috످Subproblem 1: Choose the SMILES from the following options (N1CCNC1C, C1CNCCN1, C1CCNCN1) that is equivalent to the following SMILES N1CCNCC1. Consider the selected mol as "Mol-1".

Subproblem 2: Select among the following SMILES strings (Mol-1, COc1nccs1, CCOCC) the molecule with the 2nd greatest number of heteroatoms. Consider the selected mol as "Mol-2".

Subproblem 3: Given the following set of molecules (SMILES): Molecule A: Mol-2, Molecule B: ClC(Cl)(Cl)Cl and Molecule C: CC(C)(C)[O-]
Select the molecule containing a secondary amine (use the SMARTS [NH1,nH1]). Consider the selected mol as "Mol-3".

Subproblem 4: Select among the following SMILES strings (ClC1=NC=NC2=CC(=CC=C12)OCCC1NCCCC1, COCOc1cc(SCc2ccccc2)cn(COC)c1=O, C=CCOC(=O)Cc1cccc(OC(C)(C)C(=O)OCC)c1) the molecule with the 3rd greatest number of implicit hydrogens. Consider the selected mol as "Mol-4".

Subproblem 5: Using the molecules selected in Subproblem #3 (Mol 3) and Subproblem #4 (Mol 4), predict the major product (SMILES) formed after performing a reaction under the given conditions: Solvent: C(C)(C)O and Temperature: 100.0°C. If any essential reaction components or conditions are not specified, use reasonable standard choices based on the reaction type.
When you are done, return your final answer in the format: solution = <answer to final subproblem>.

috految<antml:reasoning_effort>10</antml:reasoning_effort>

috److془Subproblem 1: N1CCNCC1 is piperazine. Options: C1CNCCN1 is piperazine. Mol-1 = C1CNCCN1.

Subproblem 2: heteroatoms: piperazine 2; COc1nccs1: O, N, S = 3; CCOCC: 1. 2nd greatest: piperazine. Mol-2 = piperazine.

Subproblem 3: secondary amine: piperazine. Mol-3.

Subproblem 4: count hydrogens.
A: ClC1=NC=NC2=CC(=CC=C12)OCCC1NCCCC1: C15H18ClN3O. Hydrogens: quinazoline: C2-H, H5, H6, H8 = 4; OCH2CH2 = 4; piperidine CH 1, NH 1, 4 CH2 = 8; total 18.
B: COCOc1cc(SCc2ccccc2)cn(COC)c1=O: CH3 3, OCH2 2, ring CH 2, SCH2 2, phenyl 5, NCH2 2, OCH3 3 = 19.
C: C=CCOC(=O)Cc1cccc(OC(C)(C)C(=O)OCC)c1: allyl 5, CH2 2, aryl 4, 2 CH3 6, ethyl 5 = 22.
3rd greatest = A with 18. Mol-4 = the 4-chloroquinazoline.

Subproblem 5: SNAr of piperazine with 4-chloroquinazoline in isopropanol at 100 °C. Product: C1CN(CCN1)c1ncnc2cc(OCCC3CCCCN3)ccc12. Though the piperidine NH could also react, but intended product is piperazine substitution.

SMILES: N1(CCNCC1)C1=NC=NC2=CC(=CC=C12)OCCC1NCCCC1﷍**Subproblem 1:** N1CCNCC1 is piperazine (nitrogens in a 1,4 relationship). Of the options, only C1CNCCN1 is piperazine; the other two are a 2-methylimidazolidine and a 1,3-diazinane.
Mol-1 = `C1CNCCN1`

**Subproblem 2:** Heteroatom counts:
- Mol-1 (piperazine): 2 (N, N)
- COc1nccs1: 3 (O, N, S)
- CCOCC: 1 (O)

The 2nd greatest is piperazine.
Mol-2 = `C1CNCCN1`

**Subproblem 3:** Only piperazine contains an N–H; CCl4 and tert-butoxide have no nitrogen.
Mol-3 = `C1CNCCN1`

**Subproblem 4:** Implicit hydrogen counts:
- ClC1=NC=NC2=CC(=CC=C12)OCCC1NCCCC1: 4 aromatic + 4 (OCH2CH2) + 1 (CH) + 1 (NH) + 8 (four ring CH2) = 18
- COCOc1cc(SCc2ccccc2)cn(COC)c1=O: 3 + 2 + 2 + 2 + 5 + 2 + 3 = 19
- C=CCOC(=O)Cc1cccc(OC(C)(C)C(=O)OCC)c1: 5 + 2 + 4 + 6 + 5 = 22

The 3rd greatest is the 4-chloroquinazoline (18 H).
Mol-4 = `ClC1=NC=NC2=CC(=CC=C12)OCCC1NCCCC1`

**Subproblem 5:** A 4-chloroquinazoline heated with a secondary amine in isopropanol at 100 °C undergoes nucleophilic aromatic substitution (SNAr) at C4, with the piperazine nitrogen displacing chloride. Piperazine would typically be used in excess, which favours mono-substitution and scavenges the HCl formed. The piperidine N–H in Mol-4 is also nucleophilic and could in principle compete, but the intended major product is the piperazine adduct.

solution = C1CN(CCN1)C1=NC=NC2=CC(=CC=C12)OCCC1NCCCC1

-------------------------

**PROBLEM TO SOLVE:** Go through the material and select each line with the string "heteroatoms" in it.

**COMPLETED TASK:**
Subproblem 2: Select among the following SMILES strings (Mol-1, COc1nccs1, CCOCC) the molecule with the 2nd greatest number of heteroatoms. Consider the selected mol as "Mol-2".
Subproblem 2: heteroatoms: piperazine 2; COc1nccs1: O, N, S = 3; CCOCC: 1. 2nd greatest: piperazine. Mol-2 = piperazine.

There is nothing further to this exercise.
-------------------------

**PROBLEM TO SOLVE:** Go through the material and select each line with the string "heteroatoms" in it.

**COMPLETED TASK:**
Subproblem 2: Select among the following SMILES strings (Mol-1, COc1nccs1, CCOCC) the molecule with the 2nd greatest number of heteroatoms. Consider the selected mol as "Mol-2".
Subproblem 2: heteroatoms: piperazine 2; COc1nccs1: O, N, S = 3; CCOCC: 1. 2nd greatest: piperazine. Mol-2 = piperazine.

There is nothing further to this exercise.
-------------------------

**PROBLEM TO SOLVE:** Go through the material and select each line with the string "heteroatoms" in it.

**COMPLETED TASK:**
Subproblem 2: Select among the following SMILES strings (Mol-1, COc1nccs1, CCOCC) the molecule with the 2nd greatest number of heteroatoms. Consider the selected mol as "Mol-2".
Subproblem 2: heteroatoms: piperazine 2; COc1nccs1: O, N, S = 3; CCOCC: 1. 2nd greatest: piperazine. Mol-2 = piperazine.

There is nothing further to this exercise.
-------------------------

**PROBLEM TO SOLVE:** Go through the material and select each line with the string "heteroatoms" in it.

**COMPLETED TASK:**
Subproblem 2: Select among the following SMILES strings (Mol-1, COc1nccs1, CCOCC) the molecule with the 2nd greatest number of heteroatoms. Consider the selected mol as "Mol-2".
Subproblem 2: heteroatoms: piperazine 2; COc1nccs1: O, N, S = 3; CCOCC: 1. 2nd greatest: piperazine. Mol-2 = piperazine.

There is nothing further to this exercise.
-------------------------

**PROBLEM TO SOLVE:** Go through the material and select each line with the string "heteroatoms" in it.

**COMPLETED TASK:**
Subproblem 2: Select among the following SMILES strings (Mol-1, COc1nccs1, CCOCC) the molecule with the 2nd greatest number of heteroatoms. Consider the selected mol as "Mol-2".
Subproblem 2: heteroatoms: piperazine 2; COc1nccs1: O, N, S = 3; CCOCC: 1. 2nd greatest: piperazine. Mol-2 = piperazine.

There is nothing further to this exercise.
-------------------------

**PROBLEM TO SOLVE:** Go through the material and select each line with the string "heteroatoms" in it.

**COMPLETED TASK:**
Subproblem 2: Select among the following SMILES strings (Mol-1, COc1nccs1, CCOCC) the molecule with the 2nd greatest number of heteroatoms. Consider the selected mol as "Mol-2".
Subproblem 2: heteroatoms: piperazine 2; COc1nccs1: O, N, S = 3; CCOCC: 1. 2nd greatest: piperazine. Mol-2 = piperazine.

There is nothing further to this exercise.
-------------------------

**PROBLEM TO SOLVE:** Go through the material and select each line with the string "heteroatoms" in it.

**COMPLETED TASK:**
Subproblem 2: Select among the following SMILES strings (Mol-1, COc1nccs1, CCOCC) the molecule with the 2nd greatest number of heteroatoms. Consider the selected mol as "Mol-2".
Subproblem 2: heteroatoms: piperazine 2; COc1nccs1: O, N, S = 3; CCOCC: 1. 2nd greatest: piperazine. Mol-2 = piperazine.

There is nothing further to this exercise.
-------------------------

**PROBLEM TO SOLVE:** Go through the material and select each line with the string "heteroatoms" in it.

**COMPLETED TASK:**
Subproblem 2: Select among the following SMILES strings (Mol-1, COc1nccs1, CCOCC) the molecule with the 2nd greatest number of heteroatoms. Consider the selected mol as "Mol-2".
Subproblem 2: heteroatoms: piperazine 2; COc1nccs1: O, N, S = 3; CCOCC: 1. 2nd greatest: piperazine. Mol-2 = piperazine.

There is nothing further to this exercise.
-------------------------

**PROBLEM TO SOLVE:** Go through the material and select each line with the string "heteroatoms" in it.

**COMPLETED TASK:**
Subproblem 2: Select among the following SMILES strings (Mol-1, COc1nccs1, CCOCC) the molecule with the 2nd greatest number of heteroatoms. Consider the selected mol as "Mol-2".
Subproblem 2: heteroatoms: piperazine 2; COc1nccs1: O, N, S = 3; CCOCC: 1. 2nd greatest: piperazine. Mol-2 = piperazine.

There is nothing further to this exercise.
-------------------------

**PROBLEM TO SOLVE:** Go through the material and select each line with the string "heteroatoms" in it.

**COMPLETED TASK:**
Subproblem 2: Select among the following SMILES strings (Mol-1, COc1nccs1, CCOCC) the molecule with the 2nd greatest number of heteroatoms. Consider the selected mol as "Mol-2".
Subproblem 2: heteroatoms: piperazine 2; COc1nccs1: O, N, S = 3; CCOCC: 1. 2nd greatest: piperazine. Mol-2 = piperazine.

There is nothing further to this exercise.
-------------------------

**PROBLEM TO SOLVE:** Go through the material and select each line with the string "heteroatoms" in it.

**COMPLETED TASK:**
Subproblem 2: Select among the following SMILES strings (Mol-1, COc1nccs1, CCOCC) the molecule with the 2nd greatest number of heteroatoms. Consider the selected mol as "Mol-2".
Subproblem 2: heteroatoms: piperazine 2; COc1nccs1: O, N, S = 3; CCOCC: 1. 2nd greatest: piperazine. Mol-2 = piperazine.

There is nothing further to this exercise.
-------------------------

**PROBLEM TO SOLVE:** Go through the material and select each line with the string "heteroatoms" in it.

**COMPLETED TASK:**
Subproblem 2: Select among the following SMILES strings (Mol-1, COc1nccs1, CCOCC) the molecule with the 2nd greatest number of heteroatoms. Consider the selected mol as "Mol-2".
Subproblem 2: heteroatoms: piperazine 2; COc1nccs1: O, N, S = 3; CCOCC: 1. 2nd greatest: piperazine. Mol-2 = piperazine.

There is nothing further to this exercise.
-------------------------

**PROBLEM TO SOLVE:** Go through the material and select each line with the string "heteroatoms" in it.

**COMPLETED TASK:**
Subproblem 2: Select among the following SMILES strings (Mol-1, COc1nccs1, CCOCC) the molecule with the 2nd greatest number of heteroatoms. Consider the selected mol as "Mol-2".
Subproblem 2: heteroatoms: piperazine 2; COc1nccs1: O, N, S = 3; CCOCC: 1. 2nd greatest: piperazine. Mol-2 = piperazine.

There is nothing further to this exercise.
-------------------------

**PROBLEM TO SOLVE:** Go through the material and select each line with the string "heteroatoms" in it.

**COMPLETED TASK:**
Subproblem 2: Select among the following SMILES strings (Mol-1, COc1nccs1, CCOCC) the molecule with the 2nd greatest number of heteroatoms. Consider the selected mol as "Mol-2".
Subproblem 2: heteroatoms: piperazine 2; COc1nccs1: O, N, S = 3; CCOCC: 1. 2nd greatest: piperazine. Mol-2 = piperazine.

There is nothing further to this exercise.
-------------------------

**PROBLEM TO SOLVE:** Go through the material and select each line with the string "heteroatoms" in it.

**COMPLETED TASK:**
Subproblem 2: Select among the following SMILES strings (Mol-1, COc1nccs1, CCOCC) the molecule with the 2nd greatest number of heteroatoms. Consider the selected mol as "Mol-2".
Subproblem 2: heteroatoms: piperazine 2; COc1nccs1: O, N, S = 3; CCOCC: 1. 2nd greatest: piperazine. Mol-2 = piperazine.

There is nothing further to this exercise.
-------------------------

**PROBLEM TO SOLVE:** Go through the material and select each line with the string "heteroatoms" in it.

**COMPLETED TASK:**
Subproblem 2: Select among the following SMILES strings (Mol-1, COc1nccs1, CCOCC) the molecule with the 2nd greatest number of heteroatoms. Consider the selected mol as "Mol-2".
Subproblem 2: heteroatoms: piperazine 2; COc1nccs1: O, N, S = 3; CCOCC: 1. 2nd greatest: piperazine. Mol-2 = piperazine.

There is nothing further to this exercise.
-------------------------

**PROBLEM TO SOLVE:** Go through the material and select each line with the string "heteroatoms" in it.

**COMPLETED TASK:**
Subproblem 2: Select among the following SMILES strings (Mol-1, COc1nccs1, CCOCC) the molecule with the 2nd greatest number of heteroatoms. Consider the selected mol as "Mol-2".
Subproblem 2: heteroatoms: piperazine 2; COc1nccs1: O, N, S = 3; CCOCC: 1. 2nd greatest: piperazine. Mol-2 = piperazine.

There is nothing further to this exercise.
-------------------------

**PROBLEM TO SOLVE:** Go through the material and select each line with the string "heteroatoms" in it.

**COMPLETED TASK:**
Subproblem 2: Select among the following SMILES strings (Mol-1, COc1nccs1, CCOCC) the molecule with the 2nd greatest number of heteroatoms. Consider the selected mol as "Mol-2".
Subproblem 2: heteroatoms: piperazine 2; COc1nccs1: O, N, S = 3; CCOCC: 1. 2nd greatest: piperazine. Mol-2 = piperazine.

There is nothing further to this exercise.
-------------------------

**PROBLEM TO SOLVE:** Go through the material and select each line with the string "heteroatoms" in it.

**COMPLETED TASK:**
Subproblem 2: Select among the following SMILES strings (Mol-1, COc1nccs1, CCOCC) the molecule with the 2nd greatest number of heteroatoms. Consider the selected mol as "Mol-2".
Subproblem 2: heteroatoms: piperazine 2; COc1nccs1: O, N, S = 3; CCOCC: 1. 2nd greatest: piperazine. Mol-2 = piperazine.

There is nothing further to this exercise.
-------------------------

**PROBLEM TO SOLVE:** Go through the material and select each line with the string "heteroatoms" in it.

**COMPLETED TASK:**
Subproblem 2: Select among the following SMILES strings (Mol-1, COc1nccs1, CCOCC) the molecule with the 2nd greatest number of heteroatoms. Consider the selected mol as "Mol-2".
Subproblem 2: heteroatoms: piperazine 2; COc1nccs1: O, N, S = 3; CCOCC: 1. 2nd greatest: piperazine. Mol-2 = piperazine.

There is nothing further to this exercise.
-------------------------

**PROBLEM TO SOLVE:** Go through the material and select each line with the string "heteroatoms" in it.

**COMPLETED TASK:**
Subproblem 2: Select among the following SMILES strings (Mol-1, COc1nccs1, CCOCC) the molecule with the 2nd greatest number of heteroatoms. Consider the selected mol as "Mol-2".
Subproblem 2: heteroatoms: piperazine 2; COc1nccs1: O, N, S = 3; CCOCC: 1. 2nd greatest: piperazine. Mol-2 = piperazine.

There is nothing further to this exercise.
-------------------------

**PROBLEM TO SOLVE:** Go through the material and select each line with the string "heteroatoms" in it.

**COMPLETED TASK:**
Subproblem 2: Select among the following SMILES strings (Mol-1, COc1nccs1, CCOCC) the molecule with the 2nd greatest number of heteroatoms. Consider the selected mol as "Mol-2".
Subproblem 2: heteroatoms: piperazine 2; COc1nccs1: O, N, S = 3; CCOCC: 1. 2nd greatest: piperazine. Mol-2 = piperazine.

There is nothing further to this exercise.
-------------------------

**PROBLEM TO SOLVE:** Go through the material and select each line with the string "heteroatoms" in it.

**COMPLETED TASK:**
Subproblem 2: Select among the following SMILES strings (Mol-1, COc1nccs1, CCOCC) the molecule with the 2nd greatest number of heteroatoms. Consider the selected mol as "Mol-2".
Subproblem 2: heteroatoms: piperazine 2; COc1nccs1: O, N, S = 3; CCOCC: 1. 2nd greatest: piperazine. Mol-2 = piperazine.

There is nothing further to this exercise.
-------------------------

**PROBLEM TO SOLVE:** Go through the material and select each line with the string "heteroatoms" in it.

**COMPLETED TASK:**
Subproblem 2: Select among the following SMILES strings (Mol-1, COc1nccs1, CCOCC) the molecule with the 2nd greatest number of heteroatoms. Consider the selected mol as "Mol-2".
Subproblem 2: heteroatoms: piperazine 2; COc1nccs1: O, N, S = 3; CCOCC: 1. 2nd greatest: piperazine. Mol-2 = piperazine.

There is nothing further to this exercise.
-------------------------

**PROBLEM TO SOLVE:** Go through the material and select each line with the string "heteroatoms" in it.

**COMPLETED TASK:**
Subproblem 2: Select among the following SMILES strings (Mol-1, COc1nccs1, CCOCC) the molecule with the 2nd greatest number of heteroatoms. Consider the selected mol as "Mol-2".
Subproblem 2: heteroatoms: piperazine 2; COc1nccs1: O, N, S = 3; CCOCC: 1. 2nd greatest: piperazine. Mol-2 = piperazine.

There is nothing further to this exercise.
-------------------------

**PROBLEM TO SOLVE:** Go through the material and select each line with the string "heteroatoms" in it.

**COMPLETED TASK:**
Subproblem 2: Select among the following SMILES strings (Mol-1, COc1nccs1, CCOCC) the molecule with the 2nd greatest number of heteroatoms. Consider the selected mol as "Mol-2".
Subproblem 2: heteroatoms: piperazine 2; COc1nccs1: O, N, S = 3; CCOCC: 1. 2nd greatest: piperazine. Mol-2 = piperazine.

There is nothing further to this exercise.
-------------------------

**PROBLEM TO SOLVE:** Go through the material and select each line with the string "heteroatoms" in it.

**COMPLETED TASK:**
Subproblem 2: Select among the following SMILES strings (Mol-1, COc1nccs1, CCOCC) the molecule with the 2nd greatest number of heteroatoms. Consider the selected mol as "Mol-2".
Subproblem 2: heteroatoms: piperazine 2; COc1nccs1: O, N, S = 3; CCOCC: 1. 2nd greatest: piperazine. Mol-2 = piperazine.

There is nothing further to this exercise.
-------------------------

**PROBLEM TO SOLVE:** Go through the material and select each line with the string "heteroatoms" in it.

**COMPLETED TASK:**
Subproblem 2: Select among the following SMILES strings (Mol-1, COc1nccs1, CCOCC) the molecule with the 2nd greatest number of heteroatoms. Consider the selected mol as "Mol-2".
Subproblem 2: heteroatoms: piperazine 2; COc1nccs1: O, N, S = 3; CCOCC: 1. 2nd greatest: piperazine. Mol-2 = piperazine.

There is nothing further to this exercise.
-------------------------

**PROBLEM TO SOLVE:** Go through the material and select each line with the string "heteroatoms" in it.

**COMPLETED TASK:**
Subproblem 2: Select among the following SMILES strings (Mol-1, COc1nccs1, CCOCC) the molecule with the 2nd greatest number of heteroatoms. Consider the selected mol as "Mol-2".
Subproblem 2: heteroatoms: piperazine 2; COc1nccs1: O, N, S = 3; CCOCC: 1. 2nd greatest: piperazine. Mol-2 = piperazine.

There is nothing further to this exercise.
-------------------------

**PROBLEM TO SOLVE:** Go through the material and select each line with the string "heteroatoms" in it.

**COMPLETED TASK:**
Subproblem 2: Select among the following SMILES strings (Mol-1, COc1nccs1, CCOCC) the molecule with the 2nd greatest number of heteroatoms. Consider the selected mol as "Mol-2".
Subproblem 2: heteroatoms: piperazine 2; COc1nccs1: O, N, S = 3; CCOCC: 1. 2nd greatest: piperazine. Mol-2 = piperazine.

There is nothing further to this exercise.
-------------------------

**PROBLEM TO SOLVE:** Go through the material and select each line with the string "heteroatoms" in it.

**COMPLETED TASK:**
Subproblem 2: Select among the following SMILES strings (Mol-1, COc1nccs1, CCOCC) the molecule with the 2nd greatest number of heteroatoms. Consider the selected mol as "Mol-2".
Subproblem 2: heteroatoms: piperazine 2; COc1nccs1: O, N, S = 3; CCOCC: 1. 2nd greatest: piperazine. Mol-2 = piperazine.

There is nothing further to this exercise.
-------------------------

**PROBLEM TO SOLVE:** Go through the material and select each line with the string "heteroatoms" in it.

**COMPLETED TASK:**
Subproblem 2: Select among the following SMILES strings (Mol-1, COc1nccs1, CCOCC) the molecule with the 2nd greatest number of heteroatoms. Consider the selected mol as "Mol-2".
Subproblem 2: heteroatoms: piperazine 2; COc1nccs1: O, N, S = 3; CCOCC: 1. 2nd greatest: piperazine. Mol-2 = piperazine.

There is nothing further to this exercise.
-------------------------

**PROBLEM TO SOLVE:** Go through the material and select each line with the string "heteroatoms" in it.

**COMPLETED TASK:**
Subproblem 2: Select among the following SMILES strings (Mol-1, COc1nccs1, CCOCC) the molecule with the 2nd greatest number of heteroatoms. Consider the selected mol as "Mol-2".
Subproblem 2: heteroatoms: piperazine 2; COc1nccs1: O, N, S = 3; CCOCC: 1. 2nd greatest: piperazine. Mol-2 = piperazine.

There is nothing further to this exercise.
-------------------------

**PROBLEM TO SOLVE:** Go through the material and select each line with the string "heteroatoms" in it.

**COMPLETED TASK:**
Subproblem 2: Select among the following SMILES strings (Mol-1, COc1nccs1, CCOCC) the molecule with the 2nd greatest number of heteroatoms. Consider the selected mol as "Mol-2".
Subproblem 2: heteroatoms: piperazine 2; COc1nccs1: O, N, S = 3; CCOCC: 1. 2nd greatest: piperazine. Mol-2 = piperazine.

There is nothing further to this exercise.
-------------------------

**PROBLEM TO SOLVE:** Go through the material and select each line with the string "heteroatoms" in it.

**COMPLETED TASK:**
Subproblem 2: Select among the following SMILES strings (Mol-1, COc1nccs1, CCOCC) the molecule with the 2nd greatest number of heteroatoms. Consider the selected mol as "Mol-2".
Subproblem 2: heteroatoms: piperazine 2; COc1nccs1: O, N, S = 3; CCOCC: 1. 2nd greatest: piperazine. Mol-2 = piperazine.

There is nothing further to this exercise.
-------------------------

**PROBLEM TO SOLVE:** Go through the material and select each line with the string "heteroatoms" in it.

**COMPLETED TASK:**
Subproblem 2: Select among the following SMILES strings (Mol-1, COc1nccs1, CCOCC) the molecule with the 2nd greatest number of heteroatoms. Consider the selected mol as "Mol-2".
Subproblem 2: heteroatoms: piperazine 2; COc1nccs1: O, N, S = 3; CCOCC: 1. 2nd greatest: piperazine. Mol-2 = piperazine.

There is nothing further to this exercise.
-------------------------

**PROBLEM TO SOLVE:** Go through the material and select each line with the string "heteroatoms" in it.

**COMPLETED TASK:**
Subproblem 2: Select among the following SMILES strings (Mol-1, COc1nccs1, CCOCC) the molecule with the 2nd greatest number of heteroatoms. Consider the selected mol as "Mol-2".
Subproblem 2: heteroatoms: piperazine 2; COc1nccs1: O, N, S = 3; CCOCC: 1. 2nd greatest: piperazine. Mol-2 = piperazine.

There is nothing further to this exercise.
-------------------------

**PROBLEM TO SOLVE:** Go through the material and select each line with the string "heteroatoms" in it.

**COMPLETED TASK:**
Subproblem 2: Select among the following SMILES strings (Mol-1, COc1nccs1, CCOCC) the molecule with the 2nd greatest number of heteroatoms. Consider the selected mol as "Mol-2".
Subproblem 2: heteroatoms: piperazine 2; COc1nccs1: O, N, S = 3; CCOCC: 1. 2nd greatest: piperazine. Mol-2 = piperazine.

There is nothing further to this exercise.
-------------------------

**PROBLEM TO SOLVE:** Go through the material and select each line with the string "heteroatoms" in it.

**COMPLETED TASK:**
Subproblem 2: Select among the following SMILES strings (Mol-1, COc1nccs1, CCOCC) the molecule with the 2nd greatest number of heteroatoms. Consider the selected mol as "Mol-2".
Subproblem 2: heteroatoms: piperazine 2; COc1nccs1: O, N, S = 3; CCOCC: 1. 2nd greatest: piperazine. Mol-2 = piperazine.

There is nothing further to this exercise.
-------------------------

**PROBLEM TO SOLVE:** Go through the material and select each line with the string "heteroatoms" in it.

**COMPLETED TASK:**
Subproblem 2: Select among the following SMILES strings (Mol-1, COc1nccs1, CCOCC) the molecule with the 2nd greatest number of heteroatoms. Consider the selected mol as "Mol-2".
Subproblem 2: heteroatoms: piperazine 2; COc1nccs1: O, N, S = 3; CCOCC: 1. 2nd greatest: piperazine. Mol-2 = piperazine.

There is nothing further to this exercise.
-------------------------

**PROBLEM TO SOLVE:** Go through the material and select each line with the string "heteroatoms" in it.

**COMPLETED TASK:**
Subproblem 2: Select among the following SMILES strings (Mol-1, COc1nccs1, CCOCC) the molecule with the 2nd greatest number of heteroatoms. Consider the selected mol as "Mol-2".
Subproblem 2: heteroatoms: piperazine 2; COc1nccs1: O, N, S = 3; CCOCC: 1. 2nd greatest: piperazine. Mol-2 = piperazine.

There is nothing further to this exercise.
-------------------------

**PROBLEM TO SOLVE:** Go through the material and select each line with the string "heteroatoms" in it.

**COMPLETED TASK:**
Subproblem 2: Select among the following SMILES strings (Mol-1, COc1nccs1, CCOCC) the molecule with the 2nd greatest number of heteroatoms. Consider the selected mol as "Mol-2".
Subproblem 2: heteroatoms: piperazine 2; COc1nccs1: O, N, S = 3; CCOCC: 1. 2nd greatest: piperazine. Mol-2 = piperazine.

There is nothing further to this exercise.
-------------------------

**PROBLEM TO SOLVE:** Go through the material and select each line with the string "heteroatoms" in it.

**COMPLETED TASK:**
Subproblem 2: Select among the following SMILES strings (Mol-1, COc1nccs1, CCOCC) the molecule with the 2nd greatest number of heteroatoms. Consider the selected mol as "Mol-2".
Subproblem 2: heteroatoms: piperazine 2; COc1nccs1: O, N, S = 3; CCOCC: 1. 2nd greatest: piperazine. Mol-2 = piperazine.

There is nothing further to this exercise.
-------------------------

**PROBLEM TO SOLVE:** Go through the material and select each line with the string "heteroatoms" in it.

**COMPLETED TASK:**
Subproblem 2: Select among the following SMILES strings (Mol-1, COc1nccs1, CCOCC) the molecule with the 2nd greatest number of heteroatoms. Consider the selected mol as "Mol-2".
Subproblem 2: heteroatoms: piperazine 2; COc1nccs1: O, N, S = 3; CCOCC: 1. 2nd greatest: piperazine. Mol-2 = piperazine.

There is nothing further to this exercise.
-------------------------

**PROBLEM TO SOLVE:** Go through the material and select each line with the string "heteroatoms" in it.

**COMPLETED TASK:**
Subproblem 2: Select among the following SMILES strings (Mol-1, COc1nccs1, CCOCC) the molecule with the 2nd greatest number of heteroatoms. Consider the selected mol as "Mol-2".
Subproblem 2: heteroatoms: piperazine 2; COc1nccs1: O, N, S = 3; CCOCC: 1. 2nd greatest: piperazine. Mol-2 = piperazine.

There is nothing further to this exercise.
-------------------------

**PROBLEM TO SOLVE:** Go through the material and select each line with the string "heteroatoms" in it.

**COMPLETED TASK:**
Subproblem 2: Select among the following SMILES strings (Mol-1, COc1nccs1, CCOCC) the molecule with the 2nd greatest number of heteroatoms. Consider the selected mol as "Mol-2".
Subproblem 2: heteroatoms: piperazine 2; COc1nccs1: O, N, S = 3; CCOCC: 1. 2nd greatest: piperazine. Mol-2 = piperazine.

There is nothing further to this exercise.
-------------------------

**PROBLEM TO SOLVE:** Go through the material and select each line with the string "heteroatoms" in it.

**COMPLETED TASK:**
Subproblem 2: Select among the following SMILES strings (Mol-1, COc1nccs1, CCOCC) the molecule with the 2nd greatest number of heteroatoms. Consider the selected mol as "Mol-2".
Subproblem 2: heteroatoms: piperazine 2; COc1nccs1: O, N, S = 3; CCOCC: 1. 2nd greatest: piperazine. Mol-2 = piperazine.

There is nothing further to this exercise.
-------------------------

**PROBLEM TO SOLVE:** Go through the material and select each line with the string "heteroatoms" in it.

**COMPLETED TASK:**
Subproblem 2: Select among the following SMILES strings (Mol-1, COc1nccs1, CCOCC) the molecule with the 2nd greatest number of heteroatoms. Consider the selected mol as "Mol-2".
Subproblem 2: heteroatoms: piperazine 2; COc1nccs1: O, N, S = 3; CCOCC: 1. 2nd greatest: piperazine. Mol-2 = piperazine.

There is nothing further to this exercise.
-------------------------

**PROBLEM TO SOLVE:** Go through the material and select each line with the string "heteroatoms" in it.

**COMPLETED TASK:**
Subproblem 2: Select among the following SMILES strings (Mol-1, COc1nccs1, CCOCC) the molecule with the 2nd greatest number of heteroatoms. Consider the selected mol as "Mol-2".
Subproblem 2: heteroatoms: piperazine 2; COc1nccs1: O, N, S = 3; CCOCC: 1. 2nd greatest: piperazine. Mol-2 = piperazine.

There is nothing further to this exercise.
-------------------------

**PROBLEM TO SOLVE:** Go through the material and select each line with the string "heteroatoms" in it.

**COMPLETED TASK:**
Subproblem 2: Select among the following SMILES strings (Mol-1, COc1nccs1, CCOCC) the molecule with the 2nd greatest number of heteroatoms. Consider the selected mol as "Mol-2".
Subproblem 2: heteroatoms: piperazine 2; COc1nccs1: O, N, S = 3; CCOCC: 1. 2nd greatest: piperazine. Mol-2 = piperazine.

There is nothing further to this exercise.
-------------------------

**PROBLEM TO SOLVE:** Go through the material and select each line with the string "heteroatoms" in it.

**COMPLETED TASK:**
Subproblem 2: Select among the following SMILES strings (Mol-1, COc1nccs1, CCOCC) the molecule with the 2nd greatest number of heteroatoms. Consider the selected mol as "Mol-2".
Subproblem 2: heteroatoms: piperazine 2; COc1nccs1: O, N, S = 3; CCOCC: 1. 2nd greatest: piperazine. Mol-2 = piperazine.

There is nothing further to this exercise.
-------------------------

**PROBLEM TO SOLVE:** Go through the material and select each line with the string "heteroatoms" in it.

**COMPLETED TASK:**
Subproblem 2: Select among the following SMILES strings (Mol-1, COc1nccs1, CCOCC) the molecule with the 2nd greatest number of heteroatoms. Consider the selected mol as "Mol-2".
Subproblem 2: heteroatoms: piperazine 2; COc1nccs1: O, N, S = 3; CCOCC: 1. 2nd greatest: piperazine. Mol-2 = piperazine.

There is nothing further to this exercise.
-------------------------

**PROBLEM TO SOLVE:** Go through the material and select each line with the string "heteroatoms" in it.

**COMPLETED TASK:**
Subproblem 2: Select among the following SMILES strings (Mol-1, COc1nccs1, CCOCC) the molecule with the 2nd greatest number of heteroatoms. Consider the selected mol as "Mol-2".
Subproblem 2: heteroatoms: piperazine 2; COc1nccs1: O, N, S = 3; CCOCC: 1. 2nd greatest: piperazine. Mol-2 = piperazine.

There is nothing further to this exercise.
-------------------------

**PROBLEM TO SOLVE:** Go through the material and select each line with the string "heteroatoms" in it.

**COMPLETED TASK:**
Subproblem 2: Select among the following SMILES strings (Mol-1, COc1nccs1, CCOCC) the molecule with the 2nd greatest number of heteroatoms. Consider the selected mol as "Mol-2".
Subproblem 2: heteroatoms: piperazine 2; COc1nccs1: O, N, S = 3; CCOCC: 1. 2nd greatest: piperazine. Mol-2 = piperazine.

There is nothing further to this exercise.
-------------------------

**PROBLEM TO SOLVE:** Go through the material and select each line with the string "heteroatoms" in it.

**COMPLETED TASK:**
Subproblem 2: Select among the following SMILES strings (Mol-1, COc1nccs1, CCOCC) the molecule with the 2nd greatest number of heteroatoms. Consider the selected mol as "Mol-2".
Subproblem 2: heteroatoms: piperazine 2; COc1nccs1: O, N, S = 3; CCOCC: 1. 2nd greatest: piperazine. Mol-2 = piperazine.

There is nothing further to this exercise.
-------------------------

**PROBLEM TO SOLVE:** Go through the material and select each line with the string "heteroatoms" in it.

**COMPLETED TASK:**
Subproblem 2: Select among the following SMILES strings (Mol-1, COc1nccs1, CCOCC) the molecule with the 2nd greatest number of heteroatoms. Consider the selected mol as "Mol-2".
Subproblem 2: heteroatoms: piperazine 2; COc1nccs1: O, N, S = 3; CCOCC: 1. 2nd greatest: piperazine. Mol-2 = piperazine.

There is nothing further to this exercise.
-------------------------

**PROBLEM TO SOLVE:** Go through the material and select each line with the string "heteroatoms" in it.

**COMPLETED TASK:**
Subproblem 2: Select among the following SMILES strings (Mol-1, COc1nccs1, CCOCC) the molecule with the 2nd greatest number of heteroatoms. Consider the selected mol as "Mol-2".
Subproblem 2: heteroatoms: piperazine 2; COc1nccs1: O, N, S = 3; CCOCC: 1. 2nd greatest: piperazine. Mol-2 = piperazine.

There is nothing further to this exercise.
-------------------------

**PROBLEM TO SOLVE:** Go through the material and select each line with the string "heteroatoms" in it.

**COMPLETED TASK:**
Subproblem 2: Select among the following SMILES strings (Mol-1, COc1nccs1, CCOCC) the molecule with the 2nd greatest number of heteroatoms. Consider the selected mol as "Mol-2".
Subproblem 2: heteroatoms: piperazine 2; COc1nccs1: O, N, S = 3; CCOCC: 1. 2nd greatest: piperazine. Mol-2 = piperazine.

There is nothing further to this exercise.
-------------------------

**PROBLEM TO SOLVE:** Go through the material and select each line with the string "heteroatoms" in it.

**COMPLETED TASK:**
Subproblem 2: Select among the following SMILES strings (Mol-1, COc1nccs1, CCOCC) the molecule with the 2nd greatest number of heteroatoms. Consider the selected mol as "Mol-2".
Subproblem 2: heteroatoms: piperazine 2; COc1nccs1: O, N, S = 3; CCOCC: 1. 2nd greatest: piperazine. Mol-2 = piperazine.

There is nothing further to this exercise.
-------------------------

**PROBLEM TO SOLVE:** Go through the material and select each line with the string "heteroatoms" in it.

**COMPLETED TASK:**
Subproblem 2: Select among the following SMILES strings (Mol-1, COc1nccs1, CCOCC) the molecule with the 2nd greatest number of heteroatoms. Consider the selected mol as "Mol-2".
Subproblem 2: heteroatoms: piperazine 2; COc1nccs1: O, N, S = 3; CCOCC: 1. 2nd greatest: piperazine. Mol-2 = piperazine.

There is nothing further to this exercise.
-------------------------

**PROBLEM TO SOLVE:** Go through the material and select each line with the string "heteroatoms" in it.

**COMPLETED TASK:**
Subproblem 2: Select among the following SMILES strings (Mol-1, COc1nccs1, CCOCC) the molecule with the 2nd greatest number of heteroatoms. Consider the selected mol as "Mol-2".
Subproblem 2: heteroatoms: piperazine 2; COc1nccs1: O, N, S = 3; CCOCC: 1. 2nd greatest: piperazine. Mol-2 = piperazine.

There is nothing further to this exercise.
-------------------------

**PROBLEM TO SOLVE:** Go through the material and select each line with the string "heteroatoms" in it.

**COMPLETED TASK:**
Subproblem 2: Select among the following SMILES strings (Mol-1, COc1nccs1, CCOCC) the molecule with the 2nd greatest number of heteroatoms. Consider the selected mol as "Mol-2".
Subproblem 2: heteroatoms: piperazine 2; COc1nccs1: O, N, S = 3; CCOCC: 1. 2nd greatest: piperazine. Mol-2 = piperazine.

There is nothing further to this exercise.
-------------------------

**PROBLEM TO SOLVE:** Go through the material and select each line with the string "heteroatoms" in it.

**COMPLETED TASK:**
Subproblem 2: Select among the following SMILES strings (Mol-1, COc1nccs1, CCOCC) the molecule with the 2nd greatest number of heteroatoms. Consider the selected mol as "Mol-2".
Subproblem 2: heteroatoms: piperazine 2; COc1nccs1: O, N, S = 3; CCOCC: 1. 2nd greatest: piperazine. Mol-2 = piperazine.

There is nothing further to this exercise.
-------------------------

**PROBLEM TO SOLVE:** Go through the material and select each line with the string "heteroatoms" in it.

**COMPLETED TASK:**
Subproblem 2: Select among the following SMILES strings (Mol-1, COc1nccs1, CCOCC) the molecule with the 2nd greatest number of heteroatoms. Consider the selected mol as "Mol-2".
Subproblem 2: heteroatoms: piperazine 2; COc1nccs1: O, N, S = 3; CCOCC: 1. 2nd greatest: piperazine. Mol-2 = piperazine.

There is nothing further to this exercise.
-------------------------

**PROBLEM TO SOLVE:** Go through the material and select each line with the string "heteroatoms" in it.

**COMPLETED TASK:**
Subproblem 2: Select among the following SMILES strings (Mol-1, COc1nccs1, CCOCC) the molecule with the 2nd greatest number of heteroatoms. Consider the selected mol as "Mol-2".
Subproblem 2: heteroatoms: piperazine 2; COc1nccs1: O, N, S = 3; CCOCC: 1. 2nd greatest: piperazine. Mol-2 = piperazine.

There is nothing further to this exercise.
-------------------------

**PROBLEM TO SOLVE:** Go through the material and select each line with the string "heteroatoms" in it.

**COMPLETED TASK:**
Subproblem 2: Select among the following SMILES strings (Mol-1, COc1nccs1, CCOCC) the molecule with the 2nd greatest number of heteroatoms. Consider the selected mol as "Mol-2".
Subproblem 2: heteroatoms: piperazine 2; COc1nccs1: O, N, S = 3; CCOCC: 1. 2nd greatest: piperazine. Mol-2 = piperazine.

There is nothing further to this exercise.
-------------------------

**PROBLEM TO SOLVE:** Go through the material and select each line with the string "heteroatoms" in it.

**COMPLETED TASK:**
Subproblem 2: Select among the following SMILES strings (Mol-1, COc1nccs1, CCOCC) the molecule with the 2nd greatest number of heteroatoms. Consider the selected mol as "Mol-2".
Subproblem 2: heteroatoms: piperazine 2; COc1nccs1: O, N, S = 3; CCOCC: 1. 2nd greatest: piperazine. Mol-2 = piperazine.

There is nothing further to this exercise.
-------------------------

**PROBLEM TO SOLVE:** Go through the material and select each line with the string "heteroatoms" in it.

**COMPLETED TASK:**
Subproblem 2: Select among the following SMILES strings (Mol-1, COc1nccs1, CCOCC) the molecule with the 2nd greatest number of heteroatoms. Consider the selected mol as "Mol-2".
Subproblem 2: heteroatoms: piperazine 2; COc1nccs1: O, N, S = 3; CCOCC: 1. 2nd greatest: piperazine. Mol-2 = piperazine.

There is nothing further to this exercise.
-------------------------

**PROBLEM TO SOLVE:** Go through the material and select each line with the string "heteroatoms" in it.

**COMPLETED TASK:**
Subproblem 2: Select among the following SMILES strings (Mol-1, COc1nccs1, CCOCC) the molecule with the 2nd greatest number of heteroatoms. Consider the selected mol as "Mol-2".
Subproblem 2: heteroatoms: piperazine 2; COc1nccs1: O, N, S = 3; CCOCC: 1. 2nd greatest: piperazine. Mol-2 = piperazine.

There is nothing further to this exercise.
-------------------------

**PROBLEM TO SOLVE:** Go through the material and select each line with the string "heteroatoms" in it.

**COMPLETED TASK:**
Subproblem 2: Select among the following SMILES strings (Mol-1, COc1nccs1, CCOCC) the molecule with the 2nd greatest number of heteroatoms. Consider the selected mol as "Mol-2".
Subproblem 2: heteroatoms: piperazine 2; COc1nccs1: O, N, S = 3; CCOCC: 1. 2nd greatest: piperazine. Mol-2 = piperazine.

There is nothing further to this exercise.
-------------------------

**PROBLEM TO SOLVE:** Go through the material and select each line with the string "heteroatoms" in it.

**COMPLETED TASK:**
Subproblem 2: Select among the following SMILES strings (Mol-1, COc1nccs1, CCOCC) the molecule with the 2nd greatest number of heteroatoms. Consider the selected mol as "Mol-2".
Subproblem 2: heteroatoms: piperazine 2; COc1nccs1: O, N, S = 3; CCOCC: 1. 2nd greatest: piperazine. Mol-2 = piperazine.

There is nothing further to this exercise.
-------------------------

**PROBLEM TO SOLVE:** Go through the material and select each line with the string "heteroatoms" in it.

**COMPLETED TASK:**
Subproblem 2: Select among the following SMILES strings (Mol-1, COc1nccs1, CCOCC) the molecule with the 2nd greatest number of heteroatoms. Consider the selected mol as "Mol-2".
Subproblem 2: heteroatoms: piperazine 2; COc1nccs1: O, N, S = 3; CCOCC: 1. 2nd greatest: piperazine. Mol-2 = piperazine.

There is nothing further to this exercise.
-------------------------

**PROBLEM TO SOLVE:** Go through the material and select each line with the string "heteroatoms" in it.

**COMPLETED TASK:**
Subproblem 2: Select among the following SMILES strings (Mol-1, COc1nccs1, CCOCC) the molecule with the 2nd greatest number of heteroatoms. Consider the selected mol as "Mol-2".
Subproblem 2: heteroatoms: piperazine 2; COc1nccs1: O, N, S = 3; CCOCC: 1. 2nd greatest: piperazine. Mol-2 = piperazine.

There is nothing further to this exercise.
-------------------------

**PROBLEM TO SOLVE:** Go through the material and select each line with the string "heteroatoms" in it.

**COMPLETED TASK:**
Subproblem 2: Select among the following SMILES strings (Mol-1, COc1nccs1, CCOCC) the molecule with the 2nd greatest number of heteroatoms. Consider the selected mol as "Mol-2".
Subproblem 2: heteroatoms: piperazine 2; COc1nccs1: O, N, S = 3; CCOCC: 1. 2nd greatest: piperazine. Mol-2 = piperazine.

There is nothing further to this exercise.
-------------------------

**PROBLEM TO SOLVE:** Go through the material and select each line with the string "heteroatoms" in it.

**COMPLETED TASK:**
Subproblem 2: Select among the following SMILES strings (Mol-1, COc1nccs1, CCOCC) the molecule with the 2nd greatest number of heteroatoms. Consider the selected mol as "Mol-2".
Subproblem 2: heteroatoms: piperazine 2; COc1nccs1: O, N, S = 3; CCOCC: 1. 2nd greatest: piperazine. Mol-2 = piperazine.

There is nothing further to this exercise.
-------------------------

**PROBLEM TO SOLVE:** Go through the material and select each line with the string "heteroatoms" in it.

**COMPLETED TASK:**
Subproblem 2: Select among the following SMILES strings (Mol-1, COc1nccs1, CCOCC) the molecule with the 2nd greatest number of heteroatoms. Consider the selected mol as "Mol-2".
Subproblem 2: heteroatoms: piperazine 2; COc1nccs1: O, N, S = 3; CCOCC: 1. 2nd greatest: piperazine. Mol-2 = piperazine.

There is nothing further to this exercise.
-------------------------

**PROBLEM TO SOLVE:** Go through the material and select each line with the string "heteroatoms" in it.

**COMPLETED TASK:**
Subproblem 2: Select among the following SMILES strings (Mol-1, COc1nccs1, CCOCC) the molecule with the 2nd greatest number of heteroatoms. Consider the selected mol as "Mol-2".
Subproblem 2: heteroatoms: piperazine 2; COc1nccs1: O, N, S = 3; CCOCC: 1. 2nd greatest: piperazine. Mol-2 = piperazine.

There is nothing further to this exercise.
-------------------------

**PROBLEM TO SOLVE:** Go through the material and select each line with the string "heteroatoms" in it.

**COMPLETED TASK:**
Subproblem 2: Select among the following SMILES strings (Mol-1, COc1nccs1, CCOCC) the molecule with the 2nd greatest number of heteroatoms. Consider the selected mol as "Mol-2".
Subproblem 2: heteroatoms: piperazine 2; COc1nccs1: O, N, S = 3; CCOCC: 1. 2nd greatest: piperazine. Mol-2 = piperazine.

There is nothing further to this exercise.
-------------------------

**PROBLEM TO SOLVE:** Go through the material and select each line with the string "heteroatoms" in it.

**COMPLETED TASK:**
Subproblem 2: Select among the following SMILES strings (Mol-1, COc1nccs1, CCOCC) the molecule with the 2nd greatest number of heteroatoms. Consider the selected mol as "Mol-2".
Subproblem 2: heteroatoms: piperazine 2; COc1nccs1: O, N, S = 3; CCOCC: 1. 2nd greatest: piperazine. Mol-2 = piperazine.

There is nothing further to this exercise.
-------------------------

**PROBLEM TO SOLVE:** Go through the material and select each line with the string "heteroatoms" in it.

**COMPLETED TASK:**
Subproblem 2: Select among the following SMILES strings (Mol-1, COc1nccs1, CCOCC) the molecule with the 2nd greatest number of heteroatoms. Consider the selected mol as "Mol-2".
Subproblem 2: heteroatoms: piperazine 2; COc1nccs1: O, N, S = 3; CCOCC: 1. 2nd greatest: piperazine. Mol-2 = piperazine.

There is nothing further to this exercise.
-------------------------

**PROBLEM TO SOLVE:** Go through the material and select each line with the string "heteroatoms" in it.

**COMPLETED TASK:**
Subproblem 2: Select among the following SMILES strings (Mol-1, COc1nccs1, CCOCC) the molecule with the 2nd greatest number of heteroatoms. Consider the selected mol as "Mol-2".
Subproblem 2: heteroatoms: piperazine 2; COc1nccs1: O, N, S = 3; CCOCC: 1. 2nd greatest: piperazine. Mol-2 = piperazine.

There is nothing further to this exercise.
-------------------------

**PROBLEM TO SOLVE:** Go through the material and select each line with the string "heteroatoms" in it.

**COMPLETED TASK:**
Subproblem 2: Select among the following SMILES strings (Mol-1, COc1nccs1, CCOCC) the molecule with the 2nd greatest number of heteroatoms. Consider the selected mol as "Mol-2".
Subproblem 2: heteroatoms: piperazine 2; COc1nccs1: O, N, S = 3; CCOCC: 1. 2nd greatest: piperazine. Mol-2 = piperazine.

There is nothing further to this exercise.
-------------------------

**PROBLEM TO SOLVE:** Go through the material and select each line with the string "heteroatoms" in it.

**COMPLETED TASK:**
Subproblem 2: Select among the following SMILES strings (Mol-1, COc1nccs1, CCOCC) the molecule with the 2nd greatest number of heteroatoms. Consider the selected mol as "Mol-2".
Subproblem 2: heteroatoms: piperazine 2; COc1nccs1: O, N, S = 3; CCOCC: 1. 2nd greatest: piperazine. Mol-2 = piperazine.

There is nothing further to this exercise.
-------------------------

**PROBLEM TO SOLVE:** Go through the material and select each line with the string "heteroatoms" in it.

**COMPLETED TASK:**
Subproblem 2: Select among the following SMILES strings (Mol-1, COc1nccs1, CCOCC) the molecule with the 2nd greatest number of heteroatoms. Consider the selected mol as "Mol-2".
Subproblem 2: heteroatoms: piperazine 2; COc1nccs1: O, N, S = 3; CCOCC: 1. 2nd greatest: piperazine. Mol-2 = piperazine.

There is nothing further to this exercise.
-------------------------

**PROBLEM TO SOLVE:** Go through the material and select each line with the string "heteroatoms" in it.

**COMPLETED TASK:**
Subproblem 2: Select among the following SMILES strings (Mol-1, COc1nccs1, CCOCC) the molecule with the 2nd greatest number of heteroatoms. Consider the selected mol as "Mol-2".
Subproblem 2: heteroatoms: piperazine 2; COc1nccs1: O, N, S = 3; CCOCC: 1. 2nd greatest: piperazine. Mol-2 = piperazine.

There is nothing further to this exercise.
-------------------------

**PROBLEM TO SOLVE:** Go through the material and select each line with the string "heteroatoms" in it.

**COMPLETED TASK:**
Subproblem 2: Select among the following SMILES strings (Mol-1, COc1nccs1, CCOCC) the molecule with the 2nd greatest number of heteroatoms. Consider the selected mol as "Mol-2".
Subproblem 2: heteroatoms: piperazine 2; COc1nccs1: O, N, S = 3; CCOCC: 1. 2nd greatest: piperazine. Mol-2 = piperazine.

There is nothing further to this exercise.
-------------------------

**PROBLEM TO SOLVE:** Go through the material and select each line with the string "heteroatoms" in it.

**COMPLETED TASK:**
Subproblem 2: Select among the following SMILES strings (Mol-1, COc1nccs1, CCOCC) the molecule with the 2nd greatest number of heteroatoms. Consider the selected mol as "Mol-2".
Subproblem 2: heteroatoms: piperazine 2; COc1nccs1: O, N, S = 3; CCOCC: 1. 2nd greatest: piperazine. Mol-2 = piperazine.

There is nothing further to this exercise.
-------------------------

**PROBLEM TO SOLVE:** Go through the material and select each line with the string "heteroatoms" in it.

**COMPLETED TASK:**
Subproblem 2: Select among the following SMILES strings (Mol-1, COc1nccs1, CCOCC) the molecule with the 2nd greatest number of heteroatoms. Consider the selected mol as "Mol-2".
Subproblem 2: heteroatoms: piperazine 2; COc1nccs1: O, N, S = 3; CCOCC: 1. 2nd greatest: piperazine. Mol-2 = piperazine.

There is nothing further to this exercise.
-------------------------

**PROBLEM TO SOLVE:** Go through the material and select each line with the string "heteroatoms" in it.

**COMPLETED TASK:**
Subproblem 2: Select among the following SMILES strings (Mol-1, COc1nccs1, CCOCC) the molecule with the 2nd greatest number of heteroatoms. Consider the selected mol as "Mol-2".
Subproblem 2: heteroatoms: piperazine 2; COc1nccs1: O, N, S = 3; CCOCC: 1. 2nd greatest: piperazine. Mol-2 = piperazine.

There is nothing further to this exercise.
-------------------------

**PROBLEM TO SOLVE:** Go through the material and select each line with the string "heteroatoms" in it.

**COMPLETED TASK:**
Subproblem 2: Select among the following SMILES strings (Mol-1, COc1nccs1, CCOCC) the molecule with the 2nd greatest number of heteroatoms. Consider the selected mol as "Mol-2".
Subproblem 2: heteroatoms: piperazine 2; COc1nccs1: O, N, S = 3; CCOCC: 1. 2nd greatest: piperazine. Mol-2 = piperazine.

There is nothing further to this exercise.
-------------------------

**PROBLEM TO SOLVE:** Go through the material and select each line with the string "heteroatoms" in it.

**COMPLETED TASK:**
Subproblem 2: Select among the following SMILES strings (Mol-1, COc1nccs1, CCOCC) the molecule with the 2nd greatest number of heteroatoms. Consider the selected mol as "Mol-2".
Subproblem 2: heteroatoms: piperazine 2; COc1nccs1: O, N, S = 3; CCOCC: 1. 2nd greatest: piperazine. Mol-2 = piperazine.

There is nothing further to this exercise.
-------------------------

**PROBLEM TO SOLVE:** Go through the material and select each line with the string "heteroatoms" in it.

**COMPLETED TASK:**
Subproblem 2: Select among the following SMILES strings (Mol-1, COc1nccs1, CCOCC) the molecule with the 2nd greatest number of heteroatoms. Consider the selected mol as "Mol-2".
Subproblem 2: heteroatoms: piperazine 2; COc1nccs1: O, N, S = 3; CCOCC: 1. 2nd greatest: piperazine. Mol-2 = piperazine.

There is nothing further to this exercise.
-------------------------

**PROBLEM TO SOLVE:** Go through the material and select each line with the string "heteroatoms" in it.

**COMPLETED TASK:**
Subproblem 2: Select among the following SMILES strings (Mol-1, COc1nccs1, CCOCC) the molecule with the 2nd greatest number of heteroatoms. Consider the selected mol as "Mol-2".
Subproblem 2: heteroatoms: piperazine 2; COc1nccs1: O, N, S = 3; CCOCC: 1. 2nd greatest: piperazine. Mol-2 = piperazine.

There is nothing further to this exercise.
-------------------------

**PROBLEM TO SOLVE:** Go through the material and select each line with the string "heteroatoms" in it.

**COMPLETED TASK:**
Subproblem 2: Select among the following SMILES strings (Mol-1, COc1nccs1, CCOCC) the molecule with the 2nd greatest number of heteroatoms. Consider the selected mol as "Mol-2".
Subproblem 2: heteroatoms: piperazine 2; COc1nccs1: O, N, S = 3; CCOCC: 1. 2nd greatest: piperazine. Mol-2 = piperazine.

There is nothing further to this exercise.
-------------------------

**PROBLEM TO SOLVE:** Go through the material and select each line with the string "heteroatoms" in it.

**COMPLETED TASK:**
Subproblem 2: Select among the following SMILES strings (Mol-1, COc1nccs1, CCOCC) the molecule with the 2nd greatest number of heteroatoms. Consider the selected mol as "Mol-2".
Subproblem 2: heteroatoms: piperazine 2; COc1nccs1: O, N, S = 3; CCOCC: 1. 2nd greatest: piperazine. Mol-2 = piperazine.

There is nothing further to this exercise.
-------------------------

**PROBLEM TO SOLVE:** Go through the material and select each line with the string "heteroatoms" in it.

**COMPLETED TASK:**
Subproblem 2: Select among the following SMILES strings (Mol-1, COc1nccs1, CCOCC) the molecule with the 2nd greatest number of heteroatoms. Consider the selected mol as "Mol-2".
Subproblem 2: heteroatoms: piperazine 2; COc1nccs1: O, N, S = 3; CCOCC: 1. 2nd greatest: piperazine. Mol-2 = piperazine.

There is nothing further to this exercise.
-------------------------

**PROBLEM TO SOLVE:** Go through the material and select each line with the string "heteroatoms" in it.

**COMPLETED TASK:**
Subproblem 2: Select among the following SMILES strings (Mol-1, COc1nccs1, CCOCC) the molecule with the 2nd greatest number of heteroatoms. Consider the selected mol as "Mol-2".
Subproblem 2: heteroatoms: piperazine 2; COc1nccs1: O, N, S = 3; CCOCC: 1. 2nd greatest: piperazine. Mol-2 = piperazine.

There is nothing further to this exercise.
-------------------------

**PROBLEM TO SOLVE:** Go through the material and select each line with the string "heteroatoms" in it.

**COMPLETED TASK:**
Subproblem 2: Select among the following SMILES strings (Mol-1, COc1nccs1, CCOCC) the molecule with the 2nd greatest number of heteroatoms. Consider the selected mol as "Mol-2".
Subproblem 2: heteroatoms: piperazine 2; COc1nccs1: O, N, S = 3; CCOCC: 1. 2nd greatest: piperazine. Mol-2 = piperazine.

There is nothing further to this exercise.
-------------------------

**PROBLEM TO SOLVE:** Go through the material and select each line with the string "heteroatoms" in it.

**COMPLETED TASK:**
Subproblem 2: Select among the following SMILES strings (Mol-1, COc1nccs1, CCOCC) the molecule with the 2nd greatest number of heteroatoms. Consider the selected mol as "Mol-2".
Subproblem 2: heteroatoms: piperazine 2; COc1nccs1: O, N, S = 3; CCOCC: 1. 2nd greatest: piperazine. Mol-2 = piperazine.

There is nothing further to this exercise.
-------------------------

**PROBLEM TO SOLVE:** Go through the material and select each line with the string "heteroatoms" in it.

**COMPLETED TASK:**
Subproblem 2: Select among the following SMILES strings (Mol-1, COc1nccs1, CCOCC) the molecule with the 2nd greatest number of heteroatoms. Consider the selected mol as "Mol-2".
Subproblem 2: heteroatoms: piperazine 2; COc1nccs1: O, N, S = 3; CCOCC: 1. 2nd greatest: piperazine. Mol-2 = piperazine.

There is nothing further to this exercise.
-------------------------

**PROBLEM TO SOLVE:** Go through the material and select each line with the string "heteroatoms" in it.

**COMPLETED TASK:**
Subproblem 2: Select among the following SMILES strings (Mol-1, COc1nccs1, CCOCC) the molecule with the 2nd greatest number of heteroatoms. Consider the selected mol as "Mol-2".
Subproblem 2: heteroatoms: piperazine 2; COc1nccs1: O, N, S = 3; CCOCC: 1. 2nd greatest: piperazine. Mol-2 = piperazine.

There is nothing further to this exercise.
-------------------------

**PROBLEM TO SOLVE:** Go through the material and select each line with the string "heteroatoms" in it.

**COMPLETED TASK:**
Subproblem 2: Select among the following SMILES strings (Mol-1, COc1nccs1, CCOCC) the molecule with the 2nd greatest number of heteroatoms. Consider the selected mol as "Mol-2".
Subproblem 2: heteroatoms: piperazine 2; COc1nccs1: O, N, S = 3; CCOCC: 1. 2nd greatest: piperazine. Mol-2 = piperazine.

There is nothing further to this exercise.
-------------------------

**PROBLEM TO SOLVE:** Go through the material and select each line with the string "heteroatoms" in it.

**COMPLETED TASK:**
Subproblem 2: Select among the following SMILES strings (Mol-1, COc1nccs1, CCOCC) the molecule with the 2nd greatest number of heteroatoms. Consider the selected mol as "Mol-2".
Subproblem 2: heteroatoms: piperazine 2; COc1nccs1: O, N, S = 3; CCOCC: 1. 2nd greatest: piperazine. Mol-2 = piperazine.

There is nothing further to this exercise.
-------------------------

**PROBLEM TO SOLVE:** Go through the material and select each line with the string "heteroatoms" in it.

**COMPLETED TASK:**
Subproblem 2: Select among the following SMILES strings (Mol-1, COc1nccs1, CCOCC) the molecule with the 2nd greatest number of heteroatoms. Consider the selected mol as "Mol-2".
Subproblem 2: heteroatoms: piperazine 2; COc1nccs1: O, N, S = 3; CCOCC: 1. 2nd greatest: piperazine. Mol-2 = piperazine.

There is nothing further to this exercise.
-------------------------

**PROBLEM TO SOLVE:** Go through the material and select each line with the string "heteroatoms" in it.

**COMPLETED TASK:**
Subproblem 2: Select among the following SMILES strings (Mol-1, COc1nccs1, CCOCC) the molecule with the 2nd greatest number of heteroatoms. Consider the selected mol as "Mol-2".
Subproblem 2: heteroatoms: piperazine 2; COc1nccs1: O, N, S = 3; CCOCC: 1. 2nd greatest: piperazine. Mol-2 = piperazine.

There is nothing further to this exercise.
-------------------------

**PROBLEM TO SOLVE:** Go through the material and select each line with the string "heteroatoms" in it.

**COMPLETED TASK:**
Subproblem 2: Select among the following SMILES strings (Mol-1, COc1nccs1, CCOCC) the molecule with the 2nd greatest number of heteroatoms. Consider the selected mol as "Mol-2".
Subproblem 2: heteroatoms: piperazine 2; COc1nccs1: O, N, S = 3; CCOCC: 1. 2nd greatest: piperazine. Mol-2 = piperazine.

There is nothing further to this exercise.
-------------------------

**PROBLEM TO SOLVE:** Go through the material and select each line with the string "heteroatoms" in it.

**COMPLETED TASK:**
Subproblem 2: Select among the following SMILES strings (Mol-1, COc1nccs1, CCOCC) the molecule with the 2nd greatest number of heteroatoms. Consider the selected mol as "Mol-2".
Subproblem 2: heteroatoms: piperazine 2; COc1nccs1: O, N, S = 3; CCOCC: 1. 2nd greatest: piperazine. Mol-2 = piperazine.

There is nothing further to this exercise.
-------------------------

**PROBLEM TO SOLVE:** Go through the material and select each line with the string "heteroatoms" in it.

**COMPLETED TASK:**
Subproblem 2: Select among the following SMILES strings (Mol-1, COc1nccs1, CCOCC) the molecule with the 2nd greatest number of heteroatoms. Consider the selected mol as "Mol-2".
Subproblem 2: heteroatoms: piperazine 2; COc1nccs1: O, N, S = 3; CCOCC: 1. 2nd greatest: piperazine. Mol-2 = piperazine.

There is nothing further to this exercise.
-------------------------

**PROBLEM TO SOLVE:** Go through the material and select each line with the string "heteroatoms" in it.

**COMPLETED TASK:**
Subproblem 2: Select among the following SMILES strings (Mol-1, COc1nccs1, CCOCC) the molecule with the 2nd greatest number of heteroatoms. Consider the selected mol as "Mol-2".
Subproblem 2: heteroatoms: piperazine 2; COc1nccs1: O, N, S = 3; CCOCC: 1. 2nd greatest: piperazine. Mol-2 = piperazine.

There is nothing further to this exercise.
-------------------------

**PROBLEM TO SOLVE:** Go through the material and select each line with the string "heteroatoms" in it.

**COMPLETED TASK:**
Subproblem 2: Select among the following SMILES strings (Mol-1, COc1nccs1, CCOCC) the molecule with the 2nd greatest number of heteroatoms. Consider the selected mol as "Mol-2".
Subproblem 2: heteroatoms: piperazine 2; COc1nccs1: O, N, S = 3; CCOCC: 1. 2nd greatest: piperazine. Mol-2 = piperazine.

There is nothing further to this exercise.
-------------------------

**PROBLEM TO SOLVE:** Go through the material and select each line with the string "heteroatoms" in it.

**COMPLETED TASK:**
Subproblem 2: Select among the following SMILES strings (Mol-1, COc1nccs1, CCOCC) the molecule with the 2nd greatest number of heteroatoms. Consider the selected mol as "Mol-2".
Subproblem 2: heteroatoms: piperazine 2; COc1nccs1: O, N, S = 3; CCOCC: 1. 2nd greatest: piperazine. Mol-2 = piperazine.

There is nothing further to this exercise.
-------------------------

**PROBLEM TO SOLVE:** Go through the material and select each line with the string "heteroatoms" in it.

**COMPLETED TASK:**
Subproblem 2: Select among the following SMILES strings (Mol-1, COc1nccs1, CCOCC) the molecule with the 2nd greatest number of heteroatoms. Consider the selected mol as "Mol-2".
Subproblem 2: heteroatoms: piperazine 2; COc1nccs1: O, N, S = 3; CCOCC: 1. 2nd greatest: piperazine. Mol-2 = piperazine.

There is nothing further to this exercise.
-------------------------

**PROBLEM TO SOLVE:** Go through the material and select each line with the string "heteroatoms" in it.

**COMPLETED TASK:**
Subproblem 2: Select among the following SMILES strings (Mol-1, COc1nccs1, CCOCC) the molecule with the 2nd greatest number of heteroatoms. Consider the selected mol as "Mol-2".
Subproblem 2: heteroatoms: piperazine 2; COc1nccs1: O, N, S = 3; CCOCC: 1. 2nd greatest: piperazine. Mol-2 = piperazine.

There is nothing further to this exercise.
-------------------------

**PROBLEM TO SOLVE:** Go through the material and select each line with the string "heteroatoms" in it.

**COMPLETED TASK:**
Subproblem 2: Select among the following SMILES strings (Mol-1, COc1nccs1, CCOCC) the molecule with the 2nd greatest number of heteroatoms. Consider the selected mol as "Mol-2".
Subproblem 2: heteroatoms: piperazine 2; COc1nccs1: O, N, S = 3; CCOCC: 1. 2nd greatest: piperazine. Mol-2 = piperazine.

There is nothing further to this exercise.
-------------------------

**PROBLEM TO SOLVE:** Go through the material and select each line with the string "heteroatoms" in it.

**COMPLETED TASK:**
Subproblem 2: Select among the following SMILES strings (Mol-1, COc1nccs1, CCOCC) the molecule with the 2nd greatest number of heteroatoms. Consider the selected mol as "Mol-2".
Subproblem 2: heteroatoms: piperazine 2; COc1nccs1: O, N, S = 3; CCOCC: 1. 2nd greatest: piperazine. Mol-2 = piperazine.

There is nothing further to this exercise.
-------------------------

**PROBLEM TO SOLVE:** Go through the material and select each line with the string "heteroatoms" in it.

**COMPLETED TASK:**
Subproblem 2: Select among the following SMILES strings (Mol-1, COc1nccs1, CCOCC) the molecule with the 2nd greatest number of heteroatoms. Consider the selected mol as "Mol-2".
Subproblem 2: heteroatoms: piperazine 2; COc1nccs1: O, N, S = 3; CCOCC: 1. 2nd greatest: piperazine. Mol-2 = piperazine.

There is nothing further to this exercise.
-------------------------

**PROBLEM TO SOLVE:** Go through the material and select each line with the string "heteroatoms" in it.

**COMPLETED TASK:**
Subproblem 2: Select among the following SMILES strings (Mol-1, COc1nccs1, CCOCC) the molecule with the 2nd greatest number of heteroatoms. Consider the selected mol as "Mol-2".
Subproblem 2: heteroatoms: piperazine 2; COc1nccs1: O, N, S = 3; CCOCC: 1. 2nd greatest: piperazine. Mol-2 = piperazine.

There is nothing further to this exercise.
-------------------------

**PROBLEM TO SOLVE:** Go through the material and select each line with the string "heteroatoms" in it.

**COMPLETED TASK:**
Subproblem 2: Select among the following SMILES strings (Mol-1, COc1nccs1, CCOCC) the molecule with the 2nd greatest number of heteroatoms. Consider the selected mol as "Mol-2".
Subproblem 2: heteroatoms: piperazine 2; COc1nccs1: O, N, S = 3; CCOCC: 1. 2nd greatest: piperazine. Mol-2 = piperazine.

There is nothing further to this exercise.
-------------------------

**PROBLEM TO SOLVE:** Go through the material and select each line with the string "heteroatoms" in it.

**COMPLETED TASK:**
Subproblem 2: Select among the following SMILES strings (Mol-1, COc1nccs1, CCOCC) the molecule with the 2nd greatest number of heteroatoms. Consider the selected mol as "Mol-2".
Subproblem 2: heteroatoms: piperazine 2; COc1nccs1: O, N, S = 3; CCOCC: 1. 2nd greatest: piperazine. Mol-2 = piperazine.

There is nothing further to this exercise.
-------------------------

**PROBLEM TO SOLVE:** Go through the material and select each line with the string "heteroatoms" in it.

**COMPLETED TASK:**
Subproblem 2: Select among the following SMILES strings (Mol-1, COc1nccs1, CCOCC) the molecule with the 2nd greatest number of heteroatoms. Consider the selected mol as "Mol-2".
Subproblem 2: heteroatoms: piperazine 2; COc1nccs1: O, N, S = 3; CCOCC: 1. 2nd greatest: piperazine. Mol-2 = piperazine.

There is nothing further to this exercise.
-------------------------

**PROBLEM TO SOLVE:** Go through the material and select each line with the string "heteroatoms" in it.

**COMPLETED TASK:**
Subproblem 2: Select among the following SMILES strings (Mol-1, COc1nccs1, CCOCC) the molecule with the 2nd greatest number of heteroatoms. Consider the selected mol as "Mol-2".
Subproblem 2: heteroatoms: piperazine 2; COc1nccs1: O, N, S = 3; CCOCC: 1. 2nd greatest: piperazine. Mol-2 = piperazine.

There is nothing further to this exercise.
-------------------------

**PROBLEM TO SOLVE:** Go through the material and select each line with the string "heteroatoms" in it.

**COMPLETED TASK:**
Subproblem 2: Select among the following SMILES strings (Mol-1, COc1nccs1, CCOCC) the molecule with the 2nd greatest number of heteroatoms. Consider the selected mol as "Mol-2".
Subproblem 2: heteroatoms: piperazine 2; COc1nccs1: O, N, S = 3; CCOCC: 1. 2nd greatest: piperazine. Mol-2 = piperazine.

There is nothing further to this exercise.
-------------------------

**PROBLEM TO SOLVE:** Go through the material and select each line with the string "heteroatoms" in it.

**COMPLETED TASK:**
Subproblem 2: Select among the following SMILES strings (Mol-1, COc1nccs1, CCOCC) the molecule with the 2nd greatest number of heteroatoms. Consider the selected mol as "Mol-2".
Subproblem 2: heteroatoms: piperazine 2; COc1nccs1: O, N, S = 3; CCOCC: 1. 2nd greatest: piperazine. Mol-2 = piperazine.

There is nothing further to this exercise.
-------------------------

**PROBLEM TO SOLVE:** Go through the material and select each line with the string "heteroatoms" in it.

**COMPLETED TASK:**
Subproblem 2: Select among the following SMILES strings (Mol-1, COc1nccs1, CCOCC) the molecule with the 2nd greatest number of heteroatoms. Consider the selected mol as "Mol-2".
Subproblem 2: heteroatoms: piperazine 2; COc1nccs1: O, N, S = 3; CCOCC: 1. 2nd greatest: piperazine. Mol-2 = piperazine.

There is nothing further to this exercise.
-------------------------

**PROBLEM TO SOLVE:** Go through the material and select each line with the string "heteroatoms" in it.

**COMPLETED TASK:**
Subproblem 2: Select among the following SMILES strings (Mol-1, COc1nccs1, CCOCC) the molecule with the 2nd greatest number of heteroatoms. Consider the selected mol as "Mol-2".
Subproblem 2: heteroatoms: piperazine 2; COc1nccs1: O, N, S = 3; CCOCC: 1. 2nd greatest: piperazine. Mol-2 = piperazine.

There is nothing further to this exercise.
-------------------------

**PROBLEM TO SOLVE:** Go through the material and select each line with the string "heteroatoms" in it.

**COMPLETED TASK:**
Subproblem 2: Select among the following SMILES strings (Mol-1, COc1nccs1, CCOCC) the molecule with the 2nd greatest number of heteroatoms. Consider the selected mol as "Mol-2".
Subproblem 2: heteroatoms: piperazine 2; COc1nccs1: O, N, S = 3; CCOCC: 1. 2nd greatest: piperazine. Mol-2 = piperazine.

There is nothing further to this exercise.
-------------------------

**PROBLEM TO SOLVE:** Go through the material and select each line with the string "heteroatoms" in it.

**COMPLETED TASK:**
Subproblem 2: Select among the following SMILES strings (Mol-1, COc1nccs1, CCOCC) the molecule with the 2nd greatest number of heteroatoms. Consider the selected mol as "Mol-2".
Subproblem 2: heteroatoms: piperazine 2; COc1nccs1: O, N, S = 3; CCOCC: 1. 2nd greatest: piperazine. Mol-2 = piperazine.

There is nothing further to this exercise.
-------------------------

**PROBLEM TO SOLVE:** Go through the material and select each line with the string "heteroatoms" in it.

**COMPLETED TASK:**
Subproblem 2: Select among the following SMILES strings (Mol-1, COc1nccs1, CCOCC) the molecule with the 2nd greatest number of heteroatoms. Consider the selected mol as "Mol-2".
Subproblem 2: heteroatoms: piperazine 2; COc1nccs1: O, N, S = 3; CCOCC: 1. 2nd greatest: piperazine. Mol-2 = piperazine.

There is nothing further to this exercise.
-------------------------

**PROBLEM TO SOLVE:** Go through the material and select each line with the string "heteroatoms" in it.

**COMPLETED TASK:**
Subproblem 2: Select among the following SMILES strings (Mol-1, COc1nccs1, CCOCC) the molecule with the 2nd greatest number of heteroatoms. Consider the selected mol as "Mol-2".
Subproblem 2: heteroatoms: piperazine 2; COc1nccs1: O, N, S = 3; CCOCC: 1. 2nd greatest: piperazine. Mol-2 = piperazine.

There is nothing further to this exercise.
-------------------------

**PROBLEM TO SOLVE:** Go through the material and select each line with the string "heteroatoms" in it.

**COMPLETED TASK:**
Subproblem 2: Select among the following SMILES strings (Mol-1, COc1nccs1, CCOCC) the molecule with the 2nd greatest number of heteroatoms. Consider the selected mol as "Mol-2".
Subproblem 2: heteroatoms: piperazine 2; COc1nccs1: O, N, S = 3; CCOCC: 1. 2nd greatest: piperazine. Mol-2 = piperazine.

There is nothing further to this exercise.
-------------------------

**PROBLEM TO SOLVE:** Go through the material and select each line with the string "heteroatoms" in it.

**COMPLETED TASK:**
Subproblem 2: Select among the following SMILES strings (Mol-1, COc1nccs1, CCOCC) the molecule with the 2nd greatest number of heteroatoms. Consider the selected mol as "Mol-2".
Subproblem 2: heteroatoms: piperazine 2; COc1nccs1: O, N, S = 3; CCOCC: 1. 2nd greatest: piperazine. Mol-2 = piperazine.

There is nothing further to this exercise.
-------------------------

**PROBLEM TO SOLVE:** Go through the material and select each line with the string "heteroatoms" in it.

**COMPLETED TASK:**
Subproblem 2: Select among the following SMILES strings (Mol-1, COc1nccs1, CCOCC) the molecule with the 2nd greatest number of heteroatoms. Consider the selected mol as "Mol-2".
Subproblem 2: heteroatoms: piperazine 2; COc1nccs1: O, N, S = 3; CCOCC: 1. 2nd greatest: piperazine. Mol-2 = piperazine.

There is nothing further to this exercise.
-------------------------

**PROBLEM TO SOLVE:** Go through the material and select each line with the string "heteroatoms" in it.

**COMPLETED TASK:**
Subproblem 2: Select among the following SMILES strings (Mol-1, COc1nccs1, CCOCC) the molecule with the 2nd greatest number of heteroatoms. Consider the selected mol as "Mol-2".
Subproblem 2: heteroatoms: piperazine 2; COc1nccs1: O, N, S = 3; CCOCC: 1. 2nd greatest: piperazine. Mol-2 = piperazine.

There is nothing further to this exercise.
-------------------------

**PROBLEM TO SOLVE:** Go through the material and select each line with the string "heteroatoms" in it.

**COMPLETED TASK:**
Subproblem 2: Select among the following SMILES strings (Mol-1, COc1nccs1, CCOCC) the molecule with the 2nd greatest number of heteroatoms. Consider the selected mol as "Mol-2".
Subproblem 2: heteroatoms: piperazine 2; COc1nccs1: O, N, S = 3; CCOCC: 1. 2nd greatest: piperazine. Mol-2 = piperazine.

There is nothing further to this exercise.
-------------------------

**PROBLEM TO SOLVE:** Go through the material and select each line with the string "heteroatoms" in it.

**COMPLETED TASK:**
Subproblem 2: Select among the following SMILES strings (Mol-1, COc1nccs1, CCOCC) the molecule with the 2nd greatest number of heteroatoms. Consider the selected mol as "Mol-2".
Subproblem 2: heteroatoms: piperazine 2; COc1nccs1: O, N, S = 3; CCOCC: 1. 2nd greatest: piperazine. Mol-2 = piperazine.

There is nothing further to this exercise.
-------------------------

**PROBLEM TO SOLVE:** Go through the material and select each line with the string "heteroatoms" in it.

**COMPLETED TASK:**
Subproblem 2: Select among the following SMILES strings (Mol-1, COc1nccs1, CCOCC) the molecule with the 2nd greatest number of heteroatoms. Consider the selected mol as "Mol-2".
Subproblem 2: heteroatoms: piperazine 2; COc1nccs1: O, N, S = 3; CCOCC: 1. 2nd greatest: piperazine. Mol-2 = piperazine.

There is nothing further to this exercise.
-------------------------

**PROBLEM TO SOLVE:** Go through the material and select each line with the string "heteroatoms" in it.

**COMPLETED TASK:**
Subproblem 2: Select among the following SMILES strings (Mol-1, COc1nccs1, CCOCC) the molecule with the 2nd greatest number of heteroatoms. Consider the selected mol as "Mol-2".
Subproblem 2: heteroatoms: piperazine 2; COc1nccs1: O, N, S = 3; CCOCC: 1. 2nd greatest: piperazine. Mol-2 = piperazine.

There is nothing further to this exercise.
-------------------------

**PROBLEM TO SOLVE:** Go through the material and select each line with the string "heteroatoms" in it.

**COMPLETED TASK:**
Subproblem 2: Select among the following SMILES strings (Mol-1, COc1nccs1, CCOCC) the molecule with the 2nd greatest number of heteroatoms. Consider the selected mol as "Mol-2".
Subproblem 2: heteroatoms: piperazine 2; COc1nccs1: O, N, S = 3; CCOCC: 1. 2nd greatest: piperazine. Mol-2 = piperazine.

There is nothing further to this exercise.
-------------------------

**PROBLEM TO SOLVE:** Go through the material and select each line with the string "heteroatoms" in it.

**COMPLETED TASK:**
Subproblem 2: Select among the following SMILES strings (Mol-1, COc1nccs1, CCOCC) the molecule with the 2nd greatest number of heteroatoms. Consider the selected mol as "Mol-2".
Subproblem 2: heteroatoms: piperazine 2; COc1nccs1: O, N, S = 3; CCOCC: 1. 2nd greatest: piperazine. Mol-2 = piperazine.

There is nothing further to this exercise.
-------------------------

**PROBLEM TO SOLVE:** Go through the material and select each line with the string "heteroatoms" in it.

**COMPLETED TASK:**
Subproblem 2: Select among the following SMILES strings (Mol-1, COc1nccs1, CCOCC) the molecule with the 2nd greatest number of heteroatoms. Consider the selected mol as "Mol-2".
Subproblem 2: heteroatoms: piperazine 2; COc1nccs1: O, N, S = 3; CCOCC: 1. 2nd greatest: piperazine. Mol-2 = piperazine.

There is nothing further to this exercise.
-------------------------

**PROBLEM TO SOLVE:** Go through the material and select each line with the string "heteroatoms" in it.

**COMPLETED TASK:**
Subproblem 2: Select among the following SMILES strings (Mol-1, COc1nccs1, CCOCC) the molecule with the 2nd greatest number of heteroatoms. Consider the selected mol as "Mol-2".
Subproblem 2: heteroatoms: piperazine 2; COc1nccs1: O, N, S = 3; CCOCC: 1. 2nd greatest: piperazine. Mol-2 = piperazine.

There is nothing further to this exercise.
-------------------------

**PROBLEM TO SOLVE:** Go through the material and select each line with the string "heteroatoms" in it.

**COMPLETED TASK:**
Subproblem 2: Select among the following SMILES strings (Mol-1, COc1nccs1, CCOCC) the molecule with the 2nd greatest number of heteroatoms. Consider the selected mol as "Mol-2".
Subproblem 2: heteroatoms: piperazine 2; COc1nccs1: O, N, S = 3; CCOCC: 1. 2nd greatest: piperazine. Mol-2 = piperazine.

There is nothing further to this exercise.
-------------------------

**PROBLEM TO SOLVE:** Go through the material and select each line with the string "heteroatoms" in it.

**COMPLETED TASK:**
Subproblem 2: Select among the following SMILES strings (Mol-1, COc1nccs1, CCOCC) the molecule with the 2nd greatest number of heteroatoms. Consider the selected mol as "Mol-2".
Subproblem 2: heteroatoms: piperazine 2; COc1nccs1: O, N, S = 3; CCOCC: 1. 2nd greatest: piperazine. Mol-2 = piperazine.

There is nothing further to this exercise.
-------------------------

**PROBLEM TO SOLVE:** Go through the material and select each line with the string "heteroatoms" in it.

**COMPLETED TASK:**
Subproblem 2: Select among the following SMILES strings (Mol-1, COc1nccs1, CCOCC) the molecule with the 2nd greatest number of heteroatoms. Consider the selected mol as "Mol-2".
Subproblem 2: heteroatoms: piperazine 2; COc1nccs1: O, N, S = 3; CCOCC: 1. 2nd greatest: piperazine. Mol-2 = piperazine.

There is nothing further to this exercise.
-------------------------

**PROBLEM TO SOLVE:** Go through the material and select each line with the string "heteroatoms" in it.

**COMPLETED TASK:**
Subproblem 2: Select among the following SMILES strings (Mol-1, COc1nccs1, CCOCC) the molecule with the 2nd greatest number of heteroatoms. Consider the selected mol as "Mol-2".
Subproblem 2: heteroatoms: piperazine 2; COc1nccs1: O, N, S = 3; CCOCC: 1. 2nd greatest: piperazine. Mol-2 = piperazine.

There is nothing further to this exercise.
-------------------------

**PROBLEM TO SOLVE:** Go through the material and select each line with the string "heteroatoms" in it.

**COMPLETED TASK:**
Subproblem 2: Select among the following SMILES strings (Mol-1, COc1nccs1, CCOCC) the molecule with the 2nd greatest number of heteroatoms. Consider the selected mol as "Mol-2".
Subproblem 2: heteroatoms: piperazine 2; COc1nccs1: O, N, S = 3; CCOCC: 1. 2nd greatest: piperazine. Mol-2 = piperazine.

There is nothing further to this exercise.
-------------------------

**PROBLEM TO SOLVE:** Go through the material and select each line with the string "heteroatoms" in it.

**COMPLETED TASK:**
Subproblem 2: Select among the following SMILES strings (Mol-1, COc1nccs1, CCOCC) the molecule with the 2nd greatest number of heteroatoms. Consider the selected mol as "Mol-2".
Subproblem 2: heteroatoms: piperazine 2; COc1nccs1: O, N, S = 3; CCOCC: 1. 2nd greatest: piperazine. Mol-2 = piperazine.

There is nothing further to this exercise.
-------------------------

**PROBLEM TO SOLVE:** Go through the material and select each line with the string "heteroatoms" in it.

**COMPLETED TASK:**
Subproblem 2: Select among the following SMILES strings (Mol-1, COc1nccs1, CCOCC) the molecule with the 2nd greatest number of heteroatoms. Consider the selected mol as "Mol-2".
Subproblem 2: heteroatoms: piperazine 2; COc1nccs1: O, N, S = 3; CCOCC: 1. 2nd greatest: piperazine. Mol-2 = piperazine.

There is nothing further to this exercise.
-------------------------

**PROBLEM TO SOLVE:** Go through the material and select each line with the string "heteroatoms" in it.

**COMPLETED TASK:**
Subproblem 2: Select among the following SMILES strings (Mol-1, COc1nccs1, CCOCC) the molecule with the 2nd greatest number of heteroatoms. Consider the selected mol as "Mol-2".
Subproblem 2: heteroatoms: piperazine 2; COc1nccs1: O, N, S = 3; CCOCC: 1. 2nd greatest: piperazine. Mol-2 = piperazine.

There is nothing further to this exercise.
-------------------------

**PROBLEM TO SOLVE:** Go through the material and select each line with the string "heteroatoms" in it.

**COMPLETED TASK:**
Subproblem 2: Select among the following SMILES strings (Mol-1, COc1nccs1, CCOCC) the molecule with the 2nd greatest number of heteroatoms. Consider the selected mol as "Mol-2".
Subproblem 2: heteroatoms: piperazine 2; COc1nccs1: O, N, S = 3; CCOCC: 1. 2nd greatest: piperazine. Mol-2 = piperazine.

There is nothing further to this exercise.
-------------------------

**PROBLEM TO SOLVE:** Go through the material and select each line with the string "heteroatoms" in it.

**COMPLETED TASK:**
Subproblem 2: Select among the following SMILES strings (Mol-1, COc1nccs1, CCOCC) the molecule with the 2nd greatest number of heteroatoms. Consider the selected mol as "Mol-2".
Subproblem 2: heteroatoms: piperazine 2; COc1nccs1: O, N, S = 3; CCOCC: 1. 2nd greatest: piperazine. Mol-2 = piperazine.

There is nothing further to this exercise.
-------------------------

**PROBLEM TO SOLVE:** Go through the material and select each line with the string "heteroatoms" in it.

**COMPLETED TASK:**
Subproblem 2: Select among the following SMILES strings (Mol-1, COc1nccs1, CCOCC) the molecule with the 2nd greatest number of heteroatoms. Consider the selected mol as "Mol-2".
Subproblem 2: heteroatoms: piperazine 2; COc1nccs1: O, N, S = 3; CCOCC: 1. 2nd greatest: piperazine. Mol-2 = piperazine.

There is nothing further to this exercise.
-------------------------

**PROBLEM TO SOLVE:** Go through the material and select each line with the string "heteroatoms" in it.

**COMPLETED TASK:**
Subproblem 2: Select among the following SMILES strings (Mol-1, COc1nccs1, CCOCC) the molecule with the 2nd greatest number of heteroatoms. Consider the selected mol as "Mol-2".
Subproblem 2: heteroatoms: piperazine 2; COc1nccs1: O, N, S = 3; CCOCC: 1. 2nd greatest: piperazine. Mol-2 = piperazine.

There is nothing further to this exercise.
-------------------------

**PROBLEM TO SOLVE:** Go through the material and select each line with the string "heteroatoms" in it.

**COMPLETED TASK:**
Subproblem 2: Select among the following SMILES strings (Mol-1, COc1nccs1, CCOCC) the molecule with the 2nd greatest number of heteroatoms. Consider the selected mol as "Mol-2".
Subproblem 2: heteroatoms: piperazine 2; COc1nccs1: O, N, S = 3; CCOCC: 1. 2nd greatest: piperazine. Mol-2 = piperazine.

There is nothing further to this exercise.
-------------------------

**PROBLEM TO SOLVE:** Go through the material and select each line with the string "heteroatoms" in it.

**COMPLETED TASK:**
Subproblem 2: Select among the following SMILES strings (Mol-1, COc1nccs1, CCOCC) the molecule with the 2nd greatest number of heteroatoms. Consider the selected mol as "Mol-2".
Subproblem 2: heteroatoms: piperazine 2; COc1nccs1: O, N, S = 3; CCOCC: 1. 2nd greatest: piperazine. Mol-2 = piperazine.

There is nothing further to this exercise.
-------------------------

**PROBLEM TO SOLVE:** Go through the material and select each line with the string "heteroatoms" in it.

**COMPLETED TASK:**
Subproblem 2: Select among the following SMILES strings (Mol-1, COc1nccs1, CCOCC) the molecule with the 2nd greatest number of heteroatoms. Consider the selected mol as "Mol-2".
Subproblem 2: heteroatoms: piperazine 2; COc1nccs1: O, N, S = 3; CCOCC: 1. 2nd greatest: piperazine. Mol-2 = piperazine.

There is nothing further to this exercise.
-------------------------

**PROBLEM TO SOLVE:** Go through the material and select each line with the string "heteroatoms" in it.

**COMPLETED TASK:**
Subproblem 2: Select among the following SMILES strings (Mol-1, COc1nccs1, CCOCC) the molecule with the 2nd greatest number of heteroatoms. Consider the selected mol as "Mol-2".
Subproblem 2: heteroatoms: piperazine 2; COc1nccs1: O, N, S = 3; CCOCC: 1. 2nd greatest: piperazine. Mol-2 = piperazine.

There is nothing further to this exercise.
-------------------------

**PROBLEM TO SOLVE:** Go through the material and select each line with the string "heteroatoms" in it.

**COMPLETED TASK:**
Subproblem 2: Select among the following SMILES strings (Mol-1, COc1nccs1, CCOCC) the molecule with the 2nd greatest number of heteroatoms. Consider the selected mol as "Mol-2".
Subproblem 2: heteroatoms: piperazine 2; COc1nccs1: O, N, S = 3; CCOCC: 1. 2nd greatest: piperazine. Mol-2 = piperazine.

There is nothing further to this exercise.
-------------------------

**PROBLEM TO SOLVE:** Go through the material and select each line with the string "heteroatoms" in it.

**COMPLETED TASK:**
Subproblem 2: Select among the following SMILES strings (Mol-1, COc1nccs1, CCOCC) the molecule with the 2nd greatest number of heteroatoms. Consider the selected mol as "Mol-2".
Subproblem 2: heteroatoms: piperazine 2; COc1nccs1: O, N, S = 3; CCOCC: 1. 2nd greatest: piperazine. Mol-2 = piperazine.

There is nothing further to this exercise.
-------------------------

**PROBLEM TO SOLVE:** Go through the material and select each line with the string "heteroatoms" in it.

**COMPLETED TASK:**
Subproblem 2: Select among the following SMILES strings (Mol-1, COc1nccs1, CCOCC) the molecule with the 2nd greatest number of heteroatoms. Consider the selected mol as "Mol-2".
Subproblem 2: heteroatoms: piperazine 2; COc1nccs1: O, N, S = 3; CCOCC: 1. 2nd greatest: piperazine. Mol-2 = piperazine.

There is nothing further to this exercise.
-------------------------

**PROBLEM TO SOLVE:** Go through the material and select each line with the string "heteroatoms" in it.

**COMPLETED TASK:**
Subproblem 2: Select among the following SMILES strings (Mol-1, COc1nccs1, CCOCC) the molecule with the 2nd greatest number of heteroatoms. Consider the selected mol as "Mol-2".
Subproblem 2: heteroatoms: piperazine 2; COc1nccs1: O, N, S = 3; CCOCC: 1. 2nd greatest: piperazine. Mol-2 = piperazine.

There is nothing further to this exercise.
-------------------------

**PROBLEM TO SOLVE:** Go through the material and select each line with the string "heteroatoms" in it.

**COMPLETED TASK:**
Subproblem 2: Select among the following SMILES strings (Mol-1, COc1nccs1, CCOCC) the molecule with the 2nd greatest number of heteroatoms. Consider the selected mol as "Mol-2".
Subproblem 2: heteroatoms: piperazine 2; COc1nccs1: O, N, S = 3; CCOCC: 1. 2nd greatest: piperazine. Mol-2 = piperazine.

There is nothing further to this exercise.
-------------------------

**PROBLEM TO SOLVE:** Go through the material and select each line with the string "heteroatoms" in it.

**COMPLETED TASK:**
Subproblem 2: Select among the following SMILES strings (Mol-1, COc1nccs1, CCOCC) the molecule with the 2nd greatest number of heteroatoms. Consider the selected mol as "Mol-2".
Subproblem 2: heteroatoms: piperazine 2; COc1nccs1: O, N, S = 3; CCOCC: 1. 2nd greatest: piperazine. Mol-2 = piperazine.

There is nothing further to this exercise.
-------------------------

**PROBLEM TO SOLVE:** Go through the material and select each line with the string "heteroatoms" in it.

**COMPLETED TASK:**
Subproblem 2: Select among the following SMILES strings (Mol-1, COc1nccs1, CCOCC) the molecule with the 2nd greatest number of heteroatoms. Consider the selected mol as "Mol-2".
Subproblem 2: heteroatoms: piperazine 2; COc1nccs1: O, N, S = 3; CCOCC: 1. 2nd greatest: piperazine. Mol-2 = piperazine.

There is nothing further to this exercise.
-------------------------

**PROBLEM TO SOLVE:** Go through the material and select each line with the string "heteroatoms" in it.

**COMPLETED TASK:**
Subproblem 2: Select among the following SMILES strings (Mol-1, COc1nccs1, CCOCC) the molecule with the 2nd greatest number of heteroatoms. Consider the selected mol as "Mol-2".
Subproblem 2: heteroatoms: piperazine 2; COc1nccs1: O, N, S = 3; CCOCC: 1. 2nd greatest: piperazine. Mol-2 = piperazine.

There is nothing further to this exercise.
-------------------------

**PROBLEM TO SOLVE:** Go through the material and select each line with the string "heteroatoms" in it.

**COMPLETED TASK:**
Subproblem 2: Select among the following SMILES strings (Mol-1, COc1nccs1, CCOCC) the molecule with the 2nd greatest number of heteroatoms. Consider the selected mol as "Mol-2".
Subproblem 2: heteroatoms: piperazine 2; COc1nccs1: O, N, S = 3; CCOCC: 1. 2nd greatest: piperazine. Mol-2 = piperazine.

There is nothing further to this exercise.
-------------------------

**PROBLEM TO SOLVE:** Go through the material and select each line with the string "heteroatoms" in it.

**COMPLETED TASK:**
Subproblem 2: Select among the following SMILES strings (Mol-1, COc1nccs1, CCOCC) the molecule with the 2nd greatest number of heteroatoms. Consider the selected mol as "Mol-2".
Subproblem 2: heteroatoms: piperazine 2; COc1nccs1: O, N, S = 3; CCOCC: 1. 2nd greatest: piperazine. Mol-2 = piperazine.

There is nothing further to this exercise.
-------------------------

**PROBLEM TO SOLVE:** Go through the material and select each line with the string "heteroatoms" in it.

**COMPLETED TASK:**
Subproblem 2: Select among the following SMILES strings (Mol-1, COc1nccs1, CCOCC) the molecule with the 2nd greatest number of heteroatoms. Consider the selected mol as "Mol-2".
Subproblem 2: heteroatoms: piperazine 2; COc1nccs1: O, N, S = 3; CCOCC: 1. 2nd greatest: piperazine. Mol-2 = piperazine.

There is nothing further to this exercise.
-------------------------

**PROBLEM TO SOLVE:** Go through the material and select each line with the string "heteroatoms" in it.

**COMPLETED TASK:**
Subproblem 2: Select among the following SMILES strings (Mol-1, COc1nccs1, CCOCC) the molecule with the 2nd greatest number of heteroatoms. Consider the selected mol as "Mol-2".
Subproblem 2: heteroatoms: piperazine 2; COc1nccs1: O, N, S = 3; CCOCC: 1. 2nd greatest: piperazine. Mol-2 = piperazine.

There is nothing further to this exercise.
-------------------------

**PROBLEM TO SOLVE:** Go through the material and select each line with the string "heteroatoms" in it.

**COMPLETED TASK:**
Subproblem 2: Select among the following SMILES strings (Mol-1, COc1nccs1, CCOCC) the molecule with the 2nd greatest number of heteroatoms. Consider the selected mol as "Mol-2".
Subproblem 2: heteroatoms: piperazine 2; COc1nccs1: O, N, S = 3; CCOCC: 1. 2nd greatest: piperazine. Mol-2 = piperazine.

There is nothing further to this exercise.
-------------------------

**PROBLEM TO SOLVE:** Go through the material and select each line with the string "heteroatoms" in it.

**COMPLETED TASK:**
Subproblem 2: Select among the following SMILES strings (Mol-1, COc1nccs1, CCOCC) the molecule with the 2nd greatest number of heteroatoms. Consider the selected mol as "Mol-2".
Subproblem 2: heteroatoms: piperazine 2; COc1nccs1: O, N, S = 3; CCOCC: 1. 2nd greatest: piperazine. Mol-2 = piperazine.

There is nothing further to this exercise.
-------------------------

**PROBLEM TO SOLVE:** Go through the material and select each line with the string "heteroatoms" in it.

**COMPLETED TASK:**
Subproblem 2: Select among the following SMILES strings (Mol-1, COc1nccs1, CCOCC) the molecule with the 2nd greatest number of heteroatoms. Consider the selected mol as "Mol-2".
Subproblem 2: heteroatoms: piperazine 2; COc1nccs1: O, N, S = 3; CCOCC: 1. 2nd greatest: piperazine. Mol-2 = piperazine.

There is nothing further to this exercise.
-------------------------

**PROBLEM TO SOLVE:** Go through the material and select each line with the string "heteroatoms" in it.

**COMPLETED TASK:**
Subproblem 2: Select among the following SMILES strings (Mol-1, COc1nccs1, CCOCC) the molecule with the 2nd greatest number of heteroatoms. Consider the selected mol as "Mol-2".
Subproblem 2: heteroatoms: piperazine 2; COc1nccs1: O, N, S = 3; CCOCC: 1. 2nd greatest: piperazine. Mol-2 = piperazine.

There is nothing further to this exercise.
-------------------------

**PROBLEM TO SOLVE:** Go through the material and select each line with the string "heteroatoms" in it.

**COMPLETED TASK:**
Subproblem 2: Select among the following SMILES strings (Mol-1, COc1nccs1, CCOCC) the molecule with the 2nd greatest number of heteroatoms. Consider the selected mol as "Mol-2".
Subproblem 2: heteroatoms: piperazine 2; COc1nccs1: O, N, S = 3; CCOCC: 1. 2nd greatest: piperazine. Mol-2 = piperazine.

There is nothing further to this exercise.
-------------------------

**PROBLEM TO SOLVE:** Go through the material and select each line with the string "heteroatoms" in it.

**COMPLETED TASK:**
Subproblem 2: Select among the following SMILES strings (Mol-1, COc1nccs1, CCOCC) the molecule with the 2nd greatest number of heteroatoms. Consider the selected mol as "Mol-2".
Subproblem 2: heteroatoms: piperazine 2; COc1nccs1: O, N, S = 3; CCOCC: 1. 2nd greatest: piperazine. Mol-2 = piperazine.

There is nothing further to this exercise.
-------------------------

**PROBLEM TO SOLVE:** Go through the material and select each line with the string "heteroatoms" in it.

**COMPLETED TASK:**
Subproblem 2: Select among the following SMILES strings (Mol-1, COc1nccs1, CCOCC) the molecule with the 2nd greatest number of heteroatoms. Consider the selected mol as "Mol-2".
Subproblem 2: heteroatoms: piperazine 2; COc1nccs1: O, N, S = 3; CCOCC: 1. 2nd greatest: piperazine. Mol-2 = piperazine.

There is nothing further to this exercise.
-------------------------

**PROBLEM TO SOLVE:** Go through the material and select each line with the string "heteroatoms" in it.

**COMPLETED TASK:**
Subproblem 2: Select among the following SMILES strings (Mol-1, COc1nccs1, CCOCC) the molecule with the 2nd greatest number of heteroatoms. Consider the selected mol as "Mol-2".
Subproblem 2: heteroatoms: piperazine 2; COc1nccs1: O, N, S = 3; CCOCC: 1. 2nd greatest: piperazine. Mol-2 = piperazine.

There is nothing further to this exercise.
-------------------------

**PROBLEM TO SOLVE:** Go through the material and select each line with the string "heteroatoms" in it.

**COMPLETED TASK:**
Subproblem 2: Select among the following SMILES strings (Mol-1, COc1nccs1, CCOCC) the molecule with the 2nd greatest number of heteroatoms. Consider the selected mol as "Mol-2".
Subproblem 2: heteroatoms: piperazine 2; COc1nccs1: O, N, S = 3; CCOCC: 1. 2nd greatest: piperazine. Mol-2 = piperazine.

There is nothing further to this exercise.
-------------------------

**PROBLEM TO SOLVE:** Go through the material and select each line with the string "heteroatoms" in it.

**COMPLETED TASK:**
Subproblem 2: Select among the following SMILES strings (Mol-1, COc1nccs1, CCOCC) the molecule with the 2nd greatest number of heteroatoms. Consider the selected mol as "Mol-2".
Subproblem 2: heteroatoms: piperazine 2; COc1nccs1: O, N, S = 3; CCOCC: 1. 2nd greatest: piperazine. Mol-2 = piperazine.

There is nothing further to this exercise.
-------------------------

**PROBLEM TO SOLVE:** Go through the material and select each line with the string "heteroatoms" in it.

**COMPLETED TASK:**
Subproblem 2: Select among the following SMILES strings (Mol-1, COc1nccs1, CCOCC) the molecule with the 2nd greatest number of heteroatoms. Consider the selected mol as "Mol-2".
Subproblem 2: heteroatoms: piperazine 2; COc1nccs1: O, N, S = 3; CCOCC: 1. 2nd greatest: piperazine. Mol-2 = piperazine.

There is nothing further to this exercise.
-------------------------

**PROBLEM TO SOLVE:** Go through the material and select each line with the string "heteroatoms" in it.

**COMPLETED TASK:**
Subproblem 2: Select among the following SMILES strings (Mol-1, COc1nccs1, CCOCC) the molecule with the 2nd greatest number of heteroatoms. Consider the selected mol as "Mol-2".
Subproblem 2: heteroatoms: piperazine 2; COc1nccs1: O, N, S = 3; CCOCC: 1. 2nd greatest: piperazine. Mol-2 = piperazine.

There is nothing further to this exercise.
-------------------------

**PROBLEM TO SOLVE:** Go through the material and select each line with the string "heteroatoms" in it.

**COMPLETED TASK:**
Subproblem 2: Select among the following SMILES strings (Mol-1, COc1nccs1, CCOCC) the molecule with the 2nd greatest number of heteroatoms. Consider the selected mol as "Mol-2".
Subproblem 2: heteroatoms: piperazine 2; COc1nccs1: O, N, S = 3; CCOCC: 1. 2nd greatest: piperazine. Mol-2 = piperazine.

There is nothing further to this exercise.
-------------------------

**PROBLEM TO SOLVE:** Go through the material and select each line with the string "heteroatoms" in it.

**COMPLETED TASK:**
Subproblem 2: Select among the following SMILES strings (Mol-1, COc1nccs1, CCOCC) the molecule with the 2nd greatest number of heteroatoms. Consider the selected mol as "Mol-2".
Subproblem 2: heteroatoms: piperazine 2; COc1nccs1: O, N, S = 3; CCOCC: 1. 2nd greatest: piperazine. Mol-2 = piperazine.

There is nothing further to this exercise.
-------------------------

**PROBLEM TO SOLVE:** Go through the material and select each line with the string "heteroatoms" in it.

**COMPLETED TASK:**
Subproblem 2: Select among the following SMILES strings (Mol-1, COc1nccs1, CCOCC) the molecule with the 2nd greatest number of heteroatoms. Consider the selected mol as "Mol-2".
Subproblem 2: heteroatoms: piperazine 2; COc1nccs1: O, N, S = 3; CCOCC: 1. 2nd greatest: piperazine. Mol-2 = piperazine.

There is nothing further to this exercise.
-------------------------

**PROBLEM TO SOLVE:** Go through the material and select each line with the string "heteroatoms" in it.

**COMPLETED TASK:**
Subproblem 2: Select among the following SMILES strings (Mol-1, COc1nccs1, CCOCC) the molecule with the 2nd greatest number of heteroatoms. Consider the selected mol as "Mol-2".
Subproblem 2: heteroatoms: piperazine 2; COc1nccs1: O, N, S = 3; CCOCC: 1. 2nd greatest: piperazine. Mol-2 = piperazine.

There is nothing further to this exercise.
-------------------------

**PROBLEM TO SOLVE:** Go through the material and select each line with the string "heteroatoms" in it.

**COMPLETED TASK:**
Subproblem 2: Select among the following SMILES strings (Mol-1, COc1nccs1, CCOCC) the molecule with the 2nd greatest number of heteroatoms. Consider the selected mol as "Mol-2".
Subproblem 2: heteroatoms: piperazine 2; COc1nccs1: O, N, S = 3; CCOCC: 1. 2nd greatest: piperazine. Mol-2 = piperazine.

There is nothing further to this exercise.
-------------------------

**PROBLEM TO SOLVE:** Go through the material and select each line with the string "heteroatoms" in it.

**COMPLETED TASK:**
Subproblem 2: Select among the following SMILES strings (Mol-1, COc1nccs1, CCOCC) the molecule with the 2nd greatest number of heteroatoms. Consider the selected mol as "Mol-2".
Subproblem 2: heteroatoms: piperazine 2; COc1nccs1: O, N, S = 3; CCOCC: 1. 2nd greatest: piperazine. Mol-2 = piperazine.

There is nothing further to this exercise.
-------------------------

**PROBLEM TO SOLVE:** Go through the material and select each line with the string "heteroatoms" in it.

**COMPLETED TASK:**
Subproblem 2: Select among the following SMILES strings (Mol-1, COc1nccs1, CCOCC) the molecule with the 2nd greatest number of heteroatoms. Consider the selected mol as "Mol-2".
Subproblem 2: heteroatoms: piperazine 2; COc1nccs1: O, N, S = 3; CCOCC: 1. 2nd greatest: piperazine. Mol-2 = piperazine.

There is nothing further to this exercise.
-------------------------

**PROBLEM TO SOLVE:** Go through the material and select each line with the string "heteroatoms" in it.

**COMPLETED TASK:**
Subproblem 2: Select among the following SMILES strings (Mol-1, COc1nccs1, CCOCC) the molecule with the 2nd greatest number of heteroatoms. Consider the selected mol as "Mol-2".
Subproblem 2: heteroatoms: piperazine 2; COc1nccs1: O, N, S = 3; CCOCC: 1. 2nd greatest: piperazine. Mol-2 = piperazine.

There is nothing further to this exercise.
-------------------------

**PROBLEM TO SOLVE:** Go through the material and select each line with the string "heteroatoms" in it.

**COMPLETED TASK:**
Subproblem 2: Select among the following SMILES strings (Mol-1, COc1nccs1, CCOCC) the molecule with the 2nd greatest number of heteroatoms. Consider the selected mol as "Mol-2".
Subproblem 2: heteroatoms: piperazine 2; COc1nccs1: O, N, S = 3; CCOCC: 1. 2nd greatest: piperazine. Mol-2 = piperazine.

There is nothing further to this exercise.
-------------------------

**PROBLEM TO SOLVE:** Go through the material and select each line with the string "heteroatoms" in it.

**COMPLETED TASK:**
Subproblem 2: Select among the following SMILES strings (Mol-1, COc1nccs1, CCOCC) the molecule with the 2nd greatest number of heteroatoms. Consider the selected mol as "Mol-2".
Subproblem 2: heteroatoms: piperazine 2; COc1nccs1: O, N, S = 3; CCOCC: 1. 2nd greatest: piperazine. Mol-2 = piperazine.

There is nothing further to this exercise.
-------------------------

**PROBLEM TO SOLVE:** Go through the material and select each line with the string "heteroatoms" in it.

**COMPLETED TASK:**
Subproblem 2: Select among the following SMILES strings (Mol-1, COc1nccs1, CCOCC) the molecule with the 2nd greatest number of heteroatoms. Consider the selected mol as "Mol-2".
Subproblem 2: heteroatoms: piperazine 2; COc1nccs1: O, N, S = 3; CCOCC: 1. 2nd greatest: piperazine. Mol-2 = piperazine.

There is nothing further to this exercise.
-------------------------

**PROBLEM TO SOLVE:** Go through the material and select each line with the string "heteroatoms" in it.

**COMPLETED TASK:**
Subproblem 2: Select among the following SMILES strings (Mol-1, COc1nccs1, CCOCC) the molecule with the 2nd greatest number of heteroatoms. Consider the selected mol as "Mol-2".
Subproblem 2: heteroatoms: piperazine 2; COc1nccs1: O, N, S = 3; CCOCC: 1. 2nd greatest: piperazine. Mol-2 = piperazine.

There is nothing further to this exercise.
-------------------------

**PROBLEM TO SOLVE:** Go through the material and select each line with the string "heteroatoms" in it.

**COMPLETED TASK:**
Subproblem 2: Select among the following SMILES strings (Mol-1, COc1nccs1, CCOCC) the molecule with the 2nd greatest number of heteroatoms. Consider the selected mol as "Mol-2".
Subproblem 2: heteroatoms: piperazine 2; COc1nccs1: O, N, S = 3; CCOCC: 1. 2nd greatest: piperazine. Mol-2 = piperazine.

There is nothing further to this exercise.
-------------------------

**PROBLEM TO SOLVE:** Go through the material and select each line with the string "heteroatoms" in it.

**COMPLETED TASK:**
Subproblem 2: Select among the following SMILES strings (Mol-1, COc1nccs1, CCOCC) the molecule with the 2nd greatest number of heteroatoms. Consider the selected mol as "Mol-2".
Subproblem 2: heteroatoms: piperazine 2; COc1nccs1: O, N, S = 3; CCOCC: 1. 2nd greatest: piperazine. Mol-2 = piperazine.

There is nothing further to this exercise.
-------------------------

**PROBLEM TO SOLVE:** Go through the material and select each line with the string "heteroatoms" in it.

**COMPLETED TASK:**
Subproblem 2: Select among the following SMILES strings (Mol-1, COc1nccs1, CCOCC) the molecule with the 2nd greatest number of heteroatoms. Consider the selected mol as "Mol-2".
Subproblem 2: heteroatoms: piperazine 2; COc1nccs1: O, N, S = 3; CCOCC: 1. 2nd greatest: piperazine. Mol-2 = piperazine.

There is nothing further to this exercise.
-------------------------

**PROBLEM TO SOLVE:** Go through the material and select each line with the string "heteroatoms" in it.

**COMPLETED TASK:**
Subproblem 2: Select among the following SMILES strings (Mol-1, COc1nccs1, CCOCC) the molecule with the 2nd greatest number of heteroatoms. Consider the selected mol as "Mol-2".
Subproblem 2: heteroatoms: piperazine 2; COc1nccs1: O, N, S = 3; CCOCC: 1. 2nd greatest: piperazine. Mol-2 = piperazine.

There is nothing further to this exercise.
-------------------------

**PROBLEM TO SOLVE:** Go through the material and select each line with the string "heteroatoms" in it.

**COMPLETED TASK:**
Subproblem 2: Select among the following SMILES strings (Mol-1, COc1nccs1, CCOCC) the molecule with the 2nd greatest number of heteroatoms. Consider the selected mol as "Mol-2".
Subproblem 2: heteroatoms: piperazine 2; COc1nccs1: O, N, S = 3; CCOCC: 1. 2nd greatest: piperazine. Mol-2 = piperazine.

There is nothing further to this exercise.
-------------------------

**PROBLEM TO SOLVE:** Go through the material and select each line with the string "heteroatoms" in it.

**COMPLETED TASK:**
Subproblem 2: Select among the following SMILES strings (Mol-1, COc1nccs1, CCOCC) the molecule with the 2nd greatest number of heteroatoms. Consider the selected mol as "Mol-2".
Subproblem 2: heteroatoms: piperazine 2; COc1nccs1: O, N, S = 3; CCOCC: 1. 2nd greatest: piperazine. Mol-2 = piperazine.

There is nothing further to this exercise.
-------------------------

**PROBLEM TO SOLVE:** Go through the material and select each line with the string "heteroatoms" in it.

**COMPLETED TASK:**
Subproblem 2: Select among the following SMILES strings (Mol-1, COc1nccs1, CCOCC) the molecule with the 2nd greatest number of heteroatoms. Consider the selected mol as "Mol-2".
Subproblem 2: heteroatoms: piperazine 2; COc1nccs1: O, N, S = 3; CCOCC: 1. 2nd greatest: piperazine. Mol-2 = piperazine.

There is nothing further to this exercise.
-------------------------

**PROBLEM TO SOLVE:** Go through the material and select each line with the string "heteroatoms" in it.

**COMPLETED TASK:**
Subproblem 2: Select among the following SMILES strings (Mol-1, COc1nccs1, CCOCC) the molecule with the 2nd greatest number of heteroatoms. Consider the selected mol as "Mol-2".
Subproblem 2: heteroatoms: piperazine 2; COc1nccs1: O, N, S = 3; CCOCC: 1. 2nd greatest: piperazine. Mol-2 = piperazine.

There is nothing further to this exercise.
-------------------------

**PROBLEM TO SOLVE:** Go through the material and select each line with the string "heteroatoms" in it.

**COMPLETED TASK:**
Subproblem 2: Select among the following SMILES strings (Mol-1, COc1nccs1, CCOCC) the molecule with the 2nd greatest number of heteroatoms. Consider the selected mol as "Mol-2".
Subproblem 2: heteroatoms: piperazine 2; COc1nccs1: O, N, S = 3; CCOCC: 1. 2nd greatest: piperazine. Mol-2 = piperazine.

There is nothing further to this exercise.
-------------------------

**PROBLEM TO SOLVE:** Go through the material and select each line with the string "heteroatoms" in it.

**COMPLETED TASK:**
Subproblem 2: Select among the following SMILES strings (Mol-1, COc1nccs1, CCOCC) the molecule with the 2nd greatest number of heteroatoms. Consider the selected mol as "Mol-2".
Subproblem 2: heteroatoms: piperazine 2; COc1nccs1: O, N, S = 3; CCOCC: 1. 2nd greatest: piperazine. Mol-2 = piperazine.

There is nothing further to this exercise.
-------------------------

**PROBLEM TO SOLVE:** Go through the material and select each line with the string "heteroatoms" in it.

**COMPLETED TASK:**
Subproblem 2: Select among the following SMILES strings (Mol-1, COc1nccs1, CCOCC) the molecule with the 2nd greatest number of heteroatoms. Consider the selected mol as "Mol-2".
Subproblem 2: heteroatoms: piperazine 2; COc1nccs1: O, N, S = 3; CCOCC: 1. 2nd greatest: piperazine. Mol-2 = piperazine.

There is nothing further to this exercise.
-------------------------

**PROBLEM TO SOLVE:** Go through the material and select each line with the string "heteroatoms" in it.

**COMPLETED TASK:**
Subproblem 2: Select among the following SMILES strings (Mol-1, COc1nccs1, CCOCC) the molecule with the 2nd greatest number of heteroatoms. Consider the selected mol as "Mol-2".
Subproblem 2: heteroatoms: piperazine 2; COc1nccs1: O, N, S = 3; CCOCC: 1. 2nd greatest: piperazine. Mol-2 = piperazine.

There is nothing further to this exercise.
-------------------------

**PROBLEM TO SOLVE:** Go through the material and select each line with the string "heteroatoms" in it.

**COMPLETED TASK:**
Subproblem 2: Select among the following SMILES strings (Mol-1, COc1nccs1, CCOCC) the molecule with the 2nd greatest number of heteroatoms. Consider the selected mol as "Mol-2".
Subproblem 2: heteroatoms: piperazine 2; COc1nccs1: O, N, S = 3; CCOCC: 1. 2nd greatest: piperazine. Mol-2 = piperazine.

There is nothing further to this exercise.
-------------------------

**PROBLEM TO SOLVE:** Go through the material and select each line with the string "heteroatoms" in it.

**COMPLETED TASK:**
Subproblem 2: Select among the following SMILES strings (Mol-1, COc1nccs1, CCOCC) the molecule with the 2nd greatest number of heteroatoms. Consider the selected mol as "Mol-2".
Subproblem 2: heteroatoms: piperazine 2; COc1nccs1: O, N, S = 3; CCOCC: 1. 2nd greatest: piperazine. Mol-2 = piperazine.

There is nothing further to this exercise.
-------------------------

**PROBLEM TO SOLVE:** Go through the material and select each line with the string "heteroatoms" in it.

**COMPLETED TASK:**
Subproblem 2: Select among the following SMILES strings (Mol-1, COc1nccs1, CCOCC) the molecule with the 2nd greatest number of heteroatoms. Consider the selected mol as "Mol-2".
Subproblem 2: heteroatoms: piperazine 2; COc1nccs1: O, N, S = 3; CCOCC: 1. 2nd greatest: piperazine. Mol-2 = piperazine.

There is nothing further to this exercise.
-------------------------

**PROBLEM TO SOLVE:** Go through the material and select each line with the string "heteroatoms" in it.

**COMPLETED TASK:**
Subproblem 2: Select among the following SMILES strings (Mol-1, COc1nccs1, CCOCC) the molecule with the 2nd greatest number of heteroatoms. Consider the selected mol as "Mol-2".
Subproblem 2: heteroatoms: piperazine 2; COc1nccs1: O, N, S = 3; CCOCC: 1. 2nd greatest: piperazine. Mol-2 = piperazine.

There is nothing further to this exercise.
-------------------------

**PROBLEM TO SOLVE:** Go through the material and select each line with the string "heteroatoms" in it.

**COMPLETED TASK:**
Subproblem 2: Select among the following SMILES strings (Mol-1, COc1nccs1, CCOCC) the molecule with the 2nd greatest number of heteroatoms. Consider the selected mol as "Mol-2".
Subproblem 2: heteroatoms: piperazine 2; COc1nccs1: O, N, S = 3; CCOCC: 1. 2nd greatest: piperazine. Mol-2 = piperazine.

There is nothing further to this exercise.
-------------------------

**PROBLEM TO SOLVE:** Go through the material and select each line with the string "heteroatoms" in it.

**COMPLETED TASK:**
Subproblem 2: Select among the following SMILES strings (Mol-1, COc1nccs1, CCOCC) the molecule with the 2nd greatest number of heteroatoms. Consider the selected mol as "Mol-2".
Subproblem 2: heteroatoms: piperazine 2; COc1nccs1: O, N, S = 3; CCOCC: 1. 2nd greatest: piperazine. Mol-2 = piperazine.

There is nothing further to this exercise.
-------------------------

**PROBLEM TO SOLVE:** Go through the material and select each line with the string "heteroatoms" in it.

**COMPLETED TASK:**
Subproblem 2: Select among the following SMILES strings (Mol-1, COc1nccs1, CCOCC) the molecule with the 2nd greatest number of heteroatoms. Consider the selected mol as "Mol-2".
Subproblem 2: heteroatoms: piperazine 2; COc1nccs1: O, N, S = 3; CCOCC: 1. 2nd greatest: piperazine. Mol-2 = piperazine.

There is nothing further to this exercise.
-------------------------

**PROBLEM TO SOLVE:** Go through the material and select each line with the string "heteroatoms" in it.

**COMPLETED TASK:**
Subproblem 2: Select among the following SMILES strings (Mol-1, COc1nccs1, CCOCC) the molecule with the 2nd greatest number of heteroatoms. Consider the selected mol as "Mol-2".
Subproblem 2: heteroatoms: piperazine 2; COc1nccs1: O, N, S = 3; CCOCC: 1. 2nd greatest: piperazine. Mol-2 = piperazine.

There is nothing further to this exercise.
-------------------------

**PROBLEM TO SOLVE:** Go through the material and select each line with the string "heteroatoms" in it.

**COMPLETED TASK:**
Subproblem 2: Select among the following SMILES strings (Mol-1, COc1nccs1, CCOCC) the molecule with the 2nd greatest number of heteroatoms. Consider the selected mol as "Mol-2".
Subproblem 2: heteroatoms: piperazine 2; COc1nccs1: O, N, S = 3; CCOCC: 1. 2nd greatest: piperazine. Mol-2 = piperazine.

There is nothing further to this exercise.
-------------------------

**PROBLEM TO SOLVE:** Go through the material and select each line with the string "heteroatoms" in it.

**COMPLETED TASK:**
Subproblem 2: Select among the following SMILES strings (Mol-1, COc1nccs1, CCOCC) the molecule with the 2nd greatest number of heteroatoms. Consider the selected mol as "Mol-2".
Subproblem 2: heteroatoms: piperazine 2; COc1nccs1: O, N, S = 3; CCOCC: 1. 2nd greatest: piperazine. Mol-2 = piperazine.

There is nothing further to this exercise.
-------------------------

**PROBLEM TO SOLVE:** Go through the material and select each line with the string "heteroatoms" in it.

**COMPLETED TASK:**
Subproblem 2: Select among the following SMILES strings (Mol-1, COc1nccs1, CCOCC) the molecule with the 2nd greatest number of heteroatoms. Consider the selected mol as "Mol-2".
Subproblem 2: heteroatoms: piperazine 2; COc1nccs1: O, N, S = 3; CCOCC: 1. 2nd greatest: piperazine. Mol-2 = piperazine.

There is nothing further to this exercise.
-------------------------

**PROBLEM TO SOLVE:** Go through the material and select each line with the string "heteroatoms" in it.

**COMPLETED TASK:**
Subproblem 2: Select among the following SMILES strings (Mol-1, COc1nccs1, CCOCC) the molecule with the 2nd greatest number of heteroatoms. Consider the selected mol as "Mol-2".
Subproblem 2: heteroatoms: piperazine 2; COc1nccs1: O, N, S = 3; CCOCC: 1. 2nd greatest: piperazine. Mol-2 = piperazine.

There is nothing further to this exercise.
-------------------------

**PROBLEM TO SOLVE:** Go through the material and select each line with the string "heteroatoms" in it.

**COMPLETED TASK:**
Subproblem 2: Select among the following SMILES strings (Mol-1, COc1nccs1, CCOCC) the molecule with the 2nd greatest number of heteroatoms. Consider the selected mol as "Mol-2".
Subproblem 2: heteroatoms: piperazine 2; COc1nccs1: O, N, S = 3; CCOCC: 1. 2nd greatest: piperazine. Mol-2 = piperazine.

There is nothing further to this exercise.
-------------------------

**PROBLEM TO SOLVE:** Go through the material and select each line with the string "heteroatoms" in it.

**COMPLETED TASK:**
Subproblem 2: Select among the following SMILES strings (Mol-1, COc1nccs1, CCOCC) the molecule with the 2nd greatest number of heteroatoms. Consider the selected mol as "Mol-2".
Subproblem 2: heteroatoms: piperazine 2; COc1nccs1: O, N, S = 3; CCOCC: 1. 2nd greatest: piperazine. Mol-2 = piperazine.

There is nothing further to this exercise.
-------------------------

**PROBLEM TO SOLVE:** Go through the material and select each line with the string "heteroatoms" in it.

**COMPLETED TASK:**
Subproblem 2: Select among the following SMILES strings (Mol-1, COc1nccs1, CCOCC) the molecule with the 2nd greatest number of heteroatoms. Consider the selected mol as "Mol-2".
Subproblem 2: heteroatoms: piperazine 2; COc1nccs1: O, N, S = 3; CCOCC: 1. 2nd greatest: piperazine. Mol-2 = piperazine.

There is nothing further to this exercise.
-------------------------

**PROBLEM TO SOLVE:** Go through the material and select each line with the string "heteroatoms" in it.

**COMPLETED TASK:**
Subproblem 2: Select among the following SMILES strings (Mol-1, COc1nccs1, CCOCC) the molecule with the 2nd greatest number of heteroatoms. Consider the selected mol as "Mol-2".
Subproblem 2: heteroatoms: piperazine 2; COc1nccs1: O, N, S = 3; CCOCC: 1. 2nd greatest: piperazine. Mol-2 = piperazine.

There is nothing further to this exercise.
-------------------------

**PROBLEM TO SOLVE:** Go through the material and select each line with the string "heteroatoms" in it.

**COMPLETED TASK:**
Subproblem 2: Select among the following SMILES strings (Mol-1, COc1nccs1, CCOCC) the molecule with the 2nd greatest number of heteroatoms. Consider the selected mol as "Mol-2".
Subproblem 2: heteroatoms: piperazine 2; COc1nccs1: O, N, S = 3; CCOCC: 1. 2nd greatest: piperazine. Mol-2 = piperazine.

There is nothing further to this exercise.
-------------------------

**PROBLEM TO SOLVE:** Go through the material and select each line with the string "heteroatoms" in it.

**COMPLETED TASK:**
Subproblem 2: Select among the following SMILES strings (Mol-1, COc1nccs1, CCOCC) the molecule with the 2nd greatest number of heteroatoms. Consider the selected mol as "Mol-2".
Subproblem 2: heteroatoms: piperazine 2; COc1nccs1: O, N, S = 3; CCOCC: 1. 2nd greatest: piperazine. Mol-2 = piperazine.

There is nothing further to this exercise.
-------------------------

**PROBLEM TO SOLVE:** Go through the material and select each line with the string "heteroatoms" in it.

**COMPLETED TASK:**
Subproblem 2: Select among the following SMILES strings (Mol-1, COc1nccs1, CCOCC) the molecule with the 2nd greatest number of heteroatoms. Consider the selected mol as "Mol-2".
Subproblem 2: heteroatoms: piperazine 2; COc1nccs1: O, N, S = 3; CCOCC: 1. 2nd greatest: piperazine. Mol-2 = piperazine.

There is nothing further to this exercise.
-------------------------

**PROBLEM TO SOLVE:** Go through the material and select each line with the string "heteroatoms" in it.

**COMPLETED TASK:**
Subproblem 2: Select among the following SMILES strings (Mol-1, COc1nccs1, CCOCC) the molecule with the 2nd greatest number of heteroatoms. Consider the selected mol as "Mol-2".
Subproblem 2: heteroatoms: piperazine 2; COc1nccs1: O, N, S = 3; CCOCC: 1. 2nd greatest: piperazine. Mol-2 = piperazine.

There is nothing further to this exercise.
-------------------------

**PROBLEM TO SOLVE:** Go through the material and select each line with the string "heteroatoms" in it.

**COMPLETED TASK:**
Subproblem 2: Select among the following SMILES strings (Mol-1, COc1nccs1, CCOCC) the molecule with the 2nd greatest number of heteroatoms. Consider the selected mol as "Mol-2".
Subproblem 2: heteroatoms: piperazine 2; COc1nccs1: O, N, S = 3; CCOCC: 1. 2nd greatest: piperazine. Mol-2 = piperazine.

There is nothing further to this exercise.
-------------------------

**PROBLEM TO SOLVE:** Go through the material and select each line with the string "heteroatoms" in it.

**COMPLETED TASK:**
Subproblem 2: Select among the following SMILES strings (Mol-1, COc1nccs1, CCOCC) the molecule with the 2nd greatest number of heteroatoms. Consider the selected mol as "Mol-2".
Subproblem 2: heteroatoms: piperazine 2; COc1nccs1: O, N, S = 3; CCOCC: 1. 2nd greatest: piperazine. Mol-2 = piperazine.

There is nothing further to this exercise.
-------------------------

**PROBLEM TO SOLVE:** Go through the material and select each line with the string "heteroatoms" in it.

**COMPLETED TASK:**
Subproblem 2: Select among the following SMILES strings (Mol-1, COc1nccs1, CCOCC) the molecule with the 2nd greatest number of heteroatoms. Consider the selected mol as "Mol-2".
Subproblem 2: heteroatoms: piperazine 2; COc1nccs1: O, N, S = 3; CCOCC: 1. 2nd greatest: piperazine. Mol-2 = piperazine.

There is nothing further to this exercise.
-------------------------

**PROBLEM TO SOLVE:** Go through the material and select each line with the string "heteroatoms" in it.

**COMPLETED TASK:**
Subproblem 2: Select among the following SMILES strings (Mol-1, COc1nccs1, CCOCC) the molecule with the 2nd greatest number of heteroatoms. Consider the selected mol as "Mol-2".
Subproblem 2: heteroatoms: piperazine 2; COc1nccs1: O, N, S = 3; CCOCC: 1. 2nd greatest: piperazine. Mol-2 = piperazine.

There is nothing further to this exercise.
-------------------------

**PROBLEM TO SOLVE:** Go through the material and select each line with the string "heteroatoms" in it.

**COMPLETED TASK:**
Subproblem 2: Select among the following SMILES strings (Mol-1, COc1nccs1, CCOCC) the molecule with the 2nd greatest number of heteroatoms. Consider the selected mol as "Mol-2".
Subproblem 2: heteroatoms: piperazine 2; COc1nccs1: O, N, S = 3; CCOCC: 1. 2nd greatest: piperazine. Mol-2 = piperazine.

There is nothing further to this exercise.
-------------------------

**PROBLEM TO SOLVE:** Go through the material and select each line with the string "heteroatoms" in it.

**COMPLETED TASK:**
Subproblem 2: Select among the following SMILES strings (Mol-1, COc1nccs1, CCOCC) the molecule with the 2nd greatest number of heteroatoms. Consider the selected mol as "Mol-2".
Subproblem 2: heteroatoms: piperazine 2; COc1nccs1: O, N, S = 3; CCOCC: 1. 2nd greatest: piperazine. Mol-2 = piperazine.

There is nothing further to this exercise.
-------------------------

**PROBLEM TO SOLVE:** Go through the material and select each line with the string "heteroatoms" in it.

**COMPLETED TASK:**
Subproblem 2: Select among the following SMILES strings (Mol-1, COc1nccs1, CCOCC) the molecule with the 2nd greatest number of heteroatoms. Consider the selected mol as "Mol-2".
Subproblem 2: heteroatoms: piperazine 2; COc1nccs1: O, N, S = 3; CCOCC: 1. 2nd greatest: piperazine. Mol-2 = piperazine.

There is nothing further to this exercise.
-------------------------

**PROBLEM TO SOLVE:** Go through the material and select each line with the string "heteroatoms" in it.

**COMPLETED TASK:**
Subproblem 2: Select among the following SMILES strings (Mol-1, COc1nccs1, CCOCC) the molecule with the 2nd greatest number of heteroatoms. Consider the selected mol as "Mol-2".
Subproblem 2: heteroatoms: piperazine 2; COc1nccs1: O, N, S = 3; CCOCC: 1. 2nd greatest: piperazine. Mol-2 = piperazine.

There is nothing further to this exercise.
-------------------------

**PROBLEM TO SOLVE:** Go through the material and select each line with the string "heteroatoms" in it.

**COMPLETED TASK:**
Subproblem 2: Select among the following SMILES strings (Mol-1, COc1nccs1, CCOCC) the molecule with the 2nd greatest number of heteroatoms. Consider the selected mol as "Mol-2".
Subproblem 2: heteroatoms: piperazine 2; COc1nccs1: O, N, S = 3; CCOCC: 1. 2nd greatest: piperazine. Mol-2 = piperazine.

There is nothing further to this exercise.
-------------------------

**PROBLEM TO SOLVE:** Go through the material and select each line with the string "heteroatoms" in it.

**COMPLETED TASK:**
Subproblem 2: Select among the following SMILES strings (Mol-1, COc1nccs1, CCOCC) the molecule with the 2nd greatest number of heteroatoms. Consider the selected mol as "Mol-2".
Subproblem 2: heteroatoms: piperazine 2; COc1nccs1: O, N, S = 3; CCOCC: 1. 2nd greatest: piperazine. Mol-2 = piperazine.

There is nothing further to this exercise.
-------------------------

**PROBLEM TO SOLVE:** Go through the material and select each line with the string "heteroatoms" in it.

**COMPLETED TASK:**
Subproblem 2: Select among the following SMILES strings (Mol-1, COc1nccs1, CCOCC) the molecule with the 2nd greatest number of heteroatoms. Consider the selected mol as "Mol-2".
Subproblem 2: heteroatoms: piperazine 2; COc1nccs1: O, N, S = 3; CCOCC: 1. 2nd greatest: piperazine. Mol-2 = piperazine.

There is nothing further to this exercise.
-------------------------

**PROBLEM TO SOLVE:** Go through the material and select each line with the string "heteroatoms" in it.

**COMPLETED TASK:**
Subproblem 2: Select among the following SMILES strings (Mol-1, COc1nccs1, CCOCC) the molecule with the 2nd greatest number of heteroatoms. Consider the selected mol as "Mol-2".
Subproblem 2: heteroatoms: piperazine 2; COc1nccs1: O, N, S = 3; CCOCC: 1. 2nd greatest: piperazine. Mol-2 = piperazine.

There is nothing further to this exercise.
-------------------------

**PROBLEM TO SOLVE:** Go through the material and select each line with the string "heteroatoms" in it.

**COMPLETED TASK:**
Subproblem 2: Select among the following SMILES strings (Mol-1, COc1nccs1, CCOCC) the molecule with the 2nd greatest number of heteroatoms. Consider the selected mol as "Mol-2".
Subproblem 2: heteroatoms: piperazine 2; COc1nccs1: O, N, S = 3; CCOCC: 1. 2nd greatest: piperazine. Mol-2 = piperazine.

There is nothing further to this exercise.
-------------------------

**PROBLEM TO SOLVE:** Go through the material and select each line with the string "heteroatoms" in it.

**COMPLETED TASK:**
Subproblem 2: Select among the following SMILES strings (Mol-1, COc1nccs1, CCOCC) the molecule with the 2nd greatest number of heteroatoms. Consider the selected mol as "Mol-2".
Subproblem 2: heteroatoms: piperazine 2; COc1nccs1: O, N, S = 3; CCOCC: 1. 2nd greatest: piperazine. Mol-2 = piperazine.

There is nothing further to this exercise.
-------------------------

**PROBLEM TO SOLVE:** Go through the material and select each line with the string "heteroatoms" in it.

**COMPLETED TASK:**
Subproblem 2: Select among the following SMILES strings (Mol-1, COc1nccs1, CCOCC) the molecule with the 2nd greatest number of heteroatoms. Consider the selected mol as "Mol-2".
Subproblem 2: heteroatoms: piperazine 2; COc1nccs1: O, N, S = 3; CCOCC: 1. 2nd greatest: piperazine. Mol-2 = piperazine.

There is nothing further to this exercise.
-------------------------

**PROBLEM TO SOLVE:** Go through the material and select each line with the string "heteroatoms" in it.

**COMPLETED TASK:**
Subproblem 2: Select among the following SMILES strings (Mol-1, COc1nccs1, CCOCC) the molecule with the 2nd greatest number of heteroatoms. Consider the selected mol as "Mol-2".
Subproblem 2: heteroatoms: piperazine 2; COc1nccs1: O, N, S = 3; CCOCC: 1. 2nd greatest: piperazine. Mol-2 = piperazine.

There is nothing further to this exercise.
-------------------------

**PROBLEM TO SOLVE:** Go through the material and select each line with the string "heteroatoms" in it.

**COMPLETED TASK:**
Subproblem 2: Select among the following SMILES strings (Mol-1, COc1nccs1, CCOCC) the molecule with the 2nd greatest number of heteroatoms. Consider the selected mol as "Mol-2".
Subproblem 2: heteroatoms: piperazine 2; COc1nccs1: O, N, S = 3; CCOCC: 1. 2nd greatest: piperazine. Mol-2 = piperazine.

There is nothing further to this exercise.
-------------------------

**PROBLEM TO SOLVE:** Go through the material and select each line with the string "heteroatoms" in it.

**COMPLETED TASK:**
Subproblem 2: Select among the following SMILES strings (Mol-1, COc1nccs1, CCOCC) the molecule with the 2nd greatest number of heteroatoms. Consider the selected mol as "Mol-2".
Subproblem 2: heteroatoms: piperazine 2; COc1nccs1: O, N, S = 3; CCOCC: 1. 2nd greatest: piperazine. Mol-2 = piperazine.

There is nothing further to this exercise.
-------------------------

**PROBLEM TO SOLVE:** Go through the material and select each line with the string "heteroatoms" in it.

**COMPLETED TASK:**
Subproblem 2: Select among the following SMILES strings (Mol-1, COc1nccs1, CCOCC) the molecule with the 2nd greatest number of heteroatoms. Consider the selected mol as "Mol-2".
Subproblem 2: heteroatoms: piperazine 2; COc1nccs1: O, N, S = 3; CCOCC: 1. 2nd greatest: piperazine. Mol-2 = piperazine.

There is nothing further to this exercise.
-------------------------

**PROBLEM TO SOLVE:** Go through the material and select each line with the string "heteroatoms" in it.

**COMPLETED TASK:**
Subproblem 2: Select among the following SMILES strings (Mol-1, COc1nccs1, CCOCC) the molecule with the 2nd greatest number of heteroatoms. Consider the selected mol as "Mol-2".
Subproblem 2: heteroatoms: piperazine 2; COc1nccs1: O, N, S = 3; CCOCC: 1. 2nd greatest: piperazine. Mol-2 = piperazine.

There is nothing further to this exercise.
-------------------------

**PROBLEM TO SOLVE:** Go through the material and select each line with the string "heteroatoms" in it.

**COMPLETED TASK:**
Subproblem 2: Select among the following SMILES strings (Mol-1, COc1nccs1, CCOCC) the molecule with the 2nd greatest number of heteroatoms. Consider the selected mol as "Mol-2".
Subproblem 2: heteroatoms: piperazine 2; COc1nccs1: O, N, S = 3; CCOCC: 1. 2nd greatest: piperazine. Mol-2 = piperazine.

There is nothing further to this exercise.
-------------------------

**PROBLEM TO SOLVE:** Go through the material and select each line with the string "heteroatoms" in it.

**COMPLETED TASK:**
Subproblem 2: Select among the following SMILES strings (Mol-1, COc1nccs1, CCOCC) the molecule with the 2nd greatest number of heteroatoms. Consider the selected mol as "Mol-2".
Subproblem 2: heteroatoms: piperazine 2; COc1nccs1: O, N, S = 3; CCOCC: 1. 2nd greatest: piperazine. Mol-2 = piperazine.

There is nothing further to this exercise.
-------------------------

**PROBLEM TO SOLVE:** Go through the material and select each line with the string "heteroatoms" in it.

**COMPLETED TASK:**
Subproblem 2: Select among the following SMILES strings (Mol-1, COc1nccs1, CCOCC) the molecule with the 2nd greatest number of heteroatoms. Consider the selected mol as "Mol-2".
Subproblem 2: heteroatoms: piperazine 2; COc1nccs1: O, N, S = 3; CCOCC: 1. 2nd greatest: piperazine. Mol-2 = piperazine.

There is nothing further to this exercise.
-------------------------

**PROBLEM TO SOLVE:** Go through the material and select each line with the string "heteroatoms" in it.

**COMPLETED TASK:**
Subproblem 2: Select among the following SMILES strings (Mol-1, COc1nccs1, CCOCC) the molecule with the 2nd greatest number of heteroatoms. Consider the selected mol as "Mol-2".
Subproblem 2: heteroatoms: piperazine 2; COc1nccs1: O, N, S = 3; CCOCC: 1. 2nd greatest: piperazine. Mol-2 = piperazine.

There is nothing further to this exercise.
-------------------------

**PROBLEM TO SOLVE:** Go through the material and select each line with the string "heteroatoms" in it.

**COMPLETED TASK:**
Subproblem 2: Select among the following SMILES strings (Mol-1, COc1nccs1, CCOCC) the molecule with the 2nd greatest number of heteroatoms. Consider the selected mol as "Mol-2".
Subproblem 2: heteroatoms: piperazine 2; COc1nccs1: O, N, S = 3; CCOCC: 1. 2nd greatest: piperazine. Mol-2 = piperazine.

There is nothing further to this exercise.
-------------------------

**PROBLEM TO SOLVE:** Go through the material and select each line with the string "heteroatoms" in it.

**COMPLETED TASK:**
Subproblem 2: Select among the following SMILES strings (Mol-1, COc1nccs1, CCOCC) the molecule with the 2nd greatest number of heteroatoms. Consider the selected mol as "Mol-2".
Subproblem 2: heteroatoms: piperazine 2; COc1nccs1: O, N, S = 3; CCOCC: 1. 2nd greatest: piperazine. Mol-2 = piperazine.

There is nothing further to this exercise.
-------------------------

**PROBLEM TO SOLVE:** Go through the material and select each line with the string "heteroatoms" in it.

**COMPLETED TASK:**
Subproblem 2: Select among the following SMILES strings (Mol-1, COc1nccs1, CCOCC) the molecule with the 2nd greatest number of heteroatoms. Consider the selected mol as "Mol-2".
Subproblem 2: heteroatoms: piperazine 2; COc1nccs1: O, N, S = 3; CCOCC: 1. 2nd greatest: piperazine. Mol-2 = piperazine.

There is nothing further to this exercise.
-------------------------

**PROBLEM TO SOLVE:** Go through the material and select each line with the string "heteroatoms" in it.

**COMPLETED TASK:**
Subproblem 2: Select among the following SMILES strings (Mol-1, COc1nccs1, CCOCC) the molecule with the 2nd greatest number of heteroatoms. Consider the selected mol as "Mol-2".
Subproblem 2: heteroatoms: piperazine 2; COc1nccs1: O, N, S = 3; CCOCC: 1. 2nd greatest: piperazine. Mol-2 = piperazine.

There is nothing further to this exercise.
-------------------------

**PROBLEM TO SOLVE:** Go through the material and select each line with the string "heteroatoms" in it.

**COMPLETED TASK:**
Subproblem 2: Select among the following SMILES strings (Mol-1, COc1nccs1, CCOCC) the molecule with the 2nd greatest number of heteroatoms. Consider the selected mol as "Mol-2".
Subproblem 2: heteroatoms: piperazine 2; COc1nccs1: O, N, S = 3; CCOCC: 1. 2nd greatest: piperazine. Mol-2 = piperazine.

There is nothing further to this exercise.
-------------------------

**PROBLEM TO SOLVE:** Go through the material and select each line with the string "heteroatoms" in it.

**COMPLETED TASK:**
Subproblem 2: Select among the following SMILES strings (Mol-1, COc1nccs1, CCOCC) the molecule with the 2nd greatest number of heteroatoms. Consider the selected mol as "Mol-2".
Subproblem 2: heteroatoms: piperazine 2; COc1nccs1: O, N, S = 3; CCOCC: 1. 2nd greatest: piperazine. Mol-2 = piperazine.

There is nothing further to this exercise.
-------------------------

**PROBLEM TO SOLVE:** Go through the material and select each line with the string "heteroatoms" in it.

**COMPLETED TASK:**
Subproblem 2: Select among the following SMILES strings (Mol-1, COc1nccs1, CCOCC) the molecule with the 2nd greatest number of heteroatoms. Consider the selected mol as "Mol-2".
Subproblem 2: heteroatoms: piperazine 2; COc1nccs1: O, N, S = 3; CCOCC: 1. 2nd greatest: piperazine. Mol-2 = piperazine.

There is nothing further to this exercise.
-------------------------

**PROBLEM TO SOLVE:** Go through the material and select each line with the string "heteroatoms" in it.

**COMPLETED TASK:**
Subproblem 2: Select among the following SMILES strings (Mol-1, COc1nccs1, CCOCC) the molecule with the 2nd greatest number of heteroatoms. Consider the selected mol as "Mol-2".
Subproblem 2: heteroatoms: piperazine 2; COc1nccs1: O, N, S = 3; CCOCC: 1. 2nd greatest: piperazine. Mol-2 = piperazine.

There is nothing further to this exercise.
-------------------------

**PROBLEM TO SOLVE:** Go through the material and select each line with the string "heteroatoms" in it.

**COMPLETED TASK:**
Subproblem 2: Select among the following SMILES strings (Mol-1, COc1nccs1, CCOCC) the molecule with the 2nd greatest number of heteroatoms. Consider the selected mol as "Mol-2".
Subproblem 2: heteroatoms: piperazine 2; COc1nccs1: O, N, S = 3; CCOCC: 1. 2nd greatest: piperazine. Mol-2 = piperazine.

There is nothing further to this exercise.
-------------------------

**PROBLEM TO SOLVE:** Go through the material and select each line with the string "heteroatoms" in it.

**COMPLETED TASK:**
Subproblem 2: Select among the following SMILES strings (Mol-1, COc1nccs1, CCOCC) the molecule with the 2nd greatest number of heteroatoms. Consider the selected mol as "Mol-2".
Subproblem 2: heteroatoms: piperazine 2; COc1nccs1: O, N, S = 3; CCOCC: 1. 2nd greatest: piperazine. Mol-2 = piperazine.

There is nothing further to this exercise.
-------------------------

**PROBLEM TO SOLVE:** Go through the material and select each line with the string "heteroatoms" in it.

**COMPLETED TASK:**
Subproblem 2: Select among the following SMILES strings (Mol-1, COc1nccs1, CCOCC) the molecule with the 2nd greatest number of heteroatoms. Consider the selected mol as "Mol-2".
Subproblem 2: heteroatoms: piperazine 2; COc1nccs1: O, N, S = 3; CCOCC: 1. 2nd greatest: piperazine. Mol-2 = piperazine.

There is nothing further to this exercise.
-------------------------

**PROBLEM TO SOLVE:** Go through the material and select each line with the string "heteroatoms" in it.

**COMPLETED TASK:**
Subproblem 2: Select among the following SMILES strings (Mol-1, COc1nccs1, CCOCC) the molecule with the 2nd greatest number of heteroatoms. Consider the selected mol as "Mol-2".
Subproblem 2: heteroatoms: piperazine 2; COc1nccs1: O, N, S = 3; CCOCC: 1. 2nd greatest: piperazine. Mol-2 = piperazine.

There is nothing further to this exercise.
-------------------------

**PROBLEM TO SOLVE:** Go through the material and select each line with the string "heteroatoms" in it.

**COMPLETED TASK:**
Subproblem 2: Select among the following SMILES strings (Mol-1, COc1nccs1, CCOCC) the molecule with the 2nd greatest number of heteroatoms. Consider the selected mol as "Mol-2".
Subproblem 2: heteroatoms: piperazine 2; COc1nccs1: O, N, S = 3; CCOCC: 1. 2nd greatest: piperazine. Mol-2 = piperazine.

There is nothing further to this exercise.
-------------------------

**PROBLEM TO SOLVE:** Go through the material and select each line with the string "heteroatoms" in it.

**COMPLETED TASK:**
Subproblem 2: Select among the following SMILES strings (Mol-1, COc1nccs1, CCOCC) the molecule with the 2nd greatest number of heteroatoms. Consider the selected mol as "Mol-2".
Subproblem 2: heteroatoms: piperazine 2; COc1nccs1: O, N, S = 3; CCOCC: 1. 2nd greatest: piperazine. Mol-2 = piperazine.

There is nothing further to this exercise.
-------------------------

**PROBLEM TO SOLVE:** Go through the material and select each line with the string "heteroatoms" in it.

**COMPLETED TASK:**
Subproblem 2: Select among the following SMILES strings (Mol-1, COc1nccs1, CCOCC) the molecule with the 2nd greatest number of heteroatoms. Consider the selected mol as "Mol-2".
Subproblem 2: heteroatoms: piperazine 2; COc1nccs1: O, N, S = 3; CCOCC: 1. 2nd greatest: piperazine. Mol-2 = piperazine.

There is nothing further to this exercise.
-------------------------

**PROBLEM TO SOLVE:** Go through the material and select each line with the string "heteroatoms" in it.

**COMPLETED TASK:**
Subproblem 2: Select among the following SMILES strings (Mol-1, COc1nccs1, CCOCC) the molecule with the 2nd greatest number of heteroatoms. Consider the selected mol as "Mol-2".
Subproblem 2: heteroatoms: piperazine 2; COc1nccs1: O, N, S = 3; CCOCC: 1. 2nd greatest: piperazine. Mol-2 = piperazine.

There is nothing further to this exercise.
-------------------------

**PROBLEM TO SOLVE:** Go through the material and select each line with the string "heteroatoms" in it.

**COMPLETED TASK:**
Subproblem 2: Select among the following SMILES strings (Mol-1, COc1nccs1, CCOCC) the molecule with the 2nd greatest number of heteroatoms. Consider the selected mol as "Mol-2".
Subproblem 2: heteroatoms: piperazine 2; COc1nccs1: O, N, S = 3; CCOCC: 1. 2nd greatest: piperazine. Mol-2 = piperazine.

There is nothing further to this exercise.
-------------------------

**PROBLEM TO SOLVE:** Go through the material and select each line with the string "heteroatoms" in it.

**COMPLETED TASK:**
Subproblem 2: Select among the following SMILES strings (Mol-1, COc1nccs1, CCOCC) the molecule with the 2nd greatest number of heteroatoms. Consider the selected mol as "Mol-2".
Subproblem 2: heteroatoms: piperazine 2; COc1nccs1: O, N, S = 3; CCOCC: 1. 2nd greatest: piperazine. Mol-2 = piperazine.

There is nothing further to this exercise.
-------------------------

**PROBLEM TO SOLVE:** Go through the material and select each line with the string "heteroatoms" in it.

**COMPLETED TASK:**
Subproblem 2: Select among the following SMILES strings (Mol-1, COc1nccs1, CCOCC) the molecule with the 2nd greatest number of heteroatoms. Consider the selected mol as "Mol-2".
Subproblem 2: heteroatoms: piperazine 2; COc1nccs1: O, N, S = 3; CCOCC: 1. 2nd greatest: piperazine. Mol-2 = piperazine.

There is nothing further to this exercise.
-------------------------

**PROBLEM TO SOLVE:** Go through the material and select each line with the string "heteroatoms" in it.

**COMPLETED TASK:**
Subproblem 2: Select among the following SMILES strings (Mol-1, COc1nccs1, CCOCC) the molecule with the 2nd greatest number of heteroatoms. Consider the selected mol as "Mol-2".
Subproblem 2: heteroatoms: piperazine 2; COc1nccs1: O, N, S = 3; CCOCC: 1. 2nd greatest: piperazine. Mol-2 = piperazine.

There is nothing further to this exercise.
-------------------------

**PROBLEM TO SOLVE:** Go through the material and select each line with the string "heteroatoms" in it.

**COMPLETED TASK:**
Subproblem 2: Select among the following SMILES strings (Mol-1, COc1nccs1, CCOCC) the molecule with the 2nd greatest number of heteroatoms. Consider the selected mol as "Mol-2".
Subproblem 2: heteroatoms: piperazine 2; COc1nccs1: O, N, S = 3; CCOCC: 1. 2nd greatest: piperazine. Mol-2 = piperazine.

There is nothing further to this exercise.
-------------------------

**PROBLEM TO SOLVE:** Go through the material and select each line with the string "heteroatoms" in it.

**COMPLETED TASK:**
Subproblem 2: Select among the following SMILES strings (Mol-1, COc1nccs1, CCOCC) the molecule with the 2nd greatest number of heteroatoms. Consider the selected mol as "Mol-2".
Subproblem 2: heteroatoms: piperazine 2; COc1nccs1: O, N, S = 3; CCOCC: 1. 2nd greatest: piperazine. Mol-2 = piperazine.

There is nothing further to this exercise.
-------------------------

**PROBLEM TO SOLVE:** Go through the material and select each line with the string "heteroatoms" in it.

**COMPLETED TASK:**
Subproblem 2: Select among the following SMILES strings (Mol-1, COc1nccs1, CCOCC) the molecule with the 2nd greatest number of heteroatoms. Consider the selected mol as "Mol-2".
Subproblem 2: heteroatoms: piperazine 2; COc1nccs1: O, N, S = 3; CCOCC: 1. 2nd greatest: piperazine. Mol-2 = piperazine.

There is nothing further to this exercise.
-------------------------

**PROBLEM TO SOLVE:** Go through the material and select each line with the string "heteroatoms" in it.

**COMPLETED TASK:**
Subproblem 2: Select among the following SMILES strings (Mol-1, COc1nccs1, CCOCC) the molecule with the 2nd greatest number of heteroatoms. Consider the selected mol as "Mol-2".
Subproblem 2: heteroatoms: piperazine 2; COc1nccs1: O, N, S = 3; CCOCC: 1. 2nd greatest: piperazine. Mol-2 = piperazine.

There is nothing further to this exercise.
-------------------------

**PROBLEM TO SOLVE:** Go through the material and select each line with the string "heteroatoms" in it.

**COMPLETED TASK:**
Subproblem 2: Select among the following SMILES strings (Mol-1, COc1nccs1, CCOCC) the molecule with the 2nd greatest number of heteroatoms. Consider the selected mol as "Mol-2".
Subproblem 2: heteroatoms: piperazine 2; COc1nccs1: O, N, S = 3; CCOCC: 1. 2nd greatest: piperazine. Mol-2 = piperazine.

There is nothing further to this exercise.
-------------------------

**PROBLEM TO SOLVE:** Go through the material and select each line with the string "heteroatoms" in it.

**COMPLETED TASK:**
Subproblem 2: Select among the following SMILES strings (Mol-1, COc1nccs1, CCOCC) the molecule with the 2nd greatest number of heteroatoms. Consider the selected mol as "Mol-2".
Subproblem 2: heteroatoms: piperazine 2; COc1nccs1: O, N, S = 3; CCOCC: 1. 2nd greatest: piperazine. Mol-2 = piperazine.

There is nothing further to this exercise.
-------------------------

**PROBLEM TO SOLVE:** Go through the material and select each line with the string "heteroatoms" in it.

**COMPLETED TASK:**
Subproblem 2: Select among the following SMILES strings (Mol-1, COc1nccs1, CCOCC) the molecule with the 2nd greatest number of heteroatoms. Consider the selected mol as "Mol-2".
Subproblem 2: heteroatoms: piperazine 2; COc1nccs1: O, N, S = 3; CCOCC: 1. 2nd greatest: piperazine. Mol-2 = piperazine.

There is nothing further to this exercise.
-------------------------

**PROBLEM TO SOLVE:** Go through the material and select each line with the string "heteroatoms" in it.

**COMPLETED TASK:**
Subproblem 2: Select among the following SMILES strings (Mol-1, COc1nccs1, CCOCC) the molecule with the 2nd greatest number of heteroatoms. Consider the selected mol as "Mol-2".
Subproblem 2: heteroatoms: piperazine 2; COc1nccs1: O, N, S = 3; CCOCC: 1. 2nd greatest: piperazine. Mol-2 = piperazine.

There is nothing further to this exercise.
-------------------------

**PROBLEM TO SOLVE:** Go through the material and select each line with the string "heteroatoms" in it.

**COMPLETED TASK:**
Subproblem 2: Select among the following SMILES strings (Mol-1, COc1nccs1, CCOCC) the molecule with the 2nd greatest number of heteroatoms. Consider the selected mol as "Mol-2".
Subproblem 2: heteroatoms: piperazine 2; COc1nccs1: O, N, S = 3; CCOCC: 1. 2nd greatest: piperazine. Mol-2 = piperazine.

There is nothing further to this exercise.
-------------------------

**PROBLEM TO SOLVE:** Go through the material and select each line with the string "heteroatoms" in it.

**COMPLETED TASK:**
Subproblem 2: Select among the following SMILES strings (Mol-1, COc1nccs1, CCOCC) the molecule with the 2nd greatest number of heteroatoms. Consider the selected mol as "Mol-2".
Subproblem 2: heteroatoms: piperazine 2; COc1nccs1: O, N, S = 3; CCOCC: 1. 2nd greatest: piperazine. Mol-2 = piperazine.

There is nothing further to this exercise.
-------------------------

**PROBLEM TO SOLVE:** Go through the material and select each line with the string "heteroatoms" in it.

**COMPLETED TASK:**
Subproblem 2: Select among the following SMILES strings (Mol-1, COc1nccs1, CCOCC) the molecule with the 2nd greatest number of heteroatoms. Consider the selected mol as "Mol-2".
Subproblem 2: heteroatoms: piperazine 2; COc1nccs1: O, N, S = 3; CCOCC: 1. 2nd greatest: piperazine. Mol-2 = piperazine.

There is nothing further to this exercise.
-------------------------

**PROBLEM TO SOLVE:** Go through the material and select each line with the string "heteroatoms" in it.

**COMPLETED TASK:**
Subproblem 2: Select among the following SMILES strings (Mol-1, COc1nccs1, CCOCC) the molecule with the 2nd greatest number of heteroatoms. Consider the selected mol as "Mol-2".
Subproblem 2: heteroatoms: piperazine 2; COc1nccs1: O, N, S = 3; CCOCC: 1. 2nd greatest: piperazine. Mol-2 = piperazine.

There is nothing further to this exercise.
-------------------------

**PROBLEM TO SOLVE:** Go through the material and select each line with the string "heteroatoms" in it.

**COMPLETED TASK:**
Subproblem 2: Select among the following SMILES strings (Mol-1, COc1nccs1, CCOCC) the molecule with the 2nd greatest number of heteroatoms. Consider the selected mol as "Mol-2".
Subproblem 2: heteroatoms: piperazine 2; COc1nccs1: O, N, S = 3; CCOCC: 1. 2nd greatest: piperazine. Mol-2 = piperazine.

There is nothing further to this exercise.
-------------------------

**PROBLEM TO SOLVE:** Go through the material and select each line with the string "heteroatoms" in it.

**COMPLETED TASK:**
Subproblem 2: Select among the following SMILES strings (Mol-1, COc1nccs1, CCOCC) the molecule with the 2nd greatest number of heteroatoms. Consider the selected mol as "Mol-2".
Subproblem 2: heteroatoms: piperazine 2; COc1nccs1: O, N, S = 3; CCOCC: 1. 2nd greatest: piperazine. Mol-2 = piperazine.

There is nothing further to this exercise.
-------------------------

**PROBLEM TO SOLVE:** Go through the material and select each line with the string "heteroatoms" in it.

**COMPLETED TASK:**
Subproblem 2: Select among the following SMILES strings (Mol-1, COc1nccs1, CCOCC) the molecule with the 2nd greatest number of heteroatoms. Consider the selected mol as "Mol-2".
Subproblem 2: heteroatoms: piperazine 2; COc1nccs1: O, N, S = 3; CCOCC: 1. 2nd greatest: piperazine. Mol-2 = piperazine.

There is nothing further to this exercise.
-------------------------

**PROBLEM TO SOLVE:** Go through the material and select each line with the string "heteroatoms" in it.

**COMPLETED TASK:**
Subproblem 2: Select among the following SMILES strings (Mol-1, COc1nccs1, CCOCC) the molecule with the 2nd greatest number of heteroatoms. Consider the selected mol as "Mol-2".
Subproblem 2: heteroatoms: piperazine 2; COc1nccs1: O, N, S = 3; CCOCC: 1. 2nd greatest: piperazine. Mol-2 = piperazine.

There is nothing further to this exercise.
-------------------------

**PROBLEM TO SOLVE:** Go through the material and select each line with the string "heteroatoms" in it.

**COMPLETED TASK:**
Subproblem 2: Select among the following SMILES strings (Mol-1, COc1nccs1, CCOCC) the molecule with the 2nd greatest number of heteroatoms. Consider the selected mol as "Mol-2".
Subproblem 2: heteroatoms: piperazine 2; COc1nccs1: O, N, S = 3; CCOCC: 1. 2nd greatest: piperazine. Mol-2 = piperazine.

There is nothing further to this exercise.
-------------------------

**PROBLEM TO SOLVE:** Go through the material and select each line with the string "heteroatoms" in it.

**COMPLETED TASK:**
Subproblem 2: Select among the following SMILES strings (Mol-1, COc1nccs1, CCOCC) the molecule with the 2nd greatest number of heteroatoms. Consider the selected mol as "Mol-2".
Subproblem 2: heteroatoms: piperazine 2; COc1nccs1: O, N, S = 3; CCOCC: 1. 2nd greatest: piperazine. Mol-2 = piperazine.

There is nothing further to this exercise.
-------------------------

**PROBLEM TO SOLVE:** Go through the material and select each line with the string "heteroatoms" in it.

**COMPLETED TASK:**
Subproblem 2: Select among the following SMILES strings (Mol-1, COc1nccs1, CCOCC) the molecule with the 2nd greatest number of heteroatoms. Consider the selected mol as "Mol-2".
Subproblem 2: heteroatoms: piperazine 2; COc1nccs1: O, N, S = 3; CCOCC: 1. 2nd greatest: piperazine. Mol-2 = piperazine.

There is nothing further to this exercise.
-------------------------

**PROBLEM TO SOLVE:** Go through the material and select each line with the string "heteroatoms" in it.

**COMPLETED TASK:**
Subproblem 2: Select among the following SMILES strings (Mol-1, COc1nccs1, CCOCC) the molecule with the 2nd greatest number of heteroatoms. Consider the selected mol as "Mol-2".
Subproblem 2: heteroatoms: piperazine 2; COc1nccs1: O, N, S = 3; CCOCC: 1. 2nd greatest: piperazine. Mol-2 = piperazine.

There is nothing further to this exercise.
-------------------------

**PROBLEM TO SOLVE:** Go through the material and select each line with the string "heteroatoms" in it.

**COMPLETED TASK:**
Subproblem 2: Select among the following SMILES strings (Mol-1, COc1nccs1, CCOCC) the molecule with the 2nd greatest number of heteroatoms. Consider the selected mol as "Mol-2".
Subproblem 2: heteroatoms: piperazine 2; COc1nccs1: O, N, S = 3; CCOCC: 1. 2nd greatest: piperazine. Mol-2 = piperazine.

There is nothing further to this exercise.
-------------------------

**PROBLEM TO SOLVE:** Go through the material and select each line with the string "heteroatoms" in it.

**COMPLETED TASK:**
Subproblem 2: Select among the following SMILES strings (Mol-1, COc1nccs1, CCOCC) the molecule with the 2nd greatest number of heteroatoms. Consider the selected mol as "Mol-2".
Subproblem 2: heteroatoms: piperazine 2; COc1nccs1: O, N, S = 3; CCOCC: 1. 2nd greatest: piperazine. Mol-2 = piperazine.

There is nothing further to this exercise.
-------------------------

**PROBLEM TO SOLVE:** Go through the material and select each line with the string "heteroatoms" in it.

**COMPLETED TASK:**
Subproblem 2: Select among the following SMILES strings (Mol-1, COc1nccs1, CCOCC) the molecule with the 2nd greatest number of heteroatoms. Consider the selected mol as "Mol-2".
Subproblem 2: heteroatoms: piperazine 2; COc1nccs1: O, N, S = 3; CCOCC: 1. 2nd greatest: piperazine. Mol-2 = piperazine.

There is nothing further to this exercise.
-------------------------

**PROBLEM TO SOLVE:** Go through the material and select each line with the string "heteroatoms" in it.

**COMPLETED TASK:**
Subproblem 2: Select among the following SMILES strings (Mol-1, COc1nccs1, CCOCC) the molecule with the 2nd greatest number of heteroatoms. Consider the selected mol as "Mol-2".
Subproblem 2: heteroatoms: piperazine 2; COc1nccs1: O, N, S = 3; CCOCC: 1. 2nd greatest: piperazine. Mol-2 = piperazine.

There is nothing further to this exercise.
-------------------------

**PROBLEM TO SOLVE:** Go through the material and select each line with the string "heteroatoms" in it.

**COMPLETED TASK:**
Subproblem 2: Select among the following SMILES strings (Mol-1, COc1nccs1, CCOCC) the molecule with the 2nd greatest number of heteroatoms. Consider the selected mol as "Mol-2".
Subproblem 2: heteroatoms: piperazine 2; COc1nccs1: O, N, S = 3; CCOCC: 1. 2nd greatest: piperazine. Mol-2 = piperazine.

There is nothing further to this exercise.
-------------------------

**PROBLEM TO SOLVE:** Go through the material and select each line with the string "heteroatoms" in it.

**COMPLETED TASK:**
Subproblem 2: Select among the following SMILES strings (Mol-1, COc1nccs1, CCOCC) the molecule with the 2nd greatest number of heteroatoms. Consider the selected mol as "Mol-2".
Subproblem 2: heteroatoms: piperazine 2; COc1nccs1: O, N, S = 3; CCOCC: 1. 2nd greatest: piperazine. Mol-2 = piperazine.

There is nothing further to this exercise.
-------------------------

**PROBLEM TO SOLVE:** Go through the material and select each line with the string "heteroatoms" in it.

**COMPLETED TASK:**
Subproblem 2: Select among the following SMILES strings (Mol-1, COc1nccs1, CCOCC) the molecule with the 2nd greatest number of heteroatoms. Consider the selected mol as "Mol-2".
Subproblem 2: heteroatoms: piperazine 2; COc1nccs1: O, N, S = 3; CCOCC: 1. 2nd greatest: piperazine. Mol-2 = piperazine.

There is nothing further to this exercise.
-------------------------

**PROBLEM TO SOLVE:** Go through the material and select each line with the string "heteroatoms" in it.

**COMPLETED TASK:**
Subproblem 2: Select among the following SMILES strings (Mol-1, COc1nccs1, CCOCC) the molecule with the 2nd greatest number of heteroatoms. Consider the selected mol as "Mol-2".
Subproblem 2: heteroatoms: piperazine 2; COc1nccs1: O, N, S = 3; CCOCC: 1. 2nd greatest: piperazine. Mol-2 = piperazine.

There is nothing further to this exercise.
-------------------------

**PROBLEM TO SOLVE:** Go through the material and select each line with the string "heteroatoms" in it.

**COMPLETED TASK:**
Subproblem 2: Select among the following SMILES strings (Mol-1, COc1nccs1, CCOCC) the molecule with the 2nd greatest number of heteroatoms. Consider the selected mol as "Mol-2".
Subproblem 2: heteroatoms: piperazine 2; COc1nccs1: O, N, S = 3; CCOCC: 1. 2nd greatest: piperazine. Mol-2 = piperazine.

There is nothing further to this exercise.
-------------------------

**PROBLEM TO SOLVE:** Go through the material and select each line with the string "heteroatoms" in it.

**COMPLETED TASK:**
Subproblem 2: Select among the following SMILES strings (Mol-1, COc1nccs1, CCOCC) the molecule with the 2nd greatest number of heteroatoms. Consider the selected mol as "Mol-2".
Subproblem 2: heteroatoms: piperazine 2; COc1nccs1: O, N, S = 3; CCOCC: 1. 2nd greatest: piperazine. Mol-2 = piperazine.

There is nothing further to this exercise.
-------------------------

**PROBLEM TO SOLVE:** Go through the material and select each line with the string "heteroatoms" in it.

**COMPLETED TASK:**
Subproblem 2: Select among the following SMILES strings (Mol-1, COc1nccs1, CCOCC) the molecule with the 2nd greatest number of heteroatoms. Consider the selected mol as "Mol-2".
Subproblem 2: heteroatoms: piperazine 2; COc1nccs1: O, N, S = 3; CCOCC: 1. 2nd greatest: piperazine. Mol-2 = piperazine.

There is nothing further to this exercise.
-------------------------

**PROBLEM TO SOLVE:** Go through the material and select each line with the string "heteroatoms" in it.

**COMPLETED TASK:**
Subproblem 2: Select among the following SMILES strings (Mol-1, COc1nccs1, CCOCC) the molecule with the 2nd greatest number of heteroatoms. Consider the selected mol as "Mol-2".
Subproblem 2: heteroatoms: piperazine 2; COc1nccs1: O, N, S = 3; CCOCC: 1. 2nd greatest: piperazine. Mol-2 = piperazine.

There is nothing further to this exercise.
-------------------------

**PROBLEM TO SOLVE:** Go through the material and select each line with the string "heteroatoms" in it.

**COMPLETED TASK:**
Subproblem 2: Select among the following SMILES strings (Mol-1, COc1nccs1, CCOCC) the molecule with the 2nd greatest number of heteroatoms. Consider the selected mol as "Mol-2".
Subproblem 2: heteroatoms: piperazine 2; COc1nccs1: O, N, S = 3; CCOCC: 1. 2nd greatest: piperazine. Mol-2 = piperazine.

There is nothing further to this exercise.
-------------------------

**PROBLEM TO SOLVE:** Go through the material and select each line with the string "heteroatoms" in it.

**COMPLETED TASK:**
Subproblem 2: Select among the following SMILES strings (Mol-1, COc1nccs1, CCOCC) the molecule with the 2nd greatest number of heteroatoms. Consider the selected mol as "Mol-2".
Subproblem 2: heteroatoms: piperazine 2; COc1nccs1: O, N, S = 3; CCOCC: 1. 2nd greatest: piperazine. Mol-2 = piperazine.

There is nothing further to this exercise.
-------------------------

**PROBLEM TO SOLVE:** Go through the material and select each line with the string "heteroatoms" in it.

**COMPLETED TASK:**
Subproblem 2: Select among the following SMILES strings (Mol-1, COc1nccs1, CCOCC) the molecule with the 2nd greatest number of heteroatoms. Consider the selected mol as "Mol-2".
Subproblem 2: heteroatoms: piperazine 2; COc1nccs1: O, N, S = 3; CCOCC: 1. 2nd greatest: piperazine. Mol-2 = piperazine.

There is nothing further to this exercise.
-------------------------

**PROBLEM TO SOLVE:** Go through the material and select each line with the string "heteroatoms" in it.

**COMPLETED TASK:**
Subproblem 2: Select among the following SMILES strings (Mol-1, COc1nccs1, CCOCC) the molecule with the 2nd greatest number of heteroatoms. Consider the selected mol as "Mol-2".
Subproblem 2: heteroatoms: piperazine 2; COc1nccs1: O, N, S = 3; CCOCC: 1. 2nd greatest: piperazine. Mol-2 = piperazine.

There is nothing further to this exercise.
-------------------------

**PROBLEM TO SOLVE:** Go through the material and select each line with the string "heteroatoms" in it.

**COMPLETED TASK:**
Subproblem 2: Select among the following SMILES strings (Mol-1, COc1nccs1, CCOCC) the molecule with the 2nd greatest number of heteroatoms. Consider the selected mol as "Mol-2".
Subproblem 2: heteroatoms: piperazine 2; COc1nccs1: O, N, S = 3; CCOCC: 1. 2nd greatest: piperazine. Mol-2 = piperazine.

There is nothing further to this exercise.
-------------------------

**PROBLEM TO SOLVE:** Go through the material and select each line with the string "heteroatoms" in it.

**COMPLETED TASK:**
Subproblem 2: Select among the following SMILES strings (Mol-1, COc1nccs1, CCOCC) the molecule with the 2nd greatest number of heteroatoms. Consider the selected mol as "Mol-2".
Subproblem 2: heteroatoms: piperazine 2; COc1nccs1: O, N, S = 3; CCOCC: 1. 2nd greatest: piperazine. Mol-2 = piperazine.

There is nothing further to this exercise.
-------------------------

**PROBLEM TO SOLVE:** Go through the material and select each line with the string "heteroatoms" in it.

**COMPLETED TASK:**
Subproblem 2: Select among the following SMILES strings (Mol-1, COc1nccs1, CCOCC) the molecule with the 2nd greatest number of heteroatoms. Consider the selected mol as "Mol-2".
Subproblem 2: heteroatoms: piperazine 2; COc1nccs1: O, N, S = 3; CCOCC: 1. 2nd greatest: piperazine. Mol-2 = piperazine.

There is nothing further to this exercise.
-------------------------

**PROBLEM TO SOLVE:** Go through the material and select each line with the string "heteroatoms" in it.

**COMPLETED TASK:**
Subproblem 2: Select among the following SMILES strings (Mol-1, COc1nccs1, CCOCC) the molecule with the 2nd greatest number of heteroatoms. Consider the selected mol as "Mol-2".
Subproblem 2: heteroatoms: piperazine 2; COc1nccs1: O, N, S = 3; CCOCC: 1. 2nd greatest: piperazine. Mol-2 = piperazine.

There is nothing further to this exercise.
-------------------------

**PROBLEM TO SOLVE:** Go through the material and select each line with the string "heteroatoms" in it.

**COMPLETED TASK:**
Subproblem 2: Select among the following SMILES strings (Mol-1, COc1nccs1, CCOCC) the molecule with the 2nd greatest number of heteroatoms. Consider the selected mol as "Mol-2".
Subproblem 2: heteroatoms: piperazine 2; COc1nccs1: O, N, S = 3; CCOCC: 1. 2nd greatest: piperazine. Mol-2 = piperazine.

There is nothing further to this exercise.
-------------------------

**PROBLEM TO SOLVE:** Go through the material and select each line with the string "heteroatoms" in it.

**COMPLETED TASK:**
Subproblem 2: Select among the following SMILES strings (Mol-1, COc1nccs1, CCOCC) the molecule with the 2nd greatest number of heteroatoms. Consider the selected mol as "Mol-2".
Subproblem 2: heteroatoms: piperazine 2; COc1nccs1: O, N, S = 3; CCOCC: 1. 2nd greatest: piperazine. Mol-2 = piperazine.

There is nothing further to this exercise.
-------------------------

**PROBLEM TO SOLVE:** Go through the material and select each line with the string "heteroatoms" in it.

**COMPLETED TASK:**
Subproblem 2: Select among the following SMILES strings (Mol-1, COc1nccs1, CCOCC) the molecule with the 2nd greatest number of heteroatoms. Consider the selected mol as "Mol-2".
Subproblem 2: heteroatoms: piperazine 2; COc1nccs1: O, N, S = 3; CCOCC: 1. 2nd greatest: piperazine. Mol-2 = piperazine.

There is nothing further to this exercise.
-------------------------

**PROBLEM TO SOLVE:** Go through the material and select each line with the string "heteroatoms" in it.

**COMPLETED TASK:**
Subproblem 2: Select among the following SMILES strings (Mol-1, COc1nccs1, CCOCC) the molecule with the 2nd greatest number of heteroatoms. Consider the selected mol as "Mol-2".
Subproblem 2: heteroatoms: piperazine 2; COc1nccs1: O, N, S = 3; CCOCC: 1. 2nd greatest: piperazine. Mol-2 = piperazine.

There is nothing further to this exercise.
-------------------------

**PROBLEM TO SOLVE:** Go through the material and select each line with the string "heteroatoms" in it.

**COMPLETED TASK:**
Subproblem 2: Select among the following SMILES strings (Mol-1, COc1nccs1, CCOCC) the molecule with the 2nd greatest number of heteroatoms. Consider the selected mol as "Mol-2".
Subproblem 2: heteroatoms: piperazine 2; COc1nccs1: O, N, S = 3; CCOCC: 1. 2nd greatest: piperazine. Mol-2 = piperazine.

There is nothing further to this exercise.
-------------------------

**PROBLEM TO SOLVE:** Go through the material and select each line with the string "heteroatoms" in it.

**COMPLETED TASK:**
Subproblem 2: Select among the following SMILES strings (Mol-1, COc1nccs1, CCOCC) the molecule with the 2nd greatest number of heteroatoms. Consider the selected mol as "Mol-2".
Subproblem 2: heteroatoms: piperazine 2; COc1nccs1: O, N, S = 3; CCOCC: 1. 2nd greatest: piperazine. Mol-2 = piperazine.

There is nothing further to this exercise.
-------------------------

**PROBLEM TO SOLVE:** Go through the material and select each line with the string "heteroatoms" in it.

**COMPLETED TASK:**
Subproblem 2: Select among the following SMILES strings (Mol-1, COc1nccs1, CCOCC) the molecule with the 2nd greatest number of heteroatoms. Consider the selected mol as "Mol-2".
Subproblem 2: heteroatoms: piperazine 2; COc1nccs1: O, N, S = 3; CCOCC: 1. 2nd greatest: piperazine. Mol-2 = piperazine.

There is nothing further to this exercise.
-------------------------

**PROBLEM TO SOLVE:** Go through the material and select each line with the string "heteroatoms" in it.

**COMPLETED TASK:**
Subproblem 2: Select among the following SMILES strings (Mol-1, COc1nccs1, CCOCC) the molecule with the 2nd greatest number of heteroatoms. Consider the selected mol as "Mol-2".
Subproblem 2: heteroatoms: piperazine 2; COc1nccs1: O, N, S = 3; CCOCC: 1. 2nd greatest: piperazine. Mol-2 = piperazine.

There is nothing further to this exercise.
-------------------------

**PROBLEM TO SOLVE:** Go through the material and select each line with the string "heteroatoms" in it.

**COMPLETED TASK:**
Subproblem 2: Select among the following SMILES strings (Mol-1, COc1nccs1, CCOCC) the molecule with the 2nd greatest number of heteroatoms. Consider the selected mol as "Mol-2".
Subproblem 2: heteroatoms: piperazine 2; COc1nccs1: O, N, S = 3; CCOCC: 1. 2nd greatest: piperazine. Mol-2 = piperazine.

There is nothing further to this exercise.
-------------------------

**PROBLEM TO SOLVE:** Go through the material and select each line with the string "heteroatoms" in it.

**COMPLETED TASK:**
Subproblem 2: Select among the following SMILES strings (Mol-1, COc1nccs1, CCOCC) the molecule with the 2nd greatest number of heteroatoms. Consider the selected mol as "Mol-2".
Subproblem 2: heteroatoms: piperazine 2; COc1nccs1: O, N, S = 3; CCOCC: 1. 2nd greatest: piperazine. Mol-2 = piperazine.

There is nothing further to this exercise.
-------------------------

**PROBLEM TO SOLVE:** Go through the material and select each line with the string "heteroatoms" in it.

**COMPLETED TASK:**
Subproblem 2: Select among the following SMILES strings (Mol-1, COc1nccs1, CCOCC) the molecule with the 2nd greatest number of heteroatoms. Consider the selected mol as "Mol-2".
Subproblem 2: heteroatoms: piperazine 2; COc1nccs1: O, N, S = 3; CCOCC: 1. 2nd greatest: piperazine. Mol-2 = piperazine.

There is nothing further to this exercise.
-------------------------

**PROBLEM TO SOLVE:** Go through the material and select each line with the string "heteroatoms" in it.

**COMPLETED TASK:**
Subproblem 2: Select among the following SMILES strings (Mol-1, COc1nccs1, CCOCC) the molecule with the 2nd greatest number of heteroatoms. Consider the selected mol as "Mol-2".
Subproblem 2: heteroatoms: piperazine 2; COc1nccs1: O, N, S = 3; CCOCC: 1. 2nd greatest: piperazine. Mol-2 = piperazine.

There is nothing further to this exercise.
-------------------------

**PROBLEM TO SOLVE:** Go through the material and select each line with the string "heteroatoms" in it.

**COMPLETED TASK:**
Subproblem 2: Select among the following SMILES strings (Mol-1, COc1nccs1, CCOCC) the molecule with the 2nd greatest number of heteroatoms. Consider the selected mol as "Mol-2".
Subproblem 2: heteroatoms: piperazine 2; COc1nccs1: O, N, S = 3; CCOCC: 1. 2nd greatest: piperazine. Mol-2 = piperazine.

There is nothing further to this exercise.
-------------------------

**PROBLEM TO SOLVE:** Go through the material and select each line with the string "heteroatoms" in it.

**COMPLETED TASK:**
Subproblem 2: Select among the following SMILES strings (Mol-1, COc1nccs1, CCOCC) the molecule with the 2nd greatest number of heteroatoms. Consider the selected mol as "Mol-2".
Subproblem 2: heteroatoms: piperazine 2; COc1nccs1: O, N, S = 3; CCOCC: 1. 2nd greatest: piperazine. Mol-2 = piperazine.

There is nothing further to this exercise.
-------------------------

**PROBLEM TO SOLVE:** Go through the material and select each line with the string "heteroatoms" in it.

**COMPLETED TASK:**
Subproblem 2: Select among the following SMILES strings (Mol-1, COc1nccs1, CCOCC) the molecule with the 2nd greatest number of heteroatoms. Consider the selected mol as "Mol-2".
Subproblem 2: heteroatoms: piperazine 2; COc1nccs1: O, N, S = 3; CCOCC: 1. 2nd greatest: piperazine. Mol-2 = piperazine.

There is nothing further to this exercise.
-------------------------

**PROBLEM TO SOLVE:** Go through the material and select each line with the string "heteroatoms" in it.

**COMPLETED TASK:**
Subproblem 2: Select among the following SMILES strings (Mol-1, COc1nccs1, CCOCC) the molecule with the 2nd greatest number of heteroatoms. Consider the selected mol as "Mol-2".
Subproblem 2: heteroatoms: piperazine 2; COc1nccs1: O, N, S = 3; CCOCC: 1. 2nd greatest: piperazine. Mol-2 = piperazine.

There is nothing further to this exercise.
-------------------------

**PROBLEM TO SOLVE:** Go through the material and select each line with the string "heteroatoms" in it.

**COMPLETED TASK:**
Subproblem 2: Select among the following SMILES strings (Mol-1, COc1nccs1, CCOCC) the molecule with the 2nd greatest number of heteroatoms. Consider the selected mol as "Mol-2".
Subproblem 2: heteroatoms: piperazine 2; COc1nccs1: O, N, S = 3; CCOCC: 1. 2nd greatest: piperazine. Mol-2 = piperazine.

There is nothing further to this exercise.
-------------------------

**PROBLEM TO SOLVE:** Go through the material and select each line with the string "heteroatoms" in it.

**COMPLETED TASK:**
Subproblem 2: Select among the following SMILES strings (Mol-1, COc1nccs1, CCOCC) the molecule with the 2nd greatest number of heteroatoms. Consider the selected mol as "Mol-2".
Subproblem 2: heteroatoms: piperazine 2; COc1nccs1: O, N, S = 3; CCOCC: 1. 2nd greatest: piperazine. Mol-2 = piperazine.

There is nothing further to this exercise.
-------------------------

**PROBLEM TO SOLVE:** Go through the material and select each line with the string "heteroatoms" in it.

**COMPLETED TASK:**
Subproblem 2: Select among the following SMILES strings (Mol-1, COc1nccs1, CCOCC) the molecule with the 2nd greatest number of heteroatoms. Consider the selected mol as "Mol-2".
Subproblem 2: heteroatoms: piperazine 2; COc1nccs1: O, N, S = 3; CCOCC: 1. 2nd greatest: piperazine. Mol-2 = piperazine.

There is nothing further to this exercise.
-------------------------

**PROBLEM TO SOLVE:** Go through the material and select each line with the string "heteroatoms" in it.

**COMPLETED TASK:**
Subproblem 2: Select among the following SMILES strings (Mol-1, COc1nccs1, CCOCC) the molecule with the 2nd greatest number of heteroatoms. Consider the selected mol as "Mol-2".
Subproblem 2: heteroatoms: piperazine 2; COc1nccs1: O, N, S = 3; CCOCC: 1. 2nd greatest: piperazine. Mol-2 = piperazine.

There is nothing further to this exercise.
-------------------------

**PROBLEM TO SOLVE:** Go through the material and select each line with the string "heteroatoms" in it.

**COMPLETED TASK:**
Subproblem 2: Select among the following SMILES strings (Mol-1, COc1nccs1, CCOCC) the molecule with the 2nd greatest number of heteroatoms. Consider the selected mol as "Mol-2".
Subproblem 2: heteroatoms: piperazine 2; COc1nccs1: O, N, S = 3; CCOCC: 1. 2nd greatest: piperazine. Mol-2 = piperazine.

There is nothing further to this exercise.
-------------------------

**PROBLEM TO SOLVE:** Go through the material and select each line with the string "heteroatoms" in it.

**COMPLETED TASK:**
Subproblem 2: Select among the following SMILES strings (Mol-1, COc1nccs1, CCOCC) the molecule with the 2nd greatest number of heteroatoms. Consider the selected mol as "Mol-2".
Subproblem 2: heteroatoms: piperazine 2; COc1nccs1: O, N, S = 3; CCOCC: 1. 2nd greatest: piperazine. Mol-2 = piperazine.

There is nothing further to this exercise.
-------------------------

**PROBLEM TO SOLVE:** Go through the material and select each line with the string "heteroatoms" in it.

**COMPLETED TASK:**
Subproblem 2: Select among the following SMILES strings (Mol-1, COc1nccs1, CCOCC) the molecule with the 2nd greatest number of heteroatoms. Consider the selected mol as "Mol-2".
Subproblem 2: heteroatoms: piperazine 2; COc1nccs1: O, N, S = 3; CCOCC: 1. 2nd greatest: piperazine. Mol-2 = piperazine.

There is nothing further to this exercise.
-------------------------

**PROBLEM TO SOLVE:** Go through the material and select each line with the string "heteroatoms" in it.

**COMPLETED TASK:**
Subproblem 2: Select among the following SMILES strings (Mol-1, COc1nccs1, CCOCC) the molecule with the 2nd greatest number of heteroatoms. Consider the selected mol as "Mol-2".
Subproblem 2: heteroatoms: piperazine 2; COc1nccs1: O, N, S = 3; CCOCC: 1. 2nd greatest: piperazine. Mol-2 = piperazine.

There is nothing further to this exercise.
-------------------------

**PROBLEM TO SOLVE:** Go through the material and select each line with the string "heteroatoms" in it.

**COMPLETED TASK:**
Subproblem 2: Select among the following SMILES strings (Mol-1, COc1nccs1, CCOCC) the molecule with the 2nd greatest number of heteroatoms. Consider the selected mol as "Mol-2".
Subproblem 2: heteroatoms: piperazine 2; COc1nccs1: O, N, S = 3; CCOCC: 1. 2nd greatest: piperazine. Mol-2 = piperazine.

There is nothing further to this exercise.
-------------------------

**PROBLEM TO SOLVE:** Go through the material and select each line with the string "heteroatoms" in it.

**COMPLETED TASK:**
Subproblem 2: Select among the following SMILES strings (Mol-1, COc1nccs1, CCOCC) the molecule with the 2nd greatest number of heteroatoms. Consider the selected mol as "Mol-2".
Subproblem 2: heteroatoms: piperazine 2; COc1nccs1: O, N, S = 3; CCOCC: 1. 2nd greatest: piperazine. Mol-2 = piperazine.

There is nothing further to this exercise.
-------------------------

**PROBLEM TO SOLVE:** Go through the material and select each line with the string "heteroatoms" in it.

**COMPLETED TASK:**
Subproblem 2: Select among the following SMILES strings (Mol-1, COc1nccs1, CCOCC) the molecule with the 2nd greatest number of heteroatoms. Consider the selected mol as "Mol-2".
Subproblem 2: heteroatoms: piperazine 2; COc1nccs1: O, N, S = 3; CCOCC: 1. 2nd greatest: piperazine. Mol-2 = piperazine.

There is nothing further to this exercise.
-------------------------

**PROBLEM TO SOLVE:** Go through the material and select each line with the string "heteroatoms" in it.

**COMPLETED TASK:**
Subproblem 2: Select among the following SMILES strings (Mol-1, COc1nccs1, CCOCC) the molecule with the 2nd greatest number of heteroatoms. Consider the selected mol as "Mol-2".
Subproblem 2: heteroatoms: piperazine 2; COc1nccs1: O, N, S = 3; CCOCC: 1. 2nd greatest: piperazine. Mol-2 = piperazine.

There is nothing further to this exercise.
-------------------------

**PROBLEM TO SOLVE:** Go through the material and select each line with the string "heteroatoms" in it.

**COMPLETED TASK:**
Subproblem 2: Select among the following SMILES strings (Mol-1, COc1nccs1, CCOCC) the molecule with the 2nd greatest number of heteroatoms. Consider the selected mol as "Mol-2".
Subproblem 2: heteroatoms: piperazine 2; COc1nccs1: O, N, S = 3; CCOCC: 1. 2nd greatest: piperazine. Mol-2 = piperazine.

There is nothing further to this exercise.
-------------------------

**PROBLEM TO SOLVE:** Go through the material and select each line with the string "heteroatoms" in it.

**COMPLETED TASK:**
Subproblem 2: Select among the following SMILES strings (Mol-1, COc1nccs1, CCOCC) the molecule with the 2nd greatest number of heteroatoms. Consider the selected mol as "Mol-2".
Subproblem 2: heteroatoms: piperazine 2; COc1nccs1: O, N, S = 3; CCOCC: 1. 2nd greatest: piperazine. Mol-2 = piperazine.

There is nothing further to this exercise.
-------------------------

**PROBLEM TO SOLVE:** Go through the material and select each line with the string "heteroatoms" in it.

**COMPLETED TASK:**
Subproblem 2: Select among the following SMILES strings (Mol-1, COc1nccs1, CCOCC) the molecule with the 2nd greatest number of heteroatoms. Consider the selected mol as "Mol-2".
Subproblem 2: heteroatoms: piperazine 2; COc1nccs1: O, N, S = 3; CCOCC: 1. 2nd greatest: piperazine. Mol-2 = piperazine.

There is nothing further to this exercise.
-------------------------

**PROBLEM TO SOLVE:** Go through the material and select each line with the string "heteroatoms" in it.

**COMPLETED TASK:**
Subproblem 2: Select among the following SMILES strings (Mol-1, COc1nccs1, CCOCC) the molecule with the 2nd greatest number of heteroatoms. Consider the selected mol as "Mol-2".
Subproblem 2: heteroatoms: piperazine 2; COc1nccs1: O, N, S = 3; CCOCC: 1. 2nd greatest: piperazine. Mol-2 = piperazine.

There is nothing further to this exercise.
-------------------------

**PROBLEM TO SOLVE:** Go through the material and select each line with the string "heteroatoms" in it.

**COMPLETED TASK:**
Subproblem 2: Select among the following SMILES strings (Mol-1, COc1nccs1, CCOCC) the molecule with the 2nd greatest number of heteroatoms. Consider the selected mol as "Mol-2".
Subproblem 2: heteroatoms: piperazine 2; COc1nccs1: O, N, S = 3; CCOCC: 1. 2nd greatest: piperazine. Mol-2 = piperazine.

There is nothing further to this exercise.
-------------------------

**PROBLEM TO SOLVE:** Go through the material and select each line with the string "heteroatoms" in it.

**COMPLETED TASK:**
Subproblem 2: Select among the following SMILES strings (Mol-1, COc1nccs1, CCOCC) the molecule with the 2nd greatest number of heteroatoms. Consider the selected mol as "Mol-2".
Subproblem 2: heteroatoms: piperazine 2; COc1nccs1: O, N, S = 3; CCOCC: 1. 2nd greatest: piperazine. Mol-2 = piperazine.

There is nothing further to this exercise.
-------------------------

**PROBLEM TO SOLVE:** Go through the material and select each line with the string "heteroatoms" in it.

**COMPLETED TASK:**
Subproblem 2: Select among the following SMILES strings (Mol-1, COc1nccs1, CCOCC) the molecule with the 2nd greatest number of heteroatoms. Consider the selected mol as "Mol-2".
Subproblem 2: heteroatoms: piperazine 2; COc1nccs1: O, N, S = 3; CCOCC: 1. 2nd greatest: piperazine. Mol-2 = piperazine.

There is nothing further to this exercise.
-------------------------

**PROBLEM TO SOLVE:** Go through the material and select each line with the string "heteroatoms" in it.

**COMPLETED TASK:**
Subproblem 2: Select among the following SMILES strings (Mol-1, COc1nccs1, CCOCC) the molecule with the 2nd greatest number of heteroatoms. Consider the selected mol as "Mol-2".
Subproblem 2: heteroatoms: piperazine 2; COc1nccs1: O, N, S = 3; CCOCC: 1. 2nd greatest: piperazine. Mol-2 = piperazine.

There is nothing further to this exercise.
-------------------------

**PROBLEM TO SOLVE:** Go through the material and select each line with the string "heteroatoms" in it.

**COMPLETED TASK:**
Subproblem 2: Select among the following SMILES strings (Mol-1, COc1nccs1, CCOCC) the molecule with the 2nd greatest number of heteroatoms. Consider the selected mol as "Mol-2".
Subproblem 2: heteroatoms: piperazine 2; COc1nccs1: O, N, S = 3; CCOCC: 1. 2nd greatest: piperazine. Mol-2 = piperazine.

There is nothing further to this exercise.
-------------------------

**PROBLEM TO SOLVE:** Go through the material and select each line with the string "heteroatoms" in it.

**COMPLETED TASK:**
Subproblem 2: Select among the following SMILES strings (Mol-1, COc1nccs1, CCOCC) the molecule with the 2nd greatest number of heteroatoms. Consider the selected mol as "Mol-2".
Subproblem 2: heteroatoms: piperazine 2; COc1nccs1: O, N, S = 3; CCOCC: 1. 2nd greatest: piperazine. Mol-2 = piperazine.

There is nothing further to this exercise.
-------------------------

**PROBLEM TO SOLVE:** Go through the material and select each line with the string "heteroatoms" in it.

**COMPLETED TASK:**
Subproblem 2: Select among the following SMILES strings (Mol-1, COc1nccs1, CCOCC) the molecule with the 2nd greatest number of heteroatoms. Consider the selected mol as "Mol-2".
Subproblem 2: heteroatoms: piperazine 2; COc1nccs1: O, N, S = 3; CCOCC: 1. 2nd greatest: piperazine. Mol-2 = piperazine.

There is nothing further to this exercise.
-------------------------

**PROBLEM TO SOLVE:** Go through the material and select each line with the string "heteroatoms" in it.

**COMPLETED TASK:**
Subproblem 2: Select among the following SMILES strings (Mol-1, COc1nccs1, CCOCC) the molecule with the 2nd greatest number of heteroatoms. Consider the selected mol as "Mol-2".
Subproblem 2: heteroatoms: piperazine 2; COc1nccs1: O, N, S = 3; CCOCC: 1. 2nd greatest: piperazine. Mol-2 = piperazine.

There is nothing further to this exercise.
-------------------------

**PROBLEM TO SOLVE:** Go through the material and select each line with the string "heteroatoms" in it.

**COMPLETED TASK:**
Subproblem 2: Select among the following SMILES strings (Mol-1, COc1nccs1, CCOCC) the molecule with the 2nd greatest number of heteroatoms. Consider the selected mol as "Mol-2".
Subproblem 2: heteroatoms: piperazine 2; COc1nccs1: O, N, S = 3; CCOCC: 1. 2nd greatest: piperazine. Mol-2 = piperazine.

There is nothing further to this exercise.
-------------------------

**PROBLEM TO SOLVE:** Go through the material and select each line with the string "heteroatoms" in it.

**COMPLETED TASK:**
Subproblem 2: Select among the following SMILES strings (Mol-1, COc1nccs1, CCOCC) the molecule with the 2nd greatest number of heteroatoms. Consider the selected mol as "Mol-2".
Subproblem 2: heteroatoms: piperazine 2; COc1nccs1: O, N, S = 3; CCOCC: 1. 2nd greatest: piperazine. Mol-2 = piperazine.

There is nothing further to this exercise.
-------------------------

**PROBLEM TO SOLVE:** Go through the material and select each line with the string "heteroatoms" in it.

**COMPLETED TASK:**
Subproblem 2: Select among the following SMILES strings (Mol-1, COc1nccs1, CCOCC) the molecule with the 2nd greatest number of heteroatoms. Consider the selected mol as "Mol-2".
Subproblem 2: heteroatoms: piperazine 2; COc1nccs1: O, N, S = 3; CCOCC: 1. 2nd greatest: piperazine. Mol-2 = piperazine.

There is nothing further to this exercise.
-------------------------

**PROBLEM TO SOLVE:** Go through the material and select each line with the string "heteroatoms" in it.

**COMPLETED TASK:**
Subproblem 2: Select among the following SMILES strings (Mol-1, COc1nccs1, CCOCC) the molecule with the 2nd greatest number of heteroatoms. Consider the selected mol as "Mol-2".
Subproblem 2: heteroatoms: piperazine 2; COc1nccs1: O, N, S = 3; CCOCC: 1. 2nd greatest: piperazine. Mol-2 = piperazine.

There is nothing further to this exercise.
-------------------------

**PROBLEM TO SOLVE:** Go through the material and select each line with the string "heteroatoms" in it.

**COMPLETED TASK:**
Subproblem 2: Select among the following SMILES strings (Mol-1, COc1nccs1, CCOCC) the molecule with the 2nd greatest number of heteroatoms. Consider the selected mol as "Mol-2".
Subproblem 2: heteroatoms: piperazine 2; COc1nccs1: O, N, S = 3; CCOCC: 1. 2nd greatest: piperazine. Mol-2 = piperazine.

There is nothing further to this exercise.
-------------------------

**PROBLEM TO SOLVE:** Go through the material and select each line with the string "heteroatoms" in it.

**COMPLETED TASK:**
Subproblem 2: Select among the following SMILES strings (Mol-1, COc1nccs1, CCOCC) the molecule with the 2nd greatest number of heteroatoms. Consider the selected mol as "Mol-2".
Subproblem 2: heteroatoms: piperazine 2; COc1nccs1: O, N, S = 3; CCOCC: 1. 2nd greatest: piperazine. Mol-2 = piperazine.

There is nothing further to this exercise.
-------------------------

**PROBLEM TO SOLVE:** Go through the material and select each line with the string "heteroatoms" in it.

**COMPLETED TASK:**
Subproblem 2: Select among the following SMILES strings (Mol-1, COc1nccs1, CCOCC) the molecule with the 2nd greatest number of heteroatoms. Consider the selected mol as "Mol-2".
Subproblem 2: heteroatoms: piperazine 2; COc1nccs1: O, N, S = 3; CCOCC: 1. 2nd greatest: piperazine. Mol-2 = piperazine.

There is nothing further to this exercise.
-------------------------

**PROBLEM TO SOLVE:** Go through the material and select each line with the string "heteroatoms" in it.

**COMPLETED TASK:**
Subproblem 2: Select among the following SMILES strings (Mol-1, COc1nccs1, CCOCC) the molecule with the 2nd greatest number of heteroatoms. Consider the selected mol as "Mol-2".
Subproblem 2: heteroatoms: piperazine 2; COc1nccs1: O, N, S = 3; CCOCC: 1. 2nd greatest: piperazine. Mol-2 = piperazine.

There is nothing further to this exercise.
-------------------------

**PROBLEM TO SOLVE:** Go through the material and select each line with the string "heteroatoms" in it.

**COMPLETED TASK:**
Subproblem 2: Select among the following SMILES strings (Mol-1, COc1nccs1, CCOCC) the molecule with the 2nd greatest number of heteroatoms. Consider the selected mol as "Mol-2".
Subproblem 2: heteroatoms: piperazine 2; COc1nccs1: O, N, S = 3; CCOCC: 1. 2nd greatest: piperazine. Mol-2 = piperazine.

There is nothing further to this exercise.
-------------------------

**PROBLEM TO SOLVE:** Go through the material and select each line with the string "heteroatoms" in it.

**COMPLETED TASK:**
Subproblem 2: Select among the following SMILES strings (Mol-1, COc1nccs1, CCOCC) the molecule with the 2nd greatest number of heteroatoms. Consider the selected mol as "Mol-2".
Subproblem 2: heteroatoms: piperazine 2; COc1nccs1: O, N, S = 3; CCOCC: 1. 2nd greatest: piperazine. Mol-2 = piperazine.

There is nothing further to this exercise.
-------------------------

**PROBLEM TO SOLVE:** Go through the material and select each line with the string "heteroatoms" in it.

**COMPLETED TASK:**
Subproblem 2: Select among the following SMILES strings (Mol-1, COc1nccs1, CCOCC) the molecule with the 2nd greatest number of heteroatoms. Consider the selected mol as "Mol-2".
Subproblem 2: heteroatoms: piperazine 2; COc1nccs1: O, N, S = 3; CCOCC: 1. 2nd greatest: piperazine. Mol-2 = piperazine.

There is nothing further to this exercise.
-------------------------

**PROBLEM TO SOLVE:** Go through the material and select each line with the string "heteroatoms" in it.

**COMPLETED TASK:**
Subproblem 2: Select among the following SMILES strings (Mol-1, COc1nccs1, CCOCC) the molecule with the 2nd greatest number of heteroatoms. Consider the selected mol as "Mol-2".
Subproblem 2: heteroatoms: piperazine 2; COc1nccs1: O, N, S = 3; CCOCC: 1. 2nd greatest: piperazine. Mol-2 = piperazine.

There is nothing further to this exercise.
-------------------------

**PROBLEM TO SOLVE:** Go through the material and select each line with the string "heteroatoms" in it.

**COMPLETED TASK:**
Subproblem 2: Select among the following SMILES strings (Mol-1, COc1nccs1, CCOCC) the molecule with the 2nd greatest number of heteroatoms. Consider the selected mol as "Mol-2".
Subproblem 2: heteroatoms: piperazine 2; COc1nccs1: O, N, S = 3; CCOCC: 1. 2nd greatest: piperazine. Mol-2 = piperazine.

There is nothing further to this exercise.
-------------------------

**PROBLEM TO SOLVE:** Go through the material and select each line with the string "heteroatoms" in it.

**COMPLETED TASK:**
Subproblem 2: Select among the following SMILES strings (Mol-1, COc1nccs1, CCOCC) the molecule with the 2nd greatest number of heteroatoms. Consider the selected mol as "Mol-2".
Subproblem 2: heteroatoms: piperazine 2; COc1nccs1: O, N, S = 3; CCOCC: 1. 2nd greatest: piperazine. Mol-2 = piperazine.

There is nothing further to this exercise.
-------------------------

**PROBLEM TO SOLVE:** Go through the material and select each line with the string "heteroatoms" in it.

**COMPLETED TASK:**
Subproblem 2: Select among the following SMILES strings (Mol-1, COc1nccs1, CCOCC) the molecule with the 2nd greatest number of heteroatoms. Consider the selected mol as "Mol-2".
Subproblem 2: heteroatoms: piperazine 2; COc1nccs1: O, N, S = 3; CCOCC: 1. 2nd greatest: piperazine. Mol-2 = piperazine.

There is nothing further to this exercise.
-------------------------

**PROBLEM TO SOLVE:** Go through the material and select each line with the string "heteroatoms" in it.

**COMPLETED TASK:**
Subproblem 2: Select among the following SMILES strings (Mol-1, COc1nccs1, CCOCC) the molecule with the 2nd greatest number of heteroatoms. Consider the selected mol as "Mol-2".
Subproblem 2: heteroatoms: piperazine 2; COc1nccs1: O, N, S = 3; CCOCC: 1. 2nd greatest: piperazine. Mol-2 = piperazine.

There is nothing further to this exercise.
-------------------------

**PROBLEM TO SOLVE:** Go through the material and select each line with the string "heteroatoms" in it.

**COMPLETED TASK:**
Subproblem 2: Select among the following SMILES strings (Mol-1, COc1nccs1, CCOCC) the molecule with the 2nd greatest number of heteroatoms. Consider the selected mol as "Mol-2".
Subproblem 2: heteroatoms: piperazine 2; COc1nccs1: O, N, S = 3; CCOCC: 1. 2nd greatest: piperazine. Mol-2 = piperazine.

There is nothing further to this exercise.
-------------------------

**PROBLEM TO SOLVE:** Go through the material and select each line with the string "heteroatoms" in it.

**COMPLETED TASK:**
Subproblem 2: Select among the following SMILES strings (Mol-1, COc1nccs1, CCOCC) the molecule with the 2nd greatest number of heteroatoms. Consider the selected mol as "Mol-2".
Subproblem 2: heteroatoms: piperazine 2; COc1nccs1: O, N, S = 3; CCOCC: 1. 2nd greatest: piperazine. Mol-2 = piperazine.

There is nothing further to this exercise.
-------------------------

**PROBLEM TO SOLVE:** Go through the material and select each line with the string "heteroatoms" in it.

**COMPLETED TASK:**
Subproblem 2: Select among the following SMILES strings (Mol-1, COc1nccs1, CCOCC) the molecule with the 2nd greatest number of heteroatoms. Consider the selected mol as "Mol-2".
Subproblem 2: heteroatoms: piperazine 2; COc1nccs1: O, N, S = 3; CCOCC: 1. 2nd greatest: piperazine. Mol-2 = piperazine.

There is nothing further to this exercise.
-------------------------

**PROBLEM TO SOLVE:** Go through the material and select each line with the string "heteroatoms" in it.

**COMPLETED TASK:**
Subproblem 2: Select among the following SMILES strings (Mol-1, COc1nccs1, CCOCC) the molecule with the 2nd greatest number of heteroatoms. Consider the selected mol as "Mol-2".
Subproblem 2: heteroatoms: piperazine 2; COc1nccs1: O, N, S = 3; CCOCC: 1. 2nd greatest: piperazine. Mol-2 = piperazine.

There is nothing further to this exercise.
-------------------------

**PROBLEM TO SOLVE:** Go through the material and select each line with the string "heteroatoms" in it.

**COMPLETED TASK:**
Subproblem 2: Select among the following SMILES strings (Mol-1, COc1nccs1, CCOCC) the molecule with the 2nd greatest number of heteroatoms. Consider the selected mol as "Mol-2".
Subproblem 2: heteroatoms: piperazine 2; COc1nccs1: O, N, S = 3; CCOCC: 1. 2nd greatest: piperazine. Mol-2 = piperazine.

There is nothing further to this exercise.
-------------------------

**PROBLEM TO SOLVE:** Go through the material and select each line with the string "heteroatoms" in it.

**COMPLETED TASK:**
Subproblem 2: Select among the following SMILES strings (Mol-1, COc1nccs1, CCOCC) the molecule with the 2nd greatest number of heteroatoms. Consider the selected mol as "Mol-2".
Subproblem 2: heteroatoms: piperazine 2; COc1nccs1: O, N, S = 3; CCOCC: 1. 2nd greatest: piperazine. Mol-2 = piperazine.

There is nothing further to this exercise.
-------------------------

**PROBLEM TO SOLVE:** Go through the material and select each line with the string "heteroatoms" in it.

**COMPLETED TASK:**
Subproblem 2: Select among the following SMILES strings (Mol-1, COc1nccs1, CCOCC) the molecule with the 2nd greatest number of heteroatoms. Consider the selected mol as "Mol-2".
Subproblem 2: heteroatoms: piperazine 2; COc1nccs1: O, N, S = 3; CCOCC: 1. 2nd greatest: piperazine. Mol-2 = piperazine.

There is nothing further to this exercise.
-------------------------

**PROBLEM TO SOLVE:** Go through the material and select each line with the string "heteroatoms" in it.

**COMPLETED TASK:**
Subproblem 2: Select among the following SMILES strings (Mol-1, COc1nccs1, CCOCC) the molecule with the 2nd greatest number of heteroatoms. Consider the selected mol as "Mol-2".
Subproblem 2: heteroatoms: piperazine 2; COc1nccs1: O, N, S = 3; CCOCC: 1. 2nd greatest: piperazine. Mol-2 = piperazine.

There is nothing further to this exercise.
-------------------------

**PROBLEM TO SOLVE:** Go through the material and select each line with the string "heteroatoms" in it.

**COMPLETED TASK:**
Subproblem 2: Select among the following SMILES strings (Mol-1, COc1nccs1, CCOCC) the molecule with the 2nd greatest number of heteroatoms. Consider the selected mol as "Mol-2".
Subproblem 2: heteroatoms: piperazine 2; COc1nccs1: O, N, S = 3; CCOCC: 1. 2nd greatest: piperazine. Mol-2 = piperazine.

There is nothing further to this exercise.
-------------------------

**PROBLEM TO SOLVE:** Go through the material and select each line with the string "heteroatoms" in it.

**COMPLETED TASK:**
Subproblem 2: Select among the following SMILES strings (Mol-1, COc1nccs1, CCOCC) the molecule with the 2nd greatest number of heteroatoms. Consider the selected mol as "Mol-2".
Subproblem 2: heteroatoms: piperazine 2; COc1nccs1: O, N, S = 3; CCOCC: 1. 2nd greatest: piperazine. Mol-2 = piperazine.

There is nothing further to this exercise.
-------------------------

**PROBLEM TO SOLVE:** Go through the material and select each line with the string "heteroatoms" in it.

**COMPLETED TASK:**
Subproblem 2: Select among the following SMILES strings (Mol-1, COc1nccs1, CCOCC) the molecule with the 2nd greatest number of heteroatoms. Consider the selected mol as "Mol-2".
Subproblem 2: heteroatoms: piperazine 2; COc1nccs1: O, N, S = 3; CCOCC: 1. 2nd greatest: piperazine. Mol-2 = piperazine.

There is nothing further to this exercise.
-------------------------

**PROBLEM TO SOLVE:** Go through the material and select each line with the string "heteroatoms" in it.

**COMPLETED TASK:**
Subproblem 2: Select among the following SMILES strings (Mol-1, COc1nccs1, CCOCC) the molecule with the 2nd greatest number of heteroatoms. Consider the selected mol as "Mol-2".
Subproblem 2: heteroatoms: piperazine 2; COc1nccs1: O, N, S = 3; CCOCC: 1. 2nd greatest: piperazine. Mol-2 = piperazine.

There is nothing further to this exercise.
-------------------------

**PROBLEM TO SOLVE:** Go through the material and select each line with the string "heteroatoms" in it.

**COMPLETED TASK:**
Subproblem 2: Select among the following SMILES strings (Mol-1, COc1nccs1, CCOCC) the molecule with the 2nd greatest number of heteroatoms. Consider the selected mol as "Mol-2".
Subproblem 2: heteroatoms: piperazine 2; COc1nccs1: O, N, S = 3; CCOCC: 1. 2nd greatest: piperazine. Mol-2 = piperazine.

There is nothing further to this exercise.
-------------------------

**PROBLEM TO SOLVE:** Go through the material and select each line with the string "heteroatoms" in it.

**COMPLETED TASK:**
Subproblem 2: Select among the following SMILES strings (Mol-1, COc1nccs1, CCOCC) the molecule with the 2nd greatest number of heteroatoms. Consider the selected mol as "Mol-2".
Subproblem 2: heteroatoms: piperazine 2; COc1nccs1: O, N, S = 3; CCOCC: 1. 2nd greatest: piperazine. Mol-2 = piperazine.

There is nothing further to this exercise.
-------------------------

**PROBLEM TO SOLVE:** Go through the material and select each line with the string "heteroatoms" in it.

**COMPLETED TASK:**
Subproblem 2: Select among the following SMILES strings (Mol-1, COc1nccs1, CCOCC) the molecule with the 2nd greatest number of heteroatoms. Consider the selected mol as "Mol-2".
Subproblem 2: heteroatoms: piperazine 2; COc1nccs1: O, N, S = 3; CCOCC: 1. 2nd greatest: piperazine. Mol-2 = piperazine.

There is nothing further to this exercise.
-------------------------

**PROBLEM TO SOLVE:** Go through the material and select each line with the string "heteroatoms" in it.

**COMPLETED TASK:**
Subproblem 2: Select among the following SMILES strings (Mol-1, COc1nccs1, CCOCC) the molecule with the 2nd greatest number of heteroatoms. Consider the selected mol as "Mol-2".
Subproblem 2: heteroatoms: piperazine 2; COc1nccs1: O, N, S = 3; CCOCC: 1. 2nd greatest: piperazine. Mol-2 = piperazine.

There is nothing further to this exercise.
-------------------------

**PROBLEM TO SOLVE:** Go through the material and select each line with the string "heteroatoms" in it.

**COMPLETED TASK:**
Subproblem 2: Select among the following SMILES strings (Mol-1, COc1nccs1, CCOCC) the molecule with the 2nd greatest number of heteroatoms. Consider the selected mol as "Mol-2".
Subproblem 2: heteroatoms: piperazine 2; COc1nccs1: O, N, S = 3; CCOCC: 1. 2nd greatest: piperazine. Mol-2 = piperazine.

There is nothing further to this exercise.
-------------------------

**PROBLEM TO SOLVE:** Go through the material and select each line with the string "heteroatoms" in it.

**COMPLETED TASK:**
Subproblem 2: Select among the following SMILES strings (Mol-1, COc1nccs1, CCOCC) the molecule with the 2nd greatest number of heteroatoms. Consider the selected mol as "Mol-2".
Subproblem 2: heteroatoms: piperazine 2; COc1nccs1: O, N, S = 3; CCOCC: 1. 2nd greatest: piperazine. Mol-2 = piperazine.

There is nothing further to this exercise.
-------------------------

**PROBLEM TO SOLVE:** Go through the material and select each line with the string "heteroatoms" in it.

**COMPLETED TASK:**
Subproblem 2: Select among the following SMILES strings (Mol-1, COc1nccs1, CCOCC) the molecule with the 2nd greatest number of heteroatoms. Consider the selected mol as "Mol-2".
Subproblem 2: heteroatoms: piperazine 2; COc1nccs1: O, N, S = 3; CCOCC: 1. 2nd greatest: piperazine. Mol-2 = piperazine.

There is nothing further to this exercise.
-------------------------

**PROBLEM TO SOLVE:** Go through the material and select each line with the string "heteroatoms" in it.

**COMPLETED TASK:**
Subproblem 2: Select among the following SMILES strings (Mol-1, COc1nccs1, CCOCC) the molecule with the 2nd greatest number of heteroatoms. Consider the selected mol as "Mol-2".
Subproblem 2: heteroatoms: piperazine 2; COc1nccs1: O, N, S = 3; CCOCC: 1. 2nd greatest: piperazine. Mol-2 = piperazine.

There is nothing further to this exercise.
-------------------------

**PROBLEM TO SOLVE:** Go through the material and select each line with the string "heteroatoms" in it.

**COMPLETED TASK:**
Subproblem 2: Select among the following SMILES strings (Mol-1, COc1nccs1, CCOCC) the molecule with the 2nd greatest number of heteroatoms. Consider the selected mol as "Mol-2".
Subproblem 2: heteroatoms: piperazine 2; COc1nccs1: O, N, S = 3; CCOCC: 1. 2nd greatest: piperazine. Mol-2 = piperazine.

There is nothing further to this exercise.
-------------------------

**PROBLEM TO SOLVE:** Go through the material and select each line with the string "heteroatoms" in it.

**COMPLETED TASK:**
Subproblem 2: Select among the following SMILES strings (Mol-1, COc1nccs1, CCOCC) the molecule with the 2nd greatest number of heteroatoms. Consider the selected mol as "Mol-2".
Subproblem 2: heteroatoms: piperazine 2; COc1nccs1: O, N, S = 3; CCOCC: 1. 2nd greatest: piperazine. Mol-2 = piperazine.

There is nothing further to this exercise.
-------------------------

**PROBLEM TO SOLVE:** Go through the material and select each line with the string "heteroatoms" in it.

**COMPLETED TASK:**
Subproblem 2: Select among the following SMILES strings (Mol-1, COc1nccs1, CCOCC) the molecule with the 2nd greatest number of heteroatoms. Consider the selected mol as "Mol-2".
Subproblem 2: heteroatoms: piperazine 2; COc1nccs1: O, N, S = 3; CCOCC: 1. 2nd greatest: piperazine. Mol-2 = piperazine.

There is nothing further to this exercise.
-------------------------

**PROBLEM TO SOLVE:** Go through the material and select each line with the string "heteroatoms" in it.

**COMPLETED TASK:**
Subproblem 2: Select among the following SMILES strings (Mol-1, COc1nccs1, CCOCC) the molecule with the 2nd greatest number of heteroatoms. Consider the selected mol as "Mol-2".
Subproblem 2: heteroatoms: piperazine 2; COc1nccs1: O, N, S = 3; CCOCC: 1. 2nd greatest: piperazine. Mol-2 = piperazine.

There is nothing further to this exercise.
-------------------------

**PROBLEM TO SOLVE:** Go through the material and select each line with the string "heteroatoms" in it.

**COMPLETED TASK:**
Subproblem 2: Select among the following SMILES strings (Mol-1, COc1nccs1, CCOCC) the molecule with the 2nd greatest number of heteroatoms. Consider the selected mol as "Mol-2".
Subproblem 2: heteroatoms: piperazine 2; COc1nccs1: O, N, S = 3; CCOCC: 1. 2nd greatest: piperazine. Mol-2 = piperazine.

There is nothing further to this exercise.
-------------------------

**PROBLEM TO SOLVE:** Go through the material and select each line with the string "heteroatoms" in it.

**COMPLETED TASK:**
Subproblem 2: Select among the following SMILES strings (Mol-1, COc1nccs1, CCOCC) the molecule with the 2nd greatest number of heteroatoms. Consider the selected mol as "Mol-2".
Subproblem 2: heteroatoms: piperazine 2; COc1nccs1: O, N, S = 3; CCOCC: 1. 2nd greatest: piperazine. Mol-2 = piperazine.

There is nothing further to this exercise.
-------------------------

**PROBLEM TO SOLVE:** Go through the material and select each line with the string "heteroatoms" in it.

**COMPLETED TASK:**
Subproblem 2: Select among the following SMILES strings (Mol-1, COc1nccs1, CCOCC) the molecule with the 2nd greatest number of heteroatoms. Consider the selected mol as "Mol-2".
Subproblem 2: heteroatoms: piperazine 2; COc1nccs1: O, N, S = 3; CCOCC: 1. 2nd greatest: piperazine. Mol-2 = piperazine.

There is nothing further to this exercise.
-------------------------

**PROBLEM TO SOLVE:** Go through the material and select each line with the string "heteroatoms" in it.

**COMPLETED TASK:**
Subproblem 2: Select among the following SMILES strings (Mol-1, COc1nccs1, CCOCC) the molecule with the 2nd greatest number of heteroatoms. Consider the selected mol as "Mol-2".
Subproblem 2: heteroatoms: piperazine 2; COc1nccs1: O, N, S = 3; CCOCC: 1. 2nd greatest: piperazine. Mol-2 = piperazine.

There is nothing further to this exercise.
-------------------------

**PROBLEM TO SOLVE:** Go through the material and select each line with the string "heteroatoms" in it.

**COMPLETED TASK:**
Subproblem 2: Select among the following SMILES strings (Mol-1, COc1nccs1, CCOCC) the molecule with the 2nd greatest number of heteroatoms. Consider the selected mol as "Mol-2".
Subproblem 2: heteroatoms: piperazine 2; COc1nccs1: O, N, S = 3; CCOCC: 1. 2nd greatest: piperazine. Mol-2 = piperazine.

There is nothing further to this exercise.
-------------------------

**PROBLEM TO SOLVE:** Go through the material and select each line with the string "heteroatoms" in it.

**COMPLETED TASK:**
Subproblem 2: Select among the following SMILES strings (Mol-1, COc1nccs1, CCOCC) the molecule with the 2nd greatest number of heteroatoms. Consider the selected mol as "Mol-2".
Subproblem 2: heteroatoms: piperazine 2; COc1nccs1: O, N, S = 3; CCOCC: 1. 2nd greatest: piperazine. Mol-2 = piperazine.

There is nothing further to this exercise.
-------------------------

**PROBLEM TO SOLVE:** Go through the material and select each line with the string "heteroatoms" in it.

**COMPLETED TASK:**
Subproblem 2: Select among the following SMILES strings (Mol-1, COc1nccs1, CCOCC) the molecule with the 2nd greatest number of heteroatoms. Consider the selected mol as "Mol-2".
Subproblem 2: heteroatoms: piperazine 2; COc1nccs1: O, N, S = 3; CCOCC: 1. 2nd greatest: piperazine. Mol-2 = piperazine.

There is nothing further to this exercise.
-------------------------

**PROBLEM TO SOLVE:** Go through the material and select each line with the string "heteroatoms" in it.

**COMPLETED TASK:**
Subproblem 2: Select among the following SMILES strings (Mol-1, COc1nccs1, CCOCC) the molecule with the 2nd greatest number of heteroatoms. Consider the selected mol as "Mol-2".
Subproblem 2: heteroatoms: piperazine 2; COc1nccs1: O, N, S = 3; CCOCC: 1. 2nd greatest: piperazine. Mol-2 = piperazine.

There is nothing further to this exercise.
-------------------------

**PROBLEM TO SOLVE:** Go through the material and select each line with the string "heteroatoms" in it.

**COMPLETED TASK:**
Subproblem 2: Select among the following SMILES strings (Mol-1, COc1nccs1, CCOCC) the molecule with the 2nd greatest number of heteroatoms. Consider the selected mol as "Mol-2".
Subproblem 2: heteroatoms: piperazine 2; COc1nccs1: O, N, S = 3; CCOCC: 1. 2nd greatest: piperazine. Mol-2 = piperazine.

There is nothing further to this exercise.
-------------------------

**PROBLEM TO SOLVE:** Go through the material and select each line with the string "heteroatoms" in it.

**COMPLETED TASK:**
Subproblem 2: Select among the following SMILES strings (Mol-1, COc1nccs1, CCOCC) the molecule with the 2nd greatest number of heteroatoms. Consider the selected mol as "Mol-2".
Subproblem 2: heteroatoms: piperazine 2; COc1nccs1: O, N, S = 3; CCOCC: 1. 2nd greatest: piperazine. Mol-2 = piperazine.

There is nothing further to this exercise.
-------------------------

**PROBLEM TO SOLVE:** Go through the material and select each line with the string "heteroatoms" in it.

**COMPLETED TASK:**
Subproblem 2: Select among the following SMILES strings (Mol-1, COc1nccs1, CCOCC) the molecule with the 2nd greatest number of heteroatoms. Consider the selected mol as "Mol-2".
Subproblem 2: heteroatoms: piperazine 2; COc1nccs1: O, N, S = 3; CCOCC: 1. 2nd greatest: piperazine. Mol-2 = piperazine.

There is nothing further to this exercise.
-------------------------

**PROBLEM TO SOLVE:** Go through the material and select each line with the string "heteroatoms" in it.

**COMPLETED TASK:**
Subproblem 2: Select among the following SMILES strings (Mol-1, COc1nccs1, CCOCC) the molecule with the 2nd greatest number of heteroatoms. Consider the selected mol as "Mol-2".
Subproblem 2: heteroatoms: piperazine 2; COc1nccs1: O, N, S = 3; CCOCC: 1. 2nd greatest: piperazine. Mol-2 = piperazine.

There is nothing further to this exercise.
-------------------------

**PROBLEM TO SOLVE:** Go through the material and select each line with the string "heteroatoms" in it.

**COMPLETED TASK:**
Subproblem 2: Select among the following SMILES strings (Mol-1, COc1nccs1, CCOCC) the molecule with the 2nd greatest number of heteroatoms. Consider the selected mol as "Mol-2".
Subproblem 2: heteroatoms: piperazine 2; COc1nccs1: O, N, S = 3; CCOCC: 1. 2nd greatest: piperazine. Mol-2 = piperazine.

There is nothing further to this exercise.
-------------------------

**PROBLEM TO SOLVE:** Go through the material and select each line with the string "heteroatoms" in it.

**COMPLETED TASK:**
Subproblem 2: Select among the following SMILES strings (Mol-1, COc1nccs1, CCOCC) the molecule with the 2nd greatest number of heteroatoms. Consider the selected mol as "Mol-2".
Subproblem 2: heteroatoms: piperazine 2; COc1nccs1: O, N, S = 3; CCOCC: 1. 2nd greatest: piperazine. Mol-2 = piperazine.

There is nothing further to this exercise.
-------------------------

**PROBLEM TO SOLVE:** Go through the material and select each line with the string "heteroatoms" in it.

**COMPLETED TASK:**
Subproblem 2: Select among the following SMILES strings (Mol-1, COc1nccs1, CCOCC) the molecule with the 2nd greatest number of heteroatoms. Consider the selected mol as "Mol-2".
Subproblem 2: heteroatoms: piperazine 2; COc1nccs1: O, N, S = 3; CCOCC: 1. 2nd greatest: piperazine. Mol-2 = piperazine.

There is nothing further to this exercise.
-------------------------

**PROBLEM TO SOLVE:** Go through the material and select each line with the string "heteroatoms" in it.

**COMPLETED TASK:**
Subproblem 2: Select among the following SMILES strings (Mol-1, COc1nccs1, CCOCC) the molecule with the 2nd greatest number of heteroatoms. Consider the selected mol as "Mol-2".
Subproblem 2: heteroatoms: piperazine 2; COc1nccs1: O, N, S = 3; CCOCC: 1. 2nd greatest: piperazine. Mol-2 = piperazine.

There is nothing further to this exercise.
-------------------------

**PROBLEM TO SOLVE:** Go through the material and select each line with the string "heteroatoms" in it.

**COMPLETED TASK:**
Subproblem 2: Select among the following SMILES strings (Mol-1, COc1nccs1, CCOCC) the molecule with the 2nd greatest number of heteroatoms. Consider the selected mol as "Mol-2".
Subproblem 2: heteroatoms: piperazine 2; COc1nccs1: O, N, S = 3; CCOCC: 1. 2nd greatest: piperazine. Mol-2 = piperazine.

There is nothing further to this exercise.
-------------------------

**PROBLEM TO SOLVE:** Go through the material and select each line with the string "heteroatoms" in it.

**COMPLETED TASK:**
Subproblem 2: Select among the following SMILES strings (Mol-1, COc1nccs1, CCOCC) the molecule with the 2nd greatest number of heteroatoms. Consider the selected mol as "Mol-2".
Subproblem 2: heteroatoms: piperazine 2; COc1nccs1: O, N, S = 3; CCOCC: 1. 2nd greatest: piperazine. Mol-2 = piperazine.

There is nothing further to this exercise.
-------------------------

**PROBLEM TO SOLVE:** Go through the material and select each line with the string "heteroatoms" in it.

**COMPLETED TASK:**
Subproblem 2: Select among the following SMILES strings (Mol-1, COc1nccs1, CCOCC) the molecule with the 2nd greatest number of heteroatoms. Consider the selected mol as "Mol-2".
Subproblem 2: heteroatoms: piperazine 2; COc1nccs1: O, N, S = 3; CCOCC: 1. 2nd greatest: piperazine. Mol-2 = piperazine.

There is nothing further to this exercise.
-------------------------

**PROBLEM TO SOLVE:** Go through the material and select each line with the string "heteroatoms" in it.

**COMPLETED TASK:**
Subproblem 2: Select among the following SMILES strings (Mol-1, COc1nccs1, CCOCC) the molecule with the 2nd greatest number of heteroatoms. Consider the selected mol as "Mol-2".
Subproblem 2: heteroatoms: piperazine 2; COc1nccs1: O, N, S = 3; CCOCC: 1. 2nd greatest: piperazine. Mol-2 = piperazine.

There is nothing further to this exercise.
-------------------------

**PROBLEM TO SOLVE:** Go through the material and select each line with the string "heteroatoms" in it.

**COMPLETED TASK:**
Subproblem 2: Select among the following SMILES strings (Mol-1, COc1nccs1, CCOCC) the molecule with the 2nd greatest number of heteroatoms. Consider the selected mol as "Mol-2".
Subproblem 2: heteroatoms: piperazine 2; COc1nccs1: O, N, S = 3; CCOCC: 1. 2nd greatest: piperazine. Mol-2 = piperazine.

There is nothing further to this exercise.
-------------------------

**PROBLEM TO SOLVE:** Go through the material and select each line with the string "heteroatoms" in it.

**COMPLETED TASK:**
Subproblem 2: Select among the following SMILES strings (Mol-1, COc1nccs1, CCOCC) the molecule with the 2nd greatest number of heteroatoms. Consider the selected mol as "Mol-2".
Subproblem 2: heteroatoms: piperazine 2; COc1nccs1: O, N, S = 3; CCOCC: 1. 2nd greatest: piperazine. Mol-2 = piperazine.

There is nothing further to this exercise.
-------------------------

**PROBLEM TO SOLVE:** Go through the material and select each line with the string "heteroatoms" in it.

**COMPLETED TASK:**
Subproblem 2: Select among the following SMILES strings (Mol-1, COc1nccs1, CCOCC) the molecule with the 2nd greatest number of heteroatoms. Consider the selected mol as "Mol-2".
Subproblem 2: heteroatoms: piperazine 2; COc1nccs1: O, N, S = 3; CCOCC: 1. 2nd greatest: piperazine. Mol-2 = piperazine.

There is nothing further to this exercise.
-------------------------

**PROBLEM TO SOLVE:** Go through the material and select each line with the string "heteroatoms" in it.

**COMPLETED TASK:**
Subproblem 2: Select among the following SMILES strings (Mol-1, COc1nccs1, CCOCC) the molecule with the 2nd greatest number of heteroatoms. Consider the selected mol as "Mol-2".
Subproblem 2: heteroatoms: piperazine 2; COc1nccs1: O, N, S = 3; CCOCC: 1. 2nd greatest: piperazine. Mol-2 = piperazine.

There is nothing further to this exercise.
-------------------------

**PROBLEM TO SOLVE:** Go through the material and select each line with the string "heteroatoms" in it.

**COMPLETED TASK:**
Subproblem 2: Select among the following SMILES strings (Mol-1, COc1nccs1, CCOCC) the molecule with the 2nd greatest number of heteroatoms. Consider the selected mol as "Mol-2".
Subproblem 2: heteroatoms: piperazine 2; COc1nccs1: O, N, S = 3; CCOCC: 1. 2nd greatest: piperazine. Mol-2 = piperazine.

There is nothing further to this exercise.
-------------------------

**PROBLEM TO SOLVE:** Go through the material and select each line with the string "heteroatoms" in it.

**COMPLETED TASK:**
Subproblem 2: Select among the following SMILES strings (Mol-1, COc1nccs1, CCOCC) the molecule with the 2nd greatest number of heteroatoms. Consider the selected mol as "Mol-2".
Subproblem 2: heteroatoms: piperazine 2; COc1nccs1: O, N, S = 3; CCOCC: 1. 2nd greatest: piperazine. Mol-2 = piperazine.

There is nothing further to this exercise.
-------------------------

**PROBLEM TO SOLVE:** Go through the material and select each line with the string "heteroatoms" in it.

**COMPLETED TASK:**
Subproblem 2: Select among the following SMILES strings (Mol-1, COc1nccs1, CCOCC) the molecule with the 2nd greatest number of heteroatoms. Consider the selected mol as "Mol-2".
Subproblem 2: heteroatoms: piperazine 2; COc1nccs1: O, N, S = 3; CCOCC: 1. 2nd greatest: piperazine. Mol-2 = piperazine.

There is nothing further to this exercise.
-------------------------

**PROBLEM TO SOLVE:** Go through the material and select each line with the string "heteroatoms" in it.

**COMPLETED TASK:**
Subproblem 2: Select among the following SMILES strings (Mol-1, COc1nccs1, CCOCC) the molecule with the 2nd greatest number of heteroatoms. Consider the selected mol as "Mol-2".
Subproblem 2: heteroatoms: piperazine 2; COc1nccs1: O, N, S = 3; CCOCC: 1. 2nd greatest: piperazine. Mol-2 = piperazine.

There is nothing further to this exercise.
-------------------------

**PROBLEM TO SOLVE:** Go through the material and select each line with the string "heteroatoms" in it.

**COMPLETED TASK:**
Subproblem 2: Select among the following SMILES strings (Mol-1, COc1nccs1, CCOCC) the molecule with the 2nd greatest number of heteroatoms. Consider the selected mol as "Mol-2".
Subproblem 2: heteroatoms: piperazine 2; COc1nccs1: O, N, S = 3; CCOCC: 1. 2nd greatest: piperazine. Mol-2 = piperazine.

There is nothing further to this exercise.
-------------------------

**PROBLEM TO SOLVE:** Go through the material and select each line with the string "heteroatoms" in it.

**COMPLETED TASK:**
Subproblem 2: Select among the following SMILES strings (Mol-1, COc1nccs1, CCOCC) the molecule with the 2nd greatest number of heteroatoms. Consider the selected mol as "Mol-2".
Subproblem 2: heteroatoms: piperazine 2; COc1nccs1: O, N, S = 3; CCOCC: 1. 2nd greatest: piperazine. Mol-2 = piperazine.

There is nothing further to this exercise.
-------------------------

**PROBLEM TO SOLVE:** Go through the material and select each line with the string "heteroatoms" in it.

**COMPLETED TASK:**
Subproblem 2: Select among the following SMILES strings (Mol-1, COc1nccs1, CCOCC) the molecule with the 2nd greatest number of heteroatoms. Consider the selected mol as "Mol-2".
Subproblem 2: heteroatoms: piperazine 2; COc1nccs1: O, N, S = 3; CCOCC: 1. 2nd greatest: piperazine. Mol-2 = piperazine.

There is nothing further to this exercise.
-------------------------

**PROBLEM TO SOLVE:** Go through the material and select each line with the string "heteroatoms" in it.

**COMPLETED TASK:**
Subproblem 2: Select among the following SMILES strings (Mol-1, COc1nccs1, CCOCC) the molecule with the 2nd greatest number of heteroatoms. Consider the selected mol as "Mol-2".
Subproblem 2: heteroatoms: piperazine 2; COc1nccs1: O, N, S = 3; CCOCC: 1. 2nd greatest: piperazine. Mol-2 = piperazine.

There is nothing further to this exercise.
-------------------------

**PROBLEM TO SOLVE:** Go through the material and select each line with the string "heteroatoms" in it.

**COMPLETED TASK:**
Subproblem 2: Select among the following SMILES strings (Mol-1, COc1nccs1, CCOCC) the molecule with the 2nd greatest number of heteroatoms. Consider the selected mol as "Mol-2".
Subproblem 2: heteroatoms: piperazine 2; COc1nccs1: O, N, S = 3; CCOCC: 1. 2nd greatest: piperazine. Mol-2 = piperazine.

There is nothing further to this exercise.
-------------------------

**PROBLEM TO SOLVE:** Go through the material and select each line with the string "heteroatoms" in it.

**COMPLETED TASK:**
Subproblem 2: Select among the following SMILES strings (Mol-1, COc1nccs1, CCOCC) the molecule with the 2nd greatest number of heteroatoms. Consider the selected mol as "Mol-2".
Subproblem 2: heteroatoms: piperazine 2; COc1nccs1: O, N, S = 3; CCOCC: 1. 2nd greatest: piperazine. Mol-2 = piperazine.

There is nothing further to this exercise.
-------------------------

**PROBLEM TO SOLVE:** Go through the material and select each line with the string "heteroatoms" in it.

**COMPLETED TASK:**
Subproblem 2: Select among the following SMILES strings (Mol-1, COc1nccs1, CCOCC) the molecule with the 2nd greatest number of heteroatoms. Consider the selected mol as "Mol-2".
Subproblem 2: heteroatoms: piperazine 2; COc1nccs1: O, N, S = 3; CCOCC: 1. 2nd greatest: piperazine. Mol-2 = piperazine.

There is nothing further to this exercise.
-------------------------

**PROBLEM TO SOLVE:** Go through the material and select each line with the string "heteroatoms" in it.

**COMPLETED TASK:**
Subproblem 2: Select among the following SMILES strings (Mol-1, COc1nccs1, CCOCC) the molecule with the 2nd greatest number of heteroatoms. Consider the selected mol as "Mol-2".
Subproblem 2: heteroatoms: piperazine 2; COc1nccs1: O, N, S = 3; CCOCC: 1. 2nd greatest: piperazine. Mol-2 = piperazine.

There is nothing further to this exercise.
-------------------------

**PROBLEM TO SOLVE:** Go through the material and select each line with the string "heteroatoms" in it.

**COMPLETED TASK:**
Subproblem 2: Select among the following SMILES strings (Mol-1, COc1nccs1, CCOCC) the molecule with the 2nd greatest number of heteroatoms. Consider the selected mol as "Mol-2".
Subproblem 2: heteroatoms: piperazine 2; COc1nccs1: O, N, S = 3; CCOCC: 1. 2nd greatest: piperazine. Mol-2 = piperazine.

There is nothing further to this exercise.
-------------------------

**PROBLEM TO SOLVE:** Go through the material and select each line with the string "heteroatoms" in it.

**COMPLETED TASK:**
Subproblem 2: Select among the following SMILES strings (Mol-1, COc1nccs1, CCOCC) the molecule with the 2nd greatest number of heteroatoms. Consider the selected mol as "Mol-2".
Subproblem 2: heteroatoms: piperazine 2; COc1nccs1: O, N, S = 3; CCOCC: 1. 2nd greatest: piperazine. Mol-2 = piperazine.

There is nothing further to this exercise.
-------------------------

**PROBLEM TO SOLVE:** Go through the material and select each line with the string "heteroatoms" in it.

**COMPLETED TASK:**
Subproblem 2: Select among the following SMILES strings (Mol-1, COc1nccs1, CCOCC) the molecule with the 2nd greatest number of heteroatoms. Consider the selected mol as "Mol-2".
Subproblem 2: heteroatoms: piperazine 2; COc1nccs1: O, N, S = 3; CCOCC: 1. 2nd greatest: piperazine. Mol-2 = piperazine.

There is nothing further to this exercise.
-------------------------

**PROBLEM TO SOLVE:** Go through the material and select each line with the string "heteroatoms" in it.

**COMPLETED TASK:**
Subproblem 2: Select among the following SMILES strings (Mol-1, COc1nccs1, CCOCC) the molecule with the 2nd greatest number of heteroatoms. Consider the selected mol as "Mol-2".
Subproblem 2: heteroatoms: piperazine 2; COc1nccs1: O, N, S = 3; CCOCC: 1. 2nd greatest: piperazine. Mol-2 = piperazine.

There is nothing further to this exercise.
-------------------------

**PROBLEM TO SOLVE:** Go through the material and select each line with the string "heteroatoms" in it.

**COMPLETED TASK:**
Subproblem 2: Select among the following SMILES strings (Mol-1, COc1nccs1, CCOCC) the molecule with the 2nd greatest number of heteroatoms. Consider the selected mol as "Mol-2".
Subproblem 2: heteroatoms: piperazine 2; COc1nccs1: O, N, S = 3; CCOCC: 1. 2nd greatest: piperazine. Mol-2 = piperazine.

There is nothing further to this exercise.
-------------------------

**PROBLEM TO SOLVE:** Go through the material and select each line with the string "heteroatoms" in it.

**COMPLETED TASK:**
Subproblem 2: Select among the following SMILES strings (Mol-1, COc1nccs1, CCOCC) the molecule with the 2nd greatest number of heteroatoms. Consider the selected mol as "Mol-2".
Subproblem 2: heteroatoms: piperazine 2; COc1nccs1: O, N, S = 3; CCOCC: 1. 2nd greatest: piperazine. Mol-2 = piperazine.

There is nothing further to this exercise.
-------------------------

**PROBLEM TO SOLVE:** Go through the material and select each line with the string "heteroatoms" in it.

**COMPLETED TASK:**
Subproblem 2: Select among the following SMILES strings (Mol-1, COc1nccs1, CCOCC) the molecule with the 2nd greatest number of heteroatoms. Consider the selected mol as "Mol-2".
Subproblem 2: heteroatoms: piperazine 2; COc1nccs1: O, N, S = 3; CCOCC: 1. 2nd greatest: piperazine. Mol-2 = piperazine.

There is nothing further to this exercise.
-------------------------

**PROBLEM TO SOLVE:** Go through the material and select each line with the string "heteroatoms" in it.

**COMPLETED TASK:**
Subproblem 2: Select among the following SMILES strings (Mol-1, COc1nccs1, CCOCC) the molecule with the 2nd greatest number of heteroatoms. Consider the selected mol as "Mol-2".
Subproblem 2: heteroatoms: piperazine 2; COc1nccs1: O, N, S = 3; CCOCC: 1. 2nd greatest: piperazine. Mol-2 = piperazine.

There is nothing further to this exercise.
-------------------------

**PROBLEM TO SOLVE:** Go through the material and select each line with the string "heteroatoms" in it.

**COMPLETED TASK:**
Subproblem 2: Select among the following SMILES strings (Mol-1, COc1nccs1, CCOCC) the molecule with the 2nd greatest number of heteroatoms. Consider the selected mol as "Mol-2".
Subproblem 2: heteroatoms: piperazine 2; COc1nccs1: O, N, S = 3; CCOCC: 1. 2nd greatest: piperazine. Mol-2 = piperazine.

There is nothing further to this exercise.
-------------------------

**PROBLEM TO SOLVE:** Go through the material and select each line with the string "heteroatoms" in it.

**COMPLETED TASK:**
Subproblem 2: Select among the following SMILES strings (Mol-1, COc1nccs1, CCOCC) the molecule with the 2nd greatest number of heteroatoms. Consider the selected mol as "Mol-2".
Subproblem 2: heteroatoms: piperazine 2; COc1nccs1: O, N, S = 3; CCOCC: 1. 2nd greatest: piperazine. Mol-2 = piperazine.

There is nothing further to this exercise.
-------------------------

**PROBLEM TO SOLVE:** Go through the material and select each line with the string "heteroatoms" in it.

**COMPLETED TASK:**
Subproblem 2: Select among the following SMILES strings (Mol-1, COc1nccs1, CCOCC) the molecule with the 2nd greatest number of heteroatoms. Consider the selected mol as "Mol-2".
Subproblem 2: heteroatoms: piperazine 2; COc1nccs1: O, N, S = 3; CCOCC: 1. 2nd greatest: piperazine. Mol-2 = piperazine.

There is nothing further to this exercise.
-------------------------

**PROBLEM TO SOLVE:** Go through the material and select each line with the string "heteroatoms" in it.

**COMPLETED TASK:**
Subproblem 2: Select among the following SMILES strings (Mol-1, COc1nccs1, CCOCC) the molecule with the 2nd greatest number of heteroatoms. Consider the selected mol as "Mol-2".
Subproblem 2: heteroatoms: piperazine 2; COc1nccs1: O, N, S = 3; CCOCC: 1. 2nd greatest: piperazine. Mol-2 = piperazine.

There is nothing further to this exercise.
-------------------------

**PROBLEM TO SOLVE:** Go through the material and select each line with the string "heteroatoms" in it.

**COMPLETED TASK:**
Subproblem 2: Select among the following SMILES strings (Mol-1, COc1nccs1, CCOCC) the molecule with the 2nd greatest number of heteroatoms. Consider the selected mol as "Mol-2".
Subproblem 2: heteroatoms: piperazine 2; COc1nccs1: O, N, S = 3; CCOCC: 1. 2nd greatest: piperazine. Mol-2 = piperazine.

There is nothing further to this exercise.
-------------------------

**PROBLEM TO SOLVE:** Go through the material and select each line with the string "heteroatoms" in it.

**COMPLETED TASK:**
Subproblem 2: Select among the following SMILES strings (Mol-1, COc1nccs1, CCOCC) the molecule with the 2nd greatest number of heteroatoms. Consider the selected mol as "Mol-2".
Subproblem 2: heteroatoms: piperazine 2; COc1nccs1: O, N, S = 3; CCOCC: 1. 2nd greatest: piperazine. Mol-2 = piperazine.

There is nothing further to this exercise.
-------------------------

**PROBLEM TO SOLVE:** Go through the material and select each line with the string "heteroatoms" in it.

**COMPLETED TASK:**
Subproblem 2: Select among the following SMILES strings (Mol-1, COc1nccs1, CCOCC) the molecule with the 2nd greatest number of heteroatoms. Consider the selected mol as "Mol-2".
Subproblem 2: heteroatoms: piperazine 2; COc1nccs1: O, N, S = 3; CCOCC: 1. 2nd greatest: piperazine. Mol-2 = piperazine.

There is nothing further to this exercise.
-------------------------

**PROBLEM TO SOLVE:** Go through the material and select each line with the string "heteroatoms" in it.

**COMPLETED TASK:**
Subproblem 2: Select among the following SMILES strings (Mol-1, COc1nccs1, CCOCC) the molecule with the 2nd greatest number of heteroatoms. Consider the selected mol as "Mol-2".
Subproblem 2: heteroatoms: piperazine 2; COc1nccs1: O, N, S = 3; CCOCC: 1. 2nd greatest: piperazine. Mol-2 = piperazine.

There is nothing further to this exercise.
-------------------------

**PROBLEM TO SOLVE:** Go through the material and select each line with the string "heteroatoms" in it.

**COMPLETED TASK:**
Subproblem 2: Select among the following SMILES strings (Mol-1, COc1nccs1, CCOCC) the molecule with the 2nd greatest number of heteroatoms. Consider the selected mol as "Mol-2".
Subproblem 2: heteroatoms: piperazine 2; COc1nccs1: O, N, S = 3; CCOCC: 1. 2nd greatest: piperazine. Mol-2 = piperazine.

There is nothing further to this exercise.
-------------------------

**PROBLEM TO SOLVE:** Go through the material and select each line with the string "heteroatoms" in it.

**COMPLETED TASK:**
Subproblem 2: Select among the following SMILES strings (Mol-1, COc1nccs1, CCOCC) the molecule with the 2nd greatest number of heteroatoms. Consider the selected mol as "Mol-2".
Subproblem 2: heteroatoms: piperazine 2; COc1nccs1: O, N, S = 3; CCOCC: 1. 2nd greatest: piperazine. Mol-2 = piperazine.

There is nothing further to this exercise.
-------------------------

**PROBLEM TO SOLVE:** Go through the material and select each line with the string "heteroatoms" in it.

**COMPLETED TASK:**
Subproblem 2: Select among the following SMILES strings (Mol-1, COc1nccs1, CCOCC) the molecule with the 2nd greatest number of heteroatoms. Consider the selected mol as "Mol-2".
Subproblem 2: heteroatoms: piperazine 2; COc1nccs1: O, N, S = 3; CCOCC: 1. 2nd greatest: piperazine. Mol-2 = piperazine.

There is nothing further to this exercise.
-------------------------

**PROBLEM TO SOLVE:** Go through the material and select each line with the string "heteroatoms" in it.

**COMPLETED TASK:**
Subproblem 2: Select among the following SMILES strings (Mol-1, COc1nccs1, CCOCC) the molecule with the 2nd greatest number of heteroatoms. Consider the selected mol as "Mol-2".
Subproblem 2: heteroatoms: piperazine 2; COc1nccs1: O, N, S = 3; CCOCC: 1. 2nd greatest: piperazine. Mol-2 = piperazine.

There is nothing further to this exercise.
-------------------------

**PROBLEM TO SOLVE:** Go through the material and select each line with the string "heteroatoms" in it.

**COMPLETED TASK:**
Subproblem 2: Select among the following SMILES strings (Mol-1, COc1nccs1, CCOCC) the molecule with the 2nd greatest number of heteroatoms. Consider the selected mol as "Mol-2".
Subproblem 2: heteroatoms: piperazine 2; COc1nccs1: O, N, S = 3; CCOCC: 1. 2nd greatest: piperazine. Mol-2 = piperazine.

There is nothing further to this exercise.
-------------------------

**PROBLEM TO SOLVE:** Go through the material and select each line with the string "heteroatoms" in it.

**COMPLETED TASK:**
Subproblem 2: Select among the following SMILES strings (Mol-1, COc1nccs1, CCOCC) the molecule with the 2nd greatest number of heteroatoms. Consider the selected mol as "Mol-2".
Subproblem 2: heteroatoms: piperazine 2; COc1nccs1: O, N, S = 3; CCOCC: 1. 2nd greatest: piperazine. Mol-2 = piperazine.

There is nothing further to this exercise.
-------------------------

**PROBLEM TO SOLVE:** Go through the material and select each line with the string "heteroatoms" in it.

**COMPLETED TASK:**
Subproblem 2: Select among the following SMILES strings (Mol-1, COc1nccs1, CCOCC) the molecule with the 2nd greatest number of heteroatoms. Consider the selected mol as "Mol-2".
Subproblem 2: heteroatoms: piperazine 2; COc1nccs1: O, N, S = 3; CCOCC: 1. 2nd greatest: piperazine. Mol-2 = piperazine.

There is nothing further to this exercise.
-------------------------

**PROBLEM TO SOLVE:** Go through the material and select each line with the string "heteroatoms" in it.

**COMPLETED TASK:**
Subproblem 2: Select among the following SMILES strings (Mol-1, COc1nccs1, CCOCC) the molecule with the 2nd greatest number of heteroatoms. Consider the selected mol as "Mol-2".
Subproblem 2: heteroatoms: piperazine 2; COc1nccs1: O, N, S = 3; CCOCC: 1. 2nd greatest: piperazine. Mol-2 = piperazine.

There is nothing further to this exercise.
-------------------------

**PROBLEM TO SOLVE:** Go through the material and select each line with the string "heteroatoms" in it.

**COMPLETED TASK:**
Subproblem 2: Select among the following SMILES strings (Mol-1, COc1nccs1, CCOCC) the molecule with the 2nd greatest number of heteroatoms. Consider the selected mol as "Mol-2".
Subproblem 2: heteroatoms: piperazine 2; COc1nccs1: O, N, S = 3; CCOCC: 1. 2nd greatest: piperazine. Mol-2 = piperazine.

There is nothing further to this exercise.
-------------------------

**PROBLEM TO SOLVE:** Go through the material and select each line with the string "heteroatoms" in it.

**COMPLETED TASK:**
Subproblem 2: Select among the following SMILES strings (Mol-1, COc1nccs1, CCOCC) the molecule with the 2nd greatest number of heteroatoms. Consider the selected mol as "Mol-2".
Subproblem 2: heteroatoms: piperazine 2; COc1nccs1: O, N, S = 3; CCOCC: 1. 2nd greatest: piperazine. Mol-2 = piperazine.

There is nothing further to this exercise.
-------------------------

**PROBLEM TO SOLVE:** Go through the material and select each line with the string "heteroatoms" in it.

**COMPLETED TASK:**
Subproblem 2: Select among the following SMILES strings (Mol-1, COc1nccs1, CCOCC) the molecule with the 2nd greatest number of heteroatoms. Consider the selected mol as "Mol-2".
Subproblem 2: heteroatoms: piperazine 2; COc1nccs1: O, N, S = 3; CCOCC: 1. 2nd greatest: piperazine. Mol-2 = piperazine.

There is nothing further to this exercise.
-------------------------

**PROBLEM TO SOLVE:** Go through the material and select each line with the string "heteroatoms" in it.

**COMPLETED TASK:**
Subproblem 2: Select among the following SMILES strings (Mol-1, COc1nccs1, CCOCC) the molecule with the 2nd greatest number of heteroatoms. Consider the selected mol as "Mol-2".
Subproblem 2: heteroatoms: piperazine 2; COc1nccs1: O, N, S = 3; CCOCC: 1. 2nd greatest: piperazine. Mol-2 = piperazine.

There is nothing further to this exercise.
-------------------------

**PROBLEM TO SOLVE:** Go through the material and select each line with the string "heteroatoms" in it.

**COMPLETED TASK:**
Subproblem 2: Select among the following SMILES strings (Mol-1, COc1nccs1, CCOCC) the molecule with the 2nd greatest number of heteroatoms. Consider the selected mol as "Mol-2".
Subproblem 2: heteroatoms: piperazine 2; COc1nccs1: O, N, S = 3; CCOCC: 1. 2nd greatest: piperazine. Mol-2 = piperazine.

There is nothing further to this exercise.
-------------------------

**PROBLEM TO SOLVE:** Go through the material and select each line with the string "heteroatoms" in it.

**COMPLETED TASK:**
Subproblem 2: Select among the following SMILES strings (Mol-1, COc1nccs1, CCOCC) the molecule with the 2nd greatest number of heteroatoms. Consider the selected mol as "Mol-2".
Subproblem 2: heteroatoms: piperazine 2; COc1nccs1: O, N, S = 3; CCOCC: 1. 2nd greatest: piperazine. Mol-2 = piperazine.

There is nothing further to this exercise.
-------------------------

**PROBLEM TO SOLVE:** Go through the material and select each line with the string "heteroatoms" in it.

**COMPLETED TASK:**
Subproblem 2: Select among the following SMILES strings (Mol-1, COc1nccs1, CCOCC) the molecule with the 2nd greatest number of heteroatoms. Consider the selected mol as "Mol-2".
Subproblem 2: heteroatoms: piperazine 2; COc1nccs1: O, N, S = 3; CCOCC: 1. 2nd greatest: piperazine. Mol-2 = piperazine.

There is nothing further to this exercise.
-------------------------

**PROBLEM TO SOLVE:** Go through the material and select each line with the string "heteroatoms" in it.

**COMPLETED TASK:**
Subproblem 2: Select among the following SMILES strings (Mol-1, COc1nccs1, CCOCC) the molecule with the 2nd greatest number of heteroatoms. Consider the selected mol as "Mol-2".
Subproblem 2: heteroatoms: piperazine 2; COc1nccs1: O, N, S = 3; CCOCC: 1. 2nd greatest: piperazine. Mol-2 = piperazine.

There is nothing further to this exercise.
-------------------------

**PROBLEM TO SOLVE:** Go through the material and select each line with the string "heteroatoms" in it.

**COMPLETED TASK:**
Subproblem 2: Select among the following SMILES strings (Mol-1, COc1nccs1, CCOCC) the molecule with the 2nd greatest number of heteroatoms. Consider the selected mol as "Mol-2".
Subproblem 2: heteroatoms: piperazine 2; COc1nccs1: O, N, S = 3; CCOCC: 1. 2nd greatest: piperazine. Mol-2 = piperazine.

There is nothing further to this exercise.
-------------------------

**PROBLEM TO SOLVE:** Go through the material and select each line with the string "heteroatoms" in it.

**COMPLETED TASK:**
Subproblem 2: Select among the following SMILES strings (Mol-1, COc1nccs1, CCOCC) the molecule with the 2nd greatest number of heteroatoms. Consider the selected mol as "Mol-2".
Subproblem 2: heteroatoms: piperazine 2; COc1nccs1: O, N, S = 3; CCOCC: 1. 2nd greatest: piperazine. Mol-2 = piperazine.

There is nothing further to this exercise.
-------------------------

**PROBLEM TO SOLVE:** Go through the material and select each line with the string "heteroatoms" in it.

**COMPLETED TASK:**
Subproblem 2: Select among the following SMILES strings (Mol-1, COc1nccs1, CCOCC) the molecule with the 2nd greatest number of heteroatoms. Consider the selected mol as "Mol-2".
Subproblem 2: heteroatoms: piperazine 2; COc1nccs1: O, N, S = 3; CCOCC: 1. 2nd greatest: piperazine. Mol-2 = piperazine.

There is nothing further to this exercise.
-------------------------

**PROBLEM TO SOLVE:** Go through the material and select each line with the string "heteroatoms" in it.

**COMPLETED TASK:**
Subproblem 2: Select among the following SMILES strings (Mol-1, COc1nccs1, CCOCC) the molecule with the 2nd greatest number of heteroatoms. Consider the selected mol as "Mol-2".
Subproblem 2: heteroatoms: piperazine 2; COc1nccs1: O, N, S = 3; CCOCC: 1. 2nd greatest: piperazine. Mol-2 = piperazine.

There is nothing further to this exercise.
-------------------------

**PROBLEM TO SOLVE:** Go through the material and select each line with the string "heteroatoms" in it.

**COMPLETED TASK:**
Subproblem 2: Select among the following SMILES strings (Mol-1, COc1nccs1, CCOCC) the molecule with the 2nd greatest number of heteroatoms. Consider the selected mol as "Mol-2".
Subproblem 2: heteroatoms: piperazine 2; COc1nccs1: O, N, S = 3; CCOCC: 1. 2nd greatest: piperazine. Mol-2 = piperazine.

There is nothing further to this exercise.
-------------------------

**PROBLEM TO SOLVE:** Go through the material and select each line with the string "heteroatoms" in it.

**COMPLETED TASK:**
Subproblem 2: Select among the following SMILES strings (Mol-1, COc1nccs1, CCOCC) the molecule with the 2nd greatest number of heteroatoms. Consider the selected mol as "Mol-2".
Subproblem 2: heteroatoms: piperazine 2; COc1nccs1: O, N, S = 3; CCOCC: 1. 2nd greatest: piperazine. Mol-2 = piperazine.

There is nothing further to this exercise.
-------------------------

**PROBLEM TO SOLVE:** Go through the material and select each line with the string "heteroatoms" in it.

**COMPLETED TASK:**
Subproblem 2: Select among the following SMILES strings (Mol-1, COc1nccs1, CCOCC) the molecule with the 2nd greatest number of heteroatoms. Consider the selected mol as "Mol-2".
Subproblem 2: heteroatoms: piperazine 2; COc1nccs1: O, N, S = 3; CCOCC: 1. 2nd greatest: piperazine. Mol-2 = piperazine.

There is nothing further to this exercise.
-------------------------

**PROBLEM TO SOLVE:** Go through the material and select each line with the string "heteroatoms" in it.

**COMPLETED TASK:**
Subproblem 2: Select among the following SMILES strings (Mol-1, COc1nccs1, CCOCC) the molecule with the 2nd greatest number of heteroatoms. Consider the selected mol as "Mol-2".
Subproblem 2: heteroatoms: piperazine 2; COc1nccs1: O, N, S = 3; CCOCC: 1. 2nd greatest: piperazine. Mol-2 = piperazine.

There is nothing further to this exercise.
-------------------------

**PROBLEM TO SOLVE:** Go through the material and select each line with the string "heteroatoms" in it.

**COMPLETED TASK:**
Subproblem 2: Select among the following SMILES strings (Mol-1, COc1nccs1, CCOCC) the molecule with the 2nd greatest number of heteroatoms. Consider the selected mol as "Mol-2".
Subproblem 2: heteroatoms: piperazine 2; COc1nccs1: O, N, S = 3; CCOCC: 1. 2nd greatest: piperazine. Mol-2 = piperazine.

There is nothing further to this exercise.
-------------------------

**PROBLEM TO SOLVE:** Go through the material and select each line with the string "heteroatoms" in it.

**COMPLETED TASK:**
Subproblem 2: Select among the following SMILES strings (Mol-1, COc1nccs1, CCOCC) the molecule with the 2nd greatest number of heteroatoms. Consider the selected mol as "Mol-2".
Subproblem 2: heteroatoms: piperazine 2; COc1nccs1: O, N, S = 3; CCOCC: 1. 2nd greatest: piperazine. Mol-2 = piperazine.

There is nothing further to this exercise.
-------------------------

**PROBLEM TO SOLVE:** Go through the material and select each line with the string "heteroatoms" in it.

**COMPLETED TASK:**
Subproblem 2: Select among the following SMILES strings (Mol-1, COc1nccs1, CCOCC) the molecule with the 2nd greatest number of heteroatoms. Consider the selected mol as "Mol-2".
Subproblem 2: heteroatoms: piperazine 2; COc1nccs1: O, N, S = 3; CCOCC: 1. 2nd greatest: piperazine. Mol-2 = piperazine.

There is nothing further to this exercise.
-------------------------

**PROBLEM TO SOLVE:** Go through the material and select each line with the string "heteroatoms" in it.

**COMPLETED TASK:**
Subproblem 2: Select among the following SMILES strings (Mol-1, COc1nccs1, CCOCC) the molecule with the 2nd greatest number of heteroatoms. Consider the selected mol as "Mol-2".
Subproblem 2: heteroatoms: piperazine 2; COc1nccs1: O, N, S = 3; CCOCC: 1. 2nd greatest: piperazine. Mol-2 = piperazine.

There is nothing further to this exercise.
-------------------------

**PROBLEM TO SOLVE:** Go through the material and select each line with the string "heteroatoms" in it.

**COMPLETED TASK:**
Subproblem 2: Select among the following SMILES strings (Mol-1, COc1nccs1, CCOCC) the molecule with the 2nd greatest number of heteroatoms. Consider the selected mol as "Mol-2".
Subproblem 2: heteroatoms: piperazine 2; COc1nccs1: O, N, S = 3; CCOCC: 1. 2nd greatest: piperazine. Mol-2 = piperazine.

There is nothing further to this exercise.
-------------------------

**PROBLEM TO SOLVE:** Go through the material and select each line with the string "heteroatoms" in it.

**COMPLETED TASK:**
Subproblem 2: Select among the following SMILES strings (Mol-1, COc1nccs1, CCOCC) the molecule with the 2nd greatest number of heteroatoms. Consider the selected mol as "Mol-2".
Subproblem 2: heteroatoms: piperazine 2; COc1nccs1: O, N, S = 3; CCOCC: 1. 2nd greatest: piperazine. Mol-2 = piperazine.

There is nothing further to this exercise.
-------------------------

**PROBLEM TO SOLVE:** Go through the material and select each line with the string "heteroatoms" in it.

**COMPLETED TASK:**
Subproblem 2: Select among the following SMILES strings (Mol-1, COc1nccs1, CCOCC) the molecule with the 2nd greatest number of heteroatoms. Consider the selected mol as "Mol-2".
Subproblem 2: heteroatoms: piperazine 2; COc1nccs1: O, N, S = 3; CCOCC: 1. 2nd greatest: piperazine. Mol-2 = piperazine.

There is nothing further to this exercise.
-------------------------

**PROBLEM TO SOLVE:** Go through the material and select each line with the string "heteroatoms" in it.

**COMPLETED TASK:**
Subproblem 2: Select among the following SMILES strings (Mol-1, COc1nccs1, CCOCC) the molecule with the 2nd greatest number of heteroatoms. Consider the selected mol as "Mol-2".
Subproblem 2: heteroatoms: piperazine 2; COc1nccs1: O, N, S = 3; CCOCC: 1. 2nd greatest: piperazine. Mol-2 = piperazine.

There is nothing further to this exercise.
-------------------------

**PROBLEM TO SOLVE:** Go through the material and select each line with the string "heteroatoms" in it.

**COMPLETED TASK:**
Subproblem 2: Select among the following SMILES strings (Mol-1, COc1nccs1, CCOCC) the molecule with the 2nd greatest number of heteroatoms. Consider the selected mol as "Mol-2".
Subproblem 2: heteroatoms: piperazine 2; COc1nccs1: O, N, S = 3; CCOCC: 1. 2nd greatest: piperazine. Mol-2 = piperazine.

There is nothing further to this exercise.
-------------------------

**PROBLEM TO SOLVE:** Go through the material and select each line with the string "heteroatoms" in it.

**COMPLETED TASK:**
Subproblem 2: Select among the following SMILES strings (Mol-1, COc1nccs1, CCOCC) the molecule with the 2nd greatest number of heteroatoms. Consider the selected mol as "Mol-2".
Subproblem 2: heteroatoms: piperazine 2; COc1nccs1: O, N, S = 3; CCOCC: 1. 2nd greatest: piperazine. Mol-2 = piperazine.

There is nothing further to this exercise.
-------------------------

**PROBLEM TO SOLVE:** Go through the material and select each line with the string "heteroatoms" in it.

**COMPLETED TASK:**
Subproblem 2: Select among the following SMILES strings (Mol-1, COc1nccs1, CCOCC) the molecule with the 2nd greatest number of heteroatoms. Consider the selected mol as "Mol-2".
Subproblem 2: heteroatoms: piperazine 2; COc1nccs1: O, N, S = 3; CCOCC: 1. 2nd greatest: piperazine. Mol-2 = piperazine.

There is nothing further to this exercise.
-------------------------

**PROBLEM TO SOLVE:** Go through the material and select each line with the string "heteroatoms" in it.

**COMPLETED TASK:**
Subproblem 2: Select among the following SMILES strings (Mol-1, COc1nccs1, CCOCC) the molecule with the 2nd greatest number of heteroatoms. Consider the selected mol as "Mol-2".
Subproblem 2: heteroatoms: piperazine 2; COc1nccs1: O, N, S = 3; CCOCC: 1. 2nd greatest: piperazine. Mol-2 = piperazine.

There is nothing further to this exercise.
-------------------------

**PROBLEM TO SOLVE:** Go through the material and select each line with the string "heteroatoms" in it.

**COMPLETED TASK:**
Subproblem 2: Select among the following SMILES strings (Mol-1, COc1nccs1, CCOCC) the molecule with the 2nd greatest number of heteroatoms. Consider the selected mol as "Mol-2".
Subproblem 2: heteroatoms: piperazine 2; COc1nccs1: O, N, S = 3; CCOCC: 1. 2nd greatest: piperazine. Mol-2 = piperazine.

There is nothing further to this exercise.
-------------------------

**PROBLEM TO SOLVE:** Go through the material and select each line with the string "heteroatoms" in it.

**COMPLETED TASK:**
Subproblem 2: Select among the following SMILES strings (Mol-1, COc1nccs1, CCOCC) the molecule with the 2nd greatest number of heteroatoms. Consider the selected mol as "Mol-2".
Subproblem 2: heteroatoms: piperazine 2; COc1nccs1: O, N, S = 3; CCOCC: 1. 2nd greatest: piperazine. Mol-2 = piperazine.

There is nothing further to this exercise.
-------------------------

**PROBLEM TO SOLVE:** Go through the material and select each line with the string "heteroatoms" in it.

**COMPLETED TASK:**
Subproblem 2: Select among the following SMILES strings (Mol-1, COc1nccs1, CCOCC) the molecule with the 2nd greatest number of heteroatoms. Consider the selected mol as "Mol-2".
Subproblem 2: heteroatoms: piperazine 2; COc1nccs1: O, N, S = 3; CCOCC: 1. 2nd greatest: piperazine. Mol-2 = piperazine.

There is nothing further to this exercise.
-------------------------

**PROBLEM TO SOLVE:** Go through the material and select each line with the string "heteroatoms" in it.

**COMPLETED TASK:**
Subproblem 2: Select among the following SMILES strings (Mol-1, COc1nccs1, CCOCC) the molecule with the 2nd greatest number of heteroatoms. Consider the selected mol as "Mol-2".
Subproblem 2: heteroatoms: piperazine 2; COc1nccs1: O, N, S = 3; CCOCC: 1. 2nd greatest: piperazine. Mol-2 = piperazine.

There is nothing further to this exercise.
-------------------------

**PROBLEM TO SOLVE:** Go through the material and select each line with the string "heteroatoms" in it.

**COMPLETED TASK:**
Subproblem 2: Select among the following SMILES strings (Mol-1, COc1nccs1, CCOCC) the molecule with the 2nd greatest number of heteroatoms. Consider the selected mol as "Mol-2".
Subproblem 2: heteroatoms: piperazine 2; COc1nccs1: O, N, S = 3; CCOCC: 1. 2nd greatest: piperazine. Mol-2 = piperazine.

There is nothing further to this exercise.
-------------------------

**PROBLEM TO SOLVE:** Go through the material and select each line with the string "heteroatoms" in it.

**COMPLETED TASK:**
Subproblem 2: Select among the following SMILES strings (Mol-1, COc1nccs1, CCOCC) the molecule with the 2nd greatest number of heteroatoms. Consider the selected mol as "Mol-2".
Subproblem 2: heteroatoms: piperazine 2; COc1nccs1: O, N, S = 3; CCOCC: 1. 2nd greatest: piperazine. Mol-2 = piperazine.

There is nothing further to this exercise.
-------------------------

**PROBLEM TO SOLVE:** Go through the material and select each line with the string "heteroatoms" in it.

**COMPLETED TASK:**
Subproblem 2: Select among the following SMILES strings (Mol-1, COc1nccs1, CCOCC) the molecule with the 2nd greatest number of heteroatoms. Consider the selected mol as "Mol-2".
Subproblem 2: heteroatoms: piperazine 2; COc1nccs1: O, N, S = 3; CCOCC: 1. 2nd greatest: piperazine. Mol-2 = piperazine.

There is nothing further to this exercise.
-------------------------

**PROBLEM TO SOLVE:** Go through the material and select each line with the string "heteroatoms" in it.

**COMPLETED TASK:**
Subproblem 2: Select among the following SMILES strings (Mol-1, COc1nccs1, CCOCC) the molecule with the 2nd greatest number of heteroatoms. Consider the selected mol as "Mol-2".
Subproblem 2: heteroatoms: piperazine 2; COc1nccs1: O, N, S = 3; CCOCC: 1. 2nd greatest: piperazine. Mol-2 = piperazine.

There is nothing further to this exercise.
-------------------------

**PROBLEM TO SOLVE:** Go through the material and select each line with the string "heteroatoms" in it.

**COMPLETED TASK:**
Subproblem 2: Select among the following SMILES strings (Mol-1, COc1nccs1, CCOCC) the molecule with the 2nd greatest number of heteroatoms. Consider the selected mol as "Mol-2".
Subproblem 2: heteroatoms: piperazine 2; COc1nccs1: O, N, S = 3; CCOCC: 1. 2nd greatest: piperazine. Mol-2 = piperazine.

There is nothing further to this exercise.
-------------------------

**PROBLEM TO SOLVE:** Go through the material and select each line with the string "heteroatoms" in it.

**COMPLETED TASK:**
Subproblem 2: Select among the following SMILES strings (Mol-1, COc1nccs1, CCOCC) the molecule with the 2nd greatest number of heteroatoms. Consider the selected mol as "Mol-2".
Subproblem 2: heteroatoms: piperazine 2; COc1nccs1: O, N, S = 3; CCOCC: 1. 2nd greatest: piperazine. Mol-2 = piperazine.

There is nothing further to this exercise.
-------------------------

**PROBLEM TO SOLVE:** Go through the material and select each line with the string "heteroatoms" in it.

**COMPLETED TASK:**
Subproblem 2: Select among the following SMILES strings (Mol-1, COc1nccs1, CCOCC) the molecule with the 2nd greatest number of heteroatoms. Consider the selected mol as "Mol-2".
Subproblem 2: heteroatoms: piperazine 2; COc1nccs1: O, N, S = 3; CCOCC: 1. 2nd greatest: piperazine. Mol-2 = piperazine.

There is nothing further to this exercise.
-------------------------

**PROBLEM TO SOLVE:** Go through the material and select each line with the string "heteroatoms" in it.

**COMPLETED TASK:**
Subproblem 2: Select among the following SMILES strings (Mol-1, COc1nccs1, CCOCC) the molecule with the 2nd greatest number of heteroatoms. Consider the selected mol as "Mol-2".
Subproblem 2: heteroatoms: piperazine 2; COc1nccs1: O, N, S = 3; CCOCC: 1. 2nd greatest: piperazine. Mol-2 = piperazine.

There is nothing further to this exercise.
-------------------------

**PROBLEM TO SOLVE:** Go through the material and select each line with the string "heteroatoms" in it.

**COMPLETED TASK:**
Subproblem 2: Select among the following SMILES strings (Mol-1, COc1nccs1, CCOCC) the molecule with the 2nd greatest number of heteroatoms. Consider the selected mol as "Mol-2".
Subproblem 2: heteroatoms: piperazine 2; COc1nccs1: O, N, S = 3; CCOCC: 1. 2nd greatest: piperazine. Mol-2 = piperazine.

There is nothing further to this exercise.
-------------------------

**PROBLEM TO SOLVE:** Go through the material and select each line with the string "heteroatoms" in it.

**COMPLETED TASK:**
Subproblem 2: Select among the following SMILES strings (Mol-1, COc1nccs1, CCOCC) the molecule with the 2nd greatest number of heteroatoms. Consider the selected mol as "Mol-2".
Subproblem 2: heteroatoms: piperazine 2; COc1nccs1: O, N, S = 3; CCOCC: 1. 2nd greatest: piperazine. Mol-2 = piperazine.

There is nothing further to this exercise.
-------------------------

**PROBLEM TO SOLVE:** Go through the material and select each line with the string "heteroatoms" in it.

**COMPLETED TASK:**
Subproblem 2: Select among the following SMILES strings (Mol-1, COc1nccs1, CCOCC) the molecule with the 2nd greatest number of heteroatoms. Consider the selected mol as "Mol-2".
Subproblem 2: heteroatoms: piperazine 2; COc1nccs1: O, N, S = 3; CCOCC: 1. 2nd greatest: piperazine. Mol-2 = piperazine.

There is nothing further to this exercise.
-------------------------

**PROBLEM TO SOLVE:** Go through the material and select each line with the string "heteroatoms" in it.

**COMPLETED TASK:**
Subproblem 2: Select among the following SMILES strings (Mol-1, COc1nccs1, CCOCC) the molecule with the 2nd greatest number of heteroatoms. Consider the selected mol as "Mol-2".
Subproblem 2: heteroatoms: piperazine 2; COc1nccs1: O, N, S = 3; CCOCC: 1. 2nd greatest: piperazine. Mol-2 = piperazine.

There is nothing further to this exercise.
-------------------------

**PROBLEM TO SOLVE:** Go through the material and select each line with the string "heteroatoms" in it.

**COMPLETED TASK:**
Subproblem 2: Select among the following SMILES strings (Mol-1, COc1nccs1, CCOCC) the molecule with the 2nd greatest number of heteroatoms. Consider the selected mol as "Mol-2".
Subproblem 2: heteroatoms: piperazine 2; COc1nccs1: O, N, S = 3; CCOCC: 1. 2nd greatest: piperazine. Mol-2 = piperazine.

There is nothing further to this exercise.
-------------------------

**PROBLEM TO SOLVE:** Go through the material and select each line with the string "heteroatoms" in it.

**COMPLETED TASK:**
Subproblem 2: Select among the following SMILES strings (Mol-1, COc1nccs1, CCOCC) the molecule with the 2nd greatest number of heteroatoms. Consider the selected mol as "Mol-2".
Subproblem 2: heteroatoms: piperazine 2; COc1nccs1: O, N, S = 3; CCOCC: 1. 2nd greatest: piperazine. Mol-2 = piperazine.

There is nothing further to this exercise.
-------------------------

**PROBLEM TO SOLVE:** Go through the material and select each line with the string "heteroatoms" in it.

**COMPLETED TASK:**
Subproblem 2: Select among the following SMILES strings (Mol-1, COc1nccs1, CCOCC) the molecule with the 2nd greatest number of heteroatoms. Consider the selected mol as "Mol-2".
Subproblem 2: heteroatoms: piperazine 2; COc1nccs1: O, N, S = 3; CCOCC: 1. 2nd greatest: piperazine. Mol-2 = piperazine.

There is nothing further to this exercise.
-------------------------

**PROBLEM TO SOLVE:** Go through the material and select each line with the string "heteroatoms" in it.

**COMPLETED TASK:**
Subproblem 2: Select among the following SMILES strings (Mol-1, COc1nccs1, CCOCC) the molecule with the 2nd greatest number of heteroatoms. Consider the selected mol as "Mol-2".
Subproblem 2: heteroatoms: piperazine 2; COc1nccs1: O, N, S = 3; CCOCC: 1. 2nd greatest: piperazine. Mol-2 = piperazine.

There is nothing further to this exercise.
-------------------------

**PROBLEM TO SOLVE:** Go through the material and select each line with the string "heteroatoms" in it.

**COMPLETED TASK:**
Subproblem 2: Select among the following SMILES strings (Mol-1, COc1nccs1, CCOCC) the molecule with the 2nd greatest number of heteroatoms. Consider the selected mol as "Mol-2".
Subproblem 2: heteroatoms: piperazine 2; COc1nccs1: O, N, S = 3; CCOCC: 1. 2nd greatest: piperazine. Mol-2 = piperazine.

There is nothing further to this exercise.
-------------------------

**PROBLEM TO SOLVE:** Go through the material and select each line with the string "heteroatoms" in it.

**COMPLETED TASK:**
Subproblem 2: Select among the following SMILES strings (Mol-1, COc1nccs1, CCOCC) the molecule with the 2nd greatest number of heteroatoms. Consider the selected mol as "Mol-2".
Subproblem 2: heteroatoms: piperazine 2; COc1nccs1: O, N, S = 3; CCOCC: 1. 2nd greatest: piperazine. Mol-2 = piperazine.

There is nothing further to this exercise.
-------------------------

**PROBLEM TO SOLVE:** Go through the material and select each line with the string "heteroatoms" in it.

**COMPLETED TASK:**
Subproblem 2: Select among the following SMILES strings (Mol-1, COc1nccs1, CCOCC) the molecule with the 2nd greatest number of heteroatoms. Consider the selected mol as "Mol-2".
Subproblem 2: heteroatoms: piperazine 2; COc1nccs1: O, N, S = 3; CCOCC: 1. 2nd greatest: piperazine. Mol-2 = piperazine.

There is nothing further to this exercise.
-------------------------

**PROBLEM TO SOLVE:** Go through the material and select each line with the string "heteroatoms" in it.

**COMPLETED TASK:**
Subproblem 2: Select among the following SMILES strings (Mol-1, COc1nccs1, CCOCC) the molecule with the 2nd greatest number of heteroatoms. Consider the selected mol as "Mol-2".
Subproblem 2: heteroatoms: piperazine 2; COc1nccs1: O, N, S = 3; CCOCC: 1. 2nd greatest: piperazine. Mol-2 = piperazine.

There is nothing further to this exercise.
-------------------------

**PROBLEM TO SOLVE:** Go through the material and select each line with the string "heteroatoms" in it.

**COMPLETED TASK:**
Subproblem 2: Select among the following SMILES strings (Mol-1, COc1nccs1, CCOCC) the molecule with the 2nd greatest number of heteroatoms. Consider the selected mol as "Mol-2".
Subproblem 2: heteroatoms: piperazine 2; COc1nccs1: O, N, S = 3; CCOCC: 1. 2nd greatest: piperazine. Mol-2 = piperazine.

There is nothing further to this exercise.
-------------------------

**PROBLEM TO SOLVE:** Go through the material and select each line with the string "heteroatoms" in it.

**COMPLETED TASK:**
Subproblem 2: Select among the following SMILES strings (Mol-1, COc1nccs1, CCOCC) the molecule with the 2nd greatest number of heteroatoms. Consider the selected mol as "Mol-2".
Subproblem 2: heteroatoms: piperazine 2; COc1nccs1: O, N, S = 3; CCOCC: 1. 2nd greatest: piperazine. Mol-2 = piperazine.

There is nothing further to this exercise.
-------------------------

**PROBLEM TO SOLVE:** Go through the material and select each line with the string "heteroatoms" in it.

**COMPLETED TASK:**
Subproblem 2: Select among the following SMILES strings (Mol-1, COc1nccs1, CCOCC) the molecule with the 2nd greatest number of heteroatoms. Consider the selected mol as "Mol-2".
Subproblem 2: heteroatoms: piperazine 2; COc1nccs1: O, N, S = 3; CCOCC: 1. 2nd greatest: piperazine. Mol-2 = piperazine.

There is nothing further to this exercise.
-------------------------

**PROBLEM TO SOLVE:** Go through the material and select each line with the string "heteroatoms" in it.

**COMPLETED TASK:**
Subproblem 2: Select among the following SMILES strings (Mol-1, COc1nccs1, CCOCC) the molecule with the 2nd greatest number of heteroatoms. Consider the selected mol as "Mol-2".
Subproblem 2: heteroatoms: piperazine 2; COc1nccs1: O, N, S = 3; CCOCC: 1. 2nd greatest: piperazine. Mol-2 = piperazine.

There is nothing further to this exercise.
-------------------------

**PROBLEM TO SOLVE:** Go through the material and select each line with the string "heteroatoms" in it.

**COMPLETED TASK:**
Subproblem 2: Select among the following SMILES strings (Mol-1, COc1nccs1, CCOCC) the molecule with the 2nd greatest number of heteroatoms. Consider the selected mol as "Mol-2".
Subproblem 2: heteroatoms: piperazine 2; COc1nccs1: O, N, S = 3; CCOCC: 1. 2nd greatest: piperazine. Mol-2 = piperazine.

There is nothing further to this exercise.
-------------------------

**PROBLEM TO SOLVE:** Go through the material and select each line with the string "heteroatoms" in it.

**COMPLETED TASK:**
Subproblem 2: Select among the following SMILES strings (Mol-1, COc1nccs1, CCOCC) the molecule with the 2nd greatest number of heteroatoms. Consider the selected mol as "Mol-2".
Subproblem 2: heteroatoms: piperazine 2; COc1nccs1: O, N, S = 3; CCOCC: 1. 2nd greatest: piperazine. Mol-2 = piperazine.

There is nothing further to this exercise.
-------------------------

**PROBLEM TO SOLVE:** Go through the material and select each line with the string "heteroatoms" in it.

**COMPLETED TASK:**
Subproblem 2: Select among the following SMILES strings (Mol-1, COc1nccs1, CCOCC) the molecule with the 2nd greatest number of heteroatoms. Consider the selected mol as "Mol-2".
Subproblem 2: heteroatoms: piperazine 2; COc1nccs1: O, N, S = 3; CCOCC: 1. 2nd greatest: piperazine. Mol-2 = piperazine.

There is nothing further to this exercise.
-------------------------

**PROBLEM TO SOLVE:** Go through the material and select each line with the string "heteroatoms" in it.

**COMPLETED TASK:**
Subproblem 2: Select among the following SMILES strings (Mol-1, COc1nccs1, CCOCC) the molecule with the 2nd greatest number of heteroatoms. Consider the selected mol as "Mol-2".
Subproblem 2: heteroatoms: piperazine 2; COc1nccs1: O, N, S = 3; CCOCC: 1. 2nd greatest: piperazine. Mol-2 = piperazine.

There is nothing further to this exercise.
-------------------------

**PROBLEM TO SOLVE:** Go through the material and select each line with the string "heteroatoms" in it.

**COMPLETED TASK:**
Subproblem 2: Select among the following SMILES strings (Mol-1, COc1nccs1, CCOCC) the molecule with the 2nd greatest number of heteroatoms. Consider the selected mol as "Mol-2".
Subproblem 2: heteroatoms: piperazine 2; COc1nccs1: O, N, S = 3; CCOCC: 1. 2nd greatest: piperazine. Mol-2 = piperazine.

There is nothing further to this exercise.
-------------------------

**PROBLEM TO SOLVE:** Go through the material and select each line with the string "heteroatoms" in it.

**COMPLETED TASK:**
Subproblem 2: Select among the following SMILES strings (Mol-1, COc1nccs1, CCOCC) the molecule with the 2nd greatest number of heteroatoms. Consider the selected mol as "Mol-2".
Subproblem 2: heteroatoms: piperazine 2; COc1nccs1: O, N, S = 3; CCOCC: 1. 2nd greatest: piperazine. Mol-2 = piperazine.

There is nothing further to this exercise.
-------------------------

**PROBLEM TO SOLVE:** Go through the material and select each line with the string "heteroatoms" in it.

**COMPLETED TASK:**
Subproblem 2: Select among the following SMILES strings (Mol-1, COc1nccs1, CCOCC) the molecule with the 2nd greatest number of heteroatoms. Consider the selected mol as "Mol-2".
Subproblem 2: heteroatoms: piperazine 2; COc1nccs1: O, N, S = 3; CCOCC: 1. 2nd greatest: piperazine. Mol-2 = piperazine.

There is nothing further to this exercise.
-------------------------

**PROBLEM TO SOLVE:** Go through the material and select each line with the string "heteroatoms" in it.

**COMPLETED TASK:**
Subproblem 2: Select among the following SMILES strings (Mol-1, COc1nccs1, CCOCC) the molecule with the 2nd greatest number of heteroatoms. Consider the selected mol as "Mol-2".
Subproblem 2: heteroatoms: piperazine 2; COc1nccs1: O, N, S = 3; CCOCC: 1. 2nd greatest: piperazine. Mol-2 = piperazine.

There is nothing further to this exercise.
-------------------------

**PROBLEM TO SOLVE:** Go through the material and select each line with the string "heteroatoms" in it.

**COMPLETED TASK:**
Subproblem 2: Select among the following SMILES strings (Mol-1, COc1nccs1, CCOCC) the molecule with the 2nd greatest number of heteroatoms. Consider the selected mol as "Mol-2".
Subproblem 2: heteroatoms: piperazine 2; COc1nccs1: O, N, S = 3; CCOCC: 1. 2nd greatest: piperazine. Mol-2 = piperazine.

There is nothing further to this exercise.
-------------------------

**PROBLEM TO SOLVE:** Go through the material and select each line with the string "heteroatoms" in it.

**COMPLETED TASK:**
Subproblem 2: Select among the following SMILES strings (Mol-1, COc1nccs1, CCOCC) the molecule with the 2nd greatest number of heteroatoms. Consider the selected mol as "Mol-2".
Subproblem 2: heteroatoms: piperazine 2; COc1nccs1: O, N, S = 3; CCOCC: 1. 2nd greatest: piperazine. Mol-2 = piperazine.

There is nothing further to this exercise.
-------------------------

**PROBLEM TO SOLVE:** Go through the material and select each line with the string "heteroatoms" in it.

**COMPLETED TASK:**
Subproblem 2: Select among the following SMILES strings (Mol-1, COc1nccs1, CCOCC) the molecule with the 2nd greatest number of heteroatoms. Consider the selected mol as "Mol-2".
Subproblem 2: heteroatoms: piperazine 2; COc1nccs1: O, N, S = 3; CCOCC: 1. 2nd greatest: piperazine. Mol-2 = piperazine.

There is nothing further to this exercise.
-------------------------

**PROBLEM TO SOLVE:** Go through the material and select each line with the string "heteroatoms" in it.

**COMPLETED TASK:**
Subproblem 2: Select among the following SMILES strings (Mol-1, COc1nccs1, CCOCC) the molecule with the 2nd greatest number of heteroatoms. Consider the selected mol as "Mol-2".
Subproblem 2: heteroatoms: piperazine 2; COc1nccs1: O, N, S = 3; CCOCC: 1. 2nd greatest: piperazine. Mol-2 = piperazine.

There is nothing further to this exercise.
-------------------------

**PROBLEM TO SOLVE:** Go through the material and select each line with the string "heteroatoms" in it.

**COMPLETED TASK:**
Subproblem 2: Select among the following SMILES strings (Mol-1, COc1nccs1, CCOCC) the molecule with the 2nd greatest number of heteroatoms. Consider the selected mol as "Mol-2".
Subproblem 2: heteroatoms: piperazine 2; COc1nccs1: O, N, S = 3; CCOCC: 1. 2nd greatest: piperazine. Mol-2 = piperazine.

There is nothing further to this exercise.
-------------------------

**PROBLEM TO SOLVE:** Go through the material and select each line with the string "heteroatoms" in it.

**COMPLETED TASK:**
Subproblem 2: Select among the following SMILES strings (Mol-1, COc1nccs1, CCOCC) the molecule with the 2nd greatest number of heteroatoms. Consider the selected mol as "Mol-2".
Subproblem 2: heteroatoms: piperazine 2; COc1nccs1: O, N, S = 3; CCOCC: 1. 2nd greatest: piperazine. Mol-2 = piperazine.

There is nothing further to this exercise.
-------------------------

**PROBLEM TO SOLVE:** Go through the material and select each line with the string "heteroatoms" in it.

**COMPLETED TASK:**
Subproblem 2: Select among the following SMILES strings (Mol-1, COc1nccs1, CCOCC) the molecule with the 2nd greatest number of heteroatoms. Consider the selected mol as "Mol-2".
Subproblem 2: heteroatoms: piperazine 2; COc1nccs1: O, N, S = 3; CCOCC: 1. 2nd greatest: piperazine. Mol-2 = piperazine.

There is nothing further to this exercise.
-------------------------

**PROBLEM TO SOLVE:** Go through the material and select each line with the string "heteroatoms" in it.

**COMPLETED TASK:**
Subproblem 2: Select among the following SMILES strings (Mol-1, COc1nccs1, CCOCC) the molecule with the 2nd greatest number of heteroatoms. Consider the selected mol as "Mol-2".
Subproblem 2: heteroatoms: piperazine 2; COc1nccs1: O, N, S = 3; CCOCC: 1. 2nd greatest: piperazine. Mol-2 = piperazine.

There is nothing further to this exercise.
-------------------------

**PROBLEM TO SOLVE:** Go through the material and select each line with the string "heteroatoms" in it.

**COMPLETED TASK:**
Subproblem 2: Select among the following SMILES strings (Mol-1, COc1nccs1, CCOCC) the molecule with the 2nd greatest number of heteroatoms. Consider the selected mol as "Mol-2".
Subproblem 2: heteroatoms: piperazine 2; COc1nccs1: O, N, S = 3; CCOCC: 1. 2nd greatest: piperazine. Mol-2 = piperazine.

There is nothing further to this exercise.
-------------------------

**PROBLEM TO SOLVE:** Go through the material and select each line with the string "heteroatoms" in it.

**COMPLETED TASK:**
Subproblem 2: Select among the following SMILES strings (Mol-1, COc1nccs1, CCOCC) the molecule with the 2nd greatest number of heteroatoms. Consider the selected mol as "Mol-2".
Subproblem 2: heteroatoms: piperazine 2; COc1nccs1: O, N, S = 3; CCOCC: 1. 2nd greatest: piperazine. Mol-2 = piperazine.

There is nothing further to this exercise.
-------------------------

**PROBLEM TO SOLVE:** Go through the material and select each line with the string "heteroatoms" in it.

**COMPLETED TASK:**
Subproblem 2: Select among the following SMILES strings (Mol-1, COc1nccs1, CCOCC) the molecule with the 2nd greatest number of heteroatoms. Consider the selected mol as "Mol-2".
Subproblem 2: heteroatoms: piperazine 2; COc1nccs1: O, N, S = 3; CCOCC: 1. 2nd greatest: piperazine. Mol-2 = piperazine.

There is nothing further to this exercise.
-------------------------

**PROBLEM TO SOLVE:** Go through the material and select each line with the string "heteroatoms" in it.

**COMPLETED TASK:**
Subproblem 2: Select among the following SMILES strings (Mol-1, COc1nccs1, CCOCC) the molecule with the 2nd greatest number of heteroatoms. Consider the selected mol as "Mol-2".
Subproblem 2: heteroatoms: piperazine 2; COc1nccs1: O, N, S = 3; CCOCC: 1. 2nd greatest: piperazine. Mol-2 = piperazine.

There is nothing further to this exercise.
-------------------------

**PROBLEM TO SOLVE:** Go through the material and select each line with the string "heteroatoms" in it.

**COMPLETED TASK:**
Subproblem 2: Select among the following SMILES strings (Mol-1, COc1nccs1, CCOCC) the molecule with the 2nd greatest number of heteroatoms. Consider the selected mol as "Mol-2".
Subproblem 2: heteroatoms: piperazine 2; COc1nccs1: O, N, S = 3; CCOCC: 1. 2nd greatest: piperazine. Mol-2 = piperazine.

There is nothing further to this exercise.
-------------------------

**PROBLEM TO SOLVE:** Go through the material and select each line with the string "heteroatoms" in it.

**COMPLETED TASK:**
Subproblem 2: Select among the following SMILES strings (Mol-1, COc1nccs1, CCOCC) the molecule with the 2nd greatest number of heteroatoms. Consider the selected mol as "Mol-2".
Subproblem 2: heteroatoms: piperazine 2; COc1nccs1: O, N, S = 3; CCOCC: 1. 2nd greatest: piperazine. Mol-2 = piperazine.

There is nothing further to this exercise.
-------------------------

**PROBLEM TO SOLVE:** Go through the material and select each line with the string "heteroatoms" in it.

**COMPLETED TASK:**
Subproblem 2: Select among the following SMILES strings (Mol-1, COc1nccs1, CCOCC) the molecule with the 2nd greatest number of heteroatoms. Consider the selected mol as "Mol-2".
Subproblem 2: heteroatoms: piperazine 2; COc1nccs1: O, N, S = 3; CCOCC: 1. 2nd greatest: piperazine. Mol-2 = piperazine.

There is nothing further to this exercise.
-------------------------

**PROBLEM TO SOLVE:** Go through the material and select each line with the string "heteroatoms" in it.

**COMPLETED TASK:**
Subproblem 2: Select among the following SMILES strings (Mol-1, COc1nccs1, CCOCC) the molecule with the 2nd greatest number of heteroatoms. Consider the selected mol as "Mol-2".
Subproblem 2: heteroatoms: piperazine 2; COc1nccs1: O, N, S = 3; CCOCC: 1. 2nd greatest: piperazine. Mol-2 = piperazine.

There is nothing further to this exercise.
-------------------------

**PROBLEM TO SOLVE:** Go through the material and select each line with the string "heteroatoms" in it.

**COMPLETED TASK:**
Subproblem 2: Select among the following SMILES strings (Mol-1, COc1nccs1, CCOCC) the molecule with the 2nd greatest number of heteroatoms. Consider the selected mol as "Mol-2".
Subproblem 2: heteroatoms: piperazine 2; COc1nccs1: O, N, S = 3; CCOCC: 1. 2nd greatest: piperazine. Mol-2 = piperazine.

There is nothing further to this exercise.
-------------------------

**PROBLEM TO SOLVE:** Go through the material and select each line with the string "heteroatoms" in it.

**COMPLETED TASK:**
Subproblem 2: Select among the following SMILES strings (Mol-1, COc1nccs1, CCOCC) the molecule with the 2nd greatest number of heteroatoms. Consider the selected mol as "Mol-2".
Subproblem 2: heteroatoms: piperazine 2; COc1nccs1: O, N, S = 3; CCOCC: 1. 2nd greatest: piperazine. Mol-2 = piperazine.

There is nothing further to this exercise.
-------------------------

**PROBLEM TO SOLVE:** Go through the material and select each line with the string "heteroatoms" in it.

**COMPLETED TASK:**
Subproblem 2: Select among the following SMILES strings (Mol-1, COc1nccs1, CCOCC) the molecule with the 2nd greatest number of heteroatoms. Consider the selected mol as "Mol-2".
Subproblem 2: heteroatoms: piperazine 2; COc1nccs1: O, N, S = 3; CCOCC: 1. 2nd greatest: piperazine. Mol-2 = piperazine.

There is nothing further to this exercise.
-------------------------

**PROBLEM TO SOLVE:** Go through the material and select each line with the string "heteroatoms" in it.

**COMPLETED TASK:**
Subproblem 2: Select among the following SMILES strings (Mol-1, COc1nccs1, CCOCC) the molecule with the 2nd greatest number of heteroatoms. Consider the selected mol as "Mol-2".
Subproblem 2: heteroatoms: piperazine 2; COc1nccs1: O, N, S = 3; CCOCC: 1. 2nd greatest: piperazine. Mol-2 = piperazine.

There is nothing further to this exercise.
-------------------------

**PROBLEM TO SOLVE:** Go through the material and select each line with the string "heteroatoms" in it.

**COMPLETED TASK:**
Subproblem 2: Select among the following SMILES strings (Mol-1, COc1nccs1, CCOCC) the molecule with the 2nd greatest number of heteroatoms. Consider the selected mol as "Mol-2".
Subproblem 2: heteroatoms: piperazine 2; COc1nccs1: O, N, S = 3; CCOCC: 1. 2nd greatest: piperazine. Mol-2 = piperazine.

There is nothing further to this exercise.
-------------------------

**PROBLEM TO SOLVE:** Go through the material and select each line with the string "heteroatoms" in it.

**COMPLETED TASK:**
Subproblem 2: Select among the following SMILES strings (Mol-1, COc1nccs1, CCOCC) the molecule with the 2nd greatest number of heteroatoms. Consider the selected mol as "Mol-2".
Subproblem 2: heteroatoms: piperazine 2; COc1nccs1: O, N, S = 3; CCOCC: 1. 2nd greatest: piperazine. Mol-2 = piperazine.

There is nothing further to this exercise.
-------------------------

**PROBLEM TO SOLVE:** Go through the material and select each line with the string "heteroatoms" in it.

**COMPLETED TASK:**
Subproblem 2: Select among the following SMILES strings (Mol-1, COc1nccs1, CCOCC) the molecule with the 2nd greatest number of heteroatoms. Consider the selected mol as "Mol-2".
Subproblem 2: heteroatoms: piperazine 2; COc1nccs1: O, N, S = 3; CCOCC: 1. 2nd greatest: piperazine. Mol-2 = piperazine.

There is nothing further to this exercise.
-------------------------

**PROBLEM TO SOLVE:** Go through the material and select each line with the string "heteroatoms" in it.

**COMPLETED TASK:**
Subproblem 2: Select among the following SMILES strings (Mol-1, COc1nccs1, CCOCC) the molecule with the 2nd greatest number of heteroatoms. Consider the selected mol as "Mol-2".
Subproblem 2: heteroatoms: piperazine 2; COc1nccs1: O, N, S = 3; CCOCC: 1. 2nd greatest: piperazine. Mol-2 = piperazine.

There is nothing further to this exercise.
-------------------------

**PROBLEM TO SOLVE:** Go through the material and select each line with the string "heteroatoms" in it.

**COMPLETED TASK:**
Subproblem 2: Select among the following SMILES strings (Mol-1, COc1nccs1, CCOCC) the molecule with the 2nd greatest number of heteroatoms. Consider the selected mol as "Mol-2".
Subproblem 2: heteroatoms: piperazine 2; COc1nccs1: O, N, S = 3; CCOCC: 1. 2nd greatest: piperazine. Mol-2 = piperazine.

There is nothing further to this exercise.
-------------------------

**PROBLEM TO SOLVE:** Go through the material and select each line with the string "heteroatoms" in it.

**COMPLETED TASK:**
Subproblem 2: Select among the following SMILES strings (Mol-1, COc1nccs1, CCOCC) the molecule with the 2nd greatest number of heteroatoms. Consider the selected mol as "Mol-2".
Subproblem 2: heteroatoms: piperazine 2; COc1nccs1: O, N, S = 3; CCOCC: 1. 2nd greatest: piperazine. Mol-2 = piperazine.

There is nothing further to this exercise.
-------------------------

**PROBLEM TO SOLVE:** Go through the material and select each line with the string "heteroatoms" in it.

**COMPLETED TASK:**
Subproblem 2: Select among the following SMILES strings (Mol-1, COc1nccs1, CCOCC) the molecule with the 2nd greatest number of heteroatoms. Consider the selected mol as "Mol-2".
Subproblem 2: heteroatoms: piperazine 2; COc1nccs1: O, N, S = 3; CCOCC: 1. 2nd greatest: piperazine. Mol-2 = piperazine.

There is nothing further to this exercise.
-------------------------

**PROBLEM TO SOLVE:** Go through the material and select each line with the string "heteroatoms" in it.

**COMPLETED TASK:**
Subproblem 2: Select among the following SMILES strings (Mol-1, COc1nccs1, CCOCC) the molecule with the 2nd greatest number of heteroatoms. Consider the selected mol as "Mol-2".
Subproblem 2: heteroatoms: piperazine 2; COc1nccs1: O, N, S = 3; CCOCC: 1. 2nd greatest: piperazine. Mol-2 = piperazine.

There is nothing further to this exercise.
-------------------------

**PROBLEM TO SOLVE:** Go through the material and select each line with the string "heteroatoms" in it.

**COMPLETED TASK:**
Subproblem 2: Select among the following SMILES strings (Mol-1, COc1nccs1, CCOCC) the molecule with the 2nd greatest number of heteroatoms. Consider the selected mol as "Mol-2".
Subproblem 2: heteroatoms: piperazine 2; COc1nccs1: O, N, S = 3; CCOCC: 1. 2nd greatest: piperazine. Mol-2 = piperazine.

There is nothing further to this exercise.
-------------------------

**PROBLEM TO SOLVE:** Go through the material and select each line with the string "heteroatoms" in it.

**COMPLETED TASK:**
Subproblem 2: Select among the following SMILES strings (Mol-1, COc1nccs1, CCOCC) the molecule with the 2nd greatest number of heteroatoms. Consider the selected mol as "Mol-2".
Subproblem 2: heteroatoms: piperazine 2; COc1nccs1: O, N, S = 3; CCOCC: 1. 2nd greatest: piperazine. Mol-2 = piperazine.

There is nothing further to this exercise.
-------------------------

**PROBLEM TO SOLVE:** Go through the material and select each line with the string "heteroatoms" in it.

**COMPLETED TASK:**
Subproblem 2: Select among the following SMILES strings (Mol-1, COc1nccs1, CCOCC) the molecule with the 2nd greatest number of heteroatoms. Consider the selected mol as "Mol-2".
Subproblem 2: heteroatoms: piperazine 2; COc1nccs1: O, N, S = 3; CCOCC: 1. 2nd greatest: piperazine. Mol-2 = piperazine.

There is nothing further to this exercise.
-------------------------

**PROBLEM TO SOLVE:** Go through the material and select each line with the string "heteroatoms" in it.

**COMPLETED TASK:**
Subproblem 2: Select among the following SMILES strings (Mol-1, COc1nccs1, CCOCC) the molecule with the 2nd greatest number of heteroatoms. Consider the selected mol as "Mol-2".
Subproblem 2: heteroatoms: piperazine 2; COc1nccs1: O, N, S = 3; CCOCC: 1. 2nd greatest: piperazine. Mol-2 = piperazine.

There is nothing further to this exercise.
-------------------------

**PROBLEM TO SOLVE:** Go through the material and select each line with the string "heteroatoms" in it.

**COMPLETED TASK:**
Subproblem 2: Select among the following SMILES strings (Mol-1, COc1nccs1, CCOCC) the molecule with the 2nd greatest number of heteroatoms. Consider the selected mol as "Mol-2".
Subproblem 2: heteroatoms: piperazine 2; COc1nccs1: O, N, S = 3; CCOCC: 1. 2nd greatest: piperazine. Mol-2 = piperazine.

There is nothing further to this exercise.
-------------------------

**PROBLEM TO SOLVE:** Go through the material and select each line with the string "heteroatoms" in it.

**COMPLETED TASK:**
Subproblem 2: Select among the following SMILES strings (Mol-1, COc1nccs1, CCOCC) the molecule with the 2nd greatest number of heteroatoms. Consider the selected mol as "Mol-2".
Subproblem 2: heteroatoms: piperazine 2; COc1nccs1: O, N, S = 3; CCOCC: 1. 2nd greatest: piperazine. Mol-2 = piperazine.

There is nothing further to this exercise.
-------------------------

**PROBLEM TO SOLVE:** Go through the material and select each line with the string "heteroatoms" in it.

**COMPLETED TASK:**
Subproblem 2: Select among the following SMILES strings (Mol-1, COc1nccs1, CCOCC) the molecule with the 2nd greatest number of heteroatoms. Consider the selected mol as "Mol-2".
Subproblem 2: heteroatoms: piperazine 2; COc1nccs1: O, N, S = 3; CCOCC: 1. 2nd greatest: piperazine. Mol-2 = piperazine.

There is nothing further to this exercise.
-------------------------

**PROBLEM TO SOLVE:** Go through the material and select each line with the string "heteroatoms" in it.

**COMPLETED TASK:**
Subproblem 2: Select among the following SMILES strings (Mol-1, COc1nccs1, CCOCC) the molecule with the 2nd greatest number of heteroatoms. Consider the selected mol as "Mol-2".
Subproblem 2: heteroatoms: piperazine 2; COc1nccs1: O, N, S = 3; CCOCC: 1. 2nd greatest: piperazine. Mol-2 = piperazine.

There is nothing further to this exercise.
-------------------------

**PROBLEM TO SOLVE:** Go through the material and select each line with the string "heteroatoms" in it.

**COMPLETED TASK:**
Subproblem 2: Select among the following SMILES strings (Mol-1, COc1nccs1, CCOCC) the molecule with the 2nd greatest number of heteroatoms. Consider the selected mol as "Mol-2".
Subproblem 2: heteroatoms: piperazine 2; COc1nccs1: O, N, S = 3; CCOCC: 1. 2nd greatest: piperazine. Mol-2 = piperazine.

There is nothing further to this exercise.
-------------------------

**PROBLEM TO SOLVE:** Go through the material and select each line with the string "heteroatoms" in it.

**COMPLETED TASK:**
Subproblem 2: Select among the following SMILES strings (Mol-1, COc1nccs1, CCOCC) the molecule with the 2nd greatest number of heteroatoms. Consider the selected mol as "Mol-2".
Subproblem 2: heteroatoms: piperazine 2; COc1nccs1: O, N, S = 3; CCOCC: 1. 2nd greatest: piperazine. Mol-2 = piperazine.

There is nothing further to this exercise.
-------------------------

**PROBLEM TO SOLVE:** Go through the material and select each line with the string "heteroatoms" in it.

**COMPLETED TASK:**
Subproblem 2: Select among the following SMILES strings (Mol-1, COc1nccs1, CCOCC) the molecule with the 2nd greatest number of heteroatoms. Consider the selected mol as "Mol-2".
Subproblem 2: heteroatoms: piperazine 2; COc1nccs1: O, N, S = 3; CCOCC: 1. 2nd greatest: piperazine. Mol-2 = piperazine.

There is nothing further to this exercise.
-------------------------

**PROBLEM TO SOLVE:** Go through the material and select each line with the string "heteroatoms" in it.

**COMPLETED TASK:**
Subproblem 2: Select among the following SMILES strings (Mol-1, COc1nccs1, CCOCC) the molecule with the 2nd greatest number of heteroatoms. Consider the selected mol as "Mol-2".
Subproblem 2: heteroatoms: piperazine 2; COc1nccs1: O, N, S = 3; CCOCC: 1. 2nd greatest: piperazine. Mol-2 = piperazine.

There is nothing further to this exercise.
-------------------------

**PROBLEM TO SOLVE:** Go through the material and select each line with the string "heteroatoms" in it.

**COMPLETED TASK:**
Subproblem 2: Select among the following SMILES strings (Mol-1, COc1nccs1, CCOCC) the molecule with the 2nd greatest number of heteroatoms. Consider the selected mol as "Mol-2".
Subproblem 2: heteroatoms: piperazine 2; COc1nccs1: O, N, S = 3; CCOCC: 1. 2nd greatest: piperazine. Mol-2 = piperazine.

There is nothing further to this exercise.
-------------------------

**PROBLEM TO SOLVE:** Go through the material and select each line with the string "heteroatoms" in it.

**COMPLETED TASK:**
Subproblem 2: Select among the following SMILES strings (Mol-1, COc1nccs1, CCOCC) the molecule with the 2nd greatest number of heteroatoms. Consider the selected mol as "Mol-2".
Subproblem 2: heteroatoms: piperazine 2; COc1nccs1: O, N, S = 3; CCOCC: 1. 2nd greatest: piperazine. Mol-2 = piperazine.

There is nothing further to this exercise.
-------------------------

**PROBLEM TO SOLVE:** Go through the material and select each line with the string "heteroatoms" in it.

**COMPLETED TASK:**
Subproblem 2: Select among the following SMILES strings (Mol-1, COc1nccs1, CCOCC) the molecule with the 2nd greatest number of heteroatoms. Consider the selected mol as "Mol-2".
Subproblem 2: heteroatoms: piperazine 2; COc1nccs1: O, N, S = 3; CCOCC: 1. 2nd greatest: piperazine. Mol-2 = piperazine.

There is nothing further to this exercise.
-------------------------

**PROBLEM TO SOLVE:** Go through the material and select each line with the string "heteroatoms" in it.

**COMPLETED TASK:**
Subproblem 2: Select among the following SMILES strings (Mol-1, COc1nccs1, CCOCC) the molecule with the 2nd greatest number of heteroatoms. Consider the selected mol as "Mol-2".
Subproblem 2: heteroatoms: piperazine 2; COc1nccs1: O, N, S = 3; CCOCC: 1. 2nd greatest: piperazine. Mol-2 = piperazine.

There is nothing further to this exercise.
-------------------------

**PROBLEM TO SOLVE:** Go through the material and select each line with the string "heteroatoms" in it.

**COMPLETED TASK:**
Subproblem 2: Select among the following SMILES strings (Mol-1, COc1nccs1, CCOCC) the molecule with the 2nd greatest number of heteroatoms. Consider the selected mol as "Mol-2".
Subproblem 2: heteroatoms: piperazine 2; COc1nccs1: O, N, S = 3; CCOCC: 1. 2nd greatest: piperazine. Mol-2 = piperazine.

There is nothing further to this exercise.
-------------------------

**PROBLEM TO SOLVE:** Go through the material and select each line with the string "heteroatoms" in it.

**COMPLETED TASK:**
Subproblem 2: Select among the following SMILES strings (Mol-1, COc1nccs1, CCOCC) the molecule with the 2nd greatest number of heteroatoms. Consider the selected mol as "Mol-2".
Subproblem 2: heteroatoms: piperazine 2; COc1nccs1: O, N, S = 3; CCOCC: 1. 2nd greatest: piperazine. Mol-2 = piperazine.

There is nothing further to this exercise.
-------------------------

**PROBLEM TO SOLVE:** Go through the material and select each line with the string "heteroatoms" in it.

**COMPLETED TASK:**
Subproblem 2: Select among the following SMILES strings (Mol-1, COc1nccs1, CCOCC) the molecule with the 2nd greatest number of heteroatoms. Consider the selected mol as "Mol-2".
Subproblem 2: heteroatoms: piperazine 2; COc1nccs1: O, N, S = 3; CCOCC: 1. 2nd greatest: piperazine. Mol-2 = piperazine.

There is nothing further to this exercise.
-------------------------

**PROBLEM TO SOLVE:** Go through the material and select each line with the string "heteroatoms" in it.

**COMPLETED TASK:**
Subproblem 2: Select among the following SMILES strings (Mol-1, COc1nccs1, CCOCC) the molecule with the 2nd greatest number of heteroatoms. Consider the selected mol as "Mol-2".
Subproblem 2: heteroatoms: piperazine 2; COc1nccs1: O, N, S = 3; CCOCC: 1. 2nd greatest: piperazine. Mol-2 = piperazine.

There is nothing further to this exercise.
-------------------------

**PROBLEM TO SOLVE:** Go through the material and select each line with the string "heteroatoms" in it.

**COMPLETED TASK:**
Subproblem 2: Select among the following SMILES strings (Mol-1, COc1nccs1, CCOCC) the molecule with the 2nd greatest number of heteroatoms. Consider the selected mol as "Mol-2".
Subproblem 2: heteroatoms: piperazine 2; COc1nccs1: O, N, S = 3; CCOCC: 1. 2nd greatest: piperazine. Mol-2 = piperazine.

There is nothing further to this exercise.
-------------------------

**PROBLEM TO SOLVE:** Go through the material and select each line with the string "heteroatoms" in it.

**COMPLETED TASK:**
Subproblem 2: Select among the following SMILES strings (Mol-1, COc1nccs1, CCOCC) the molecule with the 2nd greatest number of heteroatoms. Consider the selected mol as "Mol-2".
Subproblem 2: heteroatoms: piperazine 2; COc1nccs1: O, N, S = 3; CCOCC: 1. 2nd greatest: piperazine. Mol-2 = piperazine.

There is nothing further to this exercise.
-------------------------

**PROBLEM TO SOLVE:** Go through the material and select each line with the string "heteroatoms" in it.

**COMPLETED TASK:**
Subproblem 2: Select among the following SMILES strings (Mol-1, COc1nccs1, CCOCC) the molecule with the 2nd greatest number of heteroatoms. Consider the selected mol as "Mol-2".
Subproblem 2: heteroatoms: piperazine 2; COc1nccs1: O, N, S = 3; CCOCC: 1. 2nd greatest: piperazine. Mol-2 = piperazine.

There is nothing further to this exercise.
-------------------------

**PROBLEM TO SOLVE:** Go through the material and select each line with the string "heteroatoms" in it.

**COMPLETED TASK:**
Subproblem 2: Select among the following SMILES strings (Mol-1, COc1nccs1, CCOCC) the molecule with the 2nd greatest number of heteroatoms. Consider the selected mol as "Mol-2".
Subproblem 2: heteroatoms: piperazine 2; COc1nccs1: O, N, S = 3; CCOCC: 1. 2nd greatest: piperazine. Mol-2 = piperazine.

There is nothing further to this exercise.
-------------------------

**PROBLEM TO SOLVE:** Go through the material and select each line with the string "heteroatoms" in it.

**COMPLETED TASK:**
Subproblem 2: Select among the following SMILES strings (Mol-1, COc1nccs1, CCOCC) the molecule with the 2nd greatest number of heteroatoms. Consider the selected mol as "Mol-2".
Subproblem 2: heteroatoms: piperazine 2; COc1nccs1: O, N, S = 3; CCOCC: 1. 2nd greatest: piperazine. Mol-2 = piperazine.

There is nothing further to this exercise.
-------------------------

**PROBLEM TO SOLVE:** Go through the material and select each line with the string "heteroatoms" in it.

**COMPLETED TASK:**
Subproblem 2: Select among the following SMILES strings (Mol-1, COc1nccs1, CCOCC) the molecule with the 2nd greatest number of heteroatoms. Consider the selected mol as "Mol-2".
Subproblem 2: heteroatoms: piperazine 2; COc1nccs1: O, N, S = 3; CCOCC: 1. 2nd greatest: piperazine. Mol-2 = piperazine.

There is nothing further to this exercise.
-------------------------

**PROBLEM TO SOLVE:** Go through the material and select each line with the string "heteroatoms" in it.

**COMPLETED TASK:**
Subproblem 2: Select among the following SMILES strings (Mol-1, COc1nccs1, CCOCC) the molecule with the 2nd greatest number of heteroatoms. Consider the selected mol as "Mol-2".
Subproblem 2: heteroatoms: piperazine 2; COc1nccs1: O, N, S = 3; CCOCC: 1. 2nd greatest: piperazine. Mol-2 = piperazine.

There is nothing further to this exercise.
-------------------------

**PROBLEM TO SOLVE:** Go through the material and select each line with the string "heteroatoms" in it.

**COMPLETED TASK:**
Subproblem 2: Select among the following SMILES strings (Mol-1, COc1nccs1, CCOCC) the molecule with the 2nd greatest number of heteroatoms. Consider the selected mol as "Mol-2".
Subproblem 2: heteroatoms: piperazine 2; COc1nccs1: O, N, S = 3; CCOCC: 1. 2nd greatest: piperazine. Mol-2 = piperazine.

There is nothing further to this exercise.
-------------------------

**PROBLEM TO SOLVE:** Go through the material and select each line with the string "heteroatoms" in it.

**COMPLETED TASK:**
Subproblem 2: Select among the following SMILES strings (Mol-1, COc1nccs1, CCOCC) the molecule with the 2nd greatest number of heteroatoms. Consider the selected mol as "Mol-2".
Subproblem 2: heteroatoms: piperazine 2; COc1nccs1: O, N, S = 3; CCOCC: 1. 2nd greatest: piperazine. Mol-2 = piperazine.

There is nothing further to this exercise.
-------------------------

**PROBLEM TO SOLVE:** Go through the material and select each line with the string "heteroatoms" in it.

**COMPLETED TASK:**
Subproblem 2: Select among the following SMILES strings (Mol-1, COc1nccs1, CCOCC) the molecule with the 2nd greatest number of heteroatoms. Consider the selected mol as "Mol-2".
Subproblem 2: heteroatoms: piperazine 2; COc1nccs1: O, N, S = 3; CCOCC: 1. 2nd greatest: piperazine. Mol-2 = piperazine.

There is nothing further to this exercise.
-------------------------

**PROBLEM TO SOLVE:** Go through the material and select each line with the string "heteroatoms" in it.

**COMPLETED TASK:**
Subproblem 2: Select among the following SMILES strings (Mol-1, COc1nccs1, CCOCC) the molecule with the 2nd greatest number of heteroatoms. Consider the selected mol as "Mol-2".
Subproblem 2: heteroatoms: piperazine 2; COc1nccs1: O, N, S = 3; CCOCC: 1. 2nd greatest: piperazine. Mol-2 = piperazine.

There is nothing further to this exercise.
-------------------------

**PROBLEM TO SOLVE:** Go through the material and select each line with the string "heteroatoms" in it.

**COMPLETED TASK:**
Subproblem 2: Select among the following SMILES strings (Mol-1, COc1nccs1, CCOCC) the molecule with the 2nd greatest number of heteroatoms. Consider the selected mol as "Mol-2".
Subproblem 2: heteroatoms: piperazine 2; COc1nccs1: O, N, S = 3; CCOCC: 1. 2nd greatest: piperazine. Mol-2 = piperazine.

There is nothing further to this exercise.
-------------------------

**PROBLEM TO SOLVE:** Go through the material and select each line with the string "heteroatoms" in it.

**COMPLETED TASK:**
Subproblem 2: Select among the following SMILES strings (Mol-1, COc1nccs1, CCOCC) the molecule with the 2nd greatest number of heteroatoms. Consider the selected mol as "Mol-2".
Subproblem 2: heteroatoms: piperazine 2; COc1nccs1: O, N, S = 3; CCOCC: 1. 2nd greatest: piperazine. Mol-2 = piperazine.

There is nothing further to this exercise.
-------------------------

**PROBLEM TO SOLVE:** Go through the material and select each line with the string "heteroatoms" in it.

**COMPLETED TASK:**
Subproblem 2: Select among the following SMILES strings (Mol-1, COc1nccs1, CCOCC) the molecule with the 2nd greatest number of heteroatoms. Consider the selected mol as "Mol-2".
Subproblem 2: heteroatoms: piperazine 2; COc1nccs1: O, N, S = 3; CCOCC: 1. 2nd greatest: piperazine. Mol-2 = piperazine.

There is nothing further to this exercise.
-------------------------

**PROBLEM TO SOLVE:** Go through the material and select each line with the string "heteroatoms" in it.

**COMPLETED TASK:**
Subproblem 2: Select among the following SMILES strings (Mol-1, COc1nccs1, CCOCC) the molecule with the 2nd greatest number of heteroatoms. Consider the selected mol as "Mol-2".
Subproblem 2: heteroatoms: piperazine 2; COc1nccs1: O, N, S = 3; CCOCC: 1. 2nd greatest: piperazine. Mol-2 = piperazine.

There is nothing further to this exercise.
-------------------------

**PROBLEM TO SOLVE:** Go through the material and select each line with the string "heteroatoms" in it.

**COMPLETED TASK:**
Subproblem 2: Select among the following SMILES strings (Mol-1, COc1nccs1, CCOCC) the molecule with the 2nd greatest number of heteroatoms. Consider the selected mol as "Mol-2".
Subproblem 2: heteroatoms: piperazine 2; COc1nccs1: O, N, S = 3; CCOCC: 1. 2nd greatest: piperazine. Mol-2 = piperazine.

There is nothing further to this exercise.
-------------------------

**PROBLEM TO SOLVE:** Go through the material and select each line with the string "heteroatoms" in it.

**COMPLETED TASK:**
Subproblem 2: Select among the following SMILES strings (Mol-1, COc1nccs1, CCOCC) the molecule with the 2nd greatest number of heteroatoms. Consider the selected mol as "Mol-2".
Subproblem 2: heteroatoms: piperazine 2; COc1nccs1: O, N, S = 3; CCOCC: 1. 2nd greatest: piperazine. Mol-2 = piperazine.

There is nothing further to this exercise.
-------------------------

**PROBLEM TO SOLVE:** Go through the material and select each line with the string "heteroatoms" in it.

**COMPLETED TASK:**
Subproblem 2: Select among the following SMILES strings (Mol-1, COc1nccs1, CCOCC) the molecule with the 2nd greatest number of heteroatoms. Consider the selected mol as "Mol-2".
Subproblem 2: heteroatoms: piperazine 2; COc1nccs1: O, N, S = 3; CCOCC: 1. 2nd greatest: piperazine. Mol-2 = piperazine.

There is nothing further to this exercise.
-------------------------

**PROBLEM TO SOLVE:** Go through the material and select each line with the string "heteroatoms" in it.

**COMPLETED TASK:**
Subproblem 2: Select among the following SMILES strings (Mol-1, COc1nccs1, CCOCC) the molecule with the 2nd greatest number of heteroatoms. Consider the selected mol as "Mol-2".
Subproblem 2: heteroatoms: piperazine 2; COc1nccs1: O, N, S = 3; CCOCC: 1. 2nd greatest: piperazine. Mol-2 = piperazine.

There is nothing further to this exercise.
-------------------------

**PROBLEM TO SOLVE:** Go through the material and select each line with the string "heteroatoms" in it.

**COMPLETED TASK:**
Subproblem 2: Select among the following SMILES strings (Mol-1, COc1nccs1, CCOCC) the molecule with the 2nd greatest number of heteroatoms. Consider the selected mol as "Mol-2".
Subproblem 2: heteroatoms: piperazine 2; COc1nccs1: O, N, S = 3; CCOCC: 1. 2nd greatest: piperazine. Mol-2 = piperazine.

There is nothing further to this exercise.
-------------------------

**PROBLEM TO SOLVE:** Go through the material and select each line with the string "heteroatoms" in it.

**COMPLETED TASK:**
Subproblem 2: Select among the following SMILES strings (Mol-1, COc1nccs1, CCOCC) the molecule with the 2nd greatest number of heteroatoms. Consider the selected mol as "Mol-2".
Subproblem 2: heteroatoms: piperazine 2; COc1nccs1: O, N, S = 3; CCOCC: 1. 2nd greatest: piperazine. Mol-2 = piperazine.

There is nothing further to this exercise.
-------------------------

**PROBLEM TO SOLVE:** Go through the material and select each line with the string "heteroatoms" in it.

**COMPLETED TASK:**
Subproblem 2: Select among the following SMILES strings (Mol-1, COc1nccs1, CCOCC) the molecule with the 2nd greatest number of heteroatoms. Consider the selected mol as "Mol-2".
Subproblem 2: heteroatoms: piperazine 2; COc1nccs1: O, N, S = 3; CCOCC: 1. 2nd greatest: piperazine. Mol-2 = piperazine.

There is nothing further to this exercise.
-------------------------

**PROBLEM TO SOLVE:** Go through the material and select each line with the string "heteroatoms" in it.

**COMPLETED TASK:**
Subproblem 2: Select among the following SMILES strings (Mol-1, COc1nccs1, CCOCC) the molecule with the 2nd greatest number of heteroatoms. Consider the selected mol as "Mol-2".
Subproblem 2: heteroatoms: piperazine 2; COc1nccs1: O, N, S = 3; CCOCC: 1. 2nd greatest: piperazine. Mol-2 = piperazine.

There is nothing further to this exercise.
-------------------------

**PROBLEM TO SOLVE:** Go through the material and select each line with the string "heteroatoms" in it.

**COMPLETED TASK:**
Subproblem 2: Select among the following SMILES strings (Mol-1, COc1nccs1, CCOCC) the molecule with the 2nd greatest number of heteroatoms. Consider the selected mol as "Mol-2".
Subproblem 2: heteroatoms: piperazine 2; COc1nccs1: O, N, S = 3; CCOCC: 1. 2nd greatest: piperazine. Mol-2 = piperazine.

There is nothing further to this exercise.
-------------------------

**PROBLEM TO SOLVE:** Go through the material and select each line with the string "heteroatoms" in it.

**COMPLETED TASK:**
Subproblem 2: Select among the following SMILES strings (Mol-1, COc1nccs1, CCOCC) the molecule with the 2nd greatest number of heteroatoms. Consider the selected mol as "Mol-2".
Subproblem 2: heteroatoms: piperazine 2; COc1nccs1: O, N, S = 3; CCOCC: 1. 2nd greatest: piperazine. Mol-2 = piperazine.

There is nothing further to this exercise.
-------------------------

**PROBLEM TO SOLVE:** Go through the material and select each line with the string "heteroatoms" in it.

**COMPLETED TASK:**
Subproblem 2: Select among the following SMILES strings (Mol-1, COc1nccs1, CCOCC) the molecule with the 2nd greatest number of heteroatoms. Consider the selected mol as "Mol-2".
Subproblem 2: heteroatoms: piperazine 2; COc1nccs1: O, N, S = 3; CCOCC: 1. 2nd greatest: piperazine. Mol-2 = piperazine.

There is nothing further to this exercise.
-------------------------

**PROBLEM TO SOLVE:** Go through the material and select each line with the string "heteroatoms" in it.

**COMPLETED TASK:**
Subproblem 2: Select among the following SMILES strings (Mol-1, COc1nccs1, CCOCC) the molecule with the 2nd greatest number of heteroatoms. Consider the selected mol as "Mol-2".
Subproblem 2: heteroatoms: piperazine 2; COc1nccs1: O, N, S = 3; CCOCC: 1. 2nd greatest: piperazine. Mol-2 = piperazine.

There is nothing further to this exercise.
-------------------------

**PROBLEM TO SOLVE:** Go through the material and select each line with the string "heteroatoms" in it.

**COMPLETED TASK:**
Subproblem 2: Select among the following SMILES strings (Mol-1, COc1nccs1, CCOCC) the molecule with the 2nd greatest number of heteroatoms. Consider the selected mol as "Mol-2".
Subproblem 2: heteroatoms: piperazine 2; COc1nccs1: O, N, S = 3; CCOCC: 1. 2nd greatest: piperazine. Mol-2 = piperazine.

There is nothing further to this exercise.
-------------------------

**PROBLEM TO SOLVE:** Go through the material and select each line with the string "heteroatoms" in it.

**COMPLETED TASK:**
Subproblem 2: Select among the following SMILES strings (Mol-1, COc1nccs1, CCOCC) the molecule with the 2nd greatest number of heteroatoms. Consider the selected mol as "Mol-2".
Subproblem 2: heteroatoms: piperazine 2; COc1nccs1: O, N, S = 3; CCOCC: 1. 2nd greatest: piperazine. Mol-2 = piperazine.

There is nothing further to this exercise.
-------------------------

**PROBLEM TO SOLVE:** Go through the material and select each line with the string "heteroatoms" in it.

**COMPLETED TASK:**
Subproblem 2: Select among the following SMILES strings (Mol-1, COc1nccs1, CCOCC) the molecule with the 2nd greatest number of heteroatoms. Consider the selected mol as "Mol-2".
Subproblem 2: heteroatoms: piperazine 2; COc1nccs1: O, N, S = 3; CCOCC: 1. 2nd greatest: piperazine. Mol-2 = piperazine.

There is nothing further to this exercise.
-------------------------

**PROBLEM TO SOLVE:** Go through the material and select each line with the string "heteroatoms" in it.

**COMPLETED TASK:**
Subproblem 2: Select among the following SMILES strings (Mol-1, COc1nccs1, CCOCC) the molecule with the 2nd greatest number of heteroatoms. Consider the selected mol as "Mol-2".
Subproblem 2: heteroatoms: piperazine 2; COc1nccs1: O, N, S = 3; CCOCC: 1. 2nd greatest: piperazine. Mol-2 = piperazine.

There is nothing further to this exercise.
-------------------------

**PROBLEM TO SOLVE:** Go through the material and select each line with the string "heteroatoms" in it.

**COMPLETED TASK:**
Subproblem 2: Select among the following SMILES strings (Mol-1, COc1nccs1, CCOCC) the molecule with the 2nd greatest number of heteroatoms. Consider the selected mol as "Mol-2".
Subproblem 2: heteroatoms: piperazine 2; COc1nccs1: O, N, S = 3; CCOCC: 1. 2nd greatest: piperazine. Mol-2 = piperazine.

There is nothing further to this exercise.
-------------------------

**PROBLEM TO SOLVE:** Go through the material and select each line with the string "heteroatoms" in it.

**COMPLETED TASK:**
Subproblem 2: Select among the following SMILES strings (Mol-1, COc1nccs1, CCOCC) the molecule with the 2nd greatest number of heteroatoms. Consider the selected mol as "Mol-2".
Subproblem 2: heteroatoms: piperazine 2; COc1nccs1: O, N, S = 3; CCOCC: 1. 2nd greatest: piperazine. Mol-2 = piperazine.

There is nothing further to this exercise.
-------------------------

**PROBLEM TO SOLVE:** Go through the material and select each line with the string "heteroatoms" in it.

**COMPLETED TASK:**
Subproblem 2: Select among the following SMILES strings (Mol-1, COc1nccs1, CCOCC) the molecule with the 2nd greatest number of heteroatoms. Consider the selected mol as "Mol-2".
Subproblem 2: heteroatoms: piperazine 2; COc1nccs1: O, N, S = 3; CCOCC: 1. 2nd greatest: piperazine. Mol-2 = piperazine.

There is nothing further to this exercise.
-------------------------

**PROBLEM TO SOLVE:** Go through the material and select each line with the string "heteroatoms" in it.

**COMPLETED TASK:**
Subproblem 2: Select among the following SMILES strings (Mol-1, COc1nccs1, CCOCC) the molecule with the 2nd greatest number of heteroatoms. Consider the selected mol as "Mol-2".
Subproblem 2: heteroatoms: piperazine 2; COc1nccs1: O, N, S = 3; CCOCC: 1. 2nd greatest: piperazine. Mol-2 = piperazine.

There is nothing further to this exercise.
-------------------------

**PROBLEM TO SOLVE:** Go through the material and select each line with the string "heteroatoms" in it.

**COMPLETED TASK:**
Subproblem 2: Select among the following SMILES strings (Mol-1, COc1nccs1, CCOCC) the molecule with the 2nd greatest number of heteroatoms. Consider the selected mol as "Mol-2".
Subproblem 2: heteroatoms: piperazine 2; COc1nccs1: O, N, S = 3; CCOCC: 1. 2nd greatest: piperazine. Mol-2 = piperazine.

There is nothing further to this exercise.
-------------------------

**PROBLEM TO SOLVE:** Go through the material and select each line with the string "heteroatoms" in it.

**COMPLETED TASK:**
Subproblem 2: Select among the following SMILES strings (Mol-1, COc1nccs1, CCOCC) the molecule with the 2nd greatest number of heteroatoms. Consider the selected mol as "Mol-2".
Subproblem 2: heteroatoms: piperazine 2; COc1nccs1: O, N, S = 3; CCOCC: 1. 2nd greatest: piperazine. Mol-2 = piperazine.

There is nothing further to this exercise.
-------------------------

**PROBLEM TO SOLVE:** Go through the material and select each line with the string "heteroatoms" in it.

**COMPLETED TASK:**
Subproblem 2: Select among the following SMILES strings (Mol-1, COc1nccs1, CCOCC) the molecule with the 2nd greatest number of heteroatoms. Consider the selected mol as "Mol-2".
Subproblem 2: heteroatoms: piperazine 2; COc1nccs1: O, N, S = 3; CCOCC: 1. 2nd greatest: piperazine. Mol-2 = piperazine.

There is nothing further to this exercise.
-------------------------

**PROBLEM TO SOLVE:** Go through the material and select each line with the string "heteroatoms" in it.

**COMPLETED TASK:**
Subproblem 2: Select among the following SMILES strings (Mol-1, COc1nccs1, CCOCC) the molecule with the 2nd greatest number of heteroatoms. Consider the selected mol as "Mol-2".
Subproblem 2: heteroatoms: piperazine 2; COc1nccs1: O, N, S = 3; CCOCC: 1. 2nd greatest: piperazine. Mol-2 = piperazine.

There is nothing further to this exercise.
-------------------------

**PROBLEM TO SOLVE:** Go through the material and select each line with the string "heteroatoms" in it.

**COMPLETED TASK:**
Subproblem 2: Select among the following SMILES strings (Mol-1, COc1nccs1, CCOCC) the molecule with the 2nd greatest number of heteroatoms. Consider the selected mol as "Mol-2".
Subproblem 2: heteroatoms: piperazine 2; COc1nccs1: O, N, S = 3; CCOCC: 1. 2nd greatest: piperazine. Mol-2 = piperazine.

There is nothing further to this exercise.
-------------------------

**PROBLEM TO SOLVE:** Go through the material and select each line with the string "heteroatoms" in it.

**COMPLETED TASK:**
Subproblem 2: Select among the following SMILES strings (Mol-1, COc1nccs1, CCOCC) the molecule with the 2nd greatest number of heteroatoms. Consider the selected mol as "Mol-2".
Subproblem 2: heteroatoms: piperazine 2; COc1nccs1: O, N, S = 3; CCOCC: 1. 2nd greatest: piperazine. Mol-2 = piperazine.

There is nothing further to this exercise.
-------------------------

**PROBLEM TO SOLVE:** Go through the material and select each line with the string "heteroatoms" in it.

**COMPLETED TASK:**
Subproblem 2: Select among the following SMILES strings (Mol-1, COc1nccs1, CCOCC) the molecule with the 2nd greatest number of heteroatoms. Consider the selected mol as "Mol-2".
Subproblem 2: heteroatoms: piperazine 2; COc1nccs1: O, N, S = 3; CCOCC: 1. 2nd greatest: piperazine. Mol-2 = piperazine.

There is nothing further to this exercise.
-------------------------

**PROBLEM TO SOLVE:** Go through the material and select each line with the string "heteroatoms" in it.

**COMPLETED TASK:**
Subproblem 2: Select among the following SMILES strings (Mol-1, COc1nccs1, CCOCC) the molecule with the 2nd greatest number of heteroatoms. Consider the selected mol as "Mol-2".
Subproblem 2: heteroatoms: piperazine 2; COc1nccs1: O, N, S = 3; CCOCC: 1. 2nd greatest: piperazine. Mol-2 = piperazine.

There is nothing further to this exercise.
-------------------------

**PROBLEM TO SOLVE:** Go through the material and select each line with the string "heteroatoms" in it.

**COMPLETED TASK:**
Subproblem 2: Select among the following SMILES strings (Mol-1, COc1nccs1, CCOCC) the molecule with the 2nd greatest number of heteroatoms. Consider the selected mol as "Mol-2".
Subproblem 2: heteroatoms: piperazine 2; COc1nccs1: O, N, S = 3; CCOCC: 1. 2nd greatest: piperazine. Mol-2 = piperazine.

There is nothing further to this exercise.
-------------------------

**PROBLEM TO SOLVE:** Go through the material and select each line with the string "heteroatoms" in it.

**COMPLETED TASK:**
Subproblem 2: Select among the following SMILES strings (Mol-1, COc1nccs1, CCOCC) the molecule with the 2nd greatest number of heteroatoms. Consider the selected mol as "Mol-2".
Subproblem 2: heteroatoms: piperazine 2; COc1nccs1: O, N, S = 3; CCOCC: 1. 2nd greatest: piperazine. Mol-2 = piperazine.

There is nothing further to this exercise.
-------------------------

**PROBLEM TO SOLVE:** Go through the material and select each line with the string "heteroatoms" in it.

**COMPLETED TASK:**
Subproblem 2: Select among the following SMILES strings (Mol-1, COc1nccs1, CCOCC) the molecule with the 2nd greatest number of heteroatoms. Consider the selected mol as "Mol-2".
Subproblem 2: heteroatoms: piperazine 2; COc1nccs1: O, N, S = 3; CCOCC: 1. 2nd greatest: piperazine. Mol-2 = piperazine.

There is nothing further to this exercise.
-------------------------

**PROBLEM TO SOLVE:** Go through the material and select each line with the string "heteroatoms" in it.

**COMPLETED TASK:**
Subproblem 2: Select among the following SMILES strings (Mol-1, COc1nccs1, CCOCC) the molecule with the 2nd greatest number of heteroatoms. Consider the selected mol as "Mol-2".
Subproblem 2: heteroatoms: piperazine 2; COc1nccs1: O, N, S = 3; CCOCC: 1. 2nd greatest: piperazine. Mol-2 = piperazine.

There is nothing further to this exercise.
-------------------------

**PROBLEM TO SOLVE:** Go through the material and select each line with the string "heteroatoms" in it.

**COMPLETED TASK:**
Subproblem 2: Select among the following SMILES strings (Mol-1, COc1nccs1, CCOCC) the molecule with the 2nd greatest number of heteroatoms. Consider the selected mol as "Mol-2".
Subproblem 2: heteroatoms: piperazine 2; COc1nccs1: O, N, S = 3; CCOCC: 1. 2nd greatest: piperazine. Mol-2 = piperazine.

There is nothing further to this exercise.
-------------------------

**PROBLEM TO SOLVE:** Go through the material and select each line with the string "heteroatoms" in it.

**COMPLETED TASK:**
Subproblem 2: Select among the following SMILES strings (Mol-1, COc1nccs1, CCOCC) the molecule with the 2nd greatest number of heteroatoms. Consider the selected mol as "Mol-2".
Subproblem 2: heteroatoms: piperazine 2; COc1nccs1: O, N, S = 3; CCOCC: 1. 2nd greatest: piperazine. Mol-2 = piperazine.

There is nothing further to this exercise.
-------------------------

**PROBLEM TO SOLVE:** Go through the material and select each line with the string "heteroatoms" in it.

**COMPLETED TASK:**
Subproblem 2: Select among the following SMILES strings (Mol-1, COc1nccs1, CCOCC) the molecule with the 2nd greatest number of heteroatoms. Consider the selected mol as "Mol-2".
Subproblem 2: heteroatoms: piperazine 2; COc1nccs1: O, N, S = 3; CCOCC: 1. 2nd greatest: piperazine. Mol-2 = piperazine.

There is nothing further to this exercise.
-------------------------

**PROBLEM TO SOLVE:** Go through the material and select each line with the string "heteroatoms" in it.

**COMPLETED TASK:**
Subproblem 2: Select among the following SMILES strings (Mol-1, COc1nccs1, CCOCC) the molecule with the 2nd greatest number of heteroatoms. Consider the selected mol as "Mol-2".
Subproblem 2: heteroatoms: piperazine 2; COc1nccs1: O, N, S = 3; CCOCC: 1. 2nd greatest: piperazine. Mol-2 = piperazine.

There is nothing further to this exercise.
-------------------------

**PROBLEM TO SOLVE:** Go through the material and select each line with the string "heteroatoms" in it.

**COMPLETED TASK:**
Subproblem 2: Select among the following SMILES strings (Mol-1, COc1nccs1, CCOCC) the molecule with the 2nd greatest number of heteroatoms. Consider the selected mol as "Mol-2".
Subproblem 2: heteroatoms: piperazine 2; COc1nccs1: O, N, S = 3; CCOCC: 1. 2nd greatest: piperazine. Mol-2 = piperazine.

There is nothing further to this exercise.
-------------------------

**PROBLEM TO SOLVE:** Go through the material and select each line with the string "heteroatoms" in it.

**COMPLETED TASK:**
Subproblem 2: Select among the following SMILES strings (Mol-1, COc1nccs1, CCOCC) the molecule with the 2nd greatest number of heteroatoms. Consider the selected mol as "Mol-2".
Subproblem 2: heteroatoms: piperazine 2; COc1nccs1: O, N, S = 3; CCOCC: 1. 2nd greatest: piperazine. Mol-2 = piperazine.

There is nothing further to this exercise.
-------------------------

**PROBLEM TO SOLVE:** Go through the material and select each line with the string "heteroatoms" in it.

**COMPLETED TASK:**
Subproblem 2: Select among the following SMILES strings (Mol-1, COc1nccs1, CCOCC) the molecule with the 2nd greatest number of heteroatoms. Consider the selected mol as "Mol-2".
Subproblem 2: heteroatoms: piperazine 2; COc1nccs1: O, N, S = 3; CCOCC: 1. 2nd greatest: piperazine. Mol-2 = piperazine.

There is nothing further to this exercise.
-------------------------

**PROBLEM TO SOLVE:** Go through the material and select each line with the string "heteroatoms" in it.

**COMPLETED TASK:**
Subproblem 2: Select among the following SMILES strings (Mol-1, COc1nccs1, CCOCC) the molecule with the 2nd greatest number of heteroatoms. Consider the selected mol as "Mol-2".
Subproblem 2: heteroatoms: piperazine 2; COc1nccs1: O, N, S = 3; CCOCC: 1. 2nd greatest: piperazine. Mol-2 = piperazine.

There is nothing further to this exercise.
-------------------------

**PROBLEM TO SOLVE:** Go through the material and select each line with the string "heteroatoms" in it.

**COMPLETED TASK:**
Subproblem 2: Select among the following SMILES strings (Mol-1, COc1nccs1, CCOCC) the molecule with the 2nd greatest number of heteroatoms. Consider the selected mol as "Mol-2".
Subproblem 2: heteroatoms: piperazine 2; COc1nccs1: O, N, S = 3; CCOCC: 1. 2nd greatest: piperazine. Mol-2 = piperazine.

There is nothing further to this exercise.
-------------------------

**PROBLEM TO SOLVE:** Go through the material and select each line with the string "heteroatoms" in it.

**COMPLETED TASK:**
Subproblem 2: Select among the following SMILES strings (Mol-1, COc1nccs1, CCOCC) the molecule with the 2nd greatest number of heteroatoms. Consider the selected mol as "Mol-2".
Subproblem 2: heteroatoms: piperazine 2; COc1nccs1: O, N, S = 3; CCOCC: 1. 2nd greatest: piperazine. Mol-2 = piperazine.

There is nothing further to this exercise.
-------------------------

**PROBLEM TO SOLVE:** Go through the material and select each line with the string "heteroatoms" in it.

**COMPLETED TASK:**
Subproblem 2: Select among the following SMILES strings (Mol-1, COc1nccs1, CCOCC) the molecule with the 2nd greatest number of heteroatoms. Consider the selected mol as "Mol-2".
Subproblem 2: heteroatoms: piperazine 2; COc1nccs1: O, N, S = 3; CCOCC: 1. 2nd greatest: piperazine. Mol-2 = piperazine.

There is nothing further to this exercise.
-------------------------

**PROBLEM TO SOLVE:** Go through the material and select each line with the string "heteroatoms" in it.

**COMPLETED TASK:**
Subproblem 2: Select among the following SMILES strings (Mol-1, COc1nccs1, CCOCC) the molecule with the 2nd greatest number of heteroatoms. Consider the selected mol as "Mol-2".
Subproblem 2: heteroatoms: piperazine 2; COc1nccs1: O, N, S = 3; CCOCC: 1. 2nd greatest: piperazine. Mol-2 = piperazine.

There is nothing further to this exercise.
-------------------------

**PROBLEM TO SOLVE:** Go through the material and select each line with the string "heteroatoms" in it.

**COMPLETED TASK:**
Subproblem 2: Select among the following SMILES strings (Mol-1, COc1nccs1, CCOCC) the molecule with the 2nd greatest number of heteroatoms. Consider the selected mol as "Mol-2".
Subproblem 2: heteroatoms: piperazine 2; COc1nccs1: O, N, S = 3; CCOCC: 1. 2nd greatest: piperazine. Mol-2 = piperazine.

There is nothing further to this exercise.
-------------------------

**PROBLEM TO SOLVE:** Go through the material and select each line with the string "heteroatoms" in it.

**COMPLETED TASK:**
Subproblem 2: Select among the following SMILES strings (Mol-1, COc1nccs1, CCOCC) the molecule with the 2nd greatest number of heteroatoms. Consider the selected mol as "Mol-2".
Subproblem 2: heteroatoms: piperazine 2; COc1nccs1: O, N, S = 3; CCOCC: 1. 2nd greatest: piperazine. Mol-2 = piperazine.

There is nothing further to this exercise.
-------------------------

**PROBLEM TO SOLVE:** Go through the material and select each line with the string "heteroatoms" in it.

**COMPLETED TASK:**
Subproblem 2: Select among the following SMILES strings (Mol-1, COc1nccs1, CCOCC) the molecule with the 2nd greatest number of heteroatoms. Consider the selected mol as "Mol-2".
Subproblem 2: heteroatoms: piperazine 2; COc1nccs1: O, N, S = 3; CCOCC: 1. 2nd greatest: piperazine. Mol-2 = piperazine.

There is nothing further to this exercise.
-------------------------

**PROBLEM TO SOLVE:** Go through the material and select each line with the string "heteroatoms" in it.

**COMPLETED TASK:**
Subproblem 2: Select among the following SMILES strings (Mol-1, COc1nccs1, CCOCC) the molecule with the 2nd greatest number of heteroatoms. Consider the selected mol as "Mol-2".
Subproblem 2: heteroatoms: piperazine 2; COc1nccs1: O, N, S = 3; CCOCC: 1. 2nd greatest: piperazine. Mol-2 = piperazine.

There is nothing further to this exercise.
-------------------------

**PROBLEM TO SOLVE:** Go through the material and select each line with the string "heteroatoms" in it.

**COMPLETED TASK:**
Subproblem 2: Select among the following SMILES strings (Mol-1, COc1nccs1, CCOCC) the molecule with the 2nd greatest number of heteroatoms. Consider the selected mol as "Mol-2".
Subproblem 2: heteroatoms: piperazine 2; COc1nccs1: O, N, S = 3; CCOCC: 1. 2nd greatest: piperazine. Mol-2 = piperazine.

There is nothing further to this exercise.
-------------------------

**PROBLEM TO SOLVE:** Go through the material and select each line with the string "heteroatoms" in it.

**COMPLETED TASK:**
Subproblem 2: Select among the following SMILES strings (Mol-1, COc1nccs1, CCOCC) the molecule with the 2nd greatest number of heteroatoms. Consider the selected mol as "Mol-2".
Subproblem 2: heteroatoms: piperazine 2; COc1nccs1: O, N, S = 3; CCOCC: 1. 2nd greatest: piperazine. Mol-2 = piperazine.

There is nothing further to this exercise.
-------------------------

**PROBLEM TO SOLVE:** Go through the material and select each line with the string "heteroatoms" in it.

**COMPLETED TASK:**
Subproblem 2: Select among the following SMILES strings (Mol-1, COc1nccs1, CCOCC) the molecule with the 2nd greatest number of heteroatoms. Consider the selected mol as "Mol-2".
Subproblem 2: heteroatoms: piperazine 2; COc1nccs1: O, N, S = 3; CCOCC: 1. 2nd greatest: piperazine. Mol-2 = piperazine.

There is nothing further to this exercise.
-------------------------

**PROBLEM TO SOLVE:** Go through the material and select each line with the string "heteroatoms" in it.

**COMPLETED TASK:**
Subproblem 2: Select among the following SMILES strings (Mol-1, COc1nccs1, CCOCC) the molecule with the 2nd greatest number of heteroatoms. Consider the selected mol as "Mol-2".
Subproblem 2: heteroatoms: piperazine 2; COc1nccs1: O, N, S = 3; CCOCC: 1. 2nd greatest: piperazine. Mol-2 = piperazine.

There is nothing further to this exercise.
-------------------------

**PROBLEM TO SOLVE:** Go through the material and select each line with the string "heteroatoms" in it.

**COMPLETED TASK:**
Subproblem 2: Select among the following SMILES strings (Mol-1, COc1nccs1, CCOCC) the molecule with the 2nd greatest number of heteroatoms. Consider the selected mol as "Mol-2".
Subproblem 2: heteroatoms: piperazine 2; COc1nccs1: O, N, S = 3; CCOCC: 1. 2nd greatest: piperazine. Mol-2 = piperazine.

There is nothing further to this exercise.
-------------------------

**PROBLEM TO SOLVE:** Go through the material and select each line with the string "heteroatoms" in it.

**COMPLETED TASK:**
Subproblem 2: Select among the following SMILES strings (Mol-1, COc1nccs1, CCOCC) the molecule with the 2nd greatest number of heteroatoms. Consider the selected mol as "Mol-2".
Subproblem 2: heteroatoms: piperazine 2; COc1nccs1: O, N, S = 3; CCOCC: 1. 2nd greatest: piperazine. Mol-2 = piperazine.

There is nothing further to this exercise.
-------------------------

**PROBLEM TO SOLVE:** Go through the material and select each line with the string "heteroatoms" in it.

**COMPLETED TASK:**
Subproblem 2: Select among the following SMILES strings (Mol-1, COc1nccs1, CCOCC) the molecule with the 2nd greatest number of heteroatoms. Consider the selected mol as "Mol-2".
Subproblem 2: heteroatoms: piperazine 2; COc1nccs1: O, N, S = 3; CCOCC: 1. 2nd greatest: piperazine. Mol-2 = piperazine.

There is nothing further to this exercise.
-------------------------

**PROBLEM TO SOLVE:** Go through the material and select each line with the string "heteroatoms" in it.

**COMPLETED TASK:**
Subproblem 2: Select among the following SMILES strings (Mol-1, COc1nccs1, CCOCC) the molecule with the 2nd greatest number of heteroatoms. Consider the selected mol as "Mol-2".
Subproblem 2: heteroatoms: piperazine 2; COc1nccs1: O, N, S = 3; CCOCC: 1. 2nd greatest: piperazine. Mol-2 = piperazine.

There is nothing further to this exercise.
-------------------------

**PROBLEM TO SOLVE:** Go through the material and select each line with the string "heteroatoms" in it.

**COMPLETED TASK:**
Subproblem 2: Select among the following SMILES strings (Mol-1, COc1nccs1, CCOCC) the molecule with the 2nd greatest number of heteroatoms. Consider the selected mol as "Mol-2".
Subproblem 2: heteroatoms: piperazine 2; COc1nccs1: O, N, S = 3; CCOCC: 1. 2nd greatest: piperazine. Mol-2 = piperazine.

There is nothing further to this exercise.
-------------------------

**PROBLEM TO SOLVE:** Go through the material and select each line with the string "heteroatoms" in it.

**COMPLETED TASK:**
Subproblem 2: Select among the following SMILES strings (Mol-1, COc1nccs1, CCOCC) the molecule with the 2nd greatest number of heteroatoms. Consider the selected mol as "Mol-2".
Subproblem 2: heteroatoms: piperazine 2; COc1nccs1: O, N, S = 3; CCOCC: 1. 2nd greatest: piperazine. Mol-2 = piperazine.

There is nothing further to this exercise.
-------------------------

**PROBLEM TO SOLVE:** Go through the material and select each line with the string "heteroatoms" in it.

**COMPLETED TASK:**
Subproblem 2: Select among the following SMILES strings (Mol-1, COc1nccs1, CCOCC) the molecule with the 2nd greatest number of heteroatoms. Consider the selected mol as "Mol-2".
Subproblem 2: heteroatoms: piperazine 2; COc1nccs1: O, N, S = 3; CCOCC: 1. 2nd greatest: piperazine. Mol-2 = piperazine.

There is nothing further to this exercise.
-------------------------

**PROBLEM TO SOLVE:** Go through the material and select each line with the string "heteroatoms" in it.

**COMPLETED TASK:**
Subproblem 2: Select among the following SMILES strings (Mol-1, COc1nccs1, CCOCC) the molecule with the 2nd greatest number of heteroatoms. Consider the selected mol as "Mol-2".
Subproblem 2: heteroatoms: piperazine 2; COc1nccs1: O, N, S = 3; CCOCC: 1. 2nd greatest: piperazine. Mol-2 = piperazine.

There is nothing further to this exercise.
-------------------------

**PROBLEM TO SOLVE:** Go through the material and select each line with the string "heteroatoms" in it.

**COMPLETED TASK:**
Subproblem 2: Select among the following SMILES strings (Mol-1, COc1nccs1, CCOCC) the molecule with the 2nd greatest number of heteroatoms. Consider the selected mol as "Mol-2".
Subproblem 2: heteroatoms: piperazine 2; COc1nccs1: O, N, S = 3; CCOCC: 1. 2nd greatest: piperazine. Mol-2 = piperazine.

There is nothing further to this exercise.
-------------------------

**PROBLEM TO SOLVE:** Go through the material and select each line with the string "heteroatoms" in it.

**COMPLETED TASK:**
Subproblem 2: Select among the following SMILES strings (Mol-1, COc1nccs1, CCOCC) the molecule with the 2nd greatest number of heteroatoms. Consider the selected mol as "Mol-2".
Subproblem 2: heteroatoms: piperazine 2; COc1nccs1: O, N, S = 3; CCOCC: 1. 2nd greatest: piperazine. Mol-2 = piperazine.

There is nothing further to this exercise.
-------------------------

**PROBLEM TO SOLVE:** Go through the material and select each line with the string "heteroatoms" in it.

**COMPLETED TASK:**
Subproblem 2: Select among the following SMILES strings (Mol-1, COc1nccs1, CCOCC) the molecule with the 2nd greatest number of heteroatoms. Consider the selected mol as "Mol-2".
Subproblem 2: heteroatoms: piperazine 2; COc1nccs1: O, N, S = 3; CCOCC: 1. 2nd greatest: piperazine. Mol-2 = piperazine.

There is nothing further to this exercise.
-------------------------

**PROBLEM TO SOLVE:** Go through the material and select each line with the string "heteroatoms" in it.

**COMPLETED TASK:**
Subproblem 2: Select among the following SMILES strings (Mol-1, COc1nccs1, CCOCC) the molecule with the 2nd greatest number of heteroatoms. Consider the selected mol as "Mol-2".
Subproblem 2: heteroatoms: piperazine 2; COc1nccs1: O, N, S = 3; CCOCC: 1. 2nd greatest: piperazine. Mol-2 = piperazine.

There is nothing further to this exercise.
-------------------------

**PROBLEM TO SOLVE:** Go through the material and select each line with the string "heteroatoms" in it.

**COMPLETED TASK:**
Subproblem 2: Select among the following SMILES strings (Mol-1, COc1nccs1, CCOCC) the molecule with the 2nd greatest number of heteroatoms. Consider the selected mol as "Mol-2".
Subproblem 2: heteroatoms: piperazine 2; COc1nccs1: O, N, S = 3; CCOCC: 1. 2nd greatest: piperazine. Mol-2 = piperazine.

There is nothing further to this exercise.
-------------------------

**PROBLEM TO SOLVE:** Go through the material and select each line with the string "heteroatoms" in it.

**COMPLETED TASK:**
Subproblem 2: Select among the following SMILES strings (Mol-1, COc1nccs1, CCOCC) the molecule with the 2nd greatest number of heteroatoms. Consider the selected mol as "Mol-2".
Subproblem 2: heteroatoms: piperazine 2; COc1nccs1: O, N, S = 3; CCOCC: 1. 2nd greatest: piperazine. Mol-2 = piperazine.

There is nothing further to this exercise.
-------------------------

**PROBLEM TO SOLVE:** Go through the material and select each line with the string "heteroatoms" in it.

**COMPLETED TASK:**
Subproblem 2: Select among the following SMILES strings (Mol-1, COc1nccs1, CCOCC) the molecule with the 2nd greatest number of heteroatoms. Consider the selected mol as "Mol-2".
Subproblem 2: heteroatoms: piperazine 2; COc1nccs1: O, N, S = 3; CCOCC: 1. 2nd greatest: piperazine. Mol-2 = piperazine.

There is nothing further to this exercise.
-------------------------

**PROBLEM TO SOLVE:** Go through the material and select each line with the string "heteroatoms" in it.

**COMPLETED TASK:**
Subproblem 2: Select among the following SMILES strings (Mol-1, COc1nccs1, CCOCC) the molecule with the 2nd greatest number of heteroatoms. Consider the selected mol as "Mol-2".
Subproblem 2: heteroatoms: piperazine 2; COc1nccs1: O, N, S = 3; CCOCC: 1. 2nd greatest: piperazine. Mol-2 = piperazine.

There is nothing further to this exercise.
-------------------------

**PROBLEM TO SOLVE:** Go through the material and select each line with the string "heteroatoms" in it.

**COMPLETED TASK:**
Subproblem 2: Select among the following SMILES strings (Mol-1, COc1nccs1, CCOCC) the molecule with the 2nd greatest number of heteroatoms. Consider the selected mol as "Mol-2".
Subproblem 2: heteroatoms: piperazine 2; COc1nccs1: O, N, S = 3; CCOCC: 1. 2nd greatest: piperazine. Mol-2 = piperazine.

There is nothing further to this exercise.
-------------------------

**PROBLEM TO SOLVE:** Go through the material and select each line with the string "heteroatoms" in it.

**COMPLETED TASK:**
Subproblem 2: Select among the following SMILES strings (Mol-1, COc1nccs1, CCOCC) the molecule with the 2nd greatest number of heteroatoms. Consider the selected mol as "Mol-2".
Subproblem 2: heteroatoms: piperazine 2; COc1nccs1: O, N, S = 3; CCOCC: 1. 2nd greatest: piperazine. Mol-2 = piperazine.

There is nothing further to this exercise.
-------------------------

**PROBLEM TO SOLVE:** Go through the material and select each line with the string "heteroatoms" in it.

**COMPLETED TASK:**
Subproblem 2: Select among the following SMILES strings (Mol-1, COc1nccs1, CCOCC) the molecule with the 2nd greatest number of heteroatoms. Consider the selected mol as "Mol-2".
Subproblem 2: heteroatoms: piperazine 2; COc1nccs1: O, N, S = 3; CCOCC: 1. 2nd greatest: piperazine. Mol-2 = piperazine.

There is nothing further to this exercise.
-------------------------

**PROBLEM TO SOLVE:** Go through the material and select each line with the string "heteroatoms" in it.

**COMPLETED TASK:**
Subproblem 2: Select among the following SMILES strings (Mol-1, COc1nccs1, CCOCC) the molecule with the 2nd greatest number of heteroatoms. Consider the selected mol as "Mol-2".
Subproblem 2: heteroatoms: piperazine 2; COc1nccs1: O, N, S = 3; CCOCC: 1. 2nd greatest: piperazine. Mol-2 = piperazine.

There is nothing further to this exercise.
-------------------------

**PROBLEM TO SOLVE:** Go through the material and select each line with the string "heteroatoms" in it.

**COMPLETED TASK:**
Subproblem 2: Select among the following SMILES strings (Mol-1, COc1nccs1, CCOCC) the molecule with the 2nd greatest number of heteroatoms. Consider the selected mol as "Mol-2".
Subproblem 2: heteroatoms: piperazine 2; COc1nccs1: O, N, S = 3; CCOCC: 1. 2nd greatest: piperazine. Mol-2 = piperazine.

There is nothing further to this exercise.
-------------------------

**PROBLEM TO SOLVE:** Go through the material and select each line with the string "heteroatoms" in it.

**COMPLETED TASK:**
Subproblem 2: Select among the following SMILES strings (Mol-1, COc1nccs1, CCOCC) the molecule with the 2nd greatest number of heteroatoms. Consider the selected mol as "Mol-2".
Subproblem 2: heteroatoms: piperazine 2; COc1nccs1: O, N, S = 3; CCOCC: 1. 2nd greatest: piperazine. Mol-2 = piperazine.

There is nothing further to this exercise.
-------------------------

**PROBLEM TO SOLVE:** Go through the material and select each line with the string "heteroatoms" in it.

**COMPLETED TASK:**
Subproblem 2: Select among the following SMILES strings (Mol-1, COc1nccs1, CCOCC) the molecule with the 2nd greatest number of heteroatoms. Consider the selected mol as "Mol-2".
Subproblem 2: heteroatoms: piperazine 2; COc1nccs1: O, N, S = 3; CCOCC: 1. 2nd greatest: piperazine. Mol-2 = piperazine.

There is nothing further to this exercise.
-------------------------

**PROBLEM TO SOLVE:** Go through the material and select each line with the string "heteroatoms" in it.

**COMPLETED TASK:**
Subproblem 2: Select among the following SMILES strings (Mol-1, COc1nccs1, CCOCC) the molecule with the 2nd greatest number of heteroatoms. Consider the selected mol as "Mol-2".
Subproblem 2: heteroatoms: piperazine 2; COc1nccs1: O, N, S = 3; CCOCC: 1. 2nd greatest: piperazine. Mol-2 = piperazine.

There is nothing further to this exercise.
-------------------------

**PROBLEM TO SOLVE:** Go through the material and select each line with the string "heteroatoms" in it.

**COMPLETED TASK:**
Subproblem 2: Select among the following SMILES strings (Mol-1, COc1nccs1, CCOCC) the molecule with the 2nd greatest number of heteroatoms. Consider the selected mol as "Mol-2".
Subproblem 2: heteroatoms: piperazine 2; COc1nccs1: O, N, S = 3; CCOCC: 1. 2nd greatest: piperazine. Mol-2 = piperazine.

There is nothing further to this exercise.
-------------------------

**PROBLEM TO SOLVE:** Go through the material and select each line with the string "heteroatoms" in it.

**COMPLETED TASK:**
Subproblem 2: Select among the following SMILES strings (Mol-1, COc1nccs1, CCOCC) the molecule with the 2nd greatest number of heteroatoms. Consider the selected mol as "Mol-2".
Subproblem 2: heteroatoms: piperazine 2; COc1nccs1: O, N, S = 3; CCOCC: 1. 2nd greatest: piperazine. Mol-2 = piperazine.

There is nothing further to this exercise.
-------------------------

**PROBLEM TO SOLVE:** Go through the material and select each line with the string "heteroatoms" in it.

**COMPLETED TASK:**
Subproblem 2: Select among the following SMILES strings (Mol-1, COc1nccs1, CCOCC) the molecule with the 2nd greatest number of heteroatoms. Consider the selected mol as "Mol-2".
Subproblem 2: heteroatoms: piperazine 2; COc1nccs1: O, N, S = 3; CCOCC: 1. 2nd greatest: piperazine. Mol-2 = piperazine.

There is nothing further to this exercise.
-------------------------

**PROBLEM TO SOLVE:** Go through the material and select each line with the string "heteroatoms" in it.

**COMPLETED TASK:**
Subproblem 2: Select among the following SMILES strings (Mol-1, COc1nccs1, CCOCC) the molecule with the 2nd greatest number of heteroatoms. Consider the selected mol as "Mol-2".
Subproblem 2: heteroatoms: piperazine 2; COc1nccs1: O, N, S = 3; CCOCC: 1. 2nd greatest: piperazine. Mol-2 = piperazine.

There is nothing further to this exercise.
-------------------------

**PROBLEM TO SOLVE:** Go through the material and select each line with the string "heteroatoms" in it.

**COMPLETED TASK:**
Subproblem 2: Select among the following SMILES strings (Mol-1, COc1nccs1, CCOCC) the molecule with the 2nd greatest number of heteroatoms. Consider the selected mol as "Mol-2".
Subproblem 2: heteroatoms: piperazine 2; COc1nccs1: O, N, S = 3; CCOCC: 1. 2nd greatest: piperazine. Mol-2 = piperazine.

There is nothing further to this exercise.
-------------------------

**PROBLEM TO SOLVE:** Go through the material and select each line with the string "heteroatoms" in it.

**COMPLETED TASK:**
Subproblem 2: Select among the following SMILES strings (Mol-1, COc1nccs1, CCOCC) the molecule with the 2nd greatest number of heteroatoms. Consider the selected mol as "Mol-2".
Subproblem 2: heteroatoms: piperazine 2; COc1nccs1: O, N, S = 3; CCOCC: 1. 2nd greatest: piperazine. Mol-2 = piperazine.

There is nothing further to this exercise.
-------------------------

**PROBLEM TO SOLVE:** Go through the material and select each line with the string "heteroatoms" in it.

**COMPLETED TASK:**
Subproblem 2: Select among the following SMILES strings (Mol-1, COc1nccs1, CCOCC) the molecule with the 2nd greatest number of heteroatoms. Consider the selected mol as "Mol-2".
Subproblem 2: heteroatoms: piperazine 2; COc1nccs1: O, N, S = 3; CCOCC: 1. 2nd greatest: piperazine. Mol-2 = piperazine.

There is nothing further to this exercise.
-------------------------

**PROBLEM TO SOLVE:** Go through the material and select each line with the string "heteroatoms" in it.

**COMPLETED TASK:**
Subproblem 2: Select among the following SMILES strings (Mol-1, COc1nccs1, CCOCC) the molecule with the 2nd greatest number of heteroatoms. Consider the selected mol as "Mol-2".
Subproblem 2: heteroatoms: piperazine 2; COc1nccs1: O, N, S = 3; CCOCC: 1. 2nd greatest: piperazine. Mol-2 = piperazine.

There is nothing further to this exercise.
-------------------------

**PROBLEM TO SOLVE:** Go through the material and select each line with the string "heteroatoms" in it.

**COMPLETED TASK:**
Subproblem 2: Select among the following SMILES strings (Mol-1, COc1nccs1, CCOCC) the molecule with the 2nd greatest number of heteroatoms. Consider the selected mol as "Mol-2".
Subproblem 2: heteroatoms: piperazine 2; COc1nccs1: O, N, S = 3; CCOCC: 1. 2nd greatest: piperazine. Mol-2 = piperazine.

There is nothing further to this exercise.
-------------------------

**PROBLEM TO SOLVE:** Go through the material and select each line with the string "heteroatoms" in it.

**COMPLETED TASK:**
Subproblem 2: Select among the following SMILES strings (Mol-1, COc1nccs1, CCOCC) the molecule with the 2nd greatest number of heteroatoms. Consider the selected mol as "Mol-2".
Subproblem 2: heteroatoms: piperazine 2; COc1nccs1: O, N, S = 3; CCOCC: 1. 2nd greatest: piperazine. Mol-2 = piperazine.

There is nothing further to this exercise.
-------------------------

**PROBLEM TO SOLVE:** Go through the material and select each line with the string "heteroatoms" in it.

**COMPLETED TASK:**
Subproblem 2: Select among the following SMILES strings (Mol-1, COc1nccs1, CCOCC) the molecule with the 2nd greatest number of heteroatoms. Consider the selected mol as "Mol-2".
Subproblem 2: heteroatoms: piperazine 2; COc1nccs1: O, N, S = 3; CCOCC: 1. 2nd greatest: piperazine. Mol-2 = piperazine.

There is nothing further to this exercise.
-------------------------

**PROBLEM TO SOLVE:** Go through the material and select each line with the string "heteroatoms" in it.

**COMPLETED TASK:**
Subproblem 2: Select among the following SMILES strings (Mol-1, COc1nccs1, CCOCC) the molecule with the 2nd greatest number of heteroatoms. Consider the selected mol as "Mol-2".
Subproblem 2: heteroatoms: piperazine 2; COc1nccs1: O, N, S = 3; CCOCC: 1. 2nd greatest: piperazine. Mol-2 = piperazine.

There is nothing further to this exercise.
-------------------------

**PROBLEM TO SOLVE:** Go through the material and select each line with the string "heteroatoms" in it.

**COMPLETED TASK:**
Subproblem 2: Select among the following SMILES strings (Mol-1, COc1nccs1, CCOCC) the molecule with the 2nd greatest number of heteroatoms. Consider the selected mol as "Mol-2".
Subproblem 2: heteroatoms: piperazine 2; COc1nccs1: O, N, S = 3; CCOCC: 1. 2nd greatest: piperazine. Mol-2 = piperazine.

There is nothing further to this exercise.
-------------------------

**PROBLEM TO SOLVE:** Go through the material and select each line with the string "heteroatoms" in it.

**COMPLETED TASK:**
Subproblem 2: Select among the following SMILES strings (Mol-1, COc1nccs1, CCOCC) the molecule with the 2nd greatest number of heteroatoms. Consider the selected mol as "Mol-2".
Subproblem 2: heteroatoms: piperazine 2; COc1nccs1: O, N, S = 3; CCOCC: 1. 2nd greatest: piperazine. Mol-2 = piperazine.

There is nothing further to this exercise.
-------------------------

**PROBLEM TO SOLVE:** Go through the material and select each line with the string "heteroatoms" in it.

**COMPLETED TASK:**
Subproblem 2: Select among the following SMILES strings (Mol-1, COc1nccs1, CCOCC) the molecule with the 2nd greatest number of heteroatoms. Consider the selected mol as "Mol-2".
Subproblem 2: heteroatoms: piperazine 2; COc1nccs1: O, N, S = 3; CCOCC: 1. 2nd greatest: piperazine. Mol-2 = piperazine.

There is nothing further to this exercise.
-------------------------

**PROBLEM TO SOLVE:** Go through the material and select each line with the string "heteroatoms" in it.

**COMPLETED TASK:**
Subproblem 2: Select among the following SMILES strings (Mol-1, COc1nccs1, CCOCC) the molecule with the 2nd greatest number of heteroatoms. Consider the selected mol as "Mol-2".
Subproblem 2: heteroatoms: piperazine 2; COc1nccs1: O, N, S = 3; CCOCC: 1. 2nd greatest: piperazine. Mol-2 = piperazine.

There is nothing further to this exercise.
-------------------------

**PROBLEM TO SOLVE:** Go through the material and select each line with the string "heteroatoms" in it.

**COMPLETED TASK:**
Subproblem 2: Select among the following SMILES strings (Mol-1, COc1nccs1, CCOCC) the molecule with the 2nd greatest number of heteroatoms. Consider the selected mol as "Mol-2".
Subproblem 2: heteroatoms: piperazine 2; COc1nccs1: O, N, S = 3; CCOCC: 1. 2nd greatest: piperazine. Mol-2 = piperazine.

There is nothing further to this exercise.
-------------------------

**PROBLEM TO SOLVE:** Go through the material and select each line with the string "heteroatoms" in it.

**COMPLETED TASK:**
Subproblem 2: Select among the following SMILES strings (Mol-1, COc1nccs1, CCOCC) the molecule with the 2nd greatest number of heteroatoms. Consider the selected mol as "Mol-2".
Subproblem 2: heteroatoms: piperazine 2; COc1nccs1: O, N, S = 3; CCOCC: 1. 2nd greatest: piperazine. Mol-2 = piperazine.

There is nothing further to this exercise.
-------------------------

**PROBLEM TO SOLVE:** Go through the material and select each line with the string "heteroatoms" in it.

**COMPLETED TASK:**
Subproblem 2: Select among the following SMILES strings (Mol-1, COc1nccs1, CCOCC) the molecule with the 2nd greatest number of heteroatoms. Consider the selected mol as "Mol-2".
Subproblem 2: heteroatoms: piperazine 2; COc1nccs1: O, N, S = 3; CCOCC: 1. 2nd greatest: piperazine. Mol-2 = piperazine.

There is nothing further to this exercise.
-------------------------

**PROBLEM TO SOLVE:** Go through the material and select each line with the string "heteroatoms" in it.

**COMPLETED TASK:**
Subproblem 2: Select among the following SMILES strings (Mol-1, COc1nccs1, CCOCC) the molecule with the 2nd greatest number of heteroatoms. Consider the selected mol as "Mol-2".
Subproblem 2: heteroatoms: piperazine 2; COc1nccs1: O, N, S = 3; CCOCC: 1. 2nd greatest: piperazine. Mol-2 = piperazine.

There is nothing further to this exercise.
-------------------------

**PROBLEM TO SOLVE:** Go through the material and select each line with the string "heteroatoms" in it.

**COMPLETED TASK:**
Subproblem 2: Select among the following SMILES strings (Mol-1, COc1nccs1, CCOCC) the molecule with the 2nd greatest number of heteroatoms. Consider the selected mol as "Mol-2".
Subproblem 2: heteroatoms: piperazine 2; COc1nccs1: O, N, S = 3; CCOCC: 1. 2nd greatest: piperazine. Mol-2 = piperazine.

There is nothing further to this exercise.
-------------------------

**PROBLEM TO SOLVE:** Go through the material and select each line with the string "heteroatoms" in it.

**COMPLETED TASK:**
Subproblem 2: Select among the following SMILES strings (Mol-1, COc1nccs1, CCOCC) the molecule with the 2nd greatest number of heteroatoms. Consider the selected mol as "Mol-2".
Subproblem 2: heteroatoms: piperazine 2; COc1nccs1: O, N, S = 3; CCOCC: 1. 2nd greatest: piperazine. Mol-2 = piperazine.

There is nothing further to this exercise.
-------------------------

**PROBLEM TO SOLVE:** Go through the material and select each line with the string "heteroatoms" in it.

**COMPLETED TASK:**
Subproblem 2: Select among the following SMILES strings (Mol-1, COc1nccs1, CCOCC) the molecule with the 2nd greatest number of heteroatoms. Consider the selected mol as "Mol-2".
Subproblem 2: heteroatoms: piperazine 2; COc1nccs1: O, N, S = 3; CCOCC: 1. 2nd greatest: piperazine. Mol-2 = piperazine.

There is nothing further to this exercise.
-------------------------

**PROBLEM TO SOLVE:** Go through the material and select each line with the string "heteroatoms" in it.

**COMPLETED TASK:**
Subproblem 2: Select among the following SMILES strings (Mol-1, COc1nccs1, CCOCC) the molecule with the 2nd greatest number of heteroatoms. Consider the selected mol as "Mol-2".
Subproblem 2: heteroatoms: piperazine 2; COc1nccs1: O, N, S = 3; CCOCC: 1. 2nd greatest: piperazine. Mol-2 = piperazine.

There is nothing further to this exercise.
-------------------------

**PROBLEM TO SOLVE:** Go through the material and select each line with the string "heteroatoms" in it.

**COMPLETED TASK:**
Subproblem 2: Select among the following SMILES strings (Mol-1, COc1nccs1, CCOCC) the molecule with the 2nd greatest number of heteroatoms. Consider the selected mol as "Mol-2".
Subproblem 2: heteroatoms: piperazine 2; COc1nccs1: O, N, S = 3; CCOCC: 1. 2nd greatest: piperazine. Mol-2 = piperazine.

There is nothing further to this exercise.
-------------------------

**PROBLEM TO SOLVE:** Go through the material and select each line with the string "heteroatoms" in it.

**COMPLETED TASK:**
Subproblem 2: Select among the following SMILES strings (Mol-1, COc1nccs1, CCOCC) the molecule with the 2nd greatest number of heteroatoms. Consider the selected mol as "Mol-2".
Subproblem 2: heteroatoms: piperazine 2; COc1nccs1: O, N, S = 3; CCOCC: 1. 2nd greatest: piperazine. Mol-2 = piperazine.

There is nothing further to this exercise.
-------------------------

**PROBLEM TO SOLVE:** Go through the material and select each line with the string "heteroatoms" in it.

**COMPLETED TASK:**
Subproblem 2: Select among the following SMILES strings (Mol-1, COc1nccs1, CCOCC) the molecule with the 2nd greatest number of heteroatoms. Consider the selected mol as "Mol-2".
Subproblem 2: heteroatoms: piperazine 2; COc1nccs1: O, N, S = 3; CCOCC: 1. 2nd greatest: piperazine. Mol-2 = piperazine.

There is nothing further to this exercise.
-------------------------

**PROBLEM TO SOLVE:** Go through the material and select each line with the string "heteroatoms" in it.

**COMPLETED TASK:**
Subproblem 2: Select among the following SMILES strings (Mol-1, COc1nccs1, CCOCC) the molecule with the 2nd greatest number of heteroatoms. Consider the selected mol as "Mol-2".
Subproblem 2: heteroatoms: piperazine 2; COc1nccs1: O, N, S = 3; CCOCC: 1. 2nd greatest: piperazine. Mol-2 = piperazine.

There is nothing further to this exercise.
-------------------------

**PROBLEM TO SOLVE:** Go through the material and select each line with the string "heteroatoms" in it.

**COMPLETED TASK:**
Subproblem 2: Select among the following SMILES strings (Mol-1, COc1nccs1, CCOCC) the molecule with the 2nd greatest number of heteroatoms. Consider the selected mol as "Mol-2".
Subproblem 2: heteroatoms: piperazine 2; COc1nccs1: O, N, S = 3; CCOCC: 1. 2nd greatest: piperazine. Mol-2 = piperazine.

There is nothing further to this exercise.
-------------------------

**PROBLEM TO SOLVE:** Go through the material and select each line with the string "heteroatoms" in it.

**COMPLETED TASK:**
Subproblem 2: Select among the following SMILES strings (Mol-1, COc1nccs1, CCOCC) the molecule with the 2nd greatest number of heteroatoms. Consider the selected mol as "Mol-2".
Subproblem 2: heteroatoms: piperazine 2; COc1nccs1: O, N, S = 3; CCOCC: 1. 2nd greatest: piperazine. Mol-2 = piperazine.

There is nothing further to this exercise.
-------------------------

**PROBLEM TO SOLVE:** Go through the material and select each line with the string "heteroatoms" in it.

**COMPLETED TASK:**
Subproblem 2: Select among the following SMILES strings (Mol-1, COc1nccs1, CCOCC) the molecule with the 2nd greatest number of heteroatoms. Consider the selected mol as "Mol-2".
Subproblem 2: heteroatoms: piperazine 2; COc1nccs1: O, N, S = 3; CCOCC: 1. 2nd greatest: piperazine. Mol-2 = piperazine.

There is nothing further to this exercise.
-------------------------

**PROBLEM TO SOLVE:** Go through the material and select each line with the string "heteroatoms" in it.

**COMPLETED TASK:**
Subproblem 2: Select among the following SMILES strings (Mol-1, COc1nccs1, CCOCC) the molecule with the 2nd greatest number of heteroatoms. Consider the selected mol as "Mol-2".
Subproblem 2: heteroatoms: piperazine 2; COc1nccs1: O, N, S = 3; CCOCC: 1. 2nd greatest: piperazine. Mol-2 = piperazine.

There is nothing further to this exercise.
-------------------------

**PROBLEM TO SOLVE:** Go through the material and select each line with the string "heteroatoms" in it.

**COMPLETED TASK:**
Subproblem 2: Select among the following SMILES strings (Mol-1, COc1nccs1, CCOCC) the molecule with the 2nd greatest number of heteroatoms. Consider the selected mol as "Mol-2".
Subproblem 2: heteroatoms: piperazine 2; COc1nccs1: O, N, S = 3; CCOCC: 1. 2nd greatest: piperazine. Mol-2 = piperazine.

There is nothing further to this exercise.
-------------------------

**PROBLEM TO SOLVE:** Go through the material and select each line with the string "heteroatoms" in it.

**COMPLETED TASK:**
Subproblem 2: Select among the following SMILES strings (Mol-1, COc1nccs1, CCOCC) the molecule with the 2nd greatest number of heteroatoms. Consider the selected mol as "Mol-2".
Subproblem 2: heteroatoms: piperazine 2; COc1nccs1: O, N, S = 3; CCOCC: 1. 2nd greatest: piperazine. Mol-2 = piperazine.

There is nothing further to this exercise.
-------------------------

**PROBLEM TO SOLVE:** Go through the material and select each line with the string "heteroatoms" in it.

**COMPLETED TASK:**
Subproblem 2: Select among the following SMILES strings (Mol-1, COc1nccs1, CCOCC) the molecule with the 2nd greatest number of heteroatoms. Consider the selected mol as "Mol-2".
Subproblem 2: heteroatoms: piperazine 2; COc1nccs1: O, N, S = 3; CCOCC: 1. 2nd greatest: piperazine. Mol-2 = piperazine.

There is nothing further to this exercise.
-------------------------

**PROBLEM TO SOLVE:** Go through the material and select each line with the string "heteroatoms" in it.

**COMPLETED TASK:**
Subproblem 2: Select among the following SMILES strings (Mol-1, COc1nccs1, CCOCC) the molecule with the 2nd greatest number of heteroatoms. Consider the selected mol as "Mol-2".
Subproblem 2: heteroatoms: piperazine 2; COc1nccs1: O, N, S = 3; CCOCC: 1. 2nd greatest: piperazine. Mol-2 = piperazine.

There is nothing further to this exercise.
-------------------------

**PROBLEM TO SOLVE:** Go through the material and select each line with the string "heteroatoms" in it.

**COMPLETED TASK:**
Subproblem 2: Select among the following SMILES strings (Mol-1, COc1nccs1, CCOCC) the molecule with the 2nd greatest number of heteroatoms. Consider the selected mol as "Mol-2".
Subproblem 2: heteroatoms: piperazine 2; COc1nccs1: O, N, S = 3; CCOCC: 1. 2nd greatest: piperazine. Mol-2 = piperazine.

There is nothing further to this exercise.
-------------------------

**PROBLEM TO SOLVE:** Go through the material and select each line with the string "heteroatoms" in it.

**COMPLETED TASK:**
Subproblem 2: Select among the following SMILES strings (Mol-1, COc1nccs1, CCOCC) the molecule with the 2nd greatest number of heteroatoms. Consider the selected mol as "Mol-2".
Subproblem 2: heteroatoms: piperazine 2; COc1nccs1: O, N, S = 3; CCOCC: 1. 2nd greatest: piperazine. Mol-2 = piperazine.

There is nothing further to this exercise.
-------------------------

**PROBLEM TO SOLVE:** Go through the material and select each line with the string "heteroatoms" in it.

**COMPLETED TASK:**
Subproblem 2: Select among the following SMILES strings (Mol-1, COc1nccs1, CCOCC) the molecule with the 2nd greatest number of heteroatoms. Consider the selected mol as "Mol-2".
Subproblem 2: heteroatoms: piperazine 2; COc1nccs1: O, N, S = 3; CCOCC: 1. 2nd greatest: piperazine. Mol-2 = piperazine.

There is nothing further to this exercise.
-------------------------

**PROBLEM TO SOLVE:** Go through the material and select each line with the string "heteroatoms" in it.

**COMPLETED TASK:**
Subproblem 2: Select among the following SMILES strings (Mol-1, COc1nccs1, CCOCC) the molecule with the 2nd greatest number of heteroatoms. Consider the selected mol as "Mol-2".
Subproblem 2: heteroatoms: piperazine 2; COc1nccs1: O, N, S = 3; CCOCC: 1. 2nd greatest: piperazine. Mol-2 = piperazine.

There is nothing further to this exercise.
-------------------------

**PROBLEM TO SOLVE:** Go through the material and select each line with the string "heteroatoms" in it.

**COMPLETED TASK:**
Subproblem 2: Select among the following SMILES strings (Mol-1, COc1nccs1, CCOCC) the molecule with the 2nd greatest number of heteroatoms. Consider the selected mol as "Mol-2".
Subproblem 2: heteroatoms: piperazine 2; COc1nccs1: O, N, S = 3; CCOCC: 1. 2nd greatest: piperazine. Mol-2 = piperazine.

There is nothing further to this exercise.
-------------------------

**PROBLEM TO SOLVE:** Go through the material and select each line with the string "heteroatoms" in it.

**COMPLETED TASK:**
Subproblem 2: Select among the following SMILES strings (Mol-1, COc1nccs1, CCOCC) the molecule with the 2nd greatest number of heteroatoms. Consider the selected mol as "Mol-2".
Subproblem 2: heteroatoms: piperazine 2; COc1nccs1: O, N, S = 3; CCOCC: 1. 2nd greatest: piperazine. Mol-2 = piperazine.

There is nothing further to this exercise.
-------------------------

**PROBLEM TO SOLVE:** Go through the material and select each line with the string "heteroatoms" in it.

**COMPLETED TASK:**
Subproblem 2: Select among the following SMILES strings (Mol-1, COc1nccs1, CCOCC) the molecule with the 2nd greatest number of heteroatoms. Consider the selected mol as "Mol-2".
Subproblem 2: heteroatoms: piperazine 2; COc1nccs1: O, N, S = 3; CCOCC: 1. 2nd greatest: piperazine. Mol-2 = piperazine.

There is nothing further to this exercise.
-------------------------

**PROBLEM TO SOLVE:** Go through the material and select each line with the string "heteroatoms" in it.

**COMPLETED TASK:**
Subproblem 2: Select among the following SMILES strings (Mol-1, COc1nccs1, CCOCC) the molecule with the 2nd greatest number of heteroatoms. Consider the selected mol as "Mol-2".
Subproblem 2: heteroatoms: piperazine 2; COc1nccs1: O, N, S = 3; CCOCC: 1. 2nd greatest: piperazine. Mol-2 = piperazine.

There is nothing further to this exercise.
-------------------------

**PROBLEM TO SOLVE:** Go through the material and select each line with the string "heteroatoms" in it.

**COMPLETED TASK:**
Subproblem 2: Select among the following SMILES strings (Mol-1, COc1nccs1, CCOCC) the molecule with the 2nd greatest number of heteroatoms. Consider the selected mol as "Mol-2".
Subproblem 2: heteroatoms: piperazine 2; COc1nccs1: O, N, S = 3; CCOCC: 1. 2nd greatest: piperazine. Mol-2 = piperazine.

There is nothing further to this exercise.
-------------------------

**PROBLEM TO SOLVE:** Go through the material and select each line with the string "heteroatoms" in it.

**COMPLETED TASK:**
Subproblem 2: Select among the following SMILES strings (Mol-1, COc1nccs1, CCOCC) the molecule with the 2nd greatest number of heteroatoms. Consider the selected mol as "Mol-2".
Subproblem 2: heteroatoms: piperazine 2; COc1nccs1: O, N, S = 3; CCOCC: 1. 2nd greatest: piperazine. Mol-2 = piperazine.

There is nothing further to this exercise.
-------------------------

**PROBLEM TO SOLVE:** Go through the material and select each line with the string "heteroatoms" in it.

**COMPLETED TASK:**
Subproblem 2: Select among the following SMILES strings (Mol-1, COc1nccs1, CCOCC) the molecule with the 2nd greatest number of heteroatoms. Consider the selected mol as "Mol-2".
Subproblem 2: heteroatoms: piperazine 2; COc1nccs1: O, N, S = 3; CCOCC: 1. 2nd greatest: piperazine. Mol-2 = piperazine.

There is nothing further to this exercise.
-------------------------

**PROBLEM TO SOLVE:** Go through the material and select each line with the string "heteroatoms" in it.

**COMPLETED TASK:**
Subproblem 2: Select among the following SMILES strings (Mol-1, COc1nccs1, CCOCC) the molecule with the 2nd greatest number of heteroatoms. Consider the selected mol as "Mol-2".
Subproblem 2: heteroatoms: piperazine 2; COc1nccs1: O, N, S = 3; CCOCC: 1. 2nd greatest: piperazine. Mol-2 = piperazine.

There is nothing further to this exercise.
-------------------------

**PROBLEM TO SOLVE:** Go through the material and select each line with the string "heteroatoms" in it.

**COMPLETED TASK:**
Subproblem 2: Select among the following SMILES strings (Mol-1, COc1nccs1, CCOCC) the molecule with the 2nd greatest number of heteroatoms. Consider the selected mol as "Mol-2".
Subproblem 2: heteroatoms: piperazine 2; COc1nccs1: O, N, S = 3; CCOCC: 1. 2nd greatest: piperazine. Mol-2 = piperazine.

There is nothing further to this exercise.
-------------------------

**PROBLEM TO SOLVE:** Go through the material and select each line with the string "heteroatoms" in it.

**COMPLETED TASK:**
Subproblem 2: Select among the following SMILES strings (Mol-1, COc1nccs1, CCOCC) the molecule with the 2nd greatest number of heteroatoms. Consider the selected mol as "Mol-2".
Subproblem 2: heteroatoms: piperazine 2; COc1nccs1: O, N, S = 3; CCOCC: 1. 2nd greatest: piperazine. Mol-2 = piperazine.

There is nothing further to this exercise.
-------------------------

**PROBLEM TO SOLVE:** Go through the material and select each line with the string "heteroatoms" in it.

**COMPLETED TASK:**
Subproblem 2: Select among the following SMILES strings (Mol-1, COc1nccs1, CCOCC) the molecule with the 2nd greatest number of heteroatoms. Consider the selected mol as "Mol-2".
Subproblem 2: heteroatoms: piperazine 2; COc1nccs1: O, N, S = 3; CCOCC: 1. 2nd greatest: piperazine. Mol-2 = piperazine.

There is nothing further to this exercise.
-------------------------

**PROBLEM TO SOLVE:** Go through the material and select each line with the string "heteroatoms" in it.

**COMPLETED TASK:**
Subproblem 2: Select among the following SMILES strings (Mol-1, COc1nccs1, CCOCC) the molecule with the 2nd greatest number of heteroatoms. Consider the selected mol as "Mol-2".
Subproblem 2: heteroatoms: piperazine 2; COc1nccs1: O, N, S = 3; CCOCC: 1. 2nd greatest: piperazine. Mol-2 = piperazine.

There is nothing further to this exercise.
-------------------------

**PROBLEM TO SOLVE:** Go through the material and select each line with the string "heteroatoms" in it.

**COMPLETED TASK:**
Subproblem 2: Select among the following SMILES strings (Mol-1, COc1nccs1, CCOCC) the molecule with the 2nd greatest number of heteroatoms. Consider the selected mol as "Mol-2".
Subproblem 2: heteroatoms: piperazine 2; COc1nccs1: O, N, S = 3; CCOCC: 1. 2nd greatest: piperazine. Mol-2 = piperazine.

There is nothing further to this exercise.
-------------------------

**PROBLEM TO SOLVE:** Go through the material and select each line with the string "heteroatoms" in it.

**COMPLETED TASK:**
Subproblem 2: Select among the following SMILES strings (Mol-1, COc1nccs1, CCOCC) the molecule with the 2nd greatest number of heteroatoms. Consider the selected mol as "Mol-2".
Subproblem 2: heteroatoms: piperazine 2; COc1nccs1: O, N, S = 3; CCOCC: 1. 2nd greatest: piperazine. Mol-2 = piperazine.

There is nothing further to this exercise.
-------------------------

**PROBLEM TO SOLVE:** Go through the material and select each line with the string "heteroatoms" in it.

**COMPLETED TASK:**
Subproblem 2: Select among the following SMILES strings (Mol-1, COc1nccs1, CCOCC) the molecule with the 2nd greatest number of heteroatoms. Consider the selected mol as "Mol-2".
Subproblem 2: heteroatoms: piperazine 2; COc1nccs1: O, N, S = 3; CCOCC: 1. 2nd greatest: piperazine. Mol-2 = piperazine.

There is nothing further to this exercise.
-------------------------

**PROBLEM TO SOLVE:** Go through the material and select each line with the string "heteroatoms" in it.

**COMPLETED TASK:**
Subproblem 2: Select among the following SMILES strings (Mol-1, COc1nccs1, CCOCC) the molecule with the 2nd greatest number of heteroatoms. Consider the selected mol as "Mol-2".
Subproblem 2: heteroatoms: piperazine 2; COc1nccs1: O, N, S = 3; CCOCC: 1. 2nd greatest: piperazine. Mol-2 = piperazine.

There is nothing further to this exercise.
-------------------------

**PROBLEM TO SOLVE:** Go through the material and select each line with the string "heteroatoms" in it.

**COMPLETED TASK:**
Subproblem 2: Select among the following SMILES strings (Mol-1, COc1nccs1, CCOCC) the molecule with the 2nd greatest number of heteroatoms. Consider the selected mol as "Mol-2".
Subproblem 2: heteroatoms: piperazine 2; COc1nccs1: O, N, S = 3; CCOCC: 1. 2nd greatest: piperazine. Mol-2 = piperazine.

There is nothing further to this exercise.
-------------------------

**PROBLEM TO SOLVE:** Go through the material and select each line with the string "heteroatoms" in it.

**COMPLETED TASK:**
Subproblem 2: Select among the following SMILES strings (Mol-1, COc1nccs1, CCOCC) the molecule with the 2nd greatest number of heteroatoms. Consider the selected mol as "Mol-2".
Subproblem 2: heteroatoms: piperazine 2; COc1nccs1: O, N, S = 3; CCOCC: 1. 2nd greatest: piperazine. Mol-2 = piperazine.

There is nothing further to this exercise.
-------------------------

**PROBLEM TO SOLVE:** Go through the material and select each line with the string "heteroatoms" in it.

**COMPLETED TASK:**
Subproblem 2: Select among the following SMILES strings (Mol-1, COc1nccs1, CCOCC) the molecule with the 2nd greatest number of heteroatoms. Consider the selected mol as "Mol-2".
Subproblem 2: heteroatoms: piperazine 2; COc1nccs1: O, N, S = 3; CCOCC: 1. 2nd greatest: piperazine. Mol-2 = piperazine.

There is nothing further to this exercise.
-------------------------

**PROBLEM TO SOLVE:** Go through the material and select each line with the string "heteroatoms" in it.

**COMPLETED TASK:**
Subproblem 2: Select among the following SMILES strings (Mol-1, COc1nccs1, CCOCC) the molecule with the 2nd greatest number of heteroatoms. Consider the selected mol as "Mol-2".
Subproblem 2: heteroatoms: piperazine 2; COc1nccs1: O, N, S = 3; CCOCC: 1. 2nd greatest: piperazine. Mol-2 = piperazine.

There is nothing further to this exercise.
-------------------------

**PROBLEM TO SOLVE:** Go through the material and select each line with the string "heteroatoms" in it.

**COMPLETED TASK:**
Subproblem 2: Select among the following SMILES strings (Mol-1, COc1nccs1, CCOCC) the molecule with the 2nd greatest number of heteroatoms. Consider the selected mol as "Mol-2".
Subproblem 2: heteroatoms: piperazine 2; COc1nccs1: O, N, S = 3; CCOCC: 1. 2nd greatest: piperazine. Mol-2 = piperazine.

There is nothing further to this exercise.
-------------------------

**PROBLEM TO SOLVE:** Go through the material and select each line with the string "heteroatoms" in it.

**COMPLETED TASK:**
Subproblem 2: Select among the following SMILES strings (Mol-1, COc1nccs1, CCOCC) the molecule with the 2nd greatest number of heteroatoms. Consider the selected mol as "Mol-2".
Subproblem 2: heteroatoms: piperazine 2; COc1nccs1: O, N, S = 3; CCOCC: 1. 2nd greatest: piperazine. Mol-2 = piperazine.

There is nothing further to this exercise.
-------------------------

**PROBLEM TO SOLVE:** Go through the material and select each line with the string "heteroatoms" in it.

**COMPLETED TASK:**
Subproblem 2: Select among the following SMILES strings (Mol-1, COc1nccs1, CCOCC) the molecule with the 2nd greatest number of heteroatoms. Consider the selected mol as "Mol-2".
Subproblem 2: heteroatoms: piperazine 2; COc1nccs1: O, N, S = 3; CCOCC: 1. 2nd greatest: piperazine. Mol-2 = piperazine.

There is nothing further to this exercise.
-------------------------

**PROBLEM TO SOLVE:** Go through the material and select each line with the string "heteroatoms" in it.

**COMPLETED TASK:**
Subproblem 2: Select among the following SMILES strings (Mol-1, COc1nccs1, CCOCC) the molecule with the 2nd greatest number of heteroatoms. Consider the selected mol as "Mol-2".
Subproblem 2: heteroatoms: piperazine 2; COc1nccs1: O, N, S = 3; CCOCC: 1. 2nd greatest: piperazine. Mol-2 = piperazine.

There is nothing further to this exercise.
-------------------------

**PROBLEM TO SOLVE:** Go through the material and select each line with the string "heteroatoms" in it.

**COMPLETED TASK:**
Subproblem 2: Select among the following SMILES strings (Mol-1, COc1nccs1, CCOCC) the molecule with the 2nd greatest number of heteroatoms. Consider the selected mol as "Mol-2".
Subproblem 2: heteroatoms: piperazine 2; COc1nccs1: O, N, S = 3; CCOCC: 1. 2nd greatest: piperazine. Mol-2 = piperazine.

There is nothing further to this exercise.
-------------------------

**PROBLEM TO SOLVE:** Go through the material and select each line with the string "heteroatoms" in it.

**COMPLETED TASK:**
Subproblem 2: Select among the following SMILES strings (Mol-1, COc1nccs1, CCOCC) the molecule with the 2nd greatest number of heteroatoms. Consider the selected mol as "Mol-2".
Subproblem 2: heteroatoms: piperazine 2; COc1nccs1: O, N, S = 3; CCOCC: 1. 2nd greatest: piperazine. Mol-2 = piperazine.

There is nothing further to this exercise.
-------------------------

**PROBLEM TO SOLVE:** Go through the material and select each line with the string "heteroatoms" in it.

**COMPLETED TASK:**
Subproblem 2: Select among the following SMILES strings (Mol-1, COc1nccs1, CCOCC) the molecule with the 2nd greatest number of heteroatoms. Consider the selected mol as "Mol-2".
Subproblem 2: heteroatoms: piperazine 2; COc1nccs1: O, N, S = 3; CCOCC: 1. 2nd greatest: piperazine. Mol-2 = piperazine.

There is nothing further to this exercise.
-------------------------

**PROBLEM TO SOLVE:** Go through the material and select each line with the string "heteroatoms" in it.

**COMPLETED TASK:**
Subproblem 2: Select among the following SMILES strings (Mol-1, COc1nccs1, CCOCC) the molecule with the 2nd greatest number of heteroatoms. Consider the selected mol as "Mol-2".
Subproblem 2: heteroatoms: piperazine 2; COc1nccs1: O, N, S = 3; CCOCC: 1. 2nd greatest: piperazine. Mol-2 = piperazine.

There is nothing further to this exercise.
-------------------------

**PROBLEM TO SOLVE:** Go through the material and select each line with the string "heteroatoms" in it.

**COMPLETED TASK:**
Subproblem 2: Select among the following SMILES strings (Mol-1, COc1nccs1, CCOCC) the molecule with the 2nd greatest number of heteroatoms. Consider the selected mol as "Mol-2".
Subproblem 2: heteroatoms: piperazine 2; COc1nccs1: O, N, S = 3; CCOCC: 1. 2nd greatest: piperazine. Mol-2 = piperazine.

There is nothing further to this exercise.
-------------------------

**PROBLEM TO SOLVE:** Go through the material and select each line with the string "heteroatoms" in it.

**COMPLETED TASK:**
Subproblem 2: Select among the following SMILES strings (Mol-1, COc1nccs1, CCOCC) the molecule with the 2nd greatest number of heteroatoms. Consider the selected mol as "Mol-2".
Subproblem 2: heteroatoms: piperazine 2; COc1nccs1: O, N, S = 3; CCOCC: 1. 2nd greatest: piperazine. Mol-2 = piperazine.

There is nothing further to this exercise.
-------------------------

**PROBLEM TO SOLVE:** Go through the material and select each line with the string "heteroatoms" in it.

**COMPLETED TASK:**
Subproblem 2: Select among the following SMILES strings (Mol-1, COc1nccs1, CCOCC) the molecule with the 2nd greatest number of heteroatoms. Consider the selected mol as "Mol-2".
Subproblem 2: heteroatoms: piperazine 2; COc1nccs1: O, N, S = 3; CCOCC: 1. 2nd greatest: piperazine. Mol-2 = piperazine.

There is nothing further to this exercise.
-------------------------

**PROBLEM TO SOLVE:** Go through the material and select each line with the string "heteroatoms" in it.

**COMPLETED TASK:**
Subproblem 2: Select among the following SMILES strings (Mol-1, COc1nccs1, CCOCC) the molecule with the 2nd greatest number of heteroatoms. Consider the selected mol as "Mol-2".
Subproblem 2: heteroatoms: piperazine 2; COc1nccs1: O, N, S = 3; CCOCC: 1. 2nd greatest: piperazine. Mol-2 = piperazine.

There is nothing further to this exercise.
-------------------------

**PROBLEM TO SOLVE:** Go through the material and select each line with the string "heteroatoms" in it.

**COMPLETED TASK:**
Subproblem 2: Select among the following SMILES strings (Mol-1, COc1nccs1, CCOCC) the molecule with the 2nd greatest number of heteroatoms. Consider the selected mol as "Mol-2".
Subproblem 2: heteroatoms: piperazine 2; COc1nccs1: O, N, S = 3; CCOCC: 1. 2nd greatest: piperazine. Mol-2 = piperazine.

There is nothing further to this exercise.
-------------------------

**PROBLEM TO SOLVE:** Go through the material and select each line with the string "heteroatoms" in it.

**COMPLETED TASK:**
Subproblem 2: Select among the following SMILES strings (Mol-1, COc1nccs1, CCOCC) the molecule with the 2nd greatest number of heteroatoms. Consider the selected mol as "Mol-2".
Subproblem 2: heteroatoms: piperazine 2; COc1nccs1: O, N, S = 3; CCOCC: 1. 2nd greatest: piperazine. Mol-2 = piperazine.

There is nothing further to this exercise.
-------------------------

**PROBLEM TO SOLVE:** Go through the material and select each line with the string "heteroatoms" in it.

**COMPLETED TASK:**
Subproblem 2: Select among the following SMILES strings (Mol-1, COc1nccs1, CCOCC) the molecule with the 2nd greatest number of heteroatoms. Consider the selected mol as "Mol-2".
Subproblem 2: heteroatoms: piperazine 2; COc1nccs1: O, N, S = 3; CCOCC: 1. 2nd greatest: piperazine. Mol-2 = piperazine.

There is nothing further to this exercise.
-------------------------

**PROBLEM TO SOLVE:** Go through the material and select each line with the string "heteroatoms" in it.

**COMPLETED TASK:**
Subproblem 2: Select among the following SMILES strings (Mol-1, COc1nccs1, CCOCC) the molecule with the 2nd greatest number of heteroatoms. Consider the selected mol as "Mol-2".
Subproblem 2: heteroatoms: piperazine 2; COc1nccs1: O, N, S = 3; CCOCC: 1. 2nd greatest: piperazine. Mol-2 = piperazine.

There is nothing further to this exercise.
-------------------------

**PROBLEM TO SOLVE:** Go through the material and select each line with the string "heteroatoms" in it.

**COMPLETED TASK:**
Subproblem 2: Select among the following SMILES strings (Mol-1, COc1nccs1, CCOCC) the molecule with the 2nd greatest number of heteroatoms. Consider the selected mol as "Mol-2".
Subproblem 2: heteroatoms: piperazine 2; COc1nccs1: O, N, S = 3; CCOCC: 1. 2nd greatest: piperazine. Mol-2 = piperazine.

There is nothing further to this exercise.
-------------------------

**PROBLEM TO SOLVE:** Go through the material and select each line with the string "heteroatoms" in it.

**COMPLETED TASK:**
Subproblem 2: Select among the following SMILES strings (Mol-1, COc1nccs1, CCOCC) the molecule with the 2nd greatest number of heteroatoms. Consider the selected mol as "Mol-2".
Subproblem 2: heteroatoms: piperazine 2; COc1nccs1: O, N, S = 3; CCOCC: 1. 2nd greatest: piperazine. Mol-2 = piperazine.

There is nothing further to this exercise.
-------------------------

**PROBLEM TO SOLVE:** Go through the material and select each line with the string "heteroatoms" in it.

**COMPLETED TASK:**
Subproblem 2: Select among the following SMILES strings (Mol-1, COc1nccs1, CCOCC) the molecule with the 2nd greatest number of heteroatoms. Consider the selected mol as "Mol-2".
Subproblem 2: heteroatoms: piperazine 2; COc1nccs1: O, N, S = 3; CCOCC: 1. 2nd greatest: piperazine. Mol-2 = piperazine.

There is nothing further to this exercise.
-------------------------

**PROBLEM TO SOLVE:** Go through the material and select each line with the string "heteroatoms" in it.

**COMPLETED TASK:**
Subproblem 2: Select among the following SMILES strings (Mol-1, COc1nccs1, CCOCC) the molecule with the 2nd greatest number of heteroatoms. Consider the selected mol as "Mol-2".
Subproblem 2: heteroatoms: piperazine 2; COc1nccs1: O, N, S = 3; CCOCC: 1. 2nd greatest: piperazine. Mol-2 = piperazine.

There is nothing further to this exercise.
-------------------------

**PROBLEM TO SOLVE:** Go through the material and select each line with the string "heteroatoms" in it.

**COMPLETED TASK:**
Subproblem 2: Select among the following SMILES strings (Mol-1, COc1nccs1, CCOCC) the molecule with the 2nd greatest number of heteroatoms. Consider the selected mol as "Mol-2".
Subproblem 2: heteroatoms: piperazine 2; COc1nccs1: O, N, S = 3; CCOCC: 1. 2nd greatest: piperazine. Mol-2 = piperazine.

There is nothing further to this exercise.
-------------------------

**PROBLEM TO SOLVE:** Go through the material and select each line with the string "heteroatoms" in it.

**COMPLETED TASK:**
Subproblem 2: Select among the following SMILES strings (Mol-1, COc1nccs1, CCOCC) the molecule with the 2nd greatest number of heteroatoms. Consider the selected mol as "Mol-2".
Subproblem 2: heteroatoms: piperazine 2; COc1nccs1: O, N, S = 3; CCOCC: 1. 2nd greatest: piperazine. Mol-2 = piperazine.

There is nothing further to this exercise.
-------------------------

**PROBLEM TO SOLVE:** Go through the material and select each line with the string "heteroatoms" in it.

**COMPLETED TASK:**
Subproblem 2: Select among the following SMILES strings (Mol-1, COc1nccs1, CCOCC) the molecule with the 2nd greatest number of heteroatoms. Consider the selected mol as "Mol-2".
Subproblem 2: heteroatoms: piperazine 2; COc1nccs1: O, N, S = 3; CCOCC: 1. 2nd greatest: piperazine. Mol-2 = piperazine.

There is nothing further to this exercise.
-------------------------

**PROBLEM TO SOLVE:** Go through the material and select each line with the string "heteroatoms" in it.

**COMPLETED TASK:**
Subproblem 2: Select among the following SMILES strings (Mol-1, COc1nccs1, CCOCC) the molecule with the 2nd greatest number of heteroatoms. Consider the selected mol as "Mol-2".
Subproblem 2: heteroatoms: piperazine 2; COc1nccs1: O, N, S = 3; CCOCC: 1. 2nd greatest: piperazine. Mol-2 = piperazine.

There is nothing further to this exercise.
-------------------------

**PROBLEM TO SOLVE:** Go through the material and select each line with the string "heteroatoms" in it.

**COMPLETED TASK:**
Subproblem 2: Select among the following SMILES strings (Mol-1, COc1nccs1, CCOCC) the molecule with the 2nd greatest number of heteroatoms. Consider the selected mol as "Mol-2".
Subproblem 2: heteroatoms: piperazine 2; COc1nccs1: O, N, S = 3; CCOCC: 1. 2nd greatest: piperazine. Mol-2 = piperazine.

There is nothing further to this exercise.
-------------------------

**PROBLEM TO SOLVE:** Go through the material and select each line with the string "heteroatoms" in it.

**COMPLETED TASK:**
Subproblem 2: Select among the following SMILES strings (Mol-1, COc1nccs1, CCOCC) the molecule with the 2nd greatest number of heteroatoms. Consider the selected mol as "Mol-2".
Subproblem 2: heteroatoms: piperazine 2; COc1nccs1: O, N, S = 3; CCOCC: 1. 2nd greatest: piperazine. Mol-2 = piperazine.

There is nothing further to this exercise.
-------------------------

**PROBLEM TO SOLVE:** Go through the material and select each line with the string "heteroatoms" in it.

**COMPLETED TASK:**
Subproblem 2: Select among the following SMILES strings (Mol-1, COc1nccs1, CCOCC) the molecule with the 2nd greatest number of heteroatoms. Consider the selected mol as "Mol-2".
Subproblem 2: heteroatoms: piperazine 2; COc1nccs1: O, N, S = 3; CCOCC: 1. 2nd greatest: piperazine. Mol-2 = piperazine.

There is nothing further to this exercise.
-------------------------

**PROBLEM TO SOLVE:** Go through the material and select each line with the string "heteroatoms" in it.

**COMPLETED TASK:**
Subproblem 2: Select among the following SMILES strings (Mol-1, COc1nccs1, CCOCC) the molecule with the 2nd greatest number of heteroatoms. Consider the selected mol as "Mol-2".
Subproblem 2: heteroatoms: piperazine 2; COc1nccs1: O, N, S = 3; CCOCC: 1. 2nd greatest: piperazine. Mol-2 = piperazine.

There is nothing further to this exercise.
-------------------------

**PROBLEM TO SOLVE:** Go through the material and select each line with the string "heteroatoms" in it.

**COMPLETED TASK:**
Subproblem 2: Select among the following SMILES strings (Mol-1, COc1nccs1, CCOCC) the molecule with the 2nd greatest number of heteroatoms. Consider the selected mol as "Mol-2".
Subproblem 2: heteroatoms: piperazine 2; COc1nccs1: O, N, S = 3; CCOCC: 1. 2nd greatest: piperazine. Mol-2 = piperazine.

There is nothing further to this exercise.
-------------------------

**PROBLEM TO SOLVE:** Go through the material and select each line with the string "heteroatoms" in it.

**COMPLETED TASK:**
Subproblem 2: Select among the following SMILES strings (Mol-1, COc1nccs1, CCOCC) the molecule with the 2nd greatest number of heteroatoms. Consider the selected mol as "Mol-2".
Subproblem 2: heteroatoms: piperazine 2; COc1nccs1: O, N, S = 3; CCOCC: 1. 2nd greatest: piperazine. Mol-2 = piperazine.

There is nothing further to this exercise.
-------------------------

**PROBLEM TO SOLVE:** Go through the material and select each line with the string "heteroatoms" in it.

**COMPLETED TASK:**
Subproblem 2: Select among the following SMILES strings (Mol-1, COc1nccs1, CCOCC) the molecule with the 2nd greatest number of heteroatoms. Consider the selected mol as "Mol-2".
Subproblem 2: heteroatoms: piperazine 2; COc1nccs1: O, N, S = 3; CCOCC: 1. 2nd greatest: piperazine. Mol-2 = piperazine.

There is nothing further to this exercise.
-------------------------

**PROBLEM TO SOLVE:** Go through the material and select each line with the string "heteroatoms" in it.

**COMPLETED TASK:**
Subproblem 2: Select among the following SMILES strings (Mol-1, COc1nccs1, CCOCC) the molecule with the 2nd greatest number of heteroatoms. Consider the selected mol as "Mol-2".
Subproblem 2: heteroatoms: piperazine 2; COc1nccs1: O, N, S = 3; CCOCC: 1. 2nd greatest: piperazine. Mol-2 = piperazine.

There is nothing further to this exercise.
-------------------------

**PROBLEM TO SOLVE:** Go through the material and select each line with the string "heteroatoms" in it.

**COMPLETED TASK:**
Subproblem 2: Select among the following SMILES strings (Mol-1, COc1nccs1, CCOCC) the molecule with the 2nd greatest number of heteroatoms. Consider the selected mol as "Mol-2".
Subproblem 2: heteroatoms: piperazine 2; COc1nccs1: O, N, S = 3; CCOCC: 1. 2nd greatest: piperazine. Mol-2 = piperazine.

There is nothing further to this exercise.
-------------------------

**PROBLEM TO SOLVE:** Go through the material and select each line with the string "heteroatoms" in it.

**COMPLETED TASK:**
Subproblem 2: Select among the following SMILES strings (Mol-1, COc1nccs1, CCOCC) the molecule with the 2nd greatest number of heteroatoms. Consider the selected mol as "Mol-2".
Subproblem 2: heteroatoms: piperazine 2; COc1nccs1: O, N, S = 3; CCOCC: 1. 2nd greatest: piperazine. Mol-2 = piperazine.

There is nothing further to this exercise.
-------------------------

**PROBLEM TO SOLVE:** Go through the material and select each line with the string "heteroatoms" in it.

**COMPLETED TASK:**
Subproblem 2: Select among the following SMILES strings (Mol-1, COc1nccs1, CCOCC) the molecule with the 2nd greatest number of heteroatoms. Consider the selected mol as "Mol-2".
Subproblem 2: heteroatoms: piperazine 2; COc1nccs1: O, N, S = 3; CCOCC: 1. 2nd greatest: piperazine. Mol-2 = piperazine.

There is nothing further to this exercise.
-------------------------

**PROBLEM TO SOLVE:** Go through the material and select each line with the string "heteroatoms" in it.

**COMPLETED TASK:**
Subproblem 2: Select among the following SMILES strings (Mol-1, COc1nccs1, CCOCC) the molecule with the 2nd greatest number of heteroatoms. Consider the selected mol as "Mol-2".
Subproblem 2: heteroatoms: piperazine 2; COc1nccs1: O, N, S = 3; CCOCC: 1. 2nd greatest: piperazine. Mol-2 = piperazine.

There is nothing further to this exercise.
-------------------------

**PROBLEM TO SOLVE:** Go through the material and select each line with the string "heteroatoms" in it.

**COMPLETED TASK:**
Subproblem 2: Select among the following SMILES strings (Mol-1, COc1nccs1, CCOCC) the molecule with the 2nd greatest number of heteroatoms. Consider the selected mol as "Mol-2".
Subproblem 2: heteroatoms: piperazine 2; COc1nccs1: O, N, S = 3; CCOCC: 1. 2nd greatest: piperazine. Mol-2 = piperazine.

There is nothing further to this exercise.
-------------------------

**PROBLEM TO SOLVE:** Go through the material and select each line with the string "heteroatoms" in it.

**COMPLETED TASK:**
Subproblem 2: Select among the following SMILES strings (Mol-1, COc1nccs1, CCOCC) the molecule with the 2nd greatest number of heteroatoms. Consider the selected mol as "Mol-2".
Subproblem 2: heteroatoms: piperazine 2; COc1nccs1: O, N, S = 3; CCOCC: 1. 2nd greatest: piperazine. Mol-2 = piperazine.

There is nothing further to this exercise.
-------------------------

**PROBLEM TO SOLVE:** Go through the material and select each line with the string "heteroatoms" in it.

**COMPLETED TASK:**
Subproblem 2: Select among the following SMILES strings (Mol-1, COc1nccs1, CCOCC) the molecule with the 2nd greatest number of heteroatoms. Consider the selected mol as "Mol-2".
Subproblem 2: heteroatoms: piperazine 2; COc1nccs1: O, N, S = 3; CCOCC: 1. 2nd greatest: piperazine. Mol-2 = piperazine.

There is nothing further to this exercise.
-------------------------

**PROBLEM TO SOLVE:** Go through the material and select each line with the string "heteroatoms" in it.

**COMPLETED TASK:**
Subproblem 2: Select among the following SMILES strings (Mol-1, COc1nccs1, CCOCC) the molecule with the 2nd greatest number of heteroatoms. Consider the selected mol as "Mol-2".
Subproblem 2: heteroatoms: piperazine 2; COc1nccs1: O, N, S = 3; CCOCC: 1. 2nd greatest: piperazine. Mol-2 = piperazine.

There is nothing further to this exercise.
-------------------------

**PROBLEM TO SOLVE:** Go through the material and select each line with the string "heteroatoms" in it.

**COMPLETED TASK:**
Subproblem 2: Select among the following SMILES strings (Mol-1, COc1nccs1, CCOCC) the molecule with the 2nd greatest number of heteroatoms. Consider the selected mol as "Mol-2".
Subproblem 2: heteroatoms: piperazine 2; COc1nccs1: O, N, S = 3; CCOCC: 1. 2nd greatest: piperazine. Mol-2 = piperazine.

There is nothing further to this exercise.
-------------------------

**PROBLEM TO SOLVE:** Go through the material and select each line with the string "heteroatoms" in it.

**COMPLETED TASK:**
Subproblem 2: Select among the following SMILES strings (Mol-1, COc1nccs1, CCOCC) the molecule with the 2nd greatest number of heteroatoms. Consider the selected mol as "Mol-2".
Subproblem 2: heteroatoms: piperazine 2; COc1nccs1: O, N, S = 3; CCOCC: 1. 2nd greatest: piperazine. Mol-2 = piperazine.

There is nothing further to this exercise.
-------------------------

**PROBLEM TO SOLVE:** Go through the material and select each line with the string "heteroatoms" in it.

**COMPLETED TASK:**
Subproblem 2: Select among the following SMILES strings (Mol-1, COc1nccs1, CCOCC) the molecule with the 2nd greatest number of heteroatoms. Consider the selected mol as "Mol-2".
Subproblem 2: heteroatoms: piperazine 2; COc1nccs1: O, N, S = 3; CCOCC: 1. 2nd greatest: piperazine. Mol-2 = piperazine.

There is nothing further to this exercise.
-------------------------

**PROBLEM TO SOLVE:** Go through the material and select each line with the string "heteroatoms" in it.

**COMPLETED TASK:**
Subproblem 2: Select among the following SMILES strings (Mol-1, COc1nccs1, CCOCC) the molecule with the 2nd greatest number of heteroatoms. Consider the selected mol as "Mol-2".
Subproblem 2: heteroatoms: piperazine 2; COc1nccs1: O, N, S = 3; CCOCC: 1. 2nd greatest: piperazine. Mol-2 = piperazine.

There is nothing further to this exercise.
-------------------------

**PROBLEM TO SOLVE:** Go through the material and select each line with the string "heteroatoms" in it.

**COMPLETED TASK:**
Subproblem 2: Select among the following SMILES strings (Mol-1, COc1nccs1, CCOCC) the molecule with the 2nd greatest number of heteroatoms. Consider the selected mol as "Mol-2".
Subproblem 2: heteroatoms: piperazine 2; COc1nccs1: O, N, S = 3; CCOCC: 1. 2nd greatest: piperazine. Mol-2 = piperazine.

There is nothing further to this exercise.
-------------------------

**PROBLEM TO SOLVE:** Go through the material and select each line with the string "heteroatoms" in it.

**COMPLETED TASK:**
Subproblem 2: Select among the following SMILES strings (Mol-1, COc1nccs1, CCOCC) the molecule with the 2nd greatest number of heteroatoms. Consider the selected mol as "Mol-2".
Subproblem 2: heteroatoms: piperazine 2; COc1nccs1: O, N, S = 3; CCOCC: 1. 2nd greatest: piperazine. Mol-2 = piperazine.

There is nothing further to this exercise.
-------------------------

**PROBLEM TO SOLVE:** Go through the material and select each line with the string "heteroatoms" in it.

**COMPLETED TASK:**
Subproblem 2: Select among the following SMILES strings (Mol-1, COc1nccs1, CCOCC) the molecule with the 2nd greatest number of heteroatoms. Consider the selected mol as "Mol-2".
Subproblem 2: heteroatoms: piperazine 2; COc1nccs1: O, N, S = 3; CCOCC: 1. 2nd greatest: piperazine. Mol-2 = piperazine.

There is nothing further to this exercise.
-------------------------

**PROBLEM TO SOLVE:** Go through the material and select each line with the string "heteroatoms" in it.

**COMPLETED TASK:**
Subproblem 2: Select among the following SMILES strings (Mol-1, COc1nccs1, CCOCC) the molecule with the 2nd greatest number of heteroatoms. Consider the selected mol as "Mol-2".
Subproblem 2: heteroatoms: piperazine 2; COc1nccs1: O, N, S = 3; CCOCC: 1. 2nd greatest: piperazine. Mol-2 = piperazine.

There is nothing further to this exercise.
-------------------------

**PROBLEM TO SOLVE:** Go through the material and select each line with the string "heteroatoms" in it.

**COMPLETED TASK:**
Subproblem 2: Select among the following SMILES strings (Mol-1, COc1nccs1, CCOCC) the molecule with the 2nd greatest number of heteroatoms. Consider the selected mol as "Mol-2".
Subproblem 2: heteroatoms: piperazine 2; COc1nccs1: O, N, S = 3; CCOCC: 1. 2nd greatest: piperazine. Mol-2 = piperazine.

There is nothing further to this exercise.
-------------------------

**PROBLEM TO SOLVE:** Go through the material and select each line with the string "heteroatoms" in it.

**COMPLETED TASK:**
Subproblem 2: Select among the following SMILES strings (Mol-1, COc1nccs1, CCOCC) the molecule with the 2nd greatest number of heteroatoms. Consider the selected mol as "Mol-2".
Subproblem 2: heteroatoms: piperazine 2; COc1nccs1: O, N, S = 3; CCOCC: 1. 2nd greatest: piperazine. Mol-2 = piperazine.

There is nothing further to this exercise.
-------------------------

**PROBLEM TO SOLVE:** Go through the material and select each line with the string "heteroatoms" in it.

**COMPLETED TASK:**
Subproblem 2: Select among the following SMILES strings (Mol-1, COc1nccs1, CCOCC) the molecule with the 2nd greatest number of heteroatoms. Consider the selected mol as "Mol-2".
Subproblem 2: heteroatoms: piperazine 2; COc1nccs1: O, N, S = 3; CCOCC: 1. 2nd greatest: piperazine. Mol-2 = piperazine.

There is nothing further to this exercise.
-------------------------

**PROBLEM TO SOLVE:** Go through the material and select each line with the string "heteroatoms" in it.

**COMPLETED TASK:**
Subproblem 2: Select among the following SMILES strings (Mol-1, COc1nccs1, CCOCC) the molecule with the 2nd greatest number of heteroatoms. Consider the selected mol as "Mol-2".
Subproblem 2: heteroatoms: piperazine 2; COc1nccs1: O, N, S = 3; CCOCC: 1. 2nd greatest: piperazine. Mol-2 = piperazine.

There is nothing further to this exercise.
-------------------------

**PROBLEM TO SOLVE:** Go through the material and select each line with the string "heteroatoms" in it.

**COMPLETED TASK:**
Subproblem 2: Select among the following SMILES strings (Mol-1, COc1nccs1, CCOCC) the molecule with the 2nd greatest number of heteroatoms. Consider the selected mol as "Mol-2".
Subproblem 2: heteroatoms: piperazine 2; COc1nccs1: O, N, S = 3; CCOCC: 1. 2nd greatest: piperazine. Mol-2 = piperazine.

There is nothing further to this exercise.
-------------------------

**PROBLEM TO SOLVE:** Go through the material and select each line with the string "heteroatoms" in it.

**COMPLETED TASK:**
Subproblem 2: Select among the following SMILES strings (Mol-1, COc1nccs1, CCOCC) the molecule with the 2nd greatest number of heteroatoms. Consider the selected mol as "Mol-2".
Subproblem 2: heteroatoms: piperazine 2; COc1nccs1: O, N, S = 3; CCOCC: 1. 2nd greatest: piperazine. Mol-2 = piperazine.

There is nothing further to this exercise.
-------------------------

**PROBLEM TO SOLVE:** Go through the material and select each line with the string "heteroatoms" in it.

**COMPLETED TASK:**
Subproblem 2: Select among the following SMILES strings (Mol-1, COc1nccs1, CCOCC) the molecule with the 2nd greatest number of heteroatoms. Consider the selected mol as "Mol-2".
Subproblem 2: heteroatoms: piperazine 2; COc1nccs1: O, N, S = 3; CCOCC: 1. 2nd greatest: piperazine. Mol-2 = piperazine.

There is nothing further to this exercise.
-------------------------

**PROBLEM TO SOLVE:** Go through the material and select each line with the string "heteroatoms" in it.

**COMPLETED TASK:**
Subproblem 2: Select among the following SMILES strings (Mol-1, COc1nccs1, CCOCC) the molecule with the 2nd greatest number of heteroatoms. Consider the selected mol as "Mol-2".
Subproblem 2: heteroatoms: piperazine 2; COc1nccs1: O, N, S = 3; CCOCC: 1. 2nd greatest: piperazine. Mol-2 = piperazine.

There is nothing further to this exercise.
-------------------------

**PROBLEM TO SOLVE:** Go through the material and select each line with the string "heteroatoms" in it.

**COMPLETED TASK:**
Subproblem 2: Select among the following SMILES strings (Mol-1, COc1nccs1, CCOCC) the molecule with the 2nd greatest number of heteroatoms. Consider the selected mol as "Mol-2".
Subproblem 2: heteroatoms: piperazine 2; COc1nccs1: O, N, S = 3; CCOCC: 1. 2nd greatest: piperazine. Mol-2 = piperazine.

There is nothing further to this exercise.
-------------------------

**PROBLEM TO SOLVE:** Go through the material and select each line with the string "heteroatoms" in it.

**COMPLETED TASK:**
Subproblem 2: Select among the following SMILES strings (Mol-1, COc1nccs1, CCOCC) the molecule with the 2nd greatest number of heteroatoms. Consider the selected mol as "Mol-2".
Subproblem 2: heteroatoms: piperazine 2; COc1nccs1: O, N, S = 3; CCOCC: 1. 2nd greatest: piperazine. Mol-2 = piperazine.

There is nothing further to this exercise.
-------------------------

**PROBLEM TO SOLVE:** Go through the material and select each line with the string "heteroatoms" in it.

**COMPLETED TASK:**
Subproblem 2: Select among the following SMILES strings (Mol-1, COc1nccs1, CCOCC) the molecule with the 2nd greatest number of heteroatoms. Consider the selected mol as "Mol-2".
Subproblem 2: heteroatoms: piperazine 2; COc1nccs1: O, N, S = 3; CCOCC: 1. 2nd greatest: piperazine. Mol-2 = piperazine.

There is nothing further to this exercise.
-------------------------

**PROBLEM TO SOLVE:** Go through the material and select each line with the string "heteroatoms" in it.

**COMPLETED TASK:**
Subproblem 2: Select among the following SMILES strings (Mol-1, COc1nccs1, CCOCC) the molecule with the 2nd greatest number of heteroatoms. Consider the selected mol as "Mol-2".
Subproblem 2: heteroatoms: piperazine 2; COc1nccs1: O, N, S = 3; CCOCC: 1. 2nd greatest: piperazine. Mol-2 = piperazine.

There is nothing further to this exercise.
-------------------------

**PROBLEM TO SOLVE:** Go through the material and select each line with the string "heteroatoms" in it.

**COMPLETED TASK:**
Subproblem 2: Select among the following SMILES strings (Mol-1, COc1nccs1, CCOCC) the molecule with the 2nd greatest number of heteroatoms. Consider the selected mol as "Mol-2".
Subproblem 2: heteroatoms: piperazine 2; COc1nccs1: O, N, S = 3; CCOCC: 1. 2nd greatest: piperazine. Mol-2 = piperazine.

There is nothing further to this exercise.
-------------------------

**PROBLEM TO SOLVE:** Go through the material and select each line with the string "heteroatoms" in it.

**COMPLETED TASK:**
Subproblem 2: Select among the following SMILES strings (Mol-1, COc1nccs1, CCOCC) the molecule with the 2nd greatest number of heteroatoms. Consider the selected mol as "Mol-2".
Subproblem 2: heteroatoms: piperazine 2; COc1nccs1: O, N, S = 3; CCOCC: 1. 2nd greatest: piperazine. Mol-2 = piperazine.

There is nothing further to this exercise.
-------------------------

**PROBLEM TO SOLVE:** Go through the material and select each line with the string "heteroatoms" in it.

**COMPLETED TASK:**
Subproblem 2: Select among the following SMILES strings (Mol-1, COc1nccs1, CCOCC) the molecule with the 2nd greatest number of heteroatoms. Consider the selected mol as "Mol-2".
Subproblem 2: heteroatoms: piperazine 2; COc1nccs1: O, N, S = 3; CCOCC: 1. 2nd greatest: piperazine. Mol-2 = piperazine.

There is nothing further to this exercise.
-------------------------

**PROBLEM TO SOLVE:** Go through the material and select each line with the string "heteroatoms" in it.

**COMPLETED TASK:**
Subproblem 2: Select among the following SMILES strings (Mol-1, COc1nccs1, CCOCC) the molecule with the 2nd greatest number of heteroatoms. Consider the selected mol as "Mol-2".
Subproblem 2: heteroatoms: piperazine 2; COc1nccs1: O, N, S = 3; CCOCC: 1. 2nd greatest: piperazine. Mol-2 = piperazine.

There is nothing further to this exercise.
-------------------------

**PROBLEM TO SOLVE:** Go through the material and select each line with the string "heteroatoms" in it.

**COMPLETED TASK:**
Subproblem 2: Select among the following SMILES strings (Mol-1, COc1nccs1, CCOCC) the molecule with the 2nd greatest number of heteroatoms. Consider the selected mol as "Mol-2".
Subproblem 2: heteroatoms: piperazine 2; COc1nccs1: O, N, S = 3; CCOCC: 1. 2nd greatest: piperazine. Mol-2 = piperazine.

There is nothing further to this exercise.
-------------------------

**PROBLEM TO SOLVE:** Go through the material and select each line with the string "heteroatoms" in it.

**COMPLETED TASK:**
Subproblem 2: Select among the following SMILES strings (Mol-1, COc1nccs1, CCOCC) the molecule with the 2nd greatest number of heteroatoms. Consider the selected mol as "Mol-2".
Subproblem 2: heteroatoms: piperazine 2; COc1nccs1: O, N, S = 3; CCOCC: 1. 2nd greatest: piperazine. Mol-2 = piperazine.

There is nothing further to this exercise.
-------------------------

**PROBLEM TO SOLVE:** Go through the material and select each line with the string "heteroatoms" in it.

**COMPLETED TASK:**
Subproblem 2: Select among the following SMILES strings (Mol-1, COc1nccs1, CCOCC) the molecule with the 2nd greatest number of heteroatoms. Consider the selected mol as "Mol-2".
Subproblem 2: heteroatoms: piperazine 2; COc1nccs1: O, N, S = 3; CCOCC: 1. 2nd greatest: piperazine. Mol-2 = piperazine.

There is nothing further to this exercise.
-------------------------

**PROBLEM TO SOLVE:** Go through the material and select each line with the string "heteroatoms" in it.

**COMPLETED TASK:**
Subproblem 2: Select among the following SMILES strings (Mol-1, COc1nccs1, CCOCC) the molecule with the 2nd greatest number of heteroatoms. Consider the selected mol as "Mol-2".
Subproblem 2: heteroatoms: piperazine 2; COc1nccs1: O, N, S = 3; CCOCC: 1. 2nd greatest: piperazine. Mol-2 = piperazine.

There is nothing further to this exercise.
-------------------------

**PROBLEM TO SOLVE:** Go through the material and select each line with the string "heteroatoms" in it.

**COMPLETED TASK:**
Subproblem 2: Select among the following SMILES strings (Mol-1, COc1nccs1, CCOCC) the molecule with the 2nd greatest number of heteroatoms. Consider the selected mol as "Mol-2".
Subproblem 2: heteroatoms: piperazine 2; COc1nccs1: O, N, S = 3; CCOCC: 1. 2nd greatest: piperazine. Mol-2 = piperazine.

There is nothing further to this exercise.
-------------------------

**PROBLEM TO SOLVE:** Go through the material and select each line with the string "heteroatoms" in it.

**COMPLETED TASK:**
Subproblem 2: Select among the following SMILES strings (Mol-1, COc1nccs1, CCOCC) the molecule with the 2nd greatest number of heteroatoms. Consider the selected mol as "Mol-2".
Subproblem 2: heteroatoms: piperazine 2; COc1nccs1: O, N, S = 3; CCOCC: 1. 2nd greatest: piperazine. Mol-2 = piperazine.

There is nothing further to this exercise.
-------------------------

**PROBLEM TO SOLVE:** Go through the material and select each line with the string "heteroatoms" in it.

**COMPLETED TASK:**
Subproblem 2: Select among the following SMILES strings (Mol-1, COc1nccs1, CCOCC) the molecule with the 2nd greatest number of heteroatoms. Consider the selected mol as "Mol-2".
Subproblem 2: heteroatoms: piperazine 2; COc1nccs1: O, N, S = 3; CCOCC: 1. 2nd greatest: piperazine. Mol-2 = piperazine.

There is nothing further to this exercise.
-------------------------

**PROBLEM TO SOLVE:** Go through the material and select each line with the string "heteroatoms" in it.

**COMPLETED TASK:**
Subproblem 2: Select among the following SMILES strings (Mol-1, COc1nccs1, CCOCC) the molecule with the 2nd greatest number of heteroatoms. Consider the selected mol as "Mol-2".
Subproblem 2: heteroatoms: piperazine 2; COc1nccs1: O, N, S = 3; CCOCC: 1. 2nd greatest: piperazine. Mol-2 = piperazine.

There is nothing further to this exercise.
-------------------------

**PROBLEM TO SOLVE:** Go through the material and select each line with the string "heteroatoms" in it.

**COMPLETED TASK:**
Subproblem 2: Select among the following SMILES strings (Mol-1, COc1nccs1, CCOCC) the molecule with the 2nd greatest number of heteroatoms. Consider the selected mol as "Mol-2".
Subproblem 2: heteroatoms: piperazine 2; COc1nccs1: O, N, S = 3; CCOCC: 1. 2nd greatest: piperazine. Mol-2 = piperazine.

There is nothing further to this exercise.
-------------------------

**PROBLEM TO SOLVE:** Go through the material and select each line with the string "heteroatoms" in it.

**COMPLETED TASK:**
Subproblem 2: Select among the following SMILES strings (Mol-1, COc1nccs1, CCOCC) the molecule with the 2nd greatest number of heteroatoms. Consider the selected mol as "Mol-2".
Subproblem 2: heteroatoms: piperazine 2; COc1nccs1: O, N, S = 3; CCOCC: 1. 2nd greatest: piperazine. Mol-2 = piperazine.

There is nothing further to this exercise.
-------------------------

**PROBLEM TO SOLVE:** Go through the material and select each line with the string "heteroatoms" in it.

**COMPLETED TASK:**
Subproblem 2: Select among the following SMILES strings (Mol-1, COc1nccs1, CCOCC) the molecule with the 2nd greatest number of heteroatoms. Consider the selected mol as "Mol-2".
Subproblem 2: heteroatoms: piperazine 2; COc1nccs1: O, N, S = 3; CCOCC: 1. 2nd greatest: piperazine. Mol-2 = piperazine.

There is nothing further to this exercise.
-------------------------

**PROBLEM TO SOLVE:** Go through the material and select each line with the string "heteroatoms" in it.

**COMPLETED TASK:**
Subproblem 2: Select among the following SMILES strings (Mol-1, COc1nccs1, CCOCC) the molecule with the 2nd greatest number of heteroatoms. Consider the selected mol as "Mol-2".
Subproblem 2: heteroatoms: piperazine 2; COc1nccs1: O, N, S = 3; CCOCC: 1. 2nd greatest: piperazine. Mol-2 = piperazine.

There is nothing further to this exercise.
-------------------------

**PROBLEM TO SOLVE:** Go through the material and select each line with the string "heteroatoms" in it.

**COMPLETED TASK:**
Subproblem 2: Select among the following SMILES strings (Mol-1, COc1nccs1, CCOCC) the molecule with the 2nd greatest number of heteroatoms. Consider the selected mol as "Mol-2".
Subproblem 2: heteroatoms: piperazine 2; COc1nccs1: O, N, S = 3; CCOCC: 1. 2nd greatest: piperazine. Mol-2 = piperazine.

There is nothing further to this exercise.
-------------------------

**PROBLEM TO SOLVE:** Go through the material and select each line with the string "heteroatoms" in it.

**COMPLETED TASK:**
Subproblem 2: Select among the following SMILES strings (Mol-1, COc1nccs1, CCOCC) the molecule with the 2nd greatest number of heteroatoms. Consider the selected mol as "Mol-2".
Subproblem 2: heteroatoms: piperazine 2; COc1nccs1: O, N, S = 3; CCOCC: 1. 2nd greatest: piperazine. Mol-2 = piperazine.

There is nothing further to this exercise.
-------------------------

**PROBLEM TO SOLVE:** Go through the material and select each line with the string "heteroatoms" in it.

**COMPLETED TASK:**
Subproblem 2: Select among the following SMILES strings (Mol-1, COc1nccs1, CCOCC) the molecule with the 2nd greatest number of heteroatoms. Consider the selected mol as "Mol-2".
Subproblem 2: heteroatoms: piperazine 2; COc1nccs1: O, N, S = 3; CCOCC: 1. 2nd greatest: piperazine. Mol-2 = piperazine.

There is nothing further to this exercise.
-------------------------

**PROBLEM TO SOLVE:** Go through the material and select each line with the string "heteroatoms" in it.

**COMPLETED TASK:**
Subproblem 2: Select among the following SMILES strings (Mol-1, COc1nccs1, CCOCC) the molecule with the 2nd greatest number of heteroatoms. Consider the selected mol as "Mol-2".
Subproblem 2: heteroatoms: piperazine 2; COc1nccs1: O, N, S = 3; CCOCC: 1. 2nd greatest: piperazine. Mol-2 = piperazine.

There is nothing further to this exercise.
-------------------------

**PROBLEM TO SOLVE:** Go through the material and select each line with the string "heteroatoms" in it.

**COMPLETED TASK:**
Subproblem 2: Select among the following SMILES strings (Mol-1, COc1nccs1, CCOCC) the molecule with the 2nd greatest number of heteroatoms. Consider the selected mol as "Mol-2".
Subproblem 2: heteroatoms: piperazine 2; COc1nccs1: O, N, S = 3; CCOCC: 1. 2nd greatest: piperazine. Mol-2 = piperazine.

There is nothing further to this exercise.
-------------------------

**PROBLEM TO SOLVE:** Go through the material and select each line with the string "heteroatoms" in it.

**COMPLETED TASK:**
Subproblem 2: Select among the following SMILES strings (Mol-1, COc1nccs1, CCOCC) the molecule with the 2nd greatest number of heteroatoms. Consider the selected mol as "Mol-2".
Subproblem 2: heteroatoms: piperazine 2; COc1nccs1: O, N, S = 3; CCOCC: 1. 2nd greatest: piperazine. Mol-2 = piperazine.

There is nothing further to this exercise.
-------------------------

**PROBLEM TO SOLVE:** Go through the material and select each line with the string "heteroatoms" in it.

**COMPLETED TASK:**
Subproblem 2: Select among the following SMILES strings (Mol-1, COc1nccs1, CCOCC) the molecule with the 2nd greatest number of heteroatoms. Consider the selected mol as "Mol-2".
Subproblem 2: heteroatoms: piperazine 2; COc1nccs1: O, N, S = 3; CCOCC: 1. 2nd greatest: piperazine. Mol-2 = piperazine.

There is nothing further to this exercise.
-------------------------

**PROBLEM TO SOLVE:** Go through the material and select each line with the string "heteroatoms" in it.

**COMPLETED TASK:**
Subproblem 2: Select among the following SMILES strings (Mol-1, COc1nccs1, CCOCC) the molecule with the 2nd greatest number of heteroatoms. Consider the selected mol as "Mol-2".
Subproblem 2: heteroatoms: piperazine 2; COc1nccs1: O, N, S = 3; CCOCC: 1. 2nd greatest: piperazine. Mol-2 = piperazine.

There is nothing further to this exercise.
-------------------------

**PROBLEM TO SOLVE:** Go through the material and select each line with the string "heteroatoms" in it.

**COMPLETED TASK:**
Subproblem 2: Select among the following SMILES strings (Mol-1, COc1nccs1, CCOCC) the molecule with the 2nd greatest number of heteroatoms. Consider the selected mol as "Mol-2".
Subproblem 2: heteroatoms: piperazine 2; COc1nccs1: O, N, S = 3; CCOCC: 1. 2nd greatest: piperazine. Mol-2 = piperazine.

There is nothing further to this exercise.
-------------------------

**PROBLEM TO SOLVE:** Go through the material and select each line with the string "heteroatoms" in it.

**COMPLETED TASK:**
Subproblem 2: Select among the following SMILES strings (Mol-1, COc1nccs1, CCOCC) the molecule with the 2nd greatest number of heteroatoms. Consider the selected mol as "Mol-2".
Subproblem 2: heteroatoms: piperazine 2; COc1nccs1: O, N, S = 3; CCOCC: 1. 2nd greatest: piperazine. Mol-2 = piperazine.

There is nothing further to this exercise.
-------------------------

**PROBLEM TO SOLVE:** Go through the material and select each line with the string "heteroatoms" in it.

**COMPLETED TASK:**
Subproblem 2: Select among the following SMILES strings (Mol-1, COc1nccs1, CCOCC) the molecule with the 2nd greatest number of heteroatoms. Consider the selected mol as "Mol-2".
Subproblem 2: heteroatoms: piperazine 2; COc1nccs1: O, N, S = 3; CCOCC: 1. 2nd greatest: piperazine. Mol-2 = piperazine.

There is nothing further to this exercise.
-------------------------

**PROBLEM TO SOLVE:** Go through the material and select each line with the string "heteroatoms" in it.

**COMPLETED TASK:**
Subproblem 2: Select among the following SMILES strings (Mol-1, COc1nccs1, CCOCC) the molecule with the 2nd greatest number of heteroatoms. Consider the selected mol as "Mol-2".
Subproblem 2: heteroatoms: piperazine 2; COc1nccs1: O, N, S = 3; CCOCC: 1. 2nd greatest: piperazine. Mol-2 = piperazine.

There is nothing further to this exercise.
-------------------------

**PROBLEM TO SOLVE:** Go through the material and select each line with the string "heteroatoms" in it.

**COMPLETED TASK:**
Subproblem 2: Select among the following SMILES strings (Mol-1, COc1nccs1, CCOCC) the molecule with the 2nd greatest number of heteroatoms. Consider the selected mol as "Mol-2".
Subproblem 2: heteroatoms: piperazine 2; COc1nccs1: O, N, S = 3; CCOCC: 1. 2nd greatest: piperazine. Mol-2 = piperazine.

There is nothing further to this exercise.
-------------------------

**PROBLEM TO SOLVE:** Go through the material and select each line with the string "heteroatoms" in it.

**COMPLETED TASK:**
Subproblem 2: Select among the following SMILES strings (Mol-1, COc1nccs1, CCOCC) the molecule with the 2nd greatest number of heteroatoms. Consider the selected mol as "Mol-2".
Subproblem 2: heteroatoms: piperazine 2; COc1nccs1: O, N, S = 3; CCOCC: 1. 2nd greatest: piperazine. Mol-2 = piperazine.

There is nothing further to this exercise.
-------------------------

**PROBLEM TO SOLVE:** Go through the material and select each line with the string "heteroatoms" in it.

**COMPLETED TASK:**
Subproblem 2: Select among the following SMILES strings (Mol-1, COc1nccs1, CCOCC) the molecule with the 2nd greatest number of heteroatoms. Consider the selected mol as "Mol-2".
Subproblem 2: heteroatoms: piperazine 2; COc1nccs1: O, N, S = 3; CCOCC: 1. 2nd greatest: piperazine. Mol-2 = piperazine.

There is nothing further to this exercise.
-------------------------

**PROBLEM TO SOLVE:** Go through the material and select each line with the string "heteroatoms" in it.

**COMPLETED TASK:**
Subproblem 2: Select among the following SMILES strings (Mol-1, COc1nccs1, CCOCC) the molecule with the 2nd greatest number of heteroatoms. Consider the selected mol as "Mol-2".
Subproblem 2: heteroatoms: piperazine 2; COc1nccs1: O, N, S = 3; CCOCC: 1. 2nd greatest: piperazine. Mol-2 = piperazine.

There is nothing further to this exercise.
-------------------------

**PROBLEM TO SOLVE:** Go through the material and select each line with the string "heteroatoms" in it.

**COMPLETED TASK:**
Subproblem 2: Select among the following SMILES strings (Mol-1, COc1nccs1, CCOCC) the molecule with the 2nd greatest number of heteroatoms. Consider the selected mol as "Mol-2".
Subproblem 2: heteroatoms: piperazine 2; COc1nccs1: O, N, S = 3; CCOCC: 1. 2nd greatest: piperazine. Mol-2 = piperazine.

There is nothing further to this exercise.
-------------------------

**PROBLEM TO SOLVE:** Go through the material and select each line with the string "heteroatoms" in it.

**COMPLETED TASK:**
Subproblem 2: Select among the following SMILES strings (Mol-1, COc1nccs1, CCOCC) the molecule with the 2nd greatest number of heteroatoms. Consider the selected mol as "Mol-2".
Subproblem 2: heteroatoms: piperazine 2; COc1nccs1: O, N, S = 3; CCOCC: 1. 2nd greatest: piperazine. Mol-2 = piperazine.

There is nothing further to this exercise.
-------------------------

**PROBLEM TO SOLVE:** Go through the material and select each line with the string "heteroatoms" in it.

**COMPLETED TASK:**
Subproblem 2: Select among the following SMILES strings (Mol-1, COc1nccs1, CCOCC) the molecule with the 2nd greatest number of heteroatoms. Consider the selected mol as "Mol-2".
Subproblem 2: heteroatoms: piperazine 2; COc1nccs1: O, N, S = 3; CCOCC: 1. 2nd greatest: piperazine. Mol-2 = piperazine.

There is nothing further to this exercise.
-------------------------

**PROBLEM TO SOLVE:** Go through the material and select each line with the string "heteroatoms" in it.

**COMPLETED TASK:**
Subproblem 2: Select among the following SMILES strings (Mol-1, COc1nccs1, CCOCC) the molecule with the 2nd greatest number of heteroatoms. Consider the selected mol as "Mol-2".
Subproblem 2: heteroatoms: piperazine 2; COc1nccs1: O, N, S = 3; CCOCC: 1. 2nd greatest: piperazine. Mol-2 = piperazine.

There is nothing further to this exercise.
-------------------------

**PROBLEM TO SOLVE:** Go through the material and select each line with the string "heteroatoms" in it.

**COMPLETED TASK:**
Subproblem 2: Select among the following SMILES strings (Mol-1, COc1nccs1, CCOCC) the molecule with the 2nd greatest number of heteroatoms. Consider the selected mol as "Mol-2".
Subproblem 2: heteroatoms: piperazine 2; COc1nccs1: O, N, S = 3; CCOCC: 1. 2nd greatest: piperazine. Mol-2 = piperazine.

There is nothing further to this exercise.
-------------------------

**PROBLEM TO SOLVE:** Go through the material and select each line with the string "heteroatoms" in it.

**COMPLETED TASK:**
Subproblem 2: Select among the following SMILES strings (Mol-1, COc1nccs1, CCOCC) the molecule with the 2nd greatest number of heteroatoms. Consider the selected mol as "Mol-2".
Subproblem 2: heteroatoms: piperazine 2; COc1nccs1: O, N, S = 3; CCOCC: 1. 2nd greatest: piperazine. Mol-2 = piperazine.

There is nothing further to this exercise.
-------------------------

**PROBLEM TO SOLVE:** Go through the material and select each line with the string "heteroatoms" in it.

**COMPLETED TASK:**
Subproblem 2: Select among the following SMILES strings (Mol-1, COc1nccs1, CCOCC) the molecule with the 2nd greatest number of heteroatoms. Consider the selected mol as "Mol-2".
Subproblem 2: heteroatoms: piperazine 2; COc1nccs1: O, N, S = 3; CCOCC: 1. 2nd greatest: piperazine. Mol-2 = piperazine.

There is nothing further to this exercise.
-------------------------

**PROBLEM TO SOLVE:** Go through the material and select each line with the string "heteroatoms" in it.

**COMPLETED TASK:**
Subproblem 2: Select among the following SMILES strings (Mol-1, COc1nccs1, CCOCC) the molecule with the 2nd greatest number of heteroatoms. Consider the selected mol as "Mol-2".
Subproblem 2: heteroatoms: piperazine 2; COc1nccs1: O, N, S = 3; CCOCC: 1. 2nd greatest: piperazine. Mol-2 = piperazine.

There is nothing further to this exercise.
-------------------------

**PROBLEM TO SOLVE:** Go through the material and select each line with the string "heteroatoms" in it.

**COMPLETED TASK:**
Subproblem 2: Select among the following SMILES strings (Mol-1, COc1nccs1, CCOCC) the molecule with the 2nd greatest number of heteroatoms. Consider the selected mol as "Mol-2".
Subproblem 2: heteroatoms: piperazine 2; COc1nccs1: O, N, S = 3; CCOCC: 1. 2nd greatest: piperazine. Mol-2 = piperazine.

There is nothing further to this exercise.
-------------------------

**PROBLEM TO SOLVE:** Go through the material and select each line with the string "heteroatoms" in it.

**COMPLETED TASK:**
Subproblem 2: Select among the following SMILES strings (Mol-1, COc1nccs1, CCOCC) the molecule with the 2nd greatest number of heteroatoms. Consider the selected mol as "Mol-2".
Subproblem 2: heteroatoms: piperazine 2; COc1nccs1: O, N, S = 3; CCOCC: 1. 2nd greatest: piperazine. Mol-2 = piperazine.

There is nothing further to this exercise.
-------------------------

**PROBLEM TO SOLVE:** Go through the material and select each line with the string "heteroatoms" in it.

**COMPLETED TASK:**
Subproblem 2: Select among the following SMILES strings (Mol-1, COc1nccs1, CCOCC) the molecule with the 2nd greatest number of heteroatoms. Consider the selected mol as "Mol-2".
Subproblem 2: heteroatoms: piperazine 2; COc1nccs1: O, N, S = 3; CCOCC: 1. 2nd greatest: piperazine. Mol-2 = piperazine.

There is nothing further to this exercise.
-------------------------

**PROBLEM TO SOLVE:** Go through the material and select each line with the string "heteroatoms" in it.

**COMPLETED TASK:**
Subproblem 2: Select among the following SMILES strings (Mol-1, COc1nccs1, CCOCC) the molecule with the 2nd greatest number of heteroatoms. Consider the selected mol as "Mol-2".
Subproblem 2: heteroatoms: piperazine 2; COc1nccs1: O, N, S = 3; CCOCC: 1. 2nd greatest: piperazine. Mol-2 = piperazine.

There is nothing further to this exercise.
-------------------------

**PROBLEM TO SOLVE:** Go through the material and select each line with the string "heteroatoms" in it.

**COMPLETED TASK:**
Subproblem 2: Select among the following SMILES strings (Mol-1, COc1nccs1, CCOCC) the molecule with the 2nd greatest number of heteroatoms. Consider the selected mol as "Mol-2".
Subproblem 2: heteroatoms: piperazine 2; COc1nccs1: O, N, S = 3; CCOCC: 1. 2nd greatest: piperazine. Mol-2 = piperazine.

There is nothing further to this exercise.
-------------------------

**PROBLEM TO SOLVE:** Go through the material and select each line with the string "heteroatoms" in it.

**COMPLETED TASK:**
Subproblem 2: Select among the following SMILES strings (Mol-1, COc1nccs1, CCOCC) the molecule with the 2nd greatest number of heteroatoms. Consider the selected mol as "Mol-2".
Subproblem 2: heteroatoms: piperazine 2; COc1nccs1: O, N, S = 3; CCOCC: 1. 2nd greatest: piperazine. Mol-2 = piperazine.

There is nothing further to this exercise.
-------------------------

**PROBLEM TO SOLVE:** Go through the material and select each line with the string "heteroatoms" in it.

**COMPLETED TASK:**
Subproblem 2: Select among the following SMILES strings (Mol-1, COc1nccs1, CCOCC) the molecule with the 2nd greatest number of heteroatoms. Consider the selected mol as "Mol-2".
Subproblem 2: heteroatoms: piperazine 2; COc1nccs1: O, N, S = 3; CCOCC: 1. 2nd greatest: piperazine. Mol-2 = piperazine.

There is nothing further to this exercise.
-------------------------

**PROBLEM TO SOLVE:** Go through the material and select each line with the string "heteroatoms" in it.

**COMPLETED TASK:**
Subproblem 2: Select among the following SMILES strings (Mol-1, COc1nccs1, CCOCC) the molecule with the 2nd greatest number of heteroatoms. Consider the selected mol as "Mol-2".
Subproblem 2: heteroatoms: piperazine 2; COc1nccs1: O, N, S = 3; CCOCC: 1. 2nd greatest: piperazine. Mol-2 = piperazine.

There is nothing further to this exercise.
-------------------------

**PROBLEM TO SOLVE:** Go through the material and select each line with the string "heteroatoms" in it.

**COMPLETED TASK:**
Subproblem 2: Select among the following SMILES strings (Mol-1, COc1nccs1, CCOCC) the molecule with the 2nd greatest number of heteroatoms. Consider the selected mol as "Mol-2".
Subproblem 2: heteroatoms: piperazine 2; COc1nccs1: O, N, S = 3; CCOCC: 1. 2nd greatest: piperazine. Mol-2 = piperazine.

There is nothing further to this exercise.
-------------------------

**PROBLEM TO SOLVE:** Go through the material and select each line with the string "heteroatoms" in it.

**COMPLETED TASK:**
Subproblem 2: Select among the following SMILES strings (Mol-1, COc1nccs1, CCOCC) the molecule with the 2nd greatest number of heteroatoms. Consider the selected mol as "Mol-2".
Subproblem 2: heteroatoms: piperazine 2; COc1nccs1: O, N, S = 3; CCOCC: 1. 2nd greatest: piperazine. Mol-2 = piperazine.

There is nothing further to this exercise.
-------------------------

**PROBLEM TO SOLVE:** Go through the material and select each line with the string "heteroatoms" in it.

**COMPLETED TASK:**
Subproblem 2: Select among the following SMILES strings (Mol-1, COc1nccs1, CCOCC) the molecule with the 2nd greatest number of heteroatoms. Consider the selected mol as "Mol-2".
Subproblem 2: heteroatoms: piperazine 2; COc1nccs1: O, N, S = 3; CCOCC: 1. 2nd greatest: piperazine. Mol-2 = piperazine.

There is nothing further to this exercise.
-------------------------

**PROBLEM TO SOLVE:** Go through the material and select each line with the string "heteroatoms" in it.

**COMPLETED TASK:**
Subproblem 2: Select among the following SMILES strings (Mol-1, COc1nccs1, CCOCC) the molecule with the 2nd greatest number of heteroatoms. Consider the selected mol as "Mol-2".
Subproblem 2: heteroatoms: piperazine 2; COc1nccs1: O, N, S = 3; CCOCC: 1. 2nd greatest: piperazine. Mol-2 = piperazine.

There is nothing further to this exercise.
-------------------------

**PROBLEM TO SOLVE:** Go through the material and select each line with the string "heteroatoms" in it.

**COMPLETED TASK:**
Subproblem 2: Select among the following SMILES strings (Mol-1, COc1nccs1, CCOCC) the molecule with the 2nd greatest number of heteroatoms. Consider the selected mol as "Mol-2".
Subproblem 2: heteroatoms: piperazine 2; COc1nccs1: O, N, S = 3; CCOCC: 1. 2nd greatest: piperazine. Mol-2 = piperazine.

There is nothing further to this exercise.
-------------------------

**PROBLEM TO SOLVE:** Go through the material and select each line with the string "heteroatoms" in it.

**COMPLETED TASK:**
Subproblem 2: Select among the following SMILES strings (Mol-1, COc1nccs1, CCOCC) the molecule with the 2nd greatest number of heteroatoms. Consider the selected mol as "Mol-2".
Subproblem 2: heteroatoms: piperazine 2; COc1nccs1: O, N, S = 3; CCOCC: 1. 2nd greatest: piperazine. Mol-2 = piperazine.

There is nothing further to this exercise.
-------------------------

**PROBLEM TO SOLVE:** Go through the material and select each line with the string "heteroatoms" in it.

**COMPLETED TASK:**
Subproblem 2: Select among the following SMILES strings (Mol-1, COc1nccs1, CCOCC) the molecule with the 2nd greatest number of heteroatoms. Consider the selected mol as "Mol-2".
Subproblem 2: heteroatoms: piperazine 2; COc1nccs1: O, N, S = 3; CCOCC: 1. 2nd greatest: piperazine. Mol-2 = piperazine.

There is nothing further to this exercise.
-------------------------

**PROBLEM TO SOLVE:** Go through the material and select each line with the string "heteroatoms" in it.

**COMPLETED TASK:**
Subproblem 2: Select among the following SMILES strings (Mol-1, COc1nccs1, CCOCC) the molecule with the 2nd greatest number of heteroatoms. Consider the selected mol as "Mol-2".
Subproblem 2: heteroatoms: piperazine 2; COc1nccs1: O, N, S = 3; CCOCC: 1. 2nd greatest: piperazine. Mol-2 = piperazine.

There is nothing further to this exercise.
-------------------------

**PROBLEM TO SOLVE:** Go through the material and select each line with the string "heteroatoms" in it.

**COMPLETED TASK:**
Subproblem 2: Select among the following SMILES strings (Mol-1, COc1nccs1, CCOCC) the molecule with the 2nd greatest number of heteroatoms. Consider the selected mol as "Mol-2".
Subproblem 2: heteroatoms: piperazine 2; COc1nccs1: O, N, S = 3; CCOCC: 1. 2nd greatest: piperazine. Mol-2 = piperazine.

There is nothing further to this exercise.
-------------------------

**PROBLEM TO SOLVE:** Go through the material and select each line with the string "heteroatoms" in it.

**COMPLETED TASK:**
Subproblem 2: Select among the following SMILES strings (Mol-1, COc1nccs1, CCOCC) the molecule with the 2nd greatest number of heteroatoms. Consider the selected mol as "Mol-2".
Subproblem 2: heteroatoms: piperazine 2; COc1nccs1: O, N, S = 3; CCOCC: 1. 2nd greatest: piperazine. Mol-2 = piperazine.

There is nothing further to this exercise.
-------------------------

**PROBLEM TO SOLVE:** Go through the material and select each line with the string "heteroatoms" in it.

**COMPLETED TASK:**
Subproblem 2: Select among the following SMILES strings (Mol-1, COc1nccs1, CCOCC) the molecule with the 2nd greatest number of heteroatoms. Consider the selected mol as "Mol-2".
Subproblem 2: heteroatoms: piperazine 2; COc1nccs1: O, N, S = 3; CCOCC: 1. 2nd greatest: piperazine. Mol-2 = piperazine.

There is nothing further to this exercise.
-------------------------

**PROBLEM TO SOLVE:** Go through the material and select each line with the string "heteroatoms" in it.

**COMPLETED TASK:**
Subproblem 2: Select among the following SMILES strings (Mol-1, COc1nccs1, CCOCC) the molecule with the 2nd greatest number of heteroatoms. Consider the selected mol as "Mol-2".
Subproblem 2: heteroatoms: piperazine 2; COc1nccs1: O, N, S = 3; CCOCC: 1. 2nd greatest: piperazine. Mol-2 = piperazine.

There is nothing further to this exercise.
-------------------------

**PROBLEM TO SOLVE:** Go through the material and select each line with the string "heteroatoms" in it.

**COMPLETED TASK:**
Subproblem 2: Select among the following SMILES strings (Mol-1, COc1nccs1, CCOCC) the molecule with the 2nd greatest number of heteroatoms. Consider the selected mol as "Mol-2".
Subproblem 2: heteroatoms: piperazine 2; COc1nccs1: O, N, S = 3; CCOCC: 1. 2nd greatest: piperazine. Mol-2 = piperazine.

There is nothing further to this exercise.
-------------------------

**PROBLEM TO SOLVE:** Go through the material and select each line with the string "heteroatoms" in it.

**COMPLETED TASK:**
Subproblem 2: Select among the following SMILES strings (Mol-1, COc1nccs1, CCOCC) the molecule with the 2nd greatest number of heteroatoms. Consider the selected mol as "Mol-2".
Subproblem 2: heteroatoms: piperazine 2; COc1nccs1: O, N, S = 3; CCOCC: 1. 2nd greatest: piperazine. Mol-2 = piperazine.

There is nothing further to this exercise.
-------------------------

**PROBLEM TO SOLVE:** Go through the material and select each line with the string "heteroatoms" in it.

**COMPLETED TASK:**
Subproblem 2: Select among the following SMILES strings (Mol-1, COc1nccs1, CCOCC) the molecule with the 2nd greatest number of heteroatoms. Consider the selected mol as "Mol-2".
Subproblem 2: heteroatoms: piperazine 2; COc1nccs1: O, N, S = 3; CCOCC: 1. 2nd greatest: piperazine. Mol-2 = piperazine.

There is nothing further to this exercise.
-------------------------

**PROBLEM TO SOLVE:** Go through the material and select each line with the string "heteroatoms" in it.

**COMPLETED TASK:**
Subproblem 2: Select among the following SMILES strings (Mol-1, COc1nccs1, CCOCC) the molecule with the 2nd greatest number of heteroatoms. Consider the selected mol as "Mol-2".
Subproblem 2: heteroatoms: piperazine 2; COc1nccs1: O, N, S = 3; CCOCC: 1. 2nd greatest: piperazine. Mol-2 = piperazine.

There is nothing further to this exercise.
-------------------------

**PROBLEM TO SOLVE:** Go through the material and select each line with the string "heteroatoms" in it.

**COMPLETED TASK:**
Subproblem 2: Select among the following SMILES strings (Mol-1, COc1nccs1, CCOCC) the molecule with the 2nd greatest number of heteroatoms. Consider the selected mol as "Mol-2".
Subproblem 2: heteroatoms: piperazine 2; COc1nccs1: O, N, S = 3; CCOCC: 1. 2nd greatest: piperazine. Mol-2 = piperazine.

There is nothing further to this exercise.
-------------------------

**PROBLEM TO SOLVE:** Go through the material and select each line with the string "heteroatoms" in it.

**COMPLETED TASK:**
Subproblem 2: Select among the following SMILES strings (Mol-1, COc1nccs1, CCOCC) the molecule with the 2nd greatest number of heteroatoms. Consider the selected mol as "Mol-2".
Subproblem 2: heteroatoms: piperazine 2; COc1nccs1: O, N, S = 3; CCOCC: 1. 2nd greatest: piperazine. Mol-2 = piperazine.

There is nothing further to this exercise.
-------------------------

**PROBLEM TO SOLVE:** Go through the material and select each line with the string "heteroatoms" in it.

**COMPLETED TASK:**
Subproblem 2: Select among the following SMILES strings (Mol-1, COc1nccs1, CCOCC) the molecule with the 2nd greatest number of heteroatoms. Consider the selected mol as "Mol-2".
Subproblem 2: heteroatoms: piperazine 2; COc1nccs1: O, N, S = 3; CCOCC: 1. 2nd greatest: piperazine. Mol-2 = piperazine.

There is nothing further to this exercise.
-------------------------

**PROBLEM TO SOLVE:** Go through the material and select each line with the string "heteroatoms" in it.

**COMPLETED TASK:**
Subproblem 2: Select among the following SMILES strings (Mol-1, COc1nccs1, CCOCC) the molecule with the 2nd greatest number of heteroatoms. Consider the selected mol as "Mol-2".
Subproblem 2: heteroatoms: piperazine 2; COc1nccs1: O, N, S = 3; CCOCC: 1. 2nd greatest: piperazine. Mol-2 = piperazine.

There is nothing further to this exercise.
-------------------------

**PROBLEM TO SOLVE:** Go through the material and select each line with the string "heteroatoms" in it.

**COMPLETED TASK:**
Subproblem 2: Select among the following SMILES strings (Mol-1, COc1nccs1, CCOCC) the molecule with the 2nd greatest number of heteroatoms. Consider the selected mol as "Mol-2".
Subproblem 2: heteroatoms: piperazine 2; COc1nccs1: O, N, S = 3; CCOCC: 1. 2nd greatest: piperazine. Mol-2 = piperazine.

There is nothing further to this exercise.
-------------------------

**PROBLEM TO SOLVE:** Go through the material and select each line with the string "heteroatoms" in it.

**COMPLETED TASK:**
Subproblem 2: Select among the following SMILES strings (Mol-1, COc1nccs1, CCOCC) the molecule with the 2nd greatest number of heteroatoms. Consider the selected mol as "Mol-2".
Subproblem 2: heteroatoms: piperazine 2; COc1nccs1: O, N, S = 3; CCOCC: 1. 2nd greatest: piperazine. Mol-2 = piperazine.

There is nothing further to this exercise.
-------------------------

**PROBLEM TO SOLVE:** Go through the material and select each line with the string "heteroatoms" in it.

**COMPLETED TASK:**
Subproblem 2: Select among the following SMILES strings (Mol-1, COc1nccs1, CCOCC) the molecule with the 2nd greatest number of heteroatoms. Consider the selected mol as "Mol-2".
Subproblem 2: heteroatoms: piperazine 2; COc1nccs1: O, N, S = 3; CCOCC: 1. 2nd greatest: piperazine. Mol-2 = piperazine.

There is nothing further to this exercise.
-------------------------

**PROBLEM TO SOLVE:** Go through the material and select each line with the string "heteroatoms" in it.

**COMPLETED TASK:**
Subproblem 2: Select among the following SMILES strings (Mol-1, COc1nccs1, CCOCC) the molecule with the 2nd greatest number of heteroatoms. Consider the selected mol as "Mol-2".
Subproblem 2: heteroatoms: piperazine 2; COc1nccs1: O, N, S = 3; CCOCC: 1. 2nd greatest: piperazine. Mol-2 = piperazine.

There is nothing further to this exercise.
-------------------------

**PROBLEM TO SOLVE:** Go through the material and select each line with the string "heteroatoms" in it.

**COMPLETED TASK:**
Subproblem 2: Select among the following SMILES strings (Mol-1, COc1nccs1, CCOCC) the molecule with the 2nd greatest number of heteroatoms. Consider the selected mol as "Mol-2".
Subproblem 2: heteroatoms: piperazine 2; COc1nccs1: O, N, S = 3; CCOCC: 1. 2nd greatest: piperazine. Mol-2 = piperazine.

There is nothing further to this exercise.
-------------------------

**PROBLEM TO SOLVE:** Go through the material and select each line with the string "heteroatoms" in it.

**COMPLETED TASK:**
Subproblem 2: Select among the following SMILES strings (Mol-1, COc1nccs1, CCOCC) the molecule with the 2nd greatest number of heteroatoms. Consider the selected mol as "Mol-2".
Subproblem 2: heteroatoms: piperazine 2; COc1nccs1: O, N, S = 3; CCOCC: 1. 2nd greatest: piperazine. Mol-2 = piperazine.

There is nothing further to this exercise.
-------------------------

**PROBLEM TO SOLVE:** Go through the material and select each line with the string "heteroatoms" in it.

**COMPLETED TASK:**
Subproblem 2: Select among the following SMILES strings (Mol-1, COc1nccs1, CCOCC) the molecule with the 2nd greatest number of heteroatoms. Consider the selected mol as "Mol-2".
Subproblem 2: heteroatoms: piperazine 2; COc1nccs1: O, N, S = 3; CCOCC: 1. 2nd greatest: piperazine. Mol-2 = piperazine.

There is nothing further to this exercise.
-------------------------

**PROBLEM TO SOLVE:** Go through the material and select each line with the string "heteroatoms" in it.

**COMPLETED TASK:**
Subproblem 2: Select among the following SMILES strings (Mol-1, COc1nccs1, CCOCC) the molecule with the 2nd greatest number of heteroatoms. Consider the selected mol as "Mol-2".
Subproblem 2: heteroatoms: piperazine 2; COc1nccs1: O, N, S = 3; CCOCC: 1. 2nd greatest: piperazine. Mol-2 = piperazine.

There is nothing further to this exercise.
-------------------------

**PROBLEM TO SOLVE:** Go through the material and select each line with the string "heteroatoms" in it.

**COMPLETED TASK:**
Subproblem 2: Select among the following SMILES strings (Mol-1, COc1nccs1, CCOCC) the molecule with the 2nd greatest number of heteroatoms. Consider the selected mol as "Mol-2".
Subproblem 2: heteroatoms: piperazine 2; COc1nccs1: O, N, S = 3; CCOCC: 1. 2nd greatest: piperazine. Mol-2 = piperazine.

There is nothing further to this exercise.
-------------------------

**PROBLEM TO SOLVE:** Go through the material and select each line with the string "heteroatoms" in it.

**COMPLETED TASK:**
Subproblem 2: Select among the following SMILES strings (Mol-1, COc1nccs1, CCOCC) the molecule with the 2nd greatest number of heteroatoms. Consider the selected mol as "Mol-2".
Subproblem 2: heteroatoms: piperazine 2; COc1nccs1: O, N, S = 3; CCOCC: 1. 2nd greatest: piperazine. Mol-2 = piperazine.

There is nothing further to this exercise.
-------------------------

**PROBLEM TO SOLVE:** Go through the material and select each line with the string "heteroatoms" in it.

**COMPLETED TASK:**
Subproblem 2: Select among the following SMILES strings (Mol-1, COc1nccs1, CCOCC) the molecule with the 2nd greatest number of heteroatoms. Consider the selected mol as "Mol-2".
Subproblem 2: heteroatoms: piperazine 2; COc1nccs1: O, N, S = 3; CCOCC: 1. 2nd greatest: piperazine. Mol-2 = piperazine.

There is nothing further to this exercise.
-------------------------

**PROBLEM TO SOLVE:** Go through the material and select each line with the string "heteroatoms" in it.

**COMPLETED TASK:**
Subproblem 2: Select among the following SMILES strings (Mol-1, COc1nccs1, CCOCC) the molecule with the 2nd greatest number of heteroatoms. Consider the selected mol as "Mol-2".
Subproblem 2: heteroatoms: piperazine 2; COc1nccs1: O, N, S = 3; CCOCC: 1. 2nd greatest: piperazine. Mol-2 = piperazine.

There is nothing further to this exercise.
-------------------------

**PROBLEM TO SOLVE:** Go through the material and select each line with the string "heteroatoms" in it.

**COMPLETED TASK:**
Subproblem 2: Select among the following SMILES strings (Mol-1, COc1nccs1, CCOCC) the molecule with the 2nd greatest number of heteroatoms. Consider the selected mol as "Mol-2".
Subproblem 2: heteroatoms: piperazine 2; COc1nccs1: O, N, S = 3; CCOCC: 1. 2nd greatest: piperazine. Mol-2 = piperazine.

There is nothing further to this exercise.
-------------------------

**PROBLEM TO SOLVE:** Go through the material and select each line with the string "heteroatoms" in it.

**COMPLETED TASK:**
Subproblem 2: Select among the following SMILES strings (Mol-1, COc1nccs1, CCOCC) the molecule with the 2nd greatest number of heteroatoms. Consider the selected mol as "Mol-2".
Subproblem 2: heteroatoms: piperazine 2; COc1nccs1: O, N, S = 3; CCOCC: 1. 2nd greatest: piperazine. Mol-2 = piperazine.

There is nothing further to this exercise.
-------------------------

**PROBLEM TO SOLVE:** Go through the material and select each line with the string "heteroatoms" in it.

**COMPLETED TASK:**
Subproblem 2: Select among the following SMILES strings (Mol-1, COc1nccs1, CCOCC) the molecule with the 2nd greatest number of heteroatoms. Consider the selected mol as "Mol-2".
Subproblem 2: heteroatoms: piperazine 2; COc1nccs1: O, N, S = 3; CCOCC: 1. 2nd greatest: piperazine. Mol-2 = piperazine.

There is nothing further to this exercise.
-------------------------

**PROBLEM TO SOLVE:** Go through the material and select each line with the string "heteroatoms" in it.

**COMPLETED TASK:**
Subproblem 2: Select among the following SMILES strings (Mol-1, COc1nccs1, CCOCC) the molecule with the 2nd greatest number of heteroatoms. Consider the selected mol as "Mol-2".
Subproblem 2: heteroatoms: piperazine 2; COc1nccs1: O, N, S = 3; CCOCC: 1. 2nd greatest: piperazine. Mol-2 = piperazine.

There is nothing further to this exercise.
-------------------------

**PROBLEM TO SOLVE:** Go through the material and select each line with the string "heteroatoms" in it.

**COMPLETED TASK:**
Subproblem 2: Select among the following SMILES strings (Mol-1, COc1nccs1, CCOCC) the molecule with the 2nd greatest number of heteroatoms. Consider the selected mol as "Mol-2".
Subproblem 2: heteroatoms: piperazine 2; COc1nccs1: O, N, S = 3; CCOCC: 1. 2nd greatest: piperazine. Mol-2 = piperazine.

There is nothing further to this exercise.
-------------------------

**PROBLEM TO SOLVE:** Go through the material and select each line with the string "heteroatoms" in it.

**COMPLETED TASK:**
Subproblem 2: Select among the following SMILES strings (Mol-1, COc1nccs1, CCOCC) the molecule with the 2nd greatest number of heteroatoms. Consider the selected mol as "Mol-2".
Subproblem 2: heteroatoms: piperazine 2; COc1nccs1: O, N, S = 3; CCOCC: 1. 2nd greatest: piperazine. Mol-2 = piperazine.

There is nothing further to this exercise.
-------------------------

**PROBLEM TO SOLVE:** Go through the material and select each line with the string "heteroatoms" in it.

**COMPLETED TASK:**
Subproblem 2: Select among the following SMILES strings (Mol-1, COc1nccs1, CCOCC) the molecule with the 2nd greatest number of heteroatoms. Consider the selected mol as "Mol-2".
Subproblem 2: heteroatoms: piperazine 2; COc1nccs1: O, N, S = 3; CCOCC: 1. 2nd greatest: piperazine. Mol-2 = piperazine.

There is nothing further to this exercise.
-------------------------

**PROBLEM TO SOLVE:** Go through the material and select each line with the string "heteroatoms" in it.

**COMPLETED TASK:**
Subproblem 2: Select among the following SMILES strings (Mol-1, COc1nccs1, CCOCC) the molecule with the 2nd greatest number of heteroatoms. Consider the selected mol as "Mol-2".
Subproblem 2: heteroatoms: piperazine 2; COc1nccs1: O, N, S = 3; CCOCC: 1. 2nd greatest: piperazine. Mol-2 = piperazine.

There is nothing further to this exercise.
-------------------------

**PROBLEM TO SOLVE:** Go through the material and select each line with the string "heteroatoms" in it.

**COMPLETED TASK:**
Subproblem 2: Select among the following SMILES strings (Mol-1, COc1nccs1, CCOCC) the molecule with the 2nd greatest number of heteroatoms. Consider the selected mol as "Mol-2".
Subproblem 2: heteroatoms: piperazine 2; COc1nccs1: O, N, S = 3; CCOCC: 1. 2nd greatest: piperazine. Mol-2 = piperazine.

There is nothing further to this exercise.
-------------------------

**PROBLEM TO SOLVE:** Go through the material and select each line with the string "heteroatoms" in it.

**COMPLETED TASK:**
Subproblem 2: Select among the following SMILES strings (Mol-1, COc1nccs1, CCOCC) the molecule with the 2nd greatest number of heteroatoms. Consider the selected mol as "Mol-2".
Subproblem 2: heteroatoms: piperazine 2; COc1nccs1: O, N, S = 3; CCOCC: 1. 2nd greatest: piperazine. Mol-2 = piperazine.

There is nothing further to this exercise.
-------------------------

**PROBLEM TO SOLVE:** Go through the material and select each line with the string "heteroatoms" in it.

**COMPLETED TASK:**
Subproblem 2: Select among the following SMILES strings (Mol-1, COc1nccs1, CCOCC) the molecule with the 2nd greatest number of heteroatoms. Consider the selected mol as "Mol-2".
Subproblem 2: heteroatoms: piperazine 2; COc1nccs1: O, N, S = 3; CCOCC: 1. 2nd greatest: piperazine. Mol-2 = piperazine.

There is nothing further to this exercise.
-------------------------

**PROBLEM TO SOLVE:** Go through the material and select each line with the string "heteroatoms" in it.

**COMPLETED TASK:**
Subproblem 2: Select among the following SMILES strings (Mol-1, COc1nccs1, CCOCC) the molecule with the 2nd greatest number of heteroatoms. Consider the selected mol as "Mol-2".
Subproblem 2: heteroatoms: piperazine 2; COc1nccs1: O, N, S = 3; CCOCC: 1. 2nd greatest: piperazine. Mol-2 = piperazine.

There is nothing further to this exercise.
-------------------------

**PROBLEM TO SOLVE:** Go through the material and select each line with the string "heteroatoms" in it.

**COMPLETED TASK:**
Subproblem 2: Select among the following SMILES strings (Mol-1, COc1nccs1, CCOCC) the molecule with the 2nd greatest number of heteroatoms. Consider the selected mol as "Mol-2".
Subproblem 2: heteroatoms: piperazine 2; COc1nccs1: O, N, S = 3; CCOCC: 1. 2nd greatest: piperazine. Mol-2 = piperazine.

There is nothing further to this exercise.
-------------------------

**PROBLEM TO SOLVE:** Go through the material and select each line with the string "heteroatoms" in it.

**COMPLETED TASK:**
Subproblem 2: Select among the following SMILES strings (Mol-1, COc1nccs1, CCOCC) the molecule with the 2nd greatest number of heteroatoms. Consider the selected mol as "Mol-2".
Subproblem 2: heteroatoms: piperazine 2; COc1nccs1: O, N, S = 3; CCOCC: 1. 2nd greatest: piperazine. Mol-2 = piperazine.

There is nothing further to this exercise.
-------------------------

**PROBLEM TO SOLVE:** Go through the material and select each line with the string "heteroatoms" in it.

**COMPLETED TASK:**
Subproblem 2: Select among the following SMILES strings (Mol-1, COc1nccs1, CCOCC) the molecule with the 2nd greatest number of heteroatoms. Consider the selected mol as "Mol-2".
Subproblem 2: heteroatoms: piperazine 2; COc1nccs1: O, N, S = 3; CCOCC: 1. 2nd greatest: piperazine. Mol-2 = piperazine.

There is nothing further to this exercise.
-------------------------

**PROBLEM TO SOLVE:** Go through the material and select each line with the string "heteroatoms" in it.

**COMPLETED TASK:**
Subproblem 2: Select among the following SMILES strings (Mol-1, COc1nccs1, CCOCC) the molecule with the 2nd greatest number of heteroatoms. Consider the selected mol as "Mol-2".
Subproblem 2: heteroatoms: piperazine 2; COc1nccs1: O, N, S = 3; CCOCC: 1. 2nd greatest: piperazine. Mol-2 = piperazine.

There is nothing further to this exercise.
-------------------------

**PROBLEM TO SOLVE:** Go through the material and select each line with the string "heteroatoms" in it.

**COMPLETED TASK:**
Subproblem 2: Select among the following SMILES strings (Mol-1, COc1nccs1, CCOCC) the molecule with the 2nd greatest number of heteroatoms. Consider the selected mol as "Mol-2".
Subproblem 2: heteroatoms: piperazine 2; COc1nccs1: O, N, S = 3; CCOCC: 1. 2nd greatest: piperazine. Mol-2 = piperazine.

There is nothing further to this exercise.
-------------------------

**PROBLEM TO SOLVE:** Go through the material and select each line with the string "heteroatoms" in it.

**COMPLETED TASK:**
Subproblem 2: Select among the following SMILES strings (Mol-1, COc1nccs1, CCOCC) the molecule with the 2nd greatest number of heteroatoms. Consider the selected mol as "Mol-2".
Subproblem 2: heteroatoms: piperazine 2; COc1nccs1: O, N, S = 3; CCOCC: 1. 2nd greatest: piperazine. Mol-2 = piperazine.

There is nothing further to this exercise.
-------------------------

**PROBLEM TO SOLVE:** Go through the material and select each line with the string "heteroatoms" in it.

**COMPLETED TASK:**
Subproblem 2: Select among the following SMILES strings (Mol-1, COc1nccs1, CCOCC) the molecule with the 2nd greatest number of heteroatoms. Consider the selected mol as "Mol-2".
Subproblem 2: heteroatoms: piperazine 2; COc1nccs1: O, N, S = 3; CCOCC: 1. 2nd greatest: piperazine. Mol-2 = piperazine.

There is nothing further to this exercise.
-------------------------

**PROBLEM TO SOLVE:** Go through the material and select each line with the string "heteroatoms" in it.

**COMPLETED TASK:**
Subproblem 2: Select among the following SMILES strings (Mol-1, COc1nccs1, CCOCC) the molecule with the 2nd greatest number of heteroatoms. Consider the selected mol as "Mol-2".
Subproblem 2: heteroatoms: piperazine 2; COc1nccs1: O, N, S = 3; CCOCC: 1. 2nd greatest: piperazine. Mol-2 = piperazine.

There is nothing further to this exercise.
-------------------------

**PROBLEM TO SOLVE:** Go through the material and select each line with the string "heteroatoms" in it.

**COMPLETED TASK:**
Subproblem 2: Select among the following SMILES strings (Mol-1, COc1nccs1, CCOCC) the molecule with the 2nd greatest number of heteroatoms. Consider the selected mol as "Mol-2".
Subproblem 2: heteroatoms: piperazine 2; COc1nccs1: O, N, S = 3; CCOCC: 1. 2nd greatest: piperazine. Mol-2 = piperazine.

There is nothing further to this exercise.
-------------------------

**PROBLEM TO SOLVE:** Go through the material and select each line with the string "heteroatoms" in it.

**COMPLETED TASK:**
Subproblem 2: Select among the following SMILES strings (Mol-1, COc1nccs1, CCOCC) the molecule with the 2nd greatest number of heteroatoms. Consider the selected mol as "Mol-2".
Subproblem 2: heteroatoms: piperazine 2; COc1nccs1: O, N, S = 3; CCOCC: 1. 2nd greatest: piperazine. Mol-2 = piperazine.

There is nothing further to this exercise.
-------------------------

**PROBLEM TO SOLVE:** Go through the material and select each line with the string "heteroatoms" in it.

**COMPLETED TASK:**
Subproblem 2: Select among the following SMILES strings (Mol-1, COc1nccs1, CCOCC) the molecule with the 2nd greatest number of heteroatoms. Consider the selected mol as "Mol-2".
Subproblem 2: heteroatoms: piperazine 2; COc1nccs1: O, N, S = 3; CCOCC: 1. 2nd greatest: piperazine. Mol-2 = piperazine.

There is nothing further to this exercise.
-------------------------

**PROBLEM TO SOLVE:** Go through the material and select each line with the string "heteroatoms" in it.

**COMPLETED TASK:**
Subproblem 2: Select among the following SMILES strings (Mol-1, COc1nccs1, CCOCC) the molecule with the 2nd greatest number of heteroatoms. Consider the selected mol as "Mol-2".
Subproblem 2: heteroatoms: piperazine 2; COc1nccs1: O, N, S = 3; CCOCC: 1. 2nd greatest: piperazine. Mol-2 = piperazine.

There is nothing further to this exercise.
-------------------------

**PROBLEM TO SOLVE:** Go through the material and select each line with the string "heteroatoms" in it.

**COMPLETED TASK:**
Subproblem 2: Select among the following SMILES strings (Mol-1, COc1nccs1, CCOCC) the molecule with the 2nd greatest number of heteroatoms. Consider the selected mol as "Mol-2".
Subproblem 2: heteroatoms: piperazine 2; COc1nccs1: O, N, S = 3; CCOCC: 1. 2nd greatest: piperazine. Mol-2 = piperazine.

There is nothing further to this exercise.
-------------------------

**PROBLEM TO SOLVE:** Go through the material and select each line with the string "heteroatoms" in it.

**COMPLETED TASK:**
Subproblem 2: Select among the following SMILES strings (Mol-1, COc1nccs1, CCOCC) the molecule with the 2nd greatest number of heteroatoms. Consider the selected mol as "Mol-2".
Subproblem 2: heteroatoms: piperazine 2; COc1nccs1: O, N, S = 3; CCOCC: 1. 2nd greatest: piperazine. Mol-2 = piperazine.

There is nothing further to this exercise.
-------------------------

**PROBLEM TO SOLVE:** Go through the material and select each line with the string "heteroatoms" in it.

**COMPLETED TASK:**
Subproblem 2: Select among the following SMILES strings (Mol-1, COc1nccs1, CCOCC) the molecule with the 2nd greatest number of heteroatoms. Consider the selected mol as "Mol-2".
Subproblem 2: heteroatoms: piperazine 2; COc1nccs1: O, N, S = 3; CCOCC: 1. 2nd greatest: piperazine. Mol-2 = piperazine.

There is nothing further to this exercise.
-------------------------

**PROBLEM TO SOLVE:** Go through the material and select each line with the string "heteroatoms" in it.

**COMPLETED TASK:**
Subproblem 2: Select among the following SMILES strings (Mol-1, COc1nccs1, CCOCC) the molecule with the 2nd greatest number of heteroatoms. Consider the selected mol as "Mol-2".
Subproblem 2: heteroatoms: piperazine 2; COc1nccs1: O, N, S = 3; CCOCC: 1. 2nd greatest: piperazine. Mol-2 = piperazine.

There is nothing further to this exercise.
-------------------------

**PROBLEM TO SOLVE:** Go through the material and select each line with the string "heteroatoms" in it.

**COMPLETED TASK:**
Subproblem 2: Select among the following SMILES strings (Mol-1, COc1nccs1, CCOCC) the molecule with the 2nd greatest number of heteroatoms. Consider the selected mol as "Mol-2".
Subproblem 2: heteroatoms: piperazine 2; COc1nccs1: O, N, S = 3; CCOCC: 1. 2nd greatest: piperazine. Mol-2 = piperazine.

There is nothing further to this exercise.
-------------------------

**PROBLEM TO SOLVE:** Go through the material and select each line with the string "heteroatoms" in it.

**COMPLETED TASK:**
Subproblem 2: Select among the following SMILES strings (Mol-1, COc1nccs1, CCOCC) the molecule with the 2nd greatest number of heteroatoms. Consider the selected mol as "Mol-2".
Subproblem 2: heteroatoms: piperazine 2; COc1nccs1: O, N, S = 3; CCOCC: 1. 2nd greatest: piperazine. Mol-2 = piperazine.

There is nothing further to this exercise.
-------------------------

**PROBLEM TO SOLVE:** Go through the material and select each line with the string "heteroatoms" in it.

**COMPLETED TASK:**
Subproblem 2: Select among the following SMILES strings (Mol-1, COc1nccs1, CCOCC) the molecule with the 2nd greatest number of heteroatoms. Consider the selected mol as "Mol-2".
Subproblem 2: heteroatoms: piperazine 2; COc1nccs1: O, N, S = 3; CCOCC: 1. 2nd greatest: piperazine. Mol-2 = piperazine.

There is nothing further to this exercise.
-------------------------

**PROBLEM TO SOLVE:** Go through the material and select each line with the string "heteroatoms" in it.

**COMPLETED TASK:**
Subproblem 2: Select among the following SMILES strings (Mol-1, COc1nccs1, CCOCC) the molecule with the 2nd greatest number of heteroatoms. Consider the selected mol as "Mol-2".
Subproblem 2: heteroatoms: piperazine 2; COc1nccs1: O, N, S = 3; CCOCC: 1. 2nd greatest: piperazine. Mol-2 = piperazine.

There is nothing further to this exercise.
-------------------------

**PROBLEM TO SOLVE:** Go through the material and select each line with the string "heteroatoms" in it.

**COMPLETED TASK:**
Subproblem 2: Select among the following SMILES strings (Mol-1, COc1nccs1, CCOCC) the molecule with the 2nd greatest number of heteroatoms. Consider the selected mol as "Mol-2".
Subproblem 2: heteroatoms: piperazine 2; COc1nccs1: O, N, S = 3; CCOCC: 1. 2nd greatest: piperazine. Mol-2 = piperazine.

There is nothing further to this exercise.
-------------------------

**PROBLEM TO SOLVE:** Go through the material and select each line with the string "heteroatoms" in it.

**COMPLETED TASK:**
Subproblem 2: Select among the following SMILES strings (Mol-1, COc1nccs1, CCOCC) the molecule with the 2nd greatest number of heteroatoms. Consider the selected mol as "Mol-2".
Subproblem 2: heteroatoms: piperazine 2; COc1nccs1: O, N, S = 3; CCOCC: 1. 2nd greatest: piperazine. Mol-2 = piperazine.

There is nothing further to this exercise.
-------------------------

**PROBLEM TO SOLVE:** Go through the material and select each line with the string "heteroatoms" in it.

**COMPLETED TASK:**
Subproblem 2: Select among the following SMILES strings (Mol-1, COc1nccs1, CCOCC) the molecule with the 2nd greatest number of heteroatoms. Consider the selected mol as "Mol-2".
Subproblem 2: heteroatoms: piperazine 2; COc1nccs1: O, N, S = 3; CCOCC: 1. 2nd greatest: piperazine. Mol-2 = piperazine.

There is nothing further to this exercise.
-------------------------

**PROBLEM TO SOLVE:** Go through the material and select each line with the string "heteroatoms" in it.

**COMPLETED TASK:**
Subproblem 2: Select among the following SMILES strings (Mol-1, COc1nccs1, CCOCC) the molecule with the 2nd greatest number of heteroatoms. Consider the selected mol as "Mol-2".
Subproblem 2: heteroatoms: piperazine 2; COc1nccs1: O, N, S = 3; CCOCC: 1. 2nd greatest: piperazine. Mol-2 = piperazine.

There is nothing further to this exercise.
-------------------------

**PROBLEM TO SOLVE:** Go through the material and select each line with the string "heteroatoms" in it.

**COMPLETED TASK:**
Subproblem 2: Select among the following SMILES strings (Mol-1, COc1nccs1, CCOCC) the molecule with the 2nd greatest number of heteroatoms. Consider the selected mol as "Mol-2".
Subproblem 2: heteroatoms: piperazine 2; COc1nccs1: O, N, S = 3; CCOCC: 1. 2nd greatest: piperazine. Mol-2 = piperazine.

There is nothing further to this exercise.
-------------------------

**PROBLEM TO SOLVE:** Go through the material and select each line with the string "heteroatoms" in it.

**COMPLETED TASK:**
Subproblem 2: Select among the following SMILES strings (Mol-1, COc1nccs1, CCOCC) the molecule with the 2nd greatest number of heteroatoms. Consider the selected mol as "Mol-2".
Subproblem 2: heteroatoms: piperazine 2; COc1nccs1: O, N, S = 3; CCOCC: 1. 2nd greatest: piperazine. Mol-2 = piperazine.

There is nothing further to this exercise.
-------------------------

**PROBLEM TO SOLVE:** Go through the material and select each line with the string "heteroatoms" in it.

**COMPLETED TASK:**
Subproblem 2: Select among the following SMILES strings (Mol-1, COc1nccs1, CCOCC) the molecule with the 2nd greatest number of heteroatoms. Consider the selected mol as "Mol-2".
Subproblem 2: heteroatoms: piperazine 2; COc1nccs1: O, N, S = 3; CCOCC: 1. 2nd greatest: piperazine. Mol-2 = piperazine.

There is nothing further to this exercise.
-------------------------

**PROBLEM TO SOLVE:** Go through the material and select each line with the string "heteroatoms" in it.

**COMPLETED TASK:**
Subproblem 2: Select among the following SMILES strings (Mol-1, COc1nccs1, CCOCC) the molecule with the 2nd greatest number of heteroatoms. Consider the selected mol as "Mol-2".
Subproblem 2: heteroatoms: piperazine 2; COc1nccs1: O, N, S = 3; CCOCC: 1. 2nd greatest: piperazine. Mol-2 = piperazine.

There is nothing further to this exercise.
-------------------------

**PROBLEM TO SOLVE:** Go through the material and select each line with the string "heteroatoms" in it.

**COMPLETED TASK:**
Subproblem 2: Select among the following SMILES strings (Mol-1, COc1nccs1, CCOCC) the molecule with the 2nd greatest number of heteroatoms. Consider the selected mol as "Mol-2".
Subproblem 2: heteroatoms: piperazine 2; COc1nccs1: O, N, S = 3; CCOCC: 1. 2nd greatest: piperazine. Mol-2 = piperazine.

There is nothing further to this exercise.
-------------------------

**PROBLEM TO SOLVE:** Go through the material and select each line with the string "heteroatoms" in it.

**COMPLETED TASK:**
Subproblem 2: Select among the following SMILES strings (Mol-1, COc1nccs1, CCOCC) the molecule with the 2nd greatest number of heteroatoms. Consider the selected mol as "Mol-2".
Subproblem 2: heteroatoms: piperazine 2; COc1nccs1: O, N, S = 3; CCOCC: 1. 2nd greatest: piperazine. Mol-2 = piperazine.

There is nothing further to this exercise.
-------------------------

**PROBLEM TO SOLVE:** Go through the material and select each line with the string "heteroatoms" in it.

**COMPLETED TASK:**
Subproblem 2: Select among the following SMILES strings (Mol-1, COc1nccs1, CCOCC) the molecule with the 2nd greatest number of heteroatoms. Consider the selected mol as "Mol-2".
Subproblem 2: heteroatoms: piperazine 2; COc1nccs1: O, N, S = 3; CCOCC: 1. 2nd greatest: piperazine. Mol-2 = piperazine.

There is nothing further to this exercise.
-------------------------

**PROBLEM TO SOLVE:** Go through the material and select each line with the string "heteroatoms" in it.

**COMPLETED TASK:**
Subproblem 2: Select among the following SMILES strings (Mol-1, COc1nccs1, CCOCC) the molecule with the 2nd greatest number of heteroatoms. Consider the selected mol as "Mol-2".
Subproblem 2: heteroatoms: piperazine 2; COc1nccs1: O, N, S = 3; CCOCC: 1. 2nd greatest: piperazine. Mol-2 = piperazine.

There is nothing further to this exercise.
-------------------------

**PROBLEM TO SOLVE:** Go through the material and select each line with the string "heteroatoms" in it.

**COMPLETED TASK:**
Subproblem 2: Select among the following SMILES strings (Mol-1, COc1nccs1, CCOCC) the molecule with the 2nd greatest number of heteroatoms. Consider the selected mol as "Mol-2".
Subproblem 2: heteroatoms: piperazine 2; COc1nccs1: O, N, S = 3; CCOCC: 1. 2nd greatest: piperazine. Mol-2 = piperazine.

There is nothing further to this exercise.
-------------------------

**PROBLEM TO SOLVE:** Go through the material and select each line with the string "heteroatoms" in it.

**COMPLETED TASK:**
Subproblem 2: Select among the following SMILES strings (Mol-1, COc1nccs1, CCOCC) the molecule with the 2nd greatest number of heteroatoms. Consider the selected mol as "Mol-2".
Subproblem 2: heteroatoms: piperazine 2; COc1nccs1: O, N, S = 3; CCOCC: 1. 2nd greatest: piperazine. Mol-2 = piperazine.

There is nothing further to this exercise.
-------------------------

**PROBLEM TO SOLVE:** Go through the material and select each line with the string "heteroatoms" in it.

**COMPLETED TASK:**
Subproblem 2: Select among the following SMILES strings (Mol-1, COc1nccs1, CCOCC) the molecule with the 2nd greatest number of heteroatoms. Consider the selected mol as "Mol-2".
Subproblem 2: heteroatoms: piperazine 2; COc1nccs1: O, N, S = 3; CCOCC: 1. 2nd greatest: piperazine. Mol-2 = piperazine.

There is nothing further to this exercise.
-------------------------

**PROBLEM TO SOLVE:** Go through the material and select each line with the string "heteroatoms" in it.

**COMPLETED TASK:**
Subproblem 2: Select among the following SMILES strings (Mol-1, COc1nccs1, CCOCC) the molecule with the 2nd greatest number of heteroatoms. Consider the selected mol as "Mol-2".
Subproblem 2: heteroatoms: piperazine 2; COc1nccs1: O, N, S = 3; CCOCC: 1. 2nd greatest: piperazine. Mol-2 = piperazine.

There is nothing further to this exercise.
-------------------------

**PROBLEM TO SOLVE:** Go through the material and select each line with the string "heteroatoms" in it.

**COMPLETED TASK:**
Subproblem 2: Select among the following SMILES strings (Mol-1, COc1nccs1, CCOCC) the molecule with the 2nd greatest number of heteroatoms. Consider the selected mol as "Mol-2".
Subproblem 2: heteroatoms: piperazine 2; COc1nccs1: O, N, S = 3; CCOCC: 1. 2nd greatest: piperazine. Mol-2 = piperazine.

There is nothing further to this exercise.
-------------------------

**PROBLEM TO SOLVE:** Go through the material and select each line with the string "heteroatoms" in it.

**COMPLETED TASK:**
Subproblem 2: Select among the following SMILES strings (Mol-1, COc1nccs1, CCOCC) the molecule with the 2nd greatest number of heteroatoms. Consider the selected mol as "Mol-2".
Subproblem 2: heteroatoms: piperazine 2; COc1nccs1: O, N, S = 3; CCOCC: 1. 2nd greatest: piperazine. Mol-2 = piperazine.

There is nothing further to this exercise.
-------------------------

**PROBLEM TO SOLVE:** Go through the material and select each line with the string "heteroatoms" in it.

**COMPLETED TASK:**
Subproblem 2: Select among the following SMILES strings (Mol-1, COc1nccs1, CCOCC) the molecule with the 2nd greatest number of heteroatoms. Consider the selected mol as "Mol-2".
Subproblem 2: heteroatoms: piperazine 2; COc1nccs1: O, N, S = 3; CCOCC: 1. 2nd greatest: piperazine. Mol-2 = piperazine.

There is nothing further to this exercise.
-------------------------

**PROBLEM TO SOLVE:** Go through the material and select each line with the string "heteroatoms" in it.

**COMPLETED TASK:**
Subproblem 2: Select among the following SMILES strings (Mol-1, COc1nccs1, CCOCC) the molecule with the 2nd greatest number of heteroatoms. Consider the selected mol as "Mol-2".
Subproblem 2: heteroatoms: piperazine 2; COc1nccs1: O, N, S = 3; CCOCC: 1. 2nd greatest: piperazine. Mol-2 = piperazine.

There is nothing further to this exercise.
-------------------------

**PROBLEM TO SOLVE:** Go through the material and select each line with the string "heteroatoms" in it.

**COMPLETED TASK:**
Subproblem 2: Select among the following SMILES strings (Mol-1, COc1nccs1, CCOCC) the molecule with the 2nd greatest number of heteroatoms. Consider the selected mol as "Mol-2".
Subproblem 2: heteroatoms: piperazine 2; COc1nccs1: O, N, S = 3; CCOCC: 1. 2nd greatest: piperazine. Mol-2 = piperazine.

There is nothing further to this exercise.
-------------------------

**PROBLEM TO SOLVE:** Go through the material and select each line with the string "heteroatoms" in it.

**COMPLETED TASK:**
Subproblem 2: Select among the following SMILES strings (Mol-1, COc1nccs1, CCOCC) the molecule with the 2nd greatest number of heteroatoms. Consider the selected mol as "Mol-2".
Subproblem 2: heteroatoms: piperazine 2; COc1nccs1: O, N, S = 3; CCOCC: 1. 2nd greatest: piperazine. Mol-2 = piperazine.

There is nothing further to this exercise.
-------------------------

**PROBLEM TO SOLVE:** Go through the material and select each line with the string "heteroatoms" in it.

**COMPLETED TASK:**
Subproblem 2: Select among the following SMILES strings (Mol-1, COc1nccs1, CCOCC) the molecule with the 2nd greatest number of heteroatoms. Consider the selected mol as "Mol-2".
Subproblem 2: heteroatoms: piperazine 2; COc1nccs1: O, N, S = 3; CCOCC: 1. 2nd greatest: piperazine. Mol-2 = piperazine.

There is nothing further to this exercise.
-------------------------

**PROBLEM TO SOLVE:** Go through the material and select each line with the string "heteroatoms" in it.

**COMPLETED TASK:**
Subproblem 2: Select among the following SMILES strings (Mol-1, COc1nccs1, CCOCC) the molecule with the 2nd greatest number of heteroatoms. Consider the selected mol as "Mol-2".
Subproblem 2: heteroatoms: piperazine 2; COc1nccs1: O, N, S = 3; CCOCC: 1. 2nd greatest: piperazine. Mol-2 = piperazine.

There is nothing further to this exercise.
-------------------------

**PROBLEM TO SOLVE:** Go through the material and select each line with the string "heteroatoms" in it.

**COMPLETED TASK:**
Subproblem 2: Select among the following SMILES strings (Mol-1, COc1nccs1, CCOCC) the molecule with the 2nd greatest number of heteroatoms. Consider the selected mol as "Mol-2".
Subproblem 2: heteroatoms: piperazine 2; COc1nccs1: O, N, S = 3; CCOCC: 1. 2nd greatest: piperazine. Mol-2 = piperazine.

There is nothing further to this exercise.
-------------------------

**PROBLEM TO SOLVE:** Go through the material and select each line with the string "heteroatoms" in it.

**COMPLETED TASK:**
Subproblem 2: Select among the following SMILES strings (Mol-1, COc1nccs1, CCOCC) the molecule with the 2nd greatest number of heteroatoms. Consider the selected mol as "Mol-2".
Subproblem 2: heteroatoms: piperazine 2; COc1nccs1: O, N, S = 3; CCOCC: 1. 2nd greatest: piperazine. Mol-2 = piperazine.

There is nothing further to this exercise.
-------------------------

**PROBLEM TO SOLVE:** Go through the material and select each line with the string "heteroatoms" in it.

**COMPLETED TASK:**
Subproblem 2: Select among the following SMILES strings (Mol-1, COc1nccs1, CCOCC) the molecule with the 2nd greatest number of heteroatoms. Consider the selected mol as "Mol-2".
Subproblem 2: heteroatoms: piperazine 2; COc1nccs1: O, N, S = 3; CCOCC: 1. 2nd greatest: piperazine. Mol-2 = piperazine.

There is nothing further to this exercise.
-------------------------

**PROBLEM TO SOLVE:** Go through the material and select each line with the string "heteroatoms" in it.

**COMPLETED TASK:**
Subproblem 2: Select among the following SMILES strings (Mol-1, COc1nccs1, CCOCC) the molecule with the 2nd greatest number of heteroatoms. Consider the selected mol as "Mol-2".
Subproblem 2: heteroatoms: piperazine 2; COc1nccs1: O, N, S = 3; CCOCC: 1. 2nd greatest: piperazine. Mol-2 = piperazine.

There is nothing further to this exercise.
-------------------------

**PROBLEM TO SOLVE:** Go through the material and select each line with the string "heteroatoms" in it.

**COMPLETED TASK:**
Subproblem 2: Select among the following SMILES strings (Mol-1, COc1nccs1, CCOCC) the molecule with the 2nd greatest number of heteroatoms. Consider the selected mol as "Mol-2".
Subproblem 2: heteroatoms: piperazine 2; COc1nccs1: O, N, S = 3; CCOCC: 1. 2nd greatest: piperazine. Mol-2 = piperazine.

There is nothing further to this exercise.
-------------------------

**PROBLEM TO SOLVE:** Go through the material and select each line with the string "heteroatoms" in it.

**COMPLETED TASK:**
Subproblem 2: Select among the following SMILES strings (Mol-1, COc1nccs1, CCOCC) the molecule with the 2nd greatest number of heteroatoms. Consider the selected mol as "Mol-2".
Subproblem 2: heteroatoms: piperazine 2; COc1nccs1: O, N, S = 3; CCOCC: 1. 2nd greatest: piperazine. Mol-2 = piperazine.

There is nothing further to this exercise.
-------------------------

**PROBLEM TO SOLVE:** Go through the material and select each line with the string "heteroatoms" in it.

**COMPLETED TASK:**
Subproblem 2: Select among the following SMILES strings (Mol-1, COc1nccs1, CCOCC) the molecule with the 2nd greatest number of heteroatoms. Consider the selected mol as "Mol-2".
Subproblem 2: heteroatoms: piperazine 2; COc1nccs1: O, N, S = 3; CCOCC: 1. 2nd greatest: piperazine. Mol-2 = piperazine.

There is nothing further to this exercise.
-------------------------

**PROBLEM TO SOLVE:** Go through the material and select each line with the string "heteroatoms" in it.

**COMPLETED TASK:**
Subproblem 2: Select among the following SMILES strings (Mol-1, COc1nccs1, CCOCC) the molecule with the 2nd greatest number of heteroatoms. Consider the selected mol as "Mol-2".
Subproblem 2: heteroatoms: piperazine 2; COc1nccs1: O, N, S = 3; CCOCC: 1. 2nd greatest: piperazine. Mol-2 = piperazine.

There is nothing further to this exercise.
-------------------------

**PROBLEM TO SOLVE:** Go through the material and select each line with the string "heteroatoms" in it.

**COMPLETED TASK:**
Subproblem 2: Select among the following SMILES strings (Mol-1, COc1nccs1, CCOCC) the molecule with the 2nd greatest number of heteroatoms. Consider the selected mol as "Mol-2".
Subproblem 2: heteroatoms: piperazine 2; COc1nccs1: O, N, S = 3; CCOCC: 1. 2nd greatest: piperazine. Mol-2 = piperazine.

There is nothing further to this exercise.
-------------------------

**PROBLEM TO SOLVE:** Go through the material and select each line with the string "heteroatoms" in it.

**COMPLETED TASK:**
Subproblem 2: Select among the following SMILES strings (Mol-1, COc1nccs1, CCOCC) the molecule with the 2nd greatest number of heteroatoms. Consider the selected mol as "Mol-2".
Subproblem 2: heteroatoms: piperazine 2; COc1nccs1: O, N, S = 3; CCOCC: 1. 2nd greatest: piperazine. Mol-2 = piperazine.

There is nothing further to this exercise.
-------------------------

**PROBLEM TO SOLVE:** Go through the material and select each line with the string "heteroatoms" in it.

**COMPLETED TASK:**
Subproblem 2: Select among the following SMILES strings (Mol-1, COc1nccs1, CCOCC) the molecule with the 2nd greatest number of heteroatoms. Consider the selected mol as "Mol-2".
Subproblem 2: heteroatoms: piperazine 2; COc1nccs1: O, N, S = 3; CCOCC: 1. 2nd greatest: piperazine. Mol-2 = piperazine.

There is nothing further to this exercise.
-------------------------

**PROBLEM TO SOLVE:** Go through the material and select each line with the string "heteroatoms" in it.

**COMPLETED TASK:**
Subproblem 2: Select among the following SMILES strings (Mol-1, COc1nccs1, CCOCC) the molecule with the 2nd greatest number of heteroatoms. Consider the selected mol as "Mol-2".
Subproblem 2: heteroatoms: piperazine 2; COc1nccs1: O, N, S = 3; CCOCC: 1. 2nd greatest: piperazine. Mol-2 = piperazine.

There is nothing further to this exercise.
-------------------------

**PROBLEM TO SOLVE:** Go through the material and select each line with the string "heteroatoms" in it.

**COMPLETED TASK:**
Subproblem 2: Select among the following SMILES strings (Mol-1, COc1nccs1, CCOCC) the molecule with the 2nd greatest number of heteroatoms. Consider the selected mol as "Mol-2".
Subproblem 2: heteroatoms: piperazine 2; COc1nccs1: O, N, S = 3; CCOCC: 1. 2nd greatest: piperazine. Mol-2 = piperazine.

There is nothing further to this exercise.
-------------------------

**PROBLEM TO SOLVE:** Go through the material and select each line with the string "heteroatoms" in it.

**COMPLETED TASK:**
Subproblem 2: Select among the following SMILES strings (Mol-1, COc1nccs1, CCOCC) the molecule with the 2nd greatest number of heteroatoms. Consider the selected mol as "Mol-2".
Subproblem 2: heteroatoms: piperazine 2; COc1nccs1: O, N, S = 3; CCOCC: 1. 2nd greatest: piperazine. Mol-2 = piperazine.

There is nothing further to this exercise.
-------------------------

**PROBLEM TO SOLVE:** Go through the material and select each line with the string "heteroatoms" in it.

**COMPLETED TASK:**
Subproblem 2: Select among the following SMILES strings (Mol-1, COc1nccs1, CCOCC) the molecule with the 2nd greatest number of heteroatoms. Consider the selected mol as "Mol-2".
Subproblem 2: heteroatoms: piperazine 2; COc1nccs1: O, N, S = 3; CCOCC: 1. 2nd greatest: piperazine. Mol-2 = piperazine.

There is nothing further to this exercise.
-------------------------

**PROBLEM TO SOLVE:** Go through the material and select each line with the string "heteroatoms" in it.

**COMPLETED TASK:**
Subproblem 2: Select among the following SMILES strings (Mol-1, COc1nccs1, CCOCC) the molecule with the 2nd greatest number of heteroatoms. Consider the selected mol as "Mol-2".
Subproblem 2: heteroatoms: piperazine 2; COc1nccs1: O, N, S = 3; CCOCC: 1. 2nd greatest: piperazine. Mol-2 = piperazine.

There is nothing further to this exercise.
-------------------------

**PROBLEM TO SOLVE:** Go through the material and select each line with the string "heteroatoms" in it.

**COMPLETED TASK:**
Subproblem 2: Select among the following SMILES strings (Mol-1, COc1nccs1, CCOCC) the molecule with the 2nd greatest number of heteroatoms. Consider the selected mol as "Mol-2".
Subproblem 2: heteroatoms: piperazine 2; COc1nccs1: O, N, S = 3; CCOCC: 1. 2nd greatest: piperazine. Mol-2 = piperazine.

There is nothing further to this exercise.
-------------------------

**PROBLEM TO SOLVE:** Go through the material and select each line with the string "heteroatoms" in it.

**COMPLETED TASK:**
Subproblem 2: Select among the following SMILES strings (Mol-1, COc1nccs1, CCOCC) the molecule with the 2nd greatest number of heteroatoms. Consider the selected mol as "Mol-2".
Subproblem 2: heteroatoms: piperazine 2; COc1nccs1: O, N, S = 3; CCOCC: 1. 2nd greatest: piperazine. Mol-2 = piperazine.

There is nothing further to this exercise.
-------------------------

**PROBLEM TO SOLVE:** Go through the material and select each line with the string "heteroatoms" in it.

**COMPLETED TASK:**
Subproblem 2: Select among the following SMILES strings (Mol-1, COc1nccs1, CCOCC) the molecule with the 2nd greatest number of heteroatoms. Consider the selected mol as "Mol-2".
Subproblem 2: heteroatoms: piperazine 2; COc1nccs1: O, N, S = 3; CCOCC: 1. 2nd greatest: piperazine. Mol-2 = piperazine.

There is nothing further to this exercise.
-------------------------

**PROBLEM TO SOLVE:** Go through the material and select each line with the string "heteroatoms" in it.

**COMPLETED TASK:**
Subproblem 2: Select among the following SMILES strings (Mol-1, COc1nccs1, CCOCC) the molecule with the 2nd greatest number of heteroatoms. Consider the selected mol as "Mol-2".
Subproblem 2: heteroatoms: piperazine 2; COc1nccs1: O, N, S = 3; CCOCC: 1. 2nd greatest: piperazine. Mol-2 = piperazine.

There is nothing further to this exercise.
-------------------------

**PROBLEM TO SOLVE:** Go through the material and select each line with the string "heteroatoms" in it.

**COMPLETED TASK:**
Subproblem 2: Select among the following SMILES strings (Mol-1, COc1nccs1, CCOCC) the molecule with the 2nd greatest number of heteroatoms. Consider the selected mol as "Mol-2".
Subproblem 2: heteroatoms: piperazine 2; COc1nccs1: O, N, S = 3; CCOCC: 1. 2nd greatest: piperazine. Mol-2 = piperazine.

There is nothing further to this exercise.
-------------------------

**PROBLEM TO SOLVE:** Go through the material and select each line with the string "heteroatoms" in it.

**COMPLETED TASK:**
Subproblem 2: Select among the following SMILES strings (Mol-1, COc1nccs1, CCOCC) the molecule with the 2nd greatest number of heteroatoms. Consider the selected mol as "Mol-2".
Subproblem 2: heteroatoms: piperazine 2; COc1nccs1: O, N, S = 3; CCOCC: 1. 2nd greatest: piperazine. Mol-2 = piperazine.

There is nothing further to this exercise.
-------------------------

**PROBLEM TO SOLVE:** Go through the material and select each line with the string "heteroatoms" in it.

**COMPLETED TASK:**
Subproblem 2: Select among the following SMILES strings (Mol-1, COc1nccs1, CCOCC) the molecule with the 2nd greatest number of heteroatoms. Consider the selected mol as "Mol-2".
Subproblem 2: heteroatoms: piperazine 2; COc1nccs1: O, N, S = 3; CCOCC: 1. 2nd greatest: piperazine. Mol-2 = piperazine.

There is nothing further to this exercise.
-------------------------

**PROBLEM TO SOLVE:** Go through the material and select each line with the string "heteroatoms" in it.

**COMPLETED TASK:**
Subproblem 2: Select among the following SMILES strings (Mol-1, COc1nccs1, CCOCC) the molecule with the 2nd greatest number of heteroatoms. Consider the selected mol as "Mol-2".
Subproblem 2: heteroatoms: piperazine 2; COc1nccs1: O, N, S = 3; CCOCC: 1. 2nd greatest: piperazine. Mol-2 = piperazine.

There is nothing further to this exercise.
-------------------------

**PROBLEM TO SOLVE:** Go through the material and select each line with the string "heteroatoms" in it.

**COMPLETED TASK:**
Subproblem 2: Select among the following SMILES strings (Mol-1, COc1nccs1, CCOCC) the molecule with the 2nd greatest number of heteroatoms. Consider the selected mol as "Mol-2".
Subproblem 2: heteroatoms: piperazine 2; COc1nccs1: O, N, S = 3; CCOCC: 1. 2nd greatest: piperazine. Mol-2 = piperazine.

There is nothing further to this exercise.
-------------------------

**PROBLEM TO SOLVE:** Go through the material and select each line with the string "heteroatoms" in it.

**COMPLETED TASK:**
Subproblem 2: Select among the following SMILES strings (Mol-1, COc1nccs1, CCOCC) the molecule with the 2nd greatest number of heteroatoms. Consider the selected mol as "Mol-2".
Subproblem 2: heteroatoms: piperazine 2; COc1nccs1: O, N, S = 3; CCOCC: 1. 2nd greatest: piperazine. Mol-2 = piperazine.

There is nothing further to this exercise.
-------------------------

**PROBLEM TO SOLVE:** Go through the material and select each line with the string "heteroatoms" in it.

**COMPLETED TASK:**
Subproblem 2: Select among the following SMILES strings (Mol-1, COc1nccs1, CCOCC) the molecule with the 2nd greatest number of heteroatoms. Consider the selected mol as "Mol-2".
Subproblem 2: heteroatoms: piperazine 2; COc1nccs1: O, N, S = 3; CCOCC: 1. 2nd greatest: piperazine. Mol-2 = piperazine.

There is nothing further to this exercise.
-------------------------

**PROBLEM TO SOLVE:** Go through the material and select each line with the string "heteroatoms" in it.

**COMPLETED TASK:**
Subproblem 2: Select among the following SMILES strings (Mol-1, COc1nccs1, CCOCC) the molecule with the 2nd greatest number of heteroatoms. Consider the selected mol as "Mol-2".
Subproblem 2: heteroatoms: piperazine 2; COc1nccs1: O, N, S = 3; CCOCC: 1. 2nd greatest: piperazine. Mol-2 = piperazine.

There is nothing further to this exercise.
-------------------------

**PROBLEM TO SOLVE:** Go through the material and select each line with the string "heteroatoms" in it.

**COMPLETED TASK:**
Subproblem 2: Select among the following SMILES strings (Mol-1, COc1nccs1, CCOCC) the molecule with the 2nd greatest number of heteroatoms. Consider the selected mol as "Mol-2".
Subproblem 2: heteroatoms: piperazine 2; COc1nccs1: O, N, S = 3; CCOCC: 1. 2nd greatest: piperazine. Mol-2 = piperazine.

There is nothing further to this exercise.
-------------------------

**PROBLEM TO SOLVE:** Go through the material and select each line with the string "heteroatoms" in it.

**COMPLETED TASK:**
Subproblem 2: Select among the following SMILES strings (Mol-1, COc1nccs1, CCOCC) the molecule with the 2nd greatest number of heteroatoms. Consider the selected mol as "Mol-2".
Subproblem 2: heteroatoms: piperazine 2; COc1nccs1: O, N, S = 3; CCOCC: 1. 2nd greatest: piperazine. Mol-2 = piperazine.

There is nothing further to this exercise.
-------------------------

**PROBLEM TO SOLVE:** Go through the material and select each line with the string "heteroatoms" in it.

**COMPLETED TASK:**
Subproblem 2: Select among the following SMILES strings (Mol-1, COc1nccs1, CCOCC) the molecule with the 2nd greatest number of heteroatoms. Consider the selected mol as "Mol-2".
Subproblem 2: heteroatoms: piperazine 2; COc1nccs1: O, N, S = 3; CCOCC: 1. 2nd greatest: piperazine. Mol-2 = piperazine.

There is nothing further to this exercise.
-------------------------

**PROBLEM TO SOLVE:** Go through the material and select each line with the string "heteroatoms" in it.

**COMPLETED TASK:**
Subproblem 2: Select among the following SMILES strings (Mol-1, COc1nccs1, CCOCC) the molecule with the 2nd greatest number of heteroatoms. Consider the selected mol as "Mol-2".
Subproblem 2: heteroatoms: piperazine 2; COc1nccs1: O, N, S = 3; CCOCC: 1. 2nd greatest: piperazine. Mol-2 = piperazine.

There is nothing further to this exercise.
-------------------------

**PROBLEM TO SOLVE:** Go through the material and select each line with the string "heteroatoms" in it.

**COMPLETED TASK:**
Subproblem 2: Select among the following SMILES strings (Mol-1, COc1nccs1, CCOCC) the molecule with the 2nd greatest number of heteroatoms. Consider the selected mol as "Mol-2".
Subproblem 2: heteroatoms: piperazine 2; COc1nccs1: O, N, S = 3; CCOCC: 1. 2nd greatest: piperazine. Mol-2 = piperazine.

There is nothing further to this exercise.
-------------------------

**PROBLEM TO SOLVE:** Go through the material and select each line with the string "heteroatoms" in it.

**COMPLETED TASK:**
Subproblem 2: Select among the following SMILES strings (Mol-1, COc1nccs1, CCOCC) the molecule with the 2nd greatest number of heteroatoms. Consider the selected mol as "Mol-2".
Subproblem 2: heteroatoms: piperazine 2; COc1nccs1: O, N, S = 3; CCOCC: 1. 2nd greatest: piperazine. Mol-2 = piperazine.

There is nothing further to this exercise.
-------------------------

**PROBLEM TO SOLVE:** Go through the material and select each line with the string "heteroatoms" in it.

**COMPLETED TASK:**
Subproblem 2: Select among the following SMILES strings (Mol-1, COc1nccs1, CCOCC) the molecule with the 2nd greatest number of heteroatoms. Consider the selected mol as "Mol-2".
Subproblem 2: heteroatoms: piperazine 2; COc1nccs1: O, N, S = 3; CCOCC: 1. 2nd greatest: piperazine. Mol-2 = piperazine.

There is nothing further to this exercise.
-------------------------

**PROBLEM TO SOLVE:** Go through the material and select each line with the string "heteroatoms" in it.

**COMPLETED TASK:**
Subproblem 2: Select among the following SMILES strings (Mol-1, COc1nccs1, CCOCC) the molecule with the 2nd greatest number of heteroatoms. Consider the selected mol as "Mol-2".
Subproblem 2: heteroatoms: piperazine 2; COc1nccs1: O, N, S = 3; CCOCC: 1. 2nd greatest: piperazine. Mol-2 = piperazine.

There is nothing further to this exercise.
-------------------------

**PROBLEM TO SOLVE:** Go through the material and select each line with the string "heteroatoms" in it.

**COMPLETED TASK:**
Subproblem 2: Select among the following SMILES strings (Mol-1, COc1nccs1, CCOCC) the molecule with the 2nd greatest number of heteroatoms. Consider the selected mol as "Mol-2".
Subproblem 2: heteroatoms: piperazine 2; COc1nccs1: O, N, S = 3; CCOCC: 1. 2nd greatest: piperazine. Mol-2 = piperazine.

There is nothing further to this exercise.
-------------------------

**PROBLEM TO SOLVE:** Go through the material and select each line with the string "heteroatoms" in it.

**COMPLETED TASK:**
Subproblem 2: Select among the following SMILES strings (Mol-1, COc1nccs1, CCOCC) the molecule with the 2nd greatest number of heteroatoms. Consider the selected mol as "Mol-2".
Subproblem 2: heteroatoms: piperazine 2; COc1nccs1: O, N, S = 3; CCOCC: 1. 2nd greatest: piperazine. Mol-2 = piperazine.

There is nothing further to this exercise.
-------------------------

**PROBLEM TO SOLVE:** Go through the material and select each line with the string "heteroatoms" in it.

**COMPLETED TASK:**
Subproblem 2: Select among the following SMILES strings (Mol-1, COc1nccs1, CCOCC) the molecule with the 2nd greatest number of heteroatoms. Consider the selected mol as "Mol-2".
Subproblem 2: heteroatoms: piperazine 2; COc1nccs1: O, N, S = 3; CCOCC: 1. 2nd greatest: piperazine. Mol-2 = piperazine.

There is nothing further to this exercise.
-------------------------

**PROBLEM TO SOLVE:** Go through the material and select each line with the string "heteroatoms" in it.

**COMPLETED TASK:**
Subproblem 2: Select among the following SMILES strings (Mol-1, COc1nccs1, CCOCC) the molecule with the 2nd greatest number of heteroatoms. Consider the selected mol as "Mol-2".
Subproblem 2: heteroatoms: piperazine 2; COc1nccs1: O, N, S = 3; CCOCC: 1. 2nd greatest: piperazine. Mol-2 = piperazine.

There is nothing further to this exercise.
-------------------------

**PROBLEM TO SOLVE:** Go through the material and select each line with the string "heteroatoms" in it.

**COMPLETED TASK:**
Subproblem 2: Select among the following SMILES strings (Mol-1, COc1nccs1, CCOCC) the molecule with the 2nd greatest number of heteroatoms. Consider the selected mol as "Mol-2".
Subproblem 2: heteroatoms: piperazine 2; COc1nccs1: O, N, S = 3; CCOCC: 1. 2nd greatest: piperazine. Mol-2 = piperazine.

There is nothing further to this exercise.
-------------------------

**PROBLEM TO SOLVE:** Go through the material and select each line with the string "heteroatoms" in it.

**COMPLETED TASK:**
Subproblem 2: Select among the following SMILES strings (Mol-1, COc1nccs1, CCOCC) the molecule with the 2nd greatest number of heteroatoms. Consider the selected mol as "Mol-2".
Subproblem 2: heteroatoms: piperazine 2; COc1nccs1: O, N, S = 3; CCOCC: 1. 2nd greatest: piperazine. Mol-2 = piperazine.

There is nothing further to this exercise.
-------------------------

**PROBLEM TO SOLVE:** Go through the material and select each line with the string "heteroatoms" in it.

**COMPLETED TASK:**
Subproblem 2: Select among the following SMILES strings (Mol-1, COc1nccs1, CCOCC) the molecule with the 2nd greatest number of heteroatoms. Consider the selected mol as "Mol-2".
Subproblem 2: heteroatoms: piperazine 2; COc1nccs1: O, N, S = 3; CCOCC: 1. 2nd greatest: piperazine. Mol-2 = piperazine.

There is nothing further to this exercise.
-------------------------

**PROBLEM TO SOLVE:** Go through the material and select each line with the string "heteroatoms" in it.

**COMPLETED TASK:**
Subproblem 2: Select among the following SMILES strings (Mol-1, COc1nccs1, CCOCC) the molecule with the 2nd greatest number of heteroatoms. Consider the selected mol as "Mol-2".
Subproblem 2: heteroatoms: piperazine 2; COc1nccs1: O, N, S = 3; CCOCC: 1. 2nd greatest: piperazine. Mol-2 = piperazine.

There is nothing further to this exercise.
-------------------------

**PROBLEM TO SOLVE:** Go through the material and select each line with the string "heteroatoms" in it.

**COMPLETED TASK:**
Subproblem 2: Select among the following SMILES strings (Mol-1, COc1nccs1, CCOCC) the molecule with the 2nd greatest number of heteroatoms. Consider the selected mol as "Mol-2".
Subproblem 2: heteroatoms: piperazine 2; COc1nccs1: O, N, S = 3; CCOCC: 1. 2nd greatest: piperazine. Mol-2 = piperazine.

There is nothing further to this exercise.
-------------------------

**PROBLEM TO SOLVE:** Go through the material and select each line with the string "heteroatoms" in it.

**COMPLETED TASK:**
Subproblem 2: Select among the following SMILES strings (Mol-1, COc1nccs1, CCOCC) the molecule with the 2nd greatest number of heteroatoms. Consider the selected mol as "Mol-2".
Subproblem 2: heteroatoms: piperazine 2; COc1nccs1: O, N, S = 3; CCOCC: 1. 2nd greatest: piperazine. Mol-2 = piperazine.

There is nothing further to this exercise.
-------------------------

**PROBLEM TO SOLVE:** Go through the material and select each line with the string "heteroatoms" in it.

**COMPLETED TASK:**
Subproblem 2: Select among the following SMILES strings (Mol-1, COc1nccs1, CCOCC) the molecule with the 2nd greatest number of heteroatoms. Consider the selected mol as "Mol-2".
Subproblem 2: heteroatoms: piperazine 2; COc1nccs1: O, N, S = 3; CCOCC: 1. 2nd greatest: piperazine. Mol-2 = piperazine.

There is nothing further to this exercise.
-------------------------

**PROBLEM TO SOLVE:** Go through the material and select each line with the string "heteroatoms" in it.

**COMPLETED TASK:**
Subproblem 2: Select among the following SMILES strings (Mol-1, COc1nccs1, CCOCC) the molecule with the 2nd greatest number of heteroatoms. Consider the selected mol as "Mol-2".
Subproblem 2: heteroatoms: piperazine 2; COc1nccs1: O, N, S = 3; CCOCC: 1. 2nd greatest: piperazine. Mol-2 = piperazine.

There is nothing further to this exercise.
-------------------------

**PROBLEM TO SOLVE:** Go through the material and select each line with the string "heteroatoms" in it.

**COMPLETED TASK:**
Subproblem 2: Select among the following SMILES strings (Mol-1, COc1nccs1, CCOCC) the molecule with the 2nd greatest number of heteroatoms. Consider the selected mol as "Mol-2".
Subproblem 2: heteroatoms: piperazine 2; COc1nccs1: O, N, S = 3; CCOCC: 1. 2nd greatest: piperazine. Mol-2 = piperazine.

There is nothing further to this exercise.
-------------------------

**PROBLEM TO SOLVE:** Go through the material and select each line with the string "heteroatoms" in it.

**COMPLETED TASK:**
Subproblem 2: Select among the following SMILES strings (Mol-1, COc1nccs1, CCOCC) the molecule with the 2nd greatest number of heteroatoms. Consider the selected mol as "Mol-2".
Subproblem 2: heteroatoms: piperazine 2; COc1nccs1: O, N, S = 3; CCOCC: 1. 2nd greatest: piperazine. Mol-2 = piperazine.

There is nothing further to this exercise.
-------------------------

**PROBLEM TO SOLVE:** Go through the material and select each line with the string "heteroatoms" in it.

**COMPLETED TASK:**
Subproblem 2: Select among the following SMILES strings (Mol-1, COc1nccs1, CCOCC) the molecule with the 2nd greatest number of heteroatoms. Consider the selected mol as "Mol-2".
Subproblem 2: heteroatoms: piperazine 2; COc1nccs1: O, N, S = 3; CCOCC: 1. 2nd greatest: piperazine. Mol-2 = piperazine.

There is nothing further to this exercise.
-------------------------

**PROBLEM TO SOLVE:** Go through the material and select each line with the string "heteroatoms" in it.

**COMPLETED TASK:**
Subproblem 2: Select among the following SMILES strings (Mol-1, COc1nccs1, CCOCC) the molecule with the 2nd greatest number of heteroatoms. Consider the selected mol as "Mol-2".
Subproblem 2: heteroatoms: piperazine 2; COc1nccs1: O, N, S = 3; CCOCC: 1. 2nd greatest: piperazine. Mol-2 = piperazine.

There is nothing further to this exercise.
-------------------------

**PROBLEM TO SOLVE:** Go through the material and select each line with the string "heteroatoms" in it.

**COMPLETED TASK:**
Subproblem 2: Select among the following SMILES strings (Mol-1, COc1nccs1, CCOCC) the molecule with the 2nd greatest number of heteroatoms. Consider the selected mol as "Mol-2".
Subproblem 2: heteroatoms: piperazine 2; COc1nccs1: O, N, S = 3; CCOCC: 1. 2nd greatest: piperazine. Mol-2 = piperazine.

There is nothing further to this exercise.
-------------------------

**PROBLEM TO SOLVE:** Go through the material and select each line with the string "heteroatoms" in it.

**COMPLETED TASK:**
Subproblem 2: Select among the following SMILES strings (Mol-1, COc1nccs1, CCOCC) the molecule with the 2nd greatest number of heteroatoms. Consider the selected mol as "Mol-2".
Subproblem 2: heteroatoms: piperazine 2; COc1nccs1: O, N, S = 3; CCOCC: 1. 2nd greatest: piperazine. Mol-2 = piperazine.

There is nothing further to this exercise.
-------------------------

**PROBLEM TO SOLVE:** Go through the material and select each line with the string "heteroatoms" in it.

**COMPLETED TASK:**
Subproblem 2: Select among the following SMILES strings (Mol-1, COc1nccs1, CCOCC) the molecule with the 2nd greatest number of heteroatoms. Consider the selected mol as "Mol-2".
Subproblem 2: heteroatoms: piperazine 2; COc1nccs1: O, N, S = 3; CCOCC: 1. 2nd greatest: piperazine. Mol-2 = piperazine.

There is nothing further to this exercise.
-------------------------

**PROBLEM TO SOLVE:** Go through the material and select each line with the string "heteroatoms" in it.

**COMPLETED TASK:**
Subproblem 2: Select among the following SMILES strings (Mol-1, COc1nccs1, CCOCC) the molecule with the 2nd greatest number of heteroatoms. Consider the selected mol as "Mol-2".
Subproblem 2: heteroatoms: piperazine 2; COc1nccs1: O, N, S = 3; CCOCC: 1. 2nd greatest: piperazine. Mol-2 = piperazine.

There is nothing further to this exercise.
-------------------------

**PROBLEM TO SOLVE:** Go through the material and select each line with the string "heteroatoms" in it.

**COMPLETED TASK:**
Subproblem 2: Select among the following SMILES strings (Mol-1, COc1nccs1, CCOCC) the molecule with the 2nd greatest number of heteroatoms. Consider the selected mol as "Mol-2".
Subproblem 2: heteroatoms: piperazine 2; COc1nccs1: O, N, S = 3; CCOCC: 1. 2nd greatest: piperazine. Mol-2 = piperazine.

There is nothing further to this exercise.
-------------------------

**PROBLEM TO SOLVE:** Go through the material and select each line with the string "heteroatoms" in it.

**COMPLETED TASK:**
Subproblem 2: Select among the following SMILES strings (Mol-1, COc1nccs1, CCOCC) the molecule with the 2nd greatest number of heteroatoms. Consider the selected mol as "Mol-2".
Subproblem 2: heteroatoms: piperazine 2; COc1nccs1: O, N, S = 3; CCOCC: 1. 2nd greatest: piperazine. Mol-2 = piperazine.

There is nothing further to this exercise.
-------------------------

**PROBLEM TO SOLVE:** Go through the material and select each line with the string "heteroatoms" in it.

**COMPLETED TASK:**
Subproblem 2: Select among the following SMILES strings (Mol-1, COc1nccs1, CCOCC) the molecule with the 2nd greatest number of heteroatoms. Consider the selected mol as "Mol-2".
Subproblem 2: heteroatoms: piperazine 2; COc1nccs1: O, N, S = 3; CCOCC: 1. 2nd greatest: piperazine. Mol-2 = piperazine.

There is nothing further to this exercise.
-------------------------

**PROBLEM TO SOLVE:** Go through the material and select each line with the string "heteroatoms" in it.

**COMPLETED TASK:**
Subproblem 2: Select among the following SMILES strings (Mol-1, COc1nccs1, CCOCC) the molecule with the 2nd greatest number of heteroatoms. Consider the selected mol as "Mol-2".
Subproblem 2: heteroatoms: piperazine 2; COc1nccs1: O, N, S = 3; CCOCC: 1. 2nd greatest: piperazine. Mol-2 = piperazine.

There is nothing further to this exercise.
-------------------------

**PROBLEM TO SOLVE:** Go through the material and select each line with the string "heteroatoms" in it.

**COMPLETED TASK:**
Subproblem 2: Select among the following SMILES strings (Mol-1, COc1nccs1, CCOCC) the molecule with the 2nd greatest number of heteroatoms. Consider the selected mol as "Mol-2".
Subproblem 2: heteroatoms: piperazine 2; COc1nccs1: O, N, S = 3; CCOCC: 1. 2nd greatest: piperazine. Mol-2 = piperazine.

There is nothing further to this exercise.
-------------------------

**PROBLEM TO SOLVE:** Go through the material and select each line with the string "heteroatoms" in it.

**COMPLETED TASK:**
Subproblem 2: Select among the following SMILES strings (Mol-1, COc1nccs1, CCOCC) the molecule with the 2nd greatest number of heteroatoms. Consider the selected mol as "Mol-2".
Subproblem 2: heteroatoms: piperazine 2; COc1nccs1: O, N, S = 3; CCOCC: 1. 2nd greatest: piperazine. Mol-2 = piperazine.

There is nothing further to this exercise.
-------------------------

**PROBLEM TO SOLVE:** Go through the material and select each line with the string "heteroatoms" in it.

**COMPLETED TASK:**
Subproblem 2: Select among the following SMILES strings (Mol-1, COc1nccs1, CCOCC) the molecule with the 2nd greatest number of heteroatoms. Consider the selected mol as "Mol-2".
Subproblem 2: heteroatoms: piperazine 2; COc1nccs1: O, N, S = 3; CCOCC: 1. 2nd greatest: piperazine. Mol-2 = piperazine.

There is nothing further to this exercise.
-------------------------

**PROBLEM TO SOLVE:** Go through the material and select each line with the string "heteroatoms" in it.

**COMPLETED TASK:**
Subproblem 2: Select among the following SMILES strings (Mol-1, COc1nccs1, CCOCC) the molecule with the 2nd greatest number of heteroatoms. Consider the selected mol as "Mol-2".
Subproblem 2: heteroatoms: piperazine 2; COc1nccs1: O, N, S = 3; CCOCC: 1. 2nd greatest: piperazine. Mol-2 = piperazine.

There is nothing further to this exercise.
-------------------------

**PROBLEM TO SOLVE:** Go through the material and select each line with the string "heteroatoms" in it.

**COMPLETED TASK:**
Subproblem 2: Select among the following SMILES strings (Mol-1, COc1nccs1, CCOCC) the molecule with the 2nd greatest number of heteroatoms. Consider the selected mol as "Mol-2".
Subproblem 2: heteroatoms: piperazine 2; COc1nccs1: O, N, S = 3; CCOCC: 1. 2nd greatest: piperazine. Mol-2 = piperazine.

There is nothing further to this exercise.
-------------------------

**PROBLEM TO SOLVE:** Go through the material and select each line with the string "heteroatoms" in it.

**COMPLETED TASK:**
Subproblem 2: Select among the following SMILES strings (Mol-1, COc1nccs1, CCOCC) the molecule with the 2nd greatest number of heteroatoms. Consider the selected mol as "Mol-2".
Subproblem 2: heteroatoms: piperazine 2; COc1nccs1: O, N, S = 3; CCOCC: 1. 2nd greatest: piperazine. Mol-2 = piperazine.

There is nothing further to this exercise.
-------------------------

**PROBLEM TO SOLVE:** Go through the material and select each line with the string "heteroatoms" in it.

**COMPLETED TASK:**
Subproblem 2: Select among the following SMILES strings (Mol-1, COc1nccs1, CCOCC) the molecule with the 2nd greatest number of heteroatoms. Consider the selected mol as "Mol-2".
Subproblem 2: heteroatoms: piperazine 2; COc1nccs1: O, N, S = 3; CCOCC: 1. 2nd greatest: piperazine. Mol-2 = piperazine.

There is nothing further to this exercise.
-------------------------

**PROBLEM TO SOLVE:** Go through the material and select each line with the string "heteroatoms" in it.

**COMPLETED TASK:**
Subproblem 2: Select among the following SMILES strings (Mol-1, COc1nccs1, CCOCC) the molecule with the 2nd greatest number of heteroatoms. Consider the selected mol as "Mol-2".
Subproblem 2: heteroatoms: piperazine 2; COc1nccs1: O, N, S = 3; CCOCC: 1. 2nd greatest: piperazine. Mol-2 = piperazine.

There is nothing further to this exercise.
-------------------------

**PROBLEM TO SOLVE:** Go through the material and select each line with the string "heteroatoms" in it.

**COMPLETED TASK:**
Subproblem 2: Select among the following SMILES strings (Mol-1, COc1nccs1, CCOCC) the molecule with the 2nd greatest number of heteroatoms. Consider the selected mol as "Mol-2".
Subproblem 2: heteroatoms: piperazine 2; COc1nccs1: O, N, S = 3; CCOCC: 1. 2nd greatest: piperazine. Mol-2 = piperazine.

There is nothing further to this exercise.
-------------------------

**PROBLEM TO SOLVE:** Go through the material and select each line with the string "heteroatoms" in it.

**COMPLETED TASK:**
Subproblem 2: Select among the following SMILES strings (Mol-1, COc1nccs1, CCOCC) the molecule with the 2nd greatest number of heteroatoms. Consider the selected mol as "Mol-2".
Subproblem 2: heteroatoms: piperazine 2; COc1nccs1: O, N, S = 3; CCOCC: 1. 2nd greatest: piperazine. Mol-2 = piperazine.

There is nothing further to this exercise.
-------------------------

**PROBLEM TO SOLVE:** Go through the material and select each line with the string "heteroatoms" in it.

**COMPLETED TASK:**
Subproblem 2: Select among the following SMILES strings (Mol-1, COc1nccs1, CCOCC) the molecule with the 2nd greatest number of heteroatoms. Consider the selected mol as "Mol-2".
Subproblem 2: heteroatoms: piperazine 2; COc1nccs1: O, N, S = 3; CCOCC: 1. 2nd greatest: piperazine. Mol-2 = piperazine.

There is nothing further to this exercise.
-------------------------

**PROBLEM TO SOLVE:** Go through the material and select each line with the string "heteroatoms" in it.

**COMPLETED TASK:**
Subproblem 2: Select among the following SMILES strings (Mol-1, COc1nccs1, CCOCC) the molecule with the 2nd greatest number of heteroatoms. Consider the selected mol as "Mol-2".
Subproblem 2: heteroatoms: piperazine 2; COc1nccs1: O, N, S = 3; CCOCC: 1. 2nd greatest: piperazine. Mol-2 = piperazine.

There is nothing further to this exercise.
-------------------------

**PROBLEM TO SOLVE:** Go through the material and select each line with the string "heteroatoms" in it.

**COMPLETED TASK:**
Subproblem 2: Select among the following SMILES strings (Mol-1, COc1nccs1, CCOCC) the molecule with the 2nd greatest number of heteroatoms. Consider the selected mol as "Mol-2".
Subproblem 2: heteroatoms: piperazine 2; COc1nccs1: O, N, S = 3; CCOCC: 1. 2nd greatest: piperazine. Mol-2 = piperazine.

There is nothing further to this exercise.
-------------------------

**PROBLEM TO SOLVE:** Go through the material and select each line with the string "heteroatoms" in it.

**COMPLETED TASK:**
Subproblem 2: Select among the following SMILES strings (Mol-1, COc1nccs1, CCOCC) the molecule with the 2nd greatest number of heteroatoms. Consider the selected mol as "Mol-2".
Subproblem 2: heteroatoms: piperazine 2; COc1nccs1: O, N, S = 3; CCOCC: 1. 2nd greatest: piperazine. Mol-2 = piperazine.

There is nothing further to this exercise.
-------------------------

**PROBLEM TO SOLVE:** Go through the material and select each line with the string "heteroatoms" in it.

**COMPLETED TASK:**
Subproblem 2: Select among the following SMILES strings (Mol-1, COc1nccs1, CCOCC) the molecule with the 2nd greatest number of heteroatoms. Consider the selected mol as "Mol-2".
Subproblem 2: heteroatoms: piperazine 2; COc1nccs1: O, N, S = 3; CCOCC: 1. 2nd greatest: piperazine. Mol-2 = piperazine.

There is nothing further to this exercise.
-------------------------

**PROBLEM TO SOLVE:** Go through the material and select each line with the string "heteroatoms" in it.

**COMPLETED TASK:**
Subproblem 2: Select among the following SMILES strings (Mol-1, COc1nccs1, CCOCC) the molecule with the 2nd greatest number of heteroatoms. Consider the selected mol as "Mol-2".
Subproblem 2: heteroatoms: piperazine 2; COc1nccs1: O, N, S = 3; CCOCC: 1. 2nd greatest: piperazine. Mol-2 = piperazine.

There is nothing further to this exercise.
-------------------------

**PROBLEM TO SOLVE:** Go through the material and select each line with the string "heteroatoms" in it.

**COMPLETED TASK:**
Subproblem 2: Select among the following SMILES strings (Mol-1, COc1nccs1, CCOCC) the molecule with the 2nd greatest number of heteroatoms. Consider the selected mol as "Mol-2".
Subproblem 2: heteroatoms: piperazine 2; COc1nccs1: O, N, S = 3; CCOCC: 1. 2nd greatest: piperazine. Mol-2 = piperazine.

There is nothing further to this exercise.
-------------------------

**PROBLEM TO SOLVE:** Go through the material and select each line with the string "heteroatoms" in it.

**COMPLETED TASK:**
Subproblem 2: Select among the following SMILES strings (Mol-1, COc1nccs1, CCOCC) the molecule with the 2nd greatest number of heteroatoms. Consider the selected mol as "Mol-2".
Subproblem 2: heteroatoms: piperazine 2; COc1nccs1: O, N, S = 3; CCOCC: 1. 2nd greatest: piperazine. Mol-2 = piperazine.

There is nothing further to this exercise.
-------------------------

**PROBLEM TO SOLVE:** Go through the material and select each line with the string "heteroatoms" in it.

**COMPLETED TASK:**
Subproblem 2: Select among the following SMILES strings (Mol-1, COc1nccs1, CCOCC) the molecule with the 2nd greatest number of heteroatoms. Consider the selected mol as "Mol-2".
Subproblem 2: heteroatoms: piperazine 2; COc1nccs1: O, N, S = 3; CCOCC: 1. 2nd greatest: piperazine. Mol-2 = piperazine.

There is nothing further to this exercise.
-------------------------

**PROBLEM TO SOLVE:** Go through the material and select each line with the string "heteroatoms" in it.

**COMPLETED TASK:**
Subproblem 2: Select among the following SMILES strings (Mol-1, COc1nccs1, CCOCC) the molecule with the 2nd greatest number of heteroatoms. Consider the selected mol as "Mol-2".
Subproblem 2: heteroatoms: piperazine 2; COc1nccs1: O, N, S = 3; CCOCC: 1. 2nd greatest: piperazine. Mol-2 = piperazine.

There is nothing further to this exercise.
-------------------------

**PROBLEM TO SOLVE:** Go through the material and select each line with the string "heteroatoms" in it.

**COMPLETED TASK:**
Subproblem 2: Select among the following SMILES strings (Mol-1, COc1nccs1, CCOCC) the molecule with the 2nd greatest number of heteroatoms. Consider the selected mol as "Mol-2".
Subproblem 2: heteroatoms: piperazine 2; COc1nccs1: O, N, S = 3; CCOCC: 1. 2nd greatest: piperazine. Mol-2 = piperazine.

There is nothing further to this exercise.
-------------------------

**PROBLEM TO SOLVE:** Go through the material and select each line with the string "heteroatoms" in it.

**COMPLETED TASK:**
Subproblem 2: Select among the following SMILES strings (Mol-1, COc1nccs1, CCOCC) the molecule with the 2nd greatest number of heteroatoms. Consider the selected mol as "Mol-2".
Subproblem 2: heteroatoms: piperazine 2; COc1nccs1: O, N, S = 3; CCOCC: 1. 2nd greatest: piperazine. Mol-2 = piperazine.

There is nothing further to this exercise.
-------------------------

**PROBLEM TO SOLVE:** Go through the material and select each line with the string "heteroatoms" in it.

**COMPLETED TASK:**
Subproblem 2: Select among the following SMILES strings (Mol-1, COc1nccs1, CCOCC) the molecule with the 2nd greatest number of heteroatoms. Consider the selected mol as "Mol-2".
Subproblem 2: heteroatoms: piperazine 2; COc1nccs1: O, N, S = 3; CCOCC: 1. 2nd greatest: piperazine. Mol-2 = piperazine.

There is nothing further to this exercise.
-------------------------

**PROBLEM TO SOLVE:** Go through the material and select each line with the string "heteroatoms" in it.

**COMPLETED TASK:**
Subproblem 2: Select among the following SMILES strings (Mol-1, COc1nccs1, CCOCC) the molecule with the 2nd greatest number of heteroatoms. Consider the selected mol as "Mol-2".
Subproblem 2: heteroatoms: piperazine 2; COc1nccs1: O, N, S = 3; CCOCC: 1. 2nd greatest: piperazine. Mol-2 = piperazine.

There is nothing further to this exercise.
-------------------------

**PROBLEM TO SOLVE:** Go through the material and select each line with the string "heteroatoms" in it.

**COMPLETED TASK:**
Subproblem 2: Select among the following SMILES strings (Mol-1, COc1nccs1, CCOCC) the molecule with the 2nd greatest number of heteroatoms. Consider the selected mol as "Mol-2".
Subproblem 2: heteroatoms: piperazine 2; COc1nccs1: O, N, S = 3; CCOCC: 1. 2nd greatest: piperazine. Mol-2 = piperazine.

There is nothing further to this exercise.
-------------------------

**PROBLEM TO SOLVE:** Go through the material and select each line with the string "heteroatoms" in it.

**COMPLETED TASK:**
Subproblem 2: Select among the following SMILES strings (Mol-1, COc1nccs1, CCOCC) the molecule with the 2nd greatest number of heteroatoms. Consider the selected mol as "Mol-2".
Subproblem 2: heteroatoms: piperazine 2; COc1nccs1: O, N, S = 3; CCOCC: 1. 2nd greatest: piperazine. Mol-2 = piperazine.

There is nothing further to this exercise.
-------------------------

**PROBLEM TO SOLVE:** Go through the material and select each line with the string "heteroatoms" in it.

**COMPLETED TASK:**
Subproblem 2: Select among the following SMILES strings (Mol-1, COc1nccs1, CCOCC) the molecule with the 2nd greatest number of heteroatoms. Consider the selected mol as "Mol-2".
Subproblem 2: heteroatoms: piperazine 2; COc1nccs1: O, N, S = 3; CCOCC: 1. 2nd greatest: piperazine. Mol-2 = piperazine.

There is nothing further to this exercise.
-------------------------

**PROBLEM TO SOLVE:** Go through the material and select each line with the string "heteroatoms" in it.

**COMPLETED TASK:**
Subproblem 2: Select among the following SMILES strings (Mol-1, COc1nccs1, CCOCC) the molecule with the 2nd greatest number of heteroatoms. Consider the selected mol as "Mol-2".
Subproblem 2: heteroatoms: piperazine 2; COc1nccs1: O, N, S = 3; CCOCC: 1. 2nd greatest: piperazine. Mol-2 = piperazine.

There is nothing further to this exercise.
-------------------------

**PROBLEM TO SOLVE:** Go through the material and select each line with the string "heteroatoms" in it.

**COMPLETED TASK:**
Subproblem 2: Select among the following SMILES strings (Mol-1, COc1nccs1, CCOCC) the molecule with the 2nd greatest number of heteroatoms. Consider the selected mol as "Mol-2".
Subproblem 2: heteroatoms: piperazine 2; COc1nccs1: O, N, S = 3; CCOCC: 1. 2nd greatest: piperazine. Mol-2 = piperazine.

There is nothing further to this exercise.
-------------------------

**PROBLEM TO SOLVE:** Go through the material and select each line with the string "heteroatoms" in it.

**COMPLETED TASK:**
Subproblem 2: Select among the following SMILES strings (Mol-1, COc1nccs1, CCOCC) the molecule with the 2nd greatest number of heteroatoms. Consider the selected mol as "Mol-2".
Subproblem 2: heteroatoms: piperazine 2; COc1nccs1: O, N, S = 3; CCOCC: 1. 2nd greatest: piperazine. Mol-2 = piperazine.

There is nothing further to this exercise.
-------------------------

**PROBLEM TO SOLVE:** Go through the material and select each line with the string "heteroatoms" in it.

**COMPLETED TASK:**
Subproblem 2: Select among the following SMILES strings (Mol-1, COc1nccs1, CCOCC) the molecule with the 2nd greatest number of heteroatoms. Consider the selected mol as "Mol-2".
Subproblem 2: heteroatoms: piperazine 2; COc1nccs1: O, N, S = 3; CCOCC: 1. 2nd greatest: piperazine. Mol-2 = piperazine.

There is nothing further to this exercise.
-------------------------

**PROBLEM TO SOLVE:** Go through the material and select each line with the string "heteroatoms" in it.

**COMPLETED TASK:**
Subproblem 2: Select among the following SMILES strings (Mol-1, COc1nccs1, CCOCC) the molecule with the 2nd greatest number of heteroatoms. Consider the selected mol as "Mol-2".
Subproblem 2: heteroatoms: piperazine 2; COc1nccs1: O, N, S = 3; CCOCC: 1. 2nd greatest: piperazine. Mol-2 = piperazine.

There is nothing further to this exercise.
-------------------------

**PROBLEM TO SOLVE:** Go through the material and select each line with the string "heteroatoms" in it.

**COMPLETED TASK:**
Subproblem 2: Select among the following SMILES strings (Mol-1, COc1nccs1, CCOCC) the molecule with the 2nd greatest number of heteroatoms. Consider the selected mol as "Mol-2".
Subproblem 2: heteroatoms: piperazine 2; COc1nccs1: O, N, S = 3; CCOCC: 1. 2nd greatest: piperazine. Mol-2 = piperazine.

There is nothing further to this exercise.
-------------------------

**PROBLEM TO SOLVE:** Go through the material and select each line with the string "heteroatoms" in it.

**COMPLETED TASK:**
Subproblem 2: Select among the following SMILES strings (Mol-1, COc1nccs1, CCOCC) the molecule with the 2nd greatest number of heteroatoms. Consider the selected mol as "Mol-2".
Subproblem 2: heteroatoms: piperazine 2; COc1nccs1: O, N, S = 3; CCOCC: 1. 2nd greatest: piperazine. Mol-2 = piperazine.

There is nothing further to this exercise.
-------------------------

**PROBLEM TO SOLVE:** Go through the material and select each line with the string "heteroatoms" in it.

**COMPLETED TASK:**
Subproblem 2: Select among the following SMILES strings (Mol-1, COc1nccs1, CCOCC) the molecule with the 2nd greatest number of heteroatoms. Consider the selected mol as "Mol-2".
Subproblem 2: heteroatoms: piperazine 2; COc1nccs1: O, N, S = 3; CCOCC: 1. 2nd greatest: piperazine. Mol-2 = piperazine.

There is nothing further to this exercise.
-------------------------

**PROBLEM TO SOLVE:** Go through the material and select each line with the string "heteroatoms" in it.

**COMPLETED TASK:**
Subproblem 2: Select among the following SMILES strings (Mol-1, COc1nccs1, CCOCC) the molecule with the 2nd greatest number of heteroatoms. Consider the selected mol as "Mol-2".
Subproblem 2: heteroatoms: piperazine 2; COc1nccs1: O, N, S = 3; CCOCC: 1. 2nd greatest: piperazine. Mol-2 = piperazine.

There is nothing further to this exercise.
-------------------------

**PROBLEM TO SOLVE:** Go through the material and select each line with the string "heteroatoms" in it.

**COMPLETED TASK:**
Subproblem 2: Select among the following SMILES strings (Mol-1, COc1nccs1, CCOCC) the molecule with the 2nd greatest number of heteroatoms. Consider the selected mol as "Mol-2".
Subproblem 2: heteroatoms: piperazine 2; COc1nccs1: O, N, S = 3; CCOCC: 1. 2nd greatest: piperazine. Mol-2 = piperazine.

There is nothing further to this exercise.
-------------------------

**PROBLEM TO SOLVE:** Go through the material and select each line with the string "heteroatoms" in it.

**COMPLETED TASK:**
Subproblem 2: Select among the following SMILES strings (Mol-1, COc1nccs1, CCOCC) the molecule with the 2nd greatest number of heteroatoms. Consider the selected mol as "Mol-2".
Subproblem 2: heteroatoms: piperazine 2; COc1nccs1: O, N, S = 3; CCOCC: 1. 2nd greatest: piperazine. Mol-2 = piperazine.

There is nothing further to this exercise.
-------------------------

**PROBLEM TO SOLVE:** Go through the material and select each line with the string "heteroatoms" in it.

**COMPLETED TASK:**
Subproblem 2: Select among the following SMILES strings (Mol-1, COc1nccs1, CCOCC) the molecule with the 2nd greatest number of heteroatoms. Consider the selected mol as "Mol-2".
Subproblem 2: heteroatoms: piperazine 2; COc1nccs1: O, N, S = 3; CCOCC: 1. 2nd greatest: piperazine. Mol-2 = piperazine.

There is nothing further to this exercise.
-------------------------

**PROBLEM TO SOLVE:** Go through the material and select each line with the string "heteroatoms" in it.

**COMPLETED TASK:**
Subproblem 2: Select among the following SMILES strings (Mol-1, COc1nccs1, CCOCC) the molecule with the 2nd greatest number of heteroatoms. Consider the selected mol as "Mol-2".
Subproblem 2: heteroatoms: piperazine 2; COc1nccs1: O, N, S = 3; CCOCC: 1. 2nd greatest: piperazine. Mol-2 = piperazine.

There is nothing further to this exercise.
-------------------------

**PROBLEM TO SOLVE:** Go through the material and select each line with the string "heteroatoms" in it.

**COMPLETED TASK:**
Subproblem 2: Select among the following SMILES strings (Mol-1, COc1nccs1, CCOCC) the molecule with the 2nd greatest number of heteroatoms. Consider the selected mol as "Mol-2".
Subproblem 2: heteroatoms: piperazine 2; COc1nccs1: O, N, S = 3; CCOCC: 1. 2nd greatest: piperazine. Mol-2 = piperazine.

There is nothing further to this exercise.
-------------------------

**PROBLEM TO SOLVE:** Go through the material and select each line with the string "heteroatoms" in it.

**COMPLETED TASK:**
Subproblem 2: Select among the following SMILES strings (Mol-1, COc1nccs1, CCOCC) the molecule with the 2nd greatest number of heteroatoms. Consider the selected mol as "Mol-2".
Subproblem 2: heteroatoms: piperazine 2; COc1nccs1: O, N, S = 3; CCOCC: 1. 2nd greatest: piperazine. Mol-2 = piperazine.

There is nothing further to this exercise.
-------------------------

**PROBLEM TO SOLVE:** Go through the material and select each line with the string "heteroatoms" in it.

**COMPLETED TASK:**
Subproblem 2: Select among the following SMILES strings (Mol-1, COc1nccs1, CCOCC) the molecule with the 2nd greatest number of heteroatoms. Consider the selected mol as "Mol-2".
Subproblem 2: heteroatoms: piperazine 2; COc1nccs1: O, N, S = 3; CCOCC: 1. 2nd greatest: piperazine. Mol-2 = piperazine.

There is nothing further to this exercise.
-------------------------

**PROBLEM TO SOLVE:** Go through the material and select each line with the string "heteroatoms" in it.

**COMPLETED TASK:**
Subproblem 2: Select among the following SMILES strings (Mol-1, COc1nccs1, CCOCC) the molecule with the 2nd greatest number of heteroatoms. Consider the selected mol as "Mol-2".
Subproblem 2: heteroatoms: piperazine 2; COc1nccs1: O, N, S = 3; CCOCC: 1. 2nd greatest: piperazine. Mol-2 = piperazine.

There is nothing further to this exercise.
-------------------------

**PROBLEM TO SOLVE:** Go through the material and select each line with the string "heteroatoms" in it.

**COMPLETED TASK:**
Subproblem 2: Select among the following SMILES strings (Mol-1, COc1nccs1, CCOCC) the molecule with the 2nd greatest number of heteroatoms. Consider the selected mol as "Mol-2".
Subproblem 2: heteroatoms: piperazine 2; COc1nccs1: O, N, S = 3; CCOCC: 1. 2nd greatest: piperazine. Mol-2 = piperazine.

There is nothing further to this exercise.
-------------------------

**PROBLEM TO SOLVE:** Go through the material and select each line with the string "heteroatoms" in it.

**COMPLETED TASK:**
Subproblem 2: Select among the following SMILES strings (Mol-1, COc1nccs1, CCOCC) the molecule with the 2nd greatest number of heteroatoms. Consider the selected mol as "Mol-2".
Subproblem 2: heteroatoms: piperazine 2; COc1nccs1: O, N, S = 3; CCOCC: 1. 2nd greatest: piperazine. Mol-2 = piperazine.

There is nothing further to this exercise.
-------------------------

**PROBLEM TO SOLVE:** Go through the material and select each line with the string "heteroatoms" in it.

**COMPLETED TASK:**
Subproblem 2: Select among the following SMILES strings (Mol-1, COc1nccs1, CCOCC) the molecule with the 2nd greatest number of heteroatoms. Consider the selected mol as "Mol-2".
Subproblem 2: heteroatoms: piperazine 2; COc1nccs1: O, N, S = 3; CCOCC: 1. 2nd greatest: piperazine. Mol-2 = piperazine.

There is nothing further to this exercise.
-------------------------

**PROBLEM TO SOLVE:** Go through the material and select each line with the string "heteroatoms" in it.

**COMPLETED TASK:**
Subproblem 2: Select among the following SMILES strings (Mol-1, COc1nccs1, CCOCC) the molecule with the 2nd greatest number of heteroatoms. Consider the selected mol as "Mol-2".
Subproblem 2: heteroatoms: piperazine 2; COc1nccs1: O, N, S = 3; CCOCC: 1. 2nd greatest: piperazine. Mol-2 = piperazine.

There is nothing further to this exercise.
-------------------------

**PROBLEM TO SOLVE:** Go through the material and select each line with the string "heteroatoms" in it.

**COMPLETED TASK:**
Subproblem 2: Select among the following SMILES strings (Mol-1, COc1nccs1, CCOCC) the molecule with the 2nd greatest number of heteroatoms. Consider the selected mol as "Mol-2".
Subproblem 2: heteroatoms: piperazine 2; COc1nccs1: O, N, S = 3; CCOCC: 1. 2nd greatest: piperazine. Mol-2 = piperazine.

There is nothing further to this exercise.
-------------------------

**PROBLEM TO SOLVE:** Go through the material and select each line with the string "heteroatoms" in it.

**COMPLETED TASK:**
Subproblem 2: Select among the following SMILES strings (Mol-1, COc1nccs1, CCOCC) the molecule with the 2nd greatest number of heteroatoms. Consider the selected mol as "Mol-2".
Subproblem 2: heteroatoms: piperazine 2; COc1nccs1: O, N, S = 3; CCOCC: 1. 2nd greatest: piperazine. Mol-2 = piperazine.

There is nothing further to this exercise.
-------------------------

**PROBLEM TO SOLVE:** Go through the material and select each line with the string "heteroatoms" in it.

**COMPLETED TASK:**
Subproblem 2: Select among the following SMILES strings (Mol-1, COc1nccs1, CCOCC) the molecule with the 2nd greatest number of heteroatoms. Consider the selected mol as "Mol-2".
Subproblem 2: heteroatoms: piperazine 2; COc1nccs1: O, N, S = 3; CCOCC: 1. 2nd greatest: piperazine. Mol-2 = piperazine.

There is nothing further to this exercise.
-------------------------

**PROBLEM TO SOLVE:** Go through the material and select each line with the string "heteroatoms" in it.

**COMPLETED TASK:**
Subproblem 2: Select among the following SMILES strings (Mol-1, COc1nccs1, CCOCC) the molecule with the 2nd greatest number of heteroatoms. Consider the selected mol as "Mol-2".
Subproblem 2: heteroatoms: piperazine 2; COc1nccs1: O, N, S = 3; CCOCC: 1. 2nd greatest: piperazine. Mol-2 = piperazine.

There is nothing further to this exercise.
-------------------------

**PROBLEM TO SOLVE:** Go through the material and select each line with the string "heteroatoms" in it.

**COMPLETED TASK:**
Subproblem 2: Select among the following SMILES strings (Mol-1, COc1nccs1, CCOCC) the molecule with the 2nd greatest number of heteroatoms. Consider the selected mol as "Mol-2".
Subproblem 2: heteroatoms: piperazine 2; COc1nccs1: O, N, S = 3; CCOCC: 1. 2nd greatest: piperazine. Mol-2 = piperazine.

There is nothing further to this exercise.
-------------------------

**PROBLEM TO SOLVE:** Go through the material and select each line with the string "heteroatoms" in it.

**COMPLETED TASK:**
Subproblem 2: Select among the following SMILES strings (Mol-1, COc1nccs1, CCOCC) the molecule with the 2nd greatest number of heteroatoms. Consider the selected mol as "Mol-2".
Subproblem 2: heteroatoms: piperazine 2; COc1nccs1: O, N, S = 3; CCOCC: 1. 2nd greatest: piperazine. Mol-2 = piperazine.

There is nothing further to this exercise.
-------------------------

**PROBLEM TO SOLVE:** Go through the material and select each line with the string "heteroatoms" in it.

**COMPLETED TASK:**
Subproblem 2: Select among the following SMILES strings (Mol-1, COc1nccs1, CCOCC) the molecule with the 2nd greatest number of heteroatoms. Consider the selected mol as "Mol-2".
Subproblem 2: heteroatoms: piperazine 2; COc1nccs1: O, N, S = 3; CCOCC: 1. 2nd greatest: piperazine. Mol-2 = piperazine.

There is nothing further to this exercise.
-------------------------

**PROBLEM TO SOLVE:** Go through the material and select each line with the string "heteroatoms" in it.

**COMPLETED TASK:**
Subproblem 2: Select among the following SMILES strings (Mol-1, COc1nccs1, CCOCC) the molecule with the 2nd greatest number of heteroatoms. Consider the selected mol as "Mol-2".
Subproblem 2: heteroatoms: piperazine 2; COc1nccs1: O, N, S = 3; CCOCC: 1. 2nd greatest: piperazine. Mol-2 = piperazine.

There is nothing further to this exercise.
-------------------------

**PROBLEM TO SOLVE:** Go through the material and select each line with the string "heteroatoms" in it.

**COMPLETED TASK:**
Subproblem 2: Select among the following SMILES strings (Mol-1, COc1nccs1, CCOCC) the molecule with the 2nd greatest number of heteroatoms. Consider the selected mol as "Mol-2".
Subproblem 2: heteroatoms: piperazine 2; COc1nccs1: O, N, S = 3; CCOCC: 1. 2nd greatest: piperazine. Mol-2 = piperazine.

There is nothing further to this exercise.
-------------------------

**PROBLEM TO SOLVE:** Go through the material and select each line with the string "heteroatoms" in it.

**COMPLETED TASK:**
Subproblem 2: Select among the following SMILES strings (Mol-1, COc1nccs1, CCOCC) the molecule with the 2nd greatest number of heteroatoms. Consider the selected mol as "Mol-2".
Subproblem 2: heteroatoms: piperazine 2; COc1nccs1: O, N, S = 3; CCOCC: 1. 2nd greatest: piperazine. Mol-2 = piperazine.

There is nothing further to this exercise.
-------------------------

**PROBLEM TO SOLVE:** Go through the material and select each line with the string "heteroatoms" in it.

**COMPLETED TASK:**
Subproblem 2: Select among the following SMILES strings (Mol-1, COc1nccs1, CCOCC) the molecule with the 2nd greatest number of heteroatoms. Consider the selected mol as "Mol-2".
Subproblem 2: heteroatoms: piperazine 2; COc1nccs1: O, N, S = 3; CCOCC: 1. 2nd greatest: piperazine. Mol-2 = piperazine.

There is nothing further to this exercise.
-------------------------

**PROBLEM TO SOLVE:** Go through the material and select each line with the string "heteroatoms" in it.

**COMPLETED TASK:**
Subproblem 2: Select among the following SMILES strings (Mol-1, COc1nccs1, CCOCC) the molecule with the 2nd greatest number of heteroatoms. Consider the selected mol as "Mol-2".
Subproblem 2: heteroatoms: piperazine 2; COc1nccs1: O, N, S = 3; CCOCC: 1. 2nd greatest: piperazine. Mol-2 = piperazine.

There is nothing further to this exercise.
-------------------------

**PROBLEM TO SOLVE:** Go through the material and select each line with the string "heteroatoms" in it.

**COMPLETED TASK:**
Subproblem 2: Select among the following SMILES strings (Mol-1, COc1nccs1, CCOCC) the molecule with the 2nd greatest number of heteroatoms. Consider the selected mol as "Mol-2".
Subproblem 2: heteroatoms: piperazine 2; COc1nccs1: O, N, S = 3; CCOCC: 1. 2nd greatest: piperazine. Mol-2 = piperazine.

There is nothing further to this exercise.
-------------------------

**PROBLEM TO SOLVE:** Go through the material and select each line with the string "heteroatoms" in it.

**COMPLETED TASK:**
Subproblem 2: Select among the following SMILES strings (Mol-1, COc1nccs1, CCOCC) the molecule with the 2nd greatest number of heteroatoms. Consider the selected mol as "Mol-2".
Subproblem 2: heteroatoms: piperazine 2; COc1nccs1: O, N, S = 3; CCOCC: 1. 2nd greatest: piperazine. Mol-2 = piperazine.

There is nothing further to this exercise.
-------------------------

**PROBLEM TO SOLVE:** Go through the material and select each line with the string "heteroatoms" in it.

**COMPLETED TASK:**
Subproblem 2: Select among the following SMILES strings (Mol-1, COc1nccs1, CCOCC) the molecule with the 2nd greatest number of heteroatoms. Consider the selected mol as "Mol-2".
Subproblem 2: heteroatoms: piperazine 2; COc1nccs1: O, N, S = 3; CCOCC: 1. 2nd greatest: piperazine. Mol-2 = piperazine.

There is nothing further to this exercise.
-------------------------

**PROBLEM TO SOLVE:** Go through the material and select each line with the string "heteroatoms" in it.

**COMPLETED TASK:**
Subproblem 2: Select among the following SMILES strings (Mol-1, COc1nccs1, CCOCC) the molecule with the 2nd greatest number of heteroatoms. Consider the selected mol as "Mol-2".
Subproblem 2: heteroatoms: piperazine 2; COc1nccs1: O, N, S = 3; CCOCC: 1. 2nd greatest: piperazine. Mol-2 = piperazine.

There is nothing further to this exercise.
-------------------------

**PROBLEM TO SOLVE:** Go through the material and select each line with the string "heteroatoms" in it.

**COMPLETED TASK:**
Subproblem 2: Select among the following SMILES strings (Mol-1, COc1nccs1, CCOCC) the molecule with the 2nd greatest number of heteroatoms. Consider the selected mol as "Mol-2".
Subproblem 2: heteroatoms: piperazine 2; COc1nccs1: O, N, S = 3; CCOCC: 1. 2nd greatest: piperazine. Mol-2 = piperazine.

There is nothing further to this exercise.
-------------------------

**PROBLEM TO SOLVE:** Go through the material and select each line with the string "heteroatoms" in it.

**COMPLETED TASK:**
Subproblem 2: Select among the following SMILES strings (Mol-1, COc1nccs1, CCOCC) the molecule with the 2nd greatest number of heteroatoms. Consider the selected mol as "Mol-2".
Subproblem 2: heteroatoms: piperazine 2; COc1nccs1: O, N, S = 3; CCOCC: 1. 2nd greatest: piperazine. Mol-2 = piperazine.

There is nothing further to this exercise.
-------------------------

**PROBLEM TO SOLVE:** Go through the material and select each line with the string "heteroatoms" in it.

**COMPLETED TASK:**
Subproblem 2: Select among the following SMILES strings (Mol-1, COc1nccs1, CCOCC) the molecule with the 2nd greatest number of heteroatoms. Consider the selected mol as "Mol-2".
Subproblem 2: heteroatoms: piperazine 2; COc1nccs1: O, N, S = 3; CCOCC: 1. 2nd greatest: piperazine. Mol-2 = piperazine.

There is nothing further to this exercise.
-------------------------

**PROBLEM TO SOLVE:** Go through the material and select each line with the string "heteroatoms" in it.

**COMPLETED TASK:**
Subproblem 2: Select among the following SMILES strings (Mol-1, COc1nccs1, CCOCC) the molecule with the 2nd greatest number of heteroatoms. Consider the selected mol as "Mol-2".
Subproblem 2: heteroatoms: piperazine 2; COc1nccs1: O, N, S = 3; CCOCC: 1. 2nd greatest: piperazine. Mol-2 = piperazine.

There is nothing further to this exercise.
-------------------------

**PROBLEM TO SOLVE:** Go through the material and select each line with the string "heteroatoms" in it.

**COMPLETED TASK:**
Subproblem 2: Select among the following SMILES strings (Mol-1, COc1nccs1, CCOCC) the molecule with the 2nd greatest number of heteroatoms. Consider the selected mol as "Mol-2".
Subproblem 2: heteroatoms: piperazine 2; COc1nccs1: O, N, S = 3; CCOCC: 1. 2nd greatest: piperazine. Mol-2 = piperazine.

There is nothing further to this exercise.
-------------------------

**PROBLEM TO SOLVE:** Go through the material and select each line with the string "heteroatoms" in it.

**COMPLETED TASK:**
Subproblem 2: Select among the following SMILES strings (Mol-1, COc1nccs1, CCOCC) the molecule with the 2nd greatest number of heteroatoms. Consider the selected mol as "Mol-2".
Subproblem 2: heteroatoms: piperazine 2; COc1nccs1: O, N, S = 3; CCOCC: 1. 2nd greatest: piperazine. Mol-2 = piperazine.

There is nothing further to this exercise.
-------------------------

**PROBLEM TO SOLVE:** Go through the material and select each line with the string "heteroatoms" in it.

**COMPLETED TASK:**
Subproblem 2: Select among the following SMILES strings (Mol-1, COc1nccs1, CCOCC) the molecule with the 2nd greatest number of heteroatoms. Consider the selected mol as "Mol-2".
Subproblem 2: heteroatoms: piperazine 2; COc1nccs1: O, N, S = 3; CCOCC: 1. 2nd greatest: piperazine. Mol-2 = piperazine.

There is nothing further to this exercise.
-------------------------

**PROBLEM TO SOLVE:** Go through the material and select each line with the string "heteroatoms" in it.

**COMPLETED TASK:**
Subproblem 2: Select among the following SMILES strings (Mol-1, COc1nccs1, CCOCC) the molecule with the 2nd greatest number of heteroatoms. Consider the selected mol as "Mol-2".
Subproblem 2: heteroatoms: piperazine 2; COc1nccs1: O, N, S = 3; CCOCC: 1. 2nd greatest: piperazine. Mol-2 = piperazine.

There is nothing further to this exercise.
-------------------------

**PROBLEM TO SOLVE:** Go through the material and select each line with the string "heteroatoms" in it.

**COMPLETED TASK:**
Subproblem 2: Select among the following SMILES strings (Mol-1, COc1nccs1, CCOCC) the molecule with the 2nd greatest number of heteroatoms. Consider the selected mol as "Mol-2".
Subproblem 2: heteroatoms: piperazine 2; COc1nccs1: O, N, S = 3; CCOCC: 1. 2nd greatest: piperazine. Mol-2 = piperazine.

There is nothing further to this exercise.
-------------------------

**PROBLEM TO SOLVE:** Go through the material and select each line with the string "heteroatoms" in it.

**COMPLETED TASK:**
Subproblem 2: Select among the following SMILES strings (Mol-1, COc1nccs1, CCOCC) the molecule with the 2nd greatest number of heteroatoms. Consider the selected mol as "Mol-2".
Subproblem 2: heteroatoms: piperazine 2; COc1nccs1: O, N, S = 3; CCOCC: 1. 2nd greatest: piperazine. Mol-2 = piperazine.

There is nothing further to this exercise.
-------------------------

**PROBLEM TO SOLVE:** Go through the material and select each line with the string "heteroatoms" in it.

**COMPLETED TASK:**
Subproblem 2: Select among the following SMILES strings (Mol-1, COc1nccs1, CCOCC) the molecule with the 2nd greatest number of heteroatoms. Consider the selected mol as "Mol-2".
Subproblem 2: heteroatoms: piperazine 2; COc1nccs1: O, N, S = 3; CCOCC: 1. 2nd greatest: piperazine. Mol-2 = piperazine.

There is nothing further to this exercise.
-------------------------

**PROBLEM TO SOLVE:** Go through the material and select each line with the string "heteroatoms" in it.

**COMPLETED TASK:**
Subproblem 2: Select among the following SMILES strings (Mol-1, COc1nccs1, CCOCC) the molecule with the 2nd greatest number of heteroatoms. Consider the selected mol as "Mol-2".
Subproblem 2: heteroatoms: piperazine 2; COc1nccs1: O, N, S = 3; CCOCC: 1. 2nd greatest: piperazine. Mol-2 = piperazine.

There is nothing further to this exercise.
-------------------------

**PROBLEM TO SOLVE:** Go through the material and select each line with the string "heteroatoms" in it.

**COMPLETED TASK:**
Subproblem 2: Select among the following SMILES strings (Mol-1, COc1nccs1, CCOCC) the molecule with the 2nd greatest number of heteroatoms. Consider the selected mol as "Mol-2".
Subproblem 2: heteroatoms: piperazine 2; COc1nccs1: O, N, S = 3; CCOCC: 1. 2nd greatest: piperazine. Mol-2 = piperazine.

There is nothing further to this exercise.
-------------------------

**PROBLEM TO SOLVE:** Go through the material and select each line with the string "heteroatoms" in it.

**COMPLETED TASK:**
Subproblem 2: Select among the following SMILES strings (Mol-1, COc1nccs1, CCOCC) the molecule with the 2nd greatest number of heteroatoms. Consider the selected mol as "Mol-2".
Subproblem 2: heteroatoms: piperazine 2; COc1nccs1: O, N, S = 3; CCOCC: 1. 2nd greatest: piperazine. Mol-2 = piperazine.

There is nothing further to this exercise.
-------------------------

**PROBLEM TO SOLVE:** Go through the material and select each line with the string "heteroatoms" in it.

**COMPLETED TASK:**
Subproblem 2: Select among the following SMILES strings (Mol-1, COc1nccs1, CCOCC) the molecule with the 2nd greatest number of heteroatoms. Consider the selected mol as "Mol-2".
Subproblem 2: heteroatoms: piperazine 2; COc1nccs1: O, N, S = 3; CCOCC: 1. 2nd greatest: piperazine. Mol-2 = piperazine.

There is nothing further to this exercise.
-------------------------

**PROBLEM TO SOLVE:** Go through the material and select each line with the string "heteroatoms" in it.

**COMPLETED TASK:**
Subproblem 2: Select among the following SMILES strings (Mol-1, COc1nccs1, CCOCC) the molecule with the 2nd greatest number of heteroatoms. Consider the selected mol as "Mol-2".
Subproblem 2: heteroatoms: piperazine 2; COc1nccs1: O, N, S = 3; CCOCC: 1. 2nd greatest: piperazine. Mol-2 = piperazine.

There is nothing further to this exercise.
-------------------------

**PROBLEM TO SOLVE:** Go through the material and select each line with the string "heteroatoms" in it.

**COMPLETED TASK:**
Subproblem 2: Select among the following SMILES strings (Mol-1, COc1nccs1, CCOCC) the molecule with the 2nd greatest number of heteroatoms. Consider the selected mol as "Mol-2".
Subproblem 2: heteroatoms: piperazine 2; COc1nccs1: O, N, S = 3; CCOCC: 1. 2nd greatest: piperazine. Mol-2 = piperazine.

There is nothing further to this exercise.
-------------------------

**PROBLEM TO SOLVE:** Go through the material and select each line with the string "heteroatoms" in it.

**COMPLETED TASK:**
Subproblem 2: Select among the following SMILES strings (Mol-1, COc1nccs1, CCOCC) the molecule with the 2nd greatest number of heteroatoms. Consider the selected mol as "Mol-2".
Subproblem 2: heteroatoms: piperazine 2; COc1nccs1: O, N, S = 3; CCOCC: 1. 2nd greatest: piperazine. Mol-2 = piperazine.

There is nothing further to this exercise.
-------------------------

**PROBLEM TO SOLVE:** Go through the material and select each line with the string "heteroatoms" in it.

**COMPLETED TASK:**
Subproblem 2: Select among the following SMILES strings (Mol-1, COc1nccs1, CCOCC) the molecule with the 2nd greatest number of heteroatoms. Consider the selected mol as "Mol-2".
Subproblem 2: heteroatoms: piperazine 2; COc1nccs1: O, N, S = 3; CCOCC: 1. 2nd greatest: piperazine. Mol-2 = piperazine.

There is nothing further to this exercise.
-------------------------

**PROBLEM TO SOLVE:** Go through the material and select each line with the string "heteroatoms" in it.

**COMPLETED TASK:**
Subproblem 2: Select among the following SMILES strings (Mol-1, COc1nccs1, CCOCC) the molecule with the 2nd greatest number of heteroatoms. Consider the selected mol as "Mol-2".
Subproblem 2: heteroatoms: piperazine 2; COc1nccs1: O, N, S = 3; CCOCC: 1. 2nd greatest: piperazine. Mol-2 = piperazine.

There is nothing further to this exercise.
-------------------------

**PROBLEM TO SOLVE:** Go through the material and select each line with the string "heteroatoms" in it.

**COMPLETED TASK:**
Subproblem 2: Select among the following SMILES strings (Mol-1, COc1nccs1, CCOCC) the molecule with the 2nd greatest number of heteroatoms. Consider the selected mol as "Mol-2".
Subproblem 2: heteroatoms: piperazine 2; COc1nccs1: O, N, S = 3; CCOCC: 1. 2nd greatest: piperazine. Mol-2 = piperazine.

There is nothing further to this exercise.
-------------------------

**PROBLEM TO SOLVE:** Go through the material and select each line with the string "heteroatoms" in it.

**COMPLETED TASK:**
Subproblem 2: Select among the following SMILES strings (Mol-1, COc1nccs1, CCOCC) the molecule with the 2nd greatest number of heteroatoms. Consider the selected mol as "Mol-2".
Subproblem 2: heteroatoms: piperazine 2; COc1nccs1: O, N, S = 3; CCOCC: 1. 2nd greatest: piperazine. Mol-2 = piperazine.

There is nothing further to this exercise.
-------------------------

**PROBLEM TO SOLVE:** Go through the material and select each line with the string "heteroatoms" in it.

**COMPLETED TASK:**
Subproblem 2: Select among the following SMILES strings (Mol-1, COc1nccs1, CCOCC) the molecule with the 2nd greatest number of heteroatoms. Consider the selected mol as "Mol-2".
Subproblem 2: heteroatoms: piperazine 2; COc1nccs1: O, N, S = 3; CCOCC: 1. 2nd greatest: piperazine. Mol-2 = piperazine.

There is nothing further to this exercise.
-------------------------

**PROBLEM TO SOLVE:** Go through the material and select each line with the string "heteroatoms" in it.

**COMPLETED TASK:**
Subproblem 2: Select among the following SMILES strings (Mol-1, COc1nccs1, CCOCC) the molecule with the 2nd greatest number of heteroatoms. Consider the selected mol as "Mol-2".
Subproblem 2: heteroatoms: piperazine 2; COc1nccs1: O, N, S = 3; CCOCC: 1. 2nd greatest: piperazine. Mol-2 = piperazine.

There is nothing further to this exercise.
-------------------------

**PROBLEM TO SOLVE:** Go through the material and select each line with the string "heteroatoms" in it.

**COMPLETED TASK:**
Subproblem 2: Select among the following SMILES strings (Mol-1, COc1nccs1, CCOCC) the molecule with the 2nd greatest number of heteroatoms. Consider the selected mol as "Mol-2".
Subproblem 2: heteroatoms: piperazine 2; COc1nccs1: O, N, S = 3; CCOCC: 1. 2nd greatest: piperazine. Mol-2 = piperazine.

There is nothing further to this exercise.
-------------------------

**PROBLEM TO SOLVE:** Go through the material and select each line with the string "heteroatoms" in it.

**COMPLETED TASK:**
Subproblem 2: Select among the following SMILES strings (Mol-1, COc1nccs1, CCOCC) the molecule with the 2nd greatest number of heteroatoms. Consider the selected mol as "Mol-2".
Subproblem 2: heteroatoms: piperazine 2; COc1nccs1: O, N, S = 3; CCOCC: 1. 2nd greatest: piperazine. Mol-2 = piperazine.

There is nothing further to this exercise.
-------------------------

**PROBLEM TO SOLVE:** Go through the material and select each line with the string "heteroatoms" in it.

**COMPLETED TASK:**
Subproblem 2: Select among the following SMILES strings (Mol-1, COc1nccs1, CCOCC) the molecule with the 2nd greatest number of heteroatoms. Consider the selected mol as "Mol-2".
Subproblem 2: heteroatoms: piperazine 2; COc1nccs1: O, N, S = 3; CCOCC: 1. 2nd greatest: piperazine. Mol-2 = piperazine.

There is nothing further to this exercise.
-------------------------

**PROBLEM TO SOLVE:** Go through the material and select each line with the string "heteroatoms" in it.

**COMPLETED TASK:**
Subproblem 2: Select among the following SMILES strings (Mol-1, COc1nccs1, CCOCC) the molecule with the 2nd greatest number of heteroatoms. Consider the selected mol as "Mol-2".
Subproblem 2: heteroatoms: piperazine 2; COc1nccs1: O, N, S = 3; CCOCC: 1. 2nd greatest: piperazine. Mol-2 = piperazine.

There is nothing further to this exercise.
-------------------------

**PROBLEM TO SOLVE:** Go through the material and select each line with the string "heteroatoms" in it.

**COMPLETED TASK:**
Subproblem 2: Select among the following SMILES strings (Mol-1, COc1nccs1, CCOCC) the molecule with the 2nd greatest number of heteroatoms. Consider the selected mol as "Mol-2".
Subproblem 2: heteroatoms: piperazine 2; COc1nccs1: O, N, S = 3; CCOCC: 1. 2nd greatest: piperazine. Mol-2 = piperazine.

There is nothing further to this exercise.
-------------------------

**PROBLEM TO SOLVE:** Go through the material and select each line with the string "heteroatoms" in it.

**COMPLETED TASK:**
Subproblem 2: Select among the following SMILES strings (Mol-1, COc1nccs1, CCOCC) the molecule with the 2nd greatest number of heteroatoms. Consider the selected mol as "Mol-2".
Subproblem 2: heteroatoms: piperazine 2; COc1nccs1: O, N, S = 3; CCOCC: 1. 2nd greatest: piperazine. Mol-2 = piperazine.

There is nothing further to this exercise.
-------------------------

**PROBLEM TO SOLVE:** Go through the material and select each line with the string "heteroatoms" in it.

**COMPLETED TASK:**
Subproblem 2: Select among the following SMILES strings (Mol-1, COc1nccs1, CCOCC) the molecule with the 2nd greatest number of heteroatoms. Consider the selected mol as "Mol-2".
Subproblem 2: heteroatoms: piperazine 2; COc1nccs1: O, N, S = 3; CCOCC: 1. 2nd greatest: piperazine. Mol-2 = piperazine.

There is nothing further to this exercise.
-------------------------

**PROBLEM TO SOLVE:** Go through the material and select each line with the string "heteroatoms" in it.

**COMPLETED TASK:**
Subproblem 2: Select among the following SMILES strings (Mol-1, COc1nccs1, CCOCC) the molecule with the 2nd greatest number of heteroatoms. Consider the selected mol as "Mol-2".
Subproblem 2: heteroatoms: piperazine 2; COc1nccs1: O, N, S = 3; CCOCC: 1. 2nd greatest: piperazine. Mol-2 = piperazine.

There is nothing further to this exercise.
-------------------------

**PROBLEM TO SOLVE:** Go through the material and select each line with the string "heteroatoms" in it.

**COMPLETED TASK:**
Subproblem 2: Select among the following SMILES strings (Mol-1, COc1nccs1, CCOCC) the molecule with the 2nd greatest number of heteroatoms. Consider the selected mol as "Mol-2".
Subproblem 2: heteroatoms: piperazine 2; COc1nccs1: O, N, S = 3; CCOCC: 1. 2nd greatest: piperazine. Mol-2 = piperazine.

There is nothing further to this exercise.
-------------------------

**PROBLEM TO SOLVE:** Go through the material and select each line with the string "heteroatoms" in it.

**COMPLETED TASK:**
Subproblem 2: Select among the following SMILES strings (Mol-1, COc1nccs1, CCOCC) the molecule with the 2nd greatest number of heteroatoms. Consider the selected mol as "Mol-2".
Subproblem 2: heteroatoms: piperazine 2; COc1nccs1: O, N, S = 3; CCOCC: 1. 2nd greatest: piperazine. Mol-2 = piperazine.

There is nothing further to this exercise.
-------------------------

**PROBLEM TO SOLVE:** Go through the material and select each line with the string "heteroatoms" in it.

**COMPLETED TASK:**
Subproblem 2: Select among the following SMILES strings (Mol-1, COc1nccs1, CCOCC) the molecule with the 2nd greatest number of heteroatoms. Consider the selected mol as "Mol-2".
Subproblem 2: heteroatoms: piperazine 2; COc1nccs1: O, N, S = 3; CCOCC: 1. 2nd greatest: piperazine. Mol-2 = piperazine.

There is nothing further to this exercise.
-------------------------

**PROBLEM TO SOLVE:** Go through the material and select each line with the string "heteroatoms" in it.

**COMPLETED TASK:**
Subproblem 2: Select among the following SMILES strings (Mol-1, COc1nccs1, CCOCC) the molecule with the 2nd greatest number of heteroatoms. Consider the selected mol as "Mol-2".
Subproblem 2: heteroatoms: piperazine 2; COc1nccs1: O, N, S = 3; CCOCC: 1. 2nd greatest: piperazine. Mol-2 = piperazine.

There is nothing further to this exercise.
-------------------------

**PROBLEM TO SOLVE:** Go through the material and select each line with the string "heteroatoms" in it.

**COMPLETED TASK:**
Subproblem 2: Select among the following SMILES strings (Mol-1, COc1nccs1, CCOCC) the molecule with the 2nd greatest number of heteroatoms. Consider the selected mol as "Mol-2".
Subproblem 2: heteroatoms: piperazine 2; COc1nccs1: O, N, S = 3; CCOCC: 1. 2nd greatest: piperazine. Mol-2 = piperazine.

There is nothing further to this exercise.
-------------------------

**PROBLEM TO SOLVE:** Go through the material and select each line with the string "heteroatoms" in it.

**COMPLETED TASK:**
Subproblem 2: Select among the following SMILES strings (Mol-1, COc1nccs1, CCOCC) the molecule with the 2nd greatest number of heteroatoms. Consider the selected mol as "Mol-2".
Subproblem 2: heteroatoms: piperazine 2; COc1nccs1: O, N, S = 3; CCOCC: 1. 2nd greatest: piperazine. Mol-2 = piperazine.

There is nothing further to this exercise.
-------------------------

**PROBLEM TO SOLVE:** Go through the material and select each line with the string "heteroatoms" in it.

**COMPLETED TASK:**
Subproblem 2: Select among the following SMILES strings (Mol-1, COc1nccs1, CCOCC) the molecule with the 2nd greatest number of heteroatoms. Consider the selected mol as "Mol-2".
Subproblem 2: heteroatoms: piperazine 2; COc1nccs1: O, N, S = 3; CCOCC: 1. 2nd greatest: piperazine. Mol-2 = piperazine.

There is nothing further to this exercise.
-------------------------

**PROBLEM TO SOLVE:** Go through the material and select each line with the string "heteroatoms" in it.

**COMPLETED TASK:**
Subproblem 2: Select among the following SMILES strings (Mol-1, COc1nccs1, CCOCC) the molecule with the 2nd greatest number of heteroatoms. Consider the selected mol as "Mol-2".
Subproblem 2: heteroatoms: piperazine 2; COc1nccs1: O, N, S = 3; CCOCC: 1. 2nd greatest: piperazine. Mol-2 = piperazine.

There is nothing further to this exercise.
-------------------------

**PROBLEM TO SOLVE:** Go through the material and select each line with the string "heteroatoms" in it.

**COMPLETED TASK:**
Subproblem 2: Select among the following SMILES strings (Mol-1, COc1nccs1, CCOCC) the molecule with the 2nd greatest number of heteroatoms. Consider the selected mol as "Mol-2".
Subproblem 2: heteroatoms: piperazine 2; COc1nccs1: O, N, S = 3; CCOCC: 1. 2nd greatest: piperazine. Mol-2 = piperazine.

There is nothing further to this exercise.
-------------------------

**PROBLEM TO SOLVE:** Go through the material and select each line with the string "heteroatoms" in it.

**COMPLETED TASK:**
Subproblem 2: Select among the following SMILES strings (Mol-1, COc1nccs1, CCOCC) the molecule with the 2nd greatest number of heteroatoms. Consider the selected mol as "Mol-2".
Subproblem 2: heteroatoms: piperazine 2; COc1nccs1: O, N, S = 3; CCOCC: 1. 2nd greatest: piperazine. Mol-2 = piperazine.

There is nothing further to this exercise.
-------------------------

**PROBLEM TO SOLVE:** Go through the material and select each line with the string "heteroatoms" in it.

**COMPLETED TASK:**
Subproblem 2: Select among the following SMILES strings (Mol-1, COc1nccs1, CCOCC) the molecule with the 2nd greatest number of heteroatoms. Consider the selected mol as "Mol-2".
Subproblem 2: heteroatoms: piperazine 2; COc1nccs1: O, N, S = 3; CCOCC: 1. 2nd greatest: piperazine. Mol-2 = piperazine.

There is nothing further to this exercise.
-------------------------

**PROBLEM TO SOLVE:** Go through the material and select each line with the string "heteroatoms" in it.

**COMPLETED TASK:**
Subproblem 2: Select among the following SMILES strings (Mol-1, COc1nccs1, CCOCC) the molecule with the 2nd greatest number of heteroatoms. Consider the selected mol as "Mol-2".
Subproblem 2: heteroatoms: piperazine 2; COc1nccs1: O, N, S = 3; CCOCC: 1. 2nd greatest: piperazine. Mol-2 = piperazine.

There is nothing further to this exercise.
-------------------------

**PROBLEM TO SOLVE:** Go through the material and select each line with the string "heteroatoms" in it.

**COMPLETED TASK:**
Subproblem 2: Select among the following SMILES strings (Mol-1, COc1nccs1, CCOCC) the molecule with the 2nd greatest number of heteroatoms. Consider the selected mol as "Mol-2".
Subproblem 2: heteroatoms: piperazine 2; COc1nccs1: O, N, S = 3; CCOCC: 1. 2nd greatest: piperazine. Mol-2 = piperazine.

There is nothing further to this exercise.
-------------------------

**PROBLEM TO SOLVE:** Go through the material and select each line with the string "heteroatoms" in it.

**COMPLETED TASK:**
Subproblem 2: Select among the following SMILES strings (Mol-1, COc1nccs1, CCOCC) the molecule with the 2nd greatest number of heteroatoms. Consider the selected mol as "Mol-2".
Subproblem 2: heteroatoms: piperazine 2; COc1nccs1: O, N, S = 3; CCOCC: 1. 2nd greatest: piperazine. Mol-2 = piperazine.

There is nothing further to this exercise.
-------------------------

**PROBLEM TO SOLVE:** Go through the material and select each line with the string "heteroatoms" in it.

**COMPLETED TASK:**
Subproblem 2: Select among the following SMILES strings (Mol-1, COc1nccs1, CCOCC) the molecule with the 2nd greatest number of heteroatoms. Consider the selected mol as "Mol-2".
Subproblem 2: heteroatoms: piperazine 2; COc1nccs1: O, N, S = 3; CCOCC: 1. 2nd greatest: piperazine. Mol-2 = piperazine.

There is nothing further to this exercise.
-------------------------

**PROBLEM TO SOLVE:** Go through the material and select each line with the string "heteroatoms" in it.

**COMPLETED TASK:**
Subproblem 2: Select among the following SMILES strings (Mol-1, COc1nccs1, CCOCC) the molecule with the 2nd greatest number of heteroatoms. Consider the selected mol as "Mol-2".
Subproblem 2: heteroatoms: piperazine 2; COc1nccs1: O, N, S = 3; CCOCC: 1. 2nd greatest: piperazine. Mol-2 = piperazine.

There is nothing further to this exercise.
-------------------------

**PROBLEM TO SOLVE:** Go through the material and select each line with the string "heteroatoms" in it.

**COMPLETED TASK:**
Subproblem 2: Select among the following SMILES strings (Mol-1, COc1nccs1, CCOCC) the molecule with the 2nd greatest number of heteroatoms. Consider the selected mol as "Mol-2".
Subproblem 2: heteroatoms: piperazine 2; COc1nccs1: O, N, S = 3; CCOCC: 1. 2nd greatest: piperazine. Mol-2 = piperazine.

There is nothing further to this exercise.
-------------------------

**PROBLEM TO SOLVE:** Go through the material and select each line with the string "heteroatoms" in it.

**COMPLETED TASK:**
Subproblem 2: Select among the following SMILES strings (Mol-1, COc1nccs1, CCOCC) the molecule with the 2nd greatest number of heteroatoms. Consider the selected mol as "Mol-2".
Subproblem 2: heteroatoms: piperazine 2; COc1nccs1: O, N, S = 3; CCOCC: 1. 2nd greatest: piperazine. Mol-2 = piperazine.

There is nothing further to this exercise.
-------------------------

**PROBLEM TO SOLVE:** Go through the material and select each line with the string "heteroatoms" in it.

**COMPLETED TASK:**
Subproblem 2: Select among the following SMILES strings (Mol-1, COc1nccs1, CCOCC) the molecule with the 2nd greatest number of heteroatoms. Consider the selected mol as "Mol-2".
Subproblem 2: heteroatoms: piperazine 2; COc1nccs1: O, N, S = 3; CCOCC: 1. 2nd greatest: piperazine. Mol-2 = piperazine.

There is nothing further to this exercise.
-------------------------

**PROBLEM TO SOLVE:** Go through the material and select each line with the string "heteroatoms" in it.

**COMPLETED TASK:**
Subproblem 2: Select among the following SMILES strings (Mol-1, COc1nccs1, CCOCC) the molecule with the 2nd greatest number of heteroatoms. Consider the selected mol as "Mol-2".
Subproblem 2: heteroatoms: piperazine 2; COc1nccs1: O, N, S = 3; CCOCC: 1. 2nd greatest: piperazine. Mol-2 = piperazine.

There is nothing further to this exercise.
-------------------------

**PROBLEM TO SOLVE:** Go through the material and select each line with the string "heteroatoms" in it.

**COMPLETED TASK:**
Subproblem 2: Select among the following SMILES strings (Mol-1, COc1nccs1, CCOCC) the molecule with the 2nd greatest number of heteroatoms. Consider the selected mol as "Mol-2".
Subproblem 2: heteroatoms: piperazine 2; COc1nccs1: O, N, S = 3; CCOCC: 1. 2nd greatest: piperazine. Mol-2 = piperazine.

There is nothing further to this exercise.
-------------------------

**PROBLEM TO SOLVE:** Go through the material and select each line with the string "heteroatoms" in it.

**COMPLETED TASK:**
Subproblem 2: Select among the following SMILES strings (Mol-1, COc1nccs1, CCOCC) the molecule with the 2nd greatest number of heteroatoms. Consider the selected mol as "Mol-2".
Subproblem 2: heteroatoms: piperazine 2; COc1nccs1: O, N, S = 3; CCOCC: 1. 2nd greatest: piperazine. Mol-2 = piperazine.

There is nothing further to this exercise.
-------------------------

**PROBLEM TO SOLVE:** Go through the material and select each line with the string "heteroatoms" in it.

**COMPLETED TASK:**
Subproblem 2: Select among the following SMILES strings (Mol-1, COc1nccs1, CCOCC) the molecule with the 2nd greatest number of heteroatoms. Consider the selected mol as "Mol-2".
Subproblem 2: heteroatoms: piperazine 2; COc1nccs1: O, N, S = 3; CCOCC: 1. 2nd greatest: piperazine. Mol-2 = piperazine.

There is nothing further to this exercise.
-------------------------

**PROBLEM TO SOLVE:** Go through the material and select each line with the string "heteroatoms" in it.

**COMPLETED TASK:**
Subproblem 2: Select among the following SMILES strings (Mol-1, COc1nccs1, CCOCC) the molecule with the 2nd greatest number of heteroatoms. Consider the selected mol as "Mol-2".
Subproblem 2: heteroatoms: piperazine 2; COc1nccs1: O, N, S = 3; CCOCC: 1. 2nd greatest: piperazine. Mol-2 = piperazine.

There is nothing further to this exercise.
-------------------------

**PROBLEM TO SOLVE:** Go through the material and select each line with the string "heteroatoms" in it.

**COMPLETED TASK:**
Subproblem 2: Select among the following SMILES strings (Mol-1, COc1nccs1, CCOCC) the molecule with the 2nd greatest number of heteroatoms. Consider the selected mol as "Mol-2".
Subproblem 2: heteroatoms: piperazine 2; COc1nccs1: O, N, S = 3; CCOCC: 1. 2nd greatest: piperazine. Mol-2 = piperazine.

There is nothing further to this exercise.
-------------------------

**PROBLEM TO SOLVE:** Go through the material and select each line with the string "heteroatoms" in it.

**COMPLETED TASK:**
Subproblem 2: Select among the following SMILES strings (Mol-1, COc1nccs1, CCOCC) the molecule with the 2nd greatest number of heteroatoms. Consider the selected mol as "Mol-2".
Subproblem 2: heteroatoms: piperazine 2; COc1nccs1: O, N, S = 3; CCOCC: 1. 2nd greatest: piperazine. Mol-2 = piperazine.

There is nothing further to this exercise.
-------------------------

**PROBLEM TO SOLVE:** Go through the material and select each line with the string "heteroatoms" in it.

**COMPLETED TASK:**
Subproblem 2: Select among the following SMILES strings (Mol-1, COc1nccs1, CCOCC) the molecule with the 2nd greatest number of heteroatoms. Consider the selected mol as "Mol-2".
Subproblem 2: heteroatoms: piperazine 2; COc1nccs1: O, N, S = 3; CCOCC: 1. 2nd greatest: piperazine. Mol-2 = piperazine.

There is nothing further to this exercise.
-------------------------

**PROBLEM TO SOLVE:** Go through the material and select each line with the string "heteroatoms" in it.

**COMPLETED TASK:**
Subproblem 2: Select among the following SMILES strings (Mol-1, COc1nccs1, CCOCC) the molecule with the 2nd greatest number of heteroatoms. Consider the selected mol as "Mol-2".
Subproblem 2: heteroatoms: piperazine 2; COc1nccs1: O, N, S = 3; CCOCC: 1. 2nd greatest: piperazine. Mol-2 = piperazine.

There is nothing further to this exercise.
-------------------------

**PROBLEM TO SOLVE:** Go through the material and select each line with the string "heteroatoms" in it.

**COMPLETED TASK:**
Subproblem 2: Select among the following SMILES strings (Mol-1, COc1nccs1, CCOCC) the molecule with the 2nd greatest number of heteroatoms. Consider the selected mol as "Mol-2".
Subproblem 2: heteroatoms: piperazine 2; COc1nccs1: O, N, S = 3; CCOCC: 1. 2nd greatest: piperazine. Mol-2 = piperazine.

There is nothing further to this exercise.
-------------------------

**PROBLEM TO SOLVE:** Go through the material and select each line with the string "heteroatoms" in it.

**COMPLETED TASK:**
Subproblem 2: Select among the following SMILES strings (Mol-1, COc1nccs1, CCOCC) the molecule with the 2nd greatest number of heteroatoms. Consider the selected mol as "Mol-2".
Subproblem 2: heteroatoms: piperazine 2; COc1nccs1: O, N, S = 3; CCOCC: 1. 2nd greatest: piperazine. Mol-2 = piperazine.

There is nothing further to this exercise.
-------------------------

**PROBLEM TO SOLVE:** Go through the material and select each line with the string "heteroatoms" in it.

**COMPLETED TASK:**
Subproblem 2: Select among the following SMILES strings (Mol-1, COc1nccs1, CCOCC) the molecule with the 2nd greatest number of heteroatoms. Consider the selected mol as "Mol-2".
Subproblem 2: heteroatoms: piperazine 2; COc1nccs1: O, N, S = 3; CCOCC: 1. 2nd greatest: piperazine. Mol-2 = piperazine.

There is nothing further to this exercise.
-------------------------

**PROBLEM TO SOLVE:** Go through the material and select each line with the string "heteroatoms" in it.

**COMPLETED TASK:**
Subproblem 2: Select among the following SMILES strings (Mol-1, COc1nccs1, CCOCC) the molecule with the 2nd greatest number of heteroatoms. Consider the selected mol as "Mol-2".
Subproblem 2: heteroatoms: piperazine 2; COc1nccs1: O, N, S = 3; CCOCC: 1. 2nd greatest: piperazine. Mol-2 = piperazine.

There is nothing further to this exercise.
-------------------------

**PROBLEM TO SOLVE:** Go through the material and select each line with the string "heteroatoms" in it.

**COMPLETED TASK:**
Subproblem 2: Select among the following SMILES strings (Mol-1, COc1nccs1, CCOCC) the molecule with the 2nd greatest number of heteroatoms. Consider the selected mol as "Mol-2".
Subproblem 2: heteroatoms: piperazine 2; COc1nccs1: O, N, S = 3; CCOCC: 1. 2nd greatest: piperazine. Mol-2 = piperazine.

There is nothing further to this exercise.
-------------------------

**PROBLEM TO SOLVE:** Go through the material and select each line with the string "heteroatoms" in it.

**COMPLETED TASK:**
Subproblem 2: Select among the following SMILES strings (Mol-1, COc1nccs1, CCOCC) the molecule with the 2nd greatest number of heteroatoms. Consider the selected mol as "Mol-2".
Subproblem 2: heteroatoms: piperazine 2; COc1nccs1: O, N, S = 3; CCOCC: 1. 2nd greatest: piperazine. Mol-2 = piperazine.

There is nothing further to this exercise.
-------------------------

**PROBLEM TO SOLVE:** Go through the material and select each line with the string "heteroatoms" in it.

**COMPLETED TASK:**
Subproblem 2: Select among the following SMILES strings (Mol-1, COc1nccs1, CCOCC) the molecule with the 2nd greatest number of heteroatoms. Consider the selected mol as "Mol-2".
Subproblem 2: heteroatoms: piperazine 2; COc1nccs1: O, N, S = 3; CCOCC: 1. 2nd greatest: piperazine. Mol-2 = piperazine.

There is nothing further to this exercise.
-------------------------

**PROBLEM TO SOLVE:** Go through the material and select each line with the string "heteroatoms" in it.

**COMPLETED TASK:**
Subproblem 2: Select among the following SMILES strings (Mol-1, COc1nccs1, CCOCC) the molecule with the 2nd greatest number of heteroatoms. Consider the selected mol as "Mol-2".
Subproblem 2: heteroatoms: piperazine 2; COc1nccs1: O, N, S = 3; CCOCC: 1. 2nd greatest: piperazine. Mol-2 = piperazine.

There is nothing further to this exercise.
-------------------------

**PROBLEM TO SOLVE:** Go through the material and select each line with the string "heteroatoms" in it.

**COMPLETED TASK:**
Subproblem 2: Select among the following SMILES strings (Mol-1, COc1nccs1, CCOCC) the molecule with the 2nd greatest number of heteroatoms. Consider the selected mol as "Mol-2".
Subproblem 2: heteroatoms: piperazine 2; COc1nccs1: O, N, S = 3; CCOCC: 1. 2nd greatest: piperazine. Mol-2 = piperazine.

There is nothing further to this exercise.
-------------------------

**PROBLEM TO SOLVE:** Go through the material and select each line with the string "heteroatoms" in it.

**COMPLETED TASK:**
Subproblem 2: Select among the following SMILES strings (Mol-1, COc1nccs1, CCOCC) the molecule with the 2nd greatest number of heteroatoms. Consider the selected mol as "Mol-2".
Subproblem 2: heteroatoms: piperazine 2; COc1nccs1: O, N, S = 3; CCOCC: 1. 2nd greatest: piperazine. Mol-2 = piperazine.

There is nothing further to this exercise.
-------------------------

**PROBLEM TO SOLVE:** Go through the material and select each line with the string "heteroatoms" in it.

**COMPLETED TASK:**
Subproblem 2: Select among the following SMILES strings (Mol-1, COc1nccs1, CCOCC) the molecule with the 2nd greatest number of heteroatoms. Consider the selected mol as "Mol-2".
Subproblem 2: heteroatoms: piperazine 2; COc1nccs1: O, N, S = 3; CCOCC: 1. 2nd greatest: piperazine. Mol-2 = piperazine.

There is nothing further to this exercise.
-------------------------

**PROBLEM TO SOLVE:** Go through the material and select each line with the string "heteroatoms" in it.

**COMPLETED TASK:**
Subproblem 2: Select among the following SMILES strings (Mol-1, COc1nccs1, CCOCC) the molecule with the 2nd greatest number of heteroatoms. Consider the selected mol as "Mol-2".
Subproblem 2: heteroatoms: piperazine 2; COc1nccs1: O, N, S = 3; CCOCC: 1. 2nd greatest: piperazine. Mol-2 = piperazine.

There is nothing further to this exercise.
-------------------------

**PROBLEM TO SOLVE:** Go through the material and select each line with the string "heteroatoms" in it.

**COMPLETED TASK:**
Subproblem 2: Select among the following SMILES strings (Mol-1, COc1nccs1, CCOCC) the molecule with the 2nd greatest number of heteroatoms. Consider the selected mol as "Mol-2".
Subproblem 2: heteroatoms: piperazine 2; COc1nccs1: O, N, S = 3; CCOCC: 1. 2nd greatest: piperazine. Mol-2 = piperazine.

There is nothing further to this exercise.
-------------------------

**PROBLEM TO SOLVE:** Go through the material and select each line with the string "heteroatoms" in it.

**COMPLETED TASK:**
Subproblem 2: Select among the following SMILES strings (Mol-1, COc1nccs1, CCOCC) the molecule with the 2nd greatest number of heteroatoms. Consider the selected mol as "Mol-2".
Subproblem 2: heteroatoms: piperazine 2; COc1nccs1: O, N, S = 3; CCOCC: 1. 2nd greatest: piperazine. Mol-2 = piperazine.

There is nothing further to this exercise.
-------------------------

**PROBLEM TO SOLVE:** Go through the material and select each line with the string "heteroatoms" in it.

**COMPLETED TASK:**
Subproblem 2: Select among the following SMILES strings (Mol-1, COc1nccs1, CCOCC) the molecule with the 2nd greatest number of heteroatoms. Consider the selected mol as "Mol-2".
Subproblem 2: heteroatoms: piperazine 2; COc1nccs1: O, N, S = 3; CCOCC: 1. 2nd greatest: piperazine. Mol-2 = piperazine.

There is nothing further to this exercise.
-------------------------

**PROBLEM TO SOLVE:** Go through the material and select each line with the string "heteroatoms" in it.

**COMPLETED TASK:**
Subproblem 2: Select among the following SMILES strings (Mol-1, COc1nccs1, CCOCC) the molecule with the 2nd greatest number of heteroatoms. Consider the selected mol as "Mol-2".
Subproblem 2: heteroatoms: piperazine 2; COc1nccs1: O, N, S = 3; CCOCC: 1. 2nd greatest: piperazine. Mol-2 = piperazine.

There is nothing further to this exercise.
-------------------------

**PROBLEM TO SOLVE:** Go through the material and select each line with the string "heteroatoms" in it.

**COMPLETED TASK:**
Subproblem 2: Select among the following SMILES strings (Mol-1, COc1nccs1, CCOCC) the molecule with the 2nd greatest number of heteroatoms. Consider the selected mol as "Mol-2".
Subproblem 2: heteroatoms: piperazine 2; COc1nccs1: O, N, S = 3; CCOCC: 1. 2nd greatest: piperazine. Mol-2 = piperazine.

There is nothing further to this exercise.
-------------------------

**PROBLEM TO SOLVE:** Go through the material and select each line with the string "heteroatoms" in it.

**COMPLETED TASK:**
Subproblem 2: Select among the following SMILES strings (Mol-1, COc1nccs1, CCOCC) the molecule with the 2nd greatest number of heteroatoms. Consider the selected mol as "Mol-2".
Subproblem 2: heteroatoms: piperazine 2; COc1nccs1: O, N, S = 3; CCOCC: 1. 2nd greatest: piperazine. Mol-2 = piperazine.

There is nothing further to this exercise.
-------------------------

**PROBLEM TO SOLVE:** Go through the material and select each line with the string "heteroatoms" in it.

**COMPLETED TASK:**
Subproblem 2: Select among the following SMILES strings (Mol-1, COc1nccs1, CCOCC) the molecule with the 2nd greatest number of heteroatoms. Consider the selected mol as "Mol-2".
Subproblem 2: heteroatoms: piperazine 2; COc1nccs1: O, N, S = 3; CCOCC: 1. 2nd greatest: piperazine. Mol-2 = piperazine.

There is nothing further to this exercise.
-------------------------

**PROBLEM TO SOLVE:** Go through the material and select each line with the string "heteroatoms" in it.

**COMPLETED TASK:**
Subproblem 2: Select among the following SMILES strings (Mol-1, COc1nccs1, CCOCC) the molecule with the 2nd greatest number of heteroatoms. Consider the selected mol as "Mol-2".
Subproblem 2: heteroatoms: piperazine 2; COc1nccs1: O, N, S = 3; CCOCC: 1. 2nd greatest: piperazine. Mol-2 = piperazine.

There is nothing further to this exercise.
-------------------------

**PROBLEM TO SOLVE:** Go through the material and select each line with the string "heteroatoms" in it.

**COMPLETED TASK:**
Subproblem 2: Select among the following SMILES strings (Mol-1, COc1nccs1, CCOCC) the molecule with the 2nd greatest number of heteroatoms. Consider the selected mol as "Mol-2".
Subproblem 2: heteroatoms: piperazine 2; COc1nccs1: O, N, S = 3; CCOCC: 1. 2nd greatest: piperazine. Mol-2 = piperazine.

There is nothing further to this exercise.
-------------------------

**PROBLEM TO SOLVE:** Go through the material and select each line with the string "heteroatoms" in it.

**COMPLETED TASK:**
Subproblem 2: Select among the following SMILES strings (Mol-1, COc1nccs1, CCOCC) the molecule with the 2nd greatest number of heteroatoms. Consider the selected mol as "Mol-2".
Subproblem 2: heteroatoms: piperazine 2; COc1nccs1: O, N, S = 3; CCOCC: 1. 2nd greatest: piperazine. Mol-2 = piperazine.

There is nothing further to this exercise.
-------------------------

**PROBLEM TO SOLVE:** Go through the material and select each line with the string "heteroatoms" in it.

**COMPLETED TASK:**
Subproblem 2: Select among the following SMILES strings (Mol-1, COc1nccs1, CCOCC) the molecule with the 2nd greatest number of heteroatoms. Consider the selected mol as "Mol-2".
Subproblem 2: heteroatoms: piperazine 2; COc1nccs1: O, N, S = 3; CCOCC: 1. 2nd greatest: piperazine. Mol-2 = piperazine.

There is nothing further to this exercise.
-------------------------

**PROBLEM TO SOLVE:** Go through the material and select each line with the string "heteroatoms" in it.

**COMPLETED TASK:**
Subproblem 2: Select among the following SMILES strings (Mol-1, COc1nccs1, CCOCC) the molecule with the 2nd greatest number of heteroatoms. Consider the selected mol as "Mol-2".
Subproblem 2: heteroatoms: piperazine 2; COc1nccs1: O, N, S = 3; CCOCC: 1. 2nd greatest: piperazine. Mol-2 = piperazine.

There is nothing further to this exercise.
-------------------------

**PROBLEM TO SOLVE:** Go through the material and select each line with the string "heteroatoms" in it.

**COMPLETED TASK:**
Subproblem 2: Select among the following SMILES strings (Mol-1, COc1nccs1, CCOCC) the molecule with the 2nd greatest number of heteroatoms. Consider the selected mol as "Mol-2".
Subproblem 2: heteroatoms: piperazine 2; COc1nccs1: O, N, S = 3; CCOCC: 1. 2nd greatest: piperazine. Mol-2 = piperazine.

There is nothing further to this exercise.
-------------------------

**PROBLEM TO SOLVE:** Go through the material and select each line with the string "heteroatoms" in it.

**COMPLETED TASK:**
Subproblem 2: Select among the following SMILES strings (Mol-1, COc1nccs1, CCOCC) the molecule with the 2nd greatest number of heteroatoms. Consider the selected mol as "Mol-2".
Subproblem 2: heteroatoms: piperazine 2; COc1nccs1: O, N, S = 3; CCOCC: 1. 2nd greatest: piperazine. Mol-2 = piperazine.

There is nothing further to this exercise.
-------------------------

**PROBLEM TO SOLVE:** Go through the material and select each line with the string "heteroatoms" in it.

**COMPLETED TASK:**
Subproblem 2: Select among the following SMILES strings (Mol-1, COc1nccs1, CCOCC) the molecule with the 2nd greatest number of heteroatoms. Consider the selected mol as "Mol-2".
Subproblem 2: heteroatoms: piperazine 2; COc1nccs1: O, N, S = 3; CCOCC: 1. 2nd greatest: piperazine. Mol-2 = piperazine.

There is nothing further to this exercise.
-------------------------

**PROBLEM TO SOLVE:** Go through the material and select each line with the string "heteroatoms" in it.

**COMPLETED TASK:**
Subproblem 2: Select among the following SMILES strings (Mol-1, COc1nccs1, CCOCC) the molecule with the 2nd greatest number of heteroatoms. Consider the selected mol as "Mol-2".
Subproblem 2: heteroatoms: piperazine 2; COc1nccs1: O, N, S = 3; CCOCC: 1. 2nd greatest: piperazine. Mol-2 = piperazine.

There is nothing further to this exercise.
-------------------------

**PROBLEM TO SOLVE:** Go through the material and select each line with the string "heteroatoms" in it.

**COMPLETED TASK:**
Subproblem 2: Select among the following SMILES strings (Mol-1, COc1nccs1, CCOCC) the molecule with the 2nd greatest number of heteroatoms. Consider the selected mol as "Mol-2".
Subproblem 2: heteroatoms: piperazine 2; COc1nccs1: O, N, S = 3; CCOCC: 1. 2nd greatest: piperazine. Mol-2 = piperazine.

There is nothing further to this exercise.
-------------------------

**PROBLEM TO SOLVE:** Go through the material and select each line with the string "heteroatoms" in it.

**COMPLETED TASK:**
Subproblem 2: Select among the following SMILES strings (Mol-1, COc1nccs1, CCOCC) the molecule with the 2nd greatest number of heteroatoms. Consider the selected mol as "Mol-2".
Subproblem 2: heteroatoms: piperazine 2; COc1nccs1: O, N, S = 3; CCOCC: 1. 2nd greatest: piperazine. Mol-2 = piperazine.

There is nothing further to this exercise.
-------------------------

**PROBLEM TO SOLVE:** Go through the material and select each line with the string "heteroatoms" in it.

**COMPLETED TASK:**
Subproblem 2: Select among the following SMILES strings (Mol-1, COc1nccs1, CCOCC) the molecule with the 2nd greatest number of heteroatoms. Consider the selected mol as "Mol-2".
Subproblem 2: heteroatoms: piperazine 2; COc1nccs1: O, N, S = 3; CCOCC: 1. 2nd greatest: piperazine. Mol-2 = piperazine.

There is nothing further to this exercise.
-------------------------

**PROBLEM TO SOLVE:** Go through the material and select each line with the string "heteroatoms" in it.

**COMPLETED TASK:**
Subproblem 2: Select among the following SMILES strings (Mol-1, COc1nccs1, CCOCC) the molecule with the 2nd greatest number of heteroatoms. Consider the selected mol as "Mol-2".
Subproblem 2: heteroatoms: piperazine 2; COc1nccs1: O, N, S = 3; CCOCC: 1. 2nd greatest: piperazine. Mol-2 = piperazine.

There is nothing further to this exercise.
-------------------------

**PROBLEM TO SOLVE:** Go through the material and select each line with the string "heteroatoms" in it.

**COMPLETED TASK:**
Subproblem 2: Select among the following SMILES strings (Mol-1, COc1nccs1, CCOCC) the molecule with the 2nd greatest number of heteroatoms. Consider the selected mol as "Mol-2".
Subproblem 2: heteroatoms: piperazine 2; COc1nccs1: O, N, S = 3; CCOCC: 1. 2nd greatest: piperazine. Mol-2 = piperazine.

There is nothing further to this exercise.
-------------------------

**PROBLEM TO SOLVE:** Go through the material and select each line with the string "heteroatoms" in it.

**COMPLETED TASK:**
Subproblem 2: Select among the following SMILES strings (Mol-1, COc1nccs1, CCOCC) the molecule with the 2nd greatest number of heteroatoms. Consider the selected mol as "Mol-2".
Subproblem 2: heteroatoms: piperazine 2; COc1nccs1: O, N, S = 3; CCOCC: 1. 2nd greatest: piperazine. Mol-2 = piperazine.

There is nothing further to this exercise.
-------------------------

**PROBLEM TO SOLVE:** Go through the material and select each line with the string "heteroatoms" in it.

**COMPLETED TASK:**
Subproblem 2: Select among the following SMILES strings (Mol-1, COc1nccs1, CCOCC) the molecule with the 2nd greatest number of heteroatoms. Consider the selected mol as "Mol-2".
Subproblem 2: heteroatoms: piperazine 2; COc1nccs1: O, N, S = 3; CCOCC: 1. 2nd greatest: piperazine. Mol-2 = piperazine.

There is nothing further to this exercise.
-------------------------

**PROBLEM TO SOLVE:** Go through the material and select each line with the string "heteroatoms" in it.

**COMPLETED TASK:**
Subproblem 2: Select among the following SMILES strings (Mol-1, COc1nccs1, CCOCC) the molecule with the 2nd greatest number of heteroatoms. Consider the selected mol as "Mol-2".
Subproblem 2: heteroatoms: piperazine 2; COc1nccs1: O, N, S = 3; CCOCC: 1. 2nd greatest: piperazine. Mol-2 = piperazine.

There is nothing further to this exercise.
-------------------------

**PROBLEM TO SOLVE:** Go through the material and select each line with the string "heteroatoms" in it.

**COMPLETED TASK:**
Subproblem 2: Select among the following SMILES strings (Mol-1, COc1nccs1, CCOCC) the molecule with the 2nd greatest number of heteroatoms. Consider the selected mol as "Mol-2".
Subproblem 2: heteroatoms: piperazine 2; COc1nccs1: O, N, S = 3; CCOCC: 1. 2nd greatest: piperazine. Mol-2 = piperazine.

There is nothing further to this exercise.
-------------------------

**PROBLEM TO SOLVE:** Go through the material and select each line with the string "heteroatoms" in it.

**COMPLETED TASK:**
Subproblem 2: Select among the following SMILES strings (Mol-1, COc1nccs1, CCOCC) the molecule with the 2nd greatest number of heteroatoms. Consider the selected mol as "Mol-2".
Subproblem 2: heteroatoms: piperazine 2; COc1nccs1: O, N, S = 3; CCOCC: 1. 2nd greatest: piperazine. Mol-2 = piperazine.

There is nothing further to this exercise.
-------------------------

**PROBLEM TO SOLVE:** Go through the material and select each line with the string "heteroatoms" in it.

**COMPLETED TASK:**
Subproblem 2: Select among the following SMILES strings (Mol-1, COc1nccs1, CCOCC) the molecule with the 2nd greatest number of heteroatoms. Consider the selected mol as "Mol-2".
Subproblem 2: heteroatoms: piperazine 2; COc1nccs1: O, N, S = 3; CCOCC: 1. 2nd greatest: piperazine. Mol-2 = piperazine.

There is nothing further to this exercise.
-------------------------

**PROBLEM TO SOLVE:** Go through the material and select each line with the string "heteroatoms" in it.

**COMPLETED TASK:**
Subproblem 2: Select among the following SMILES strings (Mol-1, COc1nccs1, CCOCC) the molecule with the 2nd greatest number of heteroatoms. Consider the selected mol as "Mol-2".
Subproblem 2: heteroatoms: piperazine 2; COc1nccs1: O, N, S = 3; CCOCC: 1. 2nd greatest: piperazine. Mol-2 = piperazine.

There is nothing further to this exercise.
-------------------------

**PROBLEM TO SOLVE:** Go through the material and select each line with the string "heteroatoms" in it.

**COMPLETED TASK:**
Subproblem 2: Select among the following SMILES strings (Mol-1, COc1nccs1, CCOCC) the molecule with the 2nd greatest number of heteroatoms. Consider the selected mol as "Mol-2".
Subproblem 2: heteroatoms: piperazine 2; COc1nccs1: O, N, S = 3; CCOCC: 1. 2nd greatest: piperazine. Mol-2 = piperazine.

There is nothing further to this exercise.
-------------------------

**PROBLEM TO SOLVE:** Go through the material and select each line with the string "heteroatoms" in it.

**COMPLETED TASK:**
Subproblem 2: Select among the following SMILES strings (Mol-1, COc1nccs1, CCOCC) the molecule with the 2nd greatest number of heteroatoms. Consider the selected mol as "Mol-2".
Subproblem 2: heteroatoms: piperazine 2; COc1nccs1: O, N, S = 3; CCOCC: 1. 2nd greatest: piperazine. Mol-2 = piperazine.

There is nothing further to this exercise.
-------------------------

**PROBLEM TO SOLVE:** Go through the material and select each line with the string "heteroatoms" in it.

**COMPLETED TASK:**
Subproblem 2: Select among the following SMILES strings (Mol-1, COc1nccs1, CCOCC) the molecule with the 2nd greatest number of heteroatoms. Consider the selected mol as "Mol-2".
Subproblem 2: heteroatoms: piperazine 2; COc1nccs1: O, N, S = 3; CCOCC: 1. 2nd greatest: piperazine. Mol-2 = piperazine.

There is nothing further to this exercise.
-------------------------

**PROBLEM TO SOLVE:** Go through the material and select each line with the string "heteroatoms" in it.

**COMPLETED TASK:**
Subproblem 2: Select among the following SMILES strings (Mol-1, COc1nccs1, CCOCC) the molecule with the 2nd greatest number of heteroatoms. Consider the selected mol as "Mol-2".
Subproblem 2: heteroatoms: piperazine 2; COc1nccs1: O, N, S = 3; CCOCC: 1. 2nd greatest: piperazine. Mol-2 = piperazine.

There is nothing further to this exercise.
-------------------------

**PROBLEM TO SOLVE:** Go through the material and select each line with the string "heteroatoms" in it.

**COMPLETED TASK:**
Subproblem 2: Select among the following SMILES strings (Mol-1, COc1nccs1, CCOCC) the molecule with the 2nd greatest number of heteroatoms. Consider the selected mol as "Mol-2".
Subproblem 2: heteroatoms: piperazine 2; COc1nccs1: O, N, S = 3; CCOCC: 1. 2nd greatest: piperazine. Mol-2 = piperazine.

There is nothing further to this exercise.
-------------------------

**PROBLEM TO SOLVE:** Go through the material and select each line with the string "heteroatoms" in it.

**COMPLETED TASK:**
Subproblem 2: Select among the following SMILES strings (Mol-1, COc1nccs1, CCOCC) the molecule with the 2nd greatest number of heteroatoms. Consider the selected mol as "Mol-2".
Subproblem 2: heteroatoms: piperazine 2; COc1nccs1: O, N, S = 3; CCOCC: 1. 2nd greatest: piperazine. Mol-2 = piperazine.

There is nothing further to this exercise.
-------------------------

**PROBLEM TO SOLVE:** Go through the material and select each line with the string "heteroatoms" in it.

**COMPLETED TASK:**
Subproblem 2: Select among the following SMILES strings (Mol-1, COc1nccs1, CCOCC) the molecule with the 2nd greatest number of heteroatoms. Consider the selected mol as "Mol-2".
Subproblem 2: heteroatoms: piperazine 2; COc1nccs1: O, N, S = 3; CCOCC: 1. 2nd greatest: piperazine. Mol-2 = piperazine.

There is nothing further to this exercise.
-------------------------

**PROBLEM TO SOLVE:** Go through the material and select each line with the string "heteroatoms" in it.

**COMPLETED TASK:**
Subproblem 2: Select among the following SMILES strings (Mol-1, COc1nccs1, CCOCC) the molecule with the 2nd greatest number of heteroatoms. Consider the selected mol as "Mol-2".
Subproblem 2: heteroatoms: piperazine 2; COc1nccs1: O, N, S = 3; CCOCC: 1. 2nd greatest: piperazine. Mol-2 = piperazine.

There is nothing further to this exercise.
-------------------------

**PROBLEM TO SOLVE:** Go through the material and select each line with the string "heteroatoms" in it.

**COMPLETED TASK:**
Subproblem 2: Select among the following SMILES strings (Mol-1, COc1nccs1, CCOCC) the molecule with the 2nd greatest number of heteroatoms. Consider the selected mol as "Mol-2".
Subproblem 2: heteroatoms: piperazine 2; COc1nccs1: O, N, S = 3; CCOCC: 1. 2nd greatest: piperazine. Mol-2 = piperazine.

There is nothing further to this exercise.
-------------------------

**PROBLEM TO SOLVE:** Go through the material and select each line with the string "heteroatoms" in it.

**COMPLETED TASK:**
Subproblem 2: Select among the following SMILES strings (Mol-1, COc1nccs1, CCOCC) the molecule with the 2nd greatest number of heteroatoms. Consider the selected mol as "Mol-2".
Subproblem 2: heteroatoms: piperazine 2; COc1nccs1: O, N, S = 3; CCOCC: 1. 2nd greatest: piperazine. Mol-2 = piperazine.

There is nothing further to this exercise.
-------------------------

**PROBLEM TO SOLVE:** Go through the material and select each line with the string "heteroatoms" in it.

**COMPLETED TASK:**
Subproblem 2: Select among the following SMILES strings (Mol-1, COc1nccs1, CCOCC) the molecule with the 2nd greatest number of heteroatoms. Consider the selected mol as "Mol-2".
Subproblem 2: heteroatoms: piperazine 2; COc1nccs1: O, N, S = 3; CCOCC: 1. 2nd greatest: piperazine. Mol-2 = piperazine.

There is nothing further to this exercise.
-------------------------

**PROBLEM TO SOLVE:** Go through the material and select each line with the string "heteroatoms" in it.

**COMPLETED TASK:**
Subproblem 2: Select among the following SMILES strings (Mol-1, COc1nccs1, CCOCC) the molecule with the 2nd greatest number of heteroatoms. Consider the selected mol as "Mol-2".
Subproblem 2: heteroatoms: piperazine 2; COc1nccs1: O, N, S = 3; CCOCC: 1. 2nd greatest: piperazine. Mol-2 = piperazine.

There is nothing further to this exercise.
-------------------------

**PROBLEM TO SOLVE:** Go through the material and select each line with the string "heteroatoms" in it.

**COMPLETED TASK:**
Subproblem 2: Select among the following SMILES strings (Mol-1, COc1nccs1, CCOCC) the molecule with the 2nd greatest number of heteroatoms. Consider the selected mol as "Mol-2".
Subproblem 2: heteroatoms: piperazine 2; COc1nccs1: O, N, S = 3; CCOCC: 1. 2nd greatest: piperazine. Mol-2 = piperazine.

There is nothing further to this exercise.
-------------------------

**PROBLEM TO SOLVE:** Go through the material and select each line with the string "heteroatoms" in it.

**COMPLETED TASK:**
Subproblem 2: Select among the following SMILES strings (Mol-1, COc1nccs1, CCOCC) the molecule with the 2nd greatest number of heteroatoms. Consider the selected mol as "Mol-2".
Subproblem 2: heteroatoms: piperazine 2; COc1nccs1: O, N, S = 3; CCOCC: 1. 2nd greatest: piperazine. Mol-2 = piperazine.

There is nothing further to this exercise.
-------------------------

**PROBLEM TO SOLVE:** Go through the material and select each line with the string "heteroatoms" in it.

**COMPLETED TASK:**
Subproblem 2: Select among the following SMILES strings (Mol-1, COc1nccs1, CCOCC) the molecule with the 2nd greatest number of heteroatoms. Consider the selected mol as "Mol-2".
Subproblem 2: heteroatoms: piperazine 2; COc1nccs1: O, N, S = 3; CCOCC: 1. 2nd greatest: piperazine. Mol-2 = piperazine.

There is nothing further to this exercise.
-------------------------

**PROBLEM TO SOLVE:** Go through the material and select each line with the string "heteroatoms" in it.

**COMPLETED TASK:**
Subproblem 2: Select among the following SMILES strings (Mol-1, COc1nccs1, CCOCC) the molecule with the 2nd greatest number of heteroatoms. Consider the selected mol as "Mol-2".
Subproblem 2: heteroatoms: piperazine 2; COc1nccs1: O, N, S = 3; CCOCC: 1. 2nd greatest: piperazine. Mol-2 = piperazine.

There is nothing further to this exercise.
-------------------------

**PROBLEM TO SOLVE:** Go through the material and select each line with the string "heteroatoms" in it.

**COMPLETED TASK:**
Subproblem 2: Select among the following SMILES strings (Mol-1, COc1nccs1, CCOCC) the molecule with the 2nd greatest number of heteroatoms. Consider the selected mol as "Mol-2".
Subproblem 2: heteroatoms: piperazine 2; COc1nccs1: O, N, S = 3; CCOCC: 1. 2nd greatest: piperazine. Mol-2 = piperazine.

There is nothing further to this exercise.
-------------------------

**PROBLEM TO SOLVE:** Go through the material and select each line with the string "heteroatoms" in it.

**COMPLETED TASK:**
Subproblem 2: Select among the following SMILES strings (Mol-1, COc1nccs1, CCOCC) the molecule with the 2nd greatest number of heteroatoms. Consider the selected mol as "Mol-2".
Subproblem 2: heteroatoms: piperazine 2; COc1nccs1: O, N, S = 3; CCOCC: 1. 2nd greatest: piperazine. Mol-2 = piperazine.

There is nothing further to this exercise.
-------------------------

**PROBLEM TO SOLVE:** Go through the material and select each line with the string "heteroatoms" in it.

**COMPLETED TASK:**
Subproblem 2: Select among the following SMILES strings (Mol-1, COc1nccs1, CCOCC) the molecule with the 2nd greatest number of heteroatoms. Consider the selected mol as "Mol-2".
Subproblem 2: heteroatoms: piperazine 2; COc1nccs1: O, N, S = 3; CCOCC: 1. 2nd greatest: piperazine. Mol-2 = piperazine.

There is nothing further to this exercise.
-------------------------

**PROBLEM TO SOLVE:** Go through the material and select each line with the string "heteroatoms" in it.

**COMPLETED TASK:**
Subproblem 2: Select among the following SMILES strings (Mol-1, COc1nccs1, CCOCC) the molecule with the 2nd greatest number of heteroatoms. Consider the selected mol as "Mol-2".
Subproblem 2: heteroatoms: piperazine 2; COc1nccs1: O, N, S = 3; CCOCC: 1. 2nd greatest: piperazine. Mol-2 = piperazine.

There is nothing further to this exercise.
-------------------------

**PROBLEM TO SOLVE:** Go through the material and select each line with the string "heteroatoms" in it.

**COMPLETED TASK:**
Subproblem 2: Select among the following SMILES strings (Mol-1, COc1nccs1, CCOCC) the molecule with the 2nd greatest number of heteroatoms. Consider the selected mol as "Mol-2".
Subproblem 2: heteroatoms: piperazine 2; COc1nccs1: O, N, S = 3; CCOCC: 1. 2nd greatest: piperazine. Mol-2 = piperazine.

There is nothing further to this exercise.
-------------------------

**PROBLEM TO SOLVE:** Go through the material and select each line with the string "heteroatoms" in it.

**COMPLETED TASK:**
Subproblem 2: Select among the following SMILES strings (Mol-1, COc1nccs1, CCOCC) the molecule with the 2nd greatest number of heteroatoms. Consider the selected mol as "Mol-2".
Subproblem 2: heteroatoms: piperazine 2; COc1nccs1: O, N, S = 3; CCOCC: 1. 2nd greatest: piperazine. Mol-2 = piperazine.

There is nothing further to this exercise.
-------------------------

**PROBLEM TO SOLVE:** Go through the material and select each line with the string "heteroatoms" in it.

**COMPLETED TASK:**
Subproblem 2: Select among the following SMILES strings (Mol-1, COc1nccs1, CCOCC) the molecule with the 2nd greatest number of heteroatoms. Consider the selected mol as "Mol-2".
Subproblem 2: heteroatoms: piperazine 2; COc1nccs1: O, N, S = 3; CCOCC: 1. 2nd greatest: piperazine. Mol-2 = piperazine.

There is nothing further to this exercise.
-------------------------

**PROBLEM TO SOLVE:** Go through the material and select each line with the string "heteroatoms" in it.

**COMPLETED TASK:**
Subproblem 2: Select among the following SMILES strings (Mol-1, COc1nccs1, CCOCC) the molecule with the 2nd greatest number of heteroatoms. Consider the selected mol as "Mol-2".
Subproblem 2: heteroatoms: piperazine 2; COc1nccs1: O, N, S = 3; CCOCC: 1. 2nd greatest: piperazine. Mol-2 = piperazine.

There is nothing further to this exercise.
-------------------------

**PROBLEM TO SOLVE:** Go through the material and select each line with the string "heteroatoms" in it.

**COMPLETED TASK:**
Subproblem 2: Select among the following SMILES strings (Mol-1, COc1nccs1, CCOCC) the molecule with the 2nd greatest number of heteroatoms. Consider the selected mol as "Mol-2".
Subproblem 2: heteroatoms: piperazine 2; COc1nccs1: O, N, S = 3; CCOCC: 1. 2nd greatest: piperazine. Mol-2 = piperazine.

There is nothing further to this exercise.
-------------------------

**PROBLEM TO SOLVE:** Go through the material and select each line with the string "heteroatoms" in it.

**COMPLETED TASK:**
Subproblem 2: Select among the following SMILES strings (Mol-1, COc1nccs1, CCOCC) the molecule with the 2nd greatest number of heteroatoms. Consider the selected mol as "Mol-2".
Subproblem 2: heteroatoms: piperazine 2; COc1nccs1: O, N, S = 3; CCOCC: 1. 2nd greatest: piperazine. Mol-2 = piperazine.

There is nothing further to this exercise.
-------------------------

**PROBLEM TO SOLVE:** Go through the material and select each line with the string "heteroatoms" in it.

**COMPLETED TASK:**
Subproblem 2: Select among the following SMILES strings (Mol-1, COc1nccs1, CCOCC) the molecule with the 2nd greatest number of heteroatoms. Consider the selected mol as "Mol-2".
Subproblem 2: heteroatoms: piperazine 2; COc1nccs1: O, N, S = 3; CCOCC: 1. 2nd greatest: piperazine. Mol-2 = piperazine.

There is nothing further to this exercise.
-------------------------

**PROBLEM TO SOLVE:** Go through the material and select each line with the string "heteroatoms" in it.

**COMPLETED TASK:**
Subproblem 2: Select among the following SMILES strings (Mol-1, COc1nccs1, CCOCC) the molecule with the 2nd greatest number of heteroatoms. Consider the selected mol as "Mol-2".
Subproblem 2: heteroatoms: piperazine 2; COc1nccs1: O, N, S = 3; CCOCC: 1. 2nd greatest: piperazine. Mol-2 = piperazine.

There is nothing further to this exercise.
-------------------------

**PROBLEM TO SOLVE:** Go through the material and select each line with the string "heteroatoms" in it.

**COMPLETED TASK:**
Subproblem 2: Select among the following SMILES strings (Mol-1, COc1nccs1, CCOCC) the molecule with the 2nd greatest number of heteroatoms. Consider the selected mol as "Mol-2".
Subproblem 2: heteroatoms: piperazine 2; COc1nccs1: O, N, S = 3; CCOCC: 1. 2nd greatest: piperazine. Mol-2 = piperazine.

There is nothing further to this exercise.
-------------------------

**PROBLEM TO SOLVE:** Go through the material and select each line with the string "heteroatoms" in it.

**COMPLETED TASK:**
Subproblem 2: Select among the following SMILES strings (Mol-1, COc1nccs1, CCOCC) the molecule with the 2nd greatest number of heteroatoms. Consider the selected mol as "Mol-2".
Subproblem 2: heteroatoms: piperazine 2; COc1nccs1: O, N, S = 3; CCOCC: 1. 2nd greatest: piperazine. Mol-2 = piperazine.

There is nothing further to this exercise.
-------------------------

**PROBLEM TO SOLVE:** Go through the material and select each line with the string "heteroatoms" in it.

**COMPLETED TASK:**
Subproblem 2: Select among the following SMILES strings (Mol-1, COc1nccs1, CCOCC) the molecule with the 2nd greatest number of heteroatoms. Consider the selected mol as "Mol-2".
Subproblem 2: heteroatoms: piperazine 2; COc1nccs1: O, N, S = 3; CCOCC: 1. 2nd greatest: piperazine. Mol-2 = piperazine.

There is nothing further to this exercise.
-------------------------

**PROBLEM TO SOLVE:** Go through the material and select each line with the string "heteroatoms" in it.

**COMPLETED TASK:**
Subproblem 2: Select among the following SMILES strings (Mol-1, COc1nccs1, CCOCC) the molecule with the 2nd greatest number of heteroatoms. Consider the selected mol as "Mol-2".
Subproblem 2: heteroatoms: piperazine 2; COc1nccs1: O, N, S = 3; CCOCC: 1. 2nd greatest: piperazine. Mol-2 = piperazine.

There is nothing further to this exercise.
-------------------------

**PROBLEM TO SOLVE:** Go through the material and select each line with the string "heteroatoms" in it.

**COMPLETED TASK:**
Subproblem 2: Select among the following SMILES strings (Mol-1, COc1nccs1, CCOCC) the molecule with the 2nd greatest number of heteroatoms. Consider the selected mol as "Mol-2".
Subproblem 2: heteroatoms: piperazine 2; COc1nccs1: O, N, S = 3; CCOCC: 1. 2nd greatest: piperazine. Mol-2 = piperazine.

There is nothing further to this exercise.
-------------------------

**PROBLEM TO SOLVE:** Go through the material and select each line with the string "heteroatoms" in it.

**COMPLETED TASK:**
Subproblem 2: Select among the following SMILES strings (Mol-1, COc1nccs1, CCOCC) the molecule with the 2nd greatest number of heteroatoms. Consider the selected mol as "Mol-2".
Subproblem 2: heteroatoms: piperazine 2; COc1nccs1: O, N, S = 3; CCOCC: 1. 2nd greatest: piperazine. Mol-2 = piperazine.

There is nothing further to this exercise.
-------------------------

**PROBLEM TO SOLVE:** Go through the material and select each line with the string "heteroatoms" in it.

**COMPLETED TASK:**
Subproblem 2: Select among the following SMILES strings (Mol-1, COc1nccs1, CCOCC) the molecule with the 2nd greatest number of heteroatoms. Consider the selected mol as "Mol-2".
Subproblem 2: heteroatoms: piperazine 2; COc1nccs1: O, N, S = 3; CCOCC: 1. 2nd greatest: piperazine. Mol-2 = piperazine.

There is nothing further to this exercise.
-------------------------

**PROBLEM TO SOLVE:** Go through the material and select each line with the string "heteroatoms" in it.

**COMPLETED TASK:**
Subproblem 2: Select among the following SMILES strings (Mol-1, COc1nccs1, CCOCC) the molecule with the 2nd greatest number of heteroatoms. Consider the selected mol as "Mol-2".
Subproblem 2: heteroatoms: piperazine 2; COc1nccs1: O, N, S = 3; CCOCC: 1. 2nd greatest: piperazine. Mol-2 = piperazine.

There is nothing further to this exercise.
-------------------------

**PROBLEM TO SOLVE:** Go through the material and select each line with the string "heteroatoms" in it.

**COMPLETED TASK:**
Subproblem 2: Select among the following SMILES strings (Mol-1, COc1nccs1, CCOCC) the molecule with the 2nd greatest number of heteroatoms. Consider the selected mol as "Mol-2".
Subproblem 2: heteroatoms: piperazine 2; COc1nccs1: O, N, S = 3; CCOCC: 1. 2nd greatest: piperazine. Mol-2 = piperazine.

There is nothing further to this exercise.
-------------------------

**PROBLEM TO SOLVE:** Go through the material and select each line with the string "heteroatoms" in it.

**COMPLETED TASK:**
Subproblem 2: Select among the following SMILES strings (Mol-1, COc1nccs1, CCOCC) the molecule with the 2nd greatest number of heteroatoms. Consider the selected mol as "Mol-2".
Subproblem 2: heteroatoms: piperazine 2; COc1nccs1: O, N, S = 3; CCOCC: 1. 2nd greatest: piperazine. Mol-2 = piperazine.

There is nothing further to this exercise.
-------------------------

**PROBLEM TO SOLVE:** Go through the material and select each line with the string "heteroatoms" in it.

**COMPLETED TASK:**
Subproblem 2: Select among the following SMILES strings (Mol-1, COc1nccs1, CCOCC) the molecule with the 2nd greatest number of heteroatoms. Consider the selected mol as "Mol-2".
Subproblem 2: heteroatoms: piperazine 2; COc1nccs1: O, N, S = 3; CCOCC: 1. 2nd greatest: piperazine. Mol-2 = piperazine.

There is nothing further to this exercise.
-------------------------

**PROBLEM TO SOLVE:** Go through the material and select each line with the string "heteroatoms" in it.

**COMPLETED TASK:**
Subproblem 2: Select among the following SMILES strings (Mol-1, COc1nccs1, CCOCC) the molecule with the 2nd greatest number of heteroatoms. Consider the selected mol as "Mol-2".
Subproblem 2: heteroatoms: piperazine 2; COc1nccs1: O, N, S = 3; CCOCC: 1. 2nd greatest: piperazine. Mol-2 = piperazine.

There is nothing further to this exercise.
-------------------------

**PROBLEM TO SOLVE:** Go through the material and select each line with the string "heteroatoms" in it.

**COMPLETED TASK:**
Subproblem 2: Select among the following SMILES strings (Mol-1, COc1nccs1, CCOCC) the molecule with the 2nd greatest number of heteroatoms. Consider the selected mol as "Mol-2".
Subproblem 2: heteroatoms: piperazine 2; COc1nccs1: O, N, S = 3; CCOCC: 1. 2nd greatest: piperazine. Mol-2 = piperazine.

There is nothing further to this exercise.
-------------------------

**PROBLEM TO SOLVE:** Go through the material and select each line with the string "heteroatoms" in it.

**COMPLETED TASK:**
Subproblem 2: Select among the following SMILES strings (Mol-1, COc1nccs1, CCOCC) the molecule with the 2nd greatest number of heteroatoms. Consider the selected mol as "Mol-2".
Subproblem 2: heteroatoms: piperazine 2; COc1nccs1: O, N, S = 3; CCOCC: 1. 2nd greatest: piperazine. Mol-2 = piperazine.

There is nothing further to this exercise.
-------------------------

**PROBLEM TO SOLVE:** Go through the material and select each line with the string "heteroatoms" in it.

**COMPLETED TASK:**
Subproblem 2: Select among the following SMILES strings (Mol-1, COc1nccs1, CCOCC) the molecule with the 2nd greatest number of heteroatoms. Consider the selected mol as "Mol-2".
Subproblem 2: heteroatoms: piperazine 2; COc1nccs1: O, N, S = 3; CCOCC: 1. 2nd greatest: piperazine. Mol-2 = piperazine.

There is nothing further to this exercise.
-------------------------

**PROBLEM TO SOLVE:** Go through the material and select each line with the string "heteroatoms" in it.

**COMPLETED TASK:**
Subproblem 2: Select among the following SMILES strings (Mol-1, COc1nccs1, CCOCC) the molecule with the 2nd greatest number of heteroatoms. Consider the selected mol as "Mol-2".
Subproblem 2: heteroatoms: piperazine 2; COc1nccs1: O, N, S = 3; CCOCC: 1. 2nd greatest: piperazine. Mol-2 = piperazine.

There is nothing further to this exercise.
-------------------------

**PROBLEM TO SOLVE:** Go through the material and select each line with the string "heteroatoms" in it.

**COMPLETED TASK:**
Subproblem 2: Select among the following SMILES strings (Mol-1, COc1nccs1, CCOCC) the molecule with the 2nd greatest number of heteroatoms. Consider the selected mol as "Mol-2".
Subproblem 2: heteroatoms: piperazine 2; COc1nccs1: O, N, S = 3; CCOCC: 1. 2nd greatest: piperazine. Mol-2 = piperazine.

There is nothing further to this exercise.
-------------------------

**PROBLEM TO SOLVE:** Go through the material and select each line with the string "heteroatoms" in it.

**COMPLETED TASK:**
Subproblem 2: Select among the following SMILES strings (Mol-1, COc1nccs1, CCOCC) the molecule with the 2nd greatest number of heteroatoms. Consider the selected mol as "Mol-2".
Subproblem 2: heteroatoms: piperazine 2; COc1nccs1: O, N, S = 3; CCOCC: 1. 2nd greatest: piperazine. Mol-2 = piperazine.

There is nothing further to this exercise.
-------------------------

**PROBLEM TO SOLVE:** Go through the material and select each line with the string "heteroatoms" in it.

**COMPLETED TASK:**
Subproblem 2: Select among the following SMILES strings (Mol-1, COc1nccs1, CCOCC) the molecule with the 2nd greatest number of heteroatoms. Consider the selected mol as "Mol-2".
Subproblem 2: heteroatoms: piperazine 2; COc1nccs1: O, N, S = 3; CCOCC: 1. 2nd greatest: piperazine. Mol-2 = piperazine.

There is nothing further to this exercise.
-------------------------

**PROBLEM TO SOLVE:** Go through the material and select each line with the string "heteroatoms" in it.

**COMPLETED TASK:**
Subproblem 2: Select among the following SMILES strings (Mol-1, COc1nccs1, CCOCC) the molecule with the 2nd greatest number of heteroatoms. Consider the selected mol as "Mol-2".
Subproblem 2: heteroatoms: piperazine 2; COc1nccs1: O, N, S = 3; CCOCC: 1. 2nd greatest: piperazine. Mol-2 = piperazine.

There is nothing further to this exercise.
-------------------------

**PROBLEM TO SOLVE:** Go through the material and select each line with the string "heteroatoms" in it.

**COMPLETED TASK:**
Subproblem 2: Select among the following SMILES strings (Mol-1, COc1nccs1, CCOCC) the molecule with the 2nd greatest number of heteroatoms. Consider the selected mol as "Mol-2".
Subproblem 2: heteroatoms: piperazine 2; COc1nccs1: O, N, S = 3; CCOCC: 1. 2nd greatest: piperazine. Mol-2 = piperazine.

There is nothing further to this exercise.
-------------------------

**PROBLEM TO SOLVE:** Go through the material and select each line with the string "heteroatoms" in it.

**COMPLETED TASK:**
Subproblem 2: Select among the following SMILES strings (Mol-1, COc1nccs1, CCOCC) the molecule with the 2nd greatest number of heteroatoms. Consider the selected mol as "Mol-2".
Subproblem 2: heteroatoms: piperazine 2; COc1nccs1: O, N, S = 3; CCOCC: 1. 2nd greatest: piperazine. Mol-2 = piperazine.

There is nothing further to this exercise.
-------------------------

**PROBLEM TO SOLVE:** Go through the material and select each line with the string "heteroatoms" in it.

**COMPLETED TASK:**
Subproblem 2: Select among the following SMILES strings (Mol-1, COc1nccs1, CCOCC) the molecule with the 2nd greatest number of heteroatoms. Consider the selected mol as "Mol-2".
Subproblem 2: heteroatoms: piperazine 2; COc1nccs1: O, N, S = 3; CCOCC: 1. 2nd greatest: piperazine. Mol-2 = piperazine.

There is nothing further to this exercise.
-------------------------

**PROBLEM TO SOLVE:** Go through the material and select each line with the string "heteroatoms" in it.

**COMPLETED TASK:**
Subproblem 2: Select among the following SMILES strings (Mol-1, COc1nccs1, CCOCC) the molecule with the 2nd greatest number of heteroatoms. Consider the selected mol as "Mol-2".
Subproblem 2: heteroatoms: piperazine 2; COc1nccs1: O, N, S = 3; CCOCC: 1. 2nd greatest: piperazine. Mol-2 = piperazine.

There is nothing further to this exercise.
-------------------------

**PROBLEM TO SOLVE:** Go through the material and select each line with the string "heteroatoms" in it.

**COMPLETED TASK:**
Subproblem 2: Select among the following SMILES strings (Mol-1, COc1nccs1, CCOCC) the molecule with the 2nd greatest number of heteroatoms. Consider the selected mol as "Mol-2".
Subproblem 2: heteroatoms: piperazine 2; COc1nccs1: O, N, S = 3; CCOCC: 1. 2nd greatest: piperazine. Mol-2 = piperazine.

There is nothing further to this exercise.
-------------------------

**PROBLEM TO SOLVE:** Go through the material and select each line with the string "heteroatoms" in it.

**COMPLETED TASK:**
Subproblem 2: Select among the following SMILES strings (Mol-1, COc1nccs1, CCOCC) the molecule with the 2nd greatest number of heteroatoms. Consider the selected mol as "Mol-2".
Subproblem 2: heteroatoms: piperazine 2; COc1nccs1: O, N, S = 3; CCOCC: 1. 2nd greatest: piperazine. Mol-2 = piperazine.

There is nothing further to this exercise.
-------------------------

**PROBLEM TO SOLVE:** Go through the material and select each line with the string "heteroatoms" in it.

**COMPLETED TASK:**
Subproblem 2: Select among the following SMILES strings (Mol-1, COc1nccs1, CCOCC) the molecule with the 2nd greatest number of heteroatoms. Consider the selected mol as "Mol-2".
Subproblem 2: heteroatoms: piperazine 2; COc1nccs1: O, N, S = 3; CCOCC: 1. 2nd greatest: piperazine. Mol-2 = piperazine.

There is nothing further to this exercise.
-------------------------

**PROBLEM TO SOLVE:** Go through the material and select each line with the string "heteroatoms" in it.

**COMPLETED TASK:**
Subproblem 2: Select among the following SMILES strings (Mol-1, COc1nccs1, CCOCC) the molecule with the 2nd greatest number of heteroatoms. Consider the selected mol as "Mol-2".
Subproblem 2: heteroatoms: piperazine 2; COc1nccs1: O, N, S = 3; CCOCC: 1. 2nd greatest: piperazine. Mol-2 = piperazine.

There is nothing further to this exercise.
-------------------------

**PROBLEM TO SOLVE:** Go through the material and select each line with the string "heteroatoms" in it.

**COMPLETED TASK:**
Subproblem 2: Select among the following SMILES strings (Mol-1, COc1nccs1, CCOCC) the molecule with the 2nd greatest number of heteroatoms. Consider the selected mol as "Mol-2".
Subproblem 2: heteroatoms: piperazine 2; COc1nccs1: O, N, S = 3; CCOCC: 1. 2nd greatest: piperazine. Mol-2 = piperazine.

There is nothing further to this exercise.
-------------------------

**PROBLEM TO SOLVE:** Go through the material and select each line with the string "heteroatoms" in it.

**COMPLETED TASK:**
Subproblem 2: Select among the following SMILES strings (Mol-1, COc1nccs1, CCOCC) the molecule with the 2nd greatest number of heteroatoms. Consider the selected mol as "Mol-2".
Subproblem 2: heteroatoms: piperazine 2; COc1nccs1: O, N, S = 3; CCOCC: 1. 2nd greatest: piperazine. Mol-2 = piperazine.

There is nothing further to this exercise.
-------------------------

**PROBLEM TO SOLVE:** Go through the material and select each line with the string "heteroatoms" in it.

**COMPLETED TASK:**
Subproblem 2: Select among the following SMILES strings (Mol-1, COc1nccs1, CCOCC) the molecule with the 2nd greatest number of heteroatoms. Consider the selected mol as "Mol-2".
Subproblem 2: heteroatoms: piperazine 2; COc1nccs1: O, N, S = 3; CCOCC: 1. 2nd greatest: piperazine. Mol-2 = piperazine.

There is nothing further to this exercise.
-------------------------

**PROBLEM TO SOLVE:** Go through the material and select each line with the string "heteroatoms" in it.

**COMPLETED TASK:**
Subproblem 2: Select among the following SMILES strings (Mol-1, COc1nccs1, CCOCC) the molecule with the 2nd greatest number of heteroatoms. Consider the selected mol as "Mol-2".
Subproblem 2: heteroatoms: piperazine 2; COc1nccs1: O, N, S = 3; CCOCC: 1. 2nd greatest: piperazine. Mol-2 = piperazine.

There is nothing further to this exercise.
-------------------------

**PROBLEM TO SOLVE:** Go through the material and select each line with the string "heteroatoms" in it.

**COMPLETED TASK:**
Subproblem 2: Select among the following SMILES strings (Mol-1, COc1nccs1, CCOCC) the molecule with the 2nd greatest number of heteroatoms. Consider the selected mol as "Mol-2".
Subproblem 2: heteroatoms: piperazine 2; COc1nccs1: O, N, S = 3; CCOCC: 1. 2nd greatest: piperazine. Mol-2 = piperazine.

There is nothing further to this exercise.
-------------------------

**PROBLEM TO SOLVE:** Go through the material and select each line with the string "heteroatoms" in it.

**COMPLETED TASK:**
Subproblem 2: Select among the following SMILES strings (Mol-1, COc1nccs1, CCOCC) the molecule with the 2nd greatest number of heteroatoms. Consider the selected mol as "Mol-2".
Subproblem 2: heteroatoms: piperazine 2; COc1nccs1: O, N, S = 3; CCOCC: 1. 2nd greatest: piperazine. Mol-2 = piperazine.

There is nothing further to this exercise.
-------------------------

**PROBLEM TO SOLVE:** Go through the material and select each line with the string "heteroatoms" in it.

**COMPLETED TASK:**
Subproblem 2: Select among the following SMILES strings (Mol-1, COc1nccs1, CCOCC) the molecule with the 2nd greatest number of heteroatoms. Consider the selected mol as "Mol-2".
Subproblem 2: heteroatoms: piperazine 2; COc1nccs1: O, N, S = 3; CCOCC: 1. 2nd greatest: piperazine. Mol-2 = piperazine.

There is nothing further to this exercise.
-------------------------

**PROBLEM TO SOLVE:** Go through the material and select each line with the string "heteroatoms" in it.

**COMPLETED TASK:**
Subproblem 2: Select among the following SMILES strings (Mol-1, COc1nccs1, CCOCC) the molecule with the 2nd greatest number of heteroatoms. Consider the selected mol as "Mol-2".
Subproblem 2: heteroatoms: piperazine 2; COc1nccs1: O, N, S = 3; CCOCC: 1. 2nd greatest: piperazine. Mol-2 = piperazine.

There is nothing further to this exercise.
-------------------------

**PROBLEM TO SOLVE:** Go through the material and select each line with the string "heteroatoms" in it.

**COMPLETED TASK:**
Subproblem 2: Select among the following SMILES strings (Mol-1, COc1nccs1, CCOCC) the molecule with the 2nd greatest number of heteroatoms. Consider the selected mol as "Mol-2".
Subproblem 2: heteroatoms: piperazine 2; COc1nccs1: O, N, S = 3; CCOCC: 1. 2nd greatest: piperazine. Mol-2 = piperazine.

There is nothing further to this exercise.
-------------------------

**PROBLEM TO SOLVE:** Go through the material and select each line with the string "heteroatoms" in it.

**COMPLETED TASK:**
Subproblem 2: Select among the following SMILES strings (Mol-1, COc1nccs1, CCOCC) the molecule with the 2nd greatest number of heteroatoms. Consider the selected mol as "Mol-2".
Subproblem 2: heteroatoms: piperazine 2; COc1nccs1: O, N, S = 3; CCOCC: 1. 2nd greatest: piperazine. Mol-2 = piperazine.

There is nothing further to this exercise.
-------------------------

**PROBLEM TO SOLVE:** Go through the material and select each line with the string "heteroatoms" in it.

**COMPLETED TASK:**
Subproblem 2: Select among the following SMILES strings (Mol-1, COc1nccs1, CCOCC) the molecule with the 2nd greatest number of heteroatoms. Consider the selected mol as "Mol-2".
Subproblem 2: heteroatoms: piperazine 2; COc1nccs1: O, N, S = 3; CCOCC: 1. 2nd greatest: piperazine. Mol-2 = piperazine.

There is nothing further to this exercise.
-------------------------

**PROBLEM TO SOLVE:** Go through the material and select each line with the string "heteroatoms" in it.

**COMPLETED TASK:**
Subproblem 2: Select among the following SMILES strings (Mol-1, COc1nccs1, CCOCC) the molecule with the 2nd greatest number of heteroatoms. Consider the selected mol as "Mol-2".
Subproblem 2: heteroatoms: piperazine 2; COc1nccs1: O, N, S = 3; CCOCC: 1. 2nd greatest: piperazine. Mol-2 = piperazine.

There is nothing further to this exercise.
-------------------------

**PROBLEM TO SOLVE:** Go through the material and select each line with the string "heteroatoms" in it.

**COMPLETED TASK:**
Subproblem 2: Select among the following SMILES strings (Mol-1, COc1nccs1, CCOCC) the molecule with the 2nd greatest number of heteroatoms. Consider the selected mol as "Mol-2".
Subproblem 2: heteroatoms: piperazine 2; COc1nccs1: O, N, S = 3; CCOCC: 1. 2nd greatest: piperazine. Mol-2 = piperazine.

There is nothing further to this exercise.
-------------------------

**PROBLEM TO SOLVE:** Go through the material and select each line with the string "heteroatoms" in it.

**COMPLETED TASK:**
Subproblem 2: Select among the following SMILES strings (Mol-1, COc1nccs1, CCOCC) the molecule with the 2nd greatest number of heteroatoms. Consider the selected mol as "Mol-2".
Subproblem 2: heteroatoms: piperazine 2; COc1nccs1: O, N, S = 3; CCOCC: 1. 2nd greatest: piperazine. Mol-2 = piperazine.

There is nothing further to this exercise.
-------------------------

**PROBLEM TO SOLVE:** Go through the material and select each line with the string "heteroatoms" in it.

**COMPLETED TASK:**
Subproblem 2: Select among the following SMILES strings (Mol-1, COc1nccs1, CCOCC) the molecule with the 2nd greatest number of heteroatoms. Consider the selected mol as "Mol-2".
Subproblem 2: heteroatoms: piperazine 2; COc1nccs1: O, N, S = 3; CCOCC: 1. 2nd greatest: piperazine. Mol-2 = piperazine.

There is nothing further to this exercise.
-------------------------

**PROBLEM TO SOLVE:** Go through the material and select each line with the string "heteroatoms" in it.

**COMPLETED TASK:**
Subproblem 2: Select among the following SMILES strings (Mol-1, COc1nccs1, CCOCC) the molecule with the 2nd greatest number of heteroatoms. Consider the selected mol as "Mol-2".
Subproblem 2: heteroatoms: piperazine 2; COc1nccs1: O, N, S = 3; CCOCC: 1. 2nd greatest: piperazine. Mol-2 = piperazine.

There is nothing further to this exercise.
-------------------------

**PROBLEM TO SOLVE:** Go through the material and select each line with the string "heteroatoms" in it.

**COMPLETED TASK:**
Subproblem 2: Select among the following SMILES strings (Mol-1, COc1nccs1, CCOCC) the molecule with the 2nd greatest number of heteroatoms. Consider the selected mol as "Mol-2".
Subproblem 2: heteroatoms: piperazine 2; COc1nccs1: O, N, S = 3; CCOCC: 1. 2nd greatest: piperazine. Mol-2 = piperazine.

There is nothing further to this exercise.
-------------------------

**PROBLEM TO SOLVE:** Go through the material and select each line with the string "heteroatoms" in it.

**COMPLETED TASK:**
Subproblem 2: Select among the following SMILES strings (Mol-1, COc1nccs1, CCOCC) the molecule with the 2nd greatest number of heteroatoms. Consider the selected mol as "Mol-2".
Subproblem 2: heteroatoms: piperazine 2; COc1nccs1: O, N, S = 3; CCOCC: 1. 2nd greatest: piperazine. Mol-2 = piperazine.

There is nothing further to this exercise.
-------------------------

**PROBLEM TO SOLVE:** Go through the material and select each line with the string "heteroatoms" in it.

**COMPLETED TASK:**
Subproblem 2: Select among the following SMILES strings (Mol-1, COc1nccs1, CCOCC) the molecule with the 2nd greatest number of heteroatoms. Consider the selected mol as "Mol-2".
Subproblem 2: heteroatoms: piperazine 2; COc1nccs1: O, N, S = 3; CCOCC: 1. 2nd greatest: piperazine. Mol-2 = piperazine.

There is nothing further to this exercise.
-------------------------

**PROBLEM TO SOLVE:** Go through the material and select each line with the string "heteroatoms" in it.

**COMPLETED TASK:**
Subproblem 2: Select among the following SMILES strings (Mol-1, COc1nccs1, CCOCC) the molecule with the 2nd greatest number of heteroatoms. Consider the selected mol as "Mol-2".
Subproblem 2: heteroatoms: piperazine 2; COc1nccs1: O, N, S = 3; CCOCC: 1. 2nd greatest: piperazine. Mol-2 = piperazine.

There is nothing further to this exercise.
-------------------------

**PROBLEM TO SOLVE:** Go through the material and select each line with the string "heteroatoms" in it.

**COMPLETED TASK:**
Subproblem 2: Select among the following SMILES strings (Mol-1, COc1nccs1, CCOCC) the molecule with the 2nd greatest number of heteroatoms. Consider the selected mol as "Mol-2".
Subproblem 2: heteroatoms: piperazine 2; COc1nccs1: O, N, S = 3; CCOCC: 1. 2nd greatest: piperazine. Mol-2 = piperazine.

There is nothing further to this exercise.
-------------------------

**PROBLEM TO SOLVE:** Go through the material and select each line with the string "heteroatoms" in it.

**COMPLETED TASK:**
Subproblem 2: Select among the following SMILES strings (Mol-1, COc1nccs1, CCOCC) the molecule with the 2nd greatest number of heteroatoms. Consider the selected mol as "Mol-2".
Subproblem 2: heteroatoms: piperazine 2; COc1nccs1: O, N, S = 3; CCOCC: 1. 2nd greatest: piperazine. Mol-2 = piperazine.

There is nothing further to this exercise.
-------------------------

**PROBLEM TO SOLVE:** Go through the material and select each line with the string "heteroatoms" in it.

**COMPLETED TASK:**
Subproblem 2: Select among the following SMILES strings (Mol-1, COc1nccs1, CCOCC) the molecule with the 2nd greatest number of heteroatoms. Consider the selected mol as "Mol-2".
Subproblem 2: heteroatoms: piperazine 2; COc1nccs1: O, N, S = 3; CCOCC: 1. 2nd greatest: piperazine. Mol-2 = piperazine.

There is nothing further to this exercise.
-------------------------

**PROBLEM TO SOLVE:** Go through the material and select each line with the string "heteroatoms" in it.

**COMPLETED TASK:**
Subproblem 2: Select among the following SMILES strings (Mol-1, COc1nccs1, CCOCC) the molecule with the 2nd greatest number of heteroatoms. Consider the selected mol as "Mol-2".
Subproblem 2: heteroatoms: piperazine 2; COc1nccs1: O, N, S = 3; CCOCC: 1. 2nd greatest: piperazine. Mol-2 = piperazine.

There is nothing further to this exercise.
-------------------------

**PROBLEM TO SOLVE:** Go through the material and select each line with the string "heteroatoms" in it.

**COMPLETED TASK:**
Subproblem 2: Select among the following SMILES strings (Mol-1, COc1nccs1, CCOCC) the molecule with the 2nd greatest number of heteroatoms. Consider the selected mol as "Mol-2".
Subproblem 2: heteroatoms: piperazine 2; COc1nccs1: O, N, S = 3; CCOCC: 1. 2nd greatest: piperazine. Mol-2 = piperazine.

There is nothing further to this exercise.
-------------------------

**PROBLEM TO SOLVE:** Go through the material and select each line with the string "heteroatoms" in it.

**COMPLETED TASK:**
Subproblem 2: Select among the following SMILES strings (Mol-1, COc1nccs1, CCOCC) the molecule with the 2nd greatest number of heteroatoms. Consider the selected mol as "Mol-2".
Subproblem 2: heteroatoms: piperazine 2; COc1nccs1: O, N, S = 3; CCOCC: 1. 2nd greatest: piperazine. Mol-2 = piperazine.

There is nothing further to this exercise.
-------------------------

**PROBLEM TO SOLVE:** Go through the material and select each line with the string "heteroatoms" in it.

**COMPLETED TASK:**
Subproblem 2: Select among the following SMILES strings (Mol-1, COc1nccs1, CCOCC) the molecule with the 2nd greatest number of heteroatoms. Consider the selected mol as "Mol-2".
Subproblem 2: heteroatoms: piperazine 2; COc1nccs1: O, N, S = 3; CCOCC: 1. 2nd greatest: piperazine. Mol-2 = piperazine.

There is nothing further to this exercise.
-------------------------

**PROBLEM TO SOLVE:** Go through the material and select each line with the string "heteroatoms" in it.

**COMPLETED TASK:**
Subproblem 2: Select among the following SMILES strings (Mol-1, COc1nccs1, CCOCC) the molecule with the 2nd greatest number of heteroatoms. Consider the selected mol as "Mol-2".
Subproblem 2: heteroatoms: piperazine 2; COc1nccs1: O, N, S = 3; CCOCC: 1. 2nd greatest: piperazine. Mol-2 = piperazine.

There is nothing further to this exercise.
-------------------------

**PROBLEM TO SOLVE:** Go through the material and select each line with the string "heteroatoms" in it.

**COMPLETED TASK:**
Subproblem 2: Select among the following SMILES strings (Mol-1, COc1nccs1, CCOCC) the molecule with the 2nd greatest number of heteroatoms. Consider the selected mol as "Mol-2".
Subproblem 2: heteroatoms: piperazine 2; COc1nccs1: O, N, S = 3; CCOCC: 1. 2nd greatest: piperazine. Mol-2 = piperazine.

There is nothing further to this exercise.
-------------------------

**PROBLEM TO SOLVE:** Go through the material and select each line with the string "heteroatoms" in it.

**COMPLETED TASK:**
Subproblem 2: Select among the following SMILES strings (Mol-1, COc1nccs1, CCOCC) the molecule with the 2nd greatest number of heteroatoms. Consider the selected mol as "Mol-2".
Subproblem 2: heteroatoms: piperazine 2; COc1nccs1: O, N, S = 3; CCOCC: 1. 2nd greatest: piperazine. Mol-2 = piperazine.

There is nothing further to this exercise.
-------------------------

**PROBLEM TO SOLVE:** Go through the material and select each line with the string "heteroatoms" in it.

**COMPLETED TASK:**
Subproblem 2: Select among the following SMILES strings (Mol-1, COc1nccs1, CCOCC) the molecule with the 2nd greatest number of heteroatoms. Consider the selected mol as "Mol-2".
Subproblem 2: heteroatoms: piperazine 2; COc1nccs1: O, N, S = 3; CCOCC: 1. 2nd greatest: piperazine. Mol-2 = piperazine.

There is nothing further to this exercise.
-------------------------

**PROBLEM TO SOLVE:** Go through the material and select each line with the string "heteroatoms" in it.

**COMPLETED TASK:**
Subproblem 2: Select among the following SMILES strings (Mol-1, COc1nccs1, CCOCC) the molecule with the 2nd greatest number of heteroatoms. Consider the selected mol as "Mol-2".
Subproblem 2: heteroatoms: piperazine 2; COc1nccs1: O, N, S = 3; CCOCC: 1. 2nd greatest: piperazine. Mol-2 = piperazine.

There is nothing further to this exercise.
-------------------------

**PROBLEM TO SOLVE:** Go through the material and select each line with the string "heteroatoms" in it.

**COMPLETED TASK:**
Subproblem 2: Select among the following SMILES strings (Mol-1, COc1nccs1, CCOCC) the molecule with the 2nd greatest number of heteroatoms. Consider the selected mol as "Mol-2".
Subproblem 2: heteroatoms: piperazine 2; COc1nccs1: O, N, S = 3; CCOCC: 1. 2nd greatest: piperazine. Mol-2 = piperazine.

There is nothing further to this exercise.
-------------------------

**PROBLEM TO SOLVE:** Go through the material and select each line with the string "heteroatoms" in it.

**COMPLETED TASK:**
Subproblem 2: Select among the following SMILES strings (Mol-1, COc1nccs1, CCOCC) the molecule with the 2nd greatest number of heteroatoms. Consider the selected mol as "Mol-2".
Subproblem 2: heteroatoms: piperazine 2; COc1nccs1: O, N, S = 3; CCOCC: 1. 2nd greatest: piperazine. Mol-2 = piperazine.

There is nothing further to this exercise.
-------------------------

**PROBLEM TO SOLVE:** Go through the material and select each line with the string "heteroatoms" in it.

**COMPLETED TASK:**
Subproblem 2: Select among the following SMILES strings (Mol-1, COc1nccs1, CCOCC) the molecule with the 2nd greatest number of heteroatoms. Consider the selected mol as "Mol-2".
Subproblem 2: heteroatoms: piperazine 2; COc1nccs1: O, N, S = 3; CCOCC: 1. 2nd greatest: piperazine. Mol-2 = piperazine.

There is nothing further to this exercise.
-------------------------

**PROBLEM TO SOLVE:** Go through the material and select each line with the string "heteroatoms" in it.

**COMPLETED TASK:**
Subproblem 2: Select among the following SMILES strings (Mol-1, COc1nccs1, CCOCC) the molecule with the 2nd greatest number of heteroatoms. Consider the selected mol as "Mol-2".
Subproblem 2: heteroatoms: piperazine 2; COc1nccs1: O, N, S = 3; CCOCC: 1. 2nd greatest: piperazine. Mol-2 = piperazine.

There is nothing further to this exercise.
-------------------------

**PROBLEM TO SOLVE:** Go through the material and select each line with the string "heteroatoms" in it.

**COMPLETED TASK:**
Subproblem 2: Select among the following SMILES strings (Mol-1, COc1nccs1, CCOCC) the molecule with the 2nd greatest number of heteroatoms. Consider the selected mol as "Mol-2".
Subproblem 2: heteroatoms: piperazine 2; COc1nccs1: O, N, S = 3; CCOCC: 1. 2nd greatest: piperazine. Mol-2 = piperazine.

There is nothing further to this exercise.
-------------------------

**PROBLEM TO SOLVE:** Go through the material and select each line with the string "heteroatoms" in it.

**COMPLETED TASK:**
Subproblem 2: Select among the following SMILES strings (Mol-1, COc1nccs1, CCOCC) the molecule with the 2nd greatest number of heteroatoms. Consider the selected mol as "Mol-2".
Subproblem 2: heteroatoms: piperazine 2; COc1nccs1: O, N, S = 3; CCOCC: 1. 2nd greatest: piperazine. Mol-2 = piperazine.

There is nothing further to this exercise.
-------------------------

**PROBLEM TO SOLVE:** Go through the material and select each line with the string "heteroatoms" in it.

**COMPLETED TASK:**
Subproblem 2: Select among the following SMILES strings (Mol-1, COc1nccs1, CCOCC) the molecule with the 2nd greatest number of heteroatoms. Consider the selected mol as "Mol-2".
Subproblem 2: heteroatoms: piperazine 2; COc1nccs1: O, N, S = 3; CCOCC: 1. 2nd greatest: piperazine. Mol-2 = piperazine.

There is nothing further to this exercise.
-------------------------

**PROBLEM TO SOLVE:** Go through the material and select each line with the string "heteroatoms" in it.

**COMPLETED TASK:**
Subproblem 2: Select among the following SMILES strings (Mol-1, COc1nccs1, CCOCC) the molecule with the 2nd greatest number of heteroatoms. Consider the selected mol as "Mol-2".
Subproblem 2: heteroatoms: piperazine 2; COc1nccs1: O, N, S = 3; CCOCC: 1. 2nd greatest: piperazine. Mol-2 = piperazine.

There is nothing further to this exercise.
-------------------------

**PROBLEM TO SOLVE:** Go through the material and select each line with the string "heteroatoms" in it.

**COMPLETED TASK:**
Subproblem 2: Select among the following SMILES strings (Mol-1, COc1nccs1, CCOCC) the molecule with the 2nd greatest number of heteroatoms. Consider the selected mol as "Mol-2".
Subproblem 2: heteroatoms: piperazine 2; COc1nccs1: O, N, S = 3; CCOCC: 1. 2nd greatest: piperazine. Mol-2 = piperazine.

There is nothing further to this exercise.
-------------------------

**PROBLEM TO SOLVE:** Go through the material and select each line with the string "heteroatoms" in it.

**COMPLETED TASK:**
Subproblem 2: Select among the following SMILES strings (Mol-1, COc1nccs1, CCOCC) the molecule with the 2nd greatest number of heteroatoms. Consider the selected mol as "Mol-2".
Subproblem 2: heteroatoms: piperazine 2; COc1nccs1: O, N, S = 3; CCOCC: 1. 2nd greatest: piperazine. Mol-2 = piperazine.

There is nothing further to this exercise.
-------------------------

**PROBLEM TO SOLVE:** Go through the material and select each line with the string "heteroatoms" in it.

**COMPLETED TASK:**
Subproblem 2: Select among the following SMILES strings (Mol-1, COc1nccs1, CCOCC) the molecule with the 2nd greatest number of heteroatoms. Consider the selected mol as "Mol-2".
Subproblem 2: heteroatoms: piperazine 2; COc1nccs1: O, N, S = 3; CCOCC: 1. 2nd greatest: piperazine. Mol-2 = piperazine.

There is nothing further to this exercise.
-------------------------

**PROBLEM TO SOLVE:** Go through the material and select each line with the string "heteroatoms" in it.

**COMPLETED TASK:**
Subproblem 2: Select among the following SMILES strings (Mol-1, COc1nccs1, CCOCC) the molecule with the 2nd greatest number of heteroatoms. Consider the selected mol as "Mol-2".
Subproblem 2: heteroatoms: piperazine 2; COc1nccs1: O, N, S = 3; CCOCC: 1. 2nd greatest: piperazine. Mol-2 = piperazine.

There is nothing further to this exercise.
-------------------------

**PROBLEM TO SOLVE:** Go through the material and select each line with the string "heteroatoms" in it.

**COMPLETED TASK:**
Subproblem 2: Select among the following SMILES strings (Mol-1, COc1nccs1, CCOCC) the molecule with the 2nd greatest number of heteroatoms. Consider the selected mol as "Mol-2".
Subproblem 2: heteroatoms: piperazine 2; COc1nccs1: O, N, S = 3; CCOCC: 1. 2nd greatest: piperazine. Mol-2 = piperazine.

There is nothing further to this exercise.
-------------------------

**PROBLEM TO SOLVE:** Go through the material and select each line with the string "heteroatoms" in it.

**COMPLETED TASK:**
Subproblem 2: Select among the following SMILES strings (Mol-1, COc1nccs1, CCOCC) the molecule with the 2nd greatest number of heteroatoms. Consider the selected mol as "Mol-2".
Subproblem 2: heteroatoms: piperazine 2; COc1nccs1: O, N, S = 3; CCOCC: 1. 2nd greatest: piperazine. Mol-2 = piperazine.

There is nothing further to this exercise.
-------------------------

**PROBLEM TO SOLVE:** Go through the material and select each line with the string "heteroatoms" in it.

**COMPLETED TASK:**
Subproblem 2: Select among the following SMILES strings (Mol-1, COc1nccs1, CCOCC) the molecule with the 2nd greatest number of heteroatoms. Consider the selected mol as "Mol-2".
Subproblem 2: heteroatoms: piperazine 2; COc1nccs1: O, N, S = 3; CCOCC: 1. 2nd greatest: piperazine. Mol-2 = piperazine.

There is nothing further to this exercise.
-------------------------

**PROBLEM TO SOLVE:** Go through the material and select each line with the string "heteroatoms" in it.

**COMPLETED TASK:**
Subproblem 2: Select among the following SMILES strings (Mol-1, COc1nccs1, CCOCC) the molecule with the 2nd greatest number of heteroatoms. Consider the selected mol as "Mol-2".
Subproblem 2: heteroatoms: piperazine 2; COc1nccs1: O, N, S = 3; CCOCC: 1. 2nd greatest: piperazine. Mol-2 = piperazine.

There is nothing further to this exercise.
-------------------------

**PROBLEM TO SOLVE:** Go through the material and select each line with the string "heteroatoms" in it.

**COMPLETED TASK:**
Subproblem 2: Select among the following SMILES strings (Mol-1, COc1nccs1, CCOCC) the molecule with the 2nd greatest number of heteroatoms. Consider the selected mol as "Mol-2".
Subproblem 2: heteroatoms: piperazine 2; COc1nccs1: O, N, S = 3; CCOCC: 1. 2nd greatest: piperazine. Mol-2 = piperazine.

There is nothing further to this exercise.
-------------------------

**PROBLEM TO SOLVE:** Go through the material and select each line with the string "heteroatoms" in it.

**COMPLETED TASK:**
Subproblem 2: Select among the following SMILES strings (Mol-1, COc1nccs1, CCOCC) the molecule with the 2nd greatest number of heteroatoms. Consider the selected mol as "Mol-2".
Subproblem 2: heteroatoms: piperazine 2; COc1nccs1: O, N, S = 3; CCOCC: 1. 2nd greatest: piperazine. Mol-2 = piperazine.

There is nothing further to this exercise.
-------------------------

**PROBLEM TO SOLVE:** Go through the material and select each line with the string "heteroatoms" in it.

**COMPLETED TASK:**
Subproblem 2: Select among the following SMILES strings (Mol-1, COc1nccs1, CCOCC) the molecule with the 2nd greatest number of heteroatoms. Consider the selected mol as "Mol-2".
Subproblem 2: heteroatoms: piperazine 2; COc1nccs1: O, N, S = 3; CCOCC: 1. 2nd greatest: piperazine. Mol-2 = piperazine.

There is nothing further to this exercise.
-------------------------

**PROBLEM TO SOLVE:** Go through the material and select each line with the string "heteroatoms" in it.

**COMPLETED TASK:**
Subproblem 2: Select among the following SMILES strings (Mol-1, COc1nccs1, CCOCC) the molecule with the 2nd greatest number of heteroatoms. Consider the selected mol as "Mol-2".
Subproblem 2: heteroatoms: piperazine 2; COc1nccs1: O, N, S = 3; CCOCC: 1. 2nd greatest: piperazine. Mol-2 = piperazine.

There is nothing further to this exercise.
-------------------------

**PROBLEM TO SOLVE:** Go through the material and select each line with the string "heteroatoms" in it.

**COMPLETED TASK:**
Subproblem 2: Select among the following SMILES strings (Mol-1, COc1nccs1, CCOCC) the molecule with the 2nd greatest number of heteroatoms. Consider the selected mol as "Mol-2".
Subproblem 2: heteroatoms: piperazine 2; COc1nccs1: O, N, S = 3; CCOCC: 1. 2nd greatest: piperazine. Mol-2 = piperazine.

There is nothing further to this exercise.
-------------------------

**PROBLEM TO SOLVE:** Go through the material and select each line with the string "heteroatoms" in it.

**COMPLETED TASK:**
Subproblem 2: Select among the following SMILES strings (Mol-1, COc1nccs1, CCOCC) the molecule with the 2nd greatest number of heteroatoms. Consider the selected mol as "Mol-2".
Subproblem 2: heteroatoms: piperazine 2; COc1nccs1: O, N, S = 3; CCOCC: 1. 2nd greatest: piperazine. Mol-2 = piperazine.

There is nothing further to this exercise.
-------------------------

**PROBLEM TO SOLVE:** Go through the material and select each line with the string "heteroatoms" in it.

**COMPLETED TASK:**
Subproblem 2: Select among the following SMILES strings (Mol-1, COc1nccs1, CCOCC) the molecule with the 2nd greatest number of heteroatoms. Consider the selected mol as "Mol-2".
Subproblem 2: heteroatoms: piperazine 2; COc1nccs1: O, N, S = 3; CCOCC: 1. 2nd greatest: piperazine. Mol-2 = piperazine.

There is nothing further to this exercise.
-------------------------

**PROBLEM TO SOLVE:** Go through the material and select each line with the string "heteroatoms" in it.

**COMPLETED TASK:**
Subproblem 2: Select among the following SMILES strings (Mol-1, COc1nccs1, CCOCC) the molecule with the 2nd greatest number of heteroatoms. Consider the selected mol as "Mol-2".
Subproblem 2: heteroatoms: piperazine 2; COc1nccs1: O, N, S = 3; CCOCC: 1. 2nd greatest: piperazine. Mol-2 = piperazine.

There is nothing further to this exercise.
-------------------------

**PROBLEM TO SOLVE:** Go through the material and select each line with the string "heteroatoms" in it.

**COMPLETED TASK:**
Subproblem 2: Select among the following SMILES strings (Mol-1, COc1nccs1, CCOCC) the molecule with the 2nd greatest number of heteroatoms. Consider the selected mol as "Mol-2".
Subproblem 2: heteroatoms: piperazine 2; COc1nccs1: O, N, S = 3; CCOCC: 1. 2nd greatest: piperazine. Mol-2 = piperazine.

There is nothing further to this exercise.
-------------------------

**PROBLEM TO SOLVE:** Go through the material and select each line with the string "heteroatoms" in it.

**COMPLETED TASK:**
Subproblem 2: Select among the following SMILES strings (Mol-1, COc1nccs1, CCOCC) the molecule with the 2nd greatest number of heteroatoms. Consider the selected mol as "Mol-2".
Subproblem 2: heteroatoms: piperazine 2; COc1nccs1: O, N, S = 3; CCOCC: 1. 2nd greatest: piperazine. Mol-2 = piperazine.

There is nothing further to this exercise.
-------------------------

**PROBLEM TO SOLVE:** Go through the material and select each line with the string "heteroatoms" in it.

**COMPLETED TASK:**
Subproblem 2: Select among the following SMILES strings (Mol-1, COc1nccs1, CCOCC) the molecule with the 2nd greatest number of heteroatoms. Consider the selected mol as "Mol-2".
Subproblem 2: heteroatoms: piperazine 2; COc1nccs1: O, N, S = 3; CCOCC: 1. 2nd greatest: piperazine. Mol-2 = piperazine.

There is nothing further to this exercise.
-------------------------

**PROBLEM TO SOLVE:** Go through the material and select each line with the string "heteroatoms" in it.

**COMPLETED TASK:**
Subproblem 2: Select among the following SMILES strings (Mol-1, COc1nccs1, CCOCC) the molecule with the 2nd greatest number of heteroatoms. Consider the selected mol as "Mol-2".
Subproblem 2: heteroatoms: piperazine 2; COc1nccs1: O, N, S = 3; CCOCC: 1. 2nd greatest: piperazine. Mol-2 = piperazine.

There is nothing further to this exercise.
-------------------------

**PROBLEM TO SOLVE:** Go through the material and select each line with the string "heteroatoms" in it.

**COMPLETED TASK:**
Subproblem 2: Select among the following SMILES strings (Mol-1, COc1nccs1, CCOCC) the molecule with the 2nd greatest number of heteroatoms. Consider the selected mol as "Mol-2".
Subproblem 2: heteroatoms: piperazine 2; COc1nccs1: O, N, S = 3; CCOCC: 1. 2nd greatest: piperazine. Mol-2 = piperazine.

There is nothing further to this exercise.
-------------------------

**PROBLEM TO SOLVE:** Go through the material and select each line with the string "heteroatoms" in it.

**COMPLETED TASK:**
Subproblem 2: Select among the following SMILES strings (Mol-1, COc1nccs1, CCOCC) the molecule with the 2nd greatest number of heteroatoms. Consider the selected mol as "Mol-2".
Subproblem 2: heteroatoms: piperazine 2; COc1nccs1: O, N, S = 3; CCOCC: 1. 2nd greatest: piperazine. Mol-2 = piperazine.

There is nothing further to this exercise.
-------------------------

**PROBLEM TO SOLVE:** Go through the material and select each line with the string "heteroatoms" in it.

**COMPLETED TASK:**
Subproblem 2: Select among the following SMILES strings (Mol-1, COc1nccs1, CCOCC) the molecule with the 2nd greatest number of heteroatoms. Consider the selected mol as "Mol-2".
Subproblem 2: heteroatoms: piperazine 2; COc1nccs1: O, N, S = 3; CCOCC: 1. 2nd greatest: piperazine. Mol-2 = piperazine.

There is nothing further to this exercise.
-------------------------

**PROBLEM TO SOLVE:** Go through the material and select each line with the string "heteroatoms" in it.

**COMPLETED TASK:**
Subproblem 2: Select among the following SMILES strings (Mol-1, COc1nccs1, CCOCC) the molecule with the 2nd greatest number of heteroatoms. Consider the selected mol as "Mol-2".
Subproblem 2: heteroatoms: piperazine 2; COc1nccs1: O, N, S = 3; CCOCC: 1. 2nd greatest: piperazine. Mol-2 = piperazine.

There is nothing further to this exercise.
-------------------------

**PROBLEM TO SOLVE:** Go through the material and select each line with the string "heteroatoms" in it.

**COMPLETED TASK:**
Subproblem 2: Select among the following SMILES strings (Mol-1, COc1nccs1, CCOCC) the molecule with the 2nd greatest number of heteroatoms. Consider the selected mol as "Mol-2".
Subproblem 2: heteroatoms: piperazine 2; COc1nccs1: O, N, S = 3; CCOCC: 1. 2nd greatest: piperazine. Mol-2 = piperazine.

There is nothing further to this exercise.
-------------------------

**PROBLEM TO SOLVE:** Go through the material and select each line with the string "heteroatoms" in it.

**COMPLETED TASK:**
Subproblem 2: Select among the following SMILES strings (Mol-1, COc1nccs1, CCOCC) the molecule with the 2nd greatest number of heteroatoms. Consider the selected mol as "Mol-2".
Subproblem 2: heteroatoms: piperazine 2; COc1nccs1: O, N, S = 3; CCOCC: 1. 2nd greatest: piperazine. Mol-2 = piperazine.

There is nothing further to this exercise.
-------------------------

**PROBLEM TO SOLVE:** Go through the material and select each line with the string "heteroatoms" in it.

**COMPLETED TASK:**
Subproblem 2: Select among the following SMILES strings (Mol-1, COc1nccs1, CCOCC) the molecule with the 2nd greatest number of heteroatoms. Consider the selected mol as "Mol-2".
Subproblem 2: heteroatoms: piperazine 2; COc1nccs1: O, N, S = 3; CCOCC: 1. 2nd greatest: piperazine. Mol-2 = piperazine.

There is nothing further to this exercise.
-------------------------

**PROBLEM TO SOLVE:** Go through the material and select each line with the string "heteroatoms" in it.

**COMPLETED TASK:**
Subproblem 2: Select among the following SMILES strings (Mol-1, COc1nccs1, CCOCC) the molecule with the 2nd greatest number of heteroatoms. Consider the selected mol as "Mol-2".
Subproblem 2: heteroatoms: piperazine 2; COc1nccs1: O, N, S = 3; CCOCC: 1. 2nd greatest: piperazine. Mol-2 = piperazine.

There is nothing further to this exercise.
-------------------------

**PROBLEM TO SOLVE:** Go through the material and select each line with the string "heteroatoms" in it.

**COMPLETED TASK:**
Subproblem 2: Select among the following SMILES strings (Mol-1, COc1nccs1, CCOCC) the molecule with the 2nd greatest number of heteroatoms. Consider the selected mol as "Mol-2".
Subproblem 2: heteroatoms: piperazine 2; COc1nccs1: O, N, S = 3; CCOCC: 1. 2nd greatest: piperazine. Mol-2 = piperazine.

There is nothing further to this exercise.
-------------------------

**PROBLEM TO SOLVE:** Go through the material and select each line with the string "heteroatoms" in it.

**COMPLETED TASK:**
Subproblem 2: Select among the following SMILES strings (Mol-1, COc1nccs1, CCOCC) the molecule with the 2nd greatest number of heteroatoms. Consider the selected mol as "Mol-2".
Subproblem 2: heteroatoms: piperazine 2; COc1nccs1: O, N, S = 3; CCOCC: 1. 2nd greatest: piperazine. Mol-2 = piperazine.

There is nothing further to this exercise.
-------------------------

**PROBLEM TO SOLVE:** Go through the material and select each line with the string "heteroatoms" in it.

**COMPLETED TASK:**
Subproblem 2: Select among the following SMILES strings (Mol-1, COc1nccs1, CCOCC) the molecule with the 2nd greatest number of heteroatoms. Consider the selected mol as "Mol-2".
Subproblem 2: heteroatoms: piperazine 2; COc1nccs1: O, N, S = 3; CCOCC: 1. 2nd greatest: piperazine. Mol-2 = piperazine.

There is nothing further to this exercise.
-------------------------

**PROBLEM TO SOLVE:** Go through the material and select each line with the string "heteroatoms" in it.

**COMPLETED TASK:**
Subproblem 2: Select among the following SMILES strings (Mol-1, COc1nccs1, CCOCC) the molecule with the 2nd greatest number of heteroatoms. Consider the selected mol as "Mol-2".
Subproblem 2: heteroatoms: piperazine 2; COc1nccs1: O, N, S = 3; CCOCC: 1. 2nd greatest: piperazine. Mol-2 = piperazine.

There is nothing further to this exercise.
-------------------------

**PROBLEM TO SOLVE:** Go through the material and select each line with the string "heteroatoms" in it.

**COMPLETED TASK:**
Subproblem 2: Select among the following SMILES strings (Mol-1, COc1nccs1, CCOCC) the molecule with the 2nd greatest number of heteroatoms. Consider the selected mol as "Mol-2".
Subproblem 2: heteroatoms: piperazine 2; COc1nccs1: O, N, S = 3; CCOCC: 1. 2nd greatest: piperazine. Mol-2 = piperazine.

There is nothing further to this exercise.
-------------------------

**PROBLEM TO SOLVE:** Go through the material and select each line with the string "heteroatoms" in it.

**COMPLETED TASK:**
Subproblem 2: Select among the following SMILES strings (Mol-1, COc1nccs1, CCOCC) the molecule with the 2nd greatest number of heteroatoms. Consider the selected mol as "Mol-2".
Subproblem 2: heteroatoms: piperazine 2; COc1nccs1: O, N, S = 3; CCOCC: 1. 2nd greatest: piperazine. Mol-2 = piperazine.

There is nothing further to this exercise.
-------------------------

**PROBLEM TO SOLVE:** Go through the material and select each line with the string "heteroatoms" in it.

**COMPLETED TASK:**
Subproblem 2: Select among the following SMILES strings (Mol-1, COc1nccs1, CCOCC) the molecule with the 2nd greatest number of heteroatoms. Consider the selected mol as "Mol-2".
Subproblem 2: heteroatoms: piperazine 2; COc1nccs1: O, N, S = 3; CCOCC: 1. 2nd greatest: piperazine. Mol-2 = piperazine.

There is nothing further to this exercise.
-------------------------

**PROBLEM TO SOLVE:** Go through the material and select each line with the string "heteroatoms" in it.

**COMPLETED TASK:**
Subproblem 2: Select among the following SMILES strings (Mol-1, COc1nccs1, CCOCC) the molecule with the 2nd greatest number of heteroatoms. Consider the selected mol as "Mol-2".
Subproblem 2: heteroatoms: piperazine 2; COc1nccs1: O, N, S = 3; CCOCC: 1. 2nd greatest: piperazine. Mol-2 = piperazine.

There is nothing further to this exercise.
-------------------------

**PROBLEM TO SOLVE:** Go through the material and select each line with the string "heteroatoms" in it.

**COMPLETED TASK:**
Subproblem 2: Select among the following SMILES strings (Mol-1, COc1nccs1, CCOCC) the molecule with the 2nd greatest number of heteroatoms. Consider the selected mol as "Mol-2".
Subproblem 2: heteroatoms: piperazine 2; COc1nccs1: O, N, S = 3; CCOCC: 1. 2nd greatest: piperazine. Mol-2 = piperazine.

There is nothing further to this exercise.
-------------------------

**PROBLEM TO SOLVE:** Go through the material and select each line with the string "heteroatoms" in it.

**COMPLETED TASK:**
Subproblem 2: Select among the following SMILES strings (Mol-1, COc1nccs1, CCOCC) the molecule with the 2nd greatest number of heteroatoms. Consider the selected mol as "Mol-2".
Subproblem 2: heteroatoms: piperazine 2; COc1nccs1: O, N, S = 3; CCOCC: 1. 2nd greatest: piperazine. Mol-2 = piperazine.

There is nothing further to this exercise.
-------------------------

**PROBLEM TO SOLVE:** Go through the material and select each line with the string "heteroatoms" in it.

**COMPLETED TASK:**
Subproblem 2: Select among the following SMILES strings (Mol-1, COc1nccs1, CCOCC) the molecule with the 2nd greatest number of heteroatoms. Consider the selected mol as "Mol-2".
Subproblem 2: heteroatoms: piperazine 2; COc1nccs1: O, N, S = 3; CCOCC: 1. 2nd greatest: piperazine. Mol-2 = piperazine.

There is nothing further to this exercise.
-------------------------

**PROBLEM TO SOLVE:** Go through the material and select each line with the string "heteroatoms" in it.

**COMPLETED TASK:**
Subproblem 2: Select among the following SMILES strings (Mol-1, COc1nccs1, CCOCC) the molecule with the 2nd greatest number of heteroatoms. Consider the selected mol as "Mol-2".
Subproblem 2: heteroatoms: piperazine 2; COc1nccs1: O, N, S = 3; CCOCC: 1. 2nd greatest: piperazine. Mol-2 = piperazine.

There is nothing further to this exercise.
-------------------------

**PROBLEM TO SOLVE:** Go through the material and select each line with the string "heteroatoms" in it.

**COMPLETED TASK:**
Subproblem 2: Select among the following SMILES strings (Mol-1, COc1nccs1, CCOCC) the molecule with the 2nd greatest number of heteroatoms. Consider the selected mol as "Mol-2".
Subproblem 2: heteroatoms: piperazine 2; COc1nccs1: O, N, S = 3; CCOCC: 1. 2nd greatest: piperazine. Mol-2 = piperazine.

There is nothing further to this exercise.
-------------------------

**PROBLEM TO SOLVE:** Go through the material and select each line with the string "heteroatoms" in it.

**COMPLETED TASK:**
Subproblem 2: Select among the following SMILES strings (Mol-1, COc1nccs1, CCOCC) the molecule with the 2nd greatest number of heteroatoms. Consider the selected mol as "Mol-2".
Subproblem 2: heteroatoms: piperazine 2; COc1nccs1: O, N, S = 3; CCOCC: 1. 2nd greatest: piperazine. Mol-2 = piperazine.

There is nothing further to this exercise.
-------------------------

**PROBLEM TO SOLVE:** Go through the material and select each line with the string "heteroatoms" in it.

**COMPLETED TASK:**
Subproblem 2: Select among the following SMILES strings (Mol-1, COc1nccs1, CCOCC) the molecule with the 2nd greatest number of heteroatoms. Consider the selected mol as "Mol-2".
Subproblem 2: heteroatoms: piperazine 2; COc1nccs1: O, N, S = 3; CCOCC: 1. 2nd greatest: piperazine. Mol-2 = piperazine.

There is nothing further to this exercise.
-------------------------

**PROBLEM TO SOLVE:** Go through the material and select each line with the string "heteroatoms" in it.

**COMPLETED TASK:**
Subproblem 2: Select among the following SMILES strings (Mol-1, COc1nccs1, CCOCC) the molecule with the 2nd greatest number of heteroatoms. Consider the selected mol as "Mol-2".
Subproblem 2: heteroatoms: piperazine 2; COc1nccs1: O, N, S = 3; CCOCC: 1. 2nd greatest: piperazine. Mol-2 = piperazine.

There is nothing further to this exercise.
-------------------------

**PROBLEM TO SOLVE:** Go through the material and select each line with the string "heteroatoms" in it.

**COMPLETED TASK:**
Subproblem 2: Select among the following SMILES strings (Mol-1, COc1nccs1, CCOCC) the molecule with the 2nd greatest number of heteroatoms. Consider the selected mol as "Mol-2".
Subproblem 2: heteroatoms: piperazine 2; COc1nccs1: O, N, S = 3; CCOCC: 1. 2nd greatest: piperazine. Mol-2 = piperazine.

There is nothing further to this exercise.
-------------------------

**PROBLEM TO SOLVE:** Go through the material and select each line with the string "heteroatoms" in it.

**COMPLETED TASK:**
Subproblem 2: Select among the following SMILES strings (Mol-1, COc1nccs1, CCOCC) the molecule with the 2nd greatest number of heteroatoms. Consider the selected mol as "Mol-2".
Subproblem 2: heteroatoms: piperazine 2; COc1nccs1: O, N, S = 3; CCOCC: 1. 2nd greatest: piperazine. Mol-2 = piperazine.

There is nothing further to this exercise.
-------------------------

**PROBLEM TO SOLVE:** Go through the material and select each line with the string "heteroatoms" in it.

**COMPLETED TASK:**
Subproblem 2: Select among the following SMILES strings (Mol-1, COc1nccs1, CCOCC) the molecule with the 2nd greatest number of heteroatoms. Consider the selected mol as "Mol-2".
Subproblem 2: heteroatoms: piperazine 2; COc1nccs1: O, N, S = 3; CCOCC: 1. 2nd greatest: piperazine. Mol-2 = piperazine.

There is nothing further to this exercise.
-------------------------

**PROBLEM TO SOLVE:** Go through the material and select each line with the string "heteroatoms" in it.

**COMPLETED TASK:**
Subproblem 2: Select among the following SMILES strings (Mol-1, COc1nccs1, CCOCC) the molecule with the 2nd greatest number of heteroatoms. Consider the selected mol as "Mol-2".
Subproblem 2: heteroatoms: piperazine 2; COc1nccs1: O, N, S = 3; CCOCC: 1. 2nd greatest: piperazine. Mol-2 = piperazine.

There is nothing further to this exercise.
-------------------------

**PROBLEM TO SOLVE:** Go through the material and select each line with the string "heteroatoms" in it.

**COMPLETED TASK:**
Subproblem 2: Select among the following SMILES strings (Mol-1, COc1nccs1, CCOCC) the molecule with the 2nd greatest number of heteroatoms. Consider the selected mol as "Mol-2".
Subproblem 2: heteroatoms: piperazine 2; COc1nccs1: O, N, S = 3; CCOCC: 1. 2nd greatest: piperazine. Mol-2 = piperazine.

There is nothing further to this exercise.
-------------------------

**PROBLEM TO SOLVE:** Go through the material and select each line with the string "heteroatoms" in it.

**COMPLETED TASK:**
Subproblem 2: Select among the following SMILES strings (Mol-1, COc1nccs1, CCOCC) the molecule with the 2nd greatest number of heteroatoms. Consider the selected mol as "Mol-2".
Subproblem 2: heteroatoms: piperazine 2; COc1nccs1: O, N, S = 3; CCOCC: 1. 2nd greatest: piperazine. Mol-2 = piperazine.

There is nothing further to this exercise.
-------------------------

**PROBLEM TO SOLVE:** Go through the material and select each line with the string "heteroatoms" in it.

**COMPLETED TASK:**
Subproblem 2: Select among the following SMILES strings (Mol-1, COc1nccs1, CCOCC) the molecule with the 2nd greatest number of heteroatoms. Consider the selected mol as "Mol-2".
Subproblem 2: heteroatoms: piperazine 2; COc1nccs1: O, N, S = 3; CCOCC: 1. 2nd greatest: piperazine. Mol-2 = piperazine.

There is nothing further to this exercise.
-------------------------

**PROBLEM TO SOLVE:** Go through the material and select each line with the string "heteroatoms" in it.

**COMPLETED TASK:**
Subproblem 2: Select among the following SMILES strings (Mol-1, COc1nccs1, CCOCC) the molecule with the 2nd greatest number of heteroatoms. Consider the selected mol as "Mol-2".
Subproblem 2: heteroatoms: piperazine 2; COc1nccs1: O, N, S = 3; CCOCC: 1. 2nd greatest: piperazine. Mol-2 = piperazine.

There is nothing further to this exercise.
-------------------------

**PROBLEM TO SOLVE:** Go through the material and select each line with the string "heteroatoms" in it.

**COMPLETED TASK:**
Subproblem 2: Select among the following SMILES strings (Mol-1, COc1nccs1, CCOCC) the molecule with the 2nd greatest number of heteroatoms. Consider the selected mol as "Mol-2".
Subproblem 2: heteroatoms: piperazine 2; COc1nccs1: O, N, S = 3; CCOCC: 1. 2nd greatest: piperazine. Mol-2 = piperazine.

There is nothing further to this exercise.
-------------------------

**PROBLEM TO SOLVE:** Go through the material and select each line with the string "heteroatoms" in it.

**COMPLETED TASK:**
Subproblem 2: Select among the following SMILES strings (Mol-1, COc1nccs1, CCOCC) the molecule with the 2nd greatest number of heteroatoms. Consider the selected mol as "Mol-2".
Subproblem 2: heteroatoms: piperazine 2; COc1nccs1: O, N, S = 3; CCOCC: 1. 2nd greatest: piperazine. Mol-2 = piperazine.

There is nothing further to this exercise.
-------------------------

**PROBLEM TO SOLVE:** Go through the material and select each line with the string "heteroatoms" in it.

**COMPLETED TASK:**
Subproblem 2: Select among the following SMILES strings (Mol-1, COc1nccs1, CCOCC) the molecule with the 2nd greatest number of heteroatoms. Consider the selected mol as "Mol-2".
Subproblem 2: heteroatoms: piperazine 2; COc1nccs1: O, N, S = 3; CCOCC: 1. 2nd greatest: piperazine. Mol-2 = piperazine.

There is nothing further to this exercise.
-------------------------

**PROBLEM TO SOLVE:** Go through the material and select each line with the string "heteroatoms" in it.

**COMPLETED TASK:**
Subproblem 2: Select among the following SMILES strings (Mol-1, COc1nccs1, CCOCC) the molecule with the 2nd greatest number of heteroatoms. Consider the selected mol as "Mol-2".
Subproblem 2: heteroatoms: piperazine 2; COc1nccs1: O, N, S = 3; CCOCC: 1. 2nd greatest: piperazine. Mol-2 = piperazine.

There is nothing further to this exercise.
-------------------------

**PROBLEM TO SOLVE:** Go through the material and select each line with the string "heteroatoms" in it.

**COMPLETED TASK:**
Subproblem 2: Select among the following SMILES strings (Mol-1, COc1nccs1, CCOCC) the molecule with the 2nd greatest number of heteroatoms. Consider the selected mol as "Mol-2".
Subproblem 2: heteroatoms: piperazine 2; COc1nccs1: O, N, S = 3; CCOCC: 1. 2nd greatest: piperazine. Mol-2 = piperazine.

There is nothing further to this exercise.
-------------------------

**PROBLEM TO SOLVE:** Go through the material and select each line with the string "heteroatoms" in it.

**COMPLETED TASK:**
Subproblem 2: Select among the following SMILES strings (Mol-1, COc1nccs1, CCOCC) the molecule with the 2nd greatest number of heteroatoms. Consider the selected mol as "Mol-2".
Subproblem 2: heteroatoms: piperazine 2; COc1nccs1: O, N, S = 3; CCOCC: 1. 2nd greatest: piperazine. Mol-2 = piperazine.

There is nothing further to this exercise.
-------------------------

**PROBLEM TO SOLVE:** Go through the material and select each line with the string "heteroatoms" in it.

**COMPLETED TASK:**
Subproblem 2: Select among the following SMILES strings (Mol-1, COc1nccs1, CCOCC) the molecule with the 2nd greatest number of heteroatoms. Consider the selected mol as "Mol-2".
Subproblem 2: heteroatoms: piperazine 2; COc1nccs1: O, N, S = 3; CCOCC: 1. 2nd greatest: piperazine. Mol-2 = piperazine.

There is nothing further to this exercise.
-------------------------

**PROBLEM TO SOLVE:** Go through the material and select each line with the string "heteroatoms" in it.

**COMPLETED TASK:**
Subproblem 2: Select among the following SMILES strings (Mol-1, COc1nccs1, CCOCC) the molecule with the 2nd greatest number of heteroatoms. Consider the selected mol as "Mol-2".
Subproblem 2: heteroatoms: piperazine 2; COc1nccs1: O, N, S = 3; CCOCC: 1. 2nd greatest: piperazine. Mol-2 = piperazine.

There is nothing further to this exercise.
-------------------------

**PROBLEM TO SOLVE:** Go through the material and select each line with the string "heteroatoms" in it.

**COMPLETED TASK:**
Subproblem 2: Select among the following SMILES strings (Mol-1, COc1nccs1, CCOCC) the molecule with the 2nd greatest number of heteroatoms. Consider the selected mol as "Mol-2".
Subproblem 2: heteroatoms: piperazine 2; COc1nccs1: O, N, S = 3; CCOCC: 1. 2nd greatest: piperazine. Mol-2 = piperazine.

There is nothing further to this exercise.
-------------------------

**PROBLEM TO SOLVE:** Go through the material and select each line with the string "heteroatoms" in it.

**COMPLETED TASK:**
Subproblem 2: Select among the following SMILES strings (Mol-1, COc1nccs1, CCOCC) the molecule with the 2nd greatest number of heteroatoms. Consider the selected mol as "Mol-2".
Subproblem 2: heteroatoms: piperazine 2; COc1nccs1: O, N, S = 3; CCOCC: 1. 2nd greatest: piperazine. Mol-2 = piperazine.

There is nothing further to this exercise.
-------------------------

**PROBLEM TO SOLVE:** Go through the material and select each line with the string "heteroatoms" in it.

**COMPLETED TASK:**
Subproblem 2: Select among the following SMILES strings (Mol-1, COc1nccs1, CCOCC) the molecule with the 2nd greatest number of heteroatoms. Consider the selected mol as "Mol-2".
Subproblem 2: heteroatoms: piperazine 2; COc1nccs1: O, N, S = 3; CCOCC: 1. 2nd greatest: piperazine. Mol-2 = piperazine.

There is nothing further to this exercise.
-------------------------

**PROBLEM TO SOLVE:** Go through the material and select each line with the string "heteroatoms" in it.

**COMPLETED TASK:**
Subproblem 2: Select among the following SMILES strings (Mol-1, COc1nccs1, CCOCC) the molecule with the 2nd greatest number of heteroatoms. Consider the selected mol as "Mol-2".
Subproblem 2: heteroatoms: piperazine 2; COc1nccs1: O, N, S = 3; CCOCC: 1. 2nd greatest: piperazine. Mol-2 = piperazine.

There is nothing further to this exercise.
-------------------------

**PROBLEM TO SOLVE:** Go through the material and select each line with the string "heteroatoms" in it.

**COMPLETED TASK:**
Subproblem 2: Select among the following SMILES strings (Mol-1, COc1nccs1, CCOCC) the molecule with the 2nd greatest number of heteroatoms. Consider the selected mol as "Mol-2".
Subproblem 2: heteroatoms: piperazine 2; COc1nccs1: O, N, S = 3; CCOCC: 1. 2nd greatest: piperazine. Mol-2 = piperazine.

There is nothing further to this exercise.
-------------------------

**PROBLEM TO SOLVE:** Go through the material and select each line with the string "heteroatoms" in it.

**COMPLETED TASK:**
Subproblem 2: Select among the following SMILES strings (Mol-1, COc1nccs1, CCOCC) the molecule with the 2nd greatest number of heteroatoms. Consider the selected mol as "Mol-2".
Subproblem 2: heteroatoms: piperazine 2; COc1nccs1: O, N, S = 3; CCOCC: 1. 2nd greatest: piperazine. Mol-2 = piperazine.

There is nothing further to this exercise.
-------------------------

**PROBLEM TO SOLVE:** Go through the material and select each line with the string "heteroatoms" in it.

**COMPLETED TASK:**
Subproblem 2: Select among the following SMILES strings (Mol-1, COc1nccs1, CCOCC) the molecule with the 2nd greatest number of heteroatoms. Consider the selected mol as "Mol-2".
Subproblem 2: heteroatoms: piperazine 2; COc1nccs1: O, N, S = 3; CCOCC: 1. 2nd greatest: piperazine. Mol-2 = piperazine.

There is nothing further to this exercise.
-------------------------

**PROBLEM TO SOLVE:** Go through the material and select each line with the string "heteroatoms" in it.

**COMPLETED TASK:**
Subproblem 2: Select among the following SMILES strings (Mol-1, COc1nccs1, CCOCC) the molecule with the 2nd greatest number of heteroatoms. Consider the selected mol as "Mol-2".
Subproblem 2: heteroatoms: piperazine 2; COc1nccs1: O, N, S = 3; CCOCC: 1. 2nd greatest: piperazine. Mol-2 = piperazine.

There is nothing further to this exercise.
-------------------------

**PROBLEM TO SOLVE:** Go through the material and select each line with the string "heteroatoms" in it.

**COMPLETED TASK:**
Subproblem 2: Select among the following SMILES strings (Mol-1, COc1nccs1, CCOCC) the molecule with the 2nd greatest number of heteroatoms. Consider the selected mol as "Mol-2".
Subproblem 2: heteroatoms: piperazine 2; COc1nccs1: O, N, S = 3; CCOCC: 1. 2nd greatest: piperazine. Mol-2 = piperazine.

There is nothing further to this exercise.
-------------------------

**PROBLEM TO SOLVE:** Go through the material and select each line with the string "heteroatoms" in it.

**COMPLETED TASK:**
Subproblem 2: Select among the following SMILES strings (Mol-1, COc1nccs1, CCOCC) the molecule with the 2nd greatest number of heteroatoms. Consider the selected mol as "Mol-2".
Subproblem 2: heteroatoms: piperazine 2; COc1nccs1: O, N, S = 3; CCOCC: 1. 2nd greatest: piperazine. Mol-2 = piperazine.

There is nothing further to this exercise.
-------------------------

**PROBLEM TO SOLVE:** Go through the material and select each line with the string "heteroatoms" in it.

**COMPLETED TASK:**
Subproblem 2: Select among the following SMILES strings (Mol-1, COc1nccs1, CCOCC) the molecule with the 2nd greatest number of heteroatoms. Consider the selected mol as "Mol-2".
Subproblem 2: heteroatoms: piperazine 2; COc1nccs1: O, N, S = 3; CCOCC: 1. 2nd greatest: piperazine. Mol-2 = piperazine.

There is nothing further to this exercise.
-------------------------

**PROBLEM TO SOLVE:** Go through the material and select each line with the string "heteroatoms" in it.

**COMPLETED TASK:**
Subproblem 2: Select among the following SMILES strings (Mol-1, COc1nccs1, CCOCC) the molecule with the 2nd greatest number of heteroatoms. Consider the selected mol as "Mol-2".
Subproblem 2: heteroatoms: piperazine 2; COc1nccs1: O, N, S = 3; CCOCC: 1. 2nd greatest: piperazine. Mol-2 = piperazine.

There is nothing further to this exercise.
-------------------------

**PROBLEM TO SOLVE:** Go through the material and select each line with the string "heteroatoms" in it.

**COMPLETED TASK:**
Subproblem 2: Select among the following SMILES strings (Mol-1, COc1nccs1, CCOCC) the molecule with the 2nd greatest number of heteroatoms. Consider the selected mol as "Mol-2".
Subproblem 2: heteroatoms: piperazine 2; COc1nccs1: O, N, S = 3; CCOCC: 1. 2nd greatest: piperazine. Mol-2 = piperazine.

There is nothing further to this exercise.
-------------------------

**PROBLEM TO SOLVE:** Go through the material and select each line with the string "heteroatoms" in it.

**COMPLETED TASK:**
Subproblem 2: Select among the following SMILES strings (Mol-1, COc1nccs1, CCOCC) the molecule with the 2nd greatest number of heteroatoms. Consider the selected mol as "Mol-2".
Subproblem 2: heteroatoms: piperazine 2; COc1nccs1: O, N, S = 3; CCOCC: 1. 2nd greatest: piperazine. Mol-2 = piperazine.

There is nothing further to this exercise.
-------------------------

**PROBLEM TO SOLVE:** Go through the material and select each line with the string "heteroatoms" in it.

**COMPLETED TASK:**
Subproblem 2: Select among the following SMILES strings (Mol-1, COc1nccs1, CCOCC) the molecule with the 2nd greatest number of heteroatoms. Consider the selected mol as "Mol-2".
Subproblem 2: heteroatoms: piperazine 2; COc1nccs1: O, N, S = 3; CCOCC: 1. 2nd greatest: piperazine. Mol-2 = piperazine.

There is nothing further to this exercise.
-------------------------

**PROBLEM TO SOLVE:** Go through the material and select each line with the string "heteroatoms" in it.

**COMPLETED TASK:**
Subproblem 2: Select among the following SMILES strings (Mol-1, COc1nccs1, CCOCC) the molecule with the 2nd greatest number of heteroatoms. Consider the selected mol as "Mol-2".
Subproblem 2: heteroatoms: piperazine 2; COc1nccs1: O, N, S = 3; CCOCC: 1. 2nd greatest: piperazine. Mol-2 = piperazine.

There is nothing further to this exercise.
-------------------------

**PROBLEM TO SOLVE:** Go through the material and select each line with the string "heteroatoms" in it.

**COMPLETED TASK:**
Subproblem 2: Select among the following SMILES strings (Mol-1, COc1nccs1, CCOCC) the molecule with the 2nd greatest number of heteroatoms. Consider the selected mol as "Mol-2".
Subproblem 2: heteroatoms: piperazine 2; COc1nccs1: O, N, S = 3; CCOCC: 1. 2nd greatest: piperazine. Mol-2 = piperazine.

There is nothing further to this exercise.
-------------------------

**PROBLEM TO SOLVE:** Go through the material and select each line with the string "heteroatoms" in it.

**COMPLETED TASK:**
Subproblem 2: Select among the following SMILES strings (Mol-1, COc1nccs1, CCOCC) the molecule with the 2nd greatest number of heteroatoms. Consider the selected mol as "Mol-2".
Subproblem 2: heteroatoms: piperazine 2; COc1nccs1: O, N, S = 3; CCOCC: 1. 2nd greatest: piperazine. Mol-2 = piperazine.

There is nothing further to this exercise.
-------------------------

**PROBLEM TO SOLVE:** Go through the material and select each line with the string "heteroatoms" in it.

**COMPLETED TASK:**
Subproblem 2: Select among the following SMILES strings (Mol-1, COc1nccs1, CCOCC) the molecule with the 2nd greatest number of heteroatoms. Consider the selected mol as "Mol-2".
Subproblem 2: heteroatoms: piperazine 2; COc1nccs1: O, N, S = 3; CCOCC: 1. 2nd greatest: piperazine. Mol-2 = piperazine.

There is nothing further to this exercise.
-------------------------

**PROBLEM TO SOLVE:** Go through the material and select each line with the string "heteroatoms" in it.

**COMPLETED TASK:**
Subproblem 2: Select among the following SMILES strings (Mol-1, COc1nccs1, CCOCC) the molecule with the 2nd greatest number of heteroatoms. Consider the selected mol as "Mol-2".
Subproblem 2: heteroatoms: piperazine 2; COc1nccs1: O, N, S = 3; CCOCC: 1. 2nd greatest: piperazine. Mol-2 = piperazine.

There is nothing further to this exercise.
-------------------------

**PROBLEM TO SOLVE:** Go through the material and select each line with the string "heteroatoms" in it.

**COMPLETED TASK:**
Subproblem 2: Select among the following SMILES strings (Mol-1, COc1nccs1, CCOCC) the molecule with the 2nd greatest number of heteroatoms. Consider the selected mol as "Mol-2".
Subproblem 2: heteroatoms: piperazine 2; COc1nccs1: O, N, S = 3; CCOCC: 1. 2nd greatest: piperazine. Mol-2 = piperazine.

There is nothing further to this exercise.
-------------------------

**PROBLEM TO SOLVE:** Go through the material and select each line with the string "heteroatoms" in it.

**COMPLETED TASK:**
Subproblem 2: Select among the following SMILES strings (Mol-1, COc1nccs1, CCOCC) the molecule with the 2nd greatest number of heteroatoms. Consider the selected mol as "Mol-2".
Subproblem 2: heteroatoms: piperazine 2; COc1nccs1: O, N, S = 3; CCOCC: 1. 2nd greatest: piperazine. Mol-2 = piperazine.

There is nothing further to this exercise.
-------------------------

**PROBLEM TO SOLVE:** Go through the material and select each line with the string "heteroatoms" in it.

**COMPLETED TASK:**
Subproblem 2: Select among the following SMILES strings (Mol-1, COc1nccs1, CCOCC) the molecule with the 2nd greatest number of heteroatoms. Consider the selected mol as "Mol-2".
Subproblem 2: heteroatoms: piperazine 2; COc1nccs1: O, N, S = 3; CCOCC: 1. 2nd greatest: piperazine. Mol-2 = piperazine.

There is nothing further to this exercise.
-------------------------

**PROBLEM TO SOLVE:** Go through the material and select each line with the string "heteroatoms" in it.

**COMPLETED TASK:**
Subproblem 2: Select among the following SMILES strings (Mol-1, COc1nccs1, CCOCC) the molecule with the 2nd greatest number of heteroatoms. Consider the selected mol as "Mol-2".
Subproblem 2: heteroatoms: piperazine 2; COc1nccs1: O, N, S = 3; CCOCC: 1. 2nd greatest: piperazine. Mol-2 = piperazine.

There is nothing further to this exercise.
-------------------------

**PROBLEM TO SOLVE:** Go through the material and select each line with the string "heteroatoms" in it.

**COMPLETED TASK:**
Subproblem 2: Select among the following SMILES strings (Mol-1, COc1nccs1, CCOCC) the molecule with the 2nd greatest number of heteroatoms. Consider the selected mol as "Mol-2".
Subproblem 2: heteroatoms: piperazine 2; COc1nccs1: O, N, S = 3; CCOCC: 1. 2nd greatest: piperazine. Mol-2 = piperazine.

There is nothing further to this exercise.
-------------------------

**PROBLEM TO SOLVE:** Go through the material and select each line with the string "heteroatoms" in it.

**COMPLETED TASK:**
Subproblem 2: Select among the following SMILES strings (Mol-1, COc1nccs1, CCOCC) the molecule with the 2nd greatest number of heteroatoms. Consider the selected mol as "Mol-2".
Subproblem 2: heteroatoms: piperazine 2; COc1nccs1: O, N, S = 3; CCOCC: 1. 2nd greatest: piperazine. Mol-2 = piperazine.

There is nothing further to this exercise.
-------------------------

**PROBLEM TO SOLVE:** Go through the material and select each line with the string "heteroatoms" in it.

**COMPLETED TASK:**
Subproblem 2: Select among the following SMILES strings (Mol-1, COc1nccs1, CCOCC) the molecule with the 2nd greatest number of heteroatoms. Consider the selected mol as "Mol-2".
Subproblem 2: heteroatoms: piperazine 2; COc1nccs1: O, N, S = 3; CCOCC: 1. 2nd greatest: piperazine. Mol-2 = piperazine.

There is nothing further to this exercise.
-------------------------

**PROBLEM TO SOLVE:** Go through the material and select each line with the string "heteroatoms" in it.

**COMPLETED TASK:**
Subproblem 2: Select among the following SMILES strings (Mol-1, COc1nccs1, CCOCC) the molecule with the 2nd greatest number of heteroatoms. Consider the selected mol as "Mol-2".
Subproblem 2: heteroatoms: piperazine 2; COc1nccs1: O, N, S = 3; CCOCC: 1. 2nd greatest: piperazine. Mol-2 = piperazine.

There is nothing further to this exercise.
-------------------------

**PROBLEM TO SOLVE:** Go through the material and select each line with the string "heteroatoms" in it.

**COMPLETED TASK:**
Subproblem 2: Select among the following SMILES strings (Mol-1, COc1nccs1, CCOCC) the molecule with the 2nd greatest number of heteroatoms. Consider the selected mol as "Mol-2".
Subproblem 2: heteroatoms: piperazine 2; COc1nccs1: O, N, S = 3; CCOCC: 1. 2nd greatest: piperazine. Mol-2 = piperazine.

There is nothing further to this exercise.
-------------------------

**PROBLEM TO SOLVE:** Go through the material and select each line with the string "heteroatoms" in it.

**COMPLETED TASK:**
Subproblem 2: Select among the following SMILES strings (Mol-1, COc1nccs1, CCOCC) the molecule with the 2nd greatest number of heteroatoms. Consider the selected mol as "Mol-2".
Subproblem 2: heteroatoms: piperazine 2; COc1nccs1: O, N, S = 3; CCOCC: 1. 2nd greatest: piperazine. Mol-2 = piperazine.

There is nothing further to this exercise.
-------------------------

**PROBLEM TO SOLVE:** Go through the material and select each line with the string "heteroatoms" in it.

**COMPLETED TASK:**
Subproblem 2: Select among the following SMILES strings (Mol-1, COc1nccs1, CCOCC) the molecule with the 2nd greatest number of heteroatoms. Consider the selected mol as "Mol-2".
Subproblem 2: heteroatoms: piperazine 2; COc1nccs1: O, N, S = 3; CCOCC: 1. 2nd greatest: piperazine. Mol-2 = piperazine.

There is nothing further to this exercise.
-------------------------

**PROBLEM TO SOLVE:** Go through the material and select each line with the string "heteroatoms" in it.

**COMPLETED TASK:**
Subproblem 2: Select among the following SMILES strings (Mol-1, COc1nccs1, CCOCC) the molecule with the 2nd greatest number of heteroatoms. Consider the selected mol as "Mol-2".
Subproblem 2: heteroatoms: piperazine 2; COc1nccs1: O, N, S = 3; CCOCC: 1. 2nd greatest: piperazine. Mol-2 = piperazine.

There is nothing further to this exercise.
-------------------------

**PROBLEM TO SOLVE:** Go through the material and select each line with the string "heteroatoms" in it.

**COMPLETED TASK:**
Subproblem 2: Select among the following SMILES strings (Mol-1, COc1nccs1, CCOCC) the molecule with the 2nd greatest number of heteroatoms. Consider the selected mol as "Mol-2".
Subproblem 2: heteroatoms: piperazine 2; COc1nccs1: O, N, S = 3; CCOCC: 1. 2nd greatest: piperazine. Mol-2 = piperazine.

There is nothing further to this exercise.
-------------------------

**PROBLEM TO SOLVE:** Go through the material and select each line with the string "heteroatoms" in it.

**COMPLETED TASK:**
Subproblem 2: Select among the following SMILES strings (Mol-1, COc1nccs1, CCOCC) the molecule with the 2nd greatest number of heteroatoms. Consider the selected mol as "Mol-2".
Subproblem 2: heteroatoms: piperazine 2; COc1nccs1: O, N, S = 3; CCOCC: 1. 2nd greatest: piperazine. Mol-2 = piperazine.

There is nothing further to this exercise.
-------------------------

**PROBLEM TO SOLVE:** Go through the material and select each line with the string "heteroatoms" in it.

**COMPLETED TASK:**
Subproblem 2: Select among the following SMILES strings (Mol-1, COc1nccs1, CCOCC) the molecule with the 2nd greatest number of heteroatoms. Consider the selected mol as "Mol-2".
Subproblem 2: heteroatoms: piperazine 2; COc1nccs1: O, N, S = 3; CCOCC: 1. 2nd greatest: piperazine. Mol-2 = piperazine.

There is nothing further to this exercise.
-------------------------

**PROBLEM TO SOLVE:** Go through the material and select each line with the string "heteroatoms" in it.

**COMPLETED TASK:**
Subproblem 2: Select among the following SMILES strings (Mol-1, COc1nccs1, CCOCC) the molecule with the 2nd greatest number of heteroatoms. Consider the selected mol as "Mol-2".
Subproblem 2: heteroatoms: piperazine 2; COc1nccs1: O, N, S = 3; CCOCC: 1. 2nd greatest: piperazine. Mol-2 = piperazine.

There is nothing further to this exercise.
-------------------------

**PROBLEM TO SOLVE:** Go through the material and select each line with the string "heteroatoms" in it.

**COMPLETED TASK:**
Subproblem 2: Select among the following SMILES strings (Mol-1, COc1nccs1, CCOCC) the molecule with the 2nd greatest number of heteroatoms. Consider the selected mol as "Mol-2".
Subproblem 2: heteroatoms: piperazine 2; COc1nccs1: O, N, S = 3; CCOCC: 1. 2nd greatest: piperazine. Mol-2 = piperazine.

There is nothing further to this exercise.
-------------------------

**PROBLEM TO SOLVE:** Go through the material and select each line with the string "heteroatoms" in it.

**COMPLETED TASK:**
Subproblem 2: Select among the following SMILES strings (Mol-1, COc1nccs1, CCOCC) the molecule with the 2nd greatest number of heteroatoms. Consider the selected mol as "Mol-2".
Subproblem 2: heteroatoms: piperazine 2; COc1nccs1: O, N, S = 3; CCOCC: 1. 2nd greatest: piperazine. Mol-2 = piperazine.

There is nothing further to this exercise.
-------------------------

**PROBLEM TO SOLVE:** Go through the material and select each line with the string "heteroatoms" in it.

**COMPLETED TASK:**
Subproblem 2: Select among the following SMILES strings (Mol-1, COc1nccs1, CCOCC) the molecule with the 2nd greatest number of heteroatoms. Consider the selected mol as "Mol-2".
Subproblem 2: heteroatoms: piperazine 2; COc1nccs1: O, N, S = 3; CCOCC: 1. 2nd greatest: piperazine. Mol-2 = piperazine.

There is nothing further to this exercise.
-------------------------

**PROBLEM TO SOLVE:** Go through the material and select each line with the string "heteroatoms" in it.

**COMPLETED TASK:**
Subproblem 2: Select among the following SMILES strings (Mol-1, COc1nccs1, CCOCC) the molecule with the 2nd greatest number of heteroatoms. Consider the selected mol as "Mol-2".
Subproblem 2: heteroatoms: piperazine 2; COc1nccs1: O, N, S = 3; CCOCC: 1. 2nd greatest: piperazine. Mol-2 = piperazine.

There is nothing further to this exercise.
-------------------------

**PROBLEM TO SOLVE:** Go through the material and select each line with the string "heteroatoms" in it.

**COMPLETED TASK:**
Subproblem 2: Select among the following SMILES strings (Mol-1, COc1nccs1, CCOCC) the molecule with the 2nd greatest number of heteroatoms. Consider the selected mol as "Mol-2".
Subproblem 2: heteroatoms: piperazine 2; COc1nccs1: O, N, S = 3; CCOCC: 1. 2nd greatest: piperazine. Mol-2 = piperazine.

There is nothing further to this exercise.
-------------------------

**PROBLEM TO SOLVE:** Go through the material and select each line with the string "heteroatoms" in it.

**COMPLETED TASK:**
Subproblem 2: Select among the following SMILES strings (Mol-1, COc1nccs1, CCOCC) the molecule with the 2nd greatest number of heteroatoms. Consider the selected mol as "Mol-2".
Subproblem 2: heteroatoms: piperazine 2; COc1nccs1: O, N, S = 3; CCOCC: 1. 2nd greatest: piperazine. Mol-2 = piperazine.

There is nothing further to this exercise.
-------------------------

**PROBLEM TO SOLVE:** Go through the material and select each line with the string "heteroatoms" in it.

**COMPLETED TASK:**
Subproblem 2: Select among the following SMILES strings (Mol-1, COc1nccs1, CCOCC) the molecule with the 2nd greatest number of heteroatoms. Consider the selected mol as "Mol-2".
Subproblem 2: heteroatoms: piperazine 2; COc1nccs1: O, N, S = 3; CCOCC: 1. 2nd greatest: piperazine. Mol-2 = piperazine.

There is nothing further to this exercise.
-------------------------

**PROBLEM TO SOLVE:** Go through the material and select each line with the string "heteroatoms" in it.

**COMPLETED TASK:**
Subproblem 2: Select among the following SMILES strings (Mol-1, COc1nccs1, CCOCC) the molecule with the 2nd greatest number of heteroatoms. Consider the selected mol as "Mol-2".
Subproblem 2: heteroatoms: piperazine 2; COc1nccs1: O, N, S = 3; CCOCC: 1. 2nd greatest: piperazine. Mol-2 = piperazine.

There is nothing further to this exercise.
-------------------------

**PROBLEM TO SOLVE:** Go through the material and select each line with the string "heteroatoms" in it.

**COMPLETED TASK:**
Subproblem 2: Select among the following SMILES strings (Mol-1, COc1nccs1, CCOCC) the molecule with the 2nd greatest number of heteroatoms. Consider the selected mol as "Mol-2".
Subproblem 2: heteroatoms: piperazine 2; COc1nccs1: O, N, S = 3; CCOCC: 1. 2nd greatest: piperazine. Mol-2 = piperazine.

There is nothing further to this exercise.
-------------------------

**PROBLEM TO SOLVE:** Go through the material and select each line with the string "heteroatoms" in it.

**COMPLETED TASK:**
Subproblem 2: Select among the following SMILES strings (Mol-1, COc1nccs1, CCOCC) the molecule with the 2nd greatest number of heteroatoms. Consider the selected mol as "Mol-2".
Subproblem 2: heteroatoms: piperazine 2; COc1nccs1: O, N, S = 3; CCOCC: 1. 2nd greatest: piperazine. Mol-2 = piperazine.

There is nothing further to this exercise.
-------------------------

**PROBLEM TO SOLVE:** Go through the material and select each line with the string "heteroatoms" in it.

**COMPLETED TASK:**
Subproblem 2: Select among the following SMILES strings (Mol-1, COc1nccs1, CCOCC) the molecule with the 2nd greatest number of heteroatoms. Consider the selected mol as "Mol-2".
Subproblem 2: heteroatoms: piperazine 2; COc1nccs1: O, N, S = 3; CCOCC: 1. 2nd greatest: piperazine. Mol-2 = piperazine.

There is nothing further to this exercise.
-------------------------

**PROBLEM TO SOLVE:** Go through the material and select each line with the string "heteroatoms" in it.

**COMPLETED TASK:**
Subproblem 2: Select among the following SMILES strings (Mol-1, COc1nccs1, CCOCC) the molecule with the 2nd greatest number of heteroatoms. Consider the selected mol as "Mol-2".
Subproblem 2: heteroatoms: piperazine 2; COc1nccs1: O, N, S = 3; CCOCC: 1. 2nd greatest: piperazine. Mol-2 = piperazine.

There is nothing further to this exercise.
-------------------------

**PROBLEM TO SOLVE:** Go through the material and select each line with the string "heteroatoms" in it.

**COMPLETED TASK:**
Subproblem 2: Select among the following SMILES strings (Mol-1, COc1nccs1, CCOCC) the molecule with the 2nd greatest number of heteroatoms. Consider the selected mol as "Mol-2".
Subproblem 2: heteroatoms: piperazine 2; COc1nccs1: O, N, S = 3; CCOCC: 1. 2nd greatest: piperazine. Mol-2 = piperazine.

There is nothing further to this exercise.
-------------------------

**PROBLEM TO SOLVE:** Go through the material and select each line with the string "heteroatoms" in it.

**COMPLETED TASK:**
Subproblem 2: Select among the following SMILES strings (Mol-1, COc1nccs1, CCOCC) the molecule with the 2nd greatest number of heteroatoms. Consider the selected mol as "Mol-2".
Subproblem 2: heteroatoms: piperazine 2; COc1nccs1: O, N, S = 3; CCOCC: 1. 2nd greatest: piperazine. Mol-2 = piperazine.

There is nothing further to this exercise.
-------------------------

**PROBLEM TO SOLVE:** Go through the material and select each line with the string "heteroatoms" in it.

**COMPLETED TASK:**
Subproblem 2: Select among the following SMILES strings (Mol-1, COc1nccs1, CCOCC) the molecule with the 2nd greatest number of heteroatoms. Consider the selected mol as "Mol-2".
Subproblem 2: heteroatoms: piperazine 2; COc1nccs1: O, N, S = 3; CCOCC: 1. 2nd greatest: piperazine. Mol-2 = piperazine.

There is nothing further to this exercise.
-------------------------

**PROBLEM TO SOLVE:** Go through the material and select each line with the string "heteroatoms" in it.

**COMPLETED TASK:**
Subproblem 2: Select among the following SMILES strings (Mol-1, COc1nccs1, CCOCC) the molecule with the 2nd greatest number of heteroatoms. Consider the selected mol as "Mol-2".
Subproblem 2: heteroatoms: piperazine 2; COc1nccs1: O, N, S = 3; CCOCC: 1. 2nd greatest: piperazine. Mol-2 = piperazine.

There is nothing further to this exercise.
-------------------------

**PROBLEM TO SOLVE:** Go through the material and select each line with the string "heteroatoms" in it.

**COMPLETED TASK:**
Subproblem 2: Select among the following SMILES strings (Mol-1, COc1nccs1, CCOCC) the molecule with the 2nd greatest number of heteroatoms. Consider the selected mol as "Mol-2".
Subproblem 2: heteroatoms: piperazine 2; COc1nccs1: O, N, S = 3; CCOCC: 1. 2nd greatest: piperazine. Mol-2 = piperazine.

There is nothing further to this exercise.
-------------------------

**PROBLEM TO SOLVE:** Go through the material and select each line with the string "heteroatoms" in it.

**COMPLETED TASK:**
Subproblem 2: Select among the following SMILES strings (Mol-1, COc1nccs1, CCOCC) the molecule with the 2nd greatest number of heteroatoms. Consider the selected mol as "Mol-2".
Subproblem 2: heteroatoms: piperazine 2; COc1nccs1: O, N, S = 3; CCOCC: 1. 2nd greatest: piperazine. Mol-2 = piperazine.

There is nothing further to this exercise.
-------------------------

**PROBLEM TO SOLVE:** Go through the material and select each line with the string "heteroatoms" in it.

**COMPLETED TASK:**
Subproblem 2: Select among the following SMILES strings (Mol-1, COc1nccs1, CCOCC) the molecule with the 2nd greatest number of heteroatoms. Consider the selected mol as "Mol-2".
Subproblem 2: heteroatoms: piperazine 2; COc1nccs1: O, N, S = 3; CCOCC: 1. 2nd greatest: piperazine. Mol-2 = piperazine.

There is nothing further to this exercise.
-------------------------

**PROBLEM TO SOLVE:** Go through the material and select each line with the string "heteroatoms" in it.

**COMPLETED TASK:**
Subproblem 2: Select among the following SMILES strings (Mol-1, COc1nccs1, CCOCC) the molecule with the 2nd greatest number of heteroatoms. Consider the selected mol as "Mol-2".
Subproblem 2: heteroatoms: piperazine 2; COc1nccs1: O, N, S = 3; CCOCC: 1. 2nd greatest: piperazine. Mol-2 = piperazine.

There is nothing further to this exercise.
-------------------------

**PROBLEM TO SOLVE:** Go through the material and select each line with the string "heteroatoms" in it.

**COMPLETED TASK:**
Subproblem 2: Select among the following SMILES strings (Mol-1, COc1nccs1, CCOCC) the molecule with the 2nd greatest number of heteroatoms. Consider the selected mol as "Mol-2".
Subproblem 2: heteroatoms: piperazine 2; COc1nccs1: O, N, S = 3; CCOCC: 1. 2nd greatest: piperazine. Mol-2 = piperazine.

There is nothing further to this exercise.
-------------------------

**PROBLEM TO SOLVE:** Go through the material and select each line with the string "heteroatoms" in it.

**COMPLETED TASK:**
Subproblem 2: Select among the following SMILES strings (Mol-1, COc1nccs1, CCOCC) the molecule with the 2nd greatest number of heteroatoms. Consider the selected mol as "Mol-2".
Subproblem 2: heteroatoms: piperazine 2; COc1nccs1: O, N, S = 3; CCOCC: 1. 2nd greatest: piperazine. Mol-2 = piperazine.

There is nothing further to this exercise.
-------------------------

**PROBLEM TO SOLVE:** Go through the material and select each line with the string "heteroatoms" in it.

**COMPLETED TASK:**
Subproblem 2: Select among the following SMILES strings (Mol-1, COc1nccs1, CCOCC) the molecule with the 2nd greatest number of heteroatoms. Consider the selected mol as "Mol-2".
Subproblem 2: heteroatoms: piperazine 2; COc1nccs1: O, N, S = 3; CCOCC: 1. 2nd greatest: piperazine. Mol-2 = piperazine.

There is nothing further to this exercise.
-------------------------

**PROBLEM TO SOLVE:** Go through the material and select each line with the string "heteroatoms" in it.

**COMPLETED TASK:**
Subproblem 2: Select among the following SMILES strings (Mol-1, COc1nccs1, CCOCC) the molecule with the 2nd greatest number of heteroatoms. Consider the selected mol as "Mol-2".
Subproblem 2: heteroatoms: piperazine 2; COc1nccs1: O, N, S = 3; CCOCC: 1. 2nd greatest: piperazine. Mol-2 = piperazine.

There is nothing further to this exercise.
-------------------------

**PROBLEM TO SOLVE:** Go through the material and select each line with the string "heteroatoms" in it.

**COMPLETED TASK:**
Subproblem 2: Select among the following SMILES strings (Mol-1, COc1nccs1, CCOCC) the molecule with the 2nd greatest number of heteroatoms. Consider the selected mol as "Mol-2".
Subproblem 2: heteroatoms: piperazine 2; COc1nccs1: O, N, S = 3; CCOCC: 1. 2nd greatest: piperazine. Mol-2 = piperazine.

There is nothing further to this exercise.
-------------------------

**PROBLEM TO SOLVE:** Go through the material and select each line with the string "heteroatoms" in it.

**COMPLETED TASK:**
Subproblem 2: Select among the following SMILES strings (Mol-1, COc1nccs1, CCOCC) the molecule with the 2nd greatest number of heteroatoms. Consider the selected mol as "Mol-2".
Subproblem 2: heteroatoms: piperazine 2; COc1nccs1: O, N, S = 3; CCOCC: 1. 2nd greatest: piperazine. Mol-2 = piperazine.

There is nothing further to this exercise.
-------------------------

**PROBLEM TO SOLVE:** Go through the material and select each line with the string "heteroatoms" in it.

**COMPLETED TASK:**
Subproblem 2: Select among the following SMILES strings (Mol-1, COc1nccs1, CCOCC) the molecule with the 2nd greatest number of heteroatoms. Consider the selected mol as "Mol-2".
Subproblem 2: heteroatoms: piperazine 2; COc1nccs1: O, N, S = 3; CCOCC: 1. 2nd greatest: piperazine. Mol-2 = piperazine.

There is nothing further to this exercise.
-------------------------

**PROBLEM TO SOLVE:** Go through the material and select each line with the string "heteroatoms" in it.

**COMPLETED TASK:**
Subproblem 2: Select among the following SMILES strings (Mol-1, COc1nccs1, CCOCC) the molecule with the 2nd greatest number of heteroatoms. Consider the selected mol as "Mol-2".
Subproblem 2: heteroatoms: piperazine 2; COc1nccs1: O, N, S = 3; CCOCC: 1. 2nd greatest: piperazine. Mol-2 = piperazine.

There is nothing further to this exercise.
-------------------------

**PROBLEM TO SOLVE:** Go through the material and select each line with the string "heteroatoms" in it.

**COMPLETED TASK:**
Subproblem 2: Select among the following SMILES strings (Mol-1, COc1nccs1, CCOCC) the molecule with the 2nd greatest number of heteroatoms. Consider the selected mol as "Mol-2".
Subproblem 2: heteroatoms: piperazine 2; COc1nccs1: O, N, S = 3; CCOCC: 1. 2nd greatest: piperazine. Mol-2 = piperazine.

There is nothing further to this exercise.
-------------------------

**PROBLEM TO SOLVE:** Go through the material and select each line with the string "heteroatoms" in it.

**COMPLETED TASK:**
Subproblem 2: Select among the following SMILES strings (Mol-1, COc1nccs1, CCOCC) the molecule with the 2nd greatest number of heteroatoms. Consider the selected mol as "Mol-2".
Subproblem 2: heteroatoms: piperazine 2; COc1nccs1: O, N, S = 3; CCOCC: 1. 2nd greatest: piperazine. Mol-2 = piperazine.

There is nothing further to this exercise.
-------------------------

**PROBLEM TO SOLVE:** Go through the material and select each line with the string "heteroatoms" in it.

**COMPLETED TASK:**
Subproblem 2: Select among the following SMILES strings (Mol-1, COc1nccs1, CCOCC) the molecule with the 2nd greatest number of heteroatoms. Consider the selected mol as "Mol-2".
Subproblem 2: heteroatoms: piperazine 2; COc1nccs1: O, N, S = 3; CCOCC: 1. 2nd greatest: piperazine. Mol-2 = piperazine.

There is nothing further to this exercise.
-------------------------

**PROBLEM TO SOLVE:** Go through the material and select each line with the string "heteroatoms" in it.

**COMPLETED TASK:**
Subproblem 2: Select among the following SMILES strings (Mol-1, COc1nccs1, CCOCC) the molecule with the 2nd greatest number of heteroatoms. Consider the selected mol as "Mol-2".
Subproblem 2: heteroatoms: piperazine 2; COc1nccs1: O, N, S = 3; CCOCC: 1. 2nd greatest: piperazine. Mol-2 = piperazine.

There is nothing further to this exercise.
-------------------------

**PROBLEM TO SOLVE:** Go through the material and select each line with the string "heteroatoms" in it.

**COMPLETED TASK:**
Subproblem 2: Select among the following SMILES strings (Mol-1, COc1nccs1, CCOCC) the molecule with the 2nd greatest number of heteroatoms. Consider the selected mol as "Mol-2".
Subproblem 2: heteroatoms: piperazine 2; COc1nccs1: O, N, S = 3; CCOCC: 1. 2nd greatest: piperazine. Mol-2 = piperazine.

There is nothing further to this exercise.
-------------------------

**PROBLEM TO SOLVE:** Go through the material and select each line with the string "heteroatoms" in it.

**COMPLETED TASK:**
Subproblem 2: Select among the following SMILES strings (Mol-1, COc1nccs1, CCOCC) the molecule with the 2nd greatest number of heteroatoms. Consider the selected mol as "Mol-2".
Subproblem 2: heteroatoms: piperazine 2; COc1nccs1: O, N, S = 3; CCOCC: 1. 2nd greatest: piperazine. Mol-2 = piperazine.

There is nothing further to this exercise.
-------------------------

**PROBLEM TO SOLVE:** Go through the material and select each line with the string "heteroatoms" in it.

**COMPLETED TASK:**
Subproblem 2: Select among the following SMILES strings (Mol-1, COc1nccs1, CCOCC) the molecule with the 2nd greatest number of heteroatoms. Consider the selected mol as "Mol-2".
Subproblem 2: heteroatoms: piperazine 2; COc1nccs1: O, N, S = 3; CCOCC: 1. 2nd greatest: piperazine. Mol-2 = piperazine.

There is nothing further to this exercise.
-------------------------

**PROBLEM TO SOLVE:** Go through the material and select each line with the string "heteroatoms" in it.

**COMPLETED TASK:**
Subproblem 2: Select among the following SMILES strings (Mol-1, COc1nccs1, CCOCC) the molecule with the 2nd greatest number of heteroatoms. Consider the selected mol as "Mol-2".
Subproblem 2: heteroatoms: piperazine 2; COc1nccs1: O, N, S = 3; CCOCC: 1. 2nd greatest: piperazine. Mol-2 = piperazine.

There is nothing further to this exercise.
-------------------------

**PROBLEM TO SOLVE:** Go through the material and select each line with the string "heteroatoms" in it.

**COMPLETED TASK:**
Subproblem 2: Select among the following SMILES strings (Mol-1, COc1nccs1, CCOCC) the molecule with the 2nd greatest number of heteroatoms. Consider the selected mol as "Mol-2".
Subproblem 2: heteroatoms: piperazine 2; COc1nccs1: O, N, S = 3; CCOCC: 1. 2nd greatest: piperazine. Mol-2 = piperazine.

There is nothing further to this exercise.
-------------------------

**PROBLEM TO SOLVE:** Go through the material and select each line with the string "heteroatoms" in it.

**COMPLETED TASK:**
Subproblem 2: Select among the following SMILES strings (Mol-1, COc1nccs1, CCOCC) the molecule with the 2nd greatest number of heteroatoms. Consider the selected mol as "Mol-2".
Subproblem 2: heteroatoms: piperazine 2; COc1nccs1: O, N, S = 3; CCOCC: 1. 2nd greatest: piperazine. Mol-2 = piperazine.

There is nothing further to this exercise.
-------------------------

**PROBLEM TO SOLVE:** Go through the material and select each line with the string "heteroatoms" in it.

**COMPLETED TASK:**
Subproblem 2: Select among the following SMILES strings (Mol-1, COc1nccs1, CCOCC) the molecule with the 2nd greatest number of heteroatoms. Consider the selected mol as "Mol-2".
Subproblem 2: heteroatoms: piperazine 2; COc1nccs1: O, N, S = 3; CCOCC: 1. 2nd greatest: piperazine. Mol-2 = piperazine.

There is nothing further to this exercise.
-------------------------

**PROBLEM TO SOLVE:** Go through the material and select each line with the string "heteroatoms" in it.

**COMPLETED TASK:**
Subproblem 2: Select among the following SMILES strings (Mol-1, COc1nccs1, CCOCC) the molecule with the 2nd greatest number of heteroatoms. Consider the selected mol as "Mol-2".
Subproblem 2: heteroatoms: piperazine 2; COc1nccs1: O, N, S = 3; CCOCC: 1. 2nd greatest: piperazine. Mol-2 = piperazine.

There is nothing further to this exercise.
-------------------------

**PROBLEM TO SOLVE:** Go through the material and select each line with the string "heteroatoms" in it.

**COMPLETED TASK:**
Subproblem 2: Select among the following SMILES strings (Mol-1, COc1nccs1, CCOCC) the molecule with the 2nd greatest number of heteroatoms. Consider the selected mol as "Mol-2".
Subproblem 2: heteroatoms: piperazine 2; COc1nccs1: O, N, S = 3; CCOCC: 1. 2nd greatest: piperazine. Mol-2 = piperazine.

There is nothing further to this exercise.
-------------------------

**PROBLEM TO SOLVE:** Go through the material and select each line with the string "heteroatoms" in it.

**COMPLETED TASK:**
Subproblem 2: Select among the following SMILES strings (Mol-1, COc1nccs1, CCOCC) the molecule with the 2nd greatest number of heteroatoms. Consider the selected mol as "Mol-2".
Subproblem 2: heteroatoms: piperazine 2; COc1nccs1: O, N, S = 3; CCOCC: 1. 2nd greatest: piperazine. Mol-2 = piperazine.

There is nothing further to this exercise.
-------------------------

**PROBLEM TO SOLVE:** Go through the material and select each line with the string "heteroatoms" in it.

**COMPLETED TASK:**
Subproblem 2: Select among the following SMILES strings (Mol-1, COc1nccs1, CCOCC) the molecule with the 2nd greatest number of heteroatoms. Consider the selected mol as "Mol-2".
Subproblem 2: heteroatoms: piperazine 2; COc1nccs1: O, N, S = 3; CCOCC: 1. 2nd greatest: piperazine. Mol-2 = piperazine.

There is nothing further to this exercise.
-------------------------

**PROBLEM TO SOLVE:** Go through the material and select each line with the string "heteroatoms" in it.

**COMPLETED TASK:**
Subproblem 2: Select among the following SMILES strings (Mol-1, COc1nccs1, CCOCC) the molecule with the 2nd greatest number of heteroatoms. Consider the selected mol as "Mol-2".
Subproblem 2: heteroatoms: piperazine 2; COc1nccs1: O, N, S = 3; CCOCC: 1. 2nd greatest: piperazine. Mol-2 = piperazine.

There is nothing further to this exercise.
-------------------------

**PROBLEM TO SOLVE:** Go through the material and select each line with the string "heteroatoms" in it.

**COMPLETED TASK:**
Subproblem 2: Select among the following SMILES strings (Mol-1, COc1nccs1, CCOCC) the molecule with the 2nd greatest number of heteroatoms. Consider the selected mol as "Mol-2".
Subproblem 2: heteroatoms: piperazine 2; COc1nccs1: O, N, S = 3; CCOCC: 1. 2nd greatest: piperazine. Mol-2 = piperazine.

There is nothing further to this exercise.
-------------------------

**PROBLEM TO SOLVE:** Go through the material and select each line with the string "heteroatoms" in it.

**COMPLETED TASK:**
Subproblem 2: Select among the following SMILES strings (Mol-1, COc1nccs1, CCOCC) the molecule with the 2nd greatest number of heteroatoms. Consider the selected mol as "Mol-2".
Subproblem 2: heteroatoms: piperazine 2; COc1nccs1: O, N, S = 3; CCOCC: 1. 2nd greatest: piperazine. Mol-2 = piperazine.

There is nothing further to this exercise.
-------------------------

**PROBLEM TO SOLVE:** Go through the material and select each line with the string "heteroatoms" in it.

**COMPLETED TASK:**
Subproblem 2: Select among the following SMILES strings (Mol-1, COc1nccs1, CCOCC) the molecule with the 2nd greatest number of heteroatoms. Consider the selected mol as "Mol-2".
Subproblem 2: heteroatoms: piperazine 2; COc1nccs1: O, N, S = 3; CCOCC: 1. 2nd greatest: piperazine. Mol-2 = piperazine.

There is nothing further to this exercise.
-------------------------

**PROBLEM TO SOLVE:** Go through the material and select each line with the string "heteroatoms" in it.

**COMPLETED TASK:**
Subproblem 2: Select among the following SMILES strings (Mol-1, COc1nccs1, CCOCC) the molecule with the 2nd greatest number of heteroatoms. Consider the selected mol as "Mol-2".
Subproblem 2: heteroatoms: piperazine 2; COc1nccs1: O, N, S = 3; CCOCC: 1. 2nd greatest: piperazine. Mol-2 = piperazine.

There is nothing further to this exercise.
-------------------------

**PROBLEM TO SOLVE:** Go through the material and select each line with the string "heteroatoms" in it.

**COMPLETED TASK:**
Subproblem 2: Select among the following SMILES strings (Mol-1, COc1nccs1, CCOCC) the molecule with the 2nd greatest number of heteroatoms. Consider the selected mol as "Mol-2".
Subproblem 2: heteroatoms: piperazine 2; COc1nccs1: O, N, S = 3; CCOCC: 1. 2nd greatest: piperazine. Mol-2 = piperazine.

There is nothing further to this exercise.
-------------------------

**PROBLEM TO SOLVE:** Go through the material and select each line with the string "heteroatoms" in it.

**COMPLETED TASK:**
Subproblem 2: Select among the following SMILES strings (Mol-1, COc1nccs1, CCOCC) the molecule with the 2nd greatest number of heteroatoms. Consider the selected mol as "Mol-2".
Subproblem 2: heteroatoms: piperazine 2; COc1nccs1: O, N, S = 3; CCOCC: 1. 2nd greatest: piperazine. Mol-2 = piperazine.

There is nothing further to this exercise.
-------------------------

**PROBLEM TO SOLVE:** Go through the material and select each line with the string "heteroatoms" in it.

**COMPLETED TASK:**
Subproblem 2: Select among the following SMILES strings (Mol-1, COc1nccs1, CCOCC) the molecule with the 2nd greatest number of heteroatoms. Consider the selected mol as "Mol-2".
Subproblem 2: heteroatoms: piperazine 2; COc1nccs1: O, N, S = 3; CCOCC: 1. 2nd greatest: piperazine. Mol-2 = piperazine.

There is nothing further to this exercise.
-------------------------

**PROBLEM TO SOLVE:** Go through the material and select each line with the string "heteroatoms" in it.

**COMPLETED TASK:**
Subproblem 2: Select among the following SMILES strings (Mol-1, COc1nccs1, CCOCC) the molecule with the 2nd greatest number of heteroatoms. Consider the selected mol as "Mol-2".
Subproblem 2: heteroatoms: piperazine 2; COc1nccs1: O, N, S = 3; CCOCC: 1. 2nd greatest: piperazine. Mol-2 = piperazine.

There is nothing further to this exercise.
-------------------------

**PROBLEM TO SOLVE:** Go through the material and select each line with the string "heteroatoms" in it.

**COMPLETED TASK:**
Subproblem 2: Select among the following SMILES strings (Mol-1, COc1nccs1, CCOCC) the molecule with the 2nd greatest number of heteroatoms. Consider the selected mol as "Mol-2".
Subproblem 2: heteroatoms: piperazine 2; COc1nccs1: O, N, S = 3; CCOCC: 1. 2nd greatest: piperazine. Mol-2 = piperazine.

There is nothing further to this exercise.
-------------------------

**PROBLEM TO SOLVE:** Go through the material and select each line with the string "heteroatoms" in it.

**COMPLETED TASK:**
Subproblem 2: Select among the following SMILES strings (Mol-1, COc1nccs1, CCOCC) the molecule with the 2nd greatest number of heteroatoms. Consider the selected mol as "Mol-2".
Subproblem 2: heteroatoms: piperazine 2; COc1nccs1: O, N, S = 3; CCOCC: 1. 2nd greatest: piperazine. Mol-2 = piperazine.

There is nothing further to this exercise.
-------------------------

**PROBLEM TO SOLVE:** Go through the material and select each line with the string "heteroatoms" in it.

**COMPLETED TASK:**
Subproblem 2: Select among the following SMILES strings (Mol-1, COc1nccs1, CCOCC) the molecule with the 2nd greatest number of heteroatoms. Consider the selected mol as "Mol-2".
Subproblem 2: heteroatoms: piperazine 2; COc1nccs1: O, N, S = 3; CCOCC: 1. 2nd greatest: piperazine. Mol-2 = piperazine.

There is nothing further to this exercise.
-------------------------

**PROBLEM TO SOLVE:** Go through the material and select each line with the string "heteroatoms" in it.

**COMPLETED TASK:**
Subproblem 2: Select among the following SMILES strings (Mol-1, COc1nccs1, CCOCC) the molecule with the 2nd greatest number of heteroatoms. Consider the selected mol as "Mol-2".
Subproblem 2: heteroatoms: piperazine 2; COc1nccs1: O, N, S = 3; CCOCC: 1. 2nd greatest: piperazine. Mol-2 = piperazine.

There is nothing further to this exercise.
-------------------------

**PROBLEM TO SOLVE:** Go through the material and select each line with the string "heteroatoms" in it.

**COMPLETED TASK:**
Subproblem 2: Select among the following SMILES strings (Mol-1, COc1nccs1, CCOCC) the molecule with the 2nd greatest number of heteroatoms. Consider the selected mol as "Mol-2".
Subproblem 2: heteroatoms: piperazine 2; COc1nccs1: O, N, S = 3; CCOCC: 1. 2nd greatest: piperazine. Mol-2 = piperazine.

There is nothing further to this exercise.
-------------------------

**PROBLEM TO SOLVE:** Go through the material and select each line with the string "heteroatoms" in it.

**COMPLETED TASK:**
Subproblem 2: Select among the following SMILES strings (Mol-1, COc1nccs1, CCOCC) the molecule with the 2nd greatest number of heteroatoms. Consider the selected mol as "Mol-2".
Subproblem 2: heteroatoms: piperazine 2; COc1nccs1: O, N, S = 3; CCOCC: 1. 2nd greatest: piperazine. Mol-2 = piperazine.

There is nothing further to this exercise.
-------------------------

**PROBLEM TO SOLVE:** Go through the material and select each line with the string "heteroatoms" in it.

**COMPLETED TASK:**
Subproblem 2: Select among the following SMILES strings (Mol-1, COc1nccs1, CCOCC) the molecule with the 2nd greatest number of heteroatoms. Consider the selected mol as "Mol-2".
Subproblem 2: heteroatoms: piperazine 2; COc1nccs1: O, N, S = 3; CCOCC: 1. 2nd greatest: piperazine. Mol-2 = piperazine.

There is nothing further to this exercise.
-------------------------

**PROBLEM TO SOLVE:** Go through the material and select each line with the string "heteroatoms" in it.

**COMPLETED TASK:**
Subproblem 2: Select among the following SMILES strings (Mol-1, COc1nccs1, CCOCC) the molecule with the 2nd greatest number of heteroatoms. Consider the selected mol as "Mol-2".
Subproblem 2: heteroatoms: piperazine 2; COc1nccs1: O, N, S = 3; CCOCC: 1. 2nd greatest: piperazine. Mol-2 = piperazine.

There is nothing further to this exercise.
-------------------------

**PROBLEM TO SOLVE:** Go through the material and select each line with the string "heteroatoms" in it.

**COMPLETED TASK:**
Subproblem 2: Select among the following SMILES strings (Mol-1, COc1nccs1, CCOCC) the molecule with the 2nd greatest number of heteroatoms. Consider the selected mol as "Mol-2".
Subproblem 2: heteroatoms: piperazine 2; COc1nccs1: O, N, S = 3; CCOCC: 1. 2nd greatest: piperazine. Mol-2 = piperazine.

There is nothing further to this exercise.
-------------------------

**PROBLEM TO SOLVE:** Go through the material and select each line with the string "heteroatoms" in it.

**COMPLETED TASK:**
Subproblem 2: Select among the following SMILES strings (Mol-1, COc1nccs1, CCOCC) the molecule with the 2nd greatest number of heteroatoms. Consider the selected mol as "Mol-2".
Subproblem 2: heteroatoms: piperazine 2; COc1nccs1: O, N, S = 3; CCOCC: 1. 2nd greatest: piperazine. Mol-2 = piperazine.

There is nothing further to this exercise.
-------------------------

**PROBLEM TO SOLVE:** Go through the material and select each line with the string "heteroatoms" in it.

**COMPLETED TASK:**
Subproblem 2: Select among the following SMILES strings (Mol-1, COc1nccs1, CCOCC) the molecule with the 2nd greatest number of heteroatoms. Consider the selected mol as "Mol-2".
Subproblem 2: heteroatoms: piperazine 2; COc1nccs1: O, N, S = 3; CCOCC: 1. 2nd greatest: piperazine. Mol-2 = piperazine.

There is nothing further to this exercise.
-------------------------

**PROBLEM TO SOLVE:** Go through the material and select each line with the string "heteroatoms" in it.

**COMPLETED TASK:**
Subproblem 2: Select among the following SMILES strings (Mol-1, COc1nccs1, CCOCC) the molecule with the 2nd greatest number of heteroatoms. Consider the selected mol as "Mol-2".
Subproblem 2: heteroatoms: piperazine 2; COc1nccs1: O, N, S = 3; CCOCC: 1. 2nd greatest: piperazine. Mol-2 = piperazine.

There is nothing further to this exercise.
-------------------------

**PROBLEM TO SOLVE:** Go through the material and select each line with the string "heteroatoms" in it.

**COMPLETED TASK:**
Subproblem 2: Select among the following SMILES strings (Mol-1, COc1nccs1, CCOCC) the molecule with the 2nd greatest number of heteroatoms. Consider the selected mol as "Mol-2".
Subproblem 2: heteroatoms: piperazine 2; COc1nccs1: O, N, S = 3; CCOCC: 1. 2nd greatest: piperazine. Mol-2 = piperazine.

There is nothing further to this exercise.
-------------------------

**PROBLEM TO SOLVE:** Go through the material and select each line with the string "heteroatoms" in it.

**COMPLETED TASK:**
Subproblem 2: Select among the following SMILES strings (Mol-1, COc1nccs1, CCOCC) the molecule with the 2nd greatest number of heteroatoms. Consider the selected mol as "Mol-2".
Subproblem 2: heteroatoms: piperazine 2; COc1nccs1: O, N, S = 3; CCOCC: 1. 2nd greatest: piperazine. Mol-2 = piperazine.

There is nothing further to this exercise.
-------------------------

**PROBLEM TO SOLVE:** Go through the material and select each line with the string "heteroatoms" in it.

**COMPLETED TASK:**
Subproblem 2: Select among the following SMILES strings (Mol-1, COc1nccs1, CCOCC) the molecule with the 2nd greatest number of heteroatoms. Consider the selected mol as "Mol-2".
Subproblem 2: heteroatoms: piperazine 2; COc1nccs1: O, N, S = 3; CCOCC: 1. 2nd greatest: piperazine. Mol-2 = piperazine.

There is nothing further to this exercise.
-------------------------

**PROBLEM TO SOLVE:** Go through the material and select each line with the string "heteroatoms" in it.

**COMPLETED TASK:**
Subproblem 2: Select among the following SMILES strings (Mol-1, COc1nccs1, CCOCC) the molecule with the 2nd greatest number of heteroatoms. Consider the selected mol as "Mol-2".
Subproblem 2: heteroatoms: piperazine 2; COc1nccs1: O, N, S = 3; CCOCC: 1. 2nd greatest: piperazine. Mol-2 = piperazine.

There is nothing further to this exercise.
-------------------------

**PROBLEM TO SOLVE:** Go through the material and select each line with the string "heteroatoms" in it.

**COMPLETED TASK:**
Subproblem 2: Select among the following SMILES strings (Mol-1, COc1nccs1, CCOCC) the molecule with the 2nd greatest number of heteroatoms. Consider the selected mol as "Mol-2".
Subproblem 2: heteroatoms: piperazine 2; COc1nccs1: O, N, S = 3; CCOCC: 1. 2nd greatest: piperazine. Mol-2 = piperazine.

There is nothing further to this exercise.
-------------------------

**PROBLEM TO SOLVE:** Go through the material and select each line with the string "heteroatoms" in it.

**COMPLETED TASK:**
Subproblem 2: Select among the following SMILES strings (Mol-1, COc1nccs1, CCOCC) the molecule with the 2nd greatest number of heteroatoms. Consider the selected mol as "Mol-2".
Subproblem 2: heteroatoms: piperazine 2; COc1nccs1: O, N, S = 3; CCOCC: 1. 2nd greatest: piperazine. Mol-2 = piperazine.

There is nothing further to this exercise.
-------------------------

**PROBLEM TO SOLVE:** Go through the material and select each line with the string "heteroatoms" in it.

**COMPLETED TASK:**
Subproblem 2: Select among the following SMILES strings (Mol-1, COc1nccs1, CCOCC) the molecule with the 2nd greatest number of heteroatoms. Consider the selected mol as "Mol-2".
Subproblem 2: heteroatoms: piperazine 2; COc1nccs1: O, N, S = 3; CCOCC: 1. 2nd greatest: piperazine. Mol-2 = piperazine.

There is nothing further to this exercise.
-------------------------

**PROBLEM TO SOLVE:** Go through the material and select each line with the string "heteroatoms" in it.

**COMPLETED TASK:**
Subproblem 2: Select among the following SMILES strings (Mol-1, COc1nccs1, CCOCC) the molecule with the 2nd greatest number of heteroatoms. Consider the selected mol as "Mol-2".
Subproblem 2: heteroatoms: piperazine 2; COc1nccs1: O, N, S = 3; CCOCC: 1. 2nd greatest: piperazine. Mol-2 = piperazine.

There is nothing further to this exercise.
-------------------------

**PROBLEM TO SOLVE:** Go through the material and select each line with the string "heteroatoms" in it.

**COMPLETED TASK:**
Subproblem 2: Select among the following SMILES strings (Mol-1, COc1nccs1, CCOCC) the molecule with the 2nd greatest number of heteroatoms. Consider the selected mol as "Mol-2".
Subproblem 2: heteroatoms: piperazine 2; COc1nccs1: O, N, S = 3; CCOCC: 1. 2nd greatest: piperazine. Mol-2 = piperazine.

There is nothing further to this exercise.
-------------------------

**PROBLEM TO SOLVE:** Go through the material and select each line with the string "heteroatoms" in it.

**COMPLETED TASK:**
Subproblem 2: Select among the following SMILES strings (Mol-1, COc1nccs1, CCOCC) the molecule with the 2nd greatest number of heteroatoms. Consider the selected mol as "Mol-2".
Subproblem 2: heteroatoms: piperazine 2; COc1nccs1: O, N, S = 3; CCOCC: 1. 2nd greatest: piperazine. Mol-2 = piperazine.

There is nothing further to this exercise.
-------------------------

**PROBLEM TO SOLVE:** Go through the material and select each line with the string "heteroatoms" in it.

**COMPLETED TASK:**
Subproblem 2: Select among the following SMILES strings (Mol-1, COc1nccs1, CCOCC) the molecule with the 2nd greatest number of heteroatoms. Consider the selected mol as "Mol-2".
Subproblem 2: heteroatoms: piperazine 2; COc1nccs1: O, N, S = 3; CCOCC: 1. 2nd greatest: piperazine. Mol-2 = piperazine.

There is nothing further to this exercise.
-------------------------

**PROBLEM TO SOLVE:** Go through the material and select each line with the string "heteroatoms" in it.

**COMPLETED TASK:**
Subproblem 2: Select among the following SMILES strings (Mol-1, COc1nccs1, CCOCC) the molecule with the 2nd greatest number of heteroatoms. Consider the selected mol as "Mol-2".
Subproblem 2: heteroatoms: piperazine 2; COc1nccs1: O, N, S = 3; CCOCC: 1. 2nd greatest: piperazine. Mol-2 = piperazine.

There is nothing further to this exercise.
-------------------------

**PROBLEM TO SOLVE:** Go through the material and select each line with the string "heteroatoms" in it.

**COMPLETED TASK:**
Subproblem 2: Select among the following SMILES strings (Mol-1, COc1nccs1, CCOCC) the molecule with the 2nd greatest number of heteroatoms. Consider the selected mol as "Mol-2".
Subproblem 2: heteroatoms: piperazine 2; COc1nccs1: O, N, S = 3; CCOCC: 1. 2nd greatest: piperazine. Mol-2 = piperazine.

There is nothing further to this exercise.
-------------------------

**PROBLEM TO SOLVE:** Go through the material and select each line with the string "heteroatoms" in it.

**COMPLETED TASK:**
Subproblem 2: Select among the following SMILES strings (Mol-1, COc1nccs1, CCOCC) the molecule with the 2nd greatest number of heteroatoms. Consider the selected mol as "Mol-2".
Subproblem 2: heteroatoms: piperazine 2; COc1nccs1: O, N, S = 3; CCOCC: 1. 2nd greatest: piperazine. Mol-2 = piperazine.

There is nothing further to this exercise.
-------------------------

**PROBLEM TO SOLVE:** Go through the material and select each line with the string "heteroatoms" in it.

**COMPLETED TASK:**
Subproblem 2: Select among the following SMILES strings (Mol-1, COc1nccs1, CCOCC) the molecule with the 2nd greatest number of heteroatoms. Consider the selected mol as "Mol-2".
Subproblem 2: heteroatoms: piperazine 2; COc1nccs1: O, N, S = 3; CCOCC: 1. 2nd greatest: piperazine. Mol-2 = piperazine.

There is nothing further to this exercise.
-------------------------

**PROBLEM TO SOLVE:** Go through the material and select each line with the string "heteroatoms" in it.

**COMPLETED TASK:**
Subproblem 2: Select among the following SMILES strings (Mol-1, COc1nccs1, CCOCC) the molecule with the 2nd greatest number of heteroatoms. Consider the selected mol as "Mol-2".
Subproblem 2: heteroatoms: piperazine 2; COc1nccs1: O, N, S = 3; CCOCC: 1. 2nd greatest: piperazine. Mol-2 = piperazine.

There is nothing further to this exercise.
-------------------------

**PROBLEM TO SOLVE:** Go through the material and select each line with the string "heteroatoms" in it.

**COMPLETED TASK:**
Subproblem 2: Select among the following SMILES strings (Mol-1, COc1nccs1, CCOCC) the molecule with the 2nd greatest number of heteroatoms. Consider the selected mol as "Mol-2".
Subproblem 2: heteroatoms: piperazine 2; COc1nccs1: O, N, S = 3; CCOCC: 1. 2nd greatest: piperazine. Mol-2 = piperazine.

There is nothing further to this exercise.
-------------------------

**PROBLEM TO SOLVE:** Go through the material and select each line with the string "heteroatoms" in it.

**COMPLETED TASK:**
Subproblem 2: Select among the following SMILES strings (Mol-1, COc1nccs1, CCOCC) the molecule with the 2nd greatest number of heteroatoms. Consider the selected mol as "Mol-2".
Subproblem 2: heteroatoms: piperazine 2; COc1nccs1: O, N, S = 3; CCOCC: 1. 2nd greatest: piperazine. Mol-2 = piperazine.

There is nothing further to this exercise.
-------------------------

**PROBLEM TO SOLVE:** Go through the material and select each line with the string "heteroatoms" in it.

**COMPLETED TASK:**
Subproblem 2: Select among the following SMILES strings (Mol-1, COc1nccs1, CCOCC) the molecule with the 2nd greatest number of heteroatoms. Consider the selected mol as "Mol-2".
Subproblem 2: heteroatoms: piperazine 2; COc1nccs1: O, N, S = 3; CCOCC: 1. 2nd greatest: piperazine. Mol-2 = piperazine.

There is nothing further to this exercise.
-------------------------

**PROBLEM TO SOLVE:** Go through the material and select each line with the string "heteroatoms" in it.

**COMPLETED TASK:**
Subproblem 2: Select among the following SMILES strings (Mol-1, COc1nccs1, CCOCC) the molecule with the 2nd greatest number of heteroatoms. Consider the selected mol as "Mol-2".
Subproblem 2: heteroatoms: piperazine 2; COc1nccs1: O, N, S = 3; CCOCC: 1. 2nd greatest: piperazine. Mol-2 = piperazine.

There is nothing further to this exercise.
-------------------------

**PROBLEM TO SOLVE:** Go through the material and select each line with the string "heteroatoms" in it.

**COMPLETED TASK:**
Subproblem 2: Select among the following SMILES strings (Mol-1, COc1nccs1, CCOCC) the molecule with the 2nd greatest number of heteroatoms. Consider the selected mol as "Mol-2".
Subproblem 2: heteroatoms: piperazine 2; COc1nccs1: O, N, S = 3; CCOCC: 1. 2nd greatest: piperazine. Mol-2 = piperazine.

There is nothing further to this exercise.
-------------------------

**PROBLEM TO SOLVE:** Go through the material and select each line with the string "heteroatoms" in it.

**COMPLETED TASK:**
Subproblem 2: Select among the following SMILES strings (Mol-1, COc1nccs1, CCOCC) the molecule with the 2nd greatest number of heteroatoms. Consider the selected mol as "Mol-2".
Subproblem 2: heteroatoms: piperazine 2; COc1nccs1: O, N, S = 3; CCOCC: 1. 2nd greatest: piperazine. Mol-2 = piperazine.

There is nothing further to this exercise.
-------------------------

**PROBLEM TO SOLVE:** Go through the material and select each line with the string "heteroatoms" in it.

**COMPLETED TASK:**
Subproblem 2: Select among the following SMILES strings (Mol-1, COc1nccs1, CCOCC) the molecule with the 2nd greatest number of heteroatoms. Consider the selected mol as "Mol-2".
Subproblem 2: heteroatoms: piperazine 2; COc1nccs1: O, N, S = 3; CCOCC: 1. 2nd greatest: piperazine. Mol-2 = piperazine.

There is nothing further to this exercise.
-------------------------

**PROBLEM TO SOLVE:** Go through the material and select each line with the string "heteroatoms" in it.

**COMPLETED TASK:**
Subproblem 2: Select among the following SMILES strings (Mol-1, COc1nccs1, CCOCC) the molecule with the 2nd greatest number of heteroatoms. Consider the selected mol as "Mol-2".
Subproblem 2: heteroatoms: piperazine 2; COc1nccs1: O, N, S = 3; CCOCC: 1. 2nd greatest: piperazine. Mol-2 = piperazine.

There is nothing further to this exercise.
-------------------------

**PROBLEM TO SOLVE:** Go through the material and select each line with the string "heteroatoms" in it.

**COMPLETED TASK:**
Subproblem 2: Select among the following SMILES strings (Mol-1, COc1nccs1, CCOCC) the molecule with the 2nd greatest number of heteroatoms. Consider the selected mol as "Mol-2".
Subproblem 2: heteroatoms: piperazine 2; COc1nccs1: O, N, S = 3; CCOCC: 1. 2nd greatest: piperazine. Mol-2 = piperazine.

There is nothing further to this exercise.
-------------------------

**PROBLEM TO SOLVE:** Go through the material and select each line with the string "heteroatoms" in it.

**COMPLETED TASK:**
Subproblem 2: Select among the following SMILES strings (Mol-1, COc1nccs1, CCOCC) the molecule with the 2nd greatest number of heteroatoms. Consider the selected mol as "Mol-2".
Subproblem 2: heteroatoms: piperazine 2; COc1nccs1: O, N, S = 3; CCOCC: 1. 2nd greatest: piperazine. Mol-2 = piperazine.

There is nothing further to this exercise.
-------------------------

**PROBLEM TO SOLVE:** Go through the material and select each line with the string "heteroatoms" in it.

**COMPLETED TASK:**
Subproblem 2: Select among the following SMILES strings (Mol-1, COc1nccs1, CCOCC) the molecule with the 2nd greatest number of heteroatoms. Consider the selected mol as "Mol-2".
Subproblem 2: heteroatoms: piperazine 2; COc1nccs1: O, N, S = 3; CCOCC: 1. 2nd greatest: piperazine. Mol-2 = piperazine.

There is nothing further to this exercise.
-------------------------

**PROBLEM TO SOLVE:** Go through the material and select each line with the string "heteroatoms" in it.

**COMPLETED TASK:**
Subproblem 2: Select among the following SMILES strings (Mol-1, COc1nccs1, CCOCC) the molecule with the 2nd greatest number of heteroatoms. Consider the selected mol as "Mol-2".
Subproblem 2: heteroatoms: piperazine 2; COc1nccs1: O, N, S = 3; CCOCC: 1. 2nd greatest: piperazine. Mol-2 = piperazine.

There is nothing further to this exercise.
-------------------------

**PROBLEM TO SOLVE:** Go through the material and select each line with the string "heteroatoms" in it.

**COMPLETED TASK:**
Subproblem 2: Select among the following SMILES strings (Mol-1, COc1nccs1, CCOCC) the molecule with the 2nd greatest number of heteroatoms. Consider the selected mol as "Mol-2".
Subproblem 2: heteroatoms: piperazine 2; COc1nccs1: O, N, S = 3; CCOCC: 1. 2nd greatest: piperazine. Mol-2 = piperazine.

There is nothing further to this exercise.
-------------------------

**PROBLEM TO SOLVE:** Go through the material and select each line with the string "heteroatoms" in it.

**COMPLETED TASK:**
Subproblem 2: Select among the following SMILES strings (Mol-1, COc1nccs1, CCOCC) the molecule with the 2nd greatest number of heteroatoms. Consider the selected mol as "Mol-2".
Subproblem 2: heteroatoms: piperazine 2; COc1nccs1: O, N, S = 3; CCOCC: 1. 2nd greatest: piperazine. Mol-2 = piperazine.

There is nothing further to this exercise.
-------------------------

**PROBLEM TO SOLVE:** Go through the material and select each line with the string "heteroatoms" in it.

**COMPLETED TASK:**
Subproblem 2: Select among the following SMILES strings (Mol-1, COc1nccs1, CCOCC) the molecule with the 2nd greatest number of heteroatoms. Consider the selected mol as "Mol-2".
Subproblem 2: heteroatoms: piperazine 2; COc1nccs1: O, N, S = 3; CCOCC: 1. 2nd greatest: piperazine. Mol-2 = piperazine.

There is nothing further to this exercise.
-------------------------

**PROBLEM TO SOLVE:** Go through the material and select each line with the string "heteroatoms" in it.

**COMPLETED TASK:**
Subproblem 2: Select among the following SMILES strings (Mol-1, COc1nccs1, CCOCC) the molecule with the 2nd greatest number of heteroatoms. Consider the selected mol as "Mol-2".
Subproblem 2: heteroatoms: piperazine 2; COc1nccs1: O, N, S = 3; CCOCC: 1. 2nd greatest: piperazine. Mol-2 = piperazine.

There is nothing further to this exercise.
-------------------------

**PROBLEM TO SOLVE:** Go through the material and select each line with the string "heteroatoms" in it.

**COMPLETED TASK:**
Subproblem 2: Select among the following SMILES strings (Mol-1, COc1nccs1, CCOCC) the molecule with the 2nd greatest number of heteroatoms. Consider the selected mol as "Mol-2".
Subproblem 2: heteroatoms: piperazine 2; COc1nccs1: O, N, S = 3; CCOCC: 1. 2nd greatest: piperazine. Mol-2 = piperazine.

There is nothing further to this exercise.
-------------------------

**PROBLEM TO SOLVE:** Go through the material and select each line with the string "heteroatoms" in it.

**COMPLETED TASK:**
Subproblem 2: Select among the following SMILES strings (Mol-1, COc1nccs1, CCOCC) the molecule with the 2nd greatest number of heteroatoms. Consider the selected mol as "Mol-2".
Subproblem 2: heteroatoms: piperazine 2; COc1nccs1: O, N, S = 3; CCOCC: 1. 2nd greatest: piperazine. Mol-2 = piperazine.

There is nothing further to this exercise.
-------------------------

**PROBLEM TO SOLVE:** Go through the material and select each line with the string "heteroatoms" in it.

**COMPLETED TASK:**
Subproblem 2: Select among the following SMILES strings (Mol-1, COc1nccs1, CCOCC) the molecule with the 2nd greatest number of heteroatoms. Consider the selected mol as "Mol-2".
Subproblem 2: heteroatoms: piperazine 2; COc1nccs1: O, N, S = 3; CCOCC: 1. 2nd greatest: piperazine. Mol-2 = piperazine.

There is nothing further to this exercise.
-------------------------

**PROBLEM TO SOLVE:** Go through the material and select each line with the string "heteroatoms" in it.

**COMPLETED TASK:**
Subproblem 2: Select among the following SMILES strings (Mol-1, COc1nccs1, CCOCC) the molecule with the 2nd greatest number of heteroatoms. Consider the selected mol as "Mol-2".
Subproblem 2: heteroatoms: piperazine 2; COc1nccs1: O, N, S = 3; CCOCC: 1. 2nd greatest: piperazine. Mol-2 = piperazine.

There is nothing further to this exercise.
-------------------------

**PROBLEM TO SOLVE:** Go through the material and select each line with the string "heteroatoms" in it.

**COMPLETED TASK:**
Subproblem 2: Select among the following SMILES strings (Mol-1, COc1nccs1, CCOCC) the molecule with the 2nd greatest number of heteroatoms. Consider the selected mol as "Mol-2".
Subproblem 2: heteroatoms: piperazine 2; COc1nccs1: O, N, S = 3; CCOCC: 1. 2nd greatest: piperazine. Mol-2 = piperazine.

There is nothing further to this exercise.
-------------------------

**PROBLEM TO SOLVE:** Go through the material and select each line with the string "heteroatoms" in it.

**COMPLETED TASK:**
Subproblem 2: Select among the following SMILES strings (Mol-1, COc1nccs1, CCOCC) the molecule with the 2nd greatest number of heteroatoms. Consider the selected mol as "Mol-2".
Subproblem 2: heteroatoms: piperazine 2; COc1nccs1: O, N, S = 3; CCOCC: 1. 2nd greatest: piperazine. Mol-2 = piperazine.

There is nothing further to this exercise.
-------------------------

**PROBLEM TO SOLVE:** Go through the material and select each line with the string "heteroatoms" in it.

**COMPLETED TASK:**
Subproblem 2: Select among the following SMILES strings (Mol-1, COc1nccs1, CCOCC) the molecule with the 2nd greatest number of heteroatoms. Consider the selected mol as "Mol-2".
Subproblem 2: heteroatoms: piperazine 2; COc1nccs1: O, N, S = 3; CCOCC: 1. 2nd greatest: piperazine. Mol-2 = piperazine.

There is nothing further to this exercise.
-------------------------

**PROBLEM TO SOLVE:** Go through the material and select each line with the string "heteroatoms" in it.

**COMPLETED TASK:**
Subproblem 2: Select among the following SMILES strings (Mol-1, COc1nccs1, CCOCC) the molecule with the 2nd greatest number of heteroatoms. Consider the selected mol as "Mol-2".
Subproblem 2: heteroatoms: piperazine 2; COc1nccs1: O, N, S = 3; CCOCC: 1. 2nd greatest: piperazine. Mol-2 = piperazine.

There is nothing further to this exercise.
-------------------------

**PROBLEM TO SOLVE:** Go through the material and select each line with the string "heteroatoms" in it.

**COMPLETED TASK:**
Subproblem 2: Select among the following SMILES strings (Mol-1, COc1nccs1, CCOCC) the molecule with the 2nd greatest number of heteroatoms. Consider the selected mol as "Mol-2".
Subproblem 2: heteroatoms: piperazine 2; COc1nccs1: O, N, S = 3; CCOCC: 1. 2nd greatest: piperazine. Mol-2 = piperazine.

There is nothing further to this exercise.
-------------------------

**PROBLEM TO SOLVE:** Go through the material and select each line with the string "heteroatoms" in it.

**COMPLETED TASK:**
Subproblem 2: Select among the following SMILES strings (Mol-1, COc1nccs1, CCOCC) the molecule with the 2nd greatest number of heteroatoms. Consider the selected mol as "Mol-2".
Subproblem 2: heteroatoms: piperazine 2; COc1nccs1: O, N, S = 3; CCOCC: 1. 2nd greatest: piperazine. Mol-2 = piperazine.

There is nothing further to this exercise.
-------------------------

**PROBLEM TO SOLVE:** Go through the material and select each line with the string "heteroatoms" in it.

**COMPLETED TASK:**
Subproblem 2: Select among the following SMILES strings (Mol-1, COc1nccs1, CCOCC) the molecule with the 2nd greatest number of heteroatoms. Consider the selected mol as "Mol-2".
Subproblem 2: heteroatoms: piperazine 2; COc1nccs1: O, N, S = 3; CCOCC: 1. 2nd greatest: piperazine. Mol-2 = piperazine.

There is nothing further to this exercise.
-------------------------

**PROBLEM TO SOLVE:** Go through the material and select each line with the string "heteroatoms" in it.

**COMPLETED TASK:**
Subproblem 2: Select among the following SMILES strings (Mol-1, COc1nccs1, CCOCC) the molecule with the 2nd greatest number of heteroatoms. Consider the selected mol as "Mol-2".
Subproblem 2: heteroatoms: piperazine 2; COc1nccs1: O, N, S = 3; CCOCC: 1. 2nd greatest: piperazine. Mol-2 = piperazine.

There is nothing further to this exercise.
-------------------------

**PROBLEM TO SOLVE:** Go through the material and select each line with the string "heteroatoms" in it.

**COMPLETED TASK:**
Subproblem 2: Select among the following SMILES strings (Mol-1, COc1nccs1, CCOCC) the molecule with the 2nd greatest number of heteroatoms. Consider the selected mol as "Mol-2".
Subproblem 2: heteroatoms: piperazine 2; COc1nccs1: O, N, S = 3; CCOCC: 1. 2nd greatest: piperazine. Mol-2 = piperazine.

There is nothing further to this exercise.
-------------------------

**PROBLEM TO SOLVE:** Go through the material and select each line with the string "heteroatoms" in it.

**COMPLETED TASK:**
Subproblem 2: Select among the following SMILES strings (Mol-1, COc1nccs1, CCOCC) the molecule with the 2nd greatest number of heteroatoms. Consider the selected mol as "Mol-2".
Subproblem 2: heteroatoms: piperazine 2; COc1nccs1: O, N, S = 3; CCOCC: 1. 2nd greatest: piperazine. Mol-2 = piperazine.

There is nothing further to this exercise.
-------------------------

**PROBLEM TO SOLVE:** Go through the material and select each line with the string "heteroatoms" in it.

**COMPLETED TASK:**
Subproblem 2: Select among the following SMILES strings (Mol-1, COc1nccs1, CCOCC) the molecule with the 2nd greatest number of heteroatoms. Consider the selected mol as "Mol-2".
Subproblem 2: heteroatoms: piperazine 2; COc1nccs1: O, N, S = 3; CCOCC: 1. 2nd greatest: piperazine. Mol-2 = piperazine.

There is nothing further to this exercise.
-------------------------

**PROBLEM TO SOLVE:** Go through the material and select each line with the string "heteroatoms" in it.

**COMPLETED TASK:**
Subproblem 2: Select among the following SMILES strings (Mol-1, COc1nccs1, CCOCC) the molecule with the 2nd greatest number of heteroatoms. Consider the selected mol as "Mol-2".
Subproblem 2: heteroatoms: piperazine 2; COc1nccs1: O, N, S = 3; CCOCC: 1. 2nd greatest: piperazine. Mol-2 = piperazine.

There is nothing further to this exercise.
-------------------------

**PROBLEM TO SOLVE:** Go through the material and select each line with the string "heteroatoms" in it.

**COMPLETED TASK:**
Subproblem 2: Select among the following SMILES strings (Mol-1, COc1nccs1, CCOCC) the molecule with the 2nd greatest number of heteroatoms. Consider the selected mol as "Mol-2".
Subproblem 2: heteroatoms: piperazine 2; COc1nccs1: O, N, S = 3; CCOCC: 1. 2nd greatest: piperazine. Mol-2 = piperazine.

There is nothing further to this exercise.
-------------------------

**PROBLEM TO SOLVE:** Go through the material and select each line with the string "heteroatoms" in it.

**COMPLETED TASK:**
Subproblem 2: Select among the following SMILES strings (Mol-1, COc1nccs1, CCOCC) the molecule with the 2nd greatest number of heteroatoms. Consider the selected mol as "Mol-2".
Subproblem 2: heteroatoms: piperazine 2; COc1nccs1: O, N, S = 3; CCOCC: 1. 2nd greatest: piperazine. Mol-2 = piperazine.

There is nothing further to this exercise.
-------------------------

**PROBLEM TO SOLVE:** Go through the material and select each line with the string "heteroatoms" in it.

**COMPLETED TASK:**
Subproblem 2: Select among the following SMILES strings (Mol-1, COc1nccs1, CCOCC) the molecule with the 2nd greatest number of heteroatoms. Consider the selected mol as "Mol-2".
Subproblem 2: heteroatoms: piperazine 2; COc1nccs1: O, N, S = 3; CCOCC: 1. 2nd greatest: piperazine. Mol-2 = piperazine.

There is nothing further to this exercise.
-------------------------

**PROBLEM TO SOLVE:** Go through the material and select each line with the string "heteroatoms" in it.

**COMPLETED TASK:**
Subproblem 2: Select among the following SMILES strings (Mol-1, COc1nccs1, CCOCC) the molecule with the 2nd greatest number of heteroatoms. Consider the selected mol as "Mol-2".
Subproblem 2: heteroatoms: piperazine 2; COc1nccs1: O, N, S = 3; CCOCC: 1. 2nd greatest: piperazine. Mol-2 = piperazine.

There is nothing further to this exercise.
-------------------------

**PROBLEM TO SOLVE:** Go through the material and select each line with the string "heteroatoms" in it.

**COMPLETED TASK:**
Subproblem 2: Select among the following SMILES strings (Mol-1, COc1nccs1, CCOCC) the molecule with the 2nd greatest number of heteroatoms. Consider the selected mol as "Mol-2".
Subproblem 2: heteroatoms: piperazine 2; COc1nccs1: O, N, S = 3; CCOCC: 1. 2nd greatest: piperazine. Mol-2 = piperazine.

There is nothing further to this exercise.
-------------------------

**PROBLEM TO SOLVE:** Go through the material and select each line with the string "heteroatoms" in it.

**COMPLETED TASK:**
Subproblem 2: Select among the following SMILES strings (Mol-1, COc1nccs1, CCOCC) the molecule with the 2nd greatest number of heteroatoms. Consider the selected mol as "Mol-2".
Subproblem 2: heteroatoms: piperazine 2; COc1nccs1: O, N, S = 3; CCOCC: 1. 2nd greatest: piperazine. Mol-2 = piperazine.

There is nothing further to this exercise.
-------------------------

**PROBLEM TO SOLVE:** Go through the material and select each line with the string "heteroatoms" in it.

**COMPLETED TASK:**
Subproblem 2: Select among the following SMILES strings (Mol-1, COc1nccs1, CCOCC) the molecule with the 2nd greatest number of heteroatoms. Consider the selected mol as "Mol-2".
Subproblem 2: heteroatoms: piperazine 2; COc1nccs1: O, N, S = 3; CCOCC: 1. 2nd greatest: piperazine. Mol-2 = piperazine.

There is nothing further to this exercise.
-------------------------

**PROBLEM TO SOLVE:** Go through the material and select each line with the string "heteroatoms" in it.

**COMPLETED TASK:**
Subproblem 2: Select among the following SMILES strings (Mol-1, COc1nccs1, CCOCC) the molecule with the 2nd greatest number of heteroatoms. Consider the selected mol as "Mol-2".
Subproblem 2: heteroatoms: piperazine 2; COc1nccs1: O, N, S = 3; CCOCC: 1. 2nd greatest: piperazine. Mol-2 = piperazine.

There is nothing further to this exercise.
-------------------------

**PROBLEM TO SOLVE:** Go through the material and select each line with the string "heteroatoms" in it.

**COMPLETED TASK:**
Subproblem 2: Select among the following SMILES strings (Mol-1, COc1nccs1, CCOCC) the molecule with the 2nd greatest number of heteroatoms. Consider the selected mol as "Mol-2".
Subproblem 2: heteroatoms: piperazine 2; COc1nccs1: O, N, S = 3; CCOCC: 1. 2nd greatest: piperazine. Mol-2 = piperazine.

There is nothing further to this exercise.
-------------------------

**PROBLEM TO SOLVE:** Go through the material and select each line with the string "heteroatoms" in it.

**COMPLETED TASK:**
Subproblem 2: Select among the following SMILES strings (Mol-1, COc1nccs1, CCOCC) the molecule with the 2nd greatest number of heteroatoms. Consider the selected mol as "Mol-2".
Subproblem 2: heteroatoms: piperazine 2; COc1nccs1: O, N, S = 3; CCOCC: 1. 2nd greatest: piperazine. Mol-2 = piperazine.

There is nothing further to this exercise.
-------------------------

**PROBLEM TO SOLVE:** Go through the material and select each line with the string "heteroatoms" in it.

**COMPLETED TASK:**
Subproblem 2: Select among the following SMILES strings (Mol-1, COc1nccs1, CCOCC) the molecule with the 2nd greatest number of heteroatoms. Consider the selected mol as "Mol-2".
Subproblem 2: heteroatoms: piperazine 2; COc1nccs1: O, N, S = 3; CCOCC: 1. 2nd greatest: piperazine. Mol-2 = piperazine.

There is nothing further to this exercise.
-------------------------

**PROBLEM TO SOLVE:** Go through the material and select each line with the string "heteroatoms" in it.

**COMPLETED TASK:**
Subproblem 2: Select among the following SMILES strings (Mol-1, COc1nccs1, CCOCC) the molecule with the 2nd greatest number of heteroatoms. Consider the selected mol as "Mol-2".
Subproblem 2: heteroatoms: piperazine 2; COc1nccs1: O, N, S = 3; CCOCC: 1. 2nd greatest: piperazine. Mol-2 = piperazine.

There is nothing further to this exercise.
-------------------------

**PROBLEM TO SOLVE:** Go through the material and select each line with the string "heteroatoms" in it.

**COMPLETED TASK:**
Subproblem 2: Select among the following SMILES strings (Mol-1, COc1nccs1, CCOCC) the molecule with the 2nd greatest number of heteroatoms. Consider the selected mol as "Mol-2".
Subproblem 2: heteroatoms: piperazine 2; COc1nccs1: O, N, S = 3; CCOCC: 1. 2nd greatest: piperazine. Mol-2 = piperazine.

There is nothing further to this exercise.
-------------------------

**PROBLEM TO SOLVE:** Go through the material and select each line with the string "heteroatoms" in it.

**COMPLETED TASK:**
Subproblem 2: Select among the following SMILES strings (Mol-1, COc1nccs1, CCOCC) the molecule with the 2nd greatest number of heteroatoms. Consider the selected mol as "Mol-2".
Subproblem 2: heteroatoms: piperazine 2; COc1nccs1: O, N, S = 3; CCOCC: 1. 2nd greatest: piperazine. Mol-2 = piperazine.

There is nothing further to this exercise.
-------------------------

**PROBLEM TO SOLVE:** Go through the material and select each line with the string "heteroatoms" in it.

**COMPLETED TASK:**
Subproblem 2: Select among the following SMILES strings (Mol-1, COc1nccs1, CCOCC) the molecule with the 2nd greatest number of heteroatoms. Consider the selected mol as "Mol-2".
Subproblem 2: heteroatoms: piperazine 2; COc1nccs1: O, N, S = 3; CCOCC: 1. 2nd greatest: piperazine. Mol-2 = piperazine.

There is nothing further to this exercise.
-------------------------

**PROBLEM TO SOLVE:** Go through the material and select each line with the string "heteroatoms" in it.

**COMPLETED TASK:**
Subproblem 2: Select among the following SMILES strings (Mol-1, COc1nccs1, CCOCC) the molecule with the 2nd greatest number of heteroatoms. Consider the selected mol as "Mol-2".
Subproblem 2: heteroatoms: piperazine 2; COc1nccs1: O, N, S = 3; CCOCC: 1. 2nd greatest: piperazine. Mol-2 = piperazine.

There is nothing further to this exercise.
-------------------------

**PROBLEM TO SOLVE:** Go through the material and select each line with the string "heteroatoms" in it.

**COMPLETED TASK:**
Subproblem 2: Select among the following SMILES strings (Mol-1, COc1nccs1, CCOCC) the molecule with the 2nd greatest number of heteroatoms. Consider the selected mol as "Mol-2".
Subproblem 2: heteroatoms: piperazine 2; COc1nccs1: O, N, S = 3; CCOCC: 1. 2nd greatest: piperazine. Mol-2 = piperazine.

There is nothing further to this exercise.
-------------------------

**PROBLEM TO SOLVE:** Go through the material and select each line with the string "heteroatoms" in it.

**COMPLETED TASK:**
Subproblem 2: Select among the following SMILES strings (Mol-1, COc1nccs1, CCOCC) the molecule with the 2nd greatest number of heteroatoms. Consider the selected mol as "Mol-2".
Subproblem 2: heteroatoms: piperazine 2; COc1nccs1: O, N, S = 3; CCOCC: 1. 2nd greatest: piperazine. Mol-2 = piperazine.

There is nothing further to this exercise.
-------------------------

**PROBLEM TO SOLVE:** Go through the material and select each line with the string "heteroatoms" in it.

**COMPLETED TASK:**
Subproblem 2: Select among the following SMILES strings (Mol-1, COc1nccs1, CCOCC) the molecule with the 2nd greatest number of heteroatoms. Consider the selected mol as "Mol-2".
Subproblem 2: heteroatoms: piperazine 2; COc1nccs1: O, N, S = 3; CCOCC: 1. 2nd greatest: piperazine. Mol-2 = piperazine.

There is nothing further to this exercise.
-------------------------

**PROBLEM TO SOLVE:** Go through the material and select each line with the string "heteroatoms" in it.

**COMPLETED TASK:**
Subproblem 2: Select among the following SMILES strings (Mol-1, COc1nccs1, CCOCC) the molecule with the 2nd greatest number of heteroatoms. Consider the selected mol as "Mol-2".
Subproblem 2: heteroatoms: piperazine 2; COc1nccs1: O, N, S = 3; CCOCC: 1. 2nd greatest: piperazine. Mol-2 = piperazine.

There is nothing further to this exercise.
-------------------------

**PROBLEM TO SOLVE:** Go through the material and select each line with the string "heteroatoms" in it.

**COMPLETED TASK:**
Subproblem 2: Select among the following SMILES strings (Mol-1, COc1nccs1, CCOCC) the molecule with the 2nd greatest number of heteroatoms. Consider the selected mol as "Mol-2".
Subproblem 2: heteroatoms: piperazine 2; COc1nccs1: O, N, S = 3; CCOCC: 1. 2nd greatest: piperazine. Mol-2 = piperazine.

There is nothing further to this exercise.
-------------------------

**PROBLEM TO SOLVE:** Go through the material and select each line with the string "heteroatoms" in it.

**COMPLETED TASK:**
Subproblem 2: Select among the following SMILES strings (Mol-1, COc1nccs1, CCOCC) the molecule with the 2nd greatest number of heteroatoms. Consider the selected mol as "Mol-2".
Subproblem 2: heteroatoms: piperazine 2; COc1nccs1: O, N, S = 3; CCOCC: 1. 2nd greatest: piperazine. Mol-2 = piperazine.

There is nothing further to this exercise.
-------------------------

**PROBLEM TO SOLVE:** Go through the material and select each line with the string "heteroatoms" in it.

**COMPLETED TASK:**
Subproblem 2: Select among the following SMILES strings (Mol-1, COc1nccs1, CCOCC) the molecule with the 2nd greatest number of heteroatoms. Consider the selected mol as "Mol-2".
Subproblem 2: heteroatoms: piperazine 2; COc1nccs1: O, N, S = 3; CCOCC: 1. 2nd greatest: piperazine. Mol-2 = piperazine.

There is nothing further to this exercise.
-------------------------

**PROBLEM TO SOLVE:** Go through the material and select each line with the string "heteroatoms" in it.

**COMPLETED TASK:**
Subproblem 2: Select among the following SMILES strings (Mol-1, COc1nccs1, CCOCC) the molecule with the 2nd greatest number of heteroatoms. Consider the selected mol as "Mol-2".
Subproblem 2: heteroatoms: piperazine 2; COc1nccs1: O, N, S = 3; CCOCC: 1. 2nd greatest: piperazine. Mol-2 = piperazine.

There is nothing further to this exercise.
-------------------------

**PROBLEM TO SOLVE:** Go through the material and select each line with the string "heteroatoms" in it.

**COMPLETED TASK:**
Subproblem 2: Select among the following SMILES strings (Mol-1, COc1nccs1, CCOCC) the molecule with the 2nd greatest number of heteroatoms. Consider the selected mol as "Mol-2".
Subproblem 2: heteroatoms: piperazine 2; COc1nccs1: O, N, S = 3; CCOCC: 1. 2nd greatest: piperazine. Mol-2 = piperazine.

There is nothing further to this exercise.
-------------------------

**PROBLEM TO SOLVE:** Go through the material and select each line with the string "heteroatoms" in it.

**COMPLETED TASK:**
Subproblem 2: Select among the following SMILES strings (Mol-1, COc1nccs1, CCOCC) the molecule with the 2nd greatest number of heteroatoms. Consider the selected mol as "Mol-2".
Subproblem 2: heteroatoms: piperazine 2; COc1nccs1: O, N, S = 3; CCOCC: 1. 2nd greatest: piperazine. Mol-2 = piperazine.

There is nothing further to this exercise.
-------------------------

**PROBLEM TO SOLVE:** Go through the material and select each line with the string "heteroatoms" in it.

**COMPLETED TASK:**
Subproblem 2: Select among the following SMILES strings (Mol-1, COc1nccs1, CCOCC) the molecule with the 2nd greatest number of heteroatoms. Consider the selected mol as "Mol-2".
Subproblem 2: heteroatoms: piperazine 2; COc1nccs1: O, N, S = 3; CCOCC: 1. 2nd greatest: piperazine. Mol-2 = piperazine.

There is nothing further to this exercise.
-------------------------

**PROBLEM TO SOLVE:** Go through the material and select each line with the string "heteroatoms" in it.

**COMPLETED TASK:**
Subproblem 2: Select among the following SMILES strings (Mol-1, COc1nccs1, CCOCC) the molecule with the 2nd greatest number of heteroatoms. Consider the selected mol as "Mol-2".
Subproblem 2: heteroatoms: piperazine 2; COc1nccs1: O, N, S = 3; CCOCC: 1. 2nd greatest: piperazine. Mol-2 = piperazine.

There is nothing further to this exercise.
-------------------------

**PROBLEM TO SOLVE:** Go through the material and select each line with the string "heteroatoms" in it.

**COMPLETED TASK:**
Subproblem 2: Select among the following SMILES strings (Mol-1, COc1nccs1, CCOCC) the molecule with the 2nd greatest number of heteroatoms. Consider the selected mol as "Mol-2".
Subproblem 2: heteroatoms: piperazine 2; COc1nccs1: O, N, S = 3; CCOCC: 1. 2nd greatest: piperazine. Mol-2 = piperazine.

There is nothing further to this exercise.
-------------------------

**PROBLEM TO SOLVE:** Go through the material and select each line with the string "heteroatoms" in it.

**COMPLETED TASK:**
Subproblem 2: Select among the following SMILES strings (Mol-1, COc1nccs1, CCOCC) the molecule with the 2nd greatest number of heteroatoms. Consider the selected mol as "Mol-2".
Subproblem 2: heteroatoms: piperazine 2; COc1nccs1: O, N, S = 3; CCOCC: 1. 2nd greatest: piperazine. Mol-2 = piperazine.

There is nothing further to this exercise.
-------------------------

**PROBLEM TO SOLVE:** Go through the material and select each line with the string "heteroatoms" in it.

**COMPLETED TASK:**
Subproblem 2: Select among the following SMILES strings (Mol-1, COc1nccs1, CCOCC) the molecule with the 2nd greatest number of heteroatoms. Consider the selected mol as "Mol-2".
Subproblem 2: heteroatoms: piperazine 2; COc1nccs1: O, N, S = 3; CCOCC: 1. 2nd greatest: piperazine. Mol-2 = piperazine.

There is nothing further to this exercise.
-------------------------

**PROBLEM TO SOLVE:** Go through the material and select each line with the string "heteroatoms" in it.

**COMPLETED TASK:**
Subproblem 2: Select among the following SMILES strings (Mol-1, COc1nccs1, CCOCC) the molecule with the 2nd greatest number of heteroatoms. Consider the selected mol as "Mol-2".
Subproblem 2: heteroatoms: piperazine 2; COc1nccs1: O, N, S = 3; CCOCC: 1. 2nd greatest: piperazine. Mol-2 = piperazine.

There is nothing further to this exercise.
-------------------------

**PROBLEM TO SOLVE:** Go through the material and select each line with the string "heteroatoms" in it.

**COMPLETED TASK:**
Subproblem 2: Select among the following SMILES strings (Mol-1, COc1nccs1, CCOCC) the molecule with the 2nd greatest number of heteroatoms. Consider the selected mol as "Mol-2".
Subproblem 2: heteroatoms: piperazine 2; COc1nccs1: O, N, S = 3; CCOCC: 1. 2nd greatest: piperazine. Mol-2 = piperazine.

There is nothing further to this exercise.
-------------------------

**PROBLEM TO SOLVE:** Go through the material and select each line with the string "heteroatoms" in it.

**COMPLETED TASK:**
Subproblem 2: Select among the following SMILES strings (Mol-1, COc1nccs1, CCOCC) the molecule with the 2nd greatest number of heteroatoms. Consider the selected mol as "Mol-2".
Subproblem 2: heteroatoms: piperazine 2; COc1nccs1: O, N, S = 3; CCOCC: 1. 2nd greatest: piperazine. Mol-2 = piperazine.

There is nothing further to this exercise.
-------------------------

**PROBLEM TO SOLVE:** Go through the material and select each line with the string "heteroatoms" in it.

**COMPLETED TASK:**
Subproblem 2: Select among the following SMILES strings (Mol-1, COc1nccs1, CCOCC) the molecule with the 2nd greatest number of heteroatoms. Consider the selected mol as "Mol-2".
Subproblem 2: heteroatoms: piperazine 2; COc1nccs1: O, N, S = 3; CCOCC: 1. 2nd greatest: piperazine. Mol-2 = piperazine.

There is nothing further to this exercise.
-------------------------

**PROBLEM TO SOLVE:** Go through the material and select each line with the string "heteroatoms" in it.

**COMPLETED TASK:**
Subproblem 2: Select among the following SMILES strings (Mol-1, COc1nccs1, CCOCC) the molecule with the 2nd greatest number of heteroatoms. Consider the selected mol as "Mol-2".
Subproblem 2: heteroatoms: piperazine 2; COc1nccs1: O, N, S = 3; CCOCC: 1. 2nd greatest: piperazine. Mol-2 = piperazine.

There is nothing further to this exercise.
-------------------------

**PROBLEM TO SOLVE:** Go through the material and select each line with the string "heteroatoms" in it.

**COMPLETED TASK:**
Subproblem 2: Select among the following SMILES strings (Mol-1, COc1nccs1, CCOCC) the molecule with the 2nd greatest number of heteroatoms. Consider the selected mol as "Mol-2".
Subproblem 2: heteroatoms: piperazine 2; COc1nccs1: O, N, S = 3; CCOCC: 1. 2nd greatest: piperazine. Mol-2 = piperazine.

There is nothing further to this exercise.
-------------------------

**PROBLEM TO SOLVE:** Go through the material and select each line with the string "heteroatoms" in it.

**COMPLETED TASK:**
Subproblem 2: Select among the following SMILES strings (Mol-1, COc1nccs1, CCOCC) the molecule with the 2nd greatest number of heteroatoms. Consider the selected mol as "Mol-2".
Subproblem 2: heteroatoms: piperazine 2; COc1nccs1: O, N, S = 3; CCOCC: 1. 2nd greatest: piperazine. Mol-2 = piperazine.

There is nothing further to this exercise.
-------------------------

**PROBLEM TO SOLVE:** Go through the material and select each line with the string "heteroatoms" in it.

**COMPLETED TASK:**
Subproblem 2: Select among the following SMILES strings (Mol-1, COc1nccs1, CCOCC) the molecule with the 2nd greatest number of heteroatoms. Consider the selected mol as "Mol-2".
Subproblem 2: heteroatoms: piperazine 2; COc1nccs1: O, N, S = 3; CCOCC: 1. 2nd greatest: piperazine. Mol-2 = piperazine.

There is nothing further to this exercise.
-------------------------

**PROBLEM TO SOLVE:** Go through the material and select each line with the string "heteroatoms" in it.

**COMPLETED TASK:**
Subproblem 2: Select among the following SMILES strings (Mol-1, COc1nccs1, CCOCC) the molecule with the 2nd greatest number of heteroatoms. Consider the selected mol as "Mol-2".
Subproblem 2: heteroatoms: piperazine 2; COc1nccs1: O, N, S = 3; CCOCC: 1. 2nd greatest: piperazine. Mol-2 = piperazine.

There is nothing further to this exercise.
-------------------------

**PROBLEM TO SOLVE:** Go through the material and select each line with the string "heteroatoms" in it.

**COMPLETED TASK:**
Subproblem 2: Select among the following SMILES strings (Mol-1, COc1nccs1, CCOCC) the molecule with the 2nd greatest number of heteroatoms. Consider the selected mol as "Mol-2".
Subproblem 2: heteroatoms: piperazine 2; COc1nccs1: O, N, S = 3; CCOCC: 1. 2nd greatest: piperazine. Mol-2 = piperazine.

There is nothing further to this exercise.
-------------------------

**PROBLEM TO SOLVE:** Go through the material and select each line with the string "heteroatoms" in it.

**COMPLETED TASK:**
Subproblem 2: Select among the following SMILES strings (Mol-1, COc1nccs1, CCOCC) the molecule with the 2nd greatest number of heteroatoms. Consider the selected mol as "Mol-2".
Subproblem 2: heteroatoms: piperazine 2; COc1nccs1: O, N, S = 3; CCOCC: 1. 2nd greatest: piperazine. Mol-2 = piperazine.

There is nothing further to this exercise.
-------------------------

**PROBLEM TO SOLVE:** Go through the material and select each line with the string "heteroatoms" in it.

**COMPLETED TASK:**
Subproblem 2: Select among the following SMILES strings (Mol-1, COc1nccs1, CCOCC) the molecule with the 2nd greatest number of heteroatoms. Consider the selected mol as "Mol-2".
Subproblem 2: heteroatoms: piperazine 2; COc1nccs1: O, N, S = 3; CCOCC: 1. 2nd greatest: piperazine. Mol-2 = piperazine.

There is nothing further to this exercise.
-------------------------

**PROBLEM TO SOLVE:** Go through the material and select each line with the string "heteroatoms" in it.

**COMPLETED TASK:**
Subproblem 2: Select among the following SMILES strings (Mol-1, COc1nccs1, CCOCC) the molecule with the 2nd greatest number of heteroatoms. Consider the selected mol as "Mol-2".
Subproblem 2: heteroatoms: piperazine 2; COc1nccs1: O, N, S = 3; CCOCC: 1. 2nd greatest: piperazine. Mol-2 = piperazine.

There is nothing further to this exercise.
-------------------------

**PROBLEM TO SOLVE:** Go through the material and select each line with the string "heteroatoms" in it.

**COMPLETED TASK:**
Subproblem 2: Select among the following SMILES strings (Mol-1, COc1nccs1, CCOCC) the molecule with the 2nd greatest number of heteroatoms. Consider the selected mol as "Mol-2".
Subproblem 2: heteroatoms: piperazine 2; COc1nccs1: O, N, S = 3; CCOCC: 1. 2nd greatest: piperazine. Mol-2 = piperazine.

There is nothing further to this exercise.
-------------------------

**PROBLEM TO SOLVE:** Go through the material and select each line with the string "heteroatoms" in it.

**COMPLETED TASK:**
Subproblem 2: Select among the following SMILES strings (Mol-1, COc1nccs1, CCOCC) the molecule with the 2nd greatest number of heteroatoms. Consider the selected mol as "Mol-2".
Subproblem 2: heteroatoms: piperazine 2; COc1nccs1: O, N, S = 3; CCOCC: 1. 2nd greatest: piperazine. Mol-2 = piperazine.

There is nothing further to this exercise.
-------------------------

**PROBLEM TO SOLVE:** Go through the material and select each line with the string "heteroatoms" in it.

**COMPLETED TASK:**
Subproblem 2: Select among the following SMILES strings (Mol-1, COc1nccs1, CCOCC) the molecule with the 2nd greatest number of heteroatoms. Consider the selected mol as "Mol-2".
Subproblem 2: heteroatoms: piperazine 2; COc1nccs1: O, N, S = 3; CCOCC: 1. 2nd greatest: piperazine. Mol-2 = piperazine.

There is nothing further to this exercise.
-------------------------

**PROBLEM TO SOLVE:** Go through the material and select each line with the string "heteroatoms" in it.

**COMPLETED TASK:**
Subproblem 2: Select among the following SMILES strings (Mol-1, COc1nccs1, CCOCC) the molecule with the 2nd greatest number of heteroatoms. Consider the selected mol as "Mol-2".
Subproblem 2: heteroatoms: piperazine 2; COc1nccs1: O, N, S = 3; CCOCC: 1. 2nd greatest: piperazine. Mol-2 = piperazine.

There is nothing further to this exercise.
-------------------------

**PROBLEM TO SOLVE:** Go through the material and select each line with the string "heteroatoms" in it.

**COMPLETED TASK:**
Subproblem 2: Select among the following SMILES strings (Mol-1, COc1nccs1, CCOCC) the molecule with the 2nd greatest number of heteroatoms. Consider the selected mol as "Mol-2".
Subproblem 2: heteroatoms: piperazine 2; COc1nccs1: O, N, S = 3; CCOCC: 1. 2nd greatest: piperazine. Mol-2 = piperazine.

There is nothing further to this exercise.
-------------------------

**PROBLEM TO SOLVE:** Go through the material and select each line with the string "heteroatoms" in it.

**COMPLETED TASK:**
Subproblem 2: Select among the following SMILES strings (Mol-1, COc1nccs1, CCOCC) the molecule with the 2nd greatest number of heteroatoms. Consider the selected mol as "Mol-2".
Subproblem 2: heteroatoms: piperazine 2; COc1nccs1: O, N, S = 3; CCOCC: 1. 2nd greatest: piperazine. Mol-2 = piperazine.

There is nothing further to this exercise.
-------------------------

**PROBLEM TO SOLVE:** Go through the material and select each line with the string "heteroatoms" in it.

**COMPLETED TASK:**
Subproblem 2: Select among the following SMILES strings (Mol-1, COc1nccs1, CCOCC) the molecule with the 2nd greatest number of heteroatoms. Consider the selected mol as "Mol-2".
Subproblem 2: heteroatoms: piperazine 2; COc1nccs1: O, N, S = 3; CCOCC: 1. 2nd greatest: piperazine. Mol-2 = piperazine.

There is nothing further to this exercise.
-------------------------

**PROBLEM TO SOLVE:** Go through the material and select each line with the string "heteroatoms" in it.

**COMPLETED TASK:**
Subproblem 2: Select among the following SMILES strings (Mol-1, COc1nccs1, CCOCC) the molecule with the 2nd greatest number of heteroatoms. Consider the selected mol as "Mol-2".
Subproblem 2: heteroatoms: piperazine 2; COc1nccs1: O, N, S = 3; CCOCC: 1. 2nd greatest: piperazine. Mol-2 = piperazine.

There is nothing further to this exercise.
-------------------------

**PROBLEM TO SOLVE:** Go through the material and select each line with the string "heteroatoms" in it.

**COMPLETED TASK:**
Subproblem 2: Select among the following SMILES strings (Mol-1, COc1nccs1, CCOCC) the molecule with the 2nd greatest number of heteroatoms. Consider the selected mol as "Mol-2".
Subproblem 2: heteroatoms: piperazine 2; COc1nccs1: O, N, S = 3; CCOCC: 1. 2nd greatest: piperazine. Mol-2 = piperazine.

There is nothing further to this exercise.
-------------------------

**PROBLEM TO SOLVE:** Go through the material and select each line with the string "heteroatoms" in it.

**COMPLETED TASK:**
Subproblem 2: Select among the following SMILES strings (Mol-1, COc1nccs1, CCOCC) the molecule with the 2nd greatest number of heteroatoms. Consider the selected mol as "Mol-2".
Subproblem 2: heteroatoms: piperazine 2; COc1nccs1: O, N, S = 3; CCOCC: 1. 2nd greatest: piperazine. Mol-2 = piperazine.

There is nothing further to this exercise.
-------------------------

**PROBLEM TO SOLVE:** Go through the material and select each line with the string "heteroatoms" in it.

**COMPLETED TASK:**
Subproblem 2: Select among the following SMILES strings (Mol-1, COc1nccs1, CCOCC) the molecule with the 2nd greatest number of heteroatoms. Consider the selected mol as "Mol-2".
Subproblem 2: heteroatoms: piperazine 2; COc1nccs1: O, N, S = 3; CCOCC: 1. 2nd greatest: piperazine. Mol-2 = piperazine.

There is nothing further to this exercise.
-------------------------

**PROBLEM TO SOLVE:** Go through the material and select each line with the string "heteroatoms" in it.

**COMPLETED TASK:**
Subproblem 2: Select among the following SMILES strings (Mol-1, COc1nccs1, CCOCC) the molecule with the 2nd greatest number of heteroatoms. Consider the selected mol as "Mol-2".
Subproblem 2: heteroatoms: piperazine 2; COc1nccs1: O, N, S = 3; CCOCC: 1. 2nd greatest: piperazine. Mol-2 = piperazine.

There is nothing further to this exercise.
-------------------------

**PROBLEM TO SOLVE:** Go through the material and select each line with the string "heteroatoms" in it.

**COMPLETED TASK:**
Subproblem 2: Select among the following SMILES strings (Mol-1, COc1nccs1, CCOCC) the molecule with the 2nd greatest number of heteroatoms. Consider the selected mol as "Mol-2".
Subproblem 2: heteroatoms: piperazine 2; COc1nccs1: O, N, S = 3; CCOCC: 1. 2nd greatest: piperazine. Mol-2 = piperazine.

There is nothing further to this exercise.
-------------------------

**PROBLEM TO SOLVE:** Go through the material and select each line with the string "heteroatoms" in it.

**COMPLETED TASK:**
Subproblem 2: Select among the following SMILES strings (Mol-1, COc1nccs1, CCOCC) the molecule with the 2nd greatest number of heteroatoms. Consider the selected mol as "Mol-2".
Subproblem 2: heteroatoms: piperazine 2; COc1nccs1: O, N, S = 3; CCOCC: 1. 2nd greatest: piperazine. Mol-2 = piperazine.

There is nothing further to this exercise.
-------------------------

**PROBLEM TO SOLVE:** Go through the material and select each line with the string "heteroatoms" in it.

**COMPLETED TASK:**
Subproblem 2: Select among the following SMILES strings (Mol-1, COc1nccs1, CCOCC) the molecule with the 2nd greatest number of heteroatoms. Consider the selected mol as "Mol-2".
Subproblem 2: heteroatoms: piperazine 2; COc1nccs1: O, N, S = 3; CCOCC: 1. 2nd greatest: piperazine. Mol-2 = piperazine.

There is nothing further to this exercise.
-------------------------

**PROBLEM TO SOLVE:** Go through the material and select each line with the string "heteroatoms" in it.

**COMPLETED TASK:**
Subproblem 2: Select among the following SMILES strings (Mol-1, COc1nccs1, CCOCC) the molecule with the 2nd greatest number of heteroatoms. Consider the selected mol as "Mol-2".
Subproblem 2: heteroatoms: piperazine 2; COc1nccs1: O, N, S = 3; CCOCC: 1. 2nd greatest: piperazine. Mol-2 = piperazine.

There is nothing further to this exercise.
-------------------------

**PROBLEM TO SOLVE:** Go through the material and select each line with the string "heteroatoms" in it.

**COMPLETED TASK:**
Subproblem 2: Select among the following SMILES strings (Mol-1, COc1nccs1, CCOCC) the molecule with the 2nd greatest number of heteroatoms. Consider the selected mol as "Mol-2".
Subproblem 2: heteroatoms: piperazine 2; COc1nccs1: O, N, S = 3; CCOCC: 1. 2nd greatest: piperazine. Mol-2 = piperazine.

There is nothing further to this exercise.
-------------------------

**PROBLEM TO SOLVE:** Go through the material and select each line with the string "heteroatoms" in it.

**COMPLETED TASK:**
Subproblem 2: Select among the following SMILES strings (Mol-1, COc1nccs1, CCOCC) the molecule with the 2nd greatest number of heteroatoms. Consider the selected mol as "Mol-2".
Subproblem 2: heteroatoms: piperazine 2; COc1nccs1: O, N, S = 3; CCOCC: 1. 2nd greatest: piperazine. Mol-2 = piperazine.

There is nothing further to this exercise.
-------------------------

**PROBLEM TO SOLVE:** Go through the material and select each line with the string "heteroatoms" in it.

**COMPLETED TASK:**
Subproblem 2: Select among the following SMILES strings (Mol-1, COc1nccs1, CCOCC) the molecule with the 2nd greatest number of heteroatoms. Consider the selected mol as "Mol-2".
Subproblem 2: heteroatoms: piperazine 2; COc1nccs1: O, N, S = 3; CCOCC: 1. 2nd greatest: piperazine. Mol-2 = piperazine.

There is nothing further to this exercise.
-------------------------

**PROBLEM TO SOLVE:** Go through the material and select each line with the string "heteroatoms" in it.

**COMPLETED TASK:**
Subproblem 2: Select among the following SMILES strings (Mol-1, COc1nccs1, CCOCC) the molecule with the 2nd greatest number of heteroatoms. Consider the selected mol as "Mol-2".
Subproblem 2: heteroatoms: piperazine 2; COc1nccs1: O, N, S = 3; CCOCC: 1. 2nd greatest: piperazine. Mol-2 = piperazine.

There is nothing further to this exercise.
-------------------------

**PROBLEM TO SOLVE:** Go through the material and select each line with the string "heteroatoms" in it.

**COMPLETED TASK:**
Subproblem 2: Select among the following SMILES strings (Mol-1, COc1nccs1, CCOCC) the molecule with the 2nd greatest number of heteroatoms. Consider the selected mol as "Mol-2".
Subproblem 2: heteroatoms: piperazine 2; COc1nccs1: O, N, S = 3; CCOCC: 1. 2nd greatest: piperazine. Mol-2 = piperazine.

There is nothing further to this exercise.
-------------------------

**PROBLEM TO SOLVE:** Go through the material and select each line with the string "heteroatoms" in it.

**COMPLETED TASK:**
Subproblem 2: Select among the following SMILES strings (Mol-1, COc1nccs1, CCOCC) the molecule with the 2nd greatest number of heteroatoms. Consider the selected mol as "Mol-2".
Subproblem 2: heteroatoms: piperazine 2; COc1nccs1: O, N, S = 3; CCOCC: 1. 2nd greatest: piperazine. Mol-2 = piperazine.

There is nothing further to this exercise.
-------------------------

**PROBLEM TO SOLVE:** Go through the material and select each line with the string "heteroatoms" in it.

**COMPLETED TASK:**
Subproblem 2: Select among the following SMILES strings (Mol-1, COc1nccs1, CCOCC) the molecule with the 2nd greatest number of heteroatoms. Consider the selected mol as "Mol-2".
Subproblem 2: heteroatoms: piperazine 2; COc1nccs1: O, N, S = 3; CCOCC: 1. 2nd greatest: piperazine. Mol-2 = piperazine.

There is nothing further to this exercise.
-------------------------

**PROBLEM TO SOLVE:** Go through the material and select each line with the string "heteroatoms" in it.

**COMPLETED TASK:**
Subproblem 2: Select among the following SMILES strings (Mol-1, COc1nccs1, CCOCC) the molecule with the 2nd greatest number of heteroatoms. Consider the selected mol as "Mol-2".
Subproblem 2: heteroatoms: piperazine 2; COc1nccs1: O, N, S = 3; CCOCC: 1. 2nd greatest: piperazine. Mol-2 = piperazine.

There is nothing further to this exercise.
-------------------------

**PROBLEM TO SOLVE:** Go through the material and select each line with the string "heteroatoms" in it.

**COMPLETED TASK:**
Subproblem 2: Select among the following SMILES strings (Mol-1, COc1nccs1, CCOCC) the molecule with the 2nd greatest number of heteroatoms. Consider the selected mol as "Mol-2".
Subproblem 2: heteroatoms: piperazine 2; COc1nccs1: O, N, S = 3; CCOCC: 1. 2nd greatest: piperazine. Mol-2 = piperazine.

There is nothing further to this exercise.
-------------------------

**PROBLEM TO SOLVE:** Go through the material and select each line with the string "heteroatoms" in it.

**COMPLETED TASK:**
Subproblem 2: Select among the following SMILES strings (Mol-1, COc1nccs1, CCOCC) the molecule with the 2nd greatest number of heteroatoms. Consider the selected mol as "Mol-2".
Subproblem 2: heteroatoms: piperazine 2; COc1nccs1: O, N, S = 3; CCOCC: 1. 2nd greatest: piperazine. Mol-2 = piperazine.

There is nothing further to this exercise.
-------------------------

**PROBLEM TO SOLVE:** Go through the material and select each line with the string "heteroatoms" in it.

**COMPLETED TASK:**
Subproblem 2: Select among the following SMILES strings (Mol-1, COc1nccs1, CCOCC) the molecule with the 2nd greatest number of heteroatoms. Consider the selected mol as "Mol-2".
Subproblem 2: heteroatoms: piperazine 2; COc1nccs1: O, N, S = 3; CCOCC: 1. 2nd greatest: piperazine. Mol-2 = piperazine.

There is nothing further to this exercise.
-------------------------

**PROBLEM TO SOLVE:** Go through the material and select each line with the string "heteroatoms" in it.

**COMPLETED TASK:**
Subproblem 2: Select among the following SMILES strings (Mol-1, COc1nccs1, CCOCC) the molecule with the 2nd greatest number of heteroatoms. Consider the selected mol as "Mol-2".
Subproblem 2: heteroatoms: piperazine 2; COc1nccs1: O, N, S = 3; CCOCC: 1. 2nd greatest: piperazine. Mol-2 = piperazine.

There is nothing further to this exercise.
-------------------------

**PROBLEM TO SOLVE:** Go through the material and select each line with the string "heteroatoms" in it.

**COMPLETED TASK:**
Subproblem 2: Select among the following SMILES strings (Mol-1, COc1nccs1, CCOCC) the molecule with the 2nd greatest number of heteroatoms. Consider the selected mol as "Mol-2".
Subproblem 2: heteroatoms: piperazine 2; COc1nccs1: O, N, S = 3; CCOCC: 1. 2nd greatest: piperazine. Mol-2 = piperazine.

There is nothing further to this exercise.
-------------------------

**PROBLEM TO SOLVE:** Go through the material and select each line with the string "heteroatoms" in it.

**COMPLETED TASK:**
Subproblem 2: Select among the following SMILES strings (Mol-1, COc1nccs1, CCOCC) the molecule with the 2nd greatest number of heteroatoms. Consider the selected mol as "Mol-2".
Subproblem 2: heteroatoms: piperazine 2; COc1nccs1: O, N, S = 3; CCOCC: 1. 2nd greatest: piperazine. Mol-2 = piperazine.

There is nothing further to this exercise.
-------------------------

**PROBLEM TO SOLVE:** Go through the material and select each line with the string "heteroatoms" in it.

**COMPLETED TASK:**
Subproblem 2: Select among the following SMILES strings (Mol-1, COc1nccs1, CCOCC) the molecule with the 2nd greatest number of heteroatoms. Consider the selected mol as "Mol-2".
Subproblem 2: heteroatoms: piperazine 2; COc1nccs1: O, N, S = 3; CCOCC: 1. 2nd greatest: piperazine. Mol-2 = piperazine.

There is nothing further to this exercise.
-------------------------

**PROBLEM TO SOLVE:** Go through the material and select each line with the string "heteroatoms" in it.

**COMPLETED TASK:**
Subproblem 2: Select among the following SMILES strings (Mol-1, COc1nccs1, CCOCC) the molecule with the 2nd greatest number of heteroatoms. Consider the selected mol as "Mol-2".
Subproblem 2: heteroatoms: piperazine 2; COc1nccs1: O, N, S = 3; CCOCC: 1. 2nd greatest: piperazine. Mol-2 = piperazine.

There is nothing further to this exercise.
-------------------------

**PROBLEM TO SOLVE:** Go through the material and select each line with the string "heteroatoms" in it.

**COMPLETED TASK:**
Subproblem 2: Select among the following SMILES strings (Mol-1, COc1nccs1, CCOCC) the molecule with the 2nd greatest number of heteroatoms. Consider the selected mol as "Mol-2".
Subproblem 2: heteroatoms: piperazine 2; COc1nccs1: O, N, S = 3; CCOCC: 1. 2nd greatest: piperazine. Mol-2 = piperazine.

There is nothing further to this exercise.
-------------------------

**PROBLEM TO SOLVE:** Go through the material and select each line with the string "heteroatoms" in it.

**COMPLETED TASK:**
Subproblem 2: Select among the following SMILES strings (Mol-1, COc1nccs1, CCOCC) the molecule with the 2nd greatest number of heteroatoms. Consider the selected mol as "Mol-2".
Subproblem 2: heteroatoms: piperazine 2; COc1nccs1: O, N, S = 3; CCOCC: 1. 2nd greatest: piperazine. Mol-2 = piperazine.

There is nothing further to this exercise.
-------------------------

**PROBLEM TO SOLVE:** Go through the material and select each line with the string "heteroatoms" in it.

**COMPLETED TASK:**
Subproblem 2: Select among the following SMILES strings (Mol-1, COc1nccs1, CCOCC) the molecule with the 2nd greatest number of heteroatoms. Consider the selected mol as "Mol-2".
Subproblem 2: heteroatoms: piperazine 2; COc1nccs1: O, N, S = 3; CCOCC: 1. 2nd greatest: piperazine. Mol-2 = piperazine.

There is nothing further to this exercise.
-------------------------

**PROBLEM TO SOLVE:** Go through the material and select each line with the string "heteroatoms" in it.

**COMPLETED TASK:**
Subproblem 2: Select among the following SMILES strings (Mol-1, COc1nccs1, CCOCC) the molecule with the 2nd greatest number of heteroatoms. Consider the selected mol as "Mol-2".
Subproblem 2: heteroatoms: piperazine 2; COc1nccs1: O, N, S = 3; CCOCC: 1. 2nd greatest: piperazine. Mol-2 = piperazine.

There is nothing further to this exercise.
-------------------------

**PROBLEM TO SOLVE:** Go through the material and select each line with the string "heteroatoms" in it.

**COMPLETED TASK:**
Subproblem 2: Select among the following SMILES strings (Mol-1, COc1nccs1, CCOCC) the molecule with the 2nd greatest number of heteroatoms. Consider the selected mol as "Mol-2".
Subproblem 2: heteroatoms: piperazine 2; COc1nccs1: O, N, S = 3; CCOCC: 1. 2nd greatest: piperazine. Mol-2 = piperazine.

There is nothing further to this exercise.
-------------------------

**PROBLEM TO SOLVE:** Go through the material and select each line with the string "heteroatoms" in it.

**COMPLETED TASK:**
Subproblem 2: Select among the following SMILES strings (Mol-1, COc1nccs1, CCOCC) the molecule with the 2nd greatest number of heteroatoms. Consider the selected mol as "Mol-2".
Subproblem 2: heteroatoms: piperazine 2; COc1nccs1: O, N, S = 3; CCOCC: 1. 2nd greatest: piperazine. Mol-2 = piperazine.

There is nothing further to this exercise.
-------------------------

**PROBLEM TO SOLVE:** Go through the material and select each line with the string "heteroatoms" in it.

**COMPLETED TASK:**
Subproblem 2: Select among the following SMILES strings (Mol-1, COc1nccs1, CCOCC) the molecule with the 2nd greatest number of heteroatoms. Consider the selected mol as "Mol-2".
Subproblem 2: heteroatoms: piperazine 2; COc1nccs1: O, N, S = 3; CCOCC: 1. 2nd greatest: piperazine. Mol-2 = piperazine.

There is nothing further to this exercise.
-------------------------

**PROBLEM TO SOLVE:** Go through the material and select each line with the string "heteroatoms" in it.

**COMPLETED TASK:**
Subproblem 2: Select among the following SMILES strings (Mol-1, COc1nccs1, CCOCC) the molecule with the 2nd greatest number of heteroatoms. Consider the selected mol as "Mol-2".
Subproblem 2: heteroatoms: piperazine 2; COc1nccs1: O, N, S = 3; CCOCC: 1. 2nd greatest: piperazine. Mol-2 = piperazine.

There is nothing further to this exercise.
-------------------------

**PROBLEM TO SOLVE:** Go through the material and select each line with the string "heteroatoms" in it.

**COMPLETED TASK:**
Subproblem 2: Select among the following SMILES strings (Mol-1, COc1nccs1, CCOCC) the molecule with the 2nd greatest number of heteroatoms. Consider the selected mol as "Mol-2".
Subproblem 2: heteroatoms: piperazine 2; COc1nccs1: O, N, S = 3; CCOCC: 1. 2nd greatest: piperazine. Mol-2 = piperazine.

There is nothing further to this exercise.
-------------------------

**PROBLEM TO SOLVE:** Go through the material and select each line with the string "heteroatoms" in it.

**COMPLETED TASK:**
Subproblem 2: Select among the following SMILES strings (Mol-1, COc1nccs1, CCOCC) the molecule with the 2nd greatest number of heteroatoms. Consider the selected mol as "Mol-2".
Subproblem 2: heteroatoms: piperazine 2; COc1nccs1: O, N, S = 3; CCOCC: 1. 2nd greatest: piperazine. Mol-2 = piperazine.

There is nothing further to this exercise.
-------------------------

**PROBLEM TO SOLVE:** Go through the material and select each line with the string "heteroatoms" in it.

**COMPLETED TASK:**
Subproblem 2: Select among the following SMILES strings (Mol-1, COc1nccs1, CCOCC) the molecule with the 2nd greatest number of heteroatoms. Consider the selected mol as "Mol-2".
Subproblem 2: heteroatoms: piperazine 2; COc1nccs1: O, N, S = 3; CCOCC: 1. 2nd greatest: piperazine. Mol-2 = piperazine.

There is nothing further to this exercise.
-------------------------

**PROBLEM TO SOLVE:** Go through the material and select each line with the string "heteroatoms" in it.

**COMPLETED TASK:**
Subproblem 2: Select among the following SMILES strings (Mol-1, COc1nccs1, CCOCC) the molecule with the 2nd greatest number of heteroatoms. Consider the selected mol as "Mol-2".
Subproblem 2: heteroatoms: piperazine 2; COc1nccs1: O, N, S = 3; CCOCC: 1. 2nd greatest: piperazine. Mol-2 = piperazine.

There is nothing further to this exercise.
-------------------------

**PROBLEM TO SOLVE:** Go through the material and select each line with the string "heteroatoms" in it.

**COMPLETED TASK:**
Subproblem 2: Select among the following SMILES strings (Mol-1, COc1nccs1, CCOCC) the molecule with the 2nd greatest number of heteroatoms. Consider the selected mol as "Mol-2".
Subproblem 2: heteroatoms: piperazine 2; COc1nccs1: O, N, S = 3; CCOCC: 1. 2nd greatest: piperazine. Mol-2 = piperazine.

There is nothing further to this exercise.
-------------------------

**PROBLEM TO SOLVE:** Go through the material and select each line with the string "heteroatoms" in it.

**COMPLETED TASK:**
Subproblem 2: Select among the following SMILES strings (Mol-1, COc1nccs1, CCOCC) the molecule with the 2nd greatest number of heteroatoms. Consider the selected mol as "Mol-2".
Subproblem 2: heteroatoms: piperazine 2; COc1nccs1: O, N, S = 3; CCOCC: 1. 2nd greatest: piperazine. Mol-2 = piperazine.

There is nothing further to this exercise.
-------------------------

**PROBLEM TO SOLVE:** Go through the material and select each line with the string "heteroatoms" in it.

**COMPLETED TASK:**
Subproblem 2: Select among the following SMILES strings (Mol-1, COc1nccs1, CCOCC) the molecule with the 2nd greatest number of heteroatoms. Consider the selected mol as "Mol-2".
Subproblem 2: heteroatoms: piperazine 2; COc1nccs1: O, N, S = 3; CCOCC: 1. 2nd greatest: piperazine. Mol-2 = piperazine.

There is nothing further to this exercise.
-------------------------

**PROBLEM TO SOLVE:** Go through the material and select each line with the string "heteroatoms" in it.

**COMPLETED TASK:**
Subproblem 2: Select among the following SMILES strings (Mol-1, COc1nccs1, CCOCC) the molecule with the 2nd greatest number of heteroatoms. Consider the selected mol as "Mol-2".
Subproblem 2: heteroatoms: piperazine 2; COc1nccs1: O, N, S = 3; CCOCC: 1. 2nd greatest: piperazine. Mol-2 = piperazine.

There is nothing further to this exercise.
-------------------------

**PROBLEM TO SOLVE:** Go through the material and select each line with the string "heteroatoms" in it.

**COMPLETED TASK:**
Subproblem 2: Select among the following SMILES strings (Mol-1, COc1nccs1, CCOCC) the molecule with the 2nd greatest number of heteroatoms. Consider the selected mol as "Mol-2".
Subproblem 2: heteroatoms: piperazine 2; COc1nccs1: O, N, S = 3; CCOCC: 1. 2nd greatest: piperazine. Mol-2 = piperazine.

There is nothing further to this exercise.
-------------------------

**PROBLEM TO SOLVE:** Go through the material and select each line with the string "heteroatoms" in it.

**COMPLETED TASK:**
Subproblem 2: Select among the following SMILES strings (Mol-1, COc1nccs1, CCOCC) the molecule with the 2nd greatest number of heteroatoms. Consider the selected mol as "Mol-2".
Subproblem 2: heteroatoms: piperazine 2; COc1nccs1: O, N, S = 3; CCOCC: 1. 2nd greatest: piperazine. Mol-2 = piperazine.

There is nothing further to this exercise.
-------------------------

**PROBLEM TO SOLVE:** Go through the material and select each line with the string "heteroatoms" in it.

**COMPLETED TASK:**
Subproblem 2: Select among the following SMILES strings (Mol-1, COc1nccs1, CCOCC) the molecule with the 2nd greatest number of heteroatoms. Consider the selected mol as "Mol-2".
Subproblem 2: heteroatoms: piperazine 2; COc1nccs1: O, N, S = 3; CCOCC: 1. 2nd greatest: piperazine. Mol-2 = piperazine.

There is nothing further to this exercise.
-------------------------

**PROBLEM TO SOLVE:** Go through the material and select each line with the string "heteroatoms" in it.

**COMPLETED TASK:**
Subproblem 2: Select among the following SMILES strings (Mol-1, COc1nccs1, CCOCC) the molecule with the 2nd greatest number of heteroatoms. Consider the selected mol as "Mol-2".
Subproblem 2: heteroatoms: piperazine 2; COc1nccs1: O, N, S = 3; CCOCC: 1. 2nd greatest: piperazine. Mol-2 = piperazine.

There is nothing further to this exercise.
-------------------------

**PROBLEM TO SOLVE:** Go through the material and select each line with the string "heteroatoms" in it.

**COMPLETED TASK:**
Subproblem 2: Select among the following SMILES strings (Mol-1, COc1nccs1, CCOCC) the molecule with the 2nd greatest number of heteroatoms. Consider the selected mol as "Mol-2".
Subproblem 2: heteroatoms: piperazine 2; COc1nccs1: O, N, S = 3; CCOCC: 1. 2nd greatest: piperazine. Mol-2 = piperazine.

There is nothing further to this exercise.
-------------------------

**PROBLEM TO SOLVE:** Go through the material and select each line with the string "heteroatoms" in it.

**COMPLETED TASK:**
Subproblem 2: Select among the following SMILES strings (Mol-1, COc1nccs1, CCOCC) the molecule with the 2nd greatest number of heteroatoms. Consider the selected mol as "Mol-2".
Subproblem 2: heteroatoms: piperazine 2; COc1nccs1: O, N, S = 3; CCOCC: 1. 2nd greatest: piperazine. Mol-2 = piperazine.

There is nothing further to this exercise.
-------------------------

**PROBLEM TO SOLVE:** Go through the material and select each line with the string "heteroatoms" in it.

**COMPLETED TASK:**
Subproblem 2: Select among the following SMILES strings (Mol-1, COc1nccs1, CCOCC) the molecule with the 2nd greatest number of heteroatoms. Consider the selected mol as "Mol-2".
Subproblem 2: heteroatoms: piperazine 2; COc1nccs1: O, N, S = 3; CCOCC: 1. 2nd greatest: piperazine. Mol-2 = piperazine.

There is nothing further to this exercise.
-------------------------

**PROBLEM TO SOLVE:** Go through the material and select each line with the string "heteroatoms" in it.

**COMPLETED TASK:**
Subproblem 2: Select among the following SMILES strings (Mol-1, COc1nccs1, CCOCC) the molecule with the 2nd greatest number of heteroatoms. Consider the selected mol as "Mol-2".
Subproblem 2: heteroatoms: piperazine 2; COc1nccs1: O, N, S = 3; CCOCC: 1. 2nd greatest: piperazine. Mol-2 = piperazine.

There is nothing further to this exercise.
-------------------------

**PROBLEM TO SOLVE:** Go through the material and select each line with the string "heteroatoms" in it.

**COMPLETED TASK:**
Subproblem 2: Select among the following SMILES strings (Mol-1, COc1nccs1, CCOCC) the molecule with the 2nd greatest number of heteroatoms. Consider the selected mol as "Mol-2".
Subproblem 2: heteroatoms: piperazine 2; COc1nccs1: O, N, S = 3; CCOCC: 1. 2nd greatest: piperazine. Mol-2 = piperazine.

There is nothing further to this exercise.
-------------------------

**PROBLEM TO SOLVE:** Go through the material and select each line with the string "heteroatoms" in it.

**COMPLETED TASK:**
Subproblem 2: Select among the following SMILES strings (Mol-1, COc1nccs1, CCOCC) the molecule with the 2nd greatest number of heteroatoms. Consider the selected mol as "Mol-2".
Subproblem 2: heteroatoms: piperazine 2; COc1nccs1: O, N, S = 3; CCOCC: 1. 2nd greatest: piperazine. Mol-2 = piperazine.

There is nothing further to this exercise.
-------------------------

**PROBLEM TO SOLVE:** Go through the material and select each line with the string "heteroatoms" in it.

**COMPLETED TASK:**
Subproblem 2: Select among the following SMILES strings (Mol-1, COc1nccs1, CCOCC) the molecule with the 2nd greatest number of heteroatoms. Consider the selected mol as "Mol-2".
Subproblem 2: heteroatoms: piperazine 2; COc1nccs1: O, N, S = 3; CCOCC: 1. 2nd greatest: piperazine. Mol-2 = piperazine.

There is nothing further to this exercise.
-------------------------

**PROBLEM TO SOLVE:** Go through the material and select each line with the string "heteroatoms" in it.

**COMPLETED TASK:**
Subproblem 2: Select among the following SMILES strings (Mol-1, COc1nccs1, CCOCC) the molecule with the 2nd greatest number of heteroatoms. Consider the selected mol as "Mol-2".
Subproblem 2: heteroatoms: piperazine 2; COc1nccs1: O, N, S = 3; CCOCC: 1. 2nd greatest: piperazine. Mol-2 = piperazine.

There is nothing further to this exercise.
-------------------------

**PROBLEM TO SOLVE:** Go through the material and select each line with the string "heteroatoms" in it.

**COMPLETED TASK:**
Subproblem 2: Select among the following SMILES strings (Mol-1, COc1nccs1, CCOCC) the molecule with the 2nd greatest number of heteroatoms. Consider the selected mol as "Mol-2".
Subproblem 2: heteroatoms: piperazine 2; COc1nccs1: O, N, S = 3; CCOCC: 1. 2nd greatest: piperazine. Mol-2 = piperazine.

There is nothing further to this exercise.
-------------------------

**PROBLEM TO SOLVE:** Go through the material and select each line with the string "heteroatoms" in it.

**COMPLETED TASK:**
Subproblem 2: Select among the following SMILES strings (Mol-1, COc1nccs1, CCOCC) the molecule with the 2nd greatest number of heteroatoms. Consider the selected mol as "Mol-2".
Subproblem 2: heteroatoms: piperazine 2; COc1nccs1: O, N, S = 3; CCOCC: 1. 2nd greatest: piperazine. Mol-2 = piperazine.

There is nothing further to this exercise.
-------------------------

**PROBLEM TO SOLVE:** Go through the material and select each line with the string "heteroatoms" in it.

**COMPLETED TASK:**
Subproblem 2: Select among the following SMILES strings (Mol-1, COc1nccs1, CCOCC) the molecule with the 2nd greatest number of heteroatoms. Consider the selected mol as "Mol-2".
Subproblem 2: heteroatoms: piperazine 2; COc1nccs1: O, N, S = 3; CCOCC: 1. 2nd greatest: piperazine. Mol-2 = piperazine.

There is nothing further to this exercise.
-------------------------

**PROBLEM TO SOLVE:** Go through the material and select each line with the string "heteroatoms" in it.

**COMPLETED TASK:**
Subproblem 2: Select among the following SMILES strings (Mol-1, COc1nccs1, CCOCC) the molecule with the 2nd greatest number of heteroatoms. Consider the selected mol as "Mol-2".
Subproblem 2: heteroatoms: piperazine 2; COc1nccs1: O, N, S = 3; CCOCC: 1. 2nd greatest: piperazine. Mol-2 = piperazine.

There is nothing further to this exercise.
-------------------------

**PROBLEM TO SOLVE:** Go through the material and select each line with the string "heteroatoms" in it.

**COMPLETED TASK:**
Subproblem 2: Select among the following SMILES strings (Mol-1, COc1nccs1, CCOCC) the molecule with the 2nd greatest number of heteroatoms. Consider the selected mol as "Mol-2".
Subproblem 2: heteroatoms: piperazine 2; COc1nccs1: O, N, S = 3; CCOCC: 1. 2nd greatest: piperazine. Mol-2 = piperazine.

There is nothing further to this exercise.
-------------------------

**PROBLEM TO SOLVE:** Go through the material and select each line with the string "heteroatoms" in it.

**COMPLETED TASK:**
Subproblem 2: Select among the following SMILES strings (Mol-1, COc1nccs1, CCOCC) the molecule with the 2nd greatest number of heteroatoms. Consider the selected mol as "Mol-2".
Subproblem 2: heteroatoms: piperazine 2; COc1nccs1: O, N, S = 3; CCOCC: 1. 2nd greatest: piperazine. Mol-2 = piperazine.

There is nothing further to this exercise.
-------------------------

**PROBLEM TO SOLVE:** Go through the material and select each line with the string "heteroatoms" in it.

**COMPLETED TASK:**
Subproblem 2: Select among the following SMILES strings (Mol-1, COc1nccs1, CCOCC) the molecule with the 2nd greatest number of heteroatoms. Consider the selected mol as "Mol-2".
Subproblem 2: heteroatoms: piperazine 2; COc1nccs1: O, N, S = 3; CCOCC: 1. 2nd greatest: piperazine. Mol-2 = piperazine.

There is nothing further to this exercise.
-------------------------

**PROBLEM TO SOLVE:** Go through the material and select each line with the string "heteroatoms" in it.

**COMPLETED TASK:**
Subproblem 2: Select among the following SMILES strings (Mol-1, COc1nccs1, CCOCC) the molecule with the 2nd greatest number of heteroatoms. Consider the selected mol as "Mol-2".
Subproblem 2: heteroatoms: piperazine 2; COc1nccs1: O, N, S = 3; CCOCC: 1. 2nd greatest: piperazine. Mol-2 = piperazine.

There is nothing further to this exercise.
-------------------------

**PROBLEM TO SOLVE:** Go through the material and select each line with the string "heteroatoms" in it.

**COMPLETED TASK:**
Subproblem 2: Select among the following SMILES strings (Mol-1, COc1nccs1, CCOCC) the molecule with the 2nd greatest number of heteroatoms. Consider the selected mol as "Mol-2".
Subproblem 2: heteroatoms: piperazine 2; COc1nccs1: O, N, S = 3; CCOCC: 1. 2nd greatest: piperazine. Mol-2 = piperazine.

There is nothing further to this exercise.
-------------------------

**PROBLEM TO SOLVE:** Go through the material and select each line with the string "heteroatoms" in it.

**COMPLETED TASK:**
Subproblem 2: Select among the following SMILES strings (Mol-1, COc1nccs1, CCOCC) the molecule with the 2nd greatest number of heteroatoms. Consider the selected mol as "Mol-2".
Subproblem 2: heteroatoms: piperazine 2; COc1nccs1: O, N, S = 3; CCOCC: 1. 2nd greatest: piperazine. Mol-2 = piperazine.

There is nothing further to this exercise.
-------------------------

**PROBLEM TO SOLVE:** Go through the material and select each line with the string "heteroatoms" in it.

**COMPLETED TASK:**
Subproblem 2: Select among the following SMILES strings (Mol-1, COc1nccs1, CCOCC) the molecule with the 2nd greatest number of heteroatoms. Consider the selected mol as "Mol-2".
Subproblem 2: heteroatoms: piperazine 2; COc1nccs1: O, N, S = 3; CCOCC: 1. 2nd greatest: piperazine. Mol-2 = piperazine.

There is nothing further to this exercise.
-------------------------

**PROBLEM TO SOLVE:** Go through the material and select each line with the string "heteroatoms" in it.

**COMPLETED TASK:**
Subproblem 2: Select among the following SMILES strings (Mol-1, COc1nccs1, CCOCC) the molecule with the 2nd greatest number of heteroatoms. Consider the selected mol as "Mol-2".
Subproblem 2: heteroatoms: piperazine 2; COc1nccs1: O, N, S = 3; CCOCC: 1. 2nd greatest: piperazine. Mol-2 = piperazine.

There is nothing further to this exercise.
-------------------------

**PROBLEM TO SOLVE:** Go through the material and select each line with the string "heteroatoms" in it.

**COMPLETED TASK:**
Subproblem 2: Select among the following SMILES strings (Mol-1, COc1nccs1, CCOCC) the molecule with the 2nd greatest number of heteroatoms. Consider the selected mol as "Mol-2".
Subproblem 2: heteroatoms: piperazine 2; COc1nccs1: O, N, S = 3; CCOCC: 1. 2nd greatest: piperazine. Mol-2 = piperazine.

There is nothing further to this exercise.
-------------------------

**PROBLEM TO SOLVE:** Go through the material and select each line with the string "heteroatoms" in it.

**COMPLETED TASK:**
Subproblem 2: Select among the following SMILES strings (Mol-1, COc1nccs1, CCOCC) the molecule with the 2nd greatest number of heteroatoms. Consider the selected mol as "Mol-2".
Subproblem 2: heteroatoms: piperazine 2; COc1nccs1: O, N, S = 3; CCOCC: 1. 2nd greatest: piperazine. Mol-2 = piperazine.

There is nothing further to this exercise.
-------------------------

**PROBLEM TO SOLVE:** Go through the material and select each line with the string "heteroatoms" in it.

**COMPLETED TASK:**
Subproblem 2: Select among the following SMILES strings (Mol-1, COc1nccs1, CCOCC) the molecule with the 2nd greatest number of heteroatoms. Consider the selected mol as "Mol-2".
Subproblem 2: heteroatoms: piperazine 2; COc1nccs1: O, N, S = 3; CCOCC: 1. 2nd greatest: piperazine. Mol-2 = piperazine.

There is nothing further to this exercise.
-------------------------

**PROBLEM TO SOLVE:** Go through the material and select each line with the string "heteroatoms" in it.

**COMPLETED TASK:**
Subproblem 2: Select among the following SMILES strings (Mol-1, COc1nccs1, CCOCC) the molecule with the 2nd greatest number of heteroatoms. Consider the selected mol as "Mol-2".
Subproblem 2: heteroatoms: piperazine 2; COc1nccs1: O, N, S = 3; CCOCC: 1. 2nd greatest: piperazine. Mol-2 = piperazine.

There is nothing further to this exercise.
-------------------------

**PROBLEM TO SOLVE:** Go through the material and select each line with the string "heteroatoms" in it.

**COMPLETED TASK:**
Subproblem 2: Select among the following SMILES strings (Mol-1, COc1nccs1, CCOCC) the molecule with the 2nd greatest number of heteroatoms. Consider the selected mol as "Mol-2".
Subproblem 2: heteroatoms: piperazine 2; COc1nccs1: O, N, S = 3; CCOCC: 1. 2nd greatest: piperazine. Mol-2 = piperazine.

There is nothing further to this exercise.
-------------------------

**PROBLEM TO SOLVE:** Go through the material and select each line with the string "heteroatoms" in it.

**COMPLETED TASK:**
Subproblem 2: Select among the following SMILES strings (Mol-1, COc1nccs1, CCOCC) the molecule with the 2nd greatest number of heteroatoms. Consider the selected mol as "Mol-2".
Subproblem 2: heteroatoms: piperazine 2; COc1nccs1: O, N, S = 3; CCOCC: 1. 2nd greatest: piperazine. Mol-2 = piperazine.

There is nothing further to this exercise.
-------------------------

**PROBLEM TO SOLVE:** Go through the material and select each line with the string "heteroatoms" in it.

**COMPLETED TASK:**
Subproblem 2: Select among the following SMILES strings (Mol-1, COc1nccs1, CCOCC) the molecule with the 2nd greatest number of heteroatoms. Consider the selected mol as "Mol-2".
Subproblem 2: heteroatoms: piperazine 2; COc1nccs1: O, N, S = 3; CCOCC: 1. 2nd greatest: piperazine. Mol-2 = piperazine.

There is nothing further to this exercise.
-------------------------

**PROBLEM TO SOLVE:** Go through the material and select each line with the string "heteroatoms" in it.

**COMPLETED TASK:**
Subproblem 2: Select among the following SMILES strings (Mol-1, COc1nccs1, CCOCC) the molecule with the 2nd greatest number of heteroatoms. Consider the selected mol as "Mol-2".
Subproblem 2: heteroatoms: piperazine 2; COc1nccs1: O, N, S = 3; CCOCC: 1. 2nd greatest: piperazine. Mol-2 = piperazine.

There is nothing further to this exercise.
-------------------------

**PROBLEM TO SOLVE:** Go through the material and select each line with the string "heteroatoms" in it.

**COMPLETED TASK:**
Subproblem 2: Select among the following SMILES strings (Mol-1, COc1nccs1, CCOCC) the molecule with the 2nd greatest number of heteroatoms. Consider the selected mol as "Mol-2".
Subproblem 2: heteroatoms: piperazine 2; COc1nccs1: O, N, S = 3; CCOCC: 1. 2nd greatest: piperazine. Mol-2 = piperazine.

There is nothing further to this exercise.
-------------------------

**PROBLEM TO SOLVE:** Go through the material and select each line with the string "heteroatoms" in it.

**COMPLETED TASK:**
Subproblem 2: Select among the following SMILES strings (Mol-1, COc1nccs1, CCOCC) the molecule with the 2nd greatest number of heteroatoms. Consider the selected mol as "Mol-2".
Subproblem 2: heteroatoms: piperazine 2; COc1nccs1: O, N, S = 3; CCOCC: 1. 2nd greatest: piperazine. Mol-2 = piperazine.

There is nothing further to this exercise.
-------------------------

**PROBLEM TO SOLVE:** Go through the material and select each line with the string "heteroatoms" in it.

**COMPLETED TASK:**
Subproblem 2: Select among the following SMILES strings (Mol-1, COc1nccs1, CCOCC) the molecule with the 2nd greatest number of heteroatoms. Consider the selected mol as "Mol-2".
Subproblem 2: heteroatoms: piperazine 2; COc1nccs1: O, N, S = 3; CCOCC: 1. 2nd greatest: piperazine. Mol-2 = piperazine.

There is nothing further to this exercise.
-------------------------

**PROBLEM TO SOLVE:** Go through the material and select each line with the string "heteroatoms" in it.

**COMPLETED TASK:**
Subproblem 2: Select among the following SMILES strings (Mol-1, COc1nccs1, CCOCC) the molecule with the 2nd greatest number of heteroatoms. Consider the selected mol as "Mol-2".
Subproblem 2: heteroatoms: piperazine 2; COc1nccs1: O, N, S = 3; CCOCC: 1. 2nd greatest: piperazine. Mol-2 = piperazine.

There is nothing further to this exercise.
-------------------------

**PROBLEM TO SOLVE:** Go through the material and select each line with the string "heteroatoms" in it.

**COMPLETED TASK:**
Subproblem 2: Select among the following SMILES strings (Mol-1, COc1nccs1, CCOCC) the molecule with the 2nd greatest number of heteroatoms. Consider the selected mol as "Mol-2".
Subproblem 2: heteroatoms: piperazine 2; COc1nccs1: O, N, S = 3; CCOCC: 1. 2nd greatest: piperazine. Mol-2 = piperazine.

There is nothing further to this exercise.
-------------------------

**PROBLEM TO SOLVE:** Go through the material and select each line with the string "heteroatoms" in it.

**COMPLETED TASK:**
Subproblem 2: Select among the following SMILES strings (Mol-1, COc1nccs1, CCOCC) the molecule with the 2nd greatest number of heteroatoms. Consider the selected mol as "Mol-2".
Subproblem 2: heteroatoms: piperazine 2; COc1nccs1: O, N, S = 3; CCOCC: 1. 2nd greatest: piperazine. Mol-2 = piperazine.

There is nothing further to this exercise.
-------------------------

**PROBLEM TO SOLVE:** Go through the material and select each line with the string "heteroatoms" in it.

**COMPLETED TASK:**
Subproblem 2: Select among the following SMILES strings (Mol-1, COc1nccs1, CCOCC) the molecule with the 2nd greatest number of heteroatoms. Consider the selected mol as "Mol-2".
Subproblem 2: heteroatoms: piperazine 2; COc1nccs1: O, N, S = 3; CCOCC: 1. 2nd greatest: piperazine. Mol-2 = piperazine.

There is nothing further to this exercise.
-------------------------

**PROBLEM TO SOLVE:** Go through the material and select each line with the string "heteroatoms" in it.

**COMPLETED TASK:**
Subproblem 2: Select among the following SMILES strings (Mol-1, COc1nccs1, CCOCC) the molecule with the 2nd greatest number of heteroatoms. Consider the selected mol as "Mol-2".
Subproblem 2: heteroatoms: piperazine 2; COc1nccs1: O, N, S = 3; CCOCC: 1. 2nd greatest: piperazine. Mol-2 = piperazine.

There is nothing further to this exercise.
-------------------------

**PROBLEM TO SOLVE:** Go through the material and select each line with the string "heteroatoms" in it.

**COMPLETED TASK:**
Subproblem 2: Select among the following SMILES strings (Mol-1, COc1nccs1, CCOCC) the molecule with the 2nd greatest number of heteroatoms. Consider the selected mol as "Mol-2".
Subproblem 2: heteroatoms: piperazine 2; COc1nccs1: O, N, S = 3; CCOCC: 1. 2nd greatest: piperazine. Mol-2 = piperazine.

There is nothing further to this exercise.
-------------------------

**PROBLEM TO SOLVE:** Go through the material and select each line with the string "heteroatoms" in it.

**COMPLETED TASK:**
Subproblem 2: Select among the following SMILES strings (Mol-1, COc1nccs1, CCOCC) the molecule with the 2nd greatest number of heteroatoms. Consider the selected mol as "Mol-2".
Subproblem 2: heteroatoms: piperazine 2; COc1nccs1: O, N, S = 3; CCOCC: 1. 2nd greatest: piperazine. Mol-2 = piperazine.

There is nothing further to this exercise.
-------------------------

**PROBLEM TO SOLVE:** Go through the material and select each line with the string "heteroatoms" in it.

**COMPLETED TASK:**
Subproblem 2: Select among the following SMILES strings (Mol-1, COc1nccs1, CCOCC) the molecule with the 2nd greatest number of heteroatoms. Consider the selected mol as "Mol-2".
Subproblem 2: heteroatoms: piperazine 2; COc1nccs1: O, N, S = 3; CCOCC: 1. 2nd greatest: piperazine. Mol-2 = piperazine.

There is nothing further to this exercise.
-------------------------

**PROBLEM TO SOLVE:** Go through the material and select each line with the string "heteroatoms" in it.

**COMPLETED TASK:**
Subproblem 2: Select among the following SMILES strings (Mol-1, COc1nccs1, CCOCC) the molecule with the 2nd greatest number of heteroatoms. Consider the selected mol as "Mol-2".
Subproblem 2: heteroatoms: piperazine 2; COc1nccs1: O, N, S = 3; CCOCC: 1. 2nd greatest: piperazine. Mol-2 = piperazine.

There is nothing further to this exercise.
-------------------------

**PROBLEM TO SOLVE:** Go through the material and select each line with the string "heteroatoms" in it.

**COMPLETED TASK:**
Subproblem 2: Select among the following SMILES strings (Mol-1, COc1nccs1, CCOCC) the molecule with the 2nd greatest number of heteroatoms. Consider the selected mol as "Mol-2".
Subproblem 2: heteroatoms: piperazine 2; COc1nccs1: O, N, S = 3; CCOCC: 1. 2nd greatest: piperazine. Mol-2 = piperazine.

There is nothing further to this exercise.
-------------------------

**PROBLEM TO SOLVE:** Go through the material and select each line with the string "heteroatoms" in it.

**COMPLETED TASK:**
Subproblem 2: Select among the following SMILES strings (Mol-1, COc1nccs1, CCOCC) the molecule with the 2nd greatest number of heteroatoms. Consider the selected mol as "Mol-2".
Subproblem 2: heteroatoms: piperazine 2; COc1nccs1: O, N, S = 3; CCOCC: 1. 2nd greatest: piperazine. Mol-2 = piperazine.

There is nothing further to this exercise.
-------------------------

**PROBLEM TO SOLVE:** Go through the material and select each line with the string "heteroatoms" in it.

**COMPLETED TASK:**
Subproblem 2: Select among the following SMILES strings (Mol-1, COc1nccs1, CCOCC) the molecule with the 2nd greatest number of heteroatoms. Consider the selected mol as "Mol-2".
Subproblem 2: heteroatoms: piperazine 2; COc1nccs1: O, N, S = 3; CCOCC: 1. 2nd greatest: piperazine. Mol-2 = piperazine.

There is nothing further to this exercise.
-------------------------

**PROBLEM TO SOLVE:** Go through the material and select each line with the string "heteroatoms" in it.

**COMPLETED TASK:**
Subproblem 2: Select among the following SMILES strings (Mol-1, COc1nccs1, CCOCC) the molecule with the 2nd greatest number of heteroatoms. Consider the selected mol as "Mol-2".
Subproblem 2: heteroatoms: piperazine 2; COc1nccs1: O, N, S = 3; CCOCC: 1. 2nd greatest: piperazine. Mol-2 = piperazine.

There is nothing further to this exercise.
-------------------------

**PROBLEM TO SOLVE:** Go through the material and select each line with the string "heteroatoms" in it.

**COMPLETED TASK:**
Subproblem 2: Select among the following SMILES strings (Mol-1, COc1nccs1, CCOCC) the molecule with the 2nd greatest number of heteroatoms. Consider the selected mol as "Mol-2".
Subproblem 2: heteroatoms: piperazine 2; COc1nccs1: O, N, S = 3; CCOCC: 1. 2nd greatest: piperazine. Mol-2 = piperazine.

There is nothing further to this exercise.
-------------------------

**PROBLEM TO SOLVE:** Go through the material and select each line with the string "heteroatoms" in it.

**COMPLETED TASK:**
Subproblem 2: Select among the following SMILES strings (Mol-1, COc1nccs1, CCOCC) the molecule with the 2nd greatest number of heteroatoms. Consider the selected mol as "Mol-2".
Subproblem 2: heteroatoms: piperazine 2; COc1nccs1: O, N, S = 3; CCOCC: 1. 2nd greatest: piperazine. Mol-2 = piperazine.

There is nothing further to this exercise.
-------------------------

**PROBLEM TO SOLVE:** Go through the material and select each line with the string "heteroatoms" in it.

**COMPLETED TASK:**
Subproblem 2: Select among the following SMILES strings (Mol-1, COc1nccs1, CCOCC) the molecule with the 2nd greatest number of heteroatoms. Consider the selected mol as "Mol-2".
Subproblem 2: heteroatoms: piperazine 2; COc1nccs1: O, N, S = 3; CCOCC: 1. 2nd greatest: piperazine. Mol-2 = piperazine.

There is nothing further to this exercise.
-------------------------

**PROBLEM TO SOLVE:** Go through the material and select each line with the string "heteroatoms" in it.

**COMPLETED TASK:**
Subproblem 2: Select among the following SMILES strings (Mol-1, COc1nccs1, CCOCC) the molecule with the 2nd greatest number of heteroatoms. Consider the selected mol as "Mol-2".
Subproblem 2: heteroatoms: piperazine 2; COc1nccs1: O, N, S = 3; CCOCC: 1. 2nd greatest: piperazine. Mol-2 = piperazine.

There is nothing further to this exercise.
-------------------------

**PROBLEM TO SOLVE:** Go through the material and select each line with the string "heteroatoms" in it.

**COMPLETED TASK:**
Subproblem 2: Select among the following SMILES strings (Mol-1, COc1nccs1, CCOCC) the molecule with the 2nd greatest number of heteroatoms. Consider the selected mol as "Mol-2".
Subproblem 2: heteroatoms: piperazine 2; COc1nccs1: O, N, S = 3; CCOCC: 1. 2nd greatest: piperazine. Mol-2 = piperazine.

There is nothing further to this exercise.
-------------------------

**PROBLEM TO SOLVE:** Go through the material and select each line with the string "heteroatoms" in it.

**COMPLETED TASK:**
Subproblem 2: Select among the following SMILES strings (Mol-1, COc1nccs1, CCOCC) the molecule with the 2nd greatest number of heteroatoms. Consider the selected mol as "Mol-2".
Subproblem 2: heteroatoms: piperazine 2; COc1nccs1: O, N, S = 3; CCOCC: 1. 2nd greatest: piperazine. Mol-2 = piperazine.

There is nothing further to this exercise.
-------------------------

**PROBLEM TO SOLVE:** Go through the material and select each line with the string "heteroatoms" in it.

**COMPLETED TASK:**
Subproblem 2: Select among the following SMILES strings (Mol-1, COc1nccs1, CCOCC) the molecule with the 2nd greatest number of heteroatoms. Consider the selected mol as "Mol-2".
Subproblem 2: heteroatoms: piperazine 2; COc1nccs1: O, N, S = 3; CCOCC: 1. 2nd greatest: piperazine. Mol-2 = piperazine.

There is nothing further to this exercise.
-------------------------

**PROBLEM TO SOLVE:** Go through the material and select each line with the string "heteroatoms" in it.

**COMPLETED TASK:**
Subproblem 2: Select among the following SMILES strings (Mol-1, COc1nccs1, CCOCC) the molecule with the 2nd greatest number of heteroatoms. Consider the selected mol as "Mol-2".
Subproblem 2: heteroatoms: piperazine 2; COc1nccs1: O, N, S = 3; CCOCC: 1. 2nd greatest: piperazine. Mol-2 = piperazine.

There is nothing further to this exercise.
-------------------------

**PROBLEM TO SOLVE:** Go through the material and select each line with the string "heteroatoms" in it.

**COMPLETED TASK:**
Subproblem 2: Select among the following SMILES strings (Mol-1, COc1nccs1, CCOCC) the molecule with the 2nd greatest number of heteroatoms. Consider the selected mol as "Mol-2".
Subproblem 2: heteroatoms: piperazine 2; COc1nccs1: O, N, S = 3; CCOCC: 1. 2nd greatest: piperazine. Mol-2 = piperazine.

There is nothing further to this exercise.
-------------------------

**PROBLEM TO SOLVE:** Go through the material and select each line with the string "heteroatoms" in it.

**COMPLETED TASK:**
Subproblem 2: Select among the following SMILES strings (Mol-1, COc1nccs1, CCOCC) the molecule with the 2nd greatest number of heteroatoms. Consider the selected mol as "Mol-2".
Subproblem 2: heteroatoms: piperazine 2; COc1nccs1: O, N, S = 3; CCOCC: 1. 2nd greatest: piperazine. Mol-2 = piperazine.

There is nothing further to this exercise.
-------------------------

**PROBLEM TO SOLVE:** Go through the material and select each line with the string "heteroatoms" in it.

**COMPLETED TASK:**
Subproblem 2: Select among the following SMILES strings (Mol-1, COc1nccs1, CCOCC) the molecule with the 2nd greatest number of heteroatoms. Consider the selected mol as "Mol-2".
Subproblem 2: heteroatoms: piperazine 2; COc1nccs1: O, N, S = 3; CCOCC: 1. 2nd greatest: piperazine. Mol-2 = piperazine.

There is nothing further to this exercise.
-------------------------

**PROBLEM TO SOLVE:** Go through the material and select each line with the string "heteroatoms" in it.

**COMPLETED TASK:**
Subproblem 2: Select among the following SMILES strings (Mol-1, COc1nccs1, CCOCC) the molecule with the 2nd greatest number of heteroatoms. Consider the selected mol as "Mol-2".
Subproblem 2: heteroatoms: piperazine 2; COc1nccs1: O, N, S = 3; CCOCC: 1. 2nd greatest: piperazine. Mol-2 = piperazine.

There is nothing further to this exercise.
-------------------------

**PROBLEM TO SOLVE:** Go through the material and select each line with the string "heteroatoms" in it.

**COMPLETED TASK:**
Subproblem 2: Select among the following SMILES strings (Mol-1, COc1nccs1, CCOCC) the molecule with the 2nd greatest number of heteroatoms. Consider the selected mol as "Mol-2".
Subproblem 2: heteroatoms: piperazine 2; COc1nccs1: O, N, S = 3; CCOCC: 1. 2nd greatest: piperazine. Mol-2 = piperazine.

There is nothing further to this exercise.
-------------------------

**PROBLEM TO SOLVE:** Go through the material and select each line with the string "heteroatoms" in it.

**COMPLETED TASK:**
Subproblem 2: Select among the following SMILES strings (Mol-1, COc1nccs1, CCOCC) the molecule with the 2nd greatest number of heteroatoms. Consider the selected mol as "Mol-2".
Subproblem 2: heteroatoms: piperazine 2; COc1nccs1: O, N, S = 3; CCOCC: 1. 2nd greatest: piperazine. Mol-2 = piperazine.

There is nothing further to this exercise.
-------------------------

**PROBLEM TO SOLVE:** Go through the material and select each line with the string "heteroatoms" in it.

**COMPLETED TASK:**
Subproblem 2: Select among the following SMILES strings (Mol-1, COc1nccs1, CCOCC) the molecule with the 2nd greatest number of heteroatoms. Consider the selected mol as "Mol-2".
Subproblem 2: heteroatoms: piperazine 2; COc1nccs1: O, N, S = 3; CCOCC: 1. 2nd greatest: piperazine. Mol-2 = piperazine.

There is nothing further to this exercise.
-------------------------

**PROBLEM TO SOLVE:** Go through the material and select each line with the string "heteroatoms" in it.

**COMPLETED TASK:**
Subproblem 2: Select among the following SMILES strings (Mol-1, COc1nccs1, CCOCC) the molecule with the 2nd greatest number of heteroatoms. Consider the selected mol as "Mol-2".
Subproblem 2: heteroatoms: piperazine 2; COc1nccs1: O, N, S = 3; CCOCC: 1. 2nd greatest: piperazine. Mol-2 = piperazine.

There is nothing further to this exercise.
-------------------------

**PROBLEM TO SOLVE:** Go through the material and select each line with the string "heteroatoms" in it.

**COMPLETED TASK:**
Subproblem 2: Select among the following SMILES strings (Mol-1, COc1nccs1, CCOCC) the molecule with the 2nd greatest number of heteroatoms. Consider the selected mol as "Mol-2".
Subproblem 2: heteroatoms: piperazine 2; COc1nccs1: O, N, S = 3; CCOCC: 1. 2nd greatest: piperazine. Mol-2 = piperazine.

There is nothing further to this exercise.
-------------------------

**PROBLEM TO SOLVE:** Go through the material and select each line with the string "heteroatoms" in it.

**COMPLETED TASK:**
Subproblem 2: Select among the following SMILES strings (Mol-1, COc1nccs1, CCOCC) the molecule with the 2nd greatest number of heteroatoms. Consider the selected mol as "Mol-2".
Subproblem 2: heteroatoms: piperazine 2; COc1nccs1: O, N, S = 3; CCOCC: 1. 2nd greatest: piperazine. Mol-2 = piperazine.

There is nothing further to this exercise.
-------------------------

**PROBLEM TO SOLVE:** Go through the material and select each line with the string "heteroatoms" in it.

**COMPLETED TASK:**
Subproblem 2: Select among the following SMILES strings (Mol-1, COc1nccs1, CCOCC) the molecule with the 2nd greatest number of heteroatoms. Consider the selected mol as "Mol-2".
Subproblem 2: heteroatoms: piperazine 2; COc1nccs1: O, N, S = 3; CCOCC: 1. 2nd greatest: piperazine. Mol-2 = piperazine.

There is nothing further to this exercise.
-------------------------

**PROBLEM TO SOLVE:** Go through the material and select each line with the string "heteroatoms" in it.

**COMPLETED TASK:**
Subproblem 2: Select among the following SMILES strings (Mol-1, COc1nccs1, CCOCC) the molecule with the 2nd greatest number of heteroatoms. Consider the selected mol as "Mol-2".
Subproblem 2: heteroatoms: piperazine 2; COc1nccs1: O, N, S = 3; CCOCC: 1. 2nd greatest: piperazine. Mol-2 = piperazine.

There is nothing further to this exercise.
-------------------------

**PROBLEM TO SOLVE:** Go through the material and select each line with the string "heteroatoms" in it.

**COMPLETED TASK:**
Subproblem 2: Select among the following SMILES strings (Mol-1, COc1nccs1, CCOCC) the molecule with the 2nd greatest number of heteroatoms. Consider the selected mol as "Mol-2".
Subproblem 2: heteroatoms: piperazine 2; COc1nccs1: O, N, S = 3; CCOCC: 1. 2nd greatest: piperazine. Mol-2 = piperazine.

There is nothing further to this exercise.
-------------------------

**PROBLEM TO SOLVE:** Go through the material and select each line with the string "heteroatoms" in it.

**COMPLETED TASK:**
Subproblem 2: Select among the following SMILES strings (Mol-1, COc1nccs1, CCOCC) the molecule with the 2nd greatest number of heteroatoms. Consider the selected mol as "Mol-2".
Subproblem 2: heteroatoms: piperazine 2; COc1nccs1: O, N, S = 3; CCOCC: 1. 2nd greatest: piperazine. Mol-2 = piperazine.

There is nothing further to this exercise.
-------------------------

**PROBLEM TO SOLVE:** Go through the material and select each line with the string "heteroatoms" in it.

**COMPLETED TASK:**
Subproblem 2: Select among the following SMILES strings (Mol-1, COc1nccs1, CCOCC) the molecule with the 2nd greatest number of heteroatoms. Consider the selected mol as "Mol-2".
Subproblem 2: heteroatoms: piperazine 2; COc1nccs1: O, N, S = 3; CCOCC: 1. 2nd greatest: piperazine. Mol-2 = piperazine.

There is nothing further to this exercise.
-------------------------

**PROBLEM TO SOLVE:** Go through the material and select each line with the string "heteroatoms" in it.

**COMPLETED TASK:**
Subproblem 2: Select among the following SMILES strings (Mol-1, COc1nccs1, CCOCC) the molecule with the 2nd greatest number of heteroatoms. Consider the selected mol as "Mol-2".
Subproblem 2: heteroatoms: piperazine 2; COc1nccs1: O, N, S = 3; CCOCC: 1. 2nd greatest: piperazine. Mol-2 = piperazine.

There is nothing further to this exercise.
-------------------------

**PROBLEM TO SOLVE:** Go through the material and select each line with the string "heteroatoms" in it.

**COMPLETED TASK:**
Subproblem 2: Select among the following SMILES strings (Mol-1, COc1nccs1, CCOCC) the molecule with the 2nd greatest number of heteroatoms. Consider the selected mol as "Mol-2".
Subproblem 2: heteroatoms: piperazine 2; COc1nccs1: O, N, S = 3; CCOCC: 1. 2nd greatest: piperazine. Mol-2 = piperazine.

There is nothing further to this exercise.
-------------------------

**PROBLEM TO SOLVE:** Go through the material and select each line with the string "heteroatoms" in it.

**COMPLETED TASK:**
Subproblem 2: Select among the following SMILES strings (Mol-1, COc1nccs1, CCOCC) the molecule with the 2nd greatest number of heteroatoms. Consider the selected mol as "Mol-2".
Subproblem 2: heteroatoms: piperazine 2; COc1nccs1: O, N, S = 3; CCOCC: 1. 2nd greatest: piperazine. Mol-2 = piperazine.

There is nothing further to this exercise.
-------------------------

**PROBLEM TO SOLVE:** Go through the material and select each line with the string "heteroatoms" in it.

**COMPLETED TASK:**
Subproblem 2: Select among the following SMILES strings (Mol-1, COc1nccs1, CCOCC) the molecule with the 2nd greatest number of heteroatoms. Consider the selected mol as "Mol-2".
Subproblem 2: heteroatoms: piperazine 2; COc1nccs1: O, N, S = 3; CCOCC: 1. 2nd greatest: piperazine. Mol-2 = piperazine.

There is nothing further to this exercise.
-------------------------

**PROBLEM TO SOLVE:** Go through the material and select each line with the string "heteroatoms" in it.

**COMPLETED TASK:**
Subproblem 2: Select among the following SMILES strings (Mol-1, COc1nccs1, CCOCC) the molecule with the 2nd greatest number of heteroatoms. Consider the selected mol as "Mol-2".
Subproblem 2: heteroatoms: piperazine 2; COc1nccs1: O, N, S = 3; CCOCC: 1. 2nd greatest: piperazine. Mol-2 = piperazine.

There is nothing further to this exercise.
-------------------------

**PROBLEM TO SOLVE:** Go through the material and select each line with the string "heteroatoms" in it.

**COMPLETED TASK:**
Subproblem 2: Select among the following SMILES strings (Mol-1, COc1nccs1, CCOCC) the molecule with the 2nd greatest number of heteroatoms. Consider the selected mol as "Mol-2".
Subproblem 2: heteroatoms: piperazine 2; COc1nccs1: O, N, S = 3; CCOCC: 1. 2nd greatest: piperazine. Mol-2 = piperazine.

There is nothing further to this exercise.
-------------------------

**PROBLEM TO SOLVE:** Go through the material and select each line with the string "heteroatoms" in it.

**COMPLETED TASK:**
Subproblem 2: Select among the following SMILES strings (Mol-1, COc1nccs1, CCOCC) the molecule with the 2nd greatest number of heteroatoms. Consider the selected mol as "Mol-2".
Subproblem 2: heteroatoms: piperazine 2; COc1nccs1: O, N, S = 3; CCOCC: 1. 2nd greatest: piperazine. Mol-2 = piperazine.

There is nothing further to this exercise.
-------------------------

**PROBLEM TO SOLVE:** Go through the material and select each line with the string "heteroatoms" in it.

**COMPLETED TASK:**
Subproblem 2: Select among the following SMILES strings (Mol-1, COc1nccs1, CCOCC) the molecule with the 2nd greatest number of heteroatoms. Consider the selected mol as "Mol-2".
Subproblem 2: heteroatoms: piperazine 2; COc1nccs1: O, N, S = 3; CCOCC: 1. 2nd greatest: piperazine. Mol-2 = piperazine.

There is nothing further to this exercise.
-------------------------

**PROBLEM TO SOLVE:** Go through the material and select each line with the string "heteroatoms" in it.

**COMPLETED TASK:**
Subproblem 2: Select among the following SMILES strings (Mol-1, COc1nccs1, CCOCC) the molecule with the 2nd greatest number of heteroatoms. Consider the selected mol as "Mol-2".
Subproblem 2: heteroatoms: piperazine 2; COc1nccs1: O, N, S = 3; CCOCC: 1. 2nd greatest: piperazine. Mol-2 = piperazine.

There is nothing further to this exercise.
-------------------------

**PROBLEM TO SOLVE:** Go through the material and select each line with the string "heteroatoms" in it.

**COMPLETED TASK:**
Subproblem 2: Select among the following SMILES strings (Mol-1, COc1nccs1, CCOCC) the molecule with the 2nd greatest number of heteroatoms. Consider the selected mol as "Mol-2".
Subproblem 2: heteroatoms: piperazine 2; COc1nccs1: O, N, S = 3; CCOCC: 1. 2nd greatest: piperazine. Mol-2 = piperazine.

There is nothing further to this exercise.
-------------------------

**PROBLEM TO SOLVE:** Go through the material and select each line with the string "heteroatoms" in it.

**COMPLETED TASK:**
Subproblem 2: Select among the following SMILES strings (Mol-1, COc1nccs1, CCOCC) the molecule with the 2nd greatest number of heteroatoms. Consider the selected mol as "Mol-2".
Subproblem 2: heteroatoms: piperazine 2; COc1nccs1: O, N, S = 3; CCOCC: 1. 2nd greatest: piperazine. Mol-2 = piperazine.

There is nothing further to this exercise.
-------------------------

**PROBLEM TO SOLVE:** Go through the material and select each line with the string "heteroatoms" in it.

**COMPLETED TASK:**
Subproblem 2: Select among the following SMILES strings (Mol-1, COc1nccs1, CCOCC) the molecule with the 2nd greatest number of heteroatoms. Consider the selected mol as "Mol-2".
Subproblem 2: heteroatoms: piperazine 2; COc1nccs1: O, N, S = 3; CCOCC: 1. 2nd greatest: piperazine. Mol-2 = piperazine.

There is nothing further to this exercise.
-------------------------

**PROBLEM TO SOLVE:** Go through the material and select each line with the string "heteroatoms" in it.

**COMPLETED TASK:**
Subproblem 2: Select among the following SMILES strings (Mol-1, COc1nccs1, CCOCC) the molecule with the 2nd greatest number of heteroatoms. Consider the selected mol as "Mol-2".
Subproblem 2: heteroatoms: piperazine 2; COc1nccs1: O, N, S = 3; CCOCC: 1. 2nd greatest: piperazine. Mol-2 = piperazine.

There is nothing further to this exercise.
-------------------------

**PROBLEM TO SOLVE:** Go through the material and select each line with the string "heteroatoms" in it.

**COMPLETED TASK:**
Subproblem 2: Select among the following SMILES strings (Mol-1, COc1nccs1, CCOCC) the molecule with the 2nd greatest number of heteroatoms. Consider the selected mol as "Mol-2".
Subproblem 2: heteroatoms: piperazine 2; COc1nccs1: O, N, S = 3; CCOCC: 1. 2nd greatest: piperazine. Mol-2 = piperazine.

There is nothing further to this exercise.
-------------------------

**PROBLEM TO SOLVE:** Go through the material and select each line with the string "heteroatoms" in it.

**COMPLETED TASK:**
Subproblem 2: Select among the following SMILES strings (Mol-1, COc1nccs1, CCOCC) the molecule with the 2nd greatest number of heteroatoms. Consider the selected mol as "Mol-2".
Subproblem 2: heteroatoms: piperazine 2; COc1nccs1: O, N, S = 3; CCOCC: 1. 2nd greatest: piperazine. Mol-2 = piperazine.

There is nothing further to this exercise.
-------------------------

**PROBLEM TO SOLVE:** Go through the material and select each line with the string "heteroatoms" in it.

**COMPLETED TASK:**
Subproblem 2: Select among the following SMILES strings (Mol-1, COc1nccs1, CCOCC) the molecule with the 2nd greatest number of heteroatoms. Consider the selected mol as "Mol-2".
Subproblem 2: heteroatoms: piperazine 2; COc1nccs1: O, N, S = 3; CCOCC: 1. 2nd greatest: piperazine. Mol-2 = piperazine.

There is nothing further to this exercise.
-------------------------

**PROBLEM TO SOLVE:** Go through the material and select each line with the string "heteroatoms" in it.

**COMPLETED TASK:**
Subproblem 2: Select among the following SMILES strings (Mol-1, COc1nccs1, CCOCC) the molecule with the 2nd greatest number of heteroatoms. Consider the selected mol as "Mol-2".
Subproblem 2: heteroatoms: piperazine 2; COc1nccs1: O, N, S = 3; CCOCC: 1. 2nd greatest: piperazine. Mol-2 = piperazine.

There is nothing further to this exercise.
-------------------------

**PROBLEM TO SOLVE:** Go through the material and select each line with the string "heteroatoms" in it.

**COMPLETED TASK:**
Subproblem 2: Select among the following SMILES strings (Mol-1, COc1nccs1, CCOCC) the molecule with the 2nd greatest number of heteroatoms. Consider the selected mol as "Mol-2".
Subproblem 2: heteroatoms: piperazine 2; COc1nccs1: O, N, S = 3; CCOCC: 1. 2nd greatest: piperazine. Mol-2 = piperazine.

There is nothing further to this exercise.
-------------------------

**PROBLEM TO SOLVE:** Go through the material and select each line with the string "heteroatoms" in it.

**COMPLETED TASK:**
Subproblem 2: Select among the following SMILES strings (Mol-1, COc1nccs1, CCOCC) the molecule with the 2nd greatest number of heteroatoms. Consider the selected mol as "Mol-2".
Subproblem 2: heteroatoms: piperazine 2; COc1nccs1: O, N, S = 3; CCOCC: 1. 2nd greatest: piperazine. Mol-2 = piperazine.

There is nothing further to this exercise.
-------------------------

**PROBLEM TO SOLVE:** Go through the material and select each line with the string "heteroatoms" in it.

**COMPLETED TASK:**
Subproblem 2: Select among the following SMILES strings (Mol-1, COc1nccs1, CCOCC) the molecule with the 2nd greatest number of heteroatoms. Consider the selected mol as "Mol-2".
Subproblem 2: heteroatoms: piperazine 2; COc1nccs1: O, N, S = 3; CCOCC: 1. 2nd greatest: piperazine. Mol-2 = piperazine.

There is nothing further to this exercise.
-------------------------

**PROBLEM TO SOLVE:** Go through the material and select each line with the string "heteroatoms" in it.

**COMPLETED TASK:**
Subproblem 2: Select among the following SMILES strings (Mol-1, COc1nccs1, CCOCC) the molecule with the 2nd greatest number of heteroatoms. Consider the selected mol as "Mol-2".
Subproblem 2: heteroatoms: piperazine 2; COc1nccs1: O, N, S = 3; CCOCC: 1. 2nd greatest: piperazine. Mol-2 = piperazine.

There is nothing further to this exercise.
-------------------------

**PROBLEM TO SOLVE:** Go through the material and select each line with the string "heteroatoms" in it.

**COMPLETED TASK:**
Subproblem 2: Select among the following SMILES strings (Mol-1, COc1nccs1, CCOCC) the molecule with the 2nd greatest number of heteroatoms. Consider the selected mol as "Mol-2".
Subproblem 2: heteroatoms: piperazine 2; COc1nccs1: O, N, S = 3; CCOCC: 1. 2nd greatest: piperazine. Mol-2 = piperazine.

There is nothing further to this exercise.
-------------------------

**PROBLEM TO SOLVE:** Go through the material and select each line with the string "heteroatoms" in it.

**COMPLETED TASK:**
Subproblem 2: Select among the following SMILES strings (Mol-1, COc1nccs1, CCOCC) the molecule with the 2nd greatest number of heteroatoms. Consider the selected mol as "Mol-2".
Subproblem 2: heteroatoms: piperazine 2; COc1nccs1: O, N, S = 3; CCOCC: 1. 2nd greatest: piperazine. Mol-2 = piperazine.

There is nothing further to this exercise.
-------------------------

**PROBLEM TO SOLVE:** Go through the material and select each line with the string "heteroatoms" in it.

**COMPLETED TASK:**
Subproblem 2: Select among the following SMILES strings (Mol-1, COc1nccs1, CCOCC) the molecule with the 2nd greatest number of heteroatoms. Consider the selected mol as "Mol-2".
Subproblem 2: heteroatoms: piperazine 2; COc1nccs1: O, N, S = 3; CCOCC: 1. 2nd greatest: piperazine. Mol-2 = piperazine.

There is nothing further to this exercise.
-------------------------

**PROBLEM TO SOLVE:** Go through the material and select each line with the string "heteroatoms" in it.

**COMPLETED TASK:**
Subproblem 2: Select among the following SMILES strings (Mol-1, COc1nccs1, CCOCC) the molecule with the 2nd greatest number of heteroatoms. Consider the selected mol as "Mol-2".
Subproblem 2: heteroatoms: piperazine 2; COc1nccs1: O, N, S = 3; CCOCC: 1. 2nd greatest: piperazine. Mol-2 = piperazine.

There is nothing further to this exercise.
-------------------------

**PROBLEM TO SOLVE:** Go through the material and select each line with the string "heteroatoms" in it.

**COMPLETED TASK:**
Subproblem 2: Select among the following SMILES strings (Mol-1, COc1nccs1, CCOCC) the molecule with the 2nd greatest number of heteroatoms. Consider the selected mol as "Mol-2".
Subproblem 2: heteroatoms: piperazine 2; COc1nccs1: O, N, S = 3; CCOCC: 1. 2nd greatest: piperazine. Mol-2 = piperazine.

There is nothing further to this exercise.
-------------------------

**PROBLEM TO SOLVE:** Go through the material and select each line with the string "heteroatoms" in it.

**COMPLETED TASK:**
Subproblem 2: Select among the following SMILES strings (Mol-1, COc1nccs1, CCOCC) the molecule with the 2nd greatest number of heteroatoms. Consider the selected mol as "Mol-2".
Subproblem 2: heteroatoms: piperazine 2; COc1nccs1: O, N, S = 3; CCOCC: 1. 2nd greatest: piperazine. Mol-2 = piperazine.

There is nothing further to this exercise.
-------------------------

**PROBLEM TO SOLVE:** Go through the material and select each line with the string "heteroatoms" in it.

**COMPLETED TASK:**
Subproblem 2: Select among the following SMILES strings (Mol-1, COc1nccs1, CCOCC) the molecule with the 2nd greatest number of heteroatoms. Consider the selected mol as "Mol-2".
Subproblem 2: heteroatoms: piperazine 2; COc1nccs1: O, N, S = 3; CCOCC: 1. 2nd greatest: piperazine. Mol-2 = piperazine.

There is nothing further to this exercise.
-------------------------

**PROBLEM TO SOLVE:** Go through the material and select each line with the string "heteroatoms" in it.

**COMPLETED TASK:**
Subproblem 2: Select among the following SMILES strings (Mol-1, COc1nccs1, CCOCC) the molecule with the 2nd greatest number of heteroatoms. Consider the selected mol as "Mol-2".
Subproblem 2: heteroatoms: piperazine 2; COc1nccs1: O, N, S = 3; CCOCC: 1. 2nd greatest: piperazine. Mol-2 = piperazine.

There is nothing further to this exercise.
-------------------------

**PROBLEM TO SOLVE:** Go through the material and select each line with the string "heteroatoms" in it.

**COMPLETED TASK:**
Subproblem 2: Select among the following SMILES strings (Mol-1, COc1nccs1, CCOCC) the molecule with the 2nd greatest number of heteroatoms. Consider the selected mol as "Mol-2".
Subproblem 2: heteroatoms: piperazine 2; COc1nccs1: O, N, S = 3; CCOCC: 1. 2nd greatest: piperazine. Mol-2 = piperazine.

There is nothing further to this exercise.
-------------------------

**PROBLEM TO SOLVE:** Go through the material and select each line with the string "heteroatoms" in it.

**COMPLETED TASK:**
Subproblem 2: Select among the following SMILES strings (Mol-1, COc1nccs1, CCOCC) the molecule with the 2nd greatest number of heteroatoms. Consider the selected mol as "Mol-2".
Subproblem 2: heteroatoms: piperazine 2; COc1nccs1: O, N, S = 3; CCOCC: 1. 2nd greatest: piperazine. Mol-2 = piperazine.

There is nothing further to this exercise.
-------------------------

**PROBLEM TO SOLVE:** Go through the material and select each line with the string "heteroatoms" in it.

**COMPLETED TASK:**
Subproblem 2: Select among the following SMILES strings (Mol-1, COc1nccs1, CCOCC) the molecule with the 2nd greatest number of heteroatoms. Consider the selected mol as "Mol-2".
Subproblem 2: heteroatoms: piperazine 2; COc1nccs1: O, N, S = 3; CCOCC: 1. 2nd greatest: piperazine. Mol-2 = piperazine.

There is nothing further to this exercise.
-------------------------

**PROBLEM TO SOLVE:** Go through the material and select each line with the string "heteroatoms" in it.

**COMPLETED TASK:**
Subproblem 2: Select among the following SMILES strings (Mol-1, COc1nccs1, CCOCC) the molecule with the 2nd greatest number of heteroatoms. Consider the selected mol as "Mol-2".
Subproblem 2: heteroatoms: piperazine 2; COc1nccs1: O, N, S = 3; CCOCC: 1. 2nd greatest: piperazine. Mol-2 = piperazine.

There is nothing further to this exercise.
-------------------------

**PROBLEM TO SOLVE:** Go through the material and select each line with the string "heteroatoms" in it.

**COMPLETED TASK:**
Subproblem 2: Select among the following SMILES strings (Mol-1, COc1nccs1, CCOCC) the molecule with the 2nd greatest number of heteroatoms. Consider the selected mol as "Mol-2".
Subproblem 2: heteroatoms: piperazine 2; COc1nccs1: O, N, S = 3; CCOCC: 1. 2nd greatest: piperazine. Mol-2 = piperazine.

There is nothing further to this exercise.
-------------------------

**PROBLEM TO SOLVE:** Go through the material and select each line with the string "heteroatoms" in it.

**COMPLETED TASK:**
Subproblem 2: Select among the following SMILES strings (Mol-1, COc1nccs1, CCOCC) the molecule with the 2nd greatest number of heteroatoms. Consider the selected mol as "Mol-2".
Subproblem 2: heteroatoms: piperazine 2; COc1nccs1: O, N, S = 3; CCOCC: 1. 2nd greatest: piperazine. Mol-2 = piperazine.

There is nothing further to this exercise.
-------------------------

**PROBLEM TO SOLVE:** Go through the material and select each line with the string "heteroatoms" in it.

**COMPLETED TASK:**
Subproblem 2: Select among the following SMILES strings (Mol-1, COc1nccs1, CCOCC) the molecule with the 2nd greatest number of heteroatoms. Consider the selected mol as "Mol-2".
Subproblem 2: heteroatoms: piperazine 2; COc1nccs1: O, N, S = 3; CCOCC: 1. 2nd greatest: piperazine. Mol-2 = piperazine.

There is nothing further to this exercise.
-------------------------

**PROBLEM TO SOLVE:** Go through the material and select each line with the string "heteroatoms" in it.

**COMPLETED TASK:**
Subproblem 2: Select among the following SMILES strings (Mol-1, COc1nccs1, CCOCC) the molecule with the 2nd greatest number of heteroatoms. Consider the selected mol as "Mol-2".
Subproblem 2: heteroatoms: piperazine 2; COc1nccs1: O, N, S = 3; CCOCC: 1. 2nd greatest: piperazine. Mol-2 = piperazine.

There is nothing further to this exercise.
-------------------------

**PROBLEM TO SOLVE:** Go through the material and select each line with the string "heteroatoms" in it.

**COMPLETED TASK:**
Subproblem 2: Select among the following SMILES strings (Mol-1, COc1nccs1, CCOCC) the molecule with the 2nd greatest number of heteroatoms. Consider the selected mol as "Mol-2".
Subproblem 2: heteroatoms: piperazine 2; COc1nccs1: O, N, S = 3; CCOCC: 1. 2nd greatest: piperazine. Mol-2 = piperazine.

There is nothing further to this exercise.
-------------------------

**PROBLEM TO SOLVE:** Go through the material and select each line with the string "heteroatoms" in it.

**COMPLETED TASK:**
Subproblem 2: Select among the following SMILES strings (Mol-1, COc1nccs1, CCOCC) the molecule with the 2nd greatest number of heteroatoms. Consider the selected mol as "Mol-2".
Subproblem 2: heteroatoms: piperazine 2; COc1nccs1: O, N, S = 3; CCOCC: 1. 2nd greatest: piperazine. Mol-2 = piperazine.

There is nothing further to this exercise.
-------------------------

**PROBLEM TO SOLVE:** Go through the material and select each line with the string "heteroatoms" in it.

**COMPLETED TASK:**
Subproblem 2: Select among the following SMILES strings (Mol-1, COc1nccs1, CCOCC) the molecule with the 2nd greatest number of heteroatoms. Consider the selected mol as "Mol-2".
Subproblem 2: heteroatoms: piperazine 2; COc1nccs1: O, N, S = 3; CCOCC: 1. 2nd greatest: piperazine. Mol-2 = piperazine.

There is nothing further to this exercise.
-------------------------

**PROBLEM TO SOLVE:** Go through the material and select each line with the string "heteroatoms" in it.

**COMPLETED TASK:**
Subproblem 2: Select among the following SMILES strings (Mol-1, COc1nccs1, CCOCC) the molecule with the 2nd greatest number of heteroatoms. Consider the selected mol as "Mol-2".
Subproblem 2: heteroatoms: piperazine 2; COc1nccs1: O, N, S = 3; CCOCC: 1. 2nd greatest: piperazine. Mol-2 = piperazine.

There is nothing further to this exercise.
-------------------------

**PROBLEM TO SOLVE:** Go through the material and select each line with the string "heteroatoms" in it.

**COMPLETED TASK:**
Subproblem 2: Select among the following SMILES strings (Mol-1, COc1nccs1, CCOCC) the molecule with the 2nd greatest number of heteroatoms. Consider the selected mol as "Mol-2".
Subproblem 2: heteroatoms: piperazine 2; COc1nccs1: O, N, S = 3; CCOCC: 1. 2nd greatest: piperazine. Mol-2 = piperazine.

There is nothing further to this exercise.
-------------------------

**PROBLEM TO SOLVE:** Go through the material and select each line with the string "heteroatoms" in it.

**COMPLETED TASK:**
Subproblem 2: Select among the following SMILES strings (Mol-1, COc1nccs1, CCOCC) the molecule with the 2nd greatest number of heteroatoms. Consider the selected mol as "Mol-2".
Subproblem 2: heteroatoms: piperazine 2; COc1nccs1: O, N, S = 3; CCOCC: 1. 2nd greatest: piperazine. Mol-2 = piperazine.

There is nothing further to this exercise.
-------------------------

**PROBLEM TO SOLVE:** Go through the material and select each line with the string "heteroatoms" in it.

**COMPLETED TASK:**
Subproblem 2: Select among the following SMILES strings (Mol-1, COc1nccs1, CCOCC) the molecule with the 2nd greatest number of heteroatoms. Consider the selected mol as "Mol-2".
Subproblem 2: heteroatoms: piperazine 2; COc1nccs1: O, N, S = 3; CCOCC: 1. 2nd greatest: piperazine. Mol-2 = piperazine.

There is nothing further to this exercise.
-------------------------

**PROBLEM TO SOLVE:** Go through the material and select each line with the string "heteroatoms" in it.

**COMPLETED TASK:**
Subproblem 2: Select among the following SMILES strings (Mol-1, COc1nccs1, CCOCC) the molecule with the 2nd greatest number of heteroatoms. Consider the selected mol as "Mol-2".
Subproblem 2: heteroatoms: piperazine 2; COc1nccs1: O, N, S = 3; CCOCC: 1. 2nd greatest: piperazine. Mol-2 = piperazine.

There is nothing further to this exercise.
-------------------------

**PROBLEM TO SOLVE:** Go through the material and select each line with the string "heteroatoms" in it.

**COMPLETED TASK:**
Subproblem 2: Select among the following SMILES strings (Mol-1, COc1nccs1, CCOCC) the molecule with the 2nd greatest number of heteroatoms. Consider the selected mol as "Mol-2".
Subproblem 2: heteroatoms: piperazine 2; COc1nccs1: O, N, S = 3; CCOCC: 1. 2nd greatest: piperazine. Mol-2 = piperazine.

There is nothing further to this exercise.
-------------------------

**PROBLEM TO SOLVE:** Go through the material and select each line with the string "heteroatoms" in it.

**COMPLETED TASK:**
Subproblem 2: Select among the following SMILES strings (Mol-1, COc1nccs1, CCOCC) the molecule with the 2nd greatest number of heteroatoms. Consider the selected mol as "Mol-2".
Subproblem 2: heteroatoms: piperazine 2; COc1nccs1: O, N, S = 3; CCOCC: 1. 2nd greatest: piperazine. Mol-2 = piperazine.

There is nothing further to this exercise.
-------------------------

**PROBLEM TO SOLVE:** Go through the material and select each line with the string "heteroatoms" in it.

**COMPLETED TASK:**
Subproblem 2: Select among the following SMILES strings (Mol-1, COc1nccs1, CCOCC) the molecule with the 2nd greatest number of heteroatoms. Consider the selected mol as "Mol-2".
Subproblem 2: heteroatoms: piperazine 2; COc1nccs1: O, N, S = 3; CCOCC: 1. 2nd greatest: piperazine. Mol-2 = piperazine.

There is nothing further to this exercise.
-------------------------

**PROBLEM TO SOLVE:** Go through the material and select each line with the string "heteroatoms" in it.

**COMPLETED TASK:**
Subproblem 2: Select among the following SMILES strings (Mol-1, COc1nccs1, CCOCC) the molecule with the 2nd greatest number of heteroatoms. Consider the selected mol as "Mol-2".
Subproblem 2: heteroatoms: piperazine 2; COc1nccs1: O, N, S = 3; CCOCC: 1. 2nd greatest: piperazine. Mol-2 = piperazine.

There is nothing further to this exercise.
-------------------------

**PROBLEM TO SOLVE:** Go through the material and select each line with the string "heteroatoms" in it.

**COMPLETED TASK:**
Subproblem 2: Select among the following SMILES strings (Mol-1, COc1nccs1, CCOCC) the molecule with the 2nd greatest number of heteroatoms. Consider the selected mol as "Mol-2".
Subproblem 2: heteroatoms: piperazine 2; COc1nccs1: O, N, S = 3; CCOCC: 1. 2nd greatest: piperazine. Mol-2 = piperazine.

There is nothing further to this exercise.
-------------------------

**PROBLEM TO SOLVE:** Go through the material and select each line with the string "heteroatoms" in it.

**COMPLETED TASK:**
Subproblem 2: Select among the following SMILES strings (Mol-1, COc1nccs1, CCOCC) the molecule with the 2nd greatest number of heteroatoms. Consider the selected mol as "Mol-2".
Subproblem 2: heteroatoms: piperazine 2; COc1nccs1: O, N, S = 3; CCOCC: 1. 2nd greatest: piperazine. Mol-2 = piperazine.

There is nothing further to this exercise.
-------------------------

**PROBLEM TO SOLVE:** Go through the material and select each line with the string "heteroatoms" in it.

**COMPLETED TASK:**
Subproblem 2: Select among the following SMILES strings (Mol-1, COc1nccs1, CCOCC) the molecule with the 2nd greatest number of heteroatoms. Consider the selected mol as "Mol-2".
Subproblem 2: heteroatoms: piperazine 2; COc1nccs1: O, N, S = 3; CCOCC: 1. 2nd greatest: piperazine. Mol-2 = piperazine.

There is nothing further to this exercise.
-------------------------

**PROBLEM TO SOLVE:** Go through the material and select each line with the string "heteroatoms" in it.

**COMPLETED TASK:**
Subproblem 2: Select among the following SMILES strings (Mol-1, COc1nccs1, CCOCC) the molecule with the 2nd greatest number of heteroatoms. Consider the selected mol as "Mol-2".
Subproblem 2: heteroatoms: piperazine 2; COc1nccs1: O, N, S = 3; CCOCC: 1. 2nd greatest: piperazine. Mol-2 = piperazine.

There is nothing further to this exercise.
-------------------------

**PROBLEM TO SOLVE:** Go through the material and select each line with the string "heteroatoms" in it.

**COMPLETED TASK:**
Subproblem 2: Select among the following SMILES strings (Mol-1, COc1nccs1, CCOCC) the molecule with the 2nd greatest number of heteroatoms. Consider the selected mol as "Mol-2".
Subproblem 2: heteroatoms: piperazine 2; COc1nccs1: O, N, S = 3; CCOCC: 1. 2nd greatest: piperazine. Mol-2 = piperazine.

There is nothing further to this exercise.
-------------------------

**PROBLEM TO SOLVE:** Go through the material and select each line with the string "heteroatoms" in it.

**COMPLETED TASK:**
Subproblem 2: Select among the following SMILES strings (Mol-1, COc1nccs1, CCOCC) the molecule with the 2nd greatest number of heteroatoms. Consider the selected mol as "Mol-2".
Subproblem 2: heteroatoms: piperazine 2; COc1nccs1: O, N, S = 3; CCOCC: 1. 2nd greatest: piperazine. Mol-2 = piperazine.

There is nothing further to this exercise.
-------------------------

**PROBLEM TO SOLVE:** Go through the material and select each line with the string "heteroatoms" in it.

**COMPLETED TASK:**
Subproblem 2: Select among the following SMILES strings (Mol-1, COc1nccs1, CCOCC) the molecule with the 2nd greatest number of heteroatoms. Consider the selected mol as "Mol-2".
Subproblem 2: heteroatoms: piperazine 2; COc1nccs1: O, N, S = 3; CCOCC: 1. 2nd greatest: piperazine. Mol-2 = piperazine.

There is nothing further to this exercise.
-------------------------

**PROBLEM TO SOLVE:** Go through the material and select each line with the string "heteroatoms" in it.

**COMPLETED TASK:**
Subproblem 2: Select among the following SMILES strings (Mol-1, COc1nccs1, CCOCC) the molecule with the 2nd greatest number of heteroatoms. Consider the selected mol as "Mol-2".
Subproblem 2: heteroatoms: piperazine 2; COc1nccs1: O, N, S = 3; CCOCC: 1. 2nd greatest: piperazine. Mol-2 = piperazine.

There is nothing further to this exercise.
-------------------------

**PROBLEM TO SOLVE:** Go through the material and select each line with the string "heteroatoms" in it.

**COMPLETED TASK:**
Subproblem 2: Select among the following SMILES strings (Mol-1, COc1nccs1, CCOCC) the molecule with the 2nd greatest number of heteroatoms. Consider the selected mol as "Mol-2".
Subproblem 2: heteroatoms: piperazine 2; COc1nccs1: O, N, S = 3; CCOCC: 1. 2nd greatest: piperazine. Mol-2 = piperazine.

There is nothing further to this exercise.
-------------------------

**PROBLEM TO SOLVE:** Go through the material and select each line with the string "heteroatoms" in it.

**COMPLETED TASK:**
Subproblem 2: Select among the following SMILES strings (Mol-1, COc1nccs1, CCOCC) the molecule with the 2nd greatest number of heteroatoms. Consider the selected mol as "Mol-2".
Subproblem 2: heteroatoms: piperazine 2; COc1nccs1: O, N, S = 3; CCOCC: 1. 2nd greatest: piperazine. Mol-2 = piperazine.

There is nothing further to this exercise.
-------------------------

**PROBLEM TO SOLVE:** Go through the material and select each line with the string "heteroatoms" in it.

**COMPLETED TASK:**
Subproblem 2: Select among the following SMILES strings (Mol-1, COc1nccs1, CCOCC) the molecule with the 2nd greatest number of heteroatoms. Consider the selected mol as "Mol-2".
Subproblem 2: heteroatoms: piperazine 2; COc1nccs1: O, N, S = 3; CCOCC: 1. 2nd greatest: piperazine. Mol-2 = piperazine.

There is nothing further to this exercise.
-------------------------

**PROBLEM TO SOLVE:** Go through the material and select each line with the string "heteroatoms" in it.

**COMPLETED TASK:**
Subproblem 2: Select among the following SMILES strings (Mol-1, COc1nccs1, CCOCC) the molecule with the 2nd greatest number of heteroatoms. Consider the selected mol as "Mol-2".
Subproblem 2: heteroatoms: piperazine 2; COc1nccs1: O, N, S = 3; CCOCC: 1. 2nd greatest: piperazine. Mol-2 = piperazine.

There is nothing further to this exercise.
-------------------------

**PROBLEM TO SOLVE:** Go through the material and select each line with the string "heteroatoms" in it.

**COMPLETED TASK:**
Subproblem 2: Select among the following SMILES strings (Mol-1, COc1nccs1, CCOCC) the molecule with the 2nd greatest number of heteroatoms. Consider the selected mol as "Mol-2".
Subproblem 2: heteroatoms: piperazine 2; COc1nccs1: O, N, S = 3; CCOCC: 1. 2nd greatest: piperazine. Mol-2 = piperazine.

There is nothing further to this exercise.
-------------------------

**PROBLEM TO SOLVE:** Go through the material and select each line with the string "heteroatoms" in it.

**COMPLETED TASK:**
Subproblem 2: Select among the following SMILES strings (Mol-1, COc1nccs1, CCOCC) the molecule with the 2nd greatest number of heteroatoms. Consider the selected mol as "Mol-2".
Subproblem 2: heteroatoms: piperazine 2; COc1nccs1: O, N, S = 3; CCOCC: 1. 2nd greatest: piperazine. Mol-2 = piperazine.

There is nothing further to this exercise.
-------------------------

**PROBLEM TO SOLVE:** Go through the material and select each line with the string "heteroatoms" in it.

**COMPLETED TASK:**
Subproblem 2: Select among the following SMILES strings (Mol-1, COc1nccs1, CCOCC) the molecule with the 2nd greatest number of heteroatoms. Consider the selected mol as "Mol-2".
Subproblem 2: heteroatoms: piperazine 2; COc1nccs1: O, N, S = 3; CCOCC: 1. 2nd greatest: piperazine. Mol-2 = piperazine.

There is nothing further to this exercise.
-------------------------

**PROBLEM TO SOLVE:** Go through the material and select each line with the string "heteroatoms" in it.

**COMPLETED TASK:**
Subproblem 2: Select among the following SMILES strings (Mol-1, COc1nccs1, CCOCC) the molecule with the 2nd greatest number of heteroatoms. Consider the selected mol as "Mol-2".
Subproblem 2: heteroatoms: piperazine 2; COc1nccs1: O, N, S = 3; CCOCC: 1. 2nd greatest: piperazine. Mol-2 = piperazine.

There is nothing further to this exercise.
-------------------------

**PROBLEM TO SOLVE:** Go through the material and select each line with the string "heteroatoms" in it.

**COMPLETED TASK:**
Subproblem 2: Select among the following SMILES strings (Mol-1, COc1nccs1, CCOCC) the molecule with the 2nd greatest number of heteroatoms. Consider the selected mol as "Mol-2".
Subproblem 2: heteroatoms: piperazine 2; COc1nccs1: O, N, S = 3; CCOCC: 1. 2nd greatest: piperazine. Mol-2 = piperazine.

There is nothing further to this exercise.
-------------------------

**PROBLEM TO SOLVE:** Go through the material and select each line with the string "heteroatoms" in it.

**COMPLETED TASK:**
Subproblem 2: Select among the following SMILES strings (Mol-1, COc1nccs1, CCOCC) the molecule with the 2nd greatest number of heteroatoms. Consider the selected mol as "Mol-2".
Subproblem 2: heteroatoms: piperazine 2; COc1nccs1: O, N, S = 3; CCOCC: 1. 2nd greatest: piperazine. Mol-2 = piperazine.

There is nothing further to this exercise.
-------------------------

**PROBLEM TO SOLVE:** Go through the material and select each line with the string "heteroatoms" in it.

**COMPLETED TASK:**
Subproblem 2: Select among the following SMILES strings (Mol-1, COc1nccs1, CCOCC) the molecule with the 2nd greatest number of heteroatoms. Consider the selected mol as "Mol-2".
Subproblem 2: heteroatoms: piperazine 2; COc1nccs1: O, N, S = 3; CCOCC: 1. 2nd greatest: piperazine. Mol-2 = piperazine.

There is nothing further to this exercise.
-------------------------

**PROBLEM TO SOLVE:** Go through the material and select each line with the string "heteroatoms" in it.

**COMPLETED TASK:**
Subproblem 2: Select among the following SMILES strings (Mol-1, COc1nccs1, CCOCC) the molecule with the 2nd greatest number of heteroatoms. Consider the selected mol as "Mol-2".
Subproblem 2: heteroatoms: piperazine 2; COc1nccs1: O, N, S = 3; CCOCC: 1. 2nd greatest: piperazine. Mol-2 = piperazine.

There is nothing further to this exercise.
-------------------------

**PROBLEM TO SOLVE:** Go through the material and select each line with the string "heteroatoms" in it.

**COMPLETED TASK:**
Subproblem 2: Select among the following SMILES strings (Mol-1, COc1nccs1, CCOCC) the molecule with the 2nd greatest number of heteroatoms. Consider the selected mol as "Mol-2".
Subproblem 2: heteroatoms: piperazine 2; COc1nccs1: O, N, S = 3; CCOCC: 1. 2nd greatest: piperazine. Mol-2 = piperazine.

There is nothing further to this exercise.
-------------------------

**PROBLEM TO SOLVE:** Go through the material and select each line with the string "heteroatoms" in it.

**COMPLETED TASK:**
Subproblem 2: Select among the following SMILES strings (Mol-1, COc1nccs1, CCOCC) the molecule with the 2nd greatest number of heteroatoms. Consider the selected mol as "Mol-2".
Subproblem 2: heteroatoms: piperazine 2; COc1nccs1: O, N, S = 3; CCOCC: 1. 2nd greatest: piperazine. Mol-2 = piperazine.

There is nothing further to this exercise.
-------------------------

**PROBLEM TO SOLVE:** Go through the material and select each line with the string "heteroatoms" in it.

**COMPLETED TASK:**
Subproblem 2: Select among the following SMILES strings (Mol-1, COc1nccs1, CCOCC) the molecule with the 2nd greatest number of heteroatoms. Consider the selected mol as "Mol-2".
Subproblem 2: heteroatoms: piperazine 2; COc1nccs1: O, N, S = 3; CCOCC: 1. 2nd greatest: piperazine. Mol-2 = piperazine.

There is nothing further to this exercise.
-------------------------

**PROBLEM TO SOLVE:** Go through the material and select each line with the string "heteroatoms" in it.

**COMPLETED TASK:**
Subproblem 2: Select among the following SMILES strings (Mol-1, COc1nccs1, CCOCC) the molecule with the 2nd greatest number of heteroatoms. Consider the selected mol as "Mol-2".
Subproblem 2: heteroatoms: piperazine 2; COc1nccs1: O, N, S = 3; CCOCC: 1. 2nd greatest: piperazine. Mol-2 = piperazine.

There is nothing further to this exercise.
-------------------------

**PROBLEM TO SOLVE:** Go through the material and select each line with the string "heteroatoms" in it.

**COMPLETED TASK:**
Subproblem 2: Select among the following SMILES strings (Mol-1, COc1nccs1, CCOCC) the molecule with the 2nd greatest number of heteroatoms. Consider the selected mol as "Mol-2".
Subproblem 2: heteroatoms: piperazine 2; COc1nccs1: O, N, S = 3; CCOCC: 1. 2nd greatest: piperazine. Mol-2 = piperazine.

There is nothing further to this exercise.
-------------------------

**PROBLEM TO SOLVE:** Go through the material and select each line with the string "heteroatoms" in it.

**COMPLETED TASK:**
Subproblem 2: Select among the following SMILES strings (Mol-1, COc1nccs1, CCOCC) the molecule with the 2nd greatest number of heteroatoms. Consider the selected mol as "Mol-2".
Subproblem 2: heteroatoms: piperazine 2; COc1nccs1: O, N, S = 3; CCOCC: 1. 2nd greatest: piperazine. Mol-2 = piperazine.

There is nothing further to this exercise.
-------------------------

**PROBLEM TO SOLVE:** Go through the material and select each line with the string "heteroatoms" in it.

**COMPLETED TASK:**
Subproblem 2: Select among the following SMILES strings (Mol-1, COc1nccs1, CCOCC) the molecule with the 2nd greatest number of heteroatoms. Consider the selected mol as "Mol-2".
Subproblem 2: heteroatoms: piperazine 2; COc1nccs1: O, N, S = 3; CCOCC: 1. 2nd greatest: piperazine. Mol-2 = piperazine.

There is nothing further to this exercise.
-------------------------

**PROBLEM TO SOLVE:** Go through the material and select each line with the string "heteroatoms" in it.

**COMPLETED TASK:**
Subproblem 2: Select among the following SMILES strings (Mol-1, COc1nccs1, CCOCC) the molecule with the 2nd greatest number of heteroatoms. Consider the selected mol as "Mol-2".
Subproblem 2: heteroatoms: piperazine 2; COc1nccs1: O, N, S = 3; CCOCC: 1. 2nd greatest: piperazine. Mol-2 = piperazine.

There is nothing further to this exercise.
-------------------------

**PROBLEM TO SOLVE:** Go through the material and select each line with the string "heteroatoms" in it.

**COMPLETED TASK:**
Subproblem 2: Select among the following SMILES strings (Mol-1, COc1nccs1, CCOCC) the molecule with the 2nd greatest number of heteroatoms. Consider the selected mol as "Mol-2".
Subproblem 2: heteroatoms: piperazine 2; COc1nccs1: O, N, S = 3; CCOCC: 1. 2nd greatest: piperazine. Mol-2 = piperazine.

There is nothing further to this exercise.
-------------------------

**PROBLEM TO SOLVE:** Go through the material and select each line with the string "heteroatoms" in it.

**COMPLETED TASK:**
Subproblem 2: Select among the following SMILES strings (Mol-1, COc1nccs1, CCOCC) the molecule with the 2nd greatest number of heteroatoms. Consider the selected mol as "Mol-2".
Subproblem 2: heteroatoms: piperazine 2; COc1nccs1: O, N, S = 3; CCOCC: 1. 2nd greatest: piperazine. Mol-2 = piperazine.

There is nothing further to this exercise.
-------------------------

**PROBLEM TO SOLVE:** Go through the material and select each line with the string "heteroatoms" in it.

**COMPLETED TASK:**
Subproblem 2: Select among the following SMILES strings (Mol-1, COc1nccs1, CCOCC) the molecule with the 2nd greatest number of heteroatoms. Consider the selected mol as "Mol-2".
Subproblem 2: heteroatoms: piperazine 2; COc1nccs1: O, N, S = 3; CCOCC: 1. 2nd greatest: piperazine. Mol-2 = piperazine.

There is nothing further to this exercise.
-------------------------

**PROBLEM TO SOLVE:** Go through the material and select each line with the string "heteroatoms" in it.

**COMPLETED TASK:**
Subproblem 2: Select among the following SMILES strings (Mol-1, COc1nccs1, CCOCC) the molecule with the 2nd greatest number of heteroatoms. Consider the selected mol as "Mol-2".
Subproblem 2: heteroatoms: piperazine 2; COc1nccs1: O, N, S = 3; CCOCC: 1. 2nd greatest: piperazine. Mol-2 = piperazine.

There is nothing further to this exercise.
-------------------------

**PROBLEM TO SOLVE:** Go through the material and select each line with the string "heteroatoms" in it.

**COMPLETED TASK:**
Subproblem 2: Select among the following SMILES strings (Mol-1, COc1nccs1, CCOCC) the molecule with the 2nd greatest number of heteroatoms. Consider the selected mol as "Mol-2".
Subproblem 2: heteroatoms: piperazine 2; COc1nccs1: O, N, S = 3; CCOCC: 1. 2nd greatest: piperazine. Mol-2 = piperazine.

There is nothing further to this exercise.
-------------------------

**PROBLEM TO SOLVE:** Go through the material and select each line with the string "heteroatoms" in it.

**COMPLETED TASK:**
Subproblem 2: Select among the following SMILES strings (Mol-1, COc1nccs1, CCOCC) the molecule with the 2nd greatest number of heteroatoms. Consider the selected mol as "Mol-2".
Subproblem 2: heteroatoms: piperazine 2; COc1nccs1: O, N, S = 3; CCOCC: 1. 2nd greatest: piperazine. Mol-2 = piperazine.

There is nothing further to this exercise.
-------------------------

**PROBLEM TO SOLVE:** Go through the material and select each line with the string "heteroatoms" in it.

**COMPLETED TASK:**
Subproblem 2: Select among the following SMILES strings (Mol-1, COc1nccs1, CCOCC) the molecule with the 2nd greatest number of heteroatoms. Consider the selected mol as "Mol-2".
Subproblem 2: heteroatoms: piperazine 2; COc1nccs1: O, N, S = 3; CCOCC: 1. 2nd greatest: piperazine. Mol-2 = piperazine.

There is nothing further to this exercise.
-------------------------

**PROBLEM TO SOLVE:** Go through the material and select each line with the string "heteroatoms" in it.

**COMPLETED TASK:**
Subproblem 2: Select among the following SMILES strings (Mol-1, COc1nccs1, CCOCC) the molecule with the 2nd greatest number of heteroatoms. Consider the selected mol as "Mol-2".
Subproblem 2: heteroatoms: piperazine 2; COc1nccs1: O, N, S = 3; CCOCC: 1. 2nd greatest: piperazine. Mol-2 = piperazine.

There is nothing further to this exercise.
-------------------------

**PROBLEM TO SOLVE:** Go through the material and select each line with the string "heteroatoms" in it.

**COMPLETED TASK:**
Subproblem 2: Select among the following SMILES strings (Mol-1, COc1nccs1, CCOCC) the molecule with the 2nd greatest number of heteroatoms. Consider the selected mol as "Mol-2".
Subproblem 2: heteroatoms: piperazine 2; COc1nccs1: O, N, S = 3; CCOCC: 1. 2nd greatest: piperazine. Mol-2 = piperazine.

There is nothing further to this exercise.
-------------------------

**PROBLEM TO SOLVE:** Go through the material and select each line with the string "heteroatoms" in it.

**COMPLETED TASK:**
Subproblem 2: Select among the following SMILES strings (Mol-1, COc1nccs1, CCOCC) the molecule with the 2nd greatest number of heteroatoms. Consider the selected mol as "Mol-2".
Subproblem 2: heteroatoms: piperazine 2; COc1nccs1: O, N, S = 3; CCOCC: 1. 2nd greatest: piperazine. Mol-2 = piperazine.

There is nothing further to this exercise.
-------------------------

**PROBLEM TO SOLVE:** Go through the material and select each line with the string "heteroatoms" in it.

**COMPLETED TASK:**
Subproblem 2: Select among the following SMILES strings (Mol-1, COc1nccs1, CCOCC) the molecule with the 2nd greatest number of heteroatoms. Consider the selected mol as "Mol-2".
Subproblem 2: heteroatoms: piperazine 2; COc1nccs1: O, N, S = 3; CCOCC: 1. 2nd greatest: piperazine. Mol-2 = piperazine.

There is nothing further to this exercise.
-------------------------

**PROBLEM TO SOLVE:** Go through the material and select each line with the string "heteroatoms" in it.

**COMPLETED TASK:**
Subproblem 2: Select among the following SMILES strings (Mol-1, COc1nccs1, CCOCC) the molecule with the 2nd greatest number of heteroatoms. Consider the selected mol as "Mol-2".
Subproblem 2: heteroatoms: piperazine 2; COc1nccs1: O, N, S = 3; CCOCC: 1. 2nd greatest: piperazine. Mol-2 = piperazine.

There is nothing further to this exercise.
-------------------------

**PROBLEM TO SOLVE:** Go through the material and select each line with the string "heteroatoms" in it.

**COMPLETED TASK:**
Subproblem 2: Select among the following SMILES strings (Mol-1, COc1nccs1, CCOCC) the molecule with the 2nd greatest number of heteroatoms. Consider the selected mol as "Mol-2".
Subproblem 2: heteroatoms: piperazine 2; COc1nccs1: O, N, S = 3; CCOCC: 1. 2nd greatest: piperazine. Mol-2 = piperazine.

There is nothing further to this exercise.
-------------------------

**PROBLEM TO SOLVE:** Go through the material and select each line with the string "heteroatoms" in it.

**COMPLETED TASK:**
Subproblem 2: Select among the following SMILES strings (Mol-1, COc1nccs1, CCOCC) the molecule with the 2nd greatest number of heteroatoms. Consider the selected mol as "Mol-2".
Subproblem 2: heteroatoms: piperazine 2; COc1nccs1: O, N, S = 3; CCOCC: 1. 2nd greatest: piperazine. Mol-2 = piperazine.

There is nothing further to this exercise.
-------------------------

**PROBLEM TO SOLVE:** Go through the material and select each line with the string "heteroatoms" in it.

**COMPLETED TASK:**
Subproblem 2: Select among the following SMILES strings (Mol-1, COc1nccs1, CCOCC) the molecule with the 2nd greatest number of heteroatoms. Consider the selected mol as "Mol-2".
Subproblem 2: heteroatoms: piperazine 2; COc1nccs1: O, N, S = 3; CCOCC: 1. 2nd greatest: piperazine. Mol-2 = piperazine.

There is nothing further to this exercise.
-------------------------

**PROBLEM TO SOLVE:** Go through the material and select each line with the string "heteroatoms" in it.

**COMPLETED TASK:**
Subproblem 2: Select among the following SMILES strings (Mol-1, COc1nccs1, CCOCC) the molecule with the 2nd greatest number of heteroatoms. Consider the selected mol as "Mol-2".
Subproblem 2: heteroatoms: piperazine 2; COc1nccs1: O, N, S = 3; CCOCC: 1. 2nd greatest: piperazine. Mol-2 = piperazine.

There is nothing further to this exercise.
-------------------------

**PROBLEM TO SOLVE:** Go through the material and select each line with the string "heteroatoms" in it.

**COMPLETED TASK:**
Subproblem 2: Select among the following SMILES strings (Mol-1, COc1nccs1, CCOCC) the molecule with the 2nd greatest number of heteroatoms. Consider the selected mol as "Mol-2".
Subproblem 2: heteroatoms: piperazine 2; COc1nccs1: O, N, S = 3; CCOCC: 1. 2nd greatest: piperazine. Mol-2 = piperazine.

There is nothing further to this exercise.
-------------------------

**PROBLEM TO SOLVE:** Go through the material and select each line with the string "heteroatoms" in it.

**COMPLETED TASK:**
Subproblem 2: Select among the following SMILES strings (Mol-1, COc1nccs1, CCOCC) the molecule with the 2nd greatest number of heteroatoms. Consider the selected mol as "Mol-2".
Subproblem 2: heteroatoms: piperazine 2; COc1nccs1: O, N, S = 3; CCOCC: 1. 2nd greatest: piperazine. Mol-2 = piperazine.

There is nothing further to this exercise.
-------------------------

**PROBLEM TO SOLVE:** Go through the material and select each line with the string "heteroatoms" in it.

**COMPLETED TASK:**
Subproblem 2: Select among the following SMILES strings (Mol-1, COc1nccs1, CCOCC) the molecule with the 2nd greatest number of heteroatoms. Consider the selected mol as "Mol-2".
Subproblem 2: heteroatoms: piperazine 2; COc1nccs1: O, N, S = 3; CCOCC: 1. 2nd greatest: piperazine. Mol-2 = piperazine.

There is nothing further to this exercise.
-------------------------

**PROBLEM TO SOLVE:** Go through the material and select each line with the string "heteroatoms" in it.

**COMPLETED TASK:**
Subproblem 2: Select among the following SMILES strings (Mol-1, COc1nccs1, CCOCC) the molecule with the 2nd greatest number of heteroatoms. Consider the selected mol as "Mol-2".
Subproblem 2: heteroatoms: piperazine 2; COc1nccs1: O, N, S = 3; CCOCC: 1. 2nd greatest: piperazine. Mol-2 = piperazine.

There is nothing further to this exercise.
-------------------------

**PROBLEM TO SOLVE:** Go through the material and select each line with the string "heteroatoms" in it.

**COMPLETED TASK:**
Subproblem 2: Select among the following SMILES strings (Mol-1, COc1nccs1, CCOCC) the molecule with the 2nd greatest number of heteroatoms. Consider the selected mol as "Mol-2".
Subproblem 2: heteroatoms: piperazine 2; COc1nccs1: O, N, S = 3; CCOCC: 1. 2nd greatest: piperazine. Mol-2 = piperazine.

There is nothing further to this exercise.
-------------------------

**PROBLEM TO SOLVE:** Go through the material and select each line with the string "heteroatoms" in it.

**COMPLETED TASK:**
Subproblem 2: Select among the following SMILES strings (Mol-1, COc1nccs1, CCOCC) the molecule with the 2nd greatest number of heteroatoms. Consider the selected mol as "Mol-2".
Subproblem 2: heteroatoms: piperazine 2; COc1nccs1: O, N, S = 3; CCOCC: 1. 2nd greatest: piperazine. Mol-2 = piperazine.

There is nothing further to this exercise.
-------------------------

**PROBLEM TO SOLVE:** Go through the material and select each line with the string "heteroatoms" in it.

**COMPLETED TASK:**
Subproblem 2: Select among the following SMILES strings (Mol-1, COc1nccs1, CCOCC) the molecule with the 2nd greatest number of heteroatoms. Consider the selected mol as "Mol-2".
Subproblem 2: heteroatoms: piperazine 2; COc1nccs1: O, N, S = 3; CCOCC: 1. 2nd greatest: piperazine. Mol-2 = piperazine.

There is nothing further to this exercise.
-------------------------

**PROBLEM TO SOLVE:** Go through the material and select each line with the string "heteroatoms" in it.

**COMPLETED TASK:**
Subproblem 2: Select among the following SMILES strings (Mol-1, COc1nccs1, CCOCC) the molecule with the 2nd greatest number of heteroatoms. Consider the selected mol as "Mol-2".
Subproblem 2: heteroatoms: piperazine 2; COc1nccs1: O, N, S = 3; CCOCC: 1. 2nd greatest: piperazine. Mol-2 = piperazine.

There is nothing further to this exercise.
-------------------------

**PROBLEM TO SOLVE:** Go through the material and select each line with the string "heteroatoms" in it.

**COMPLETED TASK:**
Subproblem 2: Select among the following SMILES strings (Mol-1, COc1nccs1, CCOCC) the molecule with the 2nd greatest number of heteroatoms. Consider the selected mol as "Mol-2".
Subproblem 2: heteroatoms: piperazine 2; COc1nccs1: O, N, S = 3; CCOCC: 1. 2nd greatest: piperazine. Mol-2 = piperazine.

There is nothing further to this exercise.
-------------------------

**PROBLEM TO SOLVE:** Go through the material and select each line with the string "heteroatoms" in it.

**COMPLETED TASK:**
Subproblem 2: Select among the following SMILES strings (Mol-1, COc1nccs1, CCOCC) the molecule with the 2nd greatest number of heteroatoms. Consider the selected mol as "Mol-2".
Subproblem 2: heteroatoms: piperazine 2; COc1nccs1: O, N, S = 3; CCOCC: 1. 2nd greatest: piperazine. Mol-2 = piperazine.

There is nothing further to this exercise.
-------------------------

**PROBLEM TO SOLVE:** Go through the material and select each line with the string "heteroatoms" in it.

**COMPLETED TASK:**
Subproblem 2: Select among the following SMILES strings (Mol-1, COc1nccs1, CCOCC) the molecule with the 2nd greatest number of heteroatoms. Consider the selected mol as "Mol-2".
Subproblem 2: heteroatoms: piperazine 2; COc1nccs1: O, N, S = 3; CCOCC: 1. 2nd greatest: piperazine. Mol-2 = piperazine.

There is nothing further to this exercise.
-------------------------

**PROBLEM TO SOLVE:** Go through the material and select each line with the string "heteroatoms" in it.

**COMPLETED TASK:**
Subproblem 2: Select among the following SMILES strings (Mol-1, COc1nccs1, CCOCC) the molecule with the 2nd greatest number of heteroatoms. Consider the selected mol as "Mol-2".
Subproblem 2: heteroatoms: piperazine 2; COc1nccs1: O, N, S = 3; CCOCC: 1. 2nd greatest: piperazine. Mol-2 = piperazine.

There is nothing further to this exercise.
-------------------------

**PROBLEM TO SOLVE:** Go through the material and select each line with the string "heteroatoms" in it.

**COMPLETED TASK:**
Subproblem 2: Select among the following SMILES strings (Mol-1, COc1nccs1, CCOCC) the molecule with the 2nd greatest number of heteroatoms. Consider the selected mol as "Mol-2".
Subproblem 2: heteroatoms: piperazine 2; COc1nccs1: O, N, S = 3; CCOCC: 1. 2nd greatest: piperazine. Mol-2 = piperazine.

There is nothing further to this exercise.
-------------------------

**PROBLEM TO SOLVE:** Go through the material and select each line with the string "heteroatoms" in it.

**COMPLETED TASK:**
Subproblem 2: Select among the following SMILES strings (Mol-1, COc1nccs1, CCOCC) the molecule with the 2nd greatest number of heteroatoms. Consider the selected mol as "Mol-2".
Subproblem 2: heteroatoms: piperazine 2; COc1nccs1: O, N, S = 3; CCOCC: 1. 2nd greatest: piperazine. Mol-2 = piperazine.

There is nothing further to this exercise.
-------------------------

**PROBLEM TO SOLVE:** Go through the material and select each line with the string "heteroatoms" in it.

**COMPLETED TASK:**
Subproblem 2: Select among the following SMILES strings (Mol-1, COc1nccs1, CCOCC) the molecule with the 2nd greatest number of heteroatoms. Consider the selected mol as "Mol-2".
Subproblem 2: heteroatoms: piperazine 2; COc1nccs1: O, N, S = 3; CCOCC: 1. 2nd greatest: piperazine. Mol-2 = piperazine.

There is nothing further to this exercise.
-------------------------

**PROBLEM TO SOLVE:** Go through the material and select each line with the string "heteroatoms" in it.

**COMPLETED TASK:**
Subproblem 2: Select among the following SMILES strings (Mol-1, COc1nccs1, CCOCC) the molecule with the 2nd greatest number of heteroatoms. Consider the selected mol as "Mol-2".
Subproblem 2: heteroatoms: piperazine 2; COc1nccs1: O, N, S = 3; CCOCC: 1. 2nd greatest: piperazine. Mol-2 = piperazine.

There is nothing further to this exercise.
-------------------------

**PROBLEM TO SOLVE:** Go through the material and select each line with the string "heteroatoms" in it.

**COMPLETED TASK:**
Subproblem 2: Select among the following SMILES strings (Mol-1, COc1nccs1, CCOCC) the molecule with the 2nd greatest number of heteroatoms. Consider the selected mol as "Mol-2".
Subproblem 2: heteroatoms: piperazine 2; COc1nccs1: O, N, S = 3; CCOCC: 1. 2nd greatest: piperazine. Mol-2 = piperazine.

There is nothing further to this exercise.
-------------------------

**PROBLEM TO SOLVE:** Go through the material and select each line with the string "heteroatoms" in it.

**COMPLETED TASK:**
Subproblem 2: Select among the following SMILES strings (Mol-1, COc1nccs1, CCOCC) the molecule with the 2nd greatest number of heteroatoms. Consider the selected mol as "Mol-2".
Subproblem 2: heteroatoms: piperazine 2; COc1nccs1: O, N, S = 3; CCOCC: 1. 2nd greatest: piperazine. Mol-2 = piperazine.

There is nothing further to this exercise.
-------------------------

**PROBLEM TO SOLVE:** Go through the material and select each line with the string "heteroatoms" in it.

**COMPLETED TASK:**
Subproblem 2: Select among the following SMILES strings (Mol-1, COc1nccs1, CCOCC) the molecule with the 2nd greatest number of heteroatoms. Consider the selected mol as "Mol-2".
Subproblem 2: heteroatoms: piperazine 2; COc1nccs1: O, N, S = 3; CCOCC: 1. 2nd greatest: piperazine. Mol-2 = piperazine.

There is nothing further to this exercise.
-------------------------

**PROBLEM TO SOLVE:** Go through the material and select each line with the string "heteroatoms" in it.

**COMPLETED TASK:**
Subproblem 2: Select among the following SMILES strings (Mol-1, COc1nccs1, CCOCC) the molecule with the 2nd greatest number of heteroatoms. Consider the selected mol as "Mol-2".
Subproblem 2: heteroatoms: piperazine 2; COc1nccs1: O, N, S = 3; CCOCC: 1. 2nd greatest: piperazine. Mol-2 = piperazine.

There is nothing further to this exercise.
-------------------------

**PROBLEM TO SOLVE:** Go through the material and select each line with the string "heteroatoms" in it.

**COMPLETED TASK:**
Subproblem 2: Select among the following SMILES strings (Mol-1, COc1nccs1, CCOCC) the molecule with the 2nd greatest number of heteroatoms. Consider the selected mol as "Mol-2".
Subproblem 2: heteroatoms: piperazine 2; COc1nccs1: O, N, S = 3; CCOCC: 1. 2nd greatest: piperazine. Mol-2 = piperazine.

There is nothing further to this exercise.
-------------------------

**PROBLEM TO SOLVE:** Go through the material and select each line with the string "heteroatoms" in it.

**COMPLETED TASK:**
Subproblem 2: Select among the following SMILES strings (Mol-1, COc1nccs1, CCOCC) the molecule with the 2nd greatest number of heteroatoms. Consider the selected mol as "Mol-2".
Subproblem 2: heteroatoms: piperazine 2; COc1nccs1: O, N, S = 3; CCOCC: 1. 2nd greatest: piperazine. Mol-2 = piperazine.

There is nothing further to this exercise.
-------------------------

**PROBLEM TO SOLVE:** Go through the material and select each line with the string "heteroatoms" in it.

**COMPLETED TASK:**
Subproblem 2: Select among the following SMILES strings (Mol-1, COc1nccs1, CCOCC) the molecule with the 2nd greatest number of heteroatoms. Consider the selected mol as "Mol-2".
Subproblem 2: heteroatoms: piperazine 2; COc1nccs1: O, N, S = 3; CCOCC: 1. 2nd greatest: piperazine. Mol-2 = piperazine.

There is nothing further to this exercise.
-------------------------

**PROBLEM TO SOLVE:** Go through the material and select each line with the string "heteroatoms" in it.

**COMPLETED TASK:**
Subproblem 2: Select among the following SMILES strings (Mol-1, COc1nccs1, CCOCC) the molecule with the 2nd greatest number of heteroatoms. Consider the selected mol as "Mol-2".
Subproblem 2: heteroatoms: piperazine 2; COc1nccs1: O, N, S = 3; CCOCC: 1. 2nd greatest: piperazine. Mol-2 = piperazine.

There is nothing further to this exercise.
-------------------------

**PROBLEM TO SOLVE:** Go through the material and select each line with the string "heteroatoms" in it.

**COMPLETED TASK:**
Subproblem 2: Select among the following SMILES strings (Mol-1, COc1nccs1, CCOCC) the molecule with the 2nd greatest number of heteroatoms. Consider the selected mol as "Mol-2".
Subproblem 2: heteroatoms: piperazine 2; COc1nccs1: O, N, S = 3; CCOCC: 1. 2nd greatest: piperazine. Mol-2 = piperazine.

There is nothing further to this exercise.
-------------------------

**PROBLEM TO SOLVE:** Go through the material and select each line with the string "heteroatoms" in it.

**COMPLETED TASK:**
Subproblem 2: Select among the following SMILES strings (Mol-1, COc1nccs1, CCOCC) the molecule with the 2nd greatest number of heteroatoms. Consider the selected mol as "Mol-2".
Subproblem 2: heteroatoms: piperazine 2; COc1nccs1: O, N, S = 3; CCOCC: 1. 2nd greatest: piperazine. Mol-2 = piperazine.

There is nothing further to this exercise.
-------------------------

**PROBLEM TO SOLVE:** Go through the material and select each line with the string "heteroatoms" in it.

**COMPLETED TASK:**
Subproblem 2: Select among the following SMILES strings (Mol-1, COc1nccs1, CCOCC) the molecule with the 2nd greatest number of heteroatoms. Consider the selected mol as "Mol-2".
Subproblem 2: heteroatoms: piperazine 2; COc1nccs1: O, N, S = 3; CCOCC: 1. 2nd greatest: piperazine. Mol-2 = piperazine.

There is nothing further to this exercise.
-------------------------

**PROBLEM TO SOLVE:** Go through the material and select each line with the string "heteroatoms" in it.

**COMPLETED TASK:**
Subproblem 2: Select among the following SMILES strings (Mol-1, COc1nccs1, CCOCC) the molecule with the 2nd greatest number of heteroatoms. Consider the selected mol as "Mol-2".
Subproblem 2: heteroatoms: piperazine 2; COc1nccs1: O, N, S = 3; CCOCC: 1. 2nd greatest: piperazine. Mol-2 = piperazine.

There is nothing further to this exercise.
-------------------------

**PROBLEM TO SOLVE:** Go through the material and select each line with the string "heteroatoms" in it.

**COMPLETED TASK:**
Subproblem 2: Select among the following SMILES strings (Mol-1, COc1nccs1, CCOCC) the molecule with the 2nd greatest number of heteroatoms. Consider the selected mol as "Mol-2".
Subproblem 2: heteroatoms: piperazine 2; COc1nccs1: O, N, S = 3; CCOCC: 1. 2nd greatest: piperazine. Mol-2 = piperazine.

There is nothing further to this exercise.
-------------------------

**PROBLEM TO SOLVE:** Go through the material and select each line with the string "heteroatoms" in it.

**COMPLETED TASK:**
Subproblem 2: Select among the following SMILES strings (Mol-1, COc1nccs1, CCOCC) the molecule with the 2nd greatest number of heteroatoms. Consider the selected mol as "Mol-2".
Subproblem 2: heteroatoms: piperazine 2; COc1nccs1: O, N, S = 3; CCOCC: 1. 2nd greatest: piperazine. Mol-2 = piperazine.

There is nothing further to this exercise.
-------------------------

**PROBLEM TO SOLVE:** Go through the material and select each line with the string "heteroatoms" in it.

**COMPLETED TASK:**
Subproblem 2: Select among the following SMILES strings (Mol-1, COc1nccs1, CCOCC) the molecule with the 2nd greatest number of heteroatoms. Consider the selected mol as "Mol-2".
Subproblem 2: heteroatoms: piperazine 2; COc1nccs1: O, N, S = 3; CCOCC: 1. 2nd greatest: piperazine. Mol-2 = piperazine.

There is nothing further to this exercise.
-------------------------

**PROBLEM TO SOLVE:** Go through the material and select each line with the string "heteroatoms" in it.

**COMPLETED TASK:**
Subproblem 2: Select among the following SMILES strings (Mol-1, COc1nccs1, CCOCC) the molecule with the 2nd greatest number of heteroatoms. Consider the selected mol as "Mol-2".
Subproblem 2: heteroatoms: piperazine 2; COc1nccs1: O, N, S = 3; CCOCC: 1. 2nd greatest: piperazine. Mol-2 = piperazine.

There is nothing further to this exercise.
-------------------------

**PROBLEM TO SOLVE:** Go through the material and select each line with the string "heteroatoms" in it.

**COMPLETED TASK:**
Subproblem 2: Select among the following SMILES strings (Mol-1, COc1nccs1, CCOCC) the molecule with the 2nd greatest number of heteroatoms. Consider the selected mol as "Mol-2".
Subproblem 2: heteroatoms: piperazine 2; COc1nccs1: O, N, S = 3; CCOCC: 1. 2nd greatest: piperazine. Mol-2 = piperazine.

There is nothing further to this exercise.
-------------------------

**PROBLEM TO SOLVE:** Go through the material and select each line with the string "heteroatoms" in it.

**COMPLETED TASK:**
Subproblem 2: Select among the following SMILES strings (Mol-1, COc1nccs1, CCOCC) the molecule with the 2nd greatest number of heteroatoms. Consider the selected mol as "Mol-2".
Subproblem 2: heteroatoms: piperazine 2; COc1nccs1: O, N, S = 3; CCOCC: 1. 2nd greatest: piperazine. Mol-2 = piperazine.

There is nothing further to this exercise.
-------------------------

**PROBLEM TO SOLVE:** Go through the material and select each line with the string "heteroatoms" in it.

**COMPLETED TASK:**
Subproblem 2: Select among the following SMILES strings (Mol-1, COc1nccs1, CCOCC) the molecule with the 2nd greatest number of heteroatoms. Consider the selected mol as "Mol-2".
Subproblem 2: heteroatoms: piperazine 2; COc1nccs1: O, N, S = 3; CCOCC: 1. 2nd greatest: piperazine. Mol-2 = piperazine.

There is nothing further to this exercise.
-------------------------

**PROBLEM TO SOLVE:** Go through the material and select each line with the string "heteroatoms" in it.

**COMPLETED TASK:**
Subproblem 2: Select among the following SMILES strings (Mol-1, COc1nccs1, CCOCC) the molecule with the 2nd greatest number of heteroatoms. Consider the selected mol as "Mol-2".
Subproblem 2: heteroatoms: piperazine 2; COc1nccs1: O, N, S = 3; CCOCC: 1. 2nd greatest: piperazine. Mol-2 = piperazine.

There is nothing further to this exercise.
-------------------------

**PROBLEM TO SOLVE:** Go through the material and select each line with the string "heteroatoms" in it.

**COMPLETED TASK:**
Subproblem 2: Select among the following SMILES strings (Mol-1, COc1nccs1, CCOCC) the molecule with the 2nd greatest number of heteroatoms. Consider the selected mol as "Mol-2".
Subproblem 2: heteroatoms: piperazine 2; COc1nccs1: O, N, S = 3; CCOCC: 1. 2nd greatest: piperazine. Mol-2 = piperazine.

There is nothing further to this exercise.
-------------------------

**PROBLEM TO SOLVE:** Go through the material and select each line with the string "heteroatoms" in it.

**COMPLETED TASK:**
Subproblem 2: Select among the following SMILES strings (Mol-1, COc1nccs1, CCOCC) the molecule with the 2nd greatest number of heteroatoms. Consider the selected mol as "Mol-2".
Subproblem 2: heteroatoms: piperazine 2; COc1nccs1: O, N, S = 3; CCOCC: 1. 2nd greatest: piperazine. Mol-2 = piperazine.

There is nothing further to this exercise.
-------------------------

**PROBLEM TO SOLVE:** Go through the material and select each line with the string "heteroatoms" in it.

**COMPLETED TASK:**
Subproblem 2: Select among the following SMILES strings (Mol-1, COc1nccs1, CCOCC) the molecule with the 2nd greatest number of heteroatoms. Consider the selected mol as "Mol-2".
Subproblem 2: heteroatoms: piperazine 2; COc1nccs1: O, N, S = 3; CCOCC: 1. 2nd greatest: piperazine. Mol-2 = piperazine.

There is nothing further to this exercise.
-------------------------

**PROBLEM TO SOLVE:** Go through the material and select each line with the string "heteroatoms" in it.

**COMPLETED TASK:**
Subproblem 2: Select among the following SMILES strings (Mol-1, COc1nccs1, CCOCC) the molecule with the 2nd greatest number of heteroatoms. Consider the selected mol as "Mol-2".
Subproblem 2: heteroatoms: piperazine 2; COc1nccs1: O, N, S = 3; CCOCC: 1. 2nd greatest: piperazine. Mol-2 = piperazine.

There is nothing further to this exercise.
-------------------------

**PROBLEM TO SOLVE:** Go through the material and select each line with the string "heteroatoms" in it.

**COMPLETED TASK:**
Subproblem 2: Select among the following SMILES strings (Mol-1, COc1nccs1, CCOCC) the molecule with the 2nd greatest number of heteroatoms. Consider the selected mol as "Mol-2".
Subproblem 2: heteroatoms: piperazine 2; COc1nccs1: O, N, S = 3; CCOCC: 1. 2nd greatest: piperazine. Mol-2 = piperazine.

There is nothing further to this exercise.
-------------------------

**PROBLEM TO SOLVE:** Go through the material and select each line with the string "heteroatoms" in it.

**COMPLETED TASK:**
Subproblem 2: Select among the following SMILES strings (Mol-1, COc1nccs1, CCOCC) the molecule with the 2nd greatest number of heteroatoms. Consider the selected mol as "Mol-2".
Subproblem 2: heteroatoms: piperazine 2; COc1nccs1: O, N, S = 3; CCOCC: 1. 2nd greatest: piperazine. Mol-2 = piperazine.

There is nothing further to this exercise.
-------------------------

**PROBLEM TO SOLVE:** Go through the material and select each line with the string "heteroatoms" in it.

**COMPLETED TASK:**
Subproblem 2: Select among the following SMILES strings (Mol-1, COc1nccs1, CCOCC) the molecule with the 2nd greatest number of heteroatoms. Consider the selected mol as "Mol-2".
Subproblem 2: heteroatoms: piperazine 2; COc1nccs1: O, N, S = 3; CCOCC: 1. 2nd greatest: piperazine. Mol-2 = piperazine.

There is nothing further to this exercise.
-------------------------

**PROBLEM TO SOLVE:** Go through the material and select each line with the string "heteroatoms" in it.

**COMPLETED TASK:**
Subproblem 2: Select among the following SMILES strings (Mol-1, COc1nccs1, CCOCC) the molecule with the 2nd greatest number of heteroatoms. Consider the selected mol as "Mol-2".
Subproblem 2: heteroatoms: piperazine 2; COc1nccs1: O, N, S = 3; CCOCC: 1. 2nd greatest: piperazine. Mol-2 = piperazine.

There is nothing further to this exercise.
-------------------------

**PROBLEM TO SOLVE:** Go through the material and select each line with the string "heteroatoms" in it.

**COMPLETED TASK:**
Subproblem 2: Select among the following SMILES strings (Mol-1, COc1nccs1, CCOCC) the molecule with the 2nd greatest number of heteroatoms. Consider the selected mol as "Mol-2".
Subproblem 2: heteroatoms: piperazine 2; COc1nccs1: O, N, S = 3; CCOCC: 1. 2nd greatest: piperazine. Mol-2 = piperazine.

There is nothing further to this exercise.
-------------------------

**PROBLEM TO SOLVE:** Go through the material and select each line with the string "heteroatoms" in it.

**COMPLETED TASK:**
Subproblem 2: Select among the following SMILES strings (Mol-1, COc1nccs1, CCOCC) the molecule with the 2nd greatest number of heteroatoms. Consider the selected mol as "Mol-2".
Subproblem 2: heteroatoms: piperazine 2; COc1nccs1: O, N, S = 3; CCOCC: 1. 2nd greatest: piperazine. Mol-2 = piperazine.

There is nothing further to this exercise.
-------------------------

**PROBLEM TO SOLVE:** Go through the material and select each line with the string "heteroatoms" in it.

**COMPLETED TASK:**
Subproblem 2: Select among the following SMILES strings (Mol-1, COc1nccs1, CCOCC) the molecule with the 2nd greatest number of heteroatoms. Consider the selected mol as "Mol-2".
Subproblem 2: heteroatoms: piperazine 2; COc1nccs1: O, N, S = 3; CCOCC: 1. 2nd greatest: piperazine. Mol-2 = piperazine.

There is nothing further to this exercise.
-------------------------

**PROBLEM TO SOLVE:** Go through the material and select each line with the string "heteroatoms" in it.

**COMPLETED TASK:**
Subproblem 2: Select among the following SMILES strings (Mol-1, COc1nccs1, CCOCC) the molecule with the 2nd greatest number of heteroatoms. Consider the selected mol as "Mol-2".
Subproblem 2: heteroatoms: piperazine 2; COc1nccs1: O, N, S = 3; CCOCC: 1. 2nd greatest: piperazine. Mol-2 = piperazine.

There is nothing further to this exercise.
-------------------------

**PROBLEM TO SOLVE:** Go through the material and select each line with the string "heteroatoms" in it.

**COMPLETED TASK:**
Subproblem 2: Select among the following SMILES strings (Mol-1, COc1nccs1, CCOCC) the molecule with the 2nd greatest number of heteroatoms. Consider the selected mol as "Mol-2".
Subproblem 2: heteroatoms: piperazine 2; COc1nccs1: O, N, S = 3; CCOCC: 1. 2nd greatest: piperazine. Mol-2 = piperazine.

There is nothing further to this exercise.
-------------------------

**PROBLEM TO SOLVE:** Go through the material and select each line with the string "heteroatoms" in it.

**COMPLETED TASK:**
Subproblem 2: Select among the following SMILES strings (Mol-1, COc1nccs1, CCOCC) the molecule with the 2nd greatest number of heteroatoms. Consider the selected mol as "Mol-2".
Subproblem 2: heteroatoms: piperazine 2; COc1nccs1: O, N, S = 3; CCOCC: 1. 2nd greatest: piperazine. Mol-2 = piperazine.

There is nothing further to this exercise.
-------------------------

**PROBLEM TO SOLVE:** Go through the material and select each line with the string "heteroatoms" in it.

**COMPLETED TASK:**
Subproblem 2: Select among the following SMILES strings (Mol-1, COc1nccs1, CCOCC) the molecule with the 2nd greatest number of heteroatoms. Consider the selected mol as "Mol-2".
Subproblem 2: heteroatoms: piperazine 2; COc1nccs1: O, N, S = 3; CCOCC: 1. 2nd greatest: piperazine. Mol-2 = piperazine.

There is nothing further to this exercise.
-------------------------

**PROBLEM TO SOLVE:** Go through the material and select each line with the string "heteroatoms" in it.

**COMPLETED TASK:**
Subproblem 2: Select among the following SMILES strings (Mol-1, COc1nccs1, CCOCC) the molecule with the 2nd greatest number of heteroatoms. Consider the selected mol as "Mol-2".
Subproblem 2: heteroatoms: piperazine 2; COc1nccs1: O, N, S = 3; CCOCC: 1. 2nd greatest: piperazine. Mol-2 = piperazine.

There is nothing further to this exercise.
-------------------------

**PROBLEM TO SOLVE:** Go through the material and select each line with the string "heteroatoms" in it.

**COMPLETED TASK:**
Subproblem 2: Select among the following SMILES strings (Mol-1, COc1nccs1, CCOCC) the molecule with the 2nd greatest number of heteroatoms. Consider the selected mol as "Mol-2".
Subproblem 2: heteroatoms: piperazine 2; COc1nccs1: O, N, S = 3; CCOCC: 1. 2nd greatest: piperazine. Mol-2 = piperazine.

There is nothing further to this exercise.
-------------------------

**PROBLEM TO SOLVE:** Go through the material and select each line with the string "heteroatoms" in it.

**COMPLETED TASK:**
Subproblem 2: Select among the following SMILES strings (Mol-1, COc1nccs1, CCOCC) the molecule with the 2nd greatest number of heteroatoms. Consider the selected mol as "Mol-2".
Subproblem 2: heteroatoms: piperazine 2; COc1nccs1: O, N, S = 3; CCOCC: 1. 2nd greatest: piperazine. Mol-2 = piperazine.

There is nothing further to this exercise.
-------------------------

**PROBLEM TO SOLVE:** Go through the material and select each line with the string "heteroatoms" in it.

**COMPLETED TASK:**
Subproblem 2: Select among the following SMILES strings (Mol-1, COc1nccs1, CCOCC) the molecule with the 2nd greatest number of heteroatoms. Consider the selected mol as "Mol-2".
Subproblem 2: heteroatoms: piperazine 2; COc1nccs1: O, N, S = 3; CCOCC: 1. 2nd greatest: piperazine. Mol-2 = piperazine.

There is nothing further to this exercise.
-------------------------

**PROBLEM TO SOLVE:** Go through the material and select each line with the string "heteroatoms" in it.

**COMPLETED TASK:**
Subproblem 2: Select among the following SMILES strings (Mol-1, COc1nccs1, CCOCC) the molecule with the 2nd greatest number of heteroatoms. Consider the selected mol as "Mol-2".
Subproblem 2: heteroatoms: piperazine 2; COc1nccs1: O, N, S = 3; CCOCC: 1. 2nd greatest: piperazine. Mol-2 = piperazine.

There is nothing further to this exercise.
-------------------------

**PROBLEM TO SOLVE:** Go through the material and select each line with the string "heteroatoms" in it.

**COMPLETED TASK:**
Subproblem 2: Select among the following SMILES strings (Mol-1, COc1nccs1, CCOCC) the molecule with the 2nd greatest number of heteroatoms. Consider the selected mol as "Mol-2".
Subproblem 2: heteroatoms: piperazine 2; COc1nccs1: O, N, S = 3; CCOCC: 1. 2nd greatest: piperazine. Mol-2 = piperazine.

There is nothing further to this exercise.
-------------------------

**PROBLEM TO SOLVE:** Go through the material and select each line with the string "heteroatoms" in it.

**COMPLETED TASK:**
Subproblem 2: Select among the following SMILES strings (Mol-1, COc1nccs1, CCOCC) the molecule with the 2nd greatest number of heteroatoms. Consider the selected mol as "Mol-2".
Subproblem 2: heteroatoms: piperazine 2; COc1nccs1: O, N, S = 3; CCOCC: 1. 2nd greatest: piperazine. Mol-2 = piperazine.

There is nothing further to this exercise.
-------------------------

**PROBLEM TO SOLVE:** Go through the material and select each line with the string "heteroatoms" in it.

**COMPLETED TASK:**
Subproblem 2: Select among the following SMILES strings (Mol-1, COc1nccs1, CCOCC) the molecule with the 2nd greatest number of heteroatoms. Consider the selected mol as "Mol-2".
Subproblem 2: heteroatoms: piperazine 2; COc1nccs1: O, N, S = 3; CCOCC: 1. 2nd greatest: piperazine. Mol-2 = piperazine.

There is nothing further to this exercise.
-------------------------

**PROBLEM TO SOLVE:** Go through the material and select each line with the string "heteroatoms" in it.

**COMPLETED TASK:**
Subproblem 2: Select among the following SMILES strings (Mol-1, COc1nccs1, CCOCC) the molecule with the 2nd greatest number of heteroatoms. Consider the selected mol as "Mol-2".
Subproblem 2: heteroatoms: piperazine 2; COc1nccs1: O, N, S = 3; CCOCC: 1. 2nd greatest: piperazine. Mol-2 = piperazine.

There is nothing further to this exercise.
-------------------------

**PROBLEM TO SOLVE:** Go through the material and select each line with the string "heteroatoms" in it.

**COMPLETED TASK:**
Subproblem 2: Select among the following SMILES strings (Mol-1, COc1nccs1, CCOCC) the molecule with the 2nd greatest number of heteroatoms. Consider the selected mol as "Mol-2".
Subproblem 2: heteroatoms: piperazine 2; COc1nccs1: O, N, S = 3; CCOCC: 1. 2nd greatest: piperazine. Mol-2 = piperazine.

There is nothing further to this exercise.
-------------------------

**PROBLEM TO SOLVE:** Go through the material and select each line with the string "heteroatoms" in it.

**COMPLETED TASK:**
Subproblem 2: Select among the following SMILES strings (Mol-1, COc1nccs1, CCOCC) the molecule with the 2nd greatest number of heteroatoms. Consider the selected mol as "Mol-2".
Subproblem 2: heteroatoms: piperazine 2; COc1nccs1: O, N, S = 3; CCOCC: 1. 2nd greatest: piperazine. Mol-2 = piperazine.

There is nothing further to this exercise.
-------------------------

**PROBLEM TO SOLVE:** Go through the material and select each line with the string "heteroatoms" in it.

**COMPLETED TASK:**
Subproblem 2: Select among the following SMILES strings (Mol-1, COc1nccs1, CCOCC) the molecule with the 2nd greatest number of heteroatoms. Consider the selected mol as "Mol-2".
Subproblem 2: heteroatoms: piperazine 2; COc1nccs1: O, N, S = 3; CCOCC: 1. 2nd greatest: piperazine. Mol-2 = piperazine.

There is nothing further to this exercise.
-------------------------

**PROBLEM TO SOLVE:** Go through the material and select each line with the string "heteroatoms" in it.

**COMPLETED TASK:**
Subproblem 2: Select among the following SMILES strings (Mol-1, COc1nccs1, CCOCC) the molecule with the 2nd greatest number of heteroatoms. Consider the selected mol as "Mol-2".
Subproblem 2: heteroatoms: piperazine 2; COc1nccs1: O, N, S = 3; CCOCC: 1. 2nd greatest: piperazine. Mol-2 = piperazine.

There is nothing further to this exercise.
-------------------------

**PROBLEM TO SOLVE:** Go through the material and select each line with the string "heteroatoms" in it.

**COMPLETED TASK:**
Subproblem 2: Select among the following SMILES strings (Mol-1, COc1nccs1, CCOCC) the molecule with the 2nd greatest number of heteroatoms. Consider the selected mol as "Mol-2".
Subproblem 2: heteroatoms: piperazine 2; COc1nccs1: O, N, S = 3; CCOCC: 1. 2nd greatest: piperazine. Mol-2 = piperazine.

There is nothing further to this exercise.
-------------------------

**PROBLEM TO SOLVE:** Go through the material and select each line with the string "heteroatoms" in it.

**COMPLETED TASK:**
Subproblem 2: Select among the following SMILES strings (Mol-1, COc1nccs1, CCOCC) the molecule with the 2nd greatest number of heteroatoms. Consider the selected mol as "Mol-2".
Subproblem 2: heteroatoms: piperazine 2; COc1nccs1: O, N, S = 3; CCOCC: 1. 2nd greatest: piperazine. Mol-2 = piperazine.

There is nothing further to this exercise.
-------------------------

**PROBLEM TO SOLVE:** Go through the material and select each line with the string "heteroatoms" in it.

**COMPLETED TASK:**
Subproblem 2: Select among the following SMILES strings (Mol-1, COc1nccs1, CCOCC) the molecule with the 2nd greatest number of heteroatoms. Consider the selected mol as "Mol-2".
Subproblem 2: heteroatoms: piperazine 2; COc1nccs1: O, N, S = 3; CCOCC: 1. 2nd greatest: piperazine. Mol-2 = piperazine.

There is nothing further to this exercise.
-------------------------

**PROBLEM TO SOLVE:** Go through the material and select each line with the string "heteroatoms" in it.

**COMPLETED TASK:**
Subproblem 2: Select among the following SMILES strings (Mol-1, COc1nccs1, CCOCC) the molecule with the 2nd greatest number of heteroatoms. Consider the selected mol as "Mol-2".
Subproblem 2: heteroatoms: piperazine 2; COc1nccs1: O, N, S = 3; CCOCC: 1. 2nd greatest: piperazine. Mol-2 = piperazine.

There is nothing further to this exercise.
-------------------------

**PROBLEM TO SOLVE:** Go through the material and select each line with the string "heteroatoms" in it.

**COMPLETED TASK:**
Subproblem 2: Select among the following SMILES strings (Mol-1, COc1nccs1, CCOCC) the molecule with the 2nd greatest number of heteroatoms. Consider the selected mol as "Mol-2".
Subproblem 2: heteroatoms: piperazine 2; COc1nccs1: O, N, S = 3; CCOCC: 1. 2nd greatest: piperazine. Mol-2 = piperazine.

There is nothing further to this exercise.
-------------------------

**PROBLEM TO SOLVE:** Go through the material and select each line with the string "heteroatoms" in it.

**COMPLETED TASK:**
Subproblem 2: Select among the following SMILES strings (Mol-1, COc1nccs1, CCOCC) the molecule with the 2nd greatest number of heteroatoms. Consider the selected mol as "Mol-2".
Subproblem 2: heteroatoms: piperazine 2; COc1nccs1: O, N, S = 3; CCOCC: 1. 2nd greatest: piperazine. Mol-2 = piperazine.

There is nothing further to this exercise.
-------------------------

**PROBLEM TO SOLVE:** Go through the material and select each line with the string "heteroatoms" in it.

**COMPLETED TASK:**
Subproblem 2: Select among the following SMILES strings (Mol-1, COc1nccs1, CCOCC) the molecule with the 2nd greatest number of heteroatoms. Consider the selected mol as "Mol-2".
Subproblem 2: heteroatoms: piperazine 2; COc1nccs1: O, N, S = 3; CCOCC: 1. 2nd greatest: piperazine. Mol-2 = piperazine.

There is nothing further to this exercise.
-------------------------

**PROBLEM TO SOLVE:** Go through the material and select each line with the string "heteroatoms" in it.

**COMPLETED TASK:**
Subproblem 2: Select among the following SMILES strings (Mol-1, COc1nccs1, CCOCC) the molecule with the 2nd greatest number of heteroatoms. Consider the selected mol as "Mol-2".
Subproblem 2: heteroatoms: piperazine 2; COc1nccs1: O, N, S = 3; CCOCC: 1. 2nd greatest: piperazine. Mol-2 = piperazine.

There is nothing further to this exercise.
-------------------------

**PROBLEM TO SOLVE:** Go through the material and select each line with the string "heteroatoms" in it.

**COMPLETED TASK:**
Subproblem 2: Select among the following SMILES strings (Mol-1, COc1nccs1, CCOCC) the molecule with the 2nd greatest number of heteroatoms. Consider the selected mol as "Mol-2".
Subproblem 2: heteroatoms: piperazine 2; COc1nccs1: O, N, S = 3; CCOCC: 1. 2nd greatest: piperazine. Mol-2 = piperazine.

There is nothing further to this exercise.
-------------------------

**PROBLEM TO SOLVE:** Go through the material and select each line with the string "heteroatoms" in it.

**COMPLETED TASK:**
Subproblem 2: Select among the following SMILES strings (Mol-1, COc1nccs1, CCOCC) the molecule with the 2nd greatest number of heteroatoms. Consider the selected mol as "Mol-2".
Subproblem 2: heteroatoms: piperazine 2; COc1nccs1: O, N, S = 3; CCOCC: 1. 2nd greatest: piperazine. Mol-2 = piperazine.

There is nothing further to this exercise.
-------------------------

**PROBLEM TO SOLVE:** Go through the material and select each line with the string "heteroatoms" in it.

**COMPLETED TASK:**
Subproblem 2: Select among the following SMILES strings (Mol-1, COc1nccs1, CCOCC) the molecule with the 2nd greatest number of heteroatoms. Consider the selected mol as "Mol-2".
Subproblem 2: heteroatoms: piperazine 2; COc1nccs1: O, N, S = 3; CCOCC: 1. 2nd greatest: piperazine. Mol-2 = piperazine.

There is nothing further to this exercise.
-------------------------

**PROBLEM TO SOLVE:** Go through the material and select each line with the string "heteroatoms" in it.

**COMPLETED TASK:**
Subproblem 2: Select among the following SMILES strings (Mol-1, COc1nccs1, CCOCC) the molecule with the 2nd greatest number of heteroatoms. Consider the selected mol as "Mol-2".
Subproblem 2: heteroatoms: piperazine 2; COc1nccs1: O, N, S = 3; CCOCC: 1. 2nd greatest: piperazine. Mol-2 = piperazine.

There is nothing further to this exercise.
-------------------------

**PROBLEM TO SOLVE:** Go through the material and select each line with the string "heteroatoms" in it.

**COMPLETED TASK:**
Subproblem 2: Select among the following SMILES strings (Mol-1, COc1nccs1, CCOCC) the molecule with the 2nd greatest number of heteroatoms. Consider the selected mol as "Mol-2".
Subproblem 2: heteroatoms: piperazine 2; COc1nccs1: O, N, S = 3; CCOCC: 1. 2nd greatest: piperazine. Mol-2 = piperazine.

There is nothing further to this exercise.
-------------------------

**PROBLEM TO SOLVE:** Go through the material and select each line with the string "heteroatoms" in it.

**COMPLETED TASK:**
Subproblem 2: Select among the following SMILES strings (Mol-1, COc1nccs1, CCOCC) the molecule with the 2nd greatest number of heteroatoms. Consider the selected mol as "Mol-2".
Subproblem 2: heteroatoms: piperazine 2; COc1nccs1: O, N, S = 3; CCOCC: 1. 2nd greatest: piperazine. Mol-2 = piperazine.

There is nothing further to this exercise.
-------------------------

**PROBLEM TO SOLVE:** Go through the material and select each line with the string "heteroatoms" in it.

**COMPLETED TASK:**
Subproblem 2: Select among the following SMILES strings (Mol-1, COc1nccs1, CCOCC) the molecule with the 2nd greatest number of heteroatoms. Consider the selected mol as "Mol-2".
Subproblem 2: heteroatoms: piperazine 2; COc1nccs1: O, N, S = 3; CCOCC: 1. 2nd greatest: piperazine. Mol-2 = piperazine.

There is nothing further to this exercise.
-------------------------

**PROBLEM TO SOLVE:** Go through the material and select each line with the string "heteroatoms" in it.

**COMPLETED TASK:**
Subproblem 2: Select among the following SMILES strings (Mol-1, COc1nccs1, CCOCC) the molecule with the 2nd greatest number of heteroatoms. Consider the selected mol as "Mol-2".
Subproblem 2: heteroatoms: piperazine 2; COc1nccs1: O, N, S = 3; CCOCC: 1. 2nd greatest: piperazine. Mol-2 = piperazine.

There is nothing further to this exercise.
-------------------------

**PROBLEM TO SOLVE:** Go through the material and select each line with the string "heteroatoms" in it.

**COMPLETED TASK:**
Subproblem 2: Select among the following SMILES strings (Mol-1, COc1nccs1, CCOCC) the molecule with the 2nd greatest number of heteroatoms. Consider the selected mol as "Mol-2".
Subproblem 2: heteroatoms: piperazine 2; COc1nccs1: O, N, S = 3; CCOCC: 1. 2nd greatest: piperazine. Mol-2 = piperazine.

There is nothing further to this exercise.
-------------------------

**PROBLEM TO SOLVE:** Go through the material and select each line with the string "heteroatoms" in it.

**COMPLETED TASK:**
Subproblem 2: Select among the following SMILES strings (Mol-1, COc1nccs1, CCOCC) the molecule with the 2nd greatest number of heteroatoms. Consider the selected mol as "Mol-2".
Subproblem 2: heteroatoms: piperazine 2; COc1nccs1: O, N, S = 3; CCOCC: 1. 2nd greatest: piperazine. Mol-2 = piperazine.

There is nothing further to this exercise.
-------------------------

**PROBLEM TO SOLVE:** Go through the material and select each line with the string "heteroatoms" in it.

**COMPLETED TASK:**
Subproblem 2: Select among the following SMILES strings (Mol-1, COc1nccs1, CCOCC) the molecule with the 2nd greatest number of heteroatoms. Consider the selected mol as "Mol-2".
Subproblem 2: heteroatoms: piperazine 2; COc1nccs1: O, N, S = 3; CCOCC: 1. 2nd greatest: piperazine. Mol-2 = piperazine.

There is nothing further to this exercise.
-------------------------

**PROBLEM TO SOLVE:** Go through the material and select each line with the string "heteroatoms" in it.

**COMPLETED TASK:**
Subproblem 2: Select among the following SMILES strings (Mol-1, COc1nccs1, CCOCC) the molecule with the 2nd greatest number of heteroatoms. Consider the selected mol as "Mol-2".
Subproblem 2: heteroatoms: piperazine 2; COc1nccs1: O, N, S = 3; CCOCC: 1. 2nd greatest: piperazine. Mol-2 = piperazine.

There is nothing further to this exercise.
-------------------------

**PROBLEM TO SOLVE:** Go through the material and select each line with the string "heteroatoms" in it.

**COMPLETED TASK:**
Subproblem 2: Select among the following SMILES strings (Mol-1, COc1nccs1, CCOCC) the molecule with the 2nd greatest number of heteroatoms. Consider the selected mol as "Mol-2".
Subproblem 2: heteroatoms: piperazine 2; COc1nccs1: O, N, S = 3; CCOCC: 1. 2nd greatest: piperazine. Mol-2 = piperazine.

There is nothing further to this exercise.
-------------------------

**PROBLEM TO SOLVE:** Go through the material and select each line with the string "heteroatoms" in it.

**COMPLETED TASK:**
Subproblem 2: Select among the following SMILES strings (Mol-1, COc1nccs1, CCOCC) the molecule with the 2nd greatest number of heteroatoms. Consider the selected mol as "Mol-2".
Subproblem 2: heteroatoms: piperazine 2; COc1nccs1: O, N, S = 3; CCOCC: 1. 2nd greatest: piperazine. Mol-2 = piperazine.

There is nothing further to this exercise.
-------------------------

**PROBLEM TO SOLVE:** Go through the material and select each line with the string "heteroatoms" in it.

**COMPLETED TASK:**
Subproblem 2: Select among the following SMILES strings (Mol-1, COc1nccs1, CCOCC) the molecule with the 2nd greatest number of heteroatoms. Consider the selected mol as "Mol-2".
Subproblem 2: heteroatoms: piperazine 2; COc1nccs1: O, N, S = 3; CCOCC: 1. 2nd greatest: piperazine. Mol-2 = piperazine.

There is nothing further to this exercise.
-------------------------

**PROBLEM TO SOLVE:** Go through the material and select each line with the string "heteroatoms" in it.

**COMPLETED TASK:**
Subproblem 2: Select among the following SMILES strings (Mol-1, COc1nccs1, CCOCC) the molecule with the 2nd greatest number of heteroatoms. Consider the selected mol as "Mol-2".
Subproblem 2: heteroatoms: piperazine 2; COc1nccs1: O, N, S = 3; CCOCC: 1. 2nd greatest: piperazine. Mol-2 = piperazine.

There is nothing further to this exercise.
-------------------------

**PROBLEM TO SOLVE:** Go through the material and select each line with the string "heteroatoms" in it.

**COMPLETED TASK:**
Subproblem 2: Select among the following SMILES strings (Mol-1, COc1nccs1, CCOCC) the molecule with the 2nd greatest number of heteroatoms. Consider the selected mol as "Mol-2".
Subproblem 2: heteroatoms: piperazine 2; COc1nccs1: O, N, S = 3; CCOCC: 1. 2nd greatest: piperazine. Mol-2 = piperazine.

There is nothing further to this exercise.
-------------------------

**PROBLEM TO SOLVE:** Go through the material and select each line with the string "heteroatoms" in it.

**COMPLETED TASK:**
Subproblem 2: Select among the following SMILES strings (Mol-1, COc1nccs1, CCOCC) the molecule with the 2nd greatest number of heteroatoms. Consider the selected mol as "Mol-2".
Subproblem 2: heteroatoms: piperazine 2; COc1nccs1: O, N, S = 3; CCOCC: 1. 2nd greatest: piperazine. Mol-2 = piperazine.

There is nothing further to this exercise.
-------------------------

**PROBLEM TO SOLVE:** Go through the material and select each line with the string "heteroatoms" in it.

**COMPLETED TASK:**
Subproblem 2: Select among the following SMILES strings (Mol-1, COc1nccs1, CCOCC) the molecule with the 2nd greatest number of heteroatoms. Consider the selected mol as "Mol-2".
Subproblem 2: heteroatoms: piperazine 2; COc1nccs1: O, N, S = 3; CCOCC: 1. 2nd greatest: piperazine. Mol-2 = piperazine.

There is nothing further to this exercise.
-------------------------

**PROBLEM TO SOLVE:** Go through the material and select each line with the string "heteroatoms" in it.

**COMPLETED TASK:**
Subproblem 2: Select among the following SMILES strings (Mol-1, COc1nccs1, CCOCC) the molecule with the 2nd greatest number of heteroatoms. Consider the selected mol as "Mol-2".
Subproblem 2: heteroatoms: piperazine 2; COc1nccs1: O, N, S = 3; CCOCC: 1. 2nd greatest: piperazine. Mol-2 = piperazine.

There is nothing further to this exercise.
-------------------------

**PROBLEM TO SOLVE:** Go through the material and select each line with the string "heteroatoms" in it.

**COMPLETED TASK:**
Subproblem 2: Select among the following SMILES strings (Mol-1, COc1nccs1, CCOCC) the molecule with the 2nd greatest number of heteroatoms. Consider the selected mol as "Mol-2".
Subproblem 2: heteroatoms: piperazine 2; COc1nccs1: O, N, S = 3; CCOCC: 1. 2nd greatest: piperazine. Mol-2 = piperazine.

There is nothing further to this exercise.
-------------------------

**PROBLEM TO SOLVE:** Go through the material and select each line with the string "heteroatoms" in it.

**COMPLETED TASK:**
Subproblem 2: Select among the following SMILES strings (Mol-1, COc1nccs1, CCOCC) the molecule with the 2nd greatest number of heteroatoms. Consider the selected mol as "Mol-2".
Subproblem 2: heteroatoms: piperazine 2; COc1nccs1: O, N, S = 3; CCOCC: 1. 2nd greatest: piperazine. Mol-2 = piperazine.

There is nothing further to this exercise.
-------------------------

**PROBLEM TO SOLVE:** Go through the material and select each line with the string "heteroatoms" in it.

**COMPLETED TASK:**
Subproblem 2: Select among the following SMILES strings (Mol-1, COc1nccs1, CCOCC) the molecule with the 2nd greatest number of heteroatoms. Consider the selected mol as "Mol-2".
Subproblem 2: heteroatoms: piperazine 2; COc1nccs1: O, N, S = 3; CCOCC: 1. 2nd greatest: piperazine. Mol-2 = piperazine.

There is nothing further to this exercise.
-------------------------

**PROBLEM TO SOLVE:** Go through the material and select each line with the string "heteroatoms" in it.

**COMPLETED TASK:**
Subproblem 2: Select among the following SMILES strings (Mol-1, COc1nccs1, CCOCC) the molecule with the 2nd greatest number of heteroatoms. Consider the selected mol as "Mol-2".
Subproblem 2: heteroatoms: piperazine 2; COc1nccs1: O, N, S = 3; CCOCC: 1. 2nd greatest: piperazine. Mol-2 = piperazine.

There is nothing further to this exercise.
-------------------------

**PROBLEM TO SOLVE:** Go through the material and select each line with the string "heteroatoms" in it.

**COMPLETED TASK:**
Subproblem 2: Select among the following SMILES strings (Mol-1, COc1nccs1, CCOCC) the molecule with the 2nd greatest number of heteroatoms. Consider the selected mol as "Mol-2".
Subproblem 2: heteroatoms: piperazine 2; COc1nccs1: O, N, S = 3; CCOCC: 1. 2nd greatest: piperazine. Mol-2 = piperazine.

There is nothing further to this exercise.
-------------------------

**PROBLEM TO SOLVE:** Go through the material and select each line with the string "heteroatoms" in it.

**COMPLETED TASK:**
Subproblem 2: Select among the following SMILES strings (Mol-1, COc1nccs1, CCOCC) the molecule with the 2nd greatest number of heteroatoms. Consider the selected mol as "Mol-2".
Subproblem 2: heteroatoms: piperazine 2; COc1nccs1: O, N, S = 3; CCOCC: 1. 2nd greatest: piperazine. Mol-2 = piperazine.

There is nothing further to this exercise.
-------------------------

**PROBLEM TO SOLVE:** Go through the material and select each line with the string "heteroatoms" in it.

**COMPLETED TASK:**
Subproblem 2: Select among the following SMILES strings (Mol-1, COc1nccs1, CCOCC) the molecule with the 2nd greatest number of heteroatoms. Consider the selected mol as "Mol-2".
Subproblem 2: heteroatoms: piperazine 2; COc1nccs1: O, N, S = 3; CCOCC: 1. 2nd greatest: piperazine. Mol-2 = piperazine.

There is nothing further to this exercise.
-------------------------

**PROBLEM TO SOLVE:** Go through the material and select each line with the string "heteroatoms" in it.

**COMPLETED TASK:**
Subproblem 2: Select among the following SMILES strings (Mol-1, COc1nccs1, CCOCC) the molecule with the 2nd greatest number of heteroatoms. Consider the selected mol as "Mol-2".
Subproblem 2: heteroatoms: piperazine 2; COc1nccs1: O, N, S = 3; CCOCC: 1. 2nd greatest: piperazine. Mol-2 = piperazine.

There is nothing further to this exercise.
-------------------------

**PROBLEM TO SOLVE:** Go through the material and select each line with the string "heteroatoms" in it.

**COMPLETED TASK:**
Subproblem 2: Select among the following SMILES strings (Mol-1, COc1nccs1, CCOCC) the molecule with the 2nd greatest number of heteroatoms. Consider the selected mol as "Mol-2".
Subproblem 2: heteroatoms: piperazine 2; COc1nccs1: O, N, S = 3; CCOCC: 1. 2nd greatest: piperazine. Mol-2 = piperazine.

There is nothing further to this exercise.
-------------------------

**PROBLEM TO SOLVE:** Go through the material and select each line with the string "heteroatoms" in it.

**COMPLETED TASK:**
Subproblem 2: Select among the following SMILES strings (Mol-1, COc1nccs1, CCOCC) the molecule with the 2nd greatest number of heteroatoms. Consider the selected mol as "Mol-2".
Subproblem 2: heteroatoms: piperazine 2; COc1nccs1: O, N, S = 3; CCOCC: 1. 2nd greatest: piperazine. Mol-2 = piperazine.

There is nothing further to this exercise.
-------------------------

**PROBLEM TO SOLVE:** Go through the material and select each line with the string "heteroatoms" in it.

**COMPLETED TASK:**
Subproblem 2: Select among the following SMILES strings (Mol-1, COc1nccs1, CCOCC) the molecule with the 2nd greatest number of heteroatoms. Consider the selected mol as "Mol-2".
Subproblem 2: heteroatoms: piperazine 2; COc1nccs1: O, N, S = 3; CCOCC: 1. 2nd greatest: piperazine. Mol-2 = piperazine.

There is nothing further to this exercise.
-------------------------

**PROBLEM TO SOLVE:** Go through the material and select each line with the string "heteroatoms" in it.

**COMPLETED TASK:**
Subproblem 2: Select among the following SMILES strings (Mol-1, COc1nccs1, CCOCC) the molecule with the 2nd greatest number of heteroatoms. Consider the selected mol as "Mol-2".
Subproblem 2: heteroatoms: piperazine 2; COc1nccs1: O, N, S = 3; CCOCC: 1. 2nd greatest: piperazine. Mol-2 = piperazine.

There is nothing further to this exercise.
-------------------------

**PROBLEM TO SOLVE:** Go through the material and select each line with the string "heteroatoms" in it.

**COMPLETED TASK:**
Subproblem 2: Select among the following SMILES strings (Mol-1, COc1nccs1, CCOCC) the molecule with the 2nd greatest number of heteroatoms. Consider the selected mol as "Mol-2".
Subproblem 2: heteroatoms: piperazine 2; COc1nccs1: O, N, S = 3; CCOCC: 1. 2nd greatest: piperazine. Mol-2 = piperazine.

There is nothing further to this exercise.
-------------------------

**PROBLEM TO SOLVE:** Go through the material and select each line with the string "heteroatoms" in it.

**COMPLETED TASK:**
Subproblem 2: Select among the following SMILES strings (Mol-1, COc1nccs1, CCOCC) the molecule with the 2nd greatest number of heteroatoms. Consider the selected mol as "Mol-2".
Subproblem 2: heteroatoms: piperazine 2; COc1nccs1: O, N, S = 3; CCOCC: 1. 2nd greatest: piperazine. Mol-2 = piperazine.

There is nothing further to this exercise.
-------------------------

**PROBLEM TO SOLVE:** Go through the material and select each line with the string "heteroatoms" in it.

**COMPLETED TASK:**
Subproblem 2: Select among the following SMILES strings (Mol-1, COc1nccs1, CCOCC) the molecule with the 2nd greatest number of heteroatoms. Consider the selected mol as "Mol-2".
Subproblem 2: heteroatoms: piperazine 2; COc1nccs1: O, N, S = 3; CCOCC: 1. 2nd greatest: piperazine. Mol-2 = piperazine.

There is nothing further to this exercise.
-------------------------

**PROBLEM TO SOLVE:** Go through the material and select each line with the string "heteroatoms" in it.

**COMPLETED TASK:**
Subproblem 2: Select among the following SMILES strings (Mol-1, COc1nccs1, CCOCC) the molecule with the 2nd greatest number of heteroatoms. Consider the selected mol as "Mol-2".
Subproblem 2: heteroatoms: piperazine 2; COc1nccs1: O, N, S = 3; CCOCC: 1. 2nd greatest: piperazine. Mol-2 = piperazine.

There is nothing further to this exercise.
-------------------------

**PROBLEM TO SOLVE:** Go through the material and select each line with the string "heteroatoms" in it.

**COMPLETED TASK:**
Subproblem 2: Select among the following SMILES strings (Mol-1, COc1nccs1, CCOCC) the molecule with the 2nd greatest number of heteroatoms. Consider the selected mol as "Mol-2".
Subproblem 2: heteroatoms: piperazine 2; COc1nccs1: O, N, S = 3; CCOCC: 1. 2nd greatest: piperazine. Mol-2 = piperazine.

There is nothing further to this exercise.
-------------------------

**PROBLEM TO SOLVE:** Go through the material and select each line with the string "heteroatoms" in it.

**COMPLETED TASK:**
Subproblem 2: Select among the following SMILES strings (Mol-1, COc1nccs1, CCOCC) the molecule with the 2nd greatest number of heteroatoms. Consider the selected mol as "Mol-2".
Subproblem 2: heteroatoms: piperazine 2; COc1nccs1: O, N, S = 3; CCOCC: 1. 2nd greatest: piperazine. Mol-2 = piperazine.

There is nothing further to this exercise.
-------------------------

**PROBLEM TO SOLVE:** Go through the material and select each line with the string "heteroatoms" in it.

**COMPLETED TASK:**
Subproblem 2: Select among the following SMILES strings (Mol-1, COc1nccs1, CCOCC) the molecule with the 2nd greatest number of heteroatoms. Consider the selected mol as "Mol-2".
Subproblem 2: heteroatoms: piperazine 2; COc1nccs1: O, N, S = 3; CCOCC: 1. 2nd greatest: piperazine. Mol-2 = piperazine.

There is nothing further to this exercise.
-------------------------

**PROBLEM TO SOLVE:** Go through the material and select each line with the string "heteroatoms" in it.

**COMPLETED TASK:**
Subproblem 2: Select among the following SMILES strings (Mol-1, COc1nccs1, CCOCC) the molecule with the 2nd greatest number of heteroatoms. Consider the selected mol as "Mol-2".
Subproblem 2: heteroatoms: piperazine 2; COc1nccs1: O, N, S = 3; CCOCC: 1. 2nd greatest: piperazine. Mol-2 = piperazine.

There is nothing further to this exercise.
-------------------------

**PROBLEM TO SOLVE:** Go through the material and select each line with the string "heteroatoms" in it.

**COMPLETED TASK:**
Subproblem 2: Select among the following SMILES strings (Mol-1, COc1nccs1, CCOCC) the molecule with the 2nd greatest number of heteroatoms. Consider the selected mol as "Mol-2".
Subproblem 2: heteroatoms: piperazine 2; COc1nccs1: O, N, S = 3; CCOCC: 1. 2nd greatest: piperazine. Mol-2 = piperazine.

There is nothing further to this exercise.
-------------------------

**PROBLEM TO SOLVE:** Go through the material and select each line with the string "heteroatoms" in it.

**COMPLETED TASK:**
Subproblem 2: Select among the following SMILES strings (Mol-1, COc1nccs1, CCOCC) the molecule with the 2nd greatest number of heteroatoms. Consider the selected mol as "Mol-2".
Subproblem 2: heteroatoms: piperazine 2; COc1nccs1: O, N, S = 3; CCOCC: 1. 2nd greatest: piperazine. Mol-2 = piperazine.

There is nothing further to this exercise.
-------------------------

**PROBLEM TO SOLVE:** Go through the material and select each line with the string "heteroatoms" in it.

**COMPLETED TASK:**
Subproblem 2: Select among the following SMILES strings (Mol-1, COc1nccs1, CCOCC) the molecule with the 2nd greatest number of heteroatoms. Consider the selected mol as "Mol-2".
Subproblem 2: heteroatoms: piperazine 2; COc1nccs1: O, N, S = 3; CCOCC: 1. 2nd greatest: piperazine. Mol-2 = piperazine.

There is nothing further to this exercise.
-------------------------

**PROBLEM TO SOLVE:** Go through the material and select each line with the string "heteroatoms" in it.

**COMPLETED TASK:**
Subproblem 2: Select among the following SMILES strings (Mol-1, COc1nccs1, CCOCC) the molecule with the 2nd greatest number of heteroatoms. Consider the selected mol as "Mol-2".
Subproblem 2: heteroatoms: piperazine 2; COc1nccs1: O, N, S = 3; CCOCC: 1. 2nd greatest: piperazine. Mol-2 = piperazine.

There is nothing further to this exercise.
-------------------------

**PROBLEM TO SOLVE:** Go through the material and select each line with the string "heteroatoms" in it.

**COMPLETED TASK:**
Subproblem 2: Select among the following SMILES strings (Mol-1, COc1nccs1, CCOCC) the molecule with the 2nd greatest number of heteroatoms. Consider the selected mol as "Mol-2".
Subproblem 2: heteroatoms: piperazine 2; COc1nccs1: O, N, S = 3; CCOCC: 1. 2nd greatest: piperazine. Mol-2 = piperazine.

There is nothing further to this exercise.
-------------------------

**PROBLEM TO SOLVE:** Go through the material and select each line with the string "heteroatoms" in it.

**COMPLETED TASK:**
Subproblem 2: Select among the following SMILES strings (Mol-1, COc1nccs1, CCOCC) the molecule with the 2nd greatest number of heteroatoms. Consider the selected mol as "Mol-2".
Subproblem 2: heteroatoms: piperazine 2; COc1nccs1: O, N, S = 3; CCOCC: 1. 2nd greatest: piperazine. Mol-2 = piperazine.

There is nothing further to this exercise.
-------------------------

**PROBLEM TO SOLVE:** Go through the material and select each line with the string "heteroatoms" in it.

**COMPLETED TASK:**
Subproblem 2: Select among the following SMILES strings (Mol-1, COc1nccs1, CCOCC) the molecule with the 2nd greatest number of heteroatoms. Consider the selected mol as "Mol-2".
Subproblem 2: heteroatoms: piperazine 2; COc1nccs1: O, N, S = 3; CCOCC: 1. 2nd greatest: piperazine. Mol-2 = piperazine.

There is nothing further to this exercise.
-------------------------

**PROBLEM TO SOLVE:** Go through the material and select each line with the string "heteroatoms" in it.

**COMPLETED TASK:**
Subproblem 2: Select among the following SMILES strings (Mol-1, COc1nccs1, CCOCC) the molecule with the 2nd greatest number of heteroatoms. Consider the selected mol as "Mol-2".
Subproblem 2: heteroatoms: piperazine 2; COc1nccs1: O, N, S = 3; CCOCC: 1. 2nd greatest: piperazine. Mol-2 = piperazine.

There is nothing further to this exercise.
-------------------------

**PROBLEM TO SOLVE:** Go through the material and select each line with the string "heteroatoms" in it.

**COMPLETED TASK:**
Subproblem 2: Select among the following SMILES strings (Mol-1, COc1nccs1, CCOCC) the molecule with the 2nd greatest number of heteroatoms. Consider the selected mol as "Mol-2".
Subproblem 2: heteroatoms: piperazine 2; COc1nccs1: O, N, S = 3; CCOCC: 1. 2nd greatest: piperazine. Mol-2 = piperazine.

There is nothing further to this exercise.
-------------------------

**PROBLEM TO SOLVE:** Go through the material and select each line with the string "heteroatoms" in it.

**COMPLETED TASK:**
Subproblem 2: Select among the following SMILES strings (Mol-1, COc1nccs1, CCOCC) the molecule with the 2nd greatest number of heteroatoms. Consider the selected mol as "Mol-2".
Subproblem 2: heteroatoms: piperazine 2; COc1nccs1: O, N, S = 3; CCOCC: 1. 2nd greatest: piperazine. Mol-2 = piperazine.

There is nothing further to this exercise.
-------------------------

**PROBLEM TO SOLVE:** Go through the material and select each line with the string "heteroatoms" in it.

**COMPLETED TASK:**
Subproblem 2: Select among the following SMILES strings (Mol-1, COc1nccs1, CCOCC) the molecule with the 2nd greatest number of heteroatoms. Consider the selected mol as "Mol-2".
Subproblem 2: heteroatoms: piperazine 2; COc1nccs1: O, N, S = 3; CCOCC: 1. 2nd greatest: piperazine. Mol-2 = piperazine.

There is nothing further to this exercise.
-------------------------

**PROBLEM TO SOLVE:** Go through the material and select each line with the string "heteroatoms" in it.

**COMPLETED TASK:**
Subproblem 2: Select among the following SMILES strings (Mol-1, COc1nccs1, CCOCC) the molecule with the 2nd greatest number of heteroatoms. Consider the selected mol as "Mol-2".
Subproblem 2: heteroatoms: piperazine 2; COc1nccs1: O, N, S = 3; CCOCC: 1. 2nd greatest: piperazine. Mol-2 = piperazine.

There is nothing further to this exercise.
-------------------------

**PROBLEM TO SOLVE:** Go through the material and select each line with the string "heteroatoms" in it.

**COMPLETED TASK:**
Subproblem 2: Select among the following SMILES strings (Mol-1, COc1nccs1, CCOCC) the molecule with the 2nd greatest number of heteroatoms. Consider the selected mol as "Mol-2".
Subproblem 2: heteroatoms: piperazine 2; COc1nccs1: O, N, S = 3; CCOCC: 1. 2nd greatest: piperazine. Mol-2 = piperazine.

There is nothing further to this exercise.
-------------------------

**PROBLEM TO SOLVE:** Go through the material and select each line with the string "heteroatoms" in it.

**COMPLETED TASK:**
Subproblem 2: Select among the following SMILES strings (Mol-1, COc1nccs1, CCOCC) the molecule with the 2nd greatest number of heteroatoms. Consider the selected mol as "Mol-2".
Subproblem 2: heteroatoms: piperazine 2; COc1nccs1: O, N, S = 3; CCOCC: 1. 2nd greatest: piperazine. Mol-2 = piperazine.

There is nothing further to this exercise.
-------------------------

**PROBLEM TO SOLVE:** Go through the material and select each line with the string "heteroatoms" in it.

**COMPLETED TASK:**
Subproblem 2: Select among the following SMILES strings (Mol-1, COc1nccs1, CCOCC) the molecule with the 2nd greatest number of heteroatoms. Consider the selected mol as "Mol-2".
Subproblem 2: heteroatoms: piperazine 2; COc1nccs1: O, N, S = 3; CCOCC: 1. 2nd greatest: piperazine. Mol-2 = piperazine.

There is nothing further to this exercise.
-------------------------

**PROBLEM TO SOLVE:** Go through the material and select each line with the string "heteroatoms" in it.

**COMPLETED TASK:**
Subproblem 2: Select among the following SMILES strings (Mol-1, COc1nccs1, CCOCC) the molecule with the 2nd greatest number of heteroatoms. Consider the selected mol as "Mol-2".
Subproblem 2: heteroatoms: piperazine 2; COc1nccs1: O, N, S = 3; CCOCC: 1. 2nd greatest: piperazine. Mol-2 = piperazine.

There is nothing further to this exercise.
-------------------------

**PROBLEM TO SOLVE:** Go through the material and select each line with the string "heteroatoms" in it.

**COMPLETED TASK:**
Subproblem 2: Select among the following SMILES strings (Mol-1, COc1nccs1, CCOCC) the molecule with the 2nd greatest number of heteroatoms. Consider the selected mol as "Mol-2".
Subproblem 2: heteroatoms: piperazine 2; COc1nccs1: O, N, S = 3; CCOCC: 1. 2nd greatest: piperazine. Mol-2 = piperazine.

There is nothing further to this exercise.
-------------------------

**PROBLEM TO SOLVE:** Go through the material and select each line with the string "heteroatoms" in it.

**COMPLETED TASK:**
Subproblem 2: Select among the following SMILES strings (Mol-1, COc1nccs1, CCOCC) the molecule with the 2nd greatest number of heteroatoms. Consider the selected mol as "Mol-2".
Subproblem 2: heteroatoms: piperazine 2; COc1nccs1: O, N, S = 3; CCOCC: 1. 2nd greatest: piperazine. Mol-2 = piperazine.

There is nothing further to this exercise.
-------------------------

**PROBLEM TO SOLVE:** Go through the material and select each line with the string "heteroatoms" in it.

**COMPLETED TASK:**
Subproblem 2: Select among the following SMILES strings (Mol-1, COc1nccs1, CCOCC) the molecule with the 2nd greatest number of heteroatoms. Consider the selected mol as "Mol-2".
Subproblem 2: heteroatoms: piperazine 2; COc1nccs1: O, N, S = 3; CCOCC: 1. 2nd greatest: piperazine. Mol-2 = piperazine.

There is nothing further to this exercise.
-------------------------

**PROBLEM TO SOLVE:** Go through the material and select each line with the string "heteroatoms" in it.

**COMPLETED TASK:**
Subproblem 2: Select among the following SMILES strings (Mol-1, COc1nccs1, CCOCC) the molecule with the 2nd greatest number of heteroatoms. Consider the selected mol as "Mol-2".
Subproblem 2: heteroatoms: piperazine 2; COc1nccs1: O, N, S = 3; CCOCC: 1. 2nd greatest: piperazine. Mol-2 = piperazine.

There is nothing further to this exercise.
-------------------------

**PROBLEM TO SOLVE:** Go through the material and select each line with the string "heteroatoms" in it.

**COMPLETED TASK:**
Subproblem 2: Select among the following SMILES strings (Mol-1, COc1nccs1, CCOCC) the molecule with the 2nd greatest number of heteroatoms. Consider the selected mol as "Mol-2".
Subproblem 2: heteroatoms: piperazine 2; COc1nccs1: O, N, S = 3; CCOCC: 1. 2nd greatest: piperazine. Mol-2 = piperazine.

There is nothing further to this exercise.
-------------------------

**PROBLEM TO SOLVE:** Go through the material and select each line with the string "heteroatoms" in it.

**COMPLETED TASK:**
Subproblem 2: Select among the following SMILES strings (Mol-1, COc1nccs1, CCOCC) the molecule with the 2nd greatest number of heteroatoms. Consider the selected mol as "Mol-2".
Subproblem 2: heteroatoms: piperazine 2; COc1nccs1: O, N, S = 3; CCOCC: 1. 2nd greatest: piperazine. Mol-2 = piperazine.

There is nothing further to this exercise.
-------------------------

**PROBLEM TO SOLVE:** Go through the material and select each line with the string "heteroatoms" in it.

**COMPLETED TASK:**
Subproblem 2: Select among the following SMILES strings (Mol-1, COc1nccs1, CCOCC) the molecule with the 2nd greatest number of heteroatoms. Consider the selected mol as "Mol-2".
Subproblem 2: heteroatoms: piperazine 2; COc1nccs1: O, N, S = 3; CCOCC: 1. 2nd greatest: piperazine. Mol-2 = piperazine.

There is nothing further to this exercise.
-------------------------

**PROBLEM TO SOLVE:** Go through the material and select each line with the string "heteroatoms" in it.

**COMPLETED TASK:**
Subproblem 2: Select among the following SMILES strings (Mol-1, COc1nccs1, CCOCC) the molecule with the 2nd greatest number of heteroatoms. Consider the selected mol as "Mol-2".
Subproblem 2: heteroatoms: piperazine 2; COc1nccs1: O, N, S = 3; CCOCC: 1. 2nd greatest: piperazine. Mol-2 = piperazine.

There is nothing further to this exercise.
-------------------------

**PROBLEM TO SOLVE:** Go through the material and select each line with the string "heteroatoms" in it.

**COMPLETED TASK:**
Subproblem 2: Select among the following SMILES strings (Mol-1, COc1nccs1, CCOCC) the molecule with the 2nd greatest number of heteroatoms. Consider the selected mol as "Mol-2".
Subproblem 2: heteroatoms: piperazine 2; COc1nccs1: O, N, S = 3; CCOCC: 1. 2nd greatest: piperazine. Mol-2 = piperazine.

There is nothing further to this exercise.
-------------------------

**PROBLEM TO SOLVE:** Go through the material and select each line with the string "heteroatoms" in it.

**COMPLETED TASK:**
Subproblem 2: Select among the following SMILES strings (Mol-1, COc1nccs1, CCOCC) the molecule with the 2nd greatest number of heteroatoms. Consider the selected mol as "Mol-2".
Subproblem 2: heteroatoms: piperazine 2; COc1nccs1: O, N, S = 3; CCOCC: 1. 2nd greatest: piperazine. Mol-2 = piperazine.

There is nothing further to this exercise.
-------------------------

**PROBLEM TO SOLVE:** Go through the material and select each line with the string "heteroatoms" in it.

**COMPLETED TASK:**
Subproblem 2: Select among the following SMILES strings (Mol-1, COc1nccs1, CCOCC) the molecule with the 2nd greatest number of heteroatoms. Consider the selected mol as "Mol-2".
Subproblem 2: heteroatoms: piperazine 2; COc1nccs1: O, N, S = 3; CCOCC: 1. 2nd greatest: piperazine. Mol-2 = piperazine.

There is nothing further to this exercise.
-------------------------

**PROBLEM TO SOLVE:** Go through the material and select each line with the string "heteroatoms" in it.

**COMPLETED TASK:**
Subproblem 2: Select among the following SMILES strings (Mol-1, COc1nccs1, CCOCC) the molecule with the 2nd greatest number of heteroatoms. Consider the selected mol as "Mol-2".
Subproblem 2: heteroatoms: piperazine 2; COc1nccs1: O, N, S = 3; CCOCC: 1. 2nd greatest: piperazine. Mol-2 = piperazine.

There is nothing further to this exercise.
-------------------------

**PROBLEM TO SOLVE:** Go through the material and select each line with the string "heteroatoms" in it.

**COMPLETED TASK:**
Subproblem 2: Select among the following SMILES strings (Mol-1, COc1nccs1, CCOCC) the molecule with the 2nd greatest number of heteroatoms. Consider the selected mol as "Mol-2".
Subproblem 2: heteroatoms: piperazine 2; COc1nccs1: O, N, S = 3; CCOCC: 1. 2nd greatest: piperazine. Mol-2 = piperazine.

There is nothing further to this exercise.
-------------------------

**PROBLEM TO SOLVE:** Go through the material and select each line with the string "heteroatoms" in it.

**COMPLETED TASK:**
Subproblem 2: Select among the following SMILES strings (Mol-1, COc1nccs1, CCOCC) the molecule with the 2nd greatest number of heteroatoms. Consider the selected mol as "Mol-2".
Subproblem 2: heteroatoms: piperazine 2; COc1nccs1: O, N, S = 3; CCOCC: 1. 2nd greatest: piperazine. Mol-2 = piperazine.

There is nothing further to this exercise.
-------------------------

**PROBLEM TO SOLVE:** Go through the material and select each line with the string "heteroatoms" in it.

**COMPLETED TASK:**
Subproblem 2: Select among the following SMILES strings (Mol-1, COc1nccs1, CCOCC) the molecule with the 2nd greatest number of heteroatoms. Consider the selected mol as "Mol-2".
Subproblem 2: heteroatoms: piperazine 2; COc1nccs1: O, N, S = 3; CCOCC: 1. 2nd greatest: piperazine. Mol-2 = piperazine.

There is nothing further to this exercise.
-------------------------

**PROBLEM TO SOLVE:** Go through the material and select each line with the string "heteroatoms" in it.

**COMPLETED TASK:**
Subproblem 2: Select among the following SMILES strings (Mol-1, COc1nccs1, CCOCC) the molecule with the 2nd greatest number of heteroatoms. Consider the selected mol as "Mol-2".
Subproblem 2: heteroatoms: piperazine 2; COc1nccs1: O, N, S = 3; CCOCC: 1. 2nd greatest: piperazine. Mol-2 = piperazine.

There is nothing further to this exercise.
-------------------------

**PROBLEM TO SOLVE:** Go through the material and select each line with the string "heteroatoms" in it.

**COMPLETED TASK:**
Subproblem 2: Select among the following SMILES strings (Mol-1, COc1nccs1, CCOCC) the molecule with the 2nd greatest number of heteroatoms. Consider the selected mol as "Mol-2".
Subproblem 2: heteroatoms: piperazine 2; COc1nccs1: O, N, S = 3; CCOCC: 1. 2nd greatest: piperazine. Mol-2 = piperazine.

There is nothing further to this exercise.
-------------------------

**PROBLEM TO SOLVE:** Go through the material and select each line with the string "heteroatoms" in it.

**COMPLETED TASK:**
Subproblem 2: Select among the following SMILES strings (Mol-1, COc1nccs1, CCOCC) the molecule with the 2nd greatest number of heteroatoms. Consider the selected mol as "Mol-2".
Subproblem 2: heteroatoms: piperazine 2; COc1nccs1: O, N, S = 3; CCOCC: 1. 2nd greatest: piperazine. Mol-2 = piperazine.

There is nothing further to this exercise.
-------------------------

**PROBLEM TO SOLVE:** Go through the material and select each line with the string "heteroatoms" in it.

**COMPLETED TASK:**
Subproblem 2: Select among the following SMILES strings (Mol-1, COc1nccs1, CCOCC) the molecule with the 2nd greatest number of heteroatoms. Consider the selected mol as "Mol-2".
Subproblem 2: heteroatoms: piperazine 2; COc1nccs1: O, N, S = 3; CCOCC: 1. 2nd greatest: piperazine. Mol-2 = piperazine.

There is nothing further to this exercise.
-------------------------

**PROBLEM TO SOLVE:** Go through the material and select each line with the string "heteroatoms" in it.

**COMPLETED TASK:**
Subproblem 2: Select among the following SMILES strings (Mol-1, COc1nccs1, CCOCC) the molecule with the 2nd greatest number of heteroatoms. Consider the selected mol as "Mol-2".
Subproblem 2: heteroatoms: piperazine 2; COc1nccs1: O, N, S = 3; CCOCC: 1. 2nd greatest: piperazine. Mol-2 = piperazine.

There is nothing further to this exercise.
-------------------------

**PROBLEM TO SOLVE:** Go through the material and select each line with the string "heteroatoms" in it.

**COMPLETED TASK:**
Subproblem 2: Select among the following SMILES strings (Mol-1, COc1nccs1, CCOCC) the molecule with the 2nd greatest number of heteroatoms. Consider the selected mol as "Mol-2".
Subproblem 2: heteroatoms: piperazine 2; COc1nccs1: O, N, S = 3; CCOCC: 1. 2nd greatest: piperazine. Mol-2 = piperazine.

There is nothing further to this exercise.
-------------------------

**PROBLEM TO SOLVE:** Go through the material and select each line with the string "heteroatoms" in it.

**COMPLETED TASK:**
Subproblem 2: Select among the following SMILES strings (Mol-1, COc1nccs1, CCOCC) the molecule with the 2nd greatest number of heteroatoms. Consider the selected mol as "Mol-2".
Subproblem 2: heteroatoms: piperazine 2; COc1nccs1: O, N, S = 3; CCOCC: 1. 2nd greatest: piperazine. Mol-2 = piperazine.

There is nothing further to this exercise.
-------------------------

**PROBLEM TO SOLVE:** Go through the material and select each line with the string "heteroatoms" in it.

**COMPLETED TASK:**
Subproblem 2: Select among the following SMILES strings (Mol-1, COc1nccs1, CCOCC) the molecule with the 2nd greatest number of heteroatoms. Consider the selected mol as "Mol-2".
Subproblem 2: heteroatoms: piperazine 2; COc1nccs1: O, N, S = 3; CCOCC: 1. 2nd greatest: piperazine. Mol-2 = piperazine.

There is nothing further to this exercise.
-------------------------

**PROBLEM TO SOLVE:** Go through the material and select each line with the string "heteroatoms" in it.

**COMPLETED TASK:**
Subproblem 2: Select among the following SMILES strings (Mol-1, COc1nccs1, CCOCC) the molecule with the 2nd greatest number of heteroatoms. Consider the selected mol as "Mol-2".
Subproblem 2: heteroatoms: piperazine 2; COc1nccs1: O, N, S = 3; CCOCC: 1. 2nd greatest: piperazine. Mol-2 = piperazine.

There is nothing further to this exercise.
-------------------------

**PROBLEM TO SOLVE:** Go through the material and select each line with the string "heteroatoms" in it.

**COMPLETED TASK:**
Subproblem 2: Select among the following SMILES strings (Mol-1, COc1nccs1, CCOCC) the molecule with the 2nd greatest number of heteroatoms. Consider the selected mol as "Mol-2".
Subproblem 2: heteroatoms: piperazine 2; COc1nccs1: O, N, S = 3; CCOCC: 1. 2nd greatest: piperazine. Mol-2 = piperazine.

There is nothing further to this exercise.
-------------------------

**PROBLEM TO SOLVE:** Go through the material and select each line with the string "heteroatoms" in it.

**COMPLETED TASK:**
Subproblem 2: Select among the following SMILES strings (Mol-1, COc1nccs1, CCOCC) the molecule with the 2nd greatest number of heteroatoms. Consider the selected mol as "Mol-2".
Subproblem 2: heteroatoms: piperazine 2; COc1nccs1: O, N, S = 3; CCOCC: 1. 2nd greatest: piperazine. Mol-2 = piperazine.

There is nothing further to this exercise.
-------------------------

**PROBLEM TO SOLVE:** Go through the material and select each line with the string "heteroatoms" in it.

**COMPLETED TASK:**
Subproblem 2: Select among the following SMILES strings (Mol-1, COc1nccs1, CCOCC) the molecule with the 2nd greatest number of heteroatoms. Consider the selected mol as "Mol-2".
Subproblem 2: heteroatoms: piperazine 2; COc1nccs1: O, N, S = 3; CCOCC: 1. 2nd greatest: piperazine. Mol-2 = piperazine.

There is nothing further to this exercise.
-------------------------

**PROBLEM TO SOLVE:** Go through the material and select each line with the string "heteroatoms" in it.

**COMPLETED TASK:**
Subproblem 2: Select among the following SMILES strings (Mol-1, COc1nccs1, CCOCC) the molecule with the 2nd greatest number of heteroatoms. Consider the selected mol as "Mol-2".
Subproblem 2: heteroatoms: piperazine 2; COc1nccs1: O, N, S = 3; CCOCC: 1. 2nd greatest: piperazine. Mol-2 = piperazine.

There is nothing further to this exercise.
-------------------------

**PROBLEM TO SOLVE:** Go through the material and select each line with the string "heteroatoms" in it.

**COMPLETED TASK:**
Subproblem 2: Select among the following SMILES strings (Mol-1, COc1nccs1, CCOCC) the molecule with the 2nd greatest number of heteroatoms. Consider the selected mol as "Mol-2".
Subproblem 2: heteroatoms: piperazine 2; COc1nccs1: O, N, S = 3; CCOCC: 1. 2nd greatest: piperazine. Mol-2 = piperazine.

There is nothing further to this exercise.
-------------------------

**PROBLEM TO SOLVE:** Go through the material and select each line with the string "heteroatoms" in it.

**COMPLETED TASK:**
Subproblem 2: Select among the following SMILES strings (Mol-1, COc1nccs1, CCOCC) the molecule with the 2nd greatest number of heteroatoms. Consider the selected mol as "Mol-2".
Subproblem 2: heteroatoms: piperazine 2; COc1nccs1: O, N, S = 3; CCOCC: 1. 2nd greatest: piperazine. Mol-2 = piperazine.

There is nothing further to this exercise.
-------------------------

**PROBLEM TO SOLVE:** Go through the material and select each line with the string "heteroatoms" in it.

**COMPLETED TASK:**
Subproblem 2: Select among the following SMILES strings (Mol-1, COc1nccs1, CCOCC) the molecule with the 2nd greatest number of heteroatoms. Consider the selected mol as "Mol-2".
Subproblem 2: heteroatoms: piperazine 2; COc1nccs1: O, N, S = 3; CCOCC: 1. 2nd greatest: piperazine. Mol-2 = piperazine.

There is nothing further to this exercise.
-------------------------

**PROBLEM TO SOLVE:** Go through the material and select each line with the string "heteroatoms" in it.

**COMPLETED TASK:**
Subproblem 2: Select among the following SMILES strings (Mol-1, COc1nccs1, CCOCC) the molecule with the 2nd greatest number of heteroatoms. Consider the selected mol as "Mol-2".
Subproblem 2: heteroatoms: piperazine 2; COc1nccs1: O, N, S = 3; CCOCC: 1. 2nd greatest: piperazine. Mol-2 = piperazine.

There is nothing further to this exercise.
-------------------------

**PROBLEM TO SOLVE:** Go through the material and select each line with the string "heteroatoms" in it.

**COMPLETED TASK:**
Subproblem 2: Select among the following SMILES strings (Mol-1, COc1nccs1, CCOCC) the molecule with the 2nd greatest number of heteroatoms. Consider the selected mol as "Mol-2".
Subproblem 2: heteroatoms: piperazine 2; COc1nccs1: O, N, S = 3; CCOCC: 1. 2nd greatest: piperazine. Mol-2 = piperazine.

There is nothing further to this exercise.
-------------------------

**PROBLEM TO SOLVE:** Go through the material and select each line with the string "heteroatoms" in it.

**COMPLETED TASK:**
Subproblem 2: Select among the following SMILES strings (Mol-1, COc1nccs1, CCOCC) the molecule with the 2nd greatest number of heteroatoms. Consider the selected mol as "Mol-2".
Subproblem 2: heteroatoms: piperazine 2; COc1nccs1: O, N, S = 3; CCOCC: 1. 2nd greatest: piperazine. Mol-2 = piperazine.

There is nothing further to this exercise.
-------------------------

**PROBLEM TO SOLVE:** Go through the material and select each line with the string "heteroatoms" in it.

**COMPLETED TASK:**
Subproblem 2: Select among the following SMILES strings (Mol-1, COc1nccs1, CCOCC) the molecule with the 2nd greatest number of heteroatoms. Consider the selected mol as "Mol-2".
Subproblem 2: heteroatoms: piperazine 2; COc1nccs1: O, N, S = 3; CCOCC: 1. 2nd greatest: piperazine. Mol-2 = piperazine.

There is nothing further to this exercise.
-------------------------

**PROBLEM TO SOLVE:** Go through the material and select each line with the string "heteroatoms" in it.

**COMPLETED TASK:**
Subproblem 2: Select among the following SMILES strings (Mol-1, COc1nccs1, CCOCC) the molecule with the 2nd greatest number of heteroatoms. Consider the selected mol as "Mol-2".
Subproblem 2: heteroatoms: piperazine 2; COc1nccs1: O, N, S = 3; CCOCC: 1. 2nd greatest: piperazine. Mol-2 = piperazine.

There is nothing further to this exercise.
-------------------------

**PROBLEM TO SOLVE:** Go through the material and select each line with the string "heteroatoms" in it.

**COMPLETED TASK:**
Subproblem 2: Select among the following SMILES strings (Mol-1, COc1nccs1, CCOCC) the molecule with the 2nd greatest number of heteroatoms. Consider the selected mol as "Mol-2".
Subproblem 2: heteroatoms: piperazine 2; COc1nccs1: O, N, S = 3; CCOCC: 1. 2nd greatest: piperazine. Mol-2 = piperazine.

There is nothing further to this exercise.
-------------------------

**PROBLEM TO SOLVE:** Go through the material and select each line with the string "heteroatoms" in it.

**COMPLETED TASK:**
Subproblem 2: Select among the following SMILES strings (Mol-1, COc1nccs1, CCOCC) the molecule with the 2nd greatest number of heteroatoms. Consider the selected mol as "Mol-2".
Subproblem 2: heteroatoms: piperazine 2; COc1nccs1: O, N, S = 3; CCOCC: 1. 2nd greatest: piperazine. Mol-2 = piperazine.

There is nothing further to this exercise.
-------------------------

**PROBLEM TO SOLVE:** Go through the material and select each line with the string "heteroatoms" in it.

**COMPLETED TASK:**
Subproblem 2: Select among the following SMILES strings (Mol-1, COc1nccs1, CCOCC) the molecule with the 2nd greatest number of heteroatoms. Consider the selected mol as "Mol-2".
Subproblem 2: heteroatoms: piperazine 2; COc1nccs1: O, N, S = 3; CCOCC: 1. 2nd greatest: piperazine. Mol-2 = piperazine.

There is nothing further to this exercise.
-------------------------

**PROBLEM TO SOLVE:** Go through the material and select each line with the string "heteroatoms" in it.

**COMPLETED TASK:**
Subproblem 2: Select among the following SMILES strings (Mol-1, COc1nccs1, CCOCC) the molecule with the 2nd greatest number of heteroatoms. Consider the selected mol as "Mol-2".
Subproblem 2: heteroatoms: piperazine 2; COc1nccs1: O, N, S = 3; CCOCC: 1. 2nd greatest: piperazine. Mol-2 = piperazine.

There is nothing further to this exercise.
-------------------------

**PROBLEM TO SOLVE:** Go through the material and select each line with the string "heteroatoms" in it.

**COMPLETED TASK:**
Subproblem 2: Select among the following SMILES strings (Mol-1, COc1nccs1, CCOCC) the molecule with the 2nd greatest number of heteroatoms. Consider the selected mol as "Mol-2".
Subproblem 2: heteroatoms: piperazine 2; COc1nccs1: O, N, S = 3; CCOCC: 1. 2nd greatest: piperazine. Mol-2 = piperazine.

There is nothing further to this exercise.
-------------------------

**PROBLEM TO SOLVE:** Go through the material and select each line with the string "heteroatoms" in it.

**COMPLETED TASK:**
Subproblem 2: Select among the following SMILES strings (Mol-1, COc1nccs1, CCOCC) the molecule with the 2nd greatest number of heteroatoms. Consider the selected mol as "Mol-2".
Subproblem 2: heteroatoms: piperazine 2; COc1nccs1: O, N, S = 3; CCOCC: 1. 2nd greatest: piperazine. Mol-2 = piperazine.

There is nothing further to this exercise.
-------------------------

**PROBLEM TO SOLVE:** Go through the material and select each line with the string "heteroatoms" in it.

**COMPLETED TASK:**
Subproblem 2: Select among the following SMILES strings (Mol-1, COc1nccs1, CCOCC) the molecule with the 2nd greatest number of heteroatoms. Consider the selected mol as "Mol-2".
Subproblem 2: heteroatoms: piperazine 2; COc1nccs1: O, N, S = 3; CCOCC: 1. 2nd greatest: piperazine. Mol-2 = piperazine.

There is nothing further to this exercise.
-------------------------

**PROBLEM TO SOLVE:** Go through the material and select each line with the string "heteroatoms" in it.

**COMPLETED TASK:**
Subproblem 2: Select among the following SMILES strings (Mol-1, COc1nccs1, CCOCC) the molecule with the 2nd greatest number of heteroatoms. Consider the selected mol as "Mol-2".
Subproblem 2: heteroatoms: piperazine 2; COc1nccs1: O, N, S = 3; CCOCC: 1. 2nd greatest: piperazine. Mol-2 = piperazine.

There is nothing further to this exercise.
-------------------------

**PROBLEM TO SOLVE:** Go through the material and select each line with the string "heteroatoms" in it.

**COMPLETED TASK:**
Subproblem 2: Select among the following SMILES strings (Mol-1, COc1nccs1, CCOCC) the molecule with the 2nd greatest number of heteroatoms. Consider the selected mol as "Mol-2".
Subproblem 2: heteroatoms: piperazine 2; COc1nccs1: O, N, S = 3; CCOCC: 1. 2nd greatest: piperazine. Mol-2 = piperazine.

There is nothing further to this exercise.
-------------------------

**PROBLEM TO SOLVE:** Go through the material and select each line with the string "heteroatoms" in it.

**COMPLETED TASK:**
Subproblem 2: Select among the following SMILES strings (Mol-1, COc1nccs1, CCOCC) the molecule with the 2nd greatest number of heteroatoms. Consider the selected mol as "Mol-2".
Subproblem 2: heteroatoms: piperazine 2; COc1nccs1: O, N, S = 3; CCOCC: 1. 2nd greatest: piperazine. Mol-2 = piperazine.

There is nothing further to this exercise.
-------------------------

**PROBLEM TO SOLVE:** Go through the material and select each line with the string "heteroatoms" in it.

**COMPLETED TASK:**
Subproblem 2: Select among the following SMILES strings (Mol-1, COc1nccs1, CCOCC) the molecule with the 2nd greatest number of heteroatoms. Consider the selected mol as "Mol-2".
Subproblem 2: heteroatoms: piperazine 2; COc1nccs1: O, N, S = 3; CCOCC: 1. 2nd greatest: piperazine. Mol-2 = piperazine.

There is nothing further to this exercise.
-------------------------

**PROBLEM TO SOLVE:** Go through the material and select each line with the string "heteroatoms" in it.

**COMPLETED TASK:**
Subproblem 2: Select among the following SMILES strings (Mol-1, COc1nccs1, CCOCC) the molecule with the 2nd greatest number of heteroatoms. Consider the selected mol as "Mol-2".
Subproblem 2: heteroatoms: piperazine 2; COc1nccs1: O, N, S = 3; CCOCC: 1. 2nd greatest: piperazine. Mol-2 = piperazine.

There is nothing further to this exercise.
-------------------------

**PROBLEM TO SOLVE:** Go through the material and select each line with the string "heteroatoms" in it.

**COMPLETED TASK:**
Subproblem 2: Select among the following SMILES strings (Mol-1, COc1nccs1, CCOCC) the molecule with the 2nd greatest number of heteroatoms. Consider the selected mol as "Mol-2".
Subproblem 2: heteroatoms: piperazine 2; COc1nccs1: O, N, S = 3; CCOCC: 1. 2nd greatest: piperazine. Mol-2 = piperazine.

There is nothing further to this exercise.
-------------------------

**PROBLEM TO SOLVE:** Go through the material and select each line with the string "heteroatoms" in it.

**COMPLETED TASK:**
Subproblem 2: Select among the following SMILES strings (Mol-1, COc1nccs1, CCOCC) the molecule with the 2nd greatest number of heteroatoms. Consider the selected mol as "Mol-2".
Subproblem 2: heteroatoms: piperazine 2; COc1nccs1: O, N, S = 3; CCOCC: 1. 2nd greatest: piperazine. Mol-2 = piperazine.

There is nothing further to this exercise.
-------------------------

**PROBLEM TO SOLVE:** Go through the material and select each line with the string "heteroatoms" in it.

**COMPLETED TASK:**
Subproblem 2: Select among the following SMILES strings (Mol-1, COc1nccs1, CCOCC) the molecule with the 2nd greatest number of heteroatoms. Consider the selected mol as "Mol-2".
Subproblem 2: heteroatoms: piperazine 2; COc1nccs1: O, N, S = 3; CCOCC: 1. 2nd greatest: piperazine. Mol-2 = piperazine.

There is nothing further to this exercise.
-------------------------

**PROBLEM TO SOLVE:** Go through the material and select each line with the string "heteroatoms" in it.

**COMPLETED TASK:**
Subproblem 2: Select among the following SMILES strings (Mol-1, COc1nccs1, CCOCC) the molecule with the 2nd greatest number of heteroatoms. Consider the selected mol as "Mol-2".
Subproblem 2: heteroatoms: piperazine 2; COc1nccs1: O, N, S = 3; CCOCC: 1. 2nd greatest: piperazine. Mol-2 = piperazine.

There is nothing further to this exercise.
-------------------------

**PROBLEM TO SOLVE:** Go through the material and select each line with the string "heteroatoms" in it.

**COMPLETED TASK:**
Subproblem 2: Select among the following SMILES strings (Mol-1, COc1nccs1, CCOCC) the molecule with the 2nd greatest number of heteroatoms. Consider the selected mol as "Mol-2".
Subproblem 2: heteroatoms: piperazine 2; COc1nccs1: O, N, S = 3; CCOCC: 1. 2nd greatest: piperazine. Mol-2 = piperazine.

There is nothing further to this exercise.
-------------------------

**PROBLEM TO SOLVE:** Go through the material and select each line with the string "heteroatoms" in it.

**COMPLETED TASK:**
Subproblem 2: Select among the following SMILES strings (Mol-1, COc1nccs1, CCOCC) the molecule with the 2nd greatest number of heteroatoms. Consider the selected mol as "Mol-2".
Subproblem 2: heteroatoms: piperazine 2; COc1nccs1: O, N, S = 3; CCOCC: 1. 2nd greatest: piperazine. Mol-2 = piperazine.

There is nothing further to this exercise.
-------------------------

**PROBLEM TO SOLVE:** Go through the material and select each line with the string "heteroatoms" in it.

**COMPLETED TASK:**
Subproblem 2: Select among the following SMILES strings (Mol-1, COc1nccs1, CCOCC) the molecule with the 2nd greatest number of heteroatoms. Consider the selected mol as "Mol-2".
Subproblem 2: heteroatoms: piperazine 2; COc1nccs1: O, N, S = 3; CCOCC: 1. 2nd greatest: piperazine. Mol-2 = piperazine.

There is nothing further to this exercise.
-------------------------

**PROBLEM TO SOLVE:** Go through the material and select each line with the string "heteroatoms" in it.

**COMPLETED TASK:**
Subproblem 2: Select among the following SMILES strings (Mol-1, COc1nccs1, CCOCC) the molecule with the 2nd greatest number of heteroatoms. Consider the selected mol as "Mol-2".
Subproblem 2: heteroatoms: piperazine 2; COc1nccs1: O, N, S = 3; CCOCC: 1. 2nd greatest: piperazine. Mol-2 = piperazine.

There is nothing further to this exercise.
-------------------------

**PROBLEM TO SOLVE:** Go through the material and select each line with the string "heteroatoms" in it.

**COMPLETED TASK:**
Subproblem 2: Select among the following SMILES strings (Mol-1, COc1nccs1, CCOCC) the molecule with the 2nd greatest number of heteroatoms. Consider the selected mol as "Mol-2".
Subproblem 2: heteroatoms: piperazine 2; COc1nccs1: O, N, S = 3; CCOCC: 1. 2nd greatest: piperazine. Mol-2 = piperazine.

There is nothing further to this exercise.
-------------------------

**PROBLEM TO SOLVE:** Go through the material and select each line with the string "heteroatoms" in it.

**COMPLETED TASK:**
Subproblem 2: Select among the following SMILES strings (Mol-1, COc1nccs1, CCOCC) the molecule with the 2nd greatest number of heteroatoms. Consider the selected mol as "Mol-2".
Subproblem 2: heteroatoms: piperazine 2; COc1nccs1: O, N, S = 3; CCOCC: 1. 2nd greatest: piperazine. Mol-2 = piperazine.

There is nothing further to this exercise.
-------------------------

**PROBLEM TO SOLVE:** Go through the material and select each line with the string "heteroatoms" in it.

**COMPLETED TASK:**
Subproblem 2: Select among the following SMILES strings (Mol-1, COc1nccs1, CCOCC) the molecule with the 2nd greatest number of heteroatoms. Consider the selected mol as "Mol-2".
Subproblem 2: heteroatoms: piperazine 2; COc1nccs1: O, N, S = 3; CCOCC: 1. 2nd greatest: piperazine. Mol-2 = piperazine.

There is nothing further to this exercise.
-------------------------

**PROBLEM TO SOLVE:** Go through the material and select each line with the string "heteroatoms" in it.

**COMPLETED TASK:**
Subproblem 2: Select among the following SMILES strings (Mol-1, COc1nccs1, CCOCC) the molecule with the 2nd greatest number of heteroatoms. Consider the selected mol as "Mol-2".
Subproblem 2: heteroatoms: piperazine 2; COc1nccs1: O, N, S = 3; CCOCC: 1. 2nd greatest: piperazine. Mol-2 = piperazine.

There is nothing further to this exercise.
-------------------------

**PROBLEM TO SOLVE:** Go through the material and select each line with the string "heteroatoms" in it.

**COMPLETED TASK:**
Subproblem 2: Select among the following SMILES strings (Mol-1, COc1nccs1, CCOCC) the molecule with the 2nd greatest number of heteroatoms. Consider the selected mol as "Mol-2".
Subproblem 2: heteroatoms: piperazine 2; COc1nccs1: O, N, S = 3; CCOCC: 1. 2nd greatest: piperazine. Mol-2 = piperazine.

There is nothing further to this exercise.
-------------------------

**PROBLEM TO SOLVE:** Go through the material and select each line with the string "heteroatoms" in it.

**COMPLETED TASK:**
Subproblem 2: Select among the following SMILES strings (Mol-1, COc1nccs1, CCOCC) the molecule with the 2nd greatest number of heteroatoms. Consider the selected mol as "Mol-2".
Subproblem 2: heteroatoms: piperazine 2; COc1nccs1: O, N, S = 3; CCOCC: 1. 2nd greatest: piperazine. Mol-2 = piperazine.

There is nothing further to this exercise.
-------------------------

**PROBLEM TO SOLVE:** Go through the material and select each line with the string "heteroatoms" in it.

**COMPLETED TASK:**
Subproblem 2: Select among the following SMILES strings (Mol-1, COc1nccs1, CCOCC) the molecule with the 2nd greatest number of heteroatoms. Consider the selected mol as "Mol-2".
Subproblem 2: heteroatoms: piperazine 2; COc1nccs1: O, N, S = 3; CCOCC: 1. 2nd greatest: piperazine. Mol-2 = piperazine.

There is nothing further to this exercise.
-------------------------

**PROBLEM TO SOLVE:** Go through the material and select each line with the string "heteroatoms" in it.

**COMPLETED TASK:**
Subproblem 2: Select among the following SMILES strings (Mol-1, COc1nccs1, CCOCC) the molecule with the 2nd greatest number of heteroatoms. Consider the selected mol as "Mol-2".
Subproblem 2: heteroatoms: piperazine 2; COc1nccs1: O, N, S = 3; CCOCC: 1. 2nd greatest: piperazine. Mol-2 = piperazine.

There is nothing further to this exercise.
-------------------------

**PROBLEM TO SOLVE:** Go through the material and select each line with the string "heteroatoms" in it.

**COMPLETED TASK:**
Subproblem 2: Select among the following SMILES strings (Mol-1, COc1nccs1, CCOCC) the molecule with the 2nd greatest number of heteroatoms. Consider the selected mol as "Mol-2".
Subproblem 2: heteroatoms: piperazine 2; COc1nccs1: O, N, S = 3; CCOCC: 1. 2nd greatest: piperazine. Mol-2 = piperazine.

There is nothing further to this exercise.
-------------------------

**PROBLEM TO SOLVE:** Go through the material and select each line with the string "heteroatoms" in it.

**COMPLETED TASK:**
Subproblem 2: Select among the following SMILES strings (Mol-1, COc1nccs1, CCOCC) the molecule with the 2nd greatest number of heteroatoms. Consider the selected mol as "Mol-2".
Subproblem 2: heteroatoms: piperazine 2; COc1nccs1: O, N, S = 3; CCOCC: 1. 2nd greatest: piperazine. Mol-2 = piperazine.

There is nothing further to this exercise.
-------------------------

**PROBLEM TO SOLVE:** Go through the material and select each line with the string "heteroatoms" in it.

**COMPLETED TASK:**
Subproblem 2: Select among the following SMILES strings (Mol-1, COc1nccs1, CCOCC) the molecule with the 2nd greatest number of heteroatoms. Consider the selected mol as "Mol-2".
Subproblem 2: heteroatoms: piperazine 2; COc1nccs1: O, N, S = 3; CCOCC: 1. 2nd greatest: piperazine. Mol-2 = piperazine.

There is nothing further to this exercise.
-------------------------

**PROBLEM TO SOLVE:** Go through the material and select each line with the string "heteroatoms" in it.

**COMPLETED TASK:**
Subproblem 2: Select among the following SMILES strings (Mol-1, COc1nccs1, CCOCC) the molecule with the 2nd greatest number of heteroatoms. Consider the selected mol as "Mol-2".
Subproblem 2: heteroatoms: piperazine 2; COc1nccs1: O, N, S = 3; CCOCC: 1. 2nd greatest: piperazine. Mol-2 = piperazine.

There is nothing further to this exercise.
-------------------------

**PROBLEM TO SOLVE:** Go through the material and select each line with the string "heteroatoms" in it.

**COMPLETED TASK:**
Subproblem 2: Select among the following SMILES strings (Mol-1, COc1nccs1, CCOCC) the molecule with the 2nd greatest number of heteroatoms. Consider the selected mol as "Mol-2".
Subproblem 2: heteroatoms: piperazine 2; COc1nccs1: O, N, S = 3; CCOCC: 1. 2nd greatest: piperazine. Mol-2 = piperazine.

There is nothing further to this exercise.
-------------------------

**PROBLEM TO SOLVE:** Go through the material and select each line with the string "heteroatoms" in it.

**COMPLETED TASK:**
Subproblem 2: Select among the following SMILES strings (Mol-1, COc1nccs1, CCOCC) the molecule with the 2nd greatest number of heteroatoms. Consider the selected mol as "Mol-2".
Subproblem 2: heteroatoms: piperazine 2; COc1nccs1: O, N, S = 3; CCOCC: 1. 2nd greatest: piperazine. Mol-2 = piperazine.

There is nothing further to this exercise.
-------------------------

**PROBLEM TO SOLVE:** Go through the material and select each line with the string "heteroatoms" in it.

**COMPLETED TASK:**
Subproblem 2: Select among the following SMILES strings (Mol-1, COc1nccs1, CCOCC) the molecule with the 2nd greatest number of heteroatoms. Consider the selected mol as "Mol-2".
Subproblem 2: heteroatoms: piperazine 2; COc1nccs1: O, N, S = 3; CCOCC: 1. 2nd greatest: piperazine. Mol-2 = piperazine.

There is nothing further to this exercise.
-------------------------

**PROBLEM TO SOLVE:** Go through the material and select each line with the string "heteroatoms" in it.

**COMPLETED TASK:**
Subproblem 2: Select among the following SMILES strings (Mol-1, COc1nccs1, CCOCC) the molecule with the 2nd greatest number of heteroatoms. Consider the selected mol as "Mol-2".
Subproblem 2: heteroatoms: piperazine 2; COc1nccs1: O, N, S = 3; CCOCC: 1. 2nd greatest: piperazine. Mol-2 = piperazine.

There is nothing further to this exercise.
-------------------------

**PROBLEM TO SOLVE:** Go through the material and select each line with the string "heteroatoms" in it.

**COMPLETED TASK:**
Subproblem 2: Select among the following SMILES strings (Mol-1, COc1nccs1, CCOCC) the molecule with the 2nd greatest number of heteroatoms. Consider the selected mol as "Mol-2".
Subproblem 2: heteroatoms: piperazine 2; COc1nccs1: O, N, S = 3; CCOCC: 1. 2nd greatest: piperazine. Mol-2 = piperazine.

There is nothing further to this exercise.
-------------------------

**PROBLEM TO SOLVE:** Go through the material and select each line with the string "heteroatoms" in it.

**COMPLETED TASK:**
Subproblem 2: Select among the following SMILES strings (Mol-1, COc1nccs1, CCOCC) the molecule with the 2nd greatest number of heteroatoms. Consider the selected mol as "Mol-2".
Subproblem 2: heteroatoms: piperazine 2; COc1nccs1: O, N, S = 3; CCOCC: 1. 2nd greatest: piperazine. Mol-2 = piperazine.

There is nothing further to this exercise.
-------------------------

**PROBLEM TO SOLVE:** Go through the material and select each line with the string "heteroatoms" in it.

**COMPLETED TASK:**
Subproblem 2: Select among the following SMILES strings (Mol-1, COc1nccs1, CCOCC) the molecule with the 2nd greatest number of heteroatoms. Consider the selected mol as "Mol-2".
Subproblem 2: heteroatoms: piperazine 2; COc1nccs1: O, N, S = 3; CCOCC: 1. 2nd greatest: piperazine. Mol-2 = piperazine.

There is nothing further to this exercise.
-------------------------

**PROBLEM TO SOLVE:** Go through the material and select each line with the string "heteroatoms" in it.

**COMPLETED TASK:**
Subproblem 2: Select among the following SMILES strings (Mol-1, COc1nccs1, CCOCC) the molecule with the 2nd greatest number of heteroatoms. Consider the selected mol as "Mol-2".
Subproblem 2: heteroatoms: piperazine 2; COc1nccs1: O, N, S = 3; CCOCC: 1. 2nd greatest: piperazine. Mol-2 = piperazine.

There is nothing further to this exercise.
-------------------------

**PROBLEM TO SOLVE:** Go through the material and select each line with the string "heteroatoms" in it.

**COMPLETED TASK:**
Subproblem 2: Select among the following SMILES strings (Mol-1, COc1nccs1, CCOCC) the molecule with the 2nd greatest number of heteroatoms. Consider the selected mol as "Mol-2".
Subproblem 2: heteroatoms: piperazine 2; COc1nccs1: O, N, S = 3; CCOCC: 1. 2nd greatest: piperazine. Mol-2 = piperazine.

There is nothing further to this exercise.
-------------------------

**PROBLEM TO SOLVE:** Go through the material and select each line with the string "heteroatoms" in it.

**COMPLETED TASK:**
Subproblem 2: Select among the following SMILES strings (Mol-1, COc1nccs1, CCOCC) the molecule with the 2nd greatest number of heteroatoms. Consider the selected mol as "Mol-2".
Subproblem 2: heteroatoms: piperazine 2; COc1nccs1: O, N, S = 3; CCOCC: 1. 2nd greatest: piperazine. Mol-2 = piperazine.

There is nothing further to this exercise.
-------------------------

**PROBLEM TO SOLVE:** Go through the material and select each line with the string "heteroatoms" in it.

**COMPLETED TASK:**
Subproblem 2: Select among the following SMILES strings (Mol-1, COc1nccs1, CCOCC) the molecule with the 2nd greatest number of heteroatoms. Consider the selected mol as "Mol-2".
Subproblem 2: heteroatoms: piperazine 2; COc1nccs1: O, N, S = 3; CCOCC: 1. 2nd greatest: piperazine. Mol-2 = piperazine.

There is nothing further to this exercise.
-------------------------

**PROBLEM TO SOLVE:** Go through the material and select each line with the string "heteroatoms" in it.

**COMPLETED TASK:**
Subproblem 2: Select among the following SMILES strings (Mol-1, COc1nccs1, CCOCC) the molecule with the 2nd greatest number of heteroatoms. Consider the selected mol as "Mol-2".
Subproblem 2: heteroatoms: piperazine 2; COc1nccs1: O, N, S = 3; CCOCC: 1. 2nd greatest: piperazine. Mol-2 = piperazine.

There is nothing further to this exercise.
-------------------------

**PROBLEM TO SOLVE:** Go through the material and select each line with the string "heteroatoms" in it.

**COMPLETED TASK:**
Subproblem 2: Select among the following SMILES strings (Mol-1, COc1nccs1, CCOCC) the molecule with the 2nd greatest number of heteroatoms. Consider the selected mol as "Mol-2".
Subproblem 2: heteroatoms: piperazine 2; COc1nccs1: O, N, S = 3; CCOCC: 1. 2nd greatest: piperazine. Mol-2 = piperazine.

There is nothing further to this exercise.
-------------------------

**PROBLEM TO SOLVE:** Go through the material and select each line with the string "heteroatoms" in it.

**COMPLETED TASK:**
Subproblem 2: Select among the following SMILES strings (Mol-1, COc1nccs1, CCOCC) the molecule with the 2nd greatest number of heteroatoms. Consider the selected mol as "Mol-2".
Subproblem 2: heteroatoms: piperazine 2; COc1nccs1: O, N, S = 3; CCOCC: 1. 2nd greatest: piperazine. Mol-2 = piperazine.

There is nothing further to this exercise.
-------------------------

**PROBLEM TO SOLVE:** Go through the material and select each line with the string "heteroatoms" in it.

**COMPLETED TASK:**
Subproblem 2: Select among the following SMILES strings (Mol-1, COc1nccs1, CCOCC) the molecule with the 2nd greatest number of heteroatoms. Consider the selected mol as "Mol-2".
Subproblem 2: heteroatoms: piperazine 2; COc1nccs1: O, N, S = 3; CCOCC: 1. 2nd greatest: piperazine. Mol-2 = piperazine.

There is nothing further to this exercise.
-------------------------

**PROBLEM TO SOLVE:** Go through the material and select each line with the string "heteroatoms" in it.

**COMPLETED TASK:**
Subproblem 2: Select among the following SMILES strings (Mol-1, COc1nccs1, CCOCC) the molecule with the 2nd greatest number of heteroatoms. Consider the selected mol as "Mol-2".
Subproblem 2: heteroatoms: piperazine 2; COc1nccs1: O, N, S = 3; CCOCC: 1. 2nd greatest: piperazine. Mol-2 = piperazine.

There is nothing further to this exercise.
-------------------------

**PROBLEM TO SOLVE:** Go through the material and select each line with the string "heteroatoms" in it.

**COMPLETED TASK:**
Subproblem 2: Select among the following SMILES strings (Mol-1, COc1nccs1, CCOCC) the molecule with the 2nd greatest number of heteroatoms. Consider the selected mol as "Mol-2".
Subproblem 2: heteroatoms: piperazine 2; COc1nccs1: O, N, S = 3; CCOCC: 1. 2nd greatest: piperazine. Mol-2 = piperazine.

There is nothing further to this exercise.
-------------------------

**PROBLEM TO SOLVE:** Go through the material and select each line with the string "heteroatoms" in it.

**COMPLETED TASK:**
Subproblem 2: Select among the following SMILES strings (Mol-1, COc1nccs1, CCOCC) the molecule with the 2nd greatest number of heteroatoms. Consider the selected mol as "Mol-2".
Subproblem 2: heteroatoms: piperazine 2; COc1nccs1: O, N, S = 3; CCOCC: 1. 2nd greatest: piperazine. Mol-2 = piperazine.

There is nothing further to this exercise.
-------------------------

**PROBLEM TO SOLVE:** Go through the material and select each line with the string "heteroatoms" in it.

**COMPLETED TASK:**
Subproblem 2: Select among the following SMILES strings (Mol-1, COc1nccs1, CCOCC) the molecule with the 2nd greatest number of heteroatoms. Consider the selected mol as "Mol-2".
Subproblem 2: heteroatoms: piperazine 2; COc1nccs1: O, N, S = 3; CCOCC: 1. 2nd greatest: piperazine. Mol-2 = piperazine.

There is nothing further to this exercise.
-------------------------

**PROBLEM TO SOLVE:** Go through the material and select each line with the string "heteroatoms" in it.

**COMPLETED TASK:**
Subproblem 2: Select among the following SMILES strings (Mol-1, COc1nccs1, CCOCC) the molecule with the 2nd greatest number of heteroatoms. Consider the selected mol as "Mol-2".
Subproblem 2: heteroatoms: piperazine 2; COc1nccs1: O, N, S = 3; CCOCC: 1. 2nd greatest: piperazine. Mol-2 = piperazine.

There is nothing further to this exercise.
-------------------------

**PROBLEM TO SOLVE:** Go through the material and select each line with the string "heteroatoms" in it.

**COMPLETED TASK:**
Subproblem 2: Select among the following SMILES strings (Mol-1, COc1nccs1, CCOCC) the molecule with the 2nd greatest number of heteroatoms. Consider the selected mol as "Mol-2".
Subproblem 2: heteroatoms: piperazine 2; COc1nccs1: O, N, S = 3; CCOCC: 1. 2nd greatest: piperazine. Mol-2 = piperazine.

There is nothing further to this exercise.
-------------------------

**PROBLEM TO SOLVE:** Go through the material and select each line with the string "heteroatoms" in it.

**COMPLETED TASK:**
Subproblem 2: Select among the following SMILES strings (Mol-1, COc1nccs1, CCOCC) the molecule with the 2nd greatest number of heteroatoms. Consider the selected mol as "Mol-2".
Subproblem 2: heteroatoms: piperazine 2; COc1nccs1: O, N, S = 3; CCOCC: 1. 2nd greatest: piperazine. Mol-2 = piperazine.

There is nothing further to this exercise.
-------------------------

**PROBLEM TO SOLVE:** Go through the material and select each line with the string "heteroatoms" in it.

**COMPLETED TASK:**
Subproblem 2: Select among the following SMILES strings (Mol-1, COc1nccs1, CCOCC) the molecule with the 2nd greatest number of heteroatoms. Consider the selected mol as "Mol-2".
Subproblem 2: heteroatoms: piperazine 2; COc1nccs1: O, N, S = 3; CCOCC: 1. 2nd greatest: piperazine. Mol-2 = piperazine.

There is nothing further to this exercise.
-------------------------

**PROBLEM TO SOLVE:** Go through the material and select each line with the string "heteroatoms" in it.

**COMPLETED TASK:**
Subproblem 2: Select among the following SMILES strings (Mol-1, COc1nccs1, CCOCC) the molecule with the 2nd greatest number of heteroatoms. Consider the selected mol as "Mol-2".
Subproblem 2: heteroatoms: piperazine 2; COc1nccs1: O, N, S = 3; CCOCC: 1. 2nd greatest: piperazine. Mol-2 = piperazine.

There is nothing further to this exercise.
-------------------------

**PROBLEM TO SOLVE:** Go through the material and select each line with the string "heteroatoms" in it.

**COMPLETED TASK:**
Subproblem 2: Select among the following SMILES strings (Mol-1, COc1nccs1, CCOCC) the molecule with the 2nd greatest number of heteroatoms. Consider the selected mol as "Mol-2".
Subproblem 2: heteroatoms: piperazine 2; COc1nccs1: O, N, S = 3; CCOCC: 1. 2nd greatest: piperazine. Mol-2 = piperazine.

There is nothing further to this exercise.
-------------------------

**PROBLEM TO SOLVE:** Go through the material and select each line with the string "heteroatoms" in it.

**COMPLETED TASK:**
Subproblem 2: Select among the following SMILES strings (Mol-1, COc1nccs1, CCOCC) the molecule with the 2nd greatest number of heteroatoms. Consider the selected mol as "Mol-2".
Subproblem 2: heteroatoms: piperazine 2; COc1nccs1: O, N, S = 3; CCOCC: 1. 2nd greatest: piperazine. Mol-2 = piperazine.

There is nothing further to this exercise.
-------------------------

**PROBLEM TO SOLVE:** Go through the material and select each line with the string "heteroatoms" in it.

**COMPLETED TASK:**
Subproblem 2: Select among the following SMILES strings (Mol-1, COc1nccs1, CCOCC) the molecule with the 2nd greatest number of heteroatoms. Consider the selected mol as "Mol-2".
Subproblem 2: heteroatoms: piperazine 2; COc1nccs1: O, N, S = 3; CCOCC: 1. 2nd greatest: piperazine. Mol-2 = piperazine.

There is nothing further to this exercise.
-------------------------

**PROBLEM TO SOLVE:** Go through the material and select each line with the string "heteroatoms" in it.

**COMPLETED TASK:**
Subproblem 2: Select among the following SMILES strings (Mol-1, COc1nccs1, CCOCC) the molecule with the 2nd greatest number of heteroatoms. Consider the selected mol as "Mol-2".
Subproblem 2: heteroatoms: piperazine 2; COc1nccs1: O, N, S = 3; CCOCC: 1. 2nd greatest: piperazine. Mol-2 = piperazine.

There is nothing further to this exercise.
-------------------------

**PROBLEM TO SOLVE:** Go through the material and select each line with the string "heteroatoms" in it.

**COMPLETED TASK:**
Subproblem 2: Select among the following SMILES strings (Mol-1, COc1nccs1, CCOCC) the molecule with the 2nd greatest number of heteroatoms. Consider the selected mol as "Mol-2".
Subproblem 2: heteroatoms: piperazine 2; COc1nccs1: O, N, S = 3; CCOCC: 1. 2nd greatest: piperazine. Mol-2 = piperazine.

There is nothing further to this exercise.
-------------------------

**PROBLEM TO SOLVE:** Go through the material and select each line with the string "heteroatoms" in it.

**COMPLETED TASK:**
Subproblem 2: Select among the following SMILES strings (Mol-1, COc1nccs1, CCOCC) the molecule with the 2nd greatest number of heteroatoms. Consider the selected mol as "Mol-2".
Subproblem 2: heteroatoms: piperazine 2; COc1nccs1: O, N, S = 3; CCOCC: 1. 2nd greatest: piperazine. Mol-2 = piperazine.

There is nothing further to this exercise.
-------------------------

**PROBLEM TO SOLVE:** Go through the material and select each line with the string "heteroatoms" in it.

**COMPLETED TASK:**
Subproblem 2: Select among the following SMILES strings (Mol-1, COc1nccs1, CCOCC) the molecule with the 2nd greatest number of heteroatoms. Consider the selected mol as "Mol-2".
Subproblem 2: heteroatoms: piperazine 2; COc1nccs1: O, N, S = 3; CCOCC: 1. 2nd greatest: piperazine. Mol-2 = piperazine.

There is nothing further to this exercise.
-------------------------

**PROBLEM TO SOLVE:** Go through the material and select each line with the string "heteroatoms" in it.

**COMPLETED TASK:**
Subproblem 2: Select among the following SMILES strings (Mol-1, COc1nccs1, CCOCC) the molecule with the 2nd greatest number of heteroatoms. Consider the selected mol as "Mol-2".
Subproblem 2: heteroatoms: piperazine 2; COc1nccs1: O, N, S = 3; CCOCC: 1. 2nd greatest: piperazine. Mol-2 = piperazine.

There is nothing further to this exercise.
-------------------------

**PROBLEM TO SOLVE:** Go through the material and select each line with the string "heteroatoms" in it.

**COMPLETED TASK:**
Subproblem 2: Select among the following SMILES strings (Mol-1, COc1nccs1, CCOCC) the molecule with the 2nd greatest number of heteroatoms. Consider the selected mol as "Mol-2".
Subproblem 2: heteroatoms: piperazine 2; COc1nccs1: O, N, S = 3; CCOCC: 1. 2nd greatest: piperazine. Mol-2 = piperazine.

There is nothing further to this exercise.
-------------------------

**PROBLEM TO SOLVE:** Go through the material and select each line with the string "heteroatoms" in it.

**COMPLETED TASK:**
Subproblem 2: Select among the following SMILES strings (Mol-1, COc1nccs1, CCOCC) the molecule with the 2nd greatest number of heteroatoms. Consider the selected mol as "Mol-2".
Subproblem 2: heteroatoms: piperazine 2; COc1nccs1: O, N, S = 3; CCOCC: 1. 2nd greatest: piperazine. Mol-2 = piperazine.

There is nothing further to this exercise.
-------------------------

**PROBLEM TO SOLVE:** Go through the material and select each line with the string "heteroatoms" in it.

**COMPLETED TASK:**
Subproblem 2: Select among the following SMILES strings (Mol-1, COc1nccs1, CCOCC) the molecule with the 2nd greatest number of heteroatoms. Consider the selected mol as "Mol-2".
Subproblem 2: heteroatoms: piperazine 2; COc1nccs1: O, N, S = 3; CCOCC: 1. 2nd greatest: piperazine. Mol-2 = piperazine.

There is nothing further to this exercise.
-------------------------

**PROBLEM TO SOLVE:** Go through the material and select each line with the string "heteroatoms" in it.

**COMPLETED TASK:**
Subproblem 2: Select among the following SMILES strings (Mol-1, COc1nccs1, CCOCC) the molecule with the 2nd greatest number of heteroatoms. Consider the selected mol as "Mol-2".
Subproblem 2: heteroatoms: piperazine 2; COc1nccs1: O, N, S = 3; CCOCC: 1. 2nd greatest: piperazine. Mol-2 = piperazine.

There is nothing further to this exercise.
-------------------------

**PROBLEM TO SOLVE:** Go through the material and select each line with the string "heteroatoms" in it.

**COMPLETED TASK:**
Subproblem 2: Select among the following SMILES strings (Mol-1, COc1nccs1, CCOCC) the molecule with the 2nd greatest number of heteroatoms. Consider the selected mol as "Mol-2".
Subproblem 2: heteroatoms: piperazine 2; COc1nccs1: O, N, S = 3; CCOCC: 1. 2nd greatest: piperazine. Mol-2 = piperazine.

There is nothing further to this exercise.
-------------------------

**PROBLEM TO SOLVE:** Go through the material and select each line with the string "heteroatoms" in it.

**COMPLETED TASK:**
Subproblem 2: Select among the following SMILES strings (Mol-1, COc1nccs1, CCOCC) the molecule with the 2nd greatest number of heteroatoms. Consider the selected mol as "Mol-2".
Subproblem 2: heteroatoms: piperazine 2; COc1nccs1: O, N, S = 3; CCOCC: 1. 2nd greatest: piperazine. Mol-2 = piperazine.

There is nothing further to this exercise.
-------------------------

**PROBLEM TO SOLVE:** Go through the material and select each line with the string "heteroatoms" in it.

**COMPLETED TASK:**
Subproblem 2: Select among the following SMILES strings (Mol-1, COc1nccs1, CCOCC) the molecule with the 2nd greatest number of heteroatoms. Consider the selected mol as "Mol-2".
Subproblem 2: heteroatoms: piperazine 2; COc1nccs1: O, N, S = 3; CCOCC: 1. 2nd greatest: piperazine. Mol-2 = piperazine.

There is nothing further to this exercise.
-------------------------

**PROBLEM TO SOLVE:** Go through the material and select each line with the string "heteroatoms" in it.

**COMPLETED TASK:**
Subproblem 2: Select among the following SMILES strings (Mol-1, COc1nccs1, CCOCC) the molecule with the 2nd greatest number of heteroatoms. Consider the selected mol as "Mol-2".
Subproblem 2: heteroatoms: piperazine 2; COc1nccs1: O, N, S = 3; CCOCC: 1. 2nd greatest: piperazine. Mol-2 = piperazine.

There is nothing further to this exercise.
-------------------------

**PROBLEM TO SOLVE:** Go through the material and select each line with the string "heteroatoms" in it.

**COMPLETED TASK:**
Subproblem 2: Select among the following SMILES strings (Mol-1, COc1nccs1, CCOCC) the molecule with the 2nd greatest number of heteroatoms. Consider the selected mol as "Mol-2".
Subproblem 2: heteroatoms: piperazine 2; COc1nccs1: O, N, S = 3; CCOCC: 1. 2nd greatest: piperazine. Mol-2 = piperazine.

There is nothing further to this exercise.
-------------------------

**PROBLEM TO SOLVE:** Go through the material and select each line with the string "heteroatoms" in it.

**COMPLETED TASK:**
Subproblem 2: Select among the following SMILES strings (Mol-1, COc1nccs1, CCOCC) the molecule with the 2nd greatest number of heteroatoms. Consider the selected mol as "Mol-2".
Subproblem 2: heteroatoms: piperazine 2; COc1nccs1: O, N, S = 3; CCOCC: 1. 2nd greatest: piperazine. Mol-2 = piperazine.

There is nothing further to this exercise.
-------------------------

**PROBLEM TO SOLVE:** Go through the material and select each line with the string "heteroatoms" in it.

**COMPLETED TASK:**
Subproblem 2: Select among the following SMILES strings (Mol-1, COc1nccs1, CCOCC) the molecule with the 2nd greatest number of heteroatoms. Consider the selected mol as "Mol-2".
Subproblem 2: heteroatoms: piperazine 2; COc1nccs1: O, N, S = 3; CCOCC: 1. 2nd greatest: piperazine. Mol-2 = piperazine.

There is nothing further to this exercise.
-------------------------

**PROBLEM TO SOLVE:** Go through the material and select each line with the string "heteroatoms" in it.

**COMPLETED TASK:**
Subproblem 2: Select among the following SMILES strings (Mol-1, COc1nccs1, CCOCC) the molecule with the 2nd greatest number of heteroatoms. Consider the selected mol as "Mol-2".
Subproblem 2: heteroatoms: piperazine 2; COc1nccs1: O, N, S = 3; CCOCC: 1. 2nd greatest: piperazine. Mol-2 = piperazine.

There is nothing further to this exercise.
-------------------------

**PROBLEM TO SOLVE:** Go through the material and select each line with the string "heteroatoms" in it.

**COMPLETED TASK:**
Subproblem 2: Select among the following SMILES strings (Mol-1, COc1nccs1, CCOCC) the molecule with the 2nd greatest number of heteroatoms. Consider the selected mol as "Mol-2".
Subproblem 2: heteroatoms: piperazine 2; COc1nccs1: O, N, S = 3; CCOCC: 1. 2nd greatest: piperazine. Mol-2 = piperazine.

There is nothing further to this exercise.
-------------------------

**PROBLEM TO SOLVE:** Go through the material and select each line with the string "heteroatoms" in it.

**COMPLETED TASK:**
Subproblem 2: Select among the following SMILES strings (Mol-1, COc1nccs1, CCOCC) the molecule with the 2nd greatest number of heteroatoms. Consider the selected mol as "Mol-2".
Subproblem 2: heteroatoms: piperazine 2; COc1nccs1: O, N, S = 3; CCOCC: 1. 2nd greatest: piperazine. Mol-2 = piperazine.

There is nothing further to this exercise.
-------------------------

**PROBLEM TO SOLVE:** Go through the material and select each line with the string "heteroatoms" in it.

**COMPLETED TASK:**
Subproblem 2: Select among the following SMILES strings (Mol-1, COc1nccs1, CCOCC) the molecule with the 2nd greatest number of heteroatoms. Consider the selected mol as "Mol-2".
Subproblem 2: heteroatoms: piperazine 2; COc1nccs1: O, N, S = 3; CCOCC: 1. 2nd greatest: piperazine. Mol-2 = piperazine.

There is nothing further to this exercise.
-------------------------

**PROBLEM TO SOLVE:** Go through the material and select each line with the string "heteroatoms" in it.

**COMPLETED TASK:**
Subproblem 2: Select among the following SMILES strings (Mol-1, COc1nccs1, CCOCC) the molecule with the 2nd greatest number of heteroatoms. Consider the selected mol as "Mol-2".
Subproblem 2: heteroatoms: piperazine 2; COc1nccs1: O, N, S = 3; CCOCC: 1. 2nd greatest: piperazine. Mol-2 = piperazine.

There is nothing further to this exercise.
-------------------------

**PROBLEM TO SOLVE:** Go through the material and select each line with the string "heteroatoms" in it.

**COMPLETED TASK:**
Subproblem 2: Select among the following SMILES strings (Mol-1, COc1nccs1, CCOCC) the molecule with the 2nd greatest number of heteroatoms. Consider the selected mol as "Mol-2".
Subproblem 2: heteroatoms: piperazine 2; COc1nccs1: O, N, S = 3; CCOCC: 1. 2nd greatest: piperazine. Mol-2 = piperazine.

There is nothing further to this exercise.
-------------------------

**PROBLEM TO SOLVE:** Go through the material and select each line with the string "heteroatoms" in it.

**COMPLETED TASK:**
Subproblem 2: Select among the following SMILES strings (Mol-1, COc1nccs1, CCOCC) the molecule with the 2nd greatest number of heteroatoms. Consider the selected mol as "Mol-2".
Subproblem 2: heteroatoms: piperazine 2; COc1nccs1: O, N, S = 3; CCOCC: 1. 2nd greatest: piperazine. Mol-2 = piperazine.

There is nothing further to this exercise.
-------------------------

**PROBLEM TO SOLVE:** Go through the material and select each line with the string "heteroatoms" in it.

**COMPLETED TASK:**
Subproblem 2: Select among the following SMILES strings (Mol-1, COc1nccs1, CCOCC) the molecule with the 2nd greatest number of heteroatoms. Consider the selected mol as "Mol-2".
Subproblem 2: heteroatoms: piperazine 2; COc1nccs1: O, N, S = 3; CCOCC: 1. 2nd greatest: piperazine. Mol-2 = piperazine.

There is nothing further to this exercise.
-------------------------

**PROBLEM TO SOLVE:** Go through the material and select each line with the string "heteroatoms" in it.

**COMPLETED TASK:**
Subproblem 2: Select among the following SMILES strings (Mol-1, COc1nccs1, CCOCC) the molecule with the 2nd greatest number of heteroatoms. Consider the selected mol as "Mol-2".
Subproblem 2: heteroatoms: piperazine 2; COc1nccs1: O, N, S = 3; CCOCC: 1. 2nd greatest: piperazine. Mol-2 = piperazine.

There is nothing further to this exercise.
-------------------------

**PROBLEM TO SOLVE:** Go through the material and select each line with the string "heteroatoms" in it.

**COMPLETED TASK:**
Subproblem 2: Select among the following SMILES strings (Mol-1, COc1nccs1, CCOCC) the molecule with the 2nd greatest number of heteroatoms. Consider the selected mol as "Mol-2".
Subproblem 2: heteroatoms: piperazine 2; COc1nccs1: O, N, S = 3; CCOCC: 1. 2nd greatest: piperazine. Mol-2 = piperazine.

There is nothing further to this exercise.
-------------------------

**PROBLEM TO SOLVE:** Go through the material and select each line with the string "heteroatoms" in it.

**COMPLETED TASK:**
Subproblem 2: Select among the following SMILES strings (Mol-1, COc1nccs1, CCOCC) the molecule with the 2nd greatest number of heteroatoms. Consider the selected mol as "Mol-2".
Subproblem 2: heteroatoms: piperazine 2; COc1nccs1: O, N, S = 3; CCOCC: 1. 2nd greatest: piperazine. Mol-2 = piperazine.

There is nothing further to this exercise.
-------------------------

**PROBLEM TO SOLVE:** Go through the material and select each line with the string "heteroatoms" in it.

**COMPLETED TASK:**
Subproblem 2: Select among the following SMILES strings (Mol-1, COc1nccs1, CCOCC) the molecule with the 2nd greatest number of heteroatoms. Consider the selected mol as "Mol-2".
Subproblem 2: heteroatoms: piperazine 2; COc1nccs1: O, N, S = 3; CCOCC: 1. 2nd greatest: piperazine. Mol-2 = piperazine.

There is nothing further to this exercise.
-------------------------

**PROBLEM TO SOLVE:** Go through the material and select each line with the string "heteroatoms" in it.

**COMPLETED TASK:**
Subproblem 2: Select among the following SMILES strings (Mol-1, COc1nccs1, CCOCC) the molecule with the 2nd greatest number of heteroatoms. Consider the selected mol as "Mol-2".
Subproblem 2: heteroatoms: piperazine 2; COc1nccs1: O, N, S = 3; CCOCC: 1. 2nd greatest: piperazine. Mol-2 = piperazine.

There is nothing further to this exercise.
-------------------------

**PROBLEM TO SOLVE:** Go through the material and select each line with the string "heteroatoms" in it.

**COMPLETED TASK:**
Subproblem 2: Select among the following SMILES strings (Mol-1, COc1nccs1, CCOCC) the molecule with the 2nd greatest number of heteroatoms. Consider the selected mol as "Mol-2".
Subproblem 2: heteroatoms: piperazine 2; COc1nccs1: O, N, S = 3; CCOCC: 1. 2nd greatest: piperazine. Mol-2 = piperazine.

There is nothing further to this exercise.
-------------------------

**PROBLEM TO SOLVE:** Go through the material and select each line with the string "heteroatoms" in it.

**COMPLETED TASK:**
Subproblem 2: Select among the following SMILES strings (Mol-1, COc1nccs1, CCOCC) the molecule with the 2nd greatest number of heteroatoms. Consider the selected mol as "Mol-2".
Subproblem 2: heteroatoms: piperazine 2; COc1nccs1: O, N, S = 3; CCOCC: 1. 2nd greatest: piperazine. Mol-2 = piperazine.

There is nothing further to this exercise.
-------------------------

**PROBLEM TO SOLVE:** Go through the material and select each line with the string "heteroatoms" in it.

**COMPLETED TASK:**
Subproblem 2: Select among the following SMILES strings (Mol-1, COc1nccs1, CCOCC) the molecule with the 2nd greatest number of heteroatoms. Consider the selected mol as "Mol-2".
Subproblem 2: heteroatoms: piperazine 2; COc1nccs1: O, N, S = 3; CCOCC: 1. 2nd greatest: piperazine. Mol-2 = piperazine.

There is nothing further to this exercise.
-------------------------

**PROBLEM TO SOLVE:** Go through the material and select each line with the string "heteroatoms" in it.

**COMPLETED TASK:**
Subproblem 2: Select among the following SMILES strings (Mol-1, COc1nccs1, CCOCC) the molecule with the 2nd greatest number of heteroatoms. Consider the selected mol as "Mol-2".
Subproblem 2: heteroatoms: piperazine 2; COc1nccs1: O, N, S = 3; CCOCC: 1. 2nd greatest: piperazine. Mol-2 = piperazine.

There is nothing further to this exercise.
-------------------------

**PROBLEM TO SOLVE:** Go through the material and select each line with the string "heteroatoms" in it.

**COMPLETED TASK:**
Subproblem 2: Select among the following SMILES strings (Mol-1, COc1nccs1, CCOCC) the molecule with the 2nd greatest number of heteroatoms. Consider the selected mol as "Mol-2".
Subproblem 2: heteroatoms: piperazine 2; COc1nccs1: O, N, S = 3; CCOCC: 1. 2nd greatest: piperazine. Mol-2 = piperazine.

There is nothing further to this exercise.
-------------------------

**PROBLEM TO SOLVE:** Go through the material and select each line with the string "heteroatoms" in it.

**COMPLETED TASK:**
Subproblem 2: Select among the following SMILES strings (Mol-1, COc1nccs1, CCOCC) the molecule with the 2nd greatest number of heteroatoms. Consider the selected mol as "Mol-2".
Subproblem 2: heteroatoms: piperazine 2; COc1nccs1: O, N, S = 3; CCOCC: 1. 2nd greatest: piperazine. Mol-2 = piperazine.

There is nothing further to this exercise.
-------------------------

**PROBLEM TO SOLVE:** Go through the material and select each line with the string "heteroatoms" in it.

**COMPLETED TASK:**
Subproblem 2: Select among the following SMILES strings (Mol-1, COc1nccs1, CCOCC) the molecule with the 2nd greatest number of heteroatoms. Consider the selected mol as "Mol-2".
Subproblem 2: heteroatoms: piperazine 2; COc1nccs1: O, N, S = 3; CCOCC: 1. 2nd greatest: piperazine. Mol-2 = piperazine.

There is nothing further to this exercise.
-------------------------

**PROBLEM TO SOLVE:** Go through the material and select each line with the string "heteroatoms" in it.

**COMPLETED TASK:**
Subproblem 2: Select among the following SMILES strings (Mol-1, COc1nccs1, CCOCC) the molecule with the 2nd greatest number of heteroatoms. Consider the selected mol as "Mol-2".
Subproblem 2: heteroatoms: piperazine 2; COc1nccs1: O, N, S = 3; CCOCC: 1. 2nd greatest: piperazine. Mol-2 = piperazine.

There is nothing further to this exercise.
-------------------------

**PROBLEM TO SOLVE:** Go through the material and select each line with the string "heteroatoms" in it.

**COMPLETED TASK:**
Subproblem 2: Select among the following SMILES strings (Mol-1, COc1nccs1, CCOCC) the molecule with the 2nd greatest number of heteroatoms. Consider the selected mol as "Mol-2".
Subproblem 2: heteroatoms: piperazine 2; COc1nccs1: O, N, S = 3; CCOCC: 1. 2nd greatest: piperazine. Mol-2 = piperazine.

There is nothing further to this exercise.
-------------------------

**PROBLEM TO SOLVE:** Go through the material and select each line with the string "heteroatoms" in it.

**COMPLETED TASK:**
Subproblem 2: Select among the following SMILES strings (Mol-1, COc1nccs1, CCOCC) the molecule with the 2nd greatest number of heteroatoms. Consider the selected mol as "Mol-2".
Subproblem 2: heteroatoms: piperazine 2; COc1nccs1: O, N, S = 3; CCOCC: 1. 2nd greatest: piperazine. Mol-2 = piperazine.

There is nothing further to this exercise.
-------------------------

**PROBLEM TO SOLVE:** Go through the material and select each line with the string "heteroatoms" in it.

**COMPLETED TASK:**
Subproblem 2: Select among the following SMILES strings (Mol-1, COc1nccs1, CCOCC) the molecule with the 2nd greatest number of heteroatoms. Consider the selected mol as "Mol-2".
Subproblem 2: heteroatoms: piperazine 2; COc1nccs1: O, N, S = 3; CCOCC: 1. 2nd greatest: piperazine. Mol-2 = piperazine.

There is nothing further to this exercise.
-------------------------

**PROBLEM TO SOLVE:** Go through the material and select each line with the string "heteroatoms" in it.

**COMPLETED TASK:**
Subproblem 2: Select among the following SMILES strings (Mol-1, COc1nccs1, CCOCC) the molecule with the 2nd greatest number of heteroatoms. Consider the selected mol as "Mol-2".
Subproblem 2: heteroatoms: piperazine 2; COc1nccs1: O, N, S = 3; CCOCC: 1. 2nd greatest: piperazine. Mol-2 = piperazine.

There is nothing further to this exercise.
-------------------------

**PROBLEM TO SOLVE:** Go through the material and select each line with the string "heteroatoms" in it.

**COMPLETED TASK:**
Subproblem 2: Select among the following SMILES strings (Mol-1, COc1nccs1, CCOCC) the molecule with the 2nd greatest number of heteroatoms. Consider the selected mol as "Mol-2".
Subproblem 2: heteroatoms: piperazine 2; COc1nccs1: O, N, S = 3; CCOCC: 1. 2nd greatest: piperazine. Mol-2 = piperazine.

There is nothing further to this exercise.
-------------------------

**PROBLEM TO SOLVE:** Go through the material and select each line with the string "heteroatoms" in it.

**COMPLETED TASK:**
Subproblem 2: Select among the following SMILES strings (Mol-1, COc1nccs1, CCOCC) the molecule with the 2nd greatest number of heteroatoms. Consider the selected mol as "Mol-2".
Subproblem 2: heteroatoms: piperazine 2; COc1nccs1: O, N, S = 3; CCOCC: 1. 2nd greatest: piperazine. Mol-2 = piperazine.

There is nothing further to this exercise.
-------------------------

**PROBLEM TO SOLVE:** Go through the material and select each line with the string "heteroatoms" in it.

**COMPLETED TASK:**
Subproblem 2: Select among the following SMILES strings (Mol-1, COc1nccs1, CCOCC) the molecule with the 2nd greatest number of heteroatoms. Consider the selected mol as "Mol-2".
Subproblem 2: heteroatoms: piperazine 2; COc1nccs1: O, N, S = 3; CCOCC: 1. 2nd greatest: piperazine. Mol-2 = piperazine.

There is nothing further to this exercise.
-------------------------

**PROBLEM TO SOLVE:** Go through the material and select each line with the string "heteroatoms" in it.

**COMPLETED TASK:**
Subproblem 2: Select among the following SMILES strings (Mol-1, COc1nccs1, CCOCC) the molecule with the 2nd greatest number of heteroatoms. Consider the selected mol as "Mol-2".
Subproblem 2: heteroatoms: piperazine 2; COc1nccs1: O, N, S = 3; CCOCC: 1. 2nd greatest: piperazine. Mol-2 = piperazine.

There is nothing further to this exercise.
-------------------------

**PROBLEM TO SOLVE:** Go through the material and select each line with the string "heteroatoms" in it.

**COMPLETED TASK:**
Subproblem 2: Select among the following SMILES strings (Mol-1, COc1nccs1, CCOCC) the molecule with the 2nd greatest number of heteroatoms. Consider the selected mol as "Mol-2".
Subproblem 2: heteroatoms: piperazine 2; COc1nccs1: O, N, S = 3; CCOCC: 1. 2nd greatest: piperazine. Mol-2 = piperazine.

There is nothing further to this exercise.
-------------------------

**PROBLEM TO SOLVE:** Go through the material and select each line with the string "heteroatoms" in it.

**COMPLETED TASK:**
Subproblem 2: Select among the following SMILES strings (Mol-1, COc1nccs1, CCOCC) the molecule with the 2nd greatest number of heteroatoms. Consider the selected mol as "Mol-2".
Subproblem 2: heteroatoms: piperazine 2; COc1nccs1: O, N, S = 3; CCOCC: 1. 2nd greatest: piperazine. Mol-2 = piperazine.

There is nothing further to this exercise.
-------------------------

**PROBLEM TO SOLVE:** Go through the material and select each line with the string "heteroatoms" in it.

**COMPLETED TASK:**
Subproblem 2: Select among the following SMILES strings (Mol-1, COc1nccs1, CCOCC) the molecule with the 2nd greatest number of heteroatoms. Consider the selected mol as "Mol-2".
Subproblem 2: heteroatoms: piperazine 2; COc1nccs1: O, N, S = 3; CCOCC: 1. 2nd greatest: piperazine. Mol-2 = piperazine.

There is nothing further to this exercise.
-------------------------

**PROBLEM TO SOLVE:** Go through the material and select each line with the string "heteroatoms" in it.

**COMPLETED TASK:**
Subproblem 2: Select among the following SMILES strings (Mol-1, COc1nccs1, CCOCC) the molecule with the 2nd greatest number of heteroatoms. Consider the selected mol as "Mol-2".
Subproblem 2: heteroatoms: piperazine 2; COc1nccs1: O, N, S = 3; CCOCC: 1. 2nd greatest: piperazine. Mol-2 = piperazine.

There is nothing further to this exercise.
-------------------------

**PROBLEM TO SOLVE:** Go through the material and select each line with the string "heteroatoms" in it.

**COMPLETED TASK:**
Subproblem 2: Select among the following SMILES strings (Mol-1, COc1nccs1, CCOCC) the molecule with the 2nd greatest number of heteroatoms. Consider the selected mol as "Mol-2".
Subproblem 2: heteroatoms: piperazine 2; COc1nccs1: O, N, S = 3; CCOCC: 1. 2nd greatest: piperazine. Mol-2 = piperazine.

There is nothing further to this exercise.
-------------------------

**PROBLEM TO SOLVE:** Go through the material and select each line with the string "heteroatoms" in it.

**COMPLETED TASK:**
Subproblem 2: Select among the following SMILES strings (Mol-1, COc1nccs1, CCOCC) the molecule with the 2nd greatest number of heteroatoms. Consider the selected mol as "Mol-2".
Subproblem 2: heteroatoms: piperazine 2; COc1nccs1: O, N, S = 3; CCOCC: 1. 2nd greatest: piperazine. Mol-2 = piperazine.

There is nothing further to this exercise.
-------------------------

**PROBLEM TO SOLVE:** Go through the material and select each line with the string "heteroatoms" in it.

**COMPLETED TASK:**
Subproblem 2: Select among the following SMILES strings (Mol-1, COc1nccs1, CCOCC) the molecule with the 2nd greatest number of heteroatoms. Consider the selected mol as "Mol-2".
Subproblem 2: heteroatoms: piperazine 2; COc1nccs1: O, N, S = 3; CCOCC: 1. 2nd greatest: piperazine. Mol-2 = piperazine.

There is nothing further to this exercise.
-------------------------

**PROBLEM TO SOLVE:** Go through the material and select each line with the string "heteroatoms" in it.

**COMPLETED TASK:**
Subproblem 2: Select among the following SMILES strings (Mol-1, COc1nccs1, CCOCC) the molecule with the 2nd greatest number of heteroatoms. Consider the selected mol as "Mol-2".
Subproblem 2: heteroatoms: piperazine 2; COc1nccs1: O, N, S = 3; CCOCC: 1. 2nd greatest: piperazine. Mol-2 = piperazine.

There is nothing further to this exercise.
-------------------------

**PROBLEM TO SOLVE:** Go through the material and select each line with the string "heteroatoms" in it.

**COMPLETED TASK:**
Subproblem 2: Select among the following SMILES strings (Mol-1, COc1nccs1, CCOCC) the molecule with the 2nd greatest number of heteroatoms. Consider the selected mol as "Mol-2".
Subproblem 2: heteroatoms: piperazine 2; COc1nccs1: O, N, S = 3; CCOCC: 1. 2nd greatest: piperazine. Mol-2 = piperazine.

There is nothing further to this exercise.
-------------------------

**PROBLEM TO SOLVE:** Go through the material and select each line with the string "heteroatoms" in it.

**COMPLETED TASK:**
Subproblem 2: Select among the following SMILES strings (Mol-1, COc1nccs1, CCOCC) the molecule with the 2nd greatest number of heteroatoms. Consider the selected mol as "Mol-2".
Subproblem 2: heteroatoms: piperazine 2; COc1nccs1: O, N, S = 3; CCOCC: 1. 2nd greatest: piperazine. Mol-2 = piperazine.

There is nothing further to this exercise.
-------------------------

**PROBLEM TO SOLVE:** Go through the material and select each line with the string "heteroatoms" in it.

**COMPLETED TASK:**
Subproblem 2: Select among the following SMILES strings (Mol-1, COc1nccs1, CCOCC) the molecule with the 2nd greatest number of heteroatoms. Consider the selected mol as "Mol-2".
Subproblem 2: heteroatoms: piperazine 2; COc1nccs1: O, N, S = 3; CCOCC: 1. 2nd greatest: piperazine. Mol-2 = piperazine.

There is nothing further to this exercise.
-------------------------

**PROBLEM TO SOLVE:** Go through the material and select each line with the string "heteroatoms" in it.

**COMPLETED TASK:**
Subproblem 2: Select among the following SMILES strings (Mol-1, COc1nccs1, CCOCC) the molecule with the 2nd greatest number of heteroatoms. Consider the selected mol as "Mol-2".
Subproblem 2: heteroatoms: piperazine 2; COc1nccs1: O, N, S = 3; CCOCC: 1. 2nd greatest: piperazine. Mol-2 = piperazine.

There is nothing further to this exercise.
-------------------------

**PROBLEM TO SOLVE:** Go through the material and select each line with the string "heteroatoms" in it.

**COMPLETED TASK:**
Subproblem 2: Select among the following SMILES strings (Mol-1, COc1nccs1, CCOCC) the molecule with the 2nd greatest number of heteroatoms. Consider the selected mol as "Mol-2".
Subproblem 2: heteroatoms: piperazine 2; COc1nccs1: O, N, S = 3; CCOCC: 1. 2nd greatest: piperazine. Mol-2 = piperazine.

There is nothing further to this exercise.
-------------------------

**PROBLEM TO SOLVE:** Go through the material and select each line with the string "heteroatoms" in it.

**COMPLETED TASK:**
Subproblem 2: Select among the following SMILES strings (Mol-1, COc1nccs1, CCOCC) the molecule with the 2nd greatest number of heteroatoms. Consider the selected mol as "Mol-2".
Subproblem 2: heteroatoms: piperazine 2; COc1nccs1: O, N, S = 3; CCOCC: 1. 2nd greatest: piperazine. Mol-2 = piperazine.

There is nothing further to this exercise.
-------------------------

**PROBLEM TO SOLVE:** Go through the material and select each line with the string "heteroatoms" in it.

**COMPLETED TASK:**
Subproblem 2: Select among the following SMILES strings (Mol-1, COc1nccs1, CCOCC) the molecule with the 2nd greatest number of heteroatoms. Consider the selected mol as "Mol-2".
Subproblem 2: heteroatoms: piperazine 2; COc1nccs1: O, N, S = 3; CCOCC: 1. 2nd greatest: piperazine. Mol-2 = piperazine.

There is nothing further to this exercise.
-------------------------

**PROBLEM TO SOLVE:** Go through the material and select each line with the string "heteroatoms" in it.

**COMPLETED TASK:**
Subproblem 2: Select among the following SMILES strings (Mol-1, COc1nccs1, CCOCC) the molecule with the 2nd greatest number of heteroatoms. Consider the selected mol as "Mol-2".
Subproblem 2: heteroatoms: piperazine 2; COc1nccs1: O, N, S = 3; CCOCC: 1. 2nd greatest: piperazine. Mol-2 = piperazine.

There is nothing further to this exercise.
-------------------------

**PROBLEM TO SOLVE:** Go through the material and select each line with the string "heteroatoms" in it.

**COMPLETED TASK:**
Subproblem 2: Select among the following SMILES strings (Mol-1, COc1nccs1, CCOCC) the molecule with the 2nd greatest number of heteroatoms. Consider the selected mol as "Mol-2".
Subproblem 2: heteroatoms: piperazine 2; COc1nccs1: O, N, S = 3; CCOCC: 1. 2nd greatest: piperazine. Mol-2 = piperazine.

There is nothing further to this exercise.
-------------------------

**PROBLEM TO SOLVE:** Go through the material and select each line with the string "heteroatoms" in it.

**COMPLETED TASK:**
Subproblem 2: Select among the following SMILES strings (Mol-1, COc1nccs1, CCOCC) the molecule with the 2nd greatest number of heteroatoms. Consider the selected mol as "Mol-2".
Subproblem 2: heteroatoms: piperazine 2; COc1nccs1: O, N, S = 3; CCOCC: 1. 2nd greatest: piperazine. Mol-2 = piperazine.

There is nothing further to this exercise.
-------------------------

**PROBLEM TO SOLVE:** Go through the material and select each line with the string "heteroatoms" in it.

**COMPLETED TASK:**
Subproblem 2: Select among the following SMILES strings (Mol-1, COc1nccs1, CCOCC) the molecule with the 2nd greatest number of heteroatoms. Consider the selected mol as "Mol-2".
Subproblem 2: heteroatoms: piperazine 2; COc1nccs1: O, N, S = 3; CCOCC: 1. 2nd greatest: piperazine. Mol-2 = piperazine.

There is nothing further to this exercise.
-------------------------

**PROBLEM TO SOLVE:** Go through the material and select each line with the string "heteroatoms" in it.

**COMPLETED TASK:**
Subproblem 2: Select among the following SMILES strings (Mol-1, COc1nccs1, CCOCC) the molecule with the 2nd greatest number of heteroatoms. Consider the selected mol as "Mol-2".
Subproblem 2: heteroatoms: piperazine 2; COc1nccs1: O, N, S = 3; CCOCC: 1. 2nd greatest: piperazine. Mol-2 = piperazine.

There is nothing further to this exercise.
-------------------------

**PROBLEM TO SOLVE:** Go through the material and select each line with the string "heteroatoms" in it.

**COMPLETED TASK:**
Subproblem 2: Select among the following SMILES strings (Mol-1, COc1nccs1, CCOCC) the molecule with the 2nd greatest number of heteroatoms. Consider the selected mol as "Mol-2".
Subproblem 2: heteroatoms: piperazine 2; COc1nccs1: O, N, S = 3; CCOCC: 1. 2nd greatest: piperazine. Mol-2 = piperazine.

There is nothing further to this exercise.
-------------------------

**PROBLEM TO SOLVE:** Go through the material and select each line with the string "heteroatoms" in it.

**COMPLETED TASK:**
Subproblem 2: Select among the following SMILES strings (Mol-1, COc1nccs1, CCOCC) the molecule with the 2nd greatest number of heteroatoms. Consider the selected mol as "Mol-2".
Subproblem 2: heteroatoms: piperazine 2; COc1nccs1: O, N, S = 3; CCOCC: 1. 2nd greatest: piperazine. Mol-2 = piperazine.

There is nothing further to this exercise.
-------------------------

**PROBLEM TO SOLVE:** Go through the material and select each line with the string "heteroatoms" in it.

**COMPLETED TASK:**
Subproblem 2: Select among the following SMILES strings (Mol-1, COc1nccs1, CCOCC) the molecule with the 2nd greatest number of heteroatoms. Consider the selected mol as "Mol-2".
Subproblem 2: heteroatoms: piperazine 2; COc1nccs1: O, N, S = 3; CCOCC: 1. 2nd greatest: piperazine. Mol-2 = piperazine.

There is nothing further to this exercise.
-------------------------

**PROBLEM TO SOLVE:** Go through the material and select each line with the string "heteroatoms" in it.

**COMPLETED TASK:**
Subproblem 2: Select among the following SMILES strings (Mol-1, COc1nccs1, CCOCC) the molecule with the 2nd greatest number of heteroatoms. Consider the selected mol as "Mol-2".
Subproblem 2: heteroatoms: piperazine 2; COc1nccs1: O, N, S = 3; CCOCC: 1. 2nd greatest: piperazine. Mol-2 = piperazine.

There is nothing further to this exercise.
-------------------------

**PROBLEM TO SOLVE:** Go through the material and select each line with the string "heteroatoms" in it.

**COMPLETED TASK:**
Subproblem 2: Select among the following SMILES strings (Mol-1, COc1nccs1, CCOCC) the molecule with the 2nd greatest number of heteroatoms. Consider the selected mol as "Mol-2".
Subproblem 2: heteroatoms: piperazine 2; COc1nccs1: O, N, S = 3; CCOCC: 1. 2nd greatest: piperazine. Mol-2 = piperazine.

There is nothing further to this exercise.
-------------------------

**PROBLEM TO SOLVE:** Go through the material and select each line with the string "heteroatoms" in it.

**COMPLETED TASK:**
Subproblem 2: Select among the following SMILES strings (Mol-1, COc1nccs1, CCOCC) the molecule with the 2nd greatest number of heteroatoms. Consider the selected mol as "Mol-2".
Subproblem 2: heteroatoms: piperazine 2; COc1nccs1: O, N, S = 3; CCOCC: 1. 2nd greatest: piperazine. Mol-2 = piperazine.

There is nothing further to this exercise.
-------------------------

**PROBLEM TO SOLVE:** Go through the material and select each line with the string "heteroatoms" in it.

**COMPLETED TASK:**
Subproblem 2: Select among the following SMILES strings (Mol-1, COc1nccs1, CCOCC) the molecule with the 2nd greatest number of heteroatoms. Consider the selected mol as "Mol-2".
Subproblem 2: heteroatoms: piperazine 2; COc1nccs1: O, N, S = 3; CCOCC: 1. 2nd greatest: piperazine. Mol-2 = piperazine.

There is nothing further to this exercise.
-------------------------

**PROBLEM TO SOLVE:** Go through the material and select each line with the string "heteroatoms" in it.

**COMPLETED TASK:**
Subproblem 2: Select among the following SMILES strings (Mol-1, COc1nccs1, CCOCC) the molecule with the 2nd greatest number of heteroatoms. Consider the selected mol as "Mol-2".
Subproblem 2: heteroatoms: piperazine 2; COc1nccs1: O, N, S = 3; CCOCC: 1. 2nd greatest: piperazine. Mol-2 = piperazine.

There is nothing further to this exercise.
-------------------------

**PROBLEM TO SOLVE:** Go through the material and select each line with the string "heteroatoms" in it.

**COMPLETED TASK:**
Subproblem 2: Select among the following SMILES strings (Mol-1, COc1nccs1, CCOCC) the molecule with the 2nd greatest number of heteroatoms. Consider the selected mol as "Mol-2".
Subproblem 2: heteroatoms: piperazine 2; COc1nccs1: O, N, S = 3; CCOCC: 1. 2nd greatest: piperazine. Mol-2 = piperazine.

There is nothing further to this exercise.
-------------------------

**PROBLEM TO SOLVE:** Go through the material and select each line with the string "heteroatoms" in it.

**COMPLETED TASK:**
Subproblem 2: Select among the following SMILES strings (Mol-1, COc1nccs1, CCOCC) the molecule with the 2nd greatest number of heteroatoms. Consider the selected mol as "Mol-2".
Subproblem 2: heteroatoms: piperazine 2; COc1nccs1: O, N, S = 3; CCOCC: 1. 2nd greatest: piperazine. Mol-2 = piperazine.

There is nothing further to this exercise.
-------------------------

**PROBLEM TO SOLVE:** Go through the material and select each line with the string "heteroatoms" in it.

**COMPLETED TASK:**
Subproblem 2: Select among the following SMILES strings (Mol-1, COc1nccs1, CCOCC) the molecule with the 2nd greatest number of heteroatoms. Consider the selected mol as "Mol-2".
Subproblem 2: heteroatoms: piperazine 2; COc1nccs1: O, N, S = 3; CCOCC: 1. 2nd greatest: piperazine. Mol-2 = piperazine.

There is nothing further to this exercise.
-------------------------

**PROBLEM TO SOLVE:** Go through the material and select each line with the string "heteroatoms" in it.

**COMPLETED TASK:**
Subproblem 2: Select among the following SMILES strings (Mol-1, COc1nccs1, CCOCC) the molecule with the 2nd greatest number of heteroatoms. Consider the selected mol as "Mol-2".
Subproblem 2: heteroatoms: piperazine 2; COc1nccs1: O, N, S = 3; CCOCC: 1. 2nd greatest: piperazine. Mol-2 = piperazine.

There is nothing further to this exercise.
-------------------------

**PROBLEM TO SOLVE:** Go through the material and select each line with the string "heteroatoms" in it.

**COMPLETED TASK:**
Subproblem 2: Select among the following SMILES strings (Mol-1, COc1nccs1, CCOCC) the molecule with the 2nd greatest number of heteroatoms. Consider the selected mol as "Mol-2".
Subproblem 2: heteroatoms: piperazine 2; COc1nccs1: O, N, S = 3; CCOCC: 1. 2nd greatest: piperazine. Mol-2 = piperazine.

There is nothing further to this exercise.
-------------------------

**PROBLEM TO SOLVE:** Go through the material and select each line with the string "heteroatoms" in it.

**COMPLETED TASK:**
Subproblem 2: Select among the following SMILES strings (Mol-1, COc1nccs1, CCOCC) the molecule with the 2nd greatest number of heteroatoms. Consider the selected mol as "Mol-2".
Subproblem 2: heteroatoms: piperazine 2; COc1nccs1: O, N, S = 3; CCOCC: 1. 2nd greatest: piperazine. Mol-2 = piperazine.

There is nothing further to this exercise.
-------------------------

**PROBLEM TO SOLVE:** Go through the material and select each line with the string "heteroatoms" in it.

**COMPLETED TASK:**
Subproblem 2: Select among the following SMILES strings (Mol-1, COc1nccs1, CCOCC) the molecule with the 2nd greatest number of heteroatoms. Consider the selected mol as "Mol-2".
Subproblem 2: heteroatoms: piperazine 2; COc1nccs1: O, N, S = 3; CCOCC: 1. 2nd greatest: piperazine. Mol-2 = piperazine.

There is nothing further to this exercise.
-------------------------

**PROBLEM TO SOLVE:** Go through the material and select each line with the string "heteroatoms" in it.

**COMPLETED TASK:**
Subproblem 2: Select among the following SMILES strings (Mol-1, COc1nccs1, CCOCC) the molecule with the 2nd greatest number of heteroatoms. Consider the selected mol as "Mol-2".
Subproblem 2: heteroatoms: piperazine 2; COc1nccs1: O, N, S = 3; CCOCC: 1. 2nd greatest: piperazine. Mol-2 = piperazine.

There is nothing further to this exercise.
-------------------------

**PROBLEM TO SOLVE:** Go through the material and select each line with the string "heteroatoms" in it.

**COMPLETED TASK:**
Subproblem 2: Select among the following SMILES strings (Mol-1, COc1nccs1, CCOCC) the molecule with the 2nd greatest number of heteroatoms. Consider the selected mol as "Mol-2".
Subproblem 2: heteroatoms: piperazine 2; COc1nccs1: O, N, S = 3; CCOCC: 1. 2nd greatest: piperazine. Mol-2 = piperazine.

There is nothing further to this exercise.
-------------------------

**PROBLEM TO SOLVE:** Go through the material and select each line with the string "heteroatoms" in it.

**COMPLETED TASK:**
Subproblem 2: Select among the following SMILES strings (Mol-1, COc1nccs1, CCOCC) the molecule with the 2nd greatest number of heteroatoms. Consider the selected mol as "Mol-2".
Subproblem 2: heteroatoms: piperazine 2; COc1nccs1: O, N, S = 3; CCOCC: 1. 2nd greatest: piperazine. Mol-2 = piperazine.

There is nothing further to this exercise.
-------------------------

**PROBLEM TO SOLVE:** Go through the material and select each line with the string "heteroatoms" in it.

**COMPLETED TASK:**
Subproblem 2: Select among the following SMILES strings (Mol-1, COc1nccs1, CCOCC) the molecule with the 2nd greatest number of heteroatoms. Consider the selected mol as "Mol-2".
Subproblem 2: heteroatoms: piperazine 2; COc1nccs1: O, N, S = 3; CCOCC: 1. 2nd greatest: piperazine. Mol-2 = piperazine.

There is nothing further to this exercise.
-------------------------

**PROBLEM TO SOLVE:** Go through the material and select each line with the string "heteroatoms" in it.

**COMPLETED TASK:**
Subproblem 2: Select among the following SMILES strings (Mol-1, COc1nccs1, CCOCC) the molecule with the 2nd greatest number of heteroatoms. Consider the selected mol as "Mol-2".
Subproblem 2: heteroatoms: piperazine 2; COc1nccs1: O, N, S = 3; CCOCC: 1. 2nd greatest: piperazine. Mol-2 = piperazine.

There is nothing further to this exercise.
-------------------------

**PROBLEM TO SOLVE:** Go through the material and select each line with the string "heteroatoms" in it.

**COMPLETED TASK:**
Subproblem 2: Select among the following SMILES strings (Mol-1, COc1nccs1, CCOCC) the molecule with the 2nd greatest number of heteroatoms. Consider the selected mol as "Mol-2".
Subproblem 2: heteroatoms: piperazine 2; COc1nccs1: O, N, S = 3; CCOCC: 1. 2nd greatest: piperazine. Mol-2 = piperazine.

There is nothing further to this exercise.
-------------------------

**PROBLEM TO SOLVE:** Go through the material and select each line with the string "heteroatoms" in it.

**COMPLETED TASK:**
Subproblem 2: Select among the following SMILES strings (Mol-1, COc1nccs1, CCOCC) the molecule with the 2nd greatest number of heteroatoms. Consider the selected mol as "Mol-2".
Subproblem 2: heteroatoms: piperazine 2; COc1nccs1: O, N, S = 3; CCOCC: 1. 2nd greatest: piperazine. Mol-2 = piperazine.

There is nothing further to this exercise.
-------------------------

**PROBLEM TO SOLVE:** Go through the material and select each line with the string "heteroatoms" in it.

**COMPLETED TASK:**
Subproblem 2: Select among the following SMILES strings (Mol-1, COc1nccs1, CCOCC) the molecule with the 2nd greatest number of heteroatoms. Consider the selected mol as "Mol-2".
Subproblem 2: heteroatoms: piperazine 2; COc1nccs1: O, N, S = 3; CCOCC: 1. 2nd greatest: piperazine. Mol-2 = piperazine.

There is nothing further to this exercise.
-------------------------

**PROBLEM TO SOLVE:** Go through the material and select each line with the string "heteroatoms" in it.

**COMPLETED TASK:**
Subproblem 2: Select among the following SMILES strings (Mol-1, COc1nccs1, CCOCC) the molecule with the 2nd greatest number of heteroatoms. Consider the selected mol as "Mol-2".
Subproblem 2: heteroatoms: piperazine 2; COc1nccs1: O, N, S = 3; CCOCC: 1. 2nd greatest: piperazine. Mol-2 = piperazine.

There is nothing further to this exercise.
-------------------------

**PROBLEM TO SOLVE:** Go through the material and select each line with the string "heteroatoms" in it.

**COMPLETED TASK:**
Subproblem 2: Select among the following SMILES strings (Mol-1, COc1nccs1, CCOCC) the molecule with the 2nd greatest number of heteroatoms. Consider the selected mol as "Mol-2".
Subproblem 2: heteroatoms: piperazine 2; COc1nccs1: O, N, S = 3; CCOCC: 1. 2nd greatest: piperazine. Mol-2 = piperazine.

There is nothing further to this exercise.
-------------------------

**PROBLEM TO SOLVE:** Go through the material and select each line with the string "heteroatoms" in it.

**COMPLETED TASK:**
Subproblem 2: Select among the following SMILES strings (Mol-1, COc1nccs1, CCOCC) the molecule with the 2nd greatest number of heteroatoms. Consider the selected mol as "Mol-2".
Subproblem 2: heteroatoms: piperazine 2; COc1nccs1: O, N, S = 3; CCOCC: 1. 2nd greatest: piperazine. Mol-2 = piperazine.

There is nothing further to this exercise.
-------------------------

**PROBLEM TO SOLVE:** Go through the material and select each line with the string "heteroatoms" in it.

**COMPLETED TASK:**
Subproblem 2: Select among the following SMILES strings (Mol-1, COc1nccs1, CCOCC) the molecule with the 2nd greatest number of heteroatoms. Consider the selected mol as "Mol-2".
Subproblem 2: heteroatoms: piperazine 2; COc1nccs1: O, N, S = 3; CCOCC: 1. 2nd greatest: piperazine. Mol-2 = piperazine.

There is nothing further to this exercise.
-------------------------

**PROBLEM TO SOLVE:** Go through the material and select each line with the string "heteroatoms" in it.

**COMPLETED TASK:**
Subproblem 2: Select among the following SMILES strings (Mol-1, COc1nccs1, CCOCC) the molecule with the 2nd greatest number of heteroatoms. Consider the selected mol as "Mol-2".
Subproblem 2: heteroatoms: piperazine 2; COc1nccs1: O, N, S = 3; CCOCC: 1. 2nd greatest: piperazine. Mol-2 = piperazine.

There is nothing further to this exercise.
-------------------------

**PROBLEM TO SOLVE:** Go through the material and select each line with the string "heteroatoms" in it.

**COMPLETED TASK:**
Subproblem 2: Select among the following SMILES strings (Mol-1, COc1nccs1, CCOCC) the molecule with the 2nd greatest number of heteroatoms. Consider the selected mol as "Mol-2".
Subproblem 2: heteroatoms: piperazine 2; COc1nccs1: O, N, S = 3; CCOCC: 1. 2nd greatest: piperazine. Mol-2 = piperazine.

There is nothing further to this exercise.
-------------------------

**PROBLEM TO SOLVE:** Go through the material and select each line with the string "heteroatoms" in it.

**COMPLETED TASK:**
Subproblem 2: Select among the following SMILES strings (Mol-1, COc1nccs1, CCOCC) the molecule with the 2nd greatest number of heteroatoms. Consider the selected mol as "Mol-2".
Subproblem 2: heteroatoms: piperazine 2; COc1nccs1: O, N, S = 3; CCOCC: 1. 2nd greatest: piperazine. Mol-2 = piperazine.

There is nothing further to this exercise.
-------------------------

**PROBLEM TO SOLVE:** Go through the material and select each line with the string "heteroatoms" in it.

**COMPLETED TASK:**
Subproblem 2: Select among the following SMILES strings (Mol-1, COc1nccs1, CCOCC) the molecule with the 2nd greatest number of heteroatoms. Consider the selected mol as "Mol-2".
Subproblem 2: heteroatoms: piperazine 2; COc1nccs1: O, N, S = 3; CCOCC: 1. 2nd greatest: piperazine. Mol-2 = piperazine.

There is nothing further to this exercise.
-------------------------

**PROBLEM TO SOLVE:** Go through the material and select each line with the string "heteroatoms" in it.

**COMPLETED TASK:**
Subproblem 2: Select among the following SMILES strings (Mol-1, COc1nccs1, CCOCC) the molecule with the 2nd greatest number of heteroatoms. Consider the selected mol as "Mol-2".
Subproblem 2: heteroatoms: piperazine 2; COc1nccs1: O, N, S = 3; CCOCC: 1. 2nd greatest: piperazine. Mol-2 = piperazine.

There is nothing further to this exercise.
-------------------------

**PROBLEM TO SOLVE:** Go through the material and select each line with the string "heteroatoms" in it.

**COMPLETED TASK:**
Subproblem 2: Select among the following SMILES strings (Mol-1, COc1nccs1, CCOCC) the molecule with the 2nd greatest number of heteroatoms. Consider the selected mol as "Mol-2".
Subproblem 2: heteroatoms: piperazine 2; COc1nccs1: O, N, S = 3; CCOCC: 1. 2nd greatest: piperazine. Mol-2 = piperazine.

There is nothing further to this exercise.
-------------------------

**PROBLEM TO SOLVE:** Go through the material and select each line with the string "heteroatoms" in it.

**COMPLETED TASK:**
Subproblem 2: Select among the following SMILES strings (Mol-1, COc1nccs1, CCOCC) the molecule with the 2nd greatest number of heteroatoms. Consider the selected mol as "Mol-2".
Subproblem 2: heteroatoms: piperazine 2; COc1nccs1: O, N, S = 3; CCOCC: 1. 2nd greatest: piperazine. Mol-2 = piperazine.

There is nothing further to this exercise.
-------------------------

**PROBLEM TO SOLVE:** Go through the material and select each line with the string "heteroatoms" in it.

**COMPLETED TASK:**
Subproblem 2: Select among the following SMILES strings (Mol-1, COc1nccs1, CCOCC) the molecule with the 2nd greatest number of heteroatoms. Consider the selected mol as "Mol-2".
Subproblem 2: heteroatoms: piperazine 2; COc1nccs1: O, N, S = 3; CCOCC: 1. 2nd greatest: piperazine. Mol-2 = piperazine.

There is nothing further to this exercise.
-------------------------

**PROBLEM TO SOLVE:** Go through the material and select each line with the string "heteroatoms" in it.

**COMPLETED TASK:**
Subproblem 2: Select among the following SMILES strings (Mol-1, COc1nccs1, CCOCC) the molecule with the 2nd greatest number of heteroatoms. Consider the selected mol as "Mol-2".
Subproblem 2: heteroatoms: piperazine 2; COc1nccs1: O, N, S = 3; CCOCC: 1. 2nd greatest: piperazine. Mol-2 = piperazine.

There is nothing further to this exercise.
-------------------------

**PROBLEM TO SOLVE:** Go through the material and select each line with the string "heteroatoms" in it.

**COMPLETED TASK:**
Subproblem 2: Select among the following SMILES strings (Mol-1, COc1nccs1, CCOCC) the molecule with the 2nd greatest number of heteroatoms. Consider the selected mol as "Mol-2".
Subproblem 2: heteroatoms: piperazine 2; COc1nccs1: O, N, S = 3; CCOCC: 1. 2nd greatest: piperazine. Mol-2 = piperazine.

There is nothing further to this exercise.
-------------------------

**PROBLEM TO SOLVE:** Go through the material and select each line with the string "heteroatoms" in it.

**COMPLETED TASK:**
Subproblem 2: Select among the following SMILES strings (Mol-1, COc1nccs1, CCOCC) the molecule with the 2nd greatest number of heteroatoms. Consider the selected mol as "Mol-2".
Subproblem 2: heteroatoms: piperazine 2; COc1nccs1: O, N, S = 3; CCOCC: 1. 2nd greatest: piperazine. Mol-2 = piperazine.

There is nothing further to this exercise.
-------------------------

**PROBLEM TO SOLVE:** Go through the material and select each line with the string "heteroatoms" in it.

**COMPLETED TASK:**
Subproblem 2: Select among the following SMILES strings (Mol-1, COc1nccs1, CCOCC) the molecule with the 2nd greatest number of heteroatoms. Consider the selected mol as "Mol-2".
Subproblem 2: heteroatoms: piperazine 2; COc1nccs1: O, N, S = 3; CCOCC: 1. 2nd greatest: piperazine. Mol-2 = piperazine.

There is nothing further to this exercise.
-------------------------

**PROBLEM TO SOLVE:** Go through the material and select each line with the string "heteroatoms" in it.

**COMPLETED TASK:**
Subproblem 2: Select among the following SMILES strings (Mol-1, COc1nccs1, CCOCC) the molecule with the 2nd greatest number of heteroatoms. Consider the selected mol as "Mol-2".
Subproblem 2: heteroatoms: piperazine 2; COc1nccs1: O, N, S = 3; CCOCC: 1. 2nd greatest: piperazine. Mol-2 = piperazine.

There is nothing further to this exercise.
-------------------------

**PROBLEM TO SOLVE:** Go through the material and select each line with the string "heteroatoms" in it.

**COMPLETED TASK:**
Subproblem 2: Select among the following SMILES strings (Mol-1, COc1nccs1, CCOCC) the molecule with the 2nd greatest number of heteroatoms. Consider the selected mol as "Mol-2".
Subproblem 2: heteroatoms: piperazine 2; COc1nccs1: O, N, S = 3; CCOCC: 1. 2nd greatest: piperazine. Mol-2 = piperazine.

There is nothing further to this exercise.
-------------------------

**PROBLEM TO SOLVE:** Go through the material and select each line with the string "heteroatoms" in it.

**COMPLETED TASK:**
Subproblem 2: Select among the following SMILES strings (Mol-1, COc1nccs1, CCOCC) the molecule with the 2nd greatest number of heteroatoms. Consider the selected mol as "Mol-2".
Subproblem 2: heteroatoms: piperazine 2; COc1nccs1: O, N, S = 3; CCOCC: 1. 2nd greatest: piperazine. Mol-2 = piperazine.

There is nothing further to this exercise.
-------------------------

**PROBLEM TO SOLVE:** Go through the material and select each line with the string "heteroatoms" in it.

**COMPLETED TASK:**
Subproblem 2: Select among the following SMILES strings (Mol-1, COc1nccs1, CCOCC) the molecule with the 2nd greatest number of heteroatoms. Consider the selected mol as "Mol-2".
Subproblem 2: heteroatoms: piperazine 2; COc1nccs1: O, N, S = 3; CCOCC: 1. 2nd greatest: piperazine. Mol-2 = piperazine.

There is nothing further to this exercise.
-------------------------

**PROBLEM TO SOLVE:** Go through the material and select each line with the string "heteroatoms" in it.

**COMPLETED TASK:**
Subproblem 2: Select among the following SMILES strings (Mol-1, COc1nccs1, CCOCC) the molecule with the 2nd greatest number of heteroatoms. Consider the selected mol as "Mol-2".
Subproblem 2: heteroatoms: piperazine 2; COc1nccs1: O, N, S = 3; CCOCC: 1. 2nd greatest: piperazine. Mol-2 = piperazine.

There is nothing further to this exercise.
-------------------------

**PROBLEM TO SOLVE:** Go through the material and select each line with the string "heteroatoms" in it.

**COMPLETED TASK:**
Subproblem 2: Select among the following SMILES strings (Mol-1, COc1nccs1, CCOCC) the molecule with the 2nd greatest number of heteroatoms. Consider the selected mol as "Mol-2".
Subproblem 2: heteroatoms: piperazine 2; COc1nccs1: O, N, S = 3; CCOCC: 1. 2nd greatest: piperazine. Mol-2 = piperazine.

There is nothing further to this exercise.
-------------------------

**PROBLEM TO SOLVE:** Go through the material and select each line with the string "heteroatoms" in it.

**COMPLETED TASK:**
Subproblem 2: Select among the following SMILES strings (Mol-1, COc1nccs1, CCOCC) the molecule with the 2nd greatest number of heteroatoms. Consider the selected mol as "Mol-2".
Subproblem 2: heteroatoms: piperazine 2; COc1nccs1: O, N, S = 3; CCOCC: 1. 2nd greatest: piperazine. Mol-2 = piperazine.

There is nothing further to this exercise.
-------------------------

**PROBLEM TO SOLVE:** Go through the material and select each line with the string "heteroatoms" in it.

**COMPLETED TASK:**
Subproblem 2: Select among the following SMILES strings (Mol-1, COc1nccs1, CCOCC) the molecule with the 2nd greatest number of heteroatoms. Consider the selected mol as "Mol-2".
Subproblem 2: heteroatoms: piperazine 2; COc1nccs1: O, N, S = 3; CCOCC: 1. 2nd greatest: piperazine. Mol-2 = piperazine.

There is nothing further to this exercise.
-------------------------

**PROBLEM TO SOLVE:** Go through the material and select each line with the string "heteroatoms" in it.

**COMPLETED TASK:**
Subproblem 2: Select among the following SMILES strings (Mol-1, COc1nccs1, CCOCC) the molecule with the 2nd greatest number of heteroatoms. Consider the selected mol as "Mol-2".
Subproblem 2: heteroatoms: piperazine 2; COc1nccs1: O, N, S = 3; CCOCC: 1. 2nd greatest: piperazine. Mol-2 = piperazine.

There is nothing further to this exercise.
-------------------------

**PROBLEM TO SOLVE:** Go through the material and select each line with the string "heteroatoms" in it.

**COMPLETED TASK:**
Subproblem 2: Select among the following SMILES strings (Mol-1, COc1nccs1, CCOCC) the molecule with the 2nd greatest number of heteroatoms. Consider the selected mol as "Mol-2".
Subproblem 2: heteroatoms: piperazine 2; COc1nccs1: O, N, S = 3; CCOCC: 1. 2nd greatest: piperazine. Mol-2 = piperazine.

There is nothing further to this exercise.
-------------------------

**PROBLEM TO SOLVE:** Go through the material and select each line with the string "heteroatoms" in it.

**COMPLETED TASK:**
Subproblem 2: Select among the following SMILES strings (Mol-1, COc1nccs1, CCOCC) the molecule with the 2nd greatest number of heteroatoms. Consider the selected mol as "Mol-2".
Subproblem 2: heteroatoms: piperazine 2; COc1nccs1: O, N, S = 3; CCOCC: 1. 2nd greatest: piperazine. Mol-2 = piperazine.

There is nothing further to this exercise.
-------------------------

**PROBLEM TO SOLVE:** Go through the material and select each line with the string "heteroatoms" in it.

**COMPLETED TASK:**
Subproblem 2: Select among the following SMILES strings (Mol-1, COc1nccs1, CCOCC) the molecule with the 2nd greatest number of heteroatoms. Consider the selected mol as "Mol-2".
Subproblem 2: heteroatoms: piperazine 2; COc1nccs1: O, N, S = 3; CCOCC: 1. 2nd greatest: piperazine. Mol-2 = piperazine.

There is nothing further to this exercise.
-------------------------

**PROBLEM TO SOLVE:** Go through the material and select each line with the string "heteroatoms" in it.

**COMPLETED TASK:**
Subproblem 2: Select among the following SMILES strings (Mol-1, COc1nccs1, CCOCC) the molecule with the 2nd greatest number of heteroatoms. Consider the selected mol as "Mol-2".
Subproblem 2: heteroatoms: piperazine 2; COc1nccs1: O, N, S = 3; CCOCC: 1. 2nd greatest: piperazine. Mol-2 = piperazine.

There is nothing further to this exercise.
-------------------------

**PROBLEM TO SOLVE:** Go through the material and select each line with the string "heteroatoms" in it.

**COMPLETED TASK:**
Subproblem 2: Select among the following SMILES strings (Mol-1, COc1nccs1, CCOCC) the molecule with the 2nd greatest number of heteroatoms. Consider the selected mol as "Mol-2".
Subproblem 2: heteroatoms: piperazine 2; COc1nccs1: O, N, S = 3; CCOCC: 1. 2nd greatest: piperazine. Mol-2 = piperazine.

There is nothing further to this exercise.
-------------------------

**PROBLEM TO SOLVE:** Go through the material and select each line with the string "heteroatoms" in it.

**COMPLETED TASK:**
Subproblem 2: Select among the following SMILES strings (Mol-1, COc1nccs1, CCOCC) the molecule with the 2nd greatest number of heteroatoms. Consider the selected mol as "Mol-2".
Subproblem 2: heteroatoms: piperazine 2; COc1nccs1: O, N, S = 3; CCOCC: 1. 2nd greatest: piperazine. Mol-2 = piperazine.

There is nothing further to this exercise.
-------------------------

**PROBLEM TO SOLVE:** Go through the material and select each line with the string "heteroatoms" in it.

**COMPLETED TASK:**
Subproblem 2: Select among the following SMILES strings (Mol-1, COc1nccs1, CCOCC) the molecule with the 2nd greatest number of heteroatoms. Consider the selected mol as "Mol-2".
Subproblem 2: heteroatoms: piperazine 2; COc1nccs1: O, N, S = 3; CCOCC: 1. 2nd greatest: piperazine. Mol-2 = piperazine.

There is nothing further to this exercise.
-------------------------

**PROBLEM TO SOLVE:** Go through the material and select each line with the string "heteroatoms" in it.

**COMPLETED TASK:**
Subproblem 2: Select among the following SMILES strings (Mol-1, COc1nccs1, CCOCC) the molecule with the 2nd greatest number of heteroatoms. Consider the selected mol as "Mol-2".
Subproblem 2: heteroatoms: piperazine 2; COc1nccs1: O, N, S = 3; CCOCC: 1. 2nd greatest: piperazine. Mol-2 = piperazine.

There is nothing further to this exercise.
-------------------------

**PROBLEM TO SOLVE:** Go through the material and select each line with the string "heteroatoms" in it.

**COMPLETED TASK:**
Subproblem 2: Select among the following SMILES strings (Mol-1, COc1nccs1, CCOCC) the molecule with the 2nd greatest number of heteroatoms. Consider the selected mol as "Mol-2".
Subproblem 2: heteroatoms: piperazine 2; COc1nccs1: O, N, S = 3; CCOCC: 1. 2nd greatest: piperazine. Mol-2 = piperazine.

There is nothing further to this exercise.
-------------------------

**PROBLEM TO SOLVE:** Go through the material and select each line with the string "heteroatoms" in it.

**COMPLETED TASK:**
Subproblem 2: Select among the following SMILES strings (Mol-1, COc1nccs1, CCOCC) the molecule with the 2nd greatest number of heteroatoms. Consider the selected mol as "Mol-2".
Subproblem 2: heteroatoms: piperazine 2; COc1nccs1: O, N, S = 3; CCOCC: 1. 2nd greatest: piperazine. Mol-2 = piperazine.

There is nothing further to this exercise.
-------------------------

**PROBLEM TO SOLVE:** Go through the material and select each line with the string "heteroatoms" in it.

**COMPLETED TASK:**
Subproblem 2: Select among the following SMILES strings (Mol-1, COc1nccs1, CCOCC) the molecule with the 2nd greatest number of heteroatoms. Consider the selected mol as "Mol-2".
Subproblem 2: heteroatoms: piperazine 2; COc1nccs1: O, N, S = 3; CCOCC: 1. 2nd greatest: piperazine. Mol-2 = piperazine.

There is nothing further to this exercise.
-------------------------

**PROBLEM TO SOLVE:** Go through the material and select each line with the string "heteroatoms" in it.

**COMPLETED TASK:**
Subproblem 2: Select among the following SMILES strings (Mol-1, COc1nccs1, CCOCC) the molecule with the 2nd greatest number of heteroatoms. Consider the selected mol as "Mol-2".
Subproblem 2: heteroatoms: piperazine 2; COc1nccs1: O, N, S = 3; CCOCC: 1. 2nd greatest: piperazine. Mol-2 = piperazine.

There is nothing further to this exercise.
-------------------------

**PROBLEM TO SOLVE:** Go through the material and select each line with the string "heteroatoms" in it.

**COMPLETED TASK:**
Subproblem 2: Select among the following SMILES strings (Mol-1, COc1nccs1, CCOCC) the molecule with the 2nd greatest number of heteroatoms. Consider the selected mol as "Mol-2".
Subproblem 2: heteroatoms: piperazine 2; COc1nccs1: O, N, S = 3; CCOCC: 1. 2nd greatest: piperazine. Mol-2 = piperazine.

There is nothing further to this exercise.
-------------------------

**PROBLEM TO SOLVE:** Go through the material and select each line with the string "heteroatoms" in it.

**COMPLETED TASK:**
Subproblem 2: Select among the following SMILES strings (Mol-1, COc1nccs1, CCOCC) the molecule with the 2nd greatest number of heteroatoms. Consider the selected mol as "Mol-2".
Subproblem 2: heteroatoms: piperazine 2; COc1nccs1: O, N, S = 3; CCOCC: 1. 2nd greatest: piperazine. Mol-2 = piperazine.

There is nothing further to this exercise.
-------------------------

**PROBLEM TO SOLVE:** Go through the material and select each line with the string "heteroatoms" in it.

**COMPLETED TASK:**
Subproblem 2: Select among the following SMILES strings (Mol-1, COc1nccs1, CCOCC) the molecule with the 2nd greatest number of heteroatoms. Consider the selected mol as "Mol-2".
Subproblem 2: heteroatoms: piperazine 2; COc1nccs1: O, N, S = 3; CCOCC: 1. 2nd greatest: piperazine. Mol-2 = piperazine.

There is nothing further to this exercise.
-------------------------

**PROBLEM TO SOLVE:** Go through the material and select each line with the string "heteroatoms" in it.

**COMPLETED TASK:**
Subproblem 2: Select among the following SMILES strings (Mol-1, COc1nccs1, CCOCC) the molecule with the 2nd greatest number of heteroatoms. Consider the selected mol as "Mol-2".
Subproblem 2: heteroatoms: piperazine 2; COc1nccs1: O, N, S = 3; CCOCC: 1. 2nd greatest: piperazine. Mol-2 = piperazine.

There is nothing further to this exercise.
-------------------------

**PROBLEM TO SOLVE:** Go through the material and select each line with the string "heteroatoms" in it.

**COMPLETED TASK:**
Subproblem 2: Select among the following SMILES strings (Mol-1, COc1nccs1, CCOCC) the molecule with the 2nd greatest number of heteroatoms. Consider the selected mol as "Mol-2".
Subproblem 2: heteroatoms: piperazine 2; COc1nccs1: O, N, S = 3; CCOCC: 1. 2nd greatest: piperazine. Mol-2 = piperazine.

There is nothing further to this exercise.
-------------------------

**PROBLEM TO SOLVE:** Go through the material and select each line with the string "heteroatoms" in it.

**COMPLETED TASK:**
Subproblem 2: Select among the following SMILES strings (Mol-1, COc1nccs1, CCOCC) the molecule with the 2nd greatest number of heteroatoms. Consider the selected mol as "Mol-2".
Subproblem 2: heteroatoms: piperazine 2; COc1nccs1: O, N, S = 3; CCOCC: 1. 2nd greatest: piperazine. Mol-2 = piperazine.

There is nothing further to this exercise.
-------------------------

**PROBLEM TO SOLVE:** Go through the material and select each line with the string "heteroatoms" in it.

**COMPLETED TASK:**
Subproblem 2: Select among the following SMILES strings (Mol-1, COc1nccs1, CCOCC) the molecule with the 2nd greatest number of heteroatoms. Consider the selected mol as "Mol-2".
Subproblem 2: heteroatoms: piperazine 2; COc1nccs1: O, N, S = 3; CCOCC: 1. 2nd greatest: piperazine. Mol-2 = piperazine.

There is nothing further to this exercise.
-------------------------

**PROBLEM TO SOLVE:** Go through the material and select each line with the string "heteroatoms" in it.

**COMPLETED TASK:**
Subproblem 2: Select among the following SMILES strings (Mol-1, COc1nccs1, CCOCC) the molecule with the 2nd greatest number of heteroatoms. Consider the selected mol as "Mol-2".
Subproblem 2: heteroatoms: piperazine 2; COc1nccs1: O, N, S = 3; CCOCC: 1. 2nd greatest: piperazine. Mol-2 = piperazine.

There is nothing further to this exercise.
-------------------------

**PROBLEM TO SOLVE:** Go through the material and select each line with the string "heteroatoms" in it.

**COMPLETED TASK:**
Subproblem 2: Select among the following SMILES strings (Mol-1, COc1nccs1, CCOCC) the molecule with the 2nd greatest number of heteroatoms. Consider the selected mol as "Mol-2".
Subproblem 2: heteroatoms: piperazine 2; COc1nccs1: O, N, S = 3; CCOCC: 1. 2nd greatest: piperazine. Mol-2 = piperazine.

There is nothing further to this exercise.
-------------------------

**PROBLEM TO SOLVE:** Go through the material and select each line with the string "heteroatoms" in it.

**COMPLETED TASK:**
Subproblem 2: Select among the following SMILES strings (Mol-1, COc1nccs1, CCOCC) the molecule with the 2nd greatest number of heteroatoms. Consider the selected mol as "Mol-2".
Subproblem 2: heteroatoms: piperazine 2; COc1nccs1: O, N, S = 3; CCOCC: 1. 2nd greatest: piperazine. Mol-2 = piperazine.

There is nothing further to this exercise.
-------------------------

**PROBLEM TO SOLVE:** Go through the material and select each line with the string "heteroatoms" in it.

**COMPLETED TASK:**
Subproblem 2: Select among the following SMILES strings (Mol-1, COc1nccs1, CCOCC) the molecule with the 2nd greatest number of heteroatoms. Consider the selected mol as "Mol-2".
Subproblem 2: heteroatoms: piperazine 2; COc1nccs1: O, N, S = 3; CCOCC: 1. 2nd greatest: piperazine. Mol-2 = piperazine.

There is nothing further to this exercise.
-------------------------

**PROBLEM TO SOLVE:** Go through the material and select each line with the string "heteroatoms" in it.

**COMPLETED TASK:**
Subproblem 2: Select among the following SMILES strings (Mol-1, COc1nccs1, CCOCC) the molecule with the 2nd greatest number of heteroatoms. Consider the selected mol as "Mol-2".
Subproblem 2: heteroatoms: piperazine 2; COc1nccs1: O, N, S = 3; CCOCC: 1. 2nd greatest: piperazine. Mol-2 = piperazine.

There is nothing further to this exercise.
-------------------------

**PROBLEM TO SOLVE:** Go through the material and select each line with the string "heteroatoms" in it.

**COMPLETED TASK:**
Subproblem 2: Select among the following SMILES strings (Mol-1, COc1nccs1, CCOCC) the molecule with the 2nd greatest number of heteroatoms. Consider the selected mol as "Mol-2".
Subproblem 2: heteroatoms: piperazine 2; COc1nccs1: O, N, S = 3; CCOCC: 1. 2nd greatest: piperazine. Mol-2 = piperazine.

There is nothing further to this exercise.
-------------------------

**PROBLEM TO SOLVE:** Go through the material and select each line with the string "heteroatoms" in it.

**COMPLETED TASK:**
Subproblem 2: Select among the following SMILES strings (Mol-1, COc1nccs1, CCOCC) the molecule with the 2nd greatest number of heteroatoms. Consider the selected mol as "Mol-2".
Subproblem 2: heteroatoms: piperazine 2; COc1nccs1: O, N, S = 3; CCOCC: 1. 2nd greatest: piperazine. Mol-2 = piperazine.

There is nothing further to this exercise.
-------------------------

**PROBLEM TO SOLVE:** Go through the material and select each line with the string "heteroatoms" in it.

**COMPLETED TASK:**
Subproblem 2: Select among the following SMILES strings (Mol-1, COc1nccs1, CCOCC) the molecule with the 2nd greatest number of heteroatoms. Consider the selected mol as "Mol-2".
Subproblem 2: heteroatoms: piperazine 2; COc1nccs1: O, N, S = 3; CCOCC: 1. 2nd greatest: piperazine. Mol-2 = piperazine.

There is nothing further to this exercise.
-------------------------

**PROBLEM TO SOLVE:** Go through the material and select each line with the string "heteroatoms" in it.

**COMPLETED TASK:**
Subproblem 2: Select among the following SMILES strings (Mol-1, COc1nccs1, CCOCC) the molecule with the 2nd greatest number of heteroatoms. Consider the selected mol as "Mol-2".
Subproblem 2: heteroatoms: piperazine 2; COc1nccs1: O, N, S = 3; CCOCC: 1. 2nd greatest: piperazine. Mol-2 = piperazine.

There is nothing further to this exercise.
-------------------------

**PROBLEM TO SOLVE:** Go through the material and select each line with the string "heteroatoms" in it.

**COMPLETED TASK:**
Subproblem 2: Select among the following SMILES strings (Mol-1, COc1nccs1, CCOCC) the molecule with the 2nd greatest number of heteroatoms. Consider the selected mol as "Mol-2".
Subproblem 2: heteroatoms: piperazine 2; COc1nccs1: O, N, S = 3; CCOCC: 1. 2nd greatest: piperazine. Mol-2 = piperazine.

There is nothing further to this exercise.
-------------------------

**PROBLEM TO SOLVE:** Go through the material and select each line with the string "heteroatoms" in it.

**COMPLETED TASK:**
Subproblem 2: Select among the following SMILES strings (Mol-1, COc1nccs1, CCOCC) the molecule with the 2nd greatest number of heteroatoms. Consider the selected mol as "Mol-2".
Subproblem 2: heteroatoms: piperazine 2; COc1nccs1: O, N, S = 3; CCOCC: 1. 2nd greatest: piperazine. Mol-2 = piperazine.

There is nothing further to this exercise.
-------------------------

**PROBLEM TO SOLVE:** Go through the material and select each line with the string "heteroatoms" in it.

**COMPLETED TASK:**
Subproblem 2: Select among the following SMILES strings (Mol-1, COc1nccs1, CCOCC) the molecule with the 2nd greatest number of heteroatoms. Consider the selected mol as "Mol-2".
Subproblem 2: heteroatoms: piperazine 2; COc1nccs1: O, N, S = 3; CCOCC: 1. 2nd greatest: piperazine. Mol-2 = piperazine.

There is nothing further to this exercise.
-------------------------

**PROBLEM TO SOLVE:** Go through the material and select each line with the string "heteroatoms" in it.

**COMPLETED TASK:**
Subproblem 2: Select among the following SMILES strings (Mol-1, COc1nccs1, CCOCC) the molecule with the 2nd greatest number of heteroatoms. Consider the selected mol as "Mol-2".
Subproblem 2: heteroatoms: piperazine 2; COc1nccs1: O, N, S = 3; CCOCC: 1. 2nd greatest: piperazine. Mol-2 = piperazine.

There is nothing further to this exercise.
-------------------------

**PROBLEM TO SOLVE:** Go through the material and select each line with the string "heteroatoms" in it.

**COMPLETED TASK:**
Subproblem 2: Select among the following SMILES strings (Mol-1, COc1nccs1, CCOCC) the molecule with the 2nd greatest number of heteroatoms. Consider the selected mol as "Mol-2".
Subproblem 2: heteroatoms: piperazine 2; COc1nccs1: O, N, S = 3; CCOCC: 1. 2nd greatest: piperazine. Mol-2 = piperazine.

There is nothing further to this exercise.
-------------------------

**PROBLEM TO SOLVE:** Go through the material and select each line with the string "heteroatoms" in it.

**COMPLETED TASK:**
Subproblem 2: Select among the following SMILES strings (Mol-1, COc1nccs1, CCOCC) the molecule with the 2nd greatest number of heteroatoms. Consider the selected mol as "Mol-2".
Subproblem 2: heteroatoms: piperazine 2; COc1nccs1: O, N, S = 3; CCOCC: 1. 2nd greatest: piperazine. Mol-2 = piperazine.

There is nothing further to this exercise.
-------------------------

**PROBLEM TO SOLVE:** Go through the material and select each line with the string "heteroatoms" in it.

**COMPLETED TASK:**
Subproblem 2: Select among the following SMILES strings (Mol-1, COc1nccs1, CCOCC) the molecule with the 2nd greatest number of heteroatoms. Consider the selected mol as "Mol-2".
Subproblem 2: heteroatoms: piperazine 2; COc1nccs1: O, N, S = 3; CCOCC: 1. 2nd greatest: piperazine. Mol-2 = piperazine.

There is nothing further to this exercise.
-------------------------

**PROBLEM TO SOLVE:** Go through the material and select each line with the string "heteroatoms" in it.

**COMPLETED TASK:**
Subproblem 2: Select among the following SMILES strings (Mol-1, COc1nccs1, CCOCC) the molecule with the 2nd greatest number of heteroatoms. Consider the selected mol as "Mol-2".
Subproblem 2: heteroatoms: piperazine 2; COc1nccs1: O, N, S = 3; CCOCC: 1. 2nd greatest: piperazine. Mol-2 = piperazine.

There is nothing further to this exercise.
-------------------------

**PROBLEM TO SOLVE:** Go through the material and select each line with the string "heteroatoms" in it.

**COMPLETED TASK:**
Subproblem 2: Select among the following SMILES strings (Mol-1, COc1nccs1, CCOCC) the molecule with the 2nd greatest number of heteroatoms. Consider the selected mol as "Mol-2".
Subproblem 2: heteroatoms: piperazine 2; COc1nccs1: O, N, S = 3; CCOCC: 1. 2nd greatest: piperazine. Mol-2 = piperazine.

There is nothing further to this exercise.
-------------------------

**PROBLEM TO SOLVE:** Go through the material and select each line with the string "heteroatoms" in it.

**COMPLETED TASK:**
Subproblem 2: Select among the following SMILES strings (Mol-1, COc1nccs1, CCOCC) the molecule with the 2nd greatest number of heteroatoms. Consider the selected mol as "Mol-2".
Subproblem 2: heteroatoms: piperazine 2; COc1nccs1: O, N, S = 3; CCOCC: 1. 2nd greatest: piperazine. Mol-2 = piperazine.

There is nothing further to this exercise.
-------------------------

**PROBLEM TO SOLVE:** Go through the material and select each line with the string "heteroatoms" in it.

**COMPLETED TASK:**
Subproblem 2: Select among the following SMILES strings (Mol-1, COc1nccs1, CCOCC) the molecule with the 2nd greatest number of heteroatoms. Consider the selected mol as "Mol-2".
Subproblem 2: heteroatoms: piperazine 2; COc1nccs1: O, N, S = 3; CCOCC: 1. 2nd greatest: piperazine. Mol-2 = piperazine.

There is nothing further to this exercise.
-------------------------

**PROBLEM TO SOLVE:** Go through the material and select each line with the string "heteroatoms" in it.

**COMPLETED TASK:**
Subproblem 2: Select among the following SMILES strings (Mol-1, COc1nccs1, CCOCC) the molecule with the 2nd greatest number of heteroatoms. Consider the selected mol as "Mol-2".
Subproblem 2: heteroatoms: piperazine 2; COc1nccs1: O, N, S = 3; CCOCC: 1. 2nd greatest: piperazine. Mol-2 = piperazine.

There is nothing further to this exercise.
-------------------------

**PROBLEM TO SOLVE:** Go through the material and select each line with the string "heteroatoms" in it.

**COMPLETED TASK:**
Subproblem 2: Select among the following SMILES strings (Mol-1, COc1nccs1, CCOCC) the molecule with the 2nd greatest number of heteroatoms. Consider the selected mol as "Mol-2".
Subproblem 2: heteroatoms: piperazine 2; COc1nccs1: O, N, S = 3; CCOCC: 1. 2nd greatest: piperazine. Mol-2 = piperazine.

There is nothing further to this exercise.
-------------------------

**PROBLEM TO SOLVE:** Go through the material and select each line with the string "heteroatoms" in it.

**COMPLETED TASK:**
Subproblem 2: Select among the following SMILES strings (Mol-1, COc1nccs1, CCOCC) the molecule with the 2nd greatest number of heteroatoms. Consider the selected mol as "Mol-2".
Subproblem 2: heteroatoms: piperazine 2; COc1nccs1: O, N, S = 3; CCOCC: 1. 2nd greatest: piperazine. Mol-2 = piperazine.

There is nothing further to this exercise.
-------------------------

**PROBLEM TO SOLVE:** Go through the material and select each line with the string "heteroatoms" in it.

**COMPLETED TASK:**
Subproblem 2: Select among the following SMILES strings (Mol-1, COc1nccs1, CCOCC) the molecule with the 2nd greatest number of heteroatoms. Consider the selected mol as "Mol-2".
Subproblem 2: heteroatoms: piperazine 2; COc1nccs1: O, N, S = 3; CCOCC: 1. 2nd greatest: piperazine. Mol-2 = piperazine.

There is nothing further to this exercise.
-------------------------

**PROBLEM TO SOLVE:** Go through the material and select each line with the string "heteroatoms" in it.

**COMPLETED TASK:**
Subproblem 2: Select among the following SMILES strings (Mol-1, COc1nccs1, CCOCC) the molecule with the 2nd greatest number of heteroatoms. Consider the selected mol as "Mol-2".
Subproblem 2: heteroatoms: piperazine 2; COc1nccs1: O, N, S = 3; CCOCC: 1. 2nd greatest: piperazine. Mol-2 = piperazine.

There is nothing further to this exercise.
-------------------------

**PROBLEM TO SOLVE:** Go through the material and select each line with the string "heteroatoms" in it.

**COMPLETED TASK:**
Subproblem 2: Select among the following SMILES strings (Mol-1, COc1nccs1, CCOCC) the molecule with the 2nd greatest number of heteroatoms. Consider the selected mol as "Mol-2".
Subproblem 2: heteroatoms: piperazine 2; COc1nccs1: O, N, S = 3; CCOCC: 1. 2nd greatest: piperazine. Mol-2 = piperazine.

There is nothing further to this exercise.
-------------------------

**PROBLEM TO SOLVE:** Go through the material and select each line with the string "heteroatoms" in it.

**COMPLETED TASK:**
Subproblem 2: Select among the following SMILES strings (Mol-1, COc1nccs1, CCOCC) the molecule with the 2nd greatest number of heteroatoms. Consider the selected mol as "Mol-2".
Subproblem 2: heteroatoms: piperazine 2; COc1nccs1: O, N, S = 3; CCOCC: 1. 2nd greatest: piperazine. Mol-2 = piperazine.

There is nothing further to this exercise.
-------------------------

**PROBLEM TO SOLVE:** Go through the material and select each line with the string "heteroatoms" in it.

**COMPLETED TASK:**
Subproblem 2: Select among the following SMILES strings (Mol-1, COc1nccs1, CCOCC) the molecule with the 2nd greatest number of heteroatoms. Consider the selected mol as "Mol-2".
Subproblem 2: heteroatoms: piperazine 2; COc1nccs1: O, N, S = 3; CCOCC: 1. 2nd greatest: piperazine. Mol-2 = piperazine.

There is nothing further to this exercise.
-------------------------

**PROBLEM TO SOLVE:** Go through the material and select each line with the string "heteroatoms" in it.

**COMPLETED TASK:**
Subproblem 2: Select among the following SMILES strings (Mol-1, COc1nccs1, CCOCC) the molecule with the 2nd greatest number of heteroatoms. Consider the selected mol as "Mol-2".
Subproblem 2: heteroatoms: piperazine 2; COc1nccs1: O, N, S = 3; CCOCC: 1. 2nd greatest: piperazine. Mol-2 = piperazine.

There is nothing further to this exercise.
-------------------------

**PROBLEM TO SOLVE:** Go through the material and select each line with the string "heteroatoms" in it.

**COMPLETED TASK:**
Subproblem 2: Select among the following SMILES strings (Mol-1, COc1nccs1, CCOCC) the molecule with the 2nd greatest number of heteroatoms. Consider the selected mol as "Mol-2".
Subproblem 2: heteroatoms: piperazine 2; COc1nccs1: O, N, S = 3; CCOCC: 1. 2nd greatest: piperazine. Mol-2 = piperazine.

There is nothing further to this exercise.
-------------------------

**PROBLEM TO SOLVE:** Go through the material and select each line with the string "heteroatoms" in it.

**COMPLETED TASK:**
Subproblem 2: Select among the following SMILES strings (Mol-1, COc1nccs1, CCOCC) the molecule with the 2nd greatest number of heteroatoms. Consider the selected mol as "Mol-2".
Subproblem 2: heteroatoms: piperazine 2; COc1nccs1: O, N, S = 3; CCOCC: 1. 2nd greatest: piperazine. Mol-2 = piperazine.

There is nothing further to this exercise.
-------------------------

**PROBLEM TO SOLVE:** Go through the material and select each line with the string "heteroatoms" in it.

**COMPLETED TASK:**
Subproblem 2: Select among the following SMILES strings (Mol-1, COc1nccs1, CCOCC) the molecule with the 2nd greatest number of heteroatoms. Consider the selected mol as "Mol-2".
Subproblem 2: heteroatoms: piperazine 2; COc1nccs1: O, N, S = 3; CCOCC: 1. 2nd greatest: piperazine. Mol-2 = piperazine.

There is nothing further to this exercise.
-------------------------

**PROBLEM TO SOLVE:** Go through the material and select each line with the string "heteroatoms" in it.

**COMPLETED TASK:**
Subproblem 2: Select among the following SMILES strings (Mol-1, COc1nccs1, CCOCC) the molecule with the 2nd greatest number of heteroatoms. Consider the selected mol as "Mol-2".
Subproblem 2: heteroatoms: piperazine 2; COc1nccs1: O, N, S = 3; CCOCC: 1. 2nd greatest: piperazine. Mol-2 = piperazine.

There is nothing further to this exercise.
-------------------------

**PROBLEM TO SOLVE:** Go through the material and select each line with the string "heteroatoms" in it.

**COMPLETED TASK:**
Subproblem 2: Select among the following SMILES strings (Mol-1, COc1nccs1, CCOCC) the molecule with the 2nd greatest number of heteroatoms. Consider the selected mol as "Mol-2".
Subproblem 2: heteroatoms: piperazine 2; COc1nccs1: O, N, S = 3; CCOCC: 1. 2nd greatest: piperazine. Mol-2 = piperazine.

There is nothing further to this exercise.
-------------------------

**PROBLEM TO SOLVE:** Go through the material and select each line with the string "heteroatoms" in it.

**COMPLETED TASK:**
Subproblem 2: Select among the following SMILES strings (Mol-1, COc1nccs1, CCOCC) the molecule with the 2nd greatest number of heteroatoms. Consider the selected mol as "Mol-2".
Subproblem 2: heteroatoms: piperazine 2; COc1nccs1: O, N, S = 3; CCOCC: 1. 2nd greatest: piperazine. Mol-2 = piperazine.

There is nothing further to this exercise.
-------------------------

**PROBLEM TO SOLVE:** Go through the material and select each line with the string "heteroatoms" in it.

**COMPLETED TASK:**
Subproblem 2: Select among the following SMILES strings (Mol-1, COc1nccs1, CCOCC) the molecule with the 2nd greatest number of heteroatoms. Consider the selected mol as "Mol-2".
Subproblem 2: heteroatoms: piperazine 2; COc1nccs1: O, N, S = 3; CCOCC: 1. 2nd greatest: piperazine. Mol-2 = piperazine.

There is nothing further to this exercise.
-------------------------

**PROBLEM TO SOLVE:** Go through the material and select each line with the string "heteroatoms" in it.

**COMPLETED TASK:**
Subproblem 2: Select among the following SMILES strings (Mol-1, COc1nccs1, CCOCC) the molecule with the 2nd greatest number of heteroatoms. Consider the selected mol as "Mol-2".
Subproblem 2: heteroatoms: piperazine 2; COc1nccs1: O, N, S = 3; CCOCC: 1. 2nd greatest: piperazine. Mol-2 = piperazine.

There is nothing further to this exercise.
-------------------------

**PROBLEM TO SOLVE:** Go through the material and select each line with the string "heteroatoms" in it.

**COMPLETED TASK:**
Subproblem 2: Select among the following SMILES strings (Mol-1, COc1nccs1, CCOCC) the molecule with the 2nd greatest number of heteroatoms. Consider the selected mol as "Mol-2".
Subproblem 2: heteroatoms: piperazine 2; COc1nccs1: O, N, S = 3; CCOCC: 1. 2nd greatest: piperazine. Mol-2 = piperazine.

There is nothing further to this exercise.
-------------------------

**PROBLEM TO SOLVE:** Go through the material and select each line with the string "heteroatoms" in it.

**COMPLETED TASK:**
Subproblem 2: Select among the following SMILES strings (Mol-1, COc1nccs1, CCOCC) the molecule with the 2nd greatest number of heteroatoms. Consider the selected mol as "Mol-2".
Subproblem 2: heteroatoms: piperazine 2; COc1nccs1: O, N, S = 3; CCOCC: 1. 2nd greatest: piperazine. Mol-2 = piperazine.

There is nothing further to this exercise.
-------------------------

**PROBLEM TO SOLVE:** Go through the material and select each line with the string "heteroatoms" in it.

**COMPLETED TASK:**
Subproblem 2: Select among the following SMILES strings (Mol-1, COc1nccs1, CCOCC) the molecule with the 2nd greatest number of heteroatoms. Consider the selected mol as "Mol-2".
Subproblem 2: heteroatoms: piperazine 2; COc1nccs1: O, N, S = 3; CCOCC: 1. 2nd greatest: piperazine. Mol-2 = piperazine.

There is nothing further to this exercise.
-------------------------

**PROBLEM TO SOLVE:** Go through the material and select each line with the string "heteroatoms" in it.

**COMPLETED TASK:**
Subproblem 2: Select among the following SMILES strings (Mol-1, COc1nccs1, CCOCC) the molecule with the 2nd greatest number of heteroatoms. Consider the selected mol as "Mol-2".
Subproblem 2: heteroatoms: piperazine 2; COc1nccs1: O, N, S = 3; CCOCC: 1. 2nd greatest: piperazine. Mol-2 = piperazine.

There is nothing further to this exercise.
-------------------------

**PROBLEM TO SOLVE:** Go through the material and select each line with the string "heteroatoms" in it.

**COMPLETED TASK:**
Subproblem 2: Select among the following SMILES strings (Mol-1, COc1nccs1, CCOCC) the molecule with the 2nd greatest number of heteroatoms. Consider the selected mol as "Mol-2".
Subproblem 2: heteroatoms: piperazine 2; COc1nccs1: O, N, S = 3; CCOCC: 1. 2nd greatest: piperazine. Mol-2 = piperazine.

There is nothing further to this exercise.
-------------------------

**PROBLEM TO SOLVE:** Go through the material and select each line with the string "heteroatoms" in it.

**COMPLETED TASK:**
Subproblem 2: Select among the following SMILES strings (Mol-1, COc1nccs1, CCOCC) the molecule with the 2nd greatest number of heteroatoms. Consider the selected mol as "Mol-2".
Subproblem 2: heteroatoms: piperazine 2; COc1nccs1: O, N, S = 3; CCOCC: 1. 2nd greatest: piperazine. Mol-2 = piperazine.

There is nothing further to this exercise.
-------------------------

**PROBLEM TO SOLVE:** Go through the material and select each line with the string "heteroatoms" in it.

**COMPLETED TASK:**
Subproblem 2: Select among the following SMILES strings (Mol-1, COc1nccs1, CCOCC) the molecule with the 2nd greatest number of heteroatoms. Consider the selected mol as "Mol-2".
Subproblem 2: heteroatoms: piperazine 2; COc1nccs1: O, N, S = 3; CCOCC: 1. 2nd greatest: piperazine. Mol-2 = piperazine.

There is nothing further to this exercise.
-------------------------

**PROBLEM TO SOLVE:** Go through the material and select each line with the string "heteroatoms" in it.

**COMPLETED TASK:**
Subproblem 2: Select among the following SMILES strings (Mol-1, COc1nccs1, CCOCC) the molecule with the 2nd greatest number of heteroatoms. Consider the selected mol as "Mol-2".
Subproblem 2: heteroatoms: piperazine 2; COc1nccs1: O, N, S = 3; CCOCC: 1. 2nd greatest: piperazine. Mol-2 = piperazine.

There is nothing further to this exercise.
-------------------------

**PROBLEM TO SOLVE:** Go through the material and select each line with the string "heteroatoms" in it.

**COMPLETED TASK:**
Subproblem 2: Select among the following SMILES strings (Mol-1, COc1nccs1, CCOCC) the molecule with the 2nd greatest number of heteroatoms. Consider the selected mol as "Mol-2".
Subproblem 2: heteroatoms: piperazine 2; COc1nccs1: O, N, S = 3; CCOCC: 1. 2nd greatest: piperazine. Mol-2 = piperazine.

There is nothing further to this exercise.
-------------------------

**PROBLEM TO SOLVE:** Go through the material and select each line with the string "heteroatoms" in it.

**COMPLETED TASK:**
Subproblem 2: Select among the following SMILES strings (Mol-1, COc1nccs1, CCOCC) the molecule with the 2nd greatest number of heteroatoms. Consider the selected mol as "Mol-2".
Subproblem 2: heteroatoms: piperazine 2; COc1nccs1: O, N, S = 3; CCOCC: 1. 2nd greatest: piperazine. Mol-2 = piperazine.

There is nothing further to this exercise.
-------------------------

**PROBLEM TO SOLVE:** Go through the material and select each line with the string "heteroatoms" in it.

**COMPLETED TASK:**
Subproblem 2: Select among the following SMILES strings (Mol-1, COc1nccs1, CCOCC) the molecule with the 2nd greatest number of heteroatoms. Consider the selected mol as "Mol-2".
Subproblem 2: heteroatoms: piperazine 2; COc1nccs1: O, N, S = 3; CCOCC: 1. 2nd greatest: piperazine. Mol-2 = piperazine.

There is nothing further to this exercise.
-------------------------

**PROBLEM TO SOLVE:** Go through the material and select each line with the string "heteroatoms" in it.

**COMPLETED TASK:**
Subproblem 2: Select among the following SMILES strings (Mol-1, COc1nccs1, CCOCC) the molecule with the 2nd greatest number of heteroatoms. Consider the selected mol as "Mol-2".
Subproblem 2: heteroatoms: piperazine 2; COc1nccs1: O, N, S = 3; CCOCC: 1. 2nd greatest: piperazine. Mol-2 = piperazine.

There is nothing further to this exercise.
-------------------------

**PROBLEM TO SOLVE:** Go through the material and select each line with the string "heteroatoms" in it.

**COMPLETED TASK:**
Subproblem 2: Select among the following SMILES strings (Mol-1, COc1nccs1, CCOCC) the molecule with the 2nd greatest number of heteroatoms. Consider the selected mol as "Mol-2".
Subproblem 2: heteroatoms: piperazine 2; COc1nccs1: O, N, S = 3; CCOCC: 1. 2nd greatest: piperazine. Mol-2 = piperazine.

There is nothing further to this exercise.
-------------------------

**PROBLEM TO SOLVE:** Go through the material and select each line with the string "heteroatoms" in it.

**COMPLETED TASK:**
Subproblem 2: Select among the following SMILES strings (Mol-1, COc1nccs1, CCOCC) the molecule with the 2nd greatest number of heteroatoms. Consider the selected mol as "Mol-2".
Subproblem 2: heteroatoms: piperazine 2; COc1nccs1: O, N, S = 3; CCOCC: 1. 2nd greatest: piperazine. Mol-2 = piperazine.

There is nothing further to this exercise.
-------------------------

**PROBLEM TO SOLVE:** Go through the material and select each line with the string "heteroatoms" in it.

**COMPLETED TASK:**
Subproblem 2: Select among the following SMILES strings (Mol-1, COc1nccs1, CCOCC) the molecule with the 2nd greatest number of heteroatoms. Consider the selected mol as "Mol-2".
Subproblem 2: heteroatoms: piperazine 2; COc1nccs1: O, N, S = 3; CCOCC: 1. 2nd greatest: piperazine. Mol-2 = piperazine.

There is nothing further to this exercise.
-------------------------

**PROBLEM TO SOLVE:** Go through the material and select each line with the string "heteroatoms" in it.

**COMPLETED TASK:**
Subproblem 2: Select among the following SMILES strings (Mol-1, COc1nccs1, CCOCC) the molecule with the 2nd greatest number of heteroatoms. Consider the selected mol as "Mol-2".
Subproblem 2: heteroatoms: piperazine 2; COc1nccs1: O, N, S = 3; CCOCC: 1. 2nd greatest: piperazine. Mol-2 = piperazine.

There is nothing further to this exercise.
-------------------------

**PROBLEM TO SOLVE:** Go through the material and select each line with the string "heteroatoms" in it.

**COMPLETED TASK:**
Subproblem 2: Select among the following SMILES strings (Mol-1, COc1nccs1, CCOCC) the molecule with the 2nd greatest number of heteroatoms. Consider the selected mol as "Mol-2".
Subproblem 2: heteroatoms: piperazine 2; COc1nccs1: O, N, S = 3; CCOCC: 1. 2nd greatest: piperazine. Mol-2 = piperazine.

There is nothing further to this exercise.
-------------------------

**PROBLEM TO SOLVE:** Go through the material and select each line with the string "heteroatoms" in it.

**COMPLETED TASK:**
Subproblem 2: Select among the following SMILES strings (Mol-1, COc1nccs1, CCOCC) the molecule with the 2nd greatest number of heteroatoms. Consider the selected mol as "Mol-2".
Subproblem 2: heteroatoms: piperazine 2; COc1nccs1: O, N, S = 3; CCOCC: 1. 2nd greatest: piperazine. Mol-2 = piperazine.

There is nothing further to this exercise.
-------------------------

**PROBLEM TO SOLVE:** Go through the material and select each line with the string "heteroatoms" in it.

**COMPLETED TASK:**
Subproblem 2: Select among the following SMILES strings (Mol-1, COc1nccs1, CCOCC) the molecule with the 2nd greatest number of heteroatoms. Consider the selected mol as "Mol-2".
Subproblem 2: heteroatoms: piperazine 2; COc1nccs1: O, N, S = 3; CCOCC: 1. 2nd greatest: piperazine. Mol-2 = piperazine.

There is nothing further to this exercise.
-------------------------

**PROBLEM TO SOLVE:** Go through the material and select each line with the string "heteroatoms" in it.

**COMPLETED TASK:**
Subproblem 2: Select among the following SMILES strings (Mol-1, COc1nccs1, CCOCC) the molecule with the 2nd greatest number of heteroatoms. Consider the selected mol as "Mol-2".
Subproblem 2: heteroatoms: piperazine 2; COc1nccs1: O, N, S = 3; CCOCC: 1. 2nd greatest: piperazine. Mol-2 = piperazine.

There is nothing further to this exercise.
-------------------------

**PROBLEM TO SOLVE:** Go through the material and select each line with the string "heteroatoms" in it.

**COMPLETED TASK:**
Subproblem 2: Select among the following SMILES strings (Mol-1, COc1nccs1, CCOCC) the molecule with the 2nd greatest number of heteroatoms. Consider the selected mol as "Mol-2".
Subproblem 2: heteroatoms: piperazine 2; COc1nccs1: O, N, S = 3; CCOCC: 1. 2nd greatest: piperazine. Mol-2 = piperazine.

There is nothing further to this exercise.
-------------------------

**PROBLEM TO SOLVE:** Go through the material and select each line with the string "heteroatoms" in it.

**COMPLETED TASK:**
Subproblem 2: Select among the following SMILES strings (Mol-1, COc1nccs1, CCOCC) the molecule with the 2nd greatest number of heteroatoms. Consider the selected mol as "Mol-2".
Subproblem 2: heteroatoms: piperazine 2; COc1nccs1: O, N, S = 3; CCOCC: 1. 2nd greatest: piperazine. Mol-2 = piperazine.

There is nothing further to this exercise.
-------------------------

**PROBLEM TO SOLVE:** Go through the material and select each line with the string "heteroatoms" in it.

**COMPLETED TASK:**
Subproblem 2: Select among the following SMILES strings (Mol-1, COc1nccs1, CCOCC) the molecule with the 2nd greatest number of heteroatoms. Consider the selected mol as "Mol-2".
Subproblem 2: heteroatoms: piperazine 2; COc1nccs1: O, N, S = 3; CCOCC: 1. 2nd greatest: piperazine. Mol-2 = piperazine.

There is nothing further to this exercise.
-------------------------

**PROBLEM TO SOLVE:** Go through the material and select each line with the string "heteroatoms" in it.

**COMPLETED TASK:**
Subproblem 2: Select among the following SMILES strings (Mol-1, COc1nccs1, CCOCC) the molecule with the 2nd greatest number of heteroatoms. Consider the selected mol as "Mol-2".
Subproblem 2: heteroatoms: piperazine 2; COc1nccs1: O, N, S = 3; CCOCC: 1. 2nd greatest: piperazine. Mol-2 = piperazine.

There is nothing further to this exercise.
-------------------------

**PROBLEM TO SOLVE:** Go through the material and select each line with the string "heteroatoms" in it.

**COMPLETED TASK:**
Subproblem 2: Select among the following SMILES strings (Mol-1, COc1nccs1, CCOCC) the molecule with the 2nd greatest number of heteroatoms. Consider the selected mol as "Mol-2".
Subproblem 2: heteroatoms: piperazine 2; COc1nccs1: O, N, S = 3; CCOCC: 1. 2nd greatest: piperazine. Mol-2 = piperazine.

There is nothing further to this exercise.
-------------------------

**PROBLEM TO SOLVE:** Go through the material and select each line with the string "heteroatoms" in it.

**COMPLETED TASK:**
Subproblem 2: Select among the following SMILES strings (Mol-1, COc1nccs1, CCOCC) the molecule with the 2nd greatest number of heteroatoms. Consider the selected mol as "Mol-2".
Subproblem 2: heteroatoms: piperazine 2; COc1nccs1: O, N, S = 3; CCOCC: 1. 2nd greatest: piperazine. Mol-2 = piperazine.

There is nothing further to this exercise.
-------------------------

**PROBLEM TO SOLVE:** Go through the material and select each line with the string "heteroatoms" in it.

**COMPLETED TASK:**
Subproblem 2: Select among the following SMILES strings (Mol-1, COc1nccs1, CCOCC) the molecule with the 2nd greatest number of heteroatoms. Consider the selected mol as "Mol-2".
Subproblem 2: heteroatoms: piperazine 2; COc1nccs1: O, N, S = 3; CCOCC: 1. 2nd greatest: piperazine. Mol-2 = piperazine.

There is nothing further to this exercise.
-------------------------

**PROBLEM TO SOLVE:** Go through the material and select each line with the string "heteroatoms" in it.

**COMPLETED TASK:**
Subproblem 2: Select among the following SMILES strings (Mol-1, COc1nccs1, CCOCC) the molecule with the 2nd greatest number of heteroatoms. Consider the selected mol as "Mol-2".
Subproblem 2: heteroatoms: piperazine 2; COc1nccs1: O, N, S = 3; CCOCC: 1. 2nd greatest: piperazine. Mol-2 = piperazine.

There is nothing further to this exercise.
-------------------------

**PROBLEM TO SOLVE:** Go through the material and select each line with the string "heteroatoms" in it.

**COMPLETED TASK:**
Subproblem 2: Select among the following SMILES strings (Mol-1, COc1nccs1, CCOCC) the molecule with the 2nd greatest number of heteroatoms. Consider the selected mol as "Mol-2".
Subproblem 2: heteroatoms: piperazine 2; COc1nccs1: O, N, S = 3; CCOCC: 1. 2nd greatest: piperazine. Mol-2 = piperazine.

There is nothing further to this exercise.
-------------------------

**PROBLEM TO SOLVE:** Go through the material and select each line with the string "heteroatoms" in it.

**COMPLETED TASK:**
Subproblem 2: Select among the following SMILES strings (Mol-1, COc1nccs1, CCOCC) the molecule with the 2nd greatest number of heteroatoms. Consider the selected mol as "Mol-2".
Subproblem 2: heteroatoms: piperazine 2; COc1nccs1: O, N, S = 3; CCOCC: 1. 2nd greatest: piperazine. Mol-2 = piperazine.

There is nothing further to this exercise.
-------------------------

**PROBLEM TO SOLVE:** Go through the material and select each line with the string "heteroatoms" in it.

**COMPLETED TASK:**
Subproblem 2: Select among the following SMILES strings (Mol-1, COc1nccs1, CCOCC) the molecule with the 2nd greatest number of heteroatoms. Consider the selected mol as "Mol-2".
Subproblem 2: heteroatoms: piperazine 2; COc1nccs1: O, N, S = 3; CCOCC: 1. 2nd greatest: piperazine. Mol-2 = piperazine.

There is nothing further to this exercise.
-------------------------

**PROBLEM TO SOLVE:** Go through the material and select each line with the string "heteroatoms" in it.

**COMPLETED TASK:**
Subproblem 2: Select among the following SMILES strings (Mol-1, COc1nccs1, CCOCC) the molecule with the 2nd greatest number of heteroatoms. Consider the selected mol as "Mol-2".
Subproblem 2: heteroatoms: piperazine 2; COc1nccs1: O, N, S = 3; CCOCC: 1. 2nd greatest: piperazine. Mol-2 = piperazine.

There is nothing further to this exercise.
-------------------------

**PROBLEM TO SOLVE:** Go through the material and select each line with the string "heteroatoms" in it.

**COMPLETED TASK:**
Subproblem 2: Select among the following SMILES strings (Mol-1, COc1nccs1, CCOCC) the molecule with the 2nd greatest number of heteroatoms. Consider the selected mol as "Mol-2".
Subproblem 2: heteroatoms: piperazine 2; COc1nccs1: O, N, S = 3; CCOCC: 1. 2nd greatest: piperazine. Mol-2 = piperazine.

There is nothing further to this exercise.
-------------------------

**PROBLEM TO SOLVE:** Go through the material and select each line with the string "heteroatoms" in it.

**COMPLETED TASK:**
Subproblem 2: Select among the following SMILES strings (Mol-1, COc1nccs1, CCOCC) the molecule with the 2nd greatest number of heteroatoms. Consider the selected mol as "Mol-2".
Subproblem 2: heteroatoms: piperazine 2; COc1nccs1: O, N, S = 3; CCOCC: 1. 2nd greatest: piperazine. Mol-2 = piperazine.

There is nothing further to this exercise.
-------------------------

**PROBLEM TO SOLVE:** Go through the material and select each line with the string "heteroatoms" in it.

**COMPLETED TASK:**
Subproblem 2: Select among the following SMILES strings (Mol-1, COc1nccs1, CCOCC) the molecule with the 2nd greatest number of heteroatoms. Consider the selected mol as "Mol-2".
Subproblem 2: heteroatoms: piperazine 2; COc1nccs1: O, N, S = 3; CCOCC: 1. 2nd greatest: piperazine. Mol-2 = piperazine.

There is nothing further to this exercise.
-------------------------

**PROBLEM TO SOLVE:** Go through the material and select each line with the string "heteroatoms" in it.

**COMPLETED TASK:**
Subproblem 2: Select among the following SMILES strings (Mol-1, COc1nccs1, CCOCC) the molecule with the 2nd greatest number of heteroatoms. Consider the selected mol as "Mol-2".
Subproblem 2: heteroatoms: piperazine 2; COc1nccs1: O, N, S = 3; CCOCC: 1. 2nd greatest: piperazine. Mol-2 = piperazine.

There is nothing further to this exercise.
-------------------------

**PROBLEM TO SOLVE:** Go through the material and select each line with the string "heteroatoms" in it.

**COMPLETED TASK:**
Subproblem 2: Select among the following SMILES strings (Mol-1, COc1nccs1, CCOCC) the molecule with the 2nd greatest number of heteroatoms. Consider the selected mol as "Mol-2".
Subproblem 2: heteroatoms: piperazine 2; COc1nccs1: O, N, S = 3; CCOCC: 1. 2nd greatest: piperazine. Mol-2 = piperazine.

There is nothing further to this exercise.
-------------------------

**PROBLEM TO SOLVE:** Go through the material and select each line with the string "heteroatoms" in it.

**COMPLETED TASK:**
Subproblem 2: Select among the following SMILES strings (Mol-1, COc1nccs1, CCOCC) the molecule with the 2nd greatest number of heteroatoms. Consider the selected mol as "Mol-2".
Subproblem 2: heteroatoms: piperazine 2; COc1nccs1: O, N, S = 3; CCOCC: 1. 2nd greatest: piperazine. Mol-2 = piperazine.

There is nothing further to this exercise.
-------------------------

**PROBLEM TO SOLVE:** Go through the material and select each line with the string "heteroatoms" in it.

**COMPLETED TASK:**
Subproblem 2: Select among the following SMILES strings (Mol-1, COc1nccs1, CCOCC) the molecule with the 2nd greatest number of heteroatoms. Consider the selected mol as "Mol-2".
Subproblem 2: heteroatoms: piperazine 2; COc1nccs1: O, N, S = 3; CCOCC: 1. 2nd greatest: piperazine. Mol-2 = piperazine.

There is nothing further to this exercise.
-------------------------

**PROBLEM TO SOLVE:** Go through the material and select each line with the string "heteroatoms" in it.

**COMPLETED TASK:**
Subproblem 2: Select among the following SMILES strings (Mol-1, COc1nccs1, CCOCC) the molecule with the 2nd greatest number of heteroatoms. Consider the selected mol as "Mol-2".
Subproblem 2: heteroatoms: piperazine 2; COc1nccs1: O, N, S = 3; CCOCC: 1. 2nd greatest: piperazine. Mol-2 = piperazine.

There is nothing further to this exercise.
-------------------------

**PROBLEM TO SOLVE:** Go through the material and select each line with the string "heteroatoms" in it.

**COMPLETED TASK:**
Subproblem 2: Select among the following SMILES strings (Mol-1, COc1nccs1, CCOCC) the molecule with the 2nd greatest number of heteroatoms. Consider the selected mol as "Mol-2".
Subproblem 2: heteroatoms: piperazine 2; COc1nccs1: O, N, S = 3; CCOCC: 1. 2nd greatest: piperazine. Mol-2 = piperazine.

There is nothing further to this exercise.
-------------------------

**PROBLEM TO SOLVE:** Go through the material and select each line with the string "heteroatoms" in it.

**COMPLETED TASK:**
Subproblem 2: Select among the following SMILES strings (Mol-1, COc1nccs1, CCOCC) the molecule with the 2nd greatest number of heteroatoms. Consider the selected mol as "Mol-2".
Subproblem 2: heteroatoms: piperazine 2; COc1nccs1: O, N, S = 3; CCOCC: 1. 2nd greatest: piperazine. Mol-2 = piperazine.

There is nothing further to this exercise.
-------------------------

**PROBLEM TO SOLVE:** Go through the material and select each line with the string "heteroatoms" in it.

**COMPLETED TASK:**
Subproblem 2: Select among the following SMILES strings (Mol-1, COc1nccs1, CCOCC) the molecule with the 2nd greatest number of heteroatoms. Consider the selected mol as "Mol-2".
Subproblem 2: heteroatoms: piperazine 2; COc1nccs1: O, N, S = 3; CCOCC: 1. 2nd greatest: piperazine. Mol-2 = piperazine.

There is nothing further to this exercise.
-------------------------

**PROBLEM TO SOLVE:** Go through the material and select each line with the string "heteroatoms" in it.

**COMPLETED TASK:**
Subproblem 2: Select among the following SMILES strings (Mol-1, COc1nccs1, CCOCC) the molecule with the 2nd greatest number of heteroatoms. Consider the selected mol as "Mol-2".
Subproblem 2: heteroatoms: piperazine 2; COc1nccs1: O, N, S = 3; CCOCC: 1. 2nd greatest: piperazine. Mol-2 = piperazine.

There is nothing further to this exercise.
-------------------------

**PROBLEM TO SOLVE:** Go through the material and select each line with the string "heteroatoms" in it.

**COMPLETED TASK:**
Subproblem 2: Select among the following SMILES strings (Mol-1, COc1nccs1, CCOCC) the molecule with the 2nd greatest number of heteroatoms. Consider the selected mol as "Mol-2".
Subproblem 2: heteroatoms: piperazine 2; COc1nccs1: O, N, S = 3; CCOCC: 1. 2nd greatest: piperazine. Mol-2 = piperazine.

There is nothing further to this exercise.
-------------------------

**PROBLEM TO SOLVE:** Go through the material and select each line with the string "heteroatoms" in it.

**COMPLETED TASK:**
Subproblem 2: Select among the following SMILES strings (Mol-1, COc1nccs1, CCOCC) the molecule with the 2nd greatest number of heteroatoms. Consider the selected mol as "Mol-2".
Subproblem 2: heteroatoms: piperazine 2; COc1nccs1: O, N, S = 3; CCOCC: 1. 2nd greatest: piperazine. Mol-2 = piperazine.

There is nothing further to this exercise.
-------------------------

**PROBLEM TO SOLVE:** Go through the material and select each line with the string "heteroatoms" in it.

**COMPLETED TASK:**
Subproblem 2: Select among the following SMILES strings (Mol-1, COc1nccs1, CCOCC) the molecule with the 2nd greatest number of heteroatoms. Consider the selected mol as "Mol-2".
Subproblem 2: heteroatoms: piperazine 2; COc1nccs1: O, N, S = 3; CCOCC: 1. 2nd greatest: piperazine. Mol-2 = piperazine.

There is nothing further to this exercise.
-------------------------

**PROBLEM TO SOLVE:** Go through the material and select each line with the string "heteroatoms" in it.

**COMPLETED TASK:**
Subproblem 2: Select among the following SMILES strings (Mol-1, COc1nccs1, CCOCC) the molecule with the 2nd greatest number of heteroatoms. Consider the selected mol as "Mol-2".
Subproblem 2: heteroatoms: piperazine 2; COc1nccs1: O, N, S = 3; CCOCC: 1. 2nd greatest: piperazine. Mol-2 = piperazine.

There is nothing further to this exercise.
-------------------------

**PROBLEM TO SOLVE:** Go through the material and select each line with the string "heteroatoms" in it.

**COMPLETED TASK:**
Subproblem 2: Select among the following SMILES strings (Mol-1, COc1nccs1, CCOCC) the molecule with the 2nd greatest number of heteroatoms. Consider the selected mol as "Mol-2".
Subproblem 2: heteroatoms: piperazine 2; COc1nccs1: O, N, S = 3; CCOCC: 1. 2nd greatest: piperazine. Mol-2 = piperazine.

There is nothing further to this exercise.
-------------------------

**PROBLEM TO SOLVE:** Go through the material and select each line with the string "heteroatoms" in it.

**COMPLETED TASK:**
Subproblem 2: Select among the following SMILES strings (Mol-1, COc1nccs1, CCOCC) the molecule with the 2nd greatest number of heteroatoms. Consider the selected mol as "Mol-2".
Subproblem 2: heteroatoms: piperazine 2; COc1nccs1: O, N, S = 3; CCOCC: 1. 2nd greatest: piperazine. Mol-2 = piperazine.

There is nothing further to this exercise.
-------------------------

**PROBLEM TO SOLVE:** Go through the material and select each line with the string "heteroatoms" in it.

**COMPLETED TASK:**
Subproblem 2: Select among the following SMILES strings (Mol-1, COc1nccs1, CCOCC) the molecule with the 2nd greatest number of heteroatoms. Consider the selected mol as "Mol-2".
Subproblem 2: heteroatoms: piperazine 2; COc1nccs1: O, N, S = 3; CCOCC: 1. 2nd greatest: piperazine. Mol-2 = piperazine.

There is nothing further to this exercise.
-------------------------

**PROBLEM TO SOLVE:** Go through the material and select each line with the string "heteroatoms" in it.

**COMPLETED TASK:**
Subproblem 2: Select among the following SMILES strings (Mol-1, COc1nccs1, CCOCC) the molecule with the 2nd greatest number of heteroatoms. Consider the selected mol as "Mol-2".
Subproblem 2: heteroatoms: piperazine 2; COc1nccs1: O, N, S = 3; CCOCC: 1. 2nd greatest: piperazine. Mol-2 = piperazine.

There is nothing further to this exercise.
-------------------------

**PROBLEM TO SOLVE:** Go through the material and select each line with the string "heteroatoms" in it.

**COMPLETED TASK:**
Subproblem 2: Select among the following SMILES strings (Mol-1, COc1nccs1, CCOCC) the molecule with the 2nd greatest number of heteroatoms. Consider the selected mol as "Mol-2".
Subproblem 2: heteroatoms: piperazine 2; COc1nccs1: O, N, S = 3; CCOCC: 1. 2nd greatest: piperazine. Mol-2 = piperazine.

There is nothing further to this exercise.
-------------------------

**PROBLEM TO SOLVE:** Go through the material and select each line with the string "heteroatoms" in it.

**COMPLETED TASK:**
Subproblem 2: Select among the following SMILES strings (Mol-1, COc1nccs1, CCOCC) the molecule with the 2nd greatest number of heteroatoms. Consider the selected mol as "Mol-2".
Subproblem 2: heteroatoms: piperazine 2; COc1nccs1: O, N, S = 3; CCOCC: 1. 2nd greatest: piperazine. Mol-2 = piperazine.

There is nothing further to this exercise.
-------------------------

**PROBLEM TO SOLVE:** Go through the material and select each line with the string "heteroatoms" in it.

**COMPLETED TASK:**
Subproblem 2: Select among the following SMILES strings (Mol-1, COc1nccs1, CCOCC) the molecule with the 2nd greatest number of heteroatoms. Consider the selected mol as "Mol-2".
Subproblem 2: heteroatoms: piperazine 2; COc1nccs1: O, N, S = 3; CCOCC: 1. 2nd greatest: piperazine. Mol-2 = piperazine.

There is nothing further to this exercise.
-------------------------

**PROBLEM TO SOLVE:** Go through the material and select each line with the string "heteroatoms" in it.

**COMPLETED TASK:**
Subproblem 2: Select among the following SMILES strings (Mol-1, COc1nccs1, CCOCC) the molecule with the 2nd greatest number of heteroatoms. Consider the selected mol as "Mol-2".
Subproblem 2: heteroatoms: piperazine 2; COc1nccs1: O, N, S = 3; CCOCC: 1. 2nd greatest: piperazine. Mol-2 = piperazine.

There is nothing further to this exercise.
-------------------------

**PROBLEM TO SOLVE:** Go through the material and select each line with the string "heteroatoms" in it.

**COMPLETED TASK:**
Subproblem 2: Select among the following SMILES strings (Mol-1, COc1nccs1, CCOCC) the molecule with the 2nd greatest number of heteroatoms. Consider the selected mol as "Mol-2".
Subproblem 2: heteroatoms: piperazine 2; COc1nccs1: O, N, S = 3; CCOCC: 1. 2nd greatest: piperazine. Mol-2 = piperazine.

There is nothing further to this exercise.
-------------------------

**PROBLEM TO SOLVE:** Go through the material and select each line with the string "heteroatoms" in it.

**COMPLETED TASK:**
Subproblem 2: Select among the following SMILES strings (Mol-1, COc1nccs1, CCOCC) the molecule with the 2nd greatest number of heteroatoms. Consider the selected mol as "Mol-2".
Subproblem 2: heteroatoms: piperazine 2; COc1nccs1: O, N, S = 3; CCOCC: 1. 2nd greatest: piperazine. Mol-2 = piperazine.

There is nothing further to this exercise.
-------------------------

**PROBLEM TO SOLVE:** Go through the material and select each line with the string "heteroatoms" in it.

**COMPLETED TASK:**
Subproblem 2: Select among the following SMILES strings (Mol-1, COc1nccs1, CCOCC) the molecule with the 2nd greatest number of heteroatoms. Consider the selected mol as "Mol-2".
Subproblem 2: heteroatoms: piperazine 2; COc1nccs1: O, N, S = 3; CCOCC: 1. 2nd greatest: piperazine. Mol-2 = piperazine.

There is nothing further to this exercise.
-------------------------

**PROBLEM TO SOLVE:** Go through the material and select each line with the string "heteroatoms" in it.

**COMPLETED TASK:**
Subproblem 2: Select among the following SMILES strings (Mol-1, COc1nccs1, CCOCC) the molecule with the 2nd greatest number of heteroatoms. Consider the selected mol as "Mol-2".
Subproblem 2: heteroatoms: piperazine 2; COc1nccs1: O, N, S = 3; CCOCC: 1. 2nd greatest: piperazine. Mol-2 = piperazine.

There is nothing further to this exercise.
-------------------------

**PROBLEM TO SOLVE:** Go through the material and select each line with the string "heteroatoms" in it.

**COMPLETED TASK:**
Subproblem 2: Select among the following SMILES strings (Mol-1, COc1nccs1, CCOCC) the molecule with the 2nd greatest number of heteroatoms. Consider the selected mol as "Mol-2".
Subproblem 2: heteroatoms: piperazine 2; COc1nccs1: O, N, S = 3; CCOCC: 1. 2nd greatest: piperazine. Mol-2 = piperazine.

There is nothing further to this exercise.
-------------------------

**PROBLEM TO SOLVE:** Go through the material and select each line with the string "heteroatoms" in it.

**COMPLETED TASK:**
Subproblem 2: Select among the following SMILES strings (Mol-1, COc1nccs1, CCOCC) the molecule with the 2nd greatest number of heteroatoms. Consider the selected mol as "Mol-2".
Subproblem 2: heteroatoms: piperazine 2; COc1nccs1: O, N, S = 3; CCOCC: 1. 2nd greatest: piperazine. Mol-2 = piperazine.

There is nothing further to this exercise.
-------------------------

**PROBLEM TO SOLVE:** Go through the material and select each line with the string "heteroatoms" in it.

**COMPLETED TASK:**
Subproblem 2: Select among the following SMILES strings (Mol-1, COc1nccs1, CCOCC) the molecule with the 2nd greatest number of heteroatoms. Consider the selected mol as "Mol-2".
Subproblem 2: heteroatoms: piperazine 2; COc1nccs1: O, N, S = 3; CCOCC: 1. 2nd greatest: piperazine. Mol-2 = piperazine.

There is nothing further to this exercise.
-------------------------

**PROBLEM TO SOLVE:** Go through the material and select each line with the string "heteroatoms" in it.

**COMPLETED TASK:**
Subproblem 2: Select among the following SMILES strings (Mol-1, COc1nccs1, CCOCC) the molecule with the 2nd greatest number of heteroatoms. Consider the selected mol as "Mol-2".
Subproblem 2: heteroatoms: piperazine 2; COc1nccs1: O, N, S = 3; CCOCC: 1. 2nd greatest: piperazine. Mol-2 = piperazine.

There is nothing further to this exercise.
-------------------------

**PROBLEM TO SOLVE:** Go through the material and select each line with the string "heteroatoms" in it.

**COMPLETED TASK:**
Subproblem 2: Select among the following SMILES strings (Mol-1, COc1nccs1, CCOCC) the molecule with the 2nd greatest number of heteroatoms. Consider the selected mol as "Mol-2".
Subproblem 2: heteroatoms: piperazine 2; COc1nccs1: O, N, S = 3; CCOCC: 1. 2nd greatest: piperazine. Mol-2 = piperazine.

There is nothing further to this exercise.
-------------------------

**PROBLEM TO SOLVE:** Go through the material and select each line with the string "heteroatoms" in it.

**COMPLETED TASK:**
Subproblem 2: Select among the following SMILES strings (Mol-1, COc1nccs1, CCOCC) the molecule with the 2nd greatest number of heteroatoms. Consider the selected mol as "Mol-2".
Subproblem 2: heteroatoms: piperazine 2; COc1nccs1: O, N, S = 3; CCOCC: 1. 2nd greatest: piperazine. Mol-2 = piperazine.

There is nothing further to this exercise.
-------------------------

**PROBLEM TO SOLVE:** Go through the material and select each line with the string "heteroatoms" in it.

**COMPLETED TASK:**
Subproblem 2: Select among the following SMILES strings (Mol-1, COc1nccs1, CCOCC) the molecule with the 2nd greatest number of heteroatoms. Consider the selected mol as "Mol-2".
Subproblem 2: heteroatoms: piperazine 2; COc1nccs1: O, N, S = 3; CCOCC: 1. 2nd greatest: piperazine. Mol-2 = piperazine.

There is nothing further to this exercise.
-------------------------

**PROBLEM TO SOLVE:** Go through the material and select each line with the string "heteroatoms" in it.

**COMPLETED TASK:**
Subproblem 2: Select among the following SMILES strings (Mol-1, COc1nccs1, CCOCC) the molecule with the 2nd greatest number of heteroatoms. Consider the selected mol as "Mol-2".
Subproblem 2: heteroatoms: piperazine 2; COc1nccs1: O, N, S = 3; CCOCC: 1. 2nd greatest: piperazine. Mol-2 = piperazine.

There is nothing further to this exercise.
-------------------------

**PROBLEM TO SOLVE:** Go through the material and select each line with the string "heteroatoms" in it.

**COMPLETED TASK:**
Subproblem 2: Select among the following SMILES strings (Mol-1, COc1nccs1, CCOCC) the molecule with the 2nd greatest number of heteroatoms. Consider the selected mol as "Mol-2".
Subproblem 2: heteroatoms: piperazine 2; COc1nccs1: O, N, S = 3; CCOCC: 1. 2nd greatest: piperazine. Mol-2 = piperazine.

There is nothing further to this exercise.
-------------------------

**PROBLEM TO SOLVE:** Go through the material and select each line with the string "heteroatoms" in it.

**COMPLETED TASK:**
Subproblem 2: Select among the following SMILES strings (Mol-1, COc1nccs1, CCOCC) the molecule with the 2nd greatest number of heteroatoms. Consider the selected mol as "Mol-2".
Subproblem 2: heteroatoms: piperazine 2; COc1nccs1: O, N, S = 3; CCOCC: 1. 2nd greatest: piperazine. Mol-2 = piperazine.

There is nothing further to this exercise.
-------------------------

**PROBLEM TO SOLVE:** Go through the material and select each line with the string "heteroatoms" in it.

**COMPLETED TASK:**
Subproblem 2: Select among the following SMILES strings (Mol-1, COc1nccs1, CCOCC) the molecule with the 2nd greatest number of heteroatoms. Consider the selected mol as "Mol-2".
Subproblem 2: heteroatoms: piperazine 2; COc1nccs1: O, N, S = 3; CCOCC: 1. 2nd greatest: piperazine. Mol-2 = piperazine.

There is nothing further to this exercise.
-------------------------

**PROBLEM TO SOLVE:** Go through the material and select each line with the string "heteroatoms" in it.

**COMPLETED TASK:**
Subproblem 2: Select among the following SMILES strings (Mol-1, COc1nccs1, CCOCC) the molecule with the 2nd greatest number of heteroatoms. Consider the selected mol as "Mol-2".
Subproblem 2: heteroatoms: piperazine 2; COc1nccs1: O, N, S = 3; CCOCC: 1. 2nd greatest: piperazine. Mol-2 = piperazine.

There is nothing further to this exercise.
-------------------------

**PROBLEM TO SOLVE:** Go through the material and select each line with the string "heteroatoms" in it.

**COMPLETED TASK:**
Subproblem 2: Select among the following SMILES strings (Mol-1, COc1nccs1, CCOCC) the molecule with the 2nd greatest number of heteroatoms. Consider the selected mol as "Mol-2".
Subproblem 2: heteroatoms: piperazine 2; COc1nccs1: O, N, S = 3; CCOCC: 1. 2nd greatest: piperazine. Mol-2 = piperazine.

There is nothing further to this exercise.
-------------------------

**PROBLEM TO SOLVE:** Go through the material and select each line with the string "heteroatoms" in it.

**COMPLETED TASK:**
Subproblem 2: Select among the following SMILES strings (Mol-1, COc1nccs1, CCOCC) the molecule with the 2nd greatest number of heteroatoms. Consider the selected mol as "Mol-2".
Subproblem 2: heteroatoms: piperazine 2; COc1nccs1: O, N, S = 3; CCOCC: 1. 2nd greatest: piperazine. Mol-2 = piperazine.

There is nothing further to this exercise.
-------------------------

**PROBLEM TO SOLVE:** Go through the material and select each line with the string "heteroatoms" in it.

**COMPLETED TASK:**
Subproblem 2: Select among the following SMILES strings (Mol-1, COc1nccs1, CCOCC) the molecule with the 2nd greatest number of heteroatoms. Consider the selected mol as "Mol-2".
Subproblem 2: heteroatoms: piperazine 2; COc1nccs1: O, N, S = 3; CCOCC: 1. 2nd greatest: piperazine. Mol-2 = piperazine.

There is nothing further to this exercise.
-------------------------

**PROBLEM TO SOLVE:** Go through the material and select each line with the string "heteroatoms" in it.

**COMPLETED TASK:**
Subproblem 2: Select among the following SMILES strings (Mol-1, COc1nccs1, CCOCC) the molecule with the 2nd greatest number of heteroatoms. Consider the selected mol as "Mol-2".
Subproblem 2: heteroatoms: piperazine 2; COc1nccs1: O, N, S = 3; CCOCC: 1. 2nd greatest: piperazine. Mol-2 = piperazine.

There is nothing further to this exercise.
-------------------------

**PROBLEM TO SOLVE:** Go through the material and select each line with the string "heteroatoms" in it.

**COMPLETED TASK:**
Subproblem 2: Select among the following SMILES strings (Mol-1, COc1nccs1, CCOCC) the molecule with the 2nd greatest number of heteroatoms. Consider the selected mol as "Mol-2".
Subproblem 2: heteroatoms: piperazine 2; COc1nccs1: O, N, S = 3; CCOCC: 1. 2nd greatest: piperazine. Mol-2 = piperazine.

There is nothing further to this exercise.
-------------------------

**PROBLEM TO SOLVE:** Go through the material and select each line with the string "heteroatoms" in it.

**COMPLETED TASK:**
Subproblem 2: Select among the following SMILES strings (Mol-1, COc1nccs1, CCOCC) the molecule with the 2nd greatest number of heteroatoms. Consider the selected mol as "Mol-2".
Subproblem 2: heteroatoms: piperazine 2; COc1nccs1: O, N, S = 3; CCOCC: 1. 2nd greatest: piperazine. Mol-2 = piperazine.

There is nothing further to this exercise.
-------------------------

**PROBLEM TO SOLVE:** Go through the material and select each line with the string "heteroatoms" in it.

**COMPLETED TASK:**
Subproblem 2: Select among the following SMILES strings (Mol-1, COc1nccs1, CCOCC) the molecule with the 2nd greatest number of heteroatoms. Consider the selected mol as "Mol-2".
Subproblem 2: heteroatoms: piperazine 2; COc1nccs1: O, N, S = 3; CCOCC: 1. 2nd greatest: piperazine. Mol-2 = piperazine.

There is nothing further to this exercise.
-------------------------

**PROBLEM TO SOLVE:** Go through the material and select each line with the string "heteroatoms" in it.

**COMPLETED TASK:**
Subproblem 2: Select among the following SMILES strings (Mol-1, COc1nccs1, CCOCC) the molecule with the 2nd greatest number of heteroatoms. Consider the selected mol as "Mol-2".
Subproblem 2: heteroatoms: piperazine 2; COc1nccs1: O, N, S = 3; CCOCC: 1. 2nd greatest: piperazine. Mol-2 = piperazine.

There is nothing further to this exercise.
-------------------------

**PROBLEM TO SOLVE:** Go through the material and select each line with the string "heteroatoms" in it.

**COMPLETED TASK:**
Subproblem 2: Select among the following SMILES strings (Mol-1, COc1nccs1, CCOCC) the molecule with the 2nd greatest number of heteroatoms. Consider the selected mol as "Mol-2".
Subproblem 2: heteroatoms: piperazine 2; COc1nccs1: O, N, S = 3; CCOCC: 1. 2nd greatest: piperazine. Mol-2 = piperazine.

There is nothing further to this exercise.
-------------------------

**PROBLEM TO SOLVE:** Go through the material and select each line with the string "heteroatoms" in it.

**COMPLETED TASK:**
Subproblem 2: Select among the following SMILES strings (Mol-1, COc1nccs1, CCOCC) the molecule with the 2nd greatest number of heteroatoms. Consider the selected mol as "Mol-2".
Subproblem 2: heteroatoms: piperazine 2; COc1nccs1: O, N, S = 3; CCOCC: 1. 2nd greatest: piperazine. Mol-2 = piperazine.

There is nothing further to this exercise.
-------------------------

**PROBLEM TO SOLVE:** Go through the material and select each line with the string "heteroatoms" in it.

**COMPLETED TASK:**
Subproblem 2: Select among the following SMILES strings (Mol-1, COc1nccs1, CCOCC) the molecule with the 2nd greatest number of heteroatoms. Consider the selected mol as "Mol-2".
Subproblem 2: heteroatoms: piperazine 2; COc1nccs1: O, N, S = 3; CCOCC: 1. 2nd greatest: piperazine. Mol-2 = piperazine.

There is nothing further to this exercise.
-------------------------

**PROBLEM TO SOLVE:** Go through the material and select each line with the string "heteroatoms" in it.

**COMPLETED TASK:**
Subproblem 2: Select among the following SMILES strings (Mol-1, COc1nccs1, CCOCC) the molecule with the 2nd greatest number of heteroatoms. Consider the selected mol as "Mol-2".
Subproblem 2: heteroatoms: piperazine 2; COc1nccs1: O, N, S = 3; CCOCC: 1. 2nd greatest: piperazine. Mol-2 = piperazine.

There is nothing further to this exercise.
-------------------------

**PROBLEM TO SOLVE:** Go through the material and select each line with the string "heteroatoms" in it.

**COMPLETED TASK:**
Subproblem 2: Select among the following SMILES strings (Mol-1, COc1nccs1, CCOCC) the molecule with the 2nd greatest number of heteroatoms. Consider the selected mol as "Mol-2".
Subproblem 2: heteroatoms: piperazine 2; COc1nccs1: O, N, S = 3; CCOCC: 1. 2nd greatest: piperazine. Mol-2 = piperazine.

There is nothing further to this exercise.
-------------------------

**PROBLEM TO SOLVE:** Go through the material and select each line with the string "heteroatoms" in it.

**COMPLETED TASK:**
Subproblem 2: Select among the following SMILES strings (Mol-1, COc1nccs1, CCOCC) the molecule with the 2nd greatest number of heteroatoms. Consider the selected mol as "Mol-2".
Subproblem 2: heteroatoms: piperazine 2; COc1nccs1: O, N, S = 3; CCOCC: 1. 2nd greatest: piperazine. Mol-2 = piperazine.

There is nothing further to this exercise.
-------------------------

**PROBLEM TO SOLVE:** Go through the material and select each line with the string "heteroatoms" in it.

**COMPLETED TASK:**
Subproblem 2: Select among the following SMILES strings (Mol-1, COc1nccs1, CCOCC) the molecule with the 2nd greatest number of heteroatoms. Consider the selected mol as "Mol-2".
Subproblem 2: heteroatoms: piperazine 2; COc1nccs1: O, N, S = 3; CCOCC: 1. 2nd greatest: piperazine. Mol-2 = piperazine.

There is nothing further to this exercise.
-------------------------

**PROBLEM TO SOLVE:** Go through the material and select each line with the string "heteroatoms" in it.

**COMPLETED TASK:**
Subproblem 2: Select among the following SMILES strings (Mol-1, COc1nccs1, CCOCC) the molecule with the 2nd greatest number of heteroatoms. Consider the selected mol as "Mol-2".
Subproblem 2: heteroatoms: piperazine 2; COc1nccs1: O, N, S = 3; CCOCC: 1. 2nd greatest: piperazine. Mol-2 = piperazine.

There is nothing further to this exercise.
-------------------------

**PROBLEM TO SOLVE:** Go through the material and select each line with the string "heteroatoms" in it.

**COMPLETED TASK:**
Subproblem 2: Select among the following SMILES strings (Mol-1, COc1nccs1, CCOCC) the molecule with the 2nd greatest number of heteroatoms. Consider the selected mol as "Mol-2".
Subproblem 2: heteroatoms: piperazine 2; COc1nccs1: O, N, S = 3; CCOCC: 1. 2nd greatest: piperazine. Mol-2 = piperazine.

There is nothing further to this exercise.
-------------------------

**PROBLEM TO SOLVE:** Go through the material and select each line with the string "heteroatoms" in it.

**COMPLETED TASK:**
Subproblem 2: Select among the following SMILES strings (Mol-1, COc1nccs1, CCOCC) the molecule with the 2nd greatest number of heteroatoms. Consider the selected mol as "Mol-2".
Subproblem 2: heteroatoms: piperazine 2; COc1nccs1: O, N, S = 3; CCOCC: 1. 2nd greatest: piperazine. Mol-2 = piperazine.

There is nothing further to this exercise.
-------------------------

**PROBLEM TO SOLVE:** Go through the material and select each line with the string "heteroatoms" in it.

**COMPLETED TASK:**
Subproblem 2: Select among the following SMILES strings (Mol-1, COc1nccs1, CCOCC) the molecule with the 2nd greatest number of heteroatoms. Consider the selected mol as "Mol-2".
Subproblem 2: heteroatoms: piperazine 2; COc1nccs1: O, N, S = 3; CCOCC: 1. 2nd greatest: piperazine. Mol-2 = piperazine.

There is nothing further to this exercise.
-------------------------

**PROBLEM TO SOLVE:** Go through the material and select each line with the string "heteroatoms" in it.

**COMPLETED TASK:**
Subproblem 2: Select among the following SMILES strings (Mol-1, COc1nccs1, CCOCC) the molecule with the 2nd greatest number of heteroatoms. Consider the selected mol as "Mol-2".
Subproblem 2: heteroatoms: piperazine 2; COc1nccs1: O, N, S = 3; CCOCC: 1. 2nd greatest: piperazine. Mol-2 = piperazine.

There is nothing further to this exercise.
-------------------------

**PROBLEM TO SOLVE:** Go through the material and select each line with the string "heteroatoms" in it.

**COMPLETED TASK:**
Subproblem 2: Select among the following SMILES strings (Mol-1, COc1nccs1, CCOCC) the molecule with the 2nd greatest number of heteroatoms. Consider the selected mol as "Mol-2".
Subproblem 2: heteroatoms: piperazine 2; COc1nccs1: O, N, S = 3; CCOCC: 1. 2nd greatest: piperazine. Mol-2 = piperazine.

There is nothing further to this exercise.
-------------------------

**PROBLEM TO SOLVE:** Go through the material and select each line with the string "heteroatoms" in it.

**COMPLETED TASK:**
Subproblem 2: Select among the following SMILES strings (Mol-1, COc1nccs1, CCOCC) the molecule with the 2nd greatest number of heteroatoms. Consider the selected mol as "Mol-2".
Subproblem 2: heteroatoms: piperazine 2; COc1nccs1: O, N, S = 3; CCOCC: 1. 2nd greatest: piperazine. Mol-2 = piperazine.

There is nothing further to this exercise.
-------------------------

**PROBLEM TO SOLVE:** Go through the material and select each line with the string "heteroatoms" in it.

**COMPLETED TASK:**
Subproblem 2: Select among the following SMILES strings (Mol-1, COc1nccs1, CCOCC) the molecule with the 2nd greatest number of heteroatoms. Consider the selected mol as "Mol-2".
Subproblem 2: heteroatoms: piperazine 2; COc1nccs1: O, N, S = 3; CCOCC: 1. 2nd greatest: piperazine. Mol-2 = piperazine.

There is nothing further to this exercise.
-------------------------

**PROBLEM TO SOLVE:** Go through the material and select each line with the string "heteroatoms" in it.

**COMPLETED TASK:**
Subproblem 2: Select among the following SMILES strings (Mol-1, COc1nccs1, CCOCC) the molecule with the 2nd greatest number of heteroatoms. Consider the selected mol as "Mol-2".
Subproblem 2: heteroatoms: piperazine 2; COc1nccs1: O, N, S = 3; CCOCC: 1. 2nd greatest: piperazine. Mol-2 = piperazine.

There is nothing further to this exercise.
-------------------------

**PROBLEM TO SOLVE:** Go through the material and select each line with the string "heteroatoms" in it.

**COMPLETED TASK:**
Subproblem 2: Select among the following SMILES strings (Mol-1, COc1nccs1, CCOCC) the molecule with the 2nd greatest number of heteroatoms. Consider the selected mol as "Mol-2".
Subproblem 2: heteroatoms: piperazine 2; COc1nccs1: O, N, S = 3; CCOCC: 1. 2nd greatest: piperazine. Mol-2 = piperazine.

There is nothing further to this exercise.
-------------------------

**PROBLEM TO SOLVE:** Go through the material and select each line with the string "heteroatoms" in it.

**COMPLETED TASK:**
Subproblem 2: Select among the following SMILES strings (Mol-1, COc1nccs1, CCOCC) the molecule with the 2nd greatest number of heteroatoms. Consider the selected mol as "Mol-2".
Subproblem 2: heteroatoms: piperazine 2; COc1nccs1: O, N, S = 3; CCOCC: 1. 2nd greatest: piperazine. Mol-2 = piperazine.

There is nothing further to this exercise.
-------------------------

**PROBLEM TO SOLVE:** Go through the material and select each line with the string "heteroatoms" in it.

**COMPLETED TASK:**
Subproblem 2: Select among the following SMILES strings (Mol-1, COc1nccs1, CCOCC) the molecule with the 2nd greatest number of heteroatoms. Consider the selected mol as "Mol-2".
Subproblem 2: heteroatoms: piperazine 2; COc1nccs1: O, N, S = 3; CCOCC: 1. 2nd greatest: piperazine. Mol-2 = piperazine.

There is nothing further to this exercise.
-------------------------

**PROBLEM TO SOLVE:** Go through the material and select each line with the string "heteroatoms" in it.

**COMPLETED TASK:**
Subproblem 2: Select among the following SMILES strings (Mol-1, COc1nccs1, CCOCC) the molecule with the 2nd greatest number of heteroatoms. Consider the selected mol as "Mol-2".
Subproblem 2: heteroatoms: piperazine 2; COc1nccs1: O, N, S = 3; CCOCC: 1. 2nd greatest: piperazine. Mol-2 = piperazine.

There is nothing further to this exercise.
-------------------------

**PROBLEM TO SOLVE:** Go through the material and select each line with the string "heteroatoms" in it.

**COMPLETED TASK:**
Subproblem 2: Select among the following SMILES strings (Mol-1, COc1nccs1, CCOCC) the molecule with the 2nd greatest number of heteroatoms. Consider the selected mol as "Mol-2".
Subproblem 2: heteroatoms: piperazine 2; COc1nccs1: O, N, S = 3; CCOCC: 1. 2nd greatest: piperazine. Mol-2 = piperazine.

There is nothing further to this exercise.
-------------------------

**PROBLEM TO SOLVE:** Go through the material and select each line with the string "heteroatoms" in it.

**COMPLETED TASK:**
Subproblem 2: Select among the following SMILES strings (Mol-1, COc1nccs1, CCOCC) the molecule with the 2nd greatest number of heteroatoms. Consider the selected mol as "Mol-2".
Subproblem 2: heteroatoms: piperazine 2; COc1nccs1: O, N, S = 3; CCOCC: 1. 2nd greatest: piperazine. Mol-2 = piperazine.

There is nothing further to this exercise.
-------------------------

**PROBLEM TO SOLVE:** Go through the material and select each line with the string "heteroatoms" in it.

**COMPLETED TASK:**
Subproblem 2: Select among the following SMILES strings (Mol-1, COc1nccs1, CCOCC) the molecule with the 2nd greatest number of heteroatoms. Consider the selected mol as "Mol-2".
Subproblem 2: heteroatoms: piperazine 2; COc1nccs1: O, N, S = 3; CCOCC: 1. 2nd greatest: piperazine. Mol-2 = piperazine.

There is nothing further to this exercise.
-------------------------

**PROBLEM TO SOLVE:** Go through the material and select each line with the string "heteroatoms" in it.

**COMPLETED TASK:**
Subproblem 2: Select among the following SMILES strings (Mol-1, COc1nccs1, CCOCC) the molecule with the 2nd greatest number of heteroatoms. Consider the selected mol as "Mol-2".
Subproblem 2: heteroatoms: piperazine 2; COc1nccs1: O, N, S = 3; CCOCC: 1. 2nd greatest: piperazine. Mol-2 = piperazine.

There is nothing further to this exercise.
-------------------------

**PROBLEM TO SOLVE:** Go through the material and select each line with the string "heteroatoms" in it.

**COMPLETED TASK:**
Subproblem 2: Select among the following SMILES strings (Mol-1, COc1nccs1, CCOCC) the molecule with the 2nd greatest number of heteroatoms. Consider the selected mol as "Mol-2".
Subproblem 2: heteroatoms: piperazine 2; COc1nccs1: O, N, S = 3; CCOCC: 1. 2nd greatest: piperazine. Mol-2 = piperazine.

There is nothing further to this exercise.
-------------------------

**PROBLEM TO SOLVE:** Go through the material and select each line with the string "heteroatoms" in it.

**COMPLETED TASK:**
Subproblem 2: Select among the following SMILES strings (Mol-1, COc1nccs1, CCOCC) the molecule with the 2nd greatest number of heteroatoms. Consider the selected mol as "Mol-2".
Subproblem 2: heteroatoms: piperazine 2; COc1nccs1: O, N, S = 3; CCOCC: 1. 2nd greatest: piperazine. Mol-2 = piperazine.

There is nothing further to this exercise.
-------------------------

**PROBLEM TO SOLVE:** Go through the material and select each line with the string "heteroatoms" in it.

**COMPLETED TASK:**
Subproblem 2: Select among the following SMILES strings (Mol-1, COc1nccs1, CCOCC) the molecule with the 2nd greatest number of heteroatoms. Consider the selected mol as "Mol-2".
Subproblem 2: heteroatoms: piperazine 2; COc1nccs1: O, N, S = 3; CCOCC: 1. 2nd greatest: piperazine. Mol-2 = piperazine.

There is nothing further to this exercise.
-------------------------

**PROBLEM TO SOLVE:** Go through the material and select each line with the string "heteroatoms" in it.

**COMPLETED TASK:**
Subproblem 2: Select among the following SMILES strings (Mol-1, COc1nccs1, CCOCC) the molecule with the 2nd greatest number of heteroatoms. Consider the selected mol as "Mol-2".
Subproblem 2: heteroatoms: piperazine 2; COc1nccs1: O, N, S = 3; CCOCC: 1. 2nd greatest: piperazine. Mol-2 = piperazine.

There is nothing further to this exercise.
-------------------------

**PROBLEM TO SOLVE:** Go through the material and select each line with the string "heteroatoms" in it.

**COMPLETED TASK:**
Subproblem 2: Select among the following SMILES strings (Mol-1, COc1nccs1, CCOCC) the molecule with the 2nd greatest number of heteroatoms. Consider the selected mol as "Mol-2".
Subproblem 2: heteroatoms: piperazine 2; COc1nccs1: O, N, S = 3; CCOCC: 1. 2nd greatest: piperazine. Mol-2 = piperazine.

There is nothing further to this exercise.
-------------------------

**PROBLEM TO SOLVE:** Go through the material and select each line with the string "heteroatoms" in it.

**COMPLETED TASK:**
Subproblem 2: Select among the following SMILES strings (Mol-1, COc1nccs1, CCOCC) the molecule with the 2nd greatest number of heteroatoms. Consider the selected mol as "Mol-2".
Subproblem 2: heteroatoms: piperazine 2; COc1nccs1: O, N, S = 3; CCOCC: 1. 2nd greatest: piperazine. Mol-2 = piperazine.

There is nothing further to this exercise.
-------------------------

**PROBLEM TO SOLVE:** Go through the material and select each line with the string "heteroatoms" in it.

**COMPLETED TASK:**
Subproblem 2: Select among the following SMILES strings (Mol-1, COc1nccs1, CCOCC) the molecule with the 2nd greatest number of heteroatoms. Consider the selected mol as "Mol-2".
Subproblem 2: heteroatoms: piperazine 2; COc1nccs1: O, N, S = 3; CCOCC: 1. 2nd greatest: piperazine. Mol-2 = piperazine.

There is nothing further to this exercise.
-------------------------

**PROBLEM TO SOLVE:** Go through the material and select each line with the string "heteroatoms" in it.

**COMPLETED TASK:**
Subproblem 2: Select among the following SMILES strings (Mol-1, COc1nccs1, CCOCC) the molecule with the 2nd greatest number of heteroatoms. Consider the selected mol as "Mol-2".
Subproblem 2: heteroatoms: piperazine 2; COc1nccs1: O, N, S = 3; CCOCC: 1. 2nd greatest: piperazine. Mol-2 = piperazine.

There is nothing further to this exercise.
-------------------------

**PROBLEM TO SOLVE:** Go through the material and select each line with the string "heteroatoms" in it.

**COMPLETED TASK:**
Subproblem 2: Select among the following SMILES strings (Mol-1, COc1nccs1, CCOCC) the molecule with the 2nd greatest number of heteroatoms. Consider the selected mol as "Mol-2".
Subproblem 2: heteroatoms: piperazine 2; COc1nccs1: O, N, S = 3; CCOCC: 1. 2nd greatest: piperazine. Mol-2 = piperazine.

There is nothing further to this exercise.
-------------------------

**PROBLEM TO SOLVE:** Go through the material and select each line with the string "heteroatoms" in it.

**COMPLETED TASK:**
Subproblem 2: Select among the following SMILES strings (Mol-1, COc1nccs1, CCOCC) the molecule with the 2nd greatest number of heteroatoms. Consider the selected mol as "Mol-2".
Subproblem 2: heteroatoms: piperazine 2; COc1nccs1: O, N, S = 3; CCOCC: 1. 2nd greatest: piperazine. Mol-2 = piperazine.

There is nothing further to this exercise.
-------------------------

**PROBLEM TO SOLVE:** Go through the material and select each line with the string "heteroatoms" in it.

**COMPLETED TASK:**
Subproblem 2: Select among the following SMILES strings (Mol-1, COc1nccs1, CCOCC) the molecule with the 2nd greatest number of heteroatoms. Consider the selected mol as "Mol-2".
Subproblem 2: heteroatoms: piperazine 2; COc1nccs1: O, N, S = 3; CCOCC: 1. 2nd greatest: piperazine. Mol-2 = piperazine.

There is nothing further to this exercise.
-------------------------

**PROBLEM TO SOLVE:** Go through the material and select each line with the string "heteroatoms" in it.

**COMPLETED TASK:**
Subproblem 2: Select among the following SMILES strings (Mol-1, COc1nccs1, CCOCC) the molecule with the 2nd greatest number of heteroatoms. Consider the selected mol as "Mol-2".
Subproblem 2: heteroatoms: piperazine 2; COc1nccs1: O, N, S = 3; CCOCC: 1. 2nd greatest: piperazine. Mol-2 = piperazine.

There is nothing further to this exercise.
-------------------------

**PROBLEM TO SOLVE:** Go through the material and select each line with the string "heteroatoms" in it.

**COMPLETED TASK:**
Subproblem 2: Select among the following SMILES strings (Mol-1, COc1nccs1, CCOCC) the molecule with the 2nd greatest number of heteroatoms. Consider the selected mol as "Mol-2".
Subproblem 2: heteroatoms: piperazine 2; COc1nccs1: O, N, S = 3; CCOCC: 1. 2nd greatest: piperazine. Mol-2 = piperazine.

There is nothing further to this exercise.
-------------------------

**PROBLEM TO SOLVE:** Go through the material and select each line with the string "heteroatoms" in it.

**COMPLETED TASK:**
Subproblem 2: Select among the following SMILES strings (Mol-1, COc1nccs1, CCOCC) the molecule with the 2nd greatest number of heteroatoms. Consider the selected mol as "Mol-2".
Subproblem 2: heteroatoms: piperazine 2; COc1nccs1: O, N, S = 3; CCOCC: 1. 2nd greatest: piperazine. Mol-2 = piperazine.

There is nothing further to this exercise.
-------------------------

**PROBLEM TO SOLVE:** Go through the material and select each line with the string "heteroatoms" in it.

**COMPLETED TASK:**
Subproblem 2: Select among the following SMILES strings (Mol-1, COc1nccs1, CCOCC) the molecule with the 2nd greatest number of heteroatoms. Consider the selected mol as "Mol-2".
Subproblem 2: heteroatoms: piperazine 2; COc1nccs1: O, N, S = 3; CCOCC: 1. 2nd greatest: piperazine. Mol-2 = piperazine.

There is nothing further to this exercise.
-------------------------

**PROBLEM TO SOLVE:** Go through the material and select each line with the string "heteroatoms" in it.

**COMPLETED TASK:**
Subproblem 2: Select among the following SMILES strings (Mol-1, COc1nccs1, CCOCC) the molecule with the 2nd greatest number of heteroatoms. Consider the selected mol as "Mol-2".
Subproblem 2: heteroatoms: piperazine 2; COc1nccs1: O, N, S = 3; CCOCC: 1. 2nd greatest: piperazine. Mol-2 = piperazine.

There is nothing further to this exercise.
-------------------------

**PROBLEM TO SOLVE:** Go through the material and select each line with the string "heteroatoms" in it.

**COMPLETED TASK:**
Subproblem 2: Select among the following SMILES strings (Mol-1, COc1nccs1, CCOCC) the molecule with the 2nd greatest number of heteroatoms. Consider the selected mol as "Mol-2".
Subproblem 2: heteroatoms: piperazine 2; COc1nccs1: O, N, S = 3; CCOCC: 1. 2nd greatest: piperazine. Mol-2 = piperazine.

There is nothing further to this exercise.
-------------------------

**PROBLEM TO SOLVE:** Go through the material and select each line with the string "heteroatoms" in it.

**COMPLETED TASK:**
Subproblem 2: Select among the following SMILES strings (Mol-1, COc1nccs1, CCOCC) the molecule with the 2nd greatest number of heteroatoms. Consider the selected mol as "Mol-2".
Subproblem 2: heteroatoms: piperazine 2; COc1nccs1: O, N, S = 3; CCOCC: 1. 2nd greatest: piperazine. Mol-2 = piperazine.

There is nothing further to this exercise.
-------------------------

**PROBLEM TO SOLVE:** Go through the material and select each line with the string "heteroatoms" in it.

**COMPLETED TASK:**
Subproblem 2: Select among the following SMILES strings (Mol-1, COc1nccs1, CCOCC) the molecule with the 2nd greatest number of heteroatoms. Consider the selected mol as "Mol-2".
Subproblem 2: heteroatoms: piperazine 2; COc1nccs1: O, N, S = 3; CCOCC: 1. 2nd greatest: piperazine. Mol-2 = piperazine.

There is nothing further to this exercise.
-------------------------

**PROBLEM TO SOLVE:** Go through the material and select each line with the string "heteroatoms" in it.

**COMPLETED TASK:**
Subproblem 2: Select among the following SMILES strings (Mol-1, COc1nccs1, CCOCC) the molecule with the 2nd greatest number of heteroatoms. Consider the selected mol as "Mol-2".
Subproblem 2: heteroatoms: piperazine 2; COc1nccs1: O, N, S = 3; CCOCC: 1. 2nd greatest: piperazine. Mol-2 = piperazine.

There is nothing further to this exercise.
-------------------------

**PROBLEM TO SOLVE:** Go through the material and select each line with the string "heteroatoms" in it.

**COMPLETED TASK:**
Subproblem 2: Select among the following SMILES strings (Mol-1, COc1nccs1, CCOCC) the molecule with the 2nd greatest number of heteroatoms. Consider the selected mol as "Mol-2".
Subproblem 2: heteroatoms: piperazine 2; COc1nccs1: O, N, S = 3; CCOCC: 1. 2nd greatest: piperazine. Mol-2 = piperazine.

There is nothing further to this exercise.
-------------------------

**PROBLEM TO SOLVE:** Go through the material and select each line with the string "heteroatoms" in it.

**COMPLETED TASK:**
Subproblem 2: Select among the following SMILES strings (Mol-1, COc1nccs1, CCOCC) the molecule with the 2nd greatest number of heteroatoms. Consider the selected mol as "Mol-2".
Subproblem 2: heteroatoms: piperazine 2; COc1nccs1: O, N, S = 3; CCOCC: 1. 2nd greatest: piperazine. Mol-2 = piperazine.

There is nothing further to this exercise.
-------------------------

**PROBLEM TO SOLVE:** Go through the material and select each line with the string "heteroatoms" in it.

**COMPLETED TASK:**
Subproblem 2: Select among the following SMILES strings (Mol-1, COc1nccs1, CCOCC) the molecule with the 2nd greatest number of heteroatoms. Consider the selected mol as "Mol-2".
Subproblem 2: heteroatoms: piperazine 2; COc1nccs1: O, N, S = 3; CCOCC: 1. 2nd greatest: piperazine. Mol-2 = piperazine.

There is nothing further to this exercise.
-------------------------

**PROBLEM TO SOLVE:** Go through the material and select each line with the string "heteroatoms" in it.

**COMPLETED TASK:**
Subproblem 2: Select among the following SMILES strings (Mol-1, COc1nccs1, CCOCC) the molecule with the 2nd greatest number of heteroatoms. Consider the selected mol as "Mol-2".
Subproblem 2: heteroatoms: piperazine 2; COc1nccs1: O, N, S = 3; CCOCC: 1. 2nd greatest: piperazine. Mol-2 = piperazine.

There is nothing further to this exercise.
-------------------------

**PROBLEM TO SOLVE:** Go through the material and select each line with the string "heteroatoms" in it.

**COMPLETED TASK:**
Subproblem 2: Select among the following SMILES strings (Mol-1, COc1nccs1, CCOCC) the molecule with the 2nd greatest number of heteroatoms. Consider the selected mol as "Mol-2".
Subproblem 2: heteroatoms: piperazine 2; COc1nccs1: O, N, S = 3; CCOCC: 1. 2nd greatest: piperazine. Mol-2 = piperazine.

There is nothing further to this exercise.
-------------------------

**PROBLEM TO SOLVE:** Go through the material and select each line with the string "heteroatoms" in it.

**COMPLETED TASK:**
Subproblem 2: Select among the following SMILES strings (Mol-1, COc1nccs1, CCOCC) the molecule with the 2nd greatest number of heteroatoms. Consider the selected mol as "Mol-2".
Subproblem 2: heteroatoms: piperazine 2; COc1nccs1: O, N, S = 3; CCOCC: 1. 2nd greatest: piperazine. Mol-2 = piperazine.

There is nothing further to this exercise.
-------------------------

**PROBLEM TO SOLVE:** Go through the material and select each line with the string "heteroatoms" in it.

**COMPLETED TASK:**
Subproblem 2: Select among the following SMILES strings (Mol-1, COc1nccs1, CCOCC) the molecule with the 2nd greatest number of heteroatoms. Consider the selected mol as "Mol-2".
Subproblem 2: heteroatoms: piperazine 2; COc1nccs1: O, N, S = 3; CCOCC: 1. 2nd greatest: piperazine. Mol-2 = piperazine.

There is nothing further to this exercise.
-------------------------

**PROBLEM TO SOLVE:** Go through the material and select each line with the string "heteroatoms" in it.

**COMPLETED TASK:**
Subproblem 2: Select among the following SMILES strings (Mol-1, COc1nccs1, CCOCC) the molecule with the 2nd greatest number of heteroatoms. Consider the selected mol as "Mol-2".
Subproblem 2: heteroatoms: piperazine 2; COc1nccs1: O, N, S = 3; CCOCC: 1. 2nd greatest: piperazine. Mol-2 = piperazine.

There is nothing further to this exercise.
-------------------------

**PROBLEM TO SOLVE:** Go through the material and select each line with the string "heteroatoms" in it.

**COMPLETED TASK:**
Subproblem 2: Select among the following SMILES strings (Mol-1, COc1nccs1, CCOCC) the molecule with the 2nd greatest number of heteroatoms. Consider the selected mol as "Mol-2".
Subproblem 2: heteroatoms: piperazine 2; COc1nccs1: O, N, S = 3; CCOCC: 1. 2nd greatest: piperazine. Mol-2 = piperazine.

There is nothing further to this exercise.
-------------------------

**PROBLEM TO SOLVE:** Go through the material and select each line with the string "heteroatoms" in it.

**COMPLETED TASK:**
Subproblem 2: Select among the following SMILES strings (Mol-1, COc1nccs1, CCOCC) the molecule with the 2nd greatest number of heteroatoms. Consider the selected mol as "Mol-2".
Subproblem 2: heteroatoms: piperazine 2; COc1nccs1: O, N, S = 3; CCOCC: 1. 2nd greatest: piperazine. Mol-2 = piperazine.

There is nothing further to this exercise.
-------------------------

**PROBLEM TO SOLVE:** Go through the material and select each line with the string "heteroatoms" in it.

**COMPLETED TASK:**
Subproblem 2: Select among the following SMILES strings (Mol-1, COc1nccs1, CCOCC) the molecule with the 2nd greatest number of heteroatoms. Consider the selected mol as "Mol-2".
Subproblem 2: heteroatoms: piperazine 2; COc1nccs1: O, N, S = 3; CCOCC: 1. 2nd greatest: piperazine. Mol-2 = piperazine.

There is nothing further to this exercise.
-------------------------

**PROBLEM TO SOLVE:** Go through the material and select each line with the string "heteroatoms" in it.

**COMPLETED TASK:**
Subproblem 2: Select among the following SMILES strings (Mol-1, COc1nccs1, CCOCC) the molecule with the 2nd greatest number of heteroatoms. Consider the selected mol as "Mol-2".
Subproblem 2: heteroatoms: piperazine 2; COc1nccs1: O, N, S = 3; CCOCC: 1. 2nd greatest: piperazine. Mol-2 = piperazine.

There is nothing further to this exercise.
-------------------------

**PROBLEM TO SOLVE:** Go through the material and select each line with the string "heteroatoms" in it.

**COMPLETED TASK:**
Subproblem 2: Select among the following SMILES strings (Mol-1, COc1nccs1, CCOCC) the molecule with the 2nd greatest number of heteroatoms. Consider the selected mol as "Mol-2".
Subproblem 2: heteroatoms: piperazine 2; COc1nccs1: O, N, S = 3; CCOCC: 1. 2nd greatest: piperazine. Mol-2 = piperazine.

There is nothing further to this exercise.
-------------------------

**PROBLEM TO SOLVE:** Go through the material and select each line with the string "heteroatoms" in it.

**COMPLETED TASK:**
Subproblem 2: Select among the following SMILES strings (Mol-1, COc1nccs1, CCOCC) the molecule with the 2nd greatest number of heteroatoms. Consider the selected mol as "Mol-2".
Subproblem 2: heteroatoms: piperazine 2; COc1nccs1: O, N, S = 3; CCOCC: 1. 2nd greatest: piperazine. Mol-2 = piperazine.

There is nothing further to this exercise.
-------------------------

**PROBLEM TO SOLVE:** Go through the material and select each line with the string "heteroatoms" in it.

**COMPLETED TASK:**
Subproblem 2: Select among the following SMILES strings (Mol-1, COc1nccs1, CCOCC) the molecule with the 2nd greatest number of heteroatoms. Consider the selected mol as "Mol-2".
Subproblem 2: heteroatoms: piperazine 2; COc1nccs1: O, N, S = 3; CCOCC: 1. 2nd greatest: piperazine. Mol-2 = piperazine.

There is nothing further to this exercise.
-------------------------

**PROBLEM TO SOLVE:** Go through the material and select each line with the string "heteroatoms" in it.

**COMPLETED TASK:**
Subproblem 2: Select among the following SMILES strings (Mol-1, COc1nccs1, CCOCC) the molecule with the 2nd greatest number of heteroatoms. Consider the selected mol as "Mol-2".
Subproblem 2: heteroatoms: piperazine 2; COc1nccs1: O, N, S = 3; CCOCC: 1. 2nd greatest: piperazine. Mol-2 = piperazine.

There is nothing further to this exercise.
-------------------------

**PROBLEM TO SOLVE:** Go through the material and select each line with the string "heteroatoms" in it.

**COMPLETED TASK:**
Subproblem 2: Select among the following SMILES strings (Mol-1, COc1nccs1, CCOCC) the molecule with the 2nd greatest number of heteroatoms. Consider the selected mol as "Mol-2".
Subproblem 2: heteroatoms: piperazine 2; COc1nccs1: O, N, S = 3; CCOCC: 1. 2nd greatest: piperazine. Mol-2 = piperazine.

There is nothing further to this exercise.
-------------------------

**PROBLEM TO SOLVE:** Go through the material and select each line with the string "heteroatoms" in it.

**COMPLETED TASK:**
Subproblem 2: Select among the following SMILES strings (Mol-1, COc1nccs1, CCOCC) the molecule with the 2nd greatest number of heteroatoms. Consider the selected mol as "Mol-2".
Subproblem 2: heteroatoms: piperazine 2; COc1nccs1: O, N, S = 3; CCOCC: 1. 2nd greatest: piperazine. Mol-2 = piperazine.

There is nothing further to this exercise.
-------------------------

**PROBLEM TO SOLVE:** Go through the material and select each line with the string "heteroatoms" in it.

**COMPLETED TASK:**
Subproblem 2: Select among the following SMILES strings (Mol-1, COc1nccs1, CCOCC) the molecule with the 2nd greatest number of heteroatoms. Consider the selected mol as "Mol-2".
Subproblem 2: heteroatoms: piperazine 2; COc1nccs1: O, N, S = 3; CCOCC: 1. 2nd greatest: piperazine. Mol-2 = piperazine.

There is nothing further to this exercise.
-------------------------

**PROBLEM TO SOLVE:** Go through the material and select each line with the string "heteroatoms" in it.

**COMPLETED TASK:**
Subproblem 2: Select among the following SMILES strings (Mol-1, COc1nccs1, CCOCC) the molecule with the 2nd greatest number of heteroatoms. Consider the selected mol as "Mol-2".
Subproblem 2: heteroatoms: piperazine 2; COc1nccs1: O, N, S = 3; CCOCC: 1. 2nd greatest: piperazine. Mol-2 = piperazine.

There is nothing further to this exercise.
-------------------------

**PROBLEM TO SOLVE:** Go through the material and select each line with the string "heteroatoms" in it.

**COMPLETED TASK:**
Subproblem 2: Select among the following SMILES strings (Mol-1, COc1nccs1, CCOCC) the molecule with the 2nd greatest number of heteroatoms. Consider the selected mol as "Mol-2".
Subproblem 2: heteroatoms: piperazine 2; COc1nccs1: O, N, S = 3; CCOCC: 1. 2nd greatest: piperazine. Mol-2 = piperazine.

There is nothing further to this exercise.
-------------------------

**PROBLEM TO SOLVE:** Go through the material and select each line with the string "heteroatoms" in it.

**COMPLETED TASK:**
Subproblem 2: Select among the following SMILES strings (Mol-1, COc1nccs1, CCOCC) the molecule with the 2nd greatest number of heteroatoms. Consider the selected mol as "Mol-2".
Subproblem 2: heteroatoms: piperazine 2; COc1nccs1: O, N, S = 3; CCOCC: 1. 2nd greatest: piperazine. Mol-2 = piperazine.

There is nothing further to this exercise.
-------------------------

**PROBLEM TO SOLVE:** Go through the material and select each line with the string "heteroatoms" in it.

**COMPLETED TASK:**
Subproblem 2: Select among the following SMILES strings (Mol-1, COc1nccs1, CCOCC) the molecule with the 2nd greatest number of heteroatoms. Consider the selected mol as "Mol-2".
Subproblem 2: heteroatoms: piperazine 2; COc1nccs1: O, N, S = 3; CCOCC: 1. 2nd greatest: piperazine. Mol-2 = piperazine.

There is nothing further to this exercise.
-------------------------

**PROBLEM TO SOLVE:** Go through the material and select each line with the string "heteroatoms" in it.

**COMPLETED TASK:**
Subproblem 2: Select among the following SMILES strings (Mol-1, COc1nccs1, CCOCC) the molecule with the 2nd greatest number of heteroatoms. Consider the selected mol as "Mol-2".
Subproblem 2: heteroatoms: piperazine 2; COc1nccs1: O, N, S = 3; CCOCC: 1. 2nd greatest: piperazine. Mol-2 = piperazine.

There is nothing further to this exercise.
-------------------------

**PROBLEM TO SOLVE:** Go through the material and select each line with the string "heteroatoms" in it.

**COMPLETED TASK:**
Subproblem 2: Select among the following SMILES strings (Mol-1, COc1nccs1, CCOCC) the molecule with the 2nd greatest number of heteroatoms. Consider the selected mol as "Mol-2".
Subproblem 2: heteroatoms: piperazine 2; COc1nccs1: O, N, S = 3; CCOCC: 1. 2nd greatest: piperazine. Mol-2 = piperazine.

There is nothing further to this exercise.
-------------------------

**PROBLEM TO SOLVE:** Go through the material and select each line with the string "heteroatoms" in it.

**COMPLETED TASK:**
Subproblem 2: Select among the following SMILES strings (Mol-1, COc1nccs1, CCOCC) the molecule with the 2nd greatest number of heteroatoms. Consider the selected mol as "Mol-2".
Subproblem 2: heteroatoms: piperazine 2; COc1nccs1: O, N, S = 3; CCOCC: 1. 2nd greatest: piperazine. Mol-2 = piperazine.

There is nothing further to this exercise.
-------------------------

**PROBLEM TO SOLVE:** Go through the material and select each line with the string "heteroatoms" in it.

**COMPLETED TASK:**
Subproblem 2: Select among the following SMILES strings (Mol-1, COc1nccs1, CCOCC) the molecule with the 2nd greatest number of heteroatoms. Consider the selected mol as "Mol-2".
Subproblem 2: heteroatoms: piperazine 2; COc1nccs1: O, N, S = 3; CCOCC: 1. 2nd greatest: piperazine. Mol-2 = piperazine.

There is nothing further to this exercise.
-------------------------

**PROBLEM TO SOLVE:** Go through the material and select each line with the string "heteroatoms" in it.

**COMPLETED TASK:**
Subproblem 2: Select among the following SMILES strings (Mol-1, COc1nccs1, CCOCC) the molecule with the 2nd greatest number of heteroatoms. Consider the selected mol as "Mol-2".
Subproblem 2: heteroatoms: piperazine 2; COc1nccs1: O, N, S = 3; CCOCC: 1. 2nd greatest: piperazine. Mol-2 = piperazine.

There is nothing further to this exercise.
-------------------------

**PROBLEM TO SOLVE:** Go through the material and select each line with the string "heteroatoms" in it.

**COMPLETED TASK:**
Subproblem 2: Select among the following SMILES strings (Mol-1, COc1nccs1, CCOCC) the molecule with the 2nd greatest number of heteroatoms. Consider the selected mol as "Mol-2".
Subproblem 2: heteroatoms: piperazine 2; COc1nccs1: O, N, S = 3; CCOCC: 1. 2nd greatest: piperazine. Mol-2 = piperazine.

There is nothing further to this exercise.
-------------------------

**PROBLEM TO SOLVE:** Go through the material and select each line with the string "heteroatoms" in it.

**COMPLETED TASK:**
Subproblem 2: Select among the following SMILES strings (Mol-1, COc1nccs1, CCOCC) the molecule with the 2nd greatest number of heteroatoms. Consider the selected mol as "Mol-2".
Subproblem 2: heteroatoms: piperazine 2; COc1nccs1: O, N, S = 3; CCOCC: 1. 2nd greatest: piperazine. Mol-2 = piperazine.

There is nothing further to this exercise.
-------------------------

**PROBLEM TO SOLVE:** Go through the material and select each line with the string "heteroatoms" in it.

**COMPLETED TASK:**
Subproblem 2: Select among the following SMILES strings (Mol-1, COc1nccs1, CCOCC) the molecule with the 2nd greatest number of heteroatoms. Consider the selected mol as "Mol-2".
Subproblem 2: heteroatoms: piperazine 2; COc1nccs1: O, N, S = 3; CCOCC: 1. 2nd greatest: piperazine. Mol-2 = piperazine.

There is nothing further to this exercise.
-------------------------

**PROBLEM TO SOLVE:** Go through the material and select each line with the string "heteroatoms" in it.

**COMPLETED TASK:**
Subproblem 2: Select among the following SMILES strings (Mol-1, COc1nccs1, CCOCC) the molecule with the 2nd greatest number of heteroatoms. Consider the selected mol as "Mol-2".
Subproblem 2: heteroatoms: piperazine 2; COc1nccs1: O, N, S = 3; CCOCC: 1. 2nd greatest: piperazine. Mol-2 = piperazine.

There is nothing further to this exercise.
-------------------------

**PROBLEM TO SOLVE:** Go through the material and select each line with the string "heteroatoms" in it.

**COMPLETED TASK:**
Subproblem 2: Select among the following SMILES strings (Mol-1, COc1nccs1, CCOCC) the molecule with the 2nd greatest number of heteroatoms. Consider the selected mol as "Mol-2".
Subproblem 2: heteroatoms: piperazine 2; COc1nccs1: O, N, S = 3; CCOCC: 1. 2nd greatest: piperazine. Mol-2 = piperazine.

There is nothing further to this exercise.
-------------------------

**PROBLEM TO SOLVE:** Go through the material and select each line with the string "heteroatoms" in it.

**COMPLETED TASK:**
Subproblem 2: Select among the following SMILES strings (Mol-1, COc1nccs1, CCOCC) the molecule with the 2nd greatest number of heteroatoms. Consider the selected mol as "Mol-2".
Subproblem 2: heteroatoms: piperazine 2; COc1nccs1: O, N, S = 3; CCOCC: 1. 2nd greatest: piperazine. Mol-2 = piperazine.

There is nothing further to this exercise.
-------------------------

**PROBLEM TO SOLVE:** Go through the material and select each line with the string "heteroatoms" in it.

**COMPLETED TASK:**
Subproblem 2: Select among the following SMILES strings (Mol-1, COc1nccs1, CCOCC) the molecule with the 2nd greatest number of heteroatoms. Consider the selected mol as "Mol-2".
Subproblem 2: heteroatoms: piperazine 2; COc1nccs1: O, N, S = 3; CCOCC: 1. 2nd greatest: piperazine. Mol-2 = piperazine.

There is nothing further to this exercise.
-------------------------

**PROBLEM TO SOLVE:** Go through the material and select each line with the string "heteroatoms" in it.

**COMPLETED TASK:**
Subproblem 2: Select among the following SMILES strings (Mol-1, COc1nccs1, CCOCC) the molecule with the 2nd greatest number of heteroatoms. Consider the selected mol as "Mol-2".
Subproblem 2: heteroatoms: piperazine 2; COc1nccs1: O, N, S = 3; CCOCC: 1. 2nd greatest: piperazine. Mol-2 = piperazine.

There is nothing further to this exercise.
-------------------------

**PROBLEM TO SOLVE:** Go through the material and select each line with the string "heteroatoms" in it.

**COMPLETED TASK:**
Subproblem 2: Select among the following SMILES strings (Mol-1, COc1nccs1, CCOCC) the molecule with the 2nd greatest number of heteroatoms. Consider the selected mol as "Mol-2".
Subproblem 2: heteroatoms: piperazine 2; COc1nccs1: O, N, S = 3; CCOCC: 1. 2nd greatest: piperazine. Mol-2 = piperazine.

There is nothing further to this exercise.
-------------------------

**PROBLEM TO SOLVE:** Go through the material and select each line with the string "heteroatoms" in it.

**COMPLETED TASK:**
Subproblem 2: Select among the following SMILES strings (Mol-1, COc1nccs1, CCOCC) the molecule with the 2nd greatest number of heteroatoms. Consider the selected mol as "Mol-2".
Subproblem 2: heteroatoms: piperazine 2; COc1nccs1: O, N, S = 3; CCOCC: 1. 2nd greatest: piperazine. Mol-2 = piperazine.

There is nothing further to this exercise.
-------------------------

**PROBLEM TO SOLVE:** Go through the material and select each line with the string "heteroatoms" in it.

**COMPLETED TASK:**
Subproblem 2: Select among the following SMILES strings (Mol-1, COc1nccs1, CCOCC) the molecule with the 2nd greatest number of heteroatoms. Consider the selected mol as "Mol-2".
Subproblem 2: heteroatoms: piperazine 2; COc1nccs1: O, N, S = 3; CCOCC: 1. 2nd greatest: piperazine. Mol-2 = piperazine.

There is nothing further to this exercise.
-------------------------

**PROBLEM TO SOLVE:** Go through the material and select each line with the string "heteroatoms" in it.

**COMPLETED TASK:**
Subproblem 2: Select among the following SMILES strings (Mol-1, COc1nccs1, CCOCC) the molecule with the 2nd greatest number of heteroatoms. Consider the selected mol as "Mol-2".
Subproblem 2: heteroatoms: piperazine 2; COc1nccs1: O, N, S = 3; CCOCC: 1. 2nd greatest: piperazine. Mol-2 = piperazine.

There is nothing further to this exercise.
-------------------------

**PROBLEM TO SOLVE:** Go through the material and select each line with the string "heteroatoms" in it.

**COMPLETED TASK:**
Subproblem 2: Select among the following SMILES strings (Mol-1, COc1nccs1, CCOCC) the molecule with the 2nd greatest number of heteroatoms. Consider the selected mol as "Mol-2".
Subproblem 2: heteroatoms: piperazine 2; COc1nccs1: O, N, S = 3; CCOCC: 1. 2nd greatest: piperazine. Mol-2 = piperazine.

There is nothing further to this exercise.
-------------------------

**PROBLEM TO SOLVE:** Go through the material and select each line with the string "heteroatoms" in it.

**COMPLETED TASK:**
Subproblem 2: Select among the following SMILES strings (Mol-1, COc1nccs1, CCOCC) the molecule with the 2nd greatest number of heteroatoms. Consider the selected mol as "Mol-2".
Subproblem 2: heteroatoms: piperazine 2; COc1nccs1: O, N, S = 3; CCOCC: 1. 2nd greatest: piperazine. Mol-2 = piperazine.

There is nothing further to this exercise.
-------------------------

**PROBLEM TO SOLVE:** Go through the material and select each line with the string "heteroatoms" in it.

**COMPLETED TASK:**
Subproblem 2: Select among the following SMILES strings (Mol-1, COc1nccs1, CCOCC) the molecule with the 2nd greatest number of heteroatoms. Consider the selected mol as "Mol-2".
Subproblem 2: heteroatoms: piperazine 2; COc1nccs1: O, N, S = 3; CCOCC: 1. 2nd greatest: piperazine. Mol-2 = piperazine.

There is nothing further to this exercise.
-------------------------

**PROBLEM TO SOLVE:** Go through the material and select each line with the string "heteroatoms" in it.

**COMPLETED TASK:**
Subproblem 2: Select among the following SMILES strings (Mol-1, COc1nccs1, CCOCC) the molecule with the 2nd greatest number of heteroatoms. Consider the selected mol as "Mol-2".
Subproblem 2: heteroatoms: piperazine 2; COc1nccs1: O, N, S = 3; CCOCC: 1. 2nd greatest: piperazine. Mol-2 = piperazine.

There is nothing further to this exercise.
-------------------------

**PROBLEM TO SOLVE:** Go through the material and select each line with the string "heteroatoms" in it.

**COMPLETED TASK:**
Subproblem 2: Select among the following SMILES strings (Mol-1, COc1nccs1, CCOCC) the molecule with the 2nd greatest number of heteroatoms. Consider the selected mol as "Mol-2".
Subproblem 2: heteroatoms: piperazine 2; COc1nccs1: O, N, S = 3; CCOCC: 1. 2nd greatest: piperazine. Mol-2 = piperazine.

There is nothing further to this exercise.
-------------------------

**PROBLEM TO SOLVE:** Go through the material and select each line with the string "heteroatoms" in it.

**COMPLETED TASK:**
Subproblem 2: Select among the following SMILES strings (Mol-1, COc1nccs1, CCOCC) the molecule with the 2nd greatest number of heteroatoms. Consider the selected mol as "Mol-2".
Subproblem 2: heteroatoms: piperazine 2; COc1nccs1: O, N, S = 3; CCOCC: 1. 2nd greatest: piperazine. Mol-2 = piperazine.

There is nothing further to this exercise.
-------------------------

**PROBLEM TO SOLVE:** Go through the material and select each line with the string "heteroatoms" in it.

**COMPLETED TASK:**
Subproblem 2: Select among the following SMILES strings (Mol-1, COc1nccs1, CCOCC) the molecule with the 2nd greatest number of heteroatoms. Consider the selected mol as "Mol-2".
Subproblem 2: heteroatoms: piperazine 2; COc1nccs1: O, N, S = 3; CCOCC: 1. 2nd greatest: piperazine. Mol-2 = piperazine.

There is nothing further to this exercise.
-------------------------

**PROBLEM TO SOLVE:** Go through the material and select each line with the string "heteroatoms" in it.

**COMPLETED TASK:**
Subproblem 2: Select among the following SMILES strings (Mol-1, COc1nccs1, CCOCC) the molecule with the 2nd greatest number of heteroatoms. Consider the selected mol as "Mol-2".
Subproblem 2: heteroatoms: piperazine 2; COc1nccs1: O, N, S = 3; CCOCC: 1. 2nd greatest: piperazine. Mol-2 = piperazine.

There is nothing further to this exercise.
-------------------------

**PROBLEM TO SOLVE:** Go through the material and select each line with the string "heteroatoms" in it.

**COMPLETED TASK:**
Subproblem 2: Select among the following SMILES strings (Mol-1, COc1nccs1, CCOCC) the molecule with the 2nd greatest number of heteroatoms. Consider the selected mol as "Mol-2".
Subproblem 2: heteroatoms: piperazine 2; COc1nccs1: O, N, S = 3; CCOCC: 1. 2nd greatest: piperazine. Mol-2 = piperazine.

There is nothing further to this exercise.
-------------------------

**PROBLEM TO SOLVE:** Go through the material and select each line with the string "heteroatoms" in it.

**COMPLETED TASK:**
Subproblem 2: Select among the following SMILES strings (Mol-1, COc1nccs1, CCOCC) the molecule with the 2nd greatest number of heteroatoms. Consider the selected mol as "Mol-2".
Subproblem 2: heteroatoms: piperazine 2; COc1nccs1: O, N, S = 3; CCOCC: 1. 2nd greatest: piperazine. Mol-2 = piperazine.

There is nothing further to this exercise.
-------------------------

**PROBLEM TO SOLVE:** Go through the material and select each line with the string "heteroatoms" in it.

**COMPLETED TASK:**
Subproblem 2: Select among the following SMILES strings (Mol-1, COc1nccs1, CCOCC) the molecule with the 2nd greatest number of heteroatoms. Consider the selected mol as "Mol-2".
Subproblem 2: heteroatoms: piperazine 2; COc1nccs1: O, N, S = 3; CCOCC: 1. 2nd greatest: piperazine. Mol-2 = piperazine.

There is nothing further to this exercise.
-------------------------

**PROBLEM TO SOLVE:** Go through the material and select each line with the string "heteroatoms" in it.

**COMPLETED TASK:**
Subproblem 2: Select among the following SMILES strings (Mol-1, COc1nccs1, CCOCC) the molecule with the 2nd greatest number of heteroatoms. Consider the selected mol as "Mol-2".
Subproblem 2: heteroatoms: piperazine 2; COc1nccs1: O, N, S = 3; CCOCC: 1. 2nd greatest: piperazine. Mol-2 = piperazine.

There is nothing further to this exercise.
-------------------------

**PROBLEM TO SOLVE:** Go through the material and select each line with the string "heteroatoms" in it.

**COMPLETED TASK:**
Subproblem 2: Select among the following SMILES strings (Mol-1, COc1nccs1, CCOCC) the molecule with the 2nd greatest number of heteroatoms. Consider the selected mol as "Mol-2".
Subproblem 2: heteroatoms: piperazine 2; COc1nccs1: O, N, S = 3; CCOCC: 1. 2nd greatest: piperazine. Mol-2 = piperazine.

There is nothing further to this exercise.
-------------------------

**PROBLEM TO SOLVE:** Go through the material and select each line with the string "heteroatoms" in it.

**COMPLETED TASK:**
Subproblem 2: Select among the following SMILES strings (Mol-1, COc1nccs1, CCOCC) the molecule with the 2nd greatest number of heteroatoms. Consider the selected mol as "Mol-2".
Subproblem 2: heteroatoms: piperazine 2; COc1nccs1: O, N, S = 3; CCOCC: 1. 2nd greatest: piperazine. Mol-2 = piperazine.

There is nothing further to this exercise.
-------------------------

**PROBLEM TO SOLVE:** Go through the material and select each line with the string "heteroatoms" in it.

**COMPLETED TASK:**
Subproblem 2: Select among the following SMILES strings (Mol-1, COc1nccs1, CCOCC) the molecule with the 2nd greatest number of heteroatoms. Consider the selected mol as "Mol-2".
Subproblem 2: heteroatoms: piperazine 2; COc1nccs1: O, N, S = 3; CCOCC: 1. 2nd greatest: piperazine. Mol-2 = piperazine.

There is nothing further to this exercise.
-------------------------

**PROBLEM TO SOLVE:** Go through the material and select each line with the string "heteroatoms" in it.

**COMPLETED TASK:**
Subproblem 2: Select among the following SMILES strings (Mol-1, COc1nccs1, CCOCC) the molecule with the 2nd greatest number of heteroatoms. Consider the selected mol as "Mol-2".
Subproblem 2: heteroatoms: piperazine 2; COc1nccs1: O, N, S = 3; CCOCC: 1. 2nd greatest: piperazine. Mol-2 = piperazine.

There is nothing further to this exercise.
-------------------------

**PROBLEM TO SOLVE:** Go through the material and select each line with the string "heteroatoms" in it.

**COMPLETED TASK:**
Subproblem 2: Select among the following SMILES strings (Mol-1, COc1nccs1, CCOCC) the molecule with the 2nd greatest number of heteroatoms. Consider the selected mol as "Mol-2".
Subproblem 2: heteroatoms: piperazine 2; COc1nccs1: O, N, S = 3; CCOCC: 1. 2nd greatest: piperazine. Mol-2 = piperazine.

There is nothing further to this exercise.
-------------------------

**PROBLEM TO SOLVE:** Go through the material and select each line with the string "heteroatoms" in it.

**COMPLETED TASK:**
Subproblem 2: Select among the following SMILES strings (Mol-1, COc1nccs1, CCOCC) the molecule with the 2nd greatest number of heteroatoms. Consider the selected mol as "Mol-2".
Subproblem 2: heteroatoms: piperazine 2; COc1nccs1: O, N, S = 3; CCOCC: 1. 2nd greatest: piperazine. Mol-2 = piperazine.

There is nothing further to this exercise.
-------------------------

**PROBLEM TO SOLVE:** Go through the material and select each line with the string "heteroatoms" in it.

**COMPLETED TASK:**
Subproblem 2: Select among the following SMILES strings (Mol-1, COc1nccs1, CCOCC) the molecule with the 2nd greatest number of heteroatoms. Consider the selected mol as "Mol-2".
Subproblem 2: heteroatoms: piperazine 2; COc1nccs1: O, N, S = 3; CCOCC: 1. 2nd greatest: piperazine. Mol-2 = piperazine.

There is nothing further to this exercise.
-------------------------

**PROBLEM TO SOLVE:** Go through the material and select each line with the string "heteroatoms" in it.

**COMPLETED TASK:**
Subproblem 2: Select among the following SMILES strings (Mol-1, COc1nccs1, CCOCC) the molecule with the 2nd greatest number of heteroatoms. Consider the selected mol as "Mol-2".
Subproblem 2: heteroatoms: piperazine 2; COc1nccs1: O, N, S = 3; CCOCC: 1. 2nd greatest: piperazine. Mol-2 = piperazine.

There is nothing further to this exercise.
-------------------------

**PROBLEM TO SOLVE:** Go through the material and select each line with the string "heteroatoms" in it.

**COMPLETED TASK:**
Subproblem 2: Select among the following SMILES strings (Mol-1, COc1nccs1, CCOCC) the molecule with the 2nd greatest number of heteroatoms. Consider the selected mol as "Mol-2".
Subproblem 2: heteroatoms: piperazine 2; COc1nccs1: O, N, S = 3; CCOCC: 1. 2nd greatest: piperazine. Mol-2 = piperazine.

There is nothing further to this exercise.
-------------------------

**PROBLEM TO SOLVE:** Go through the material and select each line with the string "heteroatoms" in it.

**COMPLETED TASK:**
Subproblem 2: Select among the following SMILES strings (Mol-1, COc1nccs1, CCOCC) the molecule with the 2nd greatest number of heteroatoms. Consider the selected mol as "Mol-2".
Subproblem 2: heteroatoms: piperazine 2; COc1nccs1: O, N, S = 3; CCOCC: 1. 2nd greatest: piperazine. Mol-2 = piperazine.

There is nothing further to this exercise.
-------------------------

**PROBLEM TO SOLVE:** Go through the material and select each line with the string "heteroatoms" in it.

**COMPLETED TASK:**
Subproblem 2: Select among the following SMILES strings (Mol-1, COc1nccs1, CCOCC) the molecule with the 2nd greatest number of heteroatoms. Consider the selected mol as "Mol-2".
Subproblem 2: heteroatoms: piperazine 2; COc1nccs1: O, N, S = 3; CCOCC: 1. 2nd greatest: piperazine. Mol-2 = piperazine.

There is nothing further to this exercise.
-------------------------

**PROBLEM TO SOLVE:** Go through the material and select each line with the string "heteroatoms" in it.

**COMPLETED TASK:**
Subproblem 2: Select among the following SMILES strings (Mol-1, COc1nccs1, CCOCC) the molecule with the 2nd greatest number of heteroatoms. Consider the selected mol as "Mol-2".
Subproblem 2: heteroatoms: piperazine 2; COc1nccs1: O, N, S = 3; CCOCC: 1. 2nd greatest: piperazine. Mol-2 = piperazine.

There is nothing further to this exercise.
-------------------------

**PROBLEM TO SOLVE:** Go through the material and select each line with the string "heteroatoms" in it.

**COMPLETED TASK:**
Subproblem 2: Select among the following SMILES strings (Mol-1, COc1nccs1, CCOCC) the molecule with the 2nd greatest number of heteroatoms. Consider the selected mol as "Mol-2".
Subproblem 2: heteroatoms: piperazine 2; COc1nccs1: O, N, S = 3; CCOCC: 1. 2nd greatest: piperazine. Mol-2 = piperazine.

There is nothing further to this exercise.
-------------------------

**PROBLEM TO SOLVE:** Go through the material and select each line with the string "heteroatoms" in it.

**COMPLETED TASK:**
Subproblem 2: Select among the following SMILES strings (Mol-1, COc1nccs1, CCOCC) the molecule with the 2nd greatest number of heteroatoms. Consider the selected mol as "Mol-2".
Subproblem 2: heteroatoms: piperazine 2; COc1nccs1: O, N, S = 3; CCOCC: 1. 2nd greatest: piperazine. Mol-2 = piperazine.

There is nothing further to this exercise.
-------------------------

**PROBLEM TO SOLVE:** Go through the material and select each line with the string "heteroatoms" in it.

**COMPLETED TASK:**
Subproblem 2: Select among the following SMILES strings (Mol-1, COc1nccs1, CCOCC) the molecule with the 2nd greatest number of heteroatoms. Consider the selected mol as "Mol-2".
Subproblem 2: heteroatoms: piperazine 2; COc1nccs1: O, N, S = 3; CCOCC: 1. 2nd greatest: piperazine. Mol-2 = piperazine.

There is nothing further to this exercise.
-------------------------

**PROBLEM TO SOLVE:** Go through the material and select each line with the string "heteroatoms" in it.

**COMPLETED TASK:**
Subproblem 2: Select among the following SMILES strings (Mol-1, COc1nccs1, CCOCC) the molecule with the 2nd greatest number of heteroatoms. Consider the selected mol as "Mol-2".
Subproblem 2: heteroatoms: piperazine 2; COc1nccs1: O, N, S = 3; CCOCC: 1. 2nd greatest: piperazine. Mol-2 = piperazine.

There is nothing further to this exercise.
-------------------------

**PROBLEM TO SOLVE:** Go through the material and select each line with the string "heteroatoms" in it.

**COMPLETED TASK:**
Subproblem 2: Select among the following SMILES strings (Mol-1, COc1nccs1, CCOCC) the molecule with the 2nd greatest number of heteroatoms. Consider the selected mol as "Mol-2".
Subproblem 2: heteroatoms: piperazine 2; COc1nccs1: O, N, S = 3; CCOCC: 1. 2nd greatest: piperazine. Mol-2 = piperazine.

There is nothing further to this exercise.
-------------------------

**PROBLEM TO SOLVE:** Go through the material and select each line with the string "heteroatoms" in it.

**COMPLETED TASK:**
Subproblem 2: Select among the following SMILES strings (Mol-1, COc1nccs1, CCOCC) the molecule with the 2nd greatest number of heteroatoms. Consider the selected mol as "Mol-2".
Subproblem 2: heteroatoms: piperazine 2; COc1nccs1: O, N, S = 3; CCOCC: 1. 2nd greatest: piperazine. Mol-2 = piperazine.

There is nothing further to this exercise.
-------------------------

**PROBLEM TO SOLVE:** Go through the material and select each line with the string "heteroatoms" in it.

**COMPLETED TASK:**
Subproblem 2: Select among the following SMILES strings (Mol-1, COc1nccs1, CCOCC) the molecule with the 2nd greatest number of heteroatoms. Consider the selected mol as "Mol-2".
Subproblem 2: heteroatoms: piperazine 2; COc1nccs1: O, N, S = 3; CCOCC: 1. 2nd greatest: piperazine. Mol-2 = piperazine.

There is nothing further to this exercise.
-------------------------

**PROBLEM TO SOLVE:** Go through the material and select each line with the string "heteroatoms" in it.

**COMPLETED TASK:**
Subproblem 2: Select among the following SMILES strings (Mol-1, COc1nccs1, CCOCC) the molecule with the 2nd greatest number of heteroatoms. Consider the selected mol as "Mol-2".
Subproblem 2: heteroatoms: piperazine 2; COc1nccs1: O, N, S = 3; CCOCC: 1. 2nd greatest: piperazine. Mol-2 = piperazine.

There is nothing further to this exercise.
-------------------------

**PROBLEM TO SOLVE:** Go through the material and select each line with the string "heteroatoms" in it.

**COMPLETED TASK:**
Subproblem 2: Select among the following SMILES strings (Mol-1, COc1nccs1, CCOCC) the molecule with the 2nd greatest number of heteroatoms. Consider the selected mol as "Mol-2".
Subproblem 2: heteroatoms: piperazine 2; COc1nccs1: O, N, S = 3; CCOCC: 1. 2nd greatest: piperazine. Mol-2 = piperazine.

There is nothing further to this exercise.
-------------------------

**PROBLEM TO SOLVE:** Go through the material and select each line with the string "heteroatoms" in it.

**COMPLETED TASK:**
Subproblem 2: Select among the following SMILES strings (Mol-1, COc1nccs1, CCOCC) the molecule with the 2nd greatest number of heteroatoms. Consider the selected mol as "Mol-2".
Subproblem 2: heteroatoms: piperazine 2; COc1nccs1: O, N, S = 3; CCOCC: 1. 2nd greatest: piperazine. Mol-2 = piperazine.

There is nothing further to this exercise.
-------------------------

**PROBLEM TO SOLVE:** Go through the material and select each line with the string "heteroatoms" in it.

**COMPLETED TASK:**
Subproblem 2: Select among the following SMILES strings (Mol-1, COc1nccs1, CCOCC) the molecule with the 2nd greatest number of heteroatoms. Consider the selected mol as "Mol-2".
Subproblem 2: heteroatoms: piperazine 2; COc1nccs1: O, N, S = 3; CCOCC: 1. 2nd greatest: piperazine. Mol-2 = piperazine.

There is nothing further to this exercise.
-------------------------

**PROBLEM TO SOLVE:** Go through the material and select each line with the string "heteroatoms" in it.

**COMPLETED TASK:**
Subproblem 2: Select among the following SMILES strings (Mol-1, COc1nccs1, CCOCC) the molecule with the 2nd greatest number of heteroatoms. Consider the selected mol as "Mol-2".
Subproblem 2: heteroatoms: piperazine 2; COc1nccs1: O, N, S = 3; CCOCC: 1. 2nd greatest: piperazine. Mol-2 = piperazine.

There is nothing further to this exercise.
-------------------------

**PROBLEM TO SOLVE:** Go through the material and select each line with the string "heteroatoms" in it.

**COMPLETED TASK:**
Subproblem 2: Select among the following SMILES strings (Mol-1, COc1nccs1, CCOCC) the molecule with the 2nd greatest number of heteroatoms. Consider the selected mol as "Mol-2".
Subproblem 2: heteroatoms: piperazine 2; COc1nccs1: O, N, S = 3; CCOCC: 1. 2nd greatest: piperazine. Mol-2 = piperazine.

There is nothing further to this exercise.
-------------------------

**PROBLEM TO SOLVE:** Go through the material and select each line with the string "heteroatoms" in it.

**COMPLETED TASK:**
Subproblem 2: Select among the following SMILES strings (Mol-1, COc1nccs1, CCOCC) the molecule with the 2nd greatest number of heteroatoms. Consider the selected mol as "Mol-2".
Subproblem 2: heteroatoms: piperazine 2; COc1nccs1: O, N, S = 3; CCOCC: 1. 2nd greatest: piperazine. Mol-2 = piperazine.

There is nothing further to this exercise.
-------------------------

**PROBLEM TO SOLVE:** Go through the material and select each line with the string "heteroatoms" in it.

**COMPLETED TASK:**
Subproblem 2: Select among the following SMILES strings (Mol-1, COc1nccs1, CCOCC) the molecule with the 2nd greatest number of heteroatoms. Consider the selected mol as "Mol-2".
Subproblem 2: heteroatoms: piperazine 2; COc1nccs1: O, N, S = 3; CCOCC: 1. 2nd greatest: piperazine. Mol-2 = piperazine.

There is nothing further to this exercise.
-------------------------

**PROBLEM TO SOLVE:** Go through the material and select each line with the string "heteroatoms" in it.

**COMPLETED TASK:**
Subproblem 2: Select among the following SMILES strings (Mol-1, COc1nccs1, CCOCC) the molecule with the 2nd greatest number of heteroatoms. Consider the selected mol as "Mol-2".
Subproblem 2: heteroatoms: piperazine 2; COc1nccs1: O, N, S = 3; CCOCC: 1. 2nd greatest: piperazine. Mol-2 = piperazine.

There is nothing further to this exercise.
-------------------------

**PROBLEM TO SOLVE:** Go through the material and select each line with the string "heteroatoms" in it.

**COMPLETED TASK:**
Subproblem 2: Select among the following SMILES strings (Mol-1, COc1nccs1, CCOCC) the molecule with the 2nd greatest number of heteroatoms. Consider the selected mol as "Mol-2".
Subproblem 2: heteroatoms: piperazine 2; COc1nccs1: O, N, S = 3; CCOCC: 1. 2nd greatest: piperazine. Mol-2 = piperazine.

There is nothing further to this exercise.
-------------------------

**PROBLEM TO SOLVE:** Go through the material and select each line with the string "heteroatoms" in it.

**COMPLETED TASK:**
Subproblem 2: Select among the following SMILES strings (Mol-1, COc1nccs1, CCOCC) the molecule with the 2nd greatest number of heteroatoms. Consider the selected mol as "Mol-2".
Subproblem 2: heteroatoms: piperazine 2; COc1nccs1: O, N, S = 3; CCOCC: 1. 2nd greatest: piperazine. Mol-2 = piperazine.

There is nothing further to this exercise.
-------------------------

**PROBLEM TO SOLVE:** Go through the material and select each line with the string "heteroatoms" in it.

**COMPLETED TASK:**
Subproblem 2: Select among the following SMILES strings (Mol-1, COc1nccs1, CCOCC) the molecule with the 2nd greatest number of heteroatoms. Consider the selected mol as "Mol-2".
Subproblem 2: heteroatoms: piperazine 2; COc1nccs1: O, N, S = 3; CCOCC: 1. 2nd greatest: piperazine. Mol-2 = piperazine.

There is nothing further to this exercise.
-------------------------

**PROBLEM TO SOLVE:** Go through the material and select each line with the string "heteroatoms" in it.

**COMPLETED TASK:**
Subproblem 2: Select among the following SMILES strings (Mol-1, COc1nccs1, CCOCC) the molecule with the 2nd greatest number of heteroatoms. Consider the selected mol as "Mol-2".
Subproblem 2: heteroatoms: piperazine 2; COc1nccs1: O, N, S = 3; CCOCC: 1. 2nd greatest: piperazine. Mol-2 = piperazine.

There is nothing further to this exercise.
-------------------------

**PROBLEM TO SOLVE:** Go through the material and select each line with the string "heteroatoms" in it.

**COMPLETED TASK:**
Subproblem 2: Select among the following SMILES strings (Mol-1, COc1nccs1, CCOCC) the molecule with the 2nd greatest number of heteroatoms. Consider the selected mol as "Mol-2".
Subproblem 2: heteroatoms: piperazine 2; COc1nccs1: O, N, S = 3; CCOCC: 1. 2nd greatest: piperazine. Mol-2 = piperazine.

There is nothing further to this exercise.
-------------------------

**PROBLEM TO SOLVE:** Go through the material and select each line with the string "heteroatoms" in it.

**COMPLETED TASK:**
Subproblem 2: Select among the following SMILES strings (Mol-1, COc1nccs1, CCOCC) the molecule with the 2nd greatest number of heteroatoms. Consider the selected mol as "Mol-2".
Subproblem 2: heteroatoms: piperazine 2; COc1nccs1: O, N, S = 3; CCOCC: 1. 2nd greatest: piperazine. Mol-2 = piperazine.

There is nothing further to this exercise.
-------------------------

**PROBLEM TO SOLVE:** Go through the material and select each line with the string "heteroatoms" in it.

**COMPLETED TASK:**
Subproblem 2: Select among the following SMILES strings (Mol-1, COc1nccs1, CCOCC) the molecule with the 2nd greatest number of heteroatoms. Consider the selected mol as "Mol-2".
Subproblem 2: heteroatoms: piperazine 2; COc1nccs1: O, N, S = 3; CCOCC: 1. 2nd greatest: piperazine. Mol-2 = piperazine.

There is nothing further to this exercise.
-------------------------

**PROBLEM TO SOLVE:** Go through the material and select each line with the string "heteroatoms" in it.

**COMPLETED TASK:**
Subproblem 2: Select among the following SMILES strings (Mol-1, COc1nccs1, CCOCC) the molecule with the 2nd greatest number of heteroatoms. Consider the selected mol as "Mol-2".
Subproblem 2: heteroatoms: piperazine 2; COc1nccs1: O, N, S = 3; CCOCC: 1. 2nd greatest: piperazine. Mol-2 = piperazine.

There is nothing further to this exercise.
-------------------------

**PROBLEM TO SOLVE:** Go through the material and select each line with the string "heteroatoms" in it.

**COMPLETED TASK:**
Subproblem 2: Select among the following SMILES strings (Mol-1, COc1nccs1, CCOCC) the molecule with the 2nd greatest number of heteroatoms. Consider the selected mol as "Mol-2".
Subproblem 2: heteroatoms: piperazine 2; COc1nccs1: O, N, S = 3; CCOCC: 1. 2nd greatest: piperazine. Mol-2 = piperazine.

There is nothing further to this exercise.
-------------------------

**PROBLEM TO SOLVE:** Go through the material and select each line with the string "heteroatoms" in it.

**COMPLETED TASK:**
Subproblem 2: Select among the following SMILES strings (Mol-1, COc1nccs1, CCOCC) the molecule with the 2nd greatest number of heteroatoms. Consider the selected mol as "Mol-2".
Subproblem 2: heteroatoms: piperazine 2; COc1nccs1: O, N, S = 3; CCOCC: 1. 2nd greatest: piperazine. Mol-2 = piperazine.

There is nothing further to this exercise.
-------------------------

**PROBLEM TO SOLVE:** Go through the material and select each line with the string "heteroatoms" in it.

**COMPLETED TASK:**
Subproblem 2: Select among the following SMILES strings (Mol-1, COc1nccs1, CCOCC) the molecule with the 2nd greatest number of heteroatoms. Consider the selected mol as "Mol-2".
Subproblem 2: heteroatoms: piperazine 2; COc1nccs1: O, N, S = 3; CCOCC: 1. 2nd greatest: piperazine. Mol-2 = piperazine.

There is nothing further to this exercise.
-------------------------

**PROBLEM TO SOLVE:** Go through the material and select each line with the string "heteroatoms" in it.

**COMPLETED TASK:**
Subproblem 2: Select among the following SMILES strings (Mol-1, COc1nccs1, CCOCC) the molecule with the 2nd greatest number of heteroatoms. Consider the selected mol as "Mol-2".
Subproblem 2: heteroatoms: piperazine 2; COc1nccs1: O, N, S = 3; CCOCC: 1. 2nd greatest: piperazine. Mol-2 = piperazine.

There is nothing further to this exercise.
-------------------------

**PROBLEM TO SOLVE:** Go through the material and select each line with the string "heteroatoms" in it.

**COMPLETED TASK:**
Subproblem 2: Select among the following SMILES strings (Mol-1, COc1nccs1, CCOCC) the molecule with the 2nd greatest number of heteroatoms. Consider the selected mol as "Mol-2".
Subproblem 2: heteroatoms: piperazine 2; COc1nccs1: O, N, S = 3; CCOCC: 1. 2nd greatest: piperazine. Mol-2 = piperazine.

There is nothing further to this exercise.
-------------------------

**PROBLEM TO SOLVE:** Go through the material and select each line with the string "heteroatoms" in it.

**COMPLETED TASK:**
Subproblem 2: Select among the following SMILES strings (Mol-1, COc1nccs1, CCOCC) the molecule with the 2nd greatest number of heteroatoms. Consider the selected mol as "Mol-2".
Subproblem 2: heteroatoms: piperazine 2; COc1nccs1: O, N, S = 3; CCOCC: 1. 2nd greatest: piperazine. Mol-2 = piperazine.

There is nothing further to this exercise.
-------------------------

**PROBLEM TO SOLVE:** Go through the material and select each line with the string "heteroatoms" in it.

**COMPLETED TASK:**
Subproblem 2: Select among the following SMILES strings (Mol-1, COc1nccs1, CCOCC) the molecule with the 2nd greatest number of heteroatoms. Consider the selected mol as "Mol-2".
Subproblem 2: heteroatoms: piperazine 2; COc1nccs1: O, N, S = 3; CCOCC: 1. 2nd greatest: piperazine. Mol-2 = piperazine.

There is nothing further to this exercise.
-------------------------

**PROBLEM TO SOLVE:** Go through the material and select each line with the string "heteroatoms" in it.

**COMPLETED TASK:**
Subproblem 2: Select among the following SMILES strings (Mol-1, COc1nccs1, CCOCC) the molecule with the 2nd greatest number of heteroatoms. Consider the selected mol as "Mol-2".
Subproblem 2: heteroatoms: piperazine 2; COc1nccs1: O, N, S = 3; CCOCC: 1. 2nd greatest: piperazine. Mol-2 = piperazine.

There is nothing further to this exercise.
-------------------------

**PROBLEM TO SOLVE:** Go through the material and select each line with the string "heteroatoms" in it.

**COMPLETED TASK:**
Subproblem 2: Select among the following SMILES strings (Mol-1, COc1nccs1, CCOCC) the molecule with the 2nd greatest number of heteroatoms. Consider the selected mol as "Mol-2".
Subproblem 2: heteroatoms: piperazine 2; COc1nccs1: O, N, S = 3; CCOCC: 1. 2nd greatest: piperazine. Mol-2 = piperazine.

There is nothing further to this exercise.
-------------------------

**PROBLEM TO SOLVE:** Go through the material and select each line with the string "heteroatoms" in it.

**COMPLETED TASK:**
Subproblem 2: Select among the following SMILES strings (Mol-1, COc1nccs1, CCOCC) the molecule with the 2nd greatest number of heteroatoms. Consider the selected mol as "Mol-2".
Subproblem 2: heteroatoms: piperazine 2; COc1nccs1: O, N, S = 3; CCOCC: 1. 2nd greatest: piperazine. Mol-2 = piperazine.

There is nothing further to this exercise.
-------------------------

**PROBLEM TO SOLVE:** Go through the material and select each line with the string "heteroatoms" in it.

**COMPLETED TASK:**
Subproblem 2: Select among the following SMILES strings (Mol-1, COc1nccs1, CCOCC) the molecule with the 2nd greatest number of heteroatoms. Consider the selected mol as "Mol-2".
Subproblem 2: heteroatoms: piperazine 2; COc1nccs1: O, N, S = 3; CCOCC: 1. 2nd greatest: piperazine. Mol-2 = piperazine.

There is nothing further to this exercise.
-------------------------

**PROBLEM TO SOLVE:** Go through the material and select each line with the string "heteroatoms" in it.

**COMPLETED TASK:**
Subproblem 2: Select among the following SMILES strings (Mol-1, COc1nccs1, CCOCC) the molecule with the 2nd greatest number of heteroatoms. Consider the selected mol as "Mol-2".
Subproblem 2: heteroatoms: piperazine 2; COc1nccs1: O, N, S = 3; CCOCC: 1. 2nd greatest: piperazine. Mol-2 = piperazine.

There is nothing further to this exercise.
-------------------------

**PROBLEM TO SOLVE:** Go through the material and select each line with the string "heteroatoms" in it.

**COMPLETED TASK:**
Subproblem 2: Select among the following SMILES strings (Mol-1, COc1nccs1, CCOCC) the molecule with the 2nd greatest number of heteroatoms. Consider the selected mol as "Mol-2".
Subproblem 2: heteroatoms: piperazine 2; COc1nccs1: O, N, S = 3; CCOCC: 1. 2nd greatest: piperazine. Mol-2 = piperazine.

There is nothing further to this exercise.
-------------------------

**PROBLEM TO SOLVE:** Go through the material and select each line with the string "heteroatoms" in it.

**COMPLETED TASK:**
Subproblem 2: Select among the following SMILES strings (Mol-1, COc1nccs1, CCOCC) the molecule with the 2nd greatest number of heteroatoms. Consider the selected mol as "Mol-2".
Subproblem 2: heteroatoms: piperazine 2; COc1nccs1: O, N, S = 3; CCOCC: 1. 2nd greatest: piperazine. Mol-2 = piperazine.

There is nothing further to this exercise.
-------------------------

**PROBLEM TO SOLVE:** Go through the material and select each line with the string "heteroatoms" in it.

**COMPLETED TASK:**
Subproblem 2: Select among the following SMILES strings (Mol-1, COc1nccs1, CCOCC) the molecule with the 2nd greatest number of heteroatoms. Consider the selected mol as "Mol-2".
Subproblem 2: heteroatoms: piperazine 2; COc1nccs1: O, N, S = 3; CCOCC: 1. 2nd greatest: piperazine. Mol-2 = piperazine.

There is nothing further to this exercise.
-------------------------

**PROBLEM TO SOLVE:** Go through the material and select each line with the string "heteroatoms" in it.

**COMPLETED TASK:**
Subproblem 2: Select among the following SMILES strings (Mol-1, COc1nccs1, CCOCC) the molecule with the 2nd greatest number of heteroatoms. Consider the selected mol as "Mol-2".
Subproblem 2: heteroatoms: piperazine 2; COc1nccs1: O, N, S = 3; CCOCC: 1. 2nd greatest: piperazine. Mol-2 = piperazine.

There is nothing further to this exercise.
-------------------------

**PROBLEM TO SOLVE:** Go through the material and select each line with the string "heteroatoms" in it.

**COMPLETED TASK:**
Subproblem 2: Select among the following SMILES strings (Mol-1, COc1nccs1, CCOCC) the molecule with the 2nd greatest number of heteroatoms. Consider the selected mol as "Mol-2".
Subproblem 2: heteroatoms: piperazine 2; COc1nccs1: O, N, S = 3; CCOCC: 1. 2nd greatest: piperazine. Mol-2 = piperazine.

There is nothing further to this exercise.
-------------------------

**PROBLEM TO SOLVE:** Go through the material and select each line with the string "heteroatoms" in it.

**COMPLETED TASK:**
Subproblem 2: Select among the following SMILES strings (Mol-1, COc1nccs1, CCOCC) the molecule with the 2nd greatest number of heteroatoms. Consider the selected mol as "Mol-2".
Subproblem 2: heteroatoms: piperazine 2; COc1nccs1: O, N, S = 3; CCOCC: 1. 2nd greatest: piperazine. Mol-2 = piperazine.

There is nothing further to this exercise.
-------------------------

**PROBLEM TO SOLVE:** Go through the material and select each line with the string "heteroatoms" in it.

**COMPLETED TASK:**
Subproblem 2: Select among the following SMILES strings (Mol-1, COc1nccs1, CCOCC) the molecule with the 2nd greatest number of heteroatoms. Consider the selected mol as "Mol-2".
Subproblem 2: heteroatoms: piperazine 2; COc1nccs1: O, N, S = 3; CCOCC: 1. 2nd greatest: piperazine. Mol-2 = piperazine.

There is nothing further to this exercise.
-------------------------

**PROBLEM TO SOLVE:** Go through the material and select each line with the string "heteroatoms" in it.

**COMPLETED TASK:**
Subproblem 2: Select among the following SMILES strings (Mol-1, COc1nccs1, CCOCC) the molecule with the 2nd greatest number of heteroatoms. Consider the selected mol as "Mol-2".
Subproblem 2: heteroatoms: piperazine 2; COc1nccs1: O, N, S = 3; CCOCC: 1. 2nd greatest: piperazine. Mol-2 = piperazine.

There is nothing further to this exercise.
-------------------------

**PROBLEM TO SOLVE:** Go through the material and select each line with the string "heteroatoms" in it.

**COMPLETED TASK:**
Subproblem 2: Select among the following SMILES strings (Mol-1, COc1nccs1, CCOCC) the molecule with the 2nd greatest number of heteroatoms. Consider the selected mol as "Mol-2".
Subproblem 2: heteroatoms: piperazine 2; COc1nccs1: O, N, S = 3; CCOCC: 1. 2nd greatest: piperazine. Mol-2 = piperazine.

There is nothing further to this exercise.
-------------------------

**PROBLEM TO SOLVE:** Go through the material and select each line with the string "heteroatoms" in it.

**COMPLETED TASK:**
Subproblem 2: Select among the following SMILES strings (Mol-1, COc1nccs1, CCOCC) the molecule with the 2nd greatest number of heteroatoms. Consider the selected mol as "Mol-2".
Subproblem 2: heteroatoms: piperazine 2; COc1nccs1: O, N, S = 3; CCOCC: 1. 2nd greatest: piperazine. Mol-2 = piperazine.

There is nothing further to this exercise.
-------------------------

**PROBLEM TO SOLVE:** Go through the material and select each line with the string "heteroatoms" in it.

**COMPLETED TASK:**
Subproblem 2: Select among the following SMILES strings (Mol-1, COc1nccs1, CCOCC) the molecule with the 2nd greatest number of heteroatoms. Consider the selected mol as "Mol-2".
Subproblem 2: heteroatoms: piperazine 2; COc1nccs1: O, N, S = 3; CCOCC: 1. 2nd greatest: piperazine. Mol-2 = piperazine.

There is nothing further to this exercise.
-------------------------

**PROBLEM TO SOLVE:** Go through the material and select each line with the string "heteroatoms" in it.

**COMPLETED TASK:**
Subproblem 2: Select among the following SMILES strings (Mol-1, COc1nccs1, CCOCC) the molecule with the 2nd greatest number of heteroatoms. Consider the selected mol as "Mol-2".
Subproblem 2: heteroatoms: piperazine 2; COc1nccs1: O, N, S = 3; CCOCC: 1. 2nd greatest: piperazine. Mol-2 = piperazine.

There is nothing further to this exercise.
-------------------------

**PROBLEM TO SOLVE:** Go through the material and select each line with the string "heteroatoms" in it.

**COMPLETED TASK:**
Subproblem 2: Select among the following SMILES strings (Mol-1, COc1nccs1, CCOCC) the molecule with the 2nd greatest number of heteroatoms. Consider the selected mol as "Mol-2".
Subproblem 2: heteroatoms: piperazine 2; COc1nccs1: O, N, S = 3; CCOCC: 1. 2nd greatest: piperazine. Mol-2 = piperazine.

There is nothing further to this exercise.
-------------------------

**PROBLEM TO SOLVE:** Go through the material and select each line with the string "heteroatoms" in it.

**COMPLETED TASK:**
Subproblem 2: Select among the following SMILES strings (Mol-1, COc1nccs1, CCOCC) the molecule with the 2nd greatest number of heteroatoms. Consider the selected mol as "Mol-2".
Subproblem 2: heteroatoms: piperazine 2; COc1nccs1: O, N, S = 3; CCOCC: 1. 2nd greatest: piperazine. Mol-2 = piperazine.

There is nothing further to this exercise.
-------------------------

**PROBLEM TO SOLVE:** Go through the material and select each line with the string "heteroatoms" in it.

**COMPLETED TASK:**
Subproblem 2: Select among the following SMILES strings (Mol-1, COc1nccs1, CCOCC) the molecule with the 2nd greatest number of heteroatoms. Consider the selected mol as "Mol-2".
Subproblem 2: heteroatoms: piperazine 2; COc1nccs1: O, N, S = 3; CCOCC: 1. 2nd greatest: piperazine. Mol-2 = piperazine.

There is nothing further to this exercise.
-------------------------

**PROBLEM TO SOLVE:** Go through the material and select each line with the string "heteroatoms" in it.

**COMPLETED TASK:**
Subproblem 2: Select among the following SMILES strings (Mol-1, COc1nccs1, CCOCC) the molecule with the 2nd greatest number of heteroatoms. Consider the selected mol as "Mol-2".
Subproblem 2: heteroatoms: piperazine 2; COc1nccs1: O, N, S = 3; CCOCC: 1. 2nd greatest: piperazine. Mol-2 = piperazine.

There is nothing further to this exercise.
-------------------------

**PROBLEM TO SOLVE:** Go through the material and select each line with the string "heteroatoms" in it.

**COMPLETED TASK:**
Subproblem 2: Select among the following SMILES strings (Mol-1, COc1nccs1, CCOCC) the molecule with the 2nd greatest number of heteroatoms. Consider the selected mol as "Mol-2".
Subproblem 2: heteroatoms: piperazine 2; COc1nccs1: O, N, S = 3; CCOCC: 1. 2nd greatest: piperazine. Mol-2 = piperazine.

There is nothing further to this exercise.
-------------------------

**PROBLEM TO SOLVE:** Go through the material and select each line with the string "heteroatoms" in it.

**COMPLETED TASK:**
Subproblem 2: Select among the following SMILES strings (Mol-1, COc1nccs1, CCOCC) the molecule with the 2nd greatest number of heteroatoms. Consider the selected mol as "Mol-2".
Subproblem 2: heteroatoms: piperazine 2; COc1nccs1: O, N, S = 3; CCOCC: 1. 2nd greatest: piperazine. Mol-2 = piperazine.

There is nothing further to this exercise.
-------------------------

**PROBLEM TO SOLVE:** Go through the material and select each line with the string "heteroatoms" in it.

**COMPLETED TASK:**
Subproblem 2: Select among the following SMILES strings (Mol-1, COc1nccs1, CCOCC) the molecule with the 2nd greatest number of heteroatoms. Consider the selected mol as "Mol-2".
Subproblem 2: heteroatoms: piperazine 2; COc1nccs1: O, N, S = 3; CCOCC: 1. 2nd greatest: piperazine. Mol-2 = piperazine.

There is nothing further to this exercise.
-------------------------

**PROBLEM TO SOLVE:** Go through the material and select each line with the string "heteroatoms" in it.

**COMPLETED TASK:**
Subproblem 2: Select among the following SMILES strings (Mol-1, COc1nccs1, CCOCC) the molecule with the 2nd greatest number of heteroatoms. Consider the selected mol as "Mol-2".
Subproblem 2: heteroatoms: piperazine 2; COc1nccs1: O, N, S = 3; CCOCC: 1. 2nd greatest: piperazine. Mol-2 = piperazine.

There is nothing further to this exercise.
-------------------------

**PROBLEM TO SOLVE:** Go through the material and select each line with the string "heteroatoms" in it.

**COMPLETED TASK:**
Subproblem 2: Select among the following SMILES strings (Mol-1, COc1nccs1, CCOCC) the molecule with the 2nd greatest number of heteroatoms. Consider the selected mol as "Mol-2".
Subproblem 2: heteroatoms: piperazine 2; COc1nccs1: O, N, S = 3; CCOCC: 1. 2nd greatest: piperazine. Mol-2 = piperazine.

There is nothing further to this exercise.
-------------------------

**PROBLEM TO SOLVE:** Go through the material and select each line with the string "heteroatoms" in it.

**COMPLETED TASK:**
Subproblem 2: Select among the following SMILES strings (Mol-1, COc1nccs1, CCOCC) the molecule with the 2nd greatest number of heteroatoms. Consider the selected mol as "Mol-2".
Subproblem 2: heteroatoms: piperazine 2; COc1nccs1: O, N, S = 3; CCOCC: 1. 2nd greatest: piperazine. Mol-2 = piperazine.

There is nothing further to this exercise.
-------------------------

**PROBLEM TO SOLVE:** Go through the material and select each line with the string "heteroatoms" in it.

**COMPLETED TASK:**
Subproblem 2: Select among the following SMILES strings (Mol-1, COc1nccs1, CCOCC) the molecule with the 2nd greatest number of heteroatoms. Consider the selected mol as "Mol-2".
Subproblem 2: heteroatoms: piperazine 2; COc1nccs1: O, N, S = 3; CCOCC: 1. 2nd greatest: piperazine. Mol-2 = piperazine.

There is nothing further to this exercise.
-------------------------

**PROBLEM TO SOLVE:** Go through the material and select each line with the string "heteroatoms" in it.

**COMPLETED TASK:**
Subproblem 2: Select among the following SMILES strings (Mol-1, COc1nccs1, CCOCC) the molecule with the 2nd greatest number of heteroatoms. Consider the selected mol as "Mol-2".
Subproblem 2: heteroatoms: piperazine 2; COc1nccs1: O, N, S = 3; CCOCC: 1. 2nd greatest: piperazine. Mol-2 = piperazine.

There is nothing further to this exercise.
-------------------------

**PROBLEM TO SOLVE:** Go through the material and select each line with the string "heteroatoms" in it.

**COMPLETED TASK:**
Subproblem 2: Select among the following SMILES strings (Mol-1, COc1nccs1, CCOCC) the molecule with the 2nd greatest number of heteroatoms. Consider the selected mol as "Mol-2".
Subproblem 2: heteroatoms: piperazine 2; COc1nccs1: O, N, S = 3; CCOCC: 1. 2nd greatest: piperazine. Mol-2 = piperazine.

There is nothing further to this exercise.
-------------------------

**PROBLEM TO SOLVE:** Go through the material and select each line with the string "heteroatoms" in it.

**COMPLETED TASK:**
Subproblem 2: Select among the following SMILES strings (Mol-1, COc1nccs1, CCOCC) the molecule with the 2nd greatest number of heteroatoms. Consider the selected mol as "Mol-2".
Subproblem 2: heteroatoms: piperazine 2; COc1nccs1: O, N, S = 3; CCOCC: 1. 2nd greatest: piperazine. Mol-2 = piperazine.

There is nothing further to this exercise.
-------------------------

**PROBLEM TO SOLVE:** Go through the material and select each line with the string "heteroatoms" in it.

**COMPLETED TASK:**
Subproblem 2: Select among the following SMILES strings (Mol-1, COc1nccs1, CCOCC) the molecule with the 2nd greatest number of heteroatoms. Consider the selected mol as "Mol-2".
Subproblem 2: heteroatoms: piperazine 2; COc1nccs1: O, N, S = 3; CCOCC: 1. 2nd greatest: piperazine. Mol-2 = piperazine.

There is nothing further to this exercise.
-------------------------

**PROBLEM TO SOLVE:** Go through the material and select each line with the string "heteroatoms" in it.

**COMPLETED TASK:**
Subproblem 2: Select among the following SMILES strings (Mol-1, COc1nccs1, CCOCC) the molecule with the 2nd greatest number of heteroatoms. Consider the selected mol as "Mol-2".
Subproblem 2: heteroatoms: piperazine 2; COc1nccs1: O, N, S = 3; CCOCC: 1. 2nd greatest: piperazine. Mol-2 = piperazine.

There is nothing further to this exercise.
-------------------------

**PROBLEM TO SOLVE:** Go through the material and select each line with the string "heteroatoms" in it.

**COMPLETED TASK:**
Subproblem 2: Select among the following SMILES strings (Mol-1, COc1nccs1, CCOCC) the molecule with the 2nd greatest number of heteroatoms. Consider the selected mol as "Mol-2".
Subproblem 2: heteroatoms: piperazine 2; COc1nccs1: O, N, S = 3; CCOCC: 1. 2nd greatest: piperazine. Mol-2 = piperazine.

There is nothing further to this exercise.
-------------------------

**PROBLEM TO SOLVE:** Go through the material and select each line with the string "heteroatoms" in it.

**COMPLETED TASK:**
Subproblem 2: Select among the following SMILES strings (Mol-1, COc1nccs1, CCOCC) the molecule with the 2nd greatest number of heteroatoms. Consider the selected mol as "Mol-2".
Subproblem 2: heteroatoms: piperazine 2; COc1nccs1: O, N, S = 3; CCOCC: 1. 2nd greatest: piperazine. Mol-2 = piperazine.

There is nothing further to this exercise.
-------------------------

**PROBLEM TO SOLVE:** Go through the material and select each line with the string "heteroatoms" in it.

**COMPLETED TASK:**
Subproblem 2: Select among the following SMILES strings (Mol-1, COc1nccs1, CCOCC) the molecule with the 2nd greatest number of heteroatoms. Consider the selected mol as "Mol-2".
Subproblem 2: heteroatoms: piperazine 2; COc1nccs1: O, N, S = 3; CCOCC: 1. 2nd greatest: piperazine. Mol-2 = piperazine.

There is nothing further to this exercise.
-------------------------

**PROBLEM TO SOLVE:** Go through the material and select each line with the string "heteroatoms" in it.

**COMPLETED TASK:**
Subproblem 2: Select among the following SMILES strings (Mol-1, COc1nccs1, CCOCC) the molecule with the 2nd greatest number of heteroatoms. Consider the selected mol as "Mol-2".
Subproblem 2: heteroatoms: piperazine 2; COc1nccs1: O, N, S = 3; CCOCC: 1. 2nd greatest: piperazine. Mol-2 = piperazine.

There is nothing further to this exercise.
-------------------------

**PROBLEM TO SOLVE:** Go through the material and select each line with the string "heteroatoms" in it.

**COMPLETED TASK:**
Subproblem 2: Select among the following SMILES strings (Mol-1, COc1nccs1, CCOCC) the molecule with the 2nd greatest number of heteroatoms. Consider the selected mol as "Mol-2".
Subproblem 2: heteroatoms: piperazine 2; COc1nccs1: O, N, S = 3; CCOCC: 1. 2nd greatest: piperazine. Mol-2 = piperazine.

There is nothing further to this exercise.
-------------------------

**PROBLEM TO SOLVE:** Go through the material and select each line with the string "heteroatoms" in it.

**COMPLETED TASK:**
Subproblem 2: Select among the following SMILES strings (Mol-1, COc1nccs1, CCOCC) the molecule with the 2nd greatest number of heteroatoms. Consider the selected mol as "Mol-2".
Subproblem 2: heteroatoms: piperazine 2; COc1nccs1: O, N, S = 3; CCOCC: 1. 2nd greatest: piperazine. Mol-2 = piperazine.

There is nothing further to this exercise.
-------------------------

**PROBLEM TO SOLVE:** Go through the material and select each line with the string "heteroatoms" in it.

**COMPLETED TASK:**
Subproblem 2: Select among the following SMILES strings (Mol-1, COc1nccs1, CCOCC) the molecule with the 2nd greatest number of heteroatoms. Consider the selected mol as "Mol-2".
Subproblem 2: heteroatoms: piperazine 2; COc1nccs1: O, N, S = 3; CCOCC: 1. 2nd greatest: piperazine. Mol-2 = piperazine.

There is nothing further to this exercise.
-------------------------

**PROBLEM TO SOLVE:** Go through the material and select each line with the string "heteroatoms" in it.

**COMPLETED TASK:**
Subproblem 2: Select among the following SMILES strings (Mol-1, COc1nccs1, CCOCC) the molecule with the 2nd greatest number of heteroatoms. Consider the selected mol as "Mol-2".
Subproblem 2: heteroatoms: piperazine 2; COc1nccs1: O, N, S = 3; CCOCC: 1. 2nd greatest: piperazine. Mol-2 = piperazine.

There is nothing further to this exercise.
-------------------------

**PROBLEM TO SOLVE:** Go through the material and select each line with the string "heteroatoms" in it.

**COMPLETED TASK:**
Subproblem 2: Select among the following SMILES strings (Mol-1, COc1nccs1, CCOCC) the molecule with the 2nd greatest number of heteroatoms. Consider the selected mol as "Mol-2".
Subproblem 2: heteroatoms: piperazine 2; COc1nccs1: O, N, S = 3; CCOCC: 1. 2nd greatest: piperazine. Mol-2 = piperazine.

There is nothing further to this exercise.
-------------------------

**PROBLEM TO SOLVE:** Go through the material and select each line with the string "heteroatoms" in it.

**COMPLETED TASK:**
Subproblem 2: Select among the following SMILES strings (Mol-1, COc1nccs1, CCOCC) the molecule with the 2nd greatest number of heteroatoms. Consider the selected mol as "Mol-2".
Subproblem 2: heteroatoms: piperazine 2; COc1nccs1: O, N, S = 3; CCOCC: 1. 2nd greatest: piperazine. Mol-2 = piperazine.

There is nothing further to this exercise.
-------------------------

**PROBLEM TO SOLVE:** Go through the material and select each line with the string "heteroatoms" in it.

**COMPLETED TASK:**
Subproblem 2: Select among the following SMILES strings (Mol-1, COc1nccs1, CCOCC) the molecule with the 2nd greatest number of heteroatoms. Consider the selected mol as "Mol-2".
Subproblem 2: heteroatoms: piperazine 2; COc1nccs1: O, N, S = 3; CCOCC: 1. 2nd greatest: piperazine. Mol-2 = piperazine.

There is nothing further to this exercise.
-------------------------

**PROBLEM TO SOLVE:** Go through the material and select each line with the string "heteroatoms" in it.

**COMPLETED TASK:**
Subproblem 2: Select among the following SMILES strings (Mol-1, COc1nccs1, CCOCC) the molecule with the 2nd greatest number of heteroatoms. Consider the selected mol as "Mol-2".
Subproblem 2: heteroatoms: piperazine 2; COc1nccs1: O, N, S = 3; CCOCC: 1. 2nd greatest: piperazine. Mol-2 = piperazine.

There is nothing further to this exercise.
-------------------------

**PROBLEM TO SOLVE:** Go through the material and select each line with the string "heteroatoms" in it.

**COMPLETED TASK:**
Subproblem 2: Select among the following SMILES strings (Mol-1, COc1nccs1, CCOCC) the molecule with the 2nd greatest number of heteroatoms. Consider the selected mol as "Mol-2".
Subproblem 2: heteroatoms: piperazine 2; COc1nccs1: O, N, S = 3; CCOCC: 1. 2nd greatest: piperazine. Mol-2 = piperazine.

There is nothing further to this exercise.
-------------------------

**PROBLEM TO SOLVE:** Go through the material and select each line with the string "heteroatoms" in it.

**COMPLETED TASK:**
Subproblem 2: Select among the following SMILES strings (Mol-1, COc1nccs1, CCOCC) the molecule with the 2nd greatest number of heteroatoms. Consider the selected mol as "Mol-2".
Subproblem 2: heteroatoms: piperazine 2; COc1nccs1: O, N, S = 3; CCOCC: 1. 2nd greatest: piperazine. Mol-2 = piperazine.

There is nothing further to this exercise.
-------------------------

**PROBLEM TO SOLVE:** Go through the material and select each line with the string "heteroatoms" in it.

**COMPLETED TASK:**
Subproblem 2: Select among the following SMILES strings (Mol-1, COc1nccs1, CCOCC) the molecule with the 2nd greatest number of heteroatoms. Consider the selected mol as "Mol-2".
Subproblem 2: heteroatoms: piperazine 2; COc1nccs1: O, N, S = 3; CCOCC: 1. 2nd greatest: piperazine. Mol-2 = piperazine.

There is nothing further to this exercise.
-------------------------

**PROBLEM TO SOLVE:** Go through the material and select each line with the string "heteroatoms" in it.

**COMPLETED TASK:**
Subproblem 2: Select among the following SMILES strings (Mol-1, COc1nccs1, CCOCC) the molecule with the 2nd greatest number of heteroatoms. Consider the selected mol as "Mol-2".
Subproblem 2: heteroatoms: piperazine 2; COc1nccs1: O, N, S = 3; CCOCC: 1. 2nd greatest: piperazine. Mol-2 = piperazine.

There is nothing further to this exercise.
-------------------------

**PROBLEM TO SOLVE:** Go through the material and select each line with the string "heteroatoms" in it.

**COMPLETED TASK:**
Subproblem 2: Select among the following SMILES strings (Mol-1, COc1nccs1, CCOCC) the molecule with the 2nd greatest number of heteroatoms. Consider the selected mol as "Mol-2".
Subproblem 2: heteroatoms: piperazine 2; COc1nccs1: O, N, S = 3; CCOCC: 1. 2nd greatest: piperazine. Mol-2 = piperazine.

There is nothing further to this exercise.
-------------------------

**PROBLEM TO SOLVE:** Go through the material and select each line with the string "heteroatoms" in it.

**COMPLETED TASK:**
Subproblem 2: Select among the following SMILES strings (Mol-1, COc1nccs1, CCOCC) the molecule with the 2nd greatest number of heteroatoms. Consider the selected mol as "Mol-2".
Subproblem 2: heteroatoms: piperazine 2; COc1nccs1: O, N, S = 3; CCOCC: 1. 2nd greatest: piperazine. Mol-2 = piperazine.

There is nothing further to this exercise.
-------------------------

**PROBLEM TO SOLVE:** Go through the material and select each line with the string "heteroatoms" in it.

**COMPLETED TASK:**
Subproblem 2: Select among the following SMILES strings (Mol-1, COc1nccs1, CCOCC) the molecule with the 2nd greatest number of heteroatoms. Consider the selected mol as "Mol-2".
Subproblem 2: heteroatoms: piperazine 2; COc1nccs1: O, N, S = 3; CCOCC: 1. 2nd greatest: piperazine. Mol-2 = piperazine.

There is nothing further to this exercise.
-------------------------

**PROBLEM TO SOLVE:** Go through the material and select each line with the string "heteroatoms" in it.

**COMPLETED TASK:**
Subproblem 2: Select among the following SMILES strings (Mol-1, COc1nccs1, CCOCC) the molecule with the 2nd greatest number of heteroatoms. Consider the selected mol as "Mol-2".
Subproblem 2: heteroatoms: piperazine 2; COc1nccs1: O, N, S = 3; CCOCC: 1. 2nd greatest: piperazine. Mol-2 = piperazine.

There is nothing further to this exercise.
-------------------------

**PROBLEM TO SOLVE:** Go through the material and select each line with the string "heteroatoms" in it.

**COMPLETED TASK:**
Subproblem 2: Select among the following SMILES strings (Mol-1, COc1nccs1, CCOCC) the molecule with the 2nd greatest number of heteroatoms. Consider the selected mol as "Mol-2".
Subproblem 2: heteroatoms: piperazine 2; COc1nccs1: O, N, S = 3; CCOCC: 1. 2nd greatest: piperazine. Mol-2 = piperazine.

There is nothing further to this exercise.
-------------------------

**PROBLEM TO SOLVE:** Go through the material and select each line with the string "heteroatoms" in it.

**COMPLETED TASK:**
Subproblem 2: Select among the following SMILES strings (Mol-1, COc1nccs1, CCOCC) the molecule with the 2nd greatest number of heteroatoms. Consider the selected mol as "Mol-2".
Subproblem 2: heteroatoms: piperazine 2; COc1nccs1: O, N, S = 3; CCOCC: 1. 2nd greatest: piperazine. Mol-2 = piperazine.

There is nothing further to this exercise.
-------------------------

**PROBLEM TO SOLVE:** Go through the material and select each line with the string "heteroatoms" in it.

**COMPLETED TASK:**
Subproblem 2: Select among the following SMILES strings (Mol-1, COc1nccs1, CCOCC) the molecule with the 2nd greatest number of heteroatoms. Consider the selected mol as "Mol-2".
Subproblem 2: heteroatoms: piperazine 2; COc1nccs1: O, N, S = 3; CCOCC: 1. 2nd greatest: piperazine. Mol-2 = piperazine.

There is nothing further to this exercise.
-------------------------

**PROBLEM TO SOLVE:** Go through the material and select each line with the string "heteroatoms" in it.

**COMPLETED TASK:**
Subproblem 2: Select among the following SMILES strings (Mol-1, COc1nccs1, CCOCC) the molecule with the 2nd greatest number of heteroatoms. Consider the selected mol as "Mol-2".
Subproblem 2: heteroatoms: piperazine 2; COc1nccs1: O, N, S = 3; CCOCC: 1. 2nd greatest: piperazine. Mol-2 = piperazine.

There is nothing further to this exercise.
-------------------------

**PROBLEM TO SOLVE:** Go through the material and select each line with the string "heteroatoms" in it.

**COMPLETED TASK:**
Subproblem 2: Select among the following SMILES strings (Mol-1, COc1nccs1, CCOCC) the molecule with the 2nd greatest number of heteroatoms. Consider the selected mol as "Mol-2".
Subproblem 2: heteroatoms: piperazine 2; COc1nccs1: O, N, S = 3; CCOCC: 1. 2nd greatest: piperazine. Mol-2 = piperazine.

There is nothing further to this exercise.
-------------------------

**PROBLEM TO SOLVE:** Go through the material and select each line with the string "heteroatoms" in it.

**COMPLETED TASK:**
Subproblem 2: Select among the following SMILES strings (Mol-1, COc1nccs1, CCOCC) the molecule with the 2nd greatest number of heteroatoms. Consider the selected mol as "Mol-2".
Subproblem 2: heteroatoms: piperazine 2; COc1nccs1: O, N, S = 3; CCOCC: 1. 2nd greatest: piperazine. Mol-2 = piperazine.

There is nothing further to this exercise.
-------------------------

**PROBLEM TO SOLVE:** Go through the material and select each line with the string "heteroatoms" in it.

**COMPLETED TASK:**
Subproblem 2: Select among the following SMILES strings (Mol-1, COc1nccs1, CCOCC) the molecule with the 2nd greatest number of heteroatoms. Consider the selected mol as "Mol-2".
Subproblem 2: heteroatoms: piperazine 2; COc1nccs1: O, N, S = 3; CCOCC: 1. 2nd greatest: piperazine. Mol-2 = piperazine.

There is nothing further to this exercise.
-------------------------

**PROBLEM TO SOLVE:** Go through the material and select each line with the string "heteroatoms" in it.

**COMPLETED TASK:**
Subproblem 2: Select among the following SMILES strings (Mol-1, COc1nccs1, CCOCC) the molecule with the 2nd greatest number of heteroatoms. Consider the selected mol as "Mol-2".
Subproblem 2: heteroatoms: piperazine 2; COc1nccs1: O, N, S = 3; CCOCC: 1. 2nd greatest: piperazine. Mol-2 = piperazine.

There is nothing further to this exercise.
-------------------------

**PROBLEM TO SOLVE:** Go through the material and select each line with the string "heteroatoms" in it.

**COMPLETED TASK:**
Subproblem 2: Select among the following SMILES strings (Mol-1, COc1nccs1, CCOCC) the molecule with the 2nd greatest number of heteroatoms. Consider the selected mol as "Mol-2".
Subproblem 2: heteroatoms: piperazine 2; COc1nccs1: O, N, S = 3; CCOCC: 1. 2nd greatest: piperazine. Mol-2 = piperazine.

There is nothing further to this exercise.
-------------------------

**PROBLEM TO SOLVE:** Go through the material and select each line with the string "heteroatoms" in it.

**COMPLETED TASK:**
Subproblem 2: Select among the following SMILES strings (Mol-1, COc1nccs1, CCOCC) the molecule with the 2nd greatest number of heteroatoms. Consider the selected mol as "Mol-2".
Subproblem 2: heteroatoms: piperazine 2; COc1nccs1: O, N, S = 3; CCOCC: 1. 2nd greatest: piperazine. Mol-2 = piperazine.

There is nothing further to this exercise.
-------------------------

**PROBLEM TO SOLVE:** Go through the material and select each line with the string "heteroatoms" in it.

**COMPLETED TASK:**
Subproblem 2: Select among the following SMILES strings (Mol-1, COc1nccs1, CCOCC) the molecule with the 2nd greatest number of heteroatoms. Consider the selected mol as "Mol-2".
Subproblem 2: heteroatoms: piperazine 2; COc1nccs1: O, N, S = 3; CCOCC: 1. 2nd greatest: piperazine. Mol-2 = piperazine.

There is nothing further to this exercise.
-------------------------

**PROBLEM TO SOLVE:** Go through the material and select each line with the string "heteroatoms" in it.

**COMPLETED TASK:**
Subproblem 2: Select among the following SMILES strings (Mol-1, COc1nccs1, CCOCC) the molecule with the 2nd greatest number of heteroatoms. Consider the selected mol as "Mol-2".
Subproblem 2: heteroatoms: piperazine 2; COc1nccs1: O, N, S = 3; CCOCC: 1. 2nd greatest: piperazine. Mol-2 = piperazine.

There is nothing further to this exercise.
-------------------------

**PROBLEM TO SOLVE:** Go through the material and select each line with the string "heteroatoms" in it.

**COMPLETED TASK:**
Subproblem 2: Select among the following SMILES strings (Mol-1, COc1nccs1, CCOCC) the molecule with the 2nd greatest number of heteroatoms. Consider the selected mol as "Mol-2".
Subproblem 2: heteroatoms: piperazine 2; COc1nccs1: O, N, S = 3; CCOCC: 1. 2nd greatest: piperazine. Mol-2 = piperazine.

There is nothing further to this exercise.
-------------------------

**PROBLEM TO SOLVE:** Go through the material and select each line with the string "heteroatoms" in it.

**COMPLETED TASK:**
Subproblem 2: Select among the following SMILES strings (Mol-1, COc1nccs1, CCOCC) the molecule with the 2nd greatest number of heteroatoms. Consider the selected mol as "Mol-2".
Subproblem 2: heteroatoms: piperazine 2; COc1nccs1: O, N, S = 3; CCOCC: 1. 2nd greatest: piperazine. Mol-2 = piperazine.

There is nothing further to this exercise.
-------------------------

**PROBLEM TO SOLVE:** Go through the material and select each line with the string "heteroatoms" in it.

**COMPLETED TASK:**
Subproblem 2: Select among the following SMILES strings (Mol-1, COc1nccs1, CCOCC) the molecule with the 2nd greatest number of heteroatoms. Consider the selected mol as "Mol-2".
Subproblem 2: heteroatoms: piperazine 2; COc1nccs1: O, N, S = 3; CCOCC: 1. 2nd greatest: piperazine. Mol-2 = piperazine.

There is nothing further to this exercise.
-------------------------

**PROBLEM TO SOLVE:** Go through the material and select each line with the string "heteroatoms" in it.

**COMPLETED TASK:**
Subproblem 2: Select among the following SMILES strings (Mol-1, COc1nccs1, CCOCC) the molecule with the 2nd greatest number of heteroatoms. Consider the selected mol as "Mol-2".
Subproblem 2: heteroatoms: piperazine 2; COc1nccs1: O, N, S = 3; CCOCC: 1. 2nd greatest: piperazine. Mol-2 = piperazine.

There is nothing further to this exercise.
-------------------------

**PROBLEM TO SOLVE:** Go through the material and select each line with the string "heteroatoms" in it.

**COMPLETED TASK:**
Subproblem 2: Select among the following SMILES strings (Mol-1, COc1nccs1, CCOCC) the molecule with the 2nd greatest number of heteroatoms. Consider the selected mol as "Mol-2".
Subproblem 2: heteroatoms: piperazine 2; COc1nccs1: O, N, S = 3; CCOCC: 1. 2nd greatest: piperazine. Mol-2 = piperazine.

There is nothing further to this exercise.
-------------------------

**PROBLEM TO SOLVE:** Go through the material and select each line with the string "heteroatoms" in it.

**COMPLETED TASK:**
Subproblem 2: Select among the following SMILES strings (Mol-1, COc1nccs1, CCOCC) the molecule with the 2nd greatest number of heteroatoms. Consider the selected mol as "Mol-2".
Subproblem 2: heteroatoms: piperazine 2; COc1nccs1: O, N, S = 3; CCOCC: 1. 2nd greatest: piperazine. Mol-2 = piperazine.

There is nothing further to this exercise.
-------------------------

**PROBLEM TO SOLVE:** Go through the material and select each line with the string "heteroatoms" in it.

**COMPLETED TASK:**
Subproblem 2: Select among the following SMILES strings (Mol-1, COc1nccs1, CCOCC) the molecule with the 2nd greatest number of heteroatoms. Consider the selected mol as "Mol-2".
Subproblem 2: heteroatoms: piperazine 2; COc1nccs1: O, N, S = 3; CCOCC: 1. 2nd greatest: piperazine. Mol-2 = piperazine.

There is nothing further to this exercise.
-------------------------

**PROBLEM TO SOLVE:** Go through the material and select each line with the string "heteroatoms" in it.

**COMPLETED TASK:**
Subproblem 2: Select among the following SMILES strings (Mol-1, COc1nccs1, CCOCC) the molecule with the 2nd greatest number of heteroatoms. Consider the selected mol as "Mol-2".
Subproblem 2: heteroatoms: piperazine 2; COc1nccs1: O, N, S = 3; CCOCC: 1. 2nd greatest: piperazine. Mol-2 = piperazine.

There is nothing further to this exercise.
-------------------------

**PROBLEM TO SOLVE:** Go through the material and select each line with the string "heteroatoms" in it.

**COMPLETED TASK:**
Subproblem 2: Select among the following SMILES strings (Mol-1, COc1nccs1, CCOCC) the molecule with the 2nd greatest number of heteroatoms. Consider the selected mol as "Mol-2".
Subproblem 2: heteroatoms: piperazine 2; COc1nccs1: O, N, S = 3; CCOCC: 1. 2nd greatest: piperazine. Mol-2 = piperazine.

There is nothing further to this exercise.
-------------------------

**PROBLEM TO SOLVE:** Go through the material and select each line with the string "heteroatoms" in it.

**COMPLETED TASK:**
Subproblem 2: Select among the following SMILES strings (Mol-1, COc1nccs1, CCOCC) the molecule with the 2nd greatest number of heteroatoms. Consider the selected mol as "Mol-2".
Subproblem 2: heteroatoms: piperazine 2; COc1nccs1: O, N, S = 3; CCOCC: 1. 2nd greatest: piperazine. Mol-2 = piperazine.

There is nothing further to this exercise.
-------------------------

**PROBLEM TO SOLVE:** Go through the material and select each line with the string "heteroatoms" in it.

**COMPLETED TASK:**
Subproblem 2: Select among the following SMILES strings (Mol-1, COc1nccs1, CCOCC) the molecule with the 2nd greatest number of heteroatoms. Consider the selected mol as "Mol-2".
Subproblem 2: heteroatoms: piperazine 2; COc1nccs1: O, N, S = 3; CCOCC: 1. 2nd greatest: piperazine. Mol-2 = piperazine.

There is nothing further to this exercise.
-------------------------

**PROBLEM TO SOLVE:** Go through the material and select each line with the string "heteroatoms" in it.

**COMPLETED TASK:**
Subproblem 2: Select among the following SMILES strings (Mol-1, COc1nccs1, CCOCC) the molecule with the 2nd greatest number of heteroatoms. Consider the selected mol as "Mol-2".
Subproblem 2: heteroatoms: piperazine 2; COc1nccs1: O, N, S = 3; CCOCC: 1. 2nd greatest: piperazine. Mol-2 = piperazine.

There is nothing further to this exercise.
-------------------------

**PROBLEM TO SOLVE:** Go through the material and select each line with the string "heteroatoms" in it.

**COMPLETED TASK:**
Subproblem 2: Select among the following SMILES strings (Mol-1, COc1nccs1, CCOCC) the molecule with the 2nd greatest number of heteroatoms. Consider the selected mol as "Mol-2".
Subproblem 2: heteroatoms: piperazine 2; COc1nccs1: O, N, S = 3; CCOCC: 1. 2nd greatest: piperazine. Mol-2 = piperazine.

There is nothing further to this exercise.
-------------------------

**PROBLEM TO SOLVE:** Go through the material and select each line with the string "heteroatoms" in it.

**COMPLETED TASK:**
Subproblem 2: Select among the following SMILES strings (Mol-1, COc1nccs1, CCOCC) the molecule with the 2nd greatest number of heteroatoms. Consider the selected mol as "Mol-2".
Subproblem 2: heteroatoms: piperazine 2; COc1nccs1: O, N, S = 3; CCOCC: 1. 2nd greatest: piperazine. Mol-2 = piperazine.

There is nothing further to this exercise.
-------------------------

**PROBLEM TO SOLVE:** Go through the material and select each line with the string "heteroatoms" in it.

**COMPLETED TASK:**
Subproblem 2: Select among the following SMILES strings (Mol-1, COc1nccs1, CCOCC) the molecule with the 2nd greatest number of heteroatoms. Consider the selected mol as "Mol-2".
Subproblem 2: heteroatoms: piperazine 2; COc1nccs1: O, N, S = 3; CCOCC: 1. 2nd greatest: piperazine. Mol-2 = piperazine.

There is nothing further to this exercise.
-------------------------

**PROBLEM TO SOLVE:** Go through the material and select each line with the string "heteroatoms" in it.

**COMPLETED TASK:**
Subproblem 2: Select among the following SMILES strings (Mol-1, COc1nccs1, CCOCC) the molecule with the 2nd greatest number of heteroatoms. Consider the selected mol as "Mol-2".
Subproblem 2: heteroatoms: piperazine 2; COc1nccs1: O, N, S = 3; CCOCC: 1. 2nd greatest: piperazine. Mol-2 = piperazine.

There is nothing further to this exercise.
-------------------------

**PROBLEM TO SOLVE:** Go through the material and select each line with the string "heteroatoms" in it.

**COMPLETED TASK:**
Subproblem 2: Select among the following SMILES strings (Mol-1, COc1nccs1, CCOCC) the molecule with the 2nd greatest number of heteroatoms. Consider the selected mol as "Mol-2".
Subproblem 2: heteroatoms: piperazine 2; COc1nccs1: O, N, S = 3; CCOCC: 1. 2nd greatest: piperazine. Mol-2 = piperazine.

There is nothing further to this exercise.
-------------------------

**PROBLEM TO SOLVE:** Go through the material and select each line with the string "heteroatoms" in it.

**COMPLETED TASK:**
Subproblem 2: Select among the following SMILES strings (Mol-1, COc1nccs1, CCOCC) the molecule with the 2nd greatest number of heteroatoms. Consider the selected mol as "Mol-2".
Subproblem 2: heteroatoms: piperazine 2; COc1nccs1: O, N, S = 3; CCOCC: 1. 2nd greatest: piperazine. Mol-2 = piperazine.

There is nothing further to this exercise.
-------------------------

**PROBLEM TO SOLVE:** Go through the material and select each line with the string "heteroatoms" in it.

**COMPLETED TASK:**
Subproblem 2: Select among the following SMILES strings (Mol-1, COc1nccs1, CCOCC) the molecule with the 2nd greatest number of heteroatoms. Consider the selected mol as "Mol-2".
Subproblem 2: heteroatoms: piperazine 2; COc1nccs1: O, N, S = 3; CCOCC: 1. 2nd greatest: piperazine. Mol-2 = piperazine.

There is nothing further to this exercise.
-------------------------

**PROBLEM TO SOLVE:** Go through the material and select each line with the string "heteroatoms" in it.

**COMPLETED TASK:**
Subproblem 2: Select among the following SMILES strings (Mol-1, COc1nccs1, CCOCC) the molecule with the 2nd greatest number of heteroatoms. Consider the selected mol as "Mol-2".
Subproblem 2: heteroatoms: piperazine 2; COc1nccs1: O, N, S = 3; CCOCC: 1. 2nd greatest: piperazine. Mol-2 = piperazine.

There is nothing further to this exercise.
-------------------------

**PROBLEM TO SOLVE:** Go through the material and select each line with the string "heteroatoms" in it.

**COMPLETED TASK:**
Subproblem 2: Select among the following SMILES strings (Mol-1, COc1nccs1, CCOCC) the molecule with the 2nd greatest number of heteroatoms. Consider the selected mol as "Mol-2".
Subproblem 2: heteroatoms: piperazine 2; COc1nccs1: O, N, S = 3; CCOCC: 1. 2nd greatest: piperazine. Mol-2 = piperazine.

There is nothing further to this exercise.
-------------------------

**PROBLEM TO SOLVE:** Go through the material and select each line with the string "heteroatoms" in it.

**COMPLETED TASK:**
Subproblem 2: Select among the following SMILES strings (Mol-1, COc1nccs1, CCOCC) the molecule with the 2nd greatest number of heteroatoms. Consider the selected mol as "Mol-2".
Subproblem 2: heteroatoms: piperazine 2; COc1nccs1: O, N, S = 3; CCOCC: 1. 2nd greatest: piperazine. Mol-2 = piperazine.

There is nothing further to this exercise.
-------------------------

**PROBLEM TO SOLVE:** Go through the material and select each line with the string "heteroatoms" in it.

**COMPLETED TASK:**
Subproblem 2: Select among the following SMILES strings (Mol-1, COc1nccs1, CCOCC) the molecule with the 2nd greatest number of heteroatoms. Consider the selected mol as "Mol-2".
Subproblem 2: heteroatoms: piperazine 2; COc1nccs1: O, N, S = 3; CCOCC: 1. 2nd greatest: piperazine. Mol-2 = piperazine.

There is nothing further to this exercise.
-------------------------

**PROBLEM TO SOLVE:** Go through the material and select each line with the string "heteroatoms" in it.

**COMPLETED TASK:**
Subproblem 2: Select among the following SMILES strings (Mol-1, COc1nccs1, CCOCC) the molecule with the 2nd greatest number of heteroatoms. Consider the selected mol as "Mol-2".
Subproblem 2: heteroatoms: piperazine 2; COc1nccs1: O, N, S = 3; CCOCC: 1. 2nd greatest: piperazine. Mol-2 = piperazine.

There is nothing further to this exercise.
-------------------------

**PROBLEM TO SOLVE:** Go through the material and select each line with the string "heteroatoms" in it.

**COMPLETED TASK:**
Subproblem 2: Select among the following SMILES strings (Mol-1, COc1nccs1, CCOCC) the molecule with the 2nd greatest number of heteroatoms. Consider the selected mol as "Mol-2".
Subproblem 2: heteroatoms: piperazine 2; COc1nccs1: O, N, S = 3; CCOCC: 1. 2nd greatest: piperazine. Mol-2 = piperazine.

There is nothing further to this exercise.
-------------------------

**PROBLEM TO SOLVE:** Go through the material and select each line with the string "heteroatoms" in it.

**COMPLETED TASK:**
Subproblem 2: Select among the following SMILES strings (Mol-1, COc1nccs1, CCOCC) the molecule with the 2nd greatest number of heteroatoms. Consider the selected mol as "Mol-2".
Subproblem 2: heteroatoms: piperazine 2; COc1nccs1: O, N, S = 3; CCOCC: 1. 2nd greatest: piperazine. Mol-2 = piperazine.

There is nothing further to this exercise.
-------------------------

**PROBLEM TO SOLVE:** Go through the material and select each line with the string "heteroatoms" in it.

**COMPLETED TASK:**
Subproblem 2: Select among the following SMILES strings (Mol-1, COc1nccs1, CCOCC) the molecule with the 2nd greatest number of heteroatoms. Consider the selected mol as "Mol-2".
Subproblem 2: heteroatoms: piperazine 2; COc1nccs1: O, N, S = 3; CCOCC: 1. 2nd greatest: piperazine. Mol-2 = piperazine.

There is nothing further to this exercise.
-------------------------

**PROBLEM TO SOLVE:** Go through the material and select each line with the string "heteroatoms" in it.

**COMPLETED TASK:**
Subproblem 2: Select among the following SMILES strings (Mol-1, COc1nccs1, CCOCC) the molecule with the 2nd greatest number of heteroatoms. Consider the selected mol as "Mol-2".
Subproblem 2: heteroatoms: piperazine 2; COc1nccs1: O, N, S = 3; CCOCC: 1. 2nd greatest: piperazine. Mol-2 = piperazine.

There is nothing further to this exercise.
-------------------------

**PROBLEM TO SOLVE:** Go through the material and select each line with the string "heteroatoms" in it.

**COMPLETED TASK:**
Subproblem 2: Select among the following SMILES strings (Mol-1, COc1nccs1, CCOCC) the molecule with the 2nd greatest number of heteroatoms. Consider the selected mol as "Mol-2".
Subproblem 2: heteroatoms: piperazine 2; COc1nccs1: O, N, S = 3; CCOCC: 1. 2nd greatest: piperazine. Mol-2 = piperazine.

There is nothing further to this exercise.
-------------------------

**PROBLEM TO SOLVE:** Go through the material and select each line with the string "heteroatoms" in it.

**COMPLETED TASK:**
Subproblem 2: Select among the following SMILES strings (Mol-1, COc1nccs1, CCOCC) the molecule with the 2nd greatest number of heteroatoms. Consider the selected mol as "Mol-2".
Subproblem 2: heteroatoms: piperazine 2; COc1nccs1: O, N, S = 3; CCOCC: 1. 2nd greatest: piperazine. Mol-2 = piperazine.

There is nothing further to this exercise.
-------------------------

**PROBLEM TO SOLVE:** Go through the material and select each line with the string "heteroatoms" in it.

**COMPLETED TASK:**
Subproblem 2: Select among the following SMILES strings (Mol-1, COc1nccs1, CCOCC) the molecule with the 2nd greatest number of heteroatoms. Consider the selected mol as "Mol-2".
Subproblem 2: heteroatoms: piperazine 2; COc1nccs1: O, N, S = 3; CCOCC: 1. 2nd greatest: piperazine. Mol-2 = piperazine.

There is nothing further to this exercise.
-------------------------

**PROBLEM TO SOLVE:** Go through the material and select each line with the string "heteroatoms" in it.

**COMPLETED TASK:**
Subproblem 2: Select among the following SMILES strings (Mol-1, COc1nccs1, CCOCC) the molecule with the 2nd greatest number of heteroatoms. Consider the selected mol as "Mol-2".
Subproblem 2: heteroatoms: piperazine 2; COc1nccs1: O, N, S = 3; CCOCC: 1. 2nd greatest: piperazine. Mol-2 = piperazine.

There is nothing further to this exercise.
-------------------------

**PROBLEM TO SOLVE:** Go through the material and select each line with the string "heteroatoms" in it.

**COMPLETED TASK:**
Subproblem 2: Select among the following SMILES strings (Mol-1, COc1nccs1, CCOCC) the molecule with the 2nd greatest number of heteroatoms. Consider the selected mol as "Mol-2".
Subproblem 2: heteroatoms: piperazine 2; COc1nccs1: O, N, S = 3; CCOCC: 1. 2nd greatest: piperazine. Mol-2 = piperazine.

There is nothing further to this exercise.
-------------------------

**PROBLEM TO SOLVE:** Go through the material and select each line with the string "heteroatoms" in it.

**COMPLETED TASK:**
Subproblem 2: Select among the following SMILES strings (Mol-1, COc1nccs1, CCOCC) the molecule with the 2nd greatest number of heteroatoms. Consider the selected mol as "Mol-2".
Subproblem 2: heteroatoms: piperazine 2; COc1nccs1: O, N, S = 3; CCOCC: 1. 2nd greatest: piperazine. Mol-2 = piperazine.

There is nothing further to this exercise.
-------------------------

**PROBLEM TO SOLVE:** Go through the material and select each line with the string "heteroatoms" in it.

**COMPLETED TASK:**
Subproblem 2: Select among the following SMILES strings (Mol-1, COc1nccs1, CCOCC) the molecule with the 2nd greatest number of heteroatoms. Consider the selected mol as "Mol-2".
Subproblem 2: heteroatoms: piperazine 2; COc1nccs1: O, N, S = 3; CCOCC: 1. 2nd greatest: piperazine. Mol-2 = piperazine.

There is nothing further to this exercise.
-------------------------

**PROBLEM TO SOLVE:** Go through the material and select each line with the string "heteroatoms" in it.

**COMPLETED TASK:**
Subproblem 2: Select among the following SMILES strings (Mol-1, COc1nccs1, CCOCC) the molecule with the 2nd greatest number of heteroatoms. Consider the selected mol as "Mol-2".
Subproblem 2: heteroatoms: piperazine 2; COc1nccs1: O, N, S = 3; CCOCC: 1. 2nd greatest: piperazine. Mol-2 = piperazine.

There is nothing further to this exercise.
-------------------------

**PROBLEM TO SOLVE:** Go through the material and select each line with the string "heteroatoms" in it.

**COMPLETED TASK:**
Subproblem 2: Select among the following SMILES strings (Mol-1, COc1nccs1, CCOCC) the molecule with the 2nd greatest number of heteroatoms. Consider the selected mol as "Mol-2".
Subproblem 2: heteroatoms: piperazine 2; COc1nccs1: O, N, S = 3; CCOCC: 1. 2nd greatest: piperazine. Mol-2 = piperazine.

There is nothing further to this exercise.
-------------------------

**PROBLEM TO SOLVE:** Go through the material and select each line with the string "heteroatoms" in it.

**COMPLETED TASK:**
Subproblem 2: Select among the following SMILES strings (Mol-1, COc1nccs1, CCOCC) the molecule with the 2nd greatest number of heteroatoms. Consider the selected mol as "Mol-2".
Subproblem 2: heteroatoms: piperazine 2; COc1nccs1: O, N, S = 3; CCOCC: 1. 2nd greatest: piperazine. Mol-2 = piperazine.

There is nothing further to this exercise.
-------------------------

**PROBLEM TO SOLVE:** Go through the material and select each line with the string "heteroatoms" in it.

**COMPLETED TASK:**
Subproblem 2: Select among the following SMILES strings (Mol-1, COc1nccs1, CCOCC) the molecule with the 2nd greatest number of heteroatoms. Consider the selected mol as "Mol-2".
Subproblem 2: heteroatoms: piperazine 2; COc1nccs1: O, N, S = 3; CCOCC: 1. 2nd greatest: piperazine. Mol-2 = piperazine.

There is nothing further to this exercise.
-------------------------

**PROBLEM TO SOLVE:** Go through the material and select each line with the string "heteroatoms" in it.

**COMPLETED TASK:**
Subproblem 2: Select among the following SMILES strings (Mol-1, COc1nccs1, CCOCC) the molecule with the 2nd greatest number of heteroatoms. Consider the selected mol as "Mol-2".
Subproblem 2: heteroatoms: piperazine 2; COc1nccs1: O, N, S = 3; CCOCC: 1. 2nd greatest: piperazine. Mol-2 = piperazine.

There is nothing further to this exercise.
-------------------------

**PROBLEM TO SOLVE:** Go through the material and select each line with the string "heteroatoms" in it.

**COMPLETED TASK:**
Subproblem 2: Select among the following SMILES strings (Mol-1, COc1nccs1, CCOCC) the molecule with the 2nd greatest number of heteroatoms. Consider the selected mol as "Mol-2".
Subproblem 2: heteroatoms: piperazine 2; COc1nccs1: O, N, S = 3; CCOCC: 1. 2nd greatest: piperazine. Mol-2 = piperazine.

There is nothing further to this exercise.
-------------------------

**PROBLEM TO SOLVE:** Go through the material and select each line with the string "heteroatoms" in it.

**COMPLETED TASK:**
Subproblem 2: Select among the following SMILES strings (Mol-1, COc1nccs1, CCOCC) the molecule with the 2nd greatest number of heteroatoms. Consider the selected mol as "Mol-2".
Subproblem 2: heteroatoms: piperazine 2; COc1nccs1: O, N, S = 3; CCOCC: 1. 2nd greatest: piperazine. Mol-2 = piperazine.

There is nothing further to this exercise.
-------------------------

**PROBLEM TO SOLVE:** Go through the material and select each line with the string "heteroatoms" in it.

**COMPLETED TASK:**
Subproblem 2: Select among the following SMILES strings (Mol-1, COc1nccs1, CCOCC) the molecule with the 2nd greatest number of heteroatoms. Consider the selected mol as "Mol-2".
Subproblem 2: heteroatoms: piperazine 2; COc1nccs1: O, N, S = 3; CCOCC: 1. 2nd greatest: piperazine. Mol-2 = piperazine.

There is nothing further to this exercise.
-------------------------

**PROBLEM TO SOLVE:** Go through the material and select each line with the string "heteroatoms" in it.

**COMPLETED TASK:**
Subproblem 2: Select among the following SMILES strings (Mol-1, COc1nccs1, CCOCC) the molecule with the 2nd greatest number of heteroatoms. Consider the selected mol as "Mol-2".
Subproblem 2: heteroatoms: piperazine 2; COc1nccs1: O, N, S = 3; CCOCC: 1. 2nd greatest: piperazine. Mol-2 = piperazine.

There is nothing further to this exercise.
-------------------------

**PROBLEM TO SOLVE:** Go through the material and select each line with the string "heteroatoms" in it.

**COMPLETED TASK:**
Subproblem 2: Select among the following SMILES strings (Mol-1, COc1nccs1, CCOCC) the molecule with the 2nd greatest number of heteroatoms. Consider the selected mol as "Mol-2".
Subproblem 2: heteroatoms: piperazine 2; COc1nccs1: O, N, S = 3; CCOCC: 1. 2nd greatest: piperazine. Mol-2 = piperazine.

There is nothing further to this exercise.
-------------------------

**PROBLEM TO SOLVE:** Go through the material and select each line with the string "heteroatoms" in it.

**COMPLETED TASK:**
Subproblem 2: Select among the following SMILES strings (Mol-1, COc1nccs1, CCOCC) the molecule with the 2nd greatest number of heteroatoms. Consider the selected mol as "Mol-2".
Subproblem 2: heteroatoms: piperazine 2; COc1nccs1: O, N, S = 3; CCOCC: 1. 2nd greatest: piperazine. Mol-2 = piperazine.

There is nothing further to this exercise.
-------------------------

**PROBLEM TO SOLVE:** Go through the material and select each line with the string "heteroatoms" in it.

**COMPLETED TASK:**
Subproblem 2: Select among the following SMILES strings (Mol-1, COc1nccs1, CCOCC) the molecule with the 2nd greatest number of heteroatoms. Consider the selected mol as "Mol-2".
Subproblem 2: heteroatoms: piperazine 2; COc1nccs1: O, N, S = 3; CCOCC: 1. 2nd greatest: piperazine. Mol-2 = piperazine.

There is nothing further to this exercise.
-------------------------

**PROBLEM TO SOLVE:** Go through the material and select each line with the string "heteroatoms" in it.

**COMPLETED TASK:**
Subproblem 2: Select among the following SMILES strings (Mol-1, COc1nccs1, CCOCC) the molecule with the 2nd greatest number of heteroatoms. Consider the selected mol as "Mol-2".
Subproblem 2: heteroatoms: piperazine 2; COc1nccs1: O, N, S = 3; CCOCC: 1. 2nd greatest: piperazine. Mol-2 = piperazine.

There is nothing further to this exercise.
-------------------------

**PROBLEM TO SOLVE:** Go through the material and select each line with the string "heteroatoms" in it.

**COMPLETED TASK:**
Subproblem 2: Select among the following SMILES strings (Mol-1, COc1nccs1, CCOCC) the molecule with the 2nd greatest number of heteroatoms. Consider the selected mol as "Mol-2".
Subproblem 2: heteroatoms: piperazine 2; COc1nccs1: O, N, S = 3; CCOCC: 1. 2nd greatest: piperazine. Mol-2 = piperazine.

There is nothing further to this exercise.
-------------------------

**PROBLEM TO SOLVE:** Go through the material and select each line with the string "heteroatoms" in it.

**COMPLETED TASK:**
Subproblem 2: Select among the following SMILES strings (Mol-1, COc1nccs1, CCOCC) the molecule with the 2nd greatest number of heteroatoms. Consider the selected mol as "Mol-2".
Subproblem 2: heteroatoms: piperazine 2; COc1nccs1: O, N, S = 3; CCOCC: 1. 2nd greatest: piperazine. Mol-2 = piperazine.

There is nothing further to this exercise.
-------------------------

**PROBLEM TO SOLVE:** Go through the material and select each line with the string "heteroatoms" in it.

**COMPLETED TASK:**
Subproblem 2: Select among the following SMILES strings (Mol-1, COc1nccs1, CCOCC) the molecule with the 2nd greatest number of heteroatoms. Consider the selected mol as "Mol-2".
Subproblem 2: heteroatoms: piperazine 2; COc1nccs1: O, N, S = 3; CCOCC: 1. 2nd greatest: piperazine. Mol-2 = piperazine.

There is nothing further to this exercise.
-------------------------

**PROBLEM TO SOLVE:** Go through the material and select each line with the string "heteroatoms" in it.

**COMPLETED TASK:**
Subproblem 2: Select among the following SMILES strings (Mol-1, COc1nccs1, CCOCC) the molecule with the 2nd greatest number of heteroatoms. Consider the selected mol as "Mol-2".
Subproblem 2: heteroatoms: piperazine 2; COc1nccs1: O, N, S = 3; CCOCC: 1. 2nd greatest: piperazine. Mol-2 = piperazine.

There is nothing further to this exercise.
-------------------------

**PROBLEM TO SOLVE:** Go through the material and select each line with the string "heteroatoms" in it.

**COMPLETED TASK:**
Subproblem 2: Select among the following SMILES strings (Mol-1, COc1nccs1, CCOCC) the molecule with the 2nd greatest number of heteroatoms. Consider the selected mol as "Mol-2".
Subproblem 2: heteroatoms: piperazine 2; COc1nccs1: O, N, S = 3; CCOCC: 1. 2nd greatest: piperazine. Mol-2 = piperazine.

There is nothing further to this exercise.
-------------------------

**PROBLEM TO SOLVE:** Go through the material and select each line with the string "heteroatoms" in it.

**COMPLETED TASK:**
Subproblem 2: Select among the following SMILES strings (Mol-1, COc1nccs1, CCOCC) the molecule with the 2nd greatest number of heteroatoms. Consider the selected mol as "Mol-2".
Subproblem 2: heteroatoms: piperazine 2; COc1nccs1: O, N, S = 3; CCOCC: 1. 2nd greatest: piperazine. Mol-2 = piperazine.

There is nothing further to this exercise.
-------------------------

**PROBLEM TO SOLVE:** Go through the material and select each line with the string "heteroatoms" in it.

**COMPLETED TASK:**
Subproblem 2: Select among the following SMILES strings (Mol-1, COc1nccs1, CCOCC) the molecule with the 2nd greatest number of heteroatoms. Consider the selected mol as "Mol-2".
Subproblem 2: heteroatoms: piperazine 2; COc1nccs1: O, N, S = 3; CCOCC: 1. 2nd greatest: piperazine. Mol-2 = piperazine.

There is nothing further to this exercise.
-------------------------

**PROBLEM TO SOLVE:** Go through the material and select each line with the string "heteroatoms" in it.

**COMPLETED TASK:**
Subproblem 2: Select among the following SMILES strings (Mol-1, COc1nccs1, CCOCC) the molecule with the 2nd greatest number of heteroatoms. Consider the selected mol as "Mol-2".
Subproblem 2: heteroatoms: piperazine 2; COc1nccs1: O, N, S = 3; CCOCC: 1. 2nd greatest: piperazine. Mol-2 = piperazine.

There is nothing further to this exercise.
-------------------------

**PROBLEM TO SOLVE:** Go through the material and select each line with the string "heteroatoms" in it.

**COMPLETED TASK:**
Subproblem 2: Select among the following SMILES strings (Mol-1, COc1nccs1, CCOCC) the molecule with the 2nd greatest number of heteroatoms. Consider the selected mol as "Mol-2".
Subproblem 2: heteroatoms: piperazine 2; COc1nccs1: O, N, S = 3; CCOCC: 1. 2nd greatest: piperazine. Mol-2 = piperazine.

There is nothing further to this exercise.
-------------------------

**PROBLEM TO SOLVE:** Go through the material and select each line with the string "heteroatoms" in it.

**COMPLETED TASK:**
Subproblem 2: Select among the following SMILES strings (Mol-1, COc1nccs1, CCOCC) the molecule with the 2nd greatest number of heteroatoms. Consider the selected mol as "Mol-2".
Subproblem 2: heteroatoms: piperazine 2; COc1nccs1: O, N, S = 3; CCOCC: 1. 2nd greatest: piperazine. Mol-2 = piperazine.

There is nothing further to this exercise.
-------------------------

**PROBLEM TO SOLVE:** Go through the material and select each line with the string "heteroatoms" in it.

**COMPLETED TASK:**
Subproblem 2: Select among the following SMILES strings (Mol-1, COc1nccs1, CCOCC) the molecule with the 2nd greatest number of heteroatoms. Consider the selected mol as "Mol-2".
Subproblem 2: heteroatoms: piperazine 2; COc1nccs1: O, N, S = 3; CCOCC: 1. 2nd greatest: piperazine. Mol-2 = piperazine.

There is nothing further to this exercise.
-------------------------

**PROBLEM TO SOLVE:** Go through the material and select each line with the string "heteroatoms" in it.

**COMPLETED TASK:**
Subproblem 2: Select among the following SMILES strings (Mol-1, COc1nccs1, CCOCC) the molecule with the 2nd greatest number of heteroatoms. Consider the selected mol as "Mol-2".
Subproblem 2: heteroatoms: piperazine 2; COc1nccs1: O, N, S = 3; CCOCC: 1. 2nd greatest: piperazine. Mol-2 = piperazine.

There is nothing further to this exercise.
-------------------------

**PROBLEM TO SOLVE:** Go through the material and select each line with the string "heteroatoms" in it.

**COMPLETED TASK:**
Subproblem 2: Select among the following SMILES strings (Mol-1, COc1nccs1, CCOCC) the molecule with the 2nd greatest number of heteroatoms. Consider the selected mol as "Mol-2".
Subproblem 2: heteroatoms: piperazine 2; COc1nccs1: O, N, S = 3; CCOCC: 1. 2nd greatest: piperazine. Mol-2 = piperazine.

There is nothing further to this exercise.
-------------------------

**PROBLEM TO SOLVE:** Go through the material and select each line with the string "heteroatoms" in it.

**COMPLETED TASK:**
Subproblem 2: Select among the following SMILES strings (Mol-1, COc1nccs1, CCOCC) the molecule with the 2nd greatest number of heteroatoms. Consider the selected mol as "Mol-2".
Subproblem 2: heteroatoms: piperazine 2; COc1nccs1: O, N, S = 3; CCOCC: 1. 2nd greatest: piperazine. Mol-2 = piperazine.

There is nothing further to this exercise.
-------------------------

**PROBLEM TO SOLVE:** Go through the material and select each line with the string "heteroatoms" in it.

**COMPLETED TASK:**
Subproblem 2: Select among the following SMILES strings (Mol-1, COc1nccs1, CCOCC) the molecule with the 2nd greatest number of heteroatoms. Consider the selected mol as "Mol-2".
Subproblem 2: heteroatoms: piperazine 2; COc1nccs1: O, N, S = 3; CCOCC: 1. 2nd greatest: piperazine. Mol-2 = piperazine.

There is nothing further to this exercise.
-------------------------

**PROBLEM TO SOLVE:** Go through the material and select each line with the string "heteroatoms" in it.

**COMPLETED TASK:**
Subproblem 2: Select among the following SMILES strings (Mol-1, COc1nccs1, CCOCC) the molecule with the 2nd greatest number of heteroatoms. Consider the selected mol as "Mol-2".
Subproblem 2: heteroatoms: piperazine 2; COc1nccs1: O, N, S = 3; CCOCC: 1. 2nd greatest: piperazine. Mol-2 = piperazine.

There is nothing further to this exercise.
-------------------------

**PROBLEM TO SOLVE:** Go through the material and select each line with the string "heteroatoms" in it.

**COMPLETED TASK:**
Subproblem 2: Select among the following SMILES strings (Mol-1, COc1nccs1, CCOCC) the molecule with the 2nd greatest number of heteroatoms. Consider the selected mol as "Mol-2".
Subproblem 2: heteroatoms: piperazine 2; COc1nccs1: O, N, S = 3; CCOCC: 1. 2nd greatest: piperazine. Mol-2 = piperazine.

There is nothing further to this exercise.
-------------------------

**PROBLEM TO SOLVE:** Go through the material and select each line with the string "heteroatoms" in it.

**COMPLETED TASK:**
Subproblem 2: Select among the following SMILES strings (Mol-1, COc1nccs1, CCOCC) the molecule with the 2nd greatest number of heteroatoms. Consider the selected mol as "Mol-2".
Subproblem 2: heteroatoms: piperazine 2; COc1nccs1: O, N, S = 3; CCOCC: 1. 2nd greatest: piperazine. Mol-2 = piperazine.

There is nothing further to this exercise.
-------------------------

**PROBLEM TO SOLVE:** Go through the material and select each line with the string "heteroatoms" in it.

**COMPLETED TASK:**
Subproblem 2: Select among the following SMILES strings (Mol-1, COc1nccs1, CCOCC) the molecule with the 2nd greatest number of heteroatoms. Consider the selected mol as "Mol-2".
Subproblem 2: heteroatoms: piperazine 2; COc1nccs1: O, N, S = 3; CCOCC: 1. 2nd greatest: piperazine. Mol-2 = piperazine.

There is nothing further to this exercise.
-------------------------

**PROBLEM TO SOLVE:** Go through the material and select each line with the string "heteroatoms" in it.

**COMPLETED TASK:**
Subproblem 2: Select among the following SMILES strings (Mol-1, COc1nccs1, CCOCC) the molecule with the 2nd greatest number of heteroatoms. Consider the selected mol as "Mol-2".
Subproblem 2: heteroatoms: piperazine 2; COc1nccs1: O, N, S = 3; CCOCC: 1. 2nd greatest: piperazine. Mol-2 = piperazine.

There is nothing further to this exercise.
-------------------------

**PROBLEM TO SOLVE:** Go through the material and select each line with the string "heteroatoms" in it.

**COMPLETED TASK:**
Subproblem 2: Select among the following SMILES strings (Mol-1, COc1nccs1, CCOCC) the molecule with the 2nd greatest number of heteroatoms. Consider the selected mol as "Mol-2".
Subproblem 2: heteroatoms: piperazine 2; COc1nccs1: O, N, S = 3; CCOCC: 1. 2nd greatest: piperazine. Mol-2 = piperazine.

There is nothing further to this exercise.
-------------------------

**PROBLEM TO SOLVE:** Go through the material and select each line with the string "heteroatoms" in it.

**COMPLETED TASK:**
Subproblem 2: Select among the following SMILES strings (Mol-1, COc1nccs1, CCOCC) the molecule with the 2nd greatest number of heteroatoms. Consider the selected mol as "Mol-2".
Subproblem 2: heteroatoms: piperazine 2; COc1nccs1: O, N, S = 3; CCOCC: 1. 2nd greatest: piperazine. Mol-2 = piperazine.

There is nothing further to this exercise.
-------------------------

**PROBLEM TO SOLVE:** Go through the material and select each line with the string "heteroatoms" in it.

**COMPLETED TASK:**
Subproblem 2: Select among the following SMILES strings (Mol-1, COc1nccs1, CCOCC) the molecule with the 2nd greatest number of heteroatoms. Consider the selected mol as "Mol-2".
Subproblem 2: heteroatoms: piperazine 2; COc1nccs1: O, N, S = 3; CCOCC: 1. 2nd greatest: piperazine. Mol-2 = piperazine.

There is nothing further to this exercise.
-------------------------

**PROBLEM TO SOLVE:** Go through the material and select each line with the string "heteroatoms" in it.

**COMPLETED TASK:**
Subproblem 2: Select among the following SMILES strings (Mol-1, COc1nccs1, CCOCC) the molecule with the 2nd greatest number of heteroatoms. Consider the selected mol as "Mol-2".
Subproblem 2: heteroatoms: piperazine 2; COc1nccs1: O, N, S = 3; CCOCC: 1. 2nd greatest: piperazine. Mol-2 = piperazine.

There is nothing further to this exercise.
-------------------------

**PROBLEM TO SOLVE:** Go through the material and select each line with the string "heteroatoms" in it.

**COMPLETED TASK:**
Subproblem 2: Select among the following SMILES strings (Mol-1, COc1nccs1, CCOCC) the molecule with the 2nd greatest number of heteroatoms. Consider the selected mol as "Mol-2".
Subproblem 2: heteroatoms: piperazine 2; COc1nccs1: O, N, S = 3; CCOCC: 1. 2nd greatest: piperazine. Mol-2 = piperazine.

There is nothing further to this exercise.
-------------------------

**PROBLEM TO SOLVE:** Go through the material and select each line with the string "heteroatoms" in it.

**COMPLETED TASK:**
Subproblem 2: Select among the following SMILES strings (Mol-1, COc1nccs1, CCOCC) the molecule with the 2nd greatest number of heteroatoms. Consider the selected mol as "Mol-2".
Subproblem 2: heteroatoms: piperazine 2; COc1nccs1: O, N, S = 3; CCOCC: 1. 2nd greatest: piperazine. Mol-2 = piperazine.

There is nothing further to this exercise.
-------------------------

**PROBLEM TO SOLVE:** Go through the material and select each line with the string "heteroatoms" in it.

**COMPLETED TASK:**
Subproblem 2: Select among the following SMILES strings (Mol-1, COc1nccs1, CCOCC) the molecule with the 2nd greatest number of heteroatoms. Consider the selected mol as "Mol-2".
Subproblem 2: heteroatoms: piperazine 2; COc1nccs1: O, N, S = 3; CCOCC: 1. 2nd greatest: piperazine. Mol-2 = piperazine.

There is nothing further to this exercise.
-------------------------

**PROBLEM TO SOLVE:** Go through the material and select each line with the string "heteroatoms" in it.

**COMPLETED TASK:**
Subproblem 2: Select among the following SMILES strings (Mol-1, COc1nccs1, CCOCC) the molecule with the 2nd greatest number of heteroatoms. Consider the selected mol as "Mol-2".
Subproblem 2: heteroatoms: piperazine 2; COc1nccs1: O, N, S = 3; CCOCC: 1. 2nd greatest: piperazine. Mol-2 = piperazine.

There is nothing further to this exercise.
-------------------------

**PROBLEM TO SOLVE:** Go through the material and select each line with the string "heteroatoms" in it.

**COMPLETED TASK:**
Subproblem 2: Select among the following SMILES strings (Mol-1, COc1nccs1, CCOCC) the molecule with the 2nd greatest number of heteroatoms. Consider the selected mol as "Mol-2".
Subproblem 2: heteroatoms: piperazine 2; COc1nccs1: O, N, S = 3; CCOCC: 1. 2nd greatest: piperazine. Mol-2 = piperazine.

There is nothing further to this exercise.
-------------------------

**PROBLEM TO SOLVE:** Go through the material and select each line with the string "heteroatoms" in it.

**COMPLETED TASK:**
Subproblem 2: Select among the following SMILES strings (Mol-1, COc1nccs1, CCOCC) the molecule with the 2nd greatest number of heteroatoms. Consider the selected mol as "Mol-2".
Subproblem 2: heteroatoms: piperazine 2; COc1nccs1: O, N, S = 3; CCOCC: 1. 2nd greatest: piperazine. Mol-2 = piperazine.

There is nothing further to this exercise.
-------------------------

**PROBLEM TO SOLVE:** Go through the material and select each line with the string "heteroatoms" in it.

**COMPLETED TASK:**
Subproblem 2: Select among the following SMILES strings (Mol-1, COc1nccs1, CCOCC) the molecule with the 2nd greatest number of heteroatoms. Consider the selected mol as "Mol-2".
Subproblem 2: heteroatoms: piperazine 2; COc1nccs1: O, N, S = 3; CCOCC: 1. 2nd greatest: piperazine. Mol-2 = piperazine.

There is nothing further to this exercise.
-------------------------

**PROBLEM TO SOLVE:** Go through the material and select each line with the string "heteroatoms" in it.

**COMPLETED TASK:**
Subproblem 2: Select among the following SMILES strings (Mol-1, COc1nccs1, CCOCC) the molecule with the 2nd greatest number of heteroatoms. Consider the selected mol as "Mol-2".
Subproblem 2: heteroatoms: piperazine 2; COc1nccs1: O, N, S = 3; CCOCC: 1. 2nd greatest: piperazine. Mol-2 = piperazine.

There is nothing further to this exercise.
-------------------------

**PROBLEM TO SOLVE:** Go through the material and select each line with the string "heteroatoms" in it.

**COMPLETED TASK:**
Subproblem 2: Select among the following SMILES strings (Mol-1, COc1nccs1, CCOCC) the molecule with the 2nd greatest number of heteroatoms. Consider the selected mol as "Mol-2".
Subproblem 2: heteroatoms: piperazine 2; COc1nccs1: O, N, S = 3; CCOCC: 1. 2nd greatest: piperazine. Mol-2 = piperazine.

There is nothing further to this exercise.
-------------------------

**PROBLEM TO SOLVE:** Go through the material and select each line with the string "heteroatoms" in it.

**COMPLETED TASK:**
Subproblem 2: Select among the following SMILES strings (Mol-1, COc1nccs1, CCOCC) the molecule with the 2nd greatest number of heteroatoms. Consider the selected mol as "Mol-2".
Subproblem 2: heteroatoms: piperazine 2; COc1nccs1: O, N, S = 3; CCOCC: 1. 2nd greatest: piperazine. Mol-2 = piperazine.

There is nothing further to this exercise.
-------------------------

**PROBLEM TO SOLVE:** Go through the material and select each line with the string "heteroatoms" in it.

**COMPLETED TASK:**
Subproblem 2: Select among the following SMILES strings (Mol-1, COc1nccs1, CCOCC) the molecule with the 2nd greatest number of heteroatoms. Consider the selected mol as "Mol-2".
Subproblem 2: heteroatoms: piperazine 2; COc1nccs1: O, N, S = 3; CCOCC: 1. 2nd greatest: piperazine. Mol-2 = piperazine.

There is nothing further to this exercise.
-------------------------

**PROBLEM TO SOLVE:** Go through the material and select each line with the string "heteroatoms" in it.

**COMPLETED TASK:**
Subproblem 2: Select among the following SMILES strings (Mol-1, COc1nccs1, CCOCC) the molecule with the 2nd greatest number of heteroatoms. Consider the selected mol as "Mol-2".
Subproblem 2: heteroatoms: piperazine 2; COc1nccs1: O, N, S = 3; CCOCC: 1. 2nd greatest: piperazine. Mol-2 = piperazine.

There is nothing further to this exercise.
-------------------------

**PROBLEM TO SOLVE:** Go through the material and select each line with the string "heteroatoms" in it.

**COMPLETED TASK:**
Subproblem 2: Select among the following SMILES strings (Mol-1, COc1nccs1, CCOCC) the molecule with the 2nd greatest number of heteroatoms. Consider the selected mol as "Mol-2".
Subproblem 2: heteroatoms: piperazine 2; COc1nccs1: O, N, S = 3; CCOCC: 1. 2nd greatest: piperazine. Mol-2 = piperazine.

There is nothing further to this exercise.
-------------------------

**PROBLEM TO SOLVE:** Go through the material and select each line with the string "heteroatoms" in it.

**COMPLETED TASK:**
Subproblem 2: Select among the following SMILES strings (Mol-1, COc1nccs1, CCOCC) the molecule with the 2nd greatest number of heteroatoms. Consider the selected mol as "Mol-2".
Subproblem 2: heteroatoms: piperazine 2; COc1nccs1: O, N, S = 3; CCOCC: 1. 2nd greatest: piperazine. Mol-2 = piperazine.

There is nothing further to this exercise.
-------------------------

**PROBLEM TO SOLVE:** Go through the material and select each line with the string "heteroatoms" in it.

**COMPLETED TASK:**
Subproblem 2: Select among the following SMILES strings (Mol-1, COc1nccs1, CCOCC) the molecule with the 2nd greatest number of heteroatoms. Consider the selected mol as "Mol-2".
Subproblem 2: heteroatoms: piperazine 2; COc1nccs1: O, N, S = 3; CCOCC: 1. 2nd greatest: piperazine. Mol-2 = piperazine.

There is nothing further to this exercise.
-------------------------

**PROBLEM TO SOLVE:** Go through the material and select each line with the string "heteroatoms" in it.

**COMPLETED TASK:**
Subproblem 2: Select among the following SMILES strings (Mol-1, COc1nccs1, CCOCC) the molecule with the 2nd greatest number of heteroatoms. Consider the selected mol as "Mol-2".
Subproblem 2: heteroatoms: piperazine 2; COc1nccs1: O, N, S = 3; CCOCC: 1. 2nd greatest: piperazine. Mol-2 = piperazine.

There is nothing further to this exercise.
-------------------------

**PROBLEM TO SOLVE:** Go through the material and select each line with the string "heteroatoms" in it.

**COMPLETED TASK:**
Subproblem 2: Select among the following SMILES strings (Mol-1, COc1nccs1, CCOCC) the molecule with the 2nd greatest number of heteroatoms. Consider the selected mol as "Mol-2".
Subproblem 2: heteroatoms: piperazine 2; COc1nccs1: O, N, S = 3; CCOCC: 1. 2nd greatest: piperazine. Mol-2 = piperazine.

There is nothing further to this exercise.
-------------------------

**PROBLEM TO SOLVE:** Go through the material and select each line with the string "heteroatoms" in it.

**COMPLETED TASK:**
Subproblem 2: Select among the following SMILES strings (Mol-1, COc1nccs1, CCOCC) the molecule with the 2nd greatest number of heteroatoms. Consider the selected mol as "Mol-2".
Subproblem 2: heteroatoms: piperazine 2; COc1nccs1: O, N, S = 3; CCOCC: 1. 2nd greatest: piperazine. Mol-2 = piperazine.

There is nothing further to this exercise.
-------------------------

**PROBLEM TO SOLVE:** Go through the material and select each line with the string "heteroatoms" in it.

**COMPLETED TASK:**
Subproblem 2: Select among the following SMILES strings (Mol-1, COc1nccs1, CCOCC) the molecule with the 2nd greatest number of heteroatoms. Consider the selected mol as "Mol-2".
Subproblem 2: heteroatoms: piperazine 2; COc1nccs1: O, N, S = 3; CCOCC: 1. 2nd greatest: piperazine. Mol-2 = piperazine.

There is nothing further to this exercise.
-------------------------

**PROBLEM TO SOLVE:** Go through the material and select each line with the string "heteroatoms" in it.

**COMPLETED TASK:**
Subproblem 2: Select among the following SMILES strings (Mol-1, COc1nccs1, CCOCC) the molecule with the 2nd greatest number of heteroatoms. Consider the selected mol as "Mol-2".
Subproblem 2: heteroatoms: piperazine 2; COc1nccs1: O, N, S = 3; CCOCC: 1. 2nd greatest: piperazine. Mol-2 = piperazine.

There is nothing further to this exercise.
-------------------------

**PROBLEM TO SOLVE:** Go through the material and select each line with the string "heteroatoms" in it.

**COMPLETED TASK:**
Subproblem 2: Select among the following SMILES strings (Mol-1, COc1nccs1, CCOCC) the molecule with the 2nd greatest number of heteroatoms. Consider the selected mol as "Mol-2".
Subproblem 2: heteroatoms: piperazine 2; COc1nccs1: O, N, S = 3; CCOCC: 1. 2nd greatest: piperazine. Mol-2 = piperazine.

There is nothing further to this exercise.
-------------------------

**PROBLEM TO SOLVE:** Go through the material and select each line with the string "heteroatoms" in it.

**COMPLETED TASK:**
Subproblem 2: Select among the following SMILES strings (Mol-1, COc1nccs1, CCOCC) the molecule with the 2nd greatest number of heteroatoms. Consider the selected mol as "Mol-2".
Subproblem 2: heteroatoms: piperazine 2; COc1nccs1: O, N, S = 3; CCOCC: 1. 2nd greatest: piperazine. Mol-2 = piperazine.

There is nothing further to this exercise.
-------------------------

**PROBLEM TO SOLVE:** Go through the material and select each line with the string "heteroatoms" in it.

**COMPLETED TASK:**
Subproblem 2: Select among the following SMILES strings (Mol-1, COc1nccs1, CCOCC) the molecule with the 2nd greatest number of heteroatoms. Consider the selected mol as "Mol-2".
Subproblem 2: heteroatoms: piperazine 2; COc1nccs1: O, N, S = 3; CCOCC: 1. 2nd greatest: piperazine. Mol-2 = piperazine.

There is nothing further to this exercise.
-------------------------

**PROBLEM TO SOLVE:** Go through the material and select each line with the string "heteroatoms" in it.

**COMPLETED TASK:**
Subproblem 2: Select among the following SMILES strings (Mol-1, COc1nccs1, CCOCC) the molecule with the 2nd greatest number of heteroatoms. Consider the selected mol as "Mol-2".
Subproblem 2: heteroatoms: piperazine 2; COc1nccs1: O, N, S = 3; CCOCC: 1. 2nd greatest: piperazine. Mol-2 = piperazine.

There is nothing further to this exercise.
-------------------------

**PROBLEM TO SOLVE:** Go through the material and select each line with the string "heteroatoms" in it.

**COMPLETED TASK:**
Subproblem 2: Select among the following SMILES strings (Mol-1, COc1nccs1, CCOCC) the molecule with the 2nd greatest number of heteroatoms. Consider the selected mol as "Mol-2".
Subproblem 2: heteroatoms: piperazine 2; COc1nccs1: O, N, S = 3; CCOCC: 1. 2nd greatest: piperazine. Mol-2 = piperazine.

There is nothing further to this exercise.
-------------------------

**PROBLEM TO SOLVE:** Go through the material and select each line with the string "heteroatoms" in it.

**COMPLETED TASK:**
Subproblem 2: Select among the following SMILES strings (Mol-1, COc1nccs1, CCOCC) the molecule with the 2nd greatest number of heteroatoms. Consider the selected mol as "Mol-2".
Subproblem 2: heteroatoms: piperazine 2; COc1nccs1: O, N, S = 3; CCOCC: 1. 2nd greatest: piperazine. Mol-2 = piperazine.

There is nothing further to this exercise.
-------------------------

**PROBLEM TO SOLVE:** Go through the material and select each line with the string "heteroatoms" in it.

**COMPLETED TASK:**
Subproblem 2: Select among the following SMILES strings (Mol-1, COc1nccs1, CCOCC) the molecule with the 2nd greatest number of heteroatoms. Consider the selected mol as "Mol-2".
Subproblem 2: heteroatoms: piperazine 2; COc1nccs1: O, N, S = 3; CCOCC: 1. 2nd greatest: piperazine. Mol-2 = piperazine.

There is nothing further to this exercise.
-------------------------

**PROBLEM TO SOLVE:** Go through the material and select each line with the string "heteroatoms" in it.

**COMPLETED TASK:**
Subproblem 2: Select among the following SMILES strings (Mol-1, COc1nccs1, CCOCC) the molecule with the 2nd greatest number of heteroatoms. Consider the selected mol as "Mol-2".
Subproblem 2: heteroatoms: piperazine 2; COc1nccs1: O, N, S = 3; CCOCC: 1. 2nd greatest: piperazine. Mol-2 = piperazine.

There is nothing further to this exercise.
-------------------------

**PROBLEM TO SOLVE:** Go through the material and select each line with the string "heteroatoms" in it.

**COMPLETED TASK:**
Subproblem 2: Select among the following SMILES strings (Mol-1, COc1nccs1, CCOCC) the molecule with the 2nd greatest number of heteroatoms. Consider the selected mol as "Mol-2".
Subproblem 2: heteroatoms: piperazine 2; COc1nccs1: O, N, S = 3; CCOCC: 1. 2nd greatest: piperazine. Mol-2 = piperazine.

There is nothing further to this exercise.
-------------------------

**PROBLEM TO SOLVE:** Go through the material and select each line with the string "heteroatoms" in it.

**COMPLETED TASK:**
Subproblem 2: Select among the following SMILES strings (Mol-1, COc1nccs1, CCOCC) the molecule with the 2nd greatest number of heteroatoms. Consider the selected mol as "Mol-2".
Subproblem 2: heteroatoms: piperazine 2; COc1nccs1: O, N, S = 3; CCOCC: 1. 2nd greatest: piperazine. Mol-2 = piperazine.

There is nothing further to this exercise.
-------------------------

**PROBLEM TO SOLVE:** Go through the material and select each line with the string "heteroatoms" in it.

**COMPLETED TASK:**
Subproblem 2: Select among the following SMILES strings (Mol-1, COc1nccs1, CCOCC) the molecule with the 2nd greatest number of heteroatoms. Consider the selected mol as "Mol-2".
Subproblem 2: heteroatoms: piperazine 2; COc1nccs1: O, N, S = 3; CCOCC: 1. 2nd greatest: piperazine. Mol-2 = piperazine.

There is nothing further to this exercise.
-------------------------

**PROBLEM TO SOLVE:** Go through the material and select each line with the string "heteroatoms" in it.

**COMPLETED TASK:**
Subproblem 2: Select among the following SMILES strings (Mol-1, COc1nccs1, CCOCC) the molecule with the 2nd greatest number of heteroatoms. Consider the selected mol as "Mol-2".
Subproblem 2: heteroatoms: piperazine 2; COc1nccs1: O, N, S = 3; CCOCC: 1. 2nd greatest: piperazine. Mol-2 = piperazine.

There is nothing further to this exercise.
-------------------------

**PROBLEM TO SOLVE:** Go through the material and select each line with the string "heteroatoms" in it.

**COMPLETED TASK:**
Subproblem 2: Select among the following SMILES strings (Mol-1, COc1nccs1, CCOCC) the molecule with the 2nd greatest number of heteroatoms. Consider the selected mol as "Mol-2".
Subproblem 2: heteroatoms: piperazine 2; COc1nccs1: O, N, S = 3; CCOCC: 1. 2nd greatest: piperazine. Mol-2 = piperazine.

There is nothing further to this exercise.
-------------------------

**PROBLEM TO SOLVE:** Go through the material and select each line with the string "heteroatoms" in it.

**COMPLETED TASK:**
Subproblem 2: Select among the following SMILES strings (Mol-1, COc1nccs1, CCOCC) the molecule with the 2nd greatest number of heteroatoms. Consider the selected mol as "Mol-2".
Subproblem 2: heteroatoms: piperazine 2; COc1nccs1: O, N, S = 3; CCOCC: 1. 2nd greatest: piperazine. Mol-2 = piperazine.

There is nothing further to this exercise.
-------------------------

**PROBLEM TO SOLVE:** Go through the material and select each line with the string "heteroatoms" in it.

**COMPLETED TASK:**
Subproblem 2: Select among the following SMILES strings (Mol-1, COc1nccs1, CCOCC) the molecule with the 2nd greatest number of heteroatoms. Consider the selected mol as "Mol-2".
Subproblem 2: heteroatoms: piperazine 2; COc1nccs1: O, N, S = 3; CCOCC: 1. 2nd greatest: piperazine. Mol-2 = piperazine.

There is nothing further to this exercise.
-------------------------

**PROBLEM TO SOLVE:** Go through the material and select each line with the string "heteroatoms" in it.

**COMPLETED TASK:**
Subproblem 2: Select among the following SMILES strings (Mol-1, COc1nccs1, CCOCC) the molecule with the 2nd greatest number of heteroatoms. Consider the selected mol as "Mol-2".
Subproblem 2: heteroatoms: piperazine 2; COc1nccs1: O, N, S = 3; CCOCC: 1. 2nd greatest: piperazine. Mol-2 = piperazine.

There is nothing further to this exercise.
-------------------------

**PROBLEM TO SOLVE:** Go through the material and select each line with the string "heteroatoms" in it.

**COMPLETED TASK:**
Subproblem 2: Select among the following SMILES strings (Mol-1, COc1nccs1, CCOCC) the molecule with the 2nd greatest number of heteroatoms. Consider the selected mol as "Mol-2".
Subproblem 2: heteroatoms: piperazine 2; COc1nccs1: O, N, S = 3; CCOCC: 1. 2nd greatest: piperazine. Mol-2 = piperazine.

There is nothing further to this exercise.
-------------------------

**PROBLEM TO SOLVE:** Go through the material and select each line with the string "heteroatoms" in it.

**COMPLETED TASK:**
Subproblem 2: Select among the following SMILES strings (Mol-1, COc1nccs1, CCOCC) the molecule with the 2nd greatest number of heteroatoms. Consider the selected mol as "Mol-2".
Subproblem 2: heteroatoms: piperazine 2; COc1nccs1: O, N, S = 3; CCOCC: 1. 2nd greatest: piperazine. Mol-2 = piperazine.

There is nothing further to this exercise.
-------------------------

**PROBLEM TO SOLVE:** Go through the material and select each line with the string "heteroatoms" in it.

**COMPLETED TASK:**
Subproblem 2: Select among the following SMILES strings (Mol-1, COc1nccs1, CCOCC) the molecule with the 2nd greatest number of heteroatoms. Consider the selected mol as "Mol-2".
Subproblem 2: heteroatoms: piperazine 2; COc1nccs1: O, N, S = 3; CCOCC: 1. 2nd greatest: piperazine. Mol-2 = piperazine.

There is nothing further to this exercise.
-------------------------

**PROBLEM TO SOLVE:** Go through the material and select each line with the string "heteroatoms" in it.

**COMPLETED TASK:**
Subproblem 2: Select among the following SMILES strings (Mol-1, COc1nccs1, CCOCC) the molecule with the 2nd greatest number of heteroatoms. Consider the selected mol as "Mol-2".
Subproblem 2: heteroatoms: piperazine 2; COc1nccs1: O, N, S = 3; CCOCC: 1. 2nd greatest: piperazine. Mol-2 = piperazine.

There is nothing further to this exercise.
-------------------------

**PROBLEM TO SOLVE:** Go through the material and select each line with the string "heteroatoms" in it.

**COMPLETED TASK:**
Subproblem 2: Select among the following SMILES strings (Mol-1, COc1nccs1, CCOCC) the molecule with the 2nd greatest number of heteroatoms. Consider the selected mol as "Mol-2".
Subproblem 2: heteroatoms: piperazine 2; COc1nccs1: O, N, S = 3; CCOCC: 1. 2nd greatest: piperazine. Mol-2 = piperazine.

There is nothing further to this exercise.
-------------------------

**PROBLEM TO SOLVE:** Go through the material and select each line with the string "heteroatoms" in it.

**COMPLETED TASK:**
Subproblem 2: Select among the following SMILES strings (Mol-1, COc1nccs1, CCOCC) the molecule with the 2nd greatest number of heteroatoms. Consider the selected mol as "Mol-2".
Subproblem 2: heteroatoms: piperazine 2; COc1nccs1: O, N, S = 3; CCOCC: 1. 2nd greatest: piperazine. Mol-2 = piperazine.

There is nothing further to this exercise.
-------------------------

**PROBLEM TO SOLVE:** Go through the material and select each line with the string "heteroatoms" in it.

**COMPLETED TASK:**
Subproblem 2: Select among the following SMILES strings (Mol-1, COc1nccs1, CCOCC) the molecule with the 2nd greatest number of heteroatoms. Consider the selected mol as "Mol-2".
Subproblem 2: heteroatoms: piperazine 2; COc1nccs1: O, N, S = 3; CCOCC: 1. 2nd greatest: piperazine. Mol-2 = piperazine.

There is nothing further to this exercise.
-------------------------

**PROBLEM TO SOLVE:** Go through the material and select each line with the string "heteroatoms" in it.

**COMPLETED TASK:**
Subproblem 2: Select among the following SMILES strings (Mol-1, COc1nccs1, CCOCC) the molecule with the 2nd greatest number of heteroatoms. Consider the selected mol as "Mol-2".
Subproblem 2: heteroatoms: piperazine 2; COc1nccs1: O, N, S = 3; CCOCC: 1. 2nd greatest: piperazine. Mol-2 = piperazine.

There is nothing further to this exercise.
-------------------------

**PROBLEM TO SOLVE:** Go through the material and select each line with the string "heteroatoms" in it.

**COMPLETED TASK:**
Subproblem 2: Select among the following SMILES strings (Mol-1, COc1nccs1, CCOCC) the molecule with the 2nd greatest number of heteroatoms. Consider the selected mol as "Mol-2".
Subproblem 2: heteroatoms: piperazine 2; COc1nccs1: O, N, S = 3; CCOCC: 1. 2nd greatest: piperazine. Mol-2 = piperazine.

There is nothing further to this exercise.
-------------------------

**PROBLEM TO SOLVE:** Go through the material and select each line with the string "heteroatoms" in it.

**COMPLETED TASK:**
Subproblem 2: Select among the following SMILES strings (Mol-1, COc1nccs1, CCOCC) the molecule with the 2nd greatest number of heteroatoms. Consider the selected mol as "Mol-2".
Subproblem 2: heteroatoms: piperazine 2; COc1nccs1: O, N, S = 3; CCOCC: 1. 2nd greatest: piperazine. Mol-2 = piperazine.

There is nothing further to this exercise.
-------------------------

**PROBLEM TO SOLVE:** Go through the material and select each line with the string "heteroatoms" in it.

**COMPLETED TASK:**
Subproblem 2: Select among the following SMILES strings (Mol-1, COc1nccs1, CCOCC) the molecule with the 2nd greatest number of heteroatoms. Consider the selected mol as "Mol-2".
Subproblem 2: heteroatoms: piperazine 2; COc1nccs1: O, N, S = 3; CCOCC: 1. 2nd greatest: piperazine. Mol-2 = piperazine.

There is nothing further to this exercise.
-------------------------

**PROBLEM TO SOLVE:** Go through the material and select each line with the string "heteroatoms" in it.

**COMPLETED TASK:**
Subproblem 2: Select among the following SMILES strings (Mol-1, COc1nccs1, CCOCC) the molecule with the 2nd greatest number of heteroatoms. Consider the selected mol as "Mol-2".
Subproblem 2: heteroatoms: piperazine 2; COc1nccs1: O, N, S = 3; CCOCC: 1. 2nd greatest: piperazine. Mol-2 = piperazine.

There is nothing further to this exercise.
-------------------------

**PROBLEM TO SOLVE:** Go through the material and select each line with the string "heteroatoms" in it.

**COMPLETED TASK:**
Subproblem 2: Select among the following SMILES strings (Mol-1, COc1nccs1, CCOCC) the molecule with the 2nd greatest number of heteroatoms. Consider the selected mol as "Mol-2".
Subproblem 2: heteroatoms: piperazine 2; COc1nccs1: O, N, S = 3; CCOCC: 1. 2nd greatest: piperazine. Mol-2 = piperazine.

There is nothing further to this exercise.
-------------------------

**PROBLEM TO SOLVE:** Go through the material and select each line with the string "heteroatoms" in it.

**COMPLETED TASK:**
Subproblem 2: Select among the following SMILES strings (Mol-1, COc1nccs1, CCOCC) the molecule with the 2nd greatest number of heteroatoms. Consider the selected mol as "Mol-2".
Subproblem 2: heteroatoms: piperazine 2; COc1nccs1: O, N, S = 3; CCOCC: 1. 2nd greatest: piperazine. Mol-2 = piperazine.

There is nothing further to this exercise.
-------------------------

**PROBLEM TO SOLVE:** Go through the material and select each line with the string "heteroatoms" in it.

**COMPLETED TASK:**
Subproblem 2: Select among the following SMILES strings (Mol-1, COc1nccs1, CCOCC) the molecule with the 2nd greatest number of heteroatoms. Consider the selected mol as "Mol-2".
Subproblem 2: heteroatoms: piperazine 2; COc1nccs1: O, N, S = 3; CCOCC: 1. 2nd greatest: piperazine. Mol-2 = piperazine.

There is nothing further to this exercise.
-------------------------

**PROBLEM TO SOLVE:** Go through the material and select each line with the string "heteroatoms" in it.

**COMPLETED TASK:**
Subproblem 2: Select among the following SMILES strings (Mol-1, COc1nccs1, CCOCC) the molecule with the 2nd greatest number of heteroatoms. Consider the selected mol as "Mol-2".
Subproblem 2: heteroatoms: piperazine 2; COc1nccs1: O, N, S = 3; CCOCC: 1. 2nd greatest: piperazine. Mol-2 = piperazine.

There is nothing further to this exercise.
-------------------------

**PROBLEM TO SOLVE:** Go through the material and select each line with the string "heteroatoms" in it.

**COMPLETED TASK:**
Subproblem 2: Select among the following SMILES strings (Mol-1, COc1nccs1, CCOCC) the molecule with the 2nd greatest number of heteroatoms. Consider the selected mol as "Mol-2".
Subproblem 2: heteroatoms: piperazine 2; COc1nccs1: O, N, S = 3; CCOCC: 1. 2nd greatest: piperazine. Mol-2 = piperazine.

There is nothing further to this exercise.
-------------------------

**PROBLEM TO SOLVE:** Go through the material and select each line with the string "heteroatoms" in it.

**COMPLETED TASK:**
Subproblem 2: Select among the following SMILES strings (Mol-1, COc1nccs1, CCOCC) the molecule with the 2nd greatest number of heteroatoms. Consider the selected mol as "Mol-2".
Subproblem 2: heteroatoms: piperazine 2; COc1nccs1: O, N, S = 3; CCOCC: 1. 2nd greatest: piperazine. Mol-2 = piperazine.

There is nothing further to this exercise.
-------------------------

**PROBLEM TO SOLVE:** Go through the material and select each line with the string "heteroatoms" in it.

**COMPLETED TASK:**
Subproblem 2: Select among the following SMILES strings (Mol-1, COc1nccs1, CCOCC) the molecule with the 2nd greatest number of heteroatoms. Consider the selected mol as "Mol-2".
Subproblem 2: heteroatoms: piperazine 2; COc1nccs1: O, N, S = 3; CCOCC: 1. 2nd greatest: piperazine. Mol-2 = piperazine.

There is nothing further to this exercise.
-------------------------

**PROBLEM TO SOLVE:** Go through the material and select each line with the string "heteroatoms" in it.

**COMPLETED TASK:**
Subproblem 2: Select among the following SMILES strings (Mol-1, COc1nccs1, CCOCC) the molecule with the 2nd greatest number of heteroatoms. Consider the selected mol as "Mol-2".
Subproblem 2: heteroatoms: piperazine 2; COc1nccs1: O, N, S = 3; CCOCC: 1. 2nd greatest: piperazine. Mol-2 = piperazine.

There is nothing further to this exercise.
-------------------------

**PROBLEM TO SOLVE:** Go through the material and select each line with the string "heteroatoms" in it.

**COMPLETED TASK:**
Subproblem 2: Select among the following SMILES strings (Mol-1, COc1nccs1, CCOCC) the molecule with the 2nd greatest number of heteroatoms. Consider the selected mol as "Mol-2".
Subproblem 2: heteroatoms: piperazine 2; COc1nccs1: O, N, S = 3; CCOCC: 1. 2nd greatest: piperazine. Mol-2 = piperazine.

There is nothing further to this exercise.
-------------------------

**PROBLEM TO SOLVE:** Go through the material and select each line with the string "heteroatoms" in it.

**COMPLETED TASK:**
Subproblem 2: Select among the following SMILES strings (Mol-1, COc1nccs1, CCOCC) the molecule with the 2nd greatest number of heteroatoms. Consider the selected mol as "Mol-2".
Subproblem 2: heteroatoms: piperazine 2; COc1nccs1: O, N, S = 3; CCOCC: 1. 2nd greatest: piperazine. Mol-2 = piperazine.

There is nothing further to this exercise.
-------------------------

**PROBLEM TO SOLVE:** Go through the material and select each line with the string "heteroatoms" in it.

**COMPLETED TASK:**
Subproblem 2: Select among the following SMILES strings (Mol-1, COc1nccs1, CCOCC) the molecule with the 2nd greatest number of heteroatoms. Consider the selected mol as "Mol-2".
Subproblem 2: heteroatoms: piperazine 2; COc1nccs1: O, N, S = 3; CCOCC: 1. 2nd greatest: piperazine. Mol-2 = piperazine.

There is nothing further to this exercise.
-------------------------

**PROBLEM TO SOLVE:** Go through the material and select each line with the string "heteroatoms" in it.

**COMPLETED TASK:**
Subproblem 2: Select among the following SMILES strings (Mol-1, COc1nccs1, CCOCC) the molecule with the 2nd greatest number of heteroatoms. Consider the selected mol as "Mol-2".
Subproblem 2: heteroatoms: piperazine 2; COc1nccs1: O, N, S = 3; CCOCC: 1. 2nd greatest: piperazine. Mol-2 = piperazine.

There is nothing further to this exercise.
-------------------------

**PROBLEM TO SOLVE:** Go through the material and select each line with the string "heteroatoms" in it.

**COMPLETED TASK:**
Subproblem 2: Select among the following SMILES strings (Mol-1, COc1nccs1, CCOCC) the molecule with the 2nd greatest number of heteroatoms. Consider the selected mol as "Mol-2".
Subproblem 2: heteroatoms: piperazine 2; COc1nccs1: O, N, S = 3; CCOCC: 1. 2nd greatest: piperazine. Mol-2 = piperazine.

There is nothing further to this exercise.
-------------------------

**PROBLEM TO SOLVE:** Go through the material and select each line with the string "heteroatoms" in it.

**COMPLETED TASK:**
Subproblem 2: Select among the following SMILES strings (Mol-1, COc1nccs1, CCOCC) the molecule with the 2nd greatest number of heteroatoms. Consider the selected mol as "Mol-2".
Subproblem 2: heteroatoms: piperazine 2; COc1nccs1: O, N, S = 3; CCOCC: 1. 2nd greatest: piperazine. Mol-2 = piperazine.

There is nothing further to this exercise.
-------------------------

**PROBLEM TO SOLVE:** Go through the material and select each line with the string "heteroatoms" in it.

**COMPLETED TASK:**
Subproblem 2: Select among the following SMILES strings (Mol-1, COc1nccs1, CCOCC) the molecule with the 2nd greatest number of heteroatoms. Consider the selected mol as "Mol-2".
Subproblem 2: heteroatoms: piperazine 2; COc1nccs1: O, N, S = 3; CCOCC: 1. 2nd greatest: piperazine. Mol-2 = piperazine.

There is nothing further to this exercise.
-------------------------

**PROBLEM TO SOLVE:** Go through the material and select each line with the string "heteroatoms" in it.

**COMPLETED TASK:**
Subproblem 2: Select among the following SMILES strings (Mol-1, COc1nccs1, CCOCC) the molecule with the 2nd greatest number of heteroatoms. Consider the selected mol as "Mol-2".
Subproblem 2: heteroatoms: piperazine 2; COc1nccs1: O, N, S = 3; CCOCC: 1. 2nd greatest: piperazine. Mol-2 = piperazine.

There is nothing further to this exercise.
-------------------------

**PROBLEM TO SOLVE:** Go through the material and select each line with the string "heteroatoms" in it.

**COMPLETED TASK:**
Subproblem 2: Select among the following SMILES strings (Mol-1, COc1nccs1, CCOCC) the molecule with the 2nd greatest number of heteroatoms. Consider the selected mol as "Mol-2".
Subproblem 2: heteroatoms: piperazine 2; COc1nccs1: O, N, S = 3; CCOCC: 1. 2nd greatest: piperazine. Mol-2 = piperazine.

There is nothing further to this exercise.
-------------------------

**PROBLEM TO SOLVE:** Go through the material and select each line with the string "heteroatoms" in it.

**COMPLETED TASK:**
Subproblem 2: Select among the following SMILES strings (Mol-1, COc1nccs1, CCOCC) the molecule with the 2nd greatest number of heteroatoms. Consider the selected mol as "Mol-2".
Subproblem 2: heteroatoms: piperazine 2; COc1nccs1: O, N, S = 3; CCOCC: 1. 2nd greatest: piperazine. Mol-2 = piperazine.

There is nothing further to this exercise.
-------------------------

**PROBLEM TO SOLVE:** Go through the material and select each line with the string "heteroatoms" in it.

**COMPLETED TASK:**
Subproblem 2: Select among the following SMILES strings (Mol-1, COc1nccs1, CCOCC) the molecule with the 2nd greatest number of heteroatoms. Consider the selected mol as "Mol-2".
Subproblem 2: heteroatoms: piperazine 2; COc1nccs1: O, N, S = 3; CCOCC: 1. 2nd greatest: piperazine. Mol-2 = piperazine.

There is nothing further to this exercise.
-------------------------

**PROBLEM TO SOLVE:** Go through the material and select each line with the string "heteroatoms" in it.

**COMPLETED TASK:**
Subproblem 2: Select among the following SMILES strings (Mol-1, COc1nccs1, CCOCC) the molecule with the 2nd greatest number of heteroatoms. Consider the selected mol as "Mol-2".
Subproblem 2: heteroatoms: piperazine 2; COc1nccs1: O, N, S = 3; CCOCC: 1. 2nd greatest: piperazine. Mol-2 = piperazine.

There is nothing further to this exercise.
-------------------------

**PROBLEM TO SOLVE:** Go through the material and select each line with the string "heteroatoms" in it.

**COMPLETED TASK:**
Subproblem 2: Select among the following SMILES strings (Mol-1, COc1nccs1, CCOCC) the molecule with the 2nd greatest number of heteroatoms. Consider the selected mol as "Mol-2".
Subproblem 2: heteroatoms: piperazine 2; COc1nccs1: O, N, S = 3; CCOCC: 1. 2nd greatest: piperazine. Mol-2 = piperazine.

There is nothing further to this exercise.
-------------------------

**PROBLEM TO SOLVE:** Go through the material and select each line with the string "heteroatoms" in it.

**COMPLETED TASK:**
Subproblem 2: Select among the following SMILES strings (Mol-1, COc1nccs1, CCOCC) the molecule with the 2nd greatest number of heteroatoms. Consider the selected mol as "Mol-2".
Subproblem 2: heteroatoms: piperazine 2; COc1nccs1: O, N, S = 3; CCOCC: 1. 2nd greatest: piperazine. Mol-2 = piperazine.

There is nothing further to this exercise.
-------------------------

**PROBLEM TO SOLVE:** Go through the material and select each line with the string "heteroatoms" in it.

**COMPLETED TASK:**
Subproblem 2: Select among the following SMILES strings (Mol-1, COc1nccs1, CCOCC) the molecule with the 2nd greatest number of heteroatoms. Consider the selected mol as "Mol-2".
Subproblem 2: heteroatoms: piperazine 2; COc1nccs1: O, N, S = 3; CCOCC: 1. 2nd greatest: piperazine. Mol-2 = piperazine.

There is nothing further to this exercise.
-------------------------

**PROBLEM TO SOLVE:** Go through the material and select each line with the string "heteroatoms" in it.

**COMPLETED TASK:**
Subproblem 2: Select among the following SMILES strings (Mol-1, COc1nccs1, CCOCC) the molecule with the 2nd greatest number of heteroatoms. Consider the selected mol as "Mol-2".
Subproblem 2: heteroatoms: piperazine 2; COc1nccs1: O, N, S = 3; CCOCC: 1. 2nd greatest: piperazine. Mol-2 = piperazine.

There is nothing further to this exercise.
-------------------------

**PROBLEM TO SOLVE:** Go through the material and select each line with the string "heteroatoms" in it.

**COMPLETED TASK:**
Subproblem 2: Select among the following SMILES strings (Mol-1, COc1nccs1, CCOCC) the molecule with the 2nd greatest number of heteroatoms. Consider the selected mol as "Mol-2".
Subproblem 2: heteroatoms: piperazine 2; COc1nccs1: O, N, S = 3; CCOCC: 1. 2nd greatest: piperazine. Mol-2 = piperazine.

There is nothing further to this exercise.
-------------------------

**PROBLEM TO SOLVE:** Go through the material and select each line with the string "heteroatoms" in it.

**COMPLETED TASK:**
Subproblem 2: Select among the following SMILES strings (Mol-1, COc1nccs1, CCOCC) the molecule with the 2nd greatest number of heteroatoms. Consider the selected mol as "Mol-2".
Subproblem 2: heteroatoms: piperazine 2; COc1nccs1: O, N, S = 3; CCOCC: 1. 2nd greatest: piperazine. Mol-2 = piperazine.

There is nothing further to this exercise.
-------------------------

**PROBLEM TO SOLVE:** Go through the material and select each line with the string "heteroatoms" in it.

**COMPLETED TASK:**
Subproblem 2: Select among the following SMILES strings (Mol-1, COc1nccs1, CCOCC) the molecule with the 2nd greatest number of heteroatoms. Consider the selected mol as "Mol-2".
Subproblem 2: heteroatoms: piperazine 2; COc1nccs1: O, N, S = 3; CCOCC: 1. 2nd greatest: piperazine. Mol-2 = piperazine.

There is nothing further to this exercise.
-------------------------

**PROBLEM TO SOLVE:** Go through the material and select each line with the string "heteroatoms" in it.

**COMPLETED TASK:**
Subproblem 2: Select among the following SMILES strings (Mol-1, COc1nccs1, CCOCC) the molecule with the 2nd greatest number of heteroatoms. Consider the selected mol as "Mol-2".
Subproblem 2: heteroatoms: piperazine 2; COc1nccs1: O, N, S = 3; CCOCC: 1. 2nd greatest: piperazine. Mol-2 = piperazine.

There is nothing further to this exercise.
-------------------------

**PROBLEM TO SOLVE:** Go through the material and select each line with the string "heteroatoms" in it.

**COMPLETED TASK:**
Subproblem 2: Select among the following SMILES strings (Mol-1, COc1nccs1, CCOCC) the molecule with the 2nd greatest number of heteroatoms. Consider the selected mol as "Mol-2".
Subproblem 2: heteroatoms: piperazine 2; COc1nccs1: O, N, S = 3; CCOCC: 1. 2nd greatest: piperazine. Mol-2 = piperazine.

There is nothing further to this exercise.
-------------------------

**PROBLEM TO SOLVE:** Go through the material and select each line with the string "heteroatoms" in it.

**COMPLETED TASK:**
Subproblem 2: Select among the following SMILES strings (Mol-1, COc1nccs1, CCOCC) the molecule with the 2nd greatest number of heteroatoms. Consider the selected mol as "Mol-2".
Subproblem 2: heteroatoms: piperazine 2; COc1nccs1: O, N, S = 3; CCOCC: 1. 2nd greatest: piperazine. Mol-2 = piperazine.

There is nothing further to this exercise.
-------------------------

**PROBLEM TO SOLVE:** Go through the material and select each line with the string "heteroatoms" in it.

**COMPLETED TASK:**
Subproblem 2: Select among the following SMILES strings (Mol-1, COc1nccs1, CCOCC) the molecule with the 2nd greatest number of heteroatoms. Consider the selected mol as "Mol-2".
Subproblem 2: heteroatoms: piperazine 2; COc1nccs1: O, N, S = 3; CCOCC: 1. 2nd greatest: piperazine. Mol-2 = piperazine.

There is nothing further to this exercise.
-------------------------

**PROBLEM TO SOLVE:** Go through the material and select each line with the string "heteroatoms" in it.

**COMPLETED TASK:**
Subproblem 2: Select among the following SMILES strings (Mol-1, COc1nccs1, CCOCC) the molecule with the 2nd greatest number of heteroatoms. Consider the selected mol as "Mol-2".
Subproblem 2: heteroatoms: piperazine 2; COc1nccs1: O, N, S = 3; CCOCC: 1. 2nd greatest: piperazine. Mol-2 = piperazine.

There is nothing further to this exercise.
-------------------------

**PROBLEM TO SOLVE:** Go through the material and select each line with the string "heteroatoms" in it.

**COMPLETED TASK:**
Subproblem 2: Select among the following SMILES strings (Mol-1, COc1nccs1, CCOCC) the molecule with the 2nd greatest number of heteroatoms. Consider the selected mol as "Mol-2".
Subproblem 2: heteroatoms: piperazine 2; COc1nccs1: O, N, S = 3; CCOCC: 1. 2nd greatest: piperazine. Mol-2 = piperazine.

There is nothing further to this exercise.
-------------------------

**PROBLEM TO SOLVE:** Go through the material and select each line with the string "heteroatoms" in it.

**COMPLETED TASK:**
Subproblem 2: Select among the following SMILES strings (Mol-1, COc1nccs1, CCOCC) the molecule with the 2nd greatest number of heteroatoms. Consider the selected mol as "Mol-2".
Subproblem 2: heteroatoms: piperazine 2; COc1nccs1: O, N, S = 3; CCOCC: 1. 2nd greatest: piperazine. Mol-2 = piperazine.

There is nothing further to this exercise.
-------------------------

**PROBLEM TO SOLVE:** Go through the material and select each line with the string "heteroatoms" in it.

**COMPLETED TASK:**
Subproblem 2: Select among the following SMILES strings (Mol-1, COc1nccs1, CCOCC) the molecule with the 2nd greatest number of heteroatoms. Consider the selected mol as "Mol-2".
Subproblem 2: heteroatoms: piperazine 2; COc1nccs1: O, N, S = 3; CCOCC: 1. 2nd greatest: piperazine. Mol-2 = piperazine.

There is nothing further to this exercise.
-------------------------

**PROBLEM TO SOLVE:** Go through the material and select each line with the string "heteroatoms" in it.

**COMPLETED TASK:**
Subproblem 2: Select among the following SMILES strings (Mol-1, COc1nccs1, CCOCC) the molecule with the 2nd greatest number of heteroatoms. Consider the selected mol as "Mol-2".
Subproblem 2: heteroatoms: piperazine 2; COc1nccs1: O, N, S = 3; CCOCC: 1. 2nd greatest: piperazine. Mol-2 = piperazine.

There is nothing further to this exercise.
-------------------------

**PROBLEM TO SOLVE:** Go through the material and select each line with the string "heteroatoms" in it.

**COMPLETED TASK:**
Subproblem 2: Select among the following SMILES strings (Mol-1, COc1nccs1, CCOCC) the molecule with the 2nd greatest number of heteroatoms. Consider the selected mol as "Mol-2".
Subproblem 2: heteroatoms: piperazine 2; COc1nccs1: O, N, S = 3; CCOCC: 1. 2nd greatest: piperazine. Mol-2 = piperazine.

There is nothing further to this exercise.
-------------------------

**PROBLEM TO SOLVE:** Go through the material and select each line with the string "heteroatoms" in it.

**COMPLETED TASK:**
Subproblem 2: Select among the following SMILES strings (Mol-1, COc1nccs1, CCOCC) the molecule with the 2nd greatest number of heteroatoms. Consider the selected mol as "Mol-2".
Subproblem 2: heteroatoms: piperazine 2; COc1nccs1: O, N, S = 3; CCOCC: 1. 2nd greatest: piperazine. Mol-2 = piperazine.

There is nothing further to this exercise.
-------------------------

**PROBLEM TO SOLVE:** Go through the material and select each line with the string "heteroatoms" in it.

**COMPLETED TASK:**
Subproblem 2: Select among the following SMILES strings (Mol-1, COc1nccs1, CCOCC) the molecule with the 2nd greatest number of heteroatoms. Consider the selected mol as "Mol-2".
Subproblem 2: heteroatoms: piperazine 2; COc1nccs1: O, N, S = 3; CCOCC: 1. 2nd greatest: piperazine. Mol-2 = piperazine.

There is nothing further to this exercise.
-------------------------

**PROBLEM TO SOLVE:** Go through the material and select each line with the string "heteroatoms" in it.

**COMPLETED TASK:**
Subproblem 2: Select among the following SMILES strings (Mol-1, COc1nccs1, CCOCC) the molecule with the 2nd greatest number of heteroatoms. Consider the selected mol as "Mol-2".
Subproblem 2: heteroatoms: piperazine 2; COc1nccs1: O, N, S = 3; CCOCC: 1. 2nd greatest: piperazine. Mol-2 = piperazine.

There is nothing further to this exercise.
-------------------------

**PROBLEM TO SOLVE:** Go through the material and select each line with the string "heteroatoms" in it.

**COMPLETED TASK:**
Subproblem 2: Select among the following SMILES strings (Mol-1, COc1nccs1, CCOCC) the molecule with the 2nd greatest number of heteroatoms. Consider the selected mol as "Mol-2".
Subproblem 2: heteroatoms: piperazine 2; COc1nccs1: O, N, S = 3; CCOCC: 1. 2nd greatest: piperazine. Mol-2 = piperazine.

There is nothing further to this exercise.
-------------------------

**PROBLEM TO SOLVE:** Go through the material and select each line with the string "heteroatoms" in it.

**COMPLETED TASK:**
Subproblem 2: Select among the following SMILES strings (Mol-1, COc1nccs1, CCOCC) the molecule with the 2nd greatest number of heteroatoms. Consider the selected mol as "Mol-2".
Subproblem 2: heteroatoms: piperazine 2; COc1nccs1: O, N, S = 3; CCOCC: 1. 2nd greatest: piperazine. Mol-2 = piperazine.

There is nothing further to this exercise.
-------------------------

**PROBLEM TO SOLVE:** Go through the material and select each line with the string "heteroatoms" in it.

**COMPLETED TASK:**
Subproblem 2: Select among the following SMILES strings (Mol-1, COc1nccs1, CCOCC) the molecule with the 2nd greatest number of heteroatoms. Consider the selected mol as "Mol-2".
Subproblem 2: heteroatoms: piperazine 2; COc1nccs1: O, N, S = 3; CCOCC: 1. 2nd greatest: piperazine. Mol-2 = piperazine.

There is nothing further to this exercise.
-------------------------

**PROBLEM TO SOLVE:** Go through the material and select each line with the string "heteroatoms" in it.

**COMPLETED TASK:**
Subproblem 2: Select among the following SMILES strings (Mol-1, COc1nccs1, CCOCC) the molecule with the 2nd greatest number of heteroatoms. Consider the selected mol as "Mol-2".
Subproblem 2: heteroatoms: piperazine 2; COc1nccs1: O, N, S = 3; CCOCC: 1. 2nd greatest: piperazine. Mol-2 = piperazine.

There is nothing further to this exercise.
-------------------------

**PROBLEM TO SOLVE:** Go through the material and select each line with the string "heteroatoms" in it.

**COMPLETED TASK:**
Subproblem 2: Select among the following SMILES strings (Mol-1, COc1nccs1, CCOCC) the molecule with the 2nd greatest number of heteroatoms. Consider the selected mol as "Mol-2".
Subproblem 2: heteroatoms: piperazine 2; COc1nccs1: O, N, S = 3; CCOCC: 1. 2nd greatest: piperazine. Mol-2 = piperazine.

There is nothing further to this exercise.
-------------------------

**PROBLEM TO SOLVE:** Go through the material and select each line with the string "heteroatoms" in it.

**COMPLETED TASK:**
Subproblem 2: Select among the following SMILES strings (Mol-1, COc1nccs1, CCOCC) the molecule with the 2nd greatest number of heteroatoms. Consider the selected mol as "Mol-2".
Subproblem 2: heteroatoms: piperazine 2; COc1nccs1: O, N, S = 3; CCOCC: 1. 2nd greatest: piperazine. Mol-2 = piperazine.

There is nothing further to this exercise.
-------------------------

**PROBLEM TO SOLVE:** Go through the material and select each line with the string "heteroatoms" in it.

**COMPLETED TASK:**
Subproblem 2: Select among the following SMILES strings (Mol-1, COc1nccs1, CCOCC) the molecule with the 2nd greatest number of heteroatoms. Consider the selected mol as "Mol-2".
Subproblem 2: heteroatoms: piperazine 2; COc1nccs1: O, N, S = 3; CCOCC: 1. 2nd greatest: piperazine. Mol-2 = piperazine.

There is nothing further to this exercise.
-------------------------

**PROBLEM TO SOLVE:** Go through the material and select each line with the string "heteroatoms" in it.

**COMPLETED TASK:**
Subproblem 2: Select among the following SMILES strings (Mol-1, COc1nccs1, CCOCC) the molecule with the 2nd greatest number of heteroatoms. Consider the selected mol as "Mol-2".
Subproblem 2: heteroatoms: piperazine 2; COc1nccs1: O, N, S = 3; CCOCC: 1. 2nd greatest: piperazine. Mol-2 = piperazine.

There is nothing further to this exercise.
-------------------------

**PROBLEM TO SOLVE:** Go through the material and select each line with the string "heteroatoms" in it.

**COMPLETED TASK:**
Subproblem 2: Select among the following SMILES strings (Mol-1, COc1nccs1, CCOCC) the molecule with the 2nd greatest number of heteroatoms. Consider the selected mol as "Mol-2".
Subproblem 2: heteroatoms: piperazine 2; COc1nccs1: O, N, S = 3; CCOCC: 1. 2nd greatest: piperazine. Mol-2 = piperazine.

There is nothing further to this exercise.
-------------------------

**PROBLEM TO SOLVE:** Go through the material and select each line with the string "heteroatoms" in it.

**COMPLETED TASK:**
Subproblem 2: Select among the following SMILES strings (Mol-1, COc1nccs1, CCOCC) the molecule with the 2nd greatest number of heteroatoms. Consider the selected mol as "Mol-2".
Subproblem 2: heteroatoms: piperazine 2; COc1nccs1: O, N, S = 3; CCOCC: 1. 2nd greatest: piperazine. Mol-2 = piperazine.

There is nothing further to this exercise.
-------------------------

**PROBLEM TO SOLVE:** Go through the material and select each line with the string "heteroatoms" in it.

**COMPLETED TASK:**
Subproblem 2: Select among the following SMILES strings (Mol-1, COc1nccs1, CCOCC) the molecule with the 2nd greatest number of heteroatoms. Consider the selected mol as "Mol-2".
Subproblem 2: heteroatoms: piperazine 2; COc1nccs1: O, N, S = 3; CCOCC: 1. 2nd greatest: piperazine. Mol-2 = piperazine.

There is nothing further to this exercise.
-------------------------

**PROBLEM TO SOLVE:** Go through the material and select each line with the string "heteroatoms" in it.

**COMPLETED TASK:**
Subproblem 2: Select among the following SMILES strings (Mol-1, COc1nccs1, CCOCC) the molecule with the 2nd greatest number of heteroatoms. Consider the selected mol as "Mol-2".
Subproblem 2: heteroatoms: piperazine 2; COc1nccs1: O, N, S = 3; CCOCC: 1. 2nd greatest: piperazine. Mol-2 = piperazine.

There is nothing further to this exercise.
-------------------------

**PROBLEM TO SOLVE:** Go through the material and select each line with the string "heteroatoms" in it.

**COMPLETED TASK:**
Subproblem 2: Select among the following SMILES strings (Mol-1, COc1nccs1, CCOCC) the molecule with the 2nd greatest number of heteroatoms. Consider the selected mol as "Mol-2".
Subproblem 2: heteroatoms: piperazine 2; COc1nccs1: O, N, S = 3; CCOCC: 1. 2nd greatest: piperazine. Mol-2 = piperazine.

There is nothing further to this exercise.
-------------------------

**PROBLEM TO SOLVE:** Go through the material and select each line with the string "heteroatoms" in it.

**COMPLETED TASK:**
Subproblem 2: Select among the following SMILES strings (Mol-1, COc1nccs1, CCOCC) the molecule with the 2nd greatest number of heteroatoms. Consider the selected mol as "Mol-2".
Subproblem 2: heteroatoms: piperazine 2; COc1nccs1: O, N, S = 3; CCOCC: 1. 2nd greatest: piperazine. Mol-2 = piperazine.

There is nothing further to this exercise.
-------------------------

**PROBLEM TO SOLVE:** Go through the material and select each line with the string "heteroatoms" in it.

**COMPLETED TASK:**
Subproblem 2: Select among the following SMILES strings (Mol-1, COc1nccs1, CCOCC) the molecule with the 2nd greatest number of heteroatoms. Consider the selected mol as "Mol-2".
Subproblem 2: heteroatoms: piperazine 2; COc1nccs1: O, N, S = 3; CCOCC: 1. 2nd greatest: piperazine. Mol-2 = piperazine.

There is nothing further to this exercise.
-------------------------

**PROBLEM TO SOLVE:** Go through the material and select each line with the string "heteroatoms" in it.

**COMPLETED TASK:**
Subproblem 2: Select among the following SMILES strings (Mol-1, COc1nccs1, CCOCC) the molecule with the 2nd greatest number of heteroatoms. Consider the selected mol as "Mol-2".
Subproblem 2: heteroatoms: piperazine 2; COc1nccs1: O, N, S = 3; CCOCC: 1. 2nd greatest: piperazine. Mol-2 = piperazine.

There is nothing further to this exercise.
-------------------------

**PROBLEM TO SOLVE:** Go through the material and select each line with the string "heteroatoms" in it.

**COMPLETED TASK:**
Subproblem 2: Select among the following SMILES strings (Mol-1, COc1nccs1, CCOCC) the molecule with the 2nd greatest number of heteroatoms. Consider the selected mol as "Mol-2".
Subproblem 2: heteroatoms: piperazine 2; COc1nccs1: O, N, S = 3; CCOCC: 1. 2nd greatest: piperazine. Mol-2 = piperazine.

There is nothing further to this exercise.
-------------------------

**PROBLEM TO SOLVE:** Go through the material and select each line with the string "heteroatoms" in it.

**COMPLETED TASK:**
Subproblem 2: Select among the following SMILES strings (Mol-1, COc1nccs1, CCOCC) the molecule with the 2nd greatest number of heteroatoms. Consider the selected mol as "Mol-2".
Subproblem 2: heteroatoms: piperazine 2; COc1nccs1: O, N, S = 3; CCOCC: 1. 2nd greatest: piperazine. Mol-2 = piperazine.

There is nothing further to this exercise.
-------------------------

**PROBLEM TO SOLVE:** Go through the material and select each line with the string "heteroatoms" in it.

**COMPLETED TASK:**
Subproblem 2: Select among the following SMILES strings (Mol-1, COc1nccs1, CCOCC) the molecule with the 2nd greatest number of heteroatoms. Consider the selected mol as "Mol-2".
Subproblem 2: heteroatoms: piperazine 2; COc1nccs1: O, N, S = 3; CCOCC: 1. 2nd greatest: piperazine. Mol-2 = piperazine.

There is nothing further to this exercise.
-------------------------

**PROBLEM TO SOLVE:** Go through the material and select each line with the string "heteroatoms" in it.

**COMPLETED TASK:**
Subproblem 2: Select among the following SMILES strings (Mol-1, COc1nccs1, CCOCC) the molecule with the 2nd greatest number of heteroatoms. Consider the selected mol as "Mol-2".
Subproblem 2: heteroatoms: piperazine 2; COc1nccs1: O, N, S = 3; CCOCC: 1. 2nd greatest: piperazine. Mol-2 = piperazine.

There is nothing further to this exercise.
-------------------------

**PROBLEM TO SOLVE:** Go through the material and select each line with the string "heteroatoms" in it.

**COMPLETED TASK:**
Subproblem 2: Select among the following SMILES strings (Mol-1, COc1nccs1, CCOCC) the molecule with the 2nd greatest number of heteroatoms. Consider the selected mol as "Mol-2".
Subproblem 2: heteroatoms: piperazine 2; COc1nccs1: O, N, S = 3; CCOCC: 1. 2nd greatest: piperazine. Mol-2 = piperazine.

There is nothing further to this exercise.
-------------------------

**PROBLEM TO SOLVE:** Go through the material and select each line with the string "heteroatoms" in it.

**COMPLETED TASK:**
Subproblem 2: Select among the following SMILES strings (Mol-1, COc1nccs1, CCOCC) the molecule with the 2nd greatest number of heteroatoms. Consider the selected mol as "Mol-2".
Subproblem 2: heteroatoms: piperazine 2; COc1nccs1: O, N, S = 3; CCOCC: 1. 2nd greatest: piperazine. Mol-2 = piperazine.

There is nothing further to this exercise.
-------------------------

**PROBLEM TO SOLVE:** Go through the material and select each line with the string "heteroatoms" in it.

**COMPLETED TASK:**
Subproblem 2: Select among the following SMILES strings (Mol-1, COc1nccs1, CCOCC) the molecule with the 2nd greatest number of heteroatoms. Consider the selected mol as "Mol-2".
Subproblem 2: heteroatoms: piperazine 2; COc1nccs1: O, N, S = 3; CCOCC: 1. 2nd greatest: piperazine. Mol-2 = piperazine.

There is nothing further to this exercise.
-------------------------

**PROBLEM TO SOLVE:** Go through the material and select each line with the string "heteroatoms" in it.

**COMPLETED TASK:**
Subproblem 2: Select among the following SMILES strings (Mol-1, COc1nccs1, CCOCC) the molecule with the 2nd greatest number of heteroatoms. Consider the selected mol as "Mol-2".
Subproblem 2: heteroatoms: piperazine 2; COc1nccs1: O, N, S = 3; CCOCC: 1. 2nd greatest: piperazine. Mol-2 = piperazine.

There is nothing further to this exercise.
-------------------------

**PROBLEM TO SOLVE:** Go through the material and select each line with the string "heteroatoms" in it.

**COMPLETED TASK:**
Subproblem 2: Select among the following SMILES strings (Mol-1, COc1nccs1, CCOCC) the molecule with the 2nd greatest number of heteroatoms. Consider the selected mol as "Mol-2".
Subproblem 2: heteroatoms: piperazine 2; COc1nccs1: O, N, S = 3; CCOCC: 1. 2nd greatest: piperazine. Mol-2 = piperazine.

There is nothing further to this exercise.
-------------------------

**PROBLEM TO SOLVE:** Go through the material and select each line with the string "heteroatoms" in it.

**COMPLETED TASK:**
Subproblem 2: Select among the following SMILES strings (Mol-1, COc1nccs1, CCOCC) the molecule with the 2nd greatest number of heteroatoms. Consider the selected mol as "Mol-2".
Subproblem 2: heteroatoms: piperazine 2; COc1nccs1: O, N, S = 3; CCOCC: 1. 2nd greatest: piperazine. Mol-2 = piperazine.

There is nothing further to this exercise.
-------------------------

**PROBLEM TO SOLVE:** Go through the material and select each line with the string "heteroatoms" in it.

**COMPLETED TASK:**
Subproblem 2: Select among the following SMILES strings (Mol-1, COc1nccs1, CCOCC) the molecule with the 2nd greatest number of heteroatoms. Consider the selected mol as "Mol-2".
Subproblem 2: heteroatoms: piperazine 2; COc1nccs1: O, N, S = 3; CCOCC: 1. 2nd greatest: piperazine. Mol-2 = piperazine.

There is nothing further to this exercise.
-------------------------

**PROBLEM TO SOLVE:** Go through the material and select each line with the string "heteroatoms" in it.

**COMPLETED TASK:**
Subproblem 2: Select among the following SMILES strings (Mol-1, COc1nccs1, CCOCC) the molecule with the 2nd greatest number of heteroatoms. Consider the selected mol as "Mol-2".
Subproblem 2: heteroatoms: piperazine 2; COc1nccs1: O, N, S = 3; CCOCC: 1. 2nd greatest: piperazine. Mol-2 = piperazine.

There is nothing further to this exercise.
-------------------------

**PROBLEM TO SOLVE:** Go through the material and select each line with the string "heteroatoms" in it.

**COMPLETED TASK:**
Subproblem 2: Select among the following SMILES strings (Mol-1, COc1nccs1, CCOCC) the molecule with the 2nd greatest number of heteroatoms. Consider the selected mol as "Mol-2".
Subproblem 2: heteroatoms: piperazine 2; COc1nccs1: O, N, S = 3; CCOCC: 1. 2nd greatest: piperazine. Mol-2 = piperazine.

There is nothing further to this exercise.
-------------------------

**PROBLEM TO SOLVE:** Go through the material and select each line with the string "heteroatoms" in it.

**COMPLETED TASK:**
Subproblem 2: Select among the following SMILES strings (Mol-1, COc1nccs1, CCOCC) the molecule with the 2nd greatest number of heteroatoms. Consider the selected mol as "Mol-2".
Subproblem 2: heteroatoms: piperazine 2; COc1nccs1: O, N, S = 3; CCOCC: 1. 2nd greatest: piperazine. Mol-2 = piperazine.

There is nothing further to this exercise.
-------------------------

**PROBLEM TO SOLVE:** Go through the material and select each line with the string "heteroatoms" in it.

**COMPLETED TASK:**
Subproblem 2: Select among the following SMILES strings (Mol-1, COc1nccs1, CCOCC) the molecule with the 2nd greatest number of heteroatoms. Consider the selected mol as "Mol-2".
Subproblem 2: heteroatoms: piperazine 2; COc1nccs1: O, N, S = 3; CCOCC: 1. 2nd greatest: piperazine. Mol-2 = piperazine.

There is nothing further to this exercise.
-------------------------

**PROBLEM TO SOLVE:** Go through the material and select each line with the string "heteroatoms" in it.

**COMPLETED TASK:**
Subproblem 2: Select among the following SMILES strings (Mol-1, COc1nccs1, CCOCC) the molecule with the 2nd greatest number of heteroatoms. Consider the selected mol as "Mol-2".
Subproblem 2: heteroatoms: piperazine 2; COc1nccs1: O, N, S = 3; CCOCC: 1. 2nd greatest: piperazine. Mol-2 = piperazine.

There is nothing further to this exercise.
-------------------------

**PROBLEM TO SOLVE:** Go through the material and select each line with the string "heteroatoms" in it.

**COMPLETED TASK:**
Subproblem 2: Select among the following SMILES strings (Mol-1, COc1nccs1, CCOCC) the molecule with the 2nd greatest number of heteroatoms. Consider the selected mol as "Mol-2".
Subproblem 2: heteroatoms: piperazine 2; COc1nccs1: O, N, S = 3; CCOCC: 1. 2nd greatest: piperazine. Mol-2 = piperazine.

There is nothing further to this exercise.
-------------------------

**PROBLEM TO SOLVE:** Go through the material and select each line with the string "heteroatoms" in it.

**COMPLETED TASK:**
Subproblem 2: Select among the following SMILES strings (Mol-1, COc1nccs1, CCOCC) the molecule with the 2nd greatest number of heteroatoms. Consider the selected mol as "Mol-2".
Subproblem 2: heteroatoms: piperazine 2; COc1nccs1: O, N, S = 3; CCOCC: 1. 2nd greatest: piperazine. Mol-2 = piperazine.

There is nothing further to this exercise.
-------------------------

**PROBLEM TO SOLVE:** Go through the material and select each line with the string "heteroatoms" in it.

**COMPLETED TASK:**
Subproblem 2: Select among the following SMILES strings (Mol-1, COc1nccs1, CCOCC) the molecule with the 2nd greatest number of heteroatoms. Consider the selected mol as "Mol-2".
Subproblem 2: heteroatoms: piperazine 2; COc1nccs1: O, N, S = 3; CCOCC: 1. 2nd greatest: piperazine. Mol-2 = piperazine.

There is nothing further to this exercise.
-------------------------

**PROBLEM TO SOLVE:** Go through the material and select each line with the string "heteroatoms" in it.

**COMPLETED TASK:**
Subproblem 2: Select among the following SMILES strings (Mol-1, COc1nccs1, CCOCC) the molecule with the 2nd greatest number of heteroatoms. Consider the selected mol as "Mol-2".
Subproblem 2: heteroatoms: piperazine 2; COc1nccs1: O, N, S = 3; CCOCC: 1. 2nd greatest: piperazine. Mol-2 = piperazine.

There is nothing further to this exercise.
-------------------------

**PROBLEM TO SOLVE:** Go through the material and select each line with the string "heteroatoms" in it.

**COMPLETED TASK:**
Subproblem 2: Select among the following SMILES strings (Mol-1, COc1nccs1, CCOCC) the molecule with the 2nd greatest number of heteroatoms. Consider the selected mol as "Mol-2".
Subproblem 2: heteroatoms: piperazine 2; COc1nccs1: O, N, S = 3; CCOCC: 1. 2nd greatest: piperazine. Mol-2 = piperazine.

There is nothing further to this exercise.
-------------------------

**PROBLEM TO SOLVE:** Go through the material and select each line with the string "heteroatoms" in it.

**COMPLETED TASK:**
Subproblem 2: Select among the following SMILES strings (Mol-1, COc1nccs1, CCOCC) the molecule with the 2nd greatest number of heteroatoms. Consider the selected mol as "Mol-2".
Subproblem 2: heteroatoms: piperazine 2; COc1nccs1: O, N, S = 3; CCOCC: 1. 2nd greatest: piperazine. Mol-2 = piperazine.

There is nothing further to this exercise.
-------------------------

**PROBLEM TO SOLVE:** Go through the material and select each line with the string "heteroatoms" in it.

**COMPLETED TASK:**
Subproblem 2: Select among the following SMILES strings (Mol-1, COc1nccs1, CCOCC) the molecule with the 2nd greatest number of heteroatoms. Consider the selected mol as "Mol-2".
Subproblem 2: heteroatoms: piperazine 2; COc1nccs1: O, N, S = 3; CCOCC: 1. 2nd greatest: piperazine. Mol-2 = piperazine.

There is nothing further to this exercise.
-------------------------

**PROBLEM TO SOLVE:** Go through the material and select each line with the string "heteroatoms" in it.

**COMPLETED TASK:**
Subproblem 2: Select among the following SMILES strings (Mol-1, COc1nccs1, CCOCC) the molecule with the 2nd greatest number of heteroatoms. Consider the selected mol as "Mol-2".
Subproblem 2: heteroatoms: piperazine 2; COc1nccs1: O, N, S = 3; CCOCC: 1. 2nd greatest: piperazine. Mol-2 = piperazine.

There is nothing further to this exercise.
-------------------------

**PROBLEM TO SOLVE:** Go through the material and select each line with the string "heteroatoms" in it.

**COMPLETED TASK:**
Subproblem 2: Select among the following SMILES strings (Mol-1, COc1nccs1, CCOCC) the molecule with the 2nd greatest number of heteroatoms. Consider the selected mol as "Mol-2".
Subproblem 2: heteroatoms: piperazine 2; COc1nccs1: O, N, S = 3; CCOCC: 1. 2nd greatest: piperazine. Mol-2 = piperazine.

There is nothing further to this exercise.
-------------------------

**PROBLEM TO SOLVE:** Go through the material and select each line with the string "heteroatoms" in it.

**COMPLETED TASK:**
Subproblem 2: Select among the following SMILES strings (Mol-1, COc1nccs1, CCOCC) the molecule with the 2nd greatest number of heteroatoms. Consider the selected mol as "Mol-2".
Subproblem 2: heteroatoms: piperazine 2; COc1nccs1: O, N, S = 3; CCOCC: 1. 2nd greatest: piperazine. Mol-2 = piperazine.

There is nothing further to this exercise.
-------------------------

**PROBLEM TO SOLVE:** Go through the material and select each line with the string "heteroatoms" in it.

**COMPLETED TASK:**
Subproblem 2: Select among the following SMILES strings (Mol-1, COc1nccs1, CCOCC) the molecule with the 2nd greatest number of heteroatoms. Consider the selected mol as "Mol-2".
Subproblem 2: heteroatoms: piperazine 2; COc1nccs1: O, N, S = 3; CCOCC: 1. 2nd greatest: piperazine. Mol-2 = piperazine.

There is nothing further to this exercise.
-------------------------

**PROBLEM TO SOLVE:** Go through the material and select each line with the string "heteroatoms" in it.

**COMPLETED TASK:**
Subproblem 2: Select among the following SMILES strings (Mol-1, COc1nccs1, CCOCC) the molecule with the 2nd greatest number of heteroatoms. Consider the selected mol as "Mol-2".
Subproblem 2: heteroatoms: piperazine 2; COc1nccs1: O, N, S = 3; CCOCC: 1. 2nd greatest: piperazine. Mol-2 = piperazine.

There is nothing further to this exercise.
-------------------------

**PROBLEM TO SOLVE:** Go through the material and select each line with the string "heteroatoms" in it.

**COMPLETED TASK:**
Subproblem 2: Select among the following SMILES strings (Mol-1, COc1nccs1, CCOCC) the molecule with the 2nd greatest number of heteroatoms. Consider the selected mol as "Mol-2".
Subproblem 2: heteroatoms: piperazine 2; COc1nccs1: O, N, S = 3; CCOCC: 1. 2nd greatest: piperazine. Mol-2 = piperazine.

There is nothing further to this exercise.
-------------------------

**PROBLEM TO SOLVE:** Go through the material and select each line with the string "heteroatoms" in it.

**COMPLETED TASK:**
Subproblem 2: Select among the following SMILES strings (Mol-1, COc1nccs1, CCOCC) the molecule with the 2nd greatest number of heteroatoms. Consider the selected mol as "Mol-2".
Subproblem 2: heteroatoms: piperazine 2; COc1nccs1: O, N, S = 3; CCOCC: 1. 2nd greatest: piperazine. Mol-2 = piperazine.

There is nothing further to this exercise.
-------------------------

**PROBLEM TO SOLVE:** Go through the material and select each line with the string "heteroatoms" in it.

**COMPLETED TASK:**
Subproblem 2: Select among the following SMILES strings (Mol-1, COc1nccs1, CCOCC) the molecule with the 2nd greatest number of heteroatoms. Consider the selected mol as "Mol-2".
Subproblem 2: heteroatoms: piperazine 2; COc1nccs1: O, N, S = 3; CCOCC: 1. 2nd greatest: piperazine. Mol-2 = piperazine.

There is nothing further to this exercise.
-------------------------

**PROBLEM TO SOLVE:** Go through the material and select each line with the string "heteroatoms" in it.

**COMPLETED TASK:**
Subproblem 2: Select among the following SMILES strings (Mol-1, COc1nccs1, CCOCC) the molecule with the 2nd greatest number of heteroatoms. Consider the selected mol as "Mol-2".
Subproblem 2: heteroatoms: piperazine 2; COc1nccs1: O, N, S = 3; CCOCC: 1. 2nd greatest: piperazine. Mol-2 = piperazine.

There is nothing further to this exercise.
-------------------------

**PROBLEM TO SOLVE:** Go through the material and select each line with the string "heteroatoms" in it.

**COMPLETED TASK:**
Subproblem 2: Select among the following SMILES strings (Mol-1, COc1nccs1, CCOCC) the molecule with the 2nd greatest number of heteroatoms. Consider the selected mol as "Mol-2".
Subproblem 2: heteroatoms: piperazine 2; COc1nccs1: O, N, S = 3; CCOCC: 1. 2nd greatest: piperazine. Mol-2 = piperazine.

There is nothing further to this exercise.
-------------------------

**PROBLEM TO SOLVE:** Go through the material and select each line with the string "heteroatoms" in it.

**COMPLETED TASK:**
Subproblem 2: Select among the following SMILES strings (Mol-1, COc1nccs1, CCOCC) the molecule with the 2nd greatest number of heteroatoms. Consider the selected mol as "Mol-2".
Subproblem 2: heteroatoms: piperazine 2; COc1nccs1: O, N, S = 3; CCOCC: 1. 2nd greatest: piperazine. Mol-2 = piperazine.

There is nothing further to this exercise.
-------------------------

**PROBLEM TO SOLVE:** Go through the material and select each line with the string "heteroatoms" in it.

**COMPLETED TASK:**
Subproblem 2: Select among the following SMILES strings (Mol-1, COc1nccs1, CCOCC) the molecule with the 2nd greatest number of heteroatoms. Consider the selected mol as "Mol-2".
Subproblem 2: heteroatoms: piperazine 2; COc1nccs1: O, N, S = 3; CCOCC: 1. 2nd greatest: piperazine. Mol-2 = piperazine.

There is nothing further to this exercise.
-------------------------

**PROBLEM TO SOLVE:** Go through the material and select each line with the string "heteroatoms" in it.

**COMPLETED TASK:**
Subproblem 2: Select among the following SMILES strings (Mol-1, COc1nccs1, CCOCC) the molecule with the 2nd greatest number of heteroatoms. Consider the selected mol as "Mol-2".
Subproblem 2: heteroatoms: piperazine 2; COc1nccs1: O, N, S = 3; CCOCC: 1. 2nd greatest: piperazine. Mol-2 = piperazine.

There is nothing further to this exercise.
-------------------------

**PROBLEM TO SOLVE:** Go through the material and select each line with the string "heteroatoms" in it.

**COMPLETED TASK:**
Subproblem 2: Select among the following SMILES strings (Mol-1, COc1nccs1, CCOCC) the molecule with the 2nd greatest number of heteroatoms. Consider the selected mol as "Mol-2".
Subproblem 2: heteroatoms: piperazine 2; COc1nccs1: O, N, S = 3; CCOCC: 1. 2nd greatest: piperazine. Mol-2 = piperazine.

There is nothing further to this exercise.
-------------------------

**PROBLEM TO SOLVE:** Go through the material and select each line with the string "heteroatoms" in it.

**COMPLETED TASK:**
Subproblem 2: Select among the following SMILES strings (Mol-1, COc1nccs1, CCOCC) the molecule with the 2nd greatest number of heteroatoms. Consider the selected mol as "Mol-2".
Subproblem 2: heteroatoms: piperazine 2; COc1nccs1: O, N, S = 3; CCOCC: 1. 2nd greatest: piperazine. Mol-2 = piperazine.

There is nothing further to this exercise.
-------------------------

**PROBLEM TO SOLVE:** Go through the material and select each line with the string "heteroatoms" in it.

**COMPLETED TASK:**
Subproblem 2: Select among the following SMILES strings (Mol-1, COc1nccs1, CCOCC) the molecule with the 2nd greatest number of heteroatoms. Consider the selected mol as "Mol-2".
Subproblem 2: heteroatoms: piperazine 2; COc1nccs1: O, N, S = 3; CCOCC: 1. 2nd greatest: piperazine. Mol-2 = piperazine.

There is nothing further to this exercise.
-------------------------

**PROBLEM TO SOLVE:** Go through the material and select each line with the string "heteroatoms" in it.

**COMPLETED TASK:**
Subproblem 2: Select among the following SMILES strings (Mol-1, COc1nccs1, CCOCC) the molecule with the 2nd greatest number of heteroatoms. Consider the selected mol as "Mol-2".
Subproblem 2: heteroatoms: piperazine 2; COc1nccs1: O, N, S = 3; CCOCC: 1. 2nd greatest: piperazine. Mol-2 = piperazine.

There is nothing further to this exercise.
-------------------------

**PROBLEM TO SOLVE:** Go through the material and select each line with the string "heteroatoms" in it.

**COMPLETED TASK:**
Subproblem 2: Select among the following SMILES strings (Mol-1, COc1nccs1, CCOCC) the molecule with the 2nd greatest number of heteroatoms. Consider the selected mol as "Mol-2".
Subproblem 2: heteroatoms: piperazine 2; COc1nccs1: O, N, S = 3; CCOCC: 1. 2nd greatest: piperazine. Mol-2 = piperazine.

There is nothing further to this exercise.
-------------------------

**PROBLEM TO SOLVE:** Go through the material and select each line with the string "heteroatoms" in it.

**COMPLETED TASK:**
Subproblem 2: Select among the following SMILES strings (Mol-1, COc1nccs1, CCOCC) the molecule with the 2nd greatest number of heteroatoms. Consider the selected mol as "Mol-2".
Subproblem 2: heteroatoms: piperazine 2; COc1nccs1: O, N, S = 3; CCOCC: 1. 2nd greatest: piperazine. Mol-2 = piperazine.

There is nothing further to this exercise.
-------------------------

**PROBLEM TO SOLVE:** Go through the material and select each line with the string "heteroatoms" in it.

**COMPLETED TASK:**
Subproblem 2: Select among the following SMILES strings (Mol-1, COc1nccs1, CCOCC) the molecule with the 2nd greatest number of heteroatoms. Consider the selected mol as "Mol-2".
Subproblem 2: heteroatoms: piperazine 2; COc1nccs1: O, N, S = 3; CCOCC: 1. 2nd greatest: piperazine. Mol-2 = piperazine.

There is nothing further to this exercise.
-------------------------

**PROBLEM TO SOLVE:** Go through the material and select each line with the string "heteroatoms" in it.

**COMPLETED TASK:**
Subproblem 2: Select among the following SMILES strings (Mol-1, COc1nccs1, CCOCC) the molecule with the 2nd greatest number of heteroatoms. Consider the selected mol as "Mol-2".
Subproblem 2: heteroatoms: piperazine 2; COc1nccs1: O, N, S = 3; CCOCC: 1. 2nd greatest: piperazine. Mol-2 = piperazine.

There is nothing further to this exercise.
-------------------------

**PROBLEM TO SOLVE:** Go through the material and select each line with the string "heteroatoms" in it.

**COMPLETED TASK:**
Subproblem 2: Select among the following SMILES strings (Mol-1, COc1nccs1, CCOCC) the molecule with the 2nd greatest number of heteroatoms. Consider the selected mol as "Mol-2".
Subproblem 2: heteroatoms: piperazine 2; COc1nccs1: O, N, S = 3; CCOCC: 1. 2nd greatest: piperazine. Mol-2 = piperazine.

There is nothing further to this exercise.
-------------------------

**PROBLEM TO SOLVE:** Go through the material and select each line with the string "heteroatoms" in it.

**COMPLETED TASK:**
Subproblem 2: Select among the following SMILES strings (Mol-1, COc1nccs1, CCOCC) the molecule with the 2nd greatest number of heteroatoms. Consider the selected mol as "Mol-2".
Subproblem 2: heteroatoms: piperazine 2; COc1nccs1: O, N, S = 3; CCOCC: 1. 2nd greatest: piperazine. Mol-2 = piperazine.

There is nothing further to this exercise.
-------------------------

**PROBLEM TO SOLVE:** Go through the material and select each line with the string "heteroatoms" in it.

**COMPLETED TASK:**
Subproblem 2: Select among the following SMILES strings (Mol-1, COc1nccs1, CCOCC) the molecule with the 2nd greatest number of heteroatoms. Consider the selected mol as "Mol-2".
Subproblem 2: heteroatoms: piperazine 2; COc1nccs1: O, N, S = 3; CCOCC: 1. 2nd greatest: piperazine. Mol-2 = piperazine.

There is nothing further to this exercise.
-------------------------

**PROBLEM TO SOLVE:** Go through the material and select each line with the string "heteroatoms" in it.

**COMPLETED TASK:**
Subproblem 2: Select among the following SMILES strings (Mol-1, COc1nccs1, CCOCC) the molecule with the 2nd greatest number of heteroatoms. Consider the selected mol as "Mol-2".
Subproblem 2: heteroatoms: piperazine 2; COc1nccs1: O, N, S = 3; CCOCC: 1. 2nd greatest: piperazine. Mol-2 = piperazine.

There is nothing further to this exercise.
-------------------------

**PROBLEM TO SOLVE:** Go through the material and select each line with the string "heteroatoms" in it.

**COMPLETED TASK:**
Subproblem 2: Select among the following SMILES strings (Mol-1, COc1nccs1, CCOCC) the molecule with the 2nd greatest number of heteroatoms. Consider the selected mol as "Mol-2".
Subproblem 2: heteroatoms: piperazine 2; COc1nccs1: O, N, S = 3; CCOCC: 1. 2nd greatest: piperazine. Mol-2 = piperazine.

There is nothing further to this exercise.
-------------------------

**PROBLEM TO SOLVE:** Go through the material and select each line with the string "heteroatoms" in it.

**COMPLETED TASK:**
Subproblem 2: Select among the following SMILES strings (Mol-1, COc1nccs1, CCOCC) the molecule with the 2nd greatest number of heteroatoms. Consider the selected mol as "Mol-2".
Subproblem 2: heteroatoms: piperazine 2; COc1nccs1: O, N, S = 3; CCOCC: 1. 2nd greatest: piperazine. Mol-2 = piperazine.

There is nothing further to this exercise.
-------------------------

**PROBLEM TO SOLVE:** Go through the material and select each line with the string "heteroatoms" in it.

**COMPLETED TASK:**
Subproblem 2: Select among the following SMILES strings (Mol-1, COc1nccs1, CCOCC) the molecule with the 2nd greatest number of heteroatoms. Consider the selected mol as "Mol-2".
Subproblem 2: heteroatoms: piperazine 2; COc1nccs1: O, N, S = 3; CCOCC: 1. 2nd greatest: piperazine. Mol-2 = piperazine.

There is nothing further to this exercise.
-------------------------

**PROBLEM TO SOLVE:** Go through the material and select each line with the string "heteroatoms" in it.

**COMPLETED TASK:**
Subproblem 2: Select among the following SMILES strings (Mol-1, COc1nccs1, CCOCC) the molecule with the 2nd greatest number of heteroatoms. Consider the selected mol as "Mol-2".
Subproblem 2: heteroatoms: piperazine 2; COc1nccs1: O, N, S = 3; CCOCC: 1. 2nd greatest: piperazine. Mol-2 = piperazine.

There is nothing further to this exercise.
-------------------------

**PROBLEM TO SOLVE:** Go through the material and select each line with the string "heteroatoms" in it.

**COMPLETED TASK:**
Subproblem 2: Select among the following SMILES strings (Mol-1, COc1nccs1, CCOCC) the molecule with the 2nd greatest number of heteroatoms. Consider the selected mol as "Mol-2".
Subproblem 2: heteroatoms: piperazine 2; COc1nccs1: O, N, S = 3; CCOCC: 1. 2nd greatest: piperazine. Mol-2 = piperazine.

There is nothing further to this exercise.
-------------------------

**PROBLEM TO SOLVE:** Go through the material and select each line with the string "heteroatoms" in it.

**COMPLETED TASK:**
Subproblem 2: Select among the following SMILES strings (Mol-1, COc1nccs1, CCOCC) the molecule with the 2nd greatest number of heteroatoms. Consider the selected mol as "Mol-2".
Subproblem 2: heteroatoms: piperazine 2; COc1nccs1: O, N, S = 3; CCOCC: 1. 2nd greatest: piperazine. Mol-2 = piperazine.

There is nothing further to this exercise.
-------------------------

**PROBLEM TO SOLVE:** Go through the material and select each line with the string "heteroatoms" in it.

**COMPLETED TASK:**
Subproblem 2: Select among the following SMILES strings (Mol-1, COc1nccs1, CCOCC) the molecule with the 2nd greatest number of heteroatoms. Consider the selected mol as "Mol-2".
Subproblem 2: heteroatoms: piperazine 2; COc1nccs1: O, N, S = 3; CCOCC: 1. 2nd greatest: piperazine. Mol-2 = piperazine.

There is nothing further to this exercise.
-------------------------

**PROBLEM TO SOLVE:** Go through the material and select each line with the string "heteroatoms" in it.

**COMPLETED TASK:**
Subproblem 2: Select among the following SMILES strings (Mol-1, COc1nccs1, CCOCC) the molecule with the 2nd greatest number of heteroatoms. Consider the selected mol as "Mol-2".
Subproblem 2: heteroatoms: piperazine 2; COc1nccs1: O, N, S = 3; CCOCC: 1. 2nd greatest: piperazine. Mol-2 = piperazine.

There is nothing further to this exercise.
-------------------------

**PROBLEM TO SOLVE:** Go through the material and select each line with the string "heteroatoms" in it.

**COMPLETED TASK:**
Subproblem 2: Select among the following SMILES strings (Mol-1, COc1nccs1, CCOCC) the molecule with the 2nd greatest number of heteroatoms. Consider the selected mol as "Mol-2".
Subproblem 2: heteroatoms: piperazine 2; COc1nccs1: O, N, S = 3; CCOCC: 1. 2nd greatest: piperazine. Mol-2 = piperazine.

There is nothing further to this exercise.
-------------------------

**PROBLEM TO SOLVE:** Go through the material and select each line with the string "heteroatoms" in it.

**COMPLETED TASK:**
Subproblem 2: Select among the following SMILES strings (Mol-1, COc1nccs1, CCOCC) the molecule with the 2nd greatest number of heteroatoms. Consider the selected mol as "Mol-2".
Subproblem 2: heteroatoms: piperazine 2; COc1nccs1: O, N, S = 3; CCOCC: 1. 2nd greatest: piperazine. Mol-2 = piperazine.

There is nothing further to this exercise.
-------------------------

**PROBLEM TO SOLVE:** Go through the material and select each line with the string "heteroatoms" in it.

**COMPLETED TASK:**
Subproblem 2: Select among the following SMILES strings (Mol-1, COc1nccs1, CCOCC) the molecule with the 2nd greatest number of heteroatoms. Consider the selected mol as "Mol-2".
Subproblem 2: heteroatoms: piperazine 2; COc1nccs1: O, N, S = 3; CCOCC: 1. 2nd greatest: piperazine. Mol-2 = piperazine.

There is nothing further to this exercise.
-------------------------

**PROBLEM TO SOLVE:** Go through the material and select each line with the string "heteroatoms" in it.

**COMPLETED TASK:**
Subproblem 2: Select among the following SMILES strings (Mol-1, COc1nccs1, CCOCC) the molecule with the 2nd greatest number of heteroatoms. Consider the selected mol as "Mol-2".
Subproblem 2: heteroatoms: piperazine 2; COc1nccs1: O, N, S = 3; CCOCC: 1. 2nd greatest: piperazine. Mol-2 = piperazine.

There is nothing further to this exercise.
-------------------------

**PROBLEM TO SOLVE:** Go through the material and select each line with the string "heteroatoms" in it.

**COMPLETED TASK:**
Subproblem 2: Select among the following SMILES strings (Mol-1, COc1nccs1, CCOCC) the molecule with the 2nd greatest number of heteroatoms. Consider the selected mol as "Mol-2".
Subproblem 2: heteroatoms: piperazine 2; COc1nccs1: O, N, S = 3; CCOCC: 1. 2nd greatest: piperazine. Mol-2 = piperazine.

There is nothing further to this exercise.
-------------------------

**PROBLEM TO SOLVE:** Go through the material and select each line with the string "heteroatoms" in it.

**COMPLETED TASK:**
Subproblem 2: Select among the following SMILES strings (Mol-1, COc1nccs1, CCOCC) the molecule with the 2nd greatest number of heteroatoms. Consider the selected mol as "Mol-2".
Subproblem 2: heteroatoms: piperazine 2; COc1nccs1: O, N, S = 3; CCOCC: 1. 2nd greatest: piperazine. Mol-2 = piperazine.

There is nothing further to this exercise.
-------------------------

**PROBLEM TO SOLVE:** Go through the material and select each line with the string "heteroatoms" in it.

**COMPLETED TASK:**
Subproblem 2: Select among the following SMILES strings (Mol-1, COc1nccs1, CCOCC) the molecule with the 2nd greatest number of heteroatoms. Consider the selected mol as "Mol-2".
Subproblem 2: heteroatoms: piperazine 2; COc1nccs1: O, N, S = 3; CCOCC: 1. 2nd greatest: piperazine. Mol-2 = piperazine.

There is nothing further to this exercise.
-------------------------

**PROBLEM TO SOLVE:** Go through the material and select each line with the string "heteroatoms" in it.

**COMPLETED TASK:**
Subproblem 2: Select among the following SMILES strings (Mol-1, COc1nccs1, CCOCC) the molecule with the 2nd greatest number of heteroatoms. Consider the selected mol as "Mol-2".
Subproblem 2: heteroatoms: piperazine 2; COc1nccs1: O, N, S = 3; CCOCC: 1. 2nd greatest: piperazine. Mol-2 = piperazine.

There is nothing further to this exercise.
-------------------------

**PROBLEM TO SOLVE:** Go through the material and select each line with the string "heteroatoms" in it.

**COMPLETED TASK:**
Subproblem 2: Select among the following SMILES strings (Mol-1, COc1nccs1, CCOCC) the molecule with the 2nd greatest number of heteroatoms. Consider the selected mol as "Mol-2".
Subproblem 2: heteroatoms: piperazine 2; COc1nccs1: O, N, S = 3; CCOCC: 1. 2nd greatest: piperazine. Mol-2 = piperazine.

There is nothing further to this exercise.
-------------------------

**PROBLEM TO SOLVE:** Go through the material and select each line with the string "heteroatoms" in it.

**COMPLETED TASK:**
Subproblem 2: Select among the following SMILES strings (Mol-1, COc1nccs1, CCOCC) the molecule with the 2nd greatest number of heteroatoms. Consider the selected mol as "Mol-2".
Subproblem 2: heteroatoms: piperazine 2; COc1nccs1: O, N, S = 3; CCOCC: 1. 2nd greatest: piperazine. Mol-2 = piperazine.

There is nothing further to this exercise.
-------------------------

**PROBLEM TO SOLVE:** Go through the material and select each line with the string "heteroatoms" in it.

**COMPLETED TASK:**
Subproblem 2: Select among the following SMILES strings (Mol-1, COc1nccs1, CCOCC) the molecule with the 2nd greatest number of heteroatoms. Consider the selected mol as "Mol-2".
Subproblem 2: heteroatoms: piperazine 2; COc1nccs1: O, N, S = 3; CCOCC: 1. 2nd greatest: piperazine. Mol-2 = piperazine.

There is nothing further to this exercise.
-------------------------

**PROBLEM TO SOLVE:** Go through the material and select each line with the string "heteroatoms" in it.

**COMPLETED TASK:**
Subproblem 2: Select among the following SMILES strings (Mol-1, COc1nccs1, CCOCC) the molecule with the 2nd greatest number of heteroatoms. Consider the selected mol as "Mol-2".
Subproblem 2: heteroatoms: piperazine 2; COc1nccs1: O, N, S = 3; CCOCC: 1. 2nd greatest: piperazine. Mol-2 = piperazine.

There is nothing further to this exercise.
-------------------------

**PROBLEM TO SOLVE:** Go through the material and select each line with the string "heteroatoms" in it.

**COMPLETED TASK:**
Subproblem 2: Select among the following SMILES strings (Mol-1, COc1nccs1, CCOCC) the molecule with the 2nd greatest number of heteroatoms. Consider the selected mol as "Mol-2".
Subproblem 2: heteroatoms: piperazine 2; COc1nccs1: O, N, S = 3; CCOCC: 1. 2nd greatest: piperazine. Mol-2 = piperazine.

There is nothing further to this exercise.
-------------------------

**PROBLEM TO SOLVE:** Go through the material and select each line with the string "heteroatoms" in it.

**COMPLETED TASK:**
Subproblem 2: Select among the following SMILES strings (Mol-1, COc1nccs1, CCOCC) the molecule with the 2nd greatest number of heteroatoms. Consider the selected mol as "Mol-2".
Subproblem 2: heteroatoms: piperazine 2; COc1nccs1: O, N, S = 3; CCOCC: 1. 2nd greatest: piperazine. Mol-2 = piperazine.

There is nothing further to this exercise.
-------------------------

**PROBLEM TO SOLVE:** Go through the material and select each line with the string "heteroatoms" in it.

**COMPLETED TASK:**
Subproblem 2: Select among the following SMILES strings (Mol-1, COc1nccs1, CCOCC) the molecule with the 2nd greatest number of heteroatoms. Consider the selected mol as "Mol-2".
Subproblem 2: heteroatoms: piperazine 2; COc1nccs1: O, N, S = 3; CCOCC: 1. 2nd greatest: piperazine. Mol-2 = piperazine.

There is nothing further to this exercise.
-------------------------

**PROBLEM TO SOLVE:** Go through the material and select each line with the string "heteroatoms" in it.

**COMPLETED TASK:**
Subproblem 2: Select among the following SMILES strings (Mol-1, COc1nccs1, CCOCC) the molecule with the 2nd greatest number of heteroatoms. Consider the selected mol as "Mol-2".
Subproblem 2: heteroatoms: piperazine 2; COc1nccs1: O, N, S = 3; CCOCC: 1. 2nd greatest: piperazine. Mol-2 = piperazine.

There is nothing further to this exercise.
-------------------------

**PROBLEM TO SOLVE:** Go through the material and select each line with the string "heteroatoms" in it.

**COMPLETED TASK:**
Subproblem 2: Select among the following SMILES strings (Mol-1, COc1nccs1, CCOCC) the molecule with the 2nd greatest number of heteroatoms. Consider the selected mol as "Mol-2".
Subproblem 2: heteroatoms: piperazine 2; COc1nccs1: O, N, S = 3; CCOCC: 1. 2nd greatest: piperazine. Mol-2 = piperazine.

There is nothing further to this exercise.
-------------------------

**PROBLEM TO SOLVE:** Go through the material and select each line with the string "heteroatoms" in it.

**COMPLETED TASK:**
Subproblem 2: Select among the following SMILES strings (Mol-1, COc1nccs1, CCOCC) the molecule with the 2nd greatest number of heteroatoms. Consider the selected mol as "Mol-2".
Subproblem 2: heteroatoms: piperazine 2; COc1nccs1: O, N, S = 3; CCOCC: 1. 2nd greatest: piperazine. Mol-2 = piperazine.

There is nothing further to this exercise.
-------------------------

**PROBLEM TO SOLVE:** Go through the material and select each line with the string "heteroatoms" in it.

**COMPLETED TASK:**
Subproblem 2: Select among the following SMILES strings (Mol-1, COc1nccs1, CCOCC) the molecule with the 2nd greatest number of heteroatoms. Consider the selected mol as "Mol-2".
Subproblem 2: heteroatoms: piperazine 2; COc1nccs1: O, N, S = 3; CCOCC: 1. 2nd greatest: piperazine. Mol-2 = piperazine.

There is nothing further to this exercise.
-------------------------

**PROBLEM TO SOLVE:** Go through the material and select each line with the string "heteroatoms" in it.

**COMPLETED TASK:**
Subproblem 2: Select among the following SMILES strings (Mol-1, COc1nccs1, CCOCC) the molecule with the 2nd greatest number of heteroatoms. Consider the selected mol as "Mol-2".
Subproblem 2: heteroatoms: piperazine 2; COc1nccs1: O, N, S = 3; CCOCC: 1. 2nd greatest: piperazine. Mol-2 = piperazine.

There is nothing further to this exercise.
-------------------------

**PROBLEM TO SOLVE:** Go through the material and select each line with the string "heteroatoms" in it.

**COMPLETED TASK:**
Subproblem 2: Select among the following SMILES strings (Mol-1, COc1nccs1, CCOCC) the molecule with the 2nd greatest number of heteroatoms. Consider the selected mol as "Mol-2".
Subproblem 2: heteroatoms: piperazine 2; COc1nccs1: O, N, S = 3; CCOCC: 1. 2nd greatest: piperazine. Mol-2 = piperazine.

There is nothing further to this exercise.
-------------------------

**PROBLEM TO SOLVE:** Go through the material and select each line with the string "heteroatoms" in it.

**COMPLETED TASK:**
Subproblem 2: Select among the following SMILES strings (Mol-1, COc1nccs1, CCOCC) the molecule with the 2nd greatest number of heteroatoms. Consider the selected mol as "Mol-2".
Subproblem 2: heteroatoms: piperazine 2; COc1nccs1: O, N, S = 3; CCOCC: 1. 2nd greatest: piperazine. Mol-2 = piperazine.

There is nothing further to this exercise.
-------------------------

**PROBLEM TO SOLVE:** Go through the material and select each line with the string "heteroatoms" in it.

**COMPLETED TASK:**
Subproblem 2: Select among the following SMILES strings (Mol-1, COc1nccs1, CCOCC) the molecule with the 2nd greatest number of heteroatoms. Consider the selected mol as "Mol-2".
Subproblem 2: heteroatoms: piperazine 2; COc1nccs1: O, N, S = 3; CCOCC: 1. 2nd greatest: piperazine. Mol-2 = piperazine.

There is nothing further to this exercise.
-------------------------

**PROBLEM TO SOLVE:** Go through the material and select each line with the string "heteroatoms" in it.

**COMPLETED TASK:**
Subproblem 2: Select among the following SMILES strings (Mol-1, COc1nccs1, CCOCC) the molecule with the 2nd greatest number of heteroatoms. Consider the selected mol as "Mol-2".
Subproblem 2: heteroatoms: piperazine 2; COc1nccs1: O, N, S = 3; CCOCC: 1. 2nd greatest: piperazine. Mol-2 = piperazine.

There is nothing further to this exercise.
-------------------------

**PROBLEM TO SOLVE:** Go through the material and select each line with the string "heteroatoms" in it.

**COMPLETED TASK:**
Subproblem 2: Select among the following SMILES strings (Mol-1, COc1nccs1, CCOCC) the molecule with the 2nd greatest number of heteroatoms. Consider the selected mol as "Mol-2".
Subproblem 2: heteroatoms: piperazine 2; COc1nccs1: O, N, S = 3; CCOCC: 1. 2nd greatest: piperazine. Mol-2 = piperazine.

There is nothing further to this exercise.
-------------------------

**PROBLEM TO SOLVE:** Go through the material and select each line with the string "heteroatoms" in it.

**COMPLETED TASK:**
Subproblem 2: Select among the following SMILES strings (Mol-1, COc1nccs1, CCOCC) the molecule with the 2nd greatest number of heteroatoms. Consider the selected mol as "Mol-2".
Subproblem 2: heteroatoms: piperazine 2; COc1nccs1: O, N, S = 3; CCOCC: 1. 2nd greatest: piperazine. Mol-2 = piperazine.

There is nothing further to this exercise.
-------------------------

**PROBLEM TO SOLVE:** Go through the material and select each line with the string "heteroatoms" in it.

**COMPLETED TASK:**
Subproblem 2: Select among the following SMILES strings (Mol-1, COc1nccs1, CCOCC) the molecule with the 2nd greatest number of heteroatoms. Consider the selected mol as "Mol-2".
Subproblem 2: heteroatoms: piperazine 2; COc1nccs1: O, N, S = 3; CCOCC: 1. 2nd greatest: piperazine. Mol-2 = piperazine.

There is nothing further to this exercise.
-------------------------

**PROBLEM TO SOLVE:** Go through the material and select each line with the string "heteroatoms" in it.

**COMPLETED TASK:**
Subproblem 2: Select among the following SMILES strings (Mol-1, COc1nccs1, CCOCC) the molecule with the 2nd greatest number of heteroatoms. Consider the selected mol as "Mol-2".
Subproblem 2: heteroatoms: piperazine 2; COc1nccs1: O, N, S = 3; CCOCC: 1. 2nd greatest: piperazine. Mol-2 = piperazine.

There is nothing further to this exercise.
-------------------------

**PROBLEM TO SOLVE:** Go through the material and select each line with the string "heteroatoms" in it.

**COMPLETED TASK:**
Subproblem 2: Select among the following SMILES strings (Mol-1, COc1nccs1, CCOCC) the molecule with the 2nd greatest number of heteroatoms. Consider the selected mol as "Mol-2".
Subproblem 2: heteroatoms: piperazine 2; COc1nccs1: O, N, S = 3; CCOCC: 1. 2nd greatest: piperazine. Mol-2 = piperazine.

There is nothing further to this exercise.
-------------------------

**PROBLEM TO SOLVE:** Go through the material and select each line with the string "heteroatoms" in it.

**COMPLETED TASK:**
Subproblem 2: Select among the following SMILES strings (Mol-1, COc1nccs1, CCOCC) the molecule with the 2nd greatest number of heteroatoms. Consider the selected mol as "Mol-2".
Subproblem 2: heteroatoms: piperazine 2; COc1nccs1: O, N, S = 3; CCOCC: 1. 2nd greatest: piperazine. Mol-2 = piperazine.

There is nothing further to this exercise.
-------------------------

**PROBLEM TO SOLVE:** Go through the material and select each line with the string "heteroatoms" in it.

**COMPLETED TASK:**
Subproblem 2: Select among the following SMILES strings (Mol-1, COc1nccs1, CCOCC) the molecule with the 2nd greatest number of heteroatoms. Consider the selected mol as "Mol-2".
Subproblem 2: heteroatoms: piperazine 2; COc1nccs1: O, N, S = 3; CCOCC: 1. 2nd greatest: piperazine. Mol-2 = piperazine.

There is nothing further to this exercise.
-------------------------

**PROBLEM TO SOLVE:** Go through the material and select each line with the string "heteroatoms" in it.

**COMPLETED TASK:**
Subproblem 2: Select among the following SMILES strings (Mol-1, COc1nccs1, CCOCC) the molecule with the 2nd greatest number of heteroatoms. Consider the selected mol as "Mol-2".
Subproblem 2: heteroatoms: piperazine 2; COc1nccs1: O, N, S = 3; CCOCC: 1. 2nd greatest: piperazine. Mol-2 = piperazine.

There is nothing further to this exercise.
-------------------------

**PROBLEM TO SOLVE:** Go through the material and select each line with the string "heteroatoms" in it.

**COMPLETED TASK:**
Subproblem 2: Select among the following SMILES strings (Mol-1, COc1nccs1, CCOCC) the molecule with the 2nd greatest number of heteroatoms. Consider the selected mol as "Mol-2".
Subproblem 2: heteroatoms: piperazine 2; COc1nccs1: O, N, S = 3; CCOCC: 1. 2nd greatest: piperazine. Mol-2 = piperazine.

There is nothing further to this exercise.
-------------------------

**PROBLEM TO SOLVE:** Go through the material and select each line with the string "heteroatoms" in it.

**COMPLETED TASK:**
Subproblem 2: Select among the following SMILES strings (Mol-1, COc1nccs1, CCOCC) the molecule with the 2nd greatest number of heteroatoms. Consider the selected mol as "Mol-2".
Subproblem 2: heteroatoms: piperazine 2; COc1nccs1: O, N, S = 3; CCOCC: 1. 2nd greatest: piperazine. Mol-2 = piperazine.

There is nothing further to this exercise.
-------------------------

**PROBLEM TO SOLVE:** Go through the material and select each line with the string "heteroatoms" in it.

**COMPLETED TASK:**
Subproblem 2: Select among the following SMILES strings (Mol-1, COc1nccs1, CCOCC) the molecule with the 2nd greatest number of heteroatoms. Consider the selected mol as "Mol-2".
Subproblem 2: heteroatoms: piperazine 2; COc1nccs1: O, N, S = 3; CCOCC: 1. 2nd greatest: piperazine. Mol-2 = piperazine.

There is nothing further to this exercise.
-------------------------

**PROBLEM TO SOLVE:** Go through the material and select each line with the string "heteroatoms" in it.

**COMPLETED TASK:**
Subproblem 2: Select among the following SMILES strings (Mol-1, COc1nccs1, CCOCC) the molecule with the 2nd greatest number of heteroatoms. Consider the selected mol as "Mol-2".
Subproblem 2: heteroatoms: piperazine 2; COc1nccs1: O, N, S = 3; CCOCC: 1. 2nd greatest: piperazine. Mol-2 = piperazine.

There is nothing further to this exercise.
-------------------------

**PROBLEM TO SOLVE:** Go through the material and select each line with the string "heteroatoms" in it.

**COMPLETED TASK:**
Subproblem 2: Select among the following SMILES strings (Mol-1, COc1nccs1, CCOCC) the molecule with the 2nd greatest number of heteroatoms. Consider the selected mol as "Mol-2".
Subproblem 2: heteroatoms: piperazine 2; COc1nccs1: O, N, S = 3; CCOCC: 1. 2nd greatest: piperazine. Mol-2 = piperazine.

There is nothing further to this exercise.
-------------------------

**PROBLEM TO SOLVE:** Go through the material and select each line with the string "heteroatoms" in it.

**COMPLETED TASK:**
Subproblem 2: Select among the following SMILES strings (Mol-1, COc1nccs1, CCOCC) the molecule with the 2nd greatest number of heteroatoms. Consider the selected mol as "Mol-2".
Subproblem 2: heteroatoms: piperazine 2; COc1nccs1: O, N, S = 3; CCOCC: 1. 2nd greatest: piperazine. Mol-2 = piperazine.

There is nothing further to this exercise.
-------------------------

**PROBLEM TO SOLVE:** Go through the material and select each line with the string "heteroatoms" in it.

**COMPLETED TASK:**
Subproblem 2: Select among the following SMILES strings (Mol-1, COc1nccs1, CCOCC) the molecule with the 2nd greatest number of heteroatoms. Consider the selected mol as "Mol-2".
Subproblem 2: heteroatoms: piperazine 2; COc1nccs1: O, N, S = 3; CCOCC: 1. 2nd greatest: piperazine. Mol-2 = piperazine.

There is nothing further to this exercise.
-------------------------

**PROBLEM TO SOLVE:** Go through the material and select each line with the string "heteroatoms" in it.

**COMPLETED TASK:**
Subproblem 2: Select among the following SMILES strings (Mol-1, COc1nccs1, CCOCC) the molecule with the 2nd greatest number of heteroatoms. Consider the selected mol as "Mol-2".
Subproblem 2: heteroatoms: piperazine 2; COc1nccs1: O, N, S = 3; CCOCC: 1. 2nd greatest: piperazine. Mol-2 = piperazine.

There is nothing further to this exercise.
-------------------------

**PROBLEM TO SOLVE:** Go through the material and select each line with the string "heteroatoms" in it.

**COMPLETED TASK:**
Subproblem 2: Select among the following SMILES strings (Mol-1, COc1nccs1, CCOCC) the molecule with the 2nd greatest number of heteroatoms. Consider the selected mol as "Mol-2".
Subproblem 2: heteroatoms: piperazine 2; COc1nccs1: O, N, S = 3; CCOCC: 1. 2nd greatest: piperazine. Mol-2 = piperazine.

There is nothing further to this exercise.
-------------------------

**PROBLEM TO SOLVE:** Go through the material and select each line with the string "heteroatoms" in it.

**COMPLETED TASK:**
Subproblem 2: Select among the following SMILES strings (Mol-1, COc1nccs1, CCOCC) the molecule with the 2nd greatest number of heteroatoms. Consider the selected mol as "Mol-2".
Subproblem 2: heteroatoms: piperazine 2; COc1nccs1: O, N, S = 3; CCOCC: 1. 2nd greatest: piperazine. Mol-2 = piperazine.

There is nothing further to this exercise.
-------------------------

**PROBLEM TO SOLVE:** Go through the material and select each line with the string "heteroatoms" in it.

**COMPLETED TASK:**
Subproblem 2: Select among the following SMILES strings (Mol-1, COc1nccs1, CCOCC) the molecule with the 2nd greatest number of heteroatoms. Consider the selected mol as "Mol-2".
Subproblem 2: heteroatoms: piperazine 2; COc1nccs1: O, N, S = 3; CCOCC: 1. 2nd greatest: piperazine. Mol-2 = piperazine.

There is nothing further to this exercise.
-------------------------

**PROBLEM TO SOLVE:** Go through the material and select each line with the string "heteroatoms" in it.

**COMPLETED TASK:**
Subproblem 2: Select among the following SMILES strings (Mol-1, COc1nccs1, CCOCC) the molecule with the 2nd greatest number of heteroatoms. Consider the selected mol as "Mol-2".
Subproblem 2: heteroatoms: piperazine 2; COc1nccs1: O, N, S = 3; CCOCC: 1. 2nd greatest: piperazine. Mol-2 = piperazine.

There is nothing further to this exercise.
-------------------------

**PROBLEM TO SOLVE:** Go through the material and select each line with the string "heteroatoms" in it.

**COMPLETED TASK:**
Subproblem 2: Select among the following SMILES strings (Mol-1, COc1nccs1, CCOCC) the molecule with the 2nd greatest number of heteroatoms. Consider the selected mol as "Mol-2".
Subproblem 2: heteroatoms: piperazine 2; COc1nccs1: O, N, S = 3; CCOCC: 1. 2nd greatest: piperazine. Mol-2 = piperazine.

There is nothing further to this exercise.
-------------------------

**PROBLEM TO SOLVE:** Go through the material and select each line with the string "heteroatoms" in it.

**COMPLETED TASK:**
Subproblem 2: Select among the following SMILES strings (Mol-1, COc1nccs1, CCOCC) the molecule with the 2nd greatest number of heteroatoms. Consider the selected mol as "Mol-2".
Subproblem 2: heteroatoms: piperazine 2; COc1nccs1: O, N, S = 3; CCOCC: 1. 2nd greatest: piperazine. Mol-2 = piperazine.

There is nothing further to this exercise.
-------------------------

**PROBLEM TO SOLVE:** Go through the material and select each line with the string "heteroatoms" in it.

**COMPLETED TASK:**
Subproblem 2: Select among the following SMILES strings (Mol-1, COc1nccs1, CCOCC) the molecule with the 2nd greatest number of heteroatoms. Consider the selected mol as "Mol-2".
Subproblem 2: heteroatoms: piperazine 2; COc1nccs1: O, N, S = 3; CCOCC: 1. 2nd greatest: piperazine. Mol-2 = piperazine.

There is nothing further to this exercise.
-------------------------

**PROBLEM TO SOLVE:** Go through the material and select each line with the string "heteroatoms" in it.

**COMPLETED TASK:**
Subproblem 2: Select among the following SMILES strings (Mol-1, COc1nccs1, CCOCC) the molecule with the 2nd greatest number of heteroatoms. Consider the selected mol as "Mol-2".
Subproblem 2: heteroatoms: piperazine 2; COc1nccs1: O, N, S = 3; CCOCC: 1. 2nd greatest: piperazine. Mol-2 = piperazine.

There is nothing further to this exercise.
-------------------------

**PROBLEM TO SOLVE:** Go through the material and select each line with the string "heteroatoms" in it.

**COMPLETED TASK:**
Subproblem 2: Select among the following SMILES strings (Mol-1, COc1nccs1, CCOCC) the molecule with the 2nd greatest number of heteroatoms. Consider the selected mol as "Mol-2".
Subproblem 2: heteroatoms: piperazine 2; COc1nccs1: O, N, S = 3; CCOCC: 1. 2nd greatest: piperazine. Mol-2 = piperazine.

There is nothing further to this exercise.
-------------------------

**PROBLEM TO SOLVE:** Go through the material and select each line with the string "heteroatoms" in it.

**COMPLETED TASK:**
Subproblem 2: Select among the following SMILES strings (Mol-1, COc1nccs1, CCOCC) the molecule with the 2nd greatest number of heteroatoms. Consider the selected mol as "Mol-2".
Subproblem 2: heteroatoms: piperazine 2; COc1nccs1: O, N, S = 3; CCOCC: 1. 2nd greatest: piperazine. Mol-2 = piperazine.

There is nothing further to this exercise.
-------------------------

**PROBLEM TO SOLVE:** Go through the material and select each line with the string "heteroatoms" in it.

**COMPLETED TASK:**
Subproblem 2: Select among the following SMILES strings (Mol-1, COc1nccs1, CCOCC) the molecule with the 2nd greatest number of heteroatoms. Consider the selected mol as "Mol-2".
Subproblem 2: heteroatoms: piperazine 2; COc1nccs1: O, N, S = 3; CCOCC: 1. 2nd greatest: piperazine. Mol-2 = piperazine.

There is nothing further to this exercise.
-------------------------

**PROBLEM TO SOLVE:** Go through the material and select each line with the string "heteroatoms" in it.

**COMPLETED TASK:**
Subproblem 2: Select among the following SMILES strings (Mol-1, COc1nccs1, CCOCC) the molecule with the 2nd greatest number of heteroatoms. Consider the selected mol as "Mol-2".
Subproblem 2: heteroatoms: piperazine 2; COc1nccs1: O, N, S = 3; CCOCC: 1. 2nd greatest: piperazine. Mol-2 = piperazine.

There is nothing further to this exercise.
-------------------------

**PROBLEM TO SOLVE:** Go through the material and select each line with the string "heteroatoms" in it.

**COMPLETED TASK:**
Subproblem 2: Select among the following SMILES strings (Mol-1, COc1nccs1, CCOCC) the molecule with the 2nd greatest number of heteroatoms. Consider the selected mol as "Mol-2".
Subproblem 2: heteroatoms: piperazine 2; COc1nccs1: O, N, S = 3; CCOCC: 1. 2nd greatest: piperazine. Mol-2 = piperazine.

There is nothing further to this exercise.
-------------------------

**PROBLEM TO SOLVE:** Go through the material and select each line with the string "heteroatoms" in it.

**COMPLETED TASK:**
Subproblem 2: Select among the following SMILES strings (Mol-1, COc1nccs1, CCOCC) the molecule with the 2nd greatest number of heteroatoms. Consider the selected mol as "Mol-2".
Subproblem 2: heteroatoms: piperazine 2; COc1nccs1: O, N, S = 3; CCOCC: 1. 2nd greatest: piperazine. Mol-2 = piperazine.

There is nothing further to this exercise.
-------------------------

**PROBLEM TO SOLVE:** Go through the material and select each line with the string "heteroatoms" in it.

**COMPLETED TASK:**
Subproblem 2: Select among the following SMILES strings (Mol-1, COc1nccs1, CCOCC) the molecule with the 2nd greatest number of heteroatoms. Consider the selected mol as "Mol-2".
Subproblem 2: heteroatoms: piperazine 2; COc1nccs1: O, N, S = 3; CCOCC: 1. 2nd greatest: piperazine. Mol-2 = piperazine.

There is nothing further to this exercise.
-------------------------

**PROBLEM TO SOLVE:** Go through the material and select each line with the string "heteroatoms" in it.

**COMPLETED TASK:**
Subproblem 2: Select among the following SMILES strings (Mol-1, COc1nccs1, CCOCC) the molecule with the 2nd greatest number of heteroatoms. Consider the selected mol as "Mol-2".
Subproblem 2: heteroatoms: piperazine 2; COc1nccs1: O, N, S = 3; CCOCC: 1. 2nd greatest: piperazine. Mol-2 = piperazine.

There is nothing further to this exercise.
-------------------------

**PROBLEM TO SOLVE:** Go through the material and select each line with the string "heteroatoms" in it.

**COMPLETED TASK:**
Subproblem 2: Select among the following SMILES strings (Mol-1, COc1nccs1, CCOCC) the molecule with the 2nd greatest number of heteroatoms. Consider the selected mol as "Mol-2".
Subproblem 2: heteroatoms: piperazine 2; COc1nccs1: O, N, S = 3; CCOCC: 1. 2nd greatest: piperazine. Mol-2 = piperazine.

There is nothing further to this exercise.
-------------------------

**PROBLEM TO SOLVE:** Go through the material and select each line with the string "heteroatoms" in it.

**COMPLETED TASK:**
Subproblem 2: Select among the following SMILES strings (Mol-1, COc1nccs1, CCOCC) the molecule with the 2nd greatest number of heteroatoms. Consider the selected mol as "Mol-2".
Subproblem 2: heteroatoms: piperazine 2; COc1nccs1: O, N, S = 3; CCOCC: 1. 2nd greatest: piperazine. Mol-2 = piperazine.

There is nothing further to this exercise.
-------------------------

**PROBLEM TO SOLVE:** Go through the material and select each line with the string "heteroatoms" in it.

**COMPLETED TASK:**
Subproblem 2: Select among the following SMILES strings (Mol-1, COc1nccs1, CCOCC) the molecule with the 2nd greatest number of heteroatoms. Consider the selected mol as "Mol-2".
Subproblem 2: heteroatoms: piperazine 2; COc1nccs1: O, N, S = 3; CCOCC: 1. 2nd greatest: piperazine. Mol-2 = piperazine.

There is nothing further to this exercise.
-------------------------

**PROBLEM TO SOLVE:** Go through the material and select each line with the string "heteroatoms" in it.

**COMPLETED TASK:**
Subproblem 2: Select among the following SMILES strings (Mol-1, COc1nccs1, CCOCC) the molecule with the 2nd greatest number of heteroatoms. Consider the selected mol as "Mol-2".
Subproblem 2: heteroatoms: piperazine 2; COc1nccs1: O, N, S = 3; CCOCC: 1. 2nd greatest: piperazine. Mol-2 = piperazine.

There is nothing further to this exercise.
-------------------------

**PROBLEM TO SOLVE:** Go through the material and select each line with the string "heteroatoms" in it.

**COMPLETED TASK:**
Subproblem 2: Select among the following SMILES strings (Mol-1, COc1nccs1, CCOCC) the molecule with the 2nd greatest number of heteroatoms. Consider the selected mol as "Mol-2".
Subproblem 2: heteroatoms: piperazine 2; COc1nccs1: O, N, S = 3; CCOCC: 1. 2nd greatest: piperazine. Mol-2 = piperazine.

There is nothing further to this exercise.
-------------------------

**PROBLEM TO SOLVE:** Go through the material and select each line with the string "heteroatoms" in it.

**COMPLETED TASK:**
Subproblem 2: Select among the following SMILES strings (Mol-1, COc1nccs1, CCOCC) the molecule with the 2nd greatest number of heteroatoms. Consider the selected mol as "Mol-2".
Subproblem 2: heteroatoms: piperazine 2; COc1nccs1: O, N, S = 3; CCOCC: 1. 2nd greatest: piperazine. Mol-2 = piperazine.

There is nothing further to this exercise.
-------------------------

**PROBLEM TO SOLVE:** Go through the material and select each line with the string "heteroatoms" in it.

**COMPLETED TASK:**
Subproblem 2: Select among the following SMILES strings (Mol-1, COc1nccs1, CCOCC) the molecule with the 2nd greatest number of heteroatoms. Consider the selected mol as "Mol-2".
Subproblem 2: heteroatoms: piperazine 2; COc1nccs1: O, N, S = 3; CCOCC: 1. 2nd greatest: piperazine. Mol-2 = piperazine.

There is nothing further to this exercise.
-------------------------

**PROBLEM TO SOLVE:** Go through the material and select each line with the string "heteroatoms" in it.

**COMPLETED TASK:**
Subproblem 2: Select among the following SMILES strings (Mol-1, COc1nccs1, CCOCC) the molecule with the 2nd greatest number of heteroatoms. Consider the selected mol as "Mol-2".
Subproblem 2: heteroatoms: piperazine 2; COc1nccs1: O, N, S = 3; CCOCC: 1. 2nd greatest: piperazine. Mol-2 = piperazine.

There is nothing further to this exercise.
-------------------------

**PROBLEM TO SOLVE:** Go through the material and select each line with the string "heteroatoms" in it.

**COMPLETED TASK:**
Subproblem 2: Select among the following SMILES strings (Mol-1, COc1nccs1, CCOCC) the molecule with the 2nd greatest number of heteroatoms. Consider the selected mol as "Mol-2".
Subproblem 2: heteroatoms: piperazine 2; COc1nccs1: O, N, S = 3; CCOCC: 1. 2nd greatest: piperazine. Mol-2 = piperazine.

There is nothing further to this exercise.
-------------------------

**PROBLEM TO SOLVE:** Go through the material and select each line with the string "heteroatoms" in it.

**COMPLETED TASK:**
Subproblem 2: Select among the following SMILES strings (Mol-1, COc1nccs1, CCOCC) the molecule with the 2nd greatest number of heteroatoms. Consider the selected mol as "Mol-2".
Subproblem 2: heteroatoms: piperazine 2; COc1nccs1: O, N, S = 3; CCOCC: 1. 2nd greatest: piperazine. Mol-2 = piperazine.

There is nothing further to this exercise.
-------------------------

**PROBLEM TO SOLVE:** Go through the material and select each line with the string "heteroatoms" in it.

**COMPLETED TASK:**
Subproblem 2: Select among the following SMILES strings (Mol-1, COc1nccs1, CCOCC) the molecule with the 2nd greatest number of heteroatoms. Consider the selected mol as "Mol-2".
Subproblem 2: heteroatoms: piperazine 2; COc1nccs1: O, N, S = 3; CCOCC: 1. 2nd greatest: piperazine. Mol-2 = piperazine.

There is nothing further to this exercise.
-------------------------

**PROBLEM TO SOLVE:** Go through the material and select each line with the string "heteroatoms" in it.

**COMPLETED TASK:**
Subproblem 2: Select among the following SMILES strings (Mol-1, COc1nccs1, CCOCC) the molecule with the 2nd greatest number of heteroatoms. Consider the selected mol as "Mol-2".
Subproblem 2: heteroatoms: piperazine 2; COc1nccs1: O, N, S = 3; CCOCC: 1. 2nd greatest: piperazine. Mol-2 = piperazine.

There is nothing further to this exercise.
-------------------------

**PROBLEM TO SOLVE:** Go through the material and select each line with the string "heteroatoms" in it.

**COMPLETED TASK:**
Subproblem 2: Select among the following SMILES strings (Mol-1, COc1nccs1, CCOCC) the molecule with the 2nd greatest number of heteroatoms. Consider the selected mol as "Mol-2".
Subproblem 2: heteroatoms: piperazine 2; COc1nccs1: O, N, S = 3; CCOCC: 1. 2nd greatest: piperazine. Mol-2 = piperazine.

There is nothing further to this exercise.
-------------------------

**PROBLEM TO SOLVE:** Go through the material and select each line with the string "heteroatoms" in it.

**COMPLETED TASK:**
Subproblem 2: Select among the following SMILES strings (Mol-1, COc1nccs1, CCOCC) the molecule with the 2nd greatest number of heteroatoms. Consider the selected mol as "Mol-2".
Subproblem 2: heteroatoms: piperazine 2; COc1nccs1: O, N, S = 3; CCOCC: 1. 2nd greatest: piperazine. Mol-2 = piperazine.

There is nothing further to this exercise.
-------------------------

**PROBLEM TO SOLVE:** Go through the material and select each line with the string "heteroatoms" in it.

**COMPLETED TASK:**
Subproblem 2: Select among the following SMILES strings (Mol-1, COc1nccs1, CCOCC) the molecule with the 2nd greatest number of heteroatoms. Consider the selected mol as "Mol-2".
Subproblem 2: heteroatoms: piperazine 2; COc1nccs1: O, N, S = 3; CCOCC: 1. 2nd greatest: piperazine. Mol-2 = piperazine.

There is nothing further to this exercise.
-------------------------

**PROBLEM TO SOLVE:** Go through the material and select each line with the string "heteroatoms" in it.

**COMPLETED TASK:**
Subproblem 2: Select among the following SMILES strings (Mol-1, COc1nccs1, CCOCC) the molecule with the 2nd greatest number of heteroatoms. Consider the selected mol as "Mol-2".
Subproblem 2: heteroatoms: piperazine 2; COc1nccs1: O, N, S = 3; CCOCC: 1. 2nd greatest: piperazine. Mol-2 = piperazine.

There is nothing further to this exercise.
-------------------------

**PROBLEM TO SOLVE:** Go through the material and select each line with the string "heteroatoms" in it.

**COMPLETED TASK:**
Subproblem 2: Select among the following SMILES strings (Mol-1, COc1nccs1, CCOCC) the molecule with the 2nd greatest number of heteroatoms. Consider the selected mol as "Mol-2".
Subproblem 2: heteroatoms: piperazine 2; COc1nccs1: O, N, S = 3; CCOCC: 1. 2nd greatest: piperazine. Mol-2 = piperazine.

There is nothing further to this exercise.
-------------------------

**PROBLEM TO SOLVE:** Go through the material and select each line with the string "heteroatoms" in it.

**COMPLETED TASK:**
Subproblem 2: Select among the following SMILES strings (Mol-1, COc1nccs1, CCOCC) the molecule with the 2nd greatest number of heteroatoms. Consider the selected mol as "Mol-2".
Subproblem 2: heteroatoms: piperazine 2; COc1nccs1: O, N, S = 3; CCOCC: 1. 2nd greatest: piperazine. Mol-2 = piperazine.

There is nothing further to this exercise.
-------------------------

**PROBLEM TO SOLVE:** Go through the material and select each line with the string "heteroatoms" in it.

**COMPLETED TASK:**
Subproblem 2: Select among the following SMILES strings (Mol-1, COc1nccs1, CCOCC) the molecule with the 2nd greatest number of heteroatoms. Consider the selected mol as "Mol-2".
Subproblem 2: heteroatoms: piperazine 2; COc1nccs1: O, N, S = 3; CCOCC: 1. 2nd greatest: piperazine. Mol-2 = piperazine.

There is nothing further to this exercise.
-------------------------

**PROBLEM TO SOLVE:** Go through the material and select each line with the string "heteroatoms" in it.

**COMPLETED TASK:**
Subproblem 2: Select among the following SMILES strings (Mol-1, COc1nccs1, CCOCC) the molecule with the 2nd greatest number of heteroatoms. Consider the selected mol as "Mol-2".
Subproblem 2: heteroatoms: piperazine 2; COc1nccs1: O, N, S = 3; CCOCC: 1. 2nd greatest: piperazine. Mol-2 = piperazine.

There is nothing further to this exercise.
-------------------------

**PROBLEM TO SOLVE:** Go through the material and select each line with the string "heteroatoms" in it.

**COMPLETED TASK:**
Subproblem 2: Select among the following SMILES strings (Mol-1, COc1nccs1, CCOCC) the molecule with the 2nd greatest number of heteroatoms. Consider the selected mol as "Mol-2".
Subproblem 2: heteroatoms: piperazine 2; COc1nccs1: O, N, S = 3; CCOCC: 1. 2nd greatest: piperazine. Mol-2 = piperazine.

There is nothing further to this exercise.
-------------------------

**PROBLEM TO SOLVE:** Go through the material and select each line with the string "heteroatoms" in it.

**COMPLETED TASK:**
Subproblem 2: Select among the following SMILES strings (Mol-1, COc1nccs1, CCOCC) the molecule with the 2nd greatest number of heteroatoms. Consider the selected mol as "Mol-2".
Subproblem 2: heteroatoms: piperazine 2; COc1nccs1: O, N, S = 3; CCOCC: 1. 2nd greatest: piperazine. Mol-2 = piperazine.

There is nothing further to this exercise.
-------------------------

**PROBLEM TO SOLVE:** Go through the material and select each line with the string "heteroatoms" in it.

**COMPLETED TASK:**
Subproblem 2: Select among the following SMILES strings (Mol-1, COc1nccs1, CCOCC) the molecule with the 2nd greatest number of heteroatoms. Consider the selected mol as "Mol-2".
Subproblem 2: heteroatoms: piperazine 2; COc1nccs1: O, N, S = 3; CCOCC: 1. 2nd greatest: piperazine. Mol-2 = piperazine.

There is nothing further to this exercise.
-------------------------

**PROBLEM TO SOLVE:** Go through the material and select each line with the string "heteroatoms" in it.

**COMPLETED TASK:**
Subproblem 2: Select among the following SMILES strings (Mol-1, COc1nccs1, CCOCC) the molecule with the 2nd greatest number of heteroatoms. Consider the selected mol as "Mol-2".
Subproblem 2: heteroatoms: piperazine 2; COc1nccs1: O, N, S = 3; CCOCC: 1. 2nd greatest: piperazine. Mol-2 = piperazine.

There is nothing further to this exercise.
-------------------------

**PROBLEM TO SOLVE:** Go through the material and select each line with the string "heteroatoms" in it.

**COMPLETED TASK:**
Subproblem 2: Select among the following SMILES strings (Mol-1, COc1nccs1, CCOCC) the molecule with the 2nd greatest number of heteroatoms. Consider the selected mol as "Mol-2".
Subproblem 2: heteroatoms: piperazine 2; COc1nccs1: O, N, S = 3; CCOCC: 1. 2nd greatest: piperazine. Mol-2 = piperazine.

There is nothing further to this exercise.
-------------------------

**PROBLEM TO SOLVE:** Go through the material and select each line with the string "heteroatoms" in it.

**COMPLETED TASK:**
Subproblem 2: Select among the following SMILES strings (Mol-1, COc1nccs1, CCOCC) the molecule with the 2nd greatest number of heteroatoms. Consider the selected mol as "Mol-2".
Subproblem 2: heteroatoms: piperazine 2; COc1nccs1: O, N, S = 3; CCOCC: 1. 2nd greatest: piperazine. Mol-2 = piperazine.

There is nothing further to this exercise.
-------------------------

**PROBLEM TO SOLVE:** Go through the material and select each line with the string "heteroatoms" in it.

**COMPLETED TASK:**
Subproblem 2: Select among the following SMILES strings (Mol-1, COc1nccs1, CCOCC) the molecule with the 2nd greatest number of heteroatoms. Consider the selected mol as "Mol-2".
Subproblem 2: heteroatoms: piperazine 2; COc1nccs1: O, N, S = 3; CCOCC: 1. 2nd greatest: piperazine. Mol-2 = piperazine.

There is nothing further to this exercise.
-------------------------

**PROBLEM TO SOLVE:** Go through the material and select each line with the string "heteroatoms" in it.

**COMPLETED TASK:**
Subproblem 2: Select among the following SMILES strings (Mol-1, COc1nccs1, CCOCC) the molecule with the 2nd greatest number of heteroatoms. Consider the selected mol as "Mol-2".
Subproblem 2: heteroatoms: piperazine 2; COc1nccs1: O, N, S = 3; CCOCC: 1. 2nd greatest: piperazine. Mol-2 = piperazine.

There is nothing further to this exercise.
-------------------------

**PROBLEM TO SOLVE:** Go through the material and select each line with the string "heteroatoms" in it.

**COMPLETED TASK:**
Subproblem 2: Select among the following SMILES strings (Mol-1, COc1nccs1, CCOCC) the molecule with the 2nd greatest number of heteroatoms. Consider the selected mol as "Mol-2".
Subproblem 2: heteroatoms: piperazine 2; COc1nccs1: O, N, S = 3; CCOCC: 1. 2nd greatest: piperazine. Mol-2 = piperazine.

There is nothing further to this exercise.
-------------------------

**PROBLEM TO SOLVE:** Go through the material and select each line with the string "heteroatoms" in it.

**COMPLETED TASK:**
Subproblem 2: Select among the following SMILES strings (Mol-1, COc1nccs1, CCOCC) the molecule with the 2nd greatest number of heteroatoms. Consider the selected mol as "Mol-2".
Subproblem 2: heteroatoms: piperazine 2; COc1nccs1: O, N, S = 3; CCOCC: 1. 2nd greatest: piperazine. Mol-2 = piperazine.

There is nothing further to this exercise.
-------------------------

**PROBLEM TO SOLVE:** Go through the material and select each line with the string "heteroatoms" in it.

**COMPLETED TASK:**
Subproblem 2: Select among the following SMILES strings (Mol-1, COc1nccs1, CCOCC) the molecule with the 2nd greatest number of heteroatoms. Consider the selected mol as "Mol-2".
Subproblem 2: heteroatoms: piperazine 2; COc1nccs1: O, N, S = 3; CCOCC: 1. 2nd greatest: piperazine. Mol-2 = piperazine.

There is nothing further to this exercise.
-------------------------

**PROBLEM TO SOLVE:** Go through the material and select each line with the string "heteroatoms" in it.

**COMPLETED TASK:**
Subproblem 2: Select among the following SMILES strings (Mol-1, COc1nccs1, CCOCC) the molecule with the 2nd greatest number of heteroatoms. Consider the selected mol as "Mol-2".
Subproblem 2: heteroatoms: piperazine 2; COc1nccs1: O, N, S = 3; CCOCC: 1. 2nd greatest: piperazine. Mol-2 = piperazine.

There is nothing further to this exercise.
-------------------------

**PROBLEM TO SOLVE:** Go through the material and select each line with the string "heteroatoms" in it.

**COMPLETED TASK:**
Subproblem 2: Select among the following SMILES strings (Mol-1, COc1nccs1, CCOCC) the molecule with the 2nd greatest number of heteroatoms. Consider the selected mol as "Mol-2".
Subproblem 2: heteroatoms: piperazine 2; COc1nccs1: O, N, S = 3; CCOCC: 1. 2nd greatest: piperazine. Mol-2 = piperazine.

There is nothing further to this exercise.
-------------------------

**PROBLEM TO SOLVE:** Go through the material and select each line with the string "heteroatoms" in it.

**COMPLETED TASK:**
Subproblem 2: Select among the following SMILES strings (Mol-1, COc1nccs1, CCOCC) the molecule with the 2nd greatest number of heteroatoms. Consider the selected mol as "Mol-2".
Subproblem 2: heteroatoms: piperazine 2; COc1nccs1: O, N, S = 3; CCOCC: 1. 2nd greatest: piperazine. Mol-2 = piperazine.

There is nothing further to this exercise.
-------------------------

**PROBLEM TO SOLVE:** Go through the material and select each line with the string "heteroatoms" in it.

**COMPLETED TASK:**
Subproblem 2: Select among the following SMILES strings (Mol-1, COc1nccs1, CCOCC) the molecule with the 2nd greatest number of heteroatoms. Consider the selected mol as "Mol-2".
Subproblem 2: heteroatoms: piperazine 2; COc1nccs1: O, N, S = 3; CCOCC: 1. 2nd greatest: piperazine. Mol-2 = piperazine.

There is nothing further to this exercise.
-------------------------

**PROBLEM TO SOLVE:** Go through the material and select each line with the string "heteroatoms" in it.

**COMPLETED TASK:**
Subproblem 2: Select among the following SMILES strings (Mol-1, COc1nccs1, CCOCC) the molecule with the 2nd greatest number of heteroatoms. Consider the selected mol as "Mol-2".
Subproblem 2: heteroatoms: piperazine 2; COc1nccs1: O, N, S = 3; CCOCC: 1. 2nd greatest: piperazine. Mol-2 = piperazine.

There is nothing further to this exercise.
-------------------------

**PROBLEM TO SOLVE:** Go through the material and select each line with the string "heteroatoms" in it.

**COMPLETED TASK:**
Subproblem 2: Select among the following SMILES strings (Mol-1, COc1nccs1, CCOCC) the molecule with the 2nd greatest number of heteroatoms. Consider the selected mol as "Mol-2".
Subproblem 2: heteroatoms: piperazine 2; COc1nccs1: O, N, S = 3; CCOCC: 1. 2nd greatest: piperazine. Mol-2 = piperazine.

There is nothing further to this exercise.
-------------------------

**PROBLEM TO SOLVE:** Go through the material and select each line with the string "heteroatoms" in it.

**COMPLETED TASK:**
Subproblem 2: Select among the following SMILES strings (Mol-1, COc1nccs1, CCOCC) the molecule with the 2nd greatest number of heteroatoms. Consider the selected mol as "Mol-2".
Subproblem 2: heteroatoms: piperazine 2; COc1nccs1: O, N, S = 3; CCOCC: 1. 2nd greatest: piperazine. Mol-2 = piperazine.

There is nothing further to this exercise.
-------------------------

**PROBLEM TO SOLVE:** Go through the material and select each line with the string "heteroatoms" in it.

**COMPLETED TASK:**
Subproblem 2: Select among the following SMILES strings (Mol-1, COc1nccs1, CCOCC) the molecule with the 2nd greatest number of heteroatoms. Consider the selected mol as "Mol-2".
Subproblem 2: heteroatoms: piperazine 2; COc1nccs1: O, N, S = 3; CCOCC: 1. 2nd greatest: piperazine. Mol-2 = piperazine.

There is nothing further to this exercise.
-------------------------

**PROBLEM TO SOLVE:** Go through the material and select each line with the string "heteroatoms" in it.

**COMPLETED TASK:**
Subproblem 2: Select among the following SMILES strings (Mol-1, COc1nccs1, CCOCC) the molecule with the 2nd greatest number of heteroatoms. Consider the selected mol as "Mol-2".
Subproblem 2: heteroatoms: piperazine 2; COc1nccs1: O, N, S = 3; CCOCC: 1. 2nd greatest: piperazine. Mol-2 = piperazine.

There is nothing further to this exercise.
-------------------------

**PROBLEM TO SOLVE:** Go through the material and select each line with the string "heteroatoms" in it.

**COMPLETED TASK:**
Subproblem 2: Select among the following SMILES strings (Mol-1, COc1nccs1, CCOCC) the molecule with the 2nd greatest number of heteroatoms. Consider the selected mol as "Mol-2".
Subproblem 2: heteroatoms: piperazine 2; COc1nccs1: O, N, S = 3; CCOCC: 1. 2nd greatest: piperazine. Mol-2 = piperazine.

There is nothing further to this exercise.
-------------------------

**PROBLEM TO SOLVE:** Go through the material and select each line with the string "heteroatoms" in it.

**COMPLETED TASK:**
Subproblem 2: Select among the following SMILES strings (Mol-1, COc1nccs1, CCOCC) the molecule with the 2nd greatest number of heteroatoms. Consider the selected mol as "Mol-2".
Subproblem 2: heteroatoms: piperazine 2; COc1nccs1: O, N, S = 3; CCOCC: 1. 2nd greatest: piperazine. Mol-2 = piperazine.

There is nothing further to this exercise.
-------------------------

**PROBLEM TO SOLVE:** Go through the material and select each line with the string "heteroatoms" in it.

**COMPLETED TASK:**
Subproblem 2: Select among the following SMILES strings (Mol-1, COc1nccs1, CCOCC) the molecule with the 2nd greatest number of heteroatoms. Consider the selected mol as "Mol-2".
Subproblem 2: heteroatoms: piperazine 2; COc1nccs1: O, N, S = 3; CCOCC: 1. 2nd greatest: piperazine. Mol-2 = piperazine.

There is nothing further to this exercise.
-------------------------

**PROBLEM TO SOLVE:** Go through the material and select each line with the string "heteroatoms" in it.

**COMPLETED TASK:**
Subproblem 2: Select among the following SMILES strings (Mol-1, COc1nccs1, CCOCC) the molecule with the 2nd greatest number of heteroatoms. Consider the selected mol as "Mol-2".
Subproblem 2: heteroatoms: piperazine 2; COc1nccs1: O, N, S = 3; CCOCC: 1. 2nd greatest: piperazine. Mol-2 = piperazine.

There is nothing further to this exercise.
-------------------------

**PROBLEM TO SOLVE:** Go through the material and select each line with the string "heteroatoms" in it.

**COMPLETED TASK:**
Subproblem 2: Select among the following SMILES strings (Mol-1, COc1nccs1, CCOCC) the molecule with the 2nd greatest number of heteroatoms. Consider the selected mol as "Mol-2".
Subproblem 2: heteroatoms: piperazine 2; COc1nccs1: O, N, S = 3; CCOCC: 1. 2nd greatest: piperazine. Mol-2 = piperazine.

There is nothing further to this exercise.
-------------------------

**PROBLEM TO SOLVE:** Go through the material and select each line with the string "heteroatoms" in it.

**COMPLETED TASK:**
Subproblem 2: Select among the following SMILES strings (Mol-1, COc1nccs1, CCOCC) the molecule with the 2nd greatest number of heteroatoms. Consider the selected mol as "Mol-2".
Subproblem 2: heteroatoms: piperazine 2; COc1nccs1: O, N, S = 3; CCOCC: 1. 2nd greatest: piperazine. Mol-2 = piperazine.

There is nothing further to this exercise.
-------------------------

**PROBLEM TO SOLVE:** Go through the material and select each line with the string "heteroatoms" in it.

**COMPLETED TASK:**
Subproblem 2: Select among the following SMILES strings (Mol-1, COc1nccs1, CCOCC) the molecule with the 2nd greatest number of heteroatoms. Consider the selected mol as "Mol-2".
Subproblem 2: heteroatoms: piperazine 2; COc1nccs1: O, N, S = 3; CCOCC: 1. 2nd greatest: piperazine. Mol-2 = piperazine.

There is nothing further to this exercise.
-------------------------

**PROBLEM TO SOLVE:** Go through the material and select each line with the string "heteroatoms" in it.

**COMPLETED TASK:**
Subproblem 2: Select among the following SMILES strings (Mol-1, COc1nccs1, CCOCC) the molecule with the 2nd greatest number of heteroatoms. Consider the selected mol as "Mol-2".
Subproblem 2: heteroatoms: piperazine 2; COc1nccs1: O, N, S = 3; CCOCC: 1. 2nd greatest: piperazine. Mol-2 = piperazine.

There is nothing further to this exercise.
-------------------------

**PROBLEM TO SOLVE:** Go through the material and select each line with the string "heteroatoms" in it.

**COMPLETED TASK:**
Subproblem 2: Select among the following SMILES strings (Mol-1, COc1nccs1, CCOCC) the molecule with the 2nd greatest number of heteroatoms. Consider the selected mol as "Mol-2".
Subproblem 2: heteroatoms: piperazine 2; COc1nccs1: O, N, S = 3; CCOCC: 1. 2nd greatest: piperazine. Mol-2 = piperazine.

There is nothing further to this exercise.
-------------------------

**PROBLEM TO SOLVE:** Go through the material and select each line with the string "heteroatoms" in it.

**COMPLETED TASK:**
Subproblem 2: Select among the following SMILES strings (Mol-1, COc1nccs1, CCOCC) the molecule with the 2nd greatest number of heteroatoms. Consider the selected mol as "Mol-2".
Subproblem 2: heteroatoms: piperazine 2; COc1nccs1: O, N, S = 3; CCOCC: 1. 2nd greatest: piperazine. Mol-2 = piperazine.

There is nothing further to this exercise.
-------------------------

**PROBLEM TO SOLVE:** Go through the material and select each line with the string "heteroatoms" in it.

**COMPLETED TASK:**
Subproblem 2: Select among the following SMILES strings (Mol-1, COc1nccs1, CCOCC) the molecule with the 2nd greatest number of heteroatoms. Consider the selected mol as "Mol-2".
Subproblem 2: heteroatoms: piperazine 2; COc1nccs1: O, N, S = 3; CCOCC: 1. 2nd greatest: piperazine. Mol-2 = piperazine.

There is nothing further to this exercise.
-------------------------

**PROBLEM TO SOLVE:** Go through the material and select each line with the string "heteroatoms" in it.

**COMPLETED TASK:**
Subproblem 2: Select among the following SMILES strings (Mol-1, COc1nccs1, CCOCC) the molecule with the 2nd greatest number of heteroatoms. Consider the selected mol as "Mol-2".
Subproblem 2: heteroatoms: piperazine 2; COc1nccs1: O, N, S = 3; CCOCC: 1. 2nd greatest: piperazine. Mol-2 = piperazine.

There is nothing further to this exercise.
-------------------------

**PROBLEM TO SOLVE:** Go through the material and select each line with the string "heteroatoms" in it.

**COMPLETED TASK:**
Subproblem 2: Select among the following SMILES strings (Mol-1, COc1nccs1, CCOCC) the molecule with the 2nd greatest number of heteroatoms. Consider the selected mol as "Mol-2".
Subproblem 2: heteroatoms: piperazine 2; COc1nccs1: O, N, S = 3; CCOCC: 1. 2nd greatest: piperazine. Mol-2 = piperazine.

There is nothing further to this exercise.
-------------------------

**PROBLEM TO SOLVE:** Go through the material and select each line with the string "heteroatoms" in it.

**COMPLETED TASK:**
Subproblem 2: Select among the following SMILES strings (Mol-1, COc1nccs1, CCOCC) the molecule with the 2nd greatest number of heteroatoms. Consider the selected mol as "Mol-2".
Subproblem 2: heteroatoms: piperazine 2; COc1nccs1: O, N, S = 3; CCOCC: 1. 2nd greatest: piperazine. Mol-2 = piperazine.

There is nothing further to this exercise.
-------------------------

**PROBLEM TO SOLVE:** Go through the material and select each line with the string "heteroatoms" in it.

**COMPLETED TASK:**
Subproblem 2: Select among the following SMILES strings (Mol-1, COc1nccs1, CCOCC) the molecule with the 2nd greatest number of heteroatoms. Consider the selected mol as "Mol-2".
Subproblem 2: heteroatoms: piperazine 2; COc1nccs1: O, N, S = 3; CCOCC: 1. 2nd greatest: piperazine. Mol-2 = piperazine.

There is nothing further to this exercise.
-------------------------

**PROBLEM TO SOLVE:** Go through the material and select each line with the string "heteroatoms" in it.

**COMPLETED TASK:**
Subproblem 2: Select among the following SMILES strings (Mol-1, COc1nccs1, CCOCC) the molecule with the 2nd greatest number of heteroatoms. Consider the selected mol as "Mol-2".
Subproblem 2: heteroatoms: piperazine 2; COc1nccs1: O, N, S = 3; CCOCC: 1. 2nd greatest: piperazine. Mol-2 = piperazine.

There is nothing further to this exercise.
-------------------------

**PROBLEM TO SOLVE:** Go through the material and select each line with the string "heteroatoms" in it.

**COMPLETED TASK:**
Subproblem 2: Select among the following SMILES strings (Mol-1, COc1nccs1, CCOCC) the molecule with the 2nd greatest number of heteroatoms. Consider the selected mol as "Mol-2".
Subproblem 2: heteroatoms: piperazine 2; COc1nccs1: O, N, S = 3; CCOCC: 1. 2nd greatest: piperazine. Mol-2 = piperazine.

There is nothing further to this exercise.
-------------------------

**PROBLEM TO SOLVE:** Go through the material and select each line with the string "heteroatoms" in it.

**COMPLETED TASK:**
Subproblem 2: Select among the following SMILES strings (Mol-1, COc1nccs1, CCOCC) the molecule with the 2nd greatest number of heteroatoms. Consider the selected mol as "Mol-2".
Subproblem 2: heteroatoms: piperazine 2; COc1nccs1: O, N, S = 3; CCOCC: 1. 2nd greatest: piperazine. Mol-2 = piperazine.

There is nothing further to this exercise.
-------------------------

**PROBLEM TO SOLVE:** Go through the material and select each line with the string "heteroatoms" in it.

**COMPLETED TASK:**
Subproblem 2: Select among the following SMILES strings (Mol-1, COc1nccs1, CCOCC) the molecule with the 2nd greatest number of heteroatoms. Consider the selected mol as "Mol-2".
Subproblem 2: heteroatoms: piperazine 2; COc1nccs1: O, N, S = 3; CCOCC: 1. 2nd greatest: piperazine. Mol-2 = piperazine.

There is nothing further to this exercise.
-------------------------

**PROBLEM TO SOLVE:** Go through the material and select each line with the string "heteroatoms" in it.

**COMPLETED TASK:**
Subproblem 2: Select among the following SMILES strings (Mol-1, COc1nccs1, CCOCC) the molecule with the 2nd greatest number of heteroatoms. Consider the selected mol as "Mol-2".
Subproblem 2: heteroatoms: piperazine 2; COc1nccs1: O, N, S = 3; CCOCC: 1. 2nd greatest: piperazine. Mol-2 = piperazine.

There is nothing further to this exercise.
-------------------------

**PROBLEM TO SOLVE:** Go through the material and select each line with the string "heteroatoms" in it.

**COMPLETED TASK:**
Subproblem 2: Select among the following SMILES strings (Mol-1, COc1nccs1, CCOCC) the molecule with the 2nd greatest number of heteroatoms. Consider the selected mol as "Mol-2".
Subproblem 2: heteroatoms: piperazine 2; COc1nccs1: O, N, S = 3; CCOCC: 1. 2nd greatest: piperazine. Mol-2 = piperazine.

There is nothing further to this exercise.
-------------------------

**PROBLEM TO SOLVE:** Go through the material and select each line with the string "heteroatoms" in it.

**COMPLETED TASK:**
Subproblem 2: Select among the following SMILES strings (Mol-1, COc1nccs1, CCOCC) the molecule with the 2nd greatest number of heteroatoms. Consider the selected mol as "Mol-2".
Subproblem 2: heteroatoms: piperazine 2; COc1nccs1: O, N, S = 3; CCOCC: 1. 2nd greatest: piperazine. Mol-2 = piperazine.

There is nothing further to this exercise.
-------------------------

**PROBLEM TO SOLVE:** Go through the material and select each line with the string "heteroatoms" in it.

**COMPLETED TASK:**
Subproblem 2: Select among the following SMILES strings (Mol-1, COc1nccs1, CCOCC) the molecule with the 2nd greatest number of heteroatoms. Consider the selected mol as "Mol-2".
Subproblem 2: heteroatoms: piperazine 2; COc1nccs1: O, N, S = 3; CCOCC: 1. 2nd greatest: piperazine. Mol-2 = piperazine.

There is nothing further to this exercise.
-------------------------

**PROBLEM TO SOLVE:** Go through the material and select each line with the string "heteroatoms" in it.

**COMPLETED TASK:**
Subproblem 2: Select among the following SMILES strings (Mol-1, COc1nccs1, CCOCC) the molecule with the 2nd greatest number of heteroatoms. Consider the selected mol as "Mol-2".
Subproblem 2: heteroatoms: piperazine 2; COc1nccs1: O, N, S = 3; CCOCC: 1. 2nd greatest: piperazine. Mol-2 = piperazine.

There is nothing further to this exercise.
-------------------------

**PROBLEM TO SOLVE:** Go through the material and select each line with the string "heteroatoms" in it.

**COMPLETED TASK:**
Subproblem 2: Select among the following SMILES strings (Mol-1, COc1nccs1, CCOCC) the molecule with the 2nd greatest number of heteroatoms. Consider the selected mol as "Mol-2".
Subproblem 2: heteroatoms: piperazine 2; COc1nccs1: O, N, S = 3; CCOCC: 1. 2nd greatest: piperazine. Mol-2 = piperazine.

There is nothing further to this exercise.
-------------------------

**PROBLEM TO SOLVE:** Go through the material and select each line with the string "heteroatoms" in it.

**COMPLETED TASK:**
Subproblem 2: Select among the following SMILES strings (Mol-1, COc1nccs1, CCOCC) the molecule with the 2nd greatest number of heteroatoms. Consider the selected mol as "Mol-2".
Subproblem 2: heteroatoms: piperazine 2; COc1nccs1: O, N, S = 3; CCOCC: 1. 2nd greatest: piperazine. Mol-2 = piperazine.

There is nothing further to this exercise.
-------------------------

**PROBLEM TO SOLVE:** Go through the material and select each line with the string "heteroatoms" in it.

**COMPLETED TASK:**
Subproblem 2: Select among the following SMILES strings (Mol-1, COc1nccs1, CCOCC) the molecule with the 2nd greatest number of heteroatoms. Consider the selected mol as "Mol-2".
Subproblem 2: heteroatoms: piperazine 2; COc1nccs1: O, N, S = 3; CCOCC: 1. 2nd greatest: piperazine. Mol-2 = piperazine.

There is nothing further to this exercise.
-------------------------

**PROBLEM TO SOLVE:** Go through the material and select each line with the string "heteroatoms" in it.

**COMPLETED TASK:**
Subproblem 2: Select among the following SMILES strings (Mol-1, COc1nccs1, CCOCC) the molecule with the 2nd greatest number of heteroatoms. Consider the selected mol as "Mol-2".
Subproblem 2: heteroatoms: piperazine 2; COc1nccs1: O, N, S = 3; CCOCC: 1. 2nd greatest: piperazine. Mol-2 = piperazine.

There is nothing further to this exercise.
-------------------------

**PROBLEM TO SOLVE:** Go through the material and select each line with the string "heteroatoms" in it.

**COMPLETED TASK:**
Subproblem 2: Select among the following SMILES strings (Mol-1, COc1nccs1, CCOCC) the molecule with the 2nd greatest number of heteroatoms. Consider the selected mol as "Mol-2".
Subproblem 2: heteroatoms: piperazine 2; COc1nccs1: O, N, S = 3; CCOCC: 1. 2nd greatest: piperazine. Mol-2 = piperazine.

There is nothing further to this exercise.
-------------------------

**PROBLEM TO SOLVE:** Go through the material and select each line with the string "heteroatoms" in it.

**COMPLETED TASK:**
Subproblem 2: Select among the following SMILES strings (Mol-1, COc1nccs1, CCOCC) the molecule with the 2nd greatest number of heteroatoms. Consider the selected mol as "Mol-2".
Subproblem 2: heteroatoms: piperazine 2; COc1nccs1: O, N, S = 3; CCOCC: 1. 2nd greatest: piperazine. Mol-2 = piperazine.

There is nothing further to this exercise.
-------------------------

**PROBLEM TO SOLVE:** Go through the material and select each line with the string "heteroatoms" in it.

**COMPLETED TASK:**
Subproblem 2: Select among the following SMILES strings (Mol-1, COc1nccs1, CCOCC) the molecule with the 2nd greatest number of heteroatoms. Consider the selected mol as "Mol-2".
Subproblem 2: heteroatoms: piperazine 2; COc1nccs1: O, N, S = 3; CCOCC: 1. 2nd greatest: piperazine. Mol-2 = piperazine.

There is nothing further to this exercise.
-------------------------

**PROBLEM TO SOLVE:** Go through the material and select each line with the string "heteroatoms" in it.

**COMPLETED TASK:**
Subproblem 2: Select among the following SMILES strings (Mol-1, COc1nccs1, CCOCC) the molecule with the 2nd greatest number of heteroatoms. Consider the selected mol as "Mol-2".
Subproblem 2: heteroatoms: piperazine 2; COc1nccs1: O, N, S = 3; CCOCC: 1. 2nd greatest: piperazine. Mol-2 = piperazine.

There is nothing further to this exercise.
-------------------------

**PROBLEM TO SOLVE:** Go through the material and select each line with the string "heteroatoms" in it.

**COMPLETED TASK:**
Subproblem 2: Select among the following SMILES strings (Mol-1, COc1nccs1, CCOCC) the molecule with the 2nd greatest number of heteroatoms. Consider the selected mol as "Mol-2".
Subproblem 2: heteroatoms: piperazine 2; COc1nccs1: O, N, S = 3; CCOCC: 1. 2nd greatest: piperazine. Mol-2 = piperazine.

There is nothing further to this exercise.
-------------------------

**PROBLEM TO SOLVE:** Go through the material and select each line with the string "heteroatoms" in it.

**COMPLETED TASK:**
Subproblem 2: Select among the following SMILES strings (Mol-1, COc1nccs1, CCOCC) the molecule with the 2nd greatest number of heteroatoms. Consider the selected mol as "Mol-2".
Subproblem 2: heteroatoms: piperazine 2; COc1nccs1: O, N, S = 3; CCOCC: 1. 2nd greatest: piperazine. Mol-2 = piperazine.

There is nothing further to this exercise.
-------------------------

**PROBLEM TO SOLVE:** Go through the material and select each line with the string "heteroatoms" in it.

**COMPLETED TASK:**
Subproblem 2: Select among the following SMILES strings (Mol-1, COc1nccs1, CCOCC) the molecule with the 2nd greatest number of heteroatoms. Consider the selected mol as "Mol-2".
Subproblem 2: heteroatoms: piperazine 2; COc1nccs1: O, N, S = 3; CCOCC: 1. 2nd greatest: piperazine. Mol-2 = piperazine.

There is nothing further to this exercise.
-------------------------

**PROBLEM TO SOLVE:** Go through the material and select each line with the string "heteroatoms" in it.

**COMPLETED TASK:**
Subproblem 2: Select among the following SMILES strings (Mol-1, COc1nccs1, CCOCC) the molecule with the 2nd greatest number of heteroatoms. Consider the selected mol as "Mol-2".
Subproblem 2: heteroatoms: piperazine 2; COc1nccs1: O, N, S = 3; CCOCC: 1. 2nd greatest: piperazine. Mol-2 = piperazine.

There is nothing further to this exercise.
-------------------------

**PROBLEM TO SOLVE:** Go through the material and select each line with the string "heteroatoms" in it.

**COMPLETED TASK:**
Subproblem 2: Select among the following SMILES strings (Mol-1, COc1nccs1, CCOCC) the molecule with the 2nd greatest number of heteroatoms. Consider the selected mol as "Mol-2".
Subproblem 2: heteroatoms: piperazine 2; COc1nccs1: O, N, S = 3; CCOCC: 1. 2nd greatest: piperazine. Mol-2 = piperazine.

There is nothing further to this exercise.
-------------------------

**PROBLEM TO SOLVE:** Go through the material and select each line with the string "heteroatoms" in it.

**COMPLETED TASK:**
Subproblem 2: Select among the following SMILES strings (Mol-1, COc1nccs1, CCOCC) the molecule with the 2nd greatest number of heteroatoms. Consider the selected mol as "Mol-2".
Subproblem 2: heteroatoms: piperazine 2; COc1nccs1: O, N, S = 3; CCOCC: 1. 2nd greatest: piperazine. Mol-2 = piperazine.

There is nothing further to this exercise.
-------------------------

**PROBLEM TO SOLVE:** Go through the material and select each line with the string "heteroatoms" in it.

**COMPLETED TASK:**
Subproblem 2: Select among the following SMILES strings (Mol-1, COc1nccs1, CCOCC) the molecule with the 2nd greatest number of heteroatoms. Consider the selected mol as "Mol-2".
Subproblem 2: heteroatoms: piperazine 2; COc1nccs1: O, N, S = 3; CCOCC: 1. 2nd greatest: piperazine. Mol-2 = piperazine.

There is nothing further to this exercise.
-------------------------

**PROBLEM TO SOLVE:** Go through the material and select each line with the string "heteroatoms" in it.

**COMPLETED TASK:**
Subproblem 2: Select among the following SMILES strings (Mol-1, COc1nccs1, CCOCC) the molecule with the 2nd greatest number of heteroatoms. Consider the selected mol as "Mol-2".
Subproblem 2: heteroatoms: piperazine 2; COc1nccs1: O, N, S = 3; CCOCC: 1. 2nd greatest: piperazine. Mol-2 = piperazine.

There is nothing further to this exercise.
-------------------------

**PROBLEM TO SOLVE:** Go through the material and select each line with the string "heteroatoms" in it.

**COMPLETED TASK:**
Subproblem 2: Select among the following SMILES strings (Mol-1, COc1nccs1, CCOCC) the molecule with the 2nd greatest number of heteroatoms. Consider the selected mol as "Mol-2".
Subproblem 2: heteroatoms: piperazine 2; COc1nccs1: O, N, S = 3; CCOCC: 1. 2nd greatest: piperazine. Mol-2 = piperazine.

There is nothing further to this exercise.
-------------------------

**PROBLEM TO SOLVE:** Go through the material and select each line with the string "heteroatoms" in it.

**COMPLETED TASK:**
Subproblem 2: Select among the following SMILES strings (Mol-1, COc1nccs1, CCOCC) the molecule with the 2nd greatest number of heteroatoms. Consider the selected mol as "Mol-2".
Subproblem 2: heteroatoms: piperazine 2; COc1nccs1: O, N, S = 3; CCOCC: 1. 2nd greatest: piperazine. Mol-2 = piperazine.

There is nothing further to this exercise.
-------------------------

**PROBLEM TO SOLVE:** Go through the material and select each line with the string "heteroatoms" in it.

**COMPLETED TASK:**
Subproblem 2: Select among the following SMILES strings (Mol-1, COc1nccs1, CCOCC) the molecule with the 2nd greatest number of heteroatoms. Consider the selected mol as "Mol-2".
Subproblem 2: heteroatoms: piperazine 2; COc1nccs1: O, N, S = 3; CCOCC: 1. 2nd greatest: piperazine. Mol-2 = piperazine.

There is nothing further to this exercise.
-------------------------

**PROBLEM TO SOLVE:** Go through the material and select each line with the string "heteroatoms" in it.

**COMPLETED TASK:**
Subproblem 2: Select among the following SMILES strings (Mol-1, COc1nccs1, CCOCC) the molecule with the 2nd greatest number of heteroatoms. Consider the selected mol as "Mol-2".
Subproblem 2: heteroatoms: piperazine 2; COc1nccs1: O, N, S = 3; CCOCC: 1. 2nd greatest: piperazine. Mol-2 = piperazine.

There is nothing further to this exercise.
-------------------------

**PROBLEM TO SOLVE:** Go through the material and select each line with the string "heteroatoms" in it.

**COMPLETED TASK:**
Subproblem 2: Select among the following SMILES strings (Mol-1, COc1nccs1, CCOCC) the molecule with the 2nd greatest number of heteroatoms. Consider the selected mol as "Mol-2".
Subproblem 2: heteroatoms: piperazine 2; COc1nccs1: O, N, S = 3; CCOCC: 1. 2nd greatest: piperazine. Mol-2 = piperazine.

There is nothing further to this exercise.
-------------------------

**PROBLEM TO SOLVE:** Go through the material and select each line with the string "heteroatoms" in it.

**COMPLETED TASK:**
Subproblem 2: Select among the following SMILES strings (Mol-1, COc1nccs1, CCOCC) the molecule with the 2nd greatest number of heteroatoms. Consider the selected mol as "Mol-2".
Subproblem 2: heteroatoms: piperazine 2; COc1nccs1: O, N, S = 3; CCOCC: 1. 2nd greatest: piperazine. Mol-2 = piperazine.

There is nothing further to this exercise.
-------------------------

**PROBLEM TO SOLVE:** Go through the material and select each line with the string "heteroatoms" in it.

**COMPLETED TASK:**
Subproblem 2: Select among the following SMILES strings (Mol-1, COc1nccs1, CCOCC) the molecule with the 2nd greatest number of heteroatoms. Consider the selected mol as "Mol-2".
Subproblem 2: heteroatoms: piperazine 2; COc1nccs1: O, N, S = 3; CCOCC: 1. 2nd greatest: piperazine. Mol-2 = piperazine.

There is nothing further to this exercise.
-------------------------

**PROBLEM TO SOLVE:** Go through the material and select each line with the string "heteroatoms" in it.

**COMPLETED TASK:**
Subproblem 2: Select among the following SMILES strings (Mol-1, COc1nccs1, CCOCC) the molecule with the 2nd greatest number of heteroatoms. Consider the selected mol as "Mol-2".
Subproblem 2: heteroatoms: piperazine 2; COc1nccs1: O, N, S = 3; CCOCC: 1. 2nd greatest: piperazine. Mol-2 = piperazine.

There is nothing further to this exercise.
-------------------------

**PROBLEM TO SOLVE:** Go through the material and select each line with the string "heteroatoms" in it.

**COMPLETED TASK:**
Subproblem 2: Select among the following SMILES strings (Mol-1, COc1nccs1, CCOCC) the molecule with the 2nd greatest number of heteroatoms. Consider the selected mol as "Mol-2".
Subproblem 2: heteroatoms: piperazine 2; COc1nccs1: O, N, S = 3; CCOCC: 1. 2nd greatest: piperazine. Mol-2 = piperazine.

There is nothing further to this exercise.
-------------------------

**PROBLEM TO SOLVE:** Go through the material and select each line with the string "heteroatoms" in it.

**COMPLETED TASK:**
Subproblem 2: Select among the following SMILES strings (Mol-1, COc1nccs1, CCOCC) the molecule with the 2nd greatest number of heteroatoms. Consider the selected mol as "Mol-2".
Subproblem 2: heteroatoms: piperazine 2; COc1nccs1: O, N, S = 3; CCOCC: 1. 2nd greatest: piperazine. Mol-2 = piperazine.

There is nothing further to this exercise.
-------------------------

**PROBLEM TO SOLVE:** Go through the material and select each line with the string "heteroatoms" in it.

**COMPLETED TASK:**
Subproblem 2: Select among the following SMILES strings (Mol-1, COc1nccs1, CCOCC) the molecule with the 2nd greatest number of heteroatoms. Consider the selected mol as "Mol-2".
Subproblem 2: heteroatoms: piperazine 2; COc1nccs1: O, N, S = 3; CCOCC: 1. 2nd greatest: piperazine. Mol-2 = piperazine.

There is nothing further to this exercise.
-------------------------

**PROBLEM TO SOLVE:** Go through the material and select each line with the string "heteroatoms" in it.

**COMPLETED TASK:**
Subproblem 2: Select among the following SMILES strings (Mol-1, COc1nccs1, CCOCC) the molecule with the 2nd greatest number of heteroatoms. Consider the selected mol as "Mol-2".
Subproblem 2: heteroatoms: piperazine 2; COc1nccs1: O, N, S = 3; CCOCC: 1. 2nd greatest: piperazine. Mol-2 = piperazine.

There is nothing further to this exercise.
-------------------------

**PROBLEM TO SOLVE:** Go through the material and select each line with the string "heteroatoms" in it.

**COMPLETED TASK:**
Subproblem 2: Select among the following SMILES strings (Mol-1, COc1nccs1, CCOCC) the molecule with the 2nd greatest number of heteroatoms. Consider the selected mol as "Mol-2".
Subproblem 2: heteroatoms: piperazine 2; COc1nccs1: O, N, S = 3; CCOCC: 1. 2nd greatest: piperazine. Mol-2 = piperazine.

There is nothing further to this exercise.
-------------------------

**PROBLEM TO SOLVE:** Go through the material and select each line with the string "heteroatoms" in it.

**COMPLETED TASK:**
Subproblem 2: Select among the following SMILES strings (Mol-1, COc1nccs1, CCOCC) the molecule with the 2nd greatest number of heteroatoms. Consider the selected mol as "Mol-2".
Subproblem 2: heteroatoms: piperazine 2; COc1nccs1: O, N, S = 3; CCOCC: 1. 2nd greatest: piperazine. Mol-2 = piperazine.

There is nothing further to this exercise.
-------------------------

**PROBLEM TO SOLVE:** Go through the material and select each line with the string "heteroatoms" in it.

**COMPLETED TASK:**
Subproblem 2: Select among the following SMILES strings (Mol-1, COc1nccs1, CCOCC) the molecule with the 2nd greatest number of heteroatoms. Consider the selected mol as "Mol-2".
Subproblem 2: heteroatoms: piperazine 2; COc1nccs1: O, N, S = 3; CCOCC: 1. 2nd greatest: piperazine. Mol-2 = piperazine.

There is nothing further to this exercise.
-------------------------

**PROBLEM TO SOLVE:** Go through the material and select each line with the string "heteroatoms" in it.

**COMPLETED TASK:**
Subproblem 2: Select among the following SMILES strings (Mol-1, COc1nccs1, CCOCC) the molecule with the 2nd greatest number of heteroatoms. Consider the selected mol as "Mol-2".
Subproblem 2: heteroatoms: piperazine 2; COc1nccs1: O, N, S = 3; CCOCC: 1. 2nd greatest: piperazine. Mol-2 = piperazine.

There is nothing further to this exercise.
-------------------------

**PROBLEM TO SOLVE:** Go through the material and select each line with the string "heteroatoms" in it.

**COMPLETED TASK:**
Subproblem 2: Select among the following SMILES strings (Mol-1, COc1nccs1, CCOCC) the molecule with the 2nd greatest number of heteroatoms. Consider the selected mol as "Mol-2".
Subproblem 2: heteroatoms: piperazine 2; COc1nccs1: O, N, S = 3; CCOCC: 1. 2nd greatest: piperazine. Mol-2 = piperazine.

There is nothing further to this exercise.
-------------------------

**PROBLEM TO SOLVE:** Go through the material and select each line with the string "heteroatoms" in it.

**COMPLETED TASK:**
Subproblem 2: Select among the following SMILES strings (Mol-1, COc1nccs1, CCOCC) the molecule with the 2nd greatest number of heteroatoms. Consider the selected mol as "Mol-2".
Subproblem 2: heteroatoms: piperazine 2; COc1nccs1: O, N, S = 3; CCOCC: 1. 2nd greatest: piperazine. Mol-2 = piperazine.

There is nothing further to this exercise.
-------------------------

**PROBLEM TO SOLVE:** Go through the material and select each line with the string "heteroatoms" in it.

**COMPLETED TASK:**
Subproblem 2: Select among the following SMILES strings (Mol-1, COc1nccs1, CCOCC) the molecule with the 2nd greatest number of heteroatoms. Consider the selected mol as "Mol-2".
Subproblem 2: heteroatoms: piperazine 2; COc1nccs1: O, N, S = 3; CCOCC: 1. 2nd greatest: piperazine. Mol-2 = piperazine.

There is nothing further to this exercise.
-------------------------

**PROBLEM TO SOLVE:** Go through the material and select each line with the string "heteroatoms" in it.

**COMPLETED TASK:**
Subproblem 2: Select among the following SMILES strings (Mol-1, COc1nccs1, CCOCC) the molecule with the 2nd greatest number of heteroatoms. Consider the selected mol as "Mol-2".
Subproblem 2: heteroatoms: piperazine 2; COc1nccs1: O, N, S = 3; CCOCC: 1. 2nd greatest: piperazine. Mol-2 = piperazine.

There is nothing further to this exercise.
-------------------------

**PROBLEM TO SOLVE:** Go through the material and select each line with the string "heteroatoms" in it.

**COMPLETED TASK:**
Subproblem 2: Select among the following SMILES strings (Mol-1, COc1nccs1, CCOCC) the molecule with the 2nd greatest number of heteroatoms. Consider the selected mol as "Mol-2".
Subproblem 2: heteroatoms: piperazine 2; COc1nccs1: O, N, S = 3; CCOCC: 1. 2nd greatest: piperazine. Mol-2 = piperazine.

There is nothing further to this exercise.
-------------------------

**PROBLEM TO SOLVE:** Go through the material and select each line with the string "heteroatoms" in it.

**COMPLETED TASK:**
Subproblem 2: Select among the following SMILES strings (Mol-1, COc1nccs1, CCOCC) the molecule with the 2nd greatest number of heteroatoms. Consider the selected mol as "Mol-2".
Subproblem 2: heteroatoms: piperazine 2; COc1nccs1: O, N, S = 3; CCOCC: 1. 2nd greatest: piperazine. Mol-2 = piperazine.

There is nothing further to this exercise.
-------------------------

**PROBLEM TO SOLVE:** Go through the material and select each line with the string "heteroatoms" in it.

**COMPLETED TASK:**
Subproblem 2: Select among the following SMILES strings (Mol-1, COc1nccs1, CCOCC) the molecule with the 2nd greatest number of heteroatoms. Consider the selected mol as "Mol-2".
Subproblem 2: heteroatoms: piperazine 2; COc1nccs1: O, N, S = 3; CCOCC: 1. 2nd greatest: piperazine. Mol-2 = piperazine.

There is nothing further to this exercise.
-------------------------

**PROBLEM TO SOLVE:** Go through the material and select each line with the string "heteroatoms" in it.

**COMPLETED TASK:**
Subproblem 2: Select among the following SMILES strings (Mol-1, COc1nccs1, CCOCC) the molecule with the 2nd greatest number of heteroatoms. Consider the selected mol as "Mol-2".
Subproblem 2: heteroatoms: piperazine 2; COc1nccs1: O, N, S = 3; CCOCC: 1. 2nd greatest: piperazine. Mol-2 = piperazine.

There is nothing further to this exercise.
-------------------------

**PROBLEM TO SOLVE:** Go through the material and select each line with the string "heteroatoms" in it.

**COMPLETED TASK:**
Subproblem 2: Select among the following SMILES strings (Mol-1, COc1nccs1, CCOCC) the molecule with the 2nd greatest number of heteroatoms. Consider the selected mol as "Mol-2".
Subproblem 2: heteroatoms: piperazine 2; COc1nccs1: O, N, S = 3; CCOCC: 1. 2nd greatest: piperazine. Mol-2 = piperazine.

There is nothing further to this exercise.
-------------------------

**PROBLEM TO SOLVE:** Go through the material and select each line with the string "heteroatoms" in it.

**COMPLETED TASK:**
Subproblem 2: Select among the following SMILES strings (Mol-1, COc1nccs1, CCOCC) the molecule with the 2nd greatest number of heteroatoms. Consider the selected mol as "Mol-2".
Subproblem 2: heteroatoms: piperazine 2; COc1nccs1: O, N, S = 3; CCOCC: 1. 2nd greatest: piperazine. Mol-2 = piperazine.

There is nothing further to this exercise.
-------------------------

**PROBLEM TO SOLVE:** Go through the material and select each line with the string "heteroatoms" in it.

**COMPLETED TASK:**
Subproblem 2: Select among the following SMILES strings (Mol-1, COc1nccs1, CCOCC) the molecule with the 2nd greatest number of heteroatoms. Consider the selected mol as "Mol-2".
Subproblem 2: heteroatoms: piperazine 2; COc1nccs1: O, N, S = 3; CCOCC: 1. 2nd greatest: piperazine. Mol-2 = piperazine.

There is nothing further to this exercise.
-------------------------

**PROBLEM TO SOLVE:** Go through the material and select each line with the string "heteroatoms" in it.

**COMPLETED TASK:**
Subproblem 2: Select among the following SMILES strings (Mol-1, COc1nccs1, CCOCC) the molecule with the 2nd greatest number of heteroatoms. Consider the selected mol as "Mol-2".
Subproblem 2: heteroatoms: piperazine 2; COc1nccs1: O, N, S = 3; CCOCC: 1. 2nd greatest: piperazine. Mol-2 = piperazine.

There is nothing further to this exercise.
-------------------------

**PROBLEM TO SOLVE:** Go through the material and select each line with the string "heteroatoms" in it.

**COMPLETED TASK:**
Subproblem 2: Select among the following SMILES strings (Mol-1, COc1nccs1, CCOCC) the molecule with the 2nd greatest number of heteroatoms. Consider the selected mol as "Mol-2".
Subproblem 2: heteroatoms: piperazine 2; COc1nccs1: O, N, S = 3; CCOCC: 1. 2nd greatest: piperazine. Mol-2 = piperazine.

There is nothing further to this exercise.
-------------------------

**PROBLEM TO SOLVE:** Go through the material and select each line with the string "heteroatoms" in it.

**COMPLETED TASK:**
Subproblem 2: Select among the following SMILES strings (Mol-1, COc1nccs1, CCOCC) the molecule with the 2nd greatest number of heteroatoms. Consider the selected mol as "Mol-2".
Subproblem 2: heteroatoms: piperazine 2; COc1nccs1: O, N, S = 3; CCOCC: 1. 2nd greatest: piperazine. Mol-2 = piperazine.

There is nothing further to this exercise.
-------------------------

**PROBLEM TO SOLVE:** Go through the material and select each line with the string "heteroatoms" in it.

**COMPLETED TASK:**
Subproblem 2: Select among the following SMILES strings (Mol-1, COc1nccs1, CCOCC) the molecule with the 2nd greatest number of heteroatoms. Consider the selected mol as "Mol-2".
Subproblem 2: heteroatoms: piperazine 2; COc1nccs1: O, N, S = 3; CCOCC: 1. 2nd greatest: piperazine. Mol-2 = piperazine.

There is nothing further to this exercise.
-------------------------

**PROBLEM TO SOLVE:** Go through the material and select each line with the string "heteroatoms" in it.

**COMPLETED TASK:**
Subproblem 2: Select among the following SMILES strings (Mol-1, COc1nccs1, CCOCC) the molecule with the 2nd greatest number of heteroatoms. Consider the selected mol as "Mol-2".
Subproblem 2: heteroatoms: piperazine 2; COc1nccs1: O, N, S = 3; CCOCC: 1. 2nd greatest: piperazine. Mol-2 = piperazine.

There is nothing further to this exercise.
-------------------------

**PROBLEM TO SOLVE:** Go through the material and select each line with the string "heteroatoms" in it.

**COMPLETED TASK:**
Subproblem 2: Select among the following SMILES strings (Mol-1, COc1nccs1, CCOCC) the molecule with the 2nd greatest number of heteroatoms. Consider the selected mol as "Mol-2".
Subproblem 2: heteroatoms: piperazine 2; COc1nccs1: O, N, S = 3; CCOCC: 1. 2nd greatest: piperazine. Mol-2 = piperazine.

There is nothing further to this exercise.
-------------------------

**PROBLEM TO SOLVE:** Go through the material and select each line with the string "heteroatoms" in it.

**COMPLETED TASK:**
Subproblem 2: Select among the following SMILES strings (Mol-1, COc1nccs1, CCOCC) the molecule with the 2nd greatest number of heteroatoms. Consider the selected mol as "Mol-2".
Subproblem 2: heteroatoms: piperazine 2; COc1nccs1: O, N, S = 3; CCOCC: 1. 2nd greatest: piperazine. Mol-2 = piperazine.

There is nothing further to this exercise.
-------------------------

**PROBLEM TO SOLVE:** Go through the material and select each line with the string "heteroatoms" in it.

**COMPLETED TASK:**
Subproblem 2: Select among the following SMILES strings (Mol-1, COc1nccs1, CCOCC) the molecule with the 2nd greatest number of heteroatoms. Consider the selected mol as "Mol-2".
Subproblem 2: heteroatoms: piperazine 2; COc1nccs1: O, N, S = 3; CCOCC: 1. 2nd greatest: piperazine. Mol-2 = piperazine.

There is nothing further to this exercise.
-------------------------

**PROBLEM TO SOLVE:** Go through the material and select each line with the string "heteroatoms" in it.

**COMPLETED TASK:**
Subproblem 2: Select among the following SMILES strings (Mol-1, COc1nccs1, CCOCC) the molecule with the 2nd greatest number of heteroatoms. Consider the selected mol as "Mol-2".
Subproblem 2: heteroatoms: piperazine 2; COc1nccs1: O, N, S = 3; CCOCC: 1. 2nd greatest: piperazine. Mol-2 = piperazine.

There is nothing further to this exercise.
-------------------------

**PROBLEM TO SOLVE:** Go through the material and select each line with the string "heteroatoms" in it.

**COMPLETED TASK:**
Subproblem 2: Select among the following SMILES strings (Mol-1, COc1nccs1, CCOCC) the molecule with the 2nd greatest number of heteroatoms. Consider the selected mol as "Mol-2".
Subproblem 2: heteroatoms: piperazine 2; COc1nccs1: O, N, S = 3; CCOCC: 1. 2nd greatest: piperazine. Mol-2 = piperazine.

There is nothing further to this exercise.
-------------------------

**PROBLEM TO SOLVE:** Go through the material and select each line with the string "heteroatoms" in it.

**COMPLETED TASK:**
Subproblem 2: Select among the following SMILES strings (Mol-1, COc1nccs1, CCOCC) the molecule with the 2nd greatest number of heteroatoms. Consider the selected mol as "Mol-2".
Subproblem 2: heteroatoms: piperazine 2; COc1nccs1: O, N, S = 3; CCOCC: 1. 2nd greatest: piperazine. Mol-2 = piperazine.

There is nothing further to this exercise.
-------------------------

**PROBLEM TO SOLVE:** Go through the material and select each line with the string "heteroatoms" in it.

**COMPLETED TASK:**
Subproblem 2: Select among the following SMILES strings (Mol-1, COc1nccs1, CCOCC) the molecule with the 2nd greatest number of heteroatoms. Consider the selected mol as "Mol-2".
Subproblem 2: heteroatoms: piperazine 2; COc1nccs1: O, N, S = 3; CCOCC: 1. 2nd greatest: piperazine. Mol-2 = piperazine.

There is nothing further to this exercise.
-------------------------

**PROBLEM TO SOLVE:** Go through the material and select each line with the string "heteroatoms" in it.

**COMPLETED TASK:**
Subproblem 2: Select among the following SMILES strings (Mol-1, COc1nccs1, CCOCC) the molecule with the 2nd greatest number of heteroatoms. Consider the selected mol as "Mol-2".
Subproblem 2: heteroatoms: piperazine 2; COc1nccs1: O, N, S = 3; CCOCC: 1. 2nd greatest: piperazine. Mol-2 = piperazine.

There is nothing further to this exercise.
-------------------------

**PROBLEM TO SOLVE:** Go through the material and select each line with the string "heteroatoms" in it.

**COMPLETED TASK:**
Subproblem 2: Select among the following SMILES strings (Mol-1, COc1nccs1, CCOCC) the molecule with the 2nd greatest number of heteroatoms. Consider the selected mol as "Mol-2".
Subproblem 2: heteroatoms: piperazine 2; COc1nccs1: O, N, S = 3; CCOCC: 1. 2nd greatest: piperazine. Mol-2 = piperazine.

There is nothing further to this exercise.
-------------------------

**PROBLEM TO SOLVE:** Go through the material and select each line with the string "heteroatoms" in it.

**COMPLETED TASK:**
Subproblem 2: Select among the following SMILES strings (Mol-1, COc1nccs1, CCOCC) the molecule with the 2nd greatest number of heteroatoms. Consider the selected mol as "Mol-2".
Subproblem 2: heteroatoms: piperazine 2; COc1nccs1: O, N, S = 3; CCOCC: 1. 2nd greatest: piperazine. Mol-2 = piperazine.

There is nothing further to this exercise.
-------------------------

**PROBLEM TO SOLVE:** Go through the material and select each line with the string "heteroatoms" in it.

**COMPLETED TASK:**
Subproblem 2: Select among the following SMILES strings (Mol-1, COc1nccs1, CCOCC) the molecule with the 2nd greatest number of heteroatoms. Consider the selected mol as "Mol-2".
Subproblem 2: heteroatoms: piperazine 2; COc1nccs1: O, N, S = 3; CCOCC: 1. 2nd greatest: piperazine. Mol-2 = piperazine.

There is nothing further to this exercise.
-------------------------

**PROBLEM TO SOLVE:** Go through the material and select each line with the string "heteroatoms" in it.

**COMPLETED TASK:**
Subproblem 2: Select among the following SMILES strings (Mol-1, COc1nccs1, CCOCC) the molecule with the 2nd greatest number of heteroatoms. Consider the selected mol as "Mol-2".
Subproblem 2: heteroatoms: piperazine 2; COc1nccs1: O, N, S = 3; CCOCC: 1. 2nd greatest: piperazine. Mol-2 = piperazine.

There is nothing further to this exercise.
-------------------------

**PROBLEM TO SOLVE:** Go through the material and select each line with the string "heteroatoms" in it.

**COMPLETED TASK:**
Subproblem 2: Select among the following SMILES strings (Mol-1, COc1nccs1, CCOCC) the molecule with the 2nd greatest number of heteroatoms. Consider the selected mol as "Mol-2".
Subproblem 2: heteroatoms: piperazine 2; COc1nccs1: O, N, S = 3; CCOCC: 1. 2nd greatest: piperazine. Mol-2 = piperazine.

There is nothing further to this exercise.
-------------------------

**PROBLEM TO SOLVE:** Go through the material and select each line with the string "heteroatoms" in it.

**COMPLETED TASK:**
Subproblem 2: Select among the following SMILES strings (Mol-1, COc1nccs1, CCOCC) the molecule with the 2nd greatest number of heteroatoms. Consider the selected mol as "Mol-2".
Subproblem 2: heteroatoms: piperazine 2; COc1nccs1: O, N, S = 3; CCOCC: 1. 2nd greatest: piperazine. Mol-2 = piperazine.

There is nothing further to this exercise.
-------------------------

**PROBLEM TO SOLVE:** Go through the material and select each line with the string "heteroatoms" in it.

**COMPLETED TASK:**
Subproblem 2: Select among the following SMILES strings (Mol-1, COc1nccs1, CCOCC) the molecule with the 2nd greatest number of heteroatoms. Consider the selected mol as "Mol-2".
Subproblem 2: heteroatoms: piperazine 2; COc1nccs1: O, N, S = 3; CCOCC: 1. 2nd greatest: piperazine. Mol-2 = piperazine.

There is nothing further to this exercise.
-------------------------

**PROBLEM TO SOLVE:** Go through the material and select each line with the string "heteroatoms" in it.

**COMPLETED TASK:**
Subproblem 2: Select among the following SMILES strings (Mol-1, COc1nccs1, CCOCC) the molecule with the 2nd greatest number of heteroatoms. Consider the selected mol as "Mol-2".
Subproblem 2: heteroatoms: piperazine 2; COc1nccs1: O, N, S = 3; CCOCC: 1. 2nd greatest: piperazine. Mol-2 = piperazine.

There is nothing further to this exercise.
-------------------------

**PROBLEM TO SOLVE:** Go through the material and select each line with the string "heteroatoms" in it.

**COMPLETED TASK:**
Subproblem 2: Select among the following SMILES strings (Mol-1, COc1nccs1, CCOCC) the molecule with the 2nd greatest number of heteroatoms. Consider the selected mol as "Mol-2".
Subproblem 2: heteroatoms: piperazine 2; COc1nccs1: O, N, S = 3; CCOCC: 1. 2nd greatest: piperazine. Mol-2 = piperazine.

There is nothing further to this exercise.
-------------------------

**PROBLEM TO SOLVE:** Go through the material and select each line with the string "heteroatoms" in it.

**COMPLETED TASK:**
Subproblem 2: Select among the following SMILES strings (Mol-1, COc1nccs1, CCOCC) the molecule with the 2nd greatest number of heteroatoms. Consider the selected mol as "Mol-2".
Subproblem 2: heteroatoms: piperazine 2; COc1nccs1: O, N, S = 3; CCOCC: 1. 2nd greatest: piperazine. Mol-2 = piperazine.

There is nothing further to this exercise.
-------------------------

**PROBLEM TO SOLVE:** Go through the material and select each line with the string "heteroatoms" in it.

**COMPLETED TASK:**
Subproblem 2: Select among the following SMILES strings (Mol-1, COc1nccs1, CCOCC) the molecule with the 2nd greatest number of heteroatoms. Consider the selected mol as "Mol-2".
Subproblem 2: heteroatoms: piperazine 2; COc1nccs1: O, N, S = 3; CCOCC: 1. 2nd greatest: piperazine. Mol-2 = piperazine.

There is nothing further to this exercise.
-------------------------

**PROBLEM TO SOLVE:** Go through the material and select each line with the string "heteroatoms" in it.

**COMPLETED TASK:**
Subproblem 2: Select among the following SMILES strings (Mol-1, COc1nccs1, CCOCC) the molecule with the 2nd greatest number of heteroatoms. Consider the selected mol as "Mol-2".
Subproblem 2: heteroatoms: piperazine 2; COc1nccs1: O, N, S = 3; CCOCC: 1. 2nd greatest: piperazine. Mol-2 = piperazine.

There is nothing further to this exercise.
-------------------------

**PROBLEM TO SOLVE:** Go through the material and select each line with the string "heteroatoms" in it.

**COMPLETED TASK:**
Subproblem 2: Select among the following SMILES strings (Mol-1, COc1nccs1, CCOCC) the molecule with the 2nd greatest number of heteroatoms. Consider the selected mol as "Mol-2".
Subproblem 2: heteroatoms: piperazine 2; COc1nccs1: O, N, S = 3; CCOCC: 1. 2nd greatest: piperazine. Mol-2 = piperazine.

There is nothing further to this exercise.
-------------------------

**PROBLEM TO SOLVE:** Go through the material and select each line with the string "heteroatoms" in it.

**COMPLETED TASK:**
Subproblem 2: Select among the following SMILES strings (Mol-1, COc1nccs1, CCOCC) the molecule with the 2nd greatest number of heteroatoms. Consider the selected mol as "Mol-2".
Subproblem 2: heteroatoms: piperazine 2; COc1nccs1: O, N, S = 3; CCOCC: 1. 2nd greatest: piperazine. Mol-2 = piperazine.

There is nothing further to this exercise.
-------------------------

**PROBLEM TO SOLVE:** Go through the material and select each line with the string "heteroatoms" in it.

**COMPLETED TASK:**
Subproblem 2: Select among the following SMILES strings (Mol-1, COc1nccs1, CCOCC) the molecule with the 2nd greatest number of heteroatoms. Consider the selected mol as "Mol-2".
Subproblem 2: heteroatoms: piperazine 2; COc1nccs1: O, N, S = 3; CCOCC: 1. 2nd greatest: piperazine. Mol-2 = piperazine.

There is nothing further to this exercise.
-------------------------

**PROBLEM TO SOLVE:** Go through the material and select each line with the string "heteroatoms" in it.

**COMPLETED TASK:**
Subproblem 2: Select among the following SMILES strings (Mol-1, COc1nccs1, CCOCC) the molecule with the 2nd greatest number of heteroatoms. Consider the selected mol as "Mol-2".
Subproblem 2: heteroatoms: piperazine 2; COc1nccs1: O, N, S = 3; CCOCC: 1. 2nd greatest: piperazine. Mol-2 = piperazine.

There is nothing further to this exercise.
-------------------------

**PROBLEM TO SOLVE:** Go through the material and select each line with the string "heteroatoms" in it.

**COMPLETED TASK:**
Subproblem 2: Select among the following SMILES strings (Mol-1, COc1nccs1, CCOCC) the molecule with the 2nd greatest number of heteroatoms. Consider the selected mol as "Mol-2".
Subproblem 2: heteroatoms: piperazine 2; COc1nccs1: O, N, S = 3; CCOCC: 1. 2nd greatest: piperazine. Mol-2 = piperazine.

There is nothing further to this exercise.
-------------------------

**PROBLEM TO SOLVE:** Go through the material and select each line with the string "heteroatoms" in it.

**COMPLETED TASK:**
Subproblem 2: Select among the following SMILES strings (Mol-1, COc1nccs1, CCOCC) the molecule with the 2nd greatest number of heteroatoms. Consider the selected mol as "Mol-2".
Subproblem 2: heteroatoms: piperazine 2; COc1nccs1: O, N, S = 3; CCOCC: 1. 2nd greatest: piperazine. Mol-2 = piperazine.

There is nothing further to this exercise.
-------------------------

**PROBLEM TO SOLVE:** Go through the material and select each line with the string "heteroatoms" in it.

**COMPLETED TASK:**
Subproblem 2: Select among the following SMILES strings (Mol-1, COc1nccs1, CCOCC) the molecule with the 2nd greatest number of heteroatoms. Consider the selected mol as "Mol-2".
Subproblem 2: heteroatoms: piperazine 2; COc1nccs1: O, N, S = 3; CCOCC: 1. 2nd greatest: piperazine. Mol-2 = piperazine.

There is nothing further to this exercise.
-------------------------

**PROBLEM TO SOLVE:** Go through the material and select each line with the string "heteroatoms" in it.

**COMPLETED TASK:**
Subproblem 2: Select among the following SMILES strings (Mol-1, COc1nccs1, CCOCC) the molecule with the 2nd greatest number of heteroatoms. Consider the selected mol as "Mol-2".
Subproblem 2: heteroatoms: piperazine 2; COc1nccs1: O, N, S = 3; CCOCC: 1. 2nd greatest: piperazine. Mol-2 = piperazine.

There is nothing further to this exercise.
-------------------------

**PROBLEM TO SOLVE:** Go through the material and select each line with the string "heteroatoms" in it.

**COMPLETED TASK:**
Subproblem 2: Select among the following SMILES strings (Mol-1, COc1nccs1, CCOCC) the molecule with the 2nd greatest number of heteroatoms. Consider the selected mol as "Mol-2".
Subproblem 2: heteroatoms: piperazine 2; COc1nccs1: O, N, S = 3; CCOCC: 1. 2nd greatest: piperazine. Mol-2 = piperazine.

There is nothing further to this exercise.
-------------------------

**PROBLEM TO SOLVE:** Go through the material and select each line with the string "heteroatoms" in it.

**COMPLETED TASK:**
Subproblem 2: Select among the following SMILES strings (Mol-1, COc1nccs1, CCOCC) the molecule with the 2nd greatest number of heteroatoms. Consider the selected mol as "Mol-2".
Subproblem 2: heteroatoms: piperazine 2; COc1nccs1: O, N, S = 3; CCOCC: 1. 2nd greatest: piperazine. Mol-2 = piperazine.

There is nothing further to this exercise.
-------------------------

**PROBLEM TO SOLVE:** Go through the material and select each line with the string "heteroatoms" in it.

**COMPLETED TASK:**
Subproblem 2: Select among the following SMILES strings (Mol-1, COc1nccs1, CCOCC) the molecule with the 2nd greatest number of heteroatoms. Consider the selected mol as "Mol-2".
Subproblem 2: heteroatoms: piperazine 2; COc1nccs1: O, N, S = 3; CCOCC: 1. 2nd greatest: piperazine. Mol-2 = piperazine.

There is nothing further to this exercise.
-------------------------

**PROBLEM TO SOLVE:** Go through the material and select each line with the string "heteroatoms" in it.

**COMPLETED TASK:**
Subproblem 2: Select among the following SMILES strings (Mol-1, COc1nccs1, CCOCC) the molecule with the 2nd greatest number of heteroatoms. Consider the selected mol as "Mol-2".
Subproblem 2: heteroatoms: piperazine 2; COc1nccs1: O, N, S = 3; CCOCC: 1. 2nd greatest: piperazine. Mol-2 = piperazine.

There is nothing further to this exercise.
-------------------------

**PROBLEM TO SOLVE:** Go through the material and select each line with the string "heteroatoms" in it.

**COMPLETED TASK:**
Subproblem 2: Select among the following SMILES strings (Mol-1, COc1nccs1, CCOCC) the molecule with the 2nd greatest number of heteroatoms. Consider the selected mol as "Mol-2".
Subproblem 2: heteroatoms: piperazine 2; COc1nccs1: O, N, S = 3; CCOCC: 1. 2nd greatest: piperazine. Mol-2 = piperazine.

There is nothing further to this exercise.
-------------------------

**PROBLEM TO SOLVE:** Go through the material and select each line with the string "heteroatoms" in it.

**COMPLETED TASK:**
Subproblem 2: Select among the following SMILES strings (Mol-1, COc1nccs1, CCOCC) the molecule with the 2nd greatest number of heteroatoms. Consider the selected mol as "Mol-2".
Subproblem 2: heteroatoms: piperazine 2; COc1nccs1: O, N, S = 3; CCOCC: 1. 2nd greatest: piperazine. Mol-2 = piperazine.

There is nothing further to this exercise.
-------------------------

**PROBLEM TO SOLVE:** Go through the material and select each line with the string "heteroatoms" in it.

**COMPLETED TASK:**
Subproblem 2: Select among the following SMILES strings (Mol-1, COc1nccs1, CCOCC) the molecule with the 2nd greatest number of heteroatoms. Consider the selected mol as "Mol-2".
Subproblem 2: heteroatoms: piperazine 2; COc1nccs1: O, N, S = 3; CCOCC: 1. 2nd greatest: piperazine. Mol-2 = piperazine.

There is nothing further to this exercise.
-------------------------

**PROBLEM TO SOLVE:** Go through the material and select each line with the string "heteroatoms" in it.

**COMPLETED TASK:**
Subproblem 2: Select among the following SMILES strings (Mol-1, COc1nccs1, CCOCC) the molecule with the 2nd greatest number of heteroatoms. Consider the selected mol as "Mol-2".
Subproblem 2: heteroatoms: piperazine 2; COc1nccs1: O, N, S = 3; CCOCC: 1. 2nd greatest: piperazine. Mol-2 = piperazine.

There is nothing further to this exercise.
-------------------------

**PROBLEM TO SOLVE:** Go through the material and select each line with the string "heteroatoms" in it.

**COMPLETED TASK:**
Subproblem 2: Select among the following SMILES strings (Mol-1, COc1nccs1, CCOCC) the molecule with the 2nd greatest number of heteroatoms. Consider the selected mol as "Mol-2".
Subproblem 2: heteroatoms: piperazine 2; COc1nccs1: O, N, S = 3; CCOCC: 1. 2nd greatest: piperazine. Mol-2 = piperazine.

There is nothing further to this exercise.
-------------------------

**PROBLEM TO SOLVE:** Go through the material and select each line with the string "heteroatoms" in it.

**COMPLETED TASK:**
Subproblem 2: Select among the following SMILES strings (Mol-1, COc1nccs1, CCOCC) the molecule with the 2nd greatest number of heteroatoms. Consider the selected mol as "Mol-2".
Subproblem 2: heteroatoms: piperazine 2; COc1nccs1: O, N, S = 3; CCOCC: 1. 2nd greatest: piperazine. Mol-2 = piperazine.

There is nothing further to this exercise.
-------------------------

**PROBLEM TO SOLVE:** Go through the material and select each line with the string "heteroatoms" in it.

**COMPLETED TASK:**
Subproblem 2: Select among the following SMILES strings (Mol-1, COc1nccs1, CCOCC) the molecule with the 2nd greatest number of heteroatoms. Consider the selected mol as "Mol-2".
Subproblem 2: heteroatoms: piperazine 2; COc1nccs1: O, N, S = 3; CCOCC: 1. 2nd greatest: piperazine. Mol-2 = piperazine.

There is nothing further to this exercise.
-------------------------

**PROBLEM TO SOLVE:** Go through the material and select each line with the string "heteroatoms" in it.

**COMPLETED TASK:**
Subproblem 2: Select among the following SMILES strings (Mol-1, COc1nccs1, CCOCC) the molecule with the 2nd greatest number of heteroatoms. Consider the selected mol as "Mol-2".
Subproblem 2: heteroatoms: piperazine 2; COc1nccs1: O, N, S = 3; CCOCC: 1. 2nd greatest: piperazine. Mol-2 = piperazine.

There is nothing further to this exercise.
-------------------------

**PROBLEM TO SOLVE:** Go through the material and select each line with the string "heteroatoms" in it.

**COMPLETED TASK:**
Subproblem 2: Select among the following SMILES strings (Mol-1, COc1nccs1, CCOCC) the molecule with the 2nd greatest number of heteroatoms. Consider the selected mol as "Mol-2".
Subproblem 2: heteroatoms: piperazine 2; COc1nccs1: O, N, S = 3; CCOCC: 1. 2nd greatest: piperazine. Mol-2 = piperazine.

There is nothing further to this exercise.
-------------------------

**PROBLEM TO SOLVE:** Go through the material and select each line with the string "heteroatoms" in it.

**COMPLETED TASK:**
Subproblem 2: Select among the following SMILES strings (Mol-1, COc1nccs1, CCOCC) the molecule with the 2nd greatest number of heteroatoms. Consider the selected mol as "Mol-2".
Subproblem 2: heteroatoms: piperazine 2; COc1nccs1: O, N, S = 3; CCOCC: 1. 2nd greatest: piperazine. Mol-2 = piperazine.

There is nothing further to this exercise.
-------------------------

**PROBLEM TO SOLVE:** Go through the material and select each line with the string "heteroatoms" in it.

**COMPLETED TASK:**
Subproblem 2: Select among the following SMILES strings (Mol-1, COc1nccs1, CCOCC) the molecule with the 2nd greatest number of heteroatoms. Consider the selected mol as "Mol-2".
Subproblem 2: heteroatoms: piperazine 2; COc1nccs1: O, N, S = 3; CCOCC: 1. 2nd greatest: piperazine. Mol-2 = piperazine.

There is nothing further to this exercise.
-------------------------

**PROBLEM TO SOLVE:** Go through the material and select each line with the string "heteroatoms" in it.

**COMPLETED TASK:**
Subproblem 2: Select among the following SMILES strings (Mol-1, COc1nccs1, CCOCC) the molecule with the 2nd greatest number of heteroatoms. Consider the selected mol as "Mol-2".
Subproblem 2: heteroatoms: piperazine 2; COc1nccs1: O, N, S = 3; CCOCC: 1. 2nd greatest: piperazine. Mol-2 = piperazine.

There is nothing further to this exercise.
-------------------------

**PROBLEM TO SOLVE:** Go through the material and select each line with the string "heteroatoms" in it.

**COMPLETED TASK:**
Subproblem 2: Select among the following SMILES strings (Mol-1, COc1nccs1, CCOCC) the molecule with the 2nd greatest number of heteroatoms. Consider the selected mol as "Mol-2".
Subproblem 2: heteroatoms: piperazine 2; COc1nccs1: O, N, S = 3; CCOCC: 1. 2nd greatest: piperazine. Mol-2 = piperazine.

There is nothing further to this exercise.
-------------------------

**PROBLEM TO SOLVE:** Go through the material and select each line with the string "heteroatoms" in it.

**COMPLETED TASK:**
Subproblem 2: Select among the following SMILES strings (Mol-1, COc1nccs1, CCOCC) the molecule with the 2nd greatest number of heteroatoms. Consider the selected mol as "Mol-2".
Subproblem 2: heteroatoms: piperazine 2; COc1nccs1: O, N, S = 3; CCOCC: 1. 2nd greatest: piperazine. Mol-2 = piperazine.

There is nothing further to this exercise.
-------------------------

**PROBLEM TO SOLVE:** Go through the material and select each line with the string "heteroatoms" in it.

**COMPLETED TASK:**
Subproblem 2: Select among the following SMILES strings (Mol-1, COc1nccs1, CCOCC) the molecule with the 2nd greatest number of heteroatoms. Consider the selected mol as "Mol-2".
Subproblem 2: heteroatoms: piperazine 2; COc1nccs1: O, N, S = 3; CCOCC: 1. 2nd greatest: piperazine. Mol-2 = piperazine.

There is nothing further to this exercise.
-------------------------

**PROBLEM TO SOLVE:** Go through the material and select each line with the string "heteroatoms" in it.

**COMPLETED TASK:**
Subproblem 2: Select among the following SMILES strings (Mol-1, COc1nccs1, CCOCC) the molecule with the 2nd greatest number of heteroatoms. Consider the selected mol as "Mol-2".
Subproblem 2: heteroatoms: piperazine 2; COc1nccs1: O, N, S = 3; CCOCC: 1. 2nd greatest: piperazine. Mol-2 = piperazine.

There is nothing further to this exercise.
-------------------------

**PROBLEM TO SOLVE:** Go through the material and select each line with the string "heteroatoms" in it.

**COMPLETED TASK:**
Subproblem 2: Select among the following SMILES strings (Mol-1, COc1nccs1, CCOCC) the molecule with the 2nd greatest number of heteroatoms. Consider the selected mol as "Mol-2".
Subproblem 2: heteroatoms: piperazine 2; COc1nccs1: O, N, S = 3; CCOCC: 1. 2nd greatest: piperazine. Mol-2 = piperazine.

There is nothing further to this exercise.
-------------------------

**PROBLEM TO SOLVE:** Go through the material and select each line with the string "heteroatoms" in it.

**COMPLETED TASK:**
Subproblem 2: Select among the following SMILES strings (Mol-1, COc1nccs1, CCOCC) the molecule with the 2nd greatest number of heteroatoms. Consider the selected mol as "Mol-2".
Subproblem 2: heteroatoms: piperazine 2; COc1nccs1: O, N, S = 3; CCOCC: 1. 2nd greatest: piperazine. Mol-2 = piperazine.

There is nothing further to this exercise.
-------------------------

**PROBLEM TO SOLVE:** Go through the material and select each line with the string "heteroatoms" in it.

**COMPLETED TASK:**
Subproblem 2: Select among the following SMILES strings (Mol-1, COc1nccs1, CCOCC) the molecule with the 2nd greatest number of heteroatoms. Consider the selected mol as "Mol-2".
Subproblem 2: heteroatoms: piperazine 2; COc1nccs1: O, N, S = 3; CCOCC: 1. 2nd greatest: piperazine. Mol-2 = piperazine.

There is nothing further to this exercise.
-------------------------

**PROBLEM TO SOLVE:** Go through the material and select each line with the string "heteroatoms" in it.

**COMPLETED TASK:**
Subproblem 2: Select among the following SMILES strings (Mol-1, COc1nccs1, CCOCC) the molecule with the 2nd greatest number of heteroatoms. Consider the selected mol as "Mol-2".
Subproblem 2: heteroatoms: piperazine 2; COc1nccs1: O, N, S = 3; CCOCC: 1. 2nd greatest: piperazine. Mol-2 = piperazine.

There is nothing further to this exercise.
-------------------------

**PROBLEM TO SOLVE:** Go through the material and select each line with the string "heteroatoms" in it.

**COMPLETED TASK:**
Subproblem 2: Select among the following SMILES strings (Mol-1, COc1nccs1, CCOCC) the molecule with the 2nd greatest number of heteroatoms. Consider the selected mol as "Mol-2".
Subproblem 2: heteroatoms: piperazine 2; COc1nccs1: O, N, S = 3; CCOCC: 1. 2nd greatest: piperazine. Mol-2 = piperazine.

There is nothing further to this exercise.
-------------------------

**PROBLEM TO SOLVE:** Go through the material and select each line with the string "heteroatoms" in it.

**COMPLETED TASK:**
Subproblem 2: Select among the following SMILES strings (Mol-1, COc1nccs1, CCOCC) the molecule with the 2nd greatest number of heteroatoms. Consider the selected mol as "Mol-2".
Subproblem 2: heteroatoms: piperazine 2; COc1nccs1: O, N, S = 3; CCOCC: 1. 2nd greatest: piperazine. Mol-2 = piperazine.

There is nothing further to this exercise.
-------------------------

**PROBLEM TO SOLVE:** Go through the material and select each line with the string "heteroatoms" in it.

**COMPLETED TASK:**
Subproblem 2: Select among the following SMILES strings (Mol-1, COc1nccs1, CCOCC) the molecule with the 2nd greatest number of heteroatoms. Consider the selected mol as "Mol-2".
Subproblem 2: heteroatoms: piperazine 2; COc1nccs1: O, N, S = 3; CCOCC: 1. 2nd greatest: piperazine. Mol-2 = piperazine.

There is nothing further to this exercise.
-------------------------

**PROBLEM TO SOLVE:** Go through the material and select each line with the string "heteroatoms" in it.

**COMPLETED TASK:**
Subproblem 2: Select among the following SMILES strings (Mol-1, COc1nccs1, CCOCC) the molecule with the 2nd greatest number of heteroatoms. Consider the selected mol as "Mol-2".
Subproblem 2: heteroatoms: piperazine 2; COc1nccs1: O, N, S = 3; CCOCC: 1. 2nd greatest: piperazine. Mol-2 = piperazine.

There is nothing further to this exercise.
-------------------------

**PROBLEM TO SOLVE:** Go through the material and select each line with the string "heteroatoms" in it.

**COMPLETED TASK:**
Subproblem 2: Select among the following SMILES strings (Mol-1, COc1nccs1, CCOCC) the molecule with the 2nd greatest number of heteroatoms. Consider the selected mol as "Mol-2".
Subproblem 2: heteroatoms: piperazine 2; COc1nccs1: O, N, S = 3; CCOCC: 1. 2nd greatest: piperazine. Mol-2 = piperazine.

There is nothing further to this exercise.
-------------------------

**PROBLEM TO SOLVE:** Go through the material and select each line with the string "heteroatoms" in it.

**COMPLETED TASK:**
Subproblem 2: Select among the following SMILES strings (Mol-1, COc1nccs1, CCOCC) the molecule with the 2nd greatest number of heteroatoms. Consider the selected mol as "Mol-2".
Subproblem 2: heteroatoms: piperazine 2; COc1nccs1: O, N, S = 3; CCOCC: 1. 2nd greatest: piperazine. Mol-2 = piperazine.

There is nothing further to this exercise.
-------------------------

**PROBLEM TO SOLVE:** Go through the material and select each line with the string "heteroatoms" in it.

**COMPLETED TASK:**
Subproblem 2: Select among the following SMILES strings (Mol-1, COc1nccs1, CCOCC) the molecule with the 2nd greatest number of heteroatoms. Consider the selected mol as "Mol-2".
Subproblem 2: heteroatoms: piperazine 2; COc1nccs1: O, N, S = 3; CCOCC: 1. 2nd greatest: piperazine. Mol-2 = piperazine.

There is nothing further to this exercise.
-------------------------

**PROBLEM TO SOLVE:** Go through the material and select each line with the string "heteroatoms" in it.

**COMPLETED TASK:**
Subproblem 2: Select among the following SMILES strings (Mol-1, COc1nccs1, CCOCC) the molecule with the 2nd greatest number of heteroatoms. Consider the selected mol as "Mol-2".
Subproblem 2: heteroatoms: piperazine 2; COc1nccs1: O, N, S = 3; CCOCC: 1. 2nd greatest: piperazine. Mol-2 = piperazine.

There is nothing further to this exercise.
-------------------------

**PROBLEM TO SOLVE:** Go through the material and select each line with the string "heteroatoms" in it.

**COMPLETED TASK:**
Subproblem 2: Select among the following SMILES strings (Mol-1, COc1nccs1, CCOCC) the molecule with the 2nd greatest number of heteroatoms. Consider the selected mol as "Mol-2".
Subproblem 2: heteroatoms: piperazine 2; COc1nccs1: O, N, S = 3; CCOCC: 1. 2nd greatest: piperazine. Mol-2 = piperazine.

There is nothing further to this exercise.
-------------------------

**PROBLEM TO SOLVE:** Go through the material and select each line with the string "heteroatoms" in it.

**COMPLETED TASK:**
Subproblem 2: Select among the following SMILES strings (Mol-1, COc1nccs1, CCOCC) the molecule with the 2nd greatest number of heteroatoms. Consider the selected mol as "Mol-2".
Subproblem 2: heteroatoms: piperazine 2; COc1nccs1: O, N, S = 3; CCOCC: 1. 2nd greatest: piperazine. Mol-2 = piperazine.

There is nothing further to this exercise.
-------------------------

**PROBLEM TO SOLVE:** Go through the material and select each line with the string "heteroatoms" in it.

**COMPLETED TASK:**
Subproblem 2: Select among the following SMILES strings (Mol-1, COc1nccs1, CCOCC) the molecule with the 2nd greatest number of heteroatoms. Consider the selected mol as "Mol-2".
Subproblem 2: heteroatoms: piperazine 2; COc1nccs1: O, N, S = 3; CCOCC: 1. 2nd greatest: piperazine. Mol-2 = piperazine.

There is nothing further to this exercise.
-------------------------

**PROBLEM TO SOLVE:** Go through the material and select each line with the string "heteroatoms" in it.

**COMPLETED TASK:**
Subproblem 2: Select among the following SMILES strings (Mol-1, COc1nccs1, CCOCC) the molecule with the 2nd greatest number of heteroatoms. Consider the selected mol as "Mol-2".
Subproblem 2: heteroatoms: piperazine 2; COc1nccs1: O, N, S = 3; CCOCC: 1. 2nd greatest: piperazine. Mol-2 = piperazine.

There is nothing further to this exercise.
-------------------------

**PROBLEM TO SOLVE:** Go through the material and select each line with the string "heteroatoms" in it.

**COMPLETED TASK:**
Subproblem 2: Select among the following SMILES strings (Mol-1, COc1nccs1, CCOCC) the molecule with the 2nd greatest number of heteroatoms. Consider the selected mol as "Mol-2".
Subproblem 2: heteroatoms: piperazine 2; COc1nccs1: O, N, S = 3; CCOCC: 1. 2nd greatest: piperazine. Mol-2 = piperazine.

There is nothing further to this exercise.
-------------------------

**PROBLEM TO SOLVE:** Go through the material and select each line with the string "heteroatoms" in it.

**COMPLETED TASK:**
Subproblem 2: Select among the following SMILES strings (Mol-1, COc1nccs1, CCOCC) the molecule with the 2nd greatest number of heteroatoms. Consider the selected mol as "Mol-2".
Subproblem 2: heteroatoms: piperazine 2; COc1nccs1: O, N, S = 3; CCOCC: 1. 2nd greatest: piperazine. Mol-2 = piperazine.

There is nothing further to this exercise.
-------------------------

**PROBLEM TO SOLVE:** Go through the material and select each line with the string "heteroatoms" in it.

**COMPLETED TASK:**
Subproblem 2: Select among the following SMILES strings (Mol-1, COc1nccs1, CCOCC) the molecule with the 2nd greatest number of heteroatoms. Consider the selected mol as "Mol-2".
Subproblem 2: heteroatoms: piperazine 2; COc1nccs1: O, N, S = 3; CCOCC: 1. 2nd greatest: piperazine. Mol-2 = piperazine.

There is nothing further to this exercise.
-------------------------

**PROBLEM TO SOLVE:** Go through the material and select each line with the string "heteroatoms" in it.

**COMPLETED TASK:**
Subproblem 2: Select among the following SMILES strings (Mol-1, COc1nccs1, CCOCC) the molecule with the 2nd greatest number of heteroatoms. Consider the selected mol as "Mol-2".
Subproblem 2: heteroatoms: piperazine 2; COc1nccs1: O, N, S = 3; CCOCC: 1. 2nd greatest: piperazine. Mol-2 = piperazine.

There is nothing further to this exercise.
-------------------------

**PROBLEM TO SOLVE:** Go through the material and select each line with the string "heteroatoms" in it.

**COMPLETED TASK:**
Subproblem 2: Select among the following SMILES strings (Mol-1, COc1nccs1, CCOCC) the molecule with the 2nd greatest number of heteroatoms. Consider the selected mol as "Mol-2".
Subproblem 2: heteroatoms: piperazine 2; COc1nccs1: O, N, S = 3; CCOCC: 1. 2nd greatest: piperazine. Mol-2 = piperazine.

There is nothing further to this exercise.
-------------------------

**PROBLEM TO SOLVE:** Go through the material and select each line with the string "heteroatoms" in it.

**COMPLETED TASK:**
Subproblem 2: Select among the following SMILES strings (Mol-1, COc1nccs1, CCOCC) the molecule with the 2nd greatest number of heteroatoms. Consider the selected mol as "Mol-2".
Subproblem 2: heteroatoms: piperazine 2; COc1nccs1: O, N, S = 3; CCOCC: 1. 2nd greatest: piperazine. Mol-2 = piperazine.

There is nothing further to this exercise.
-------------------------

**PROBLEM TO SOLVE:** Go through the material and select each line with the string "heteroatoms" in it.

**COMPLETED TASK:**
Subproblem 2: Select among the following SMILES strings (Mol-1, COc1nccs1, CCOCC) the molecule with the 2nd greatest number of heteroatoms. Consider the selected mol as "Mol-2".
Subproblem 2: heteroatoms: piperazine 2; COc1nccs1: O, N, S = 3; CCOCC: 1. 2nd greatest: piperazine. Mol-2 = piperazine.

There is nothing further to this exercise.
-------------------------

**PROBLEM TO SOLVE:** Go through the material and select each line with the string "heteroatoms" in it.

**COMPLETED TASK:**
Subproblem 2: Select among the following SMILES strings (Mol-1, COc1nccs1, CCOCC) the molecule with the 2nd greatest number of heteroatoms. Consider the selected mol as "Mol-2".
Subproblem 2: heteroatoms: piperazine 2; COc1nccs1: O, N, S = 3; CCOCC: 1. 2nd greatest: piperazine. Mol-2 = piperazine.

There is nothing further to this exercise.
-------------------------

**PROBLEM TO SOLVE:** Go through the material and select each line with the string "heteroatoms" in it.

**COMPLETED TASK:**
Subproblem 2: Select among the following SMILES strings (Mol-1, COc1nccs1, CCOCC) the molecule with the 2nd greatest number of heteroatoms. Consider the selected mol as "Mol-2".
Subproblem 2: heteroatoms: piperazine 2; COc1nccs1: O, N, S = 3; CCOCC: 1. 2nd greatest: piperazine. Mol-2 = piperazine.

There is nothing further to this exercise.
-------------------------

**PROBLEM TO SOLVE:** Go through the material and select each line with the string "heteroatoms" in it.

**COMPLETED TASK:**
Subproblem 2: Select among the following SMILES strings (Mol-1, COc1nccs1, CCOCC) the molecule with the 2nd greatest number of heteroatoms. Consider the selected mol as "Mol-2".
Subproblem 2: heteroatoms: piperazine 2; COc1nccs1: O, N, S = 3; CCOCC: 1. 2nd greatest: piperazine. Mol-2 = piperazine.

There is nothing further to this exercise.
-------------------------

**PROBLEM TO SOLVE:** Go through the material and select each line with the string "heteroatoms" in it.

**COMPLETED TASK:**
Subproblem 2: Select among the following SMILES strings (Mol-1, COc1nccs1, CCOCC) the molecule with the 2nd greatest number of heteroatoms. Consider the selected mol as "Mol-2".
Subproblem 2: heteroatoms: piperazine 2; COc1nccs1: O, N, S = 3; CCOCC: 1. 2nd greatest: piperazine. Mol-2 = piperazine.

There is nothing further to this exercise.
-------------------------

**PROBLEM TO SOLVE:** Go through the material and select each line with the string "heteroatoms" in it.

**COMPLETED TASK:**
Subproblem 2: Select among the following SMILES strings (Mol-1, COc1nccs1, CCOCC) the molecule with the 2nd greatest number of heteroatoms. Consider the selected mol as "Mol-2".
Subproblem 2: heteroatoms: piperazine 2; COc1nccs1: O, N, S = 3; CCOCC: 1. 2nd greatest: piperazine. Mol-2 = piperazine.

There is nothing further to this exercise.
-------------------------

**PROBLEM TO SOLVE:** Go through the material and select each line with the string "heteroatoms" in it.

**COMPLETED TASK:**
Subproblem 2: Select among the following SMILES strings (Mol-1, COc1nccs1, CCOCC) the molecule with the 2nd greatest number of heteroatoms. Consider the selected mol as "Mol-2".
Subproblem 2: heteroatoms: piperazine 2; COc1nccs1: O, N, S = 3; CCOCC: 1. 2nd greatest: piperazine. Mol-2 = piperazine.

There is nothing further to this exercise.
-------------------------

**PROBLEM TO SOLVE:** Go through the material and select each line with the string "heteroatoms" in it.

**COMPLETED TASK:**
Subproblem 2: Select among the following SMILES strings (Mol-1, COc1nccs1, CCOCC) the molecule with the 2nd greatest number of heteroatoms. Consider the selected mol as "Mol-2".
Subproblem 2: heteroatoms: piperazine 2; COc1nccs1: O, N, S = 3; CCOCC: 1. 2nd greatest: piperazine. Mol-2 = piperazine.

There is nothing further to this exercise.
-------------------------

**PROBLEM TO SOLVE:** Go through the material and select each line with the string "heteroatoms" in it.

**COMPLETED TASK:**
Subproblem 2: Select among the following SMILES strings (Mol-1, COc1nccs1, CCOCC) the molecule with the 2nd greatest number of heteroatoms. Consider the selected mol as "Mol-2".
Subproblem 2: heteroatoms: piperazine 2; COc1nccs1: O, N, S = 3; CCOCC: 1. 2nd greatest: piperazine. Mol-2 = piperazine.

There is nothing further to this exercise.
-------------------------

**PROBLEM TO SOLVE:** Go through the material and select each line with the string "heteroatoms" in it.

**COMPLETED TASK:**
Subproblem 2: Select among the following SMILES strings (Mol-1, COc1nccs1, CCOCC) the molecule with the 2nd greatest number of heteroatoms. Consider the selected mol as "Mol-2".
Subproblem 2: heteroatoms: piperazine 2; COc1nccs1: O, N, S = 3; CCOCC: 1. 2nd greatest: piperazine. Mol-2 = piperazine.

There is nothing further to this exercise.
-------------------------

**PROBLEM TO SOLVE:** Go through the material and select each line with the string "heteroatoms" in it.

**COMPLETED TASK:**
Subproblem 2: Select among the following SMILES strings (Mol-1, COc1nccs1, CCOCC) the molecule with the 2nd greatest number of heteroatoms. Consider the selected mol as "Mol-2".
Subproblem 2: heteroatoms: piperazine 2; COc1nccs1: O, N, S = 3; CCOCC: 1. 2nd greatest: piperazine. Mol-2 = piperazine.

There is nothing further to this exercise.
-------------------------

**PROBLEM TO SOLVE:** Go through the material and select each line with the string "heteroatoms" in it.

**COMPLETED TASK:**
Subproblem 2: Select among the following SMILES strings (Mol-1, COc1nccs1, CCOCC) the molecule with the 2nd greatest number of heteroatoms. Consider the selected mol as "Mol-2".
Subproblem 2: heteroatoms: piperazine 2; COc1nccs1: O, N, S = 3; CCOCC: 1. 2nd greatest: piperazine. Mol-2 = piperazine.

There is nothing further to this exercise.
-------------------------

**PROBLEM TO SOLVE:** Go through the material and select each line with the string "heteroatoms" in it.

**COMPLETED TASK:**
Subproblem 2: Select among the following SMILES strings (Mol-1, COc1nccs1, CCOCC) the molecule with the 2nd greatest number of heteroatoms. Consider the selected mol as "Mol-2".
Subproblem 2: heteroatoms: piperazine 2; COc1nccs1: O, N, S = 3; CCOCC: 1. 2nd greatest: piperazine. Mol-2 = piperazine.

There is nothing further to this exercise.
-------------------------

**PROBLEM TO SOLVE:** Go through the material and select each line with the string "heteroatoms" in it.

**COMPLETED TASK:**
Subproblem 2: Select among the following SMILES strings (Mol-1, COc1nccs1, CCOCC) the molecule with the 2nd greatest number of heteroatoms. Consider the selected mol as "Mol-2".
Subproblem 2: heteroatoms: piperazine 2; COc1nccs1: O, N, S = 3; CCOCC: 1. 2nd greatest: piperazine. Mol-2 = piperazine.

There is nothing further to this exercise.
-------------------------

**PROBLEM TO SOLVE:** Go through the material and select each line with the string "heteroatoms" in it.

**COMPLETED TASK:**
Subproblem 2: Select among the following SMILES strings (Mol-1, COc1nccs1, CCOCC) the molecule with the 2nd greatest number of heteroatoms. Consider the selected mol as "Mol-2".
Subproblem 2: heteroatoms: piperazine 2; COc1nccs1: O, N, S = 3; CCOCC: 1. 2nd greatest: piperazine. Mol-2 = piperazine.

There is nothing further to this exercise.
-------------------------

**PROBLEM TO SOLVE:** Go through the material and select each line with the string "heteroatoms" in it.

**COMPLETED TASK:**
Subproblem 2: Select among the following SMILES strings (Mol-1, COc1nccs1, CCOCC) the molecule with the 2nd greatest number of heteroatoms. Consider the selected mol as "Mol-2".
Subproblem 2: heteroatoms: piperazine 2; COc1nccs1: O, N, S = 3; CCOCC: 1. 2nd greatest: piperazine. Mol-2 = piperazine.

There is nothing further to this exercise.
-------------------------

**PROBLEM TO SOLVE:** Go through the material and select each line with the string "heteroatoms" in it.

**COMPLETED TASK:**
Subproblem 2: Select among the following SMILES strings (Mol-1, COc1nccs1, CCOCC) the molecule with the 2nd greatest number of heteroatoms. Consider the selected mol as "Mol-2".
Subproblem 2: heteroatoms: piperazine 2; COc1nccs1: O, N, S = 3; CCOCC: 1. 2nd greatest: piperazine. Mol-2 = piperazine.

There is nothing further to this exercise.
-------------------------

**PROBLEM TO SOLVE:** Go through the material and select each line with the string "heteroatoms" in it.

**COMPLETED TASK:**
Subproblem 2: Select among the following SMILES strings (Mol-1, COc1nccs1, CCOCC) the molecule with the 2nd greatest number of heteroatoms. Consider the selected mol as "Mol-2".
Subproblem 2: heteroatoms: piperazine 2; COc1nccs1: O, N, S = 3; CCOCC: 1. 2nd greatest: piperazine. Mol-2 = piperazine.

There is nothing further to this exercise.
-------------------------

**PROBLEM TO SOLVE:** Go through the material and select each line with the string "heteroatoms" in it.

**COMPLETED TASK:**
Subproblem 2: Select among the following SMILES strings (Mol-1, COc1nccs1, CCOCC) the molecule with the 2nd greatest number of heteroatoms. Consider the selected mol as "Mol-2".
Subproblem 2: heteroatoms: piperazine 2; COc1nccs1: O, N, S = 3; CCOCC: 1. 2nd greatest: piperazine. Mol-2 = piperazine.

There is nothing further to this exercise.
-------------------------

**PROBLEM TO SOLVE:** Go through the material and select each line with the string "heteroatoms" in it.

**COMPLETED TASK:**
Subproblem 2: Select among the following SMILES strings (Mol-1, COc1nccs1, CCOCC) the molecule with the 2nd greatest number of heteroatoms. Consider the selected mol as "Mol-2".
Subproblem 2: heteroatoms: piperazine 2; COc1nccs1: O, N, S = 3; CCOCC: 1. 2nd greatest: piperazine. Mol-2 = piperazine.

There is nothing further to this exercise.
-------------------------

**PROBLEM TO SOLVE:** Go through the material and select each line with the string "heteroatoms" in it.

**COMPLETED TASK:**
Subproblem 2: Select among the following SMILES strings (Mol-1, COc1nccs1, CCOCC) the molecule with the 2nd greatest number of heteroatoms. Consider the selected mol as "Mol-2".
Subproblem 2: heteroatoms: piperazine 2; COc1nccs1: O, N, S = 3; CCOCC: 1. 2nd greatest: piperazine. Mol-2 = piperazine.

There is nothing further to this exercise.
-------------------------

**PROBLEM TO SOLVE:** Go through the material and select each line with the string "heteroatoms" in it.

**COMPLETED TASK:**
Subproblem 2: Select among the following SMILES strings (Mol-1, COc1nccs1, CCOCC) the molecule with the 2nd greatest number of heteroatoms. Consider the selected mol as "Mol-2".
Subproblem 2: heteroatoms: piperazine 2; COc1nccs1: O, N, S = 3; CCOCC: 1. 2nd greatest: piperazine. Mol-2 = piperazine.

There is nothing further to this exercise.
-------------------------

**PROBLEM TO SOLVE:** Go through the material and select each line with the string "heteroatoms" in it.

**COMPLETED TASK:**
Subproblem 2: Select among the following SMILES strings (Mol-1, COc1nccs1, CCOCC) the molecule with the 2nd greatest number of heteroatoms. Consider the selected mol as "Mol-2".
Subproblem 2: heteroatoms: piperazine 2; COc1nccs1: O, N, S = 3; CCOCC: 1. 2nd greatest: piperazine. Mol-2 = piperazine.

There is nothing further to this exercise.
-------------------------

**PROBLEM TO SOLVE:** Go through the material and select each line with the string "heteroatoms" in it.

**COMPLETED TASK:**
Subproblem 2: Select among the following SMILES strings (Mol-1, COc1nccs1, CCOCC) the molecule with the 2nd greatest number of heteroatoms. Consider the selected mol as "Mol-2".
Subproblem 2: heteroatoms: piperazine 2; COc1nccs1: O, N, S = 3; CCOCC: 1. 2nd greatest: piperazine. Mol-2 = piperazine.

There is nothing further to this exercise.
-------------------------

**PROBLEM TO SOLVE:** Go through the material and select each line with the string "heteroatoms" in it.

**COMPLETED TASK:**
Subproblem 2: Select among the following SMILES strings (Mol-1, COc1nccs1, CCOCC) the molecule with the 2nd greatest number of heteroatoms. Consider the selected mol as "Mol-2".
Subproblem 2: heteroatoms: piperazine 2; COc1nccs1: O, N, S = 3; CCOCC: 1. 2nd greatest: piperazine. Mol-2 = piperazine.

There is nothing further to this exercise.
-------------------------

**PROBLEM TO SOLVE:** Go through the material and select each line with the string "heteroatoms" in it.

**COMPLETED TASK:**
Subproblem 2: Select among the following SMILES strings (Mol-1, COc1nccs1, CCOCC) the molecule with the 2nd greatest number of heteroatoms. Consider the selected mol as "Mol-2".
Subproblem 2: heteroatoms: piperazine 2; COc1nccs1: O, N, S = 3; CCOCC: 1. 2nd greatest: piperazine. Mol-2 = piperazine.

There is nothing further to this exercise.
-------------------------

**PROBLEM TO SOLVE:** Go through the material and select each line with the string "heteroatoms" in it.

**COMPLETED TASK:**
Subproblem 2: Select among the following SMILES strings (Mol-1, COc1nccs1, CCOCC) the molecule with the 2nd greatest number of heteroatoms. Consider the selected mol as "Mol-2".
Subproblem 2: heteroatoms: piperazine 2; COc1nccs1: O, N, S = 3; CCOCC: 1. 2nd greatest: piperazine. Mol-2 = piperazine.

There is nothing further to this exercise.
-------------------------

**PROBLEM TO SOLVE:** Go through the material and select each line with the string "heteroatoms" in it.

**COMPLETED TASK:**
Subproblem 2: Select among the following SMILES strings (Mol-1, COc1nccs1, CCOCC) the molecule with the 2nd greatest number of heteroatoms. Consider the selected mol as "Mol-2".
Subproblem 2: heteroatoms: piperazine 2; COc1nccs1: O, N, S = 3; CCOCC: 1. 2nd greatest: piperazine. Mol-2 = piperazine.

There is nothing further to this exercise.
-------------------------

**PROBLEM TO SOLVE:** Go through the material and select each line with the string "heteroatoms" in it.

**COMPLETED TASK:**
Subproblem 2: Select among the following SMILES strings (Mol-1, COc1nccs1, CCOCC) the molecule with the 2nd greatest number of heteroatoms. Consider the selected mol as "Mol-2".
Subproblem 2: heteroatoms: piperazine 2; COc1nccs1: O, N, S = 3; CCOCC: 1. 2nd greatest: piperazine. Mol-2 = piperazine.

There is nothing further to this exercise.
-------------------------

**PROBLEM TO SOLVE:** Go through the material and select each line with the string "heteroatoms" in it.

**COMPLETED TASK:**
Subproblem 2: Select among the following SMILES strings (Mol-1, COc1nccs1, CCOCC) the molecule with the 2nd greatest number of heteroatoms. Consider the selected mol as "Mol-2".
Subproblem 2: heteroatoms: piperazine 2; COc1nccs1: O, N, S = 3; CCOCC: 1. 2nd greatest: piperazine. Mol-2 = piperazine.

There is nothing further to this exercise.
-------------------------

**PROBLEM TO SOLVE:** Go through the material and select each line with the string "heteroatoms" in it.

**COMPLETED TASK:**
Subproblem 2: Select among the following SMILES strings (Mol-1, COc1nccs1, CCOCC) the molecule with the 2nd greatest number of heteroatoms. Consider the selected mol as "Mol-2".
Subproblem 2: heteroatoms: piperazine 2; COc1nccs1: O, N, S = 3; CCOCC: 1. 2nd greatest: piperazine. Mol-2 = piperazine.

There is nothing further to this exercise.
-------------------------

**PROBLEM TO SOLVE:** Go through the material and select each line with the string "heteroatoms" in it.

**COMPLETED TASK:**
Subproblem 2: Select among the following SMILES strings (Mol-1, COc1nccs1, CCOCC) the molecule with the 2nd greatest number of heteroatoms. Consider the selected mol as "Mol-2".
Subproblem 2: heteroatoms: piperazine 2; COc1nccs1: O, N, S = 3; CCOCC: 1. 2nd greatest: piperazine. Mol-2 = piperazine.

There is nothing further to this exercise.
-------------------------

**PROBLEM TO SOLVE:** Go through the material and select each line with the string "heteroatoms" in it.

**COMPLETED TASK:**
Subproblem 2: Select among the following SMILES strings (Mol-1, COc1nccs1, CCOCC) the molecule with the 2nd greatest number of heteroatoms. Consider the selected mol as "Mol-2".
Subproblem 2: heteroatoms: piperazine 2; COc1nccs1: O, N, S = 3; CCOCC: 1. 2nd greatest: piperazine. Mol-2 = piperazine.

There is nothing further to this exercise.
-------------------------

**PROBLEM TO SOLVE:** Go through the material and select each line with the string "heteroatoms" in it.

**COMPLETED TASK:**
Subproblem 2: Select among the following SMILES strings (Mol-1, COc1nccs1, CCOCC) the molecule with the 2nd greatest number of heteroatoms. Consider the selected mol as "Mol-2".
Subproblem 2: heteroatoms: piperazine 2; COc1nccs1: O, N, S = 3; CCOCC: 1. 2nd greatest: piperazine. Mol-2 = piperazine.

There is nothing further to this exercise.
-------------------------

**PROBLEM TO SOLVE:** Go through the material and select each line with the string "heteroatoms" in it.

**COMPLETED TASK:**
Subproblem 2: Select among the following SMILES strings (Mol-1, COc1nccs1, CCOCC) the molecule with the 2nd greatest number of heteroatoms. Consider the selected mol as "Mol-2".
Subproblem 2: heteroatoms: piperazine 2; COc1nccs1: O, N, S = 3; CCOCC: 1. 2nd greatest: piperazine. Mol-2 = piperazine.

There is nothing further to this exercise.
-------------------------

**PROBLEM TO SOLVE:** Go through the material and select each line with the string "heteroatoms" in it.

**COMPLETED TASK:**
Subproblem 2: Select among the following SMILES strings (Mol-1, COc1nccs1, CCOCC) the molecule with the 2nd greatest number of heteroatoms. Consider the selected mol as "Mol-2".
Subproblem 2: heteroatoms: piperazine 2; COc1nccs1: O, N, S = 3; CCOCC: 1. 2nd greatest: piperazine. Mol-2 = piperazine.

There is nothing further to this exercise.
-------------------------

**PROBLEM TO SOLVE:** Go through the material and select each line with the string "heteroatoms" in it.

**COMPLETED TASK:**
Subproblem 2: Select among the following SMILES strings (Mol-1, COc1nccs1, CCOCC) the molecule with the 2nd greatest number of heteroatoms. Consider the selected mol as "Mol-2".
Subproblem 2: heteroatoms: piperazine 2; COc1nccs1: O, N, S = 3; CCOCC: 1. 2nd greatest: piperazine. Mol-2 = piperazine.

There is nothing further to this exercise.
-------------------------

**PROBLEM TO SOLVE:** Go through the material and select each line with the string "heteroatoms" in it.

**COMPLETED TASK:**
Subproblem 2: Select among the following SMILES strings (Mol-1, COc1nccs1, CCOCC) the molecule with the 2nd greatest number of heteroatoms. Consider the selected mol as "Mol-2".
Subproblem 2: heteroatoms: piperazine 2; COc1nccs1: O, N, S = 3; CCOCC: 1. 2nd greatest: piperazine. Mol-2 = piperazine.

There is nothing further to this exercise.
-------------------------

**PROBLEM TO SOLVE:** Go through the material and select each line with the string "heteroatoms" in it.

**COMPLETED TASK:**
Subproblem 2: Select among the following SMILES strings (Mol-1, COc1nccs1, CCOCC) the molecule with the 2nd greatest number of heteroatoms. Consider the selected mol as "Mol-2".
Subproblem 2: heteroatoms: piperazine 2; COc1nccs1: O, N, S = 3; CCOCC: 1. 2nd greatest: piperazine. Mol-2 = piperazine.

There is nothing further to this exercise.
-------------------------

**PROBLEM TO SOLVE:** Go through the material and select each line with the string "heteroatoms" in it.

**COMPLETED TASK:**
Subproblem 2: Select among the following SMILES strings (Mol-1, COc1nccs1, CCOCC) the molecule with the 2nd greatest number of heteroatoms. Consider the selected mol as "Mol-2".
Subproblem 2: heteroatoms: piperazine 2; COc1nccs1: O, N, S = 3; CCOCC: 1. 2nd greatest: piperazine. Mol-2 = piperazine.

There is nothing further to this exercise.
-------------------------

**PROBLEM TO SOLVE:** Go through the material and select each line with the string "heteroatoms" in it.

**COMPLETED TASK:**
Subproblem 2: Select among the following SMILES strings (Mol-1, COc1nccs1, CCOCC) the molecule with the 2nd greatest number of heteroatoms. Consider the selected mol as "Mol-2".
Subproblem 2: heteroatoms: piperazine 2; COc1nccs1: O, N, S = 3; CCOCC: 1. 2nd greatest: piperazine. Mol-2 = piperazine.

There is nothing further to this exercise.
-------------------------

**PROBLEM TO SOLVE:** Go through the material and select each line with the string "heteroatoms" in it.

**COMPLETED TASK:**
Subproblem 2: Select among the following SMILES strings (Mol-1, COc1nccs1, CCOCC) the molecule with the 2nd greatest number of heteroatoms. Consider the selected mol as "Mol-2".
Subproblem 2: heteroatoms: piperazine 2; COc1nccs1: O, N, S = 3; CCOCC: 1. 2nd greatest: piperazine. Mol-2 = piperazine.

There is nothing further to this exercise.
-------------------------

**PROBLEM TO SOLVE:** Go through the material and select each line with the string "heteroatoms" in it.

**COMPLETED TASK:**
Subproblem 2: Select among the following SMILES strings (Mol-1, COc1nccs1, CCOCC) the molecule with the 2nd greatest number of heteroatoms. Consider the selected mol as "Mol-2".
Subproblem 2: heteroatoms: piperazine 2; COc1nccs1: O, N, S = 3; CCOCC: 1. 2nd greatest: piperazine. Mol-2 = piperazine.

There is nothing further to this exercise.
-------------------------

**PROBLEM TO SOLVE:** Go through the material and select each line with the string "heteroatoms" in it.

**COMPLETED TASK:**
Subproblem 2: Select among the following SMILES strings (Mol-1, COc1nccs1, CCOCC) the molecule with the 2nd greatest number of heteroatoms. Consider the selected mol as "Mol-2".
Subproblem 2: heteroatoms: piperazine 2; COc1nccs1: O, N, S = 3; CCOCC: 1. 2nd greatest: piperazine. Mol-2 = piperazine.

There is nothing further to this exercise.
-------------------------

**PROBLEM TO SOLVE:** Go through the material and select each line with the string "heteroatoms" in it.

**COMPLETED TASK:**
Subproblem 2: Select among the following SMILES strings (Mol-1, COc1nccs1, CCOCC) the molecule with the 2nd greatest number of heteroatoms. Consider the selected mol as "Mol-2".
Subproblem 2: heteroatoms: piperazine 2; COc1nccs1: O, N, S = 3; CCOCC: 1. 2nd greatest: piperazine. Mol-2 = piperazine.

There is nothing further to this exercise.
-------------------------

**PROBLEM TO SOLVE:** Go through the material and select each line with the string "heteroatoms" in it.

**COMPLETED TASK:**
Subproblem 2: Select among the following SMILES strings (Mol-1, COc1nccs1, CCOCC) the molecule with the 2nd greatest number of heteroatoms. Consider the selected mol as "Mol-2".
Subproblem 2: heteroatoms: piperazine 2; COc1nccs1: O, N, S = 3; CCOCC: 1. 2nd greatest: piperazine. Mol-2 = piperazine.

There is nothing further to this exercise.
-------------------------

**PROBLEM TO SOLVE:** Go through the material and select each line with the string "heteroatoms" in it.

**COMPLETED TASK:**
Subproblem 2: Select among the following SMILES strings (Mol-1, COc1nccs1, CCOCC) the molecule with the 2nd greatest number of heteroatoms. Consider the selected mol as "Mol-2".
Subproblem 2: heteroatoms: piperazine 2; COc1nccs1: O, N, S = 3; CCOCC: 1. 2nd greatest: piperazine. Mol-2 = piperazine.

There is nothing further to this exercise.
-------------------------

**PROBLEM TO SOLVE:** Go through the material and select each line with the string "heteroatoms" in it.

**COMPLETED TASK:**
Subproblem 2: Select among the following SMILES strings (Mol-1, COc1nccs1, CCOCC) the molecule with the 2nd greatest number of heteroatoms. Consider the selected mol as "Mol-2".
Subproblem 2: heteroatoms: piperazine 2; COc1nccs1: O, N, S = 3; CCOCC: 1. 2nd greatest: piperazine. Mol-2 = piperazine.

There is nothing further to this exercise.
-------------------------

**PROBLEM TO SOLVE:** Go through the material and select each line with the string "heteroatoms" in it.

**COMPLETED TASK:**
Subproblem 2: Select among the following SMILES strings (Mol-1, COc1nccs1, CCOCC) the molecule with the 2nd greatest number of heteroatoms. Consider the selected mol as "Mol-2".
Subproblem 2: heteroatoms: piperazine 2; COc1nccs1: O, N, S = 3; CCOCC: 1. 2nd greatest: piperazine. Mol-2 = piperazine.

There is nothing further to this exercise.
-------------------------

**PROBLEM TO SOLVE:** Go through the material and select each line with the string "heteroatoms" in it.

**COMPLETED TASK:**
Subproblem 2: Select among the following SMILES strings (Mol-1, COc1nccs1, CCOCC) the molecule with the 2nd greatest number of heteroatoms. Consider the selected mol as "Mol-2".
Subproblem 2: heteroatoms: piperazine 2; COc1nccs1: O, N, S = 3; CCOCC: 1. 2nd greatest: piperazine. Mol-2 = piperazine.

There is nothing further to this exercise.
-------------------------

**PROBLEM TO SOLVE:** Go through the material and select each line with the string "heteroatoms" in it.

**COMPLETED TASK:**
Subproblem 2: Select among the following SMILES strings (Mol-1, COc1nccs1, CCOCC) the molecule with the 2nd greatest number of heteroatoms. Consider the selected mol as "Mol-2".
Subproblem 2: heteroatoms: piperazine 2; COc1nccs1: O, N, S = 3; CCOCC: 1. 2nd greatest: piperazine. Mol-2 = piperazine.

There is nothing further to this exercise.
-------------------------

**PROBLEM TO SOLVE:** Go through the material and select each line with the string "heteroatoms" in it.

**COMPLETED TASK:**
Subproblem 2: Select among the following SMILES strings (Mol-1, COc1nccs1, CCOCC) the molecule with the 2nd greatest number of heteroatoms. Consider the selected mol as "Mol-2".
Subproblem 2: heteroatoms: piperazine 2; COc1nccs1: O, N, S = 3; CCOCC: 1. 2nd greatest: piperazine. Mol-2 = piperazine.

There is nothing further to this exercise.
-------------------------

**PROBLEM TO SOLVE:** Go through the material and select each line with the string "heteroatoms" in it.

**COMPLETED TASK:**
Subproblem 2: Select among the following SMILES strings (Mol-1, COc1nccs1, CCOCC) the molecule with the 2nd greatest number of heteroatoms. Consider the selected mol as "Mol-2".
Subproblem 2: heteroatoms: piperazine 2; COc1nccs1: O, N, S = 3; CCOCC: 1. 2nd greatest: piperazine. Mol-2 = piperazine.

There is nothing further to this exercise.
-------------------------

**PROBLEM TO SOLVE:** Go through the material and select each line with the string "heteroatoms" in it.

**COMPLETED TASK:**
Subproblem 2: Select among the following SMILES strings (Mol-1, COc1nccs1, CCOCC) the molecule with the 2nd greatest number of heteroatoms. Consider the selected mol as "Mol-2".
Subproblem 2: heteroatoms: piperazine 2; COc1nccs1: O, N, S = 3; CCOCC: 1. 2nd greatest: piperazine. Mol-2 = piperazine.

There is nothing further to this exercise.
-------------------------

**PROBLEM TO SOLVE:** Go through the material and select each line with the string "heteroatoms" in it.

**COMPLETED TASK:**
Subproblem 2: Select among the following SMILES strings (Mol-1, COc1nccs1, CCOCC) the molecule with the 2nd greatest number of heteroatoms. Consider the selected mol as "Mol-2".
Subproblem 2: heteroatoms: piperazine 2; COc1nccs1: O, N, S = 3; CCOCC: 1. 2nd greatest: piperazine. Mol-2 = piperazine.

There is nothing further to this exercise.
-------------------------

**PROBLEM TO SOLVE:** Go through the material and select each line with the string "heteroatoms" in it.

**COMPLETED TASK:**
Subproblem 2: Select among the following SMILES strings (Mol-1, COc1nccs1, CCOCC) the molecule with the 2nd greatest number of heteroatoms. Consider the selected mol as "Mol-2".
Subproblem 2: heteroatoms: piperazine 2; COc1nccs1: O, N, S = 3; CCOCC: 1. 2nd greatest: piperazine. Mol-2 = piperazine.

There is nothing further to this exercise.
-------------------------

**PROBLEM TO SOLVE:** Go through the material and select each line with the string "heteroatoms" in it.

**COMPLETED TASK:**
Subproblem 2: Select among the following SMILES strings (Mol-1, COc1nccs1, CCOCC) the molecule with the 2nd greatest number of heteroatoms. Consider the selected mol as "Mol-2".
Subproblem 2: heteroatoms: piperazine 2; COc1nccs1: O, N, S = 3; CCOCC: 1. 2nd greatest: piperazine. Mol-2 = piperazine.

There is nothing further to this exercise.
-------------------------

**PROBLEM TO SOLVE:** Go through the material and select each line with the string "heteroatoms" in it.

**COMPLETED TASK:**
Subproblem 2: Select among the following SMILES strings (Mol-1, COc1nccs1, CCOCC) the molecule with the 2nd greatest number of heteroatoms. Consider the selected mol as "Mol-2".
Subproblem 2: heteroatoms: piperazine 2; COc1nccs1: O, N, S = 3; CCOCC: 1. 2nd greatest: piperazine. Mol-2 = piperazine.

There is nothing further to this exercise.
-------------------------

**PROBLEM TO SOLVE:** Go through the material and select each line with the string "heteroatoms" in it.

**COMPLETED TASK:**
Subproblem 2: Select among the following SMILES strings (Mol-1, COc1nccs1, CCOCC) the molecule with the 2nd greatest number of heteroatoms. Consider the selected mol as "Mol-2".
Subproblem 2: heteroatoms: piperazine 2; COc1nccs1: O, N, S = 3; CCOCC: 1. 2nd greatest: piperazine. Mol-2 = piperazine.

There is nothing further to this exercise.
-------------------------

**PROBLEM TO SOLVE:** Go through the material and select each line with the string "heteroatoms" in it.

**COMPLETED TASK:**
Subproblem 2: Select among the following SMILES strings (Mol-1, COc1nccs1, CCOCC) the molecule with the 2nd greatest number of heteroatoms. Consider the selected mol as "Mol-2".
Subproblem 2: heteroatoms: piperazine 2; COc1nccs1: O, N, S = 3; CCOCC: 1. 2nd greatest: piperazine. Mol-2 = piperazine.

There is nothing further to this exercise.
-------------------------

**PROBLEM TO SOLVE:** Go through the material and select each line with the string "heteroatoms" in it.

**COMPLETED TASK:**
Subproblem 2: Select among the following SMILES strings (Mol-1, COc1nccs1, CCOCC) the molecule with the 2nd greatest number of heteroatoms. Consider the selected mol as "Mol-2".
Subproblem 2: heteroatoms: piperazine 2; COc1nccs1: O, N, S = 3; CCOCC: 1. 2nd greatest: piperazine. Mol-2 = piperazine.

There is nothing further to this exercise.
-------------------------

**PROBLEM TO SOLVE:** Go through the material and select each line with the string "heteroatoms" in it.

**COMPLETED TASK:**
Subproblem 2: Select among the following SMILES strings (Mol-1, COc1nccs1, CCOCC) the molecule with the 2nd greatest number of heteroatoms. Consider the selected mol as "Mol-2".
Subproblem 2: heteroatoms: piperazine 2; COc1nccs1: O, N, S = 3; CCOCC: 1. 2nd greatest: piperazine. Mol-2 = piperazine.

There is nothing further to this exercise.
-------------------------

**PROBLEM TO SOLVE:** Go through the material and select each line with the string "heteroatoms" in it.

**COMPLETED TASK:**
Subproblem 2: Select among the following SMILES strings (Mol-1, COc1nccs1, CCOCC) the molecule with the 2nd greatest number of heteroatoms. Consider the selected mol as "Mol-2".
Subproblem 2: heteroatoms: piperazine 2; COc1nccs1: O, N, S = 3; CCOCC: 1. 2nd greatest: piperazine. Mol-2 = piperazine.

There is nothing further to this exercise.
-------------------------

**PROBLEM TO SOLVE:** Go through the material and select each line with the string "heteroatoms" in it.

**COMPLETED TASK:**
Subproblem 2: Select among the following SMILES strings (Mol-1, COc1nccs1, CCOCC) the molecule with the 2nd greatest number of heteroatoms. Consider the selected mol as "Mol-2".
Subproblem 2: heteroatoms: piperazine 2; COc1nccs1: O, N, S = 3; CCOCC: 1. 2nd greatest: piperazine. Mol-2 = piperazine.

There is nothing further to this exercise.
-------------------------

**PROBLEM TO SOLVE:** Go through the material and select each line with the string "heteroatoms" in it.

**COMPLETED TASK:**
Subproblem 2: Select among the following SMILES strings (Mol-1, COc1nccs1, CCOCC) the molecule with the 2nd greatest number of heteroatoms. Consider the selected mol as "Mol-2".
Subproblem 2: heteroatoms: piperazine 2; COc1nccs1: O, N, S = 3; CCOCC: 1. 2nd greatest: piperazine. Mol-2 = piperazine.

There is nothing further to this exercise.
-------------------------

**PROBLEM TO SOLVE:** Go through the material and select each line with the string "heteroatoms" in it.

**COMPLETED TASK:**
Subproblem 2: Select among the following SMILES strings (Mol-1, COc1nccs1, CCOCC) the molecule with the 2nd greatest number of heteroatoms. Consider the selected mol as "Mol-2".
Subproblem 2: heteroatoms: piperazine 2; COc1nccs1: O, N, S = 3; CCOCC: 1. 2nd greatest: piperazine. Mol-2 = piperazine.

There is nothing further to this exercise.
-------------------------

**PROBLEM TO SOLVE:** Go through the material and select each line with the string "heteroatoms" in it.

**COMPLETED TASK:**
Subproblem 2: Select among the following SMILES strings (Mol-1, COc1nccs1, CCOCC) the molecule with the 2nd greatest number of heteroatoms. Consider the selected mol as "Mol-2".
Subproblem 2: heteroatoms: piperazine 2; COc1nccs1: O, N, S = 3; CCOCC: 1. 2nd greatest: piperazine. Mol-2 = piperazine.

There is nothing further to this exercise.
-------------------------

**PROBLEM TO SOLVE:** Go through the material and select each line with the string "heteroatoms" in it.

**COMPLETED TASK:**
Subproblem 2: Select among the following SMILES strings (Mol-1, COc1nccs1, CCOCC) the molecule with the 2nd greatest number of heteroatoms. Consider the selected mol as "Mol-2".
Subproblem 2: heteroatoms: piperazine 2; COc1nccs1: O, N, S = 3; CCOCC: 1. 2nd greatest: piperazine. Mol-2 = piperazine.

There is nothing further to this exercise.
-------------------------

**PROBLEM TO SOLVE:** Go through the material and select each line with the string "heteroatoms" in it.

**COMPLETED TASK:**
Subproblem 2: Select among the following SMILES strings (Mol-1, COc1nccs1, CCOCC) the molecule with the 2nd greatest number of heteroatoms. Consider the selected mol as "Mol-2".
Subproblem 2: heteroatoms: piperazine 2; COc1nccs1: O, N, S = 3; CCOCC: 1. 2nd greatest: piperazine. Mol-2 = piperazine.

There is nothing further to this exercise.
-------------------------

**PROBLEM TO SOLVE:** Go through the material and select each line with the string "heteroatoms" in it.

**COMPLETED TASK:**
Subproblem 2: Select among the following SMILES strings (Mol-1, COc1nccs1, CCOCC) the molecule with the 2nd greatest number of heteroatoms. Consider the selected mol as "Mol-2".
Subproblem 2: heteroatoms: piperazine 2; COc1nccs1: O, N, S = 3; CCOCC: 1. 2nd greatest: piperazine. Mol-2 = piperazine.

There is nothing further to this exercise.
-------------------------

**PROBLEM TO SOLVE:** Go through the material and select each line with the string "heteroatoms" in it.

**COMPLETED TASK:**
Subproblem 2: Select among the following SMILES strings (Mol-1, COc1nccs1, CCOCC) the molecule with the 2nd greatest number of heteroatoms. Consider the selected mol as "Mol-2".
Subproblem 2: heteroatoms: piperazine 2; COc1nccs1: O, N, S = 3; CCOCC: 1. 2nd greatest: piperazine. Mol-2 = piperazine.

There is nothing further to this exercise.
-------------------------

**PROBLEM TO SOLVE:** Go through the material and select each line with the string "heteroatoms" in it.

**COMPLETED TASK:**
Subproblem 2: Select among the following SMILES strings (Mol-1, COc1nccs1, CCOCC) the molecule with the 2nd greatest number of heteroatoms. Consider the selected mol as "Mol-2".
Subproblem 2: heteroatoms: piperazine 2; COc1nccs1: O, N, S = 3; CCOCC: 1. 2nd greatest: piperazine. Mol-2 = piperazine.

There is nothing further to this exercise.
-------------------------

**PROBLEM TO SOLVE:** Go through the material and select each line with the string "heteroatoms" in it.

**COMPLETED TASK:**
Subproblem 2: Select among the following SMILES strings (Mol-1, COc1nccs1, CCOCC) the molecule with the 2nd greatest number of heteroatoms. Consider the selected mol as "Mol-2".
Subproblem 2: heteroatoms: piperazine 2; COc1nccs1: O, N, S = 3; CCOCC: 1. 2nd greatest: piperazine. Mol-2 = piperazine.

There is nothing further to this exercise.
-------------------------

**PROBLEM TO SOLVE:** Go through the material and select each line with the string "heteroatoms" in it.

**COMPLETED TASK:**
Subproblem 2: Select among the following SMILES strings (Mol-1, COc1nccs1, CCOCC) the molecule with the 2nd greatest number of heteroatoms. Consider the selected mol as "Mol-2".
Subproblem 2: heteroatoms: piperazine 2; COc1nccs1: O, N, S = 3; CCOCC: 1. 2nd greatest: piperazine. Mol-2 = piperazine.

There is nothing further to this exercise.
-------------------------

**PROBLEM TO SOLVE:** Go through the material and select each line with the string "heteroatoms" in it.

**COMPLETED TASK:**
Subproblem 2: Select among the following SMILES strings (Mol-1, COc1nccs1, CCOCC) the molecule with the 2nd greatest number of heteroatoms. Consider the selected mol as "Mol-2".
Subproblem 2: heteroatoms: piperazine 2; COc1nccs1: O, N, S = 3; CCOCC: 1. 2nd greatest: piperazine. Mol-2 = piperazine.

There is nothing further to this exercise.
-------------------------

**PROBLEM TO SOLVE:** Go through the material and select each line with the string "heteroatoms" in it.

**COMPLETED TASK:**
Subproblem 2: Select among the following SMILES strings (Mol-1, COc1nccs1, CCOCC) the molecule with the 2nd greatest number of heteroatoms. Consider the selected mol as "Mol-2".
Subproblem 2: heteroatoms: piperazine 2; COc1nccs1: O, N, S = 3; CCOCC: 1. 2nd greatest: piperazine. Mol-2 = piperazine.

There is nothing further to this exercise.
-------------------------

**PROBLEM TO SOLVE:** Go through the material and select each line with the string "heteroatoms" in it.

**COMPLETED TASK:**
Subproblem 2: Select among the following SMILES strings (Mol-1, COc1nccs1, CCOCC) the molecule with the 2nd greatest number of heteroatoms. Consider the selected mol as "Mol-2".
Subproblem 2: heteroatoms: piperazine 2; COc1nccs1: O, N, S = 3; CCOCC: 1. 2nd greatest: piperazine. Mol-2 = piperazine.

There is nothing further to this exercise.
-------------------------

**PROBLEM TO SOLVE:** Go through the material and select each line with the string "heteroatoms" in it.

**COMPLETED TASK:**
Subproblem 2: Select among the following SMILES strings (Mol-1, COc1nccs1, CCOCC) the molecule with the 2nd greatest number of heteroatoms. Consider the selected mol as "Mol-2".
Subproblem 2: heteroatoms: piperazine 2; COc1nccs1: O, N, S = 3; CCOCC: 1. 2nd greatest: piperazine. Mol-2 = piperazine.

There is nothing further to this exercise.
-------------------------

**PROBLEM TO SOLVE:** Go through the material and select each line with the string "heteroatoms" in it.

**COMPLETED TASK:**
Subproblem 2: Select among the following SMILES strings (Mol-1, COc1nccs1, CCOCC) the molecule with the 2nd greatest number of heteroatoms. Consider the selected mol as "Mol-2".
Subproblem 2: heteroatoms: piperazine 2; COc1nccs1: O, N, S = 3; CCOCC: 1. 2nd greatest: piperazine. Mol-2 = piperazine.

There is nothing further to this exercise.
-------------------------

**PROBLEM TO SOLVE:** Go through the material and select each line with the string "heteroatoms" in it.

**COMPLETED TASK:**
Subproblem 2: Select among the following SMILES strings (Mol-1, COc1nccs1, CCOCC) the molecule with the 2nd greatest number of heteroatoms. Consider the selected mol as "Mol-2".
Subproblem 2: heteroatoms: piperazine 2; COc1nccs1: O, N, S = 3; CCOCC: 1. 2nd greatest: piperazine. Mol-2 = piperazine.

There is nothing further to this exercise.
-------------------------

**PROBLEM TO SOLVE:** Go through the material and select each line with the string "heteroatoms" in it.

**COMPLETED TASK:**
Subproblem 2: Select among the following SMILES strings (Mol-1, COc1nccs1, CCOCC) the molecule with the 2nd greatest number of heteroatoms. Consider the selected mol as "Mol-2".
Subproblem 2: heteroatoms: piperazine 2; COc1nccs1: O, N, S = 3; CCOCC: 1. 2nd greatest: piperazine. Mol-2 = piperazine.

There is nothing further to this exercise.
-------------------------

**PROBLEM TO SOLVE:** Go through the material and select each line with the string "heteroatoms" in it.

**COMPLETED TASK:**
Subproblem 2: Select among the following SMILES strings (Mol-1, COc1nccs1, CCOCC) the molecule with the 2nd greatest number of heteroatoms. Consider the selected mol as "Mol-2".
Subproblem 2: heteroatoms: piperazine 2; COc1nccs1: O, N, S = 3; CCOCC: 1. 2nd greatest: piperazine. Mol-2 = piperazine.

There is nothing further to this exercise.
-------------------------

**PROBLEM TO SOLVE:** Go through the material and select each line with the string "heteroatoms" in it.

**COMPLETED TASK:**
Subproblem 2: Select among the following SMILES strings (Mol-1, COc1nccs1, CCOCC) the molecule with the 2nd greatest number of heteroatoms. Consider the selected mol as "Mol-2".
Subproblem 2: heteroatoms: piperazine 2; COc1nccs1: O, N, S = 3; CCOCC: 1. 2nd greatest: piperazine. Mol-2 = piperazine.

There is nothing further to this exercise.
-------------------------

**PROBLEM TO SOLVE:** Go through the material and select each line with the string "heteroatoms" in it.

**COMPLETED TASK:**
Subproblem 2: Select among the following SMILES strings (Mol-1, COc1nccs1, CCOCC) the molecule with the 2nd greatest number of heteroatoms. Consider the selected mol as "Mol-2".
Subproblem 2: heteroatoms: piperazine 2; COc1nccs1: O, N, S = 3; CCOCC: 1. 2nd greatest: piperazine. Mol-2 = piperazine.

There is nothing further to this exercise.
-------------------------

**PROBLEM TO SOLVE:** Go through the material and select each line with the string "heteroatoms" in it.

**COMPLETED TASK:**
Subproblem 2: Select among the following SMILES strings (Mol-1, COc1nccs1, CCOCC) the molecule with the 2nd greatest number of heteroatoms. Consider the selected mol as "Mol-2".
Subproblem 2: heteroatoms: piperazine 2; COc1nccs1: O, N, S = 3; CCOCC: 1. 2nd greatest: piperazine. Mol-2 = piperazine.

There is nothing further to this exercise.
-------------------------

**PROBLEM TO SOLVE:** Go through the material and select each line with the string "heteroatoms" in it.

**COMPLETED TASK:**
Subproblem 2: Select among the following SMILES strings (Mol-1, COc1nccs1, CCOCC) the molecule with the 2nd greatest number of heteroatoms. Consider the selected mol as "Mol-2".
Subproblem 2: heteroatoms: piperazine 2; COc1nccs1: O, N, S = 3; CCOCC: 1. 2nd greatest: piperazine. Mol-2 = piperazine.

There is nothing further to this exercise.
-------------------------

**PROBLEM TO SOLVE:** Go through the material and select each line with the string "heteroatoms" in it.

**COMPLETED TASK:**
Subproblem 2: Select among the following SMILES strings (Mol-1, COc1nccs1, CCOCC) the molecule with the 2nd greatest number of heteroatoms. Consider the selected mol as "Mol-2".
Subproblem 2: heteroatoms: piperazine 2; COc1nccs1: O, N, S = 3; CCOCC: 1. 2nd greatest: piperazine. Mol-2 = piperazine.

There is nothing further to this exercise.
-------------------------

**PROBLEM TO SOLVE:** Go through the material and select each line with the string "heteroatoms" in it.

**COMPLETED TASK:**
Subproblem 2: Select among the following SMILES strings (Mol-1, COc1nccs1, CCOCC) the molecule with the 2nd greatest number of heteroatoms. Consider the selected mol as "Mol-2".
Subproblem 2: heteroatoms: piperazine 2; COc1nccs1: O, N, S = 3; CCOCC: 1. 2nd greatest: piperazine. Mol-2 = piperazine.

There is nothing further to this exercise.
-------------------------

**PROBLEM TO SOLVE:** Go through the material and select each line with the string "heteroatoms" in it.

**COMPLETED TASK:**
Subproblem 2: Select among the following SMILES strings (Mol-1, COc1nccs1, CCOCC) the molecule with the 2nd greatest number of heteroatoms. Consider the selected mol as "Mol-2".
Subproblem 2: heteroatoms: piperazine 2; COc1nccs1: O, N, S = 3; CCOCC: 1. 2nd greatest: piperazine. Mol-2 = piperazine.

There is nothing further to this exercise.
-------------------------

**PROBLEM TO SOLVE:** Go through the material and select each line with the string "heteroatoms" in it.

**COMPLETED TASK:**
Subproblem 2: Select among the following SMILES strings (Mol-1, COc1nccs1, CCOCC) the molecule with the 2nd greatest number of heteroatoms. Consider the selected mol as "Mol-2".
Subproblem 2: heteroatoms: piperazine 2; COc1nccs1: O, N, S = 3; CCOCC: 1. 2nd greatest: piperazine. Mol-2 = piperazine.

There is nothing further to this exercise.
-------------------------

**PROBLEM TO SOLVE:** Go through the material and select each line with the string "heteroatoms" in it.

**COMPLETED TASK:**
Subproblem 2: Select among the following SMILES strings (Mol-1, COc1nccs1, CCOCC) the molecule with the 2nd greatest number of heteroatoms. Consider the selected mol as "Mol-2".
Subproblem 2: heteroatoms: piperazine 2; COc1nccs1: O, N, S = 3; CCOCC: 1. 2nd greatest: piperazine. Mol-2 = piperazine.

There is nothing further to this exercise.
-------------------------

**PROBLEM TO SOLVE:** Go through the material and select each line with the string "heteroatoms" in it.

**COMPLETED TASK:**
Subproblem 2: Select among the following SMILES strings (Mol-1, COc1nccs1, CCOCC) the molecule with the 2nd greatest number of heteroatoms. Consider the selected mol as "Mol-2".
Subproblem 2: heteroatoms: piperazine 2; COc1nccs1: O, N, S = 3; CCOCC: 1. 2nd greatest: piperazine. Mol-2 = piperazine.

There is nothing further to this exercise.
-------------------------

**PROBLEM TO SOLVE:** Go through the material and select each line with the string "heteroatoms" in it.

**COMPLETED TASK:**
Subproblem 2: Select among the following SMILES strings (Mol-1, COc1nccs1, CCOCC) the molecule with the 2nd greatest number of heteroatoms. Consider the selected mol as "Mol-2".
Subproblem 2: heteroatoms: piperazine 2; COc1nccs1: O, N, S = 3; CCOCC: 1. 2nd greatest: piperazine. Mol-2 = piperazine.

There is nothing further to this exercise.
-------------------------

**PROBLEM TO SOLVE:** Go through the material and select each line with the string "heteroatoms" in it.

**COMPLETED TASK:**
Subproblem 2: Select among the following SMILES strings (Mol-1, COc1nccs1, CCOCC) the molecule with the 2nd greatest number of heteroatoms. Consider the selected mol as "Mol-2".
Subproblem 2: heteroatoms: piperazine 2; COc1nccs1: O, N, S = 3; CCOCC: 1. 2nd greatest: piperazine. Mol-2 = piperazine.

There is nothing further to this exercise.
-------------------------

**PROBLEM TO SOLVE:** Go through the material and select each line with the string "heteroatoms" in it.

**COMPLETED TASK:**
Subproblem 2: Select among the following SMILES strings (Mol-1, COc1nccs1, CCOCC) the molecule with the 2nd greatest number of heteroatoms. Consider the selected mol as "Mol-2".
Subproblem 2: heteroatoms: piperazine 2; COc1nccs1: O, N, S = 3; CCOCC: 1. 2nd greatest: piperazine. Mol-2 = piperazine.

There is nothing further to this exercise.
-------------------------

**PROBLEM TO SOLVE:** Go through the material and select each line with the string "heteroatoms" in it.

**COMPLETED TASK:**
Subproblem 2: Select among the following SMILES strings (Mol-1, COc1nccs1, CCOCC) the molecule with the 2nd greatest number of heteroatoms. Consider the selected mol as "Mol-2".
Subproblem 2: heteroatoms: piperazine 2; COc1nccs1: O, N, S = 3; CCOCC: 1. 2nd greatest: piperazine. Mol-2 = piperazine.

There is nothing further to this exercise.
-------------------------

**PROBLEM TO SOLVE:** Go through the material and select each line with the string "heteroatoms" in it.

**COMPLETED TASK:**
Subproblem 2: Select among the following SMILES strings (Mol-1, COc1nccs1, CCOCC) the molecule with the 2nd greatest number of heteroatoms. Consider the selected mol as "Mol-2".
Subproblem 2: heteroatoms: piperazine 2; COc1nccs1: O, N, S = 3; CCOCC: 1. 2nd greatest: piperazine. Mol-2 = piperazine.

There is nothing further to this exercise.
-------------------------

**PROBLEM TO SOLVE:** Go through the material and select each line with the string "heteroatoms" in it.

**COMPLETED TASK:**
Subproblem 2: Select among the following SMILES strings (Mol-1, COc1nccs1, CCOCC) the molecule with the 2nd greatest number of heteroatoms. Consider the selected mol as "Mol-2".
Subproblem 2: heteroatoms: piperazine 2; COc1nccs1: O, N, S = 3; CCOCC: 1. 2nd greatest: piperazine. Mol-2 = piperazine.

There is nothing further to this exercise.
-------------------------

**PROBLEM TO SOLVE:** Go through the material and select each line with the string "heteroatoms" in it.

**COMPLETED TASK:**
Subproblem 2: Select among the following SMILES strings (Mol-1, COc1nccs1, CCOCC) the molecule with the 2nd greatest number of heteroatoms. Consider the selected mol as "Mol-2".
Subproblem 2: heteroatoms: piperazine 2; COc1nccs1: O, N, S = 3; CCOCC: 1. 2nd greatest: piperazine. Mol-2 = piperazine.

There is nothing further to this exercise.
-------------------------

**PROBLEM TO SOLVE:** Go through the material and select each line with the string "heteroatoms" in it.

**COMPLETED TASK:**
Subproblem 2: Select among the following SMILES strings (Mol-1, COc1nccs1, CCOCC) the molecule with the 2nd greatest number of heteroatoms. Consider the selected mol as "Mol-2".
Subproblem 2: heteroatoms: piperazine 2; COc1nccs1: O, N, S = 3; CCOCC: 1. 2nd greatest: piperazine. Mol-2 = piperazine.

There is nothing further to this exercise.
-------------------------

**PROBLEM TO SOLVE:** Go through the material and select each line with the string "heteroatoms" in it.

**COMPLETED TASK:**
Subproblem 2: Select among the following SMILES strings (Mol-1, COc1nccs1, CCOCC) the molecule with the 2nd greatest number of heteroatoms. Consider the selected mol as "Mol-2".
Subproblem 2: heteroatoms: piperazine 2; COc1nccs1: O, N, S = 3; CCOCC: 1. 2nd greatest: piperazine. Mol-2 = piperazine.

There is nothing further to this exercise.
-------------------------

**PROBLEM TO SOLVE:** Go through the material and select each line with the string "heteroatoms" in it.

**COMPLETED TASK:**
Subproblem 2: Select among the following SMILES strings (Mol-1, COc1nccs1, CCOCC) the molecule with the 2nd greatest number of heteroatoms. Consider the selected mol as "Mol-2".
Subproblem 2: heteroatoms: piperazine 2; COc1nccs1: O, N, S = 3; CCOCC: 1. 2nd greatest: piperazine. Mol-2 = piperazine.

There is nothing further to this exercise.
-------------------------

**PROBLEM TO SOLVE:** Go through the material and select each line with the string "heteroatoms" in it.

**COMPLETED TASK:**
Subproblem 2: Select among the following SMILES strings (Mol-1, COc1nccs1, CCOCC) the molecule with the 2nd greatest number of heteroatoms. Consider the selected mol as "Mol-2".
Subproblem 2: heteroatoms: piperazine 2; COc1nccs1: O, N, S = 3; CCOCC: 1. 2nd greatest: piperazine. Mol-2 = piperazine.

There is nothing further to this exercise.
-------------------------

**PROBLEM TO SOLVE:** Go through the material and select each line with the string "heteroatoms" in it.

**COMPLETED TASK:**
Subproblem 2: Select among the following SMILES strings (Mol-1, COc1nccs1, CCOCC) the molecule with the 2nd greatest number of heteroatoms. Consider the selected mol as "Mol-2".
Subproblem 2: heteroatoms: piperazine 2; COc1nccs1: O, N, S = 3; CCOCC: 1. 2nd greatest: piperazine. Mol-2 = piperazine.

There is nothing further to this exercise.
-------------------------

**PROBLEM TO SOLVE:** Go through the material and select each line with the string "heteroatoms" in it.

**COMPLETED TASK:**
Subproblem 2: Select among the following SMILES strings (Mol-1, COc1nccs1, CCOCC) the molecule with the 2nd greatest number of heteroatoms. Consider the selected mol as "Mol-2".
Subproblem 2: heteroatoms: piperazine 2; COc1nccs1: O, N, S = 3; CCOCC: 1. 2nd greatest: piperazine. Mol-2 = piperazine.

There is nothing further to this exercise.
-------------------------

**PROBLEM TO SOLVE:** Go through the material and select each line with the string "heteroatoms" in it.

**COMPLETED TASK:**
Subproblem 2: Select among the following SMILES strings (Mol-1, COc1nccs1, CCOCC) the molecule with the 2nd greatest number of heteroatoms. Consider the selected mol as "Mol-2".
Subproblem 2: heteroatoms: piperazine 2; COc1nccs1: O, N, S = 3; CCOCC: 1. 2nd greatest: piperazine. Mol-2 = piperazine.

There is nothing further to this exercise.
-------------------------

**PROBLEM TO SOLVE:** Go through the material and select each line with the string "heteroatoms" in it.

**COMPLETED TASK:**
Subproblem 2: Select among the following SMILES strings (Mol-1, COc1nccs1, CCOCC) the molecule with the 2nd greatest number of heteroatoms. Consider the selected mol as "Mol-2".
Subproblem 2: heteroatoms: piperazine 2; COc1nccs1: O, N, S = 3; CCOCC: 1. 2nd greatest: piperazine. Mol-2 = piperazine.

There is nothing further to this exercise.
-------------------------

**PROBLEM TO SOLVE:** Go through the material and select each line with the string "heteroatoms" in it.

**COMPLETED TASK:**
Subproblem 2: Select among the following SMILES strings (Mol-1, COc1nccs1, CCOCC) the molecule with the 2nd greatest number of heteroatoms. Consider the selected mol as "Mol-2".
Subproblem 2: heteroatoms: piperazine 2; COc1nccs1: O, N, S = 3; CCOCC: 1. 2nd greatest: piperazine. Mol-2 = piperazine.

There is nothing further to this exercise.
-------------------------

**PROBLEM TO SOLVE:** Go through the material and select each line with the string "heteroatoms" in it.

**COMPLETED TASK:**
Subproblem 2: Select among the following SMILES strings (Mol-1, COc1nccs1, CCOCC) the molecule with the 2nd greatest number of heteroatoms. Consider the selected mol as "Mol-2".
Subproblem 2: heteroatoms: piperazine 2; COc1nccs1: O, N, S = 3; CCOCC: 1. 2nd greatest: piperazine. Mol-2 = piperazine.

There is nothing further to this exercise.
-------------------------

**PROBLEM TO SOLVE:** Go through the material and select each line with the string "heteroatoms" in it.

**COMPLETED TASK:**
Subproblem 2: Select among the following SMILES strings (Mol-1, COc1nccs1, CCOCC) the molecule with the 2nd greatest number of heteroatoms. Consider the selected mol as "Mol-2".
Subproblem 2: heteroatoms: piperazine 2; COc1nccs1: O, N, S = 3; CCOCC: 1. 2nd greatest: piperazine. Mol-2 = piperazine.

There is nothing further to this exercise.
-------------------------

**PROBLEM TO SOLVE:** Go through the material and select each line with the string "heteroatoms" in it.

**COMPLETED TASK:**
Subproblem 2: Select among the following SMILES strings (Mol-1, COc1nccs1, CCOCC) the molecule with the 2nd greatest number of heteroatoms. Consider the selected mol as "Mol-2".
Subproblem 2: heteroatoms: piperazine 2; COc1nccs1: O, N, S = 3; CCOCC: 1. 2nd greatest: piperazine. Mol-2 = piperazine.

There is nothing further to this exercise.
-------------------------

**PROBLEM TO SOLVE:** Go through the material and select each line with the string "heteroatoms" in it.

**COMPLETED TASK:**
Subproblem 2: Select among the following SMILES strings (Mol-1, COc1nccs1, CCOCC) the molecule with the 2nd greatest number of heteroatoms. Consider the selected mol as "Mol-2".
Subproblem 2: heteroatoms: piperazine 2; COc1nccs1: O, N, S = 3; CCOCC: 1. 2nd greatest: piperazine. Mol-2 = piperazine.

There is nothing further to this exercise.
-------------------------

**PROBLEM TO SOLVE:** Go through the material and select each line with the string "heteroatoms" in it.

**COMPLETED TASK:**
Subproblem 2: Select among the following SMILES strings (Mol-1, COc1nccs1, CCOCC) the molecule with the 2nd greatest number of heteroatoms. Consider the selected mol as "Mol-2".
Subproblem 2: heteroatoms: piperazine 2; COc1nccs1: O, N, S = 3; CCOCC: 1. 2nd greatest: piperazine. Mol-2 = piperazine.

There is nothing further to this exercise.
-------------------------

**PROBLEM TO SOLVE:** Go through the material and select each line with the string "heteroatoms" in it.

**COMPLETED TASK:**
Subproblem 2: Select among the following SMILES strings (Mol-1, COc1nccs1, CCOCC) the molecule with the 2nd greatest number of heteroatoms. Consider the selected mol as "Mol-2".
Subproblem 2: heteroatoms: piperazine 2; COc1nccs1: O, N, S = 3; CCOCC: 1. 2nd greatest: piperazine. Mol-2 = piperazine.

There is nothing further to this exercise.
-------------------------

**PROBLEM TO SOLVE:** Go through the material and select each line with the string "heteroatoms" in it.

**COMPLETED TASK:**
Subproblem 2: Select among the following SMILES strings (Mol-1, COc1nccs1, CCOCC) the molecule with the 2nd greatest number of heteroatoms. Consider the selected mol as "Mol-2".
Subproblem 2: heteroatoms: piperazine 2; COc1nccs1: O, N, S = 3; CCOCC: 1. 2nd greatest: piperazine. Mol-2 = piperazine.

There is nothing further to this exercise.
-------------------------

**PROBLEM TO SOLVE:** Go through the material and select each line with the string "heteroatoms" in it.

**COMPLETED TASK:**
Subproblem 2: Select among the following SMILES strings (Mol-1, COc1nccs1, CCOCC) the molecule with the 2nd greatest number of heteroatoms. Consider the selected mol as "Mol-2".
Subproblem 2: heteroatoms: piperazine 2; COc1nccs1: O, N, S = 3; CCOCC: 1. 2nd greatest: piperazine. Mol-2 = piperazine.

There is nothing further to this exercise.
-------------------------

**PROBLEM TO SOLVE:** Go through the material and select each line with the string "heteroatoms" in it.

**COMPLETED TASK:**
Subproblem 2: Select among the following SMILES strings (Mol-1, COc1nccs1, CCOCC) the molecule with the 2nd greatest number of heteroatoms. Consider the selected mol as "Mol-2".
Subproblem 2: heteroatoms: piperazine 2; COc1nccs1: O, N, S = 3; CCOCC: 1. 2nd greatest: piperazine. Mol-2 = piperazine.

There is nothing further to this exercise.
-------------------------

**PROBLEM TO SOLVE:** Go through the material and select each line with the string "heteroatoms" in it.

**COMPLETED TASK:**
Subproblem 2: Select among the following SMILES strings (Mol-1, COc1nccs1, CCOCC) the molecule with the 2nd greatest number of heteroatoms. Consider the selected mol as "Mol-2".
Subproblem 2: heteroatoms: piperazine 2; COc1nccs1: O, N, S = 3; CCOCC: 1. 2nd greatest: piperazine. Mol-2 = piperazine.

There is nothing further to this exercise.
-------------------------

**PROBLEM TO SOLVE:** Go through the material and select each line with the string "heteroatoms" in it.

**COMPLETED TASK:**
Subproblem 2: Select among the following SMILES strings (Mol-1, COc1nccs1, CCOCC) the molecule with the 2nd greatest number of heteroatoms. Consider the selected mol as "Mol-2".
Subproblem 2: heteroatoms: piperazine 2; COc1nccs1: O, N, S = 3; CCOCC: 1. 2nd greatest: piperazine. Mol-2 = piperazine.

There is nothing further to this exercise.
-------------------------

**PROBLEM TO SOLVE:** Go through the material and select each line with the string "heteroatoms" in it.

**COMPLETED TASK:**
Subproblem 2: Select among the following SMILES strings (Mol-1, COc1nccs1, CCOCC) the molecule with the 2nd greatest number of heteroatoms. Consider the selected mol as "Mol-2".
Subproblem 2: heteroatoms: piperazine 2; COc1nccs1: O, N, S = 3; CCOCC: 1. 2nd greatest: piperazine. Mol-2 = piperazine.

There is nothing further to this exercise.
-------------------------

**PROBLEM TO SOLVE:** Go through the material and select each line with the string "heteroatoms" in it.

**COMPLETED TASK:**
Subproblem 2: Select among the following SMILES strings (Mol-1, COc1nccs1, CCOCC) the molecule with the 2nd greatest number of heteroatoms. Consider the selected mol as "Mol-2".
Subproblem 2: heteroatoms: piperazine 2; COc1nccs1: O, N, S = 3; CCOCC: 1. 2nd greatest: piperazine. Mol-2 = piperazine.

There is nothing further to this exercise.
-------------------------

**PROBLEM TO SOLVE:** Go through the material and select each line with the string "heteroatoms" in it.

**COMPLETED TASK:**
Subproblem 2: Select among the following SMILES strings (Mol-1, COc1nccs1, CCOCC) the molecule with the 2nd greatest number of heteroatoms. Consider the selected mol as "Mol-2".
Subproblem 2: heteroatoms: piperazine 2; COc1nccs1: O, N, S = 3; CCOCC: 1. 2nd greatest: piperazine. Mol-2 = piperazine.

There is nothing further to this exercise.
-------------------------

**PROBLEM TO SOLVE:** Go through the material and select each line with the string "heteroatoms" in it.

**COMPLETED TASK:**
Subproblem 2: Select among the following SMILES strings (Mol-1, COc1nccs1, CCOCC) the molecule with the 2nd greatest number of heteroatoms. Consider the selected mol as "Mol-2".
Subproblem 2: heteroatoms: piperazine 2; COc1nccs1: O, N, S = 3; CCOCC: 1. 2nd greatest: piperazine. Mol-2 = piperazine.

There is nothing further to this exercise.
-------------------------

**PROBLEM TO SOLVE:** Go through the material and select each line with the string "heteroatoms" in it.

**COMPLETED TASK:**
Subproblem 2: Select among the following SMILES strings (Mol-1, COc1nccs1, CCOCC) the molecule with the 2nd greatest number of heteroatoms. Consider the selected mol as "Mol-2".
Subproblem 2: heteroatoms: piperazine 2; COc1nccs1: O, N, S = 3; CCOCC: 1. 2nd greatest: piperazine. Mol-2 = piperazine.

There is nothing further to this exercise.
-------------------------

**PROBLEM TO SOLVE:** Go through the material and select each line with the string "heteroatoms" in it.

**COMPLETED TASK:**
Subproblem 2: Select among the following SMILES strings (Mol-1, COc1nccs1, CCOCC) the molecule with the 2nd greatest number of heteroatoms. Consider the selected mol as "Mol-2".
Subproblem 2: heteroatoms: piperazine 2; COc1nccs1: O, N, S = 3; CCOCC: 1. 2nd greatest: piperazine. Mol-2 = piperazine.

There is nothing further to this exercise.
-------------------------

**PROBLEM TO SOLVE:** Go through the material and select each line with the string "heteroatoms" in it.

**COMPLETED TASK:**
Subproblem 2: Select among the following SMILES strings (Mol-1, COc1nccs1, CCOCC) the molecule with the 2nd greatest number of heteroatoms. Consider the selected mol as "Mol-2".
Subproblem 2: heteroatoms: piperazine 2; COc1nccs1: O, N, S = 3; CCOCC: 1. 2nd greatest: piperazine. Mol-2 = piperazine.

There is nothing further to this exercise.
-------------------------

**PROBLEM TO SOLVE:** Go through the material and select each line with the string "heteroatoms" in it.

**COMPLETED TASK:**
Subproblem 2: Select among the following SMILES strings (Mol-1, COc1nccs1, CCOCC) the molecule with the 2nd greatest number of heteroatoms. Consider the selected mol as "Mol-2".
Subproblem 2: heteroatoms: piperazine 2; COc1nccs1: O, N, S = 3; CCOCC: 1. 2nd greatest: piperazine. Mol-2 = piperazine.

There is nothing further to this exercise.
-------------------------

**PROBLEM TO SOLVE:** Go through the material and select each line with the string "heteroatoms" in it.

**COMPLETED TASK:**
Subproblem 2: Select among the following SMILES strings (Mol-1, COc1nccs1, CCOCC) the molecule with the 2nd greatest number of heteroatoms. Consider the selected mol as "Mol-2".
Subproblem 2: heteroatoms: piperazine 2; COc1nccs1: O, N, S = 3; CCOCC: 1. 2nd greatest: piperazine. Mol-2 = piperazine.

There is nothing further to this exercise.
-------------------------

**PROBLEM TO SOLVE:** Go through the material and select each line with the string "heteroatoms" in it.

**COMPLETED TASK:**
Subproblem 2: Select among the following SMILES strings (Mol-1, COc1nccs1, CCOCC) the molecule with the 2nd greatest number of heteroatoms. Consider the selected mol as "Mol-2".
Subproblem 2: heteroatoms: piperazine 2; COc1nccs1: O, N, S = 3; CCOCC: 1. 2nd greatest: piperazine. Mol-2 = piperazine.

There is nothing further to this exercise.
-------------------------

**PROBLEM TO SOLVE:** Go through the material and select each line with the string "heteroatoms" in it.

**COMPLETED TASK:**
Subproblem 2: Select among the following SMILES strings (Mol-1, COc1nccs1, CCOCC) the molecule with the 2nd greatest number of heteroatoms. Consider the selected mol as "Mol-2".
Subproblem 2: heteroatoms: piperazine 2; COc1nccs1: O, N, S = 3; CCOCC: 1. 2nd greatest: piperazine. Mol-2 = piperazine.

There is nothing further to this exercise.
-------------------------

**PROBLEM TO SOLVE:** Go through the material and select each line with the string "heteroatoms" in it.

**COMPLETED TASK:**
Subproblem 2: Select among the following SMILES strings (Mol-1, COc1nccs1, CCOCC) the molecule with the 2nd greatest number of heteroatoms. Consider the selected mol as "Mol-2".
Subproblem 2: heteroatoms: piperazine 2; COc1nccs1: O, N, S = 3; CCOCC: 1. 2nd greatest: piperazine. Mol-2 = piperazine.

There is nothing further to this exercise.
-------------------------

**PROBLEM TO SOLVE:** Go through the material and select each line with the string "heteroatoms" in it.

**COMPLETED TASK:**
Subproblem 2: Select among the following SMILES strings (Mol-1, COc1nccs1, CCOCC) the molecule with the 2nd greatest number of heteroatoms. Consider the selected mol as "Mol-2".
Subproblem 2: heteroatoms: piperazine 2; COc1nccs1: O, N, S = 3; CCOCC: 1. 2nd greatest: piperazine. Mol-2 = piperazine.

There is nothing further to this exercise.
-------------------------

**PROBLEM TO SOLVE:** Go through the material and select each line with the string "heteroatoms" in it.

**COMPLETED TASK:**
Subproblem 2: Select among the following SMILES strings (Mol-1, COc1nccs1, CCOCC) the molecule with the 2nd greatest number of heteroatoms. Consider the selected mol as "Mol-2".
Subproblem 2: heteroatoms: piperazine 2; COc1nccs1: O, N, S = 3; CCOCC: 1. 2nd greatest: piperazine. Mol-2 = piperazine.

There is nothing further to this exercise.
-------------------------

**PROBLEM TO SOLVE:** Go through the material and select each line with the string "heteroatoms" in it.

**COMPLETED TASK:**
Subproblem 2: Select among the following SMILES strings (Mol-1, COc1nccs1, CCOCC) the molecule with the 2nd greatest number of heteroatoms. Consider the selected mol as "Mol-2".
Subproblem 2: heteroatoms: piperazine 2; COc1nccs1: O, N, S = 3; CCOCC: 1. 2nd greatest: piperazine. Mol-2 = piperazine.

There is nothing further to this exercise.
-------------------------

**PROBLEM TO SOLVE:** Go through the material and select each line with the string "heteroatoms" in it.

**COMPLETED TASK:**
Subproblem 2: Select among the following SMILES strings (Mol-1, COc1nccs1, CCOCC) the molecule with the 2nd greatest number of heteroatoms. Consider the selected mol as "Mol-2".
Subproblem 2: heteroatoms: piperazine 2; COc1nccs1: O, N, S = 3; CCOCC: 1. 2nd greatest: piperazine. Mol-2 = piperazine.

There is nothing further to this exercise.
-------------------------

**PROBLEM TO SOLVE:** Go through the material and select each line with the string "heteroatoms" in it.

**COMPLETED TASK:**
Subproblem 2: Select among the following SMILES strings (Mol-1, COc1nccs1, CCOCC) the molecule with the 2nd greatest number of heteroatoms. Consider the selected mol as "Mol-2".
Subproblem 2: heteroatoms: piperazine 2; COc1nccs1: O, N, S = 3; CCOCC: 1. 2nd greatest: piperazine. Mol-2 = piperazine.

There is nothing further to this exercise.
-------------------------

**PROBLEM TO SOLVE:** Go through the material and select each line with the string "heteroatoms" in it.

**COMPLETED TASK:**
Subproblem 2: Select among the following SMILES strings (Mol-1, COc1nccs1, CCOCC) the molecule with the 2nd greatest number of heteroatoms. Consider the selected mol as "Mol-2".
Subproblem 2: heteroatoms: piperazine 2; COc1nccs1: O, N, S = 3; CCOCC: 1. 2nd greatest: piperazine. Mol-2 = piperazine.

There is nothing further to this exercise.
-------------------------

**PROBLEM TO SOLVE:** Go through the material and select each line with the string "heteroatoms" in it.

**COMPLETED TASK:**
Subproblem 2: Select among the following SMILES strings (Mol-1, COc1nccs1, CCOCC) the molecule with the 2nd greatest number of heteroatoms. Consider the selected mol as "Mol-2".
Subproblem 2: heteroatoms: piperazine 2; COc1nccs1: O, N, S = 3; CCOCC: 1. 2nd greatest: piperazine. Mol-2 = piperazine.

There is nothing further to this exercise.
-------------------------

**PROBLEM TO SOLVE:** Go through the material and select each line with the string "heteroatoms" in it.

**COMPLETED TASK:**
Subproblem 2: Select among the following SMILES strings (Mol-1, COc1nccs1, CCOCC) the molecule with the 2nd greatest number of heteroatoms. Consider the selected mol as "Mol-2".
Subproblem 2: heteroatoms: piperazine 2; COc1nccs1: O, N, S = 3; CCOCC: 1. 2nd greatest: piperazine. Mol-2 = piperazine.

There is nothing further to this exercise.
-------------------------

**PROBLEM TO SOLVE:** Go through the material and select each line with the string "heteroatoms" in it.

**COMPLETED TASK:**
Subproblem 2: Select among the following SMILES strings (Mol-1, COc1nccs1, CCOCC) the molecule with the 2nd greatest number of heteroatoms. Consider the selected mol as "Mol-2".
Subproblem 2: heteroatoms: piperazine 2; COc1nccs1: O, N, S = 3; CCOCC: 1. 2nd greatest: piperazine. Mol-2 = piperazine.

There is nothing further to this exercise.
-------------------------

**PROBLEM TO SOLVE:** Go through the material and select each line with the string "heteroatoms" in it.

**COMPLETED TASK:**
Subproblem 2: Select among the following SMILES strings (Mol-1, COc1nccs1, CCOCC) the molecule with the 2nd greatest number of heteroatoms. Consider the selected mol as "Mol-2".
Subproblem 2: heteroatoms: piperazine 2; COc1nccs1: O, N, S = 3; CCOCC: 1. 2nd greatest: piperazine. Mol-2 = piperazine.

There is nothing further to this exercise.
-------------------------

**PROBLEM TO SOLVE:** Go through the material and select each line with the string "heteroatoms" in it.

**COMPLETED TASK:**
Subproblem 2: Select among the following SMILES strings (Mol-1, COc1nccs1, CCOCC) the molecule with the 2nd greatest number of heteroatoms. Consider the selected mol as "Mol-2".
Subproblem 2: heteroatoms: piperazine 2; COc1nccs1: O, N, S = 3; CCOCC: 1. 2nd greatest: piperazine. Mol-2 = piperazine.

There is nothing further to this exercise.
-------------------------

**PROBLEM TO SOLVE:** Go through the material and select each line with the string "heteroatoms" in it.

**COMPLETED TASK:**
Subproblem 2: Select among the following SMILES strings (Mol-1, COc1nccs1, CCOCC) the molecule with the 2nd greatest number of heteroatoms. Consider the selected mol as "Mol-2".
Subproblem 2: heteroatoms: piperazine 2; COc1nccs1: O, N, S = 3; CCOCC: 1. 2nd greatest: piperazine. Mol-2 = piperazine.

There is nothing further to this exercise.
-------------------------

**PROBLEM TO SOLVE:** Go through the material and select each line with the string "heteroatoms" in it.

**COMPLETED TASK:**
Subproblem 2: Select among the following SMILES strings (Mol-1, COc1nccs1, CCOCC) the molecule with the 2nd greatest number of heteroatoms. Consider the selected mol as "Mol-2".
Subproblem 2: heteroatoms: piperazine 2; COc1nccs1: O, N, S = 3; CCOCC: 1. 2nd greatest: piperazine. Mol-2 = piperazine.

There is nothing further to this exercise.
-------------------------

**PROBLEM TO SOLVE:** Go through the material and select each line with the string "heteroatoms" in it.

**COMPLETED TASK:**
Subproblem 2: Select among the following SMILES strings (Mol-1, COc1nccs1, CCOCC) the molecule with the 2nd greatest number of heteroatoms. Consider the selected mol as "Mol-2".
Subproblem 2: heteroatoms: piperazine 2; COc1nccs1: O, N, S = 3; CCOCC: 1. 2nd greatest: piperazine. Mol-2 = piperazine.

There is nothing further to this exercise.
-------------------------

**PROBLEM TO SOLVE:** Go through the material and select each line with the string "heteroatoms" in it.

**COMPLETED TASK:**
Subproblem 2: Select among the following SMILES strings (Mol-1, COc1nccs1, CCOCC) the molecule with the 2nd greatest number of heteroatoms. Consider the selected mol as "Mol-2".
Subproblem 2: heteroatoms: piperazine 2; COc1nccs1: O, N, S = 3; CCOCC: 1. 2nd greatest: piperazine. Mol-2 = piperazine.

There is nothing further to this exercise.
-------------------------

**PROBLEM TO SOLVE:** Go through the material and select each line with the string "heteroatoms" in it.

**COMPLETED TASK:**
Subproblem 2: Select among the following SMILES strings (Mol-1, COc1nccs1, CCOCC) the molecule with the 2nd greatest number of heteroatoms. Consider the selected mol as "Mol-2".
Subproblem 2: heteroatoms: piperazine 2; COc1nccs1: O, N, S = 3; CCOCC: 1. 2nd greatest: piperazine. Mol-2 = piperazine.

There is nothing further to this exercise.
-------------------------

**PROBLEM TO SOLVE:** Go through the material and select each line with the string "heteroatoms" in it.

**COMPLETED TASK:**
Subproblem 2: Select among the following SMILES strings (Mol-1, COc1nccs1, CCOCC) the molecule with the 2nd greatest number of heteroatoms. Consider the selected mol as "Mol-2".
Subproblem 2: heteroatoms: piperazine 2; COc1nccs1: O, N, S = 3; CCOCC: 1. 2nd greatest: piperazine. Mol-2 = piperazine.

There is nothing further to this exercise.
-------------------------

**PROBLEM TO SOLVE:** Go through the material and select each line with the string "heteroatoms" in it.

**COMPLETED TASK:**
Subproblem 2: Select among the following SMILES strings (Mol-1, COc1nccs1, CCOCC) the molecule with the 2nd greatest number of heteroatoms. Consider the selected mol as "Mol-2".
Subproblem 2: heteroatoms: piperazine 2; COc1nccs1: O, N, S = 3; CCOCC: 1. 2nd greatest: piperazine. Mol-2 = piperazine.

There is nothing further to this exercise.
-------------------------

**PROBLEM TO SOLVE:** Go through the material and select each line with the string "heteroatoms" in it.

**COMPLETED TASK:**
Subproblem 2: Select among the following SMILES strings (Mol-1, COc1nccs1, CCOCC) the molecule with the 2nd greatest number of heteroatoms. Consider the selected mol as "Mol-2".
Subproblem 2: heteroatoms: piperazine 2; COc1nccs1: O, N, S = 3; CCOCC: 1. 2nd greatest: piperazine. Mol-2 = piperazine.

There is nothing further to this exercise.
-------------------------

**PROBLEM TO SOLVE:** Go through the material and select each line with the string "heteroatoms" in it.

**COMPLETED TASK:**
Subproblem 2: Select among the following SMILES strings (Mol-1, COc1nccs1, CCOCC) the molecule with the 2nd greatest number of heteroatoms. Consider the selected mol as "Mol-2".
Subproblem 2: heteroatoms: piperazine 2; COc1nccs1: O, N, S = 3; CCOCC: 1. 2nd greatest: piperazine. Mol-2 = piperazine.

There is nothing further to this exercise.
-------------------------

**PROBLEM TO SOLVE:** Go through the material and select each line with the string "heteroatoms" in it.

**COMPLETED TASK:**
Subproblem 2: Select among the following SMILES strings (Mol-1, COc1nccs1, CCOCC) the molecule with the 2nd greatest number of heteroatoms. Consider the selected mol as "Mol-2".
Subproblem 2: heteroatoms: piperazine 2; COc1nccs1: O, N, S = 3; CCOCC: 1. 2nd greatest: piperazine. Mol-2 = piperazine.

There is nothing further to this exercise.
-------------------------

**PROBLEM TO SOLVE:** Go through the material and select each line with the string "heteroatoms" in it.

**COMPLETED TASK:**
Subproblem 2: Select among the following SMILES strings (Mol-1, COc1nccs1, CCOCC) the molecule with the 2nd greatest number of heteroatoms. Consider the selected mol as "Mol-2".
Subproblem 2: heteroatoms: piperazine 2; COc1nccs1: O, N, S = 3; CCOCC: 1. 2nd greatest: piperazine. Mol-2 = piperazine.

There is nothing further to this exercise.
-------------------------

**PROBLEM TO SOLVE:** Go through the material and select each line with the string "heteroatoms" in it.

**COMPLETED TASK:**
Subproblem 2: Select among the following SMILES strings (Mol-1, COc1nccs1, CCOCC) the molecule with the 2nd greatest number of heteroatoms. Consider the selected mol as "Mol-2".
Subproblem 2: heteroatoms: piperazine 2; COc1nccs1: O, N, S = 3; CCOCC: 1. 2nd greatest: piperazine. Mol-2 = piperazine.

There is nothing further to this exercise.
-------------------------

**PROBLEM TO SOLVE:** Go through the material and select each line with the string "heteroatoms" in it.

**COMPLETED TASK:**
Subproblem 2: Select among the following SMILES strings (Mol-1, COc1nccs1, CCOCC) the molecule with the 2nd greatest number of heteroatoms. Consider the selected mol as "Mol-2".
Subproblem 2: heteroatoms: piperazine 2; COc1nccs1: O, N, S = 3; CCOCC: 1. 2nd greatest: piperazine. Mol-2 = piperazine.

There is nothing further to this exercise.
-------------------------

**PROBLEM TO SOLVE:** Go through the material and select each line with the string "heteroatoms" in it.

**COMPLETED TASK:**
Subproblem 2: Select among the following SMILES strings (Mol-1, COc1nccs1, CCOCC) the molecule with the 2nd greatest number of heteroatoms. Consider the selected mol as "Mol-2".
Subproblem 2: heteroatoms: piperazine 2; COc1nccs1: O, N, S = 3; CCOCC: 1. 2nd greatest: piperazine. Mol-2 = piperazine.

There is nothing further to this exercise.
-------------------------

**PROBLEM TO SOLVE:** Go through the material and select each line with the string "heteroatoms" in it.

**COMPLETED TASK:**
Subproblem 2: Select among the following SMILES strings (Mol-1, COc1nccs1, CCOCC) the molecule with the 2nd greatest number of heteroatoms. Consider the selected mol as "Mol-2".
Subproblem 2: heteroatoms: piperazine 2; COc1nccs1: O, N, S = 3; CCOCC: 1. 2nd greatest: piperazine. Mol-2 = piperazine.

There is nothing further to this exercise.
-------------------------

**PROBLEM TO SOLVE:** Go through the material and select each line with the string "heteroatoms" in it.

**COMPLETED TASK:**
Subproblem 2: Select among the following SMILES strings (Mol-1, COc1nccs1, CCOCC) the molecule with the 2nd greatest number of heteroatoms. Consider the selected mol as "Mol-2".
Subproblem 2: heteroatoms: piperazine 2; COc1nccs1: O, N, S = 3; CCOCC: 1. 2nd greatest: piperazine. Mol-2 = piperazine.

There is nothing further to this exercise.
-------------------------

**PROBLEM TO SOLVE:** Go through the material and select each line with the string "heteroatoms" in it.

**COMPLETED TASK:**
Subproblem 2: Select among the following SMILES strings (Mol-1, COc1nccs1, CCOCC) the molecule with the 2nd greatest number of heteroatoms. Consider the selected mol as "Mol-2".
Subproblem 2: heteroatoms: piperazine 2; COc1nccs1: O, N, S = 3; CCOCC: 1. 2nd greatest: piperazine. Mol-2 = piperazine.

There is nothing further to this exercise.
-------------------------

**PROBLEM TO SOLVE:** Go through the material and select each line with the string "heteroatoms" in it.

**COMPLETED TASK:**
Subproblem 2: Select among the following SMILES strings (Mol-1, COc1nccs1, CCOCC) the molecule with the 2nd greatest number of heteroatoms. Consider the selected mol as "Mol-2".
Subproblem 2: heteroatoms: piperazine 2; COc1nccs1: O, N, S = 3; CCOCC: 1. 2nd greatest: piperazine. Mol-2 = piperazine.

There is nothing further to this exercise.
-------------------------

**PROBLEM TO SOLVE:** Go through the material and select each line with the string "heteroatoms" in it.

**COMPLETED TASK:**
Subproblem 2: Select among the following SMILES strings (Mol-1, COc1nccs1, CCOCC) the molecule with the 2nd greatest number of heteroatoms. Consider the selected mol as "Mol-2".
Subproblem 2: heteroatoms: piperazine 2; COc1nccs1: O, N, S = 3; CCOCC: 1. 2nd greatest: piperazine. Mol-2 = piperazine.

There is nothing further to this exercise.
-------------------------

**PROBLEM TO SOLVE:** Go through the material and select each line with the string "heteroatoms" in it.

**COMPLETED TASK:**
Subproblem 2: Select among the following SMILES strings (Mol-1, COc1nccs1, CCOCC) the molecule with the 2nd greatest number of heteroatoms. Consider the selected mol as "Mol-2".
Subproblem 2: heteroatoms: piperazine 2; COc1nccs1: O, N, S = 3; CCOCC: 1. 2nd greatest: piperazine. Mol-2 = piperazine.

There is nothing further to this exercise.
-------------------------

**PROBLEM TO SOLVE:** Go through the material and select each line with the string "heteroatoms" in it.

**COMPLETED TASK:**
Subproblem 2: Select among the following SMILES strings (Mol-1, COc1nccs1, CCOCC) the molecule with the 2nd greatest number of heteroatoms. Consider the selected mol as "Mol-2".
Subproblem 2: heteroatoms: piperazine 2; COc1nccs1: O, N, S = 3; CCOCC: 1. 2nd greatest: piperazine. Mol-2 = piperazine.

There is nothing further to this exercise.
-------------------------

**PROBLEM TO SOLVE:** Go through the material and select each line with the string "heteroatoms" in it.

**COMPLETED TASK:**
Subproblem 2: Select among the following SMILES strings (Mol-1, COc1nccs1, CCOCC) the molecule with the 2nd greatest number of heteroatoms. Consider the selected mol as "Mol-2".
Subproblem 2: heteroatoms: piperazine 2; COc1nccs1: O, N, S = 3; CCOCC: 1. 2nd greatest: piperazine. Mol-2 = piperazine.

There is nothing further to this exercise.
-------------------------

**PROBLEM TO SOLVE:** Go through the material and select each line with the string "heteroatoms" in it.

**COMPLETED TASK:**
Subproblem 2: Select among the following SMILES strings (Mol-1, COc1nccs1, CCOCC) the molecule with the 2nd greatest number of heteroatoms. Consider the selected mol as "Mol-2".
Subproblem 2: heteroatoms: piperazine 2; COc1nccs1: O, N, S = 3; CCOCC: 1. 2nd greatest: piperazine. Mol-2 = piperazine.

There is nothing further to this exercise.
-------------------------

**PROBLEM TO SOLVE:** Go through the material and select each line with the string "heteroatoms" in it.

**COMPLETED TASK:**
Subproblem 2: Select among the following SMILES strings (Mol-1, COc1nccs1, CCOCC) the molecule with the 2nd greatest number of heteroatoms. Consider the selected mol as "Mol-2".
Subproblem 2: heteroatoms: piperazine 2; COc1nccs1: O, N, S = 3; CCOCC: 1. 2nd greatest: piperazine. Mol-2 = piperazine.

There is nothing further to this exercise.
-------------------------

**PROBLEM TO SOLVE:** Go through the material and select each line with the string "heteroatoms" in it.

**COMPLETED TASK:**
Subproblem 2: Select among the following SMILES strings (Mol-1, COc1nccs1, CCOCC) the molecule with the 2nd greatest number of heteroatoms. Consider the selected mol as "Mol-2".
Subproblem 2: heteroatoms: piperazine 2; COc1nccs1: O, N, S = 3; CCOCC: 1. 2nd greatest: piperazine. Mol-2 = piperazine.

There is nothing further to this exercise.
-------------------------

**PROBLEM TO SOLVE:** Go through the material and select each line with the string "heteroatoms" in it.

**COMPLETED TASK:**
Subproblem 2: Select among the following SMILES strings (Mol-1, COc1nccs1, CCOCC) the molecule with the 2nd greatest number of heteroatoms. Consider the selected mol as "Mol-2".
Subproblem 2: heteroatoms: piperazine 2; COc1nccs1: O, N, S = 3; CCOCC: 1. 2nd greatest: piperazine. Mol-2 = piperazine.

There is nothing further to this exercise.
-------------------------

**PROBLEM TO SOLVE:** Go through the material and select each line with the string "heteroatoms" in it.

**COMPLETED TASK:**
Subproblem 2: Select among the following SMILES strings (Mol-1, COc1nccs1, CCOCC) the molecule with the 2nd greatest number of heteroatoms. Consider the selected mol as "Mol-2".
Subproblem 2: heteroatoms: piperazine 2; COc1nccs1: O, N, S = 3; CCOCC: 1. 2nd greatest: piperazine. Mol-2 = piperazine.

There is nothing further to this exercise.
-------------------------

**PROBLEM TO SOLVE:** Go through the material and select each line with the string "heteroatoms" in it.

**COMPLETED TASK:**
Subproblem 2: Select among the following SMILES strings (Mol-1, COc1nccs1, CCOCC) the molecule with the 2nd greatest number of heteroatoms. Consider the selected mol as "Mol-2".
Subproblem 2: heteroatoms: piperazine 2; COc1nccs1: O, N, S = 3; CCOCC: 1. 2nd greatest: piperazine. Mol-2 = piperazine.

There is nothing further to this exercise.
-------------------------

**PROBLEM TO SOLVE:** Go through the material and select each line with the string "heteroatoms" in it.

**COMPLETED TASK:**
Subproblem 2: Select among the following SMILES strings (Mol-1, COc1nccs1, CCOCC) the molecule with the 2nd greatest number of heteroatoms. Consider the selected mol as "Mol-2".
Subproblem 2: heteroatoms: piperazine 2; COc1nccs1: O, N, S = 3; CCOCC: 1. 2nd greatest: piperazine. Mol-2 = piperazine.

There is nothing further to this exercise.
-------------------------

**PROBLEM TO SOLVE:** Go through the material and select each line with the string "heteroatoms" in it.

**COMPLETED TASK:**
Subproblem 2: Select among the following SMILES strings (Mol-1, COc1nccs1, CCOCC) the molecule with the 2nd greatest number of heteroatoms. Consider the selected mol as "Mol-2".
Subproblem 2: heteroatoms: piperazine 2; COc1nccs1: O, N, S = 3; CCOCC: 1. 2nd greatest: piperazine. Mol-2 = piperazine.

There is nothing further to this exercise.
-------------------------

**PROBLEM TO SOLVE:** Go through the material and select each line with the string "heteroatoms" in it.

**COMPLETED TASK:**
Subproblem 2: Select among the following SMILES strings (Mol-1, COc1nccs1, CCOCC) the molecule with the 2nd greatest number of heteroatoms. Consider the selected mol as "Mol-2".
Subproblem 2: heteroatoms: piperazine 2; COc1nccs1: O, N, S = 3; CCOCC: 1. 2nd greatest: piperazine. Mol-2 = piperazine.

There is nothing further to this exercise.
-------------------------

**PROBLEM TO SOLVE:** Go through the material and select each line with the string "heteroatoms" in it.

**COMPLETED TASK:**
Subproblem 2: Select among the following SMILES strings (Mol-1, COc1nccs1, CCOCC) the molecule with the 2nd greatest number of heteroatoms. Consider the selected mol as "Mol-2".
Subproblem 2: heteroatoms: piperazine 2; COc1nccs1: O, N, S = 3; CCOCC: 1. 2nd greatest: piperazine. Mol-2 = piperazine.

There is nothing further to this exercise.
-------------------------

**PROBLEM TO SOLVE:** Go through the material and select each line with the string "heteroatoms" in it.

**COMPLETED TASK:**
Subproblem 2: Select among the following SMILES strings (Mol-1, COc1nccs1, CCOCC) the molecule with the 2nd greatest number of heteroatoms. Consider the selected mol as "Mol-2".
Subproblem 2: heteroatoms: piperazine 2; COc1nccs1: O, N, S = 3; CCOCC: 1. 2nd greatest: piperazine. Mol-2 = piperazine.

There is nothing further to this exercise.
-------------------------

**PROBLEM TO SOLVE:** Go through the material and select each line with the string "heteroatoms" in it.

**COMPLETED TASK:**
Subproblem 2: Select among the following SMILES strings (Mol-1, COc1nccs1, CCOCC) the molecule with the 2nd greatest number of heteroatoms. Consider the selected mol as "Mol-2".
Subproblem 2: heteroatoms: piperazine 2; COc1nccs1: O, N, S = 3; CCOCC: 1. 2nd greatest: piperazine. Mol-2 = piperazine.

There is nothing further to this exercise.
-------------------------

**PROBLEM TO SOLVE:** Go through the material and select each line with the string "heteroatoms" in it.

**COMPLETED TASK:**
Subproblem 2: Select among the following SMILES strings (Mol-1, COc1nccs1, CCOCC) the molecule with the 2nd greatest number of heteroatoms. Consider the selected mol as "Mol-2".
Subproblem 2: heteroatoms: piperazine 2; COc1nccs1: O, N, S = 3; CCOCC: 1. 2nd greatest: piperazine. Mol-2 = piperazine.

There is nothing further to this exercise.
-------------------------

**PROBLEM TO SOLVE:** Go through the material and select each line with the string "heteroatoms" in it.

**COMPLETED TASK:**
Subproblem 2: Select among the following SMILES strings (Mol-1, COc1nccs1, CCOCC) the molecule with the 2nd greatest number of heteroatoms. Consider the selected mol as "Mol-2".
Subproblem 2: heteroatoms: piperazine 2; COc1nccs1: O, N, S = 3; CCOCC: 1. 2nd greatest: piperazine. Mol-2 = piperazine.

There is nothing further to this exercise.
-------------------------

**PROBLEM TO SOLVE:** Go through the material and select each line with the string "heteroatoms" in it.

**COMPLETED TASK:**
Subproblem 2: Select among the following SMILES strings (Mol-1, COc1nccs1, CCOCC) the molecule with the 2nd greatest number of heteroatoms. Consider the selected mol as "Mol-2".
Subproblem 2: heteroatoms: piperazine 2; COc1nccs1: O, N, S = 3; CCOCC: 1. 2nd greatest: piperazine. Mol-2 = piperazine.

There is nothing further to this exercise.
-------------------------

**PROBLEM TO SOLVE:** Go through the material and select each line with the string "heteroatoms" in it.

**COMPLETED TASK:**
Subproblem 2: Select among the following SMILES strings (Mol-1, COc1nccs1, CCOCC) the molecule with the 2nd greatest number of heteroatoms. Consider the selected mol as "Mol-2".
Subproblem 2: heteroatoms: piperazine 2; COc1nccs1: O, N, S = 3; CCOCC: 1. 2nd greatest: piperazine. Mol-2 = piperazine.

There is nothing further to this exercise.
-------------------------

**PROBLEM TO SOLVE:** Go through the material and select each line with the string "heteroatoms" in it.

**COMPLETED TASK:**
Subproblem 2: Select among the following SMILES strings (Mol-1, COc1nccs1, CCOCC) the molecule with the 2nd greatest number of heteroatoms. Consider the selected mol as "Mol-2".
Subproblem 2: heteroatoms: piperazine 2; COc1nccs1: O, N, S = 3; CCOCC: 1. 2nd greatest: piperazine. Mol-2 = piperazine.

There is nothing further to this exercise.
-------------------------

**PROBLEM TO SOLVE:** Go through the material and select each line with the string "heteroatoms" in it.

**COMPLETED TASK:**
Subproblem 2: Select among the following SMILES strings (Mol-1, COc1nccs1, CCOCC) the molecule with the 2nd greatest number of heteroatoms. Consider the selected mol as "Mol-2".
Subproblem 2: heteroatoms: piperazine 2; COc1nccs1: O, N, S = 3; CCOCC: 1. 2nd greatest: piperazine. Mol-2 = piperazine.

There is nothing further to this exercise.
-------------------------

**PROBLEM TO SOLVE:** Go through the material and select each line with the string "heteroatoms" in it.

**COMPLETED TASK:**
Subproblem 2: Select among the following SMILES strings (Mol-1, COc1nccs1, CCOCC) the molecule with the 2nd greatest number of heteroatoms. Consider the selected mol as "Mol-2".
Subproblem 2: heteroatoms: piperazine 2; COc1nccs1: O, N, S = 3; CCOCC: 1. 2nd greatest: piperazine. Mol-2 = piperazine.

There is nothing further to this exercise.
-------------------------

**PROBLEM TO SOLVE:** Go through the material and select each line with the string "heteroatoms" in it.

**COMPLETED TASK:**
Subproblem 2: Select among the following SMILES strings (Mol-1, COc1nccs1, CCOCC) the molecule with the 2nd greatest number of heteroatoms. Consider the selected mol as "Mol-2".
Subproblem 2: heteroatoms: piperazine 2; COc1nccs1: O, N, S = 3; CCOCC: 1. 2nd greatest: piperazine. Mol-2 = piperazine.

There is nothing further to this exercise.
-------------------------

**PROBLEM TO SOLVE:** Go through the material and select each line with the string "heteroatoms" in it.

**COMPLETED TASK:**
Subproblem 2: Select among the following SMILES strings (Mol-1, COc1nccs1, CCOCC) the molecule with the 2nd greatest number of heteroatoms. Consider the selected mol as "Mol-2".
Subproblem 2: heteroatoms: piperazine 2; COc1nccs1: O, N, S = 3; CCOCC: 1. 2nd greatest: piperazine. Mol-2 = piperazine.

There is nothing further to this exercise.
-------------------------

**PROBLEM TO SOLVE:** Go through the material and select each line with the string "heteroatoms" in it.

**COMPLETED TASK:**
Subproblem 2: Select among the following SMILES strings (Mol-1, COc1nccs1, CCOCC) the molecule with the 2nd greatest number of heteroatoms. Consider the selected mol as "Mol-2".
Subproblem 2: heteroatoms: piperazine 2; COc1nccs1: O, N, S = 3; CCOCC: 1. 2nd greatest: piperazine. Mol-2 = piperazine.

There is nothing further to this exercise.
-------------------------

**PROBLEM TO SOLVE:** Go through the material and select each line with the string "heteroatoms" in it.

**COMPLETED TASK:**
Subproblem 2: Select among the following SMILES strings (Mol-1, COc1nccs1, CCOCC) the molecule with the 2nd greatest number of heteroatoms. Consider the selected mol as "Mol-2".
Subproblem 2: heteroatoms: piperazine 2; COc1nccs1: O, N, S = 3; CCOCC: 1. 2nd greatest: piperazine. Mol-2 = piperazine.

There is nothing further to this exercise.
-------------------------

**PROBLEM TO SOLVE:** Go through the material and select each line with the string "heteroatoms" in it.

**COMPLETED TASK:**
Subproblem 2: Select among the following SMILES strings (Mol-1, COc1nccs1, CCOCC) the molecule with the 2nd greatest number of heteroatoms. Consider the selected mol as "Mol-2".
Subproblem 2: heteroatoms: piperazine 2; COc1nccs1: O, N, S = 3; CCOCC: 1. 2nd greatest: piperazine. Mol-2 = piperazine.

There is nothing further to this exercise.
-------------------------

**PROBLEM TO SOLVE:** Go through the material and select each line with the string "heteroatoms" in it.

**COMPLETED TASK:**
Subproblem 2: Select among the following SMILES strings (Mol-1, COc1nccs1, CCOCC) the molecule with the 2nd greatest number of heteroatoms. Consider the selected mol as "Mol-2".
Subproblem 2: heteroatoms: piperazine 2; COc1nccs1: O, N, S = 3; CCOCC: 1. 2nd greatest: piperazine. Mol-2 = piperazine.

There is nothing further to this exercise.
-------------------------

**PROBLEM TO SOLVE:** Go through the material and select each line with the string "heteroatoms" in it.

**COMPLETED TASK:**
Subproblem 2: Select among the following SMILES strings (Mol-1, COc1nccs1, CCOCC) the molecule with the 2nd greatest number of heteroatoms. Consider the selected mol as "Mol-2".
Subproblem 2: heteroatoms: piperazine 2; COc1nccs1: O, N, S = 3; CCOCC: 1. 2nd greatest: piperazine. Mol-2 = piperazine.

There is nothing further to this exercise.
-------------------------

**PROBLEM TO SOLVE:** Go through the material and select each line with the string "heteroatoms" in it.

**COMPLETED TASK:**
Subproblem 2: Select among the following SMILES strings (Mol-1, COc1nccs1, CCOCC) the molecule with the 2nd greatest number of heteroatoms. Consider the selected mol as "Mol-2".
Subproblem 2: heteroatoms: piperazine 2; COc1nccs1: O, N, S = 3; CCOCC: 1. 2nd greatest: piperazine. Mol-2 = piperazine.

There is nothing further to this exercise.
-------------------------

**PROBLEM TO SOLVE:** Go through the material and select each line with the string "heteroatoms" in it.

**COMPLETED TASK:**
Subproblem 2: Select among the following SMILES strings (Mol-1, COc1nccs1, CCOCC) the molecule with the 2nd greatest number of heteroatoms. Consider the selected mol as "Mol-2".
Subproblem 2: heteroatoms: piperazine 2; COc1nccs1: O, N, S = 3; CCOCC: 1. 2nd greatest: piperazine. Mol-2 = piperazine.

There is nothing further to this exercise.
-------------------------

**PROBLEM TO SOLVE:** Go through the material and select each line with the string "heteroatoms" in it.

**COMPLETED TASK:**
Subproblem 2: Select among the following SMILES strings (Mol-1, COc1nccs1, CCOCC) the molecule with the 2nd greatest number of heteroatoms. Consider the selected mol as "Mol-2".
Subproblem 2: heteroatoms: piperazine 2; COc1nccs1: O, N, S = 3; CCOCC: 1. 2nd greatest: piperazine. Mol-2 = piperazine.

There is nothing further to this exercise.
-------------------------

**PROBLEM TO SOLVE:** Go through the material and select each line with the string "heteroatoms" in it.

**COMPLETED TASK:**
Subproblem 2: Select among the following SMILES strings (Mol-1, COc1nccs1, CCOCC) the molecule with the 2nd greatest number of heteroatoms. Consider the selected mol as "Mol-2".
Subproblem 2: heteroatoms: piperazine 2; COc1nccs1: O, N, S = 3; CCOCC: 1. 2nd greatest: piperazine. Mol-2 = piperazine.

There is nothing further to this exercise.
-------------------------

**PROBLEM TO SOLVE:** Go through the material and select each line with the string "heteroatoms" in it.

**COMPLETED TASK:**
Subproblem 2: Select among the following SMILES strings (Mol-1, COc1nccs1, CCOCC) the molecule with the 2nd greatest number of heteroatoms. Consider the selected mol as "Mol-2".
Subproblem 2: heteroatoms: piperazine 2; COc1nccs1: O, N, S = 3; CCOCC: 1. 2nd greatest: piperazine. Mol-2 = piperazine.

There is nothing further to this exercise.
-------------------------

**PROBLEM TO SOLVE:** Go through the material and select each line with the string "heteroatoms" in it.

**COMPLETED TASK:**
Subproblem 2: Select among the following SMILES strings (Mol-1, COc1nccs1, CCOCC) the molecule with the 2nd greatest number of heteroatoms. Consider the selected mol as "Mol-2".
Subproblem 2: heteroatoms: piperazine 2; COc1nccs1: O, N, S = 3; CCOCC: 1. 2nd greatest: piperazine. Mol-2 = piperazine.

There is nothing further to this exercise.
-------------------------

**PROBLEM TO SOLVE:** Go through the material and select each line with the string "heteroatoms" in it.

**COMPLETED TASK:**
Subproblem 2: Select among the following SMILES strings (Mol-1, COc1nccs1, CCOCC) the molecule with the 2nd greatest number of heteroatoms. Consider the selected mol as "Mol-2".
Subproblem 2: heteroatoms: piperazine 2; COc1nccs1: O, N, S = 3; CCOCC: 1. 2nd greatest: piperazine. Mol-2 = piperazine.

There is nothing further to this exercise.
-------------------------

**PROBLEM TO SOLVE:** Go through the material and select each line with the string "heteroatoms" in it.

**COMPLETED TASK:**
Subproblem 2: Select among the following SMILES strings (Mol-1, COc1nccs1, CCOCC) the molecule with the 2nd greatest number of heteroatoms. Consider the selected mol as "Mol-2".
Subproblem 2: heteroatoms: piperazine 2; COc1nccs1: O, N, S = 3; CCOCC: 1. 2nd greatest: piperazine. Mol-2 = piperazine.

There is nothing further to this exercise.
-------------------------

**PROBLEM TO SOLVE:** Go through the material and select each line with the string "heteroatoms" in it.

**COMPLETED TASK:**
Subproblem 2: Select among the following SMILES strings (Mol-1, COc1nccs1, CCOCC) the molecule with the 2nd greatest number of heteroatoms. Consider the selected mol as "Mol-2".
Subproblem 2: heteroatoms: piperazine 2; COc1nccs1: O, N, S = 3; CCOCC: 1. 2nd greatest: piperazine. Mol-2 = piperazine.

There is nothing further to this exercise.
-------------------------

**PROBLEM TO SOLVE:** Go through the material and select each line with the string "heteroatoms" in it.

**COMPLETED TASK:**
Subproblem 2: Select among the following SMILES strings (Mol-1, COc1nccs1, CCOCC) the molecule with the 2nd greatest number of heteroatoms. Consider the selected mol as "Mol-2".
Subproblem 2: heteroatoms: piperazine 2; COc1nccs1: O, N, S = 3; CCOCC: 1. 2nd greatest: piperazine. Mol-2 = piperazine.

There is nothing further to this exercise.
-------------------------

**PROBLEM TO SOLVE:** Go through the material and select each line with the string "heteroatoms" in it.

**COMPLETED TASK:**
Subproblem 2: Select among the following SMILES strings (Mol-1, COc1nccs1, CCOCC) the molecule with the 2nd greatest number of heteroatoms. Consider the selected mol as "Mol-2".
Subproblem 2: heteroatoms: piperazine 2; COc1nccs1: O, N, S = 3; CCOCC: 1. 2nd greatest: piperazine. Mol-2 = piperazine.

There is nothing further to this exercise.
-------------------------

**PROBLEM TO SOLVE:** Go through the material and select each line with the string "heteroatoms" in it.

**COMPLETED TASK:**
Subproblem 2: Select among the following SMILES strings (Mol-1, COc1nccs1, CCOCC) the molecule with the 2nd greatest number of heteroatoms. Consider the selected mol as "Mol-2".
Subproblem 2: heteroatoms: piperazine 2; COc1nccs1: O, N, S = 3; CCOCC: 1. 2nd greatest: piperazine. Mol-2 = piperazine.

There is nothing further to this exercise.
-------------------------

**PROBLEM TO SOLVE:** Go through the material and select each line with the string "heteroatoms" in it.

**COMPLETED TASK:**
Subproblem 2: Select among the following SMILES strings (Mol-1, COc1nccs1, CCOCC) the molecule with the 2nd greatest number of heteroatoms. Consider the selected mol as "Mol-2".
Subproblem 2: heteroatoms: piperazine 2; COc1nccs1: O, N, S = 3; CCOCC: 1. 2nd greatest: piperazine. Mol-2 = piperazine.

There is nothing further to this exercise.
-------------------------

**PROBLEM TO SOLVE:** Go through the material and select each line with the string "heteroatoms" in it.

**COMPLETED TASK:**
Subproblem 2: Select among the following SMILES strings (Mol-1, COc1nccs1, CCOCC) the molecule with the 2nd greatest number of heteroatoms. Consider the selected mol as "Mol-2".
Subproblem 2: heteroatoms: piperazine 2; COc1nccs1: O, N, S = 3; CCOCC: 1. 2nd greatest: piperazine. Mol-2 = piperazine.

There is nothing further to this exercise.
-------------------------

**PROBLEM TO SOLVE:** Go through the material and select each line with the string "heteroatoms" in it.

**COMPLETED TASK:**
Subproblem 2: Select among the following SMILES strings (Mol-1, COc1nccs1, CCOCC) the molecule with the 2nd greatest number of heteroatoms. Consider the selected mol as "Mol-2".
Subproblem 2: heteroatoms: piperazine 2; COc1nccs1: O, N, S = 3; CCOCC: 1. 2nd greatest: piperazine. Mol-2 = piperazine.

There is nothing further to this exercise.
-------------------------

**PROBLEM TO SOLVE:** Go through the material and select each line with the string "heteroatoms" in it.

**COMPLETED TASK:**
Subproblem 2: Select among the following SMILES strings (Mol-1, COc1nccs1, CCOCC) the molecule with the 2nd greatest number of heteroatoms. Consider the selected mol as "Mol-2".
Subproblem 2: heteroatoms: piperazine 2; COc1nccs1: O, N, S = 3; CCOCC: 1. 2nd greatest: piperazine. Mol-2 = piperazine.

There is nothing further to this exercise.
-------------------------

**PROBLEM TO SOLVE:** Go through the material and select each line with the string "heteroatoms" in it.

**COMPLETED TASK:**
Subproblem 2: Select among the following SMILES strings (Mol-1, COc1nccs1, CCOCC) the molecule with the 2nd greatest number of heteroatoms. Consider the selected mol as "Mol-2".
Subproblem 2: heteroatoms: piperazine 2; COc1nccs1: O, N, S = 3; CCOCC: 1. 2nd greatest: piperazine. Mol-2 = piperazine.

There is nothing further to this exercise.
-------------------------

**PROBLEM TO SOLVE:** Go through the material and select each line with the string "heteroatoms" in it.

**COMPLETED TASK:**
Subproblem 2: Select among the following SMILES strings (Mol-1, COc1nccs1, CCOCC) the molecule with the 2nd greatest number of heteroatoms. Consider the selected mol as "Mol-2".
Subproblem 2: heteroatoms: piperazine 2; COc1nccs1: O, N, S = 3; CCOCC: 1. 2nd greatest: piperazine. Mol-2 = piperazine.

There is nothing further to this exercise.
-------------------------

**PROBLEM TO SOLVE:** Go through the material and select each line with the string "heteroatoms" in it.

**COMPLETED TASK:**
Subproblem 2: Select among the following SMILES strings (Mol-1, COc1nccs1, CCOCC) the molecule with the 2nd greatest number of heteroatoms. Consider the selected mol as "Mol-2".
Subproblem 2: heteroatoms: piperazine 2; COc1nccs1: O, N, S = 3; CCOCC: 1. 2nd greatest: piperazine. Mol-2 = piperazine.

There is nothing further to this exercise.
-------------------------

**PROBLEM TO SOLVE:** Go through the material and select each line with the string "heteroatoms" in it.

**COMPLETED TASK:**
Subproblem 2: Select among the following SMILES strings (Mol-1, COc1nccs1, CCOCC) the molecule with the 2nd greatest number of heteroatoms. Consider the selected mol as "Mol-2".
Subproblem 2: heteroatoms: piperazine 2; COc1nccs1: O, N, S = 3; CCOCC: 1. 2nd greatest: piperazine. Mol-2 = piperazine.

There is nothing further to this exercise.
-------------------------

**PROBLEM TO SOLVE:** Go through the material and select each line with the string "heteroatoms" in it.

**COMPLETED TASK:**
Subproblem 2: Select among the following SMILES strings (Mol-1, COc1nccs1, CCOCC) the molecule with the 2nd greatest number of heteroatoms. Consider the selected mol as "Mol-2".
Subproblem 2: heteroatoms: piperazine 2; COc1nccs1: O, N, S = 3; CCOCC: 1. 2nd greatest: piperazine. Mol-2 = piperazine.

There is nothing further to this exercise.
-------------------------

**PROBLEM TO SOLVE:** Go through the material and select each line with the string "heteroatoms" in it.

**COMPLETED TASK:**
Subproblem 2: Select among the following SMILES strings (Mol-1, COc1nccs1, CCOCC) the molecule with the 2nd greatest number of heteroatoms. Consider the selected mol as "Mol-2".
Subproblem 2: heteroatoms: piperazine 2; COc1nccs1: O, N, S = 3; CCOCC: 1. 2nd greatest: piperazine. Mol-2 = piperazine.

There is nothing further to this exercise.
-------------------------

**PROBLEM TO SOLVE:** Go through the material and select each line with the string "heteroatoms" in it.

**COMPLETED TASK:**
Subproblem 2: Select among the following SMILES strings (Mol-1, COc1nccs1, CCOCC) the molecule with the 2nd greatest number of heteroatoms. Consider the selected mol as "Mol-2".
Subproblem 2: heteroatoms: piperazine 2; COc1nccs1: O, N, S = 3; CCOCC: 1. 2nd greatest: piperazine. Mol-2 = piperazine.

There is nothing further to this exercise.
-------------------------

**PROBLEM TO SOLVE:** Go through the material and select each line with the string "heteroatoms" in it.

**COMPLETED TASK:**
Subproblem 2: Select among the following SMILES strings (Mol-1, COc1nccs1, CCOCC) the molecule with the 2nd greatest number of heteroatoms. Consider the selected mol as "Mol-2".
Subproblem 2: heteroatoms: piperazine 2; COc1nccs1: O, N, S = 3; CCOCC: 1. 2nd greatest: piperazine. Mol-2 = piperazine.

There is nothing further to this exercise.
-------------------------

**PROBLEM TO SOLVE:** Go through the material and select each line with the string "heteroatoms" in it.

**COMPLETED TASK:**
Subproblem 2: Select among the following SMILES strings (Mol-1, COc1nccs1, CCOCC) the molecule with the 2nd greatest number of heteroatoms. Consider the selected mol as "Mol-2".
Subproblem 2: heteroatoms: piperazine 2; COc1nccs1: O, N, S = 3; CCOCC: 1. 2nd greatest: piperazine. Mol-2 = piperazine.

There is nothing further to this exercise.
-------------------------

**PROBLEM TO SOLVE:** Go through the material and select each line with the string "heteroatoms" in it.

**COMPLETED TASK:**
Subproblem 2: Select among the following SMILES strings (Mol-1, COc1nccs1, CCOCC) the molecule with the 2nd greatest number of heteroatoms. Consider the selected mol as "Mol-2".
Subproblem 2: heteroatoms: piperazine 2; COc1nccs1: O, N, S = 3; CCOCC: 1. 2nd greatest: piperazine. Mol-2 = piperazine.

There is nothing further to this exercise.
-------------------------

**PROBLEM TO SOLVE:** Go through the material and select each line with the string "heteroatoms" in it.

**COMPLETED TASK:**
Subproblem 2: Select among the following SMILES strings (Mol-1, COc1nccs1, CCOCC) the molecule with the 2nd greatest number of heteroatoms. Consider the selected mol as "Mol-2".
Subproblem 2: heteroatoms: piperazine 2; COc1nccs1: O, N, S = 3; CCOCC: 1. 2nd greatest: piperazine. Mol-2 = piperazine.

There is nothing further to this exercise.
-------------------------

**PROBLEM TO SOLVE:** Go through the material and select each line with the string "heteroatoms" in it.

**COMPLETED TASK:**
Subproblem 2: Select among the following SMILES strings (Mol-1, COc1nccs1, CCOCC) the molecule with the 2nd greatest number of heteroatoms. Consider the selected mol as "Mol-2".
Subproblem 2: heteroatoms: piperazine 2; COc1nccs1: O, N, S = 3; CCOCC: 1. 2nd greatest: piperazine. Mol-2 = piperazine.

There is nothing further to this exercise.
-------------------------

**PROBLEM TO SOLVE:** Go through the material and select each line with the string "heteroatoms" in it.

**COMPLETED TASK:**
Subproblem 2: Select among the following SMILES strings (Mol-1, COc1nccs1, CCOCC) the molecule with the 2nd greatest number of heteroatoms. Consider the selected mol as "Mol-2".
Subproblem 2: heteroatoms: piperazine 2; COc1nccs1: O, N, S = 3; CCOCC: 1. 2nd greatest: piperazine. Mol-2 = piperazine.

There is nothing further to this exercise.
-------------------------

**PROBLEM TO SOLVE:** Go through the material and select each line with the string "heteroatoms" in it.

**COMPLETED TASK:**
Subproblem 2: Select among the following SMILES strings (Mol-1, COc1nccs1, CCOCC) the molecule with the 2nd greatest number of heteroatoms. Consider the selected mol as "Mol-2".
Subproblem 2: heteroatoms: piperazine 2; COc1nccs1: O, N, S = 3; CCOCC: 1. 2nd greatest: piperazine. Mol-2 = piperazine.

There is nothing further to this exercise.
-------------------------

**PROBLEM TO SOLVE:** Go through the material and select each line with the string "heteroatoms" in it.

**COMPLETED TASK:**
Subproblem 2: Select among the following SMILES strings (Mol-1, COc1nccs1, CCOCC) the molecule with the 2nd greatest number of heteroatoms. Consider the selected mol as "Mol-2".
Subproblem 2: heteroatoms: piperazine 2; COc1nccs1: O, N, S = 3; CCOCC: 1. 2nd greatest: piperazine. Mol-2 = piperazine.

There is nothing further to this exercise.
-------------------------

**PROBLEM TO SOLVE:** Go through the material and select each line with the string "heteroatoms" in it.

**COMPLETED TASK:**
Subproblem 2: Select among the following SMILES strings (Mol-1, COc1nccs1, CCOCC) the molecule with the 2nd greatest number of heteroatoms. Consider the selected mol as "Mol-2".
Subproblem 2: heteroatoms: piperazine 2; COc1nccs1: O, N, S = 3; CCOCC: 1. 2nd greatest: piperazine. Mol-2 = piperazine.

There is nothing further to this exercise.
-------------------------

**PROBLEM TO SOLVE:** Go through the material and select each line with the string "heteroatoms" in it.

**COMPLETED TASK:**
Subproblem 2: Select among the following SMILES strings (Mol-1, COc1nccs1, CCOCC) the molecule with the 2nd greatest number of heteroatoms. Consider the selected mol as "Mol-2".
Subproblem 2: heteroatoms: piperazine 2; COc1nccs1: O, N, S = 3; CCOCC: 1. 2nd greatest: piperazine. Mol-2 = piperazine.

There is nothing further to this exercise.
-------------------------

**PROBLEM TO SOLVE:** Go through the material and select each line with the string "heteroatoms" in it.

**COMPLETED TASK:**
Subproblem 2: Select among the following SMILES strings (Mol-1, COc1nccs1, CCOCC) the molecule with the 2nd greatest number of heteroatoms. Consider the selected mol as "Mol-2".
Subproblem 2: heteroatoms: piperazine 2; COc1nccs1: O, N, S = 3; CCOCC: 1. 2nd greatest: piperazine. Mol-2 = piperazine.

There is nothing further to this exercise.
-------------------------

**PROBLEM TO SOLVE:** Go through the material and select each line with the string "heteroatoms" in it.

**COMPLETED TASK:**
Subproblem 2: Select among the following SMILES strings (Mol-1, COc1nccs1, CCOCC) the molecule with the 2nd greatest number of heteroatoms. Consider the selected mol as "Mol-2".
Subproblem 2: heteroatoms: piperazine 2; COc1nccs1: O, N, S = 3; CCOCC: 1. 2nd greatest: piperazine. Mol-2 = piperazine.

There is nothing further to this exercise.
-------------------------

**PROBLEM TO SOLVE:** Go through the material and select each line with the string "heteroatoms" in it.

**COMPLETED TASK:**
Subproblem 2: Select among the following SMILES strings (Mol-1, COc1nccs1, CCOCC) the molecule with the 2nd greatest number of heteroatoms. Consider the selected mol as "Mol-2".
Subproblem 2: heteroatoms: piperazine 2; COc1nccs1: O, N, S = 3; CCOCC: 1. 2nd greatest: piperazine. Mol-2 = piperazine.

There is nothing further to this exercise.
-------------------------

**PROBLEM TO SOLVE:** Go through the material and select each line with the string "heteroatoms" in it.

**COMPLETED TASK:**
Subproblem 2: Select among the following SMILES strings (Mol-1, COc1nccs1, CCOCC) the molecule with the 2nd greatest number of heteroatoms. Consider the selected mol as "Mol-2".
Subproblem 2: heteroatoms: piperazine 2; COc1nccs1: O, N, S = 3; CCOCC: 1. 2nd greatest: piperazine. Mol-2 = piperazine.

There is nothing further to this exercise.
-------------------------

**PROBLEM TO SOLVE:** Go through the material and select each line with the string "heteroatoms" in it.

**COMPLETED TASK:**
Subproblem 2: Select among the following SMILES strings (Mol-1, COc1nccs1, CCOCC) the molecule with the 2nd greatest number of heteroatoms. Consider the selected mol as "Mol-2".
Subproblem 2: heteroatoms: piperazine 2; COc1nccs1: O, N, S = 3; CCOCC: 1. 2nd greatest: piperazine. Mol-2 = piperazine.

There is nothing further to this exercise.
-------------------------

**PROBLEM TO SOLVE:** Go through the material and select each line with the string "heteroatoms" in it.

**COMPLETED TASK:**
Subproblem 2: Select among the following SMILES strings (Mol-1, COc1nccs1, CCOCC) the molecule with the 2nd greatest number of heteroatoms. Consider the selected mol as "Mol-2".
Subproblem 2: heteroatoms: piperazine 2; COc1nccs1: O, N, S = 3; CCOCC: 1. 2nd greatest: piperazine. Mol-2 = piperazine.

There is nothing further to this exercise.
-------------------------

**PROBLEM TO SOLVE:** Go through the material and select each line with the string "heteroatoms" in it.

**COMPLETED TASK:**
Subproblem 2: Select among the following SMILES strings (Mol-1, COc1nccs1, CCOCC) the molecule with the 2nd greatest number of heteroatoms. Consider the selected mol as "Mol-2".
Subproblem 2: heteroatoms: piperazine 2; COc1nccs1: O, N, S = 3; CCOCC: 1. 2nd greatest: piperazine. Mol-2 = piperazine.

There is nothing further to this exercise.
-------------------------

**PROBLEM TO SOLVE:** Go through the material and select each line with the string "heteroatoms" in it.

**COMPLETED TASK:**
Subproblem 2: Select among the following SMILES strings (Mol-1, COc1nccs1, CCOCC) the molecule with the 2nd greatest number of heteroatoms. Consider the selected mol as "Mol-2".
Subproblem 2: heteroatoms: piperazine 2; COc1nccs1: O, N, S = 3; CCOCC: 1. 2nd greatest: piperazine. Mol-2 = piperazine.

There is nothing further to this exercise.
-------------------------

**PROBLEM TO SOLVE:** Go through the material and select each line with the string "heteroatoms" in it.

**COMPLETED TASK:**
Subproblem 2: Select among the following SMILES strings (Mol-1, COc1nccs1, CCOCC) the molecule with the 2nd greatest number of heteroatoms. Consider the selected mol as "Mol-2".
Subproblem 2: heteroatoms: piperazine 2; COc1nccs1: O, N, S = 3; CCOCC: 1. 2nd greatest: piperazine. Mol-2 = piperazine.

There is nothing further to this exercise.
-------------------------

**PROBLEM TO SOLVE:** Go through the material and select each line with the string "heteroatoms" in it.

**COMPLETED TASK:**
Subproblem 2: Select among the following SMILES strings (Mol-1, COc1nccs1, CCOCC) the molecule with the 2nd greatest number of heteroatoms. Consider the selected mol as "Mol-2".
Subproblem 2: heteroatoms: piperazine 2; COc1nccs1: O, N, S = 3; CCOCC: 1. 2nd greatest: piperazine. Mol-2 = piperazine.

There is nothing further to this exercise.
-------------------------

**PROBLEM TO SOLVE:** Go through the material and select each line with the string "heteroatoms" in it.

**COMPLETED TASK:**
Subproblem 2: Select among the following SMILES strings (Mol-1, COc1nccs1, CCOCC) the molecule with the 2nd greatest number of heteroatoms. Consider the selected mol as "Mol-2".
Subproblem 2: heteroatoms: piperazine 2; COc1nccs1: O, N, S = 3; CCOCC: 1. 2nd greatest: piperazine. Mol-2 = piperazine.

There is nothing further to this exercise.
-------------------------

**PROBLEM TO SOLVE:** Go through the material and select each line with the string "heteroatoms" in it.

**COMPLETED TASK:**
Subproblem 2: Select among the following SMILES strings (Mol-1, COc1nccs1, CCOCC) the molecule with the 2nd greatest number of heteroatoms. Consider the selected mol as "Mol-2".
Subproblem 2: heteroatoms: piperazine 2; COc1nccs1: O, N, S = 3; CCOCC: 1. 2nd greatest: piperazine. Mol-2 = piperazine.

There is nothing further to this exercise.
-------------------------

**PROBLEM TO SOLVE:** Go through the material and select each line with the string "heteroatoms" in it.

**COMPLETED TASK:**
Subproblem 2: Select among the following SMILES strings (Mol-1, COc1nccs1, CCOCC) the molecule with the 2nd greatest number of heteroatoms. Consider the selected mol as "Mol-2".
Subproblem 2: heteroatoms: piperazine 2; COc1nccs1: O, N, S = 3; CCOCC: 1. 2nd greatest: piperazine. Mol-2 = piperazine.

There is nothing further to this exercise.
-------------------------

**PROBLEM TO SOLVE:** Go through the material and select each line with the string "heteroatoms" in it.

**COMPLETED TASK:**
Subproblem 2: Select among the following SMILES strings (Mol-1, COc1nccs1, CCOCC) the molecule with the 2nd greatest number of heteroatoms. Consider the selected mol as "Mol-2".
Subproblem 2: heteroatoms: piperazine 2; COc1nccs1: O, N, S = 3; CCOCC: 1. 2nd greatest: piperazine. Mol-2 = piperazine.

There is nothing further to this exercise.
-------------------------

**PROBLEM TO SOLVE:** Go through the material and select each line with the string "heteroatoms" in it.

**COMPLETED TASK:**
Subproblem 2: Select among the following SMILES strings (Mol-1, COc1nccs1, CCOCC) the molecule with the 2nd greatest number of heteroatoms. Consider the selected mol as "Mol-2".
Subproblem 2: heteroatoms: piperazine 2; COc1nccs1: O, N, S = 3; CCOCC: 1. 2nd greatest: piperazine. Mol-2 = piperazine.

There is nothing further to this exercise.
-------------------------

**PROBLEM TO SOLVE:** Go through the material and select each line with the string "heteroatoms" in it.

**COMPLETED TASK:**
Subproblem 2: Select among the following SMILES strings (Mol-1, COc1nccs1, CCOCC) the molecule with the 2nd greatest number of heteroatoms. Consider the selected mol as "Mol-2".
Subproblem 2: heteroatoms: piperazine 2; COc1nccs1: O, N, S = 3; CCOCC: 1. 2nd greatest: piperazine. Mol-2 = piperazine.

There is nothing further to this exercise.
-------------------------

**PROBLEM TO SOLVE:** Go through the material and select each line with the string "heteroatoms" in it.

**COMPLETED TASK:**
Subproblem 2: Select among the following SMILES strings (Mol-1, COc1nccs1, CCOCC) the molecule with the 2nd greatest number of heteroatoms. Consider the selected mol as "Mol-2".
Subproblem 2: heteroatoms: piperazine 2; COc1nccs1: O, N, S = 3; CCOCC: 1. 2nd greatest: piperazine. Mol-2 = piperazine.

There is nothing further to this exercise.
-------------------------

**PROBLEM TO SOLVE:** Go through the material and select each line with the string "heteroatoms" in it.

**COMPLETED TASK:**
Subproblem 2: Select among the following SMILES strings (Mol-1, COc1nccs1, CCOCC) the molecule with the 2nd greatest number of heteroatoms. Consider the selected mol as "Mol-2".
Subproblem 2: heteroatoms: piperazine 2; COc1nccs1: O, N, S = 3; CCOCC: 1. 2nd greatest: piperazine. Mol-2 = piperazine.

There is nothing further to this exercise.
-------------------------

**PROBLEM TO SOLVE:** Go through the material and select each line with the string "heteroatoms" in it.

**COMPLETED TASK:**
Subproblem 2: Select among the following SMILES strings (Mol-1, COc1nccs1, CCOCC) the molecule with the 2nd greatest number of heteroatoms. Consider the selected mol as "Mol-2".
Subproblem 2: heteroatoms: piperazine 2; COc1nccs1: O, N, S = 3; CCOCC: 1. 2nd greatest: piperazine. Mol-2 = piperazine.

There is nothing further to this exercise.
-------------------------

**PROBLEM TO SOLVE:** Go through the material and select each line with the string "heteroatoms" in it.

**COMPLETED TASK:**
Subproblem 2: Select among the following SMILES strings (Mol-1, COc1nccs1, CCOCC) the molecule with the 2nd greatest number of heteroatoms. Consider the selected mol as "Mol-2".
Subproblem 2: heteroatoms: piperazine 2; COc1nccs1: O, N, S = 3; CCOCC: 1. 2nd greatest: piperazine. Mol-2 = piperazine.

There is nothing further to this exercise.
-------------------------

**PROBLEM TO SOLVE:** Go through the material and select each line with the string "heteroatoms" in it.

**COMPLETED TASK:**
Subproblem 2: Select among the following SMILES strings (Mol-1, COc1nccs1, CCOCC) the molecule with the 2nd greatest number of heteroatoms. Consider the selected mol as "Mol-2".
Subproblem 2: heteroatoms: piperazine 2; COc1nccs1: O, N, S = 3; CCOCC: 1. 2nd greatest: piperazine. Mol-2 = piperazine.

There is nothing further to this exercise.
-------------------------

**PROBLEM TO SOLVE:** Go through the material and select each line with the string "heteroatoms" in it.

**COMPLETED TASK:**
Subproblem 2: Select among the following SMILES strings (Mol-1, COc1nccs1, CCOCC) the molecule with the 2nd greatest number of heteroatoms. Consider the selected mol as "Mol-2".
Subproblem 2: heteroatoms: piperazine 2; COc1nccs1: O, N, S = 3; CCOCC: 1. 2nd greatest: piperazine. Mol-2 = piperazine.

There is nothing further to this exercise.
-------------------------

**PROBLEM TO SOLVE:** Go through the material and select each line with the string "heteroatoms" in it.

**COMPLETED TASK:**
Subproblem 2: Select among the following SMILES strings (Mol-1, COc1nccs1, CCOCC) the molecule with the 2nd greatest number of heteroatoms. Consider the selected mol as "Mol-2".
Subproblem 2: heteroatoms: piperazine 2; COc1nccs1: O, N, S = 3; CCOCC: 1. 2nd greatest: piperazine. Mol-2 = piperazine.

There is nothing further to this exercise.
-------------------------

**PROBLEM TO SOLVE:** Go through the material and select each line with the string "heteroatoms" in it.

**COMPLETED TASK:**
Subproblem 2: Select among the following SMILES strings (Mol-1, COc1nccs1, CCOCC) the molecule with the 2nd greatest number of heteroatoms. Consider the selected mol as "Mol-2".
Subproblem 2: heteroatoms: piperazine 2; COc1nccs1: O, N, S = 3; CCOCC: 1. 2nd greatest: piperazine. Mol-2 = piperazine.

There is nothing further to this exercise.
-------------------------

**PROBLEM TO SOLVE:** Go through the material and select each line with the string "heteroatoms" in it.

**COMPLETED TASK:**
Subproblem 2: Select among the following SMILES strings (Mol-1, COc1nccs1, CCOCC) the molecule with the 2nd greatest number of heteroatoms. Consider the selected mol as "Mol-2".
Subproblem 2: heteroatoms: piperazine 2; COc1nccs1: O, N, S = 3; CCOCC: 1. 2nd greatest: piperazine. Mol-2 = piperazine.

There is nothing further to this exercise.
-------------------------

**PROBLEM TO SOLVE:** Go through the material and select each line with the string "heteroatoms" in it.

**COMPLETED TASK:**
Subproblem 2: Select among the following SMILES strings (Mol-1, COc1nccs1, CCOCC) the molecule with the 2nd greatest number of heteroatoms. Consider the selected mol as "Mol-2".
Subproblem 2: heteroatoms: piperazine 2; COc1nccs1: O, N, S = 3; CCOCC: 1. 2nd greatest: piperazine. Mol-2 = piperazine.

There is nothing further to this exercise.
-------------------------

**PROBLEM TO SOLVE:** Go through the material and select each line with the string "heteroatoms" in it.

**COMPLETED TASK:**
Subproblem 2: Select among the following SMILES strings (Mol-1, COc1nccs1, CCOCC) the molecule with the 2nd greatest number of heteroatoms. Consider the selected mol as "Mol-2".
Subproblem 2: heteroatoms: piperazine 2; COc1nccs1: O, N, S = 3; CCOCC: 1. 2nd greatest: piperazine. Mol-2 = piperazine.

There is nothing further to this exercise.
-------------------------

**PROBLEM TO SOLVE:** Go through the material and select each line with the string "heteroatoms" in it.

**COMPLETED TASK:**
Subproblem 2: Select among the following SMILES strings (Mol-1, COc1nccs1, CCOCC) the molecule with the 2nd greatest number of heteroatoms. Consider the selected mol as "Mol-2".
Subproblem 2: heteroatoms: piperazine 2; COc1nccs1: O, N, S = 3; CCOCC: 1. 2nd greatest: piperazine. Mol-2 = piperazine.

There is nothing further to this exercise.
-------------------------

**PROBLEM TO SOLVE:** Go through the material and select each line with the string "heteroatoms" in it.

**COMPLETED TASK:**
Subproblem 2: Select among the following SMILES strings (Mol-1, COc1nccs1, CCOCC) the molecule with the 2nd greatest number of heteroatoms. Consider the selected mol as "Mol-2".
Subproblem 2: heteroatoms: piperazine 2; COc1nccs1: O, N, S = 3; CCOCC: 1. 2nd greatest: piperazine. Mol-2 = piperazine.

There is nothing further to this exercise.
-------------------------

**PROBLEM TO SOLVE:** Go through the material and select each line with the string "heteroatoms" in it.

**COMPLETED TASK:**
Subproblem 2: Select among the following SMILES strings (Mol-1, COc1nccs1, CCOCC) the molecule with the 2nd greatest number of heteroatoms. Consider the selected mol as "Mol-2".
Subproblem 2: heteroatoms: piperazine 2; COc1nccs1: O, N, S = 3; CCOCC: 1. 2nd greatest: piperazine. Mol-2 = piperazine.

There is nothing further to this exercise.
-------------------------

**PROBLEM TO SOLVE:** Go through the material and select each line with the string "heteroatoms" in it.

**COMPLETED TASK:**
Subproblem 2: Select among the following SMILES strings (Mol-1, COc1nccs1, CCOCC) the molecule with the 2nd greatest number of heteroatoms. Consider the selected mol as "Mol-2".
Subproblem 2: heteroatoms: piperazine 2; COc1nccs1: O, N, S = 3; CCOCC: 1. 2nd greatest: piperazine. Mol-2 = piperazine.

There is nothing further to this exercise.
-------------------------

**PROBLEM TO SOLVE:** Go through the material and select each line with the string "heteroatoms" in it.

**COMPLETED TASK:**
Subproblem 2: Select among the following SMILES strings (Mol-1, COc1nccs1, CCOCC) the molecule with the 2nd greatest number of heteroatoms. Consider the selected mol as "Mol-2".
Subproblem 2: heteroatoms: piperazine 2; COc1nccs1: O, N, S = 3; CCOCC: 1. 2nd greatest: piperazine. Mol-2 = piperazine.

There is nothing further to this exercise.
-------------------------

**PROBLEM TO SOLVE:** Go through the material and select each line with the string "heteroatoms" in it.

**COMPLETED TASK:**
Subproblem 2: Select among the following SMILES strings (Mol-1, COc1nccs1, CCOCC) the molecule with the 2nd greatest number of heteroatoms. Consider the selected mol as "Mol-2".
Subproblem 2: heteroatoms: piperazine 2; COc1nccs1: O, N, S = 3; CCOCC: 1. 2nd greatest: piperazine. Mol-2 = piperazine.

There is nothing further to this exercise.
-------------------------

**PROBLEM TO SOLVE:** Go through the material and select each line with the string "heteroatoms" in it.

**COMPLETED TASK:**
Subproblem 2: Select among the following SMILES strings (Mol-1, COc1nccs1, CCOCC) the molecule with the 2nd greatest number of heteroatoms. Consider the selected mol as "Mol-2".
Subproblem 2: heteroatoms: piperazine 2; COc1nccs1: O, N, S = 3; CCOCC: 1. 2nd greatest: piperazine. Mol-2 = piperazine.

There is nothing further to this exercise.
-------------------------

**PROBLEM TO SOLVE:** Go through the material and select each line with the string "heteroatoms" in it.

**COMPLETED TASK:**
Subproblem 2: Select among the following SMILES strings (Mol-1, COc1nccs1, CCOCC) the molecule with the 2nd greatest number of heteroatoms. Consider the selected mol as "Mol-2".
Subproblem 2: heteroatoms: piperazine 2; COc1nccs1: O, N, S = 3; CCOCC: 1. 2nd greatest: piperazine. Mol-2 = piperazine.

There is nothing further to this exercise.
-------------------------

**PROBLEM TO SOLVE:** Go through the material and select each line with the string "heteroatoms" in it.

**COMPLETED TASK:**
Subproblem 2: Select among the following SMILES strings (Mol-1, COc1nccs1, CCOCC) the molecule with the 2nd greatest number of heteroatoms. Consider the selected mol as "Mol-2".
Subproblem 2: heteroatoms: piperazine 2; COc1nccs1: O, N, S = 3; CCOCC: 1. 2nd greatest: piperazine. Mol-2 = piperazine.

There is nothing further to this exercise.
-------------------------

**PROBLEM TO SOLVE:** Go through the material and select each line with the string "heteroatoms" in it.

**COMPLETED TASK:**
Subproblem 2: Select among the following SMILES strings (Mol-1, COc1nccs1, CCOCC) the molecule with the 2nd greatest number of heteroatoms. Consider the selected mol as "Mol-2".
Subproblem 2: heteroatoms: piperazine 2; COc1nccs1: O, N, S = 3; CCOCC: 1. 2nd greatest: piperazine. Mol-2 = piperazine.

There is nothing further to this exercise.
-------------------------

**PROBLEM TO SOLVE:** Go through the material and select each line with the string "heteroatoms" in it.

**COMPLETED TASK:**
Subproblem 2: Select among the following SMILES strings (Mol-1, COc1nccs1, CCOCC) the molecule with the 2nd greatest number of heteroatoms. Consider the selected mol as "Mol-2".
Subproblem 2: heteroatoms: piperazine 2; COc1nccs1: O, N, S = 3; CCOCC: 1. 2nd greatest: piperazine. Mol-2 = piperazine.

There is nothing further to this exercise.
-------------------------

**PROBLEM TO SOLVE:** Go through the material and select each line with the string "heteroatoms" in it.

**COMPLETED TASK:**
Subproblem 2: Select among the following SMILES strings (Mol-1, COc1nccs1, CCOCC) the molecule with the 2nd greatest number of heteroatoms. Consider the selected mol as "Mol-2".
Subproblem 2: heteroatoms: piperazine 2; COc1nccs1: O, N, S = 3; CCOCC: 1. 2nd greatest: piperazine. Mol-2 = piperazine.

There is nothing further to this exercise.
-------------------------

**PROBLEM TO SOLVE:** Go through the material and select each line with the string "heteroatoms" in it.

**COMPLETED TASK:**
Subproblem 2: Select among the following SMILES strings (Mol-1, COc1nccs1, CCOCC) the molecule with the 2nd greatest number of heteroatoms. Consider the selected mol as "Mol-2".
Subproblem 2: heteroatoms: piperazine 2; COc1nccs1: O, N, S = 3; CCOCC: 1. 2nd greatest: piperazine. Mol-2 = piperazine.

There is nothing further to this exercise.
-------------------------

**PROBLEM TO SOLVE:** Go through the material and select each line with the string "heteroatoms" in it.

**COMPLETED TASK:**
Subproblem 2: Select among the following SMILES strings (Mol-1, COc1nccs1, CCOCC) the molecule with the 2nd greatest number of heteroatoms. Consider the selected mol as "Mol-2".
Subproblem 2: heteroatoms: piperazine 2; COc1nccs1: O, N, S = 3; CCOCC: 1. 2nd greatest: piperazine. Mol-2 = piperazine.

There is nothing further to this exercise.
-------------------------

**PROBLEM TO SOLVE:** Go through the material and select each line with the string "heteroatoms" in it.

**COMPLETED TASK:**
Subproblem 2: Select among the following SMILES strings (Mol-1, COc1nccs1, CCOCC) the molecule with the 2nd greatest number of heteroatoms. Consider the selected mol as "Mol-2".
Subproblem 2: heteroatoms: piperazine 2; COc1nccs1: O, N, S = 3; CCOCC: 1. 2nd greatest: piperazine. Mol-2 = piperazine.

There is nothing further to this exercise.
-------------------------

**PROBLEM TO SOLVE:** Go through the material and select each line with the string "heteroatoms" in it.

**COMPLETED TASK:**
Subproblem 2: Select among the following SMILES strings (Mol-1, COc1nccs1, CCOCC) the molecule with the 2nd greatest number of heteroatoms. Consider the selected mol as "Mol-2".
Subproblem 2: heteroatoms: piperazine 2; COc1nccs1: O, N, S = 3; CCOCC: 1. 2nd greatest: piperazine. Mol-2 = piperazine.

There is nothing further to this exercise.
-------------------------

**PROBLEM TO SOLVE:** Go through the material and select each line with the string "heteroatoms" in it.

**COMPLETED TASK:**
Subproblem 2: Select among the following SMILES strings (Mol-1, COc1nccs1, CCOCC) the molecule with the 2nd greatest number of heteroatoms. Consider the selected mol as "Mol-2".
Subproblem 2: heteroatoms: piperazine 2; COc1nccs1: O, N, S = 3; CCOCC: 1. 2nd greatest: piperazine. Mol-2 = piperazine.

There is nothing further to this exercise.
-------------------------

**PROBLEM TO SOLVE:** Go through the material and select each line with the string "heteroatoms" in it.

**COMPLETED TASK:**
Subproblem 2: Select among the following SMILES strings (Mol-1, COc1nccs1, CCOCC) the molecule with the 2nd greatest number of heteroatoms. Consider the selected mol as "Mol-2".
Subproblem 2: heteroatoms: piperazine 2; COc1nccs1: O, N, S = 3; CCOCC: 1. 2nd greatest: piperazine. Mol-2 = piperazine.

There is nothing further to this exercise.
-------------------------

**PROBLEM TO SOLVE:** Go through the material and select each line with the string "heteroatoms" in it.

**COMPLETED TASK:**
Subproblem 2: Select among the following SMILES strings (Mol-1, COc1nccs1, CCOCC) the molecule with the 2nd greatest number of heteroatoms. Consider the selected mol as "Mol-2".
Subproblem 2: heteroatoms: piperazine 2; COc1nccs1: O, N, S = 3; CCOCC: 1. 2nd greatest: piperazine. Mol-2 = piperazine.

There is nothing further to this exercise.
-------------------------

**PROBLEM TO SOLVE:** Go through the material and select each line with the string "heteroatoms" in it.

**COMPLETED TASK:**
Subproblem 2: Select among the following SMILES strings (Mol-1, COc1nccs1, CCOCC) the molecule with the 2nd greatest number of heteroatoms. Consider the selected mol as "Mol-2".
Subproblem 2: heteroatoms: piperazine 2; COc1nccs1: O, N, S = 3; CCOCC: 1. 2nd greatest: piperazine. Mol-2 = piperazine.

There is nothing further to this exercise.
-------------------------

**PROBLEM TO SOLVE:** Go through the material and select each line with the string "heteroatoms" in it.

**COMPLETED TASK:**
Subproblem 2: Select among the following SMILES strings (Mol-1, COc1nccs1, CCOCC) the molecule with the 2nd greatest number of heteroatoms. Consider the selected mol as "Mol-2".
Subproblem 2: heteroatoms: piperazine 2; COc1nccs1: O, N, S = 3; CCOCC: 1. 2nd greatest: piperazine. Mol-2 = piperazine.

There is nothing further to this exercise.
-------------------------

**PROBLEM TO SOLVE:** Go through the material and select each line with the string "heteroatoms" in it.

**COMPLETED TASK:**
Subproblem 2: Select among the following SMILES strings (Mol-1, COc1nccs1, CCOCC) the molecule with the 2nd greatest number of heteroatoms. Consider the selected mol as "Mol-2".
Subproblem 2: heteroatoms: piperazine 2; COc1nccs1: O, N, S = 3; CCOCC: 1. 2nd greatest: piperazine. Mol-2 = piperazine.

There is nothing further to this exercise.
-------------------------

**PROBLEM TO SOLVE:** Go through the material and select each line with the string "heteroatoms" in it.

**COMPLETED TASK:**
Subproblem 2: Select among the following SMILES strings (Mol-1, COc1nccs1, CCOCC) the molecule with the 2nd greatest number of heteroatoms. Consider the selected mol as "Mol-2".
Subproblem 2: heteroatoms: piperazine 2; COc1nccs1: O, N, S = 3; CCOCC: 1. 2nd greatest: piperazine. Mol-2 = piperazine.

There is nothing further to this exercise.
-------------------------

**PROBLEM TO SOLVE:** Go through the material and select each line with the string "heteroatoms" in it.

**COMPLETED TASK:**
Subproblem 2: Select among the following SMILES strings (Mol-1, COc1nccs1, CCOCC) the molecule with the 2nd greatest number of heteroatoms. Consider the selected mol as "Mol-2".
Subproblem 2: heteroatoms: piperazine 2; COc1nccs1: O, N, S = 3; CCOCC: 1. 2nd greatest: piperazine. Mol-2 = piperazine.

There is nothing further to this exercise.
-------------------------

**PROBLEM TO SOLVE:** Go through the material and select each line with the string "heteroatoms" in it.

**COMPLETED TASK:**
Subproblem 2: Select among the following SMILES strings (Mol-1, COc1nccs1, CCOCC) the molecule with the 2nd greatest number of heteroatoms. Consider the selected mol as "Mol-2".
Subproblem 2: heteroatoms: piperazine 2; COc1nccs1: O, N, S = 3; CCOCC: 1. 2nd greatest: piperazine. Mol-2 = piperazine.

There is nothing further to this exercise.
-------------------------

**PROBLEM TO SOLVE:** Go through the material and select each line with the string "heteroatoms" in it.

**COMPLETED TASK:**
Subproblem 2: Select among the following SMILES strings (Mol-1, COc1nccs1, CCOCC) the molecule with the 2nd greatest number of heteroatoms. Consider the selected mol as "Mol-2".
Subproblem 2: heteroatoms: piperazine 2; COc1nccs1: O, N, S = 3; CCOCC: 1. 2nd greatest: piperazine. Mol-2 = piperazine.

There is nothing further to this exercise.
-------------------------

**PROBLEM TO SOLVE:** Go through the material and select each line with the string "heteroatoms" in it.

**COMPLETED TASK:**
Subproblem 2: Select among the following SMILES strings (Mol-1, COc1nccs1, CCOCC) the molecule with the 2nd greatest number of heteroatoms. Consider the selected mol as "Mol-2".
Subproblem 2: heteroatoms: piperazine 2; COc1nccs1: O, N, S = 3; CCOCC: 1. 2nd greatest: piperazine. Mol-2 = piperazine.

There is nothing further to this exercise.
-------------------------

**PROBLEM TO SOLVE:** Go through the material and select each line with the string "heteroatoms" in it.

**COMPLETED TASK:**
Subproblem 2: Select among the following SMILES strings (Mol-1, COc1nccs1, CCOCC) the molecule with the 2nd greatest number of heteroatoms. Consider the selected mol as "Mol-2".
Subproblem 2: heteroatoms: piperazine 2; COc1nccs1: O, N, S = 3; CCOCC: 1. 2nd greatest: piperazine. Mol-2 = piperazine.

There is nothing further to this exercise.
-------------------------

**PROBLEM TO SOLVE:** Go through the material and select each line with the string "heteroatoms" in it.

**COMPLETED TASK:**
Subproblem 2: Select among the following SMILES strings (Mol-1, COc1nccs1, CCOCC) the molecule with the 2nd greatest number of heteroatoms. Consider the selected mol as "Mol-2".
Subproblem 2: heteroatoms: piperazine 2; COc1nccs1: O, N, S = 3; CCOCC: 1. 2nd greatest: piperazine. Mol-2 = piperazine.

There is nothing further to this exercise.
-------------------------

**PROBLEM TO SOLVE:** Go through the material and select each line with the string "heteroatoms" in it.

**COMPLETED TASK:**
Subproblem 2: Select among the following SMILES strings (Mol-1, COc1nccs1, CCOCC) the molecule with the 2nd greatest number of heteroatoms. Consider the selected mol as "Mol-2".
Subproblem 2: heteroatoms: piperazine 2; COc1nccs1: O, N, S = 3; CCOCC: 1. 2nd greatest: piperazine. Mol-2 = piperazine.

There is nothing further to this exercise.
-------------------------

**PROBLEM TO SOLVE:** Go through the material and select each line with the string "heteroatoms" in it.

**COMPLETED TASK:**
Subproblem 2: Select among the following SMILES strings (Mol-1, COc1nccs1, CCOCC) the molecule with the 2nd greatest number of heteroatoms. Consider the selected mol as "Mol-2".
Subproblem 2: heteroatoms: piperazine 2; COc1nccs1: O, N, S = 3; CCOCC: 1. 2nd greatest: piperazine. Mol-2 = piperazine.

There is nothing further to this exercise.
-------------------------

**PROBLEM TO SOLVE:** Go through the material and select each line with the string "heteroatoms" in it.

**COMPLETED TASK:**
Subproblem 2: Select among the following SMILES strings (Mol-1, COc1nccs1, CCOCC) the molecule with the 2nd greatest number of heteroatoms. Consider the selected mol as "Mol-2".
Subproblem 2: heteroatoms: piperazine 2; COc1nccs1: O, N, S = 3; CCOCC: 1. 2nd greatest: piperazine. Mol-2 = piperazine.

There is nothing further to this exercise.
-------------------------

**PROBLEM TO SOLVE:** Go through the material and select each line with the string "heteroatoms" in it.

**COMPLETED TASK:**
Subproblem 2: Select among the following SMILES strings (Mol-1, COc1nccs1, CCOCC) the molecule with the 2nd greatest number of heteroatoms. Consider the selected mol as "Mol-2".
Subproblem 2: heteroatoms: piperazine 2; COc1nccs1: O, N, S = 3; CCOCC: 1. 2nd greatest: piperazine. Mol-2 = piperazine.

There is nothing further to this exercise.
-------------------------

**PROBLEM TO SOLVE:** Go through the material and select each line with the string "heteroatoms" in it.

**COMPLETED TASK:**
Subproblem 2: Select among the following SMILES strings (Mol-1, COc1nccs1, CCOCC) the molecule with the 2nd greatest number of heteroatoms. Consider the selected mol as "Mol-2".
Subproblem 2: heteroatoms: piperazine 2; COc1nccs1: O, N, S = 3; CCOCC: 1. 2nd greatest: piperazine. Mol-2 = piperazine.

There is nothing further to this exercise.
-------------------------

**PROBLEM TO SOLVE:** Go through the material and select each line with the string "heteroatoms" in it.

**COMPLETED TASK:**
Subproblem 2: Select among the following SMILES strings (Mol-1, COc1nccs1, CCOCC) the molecule with the 2nd greatest number of heteroatoms. Consider the selected mol as "Mol-2".
Subproblem 2: heteroatoms: piperazine 2; COc1nccs1: O, N, S = 3; CCOCC: 1. 2nd greatest: piperazine. Mol-2 = piperazine.

There is nothing further to this exercise.
-------------------------

**PROBLEM TO SOLVE:** Go through the material and select each line with the string "heteroatoms" in it.

**COMPLETED TASK:**
Subproblem 2: Select among the following SMILES strings (Mol-1, COc1nccs1, CCOCC) the molecule with the 2nd greatest number of heteroatoms. Consider the selected mol as "Mol-2".
Subproblem 2: heteroatoms: piperazine 2; COc1nccs1: O, N, S = 3; CCOCC: 1. 2nd greatest: piperazine. Mol-2 = piperazine.

There is nothing further to this exercise.
-------------------------

**PROBLEM TO SOLVE:** Go through the material and select each line with the string "heteroatoms" in it.

**COMPLETED TASK:**
Subproblem 2: Select among the following SMILES strings (Mol-1, COc1nccs1, CCOCC) the molecule with the 2nd greatest number of heteroatoms. Consider the selected mol as "Mol-2".
Subproblem 2: heteroatoms: piperazine 2; COc1nccs1: O, N, S = 3; CCOCC: 1. 2nd greatest: piperazine. Mol-2 = piperazine.

There is nothing further to this exercise.
-------------------------

**PROBLEM TO SOLVE:** Go through the material and select each line with the string "heteroatoms" in it.

**COMPLETED TASK:**
Subproblem 2: Select among the following SMILES strings (Mol-1, COc1nccs1, CCOCC) the molecule with the 2nd greatest number of heteroatoms. Consider the selected mol as "Mol-2".
Subproblem 2: heteroatoms: piperazine 2; COc1nccs1: O, N, S = 3; CCOCC: 1. 2nd greatest: piperazine. Mol-2 = piperazine.

There is nothing further to this exercise.
-------------------------

**PROBLEM TO SOLVE:** Go through the material and select each line with the string "heteroatoms" in it.

**COMPLETED TASK:**
Subproblem 2: Select among the following SMILES strings (Mol-1, COc1nccs1, CCOCC) the molecule with the 2nd greatest number of heteroatoms. Consider the selected mol as "Mol-2".
Subproblem 2: heteroatoms: piperazine 2; COc1nccs1: O, N, S = 3; CCOCC: 1. 2nd greatest: piperazine. Mol-2 = piperazine.

There is nothing further to this exercise.
-------------------------

**PROBLEM TO SOLVE:** Go through the material and select each line with the string "heteroatoms" in it.

**COMPLETED TASK:**
Subproblem 2: Select among the following SMILES strings (Mol-1, COc1nccs1, CCOCC) the molecule with the 2nd greatest number of heteroatoms. Consider the selected mol as "Mol-2".
Subproblem 2: heteroatoms: piperazine 2; COc1nccs1: O, N, S = 3; CCOCC: 1. 2nd greatest: piperazine. Mol-2 = piperazine.

There is nothing further to this exercise.
-------------------------

**PROBLEM TO SOLVE:** Go through the material and select each line with the string "heteroatoms" in it.

**COMPLETED TASK:**
Subproblem 2: Select among the following SMILES strings (Mol-1, COc1nccs1, CCOCC) the molecule with the 2nd greatest number of heteroatoms. Consider the selected mol as "Mol-2".
Subproblem 2: heteroatoms: piperazine 2; COc1nccs1: O, N, S = 3; CCOCC: 1. 2nd greatest: piperazine. Mol-2 = piperazine.

There is nothing further to this exercise.
-------------------------

**PROBLEM TO SOLVE:** Go through the material and select each line with the string "heteroatoms" in it.

**COMPLETED TASK:**
Subproblem 2: Select among the following SMILES strings (Mol-1, COc1nccs1, CCOCC) the molecule with the 2nd greatest number of heteroatoms. Consider the selected mol as "Mol-2".
Subproblem 2: heteroatoms: piperazine 2; COc1nccs1: O, N, S = 3; CCOCC: 1. 2nd greatest: piperazine. Mol-2 = piperazine.

There is nothing further to this exercise.
-------------------------

**PROBLEM TO SOLVE:** Go through the material and select each line with the string "heteroatoms" in it.

**COMPLETED TASK:**
Subproblem 2: Select among the following SMILES strings (Mol-1, COc1nccs1, CCOCC) the molecule with the 2nd greatest number of heteroatoms. Consider the selected mol as "Mol-2".
Subproblem 2: heteroatoms: piperazine 2; COc1nccs1: O, N, S = 3; CCOCC: 1. 2nd greatest: piperazine. Mol-2 = piperazine.

There is nothing further to this exercise.
-------------------------

**PROBLEM TO SOLVE:** Go through the material and select each line with the string "heteroatoms" in it.

**COMPLETED TASK:**
Subproblem 2: Select among the following SMILES strings (Mol-1, COc1nccs1, CCOCC) the molecule with the 2nd greatest number of heteroatoms. Consider the selected mol as "Mol-2".
Subproblem 2: heteroatoms: piperazine 2; COc1nccs1: O, N, S = 3; CCOCC: 1. 2nd greatest: piperazine. Mol-2 = piperazine.

There is nothing further to this exercise.
-------------------------

**PROBLEM TO SOLVE:** Go through the material and select each line with the string "heteroatoms" in it.

**COMPLETED TASK:**
Subproblem 2: Select among the following SMILES strings (Mol-1, COc1nccs1, CCOCC) the molecule with the 2nd greatest number of heteroatoms. Consider the selected mol as "Mol-2".
Subproblem 2: heteroatoms: piperazine 2; COc1nccs1: O, N, S = 3; CCOCC: 1. 2nd greatest: piperazine. Mol-2 = piperazine.

There is nothing further to this exercise.
-------------------------

**PROBLEM TO SOLVE:** Go through the material and select each line with the string "heteroatoms" in it.

**COMPLETED TASK:**
Subproblem 2: Select among the following SMILES strings (Mol-1, COc1nccs1, CCOCC) the molecule with the 2nd greatest number of heteroatoms. Consider the selected mol as "Mol-2".
Subproblem 2: heteroatoms: piperazine 2; COc1nccs1: O, N, S = 3; CCOCC: 1. 2nd greatest: piperazine. Mol-2 = piperazine.

There is nothing further to this exercise.
-------------------------

**PROBLEM TO SOLVE:** Go through the material and select each line with the string "heteroatoms" in it.

**COMPLETED TASK:**
Subproblem 2: Select among the following SMILES strings (Mol-1, COc1nccs1, CCOCC) the molecule with the 2nd greatest number of heteroatoms. Consider the selected mol as "Mol-2".
Subproblem 2: heteroatoms: piperazine 2; COc1nccs1: O, N, S = 3; CCOCC: 1. 2nd greatest: piperazine. Mol-2 = piperazine.

There is nothing further to this exercise.
-------------------------

**PROBLEM TO SOLVE:** Go through the material and select each line with the string "heteroatoms" in it.

**COMPLETED TASK:**
Subproblem 2: Select among the following SMILES strings (Mol-1, COc1nccs1, CCOCC) the molecule with the 2nd greatest number of heteroatoms. Consider the selected mol as "Mol-2".
Subproblem 2: heteroatoms: piperazine 2; COc1nccs1: O, N, S = 3; CCOCC: 1. 2nd greatest: piperazine. Mol-2 = piperazine.

There is nothing further to this exercise.
-------------------------

**PROBLEM TO SOLVE:** Go through the material and select each line with the string "heteroatoms" in it.

**COMPLETED TASK:**
Subproblem 2: Select among the following SMILES strings (Mol-1, COc1nccs1, CCOCC) the molecule with the 2nd greatest number of heteroatoms. Consider the selected mol as "Mol-2".
Subproblem 2: heteroatoms: piperazine 2; COc1nccs1: O, N, S = 3; CCOCC: 1. 2nd greatest: piperazine. Mol-2 = piperazine.

There is nothing further to this exercise.
-------------------------

**PROBLEM TO SOLVE:** Go through the material and select each line with the string "heteroatoms" in it.

**COMPLETED TASK:**
Subproblem 2: Select among the following SMILES strings (Mol-1, COc1nccs1, CCOCC) the molecule with the 2nd greatest number of heteroatoms. Consider the selected mol as "Mol-2".
Subproblem 2: heteroatoms: piperazine 2; COc1nccs1: O, N, S = 3; CCOCC: 1. 2nd greatest: piperazine. Mol-2 = piperazine.

There is nothing further to this exercise.
-------------------------

**PROBLEM TO SOLVE:** Go through the material and select each line with the string "heteroatoms" in it.

**COMPLETED TASK:**
Subproblem 2: Select among the following SMILES strings (Mol-1, COc1nccs1, CCOCC) the molecule with the 2nd greatest number of heteroatoms. Consider the selected mol as "Mol-2".
Subproblem 2: heteroatoms: piperazine 2; COc1nccs1: O, N, S = 3; CCOCC: 1. 2nd greatest: piperazine. Mol-2 = piperazine.

There is nothing further to this exercise.
-------------------------

**PROBLEM TO SOLVE:** Go through the material and select each line with the string "heteroatoms" in it.

**COMPLETED TASK:**
Subproblem 2: Select among the following SMILES strings (Mol-1, COc1nccs1, CCOCC) the molecule with the 2nd greatest number of heteroatoms. Consider the selected mol as "Mol-2".
Subproblem 2: heteroatoms: piperazine 2; COc1nccs1: O, N, S = 3; CCOCC: 1. 2nd greatest: piperazine. Mol-2 = piperazine.

There is nothing further to this exercise.
-------------------------

**PROBLEM TO SOLVE:** Go through the material and select each line with the string "heteroatoms" in it.

**COMPLETED TASK:**
Subproblem 2: Select among the following SMILES strings (Mol-1, COc1nccs1, CCOCC) the molecule with the 2nd greatest number of heteroatoms. Consider the selected mol as "Mol-2".
Subproblem 2: heteroatoms: piperazine 2; COc1nccs1: O, N, S = 3; CCOCC: 1. 2nd greatest: piperazine. Mol-2 = piperazine.

There is nothing further to this exercise.
-------------------------

**PROBLEM TO SOLVE:** Go through the material and select each line with the string "heteroatoms" in it.

**COMPLETED TASK:**
Subproblem 2: Select among the following SMILES strings (Mol-1, COc1nccs1, CCOCC) the molecule with the 2nd greatest number of heteroatoms. Consider the selected mol as "Mol-2".
Subproblem 2: heteroatoms: piperazine 2; COc1nccs1: O, N, S = 3; CCOCC: 1. 2nd greatest: piperazine. Mol-2 = piperazine.

There is nothing further to this exercise.
-------------------------

**PROBLEM TO SOLVE:** Go through the material and select each line with the string "heteroatoms" in it.

**COMPLETED TASK:**
Subproblem 2: Select among the following SMILES strings (Mol-1, COc1nccs1, CCOCC) the molecule with the 2nd greatest number of heteroatoms. Consider the selected mol as "Mol-2".
Subproblem 2: heteroatoms: piperazine 2; COc1nccs1: O, N, S = 3; CCOCC: 1. 2nd greatest: piperazine. Mol-2 = piperazine.

There is nothing further to this exercise.
-------------------------

**PROBLEM TO SOLVE:** Go through the material and select each line with the string "heteroatoms" in it.

**COMPLETED TASK:**
Subproblem 2: Select among the following SMILES strings (Mol-1, COc1nccs1, CCOCC) the molecule with the 2nd greatest number of heteroatoms. Consider the selected mol as "Mol-2".
Subproblem 2: heteroatoms: piperazine 2; COc1nccs1: O, N, S = 3; CCOCC: 1. 2nd greatest: piperazine. Mol-2 = piperazine.

There is nothing further to this exercise.
-------------------------

**PROBLEM TO SOLVE:** Go through the material and select each line with the string "heteroatoms" in it.

**COMPLETED TASK:**
Subproblem 2: Select among the following SMILES strings (Mol-1, COc1nccs1, CCOCC) the molecule with the 2nd greatest number of heteroatoms. Consider the selected mol as "Mol-2".
Subproblem 2: heteroatoms: piperazine 2; COc1nccs1: O, N, S = 3; CCOCC: 1. 2nd greatest: piperazine. Mol-2 = piperazine.

There is nothing further to this exercise.
-------------------------

**PROBLEM TO SOLVE:** Go through the material and select each line with the string "heteroatoms" in it.

**COMPLETED TASK:**
Subproblem 2: Select among the following SMILES strings (Mol-1, COc1nccs1, CCOCC) the molecule with the 2nd greatest number of heteroatoms. Consider the selected mol as "Mol-2".
Subproblem 2: heteroatoms: piperazine 2; COc1nccs1: O, N, S = 3; CCOCC: 1. 2nd greatest: piperazine. Mol-2 = piperazine.

There is nothing further to this exercise.
-------------------------

**PROBLEM TO SOLVE:** Go through the material and select each line with the string "heteroatoms" in it.

**COMPLETED TASK:**
Subproblem 2: Select among the following SMILES strings (Mol-1, COc1nccs1, CCOCC) the molecule with the 2nd greatest number of heteroatoms. Consider the selected mol as "Mol-2".
Subproblem 2: heteroatoms: piperazine 2; COc1nccs1: O, N, S = 3; CCOCC: 1. 2nd greatest: piperazine. Mol-2 = piperazine.

There is nothing further to this exercise.
-------------------------

**PROBLEM TO SOLVE:** Go through the material and select each line with the string "heteroatoms" in it.

**COMPLETED TASK:**
Subproblem 2: Select among the following SMILES strings (Mol-1, COc1nccs1, CCOCC) the molecule with the 2nd greatest number of heteroatoms. Consider the selected mol as "Mol-2".
Subproblem 2: heteroatoms: piperazine 2; COc1nccs1: O, N, S = 3; CCOCC: 1. 2nd greatest: piperazine. Mol-2 = piperazine.

There is nothing further to this exercise.
-------------------------

**PROBLEM TO SOLVE:** Go through the material and select each line with the string "heteroatoms" in it.

**COMPLETED TASK:**
Subproblem 2: Select among the following SMILES strings (Mol-1, COc1nccs1, CCOCC) the molecule with the 2nd greatest number of heteroatoms. Consider the selected mol as "Mol-2".
Subproblem 2: heteroatoms: piperazine 2; COc1nccs1: O, N, S = 3; CCOCC: 1. 2nd greatest: piperazine. Mol-2 = piperazine.

There is nothing further to this exercise.
-------------------------

**PROBLEM TO SOLVE:** Go through the material and select each line with the string "heteroatoms" in it.

**COMPLETED TASK:**
Subproblem 2: Select among the following SMILES strings (Mol-1, COc1nccs1, CCOCC) the molecule with the 2nd greatest number of heteroatoms. Consider the selected mol as "Mol-2".
Subproblem 2: heteroatoms: piperazine 2; COc1nccs1: O, N, S = 3; CCOCC: 1. 2nd greatest: piperazine. Mol-2 = piperazine.

There is nothing further to this exercise.
-------------------------

**PROBLEM TO SOLVE:** Go through the material and select each line with the string "heteroatoms" in it.

**COMPLETED TASK:**
Subproblem 2: Select among the following SMILES strings (Mol-1, COc1nccs1, CCOCC) the molecule with the 2nd greatest number of heteroatoms. Consider the selected mol as "Mol-2".
Subproblem 2: heteroatoms: piperazine 2; COc1nccs1: O, N, S = 3; CCOCC: 1. 2nd greatest: piperazine. Mol-2 = piperazine.

There is nothing further to this exercise.
-------------------------

**PROBLEM TO SOLVE:** Go through the material and select each line with the string "heteroatoms" in it.

**COMPLETED TASK:**
Subproblem 2: Select among the following SMILES strings (Mol-1, COc1nccs1, CCOCC) the molecule with the 2nd greatest number of heteroatoms. Consider the selected mol as "Mol-2".
Subproblem 2: heteroatoms: piperazine 2; COc1nccs1: O, N, S = 3; CCOCC: 1. 2nd greatest: piperazine. Mol-2 = piperazine.

There is nothing further to this exercise.
-------------------------

**PROBLEM TO SOLVE:** Go through the material and select each line with the string "heteroatoms" in it.

**COMPLETED TASK:**
Subproblem 2: Select among the following SMILES strings (Mol-1, COc1nccs1, CCOCC) the molecule with the 2nd greatest number of heteroatoms. Consider the selected mol as "Mol-2".
Subproblem 2: heteroatoms: piperazine 2; COc1nccs1: O, N, S = 3; CCOCC: 1. 2nd greatest: piperazine. Mol-2 = piperazine.

There is nothing further to this exercise.
-------------------------

**PROBLEM TO SOLVE:** Go through the material and select each line with the string "heteroatoms" in it.

**COMPLETED TASK:**
Subproblem 2: Select among the following SMILES strings (Mol-1, COc1nccs1, CCOCC) the molecule with the 2nd greatest number of heteroatoms. Consider the selected mol as "Mol-2".
Subproblem 2: heteroatoms: piperazine 2; COc1nccs1: O, N, S = 3; CCOCC: 1. 2nd greatest: piperazine. Mol-2 = piperazine.

There is nothing further to this exercise.
-------------------------

**PROBLEM TO SOLVE:** Go through the material and select each line with the string "heteroatoms" in it.

**COMPLETED TASK:**
Subproblem 2: Select among the following SMILES strings (Mol-1, COc1nccs1, CCOCC) the molecule with the 2nd greatest number of heteroatoms. Consider the selected mol as "Mol-2".
Subproblem 2: heteroatoms: piperazine 2; COc1nccs1: O, N, S = 3; CCOCC: 1. 2nd greatest: piperazine. Mol-2 = piperazine.

There is nothing further to this exercise.
-------------------------

**PROBLEM TO SOLVE:** Go through the material and select each line with the string "heteroatoms" in it.

**COMPLETED TASK:**
Subproblem 2: Select among the following SMILES strings (Mol-1, COc1nccs1, CCOCC) the molecule with the 2nd greatest number of heteroatoms. Consider the selected mol as "Mol-2".
Subproblem 2: heteroatoms: piperazine 2; COc1nccs1: O, N, S = 3; CCOCC: 1. 2nd greatest: piperazine. Mol-2 = piperazine.

There is nothing further to this exercise.
-------------------------

**PROBLEM TO SOLVE:** Go through the material and select each line with the string "heteroatoms" in it.

**COMPLETED TASK:**
Subproblem 2: Select among the following SMILES strings (Mol-1, COc1nccs1, CCOCC) the molecule with the 2nd greatest number of heteroatoms. Consider the selected mol as "Mol-2".
Subproblem 2: heteroatoms: piperazine 2; COc1nccs1: O, N, S = 3; CCOCC: 1. 2nd greatest: piperazine. Mol-2 = piperazine.

There is nothing further to this exercise.
-------------------------

**PROBLEM TO SOLVE:** Go through the material and select each line with the string "heteroatoms" in it.

**COMPLETED TASK:**
Subproblem 2: Select among the following SMILES strings (Mol-1, COc1nccs1, CCOCC) the molecule with the 2nd greatest number of heteroatoms. Consider the selected mol as "Mol-2".
Subproblem 2: heteroatoms: piperazine 2; COc1nccs1: O, N, S = 3; CCOCC: 1. 2nd greatest: piperazine. Mol-2 = piperazine.

There is nothing further to this exercise.
-------------------------

**PROBLEM TO SOLVE:** Go through the material and select each line with the string "heteroatoms" in it.

**COMPLETED TASK:**
Subproblem 2: Select among the following SMILES strings (Mol-1, COc1nccs1, CCOCC) the molecule with the 2nd greatest number of heteroatoms. Consider the selected mol as "Mol-2".
Subproblem 2: heteroatoms: piperazine 2; COc1nccs1: O, N, S = 3; CCOCC: 1. 2nd greatest: piperazine. Mol-2 = piperazine.

There is nothing further to this exercise.
-------------------------

**PROBLEM TO SOLVE:** Go through the material and select each line with the string "heteroatoms" in it.

**COMPLETED TASK:**
Subproblem 2: Select among the following SMILES strings (Mol-1, COc1nccs1, CCOCC) the molecule with the 2nd greatest number of heteroatoms. Consider the selected mol as "Mol-2".
Subproblem 2: heteroatoms: piperazine 2; COc1nccs1: O, N, S = 3; CCOCC: 1. 2nd greatest: piperazine. Mol-2 = piperazine.

There is nothing further to this exercise.
-------------------------

**PROBLEM TO SOLVE:** Go through the material and select each line with the string "heteroatoms" in it.

**COMPLETED TASK:**
Subproblem 2: Select among the following SMILES strings (Mol-1, COc1nccs1, CCOCC) the molecule with the 2nd greatest number of heteroatoms. Consider the selected mol as "Mol-2".
Subproblem 2: heteroatoms: piperazine 2; COc1nccs1: O, N, S = 3; CCOCC: 1. 2nd greatest: piperazine. Mol-2 = piperazine.

There is nothing further to this exercise.
-------------------------

**PROBLEM TO SOLVE:** Go through the material and select each line with the string "heteroatoms" in it.

**COMPLETED TASK:**
Subproblem 2: Select among the following SMILES strings (Mol-1, COc1nccs1, CCOCC) the molecule with the 2nd greatest number of heteroatoms. Consider the selected mol as "Mol-2".
Subproblem 2: heteroatoms: piperazine 2; COc1nccs1: O, N, S = 3; CCOCC: 1. 2nd greatest: piperazine. Mol-2 = piperazine.

There is nothing further to this exercise.
-------------------------

**PROBLEM TO SOLVE:** Go through the material and select each line with the string "heteroatoms" in it.

**COMPLETED TASK:**
Subproblem 2: Select among the following SMILES strings (Mol-1, COc1nccs1, CCOCC) the molecule with the 2nd greatest number of heteroatoms. Consider the selected mol as "Mol-2".
Subproblem 2: heteroatoms: piperazine 2; COc1nccs1: O, N, S = 3; CCOCC: 1. 2nd greatest: piperazine. Mol-2 = piperazine.

There is nothing further to this exercise.
-------------------------

**PROBLEM TO SOLVE:** Go through the material and select each line with the string "heteroatoms" in it.

**COMPLETED TASK:**
Subproblem 2: Select among the following SMILES strings (Mol-1, COc1nccs1, CCOCC) the molecule with the 2nd greatest number of heteroatoms. Consider the selected mol as "Mol-2".
Subproblem 2: heteroatoms: piperazine 2; COc1nccs1: O, N, S = 3; CCOCC: 1. 2nd greatest: piperazine. Mol-2 = piperazine.

There is nothing further to this exercise.
-------------------------

**PROBLEM TO SOLVE:** Go through the material and select each line with the string "heteroatoms" in it.

**COMPLETED TASK:**
Subproblem 2: Select among the following SMILES strings (Mol-1, COc1nccs1, CCOCC) the molecule with the 2nd greatest number of heteroatoms. Consider the selected mol as "Mol-2".
Subproblem 2: heteroatoms: piperazine 2; COc1nccs1: O, N, S = 3; CCOCC: 1. 2nd greatest: piperazine. Mol-2 = piperazine.

There is nothing further to this exercise.
-------------------------

**PROBLEM TO SOLVE:** Go through the material and select each line with the string "heteroatoms" in it.

**COMPLETED TASK:**
Subproblem 2: Select among the following SMILES strings (Mol-1, COc1nccs1, CCOCC) the molecule with the 2nd greatest number of heteroatoms. Consider the selected mol as "Mol-2".
Subproblem 2: heteroatoms: piperazine 2; COc1nccs1: O, N, S = 3; CCOCC: 1. 2nd greatest: piperazine. Mol-2 = piperazine.

There is nothing further to this exercise.
-------------------------

**PROBLEM TO SOLVE:** Go through the material and select each line with the string "heteroatoms" in it.

**COMPLETED TASK:**
Subproblem 2: Select among the following SMILES strings (Mol-1, COc1nccs1, CCOCC) the molecule with the 2nd greatest number of heteroatoms. Consider the selected mol as "Mol-2".
Subproblem 2: heteroatoms: piperazine 2; COc1nccs1: O, N, S = 3; CCOCC: 1. 2nd greatest: piperazine. Mol-2 = piperazine.

There is nothing further to this exercise.
-------------------------

**PROBLEM TO SOLVE:** Go through the material and select each line with the string "heteroatoms" in it.

**COMPLETED TASK:**
Subproblem 2: Select among the following SMILES strings (Mol-1, COc1nccs1, CCOCC) the molecule with the 2nd greatest number of heteroatoms. Consider the selected mol as "Mol-2".
Subproblem 2: heteroatoms: piperazine 2; COc1nccs1: O, N, S = 3; CCOCC: 1. 2nd greatest: piperazine. Mol-2 = piperazine.

There is nothing further to this exercise.
-------------------------

**PROBLEM TO SOLVE:** Go through the material and select each line with the string "heteroatoms" in it.

**COMPLETED TASK:**
Subproblem 2: Select among the following SMILES strings (Mol-1, COc1nccs1, CCOCC) the molecule with the 2nd greatest number of heteroatoms. Consider the selected mol as "Mol-2".
Subproblem 2: heteroatoms: piperazine 2; COc1nccs1: O, N, S = 3; CCOCC: 1. 2nd greatest: piperazine. Mol-2 = piperazine.

There is nothing further to this exercise.
-------------------------

**PROBLEM TO SOLVE:** Go through the material and select each line with the string "heteroatoms" in it.

**COMPLETED TASK:**
Subproblem 2: Select among the following SMILES strings (Mol-1, COc1nccs1, CCOCC) the molecule with the 2nd greatest number of heteroatoms. Consider the selected mol as "Mol-2".
Subproblem 2: heteroatoms: piperazine 2; COc1nccs1: O, N, S = 3; CCOCC: 1. 2nd greatest: piperazine. Mol-2 = piperazine.

There is nothing further to this exercise.
-------------------------

**PROBLEM TO SOLVE:** Go through the material and select each line with the string "heteroatoms" in it.

**COMPLETED TASK:**
Subproblem 2: Select among the following SMILES strings (Mol-1, COc1nccs1, CCOCC) the molecule with the 2nd greatest number of heteroatoms. Consider the selected mol as "Mol-2".
Subproblem 2: heteroatoms: piperazine 2; COc1nccs1: O, N, S = 3; CCOCC: 1. 2nd greatest: piperazine. Mol-2 = piperazine.

There is nothing further to this exercise.
-------------------------

**PROBLEM TO SOLVE:** Go through the material and select each line with the string "heteroatoms" in it.

**COMPLETED TASK:**
Subproblem 2: Select among the following SMILES strings (Mol-1, COc1nccs1, CCOCC) the molecule with the 2nd greatest number of heteroatoms. Consider the selected mol as "Mol-2".
Subproblem 2: heteroatoms: piperazine 2; COc1nccs1: O, N, S = 3; CCOCC: 1. 2nd greatest: piperazine. Mol-2 = piperazine.

There is nothing further to this exercise.
-------------------------

**PROBLEM TO SOLVE:** Go through the material and select each line with the string "heteroatoms" in it.

**COMPLETED TASK:**
Subproblem 2: Select among the following SMILES strings (Mol-1, COc1nccs1, CCOCC) the molecule with the 2nd greatest number of heteroatoms. Consider the selected mol as "Mol-2".
Subproblem 2: heteroatoms: piperazine 2; COc1nccs1: O, N, S = 3; CCOCC: 1. 2nd greatest: piperazine. Mol-2 = piperazine.

There is nothing further to this exercise.
-------------------------

**PROBLEM TO SOLVE:** Go through the material and select each line with the string "heteroatoms" in it.

**COMPLETED TASK:**
Subproblem 2: Select among the following SMILES strings (Mol-1, COc1nccs1, CCOCC) the molecule with the 2nd greatest number of heteroatoms. Consider the selected mol as "Mol-2".
Subproblem 2: heteroatoms: piperazine 2; COc1nccs1: O, N, S = 3; CCOCC: 1. 2nd greatest: piperazine. Mol-2 = piperazine.

There is nothing further to this exercise.
-------------------------

**PROBLEM TO SOLVE:** Go through the material and select each line with the string "heteroatoms" in it.

**COMPLETED TASK:**
Subproblem 2: Select among the following SMILES strings (Mol-1, COc1nccs1, CCOCC) the molecule with the 2nd greatest number of heteroatoms. Consider the selected mol as "Mol-2".
Subproblem 2: heteroatoms: piperazine 2; COc1nccs1: O, N, S = 3; CCOCC: 1. 2nd greatest: piperazine. Mol-2 = piperazine.

There is nothing further to this exercise.
-------------------------

**PROBLEM TO SOLVE:** Go through the material and select each line with the string "heteroatoms" in it.

**COMPLETED TASK:**
Subproblem 2: Select among the following SMILES strings (Mol-1, COc1nccs1, CCOCC) the molecule with the 2nd greatest number of heteroatoms. Consider the selected mol as "Mol-2".
Subproblem 2: heteroatoms: piperazine 2; COc1nccs1: O, N, S = 3; CCOCC: 1. 2nd greatest: piperazine. Mol-2 = piperazine.

There is nothing further to this exercise.
-------------------------

**PROBLEM TO SOLVE:** Go through the material and select each line with the string "heteroatoms" in it.

**COMPLETED TASK:**
Subproblem 2: Select among the following SMILES strings (Mol-1, COc1nccs1, CCOCC) the molecule with the 2nd greatest number of heteroatoms. Consider the selected mol as "Mol-2".
Subproblem 2: heteroatoms: piperazine 2; COc1nccs1: O, N, S = 3; CCOCC: 1. 2nd greatest: piperazine. Mol-2 = piperazine.

There is nothing further to this exercise.
-------------------------

**PROBLEM TO SOLVE:** Go through the material and select each line with the string "heteroatoms" in it.

**COMPLETED TASK:**
Subproblem 2: Select among the following SMILES strings (Mol-1, COc1nccs1, CCOCC) the molecule with the 2nd greatest number of heteroatoms. Consider the selected mol as "Mol-2".
Subproblem 2: heteroatoms: piperazine 2; COc1nccs1: O, N, S = 3; CCOCC: 1. 2nd greatest: piperazine. Mol-2 = piperazine.

There is nothing further to this exercise.
-------------------------

**PROBLEM TO SOLVE:** Go through the material and select each line with the string "heteroatoms" in it.

**COMPLETED TASK:**
Subproblem 2: Select among the following SMILES strings (Mol-1, COc1nccs1, CCOCC) the molecule with the 2nd greatest number of heteroatoms. Consider the selected mol as "Mol-2".
Subproblem 2: heteroatoms: piperazine 2; COc1nccs1: O, N, S = 3; CCOCC: 1. 2nd greatest: piperazine. Mol-2 = piperazine.

There is nothing further to this exercise.
-------------------------

**PROBLEM TO SOLVE:** Go through the material and select each line with the string "heteroatoms" in it.

**COMPLETED TASK:**
Subproblem 2: Select among the following SMILES strings (Mol-1, COc1nccs1, CCOCC) the molecule with the 2nd greatest number of heteroatoms. Consider the selected mol as "Mol-2".
Subproblem 2: heteroatoms: piperazine 2; COc1nccs1: O, N, S = 3; CCOCC: 1. 2nd greatest: piperazine. Mol-2 = piperazine.

There is nothing further to this exercise.
-------------------------

**PROBLEM TO SOLVE:** Go through the material and select each line with the string "heteroatoms" in it.

**COMPLETED TASK:**
Subproblem 2: Select among the following SMILES strings (Mol-1, COc1nccs1, CCOCC) the molecule with the 2nd greatest number of heteroatoms. Consider the selected mol as "Mol-2".
Subproblem 2: heteroatoms: piperazine 2; COc1nccs1: O, N, S = 3; CCOCC: 1. 2nd greatest: piperazine. Mol-2 = piperazine.

There is nothing further to this exercise.
-------------------------

**PROBLEM TO SOLVE:** Go through the material and select each line with the string "heteroatoms" in it.

**COMPLETED TASK:**
Subproblem 2: Select among the following SMILES strings (Mol-1, COc1nccs1, CCOCC) the molecule with the 2nd greatest number of heteroatoms. Consider the selected mol as "Mol-2".
Subproblem 2: heteroatoms: piperazine 2; COc1nccs1: O, N, S = 3; CCOCC: 1. 2nd greatest: piperazine. Mol-2 = piperazine.

There is nothing further to this exercise.
-------------------------

**PROBLEM TO SOLVE:** Go through the material and select each line with the string "heteroatoms" in it.

**COMPLETED TASK:**
Subproblem 2: Select among the following SMILES strings (Mol-1, COc1nccs1, CCOCC) the molecule with the 2nd greatest number of heteroatoms. Consider the selected mol as "Mol-2".
Subproblem 2: heteroatoms: piperazine 2; COc1nccs1: O, N, S = 3; CCOCC: 1. 2nd greatest: piperazine. Mol-2 = piperazine.

There is nothing further to this exercise.
-------------------------

**PROBLEM TO SOLVE:** Go through the material and select each line with the string "heteroatoms" in it.

**COMPLETED TASK:**
Subproblem 2: Select among the following SMILES strings (Mol-1, COc1nccs1, CCOCC) the molecule with the 2nd greatest number of heteroatoms. Consider the selected mol as "Mol-2".
Subproblem 2: heteroatoms: piperazine 2; COc1nccs1: O, N, S = 3; CCOCC: 1. 2nd greatest: piperazine. Mol-2 = piperazine.

There is nothing further to this exercise.
-------------------------

**PROBLEM TO SOLVE:** Go through the material and select each line with the string "heteroatoms" in it.

**COMPLETED TASK:**
Subproblem 2: Select among the following SMILES strings (Mol-1, COc1nccs1, CCOCC) the molecule with the 2nd greatest number of heteroatoms. Consider the selected mol as "Mol-2".
Subproblem 2: heteroatoms: piperazine 2; COc1nccs1: O, N, S = 3; CCOCC: 1. 2nd greatest: piperazine. Mol-2 = piperazine.

There is nothing further to this exercise.
-------------------------

**PROBLEM TO SOLVE:** Go through the material and select each line with the string "heteroatoms" in it.

**COMPLETED TASK:**
Subproblem 2: Select among the following SMILES strings (Mol-1, COc1nccs1, CCOCC) the molecule with the 2nd greatest number of heteroatoms. Consider the selected mol as "Mol-2".
Subproblem 2: heteroatoms: piperazine 2; COc1nccs1: O, N, S = 3; CCOCC: 1. 2nd greatest: piperazine. Mol-2 = piperazine.

There is nothing further to this exercise.
-------------------------

**PROBLEM TO SOLVE:** Go through the material and select each line with the string "heteroatoms" in it.

**COMPLETED TASK:**
Subproblem 2: Select among the following SMILES strings (Mol-1, COc1nccs1, CCOCC) the molecule with the 2nd greatest number of heteroatoms. Consider the selected mol as "Mol-2".
Subproblem 2: heteroatoms: piperazine 2; COc1nccs1: O, N, S = 3; CCOCC: 1. 2nd greatest: piperazine. Mol-2 = piperazine.

There is nothing further to this exercise.
-------------------------

**PROBLEM TO SOLVE:** Go through the material and select each line with the string "heteroatoms" in it.

**COMPLETED TASK:**
Subproblem 2: Select among the following SMILES strings (Mol-1, COc1nccs1, CCOCC) the molecule with the 2nd greatest number of heteroatoms. Consider the selected mol as "Mol-2".
Subproblem 2: heteroatoms: piperazine 2; COc1nccs1: O, N, S = 3; CCOCC: 1. 2nd greatest: piperazine. Mol-2 = piperazine.

There is nothing further to this exercise.
-------------------------

**PROBLEM TO SOLVE:** Go through the material and select each line with the string "heteroatoms" in it.

**COMPLETED TASK:**
Subproblem 2: Select among the following SMILES strings (Mol-1, COc1nccs1, CCOCC) the molecule with the 2nd greatest number of heteroatoms. Consider the selected mol as "Mol-2".
Subproblem 2: heteroatoms: piperazine 2; COc1nccs1: O, N, S = 3; CCOCC: 1. 2nd greatest: piperazine. Mol-2 = piperazine.

There is nothing further to this exercise.
-------------------------

**PROBLEM TO SOLVE:** Go through the material and select each line with the string "heteroatoms" in it.

**COMPLETED TASK:**
Subproblem 2: Select among the following SMILES strings (Mol-1, COc1nccs1, CCOCC) the molecule with the 2nd greatest number of heteroatoms. Consider the selected mol as "Mol-2".
Subproblem 2: heteroatoms: piperazine 2; COc1nccs1: O, N, S = 3; CCOCC: 1. 2nd greatest: piperazine. Mol-2 = piperazine.

There is nothing further to this exercise.
-------------------------

**PROBLEM TO SOLVE:** Go through the material and select each line with the string "heteroatoms" in it.

**COMPLETED TASK:**
Subproblem 2: Select among the following SMILES strings (Mol-1, COc1nccs1, CCOCC) the molecule with the 2nd greatest number of heteroatoms. Consider the selected mol as "Mol-2".
Subproblem 2: heteroatoms: piperazine 2; COc1nccs1: O, N, S = 3; CCOCC: 1. 2nd greatest: piperazine. Mol-2 = piperazine.

There is nothing further to this exercise.
-------------------------

**PROBLEM TO SOLVE:** Go through the material and select each line with the string "heteroatoms" in it.

**COMPLETED TASK:**
Subproblem 2: Select among the following SMILES strings (Mol-1, COc1nccs1, CCOCC) the molecule with the 2nd greatest number of heteroatoms. Consider the selected mol as "Mol-2".
Subproblem 2: heteroatoms: piperazine 2; COc1nccs1: O, N, S = 3; CCOCC: 1. 2nd greatest: piperazine. Mol-2 = piperazine.

There is nothing further to this exercise.
-------------------------

**PROBLEM TO SOLVE:** Go through the material and select each line with the string "heteroatoms" in it.

**COMPLETED TASK:**
Subproblem 2: Select among the following SMILES strings (Mol-1, COc1nccs1, CCOCC) the molecule with the 2nd greatest number of heteroatoms. Consider the selected mol as "Mol-2".
Subproblem 2: heteroatoms: piperazine 2; COc1nccs1: O, N, S = 3; CCOCC: 1. 2nd greatest: piperazine. Mol-2 = piperazine.

There is nothing further to this exercise.
-------------------------

**PROBLEM TO SOLVE:** Go through the material and select each line with the string "heteroatoms" in it.

**COMPLETED TASK:**
Subproblem 2: Select among the following SMILES strings (Mol-1, COc1nccs1, CCOCC) the molecule with the 2nd greatest number of heteroatoms. Consider the selected mol as "Mol-2".
Subproblem 2: heteroatoms: piperazine 2; COc1nccs1: O, N, S = 3; CCOCC: 1. 2nd greatest: piperazine. Mol-2 = piperazine.

There is nothing further to this exercise.
-------------------------

**PROBLEM TO SOLVE:** Go through the material and select each line with the string "heteroatoms" in it.

**COMPLETED TASK:**
Subproblem 2: Select among the following SMILES strings (Mol-1, COc1nccs1, CCOCC) the molecule with the 2nd greatest number of heteroatoms. Consider the selected mol as "Mol-2".
Subproblem 2: heteroatoms: piperazine 2; COc1nccs1: O, N, S = 3; CCOCC: 1. 2nd greatest: piperazine. Mol-2 = piperazine.

There is nothing further to this exercise.
-------------------------

**PROBLEM TO SOLVE:** Go through the material and select each line with the string "heteroatoms" in it.

**COMPLETED TASK:**
Subproblem 2: Select among the following SMILES strings (Mol-1, COc1nccs1, CCOCC) the molecule with the 2nd greatest number of heteroatoms. Consider the selected mol as "Mol-2".
Subproblem 2: heteroatoms: piperazine 2; COc1nccs1: O, N, S = 3; CCOCC: 1. 2nd greatest: piperazine. Mol-2 = piperazine.

There is nothing further to this exercise.
-------------------------

**PROBLEM TO SOLVE:** Go through the material and select each line with the string "heteroatoms" in it.

**COMPLETED TASK:**
Subproblem 2: Select among the following SMILES strings (Mol-1, COc1nccs1, CCOCC) the molecule with the 2nd greatest number of heteroatoms. Consider the selected mol as "Mol-2".
Subproblem 2: heteroatoms: piperazine 2; COc1nccs1: O, N, S = 3; CCOCC: 1. 2nd greatest: piperazine. Mol-2 = piperazine.

There is nothing further to this exercise.
-------------------------

**PROBLEM TO SOLVE:** Go through the material and select each line with the string "heteroatoms" in it.

**COMPLETED TASK:**
Subproblem 2: Select among the following SMILES strings (Mol-1, COc1nccs1, CCOCC) the molecule with the 2nd greatest number of heteroatoms. Consider the selected mol as "Mol-2".
Subproblem 2: heteroatoms: piperazine 2; COc1nccs1: O, N, S = 3; CCOCC: 1. 2nd greatest: piperazine. Mol-2 = piperazine.

There is nothing further to this exercise.
-------------------------

**PROBLEM TO SOLVE:** Go through the material and select each line with the string "heteroatoms" in it.

**COMPLETED TASK:**
Subproblem 2: Select among the following SMILES strings (Mol-1, COc1nccs1, CCOCC) the molecule with the 2nd greatest number of heteroatoms. Consider the selected mol as "Mol-2".
Subproblem 2: heteroatoms: piperazine 2; COc1nccs1: O, N, S = 3; CCOCC: 1. 2nd greatest: piperazine. Mol-2 = piperazine.

There is nothing further to this exercise.
-------------------------

**PROBLEM TO SOLVE:** Go through the material and select each line with the string "heteroatoms" in it.

**COMPLETED TASK:**
Subproblem 2: Select among the following SMILES strings (Mol-1, COc1nccs1, CCOCC) the molecule with the 2nd greatest number of heteroatoms. Consider the selected mol as "Mol-2".
Subproblem 2: heteroatoms: piperazine 2; COc1nccs1: O, N, S = 3; CCOCC: 1. 2nd greatest: piperazine. Mol-2 = piperazine.

There is nothing further to this exercise.
-------------------------

**PROBLEM TO SOLVE:** Go through the material and select each line with the string "heteroatoms" in it.

**COMPLETED TASK:**
Subproblem 2: Select among the following SMILES strings (Mol-1, COc1nccs1, CCOCC) the molecule with the 2nd greatest number of heteroatoms. Consider the selected mol as "Mol-2".
Subproblem 2: heteroatoms: piperazine 2; COc1nccs1: O, N, S = 3; CCOCC: 1. 2nd greatest: piperazine. Mol-2 = piperazine.

There is nothing further to this exercise.
-------------------------

**PROBLEM TO SOLVE:** Go through the material and select each line with the string "heteroatoms" in it.

**COMPLETED TASK:**
Subproblem 2: Select among the following SMILES strings (Mol-1, COc1nccs1, CCOCC) the molecule with the 2nd greatest number of heteroatoms. Consider the selected mol as "Mol-2".
Subproblem 2: heteroatoms: piperazine 2; COc1nccs1: O, N, S = 3; CCOCC: 1. 2nd greatest: piperazine. Mol-2 = piperazine.

There is nothing further to this exercise.
-------------------------

**PROBLEM TO SOLVE:** Go through the material and select each line with the string "heteroatoms" in it.

**COMPLETED TASK:**
Subproblem 2: Select among the following SMILES strings (Mol-1, COc1nccs1, CCOCC) the molecule with the 2nd greatest number of heteroatoms. Consider the selected mol as "Mol-2".
Subproblem 2: heteroatoms: piperazine 2; COc1nccs1: O, N, S = 3; CCOCC: 1. 2nd greatest: piperazine. Mol-2 = piperazine.

There is nothing further to this exercise.
-------------------------

**PROBLEM TO SOLVE:** Go through the material and select each line with the string "heteroatoms" in it.

**COMPLETED TASK:**
Subproblem 2: Select among the following SMILES strings (Mol-1, COc1nccs1, CCOCC) the molecule with the 2nd greatest number of heteroatoms. Consider the selected mol as "Mol-2".
Subproblem 2: heteroatoms: piperazine 2; COc1nccs1: O, N, S = 3; CCOCC: 1. 2nd greatest: piperazine. Mol-2 = piperazine.

There is nothing further to this exercise.
-------------------------

**PROBLEM TO SOLVE:** Go through the material and select each line with the string "heteroatoms" in it.

**COMPLETED TASK:**
Subproblem 2: Select among the following SMILES strings (Mol-1, COc1nccs1, CCOCC) the molecule with the 2nd greatest number of heteroatoms. Consider the selected mol as "Mol-2".
Subproblem 2: heteroatoms: piperazine 2; COc1nccs1: O, N, S = 3; CCOCC: 1. 2nd greatest: piperazine. Mol-2 = piperazine.

There is nothing further to this exercise.
-------------------------

**PROBLEM TO SOLVE:** Go through the material and select each line with the string "heteroatoms" in it.

**COMPLETED TASK:**
Subproblem 2: Select among the following SMILES strings (Mol-1, COc1nccs1, CCOCC) the molecule with the 2nd greatest number of heteroatoms. Consider the selected mol as "Mol-2".
Subproblem 2: heteroatoms: piperazine 2; COc1nccs1: O, N, S = 3; CCOCC: 1. 2nd greatest: piperazine. Mol-2 = piperazine.

There is nothing further to this exercise.
-------------------------

**PROBLEM TO SOLVE:** Go through the material and select each line with the string "heteroatoms" in it.

**COMPLETED TASK:**
Subproblem 2: Select among the following SMILES strings (Mol-1, COc1nccs1, CCOCC) the molecule with the 2nd greatest number of heteroatoms. Consider the selected mol as "Mol-2".
Subproblem 2: heteroatoms: piperazine 2; COc1nccs1: O, N, S = 3; CCOCC: 1. 2nd greatest: piperazine. Mol-2 = piperazine.

There is nothing further to this exercise.
-------------------------

**PROBLEM TO SOLVE:** Go through the material and select each line with the string "heteroatoms" in it.

**COMPLETED TASK:**
Subproblem 2: Select among the following SMILES strings (Mol-1, COc1nccs1, CCOCC) the molecule with the 2nd greatest number of heteroatoms. Consider the selected mol as "Mol-2".
Subproblem 2: heteroatoms: piperazine 2; COc1nccs1: O, N, S = 3; CCOCC: 1. 2nd greatest: piperazine. Mol-2 = piperazine.

There is nothing further to this exercise.
-------------------------

**PROBLEM TO SOLVE:** Go through the material and select each line with the string "heteroatoms" in it.

**COMPLETED TASK:**
Subproblem 2: Select among the following SMILES strings (Mol-1, COc1nccs1, CCOCC) the molecule with the 2nd greatest number of heteroatoms. Consider the selected mol as "Mol-2".
Subproblem 2: heteroatoms: piperazine 2; COc1nccs1: O, N, S = 3; CCOCC: 1. 2nd greatest: piperazine. Mol-2 = piperazine.

There is nothing further to this exercise.
-------------------------

**PROBLEM TO SOLVE:** Go through the material and select each line with the string "heteroatoms" in it.

**COMPLETED TASK:**
Subproblem 2: Select among the following SMILES strings (Mol-1, COc1nccs1, CCOCC) the molecule with the 2nd greatest number of heteroatoms. Consider the selected mol as "Mol-2".
Subproblem 2: heteroatoms: piperazine 2; COc1nccs1: O, N, S = 3; CCOCC: 1. 2nd greatest: piperazine. Mol-2 = piperazine.

There is nothing further to this exercise.
-------------------------

**PROBLEM TO SOLVE:** Go through the material and select each line with the string "heteroatoms" in it.

**COMPLETED TASK:**
Subproblem 2: Select among the following SMILES strings (Mol-1, COc1nccs1, CCOCC) the molecule with the 2nd greatest number of heteroatoms. Consider the selected mol as "Mol-2".
Subproblem 2: heteroatoms: piperazine 2; COc1nccs1: O, N, S = 3; CCOCC: 1. 2nd greatest: piperazine. Mol-2 = piperazine.

There is nothing further to this exercise.
-------------------------

**PROBLEM TO SOLVE:** Go through the material and select each line with the string "heteroatoms" in it.

**COMPLETED TASK:**
Subproblem 2: Select among the following SMILES strings (Mol-1, COc1nccs1, CCOCC) the molecule with the 2nd greatest number of heteroatoms. Consider the selected mol as "Mol-2".
Subproblem 2: heteroatoms: piperazine 2; COc1nccs1: O, N, S = 3; CCOCC: 1. 2nd greatest: piperazine. Mol-2 = piperazine.

There is nothing further to this exercise.
-------------------------

**PROBLEM TO SOLVE:** Go through the material and select each line with the string "heteroatoms" in it.

**COMPLETED TASK:**
Subproblem 2: Select among the following SMILES strings (Mol-1, COc1nccs1, CCOCC) the molecule with the 2nd greatest number of heteroatoms. Consider the selected mol as "Mol-2".
Subproblem 2: heteroatoms: piperazine 2; COc1nccs1: O, N, S = 3; CCOCC: 1. 2nd greatest: piperazine. Mol-2 = piperazine.

There is nothing further to this exercise.
-------------------------

**PROBLEM TO SOLVE:** Go through the material and select each line with the string "heteroatoms" in it.

**COMPLETED TASK:**
Subproblem 2: Select among the following SMILES strings (Mol-1, COc1nccs1, CCOCC) the molecule with the 2nd greatest number of heteroatoms. Consider the selected mol as "Mol-2".
Subproblem 2: heteroatoms: piperazine 2; COc1nccs1: O, N, S = 3; CCOCC: 1. 2nd greatest: piperazine. Mol-2 = piperazine.

There is nothing further to this exercise.
-------------------------

**PROBLEM TO SOLVE:** Go through the material and select each line with the string "heteroatoms" in it.

**COMPLETED TASK:**
Subproblem 2: Select among the following SMILES strings (Mol-1, COc1nccs1, CCOCC) the molecule with the 2nd greatest number of heteroatoms. Consider the selected mol as "Mol-2".
Subproblem 2: heteroatoms: piperazine 2; COc1nccs1: O, N, S = 3; CCOCC: 1. 2nd greatest: piperazine. Mol-2 = piperazine.

There is nothing further to this exercise.
-------------------------

**PROBLEM TO SOLVE:** Go through the material and select each line with the string "heteroatoms" in it.

**COMPLETED TASK:**
Subproblem 2: Select among the following SMILES strings (Mol-1, COc1nccs1, CCOCC) the molecule with the 2nd greatest number of heteroatoms. Consider the selected mol as "Mol-2".
Subproblem 2: heteroatoms: piperazine 2; COc1nccs1: O, N, S = 3; CCOCC: 1. 2nd greatest: piperazine. Mol-2 = piperazine.

There is nothing further to this exercise.
-------------------------

**PROBLEM TO SOLVE:** Go through the material and select each line with the string "heteroatoms" in it.

**COMPLETED TASK:**
Subproblem 2: Select among the following SMILES strings (Mol-1, COc1nccs1, CCOCC) the molecule with the 2nd greatest number of heteroatoms. Consider the selected mol as "Mol-2".
Subproblem 2: heteroatoms: piperazine 2; COc1nccs1: O, N, S = 3; CCOCC: 1. 2nd greatest: piperazine. Mol-2 = piperazine.

There is nothing further to this exercise.
-------------------------

**PROBLEM TO SOLVE:** Go through the material and select each line with the string "heteroatoms" in it.

**COMPLETED TASK:**
Subproblem 2: Select among the following SMILES strings (Mol-1, COc1nccs1, CCOCC) the molecule with the 2nd greatest number of heteroatoms. Consider the selected mol as "Mol-2".
Subproblem 2: heteroatoms: piperazine 2; COc1nccs1: O, N, S = 3; CCOCC: 1. 2nd greatest: piperazine. Mol-2 = piperazine.

There is nothing further to this exercise.
-------------------------

**PROBLEM TO SOLVE:** Go through the material and select each line with the string "heteroatoms" in it.

**COMPLETED TASK:**
Subproblem 2: Select among the following SMILES strings (Mol-1, COc1nccs1, CCOCC) the molecule with the 2nd greatest number of heteroatoms. Consider the selected mol as "Mol-2".
Subproblem 2: heteroatoms: piperazine 2; COc1nccs1: O, N, S = 3; CCOCC: 1. 2nd greatest: piperazine. Mol-2 = piperazine.

There is nothing further to this exercise.
-------------------------

**PROBLEM TO SOLVE:** Go through the material and select each line with the string "heteroatoms" in it.

**COMPLETED TASK:**
Subproblem 2: Select among the following SMILES strings (Mol-1, COc1nccs1, CCOCC) the molecule with the 2nd greatest number of heteroatoms. Consider the selected mol as "Mol-2".
Subproblem 2: heteroatoms: piperazine 2; COc1nccs1: O, N, S = 3; CCOCC: 1. 2nd greatest: piperazine. Mol-2 = piperazine.

There is nothing further to this exercise.
-------------------------

**PROBLEM TO SOLVE:** Go through the material and select each line with the string "heteroatoms" in it.

**COMPLETED TASK:**
Subproblem 2: Select among the following SMILES strings (Mol-1, COc1nccs1, CCOCC) the molecule with the 2nd greatest number of heteroatoms. Consider the selected mol as "Mol-2".
Subproblem 2: heteroatoms: piperazine 2; COc1nccs1: O, N, S = 3; CCOCC: 1. 2nd greatest: piperazine. Mol-2 = piperazine.

There is nothing further to this exercise.
-------------------------

**PROBLEM TO SOLVE:** Go through the material and select each line with the string "heteroatoms" in it.

**COMPLETED TASK:**
Subproblem 2: Select among the following SMILES strings (Mol-1, COc1nccs1, CCOCC) the molecule with the 2nd greatest number of heteroatoms. Consider the selected mol as "Mol-2".
Subproblem 2: heteroatoms: piperazine 2; COc1nccs1: O, N, S = 3; CCOCC: 1. 2nd greatest: piperazine. Mol-2 = piperazine.

There is nothing further to this exercise.
-------------------------

**PROBLEM TO SOLVE:** Go through the material and select each line with the string "heteroatoms" in it.

**COMPLETED TASK:**
Subproblem 2: Select among the following SMILES strings (Mol-1, COc1nccs1, CCOCC) the molecule with the 2nd greatest number of heteroatoms. Consider the selected mol as "Mol-2".
Subproblem 2: heteroatoms: piperazine 2; COc1nccs1: O, N, S = 3; CCOCC: 1. 2nd greatest: piperazine. Mol-2 = piperazine.

There is nothing further to this exercise.
-------------------------

**PROBLEM TO SOLVE:** Go through the material and select each line with the string "heteroatoms" in it.

**COMPLETED TASK:**
Subproblem 2: Select among the following SMILES strings (Mol-1, COc1nccs1, CCOCC) the molecule with the 2nd greatest number of heteroatoms. Consider the selected mol as "Mol-2".
Subproblem 2: heteroatoms: piperazine 2; COc1nccs1: O, N, S = 3; CCOCC: 1. 2nd greatest: piperazine. Mol-2 = piperazine.

There is nothing further to this exercise.
-------------------------

**PROBLEM TO SOLVE:** Go through the material and select each line with the string "heteroatoms" in it.

**COMPLETED TASK:**
Subproblem 2: Select among the following SMILES strings (Mol-1, COc1nccs1, CCOCC) the molecule with the 2nd greatest number of heteroatoms. Consider the selected mol as "Mol-2".
Subproblem 2: heteroatoms: piperazine 2; COc1nccs1: O, N, S = 3; CCOCC: 1. 2nd greatest: piperazine. Mol-2 = piperazine.

There is nothing further to this exercise.
-------------------------

**PROBLEM TO SOLVE:** Go through the material and select each line with the string "heteroatoms" in it.

**COMPLETED TASK:**
Subproblem 2: Select among the following SMILES strings (Mol-1, COc1nccs1, CCOCC) the molecule with the 2nd greatest number of heteroatoms. Consider the selected mol as "Mol-2".
Subproblem 2: heteroatoms: piperazine 2; COc1nccs1: O, N, S = 3; CCOCC: 1. 2nd greatest: piperazine. Mol-2 = piperazine.

There is nothing further to this exercise.
-------------------------

**PROBLEM TO SOLVE:** Go through the material and select each line with the string "heteroatoms" in it.

**COMPLETED TASK:**
Subproblem 2: Select among the following SMILES strings (Mol-1, COc1nccs1, CCOCC) the molecule with the 2nd greatest number of heteroatoms. Consider the selected mol as "Mol-2".
Subproblem 2: heteroatoms: piperazine 2; COc1nccs1: O, N, S = 3; CCOCC: 1. 2nd greatest: piperazine. Mol-2 = piperazine.

There is nothing further to this exercise.
-------------------------

**PROBLEM TO SOLVE:** Go through the material and select each line with the string "heteroatoms" in it.

**COMPLETED TASK:**
Subproblem 2: Select among the following SMILES strings (Mol-1, COc1nccs1, CCOCC) the molecule with the 2nd greatest number of heteroatoms. Consider the selected mol as "Mol-2".
Subproblem 2: heteroatoms: piperazine 2; COc1nccs1: O, N, S = 3; CCOCC: 1. 2nd greatest: piperazine. Mol-2 = piperazine.

There is nothing further to this exercise.
-------------------------

**PROBLEM TO SOLVE:** Go through the material and select each line with the string "heteroatoms" in it.

**COMPLETED TASK:**
Subproblem 2: Select among the following SMILES strings (Mol-1, COc1nccs1, CCOCC) the molecule with the 2nd greatest number of heteroatoms. Consider the selected mol as "Mol-2".
Subproblem 2: heteroatoms: piperazine 2; COc1nccs1: O, N, S = 3; CCOCC: 1. 2nd greatest: piperazine. Mol-2 = piperazine.

There is nothing further to this exercise.
-------------------------

**PROBLEM TO SOLVE:** Go through the material and select each line with the string "heteroatoms" in it.

**COMPLETED TASK:**
Subproblem 2: Select among the following SMILES strings (Mol-1, COc1nccs1, CCOCC) the molecule with the 2nd greatest number of heteroatoms. Consider the selected mol as "Mol-2".
Subproblem 2: heteroatoms: piperazine 2; COc1nccs1: O, N, S = 3; CCOCC: 1. 2nd greatest: piperazine. Mol-2 = piperazine.

There is nothing further to this exercise.
-------------------------

**PROBLEM TO SOLVE:** Go through the material and select each line with the string "heteroatoms" in it.

**COMPLETED TASK:**
Subproblem 2: Select among the following SMILES strings (Mol-1, COc1nccs1, CCOCC) the molecule with the 2nd greatest number of heteroatoms. Consider the selected mol as "Mol-2".
Subproblem 2: heteroatoms: piperazine 2; COc1nccs1: O, N, S = 3; CCOCC: 1. 2nd greatest: piperazine. Mol-2 = piperazine.

There is nothing further to this exercise.
-------------------------

**PROBLEM TO SOLVE:** Go through the material and select each line with the string "heteroatoms" in it.

**COMPLETED TASK:**
Subproblem 2: Select among the following SMILES strings (Mol-1, COc1nccs1, CCOCC) the molecule with the 2nd greatest number of heteroatoms. Consider the selected mol as "Mol-2".
Subproblem 2: heteroatoms: piperazine 2; COc1nccs1: O, N, S = 3; CCOCC: 1. 2nd greatest: piperazine. Mol-2 = piperazine.

There is nothing further to this exercise.
-------------------------

**PROBLEM TO SOLVE:** Go through the material and select each line with the string "heteroatoms" in it.

**COMPLETED TASK:**
Subproblem 2: Select among the following SMILES strings (Mol-1, COc1nccs1, CCOCC) the molecule with the 2nd greatest number of heteroatoms. Consider the selected mol as "Mol-2".
Subproblem 2: heteroatoms: piperazine 2; COc1nccs1: O, N, S = 3; CCOCC: 1. 2nd greatest: piperazine. Mol-2 = piperazine.

There is nothing further to this exercise.
-------------------------

**PROBLEM TO SOLVE:** Go through the material and select each line with the string "heteroatoms" in it.

**COMPLETED TASK:**
Subproblem 2: Select among the following SMILES strings (Mol-1, COc1nccs1, CCOCC) the molecule with the 2nd greatest number of heteroatoms. Consider the selected mol as "Mol-2".
Subproblem 2: heteroatoms: piperazine 2; COc1nccs1: O, N, S = 3; CCOCC: 1. 2nd greatest: piperazine. Mol-2 = piperazine.

There is nothing further to this exercise.
-------------------------

**PROBLEM TO SOLVE:** Go through the material and select each line with the string "heteroatoms" in it.

**COMPLETED TASK:**
Subproblem 2: Select among the following SMILES strings (Mol-1, COc1nccs1, CCOCC) the molecule with the 2nd greatest number of heteroatoms. Consider the selected mol as "Mol-2".
Subproblem 2: heteroatoms: piperazine 2; COc1nccs1: O, N, S = 3; CCOCC: 1. 2nd greatest: piperazine. Mol-2 = piperazine.

There is nothing further to this exercise.
-------------------------

**PROBLEM TO SOLVE:** Go through the material and select each line with the string "heteroatoms" in it.

**COMPLETED TASK:**
Subproblem 2: Select among the following SMILES strings (Mol-1, COc1nccs1, CCOCC) the molecule with the 2nd greatest number of heteroatoms. Consider the selected mol as "Mol-2".
Subproblem 2: heteroatoms: piperazine 2; COc1nccs1: O, N, S = 3; CCOCC: 1. 2nd greatest: piperazine. Mol-2 = piperazine.

There is nothing further to this exercise.
-------------------------

**PROBLEM TO SOLVE:** Go through the material and select each line with the string "heteroatoms" in it.

**COMPLETED TASK:**
Subproblem 2: Select among the following SMILES strings (Mol-1, COc1nccs1, CCOCC) the molecule with the 2nd greatest number of heteroatoms. Consider the selected mol as "Mol-2".
Subproblem 2: heteroatoms: piperazine 2; COc1nccs1: O, N, S = 3; CCOCC: 1. 2nd greatest: piperazine. Mol-2 = piperazine.

There is nothing further to this exercise.
-------------------------

**PROBLEM TO SOLVE:** Go through the material and select each line with the string "heteroatoms" in it.

**COMPLETED TASK:**
Subproblem 2: Select among the following SMILES strings (Mol-1, COc1nccs1, CCOCC) the molecule with the 2nd greatest number of heteroatoms. Consider the selected mol as "Mol-2".
Subproblem 2: heteroatoms: piperazine 2; COc1nccs1: O, N, S = 3; CCOCC: 1. 2nd greatest: piperazine. Mol-2 = piperazine.

There is nothing further to this exercise.
-------------------------

**PROBLEM TO SOLVE:** Go through the material and select each line with the string "heteroatoms" in it.

**COMPLETED TASK:**
Subproblem 2: Select among the following SMILES strings (Mol-1, COc1nccs1, CCOCC) the molecule with the 2nd greatest number of heteroatoms. Consider the selected mol as "Mol-2".
Subproblem 2: heteroatoms: piperazine 2; COc1nccs1: O, N, S = 3; CCOCC: 1. 2nd greatest: piperazine. Mol-2 = piperazine.

There is nothing further to this exercise.
-------------------------

**PROBLEM TO SOLVE:** Go through the material and select each line with the string "heteroatoms" in it.

**COMPLETED TASK:**
Subproblem 2: Select among the following SMILES strings (Mol-1, COc1nccs1, CCOCC) the molecule with the 2nd greatest number of heteroatoms. Consider the selected mol as "Mol-2".
Subproblem 2: heteroatoms: piperazine 2; COc1nccs1: O, N, S = 3; CCOCC: 1. 2nd greatest: piperazine. Mol-2 = piperazine.

There is nothing further to this exercise.
-------------------------

**PROBLEM TO SOLVE:** Go through the material and select each line with the string "heteroatoms" in it.

**COMPLETED TASK:**
Subproblem 2: Select among the following SMILES strings (Mol-1, COc1nccs1, CCOCC) the molecule with the 2nd greatest number of heteroatoms. Consider the selected mol as "Mol-2".
Subproblem 2: heteroatoms: piperazine 2; COc1nccs1: O, N, S = 3; CCOCC: 1. 2nd greatest: piperazine. Mol-2 = piperazine.

There is nothing further to this exercise.
-------------------------

**PROBLEM TO SOLVE:** Go through the material and select each line with the string "heteroatoms" in it.

**COMPLETED TASK:**
Subproblem 2: Select among the following SMILES strings (Mol-1, COc1nccs1, CCOCC) the molecule with the 2nd greatest number of heteroatoms. Consider the selected mol as "Mol-2".
Subproblem 2: heteroatoms: piperazine 2; COc1nccs1: O, N, S = 3; CCOCC: 1. 2nd greatest: piperazine. Mol-2 = piperazine.

There is nothing further to this exercise.
-------------------------

**PROBLEM TO SOLVE:** Go through the material and select each line with the string "heteroatoms" in it.

**COMPLETED TASK:**
Subproblem 2: Select among the following SMILES strings (Mol-1, COc1nccs1, CCOCC) the molecule with the 2nd greatest number of heteroatoms. Consider the selected mol as "Mol-2".
Subproblem 2: heteroatoms: piperazine 2; COc1nccs1: O, N, S = 3; CCOCC: 1. 2nd greatest: piperazine. Mol-2 = piperazine.

There is nothing further to this exercise.
-------------------------

**PROBLEM TO SOLVE:** Go through the material and select each line with the string "heteroatoms" in it.

**COMPLETED TASK:**
Subproblem 2: Select among the following SMILES strings (Mol-1, COc1nccs1, CCOCC) the molecule with the 2nd greatest number of heteroatoms. Consider the selected mol as "Mol-2".
Subproblem 2: heteroatoms: piperazine 2; COc1nccs1: O, N, S = 3; CCOCC: 1. 2nd greatest: piperazine. Mol-2 = piperazine.

There is nothing further to this exercise.
-------------------------

**PROBLEM TO SOLVE:** Go through the material and select each line with the string "heteroatoms" in it.

**COMPLETED TASK:**
Subproblem 2: Select among the following SMILES strings (Mol-1, COc1nccs1, CCOCC) the molecule with the 2nd greatest number of heteroatoms. Consider the selected mol as "Mol-2".
Subproblem 2: heteroatoms: piperazine 2; COc1nccs1: O, N, S = 3; CCOCC: 1. 2nd greatest: piperazine. Mol-2 = piperazine.

There is nothing further to this exercise.
-------------------------

**PROBLEM TO SOLVE:** Go through the material and select each line with the string "heteroatoms" in it.

**COMPLETED TASK:**
Subproblem 2: Select among the following SMILES strings (Mol-1, COc1nccs1, CCOCC) the molecule with the 2nd greatest number of heteroatoms. Consider the selected mol as "Mol-2".
Subproblem 2: heteroatoms: piperazine 2; COc1nccs1: O, N, S = 3; CCOCC: 1. 2nd greatest: piperazine. Mol-2 = piperazine.

There is nothing further to this exercise.
-------------------------

**PROBLEM TO SOLVE:** Go through the material and select each line with the string "heteroatoms" in it.

**COMPLETED TASK:**
Subproblem 2: Select among the following SMILES strings (Mol-1, COc1nccs1, CCOCC) the molecule with the 2nd greatest number of heteroatoms. Consider the selected mol as "Mol-2".
Subproblem 2: heteroatoms: piperazine 2; COc1nccs1: O, N, S = 3; CCOCC: 1. 2nd greatest: piperazine. Mol-2 = piperazine.

There is nothing further to this exercise.
-------------------------

**PROBLEM TO SOLVE:** Go through the material and select each line with the string "heteroatoms" in it.

**COMPLETED TASK:**
Subproblem 2: Select among the following SMILES strings (Mol-1, COc1nccs1, CCOCC) the molecule with the 2nd greatest number of heteroatoms. Consider the selected mol as "Mol-2".
Subproblem 2: heteroatoms: piperazine 2; COc1nccs1: O, N, S = 3; CCOCC: 1. 2nd greatest: piperazine. Mol-2 = piperazine.

There is nothing further to this exercise.
-------------------------

**PROBLEM TO SOLVE:** Go through the material and select each line with the string "heteroatoms" in it.

**COMPLETED TASK:**
Subproblem 2: Select among the following SMILES strings (Mol-1, COc1nccs1, CCOCC) the molecule with the 2nd greatest number of heteroatoms. Consider the selected mol as "Mol-2".
Subproblem 2: heteroatoms: piperazine 2; COc1nccs1: O, N, S = 3; CCOCC: 1. 2nd greatest: piperazine. Mol-2 = piperazine.

There is nothing further to this exercise.
-------------------------

**PROBLEM TO SOLVE:** Go through the material and select each line with the string "heteroatoms" in it.

**COMPLETED TASK:**
Subproblem 2: Select among the following SMILES strings (Mol-1, COc1nccs1, CCOCC) the molecule with the 2nd greatest number of heteroatoms. Consider the selected mol as "Mol-2".
Subproblem 2: heteroatoms: piperazine 2; COc1nccs1: O, N, S = 3; CCOCC: 1. 2nd greatest: piperazine. Mol-2 = piperazine.

There is nothing further to this exercise.
-------------------------

**PROBLEM TO SOLVE:** Go through the material and select each line with the string "heteroatoms" in it.

**COMPLETED TASK:**
Subproblem 2: Select among the following SMILES strings (Mol-1, COc1nccs1, CCOCC) the molecule with the 2nd greatest number of heteroatoms. Consider the selected mol as "Mol-2".
Subproblem 2: heteroatoms: piperazine 2; COc1nccs1: O, N, S = 3; CCOCC: 1. 2nd greatest: piperazine. Mol-2 = piperazine.

There is nothing further to this exercise.
-------------------------

**PROBLEM TO SOLVE:** Go through the material and select each line with the string "heteroatoms" in it.

**COMPLETED TASK:**
Subproblem 2: Select among the following SMILES strings (Mol-1, COc1nccs1, CCOCC) the molecule with the 2nd greatest number of heteroatoms. Consider the selected mol as "Mol-2".
Subproblem 2: heteroatoms: piperazine 2; COc1nccs1: O, N, S = 3; CCOCC: 1. 2nd greatest: piperazine. Mol-2 = piperazine.

There is nothing further to this exercise.
-------------------------

**PROBLEM TO SOLVE:** Go through the material and select each line with the string "heteroatoms" in it.

**COMPLETED TASK:**
Subproblem 2: Select among the following SMILES strings (Mol-1, COc1nccs1, CCOCC) the molecule with the 2nd greatest number of heteroatoms. Consider the selected mol as "Mol-2".
Subproblem 2: heteroatoms: piperazine 2; COc1nccs1: O, N, S = 3; CCOCC: 1. 2nd greatest: piperazine. Mol-2 = piperazine.

There is nothing further to this exercise.
-------------------------

**PROBLEM TO SOLVE:** Go through the material and select each line with the string "heteroatoms" in it.

**COMPLETED TASK:**
Subproblem 2: Select among the following SMILES strings (Mol-1, COc1nccs1, CCOCC) the molecule with the 2nd greatest number of heteroatoms. Consider the selected mol as "Mol-2".
Subproblem 2: heteroatoms: piperazine 2; COc1nccs1: O, N, S = 3; CCOCC: 1. 2nd greatest: piperazine. Mol-2 = piperazine.

There is nothing further to this exercise.
-------------------------

**PROBLEM TO SOLVE:** Go through the material and select each line with the string "heteroatoms" in it.

**COMPLETED TASK:**
Subproblem 2: Select among the following SMILES strings (Mol-1, COc1nccs1, CCOCC) the molecule with the 2nd greatest number of heteroatoms. Consider the selected mol as "Mol-2".
Subproblem 2: heteroatoms: piperazine 2; COc1nccs1: O, N, S = 3; CCOCC: 1. 2nd greatest: piperazine. Mol-2 = piperazine.

There is nothing further to this exercise.
-------------------------

**PROBLEM TO SOLVE:** Go through the material and select each line with the string "heteroatoms" in it.

**COMPLETED TASK:**
Subproblem 2: Select among the following SMILES strings (Mol-1, COc1nccs1, CCOCC) the molecule with the 2nd greatest number of heteroatoms. Consider the selected mol as "Mol-2".
Subproblem 2: heteroatoms: piperazine 2; COc1nccs1: O, N, S = 3; CCOCC: 1. 2nd greatest: piperazine. Mol-2 = piperazine.

There is nothing further to this exercise.
-------------------------

**PROBLEM TO SOLVE:** Go through the material and select each line with the string "heteroatoms" in it.

**COMPLETED TASK:**
Subproblem 2: Select among the following SMILES strings (Mol-1, COc1nccs1, CCOCC) the molecule with the 2nd greatest number of heteroatoms. Consider the selected mol as "Mol-2".
Subproblem 2: heteroatoms: piperazine 2; COc1nccs1: O, N, S = 3; CCOCC: 1. 2nd greatest: piperazine. Mol-2 = piperazine.

There is nothing further to this exercise.
-------------------------

**PROBLEM TO SOLVE:** Go through the material and select each line with the string "heteroatoms" in it.

**COMPLETED TASK:**
Subproblem 2: Select among the following SMILES strings (Mol-1, COc1nccs1, CCOCC) the molecule with the 2nd greatest number of heteroatoms. Consider the selected mol as "Mol-2".
Subproblem 2: heteroatoms: piperazine 2; COc1nccs1: O, N, S = 3; CCOCC: 1. 2nd greatest: piperazine. Mol-2 = piperazine.

There is nothing further to this exercise.
-------------------------

**PROBLEM TO SOLVE:** Go through the material and select each line with the string "heteroatoms" in it.

**COMPLETED TASK:**
Subproblem 2: Select among the following SMILES strings (Mol-1, COc1nccs1, CCOCC) the molecule with the 2nd greatest number of heteroatoms. Consider the selected mol as "Mol-2".
Subproblem 2: heteroatoms: piperazine 2; COc1nccs1: O, N, S = 3; CCOCC: 1. 2nd greatest: piperazine. Mol-2 = piperazine.

There is nothing further to this exercise.
-------------------------

**PROBLEM TO SOLVE:** Go through the material and select each line with the string "heteroatoms" in it.

**COMPLETED TASK:**
Subproblem 2: Select among the following SMILES strings (Mol-1, COc1nccs1, CCOCC) the molecule with the 2nd greatest number of heteroatoms. Consider the selected mol as "Mol-2".
Subproblem 2: heteroatoms: piperazine 2; COc1nccs1: O, N, S = 3; CCOCC: 1. 2nd greatest: piperazine. Mol-2 = piperazine.

There is nothing further to this exercise.
-------------------------

**PROBLEM TO SOLVE:** Go through the material and select each line with the string "heteroatoms" in it.

**COMPLETED TASK:**
Subproblem 2: Select among the following SMILES strings (Mol-1, COc1nccs1, CCOCC) the molecule with the 2nd greatest number of heteroatoms. Consider the selected mol as "Mol-2".
Subproblem 2: heteroatoms: piperazine 2; COc1nccs1: O, N, S = 3; CCOCC: 1. 2nd greatest: piperazine. Mol-2 = piperazine.

There is nothing further to this exercise.
-------------------------

**PROBLEM TO SOLVE:** Go through the material and select each line with the string "heteroatoms" in it.

**COMPLETED TASK:**
Subproblem 2: Select among the following SMILES strings (Mol-1, COc1nccs1, CCOCC) the molecule with the 2nd greatest number of heteroatoms. Consider the selected mol as "Mol-2".
Subproblem 2: heteroatoms: piperazine 2; COc1nccs1: O, N, S = 3; CCOCC: 1. 2nd greatest: piperazine. Mol-2 = piperazine.

There is nothing further to this exercise.
-------------------------

**PROBLEM TO SOLVE:** Go through the material and select each line with the string "heteroatoms" in it.

**COMPLETED TASK:**
Subproblem 2: Select among the following SMILES strings (Mol-1, COc1nccs1, CCOCC) the molecule with the 2nd greatest number of heteroatoms. Consider the selected mol as "Mol-2".
Subproblem 2: heteroatoms: piperazine 2; COc1nccs1: O, N, S = 3; CCOCC: 1. 2nd greatest: piperazine. Mol-2 = piperazine.

There is nothing further to this exercise.
-------------------------

**PROBLEM TO SOLVE:** Go through the material and select each line with the string "heteroatoms" in it.

**COMPLETED TASK:**
Subproblem 2: Select among the following SMILES strings (Mol-1, COc1nccs1, CCOCC) the molecule with the 2nd greatest number of heteroatoms. Consider the selected mol as "Mol-2".
Subproblem 2: heteroatoms: piperazine 2; COc1nccs1: O, N, S = 3; CCOCC: 1. 2nd greatest: piperazine. Mol-2 = piperazine.

There is nothing further to this exercise.
-------------------------

**PROBLEM TO SOLVE:** Go through the material and select each line with the string "heteroatoms" in it.

**COMPLETED TASK:**
Subproblem 2: Select among the following SMILES strings (Mol-1, COc1nccs1, CCOCC) the molecule with the 2nd greatest number of heteroatoms. Consider the selected mol as "Mol-2".
Subproblem 2: heteroatoms: piperazine 2; COc1nccs1: O, N, S = 3; CCOCC: 1. 2nd greatest: piperazine. Mol-2 = piperazine.

There is nothing further to this exercise.
-------------------------

**PROBLEM TO SOLVE:** Go through the material and select each line with the string "heteroatoms" in it.

**COMPLETED TASK:**
Subproblem 2: Select among the following SMILES strings (Mol-1, COc1nccs1, CCOCC) the molecule with the 2nd greatest number of heteroatoms. Consider the selected mol as "Mol-2".
Subproblem 2: heteroatoms: piperazine 2; COc1nccs1: O, N, S = 3; CCOCC: 1. 2nd greatest: piperazine. Mol-2 = piperazine.

There is nothing further to this exercise.
-------------------------

**PROBLEM TO SOLVE:** Go through the material and select each line with the string "heteroatoms" in it.

**COMPLETED TASK:**
Subproblem 2: Select among the following SMILES strings (Mol-1, COc1nccs1, CCOCC) the molecule with the 2nd greatest number of heteroatoms. Consider the selected mol as "Mol-2".
Subproblem 2: heteroatoms: piperazine 2; COc1nccs1: O, N, S = 3; CCOCC: 1. 2nd greatest: piperazine. Mol-2 = piperazine.

There is nothing further to this exercise.
-------------------------

**PROBLEM TO SOLVE:** Go through the material and select each line with the string "heteroatoms" in it.

**COMPLETED TASK:**
Subproblem 2: Select among the following SMILES strings (Mol-1, COc1nccs1, CCOCC) the molecule with the 2nd greatest number of heteroatoms. Consider the selected mol as "Mol-2".
Subproblem 2: heteroatoms: piperazine 2; COc1nccs1: O, N, S = 3; CCOCC: 1. 2nd greatest: piperazine. Mol-2 = piperazine.

There is nothing further to this exercise.
-------------------------

**PROBLEM TO SOLVE:** Go through the material and select each line with the string "heteroatoms" in it.

**COMPLETED TASK:**
Subproblem 2: Select among the following SMILES strings (Mol-1, COc1nccs1, CCOCC) the molecule with the 2nd greatest number of heteroatoms. Consider the selected mol as "Mol-2".
Subproblem 2: heteroatoms: piperazine 2; COc1nccs1: O, N, S = 3; CCOCC: 1. 2nd greatest: piperazine. Mol-2 = piperazine.

There is nothing further to this exercise.
-------------------------

**PROBLEM TO SOLVE:** Go through the material and select each line with the string "heteroatoms" in it.

**COMPLETED TASK:**
Subproblem 2: Select among the following SMILES strings (Mol-1, COc1nccs1, CCOCC) the molecule with the 2nd greatest number of heteroatoms. Consider the selected mol as "Mol-2".
Subproblem 2: heteroatoms: piperazine 2; COc1nccs1: O, N, S = 3; CCOCC: 1. 2nd greatest: piperazine. Mol-2 = piperazine.

There is nothing further to this exercise.
-------------------------

**PROBLEM TO SOLVE:** Go through the material and select each line with the string "heteroatoms" in it.

**COMPLETED TASK:**
Subproblem 2: Select among the following SMILES strings (Mol-1, COc1nccs1, CCOCC) the molecule with the 2nd greatest number of heteroatoms. Consider the selected mol as "Mol-2".
Subproblem 2: heteroatoms: piperazine 2; COc1nccs1: O, N, S = 3; CCOCC: 1. 2nd greatest: piperazine. Mol-2 = piperazine.

There is nothing further to this exercise.
-------------------------

**PROBLEM TO SOLVE:** Go through the material and select each line with the string "heteroatoms" in it.

**COMPLETED TASK:**
Subproblem 2: Select among the following SMILES strings (Mol-1, COc1nccs1, CCOCC) the molecule with the 2nd greatest number of heteroatoms. Consider the selected mol as "Mol-2".
Subproblem 2: heteroatoms: piperazine 2; COc1nccs1: O, N, S = 3; CCOCC: 1. 2nd greatest: piperazine. Mol-2 = piperazine.

There is nothing further to this exercise.
-------------------------

**PROBLEM TO SOLVE:** Go through the material and select each line with the string "heteroatoms" in it.

**COMPLETED TASK:**
Subproblem 2: Select among the following SMILES strings (Mol-1, COc1nccs1, CCOCC) the molecule with the 2nd greatest number of heteroatoms. Consider the selected mol as "Mol-2".
Subproblem 2: heteroatoms: piperazine 2; COc1nccs1: O, N, S = 3; CCOCC: 1. 2nd greatest: piperazine. Mol-2 = piperazine.

There is nothing further to this exercise.
-------------------------

**PROBLEM TO SOLVE:** Go through the material and select each line with the string "heteroatoms" in it.

**COMPLETED TASK:**
Subproblem 2: Select among the following SMILES strings (Mol-1, COc1nccs1, CCOCC) the molecule with the 2nd greatest number of heteroatoms. Consider the selected mol as "Mol-2".
Subproblem 2: heteroatoms: piperazine 2; COc1nccs1: O, N, S = 3; CCOCC: 1. 2nd greatest: piperazine. Mol-2 = piperazine.

There is nothing further to this exercise.
-------------------------

**PROBLEM TO SOLVE:** Go through the material and select each line with the string "heteroatoms" in it.

**COMPLETED TASK:**
Subproblem 2: Select among the following SMILES strings (Mol-1, COc1nccs1, CCOCC) the molecule with the 2nd greatest number of heteroatoms. Consider the selected mol as "Mol-2".
Subproblem 2: heteroatoms: piperazine 2; COc1nccs1: O, N, S = 3; CCOCC: 1. 2nd greatest: piperazine. Mol-2 = piperazine.

There is nothing further to this exercise.
-------------------------

**PROBLEM TO SOLVE:** Go through the material and select each line with the string "heteroatoms" in it.

**COMPLETED TASK:**
Subproblem 2: Select among the following SMILES strings (Mol-1, COc1nccs1, CCOCC) the molecule with the 2nd greatest number of heteroatoms. Consider the selected mol as "Mol-2".
Subproblem 2: heteroatoms: piperazine 2; COc1nccs1: O, N, S = 3; CCOCC: 1. 2nd greatest: piperazine. Mol-2 = piperazine.

There is nothing further to this exercise.
-------------------------

**PROBLEM TO SOLVE:** Go through the material and select each line with the string "heteroatoms" in it.

**COMPLETED TASK:**
Subproblem 2: Select among the following SMILES strings (Mol-1, COc1nccs1, CCOCC) the molecule with the 2nd greatest number of heteroatoms. Consider the selected mol as "Mol-2".
Subproblem 2: heteroatoms: piperazine 2; COc1nccs1: O, N, S = 3; CCOCC: 1. 2nd greatest: piperazine. Mol-2 = piperazine.

There is nothing further to this exercise.
-------------------------

**PROBLEM TO SOLVE:** Go through the material and select each line with the string "heteroatoms" in it.

**COMPLETED TASK:**
Subproblem 2: Select among the following SMILES strings (Mol-1, COc1nccs1, CCOCC) the molecule with the 2nd greatest number of heteroatoms. Consider the selected mol as "Mol-2".
Subproblem 2: heteroatoms: piperazine 2; COc1nccs1: O, N, S = 3; CCOCC: 1. 2nd greatest: piperazine. Mol-2 = piperazine.

There is nothing further to this exercise.
-------------------------

**PROBLEM TO SOLVE:** Go through the material and select each line with the string "heteroatoms" in it.

**COMPLETED TASK:**
Subproblem 2: Select among the following SMILES strings (Mol-1, COc1nccs1, CCOCC) the molecule with the 2nd greatest number of heteroatoms. Consider the selected mol as "Mol-2".
Subproblem 2: heteroatoms: piperazine 2; COc1nccs1: O, N, S = 3; CCOCC: 1. 2nd greatest: piperazine. Mol-2 = piperazine.

There is nothing further to this exercise.
-------------------------

**PROBLEM TO SOLVE:** Go through the material and select each line with the string "heteroatoms" in it.

**COMPLETED TASK:**
Subproblem 2: Select among the following SMILES strings (Mol-1, COc1nccs1, CCOCC) the molecule with the 2nd greatest number of heteroatoms. Consider the selected mol as "Mol-2".
Subproblem 2: heteroatoms: piperazine 2; COc1nccs1: O, N, S = 3; CCOCC: 1. 2nd greatest: piperazine. Mol-2 = piperazine.

There is nothing further to this exercise.
-------------------------

**PROBLEM TO SOLVE:** Go through the material and select each line with the string "heteroatoms" in it.

**COMPLETED TASK:**
Subproblem 2: Select among the following SMILES strings (Mol-1, COc1nccs1, CCOCC) the molecule with the 2nd greatest number of heteroatoms. Consider the selected mol as "Mol-2".
Subproblem 2: heteroatoms: piperazine 2; COc1nccs1: O, N, S = 3; CCOCC: 1. 2nd greatest: piperazine. Mol-2 = piperazine.

There is nothing further to this exercise.
-------------------------

**PROBLEM TO SOLVE:** Go through the material and select each line with the string "heteroatoms" in it.

**COMPLETED TASK:**
Subproblem 2: Select among the following SMILES strings (Mol-1, COc1nccs1, CCOCC) the molecule with the 2nd greatest number of heteroatoms. Consider the selected mol as "Mol-2".
Subproblem 2: heteroatoms: piperazine 2; COc1nccs1: O, N, S = 3; CCOCC: 1. 2nd greatest: piperazine. Mol-2 = piperazine.

There is nothing further to this exercise.
-------------------------

**PROBLEM TO SOLVE:** Go through the material and select each line with the string "heteroatoms" in it.

**COMPLETED TASK:**
Subproblem 2: Select among the following SMILES strings (Mol-1, COc1nccs1, CCOCC) the molecule with the 2nd greatest number of heteroatoms. Consider the selected mol as "Mol-2".
Subproblem 2: heteroatoms: piperazine 2; COc1nccs1: O, N, S = 3; CCOCC: 1. 2nd greatest: piperazine. Mol-2 = piperazine.

There is nothing further to this exercise.
-------------------------

**PROBLEM TO SOLVE:** Go through the material and select each line with the string "heteroatoms" in it.

**COMPLETED TASK:**
Subproblem 2: Select among the following SMILES strings (Mol-1, COc1nccs1, CCOCC) the molecule with the 2nd greatest number of heteroatoms. Consider the selected mol as "Mol-2".
Subproblem 2: heteroatoms: piperazine 2; COc1nccs1: O, N, S = 3; CCOCC: 1. 2nd greatest: piperazine. Mol-2 = piperazine.

There is nothing further to this exercise.
-------------------------

**PROBLEM TO SOLVE:** Go through the material and select each line with the string "heteroatoms" in it.

**COMPLETED TASK:**
Subproblem 2: Select among the following SMILES strings (Mol-1, COc1nccs1, CCOCC) the molecule with the 2nd greatest number of heteroatoms. Consider the selected mol as "Mol-2".
Subproblem 2: heteroatoms: piperazine 2; COc1nccs1: O, N, S = 3; CCOCC: 1. 2nd greatest: piperazine. Mol-2 = piperazine.

There is nothing further to this exercise.
-------------------------

**PROBLEM TO SOLVE:** Go through the material and select each line with the string "heteroatoms" in it.

**COMPLETED TASK:**
Subproblem 2: Select among the following SMILES strings (Mol-1, COc1nccs1, CCOCC) the molecule with the 2nd greatest number of heteroatoms. Consider the selected mol as "Mol-2".
Subproblem 2: heteroatoms: piperazine 2; COc1nccs1: O, N, S = 3; CCOCC: 1. 2nd greatest: piperazine. Mol-2 = piperazine.

There is nothing further to this exercise.
-------------------------

**PROBLEM TO SOLVE:** Go through the material and select each line with the string "heteroatoms" in it.

**COMPLETED TASK:**
Subproblem 2: Select among the following SMILES strings (Mol-1, COc1nccs1, CCOCC) the molecule with the 2nd greatest number of heteroatoms. Consider the selected mol as "Mol-2".
Subproblem 2: heteroatoms: piperazine 2; COc1nccs1: O, N, S = 3; CCOCC: 1. 2nd greatest: piperazine. Mol-2 = piperazine.

There is nothing further to this exercise.
-------------------------

**PROBLEM TO SOLVE:** Go through the material and select each line with the string "heteroatoms" in it.

**COMPLETED TASK:**
Subproblem 2: Select among the following SMILES strings (Mol-1, COc1nccs1, CCOCC) the molecule with the 2nd greatest number of heteroatoms. Consider the selected mol as "Mol-2".
Subproblem 2: heteroatoms: piperazine 2; COc1nccs1: O, N, S = 3; CCOCC: 1. 2nd greatest: piperazine. Mol-2 = piperazine.

There is nothing further to this exercise.
-------------------------

**PROBLEM TO SOLVE:** Go through the material and select each line with the string "heteroatoms" in it.

**COMPLETED TASK:**
Subproblem 2: Select among the following SMILES strings (Mol-1, COc1nccs1, CCOCC) the molecule with the 2nd greatest number of heteroatoms. Consider the selected mol as "Mol-2".
Subproblem 2: heteroatoms: piperazine 2; COc1nccs1: O, N, S = 3; CCOCC: 1. 2nd greatest: piperazine. Mol-2 = piperazine.

There is nothing further to this exercise.
-------------------------

**PROBLEM TO SOLVE:** Go through the material and select each line with the string "heteroatoms" in it.

**COMPLETED TASK:**
Subproblem 2: Select among the following SMILES strings (Mol-1, COc1nccs1, CCOCC) the molecule with the 2nd greatest number of heteroatoms. Consider the selected mol as "Mol-2".
Subproblem 2: heteroatoms: piperazine 2; COc1nccs1: O, N, S = 3; CCOCC: 1. 2nd greatest: piperazine. Mol-2 = piperazine.

There is nothing further to this exercise.
-------------------------

**PROBLEM TO SOLVE:** Go through the material and select each line with the string "heteroatoms" in it.

**COMPLETED TASK:**
Subproblem 2: Select among the following SMILES strings (Mol-1, COc1nccs1, CCOCC) the molecule with the 2nd greatest number of heteroatoms. Consider the selected mol as "Mol-2".
Subproblem 2: heteroatoms: piperazine 2; COc1nccs1: O, N, S = 3; CCOCC: 1. 2nd greatest: piperazine. Mol-2 = piperazine.

There is nothing further to this exercise.
-------------------------

**PROBLEM TO SOLVE:** Go through the material and select each line with the string "heteroatoms" in it.

**COMPLETED TASK:**
Subproblem 2: Select among the following SMILES strings (Mol-1, COc1nccs1, CCOCC) the molecule with the 2nd greatest number of heteroatoms. Consider the selected mol as "Mol-2".
Subproblem 2: heteroatoms: piperazine 2; COc1nccs1: O, N, S = 3; CCOCC: 1. 2nd greatest: piperazine. Mol-2 = piperazine.

There is nothing further to this exercise.
-------------------------

**PROBLEM TO SOLVE:** Go through the material and select each line with the string "heteroatoms" in it.

**COMPLETED TASK:**
Subproblem 2: Select among the following SMILES strings (Mol-1, COc1nccs1, CCOCC) the molecule with the 2nd greatest number of heteroatoms. Consider the selected mol as "Mol-2".
Subproblem 2: heteroatoms: piperazine 2; COc1nccs1: O, N, S = 3; CCOCC: 1. 2nd greatest: piperazine. Mol-2 = piperazine.

There is nothing further to this exercise.
-------------------------

**PROBLEM TO SOLVE:** Go through the material and select each line with the string "heteroatoms" in it.

**COMPLETED TASK:**
Subproblem 2: Select among the following SMILES strings (Mol-1, COc1nccs1, CCOCC) the molecule with the 2nd greatest number of heteroatoms. Consider the selected mol as "Mol-2".
Subproblem 2: heteroatoms: piperazine 2; COc1nccs1: O, N, S = 3; CCOCC: 1. 2nd greatest: piperazine. Mol-2 = piperazine.

There is nothing further to this exercise.
-------------------------

**PROBLEM TO SOLVE:** Go through the material and select each line with the string "heteroatoms" in it.

**COMPLETED TASK:**
Subproblem 2: Select among the following SMILES strings (Mol-1, COc1nccs1, CCOCC) the molecule with the 2nd greatest number of heteroatoms. Consider the selected mol as "Mol-2".
Subproblem 2: heteroatoms: piperazine 2; COc1nccs1: O, N, S = 3; CCOCC: 1. 2nd greatest: piperazine. Mol-2 = piperazine.

There is nothing further to this exercise.
-------------------------

**PROBLEM TO SOLVE:** Go through the material and select each line with the string "heteroatoms" in it.

**COMPLETED TASK:**
Subproblem 2: Select among the following SMILES strings (Mol-1, COc1nccs1, CCOCC) the molecule with the 2nd greatest number of heteroatoms. Consider the selected mol as "Mol-2".
Subproblem 2: heteroatoms: piperazine 2; COc1nccs1: O, N, S = 3; CCOCC: 1. 2nd greatest: piperazine. Mol-2 = piperazine.

There is nothing further to this exercise.
-------------------------

**PROBLEM TO SOLVE:** Go through the material and select each line with the string "heteroatoms" in it.

**COMPLETED TASK:**
Subproblem 2: Select among the following SMILES strings (Mol-1, COc1nccs1, CCOCC) the molecule with the 2nd greatest number of heteroatoms. Consider the selected mol as "Mol-2".
Subproblem 2: heteroatoms: piperazine 2; COc1nccs1: O, N, S = 3; CCOCC: 1. 2nd greatest: piperazine. Mol-2 = piperazine.

There is nothing further to this exercise.
-------------------------

**PROBLEM TO SOLVE:** Go through the material and select each line with the string "heteroatoms" in it.

**COMPLETED TASK:**
Subproblem 2: Select among the following SMILES strings (Mol-1, COc1nccs1, CCOCC) the molecule with the 2nd greatest number of heteroatoms. Consider the selected mol as "Mol-2".
Subproblem 2: heteroatoms: piperazine 2; COc1nccs1: O, N, S = 3; CCOCC: 1. 2nd greatest: piperazine. Mol-2 = piperazine.

There is nothing further to this exercise.
-------------------------

**PROBLEM TO SOLVE:** Go through the material and select each line with the string "heteroatoms" in it.

**COMPLETED TASK:**
Subproblem 2: Select among the following SMILES strings (Mol-1, COc1nccs1, CCOCC) the molecule with the 2nd greatest number of heteroatoms. Consider the selected mol as "Mol-2".
Subproblem 2: heteroatoms: piperazine 2; COc1nccs1: O, N, S = 3; CCOCC: 1. 2nd greatest: piperazine. Mol-2 = piperazine.

There is nothing further to this exercise.
-------------------------

**PROBLEM TO SOLVE:** Go through the material and select each line with the string "heteroatoms" in it.

**COMPLETED TASK:**
Subproblem 2: Select among the following SMILES strings (Mol-1, COc1nccs1, CCOCC) the molecule with the 2nd greatest number of heteroatoms. Consider the selected mol as "Mol-2".
Subproblem 2: heteroatoms: piperazine 2; COc1nccs1: O, N, S = 3; CCOCC: 1. 2nd greatest: piperazine. Mol-2 = piperazine.

There is nothing further to this exercise.
-------------------------

**PROBLEM TO SOLVE:** Go through the material and select each line with the string "heteroatoms" in it.

**COMPLETED TASK:**
Subproblem 2: Select among the following SMILES strings (Mol-1, COc1nccs1, CCOCC) the molecule with the 2nd greatest number of heteroatoms. Consider the selected mol as "Mol-2".
Subproblem 2: heteroatoms: piperazine 2; COc1nccs1: O, N, S = 3; CCOCC: 1. 2nd greatest: piperazine. Mol-2 = piperazine.

There is nothing further to this exercise.
-------------------------

**PROBLEM TO SOLVE:** Go through the material and select each line with the string "heteroatoms" in it.

**COMPLETED TASK:**
Subproblem 2: Select among the following SMILES strings (Mol-1, COc1nccs1, CCOCC) the molecule with the 2nd greatest number of heteroatoms. Consider the selected mol as "Mol-2".
Subproblem 2: heteroatoms: piperazine 2; COc1nccs1: O, N, S = 3; CCOCC: 1. 2nd greatest: piperazine. Mol-2 = piperazine.

There is nothing further to this exercise.
-------------------------

**PROBLEM TO SOLVE:** Go through the material and select each line with the string "heteroatoms" in it.

**COMPLETED TASK:**
Subproblem 2: Select among the following SMILES strings (Mol-1, COc1nccs1, CCOCC) the molecule with the 2nd greatest number of heteroatoms. Consider the selected mol as "Mol-2".
Subproblem 2: heteroatoms: piperazine 2; COc1nccs1: O, N, S = 3; CCOCC: 1. 2nd greatest: piperazine. Mol-2 = piperazine.

There is nothing further to this exercise.
-------------------------

**PROBLEM TO SOLVE:** Go through the material and select each line with the string "heteroatoms" in it.

**COMPLETED TASK:**
Subproblem 2: Select among the following SMILES strings (Mol-1, COc1nccs1, CCOCC) the molecule with the 2nd greatest number of heteroatoms. Consider the selected mol as "Mol-2".
Subproblem 2: heteroatoms: piperazine 2; COc1nccs1: O, N, S = 3; CCOCC: 1. 2nd greatest: piperazine. Mol-2 = piperazine.

There is nothing further to this exercise.
-------------------------

**PROBLEM TO SOLVE:** Go through the material and select each line with the string "heteroatoms" in it.

**COMPLETED TASK:**
Subproblem 2: Select among the following SMILES strings (Mol-1, COc1nccs1, CCOCC) the molecule with the 2nd greatest number of heteroatoms. Consider the selected mol as "Mol-2".
Subproblem 2: heteroatoms: piperazine 2; COc1nccs1: O, N, S = 3; CCOCC: 1. 2nd greatest: piperazine. Mol-2 = piperazine.

There is nothing further to this exercise.
-------------------------

**PROBLEM TO SOLVE:** Go through the material and select each line with the string "heteroatoms" in it.

**COMPLETED TASK:**
Subproblem 2: Select among the following SMILES strings (Mol-1, COc1nccs1, CCOCC) the molecule with the 2nd greatest number of heteroatoms. Consider the selected mol as "Mol-2".
Subproblem 2: heteroatoms: piperazine 2; COc1nccs1: O, N, S = 3; CCOCC: 1. 2nd greatest: piperazine. Mol-2 = piperazine.

There is nothing further to this exercise.
-------------------------

**PROBLEM TO SOLVE:** Go through the material and select each line with the string "heteroatoms" in it.

**COMPLETED TASK:**
Subproblem 2: Select among the following SMILES strings (Mol-1, COc1nccs1, CCOCC) the molecule with the 2nd greatest number of heteroatoms. Consider the selected mol as "Mol-2".
Subproblem 2: heteroatoms: piperazine 2; COc1nccs1: O, N, S = 3; CCOCC: 1. 2nd greatest: piperazine. Mol-2 = piperazine.

There is nothing further to this exercise.
-------------------------

**PROBLEM TO SOLVE:** Go through the material and select each line with the string "heteroatoms" in it.

**COMPLETED TASK:**
Subproblem 2: Select among the following SMILES strings (Mol-1, COc1nccs1, CCOCC) the molecule with the 2nd greatest number of heteroatoms. Consider the selected mol as "Mol-2".
Subproblem 2: heteroatoms: piperazine 2; COc1nccs1: O, N, S = 3; CCOCC: 1. 2nd greatest: piperazine. Mol-2 = piperazine.

There is nothing further to this exercise.
-------------------------

**PROBLEM TO SOLVE:** Go through the material and select each line with the string "heteroatoms" in it.

**COMPLETED TASK:**
Subproblem 2: Select among the following SMILES strings (Mol-1, COc1nccs1, CCOCC) the molecule with the 2nd greatest number of heteroatoms. Consider the selected mol as "Mol-2".
Subproblem 2: heteroatoms: piperazine 2; COc1nccs1: O, N, S = 3; CCOCC: 1. 2nd greatest: piperazine. Mol-2 = piperazine.

There is nothing further to this exercise.
-------------------------

**PROBLEM TO SOLVE:** Go through the material and select each line with the string "heteroatoms" in it.

**COMPLETED TASK:**
Subproblem 2: Select among the following SMILES strings (Mol-1, COc1nccs1, CCOCC) the molecule with the 2nd greatest number of heteroatoms. Consider the selected mol as "Mol-2".
Subproblem 2: heteroatoms: piperazine 2; COc1nccs1: O, N, S = 3; CCOCC: 1. 2nd greatest: piperazine. Mol-2 = piperazine.

There is nothing further to this exercise.
-------------------------

**PROBLEM TO SOLVE:** Go through the material and select each line with the string "heteroatoms" in it.

**COMPLETED TASK:**
Subproblem 2: Select among the following SMILES strings (Mol-1, COc1nccs1, CCOCC) the molecule with the 2nd greatest number of heteroatoms. Consider the selected mol as "Mol-2".
Subproblem 2: heteroatoms: piperazine 2; COc1nccs1: O, N, S = 3; CCOCC: 1. 2nd greatest: piperazine. Mol-2 = piperazine.

There is nothing further to this exercise.
-------------------------

**PROBLEM TO SOLVE:** Go through the material and select each line with the string "heteroatoms" in it.

**COMPLETED TASK:**
Subproblem 2: Select among the following SMILES strings (Mol-1, COc1nccs1, CCOCC) the molecule with the 2nd greatest number of heteroatoms. Consider the selected mol as "Mol-2".
Subproblem 2: heteroatoms: piperazine 2; COc1nccs1: O, N, S = 3; CCOCC: 1. 2nd greatest: piperazine. Mol-2 = piperazine.

There is nothing further to this exercise.
-------------------------

**PROBLEM TO SOLVE:** Go through the material and select each line with the string "heteroatoms" in it.

**COMPLETED TASK:**
Subproblem 2: Select among the following SMILES strings (Mol-1, COc1nccs1, CCOCC) the molecule with the 2nd greatest number of heteroatoms. Consider the selected mol as "Mol-2".
Subproblem 2: heteroatoms: piperazine 2; COc1nccs1: O, N, S = 3; CCOCC: 1. 2nd greatest: piperazine. Mol-2 = piperazine.

There is nothing further to this exercise.
-------------------------

**PROBLEM TO SOLVE:** Go through the material and select each line with the string "heteroatoms" in it.

**COMPLETED TASK:**
Subproblem 2: Select among the following SMILES strings (Mol-1, COc1nccs1, CCOCC) the molecule with the 2nd greatest number of heteroatoms. Consider the selected mol as "Mol-2".
Subproblem 2: heteroatoms: piperazine 2; COc1nccs1: O, N, S = 3; CCOCC: 1. 2nd greatest: piperazine. Mol-2 = piperazine.

There is nothing further to this exercise.
-------------------------

**PROBLEM TO SOLVE:** Go through the material and select each line with the string "heteroatoms" in it.

**COMPLETED TASK:**
Subproblem 2: Select among the following SMILES strings (Mol-1, COc1nccs1, CCOCC) the molecule with the 2nd greatest number of heteroatoms. Consider the selected mol as "Mol-2".
Subproblem 2: heteroatoms: piperazine 2; COc1nccs1: O, N, S = 3; CCOCC: 1. 2nd greatest: piperazine. Mol-2 = piperazine.

There is nothing further to this exercise.
-------------------------

**PROBLEM TO SOLVE:** Go through the material and select each line with the string "heteroatoms" in it.

**COMPLETED TASK:**
Subproblem 2: Select among the following SMILES strings (Mol-1, COc1nccs1, CCOCC) the molecule with the 2nd greatest number of heteroatoms. Consider the selected mol as "Mol-2".
Subproblem 2: heteroatoms: piperazine 2; COc1nccs1: O, N, S = 3; CCOCC: 1. 2nd greatest: piperazine. Mol-2 = piperazine.

There is nothing further to this exercise.
-------------------------

**PROBLEM TO SOLVE:** Go through the material and select each line with the string "heteroatoms" in it.

**COMPLETED TASK:**
Subproblem 2: Select among the following SMILES strings (Mol-1, COc1nccs1, CCOCC) the molecule with the 2nd greatest number of heteroatoms. Consider the selected mol as "Mol-2".
Subproblem 2: heteroatoms: piperazine 2; COc1nccs1: O, N, S = 3; CCOCC: 1. 2nd greatest: piperazine. Mol-2 = piperazine.

There is nothing further to this exercise.
-------------------------

**PROBLEM TO SOLVE:** Go through the material and select each line with the string "heteroatoms" in it.

**COMPLETED TASK:**
Subproblem 2: Select among the following SMILES strings (Mol-1, COc1nccs1, CCOCC) the molecule with the 2nd greatest number of heteroatoms. Consider the selected mol as "Mol-2".
Subproblem 2: heteroatoms: piperazine 2; COc1nccs1: O, N, S = 3; CCOCC: 1. 2nd greatest: piperazine. Mol-2 = piperazine.

There is nothing further to this exercise.
-------------------------

**PROBLEM TO SOLVE:** Go through the material and select each line with the string "heteroatoms" in it.

**COMPLETED TASK:**
Subproblem 2: Select among the following SMILES strings (Mol-1, COc1nccs1, CCOCC) the molecule with the 2nd greatest number of heteroatoms. Consider the selected mol as "Mol-2".
Subproblem 2: heteroatoms: piperazine 2; COc1nccs1: O, N, S = 3; CCOCC: 1. 2nd greatest: piperazine. Mol-2 = piperazine.

There is nothing further to this exercise.
-------------------------

**PROBLEM TO SOLVE:** Go through the material and select each line with the string "heteroatoms" in it.

**COMPLETED TASK:**
Subproblem 2: Select among the following SMILES strings (Mol-1, COc1nccs1, CCOCC) the molecule with the 2nd greatest number of heteroatoms. Consider the selected mol as "Mol-2".
Subproblem 2: heteroatoms: piperazine 2; COc1nccs1: O, N, S = 3; CCOCC: 1. 2nd greatest: piperazine. Mol-2 = piperazine.

There is nothing further to this exercise.
-------------------------

**PROBLEM TO SOLVE:** Go through the material and select each line with the string "heteroatoms" in it.

**COMPLETED TASK:**
Subproblem 2: Select among the following SMILES strings (Mol-1, COc1nccs1, CCOCC) the molecule with the 2nd greatest number of heteroatoms. Consider the selected mol as "Mol-2".
Subproblem 2: heteroatoms: piperazine 2; COc1nccs1: O, N, S = 3; CCOCC: 1. 2nd greatest: piperazine. Mol-2 = piperazine.

There is nothing further to this exercise.
-------------------------

**PROBLEM TO SOLVE:** Go through the material and select each line with the string "heteroatoms" in it.

**COMPLETED TASK:**
Subproblem 2: Select among the following SMILES strings (Mol-1, COc1nccs1, CCOCC) the molecule with the 2nd greatest number of heteroatoms. Consider the selected mol as "Mol-2".
Subproblem 2: heteroatoms: piperazine 2; COc1nccs1: O, N, S = 3; CCOCC: 1. 2nd greatest: piperazine. Mol-2 = piperazine.

There is nothing further to this exercise.
-------------------------

**PROBLEM TO SOLVE:** Go through the material and select each line with the string "heteroatoms" in it.

**COMPLETED TASK:**
Subproblem 2: Select among the following SMILES strings (Mol-1, COc1nccs1, CCOCC) the molecule with the 2nd greatest number of heteroatoms. Consider the selected mol as "Mol-2".
Subproblem 2: heteroatoms: piperazine 2; COc1nccs1: O, N, S = 3; CCOCC: 1. 2nd greatest: piperazine. Mol-2 = piperazine.

There is nothing further to this exercise.
-------------------------

**PROBLEM TO SOLVE:** Go through the material and select each line with the string "heteroatoms" in it.

**COMPLETED TASK:**
Subproblem 2: Select among the following SMILES strings (Mol-1, COc1nccs1, CCOCC) the molecule with the 2nd greatest number of heteroatoms. Consider the selected mol as "Mol-2".
Subproblem 2: heteroatoms: piperazine 2; COc1nccs1: O, N, S = 3; CCOCC: 1. 2nd greatest: piperazine. Mol-2 = piperazine.

There is nothing further to this exercise.
-------------------------

**PROBLEM TO SOLVE:** Go through the material and select each line with the string "heteroatoms" in it.

**COMPLETED TASK:**
Subproblem 2: Select among the following SMILES strings (Mol-1, COc1nccs1, CCOCC) the molecule with the 2nd greatest number of heteroatoms. Consider the selected mol as "Mol-2".
Subproblem 2: heteroatoms: piperazine 2; COc1nccs1: O, N, S = 3; CCOCC: 1. 2nd greatest: piperazine. Mol-2 = piperazine.

There is nothing further to this exercise.
-------------------------

**PROBLEM TO SOLVE:** Go through the material and select each line with the string "heteroatoms" in it.

**COMPLETED TASK:**
Subproblem 2: Select among the following SMILES strings (Mol-1, COc1nccs1, CCOCC) the molecule with the 2nd greatest number of heteroatoms. Consider the selected mol as "Mol-2".
Subproblem 2: heteroatoms: piperazine 2; COc1nccs1: O, N, S = 3; CCOCC: 1. 2nd greatest: piperazine. Mol-2 = piperazine.

There is nothing further to this exercise.
-------------------------

**PROBLEM TO SOLVE:** Go through the material and select each line with the string "heteroatoms" in it.

**COMPLETED TASK:**
Subproblem 2: Select among the following SMILES strings (Mol-1, COc1nccs1, CCOCC) the molecule with the 2nd greatest number of heteroatoms. Consider the selected mol as "Mol-2".
Subproblem 2: heteroatoms: piperazine 2; COc1nccs1: O, N, S = 3; CCOCC: 1. 2nd greatest: piperazine. Mol-2 = piperazine.

There is nothing further to this exercise.
-------------------------

**PROBLEM TO SOLVE:** Go through the material and select each line with the string "heteroatoms" in it.

**COMPLETED TASK:**
Subproblem 2: Select among the following SMILES strings (Mol-1, COc1nccs1, CCOCC) the molecule with the 2nd greatest number of heteroatoms. Consider the selected mol as "Mol-2".
Subproblem 2: heteroatoms: piperazine 2; COc1nccs1: O, N, S = 3; CCOCC: 1. 2nd greatest: piperazine. Mol-2 = piperazine.

There is nothing further to this exercise.
-------------------------

**PROBLEM TO SOLVE:** Go through the material and select each line with the string "heteroatoms" in it.

**COMPLETED TASK:**
Subproblem 2: Select among the following SMILES strings (Mol-1, COc1nccs1, CCOCC) the molecule with the 2nd greatest number of heteroatoms. Consider the selected mol as "Mol-2".
Subproblem 2: heteroatoms: piperazine 2; COc1nccs1: O, N, S = 3; CCOCC: 1. 2nd greatest: piperazine. Mol-2 = piperazine.

There is nothing further to this exercise.
-------------------------

**PROBLEM TO SOLVE:** Go through the material and select each line with the string "heteroatoms" in it.

**COMPLETED TASK:**
Subproblem 2: Select among the following SMILES strings (Mol-1, COc1nccs1, CCOCC) the molecule with the 2nd greatest number of heteroatoms. Consider the selected mol as "Mol-2".
Subproblem 2: heteroatoms: piperazine 2; COc1nccs1: O, N, S = 3; CCOCC: 1. 2nd greatest: piperazine. Mol-2 = piperazine.

There is nothing further to this exercise.
-------------------------

**PROBLEM TO SOLVE:** Go through the material and select each line with the string "heteroatoms" in it.

**COMPLETED TASK:**
Subproblem 2: Select among the following SMILES strings (Mol-1, COc1nccs1, CCOCC) the molecule with the 2nd greatest number of heteroatoms. Consider the selected mol as "Mol-2".
Subproblem 2: heteroatoms: piperazine 2; COc1nccs1: O, N, S = 3; CCOCC: 1. 2nd greatest: piperazine. Mol-2 = piperazine.

There is nothing further to this exercise.
-------------------------

**PROBLEM TO SOLVE:** Go through the material and select each line with the string "heteroatoms" in it.

**COMPLETED TASK:**
Subproblem 2: Select among the following SMILES strings (Mol-1, COc1nccs1, CCOCC) the molecule with the 2nd greatest number of heteroatoms. Consider the selected mol as "Mol-2".
Subproblem 2: heteroatoms: piperazine 2; COc1nccs1: O, N, S = 3; CCOCC: 1. 2nd greatest: piperazine. Mol-2 = piperazine.

There is nothing further to this exercise.
-------------------------

**PROBLEM TO SOLVE:** Go through the material and select each line with the string "heteroatoms" in it.

**COMPLETED TASK:**
Subproblem 2: Select among the following SMILES strings (Mol-1, COc1nccs1, CCOCC) the molecule with the 2nd greatest number of heteroatoms. Consider the selected mol as "Mol-2".
Subproblem 2: heteroatoms: piperazine 2; COc1nccs1: O, N, S = 3; CCOCC: 1. 2nd greatest: piperazine. Mol-2 = piperazine.

There is nothing further to this exercise.
-------------------------

**PROBLEM TO SOLVE:** Go through the material and select each line with the string "heteroatoms" in it.

**COMPLETED TASK:**
Subproblem 2: Select among the following SMILES strings (Mol-1, COc1nccs1, CCOCC) the molecule with the 2nd greatest number of heteroatoms. Consider the selected mol as "Mol-2".
Subproblem 2: heteroatoms: piperazine 2; COc1nccs1: O, N, S = 3; CCOCC: 1. 2nd greatest: piperazine. Mol-2 = piperazine.

There is nothing further to this exercise.
-------------------------

**PROBLEM TO SOLVE:** Go through the material and select each line with the string "heteroatoms" in it.

**COMPLETED TASK:**
Subproblem 2: Select among the following SMILES strings (Mol-1, COc1nccs1, CCOCC) the molecule with the 2nd greatest number of heteroatoms. Consider the selected mol as "Mol-2".
Subproblem 2: heteroatoms: piperazine 2; COc1nccs1: O, N, S = 3; CCOCC: 1. 2nd greatest: piperazine. Mol-2 = piperazine.

There is nothing further to this exercise.
-------------------------

**PROBLEM TO SOLVE:** Go through the material and select each line with the string "heteroatoms" in it.

**COMPLETED TASK:**
Subproblem 2: Select among the following SMILES strings (Mol-1, COc1nccs1, CCOCC) the molecule with the 2nd greatest number of heteroatoms. Consider the selected mol as "Mol-2".
Subproblem 2: heteroatoms: piperazine 2; COc1nccs1: O, N, S = 3; CCOCC: 1. 2nd greatest: piperazine. Mol-2 = piperazine.

There is nothing further to this exercise.
-------------------------

**PROBLEM TO SOLVE:** Go through the material and select each line with the string "heteroatoms" in it.

**COMPLETED TASK:**
Subproblem 2: Select among the following SMILES strings (Mol-1, COc1nccs1, CCOCC) the molecule with the 2nd greatest number of heteroatoms. Consider the selected mol as "Mol-2".
Subproblem 2: heteroatoms: piperazine 2; COc1nccs1: O, N, S = 3; CCOCC: 1. 2nd greatest: piperazine. Mol-2 = piperazine.

There is nothing further to this exercise.
-------------------------

**PROBLEM TO SOLVE:** Go through the material and select each line with the string "heteroatoms" in it.

**COMPLETED TASK:**
Subproblem 2: Select among the following SMILES strings (Mol-1, COc1nccs1, CCOCC) the molecule with the 2nd greatest number of heteroatoms. Consider the selected mol as "Mol-2".
Subproblem 2: heteroatoms: piperazine 2; COc1nccs1: O, N, S = 3; CCOCC: 1. 2nd greatest: piperazine. Mol-2 = piperazine.

There is nothing further to this exercise.
-------------------------

**PROBLEM TO SOLVE:** Go through the material and select each line with the string "heteroatoms" in it.

**COMPLETED TASK:**
Subproblem 2: Select among the following SMILES strings (Mol-1, COc1nccs1, CCOCC) the molecule with the 2nd greatest number of heteroatoms. Consider the selected mol as "Mol-2".
Subproblem 2: heteroatoms: piperazine 2; COc1nccs1: O, N, S = 3; CCOCC: 1. 2nd greatest: piperazine. Mol-2 = piperazine.

There is nothing further to this exercise.
-------------------------

**PROBLEM TO SOLVE:** Go through the material and select each line with the string "heteroatoms" in it.

**COMPLETED TASK:**
Subproblem 2: Select among the following SMILES strings (Mol-1, COc1nccs1, CCOCC) the molecule with the 2nd greatest number of heteroatoms. Consider the selected mol as "Mol-2".
Subproblem 2: heteroatoms: piperazine 2; COc1nccs1: O, N, S = 3; CCOCC: 1. 2nd greatest: piperazine. Mol-2 = piperazine.

There is nothing further to this exercise.
-------------------------

**PROBLEM TO SOLVE:** Go through the material and select each line with the string "heteroatoms" in it.

**COMPLETED TASK:**
Subproblem 2: Select among the following SMILES strings (Mol-1, COc1nccs1, CCOCC) the molecule with the 2nd greatest number of heteroatoms. Consider the selected mol as "Mol-2".
Subproblem 2: heteroatoms: piperazine 2; COc1nccs1: O, N, S = 3; CCOCC: 1. 2nd greatest: piperazine. Mol-2 = piperazine.

There is nothing further to this exercise.
-------------------------

**PROBLEM TO SOLVE:** Go through the material and select each line with the string "heteroatoms" in it.

**COMPLETED TASK:**
Subproblem 2: Select among the following SMILES strings (Mol-1, COc1nccs1, CCOCC) the molecule with the 2nd greatest number of heteroatoms. Consider the selected mol as "Mol-2".
Subproblem 2: heteroatoms: piperazine 2; COc1nccs1: O, N, S = 3; CCOCC: 1. 2nd greatest: piperazine. Mol-2 = piperazine.

There is nothing further to this exercise.
-------------------------

**PROBLEM TO SOLVE:** Go through the material and select each line with the string "heteroatoms" in it.

**COMPLETED TASK:**
Subproblem 2: Select among the following SMILES strings (Mol-1, COc1nccs1, CCOCC) the molecule with the 2nd greatest number of heteroatoms. Consider the selected mol as "Mol-2".
Subproblem 2: heteroatoms: piperazine 2; COc1nccs1: O, N, S = 3; CCOCC: 1. 2nd greatest: piperazine. Mol-2 = piperazine.

There is nothing further to this exercise.
-------------------------

**PROBLEM TO SOLVE:** Go through the material and select each line with the string "heteroatoms" in it.

**COMPLETED TASK:**
Subproblem 2: Select among the following SMILES strings (Mol-1, COc1nccs1, CCOCC) the molecule with the 2nd greatest number of heteroatoms. Consider the selected mol as "Mol-2".
Subproblem 2: heteroatoms: piperazine 2; COc1nccs1: O, N, S = 3; CCOCC: 1. 2nd greatest: piperazine. Mol-2 = piperazine.

There is nothing further to this exercise.
-------------------------

**PROBLEM TO SOLVE:** Go through the material and select each line with the string "heteroatoms" in it.

**COMPLETED TASK:**
Subproblem 2: Select among the following SMILES strings (Mol-1, COc1nccs1, CCOCC) the molecule with the 2nd greatest number of heteroatoms. Consider the selected mol as "Mol-2".
Subproblem 2: heteroatoms: piperazine 2; COc1nccs1: O, N, S = 3; CCOCC: 1. 2nd greatest: piperazine. Mol-2 = piperazine.

There is nothing further to this exercise.
-------------------------

**PROBLEM TO SOLVE:** Go through the material and select each line with the string "heteroatoms" in it.

**COMPLETED TASK:**
Subproblem 2: Select among the following SMILES strings (Mol-1, COc1nccs1, CCOCC) the molecule with the 2nd greatest number of heteroatoms. Consider the selected mol as "Mol-2".
Subproblem 2: heteroatoms: piperazine 2; COc1nccs1: O, N, S = 3; CCOCC: 1. 2nd greatest: piperazine. Mol-2 = piperazine.

There is nothing further to this exercise.
-------------------------

**PROBLEM TO SOLVE:** Go through the material and select each line with the string "heteroatoms" in it.

**COMPLETED TASK:**
Subproblem 2: Select among the following SMILES strings (Mol-1, COc1nccs1, CCOCC) the molecule with the 2nd greatest number of heteroatoms. Consider the selected mol as "Mol-2".
Subproblem 2: heteroatoms: piperazine 2; COc1nccs1: O, N, S = 3; CCOCC: 1. 2nd greatest: piperazine. Mol-2 = piperazine.

There is nothing further to this exercise.
-------------------------

**PROBLEM TO SOLVE:** Go through the material and select each line with the string "heteroatoms" in it.

**COMPLETED TASK:**
Subproblem 2: Select among the following SMILES strings (Mol-1, COc1nccs1, CCOCC) the molecule with the 2nd greatest number of heteroatoms. Consider the selected mol as "Mol-2".
Subproblem 2: heteroatoms: piperazine 2; COc1nccs1: O, N, S = 3; CCOCC: 1. 2nd greatest: piperazine. Mol-2 = piperazine.

There is nothing further to this exercise.
-------------------------

**PROBLEM TO SOLVE:** Go through the material and select each line with the string "heteroatoms" in it.

**COMPLETED TASK:**
Subproblem 2: Select among the following SMILES strings (Mol-1, COc1nccs1, CCOCC) the molecule with the 2nd greatest number of heteroatoms. Consider the selected mol as "Mol-2".
Subproblem 2: heteroatoms: piperazine 2; COc1nccs1: O, N, S = 3; CCOCC: 1. 2nd greatest: piperazine. Mol-2 = piperazine.

There is nothing further to this exercise.
-------------------------

**PROBLEM TO SOLVE:** Go through the material and select each line with the string "heteroatoms" in it.

**COMPLETED TASK:**
Subproblem 2: Select among the following SMILES strings (Mol-1, COc1nccs1, CCOCC) the molecule with the 2nd greatest number of heteroatoms. Consider the selected mol as "Mol-2".
Subproblem 2: heteroatoms: piperazine 2; COc1nccs1: O, N, S = 3; CCOCC: 1. 2nd greatest: piperazine. Mol-2 = piperazine.

There is nothing further to this exercise.
-------------------------

**PROBLEM TO SOLVE:** Go through the material and select each line with the string "heteroatoms" in it.

**COMPLETED TASK:**
Subproblem 2: Select among the following SMILES strings (Mol-1, COc1nccs1, CCOCC) the molecule with the 2nd greatest number of heteroatoms. Consider the selected mol as "Mol-2".
Subproblem 2: heteroatoms: piperazine 2; COc1nccs1: O, N, S = 3; CCOCC: 1. 2nd greatest: piperazine. Mol-2 = piperazine.

There is nothing further to this exercise.
-------------------------

**PROBLEM TO SOLVE:** Go through the material and select each line with the string "heteroatoms" in it.

**COMPLETED TASK:**
Subproblem 2: Select among the following SMILES strings (Mol-1, COc1nccs1, CCOCC) the molecule with the 2nd greatest number of heteroatoms. Consider the selected mol as "Mol-2".
Subproblem 2: heteroatoms: piperazine 2; COc1nccs1: O, N, S = 3; CCOCC: 1. 2nd greatest: piperazine. Mol-2 = piperazine.

There is nothing further to this exercise.
-------------------------

**PROBLEM TO SOLVE:** Go through the material and select each line with the string "heteroatoms" in it.

**COMPLETED TASK:**
Subproblem 2: Select among the following SMILES strings (Mol-1, COc1nccs1, CCOCC) the molecule with the 2nd greatest number of heteroatoms. Consider the selected mol as "Mol-2".
Subproblem 2: heteroatoms: piperazine 2; COc1nccs1: O, N, S = 3; CCOCC: 1. 2nd greatest: piperazine. Mol-2 = piperazine.

There is nothing further to this exercise.
-------------------------

**PROBLEM TO SOLVE:** Go through the material and select each line with the string "heteroatoms" in it.

**COMPLETED TASK:**
Subproblem 2: Select among the following SMILES strings (Mol-1, COc1nccs1, CCOCC) the molecule with the 2nd greatest number of heteroatoms. Consider the selected mol as "Mol-2".
Subproblem 2: heteroatoms: piperazine 2; COc1nccs1: O, N, S = 3; CCOCC: 1. 2nd greatest: piperazine. Mol-2 = piperazine.

There is nothing further to this exercise.
-------------------------

**PROBLEM TO SOLVE:** Go through the material and select each line with the string "heteroatoms" in it.

**COMPLETED TASK:**
Subproblem 2: Select among the following SMILES strings (Mol-1, COc1nccs1, CCOCC) the molecule with the 2nd greatest number of heteroatoms. Consider the selected mol as "Mol-2".
Subproblem 2: heteroatoms: piperazine 2; COc1nccs1: O, N, S = 3; CCOCC: 1. 2nd greatest: piperazine. Mol-2 = piperazine.

There is nothing further to this exercise.
-------------------------

**PROBLEM TO SOLVE:** Go through the material and select each line with the string "heteroatoms" in it.

**COMPLETED TASK:**
Subproblem 2: Select among the following SMILES strings (Mol-1, COc1nccs1, CCOCC) the molecule with the 2nd greatest number of heteroatoms. Consider the selected mol as "Mol-2".
Subproblem 2: heteroatoms: piperazine 2; COc1nccs1: O, N, S = 3; CCOCC: 1. 2nd greatest: piperazine. Mol-2 = piperazine.

There is nothing further to this exercise.
-------------------------

**PROBLEM TO SOLVE:** Go through the material and select each line with the string "heteroatoms" in it.

**COMPLETED TASK:**
Subproblem 2: Select among the following SMILES strings (Mol-1, COc1nccs1, CCOCC) the molecule with the 2nd greatest number of heteroatoms. Consider the selected mol as "Mol-2".
Subproblem 2: heteroatoms: piperazine 2; COc1nccs1: O, N, S = 3; CCOCC: 1. 2nd greatest: piperazine. Mol-2 = piperazine.

There is nothing further to this exercise.
-------------------------

**PROBLEM TO SOLVE:** Go through the material and select each line with the string "heteroatoms" in it.

**COMPLETED TASK:**
Subproblem 2: Select among the following SMILES strings (Mol-1, COc1nccs1, CCOCC) the molecule with the 2nd greatest number of heteroatoms. Consider the selected mol as "Mol-2".
Subproblem 2: heteroatoms: piperazine 2; COc1nccs1: O, N, S = 3; CCOCC: 1. 2nd greatest: piperazine. Mol-2 = piperazine.

There is nothing further to this exercise.
-------------------------

**PROBLEM TO SOLVE:** Go through the material and select each line with the string "heteroatoms" in it.

**COMPLETED TASK:**
Subproblem 2: Select among the following SMILES strings (Mol-1, COc1nccs1, CCOCC) the molecule with the 2nd greatest number of heteroatoms. Consider the selected mol as "Mol-2".
Subproblem 2: heteroatoms: piperazine 2; COc1nccs1: O, N, S = 3; CCOCC: 1. 2nd greatest: piperazine. Mol-2 = piperazine.

There is nothing further to this exercise.
-------------------------

**PROBLEM TO SOLVE:** Go through the material and select each line with the string "heteroatoms" in it.

**COMPLETED TASK:**
Subproblem 2: Select among the following SMILES strings (Mol-1, COc1nccs1, CCOCC) the molecule with the 2nd greatest number of heteroatoms. Consider the selected mol as "Mol-2".
Subproblem 2: heteroatoms: piperazine 2; COc1nccs1: O, N, S = 3; CCOCC: 1. 2nd greatest: piperazine. Mol-2 = piperazine.

There is nothing further to this exercise.
-------------------------

**PROBLEM TO SOLVE:** Go through the material and select each line with the string "heteroatoms" in it.

**COMPLETED TASK:**
Subproblem 2: Select among the following SMILES strings (Mol-1, COc1nccs1, CCOCC) the molecule with the 2nd greatest number of heteroatoms. Consider the selected mol as "Mol-2".
Subproblem 2: heteroatoms: piperazine 2; COc1nccs1: O, N, S = 3; CCOCC: 1. 2nd greatest: piperazine. Mol-2 = piperazine.

There is nothing further to this exercise.
-------------------------

**PROBLEM TO SOLVE:** Go through the material and select each line with the string "heteroatoms" in it.

**COMPLETED TASK:**
Subproblem 2: Select among the following SMILES strings (Mol-1, COc1nccs1, CCOCC) the molecule with the 2nd greatest number of heteroatoms. Consider the selected mol as "Mol-2".
Subproblem 2: heteroatoms: piperazine 2; COc1nccs1: O, N, S = 3; CCOCC: 1. 2nd greatest: piperazine. Mol-2 = piperazine.

There is nothing further to this exercise.
-------------------------

**PROBLEM TO SOLVE:** Go through the material and select each line with the string "heteroatoms" in it.

**COMPLETED TASK:**
Subproblem 2: Select among the following SMILES strings (Mol-1, COc1nccs1, CCOCC) the molecule with the 2nd greatest number of heteroatoms. Consider the selected mol as "Mol-2".
Subproblem 2: heteroatoms: piperazine 2; COc1nccs1: O, N, S = 3; CCOCC: 1. 2nd greatest: piperazine. Mol-2 = piperazine.

There is nothing further to this exercise.
-------------------------

**PROBLEM TO SOLVE:** Go through the material and select each line with the string "heteroatoms" in it.

**COMPLETED TASK:**
Subproblem 2: Select among the following SMILES strings (Mol-1, COc1nccs1, CCOCC) the molecule with the 2nd greatest number of heteroatoms. Consider the selected mol as "Mol-2".
Subproblem 2: heteroatoms: piperazine 2; COc1nccs1: O, N, S = 3; CCOCC: 1. 2nd greatest: piperazine. Mol-2 = piperazine.

There is nothing further to this exercise.
-------------------------

**PROBLEM TO SOLVE:** Go through the material and select each line with the string "heteroatoms" in it.

**COMPLETED TASK:**
Subproblem 2: Select among the following SMILES strings (Mol-1, COc1nccs1, CCOCC) the molecule with the 2nd greatest number of heteroatoms. Consider the selected mol as "Mol-2".
Subproblem 2: heteroatoms: piperazine 2; COc1nccs1: O, N, S = 3; CCOCC: 1. 2nd greatest: piperazine. Mol-2 = piperazine.

There is nothing further to this exercise.
-------------------------

**PROBLEM TO SOLVE:** Go through the material and select each line with the string "heteroatoms" in it.

**COMPLETED TASK:**
Subproblem 2: Select among the following SMILES strings (Mol-1, COc1nccs1, CCOCC) the molecule with the 2nd greatest number of heteroatoms. Consider the selected mol as "Mol-2".
Subproblem 2: heteroatoms: piperazine 2; COc1nccs1: O, N, S = 3; CCOCC: 1. 2nd greatest: piperazine. Mol-2 = piperazine.

There is nothing further to this exercise.
-------------------------

**PROBLEM TO SOLVE:** Go through the material and select each line with the string "heteroatoms" in it.

**COMPLETED TASK:**
Subproblem 2: Select among the following SMILES strings (Mol-1, COc1nccs1, CCOCC) the molecule with the 2nd greatest number of heteroatoms. Consider the selected mol as "Mol-2".
Subproblem 2: heteroatoms: piperazine 2; COc1nccs1: O, N, S = 3; CCOCC: 1. 2nd greatest: piperazine. Mol-2 = piperazine.

There is nothing further to this exercise.
-------------------------

**PROBLEM TO SOLVE:** Go through the material and select each line with the string "heteroatoms" in it.

**COMPLETED TASK:**
Subproblem 2: Select among the following SMILES strings (Mol-1, COc1nccs1, CCOCC) the molecule with the 2nd greatest number of heteroatoms. Consider the selected mol as "Mol-2".
Subproblem 2: heteroatoms: piperazine 2; COc1nccs1: O, N, S = 3; CCOCC: 1. 2nd greatest: piperazine. Mol-2 = piperazine.

There is nothing further to this exercise.
-------------------------

**PROBLEM TO SOLVE:** Go through the material and select each line with the string "heteroatoms" in it.

**COMPLETED TASK:**
Subproblem 2: Select among the following SMILES strings (Mol-1, COc1nccs1, CCOCC) the molecule with the 2nd greatest number of heteroatoms. Consider the selected mol as "Mol-2".
Subproblem 2: heteroatoms: piperazine 2; COc1nccs1: O, N, S = 3; CCOCC: 1. 2nd greatest: piperazine. Mol-2 = piperazine.

There is nothing further to this exercise.
-------------------------

**PROBLEM TO SOLVE:** Go through the material and select each line with the string "heteroatoms" in it.

**COMPLETED TASK:**
Subproblem 2: Select among the following SMILES strings (Mol-1, COc1nccs1, CCOCC) the molecule with the 2nd greatest number of heteroatoms. Consider the selected mol as "Mol-2".
Subproblem 2: heteroatoms: piperazine 2; COc1nccs1: O, N, S = 3; CCOCC: 1. 2nd greatest: piperazine. Mol-2 = piperazine.

There is nothing further to this exercise.
-------------------------

**PROBLEM TO SOLVE:** Go through the material and select each line with the string "heteroatoms" in it.

**COMPLETED TASK:**
Subproblem 2: Select among the following SMILES strings (Mol-1, COc1nccs1, CCOCC) the molecule with the 2nd greatest number of heteroatoms. Consider the selected mol as "Mol-2".
Subproblem 2: heteroatoms: piperazine 2; COc1nccs1: O, N, S = 3; CCOCC: 1. 2nd greatest: piperazine. Mol-2 = piperazine.

There is nothing further to this exercise.
-------------------------

**PROBLEM TO SOLVE:** Go through the material and select each line with the string "heteroatoms" in it.

**COMPLETED TASK:**
Subproblem 2: Select among the following SMILES strings (Mol-1, COc1nccs1, CCOCC) the molecule with the 2nd greatest number of heteroatoms. Consider the selected mol as "Mol-2".
Subproblem 2: heteroatoms: piperazine 2; COc1nccs1: O, N, S = 3; CCOCC: 1. 2nd greatest: piperazine. Mol-2 = piperazine.

There is nothing further to this exercise.
-------------------------

**PROBLEM TO SOLVE:** Go through the material and select each line with the string "heteroatoms" in it.

**COMPLETED TASK:**
Subproblem 2: Select among the following SMILES strings (Mol-1, COc1nccs1, CCOCC) the molecule with the 2nd greatest number of heteroatoms. Consider the selected mol as "Mol-2".
Subproblem 2: heteroatoms: piperazine 2; COc1nccs1: O, N, S = 3; CCOCC: 1. 2nd greatest: piperazine. Mol-2 = piperazine.

There is nothing further to this exercise.
-------------------------

**PROBLEM TO SOLVE:** Go through the material and select each line with the string "heteroatoms" in it.

**COMPLETED TASK:**
Subproblem 2: Select among the following SMILES strings (Mol-1, COc1nccs1, CCOCC) the molecule with the 2nd greatest number of heteroatoms. Consider the selected mol as "Mol-2".
Subproblem 2: heteroatoms: piperazine 2; COc1nccs1: O, N, S = 3; CCOCC: 1. 2nd greatest: piperazine. Mol-2 = piperazine.

There is nothing further to this exercise.
-------------------------

**PROBLEM TO SOLVE:** Go through the material and select each line with the string "heteroatoms" in it.

**COMPLETED TASK:**
Subproblem 2: Select among the following SMILES strings (Mol-1, COc1nccs1, CCOCC) the molecule with the 2nd greatest number of heteroatoms. Consider the selected mol as "Mol-2".
Subproblem 2: heteroatoms: piperazine 2; COc1nccs1: O, N, S = 3; CCOCC: 1. 2nd greatest: piperazine. Mol-2 = piperazine.

There is nothing further to this exercise.
-------------------------

**PROBLEM TO SOLVE:** Go through the material and select each line with the string "heteroatoms" in it.

**COMPLETED TASK:**
Subproblem 2: Select among the following SMILES strings (Mol-1, COc1nccs1, CCOCC) the molecule with the 2nd greatest number of heteroatoms. Consider the selected mol as "Mol-2".
Subproblem 2: heteroatoms: piperazine 2; COc1nccs1: O, N, S = 3; CCOCC: 1. 2nd greatest: piperazine. Mol-2 = piperazine.

There is nothing further to this exercise.
-------------------------

**PROBLEM TO SOLVE:** Go through the material and select each line with the string "heteroatoms" in it.

**COMPLETED TASK:**
Subproblem 2: Select among the following SMILES strings (Mol-1, COc1nccs1, CCOCC) the molecule with the 2nd greatest number of heteroatoms. Consider the selected mol as "Mol-2".
Subproblem 2: heteroatoms: piperazine 2; COc1nccs1: O, N, S = 3; CCOCC: 1. 2nd greatest: piperazine. Mol-2 = piperazine.

There is nothing further to this exercise.
-------------------------

**PROBLEM TO SOLVE:** Go through the material and select each line with the string "heteroatoms" in it.

**COMPLETED TASK:**
Subproblem 2: Select among the following SMILES strings (Mol-1, COc1nccs1, CCOCC) the molecule with the 2nd greatest number of heteroatoms. Consider the selected mol as "Mol-2".
Subproblem 2: heteroatoms: piperazine 2; COc1nccs1: O, N, S = 3; CCOCC: 1. 2nd greatest: piperazine. Mol-2 = piperazine.

There is nothing further to this exercise.
-------------------------

**PROBLEM TO SOLVE:** Go through the material and select each line with the string "heteroatoms" in it.

**COMPLETED TASK:**
Subproblem 2: Select among the following SMILES strings (Mol-1, COc1nccs1, CCOCC) the molecule with the 2nd greatest number of heteroatoms. Consider the selected mol as "Mol-2".
Subproblem 2: heteroatoms: piperazine 2; COc1nccs1: O, N, S = 3; CCOCC: 1. 2nd greatest: piperazine. Mol-2 = piperazine.

There is nothing further to this exercise.
-------------------------

**PROBLEM TO SOLVE:** Go through the material and select each line with the string "heteroatoms" in it.

**COMPLETED TASK:**
Subproblem 2: Select among the following SMILES strings (Mol-1, COc1nccs1, CCOCC) the molecule with the 2nd greatest number of heteroatoms. Consider the selected mol as "Mol-2".
Subproblem 2: heteroatoms: piperazine 2; COc1nccs1: O, N, S = 3; CCOCC: 1. 2nd greatest: piperazine. Mol-2 = piperazine.

There is nothing further to this exercise.
-------------------------

**PROBLEM TO SOLVE:** Go through the material and select each line with the string "heteroatoms" in it.

**COMPLETED TASK:**
Subproblem 2: Select among the following SMILES strings (Mol-1, COc1nccs1, CCOCC) the molecule with the 2nd greatest number of heteroatoms. Consider the selected mol as "Mol-2".
Subproblem 2: heteroatoms: piperazine 2; COc1nccs1: O, N, S = 3; CCOCC: 1. 2nd greatest: piperazine. Mol-2 = piperazine.

There is nothing further to this exercise.
-------------------------

**PROBLEM TO SOLVE:** Go through the material and select each line with the string "heteroatoms" in it.

**COMPLETED TASK:**
Subproblem 2: Select among the following SMILES strings (Mol-1, COc1nccs1, CCOCC) the molecule with the 2nd greatest number of heteroatoms. Consider the selected mol as "Mol-2".
Subproblem 2: heteroatoms: piperazine 2; COc1nccs1: O, N, S = 3; CCOCC: 1. 2nd greatest: piperazine. Mol-2 = piperazine.

There is nothing further to this exercise.
-------------------------

**PROBLEM TO SOLVE:** Go through the material and select each line with the string "heteroatoms" in it.

**COMPLETED TASK:**
Subproblem 2: Select among the following SMILES strings (Mol-1, COc1nccs1, CCOCC) the molecule with the 2nd greatest number of heteroatoms. Consider the selected mol as "Mol-2".
Subproblem 2: heteroatoms: piperazine 2; COc1nccs1: O, N, S = 3; CCOCC: 1. 2nd greatest: piperazine. Mol-2 = piperazine.

There is nothing further to this exercise.
-------------------------

**PROBLEM TO SOLVE:** Go through the material and select each line with the string "heteroatoms" in it.

**COMPLETED TASK:**
Subproblem 2: Select among the following SMILES strings (Mol-1, COc1nccs1, CCOCC) the molecule with the 2nd greatest number of heteroatoms. Consider the selected mol as "Mol-2".
Subproblem 2: heteroatoms: piperazine 2; COc1nccs1: O, N, S = 3; CCOCC: 1. 2nd greatest: piperazine. Mol-2 = piperazine.

There is nothing further to this exercise.
-------------------------

**PROBLEM TO SOLVE:** Go through the material and select each line with the string "heteroatoms" in it.

**COMPLETED TASK:**
Subproblem 2: Select among the following SMILES strings (Mol-1, COc1nccs1, CCOCC) the molecule with the 2nd greatest number of heteroatoms. Consider the selected mol as "Mol-2".
Subproblem 2: heteroatoms: piperazine 2; COc1nccs1: O, N, S = 3; CCOCC: 1. 2nd greatest: piperazine. Mol-2 = piperazine.

There is nothing further to this exercise.
-------------------------

**PROBLEM TO SOLVE:** Go through the material and select each line with the string "heteroatoms" in it.

**COMPLETED TASK:**
Subproblem 2: Select among the following SMILES strings (Mol-1, COc1nccs1, CCOCC) the molecule with the 2nd greatest number of heteroatoms. Consider the selected mol as "Mol-2".
Subproblem 2: heteroatoms: piperazine 2; COc1nccs1: O, N, S = 3; CCOCC: 1. 2nd greatest: piperazine. Mol-2 = piperazine.

There is nothing further to this exercise.
-------------------------

**PROBLEM TO SOLVE:** Go through the material and select each line with the string "heteroatoms" in it.

**COMPLETED TASK:**
Subproblem 2: Select among the following SMILES strings (Mol-1, COc1nccs1, CCOCC) the molecule with the 2nd greatest number of heteroatoms. Consider the selected mol as "Mol-2".
Subproblem 2: heteroatoms: piperazine 2; COc1nccs1: O, N, S = 3; CCOCC: 1. 2nd greatest: piperazine. Mol-2 = piperazine.

There is nothing further to this exercise.
-------------------------

**PROBLEM TO SOLVE:** Go through the material and select each line with the string "heteroatoms" in it.

**COMPLETED TASK:**
Subproblem 2: Select among the following SMILES strings (Mol-1, COc1nccs1, CCOCC) the molecule with the 2nd greatest number of heteroatoms. Consider the selected mol as "Mol-2".
Subproblem 2: heteroatoms: piperazine 2; COc1nccs1: O, N, S = 3; CCOCC: 1. 2nd greatest: piperazine. Mol-2 = piperazine.

There is nothing further to this exercise.
-------------------------

**PROBLEM TO SOLVE:** Go through the material and select each line with the string "heteroatoms" in it.

**COMPLETED TASK:**
Subproblem 2: Select among the following SMILES strings (Mol-1, COc1nccs1, CCOCC) the molecule with the 2nd greatest number of heteroatoms. Consider the selected mol as "Mol-2".
Subproblem 2: heteroatoms: piperazine 2; COc1nccs1: O, N, S = 3; CCOCC: 1. 2nd greatest: piperazine. Mol-2 = piperazine.

There is nothing further to this exercise.
-------------------------

**PROBLEM TO SOLVE:** Go through the material and select each line with the string "heteroatoms" in it.

**COMPLETED TASK:**
Subproblem 2: Select among the following SMILES strings (Mol-1, COc1nccs1, CCOCC) the molecule with the 2nd greatest number of heteroatoms. Consider the selected mol as "Mol-2".
Subproblem 2: heteroatoms: piperazine 2; COc1nccs1: O, N, S = 3; CCOCC: 1. 2nd greatest: piperazine. Mol-2 = piperazine.

There is nothing further to this exercise.
-------------------------

**PROBLEM TO SOLVE:** Go through the material and select each line with the string "heteroatoms" in it.

**COMPLETED TASK:**
Subproblem 2: Select among the following SMILES strings (Mol-1, COc1nccs1, CCOCC) the molecule with the 2nd greatest number of heteroatoms. Consider the selected mol as "Mol-2".
Subproblem 2: heteroatoms: piperazine 2; COc1nccs1: O, N, S = 3; CCOCC: 1. 2nd greatest: piperazine. Mol-2 = piperazine.

There is nothing further to this exercise.
-------------------------

**PROBLEM TO SOLVE:** Go through the material and select each line with the string "heteroatoms" in it.

**COMPLETED TASK:**
Subproblem 2: Select among the following SMILES strings (Mol-1, COc1nccs1, CCOCC) the molecule with the 2nd greatest number of heteroatoms. Consider the selected mol as "Mol-2".
Subproblem 2: heteroatoms: piperazine 2; COc1nccs1: O, N, S = 3; CCOCC: 1. 2nd greatest: piperazine. Mol-2 = piperazine.

There is nothing further to this exercise.
-------------------------

**PROBLEM TO SOLVE:** Go through the material and select each line with the string "heteroatoms" in it.

**COMPLETED TASK:**
Subproblem 2: Select among the following SMILES strings (Mol-1, COc1nccs1, CCOCC) the molecule with the 2nd greatest number of heteroatoms. Consider the selected mol as "Mol-2".
Subproblem 2: heteroatoms: piperazine 2; COc1nccs1: O, N, S = 3; CCOCC: 1. 2nd greatest: piperazine. Mol-2 = piperazine.

There is nothing further to this exercise.
-------------------------

**PROBLEM TO SOLVE:** Go through the material and select each line with the string "heteroatoms" in it.

**COMPLETED TASK:**
Subproblem 2: Select among the following SMILES strings (Mol-1, COc1nccs1, CCOCC) the molecule with the 2nd greatest number of heteroatoms. Consider the selected mol as "Mol-2".
Subproblem 2: heteroatoms: piperazine 2; COc1nccs1: O, N, S = 3; CCOCC: 1. 2nd greatest: piperazine. Mol-2 = piperazine.

There is nothing further to this exercise.
-------------------------

**PROBLEM TO SOLVE:** Go through the material and select each line with the string "heteroatoms" in it.

**COMPLETED TASK:**
Subproblem 2: Select among the following SMILES strings (Mol-1, COc1nccs1, CCOCC) the molecule with the 2nd greatest number of heteroatoms. Consider the selected mol as "Mol-2".
Subproblem 2: heteroatoms: piperazine 2; COc1nccs1: O, N, S = 3; CCOCC: 1. 2nd greatest: piperazine. Mol-2 = piperazine.

There is nothing further to this exercise.
-------------------------

**PROBLEM TO SOLVE:** Go through the material and select each line with the string "heteroatoms" in it.

**COMPLETED TASK:**
Subproblem 2: Select among the following SMILES strings (Mol-1, COc1nccs1, CCOCC) the molecule with the 2nd greatest number of heteroatoms. Consider the selected mol as "Mol-2".
Subproblem 2: heteroatoms: piperazine 2; COc1nccs1: O, N, S = 3; CCOCC: 1. 2nd greatest: piperazine. Mol-2 = piperazine.

There is nothing further to this exercise.
-------------------------

**PROBLEM TO SOLVE:** Go through the material and select each line with the string "heteroatoms" in it.

**COMPLETED TASK:**
Subproblem 2: Select among the following SMILES strings (Mol-1, COc1nccs1, CCOCC) the molecule with the 2nd greatest number of heteroatoms. Consider the selected mol as "Mol-2".
Subproblem 2: heteroatoms: piperazine 2; COc1nccs1: O, N, S = 3; CCOCC: 1. 2nd greatest: piperazine. Mol-2 = piperazine.

There is nothing further to this exercise.
-------------------------

**PROBLEM TO SOLVE:** Go through the material and select each line with the string "heteroatoms" in it.

**COMPLETED TASK:**
Subproblem 2: Select among the following SMILES strings (Mol-1, COc1nccs1, CCOCC) the molecule with the 2nd greatest number of heteroatoms. Consider the selected mol as "Mol-2".
Subproblem 2: heteroatoms: piperazine 2; COc1nccs1: O, N, S = 3; CCOCC: 1. 2nd greatest: piperazine. Mol-2 = piperazine.

There is nothing further to this exercise.
-------------------------

**PROBLEM TO SOLVE:** Go through the material and select each line with the string "heteroatoms" in it.

**COMPLETED TASK:**
Subproblem 2: Select among the following SMILES strings (Mol-1, COc1nccs1, CCOCC) the molecule with the 2nd greatest number of heteroatoms. Consider the selected mol as "Mol-2".
Subproblem 2: heteroatoms: piperazine 2; COc1nccs1: O, N, S = 3; CCOCC: 1. 2nd greatest: piperazine. Mol-2 = piperazine.

There is nothing further to this exercise.
-------------------------

**PROBLEM TO SOLVE:** Go through the material and select each line with the string "heteroatoms" in it.

**COMPLETED TASK:**
Subproblem 2: Select among the following SMILES strings (Mol-1, COc1nccs1, CCOCC) the molecule with the 2nd greatest number of heteroatoms. Consider the selected mol as "Mol-2".
Subproblem 2: heteroatoms: piperazine 2; COc1nccs1: O, N, S = 3; CCOCC: 1. 2nd greatest: piperazine. Mol-2 = piperazine.

There is nothing further to this exercise.

Notes:
- Cooperative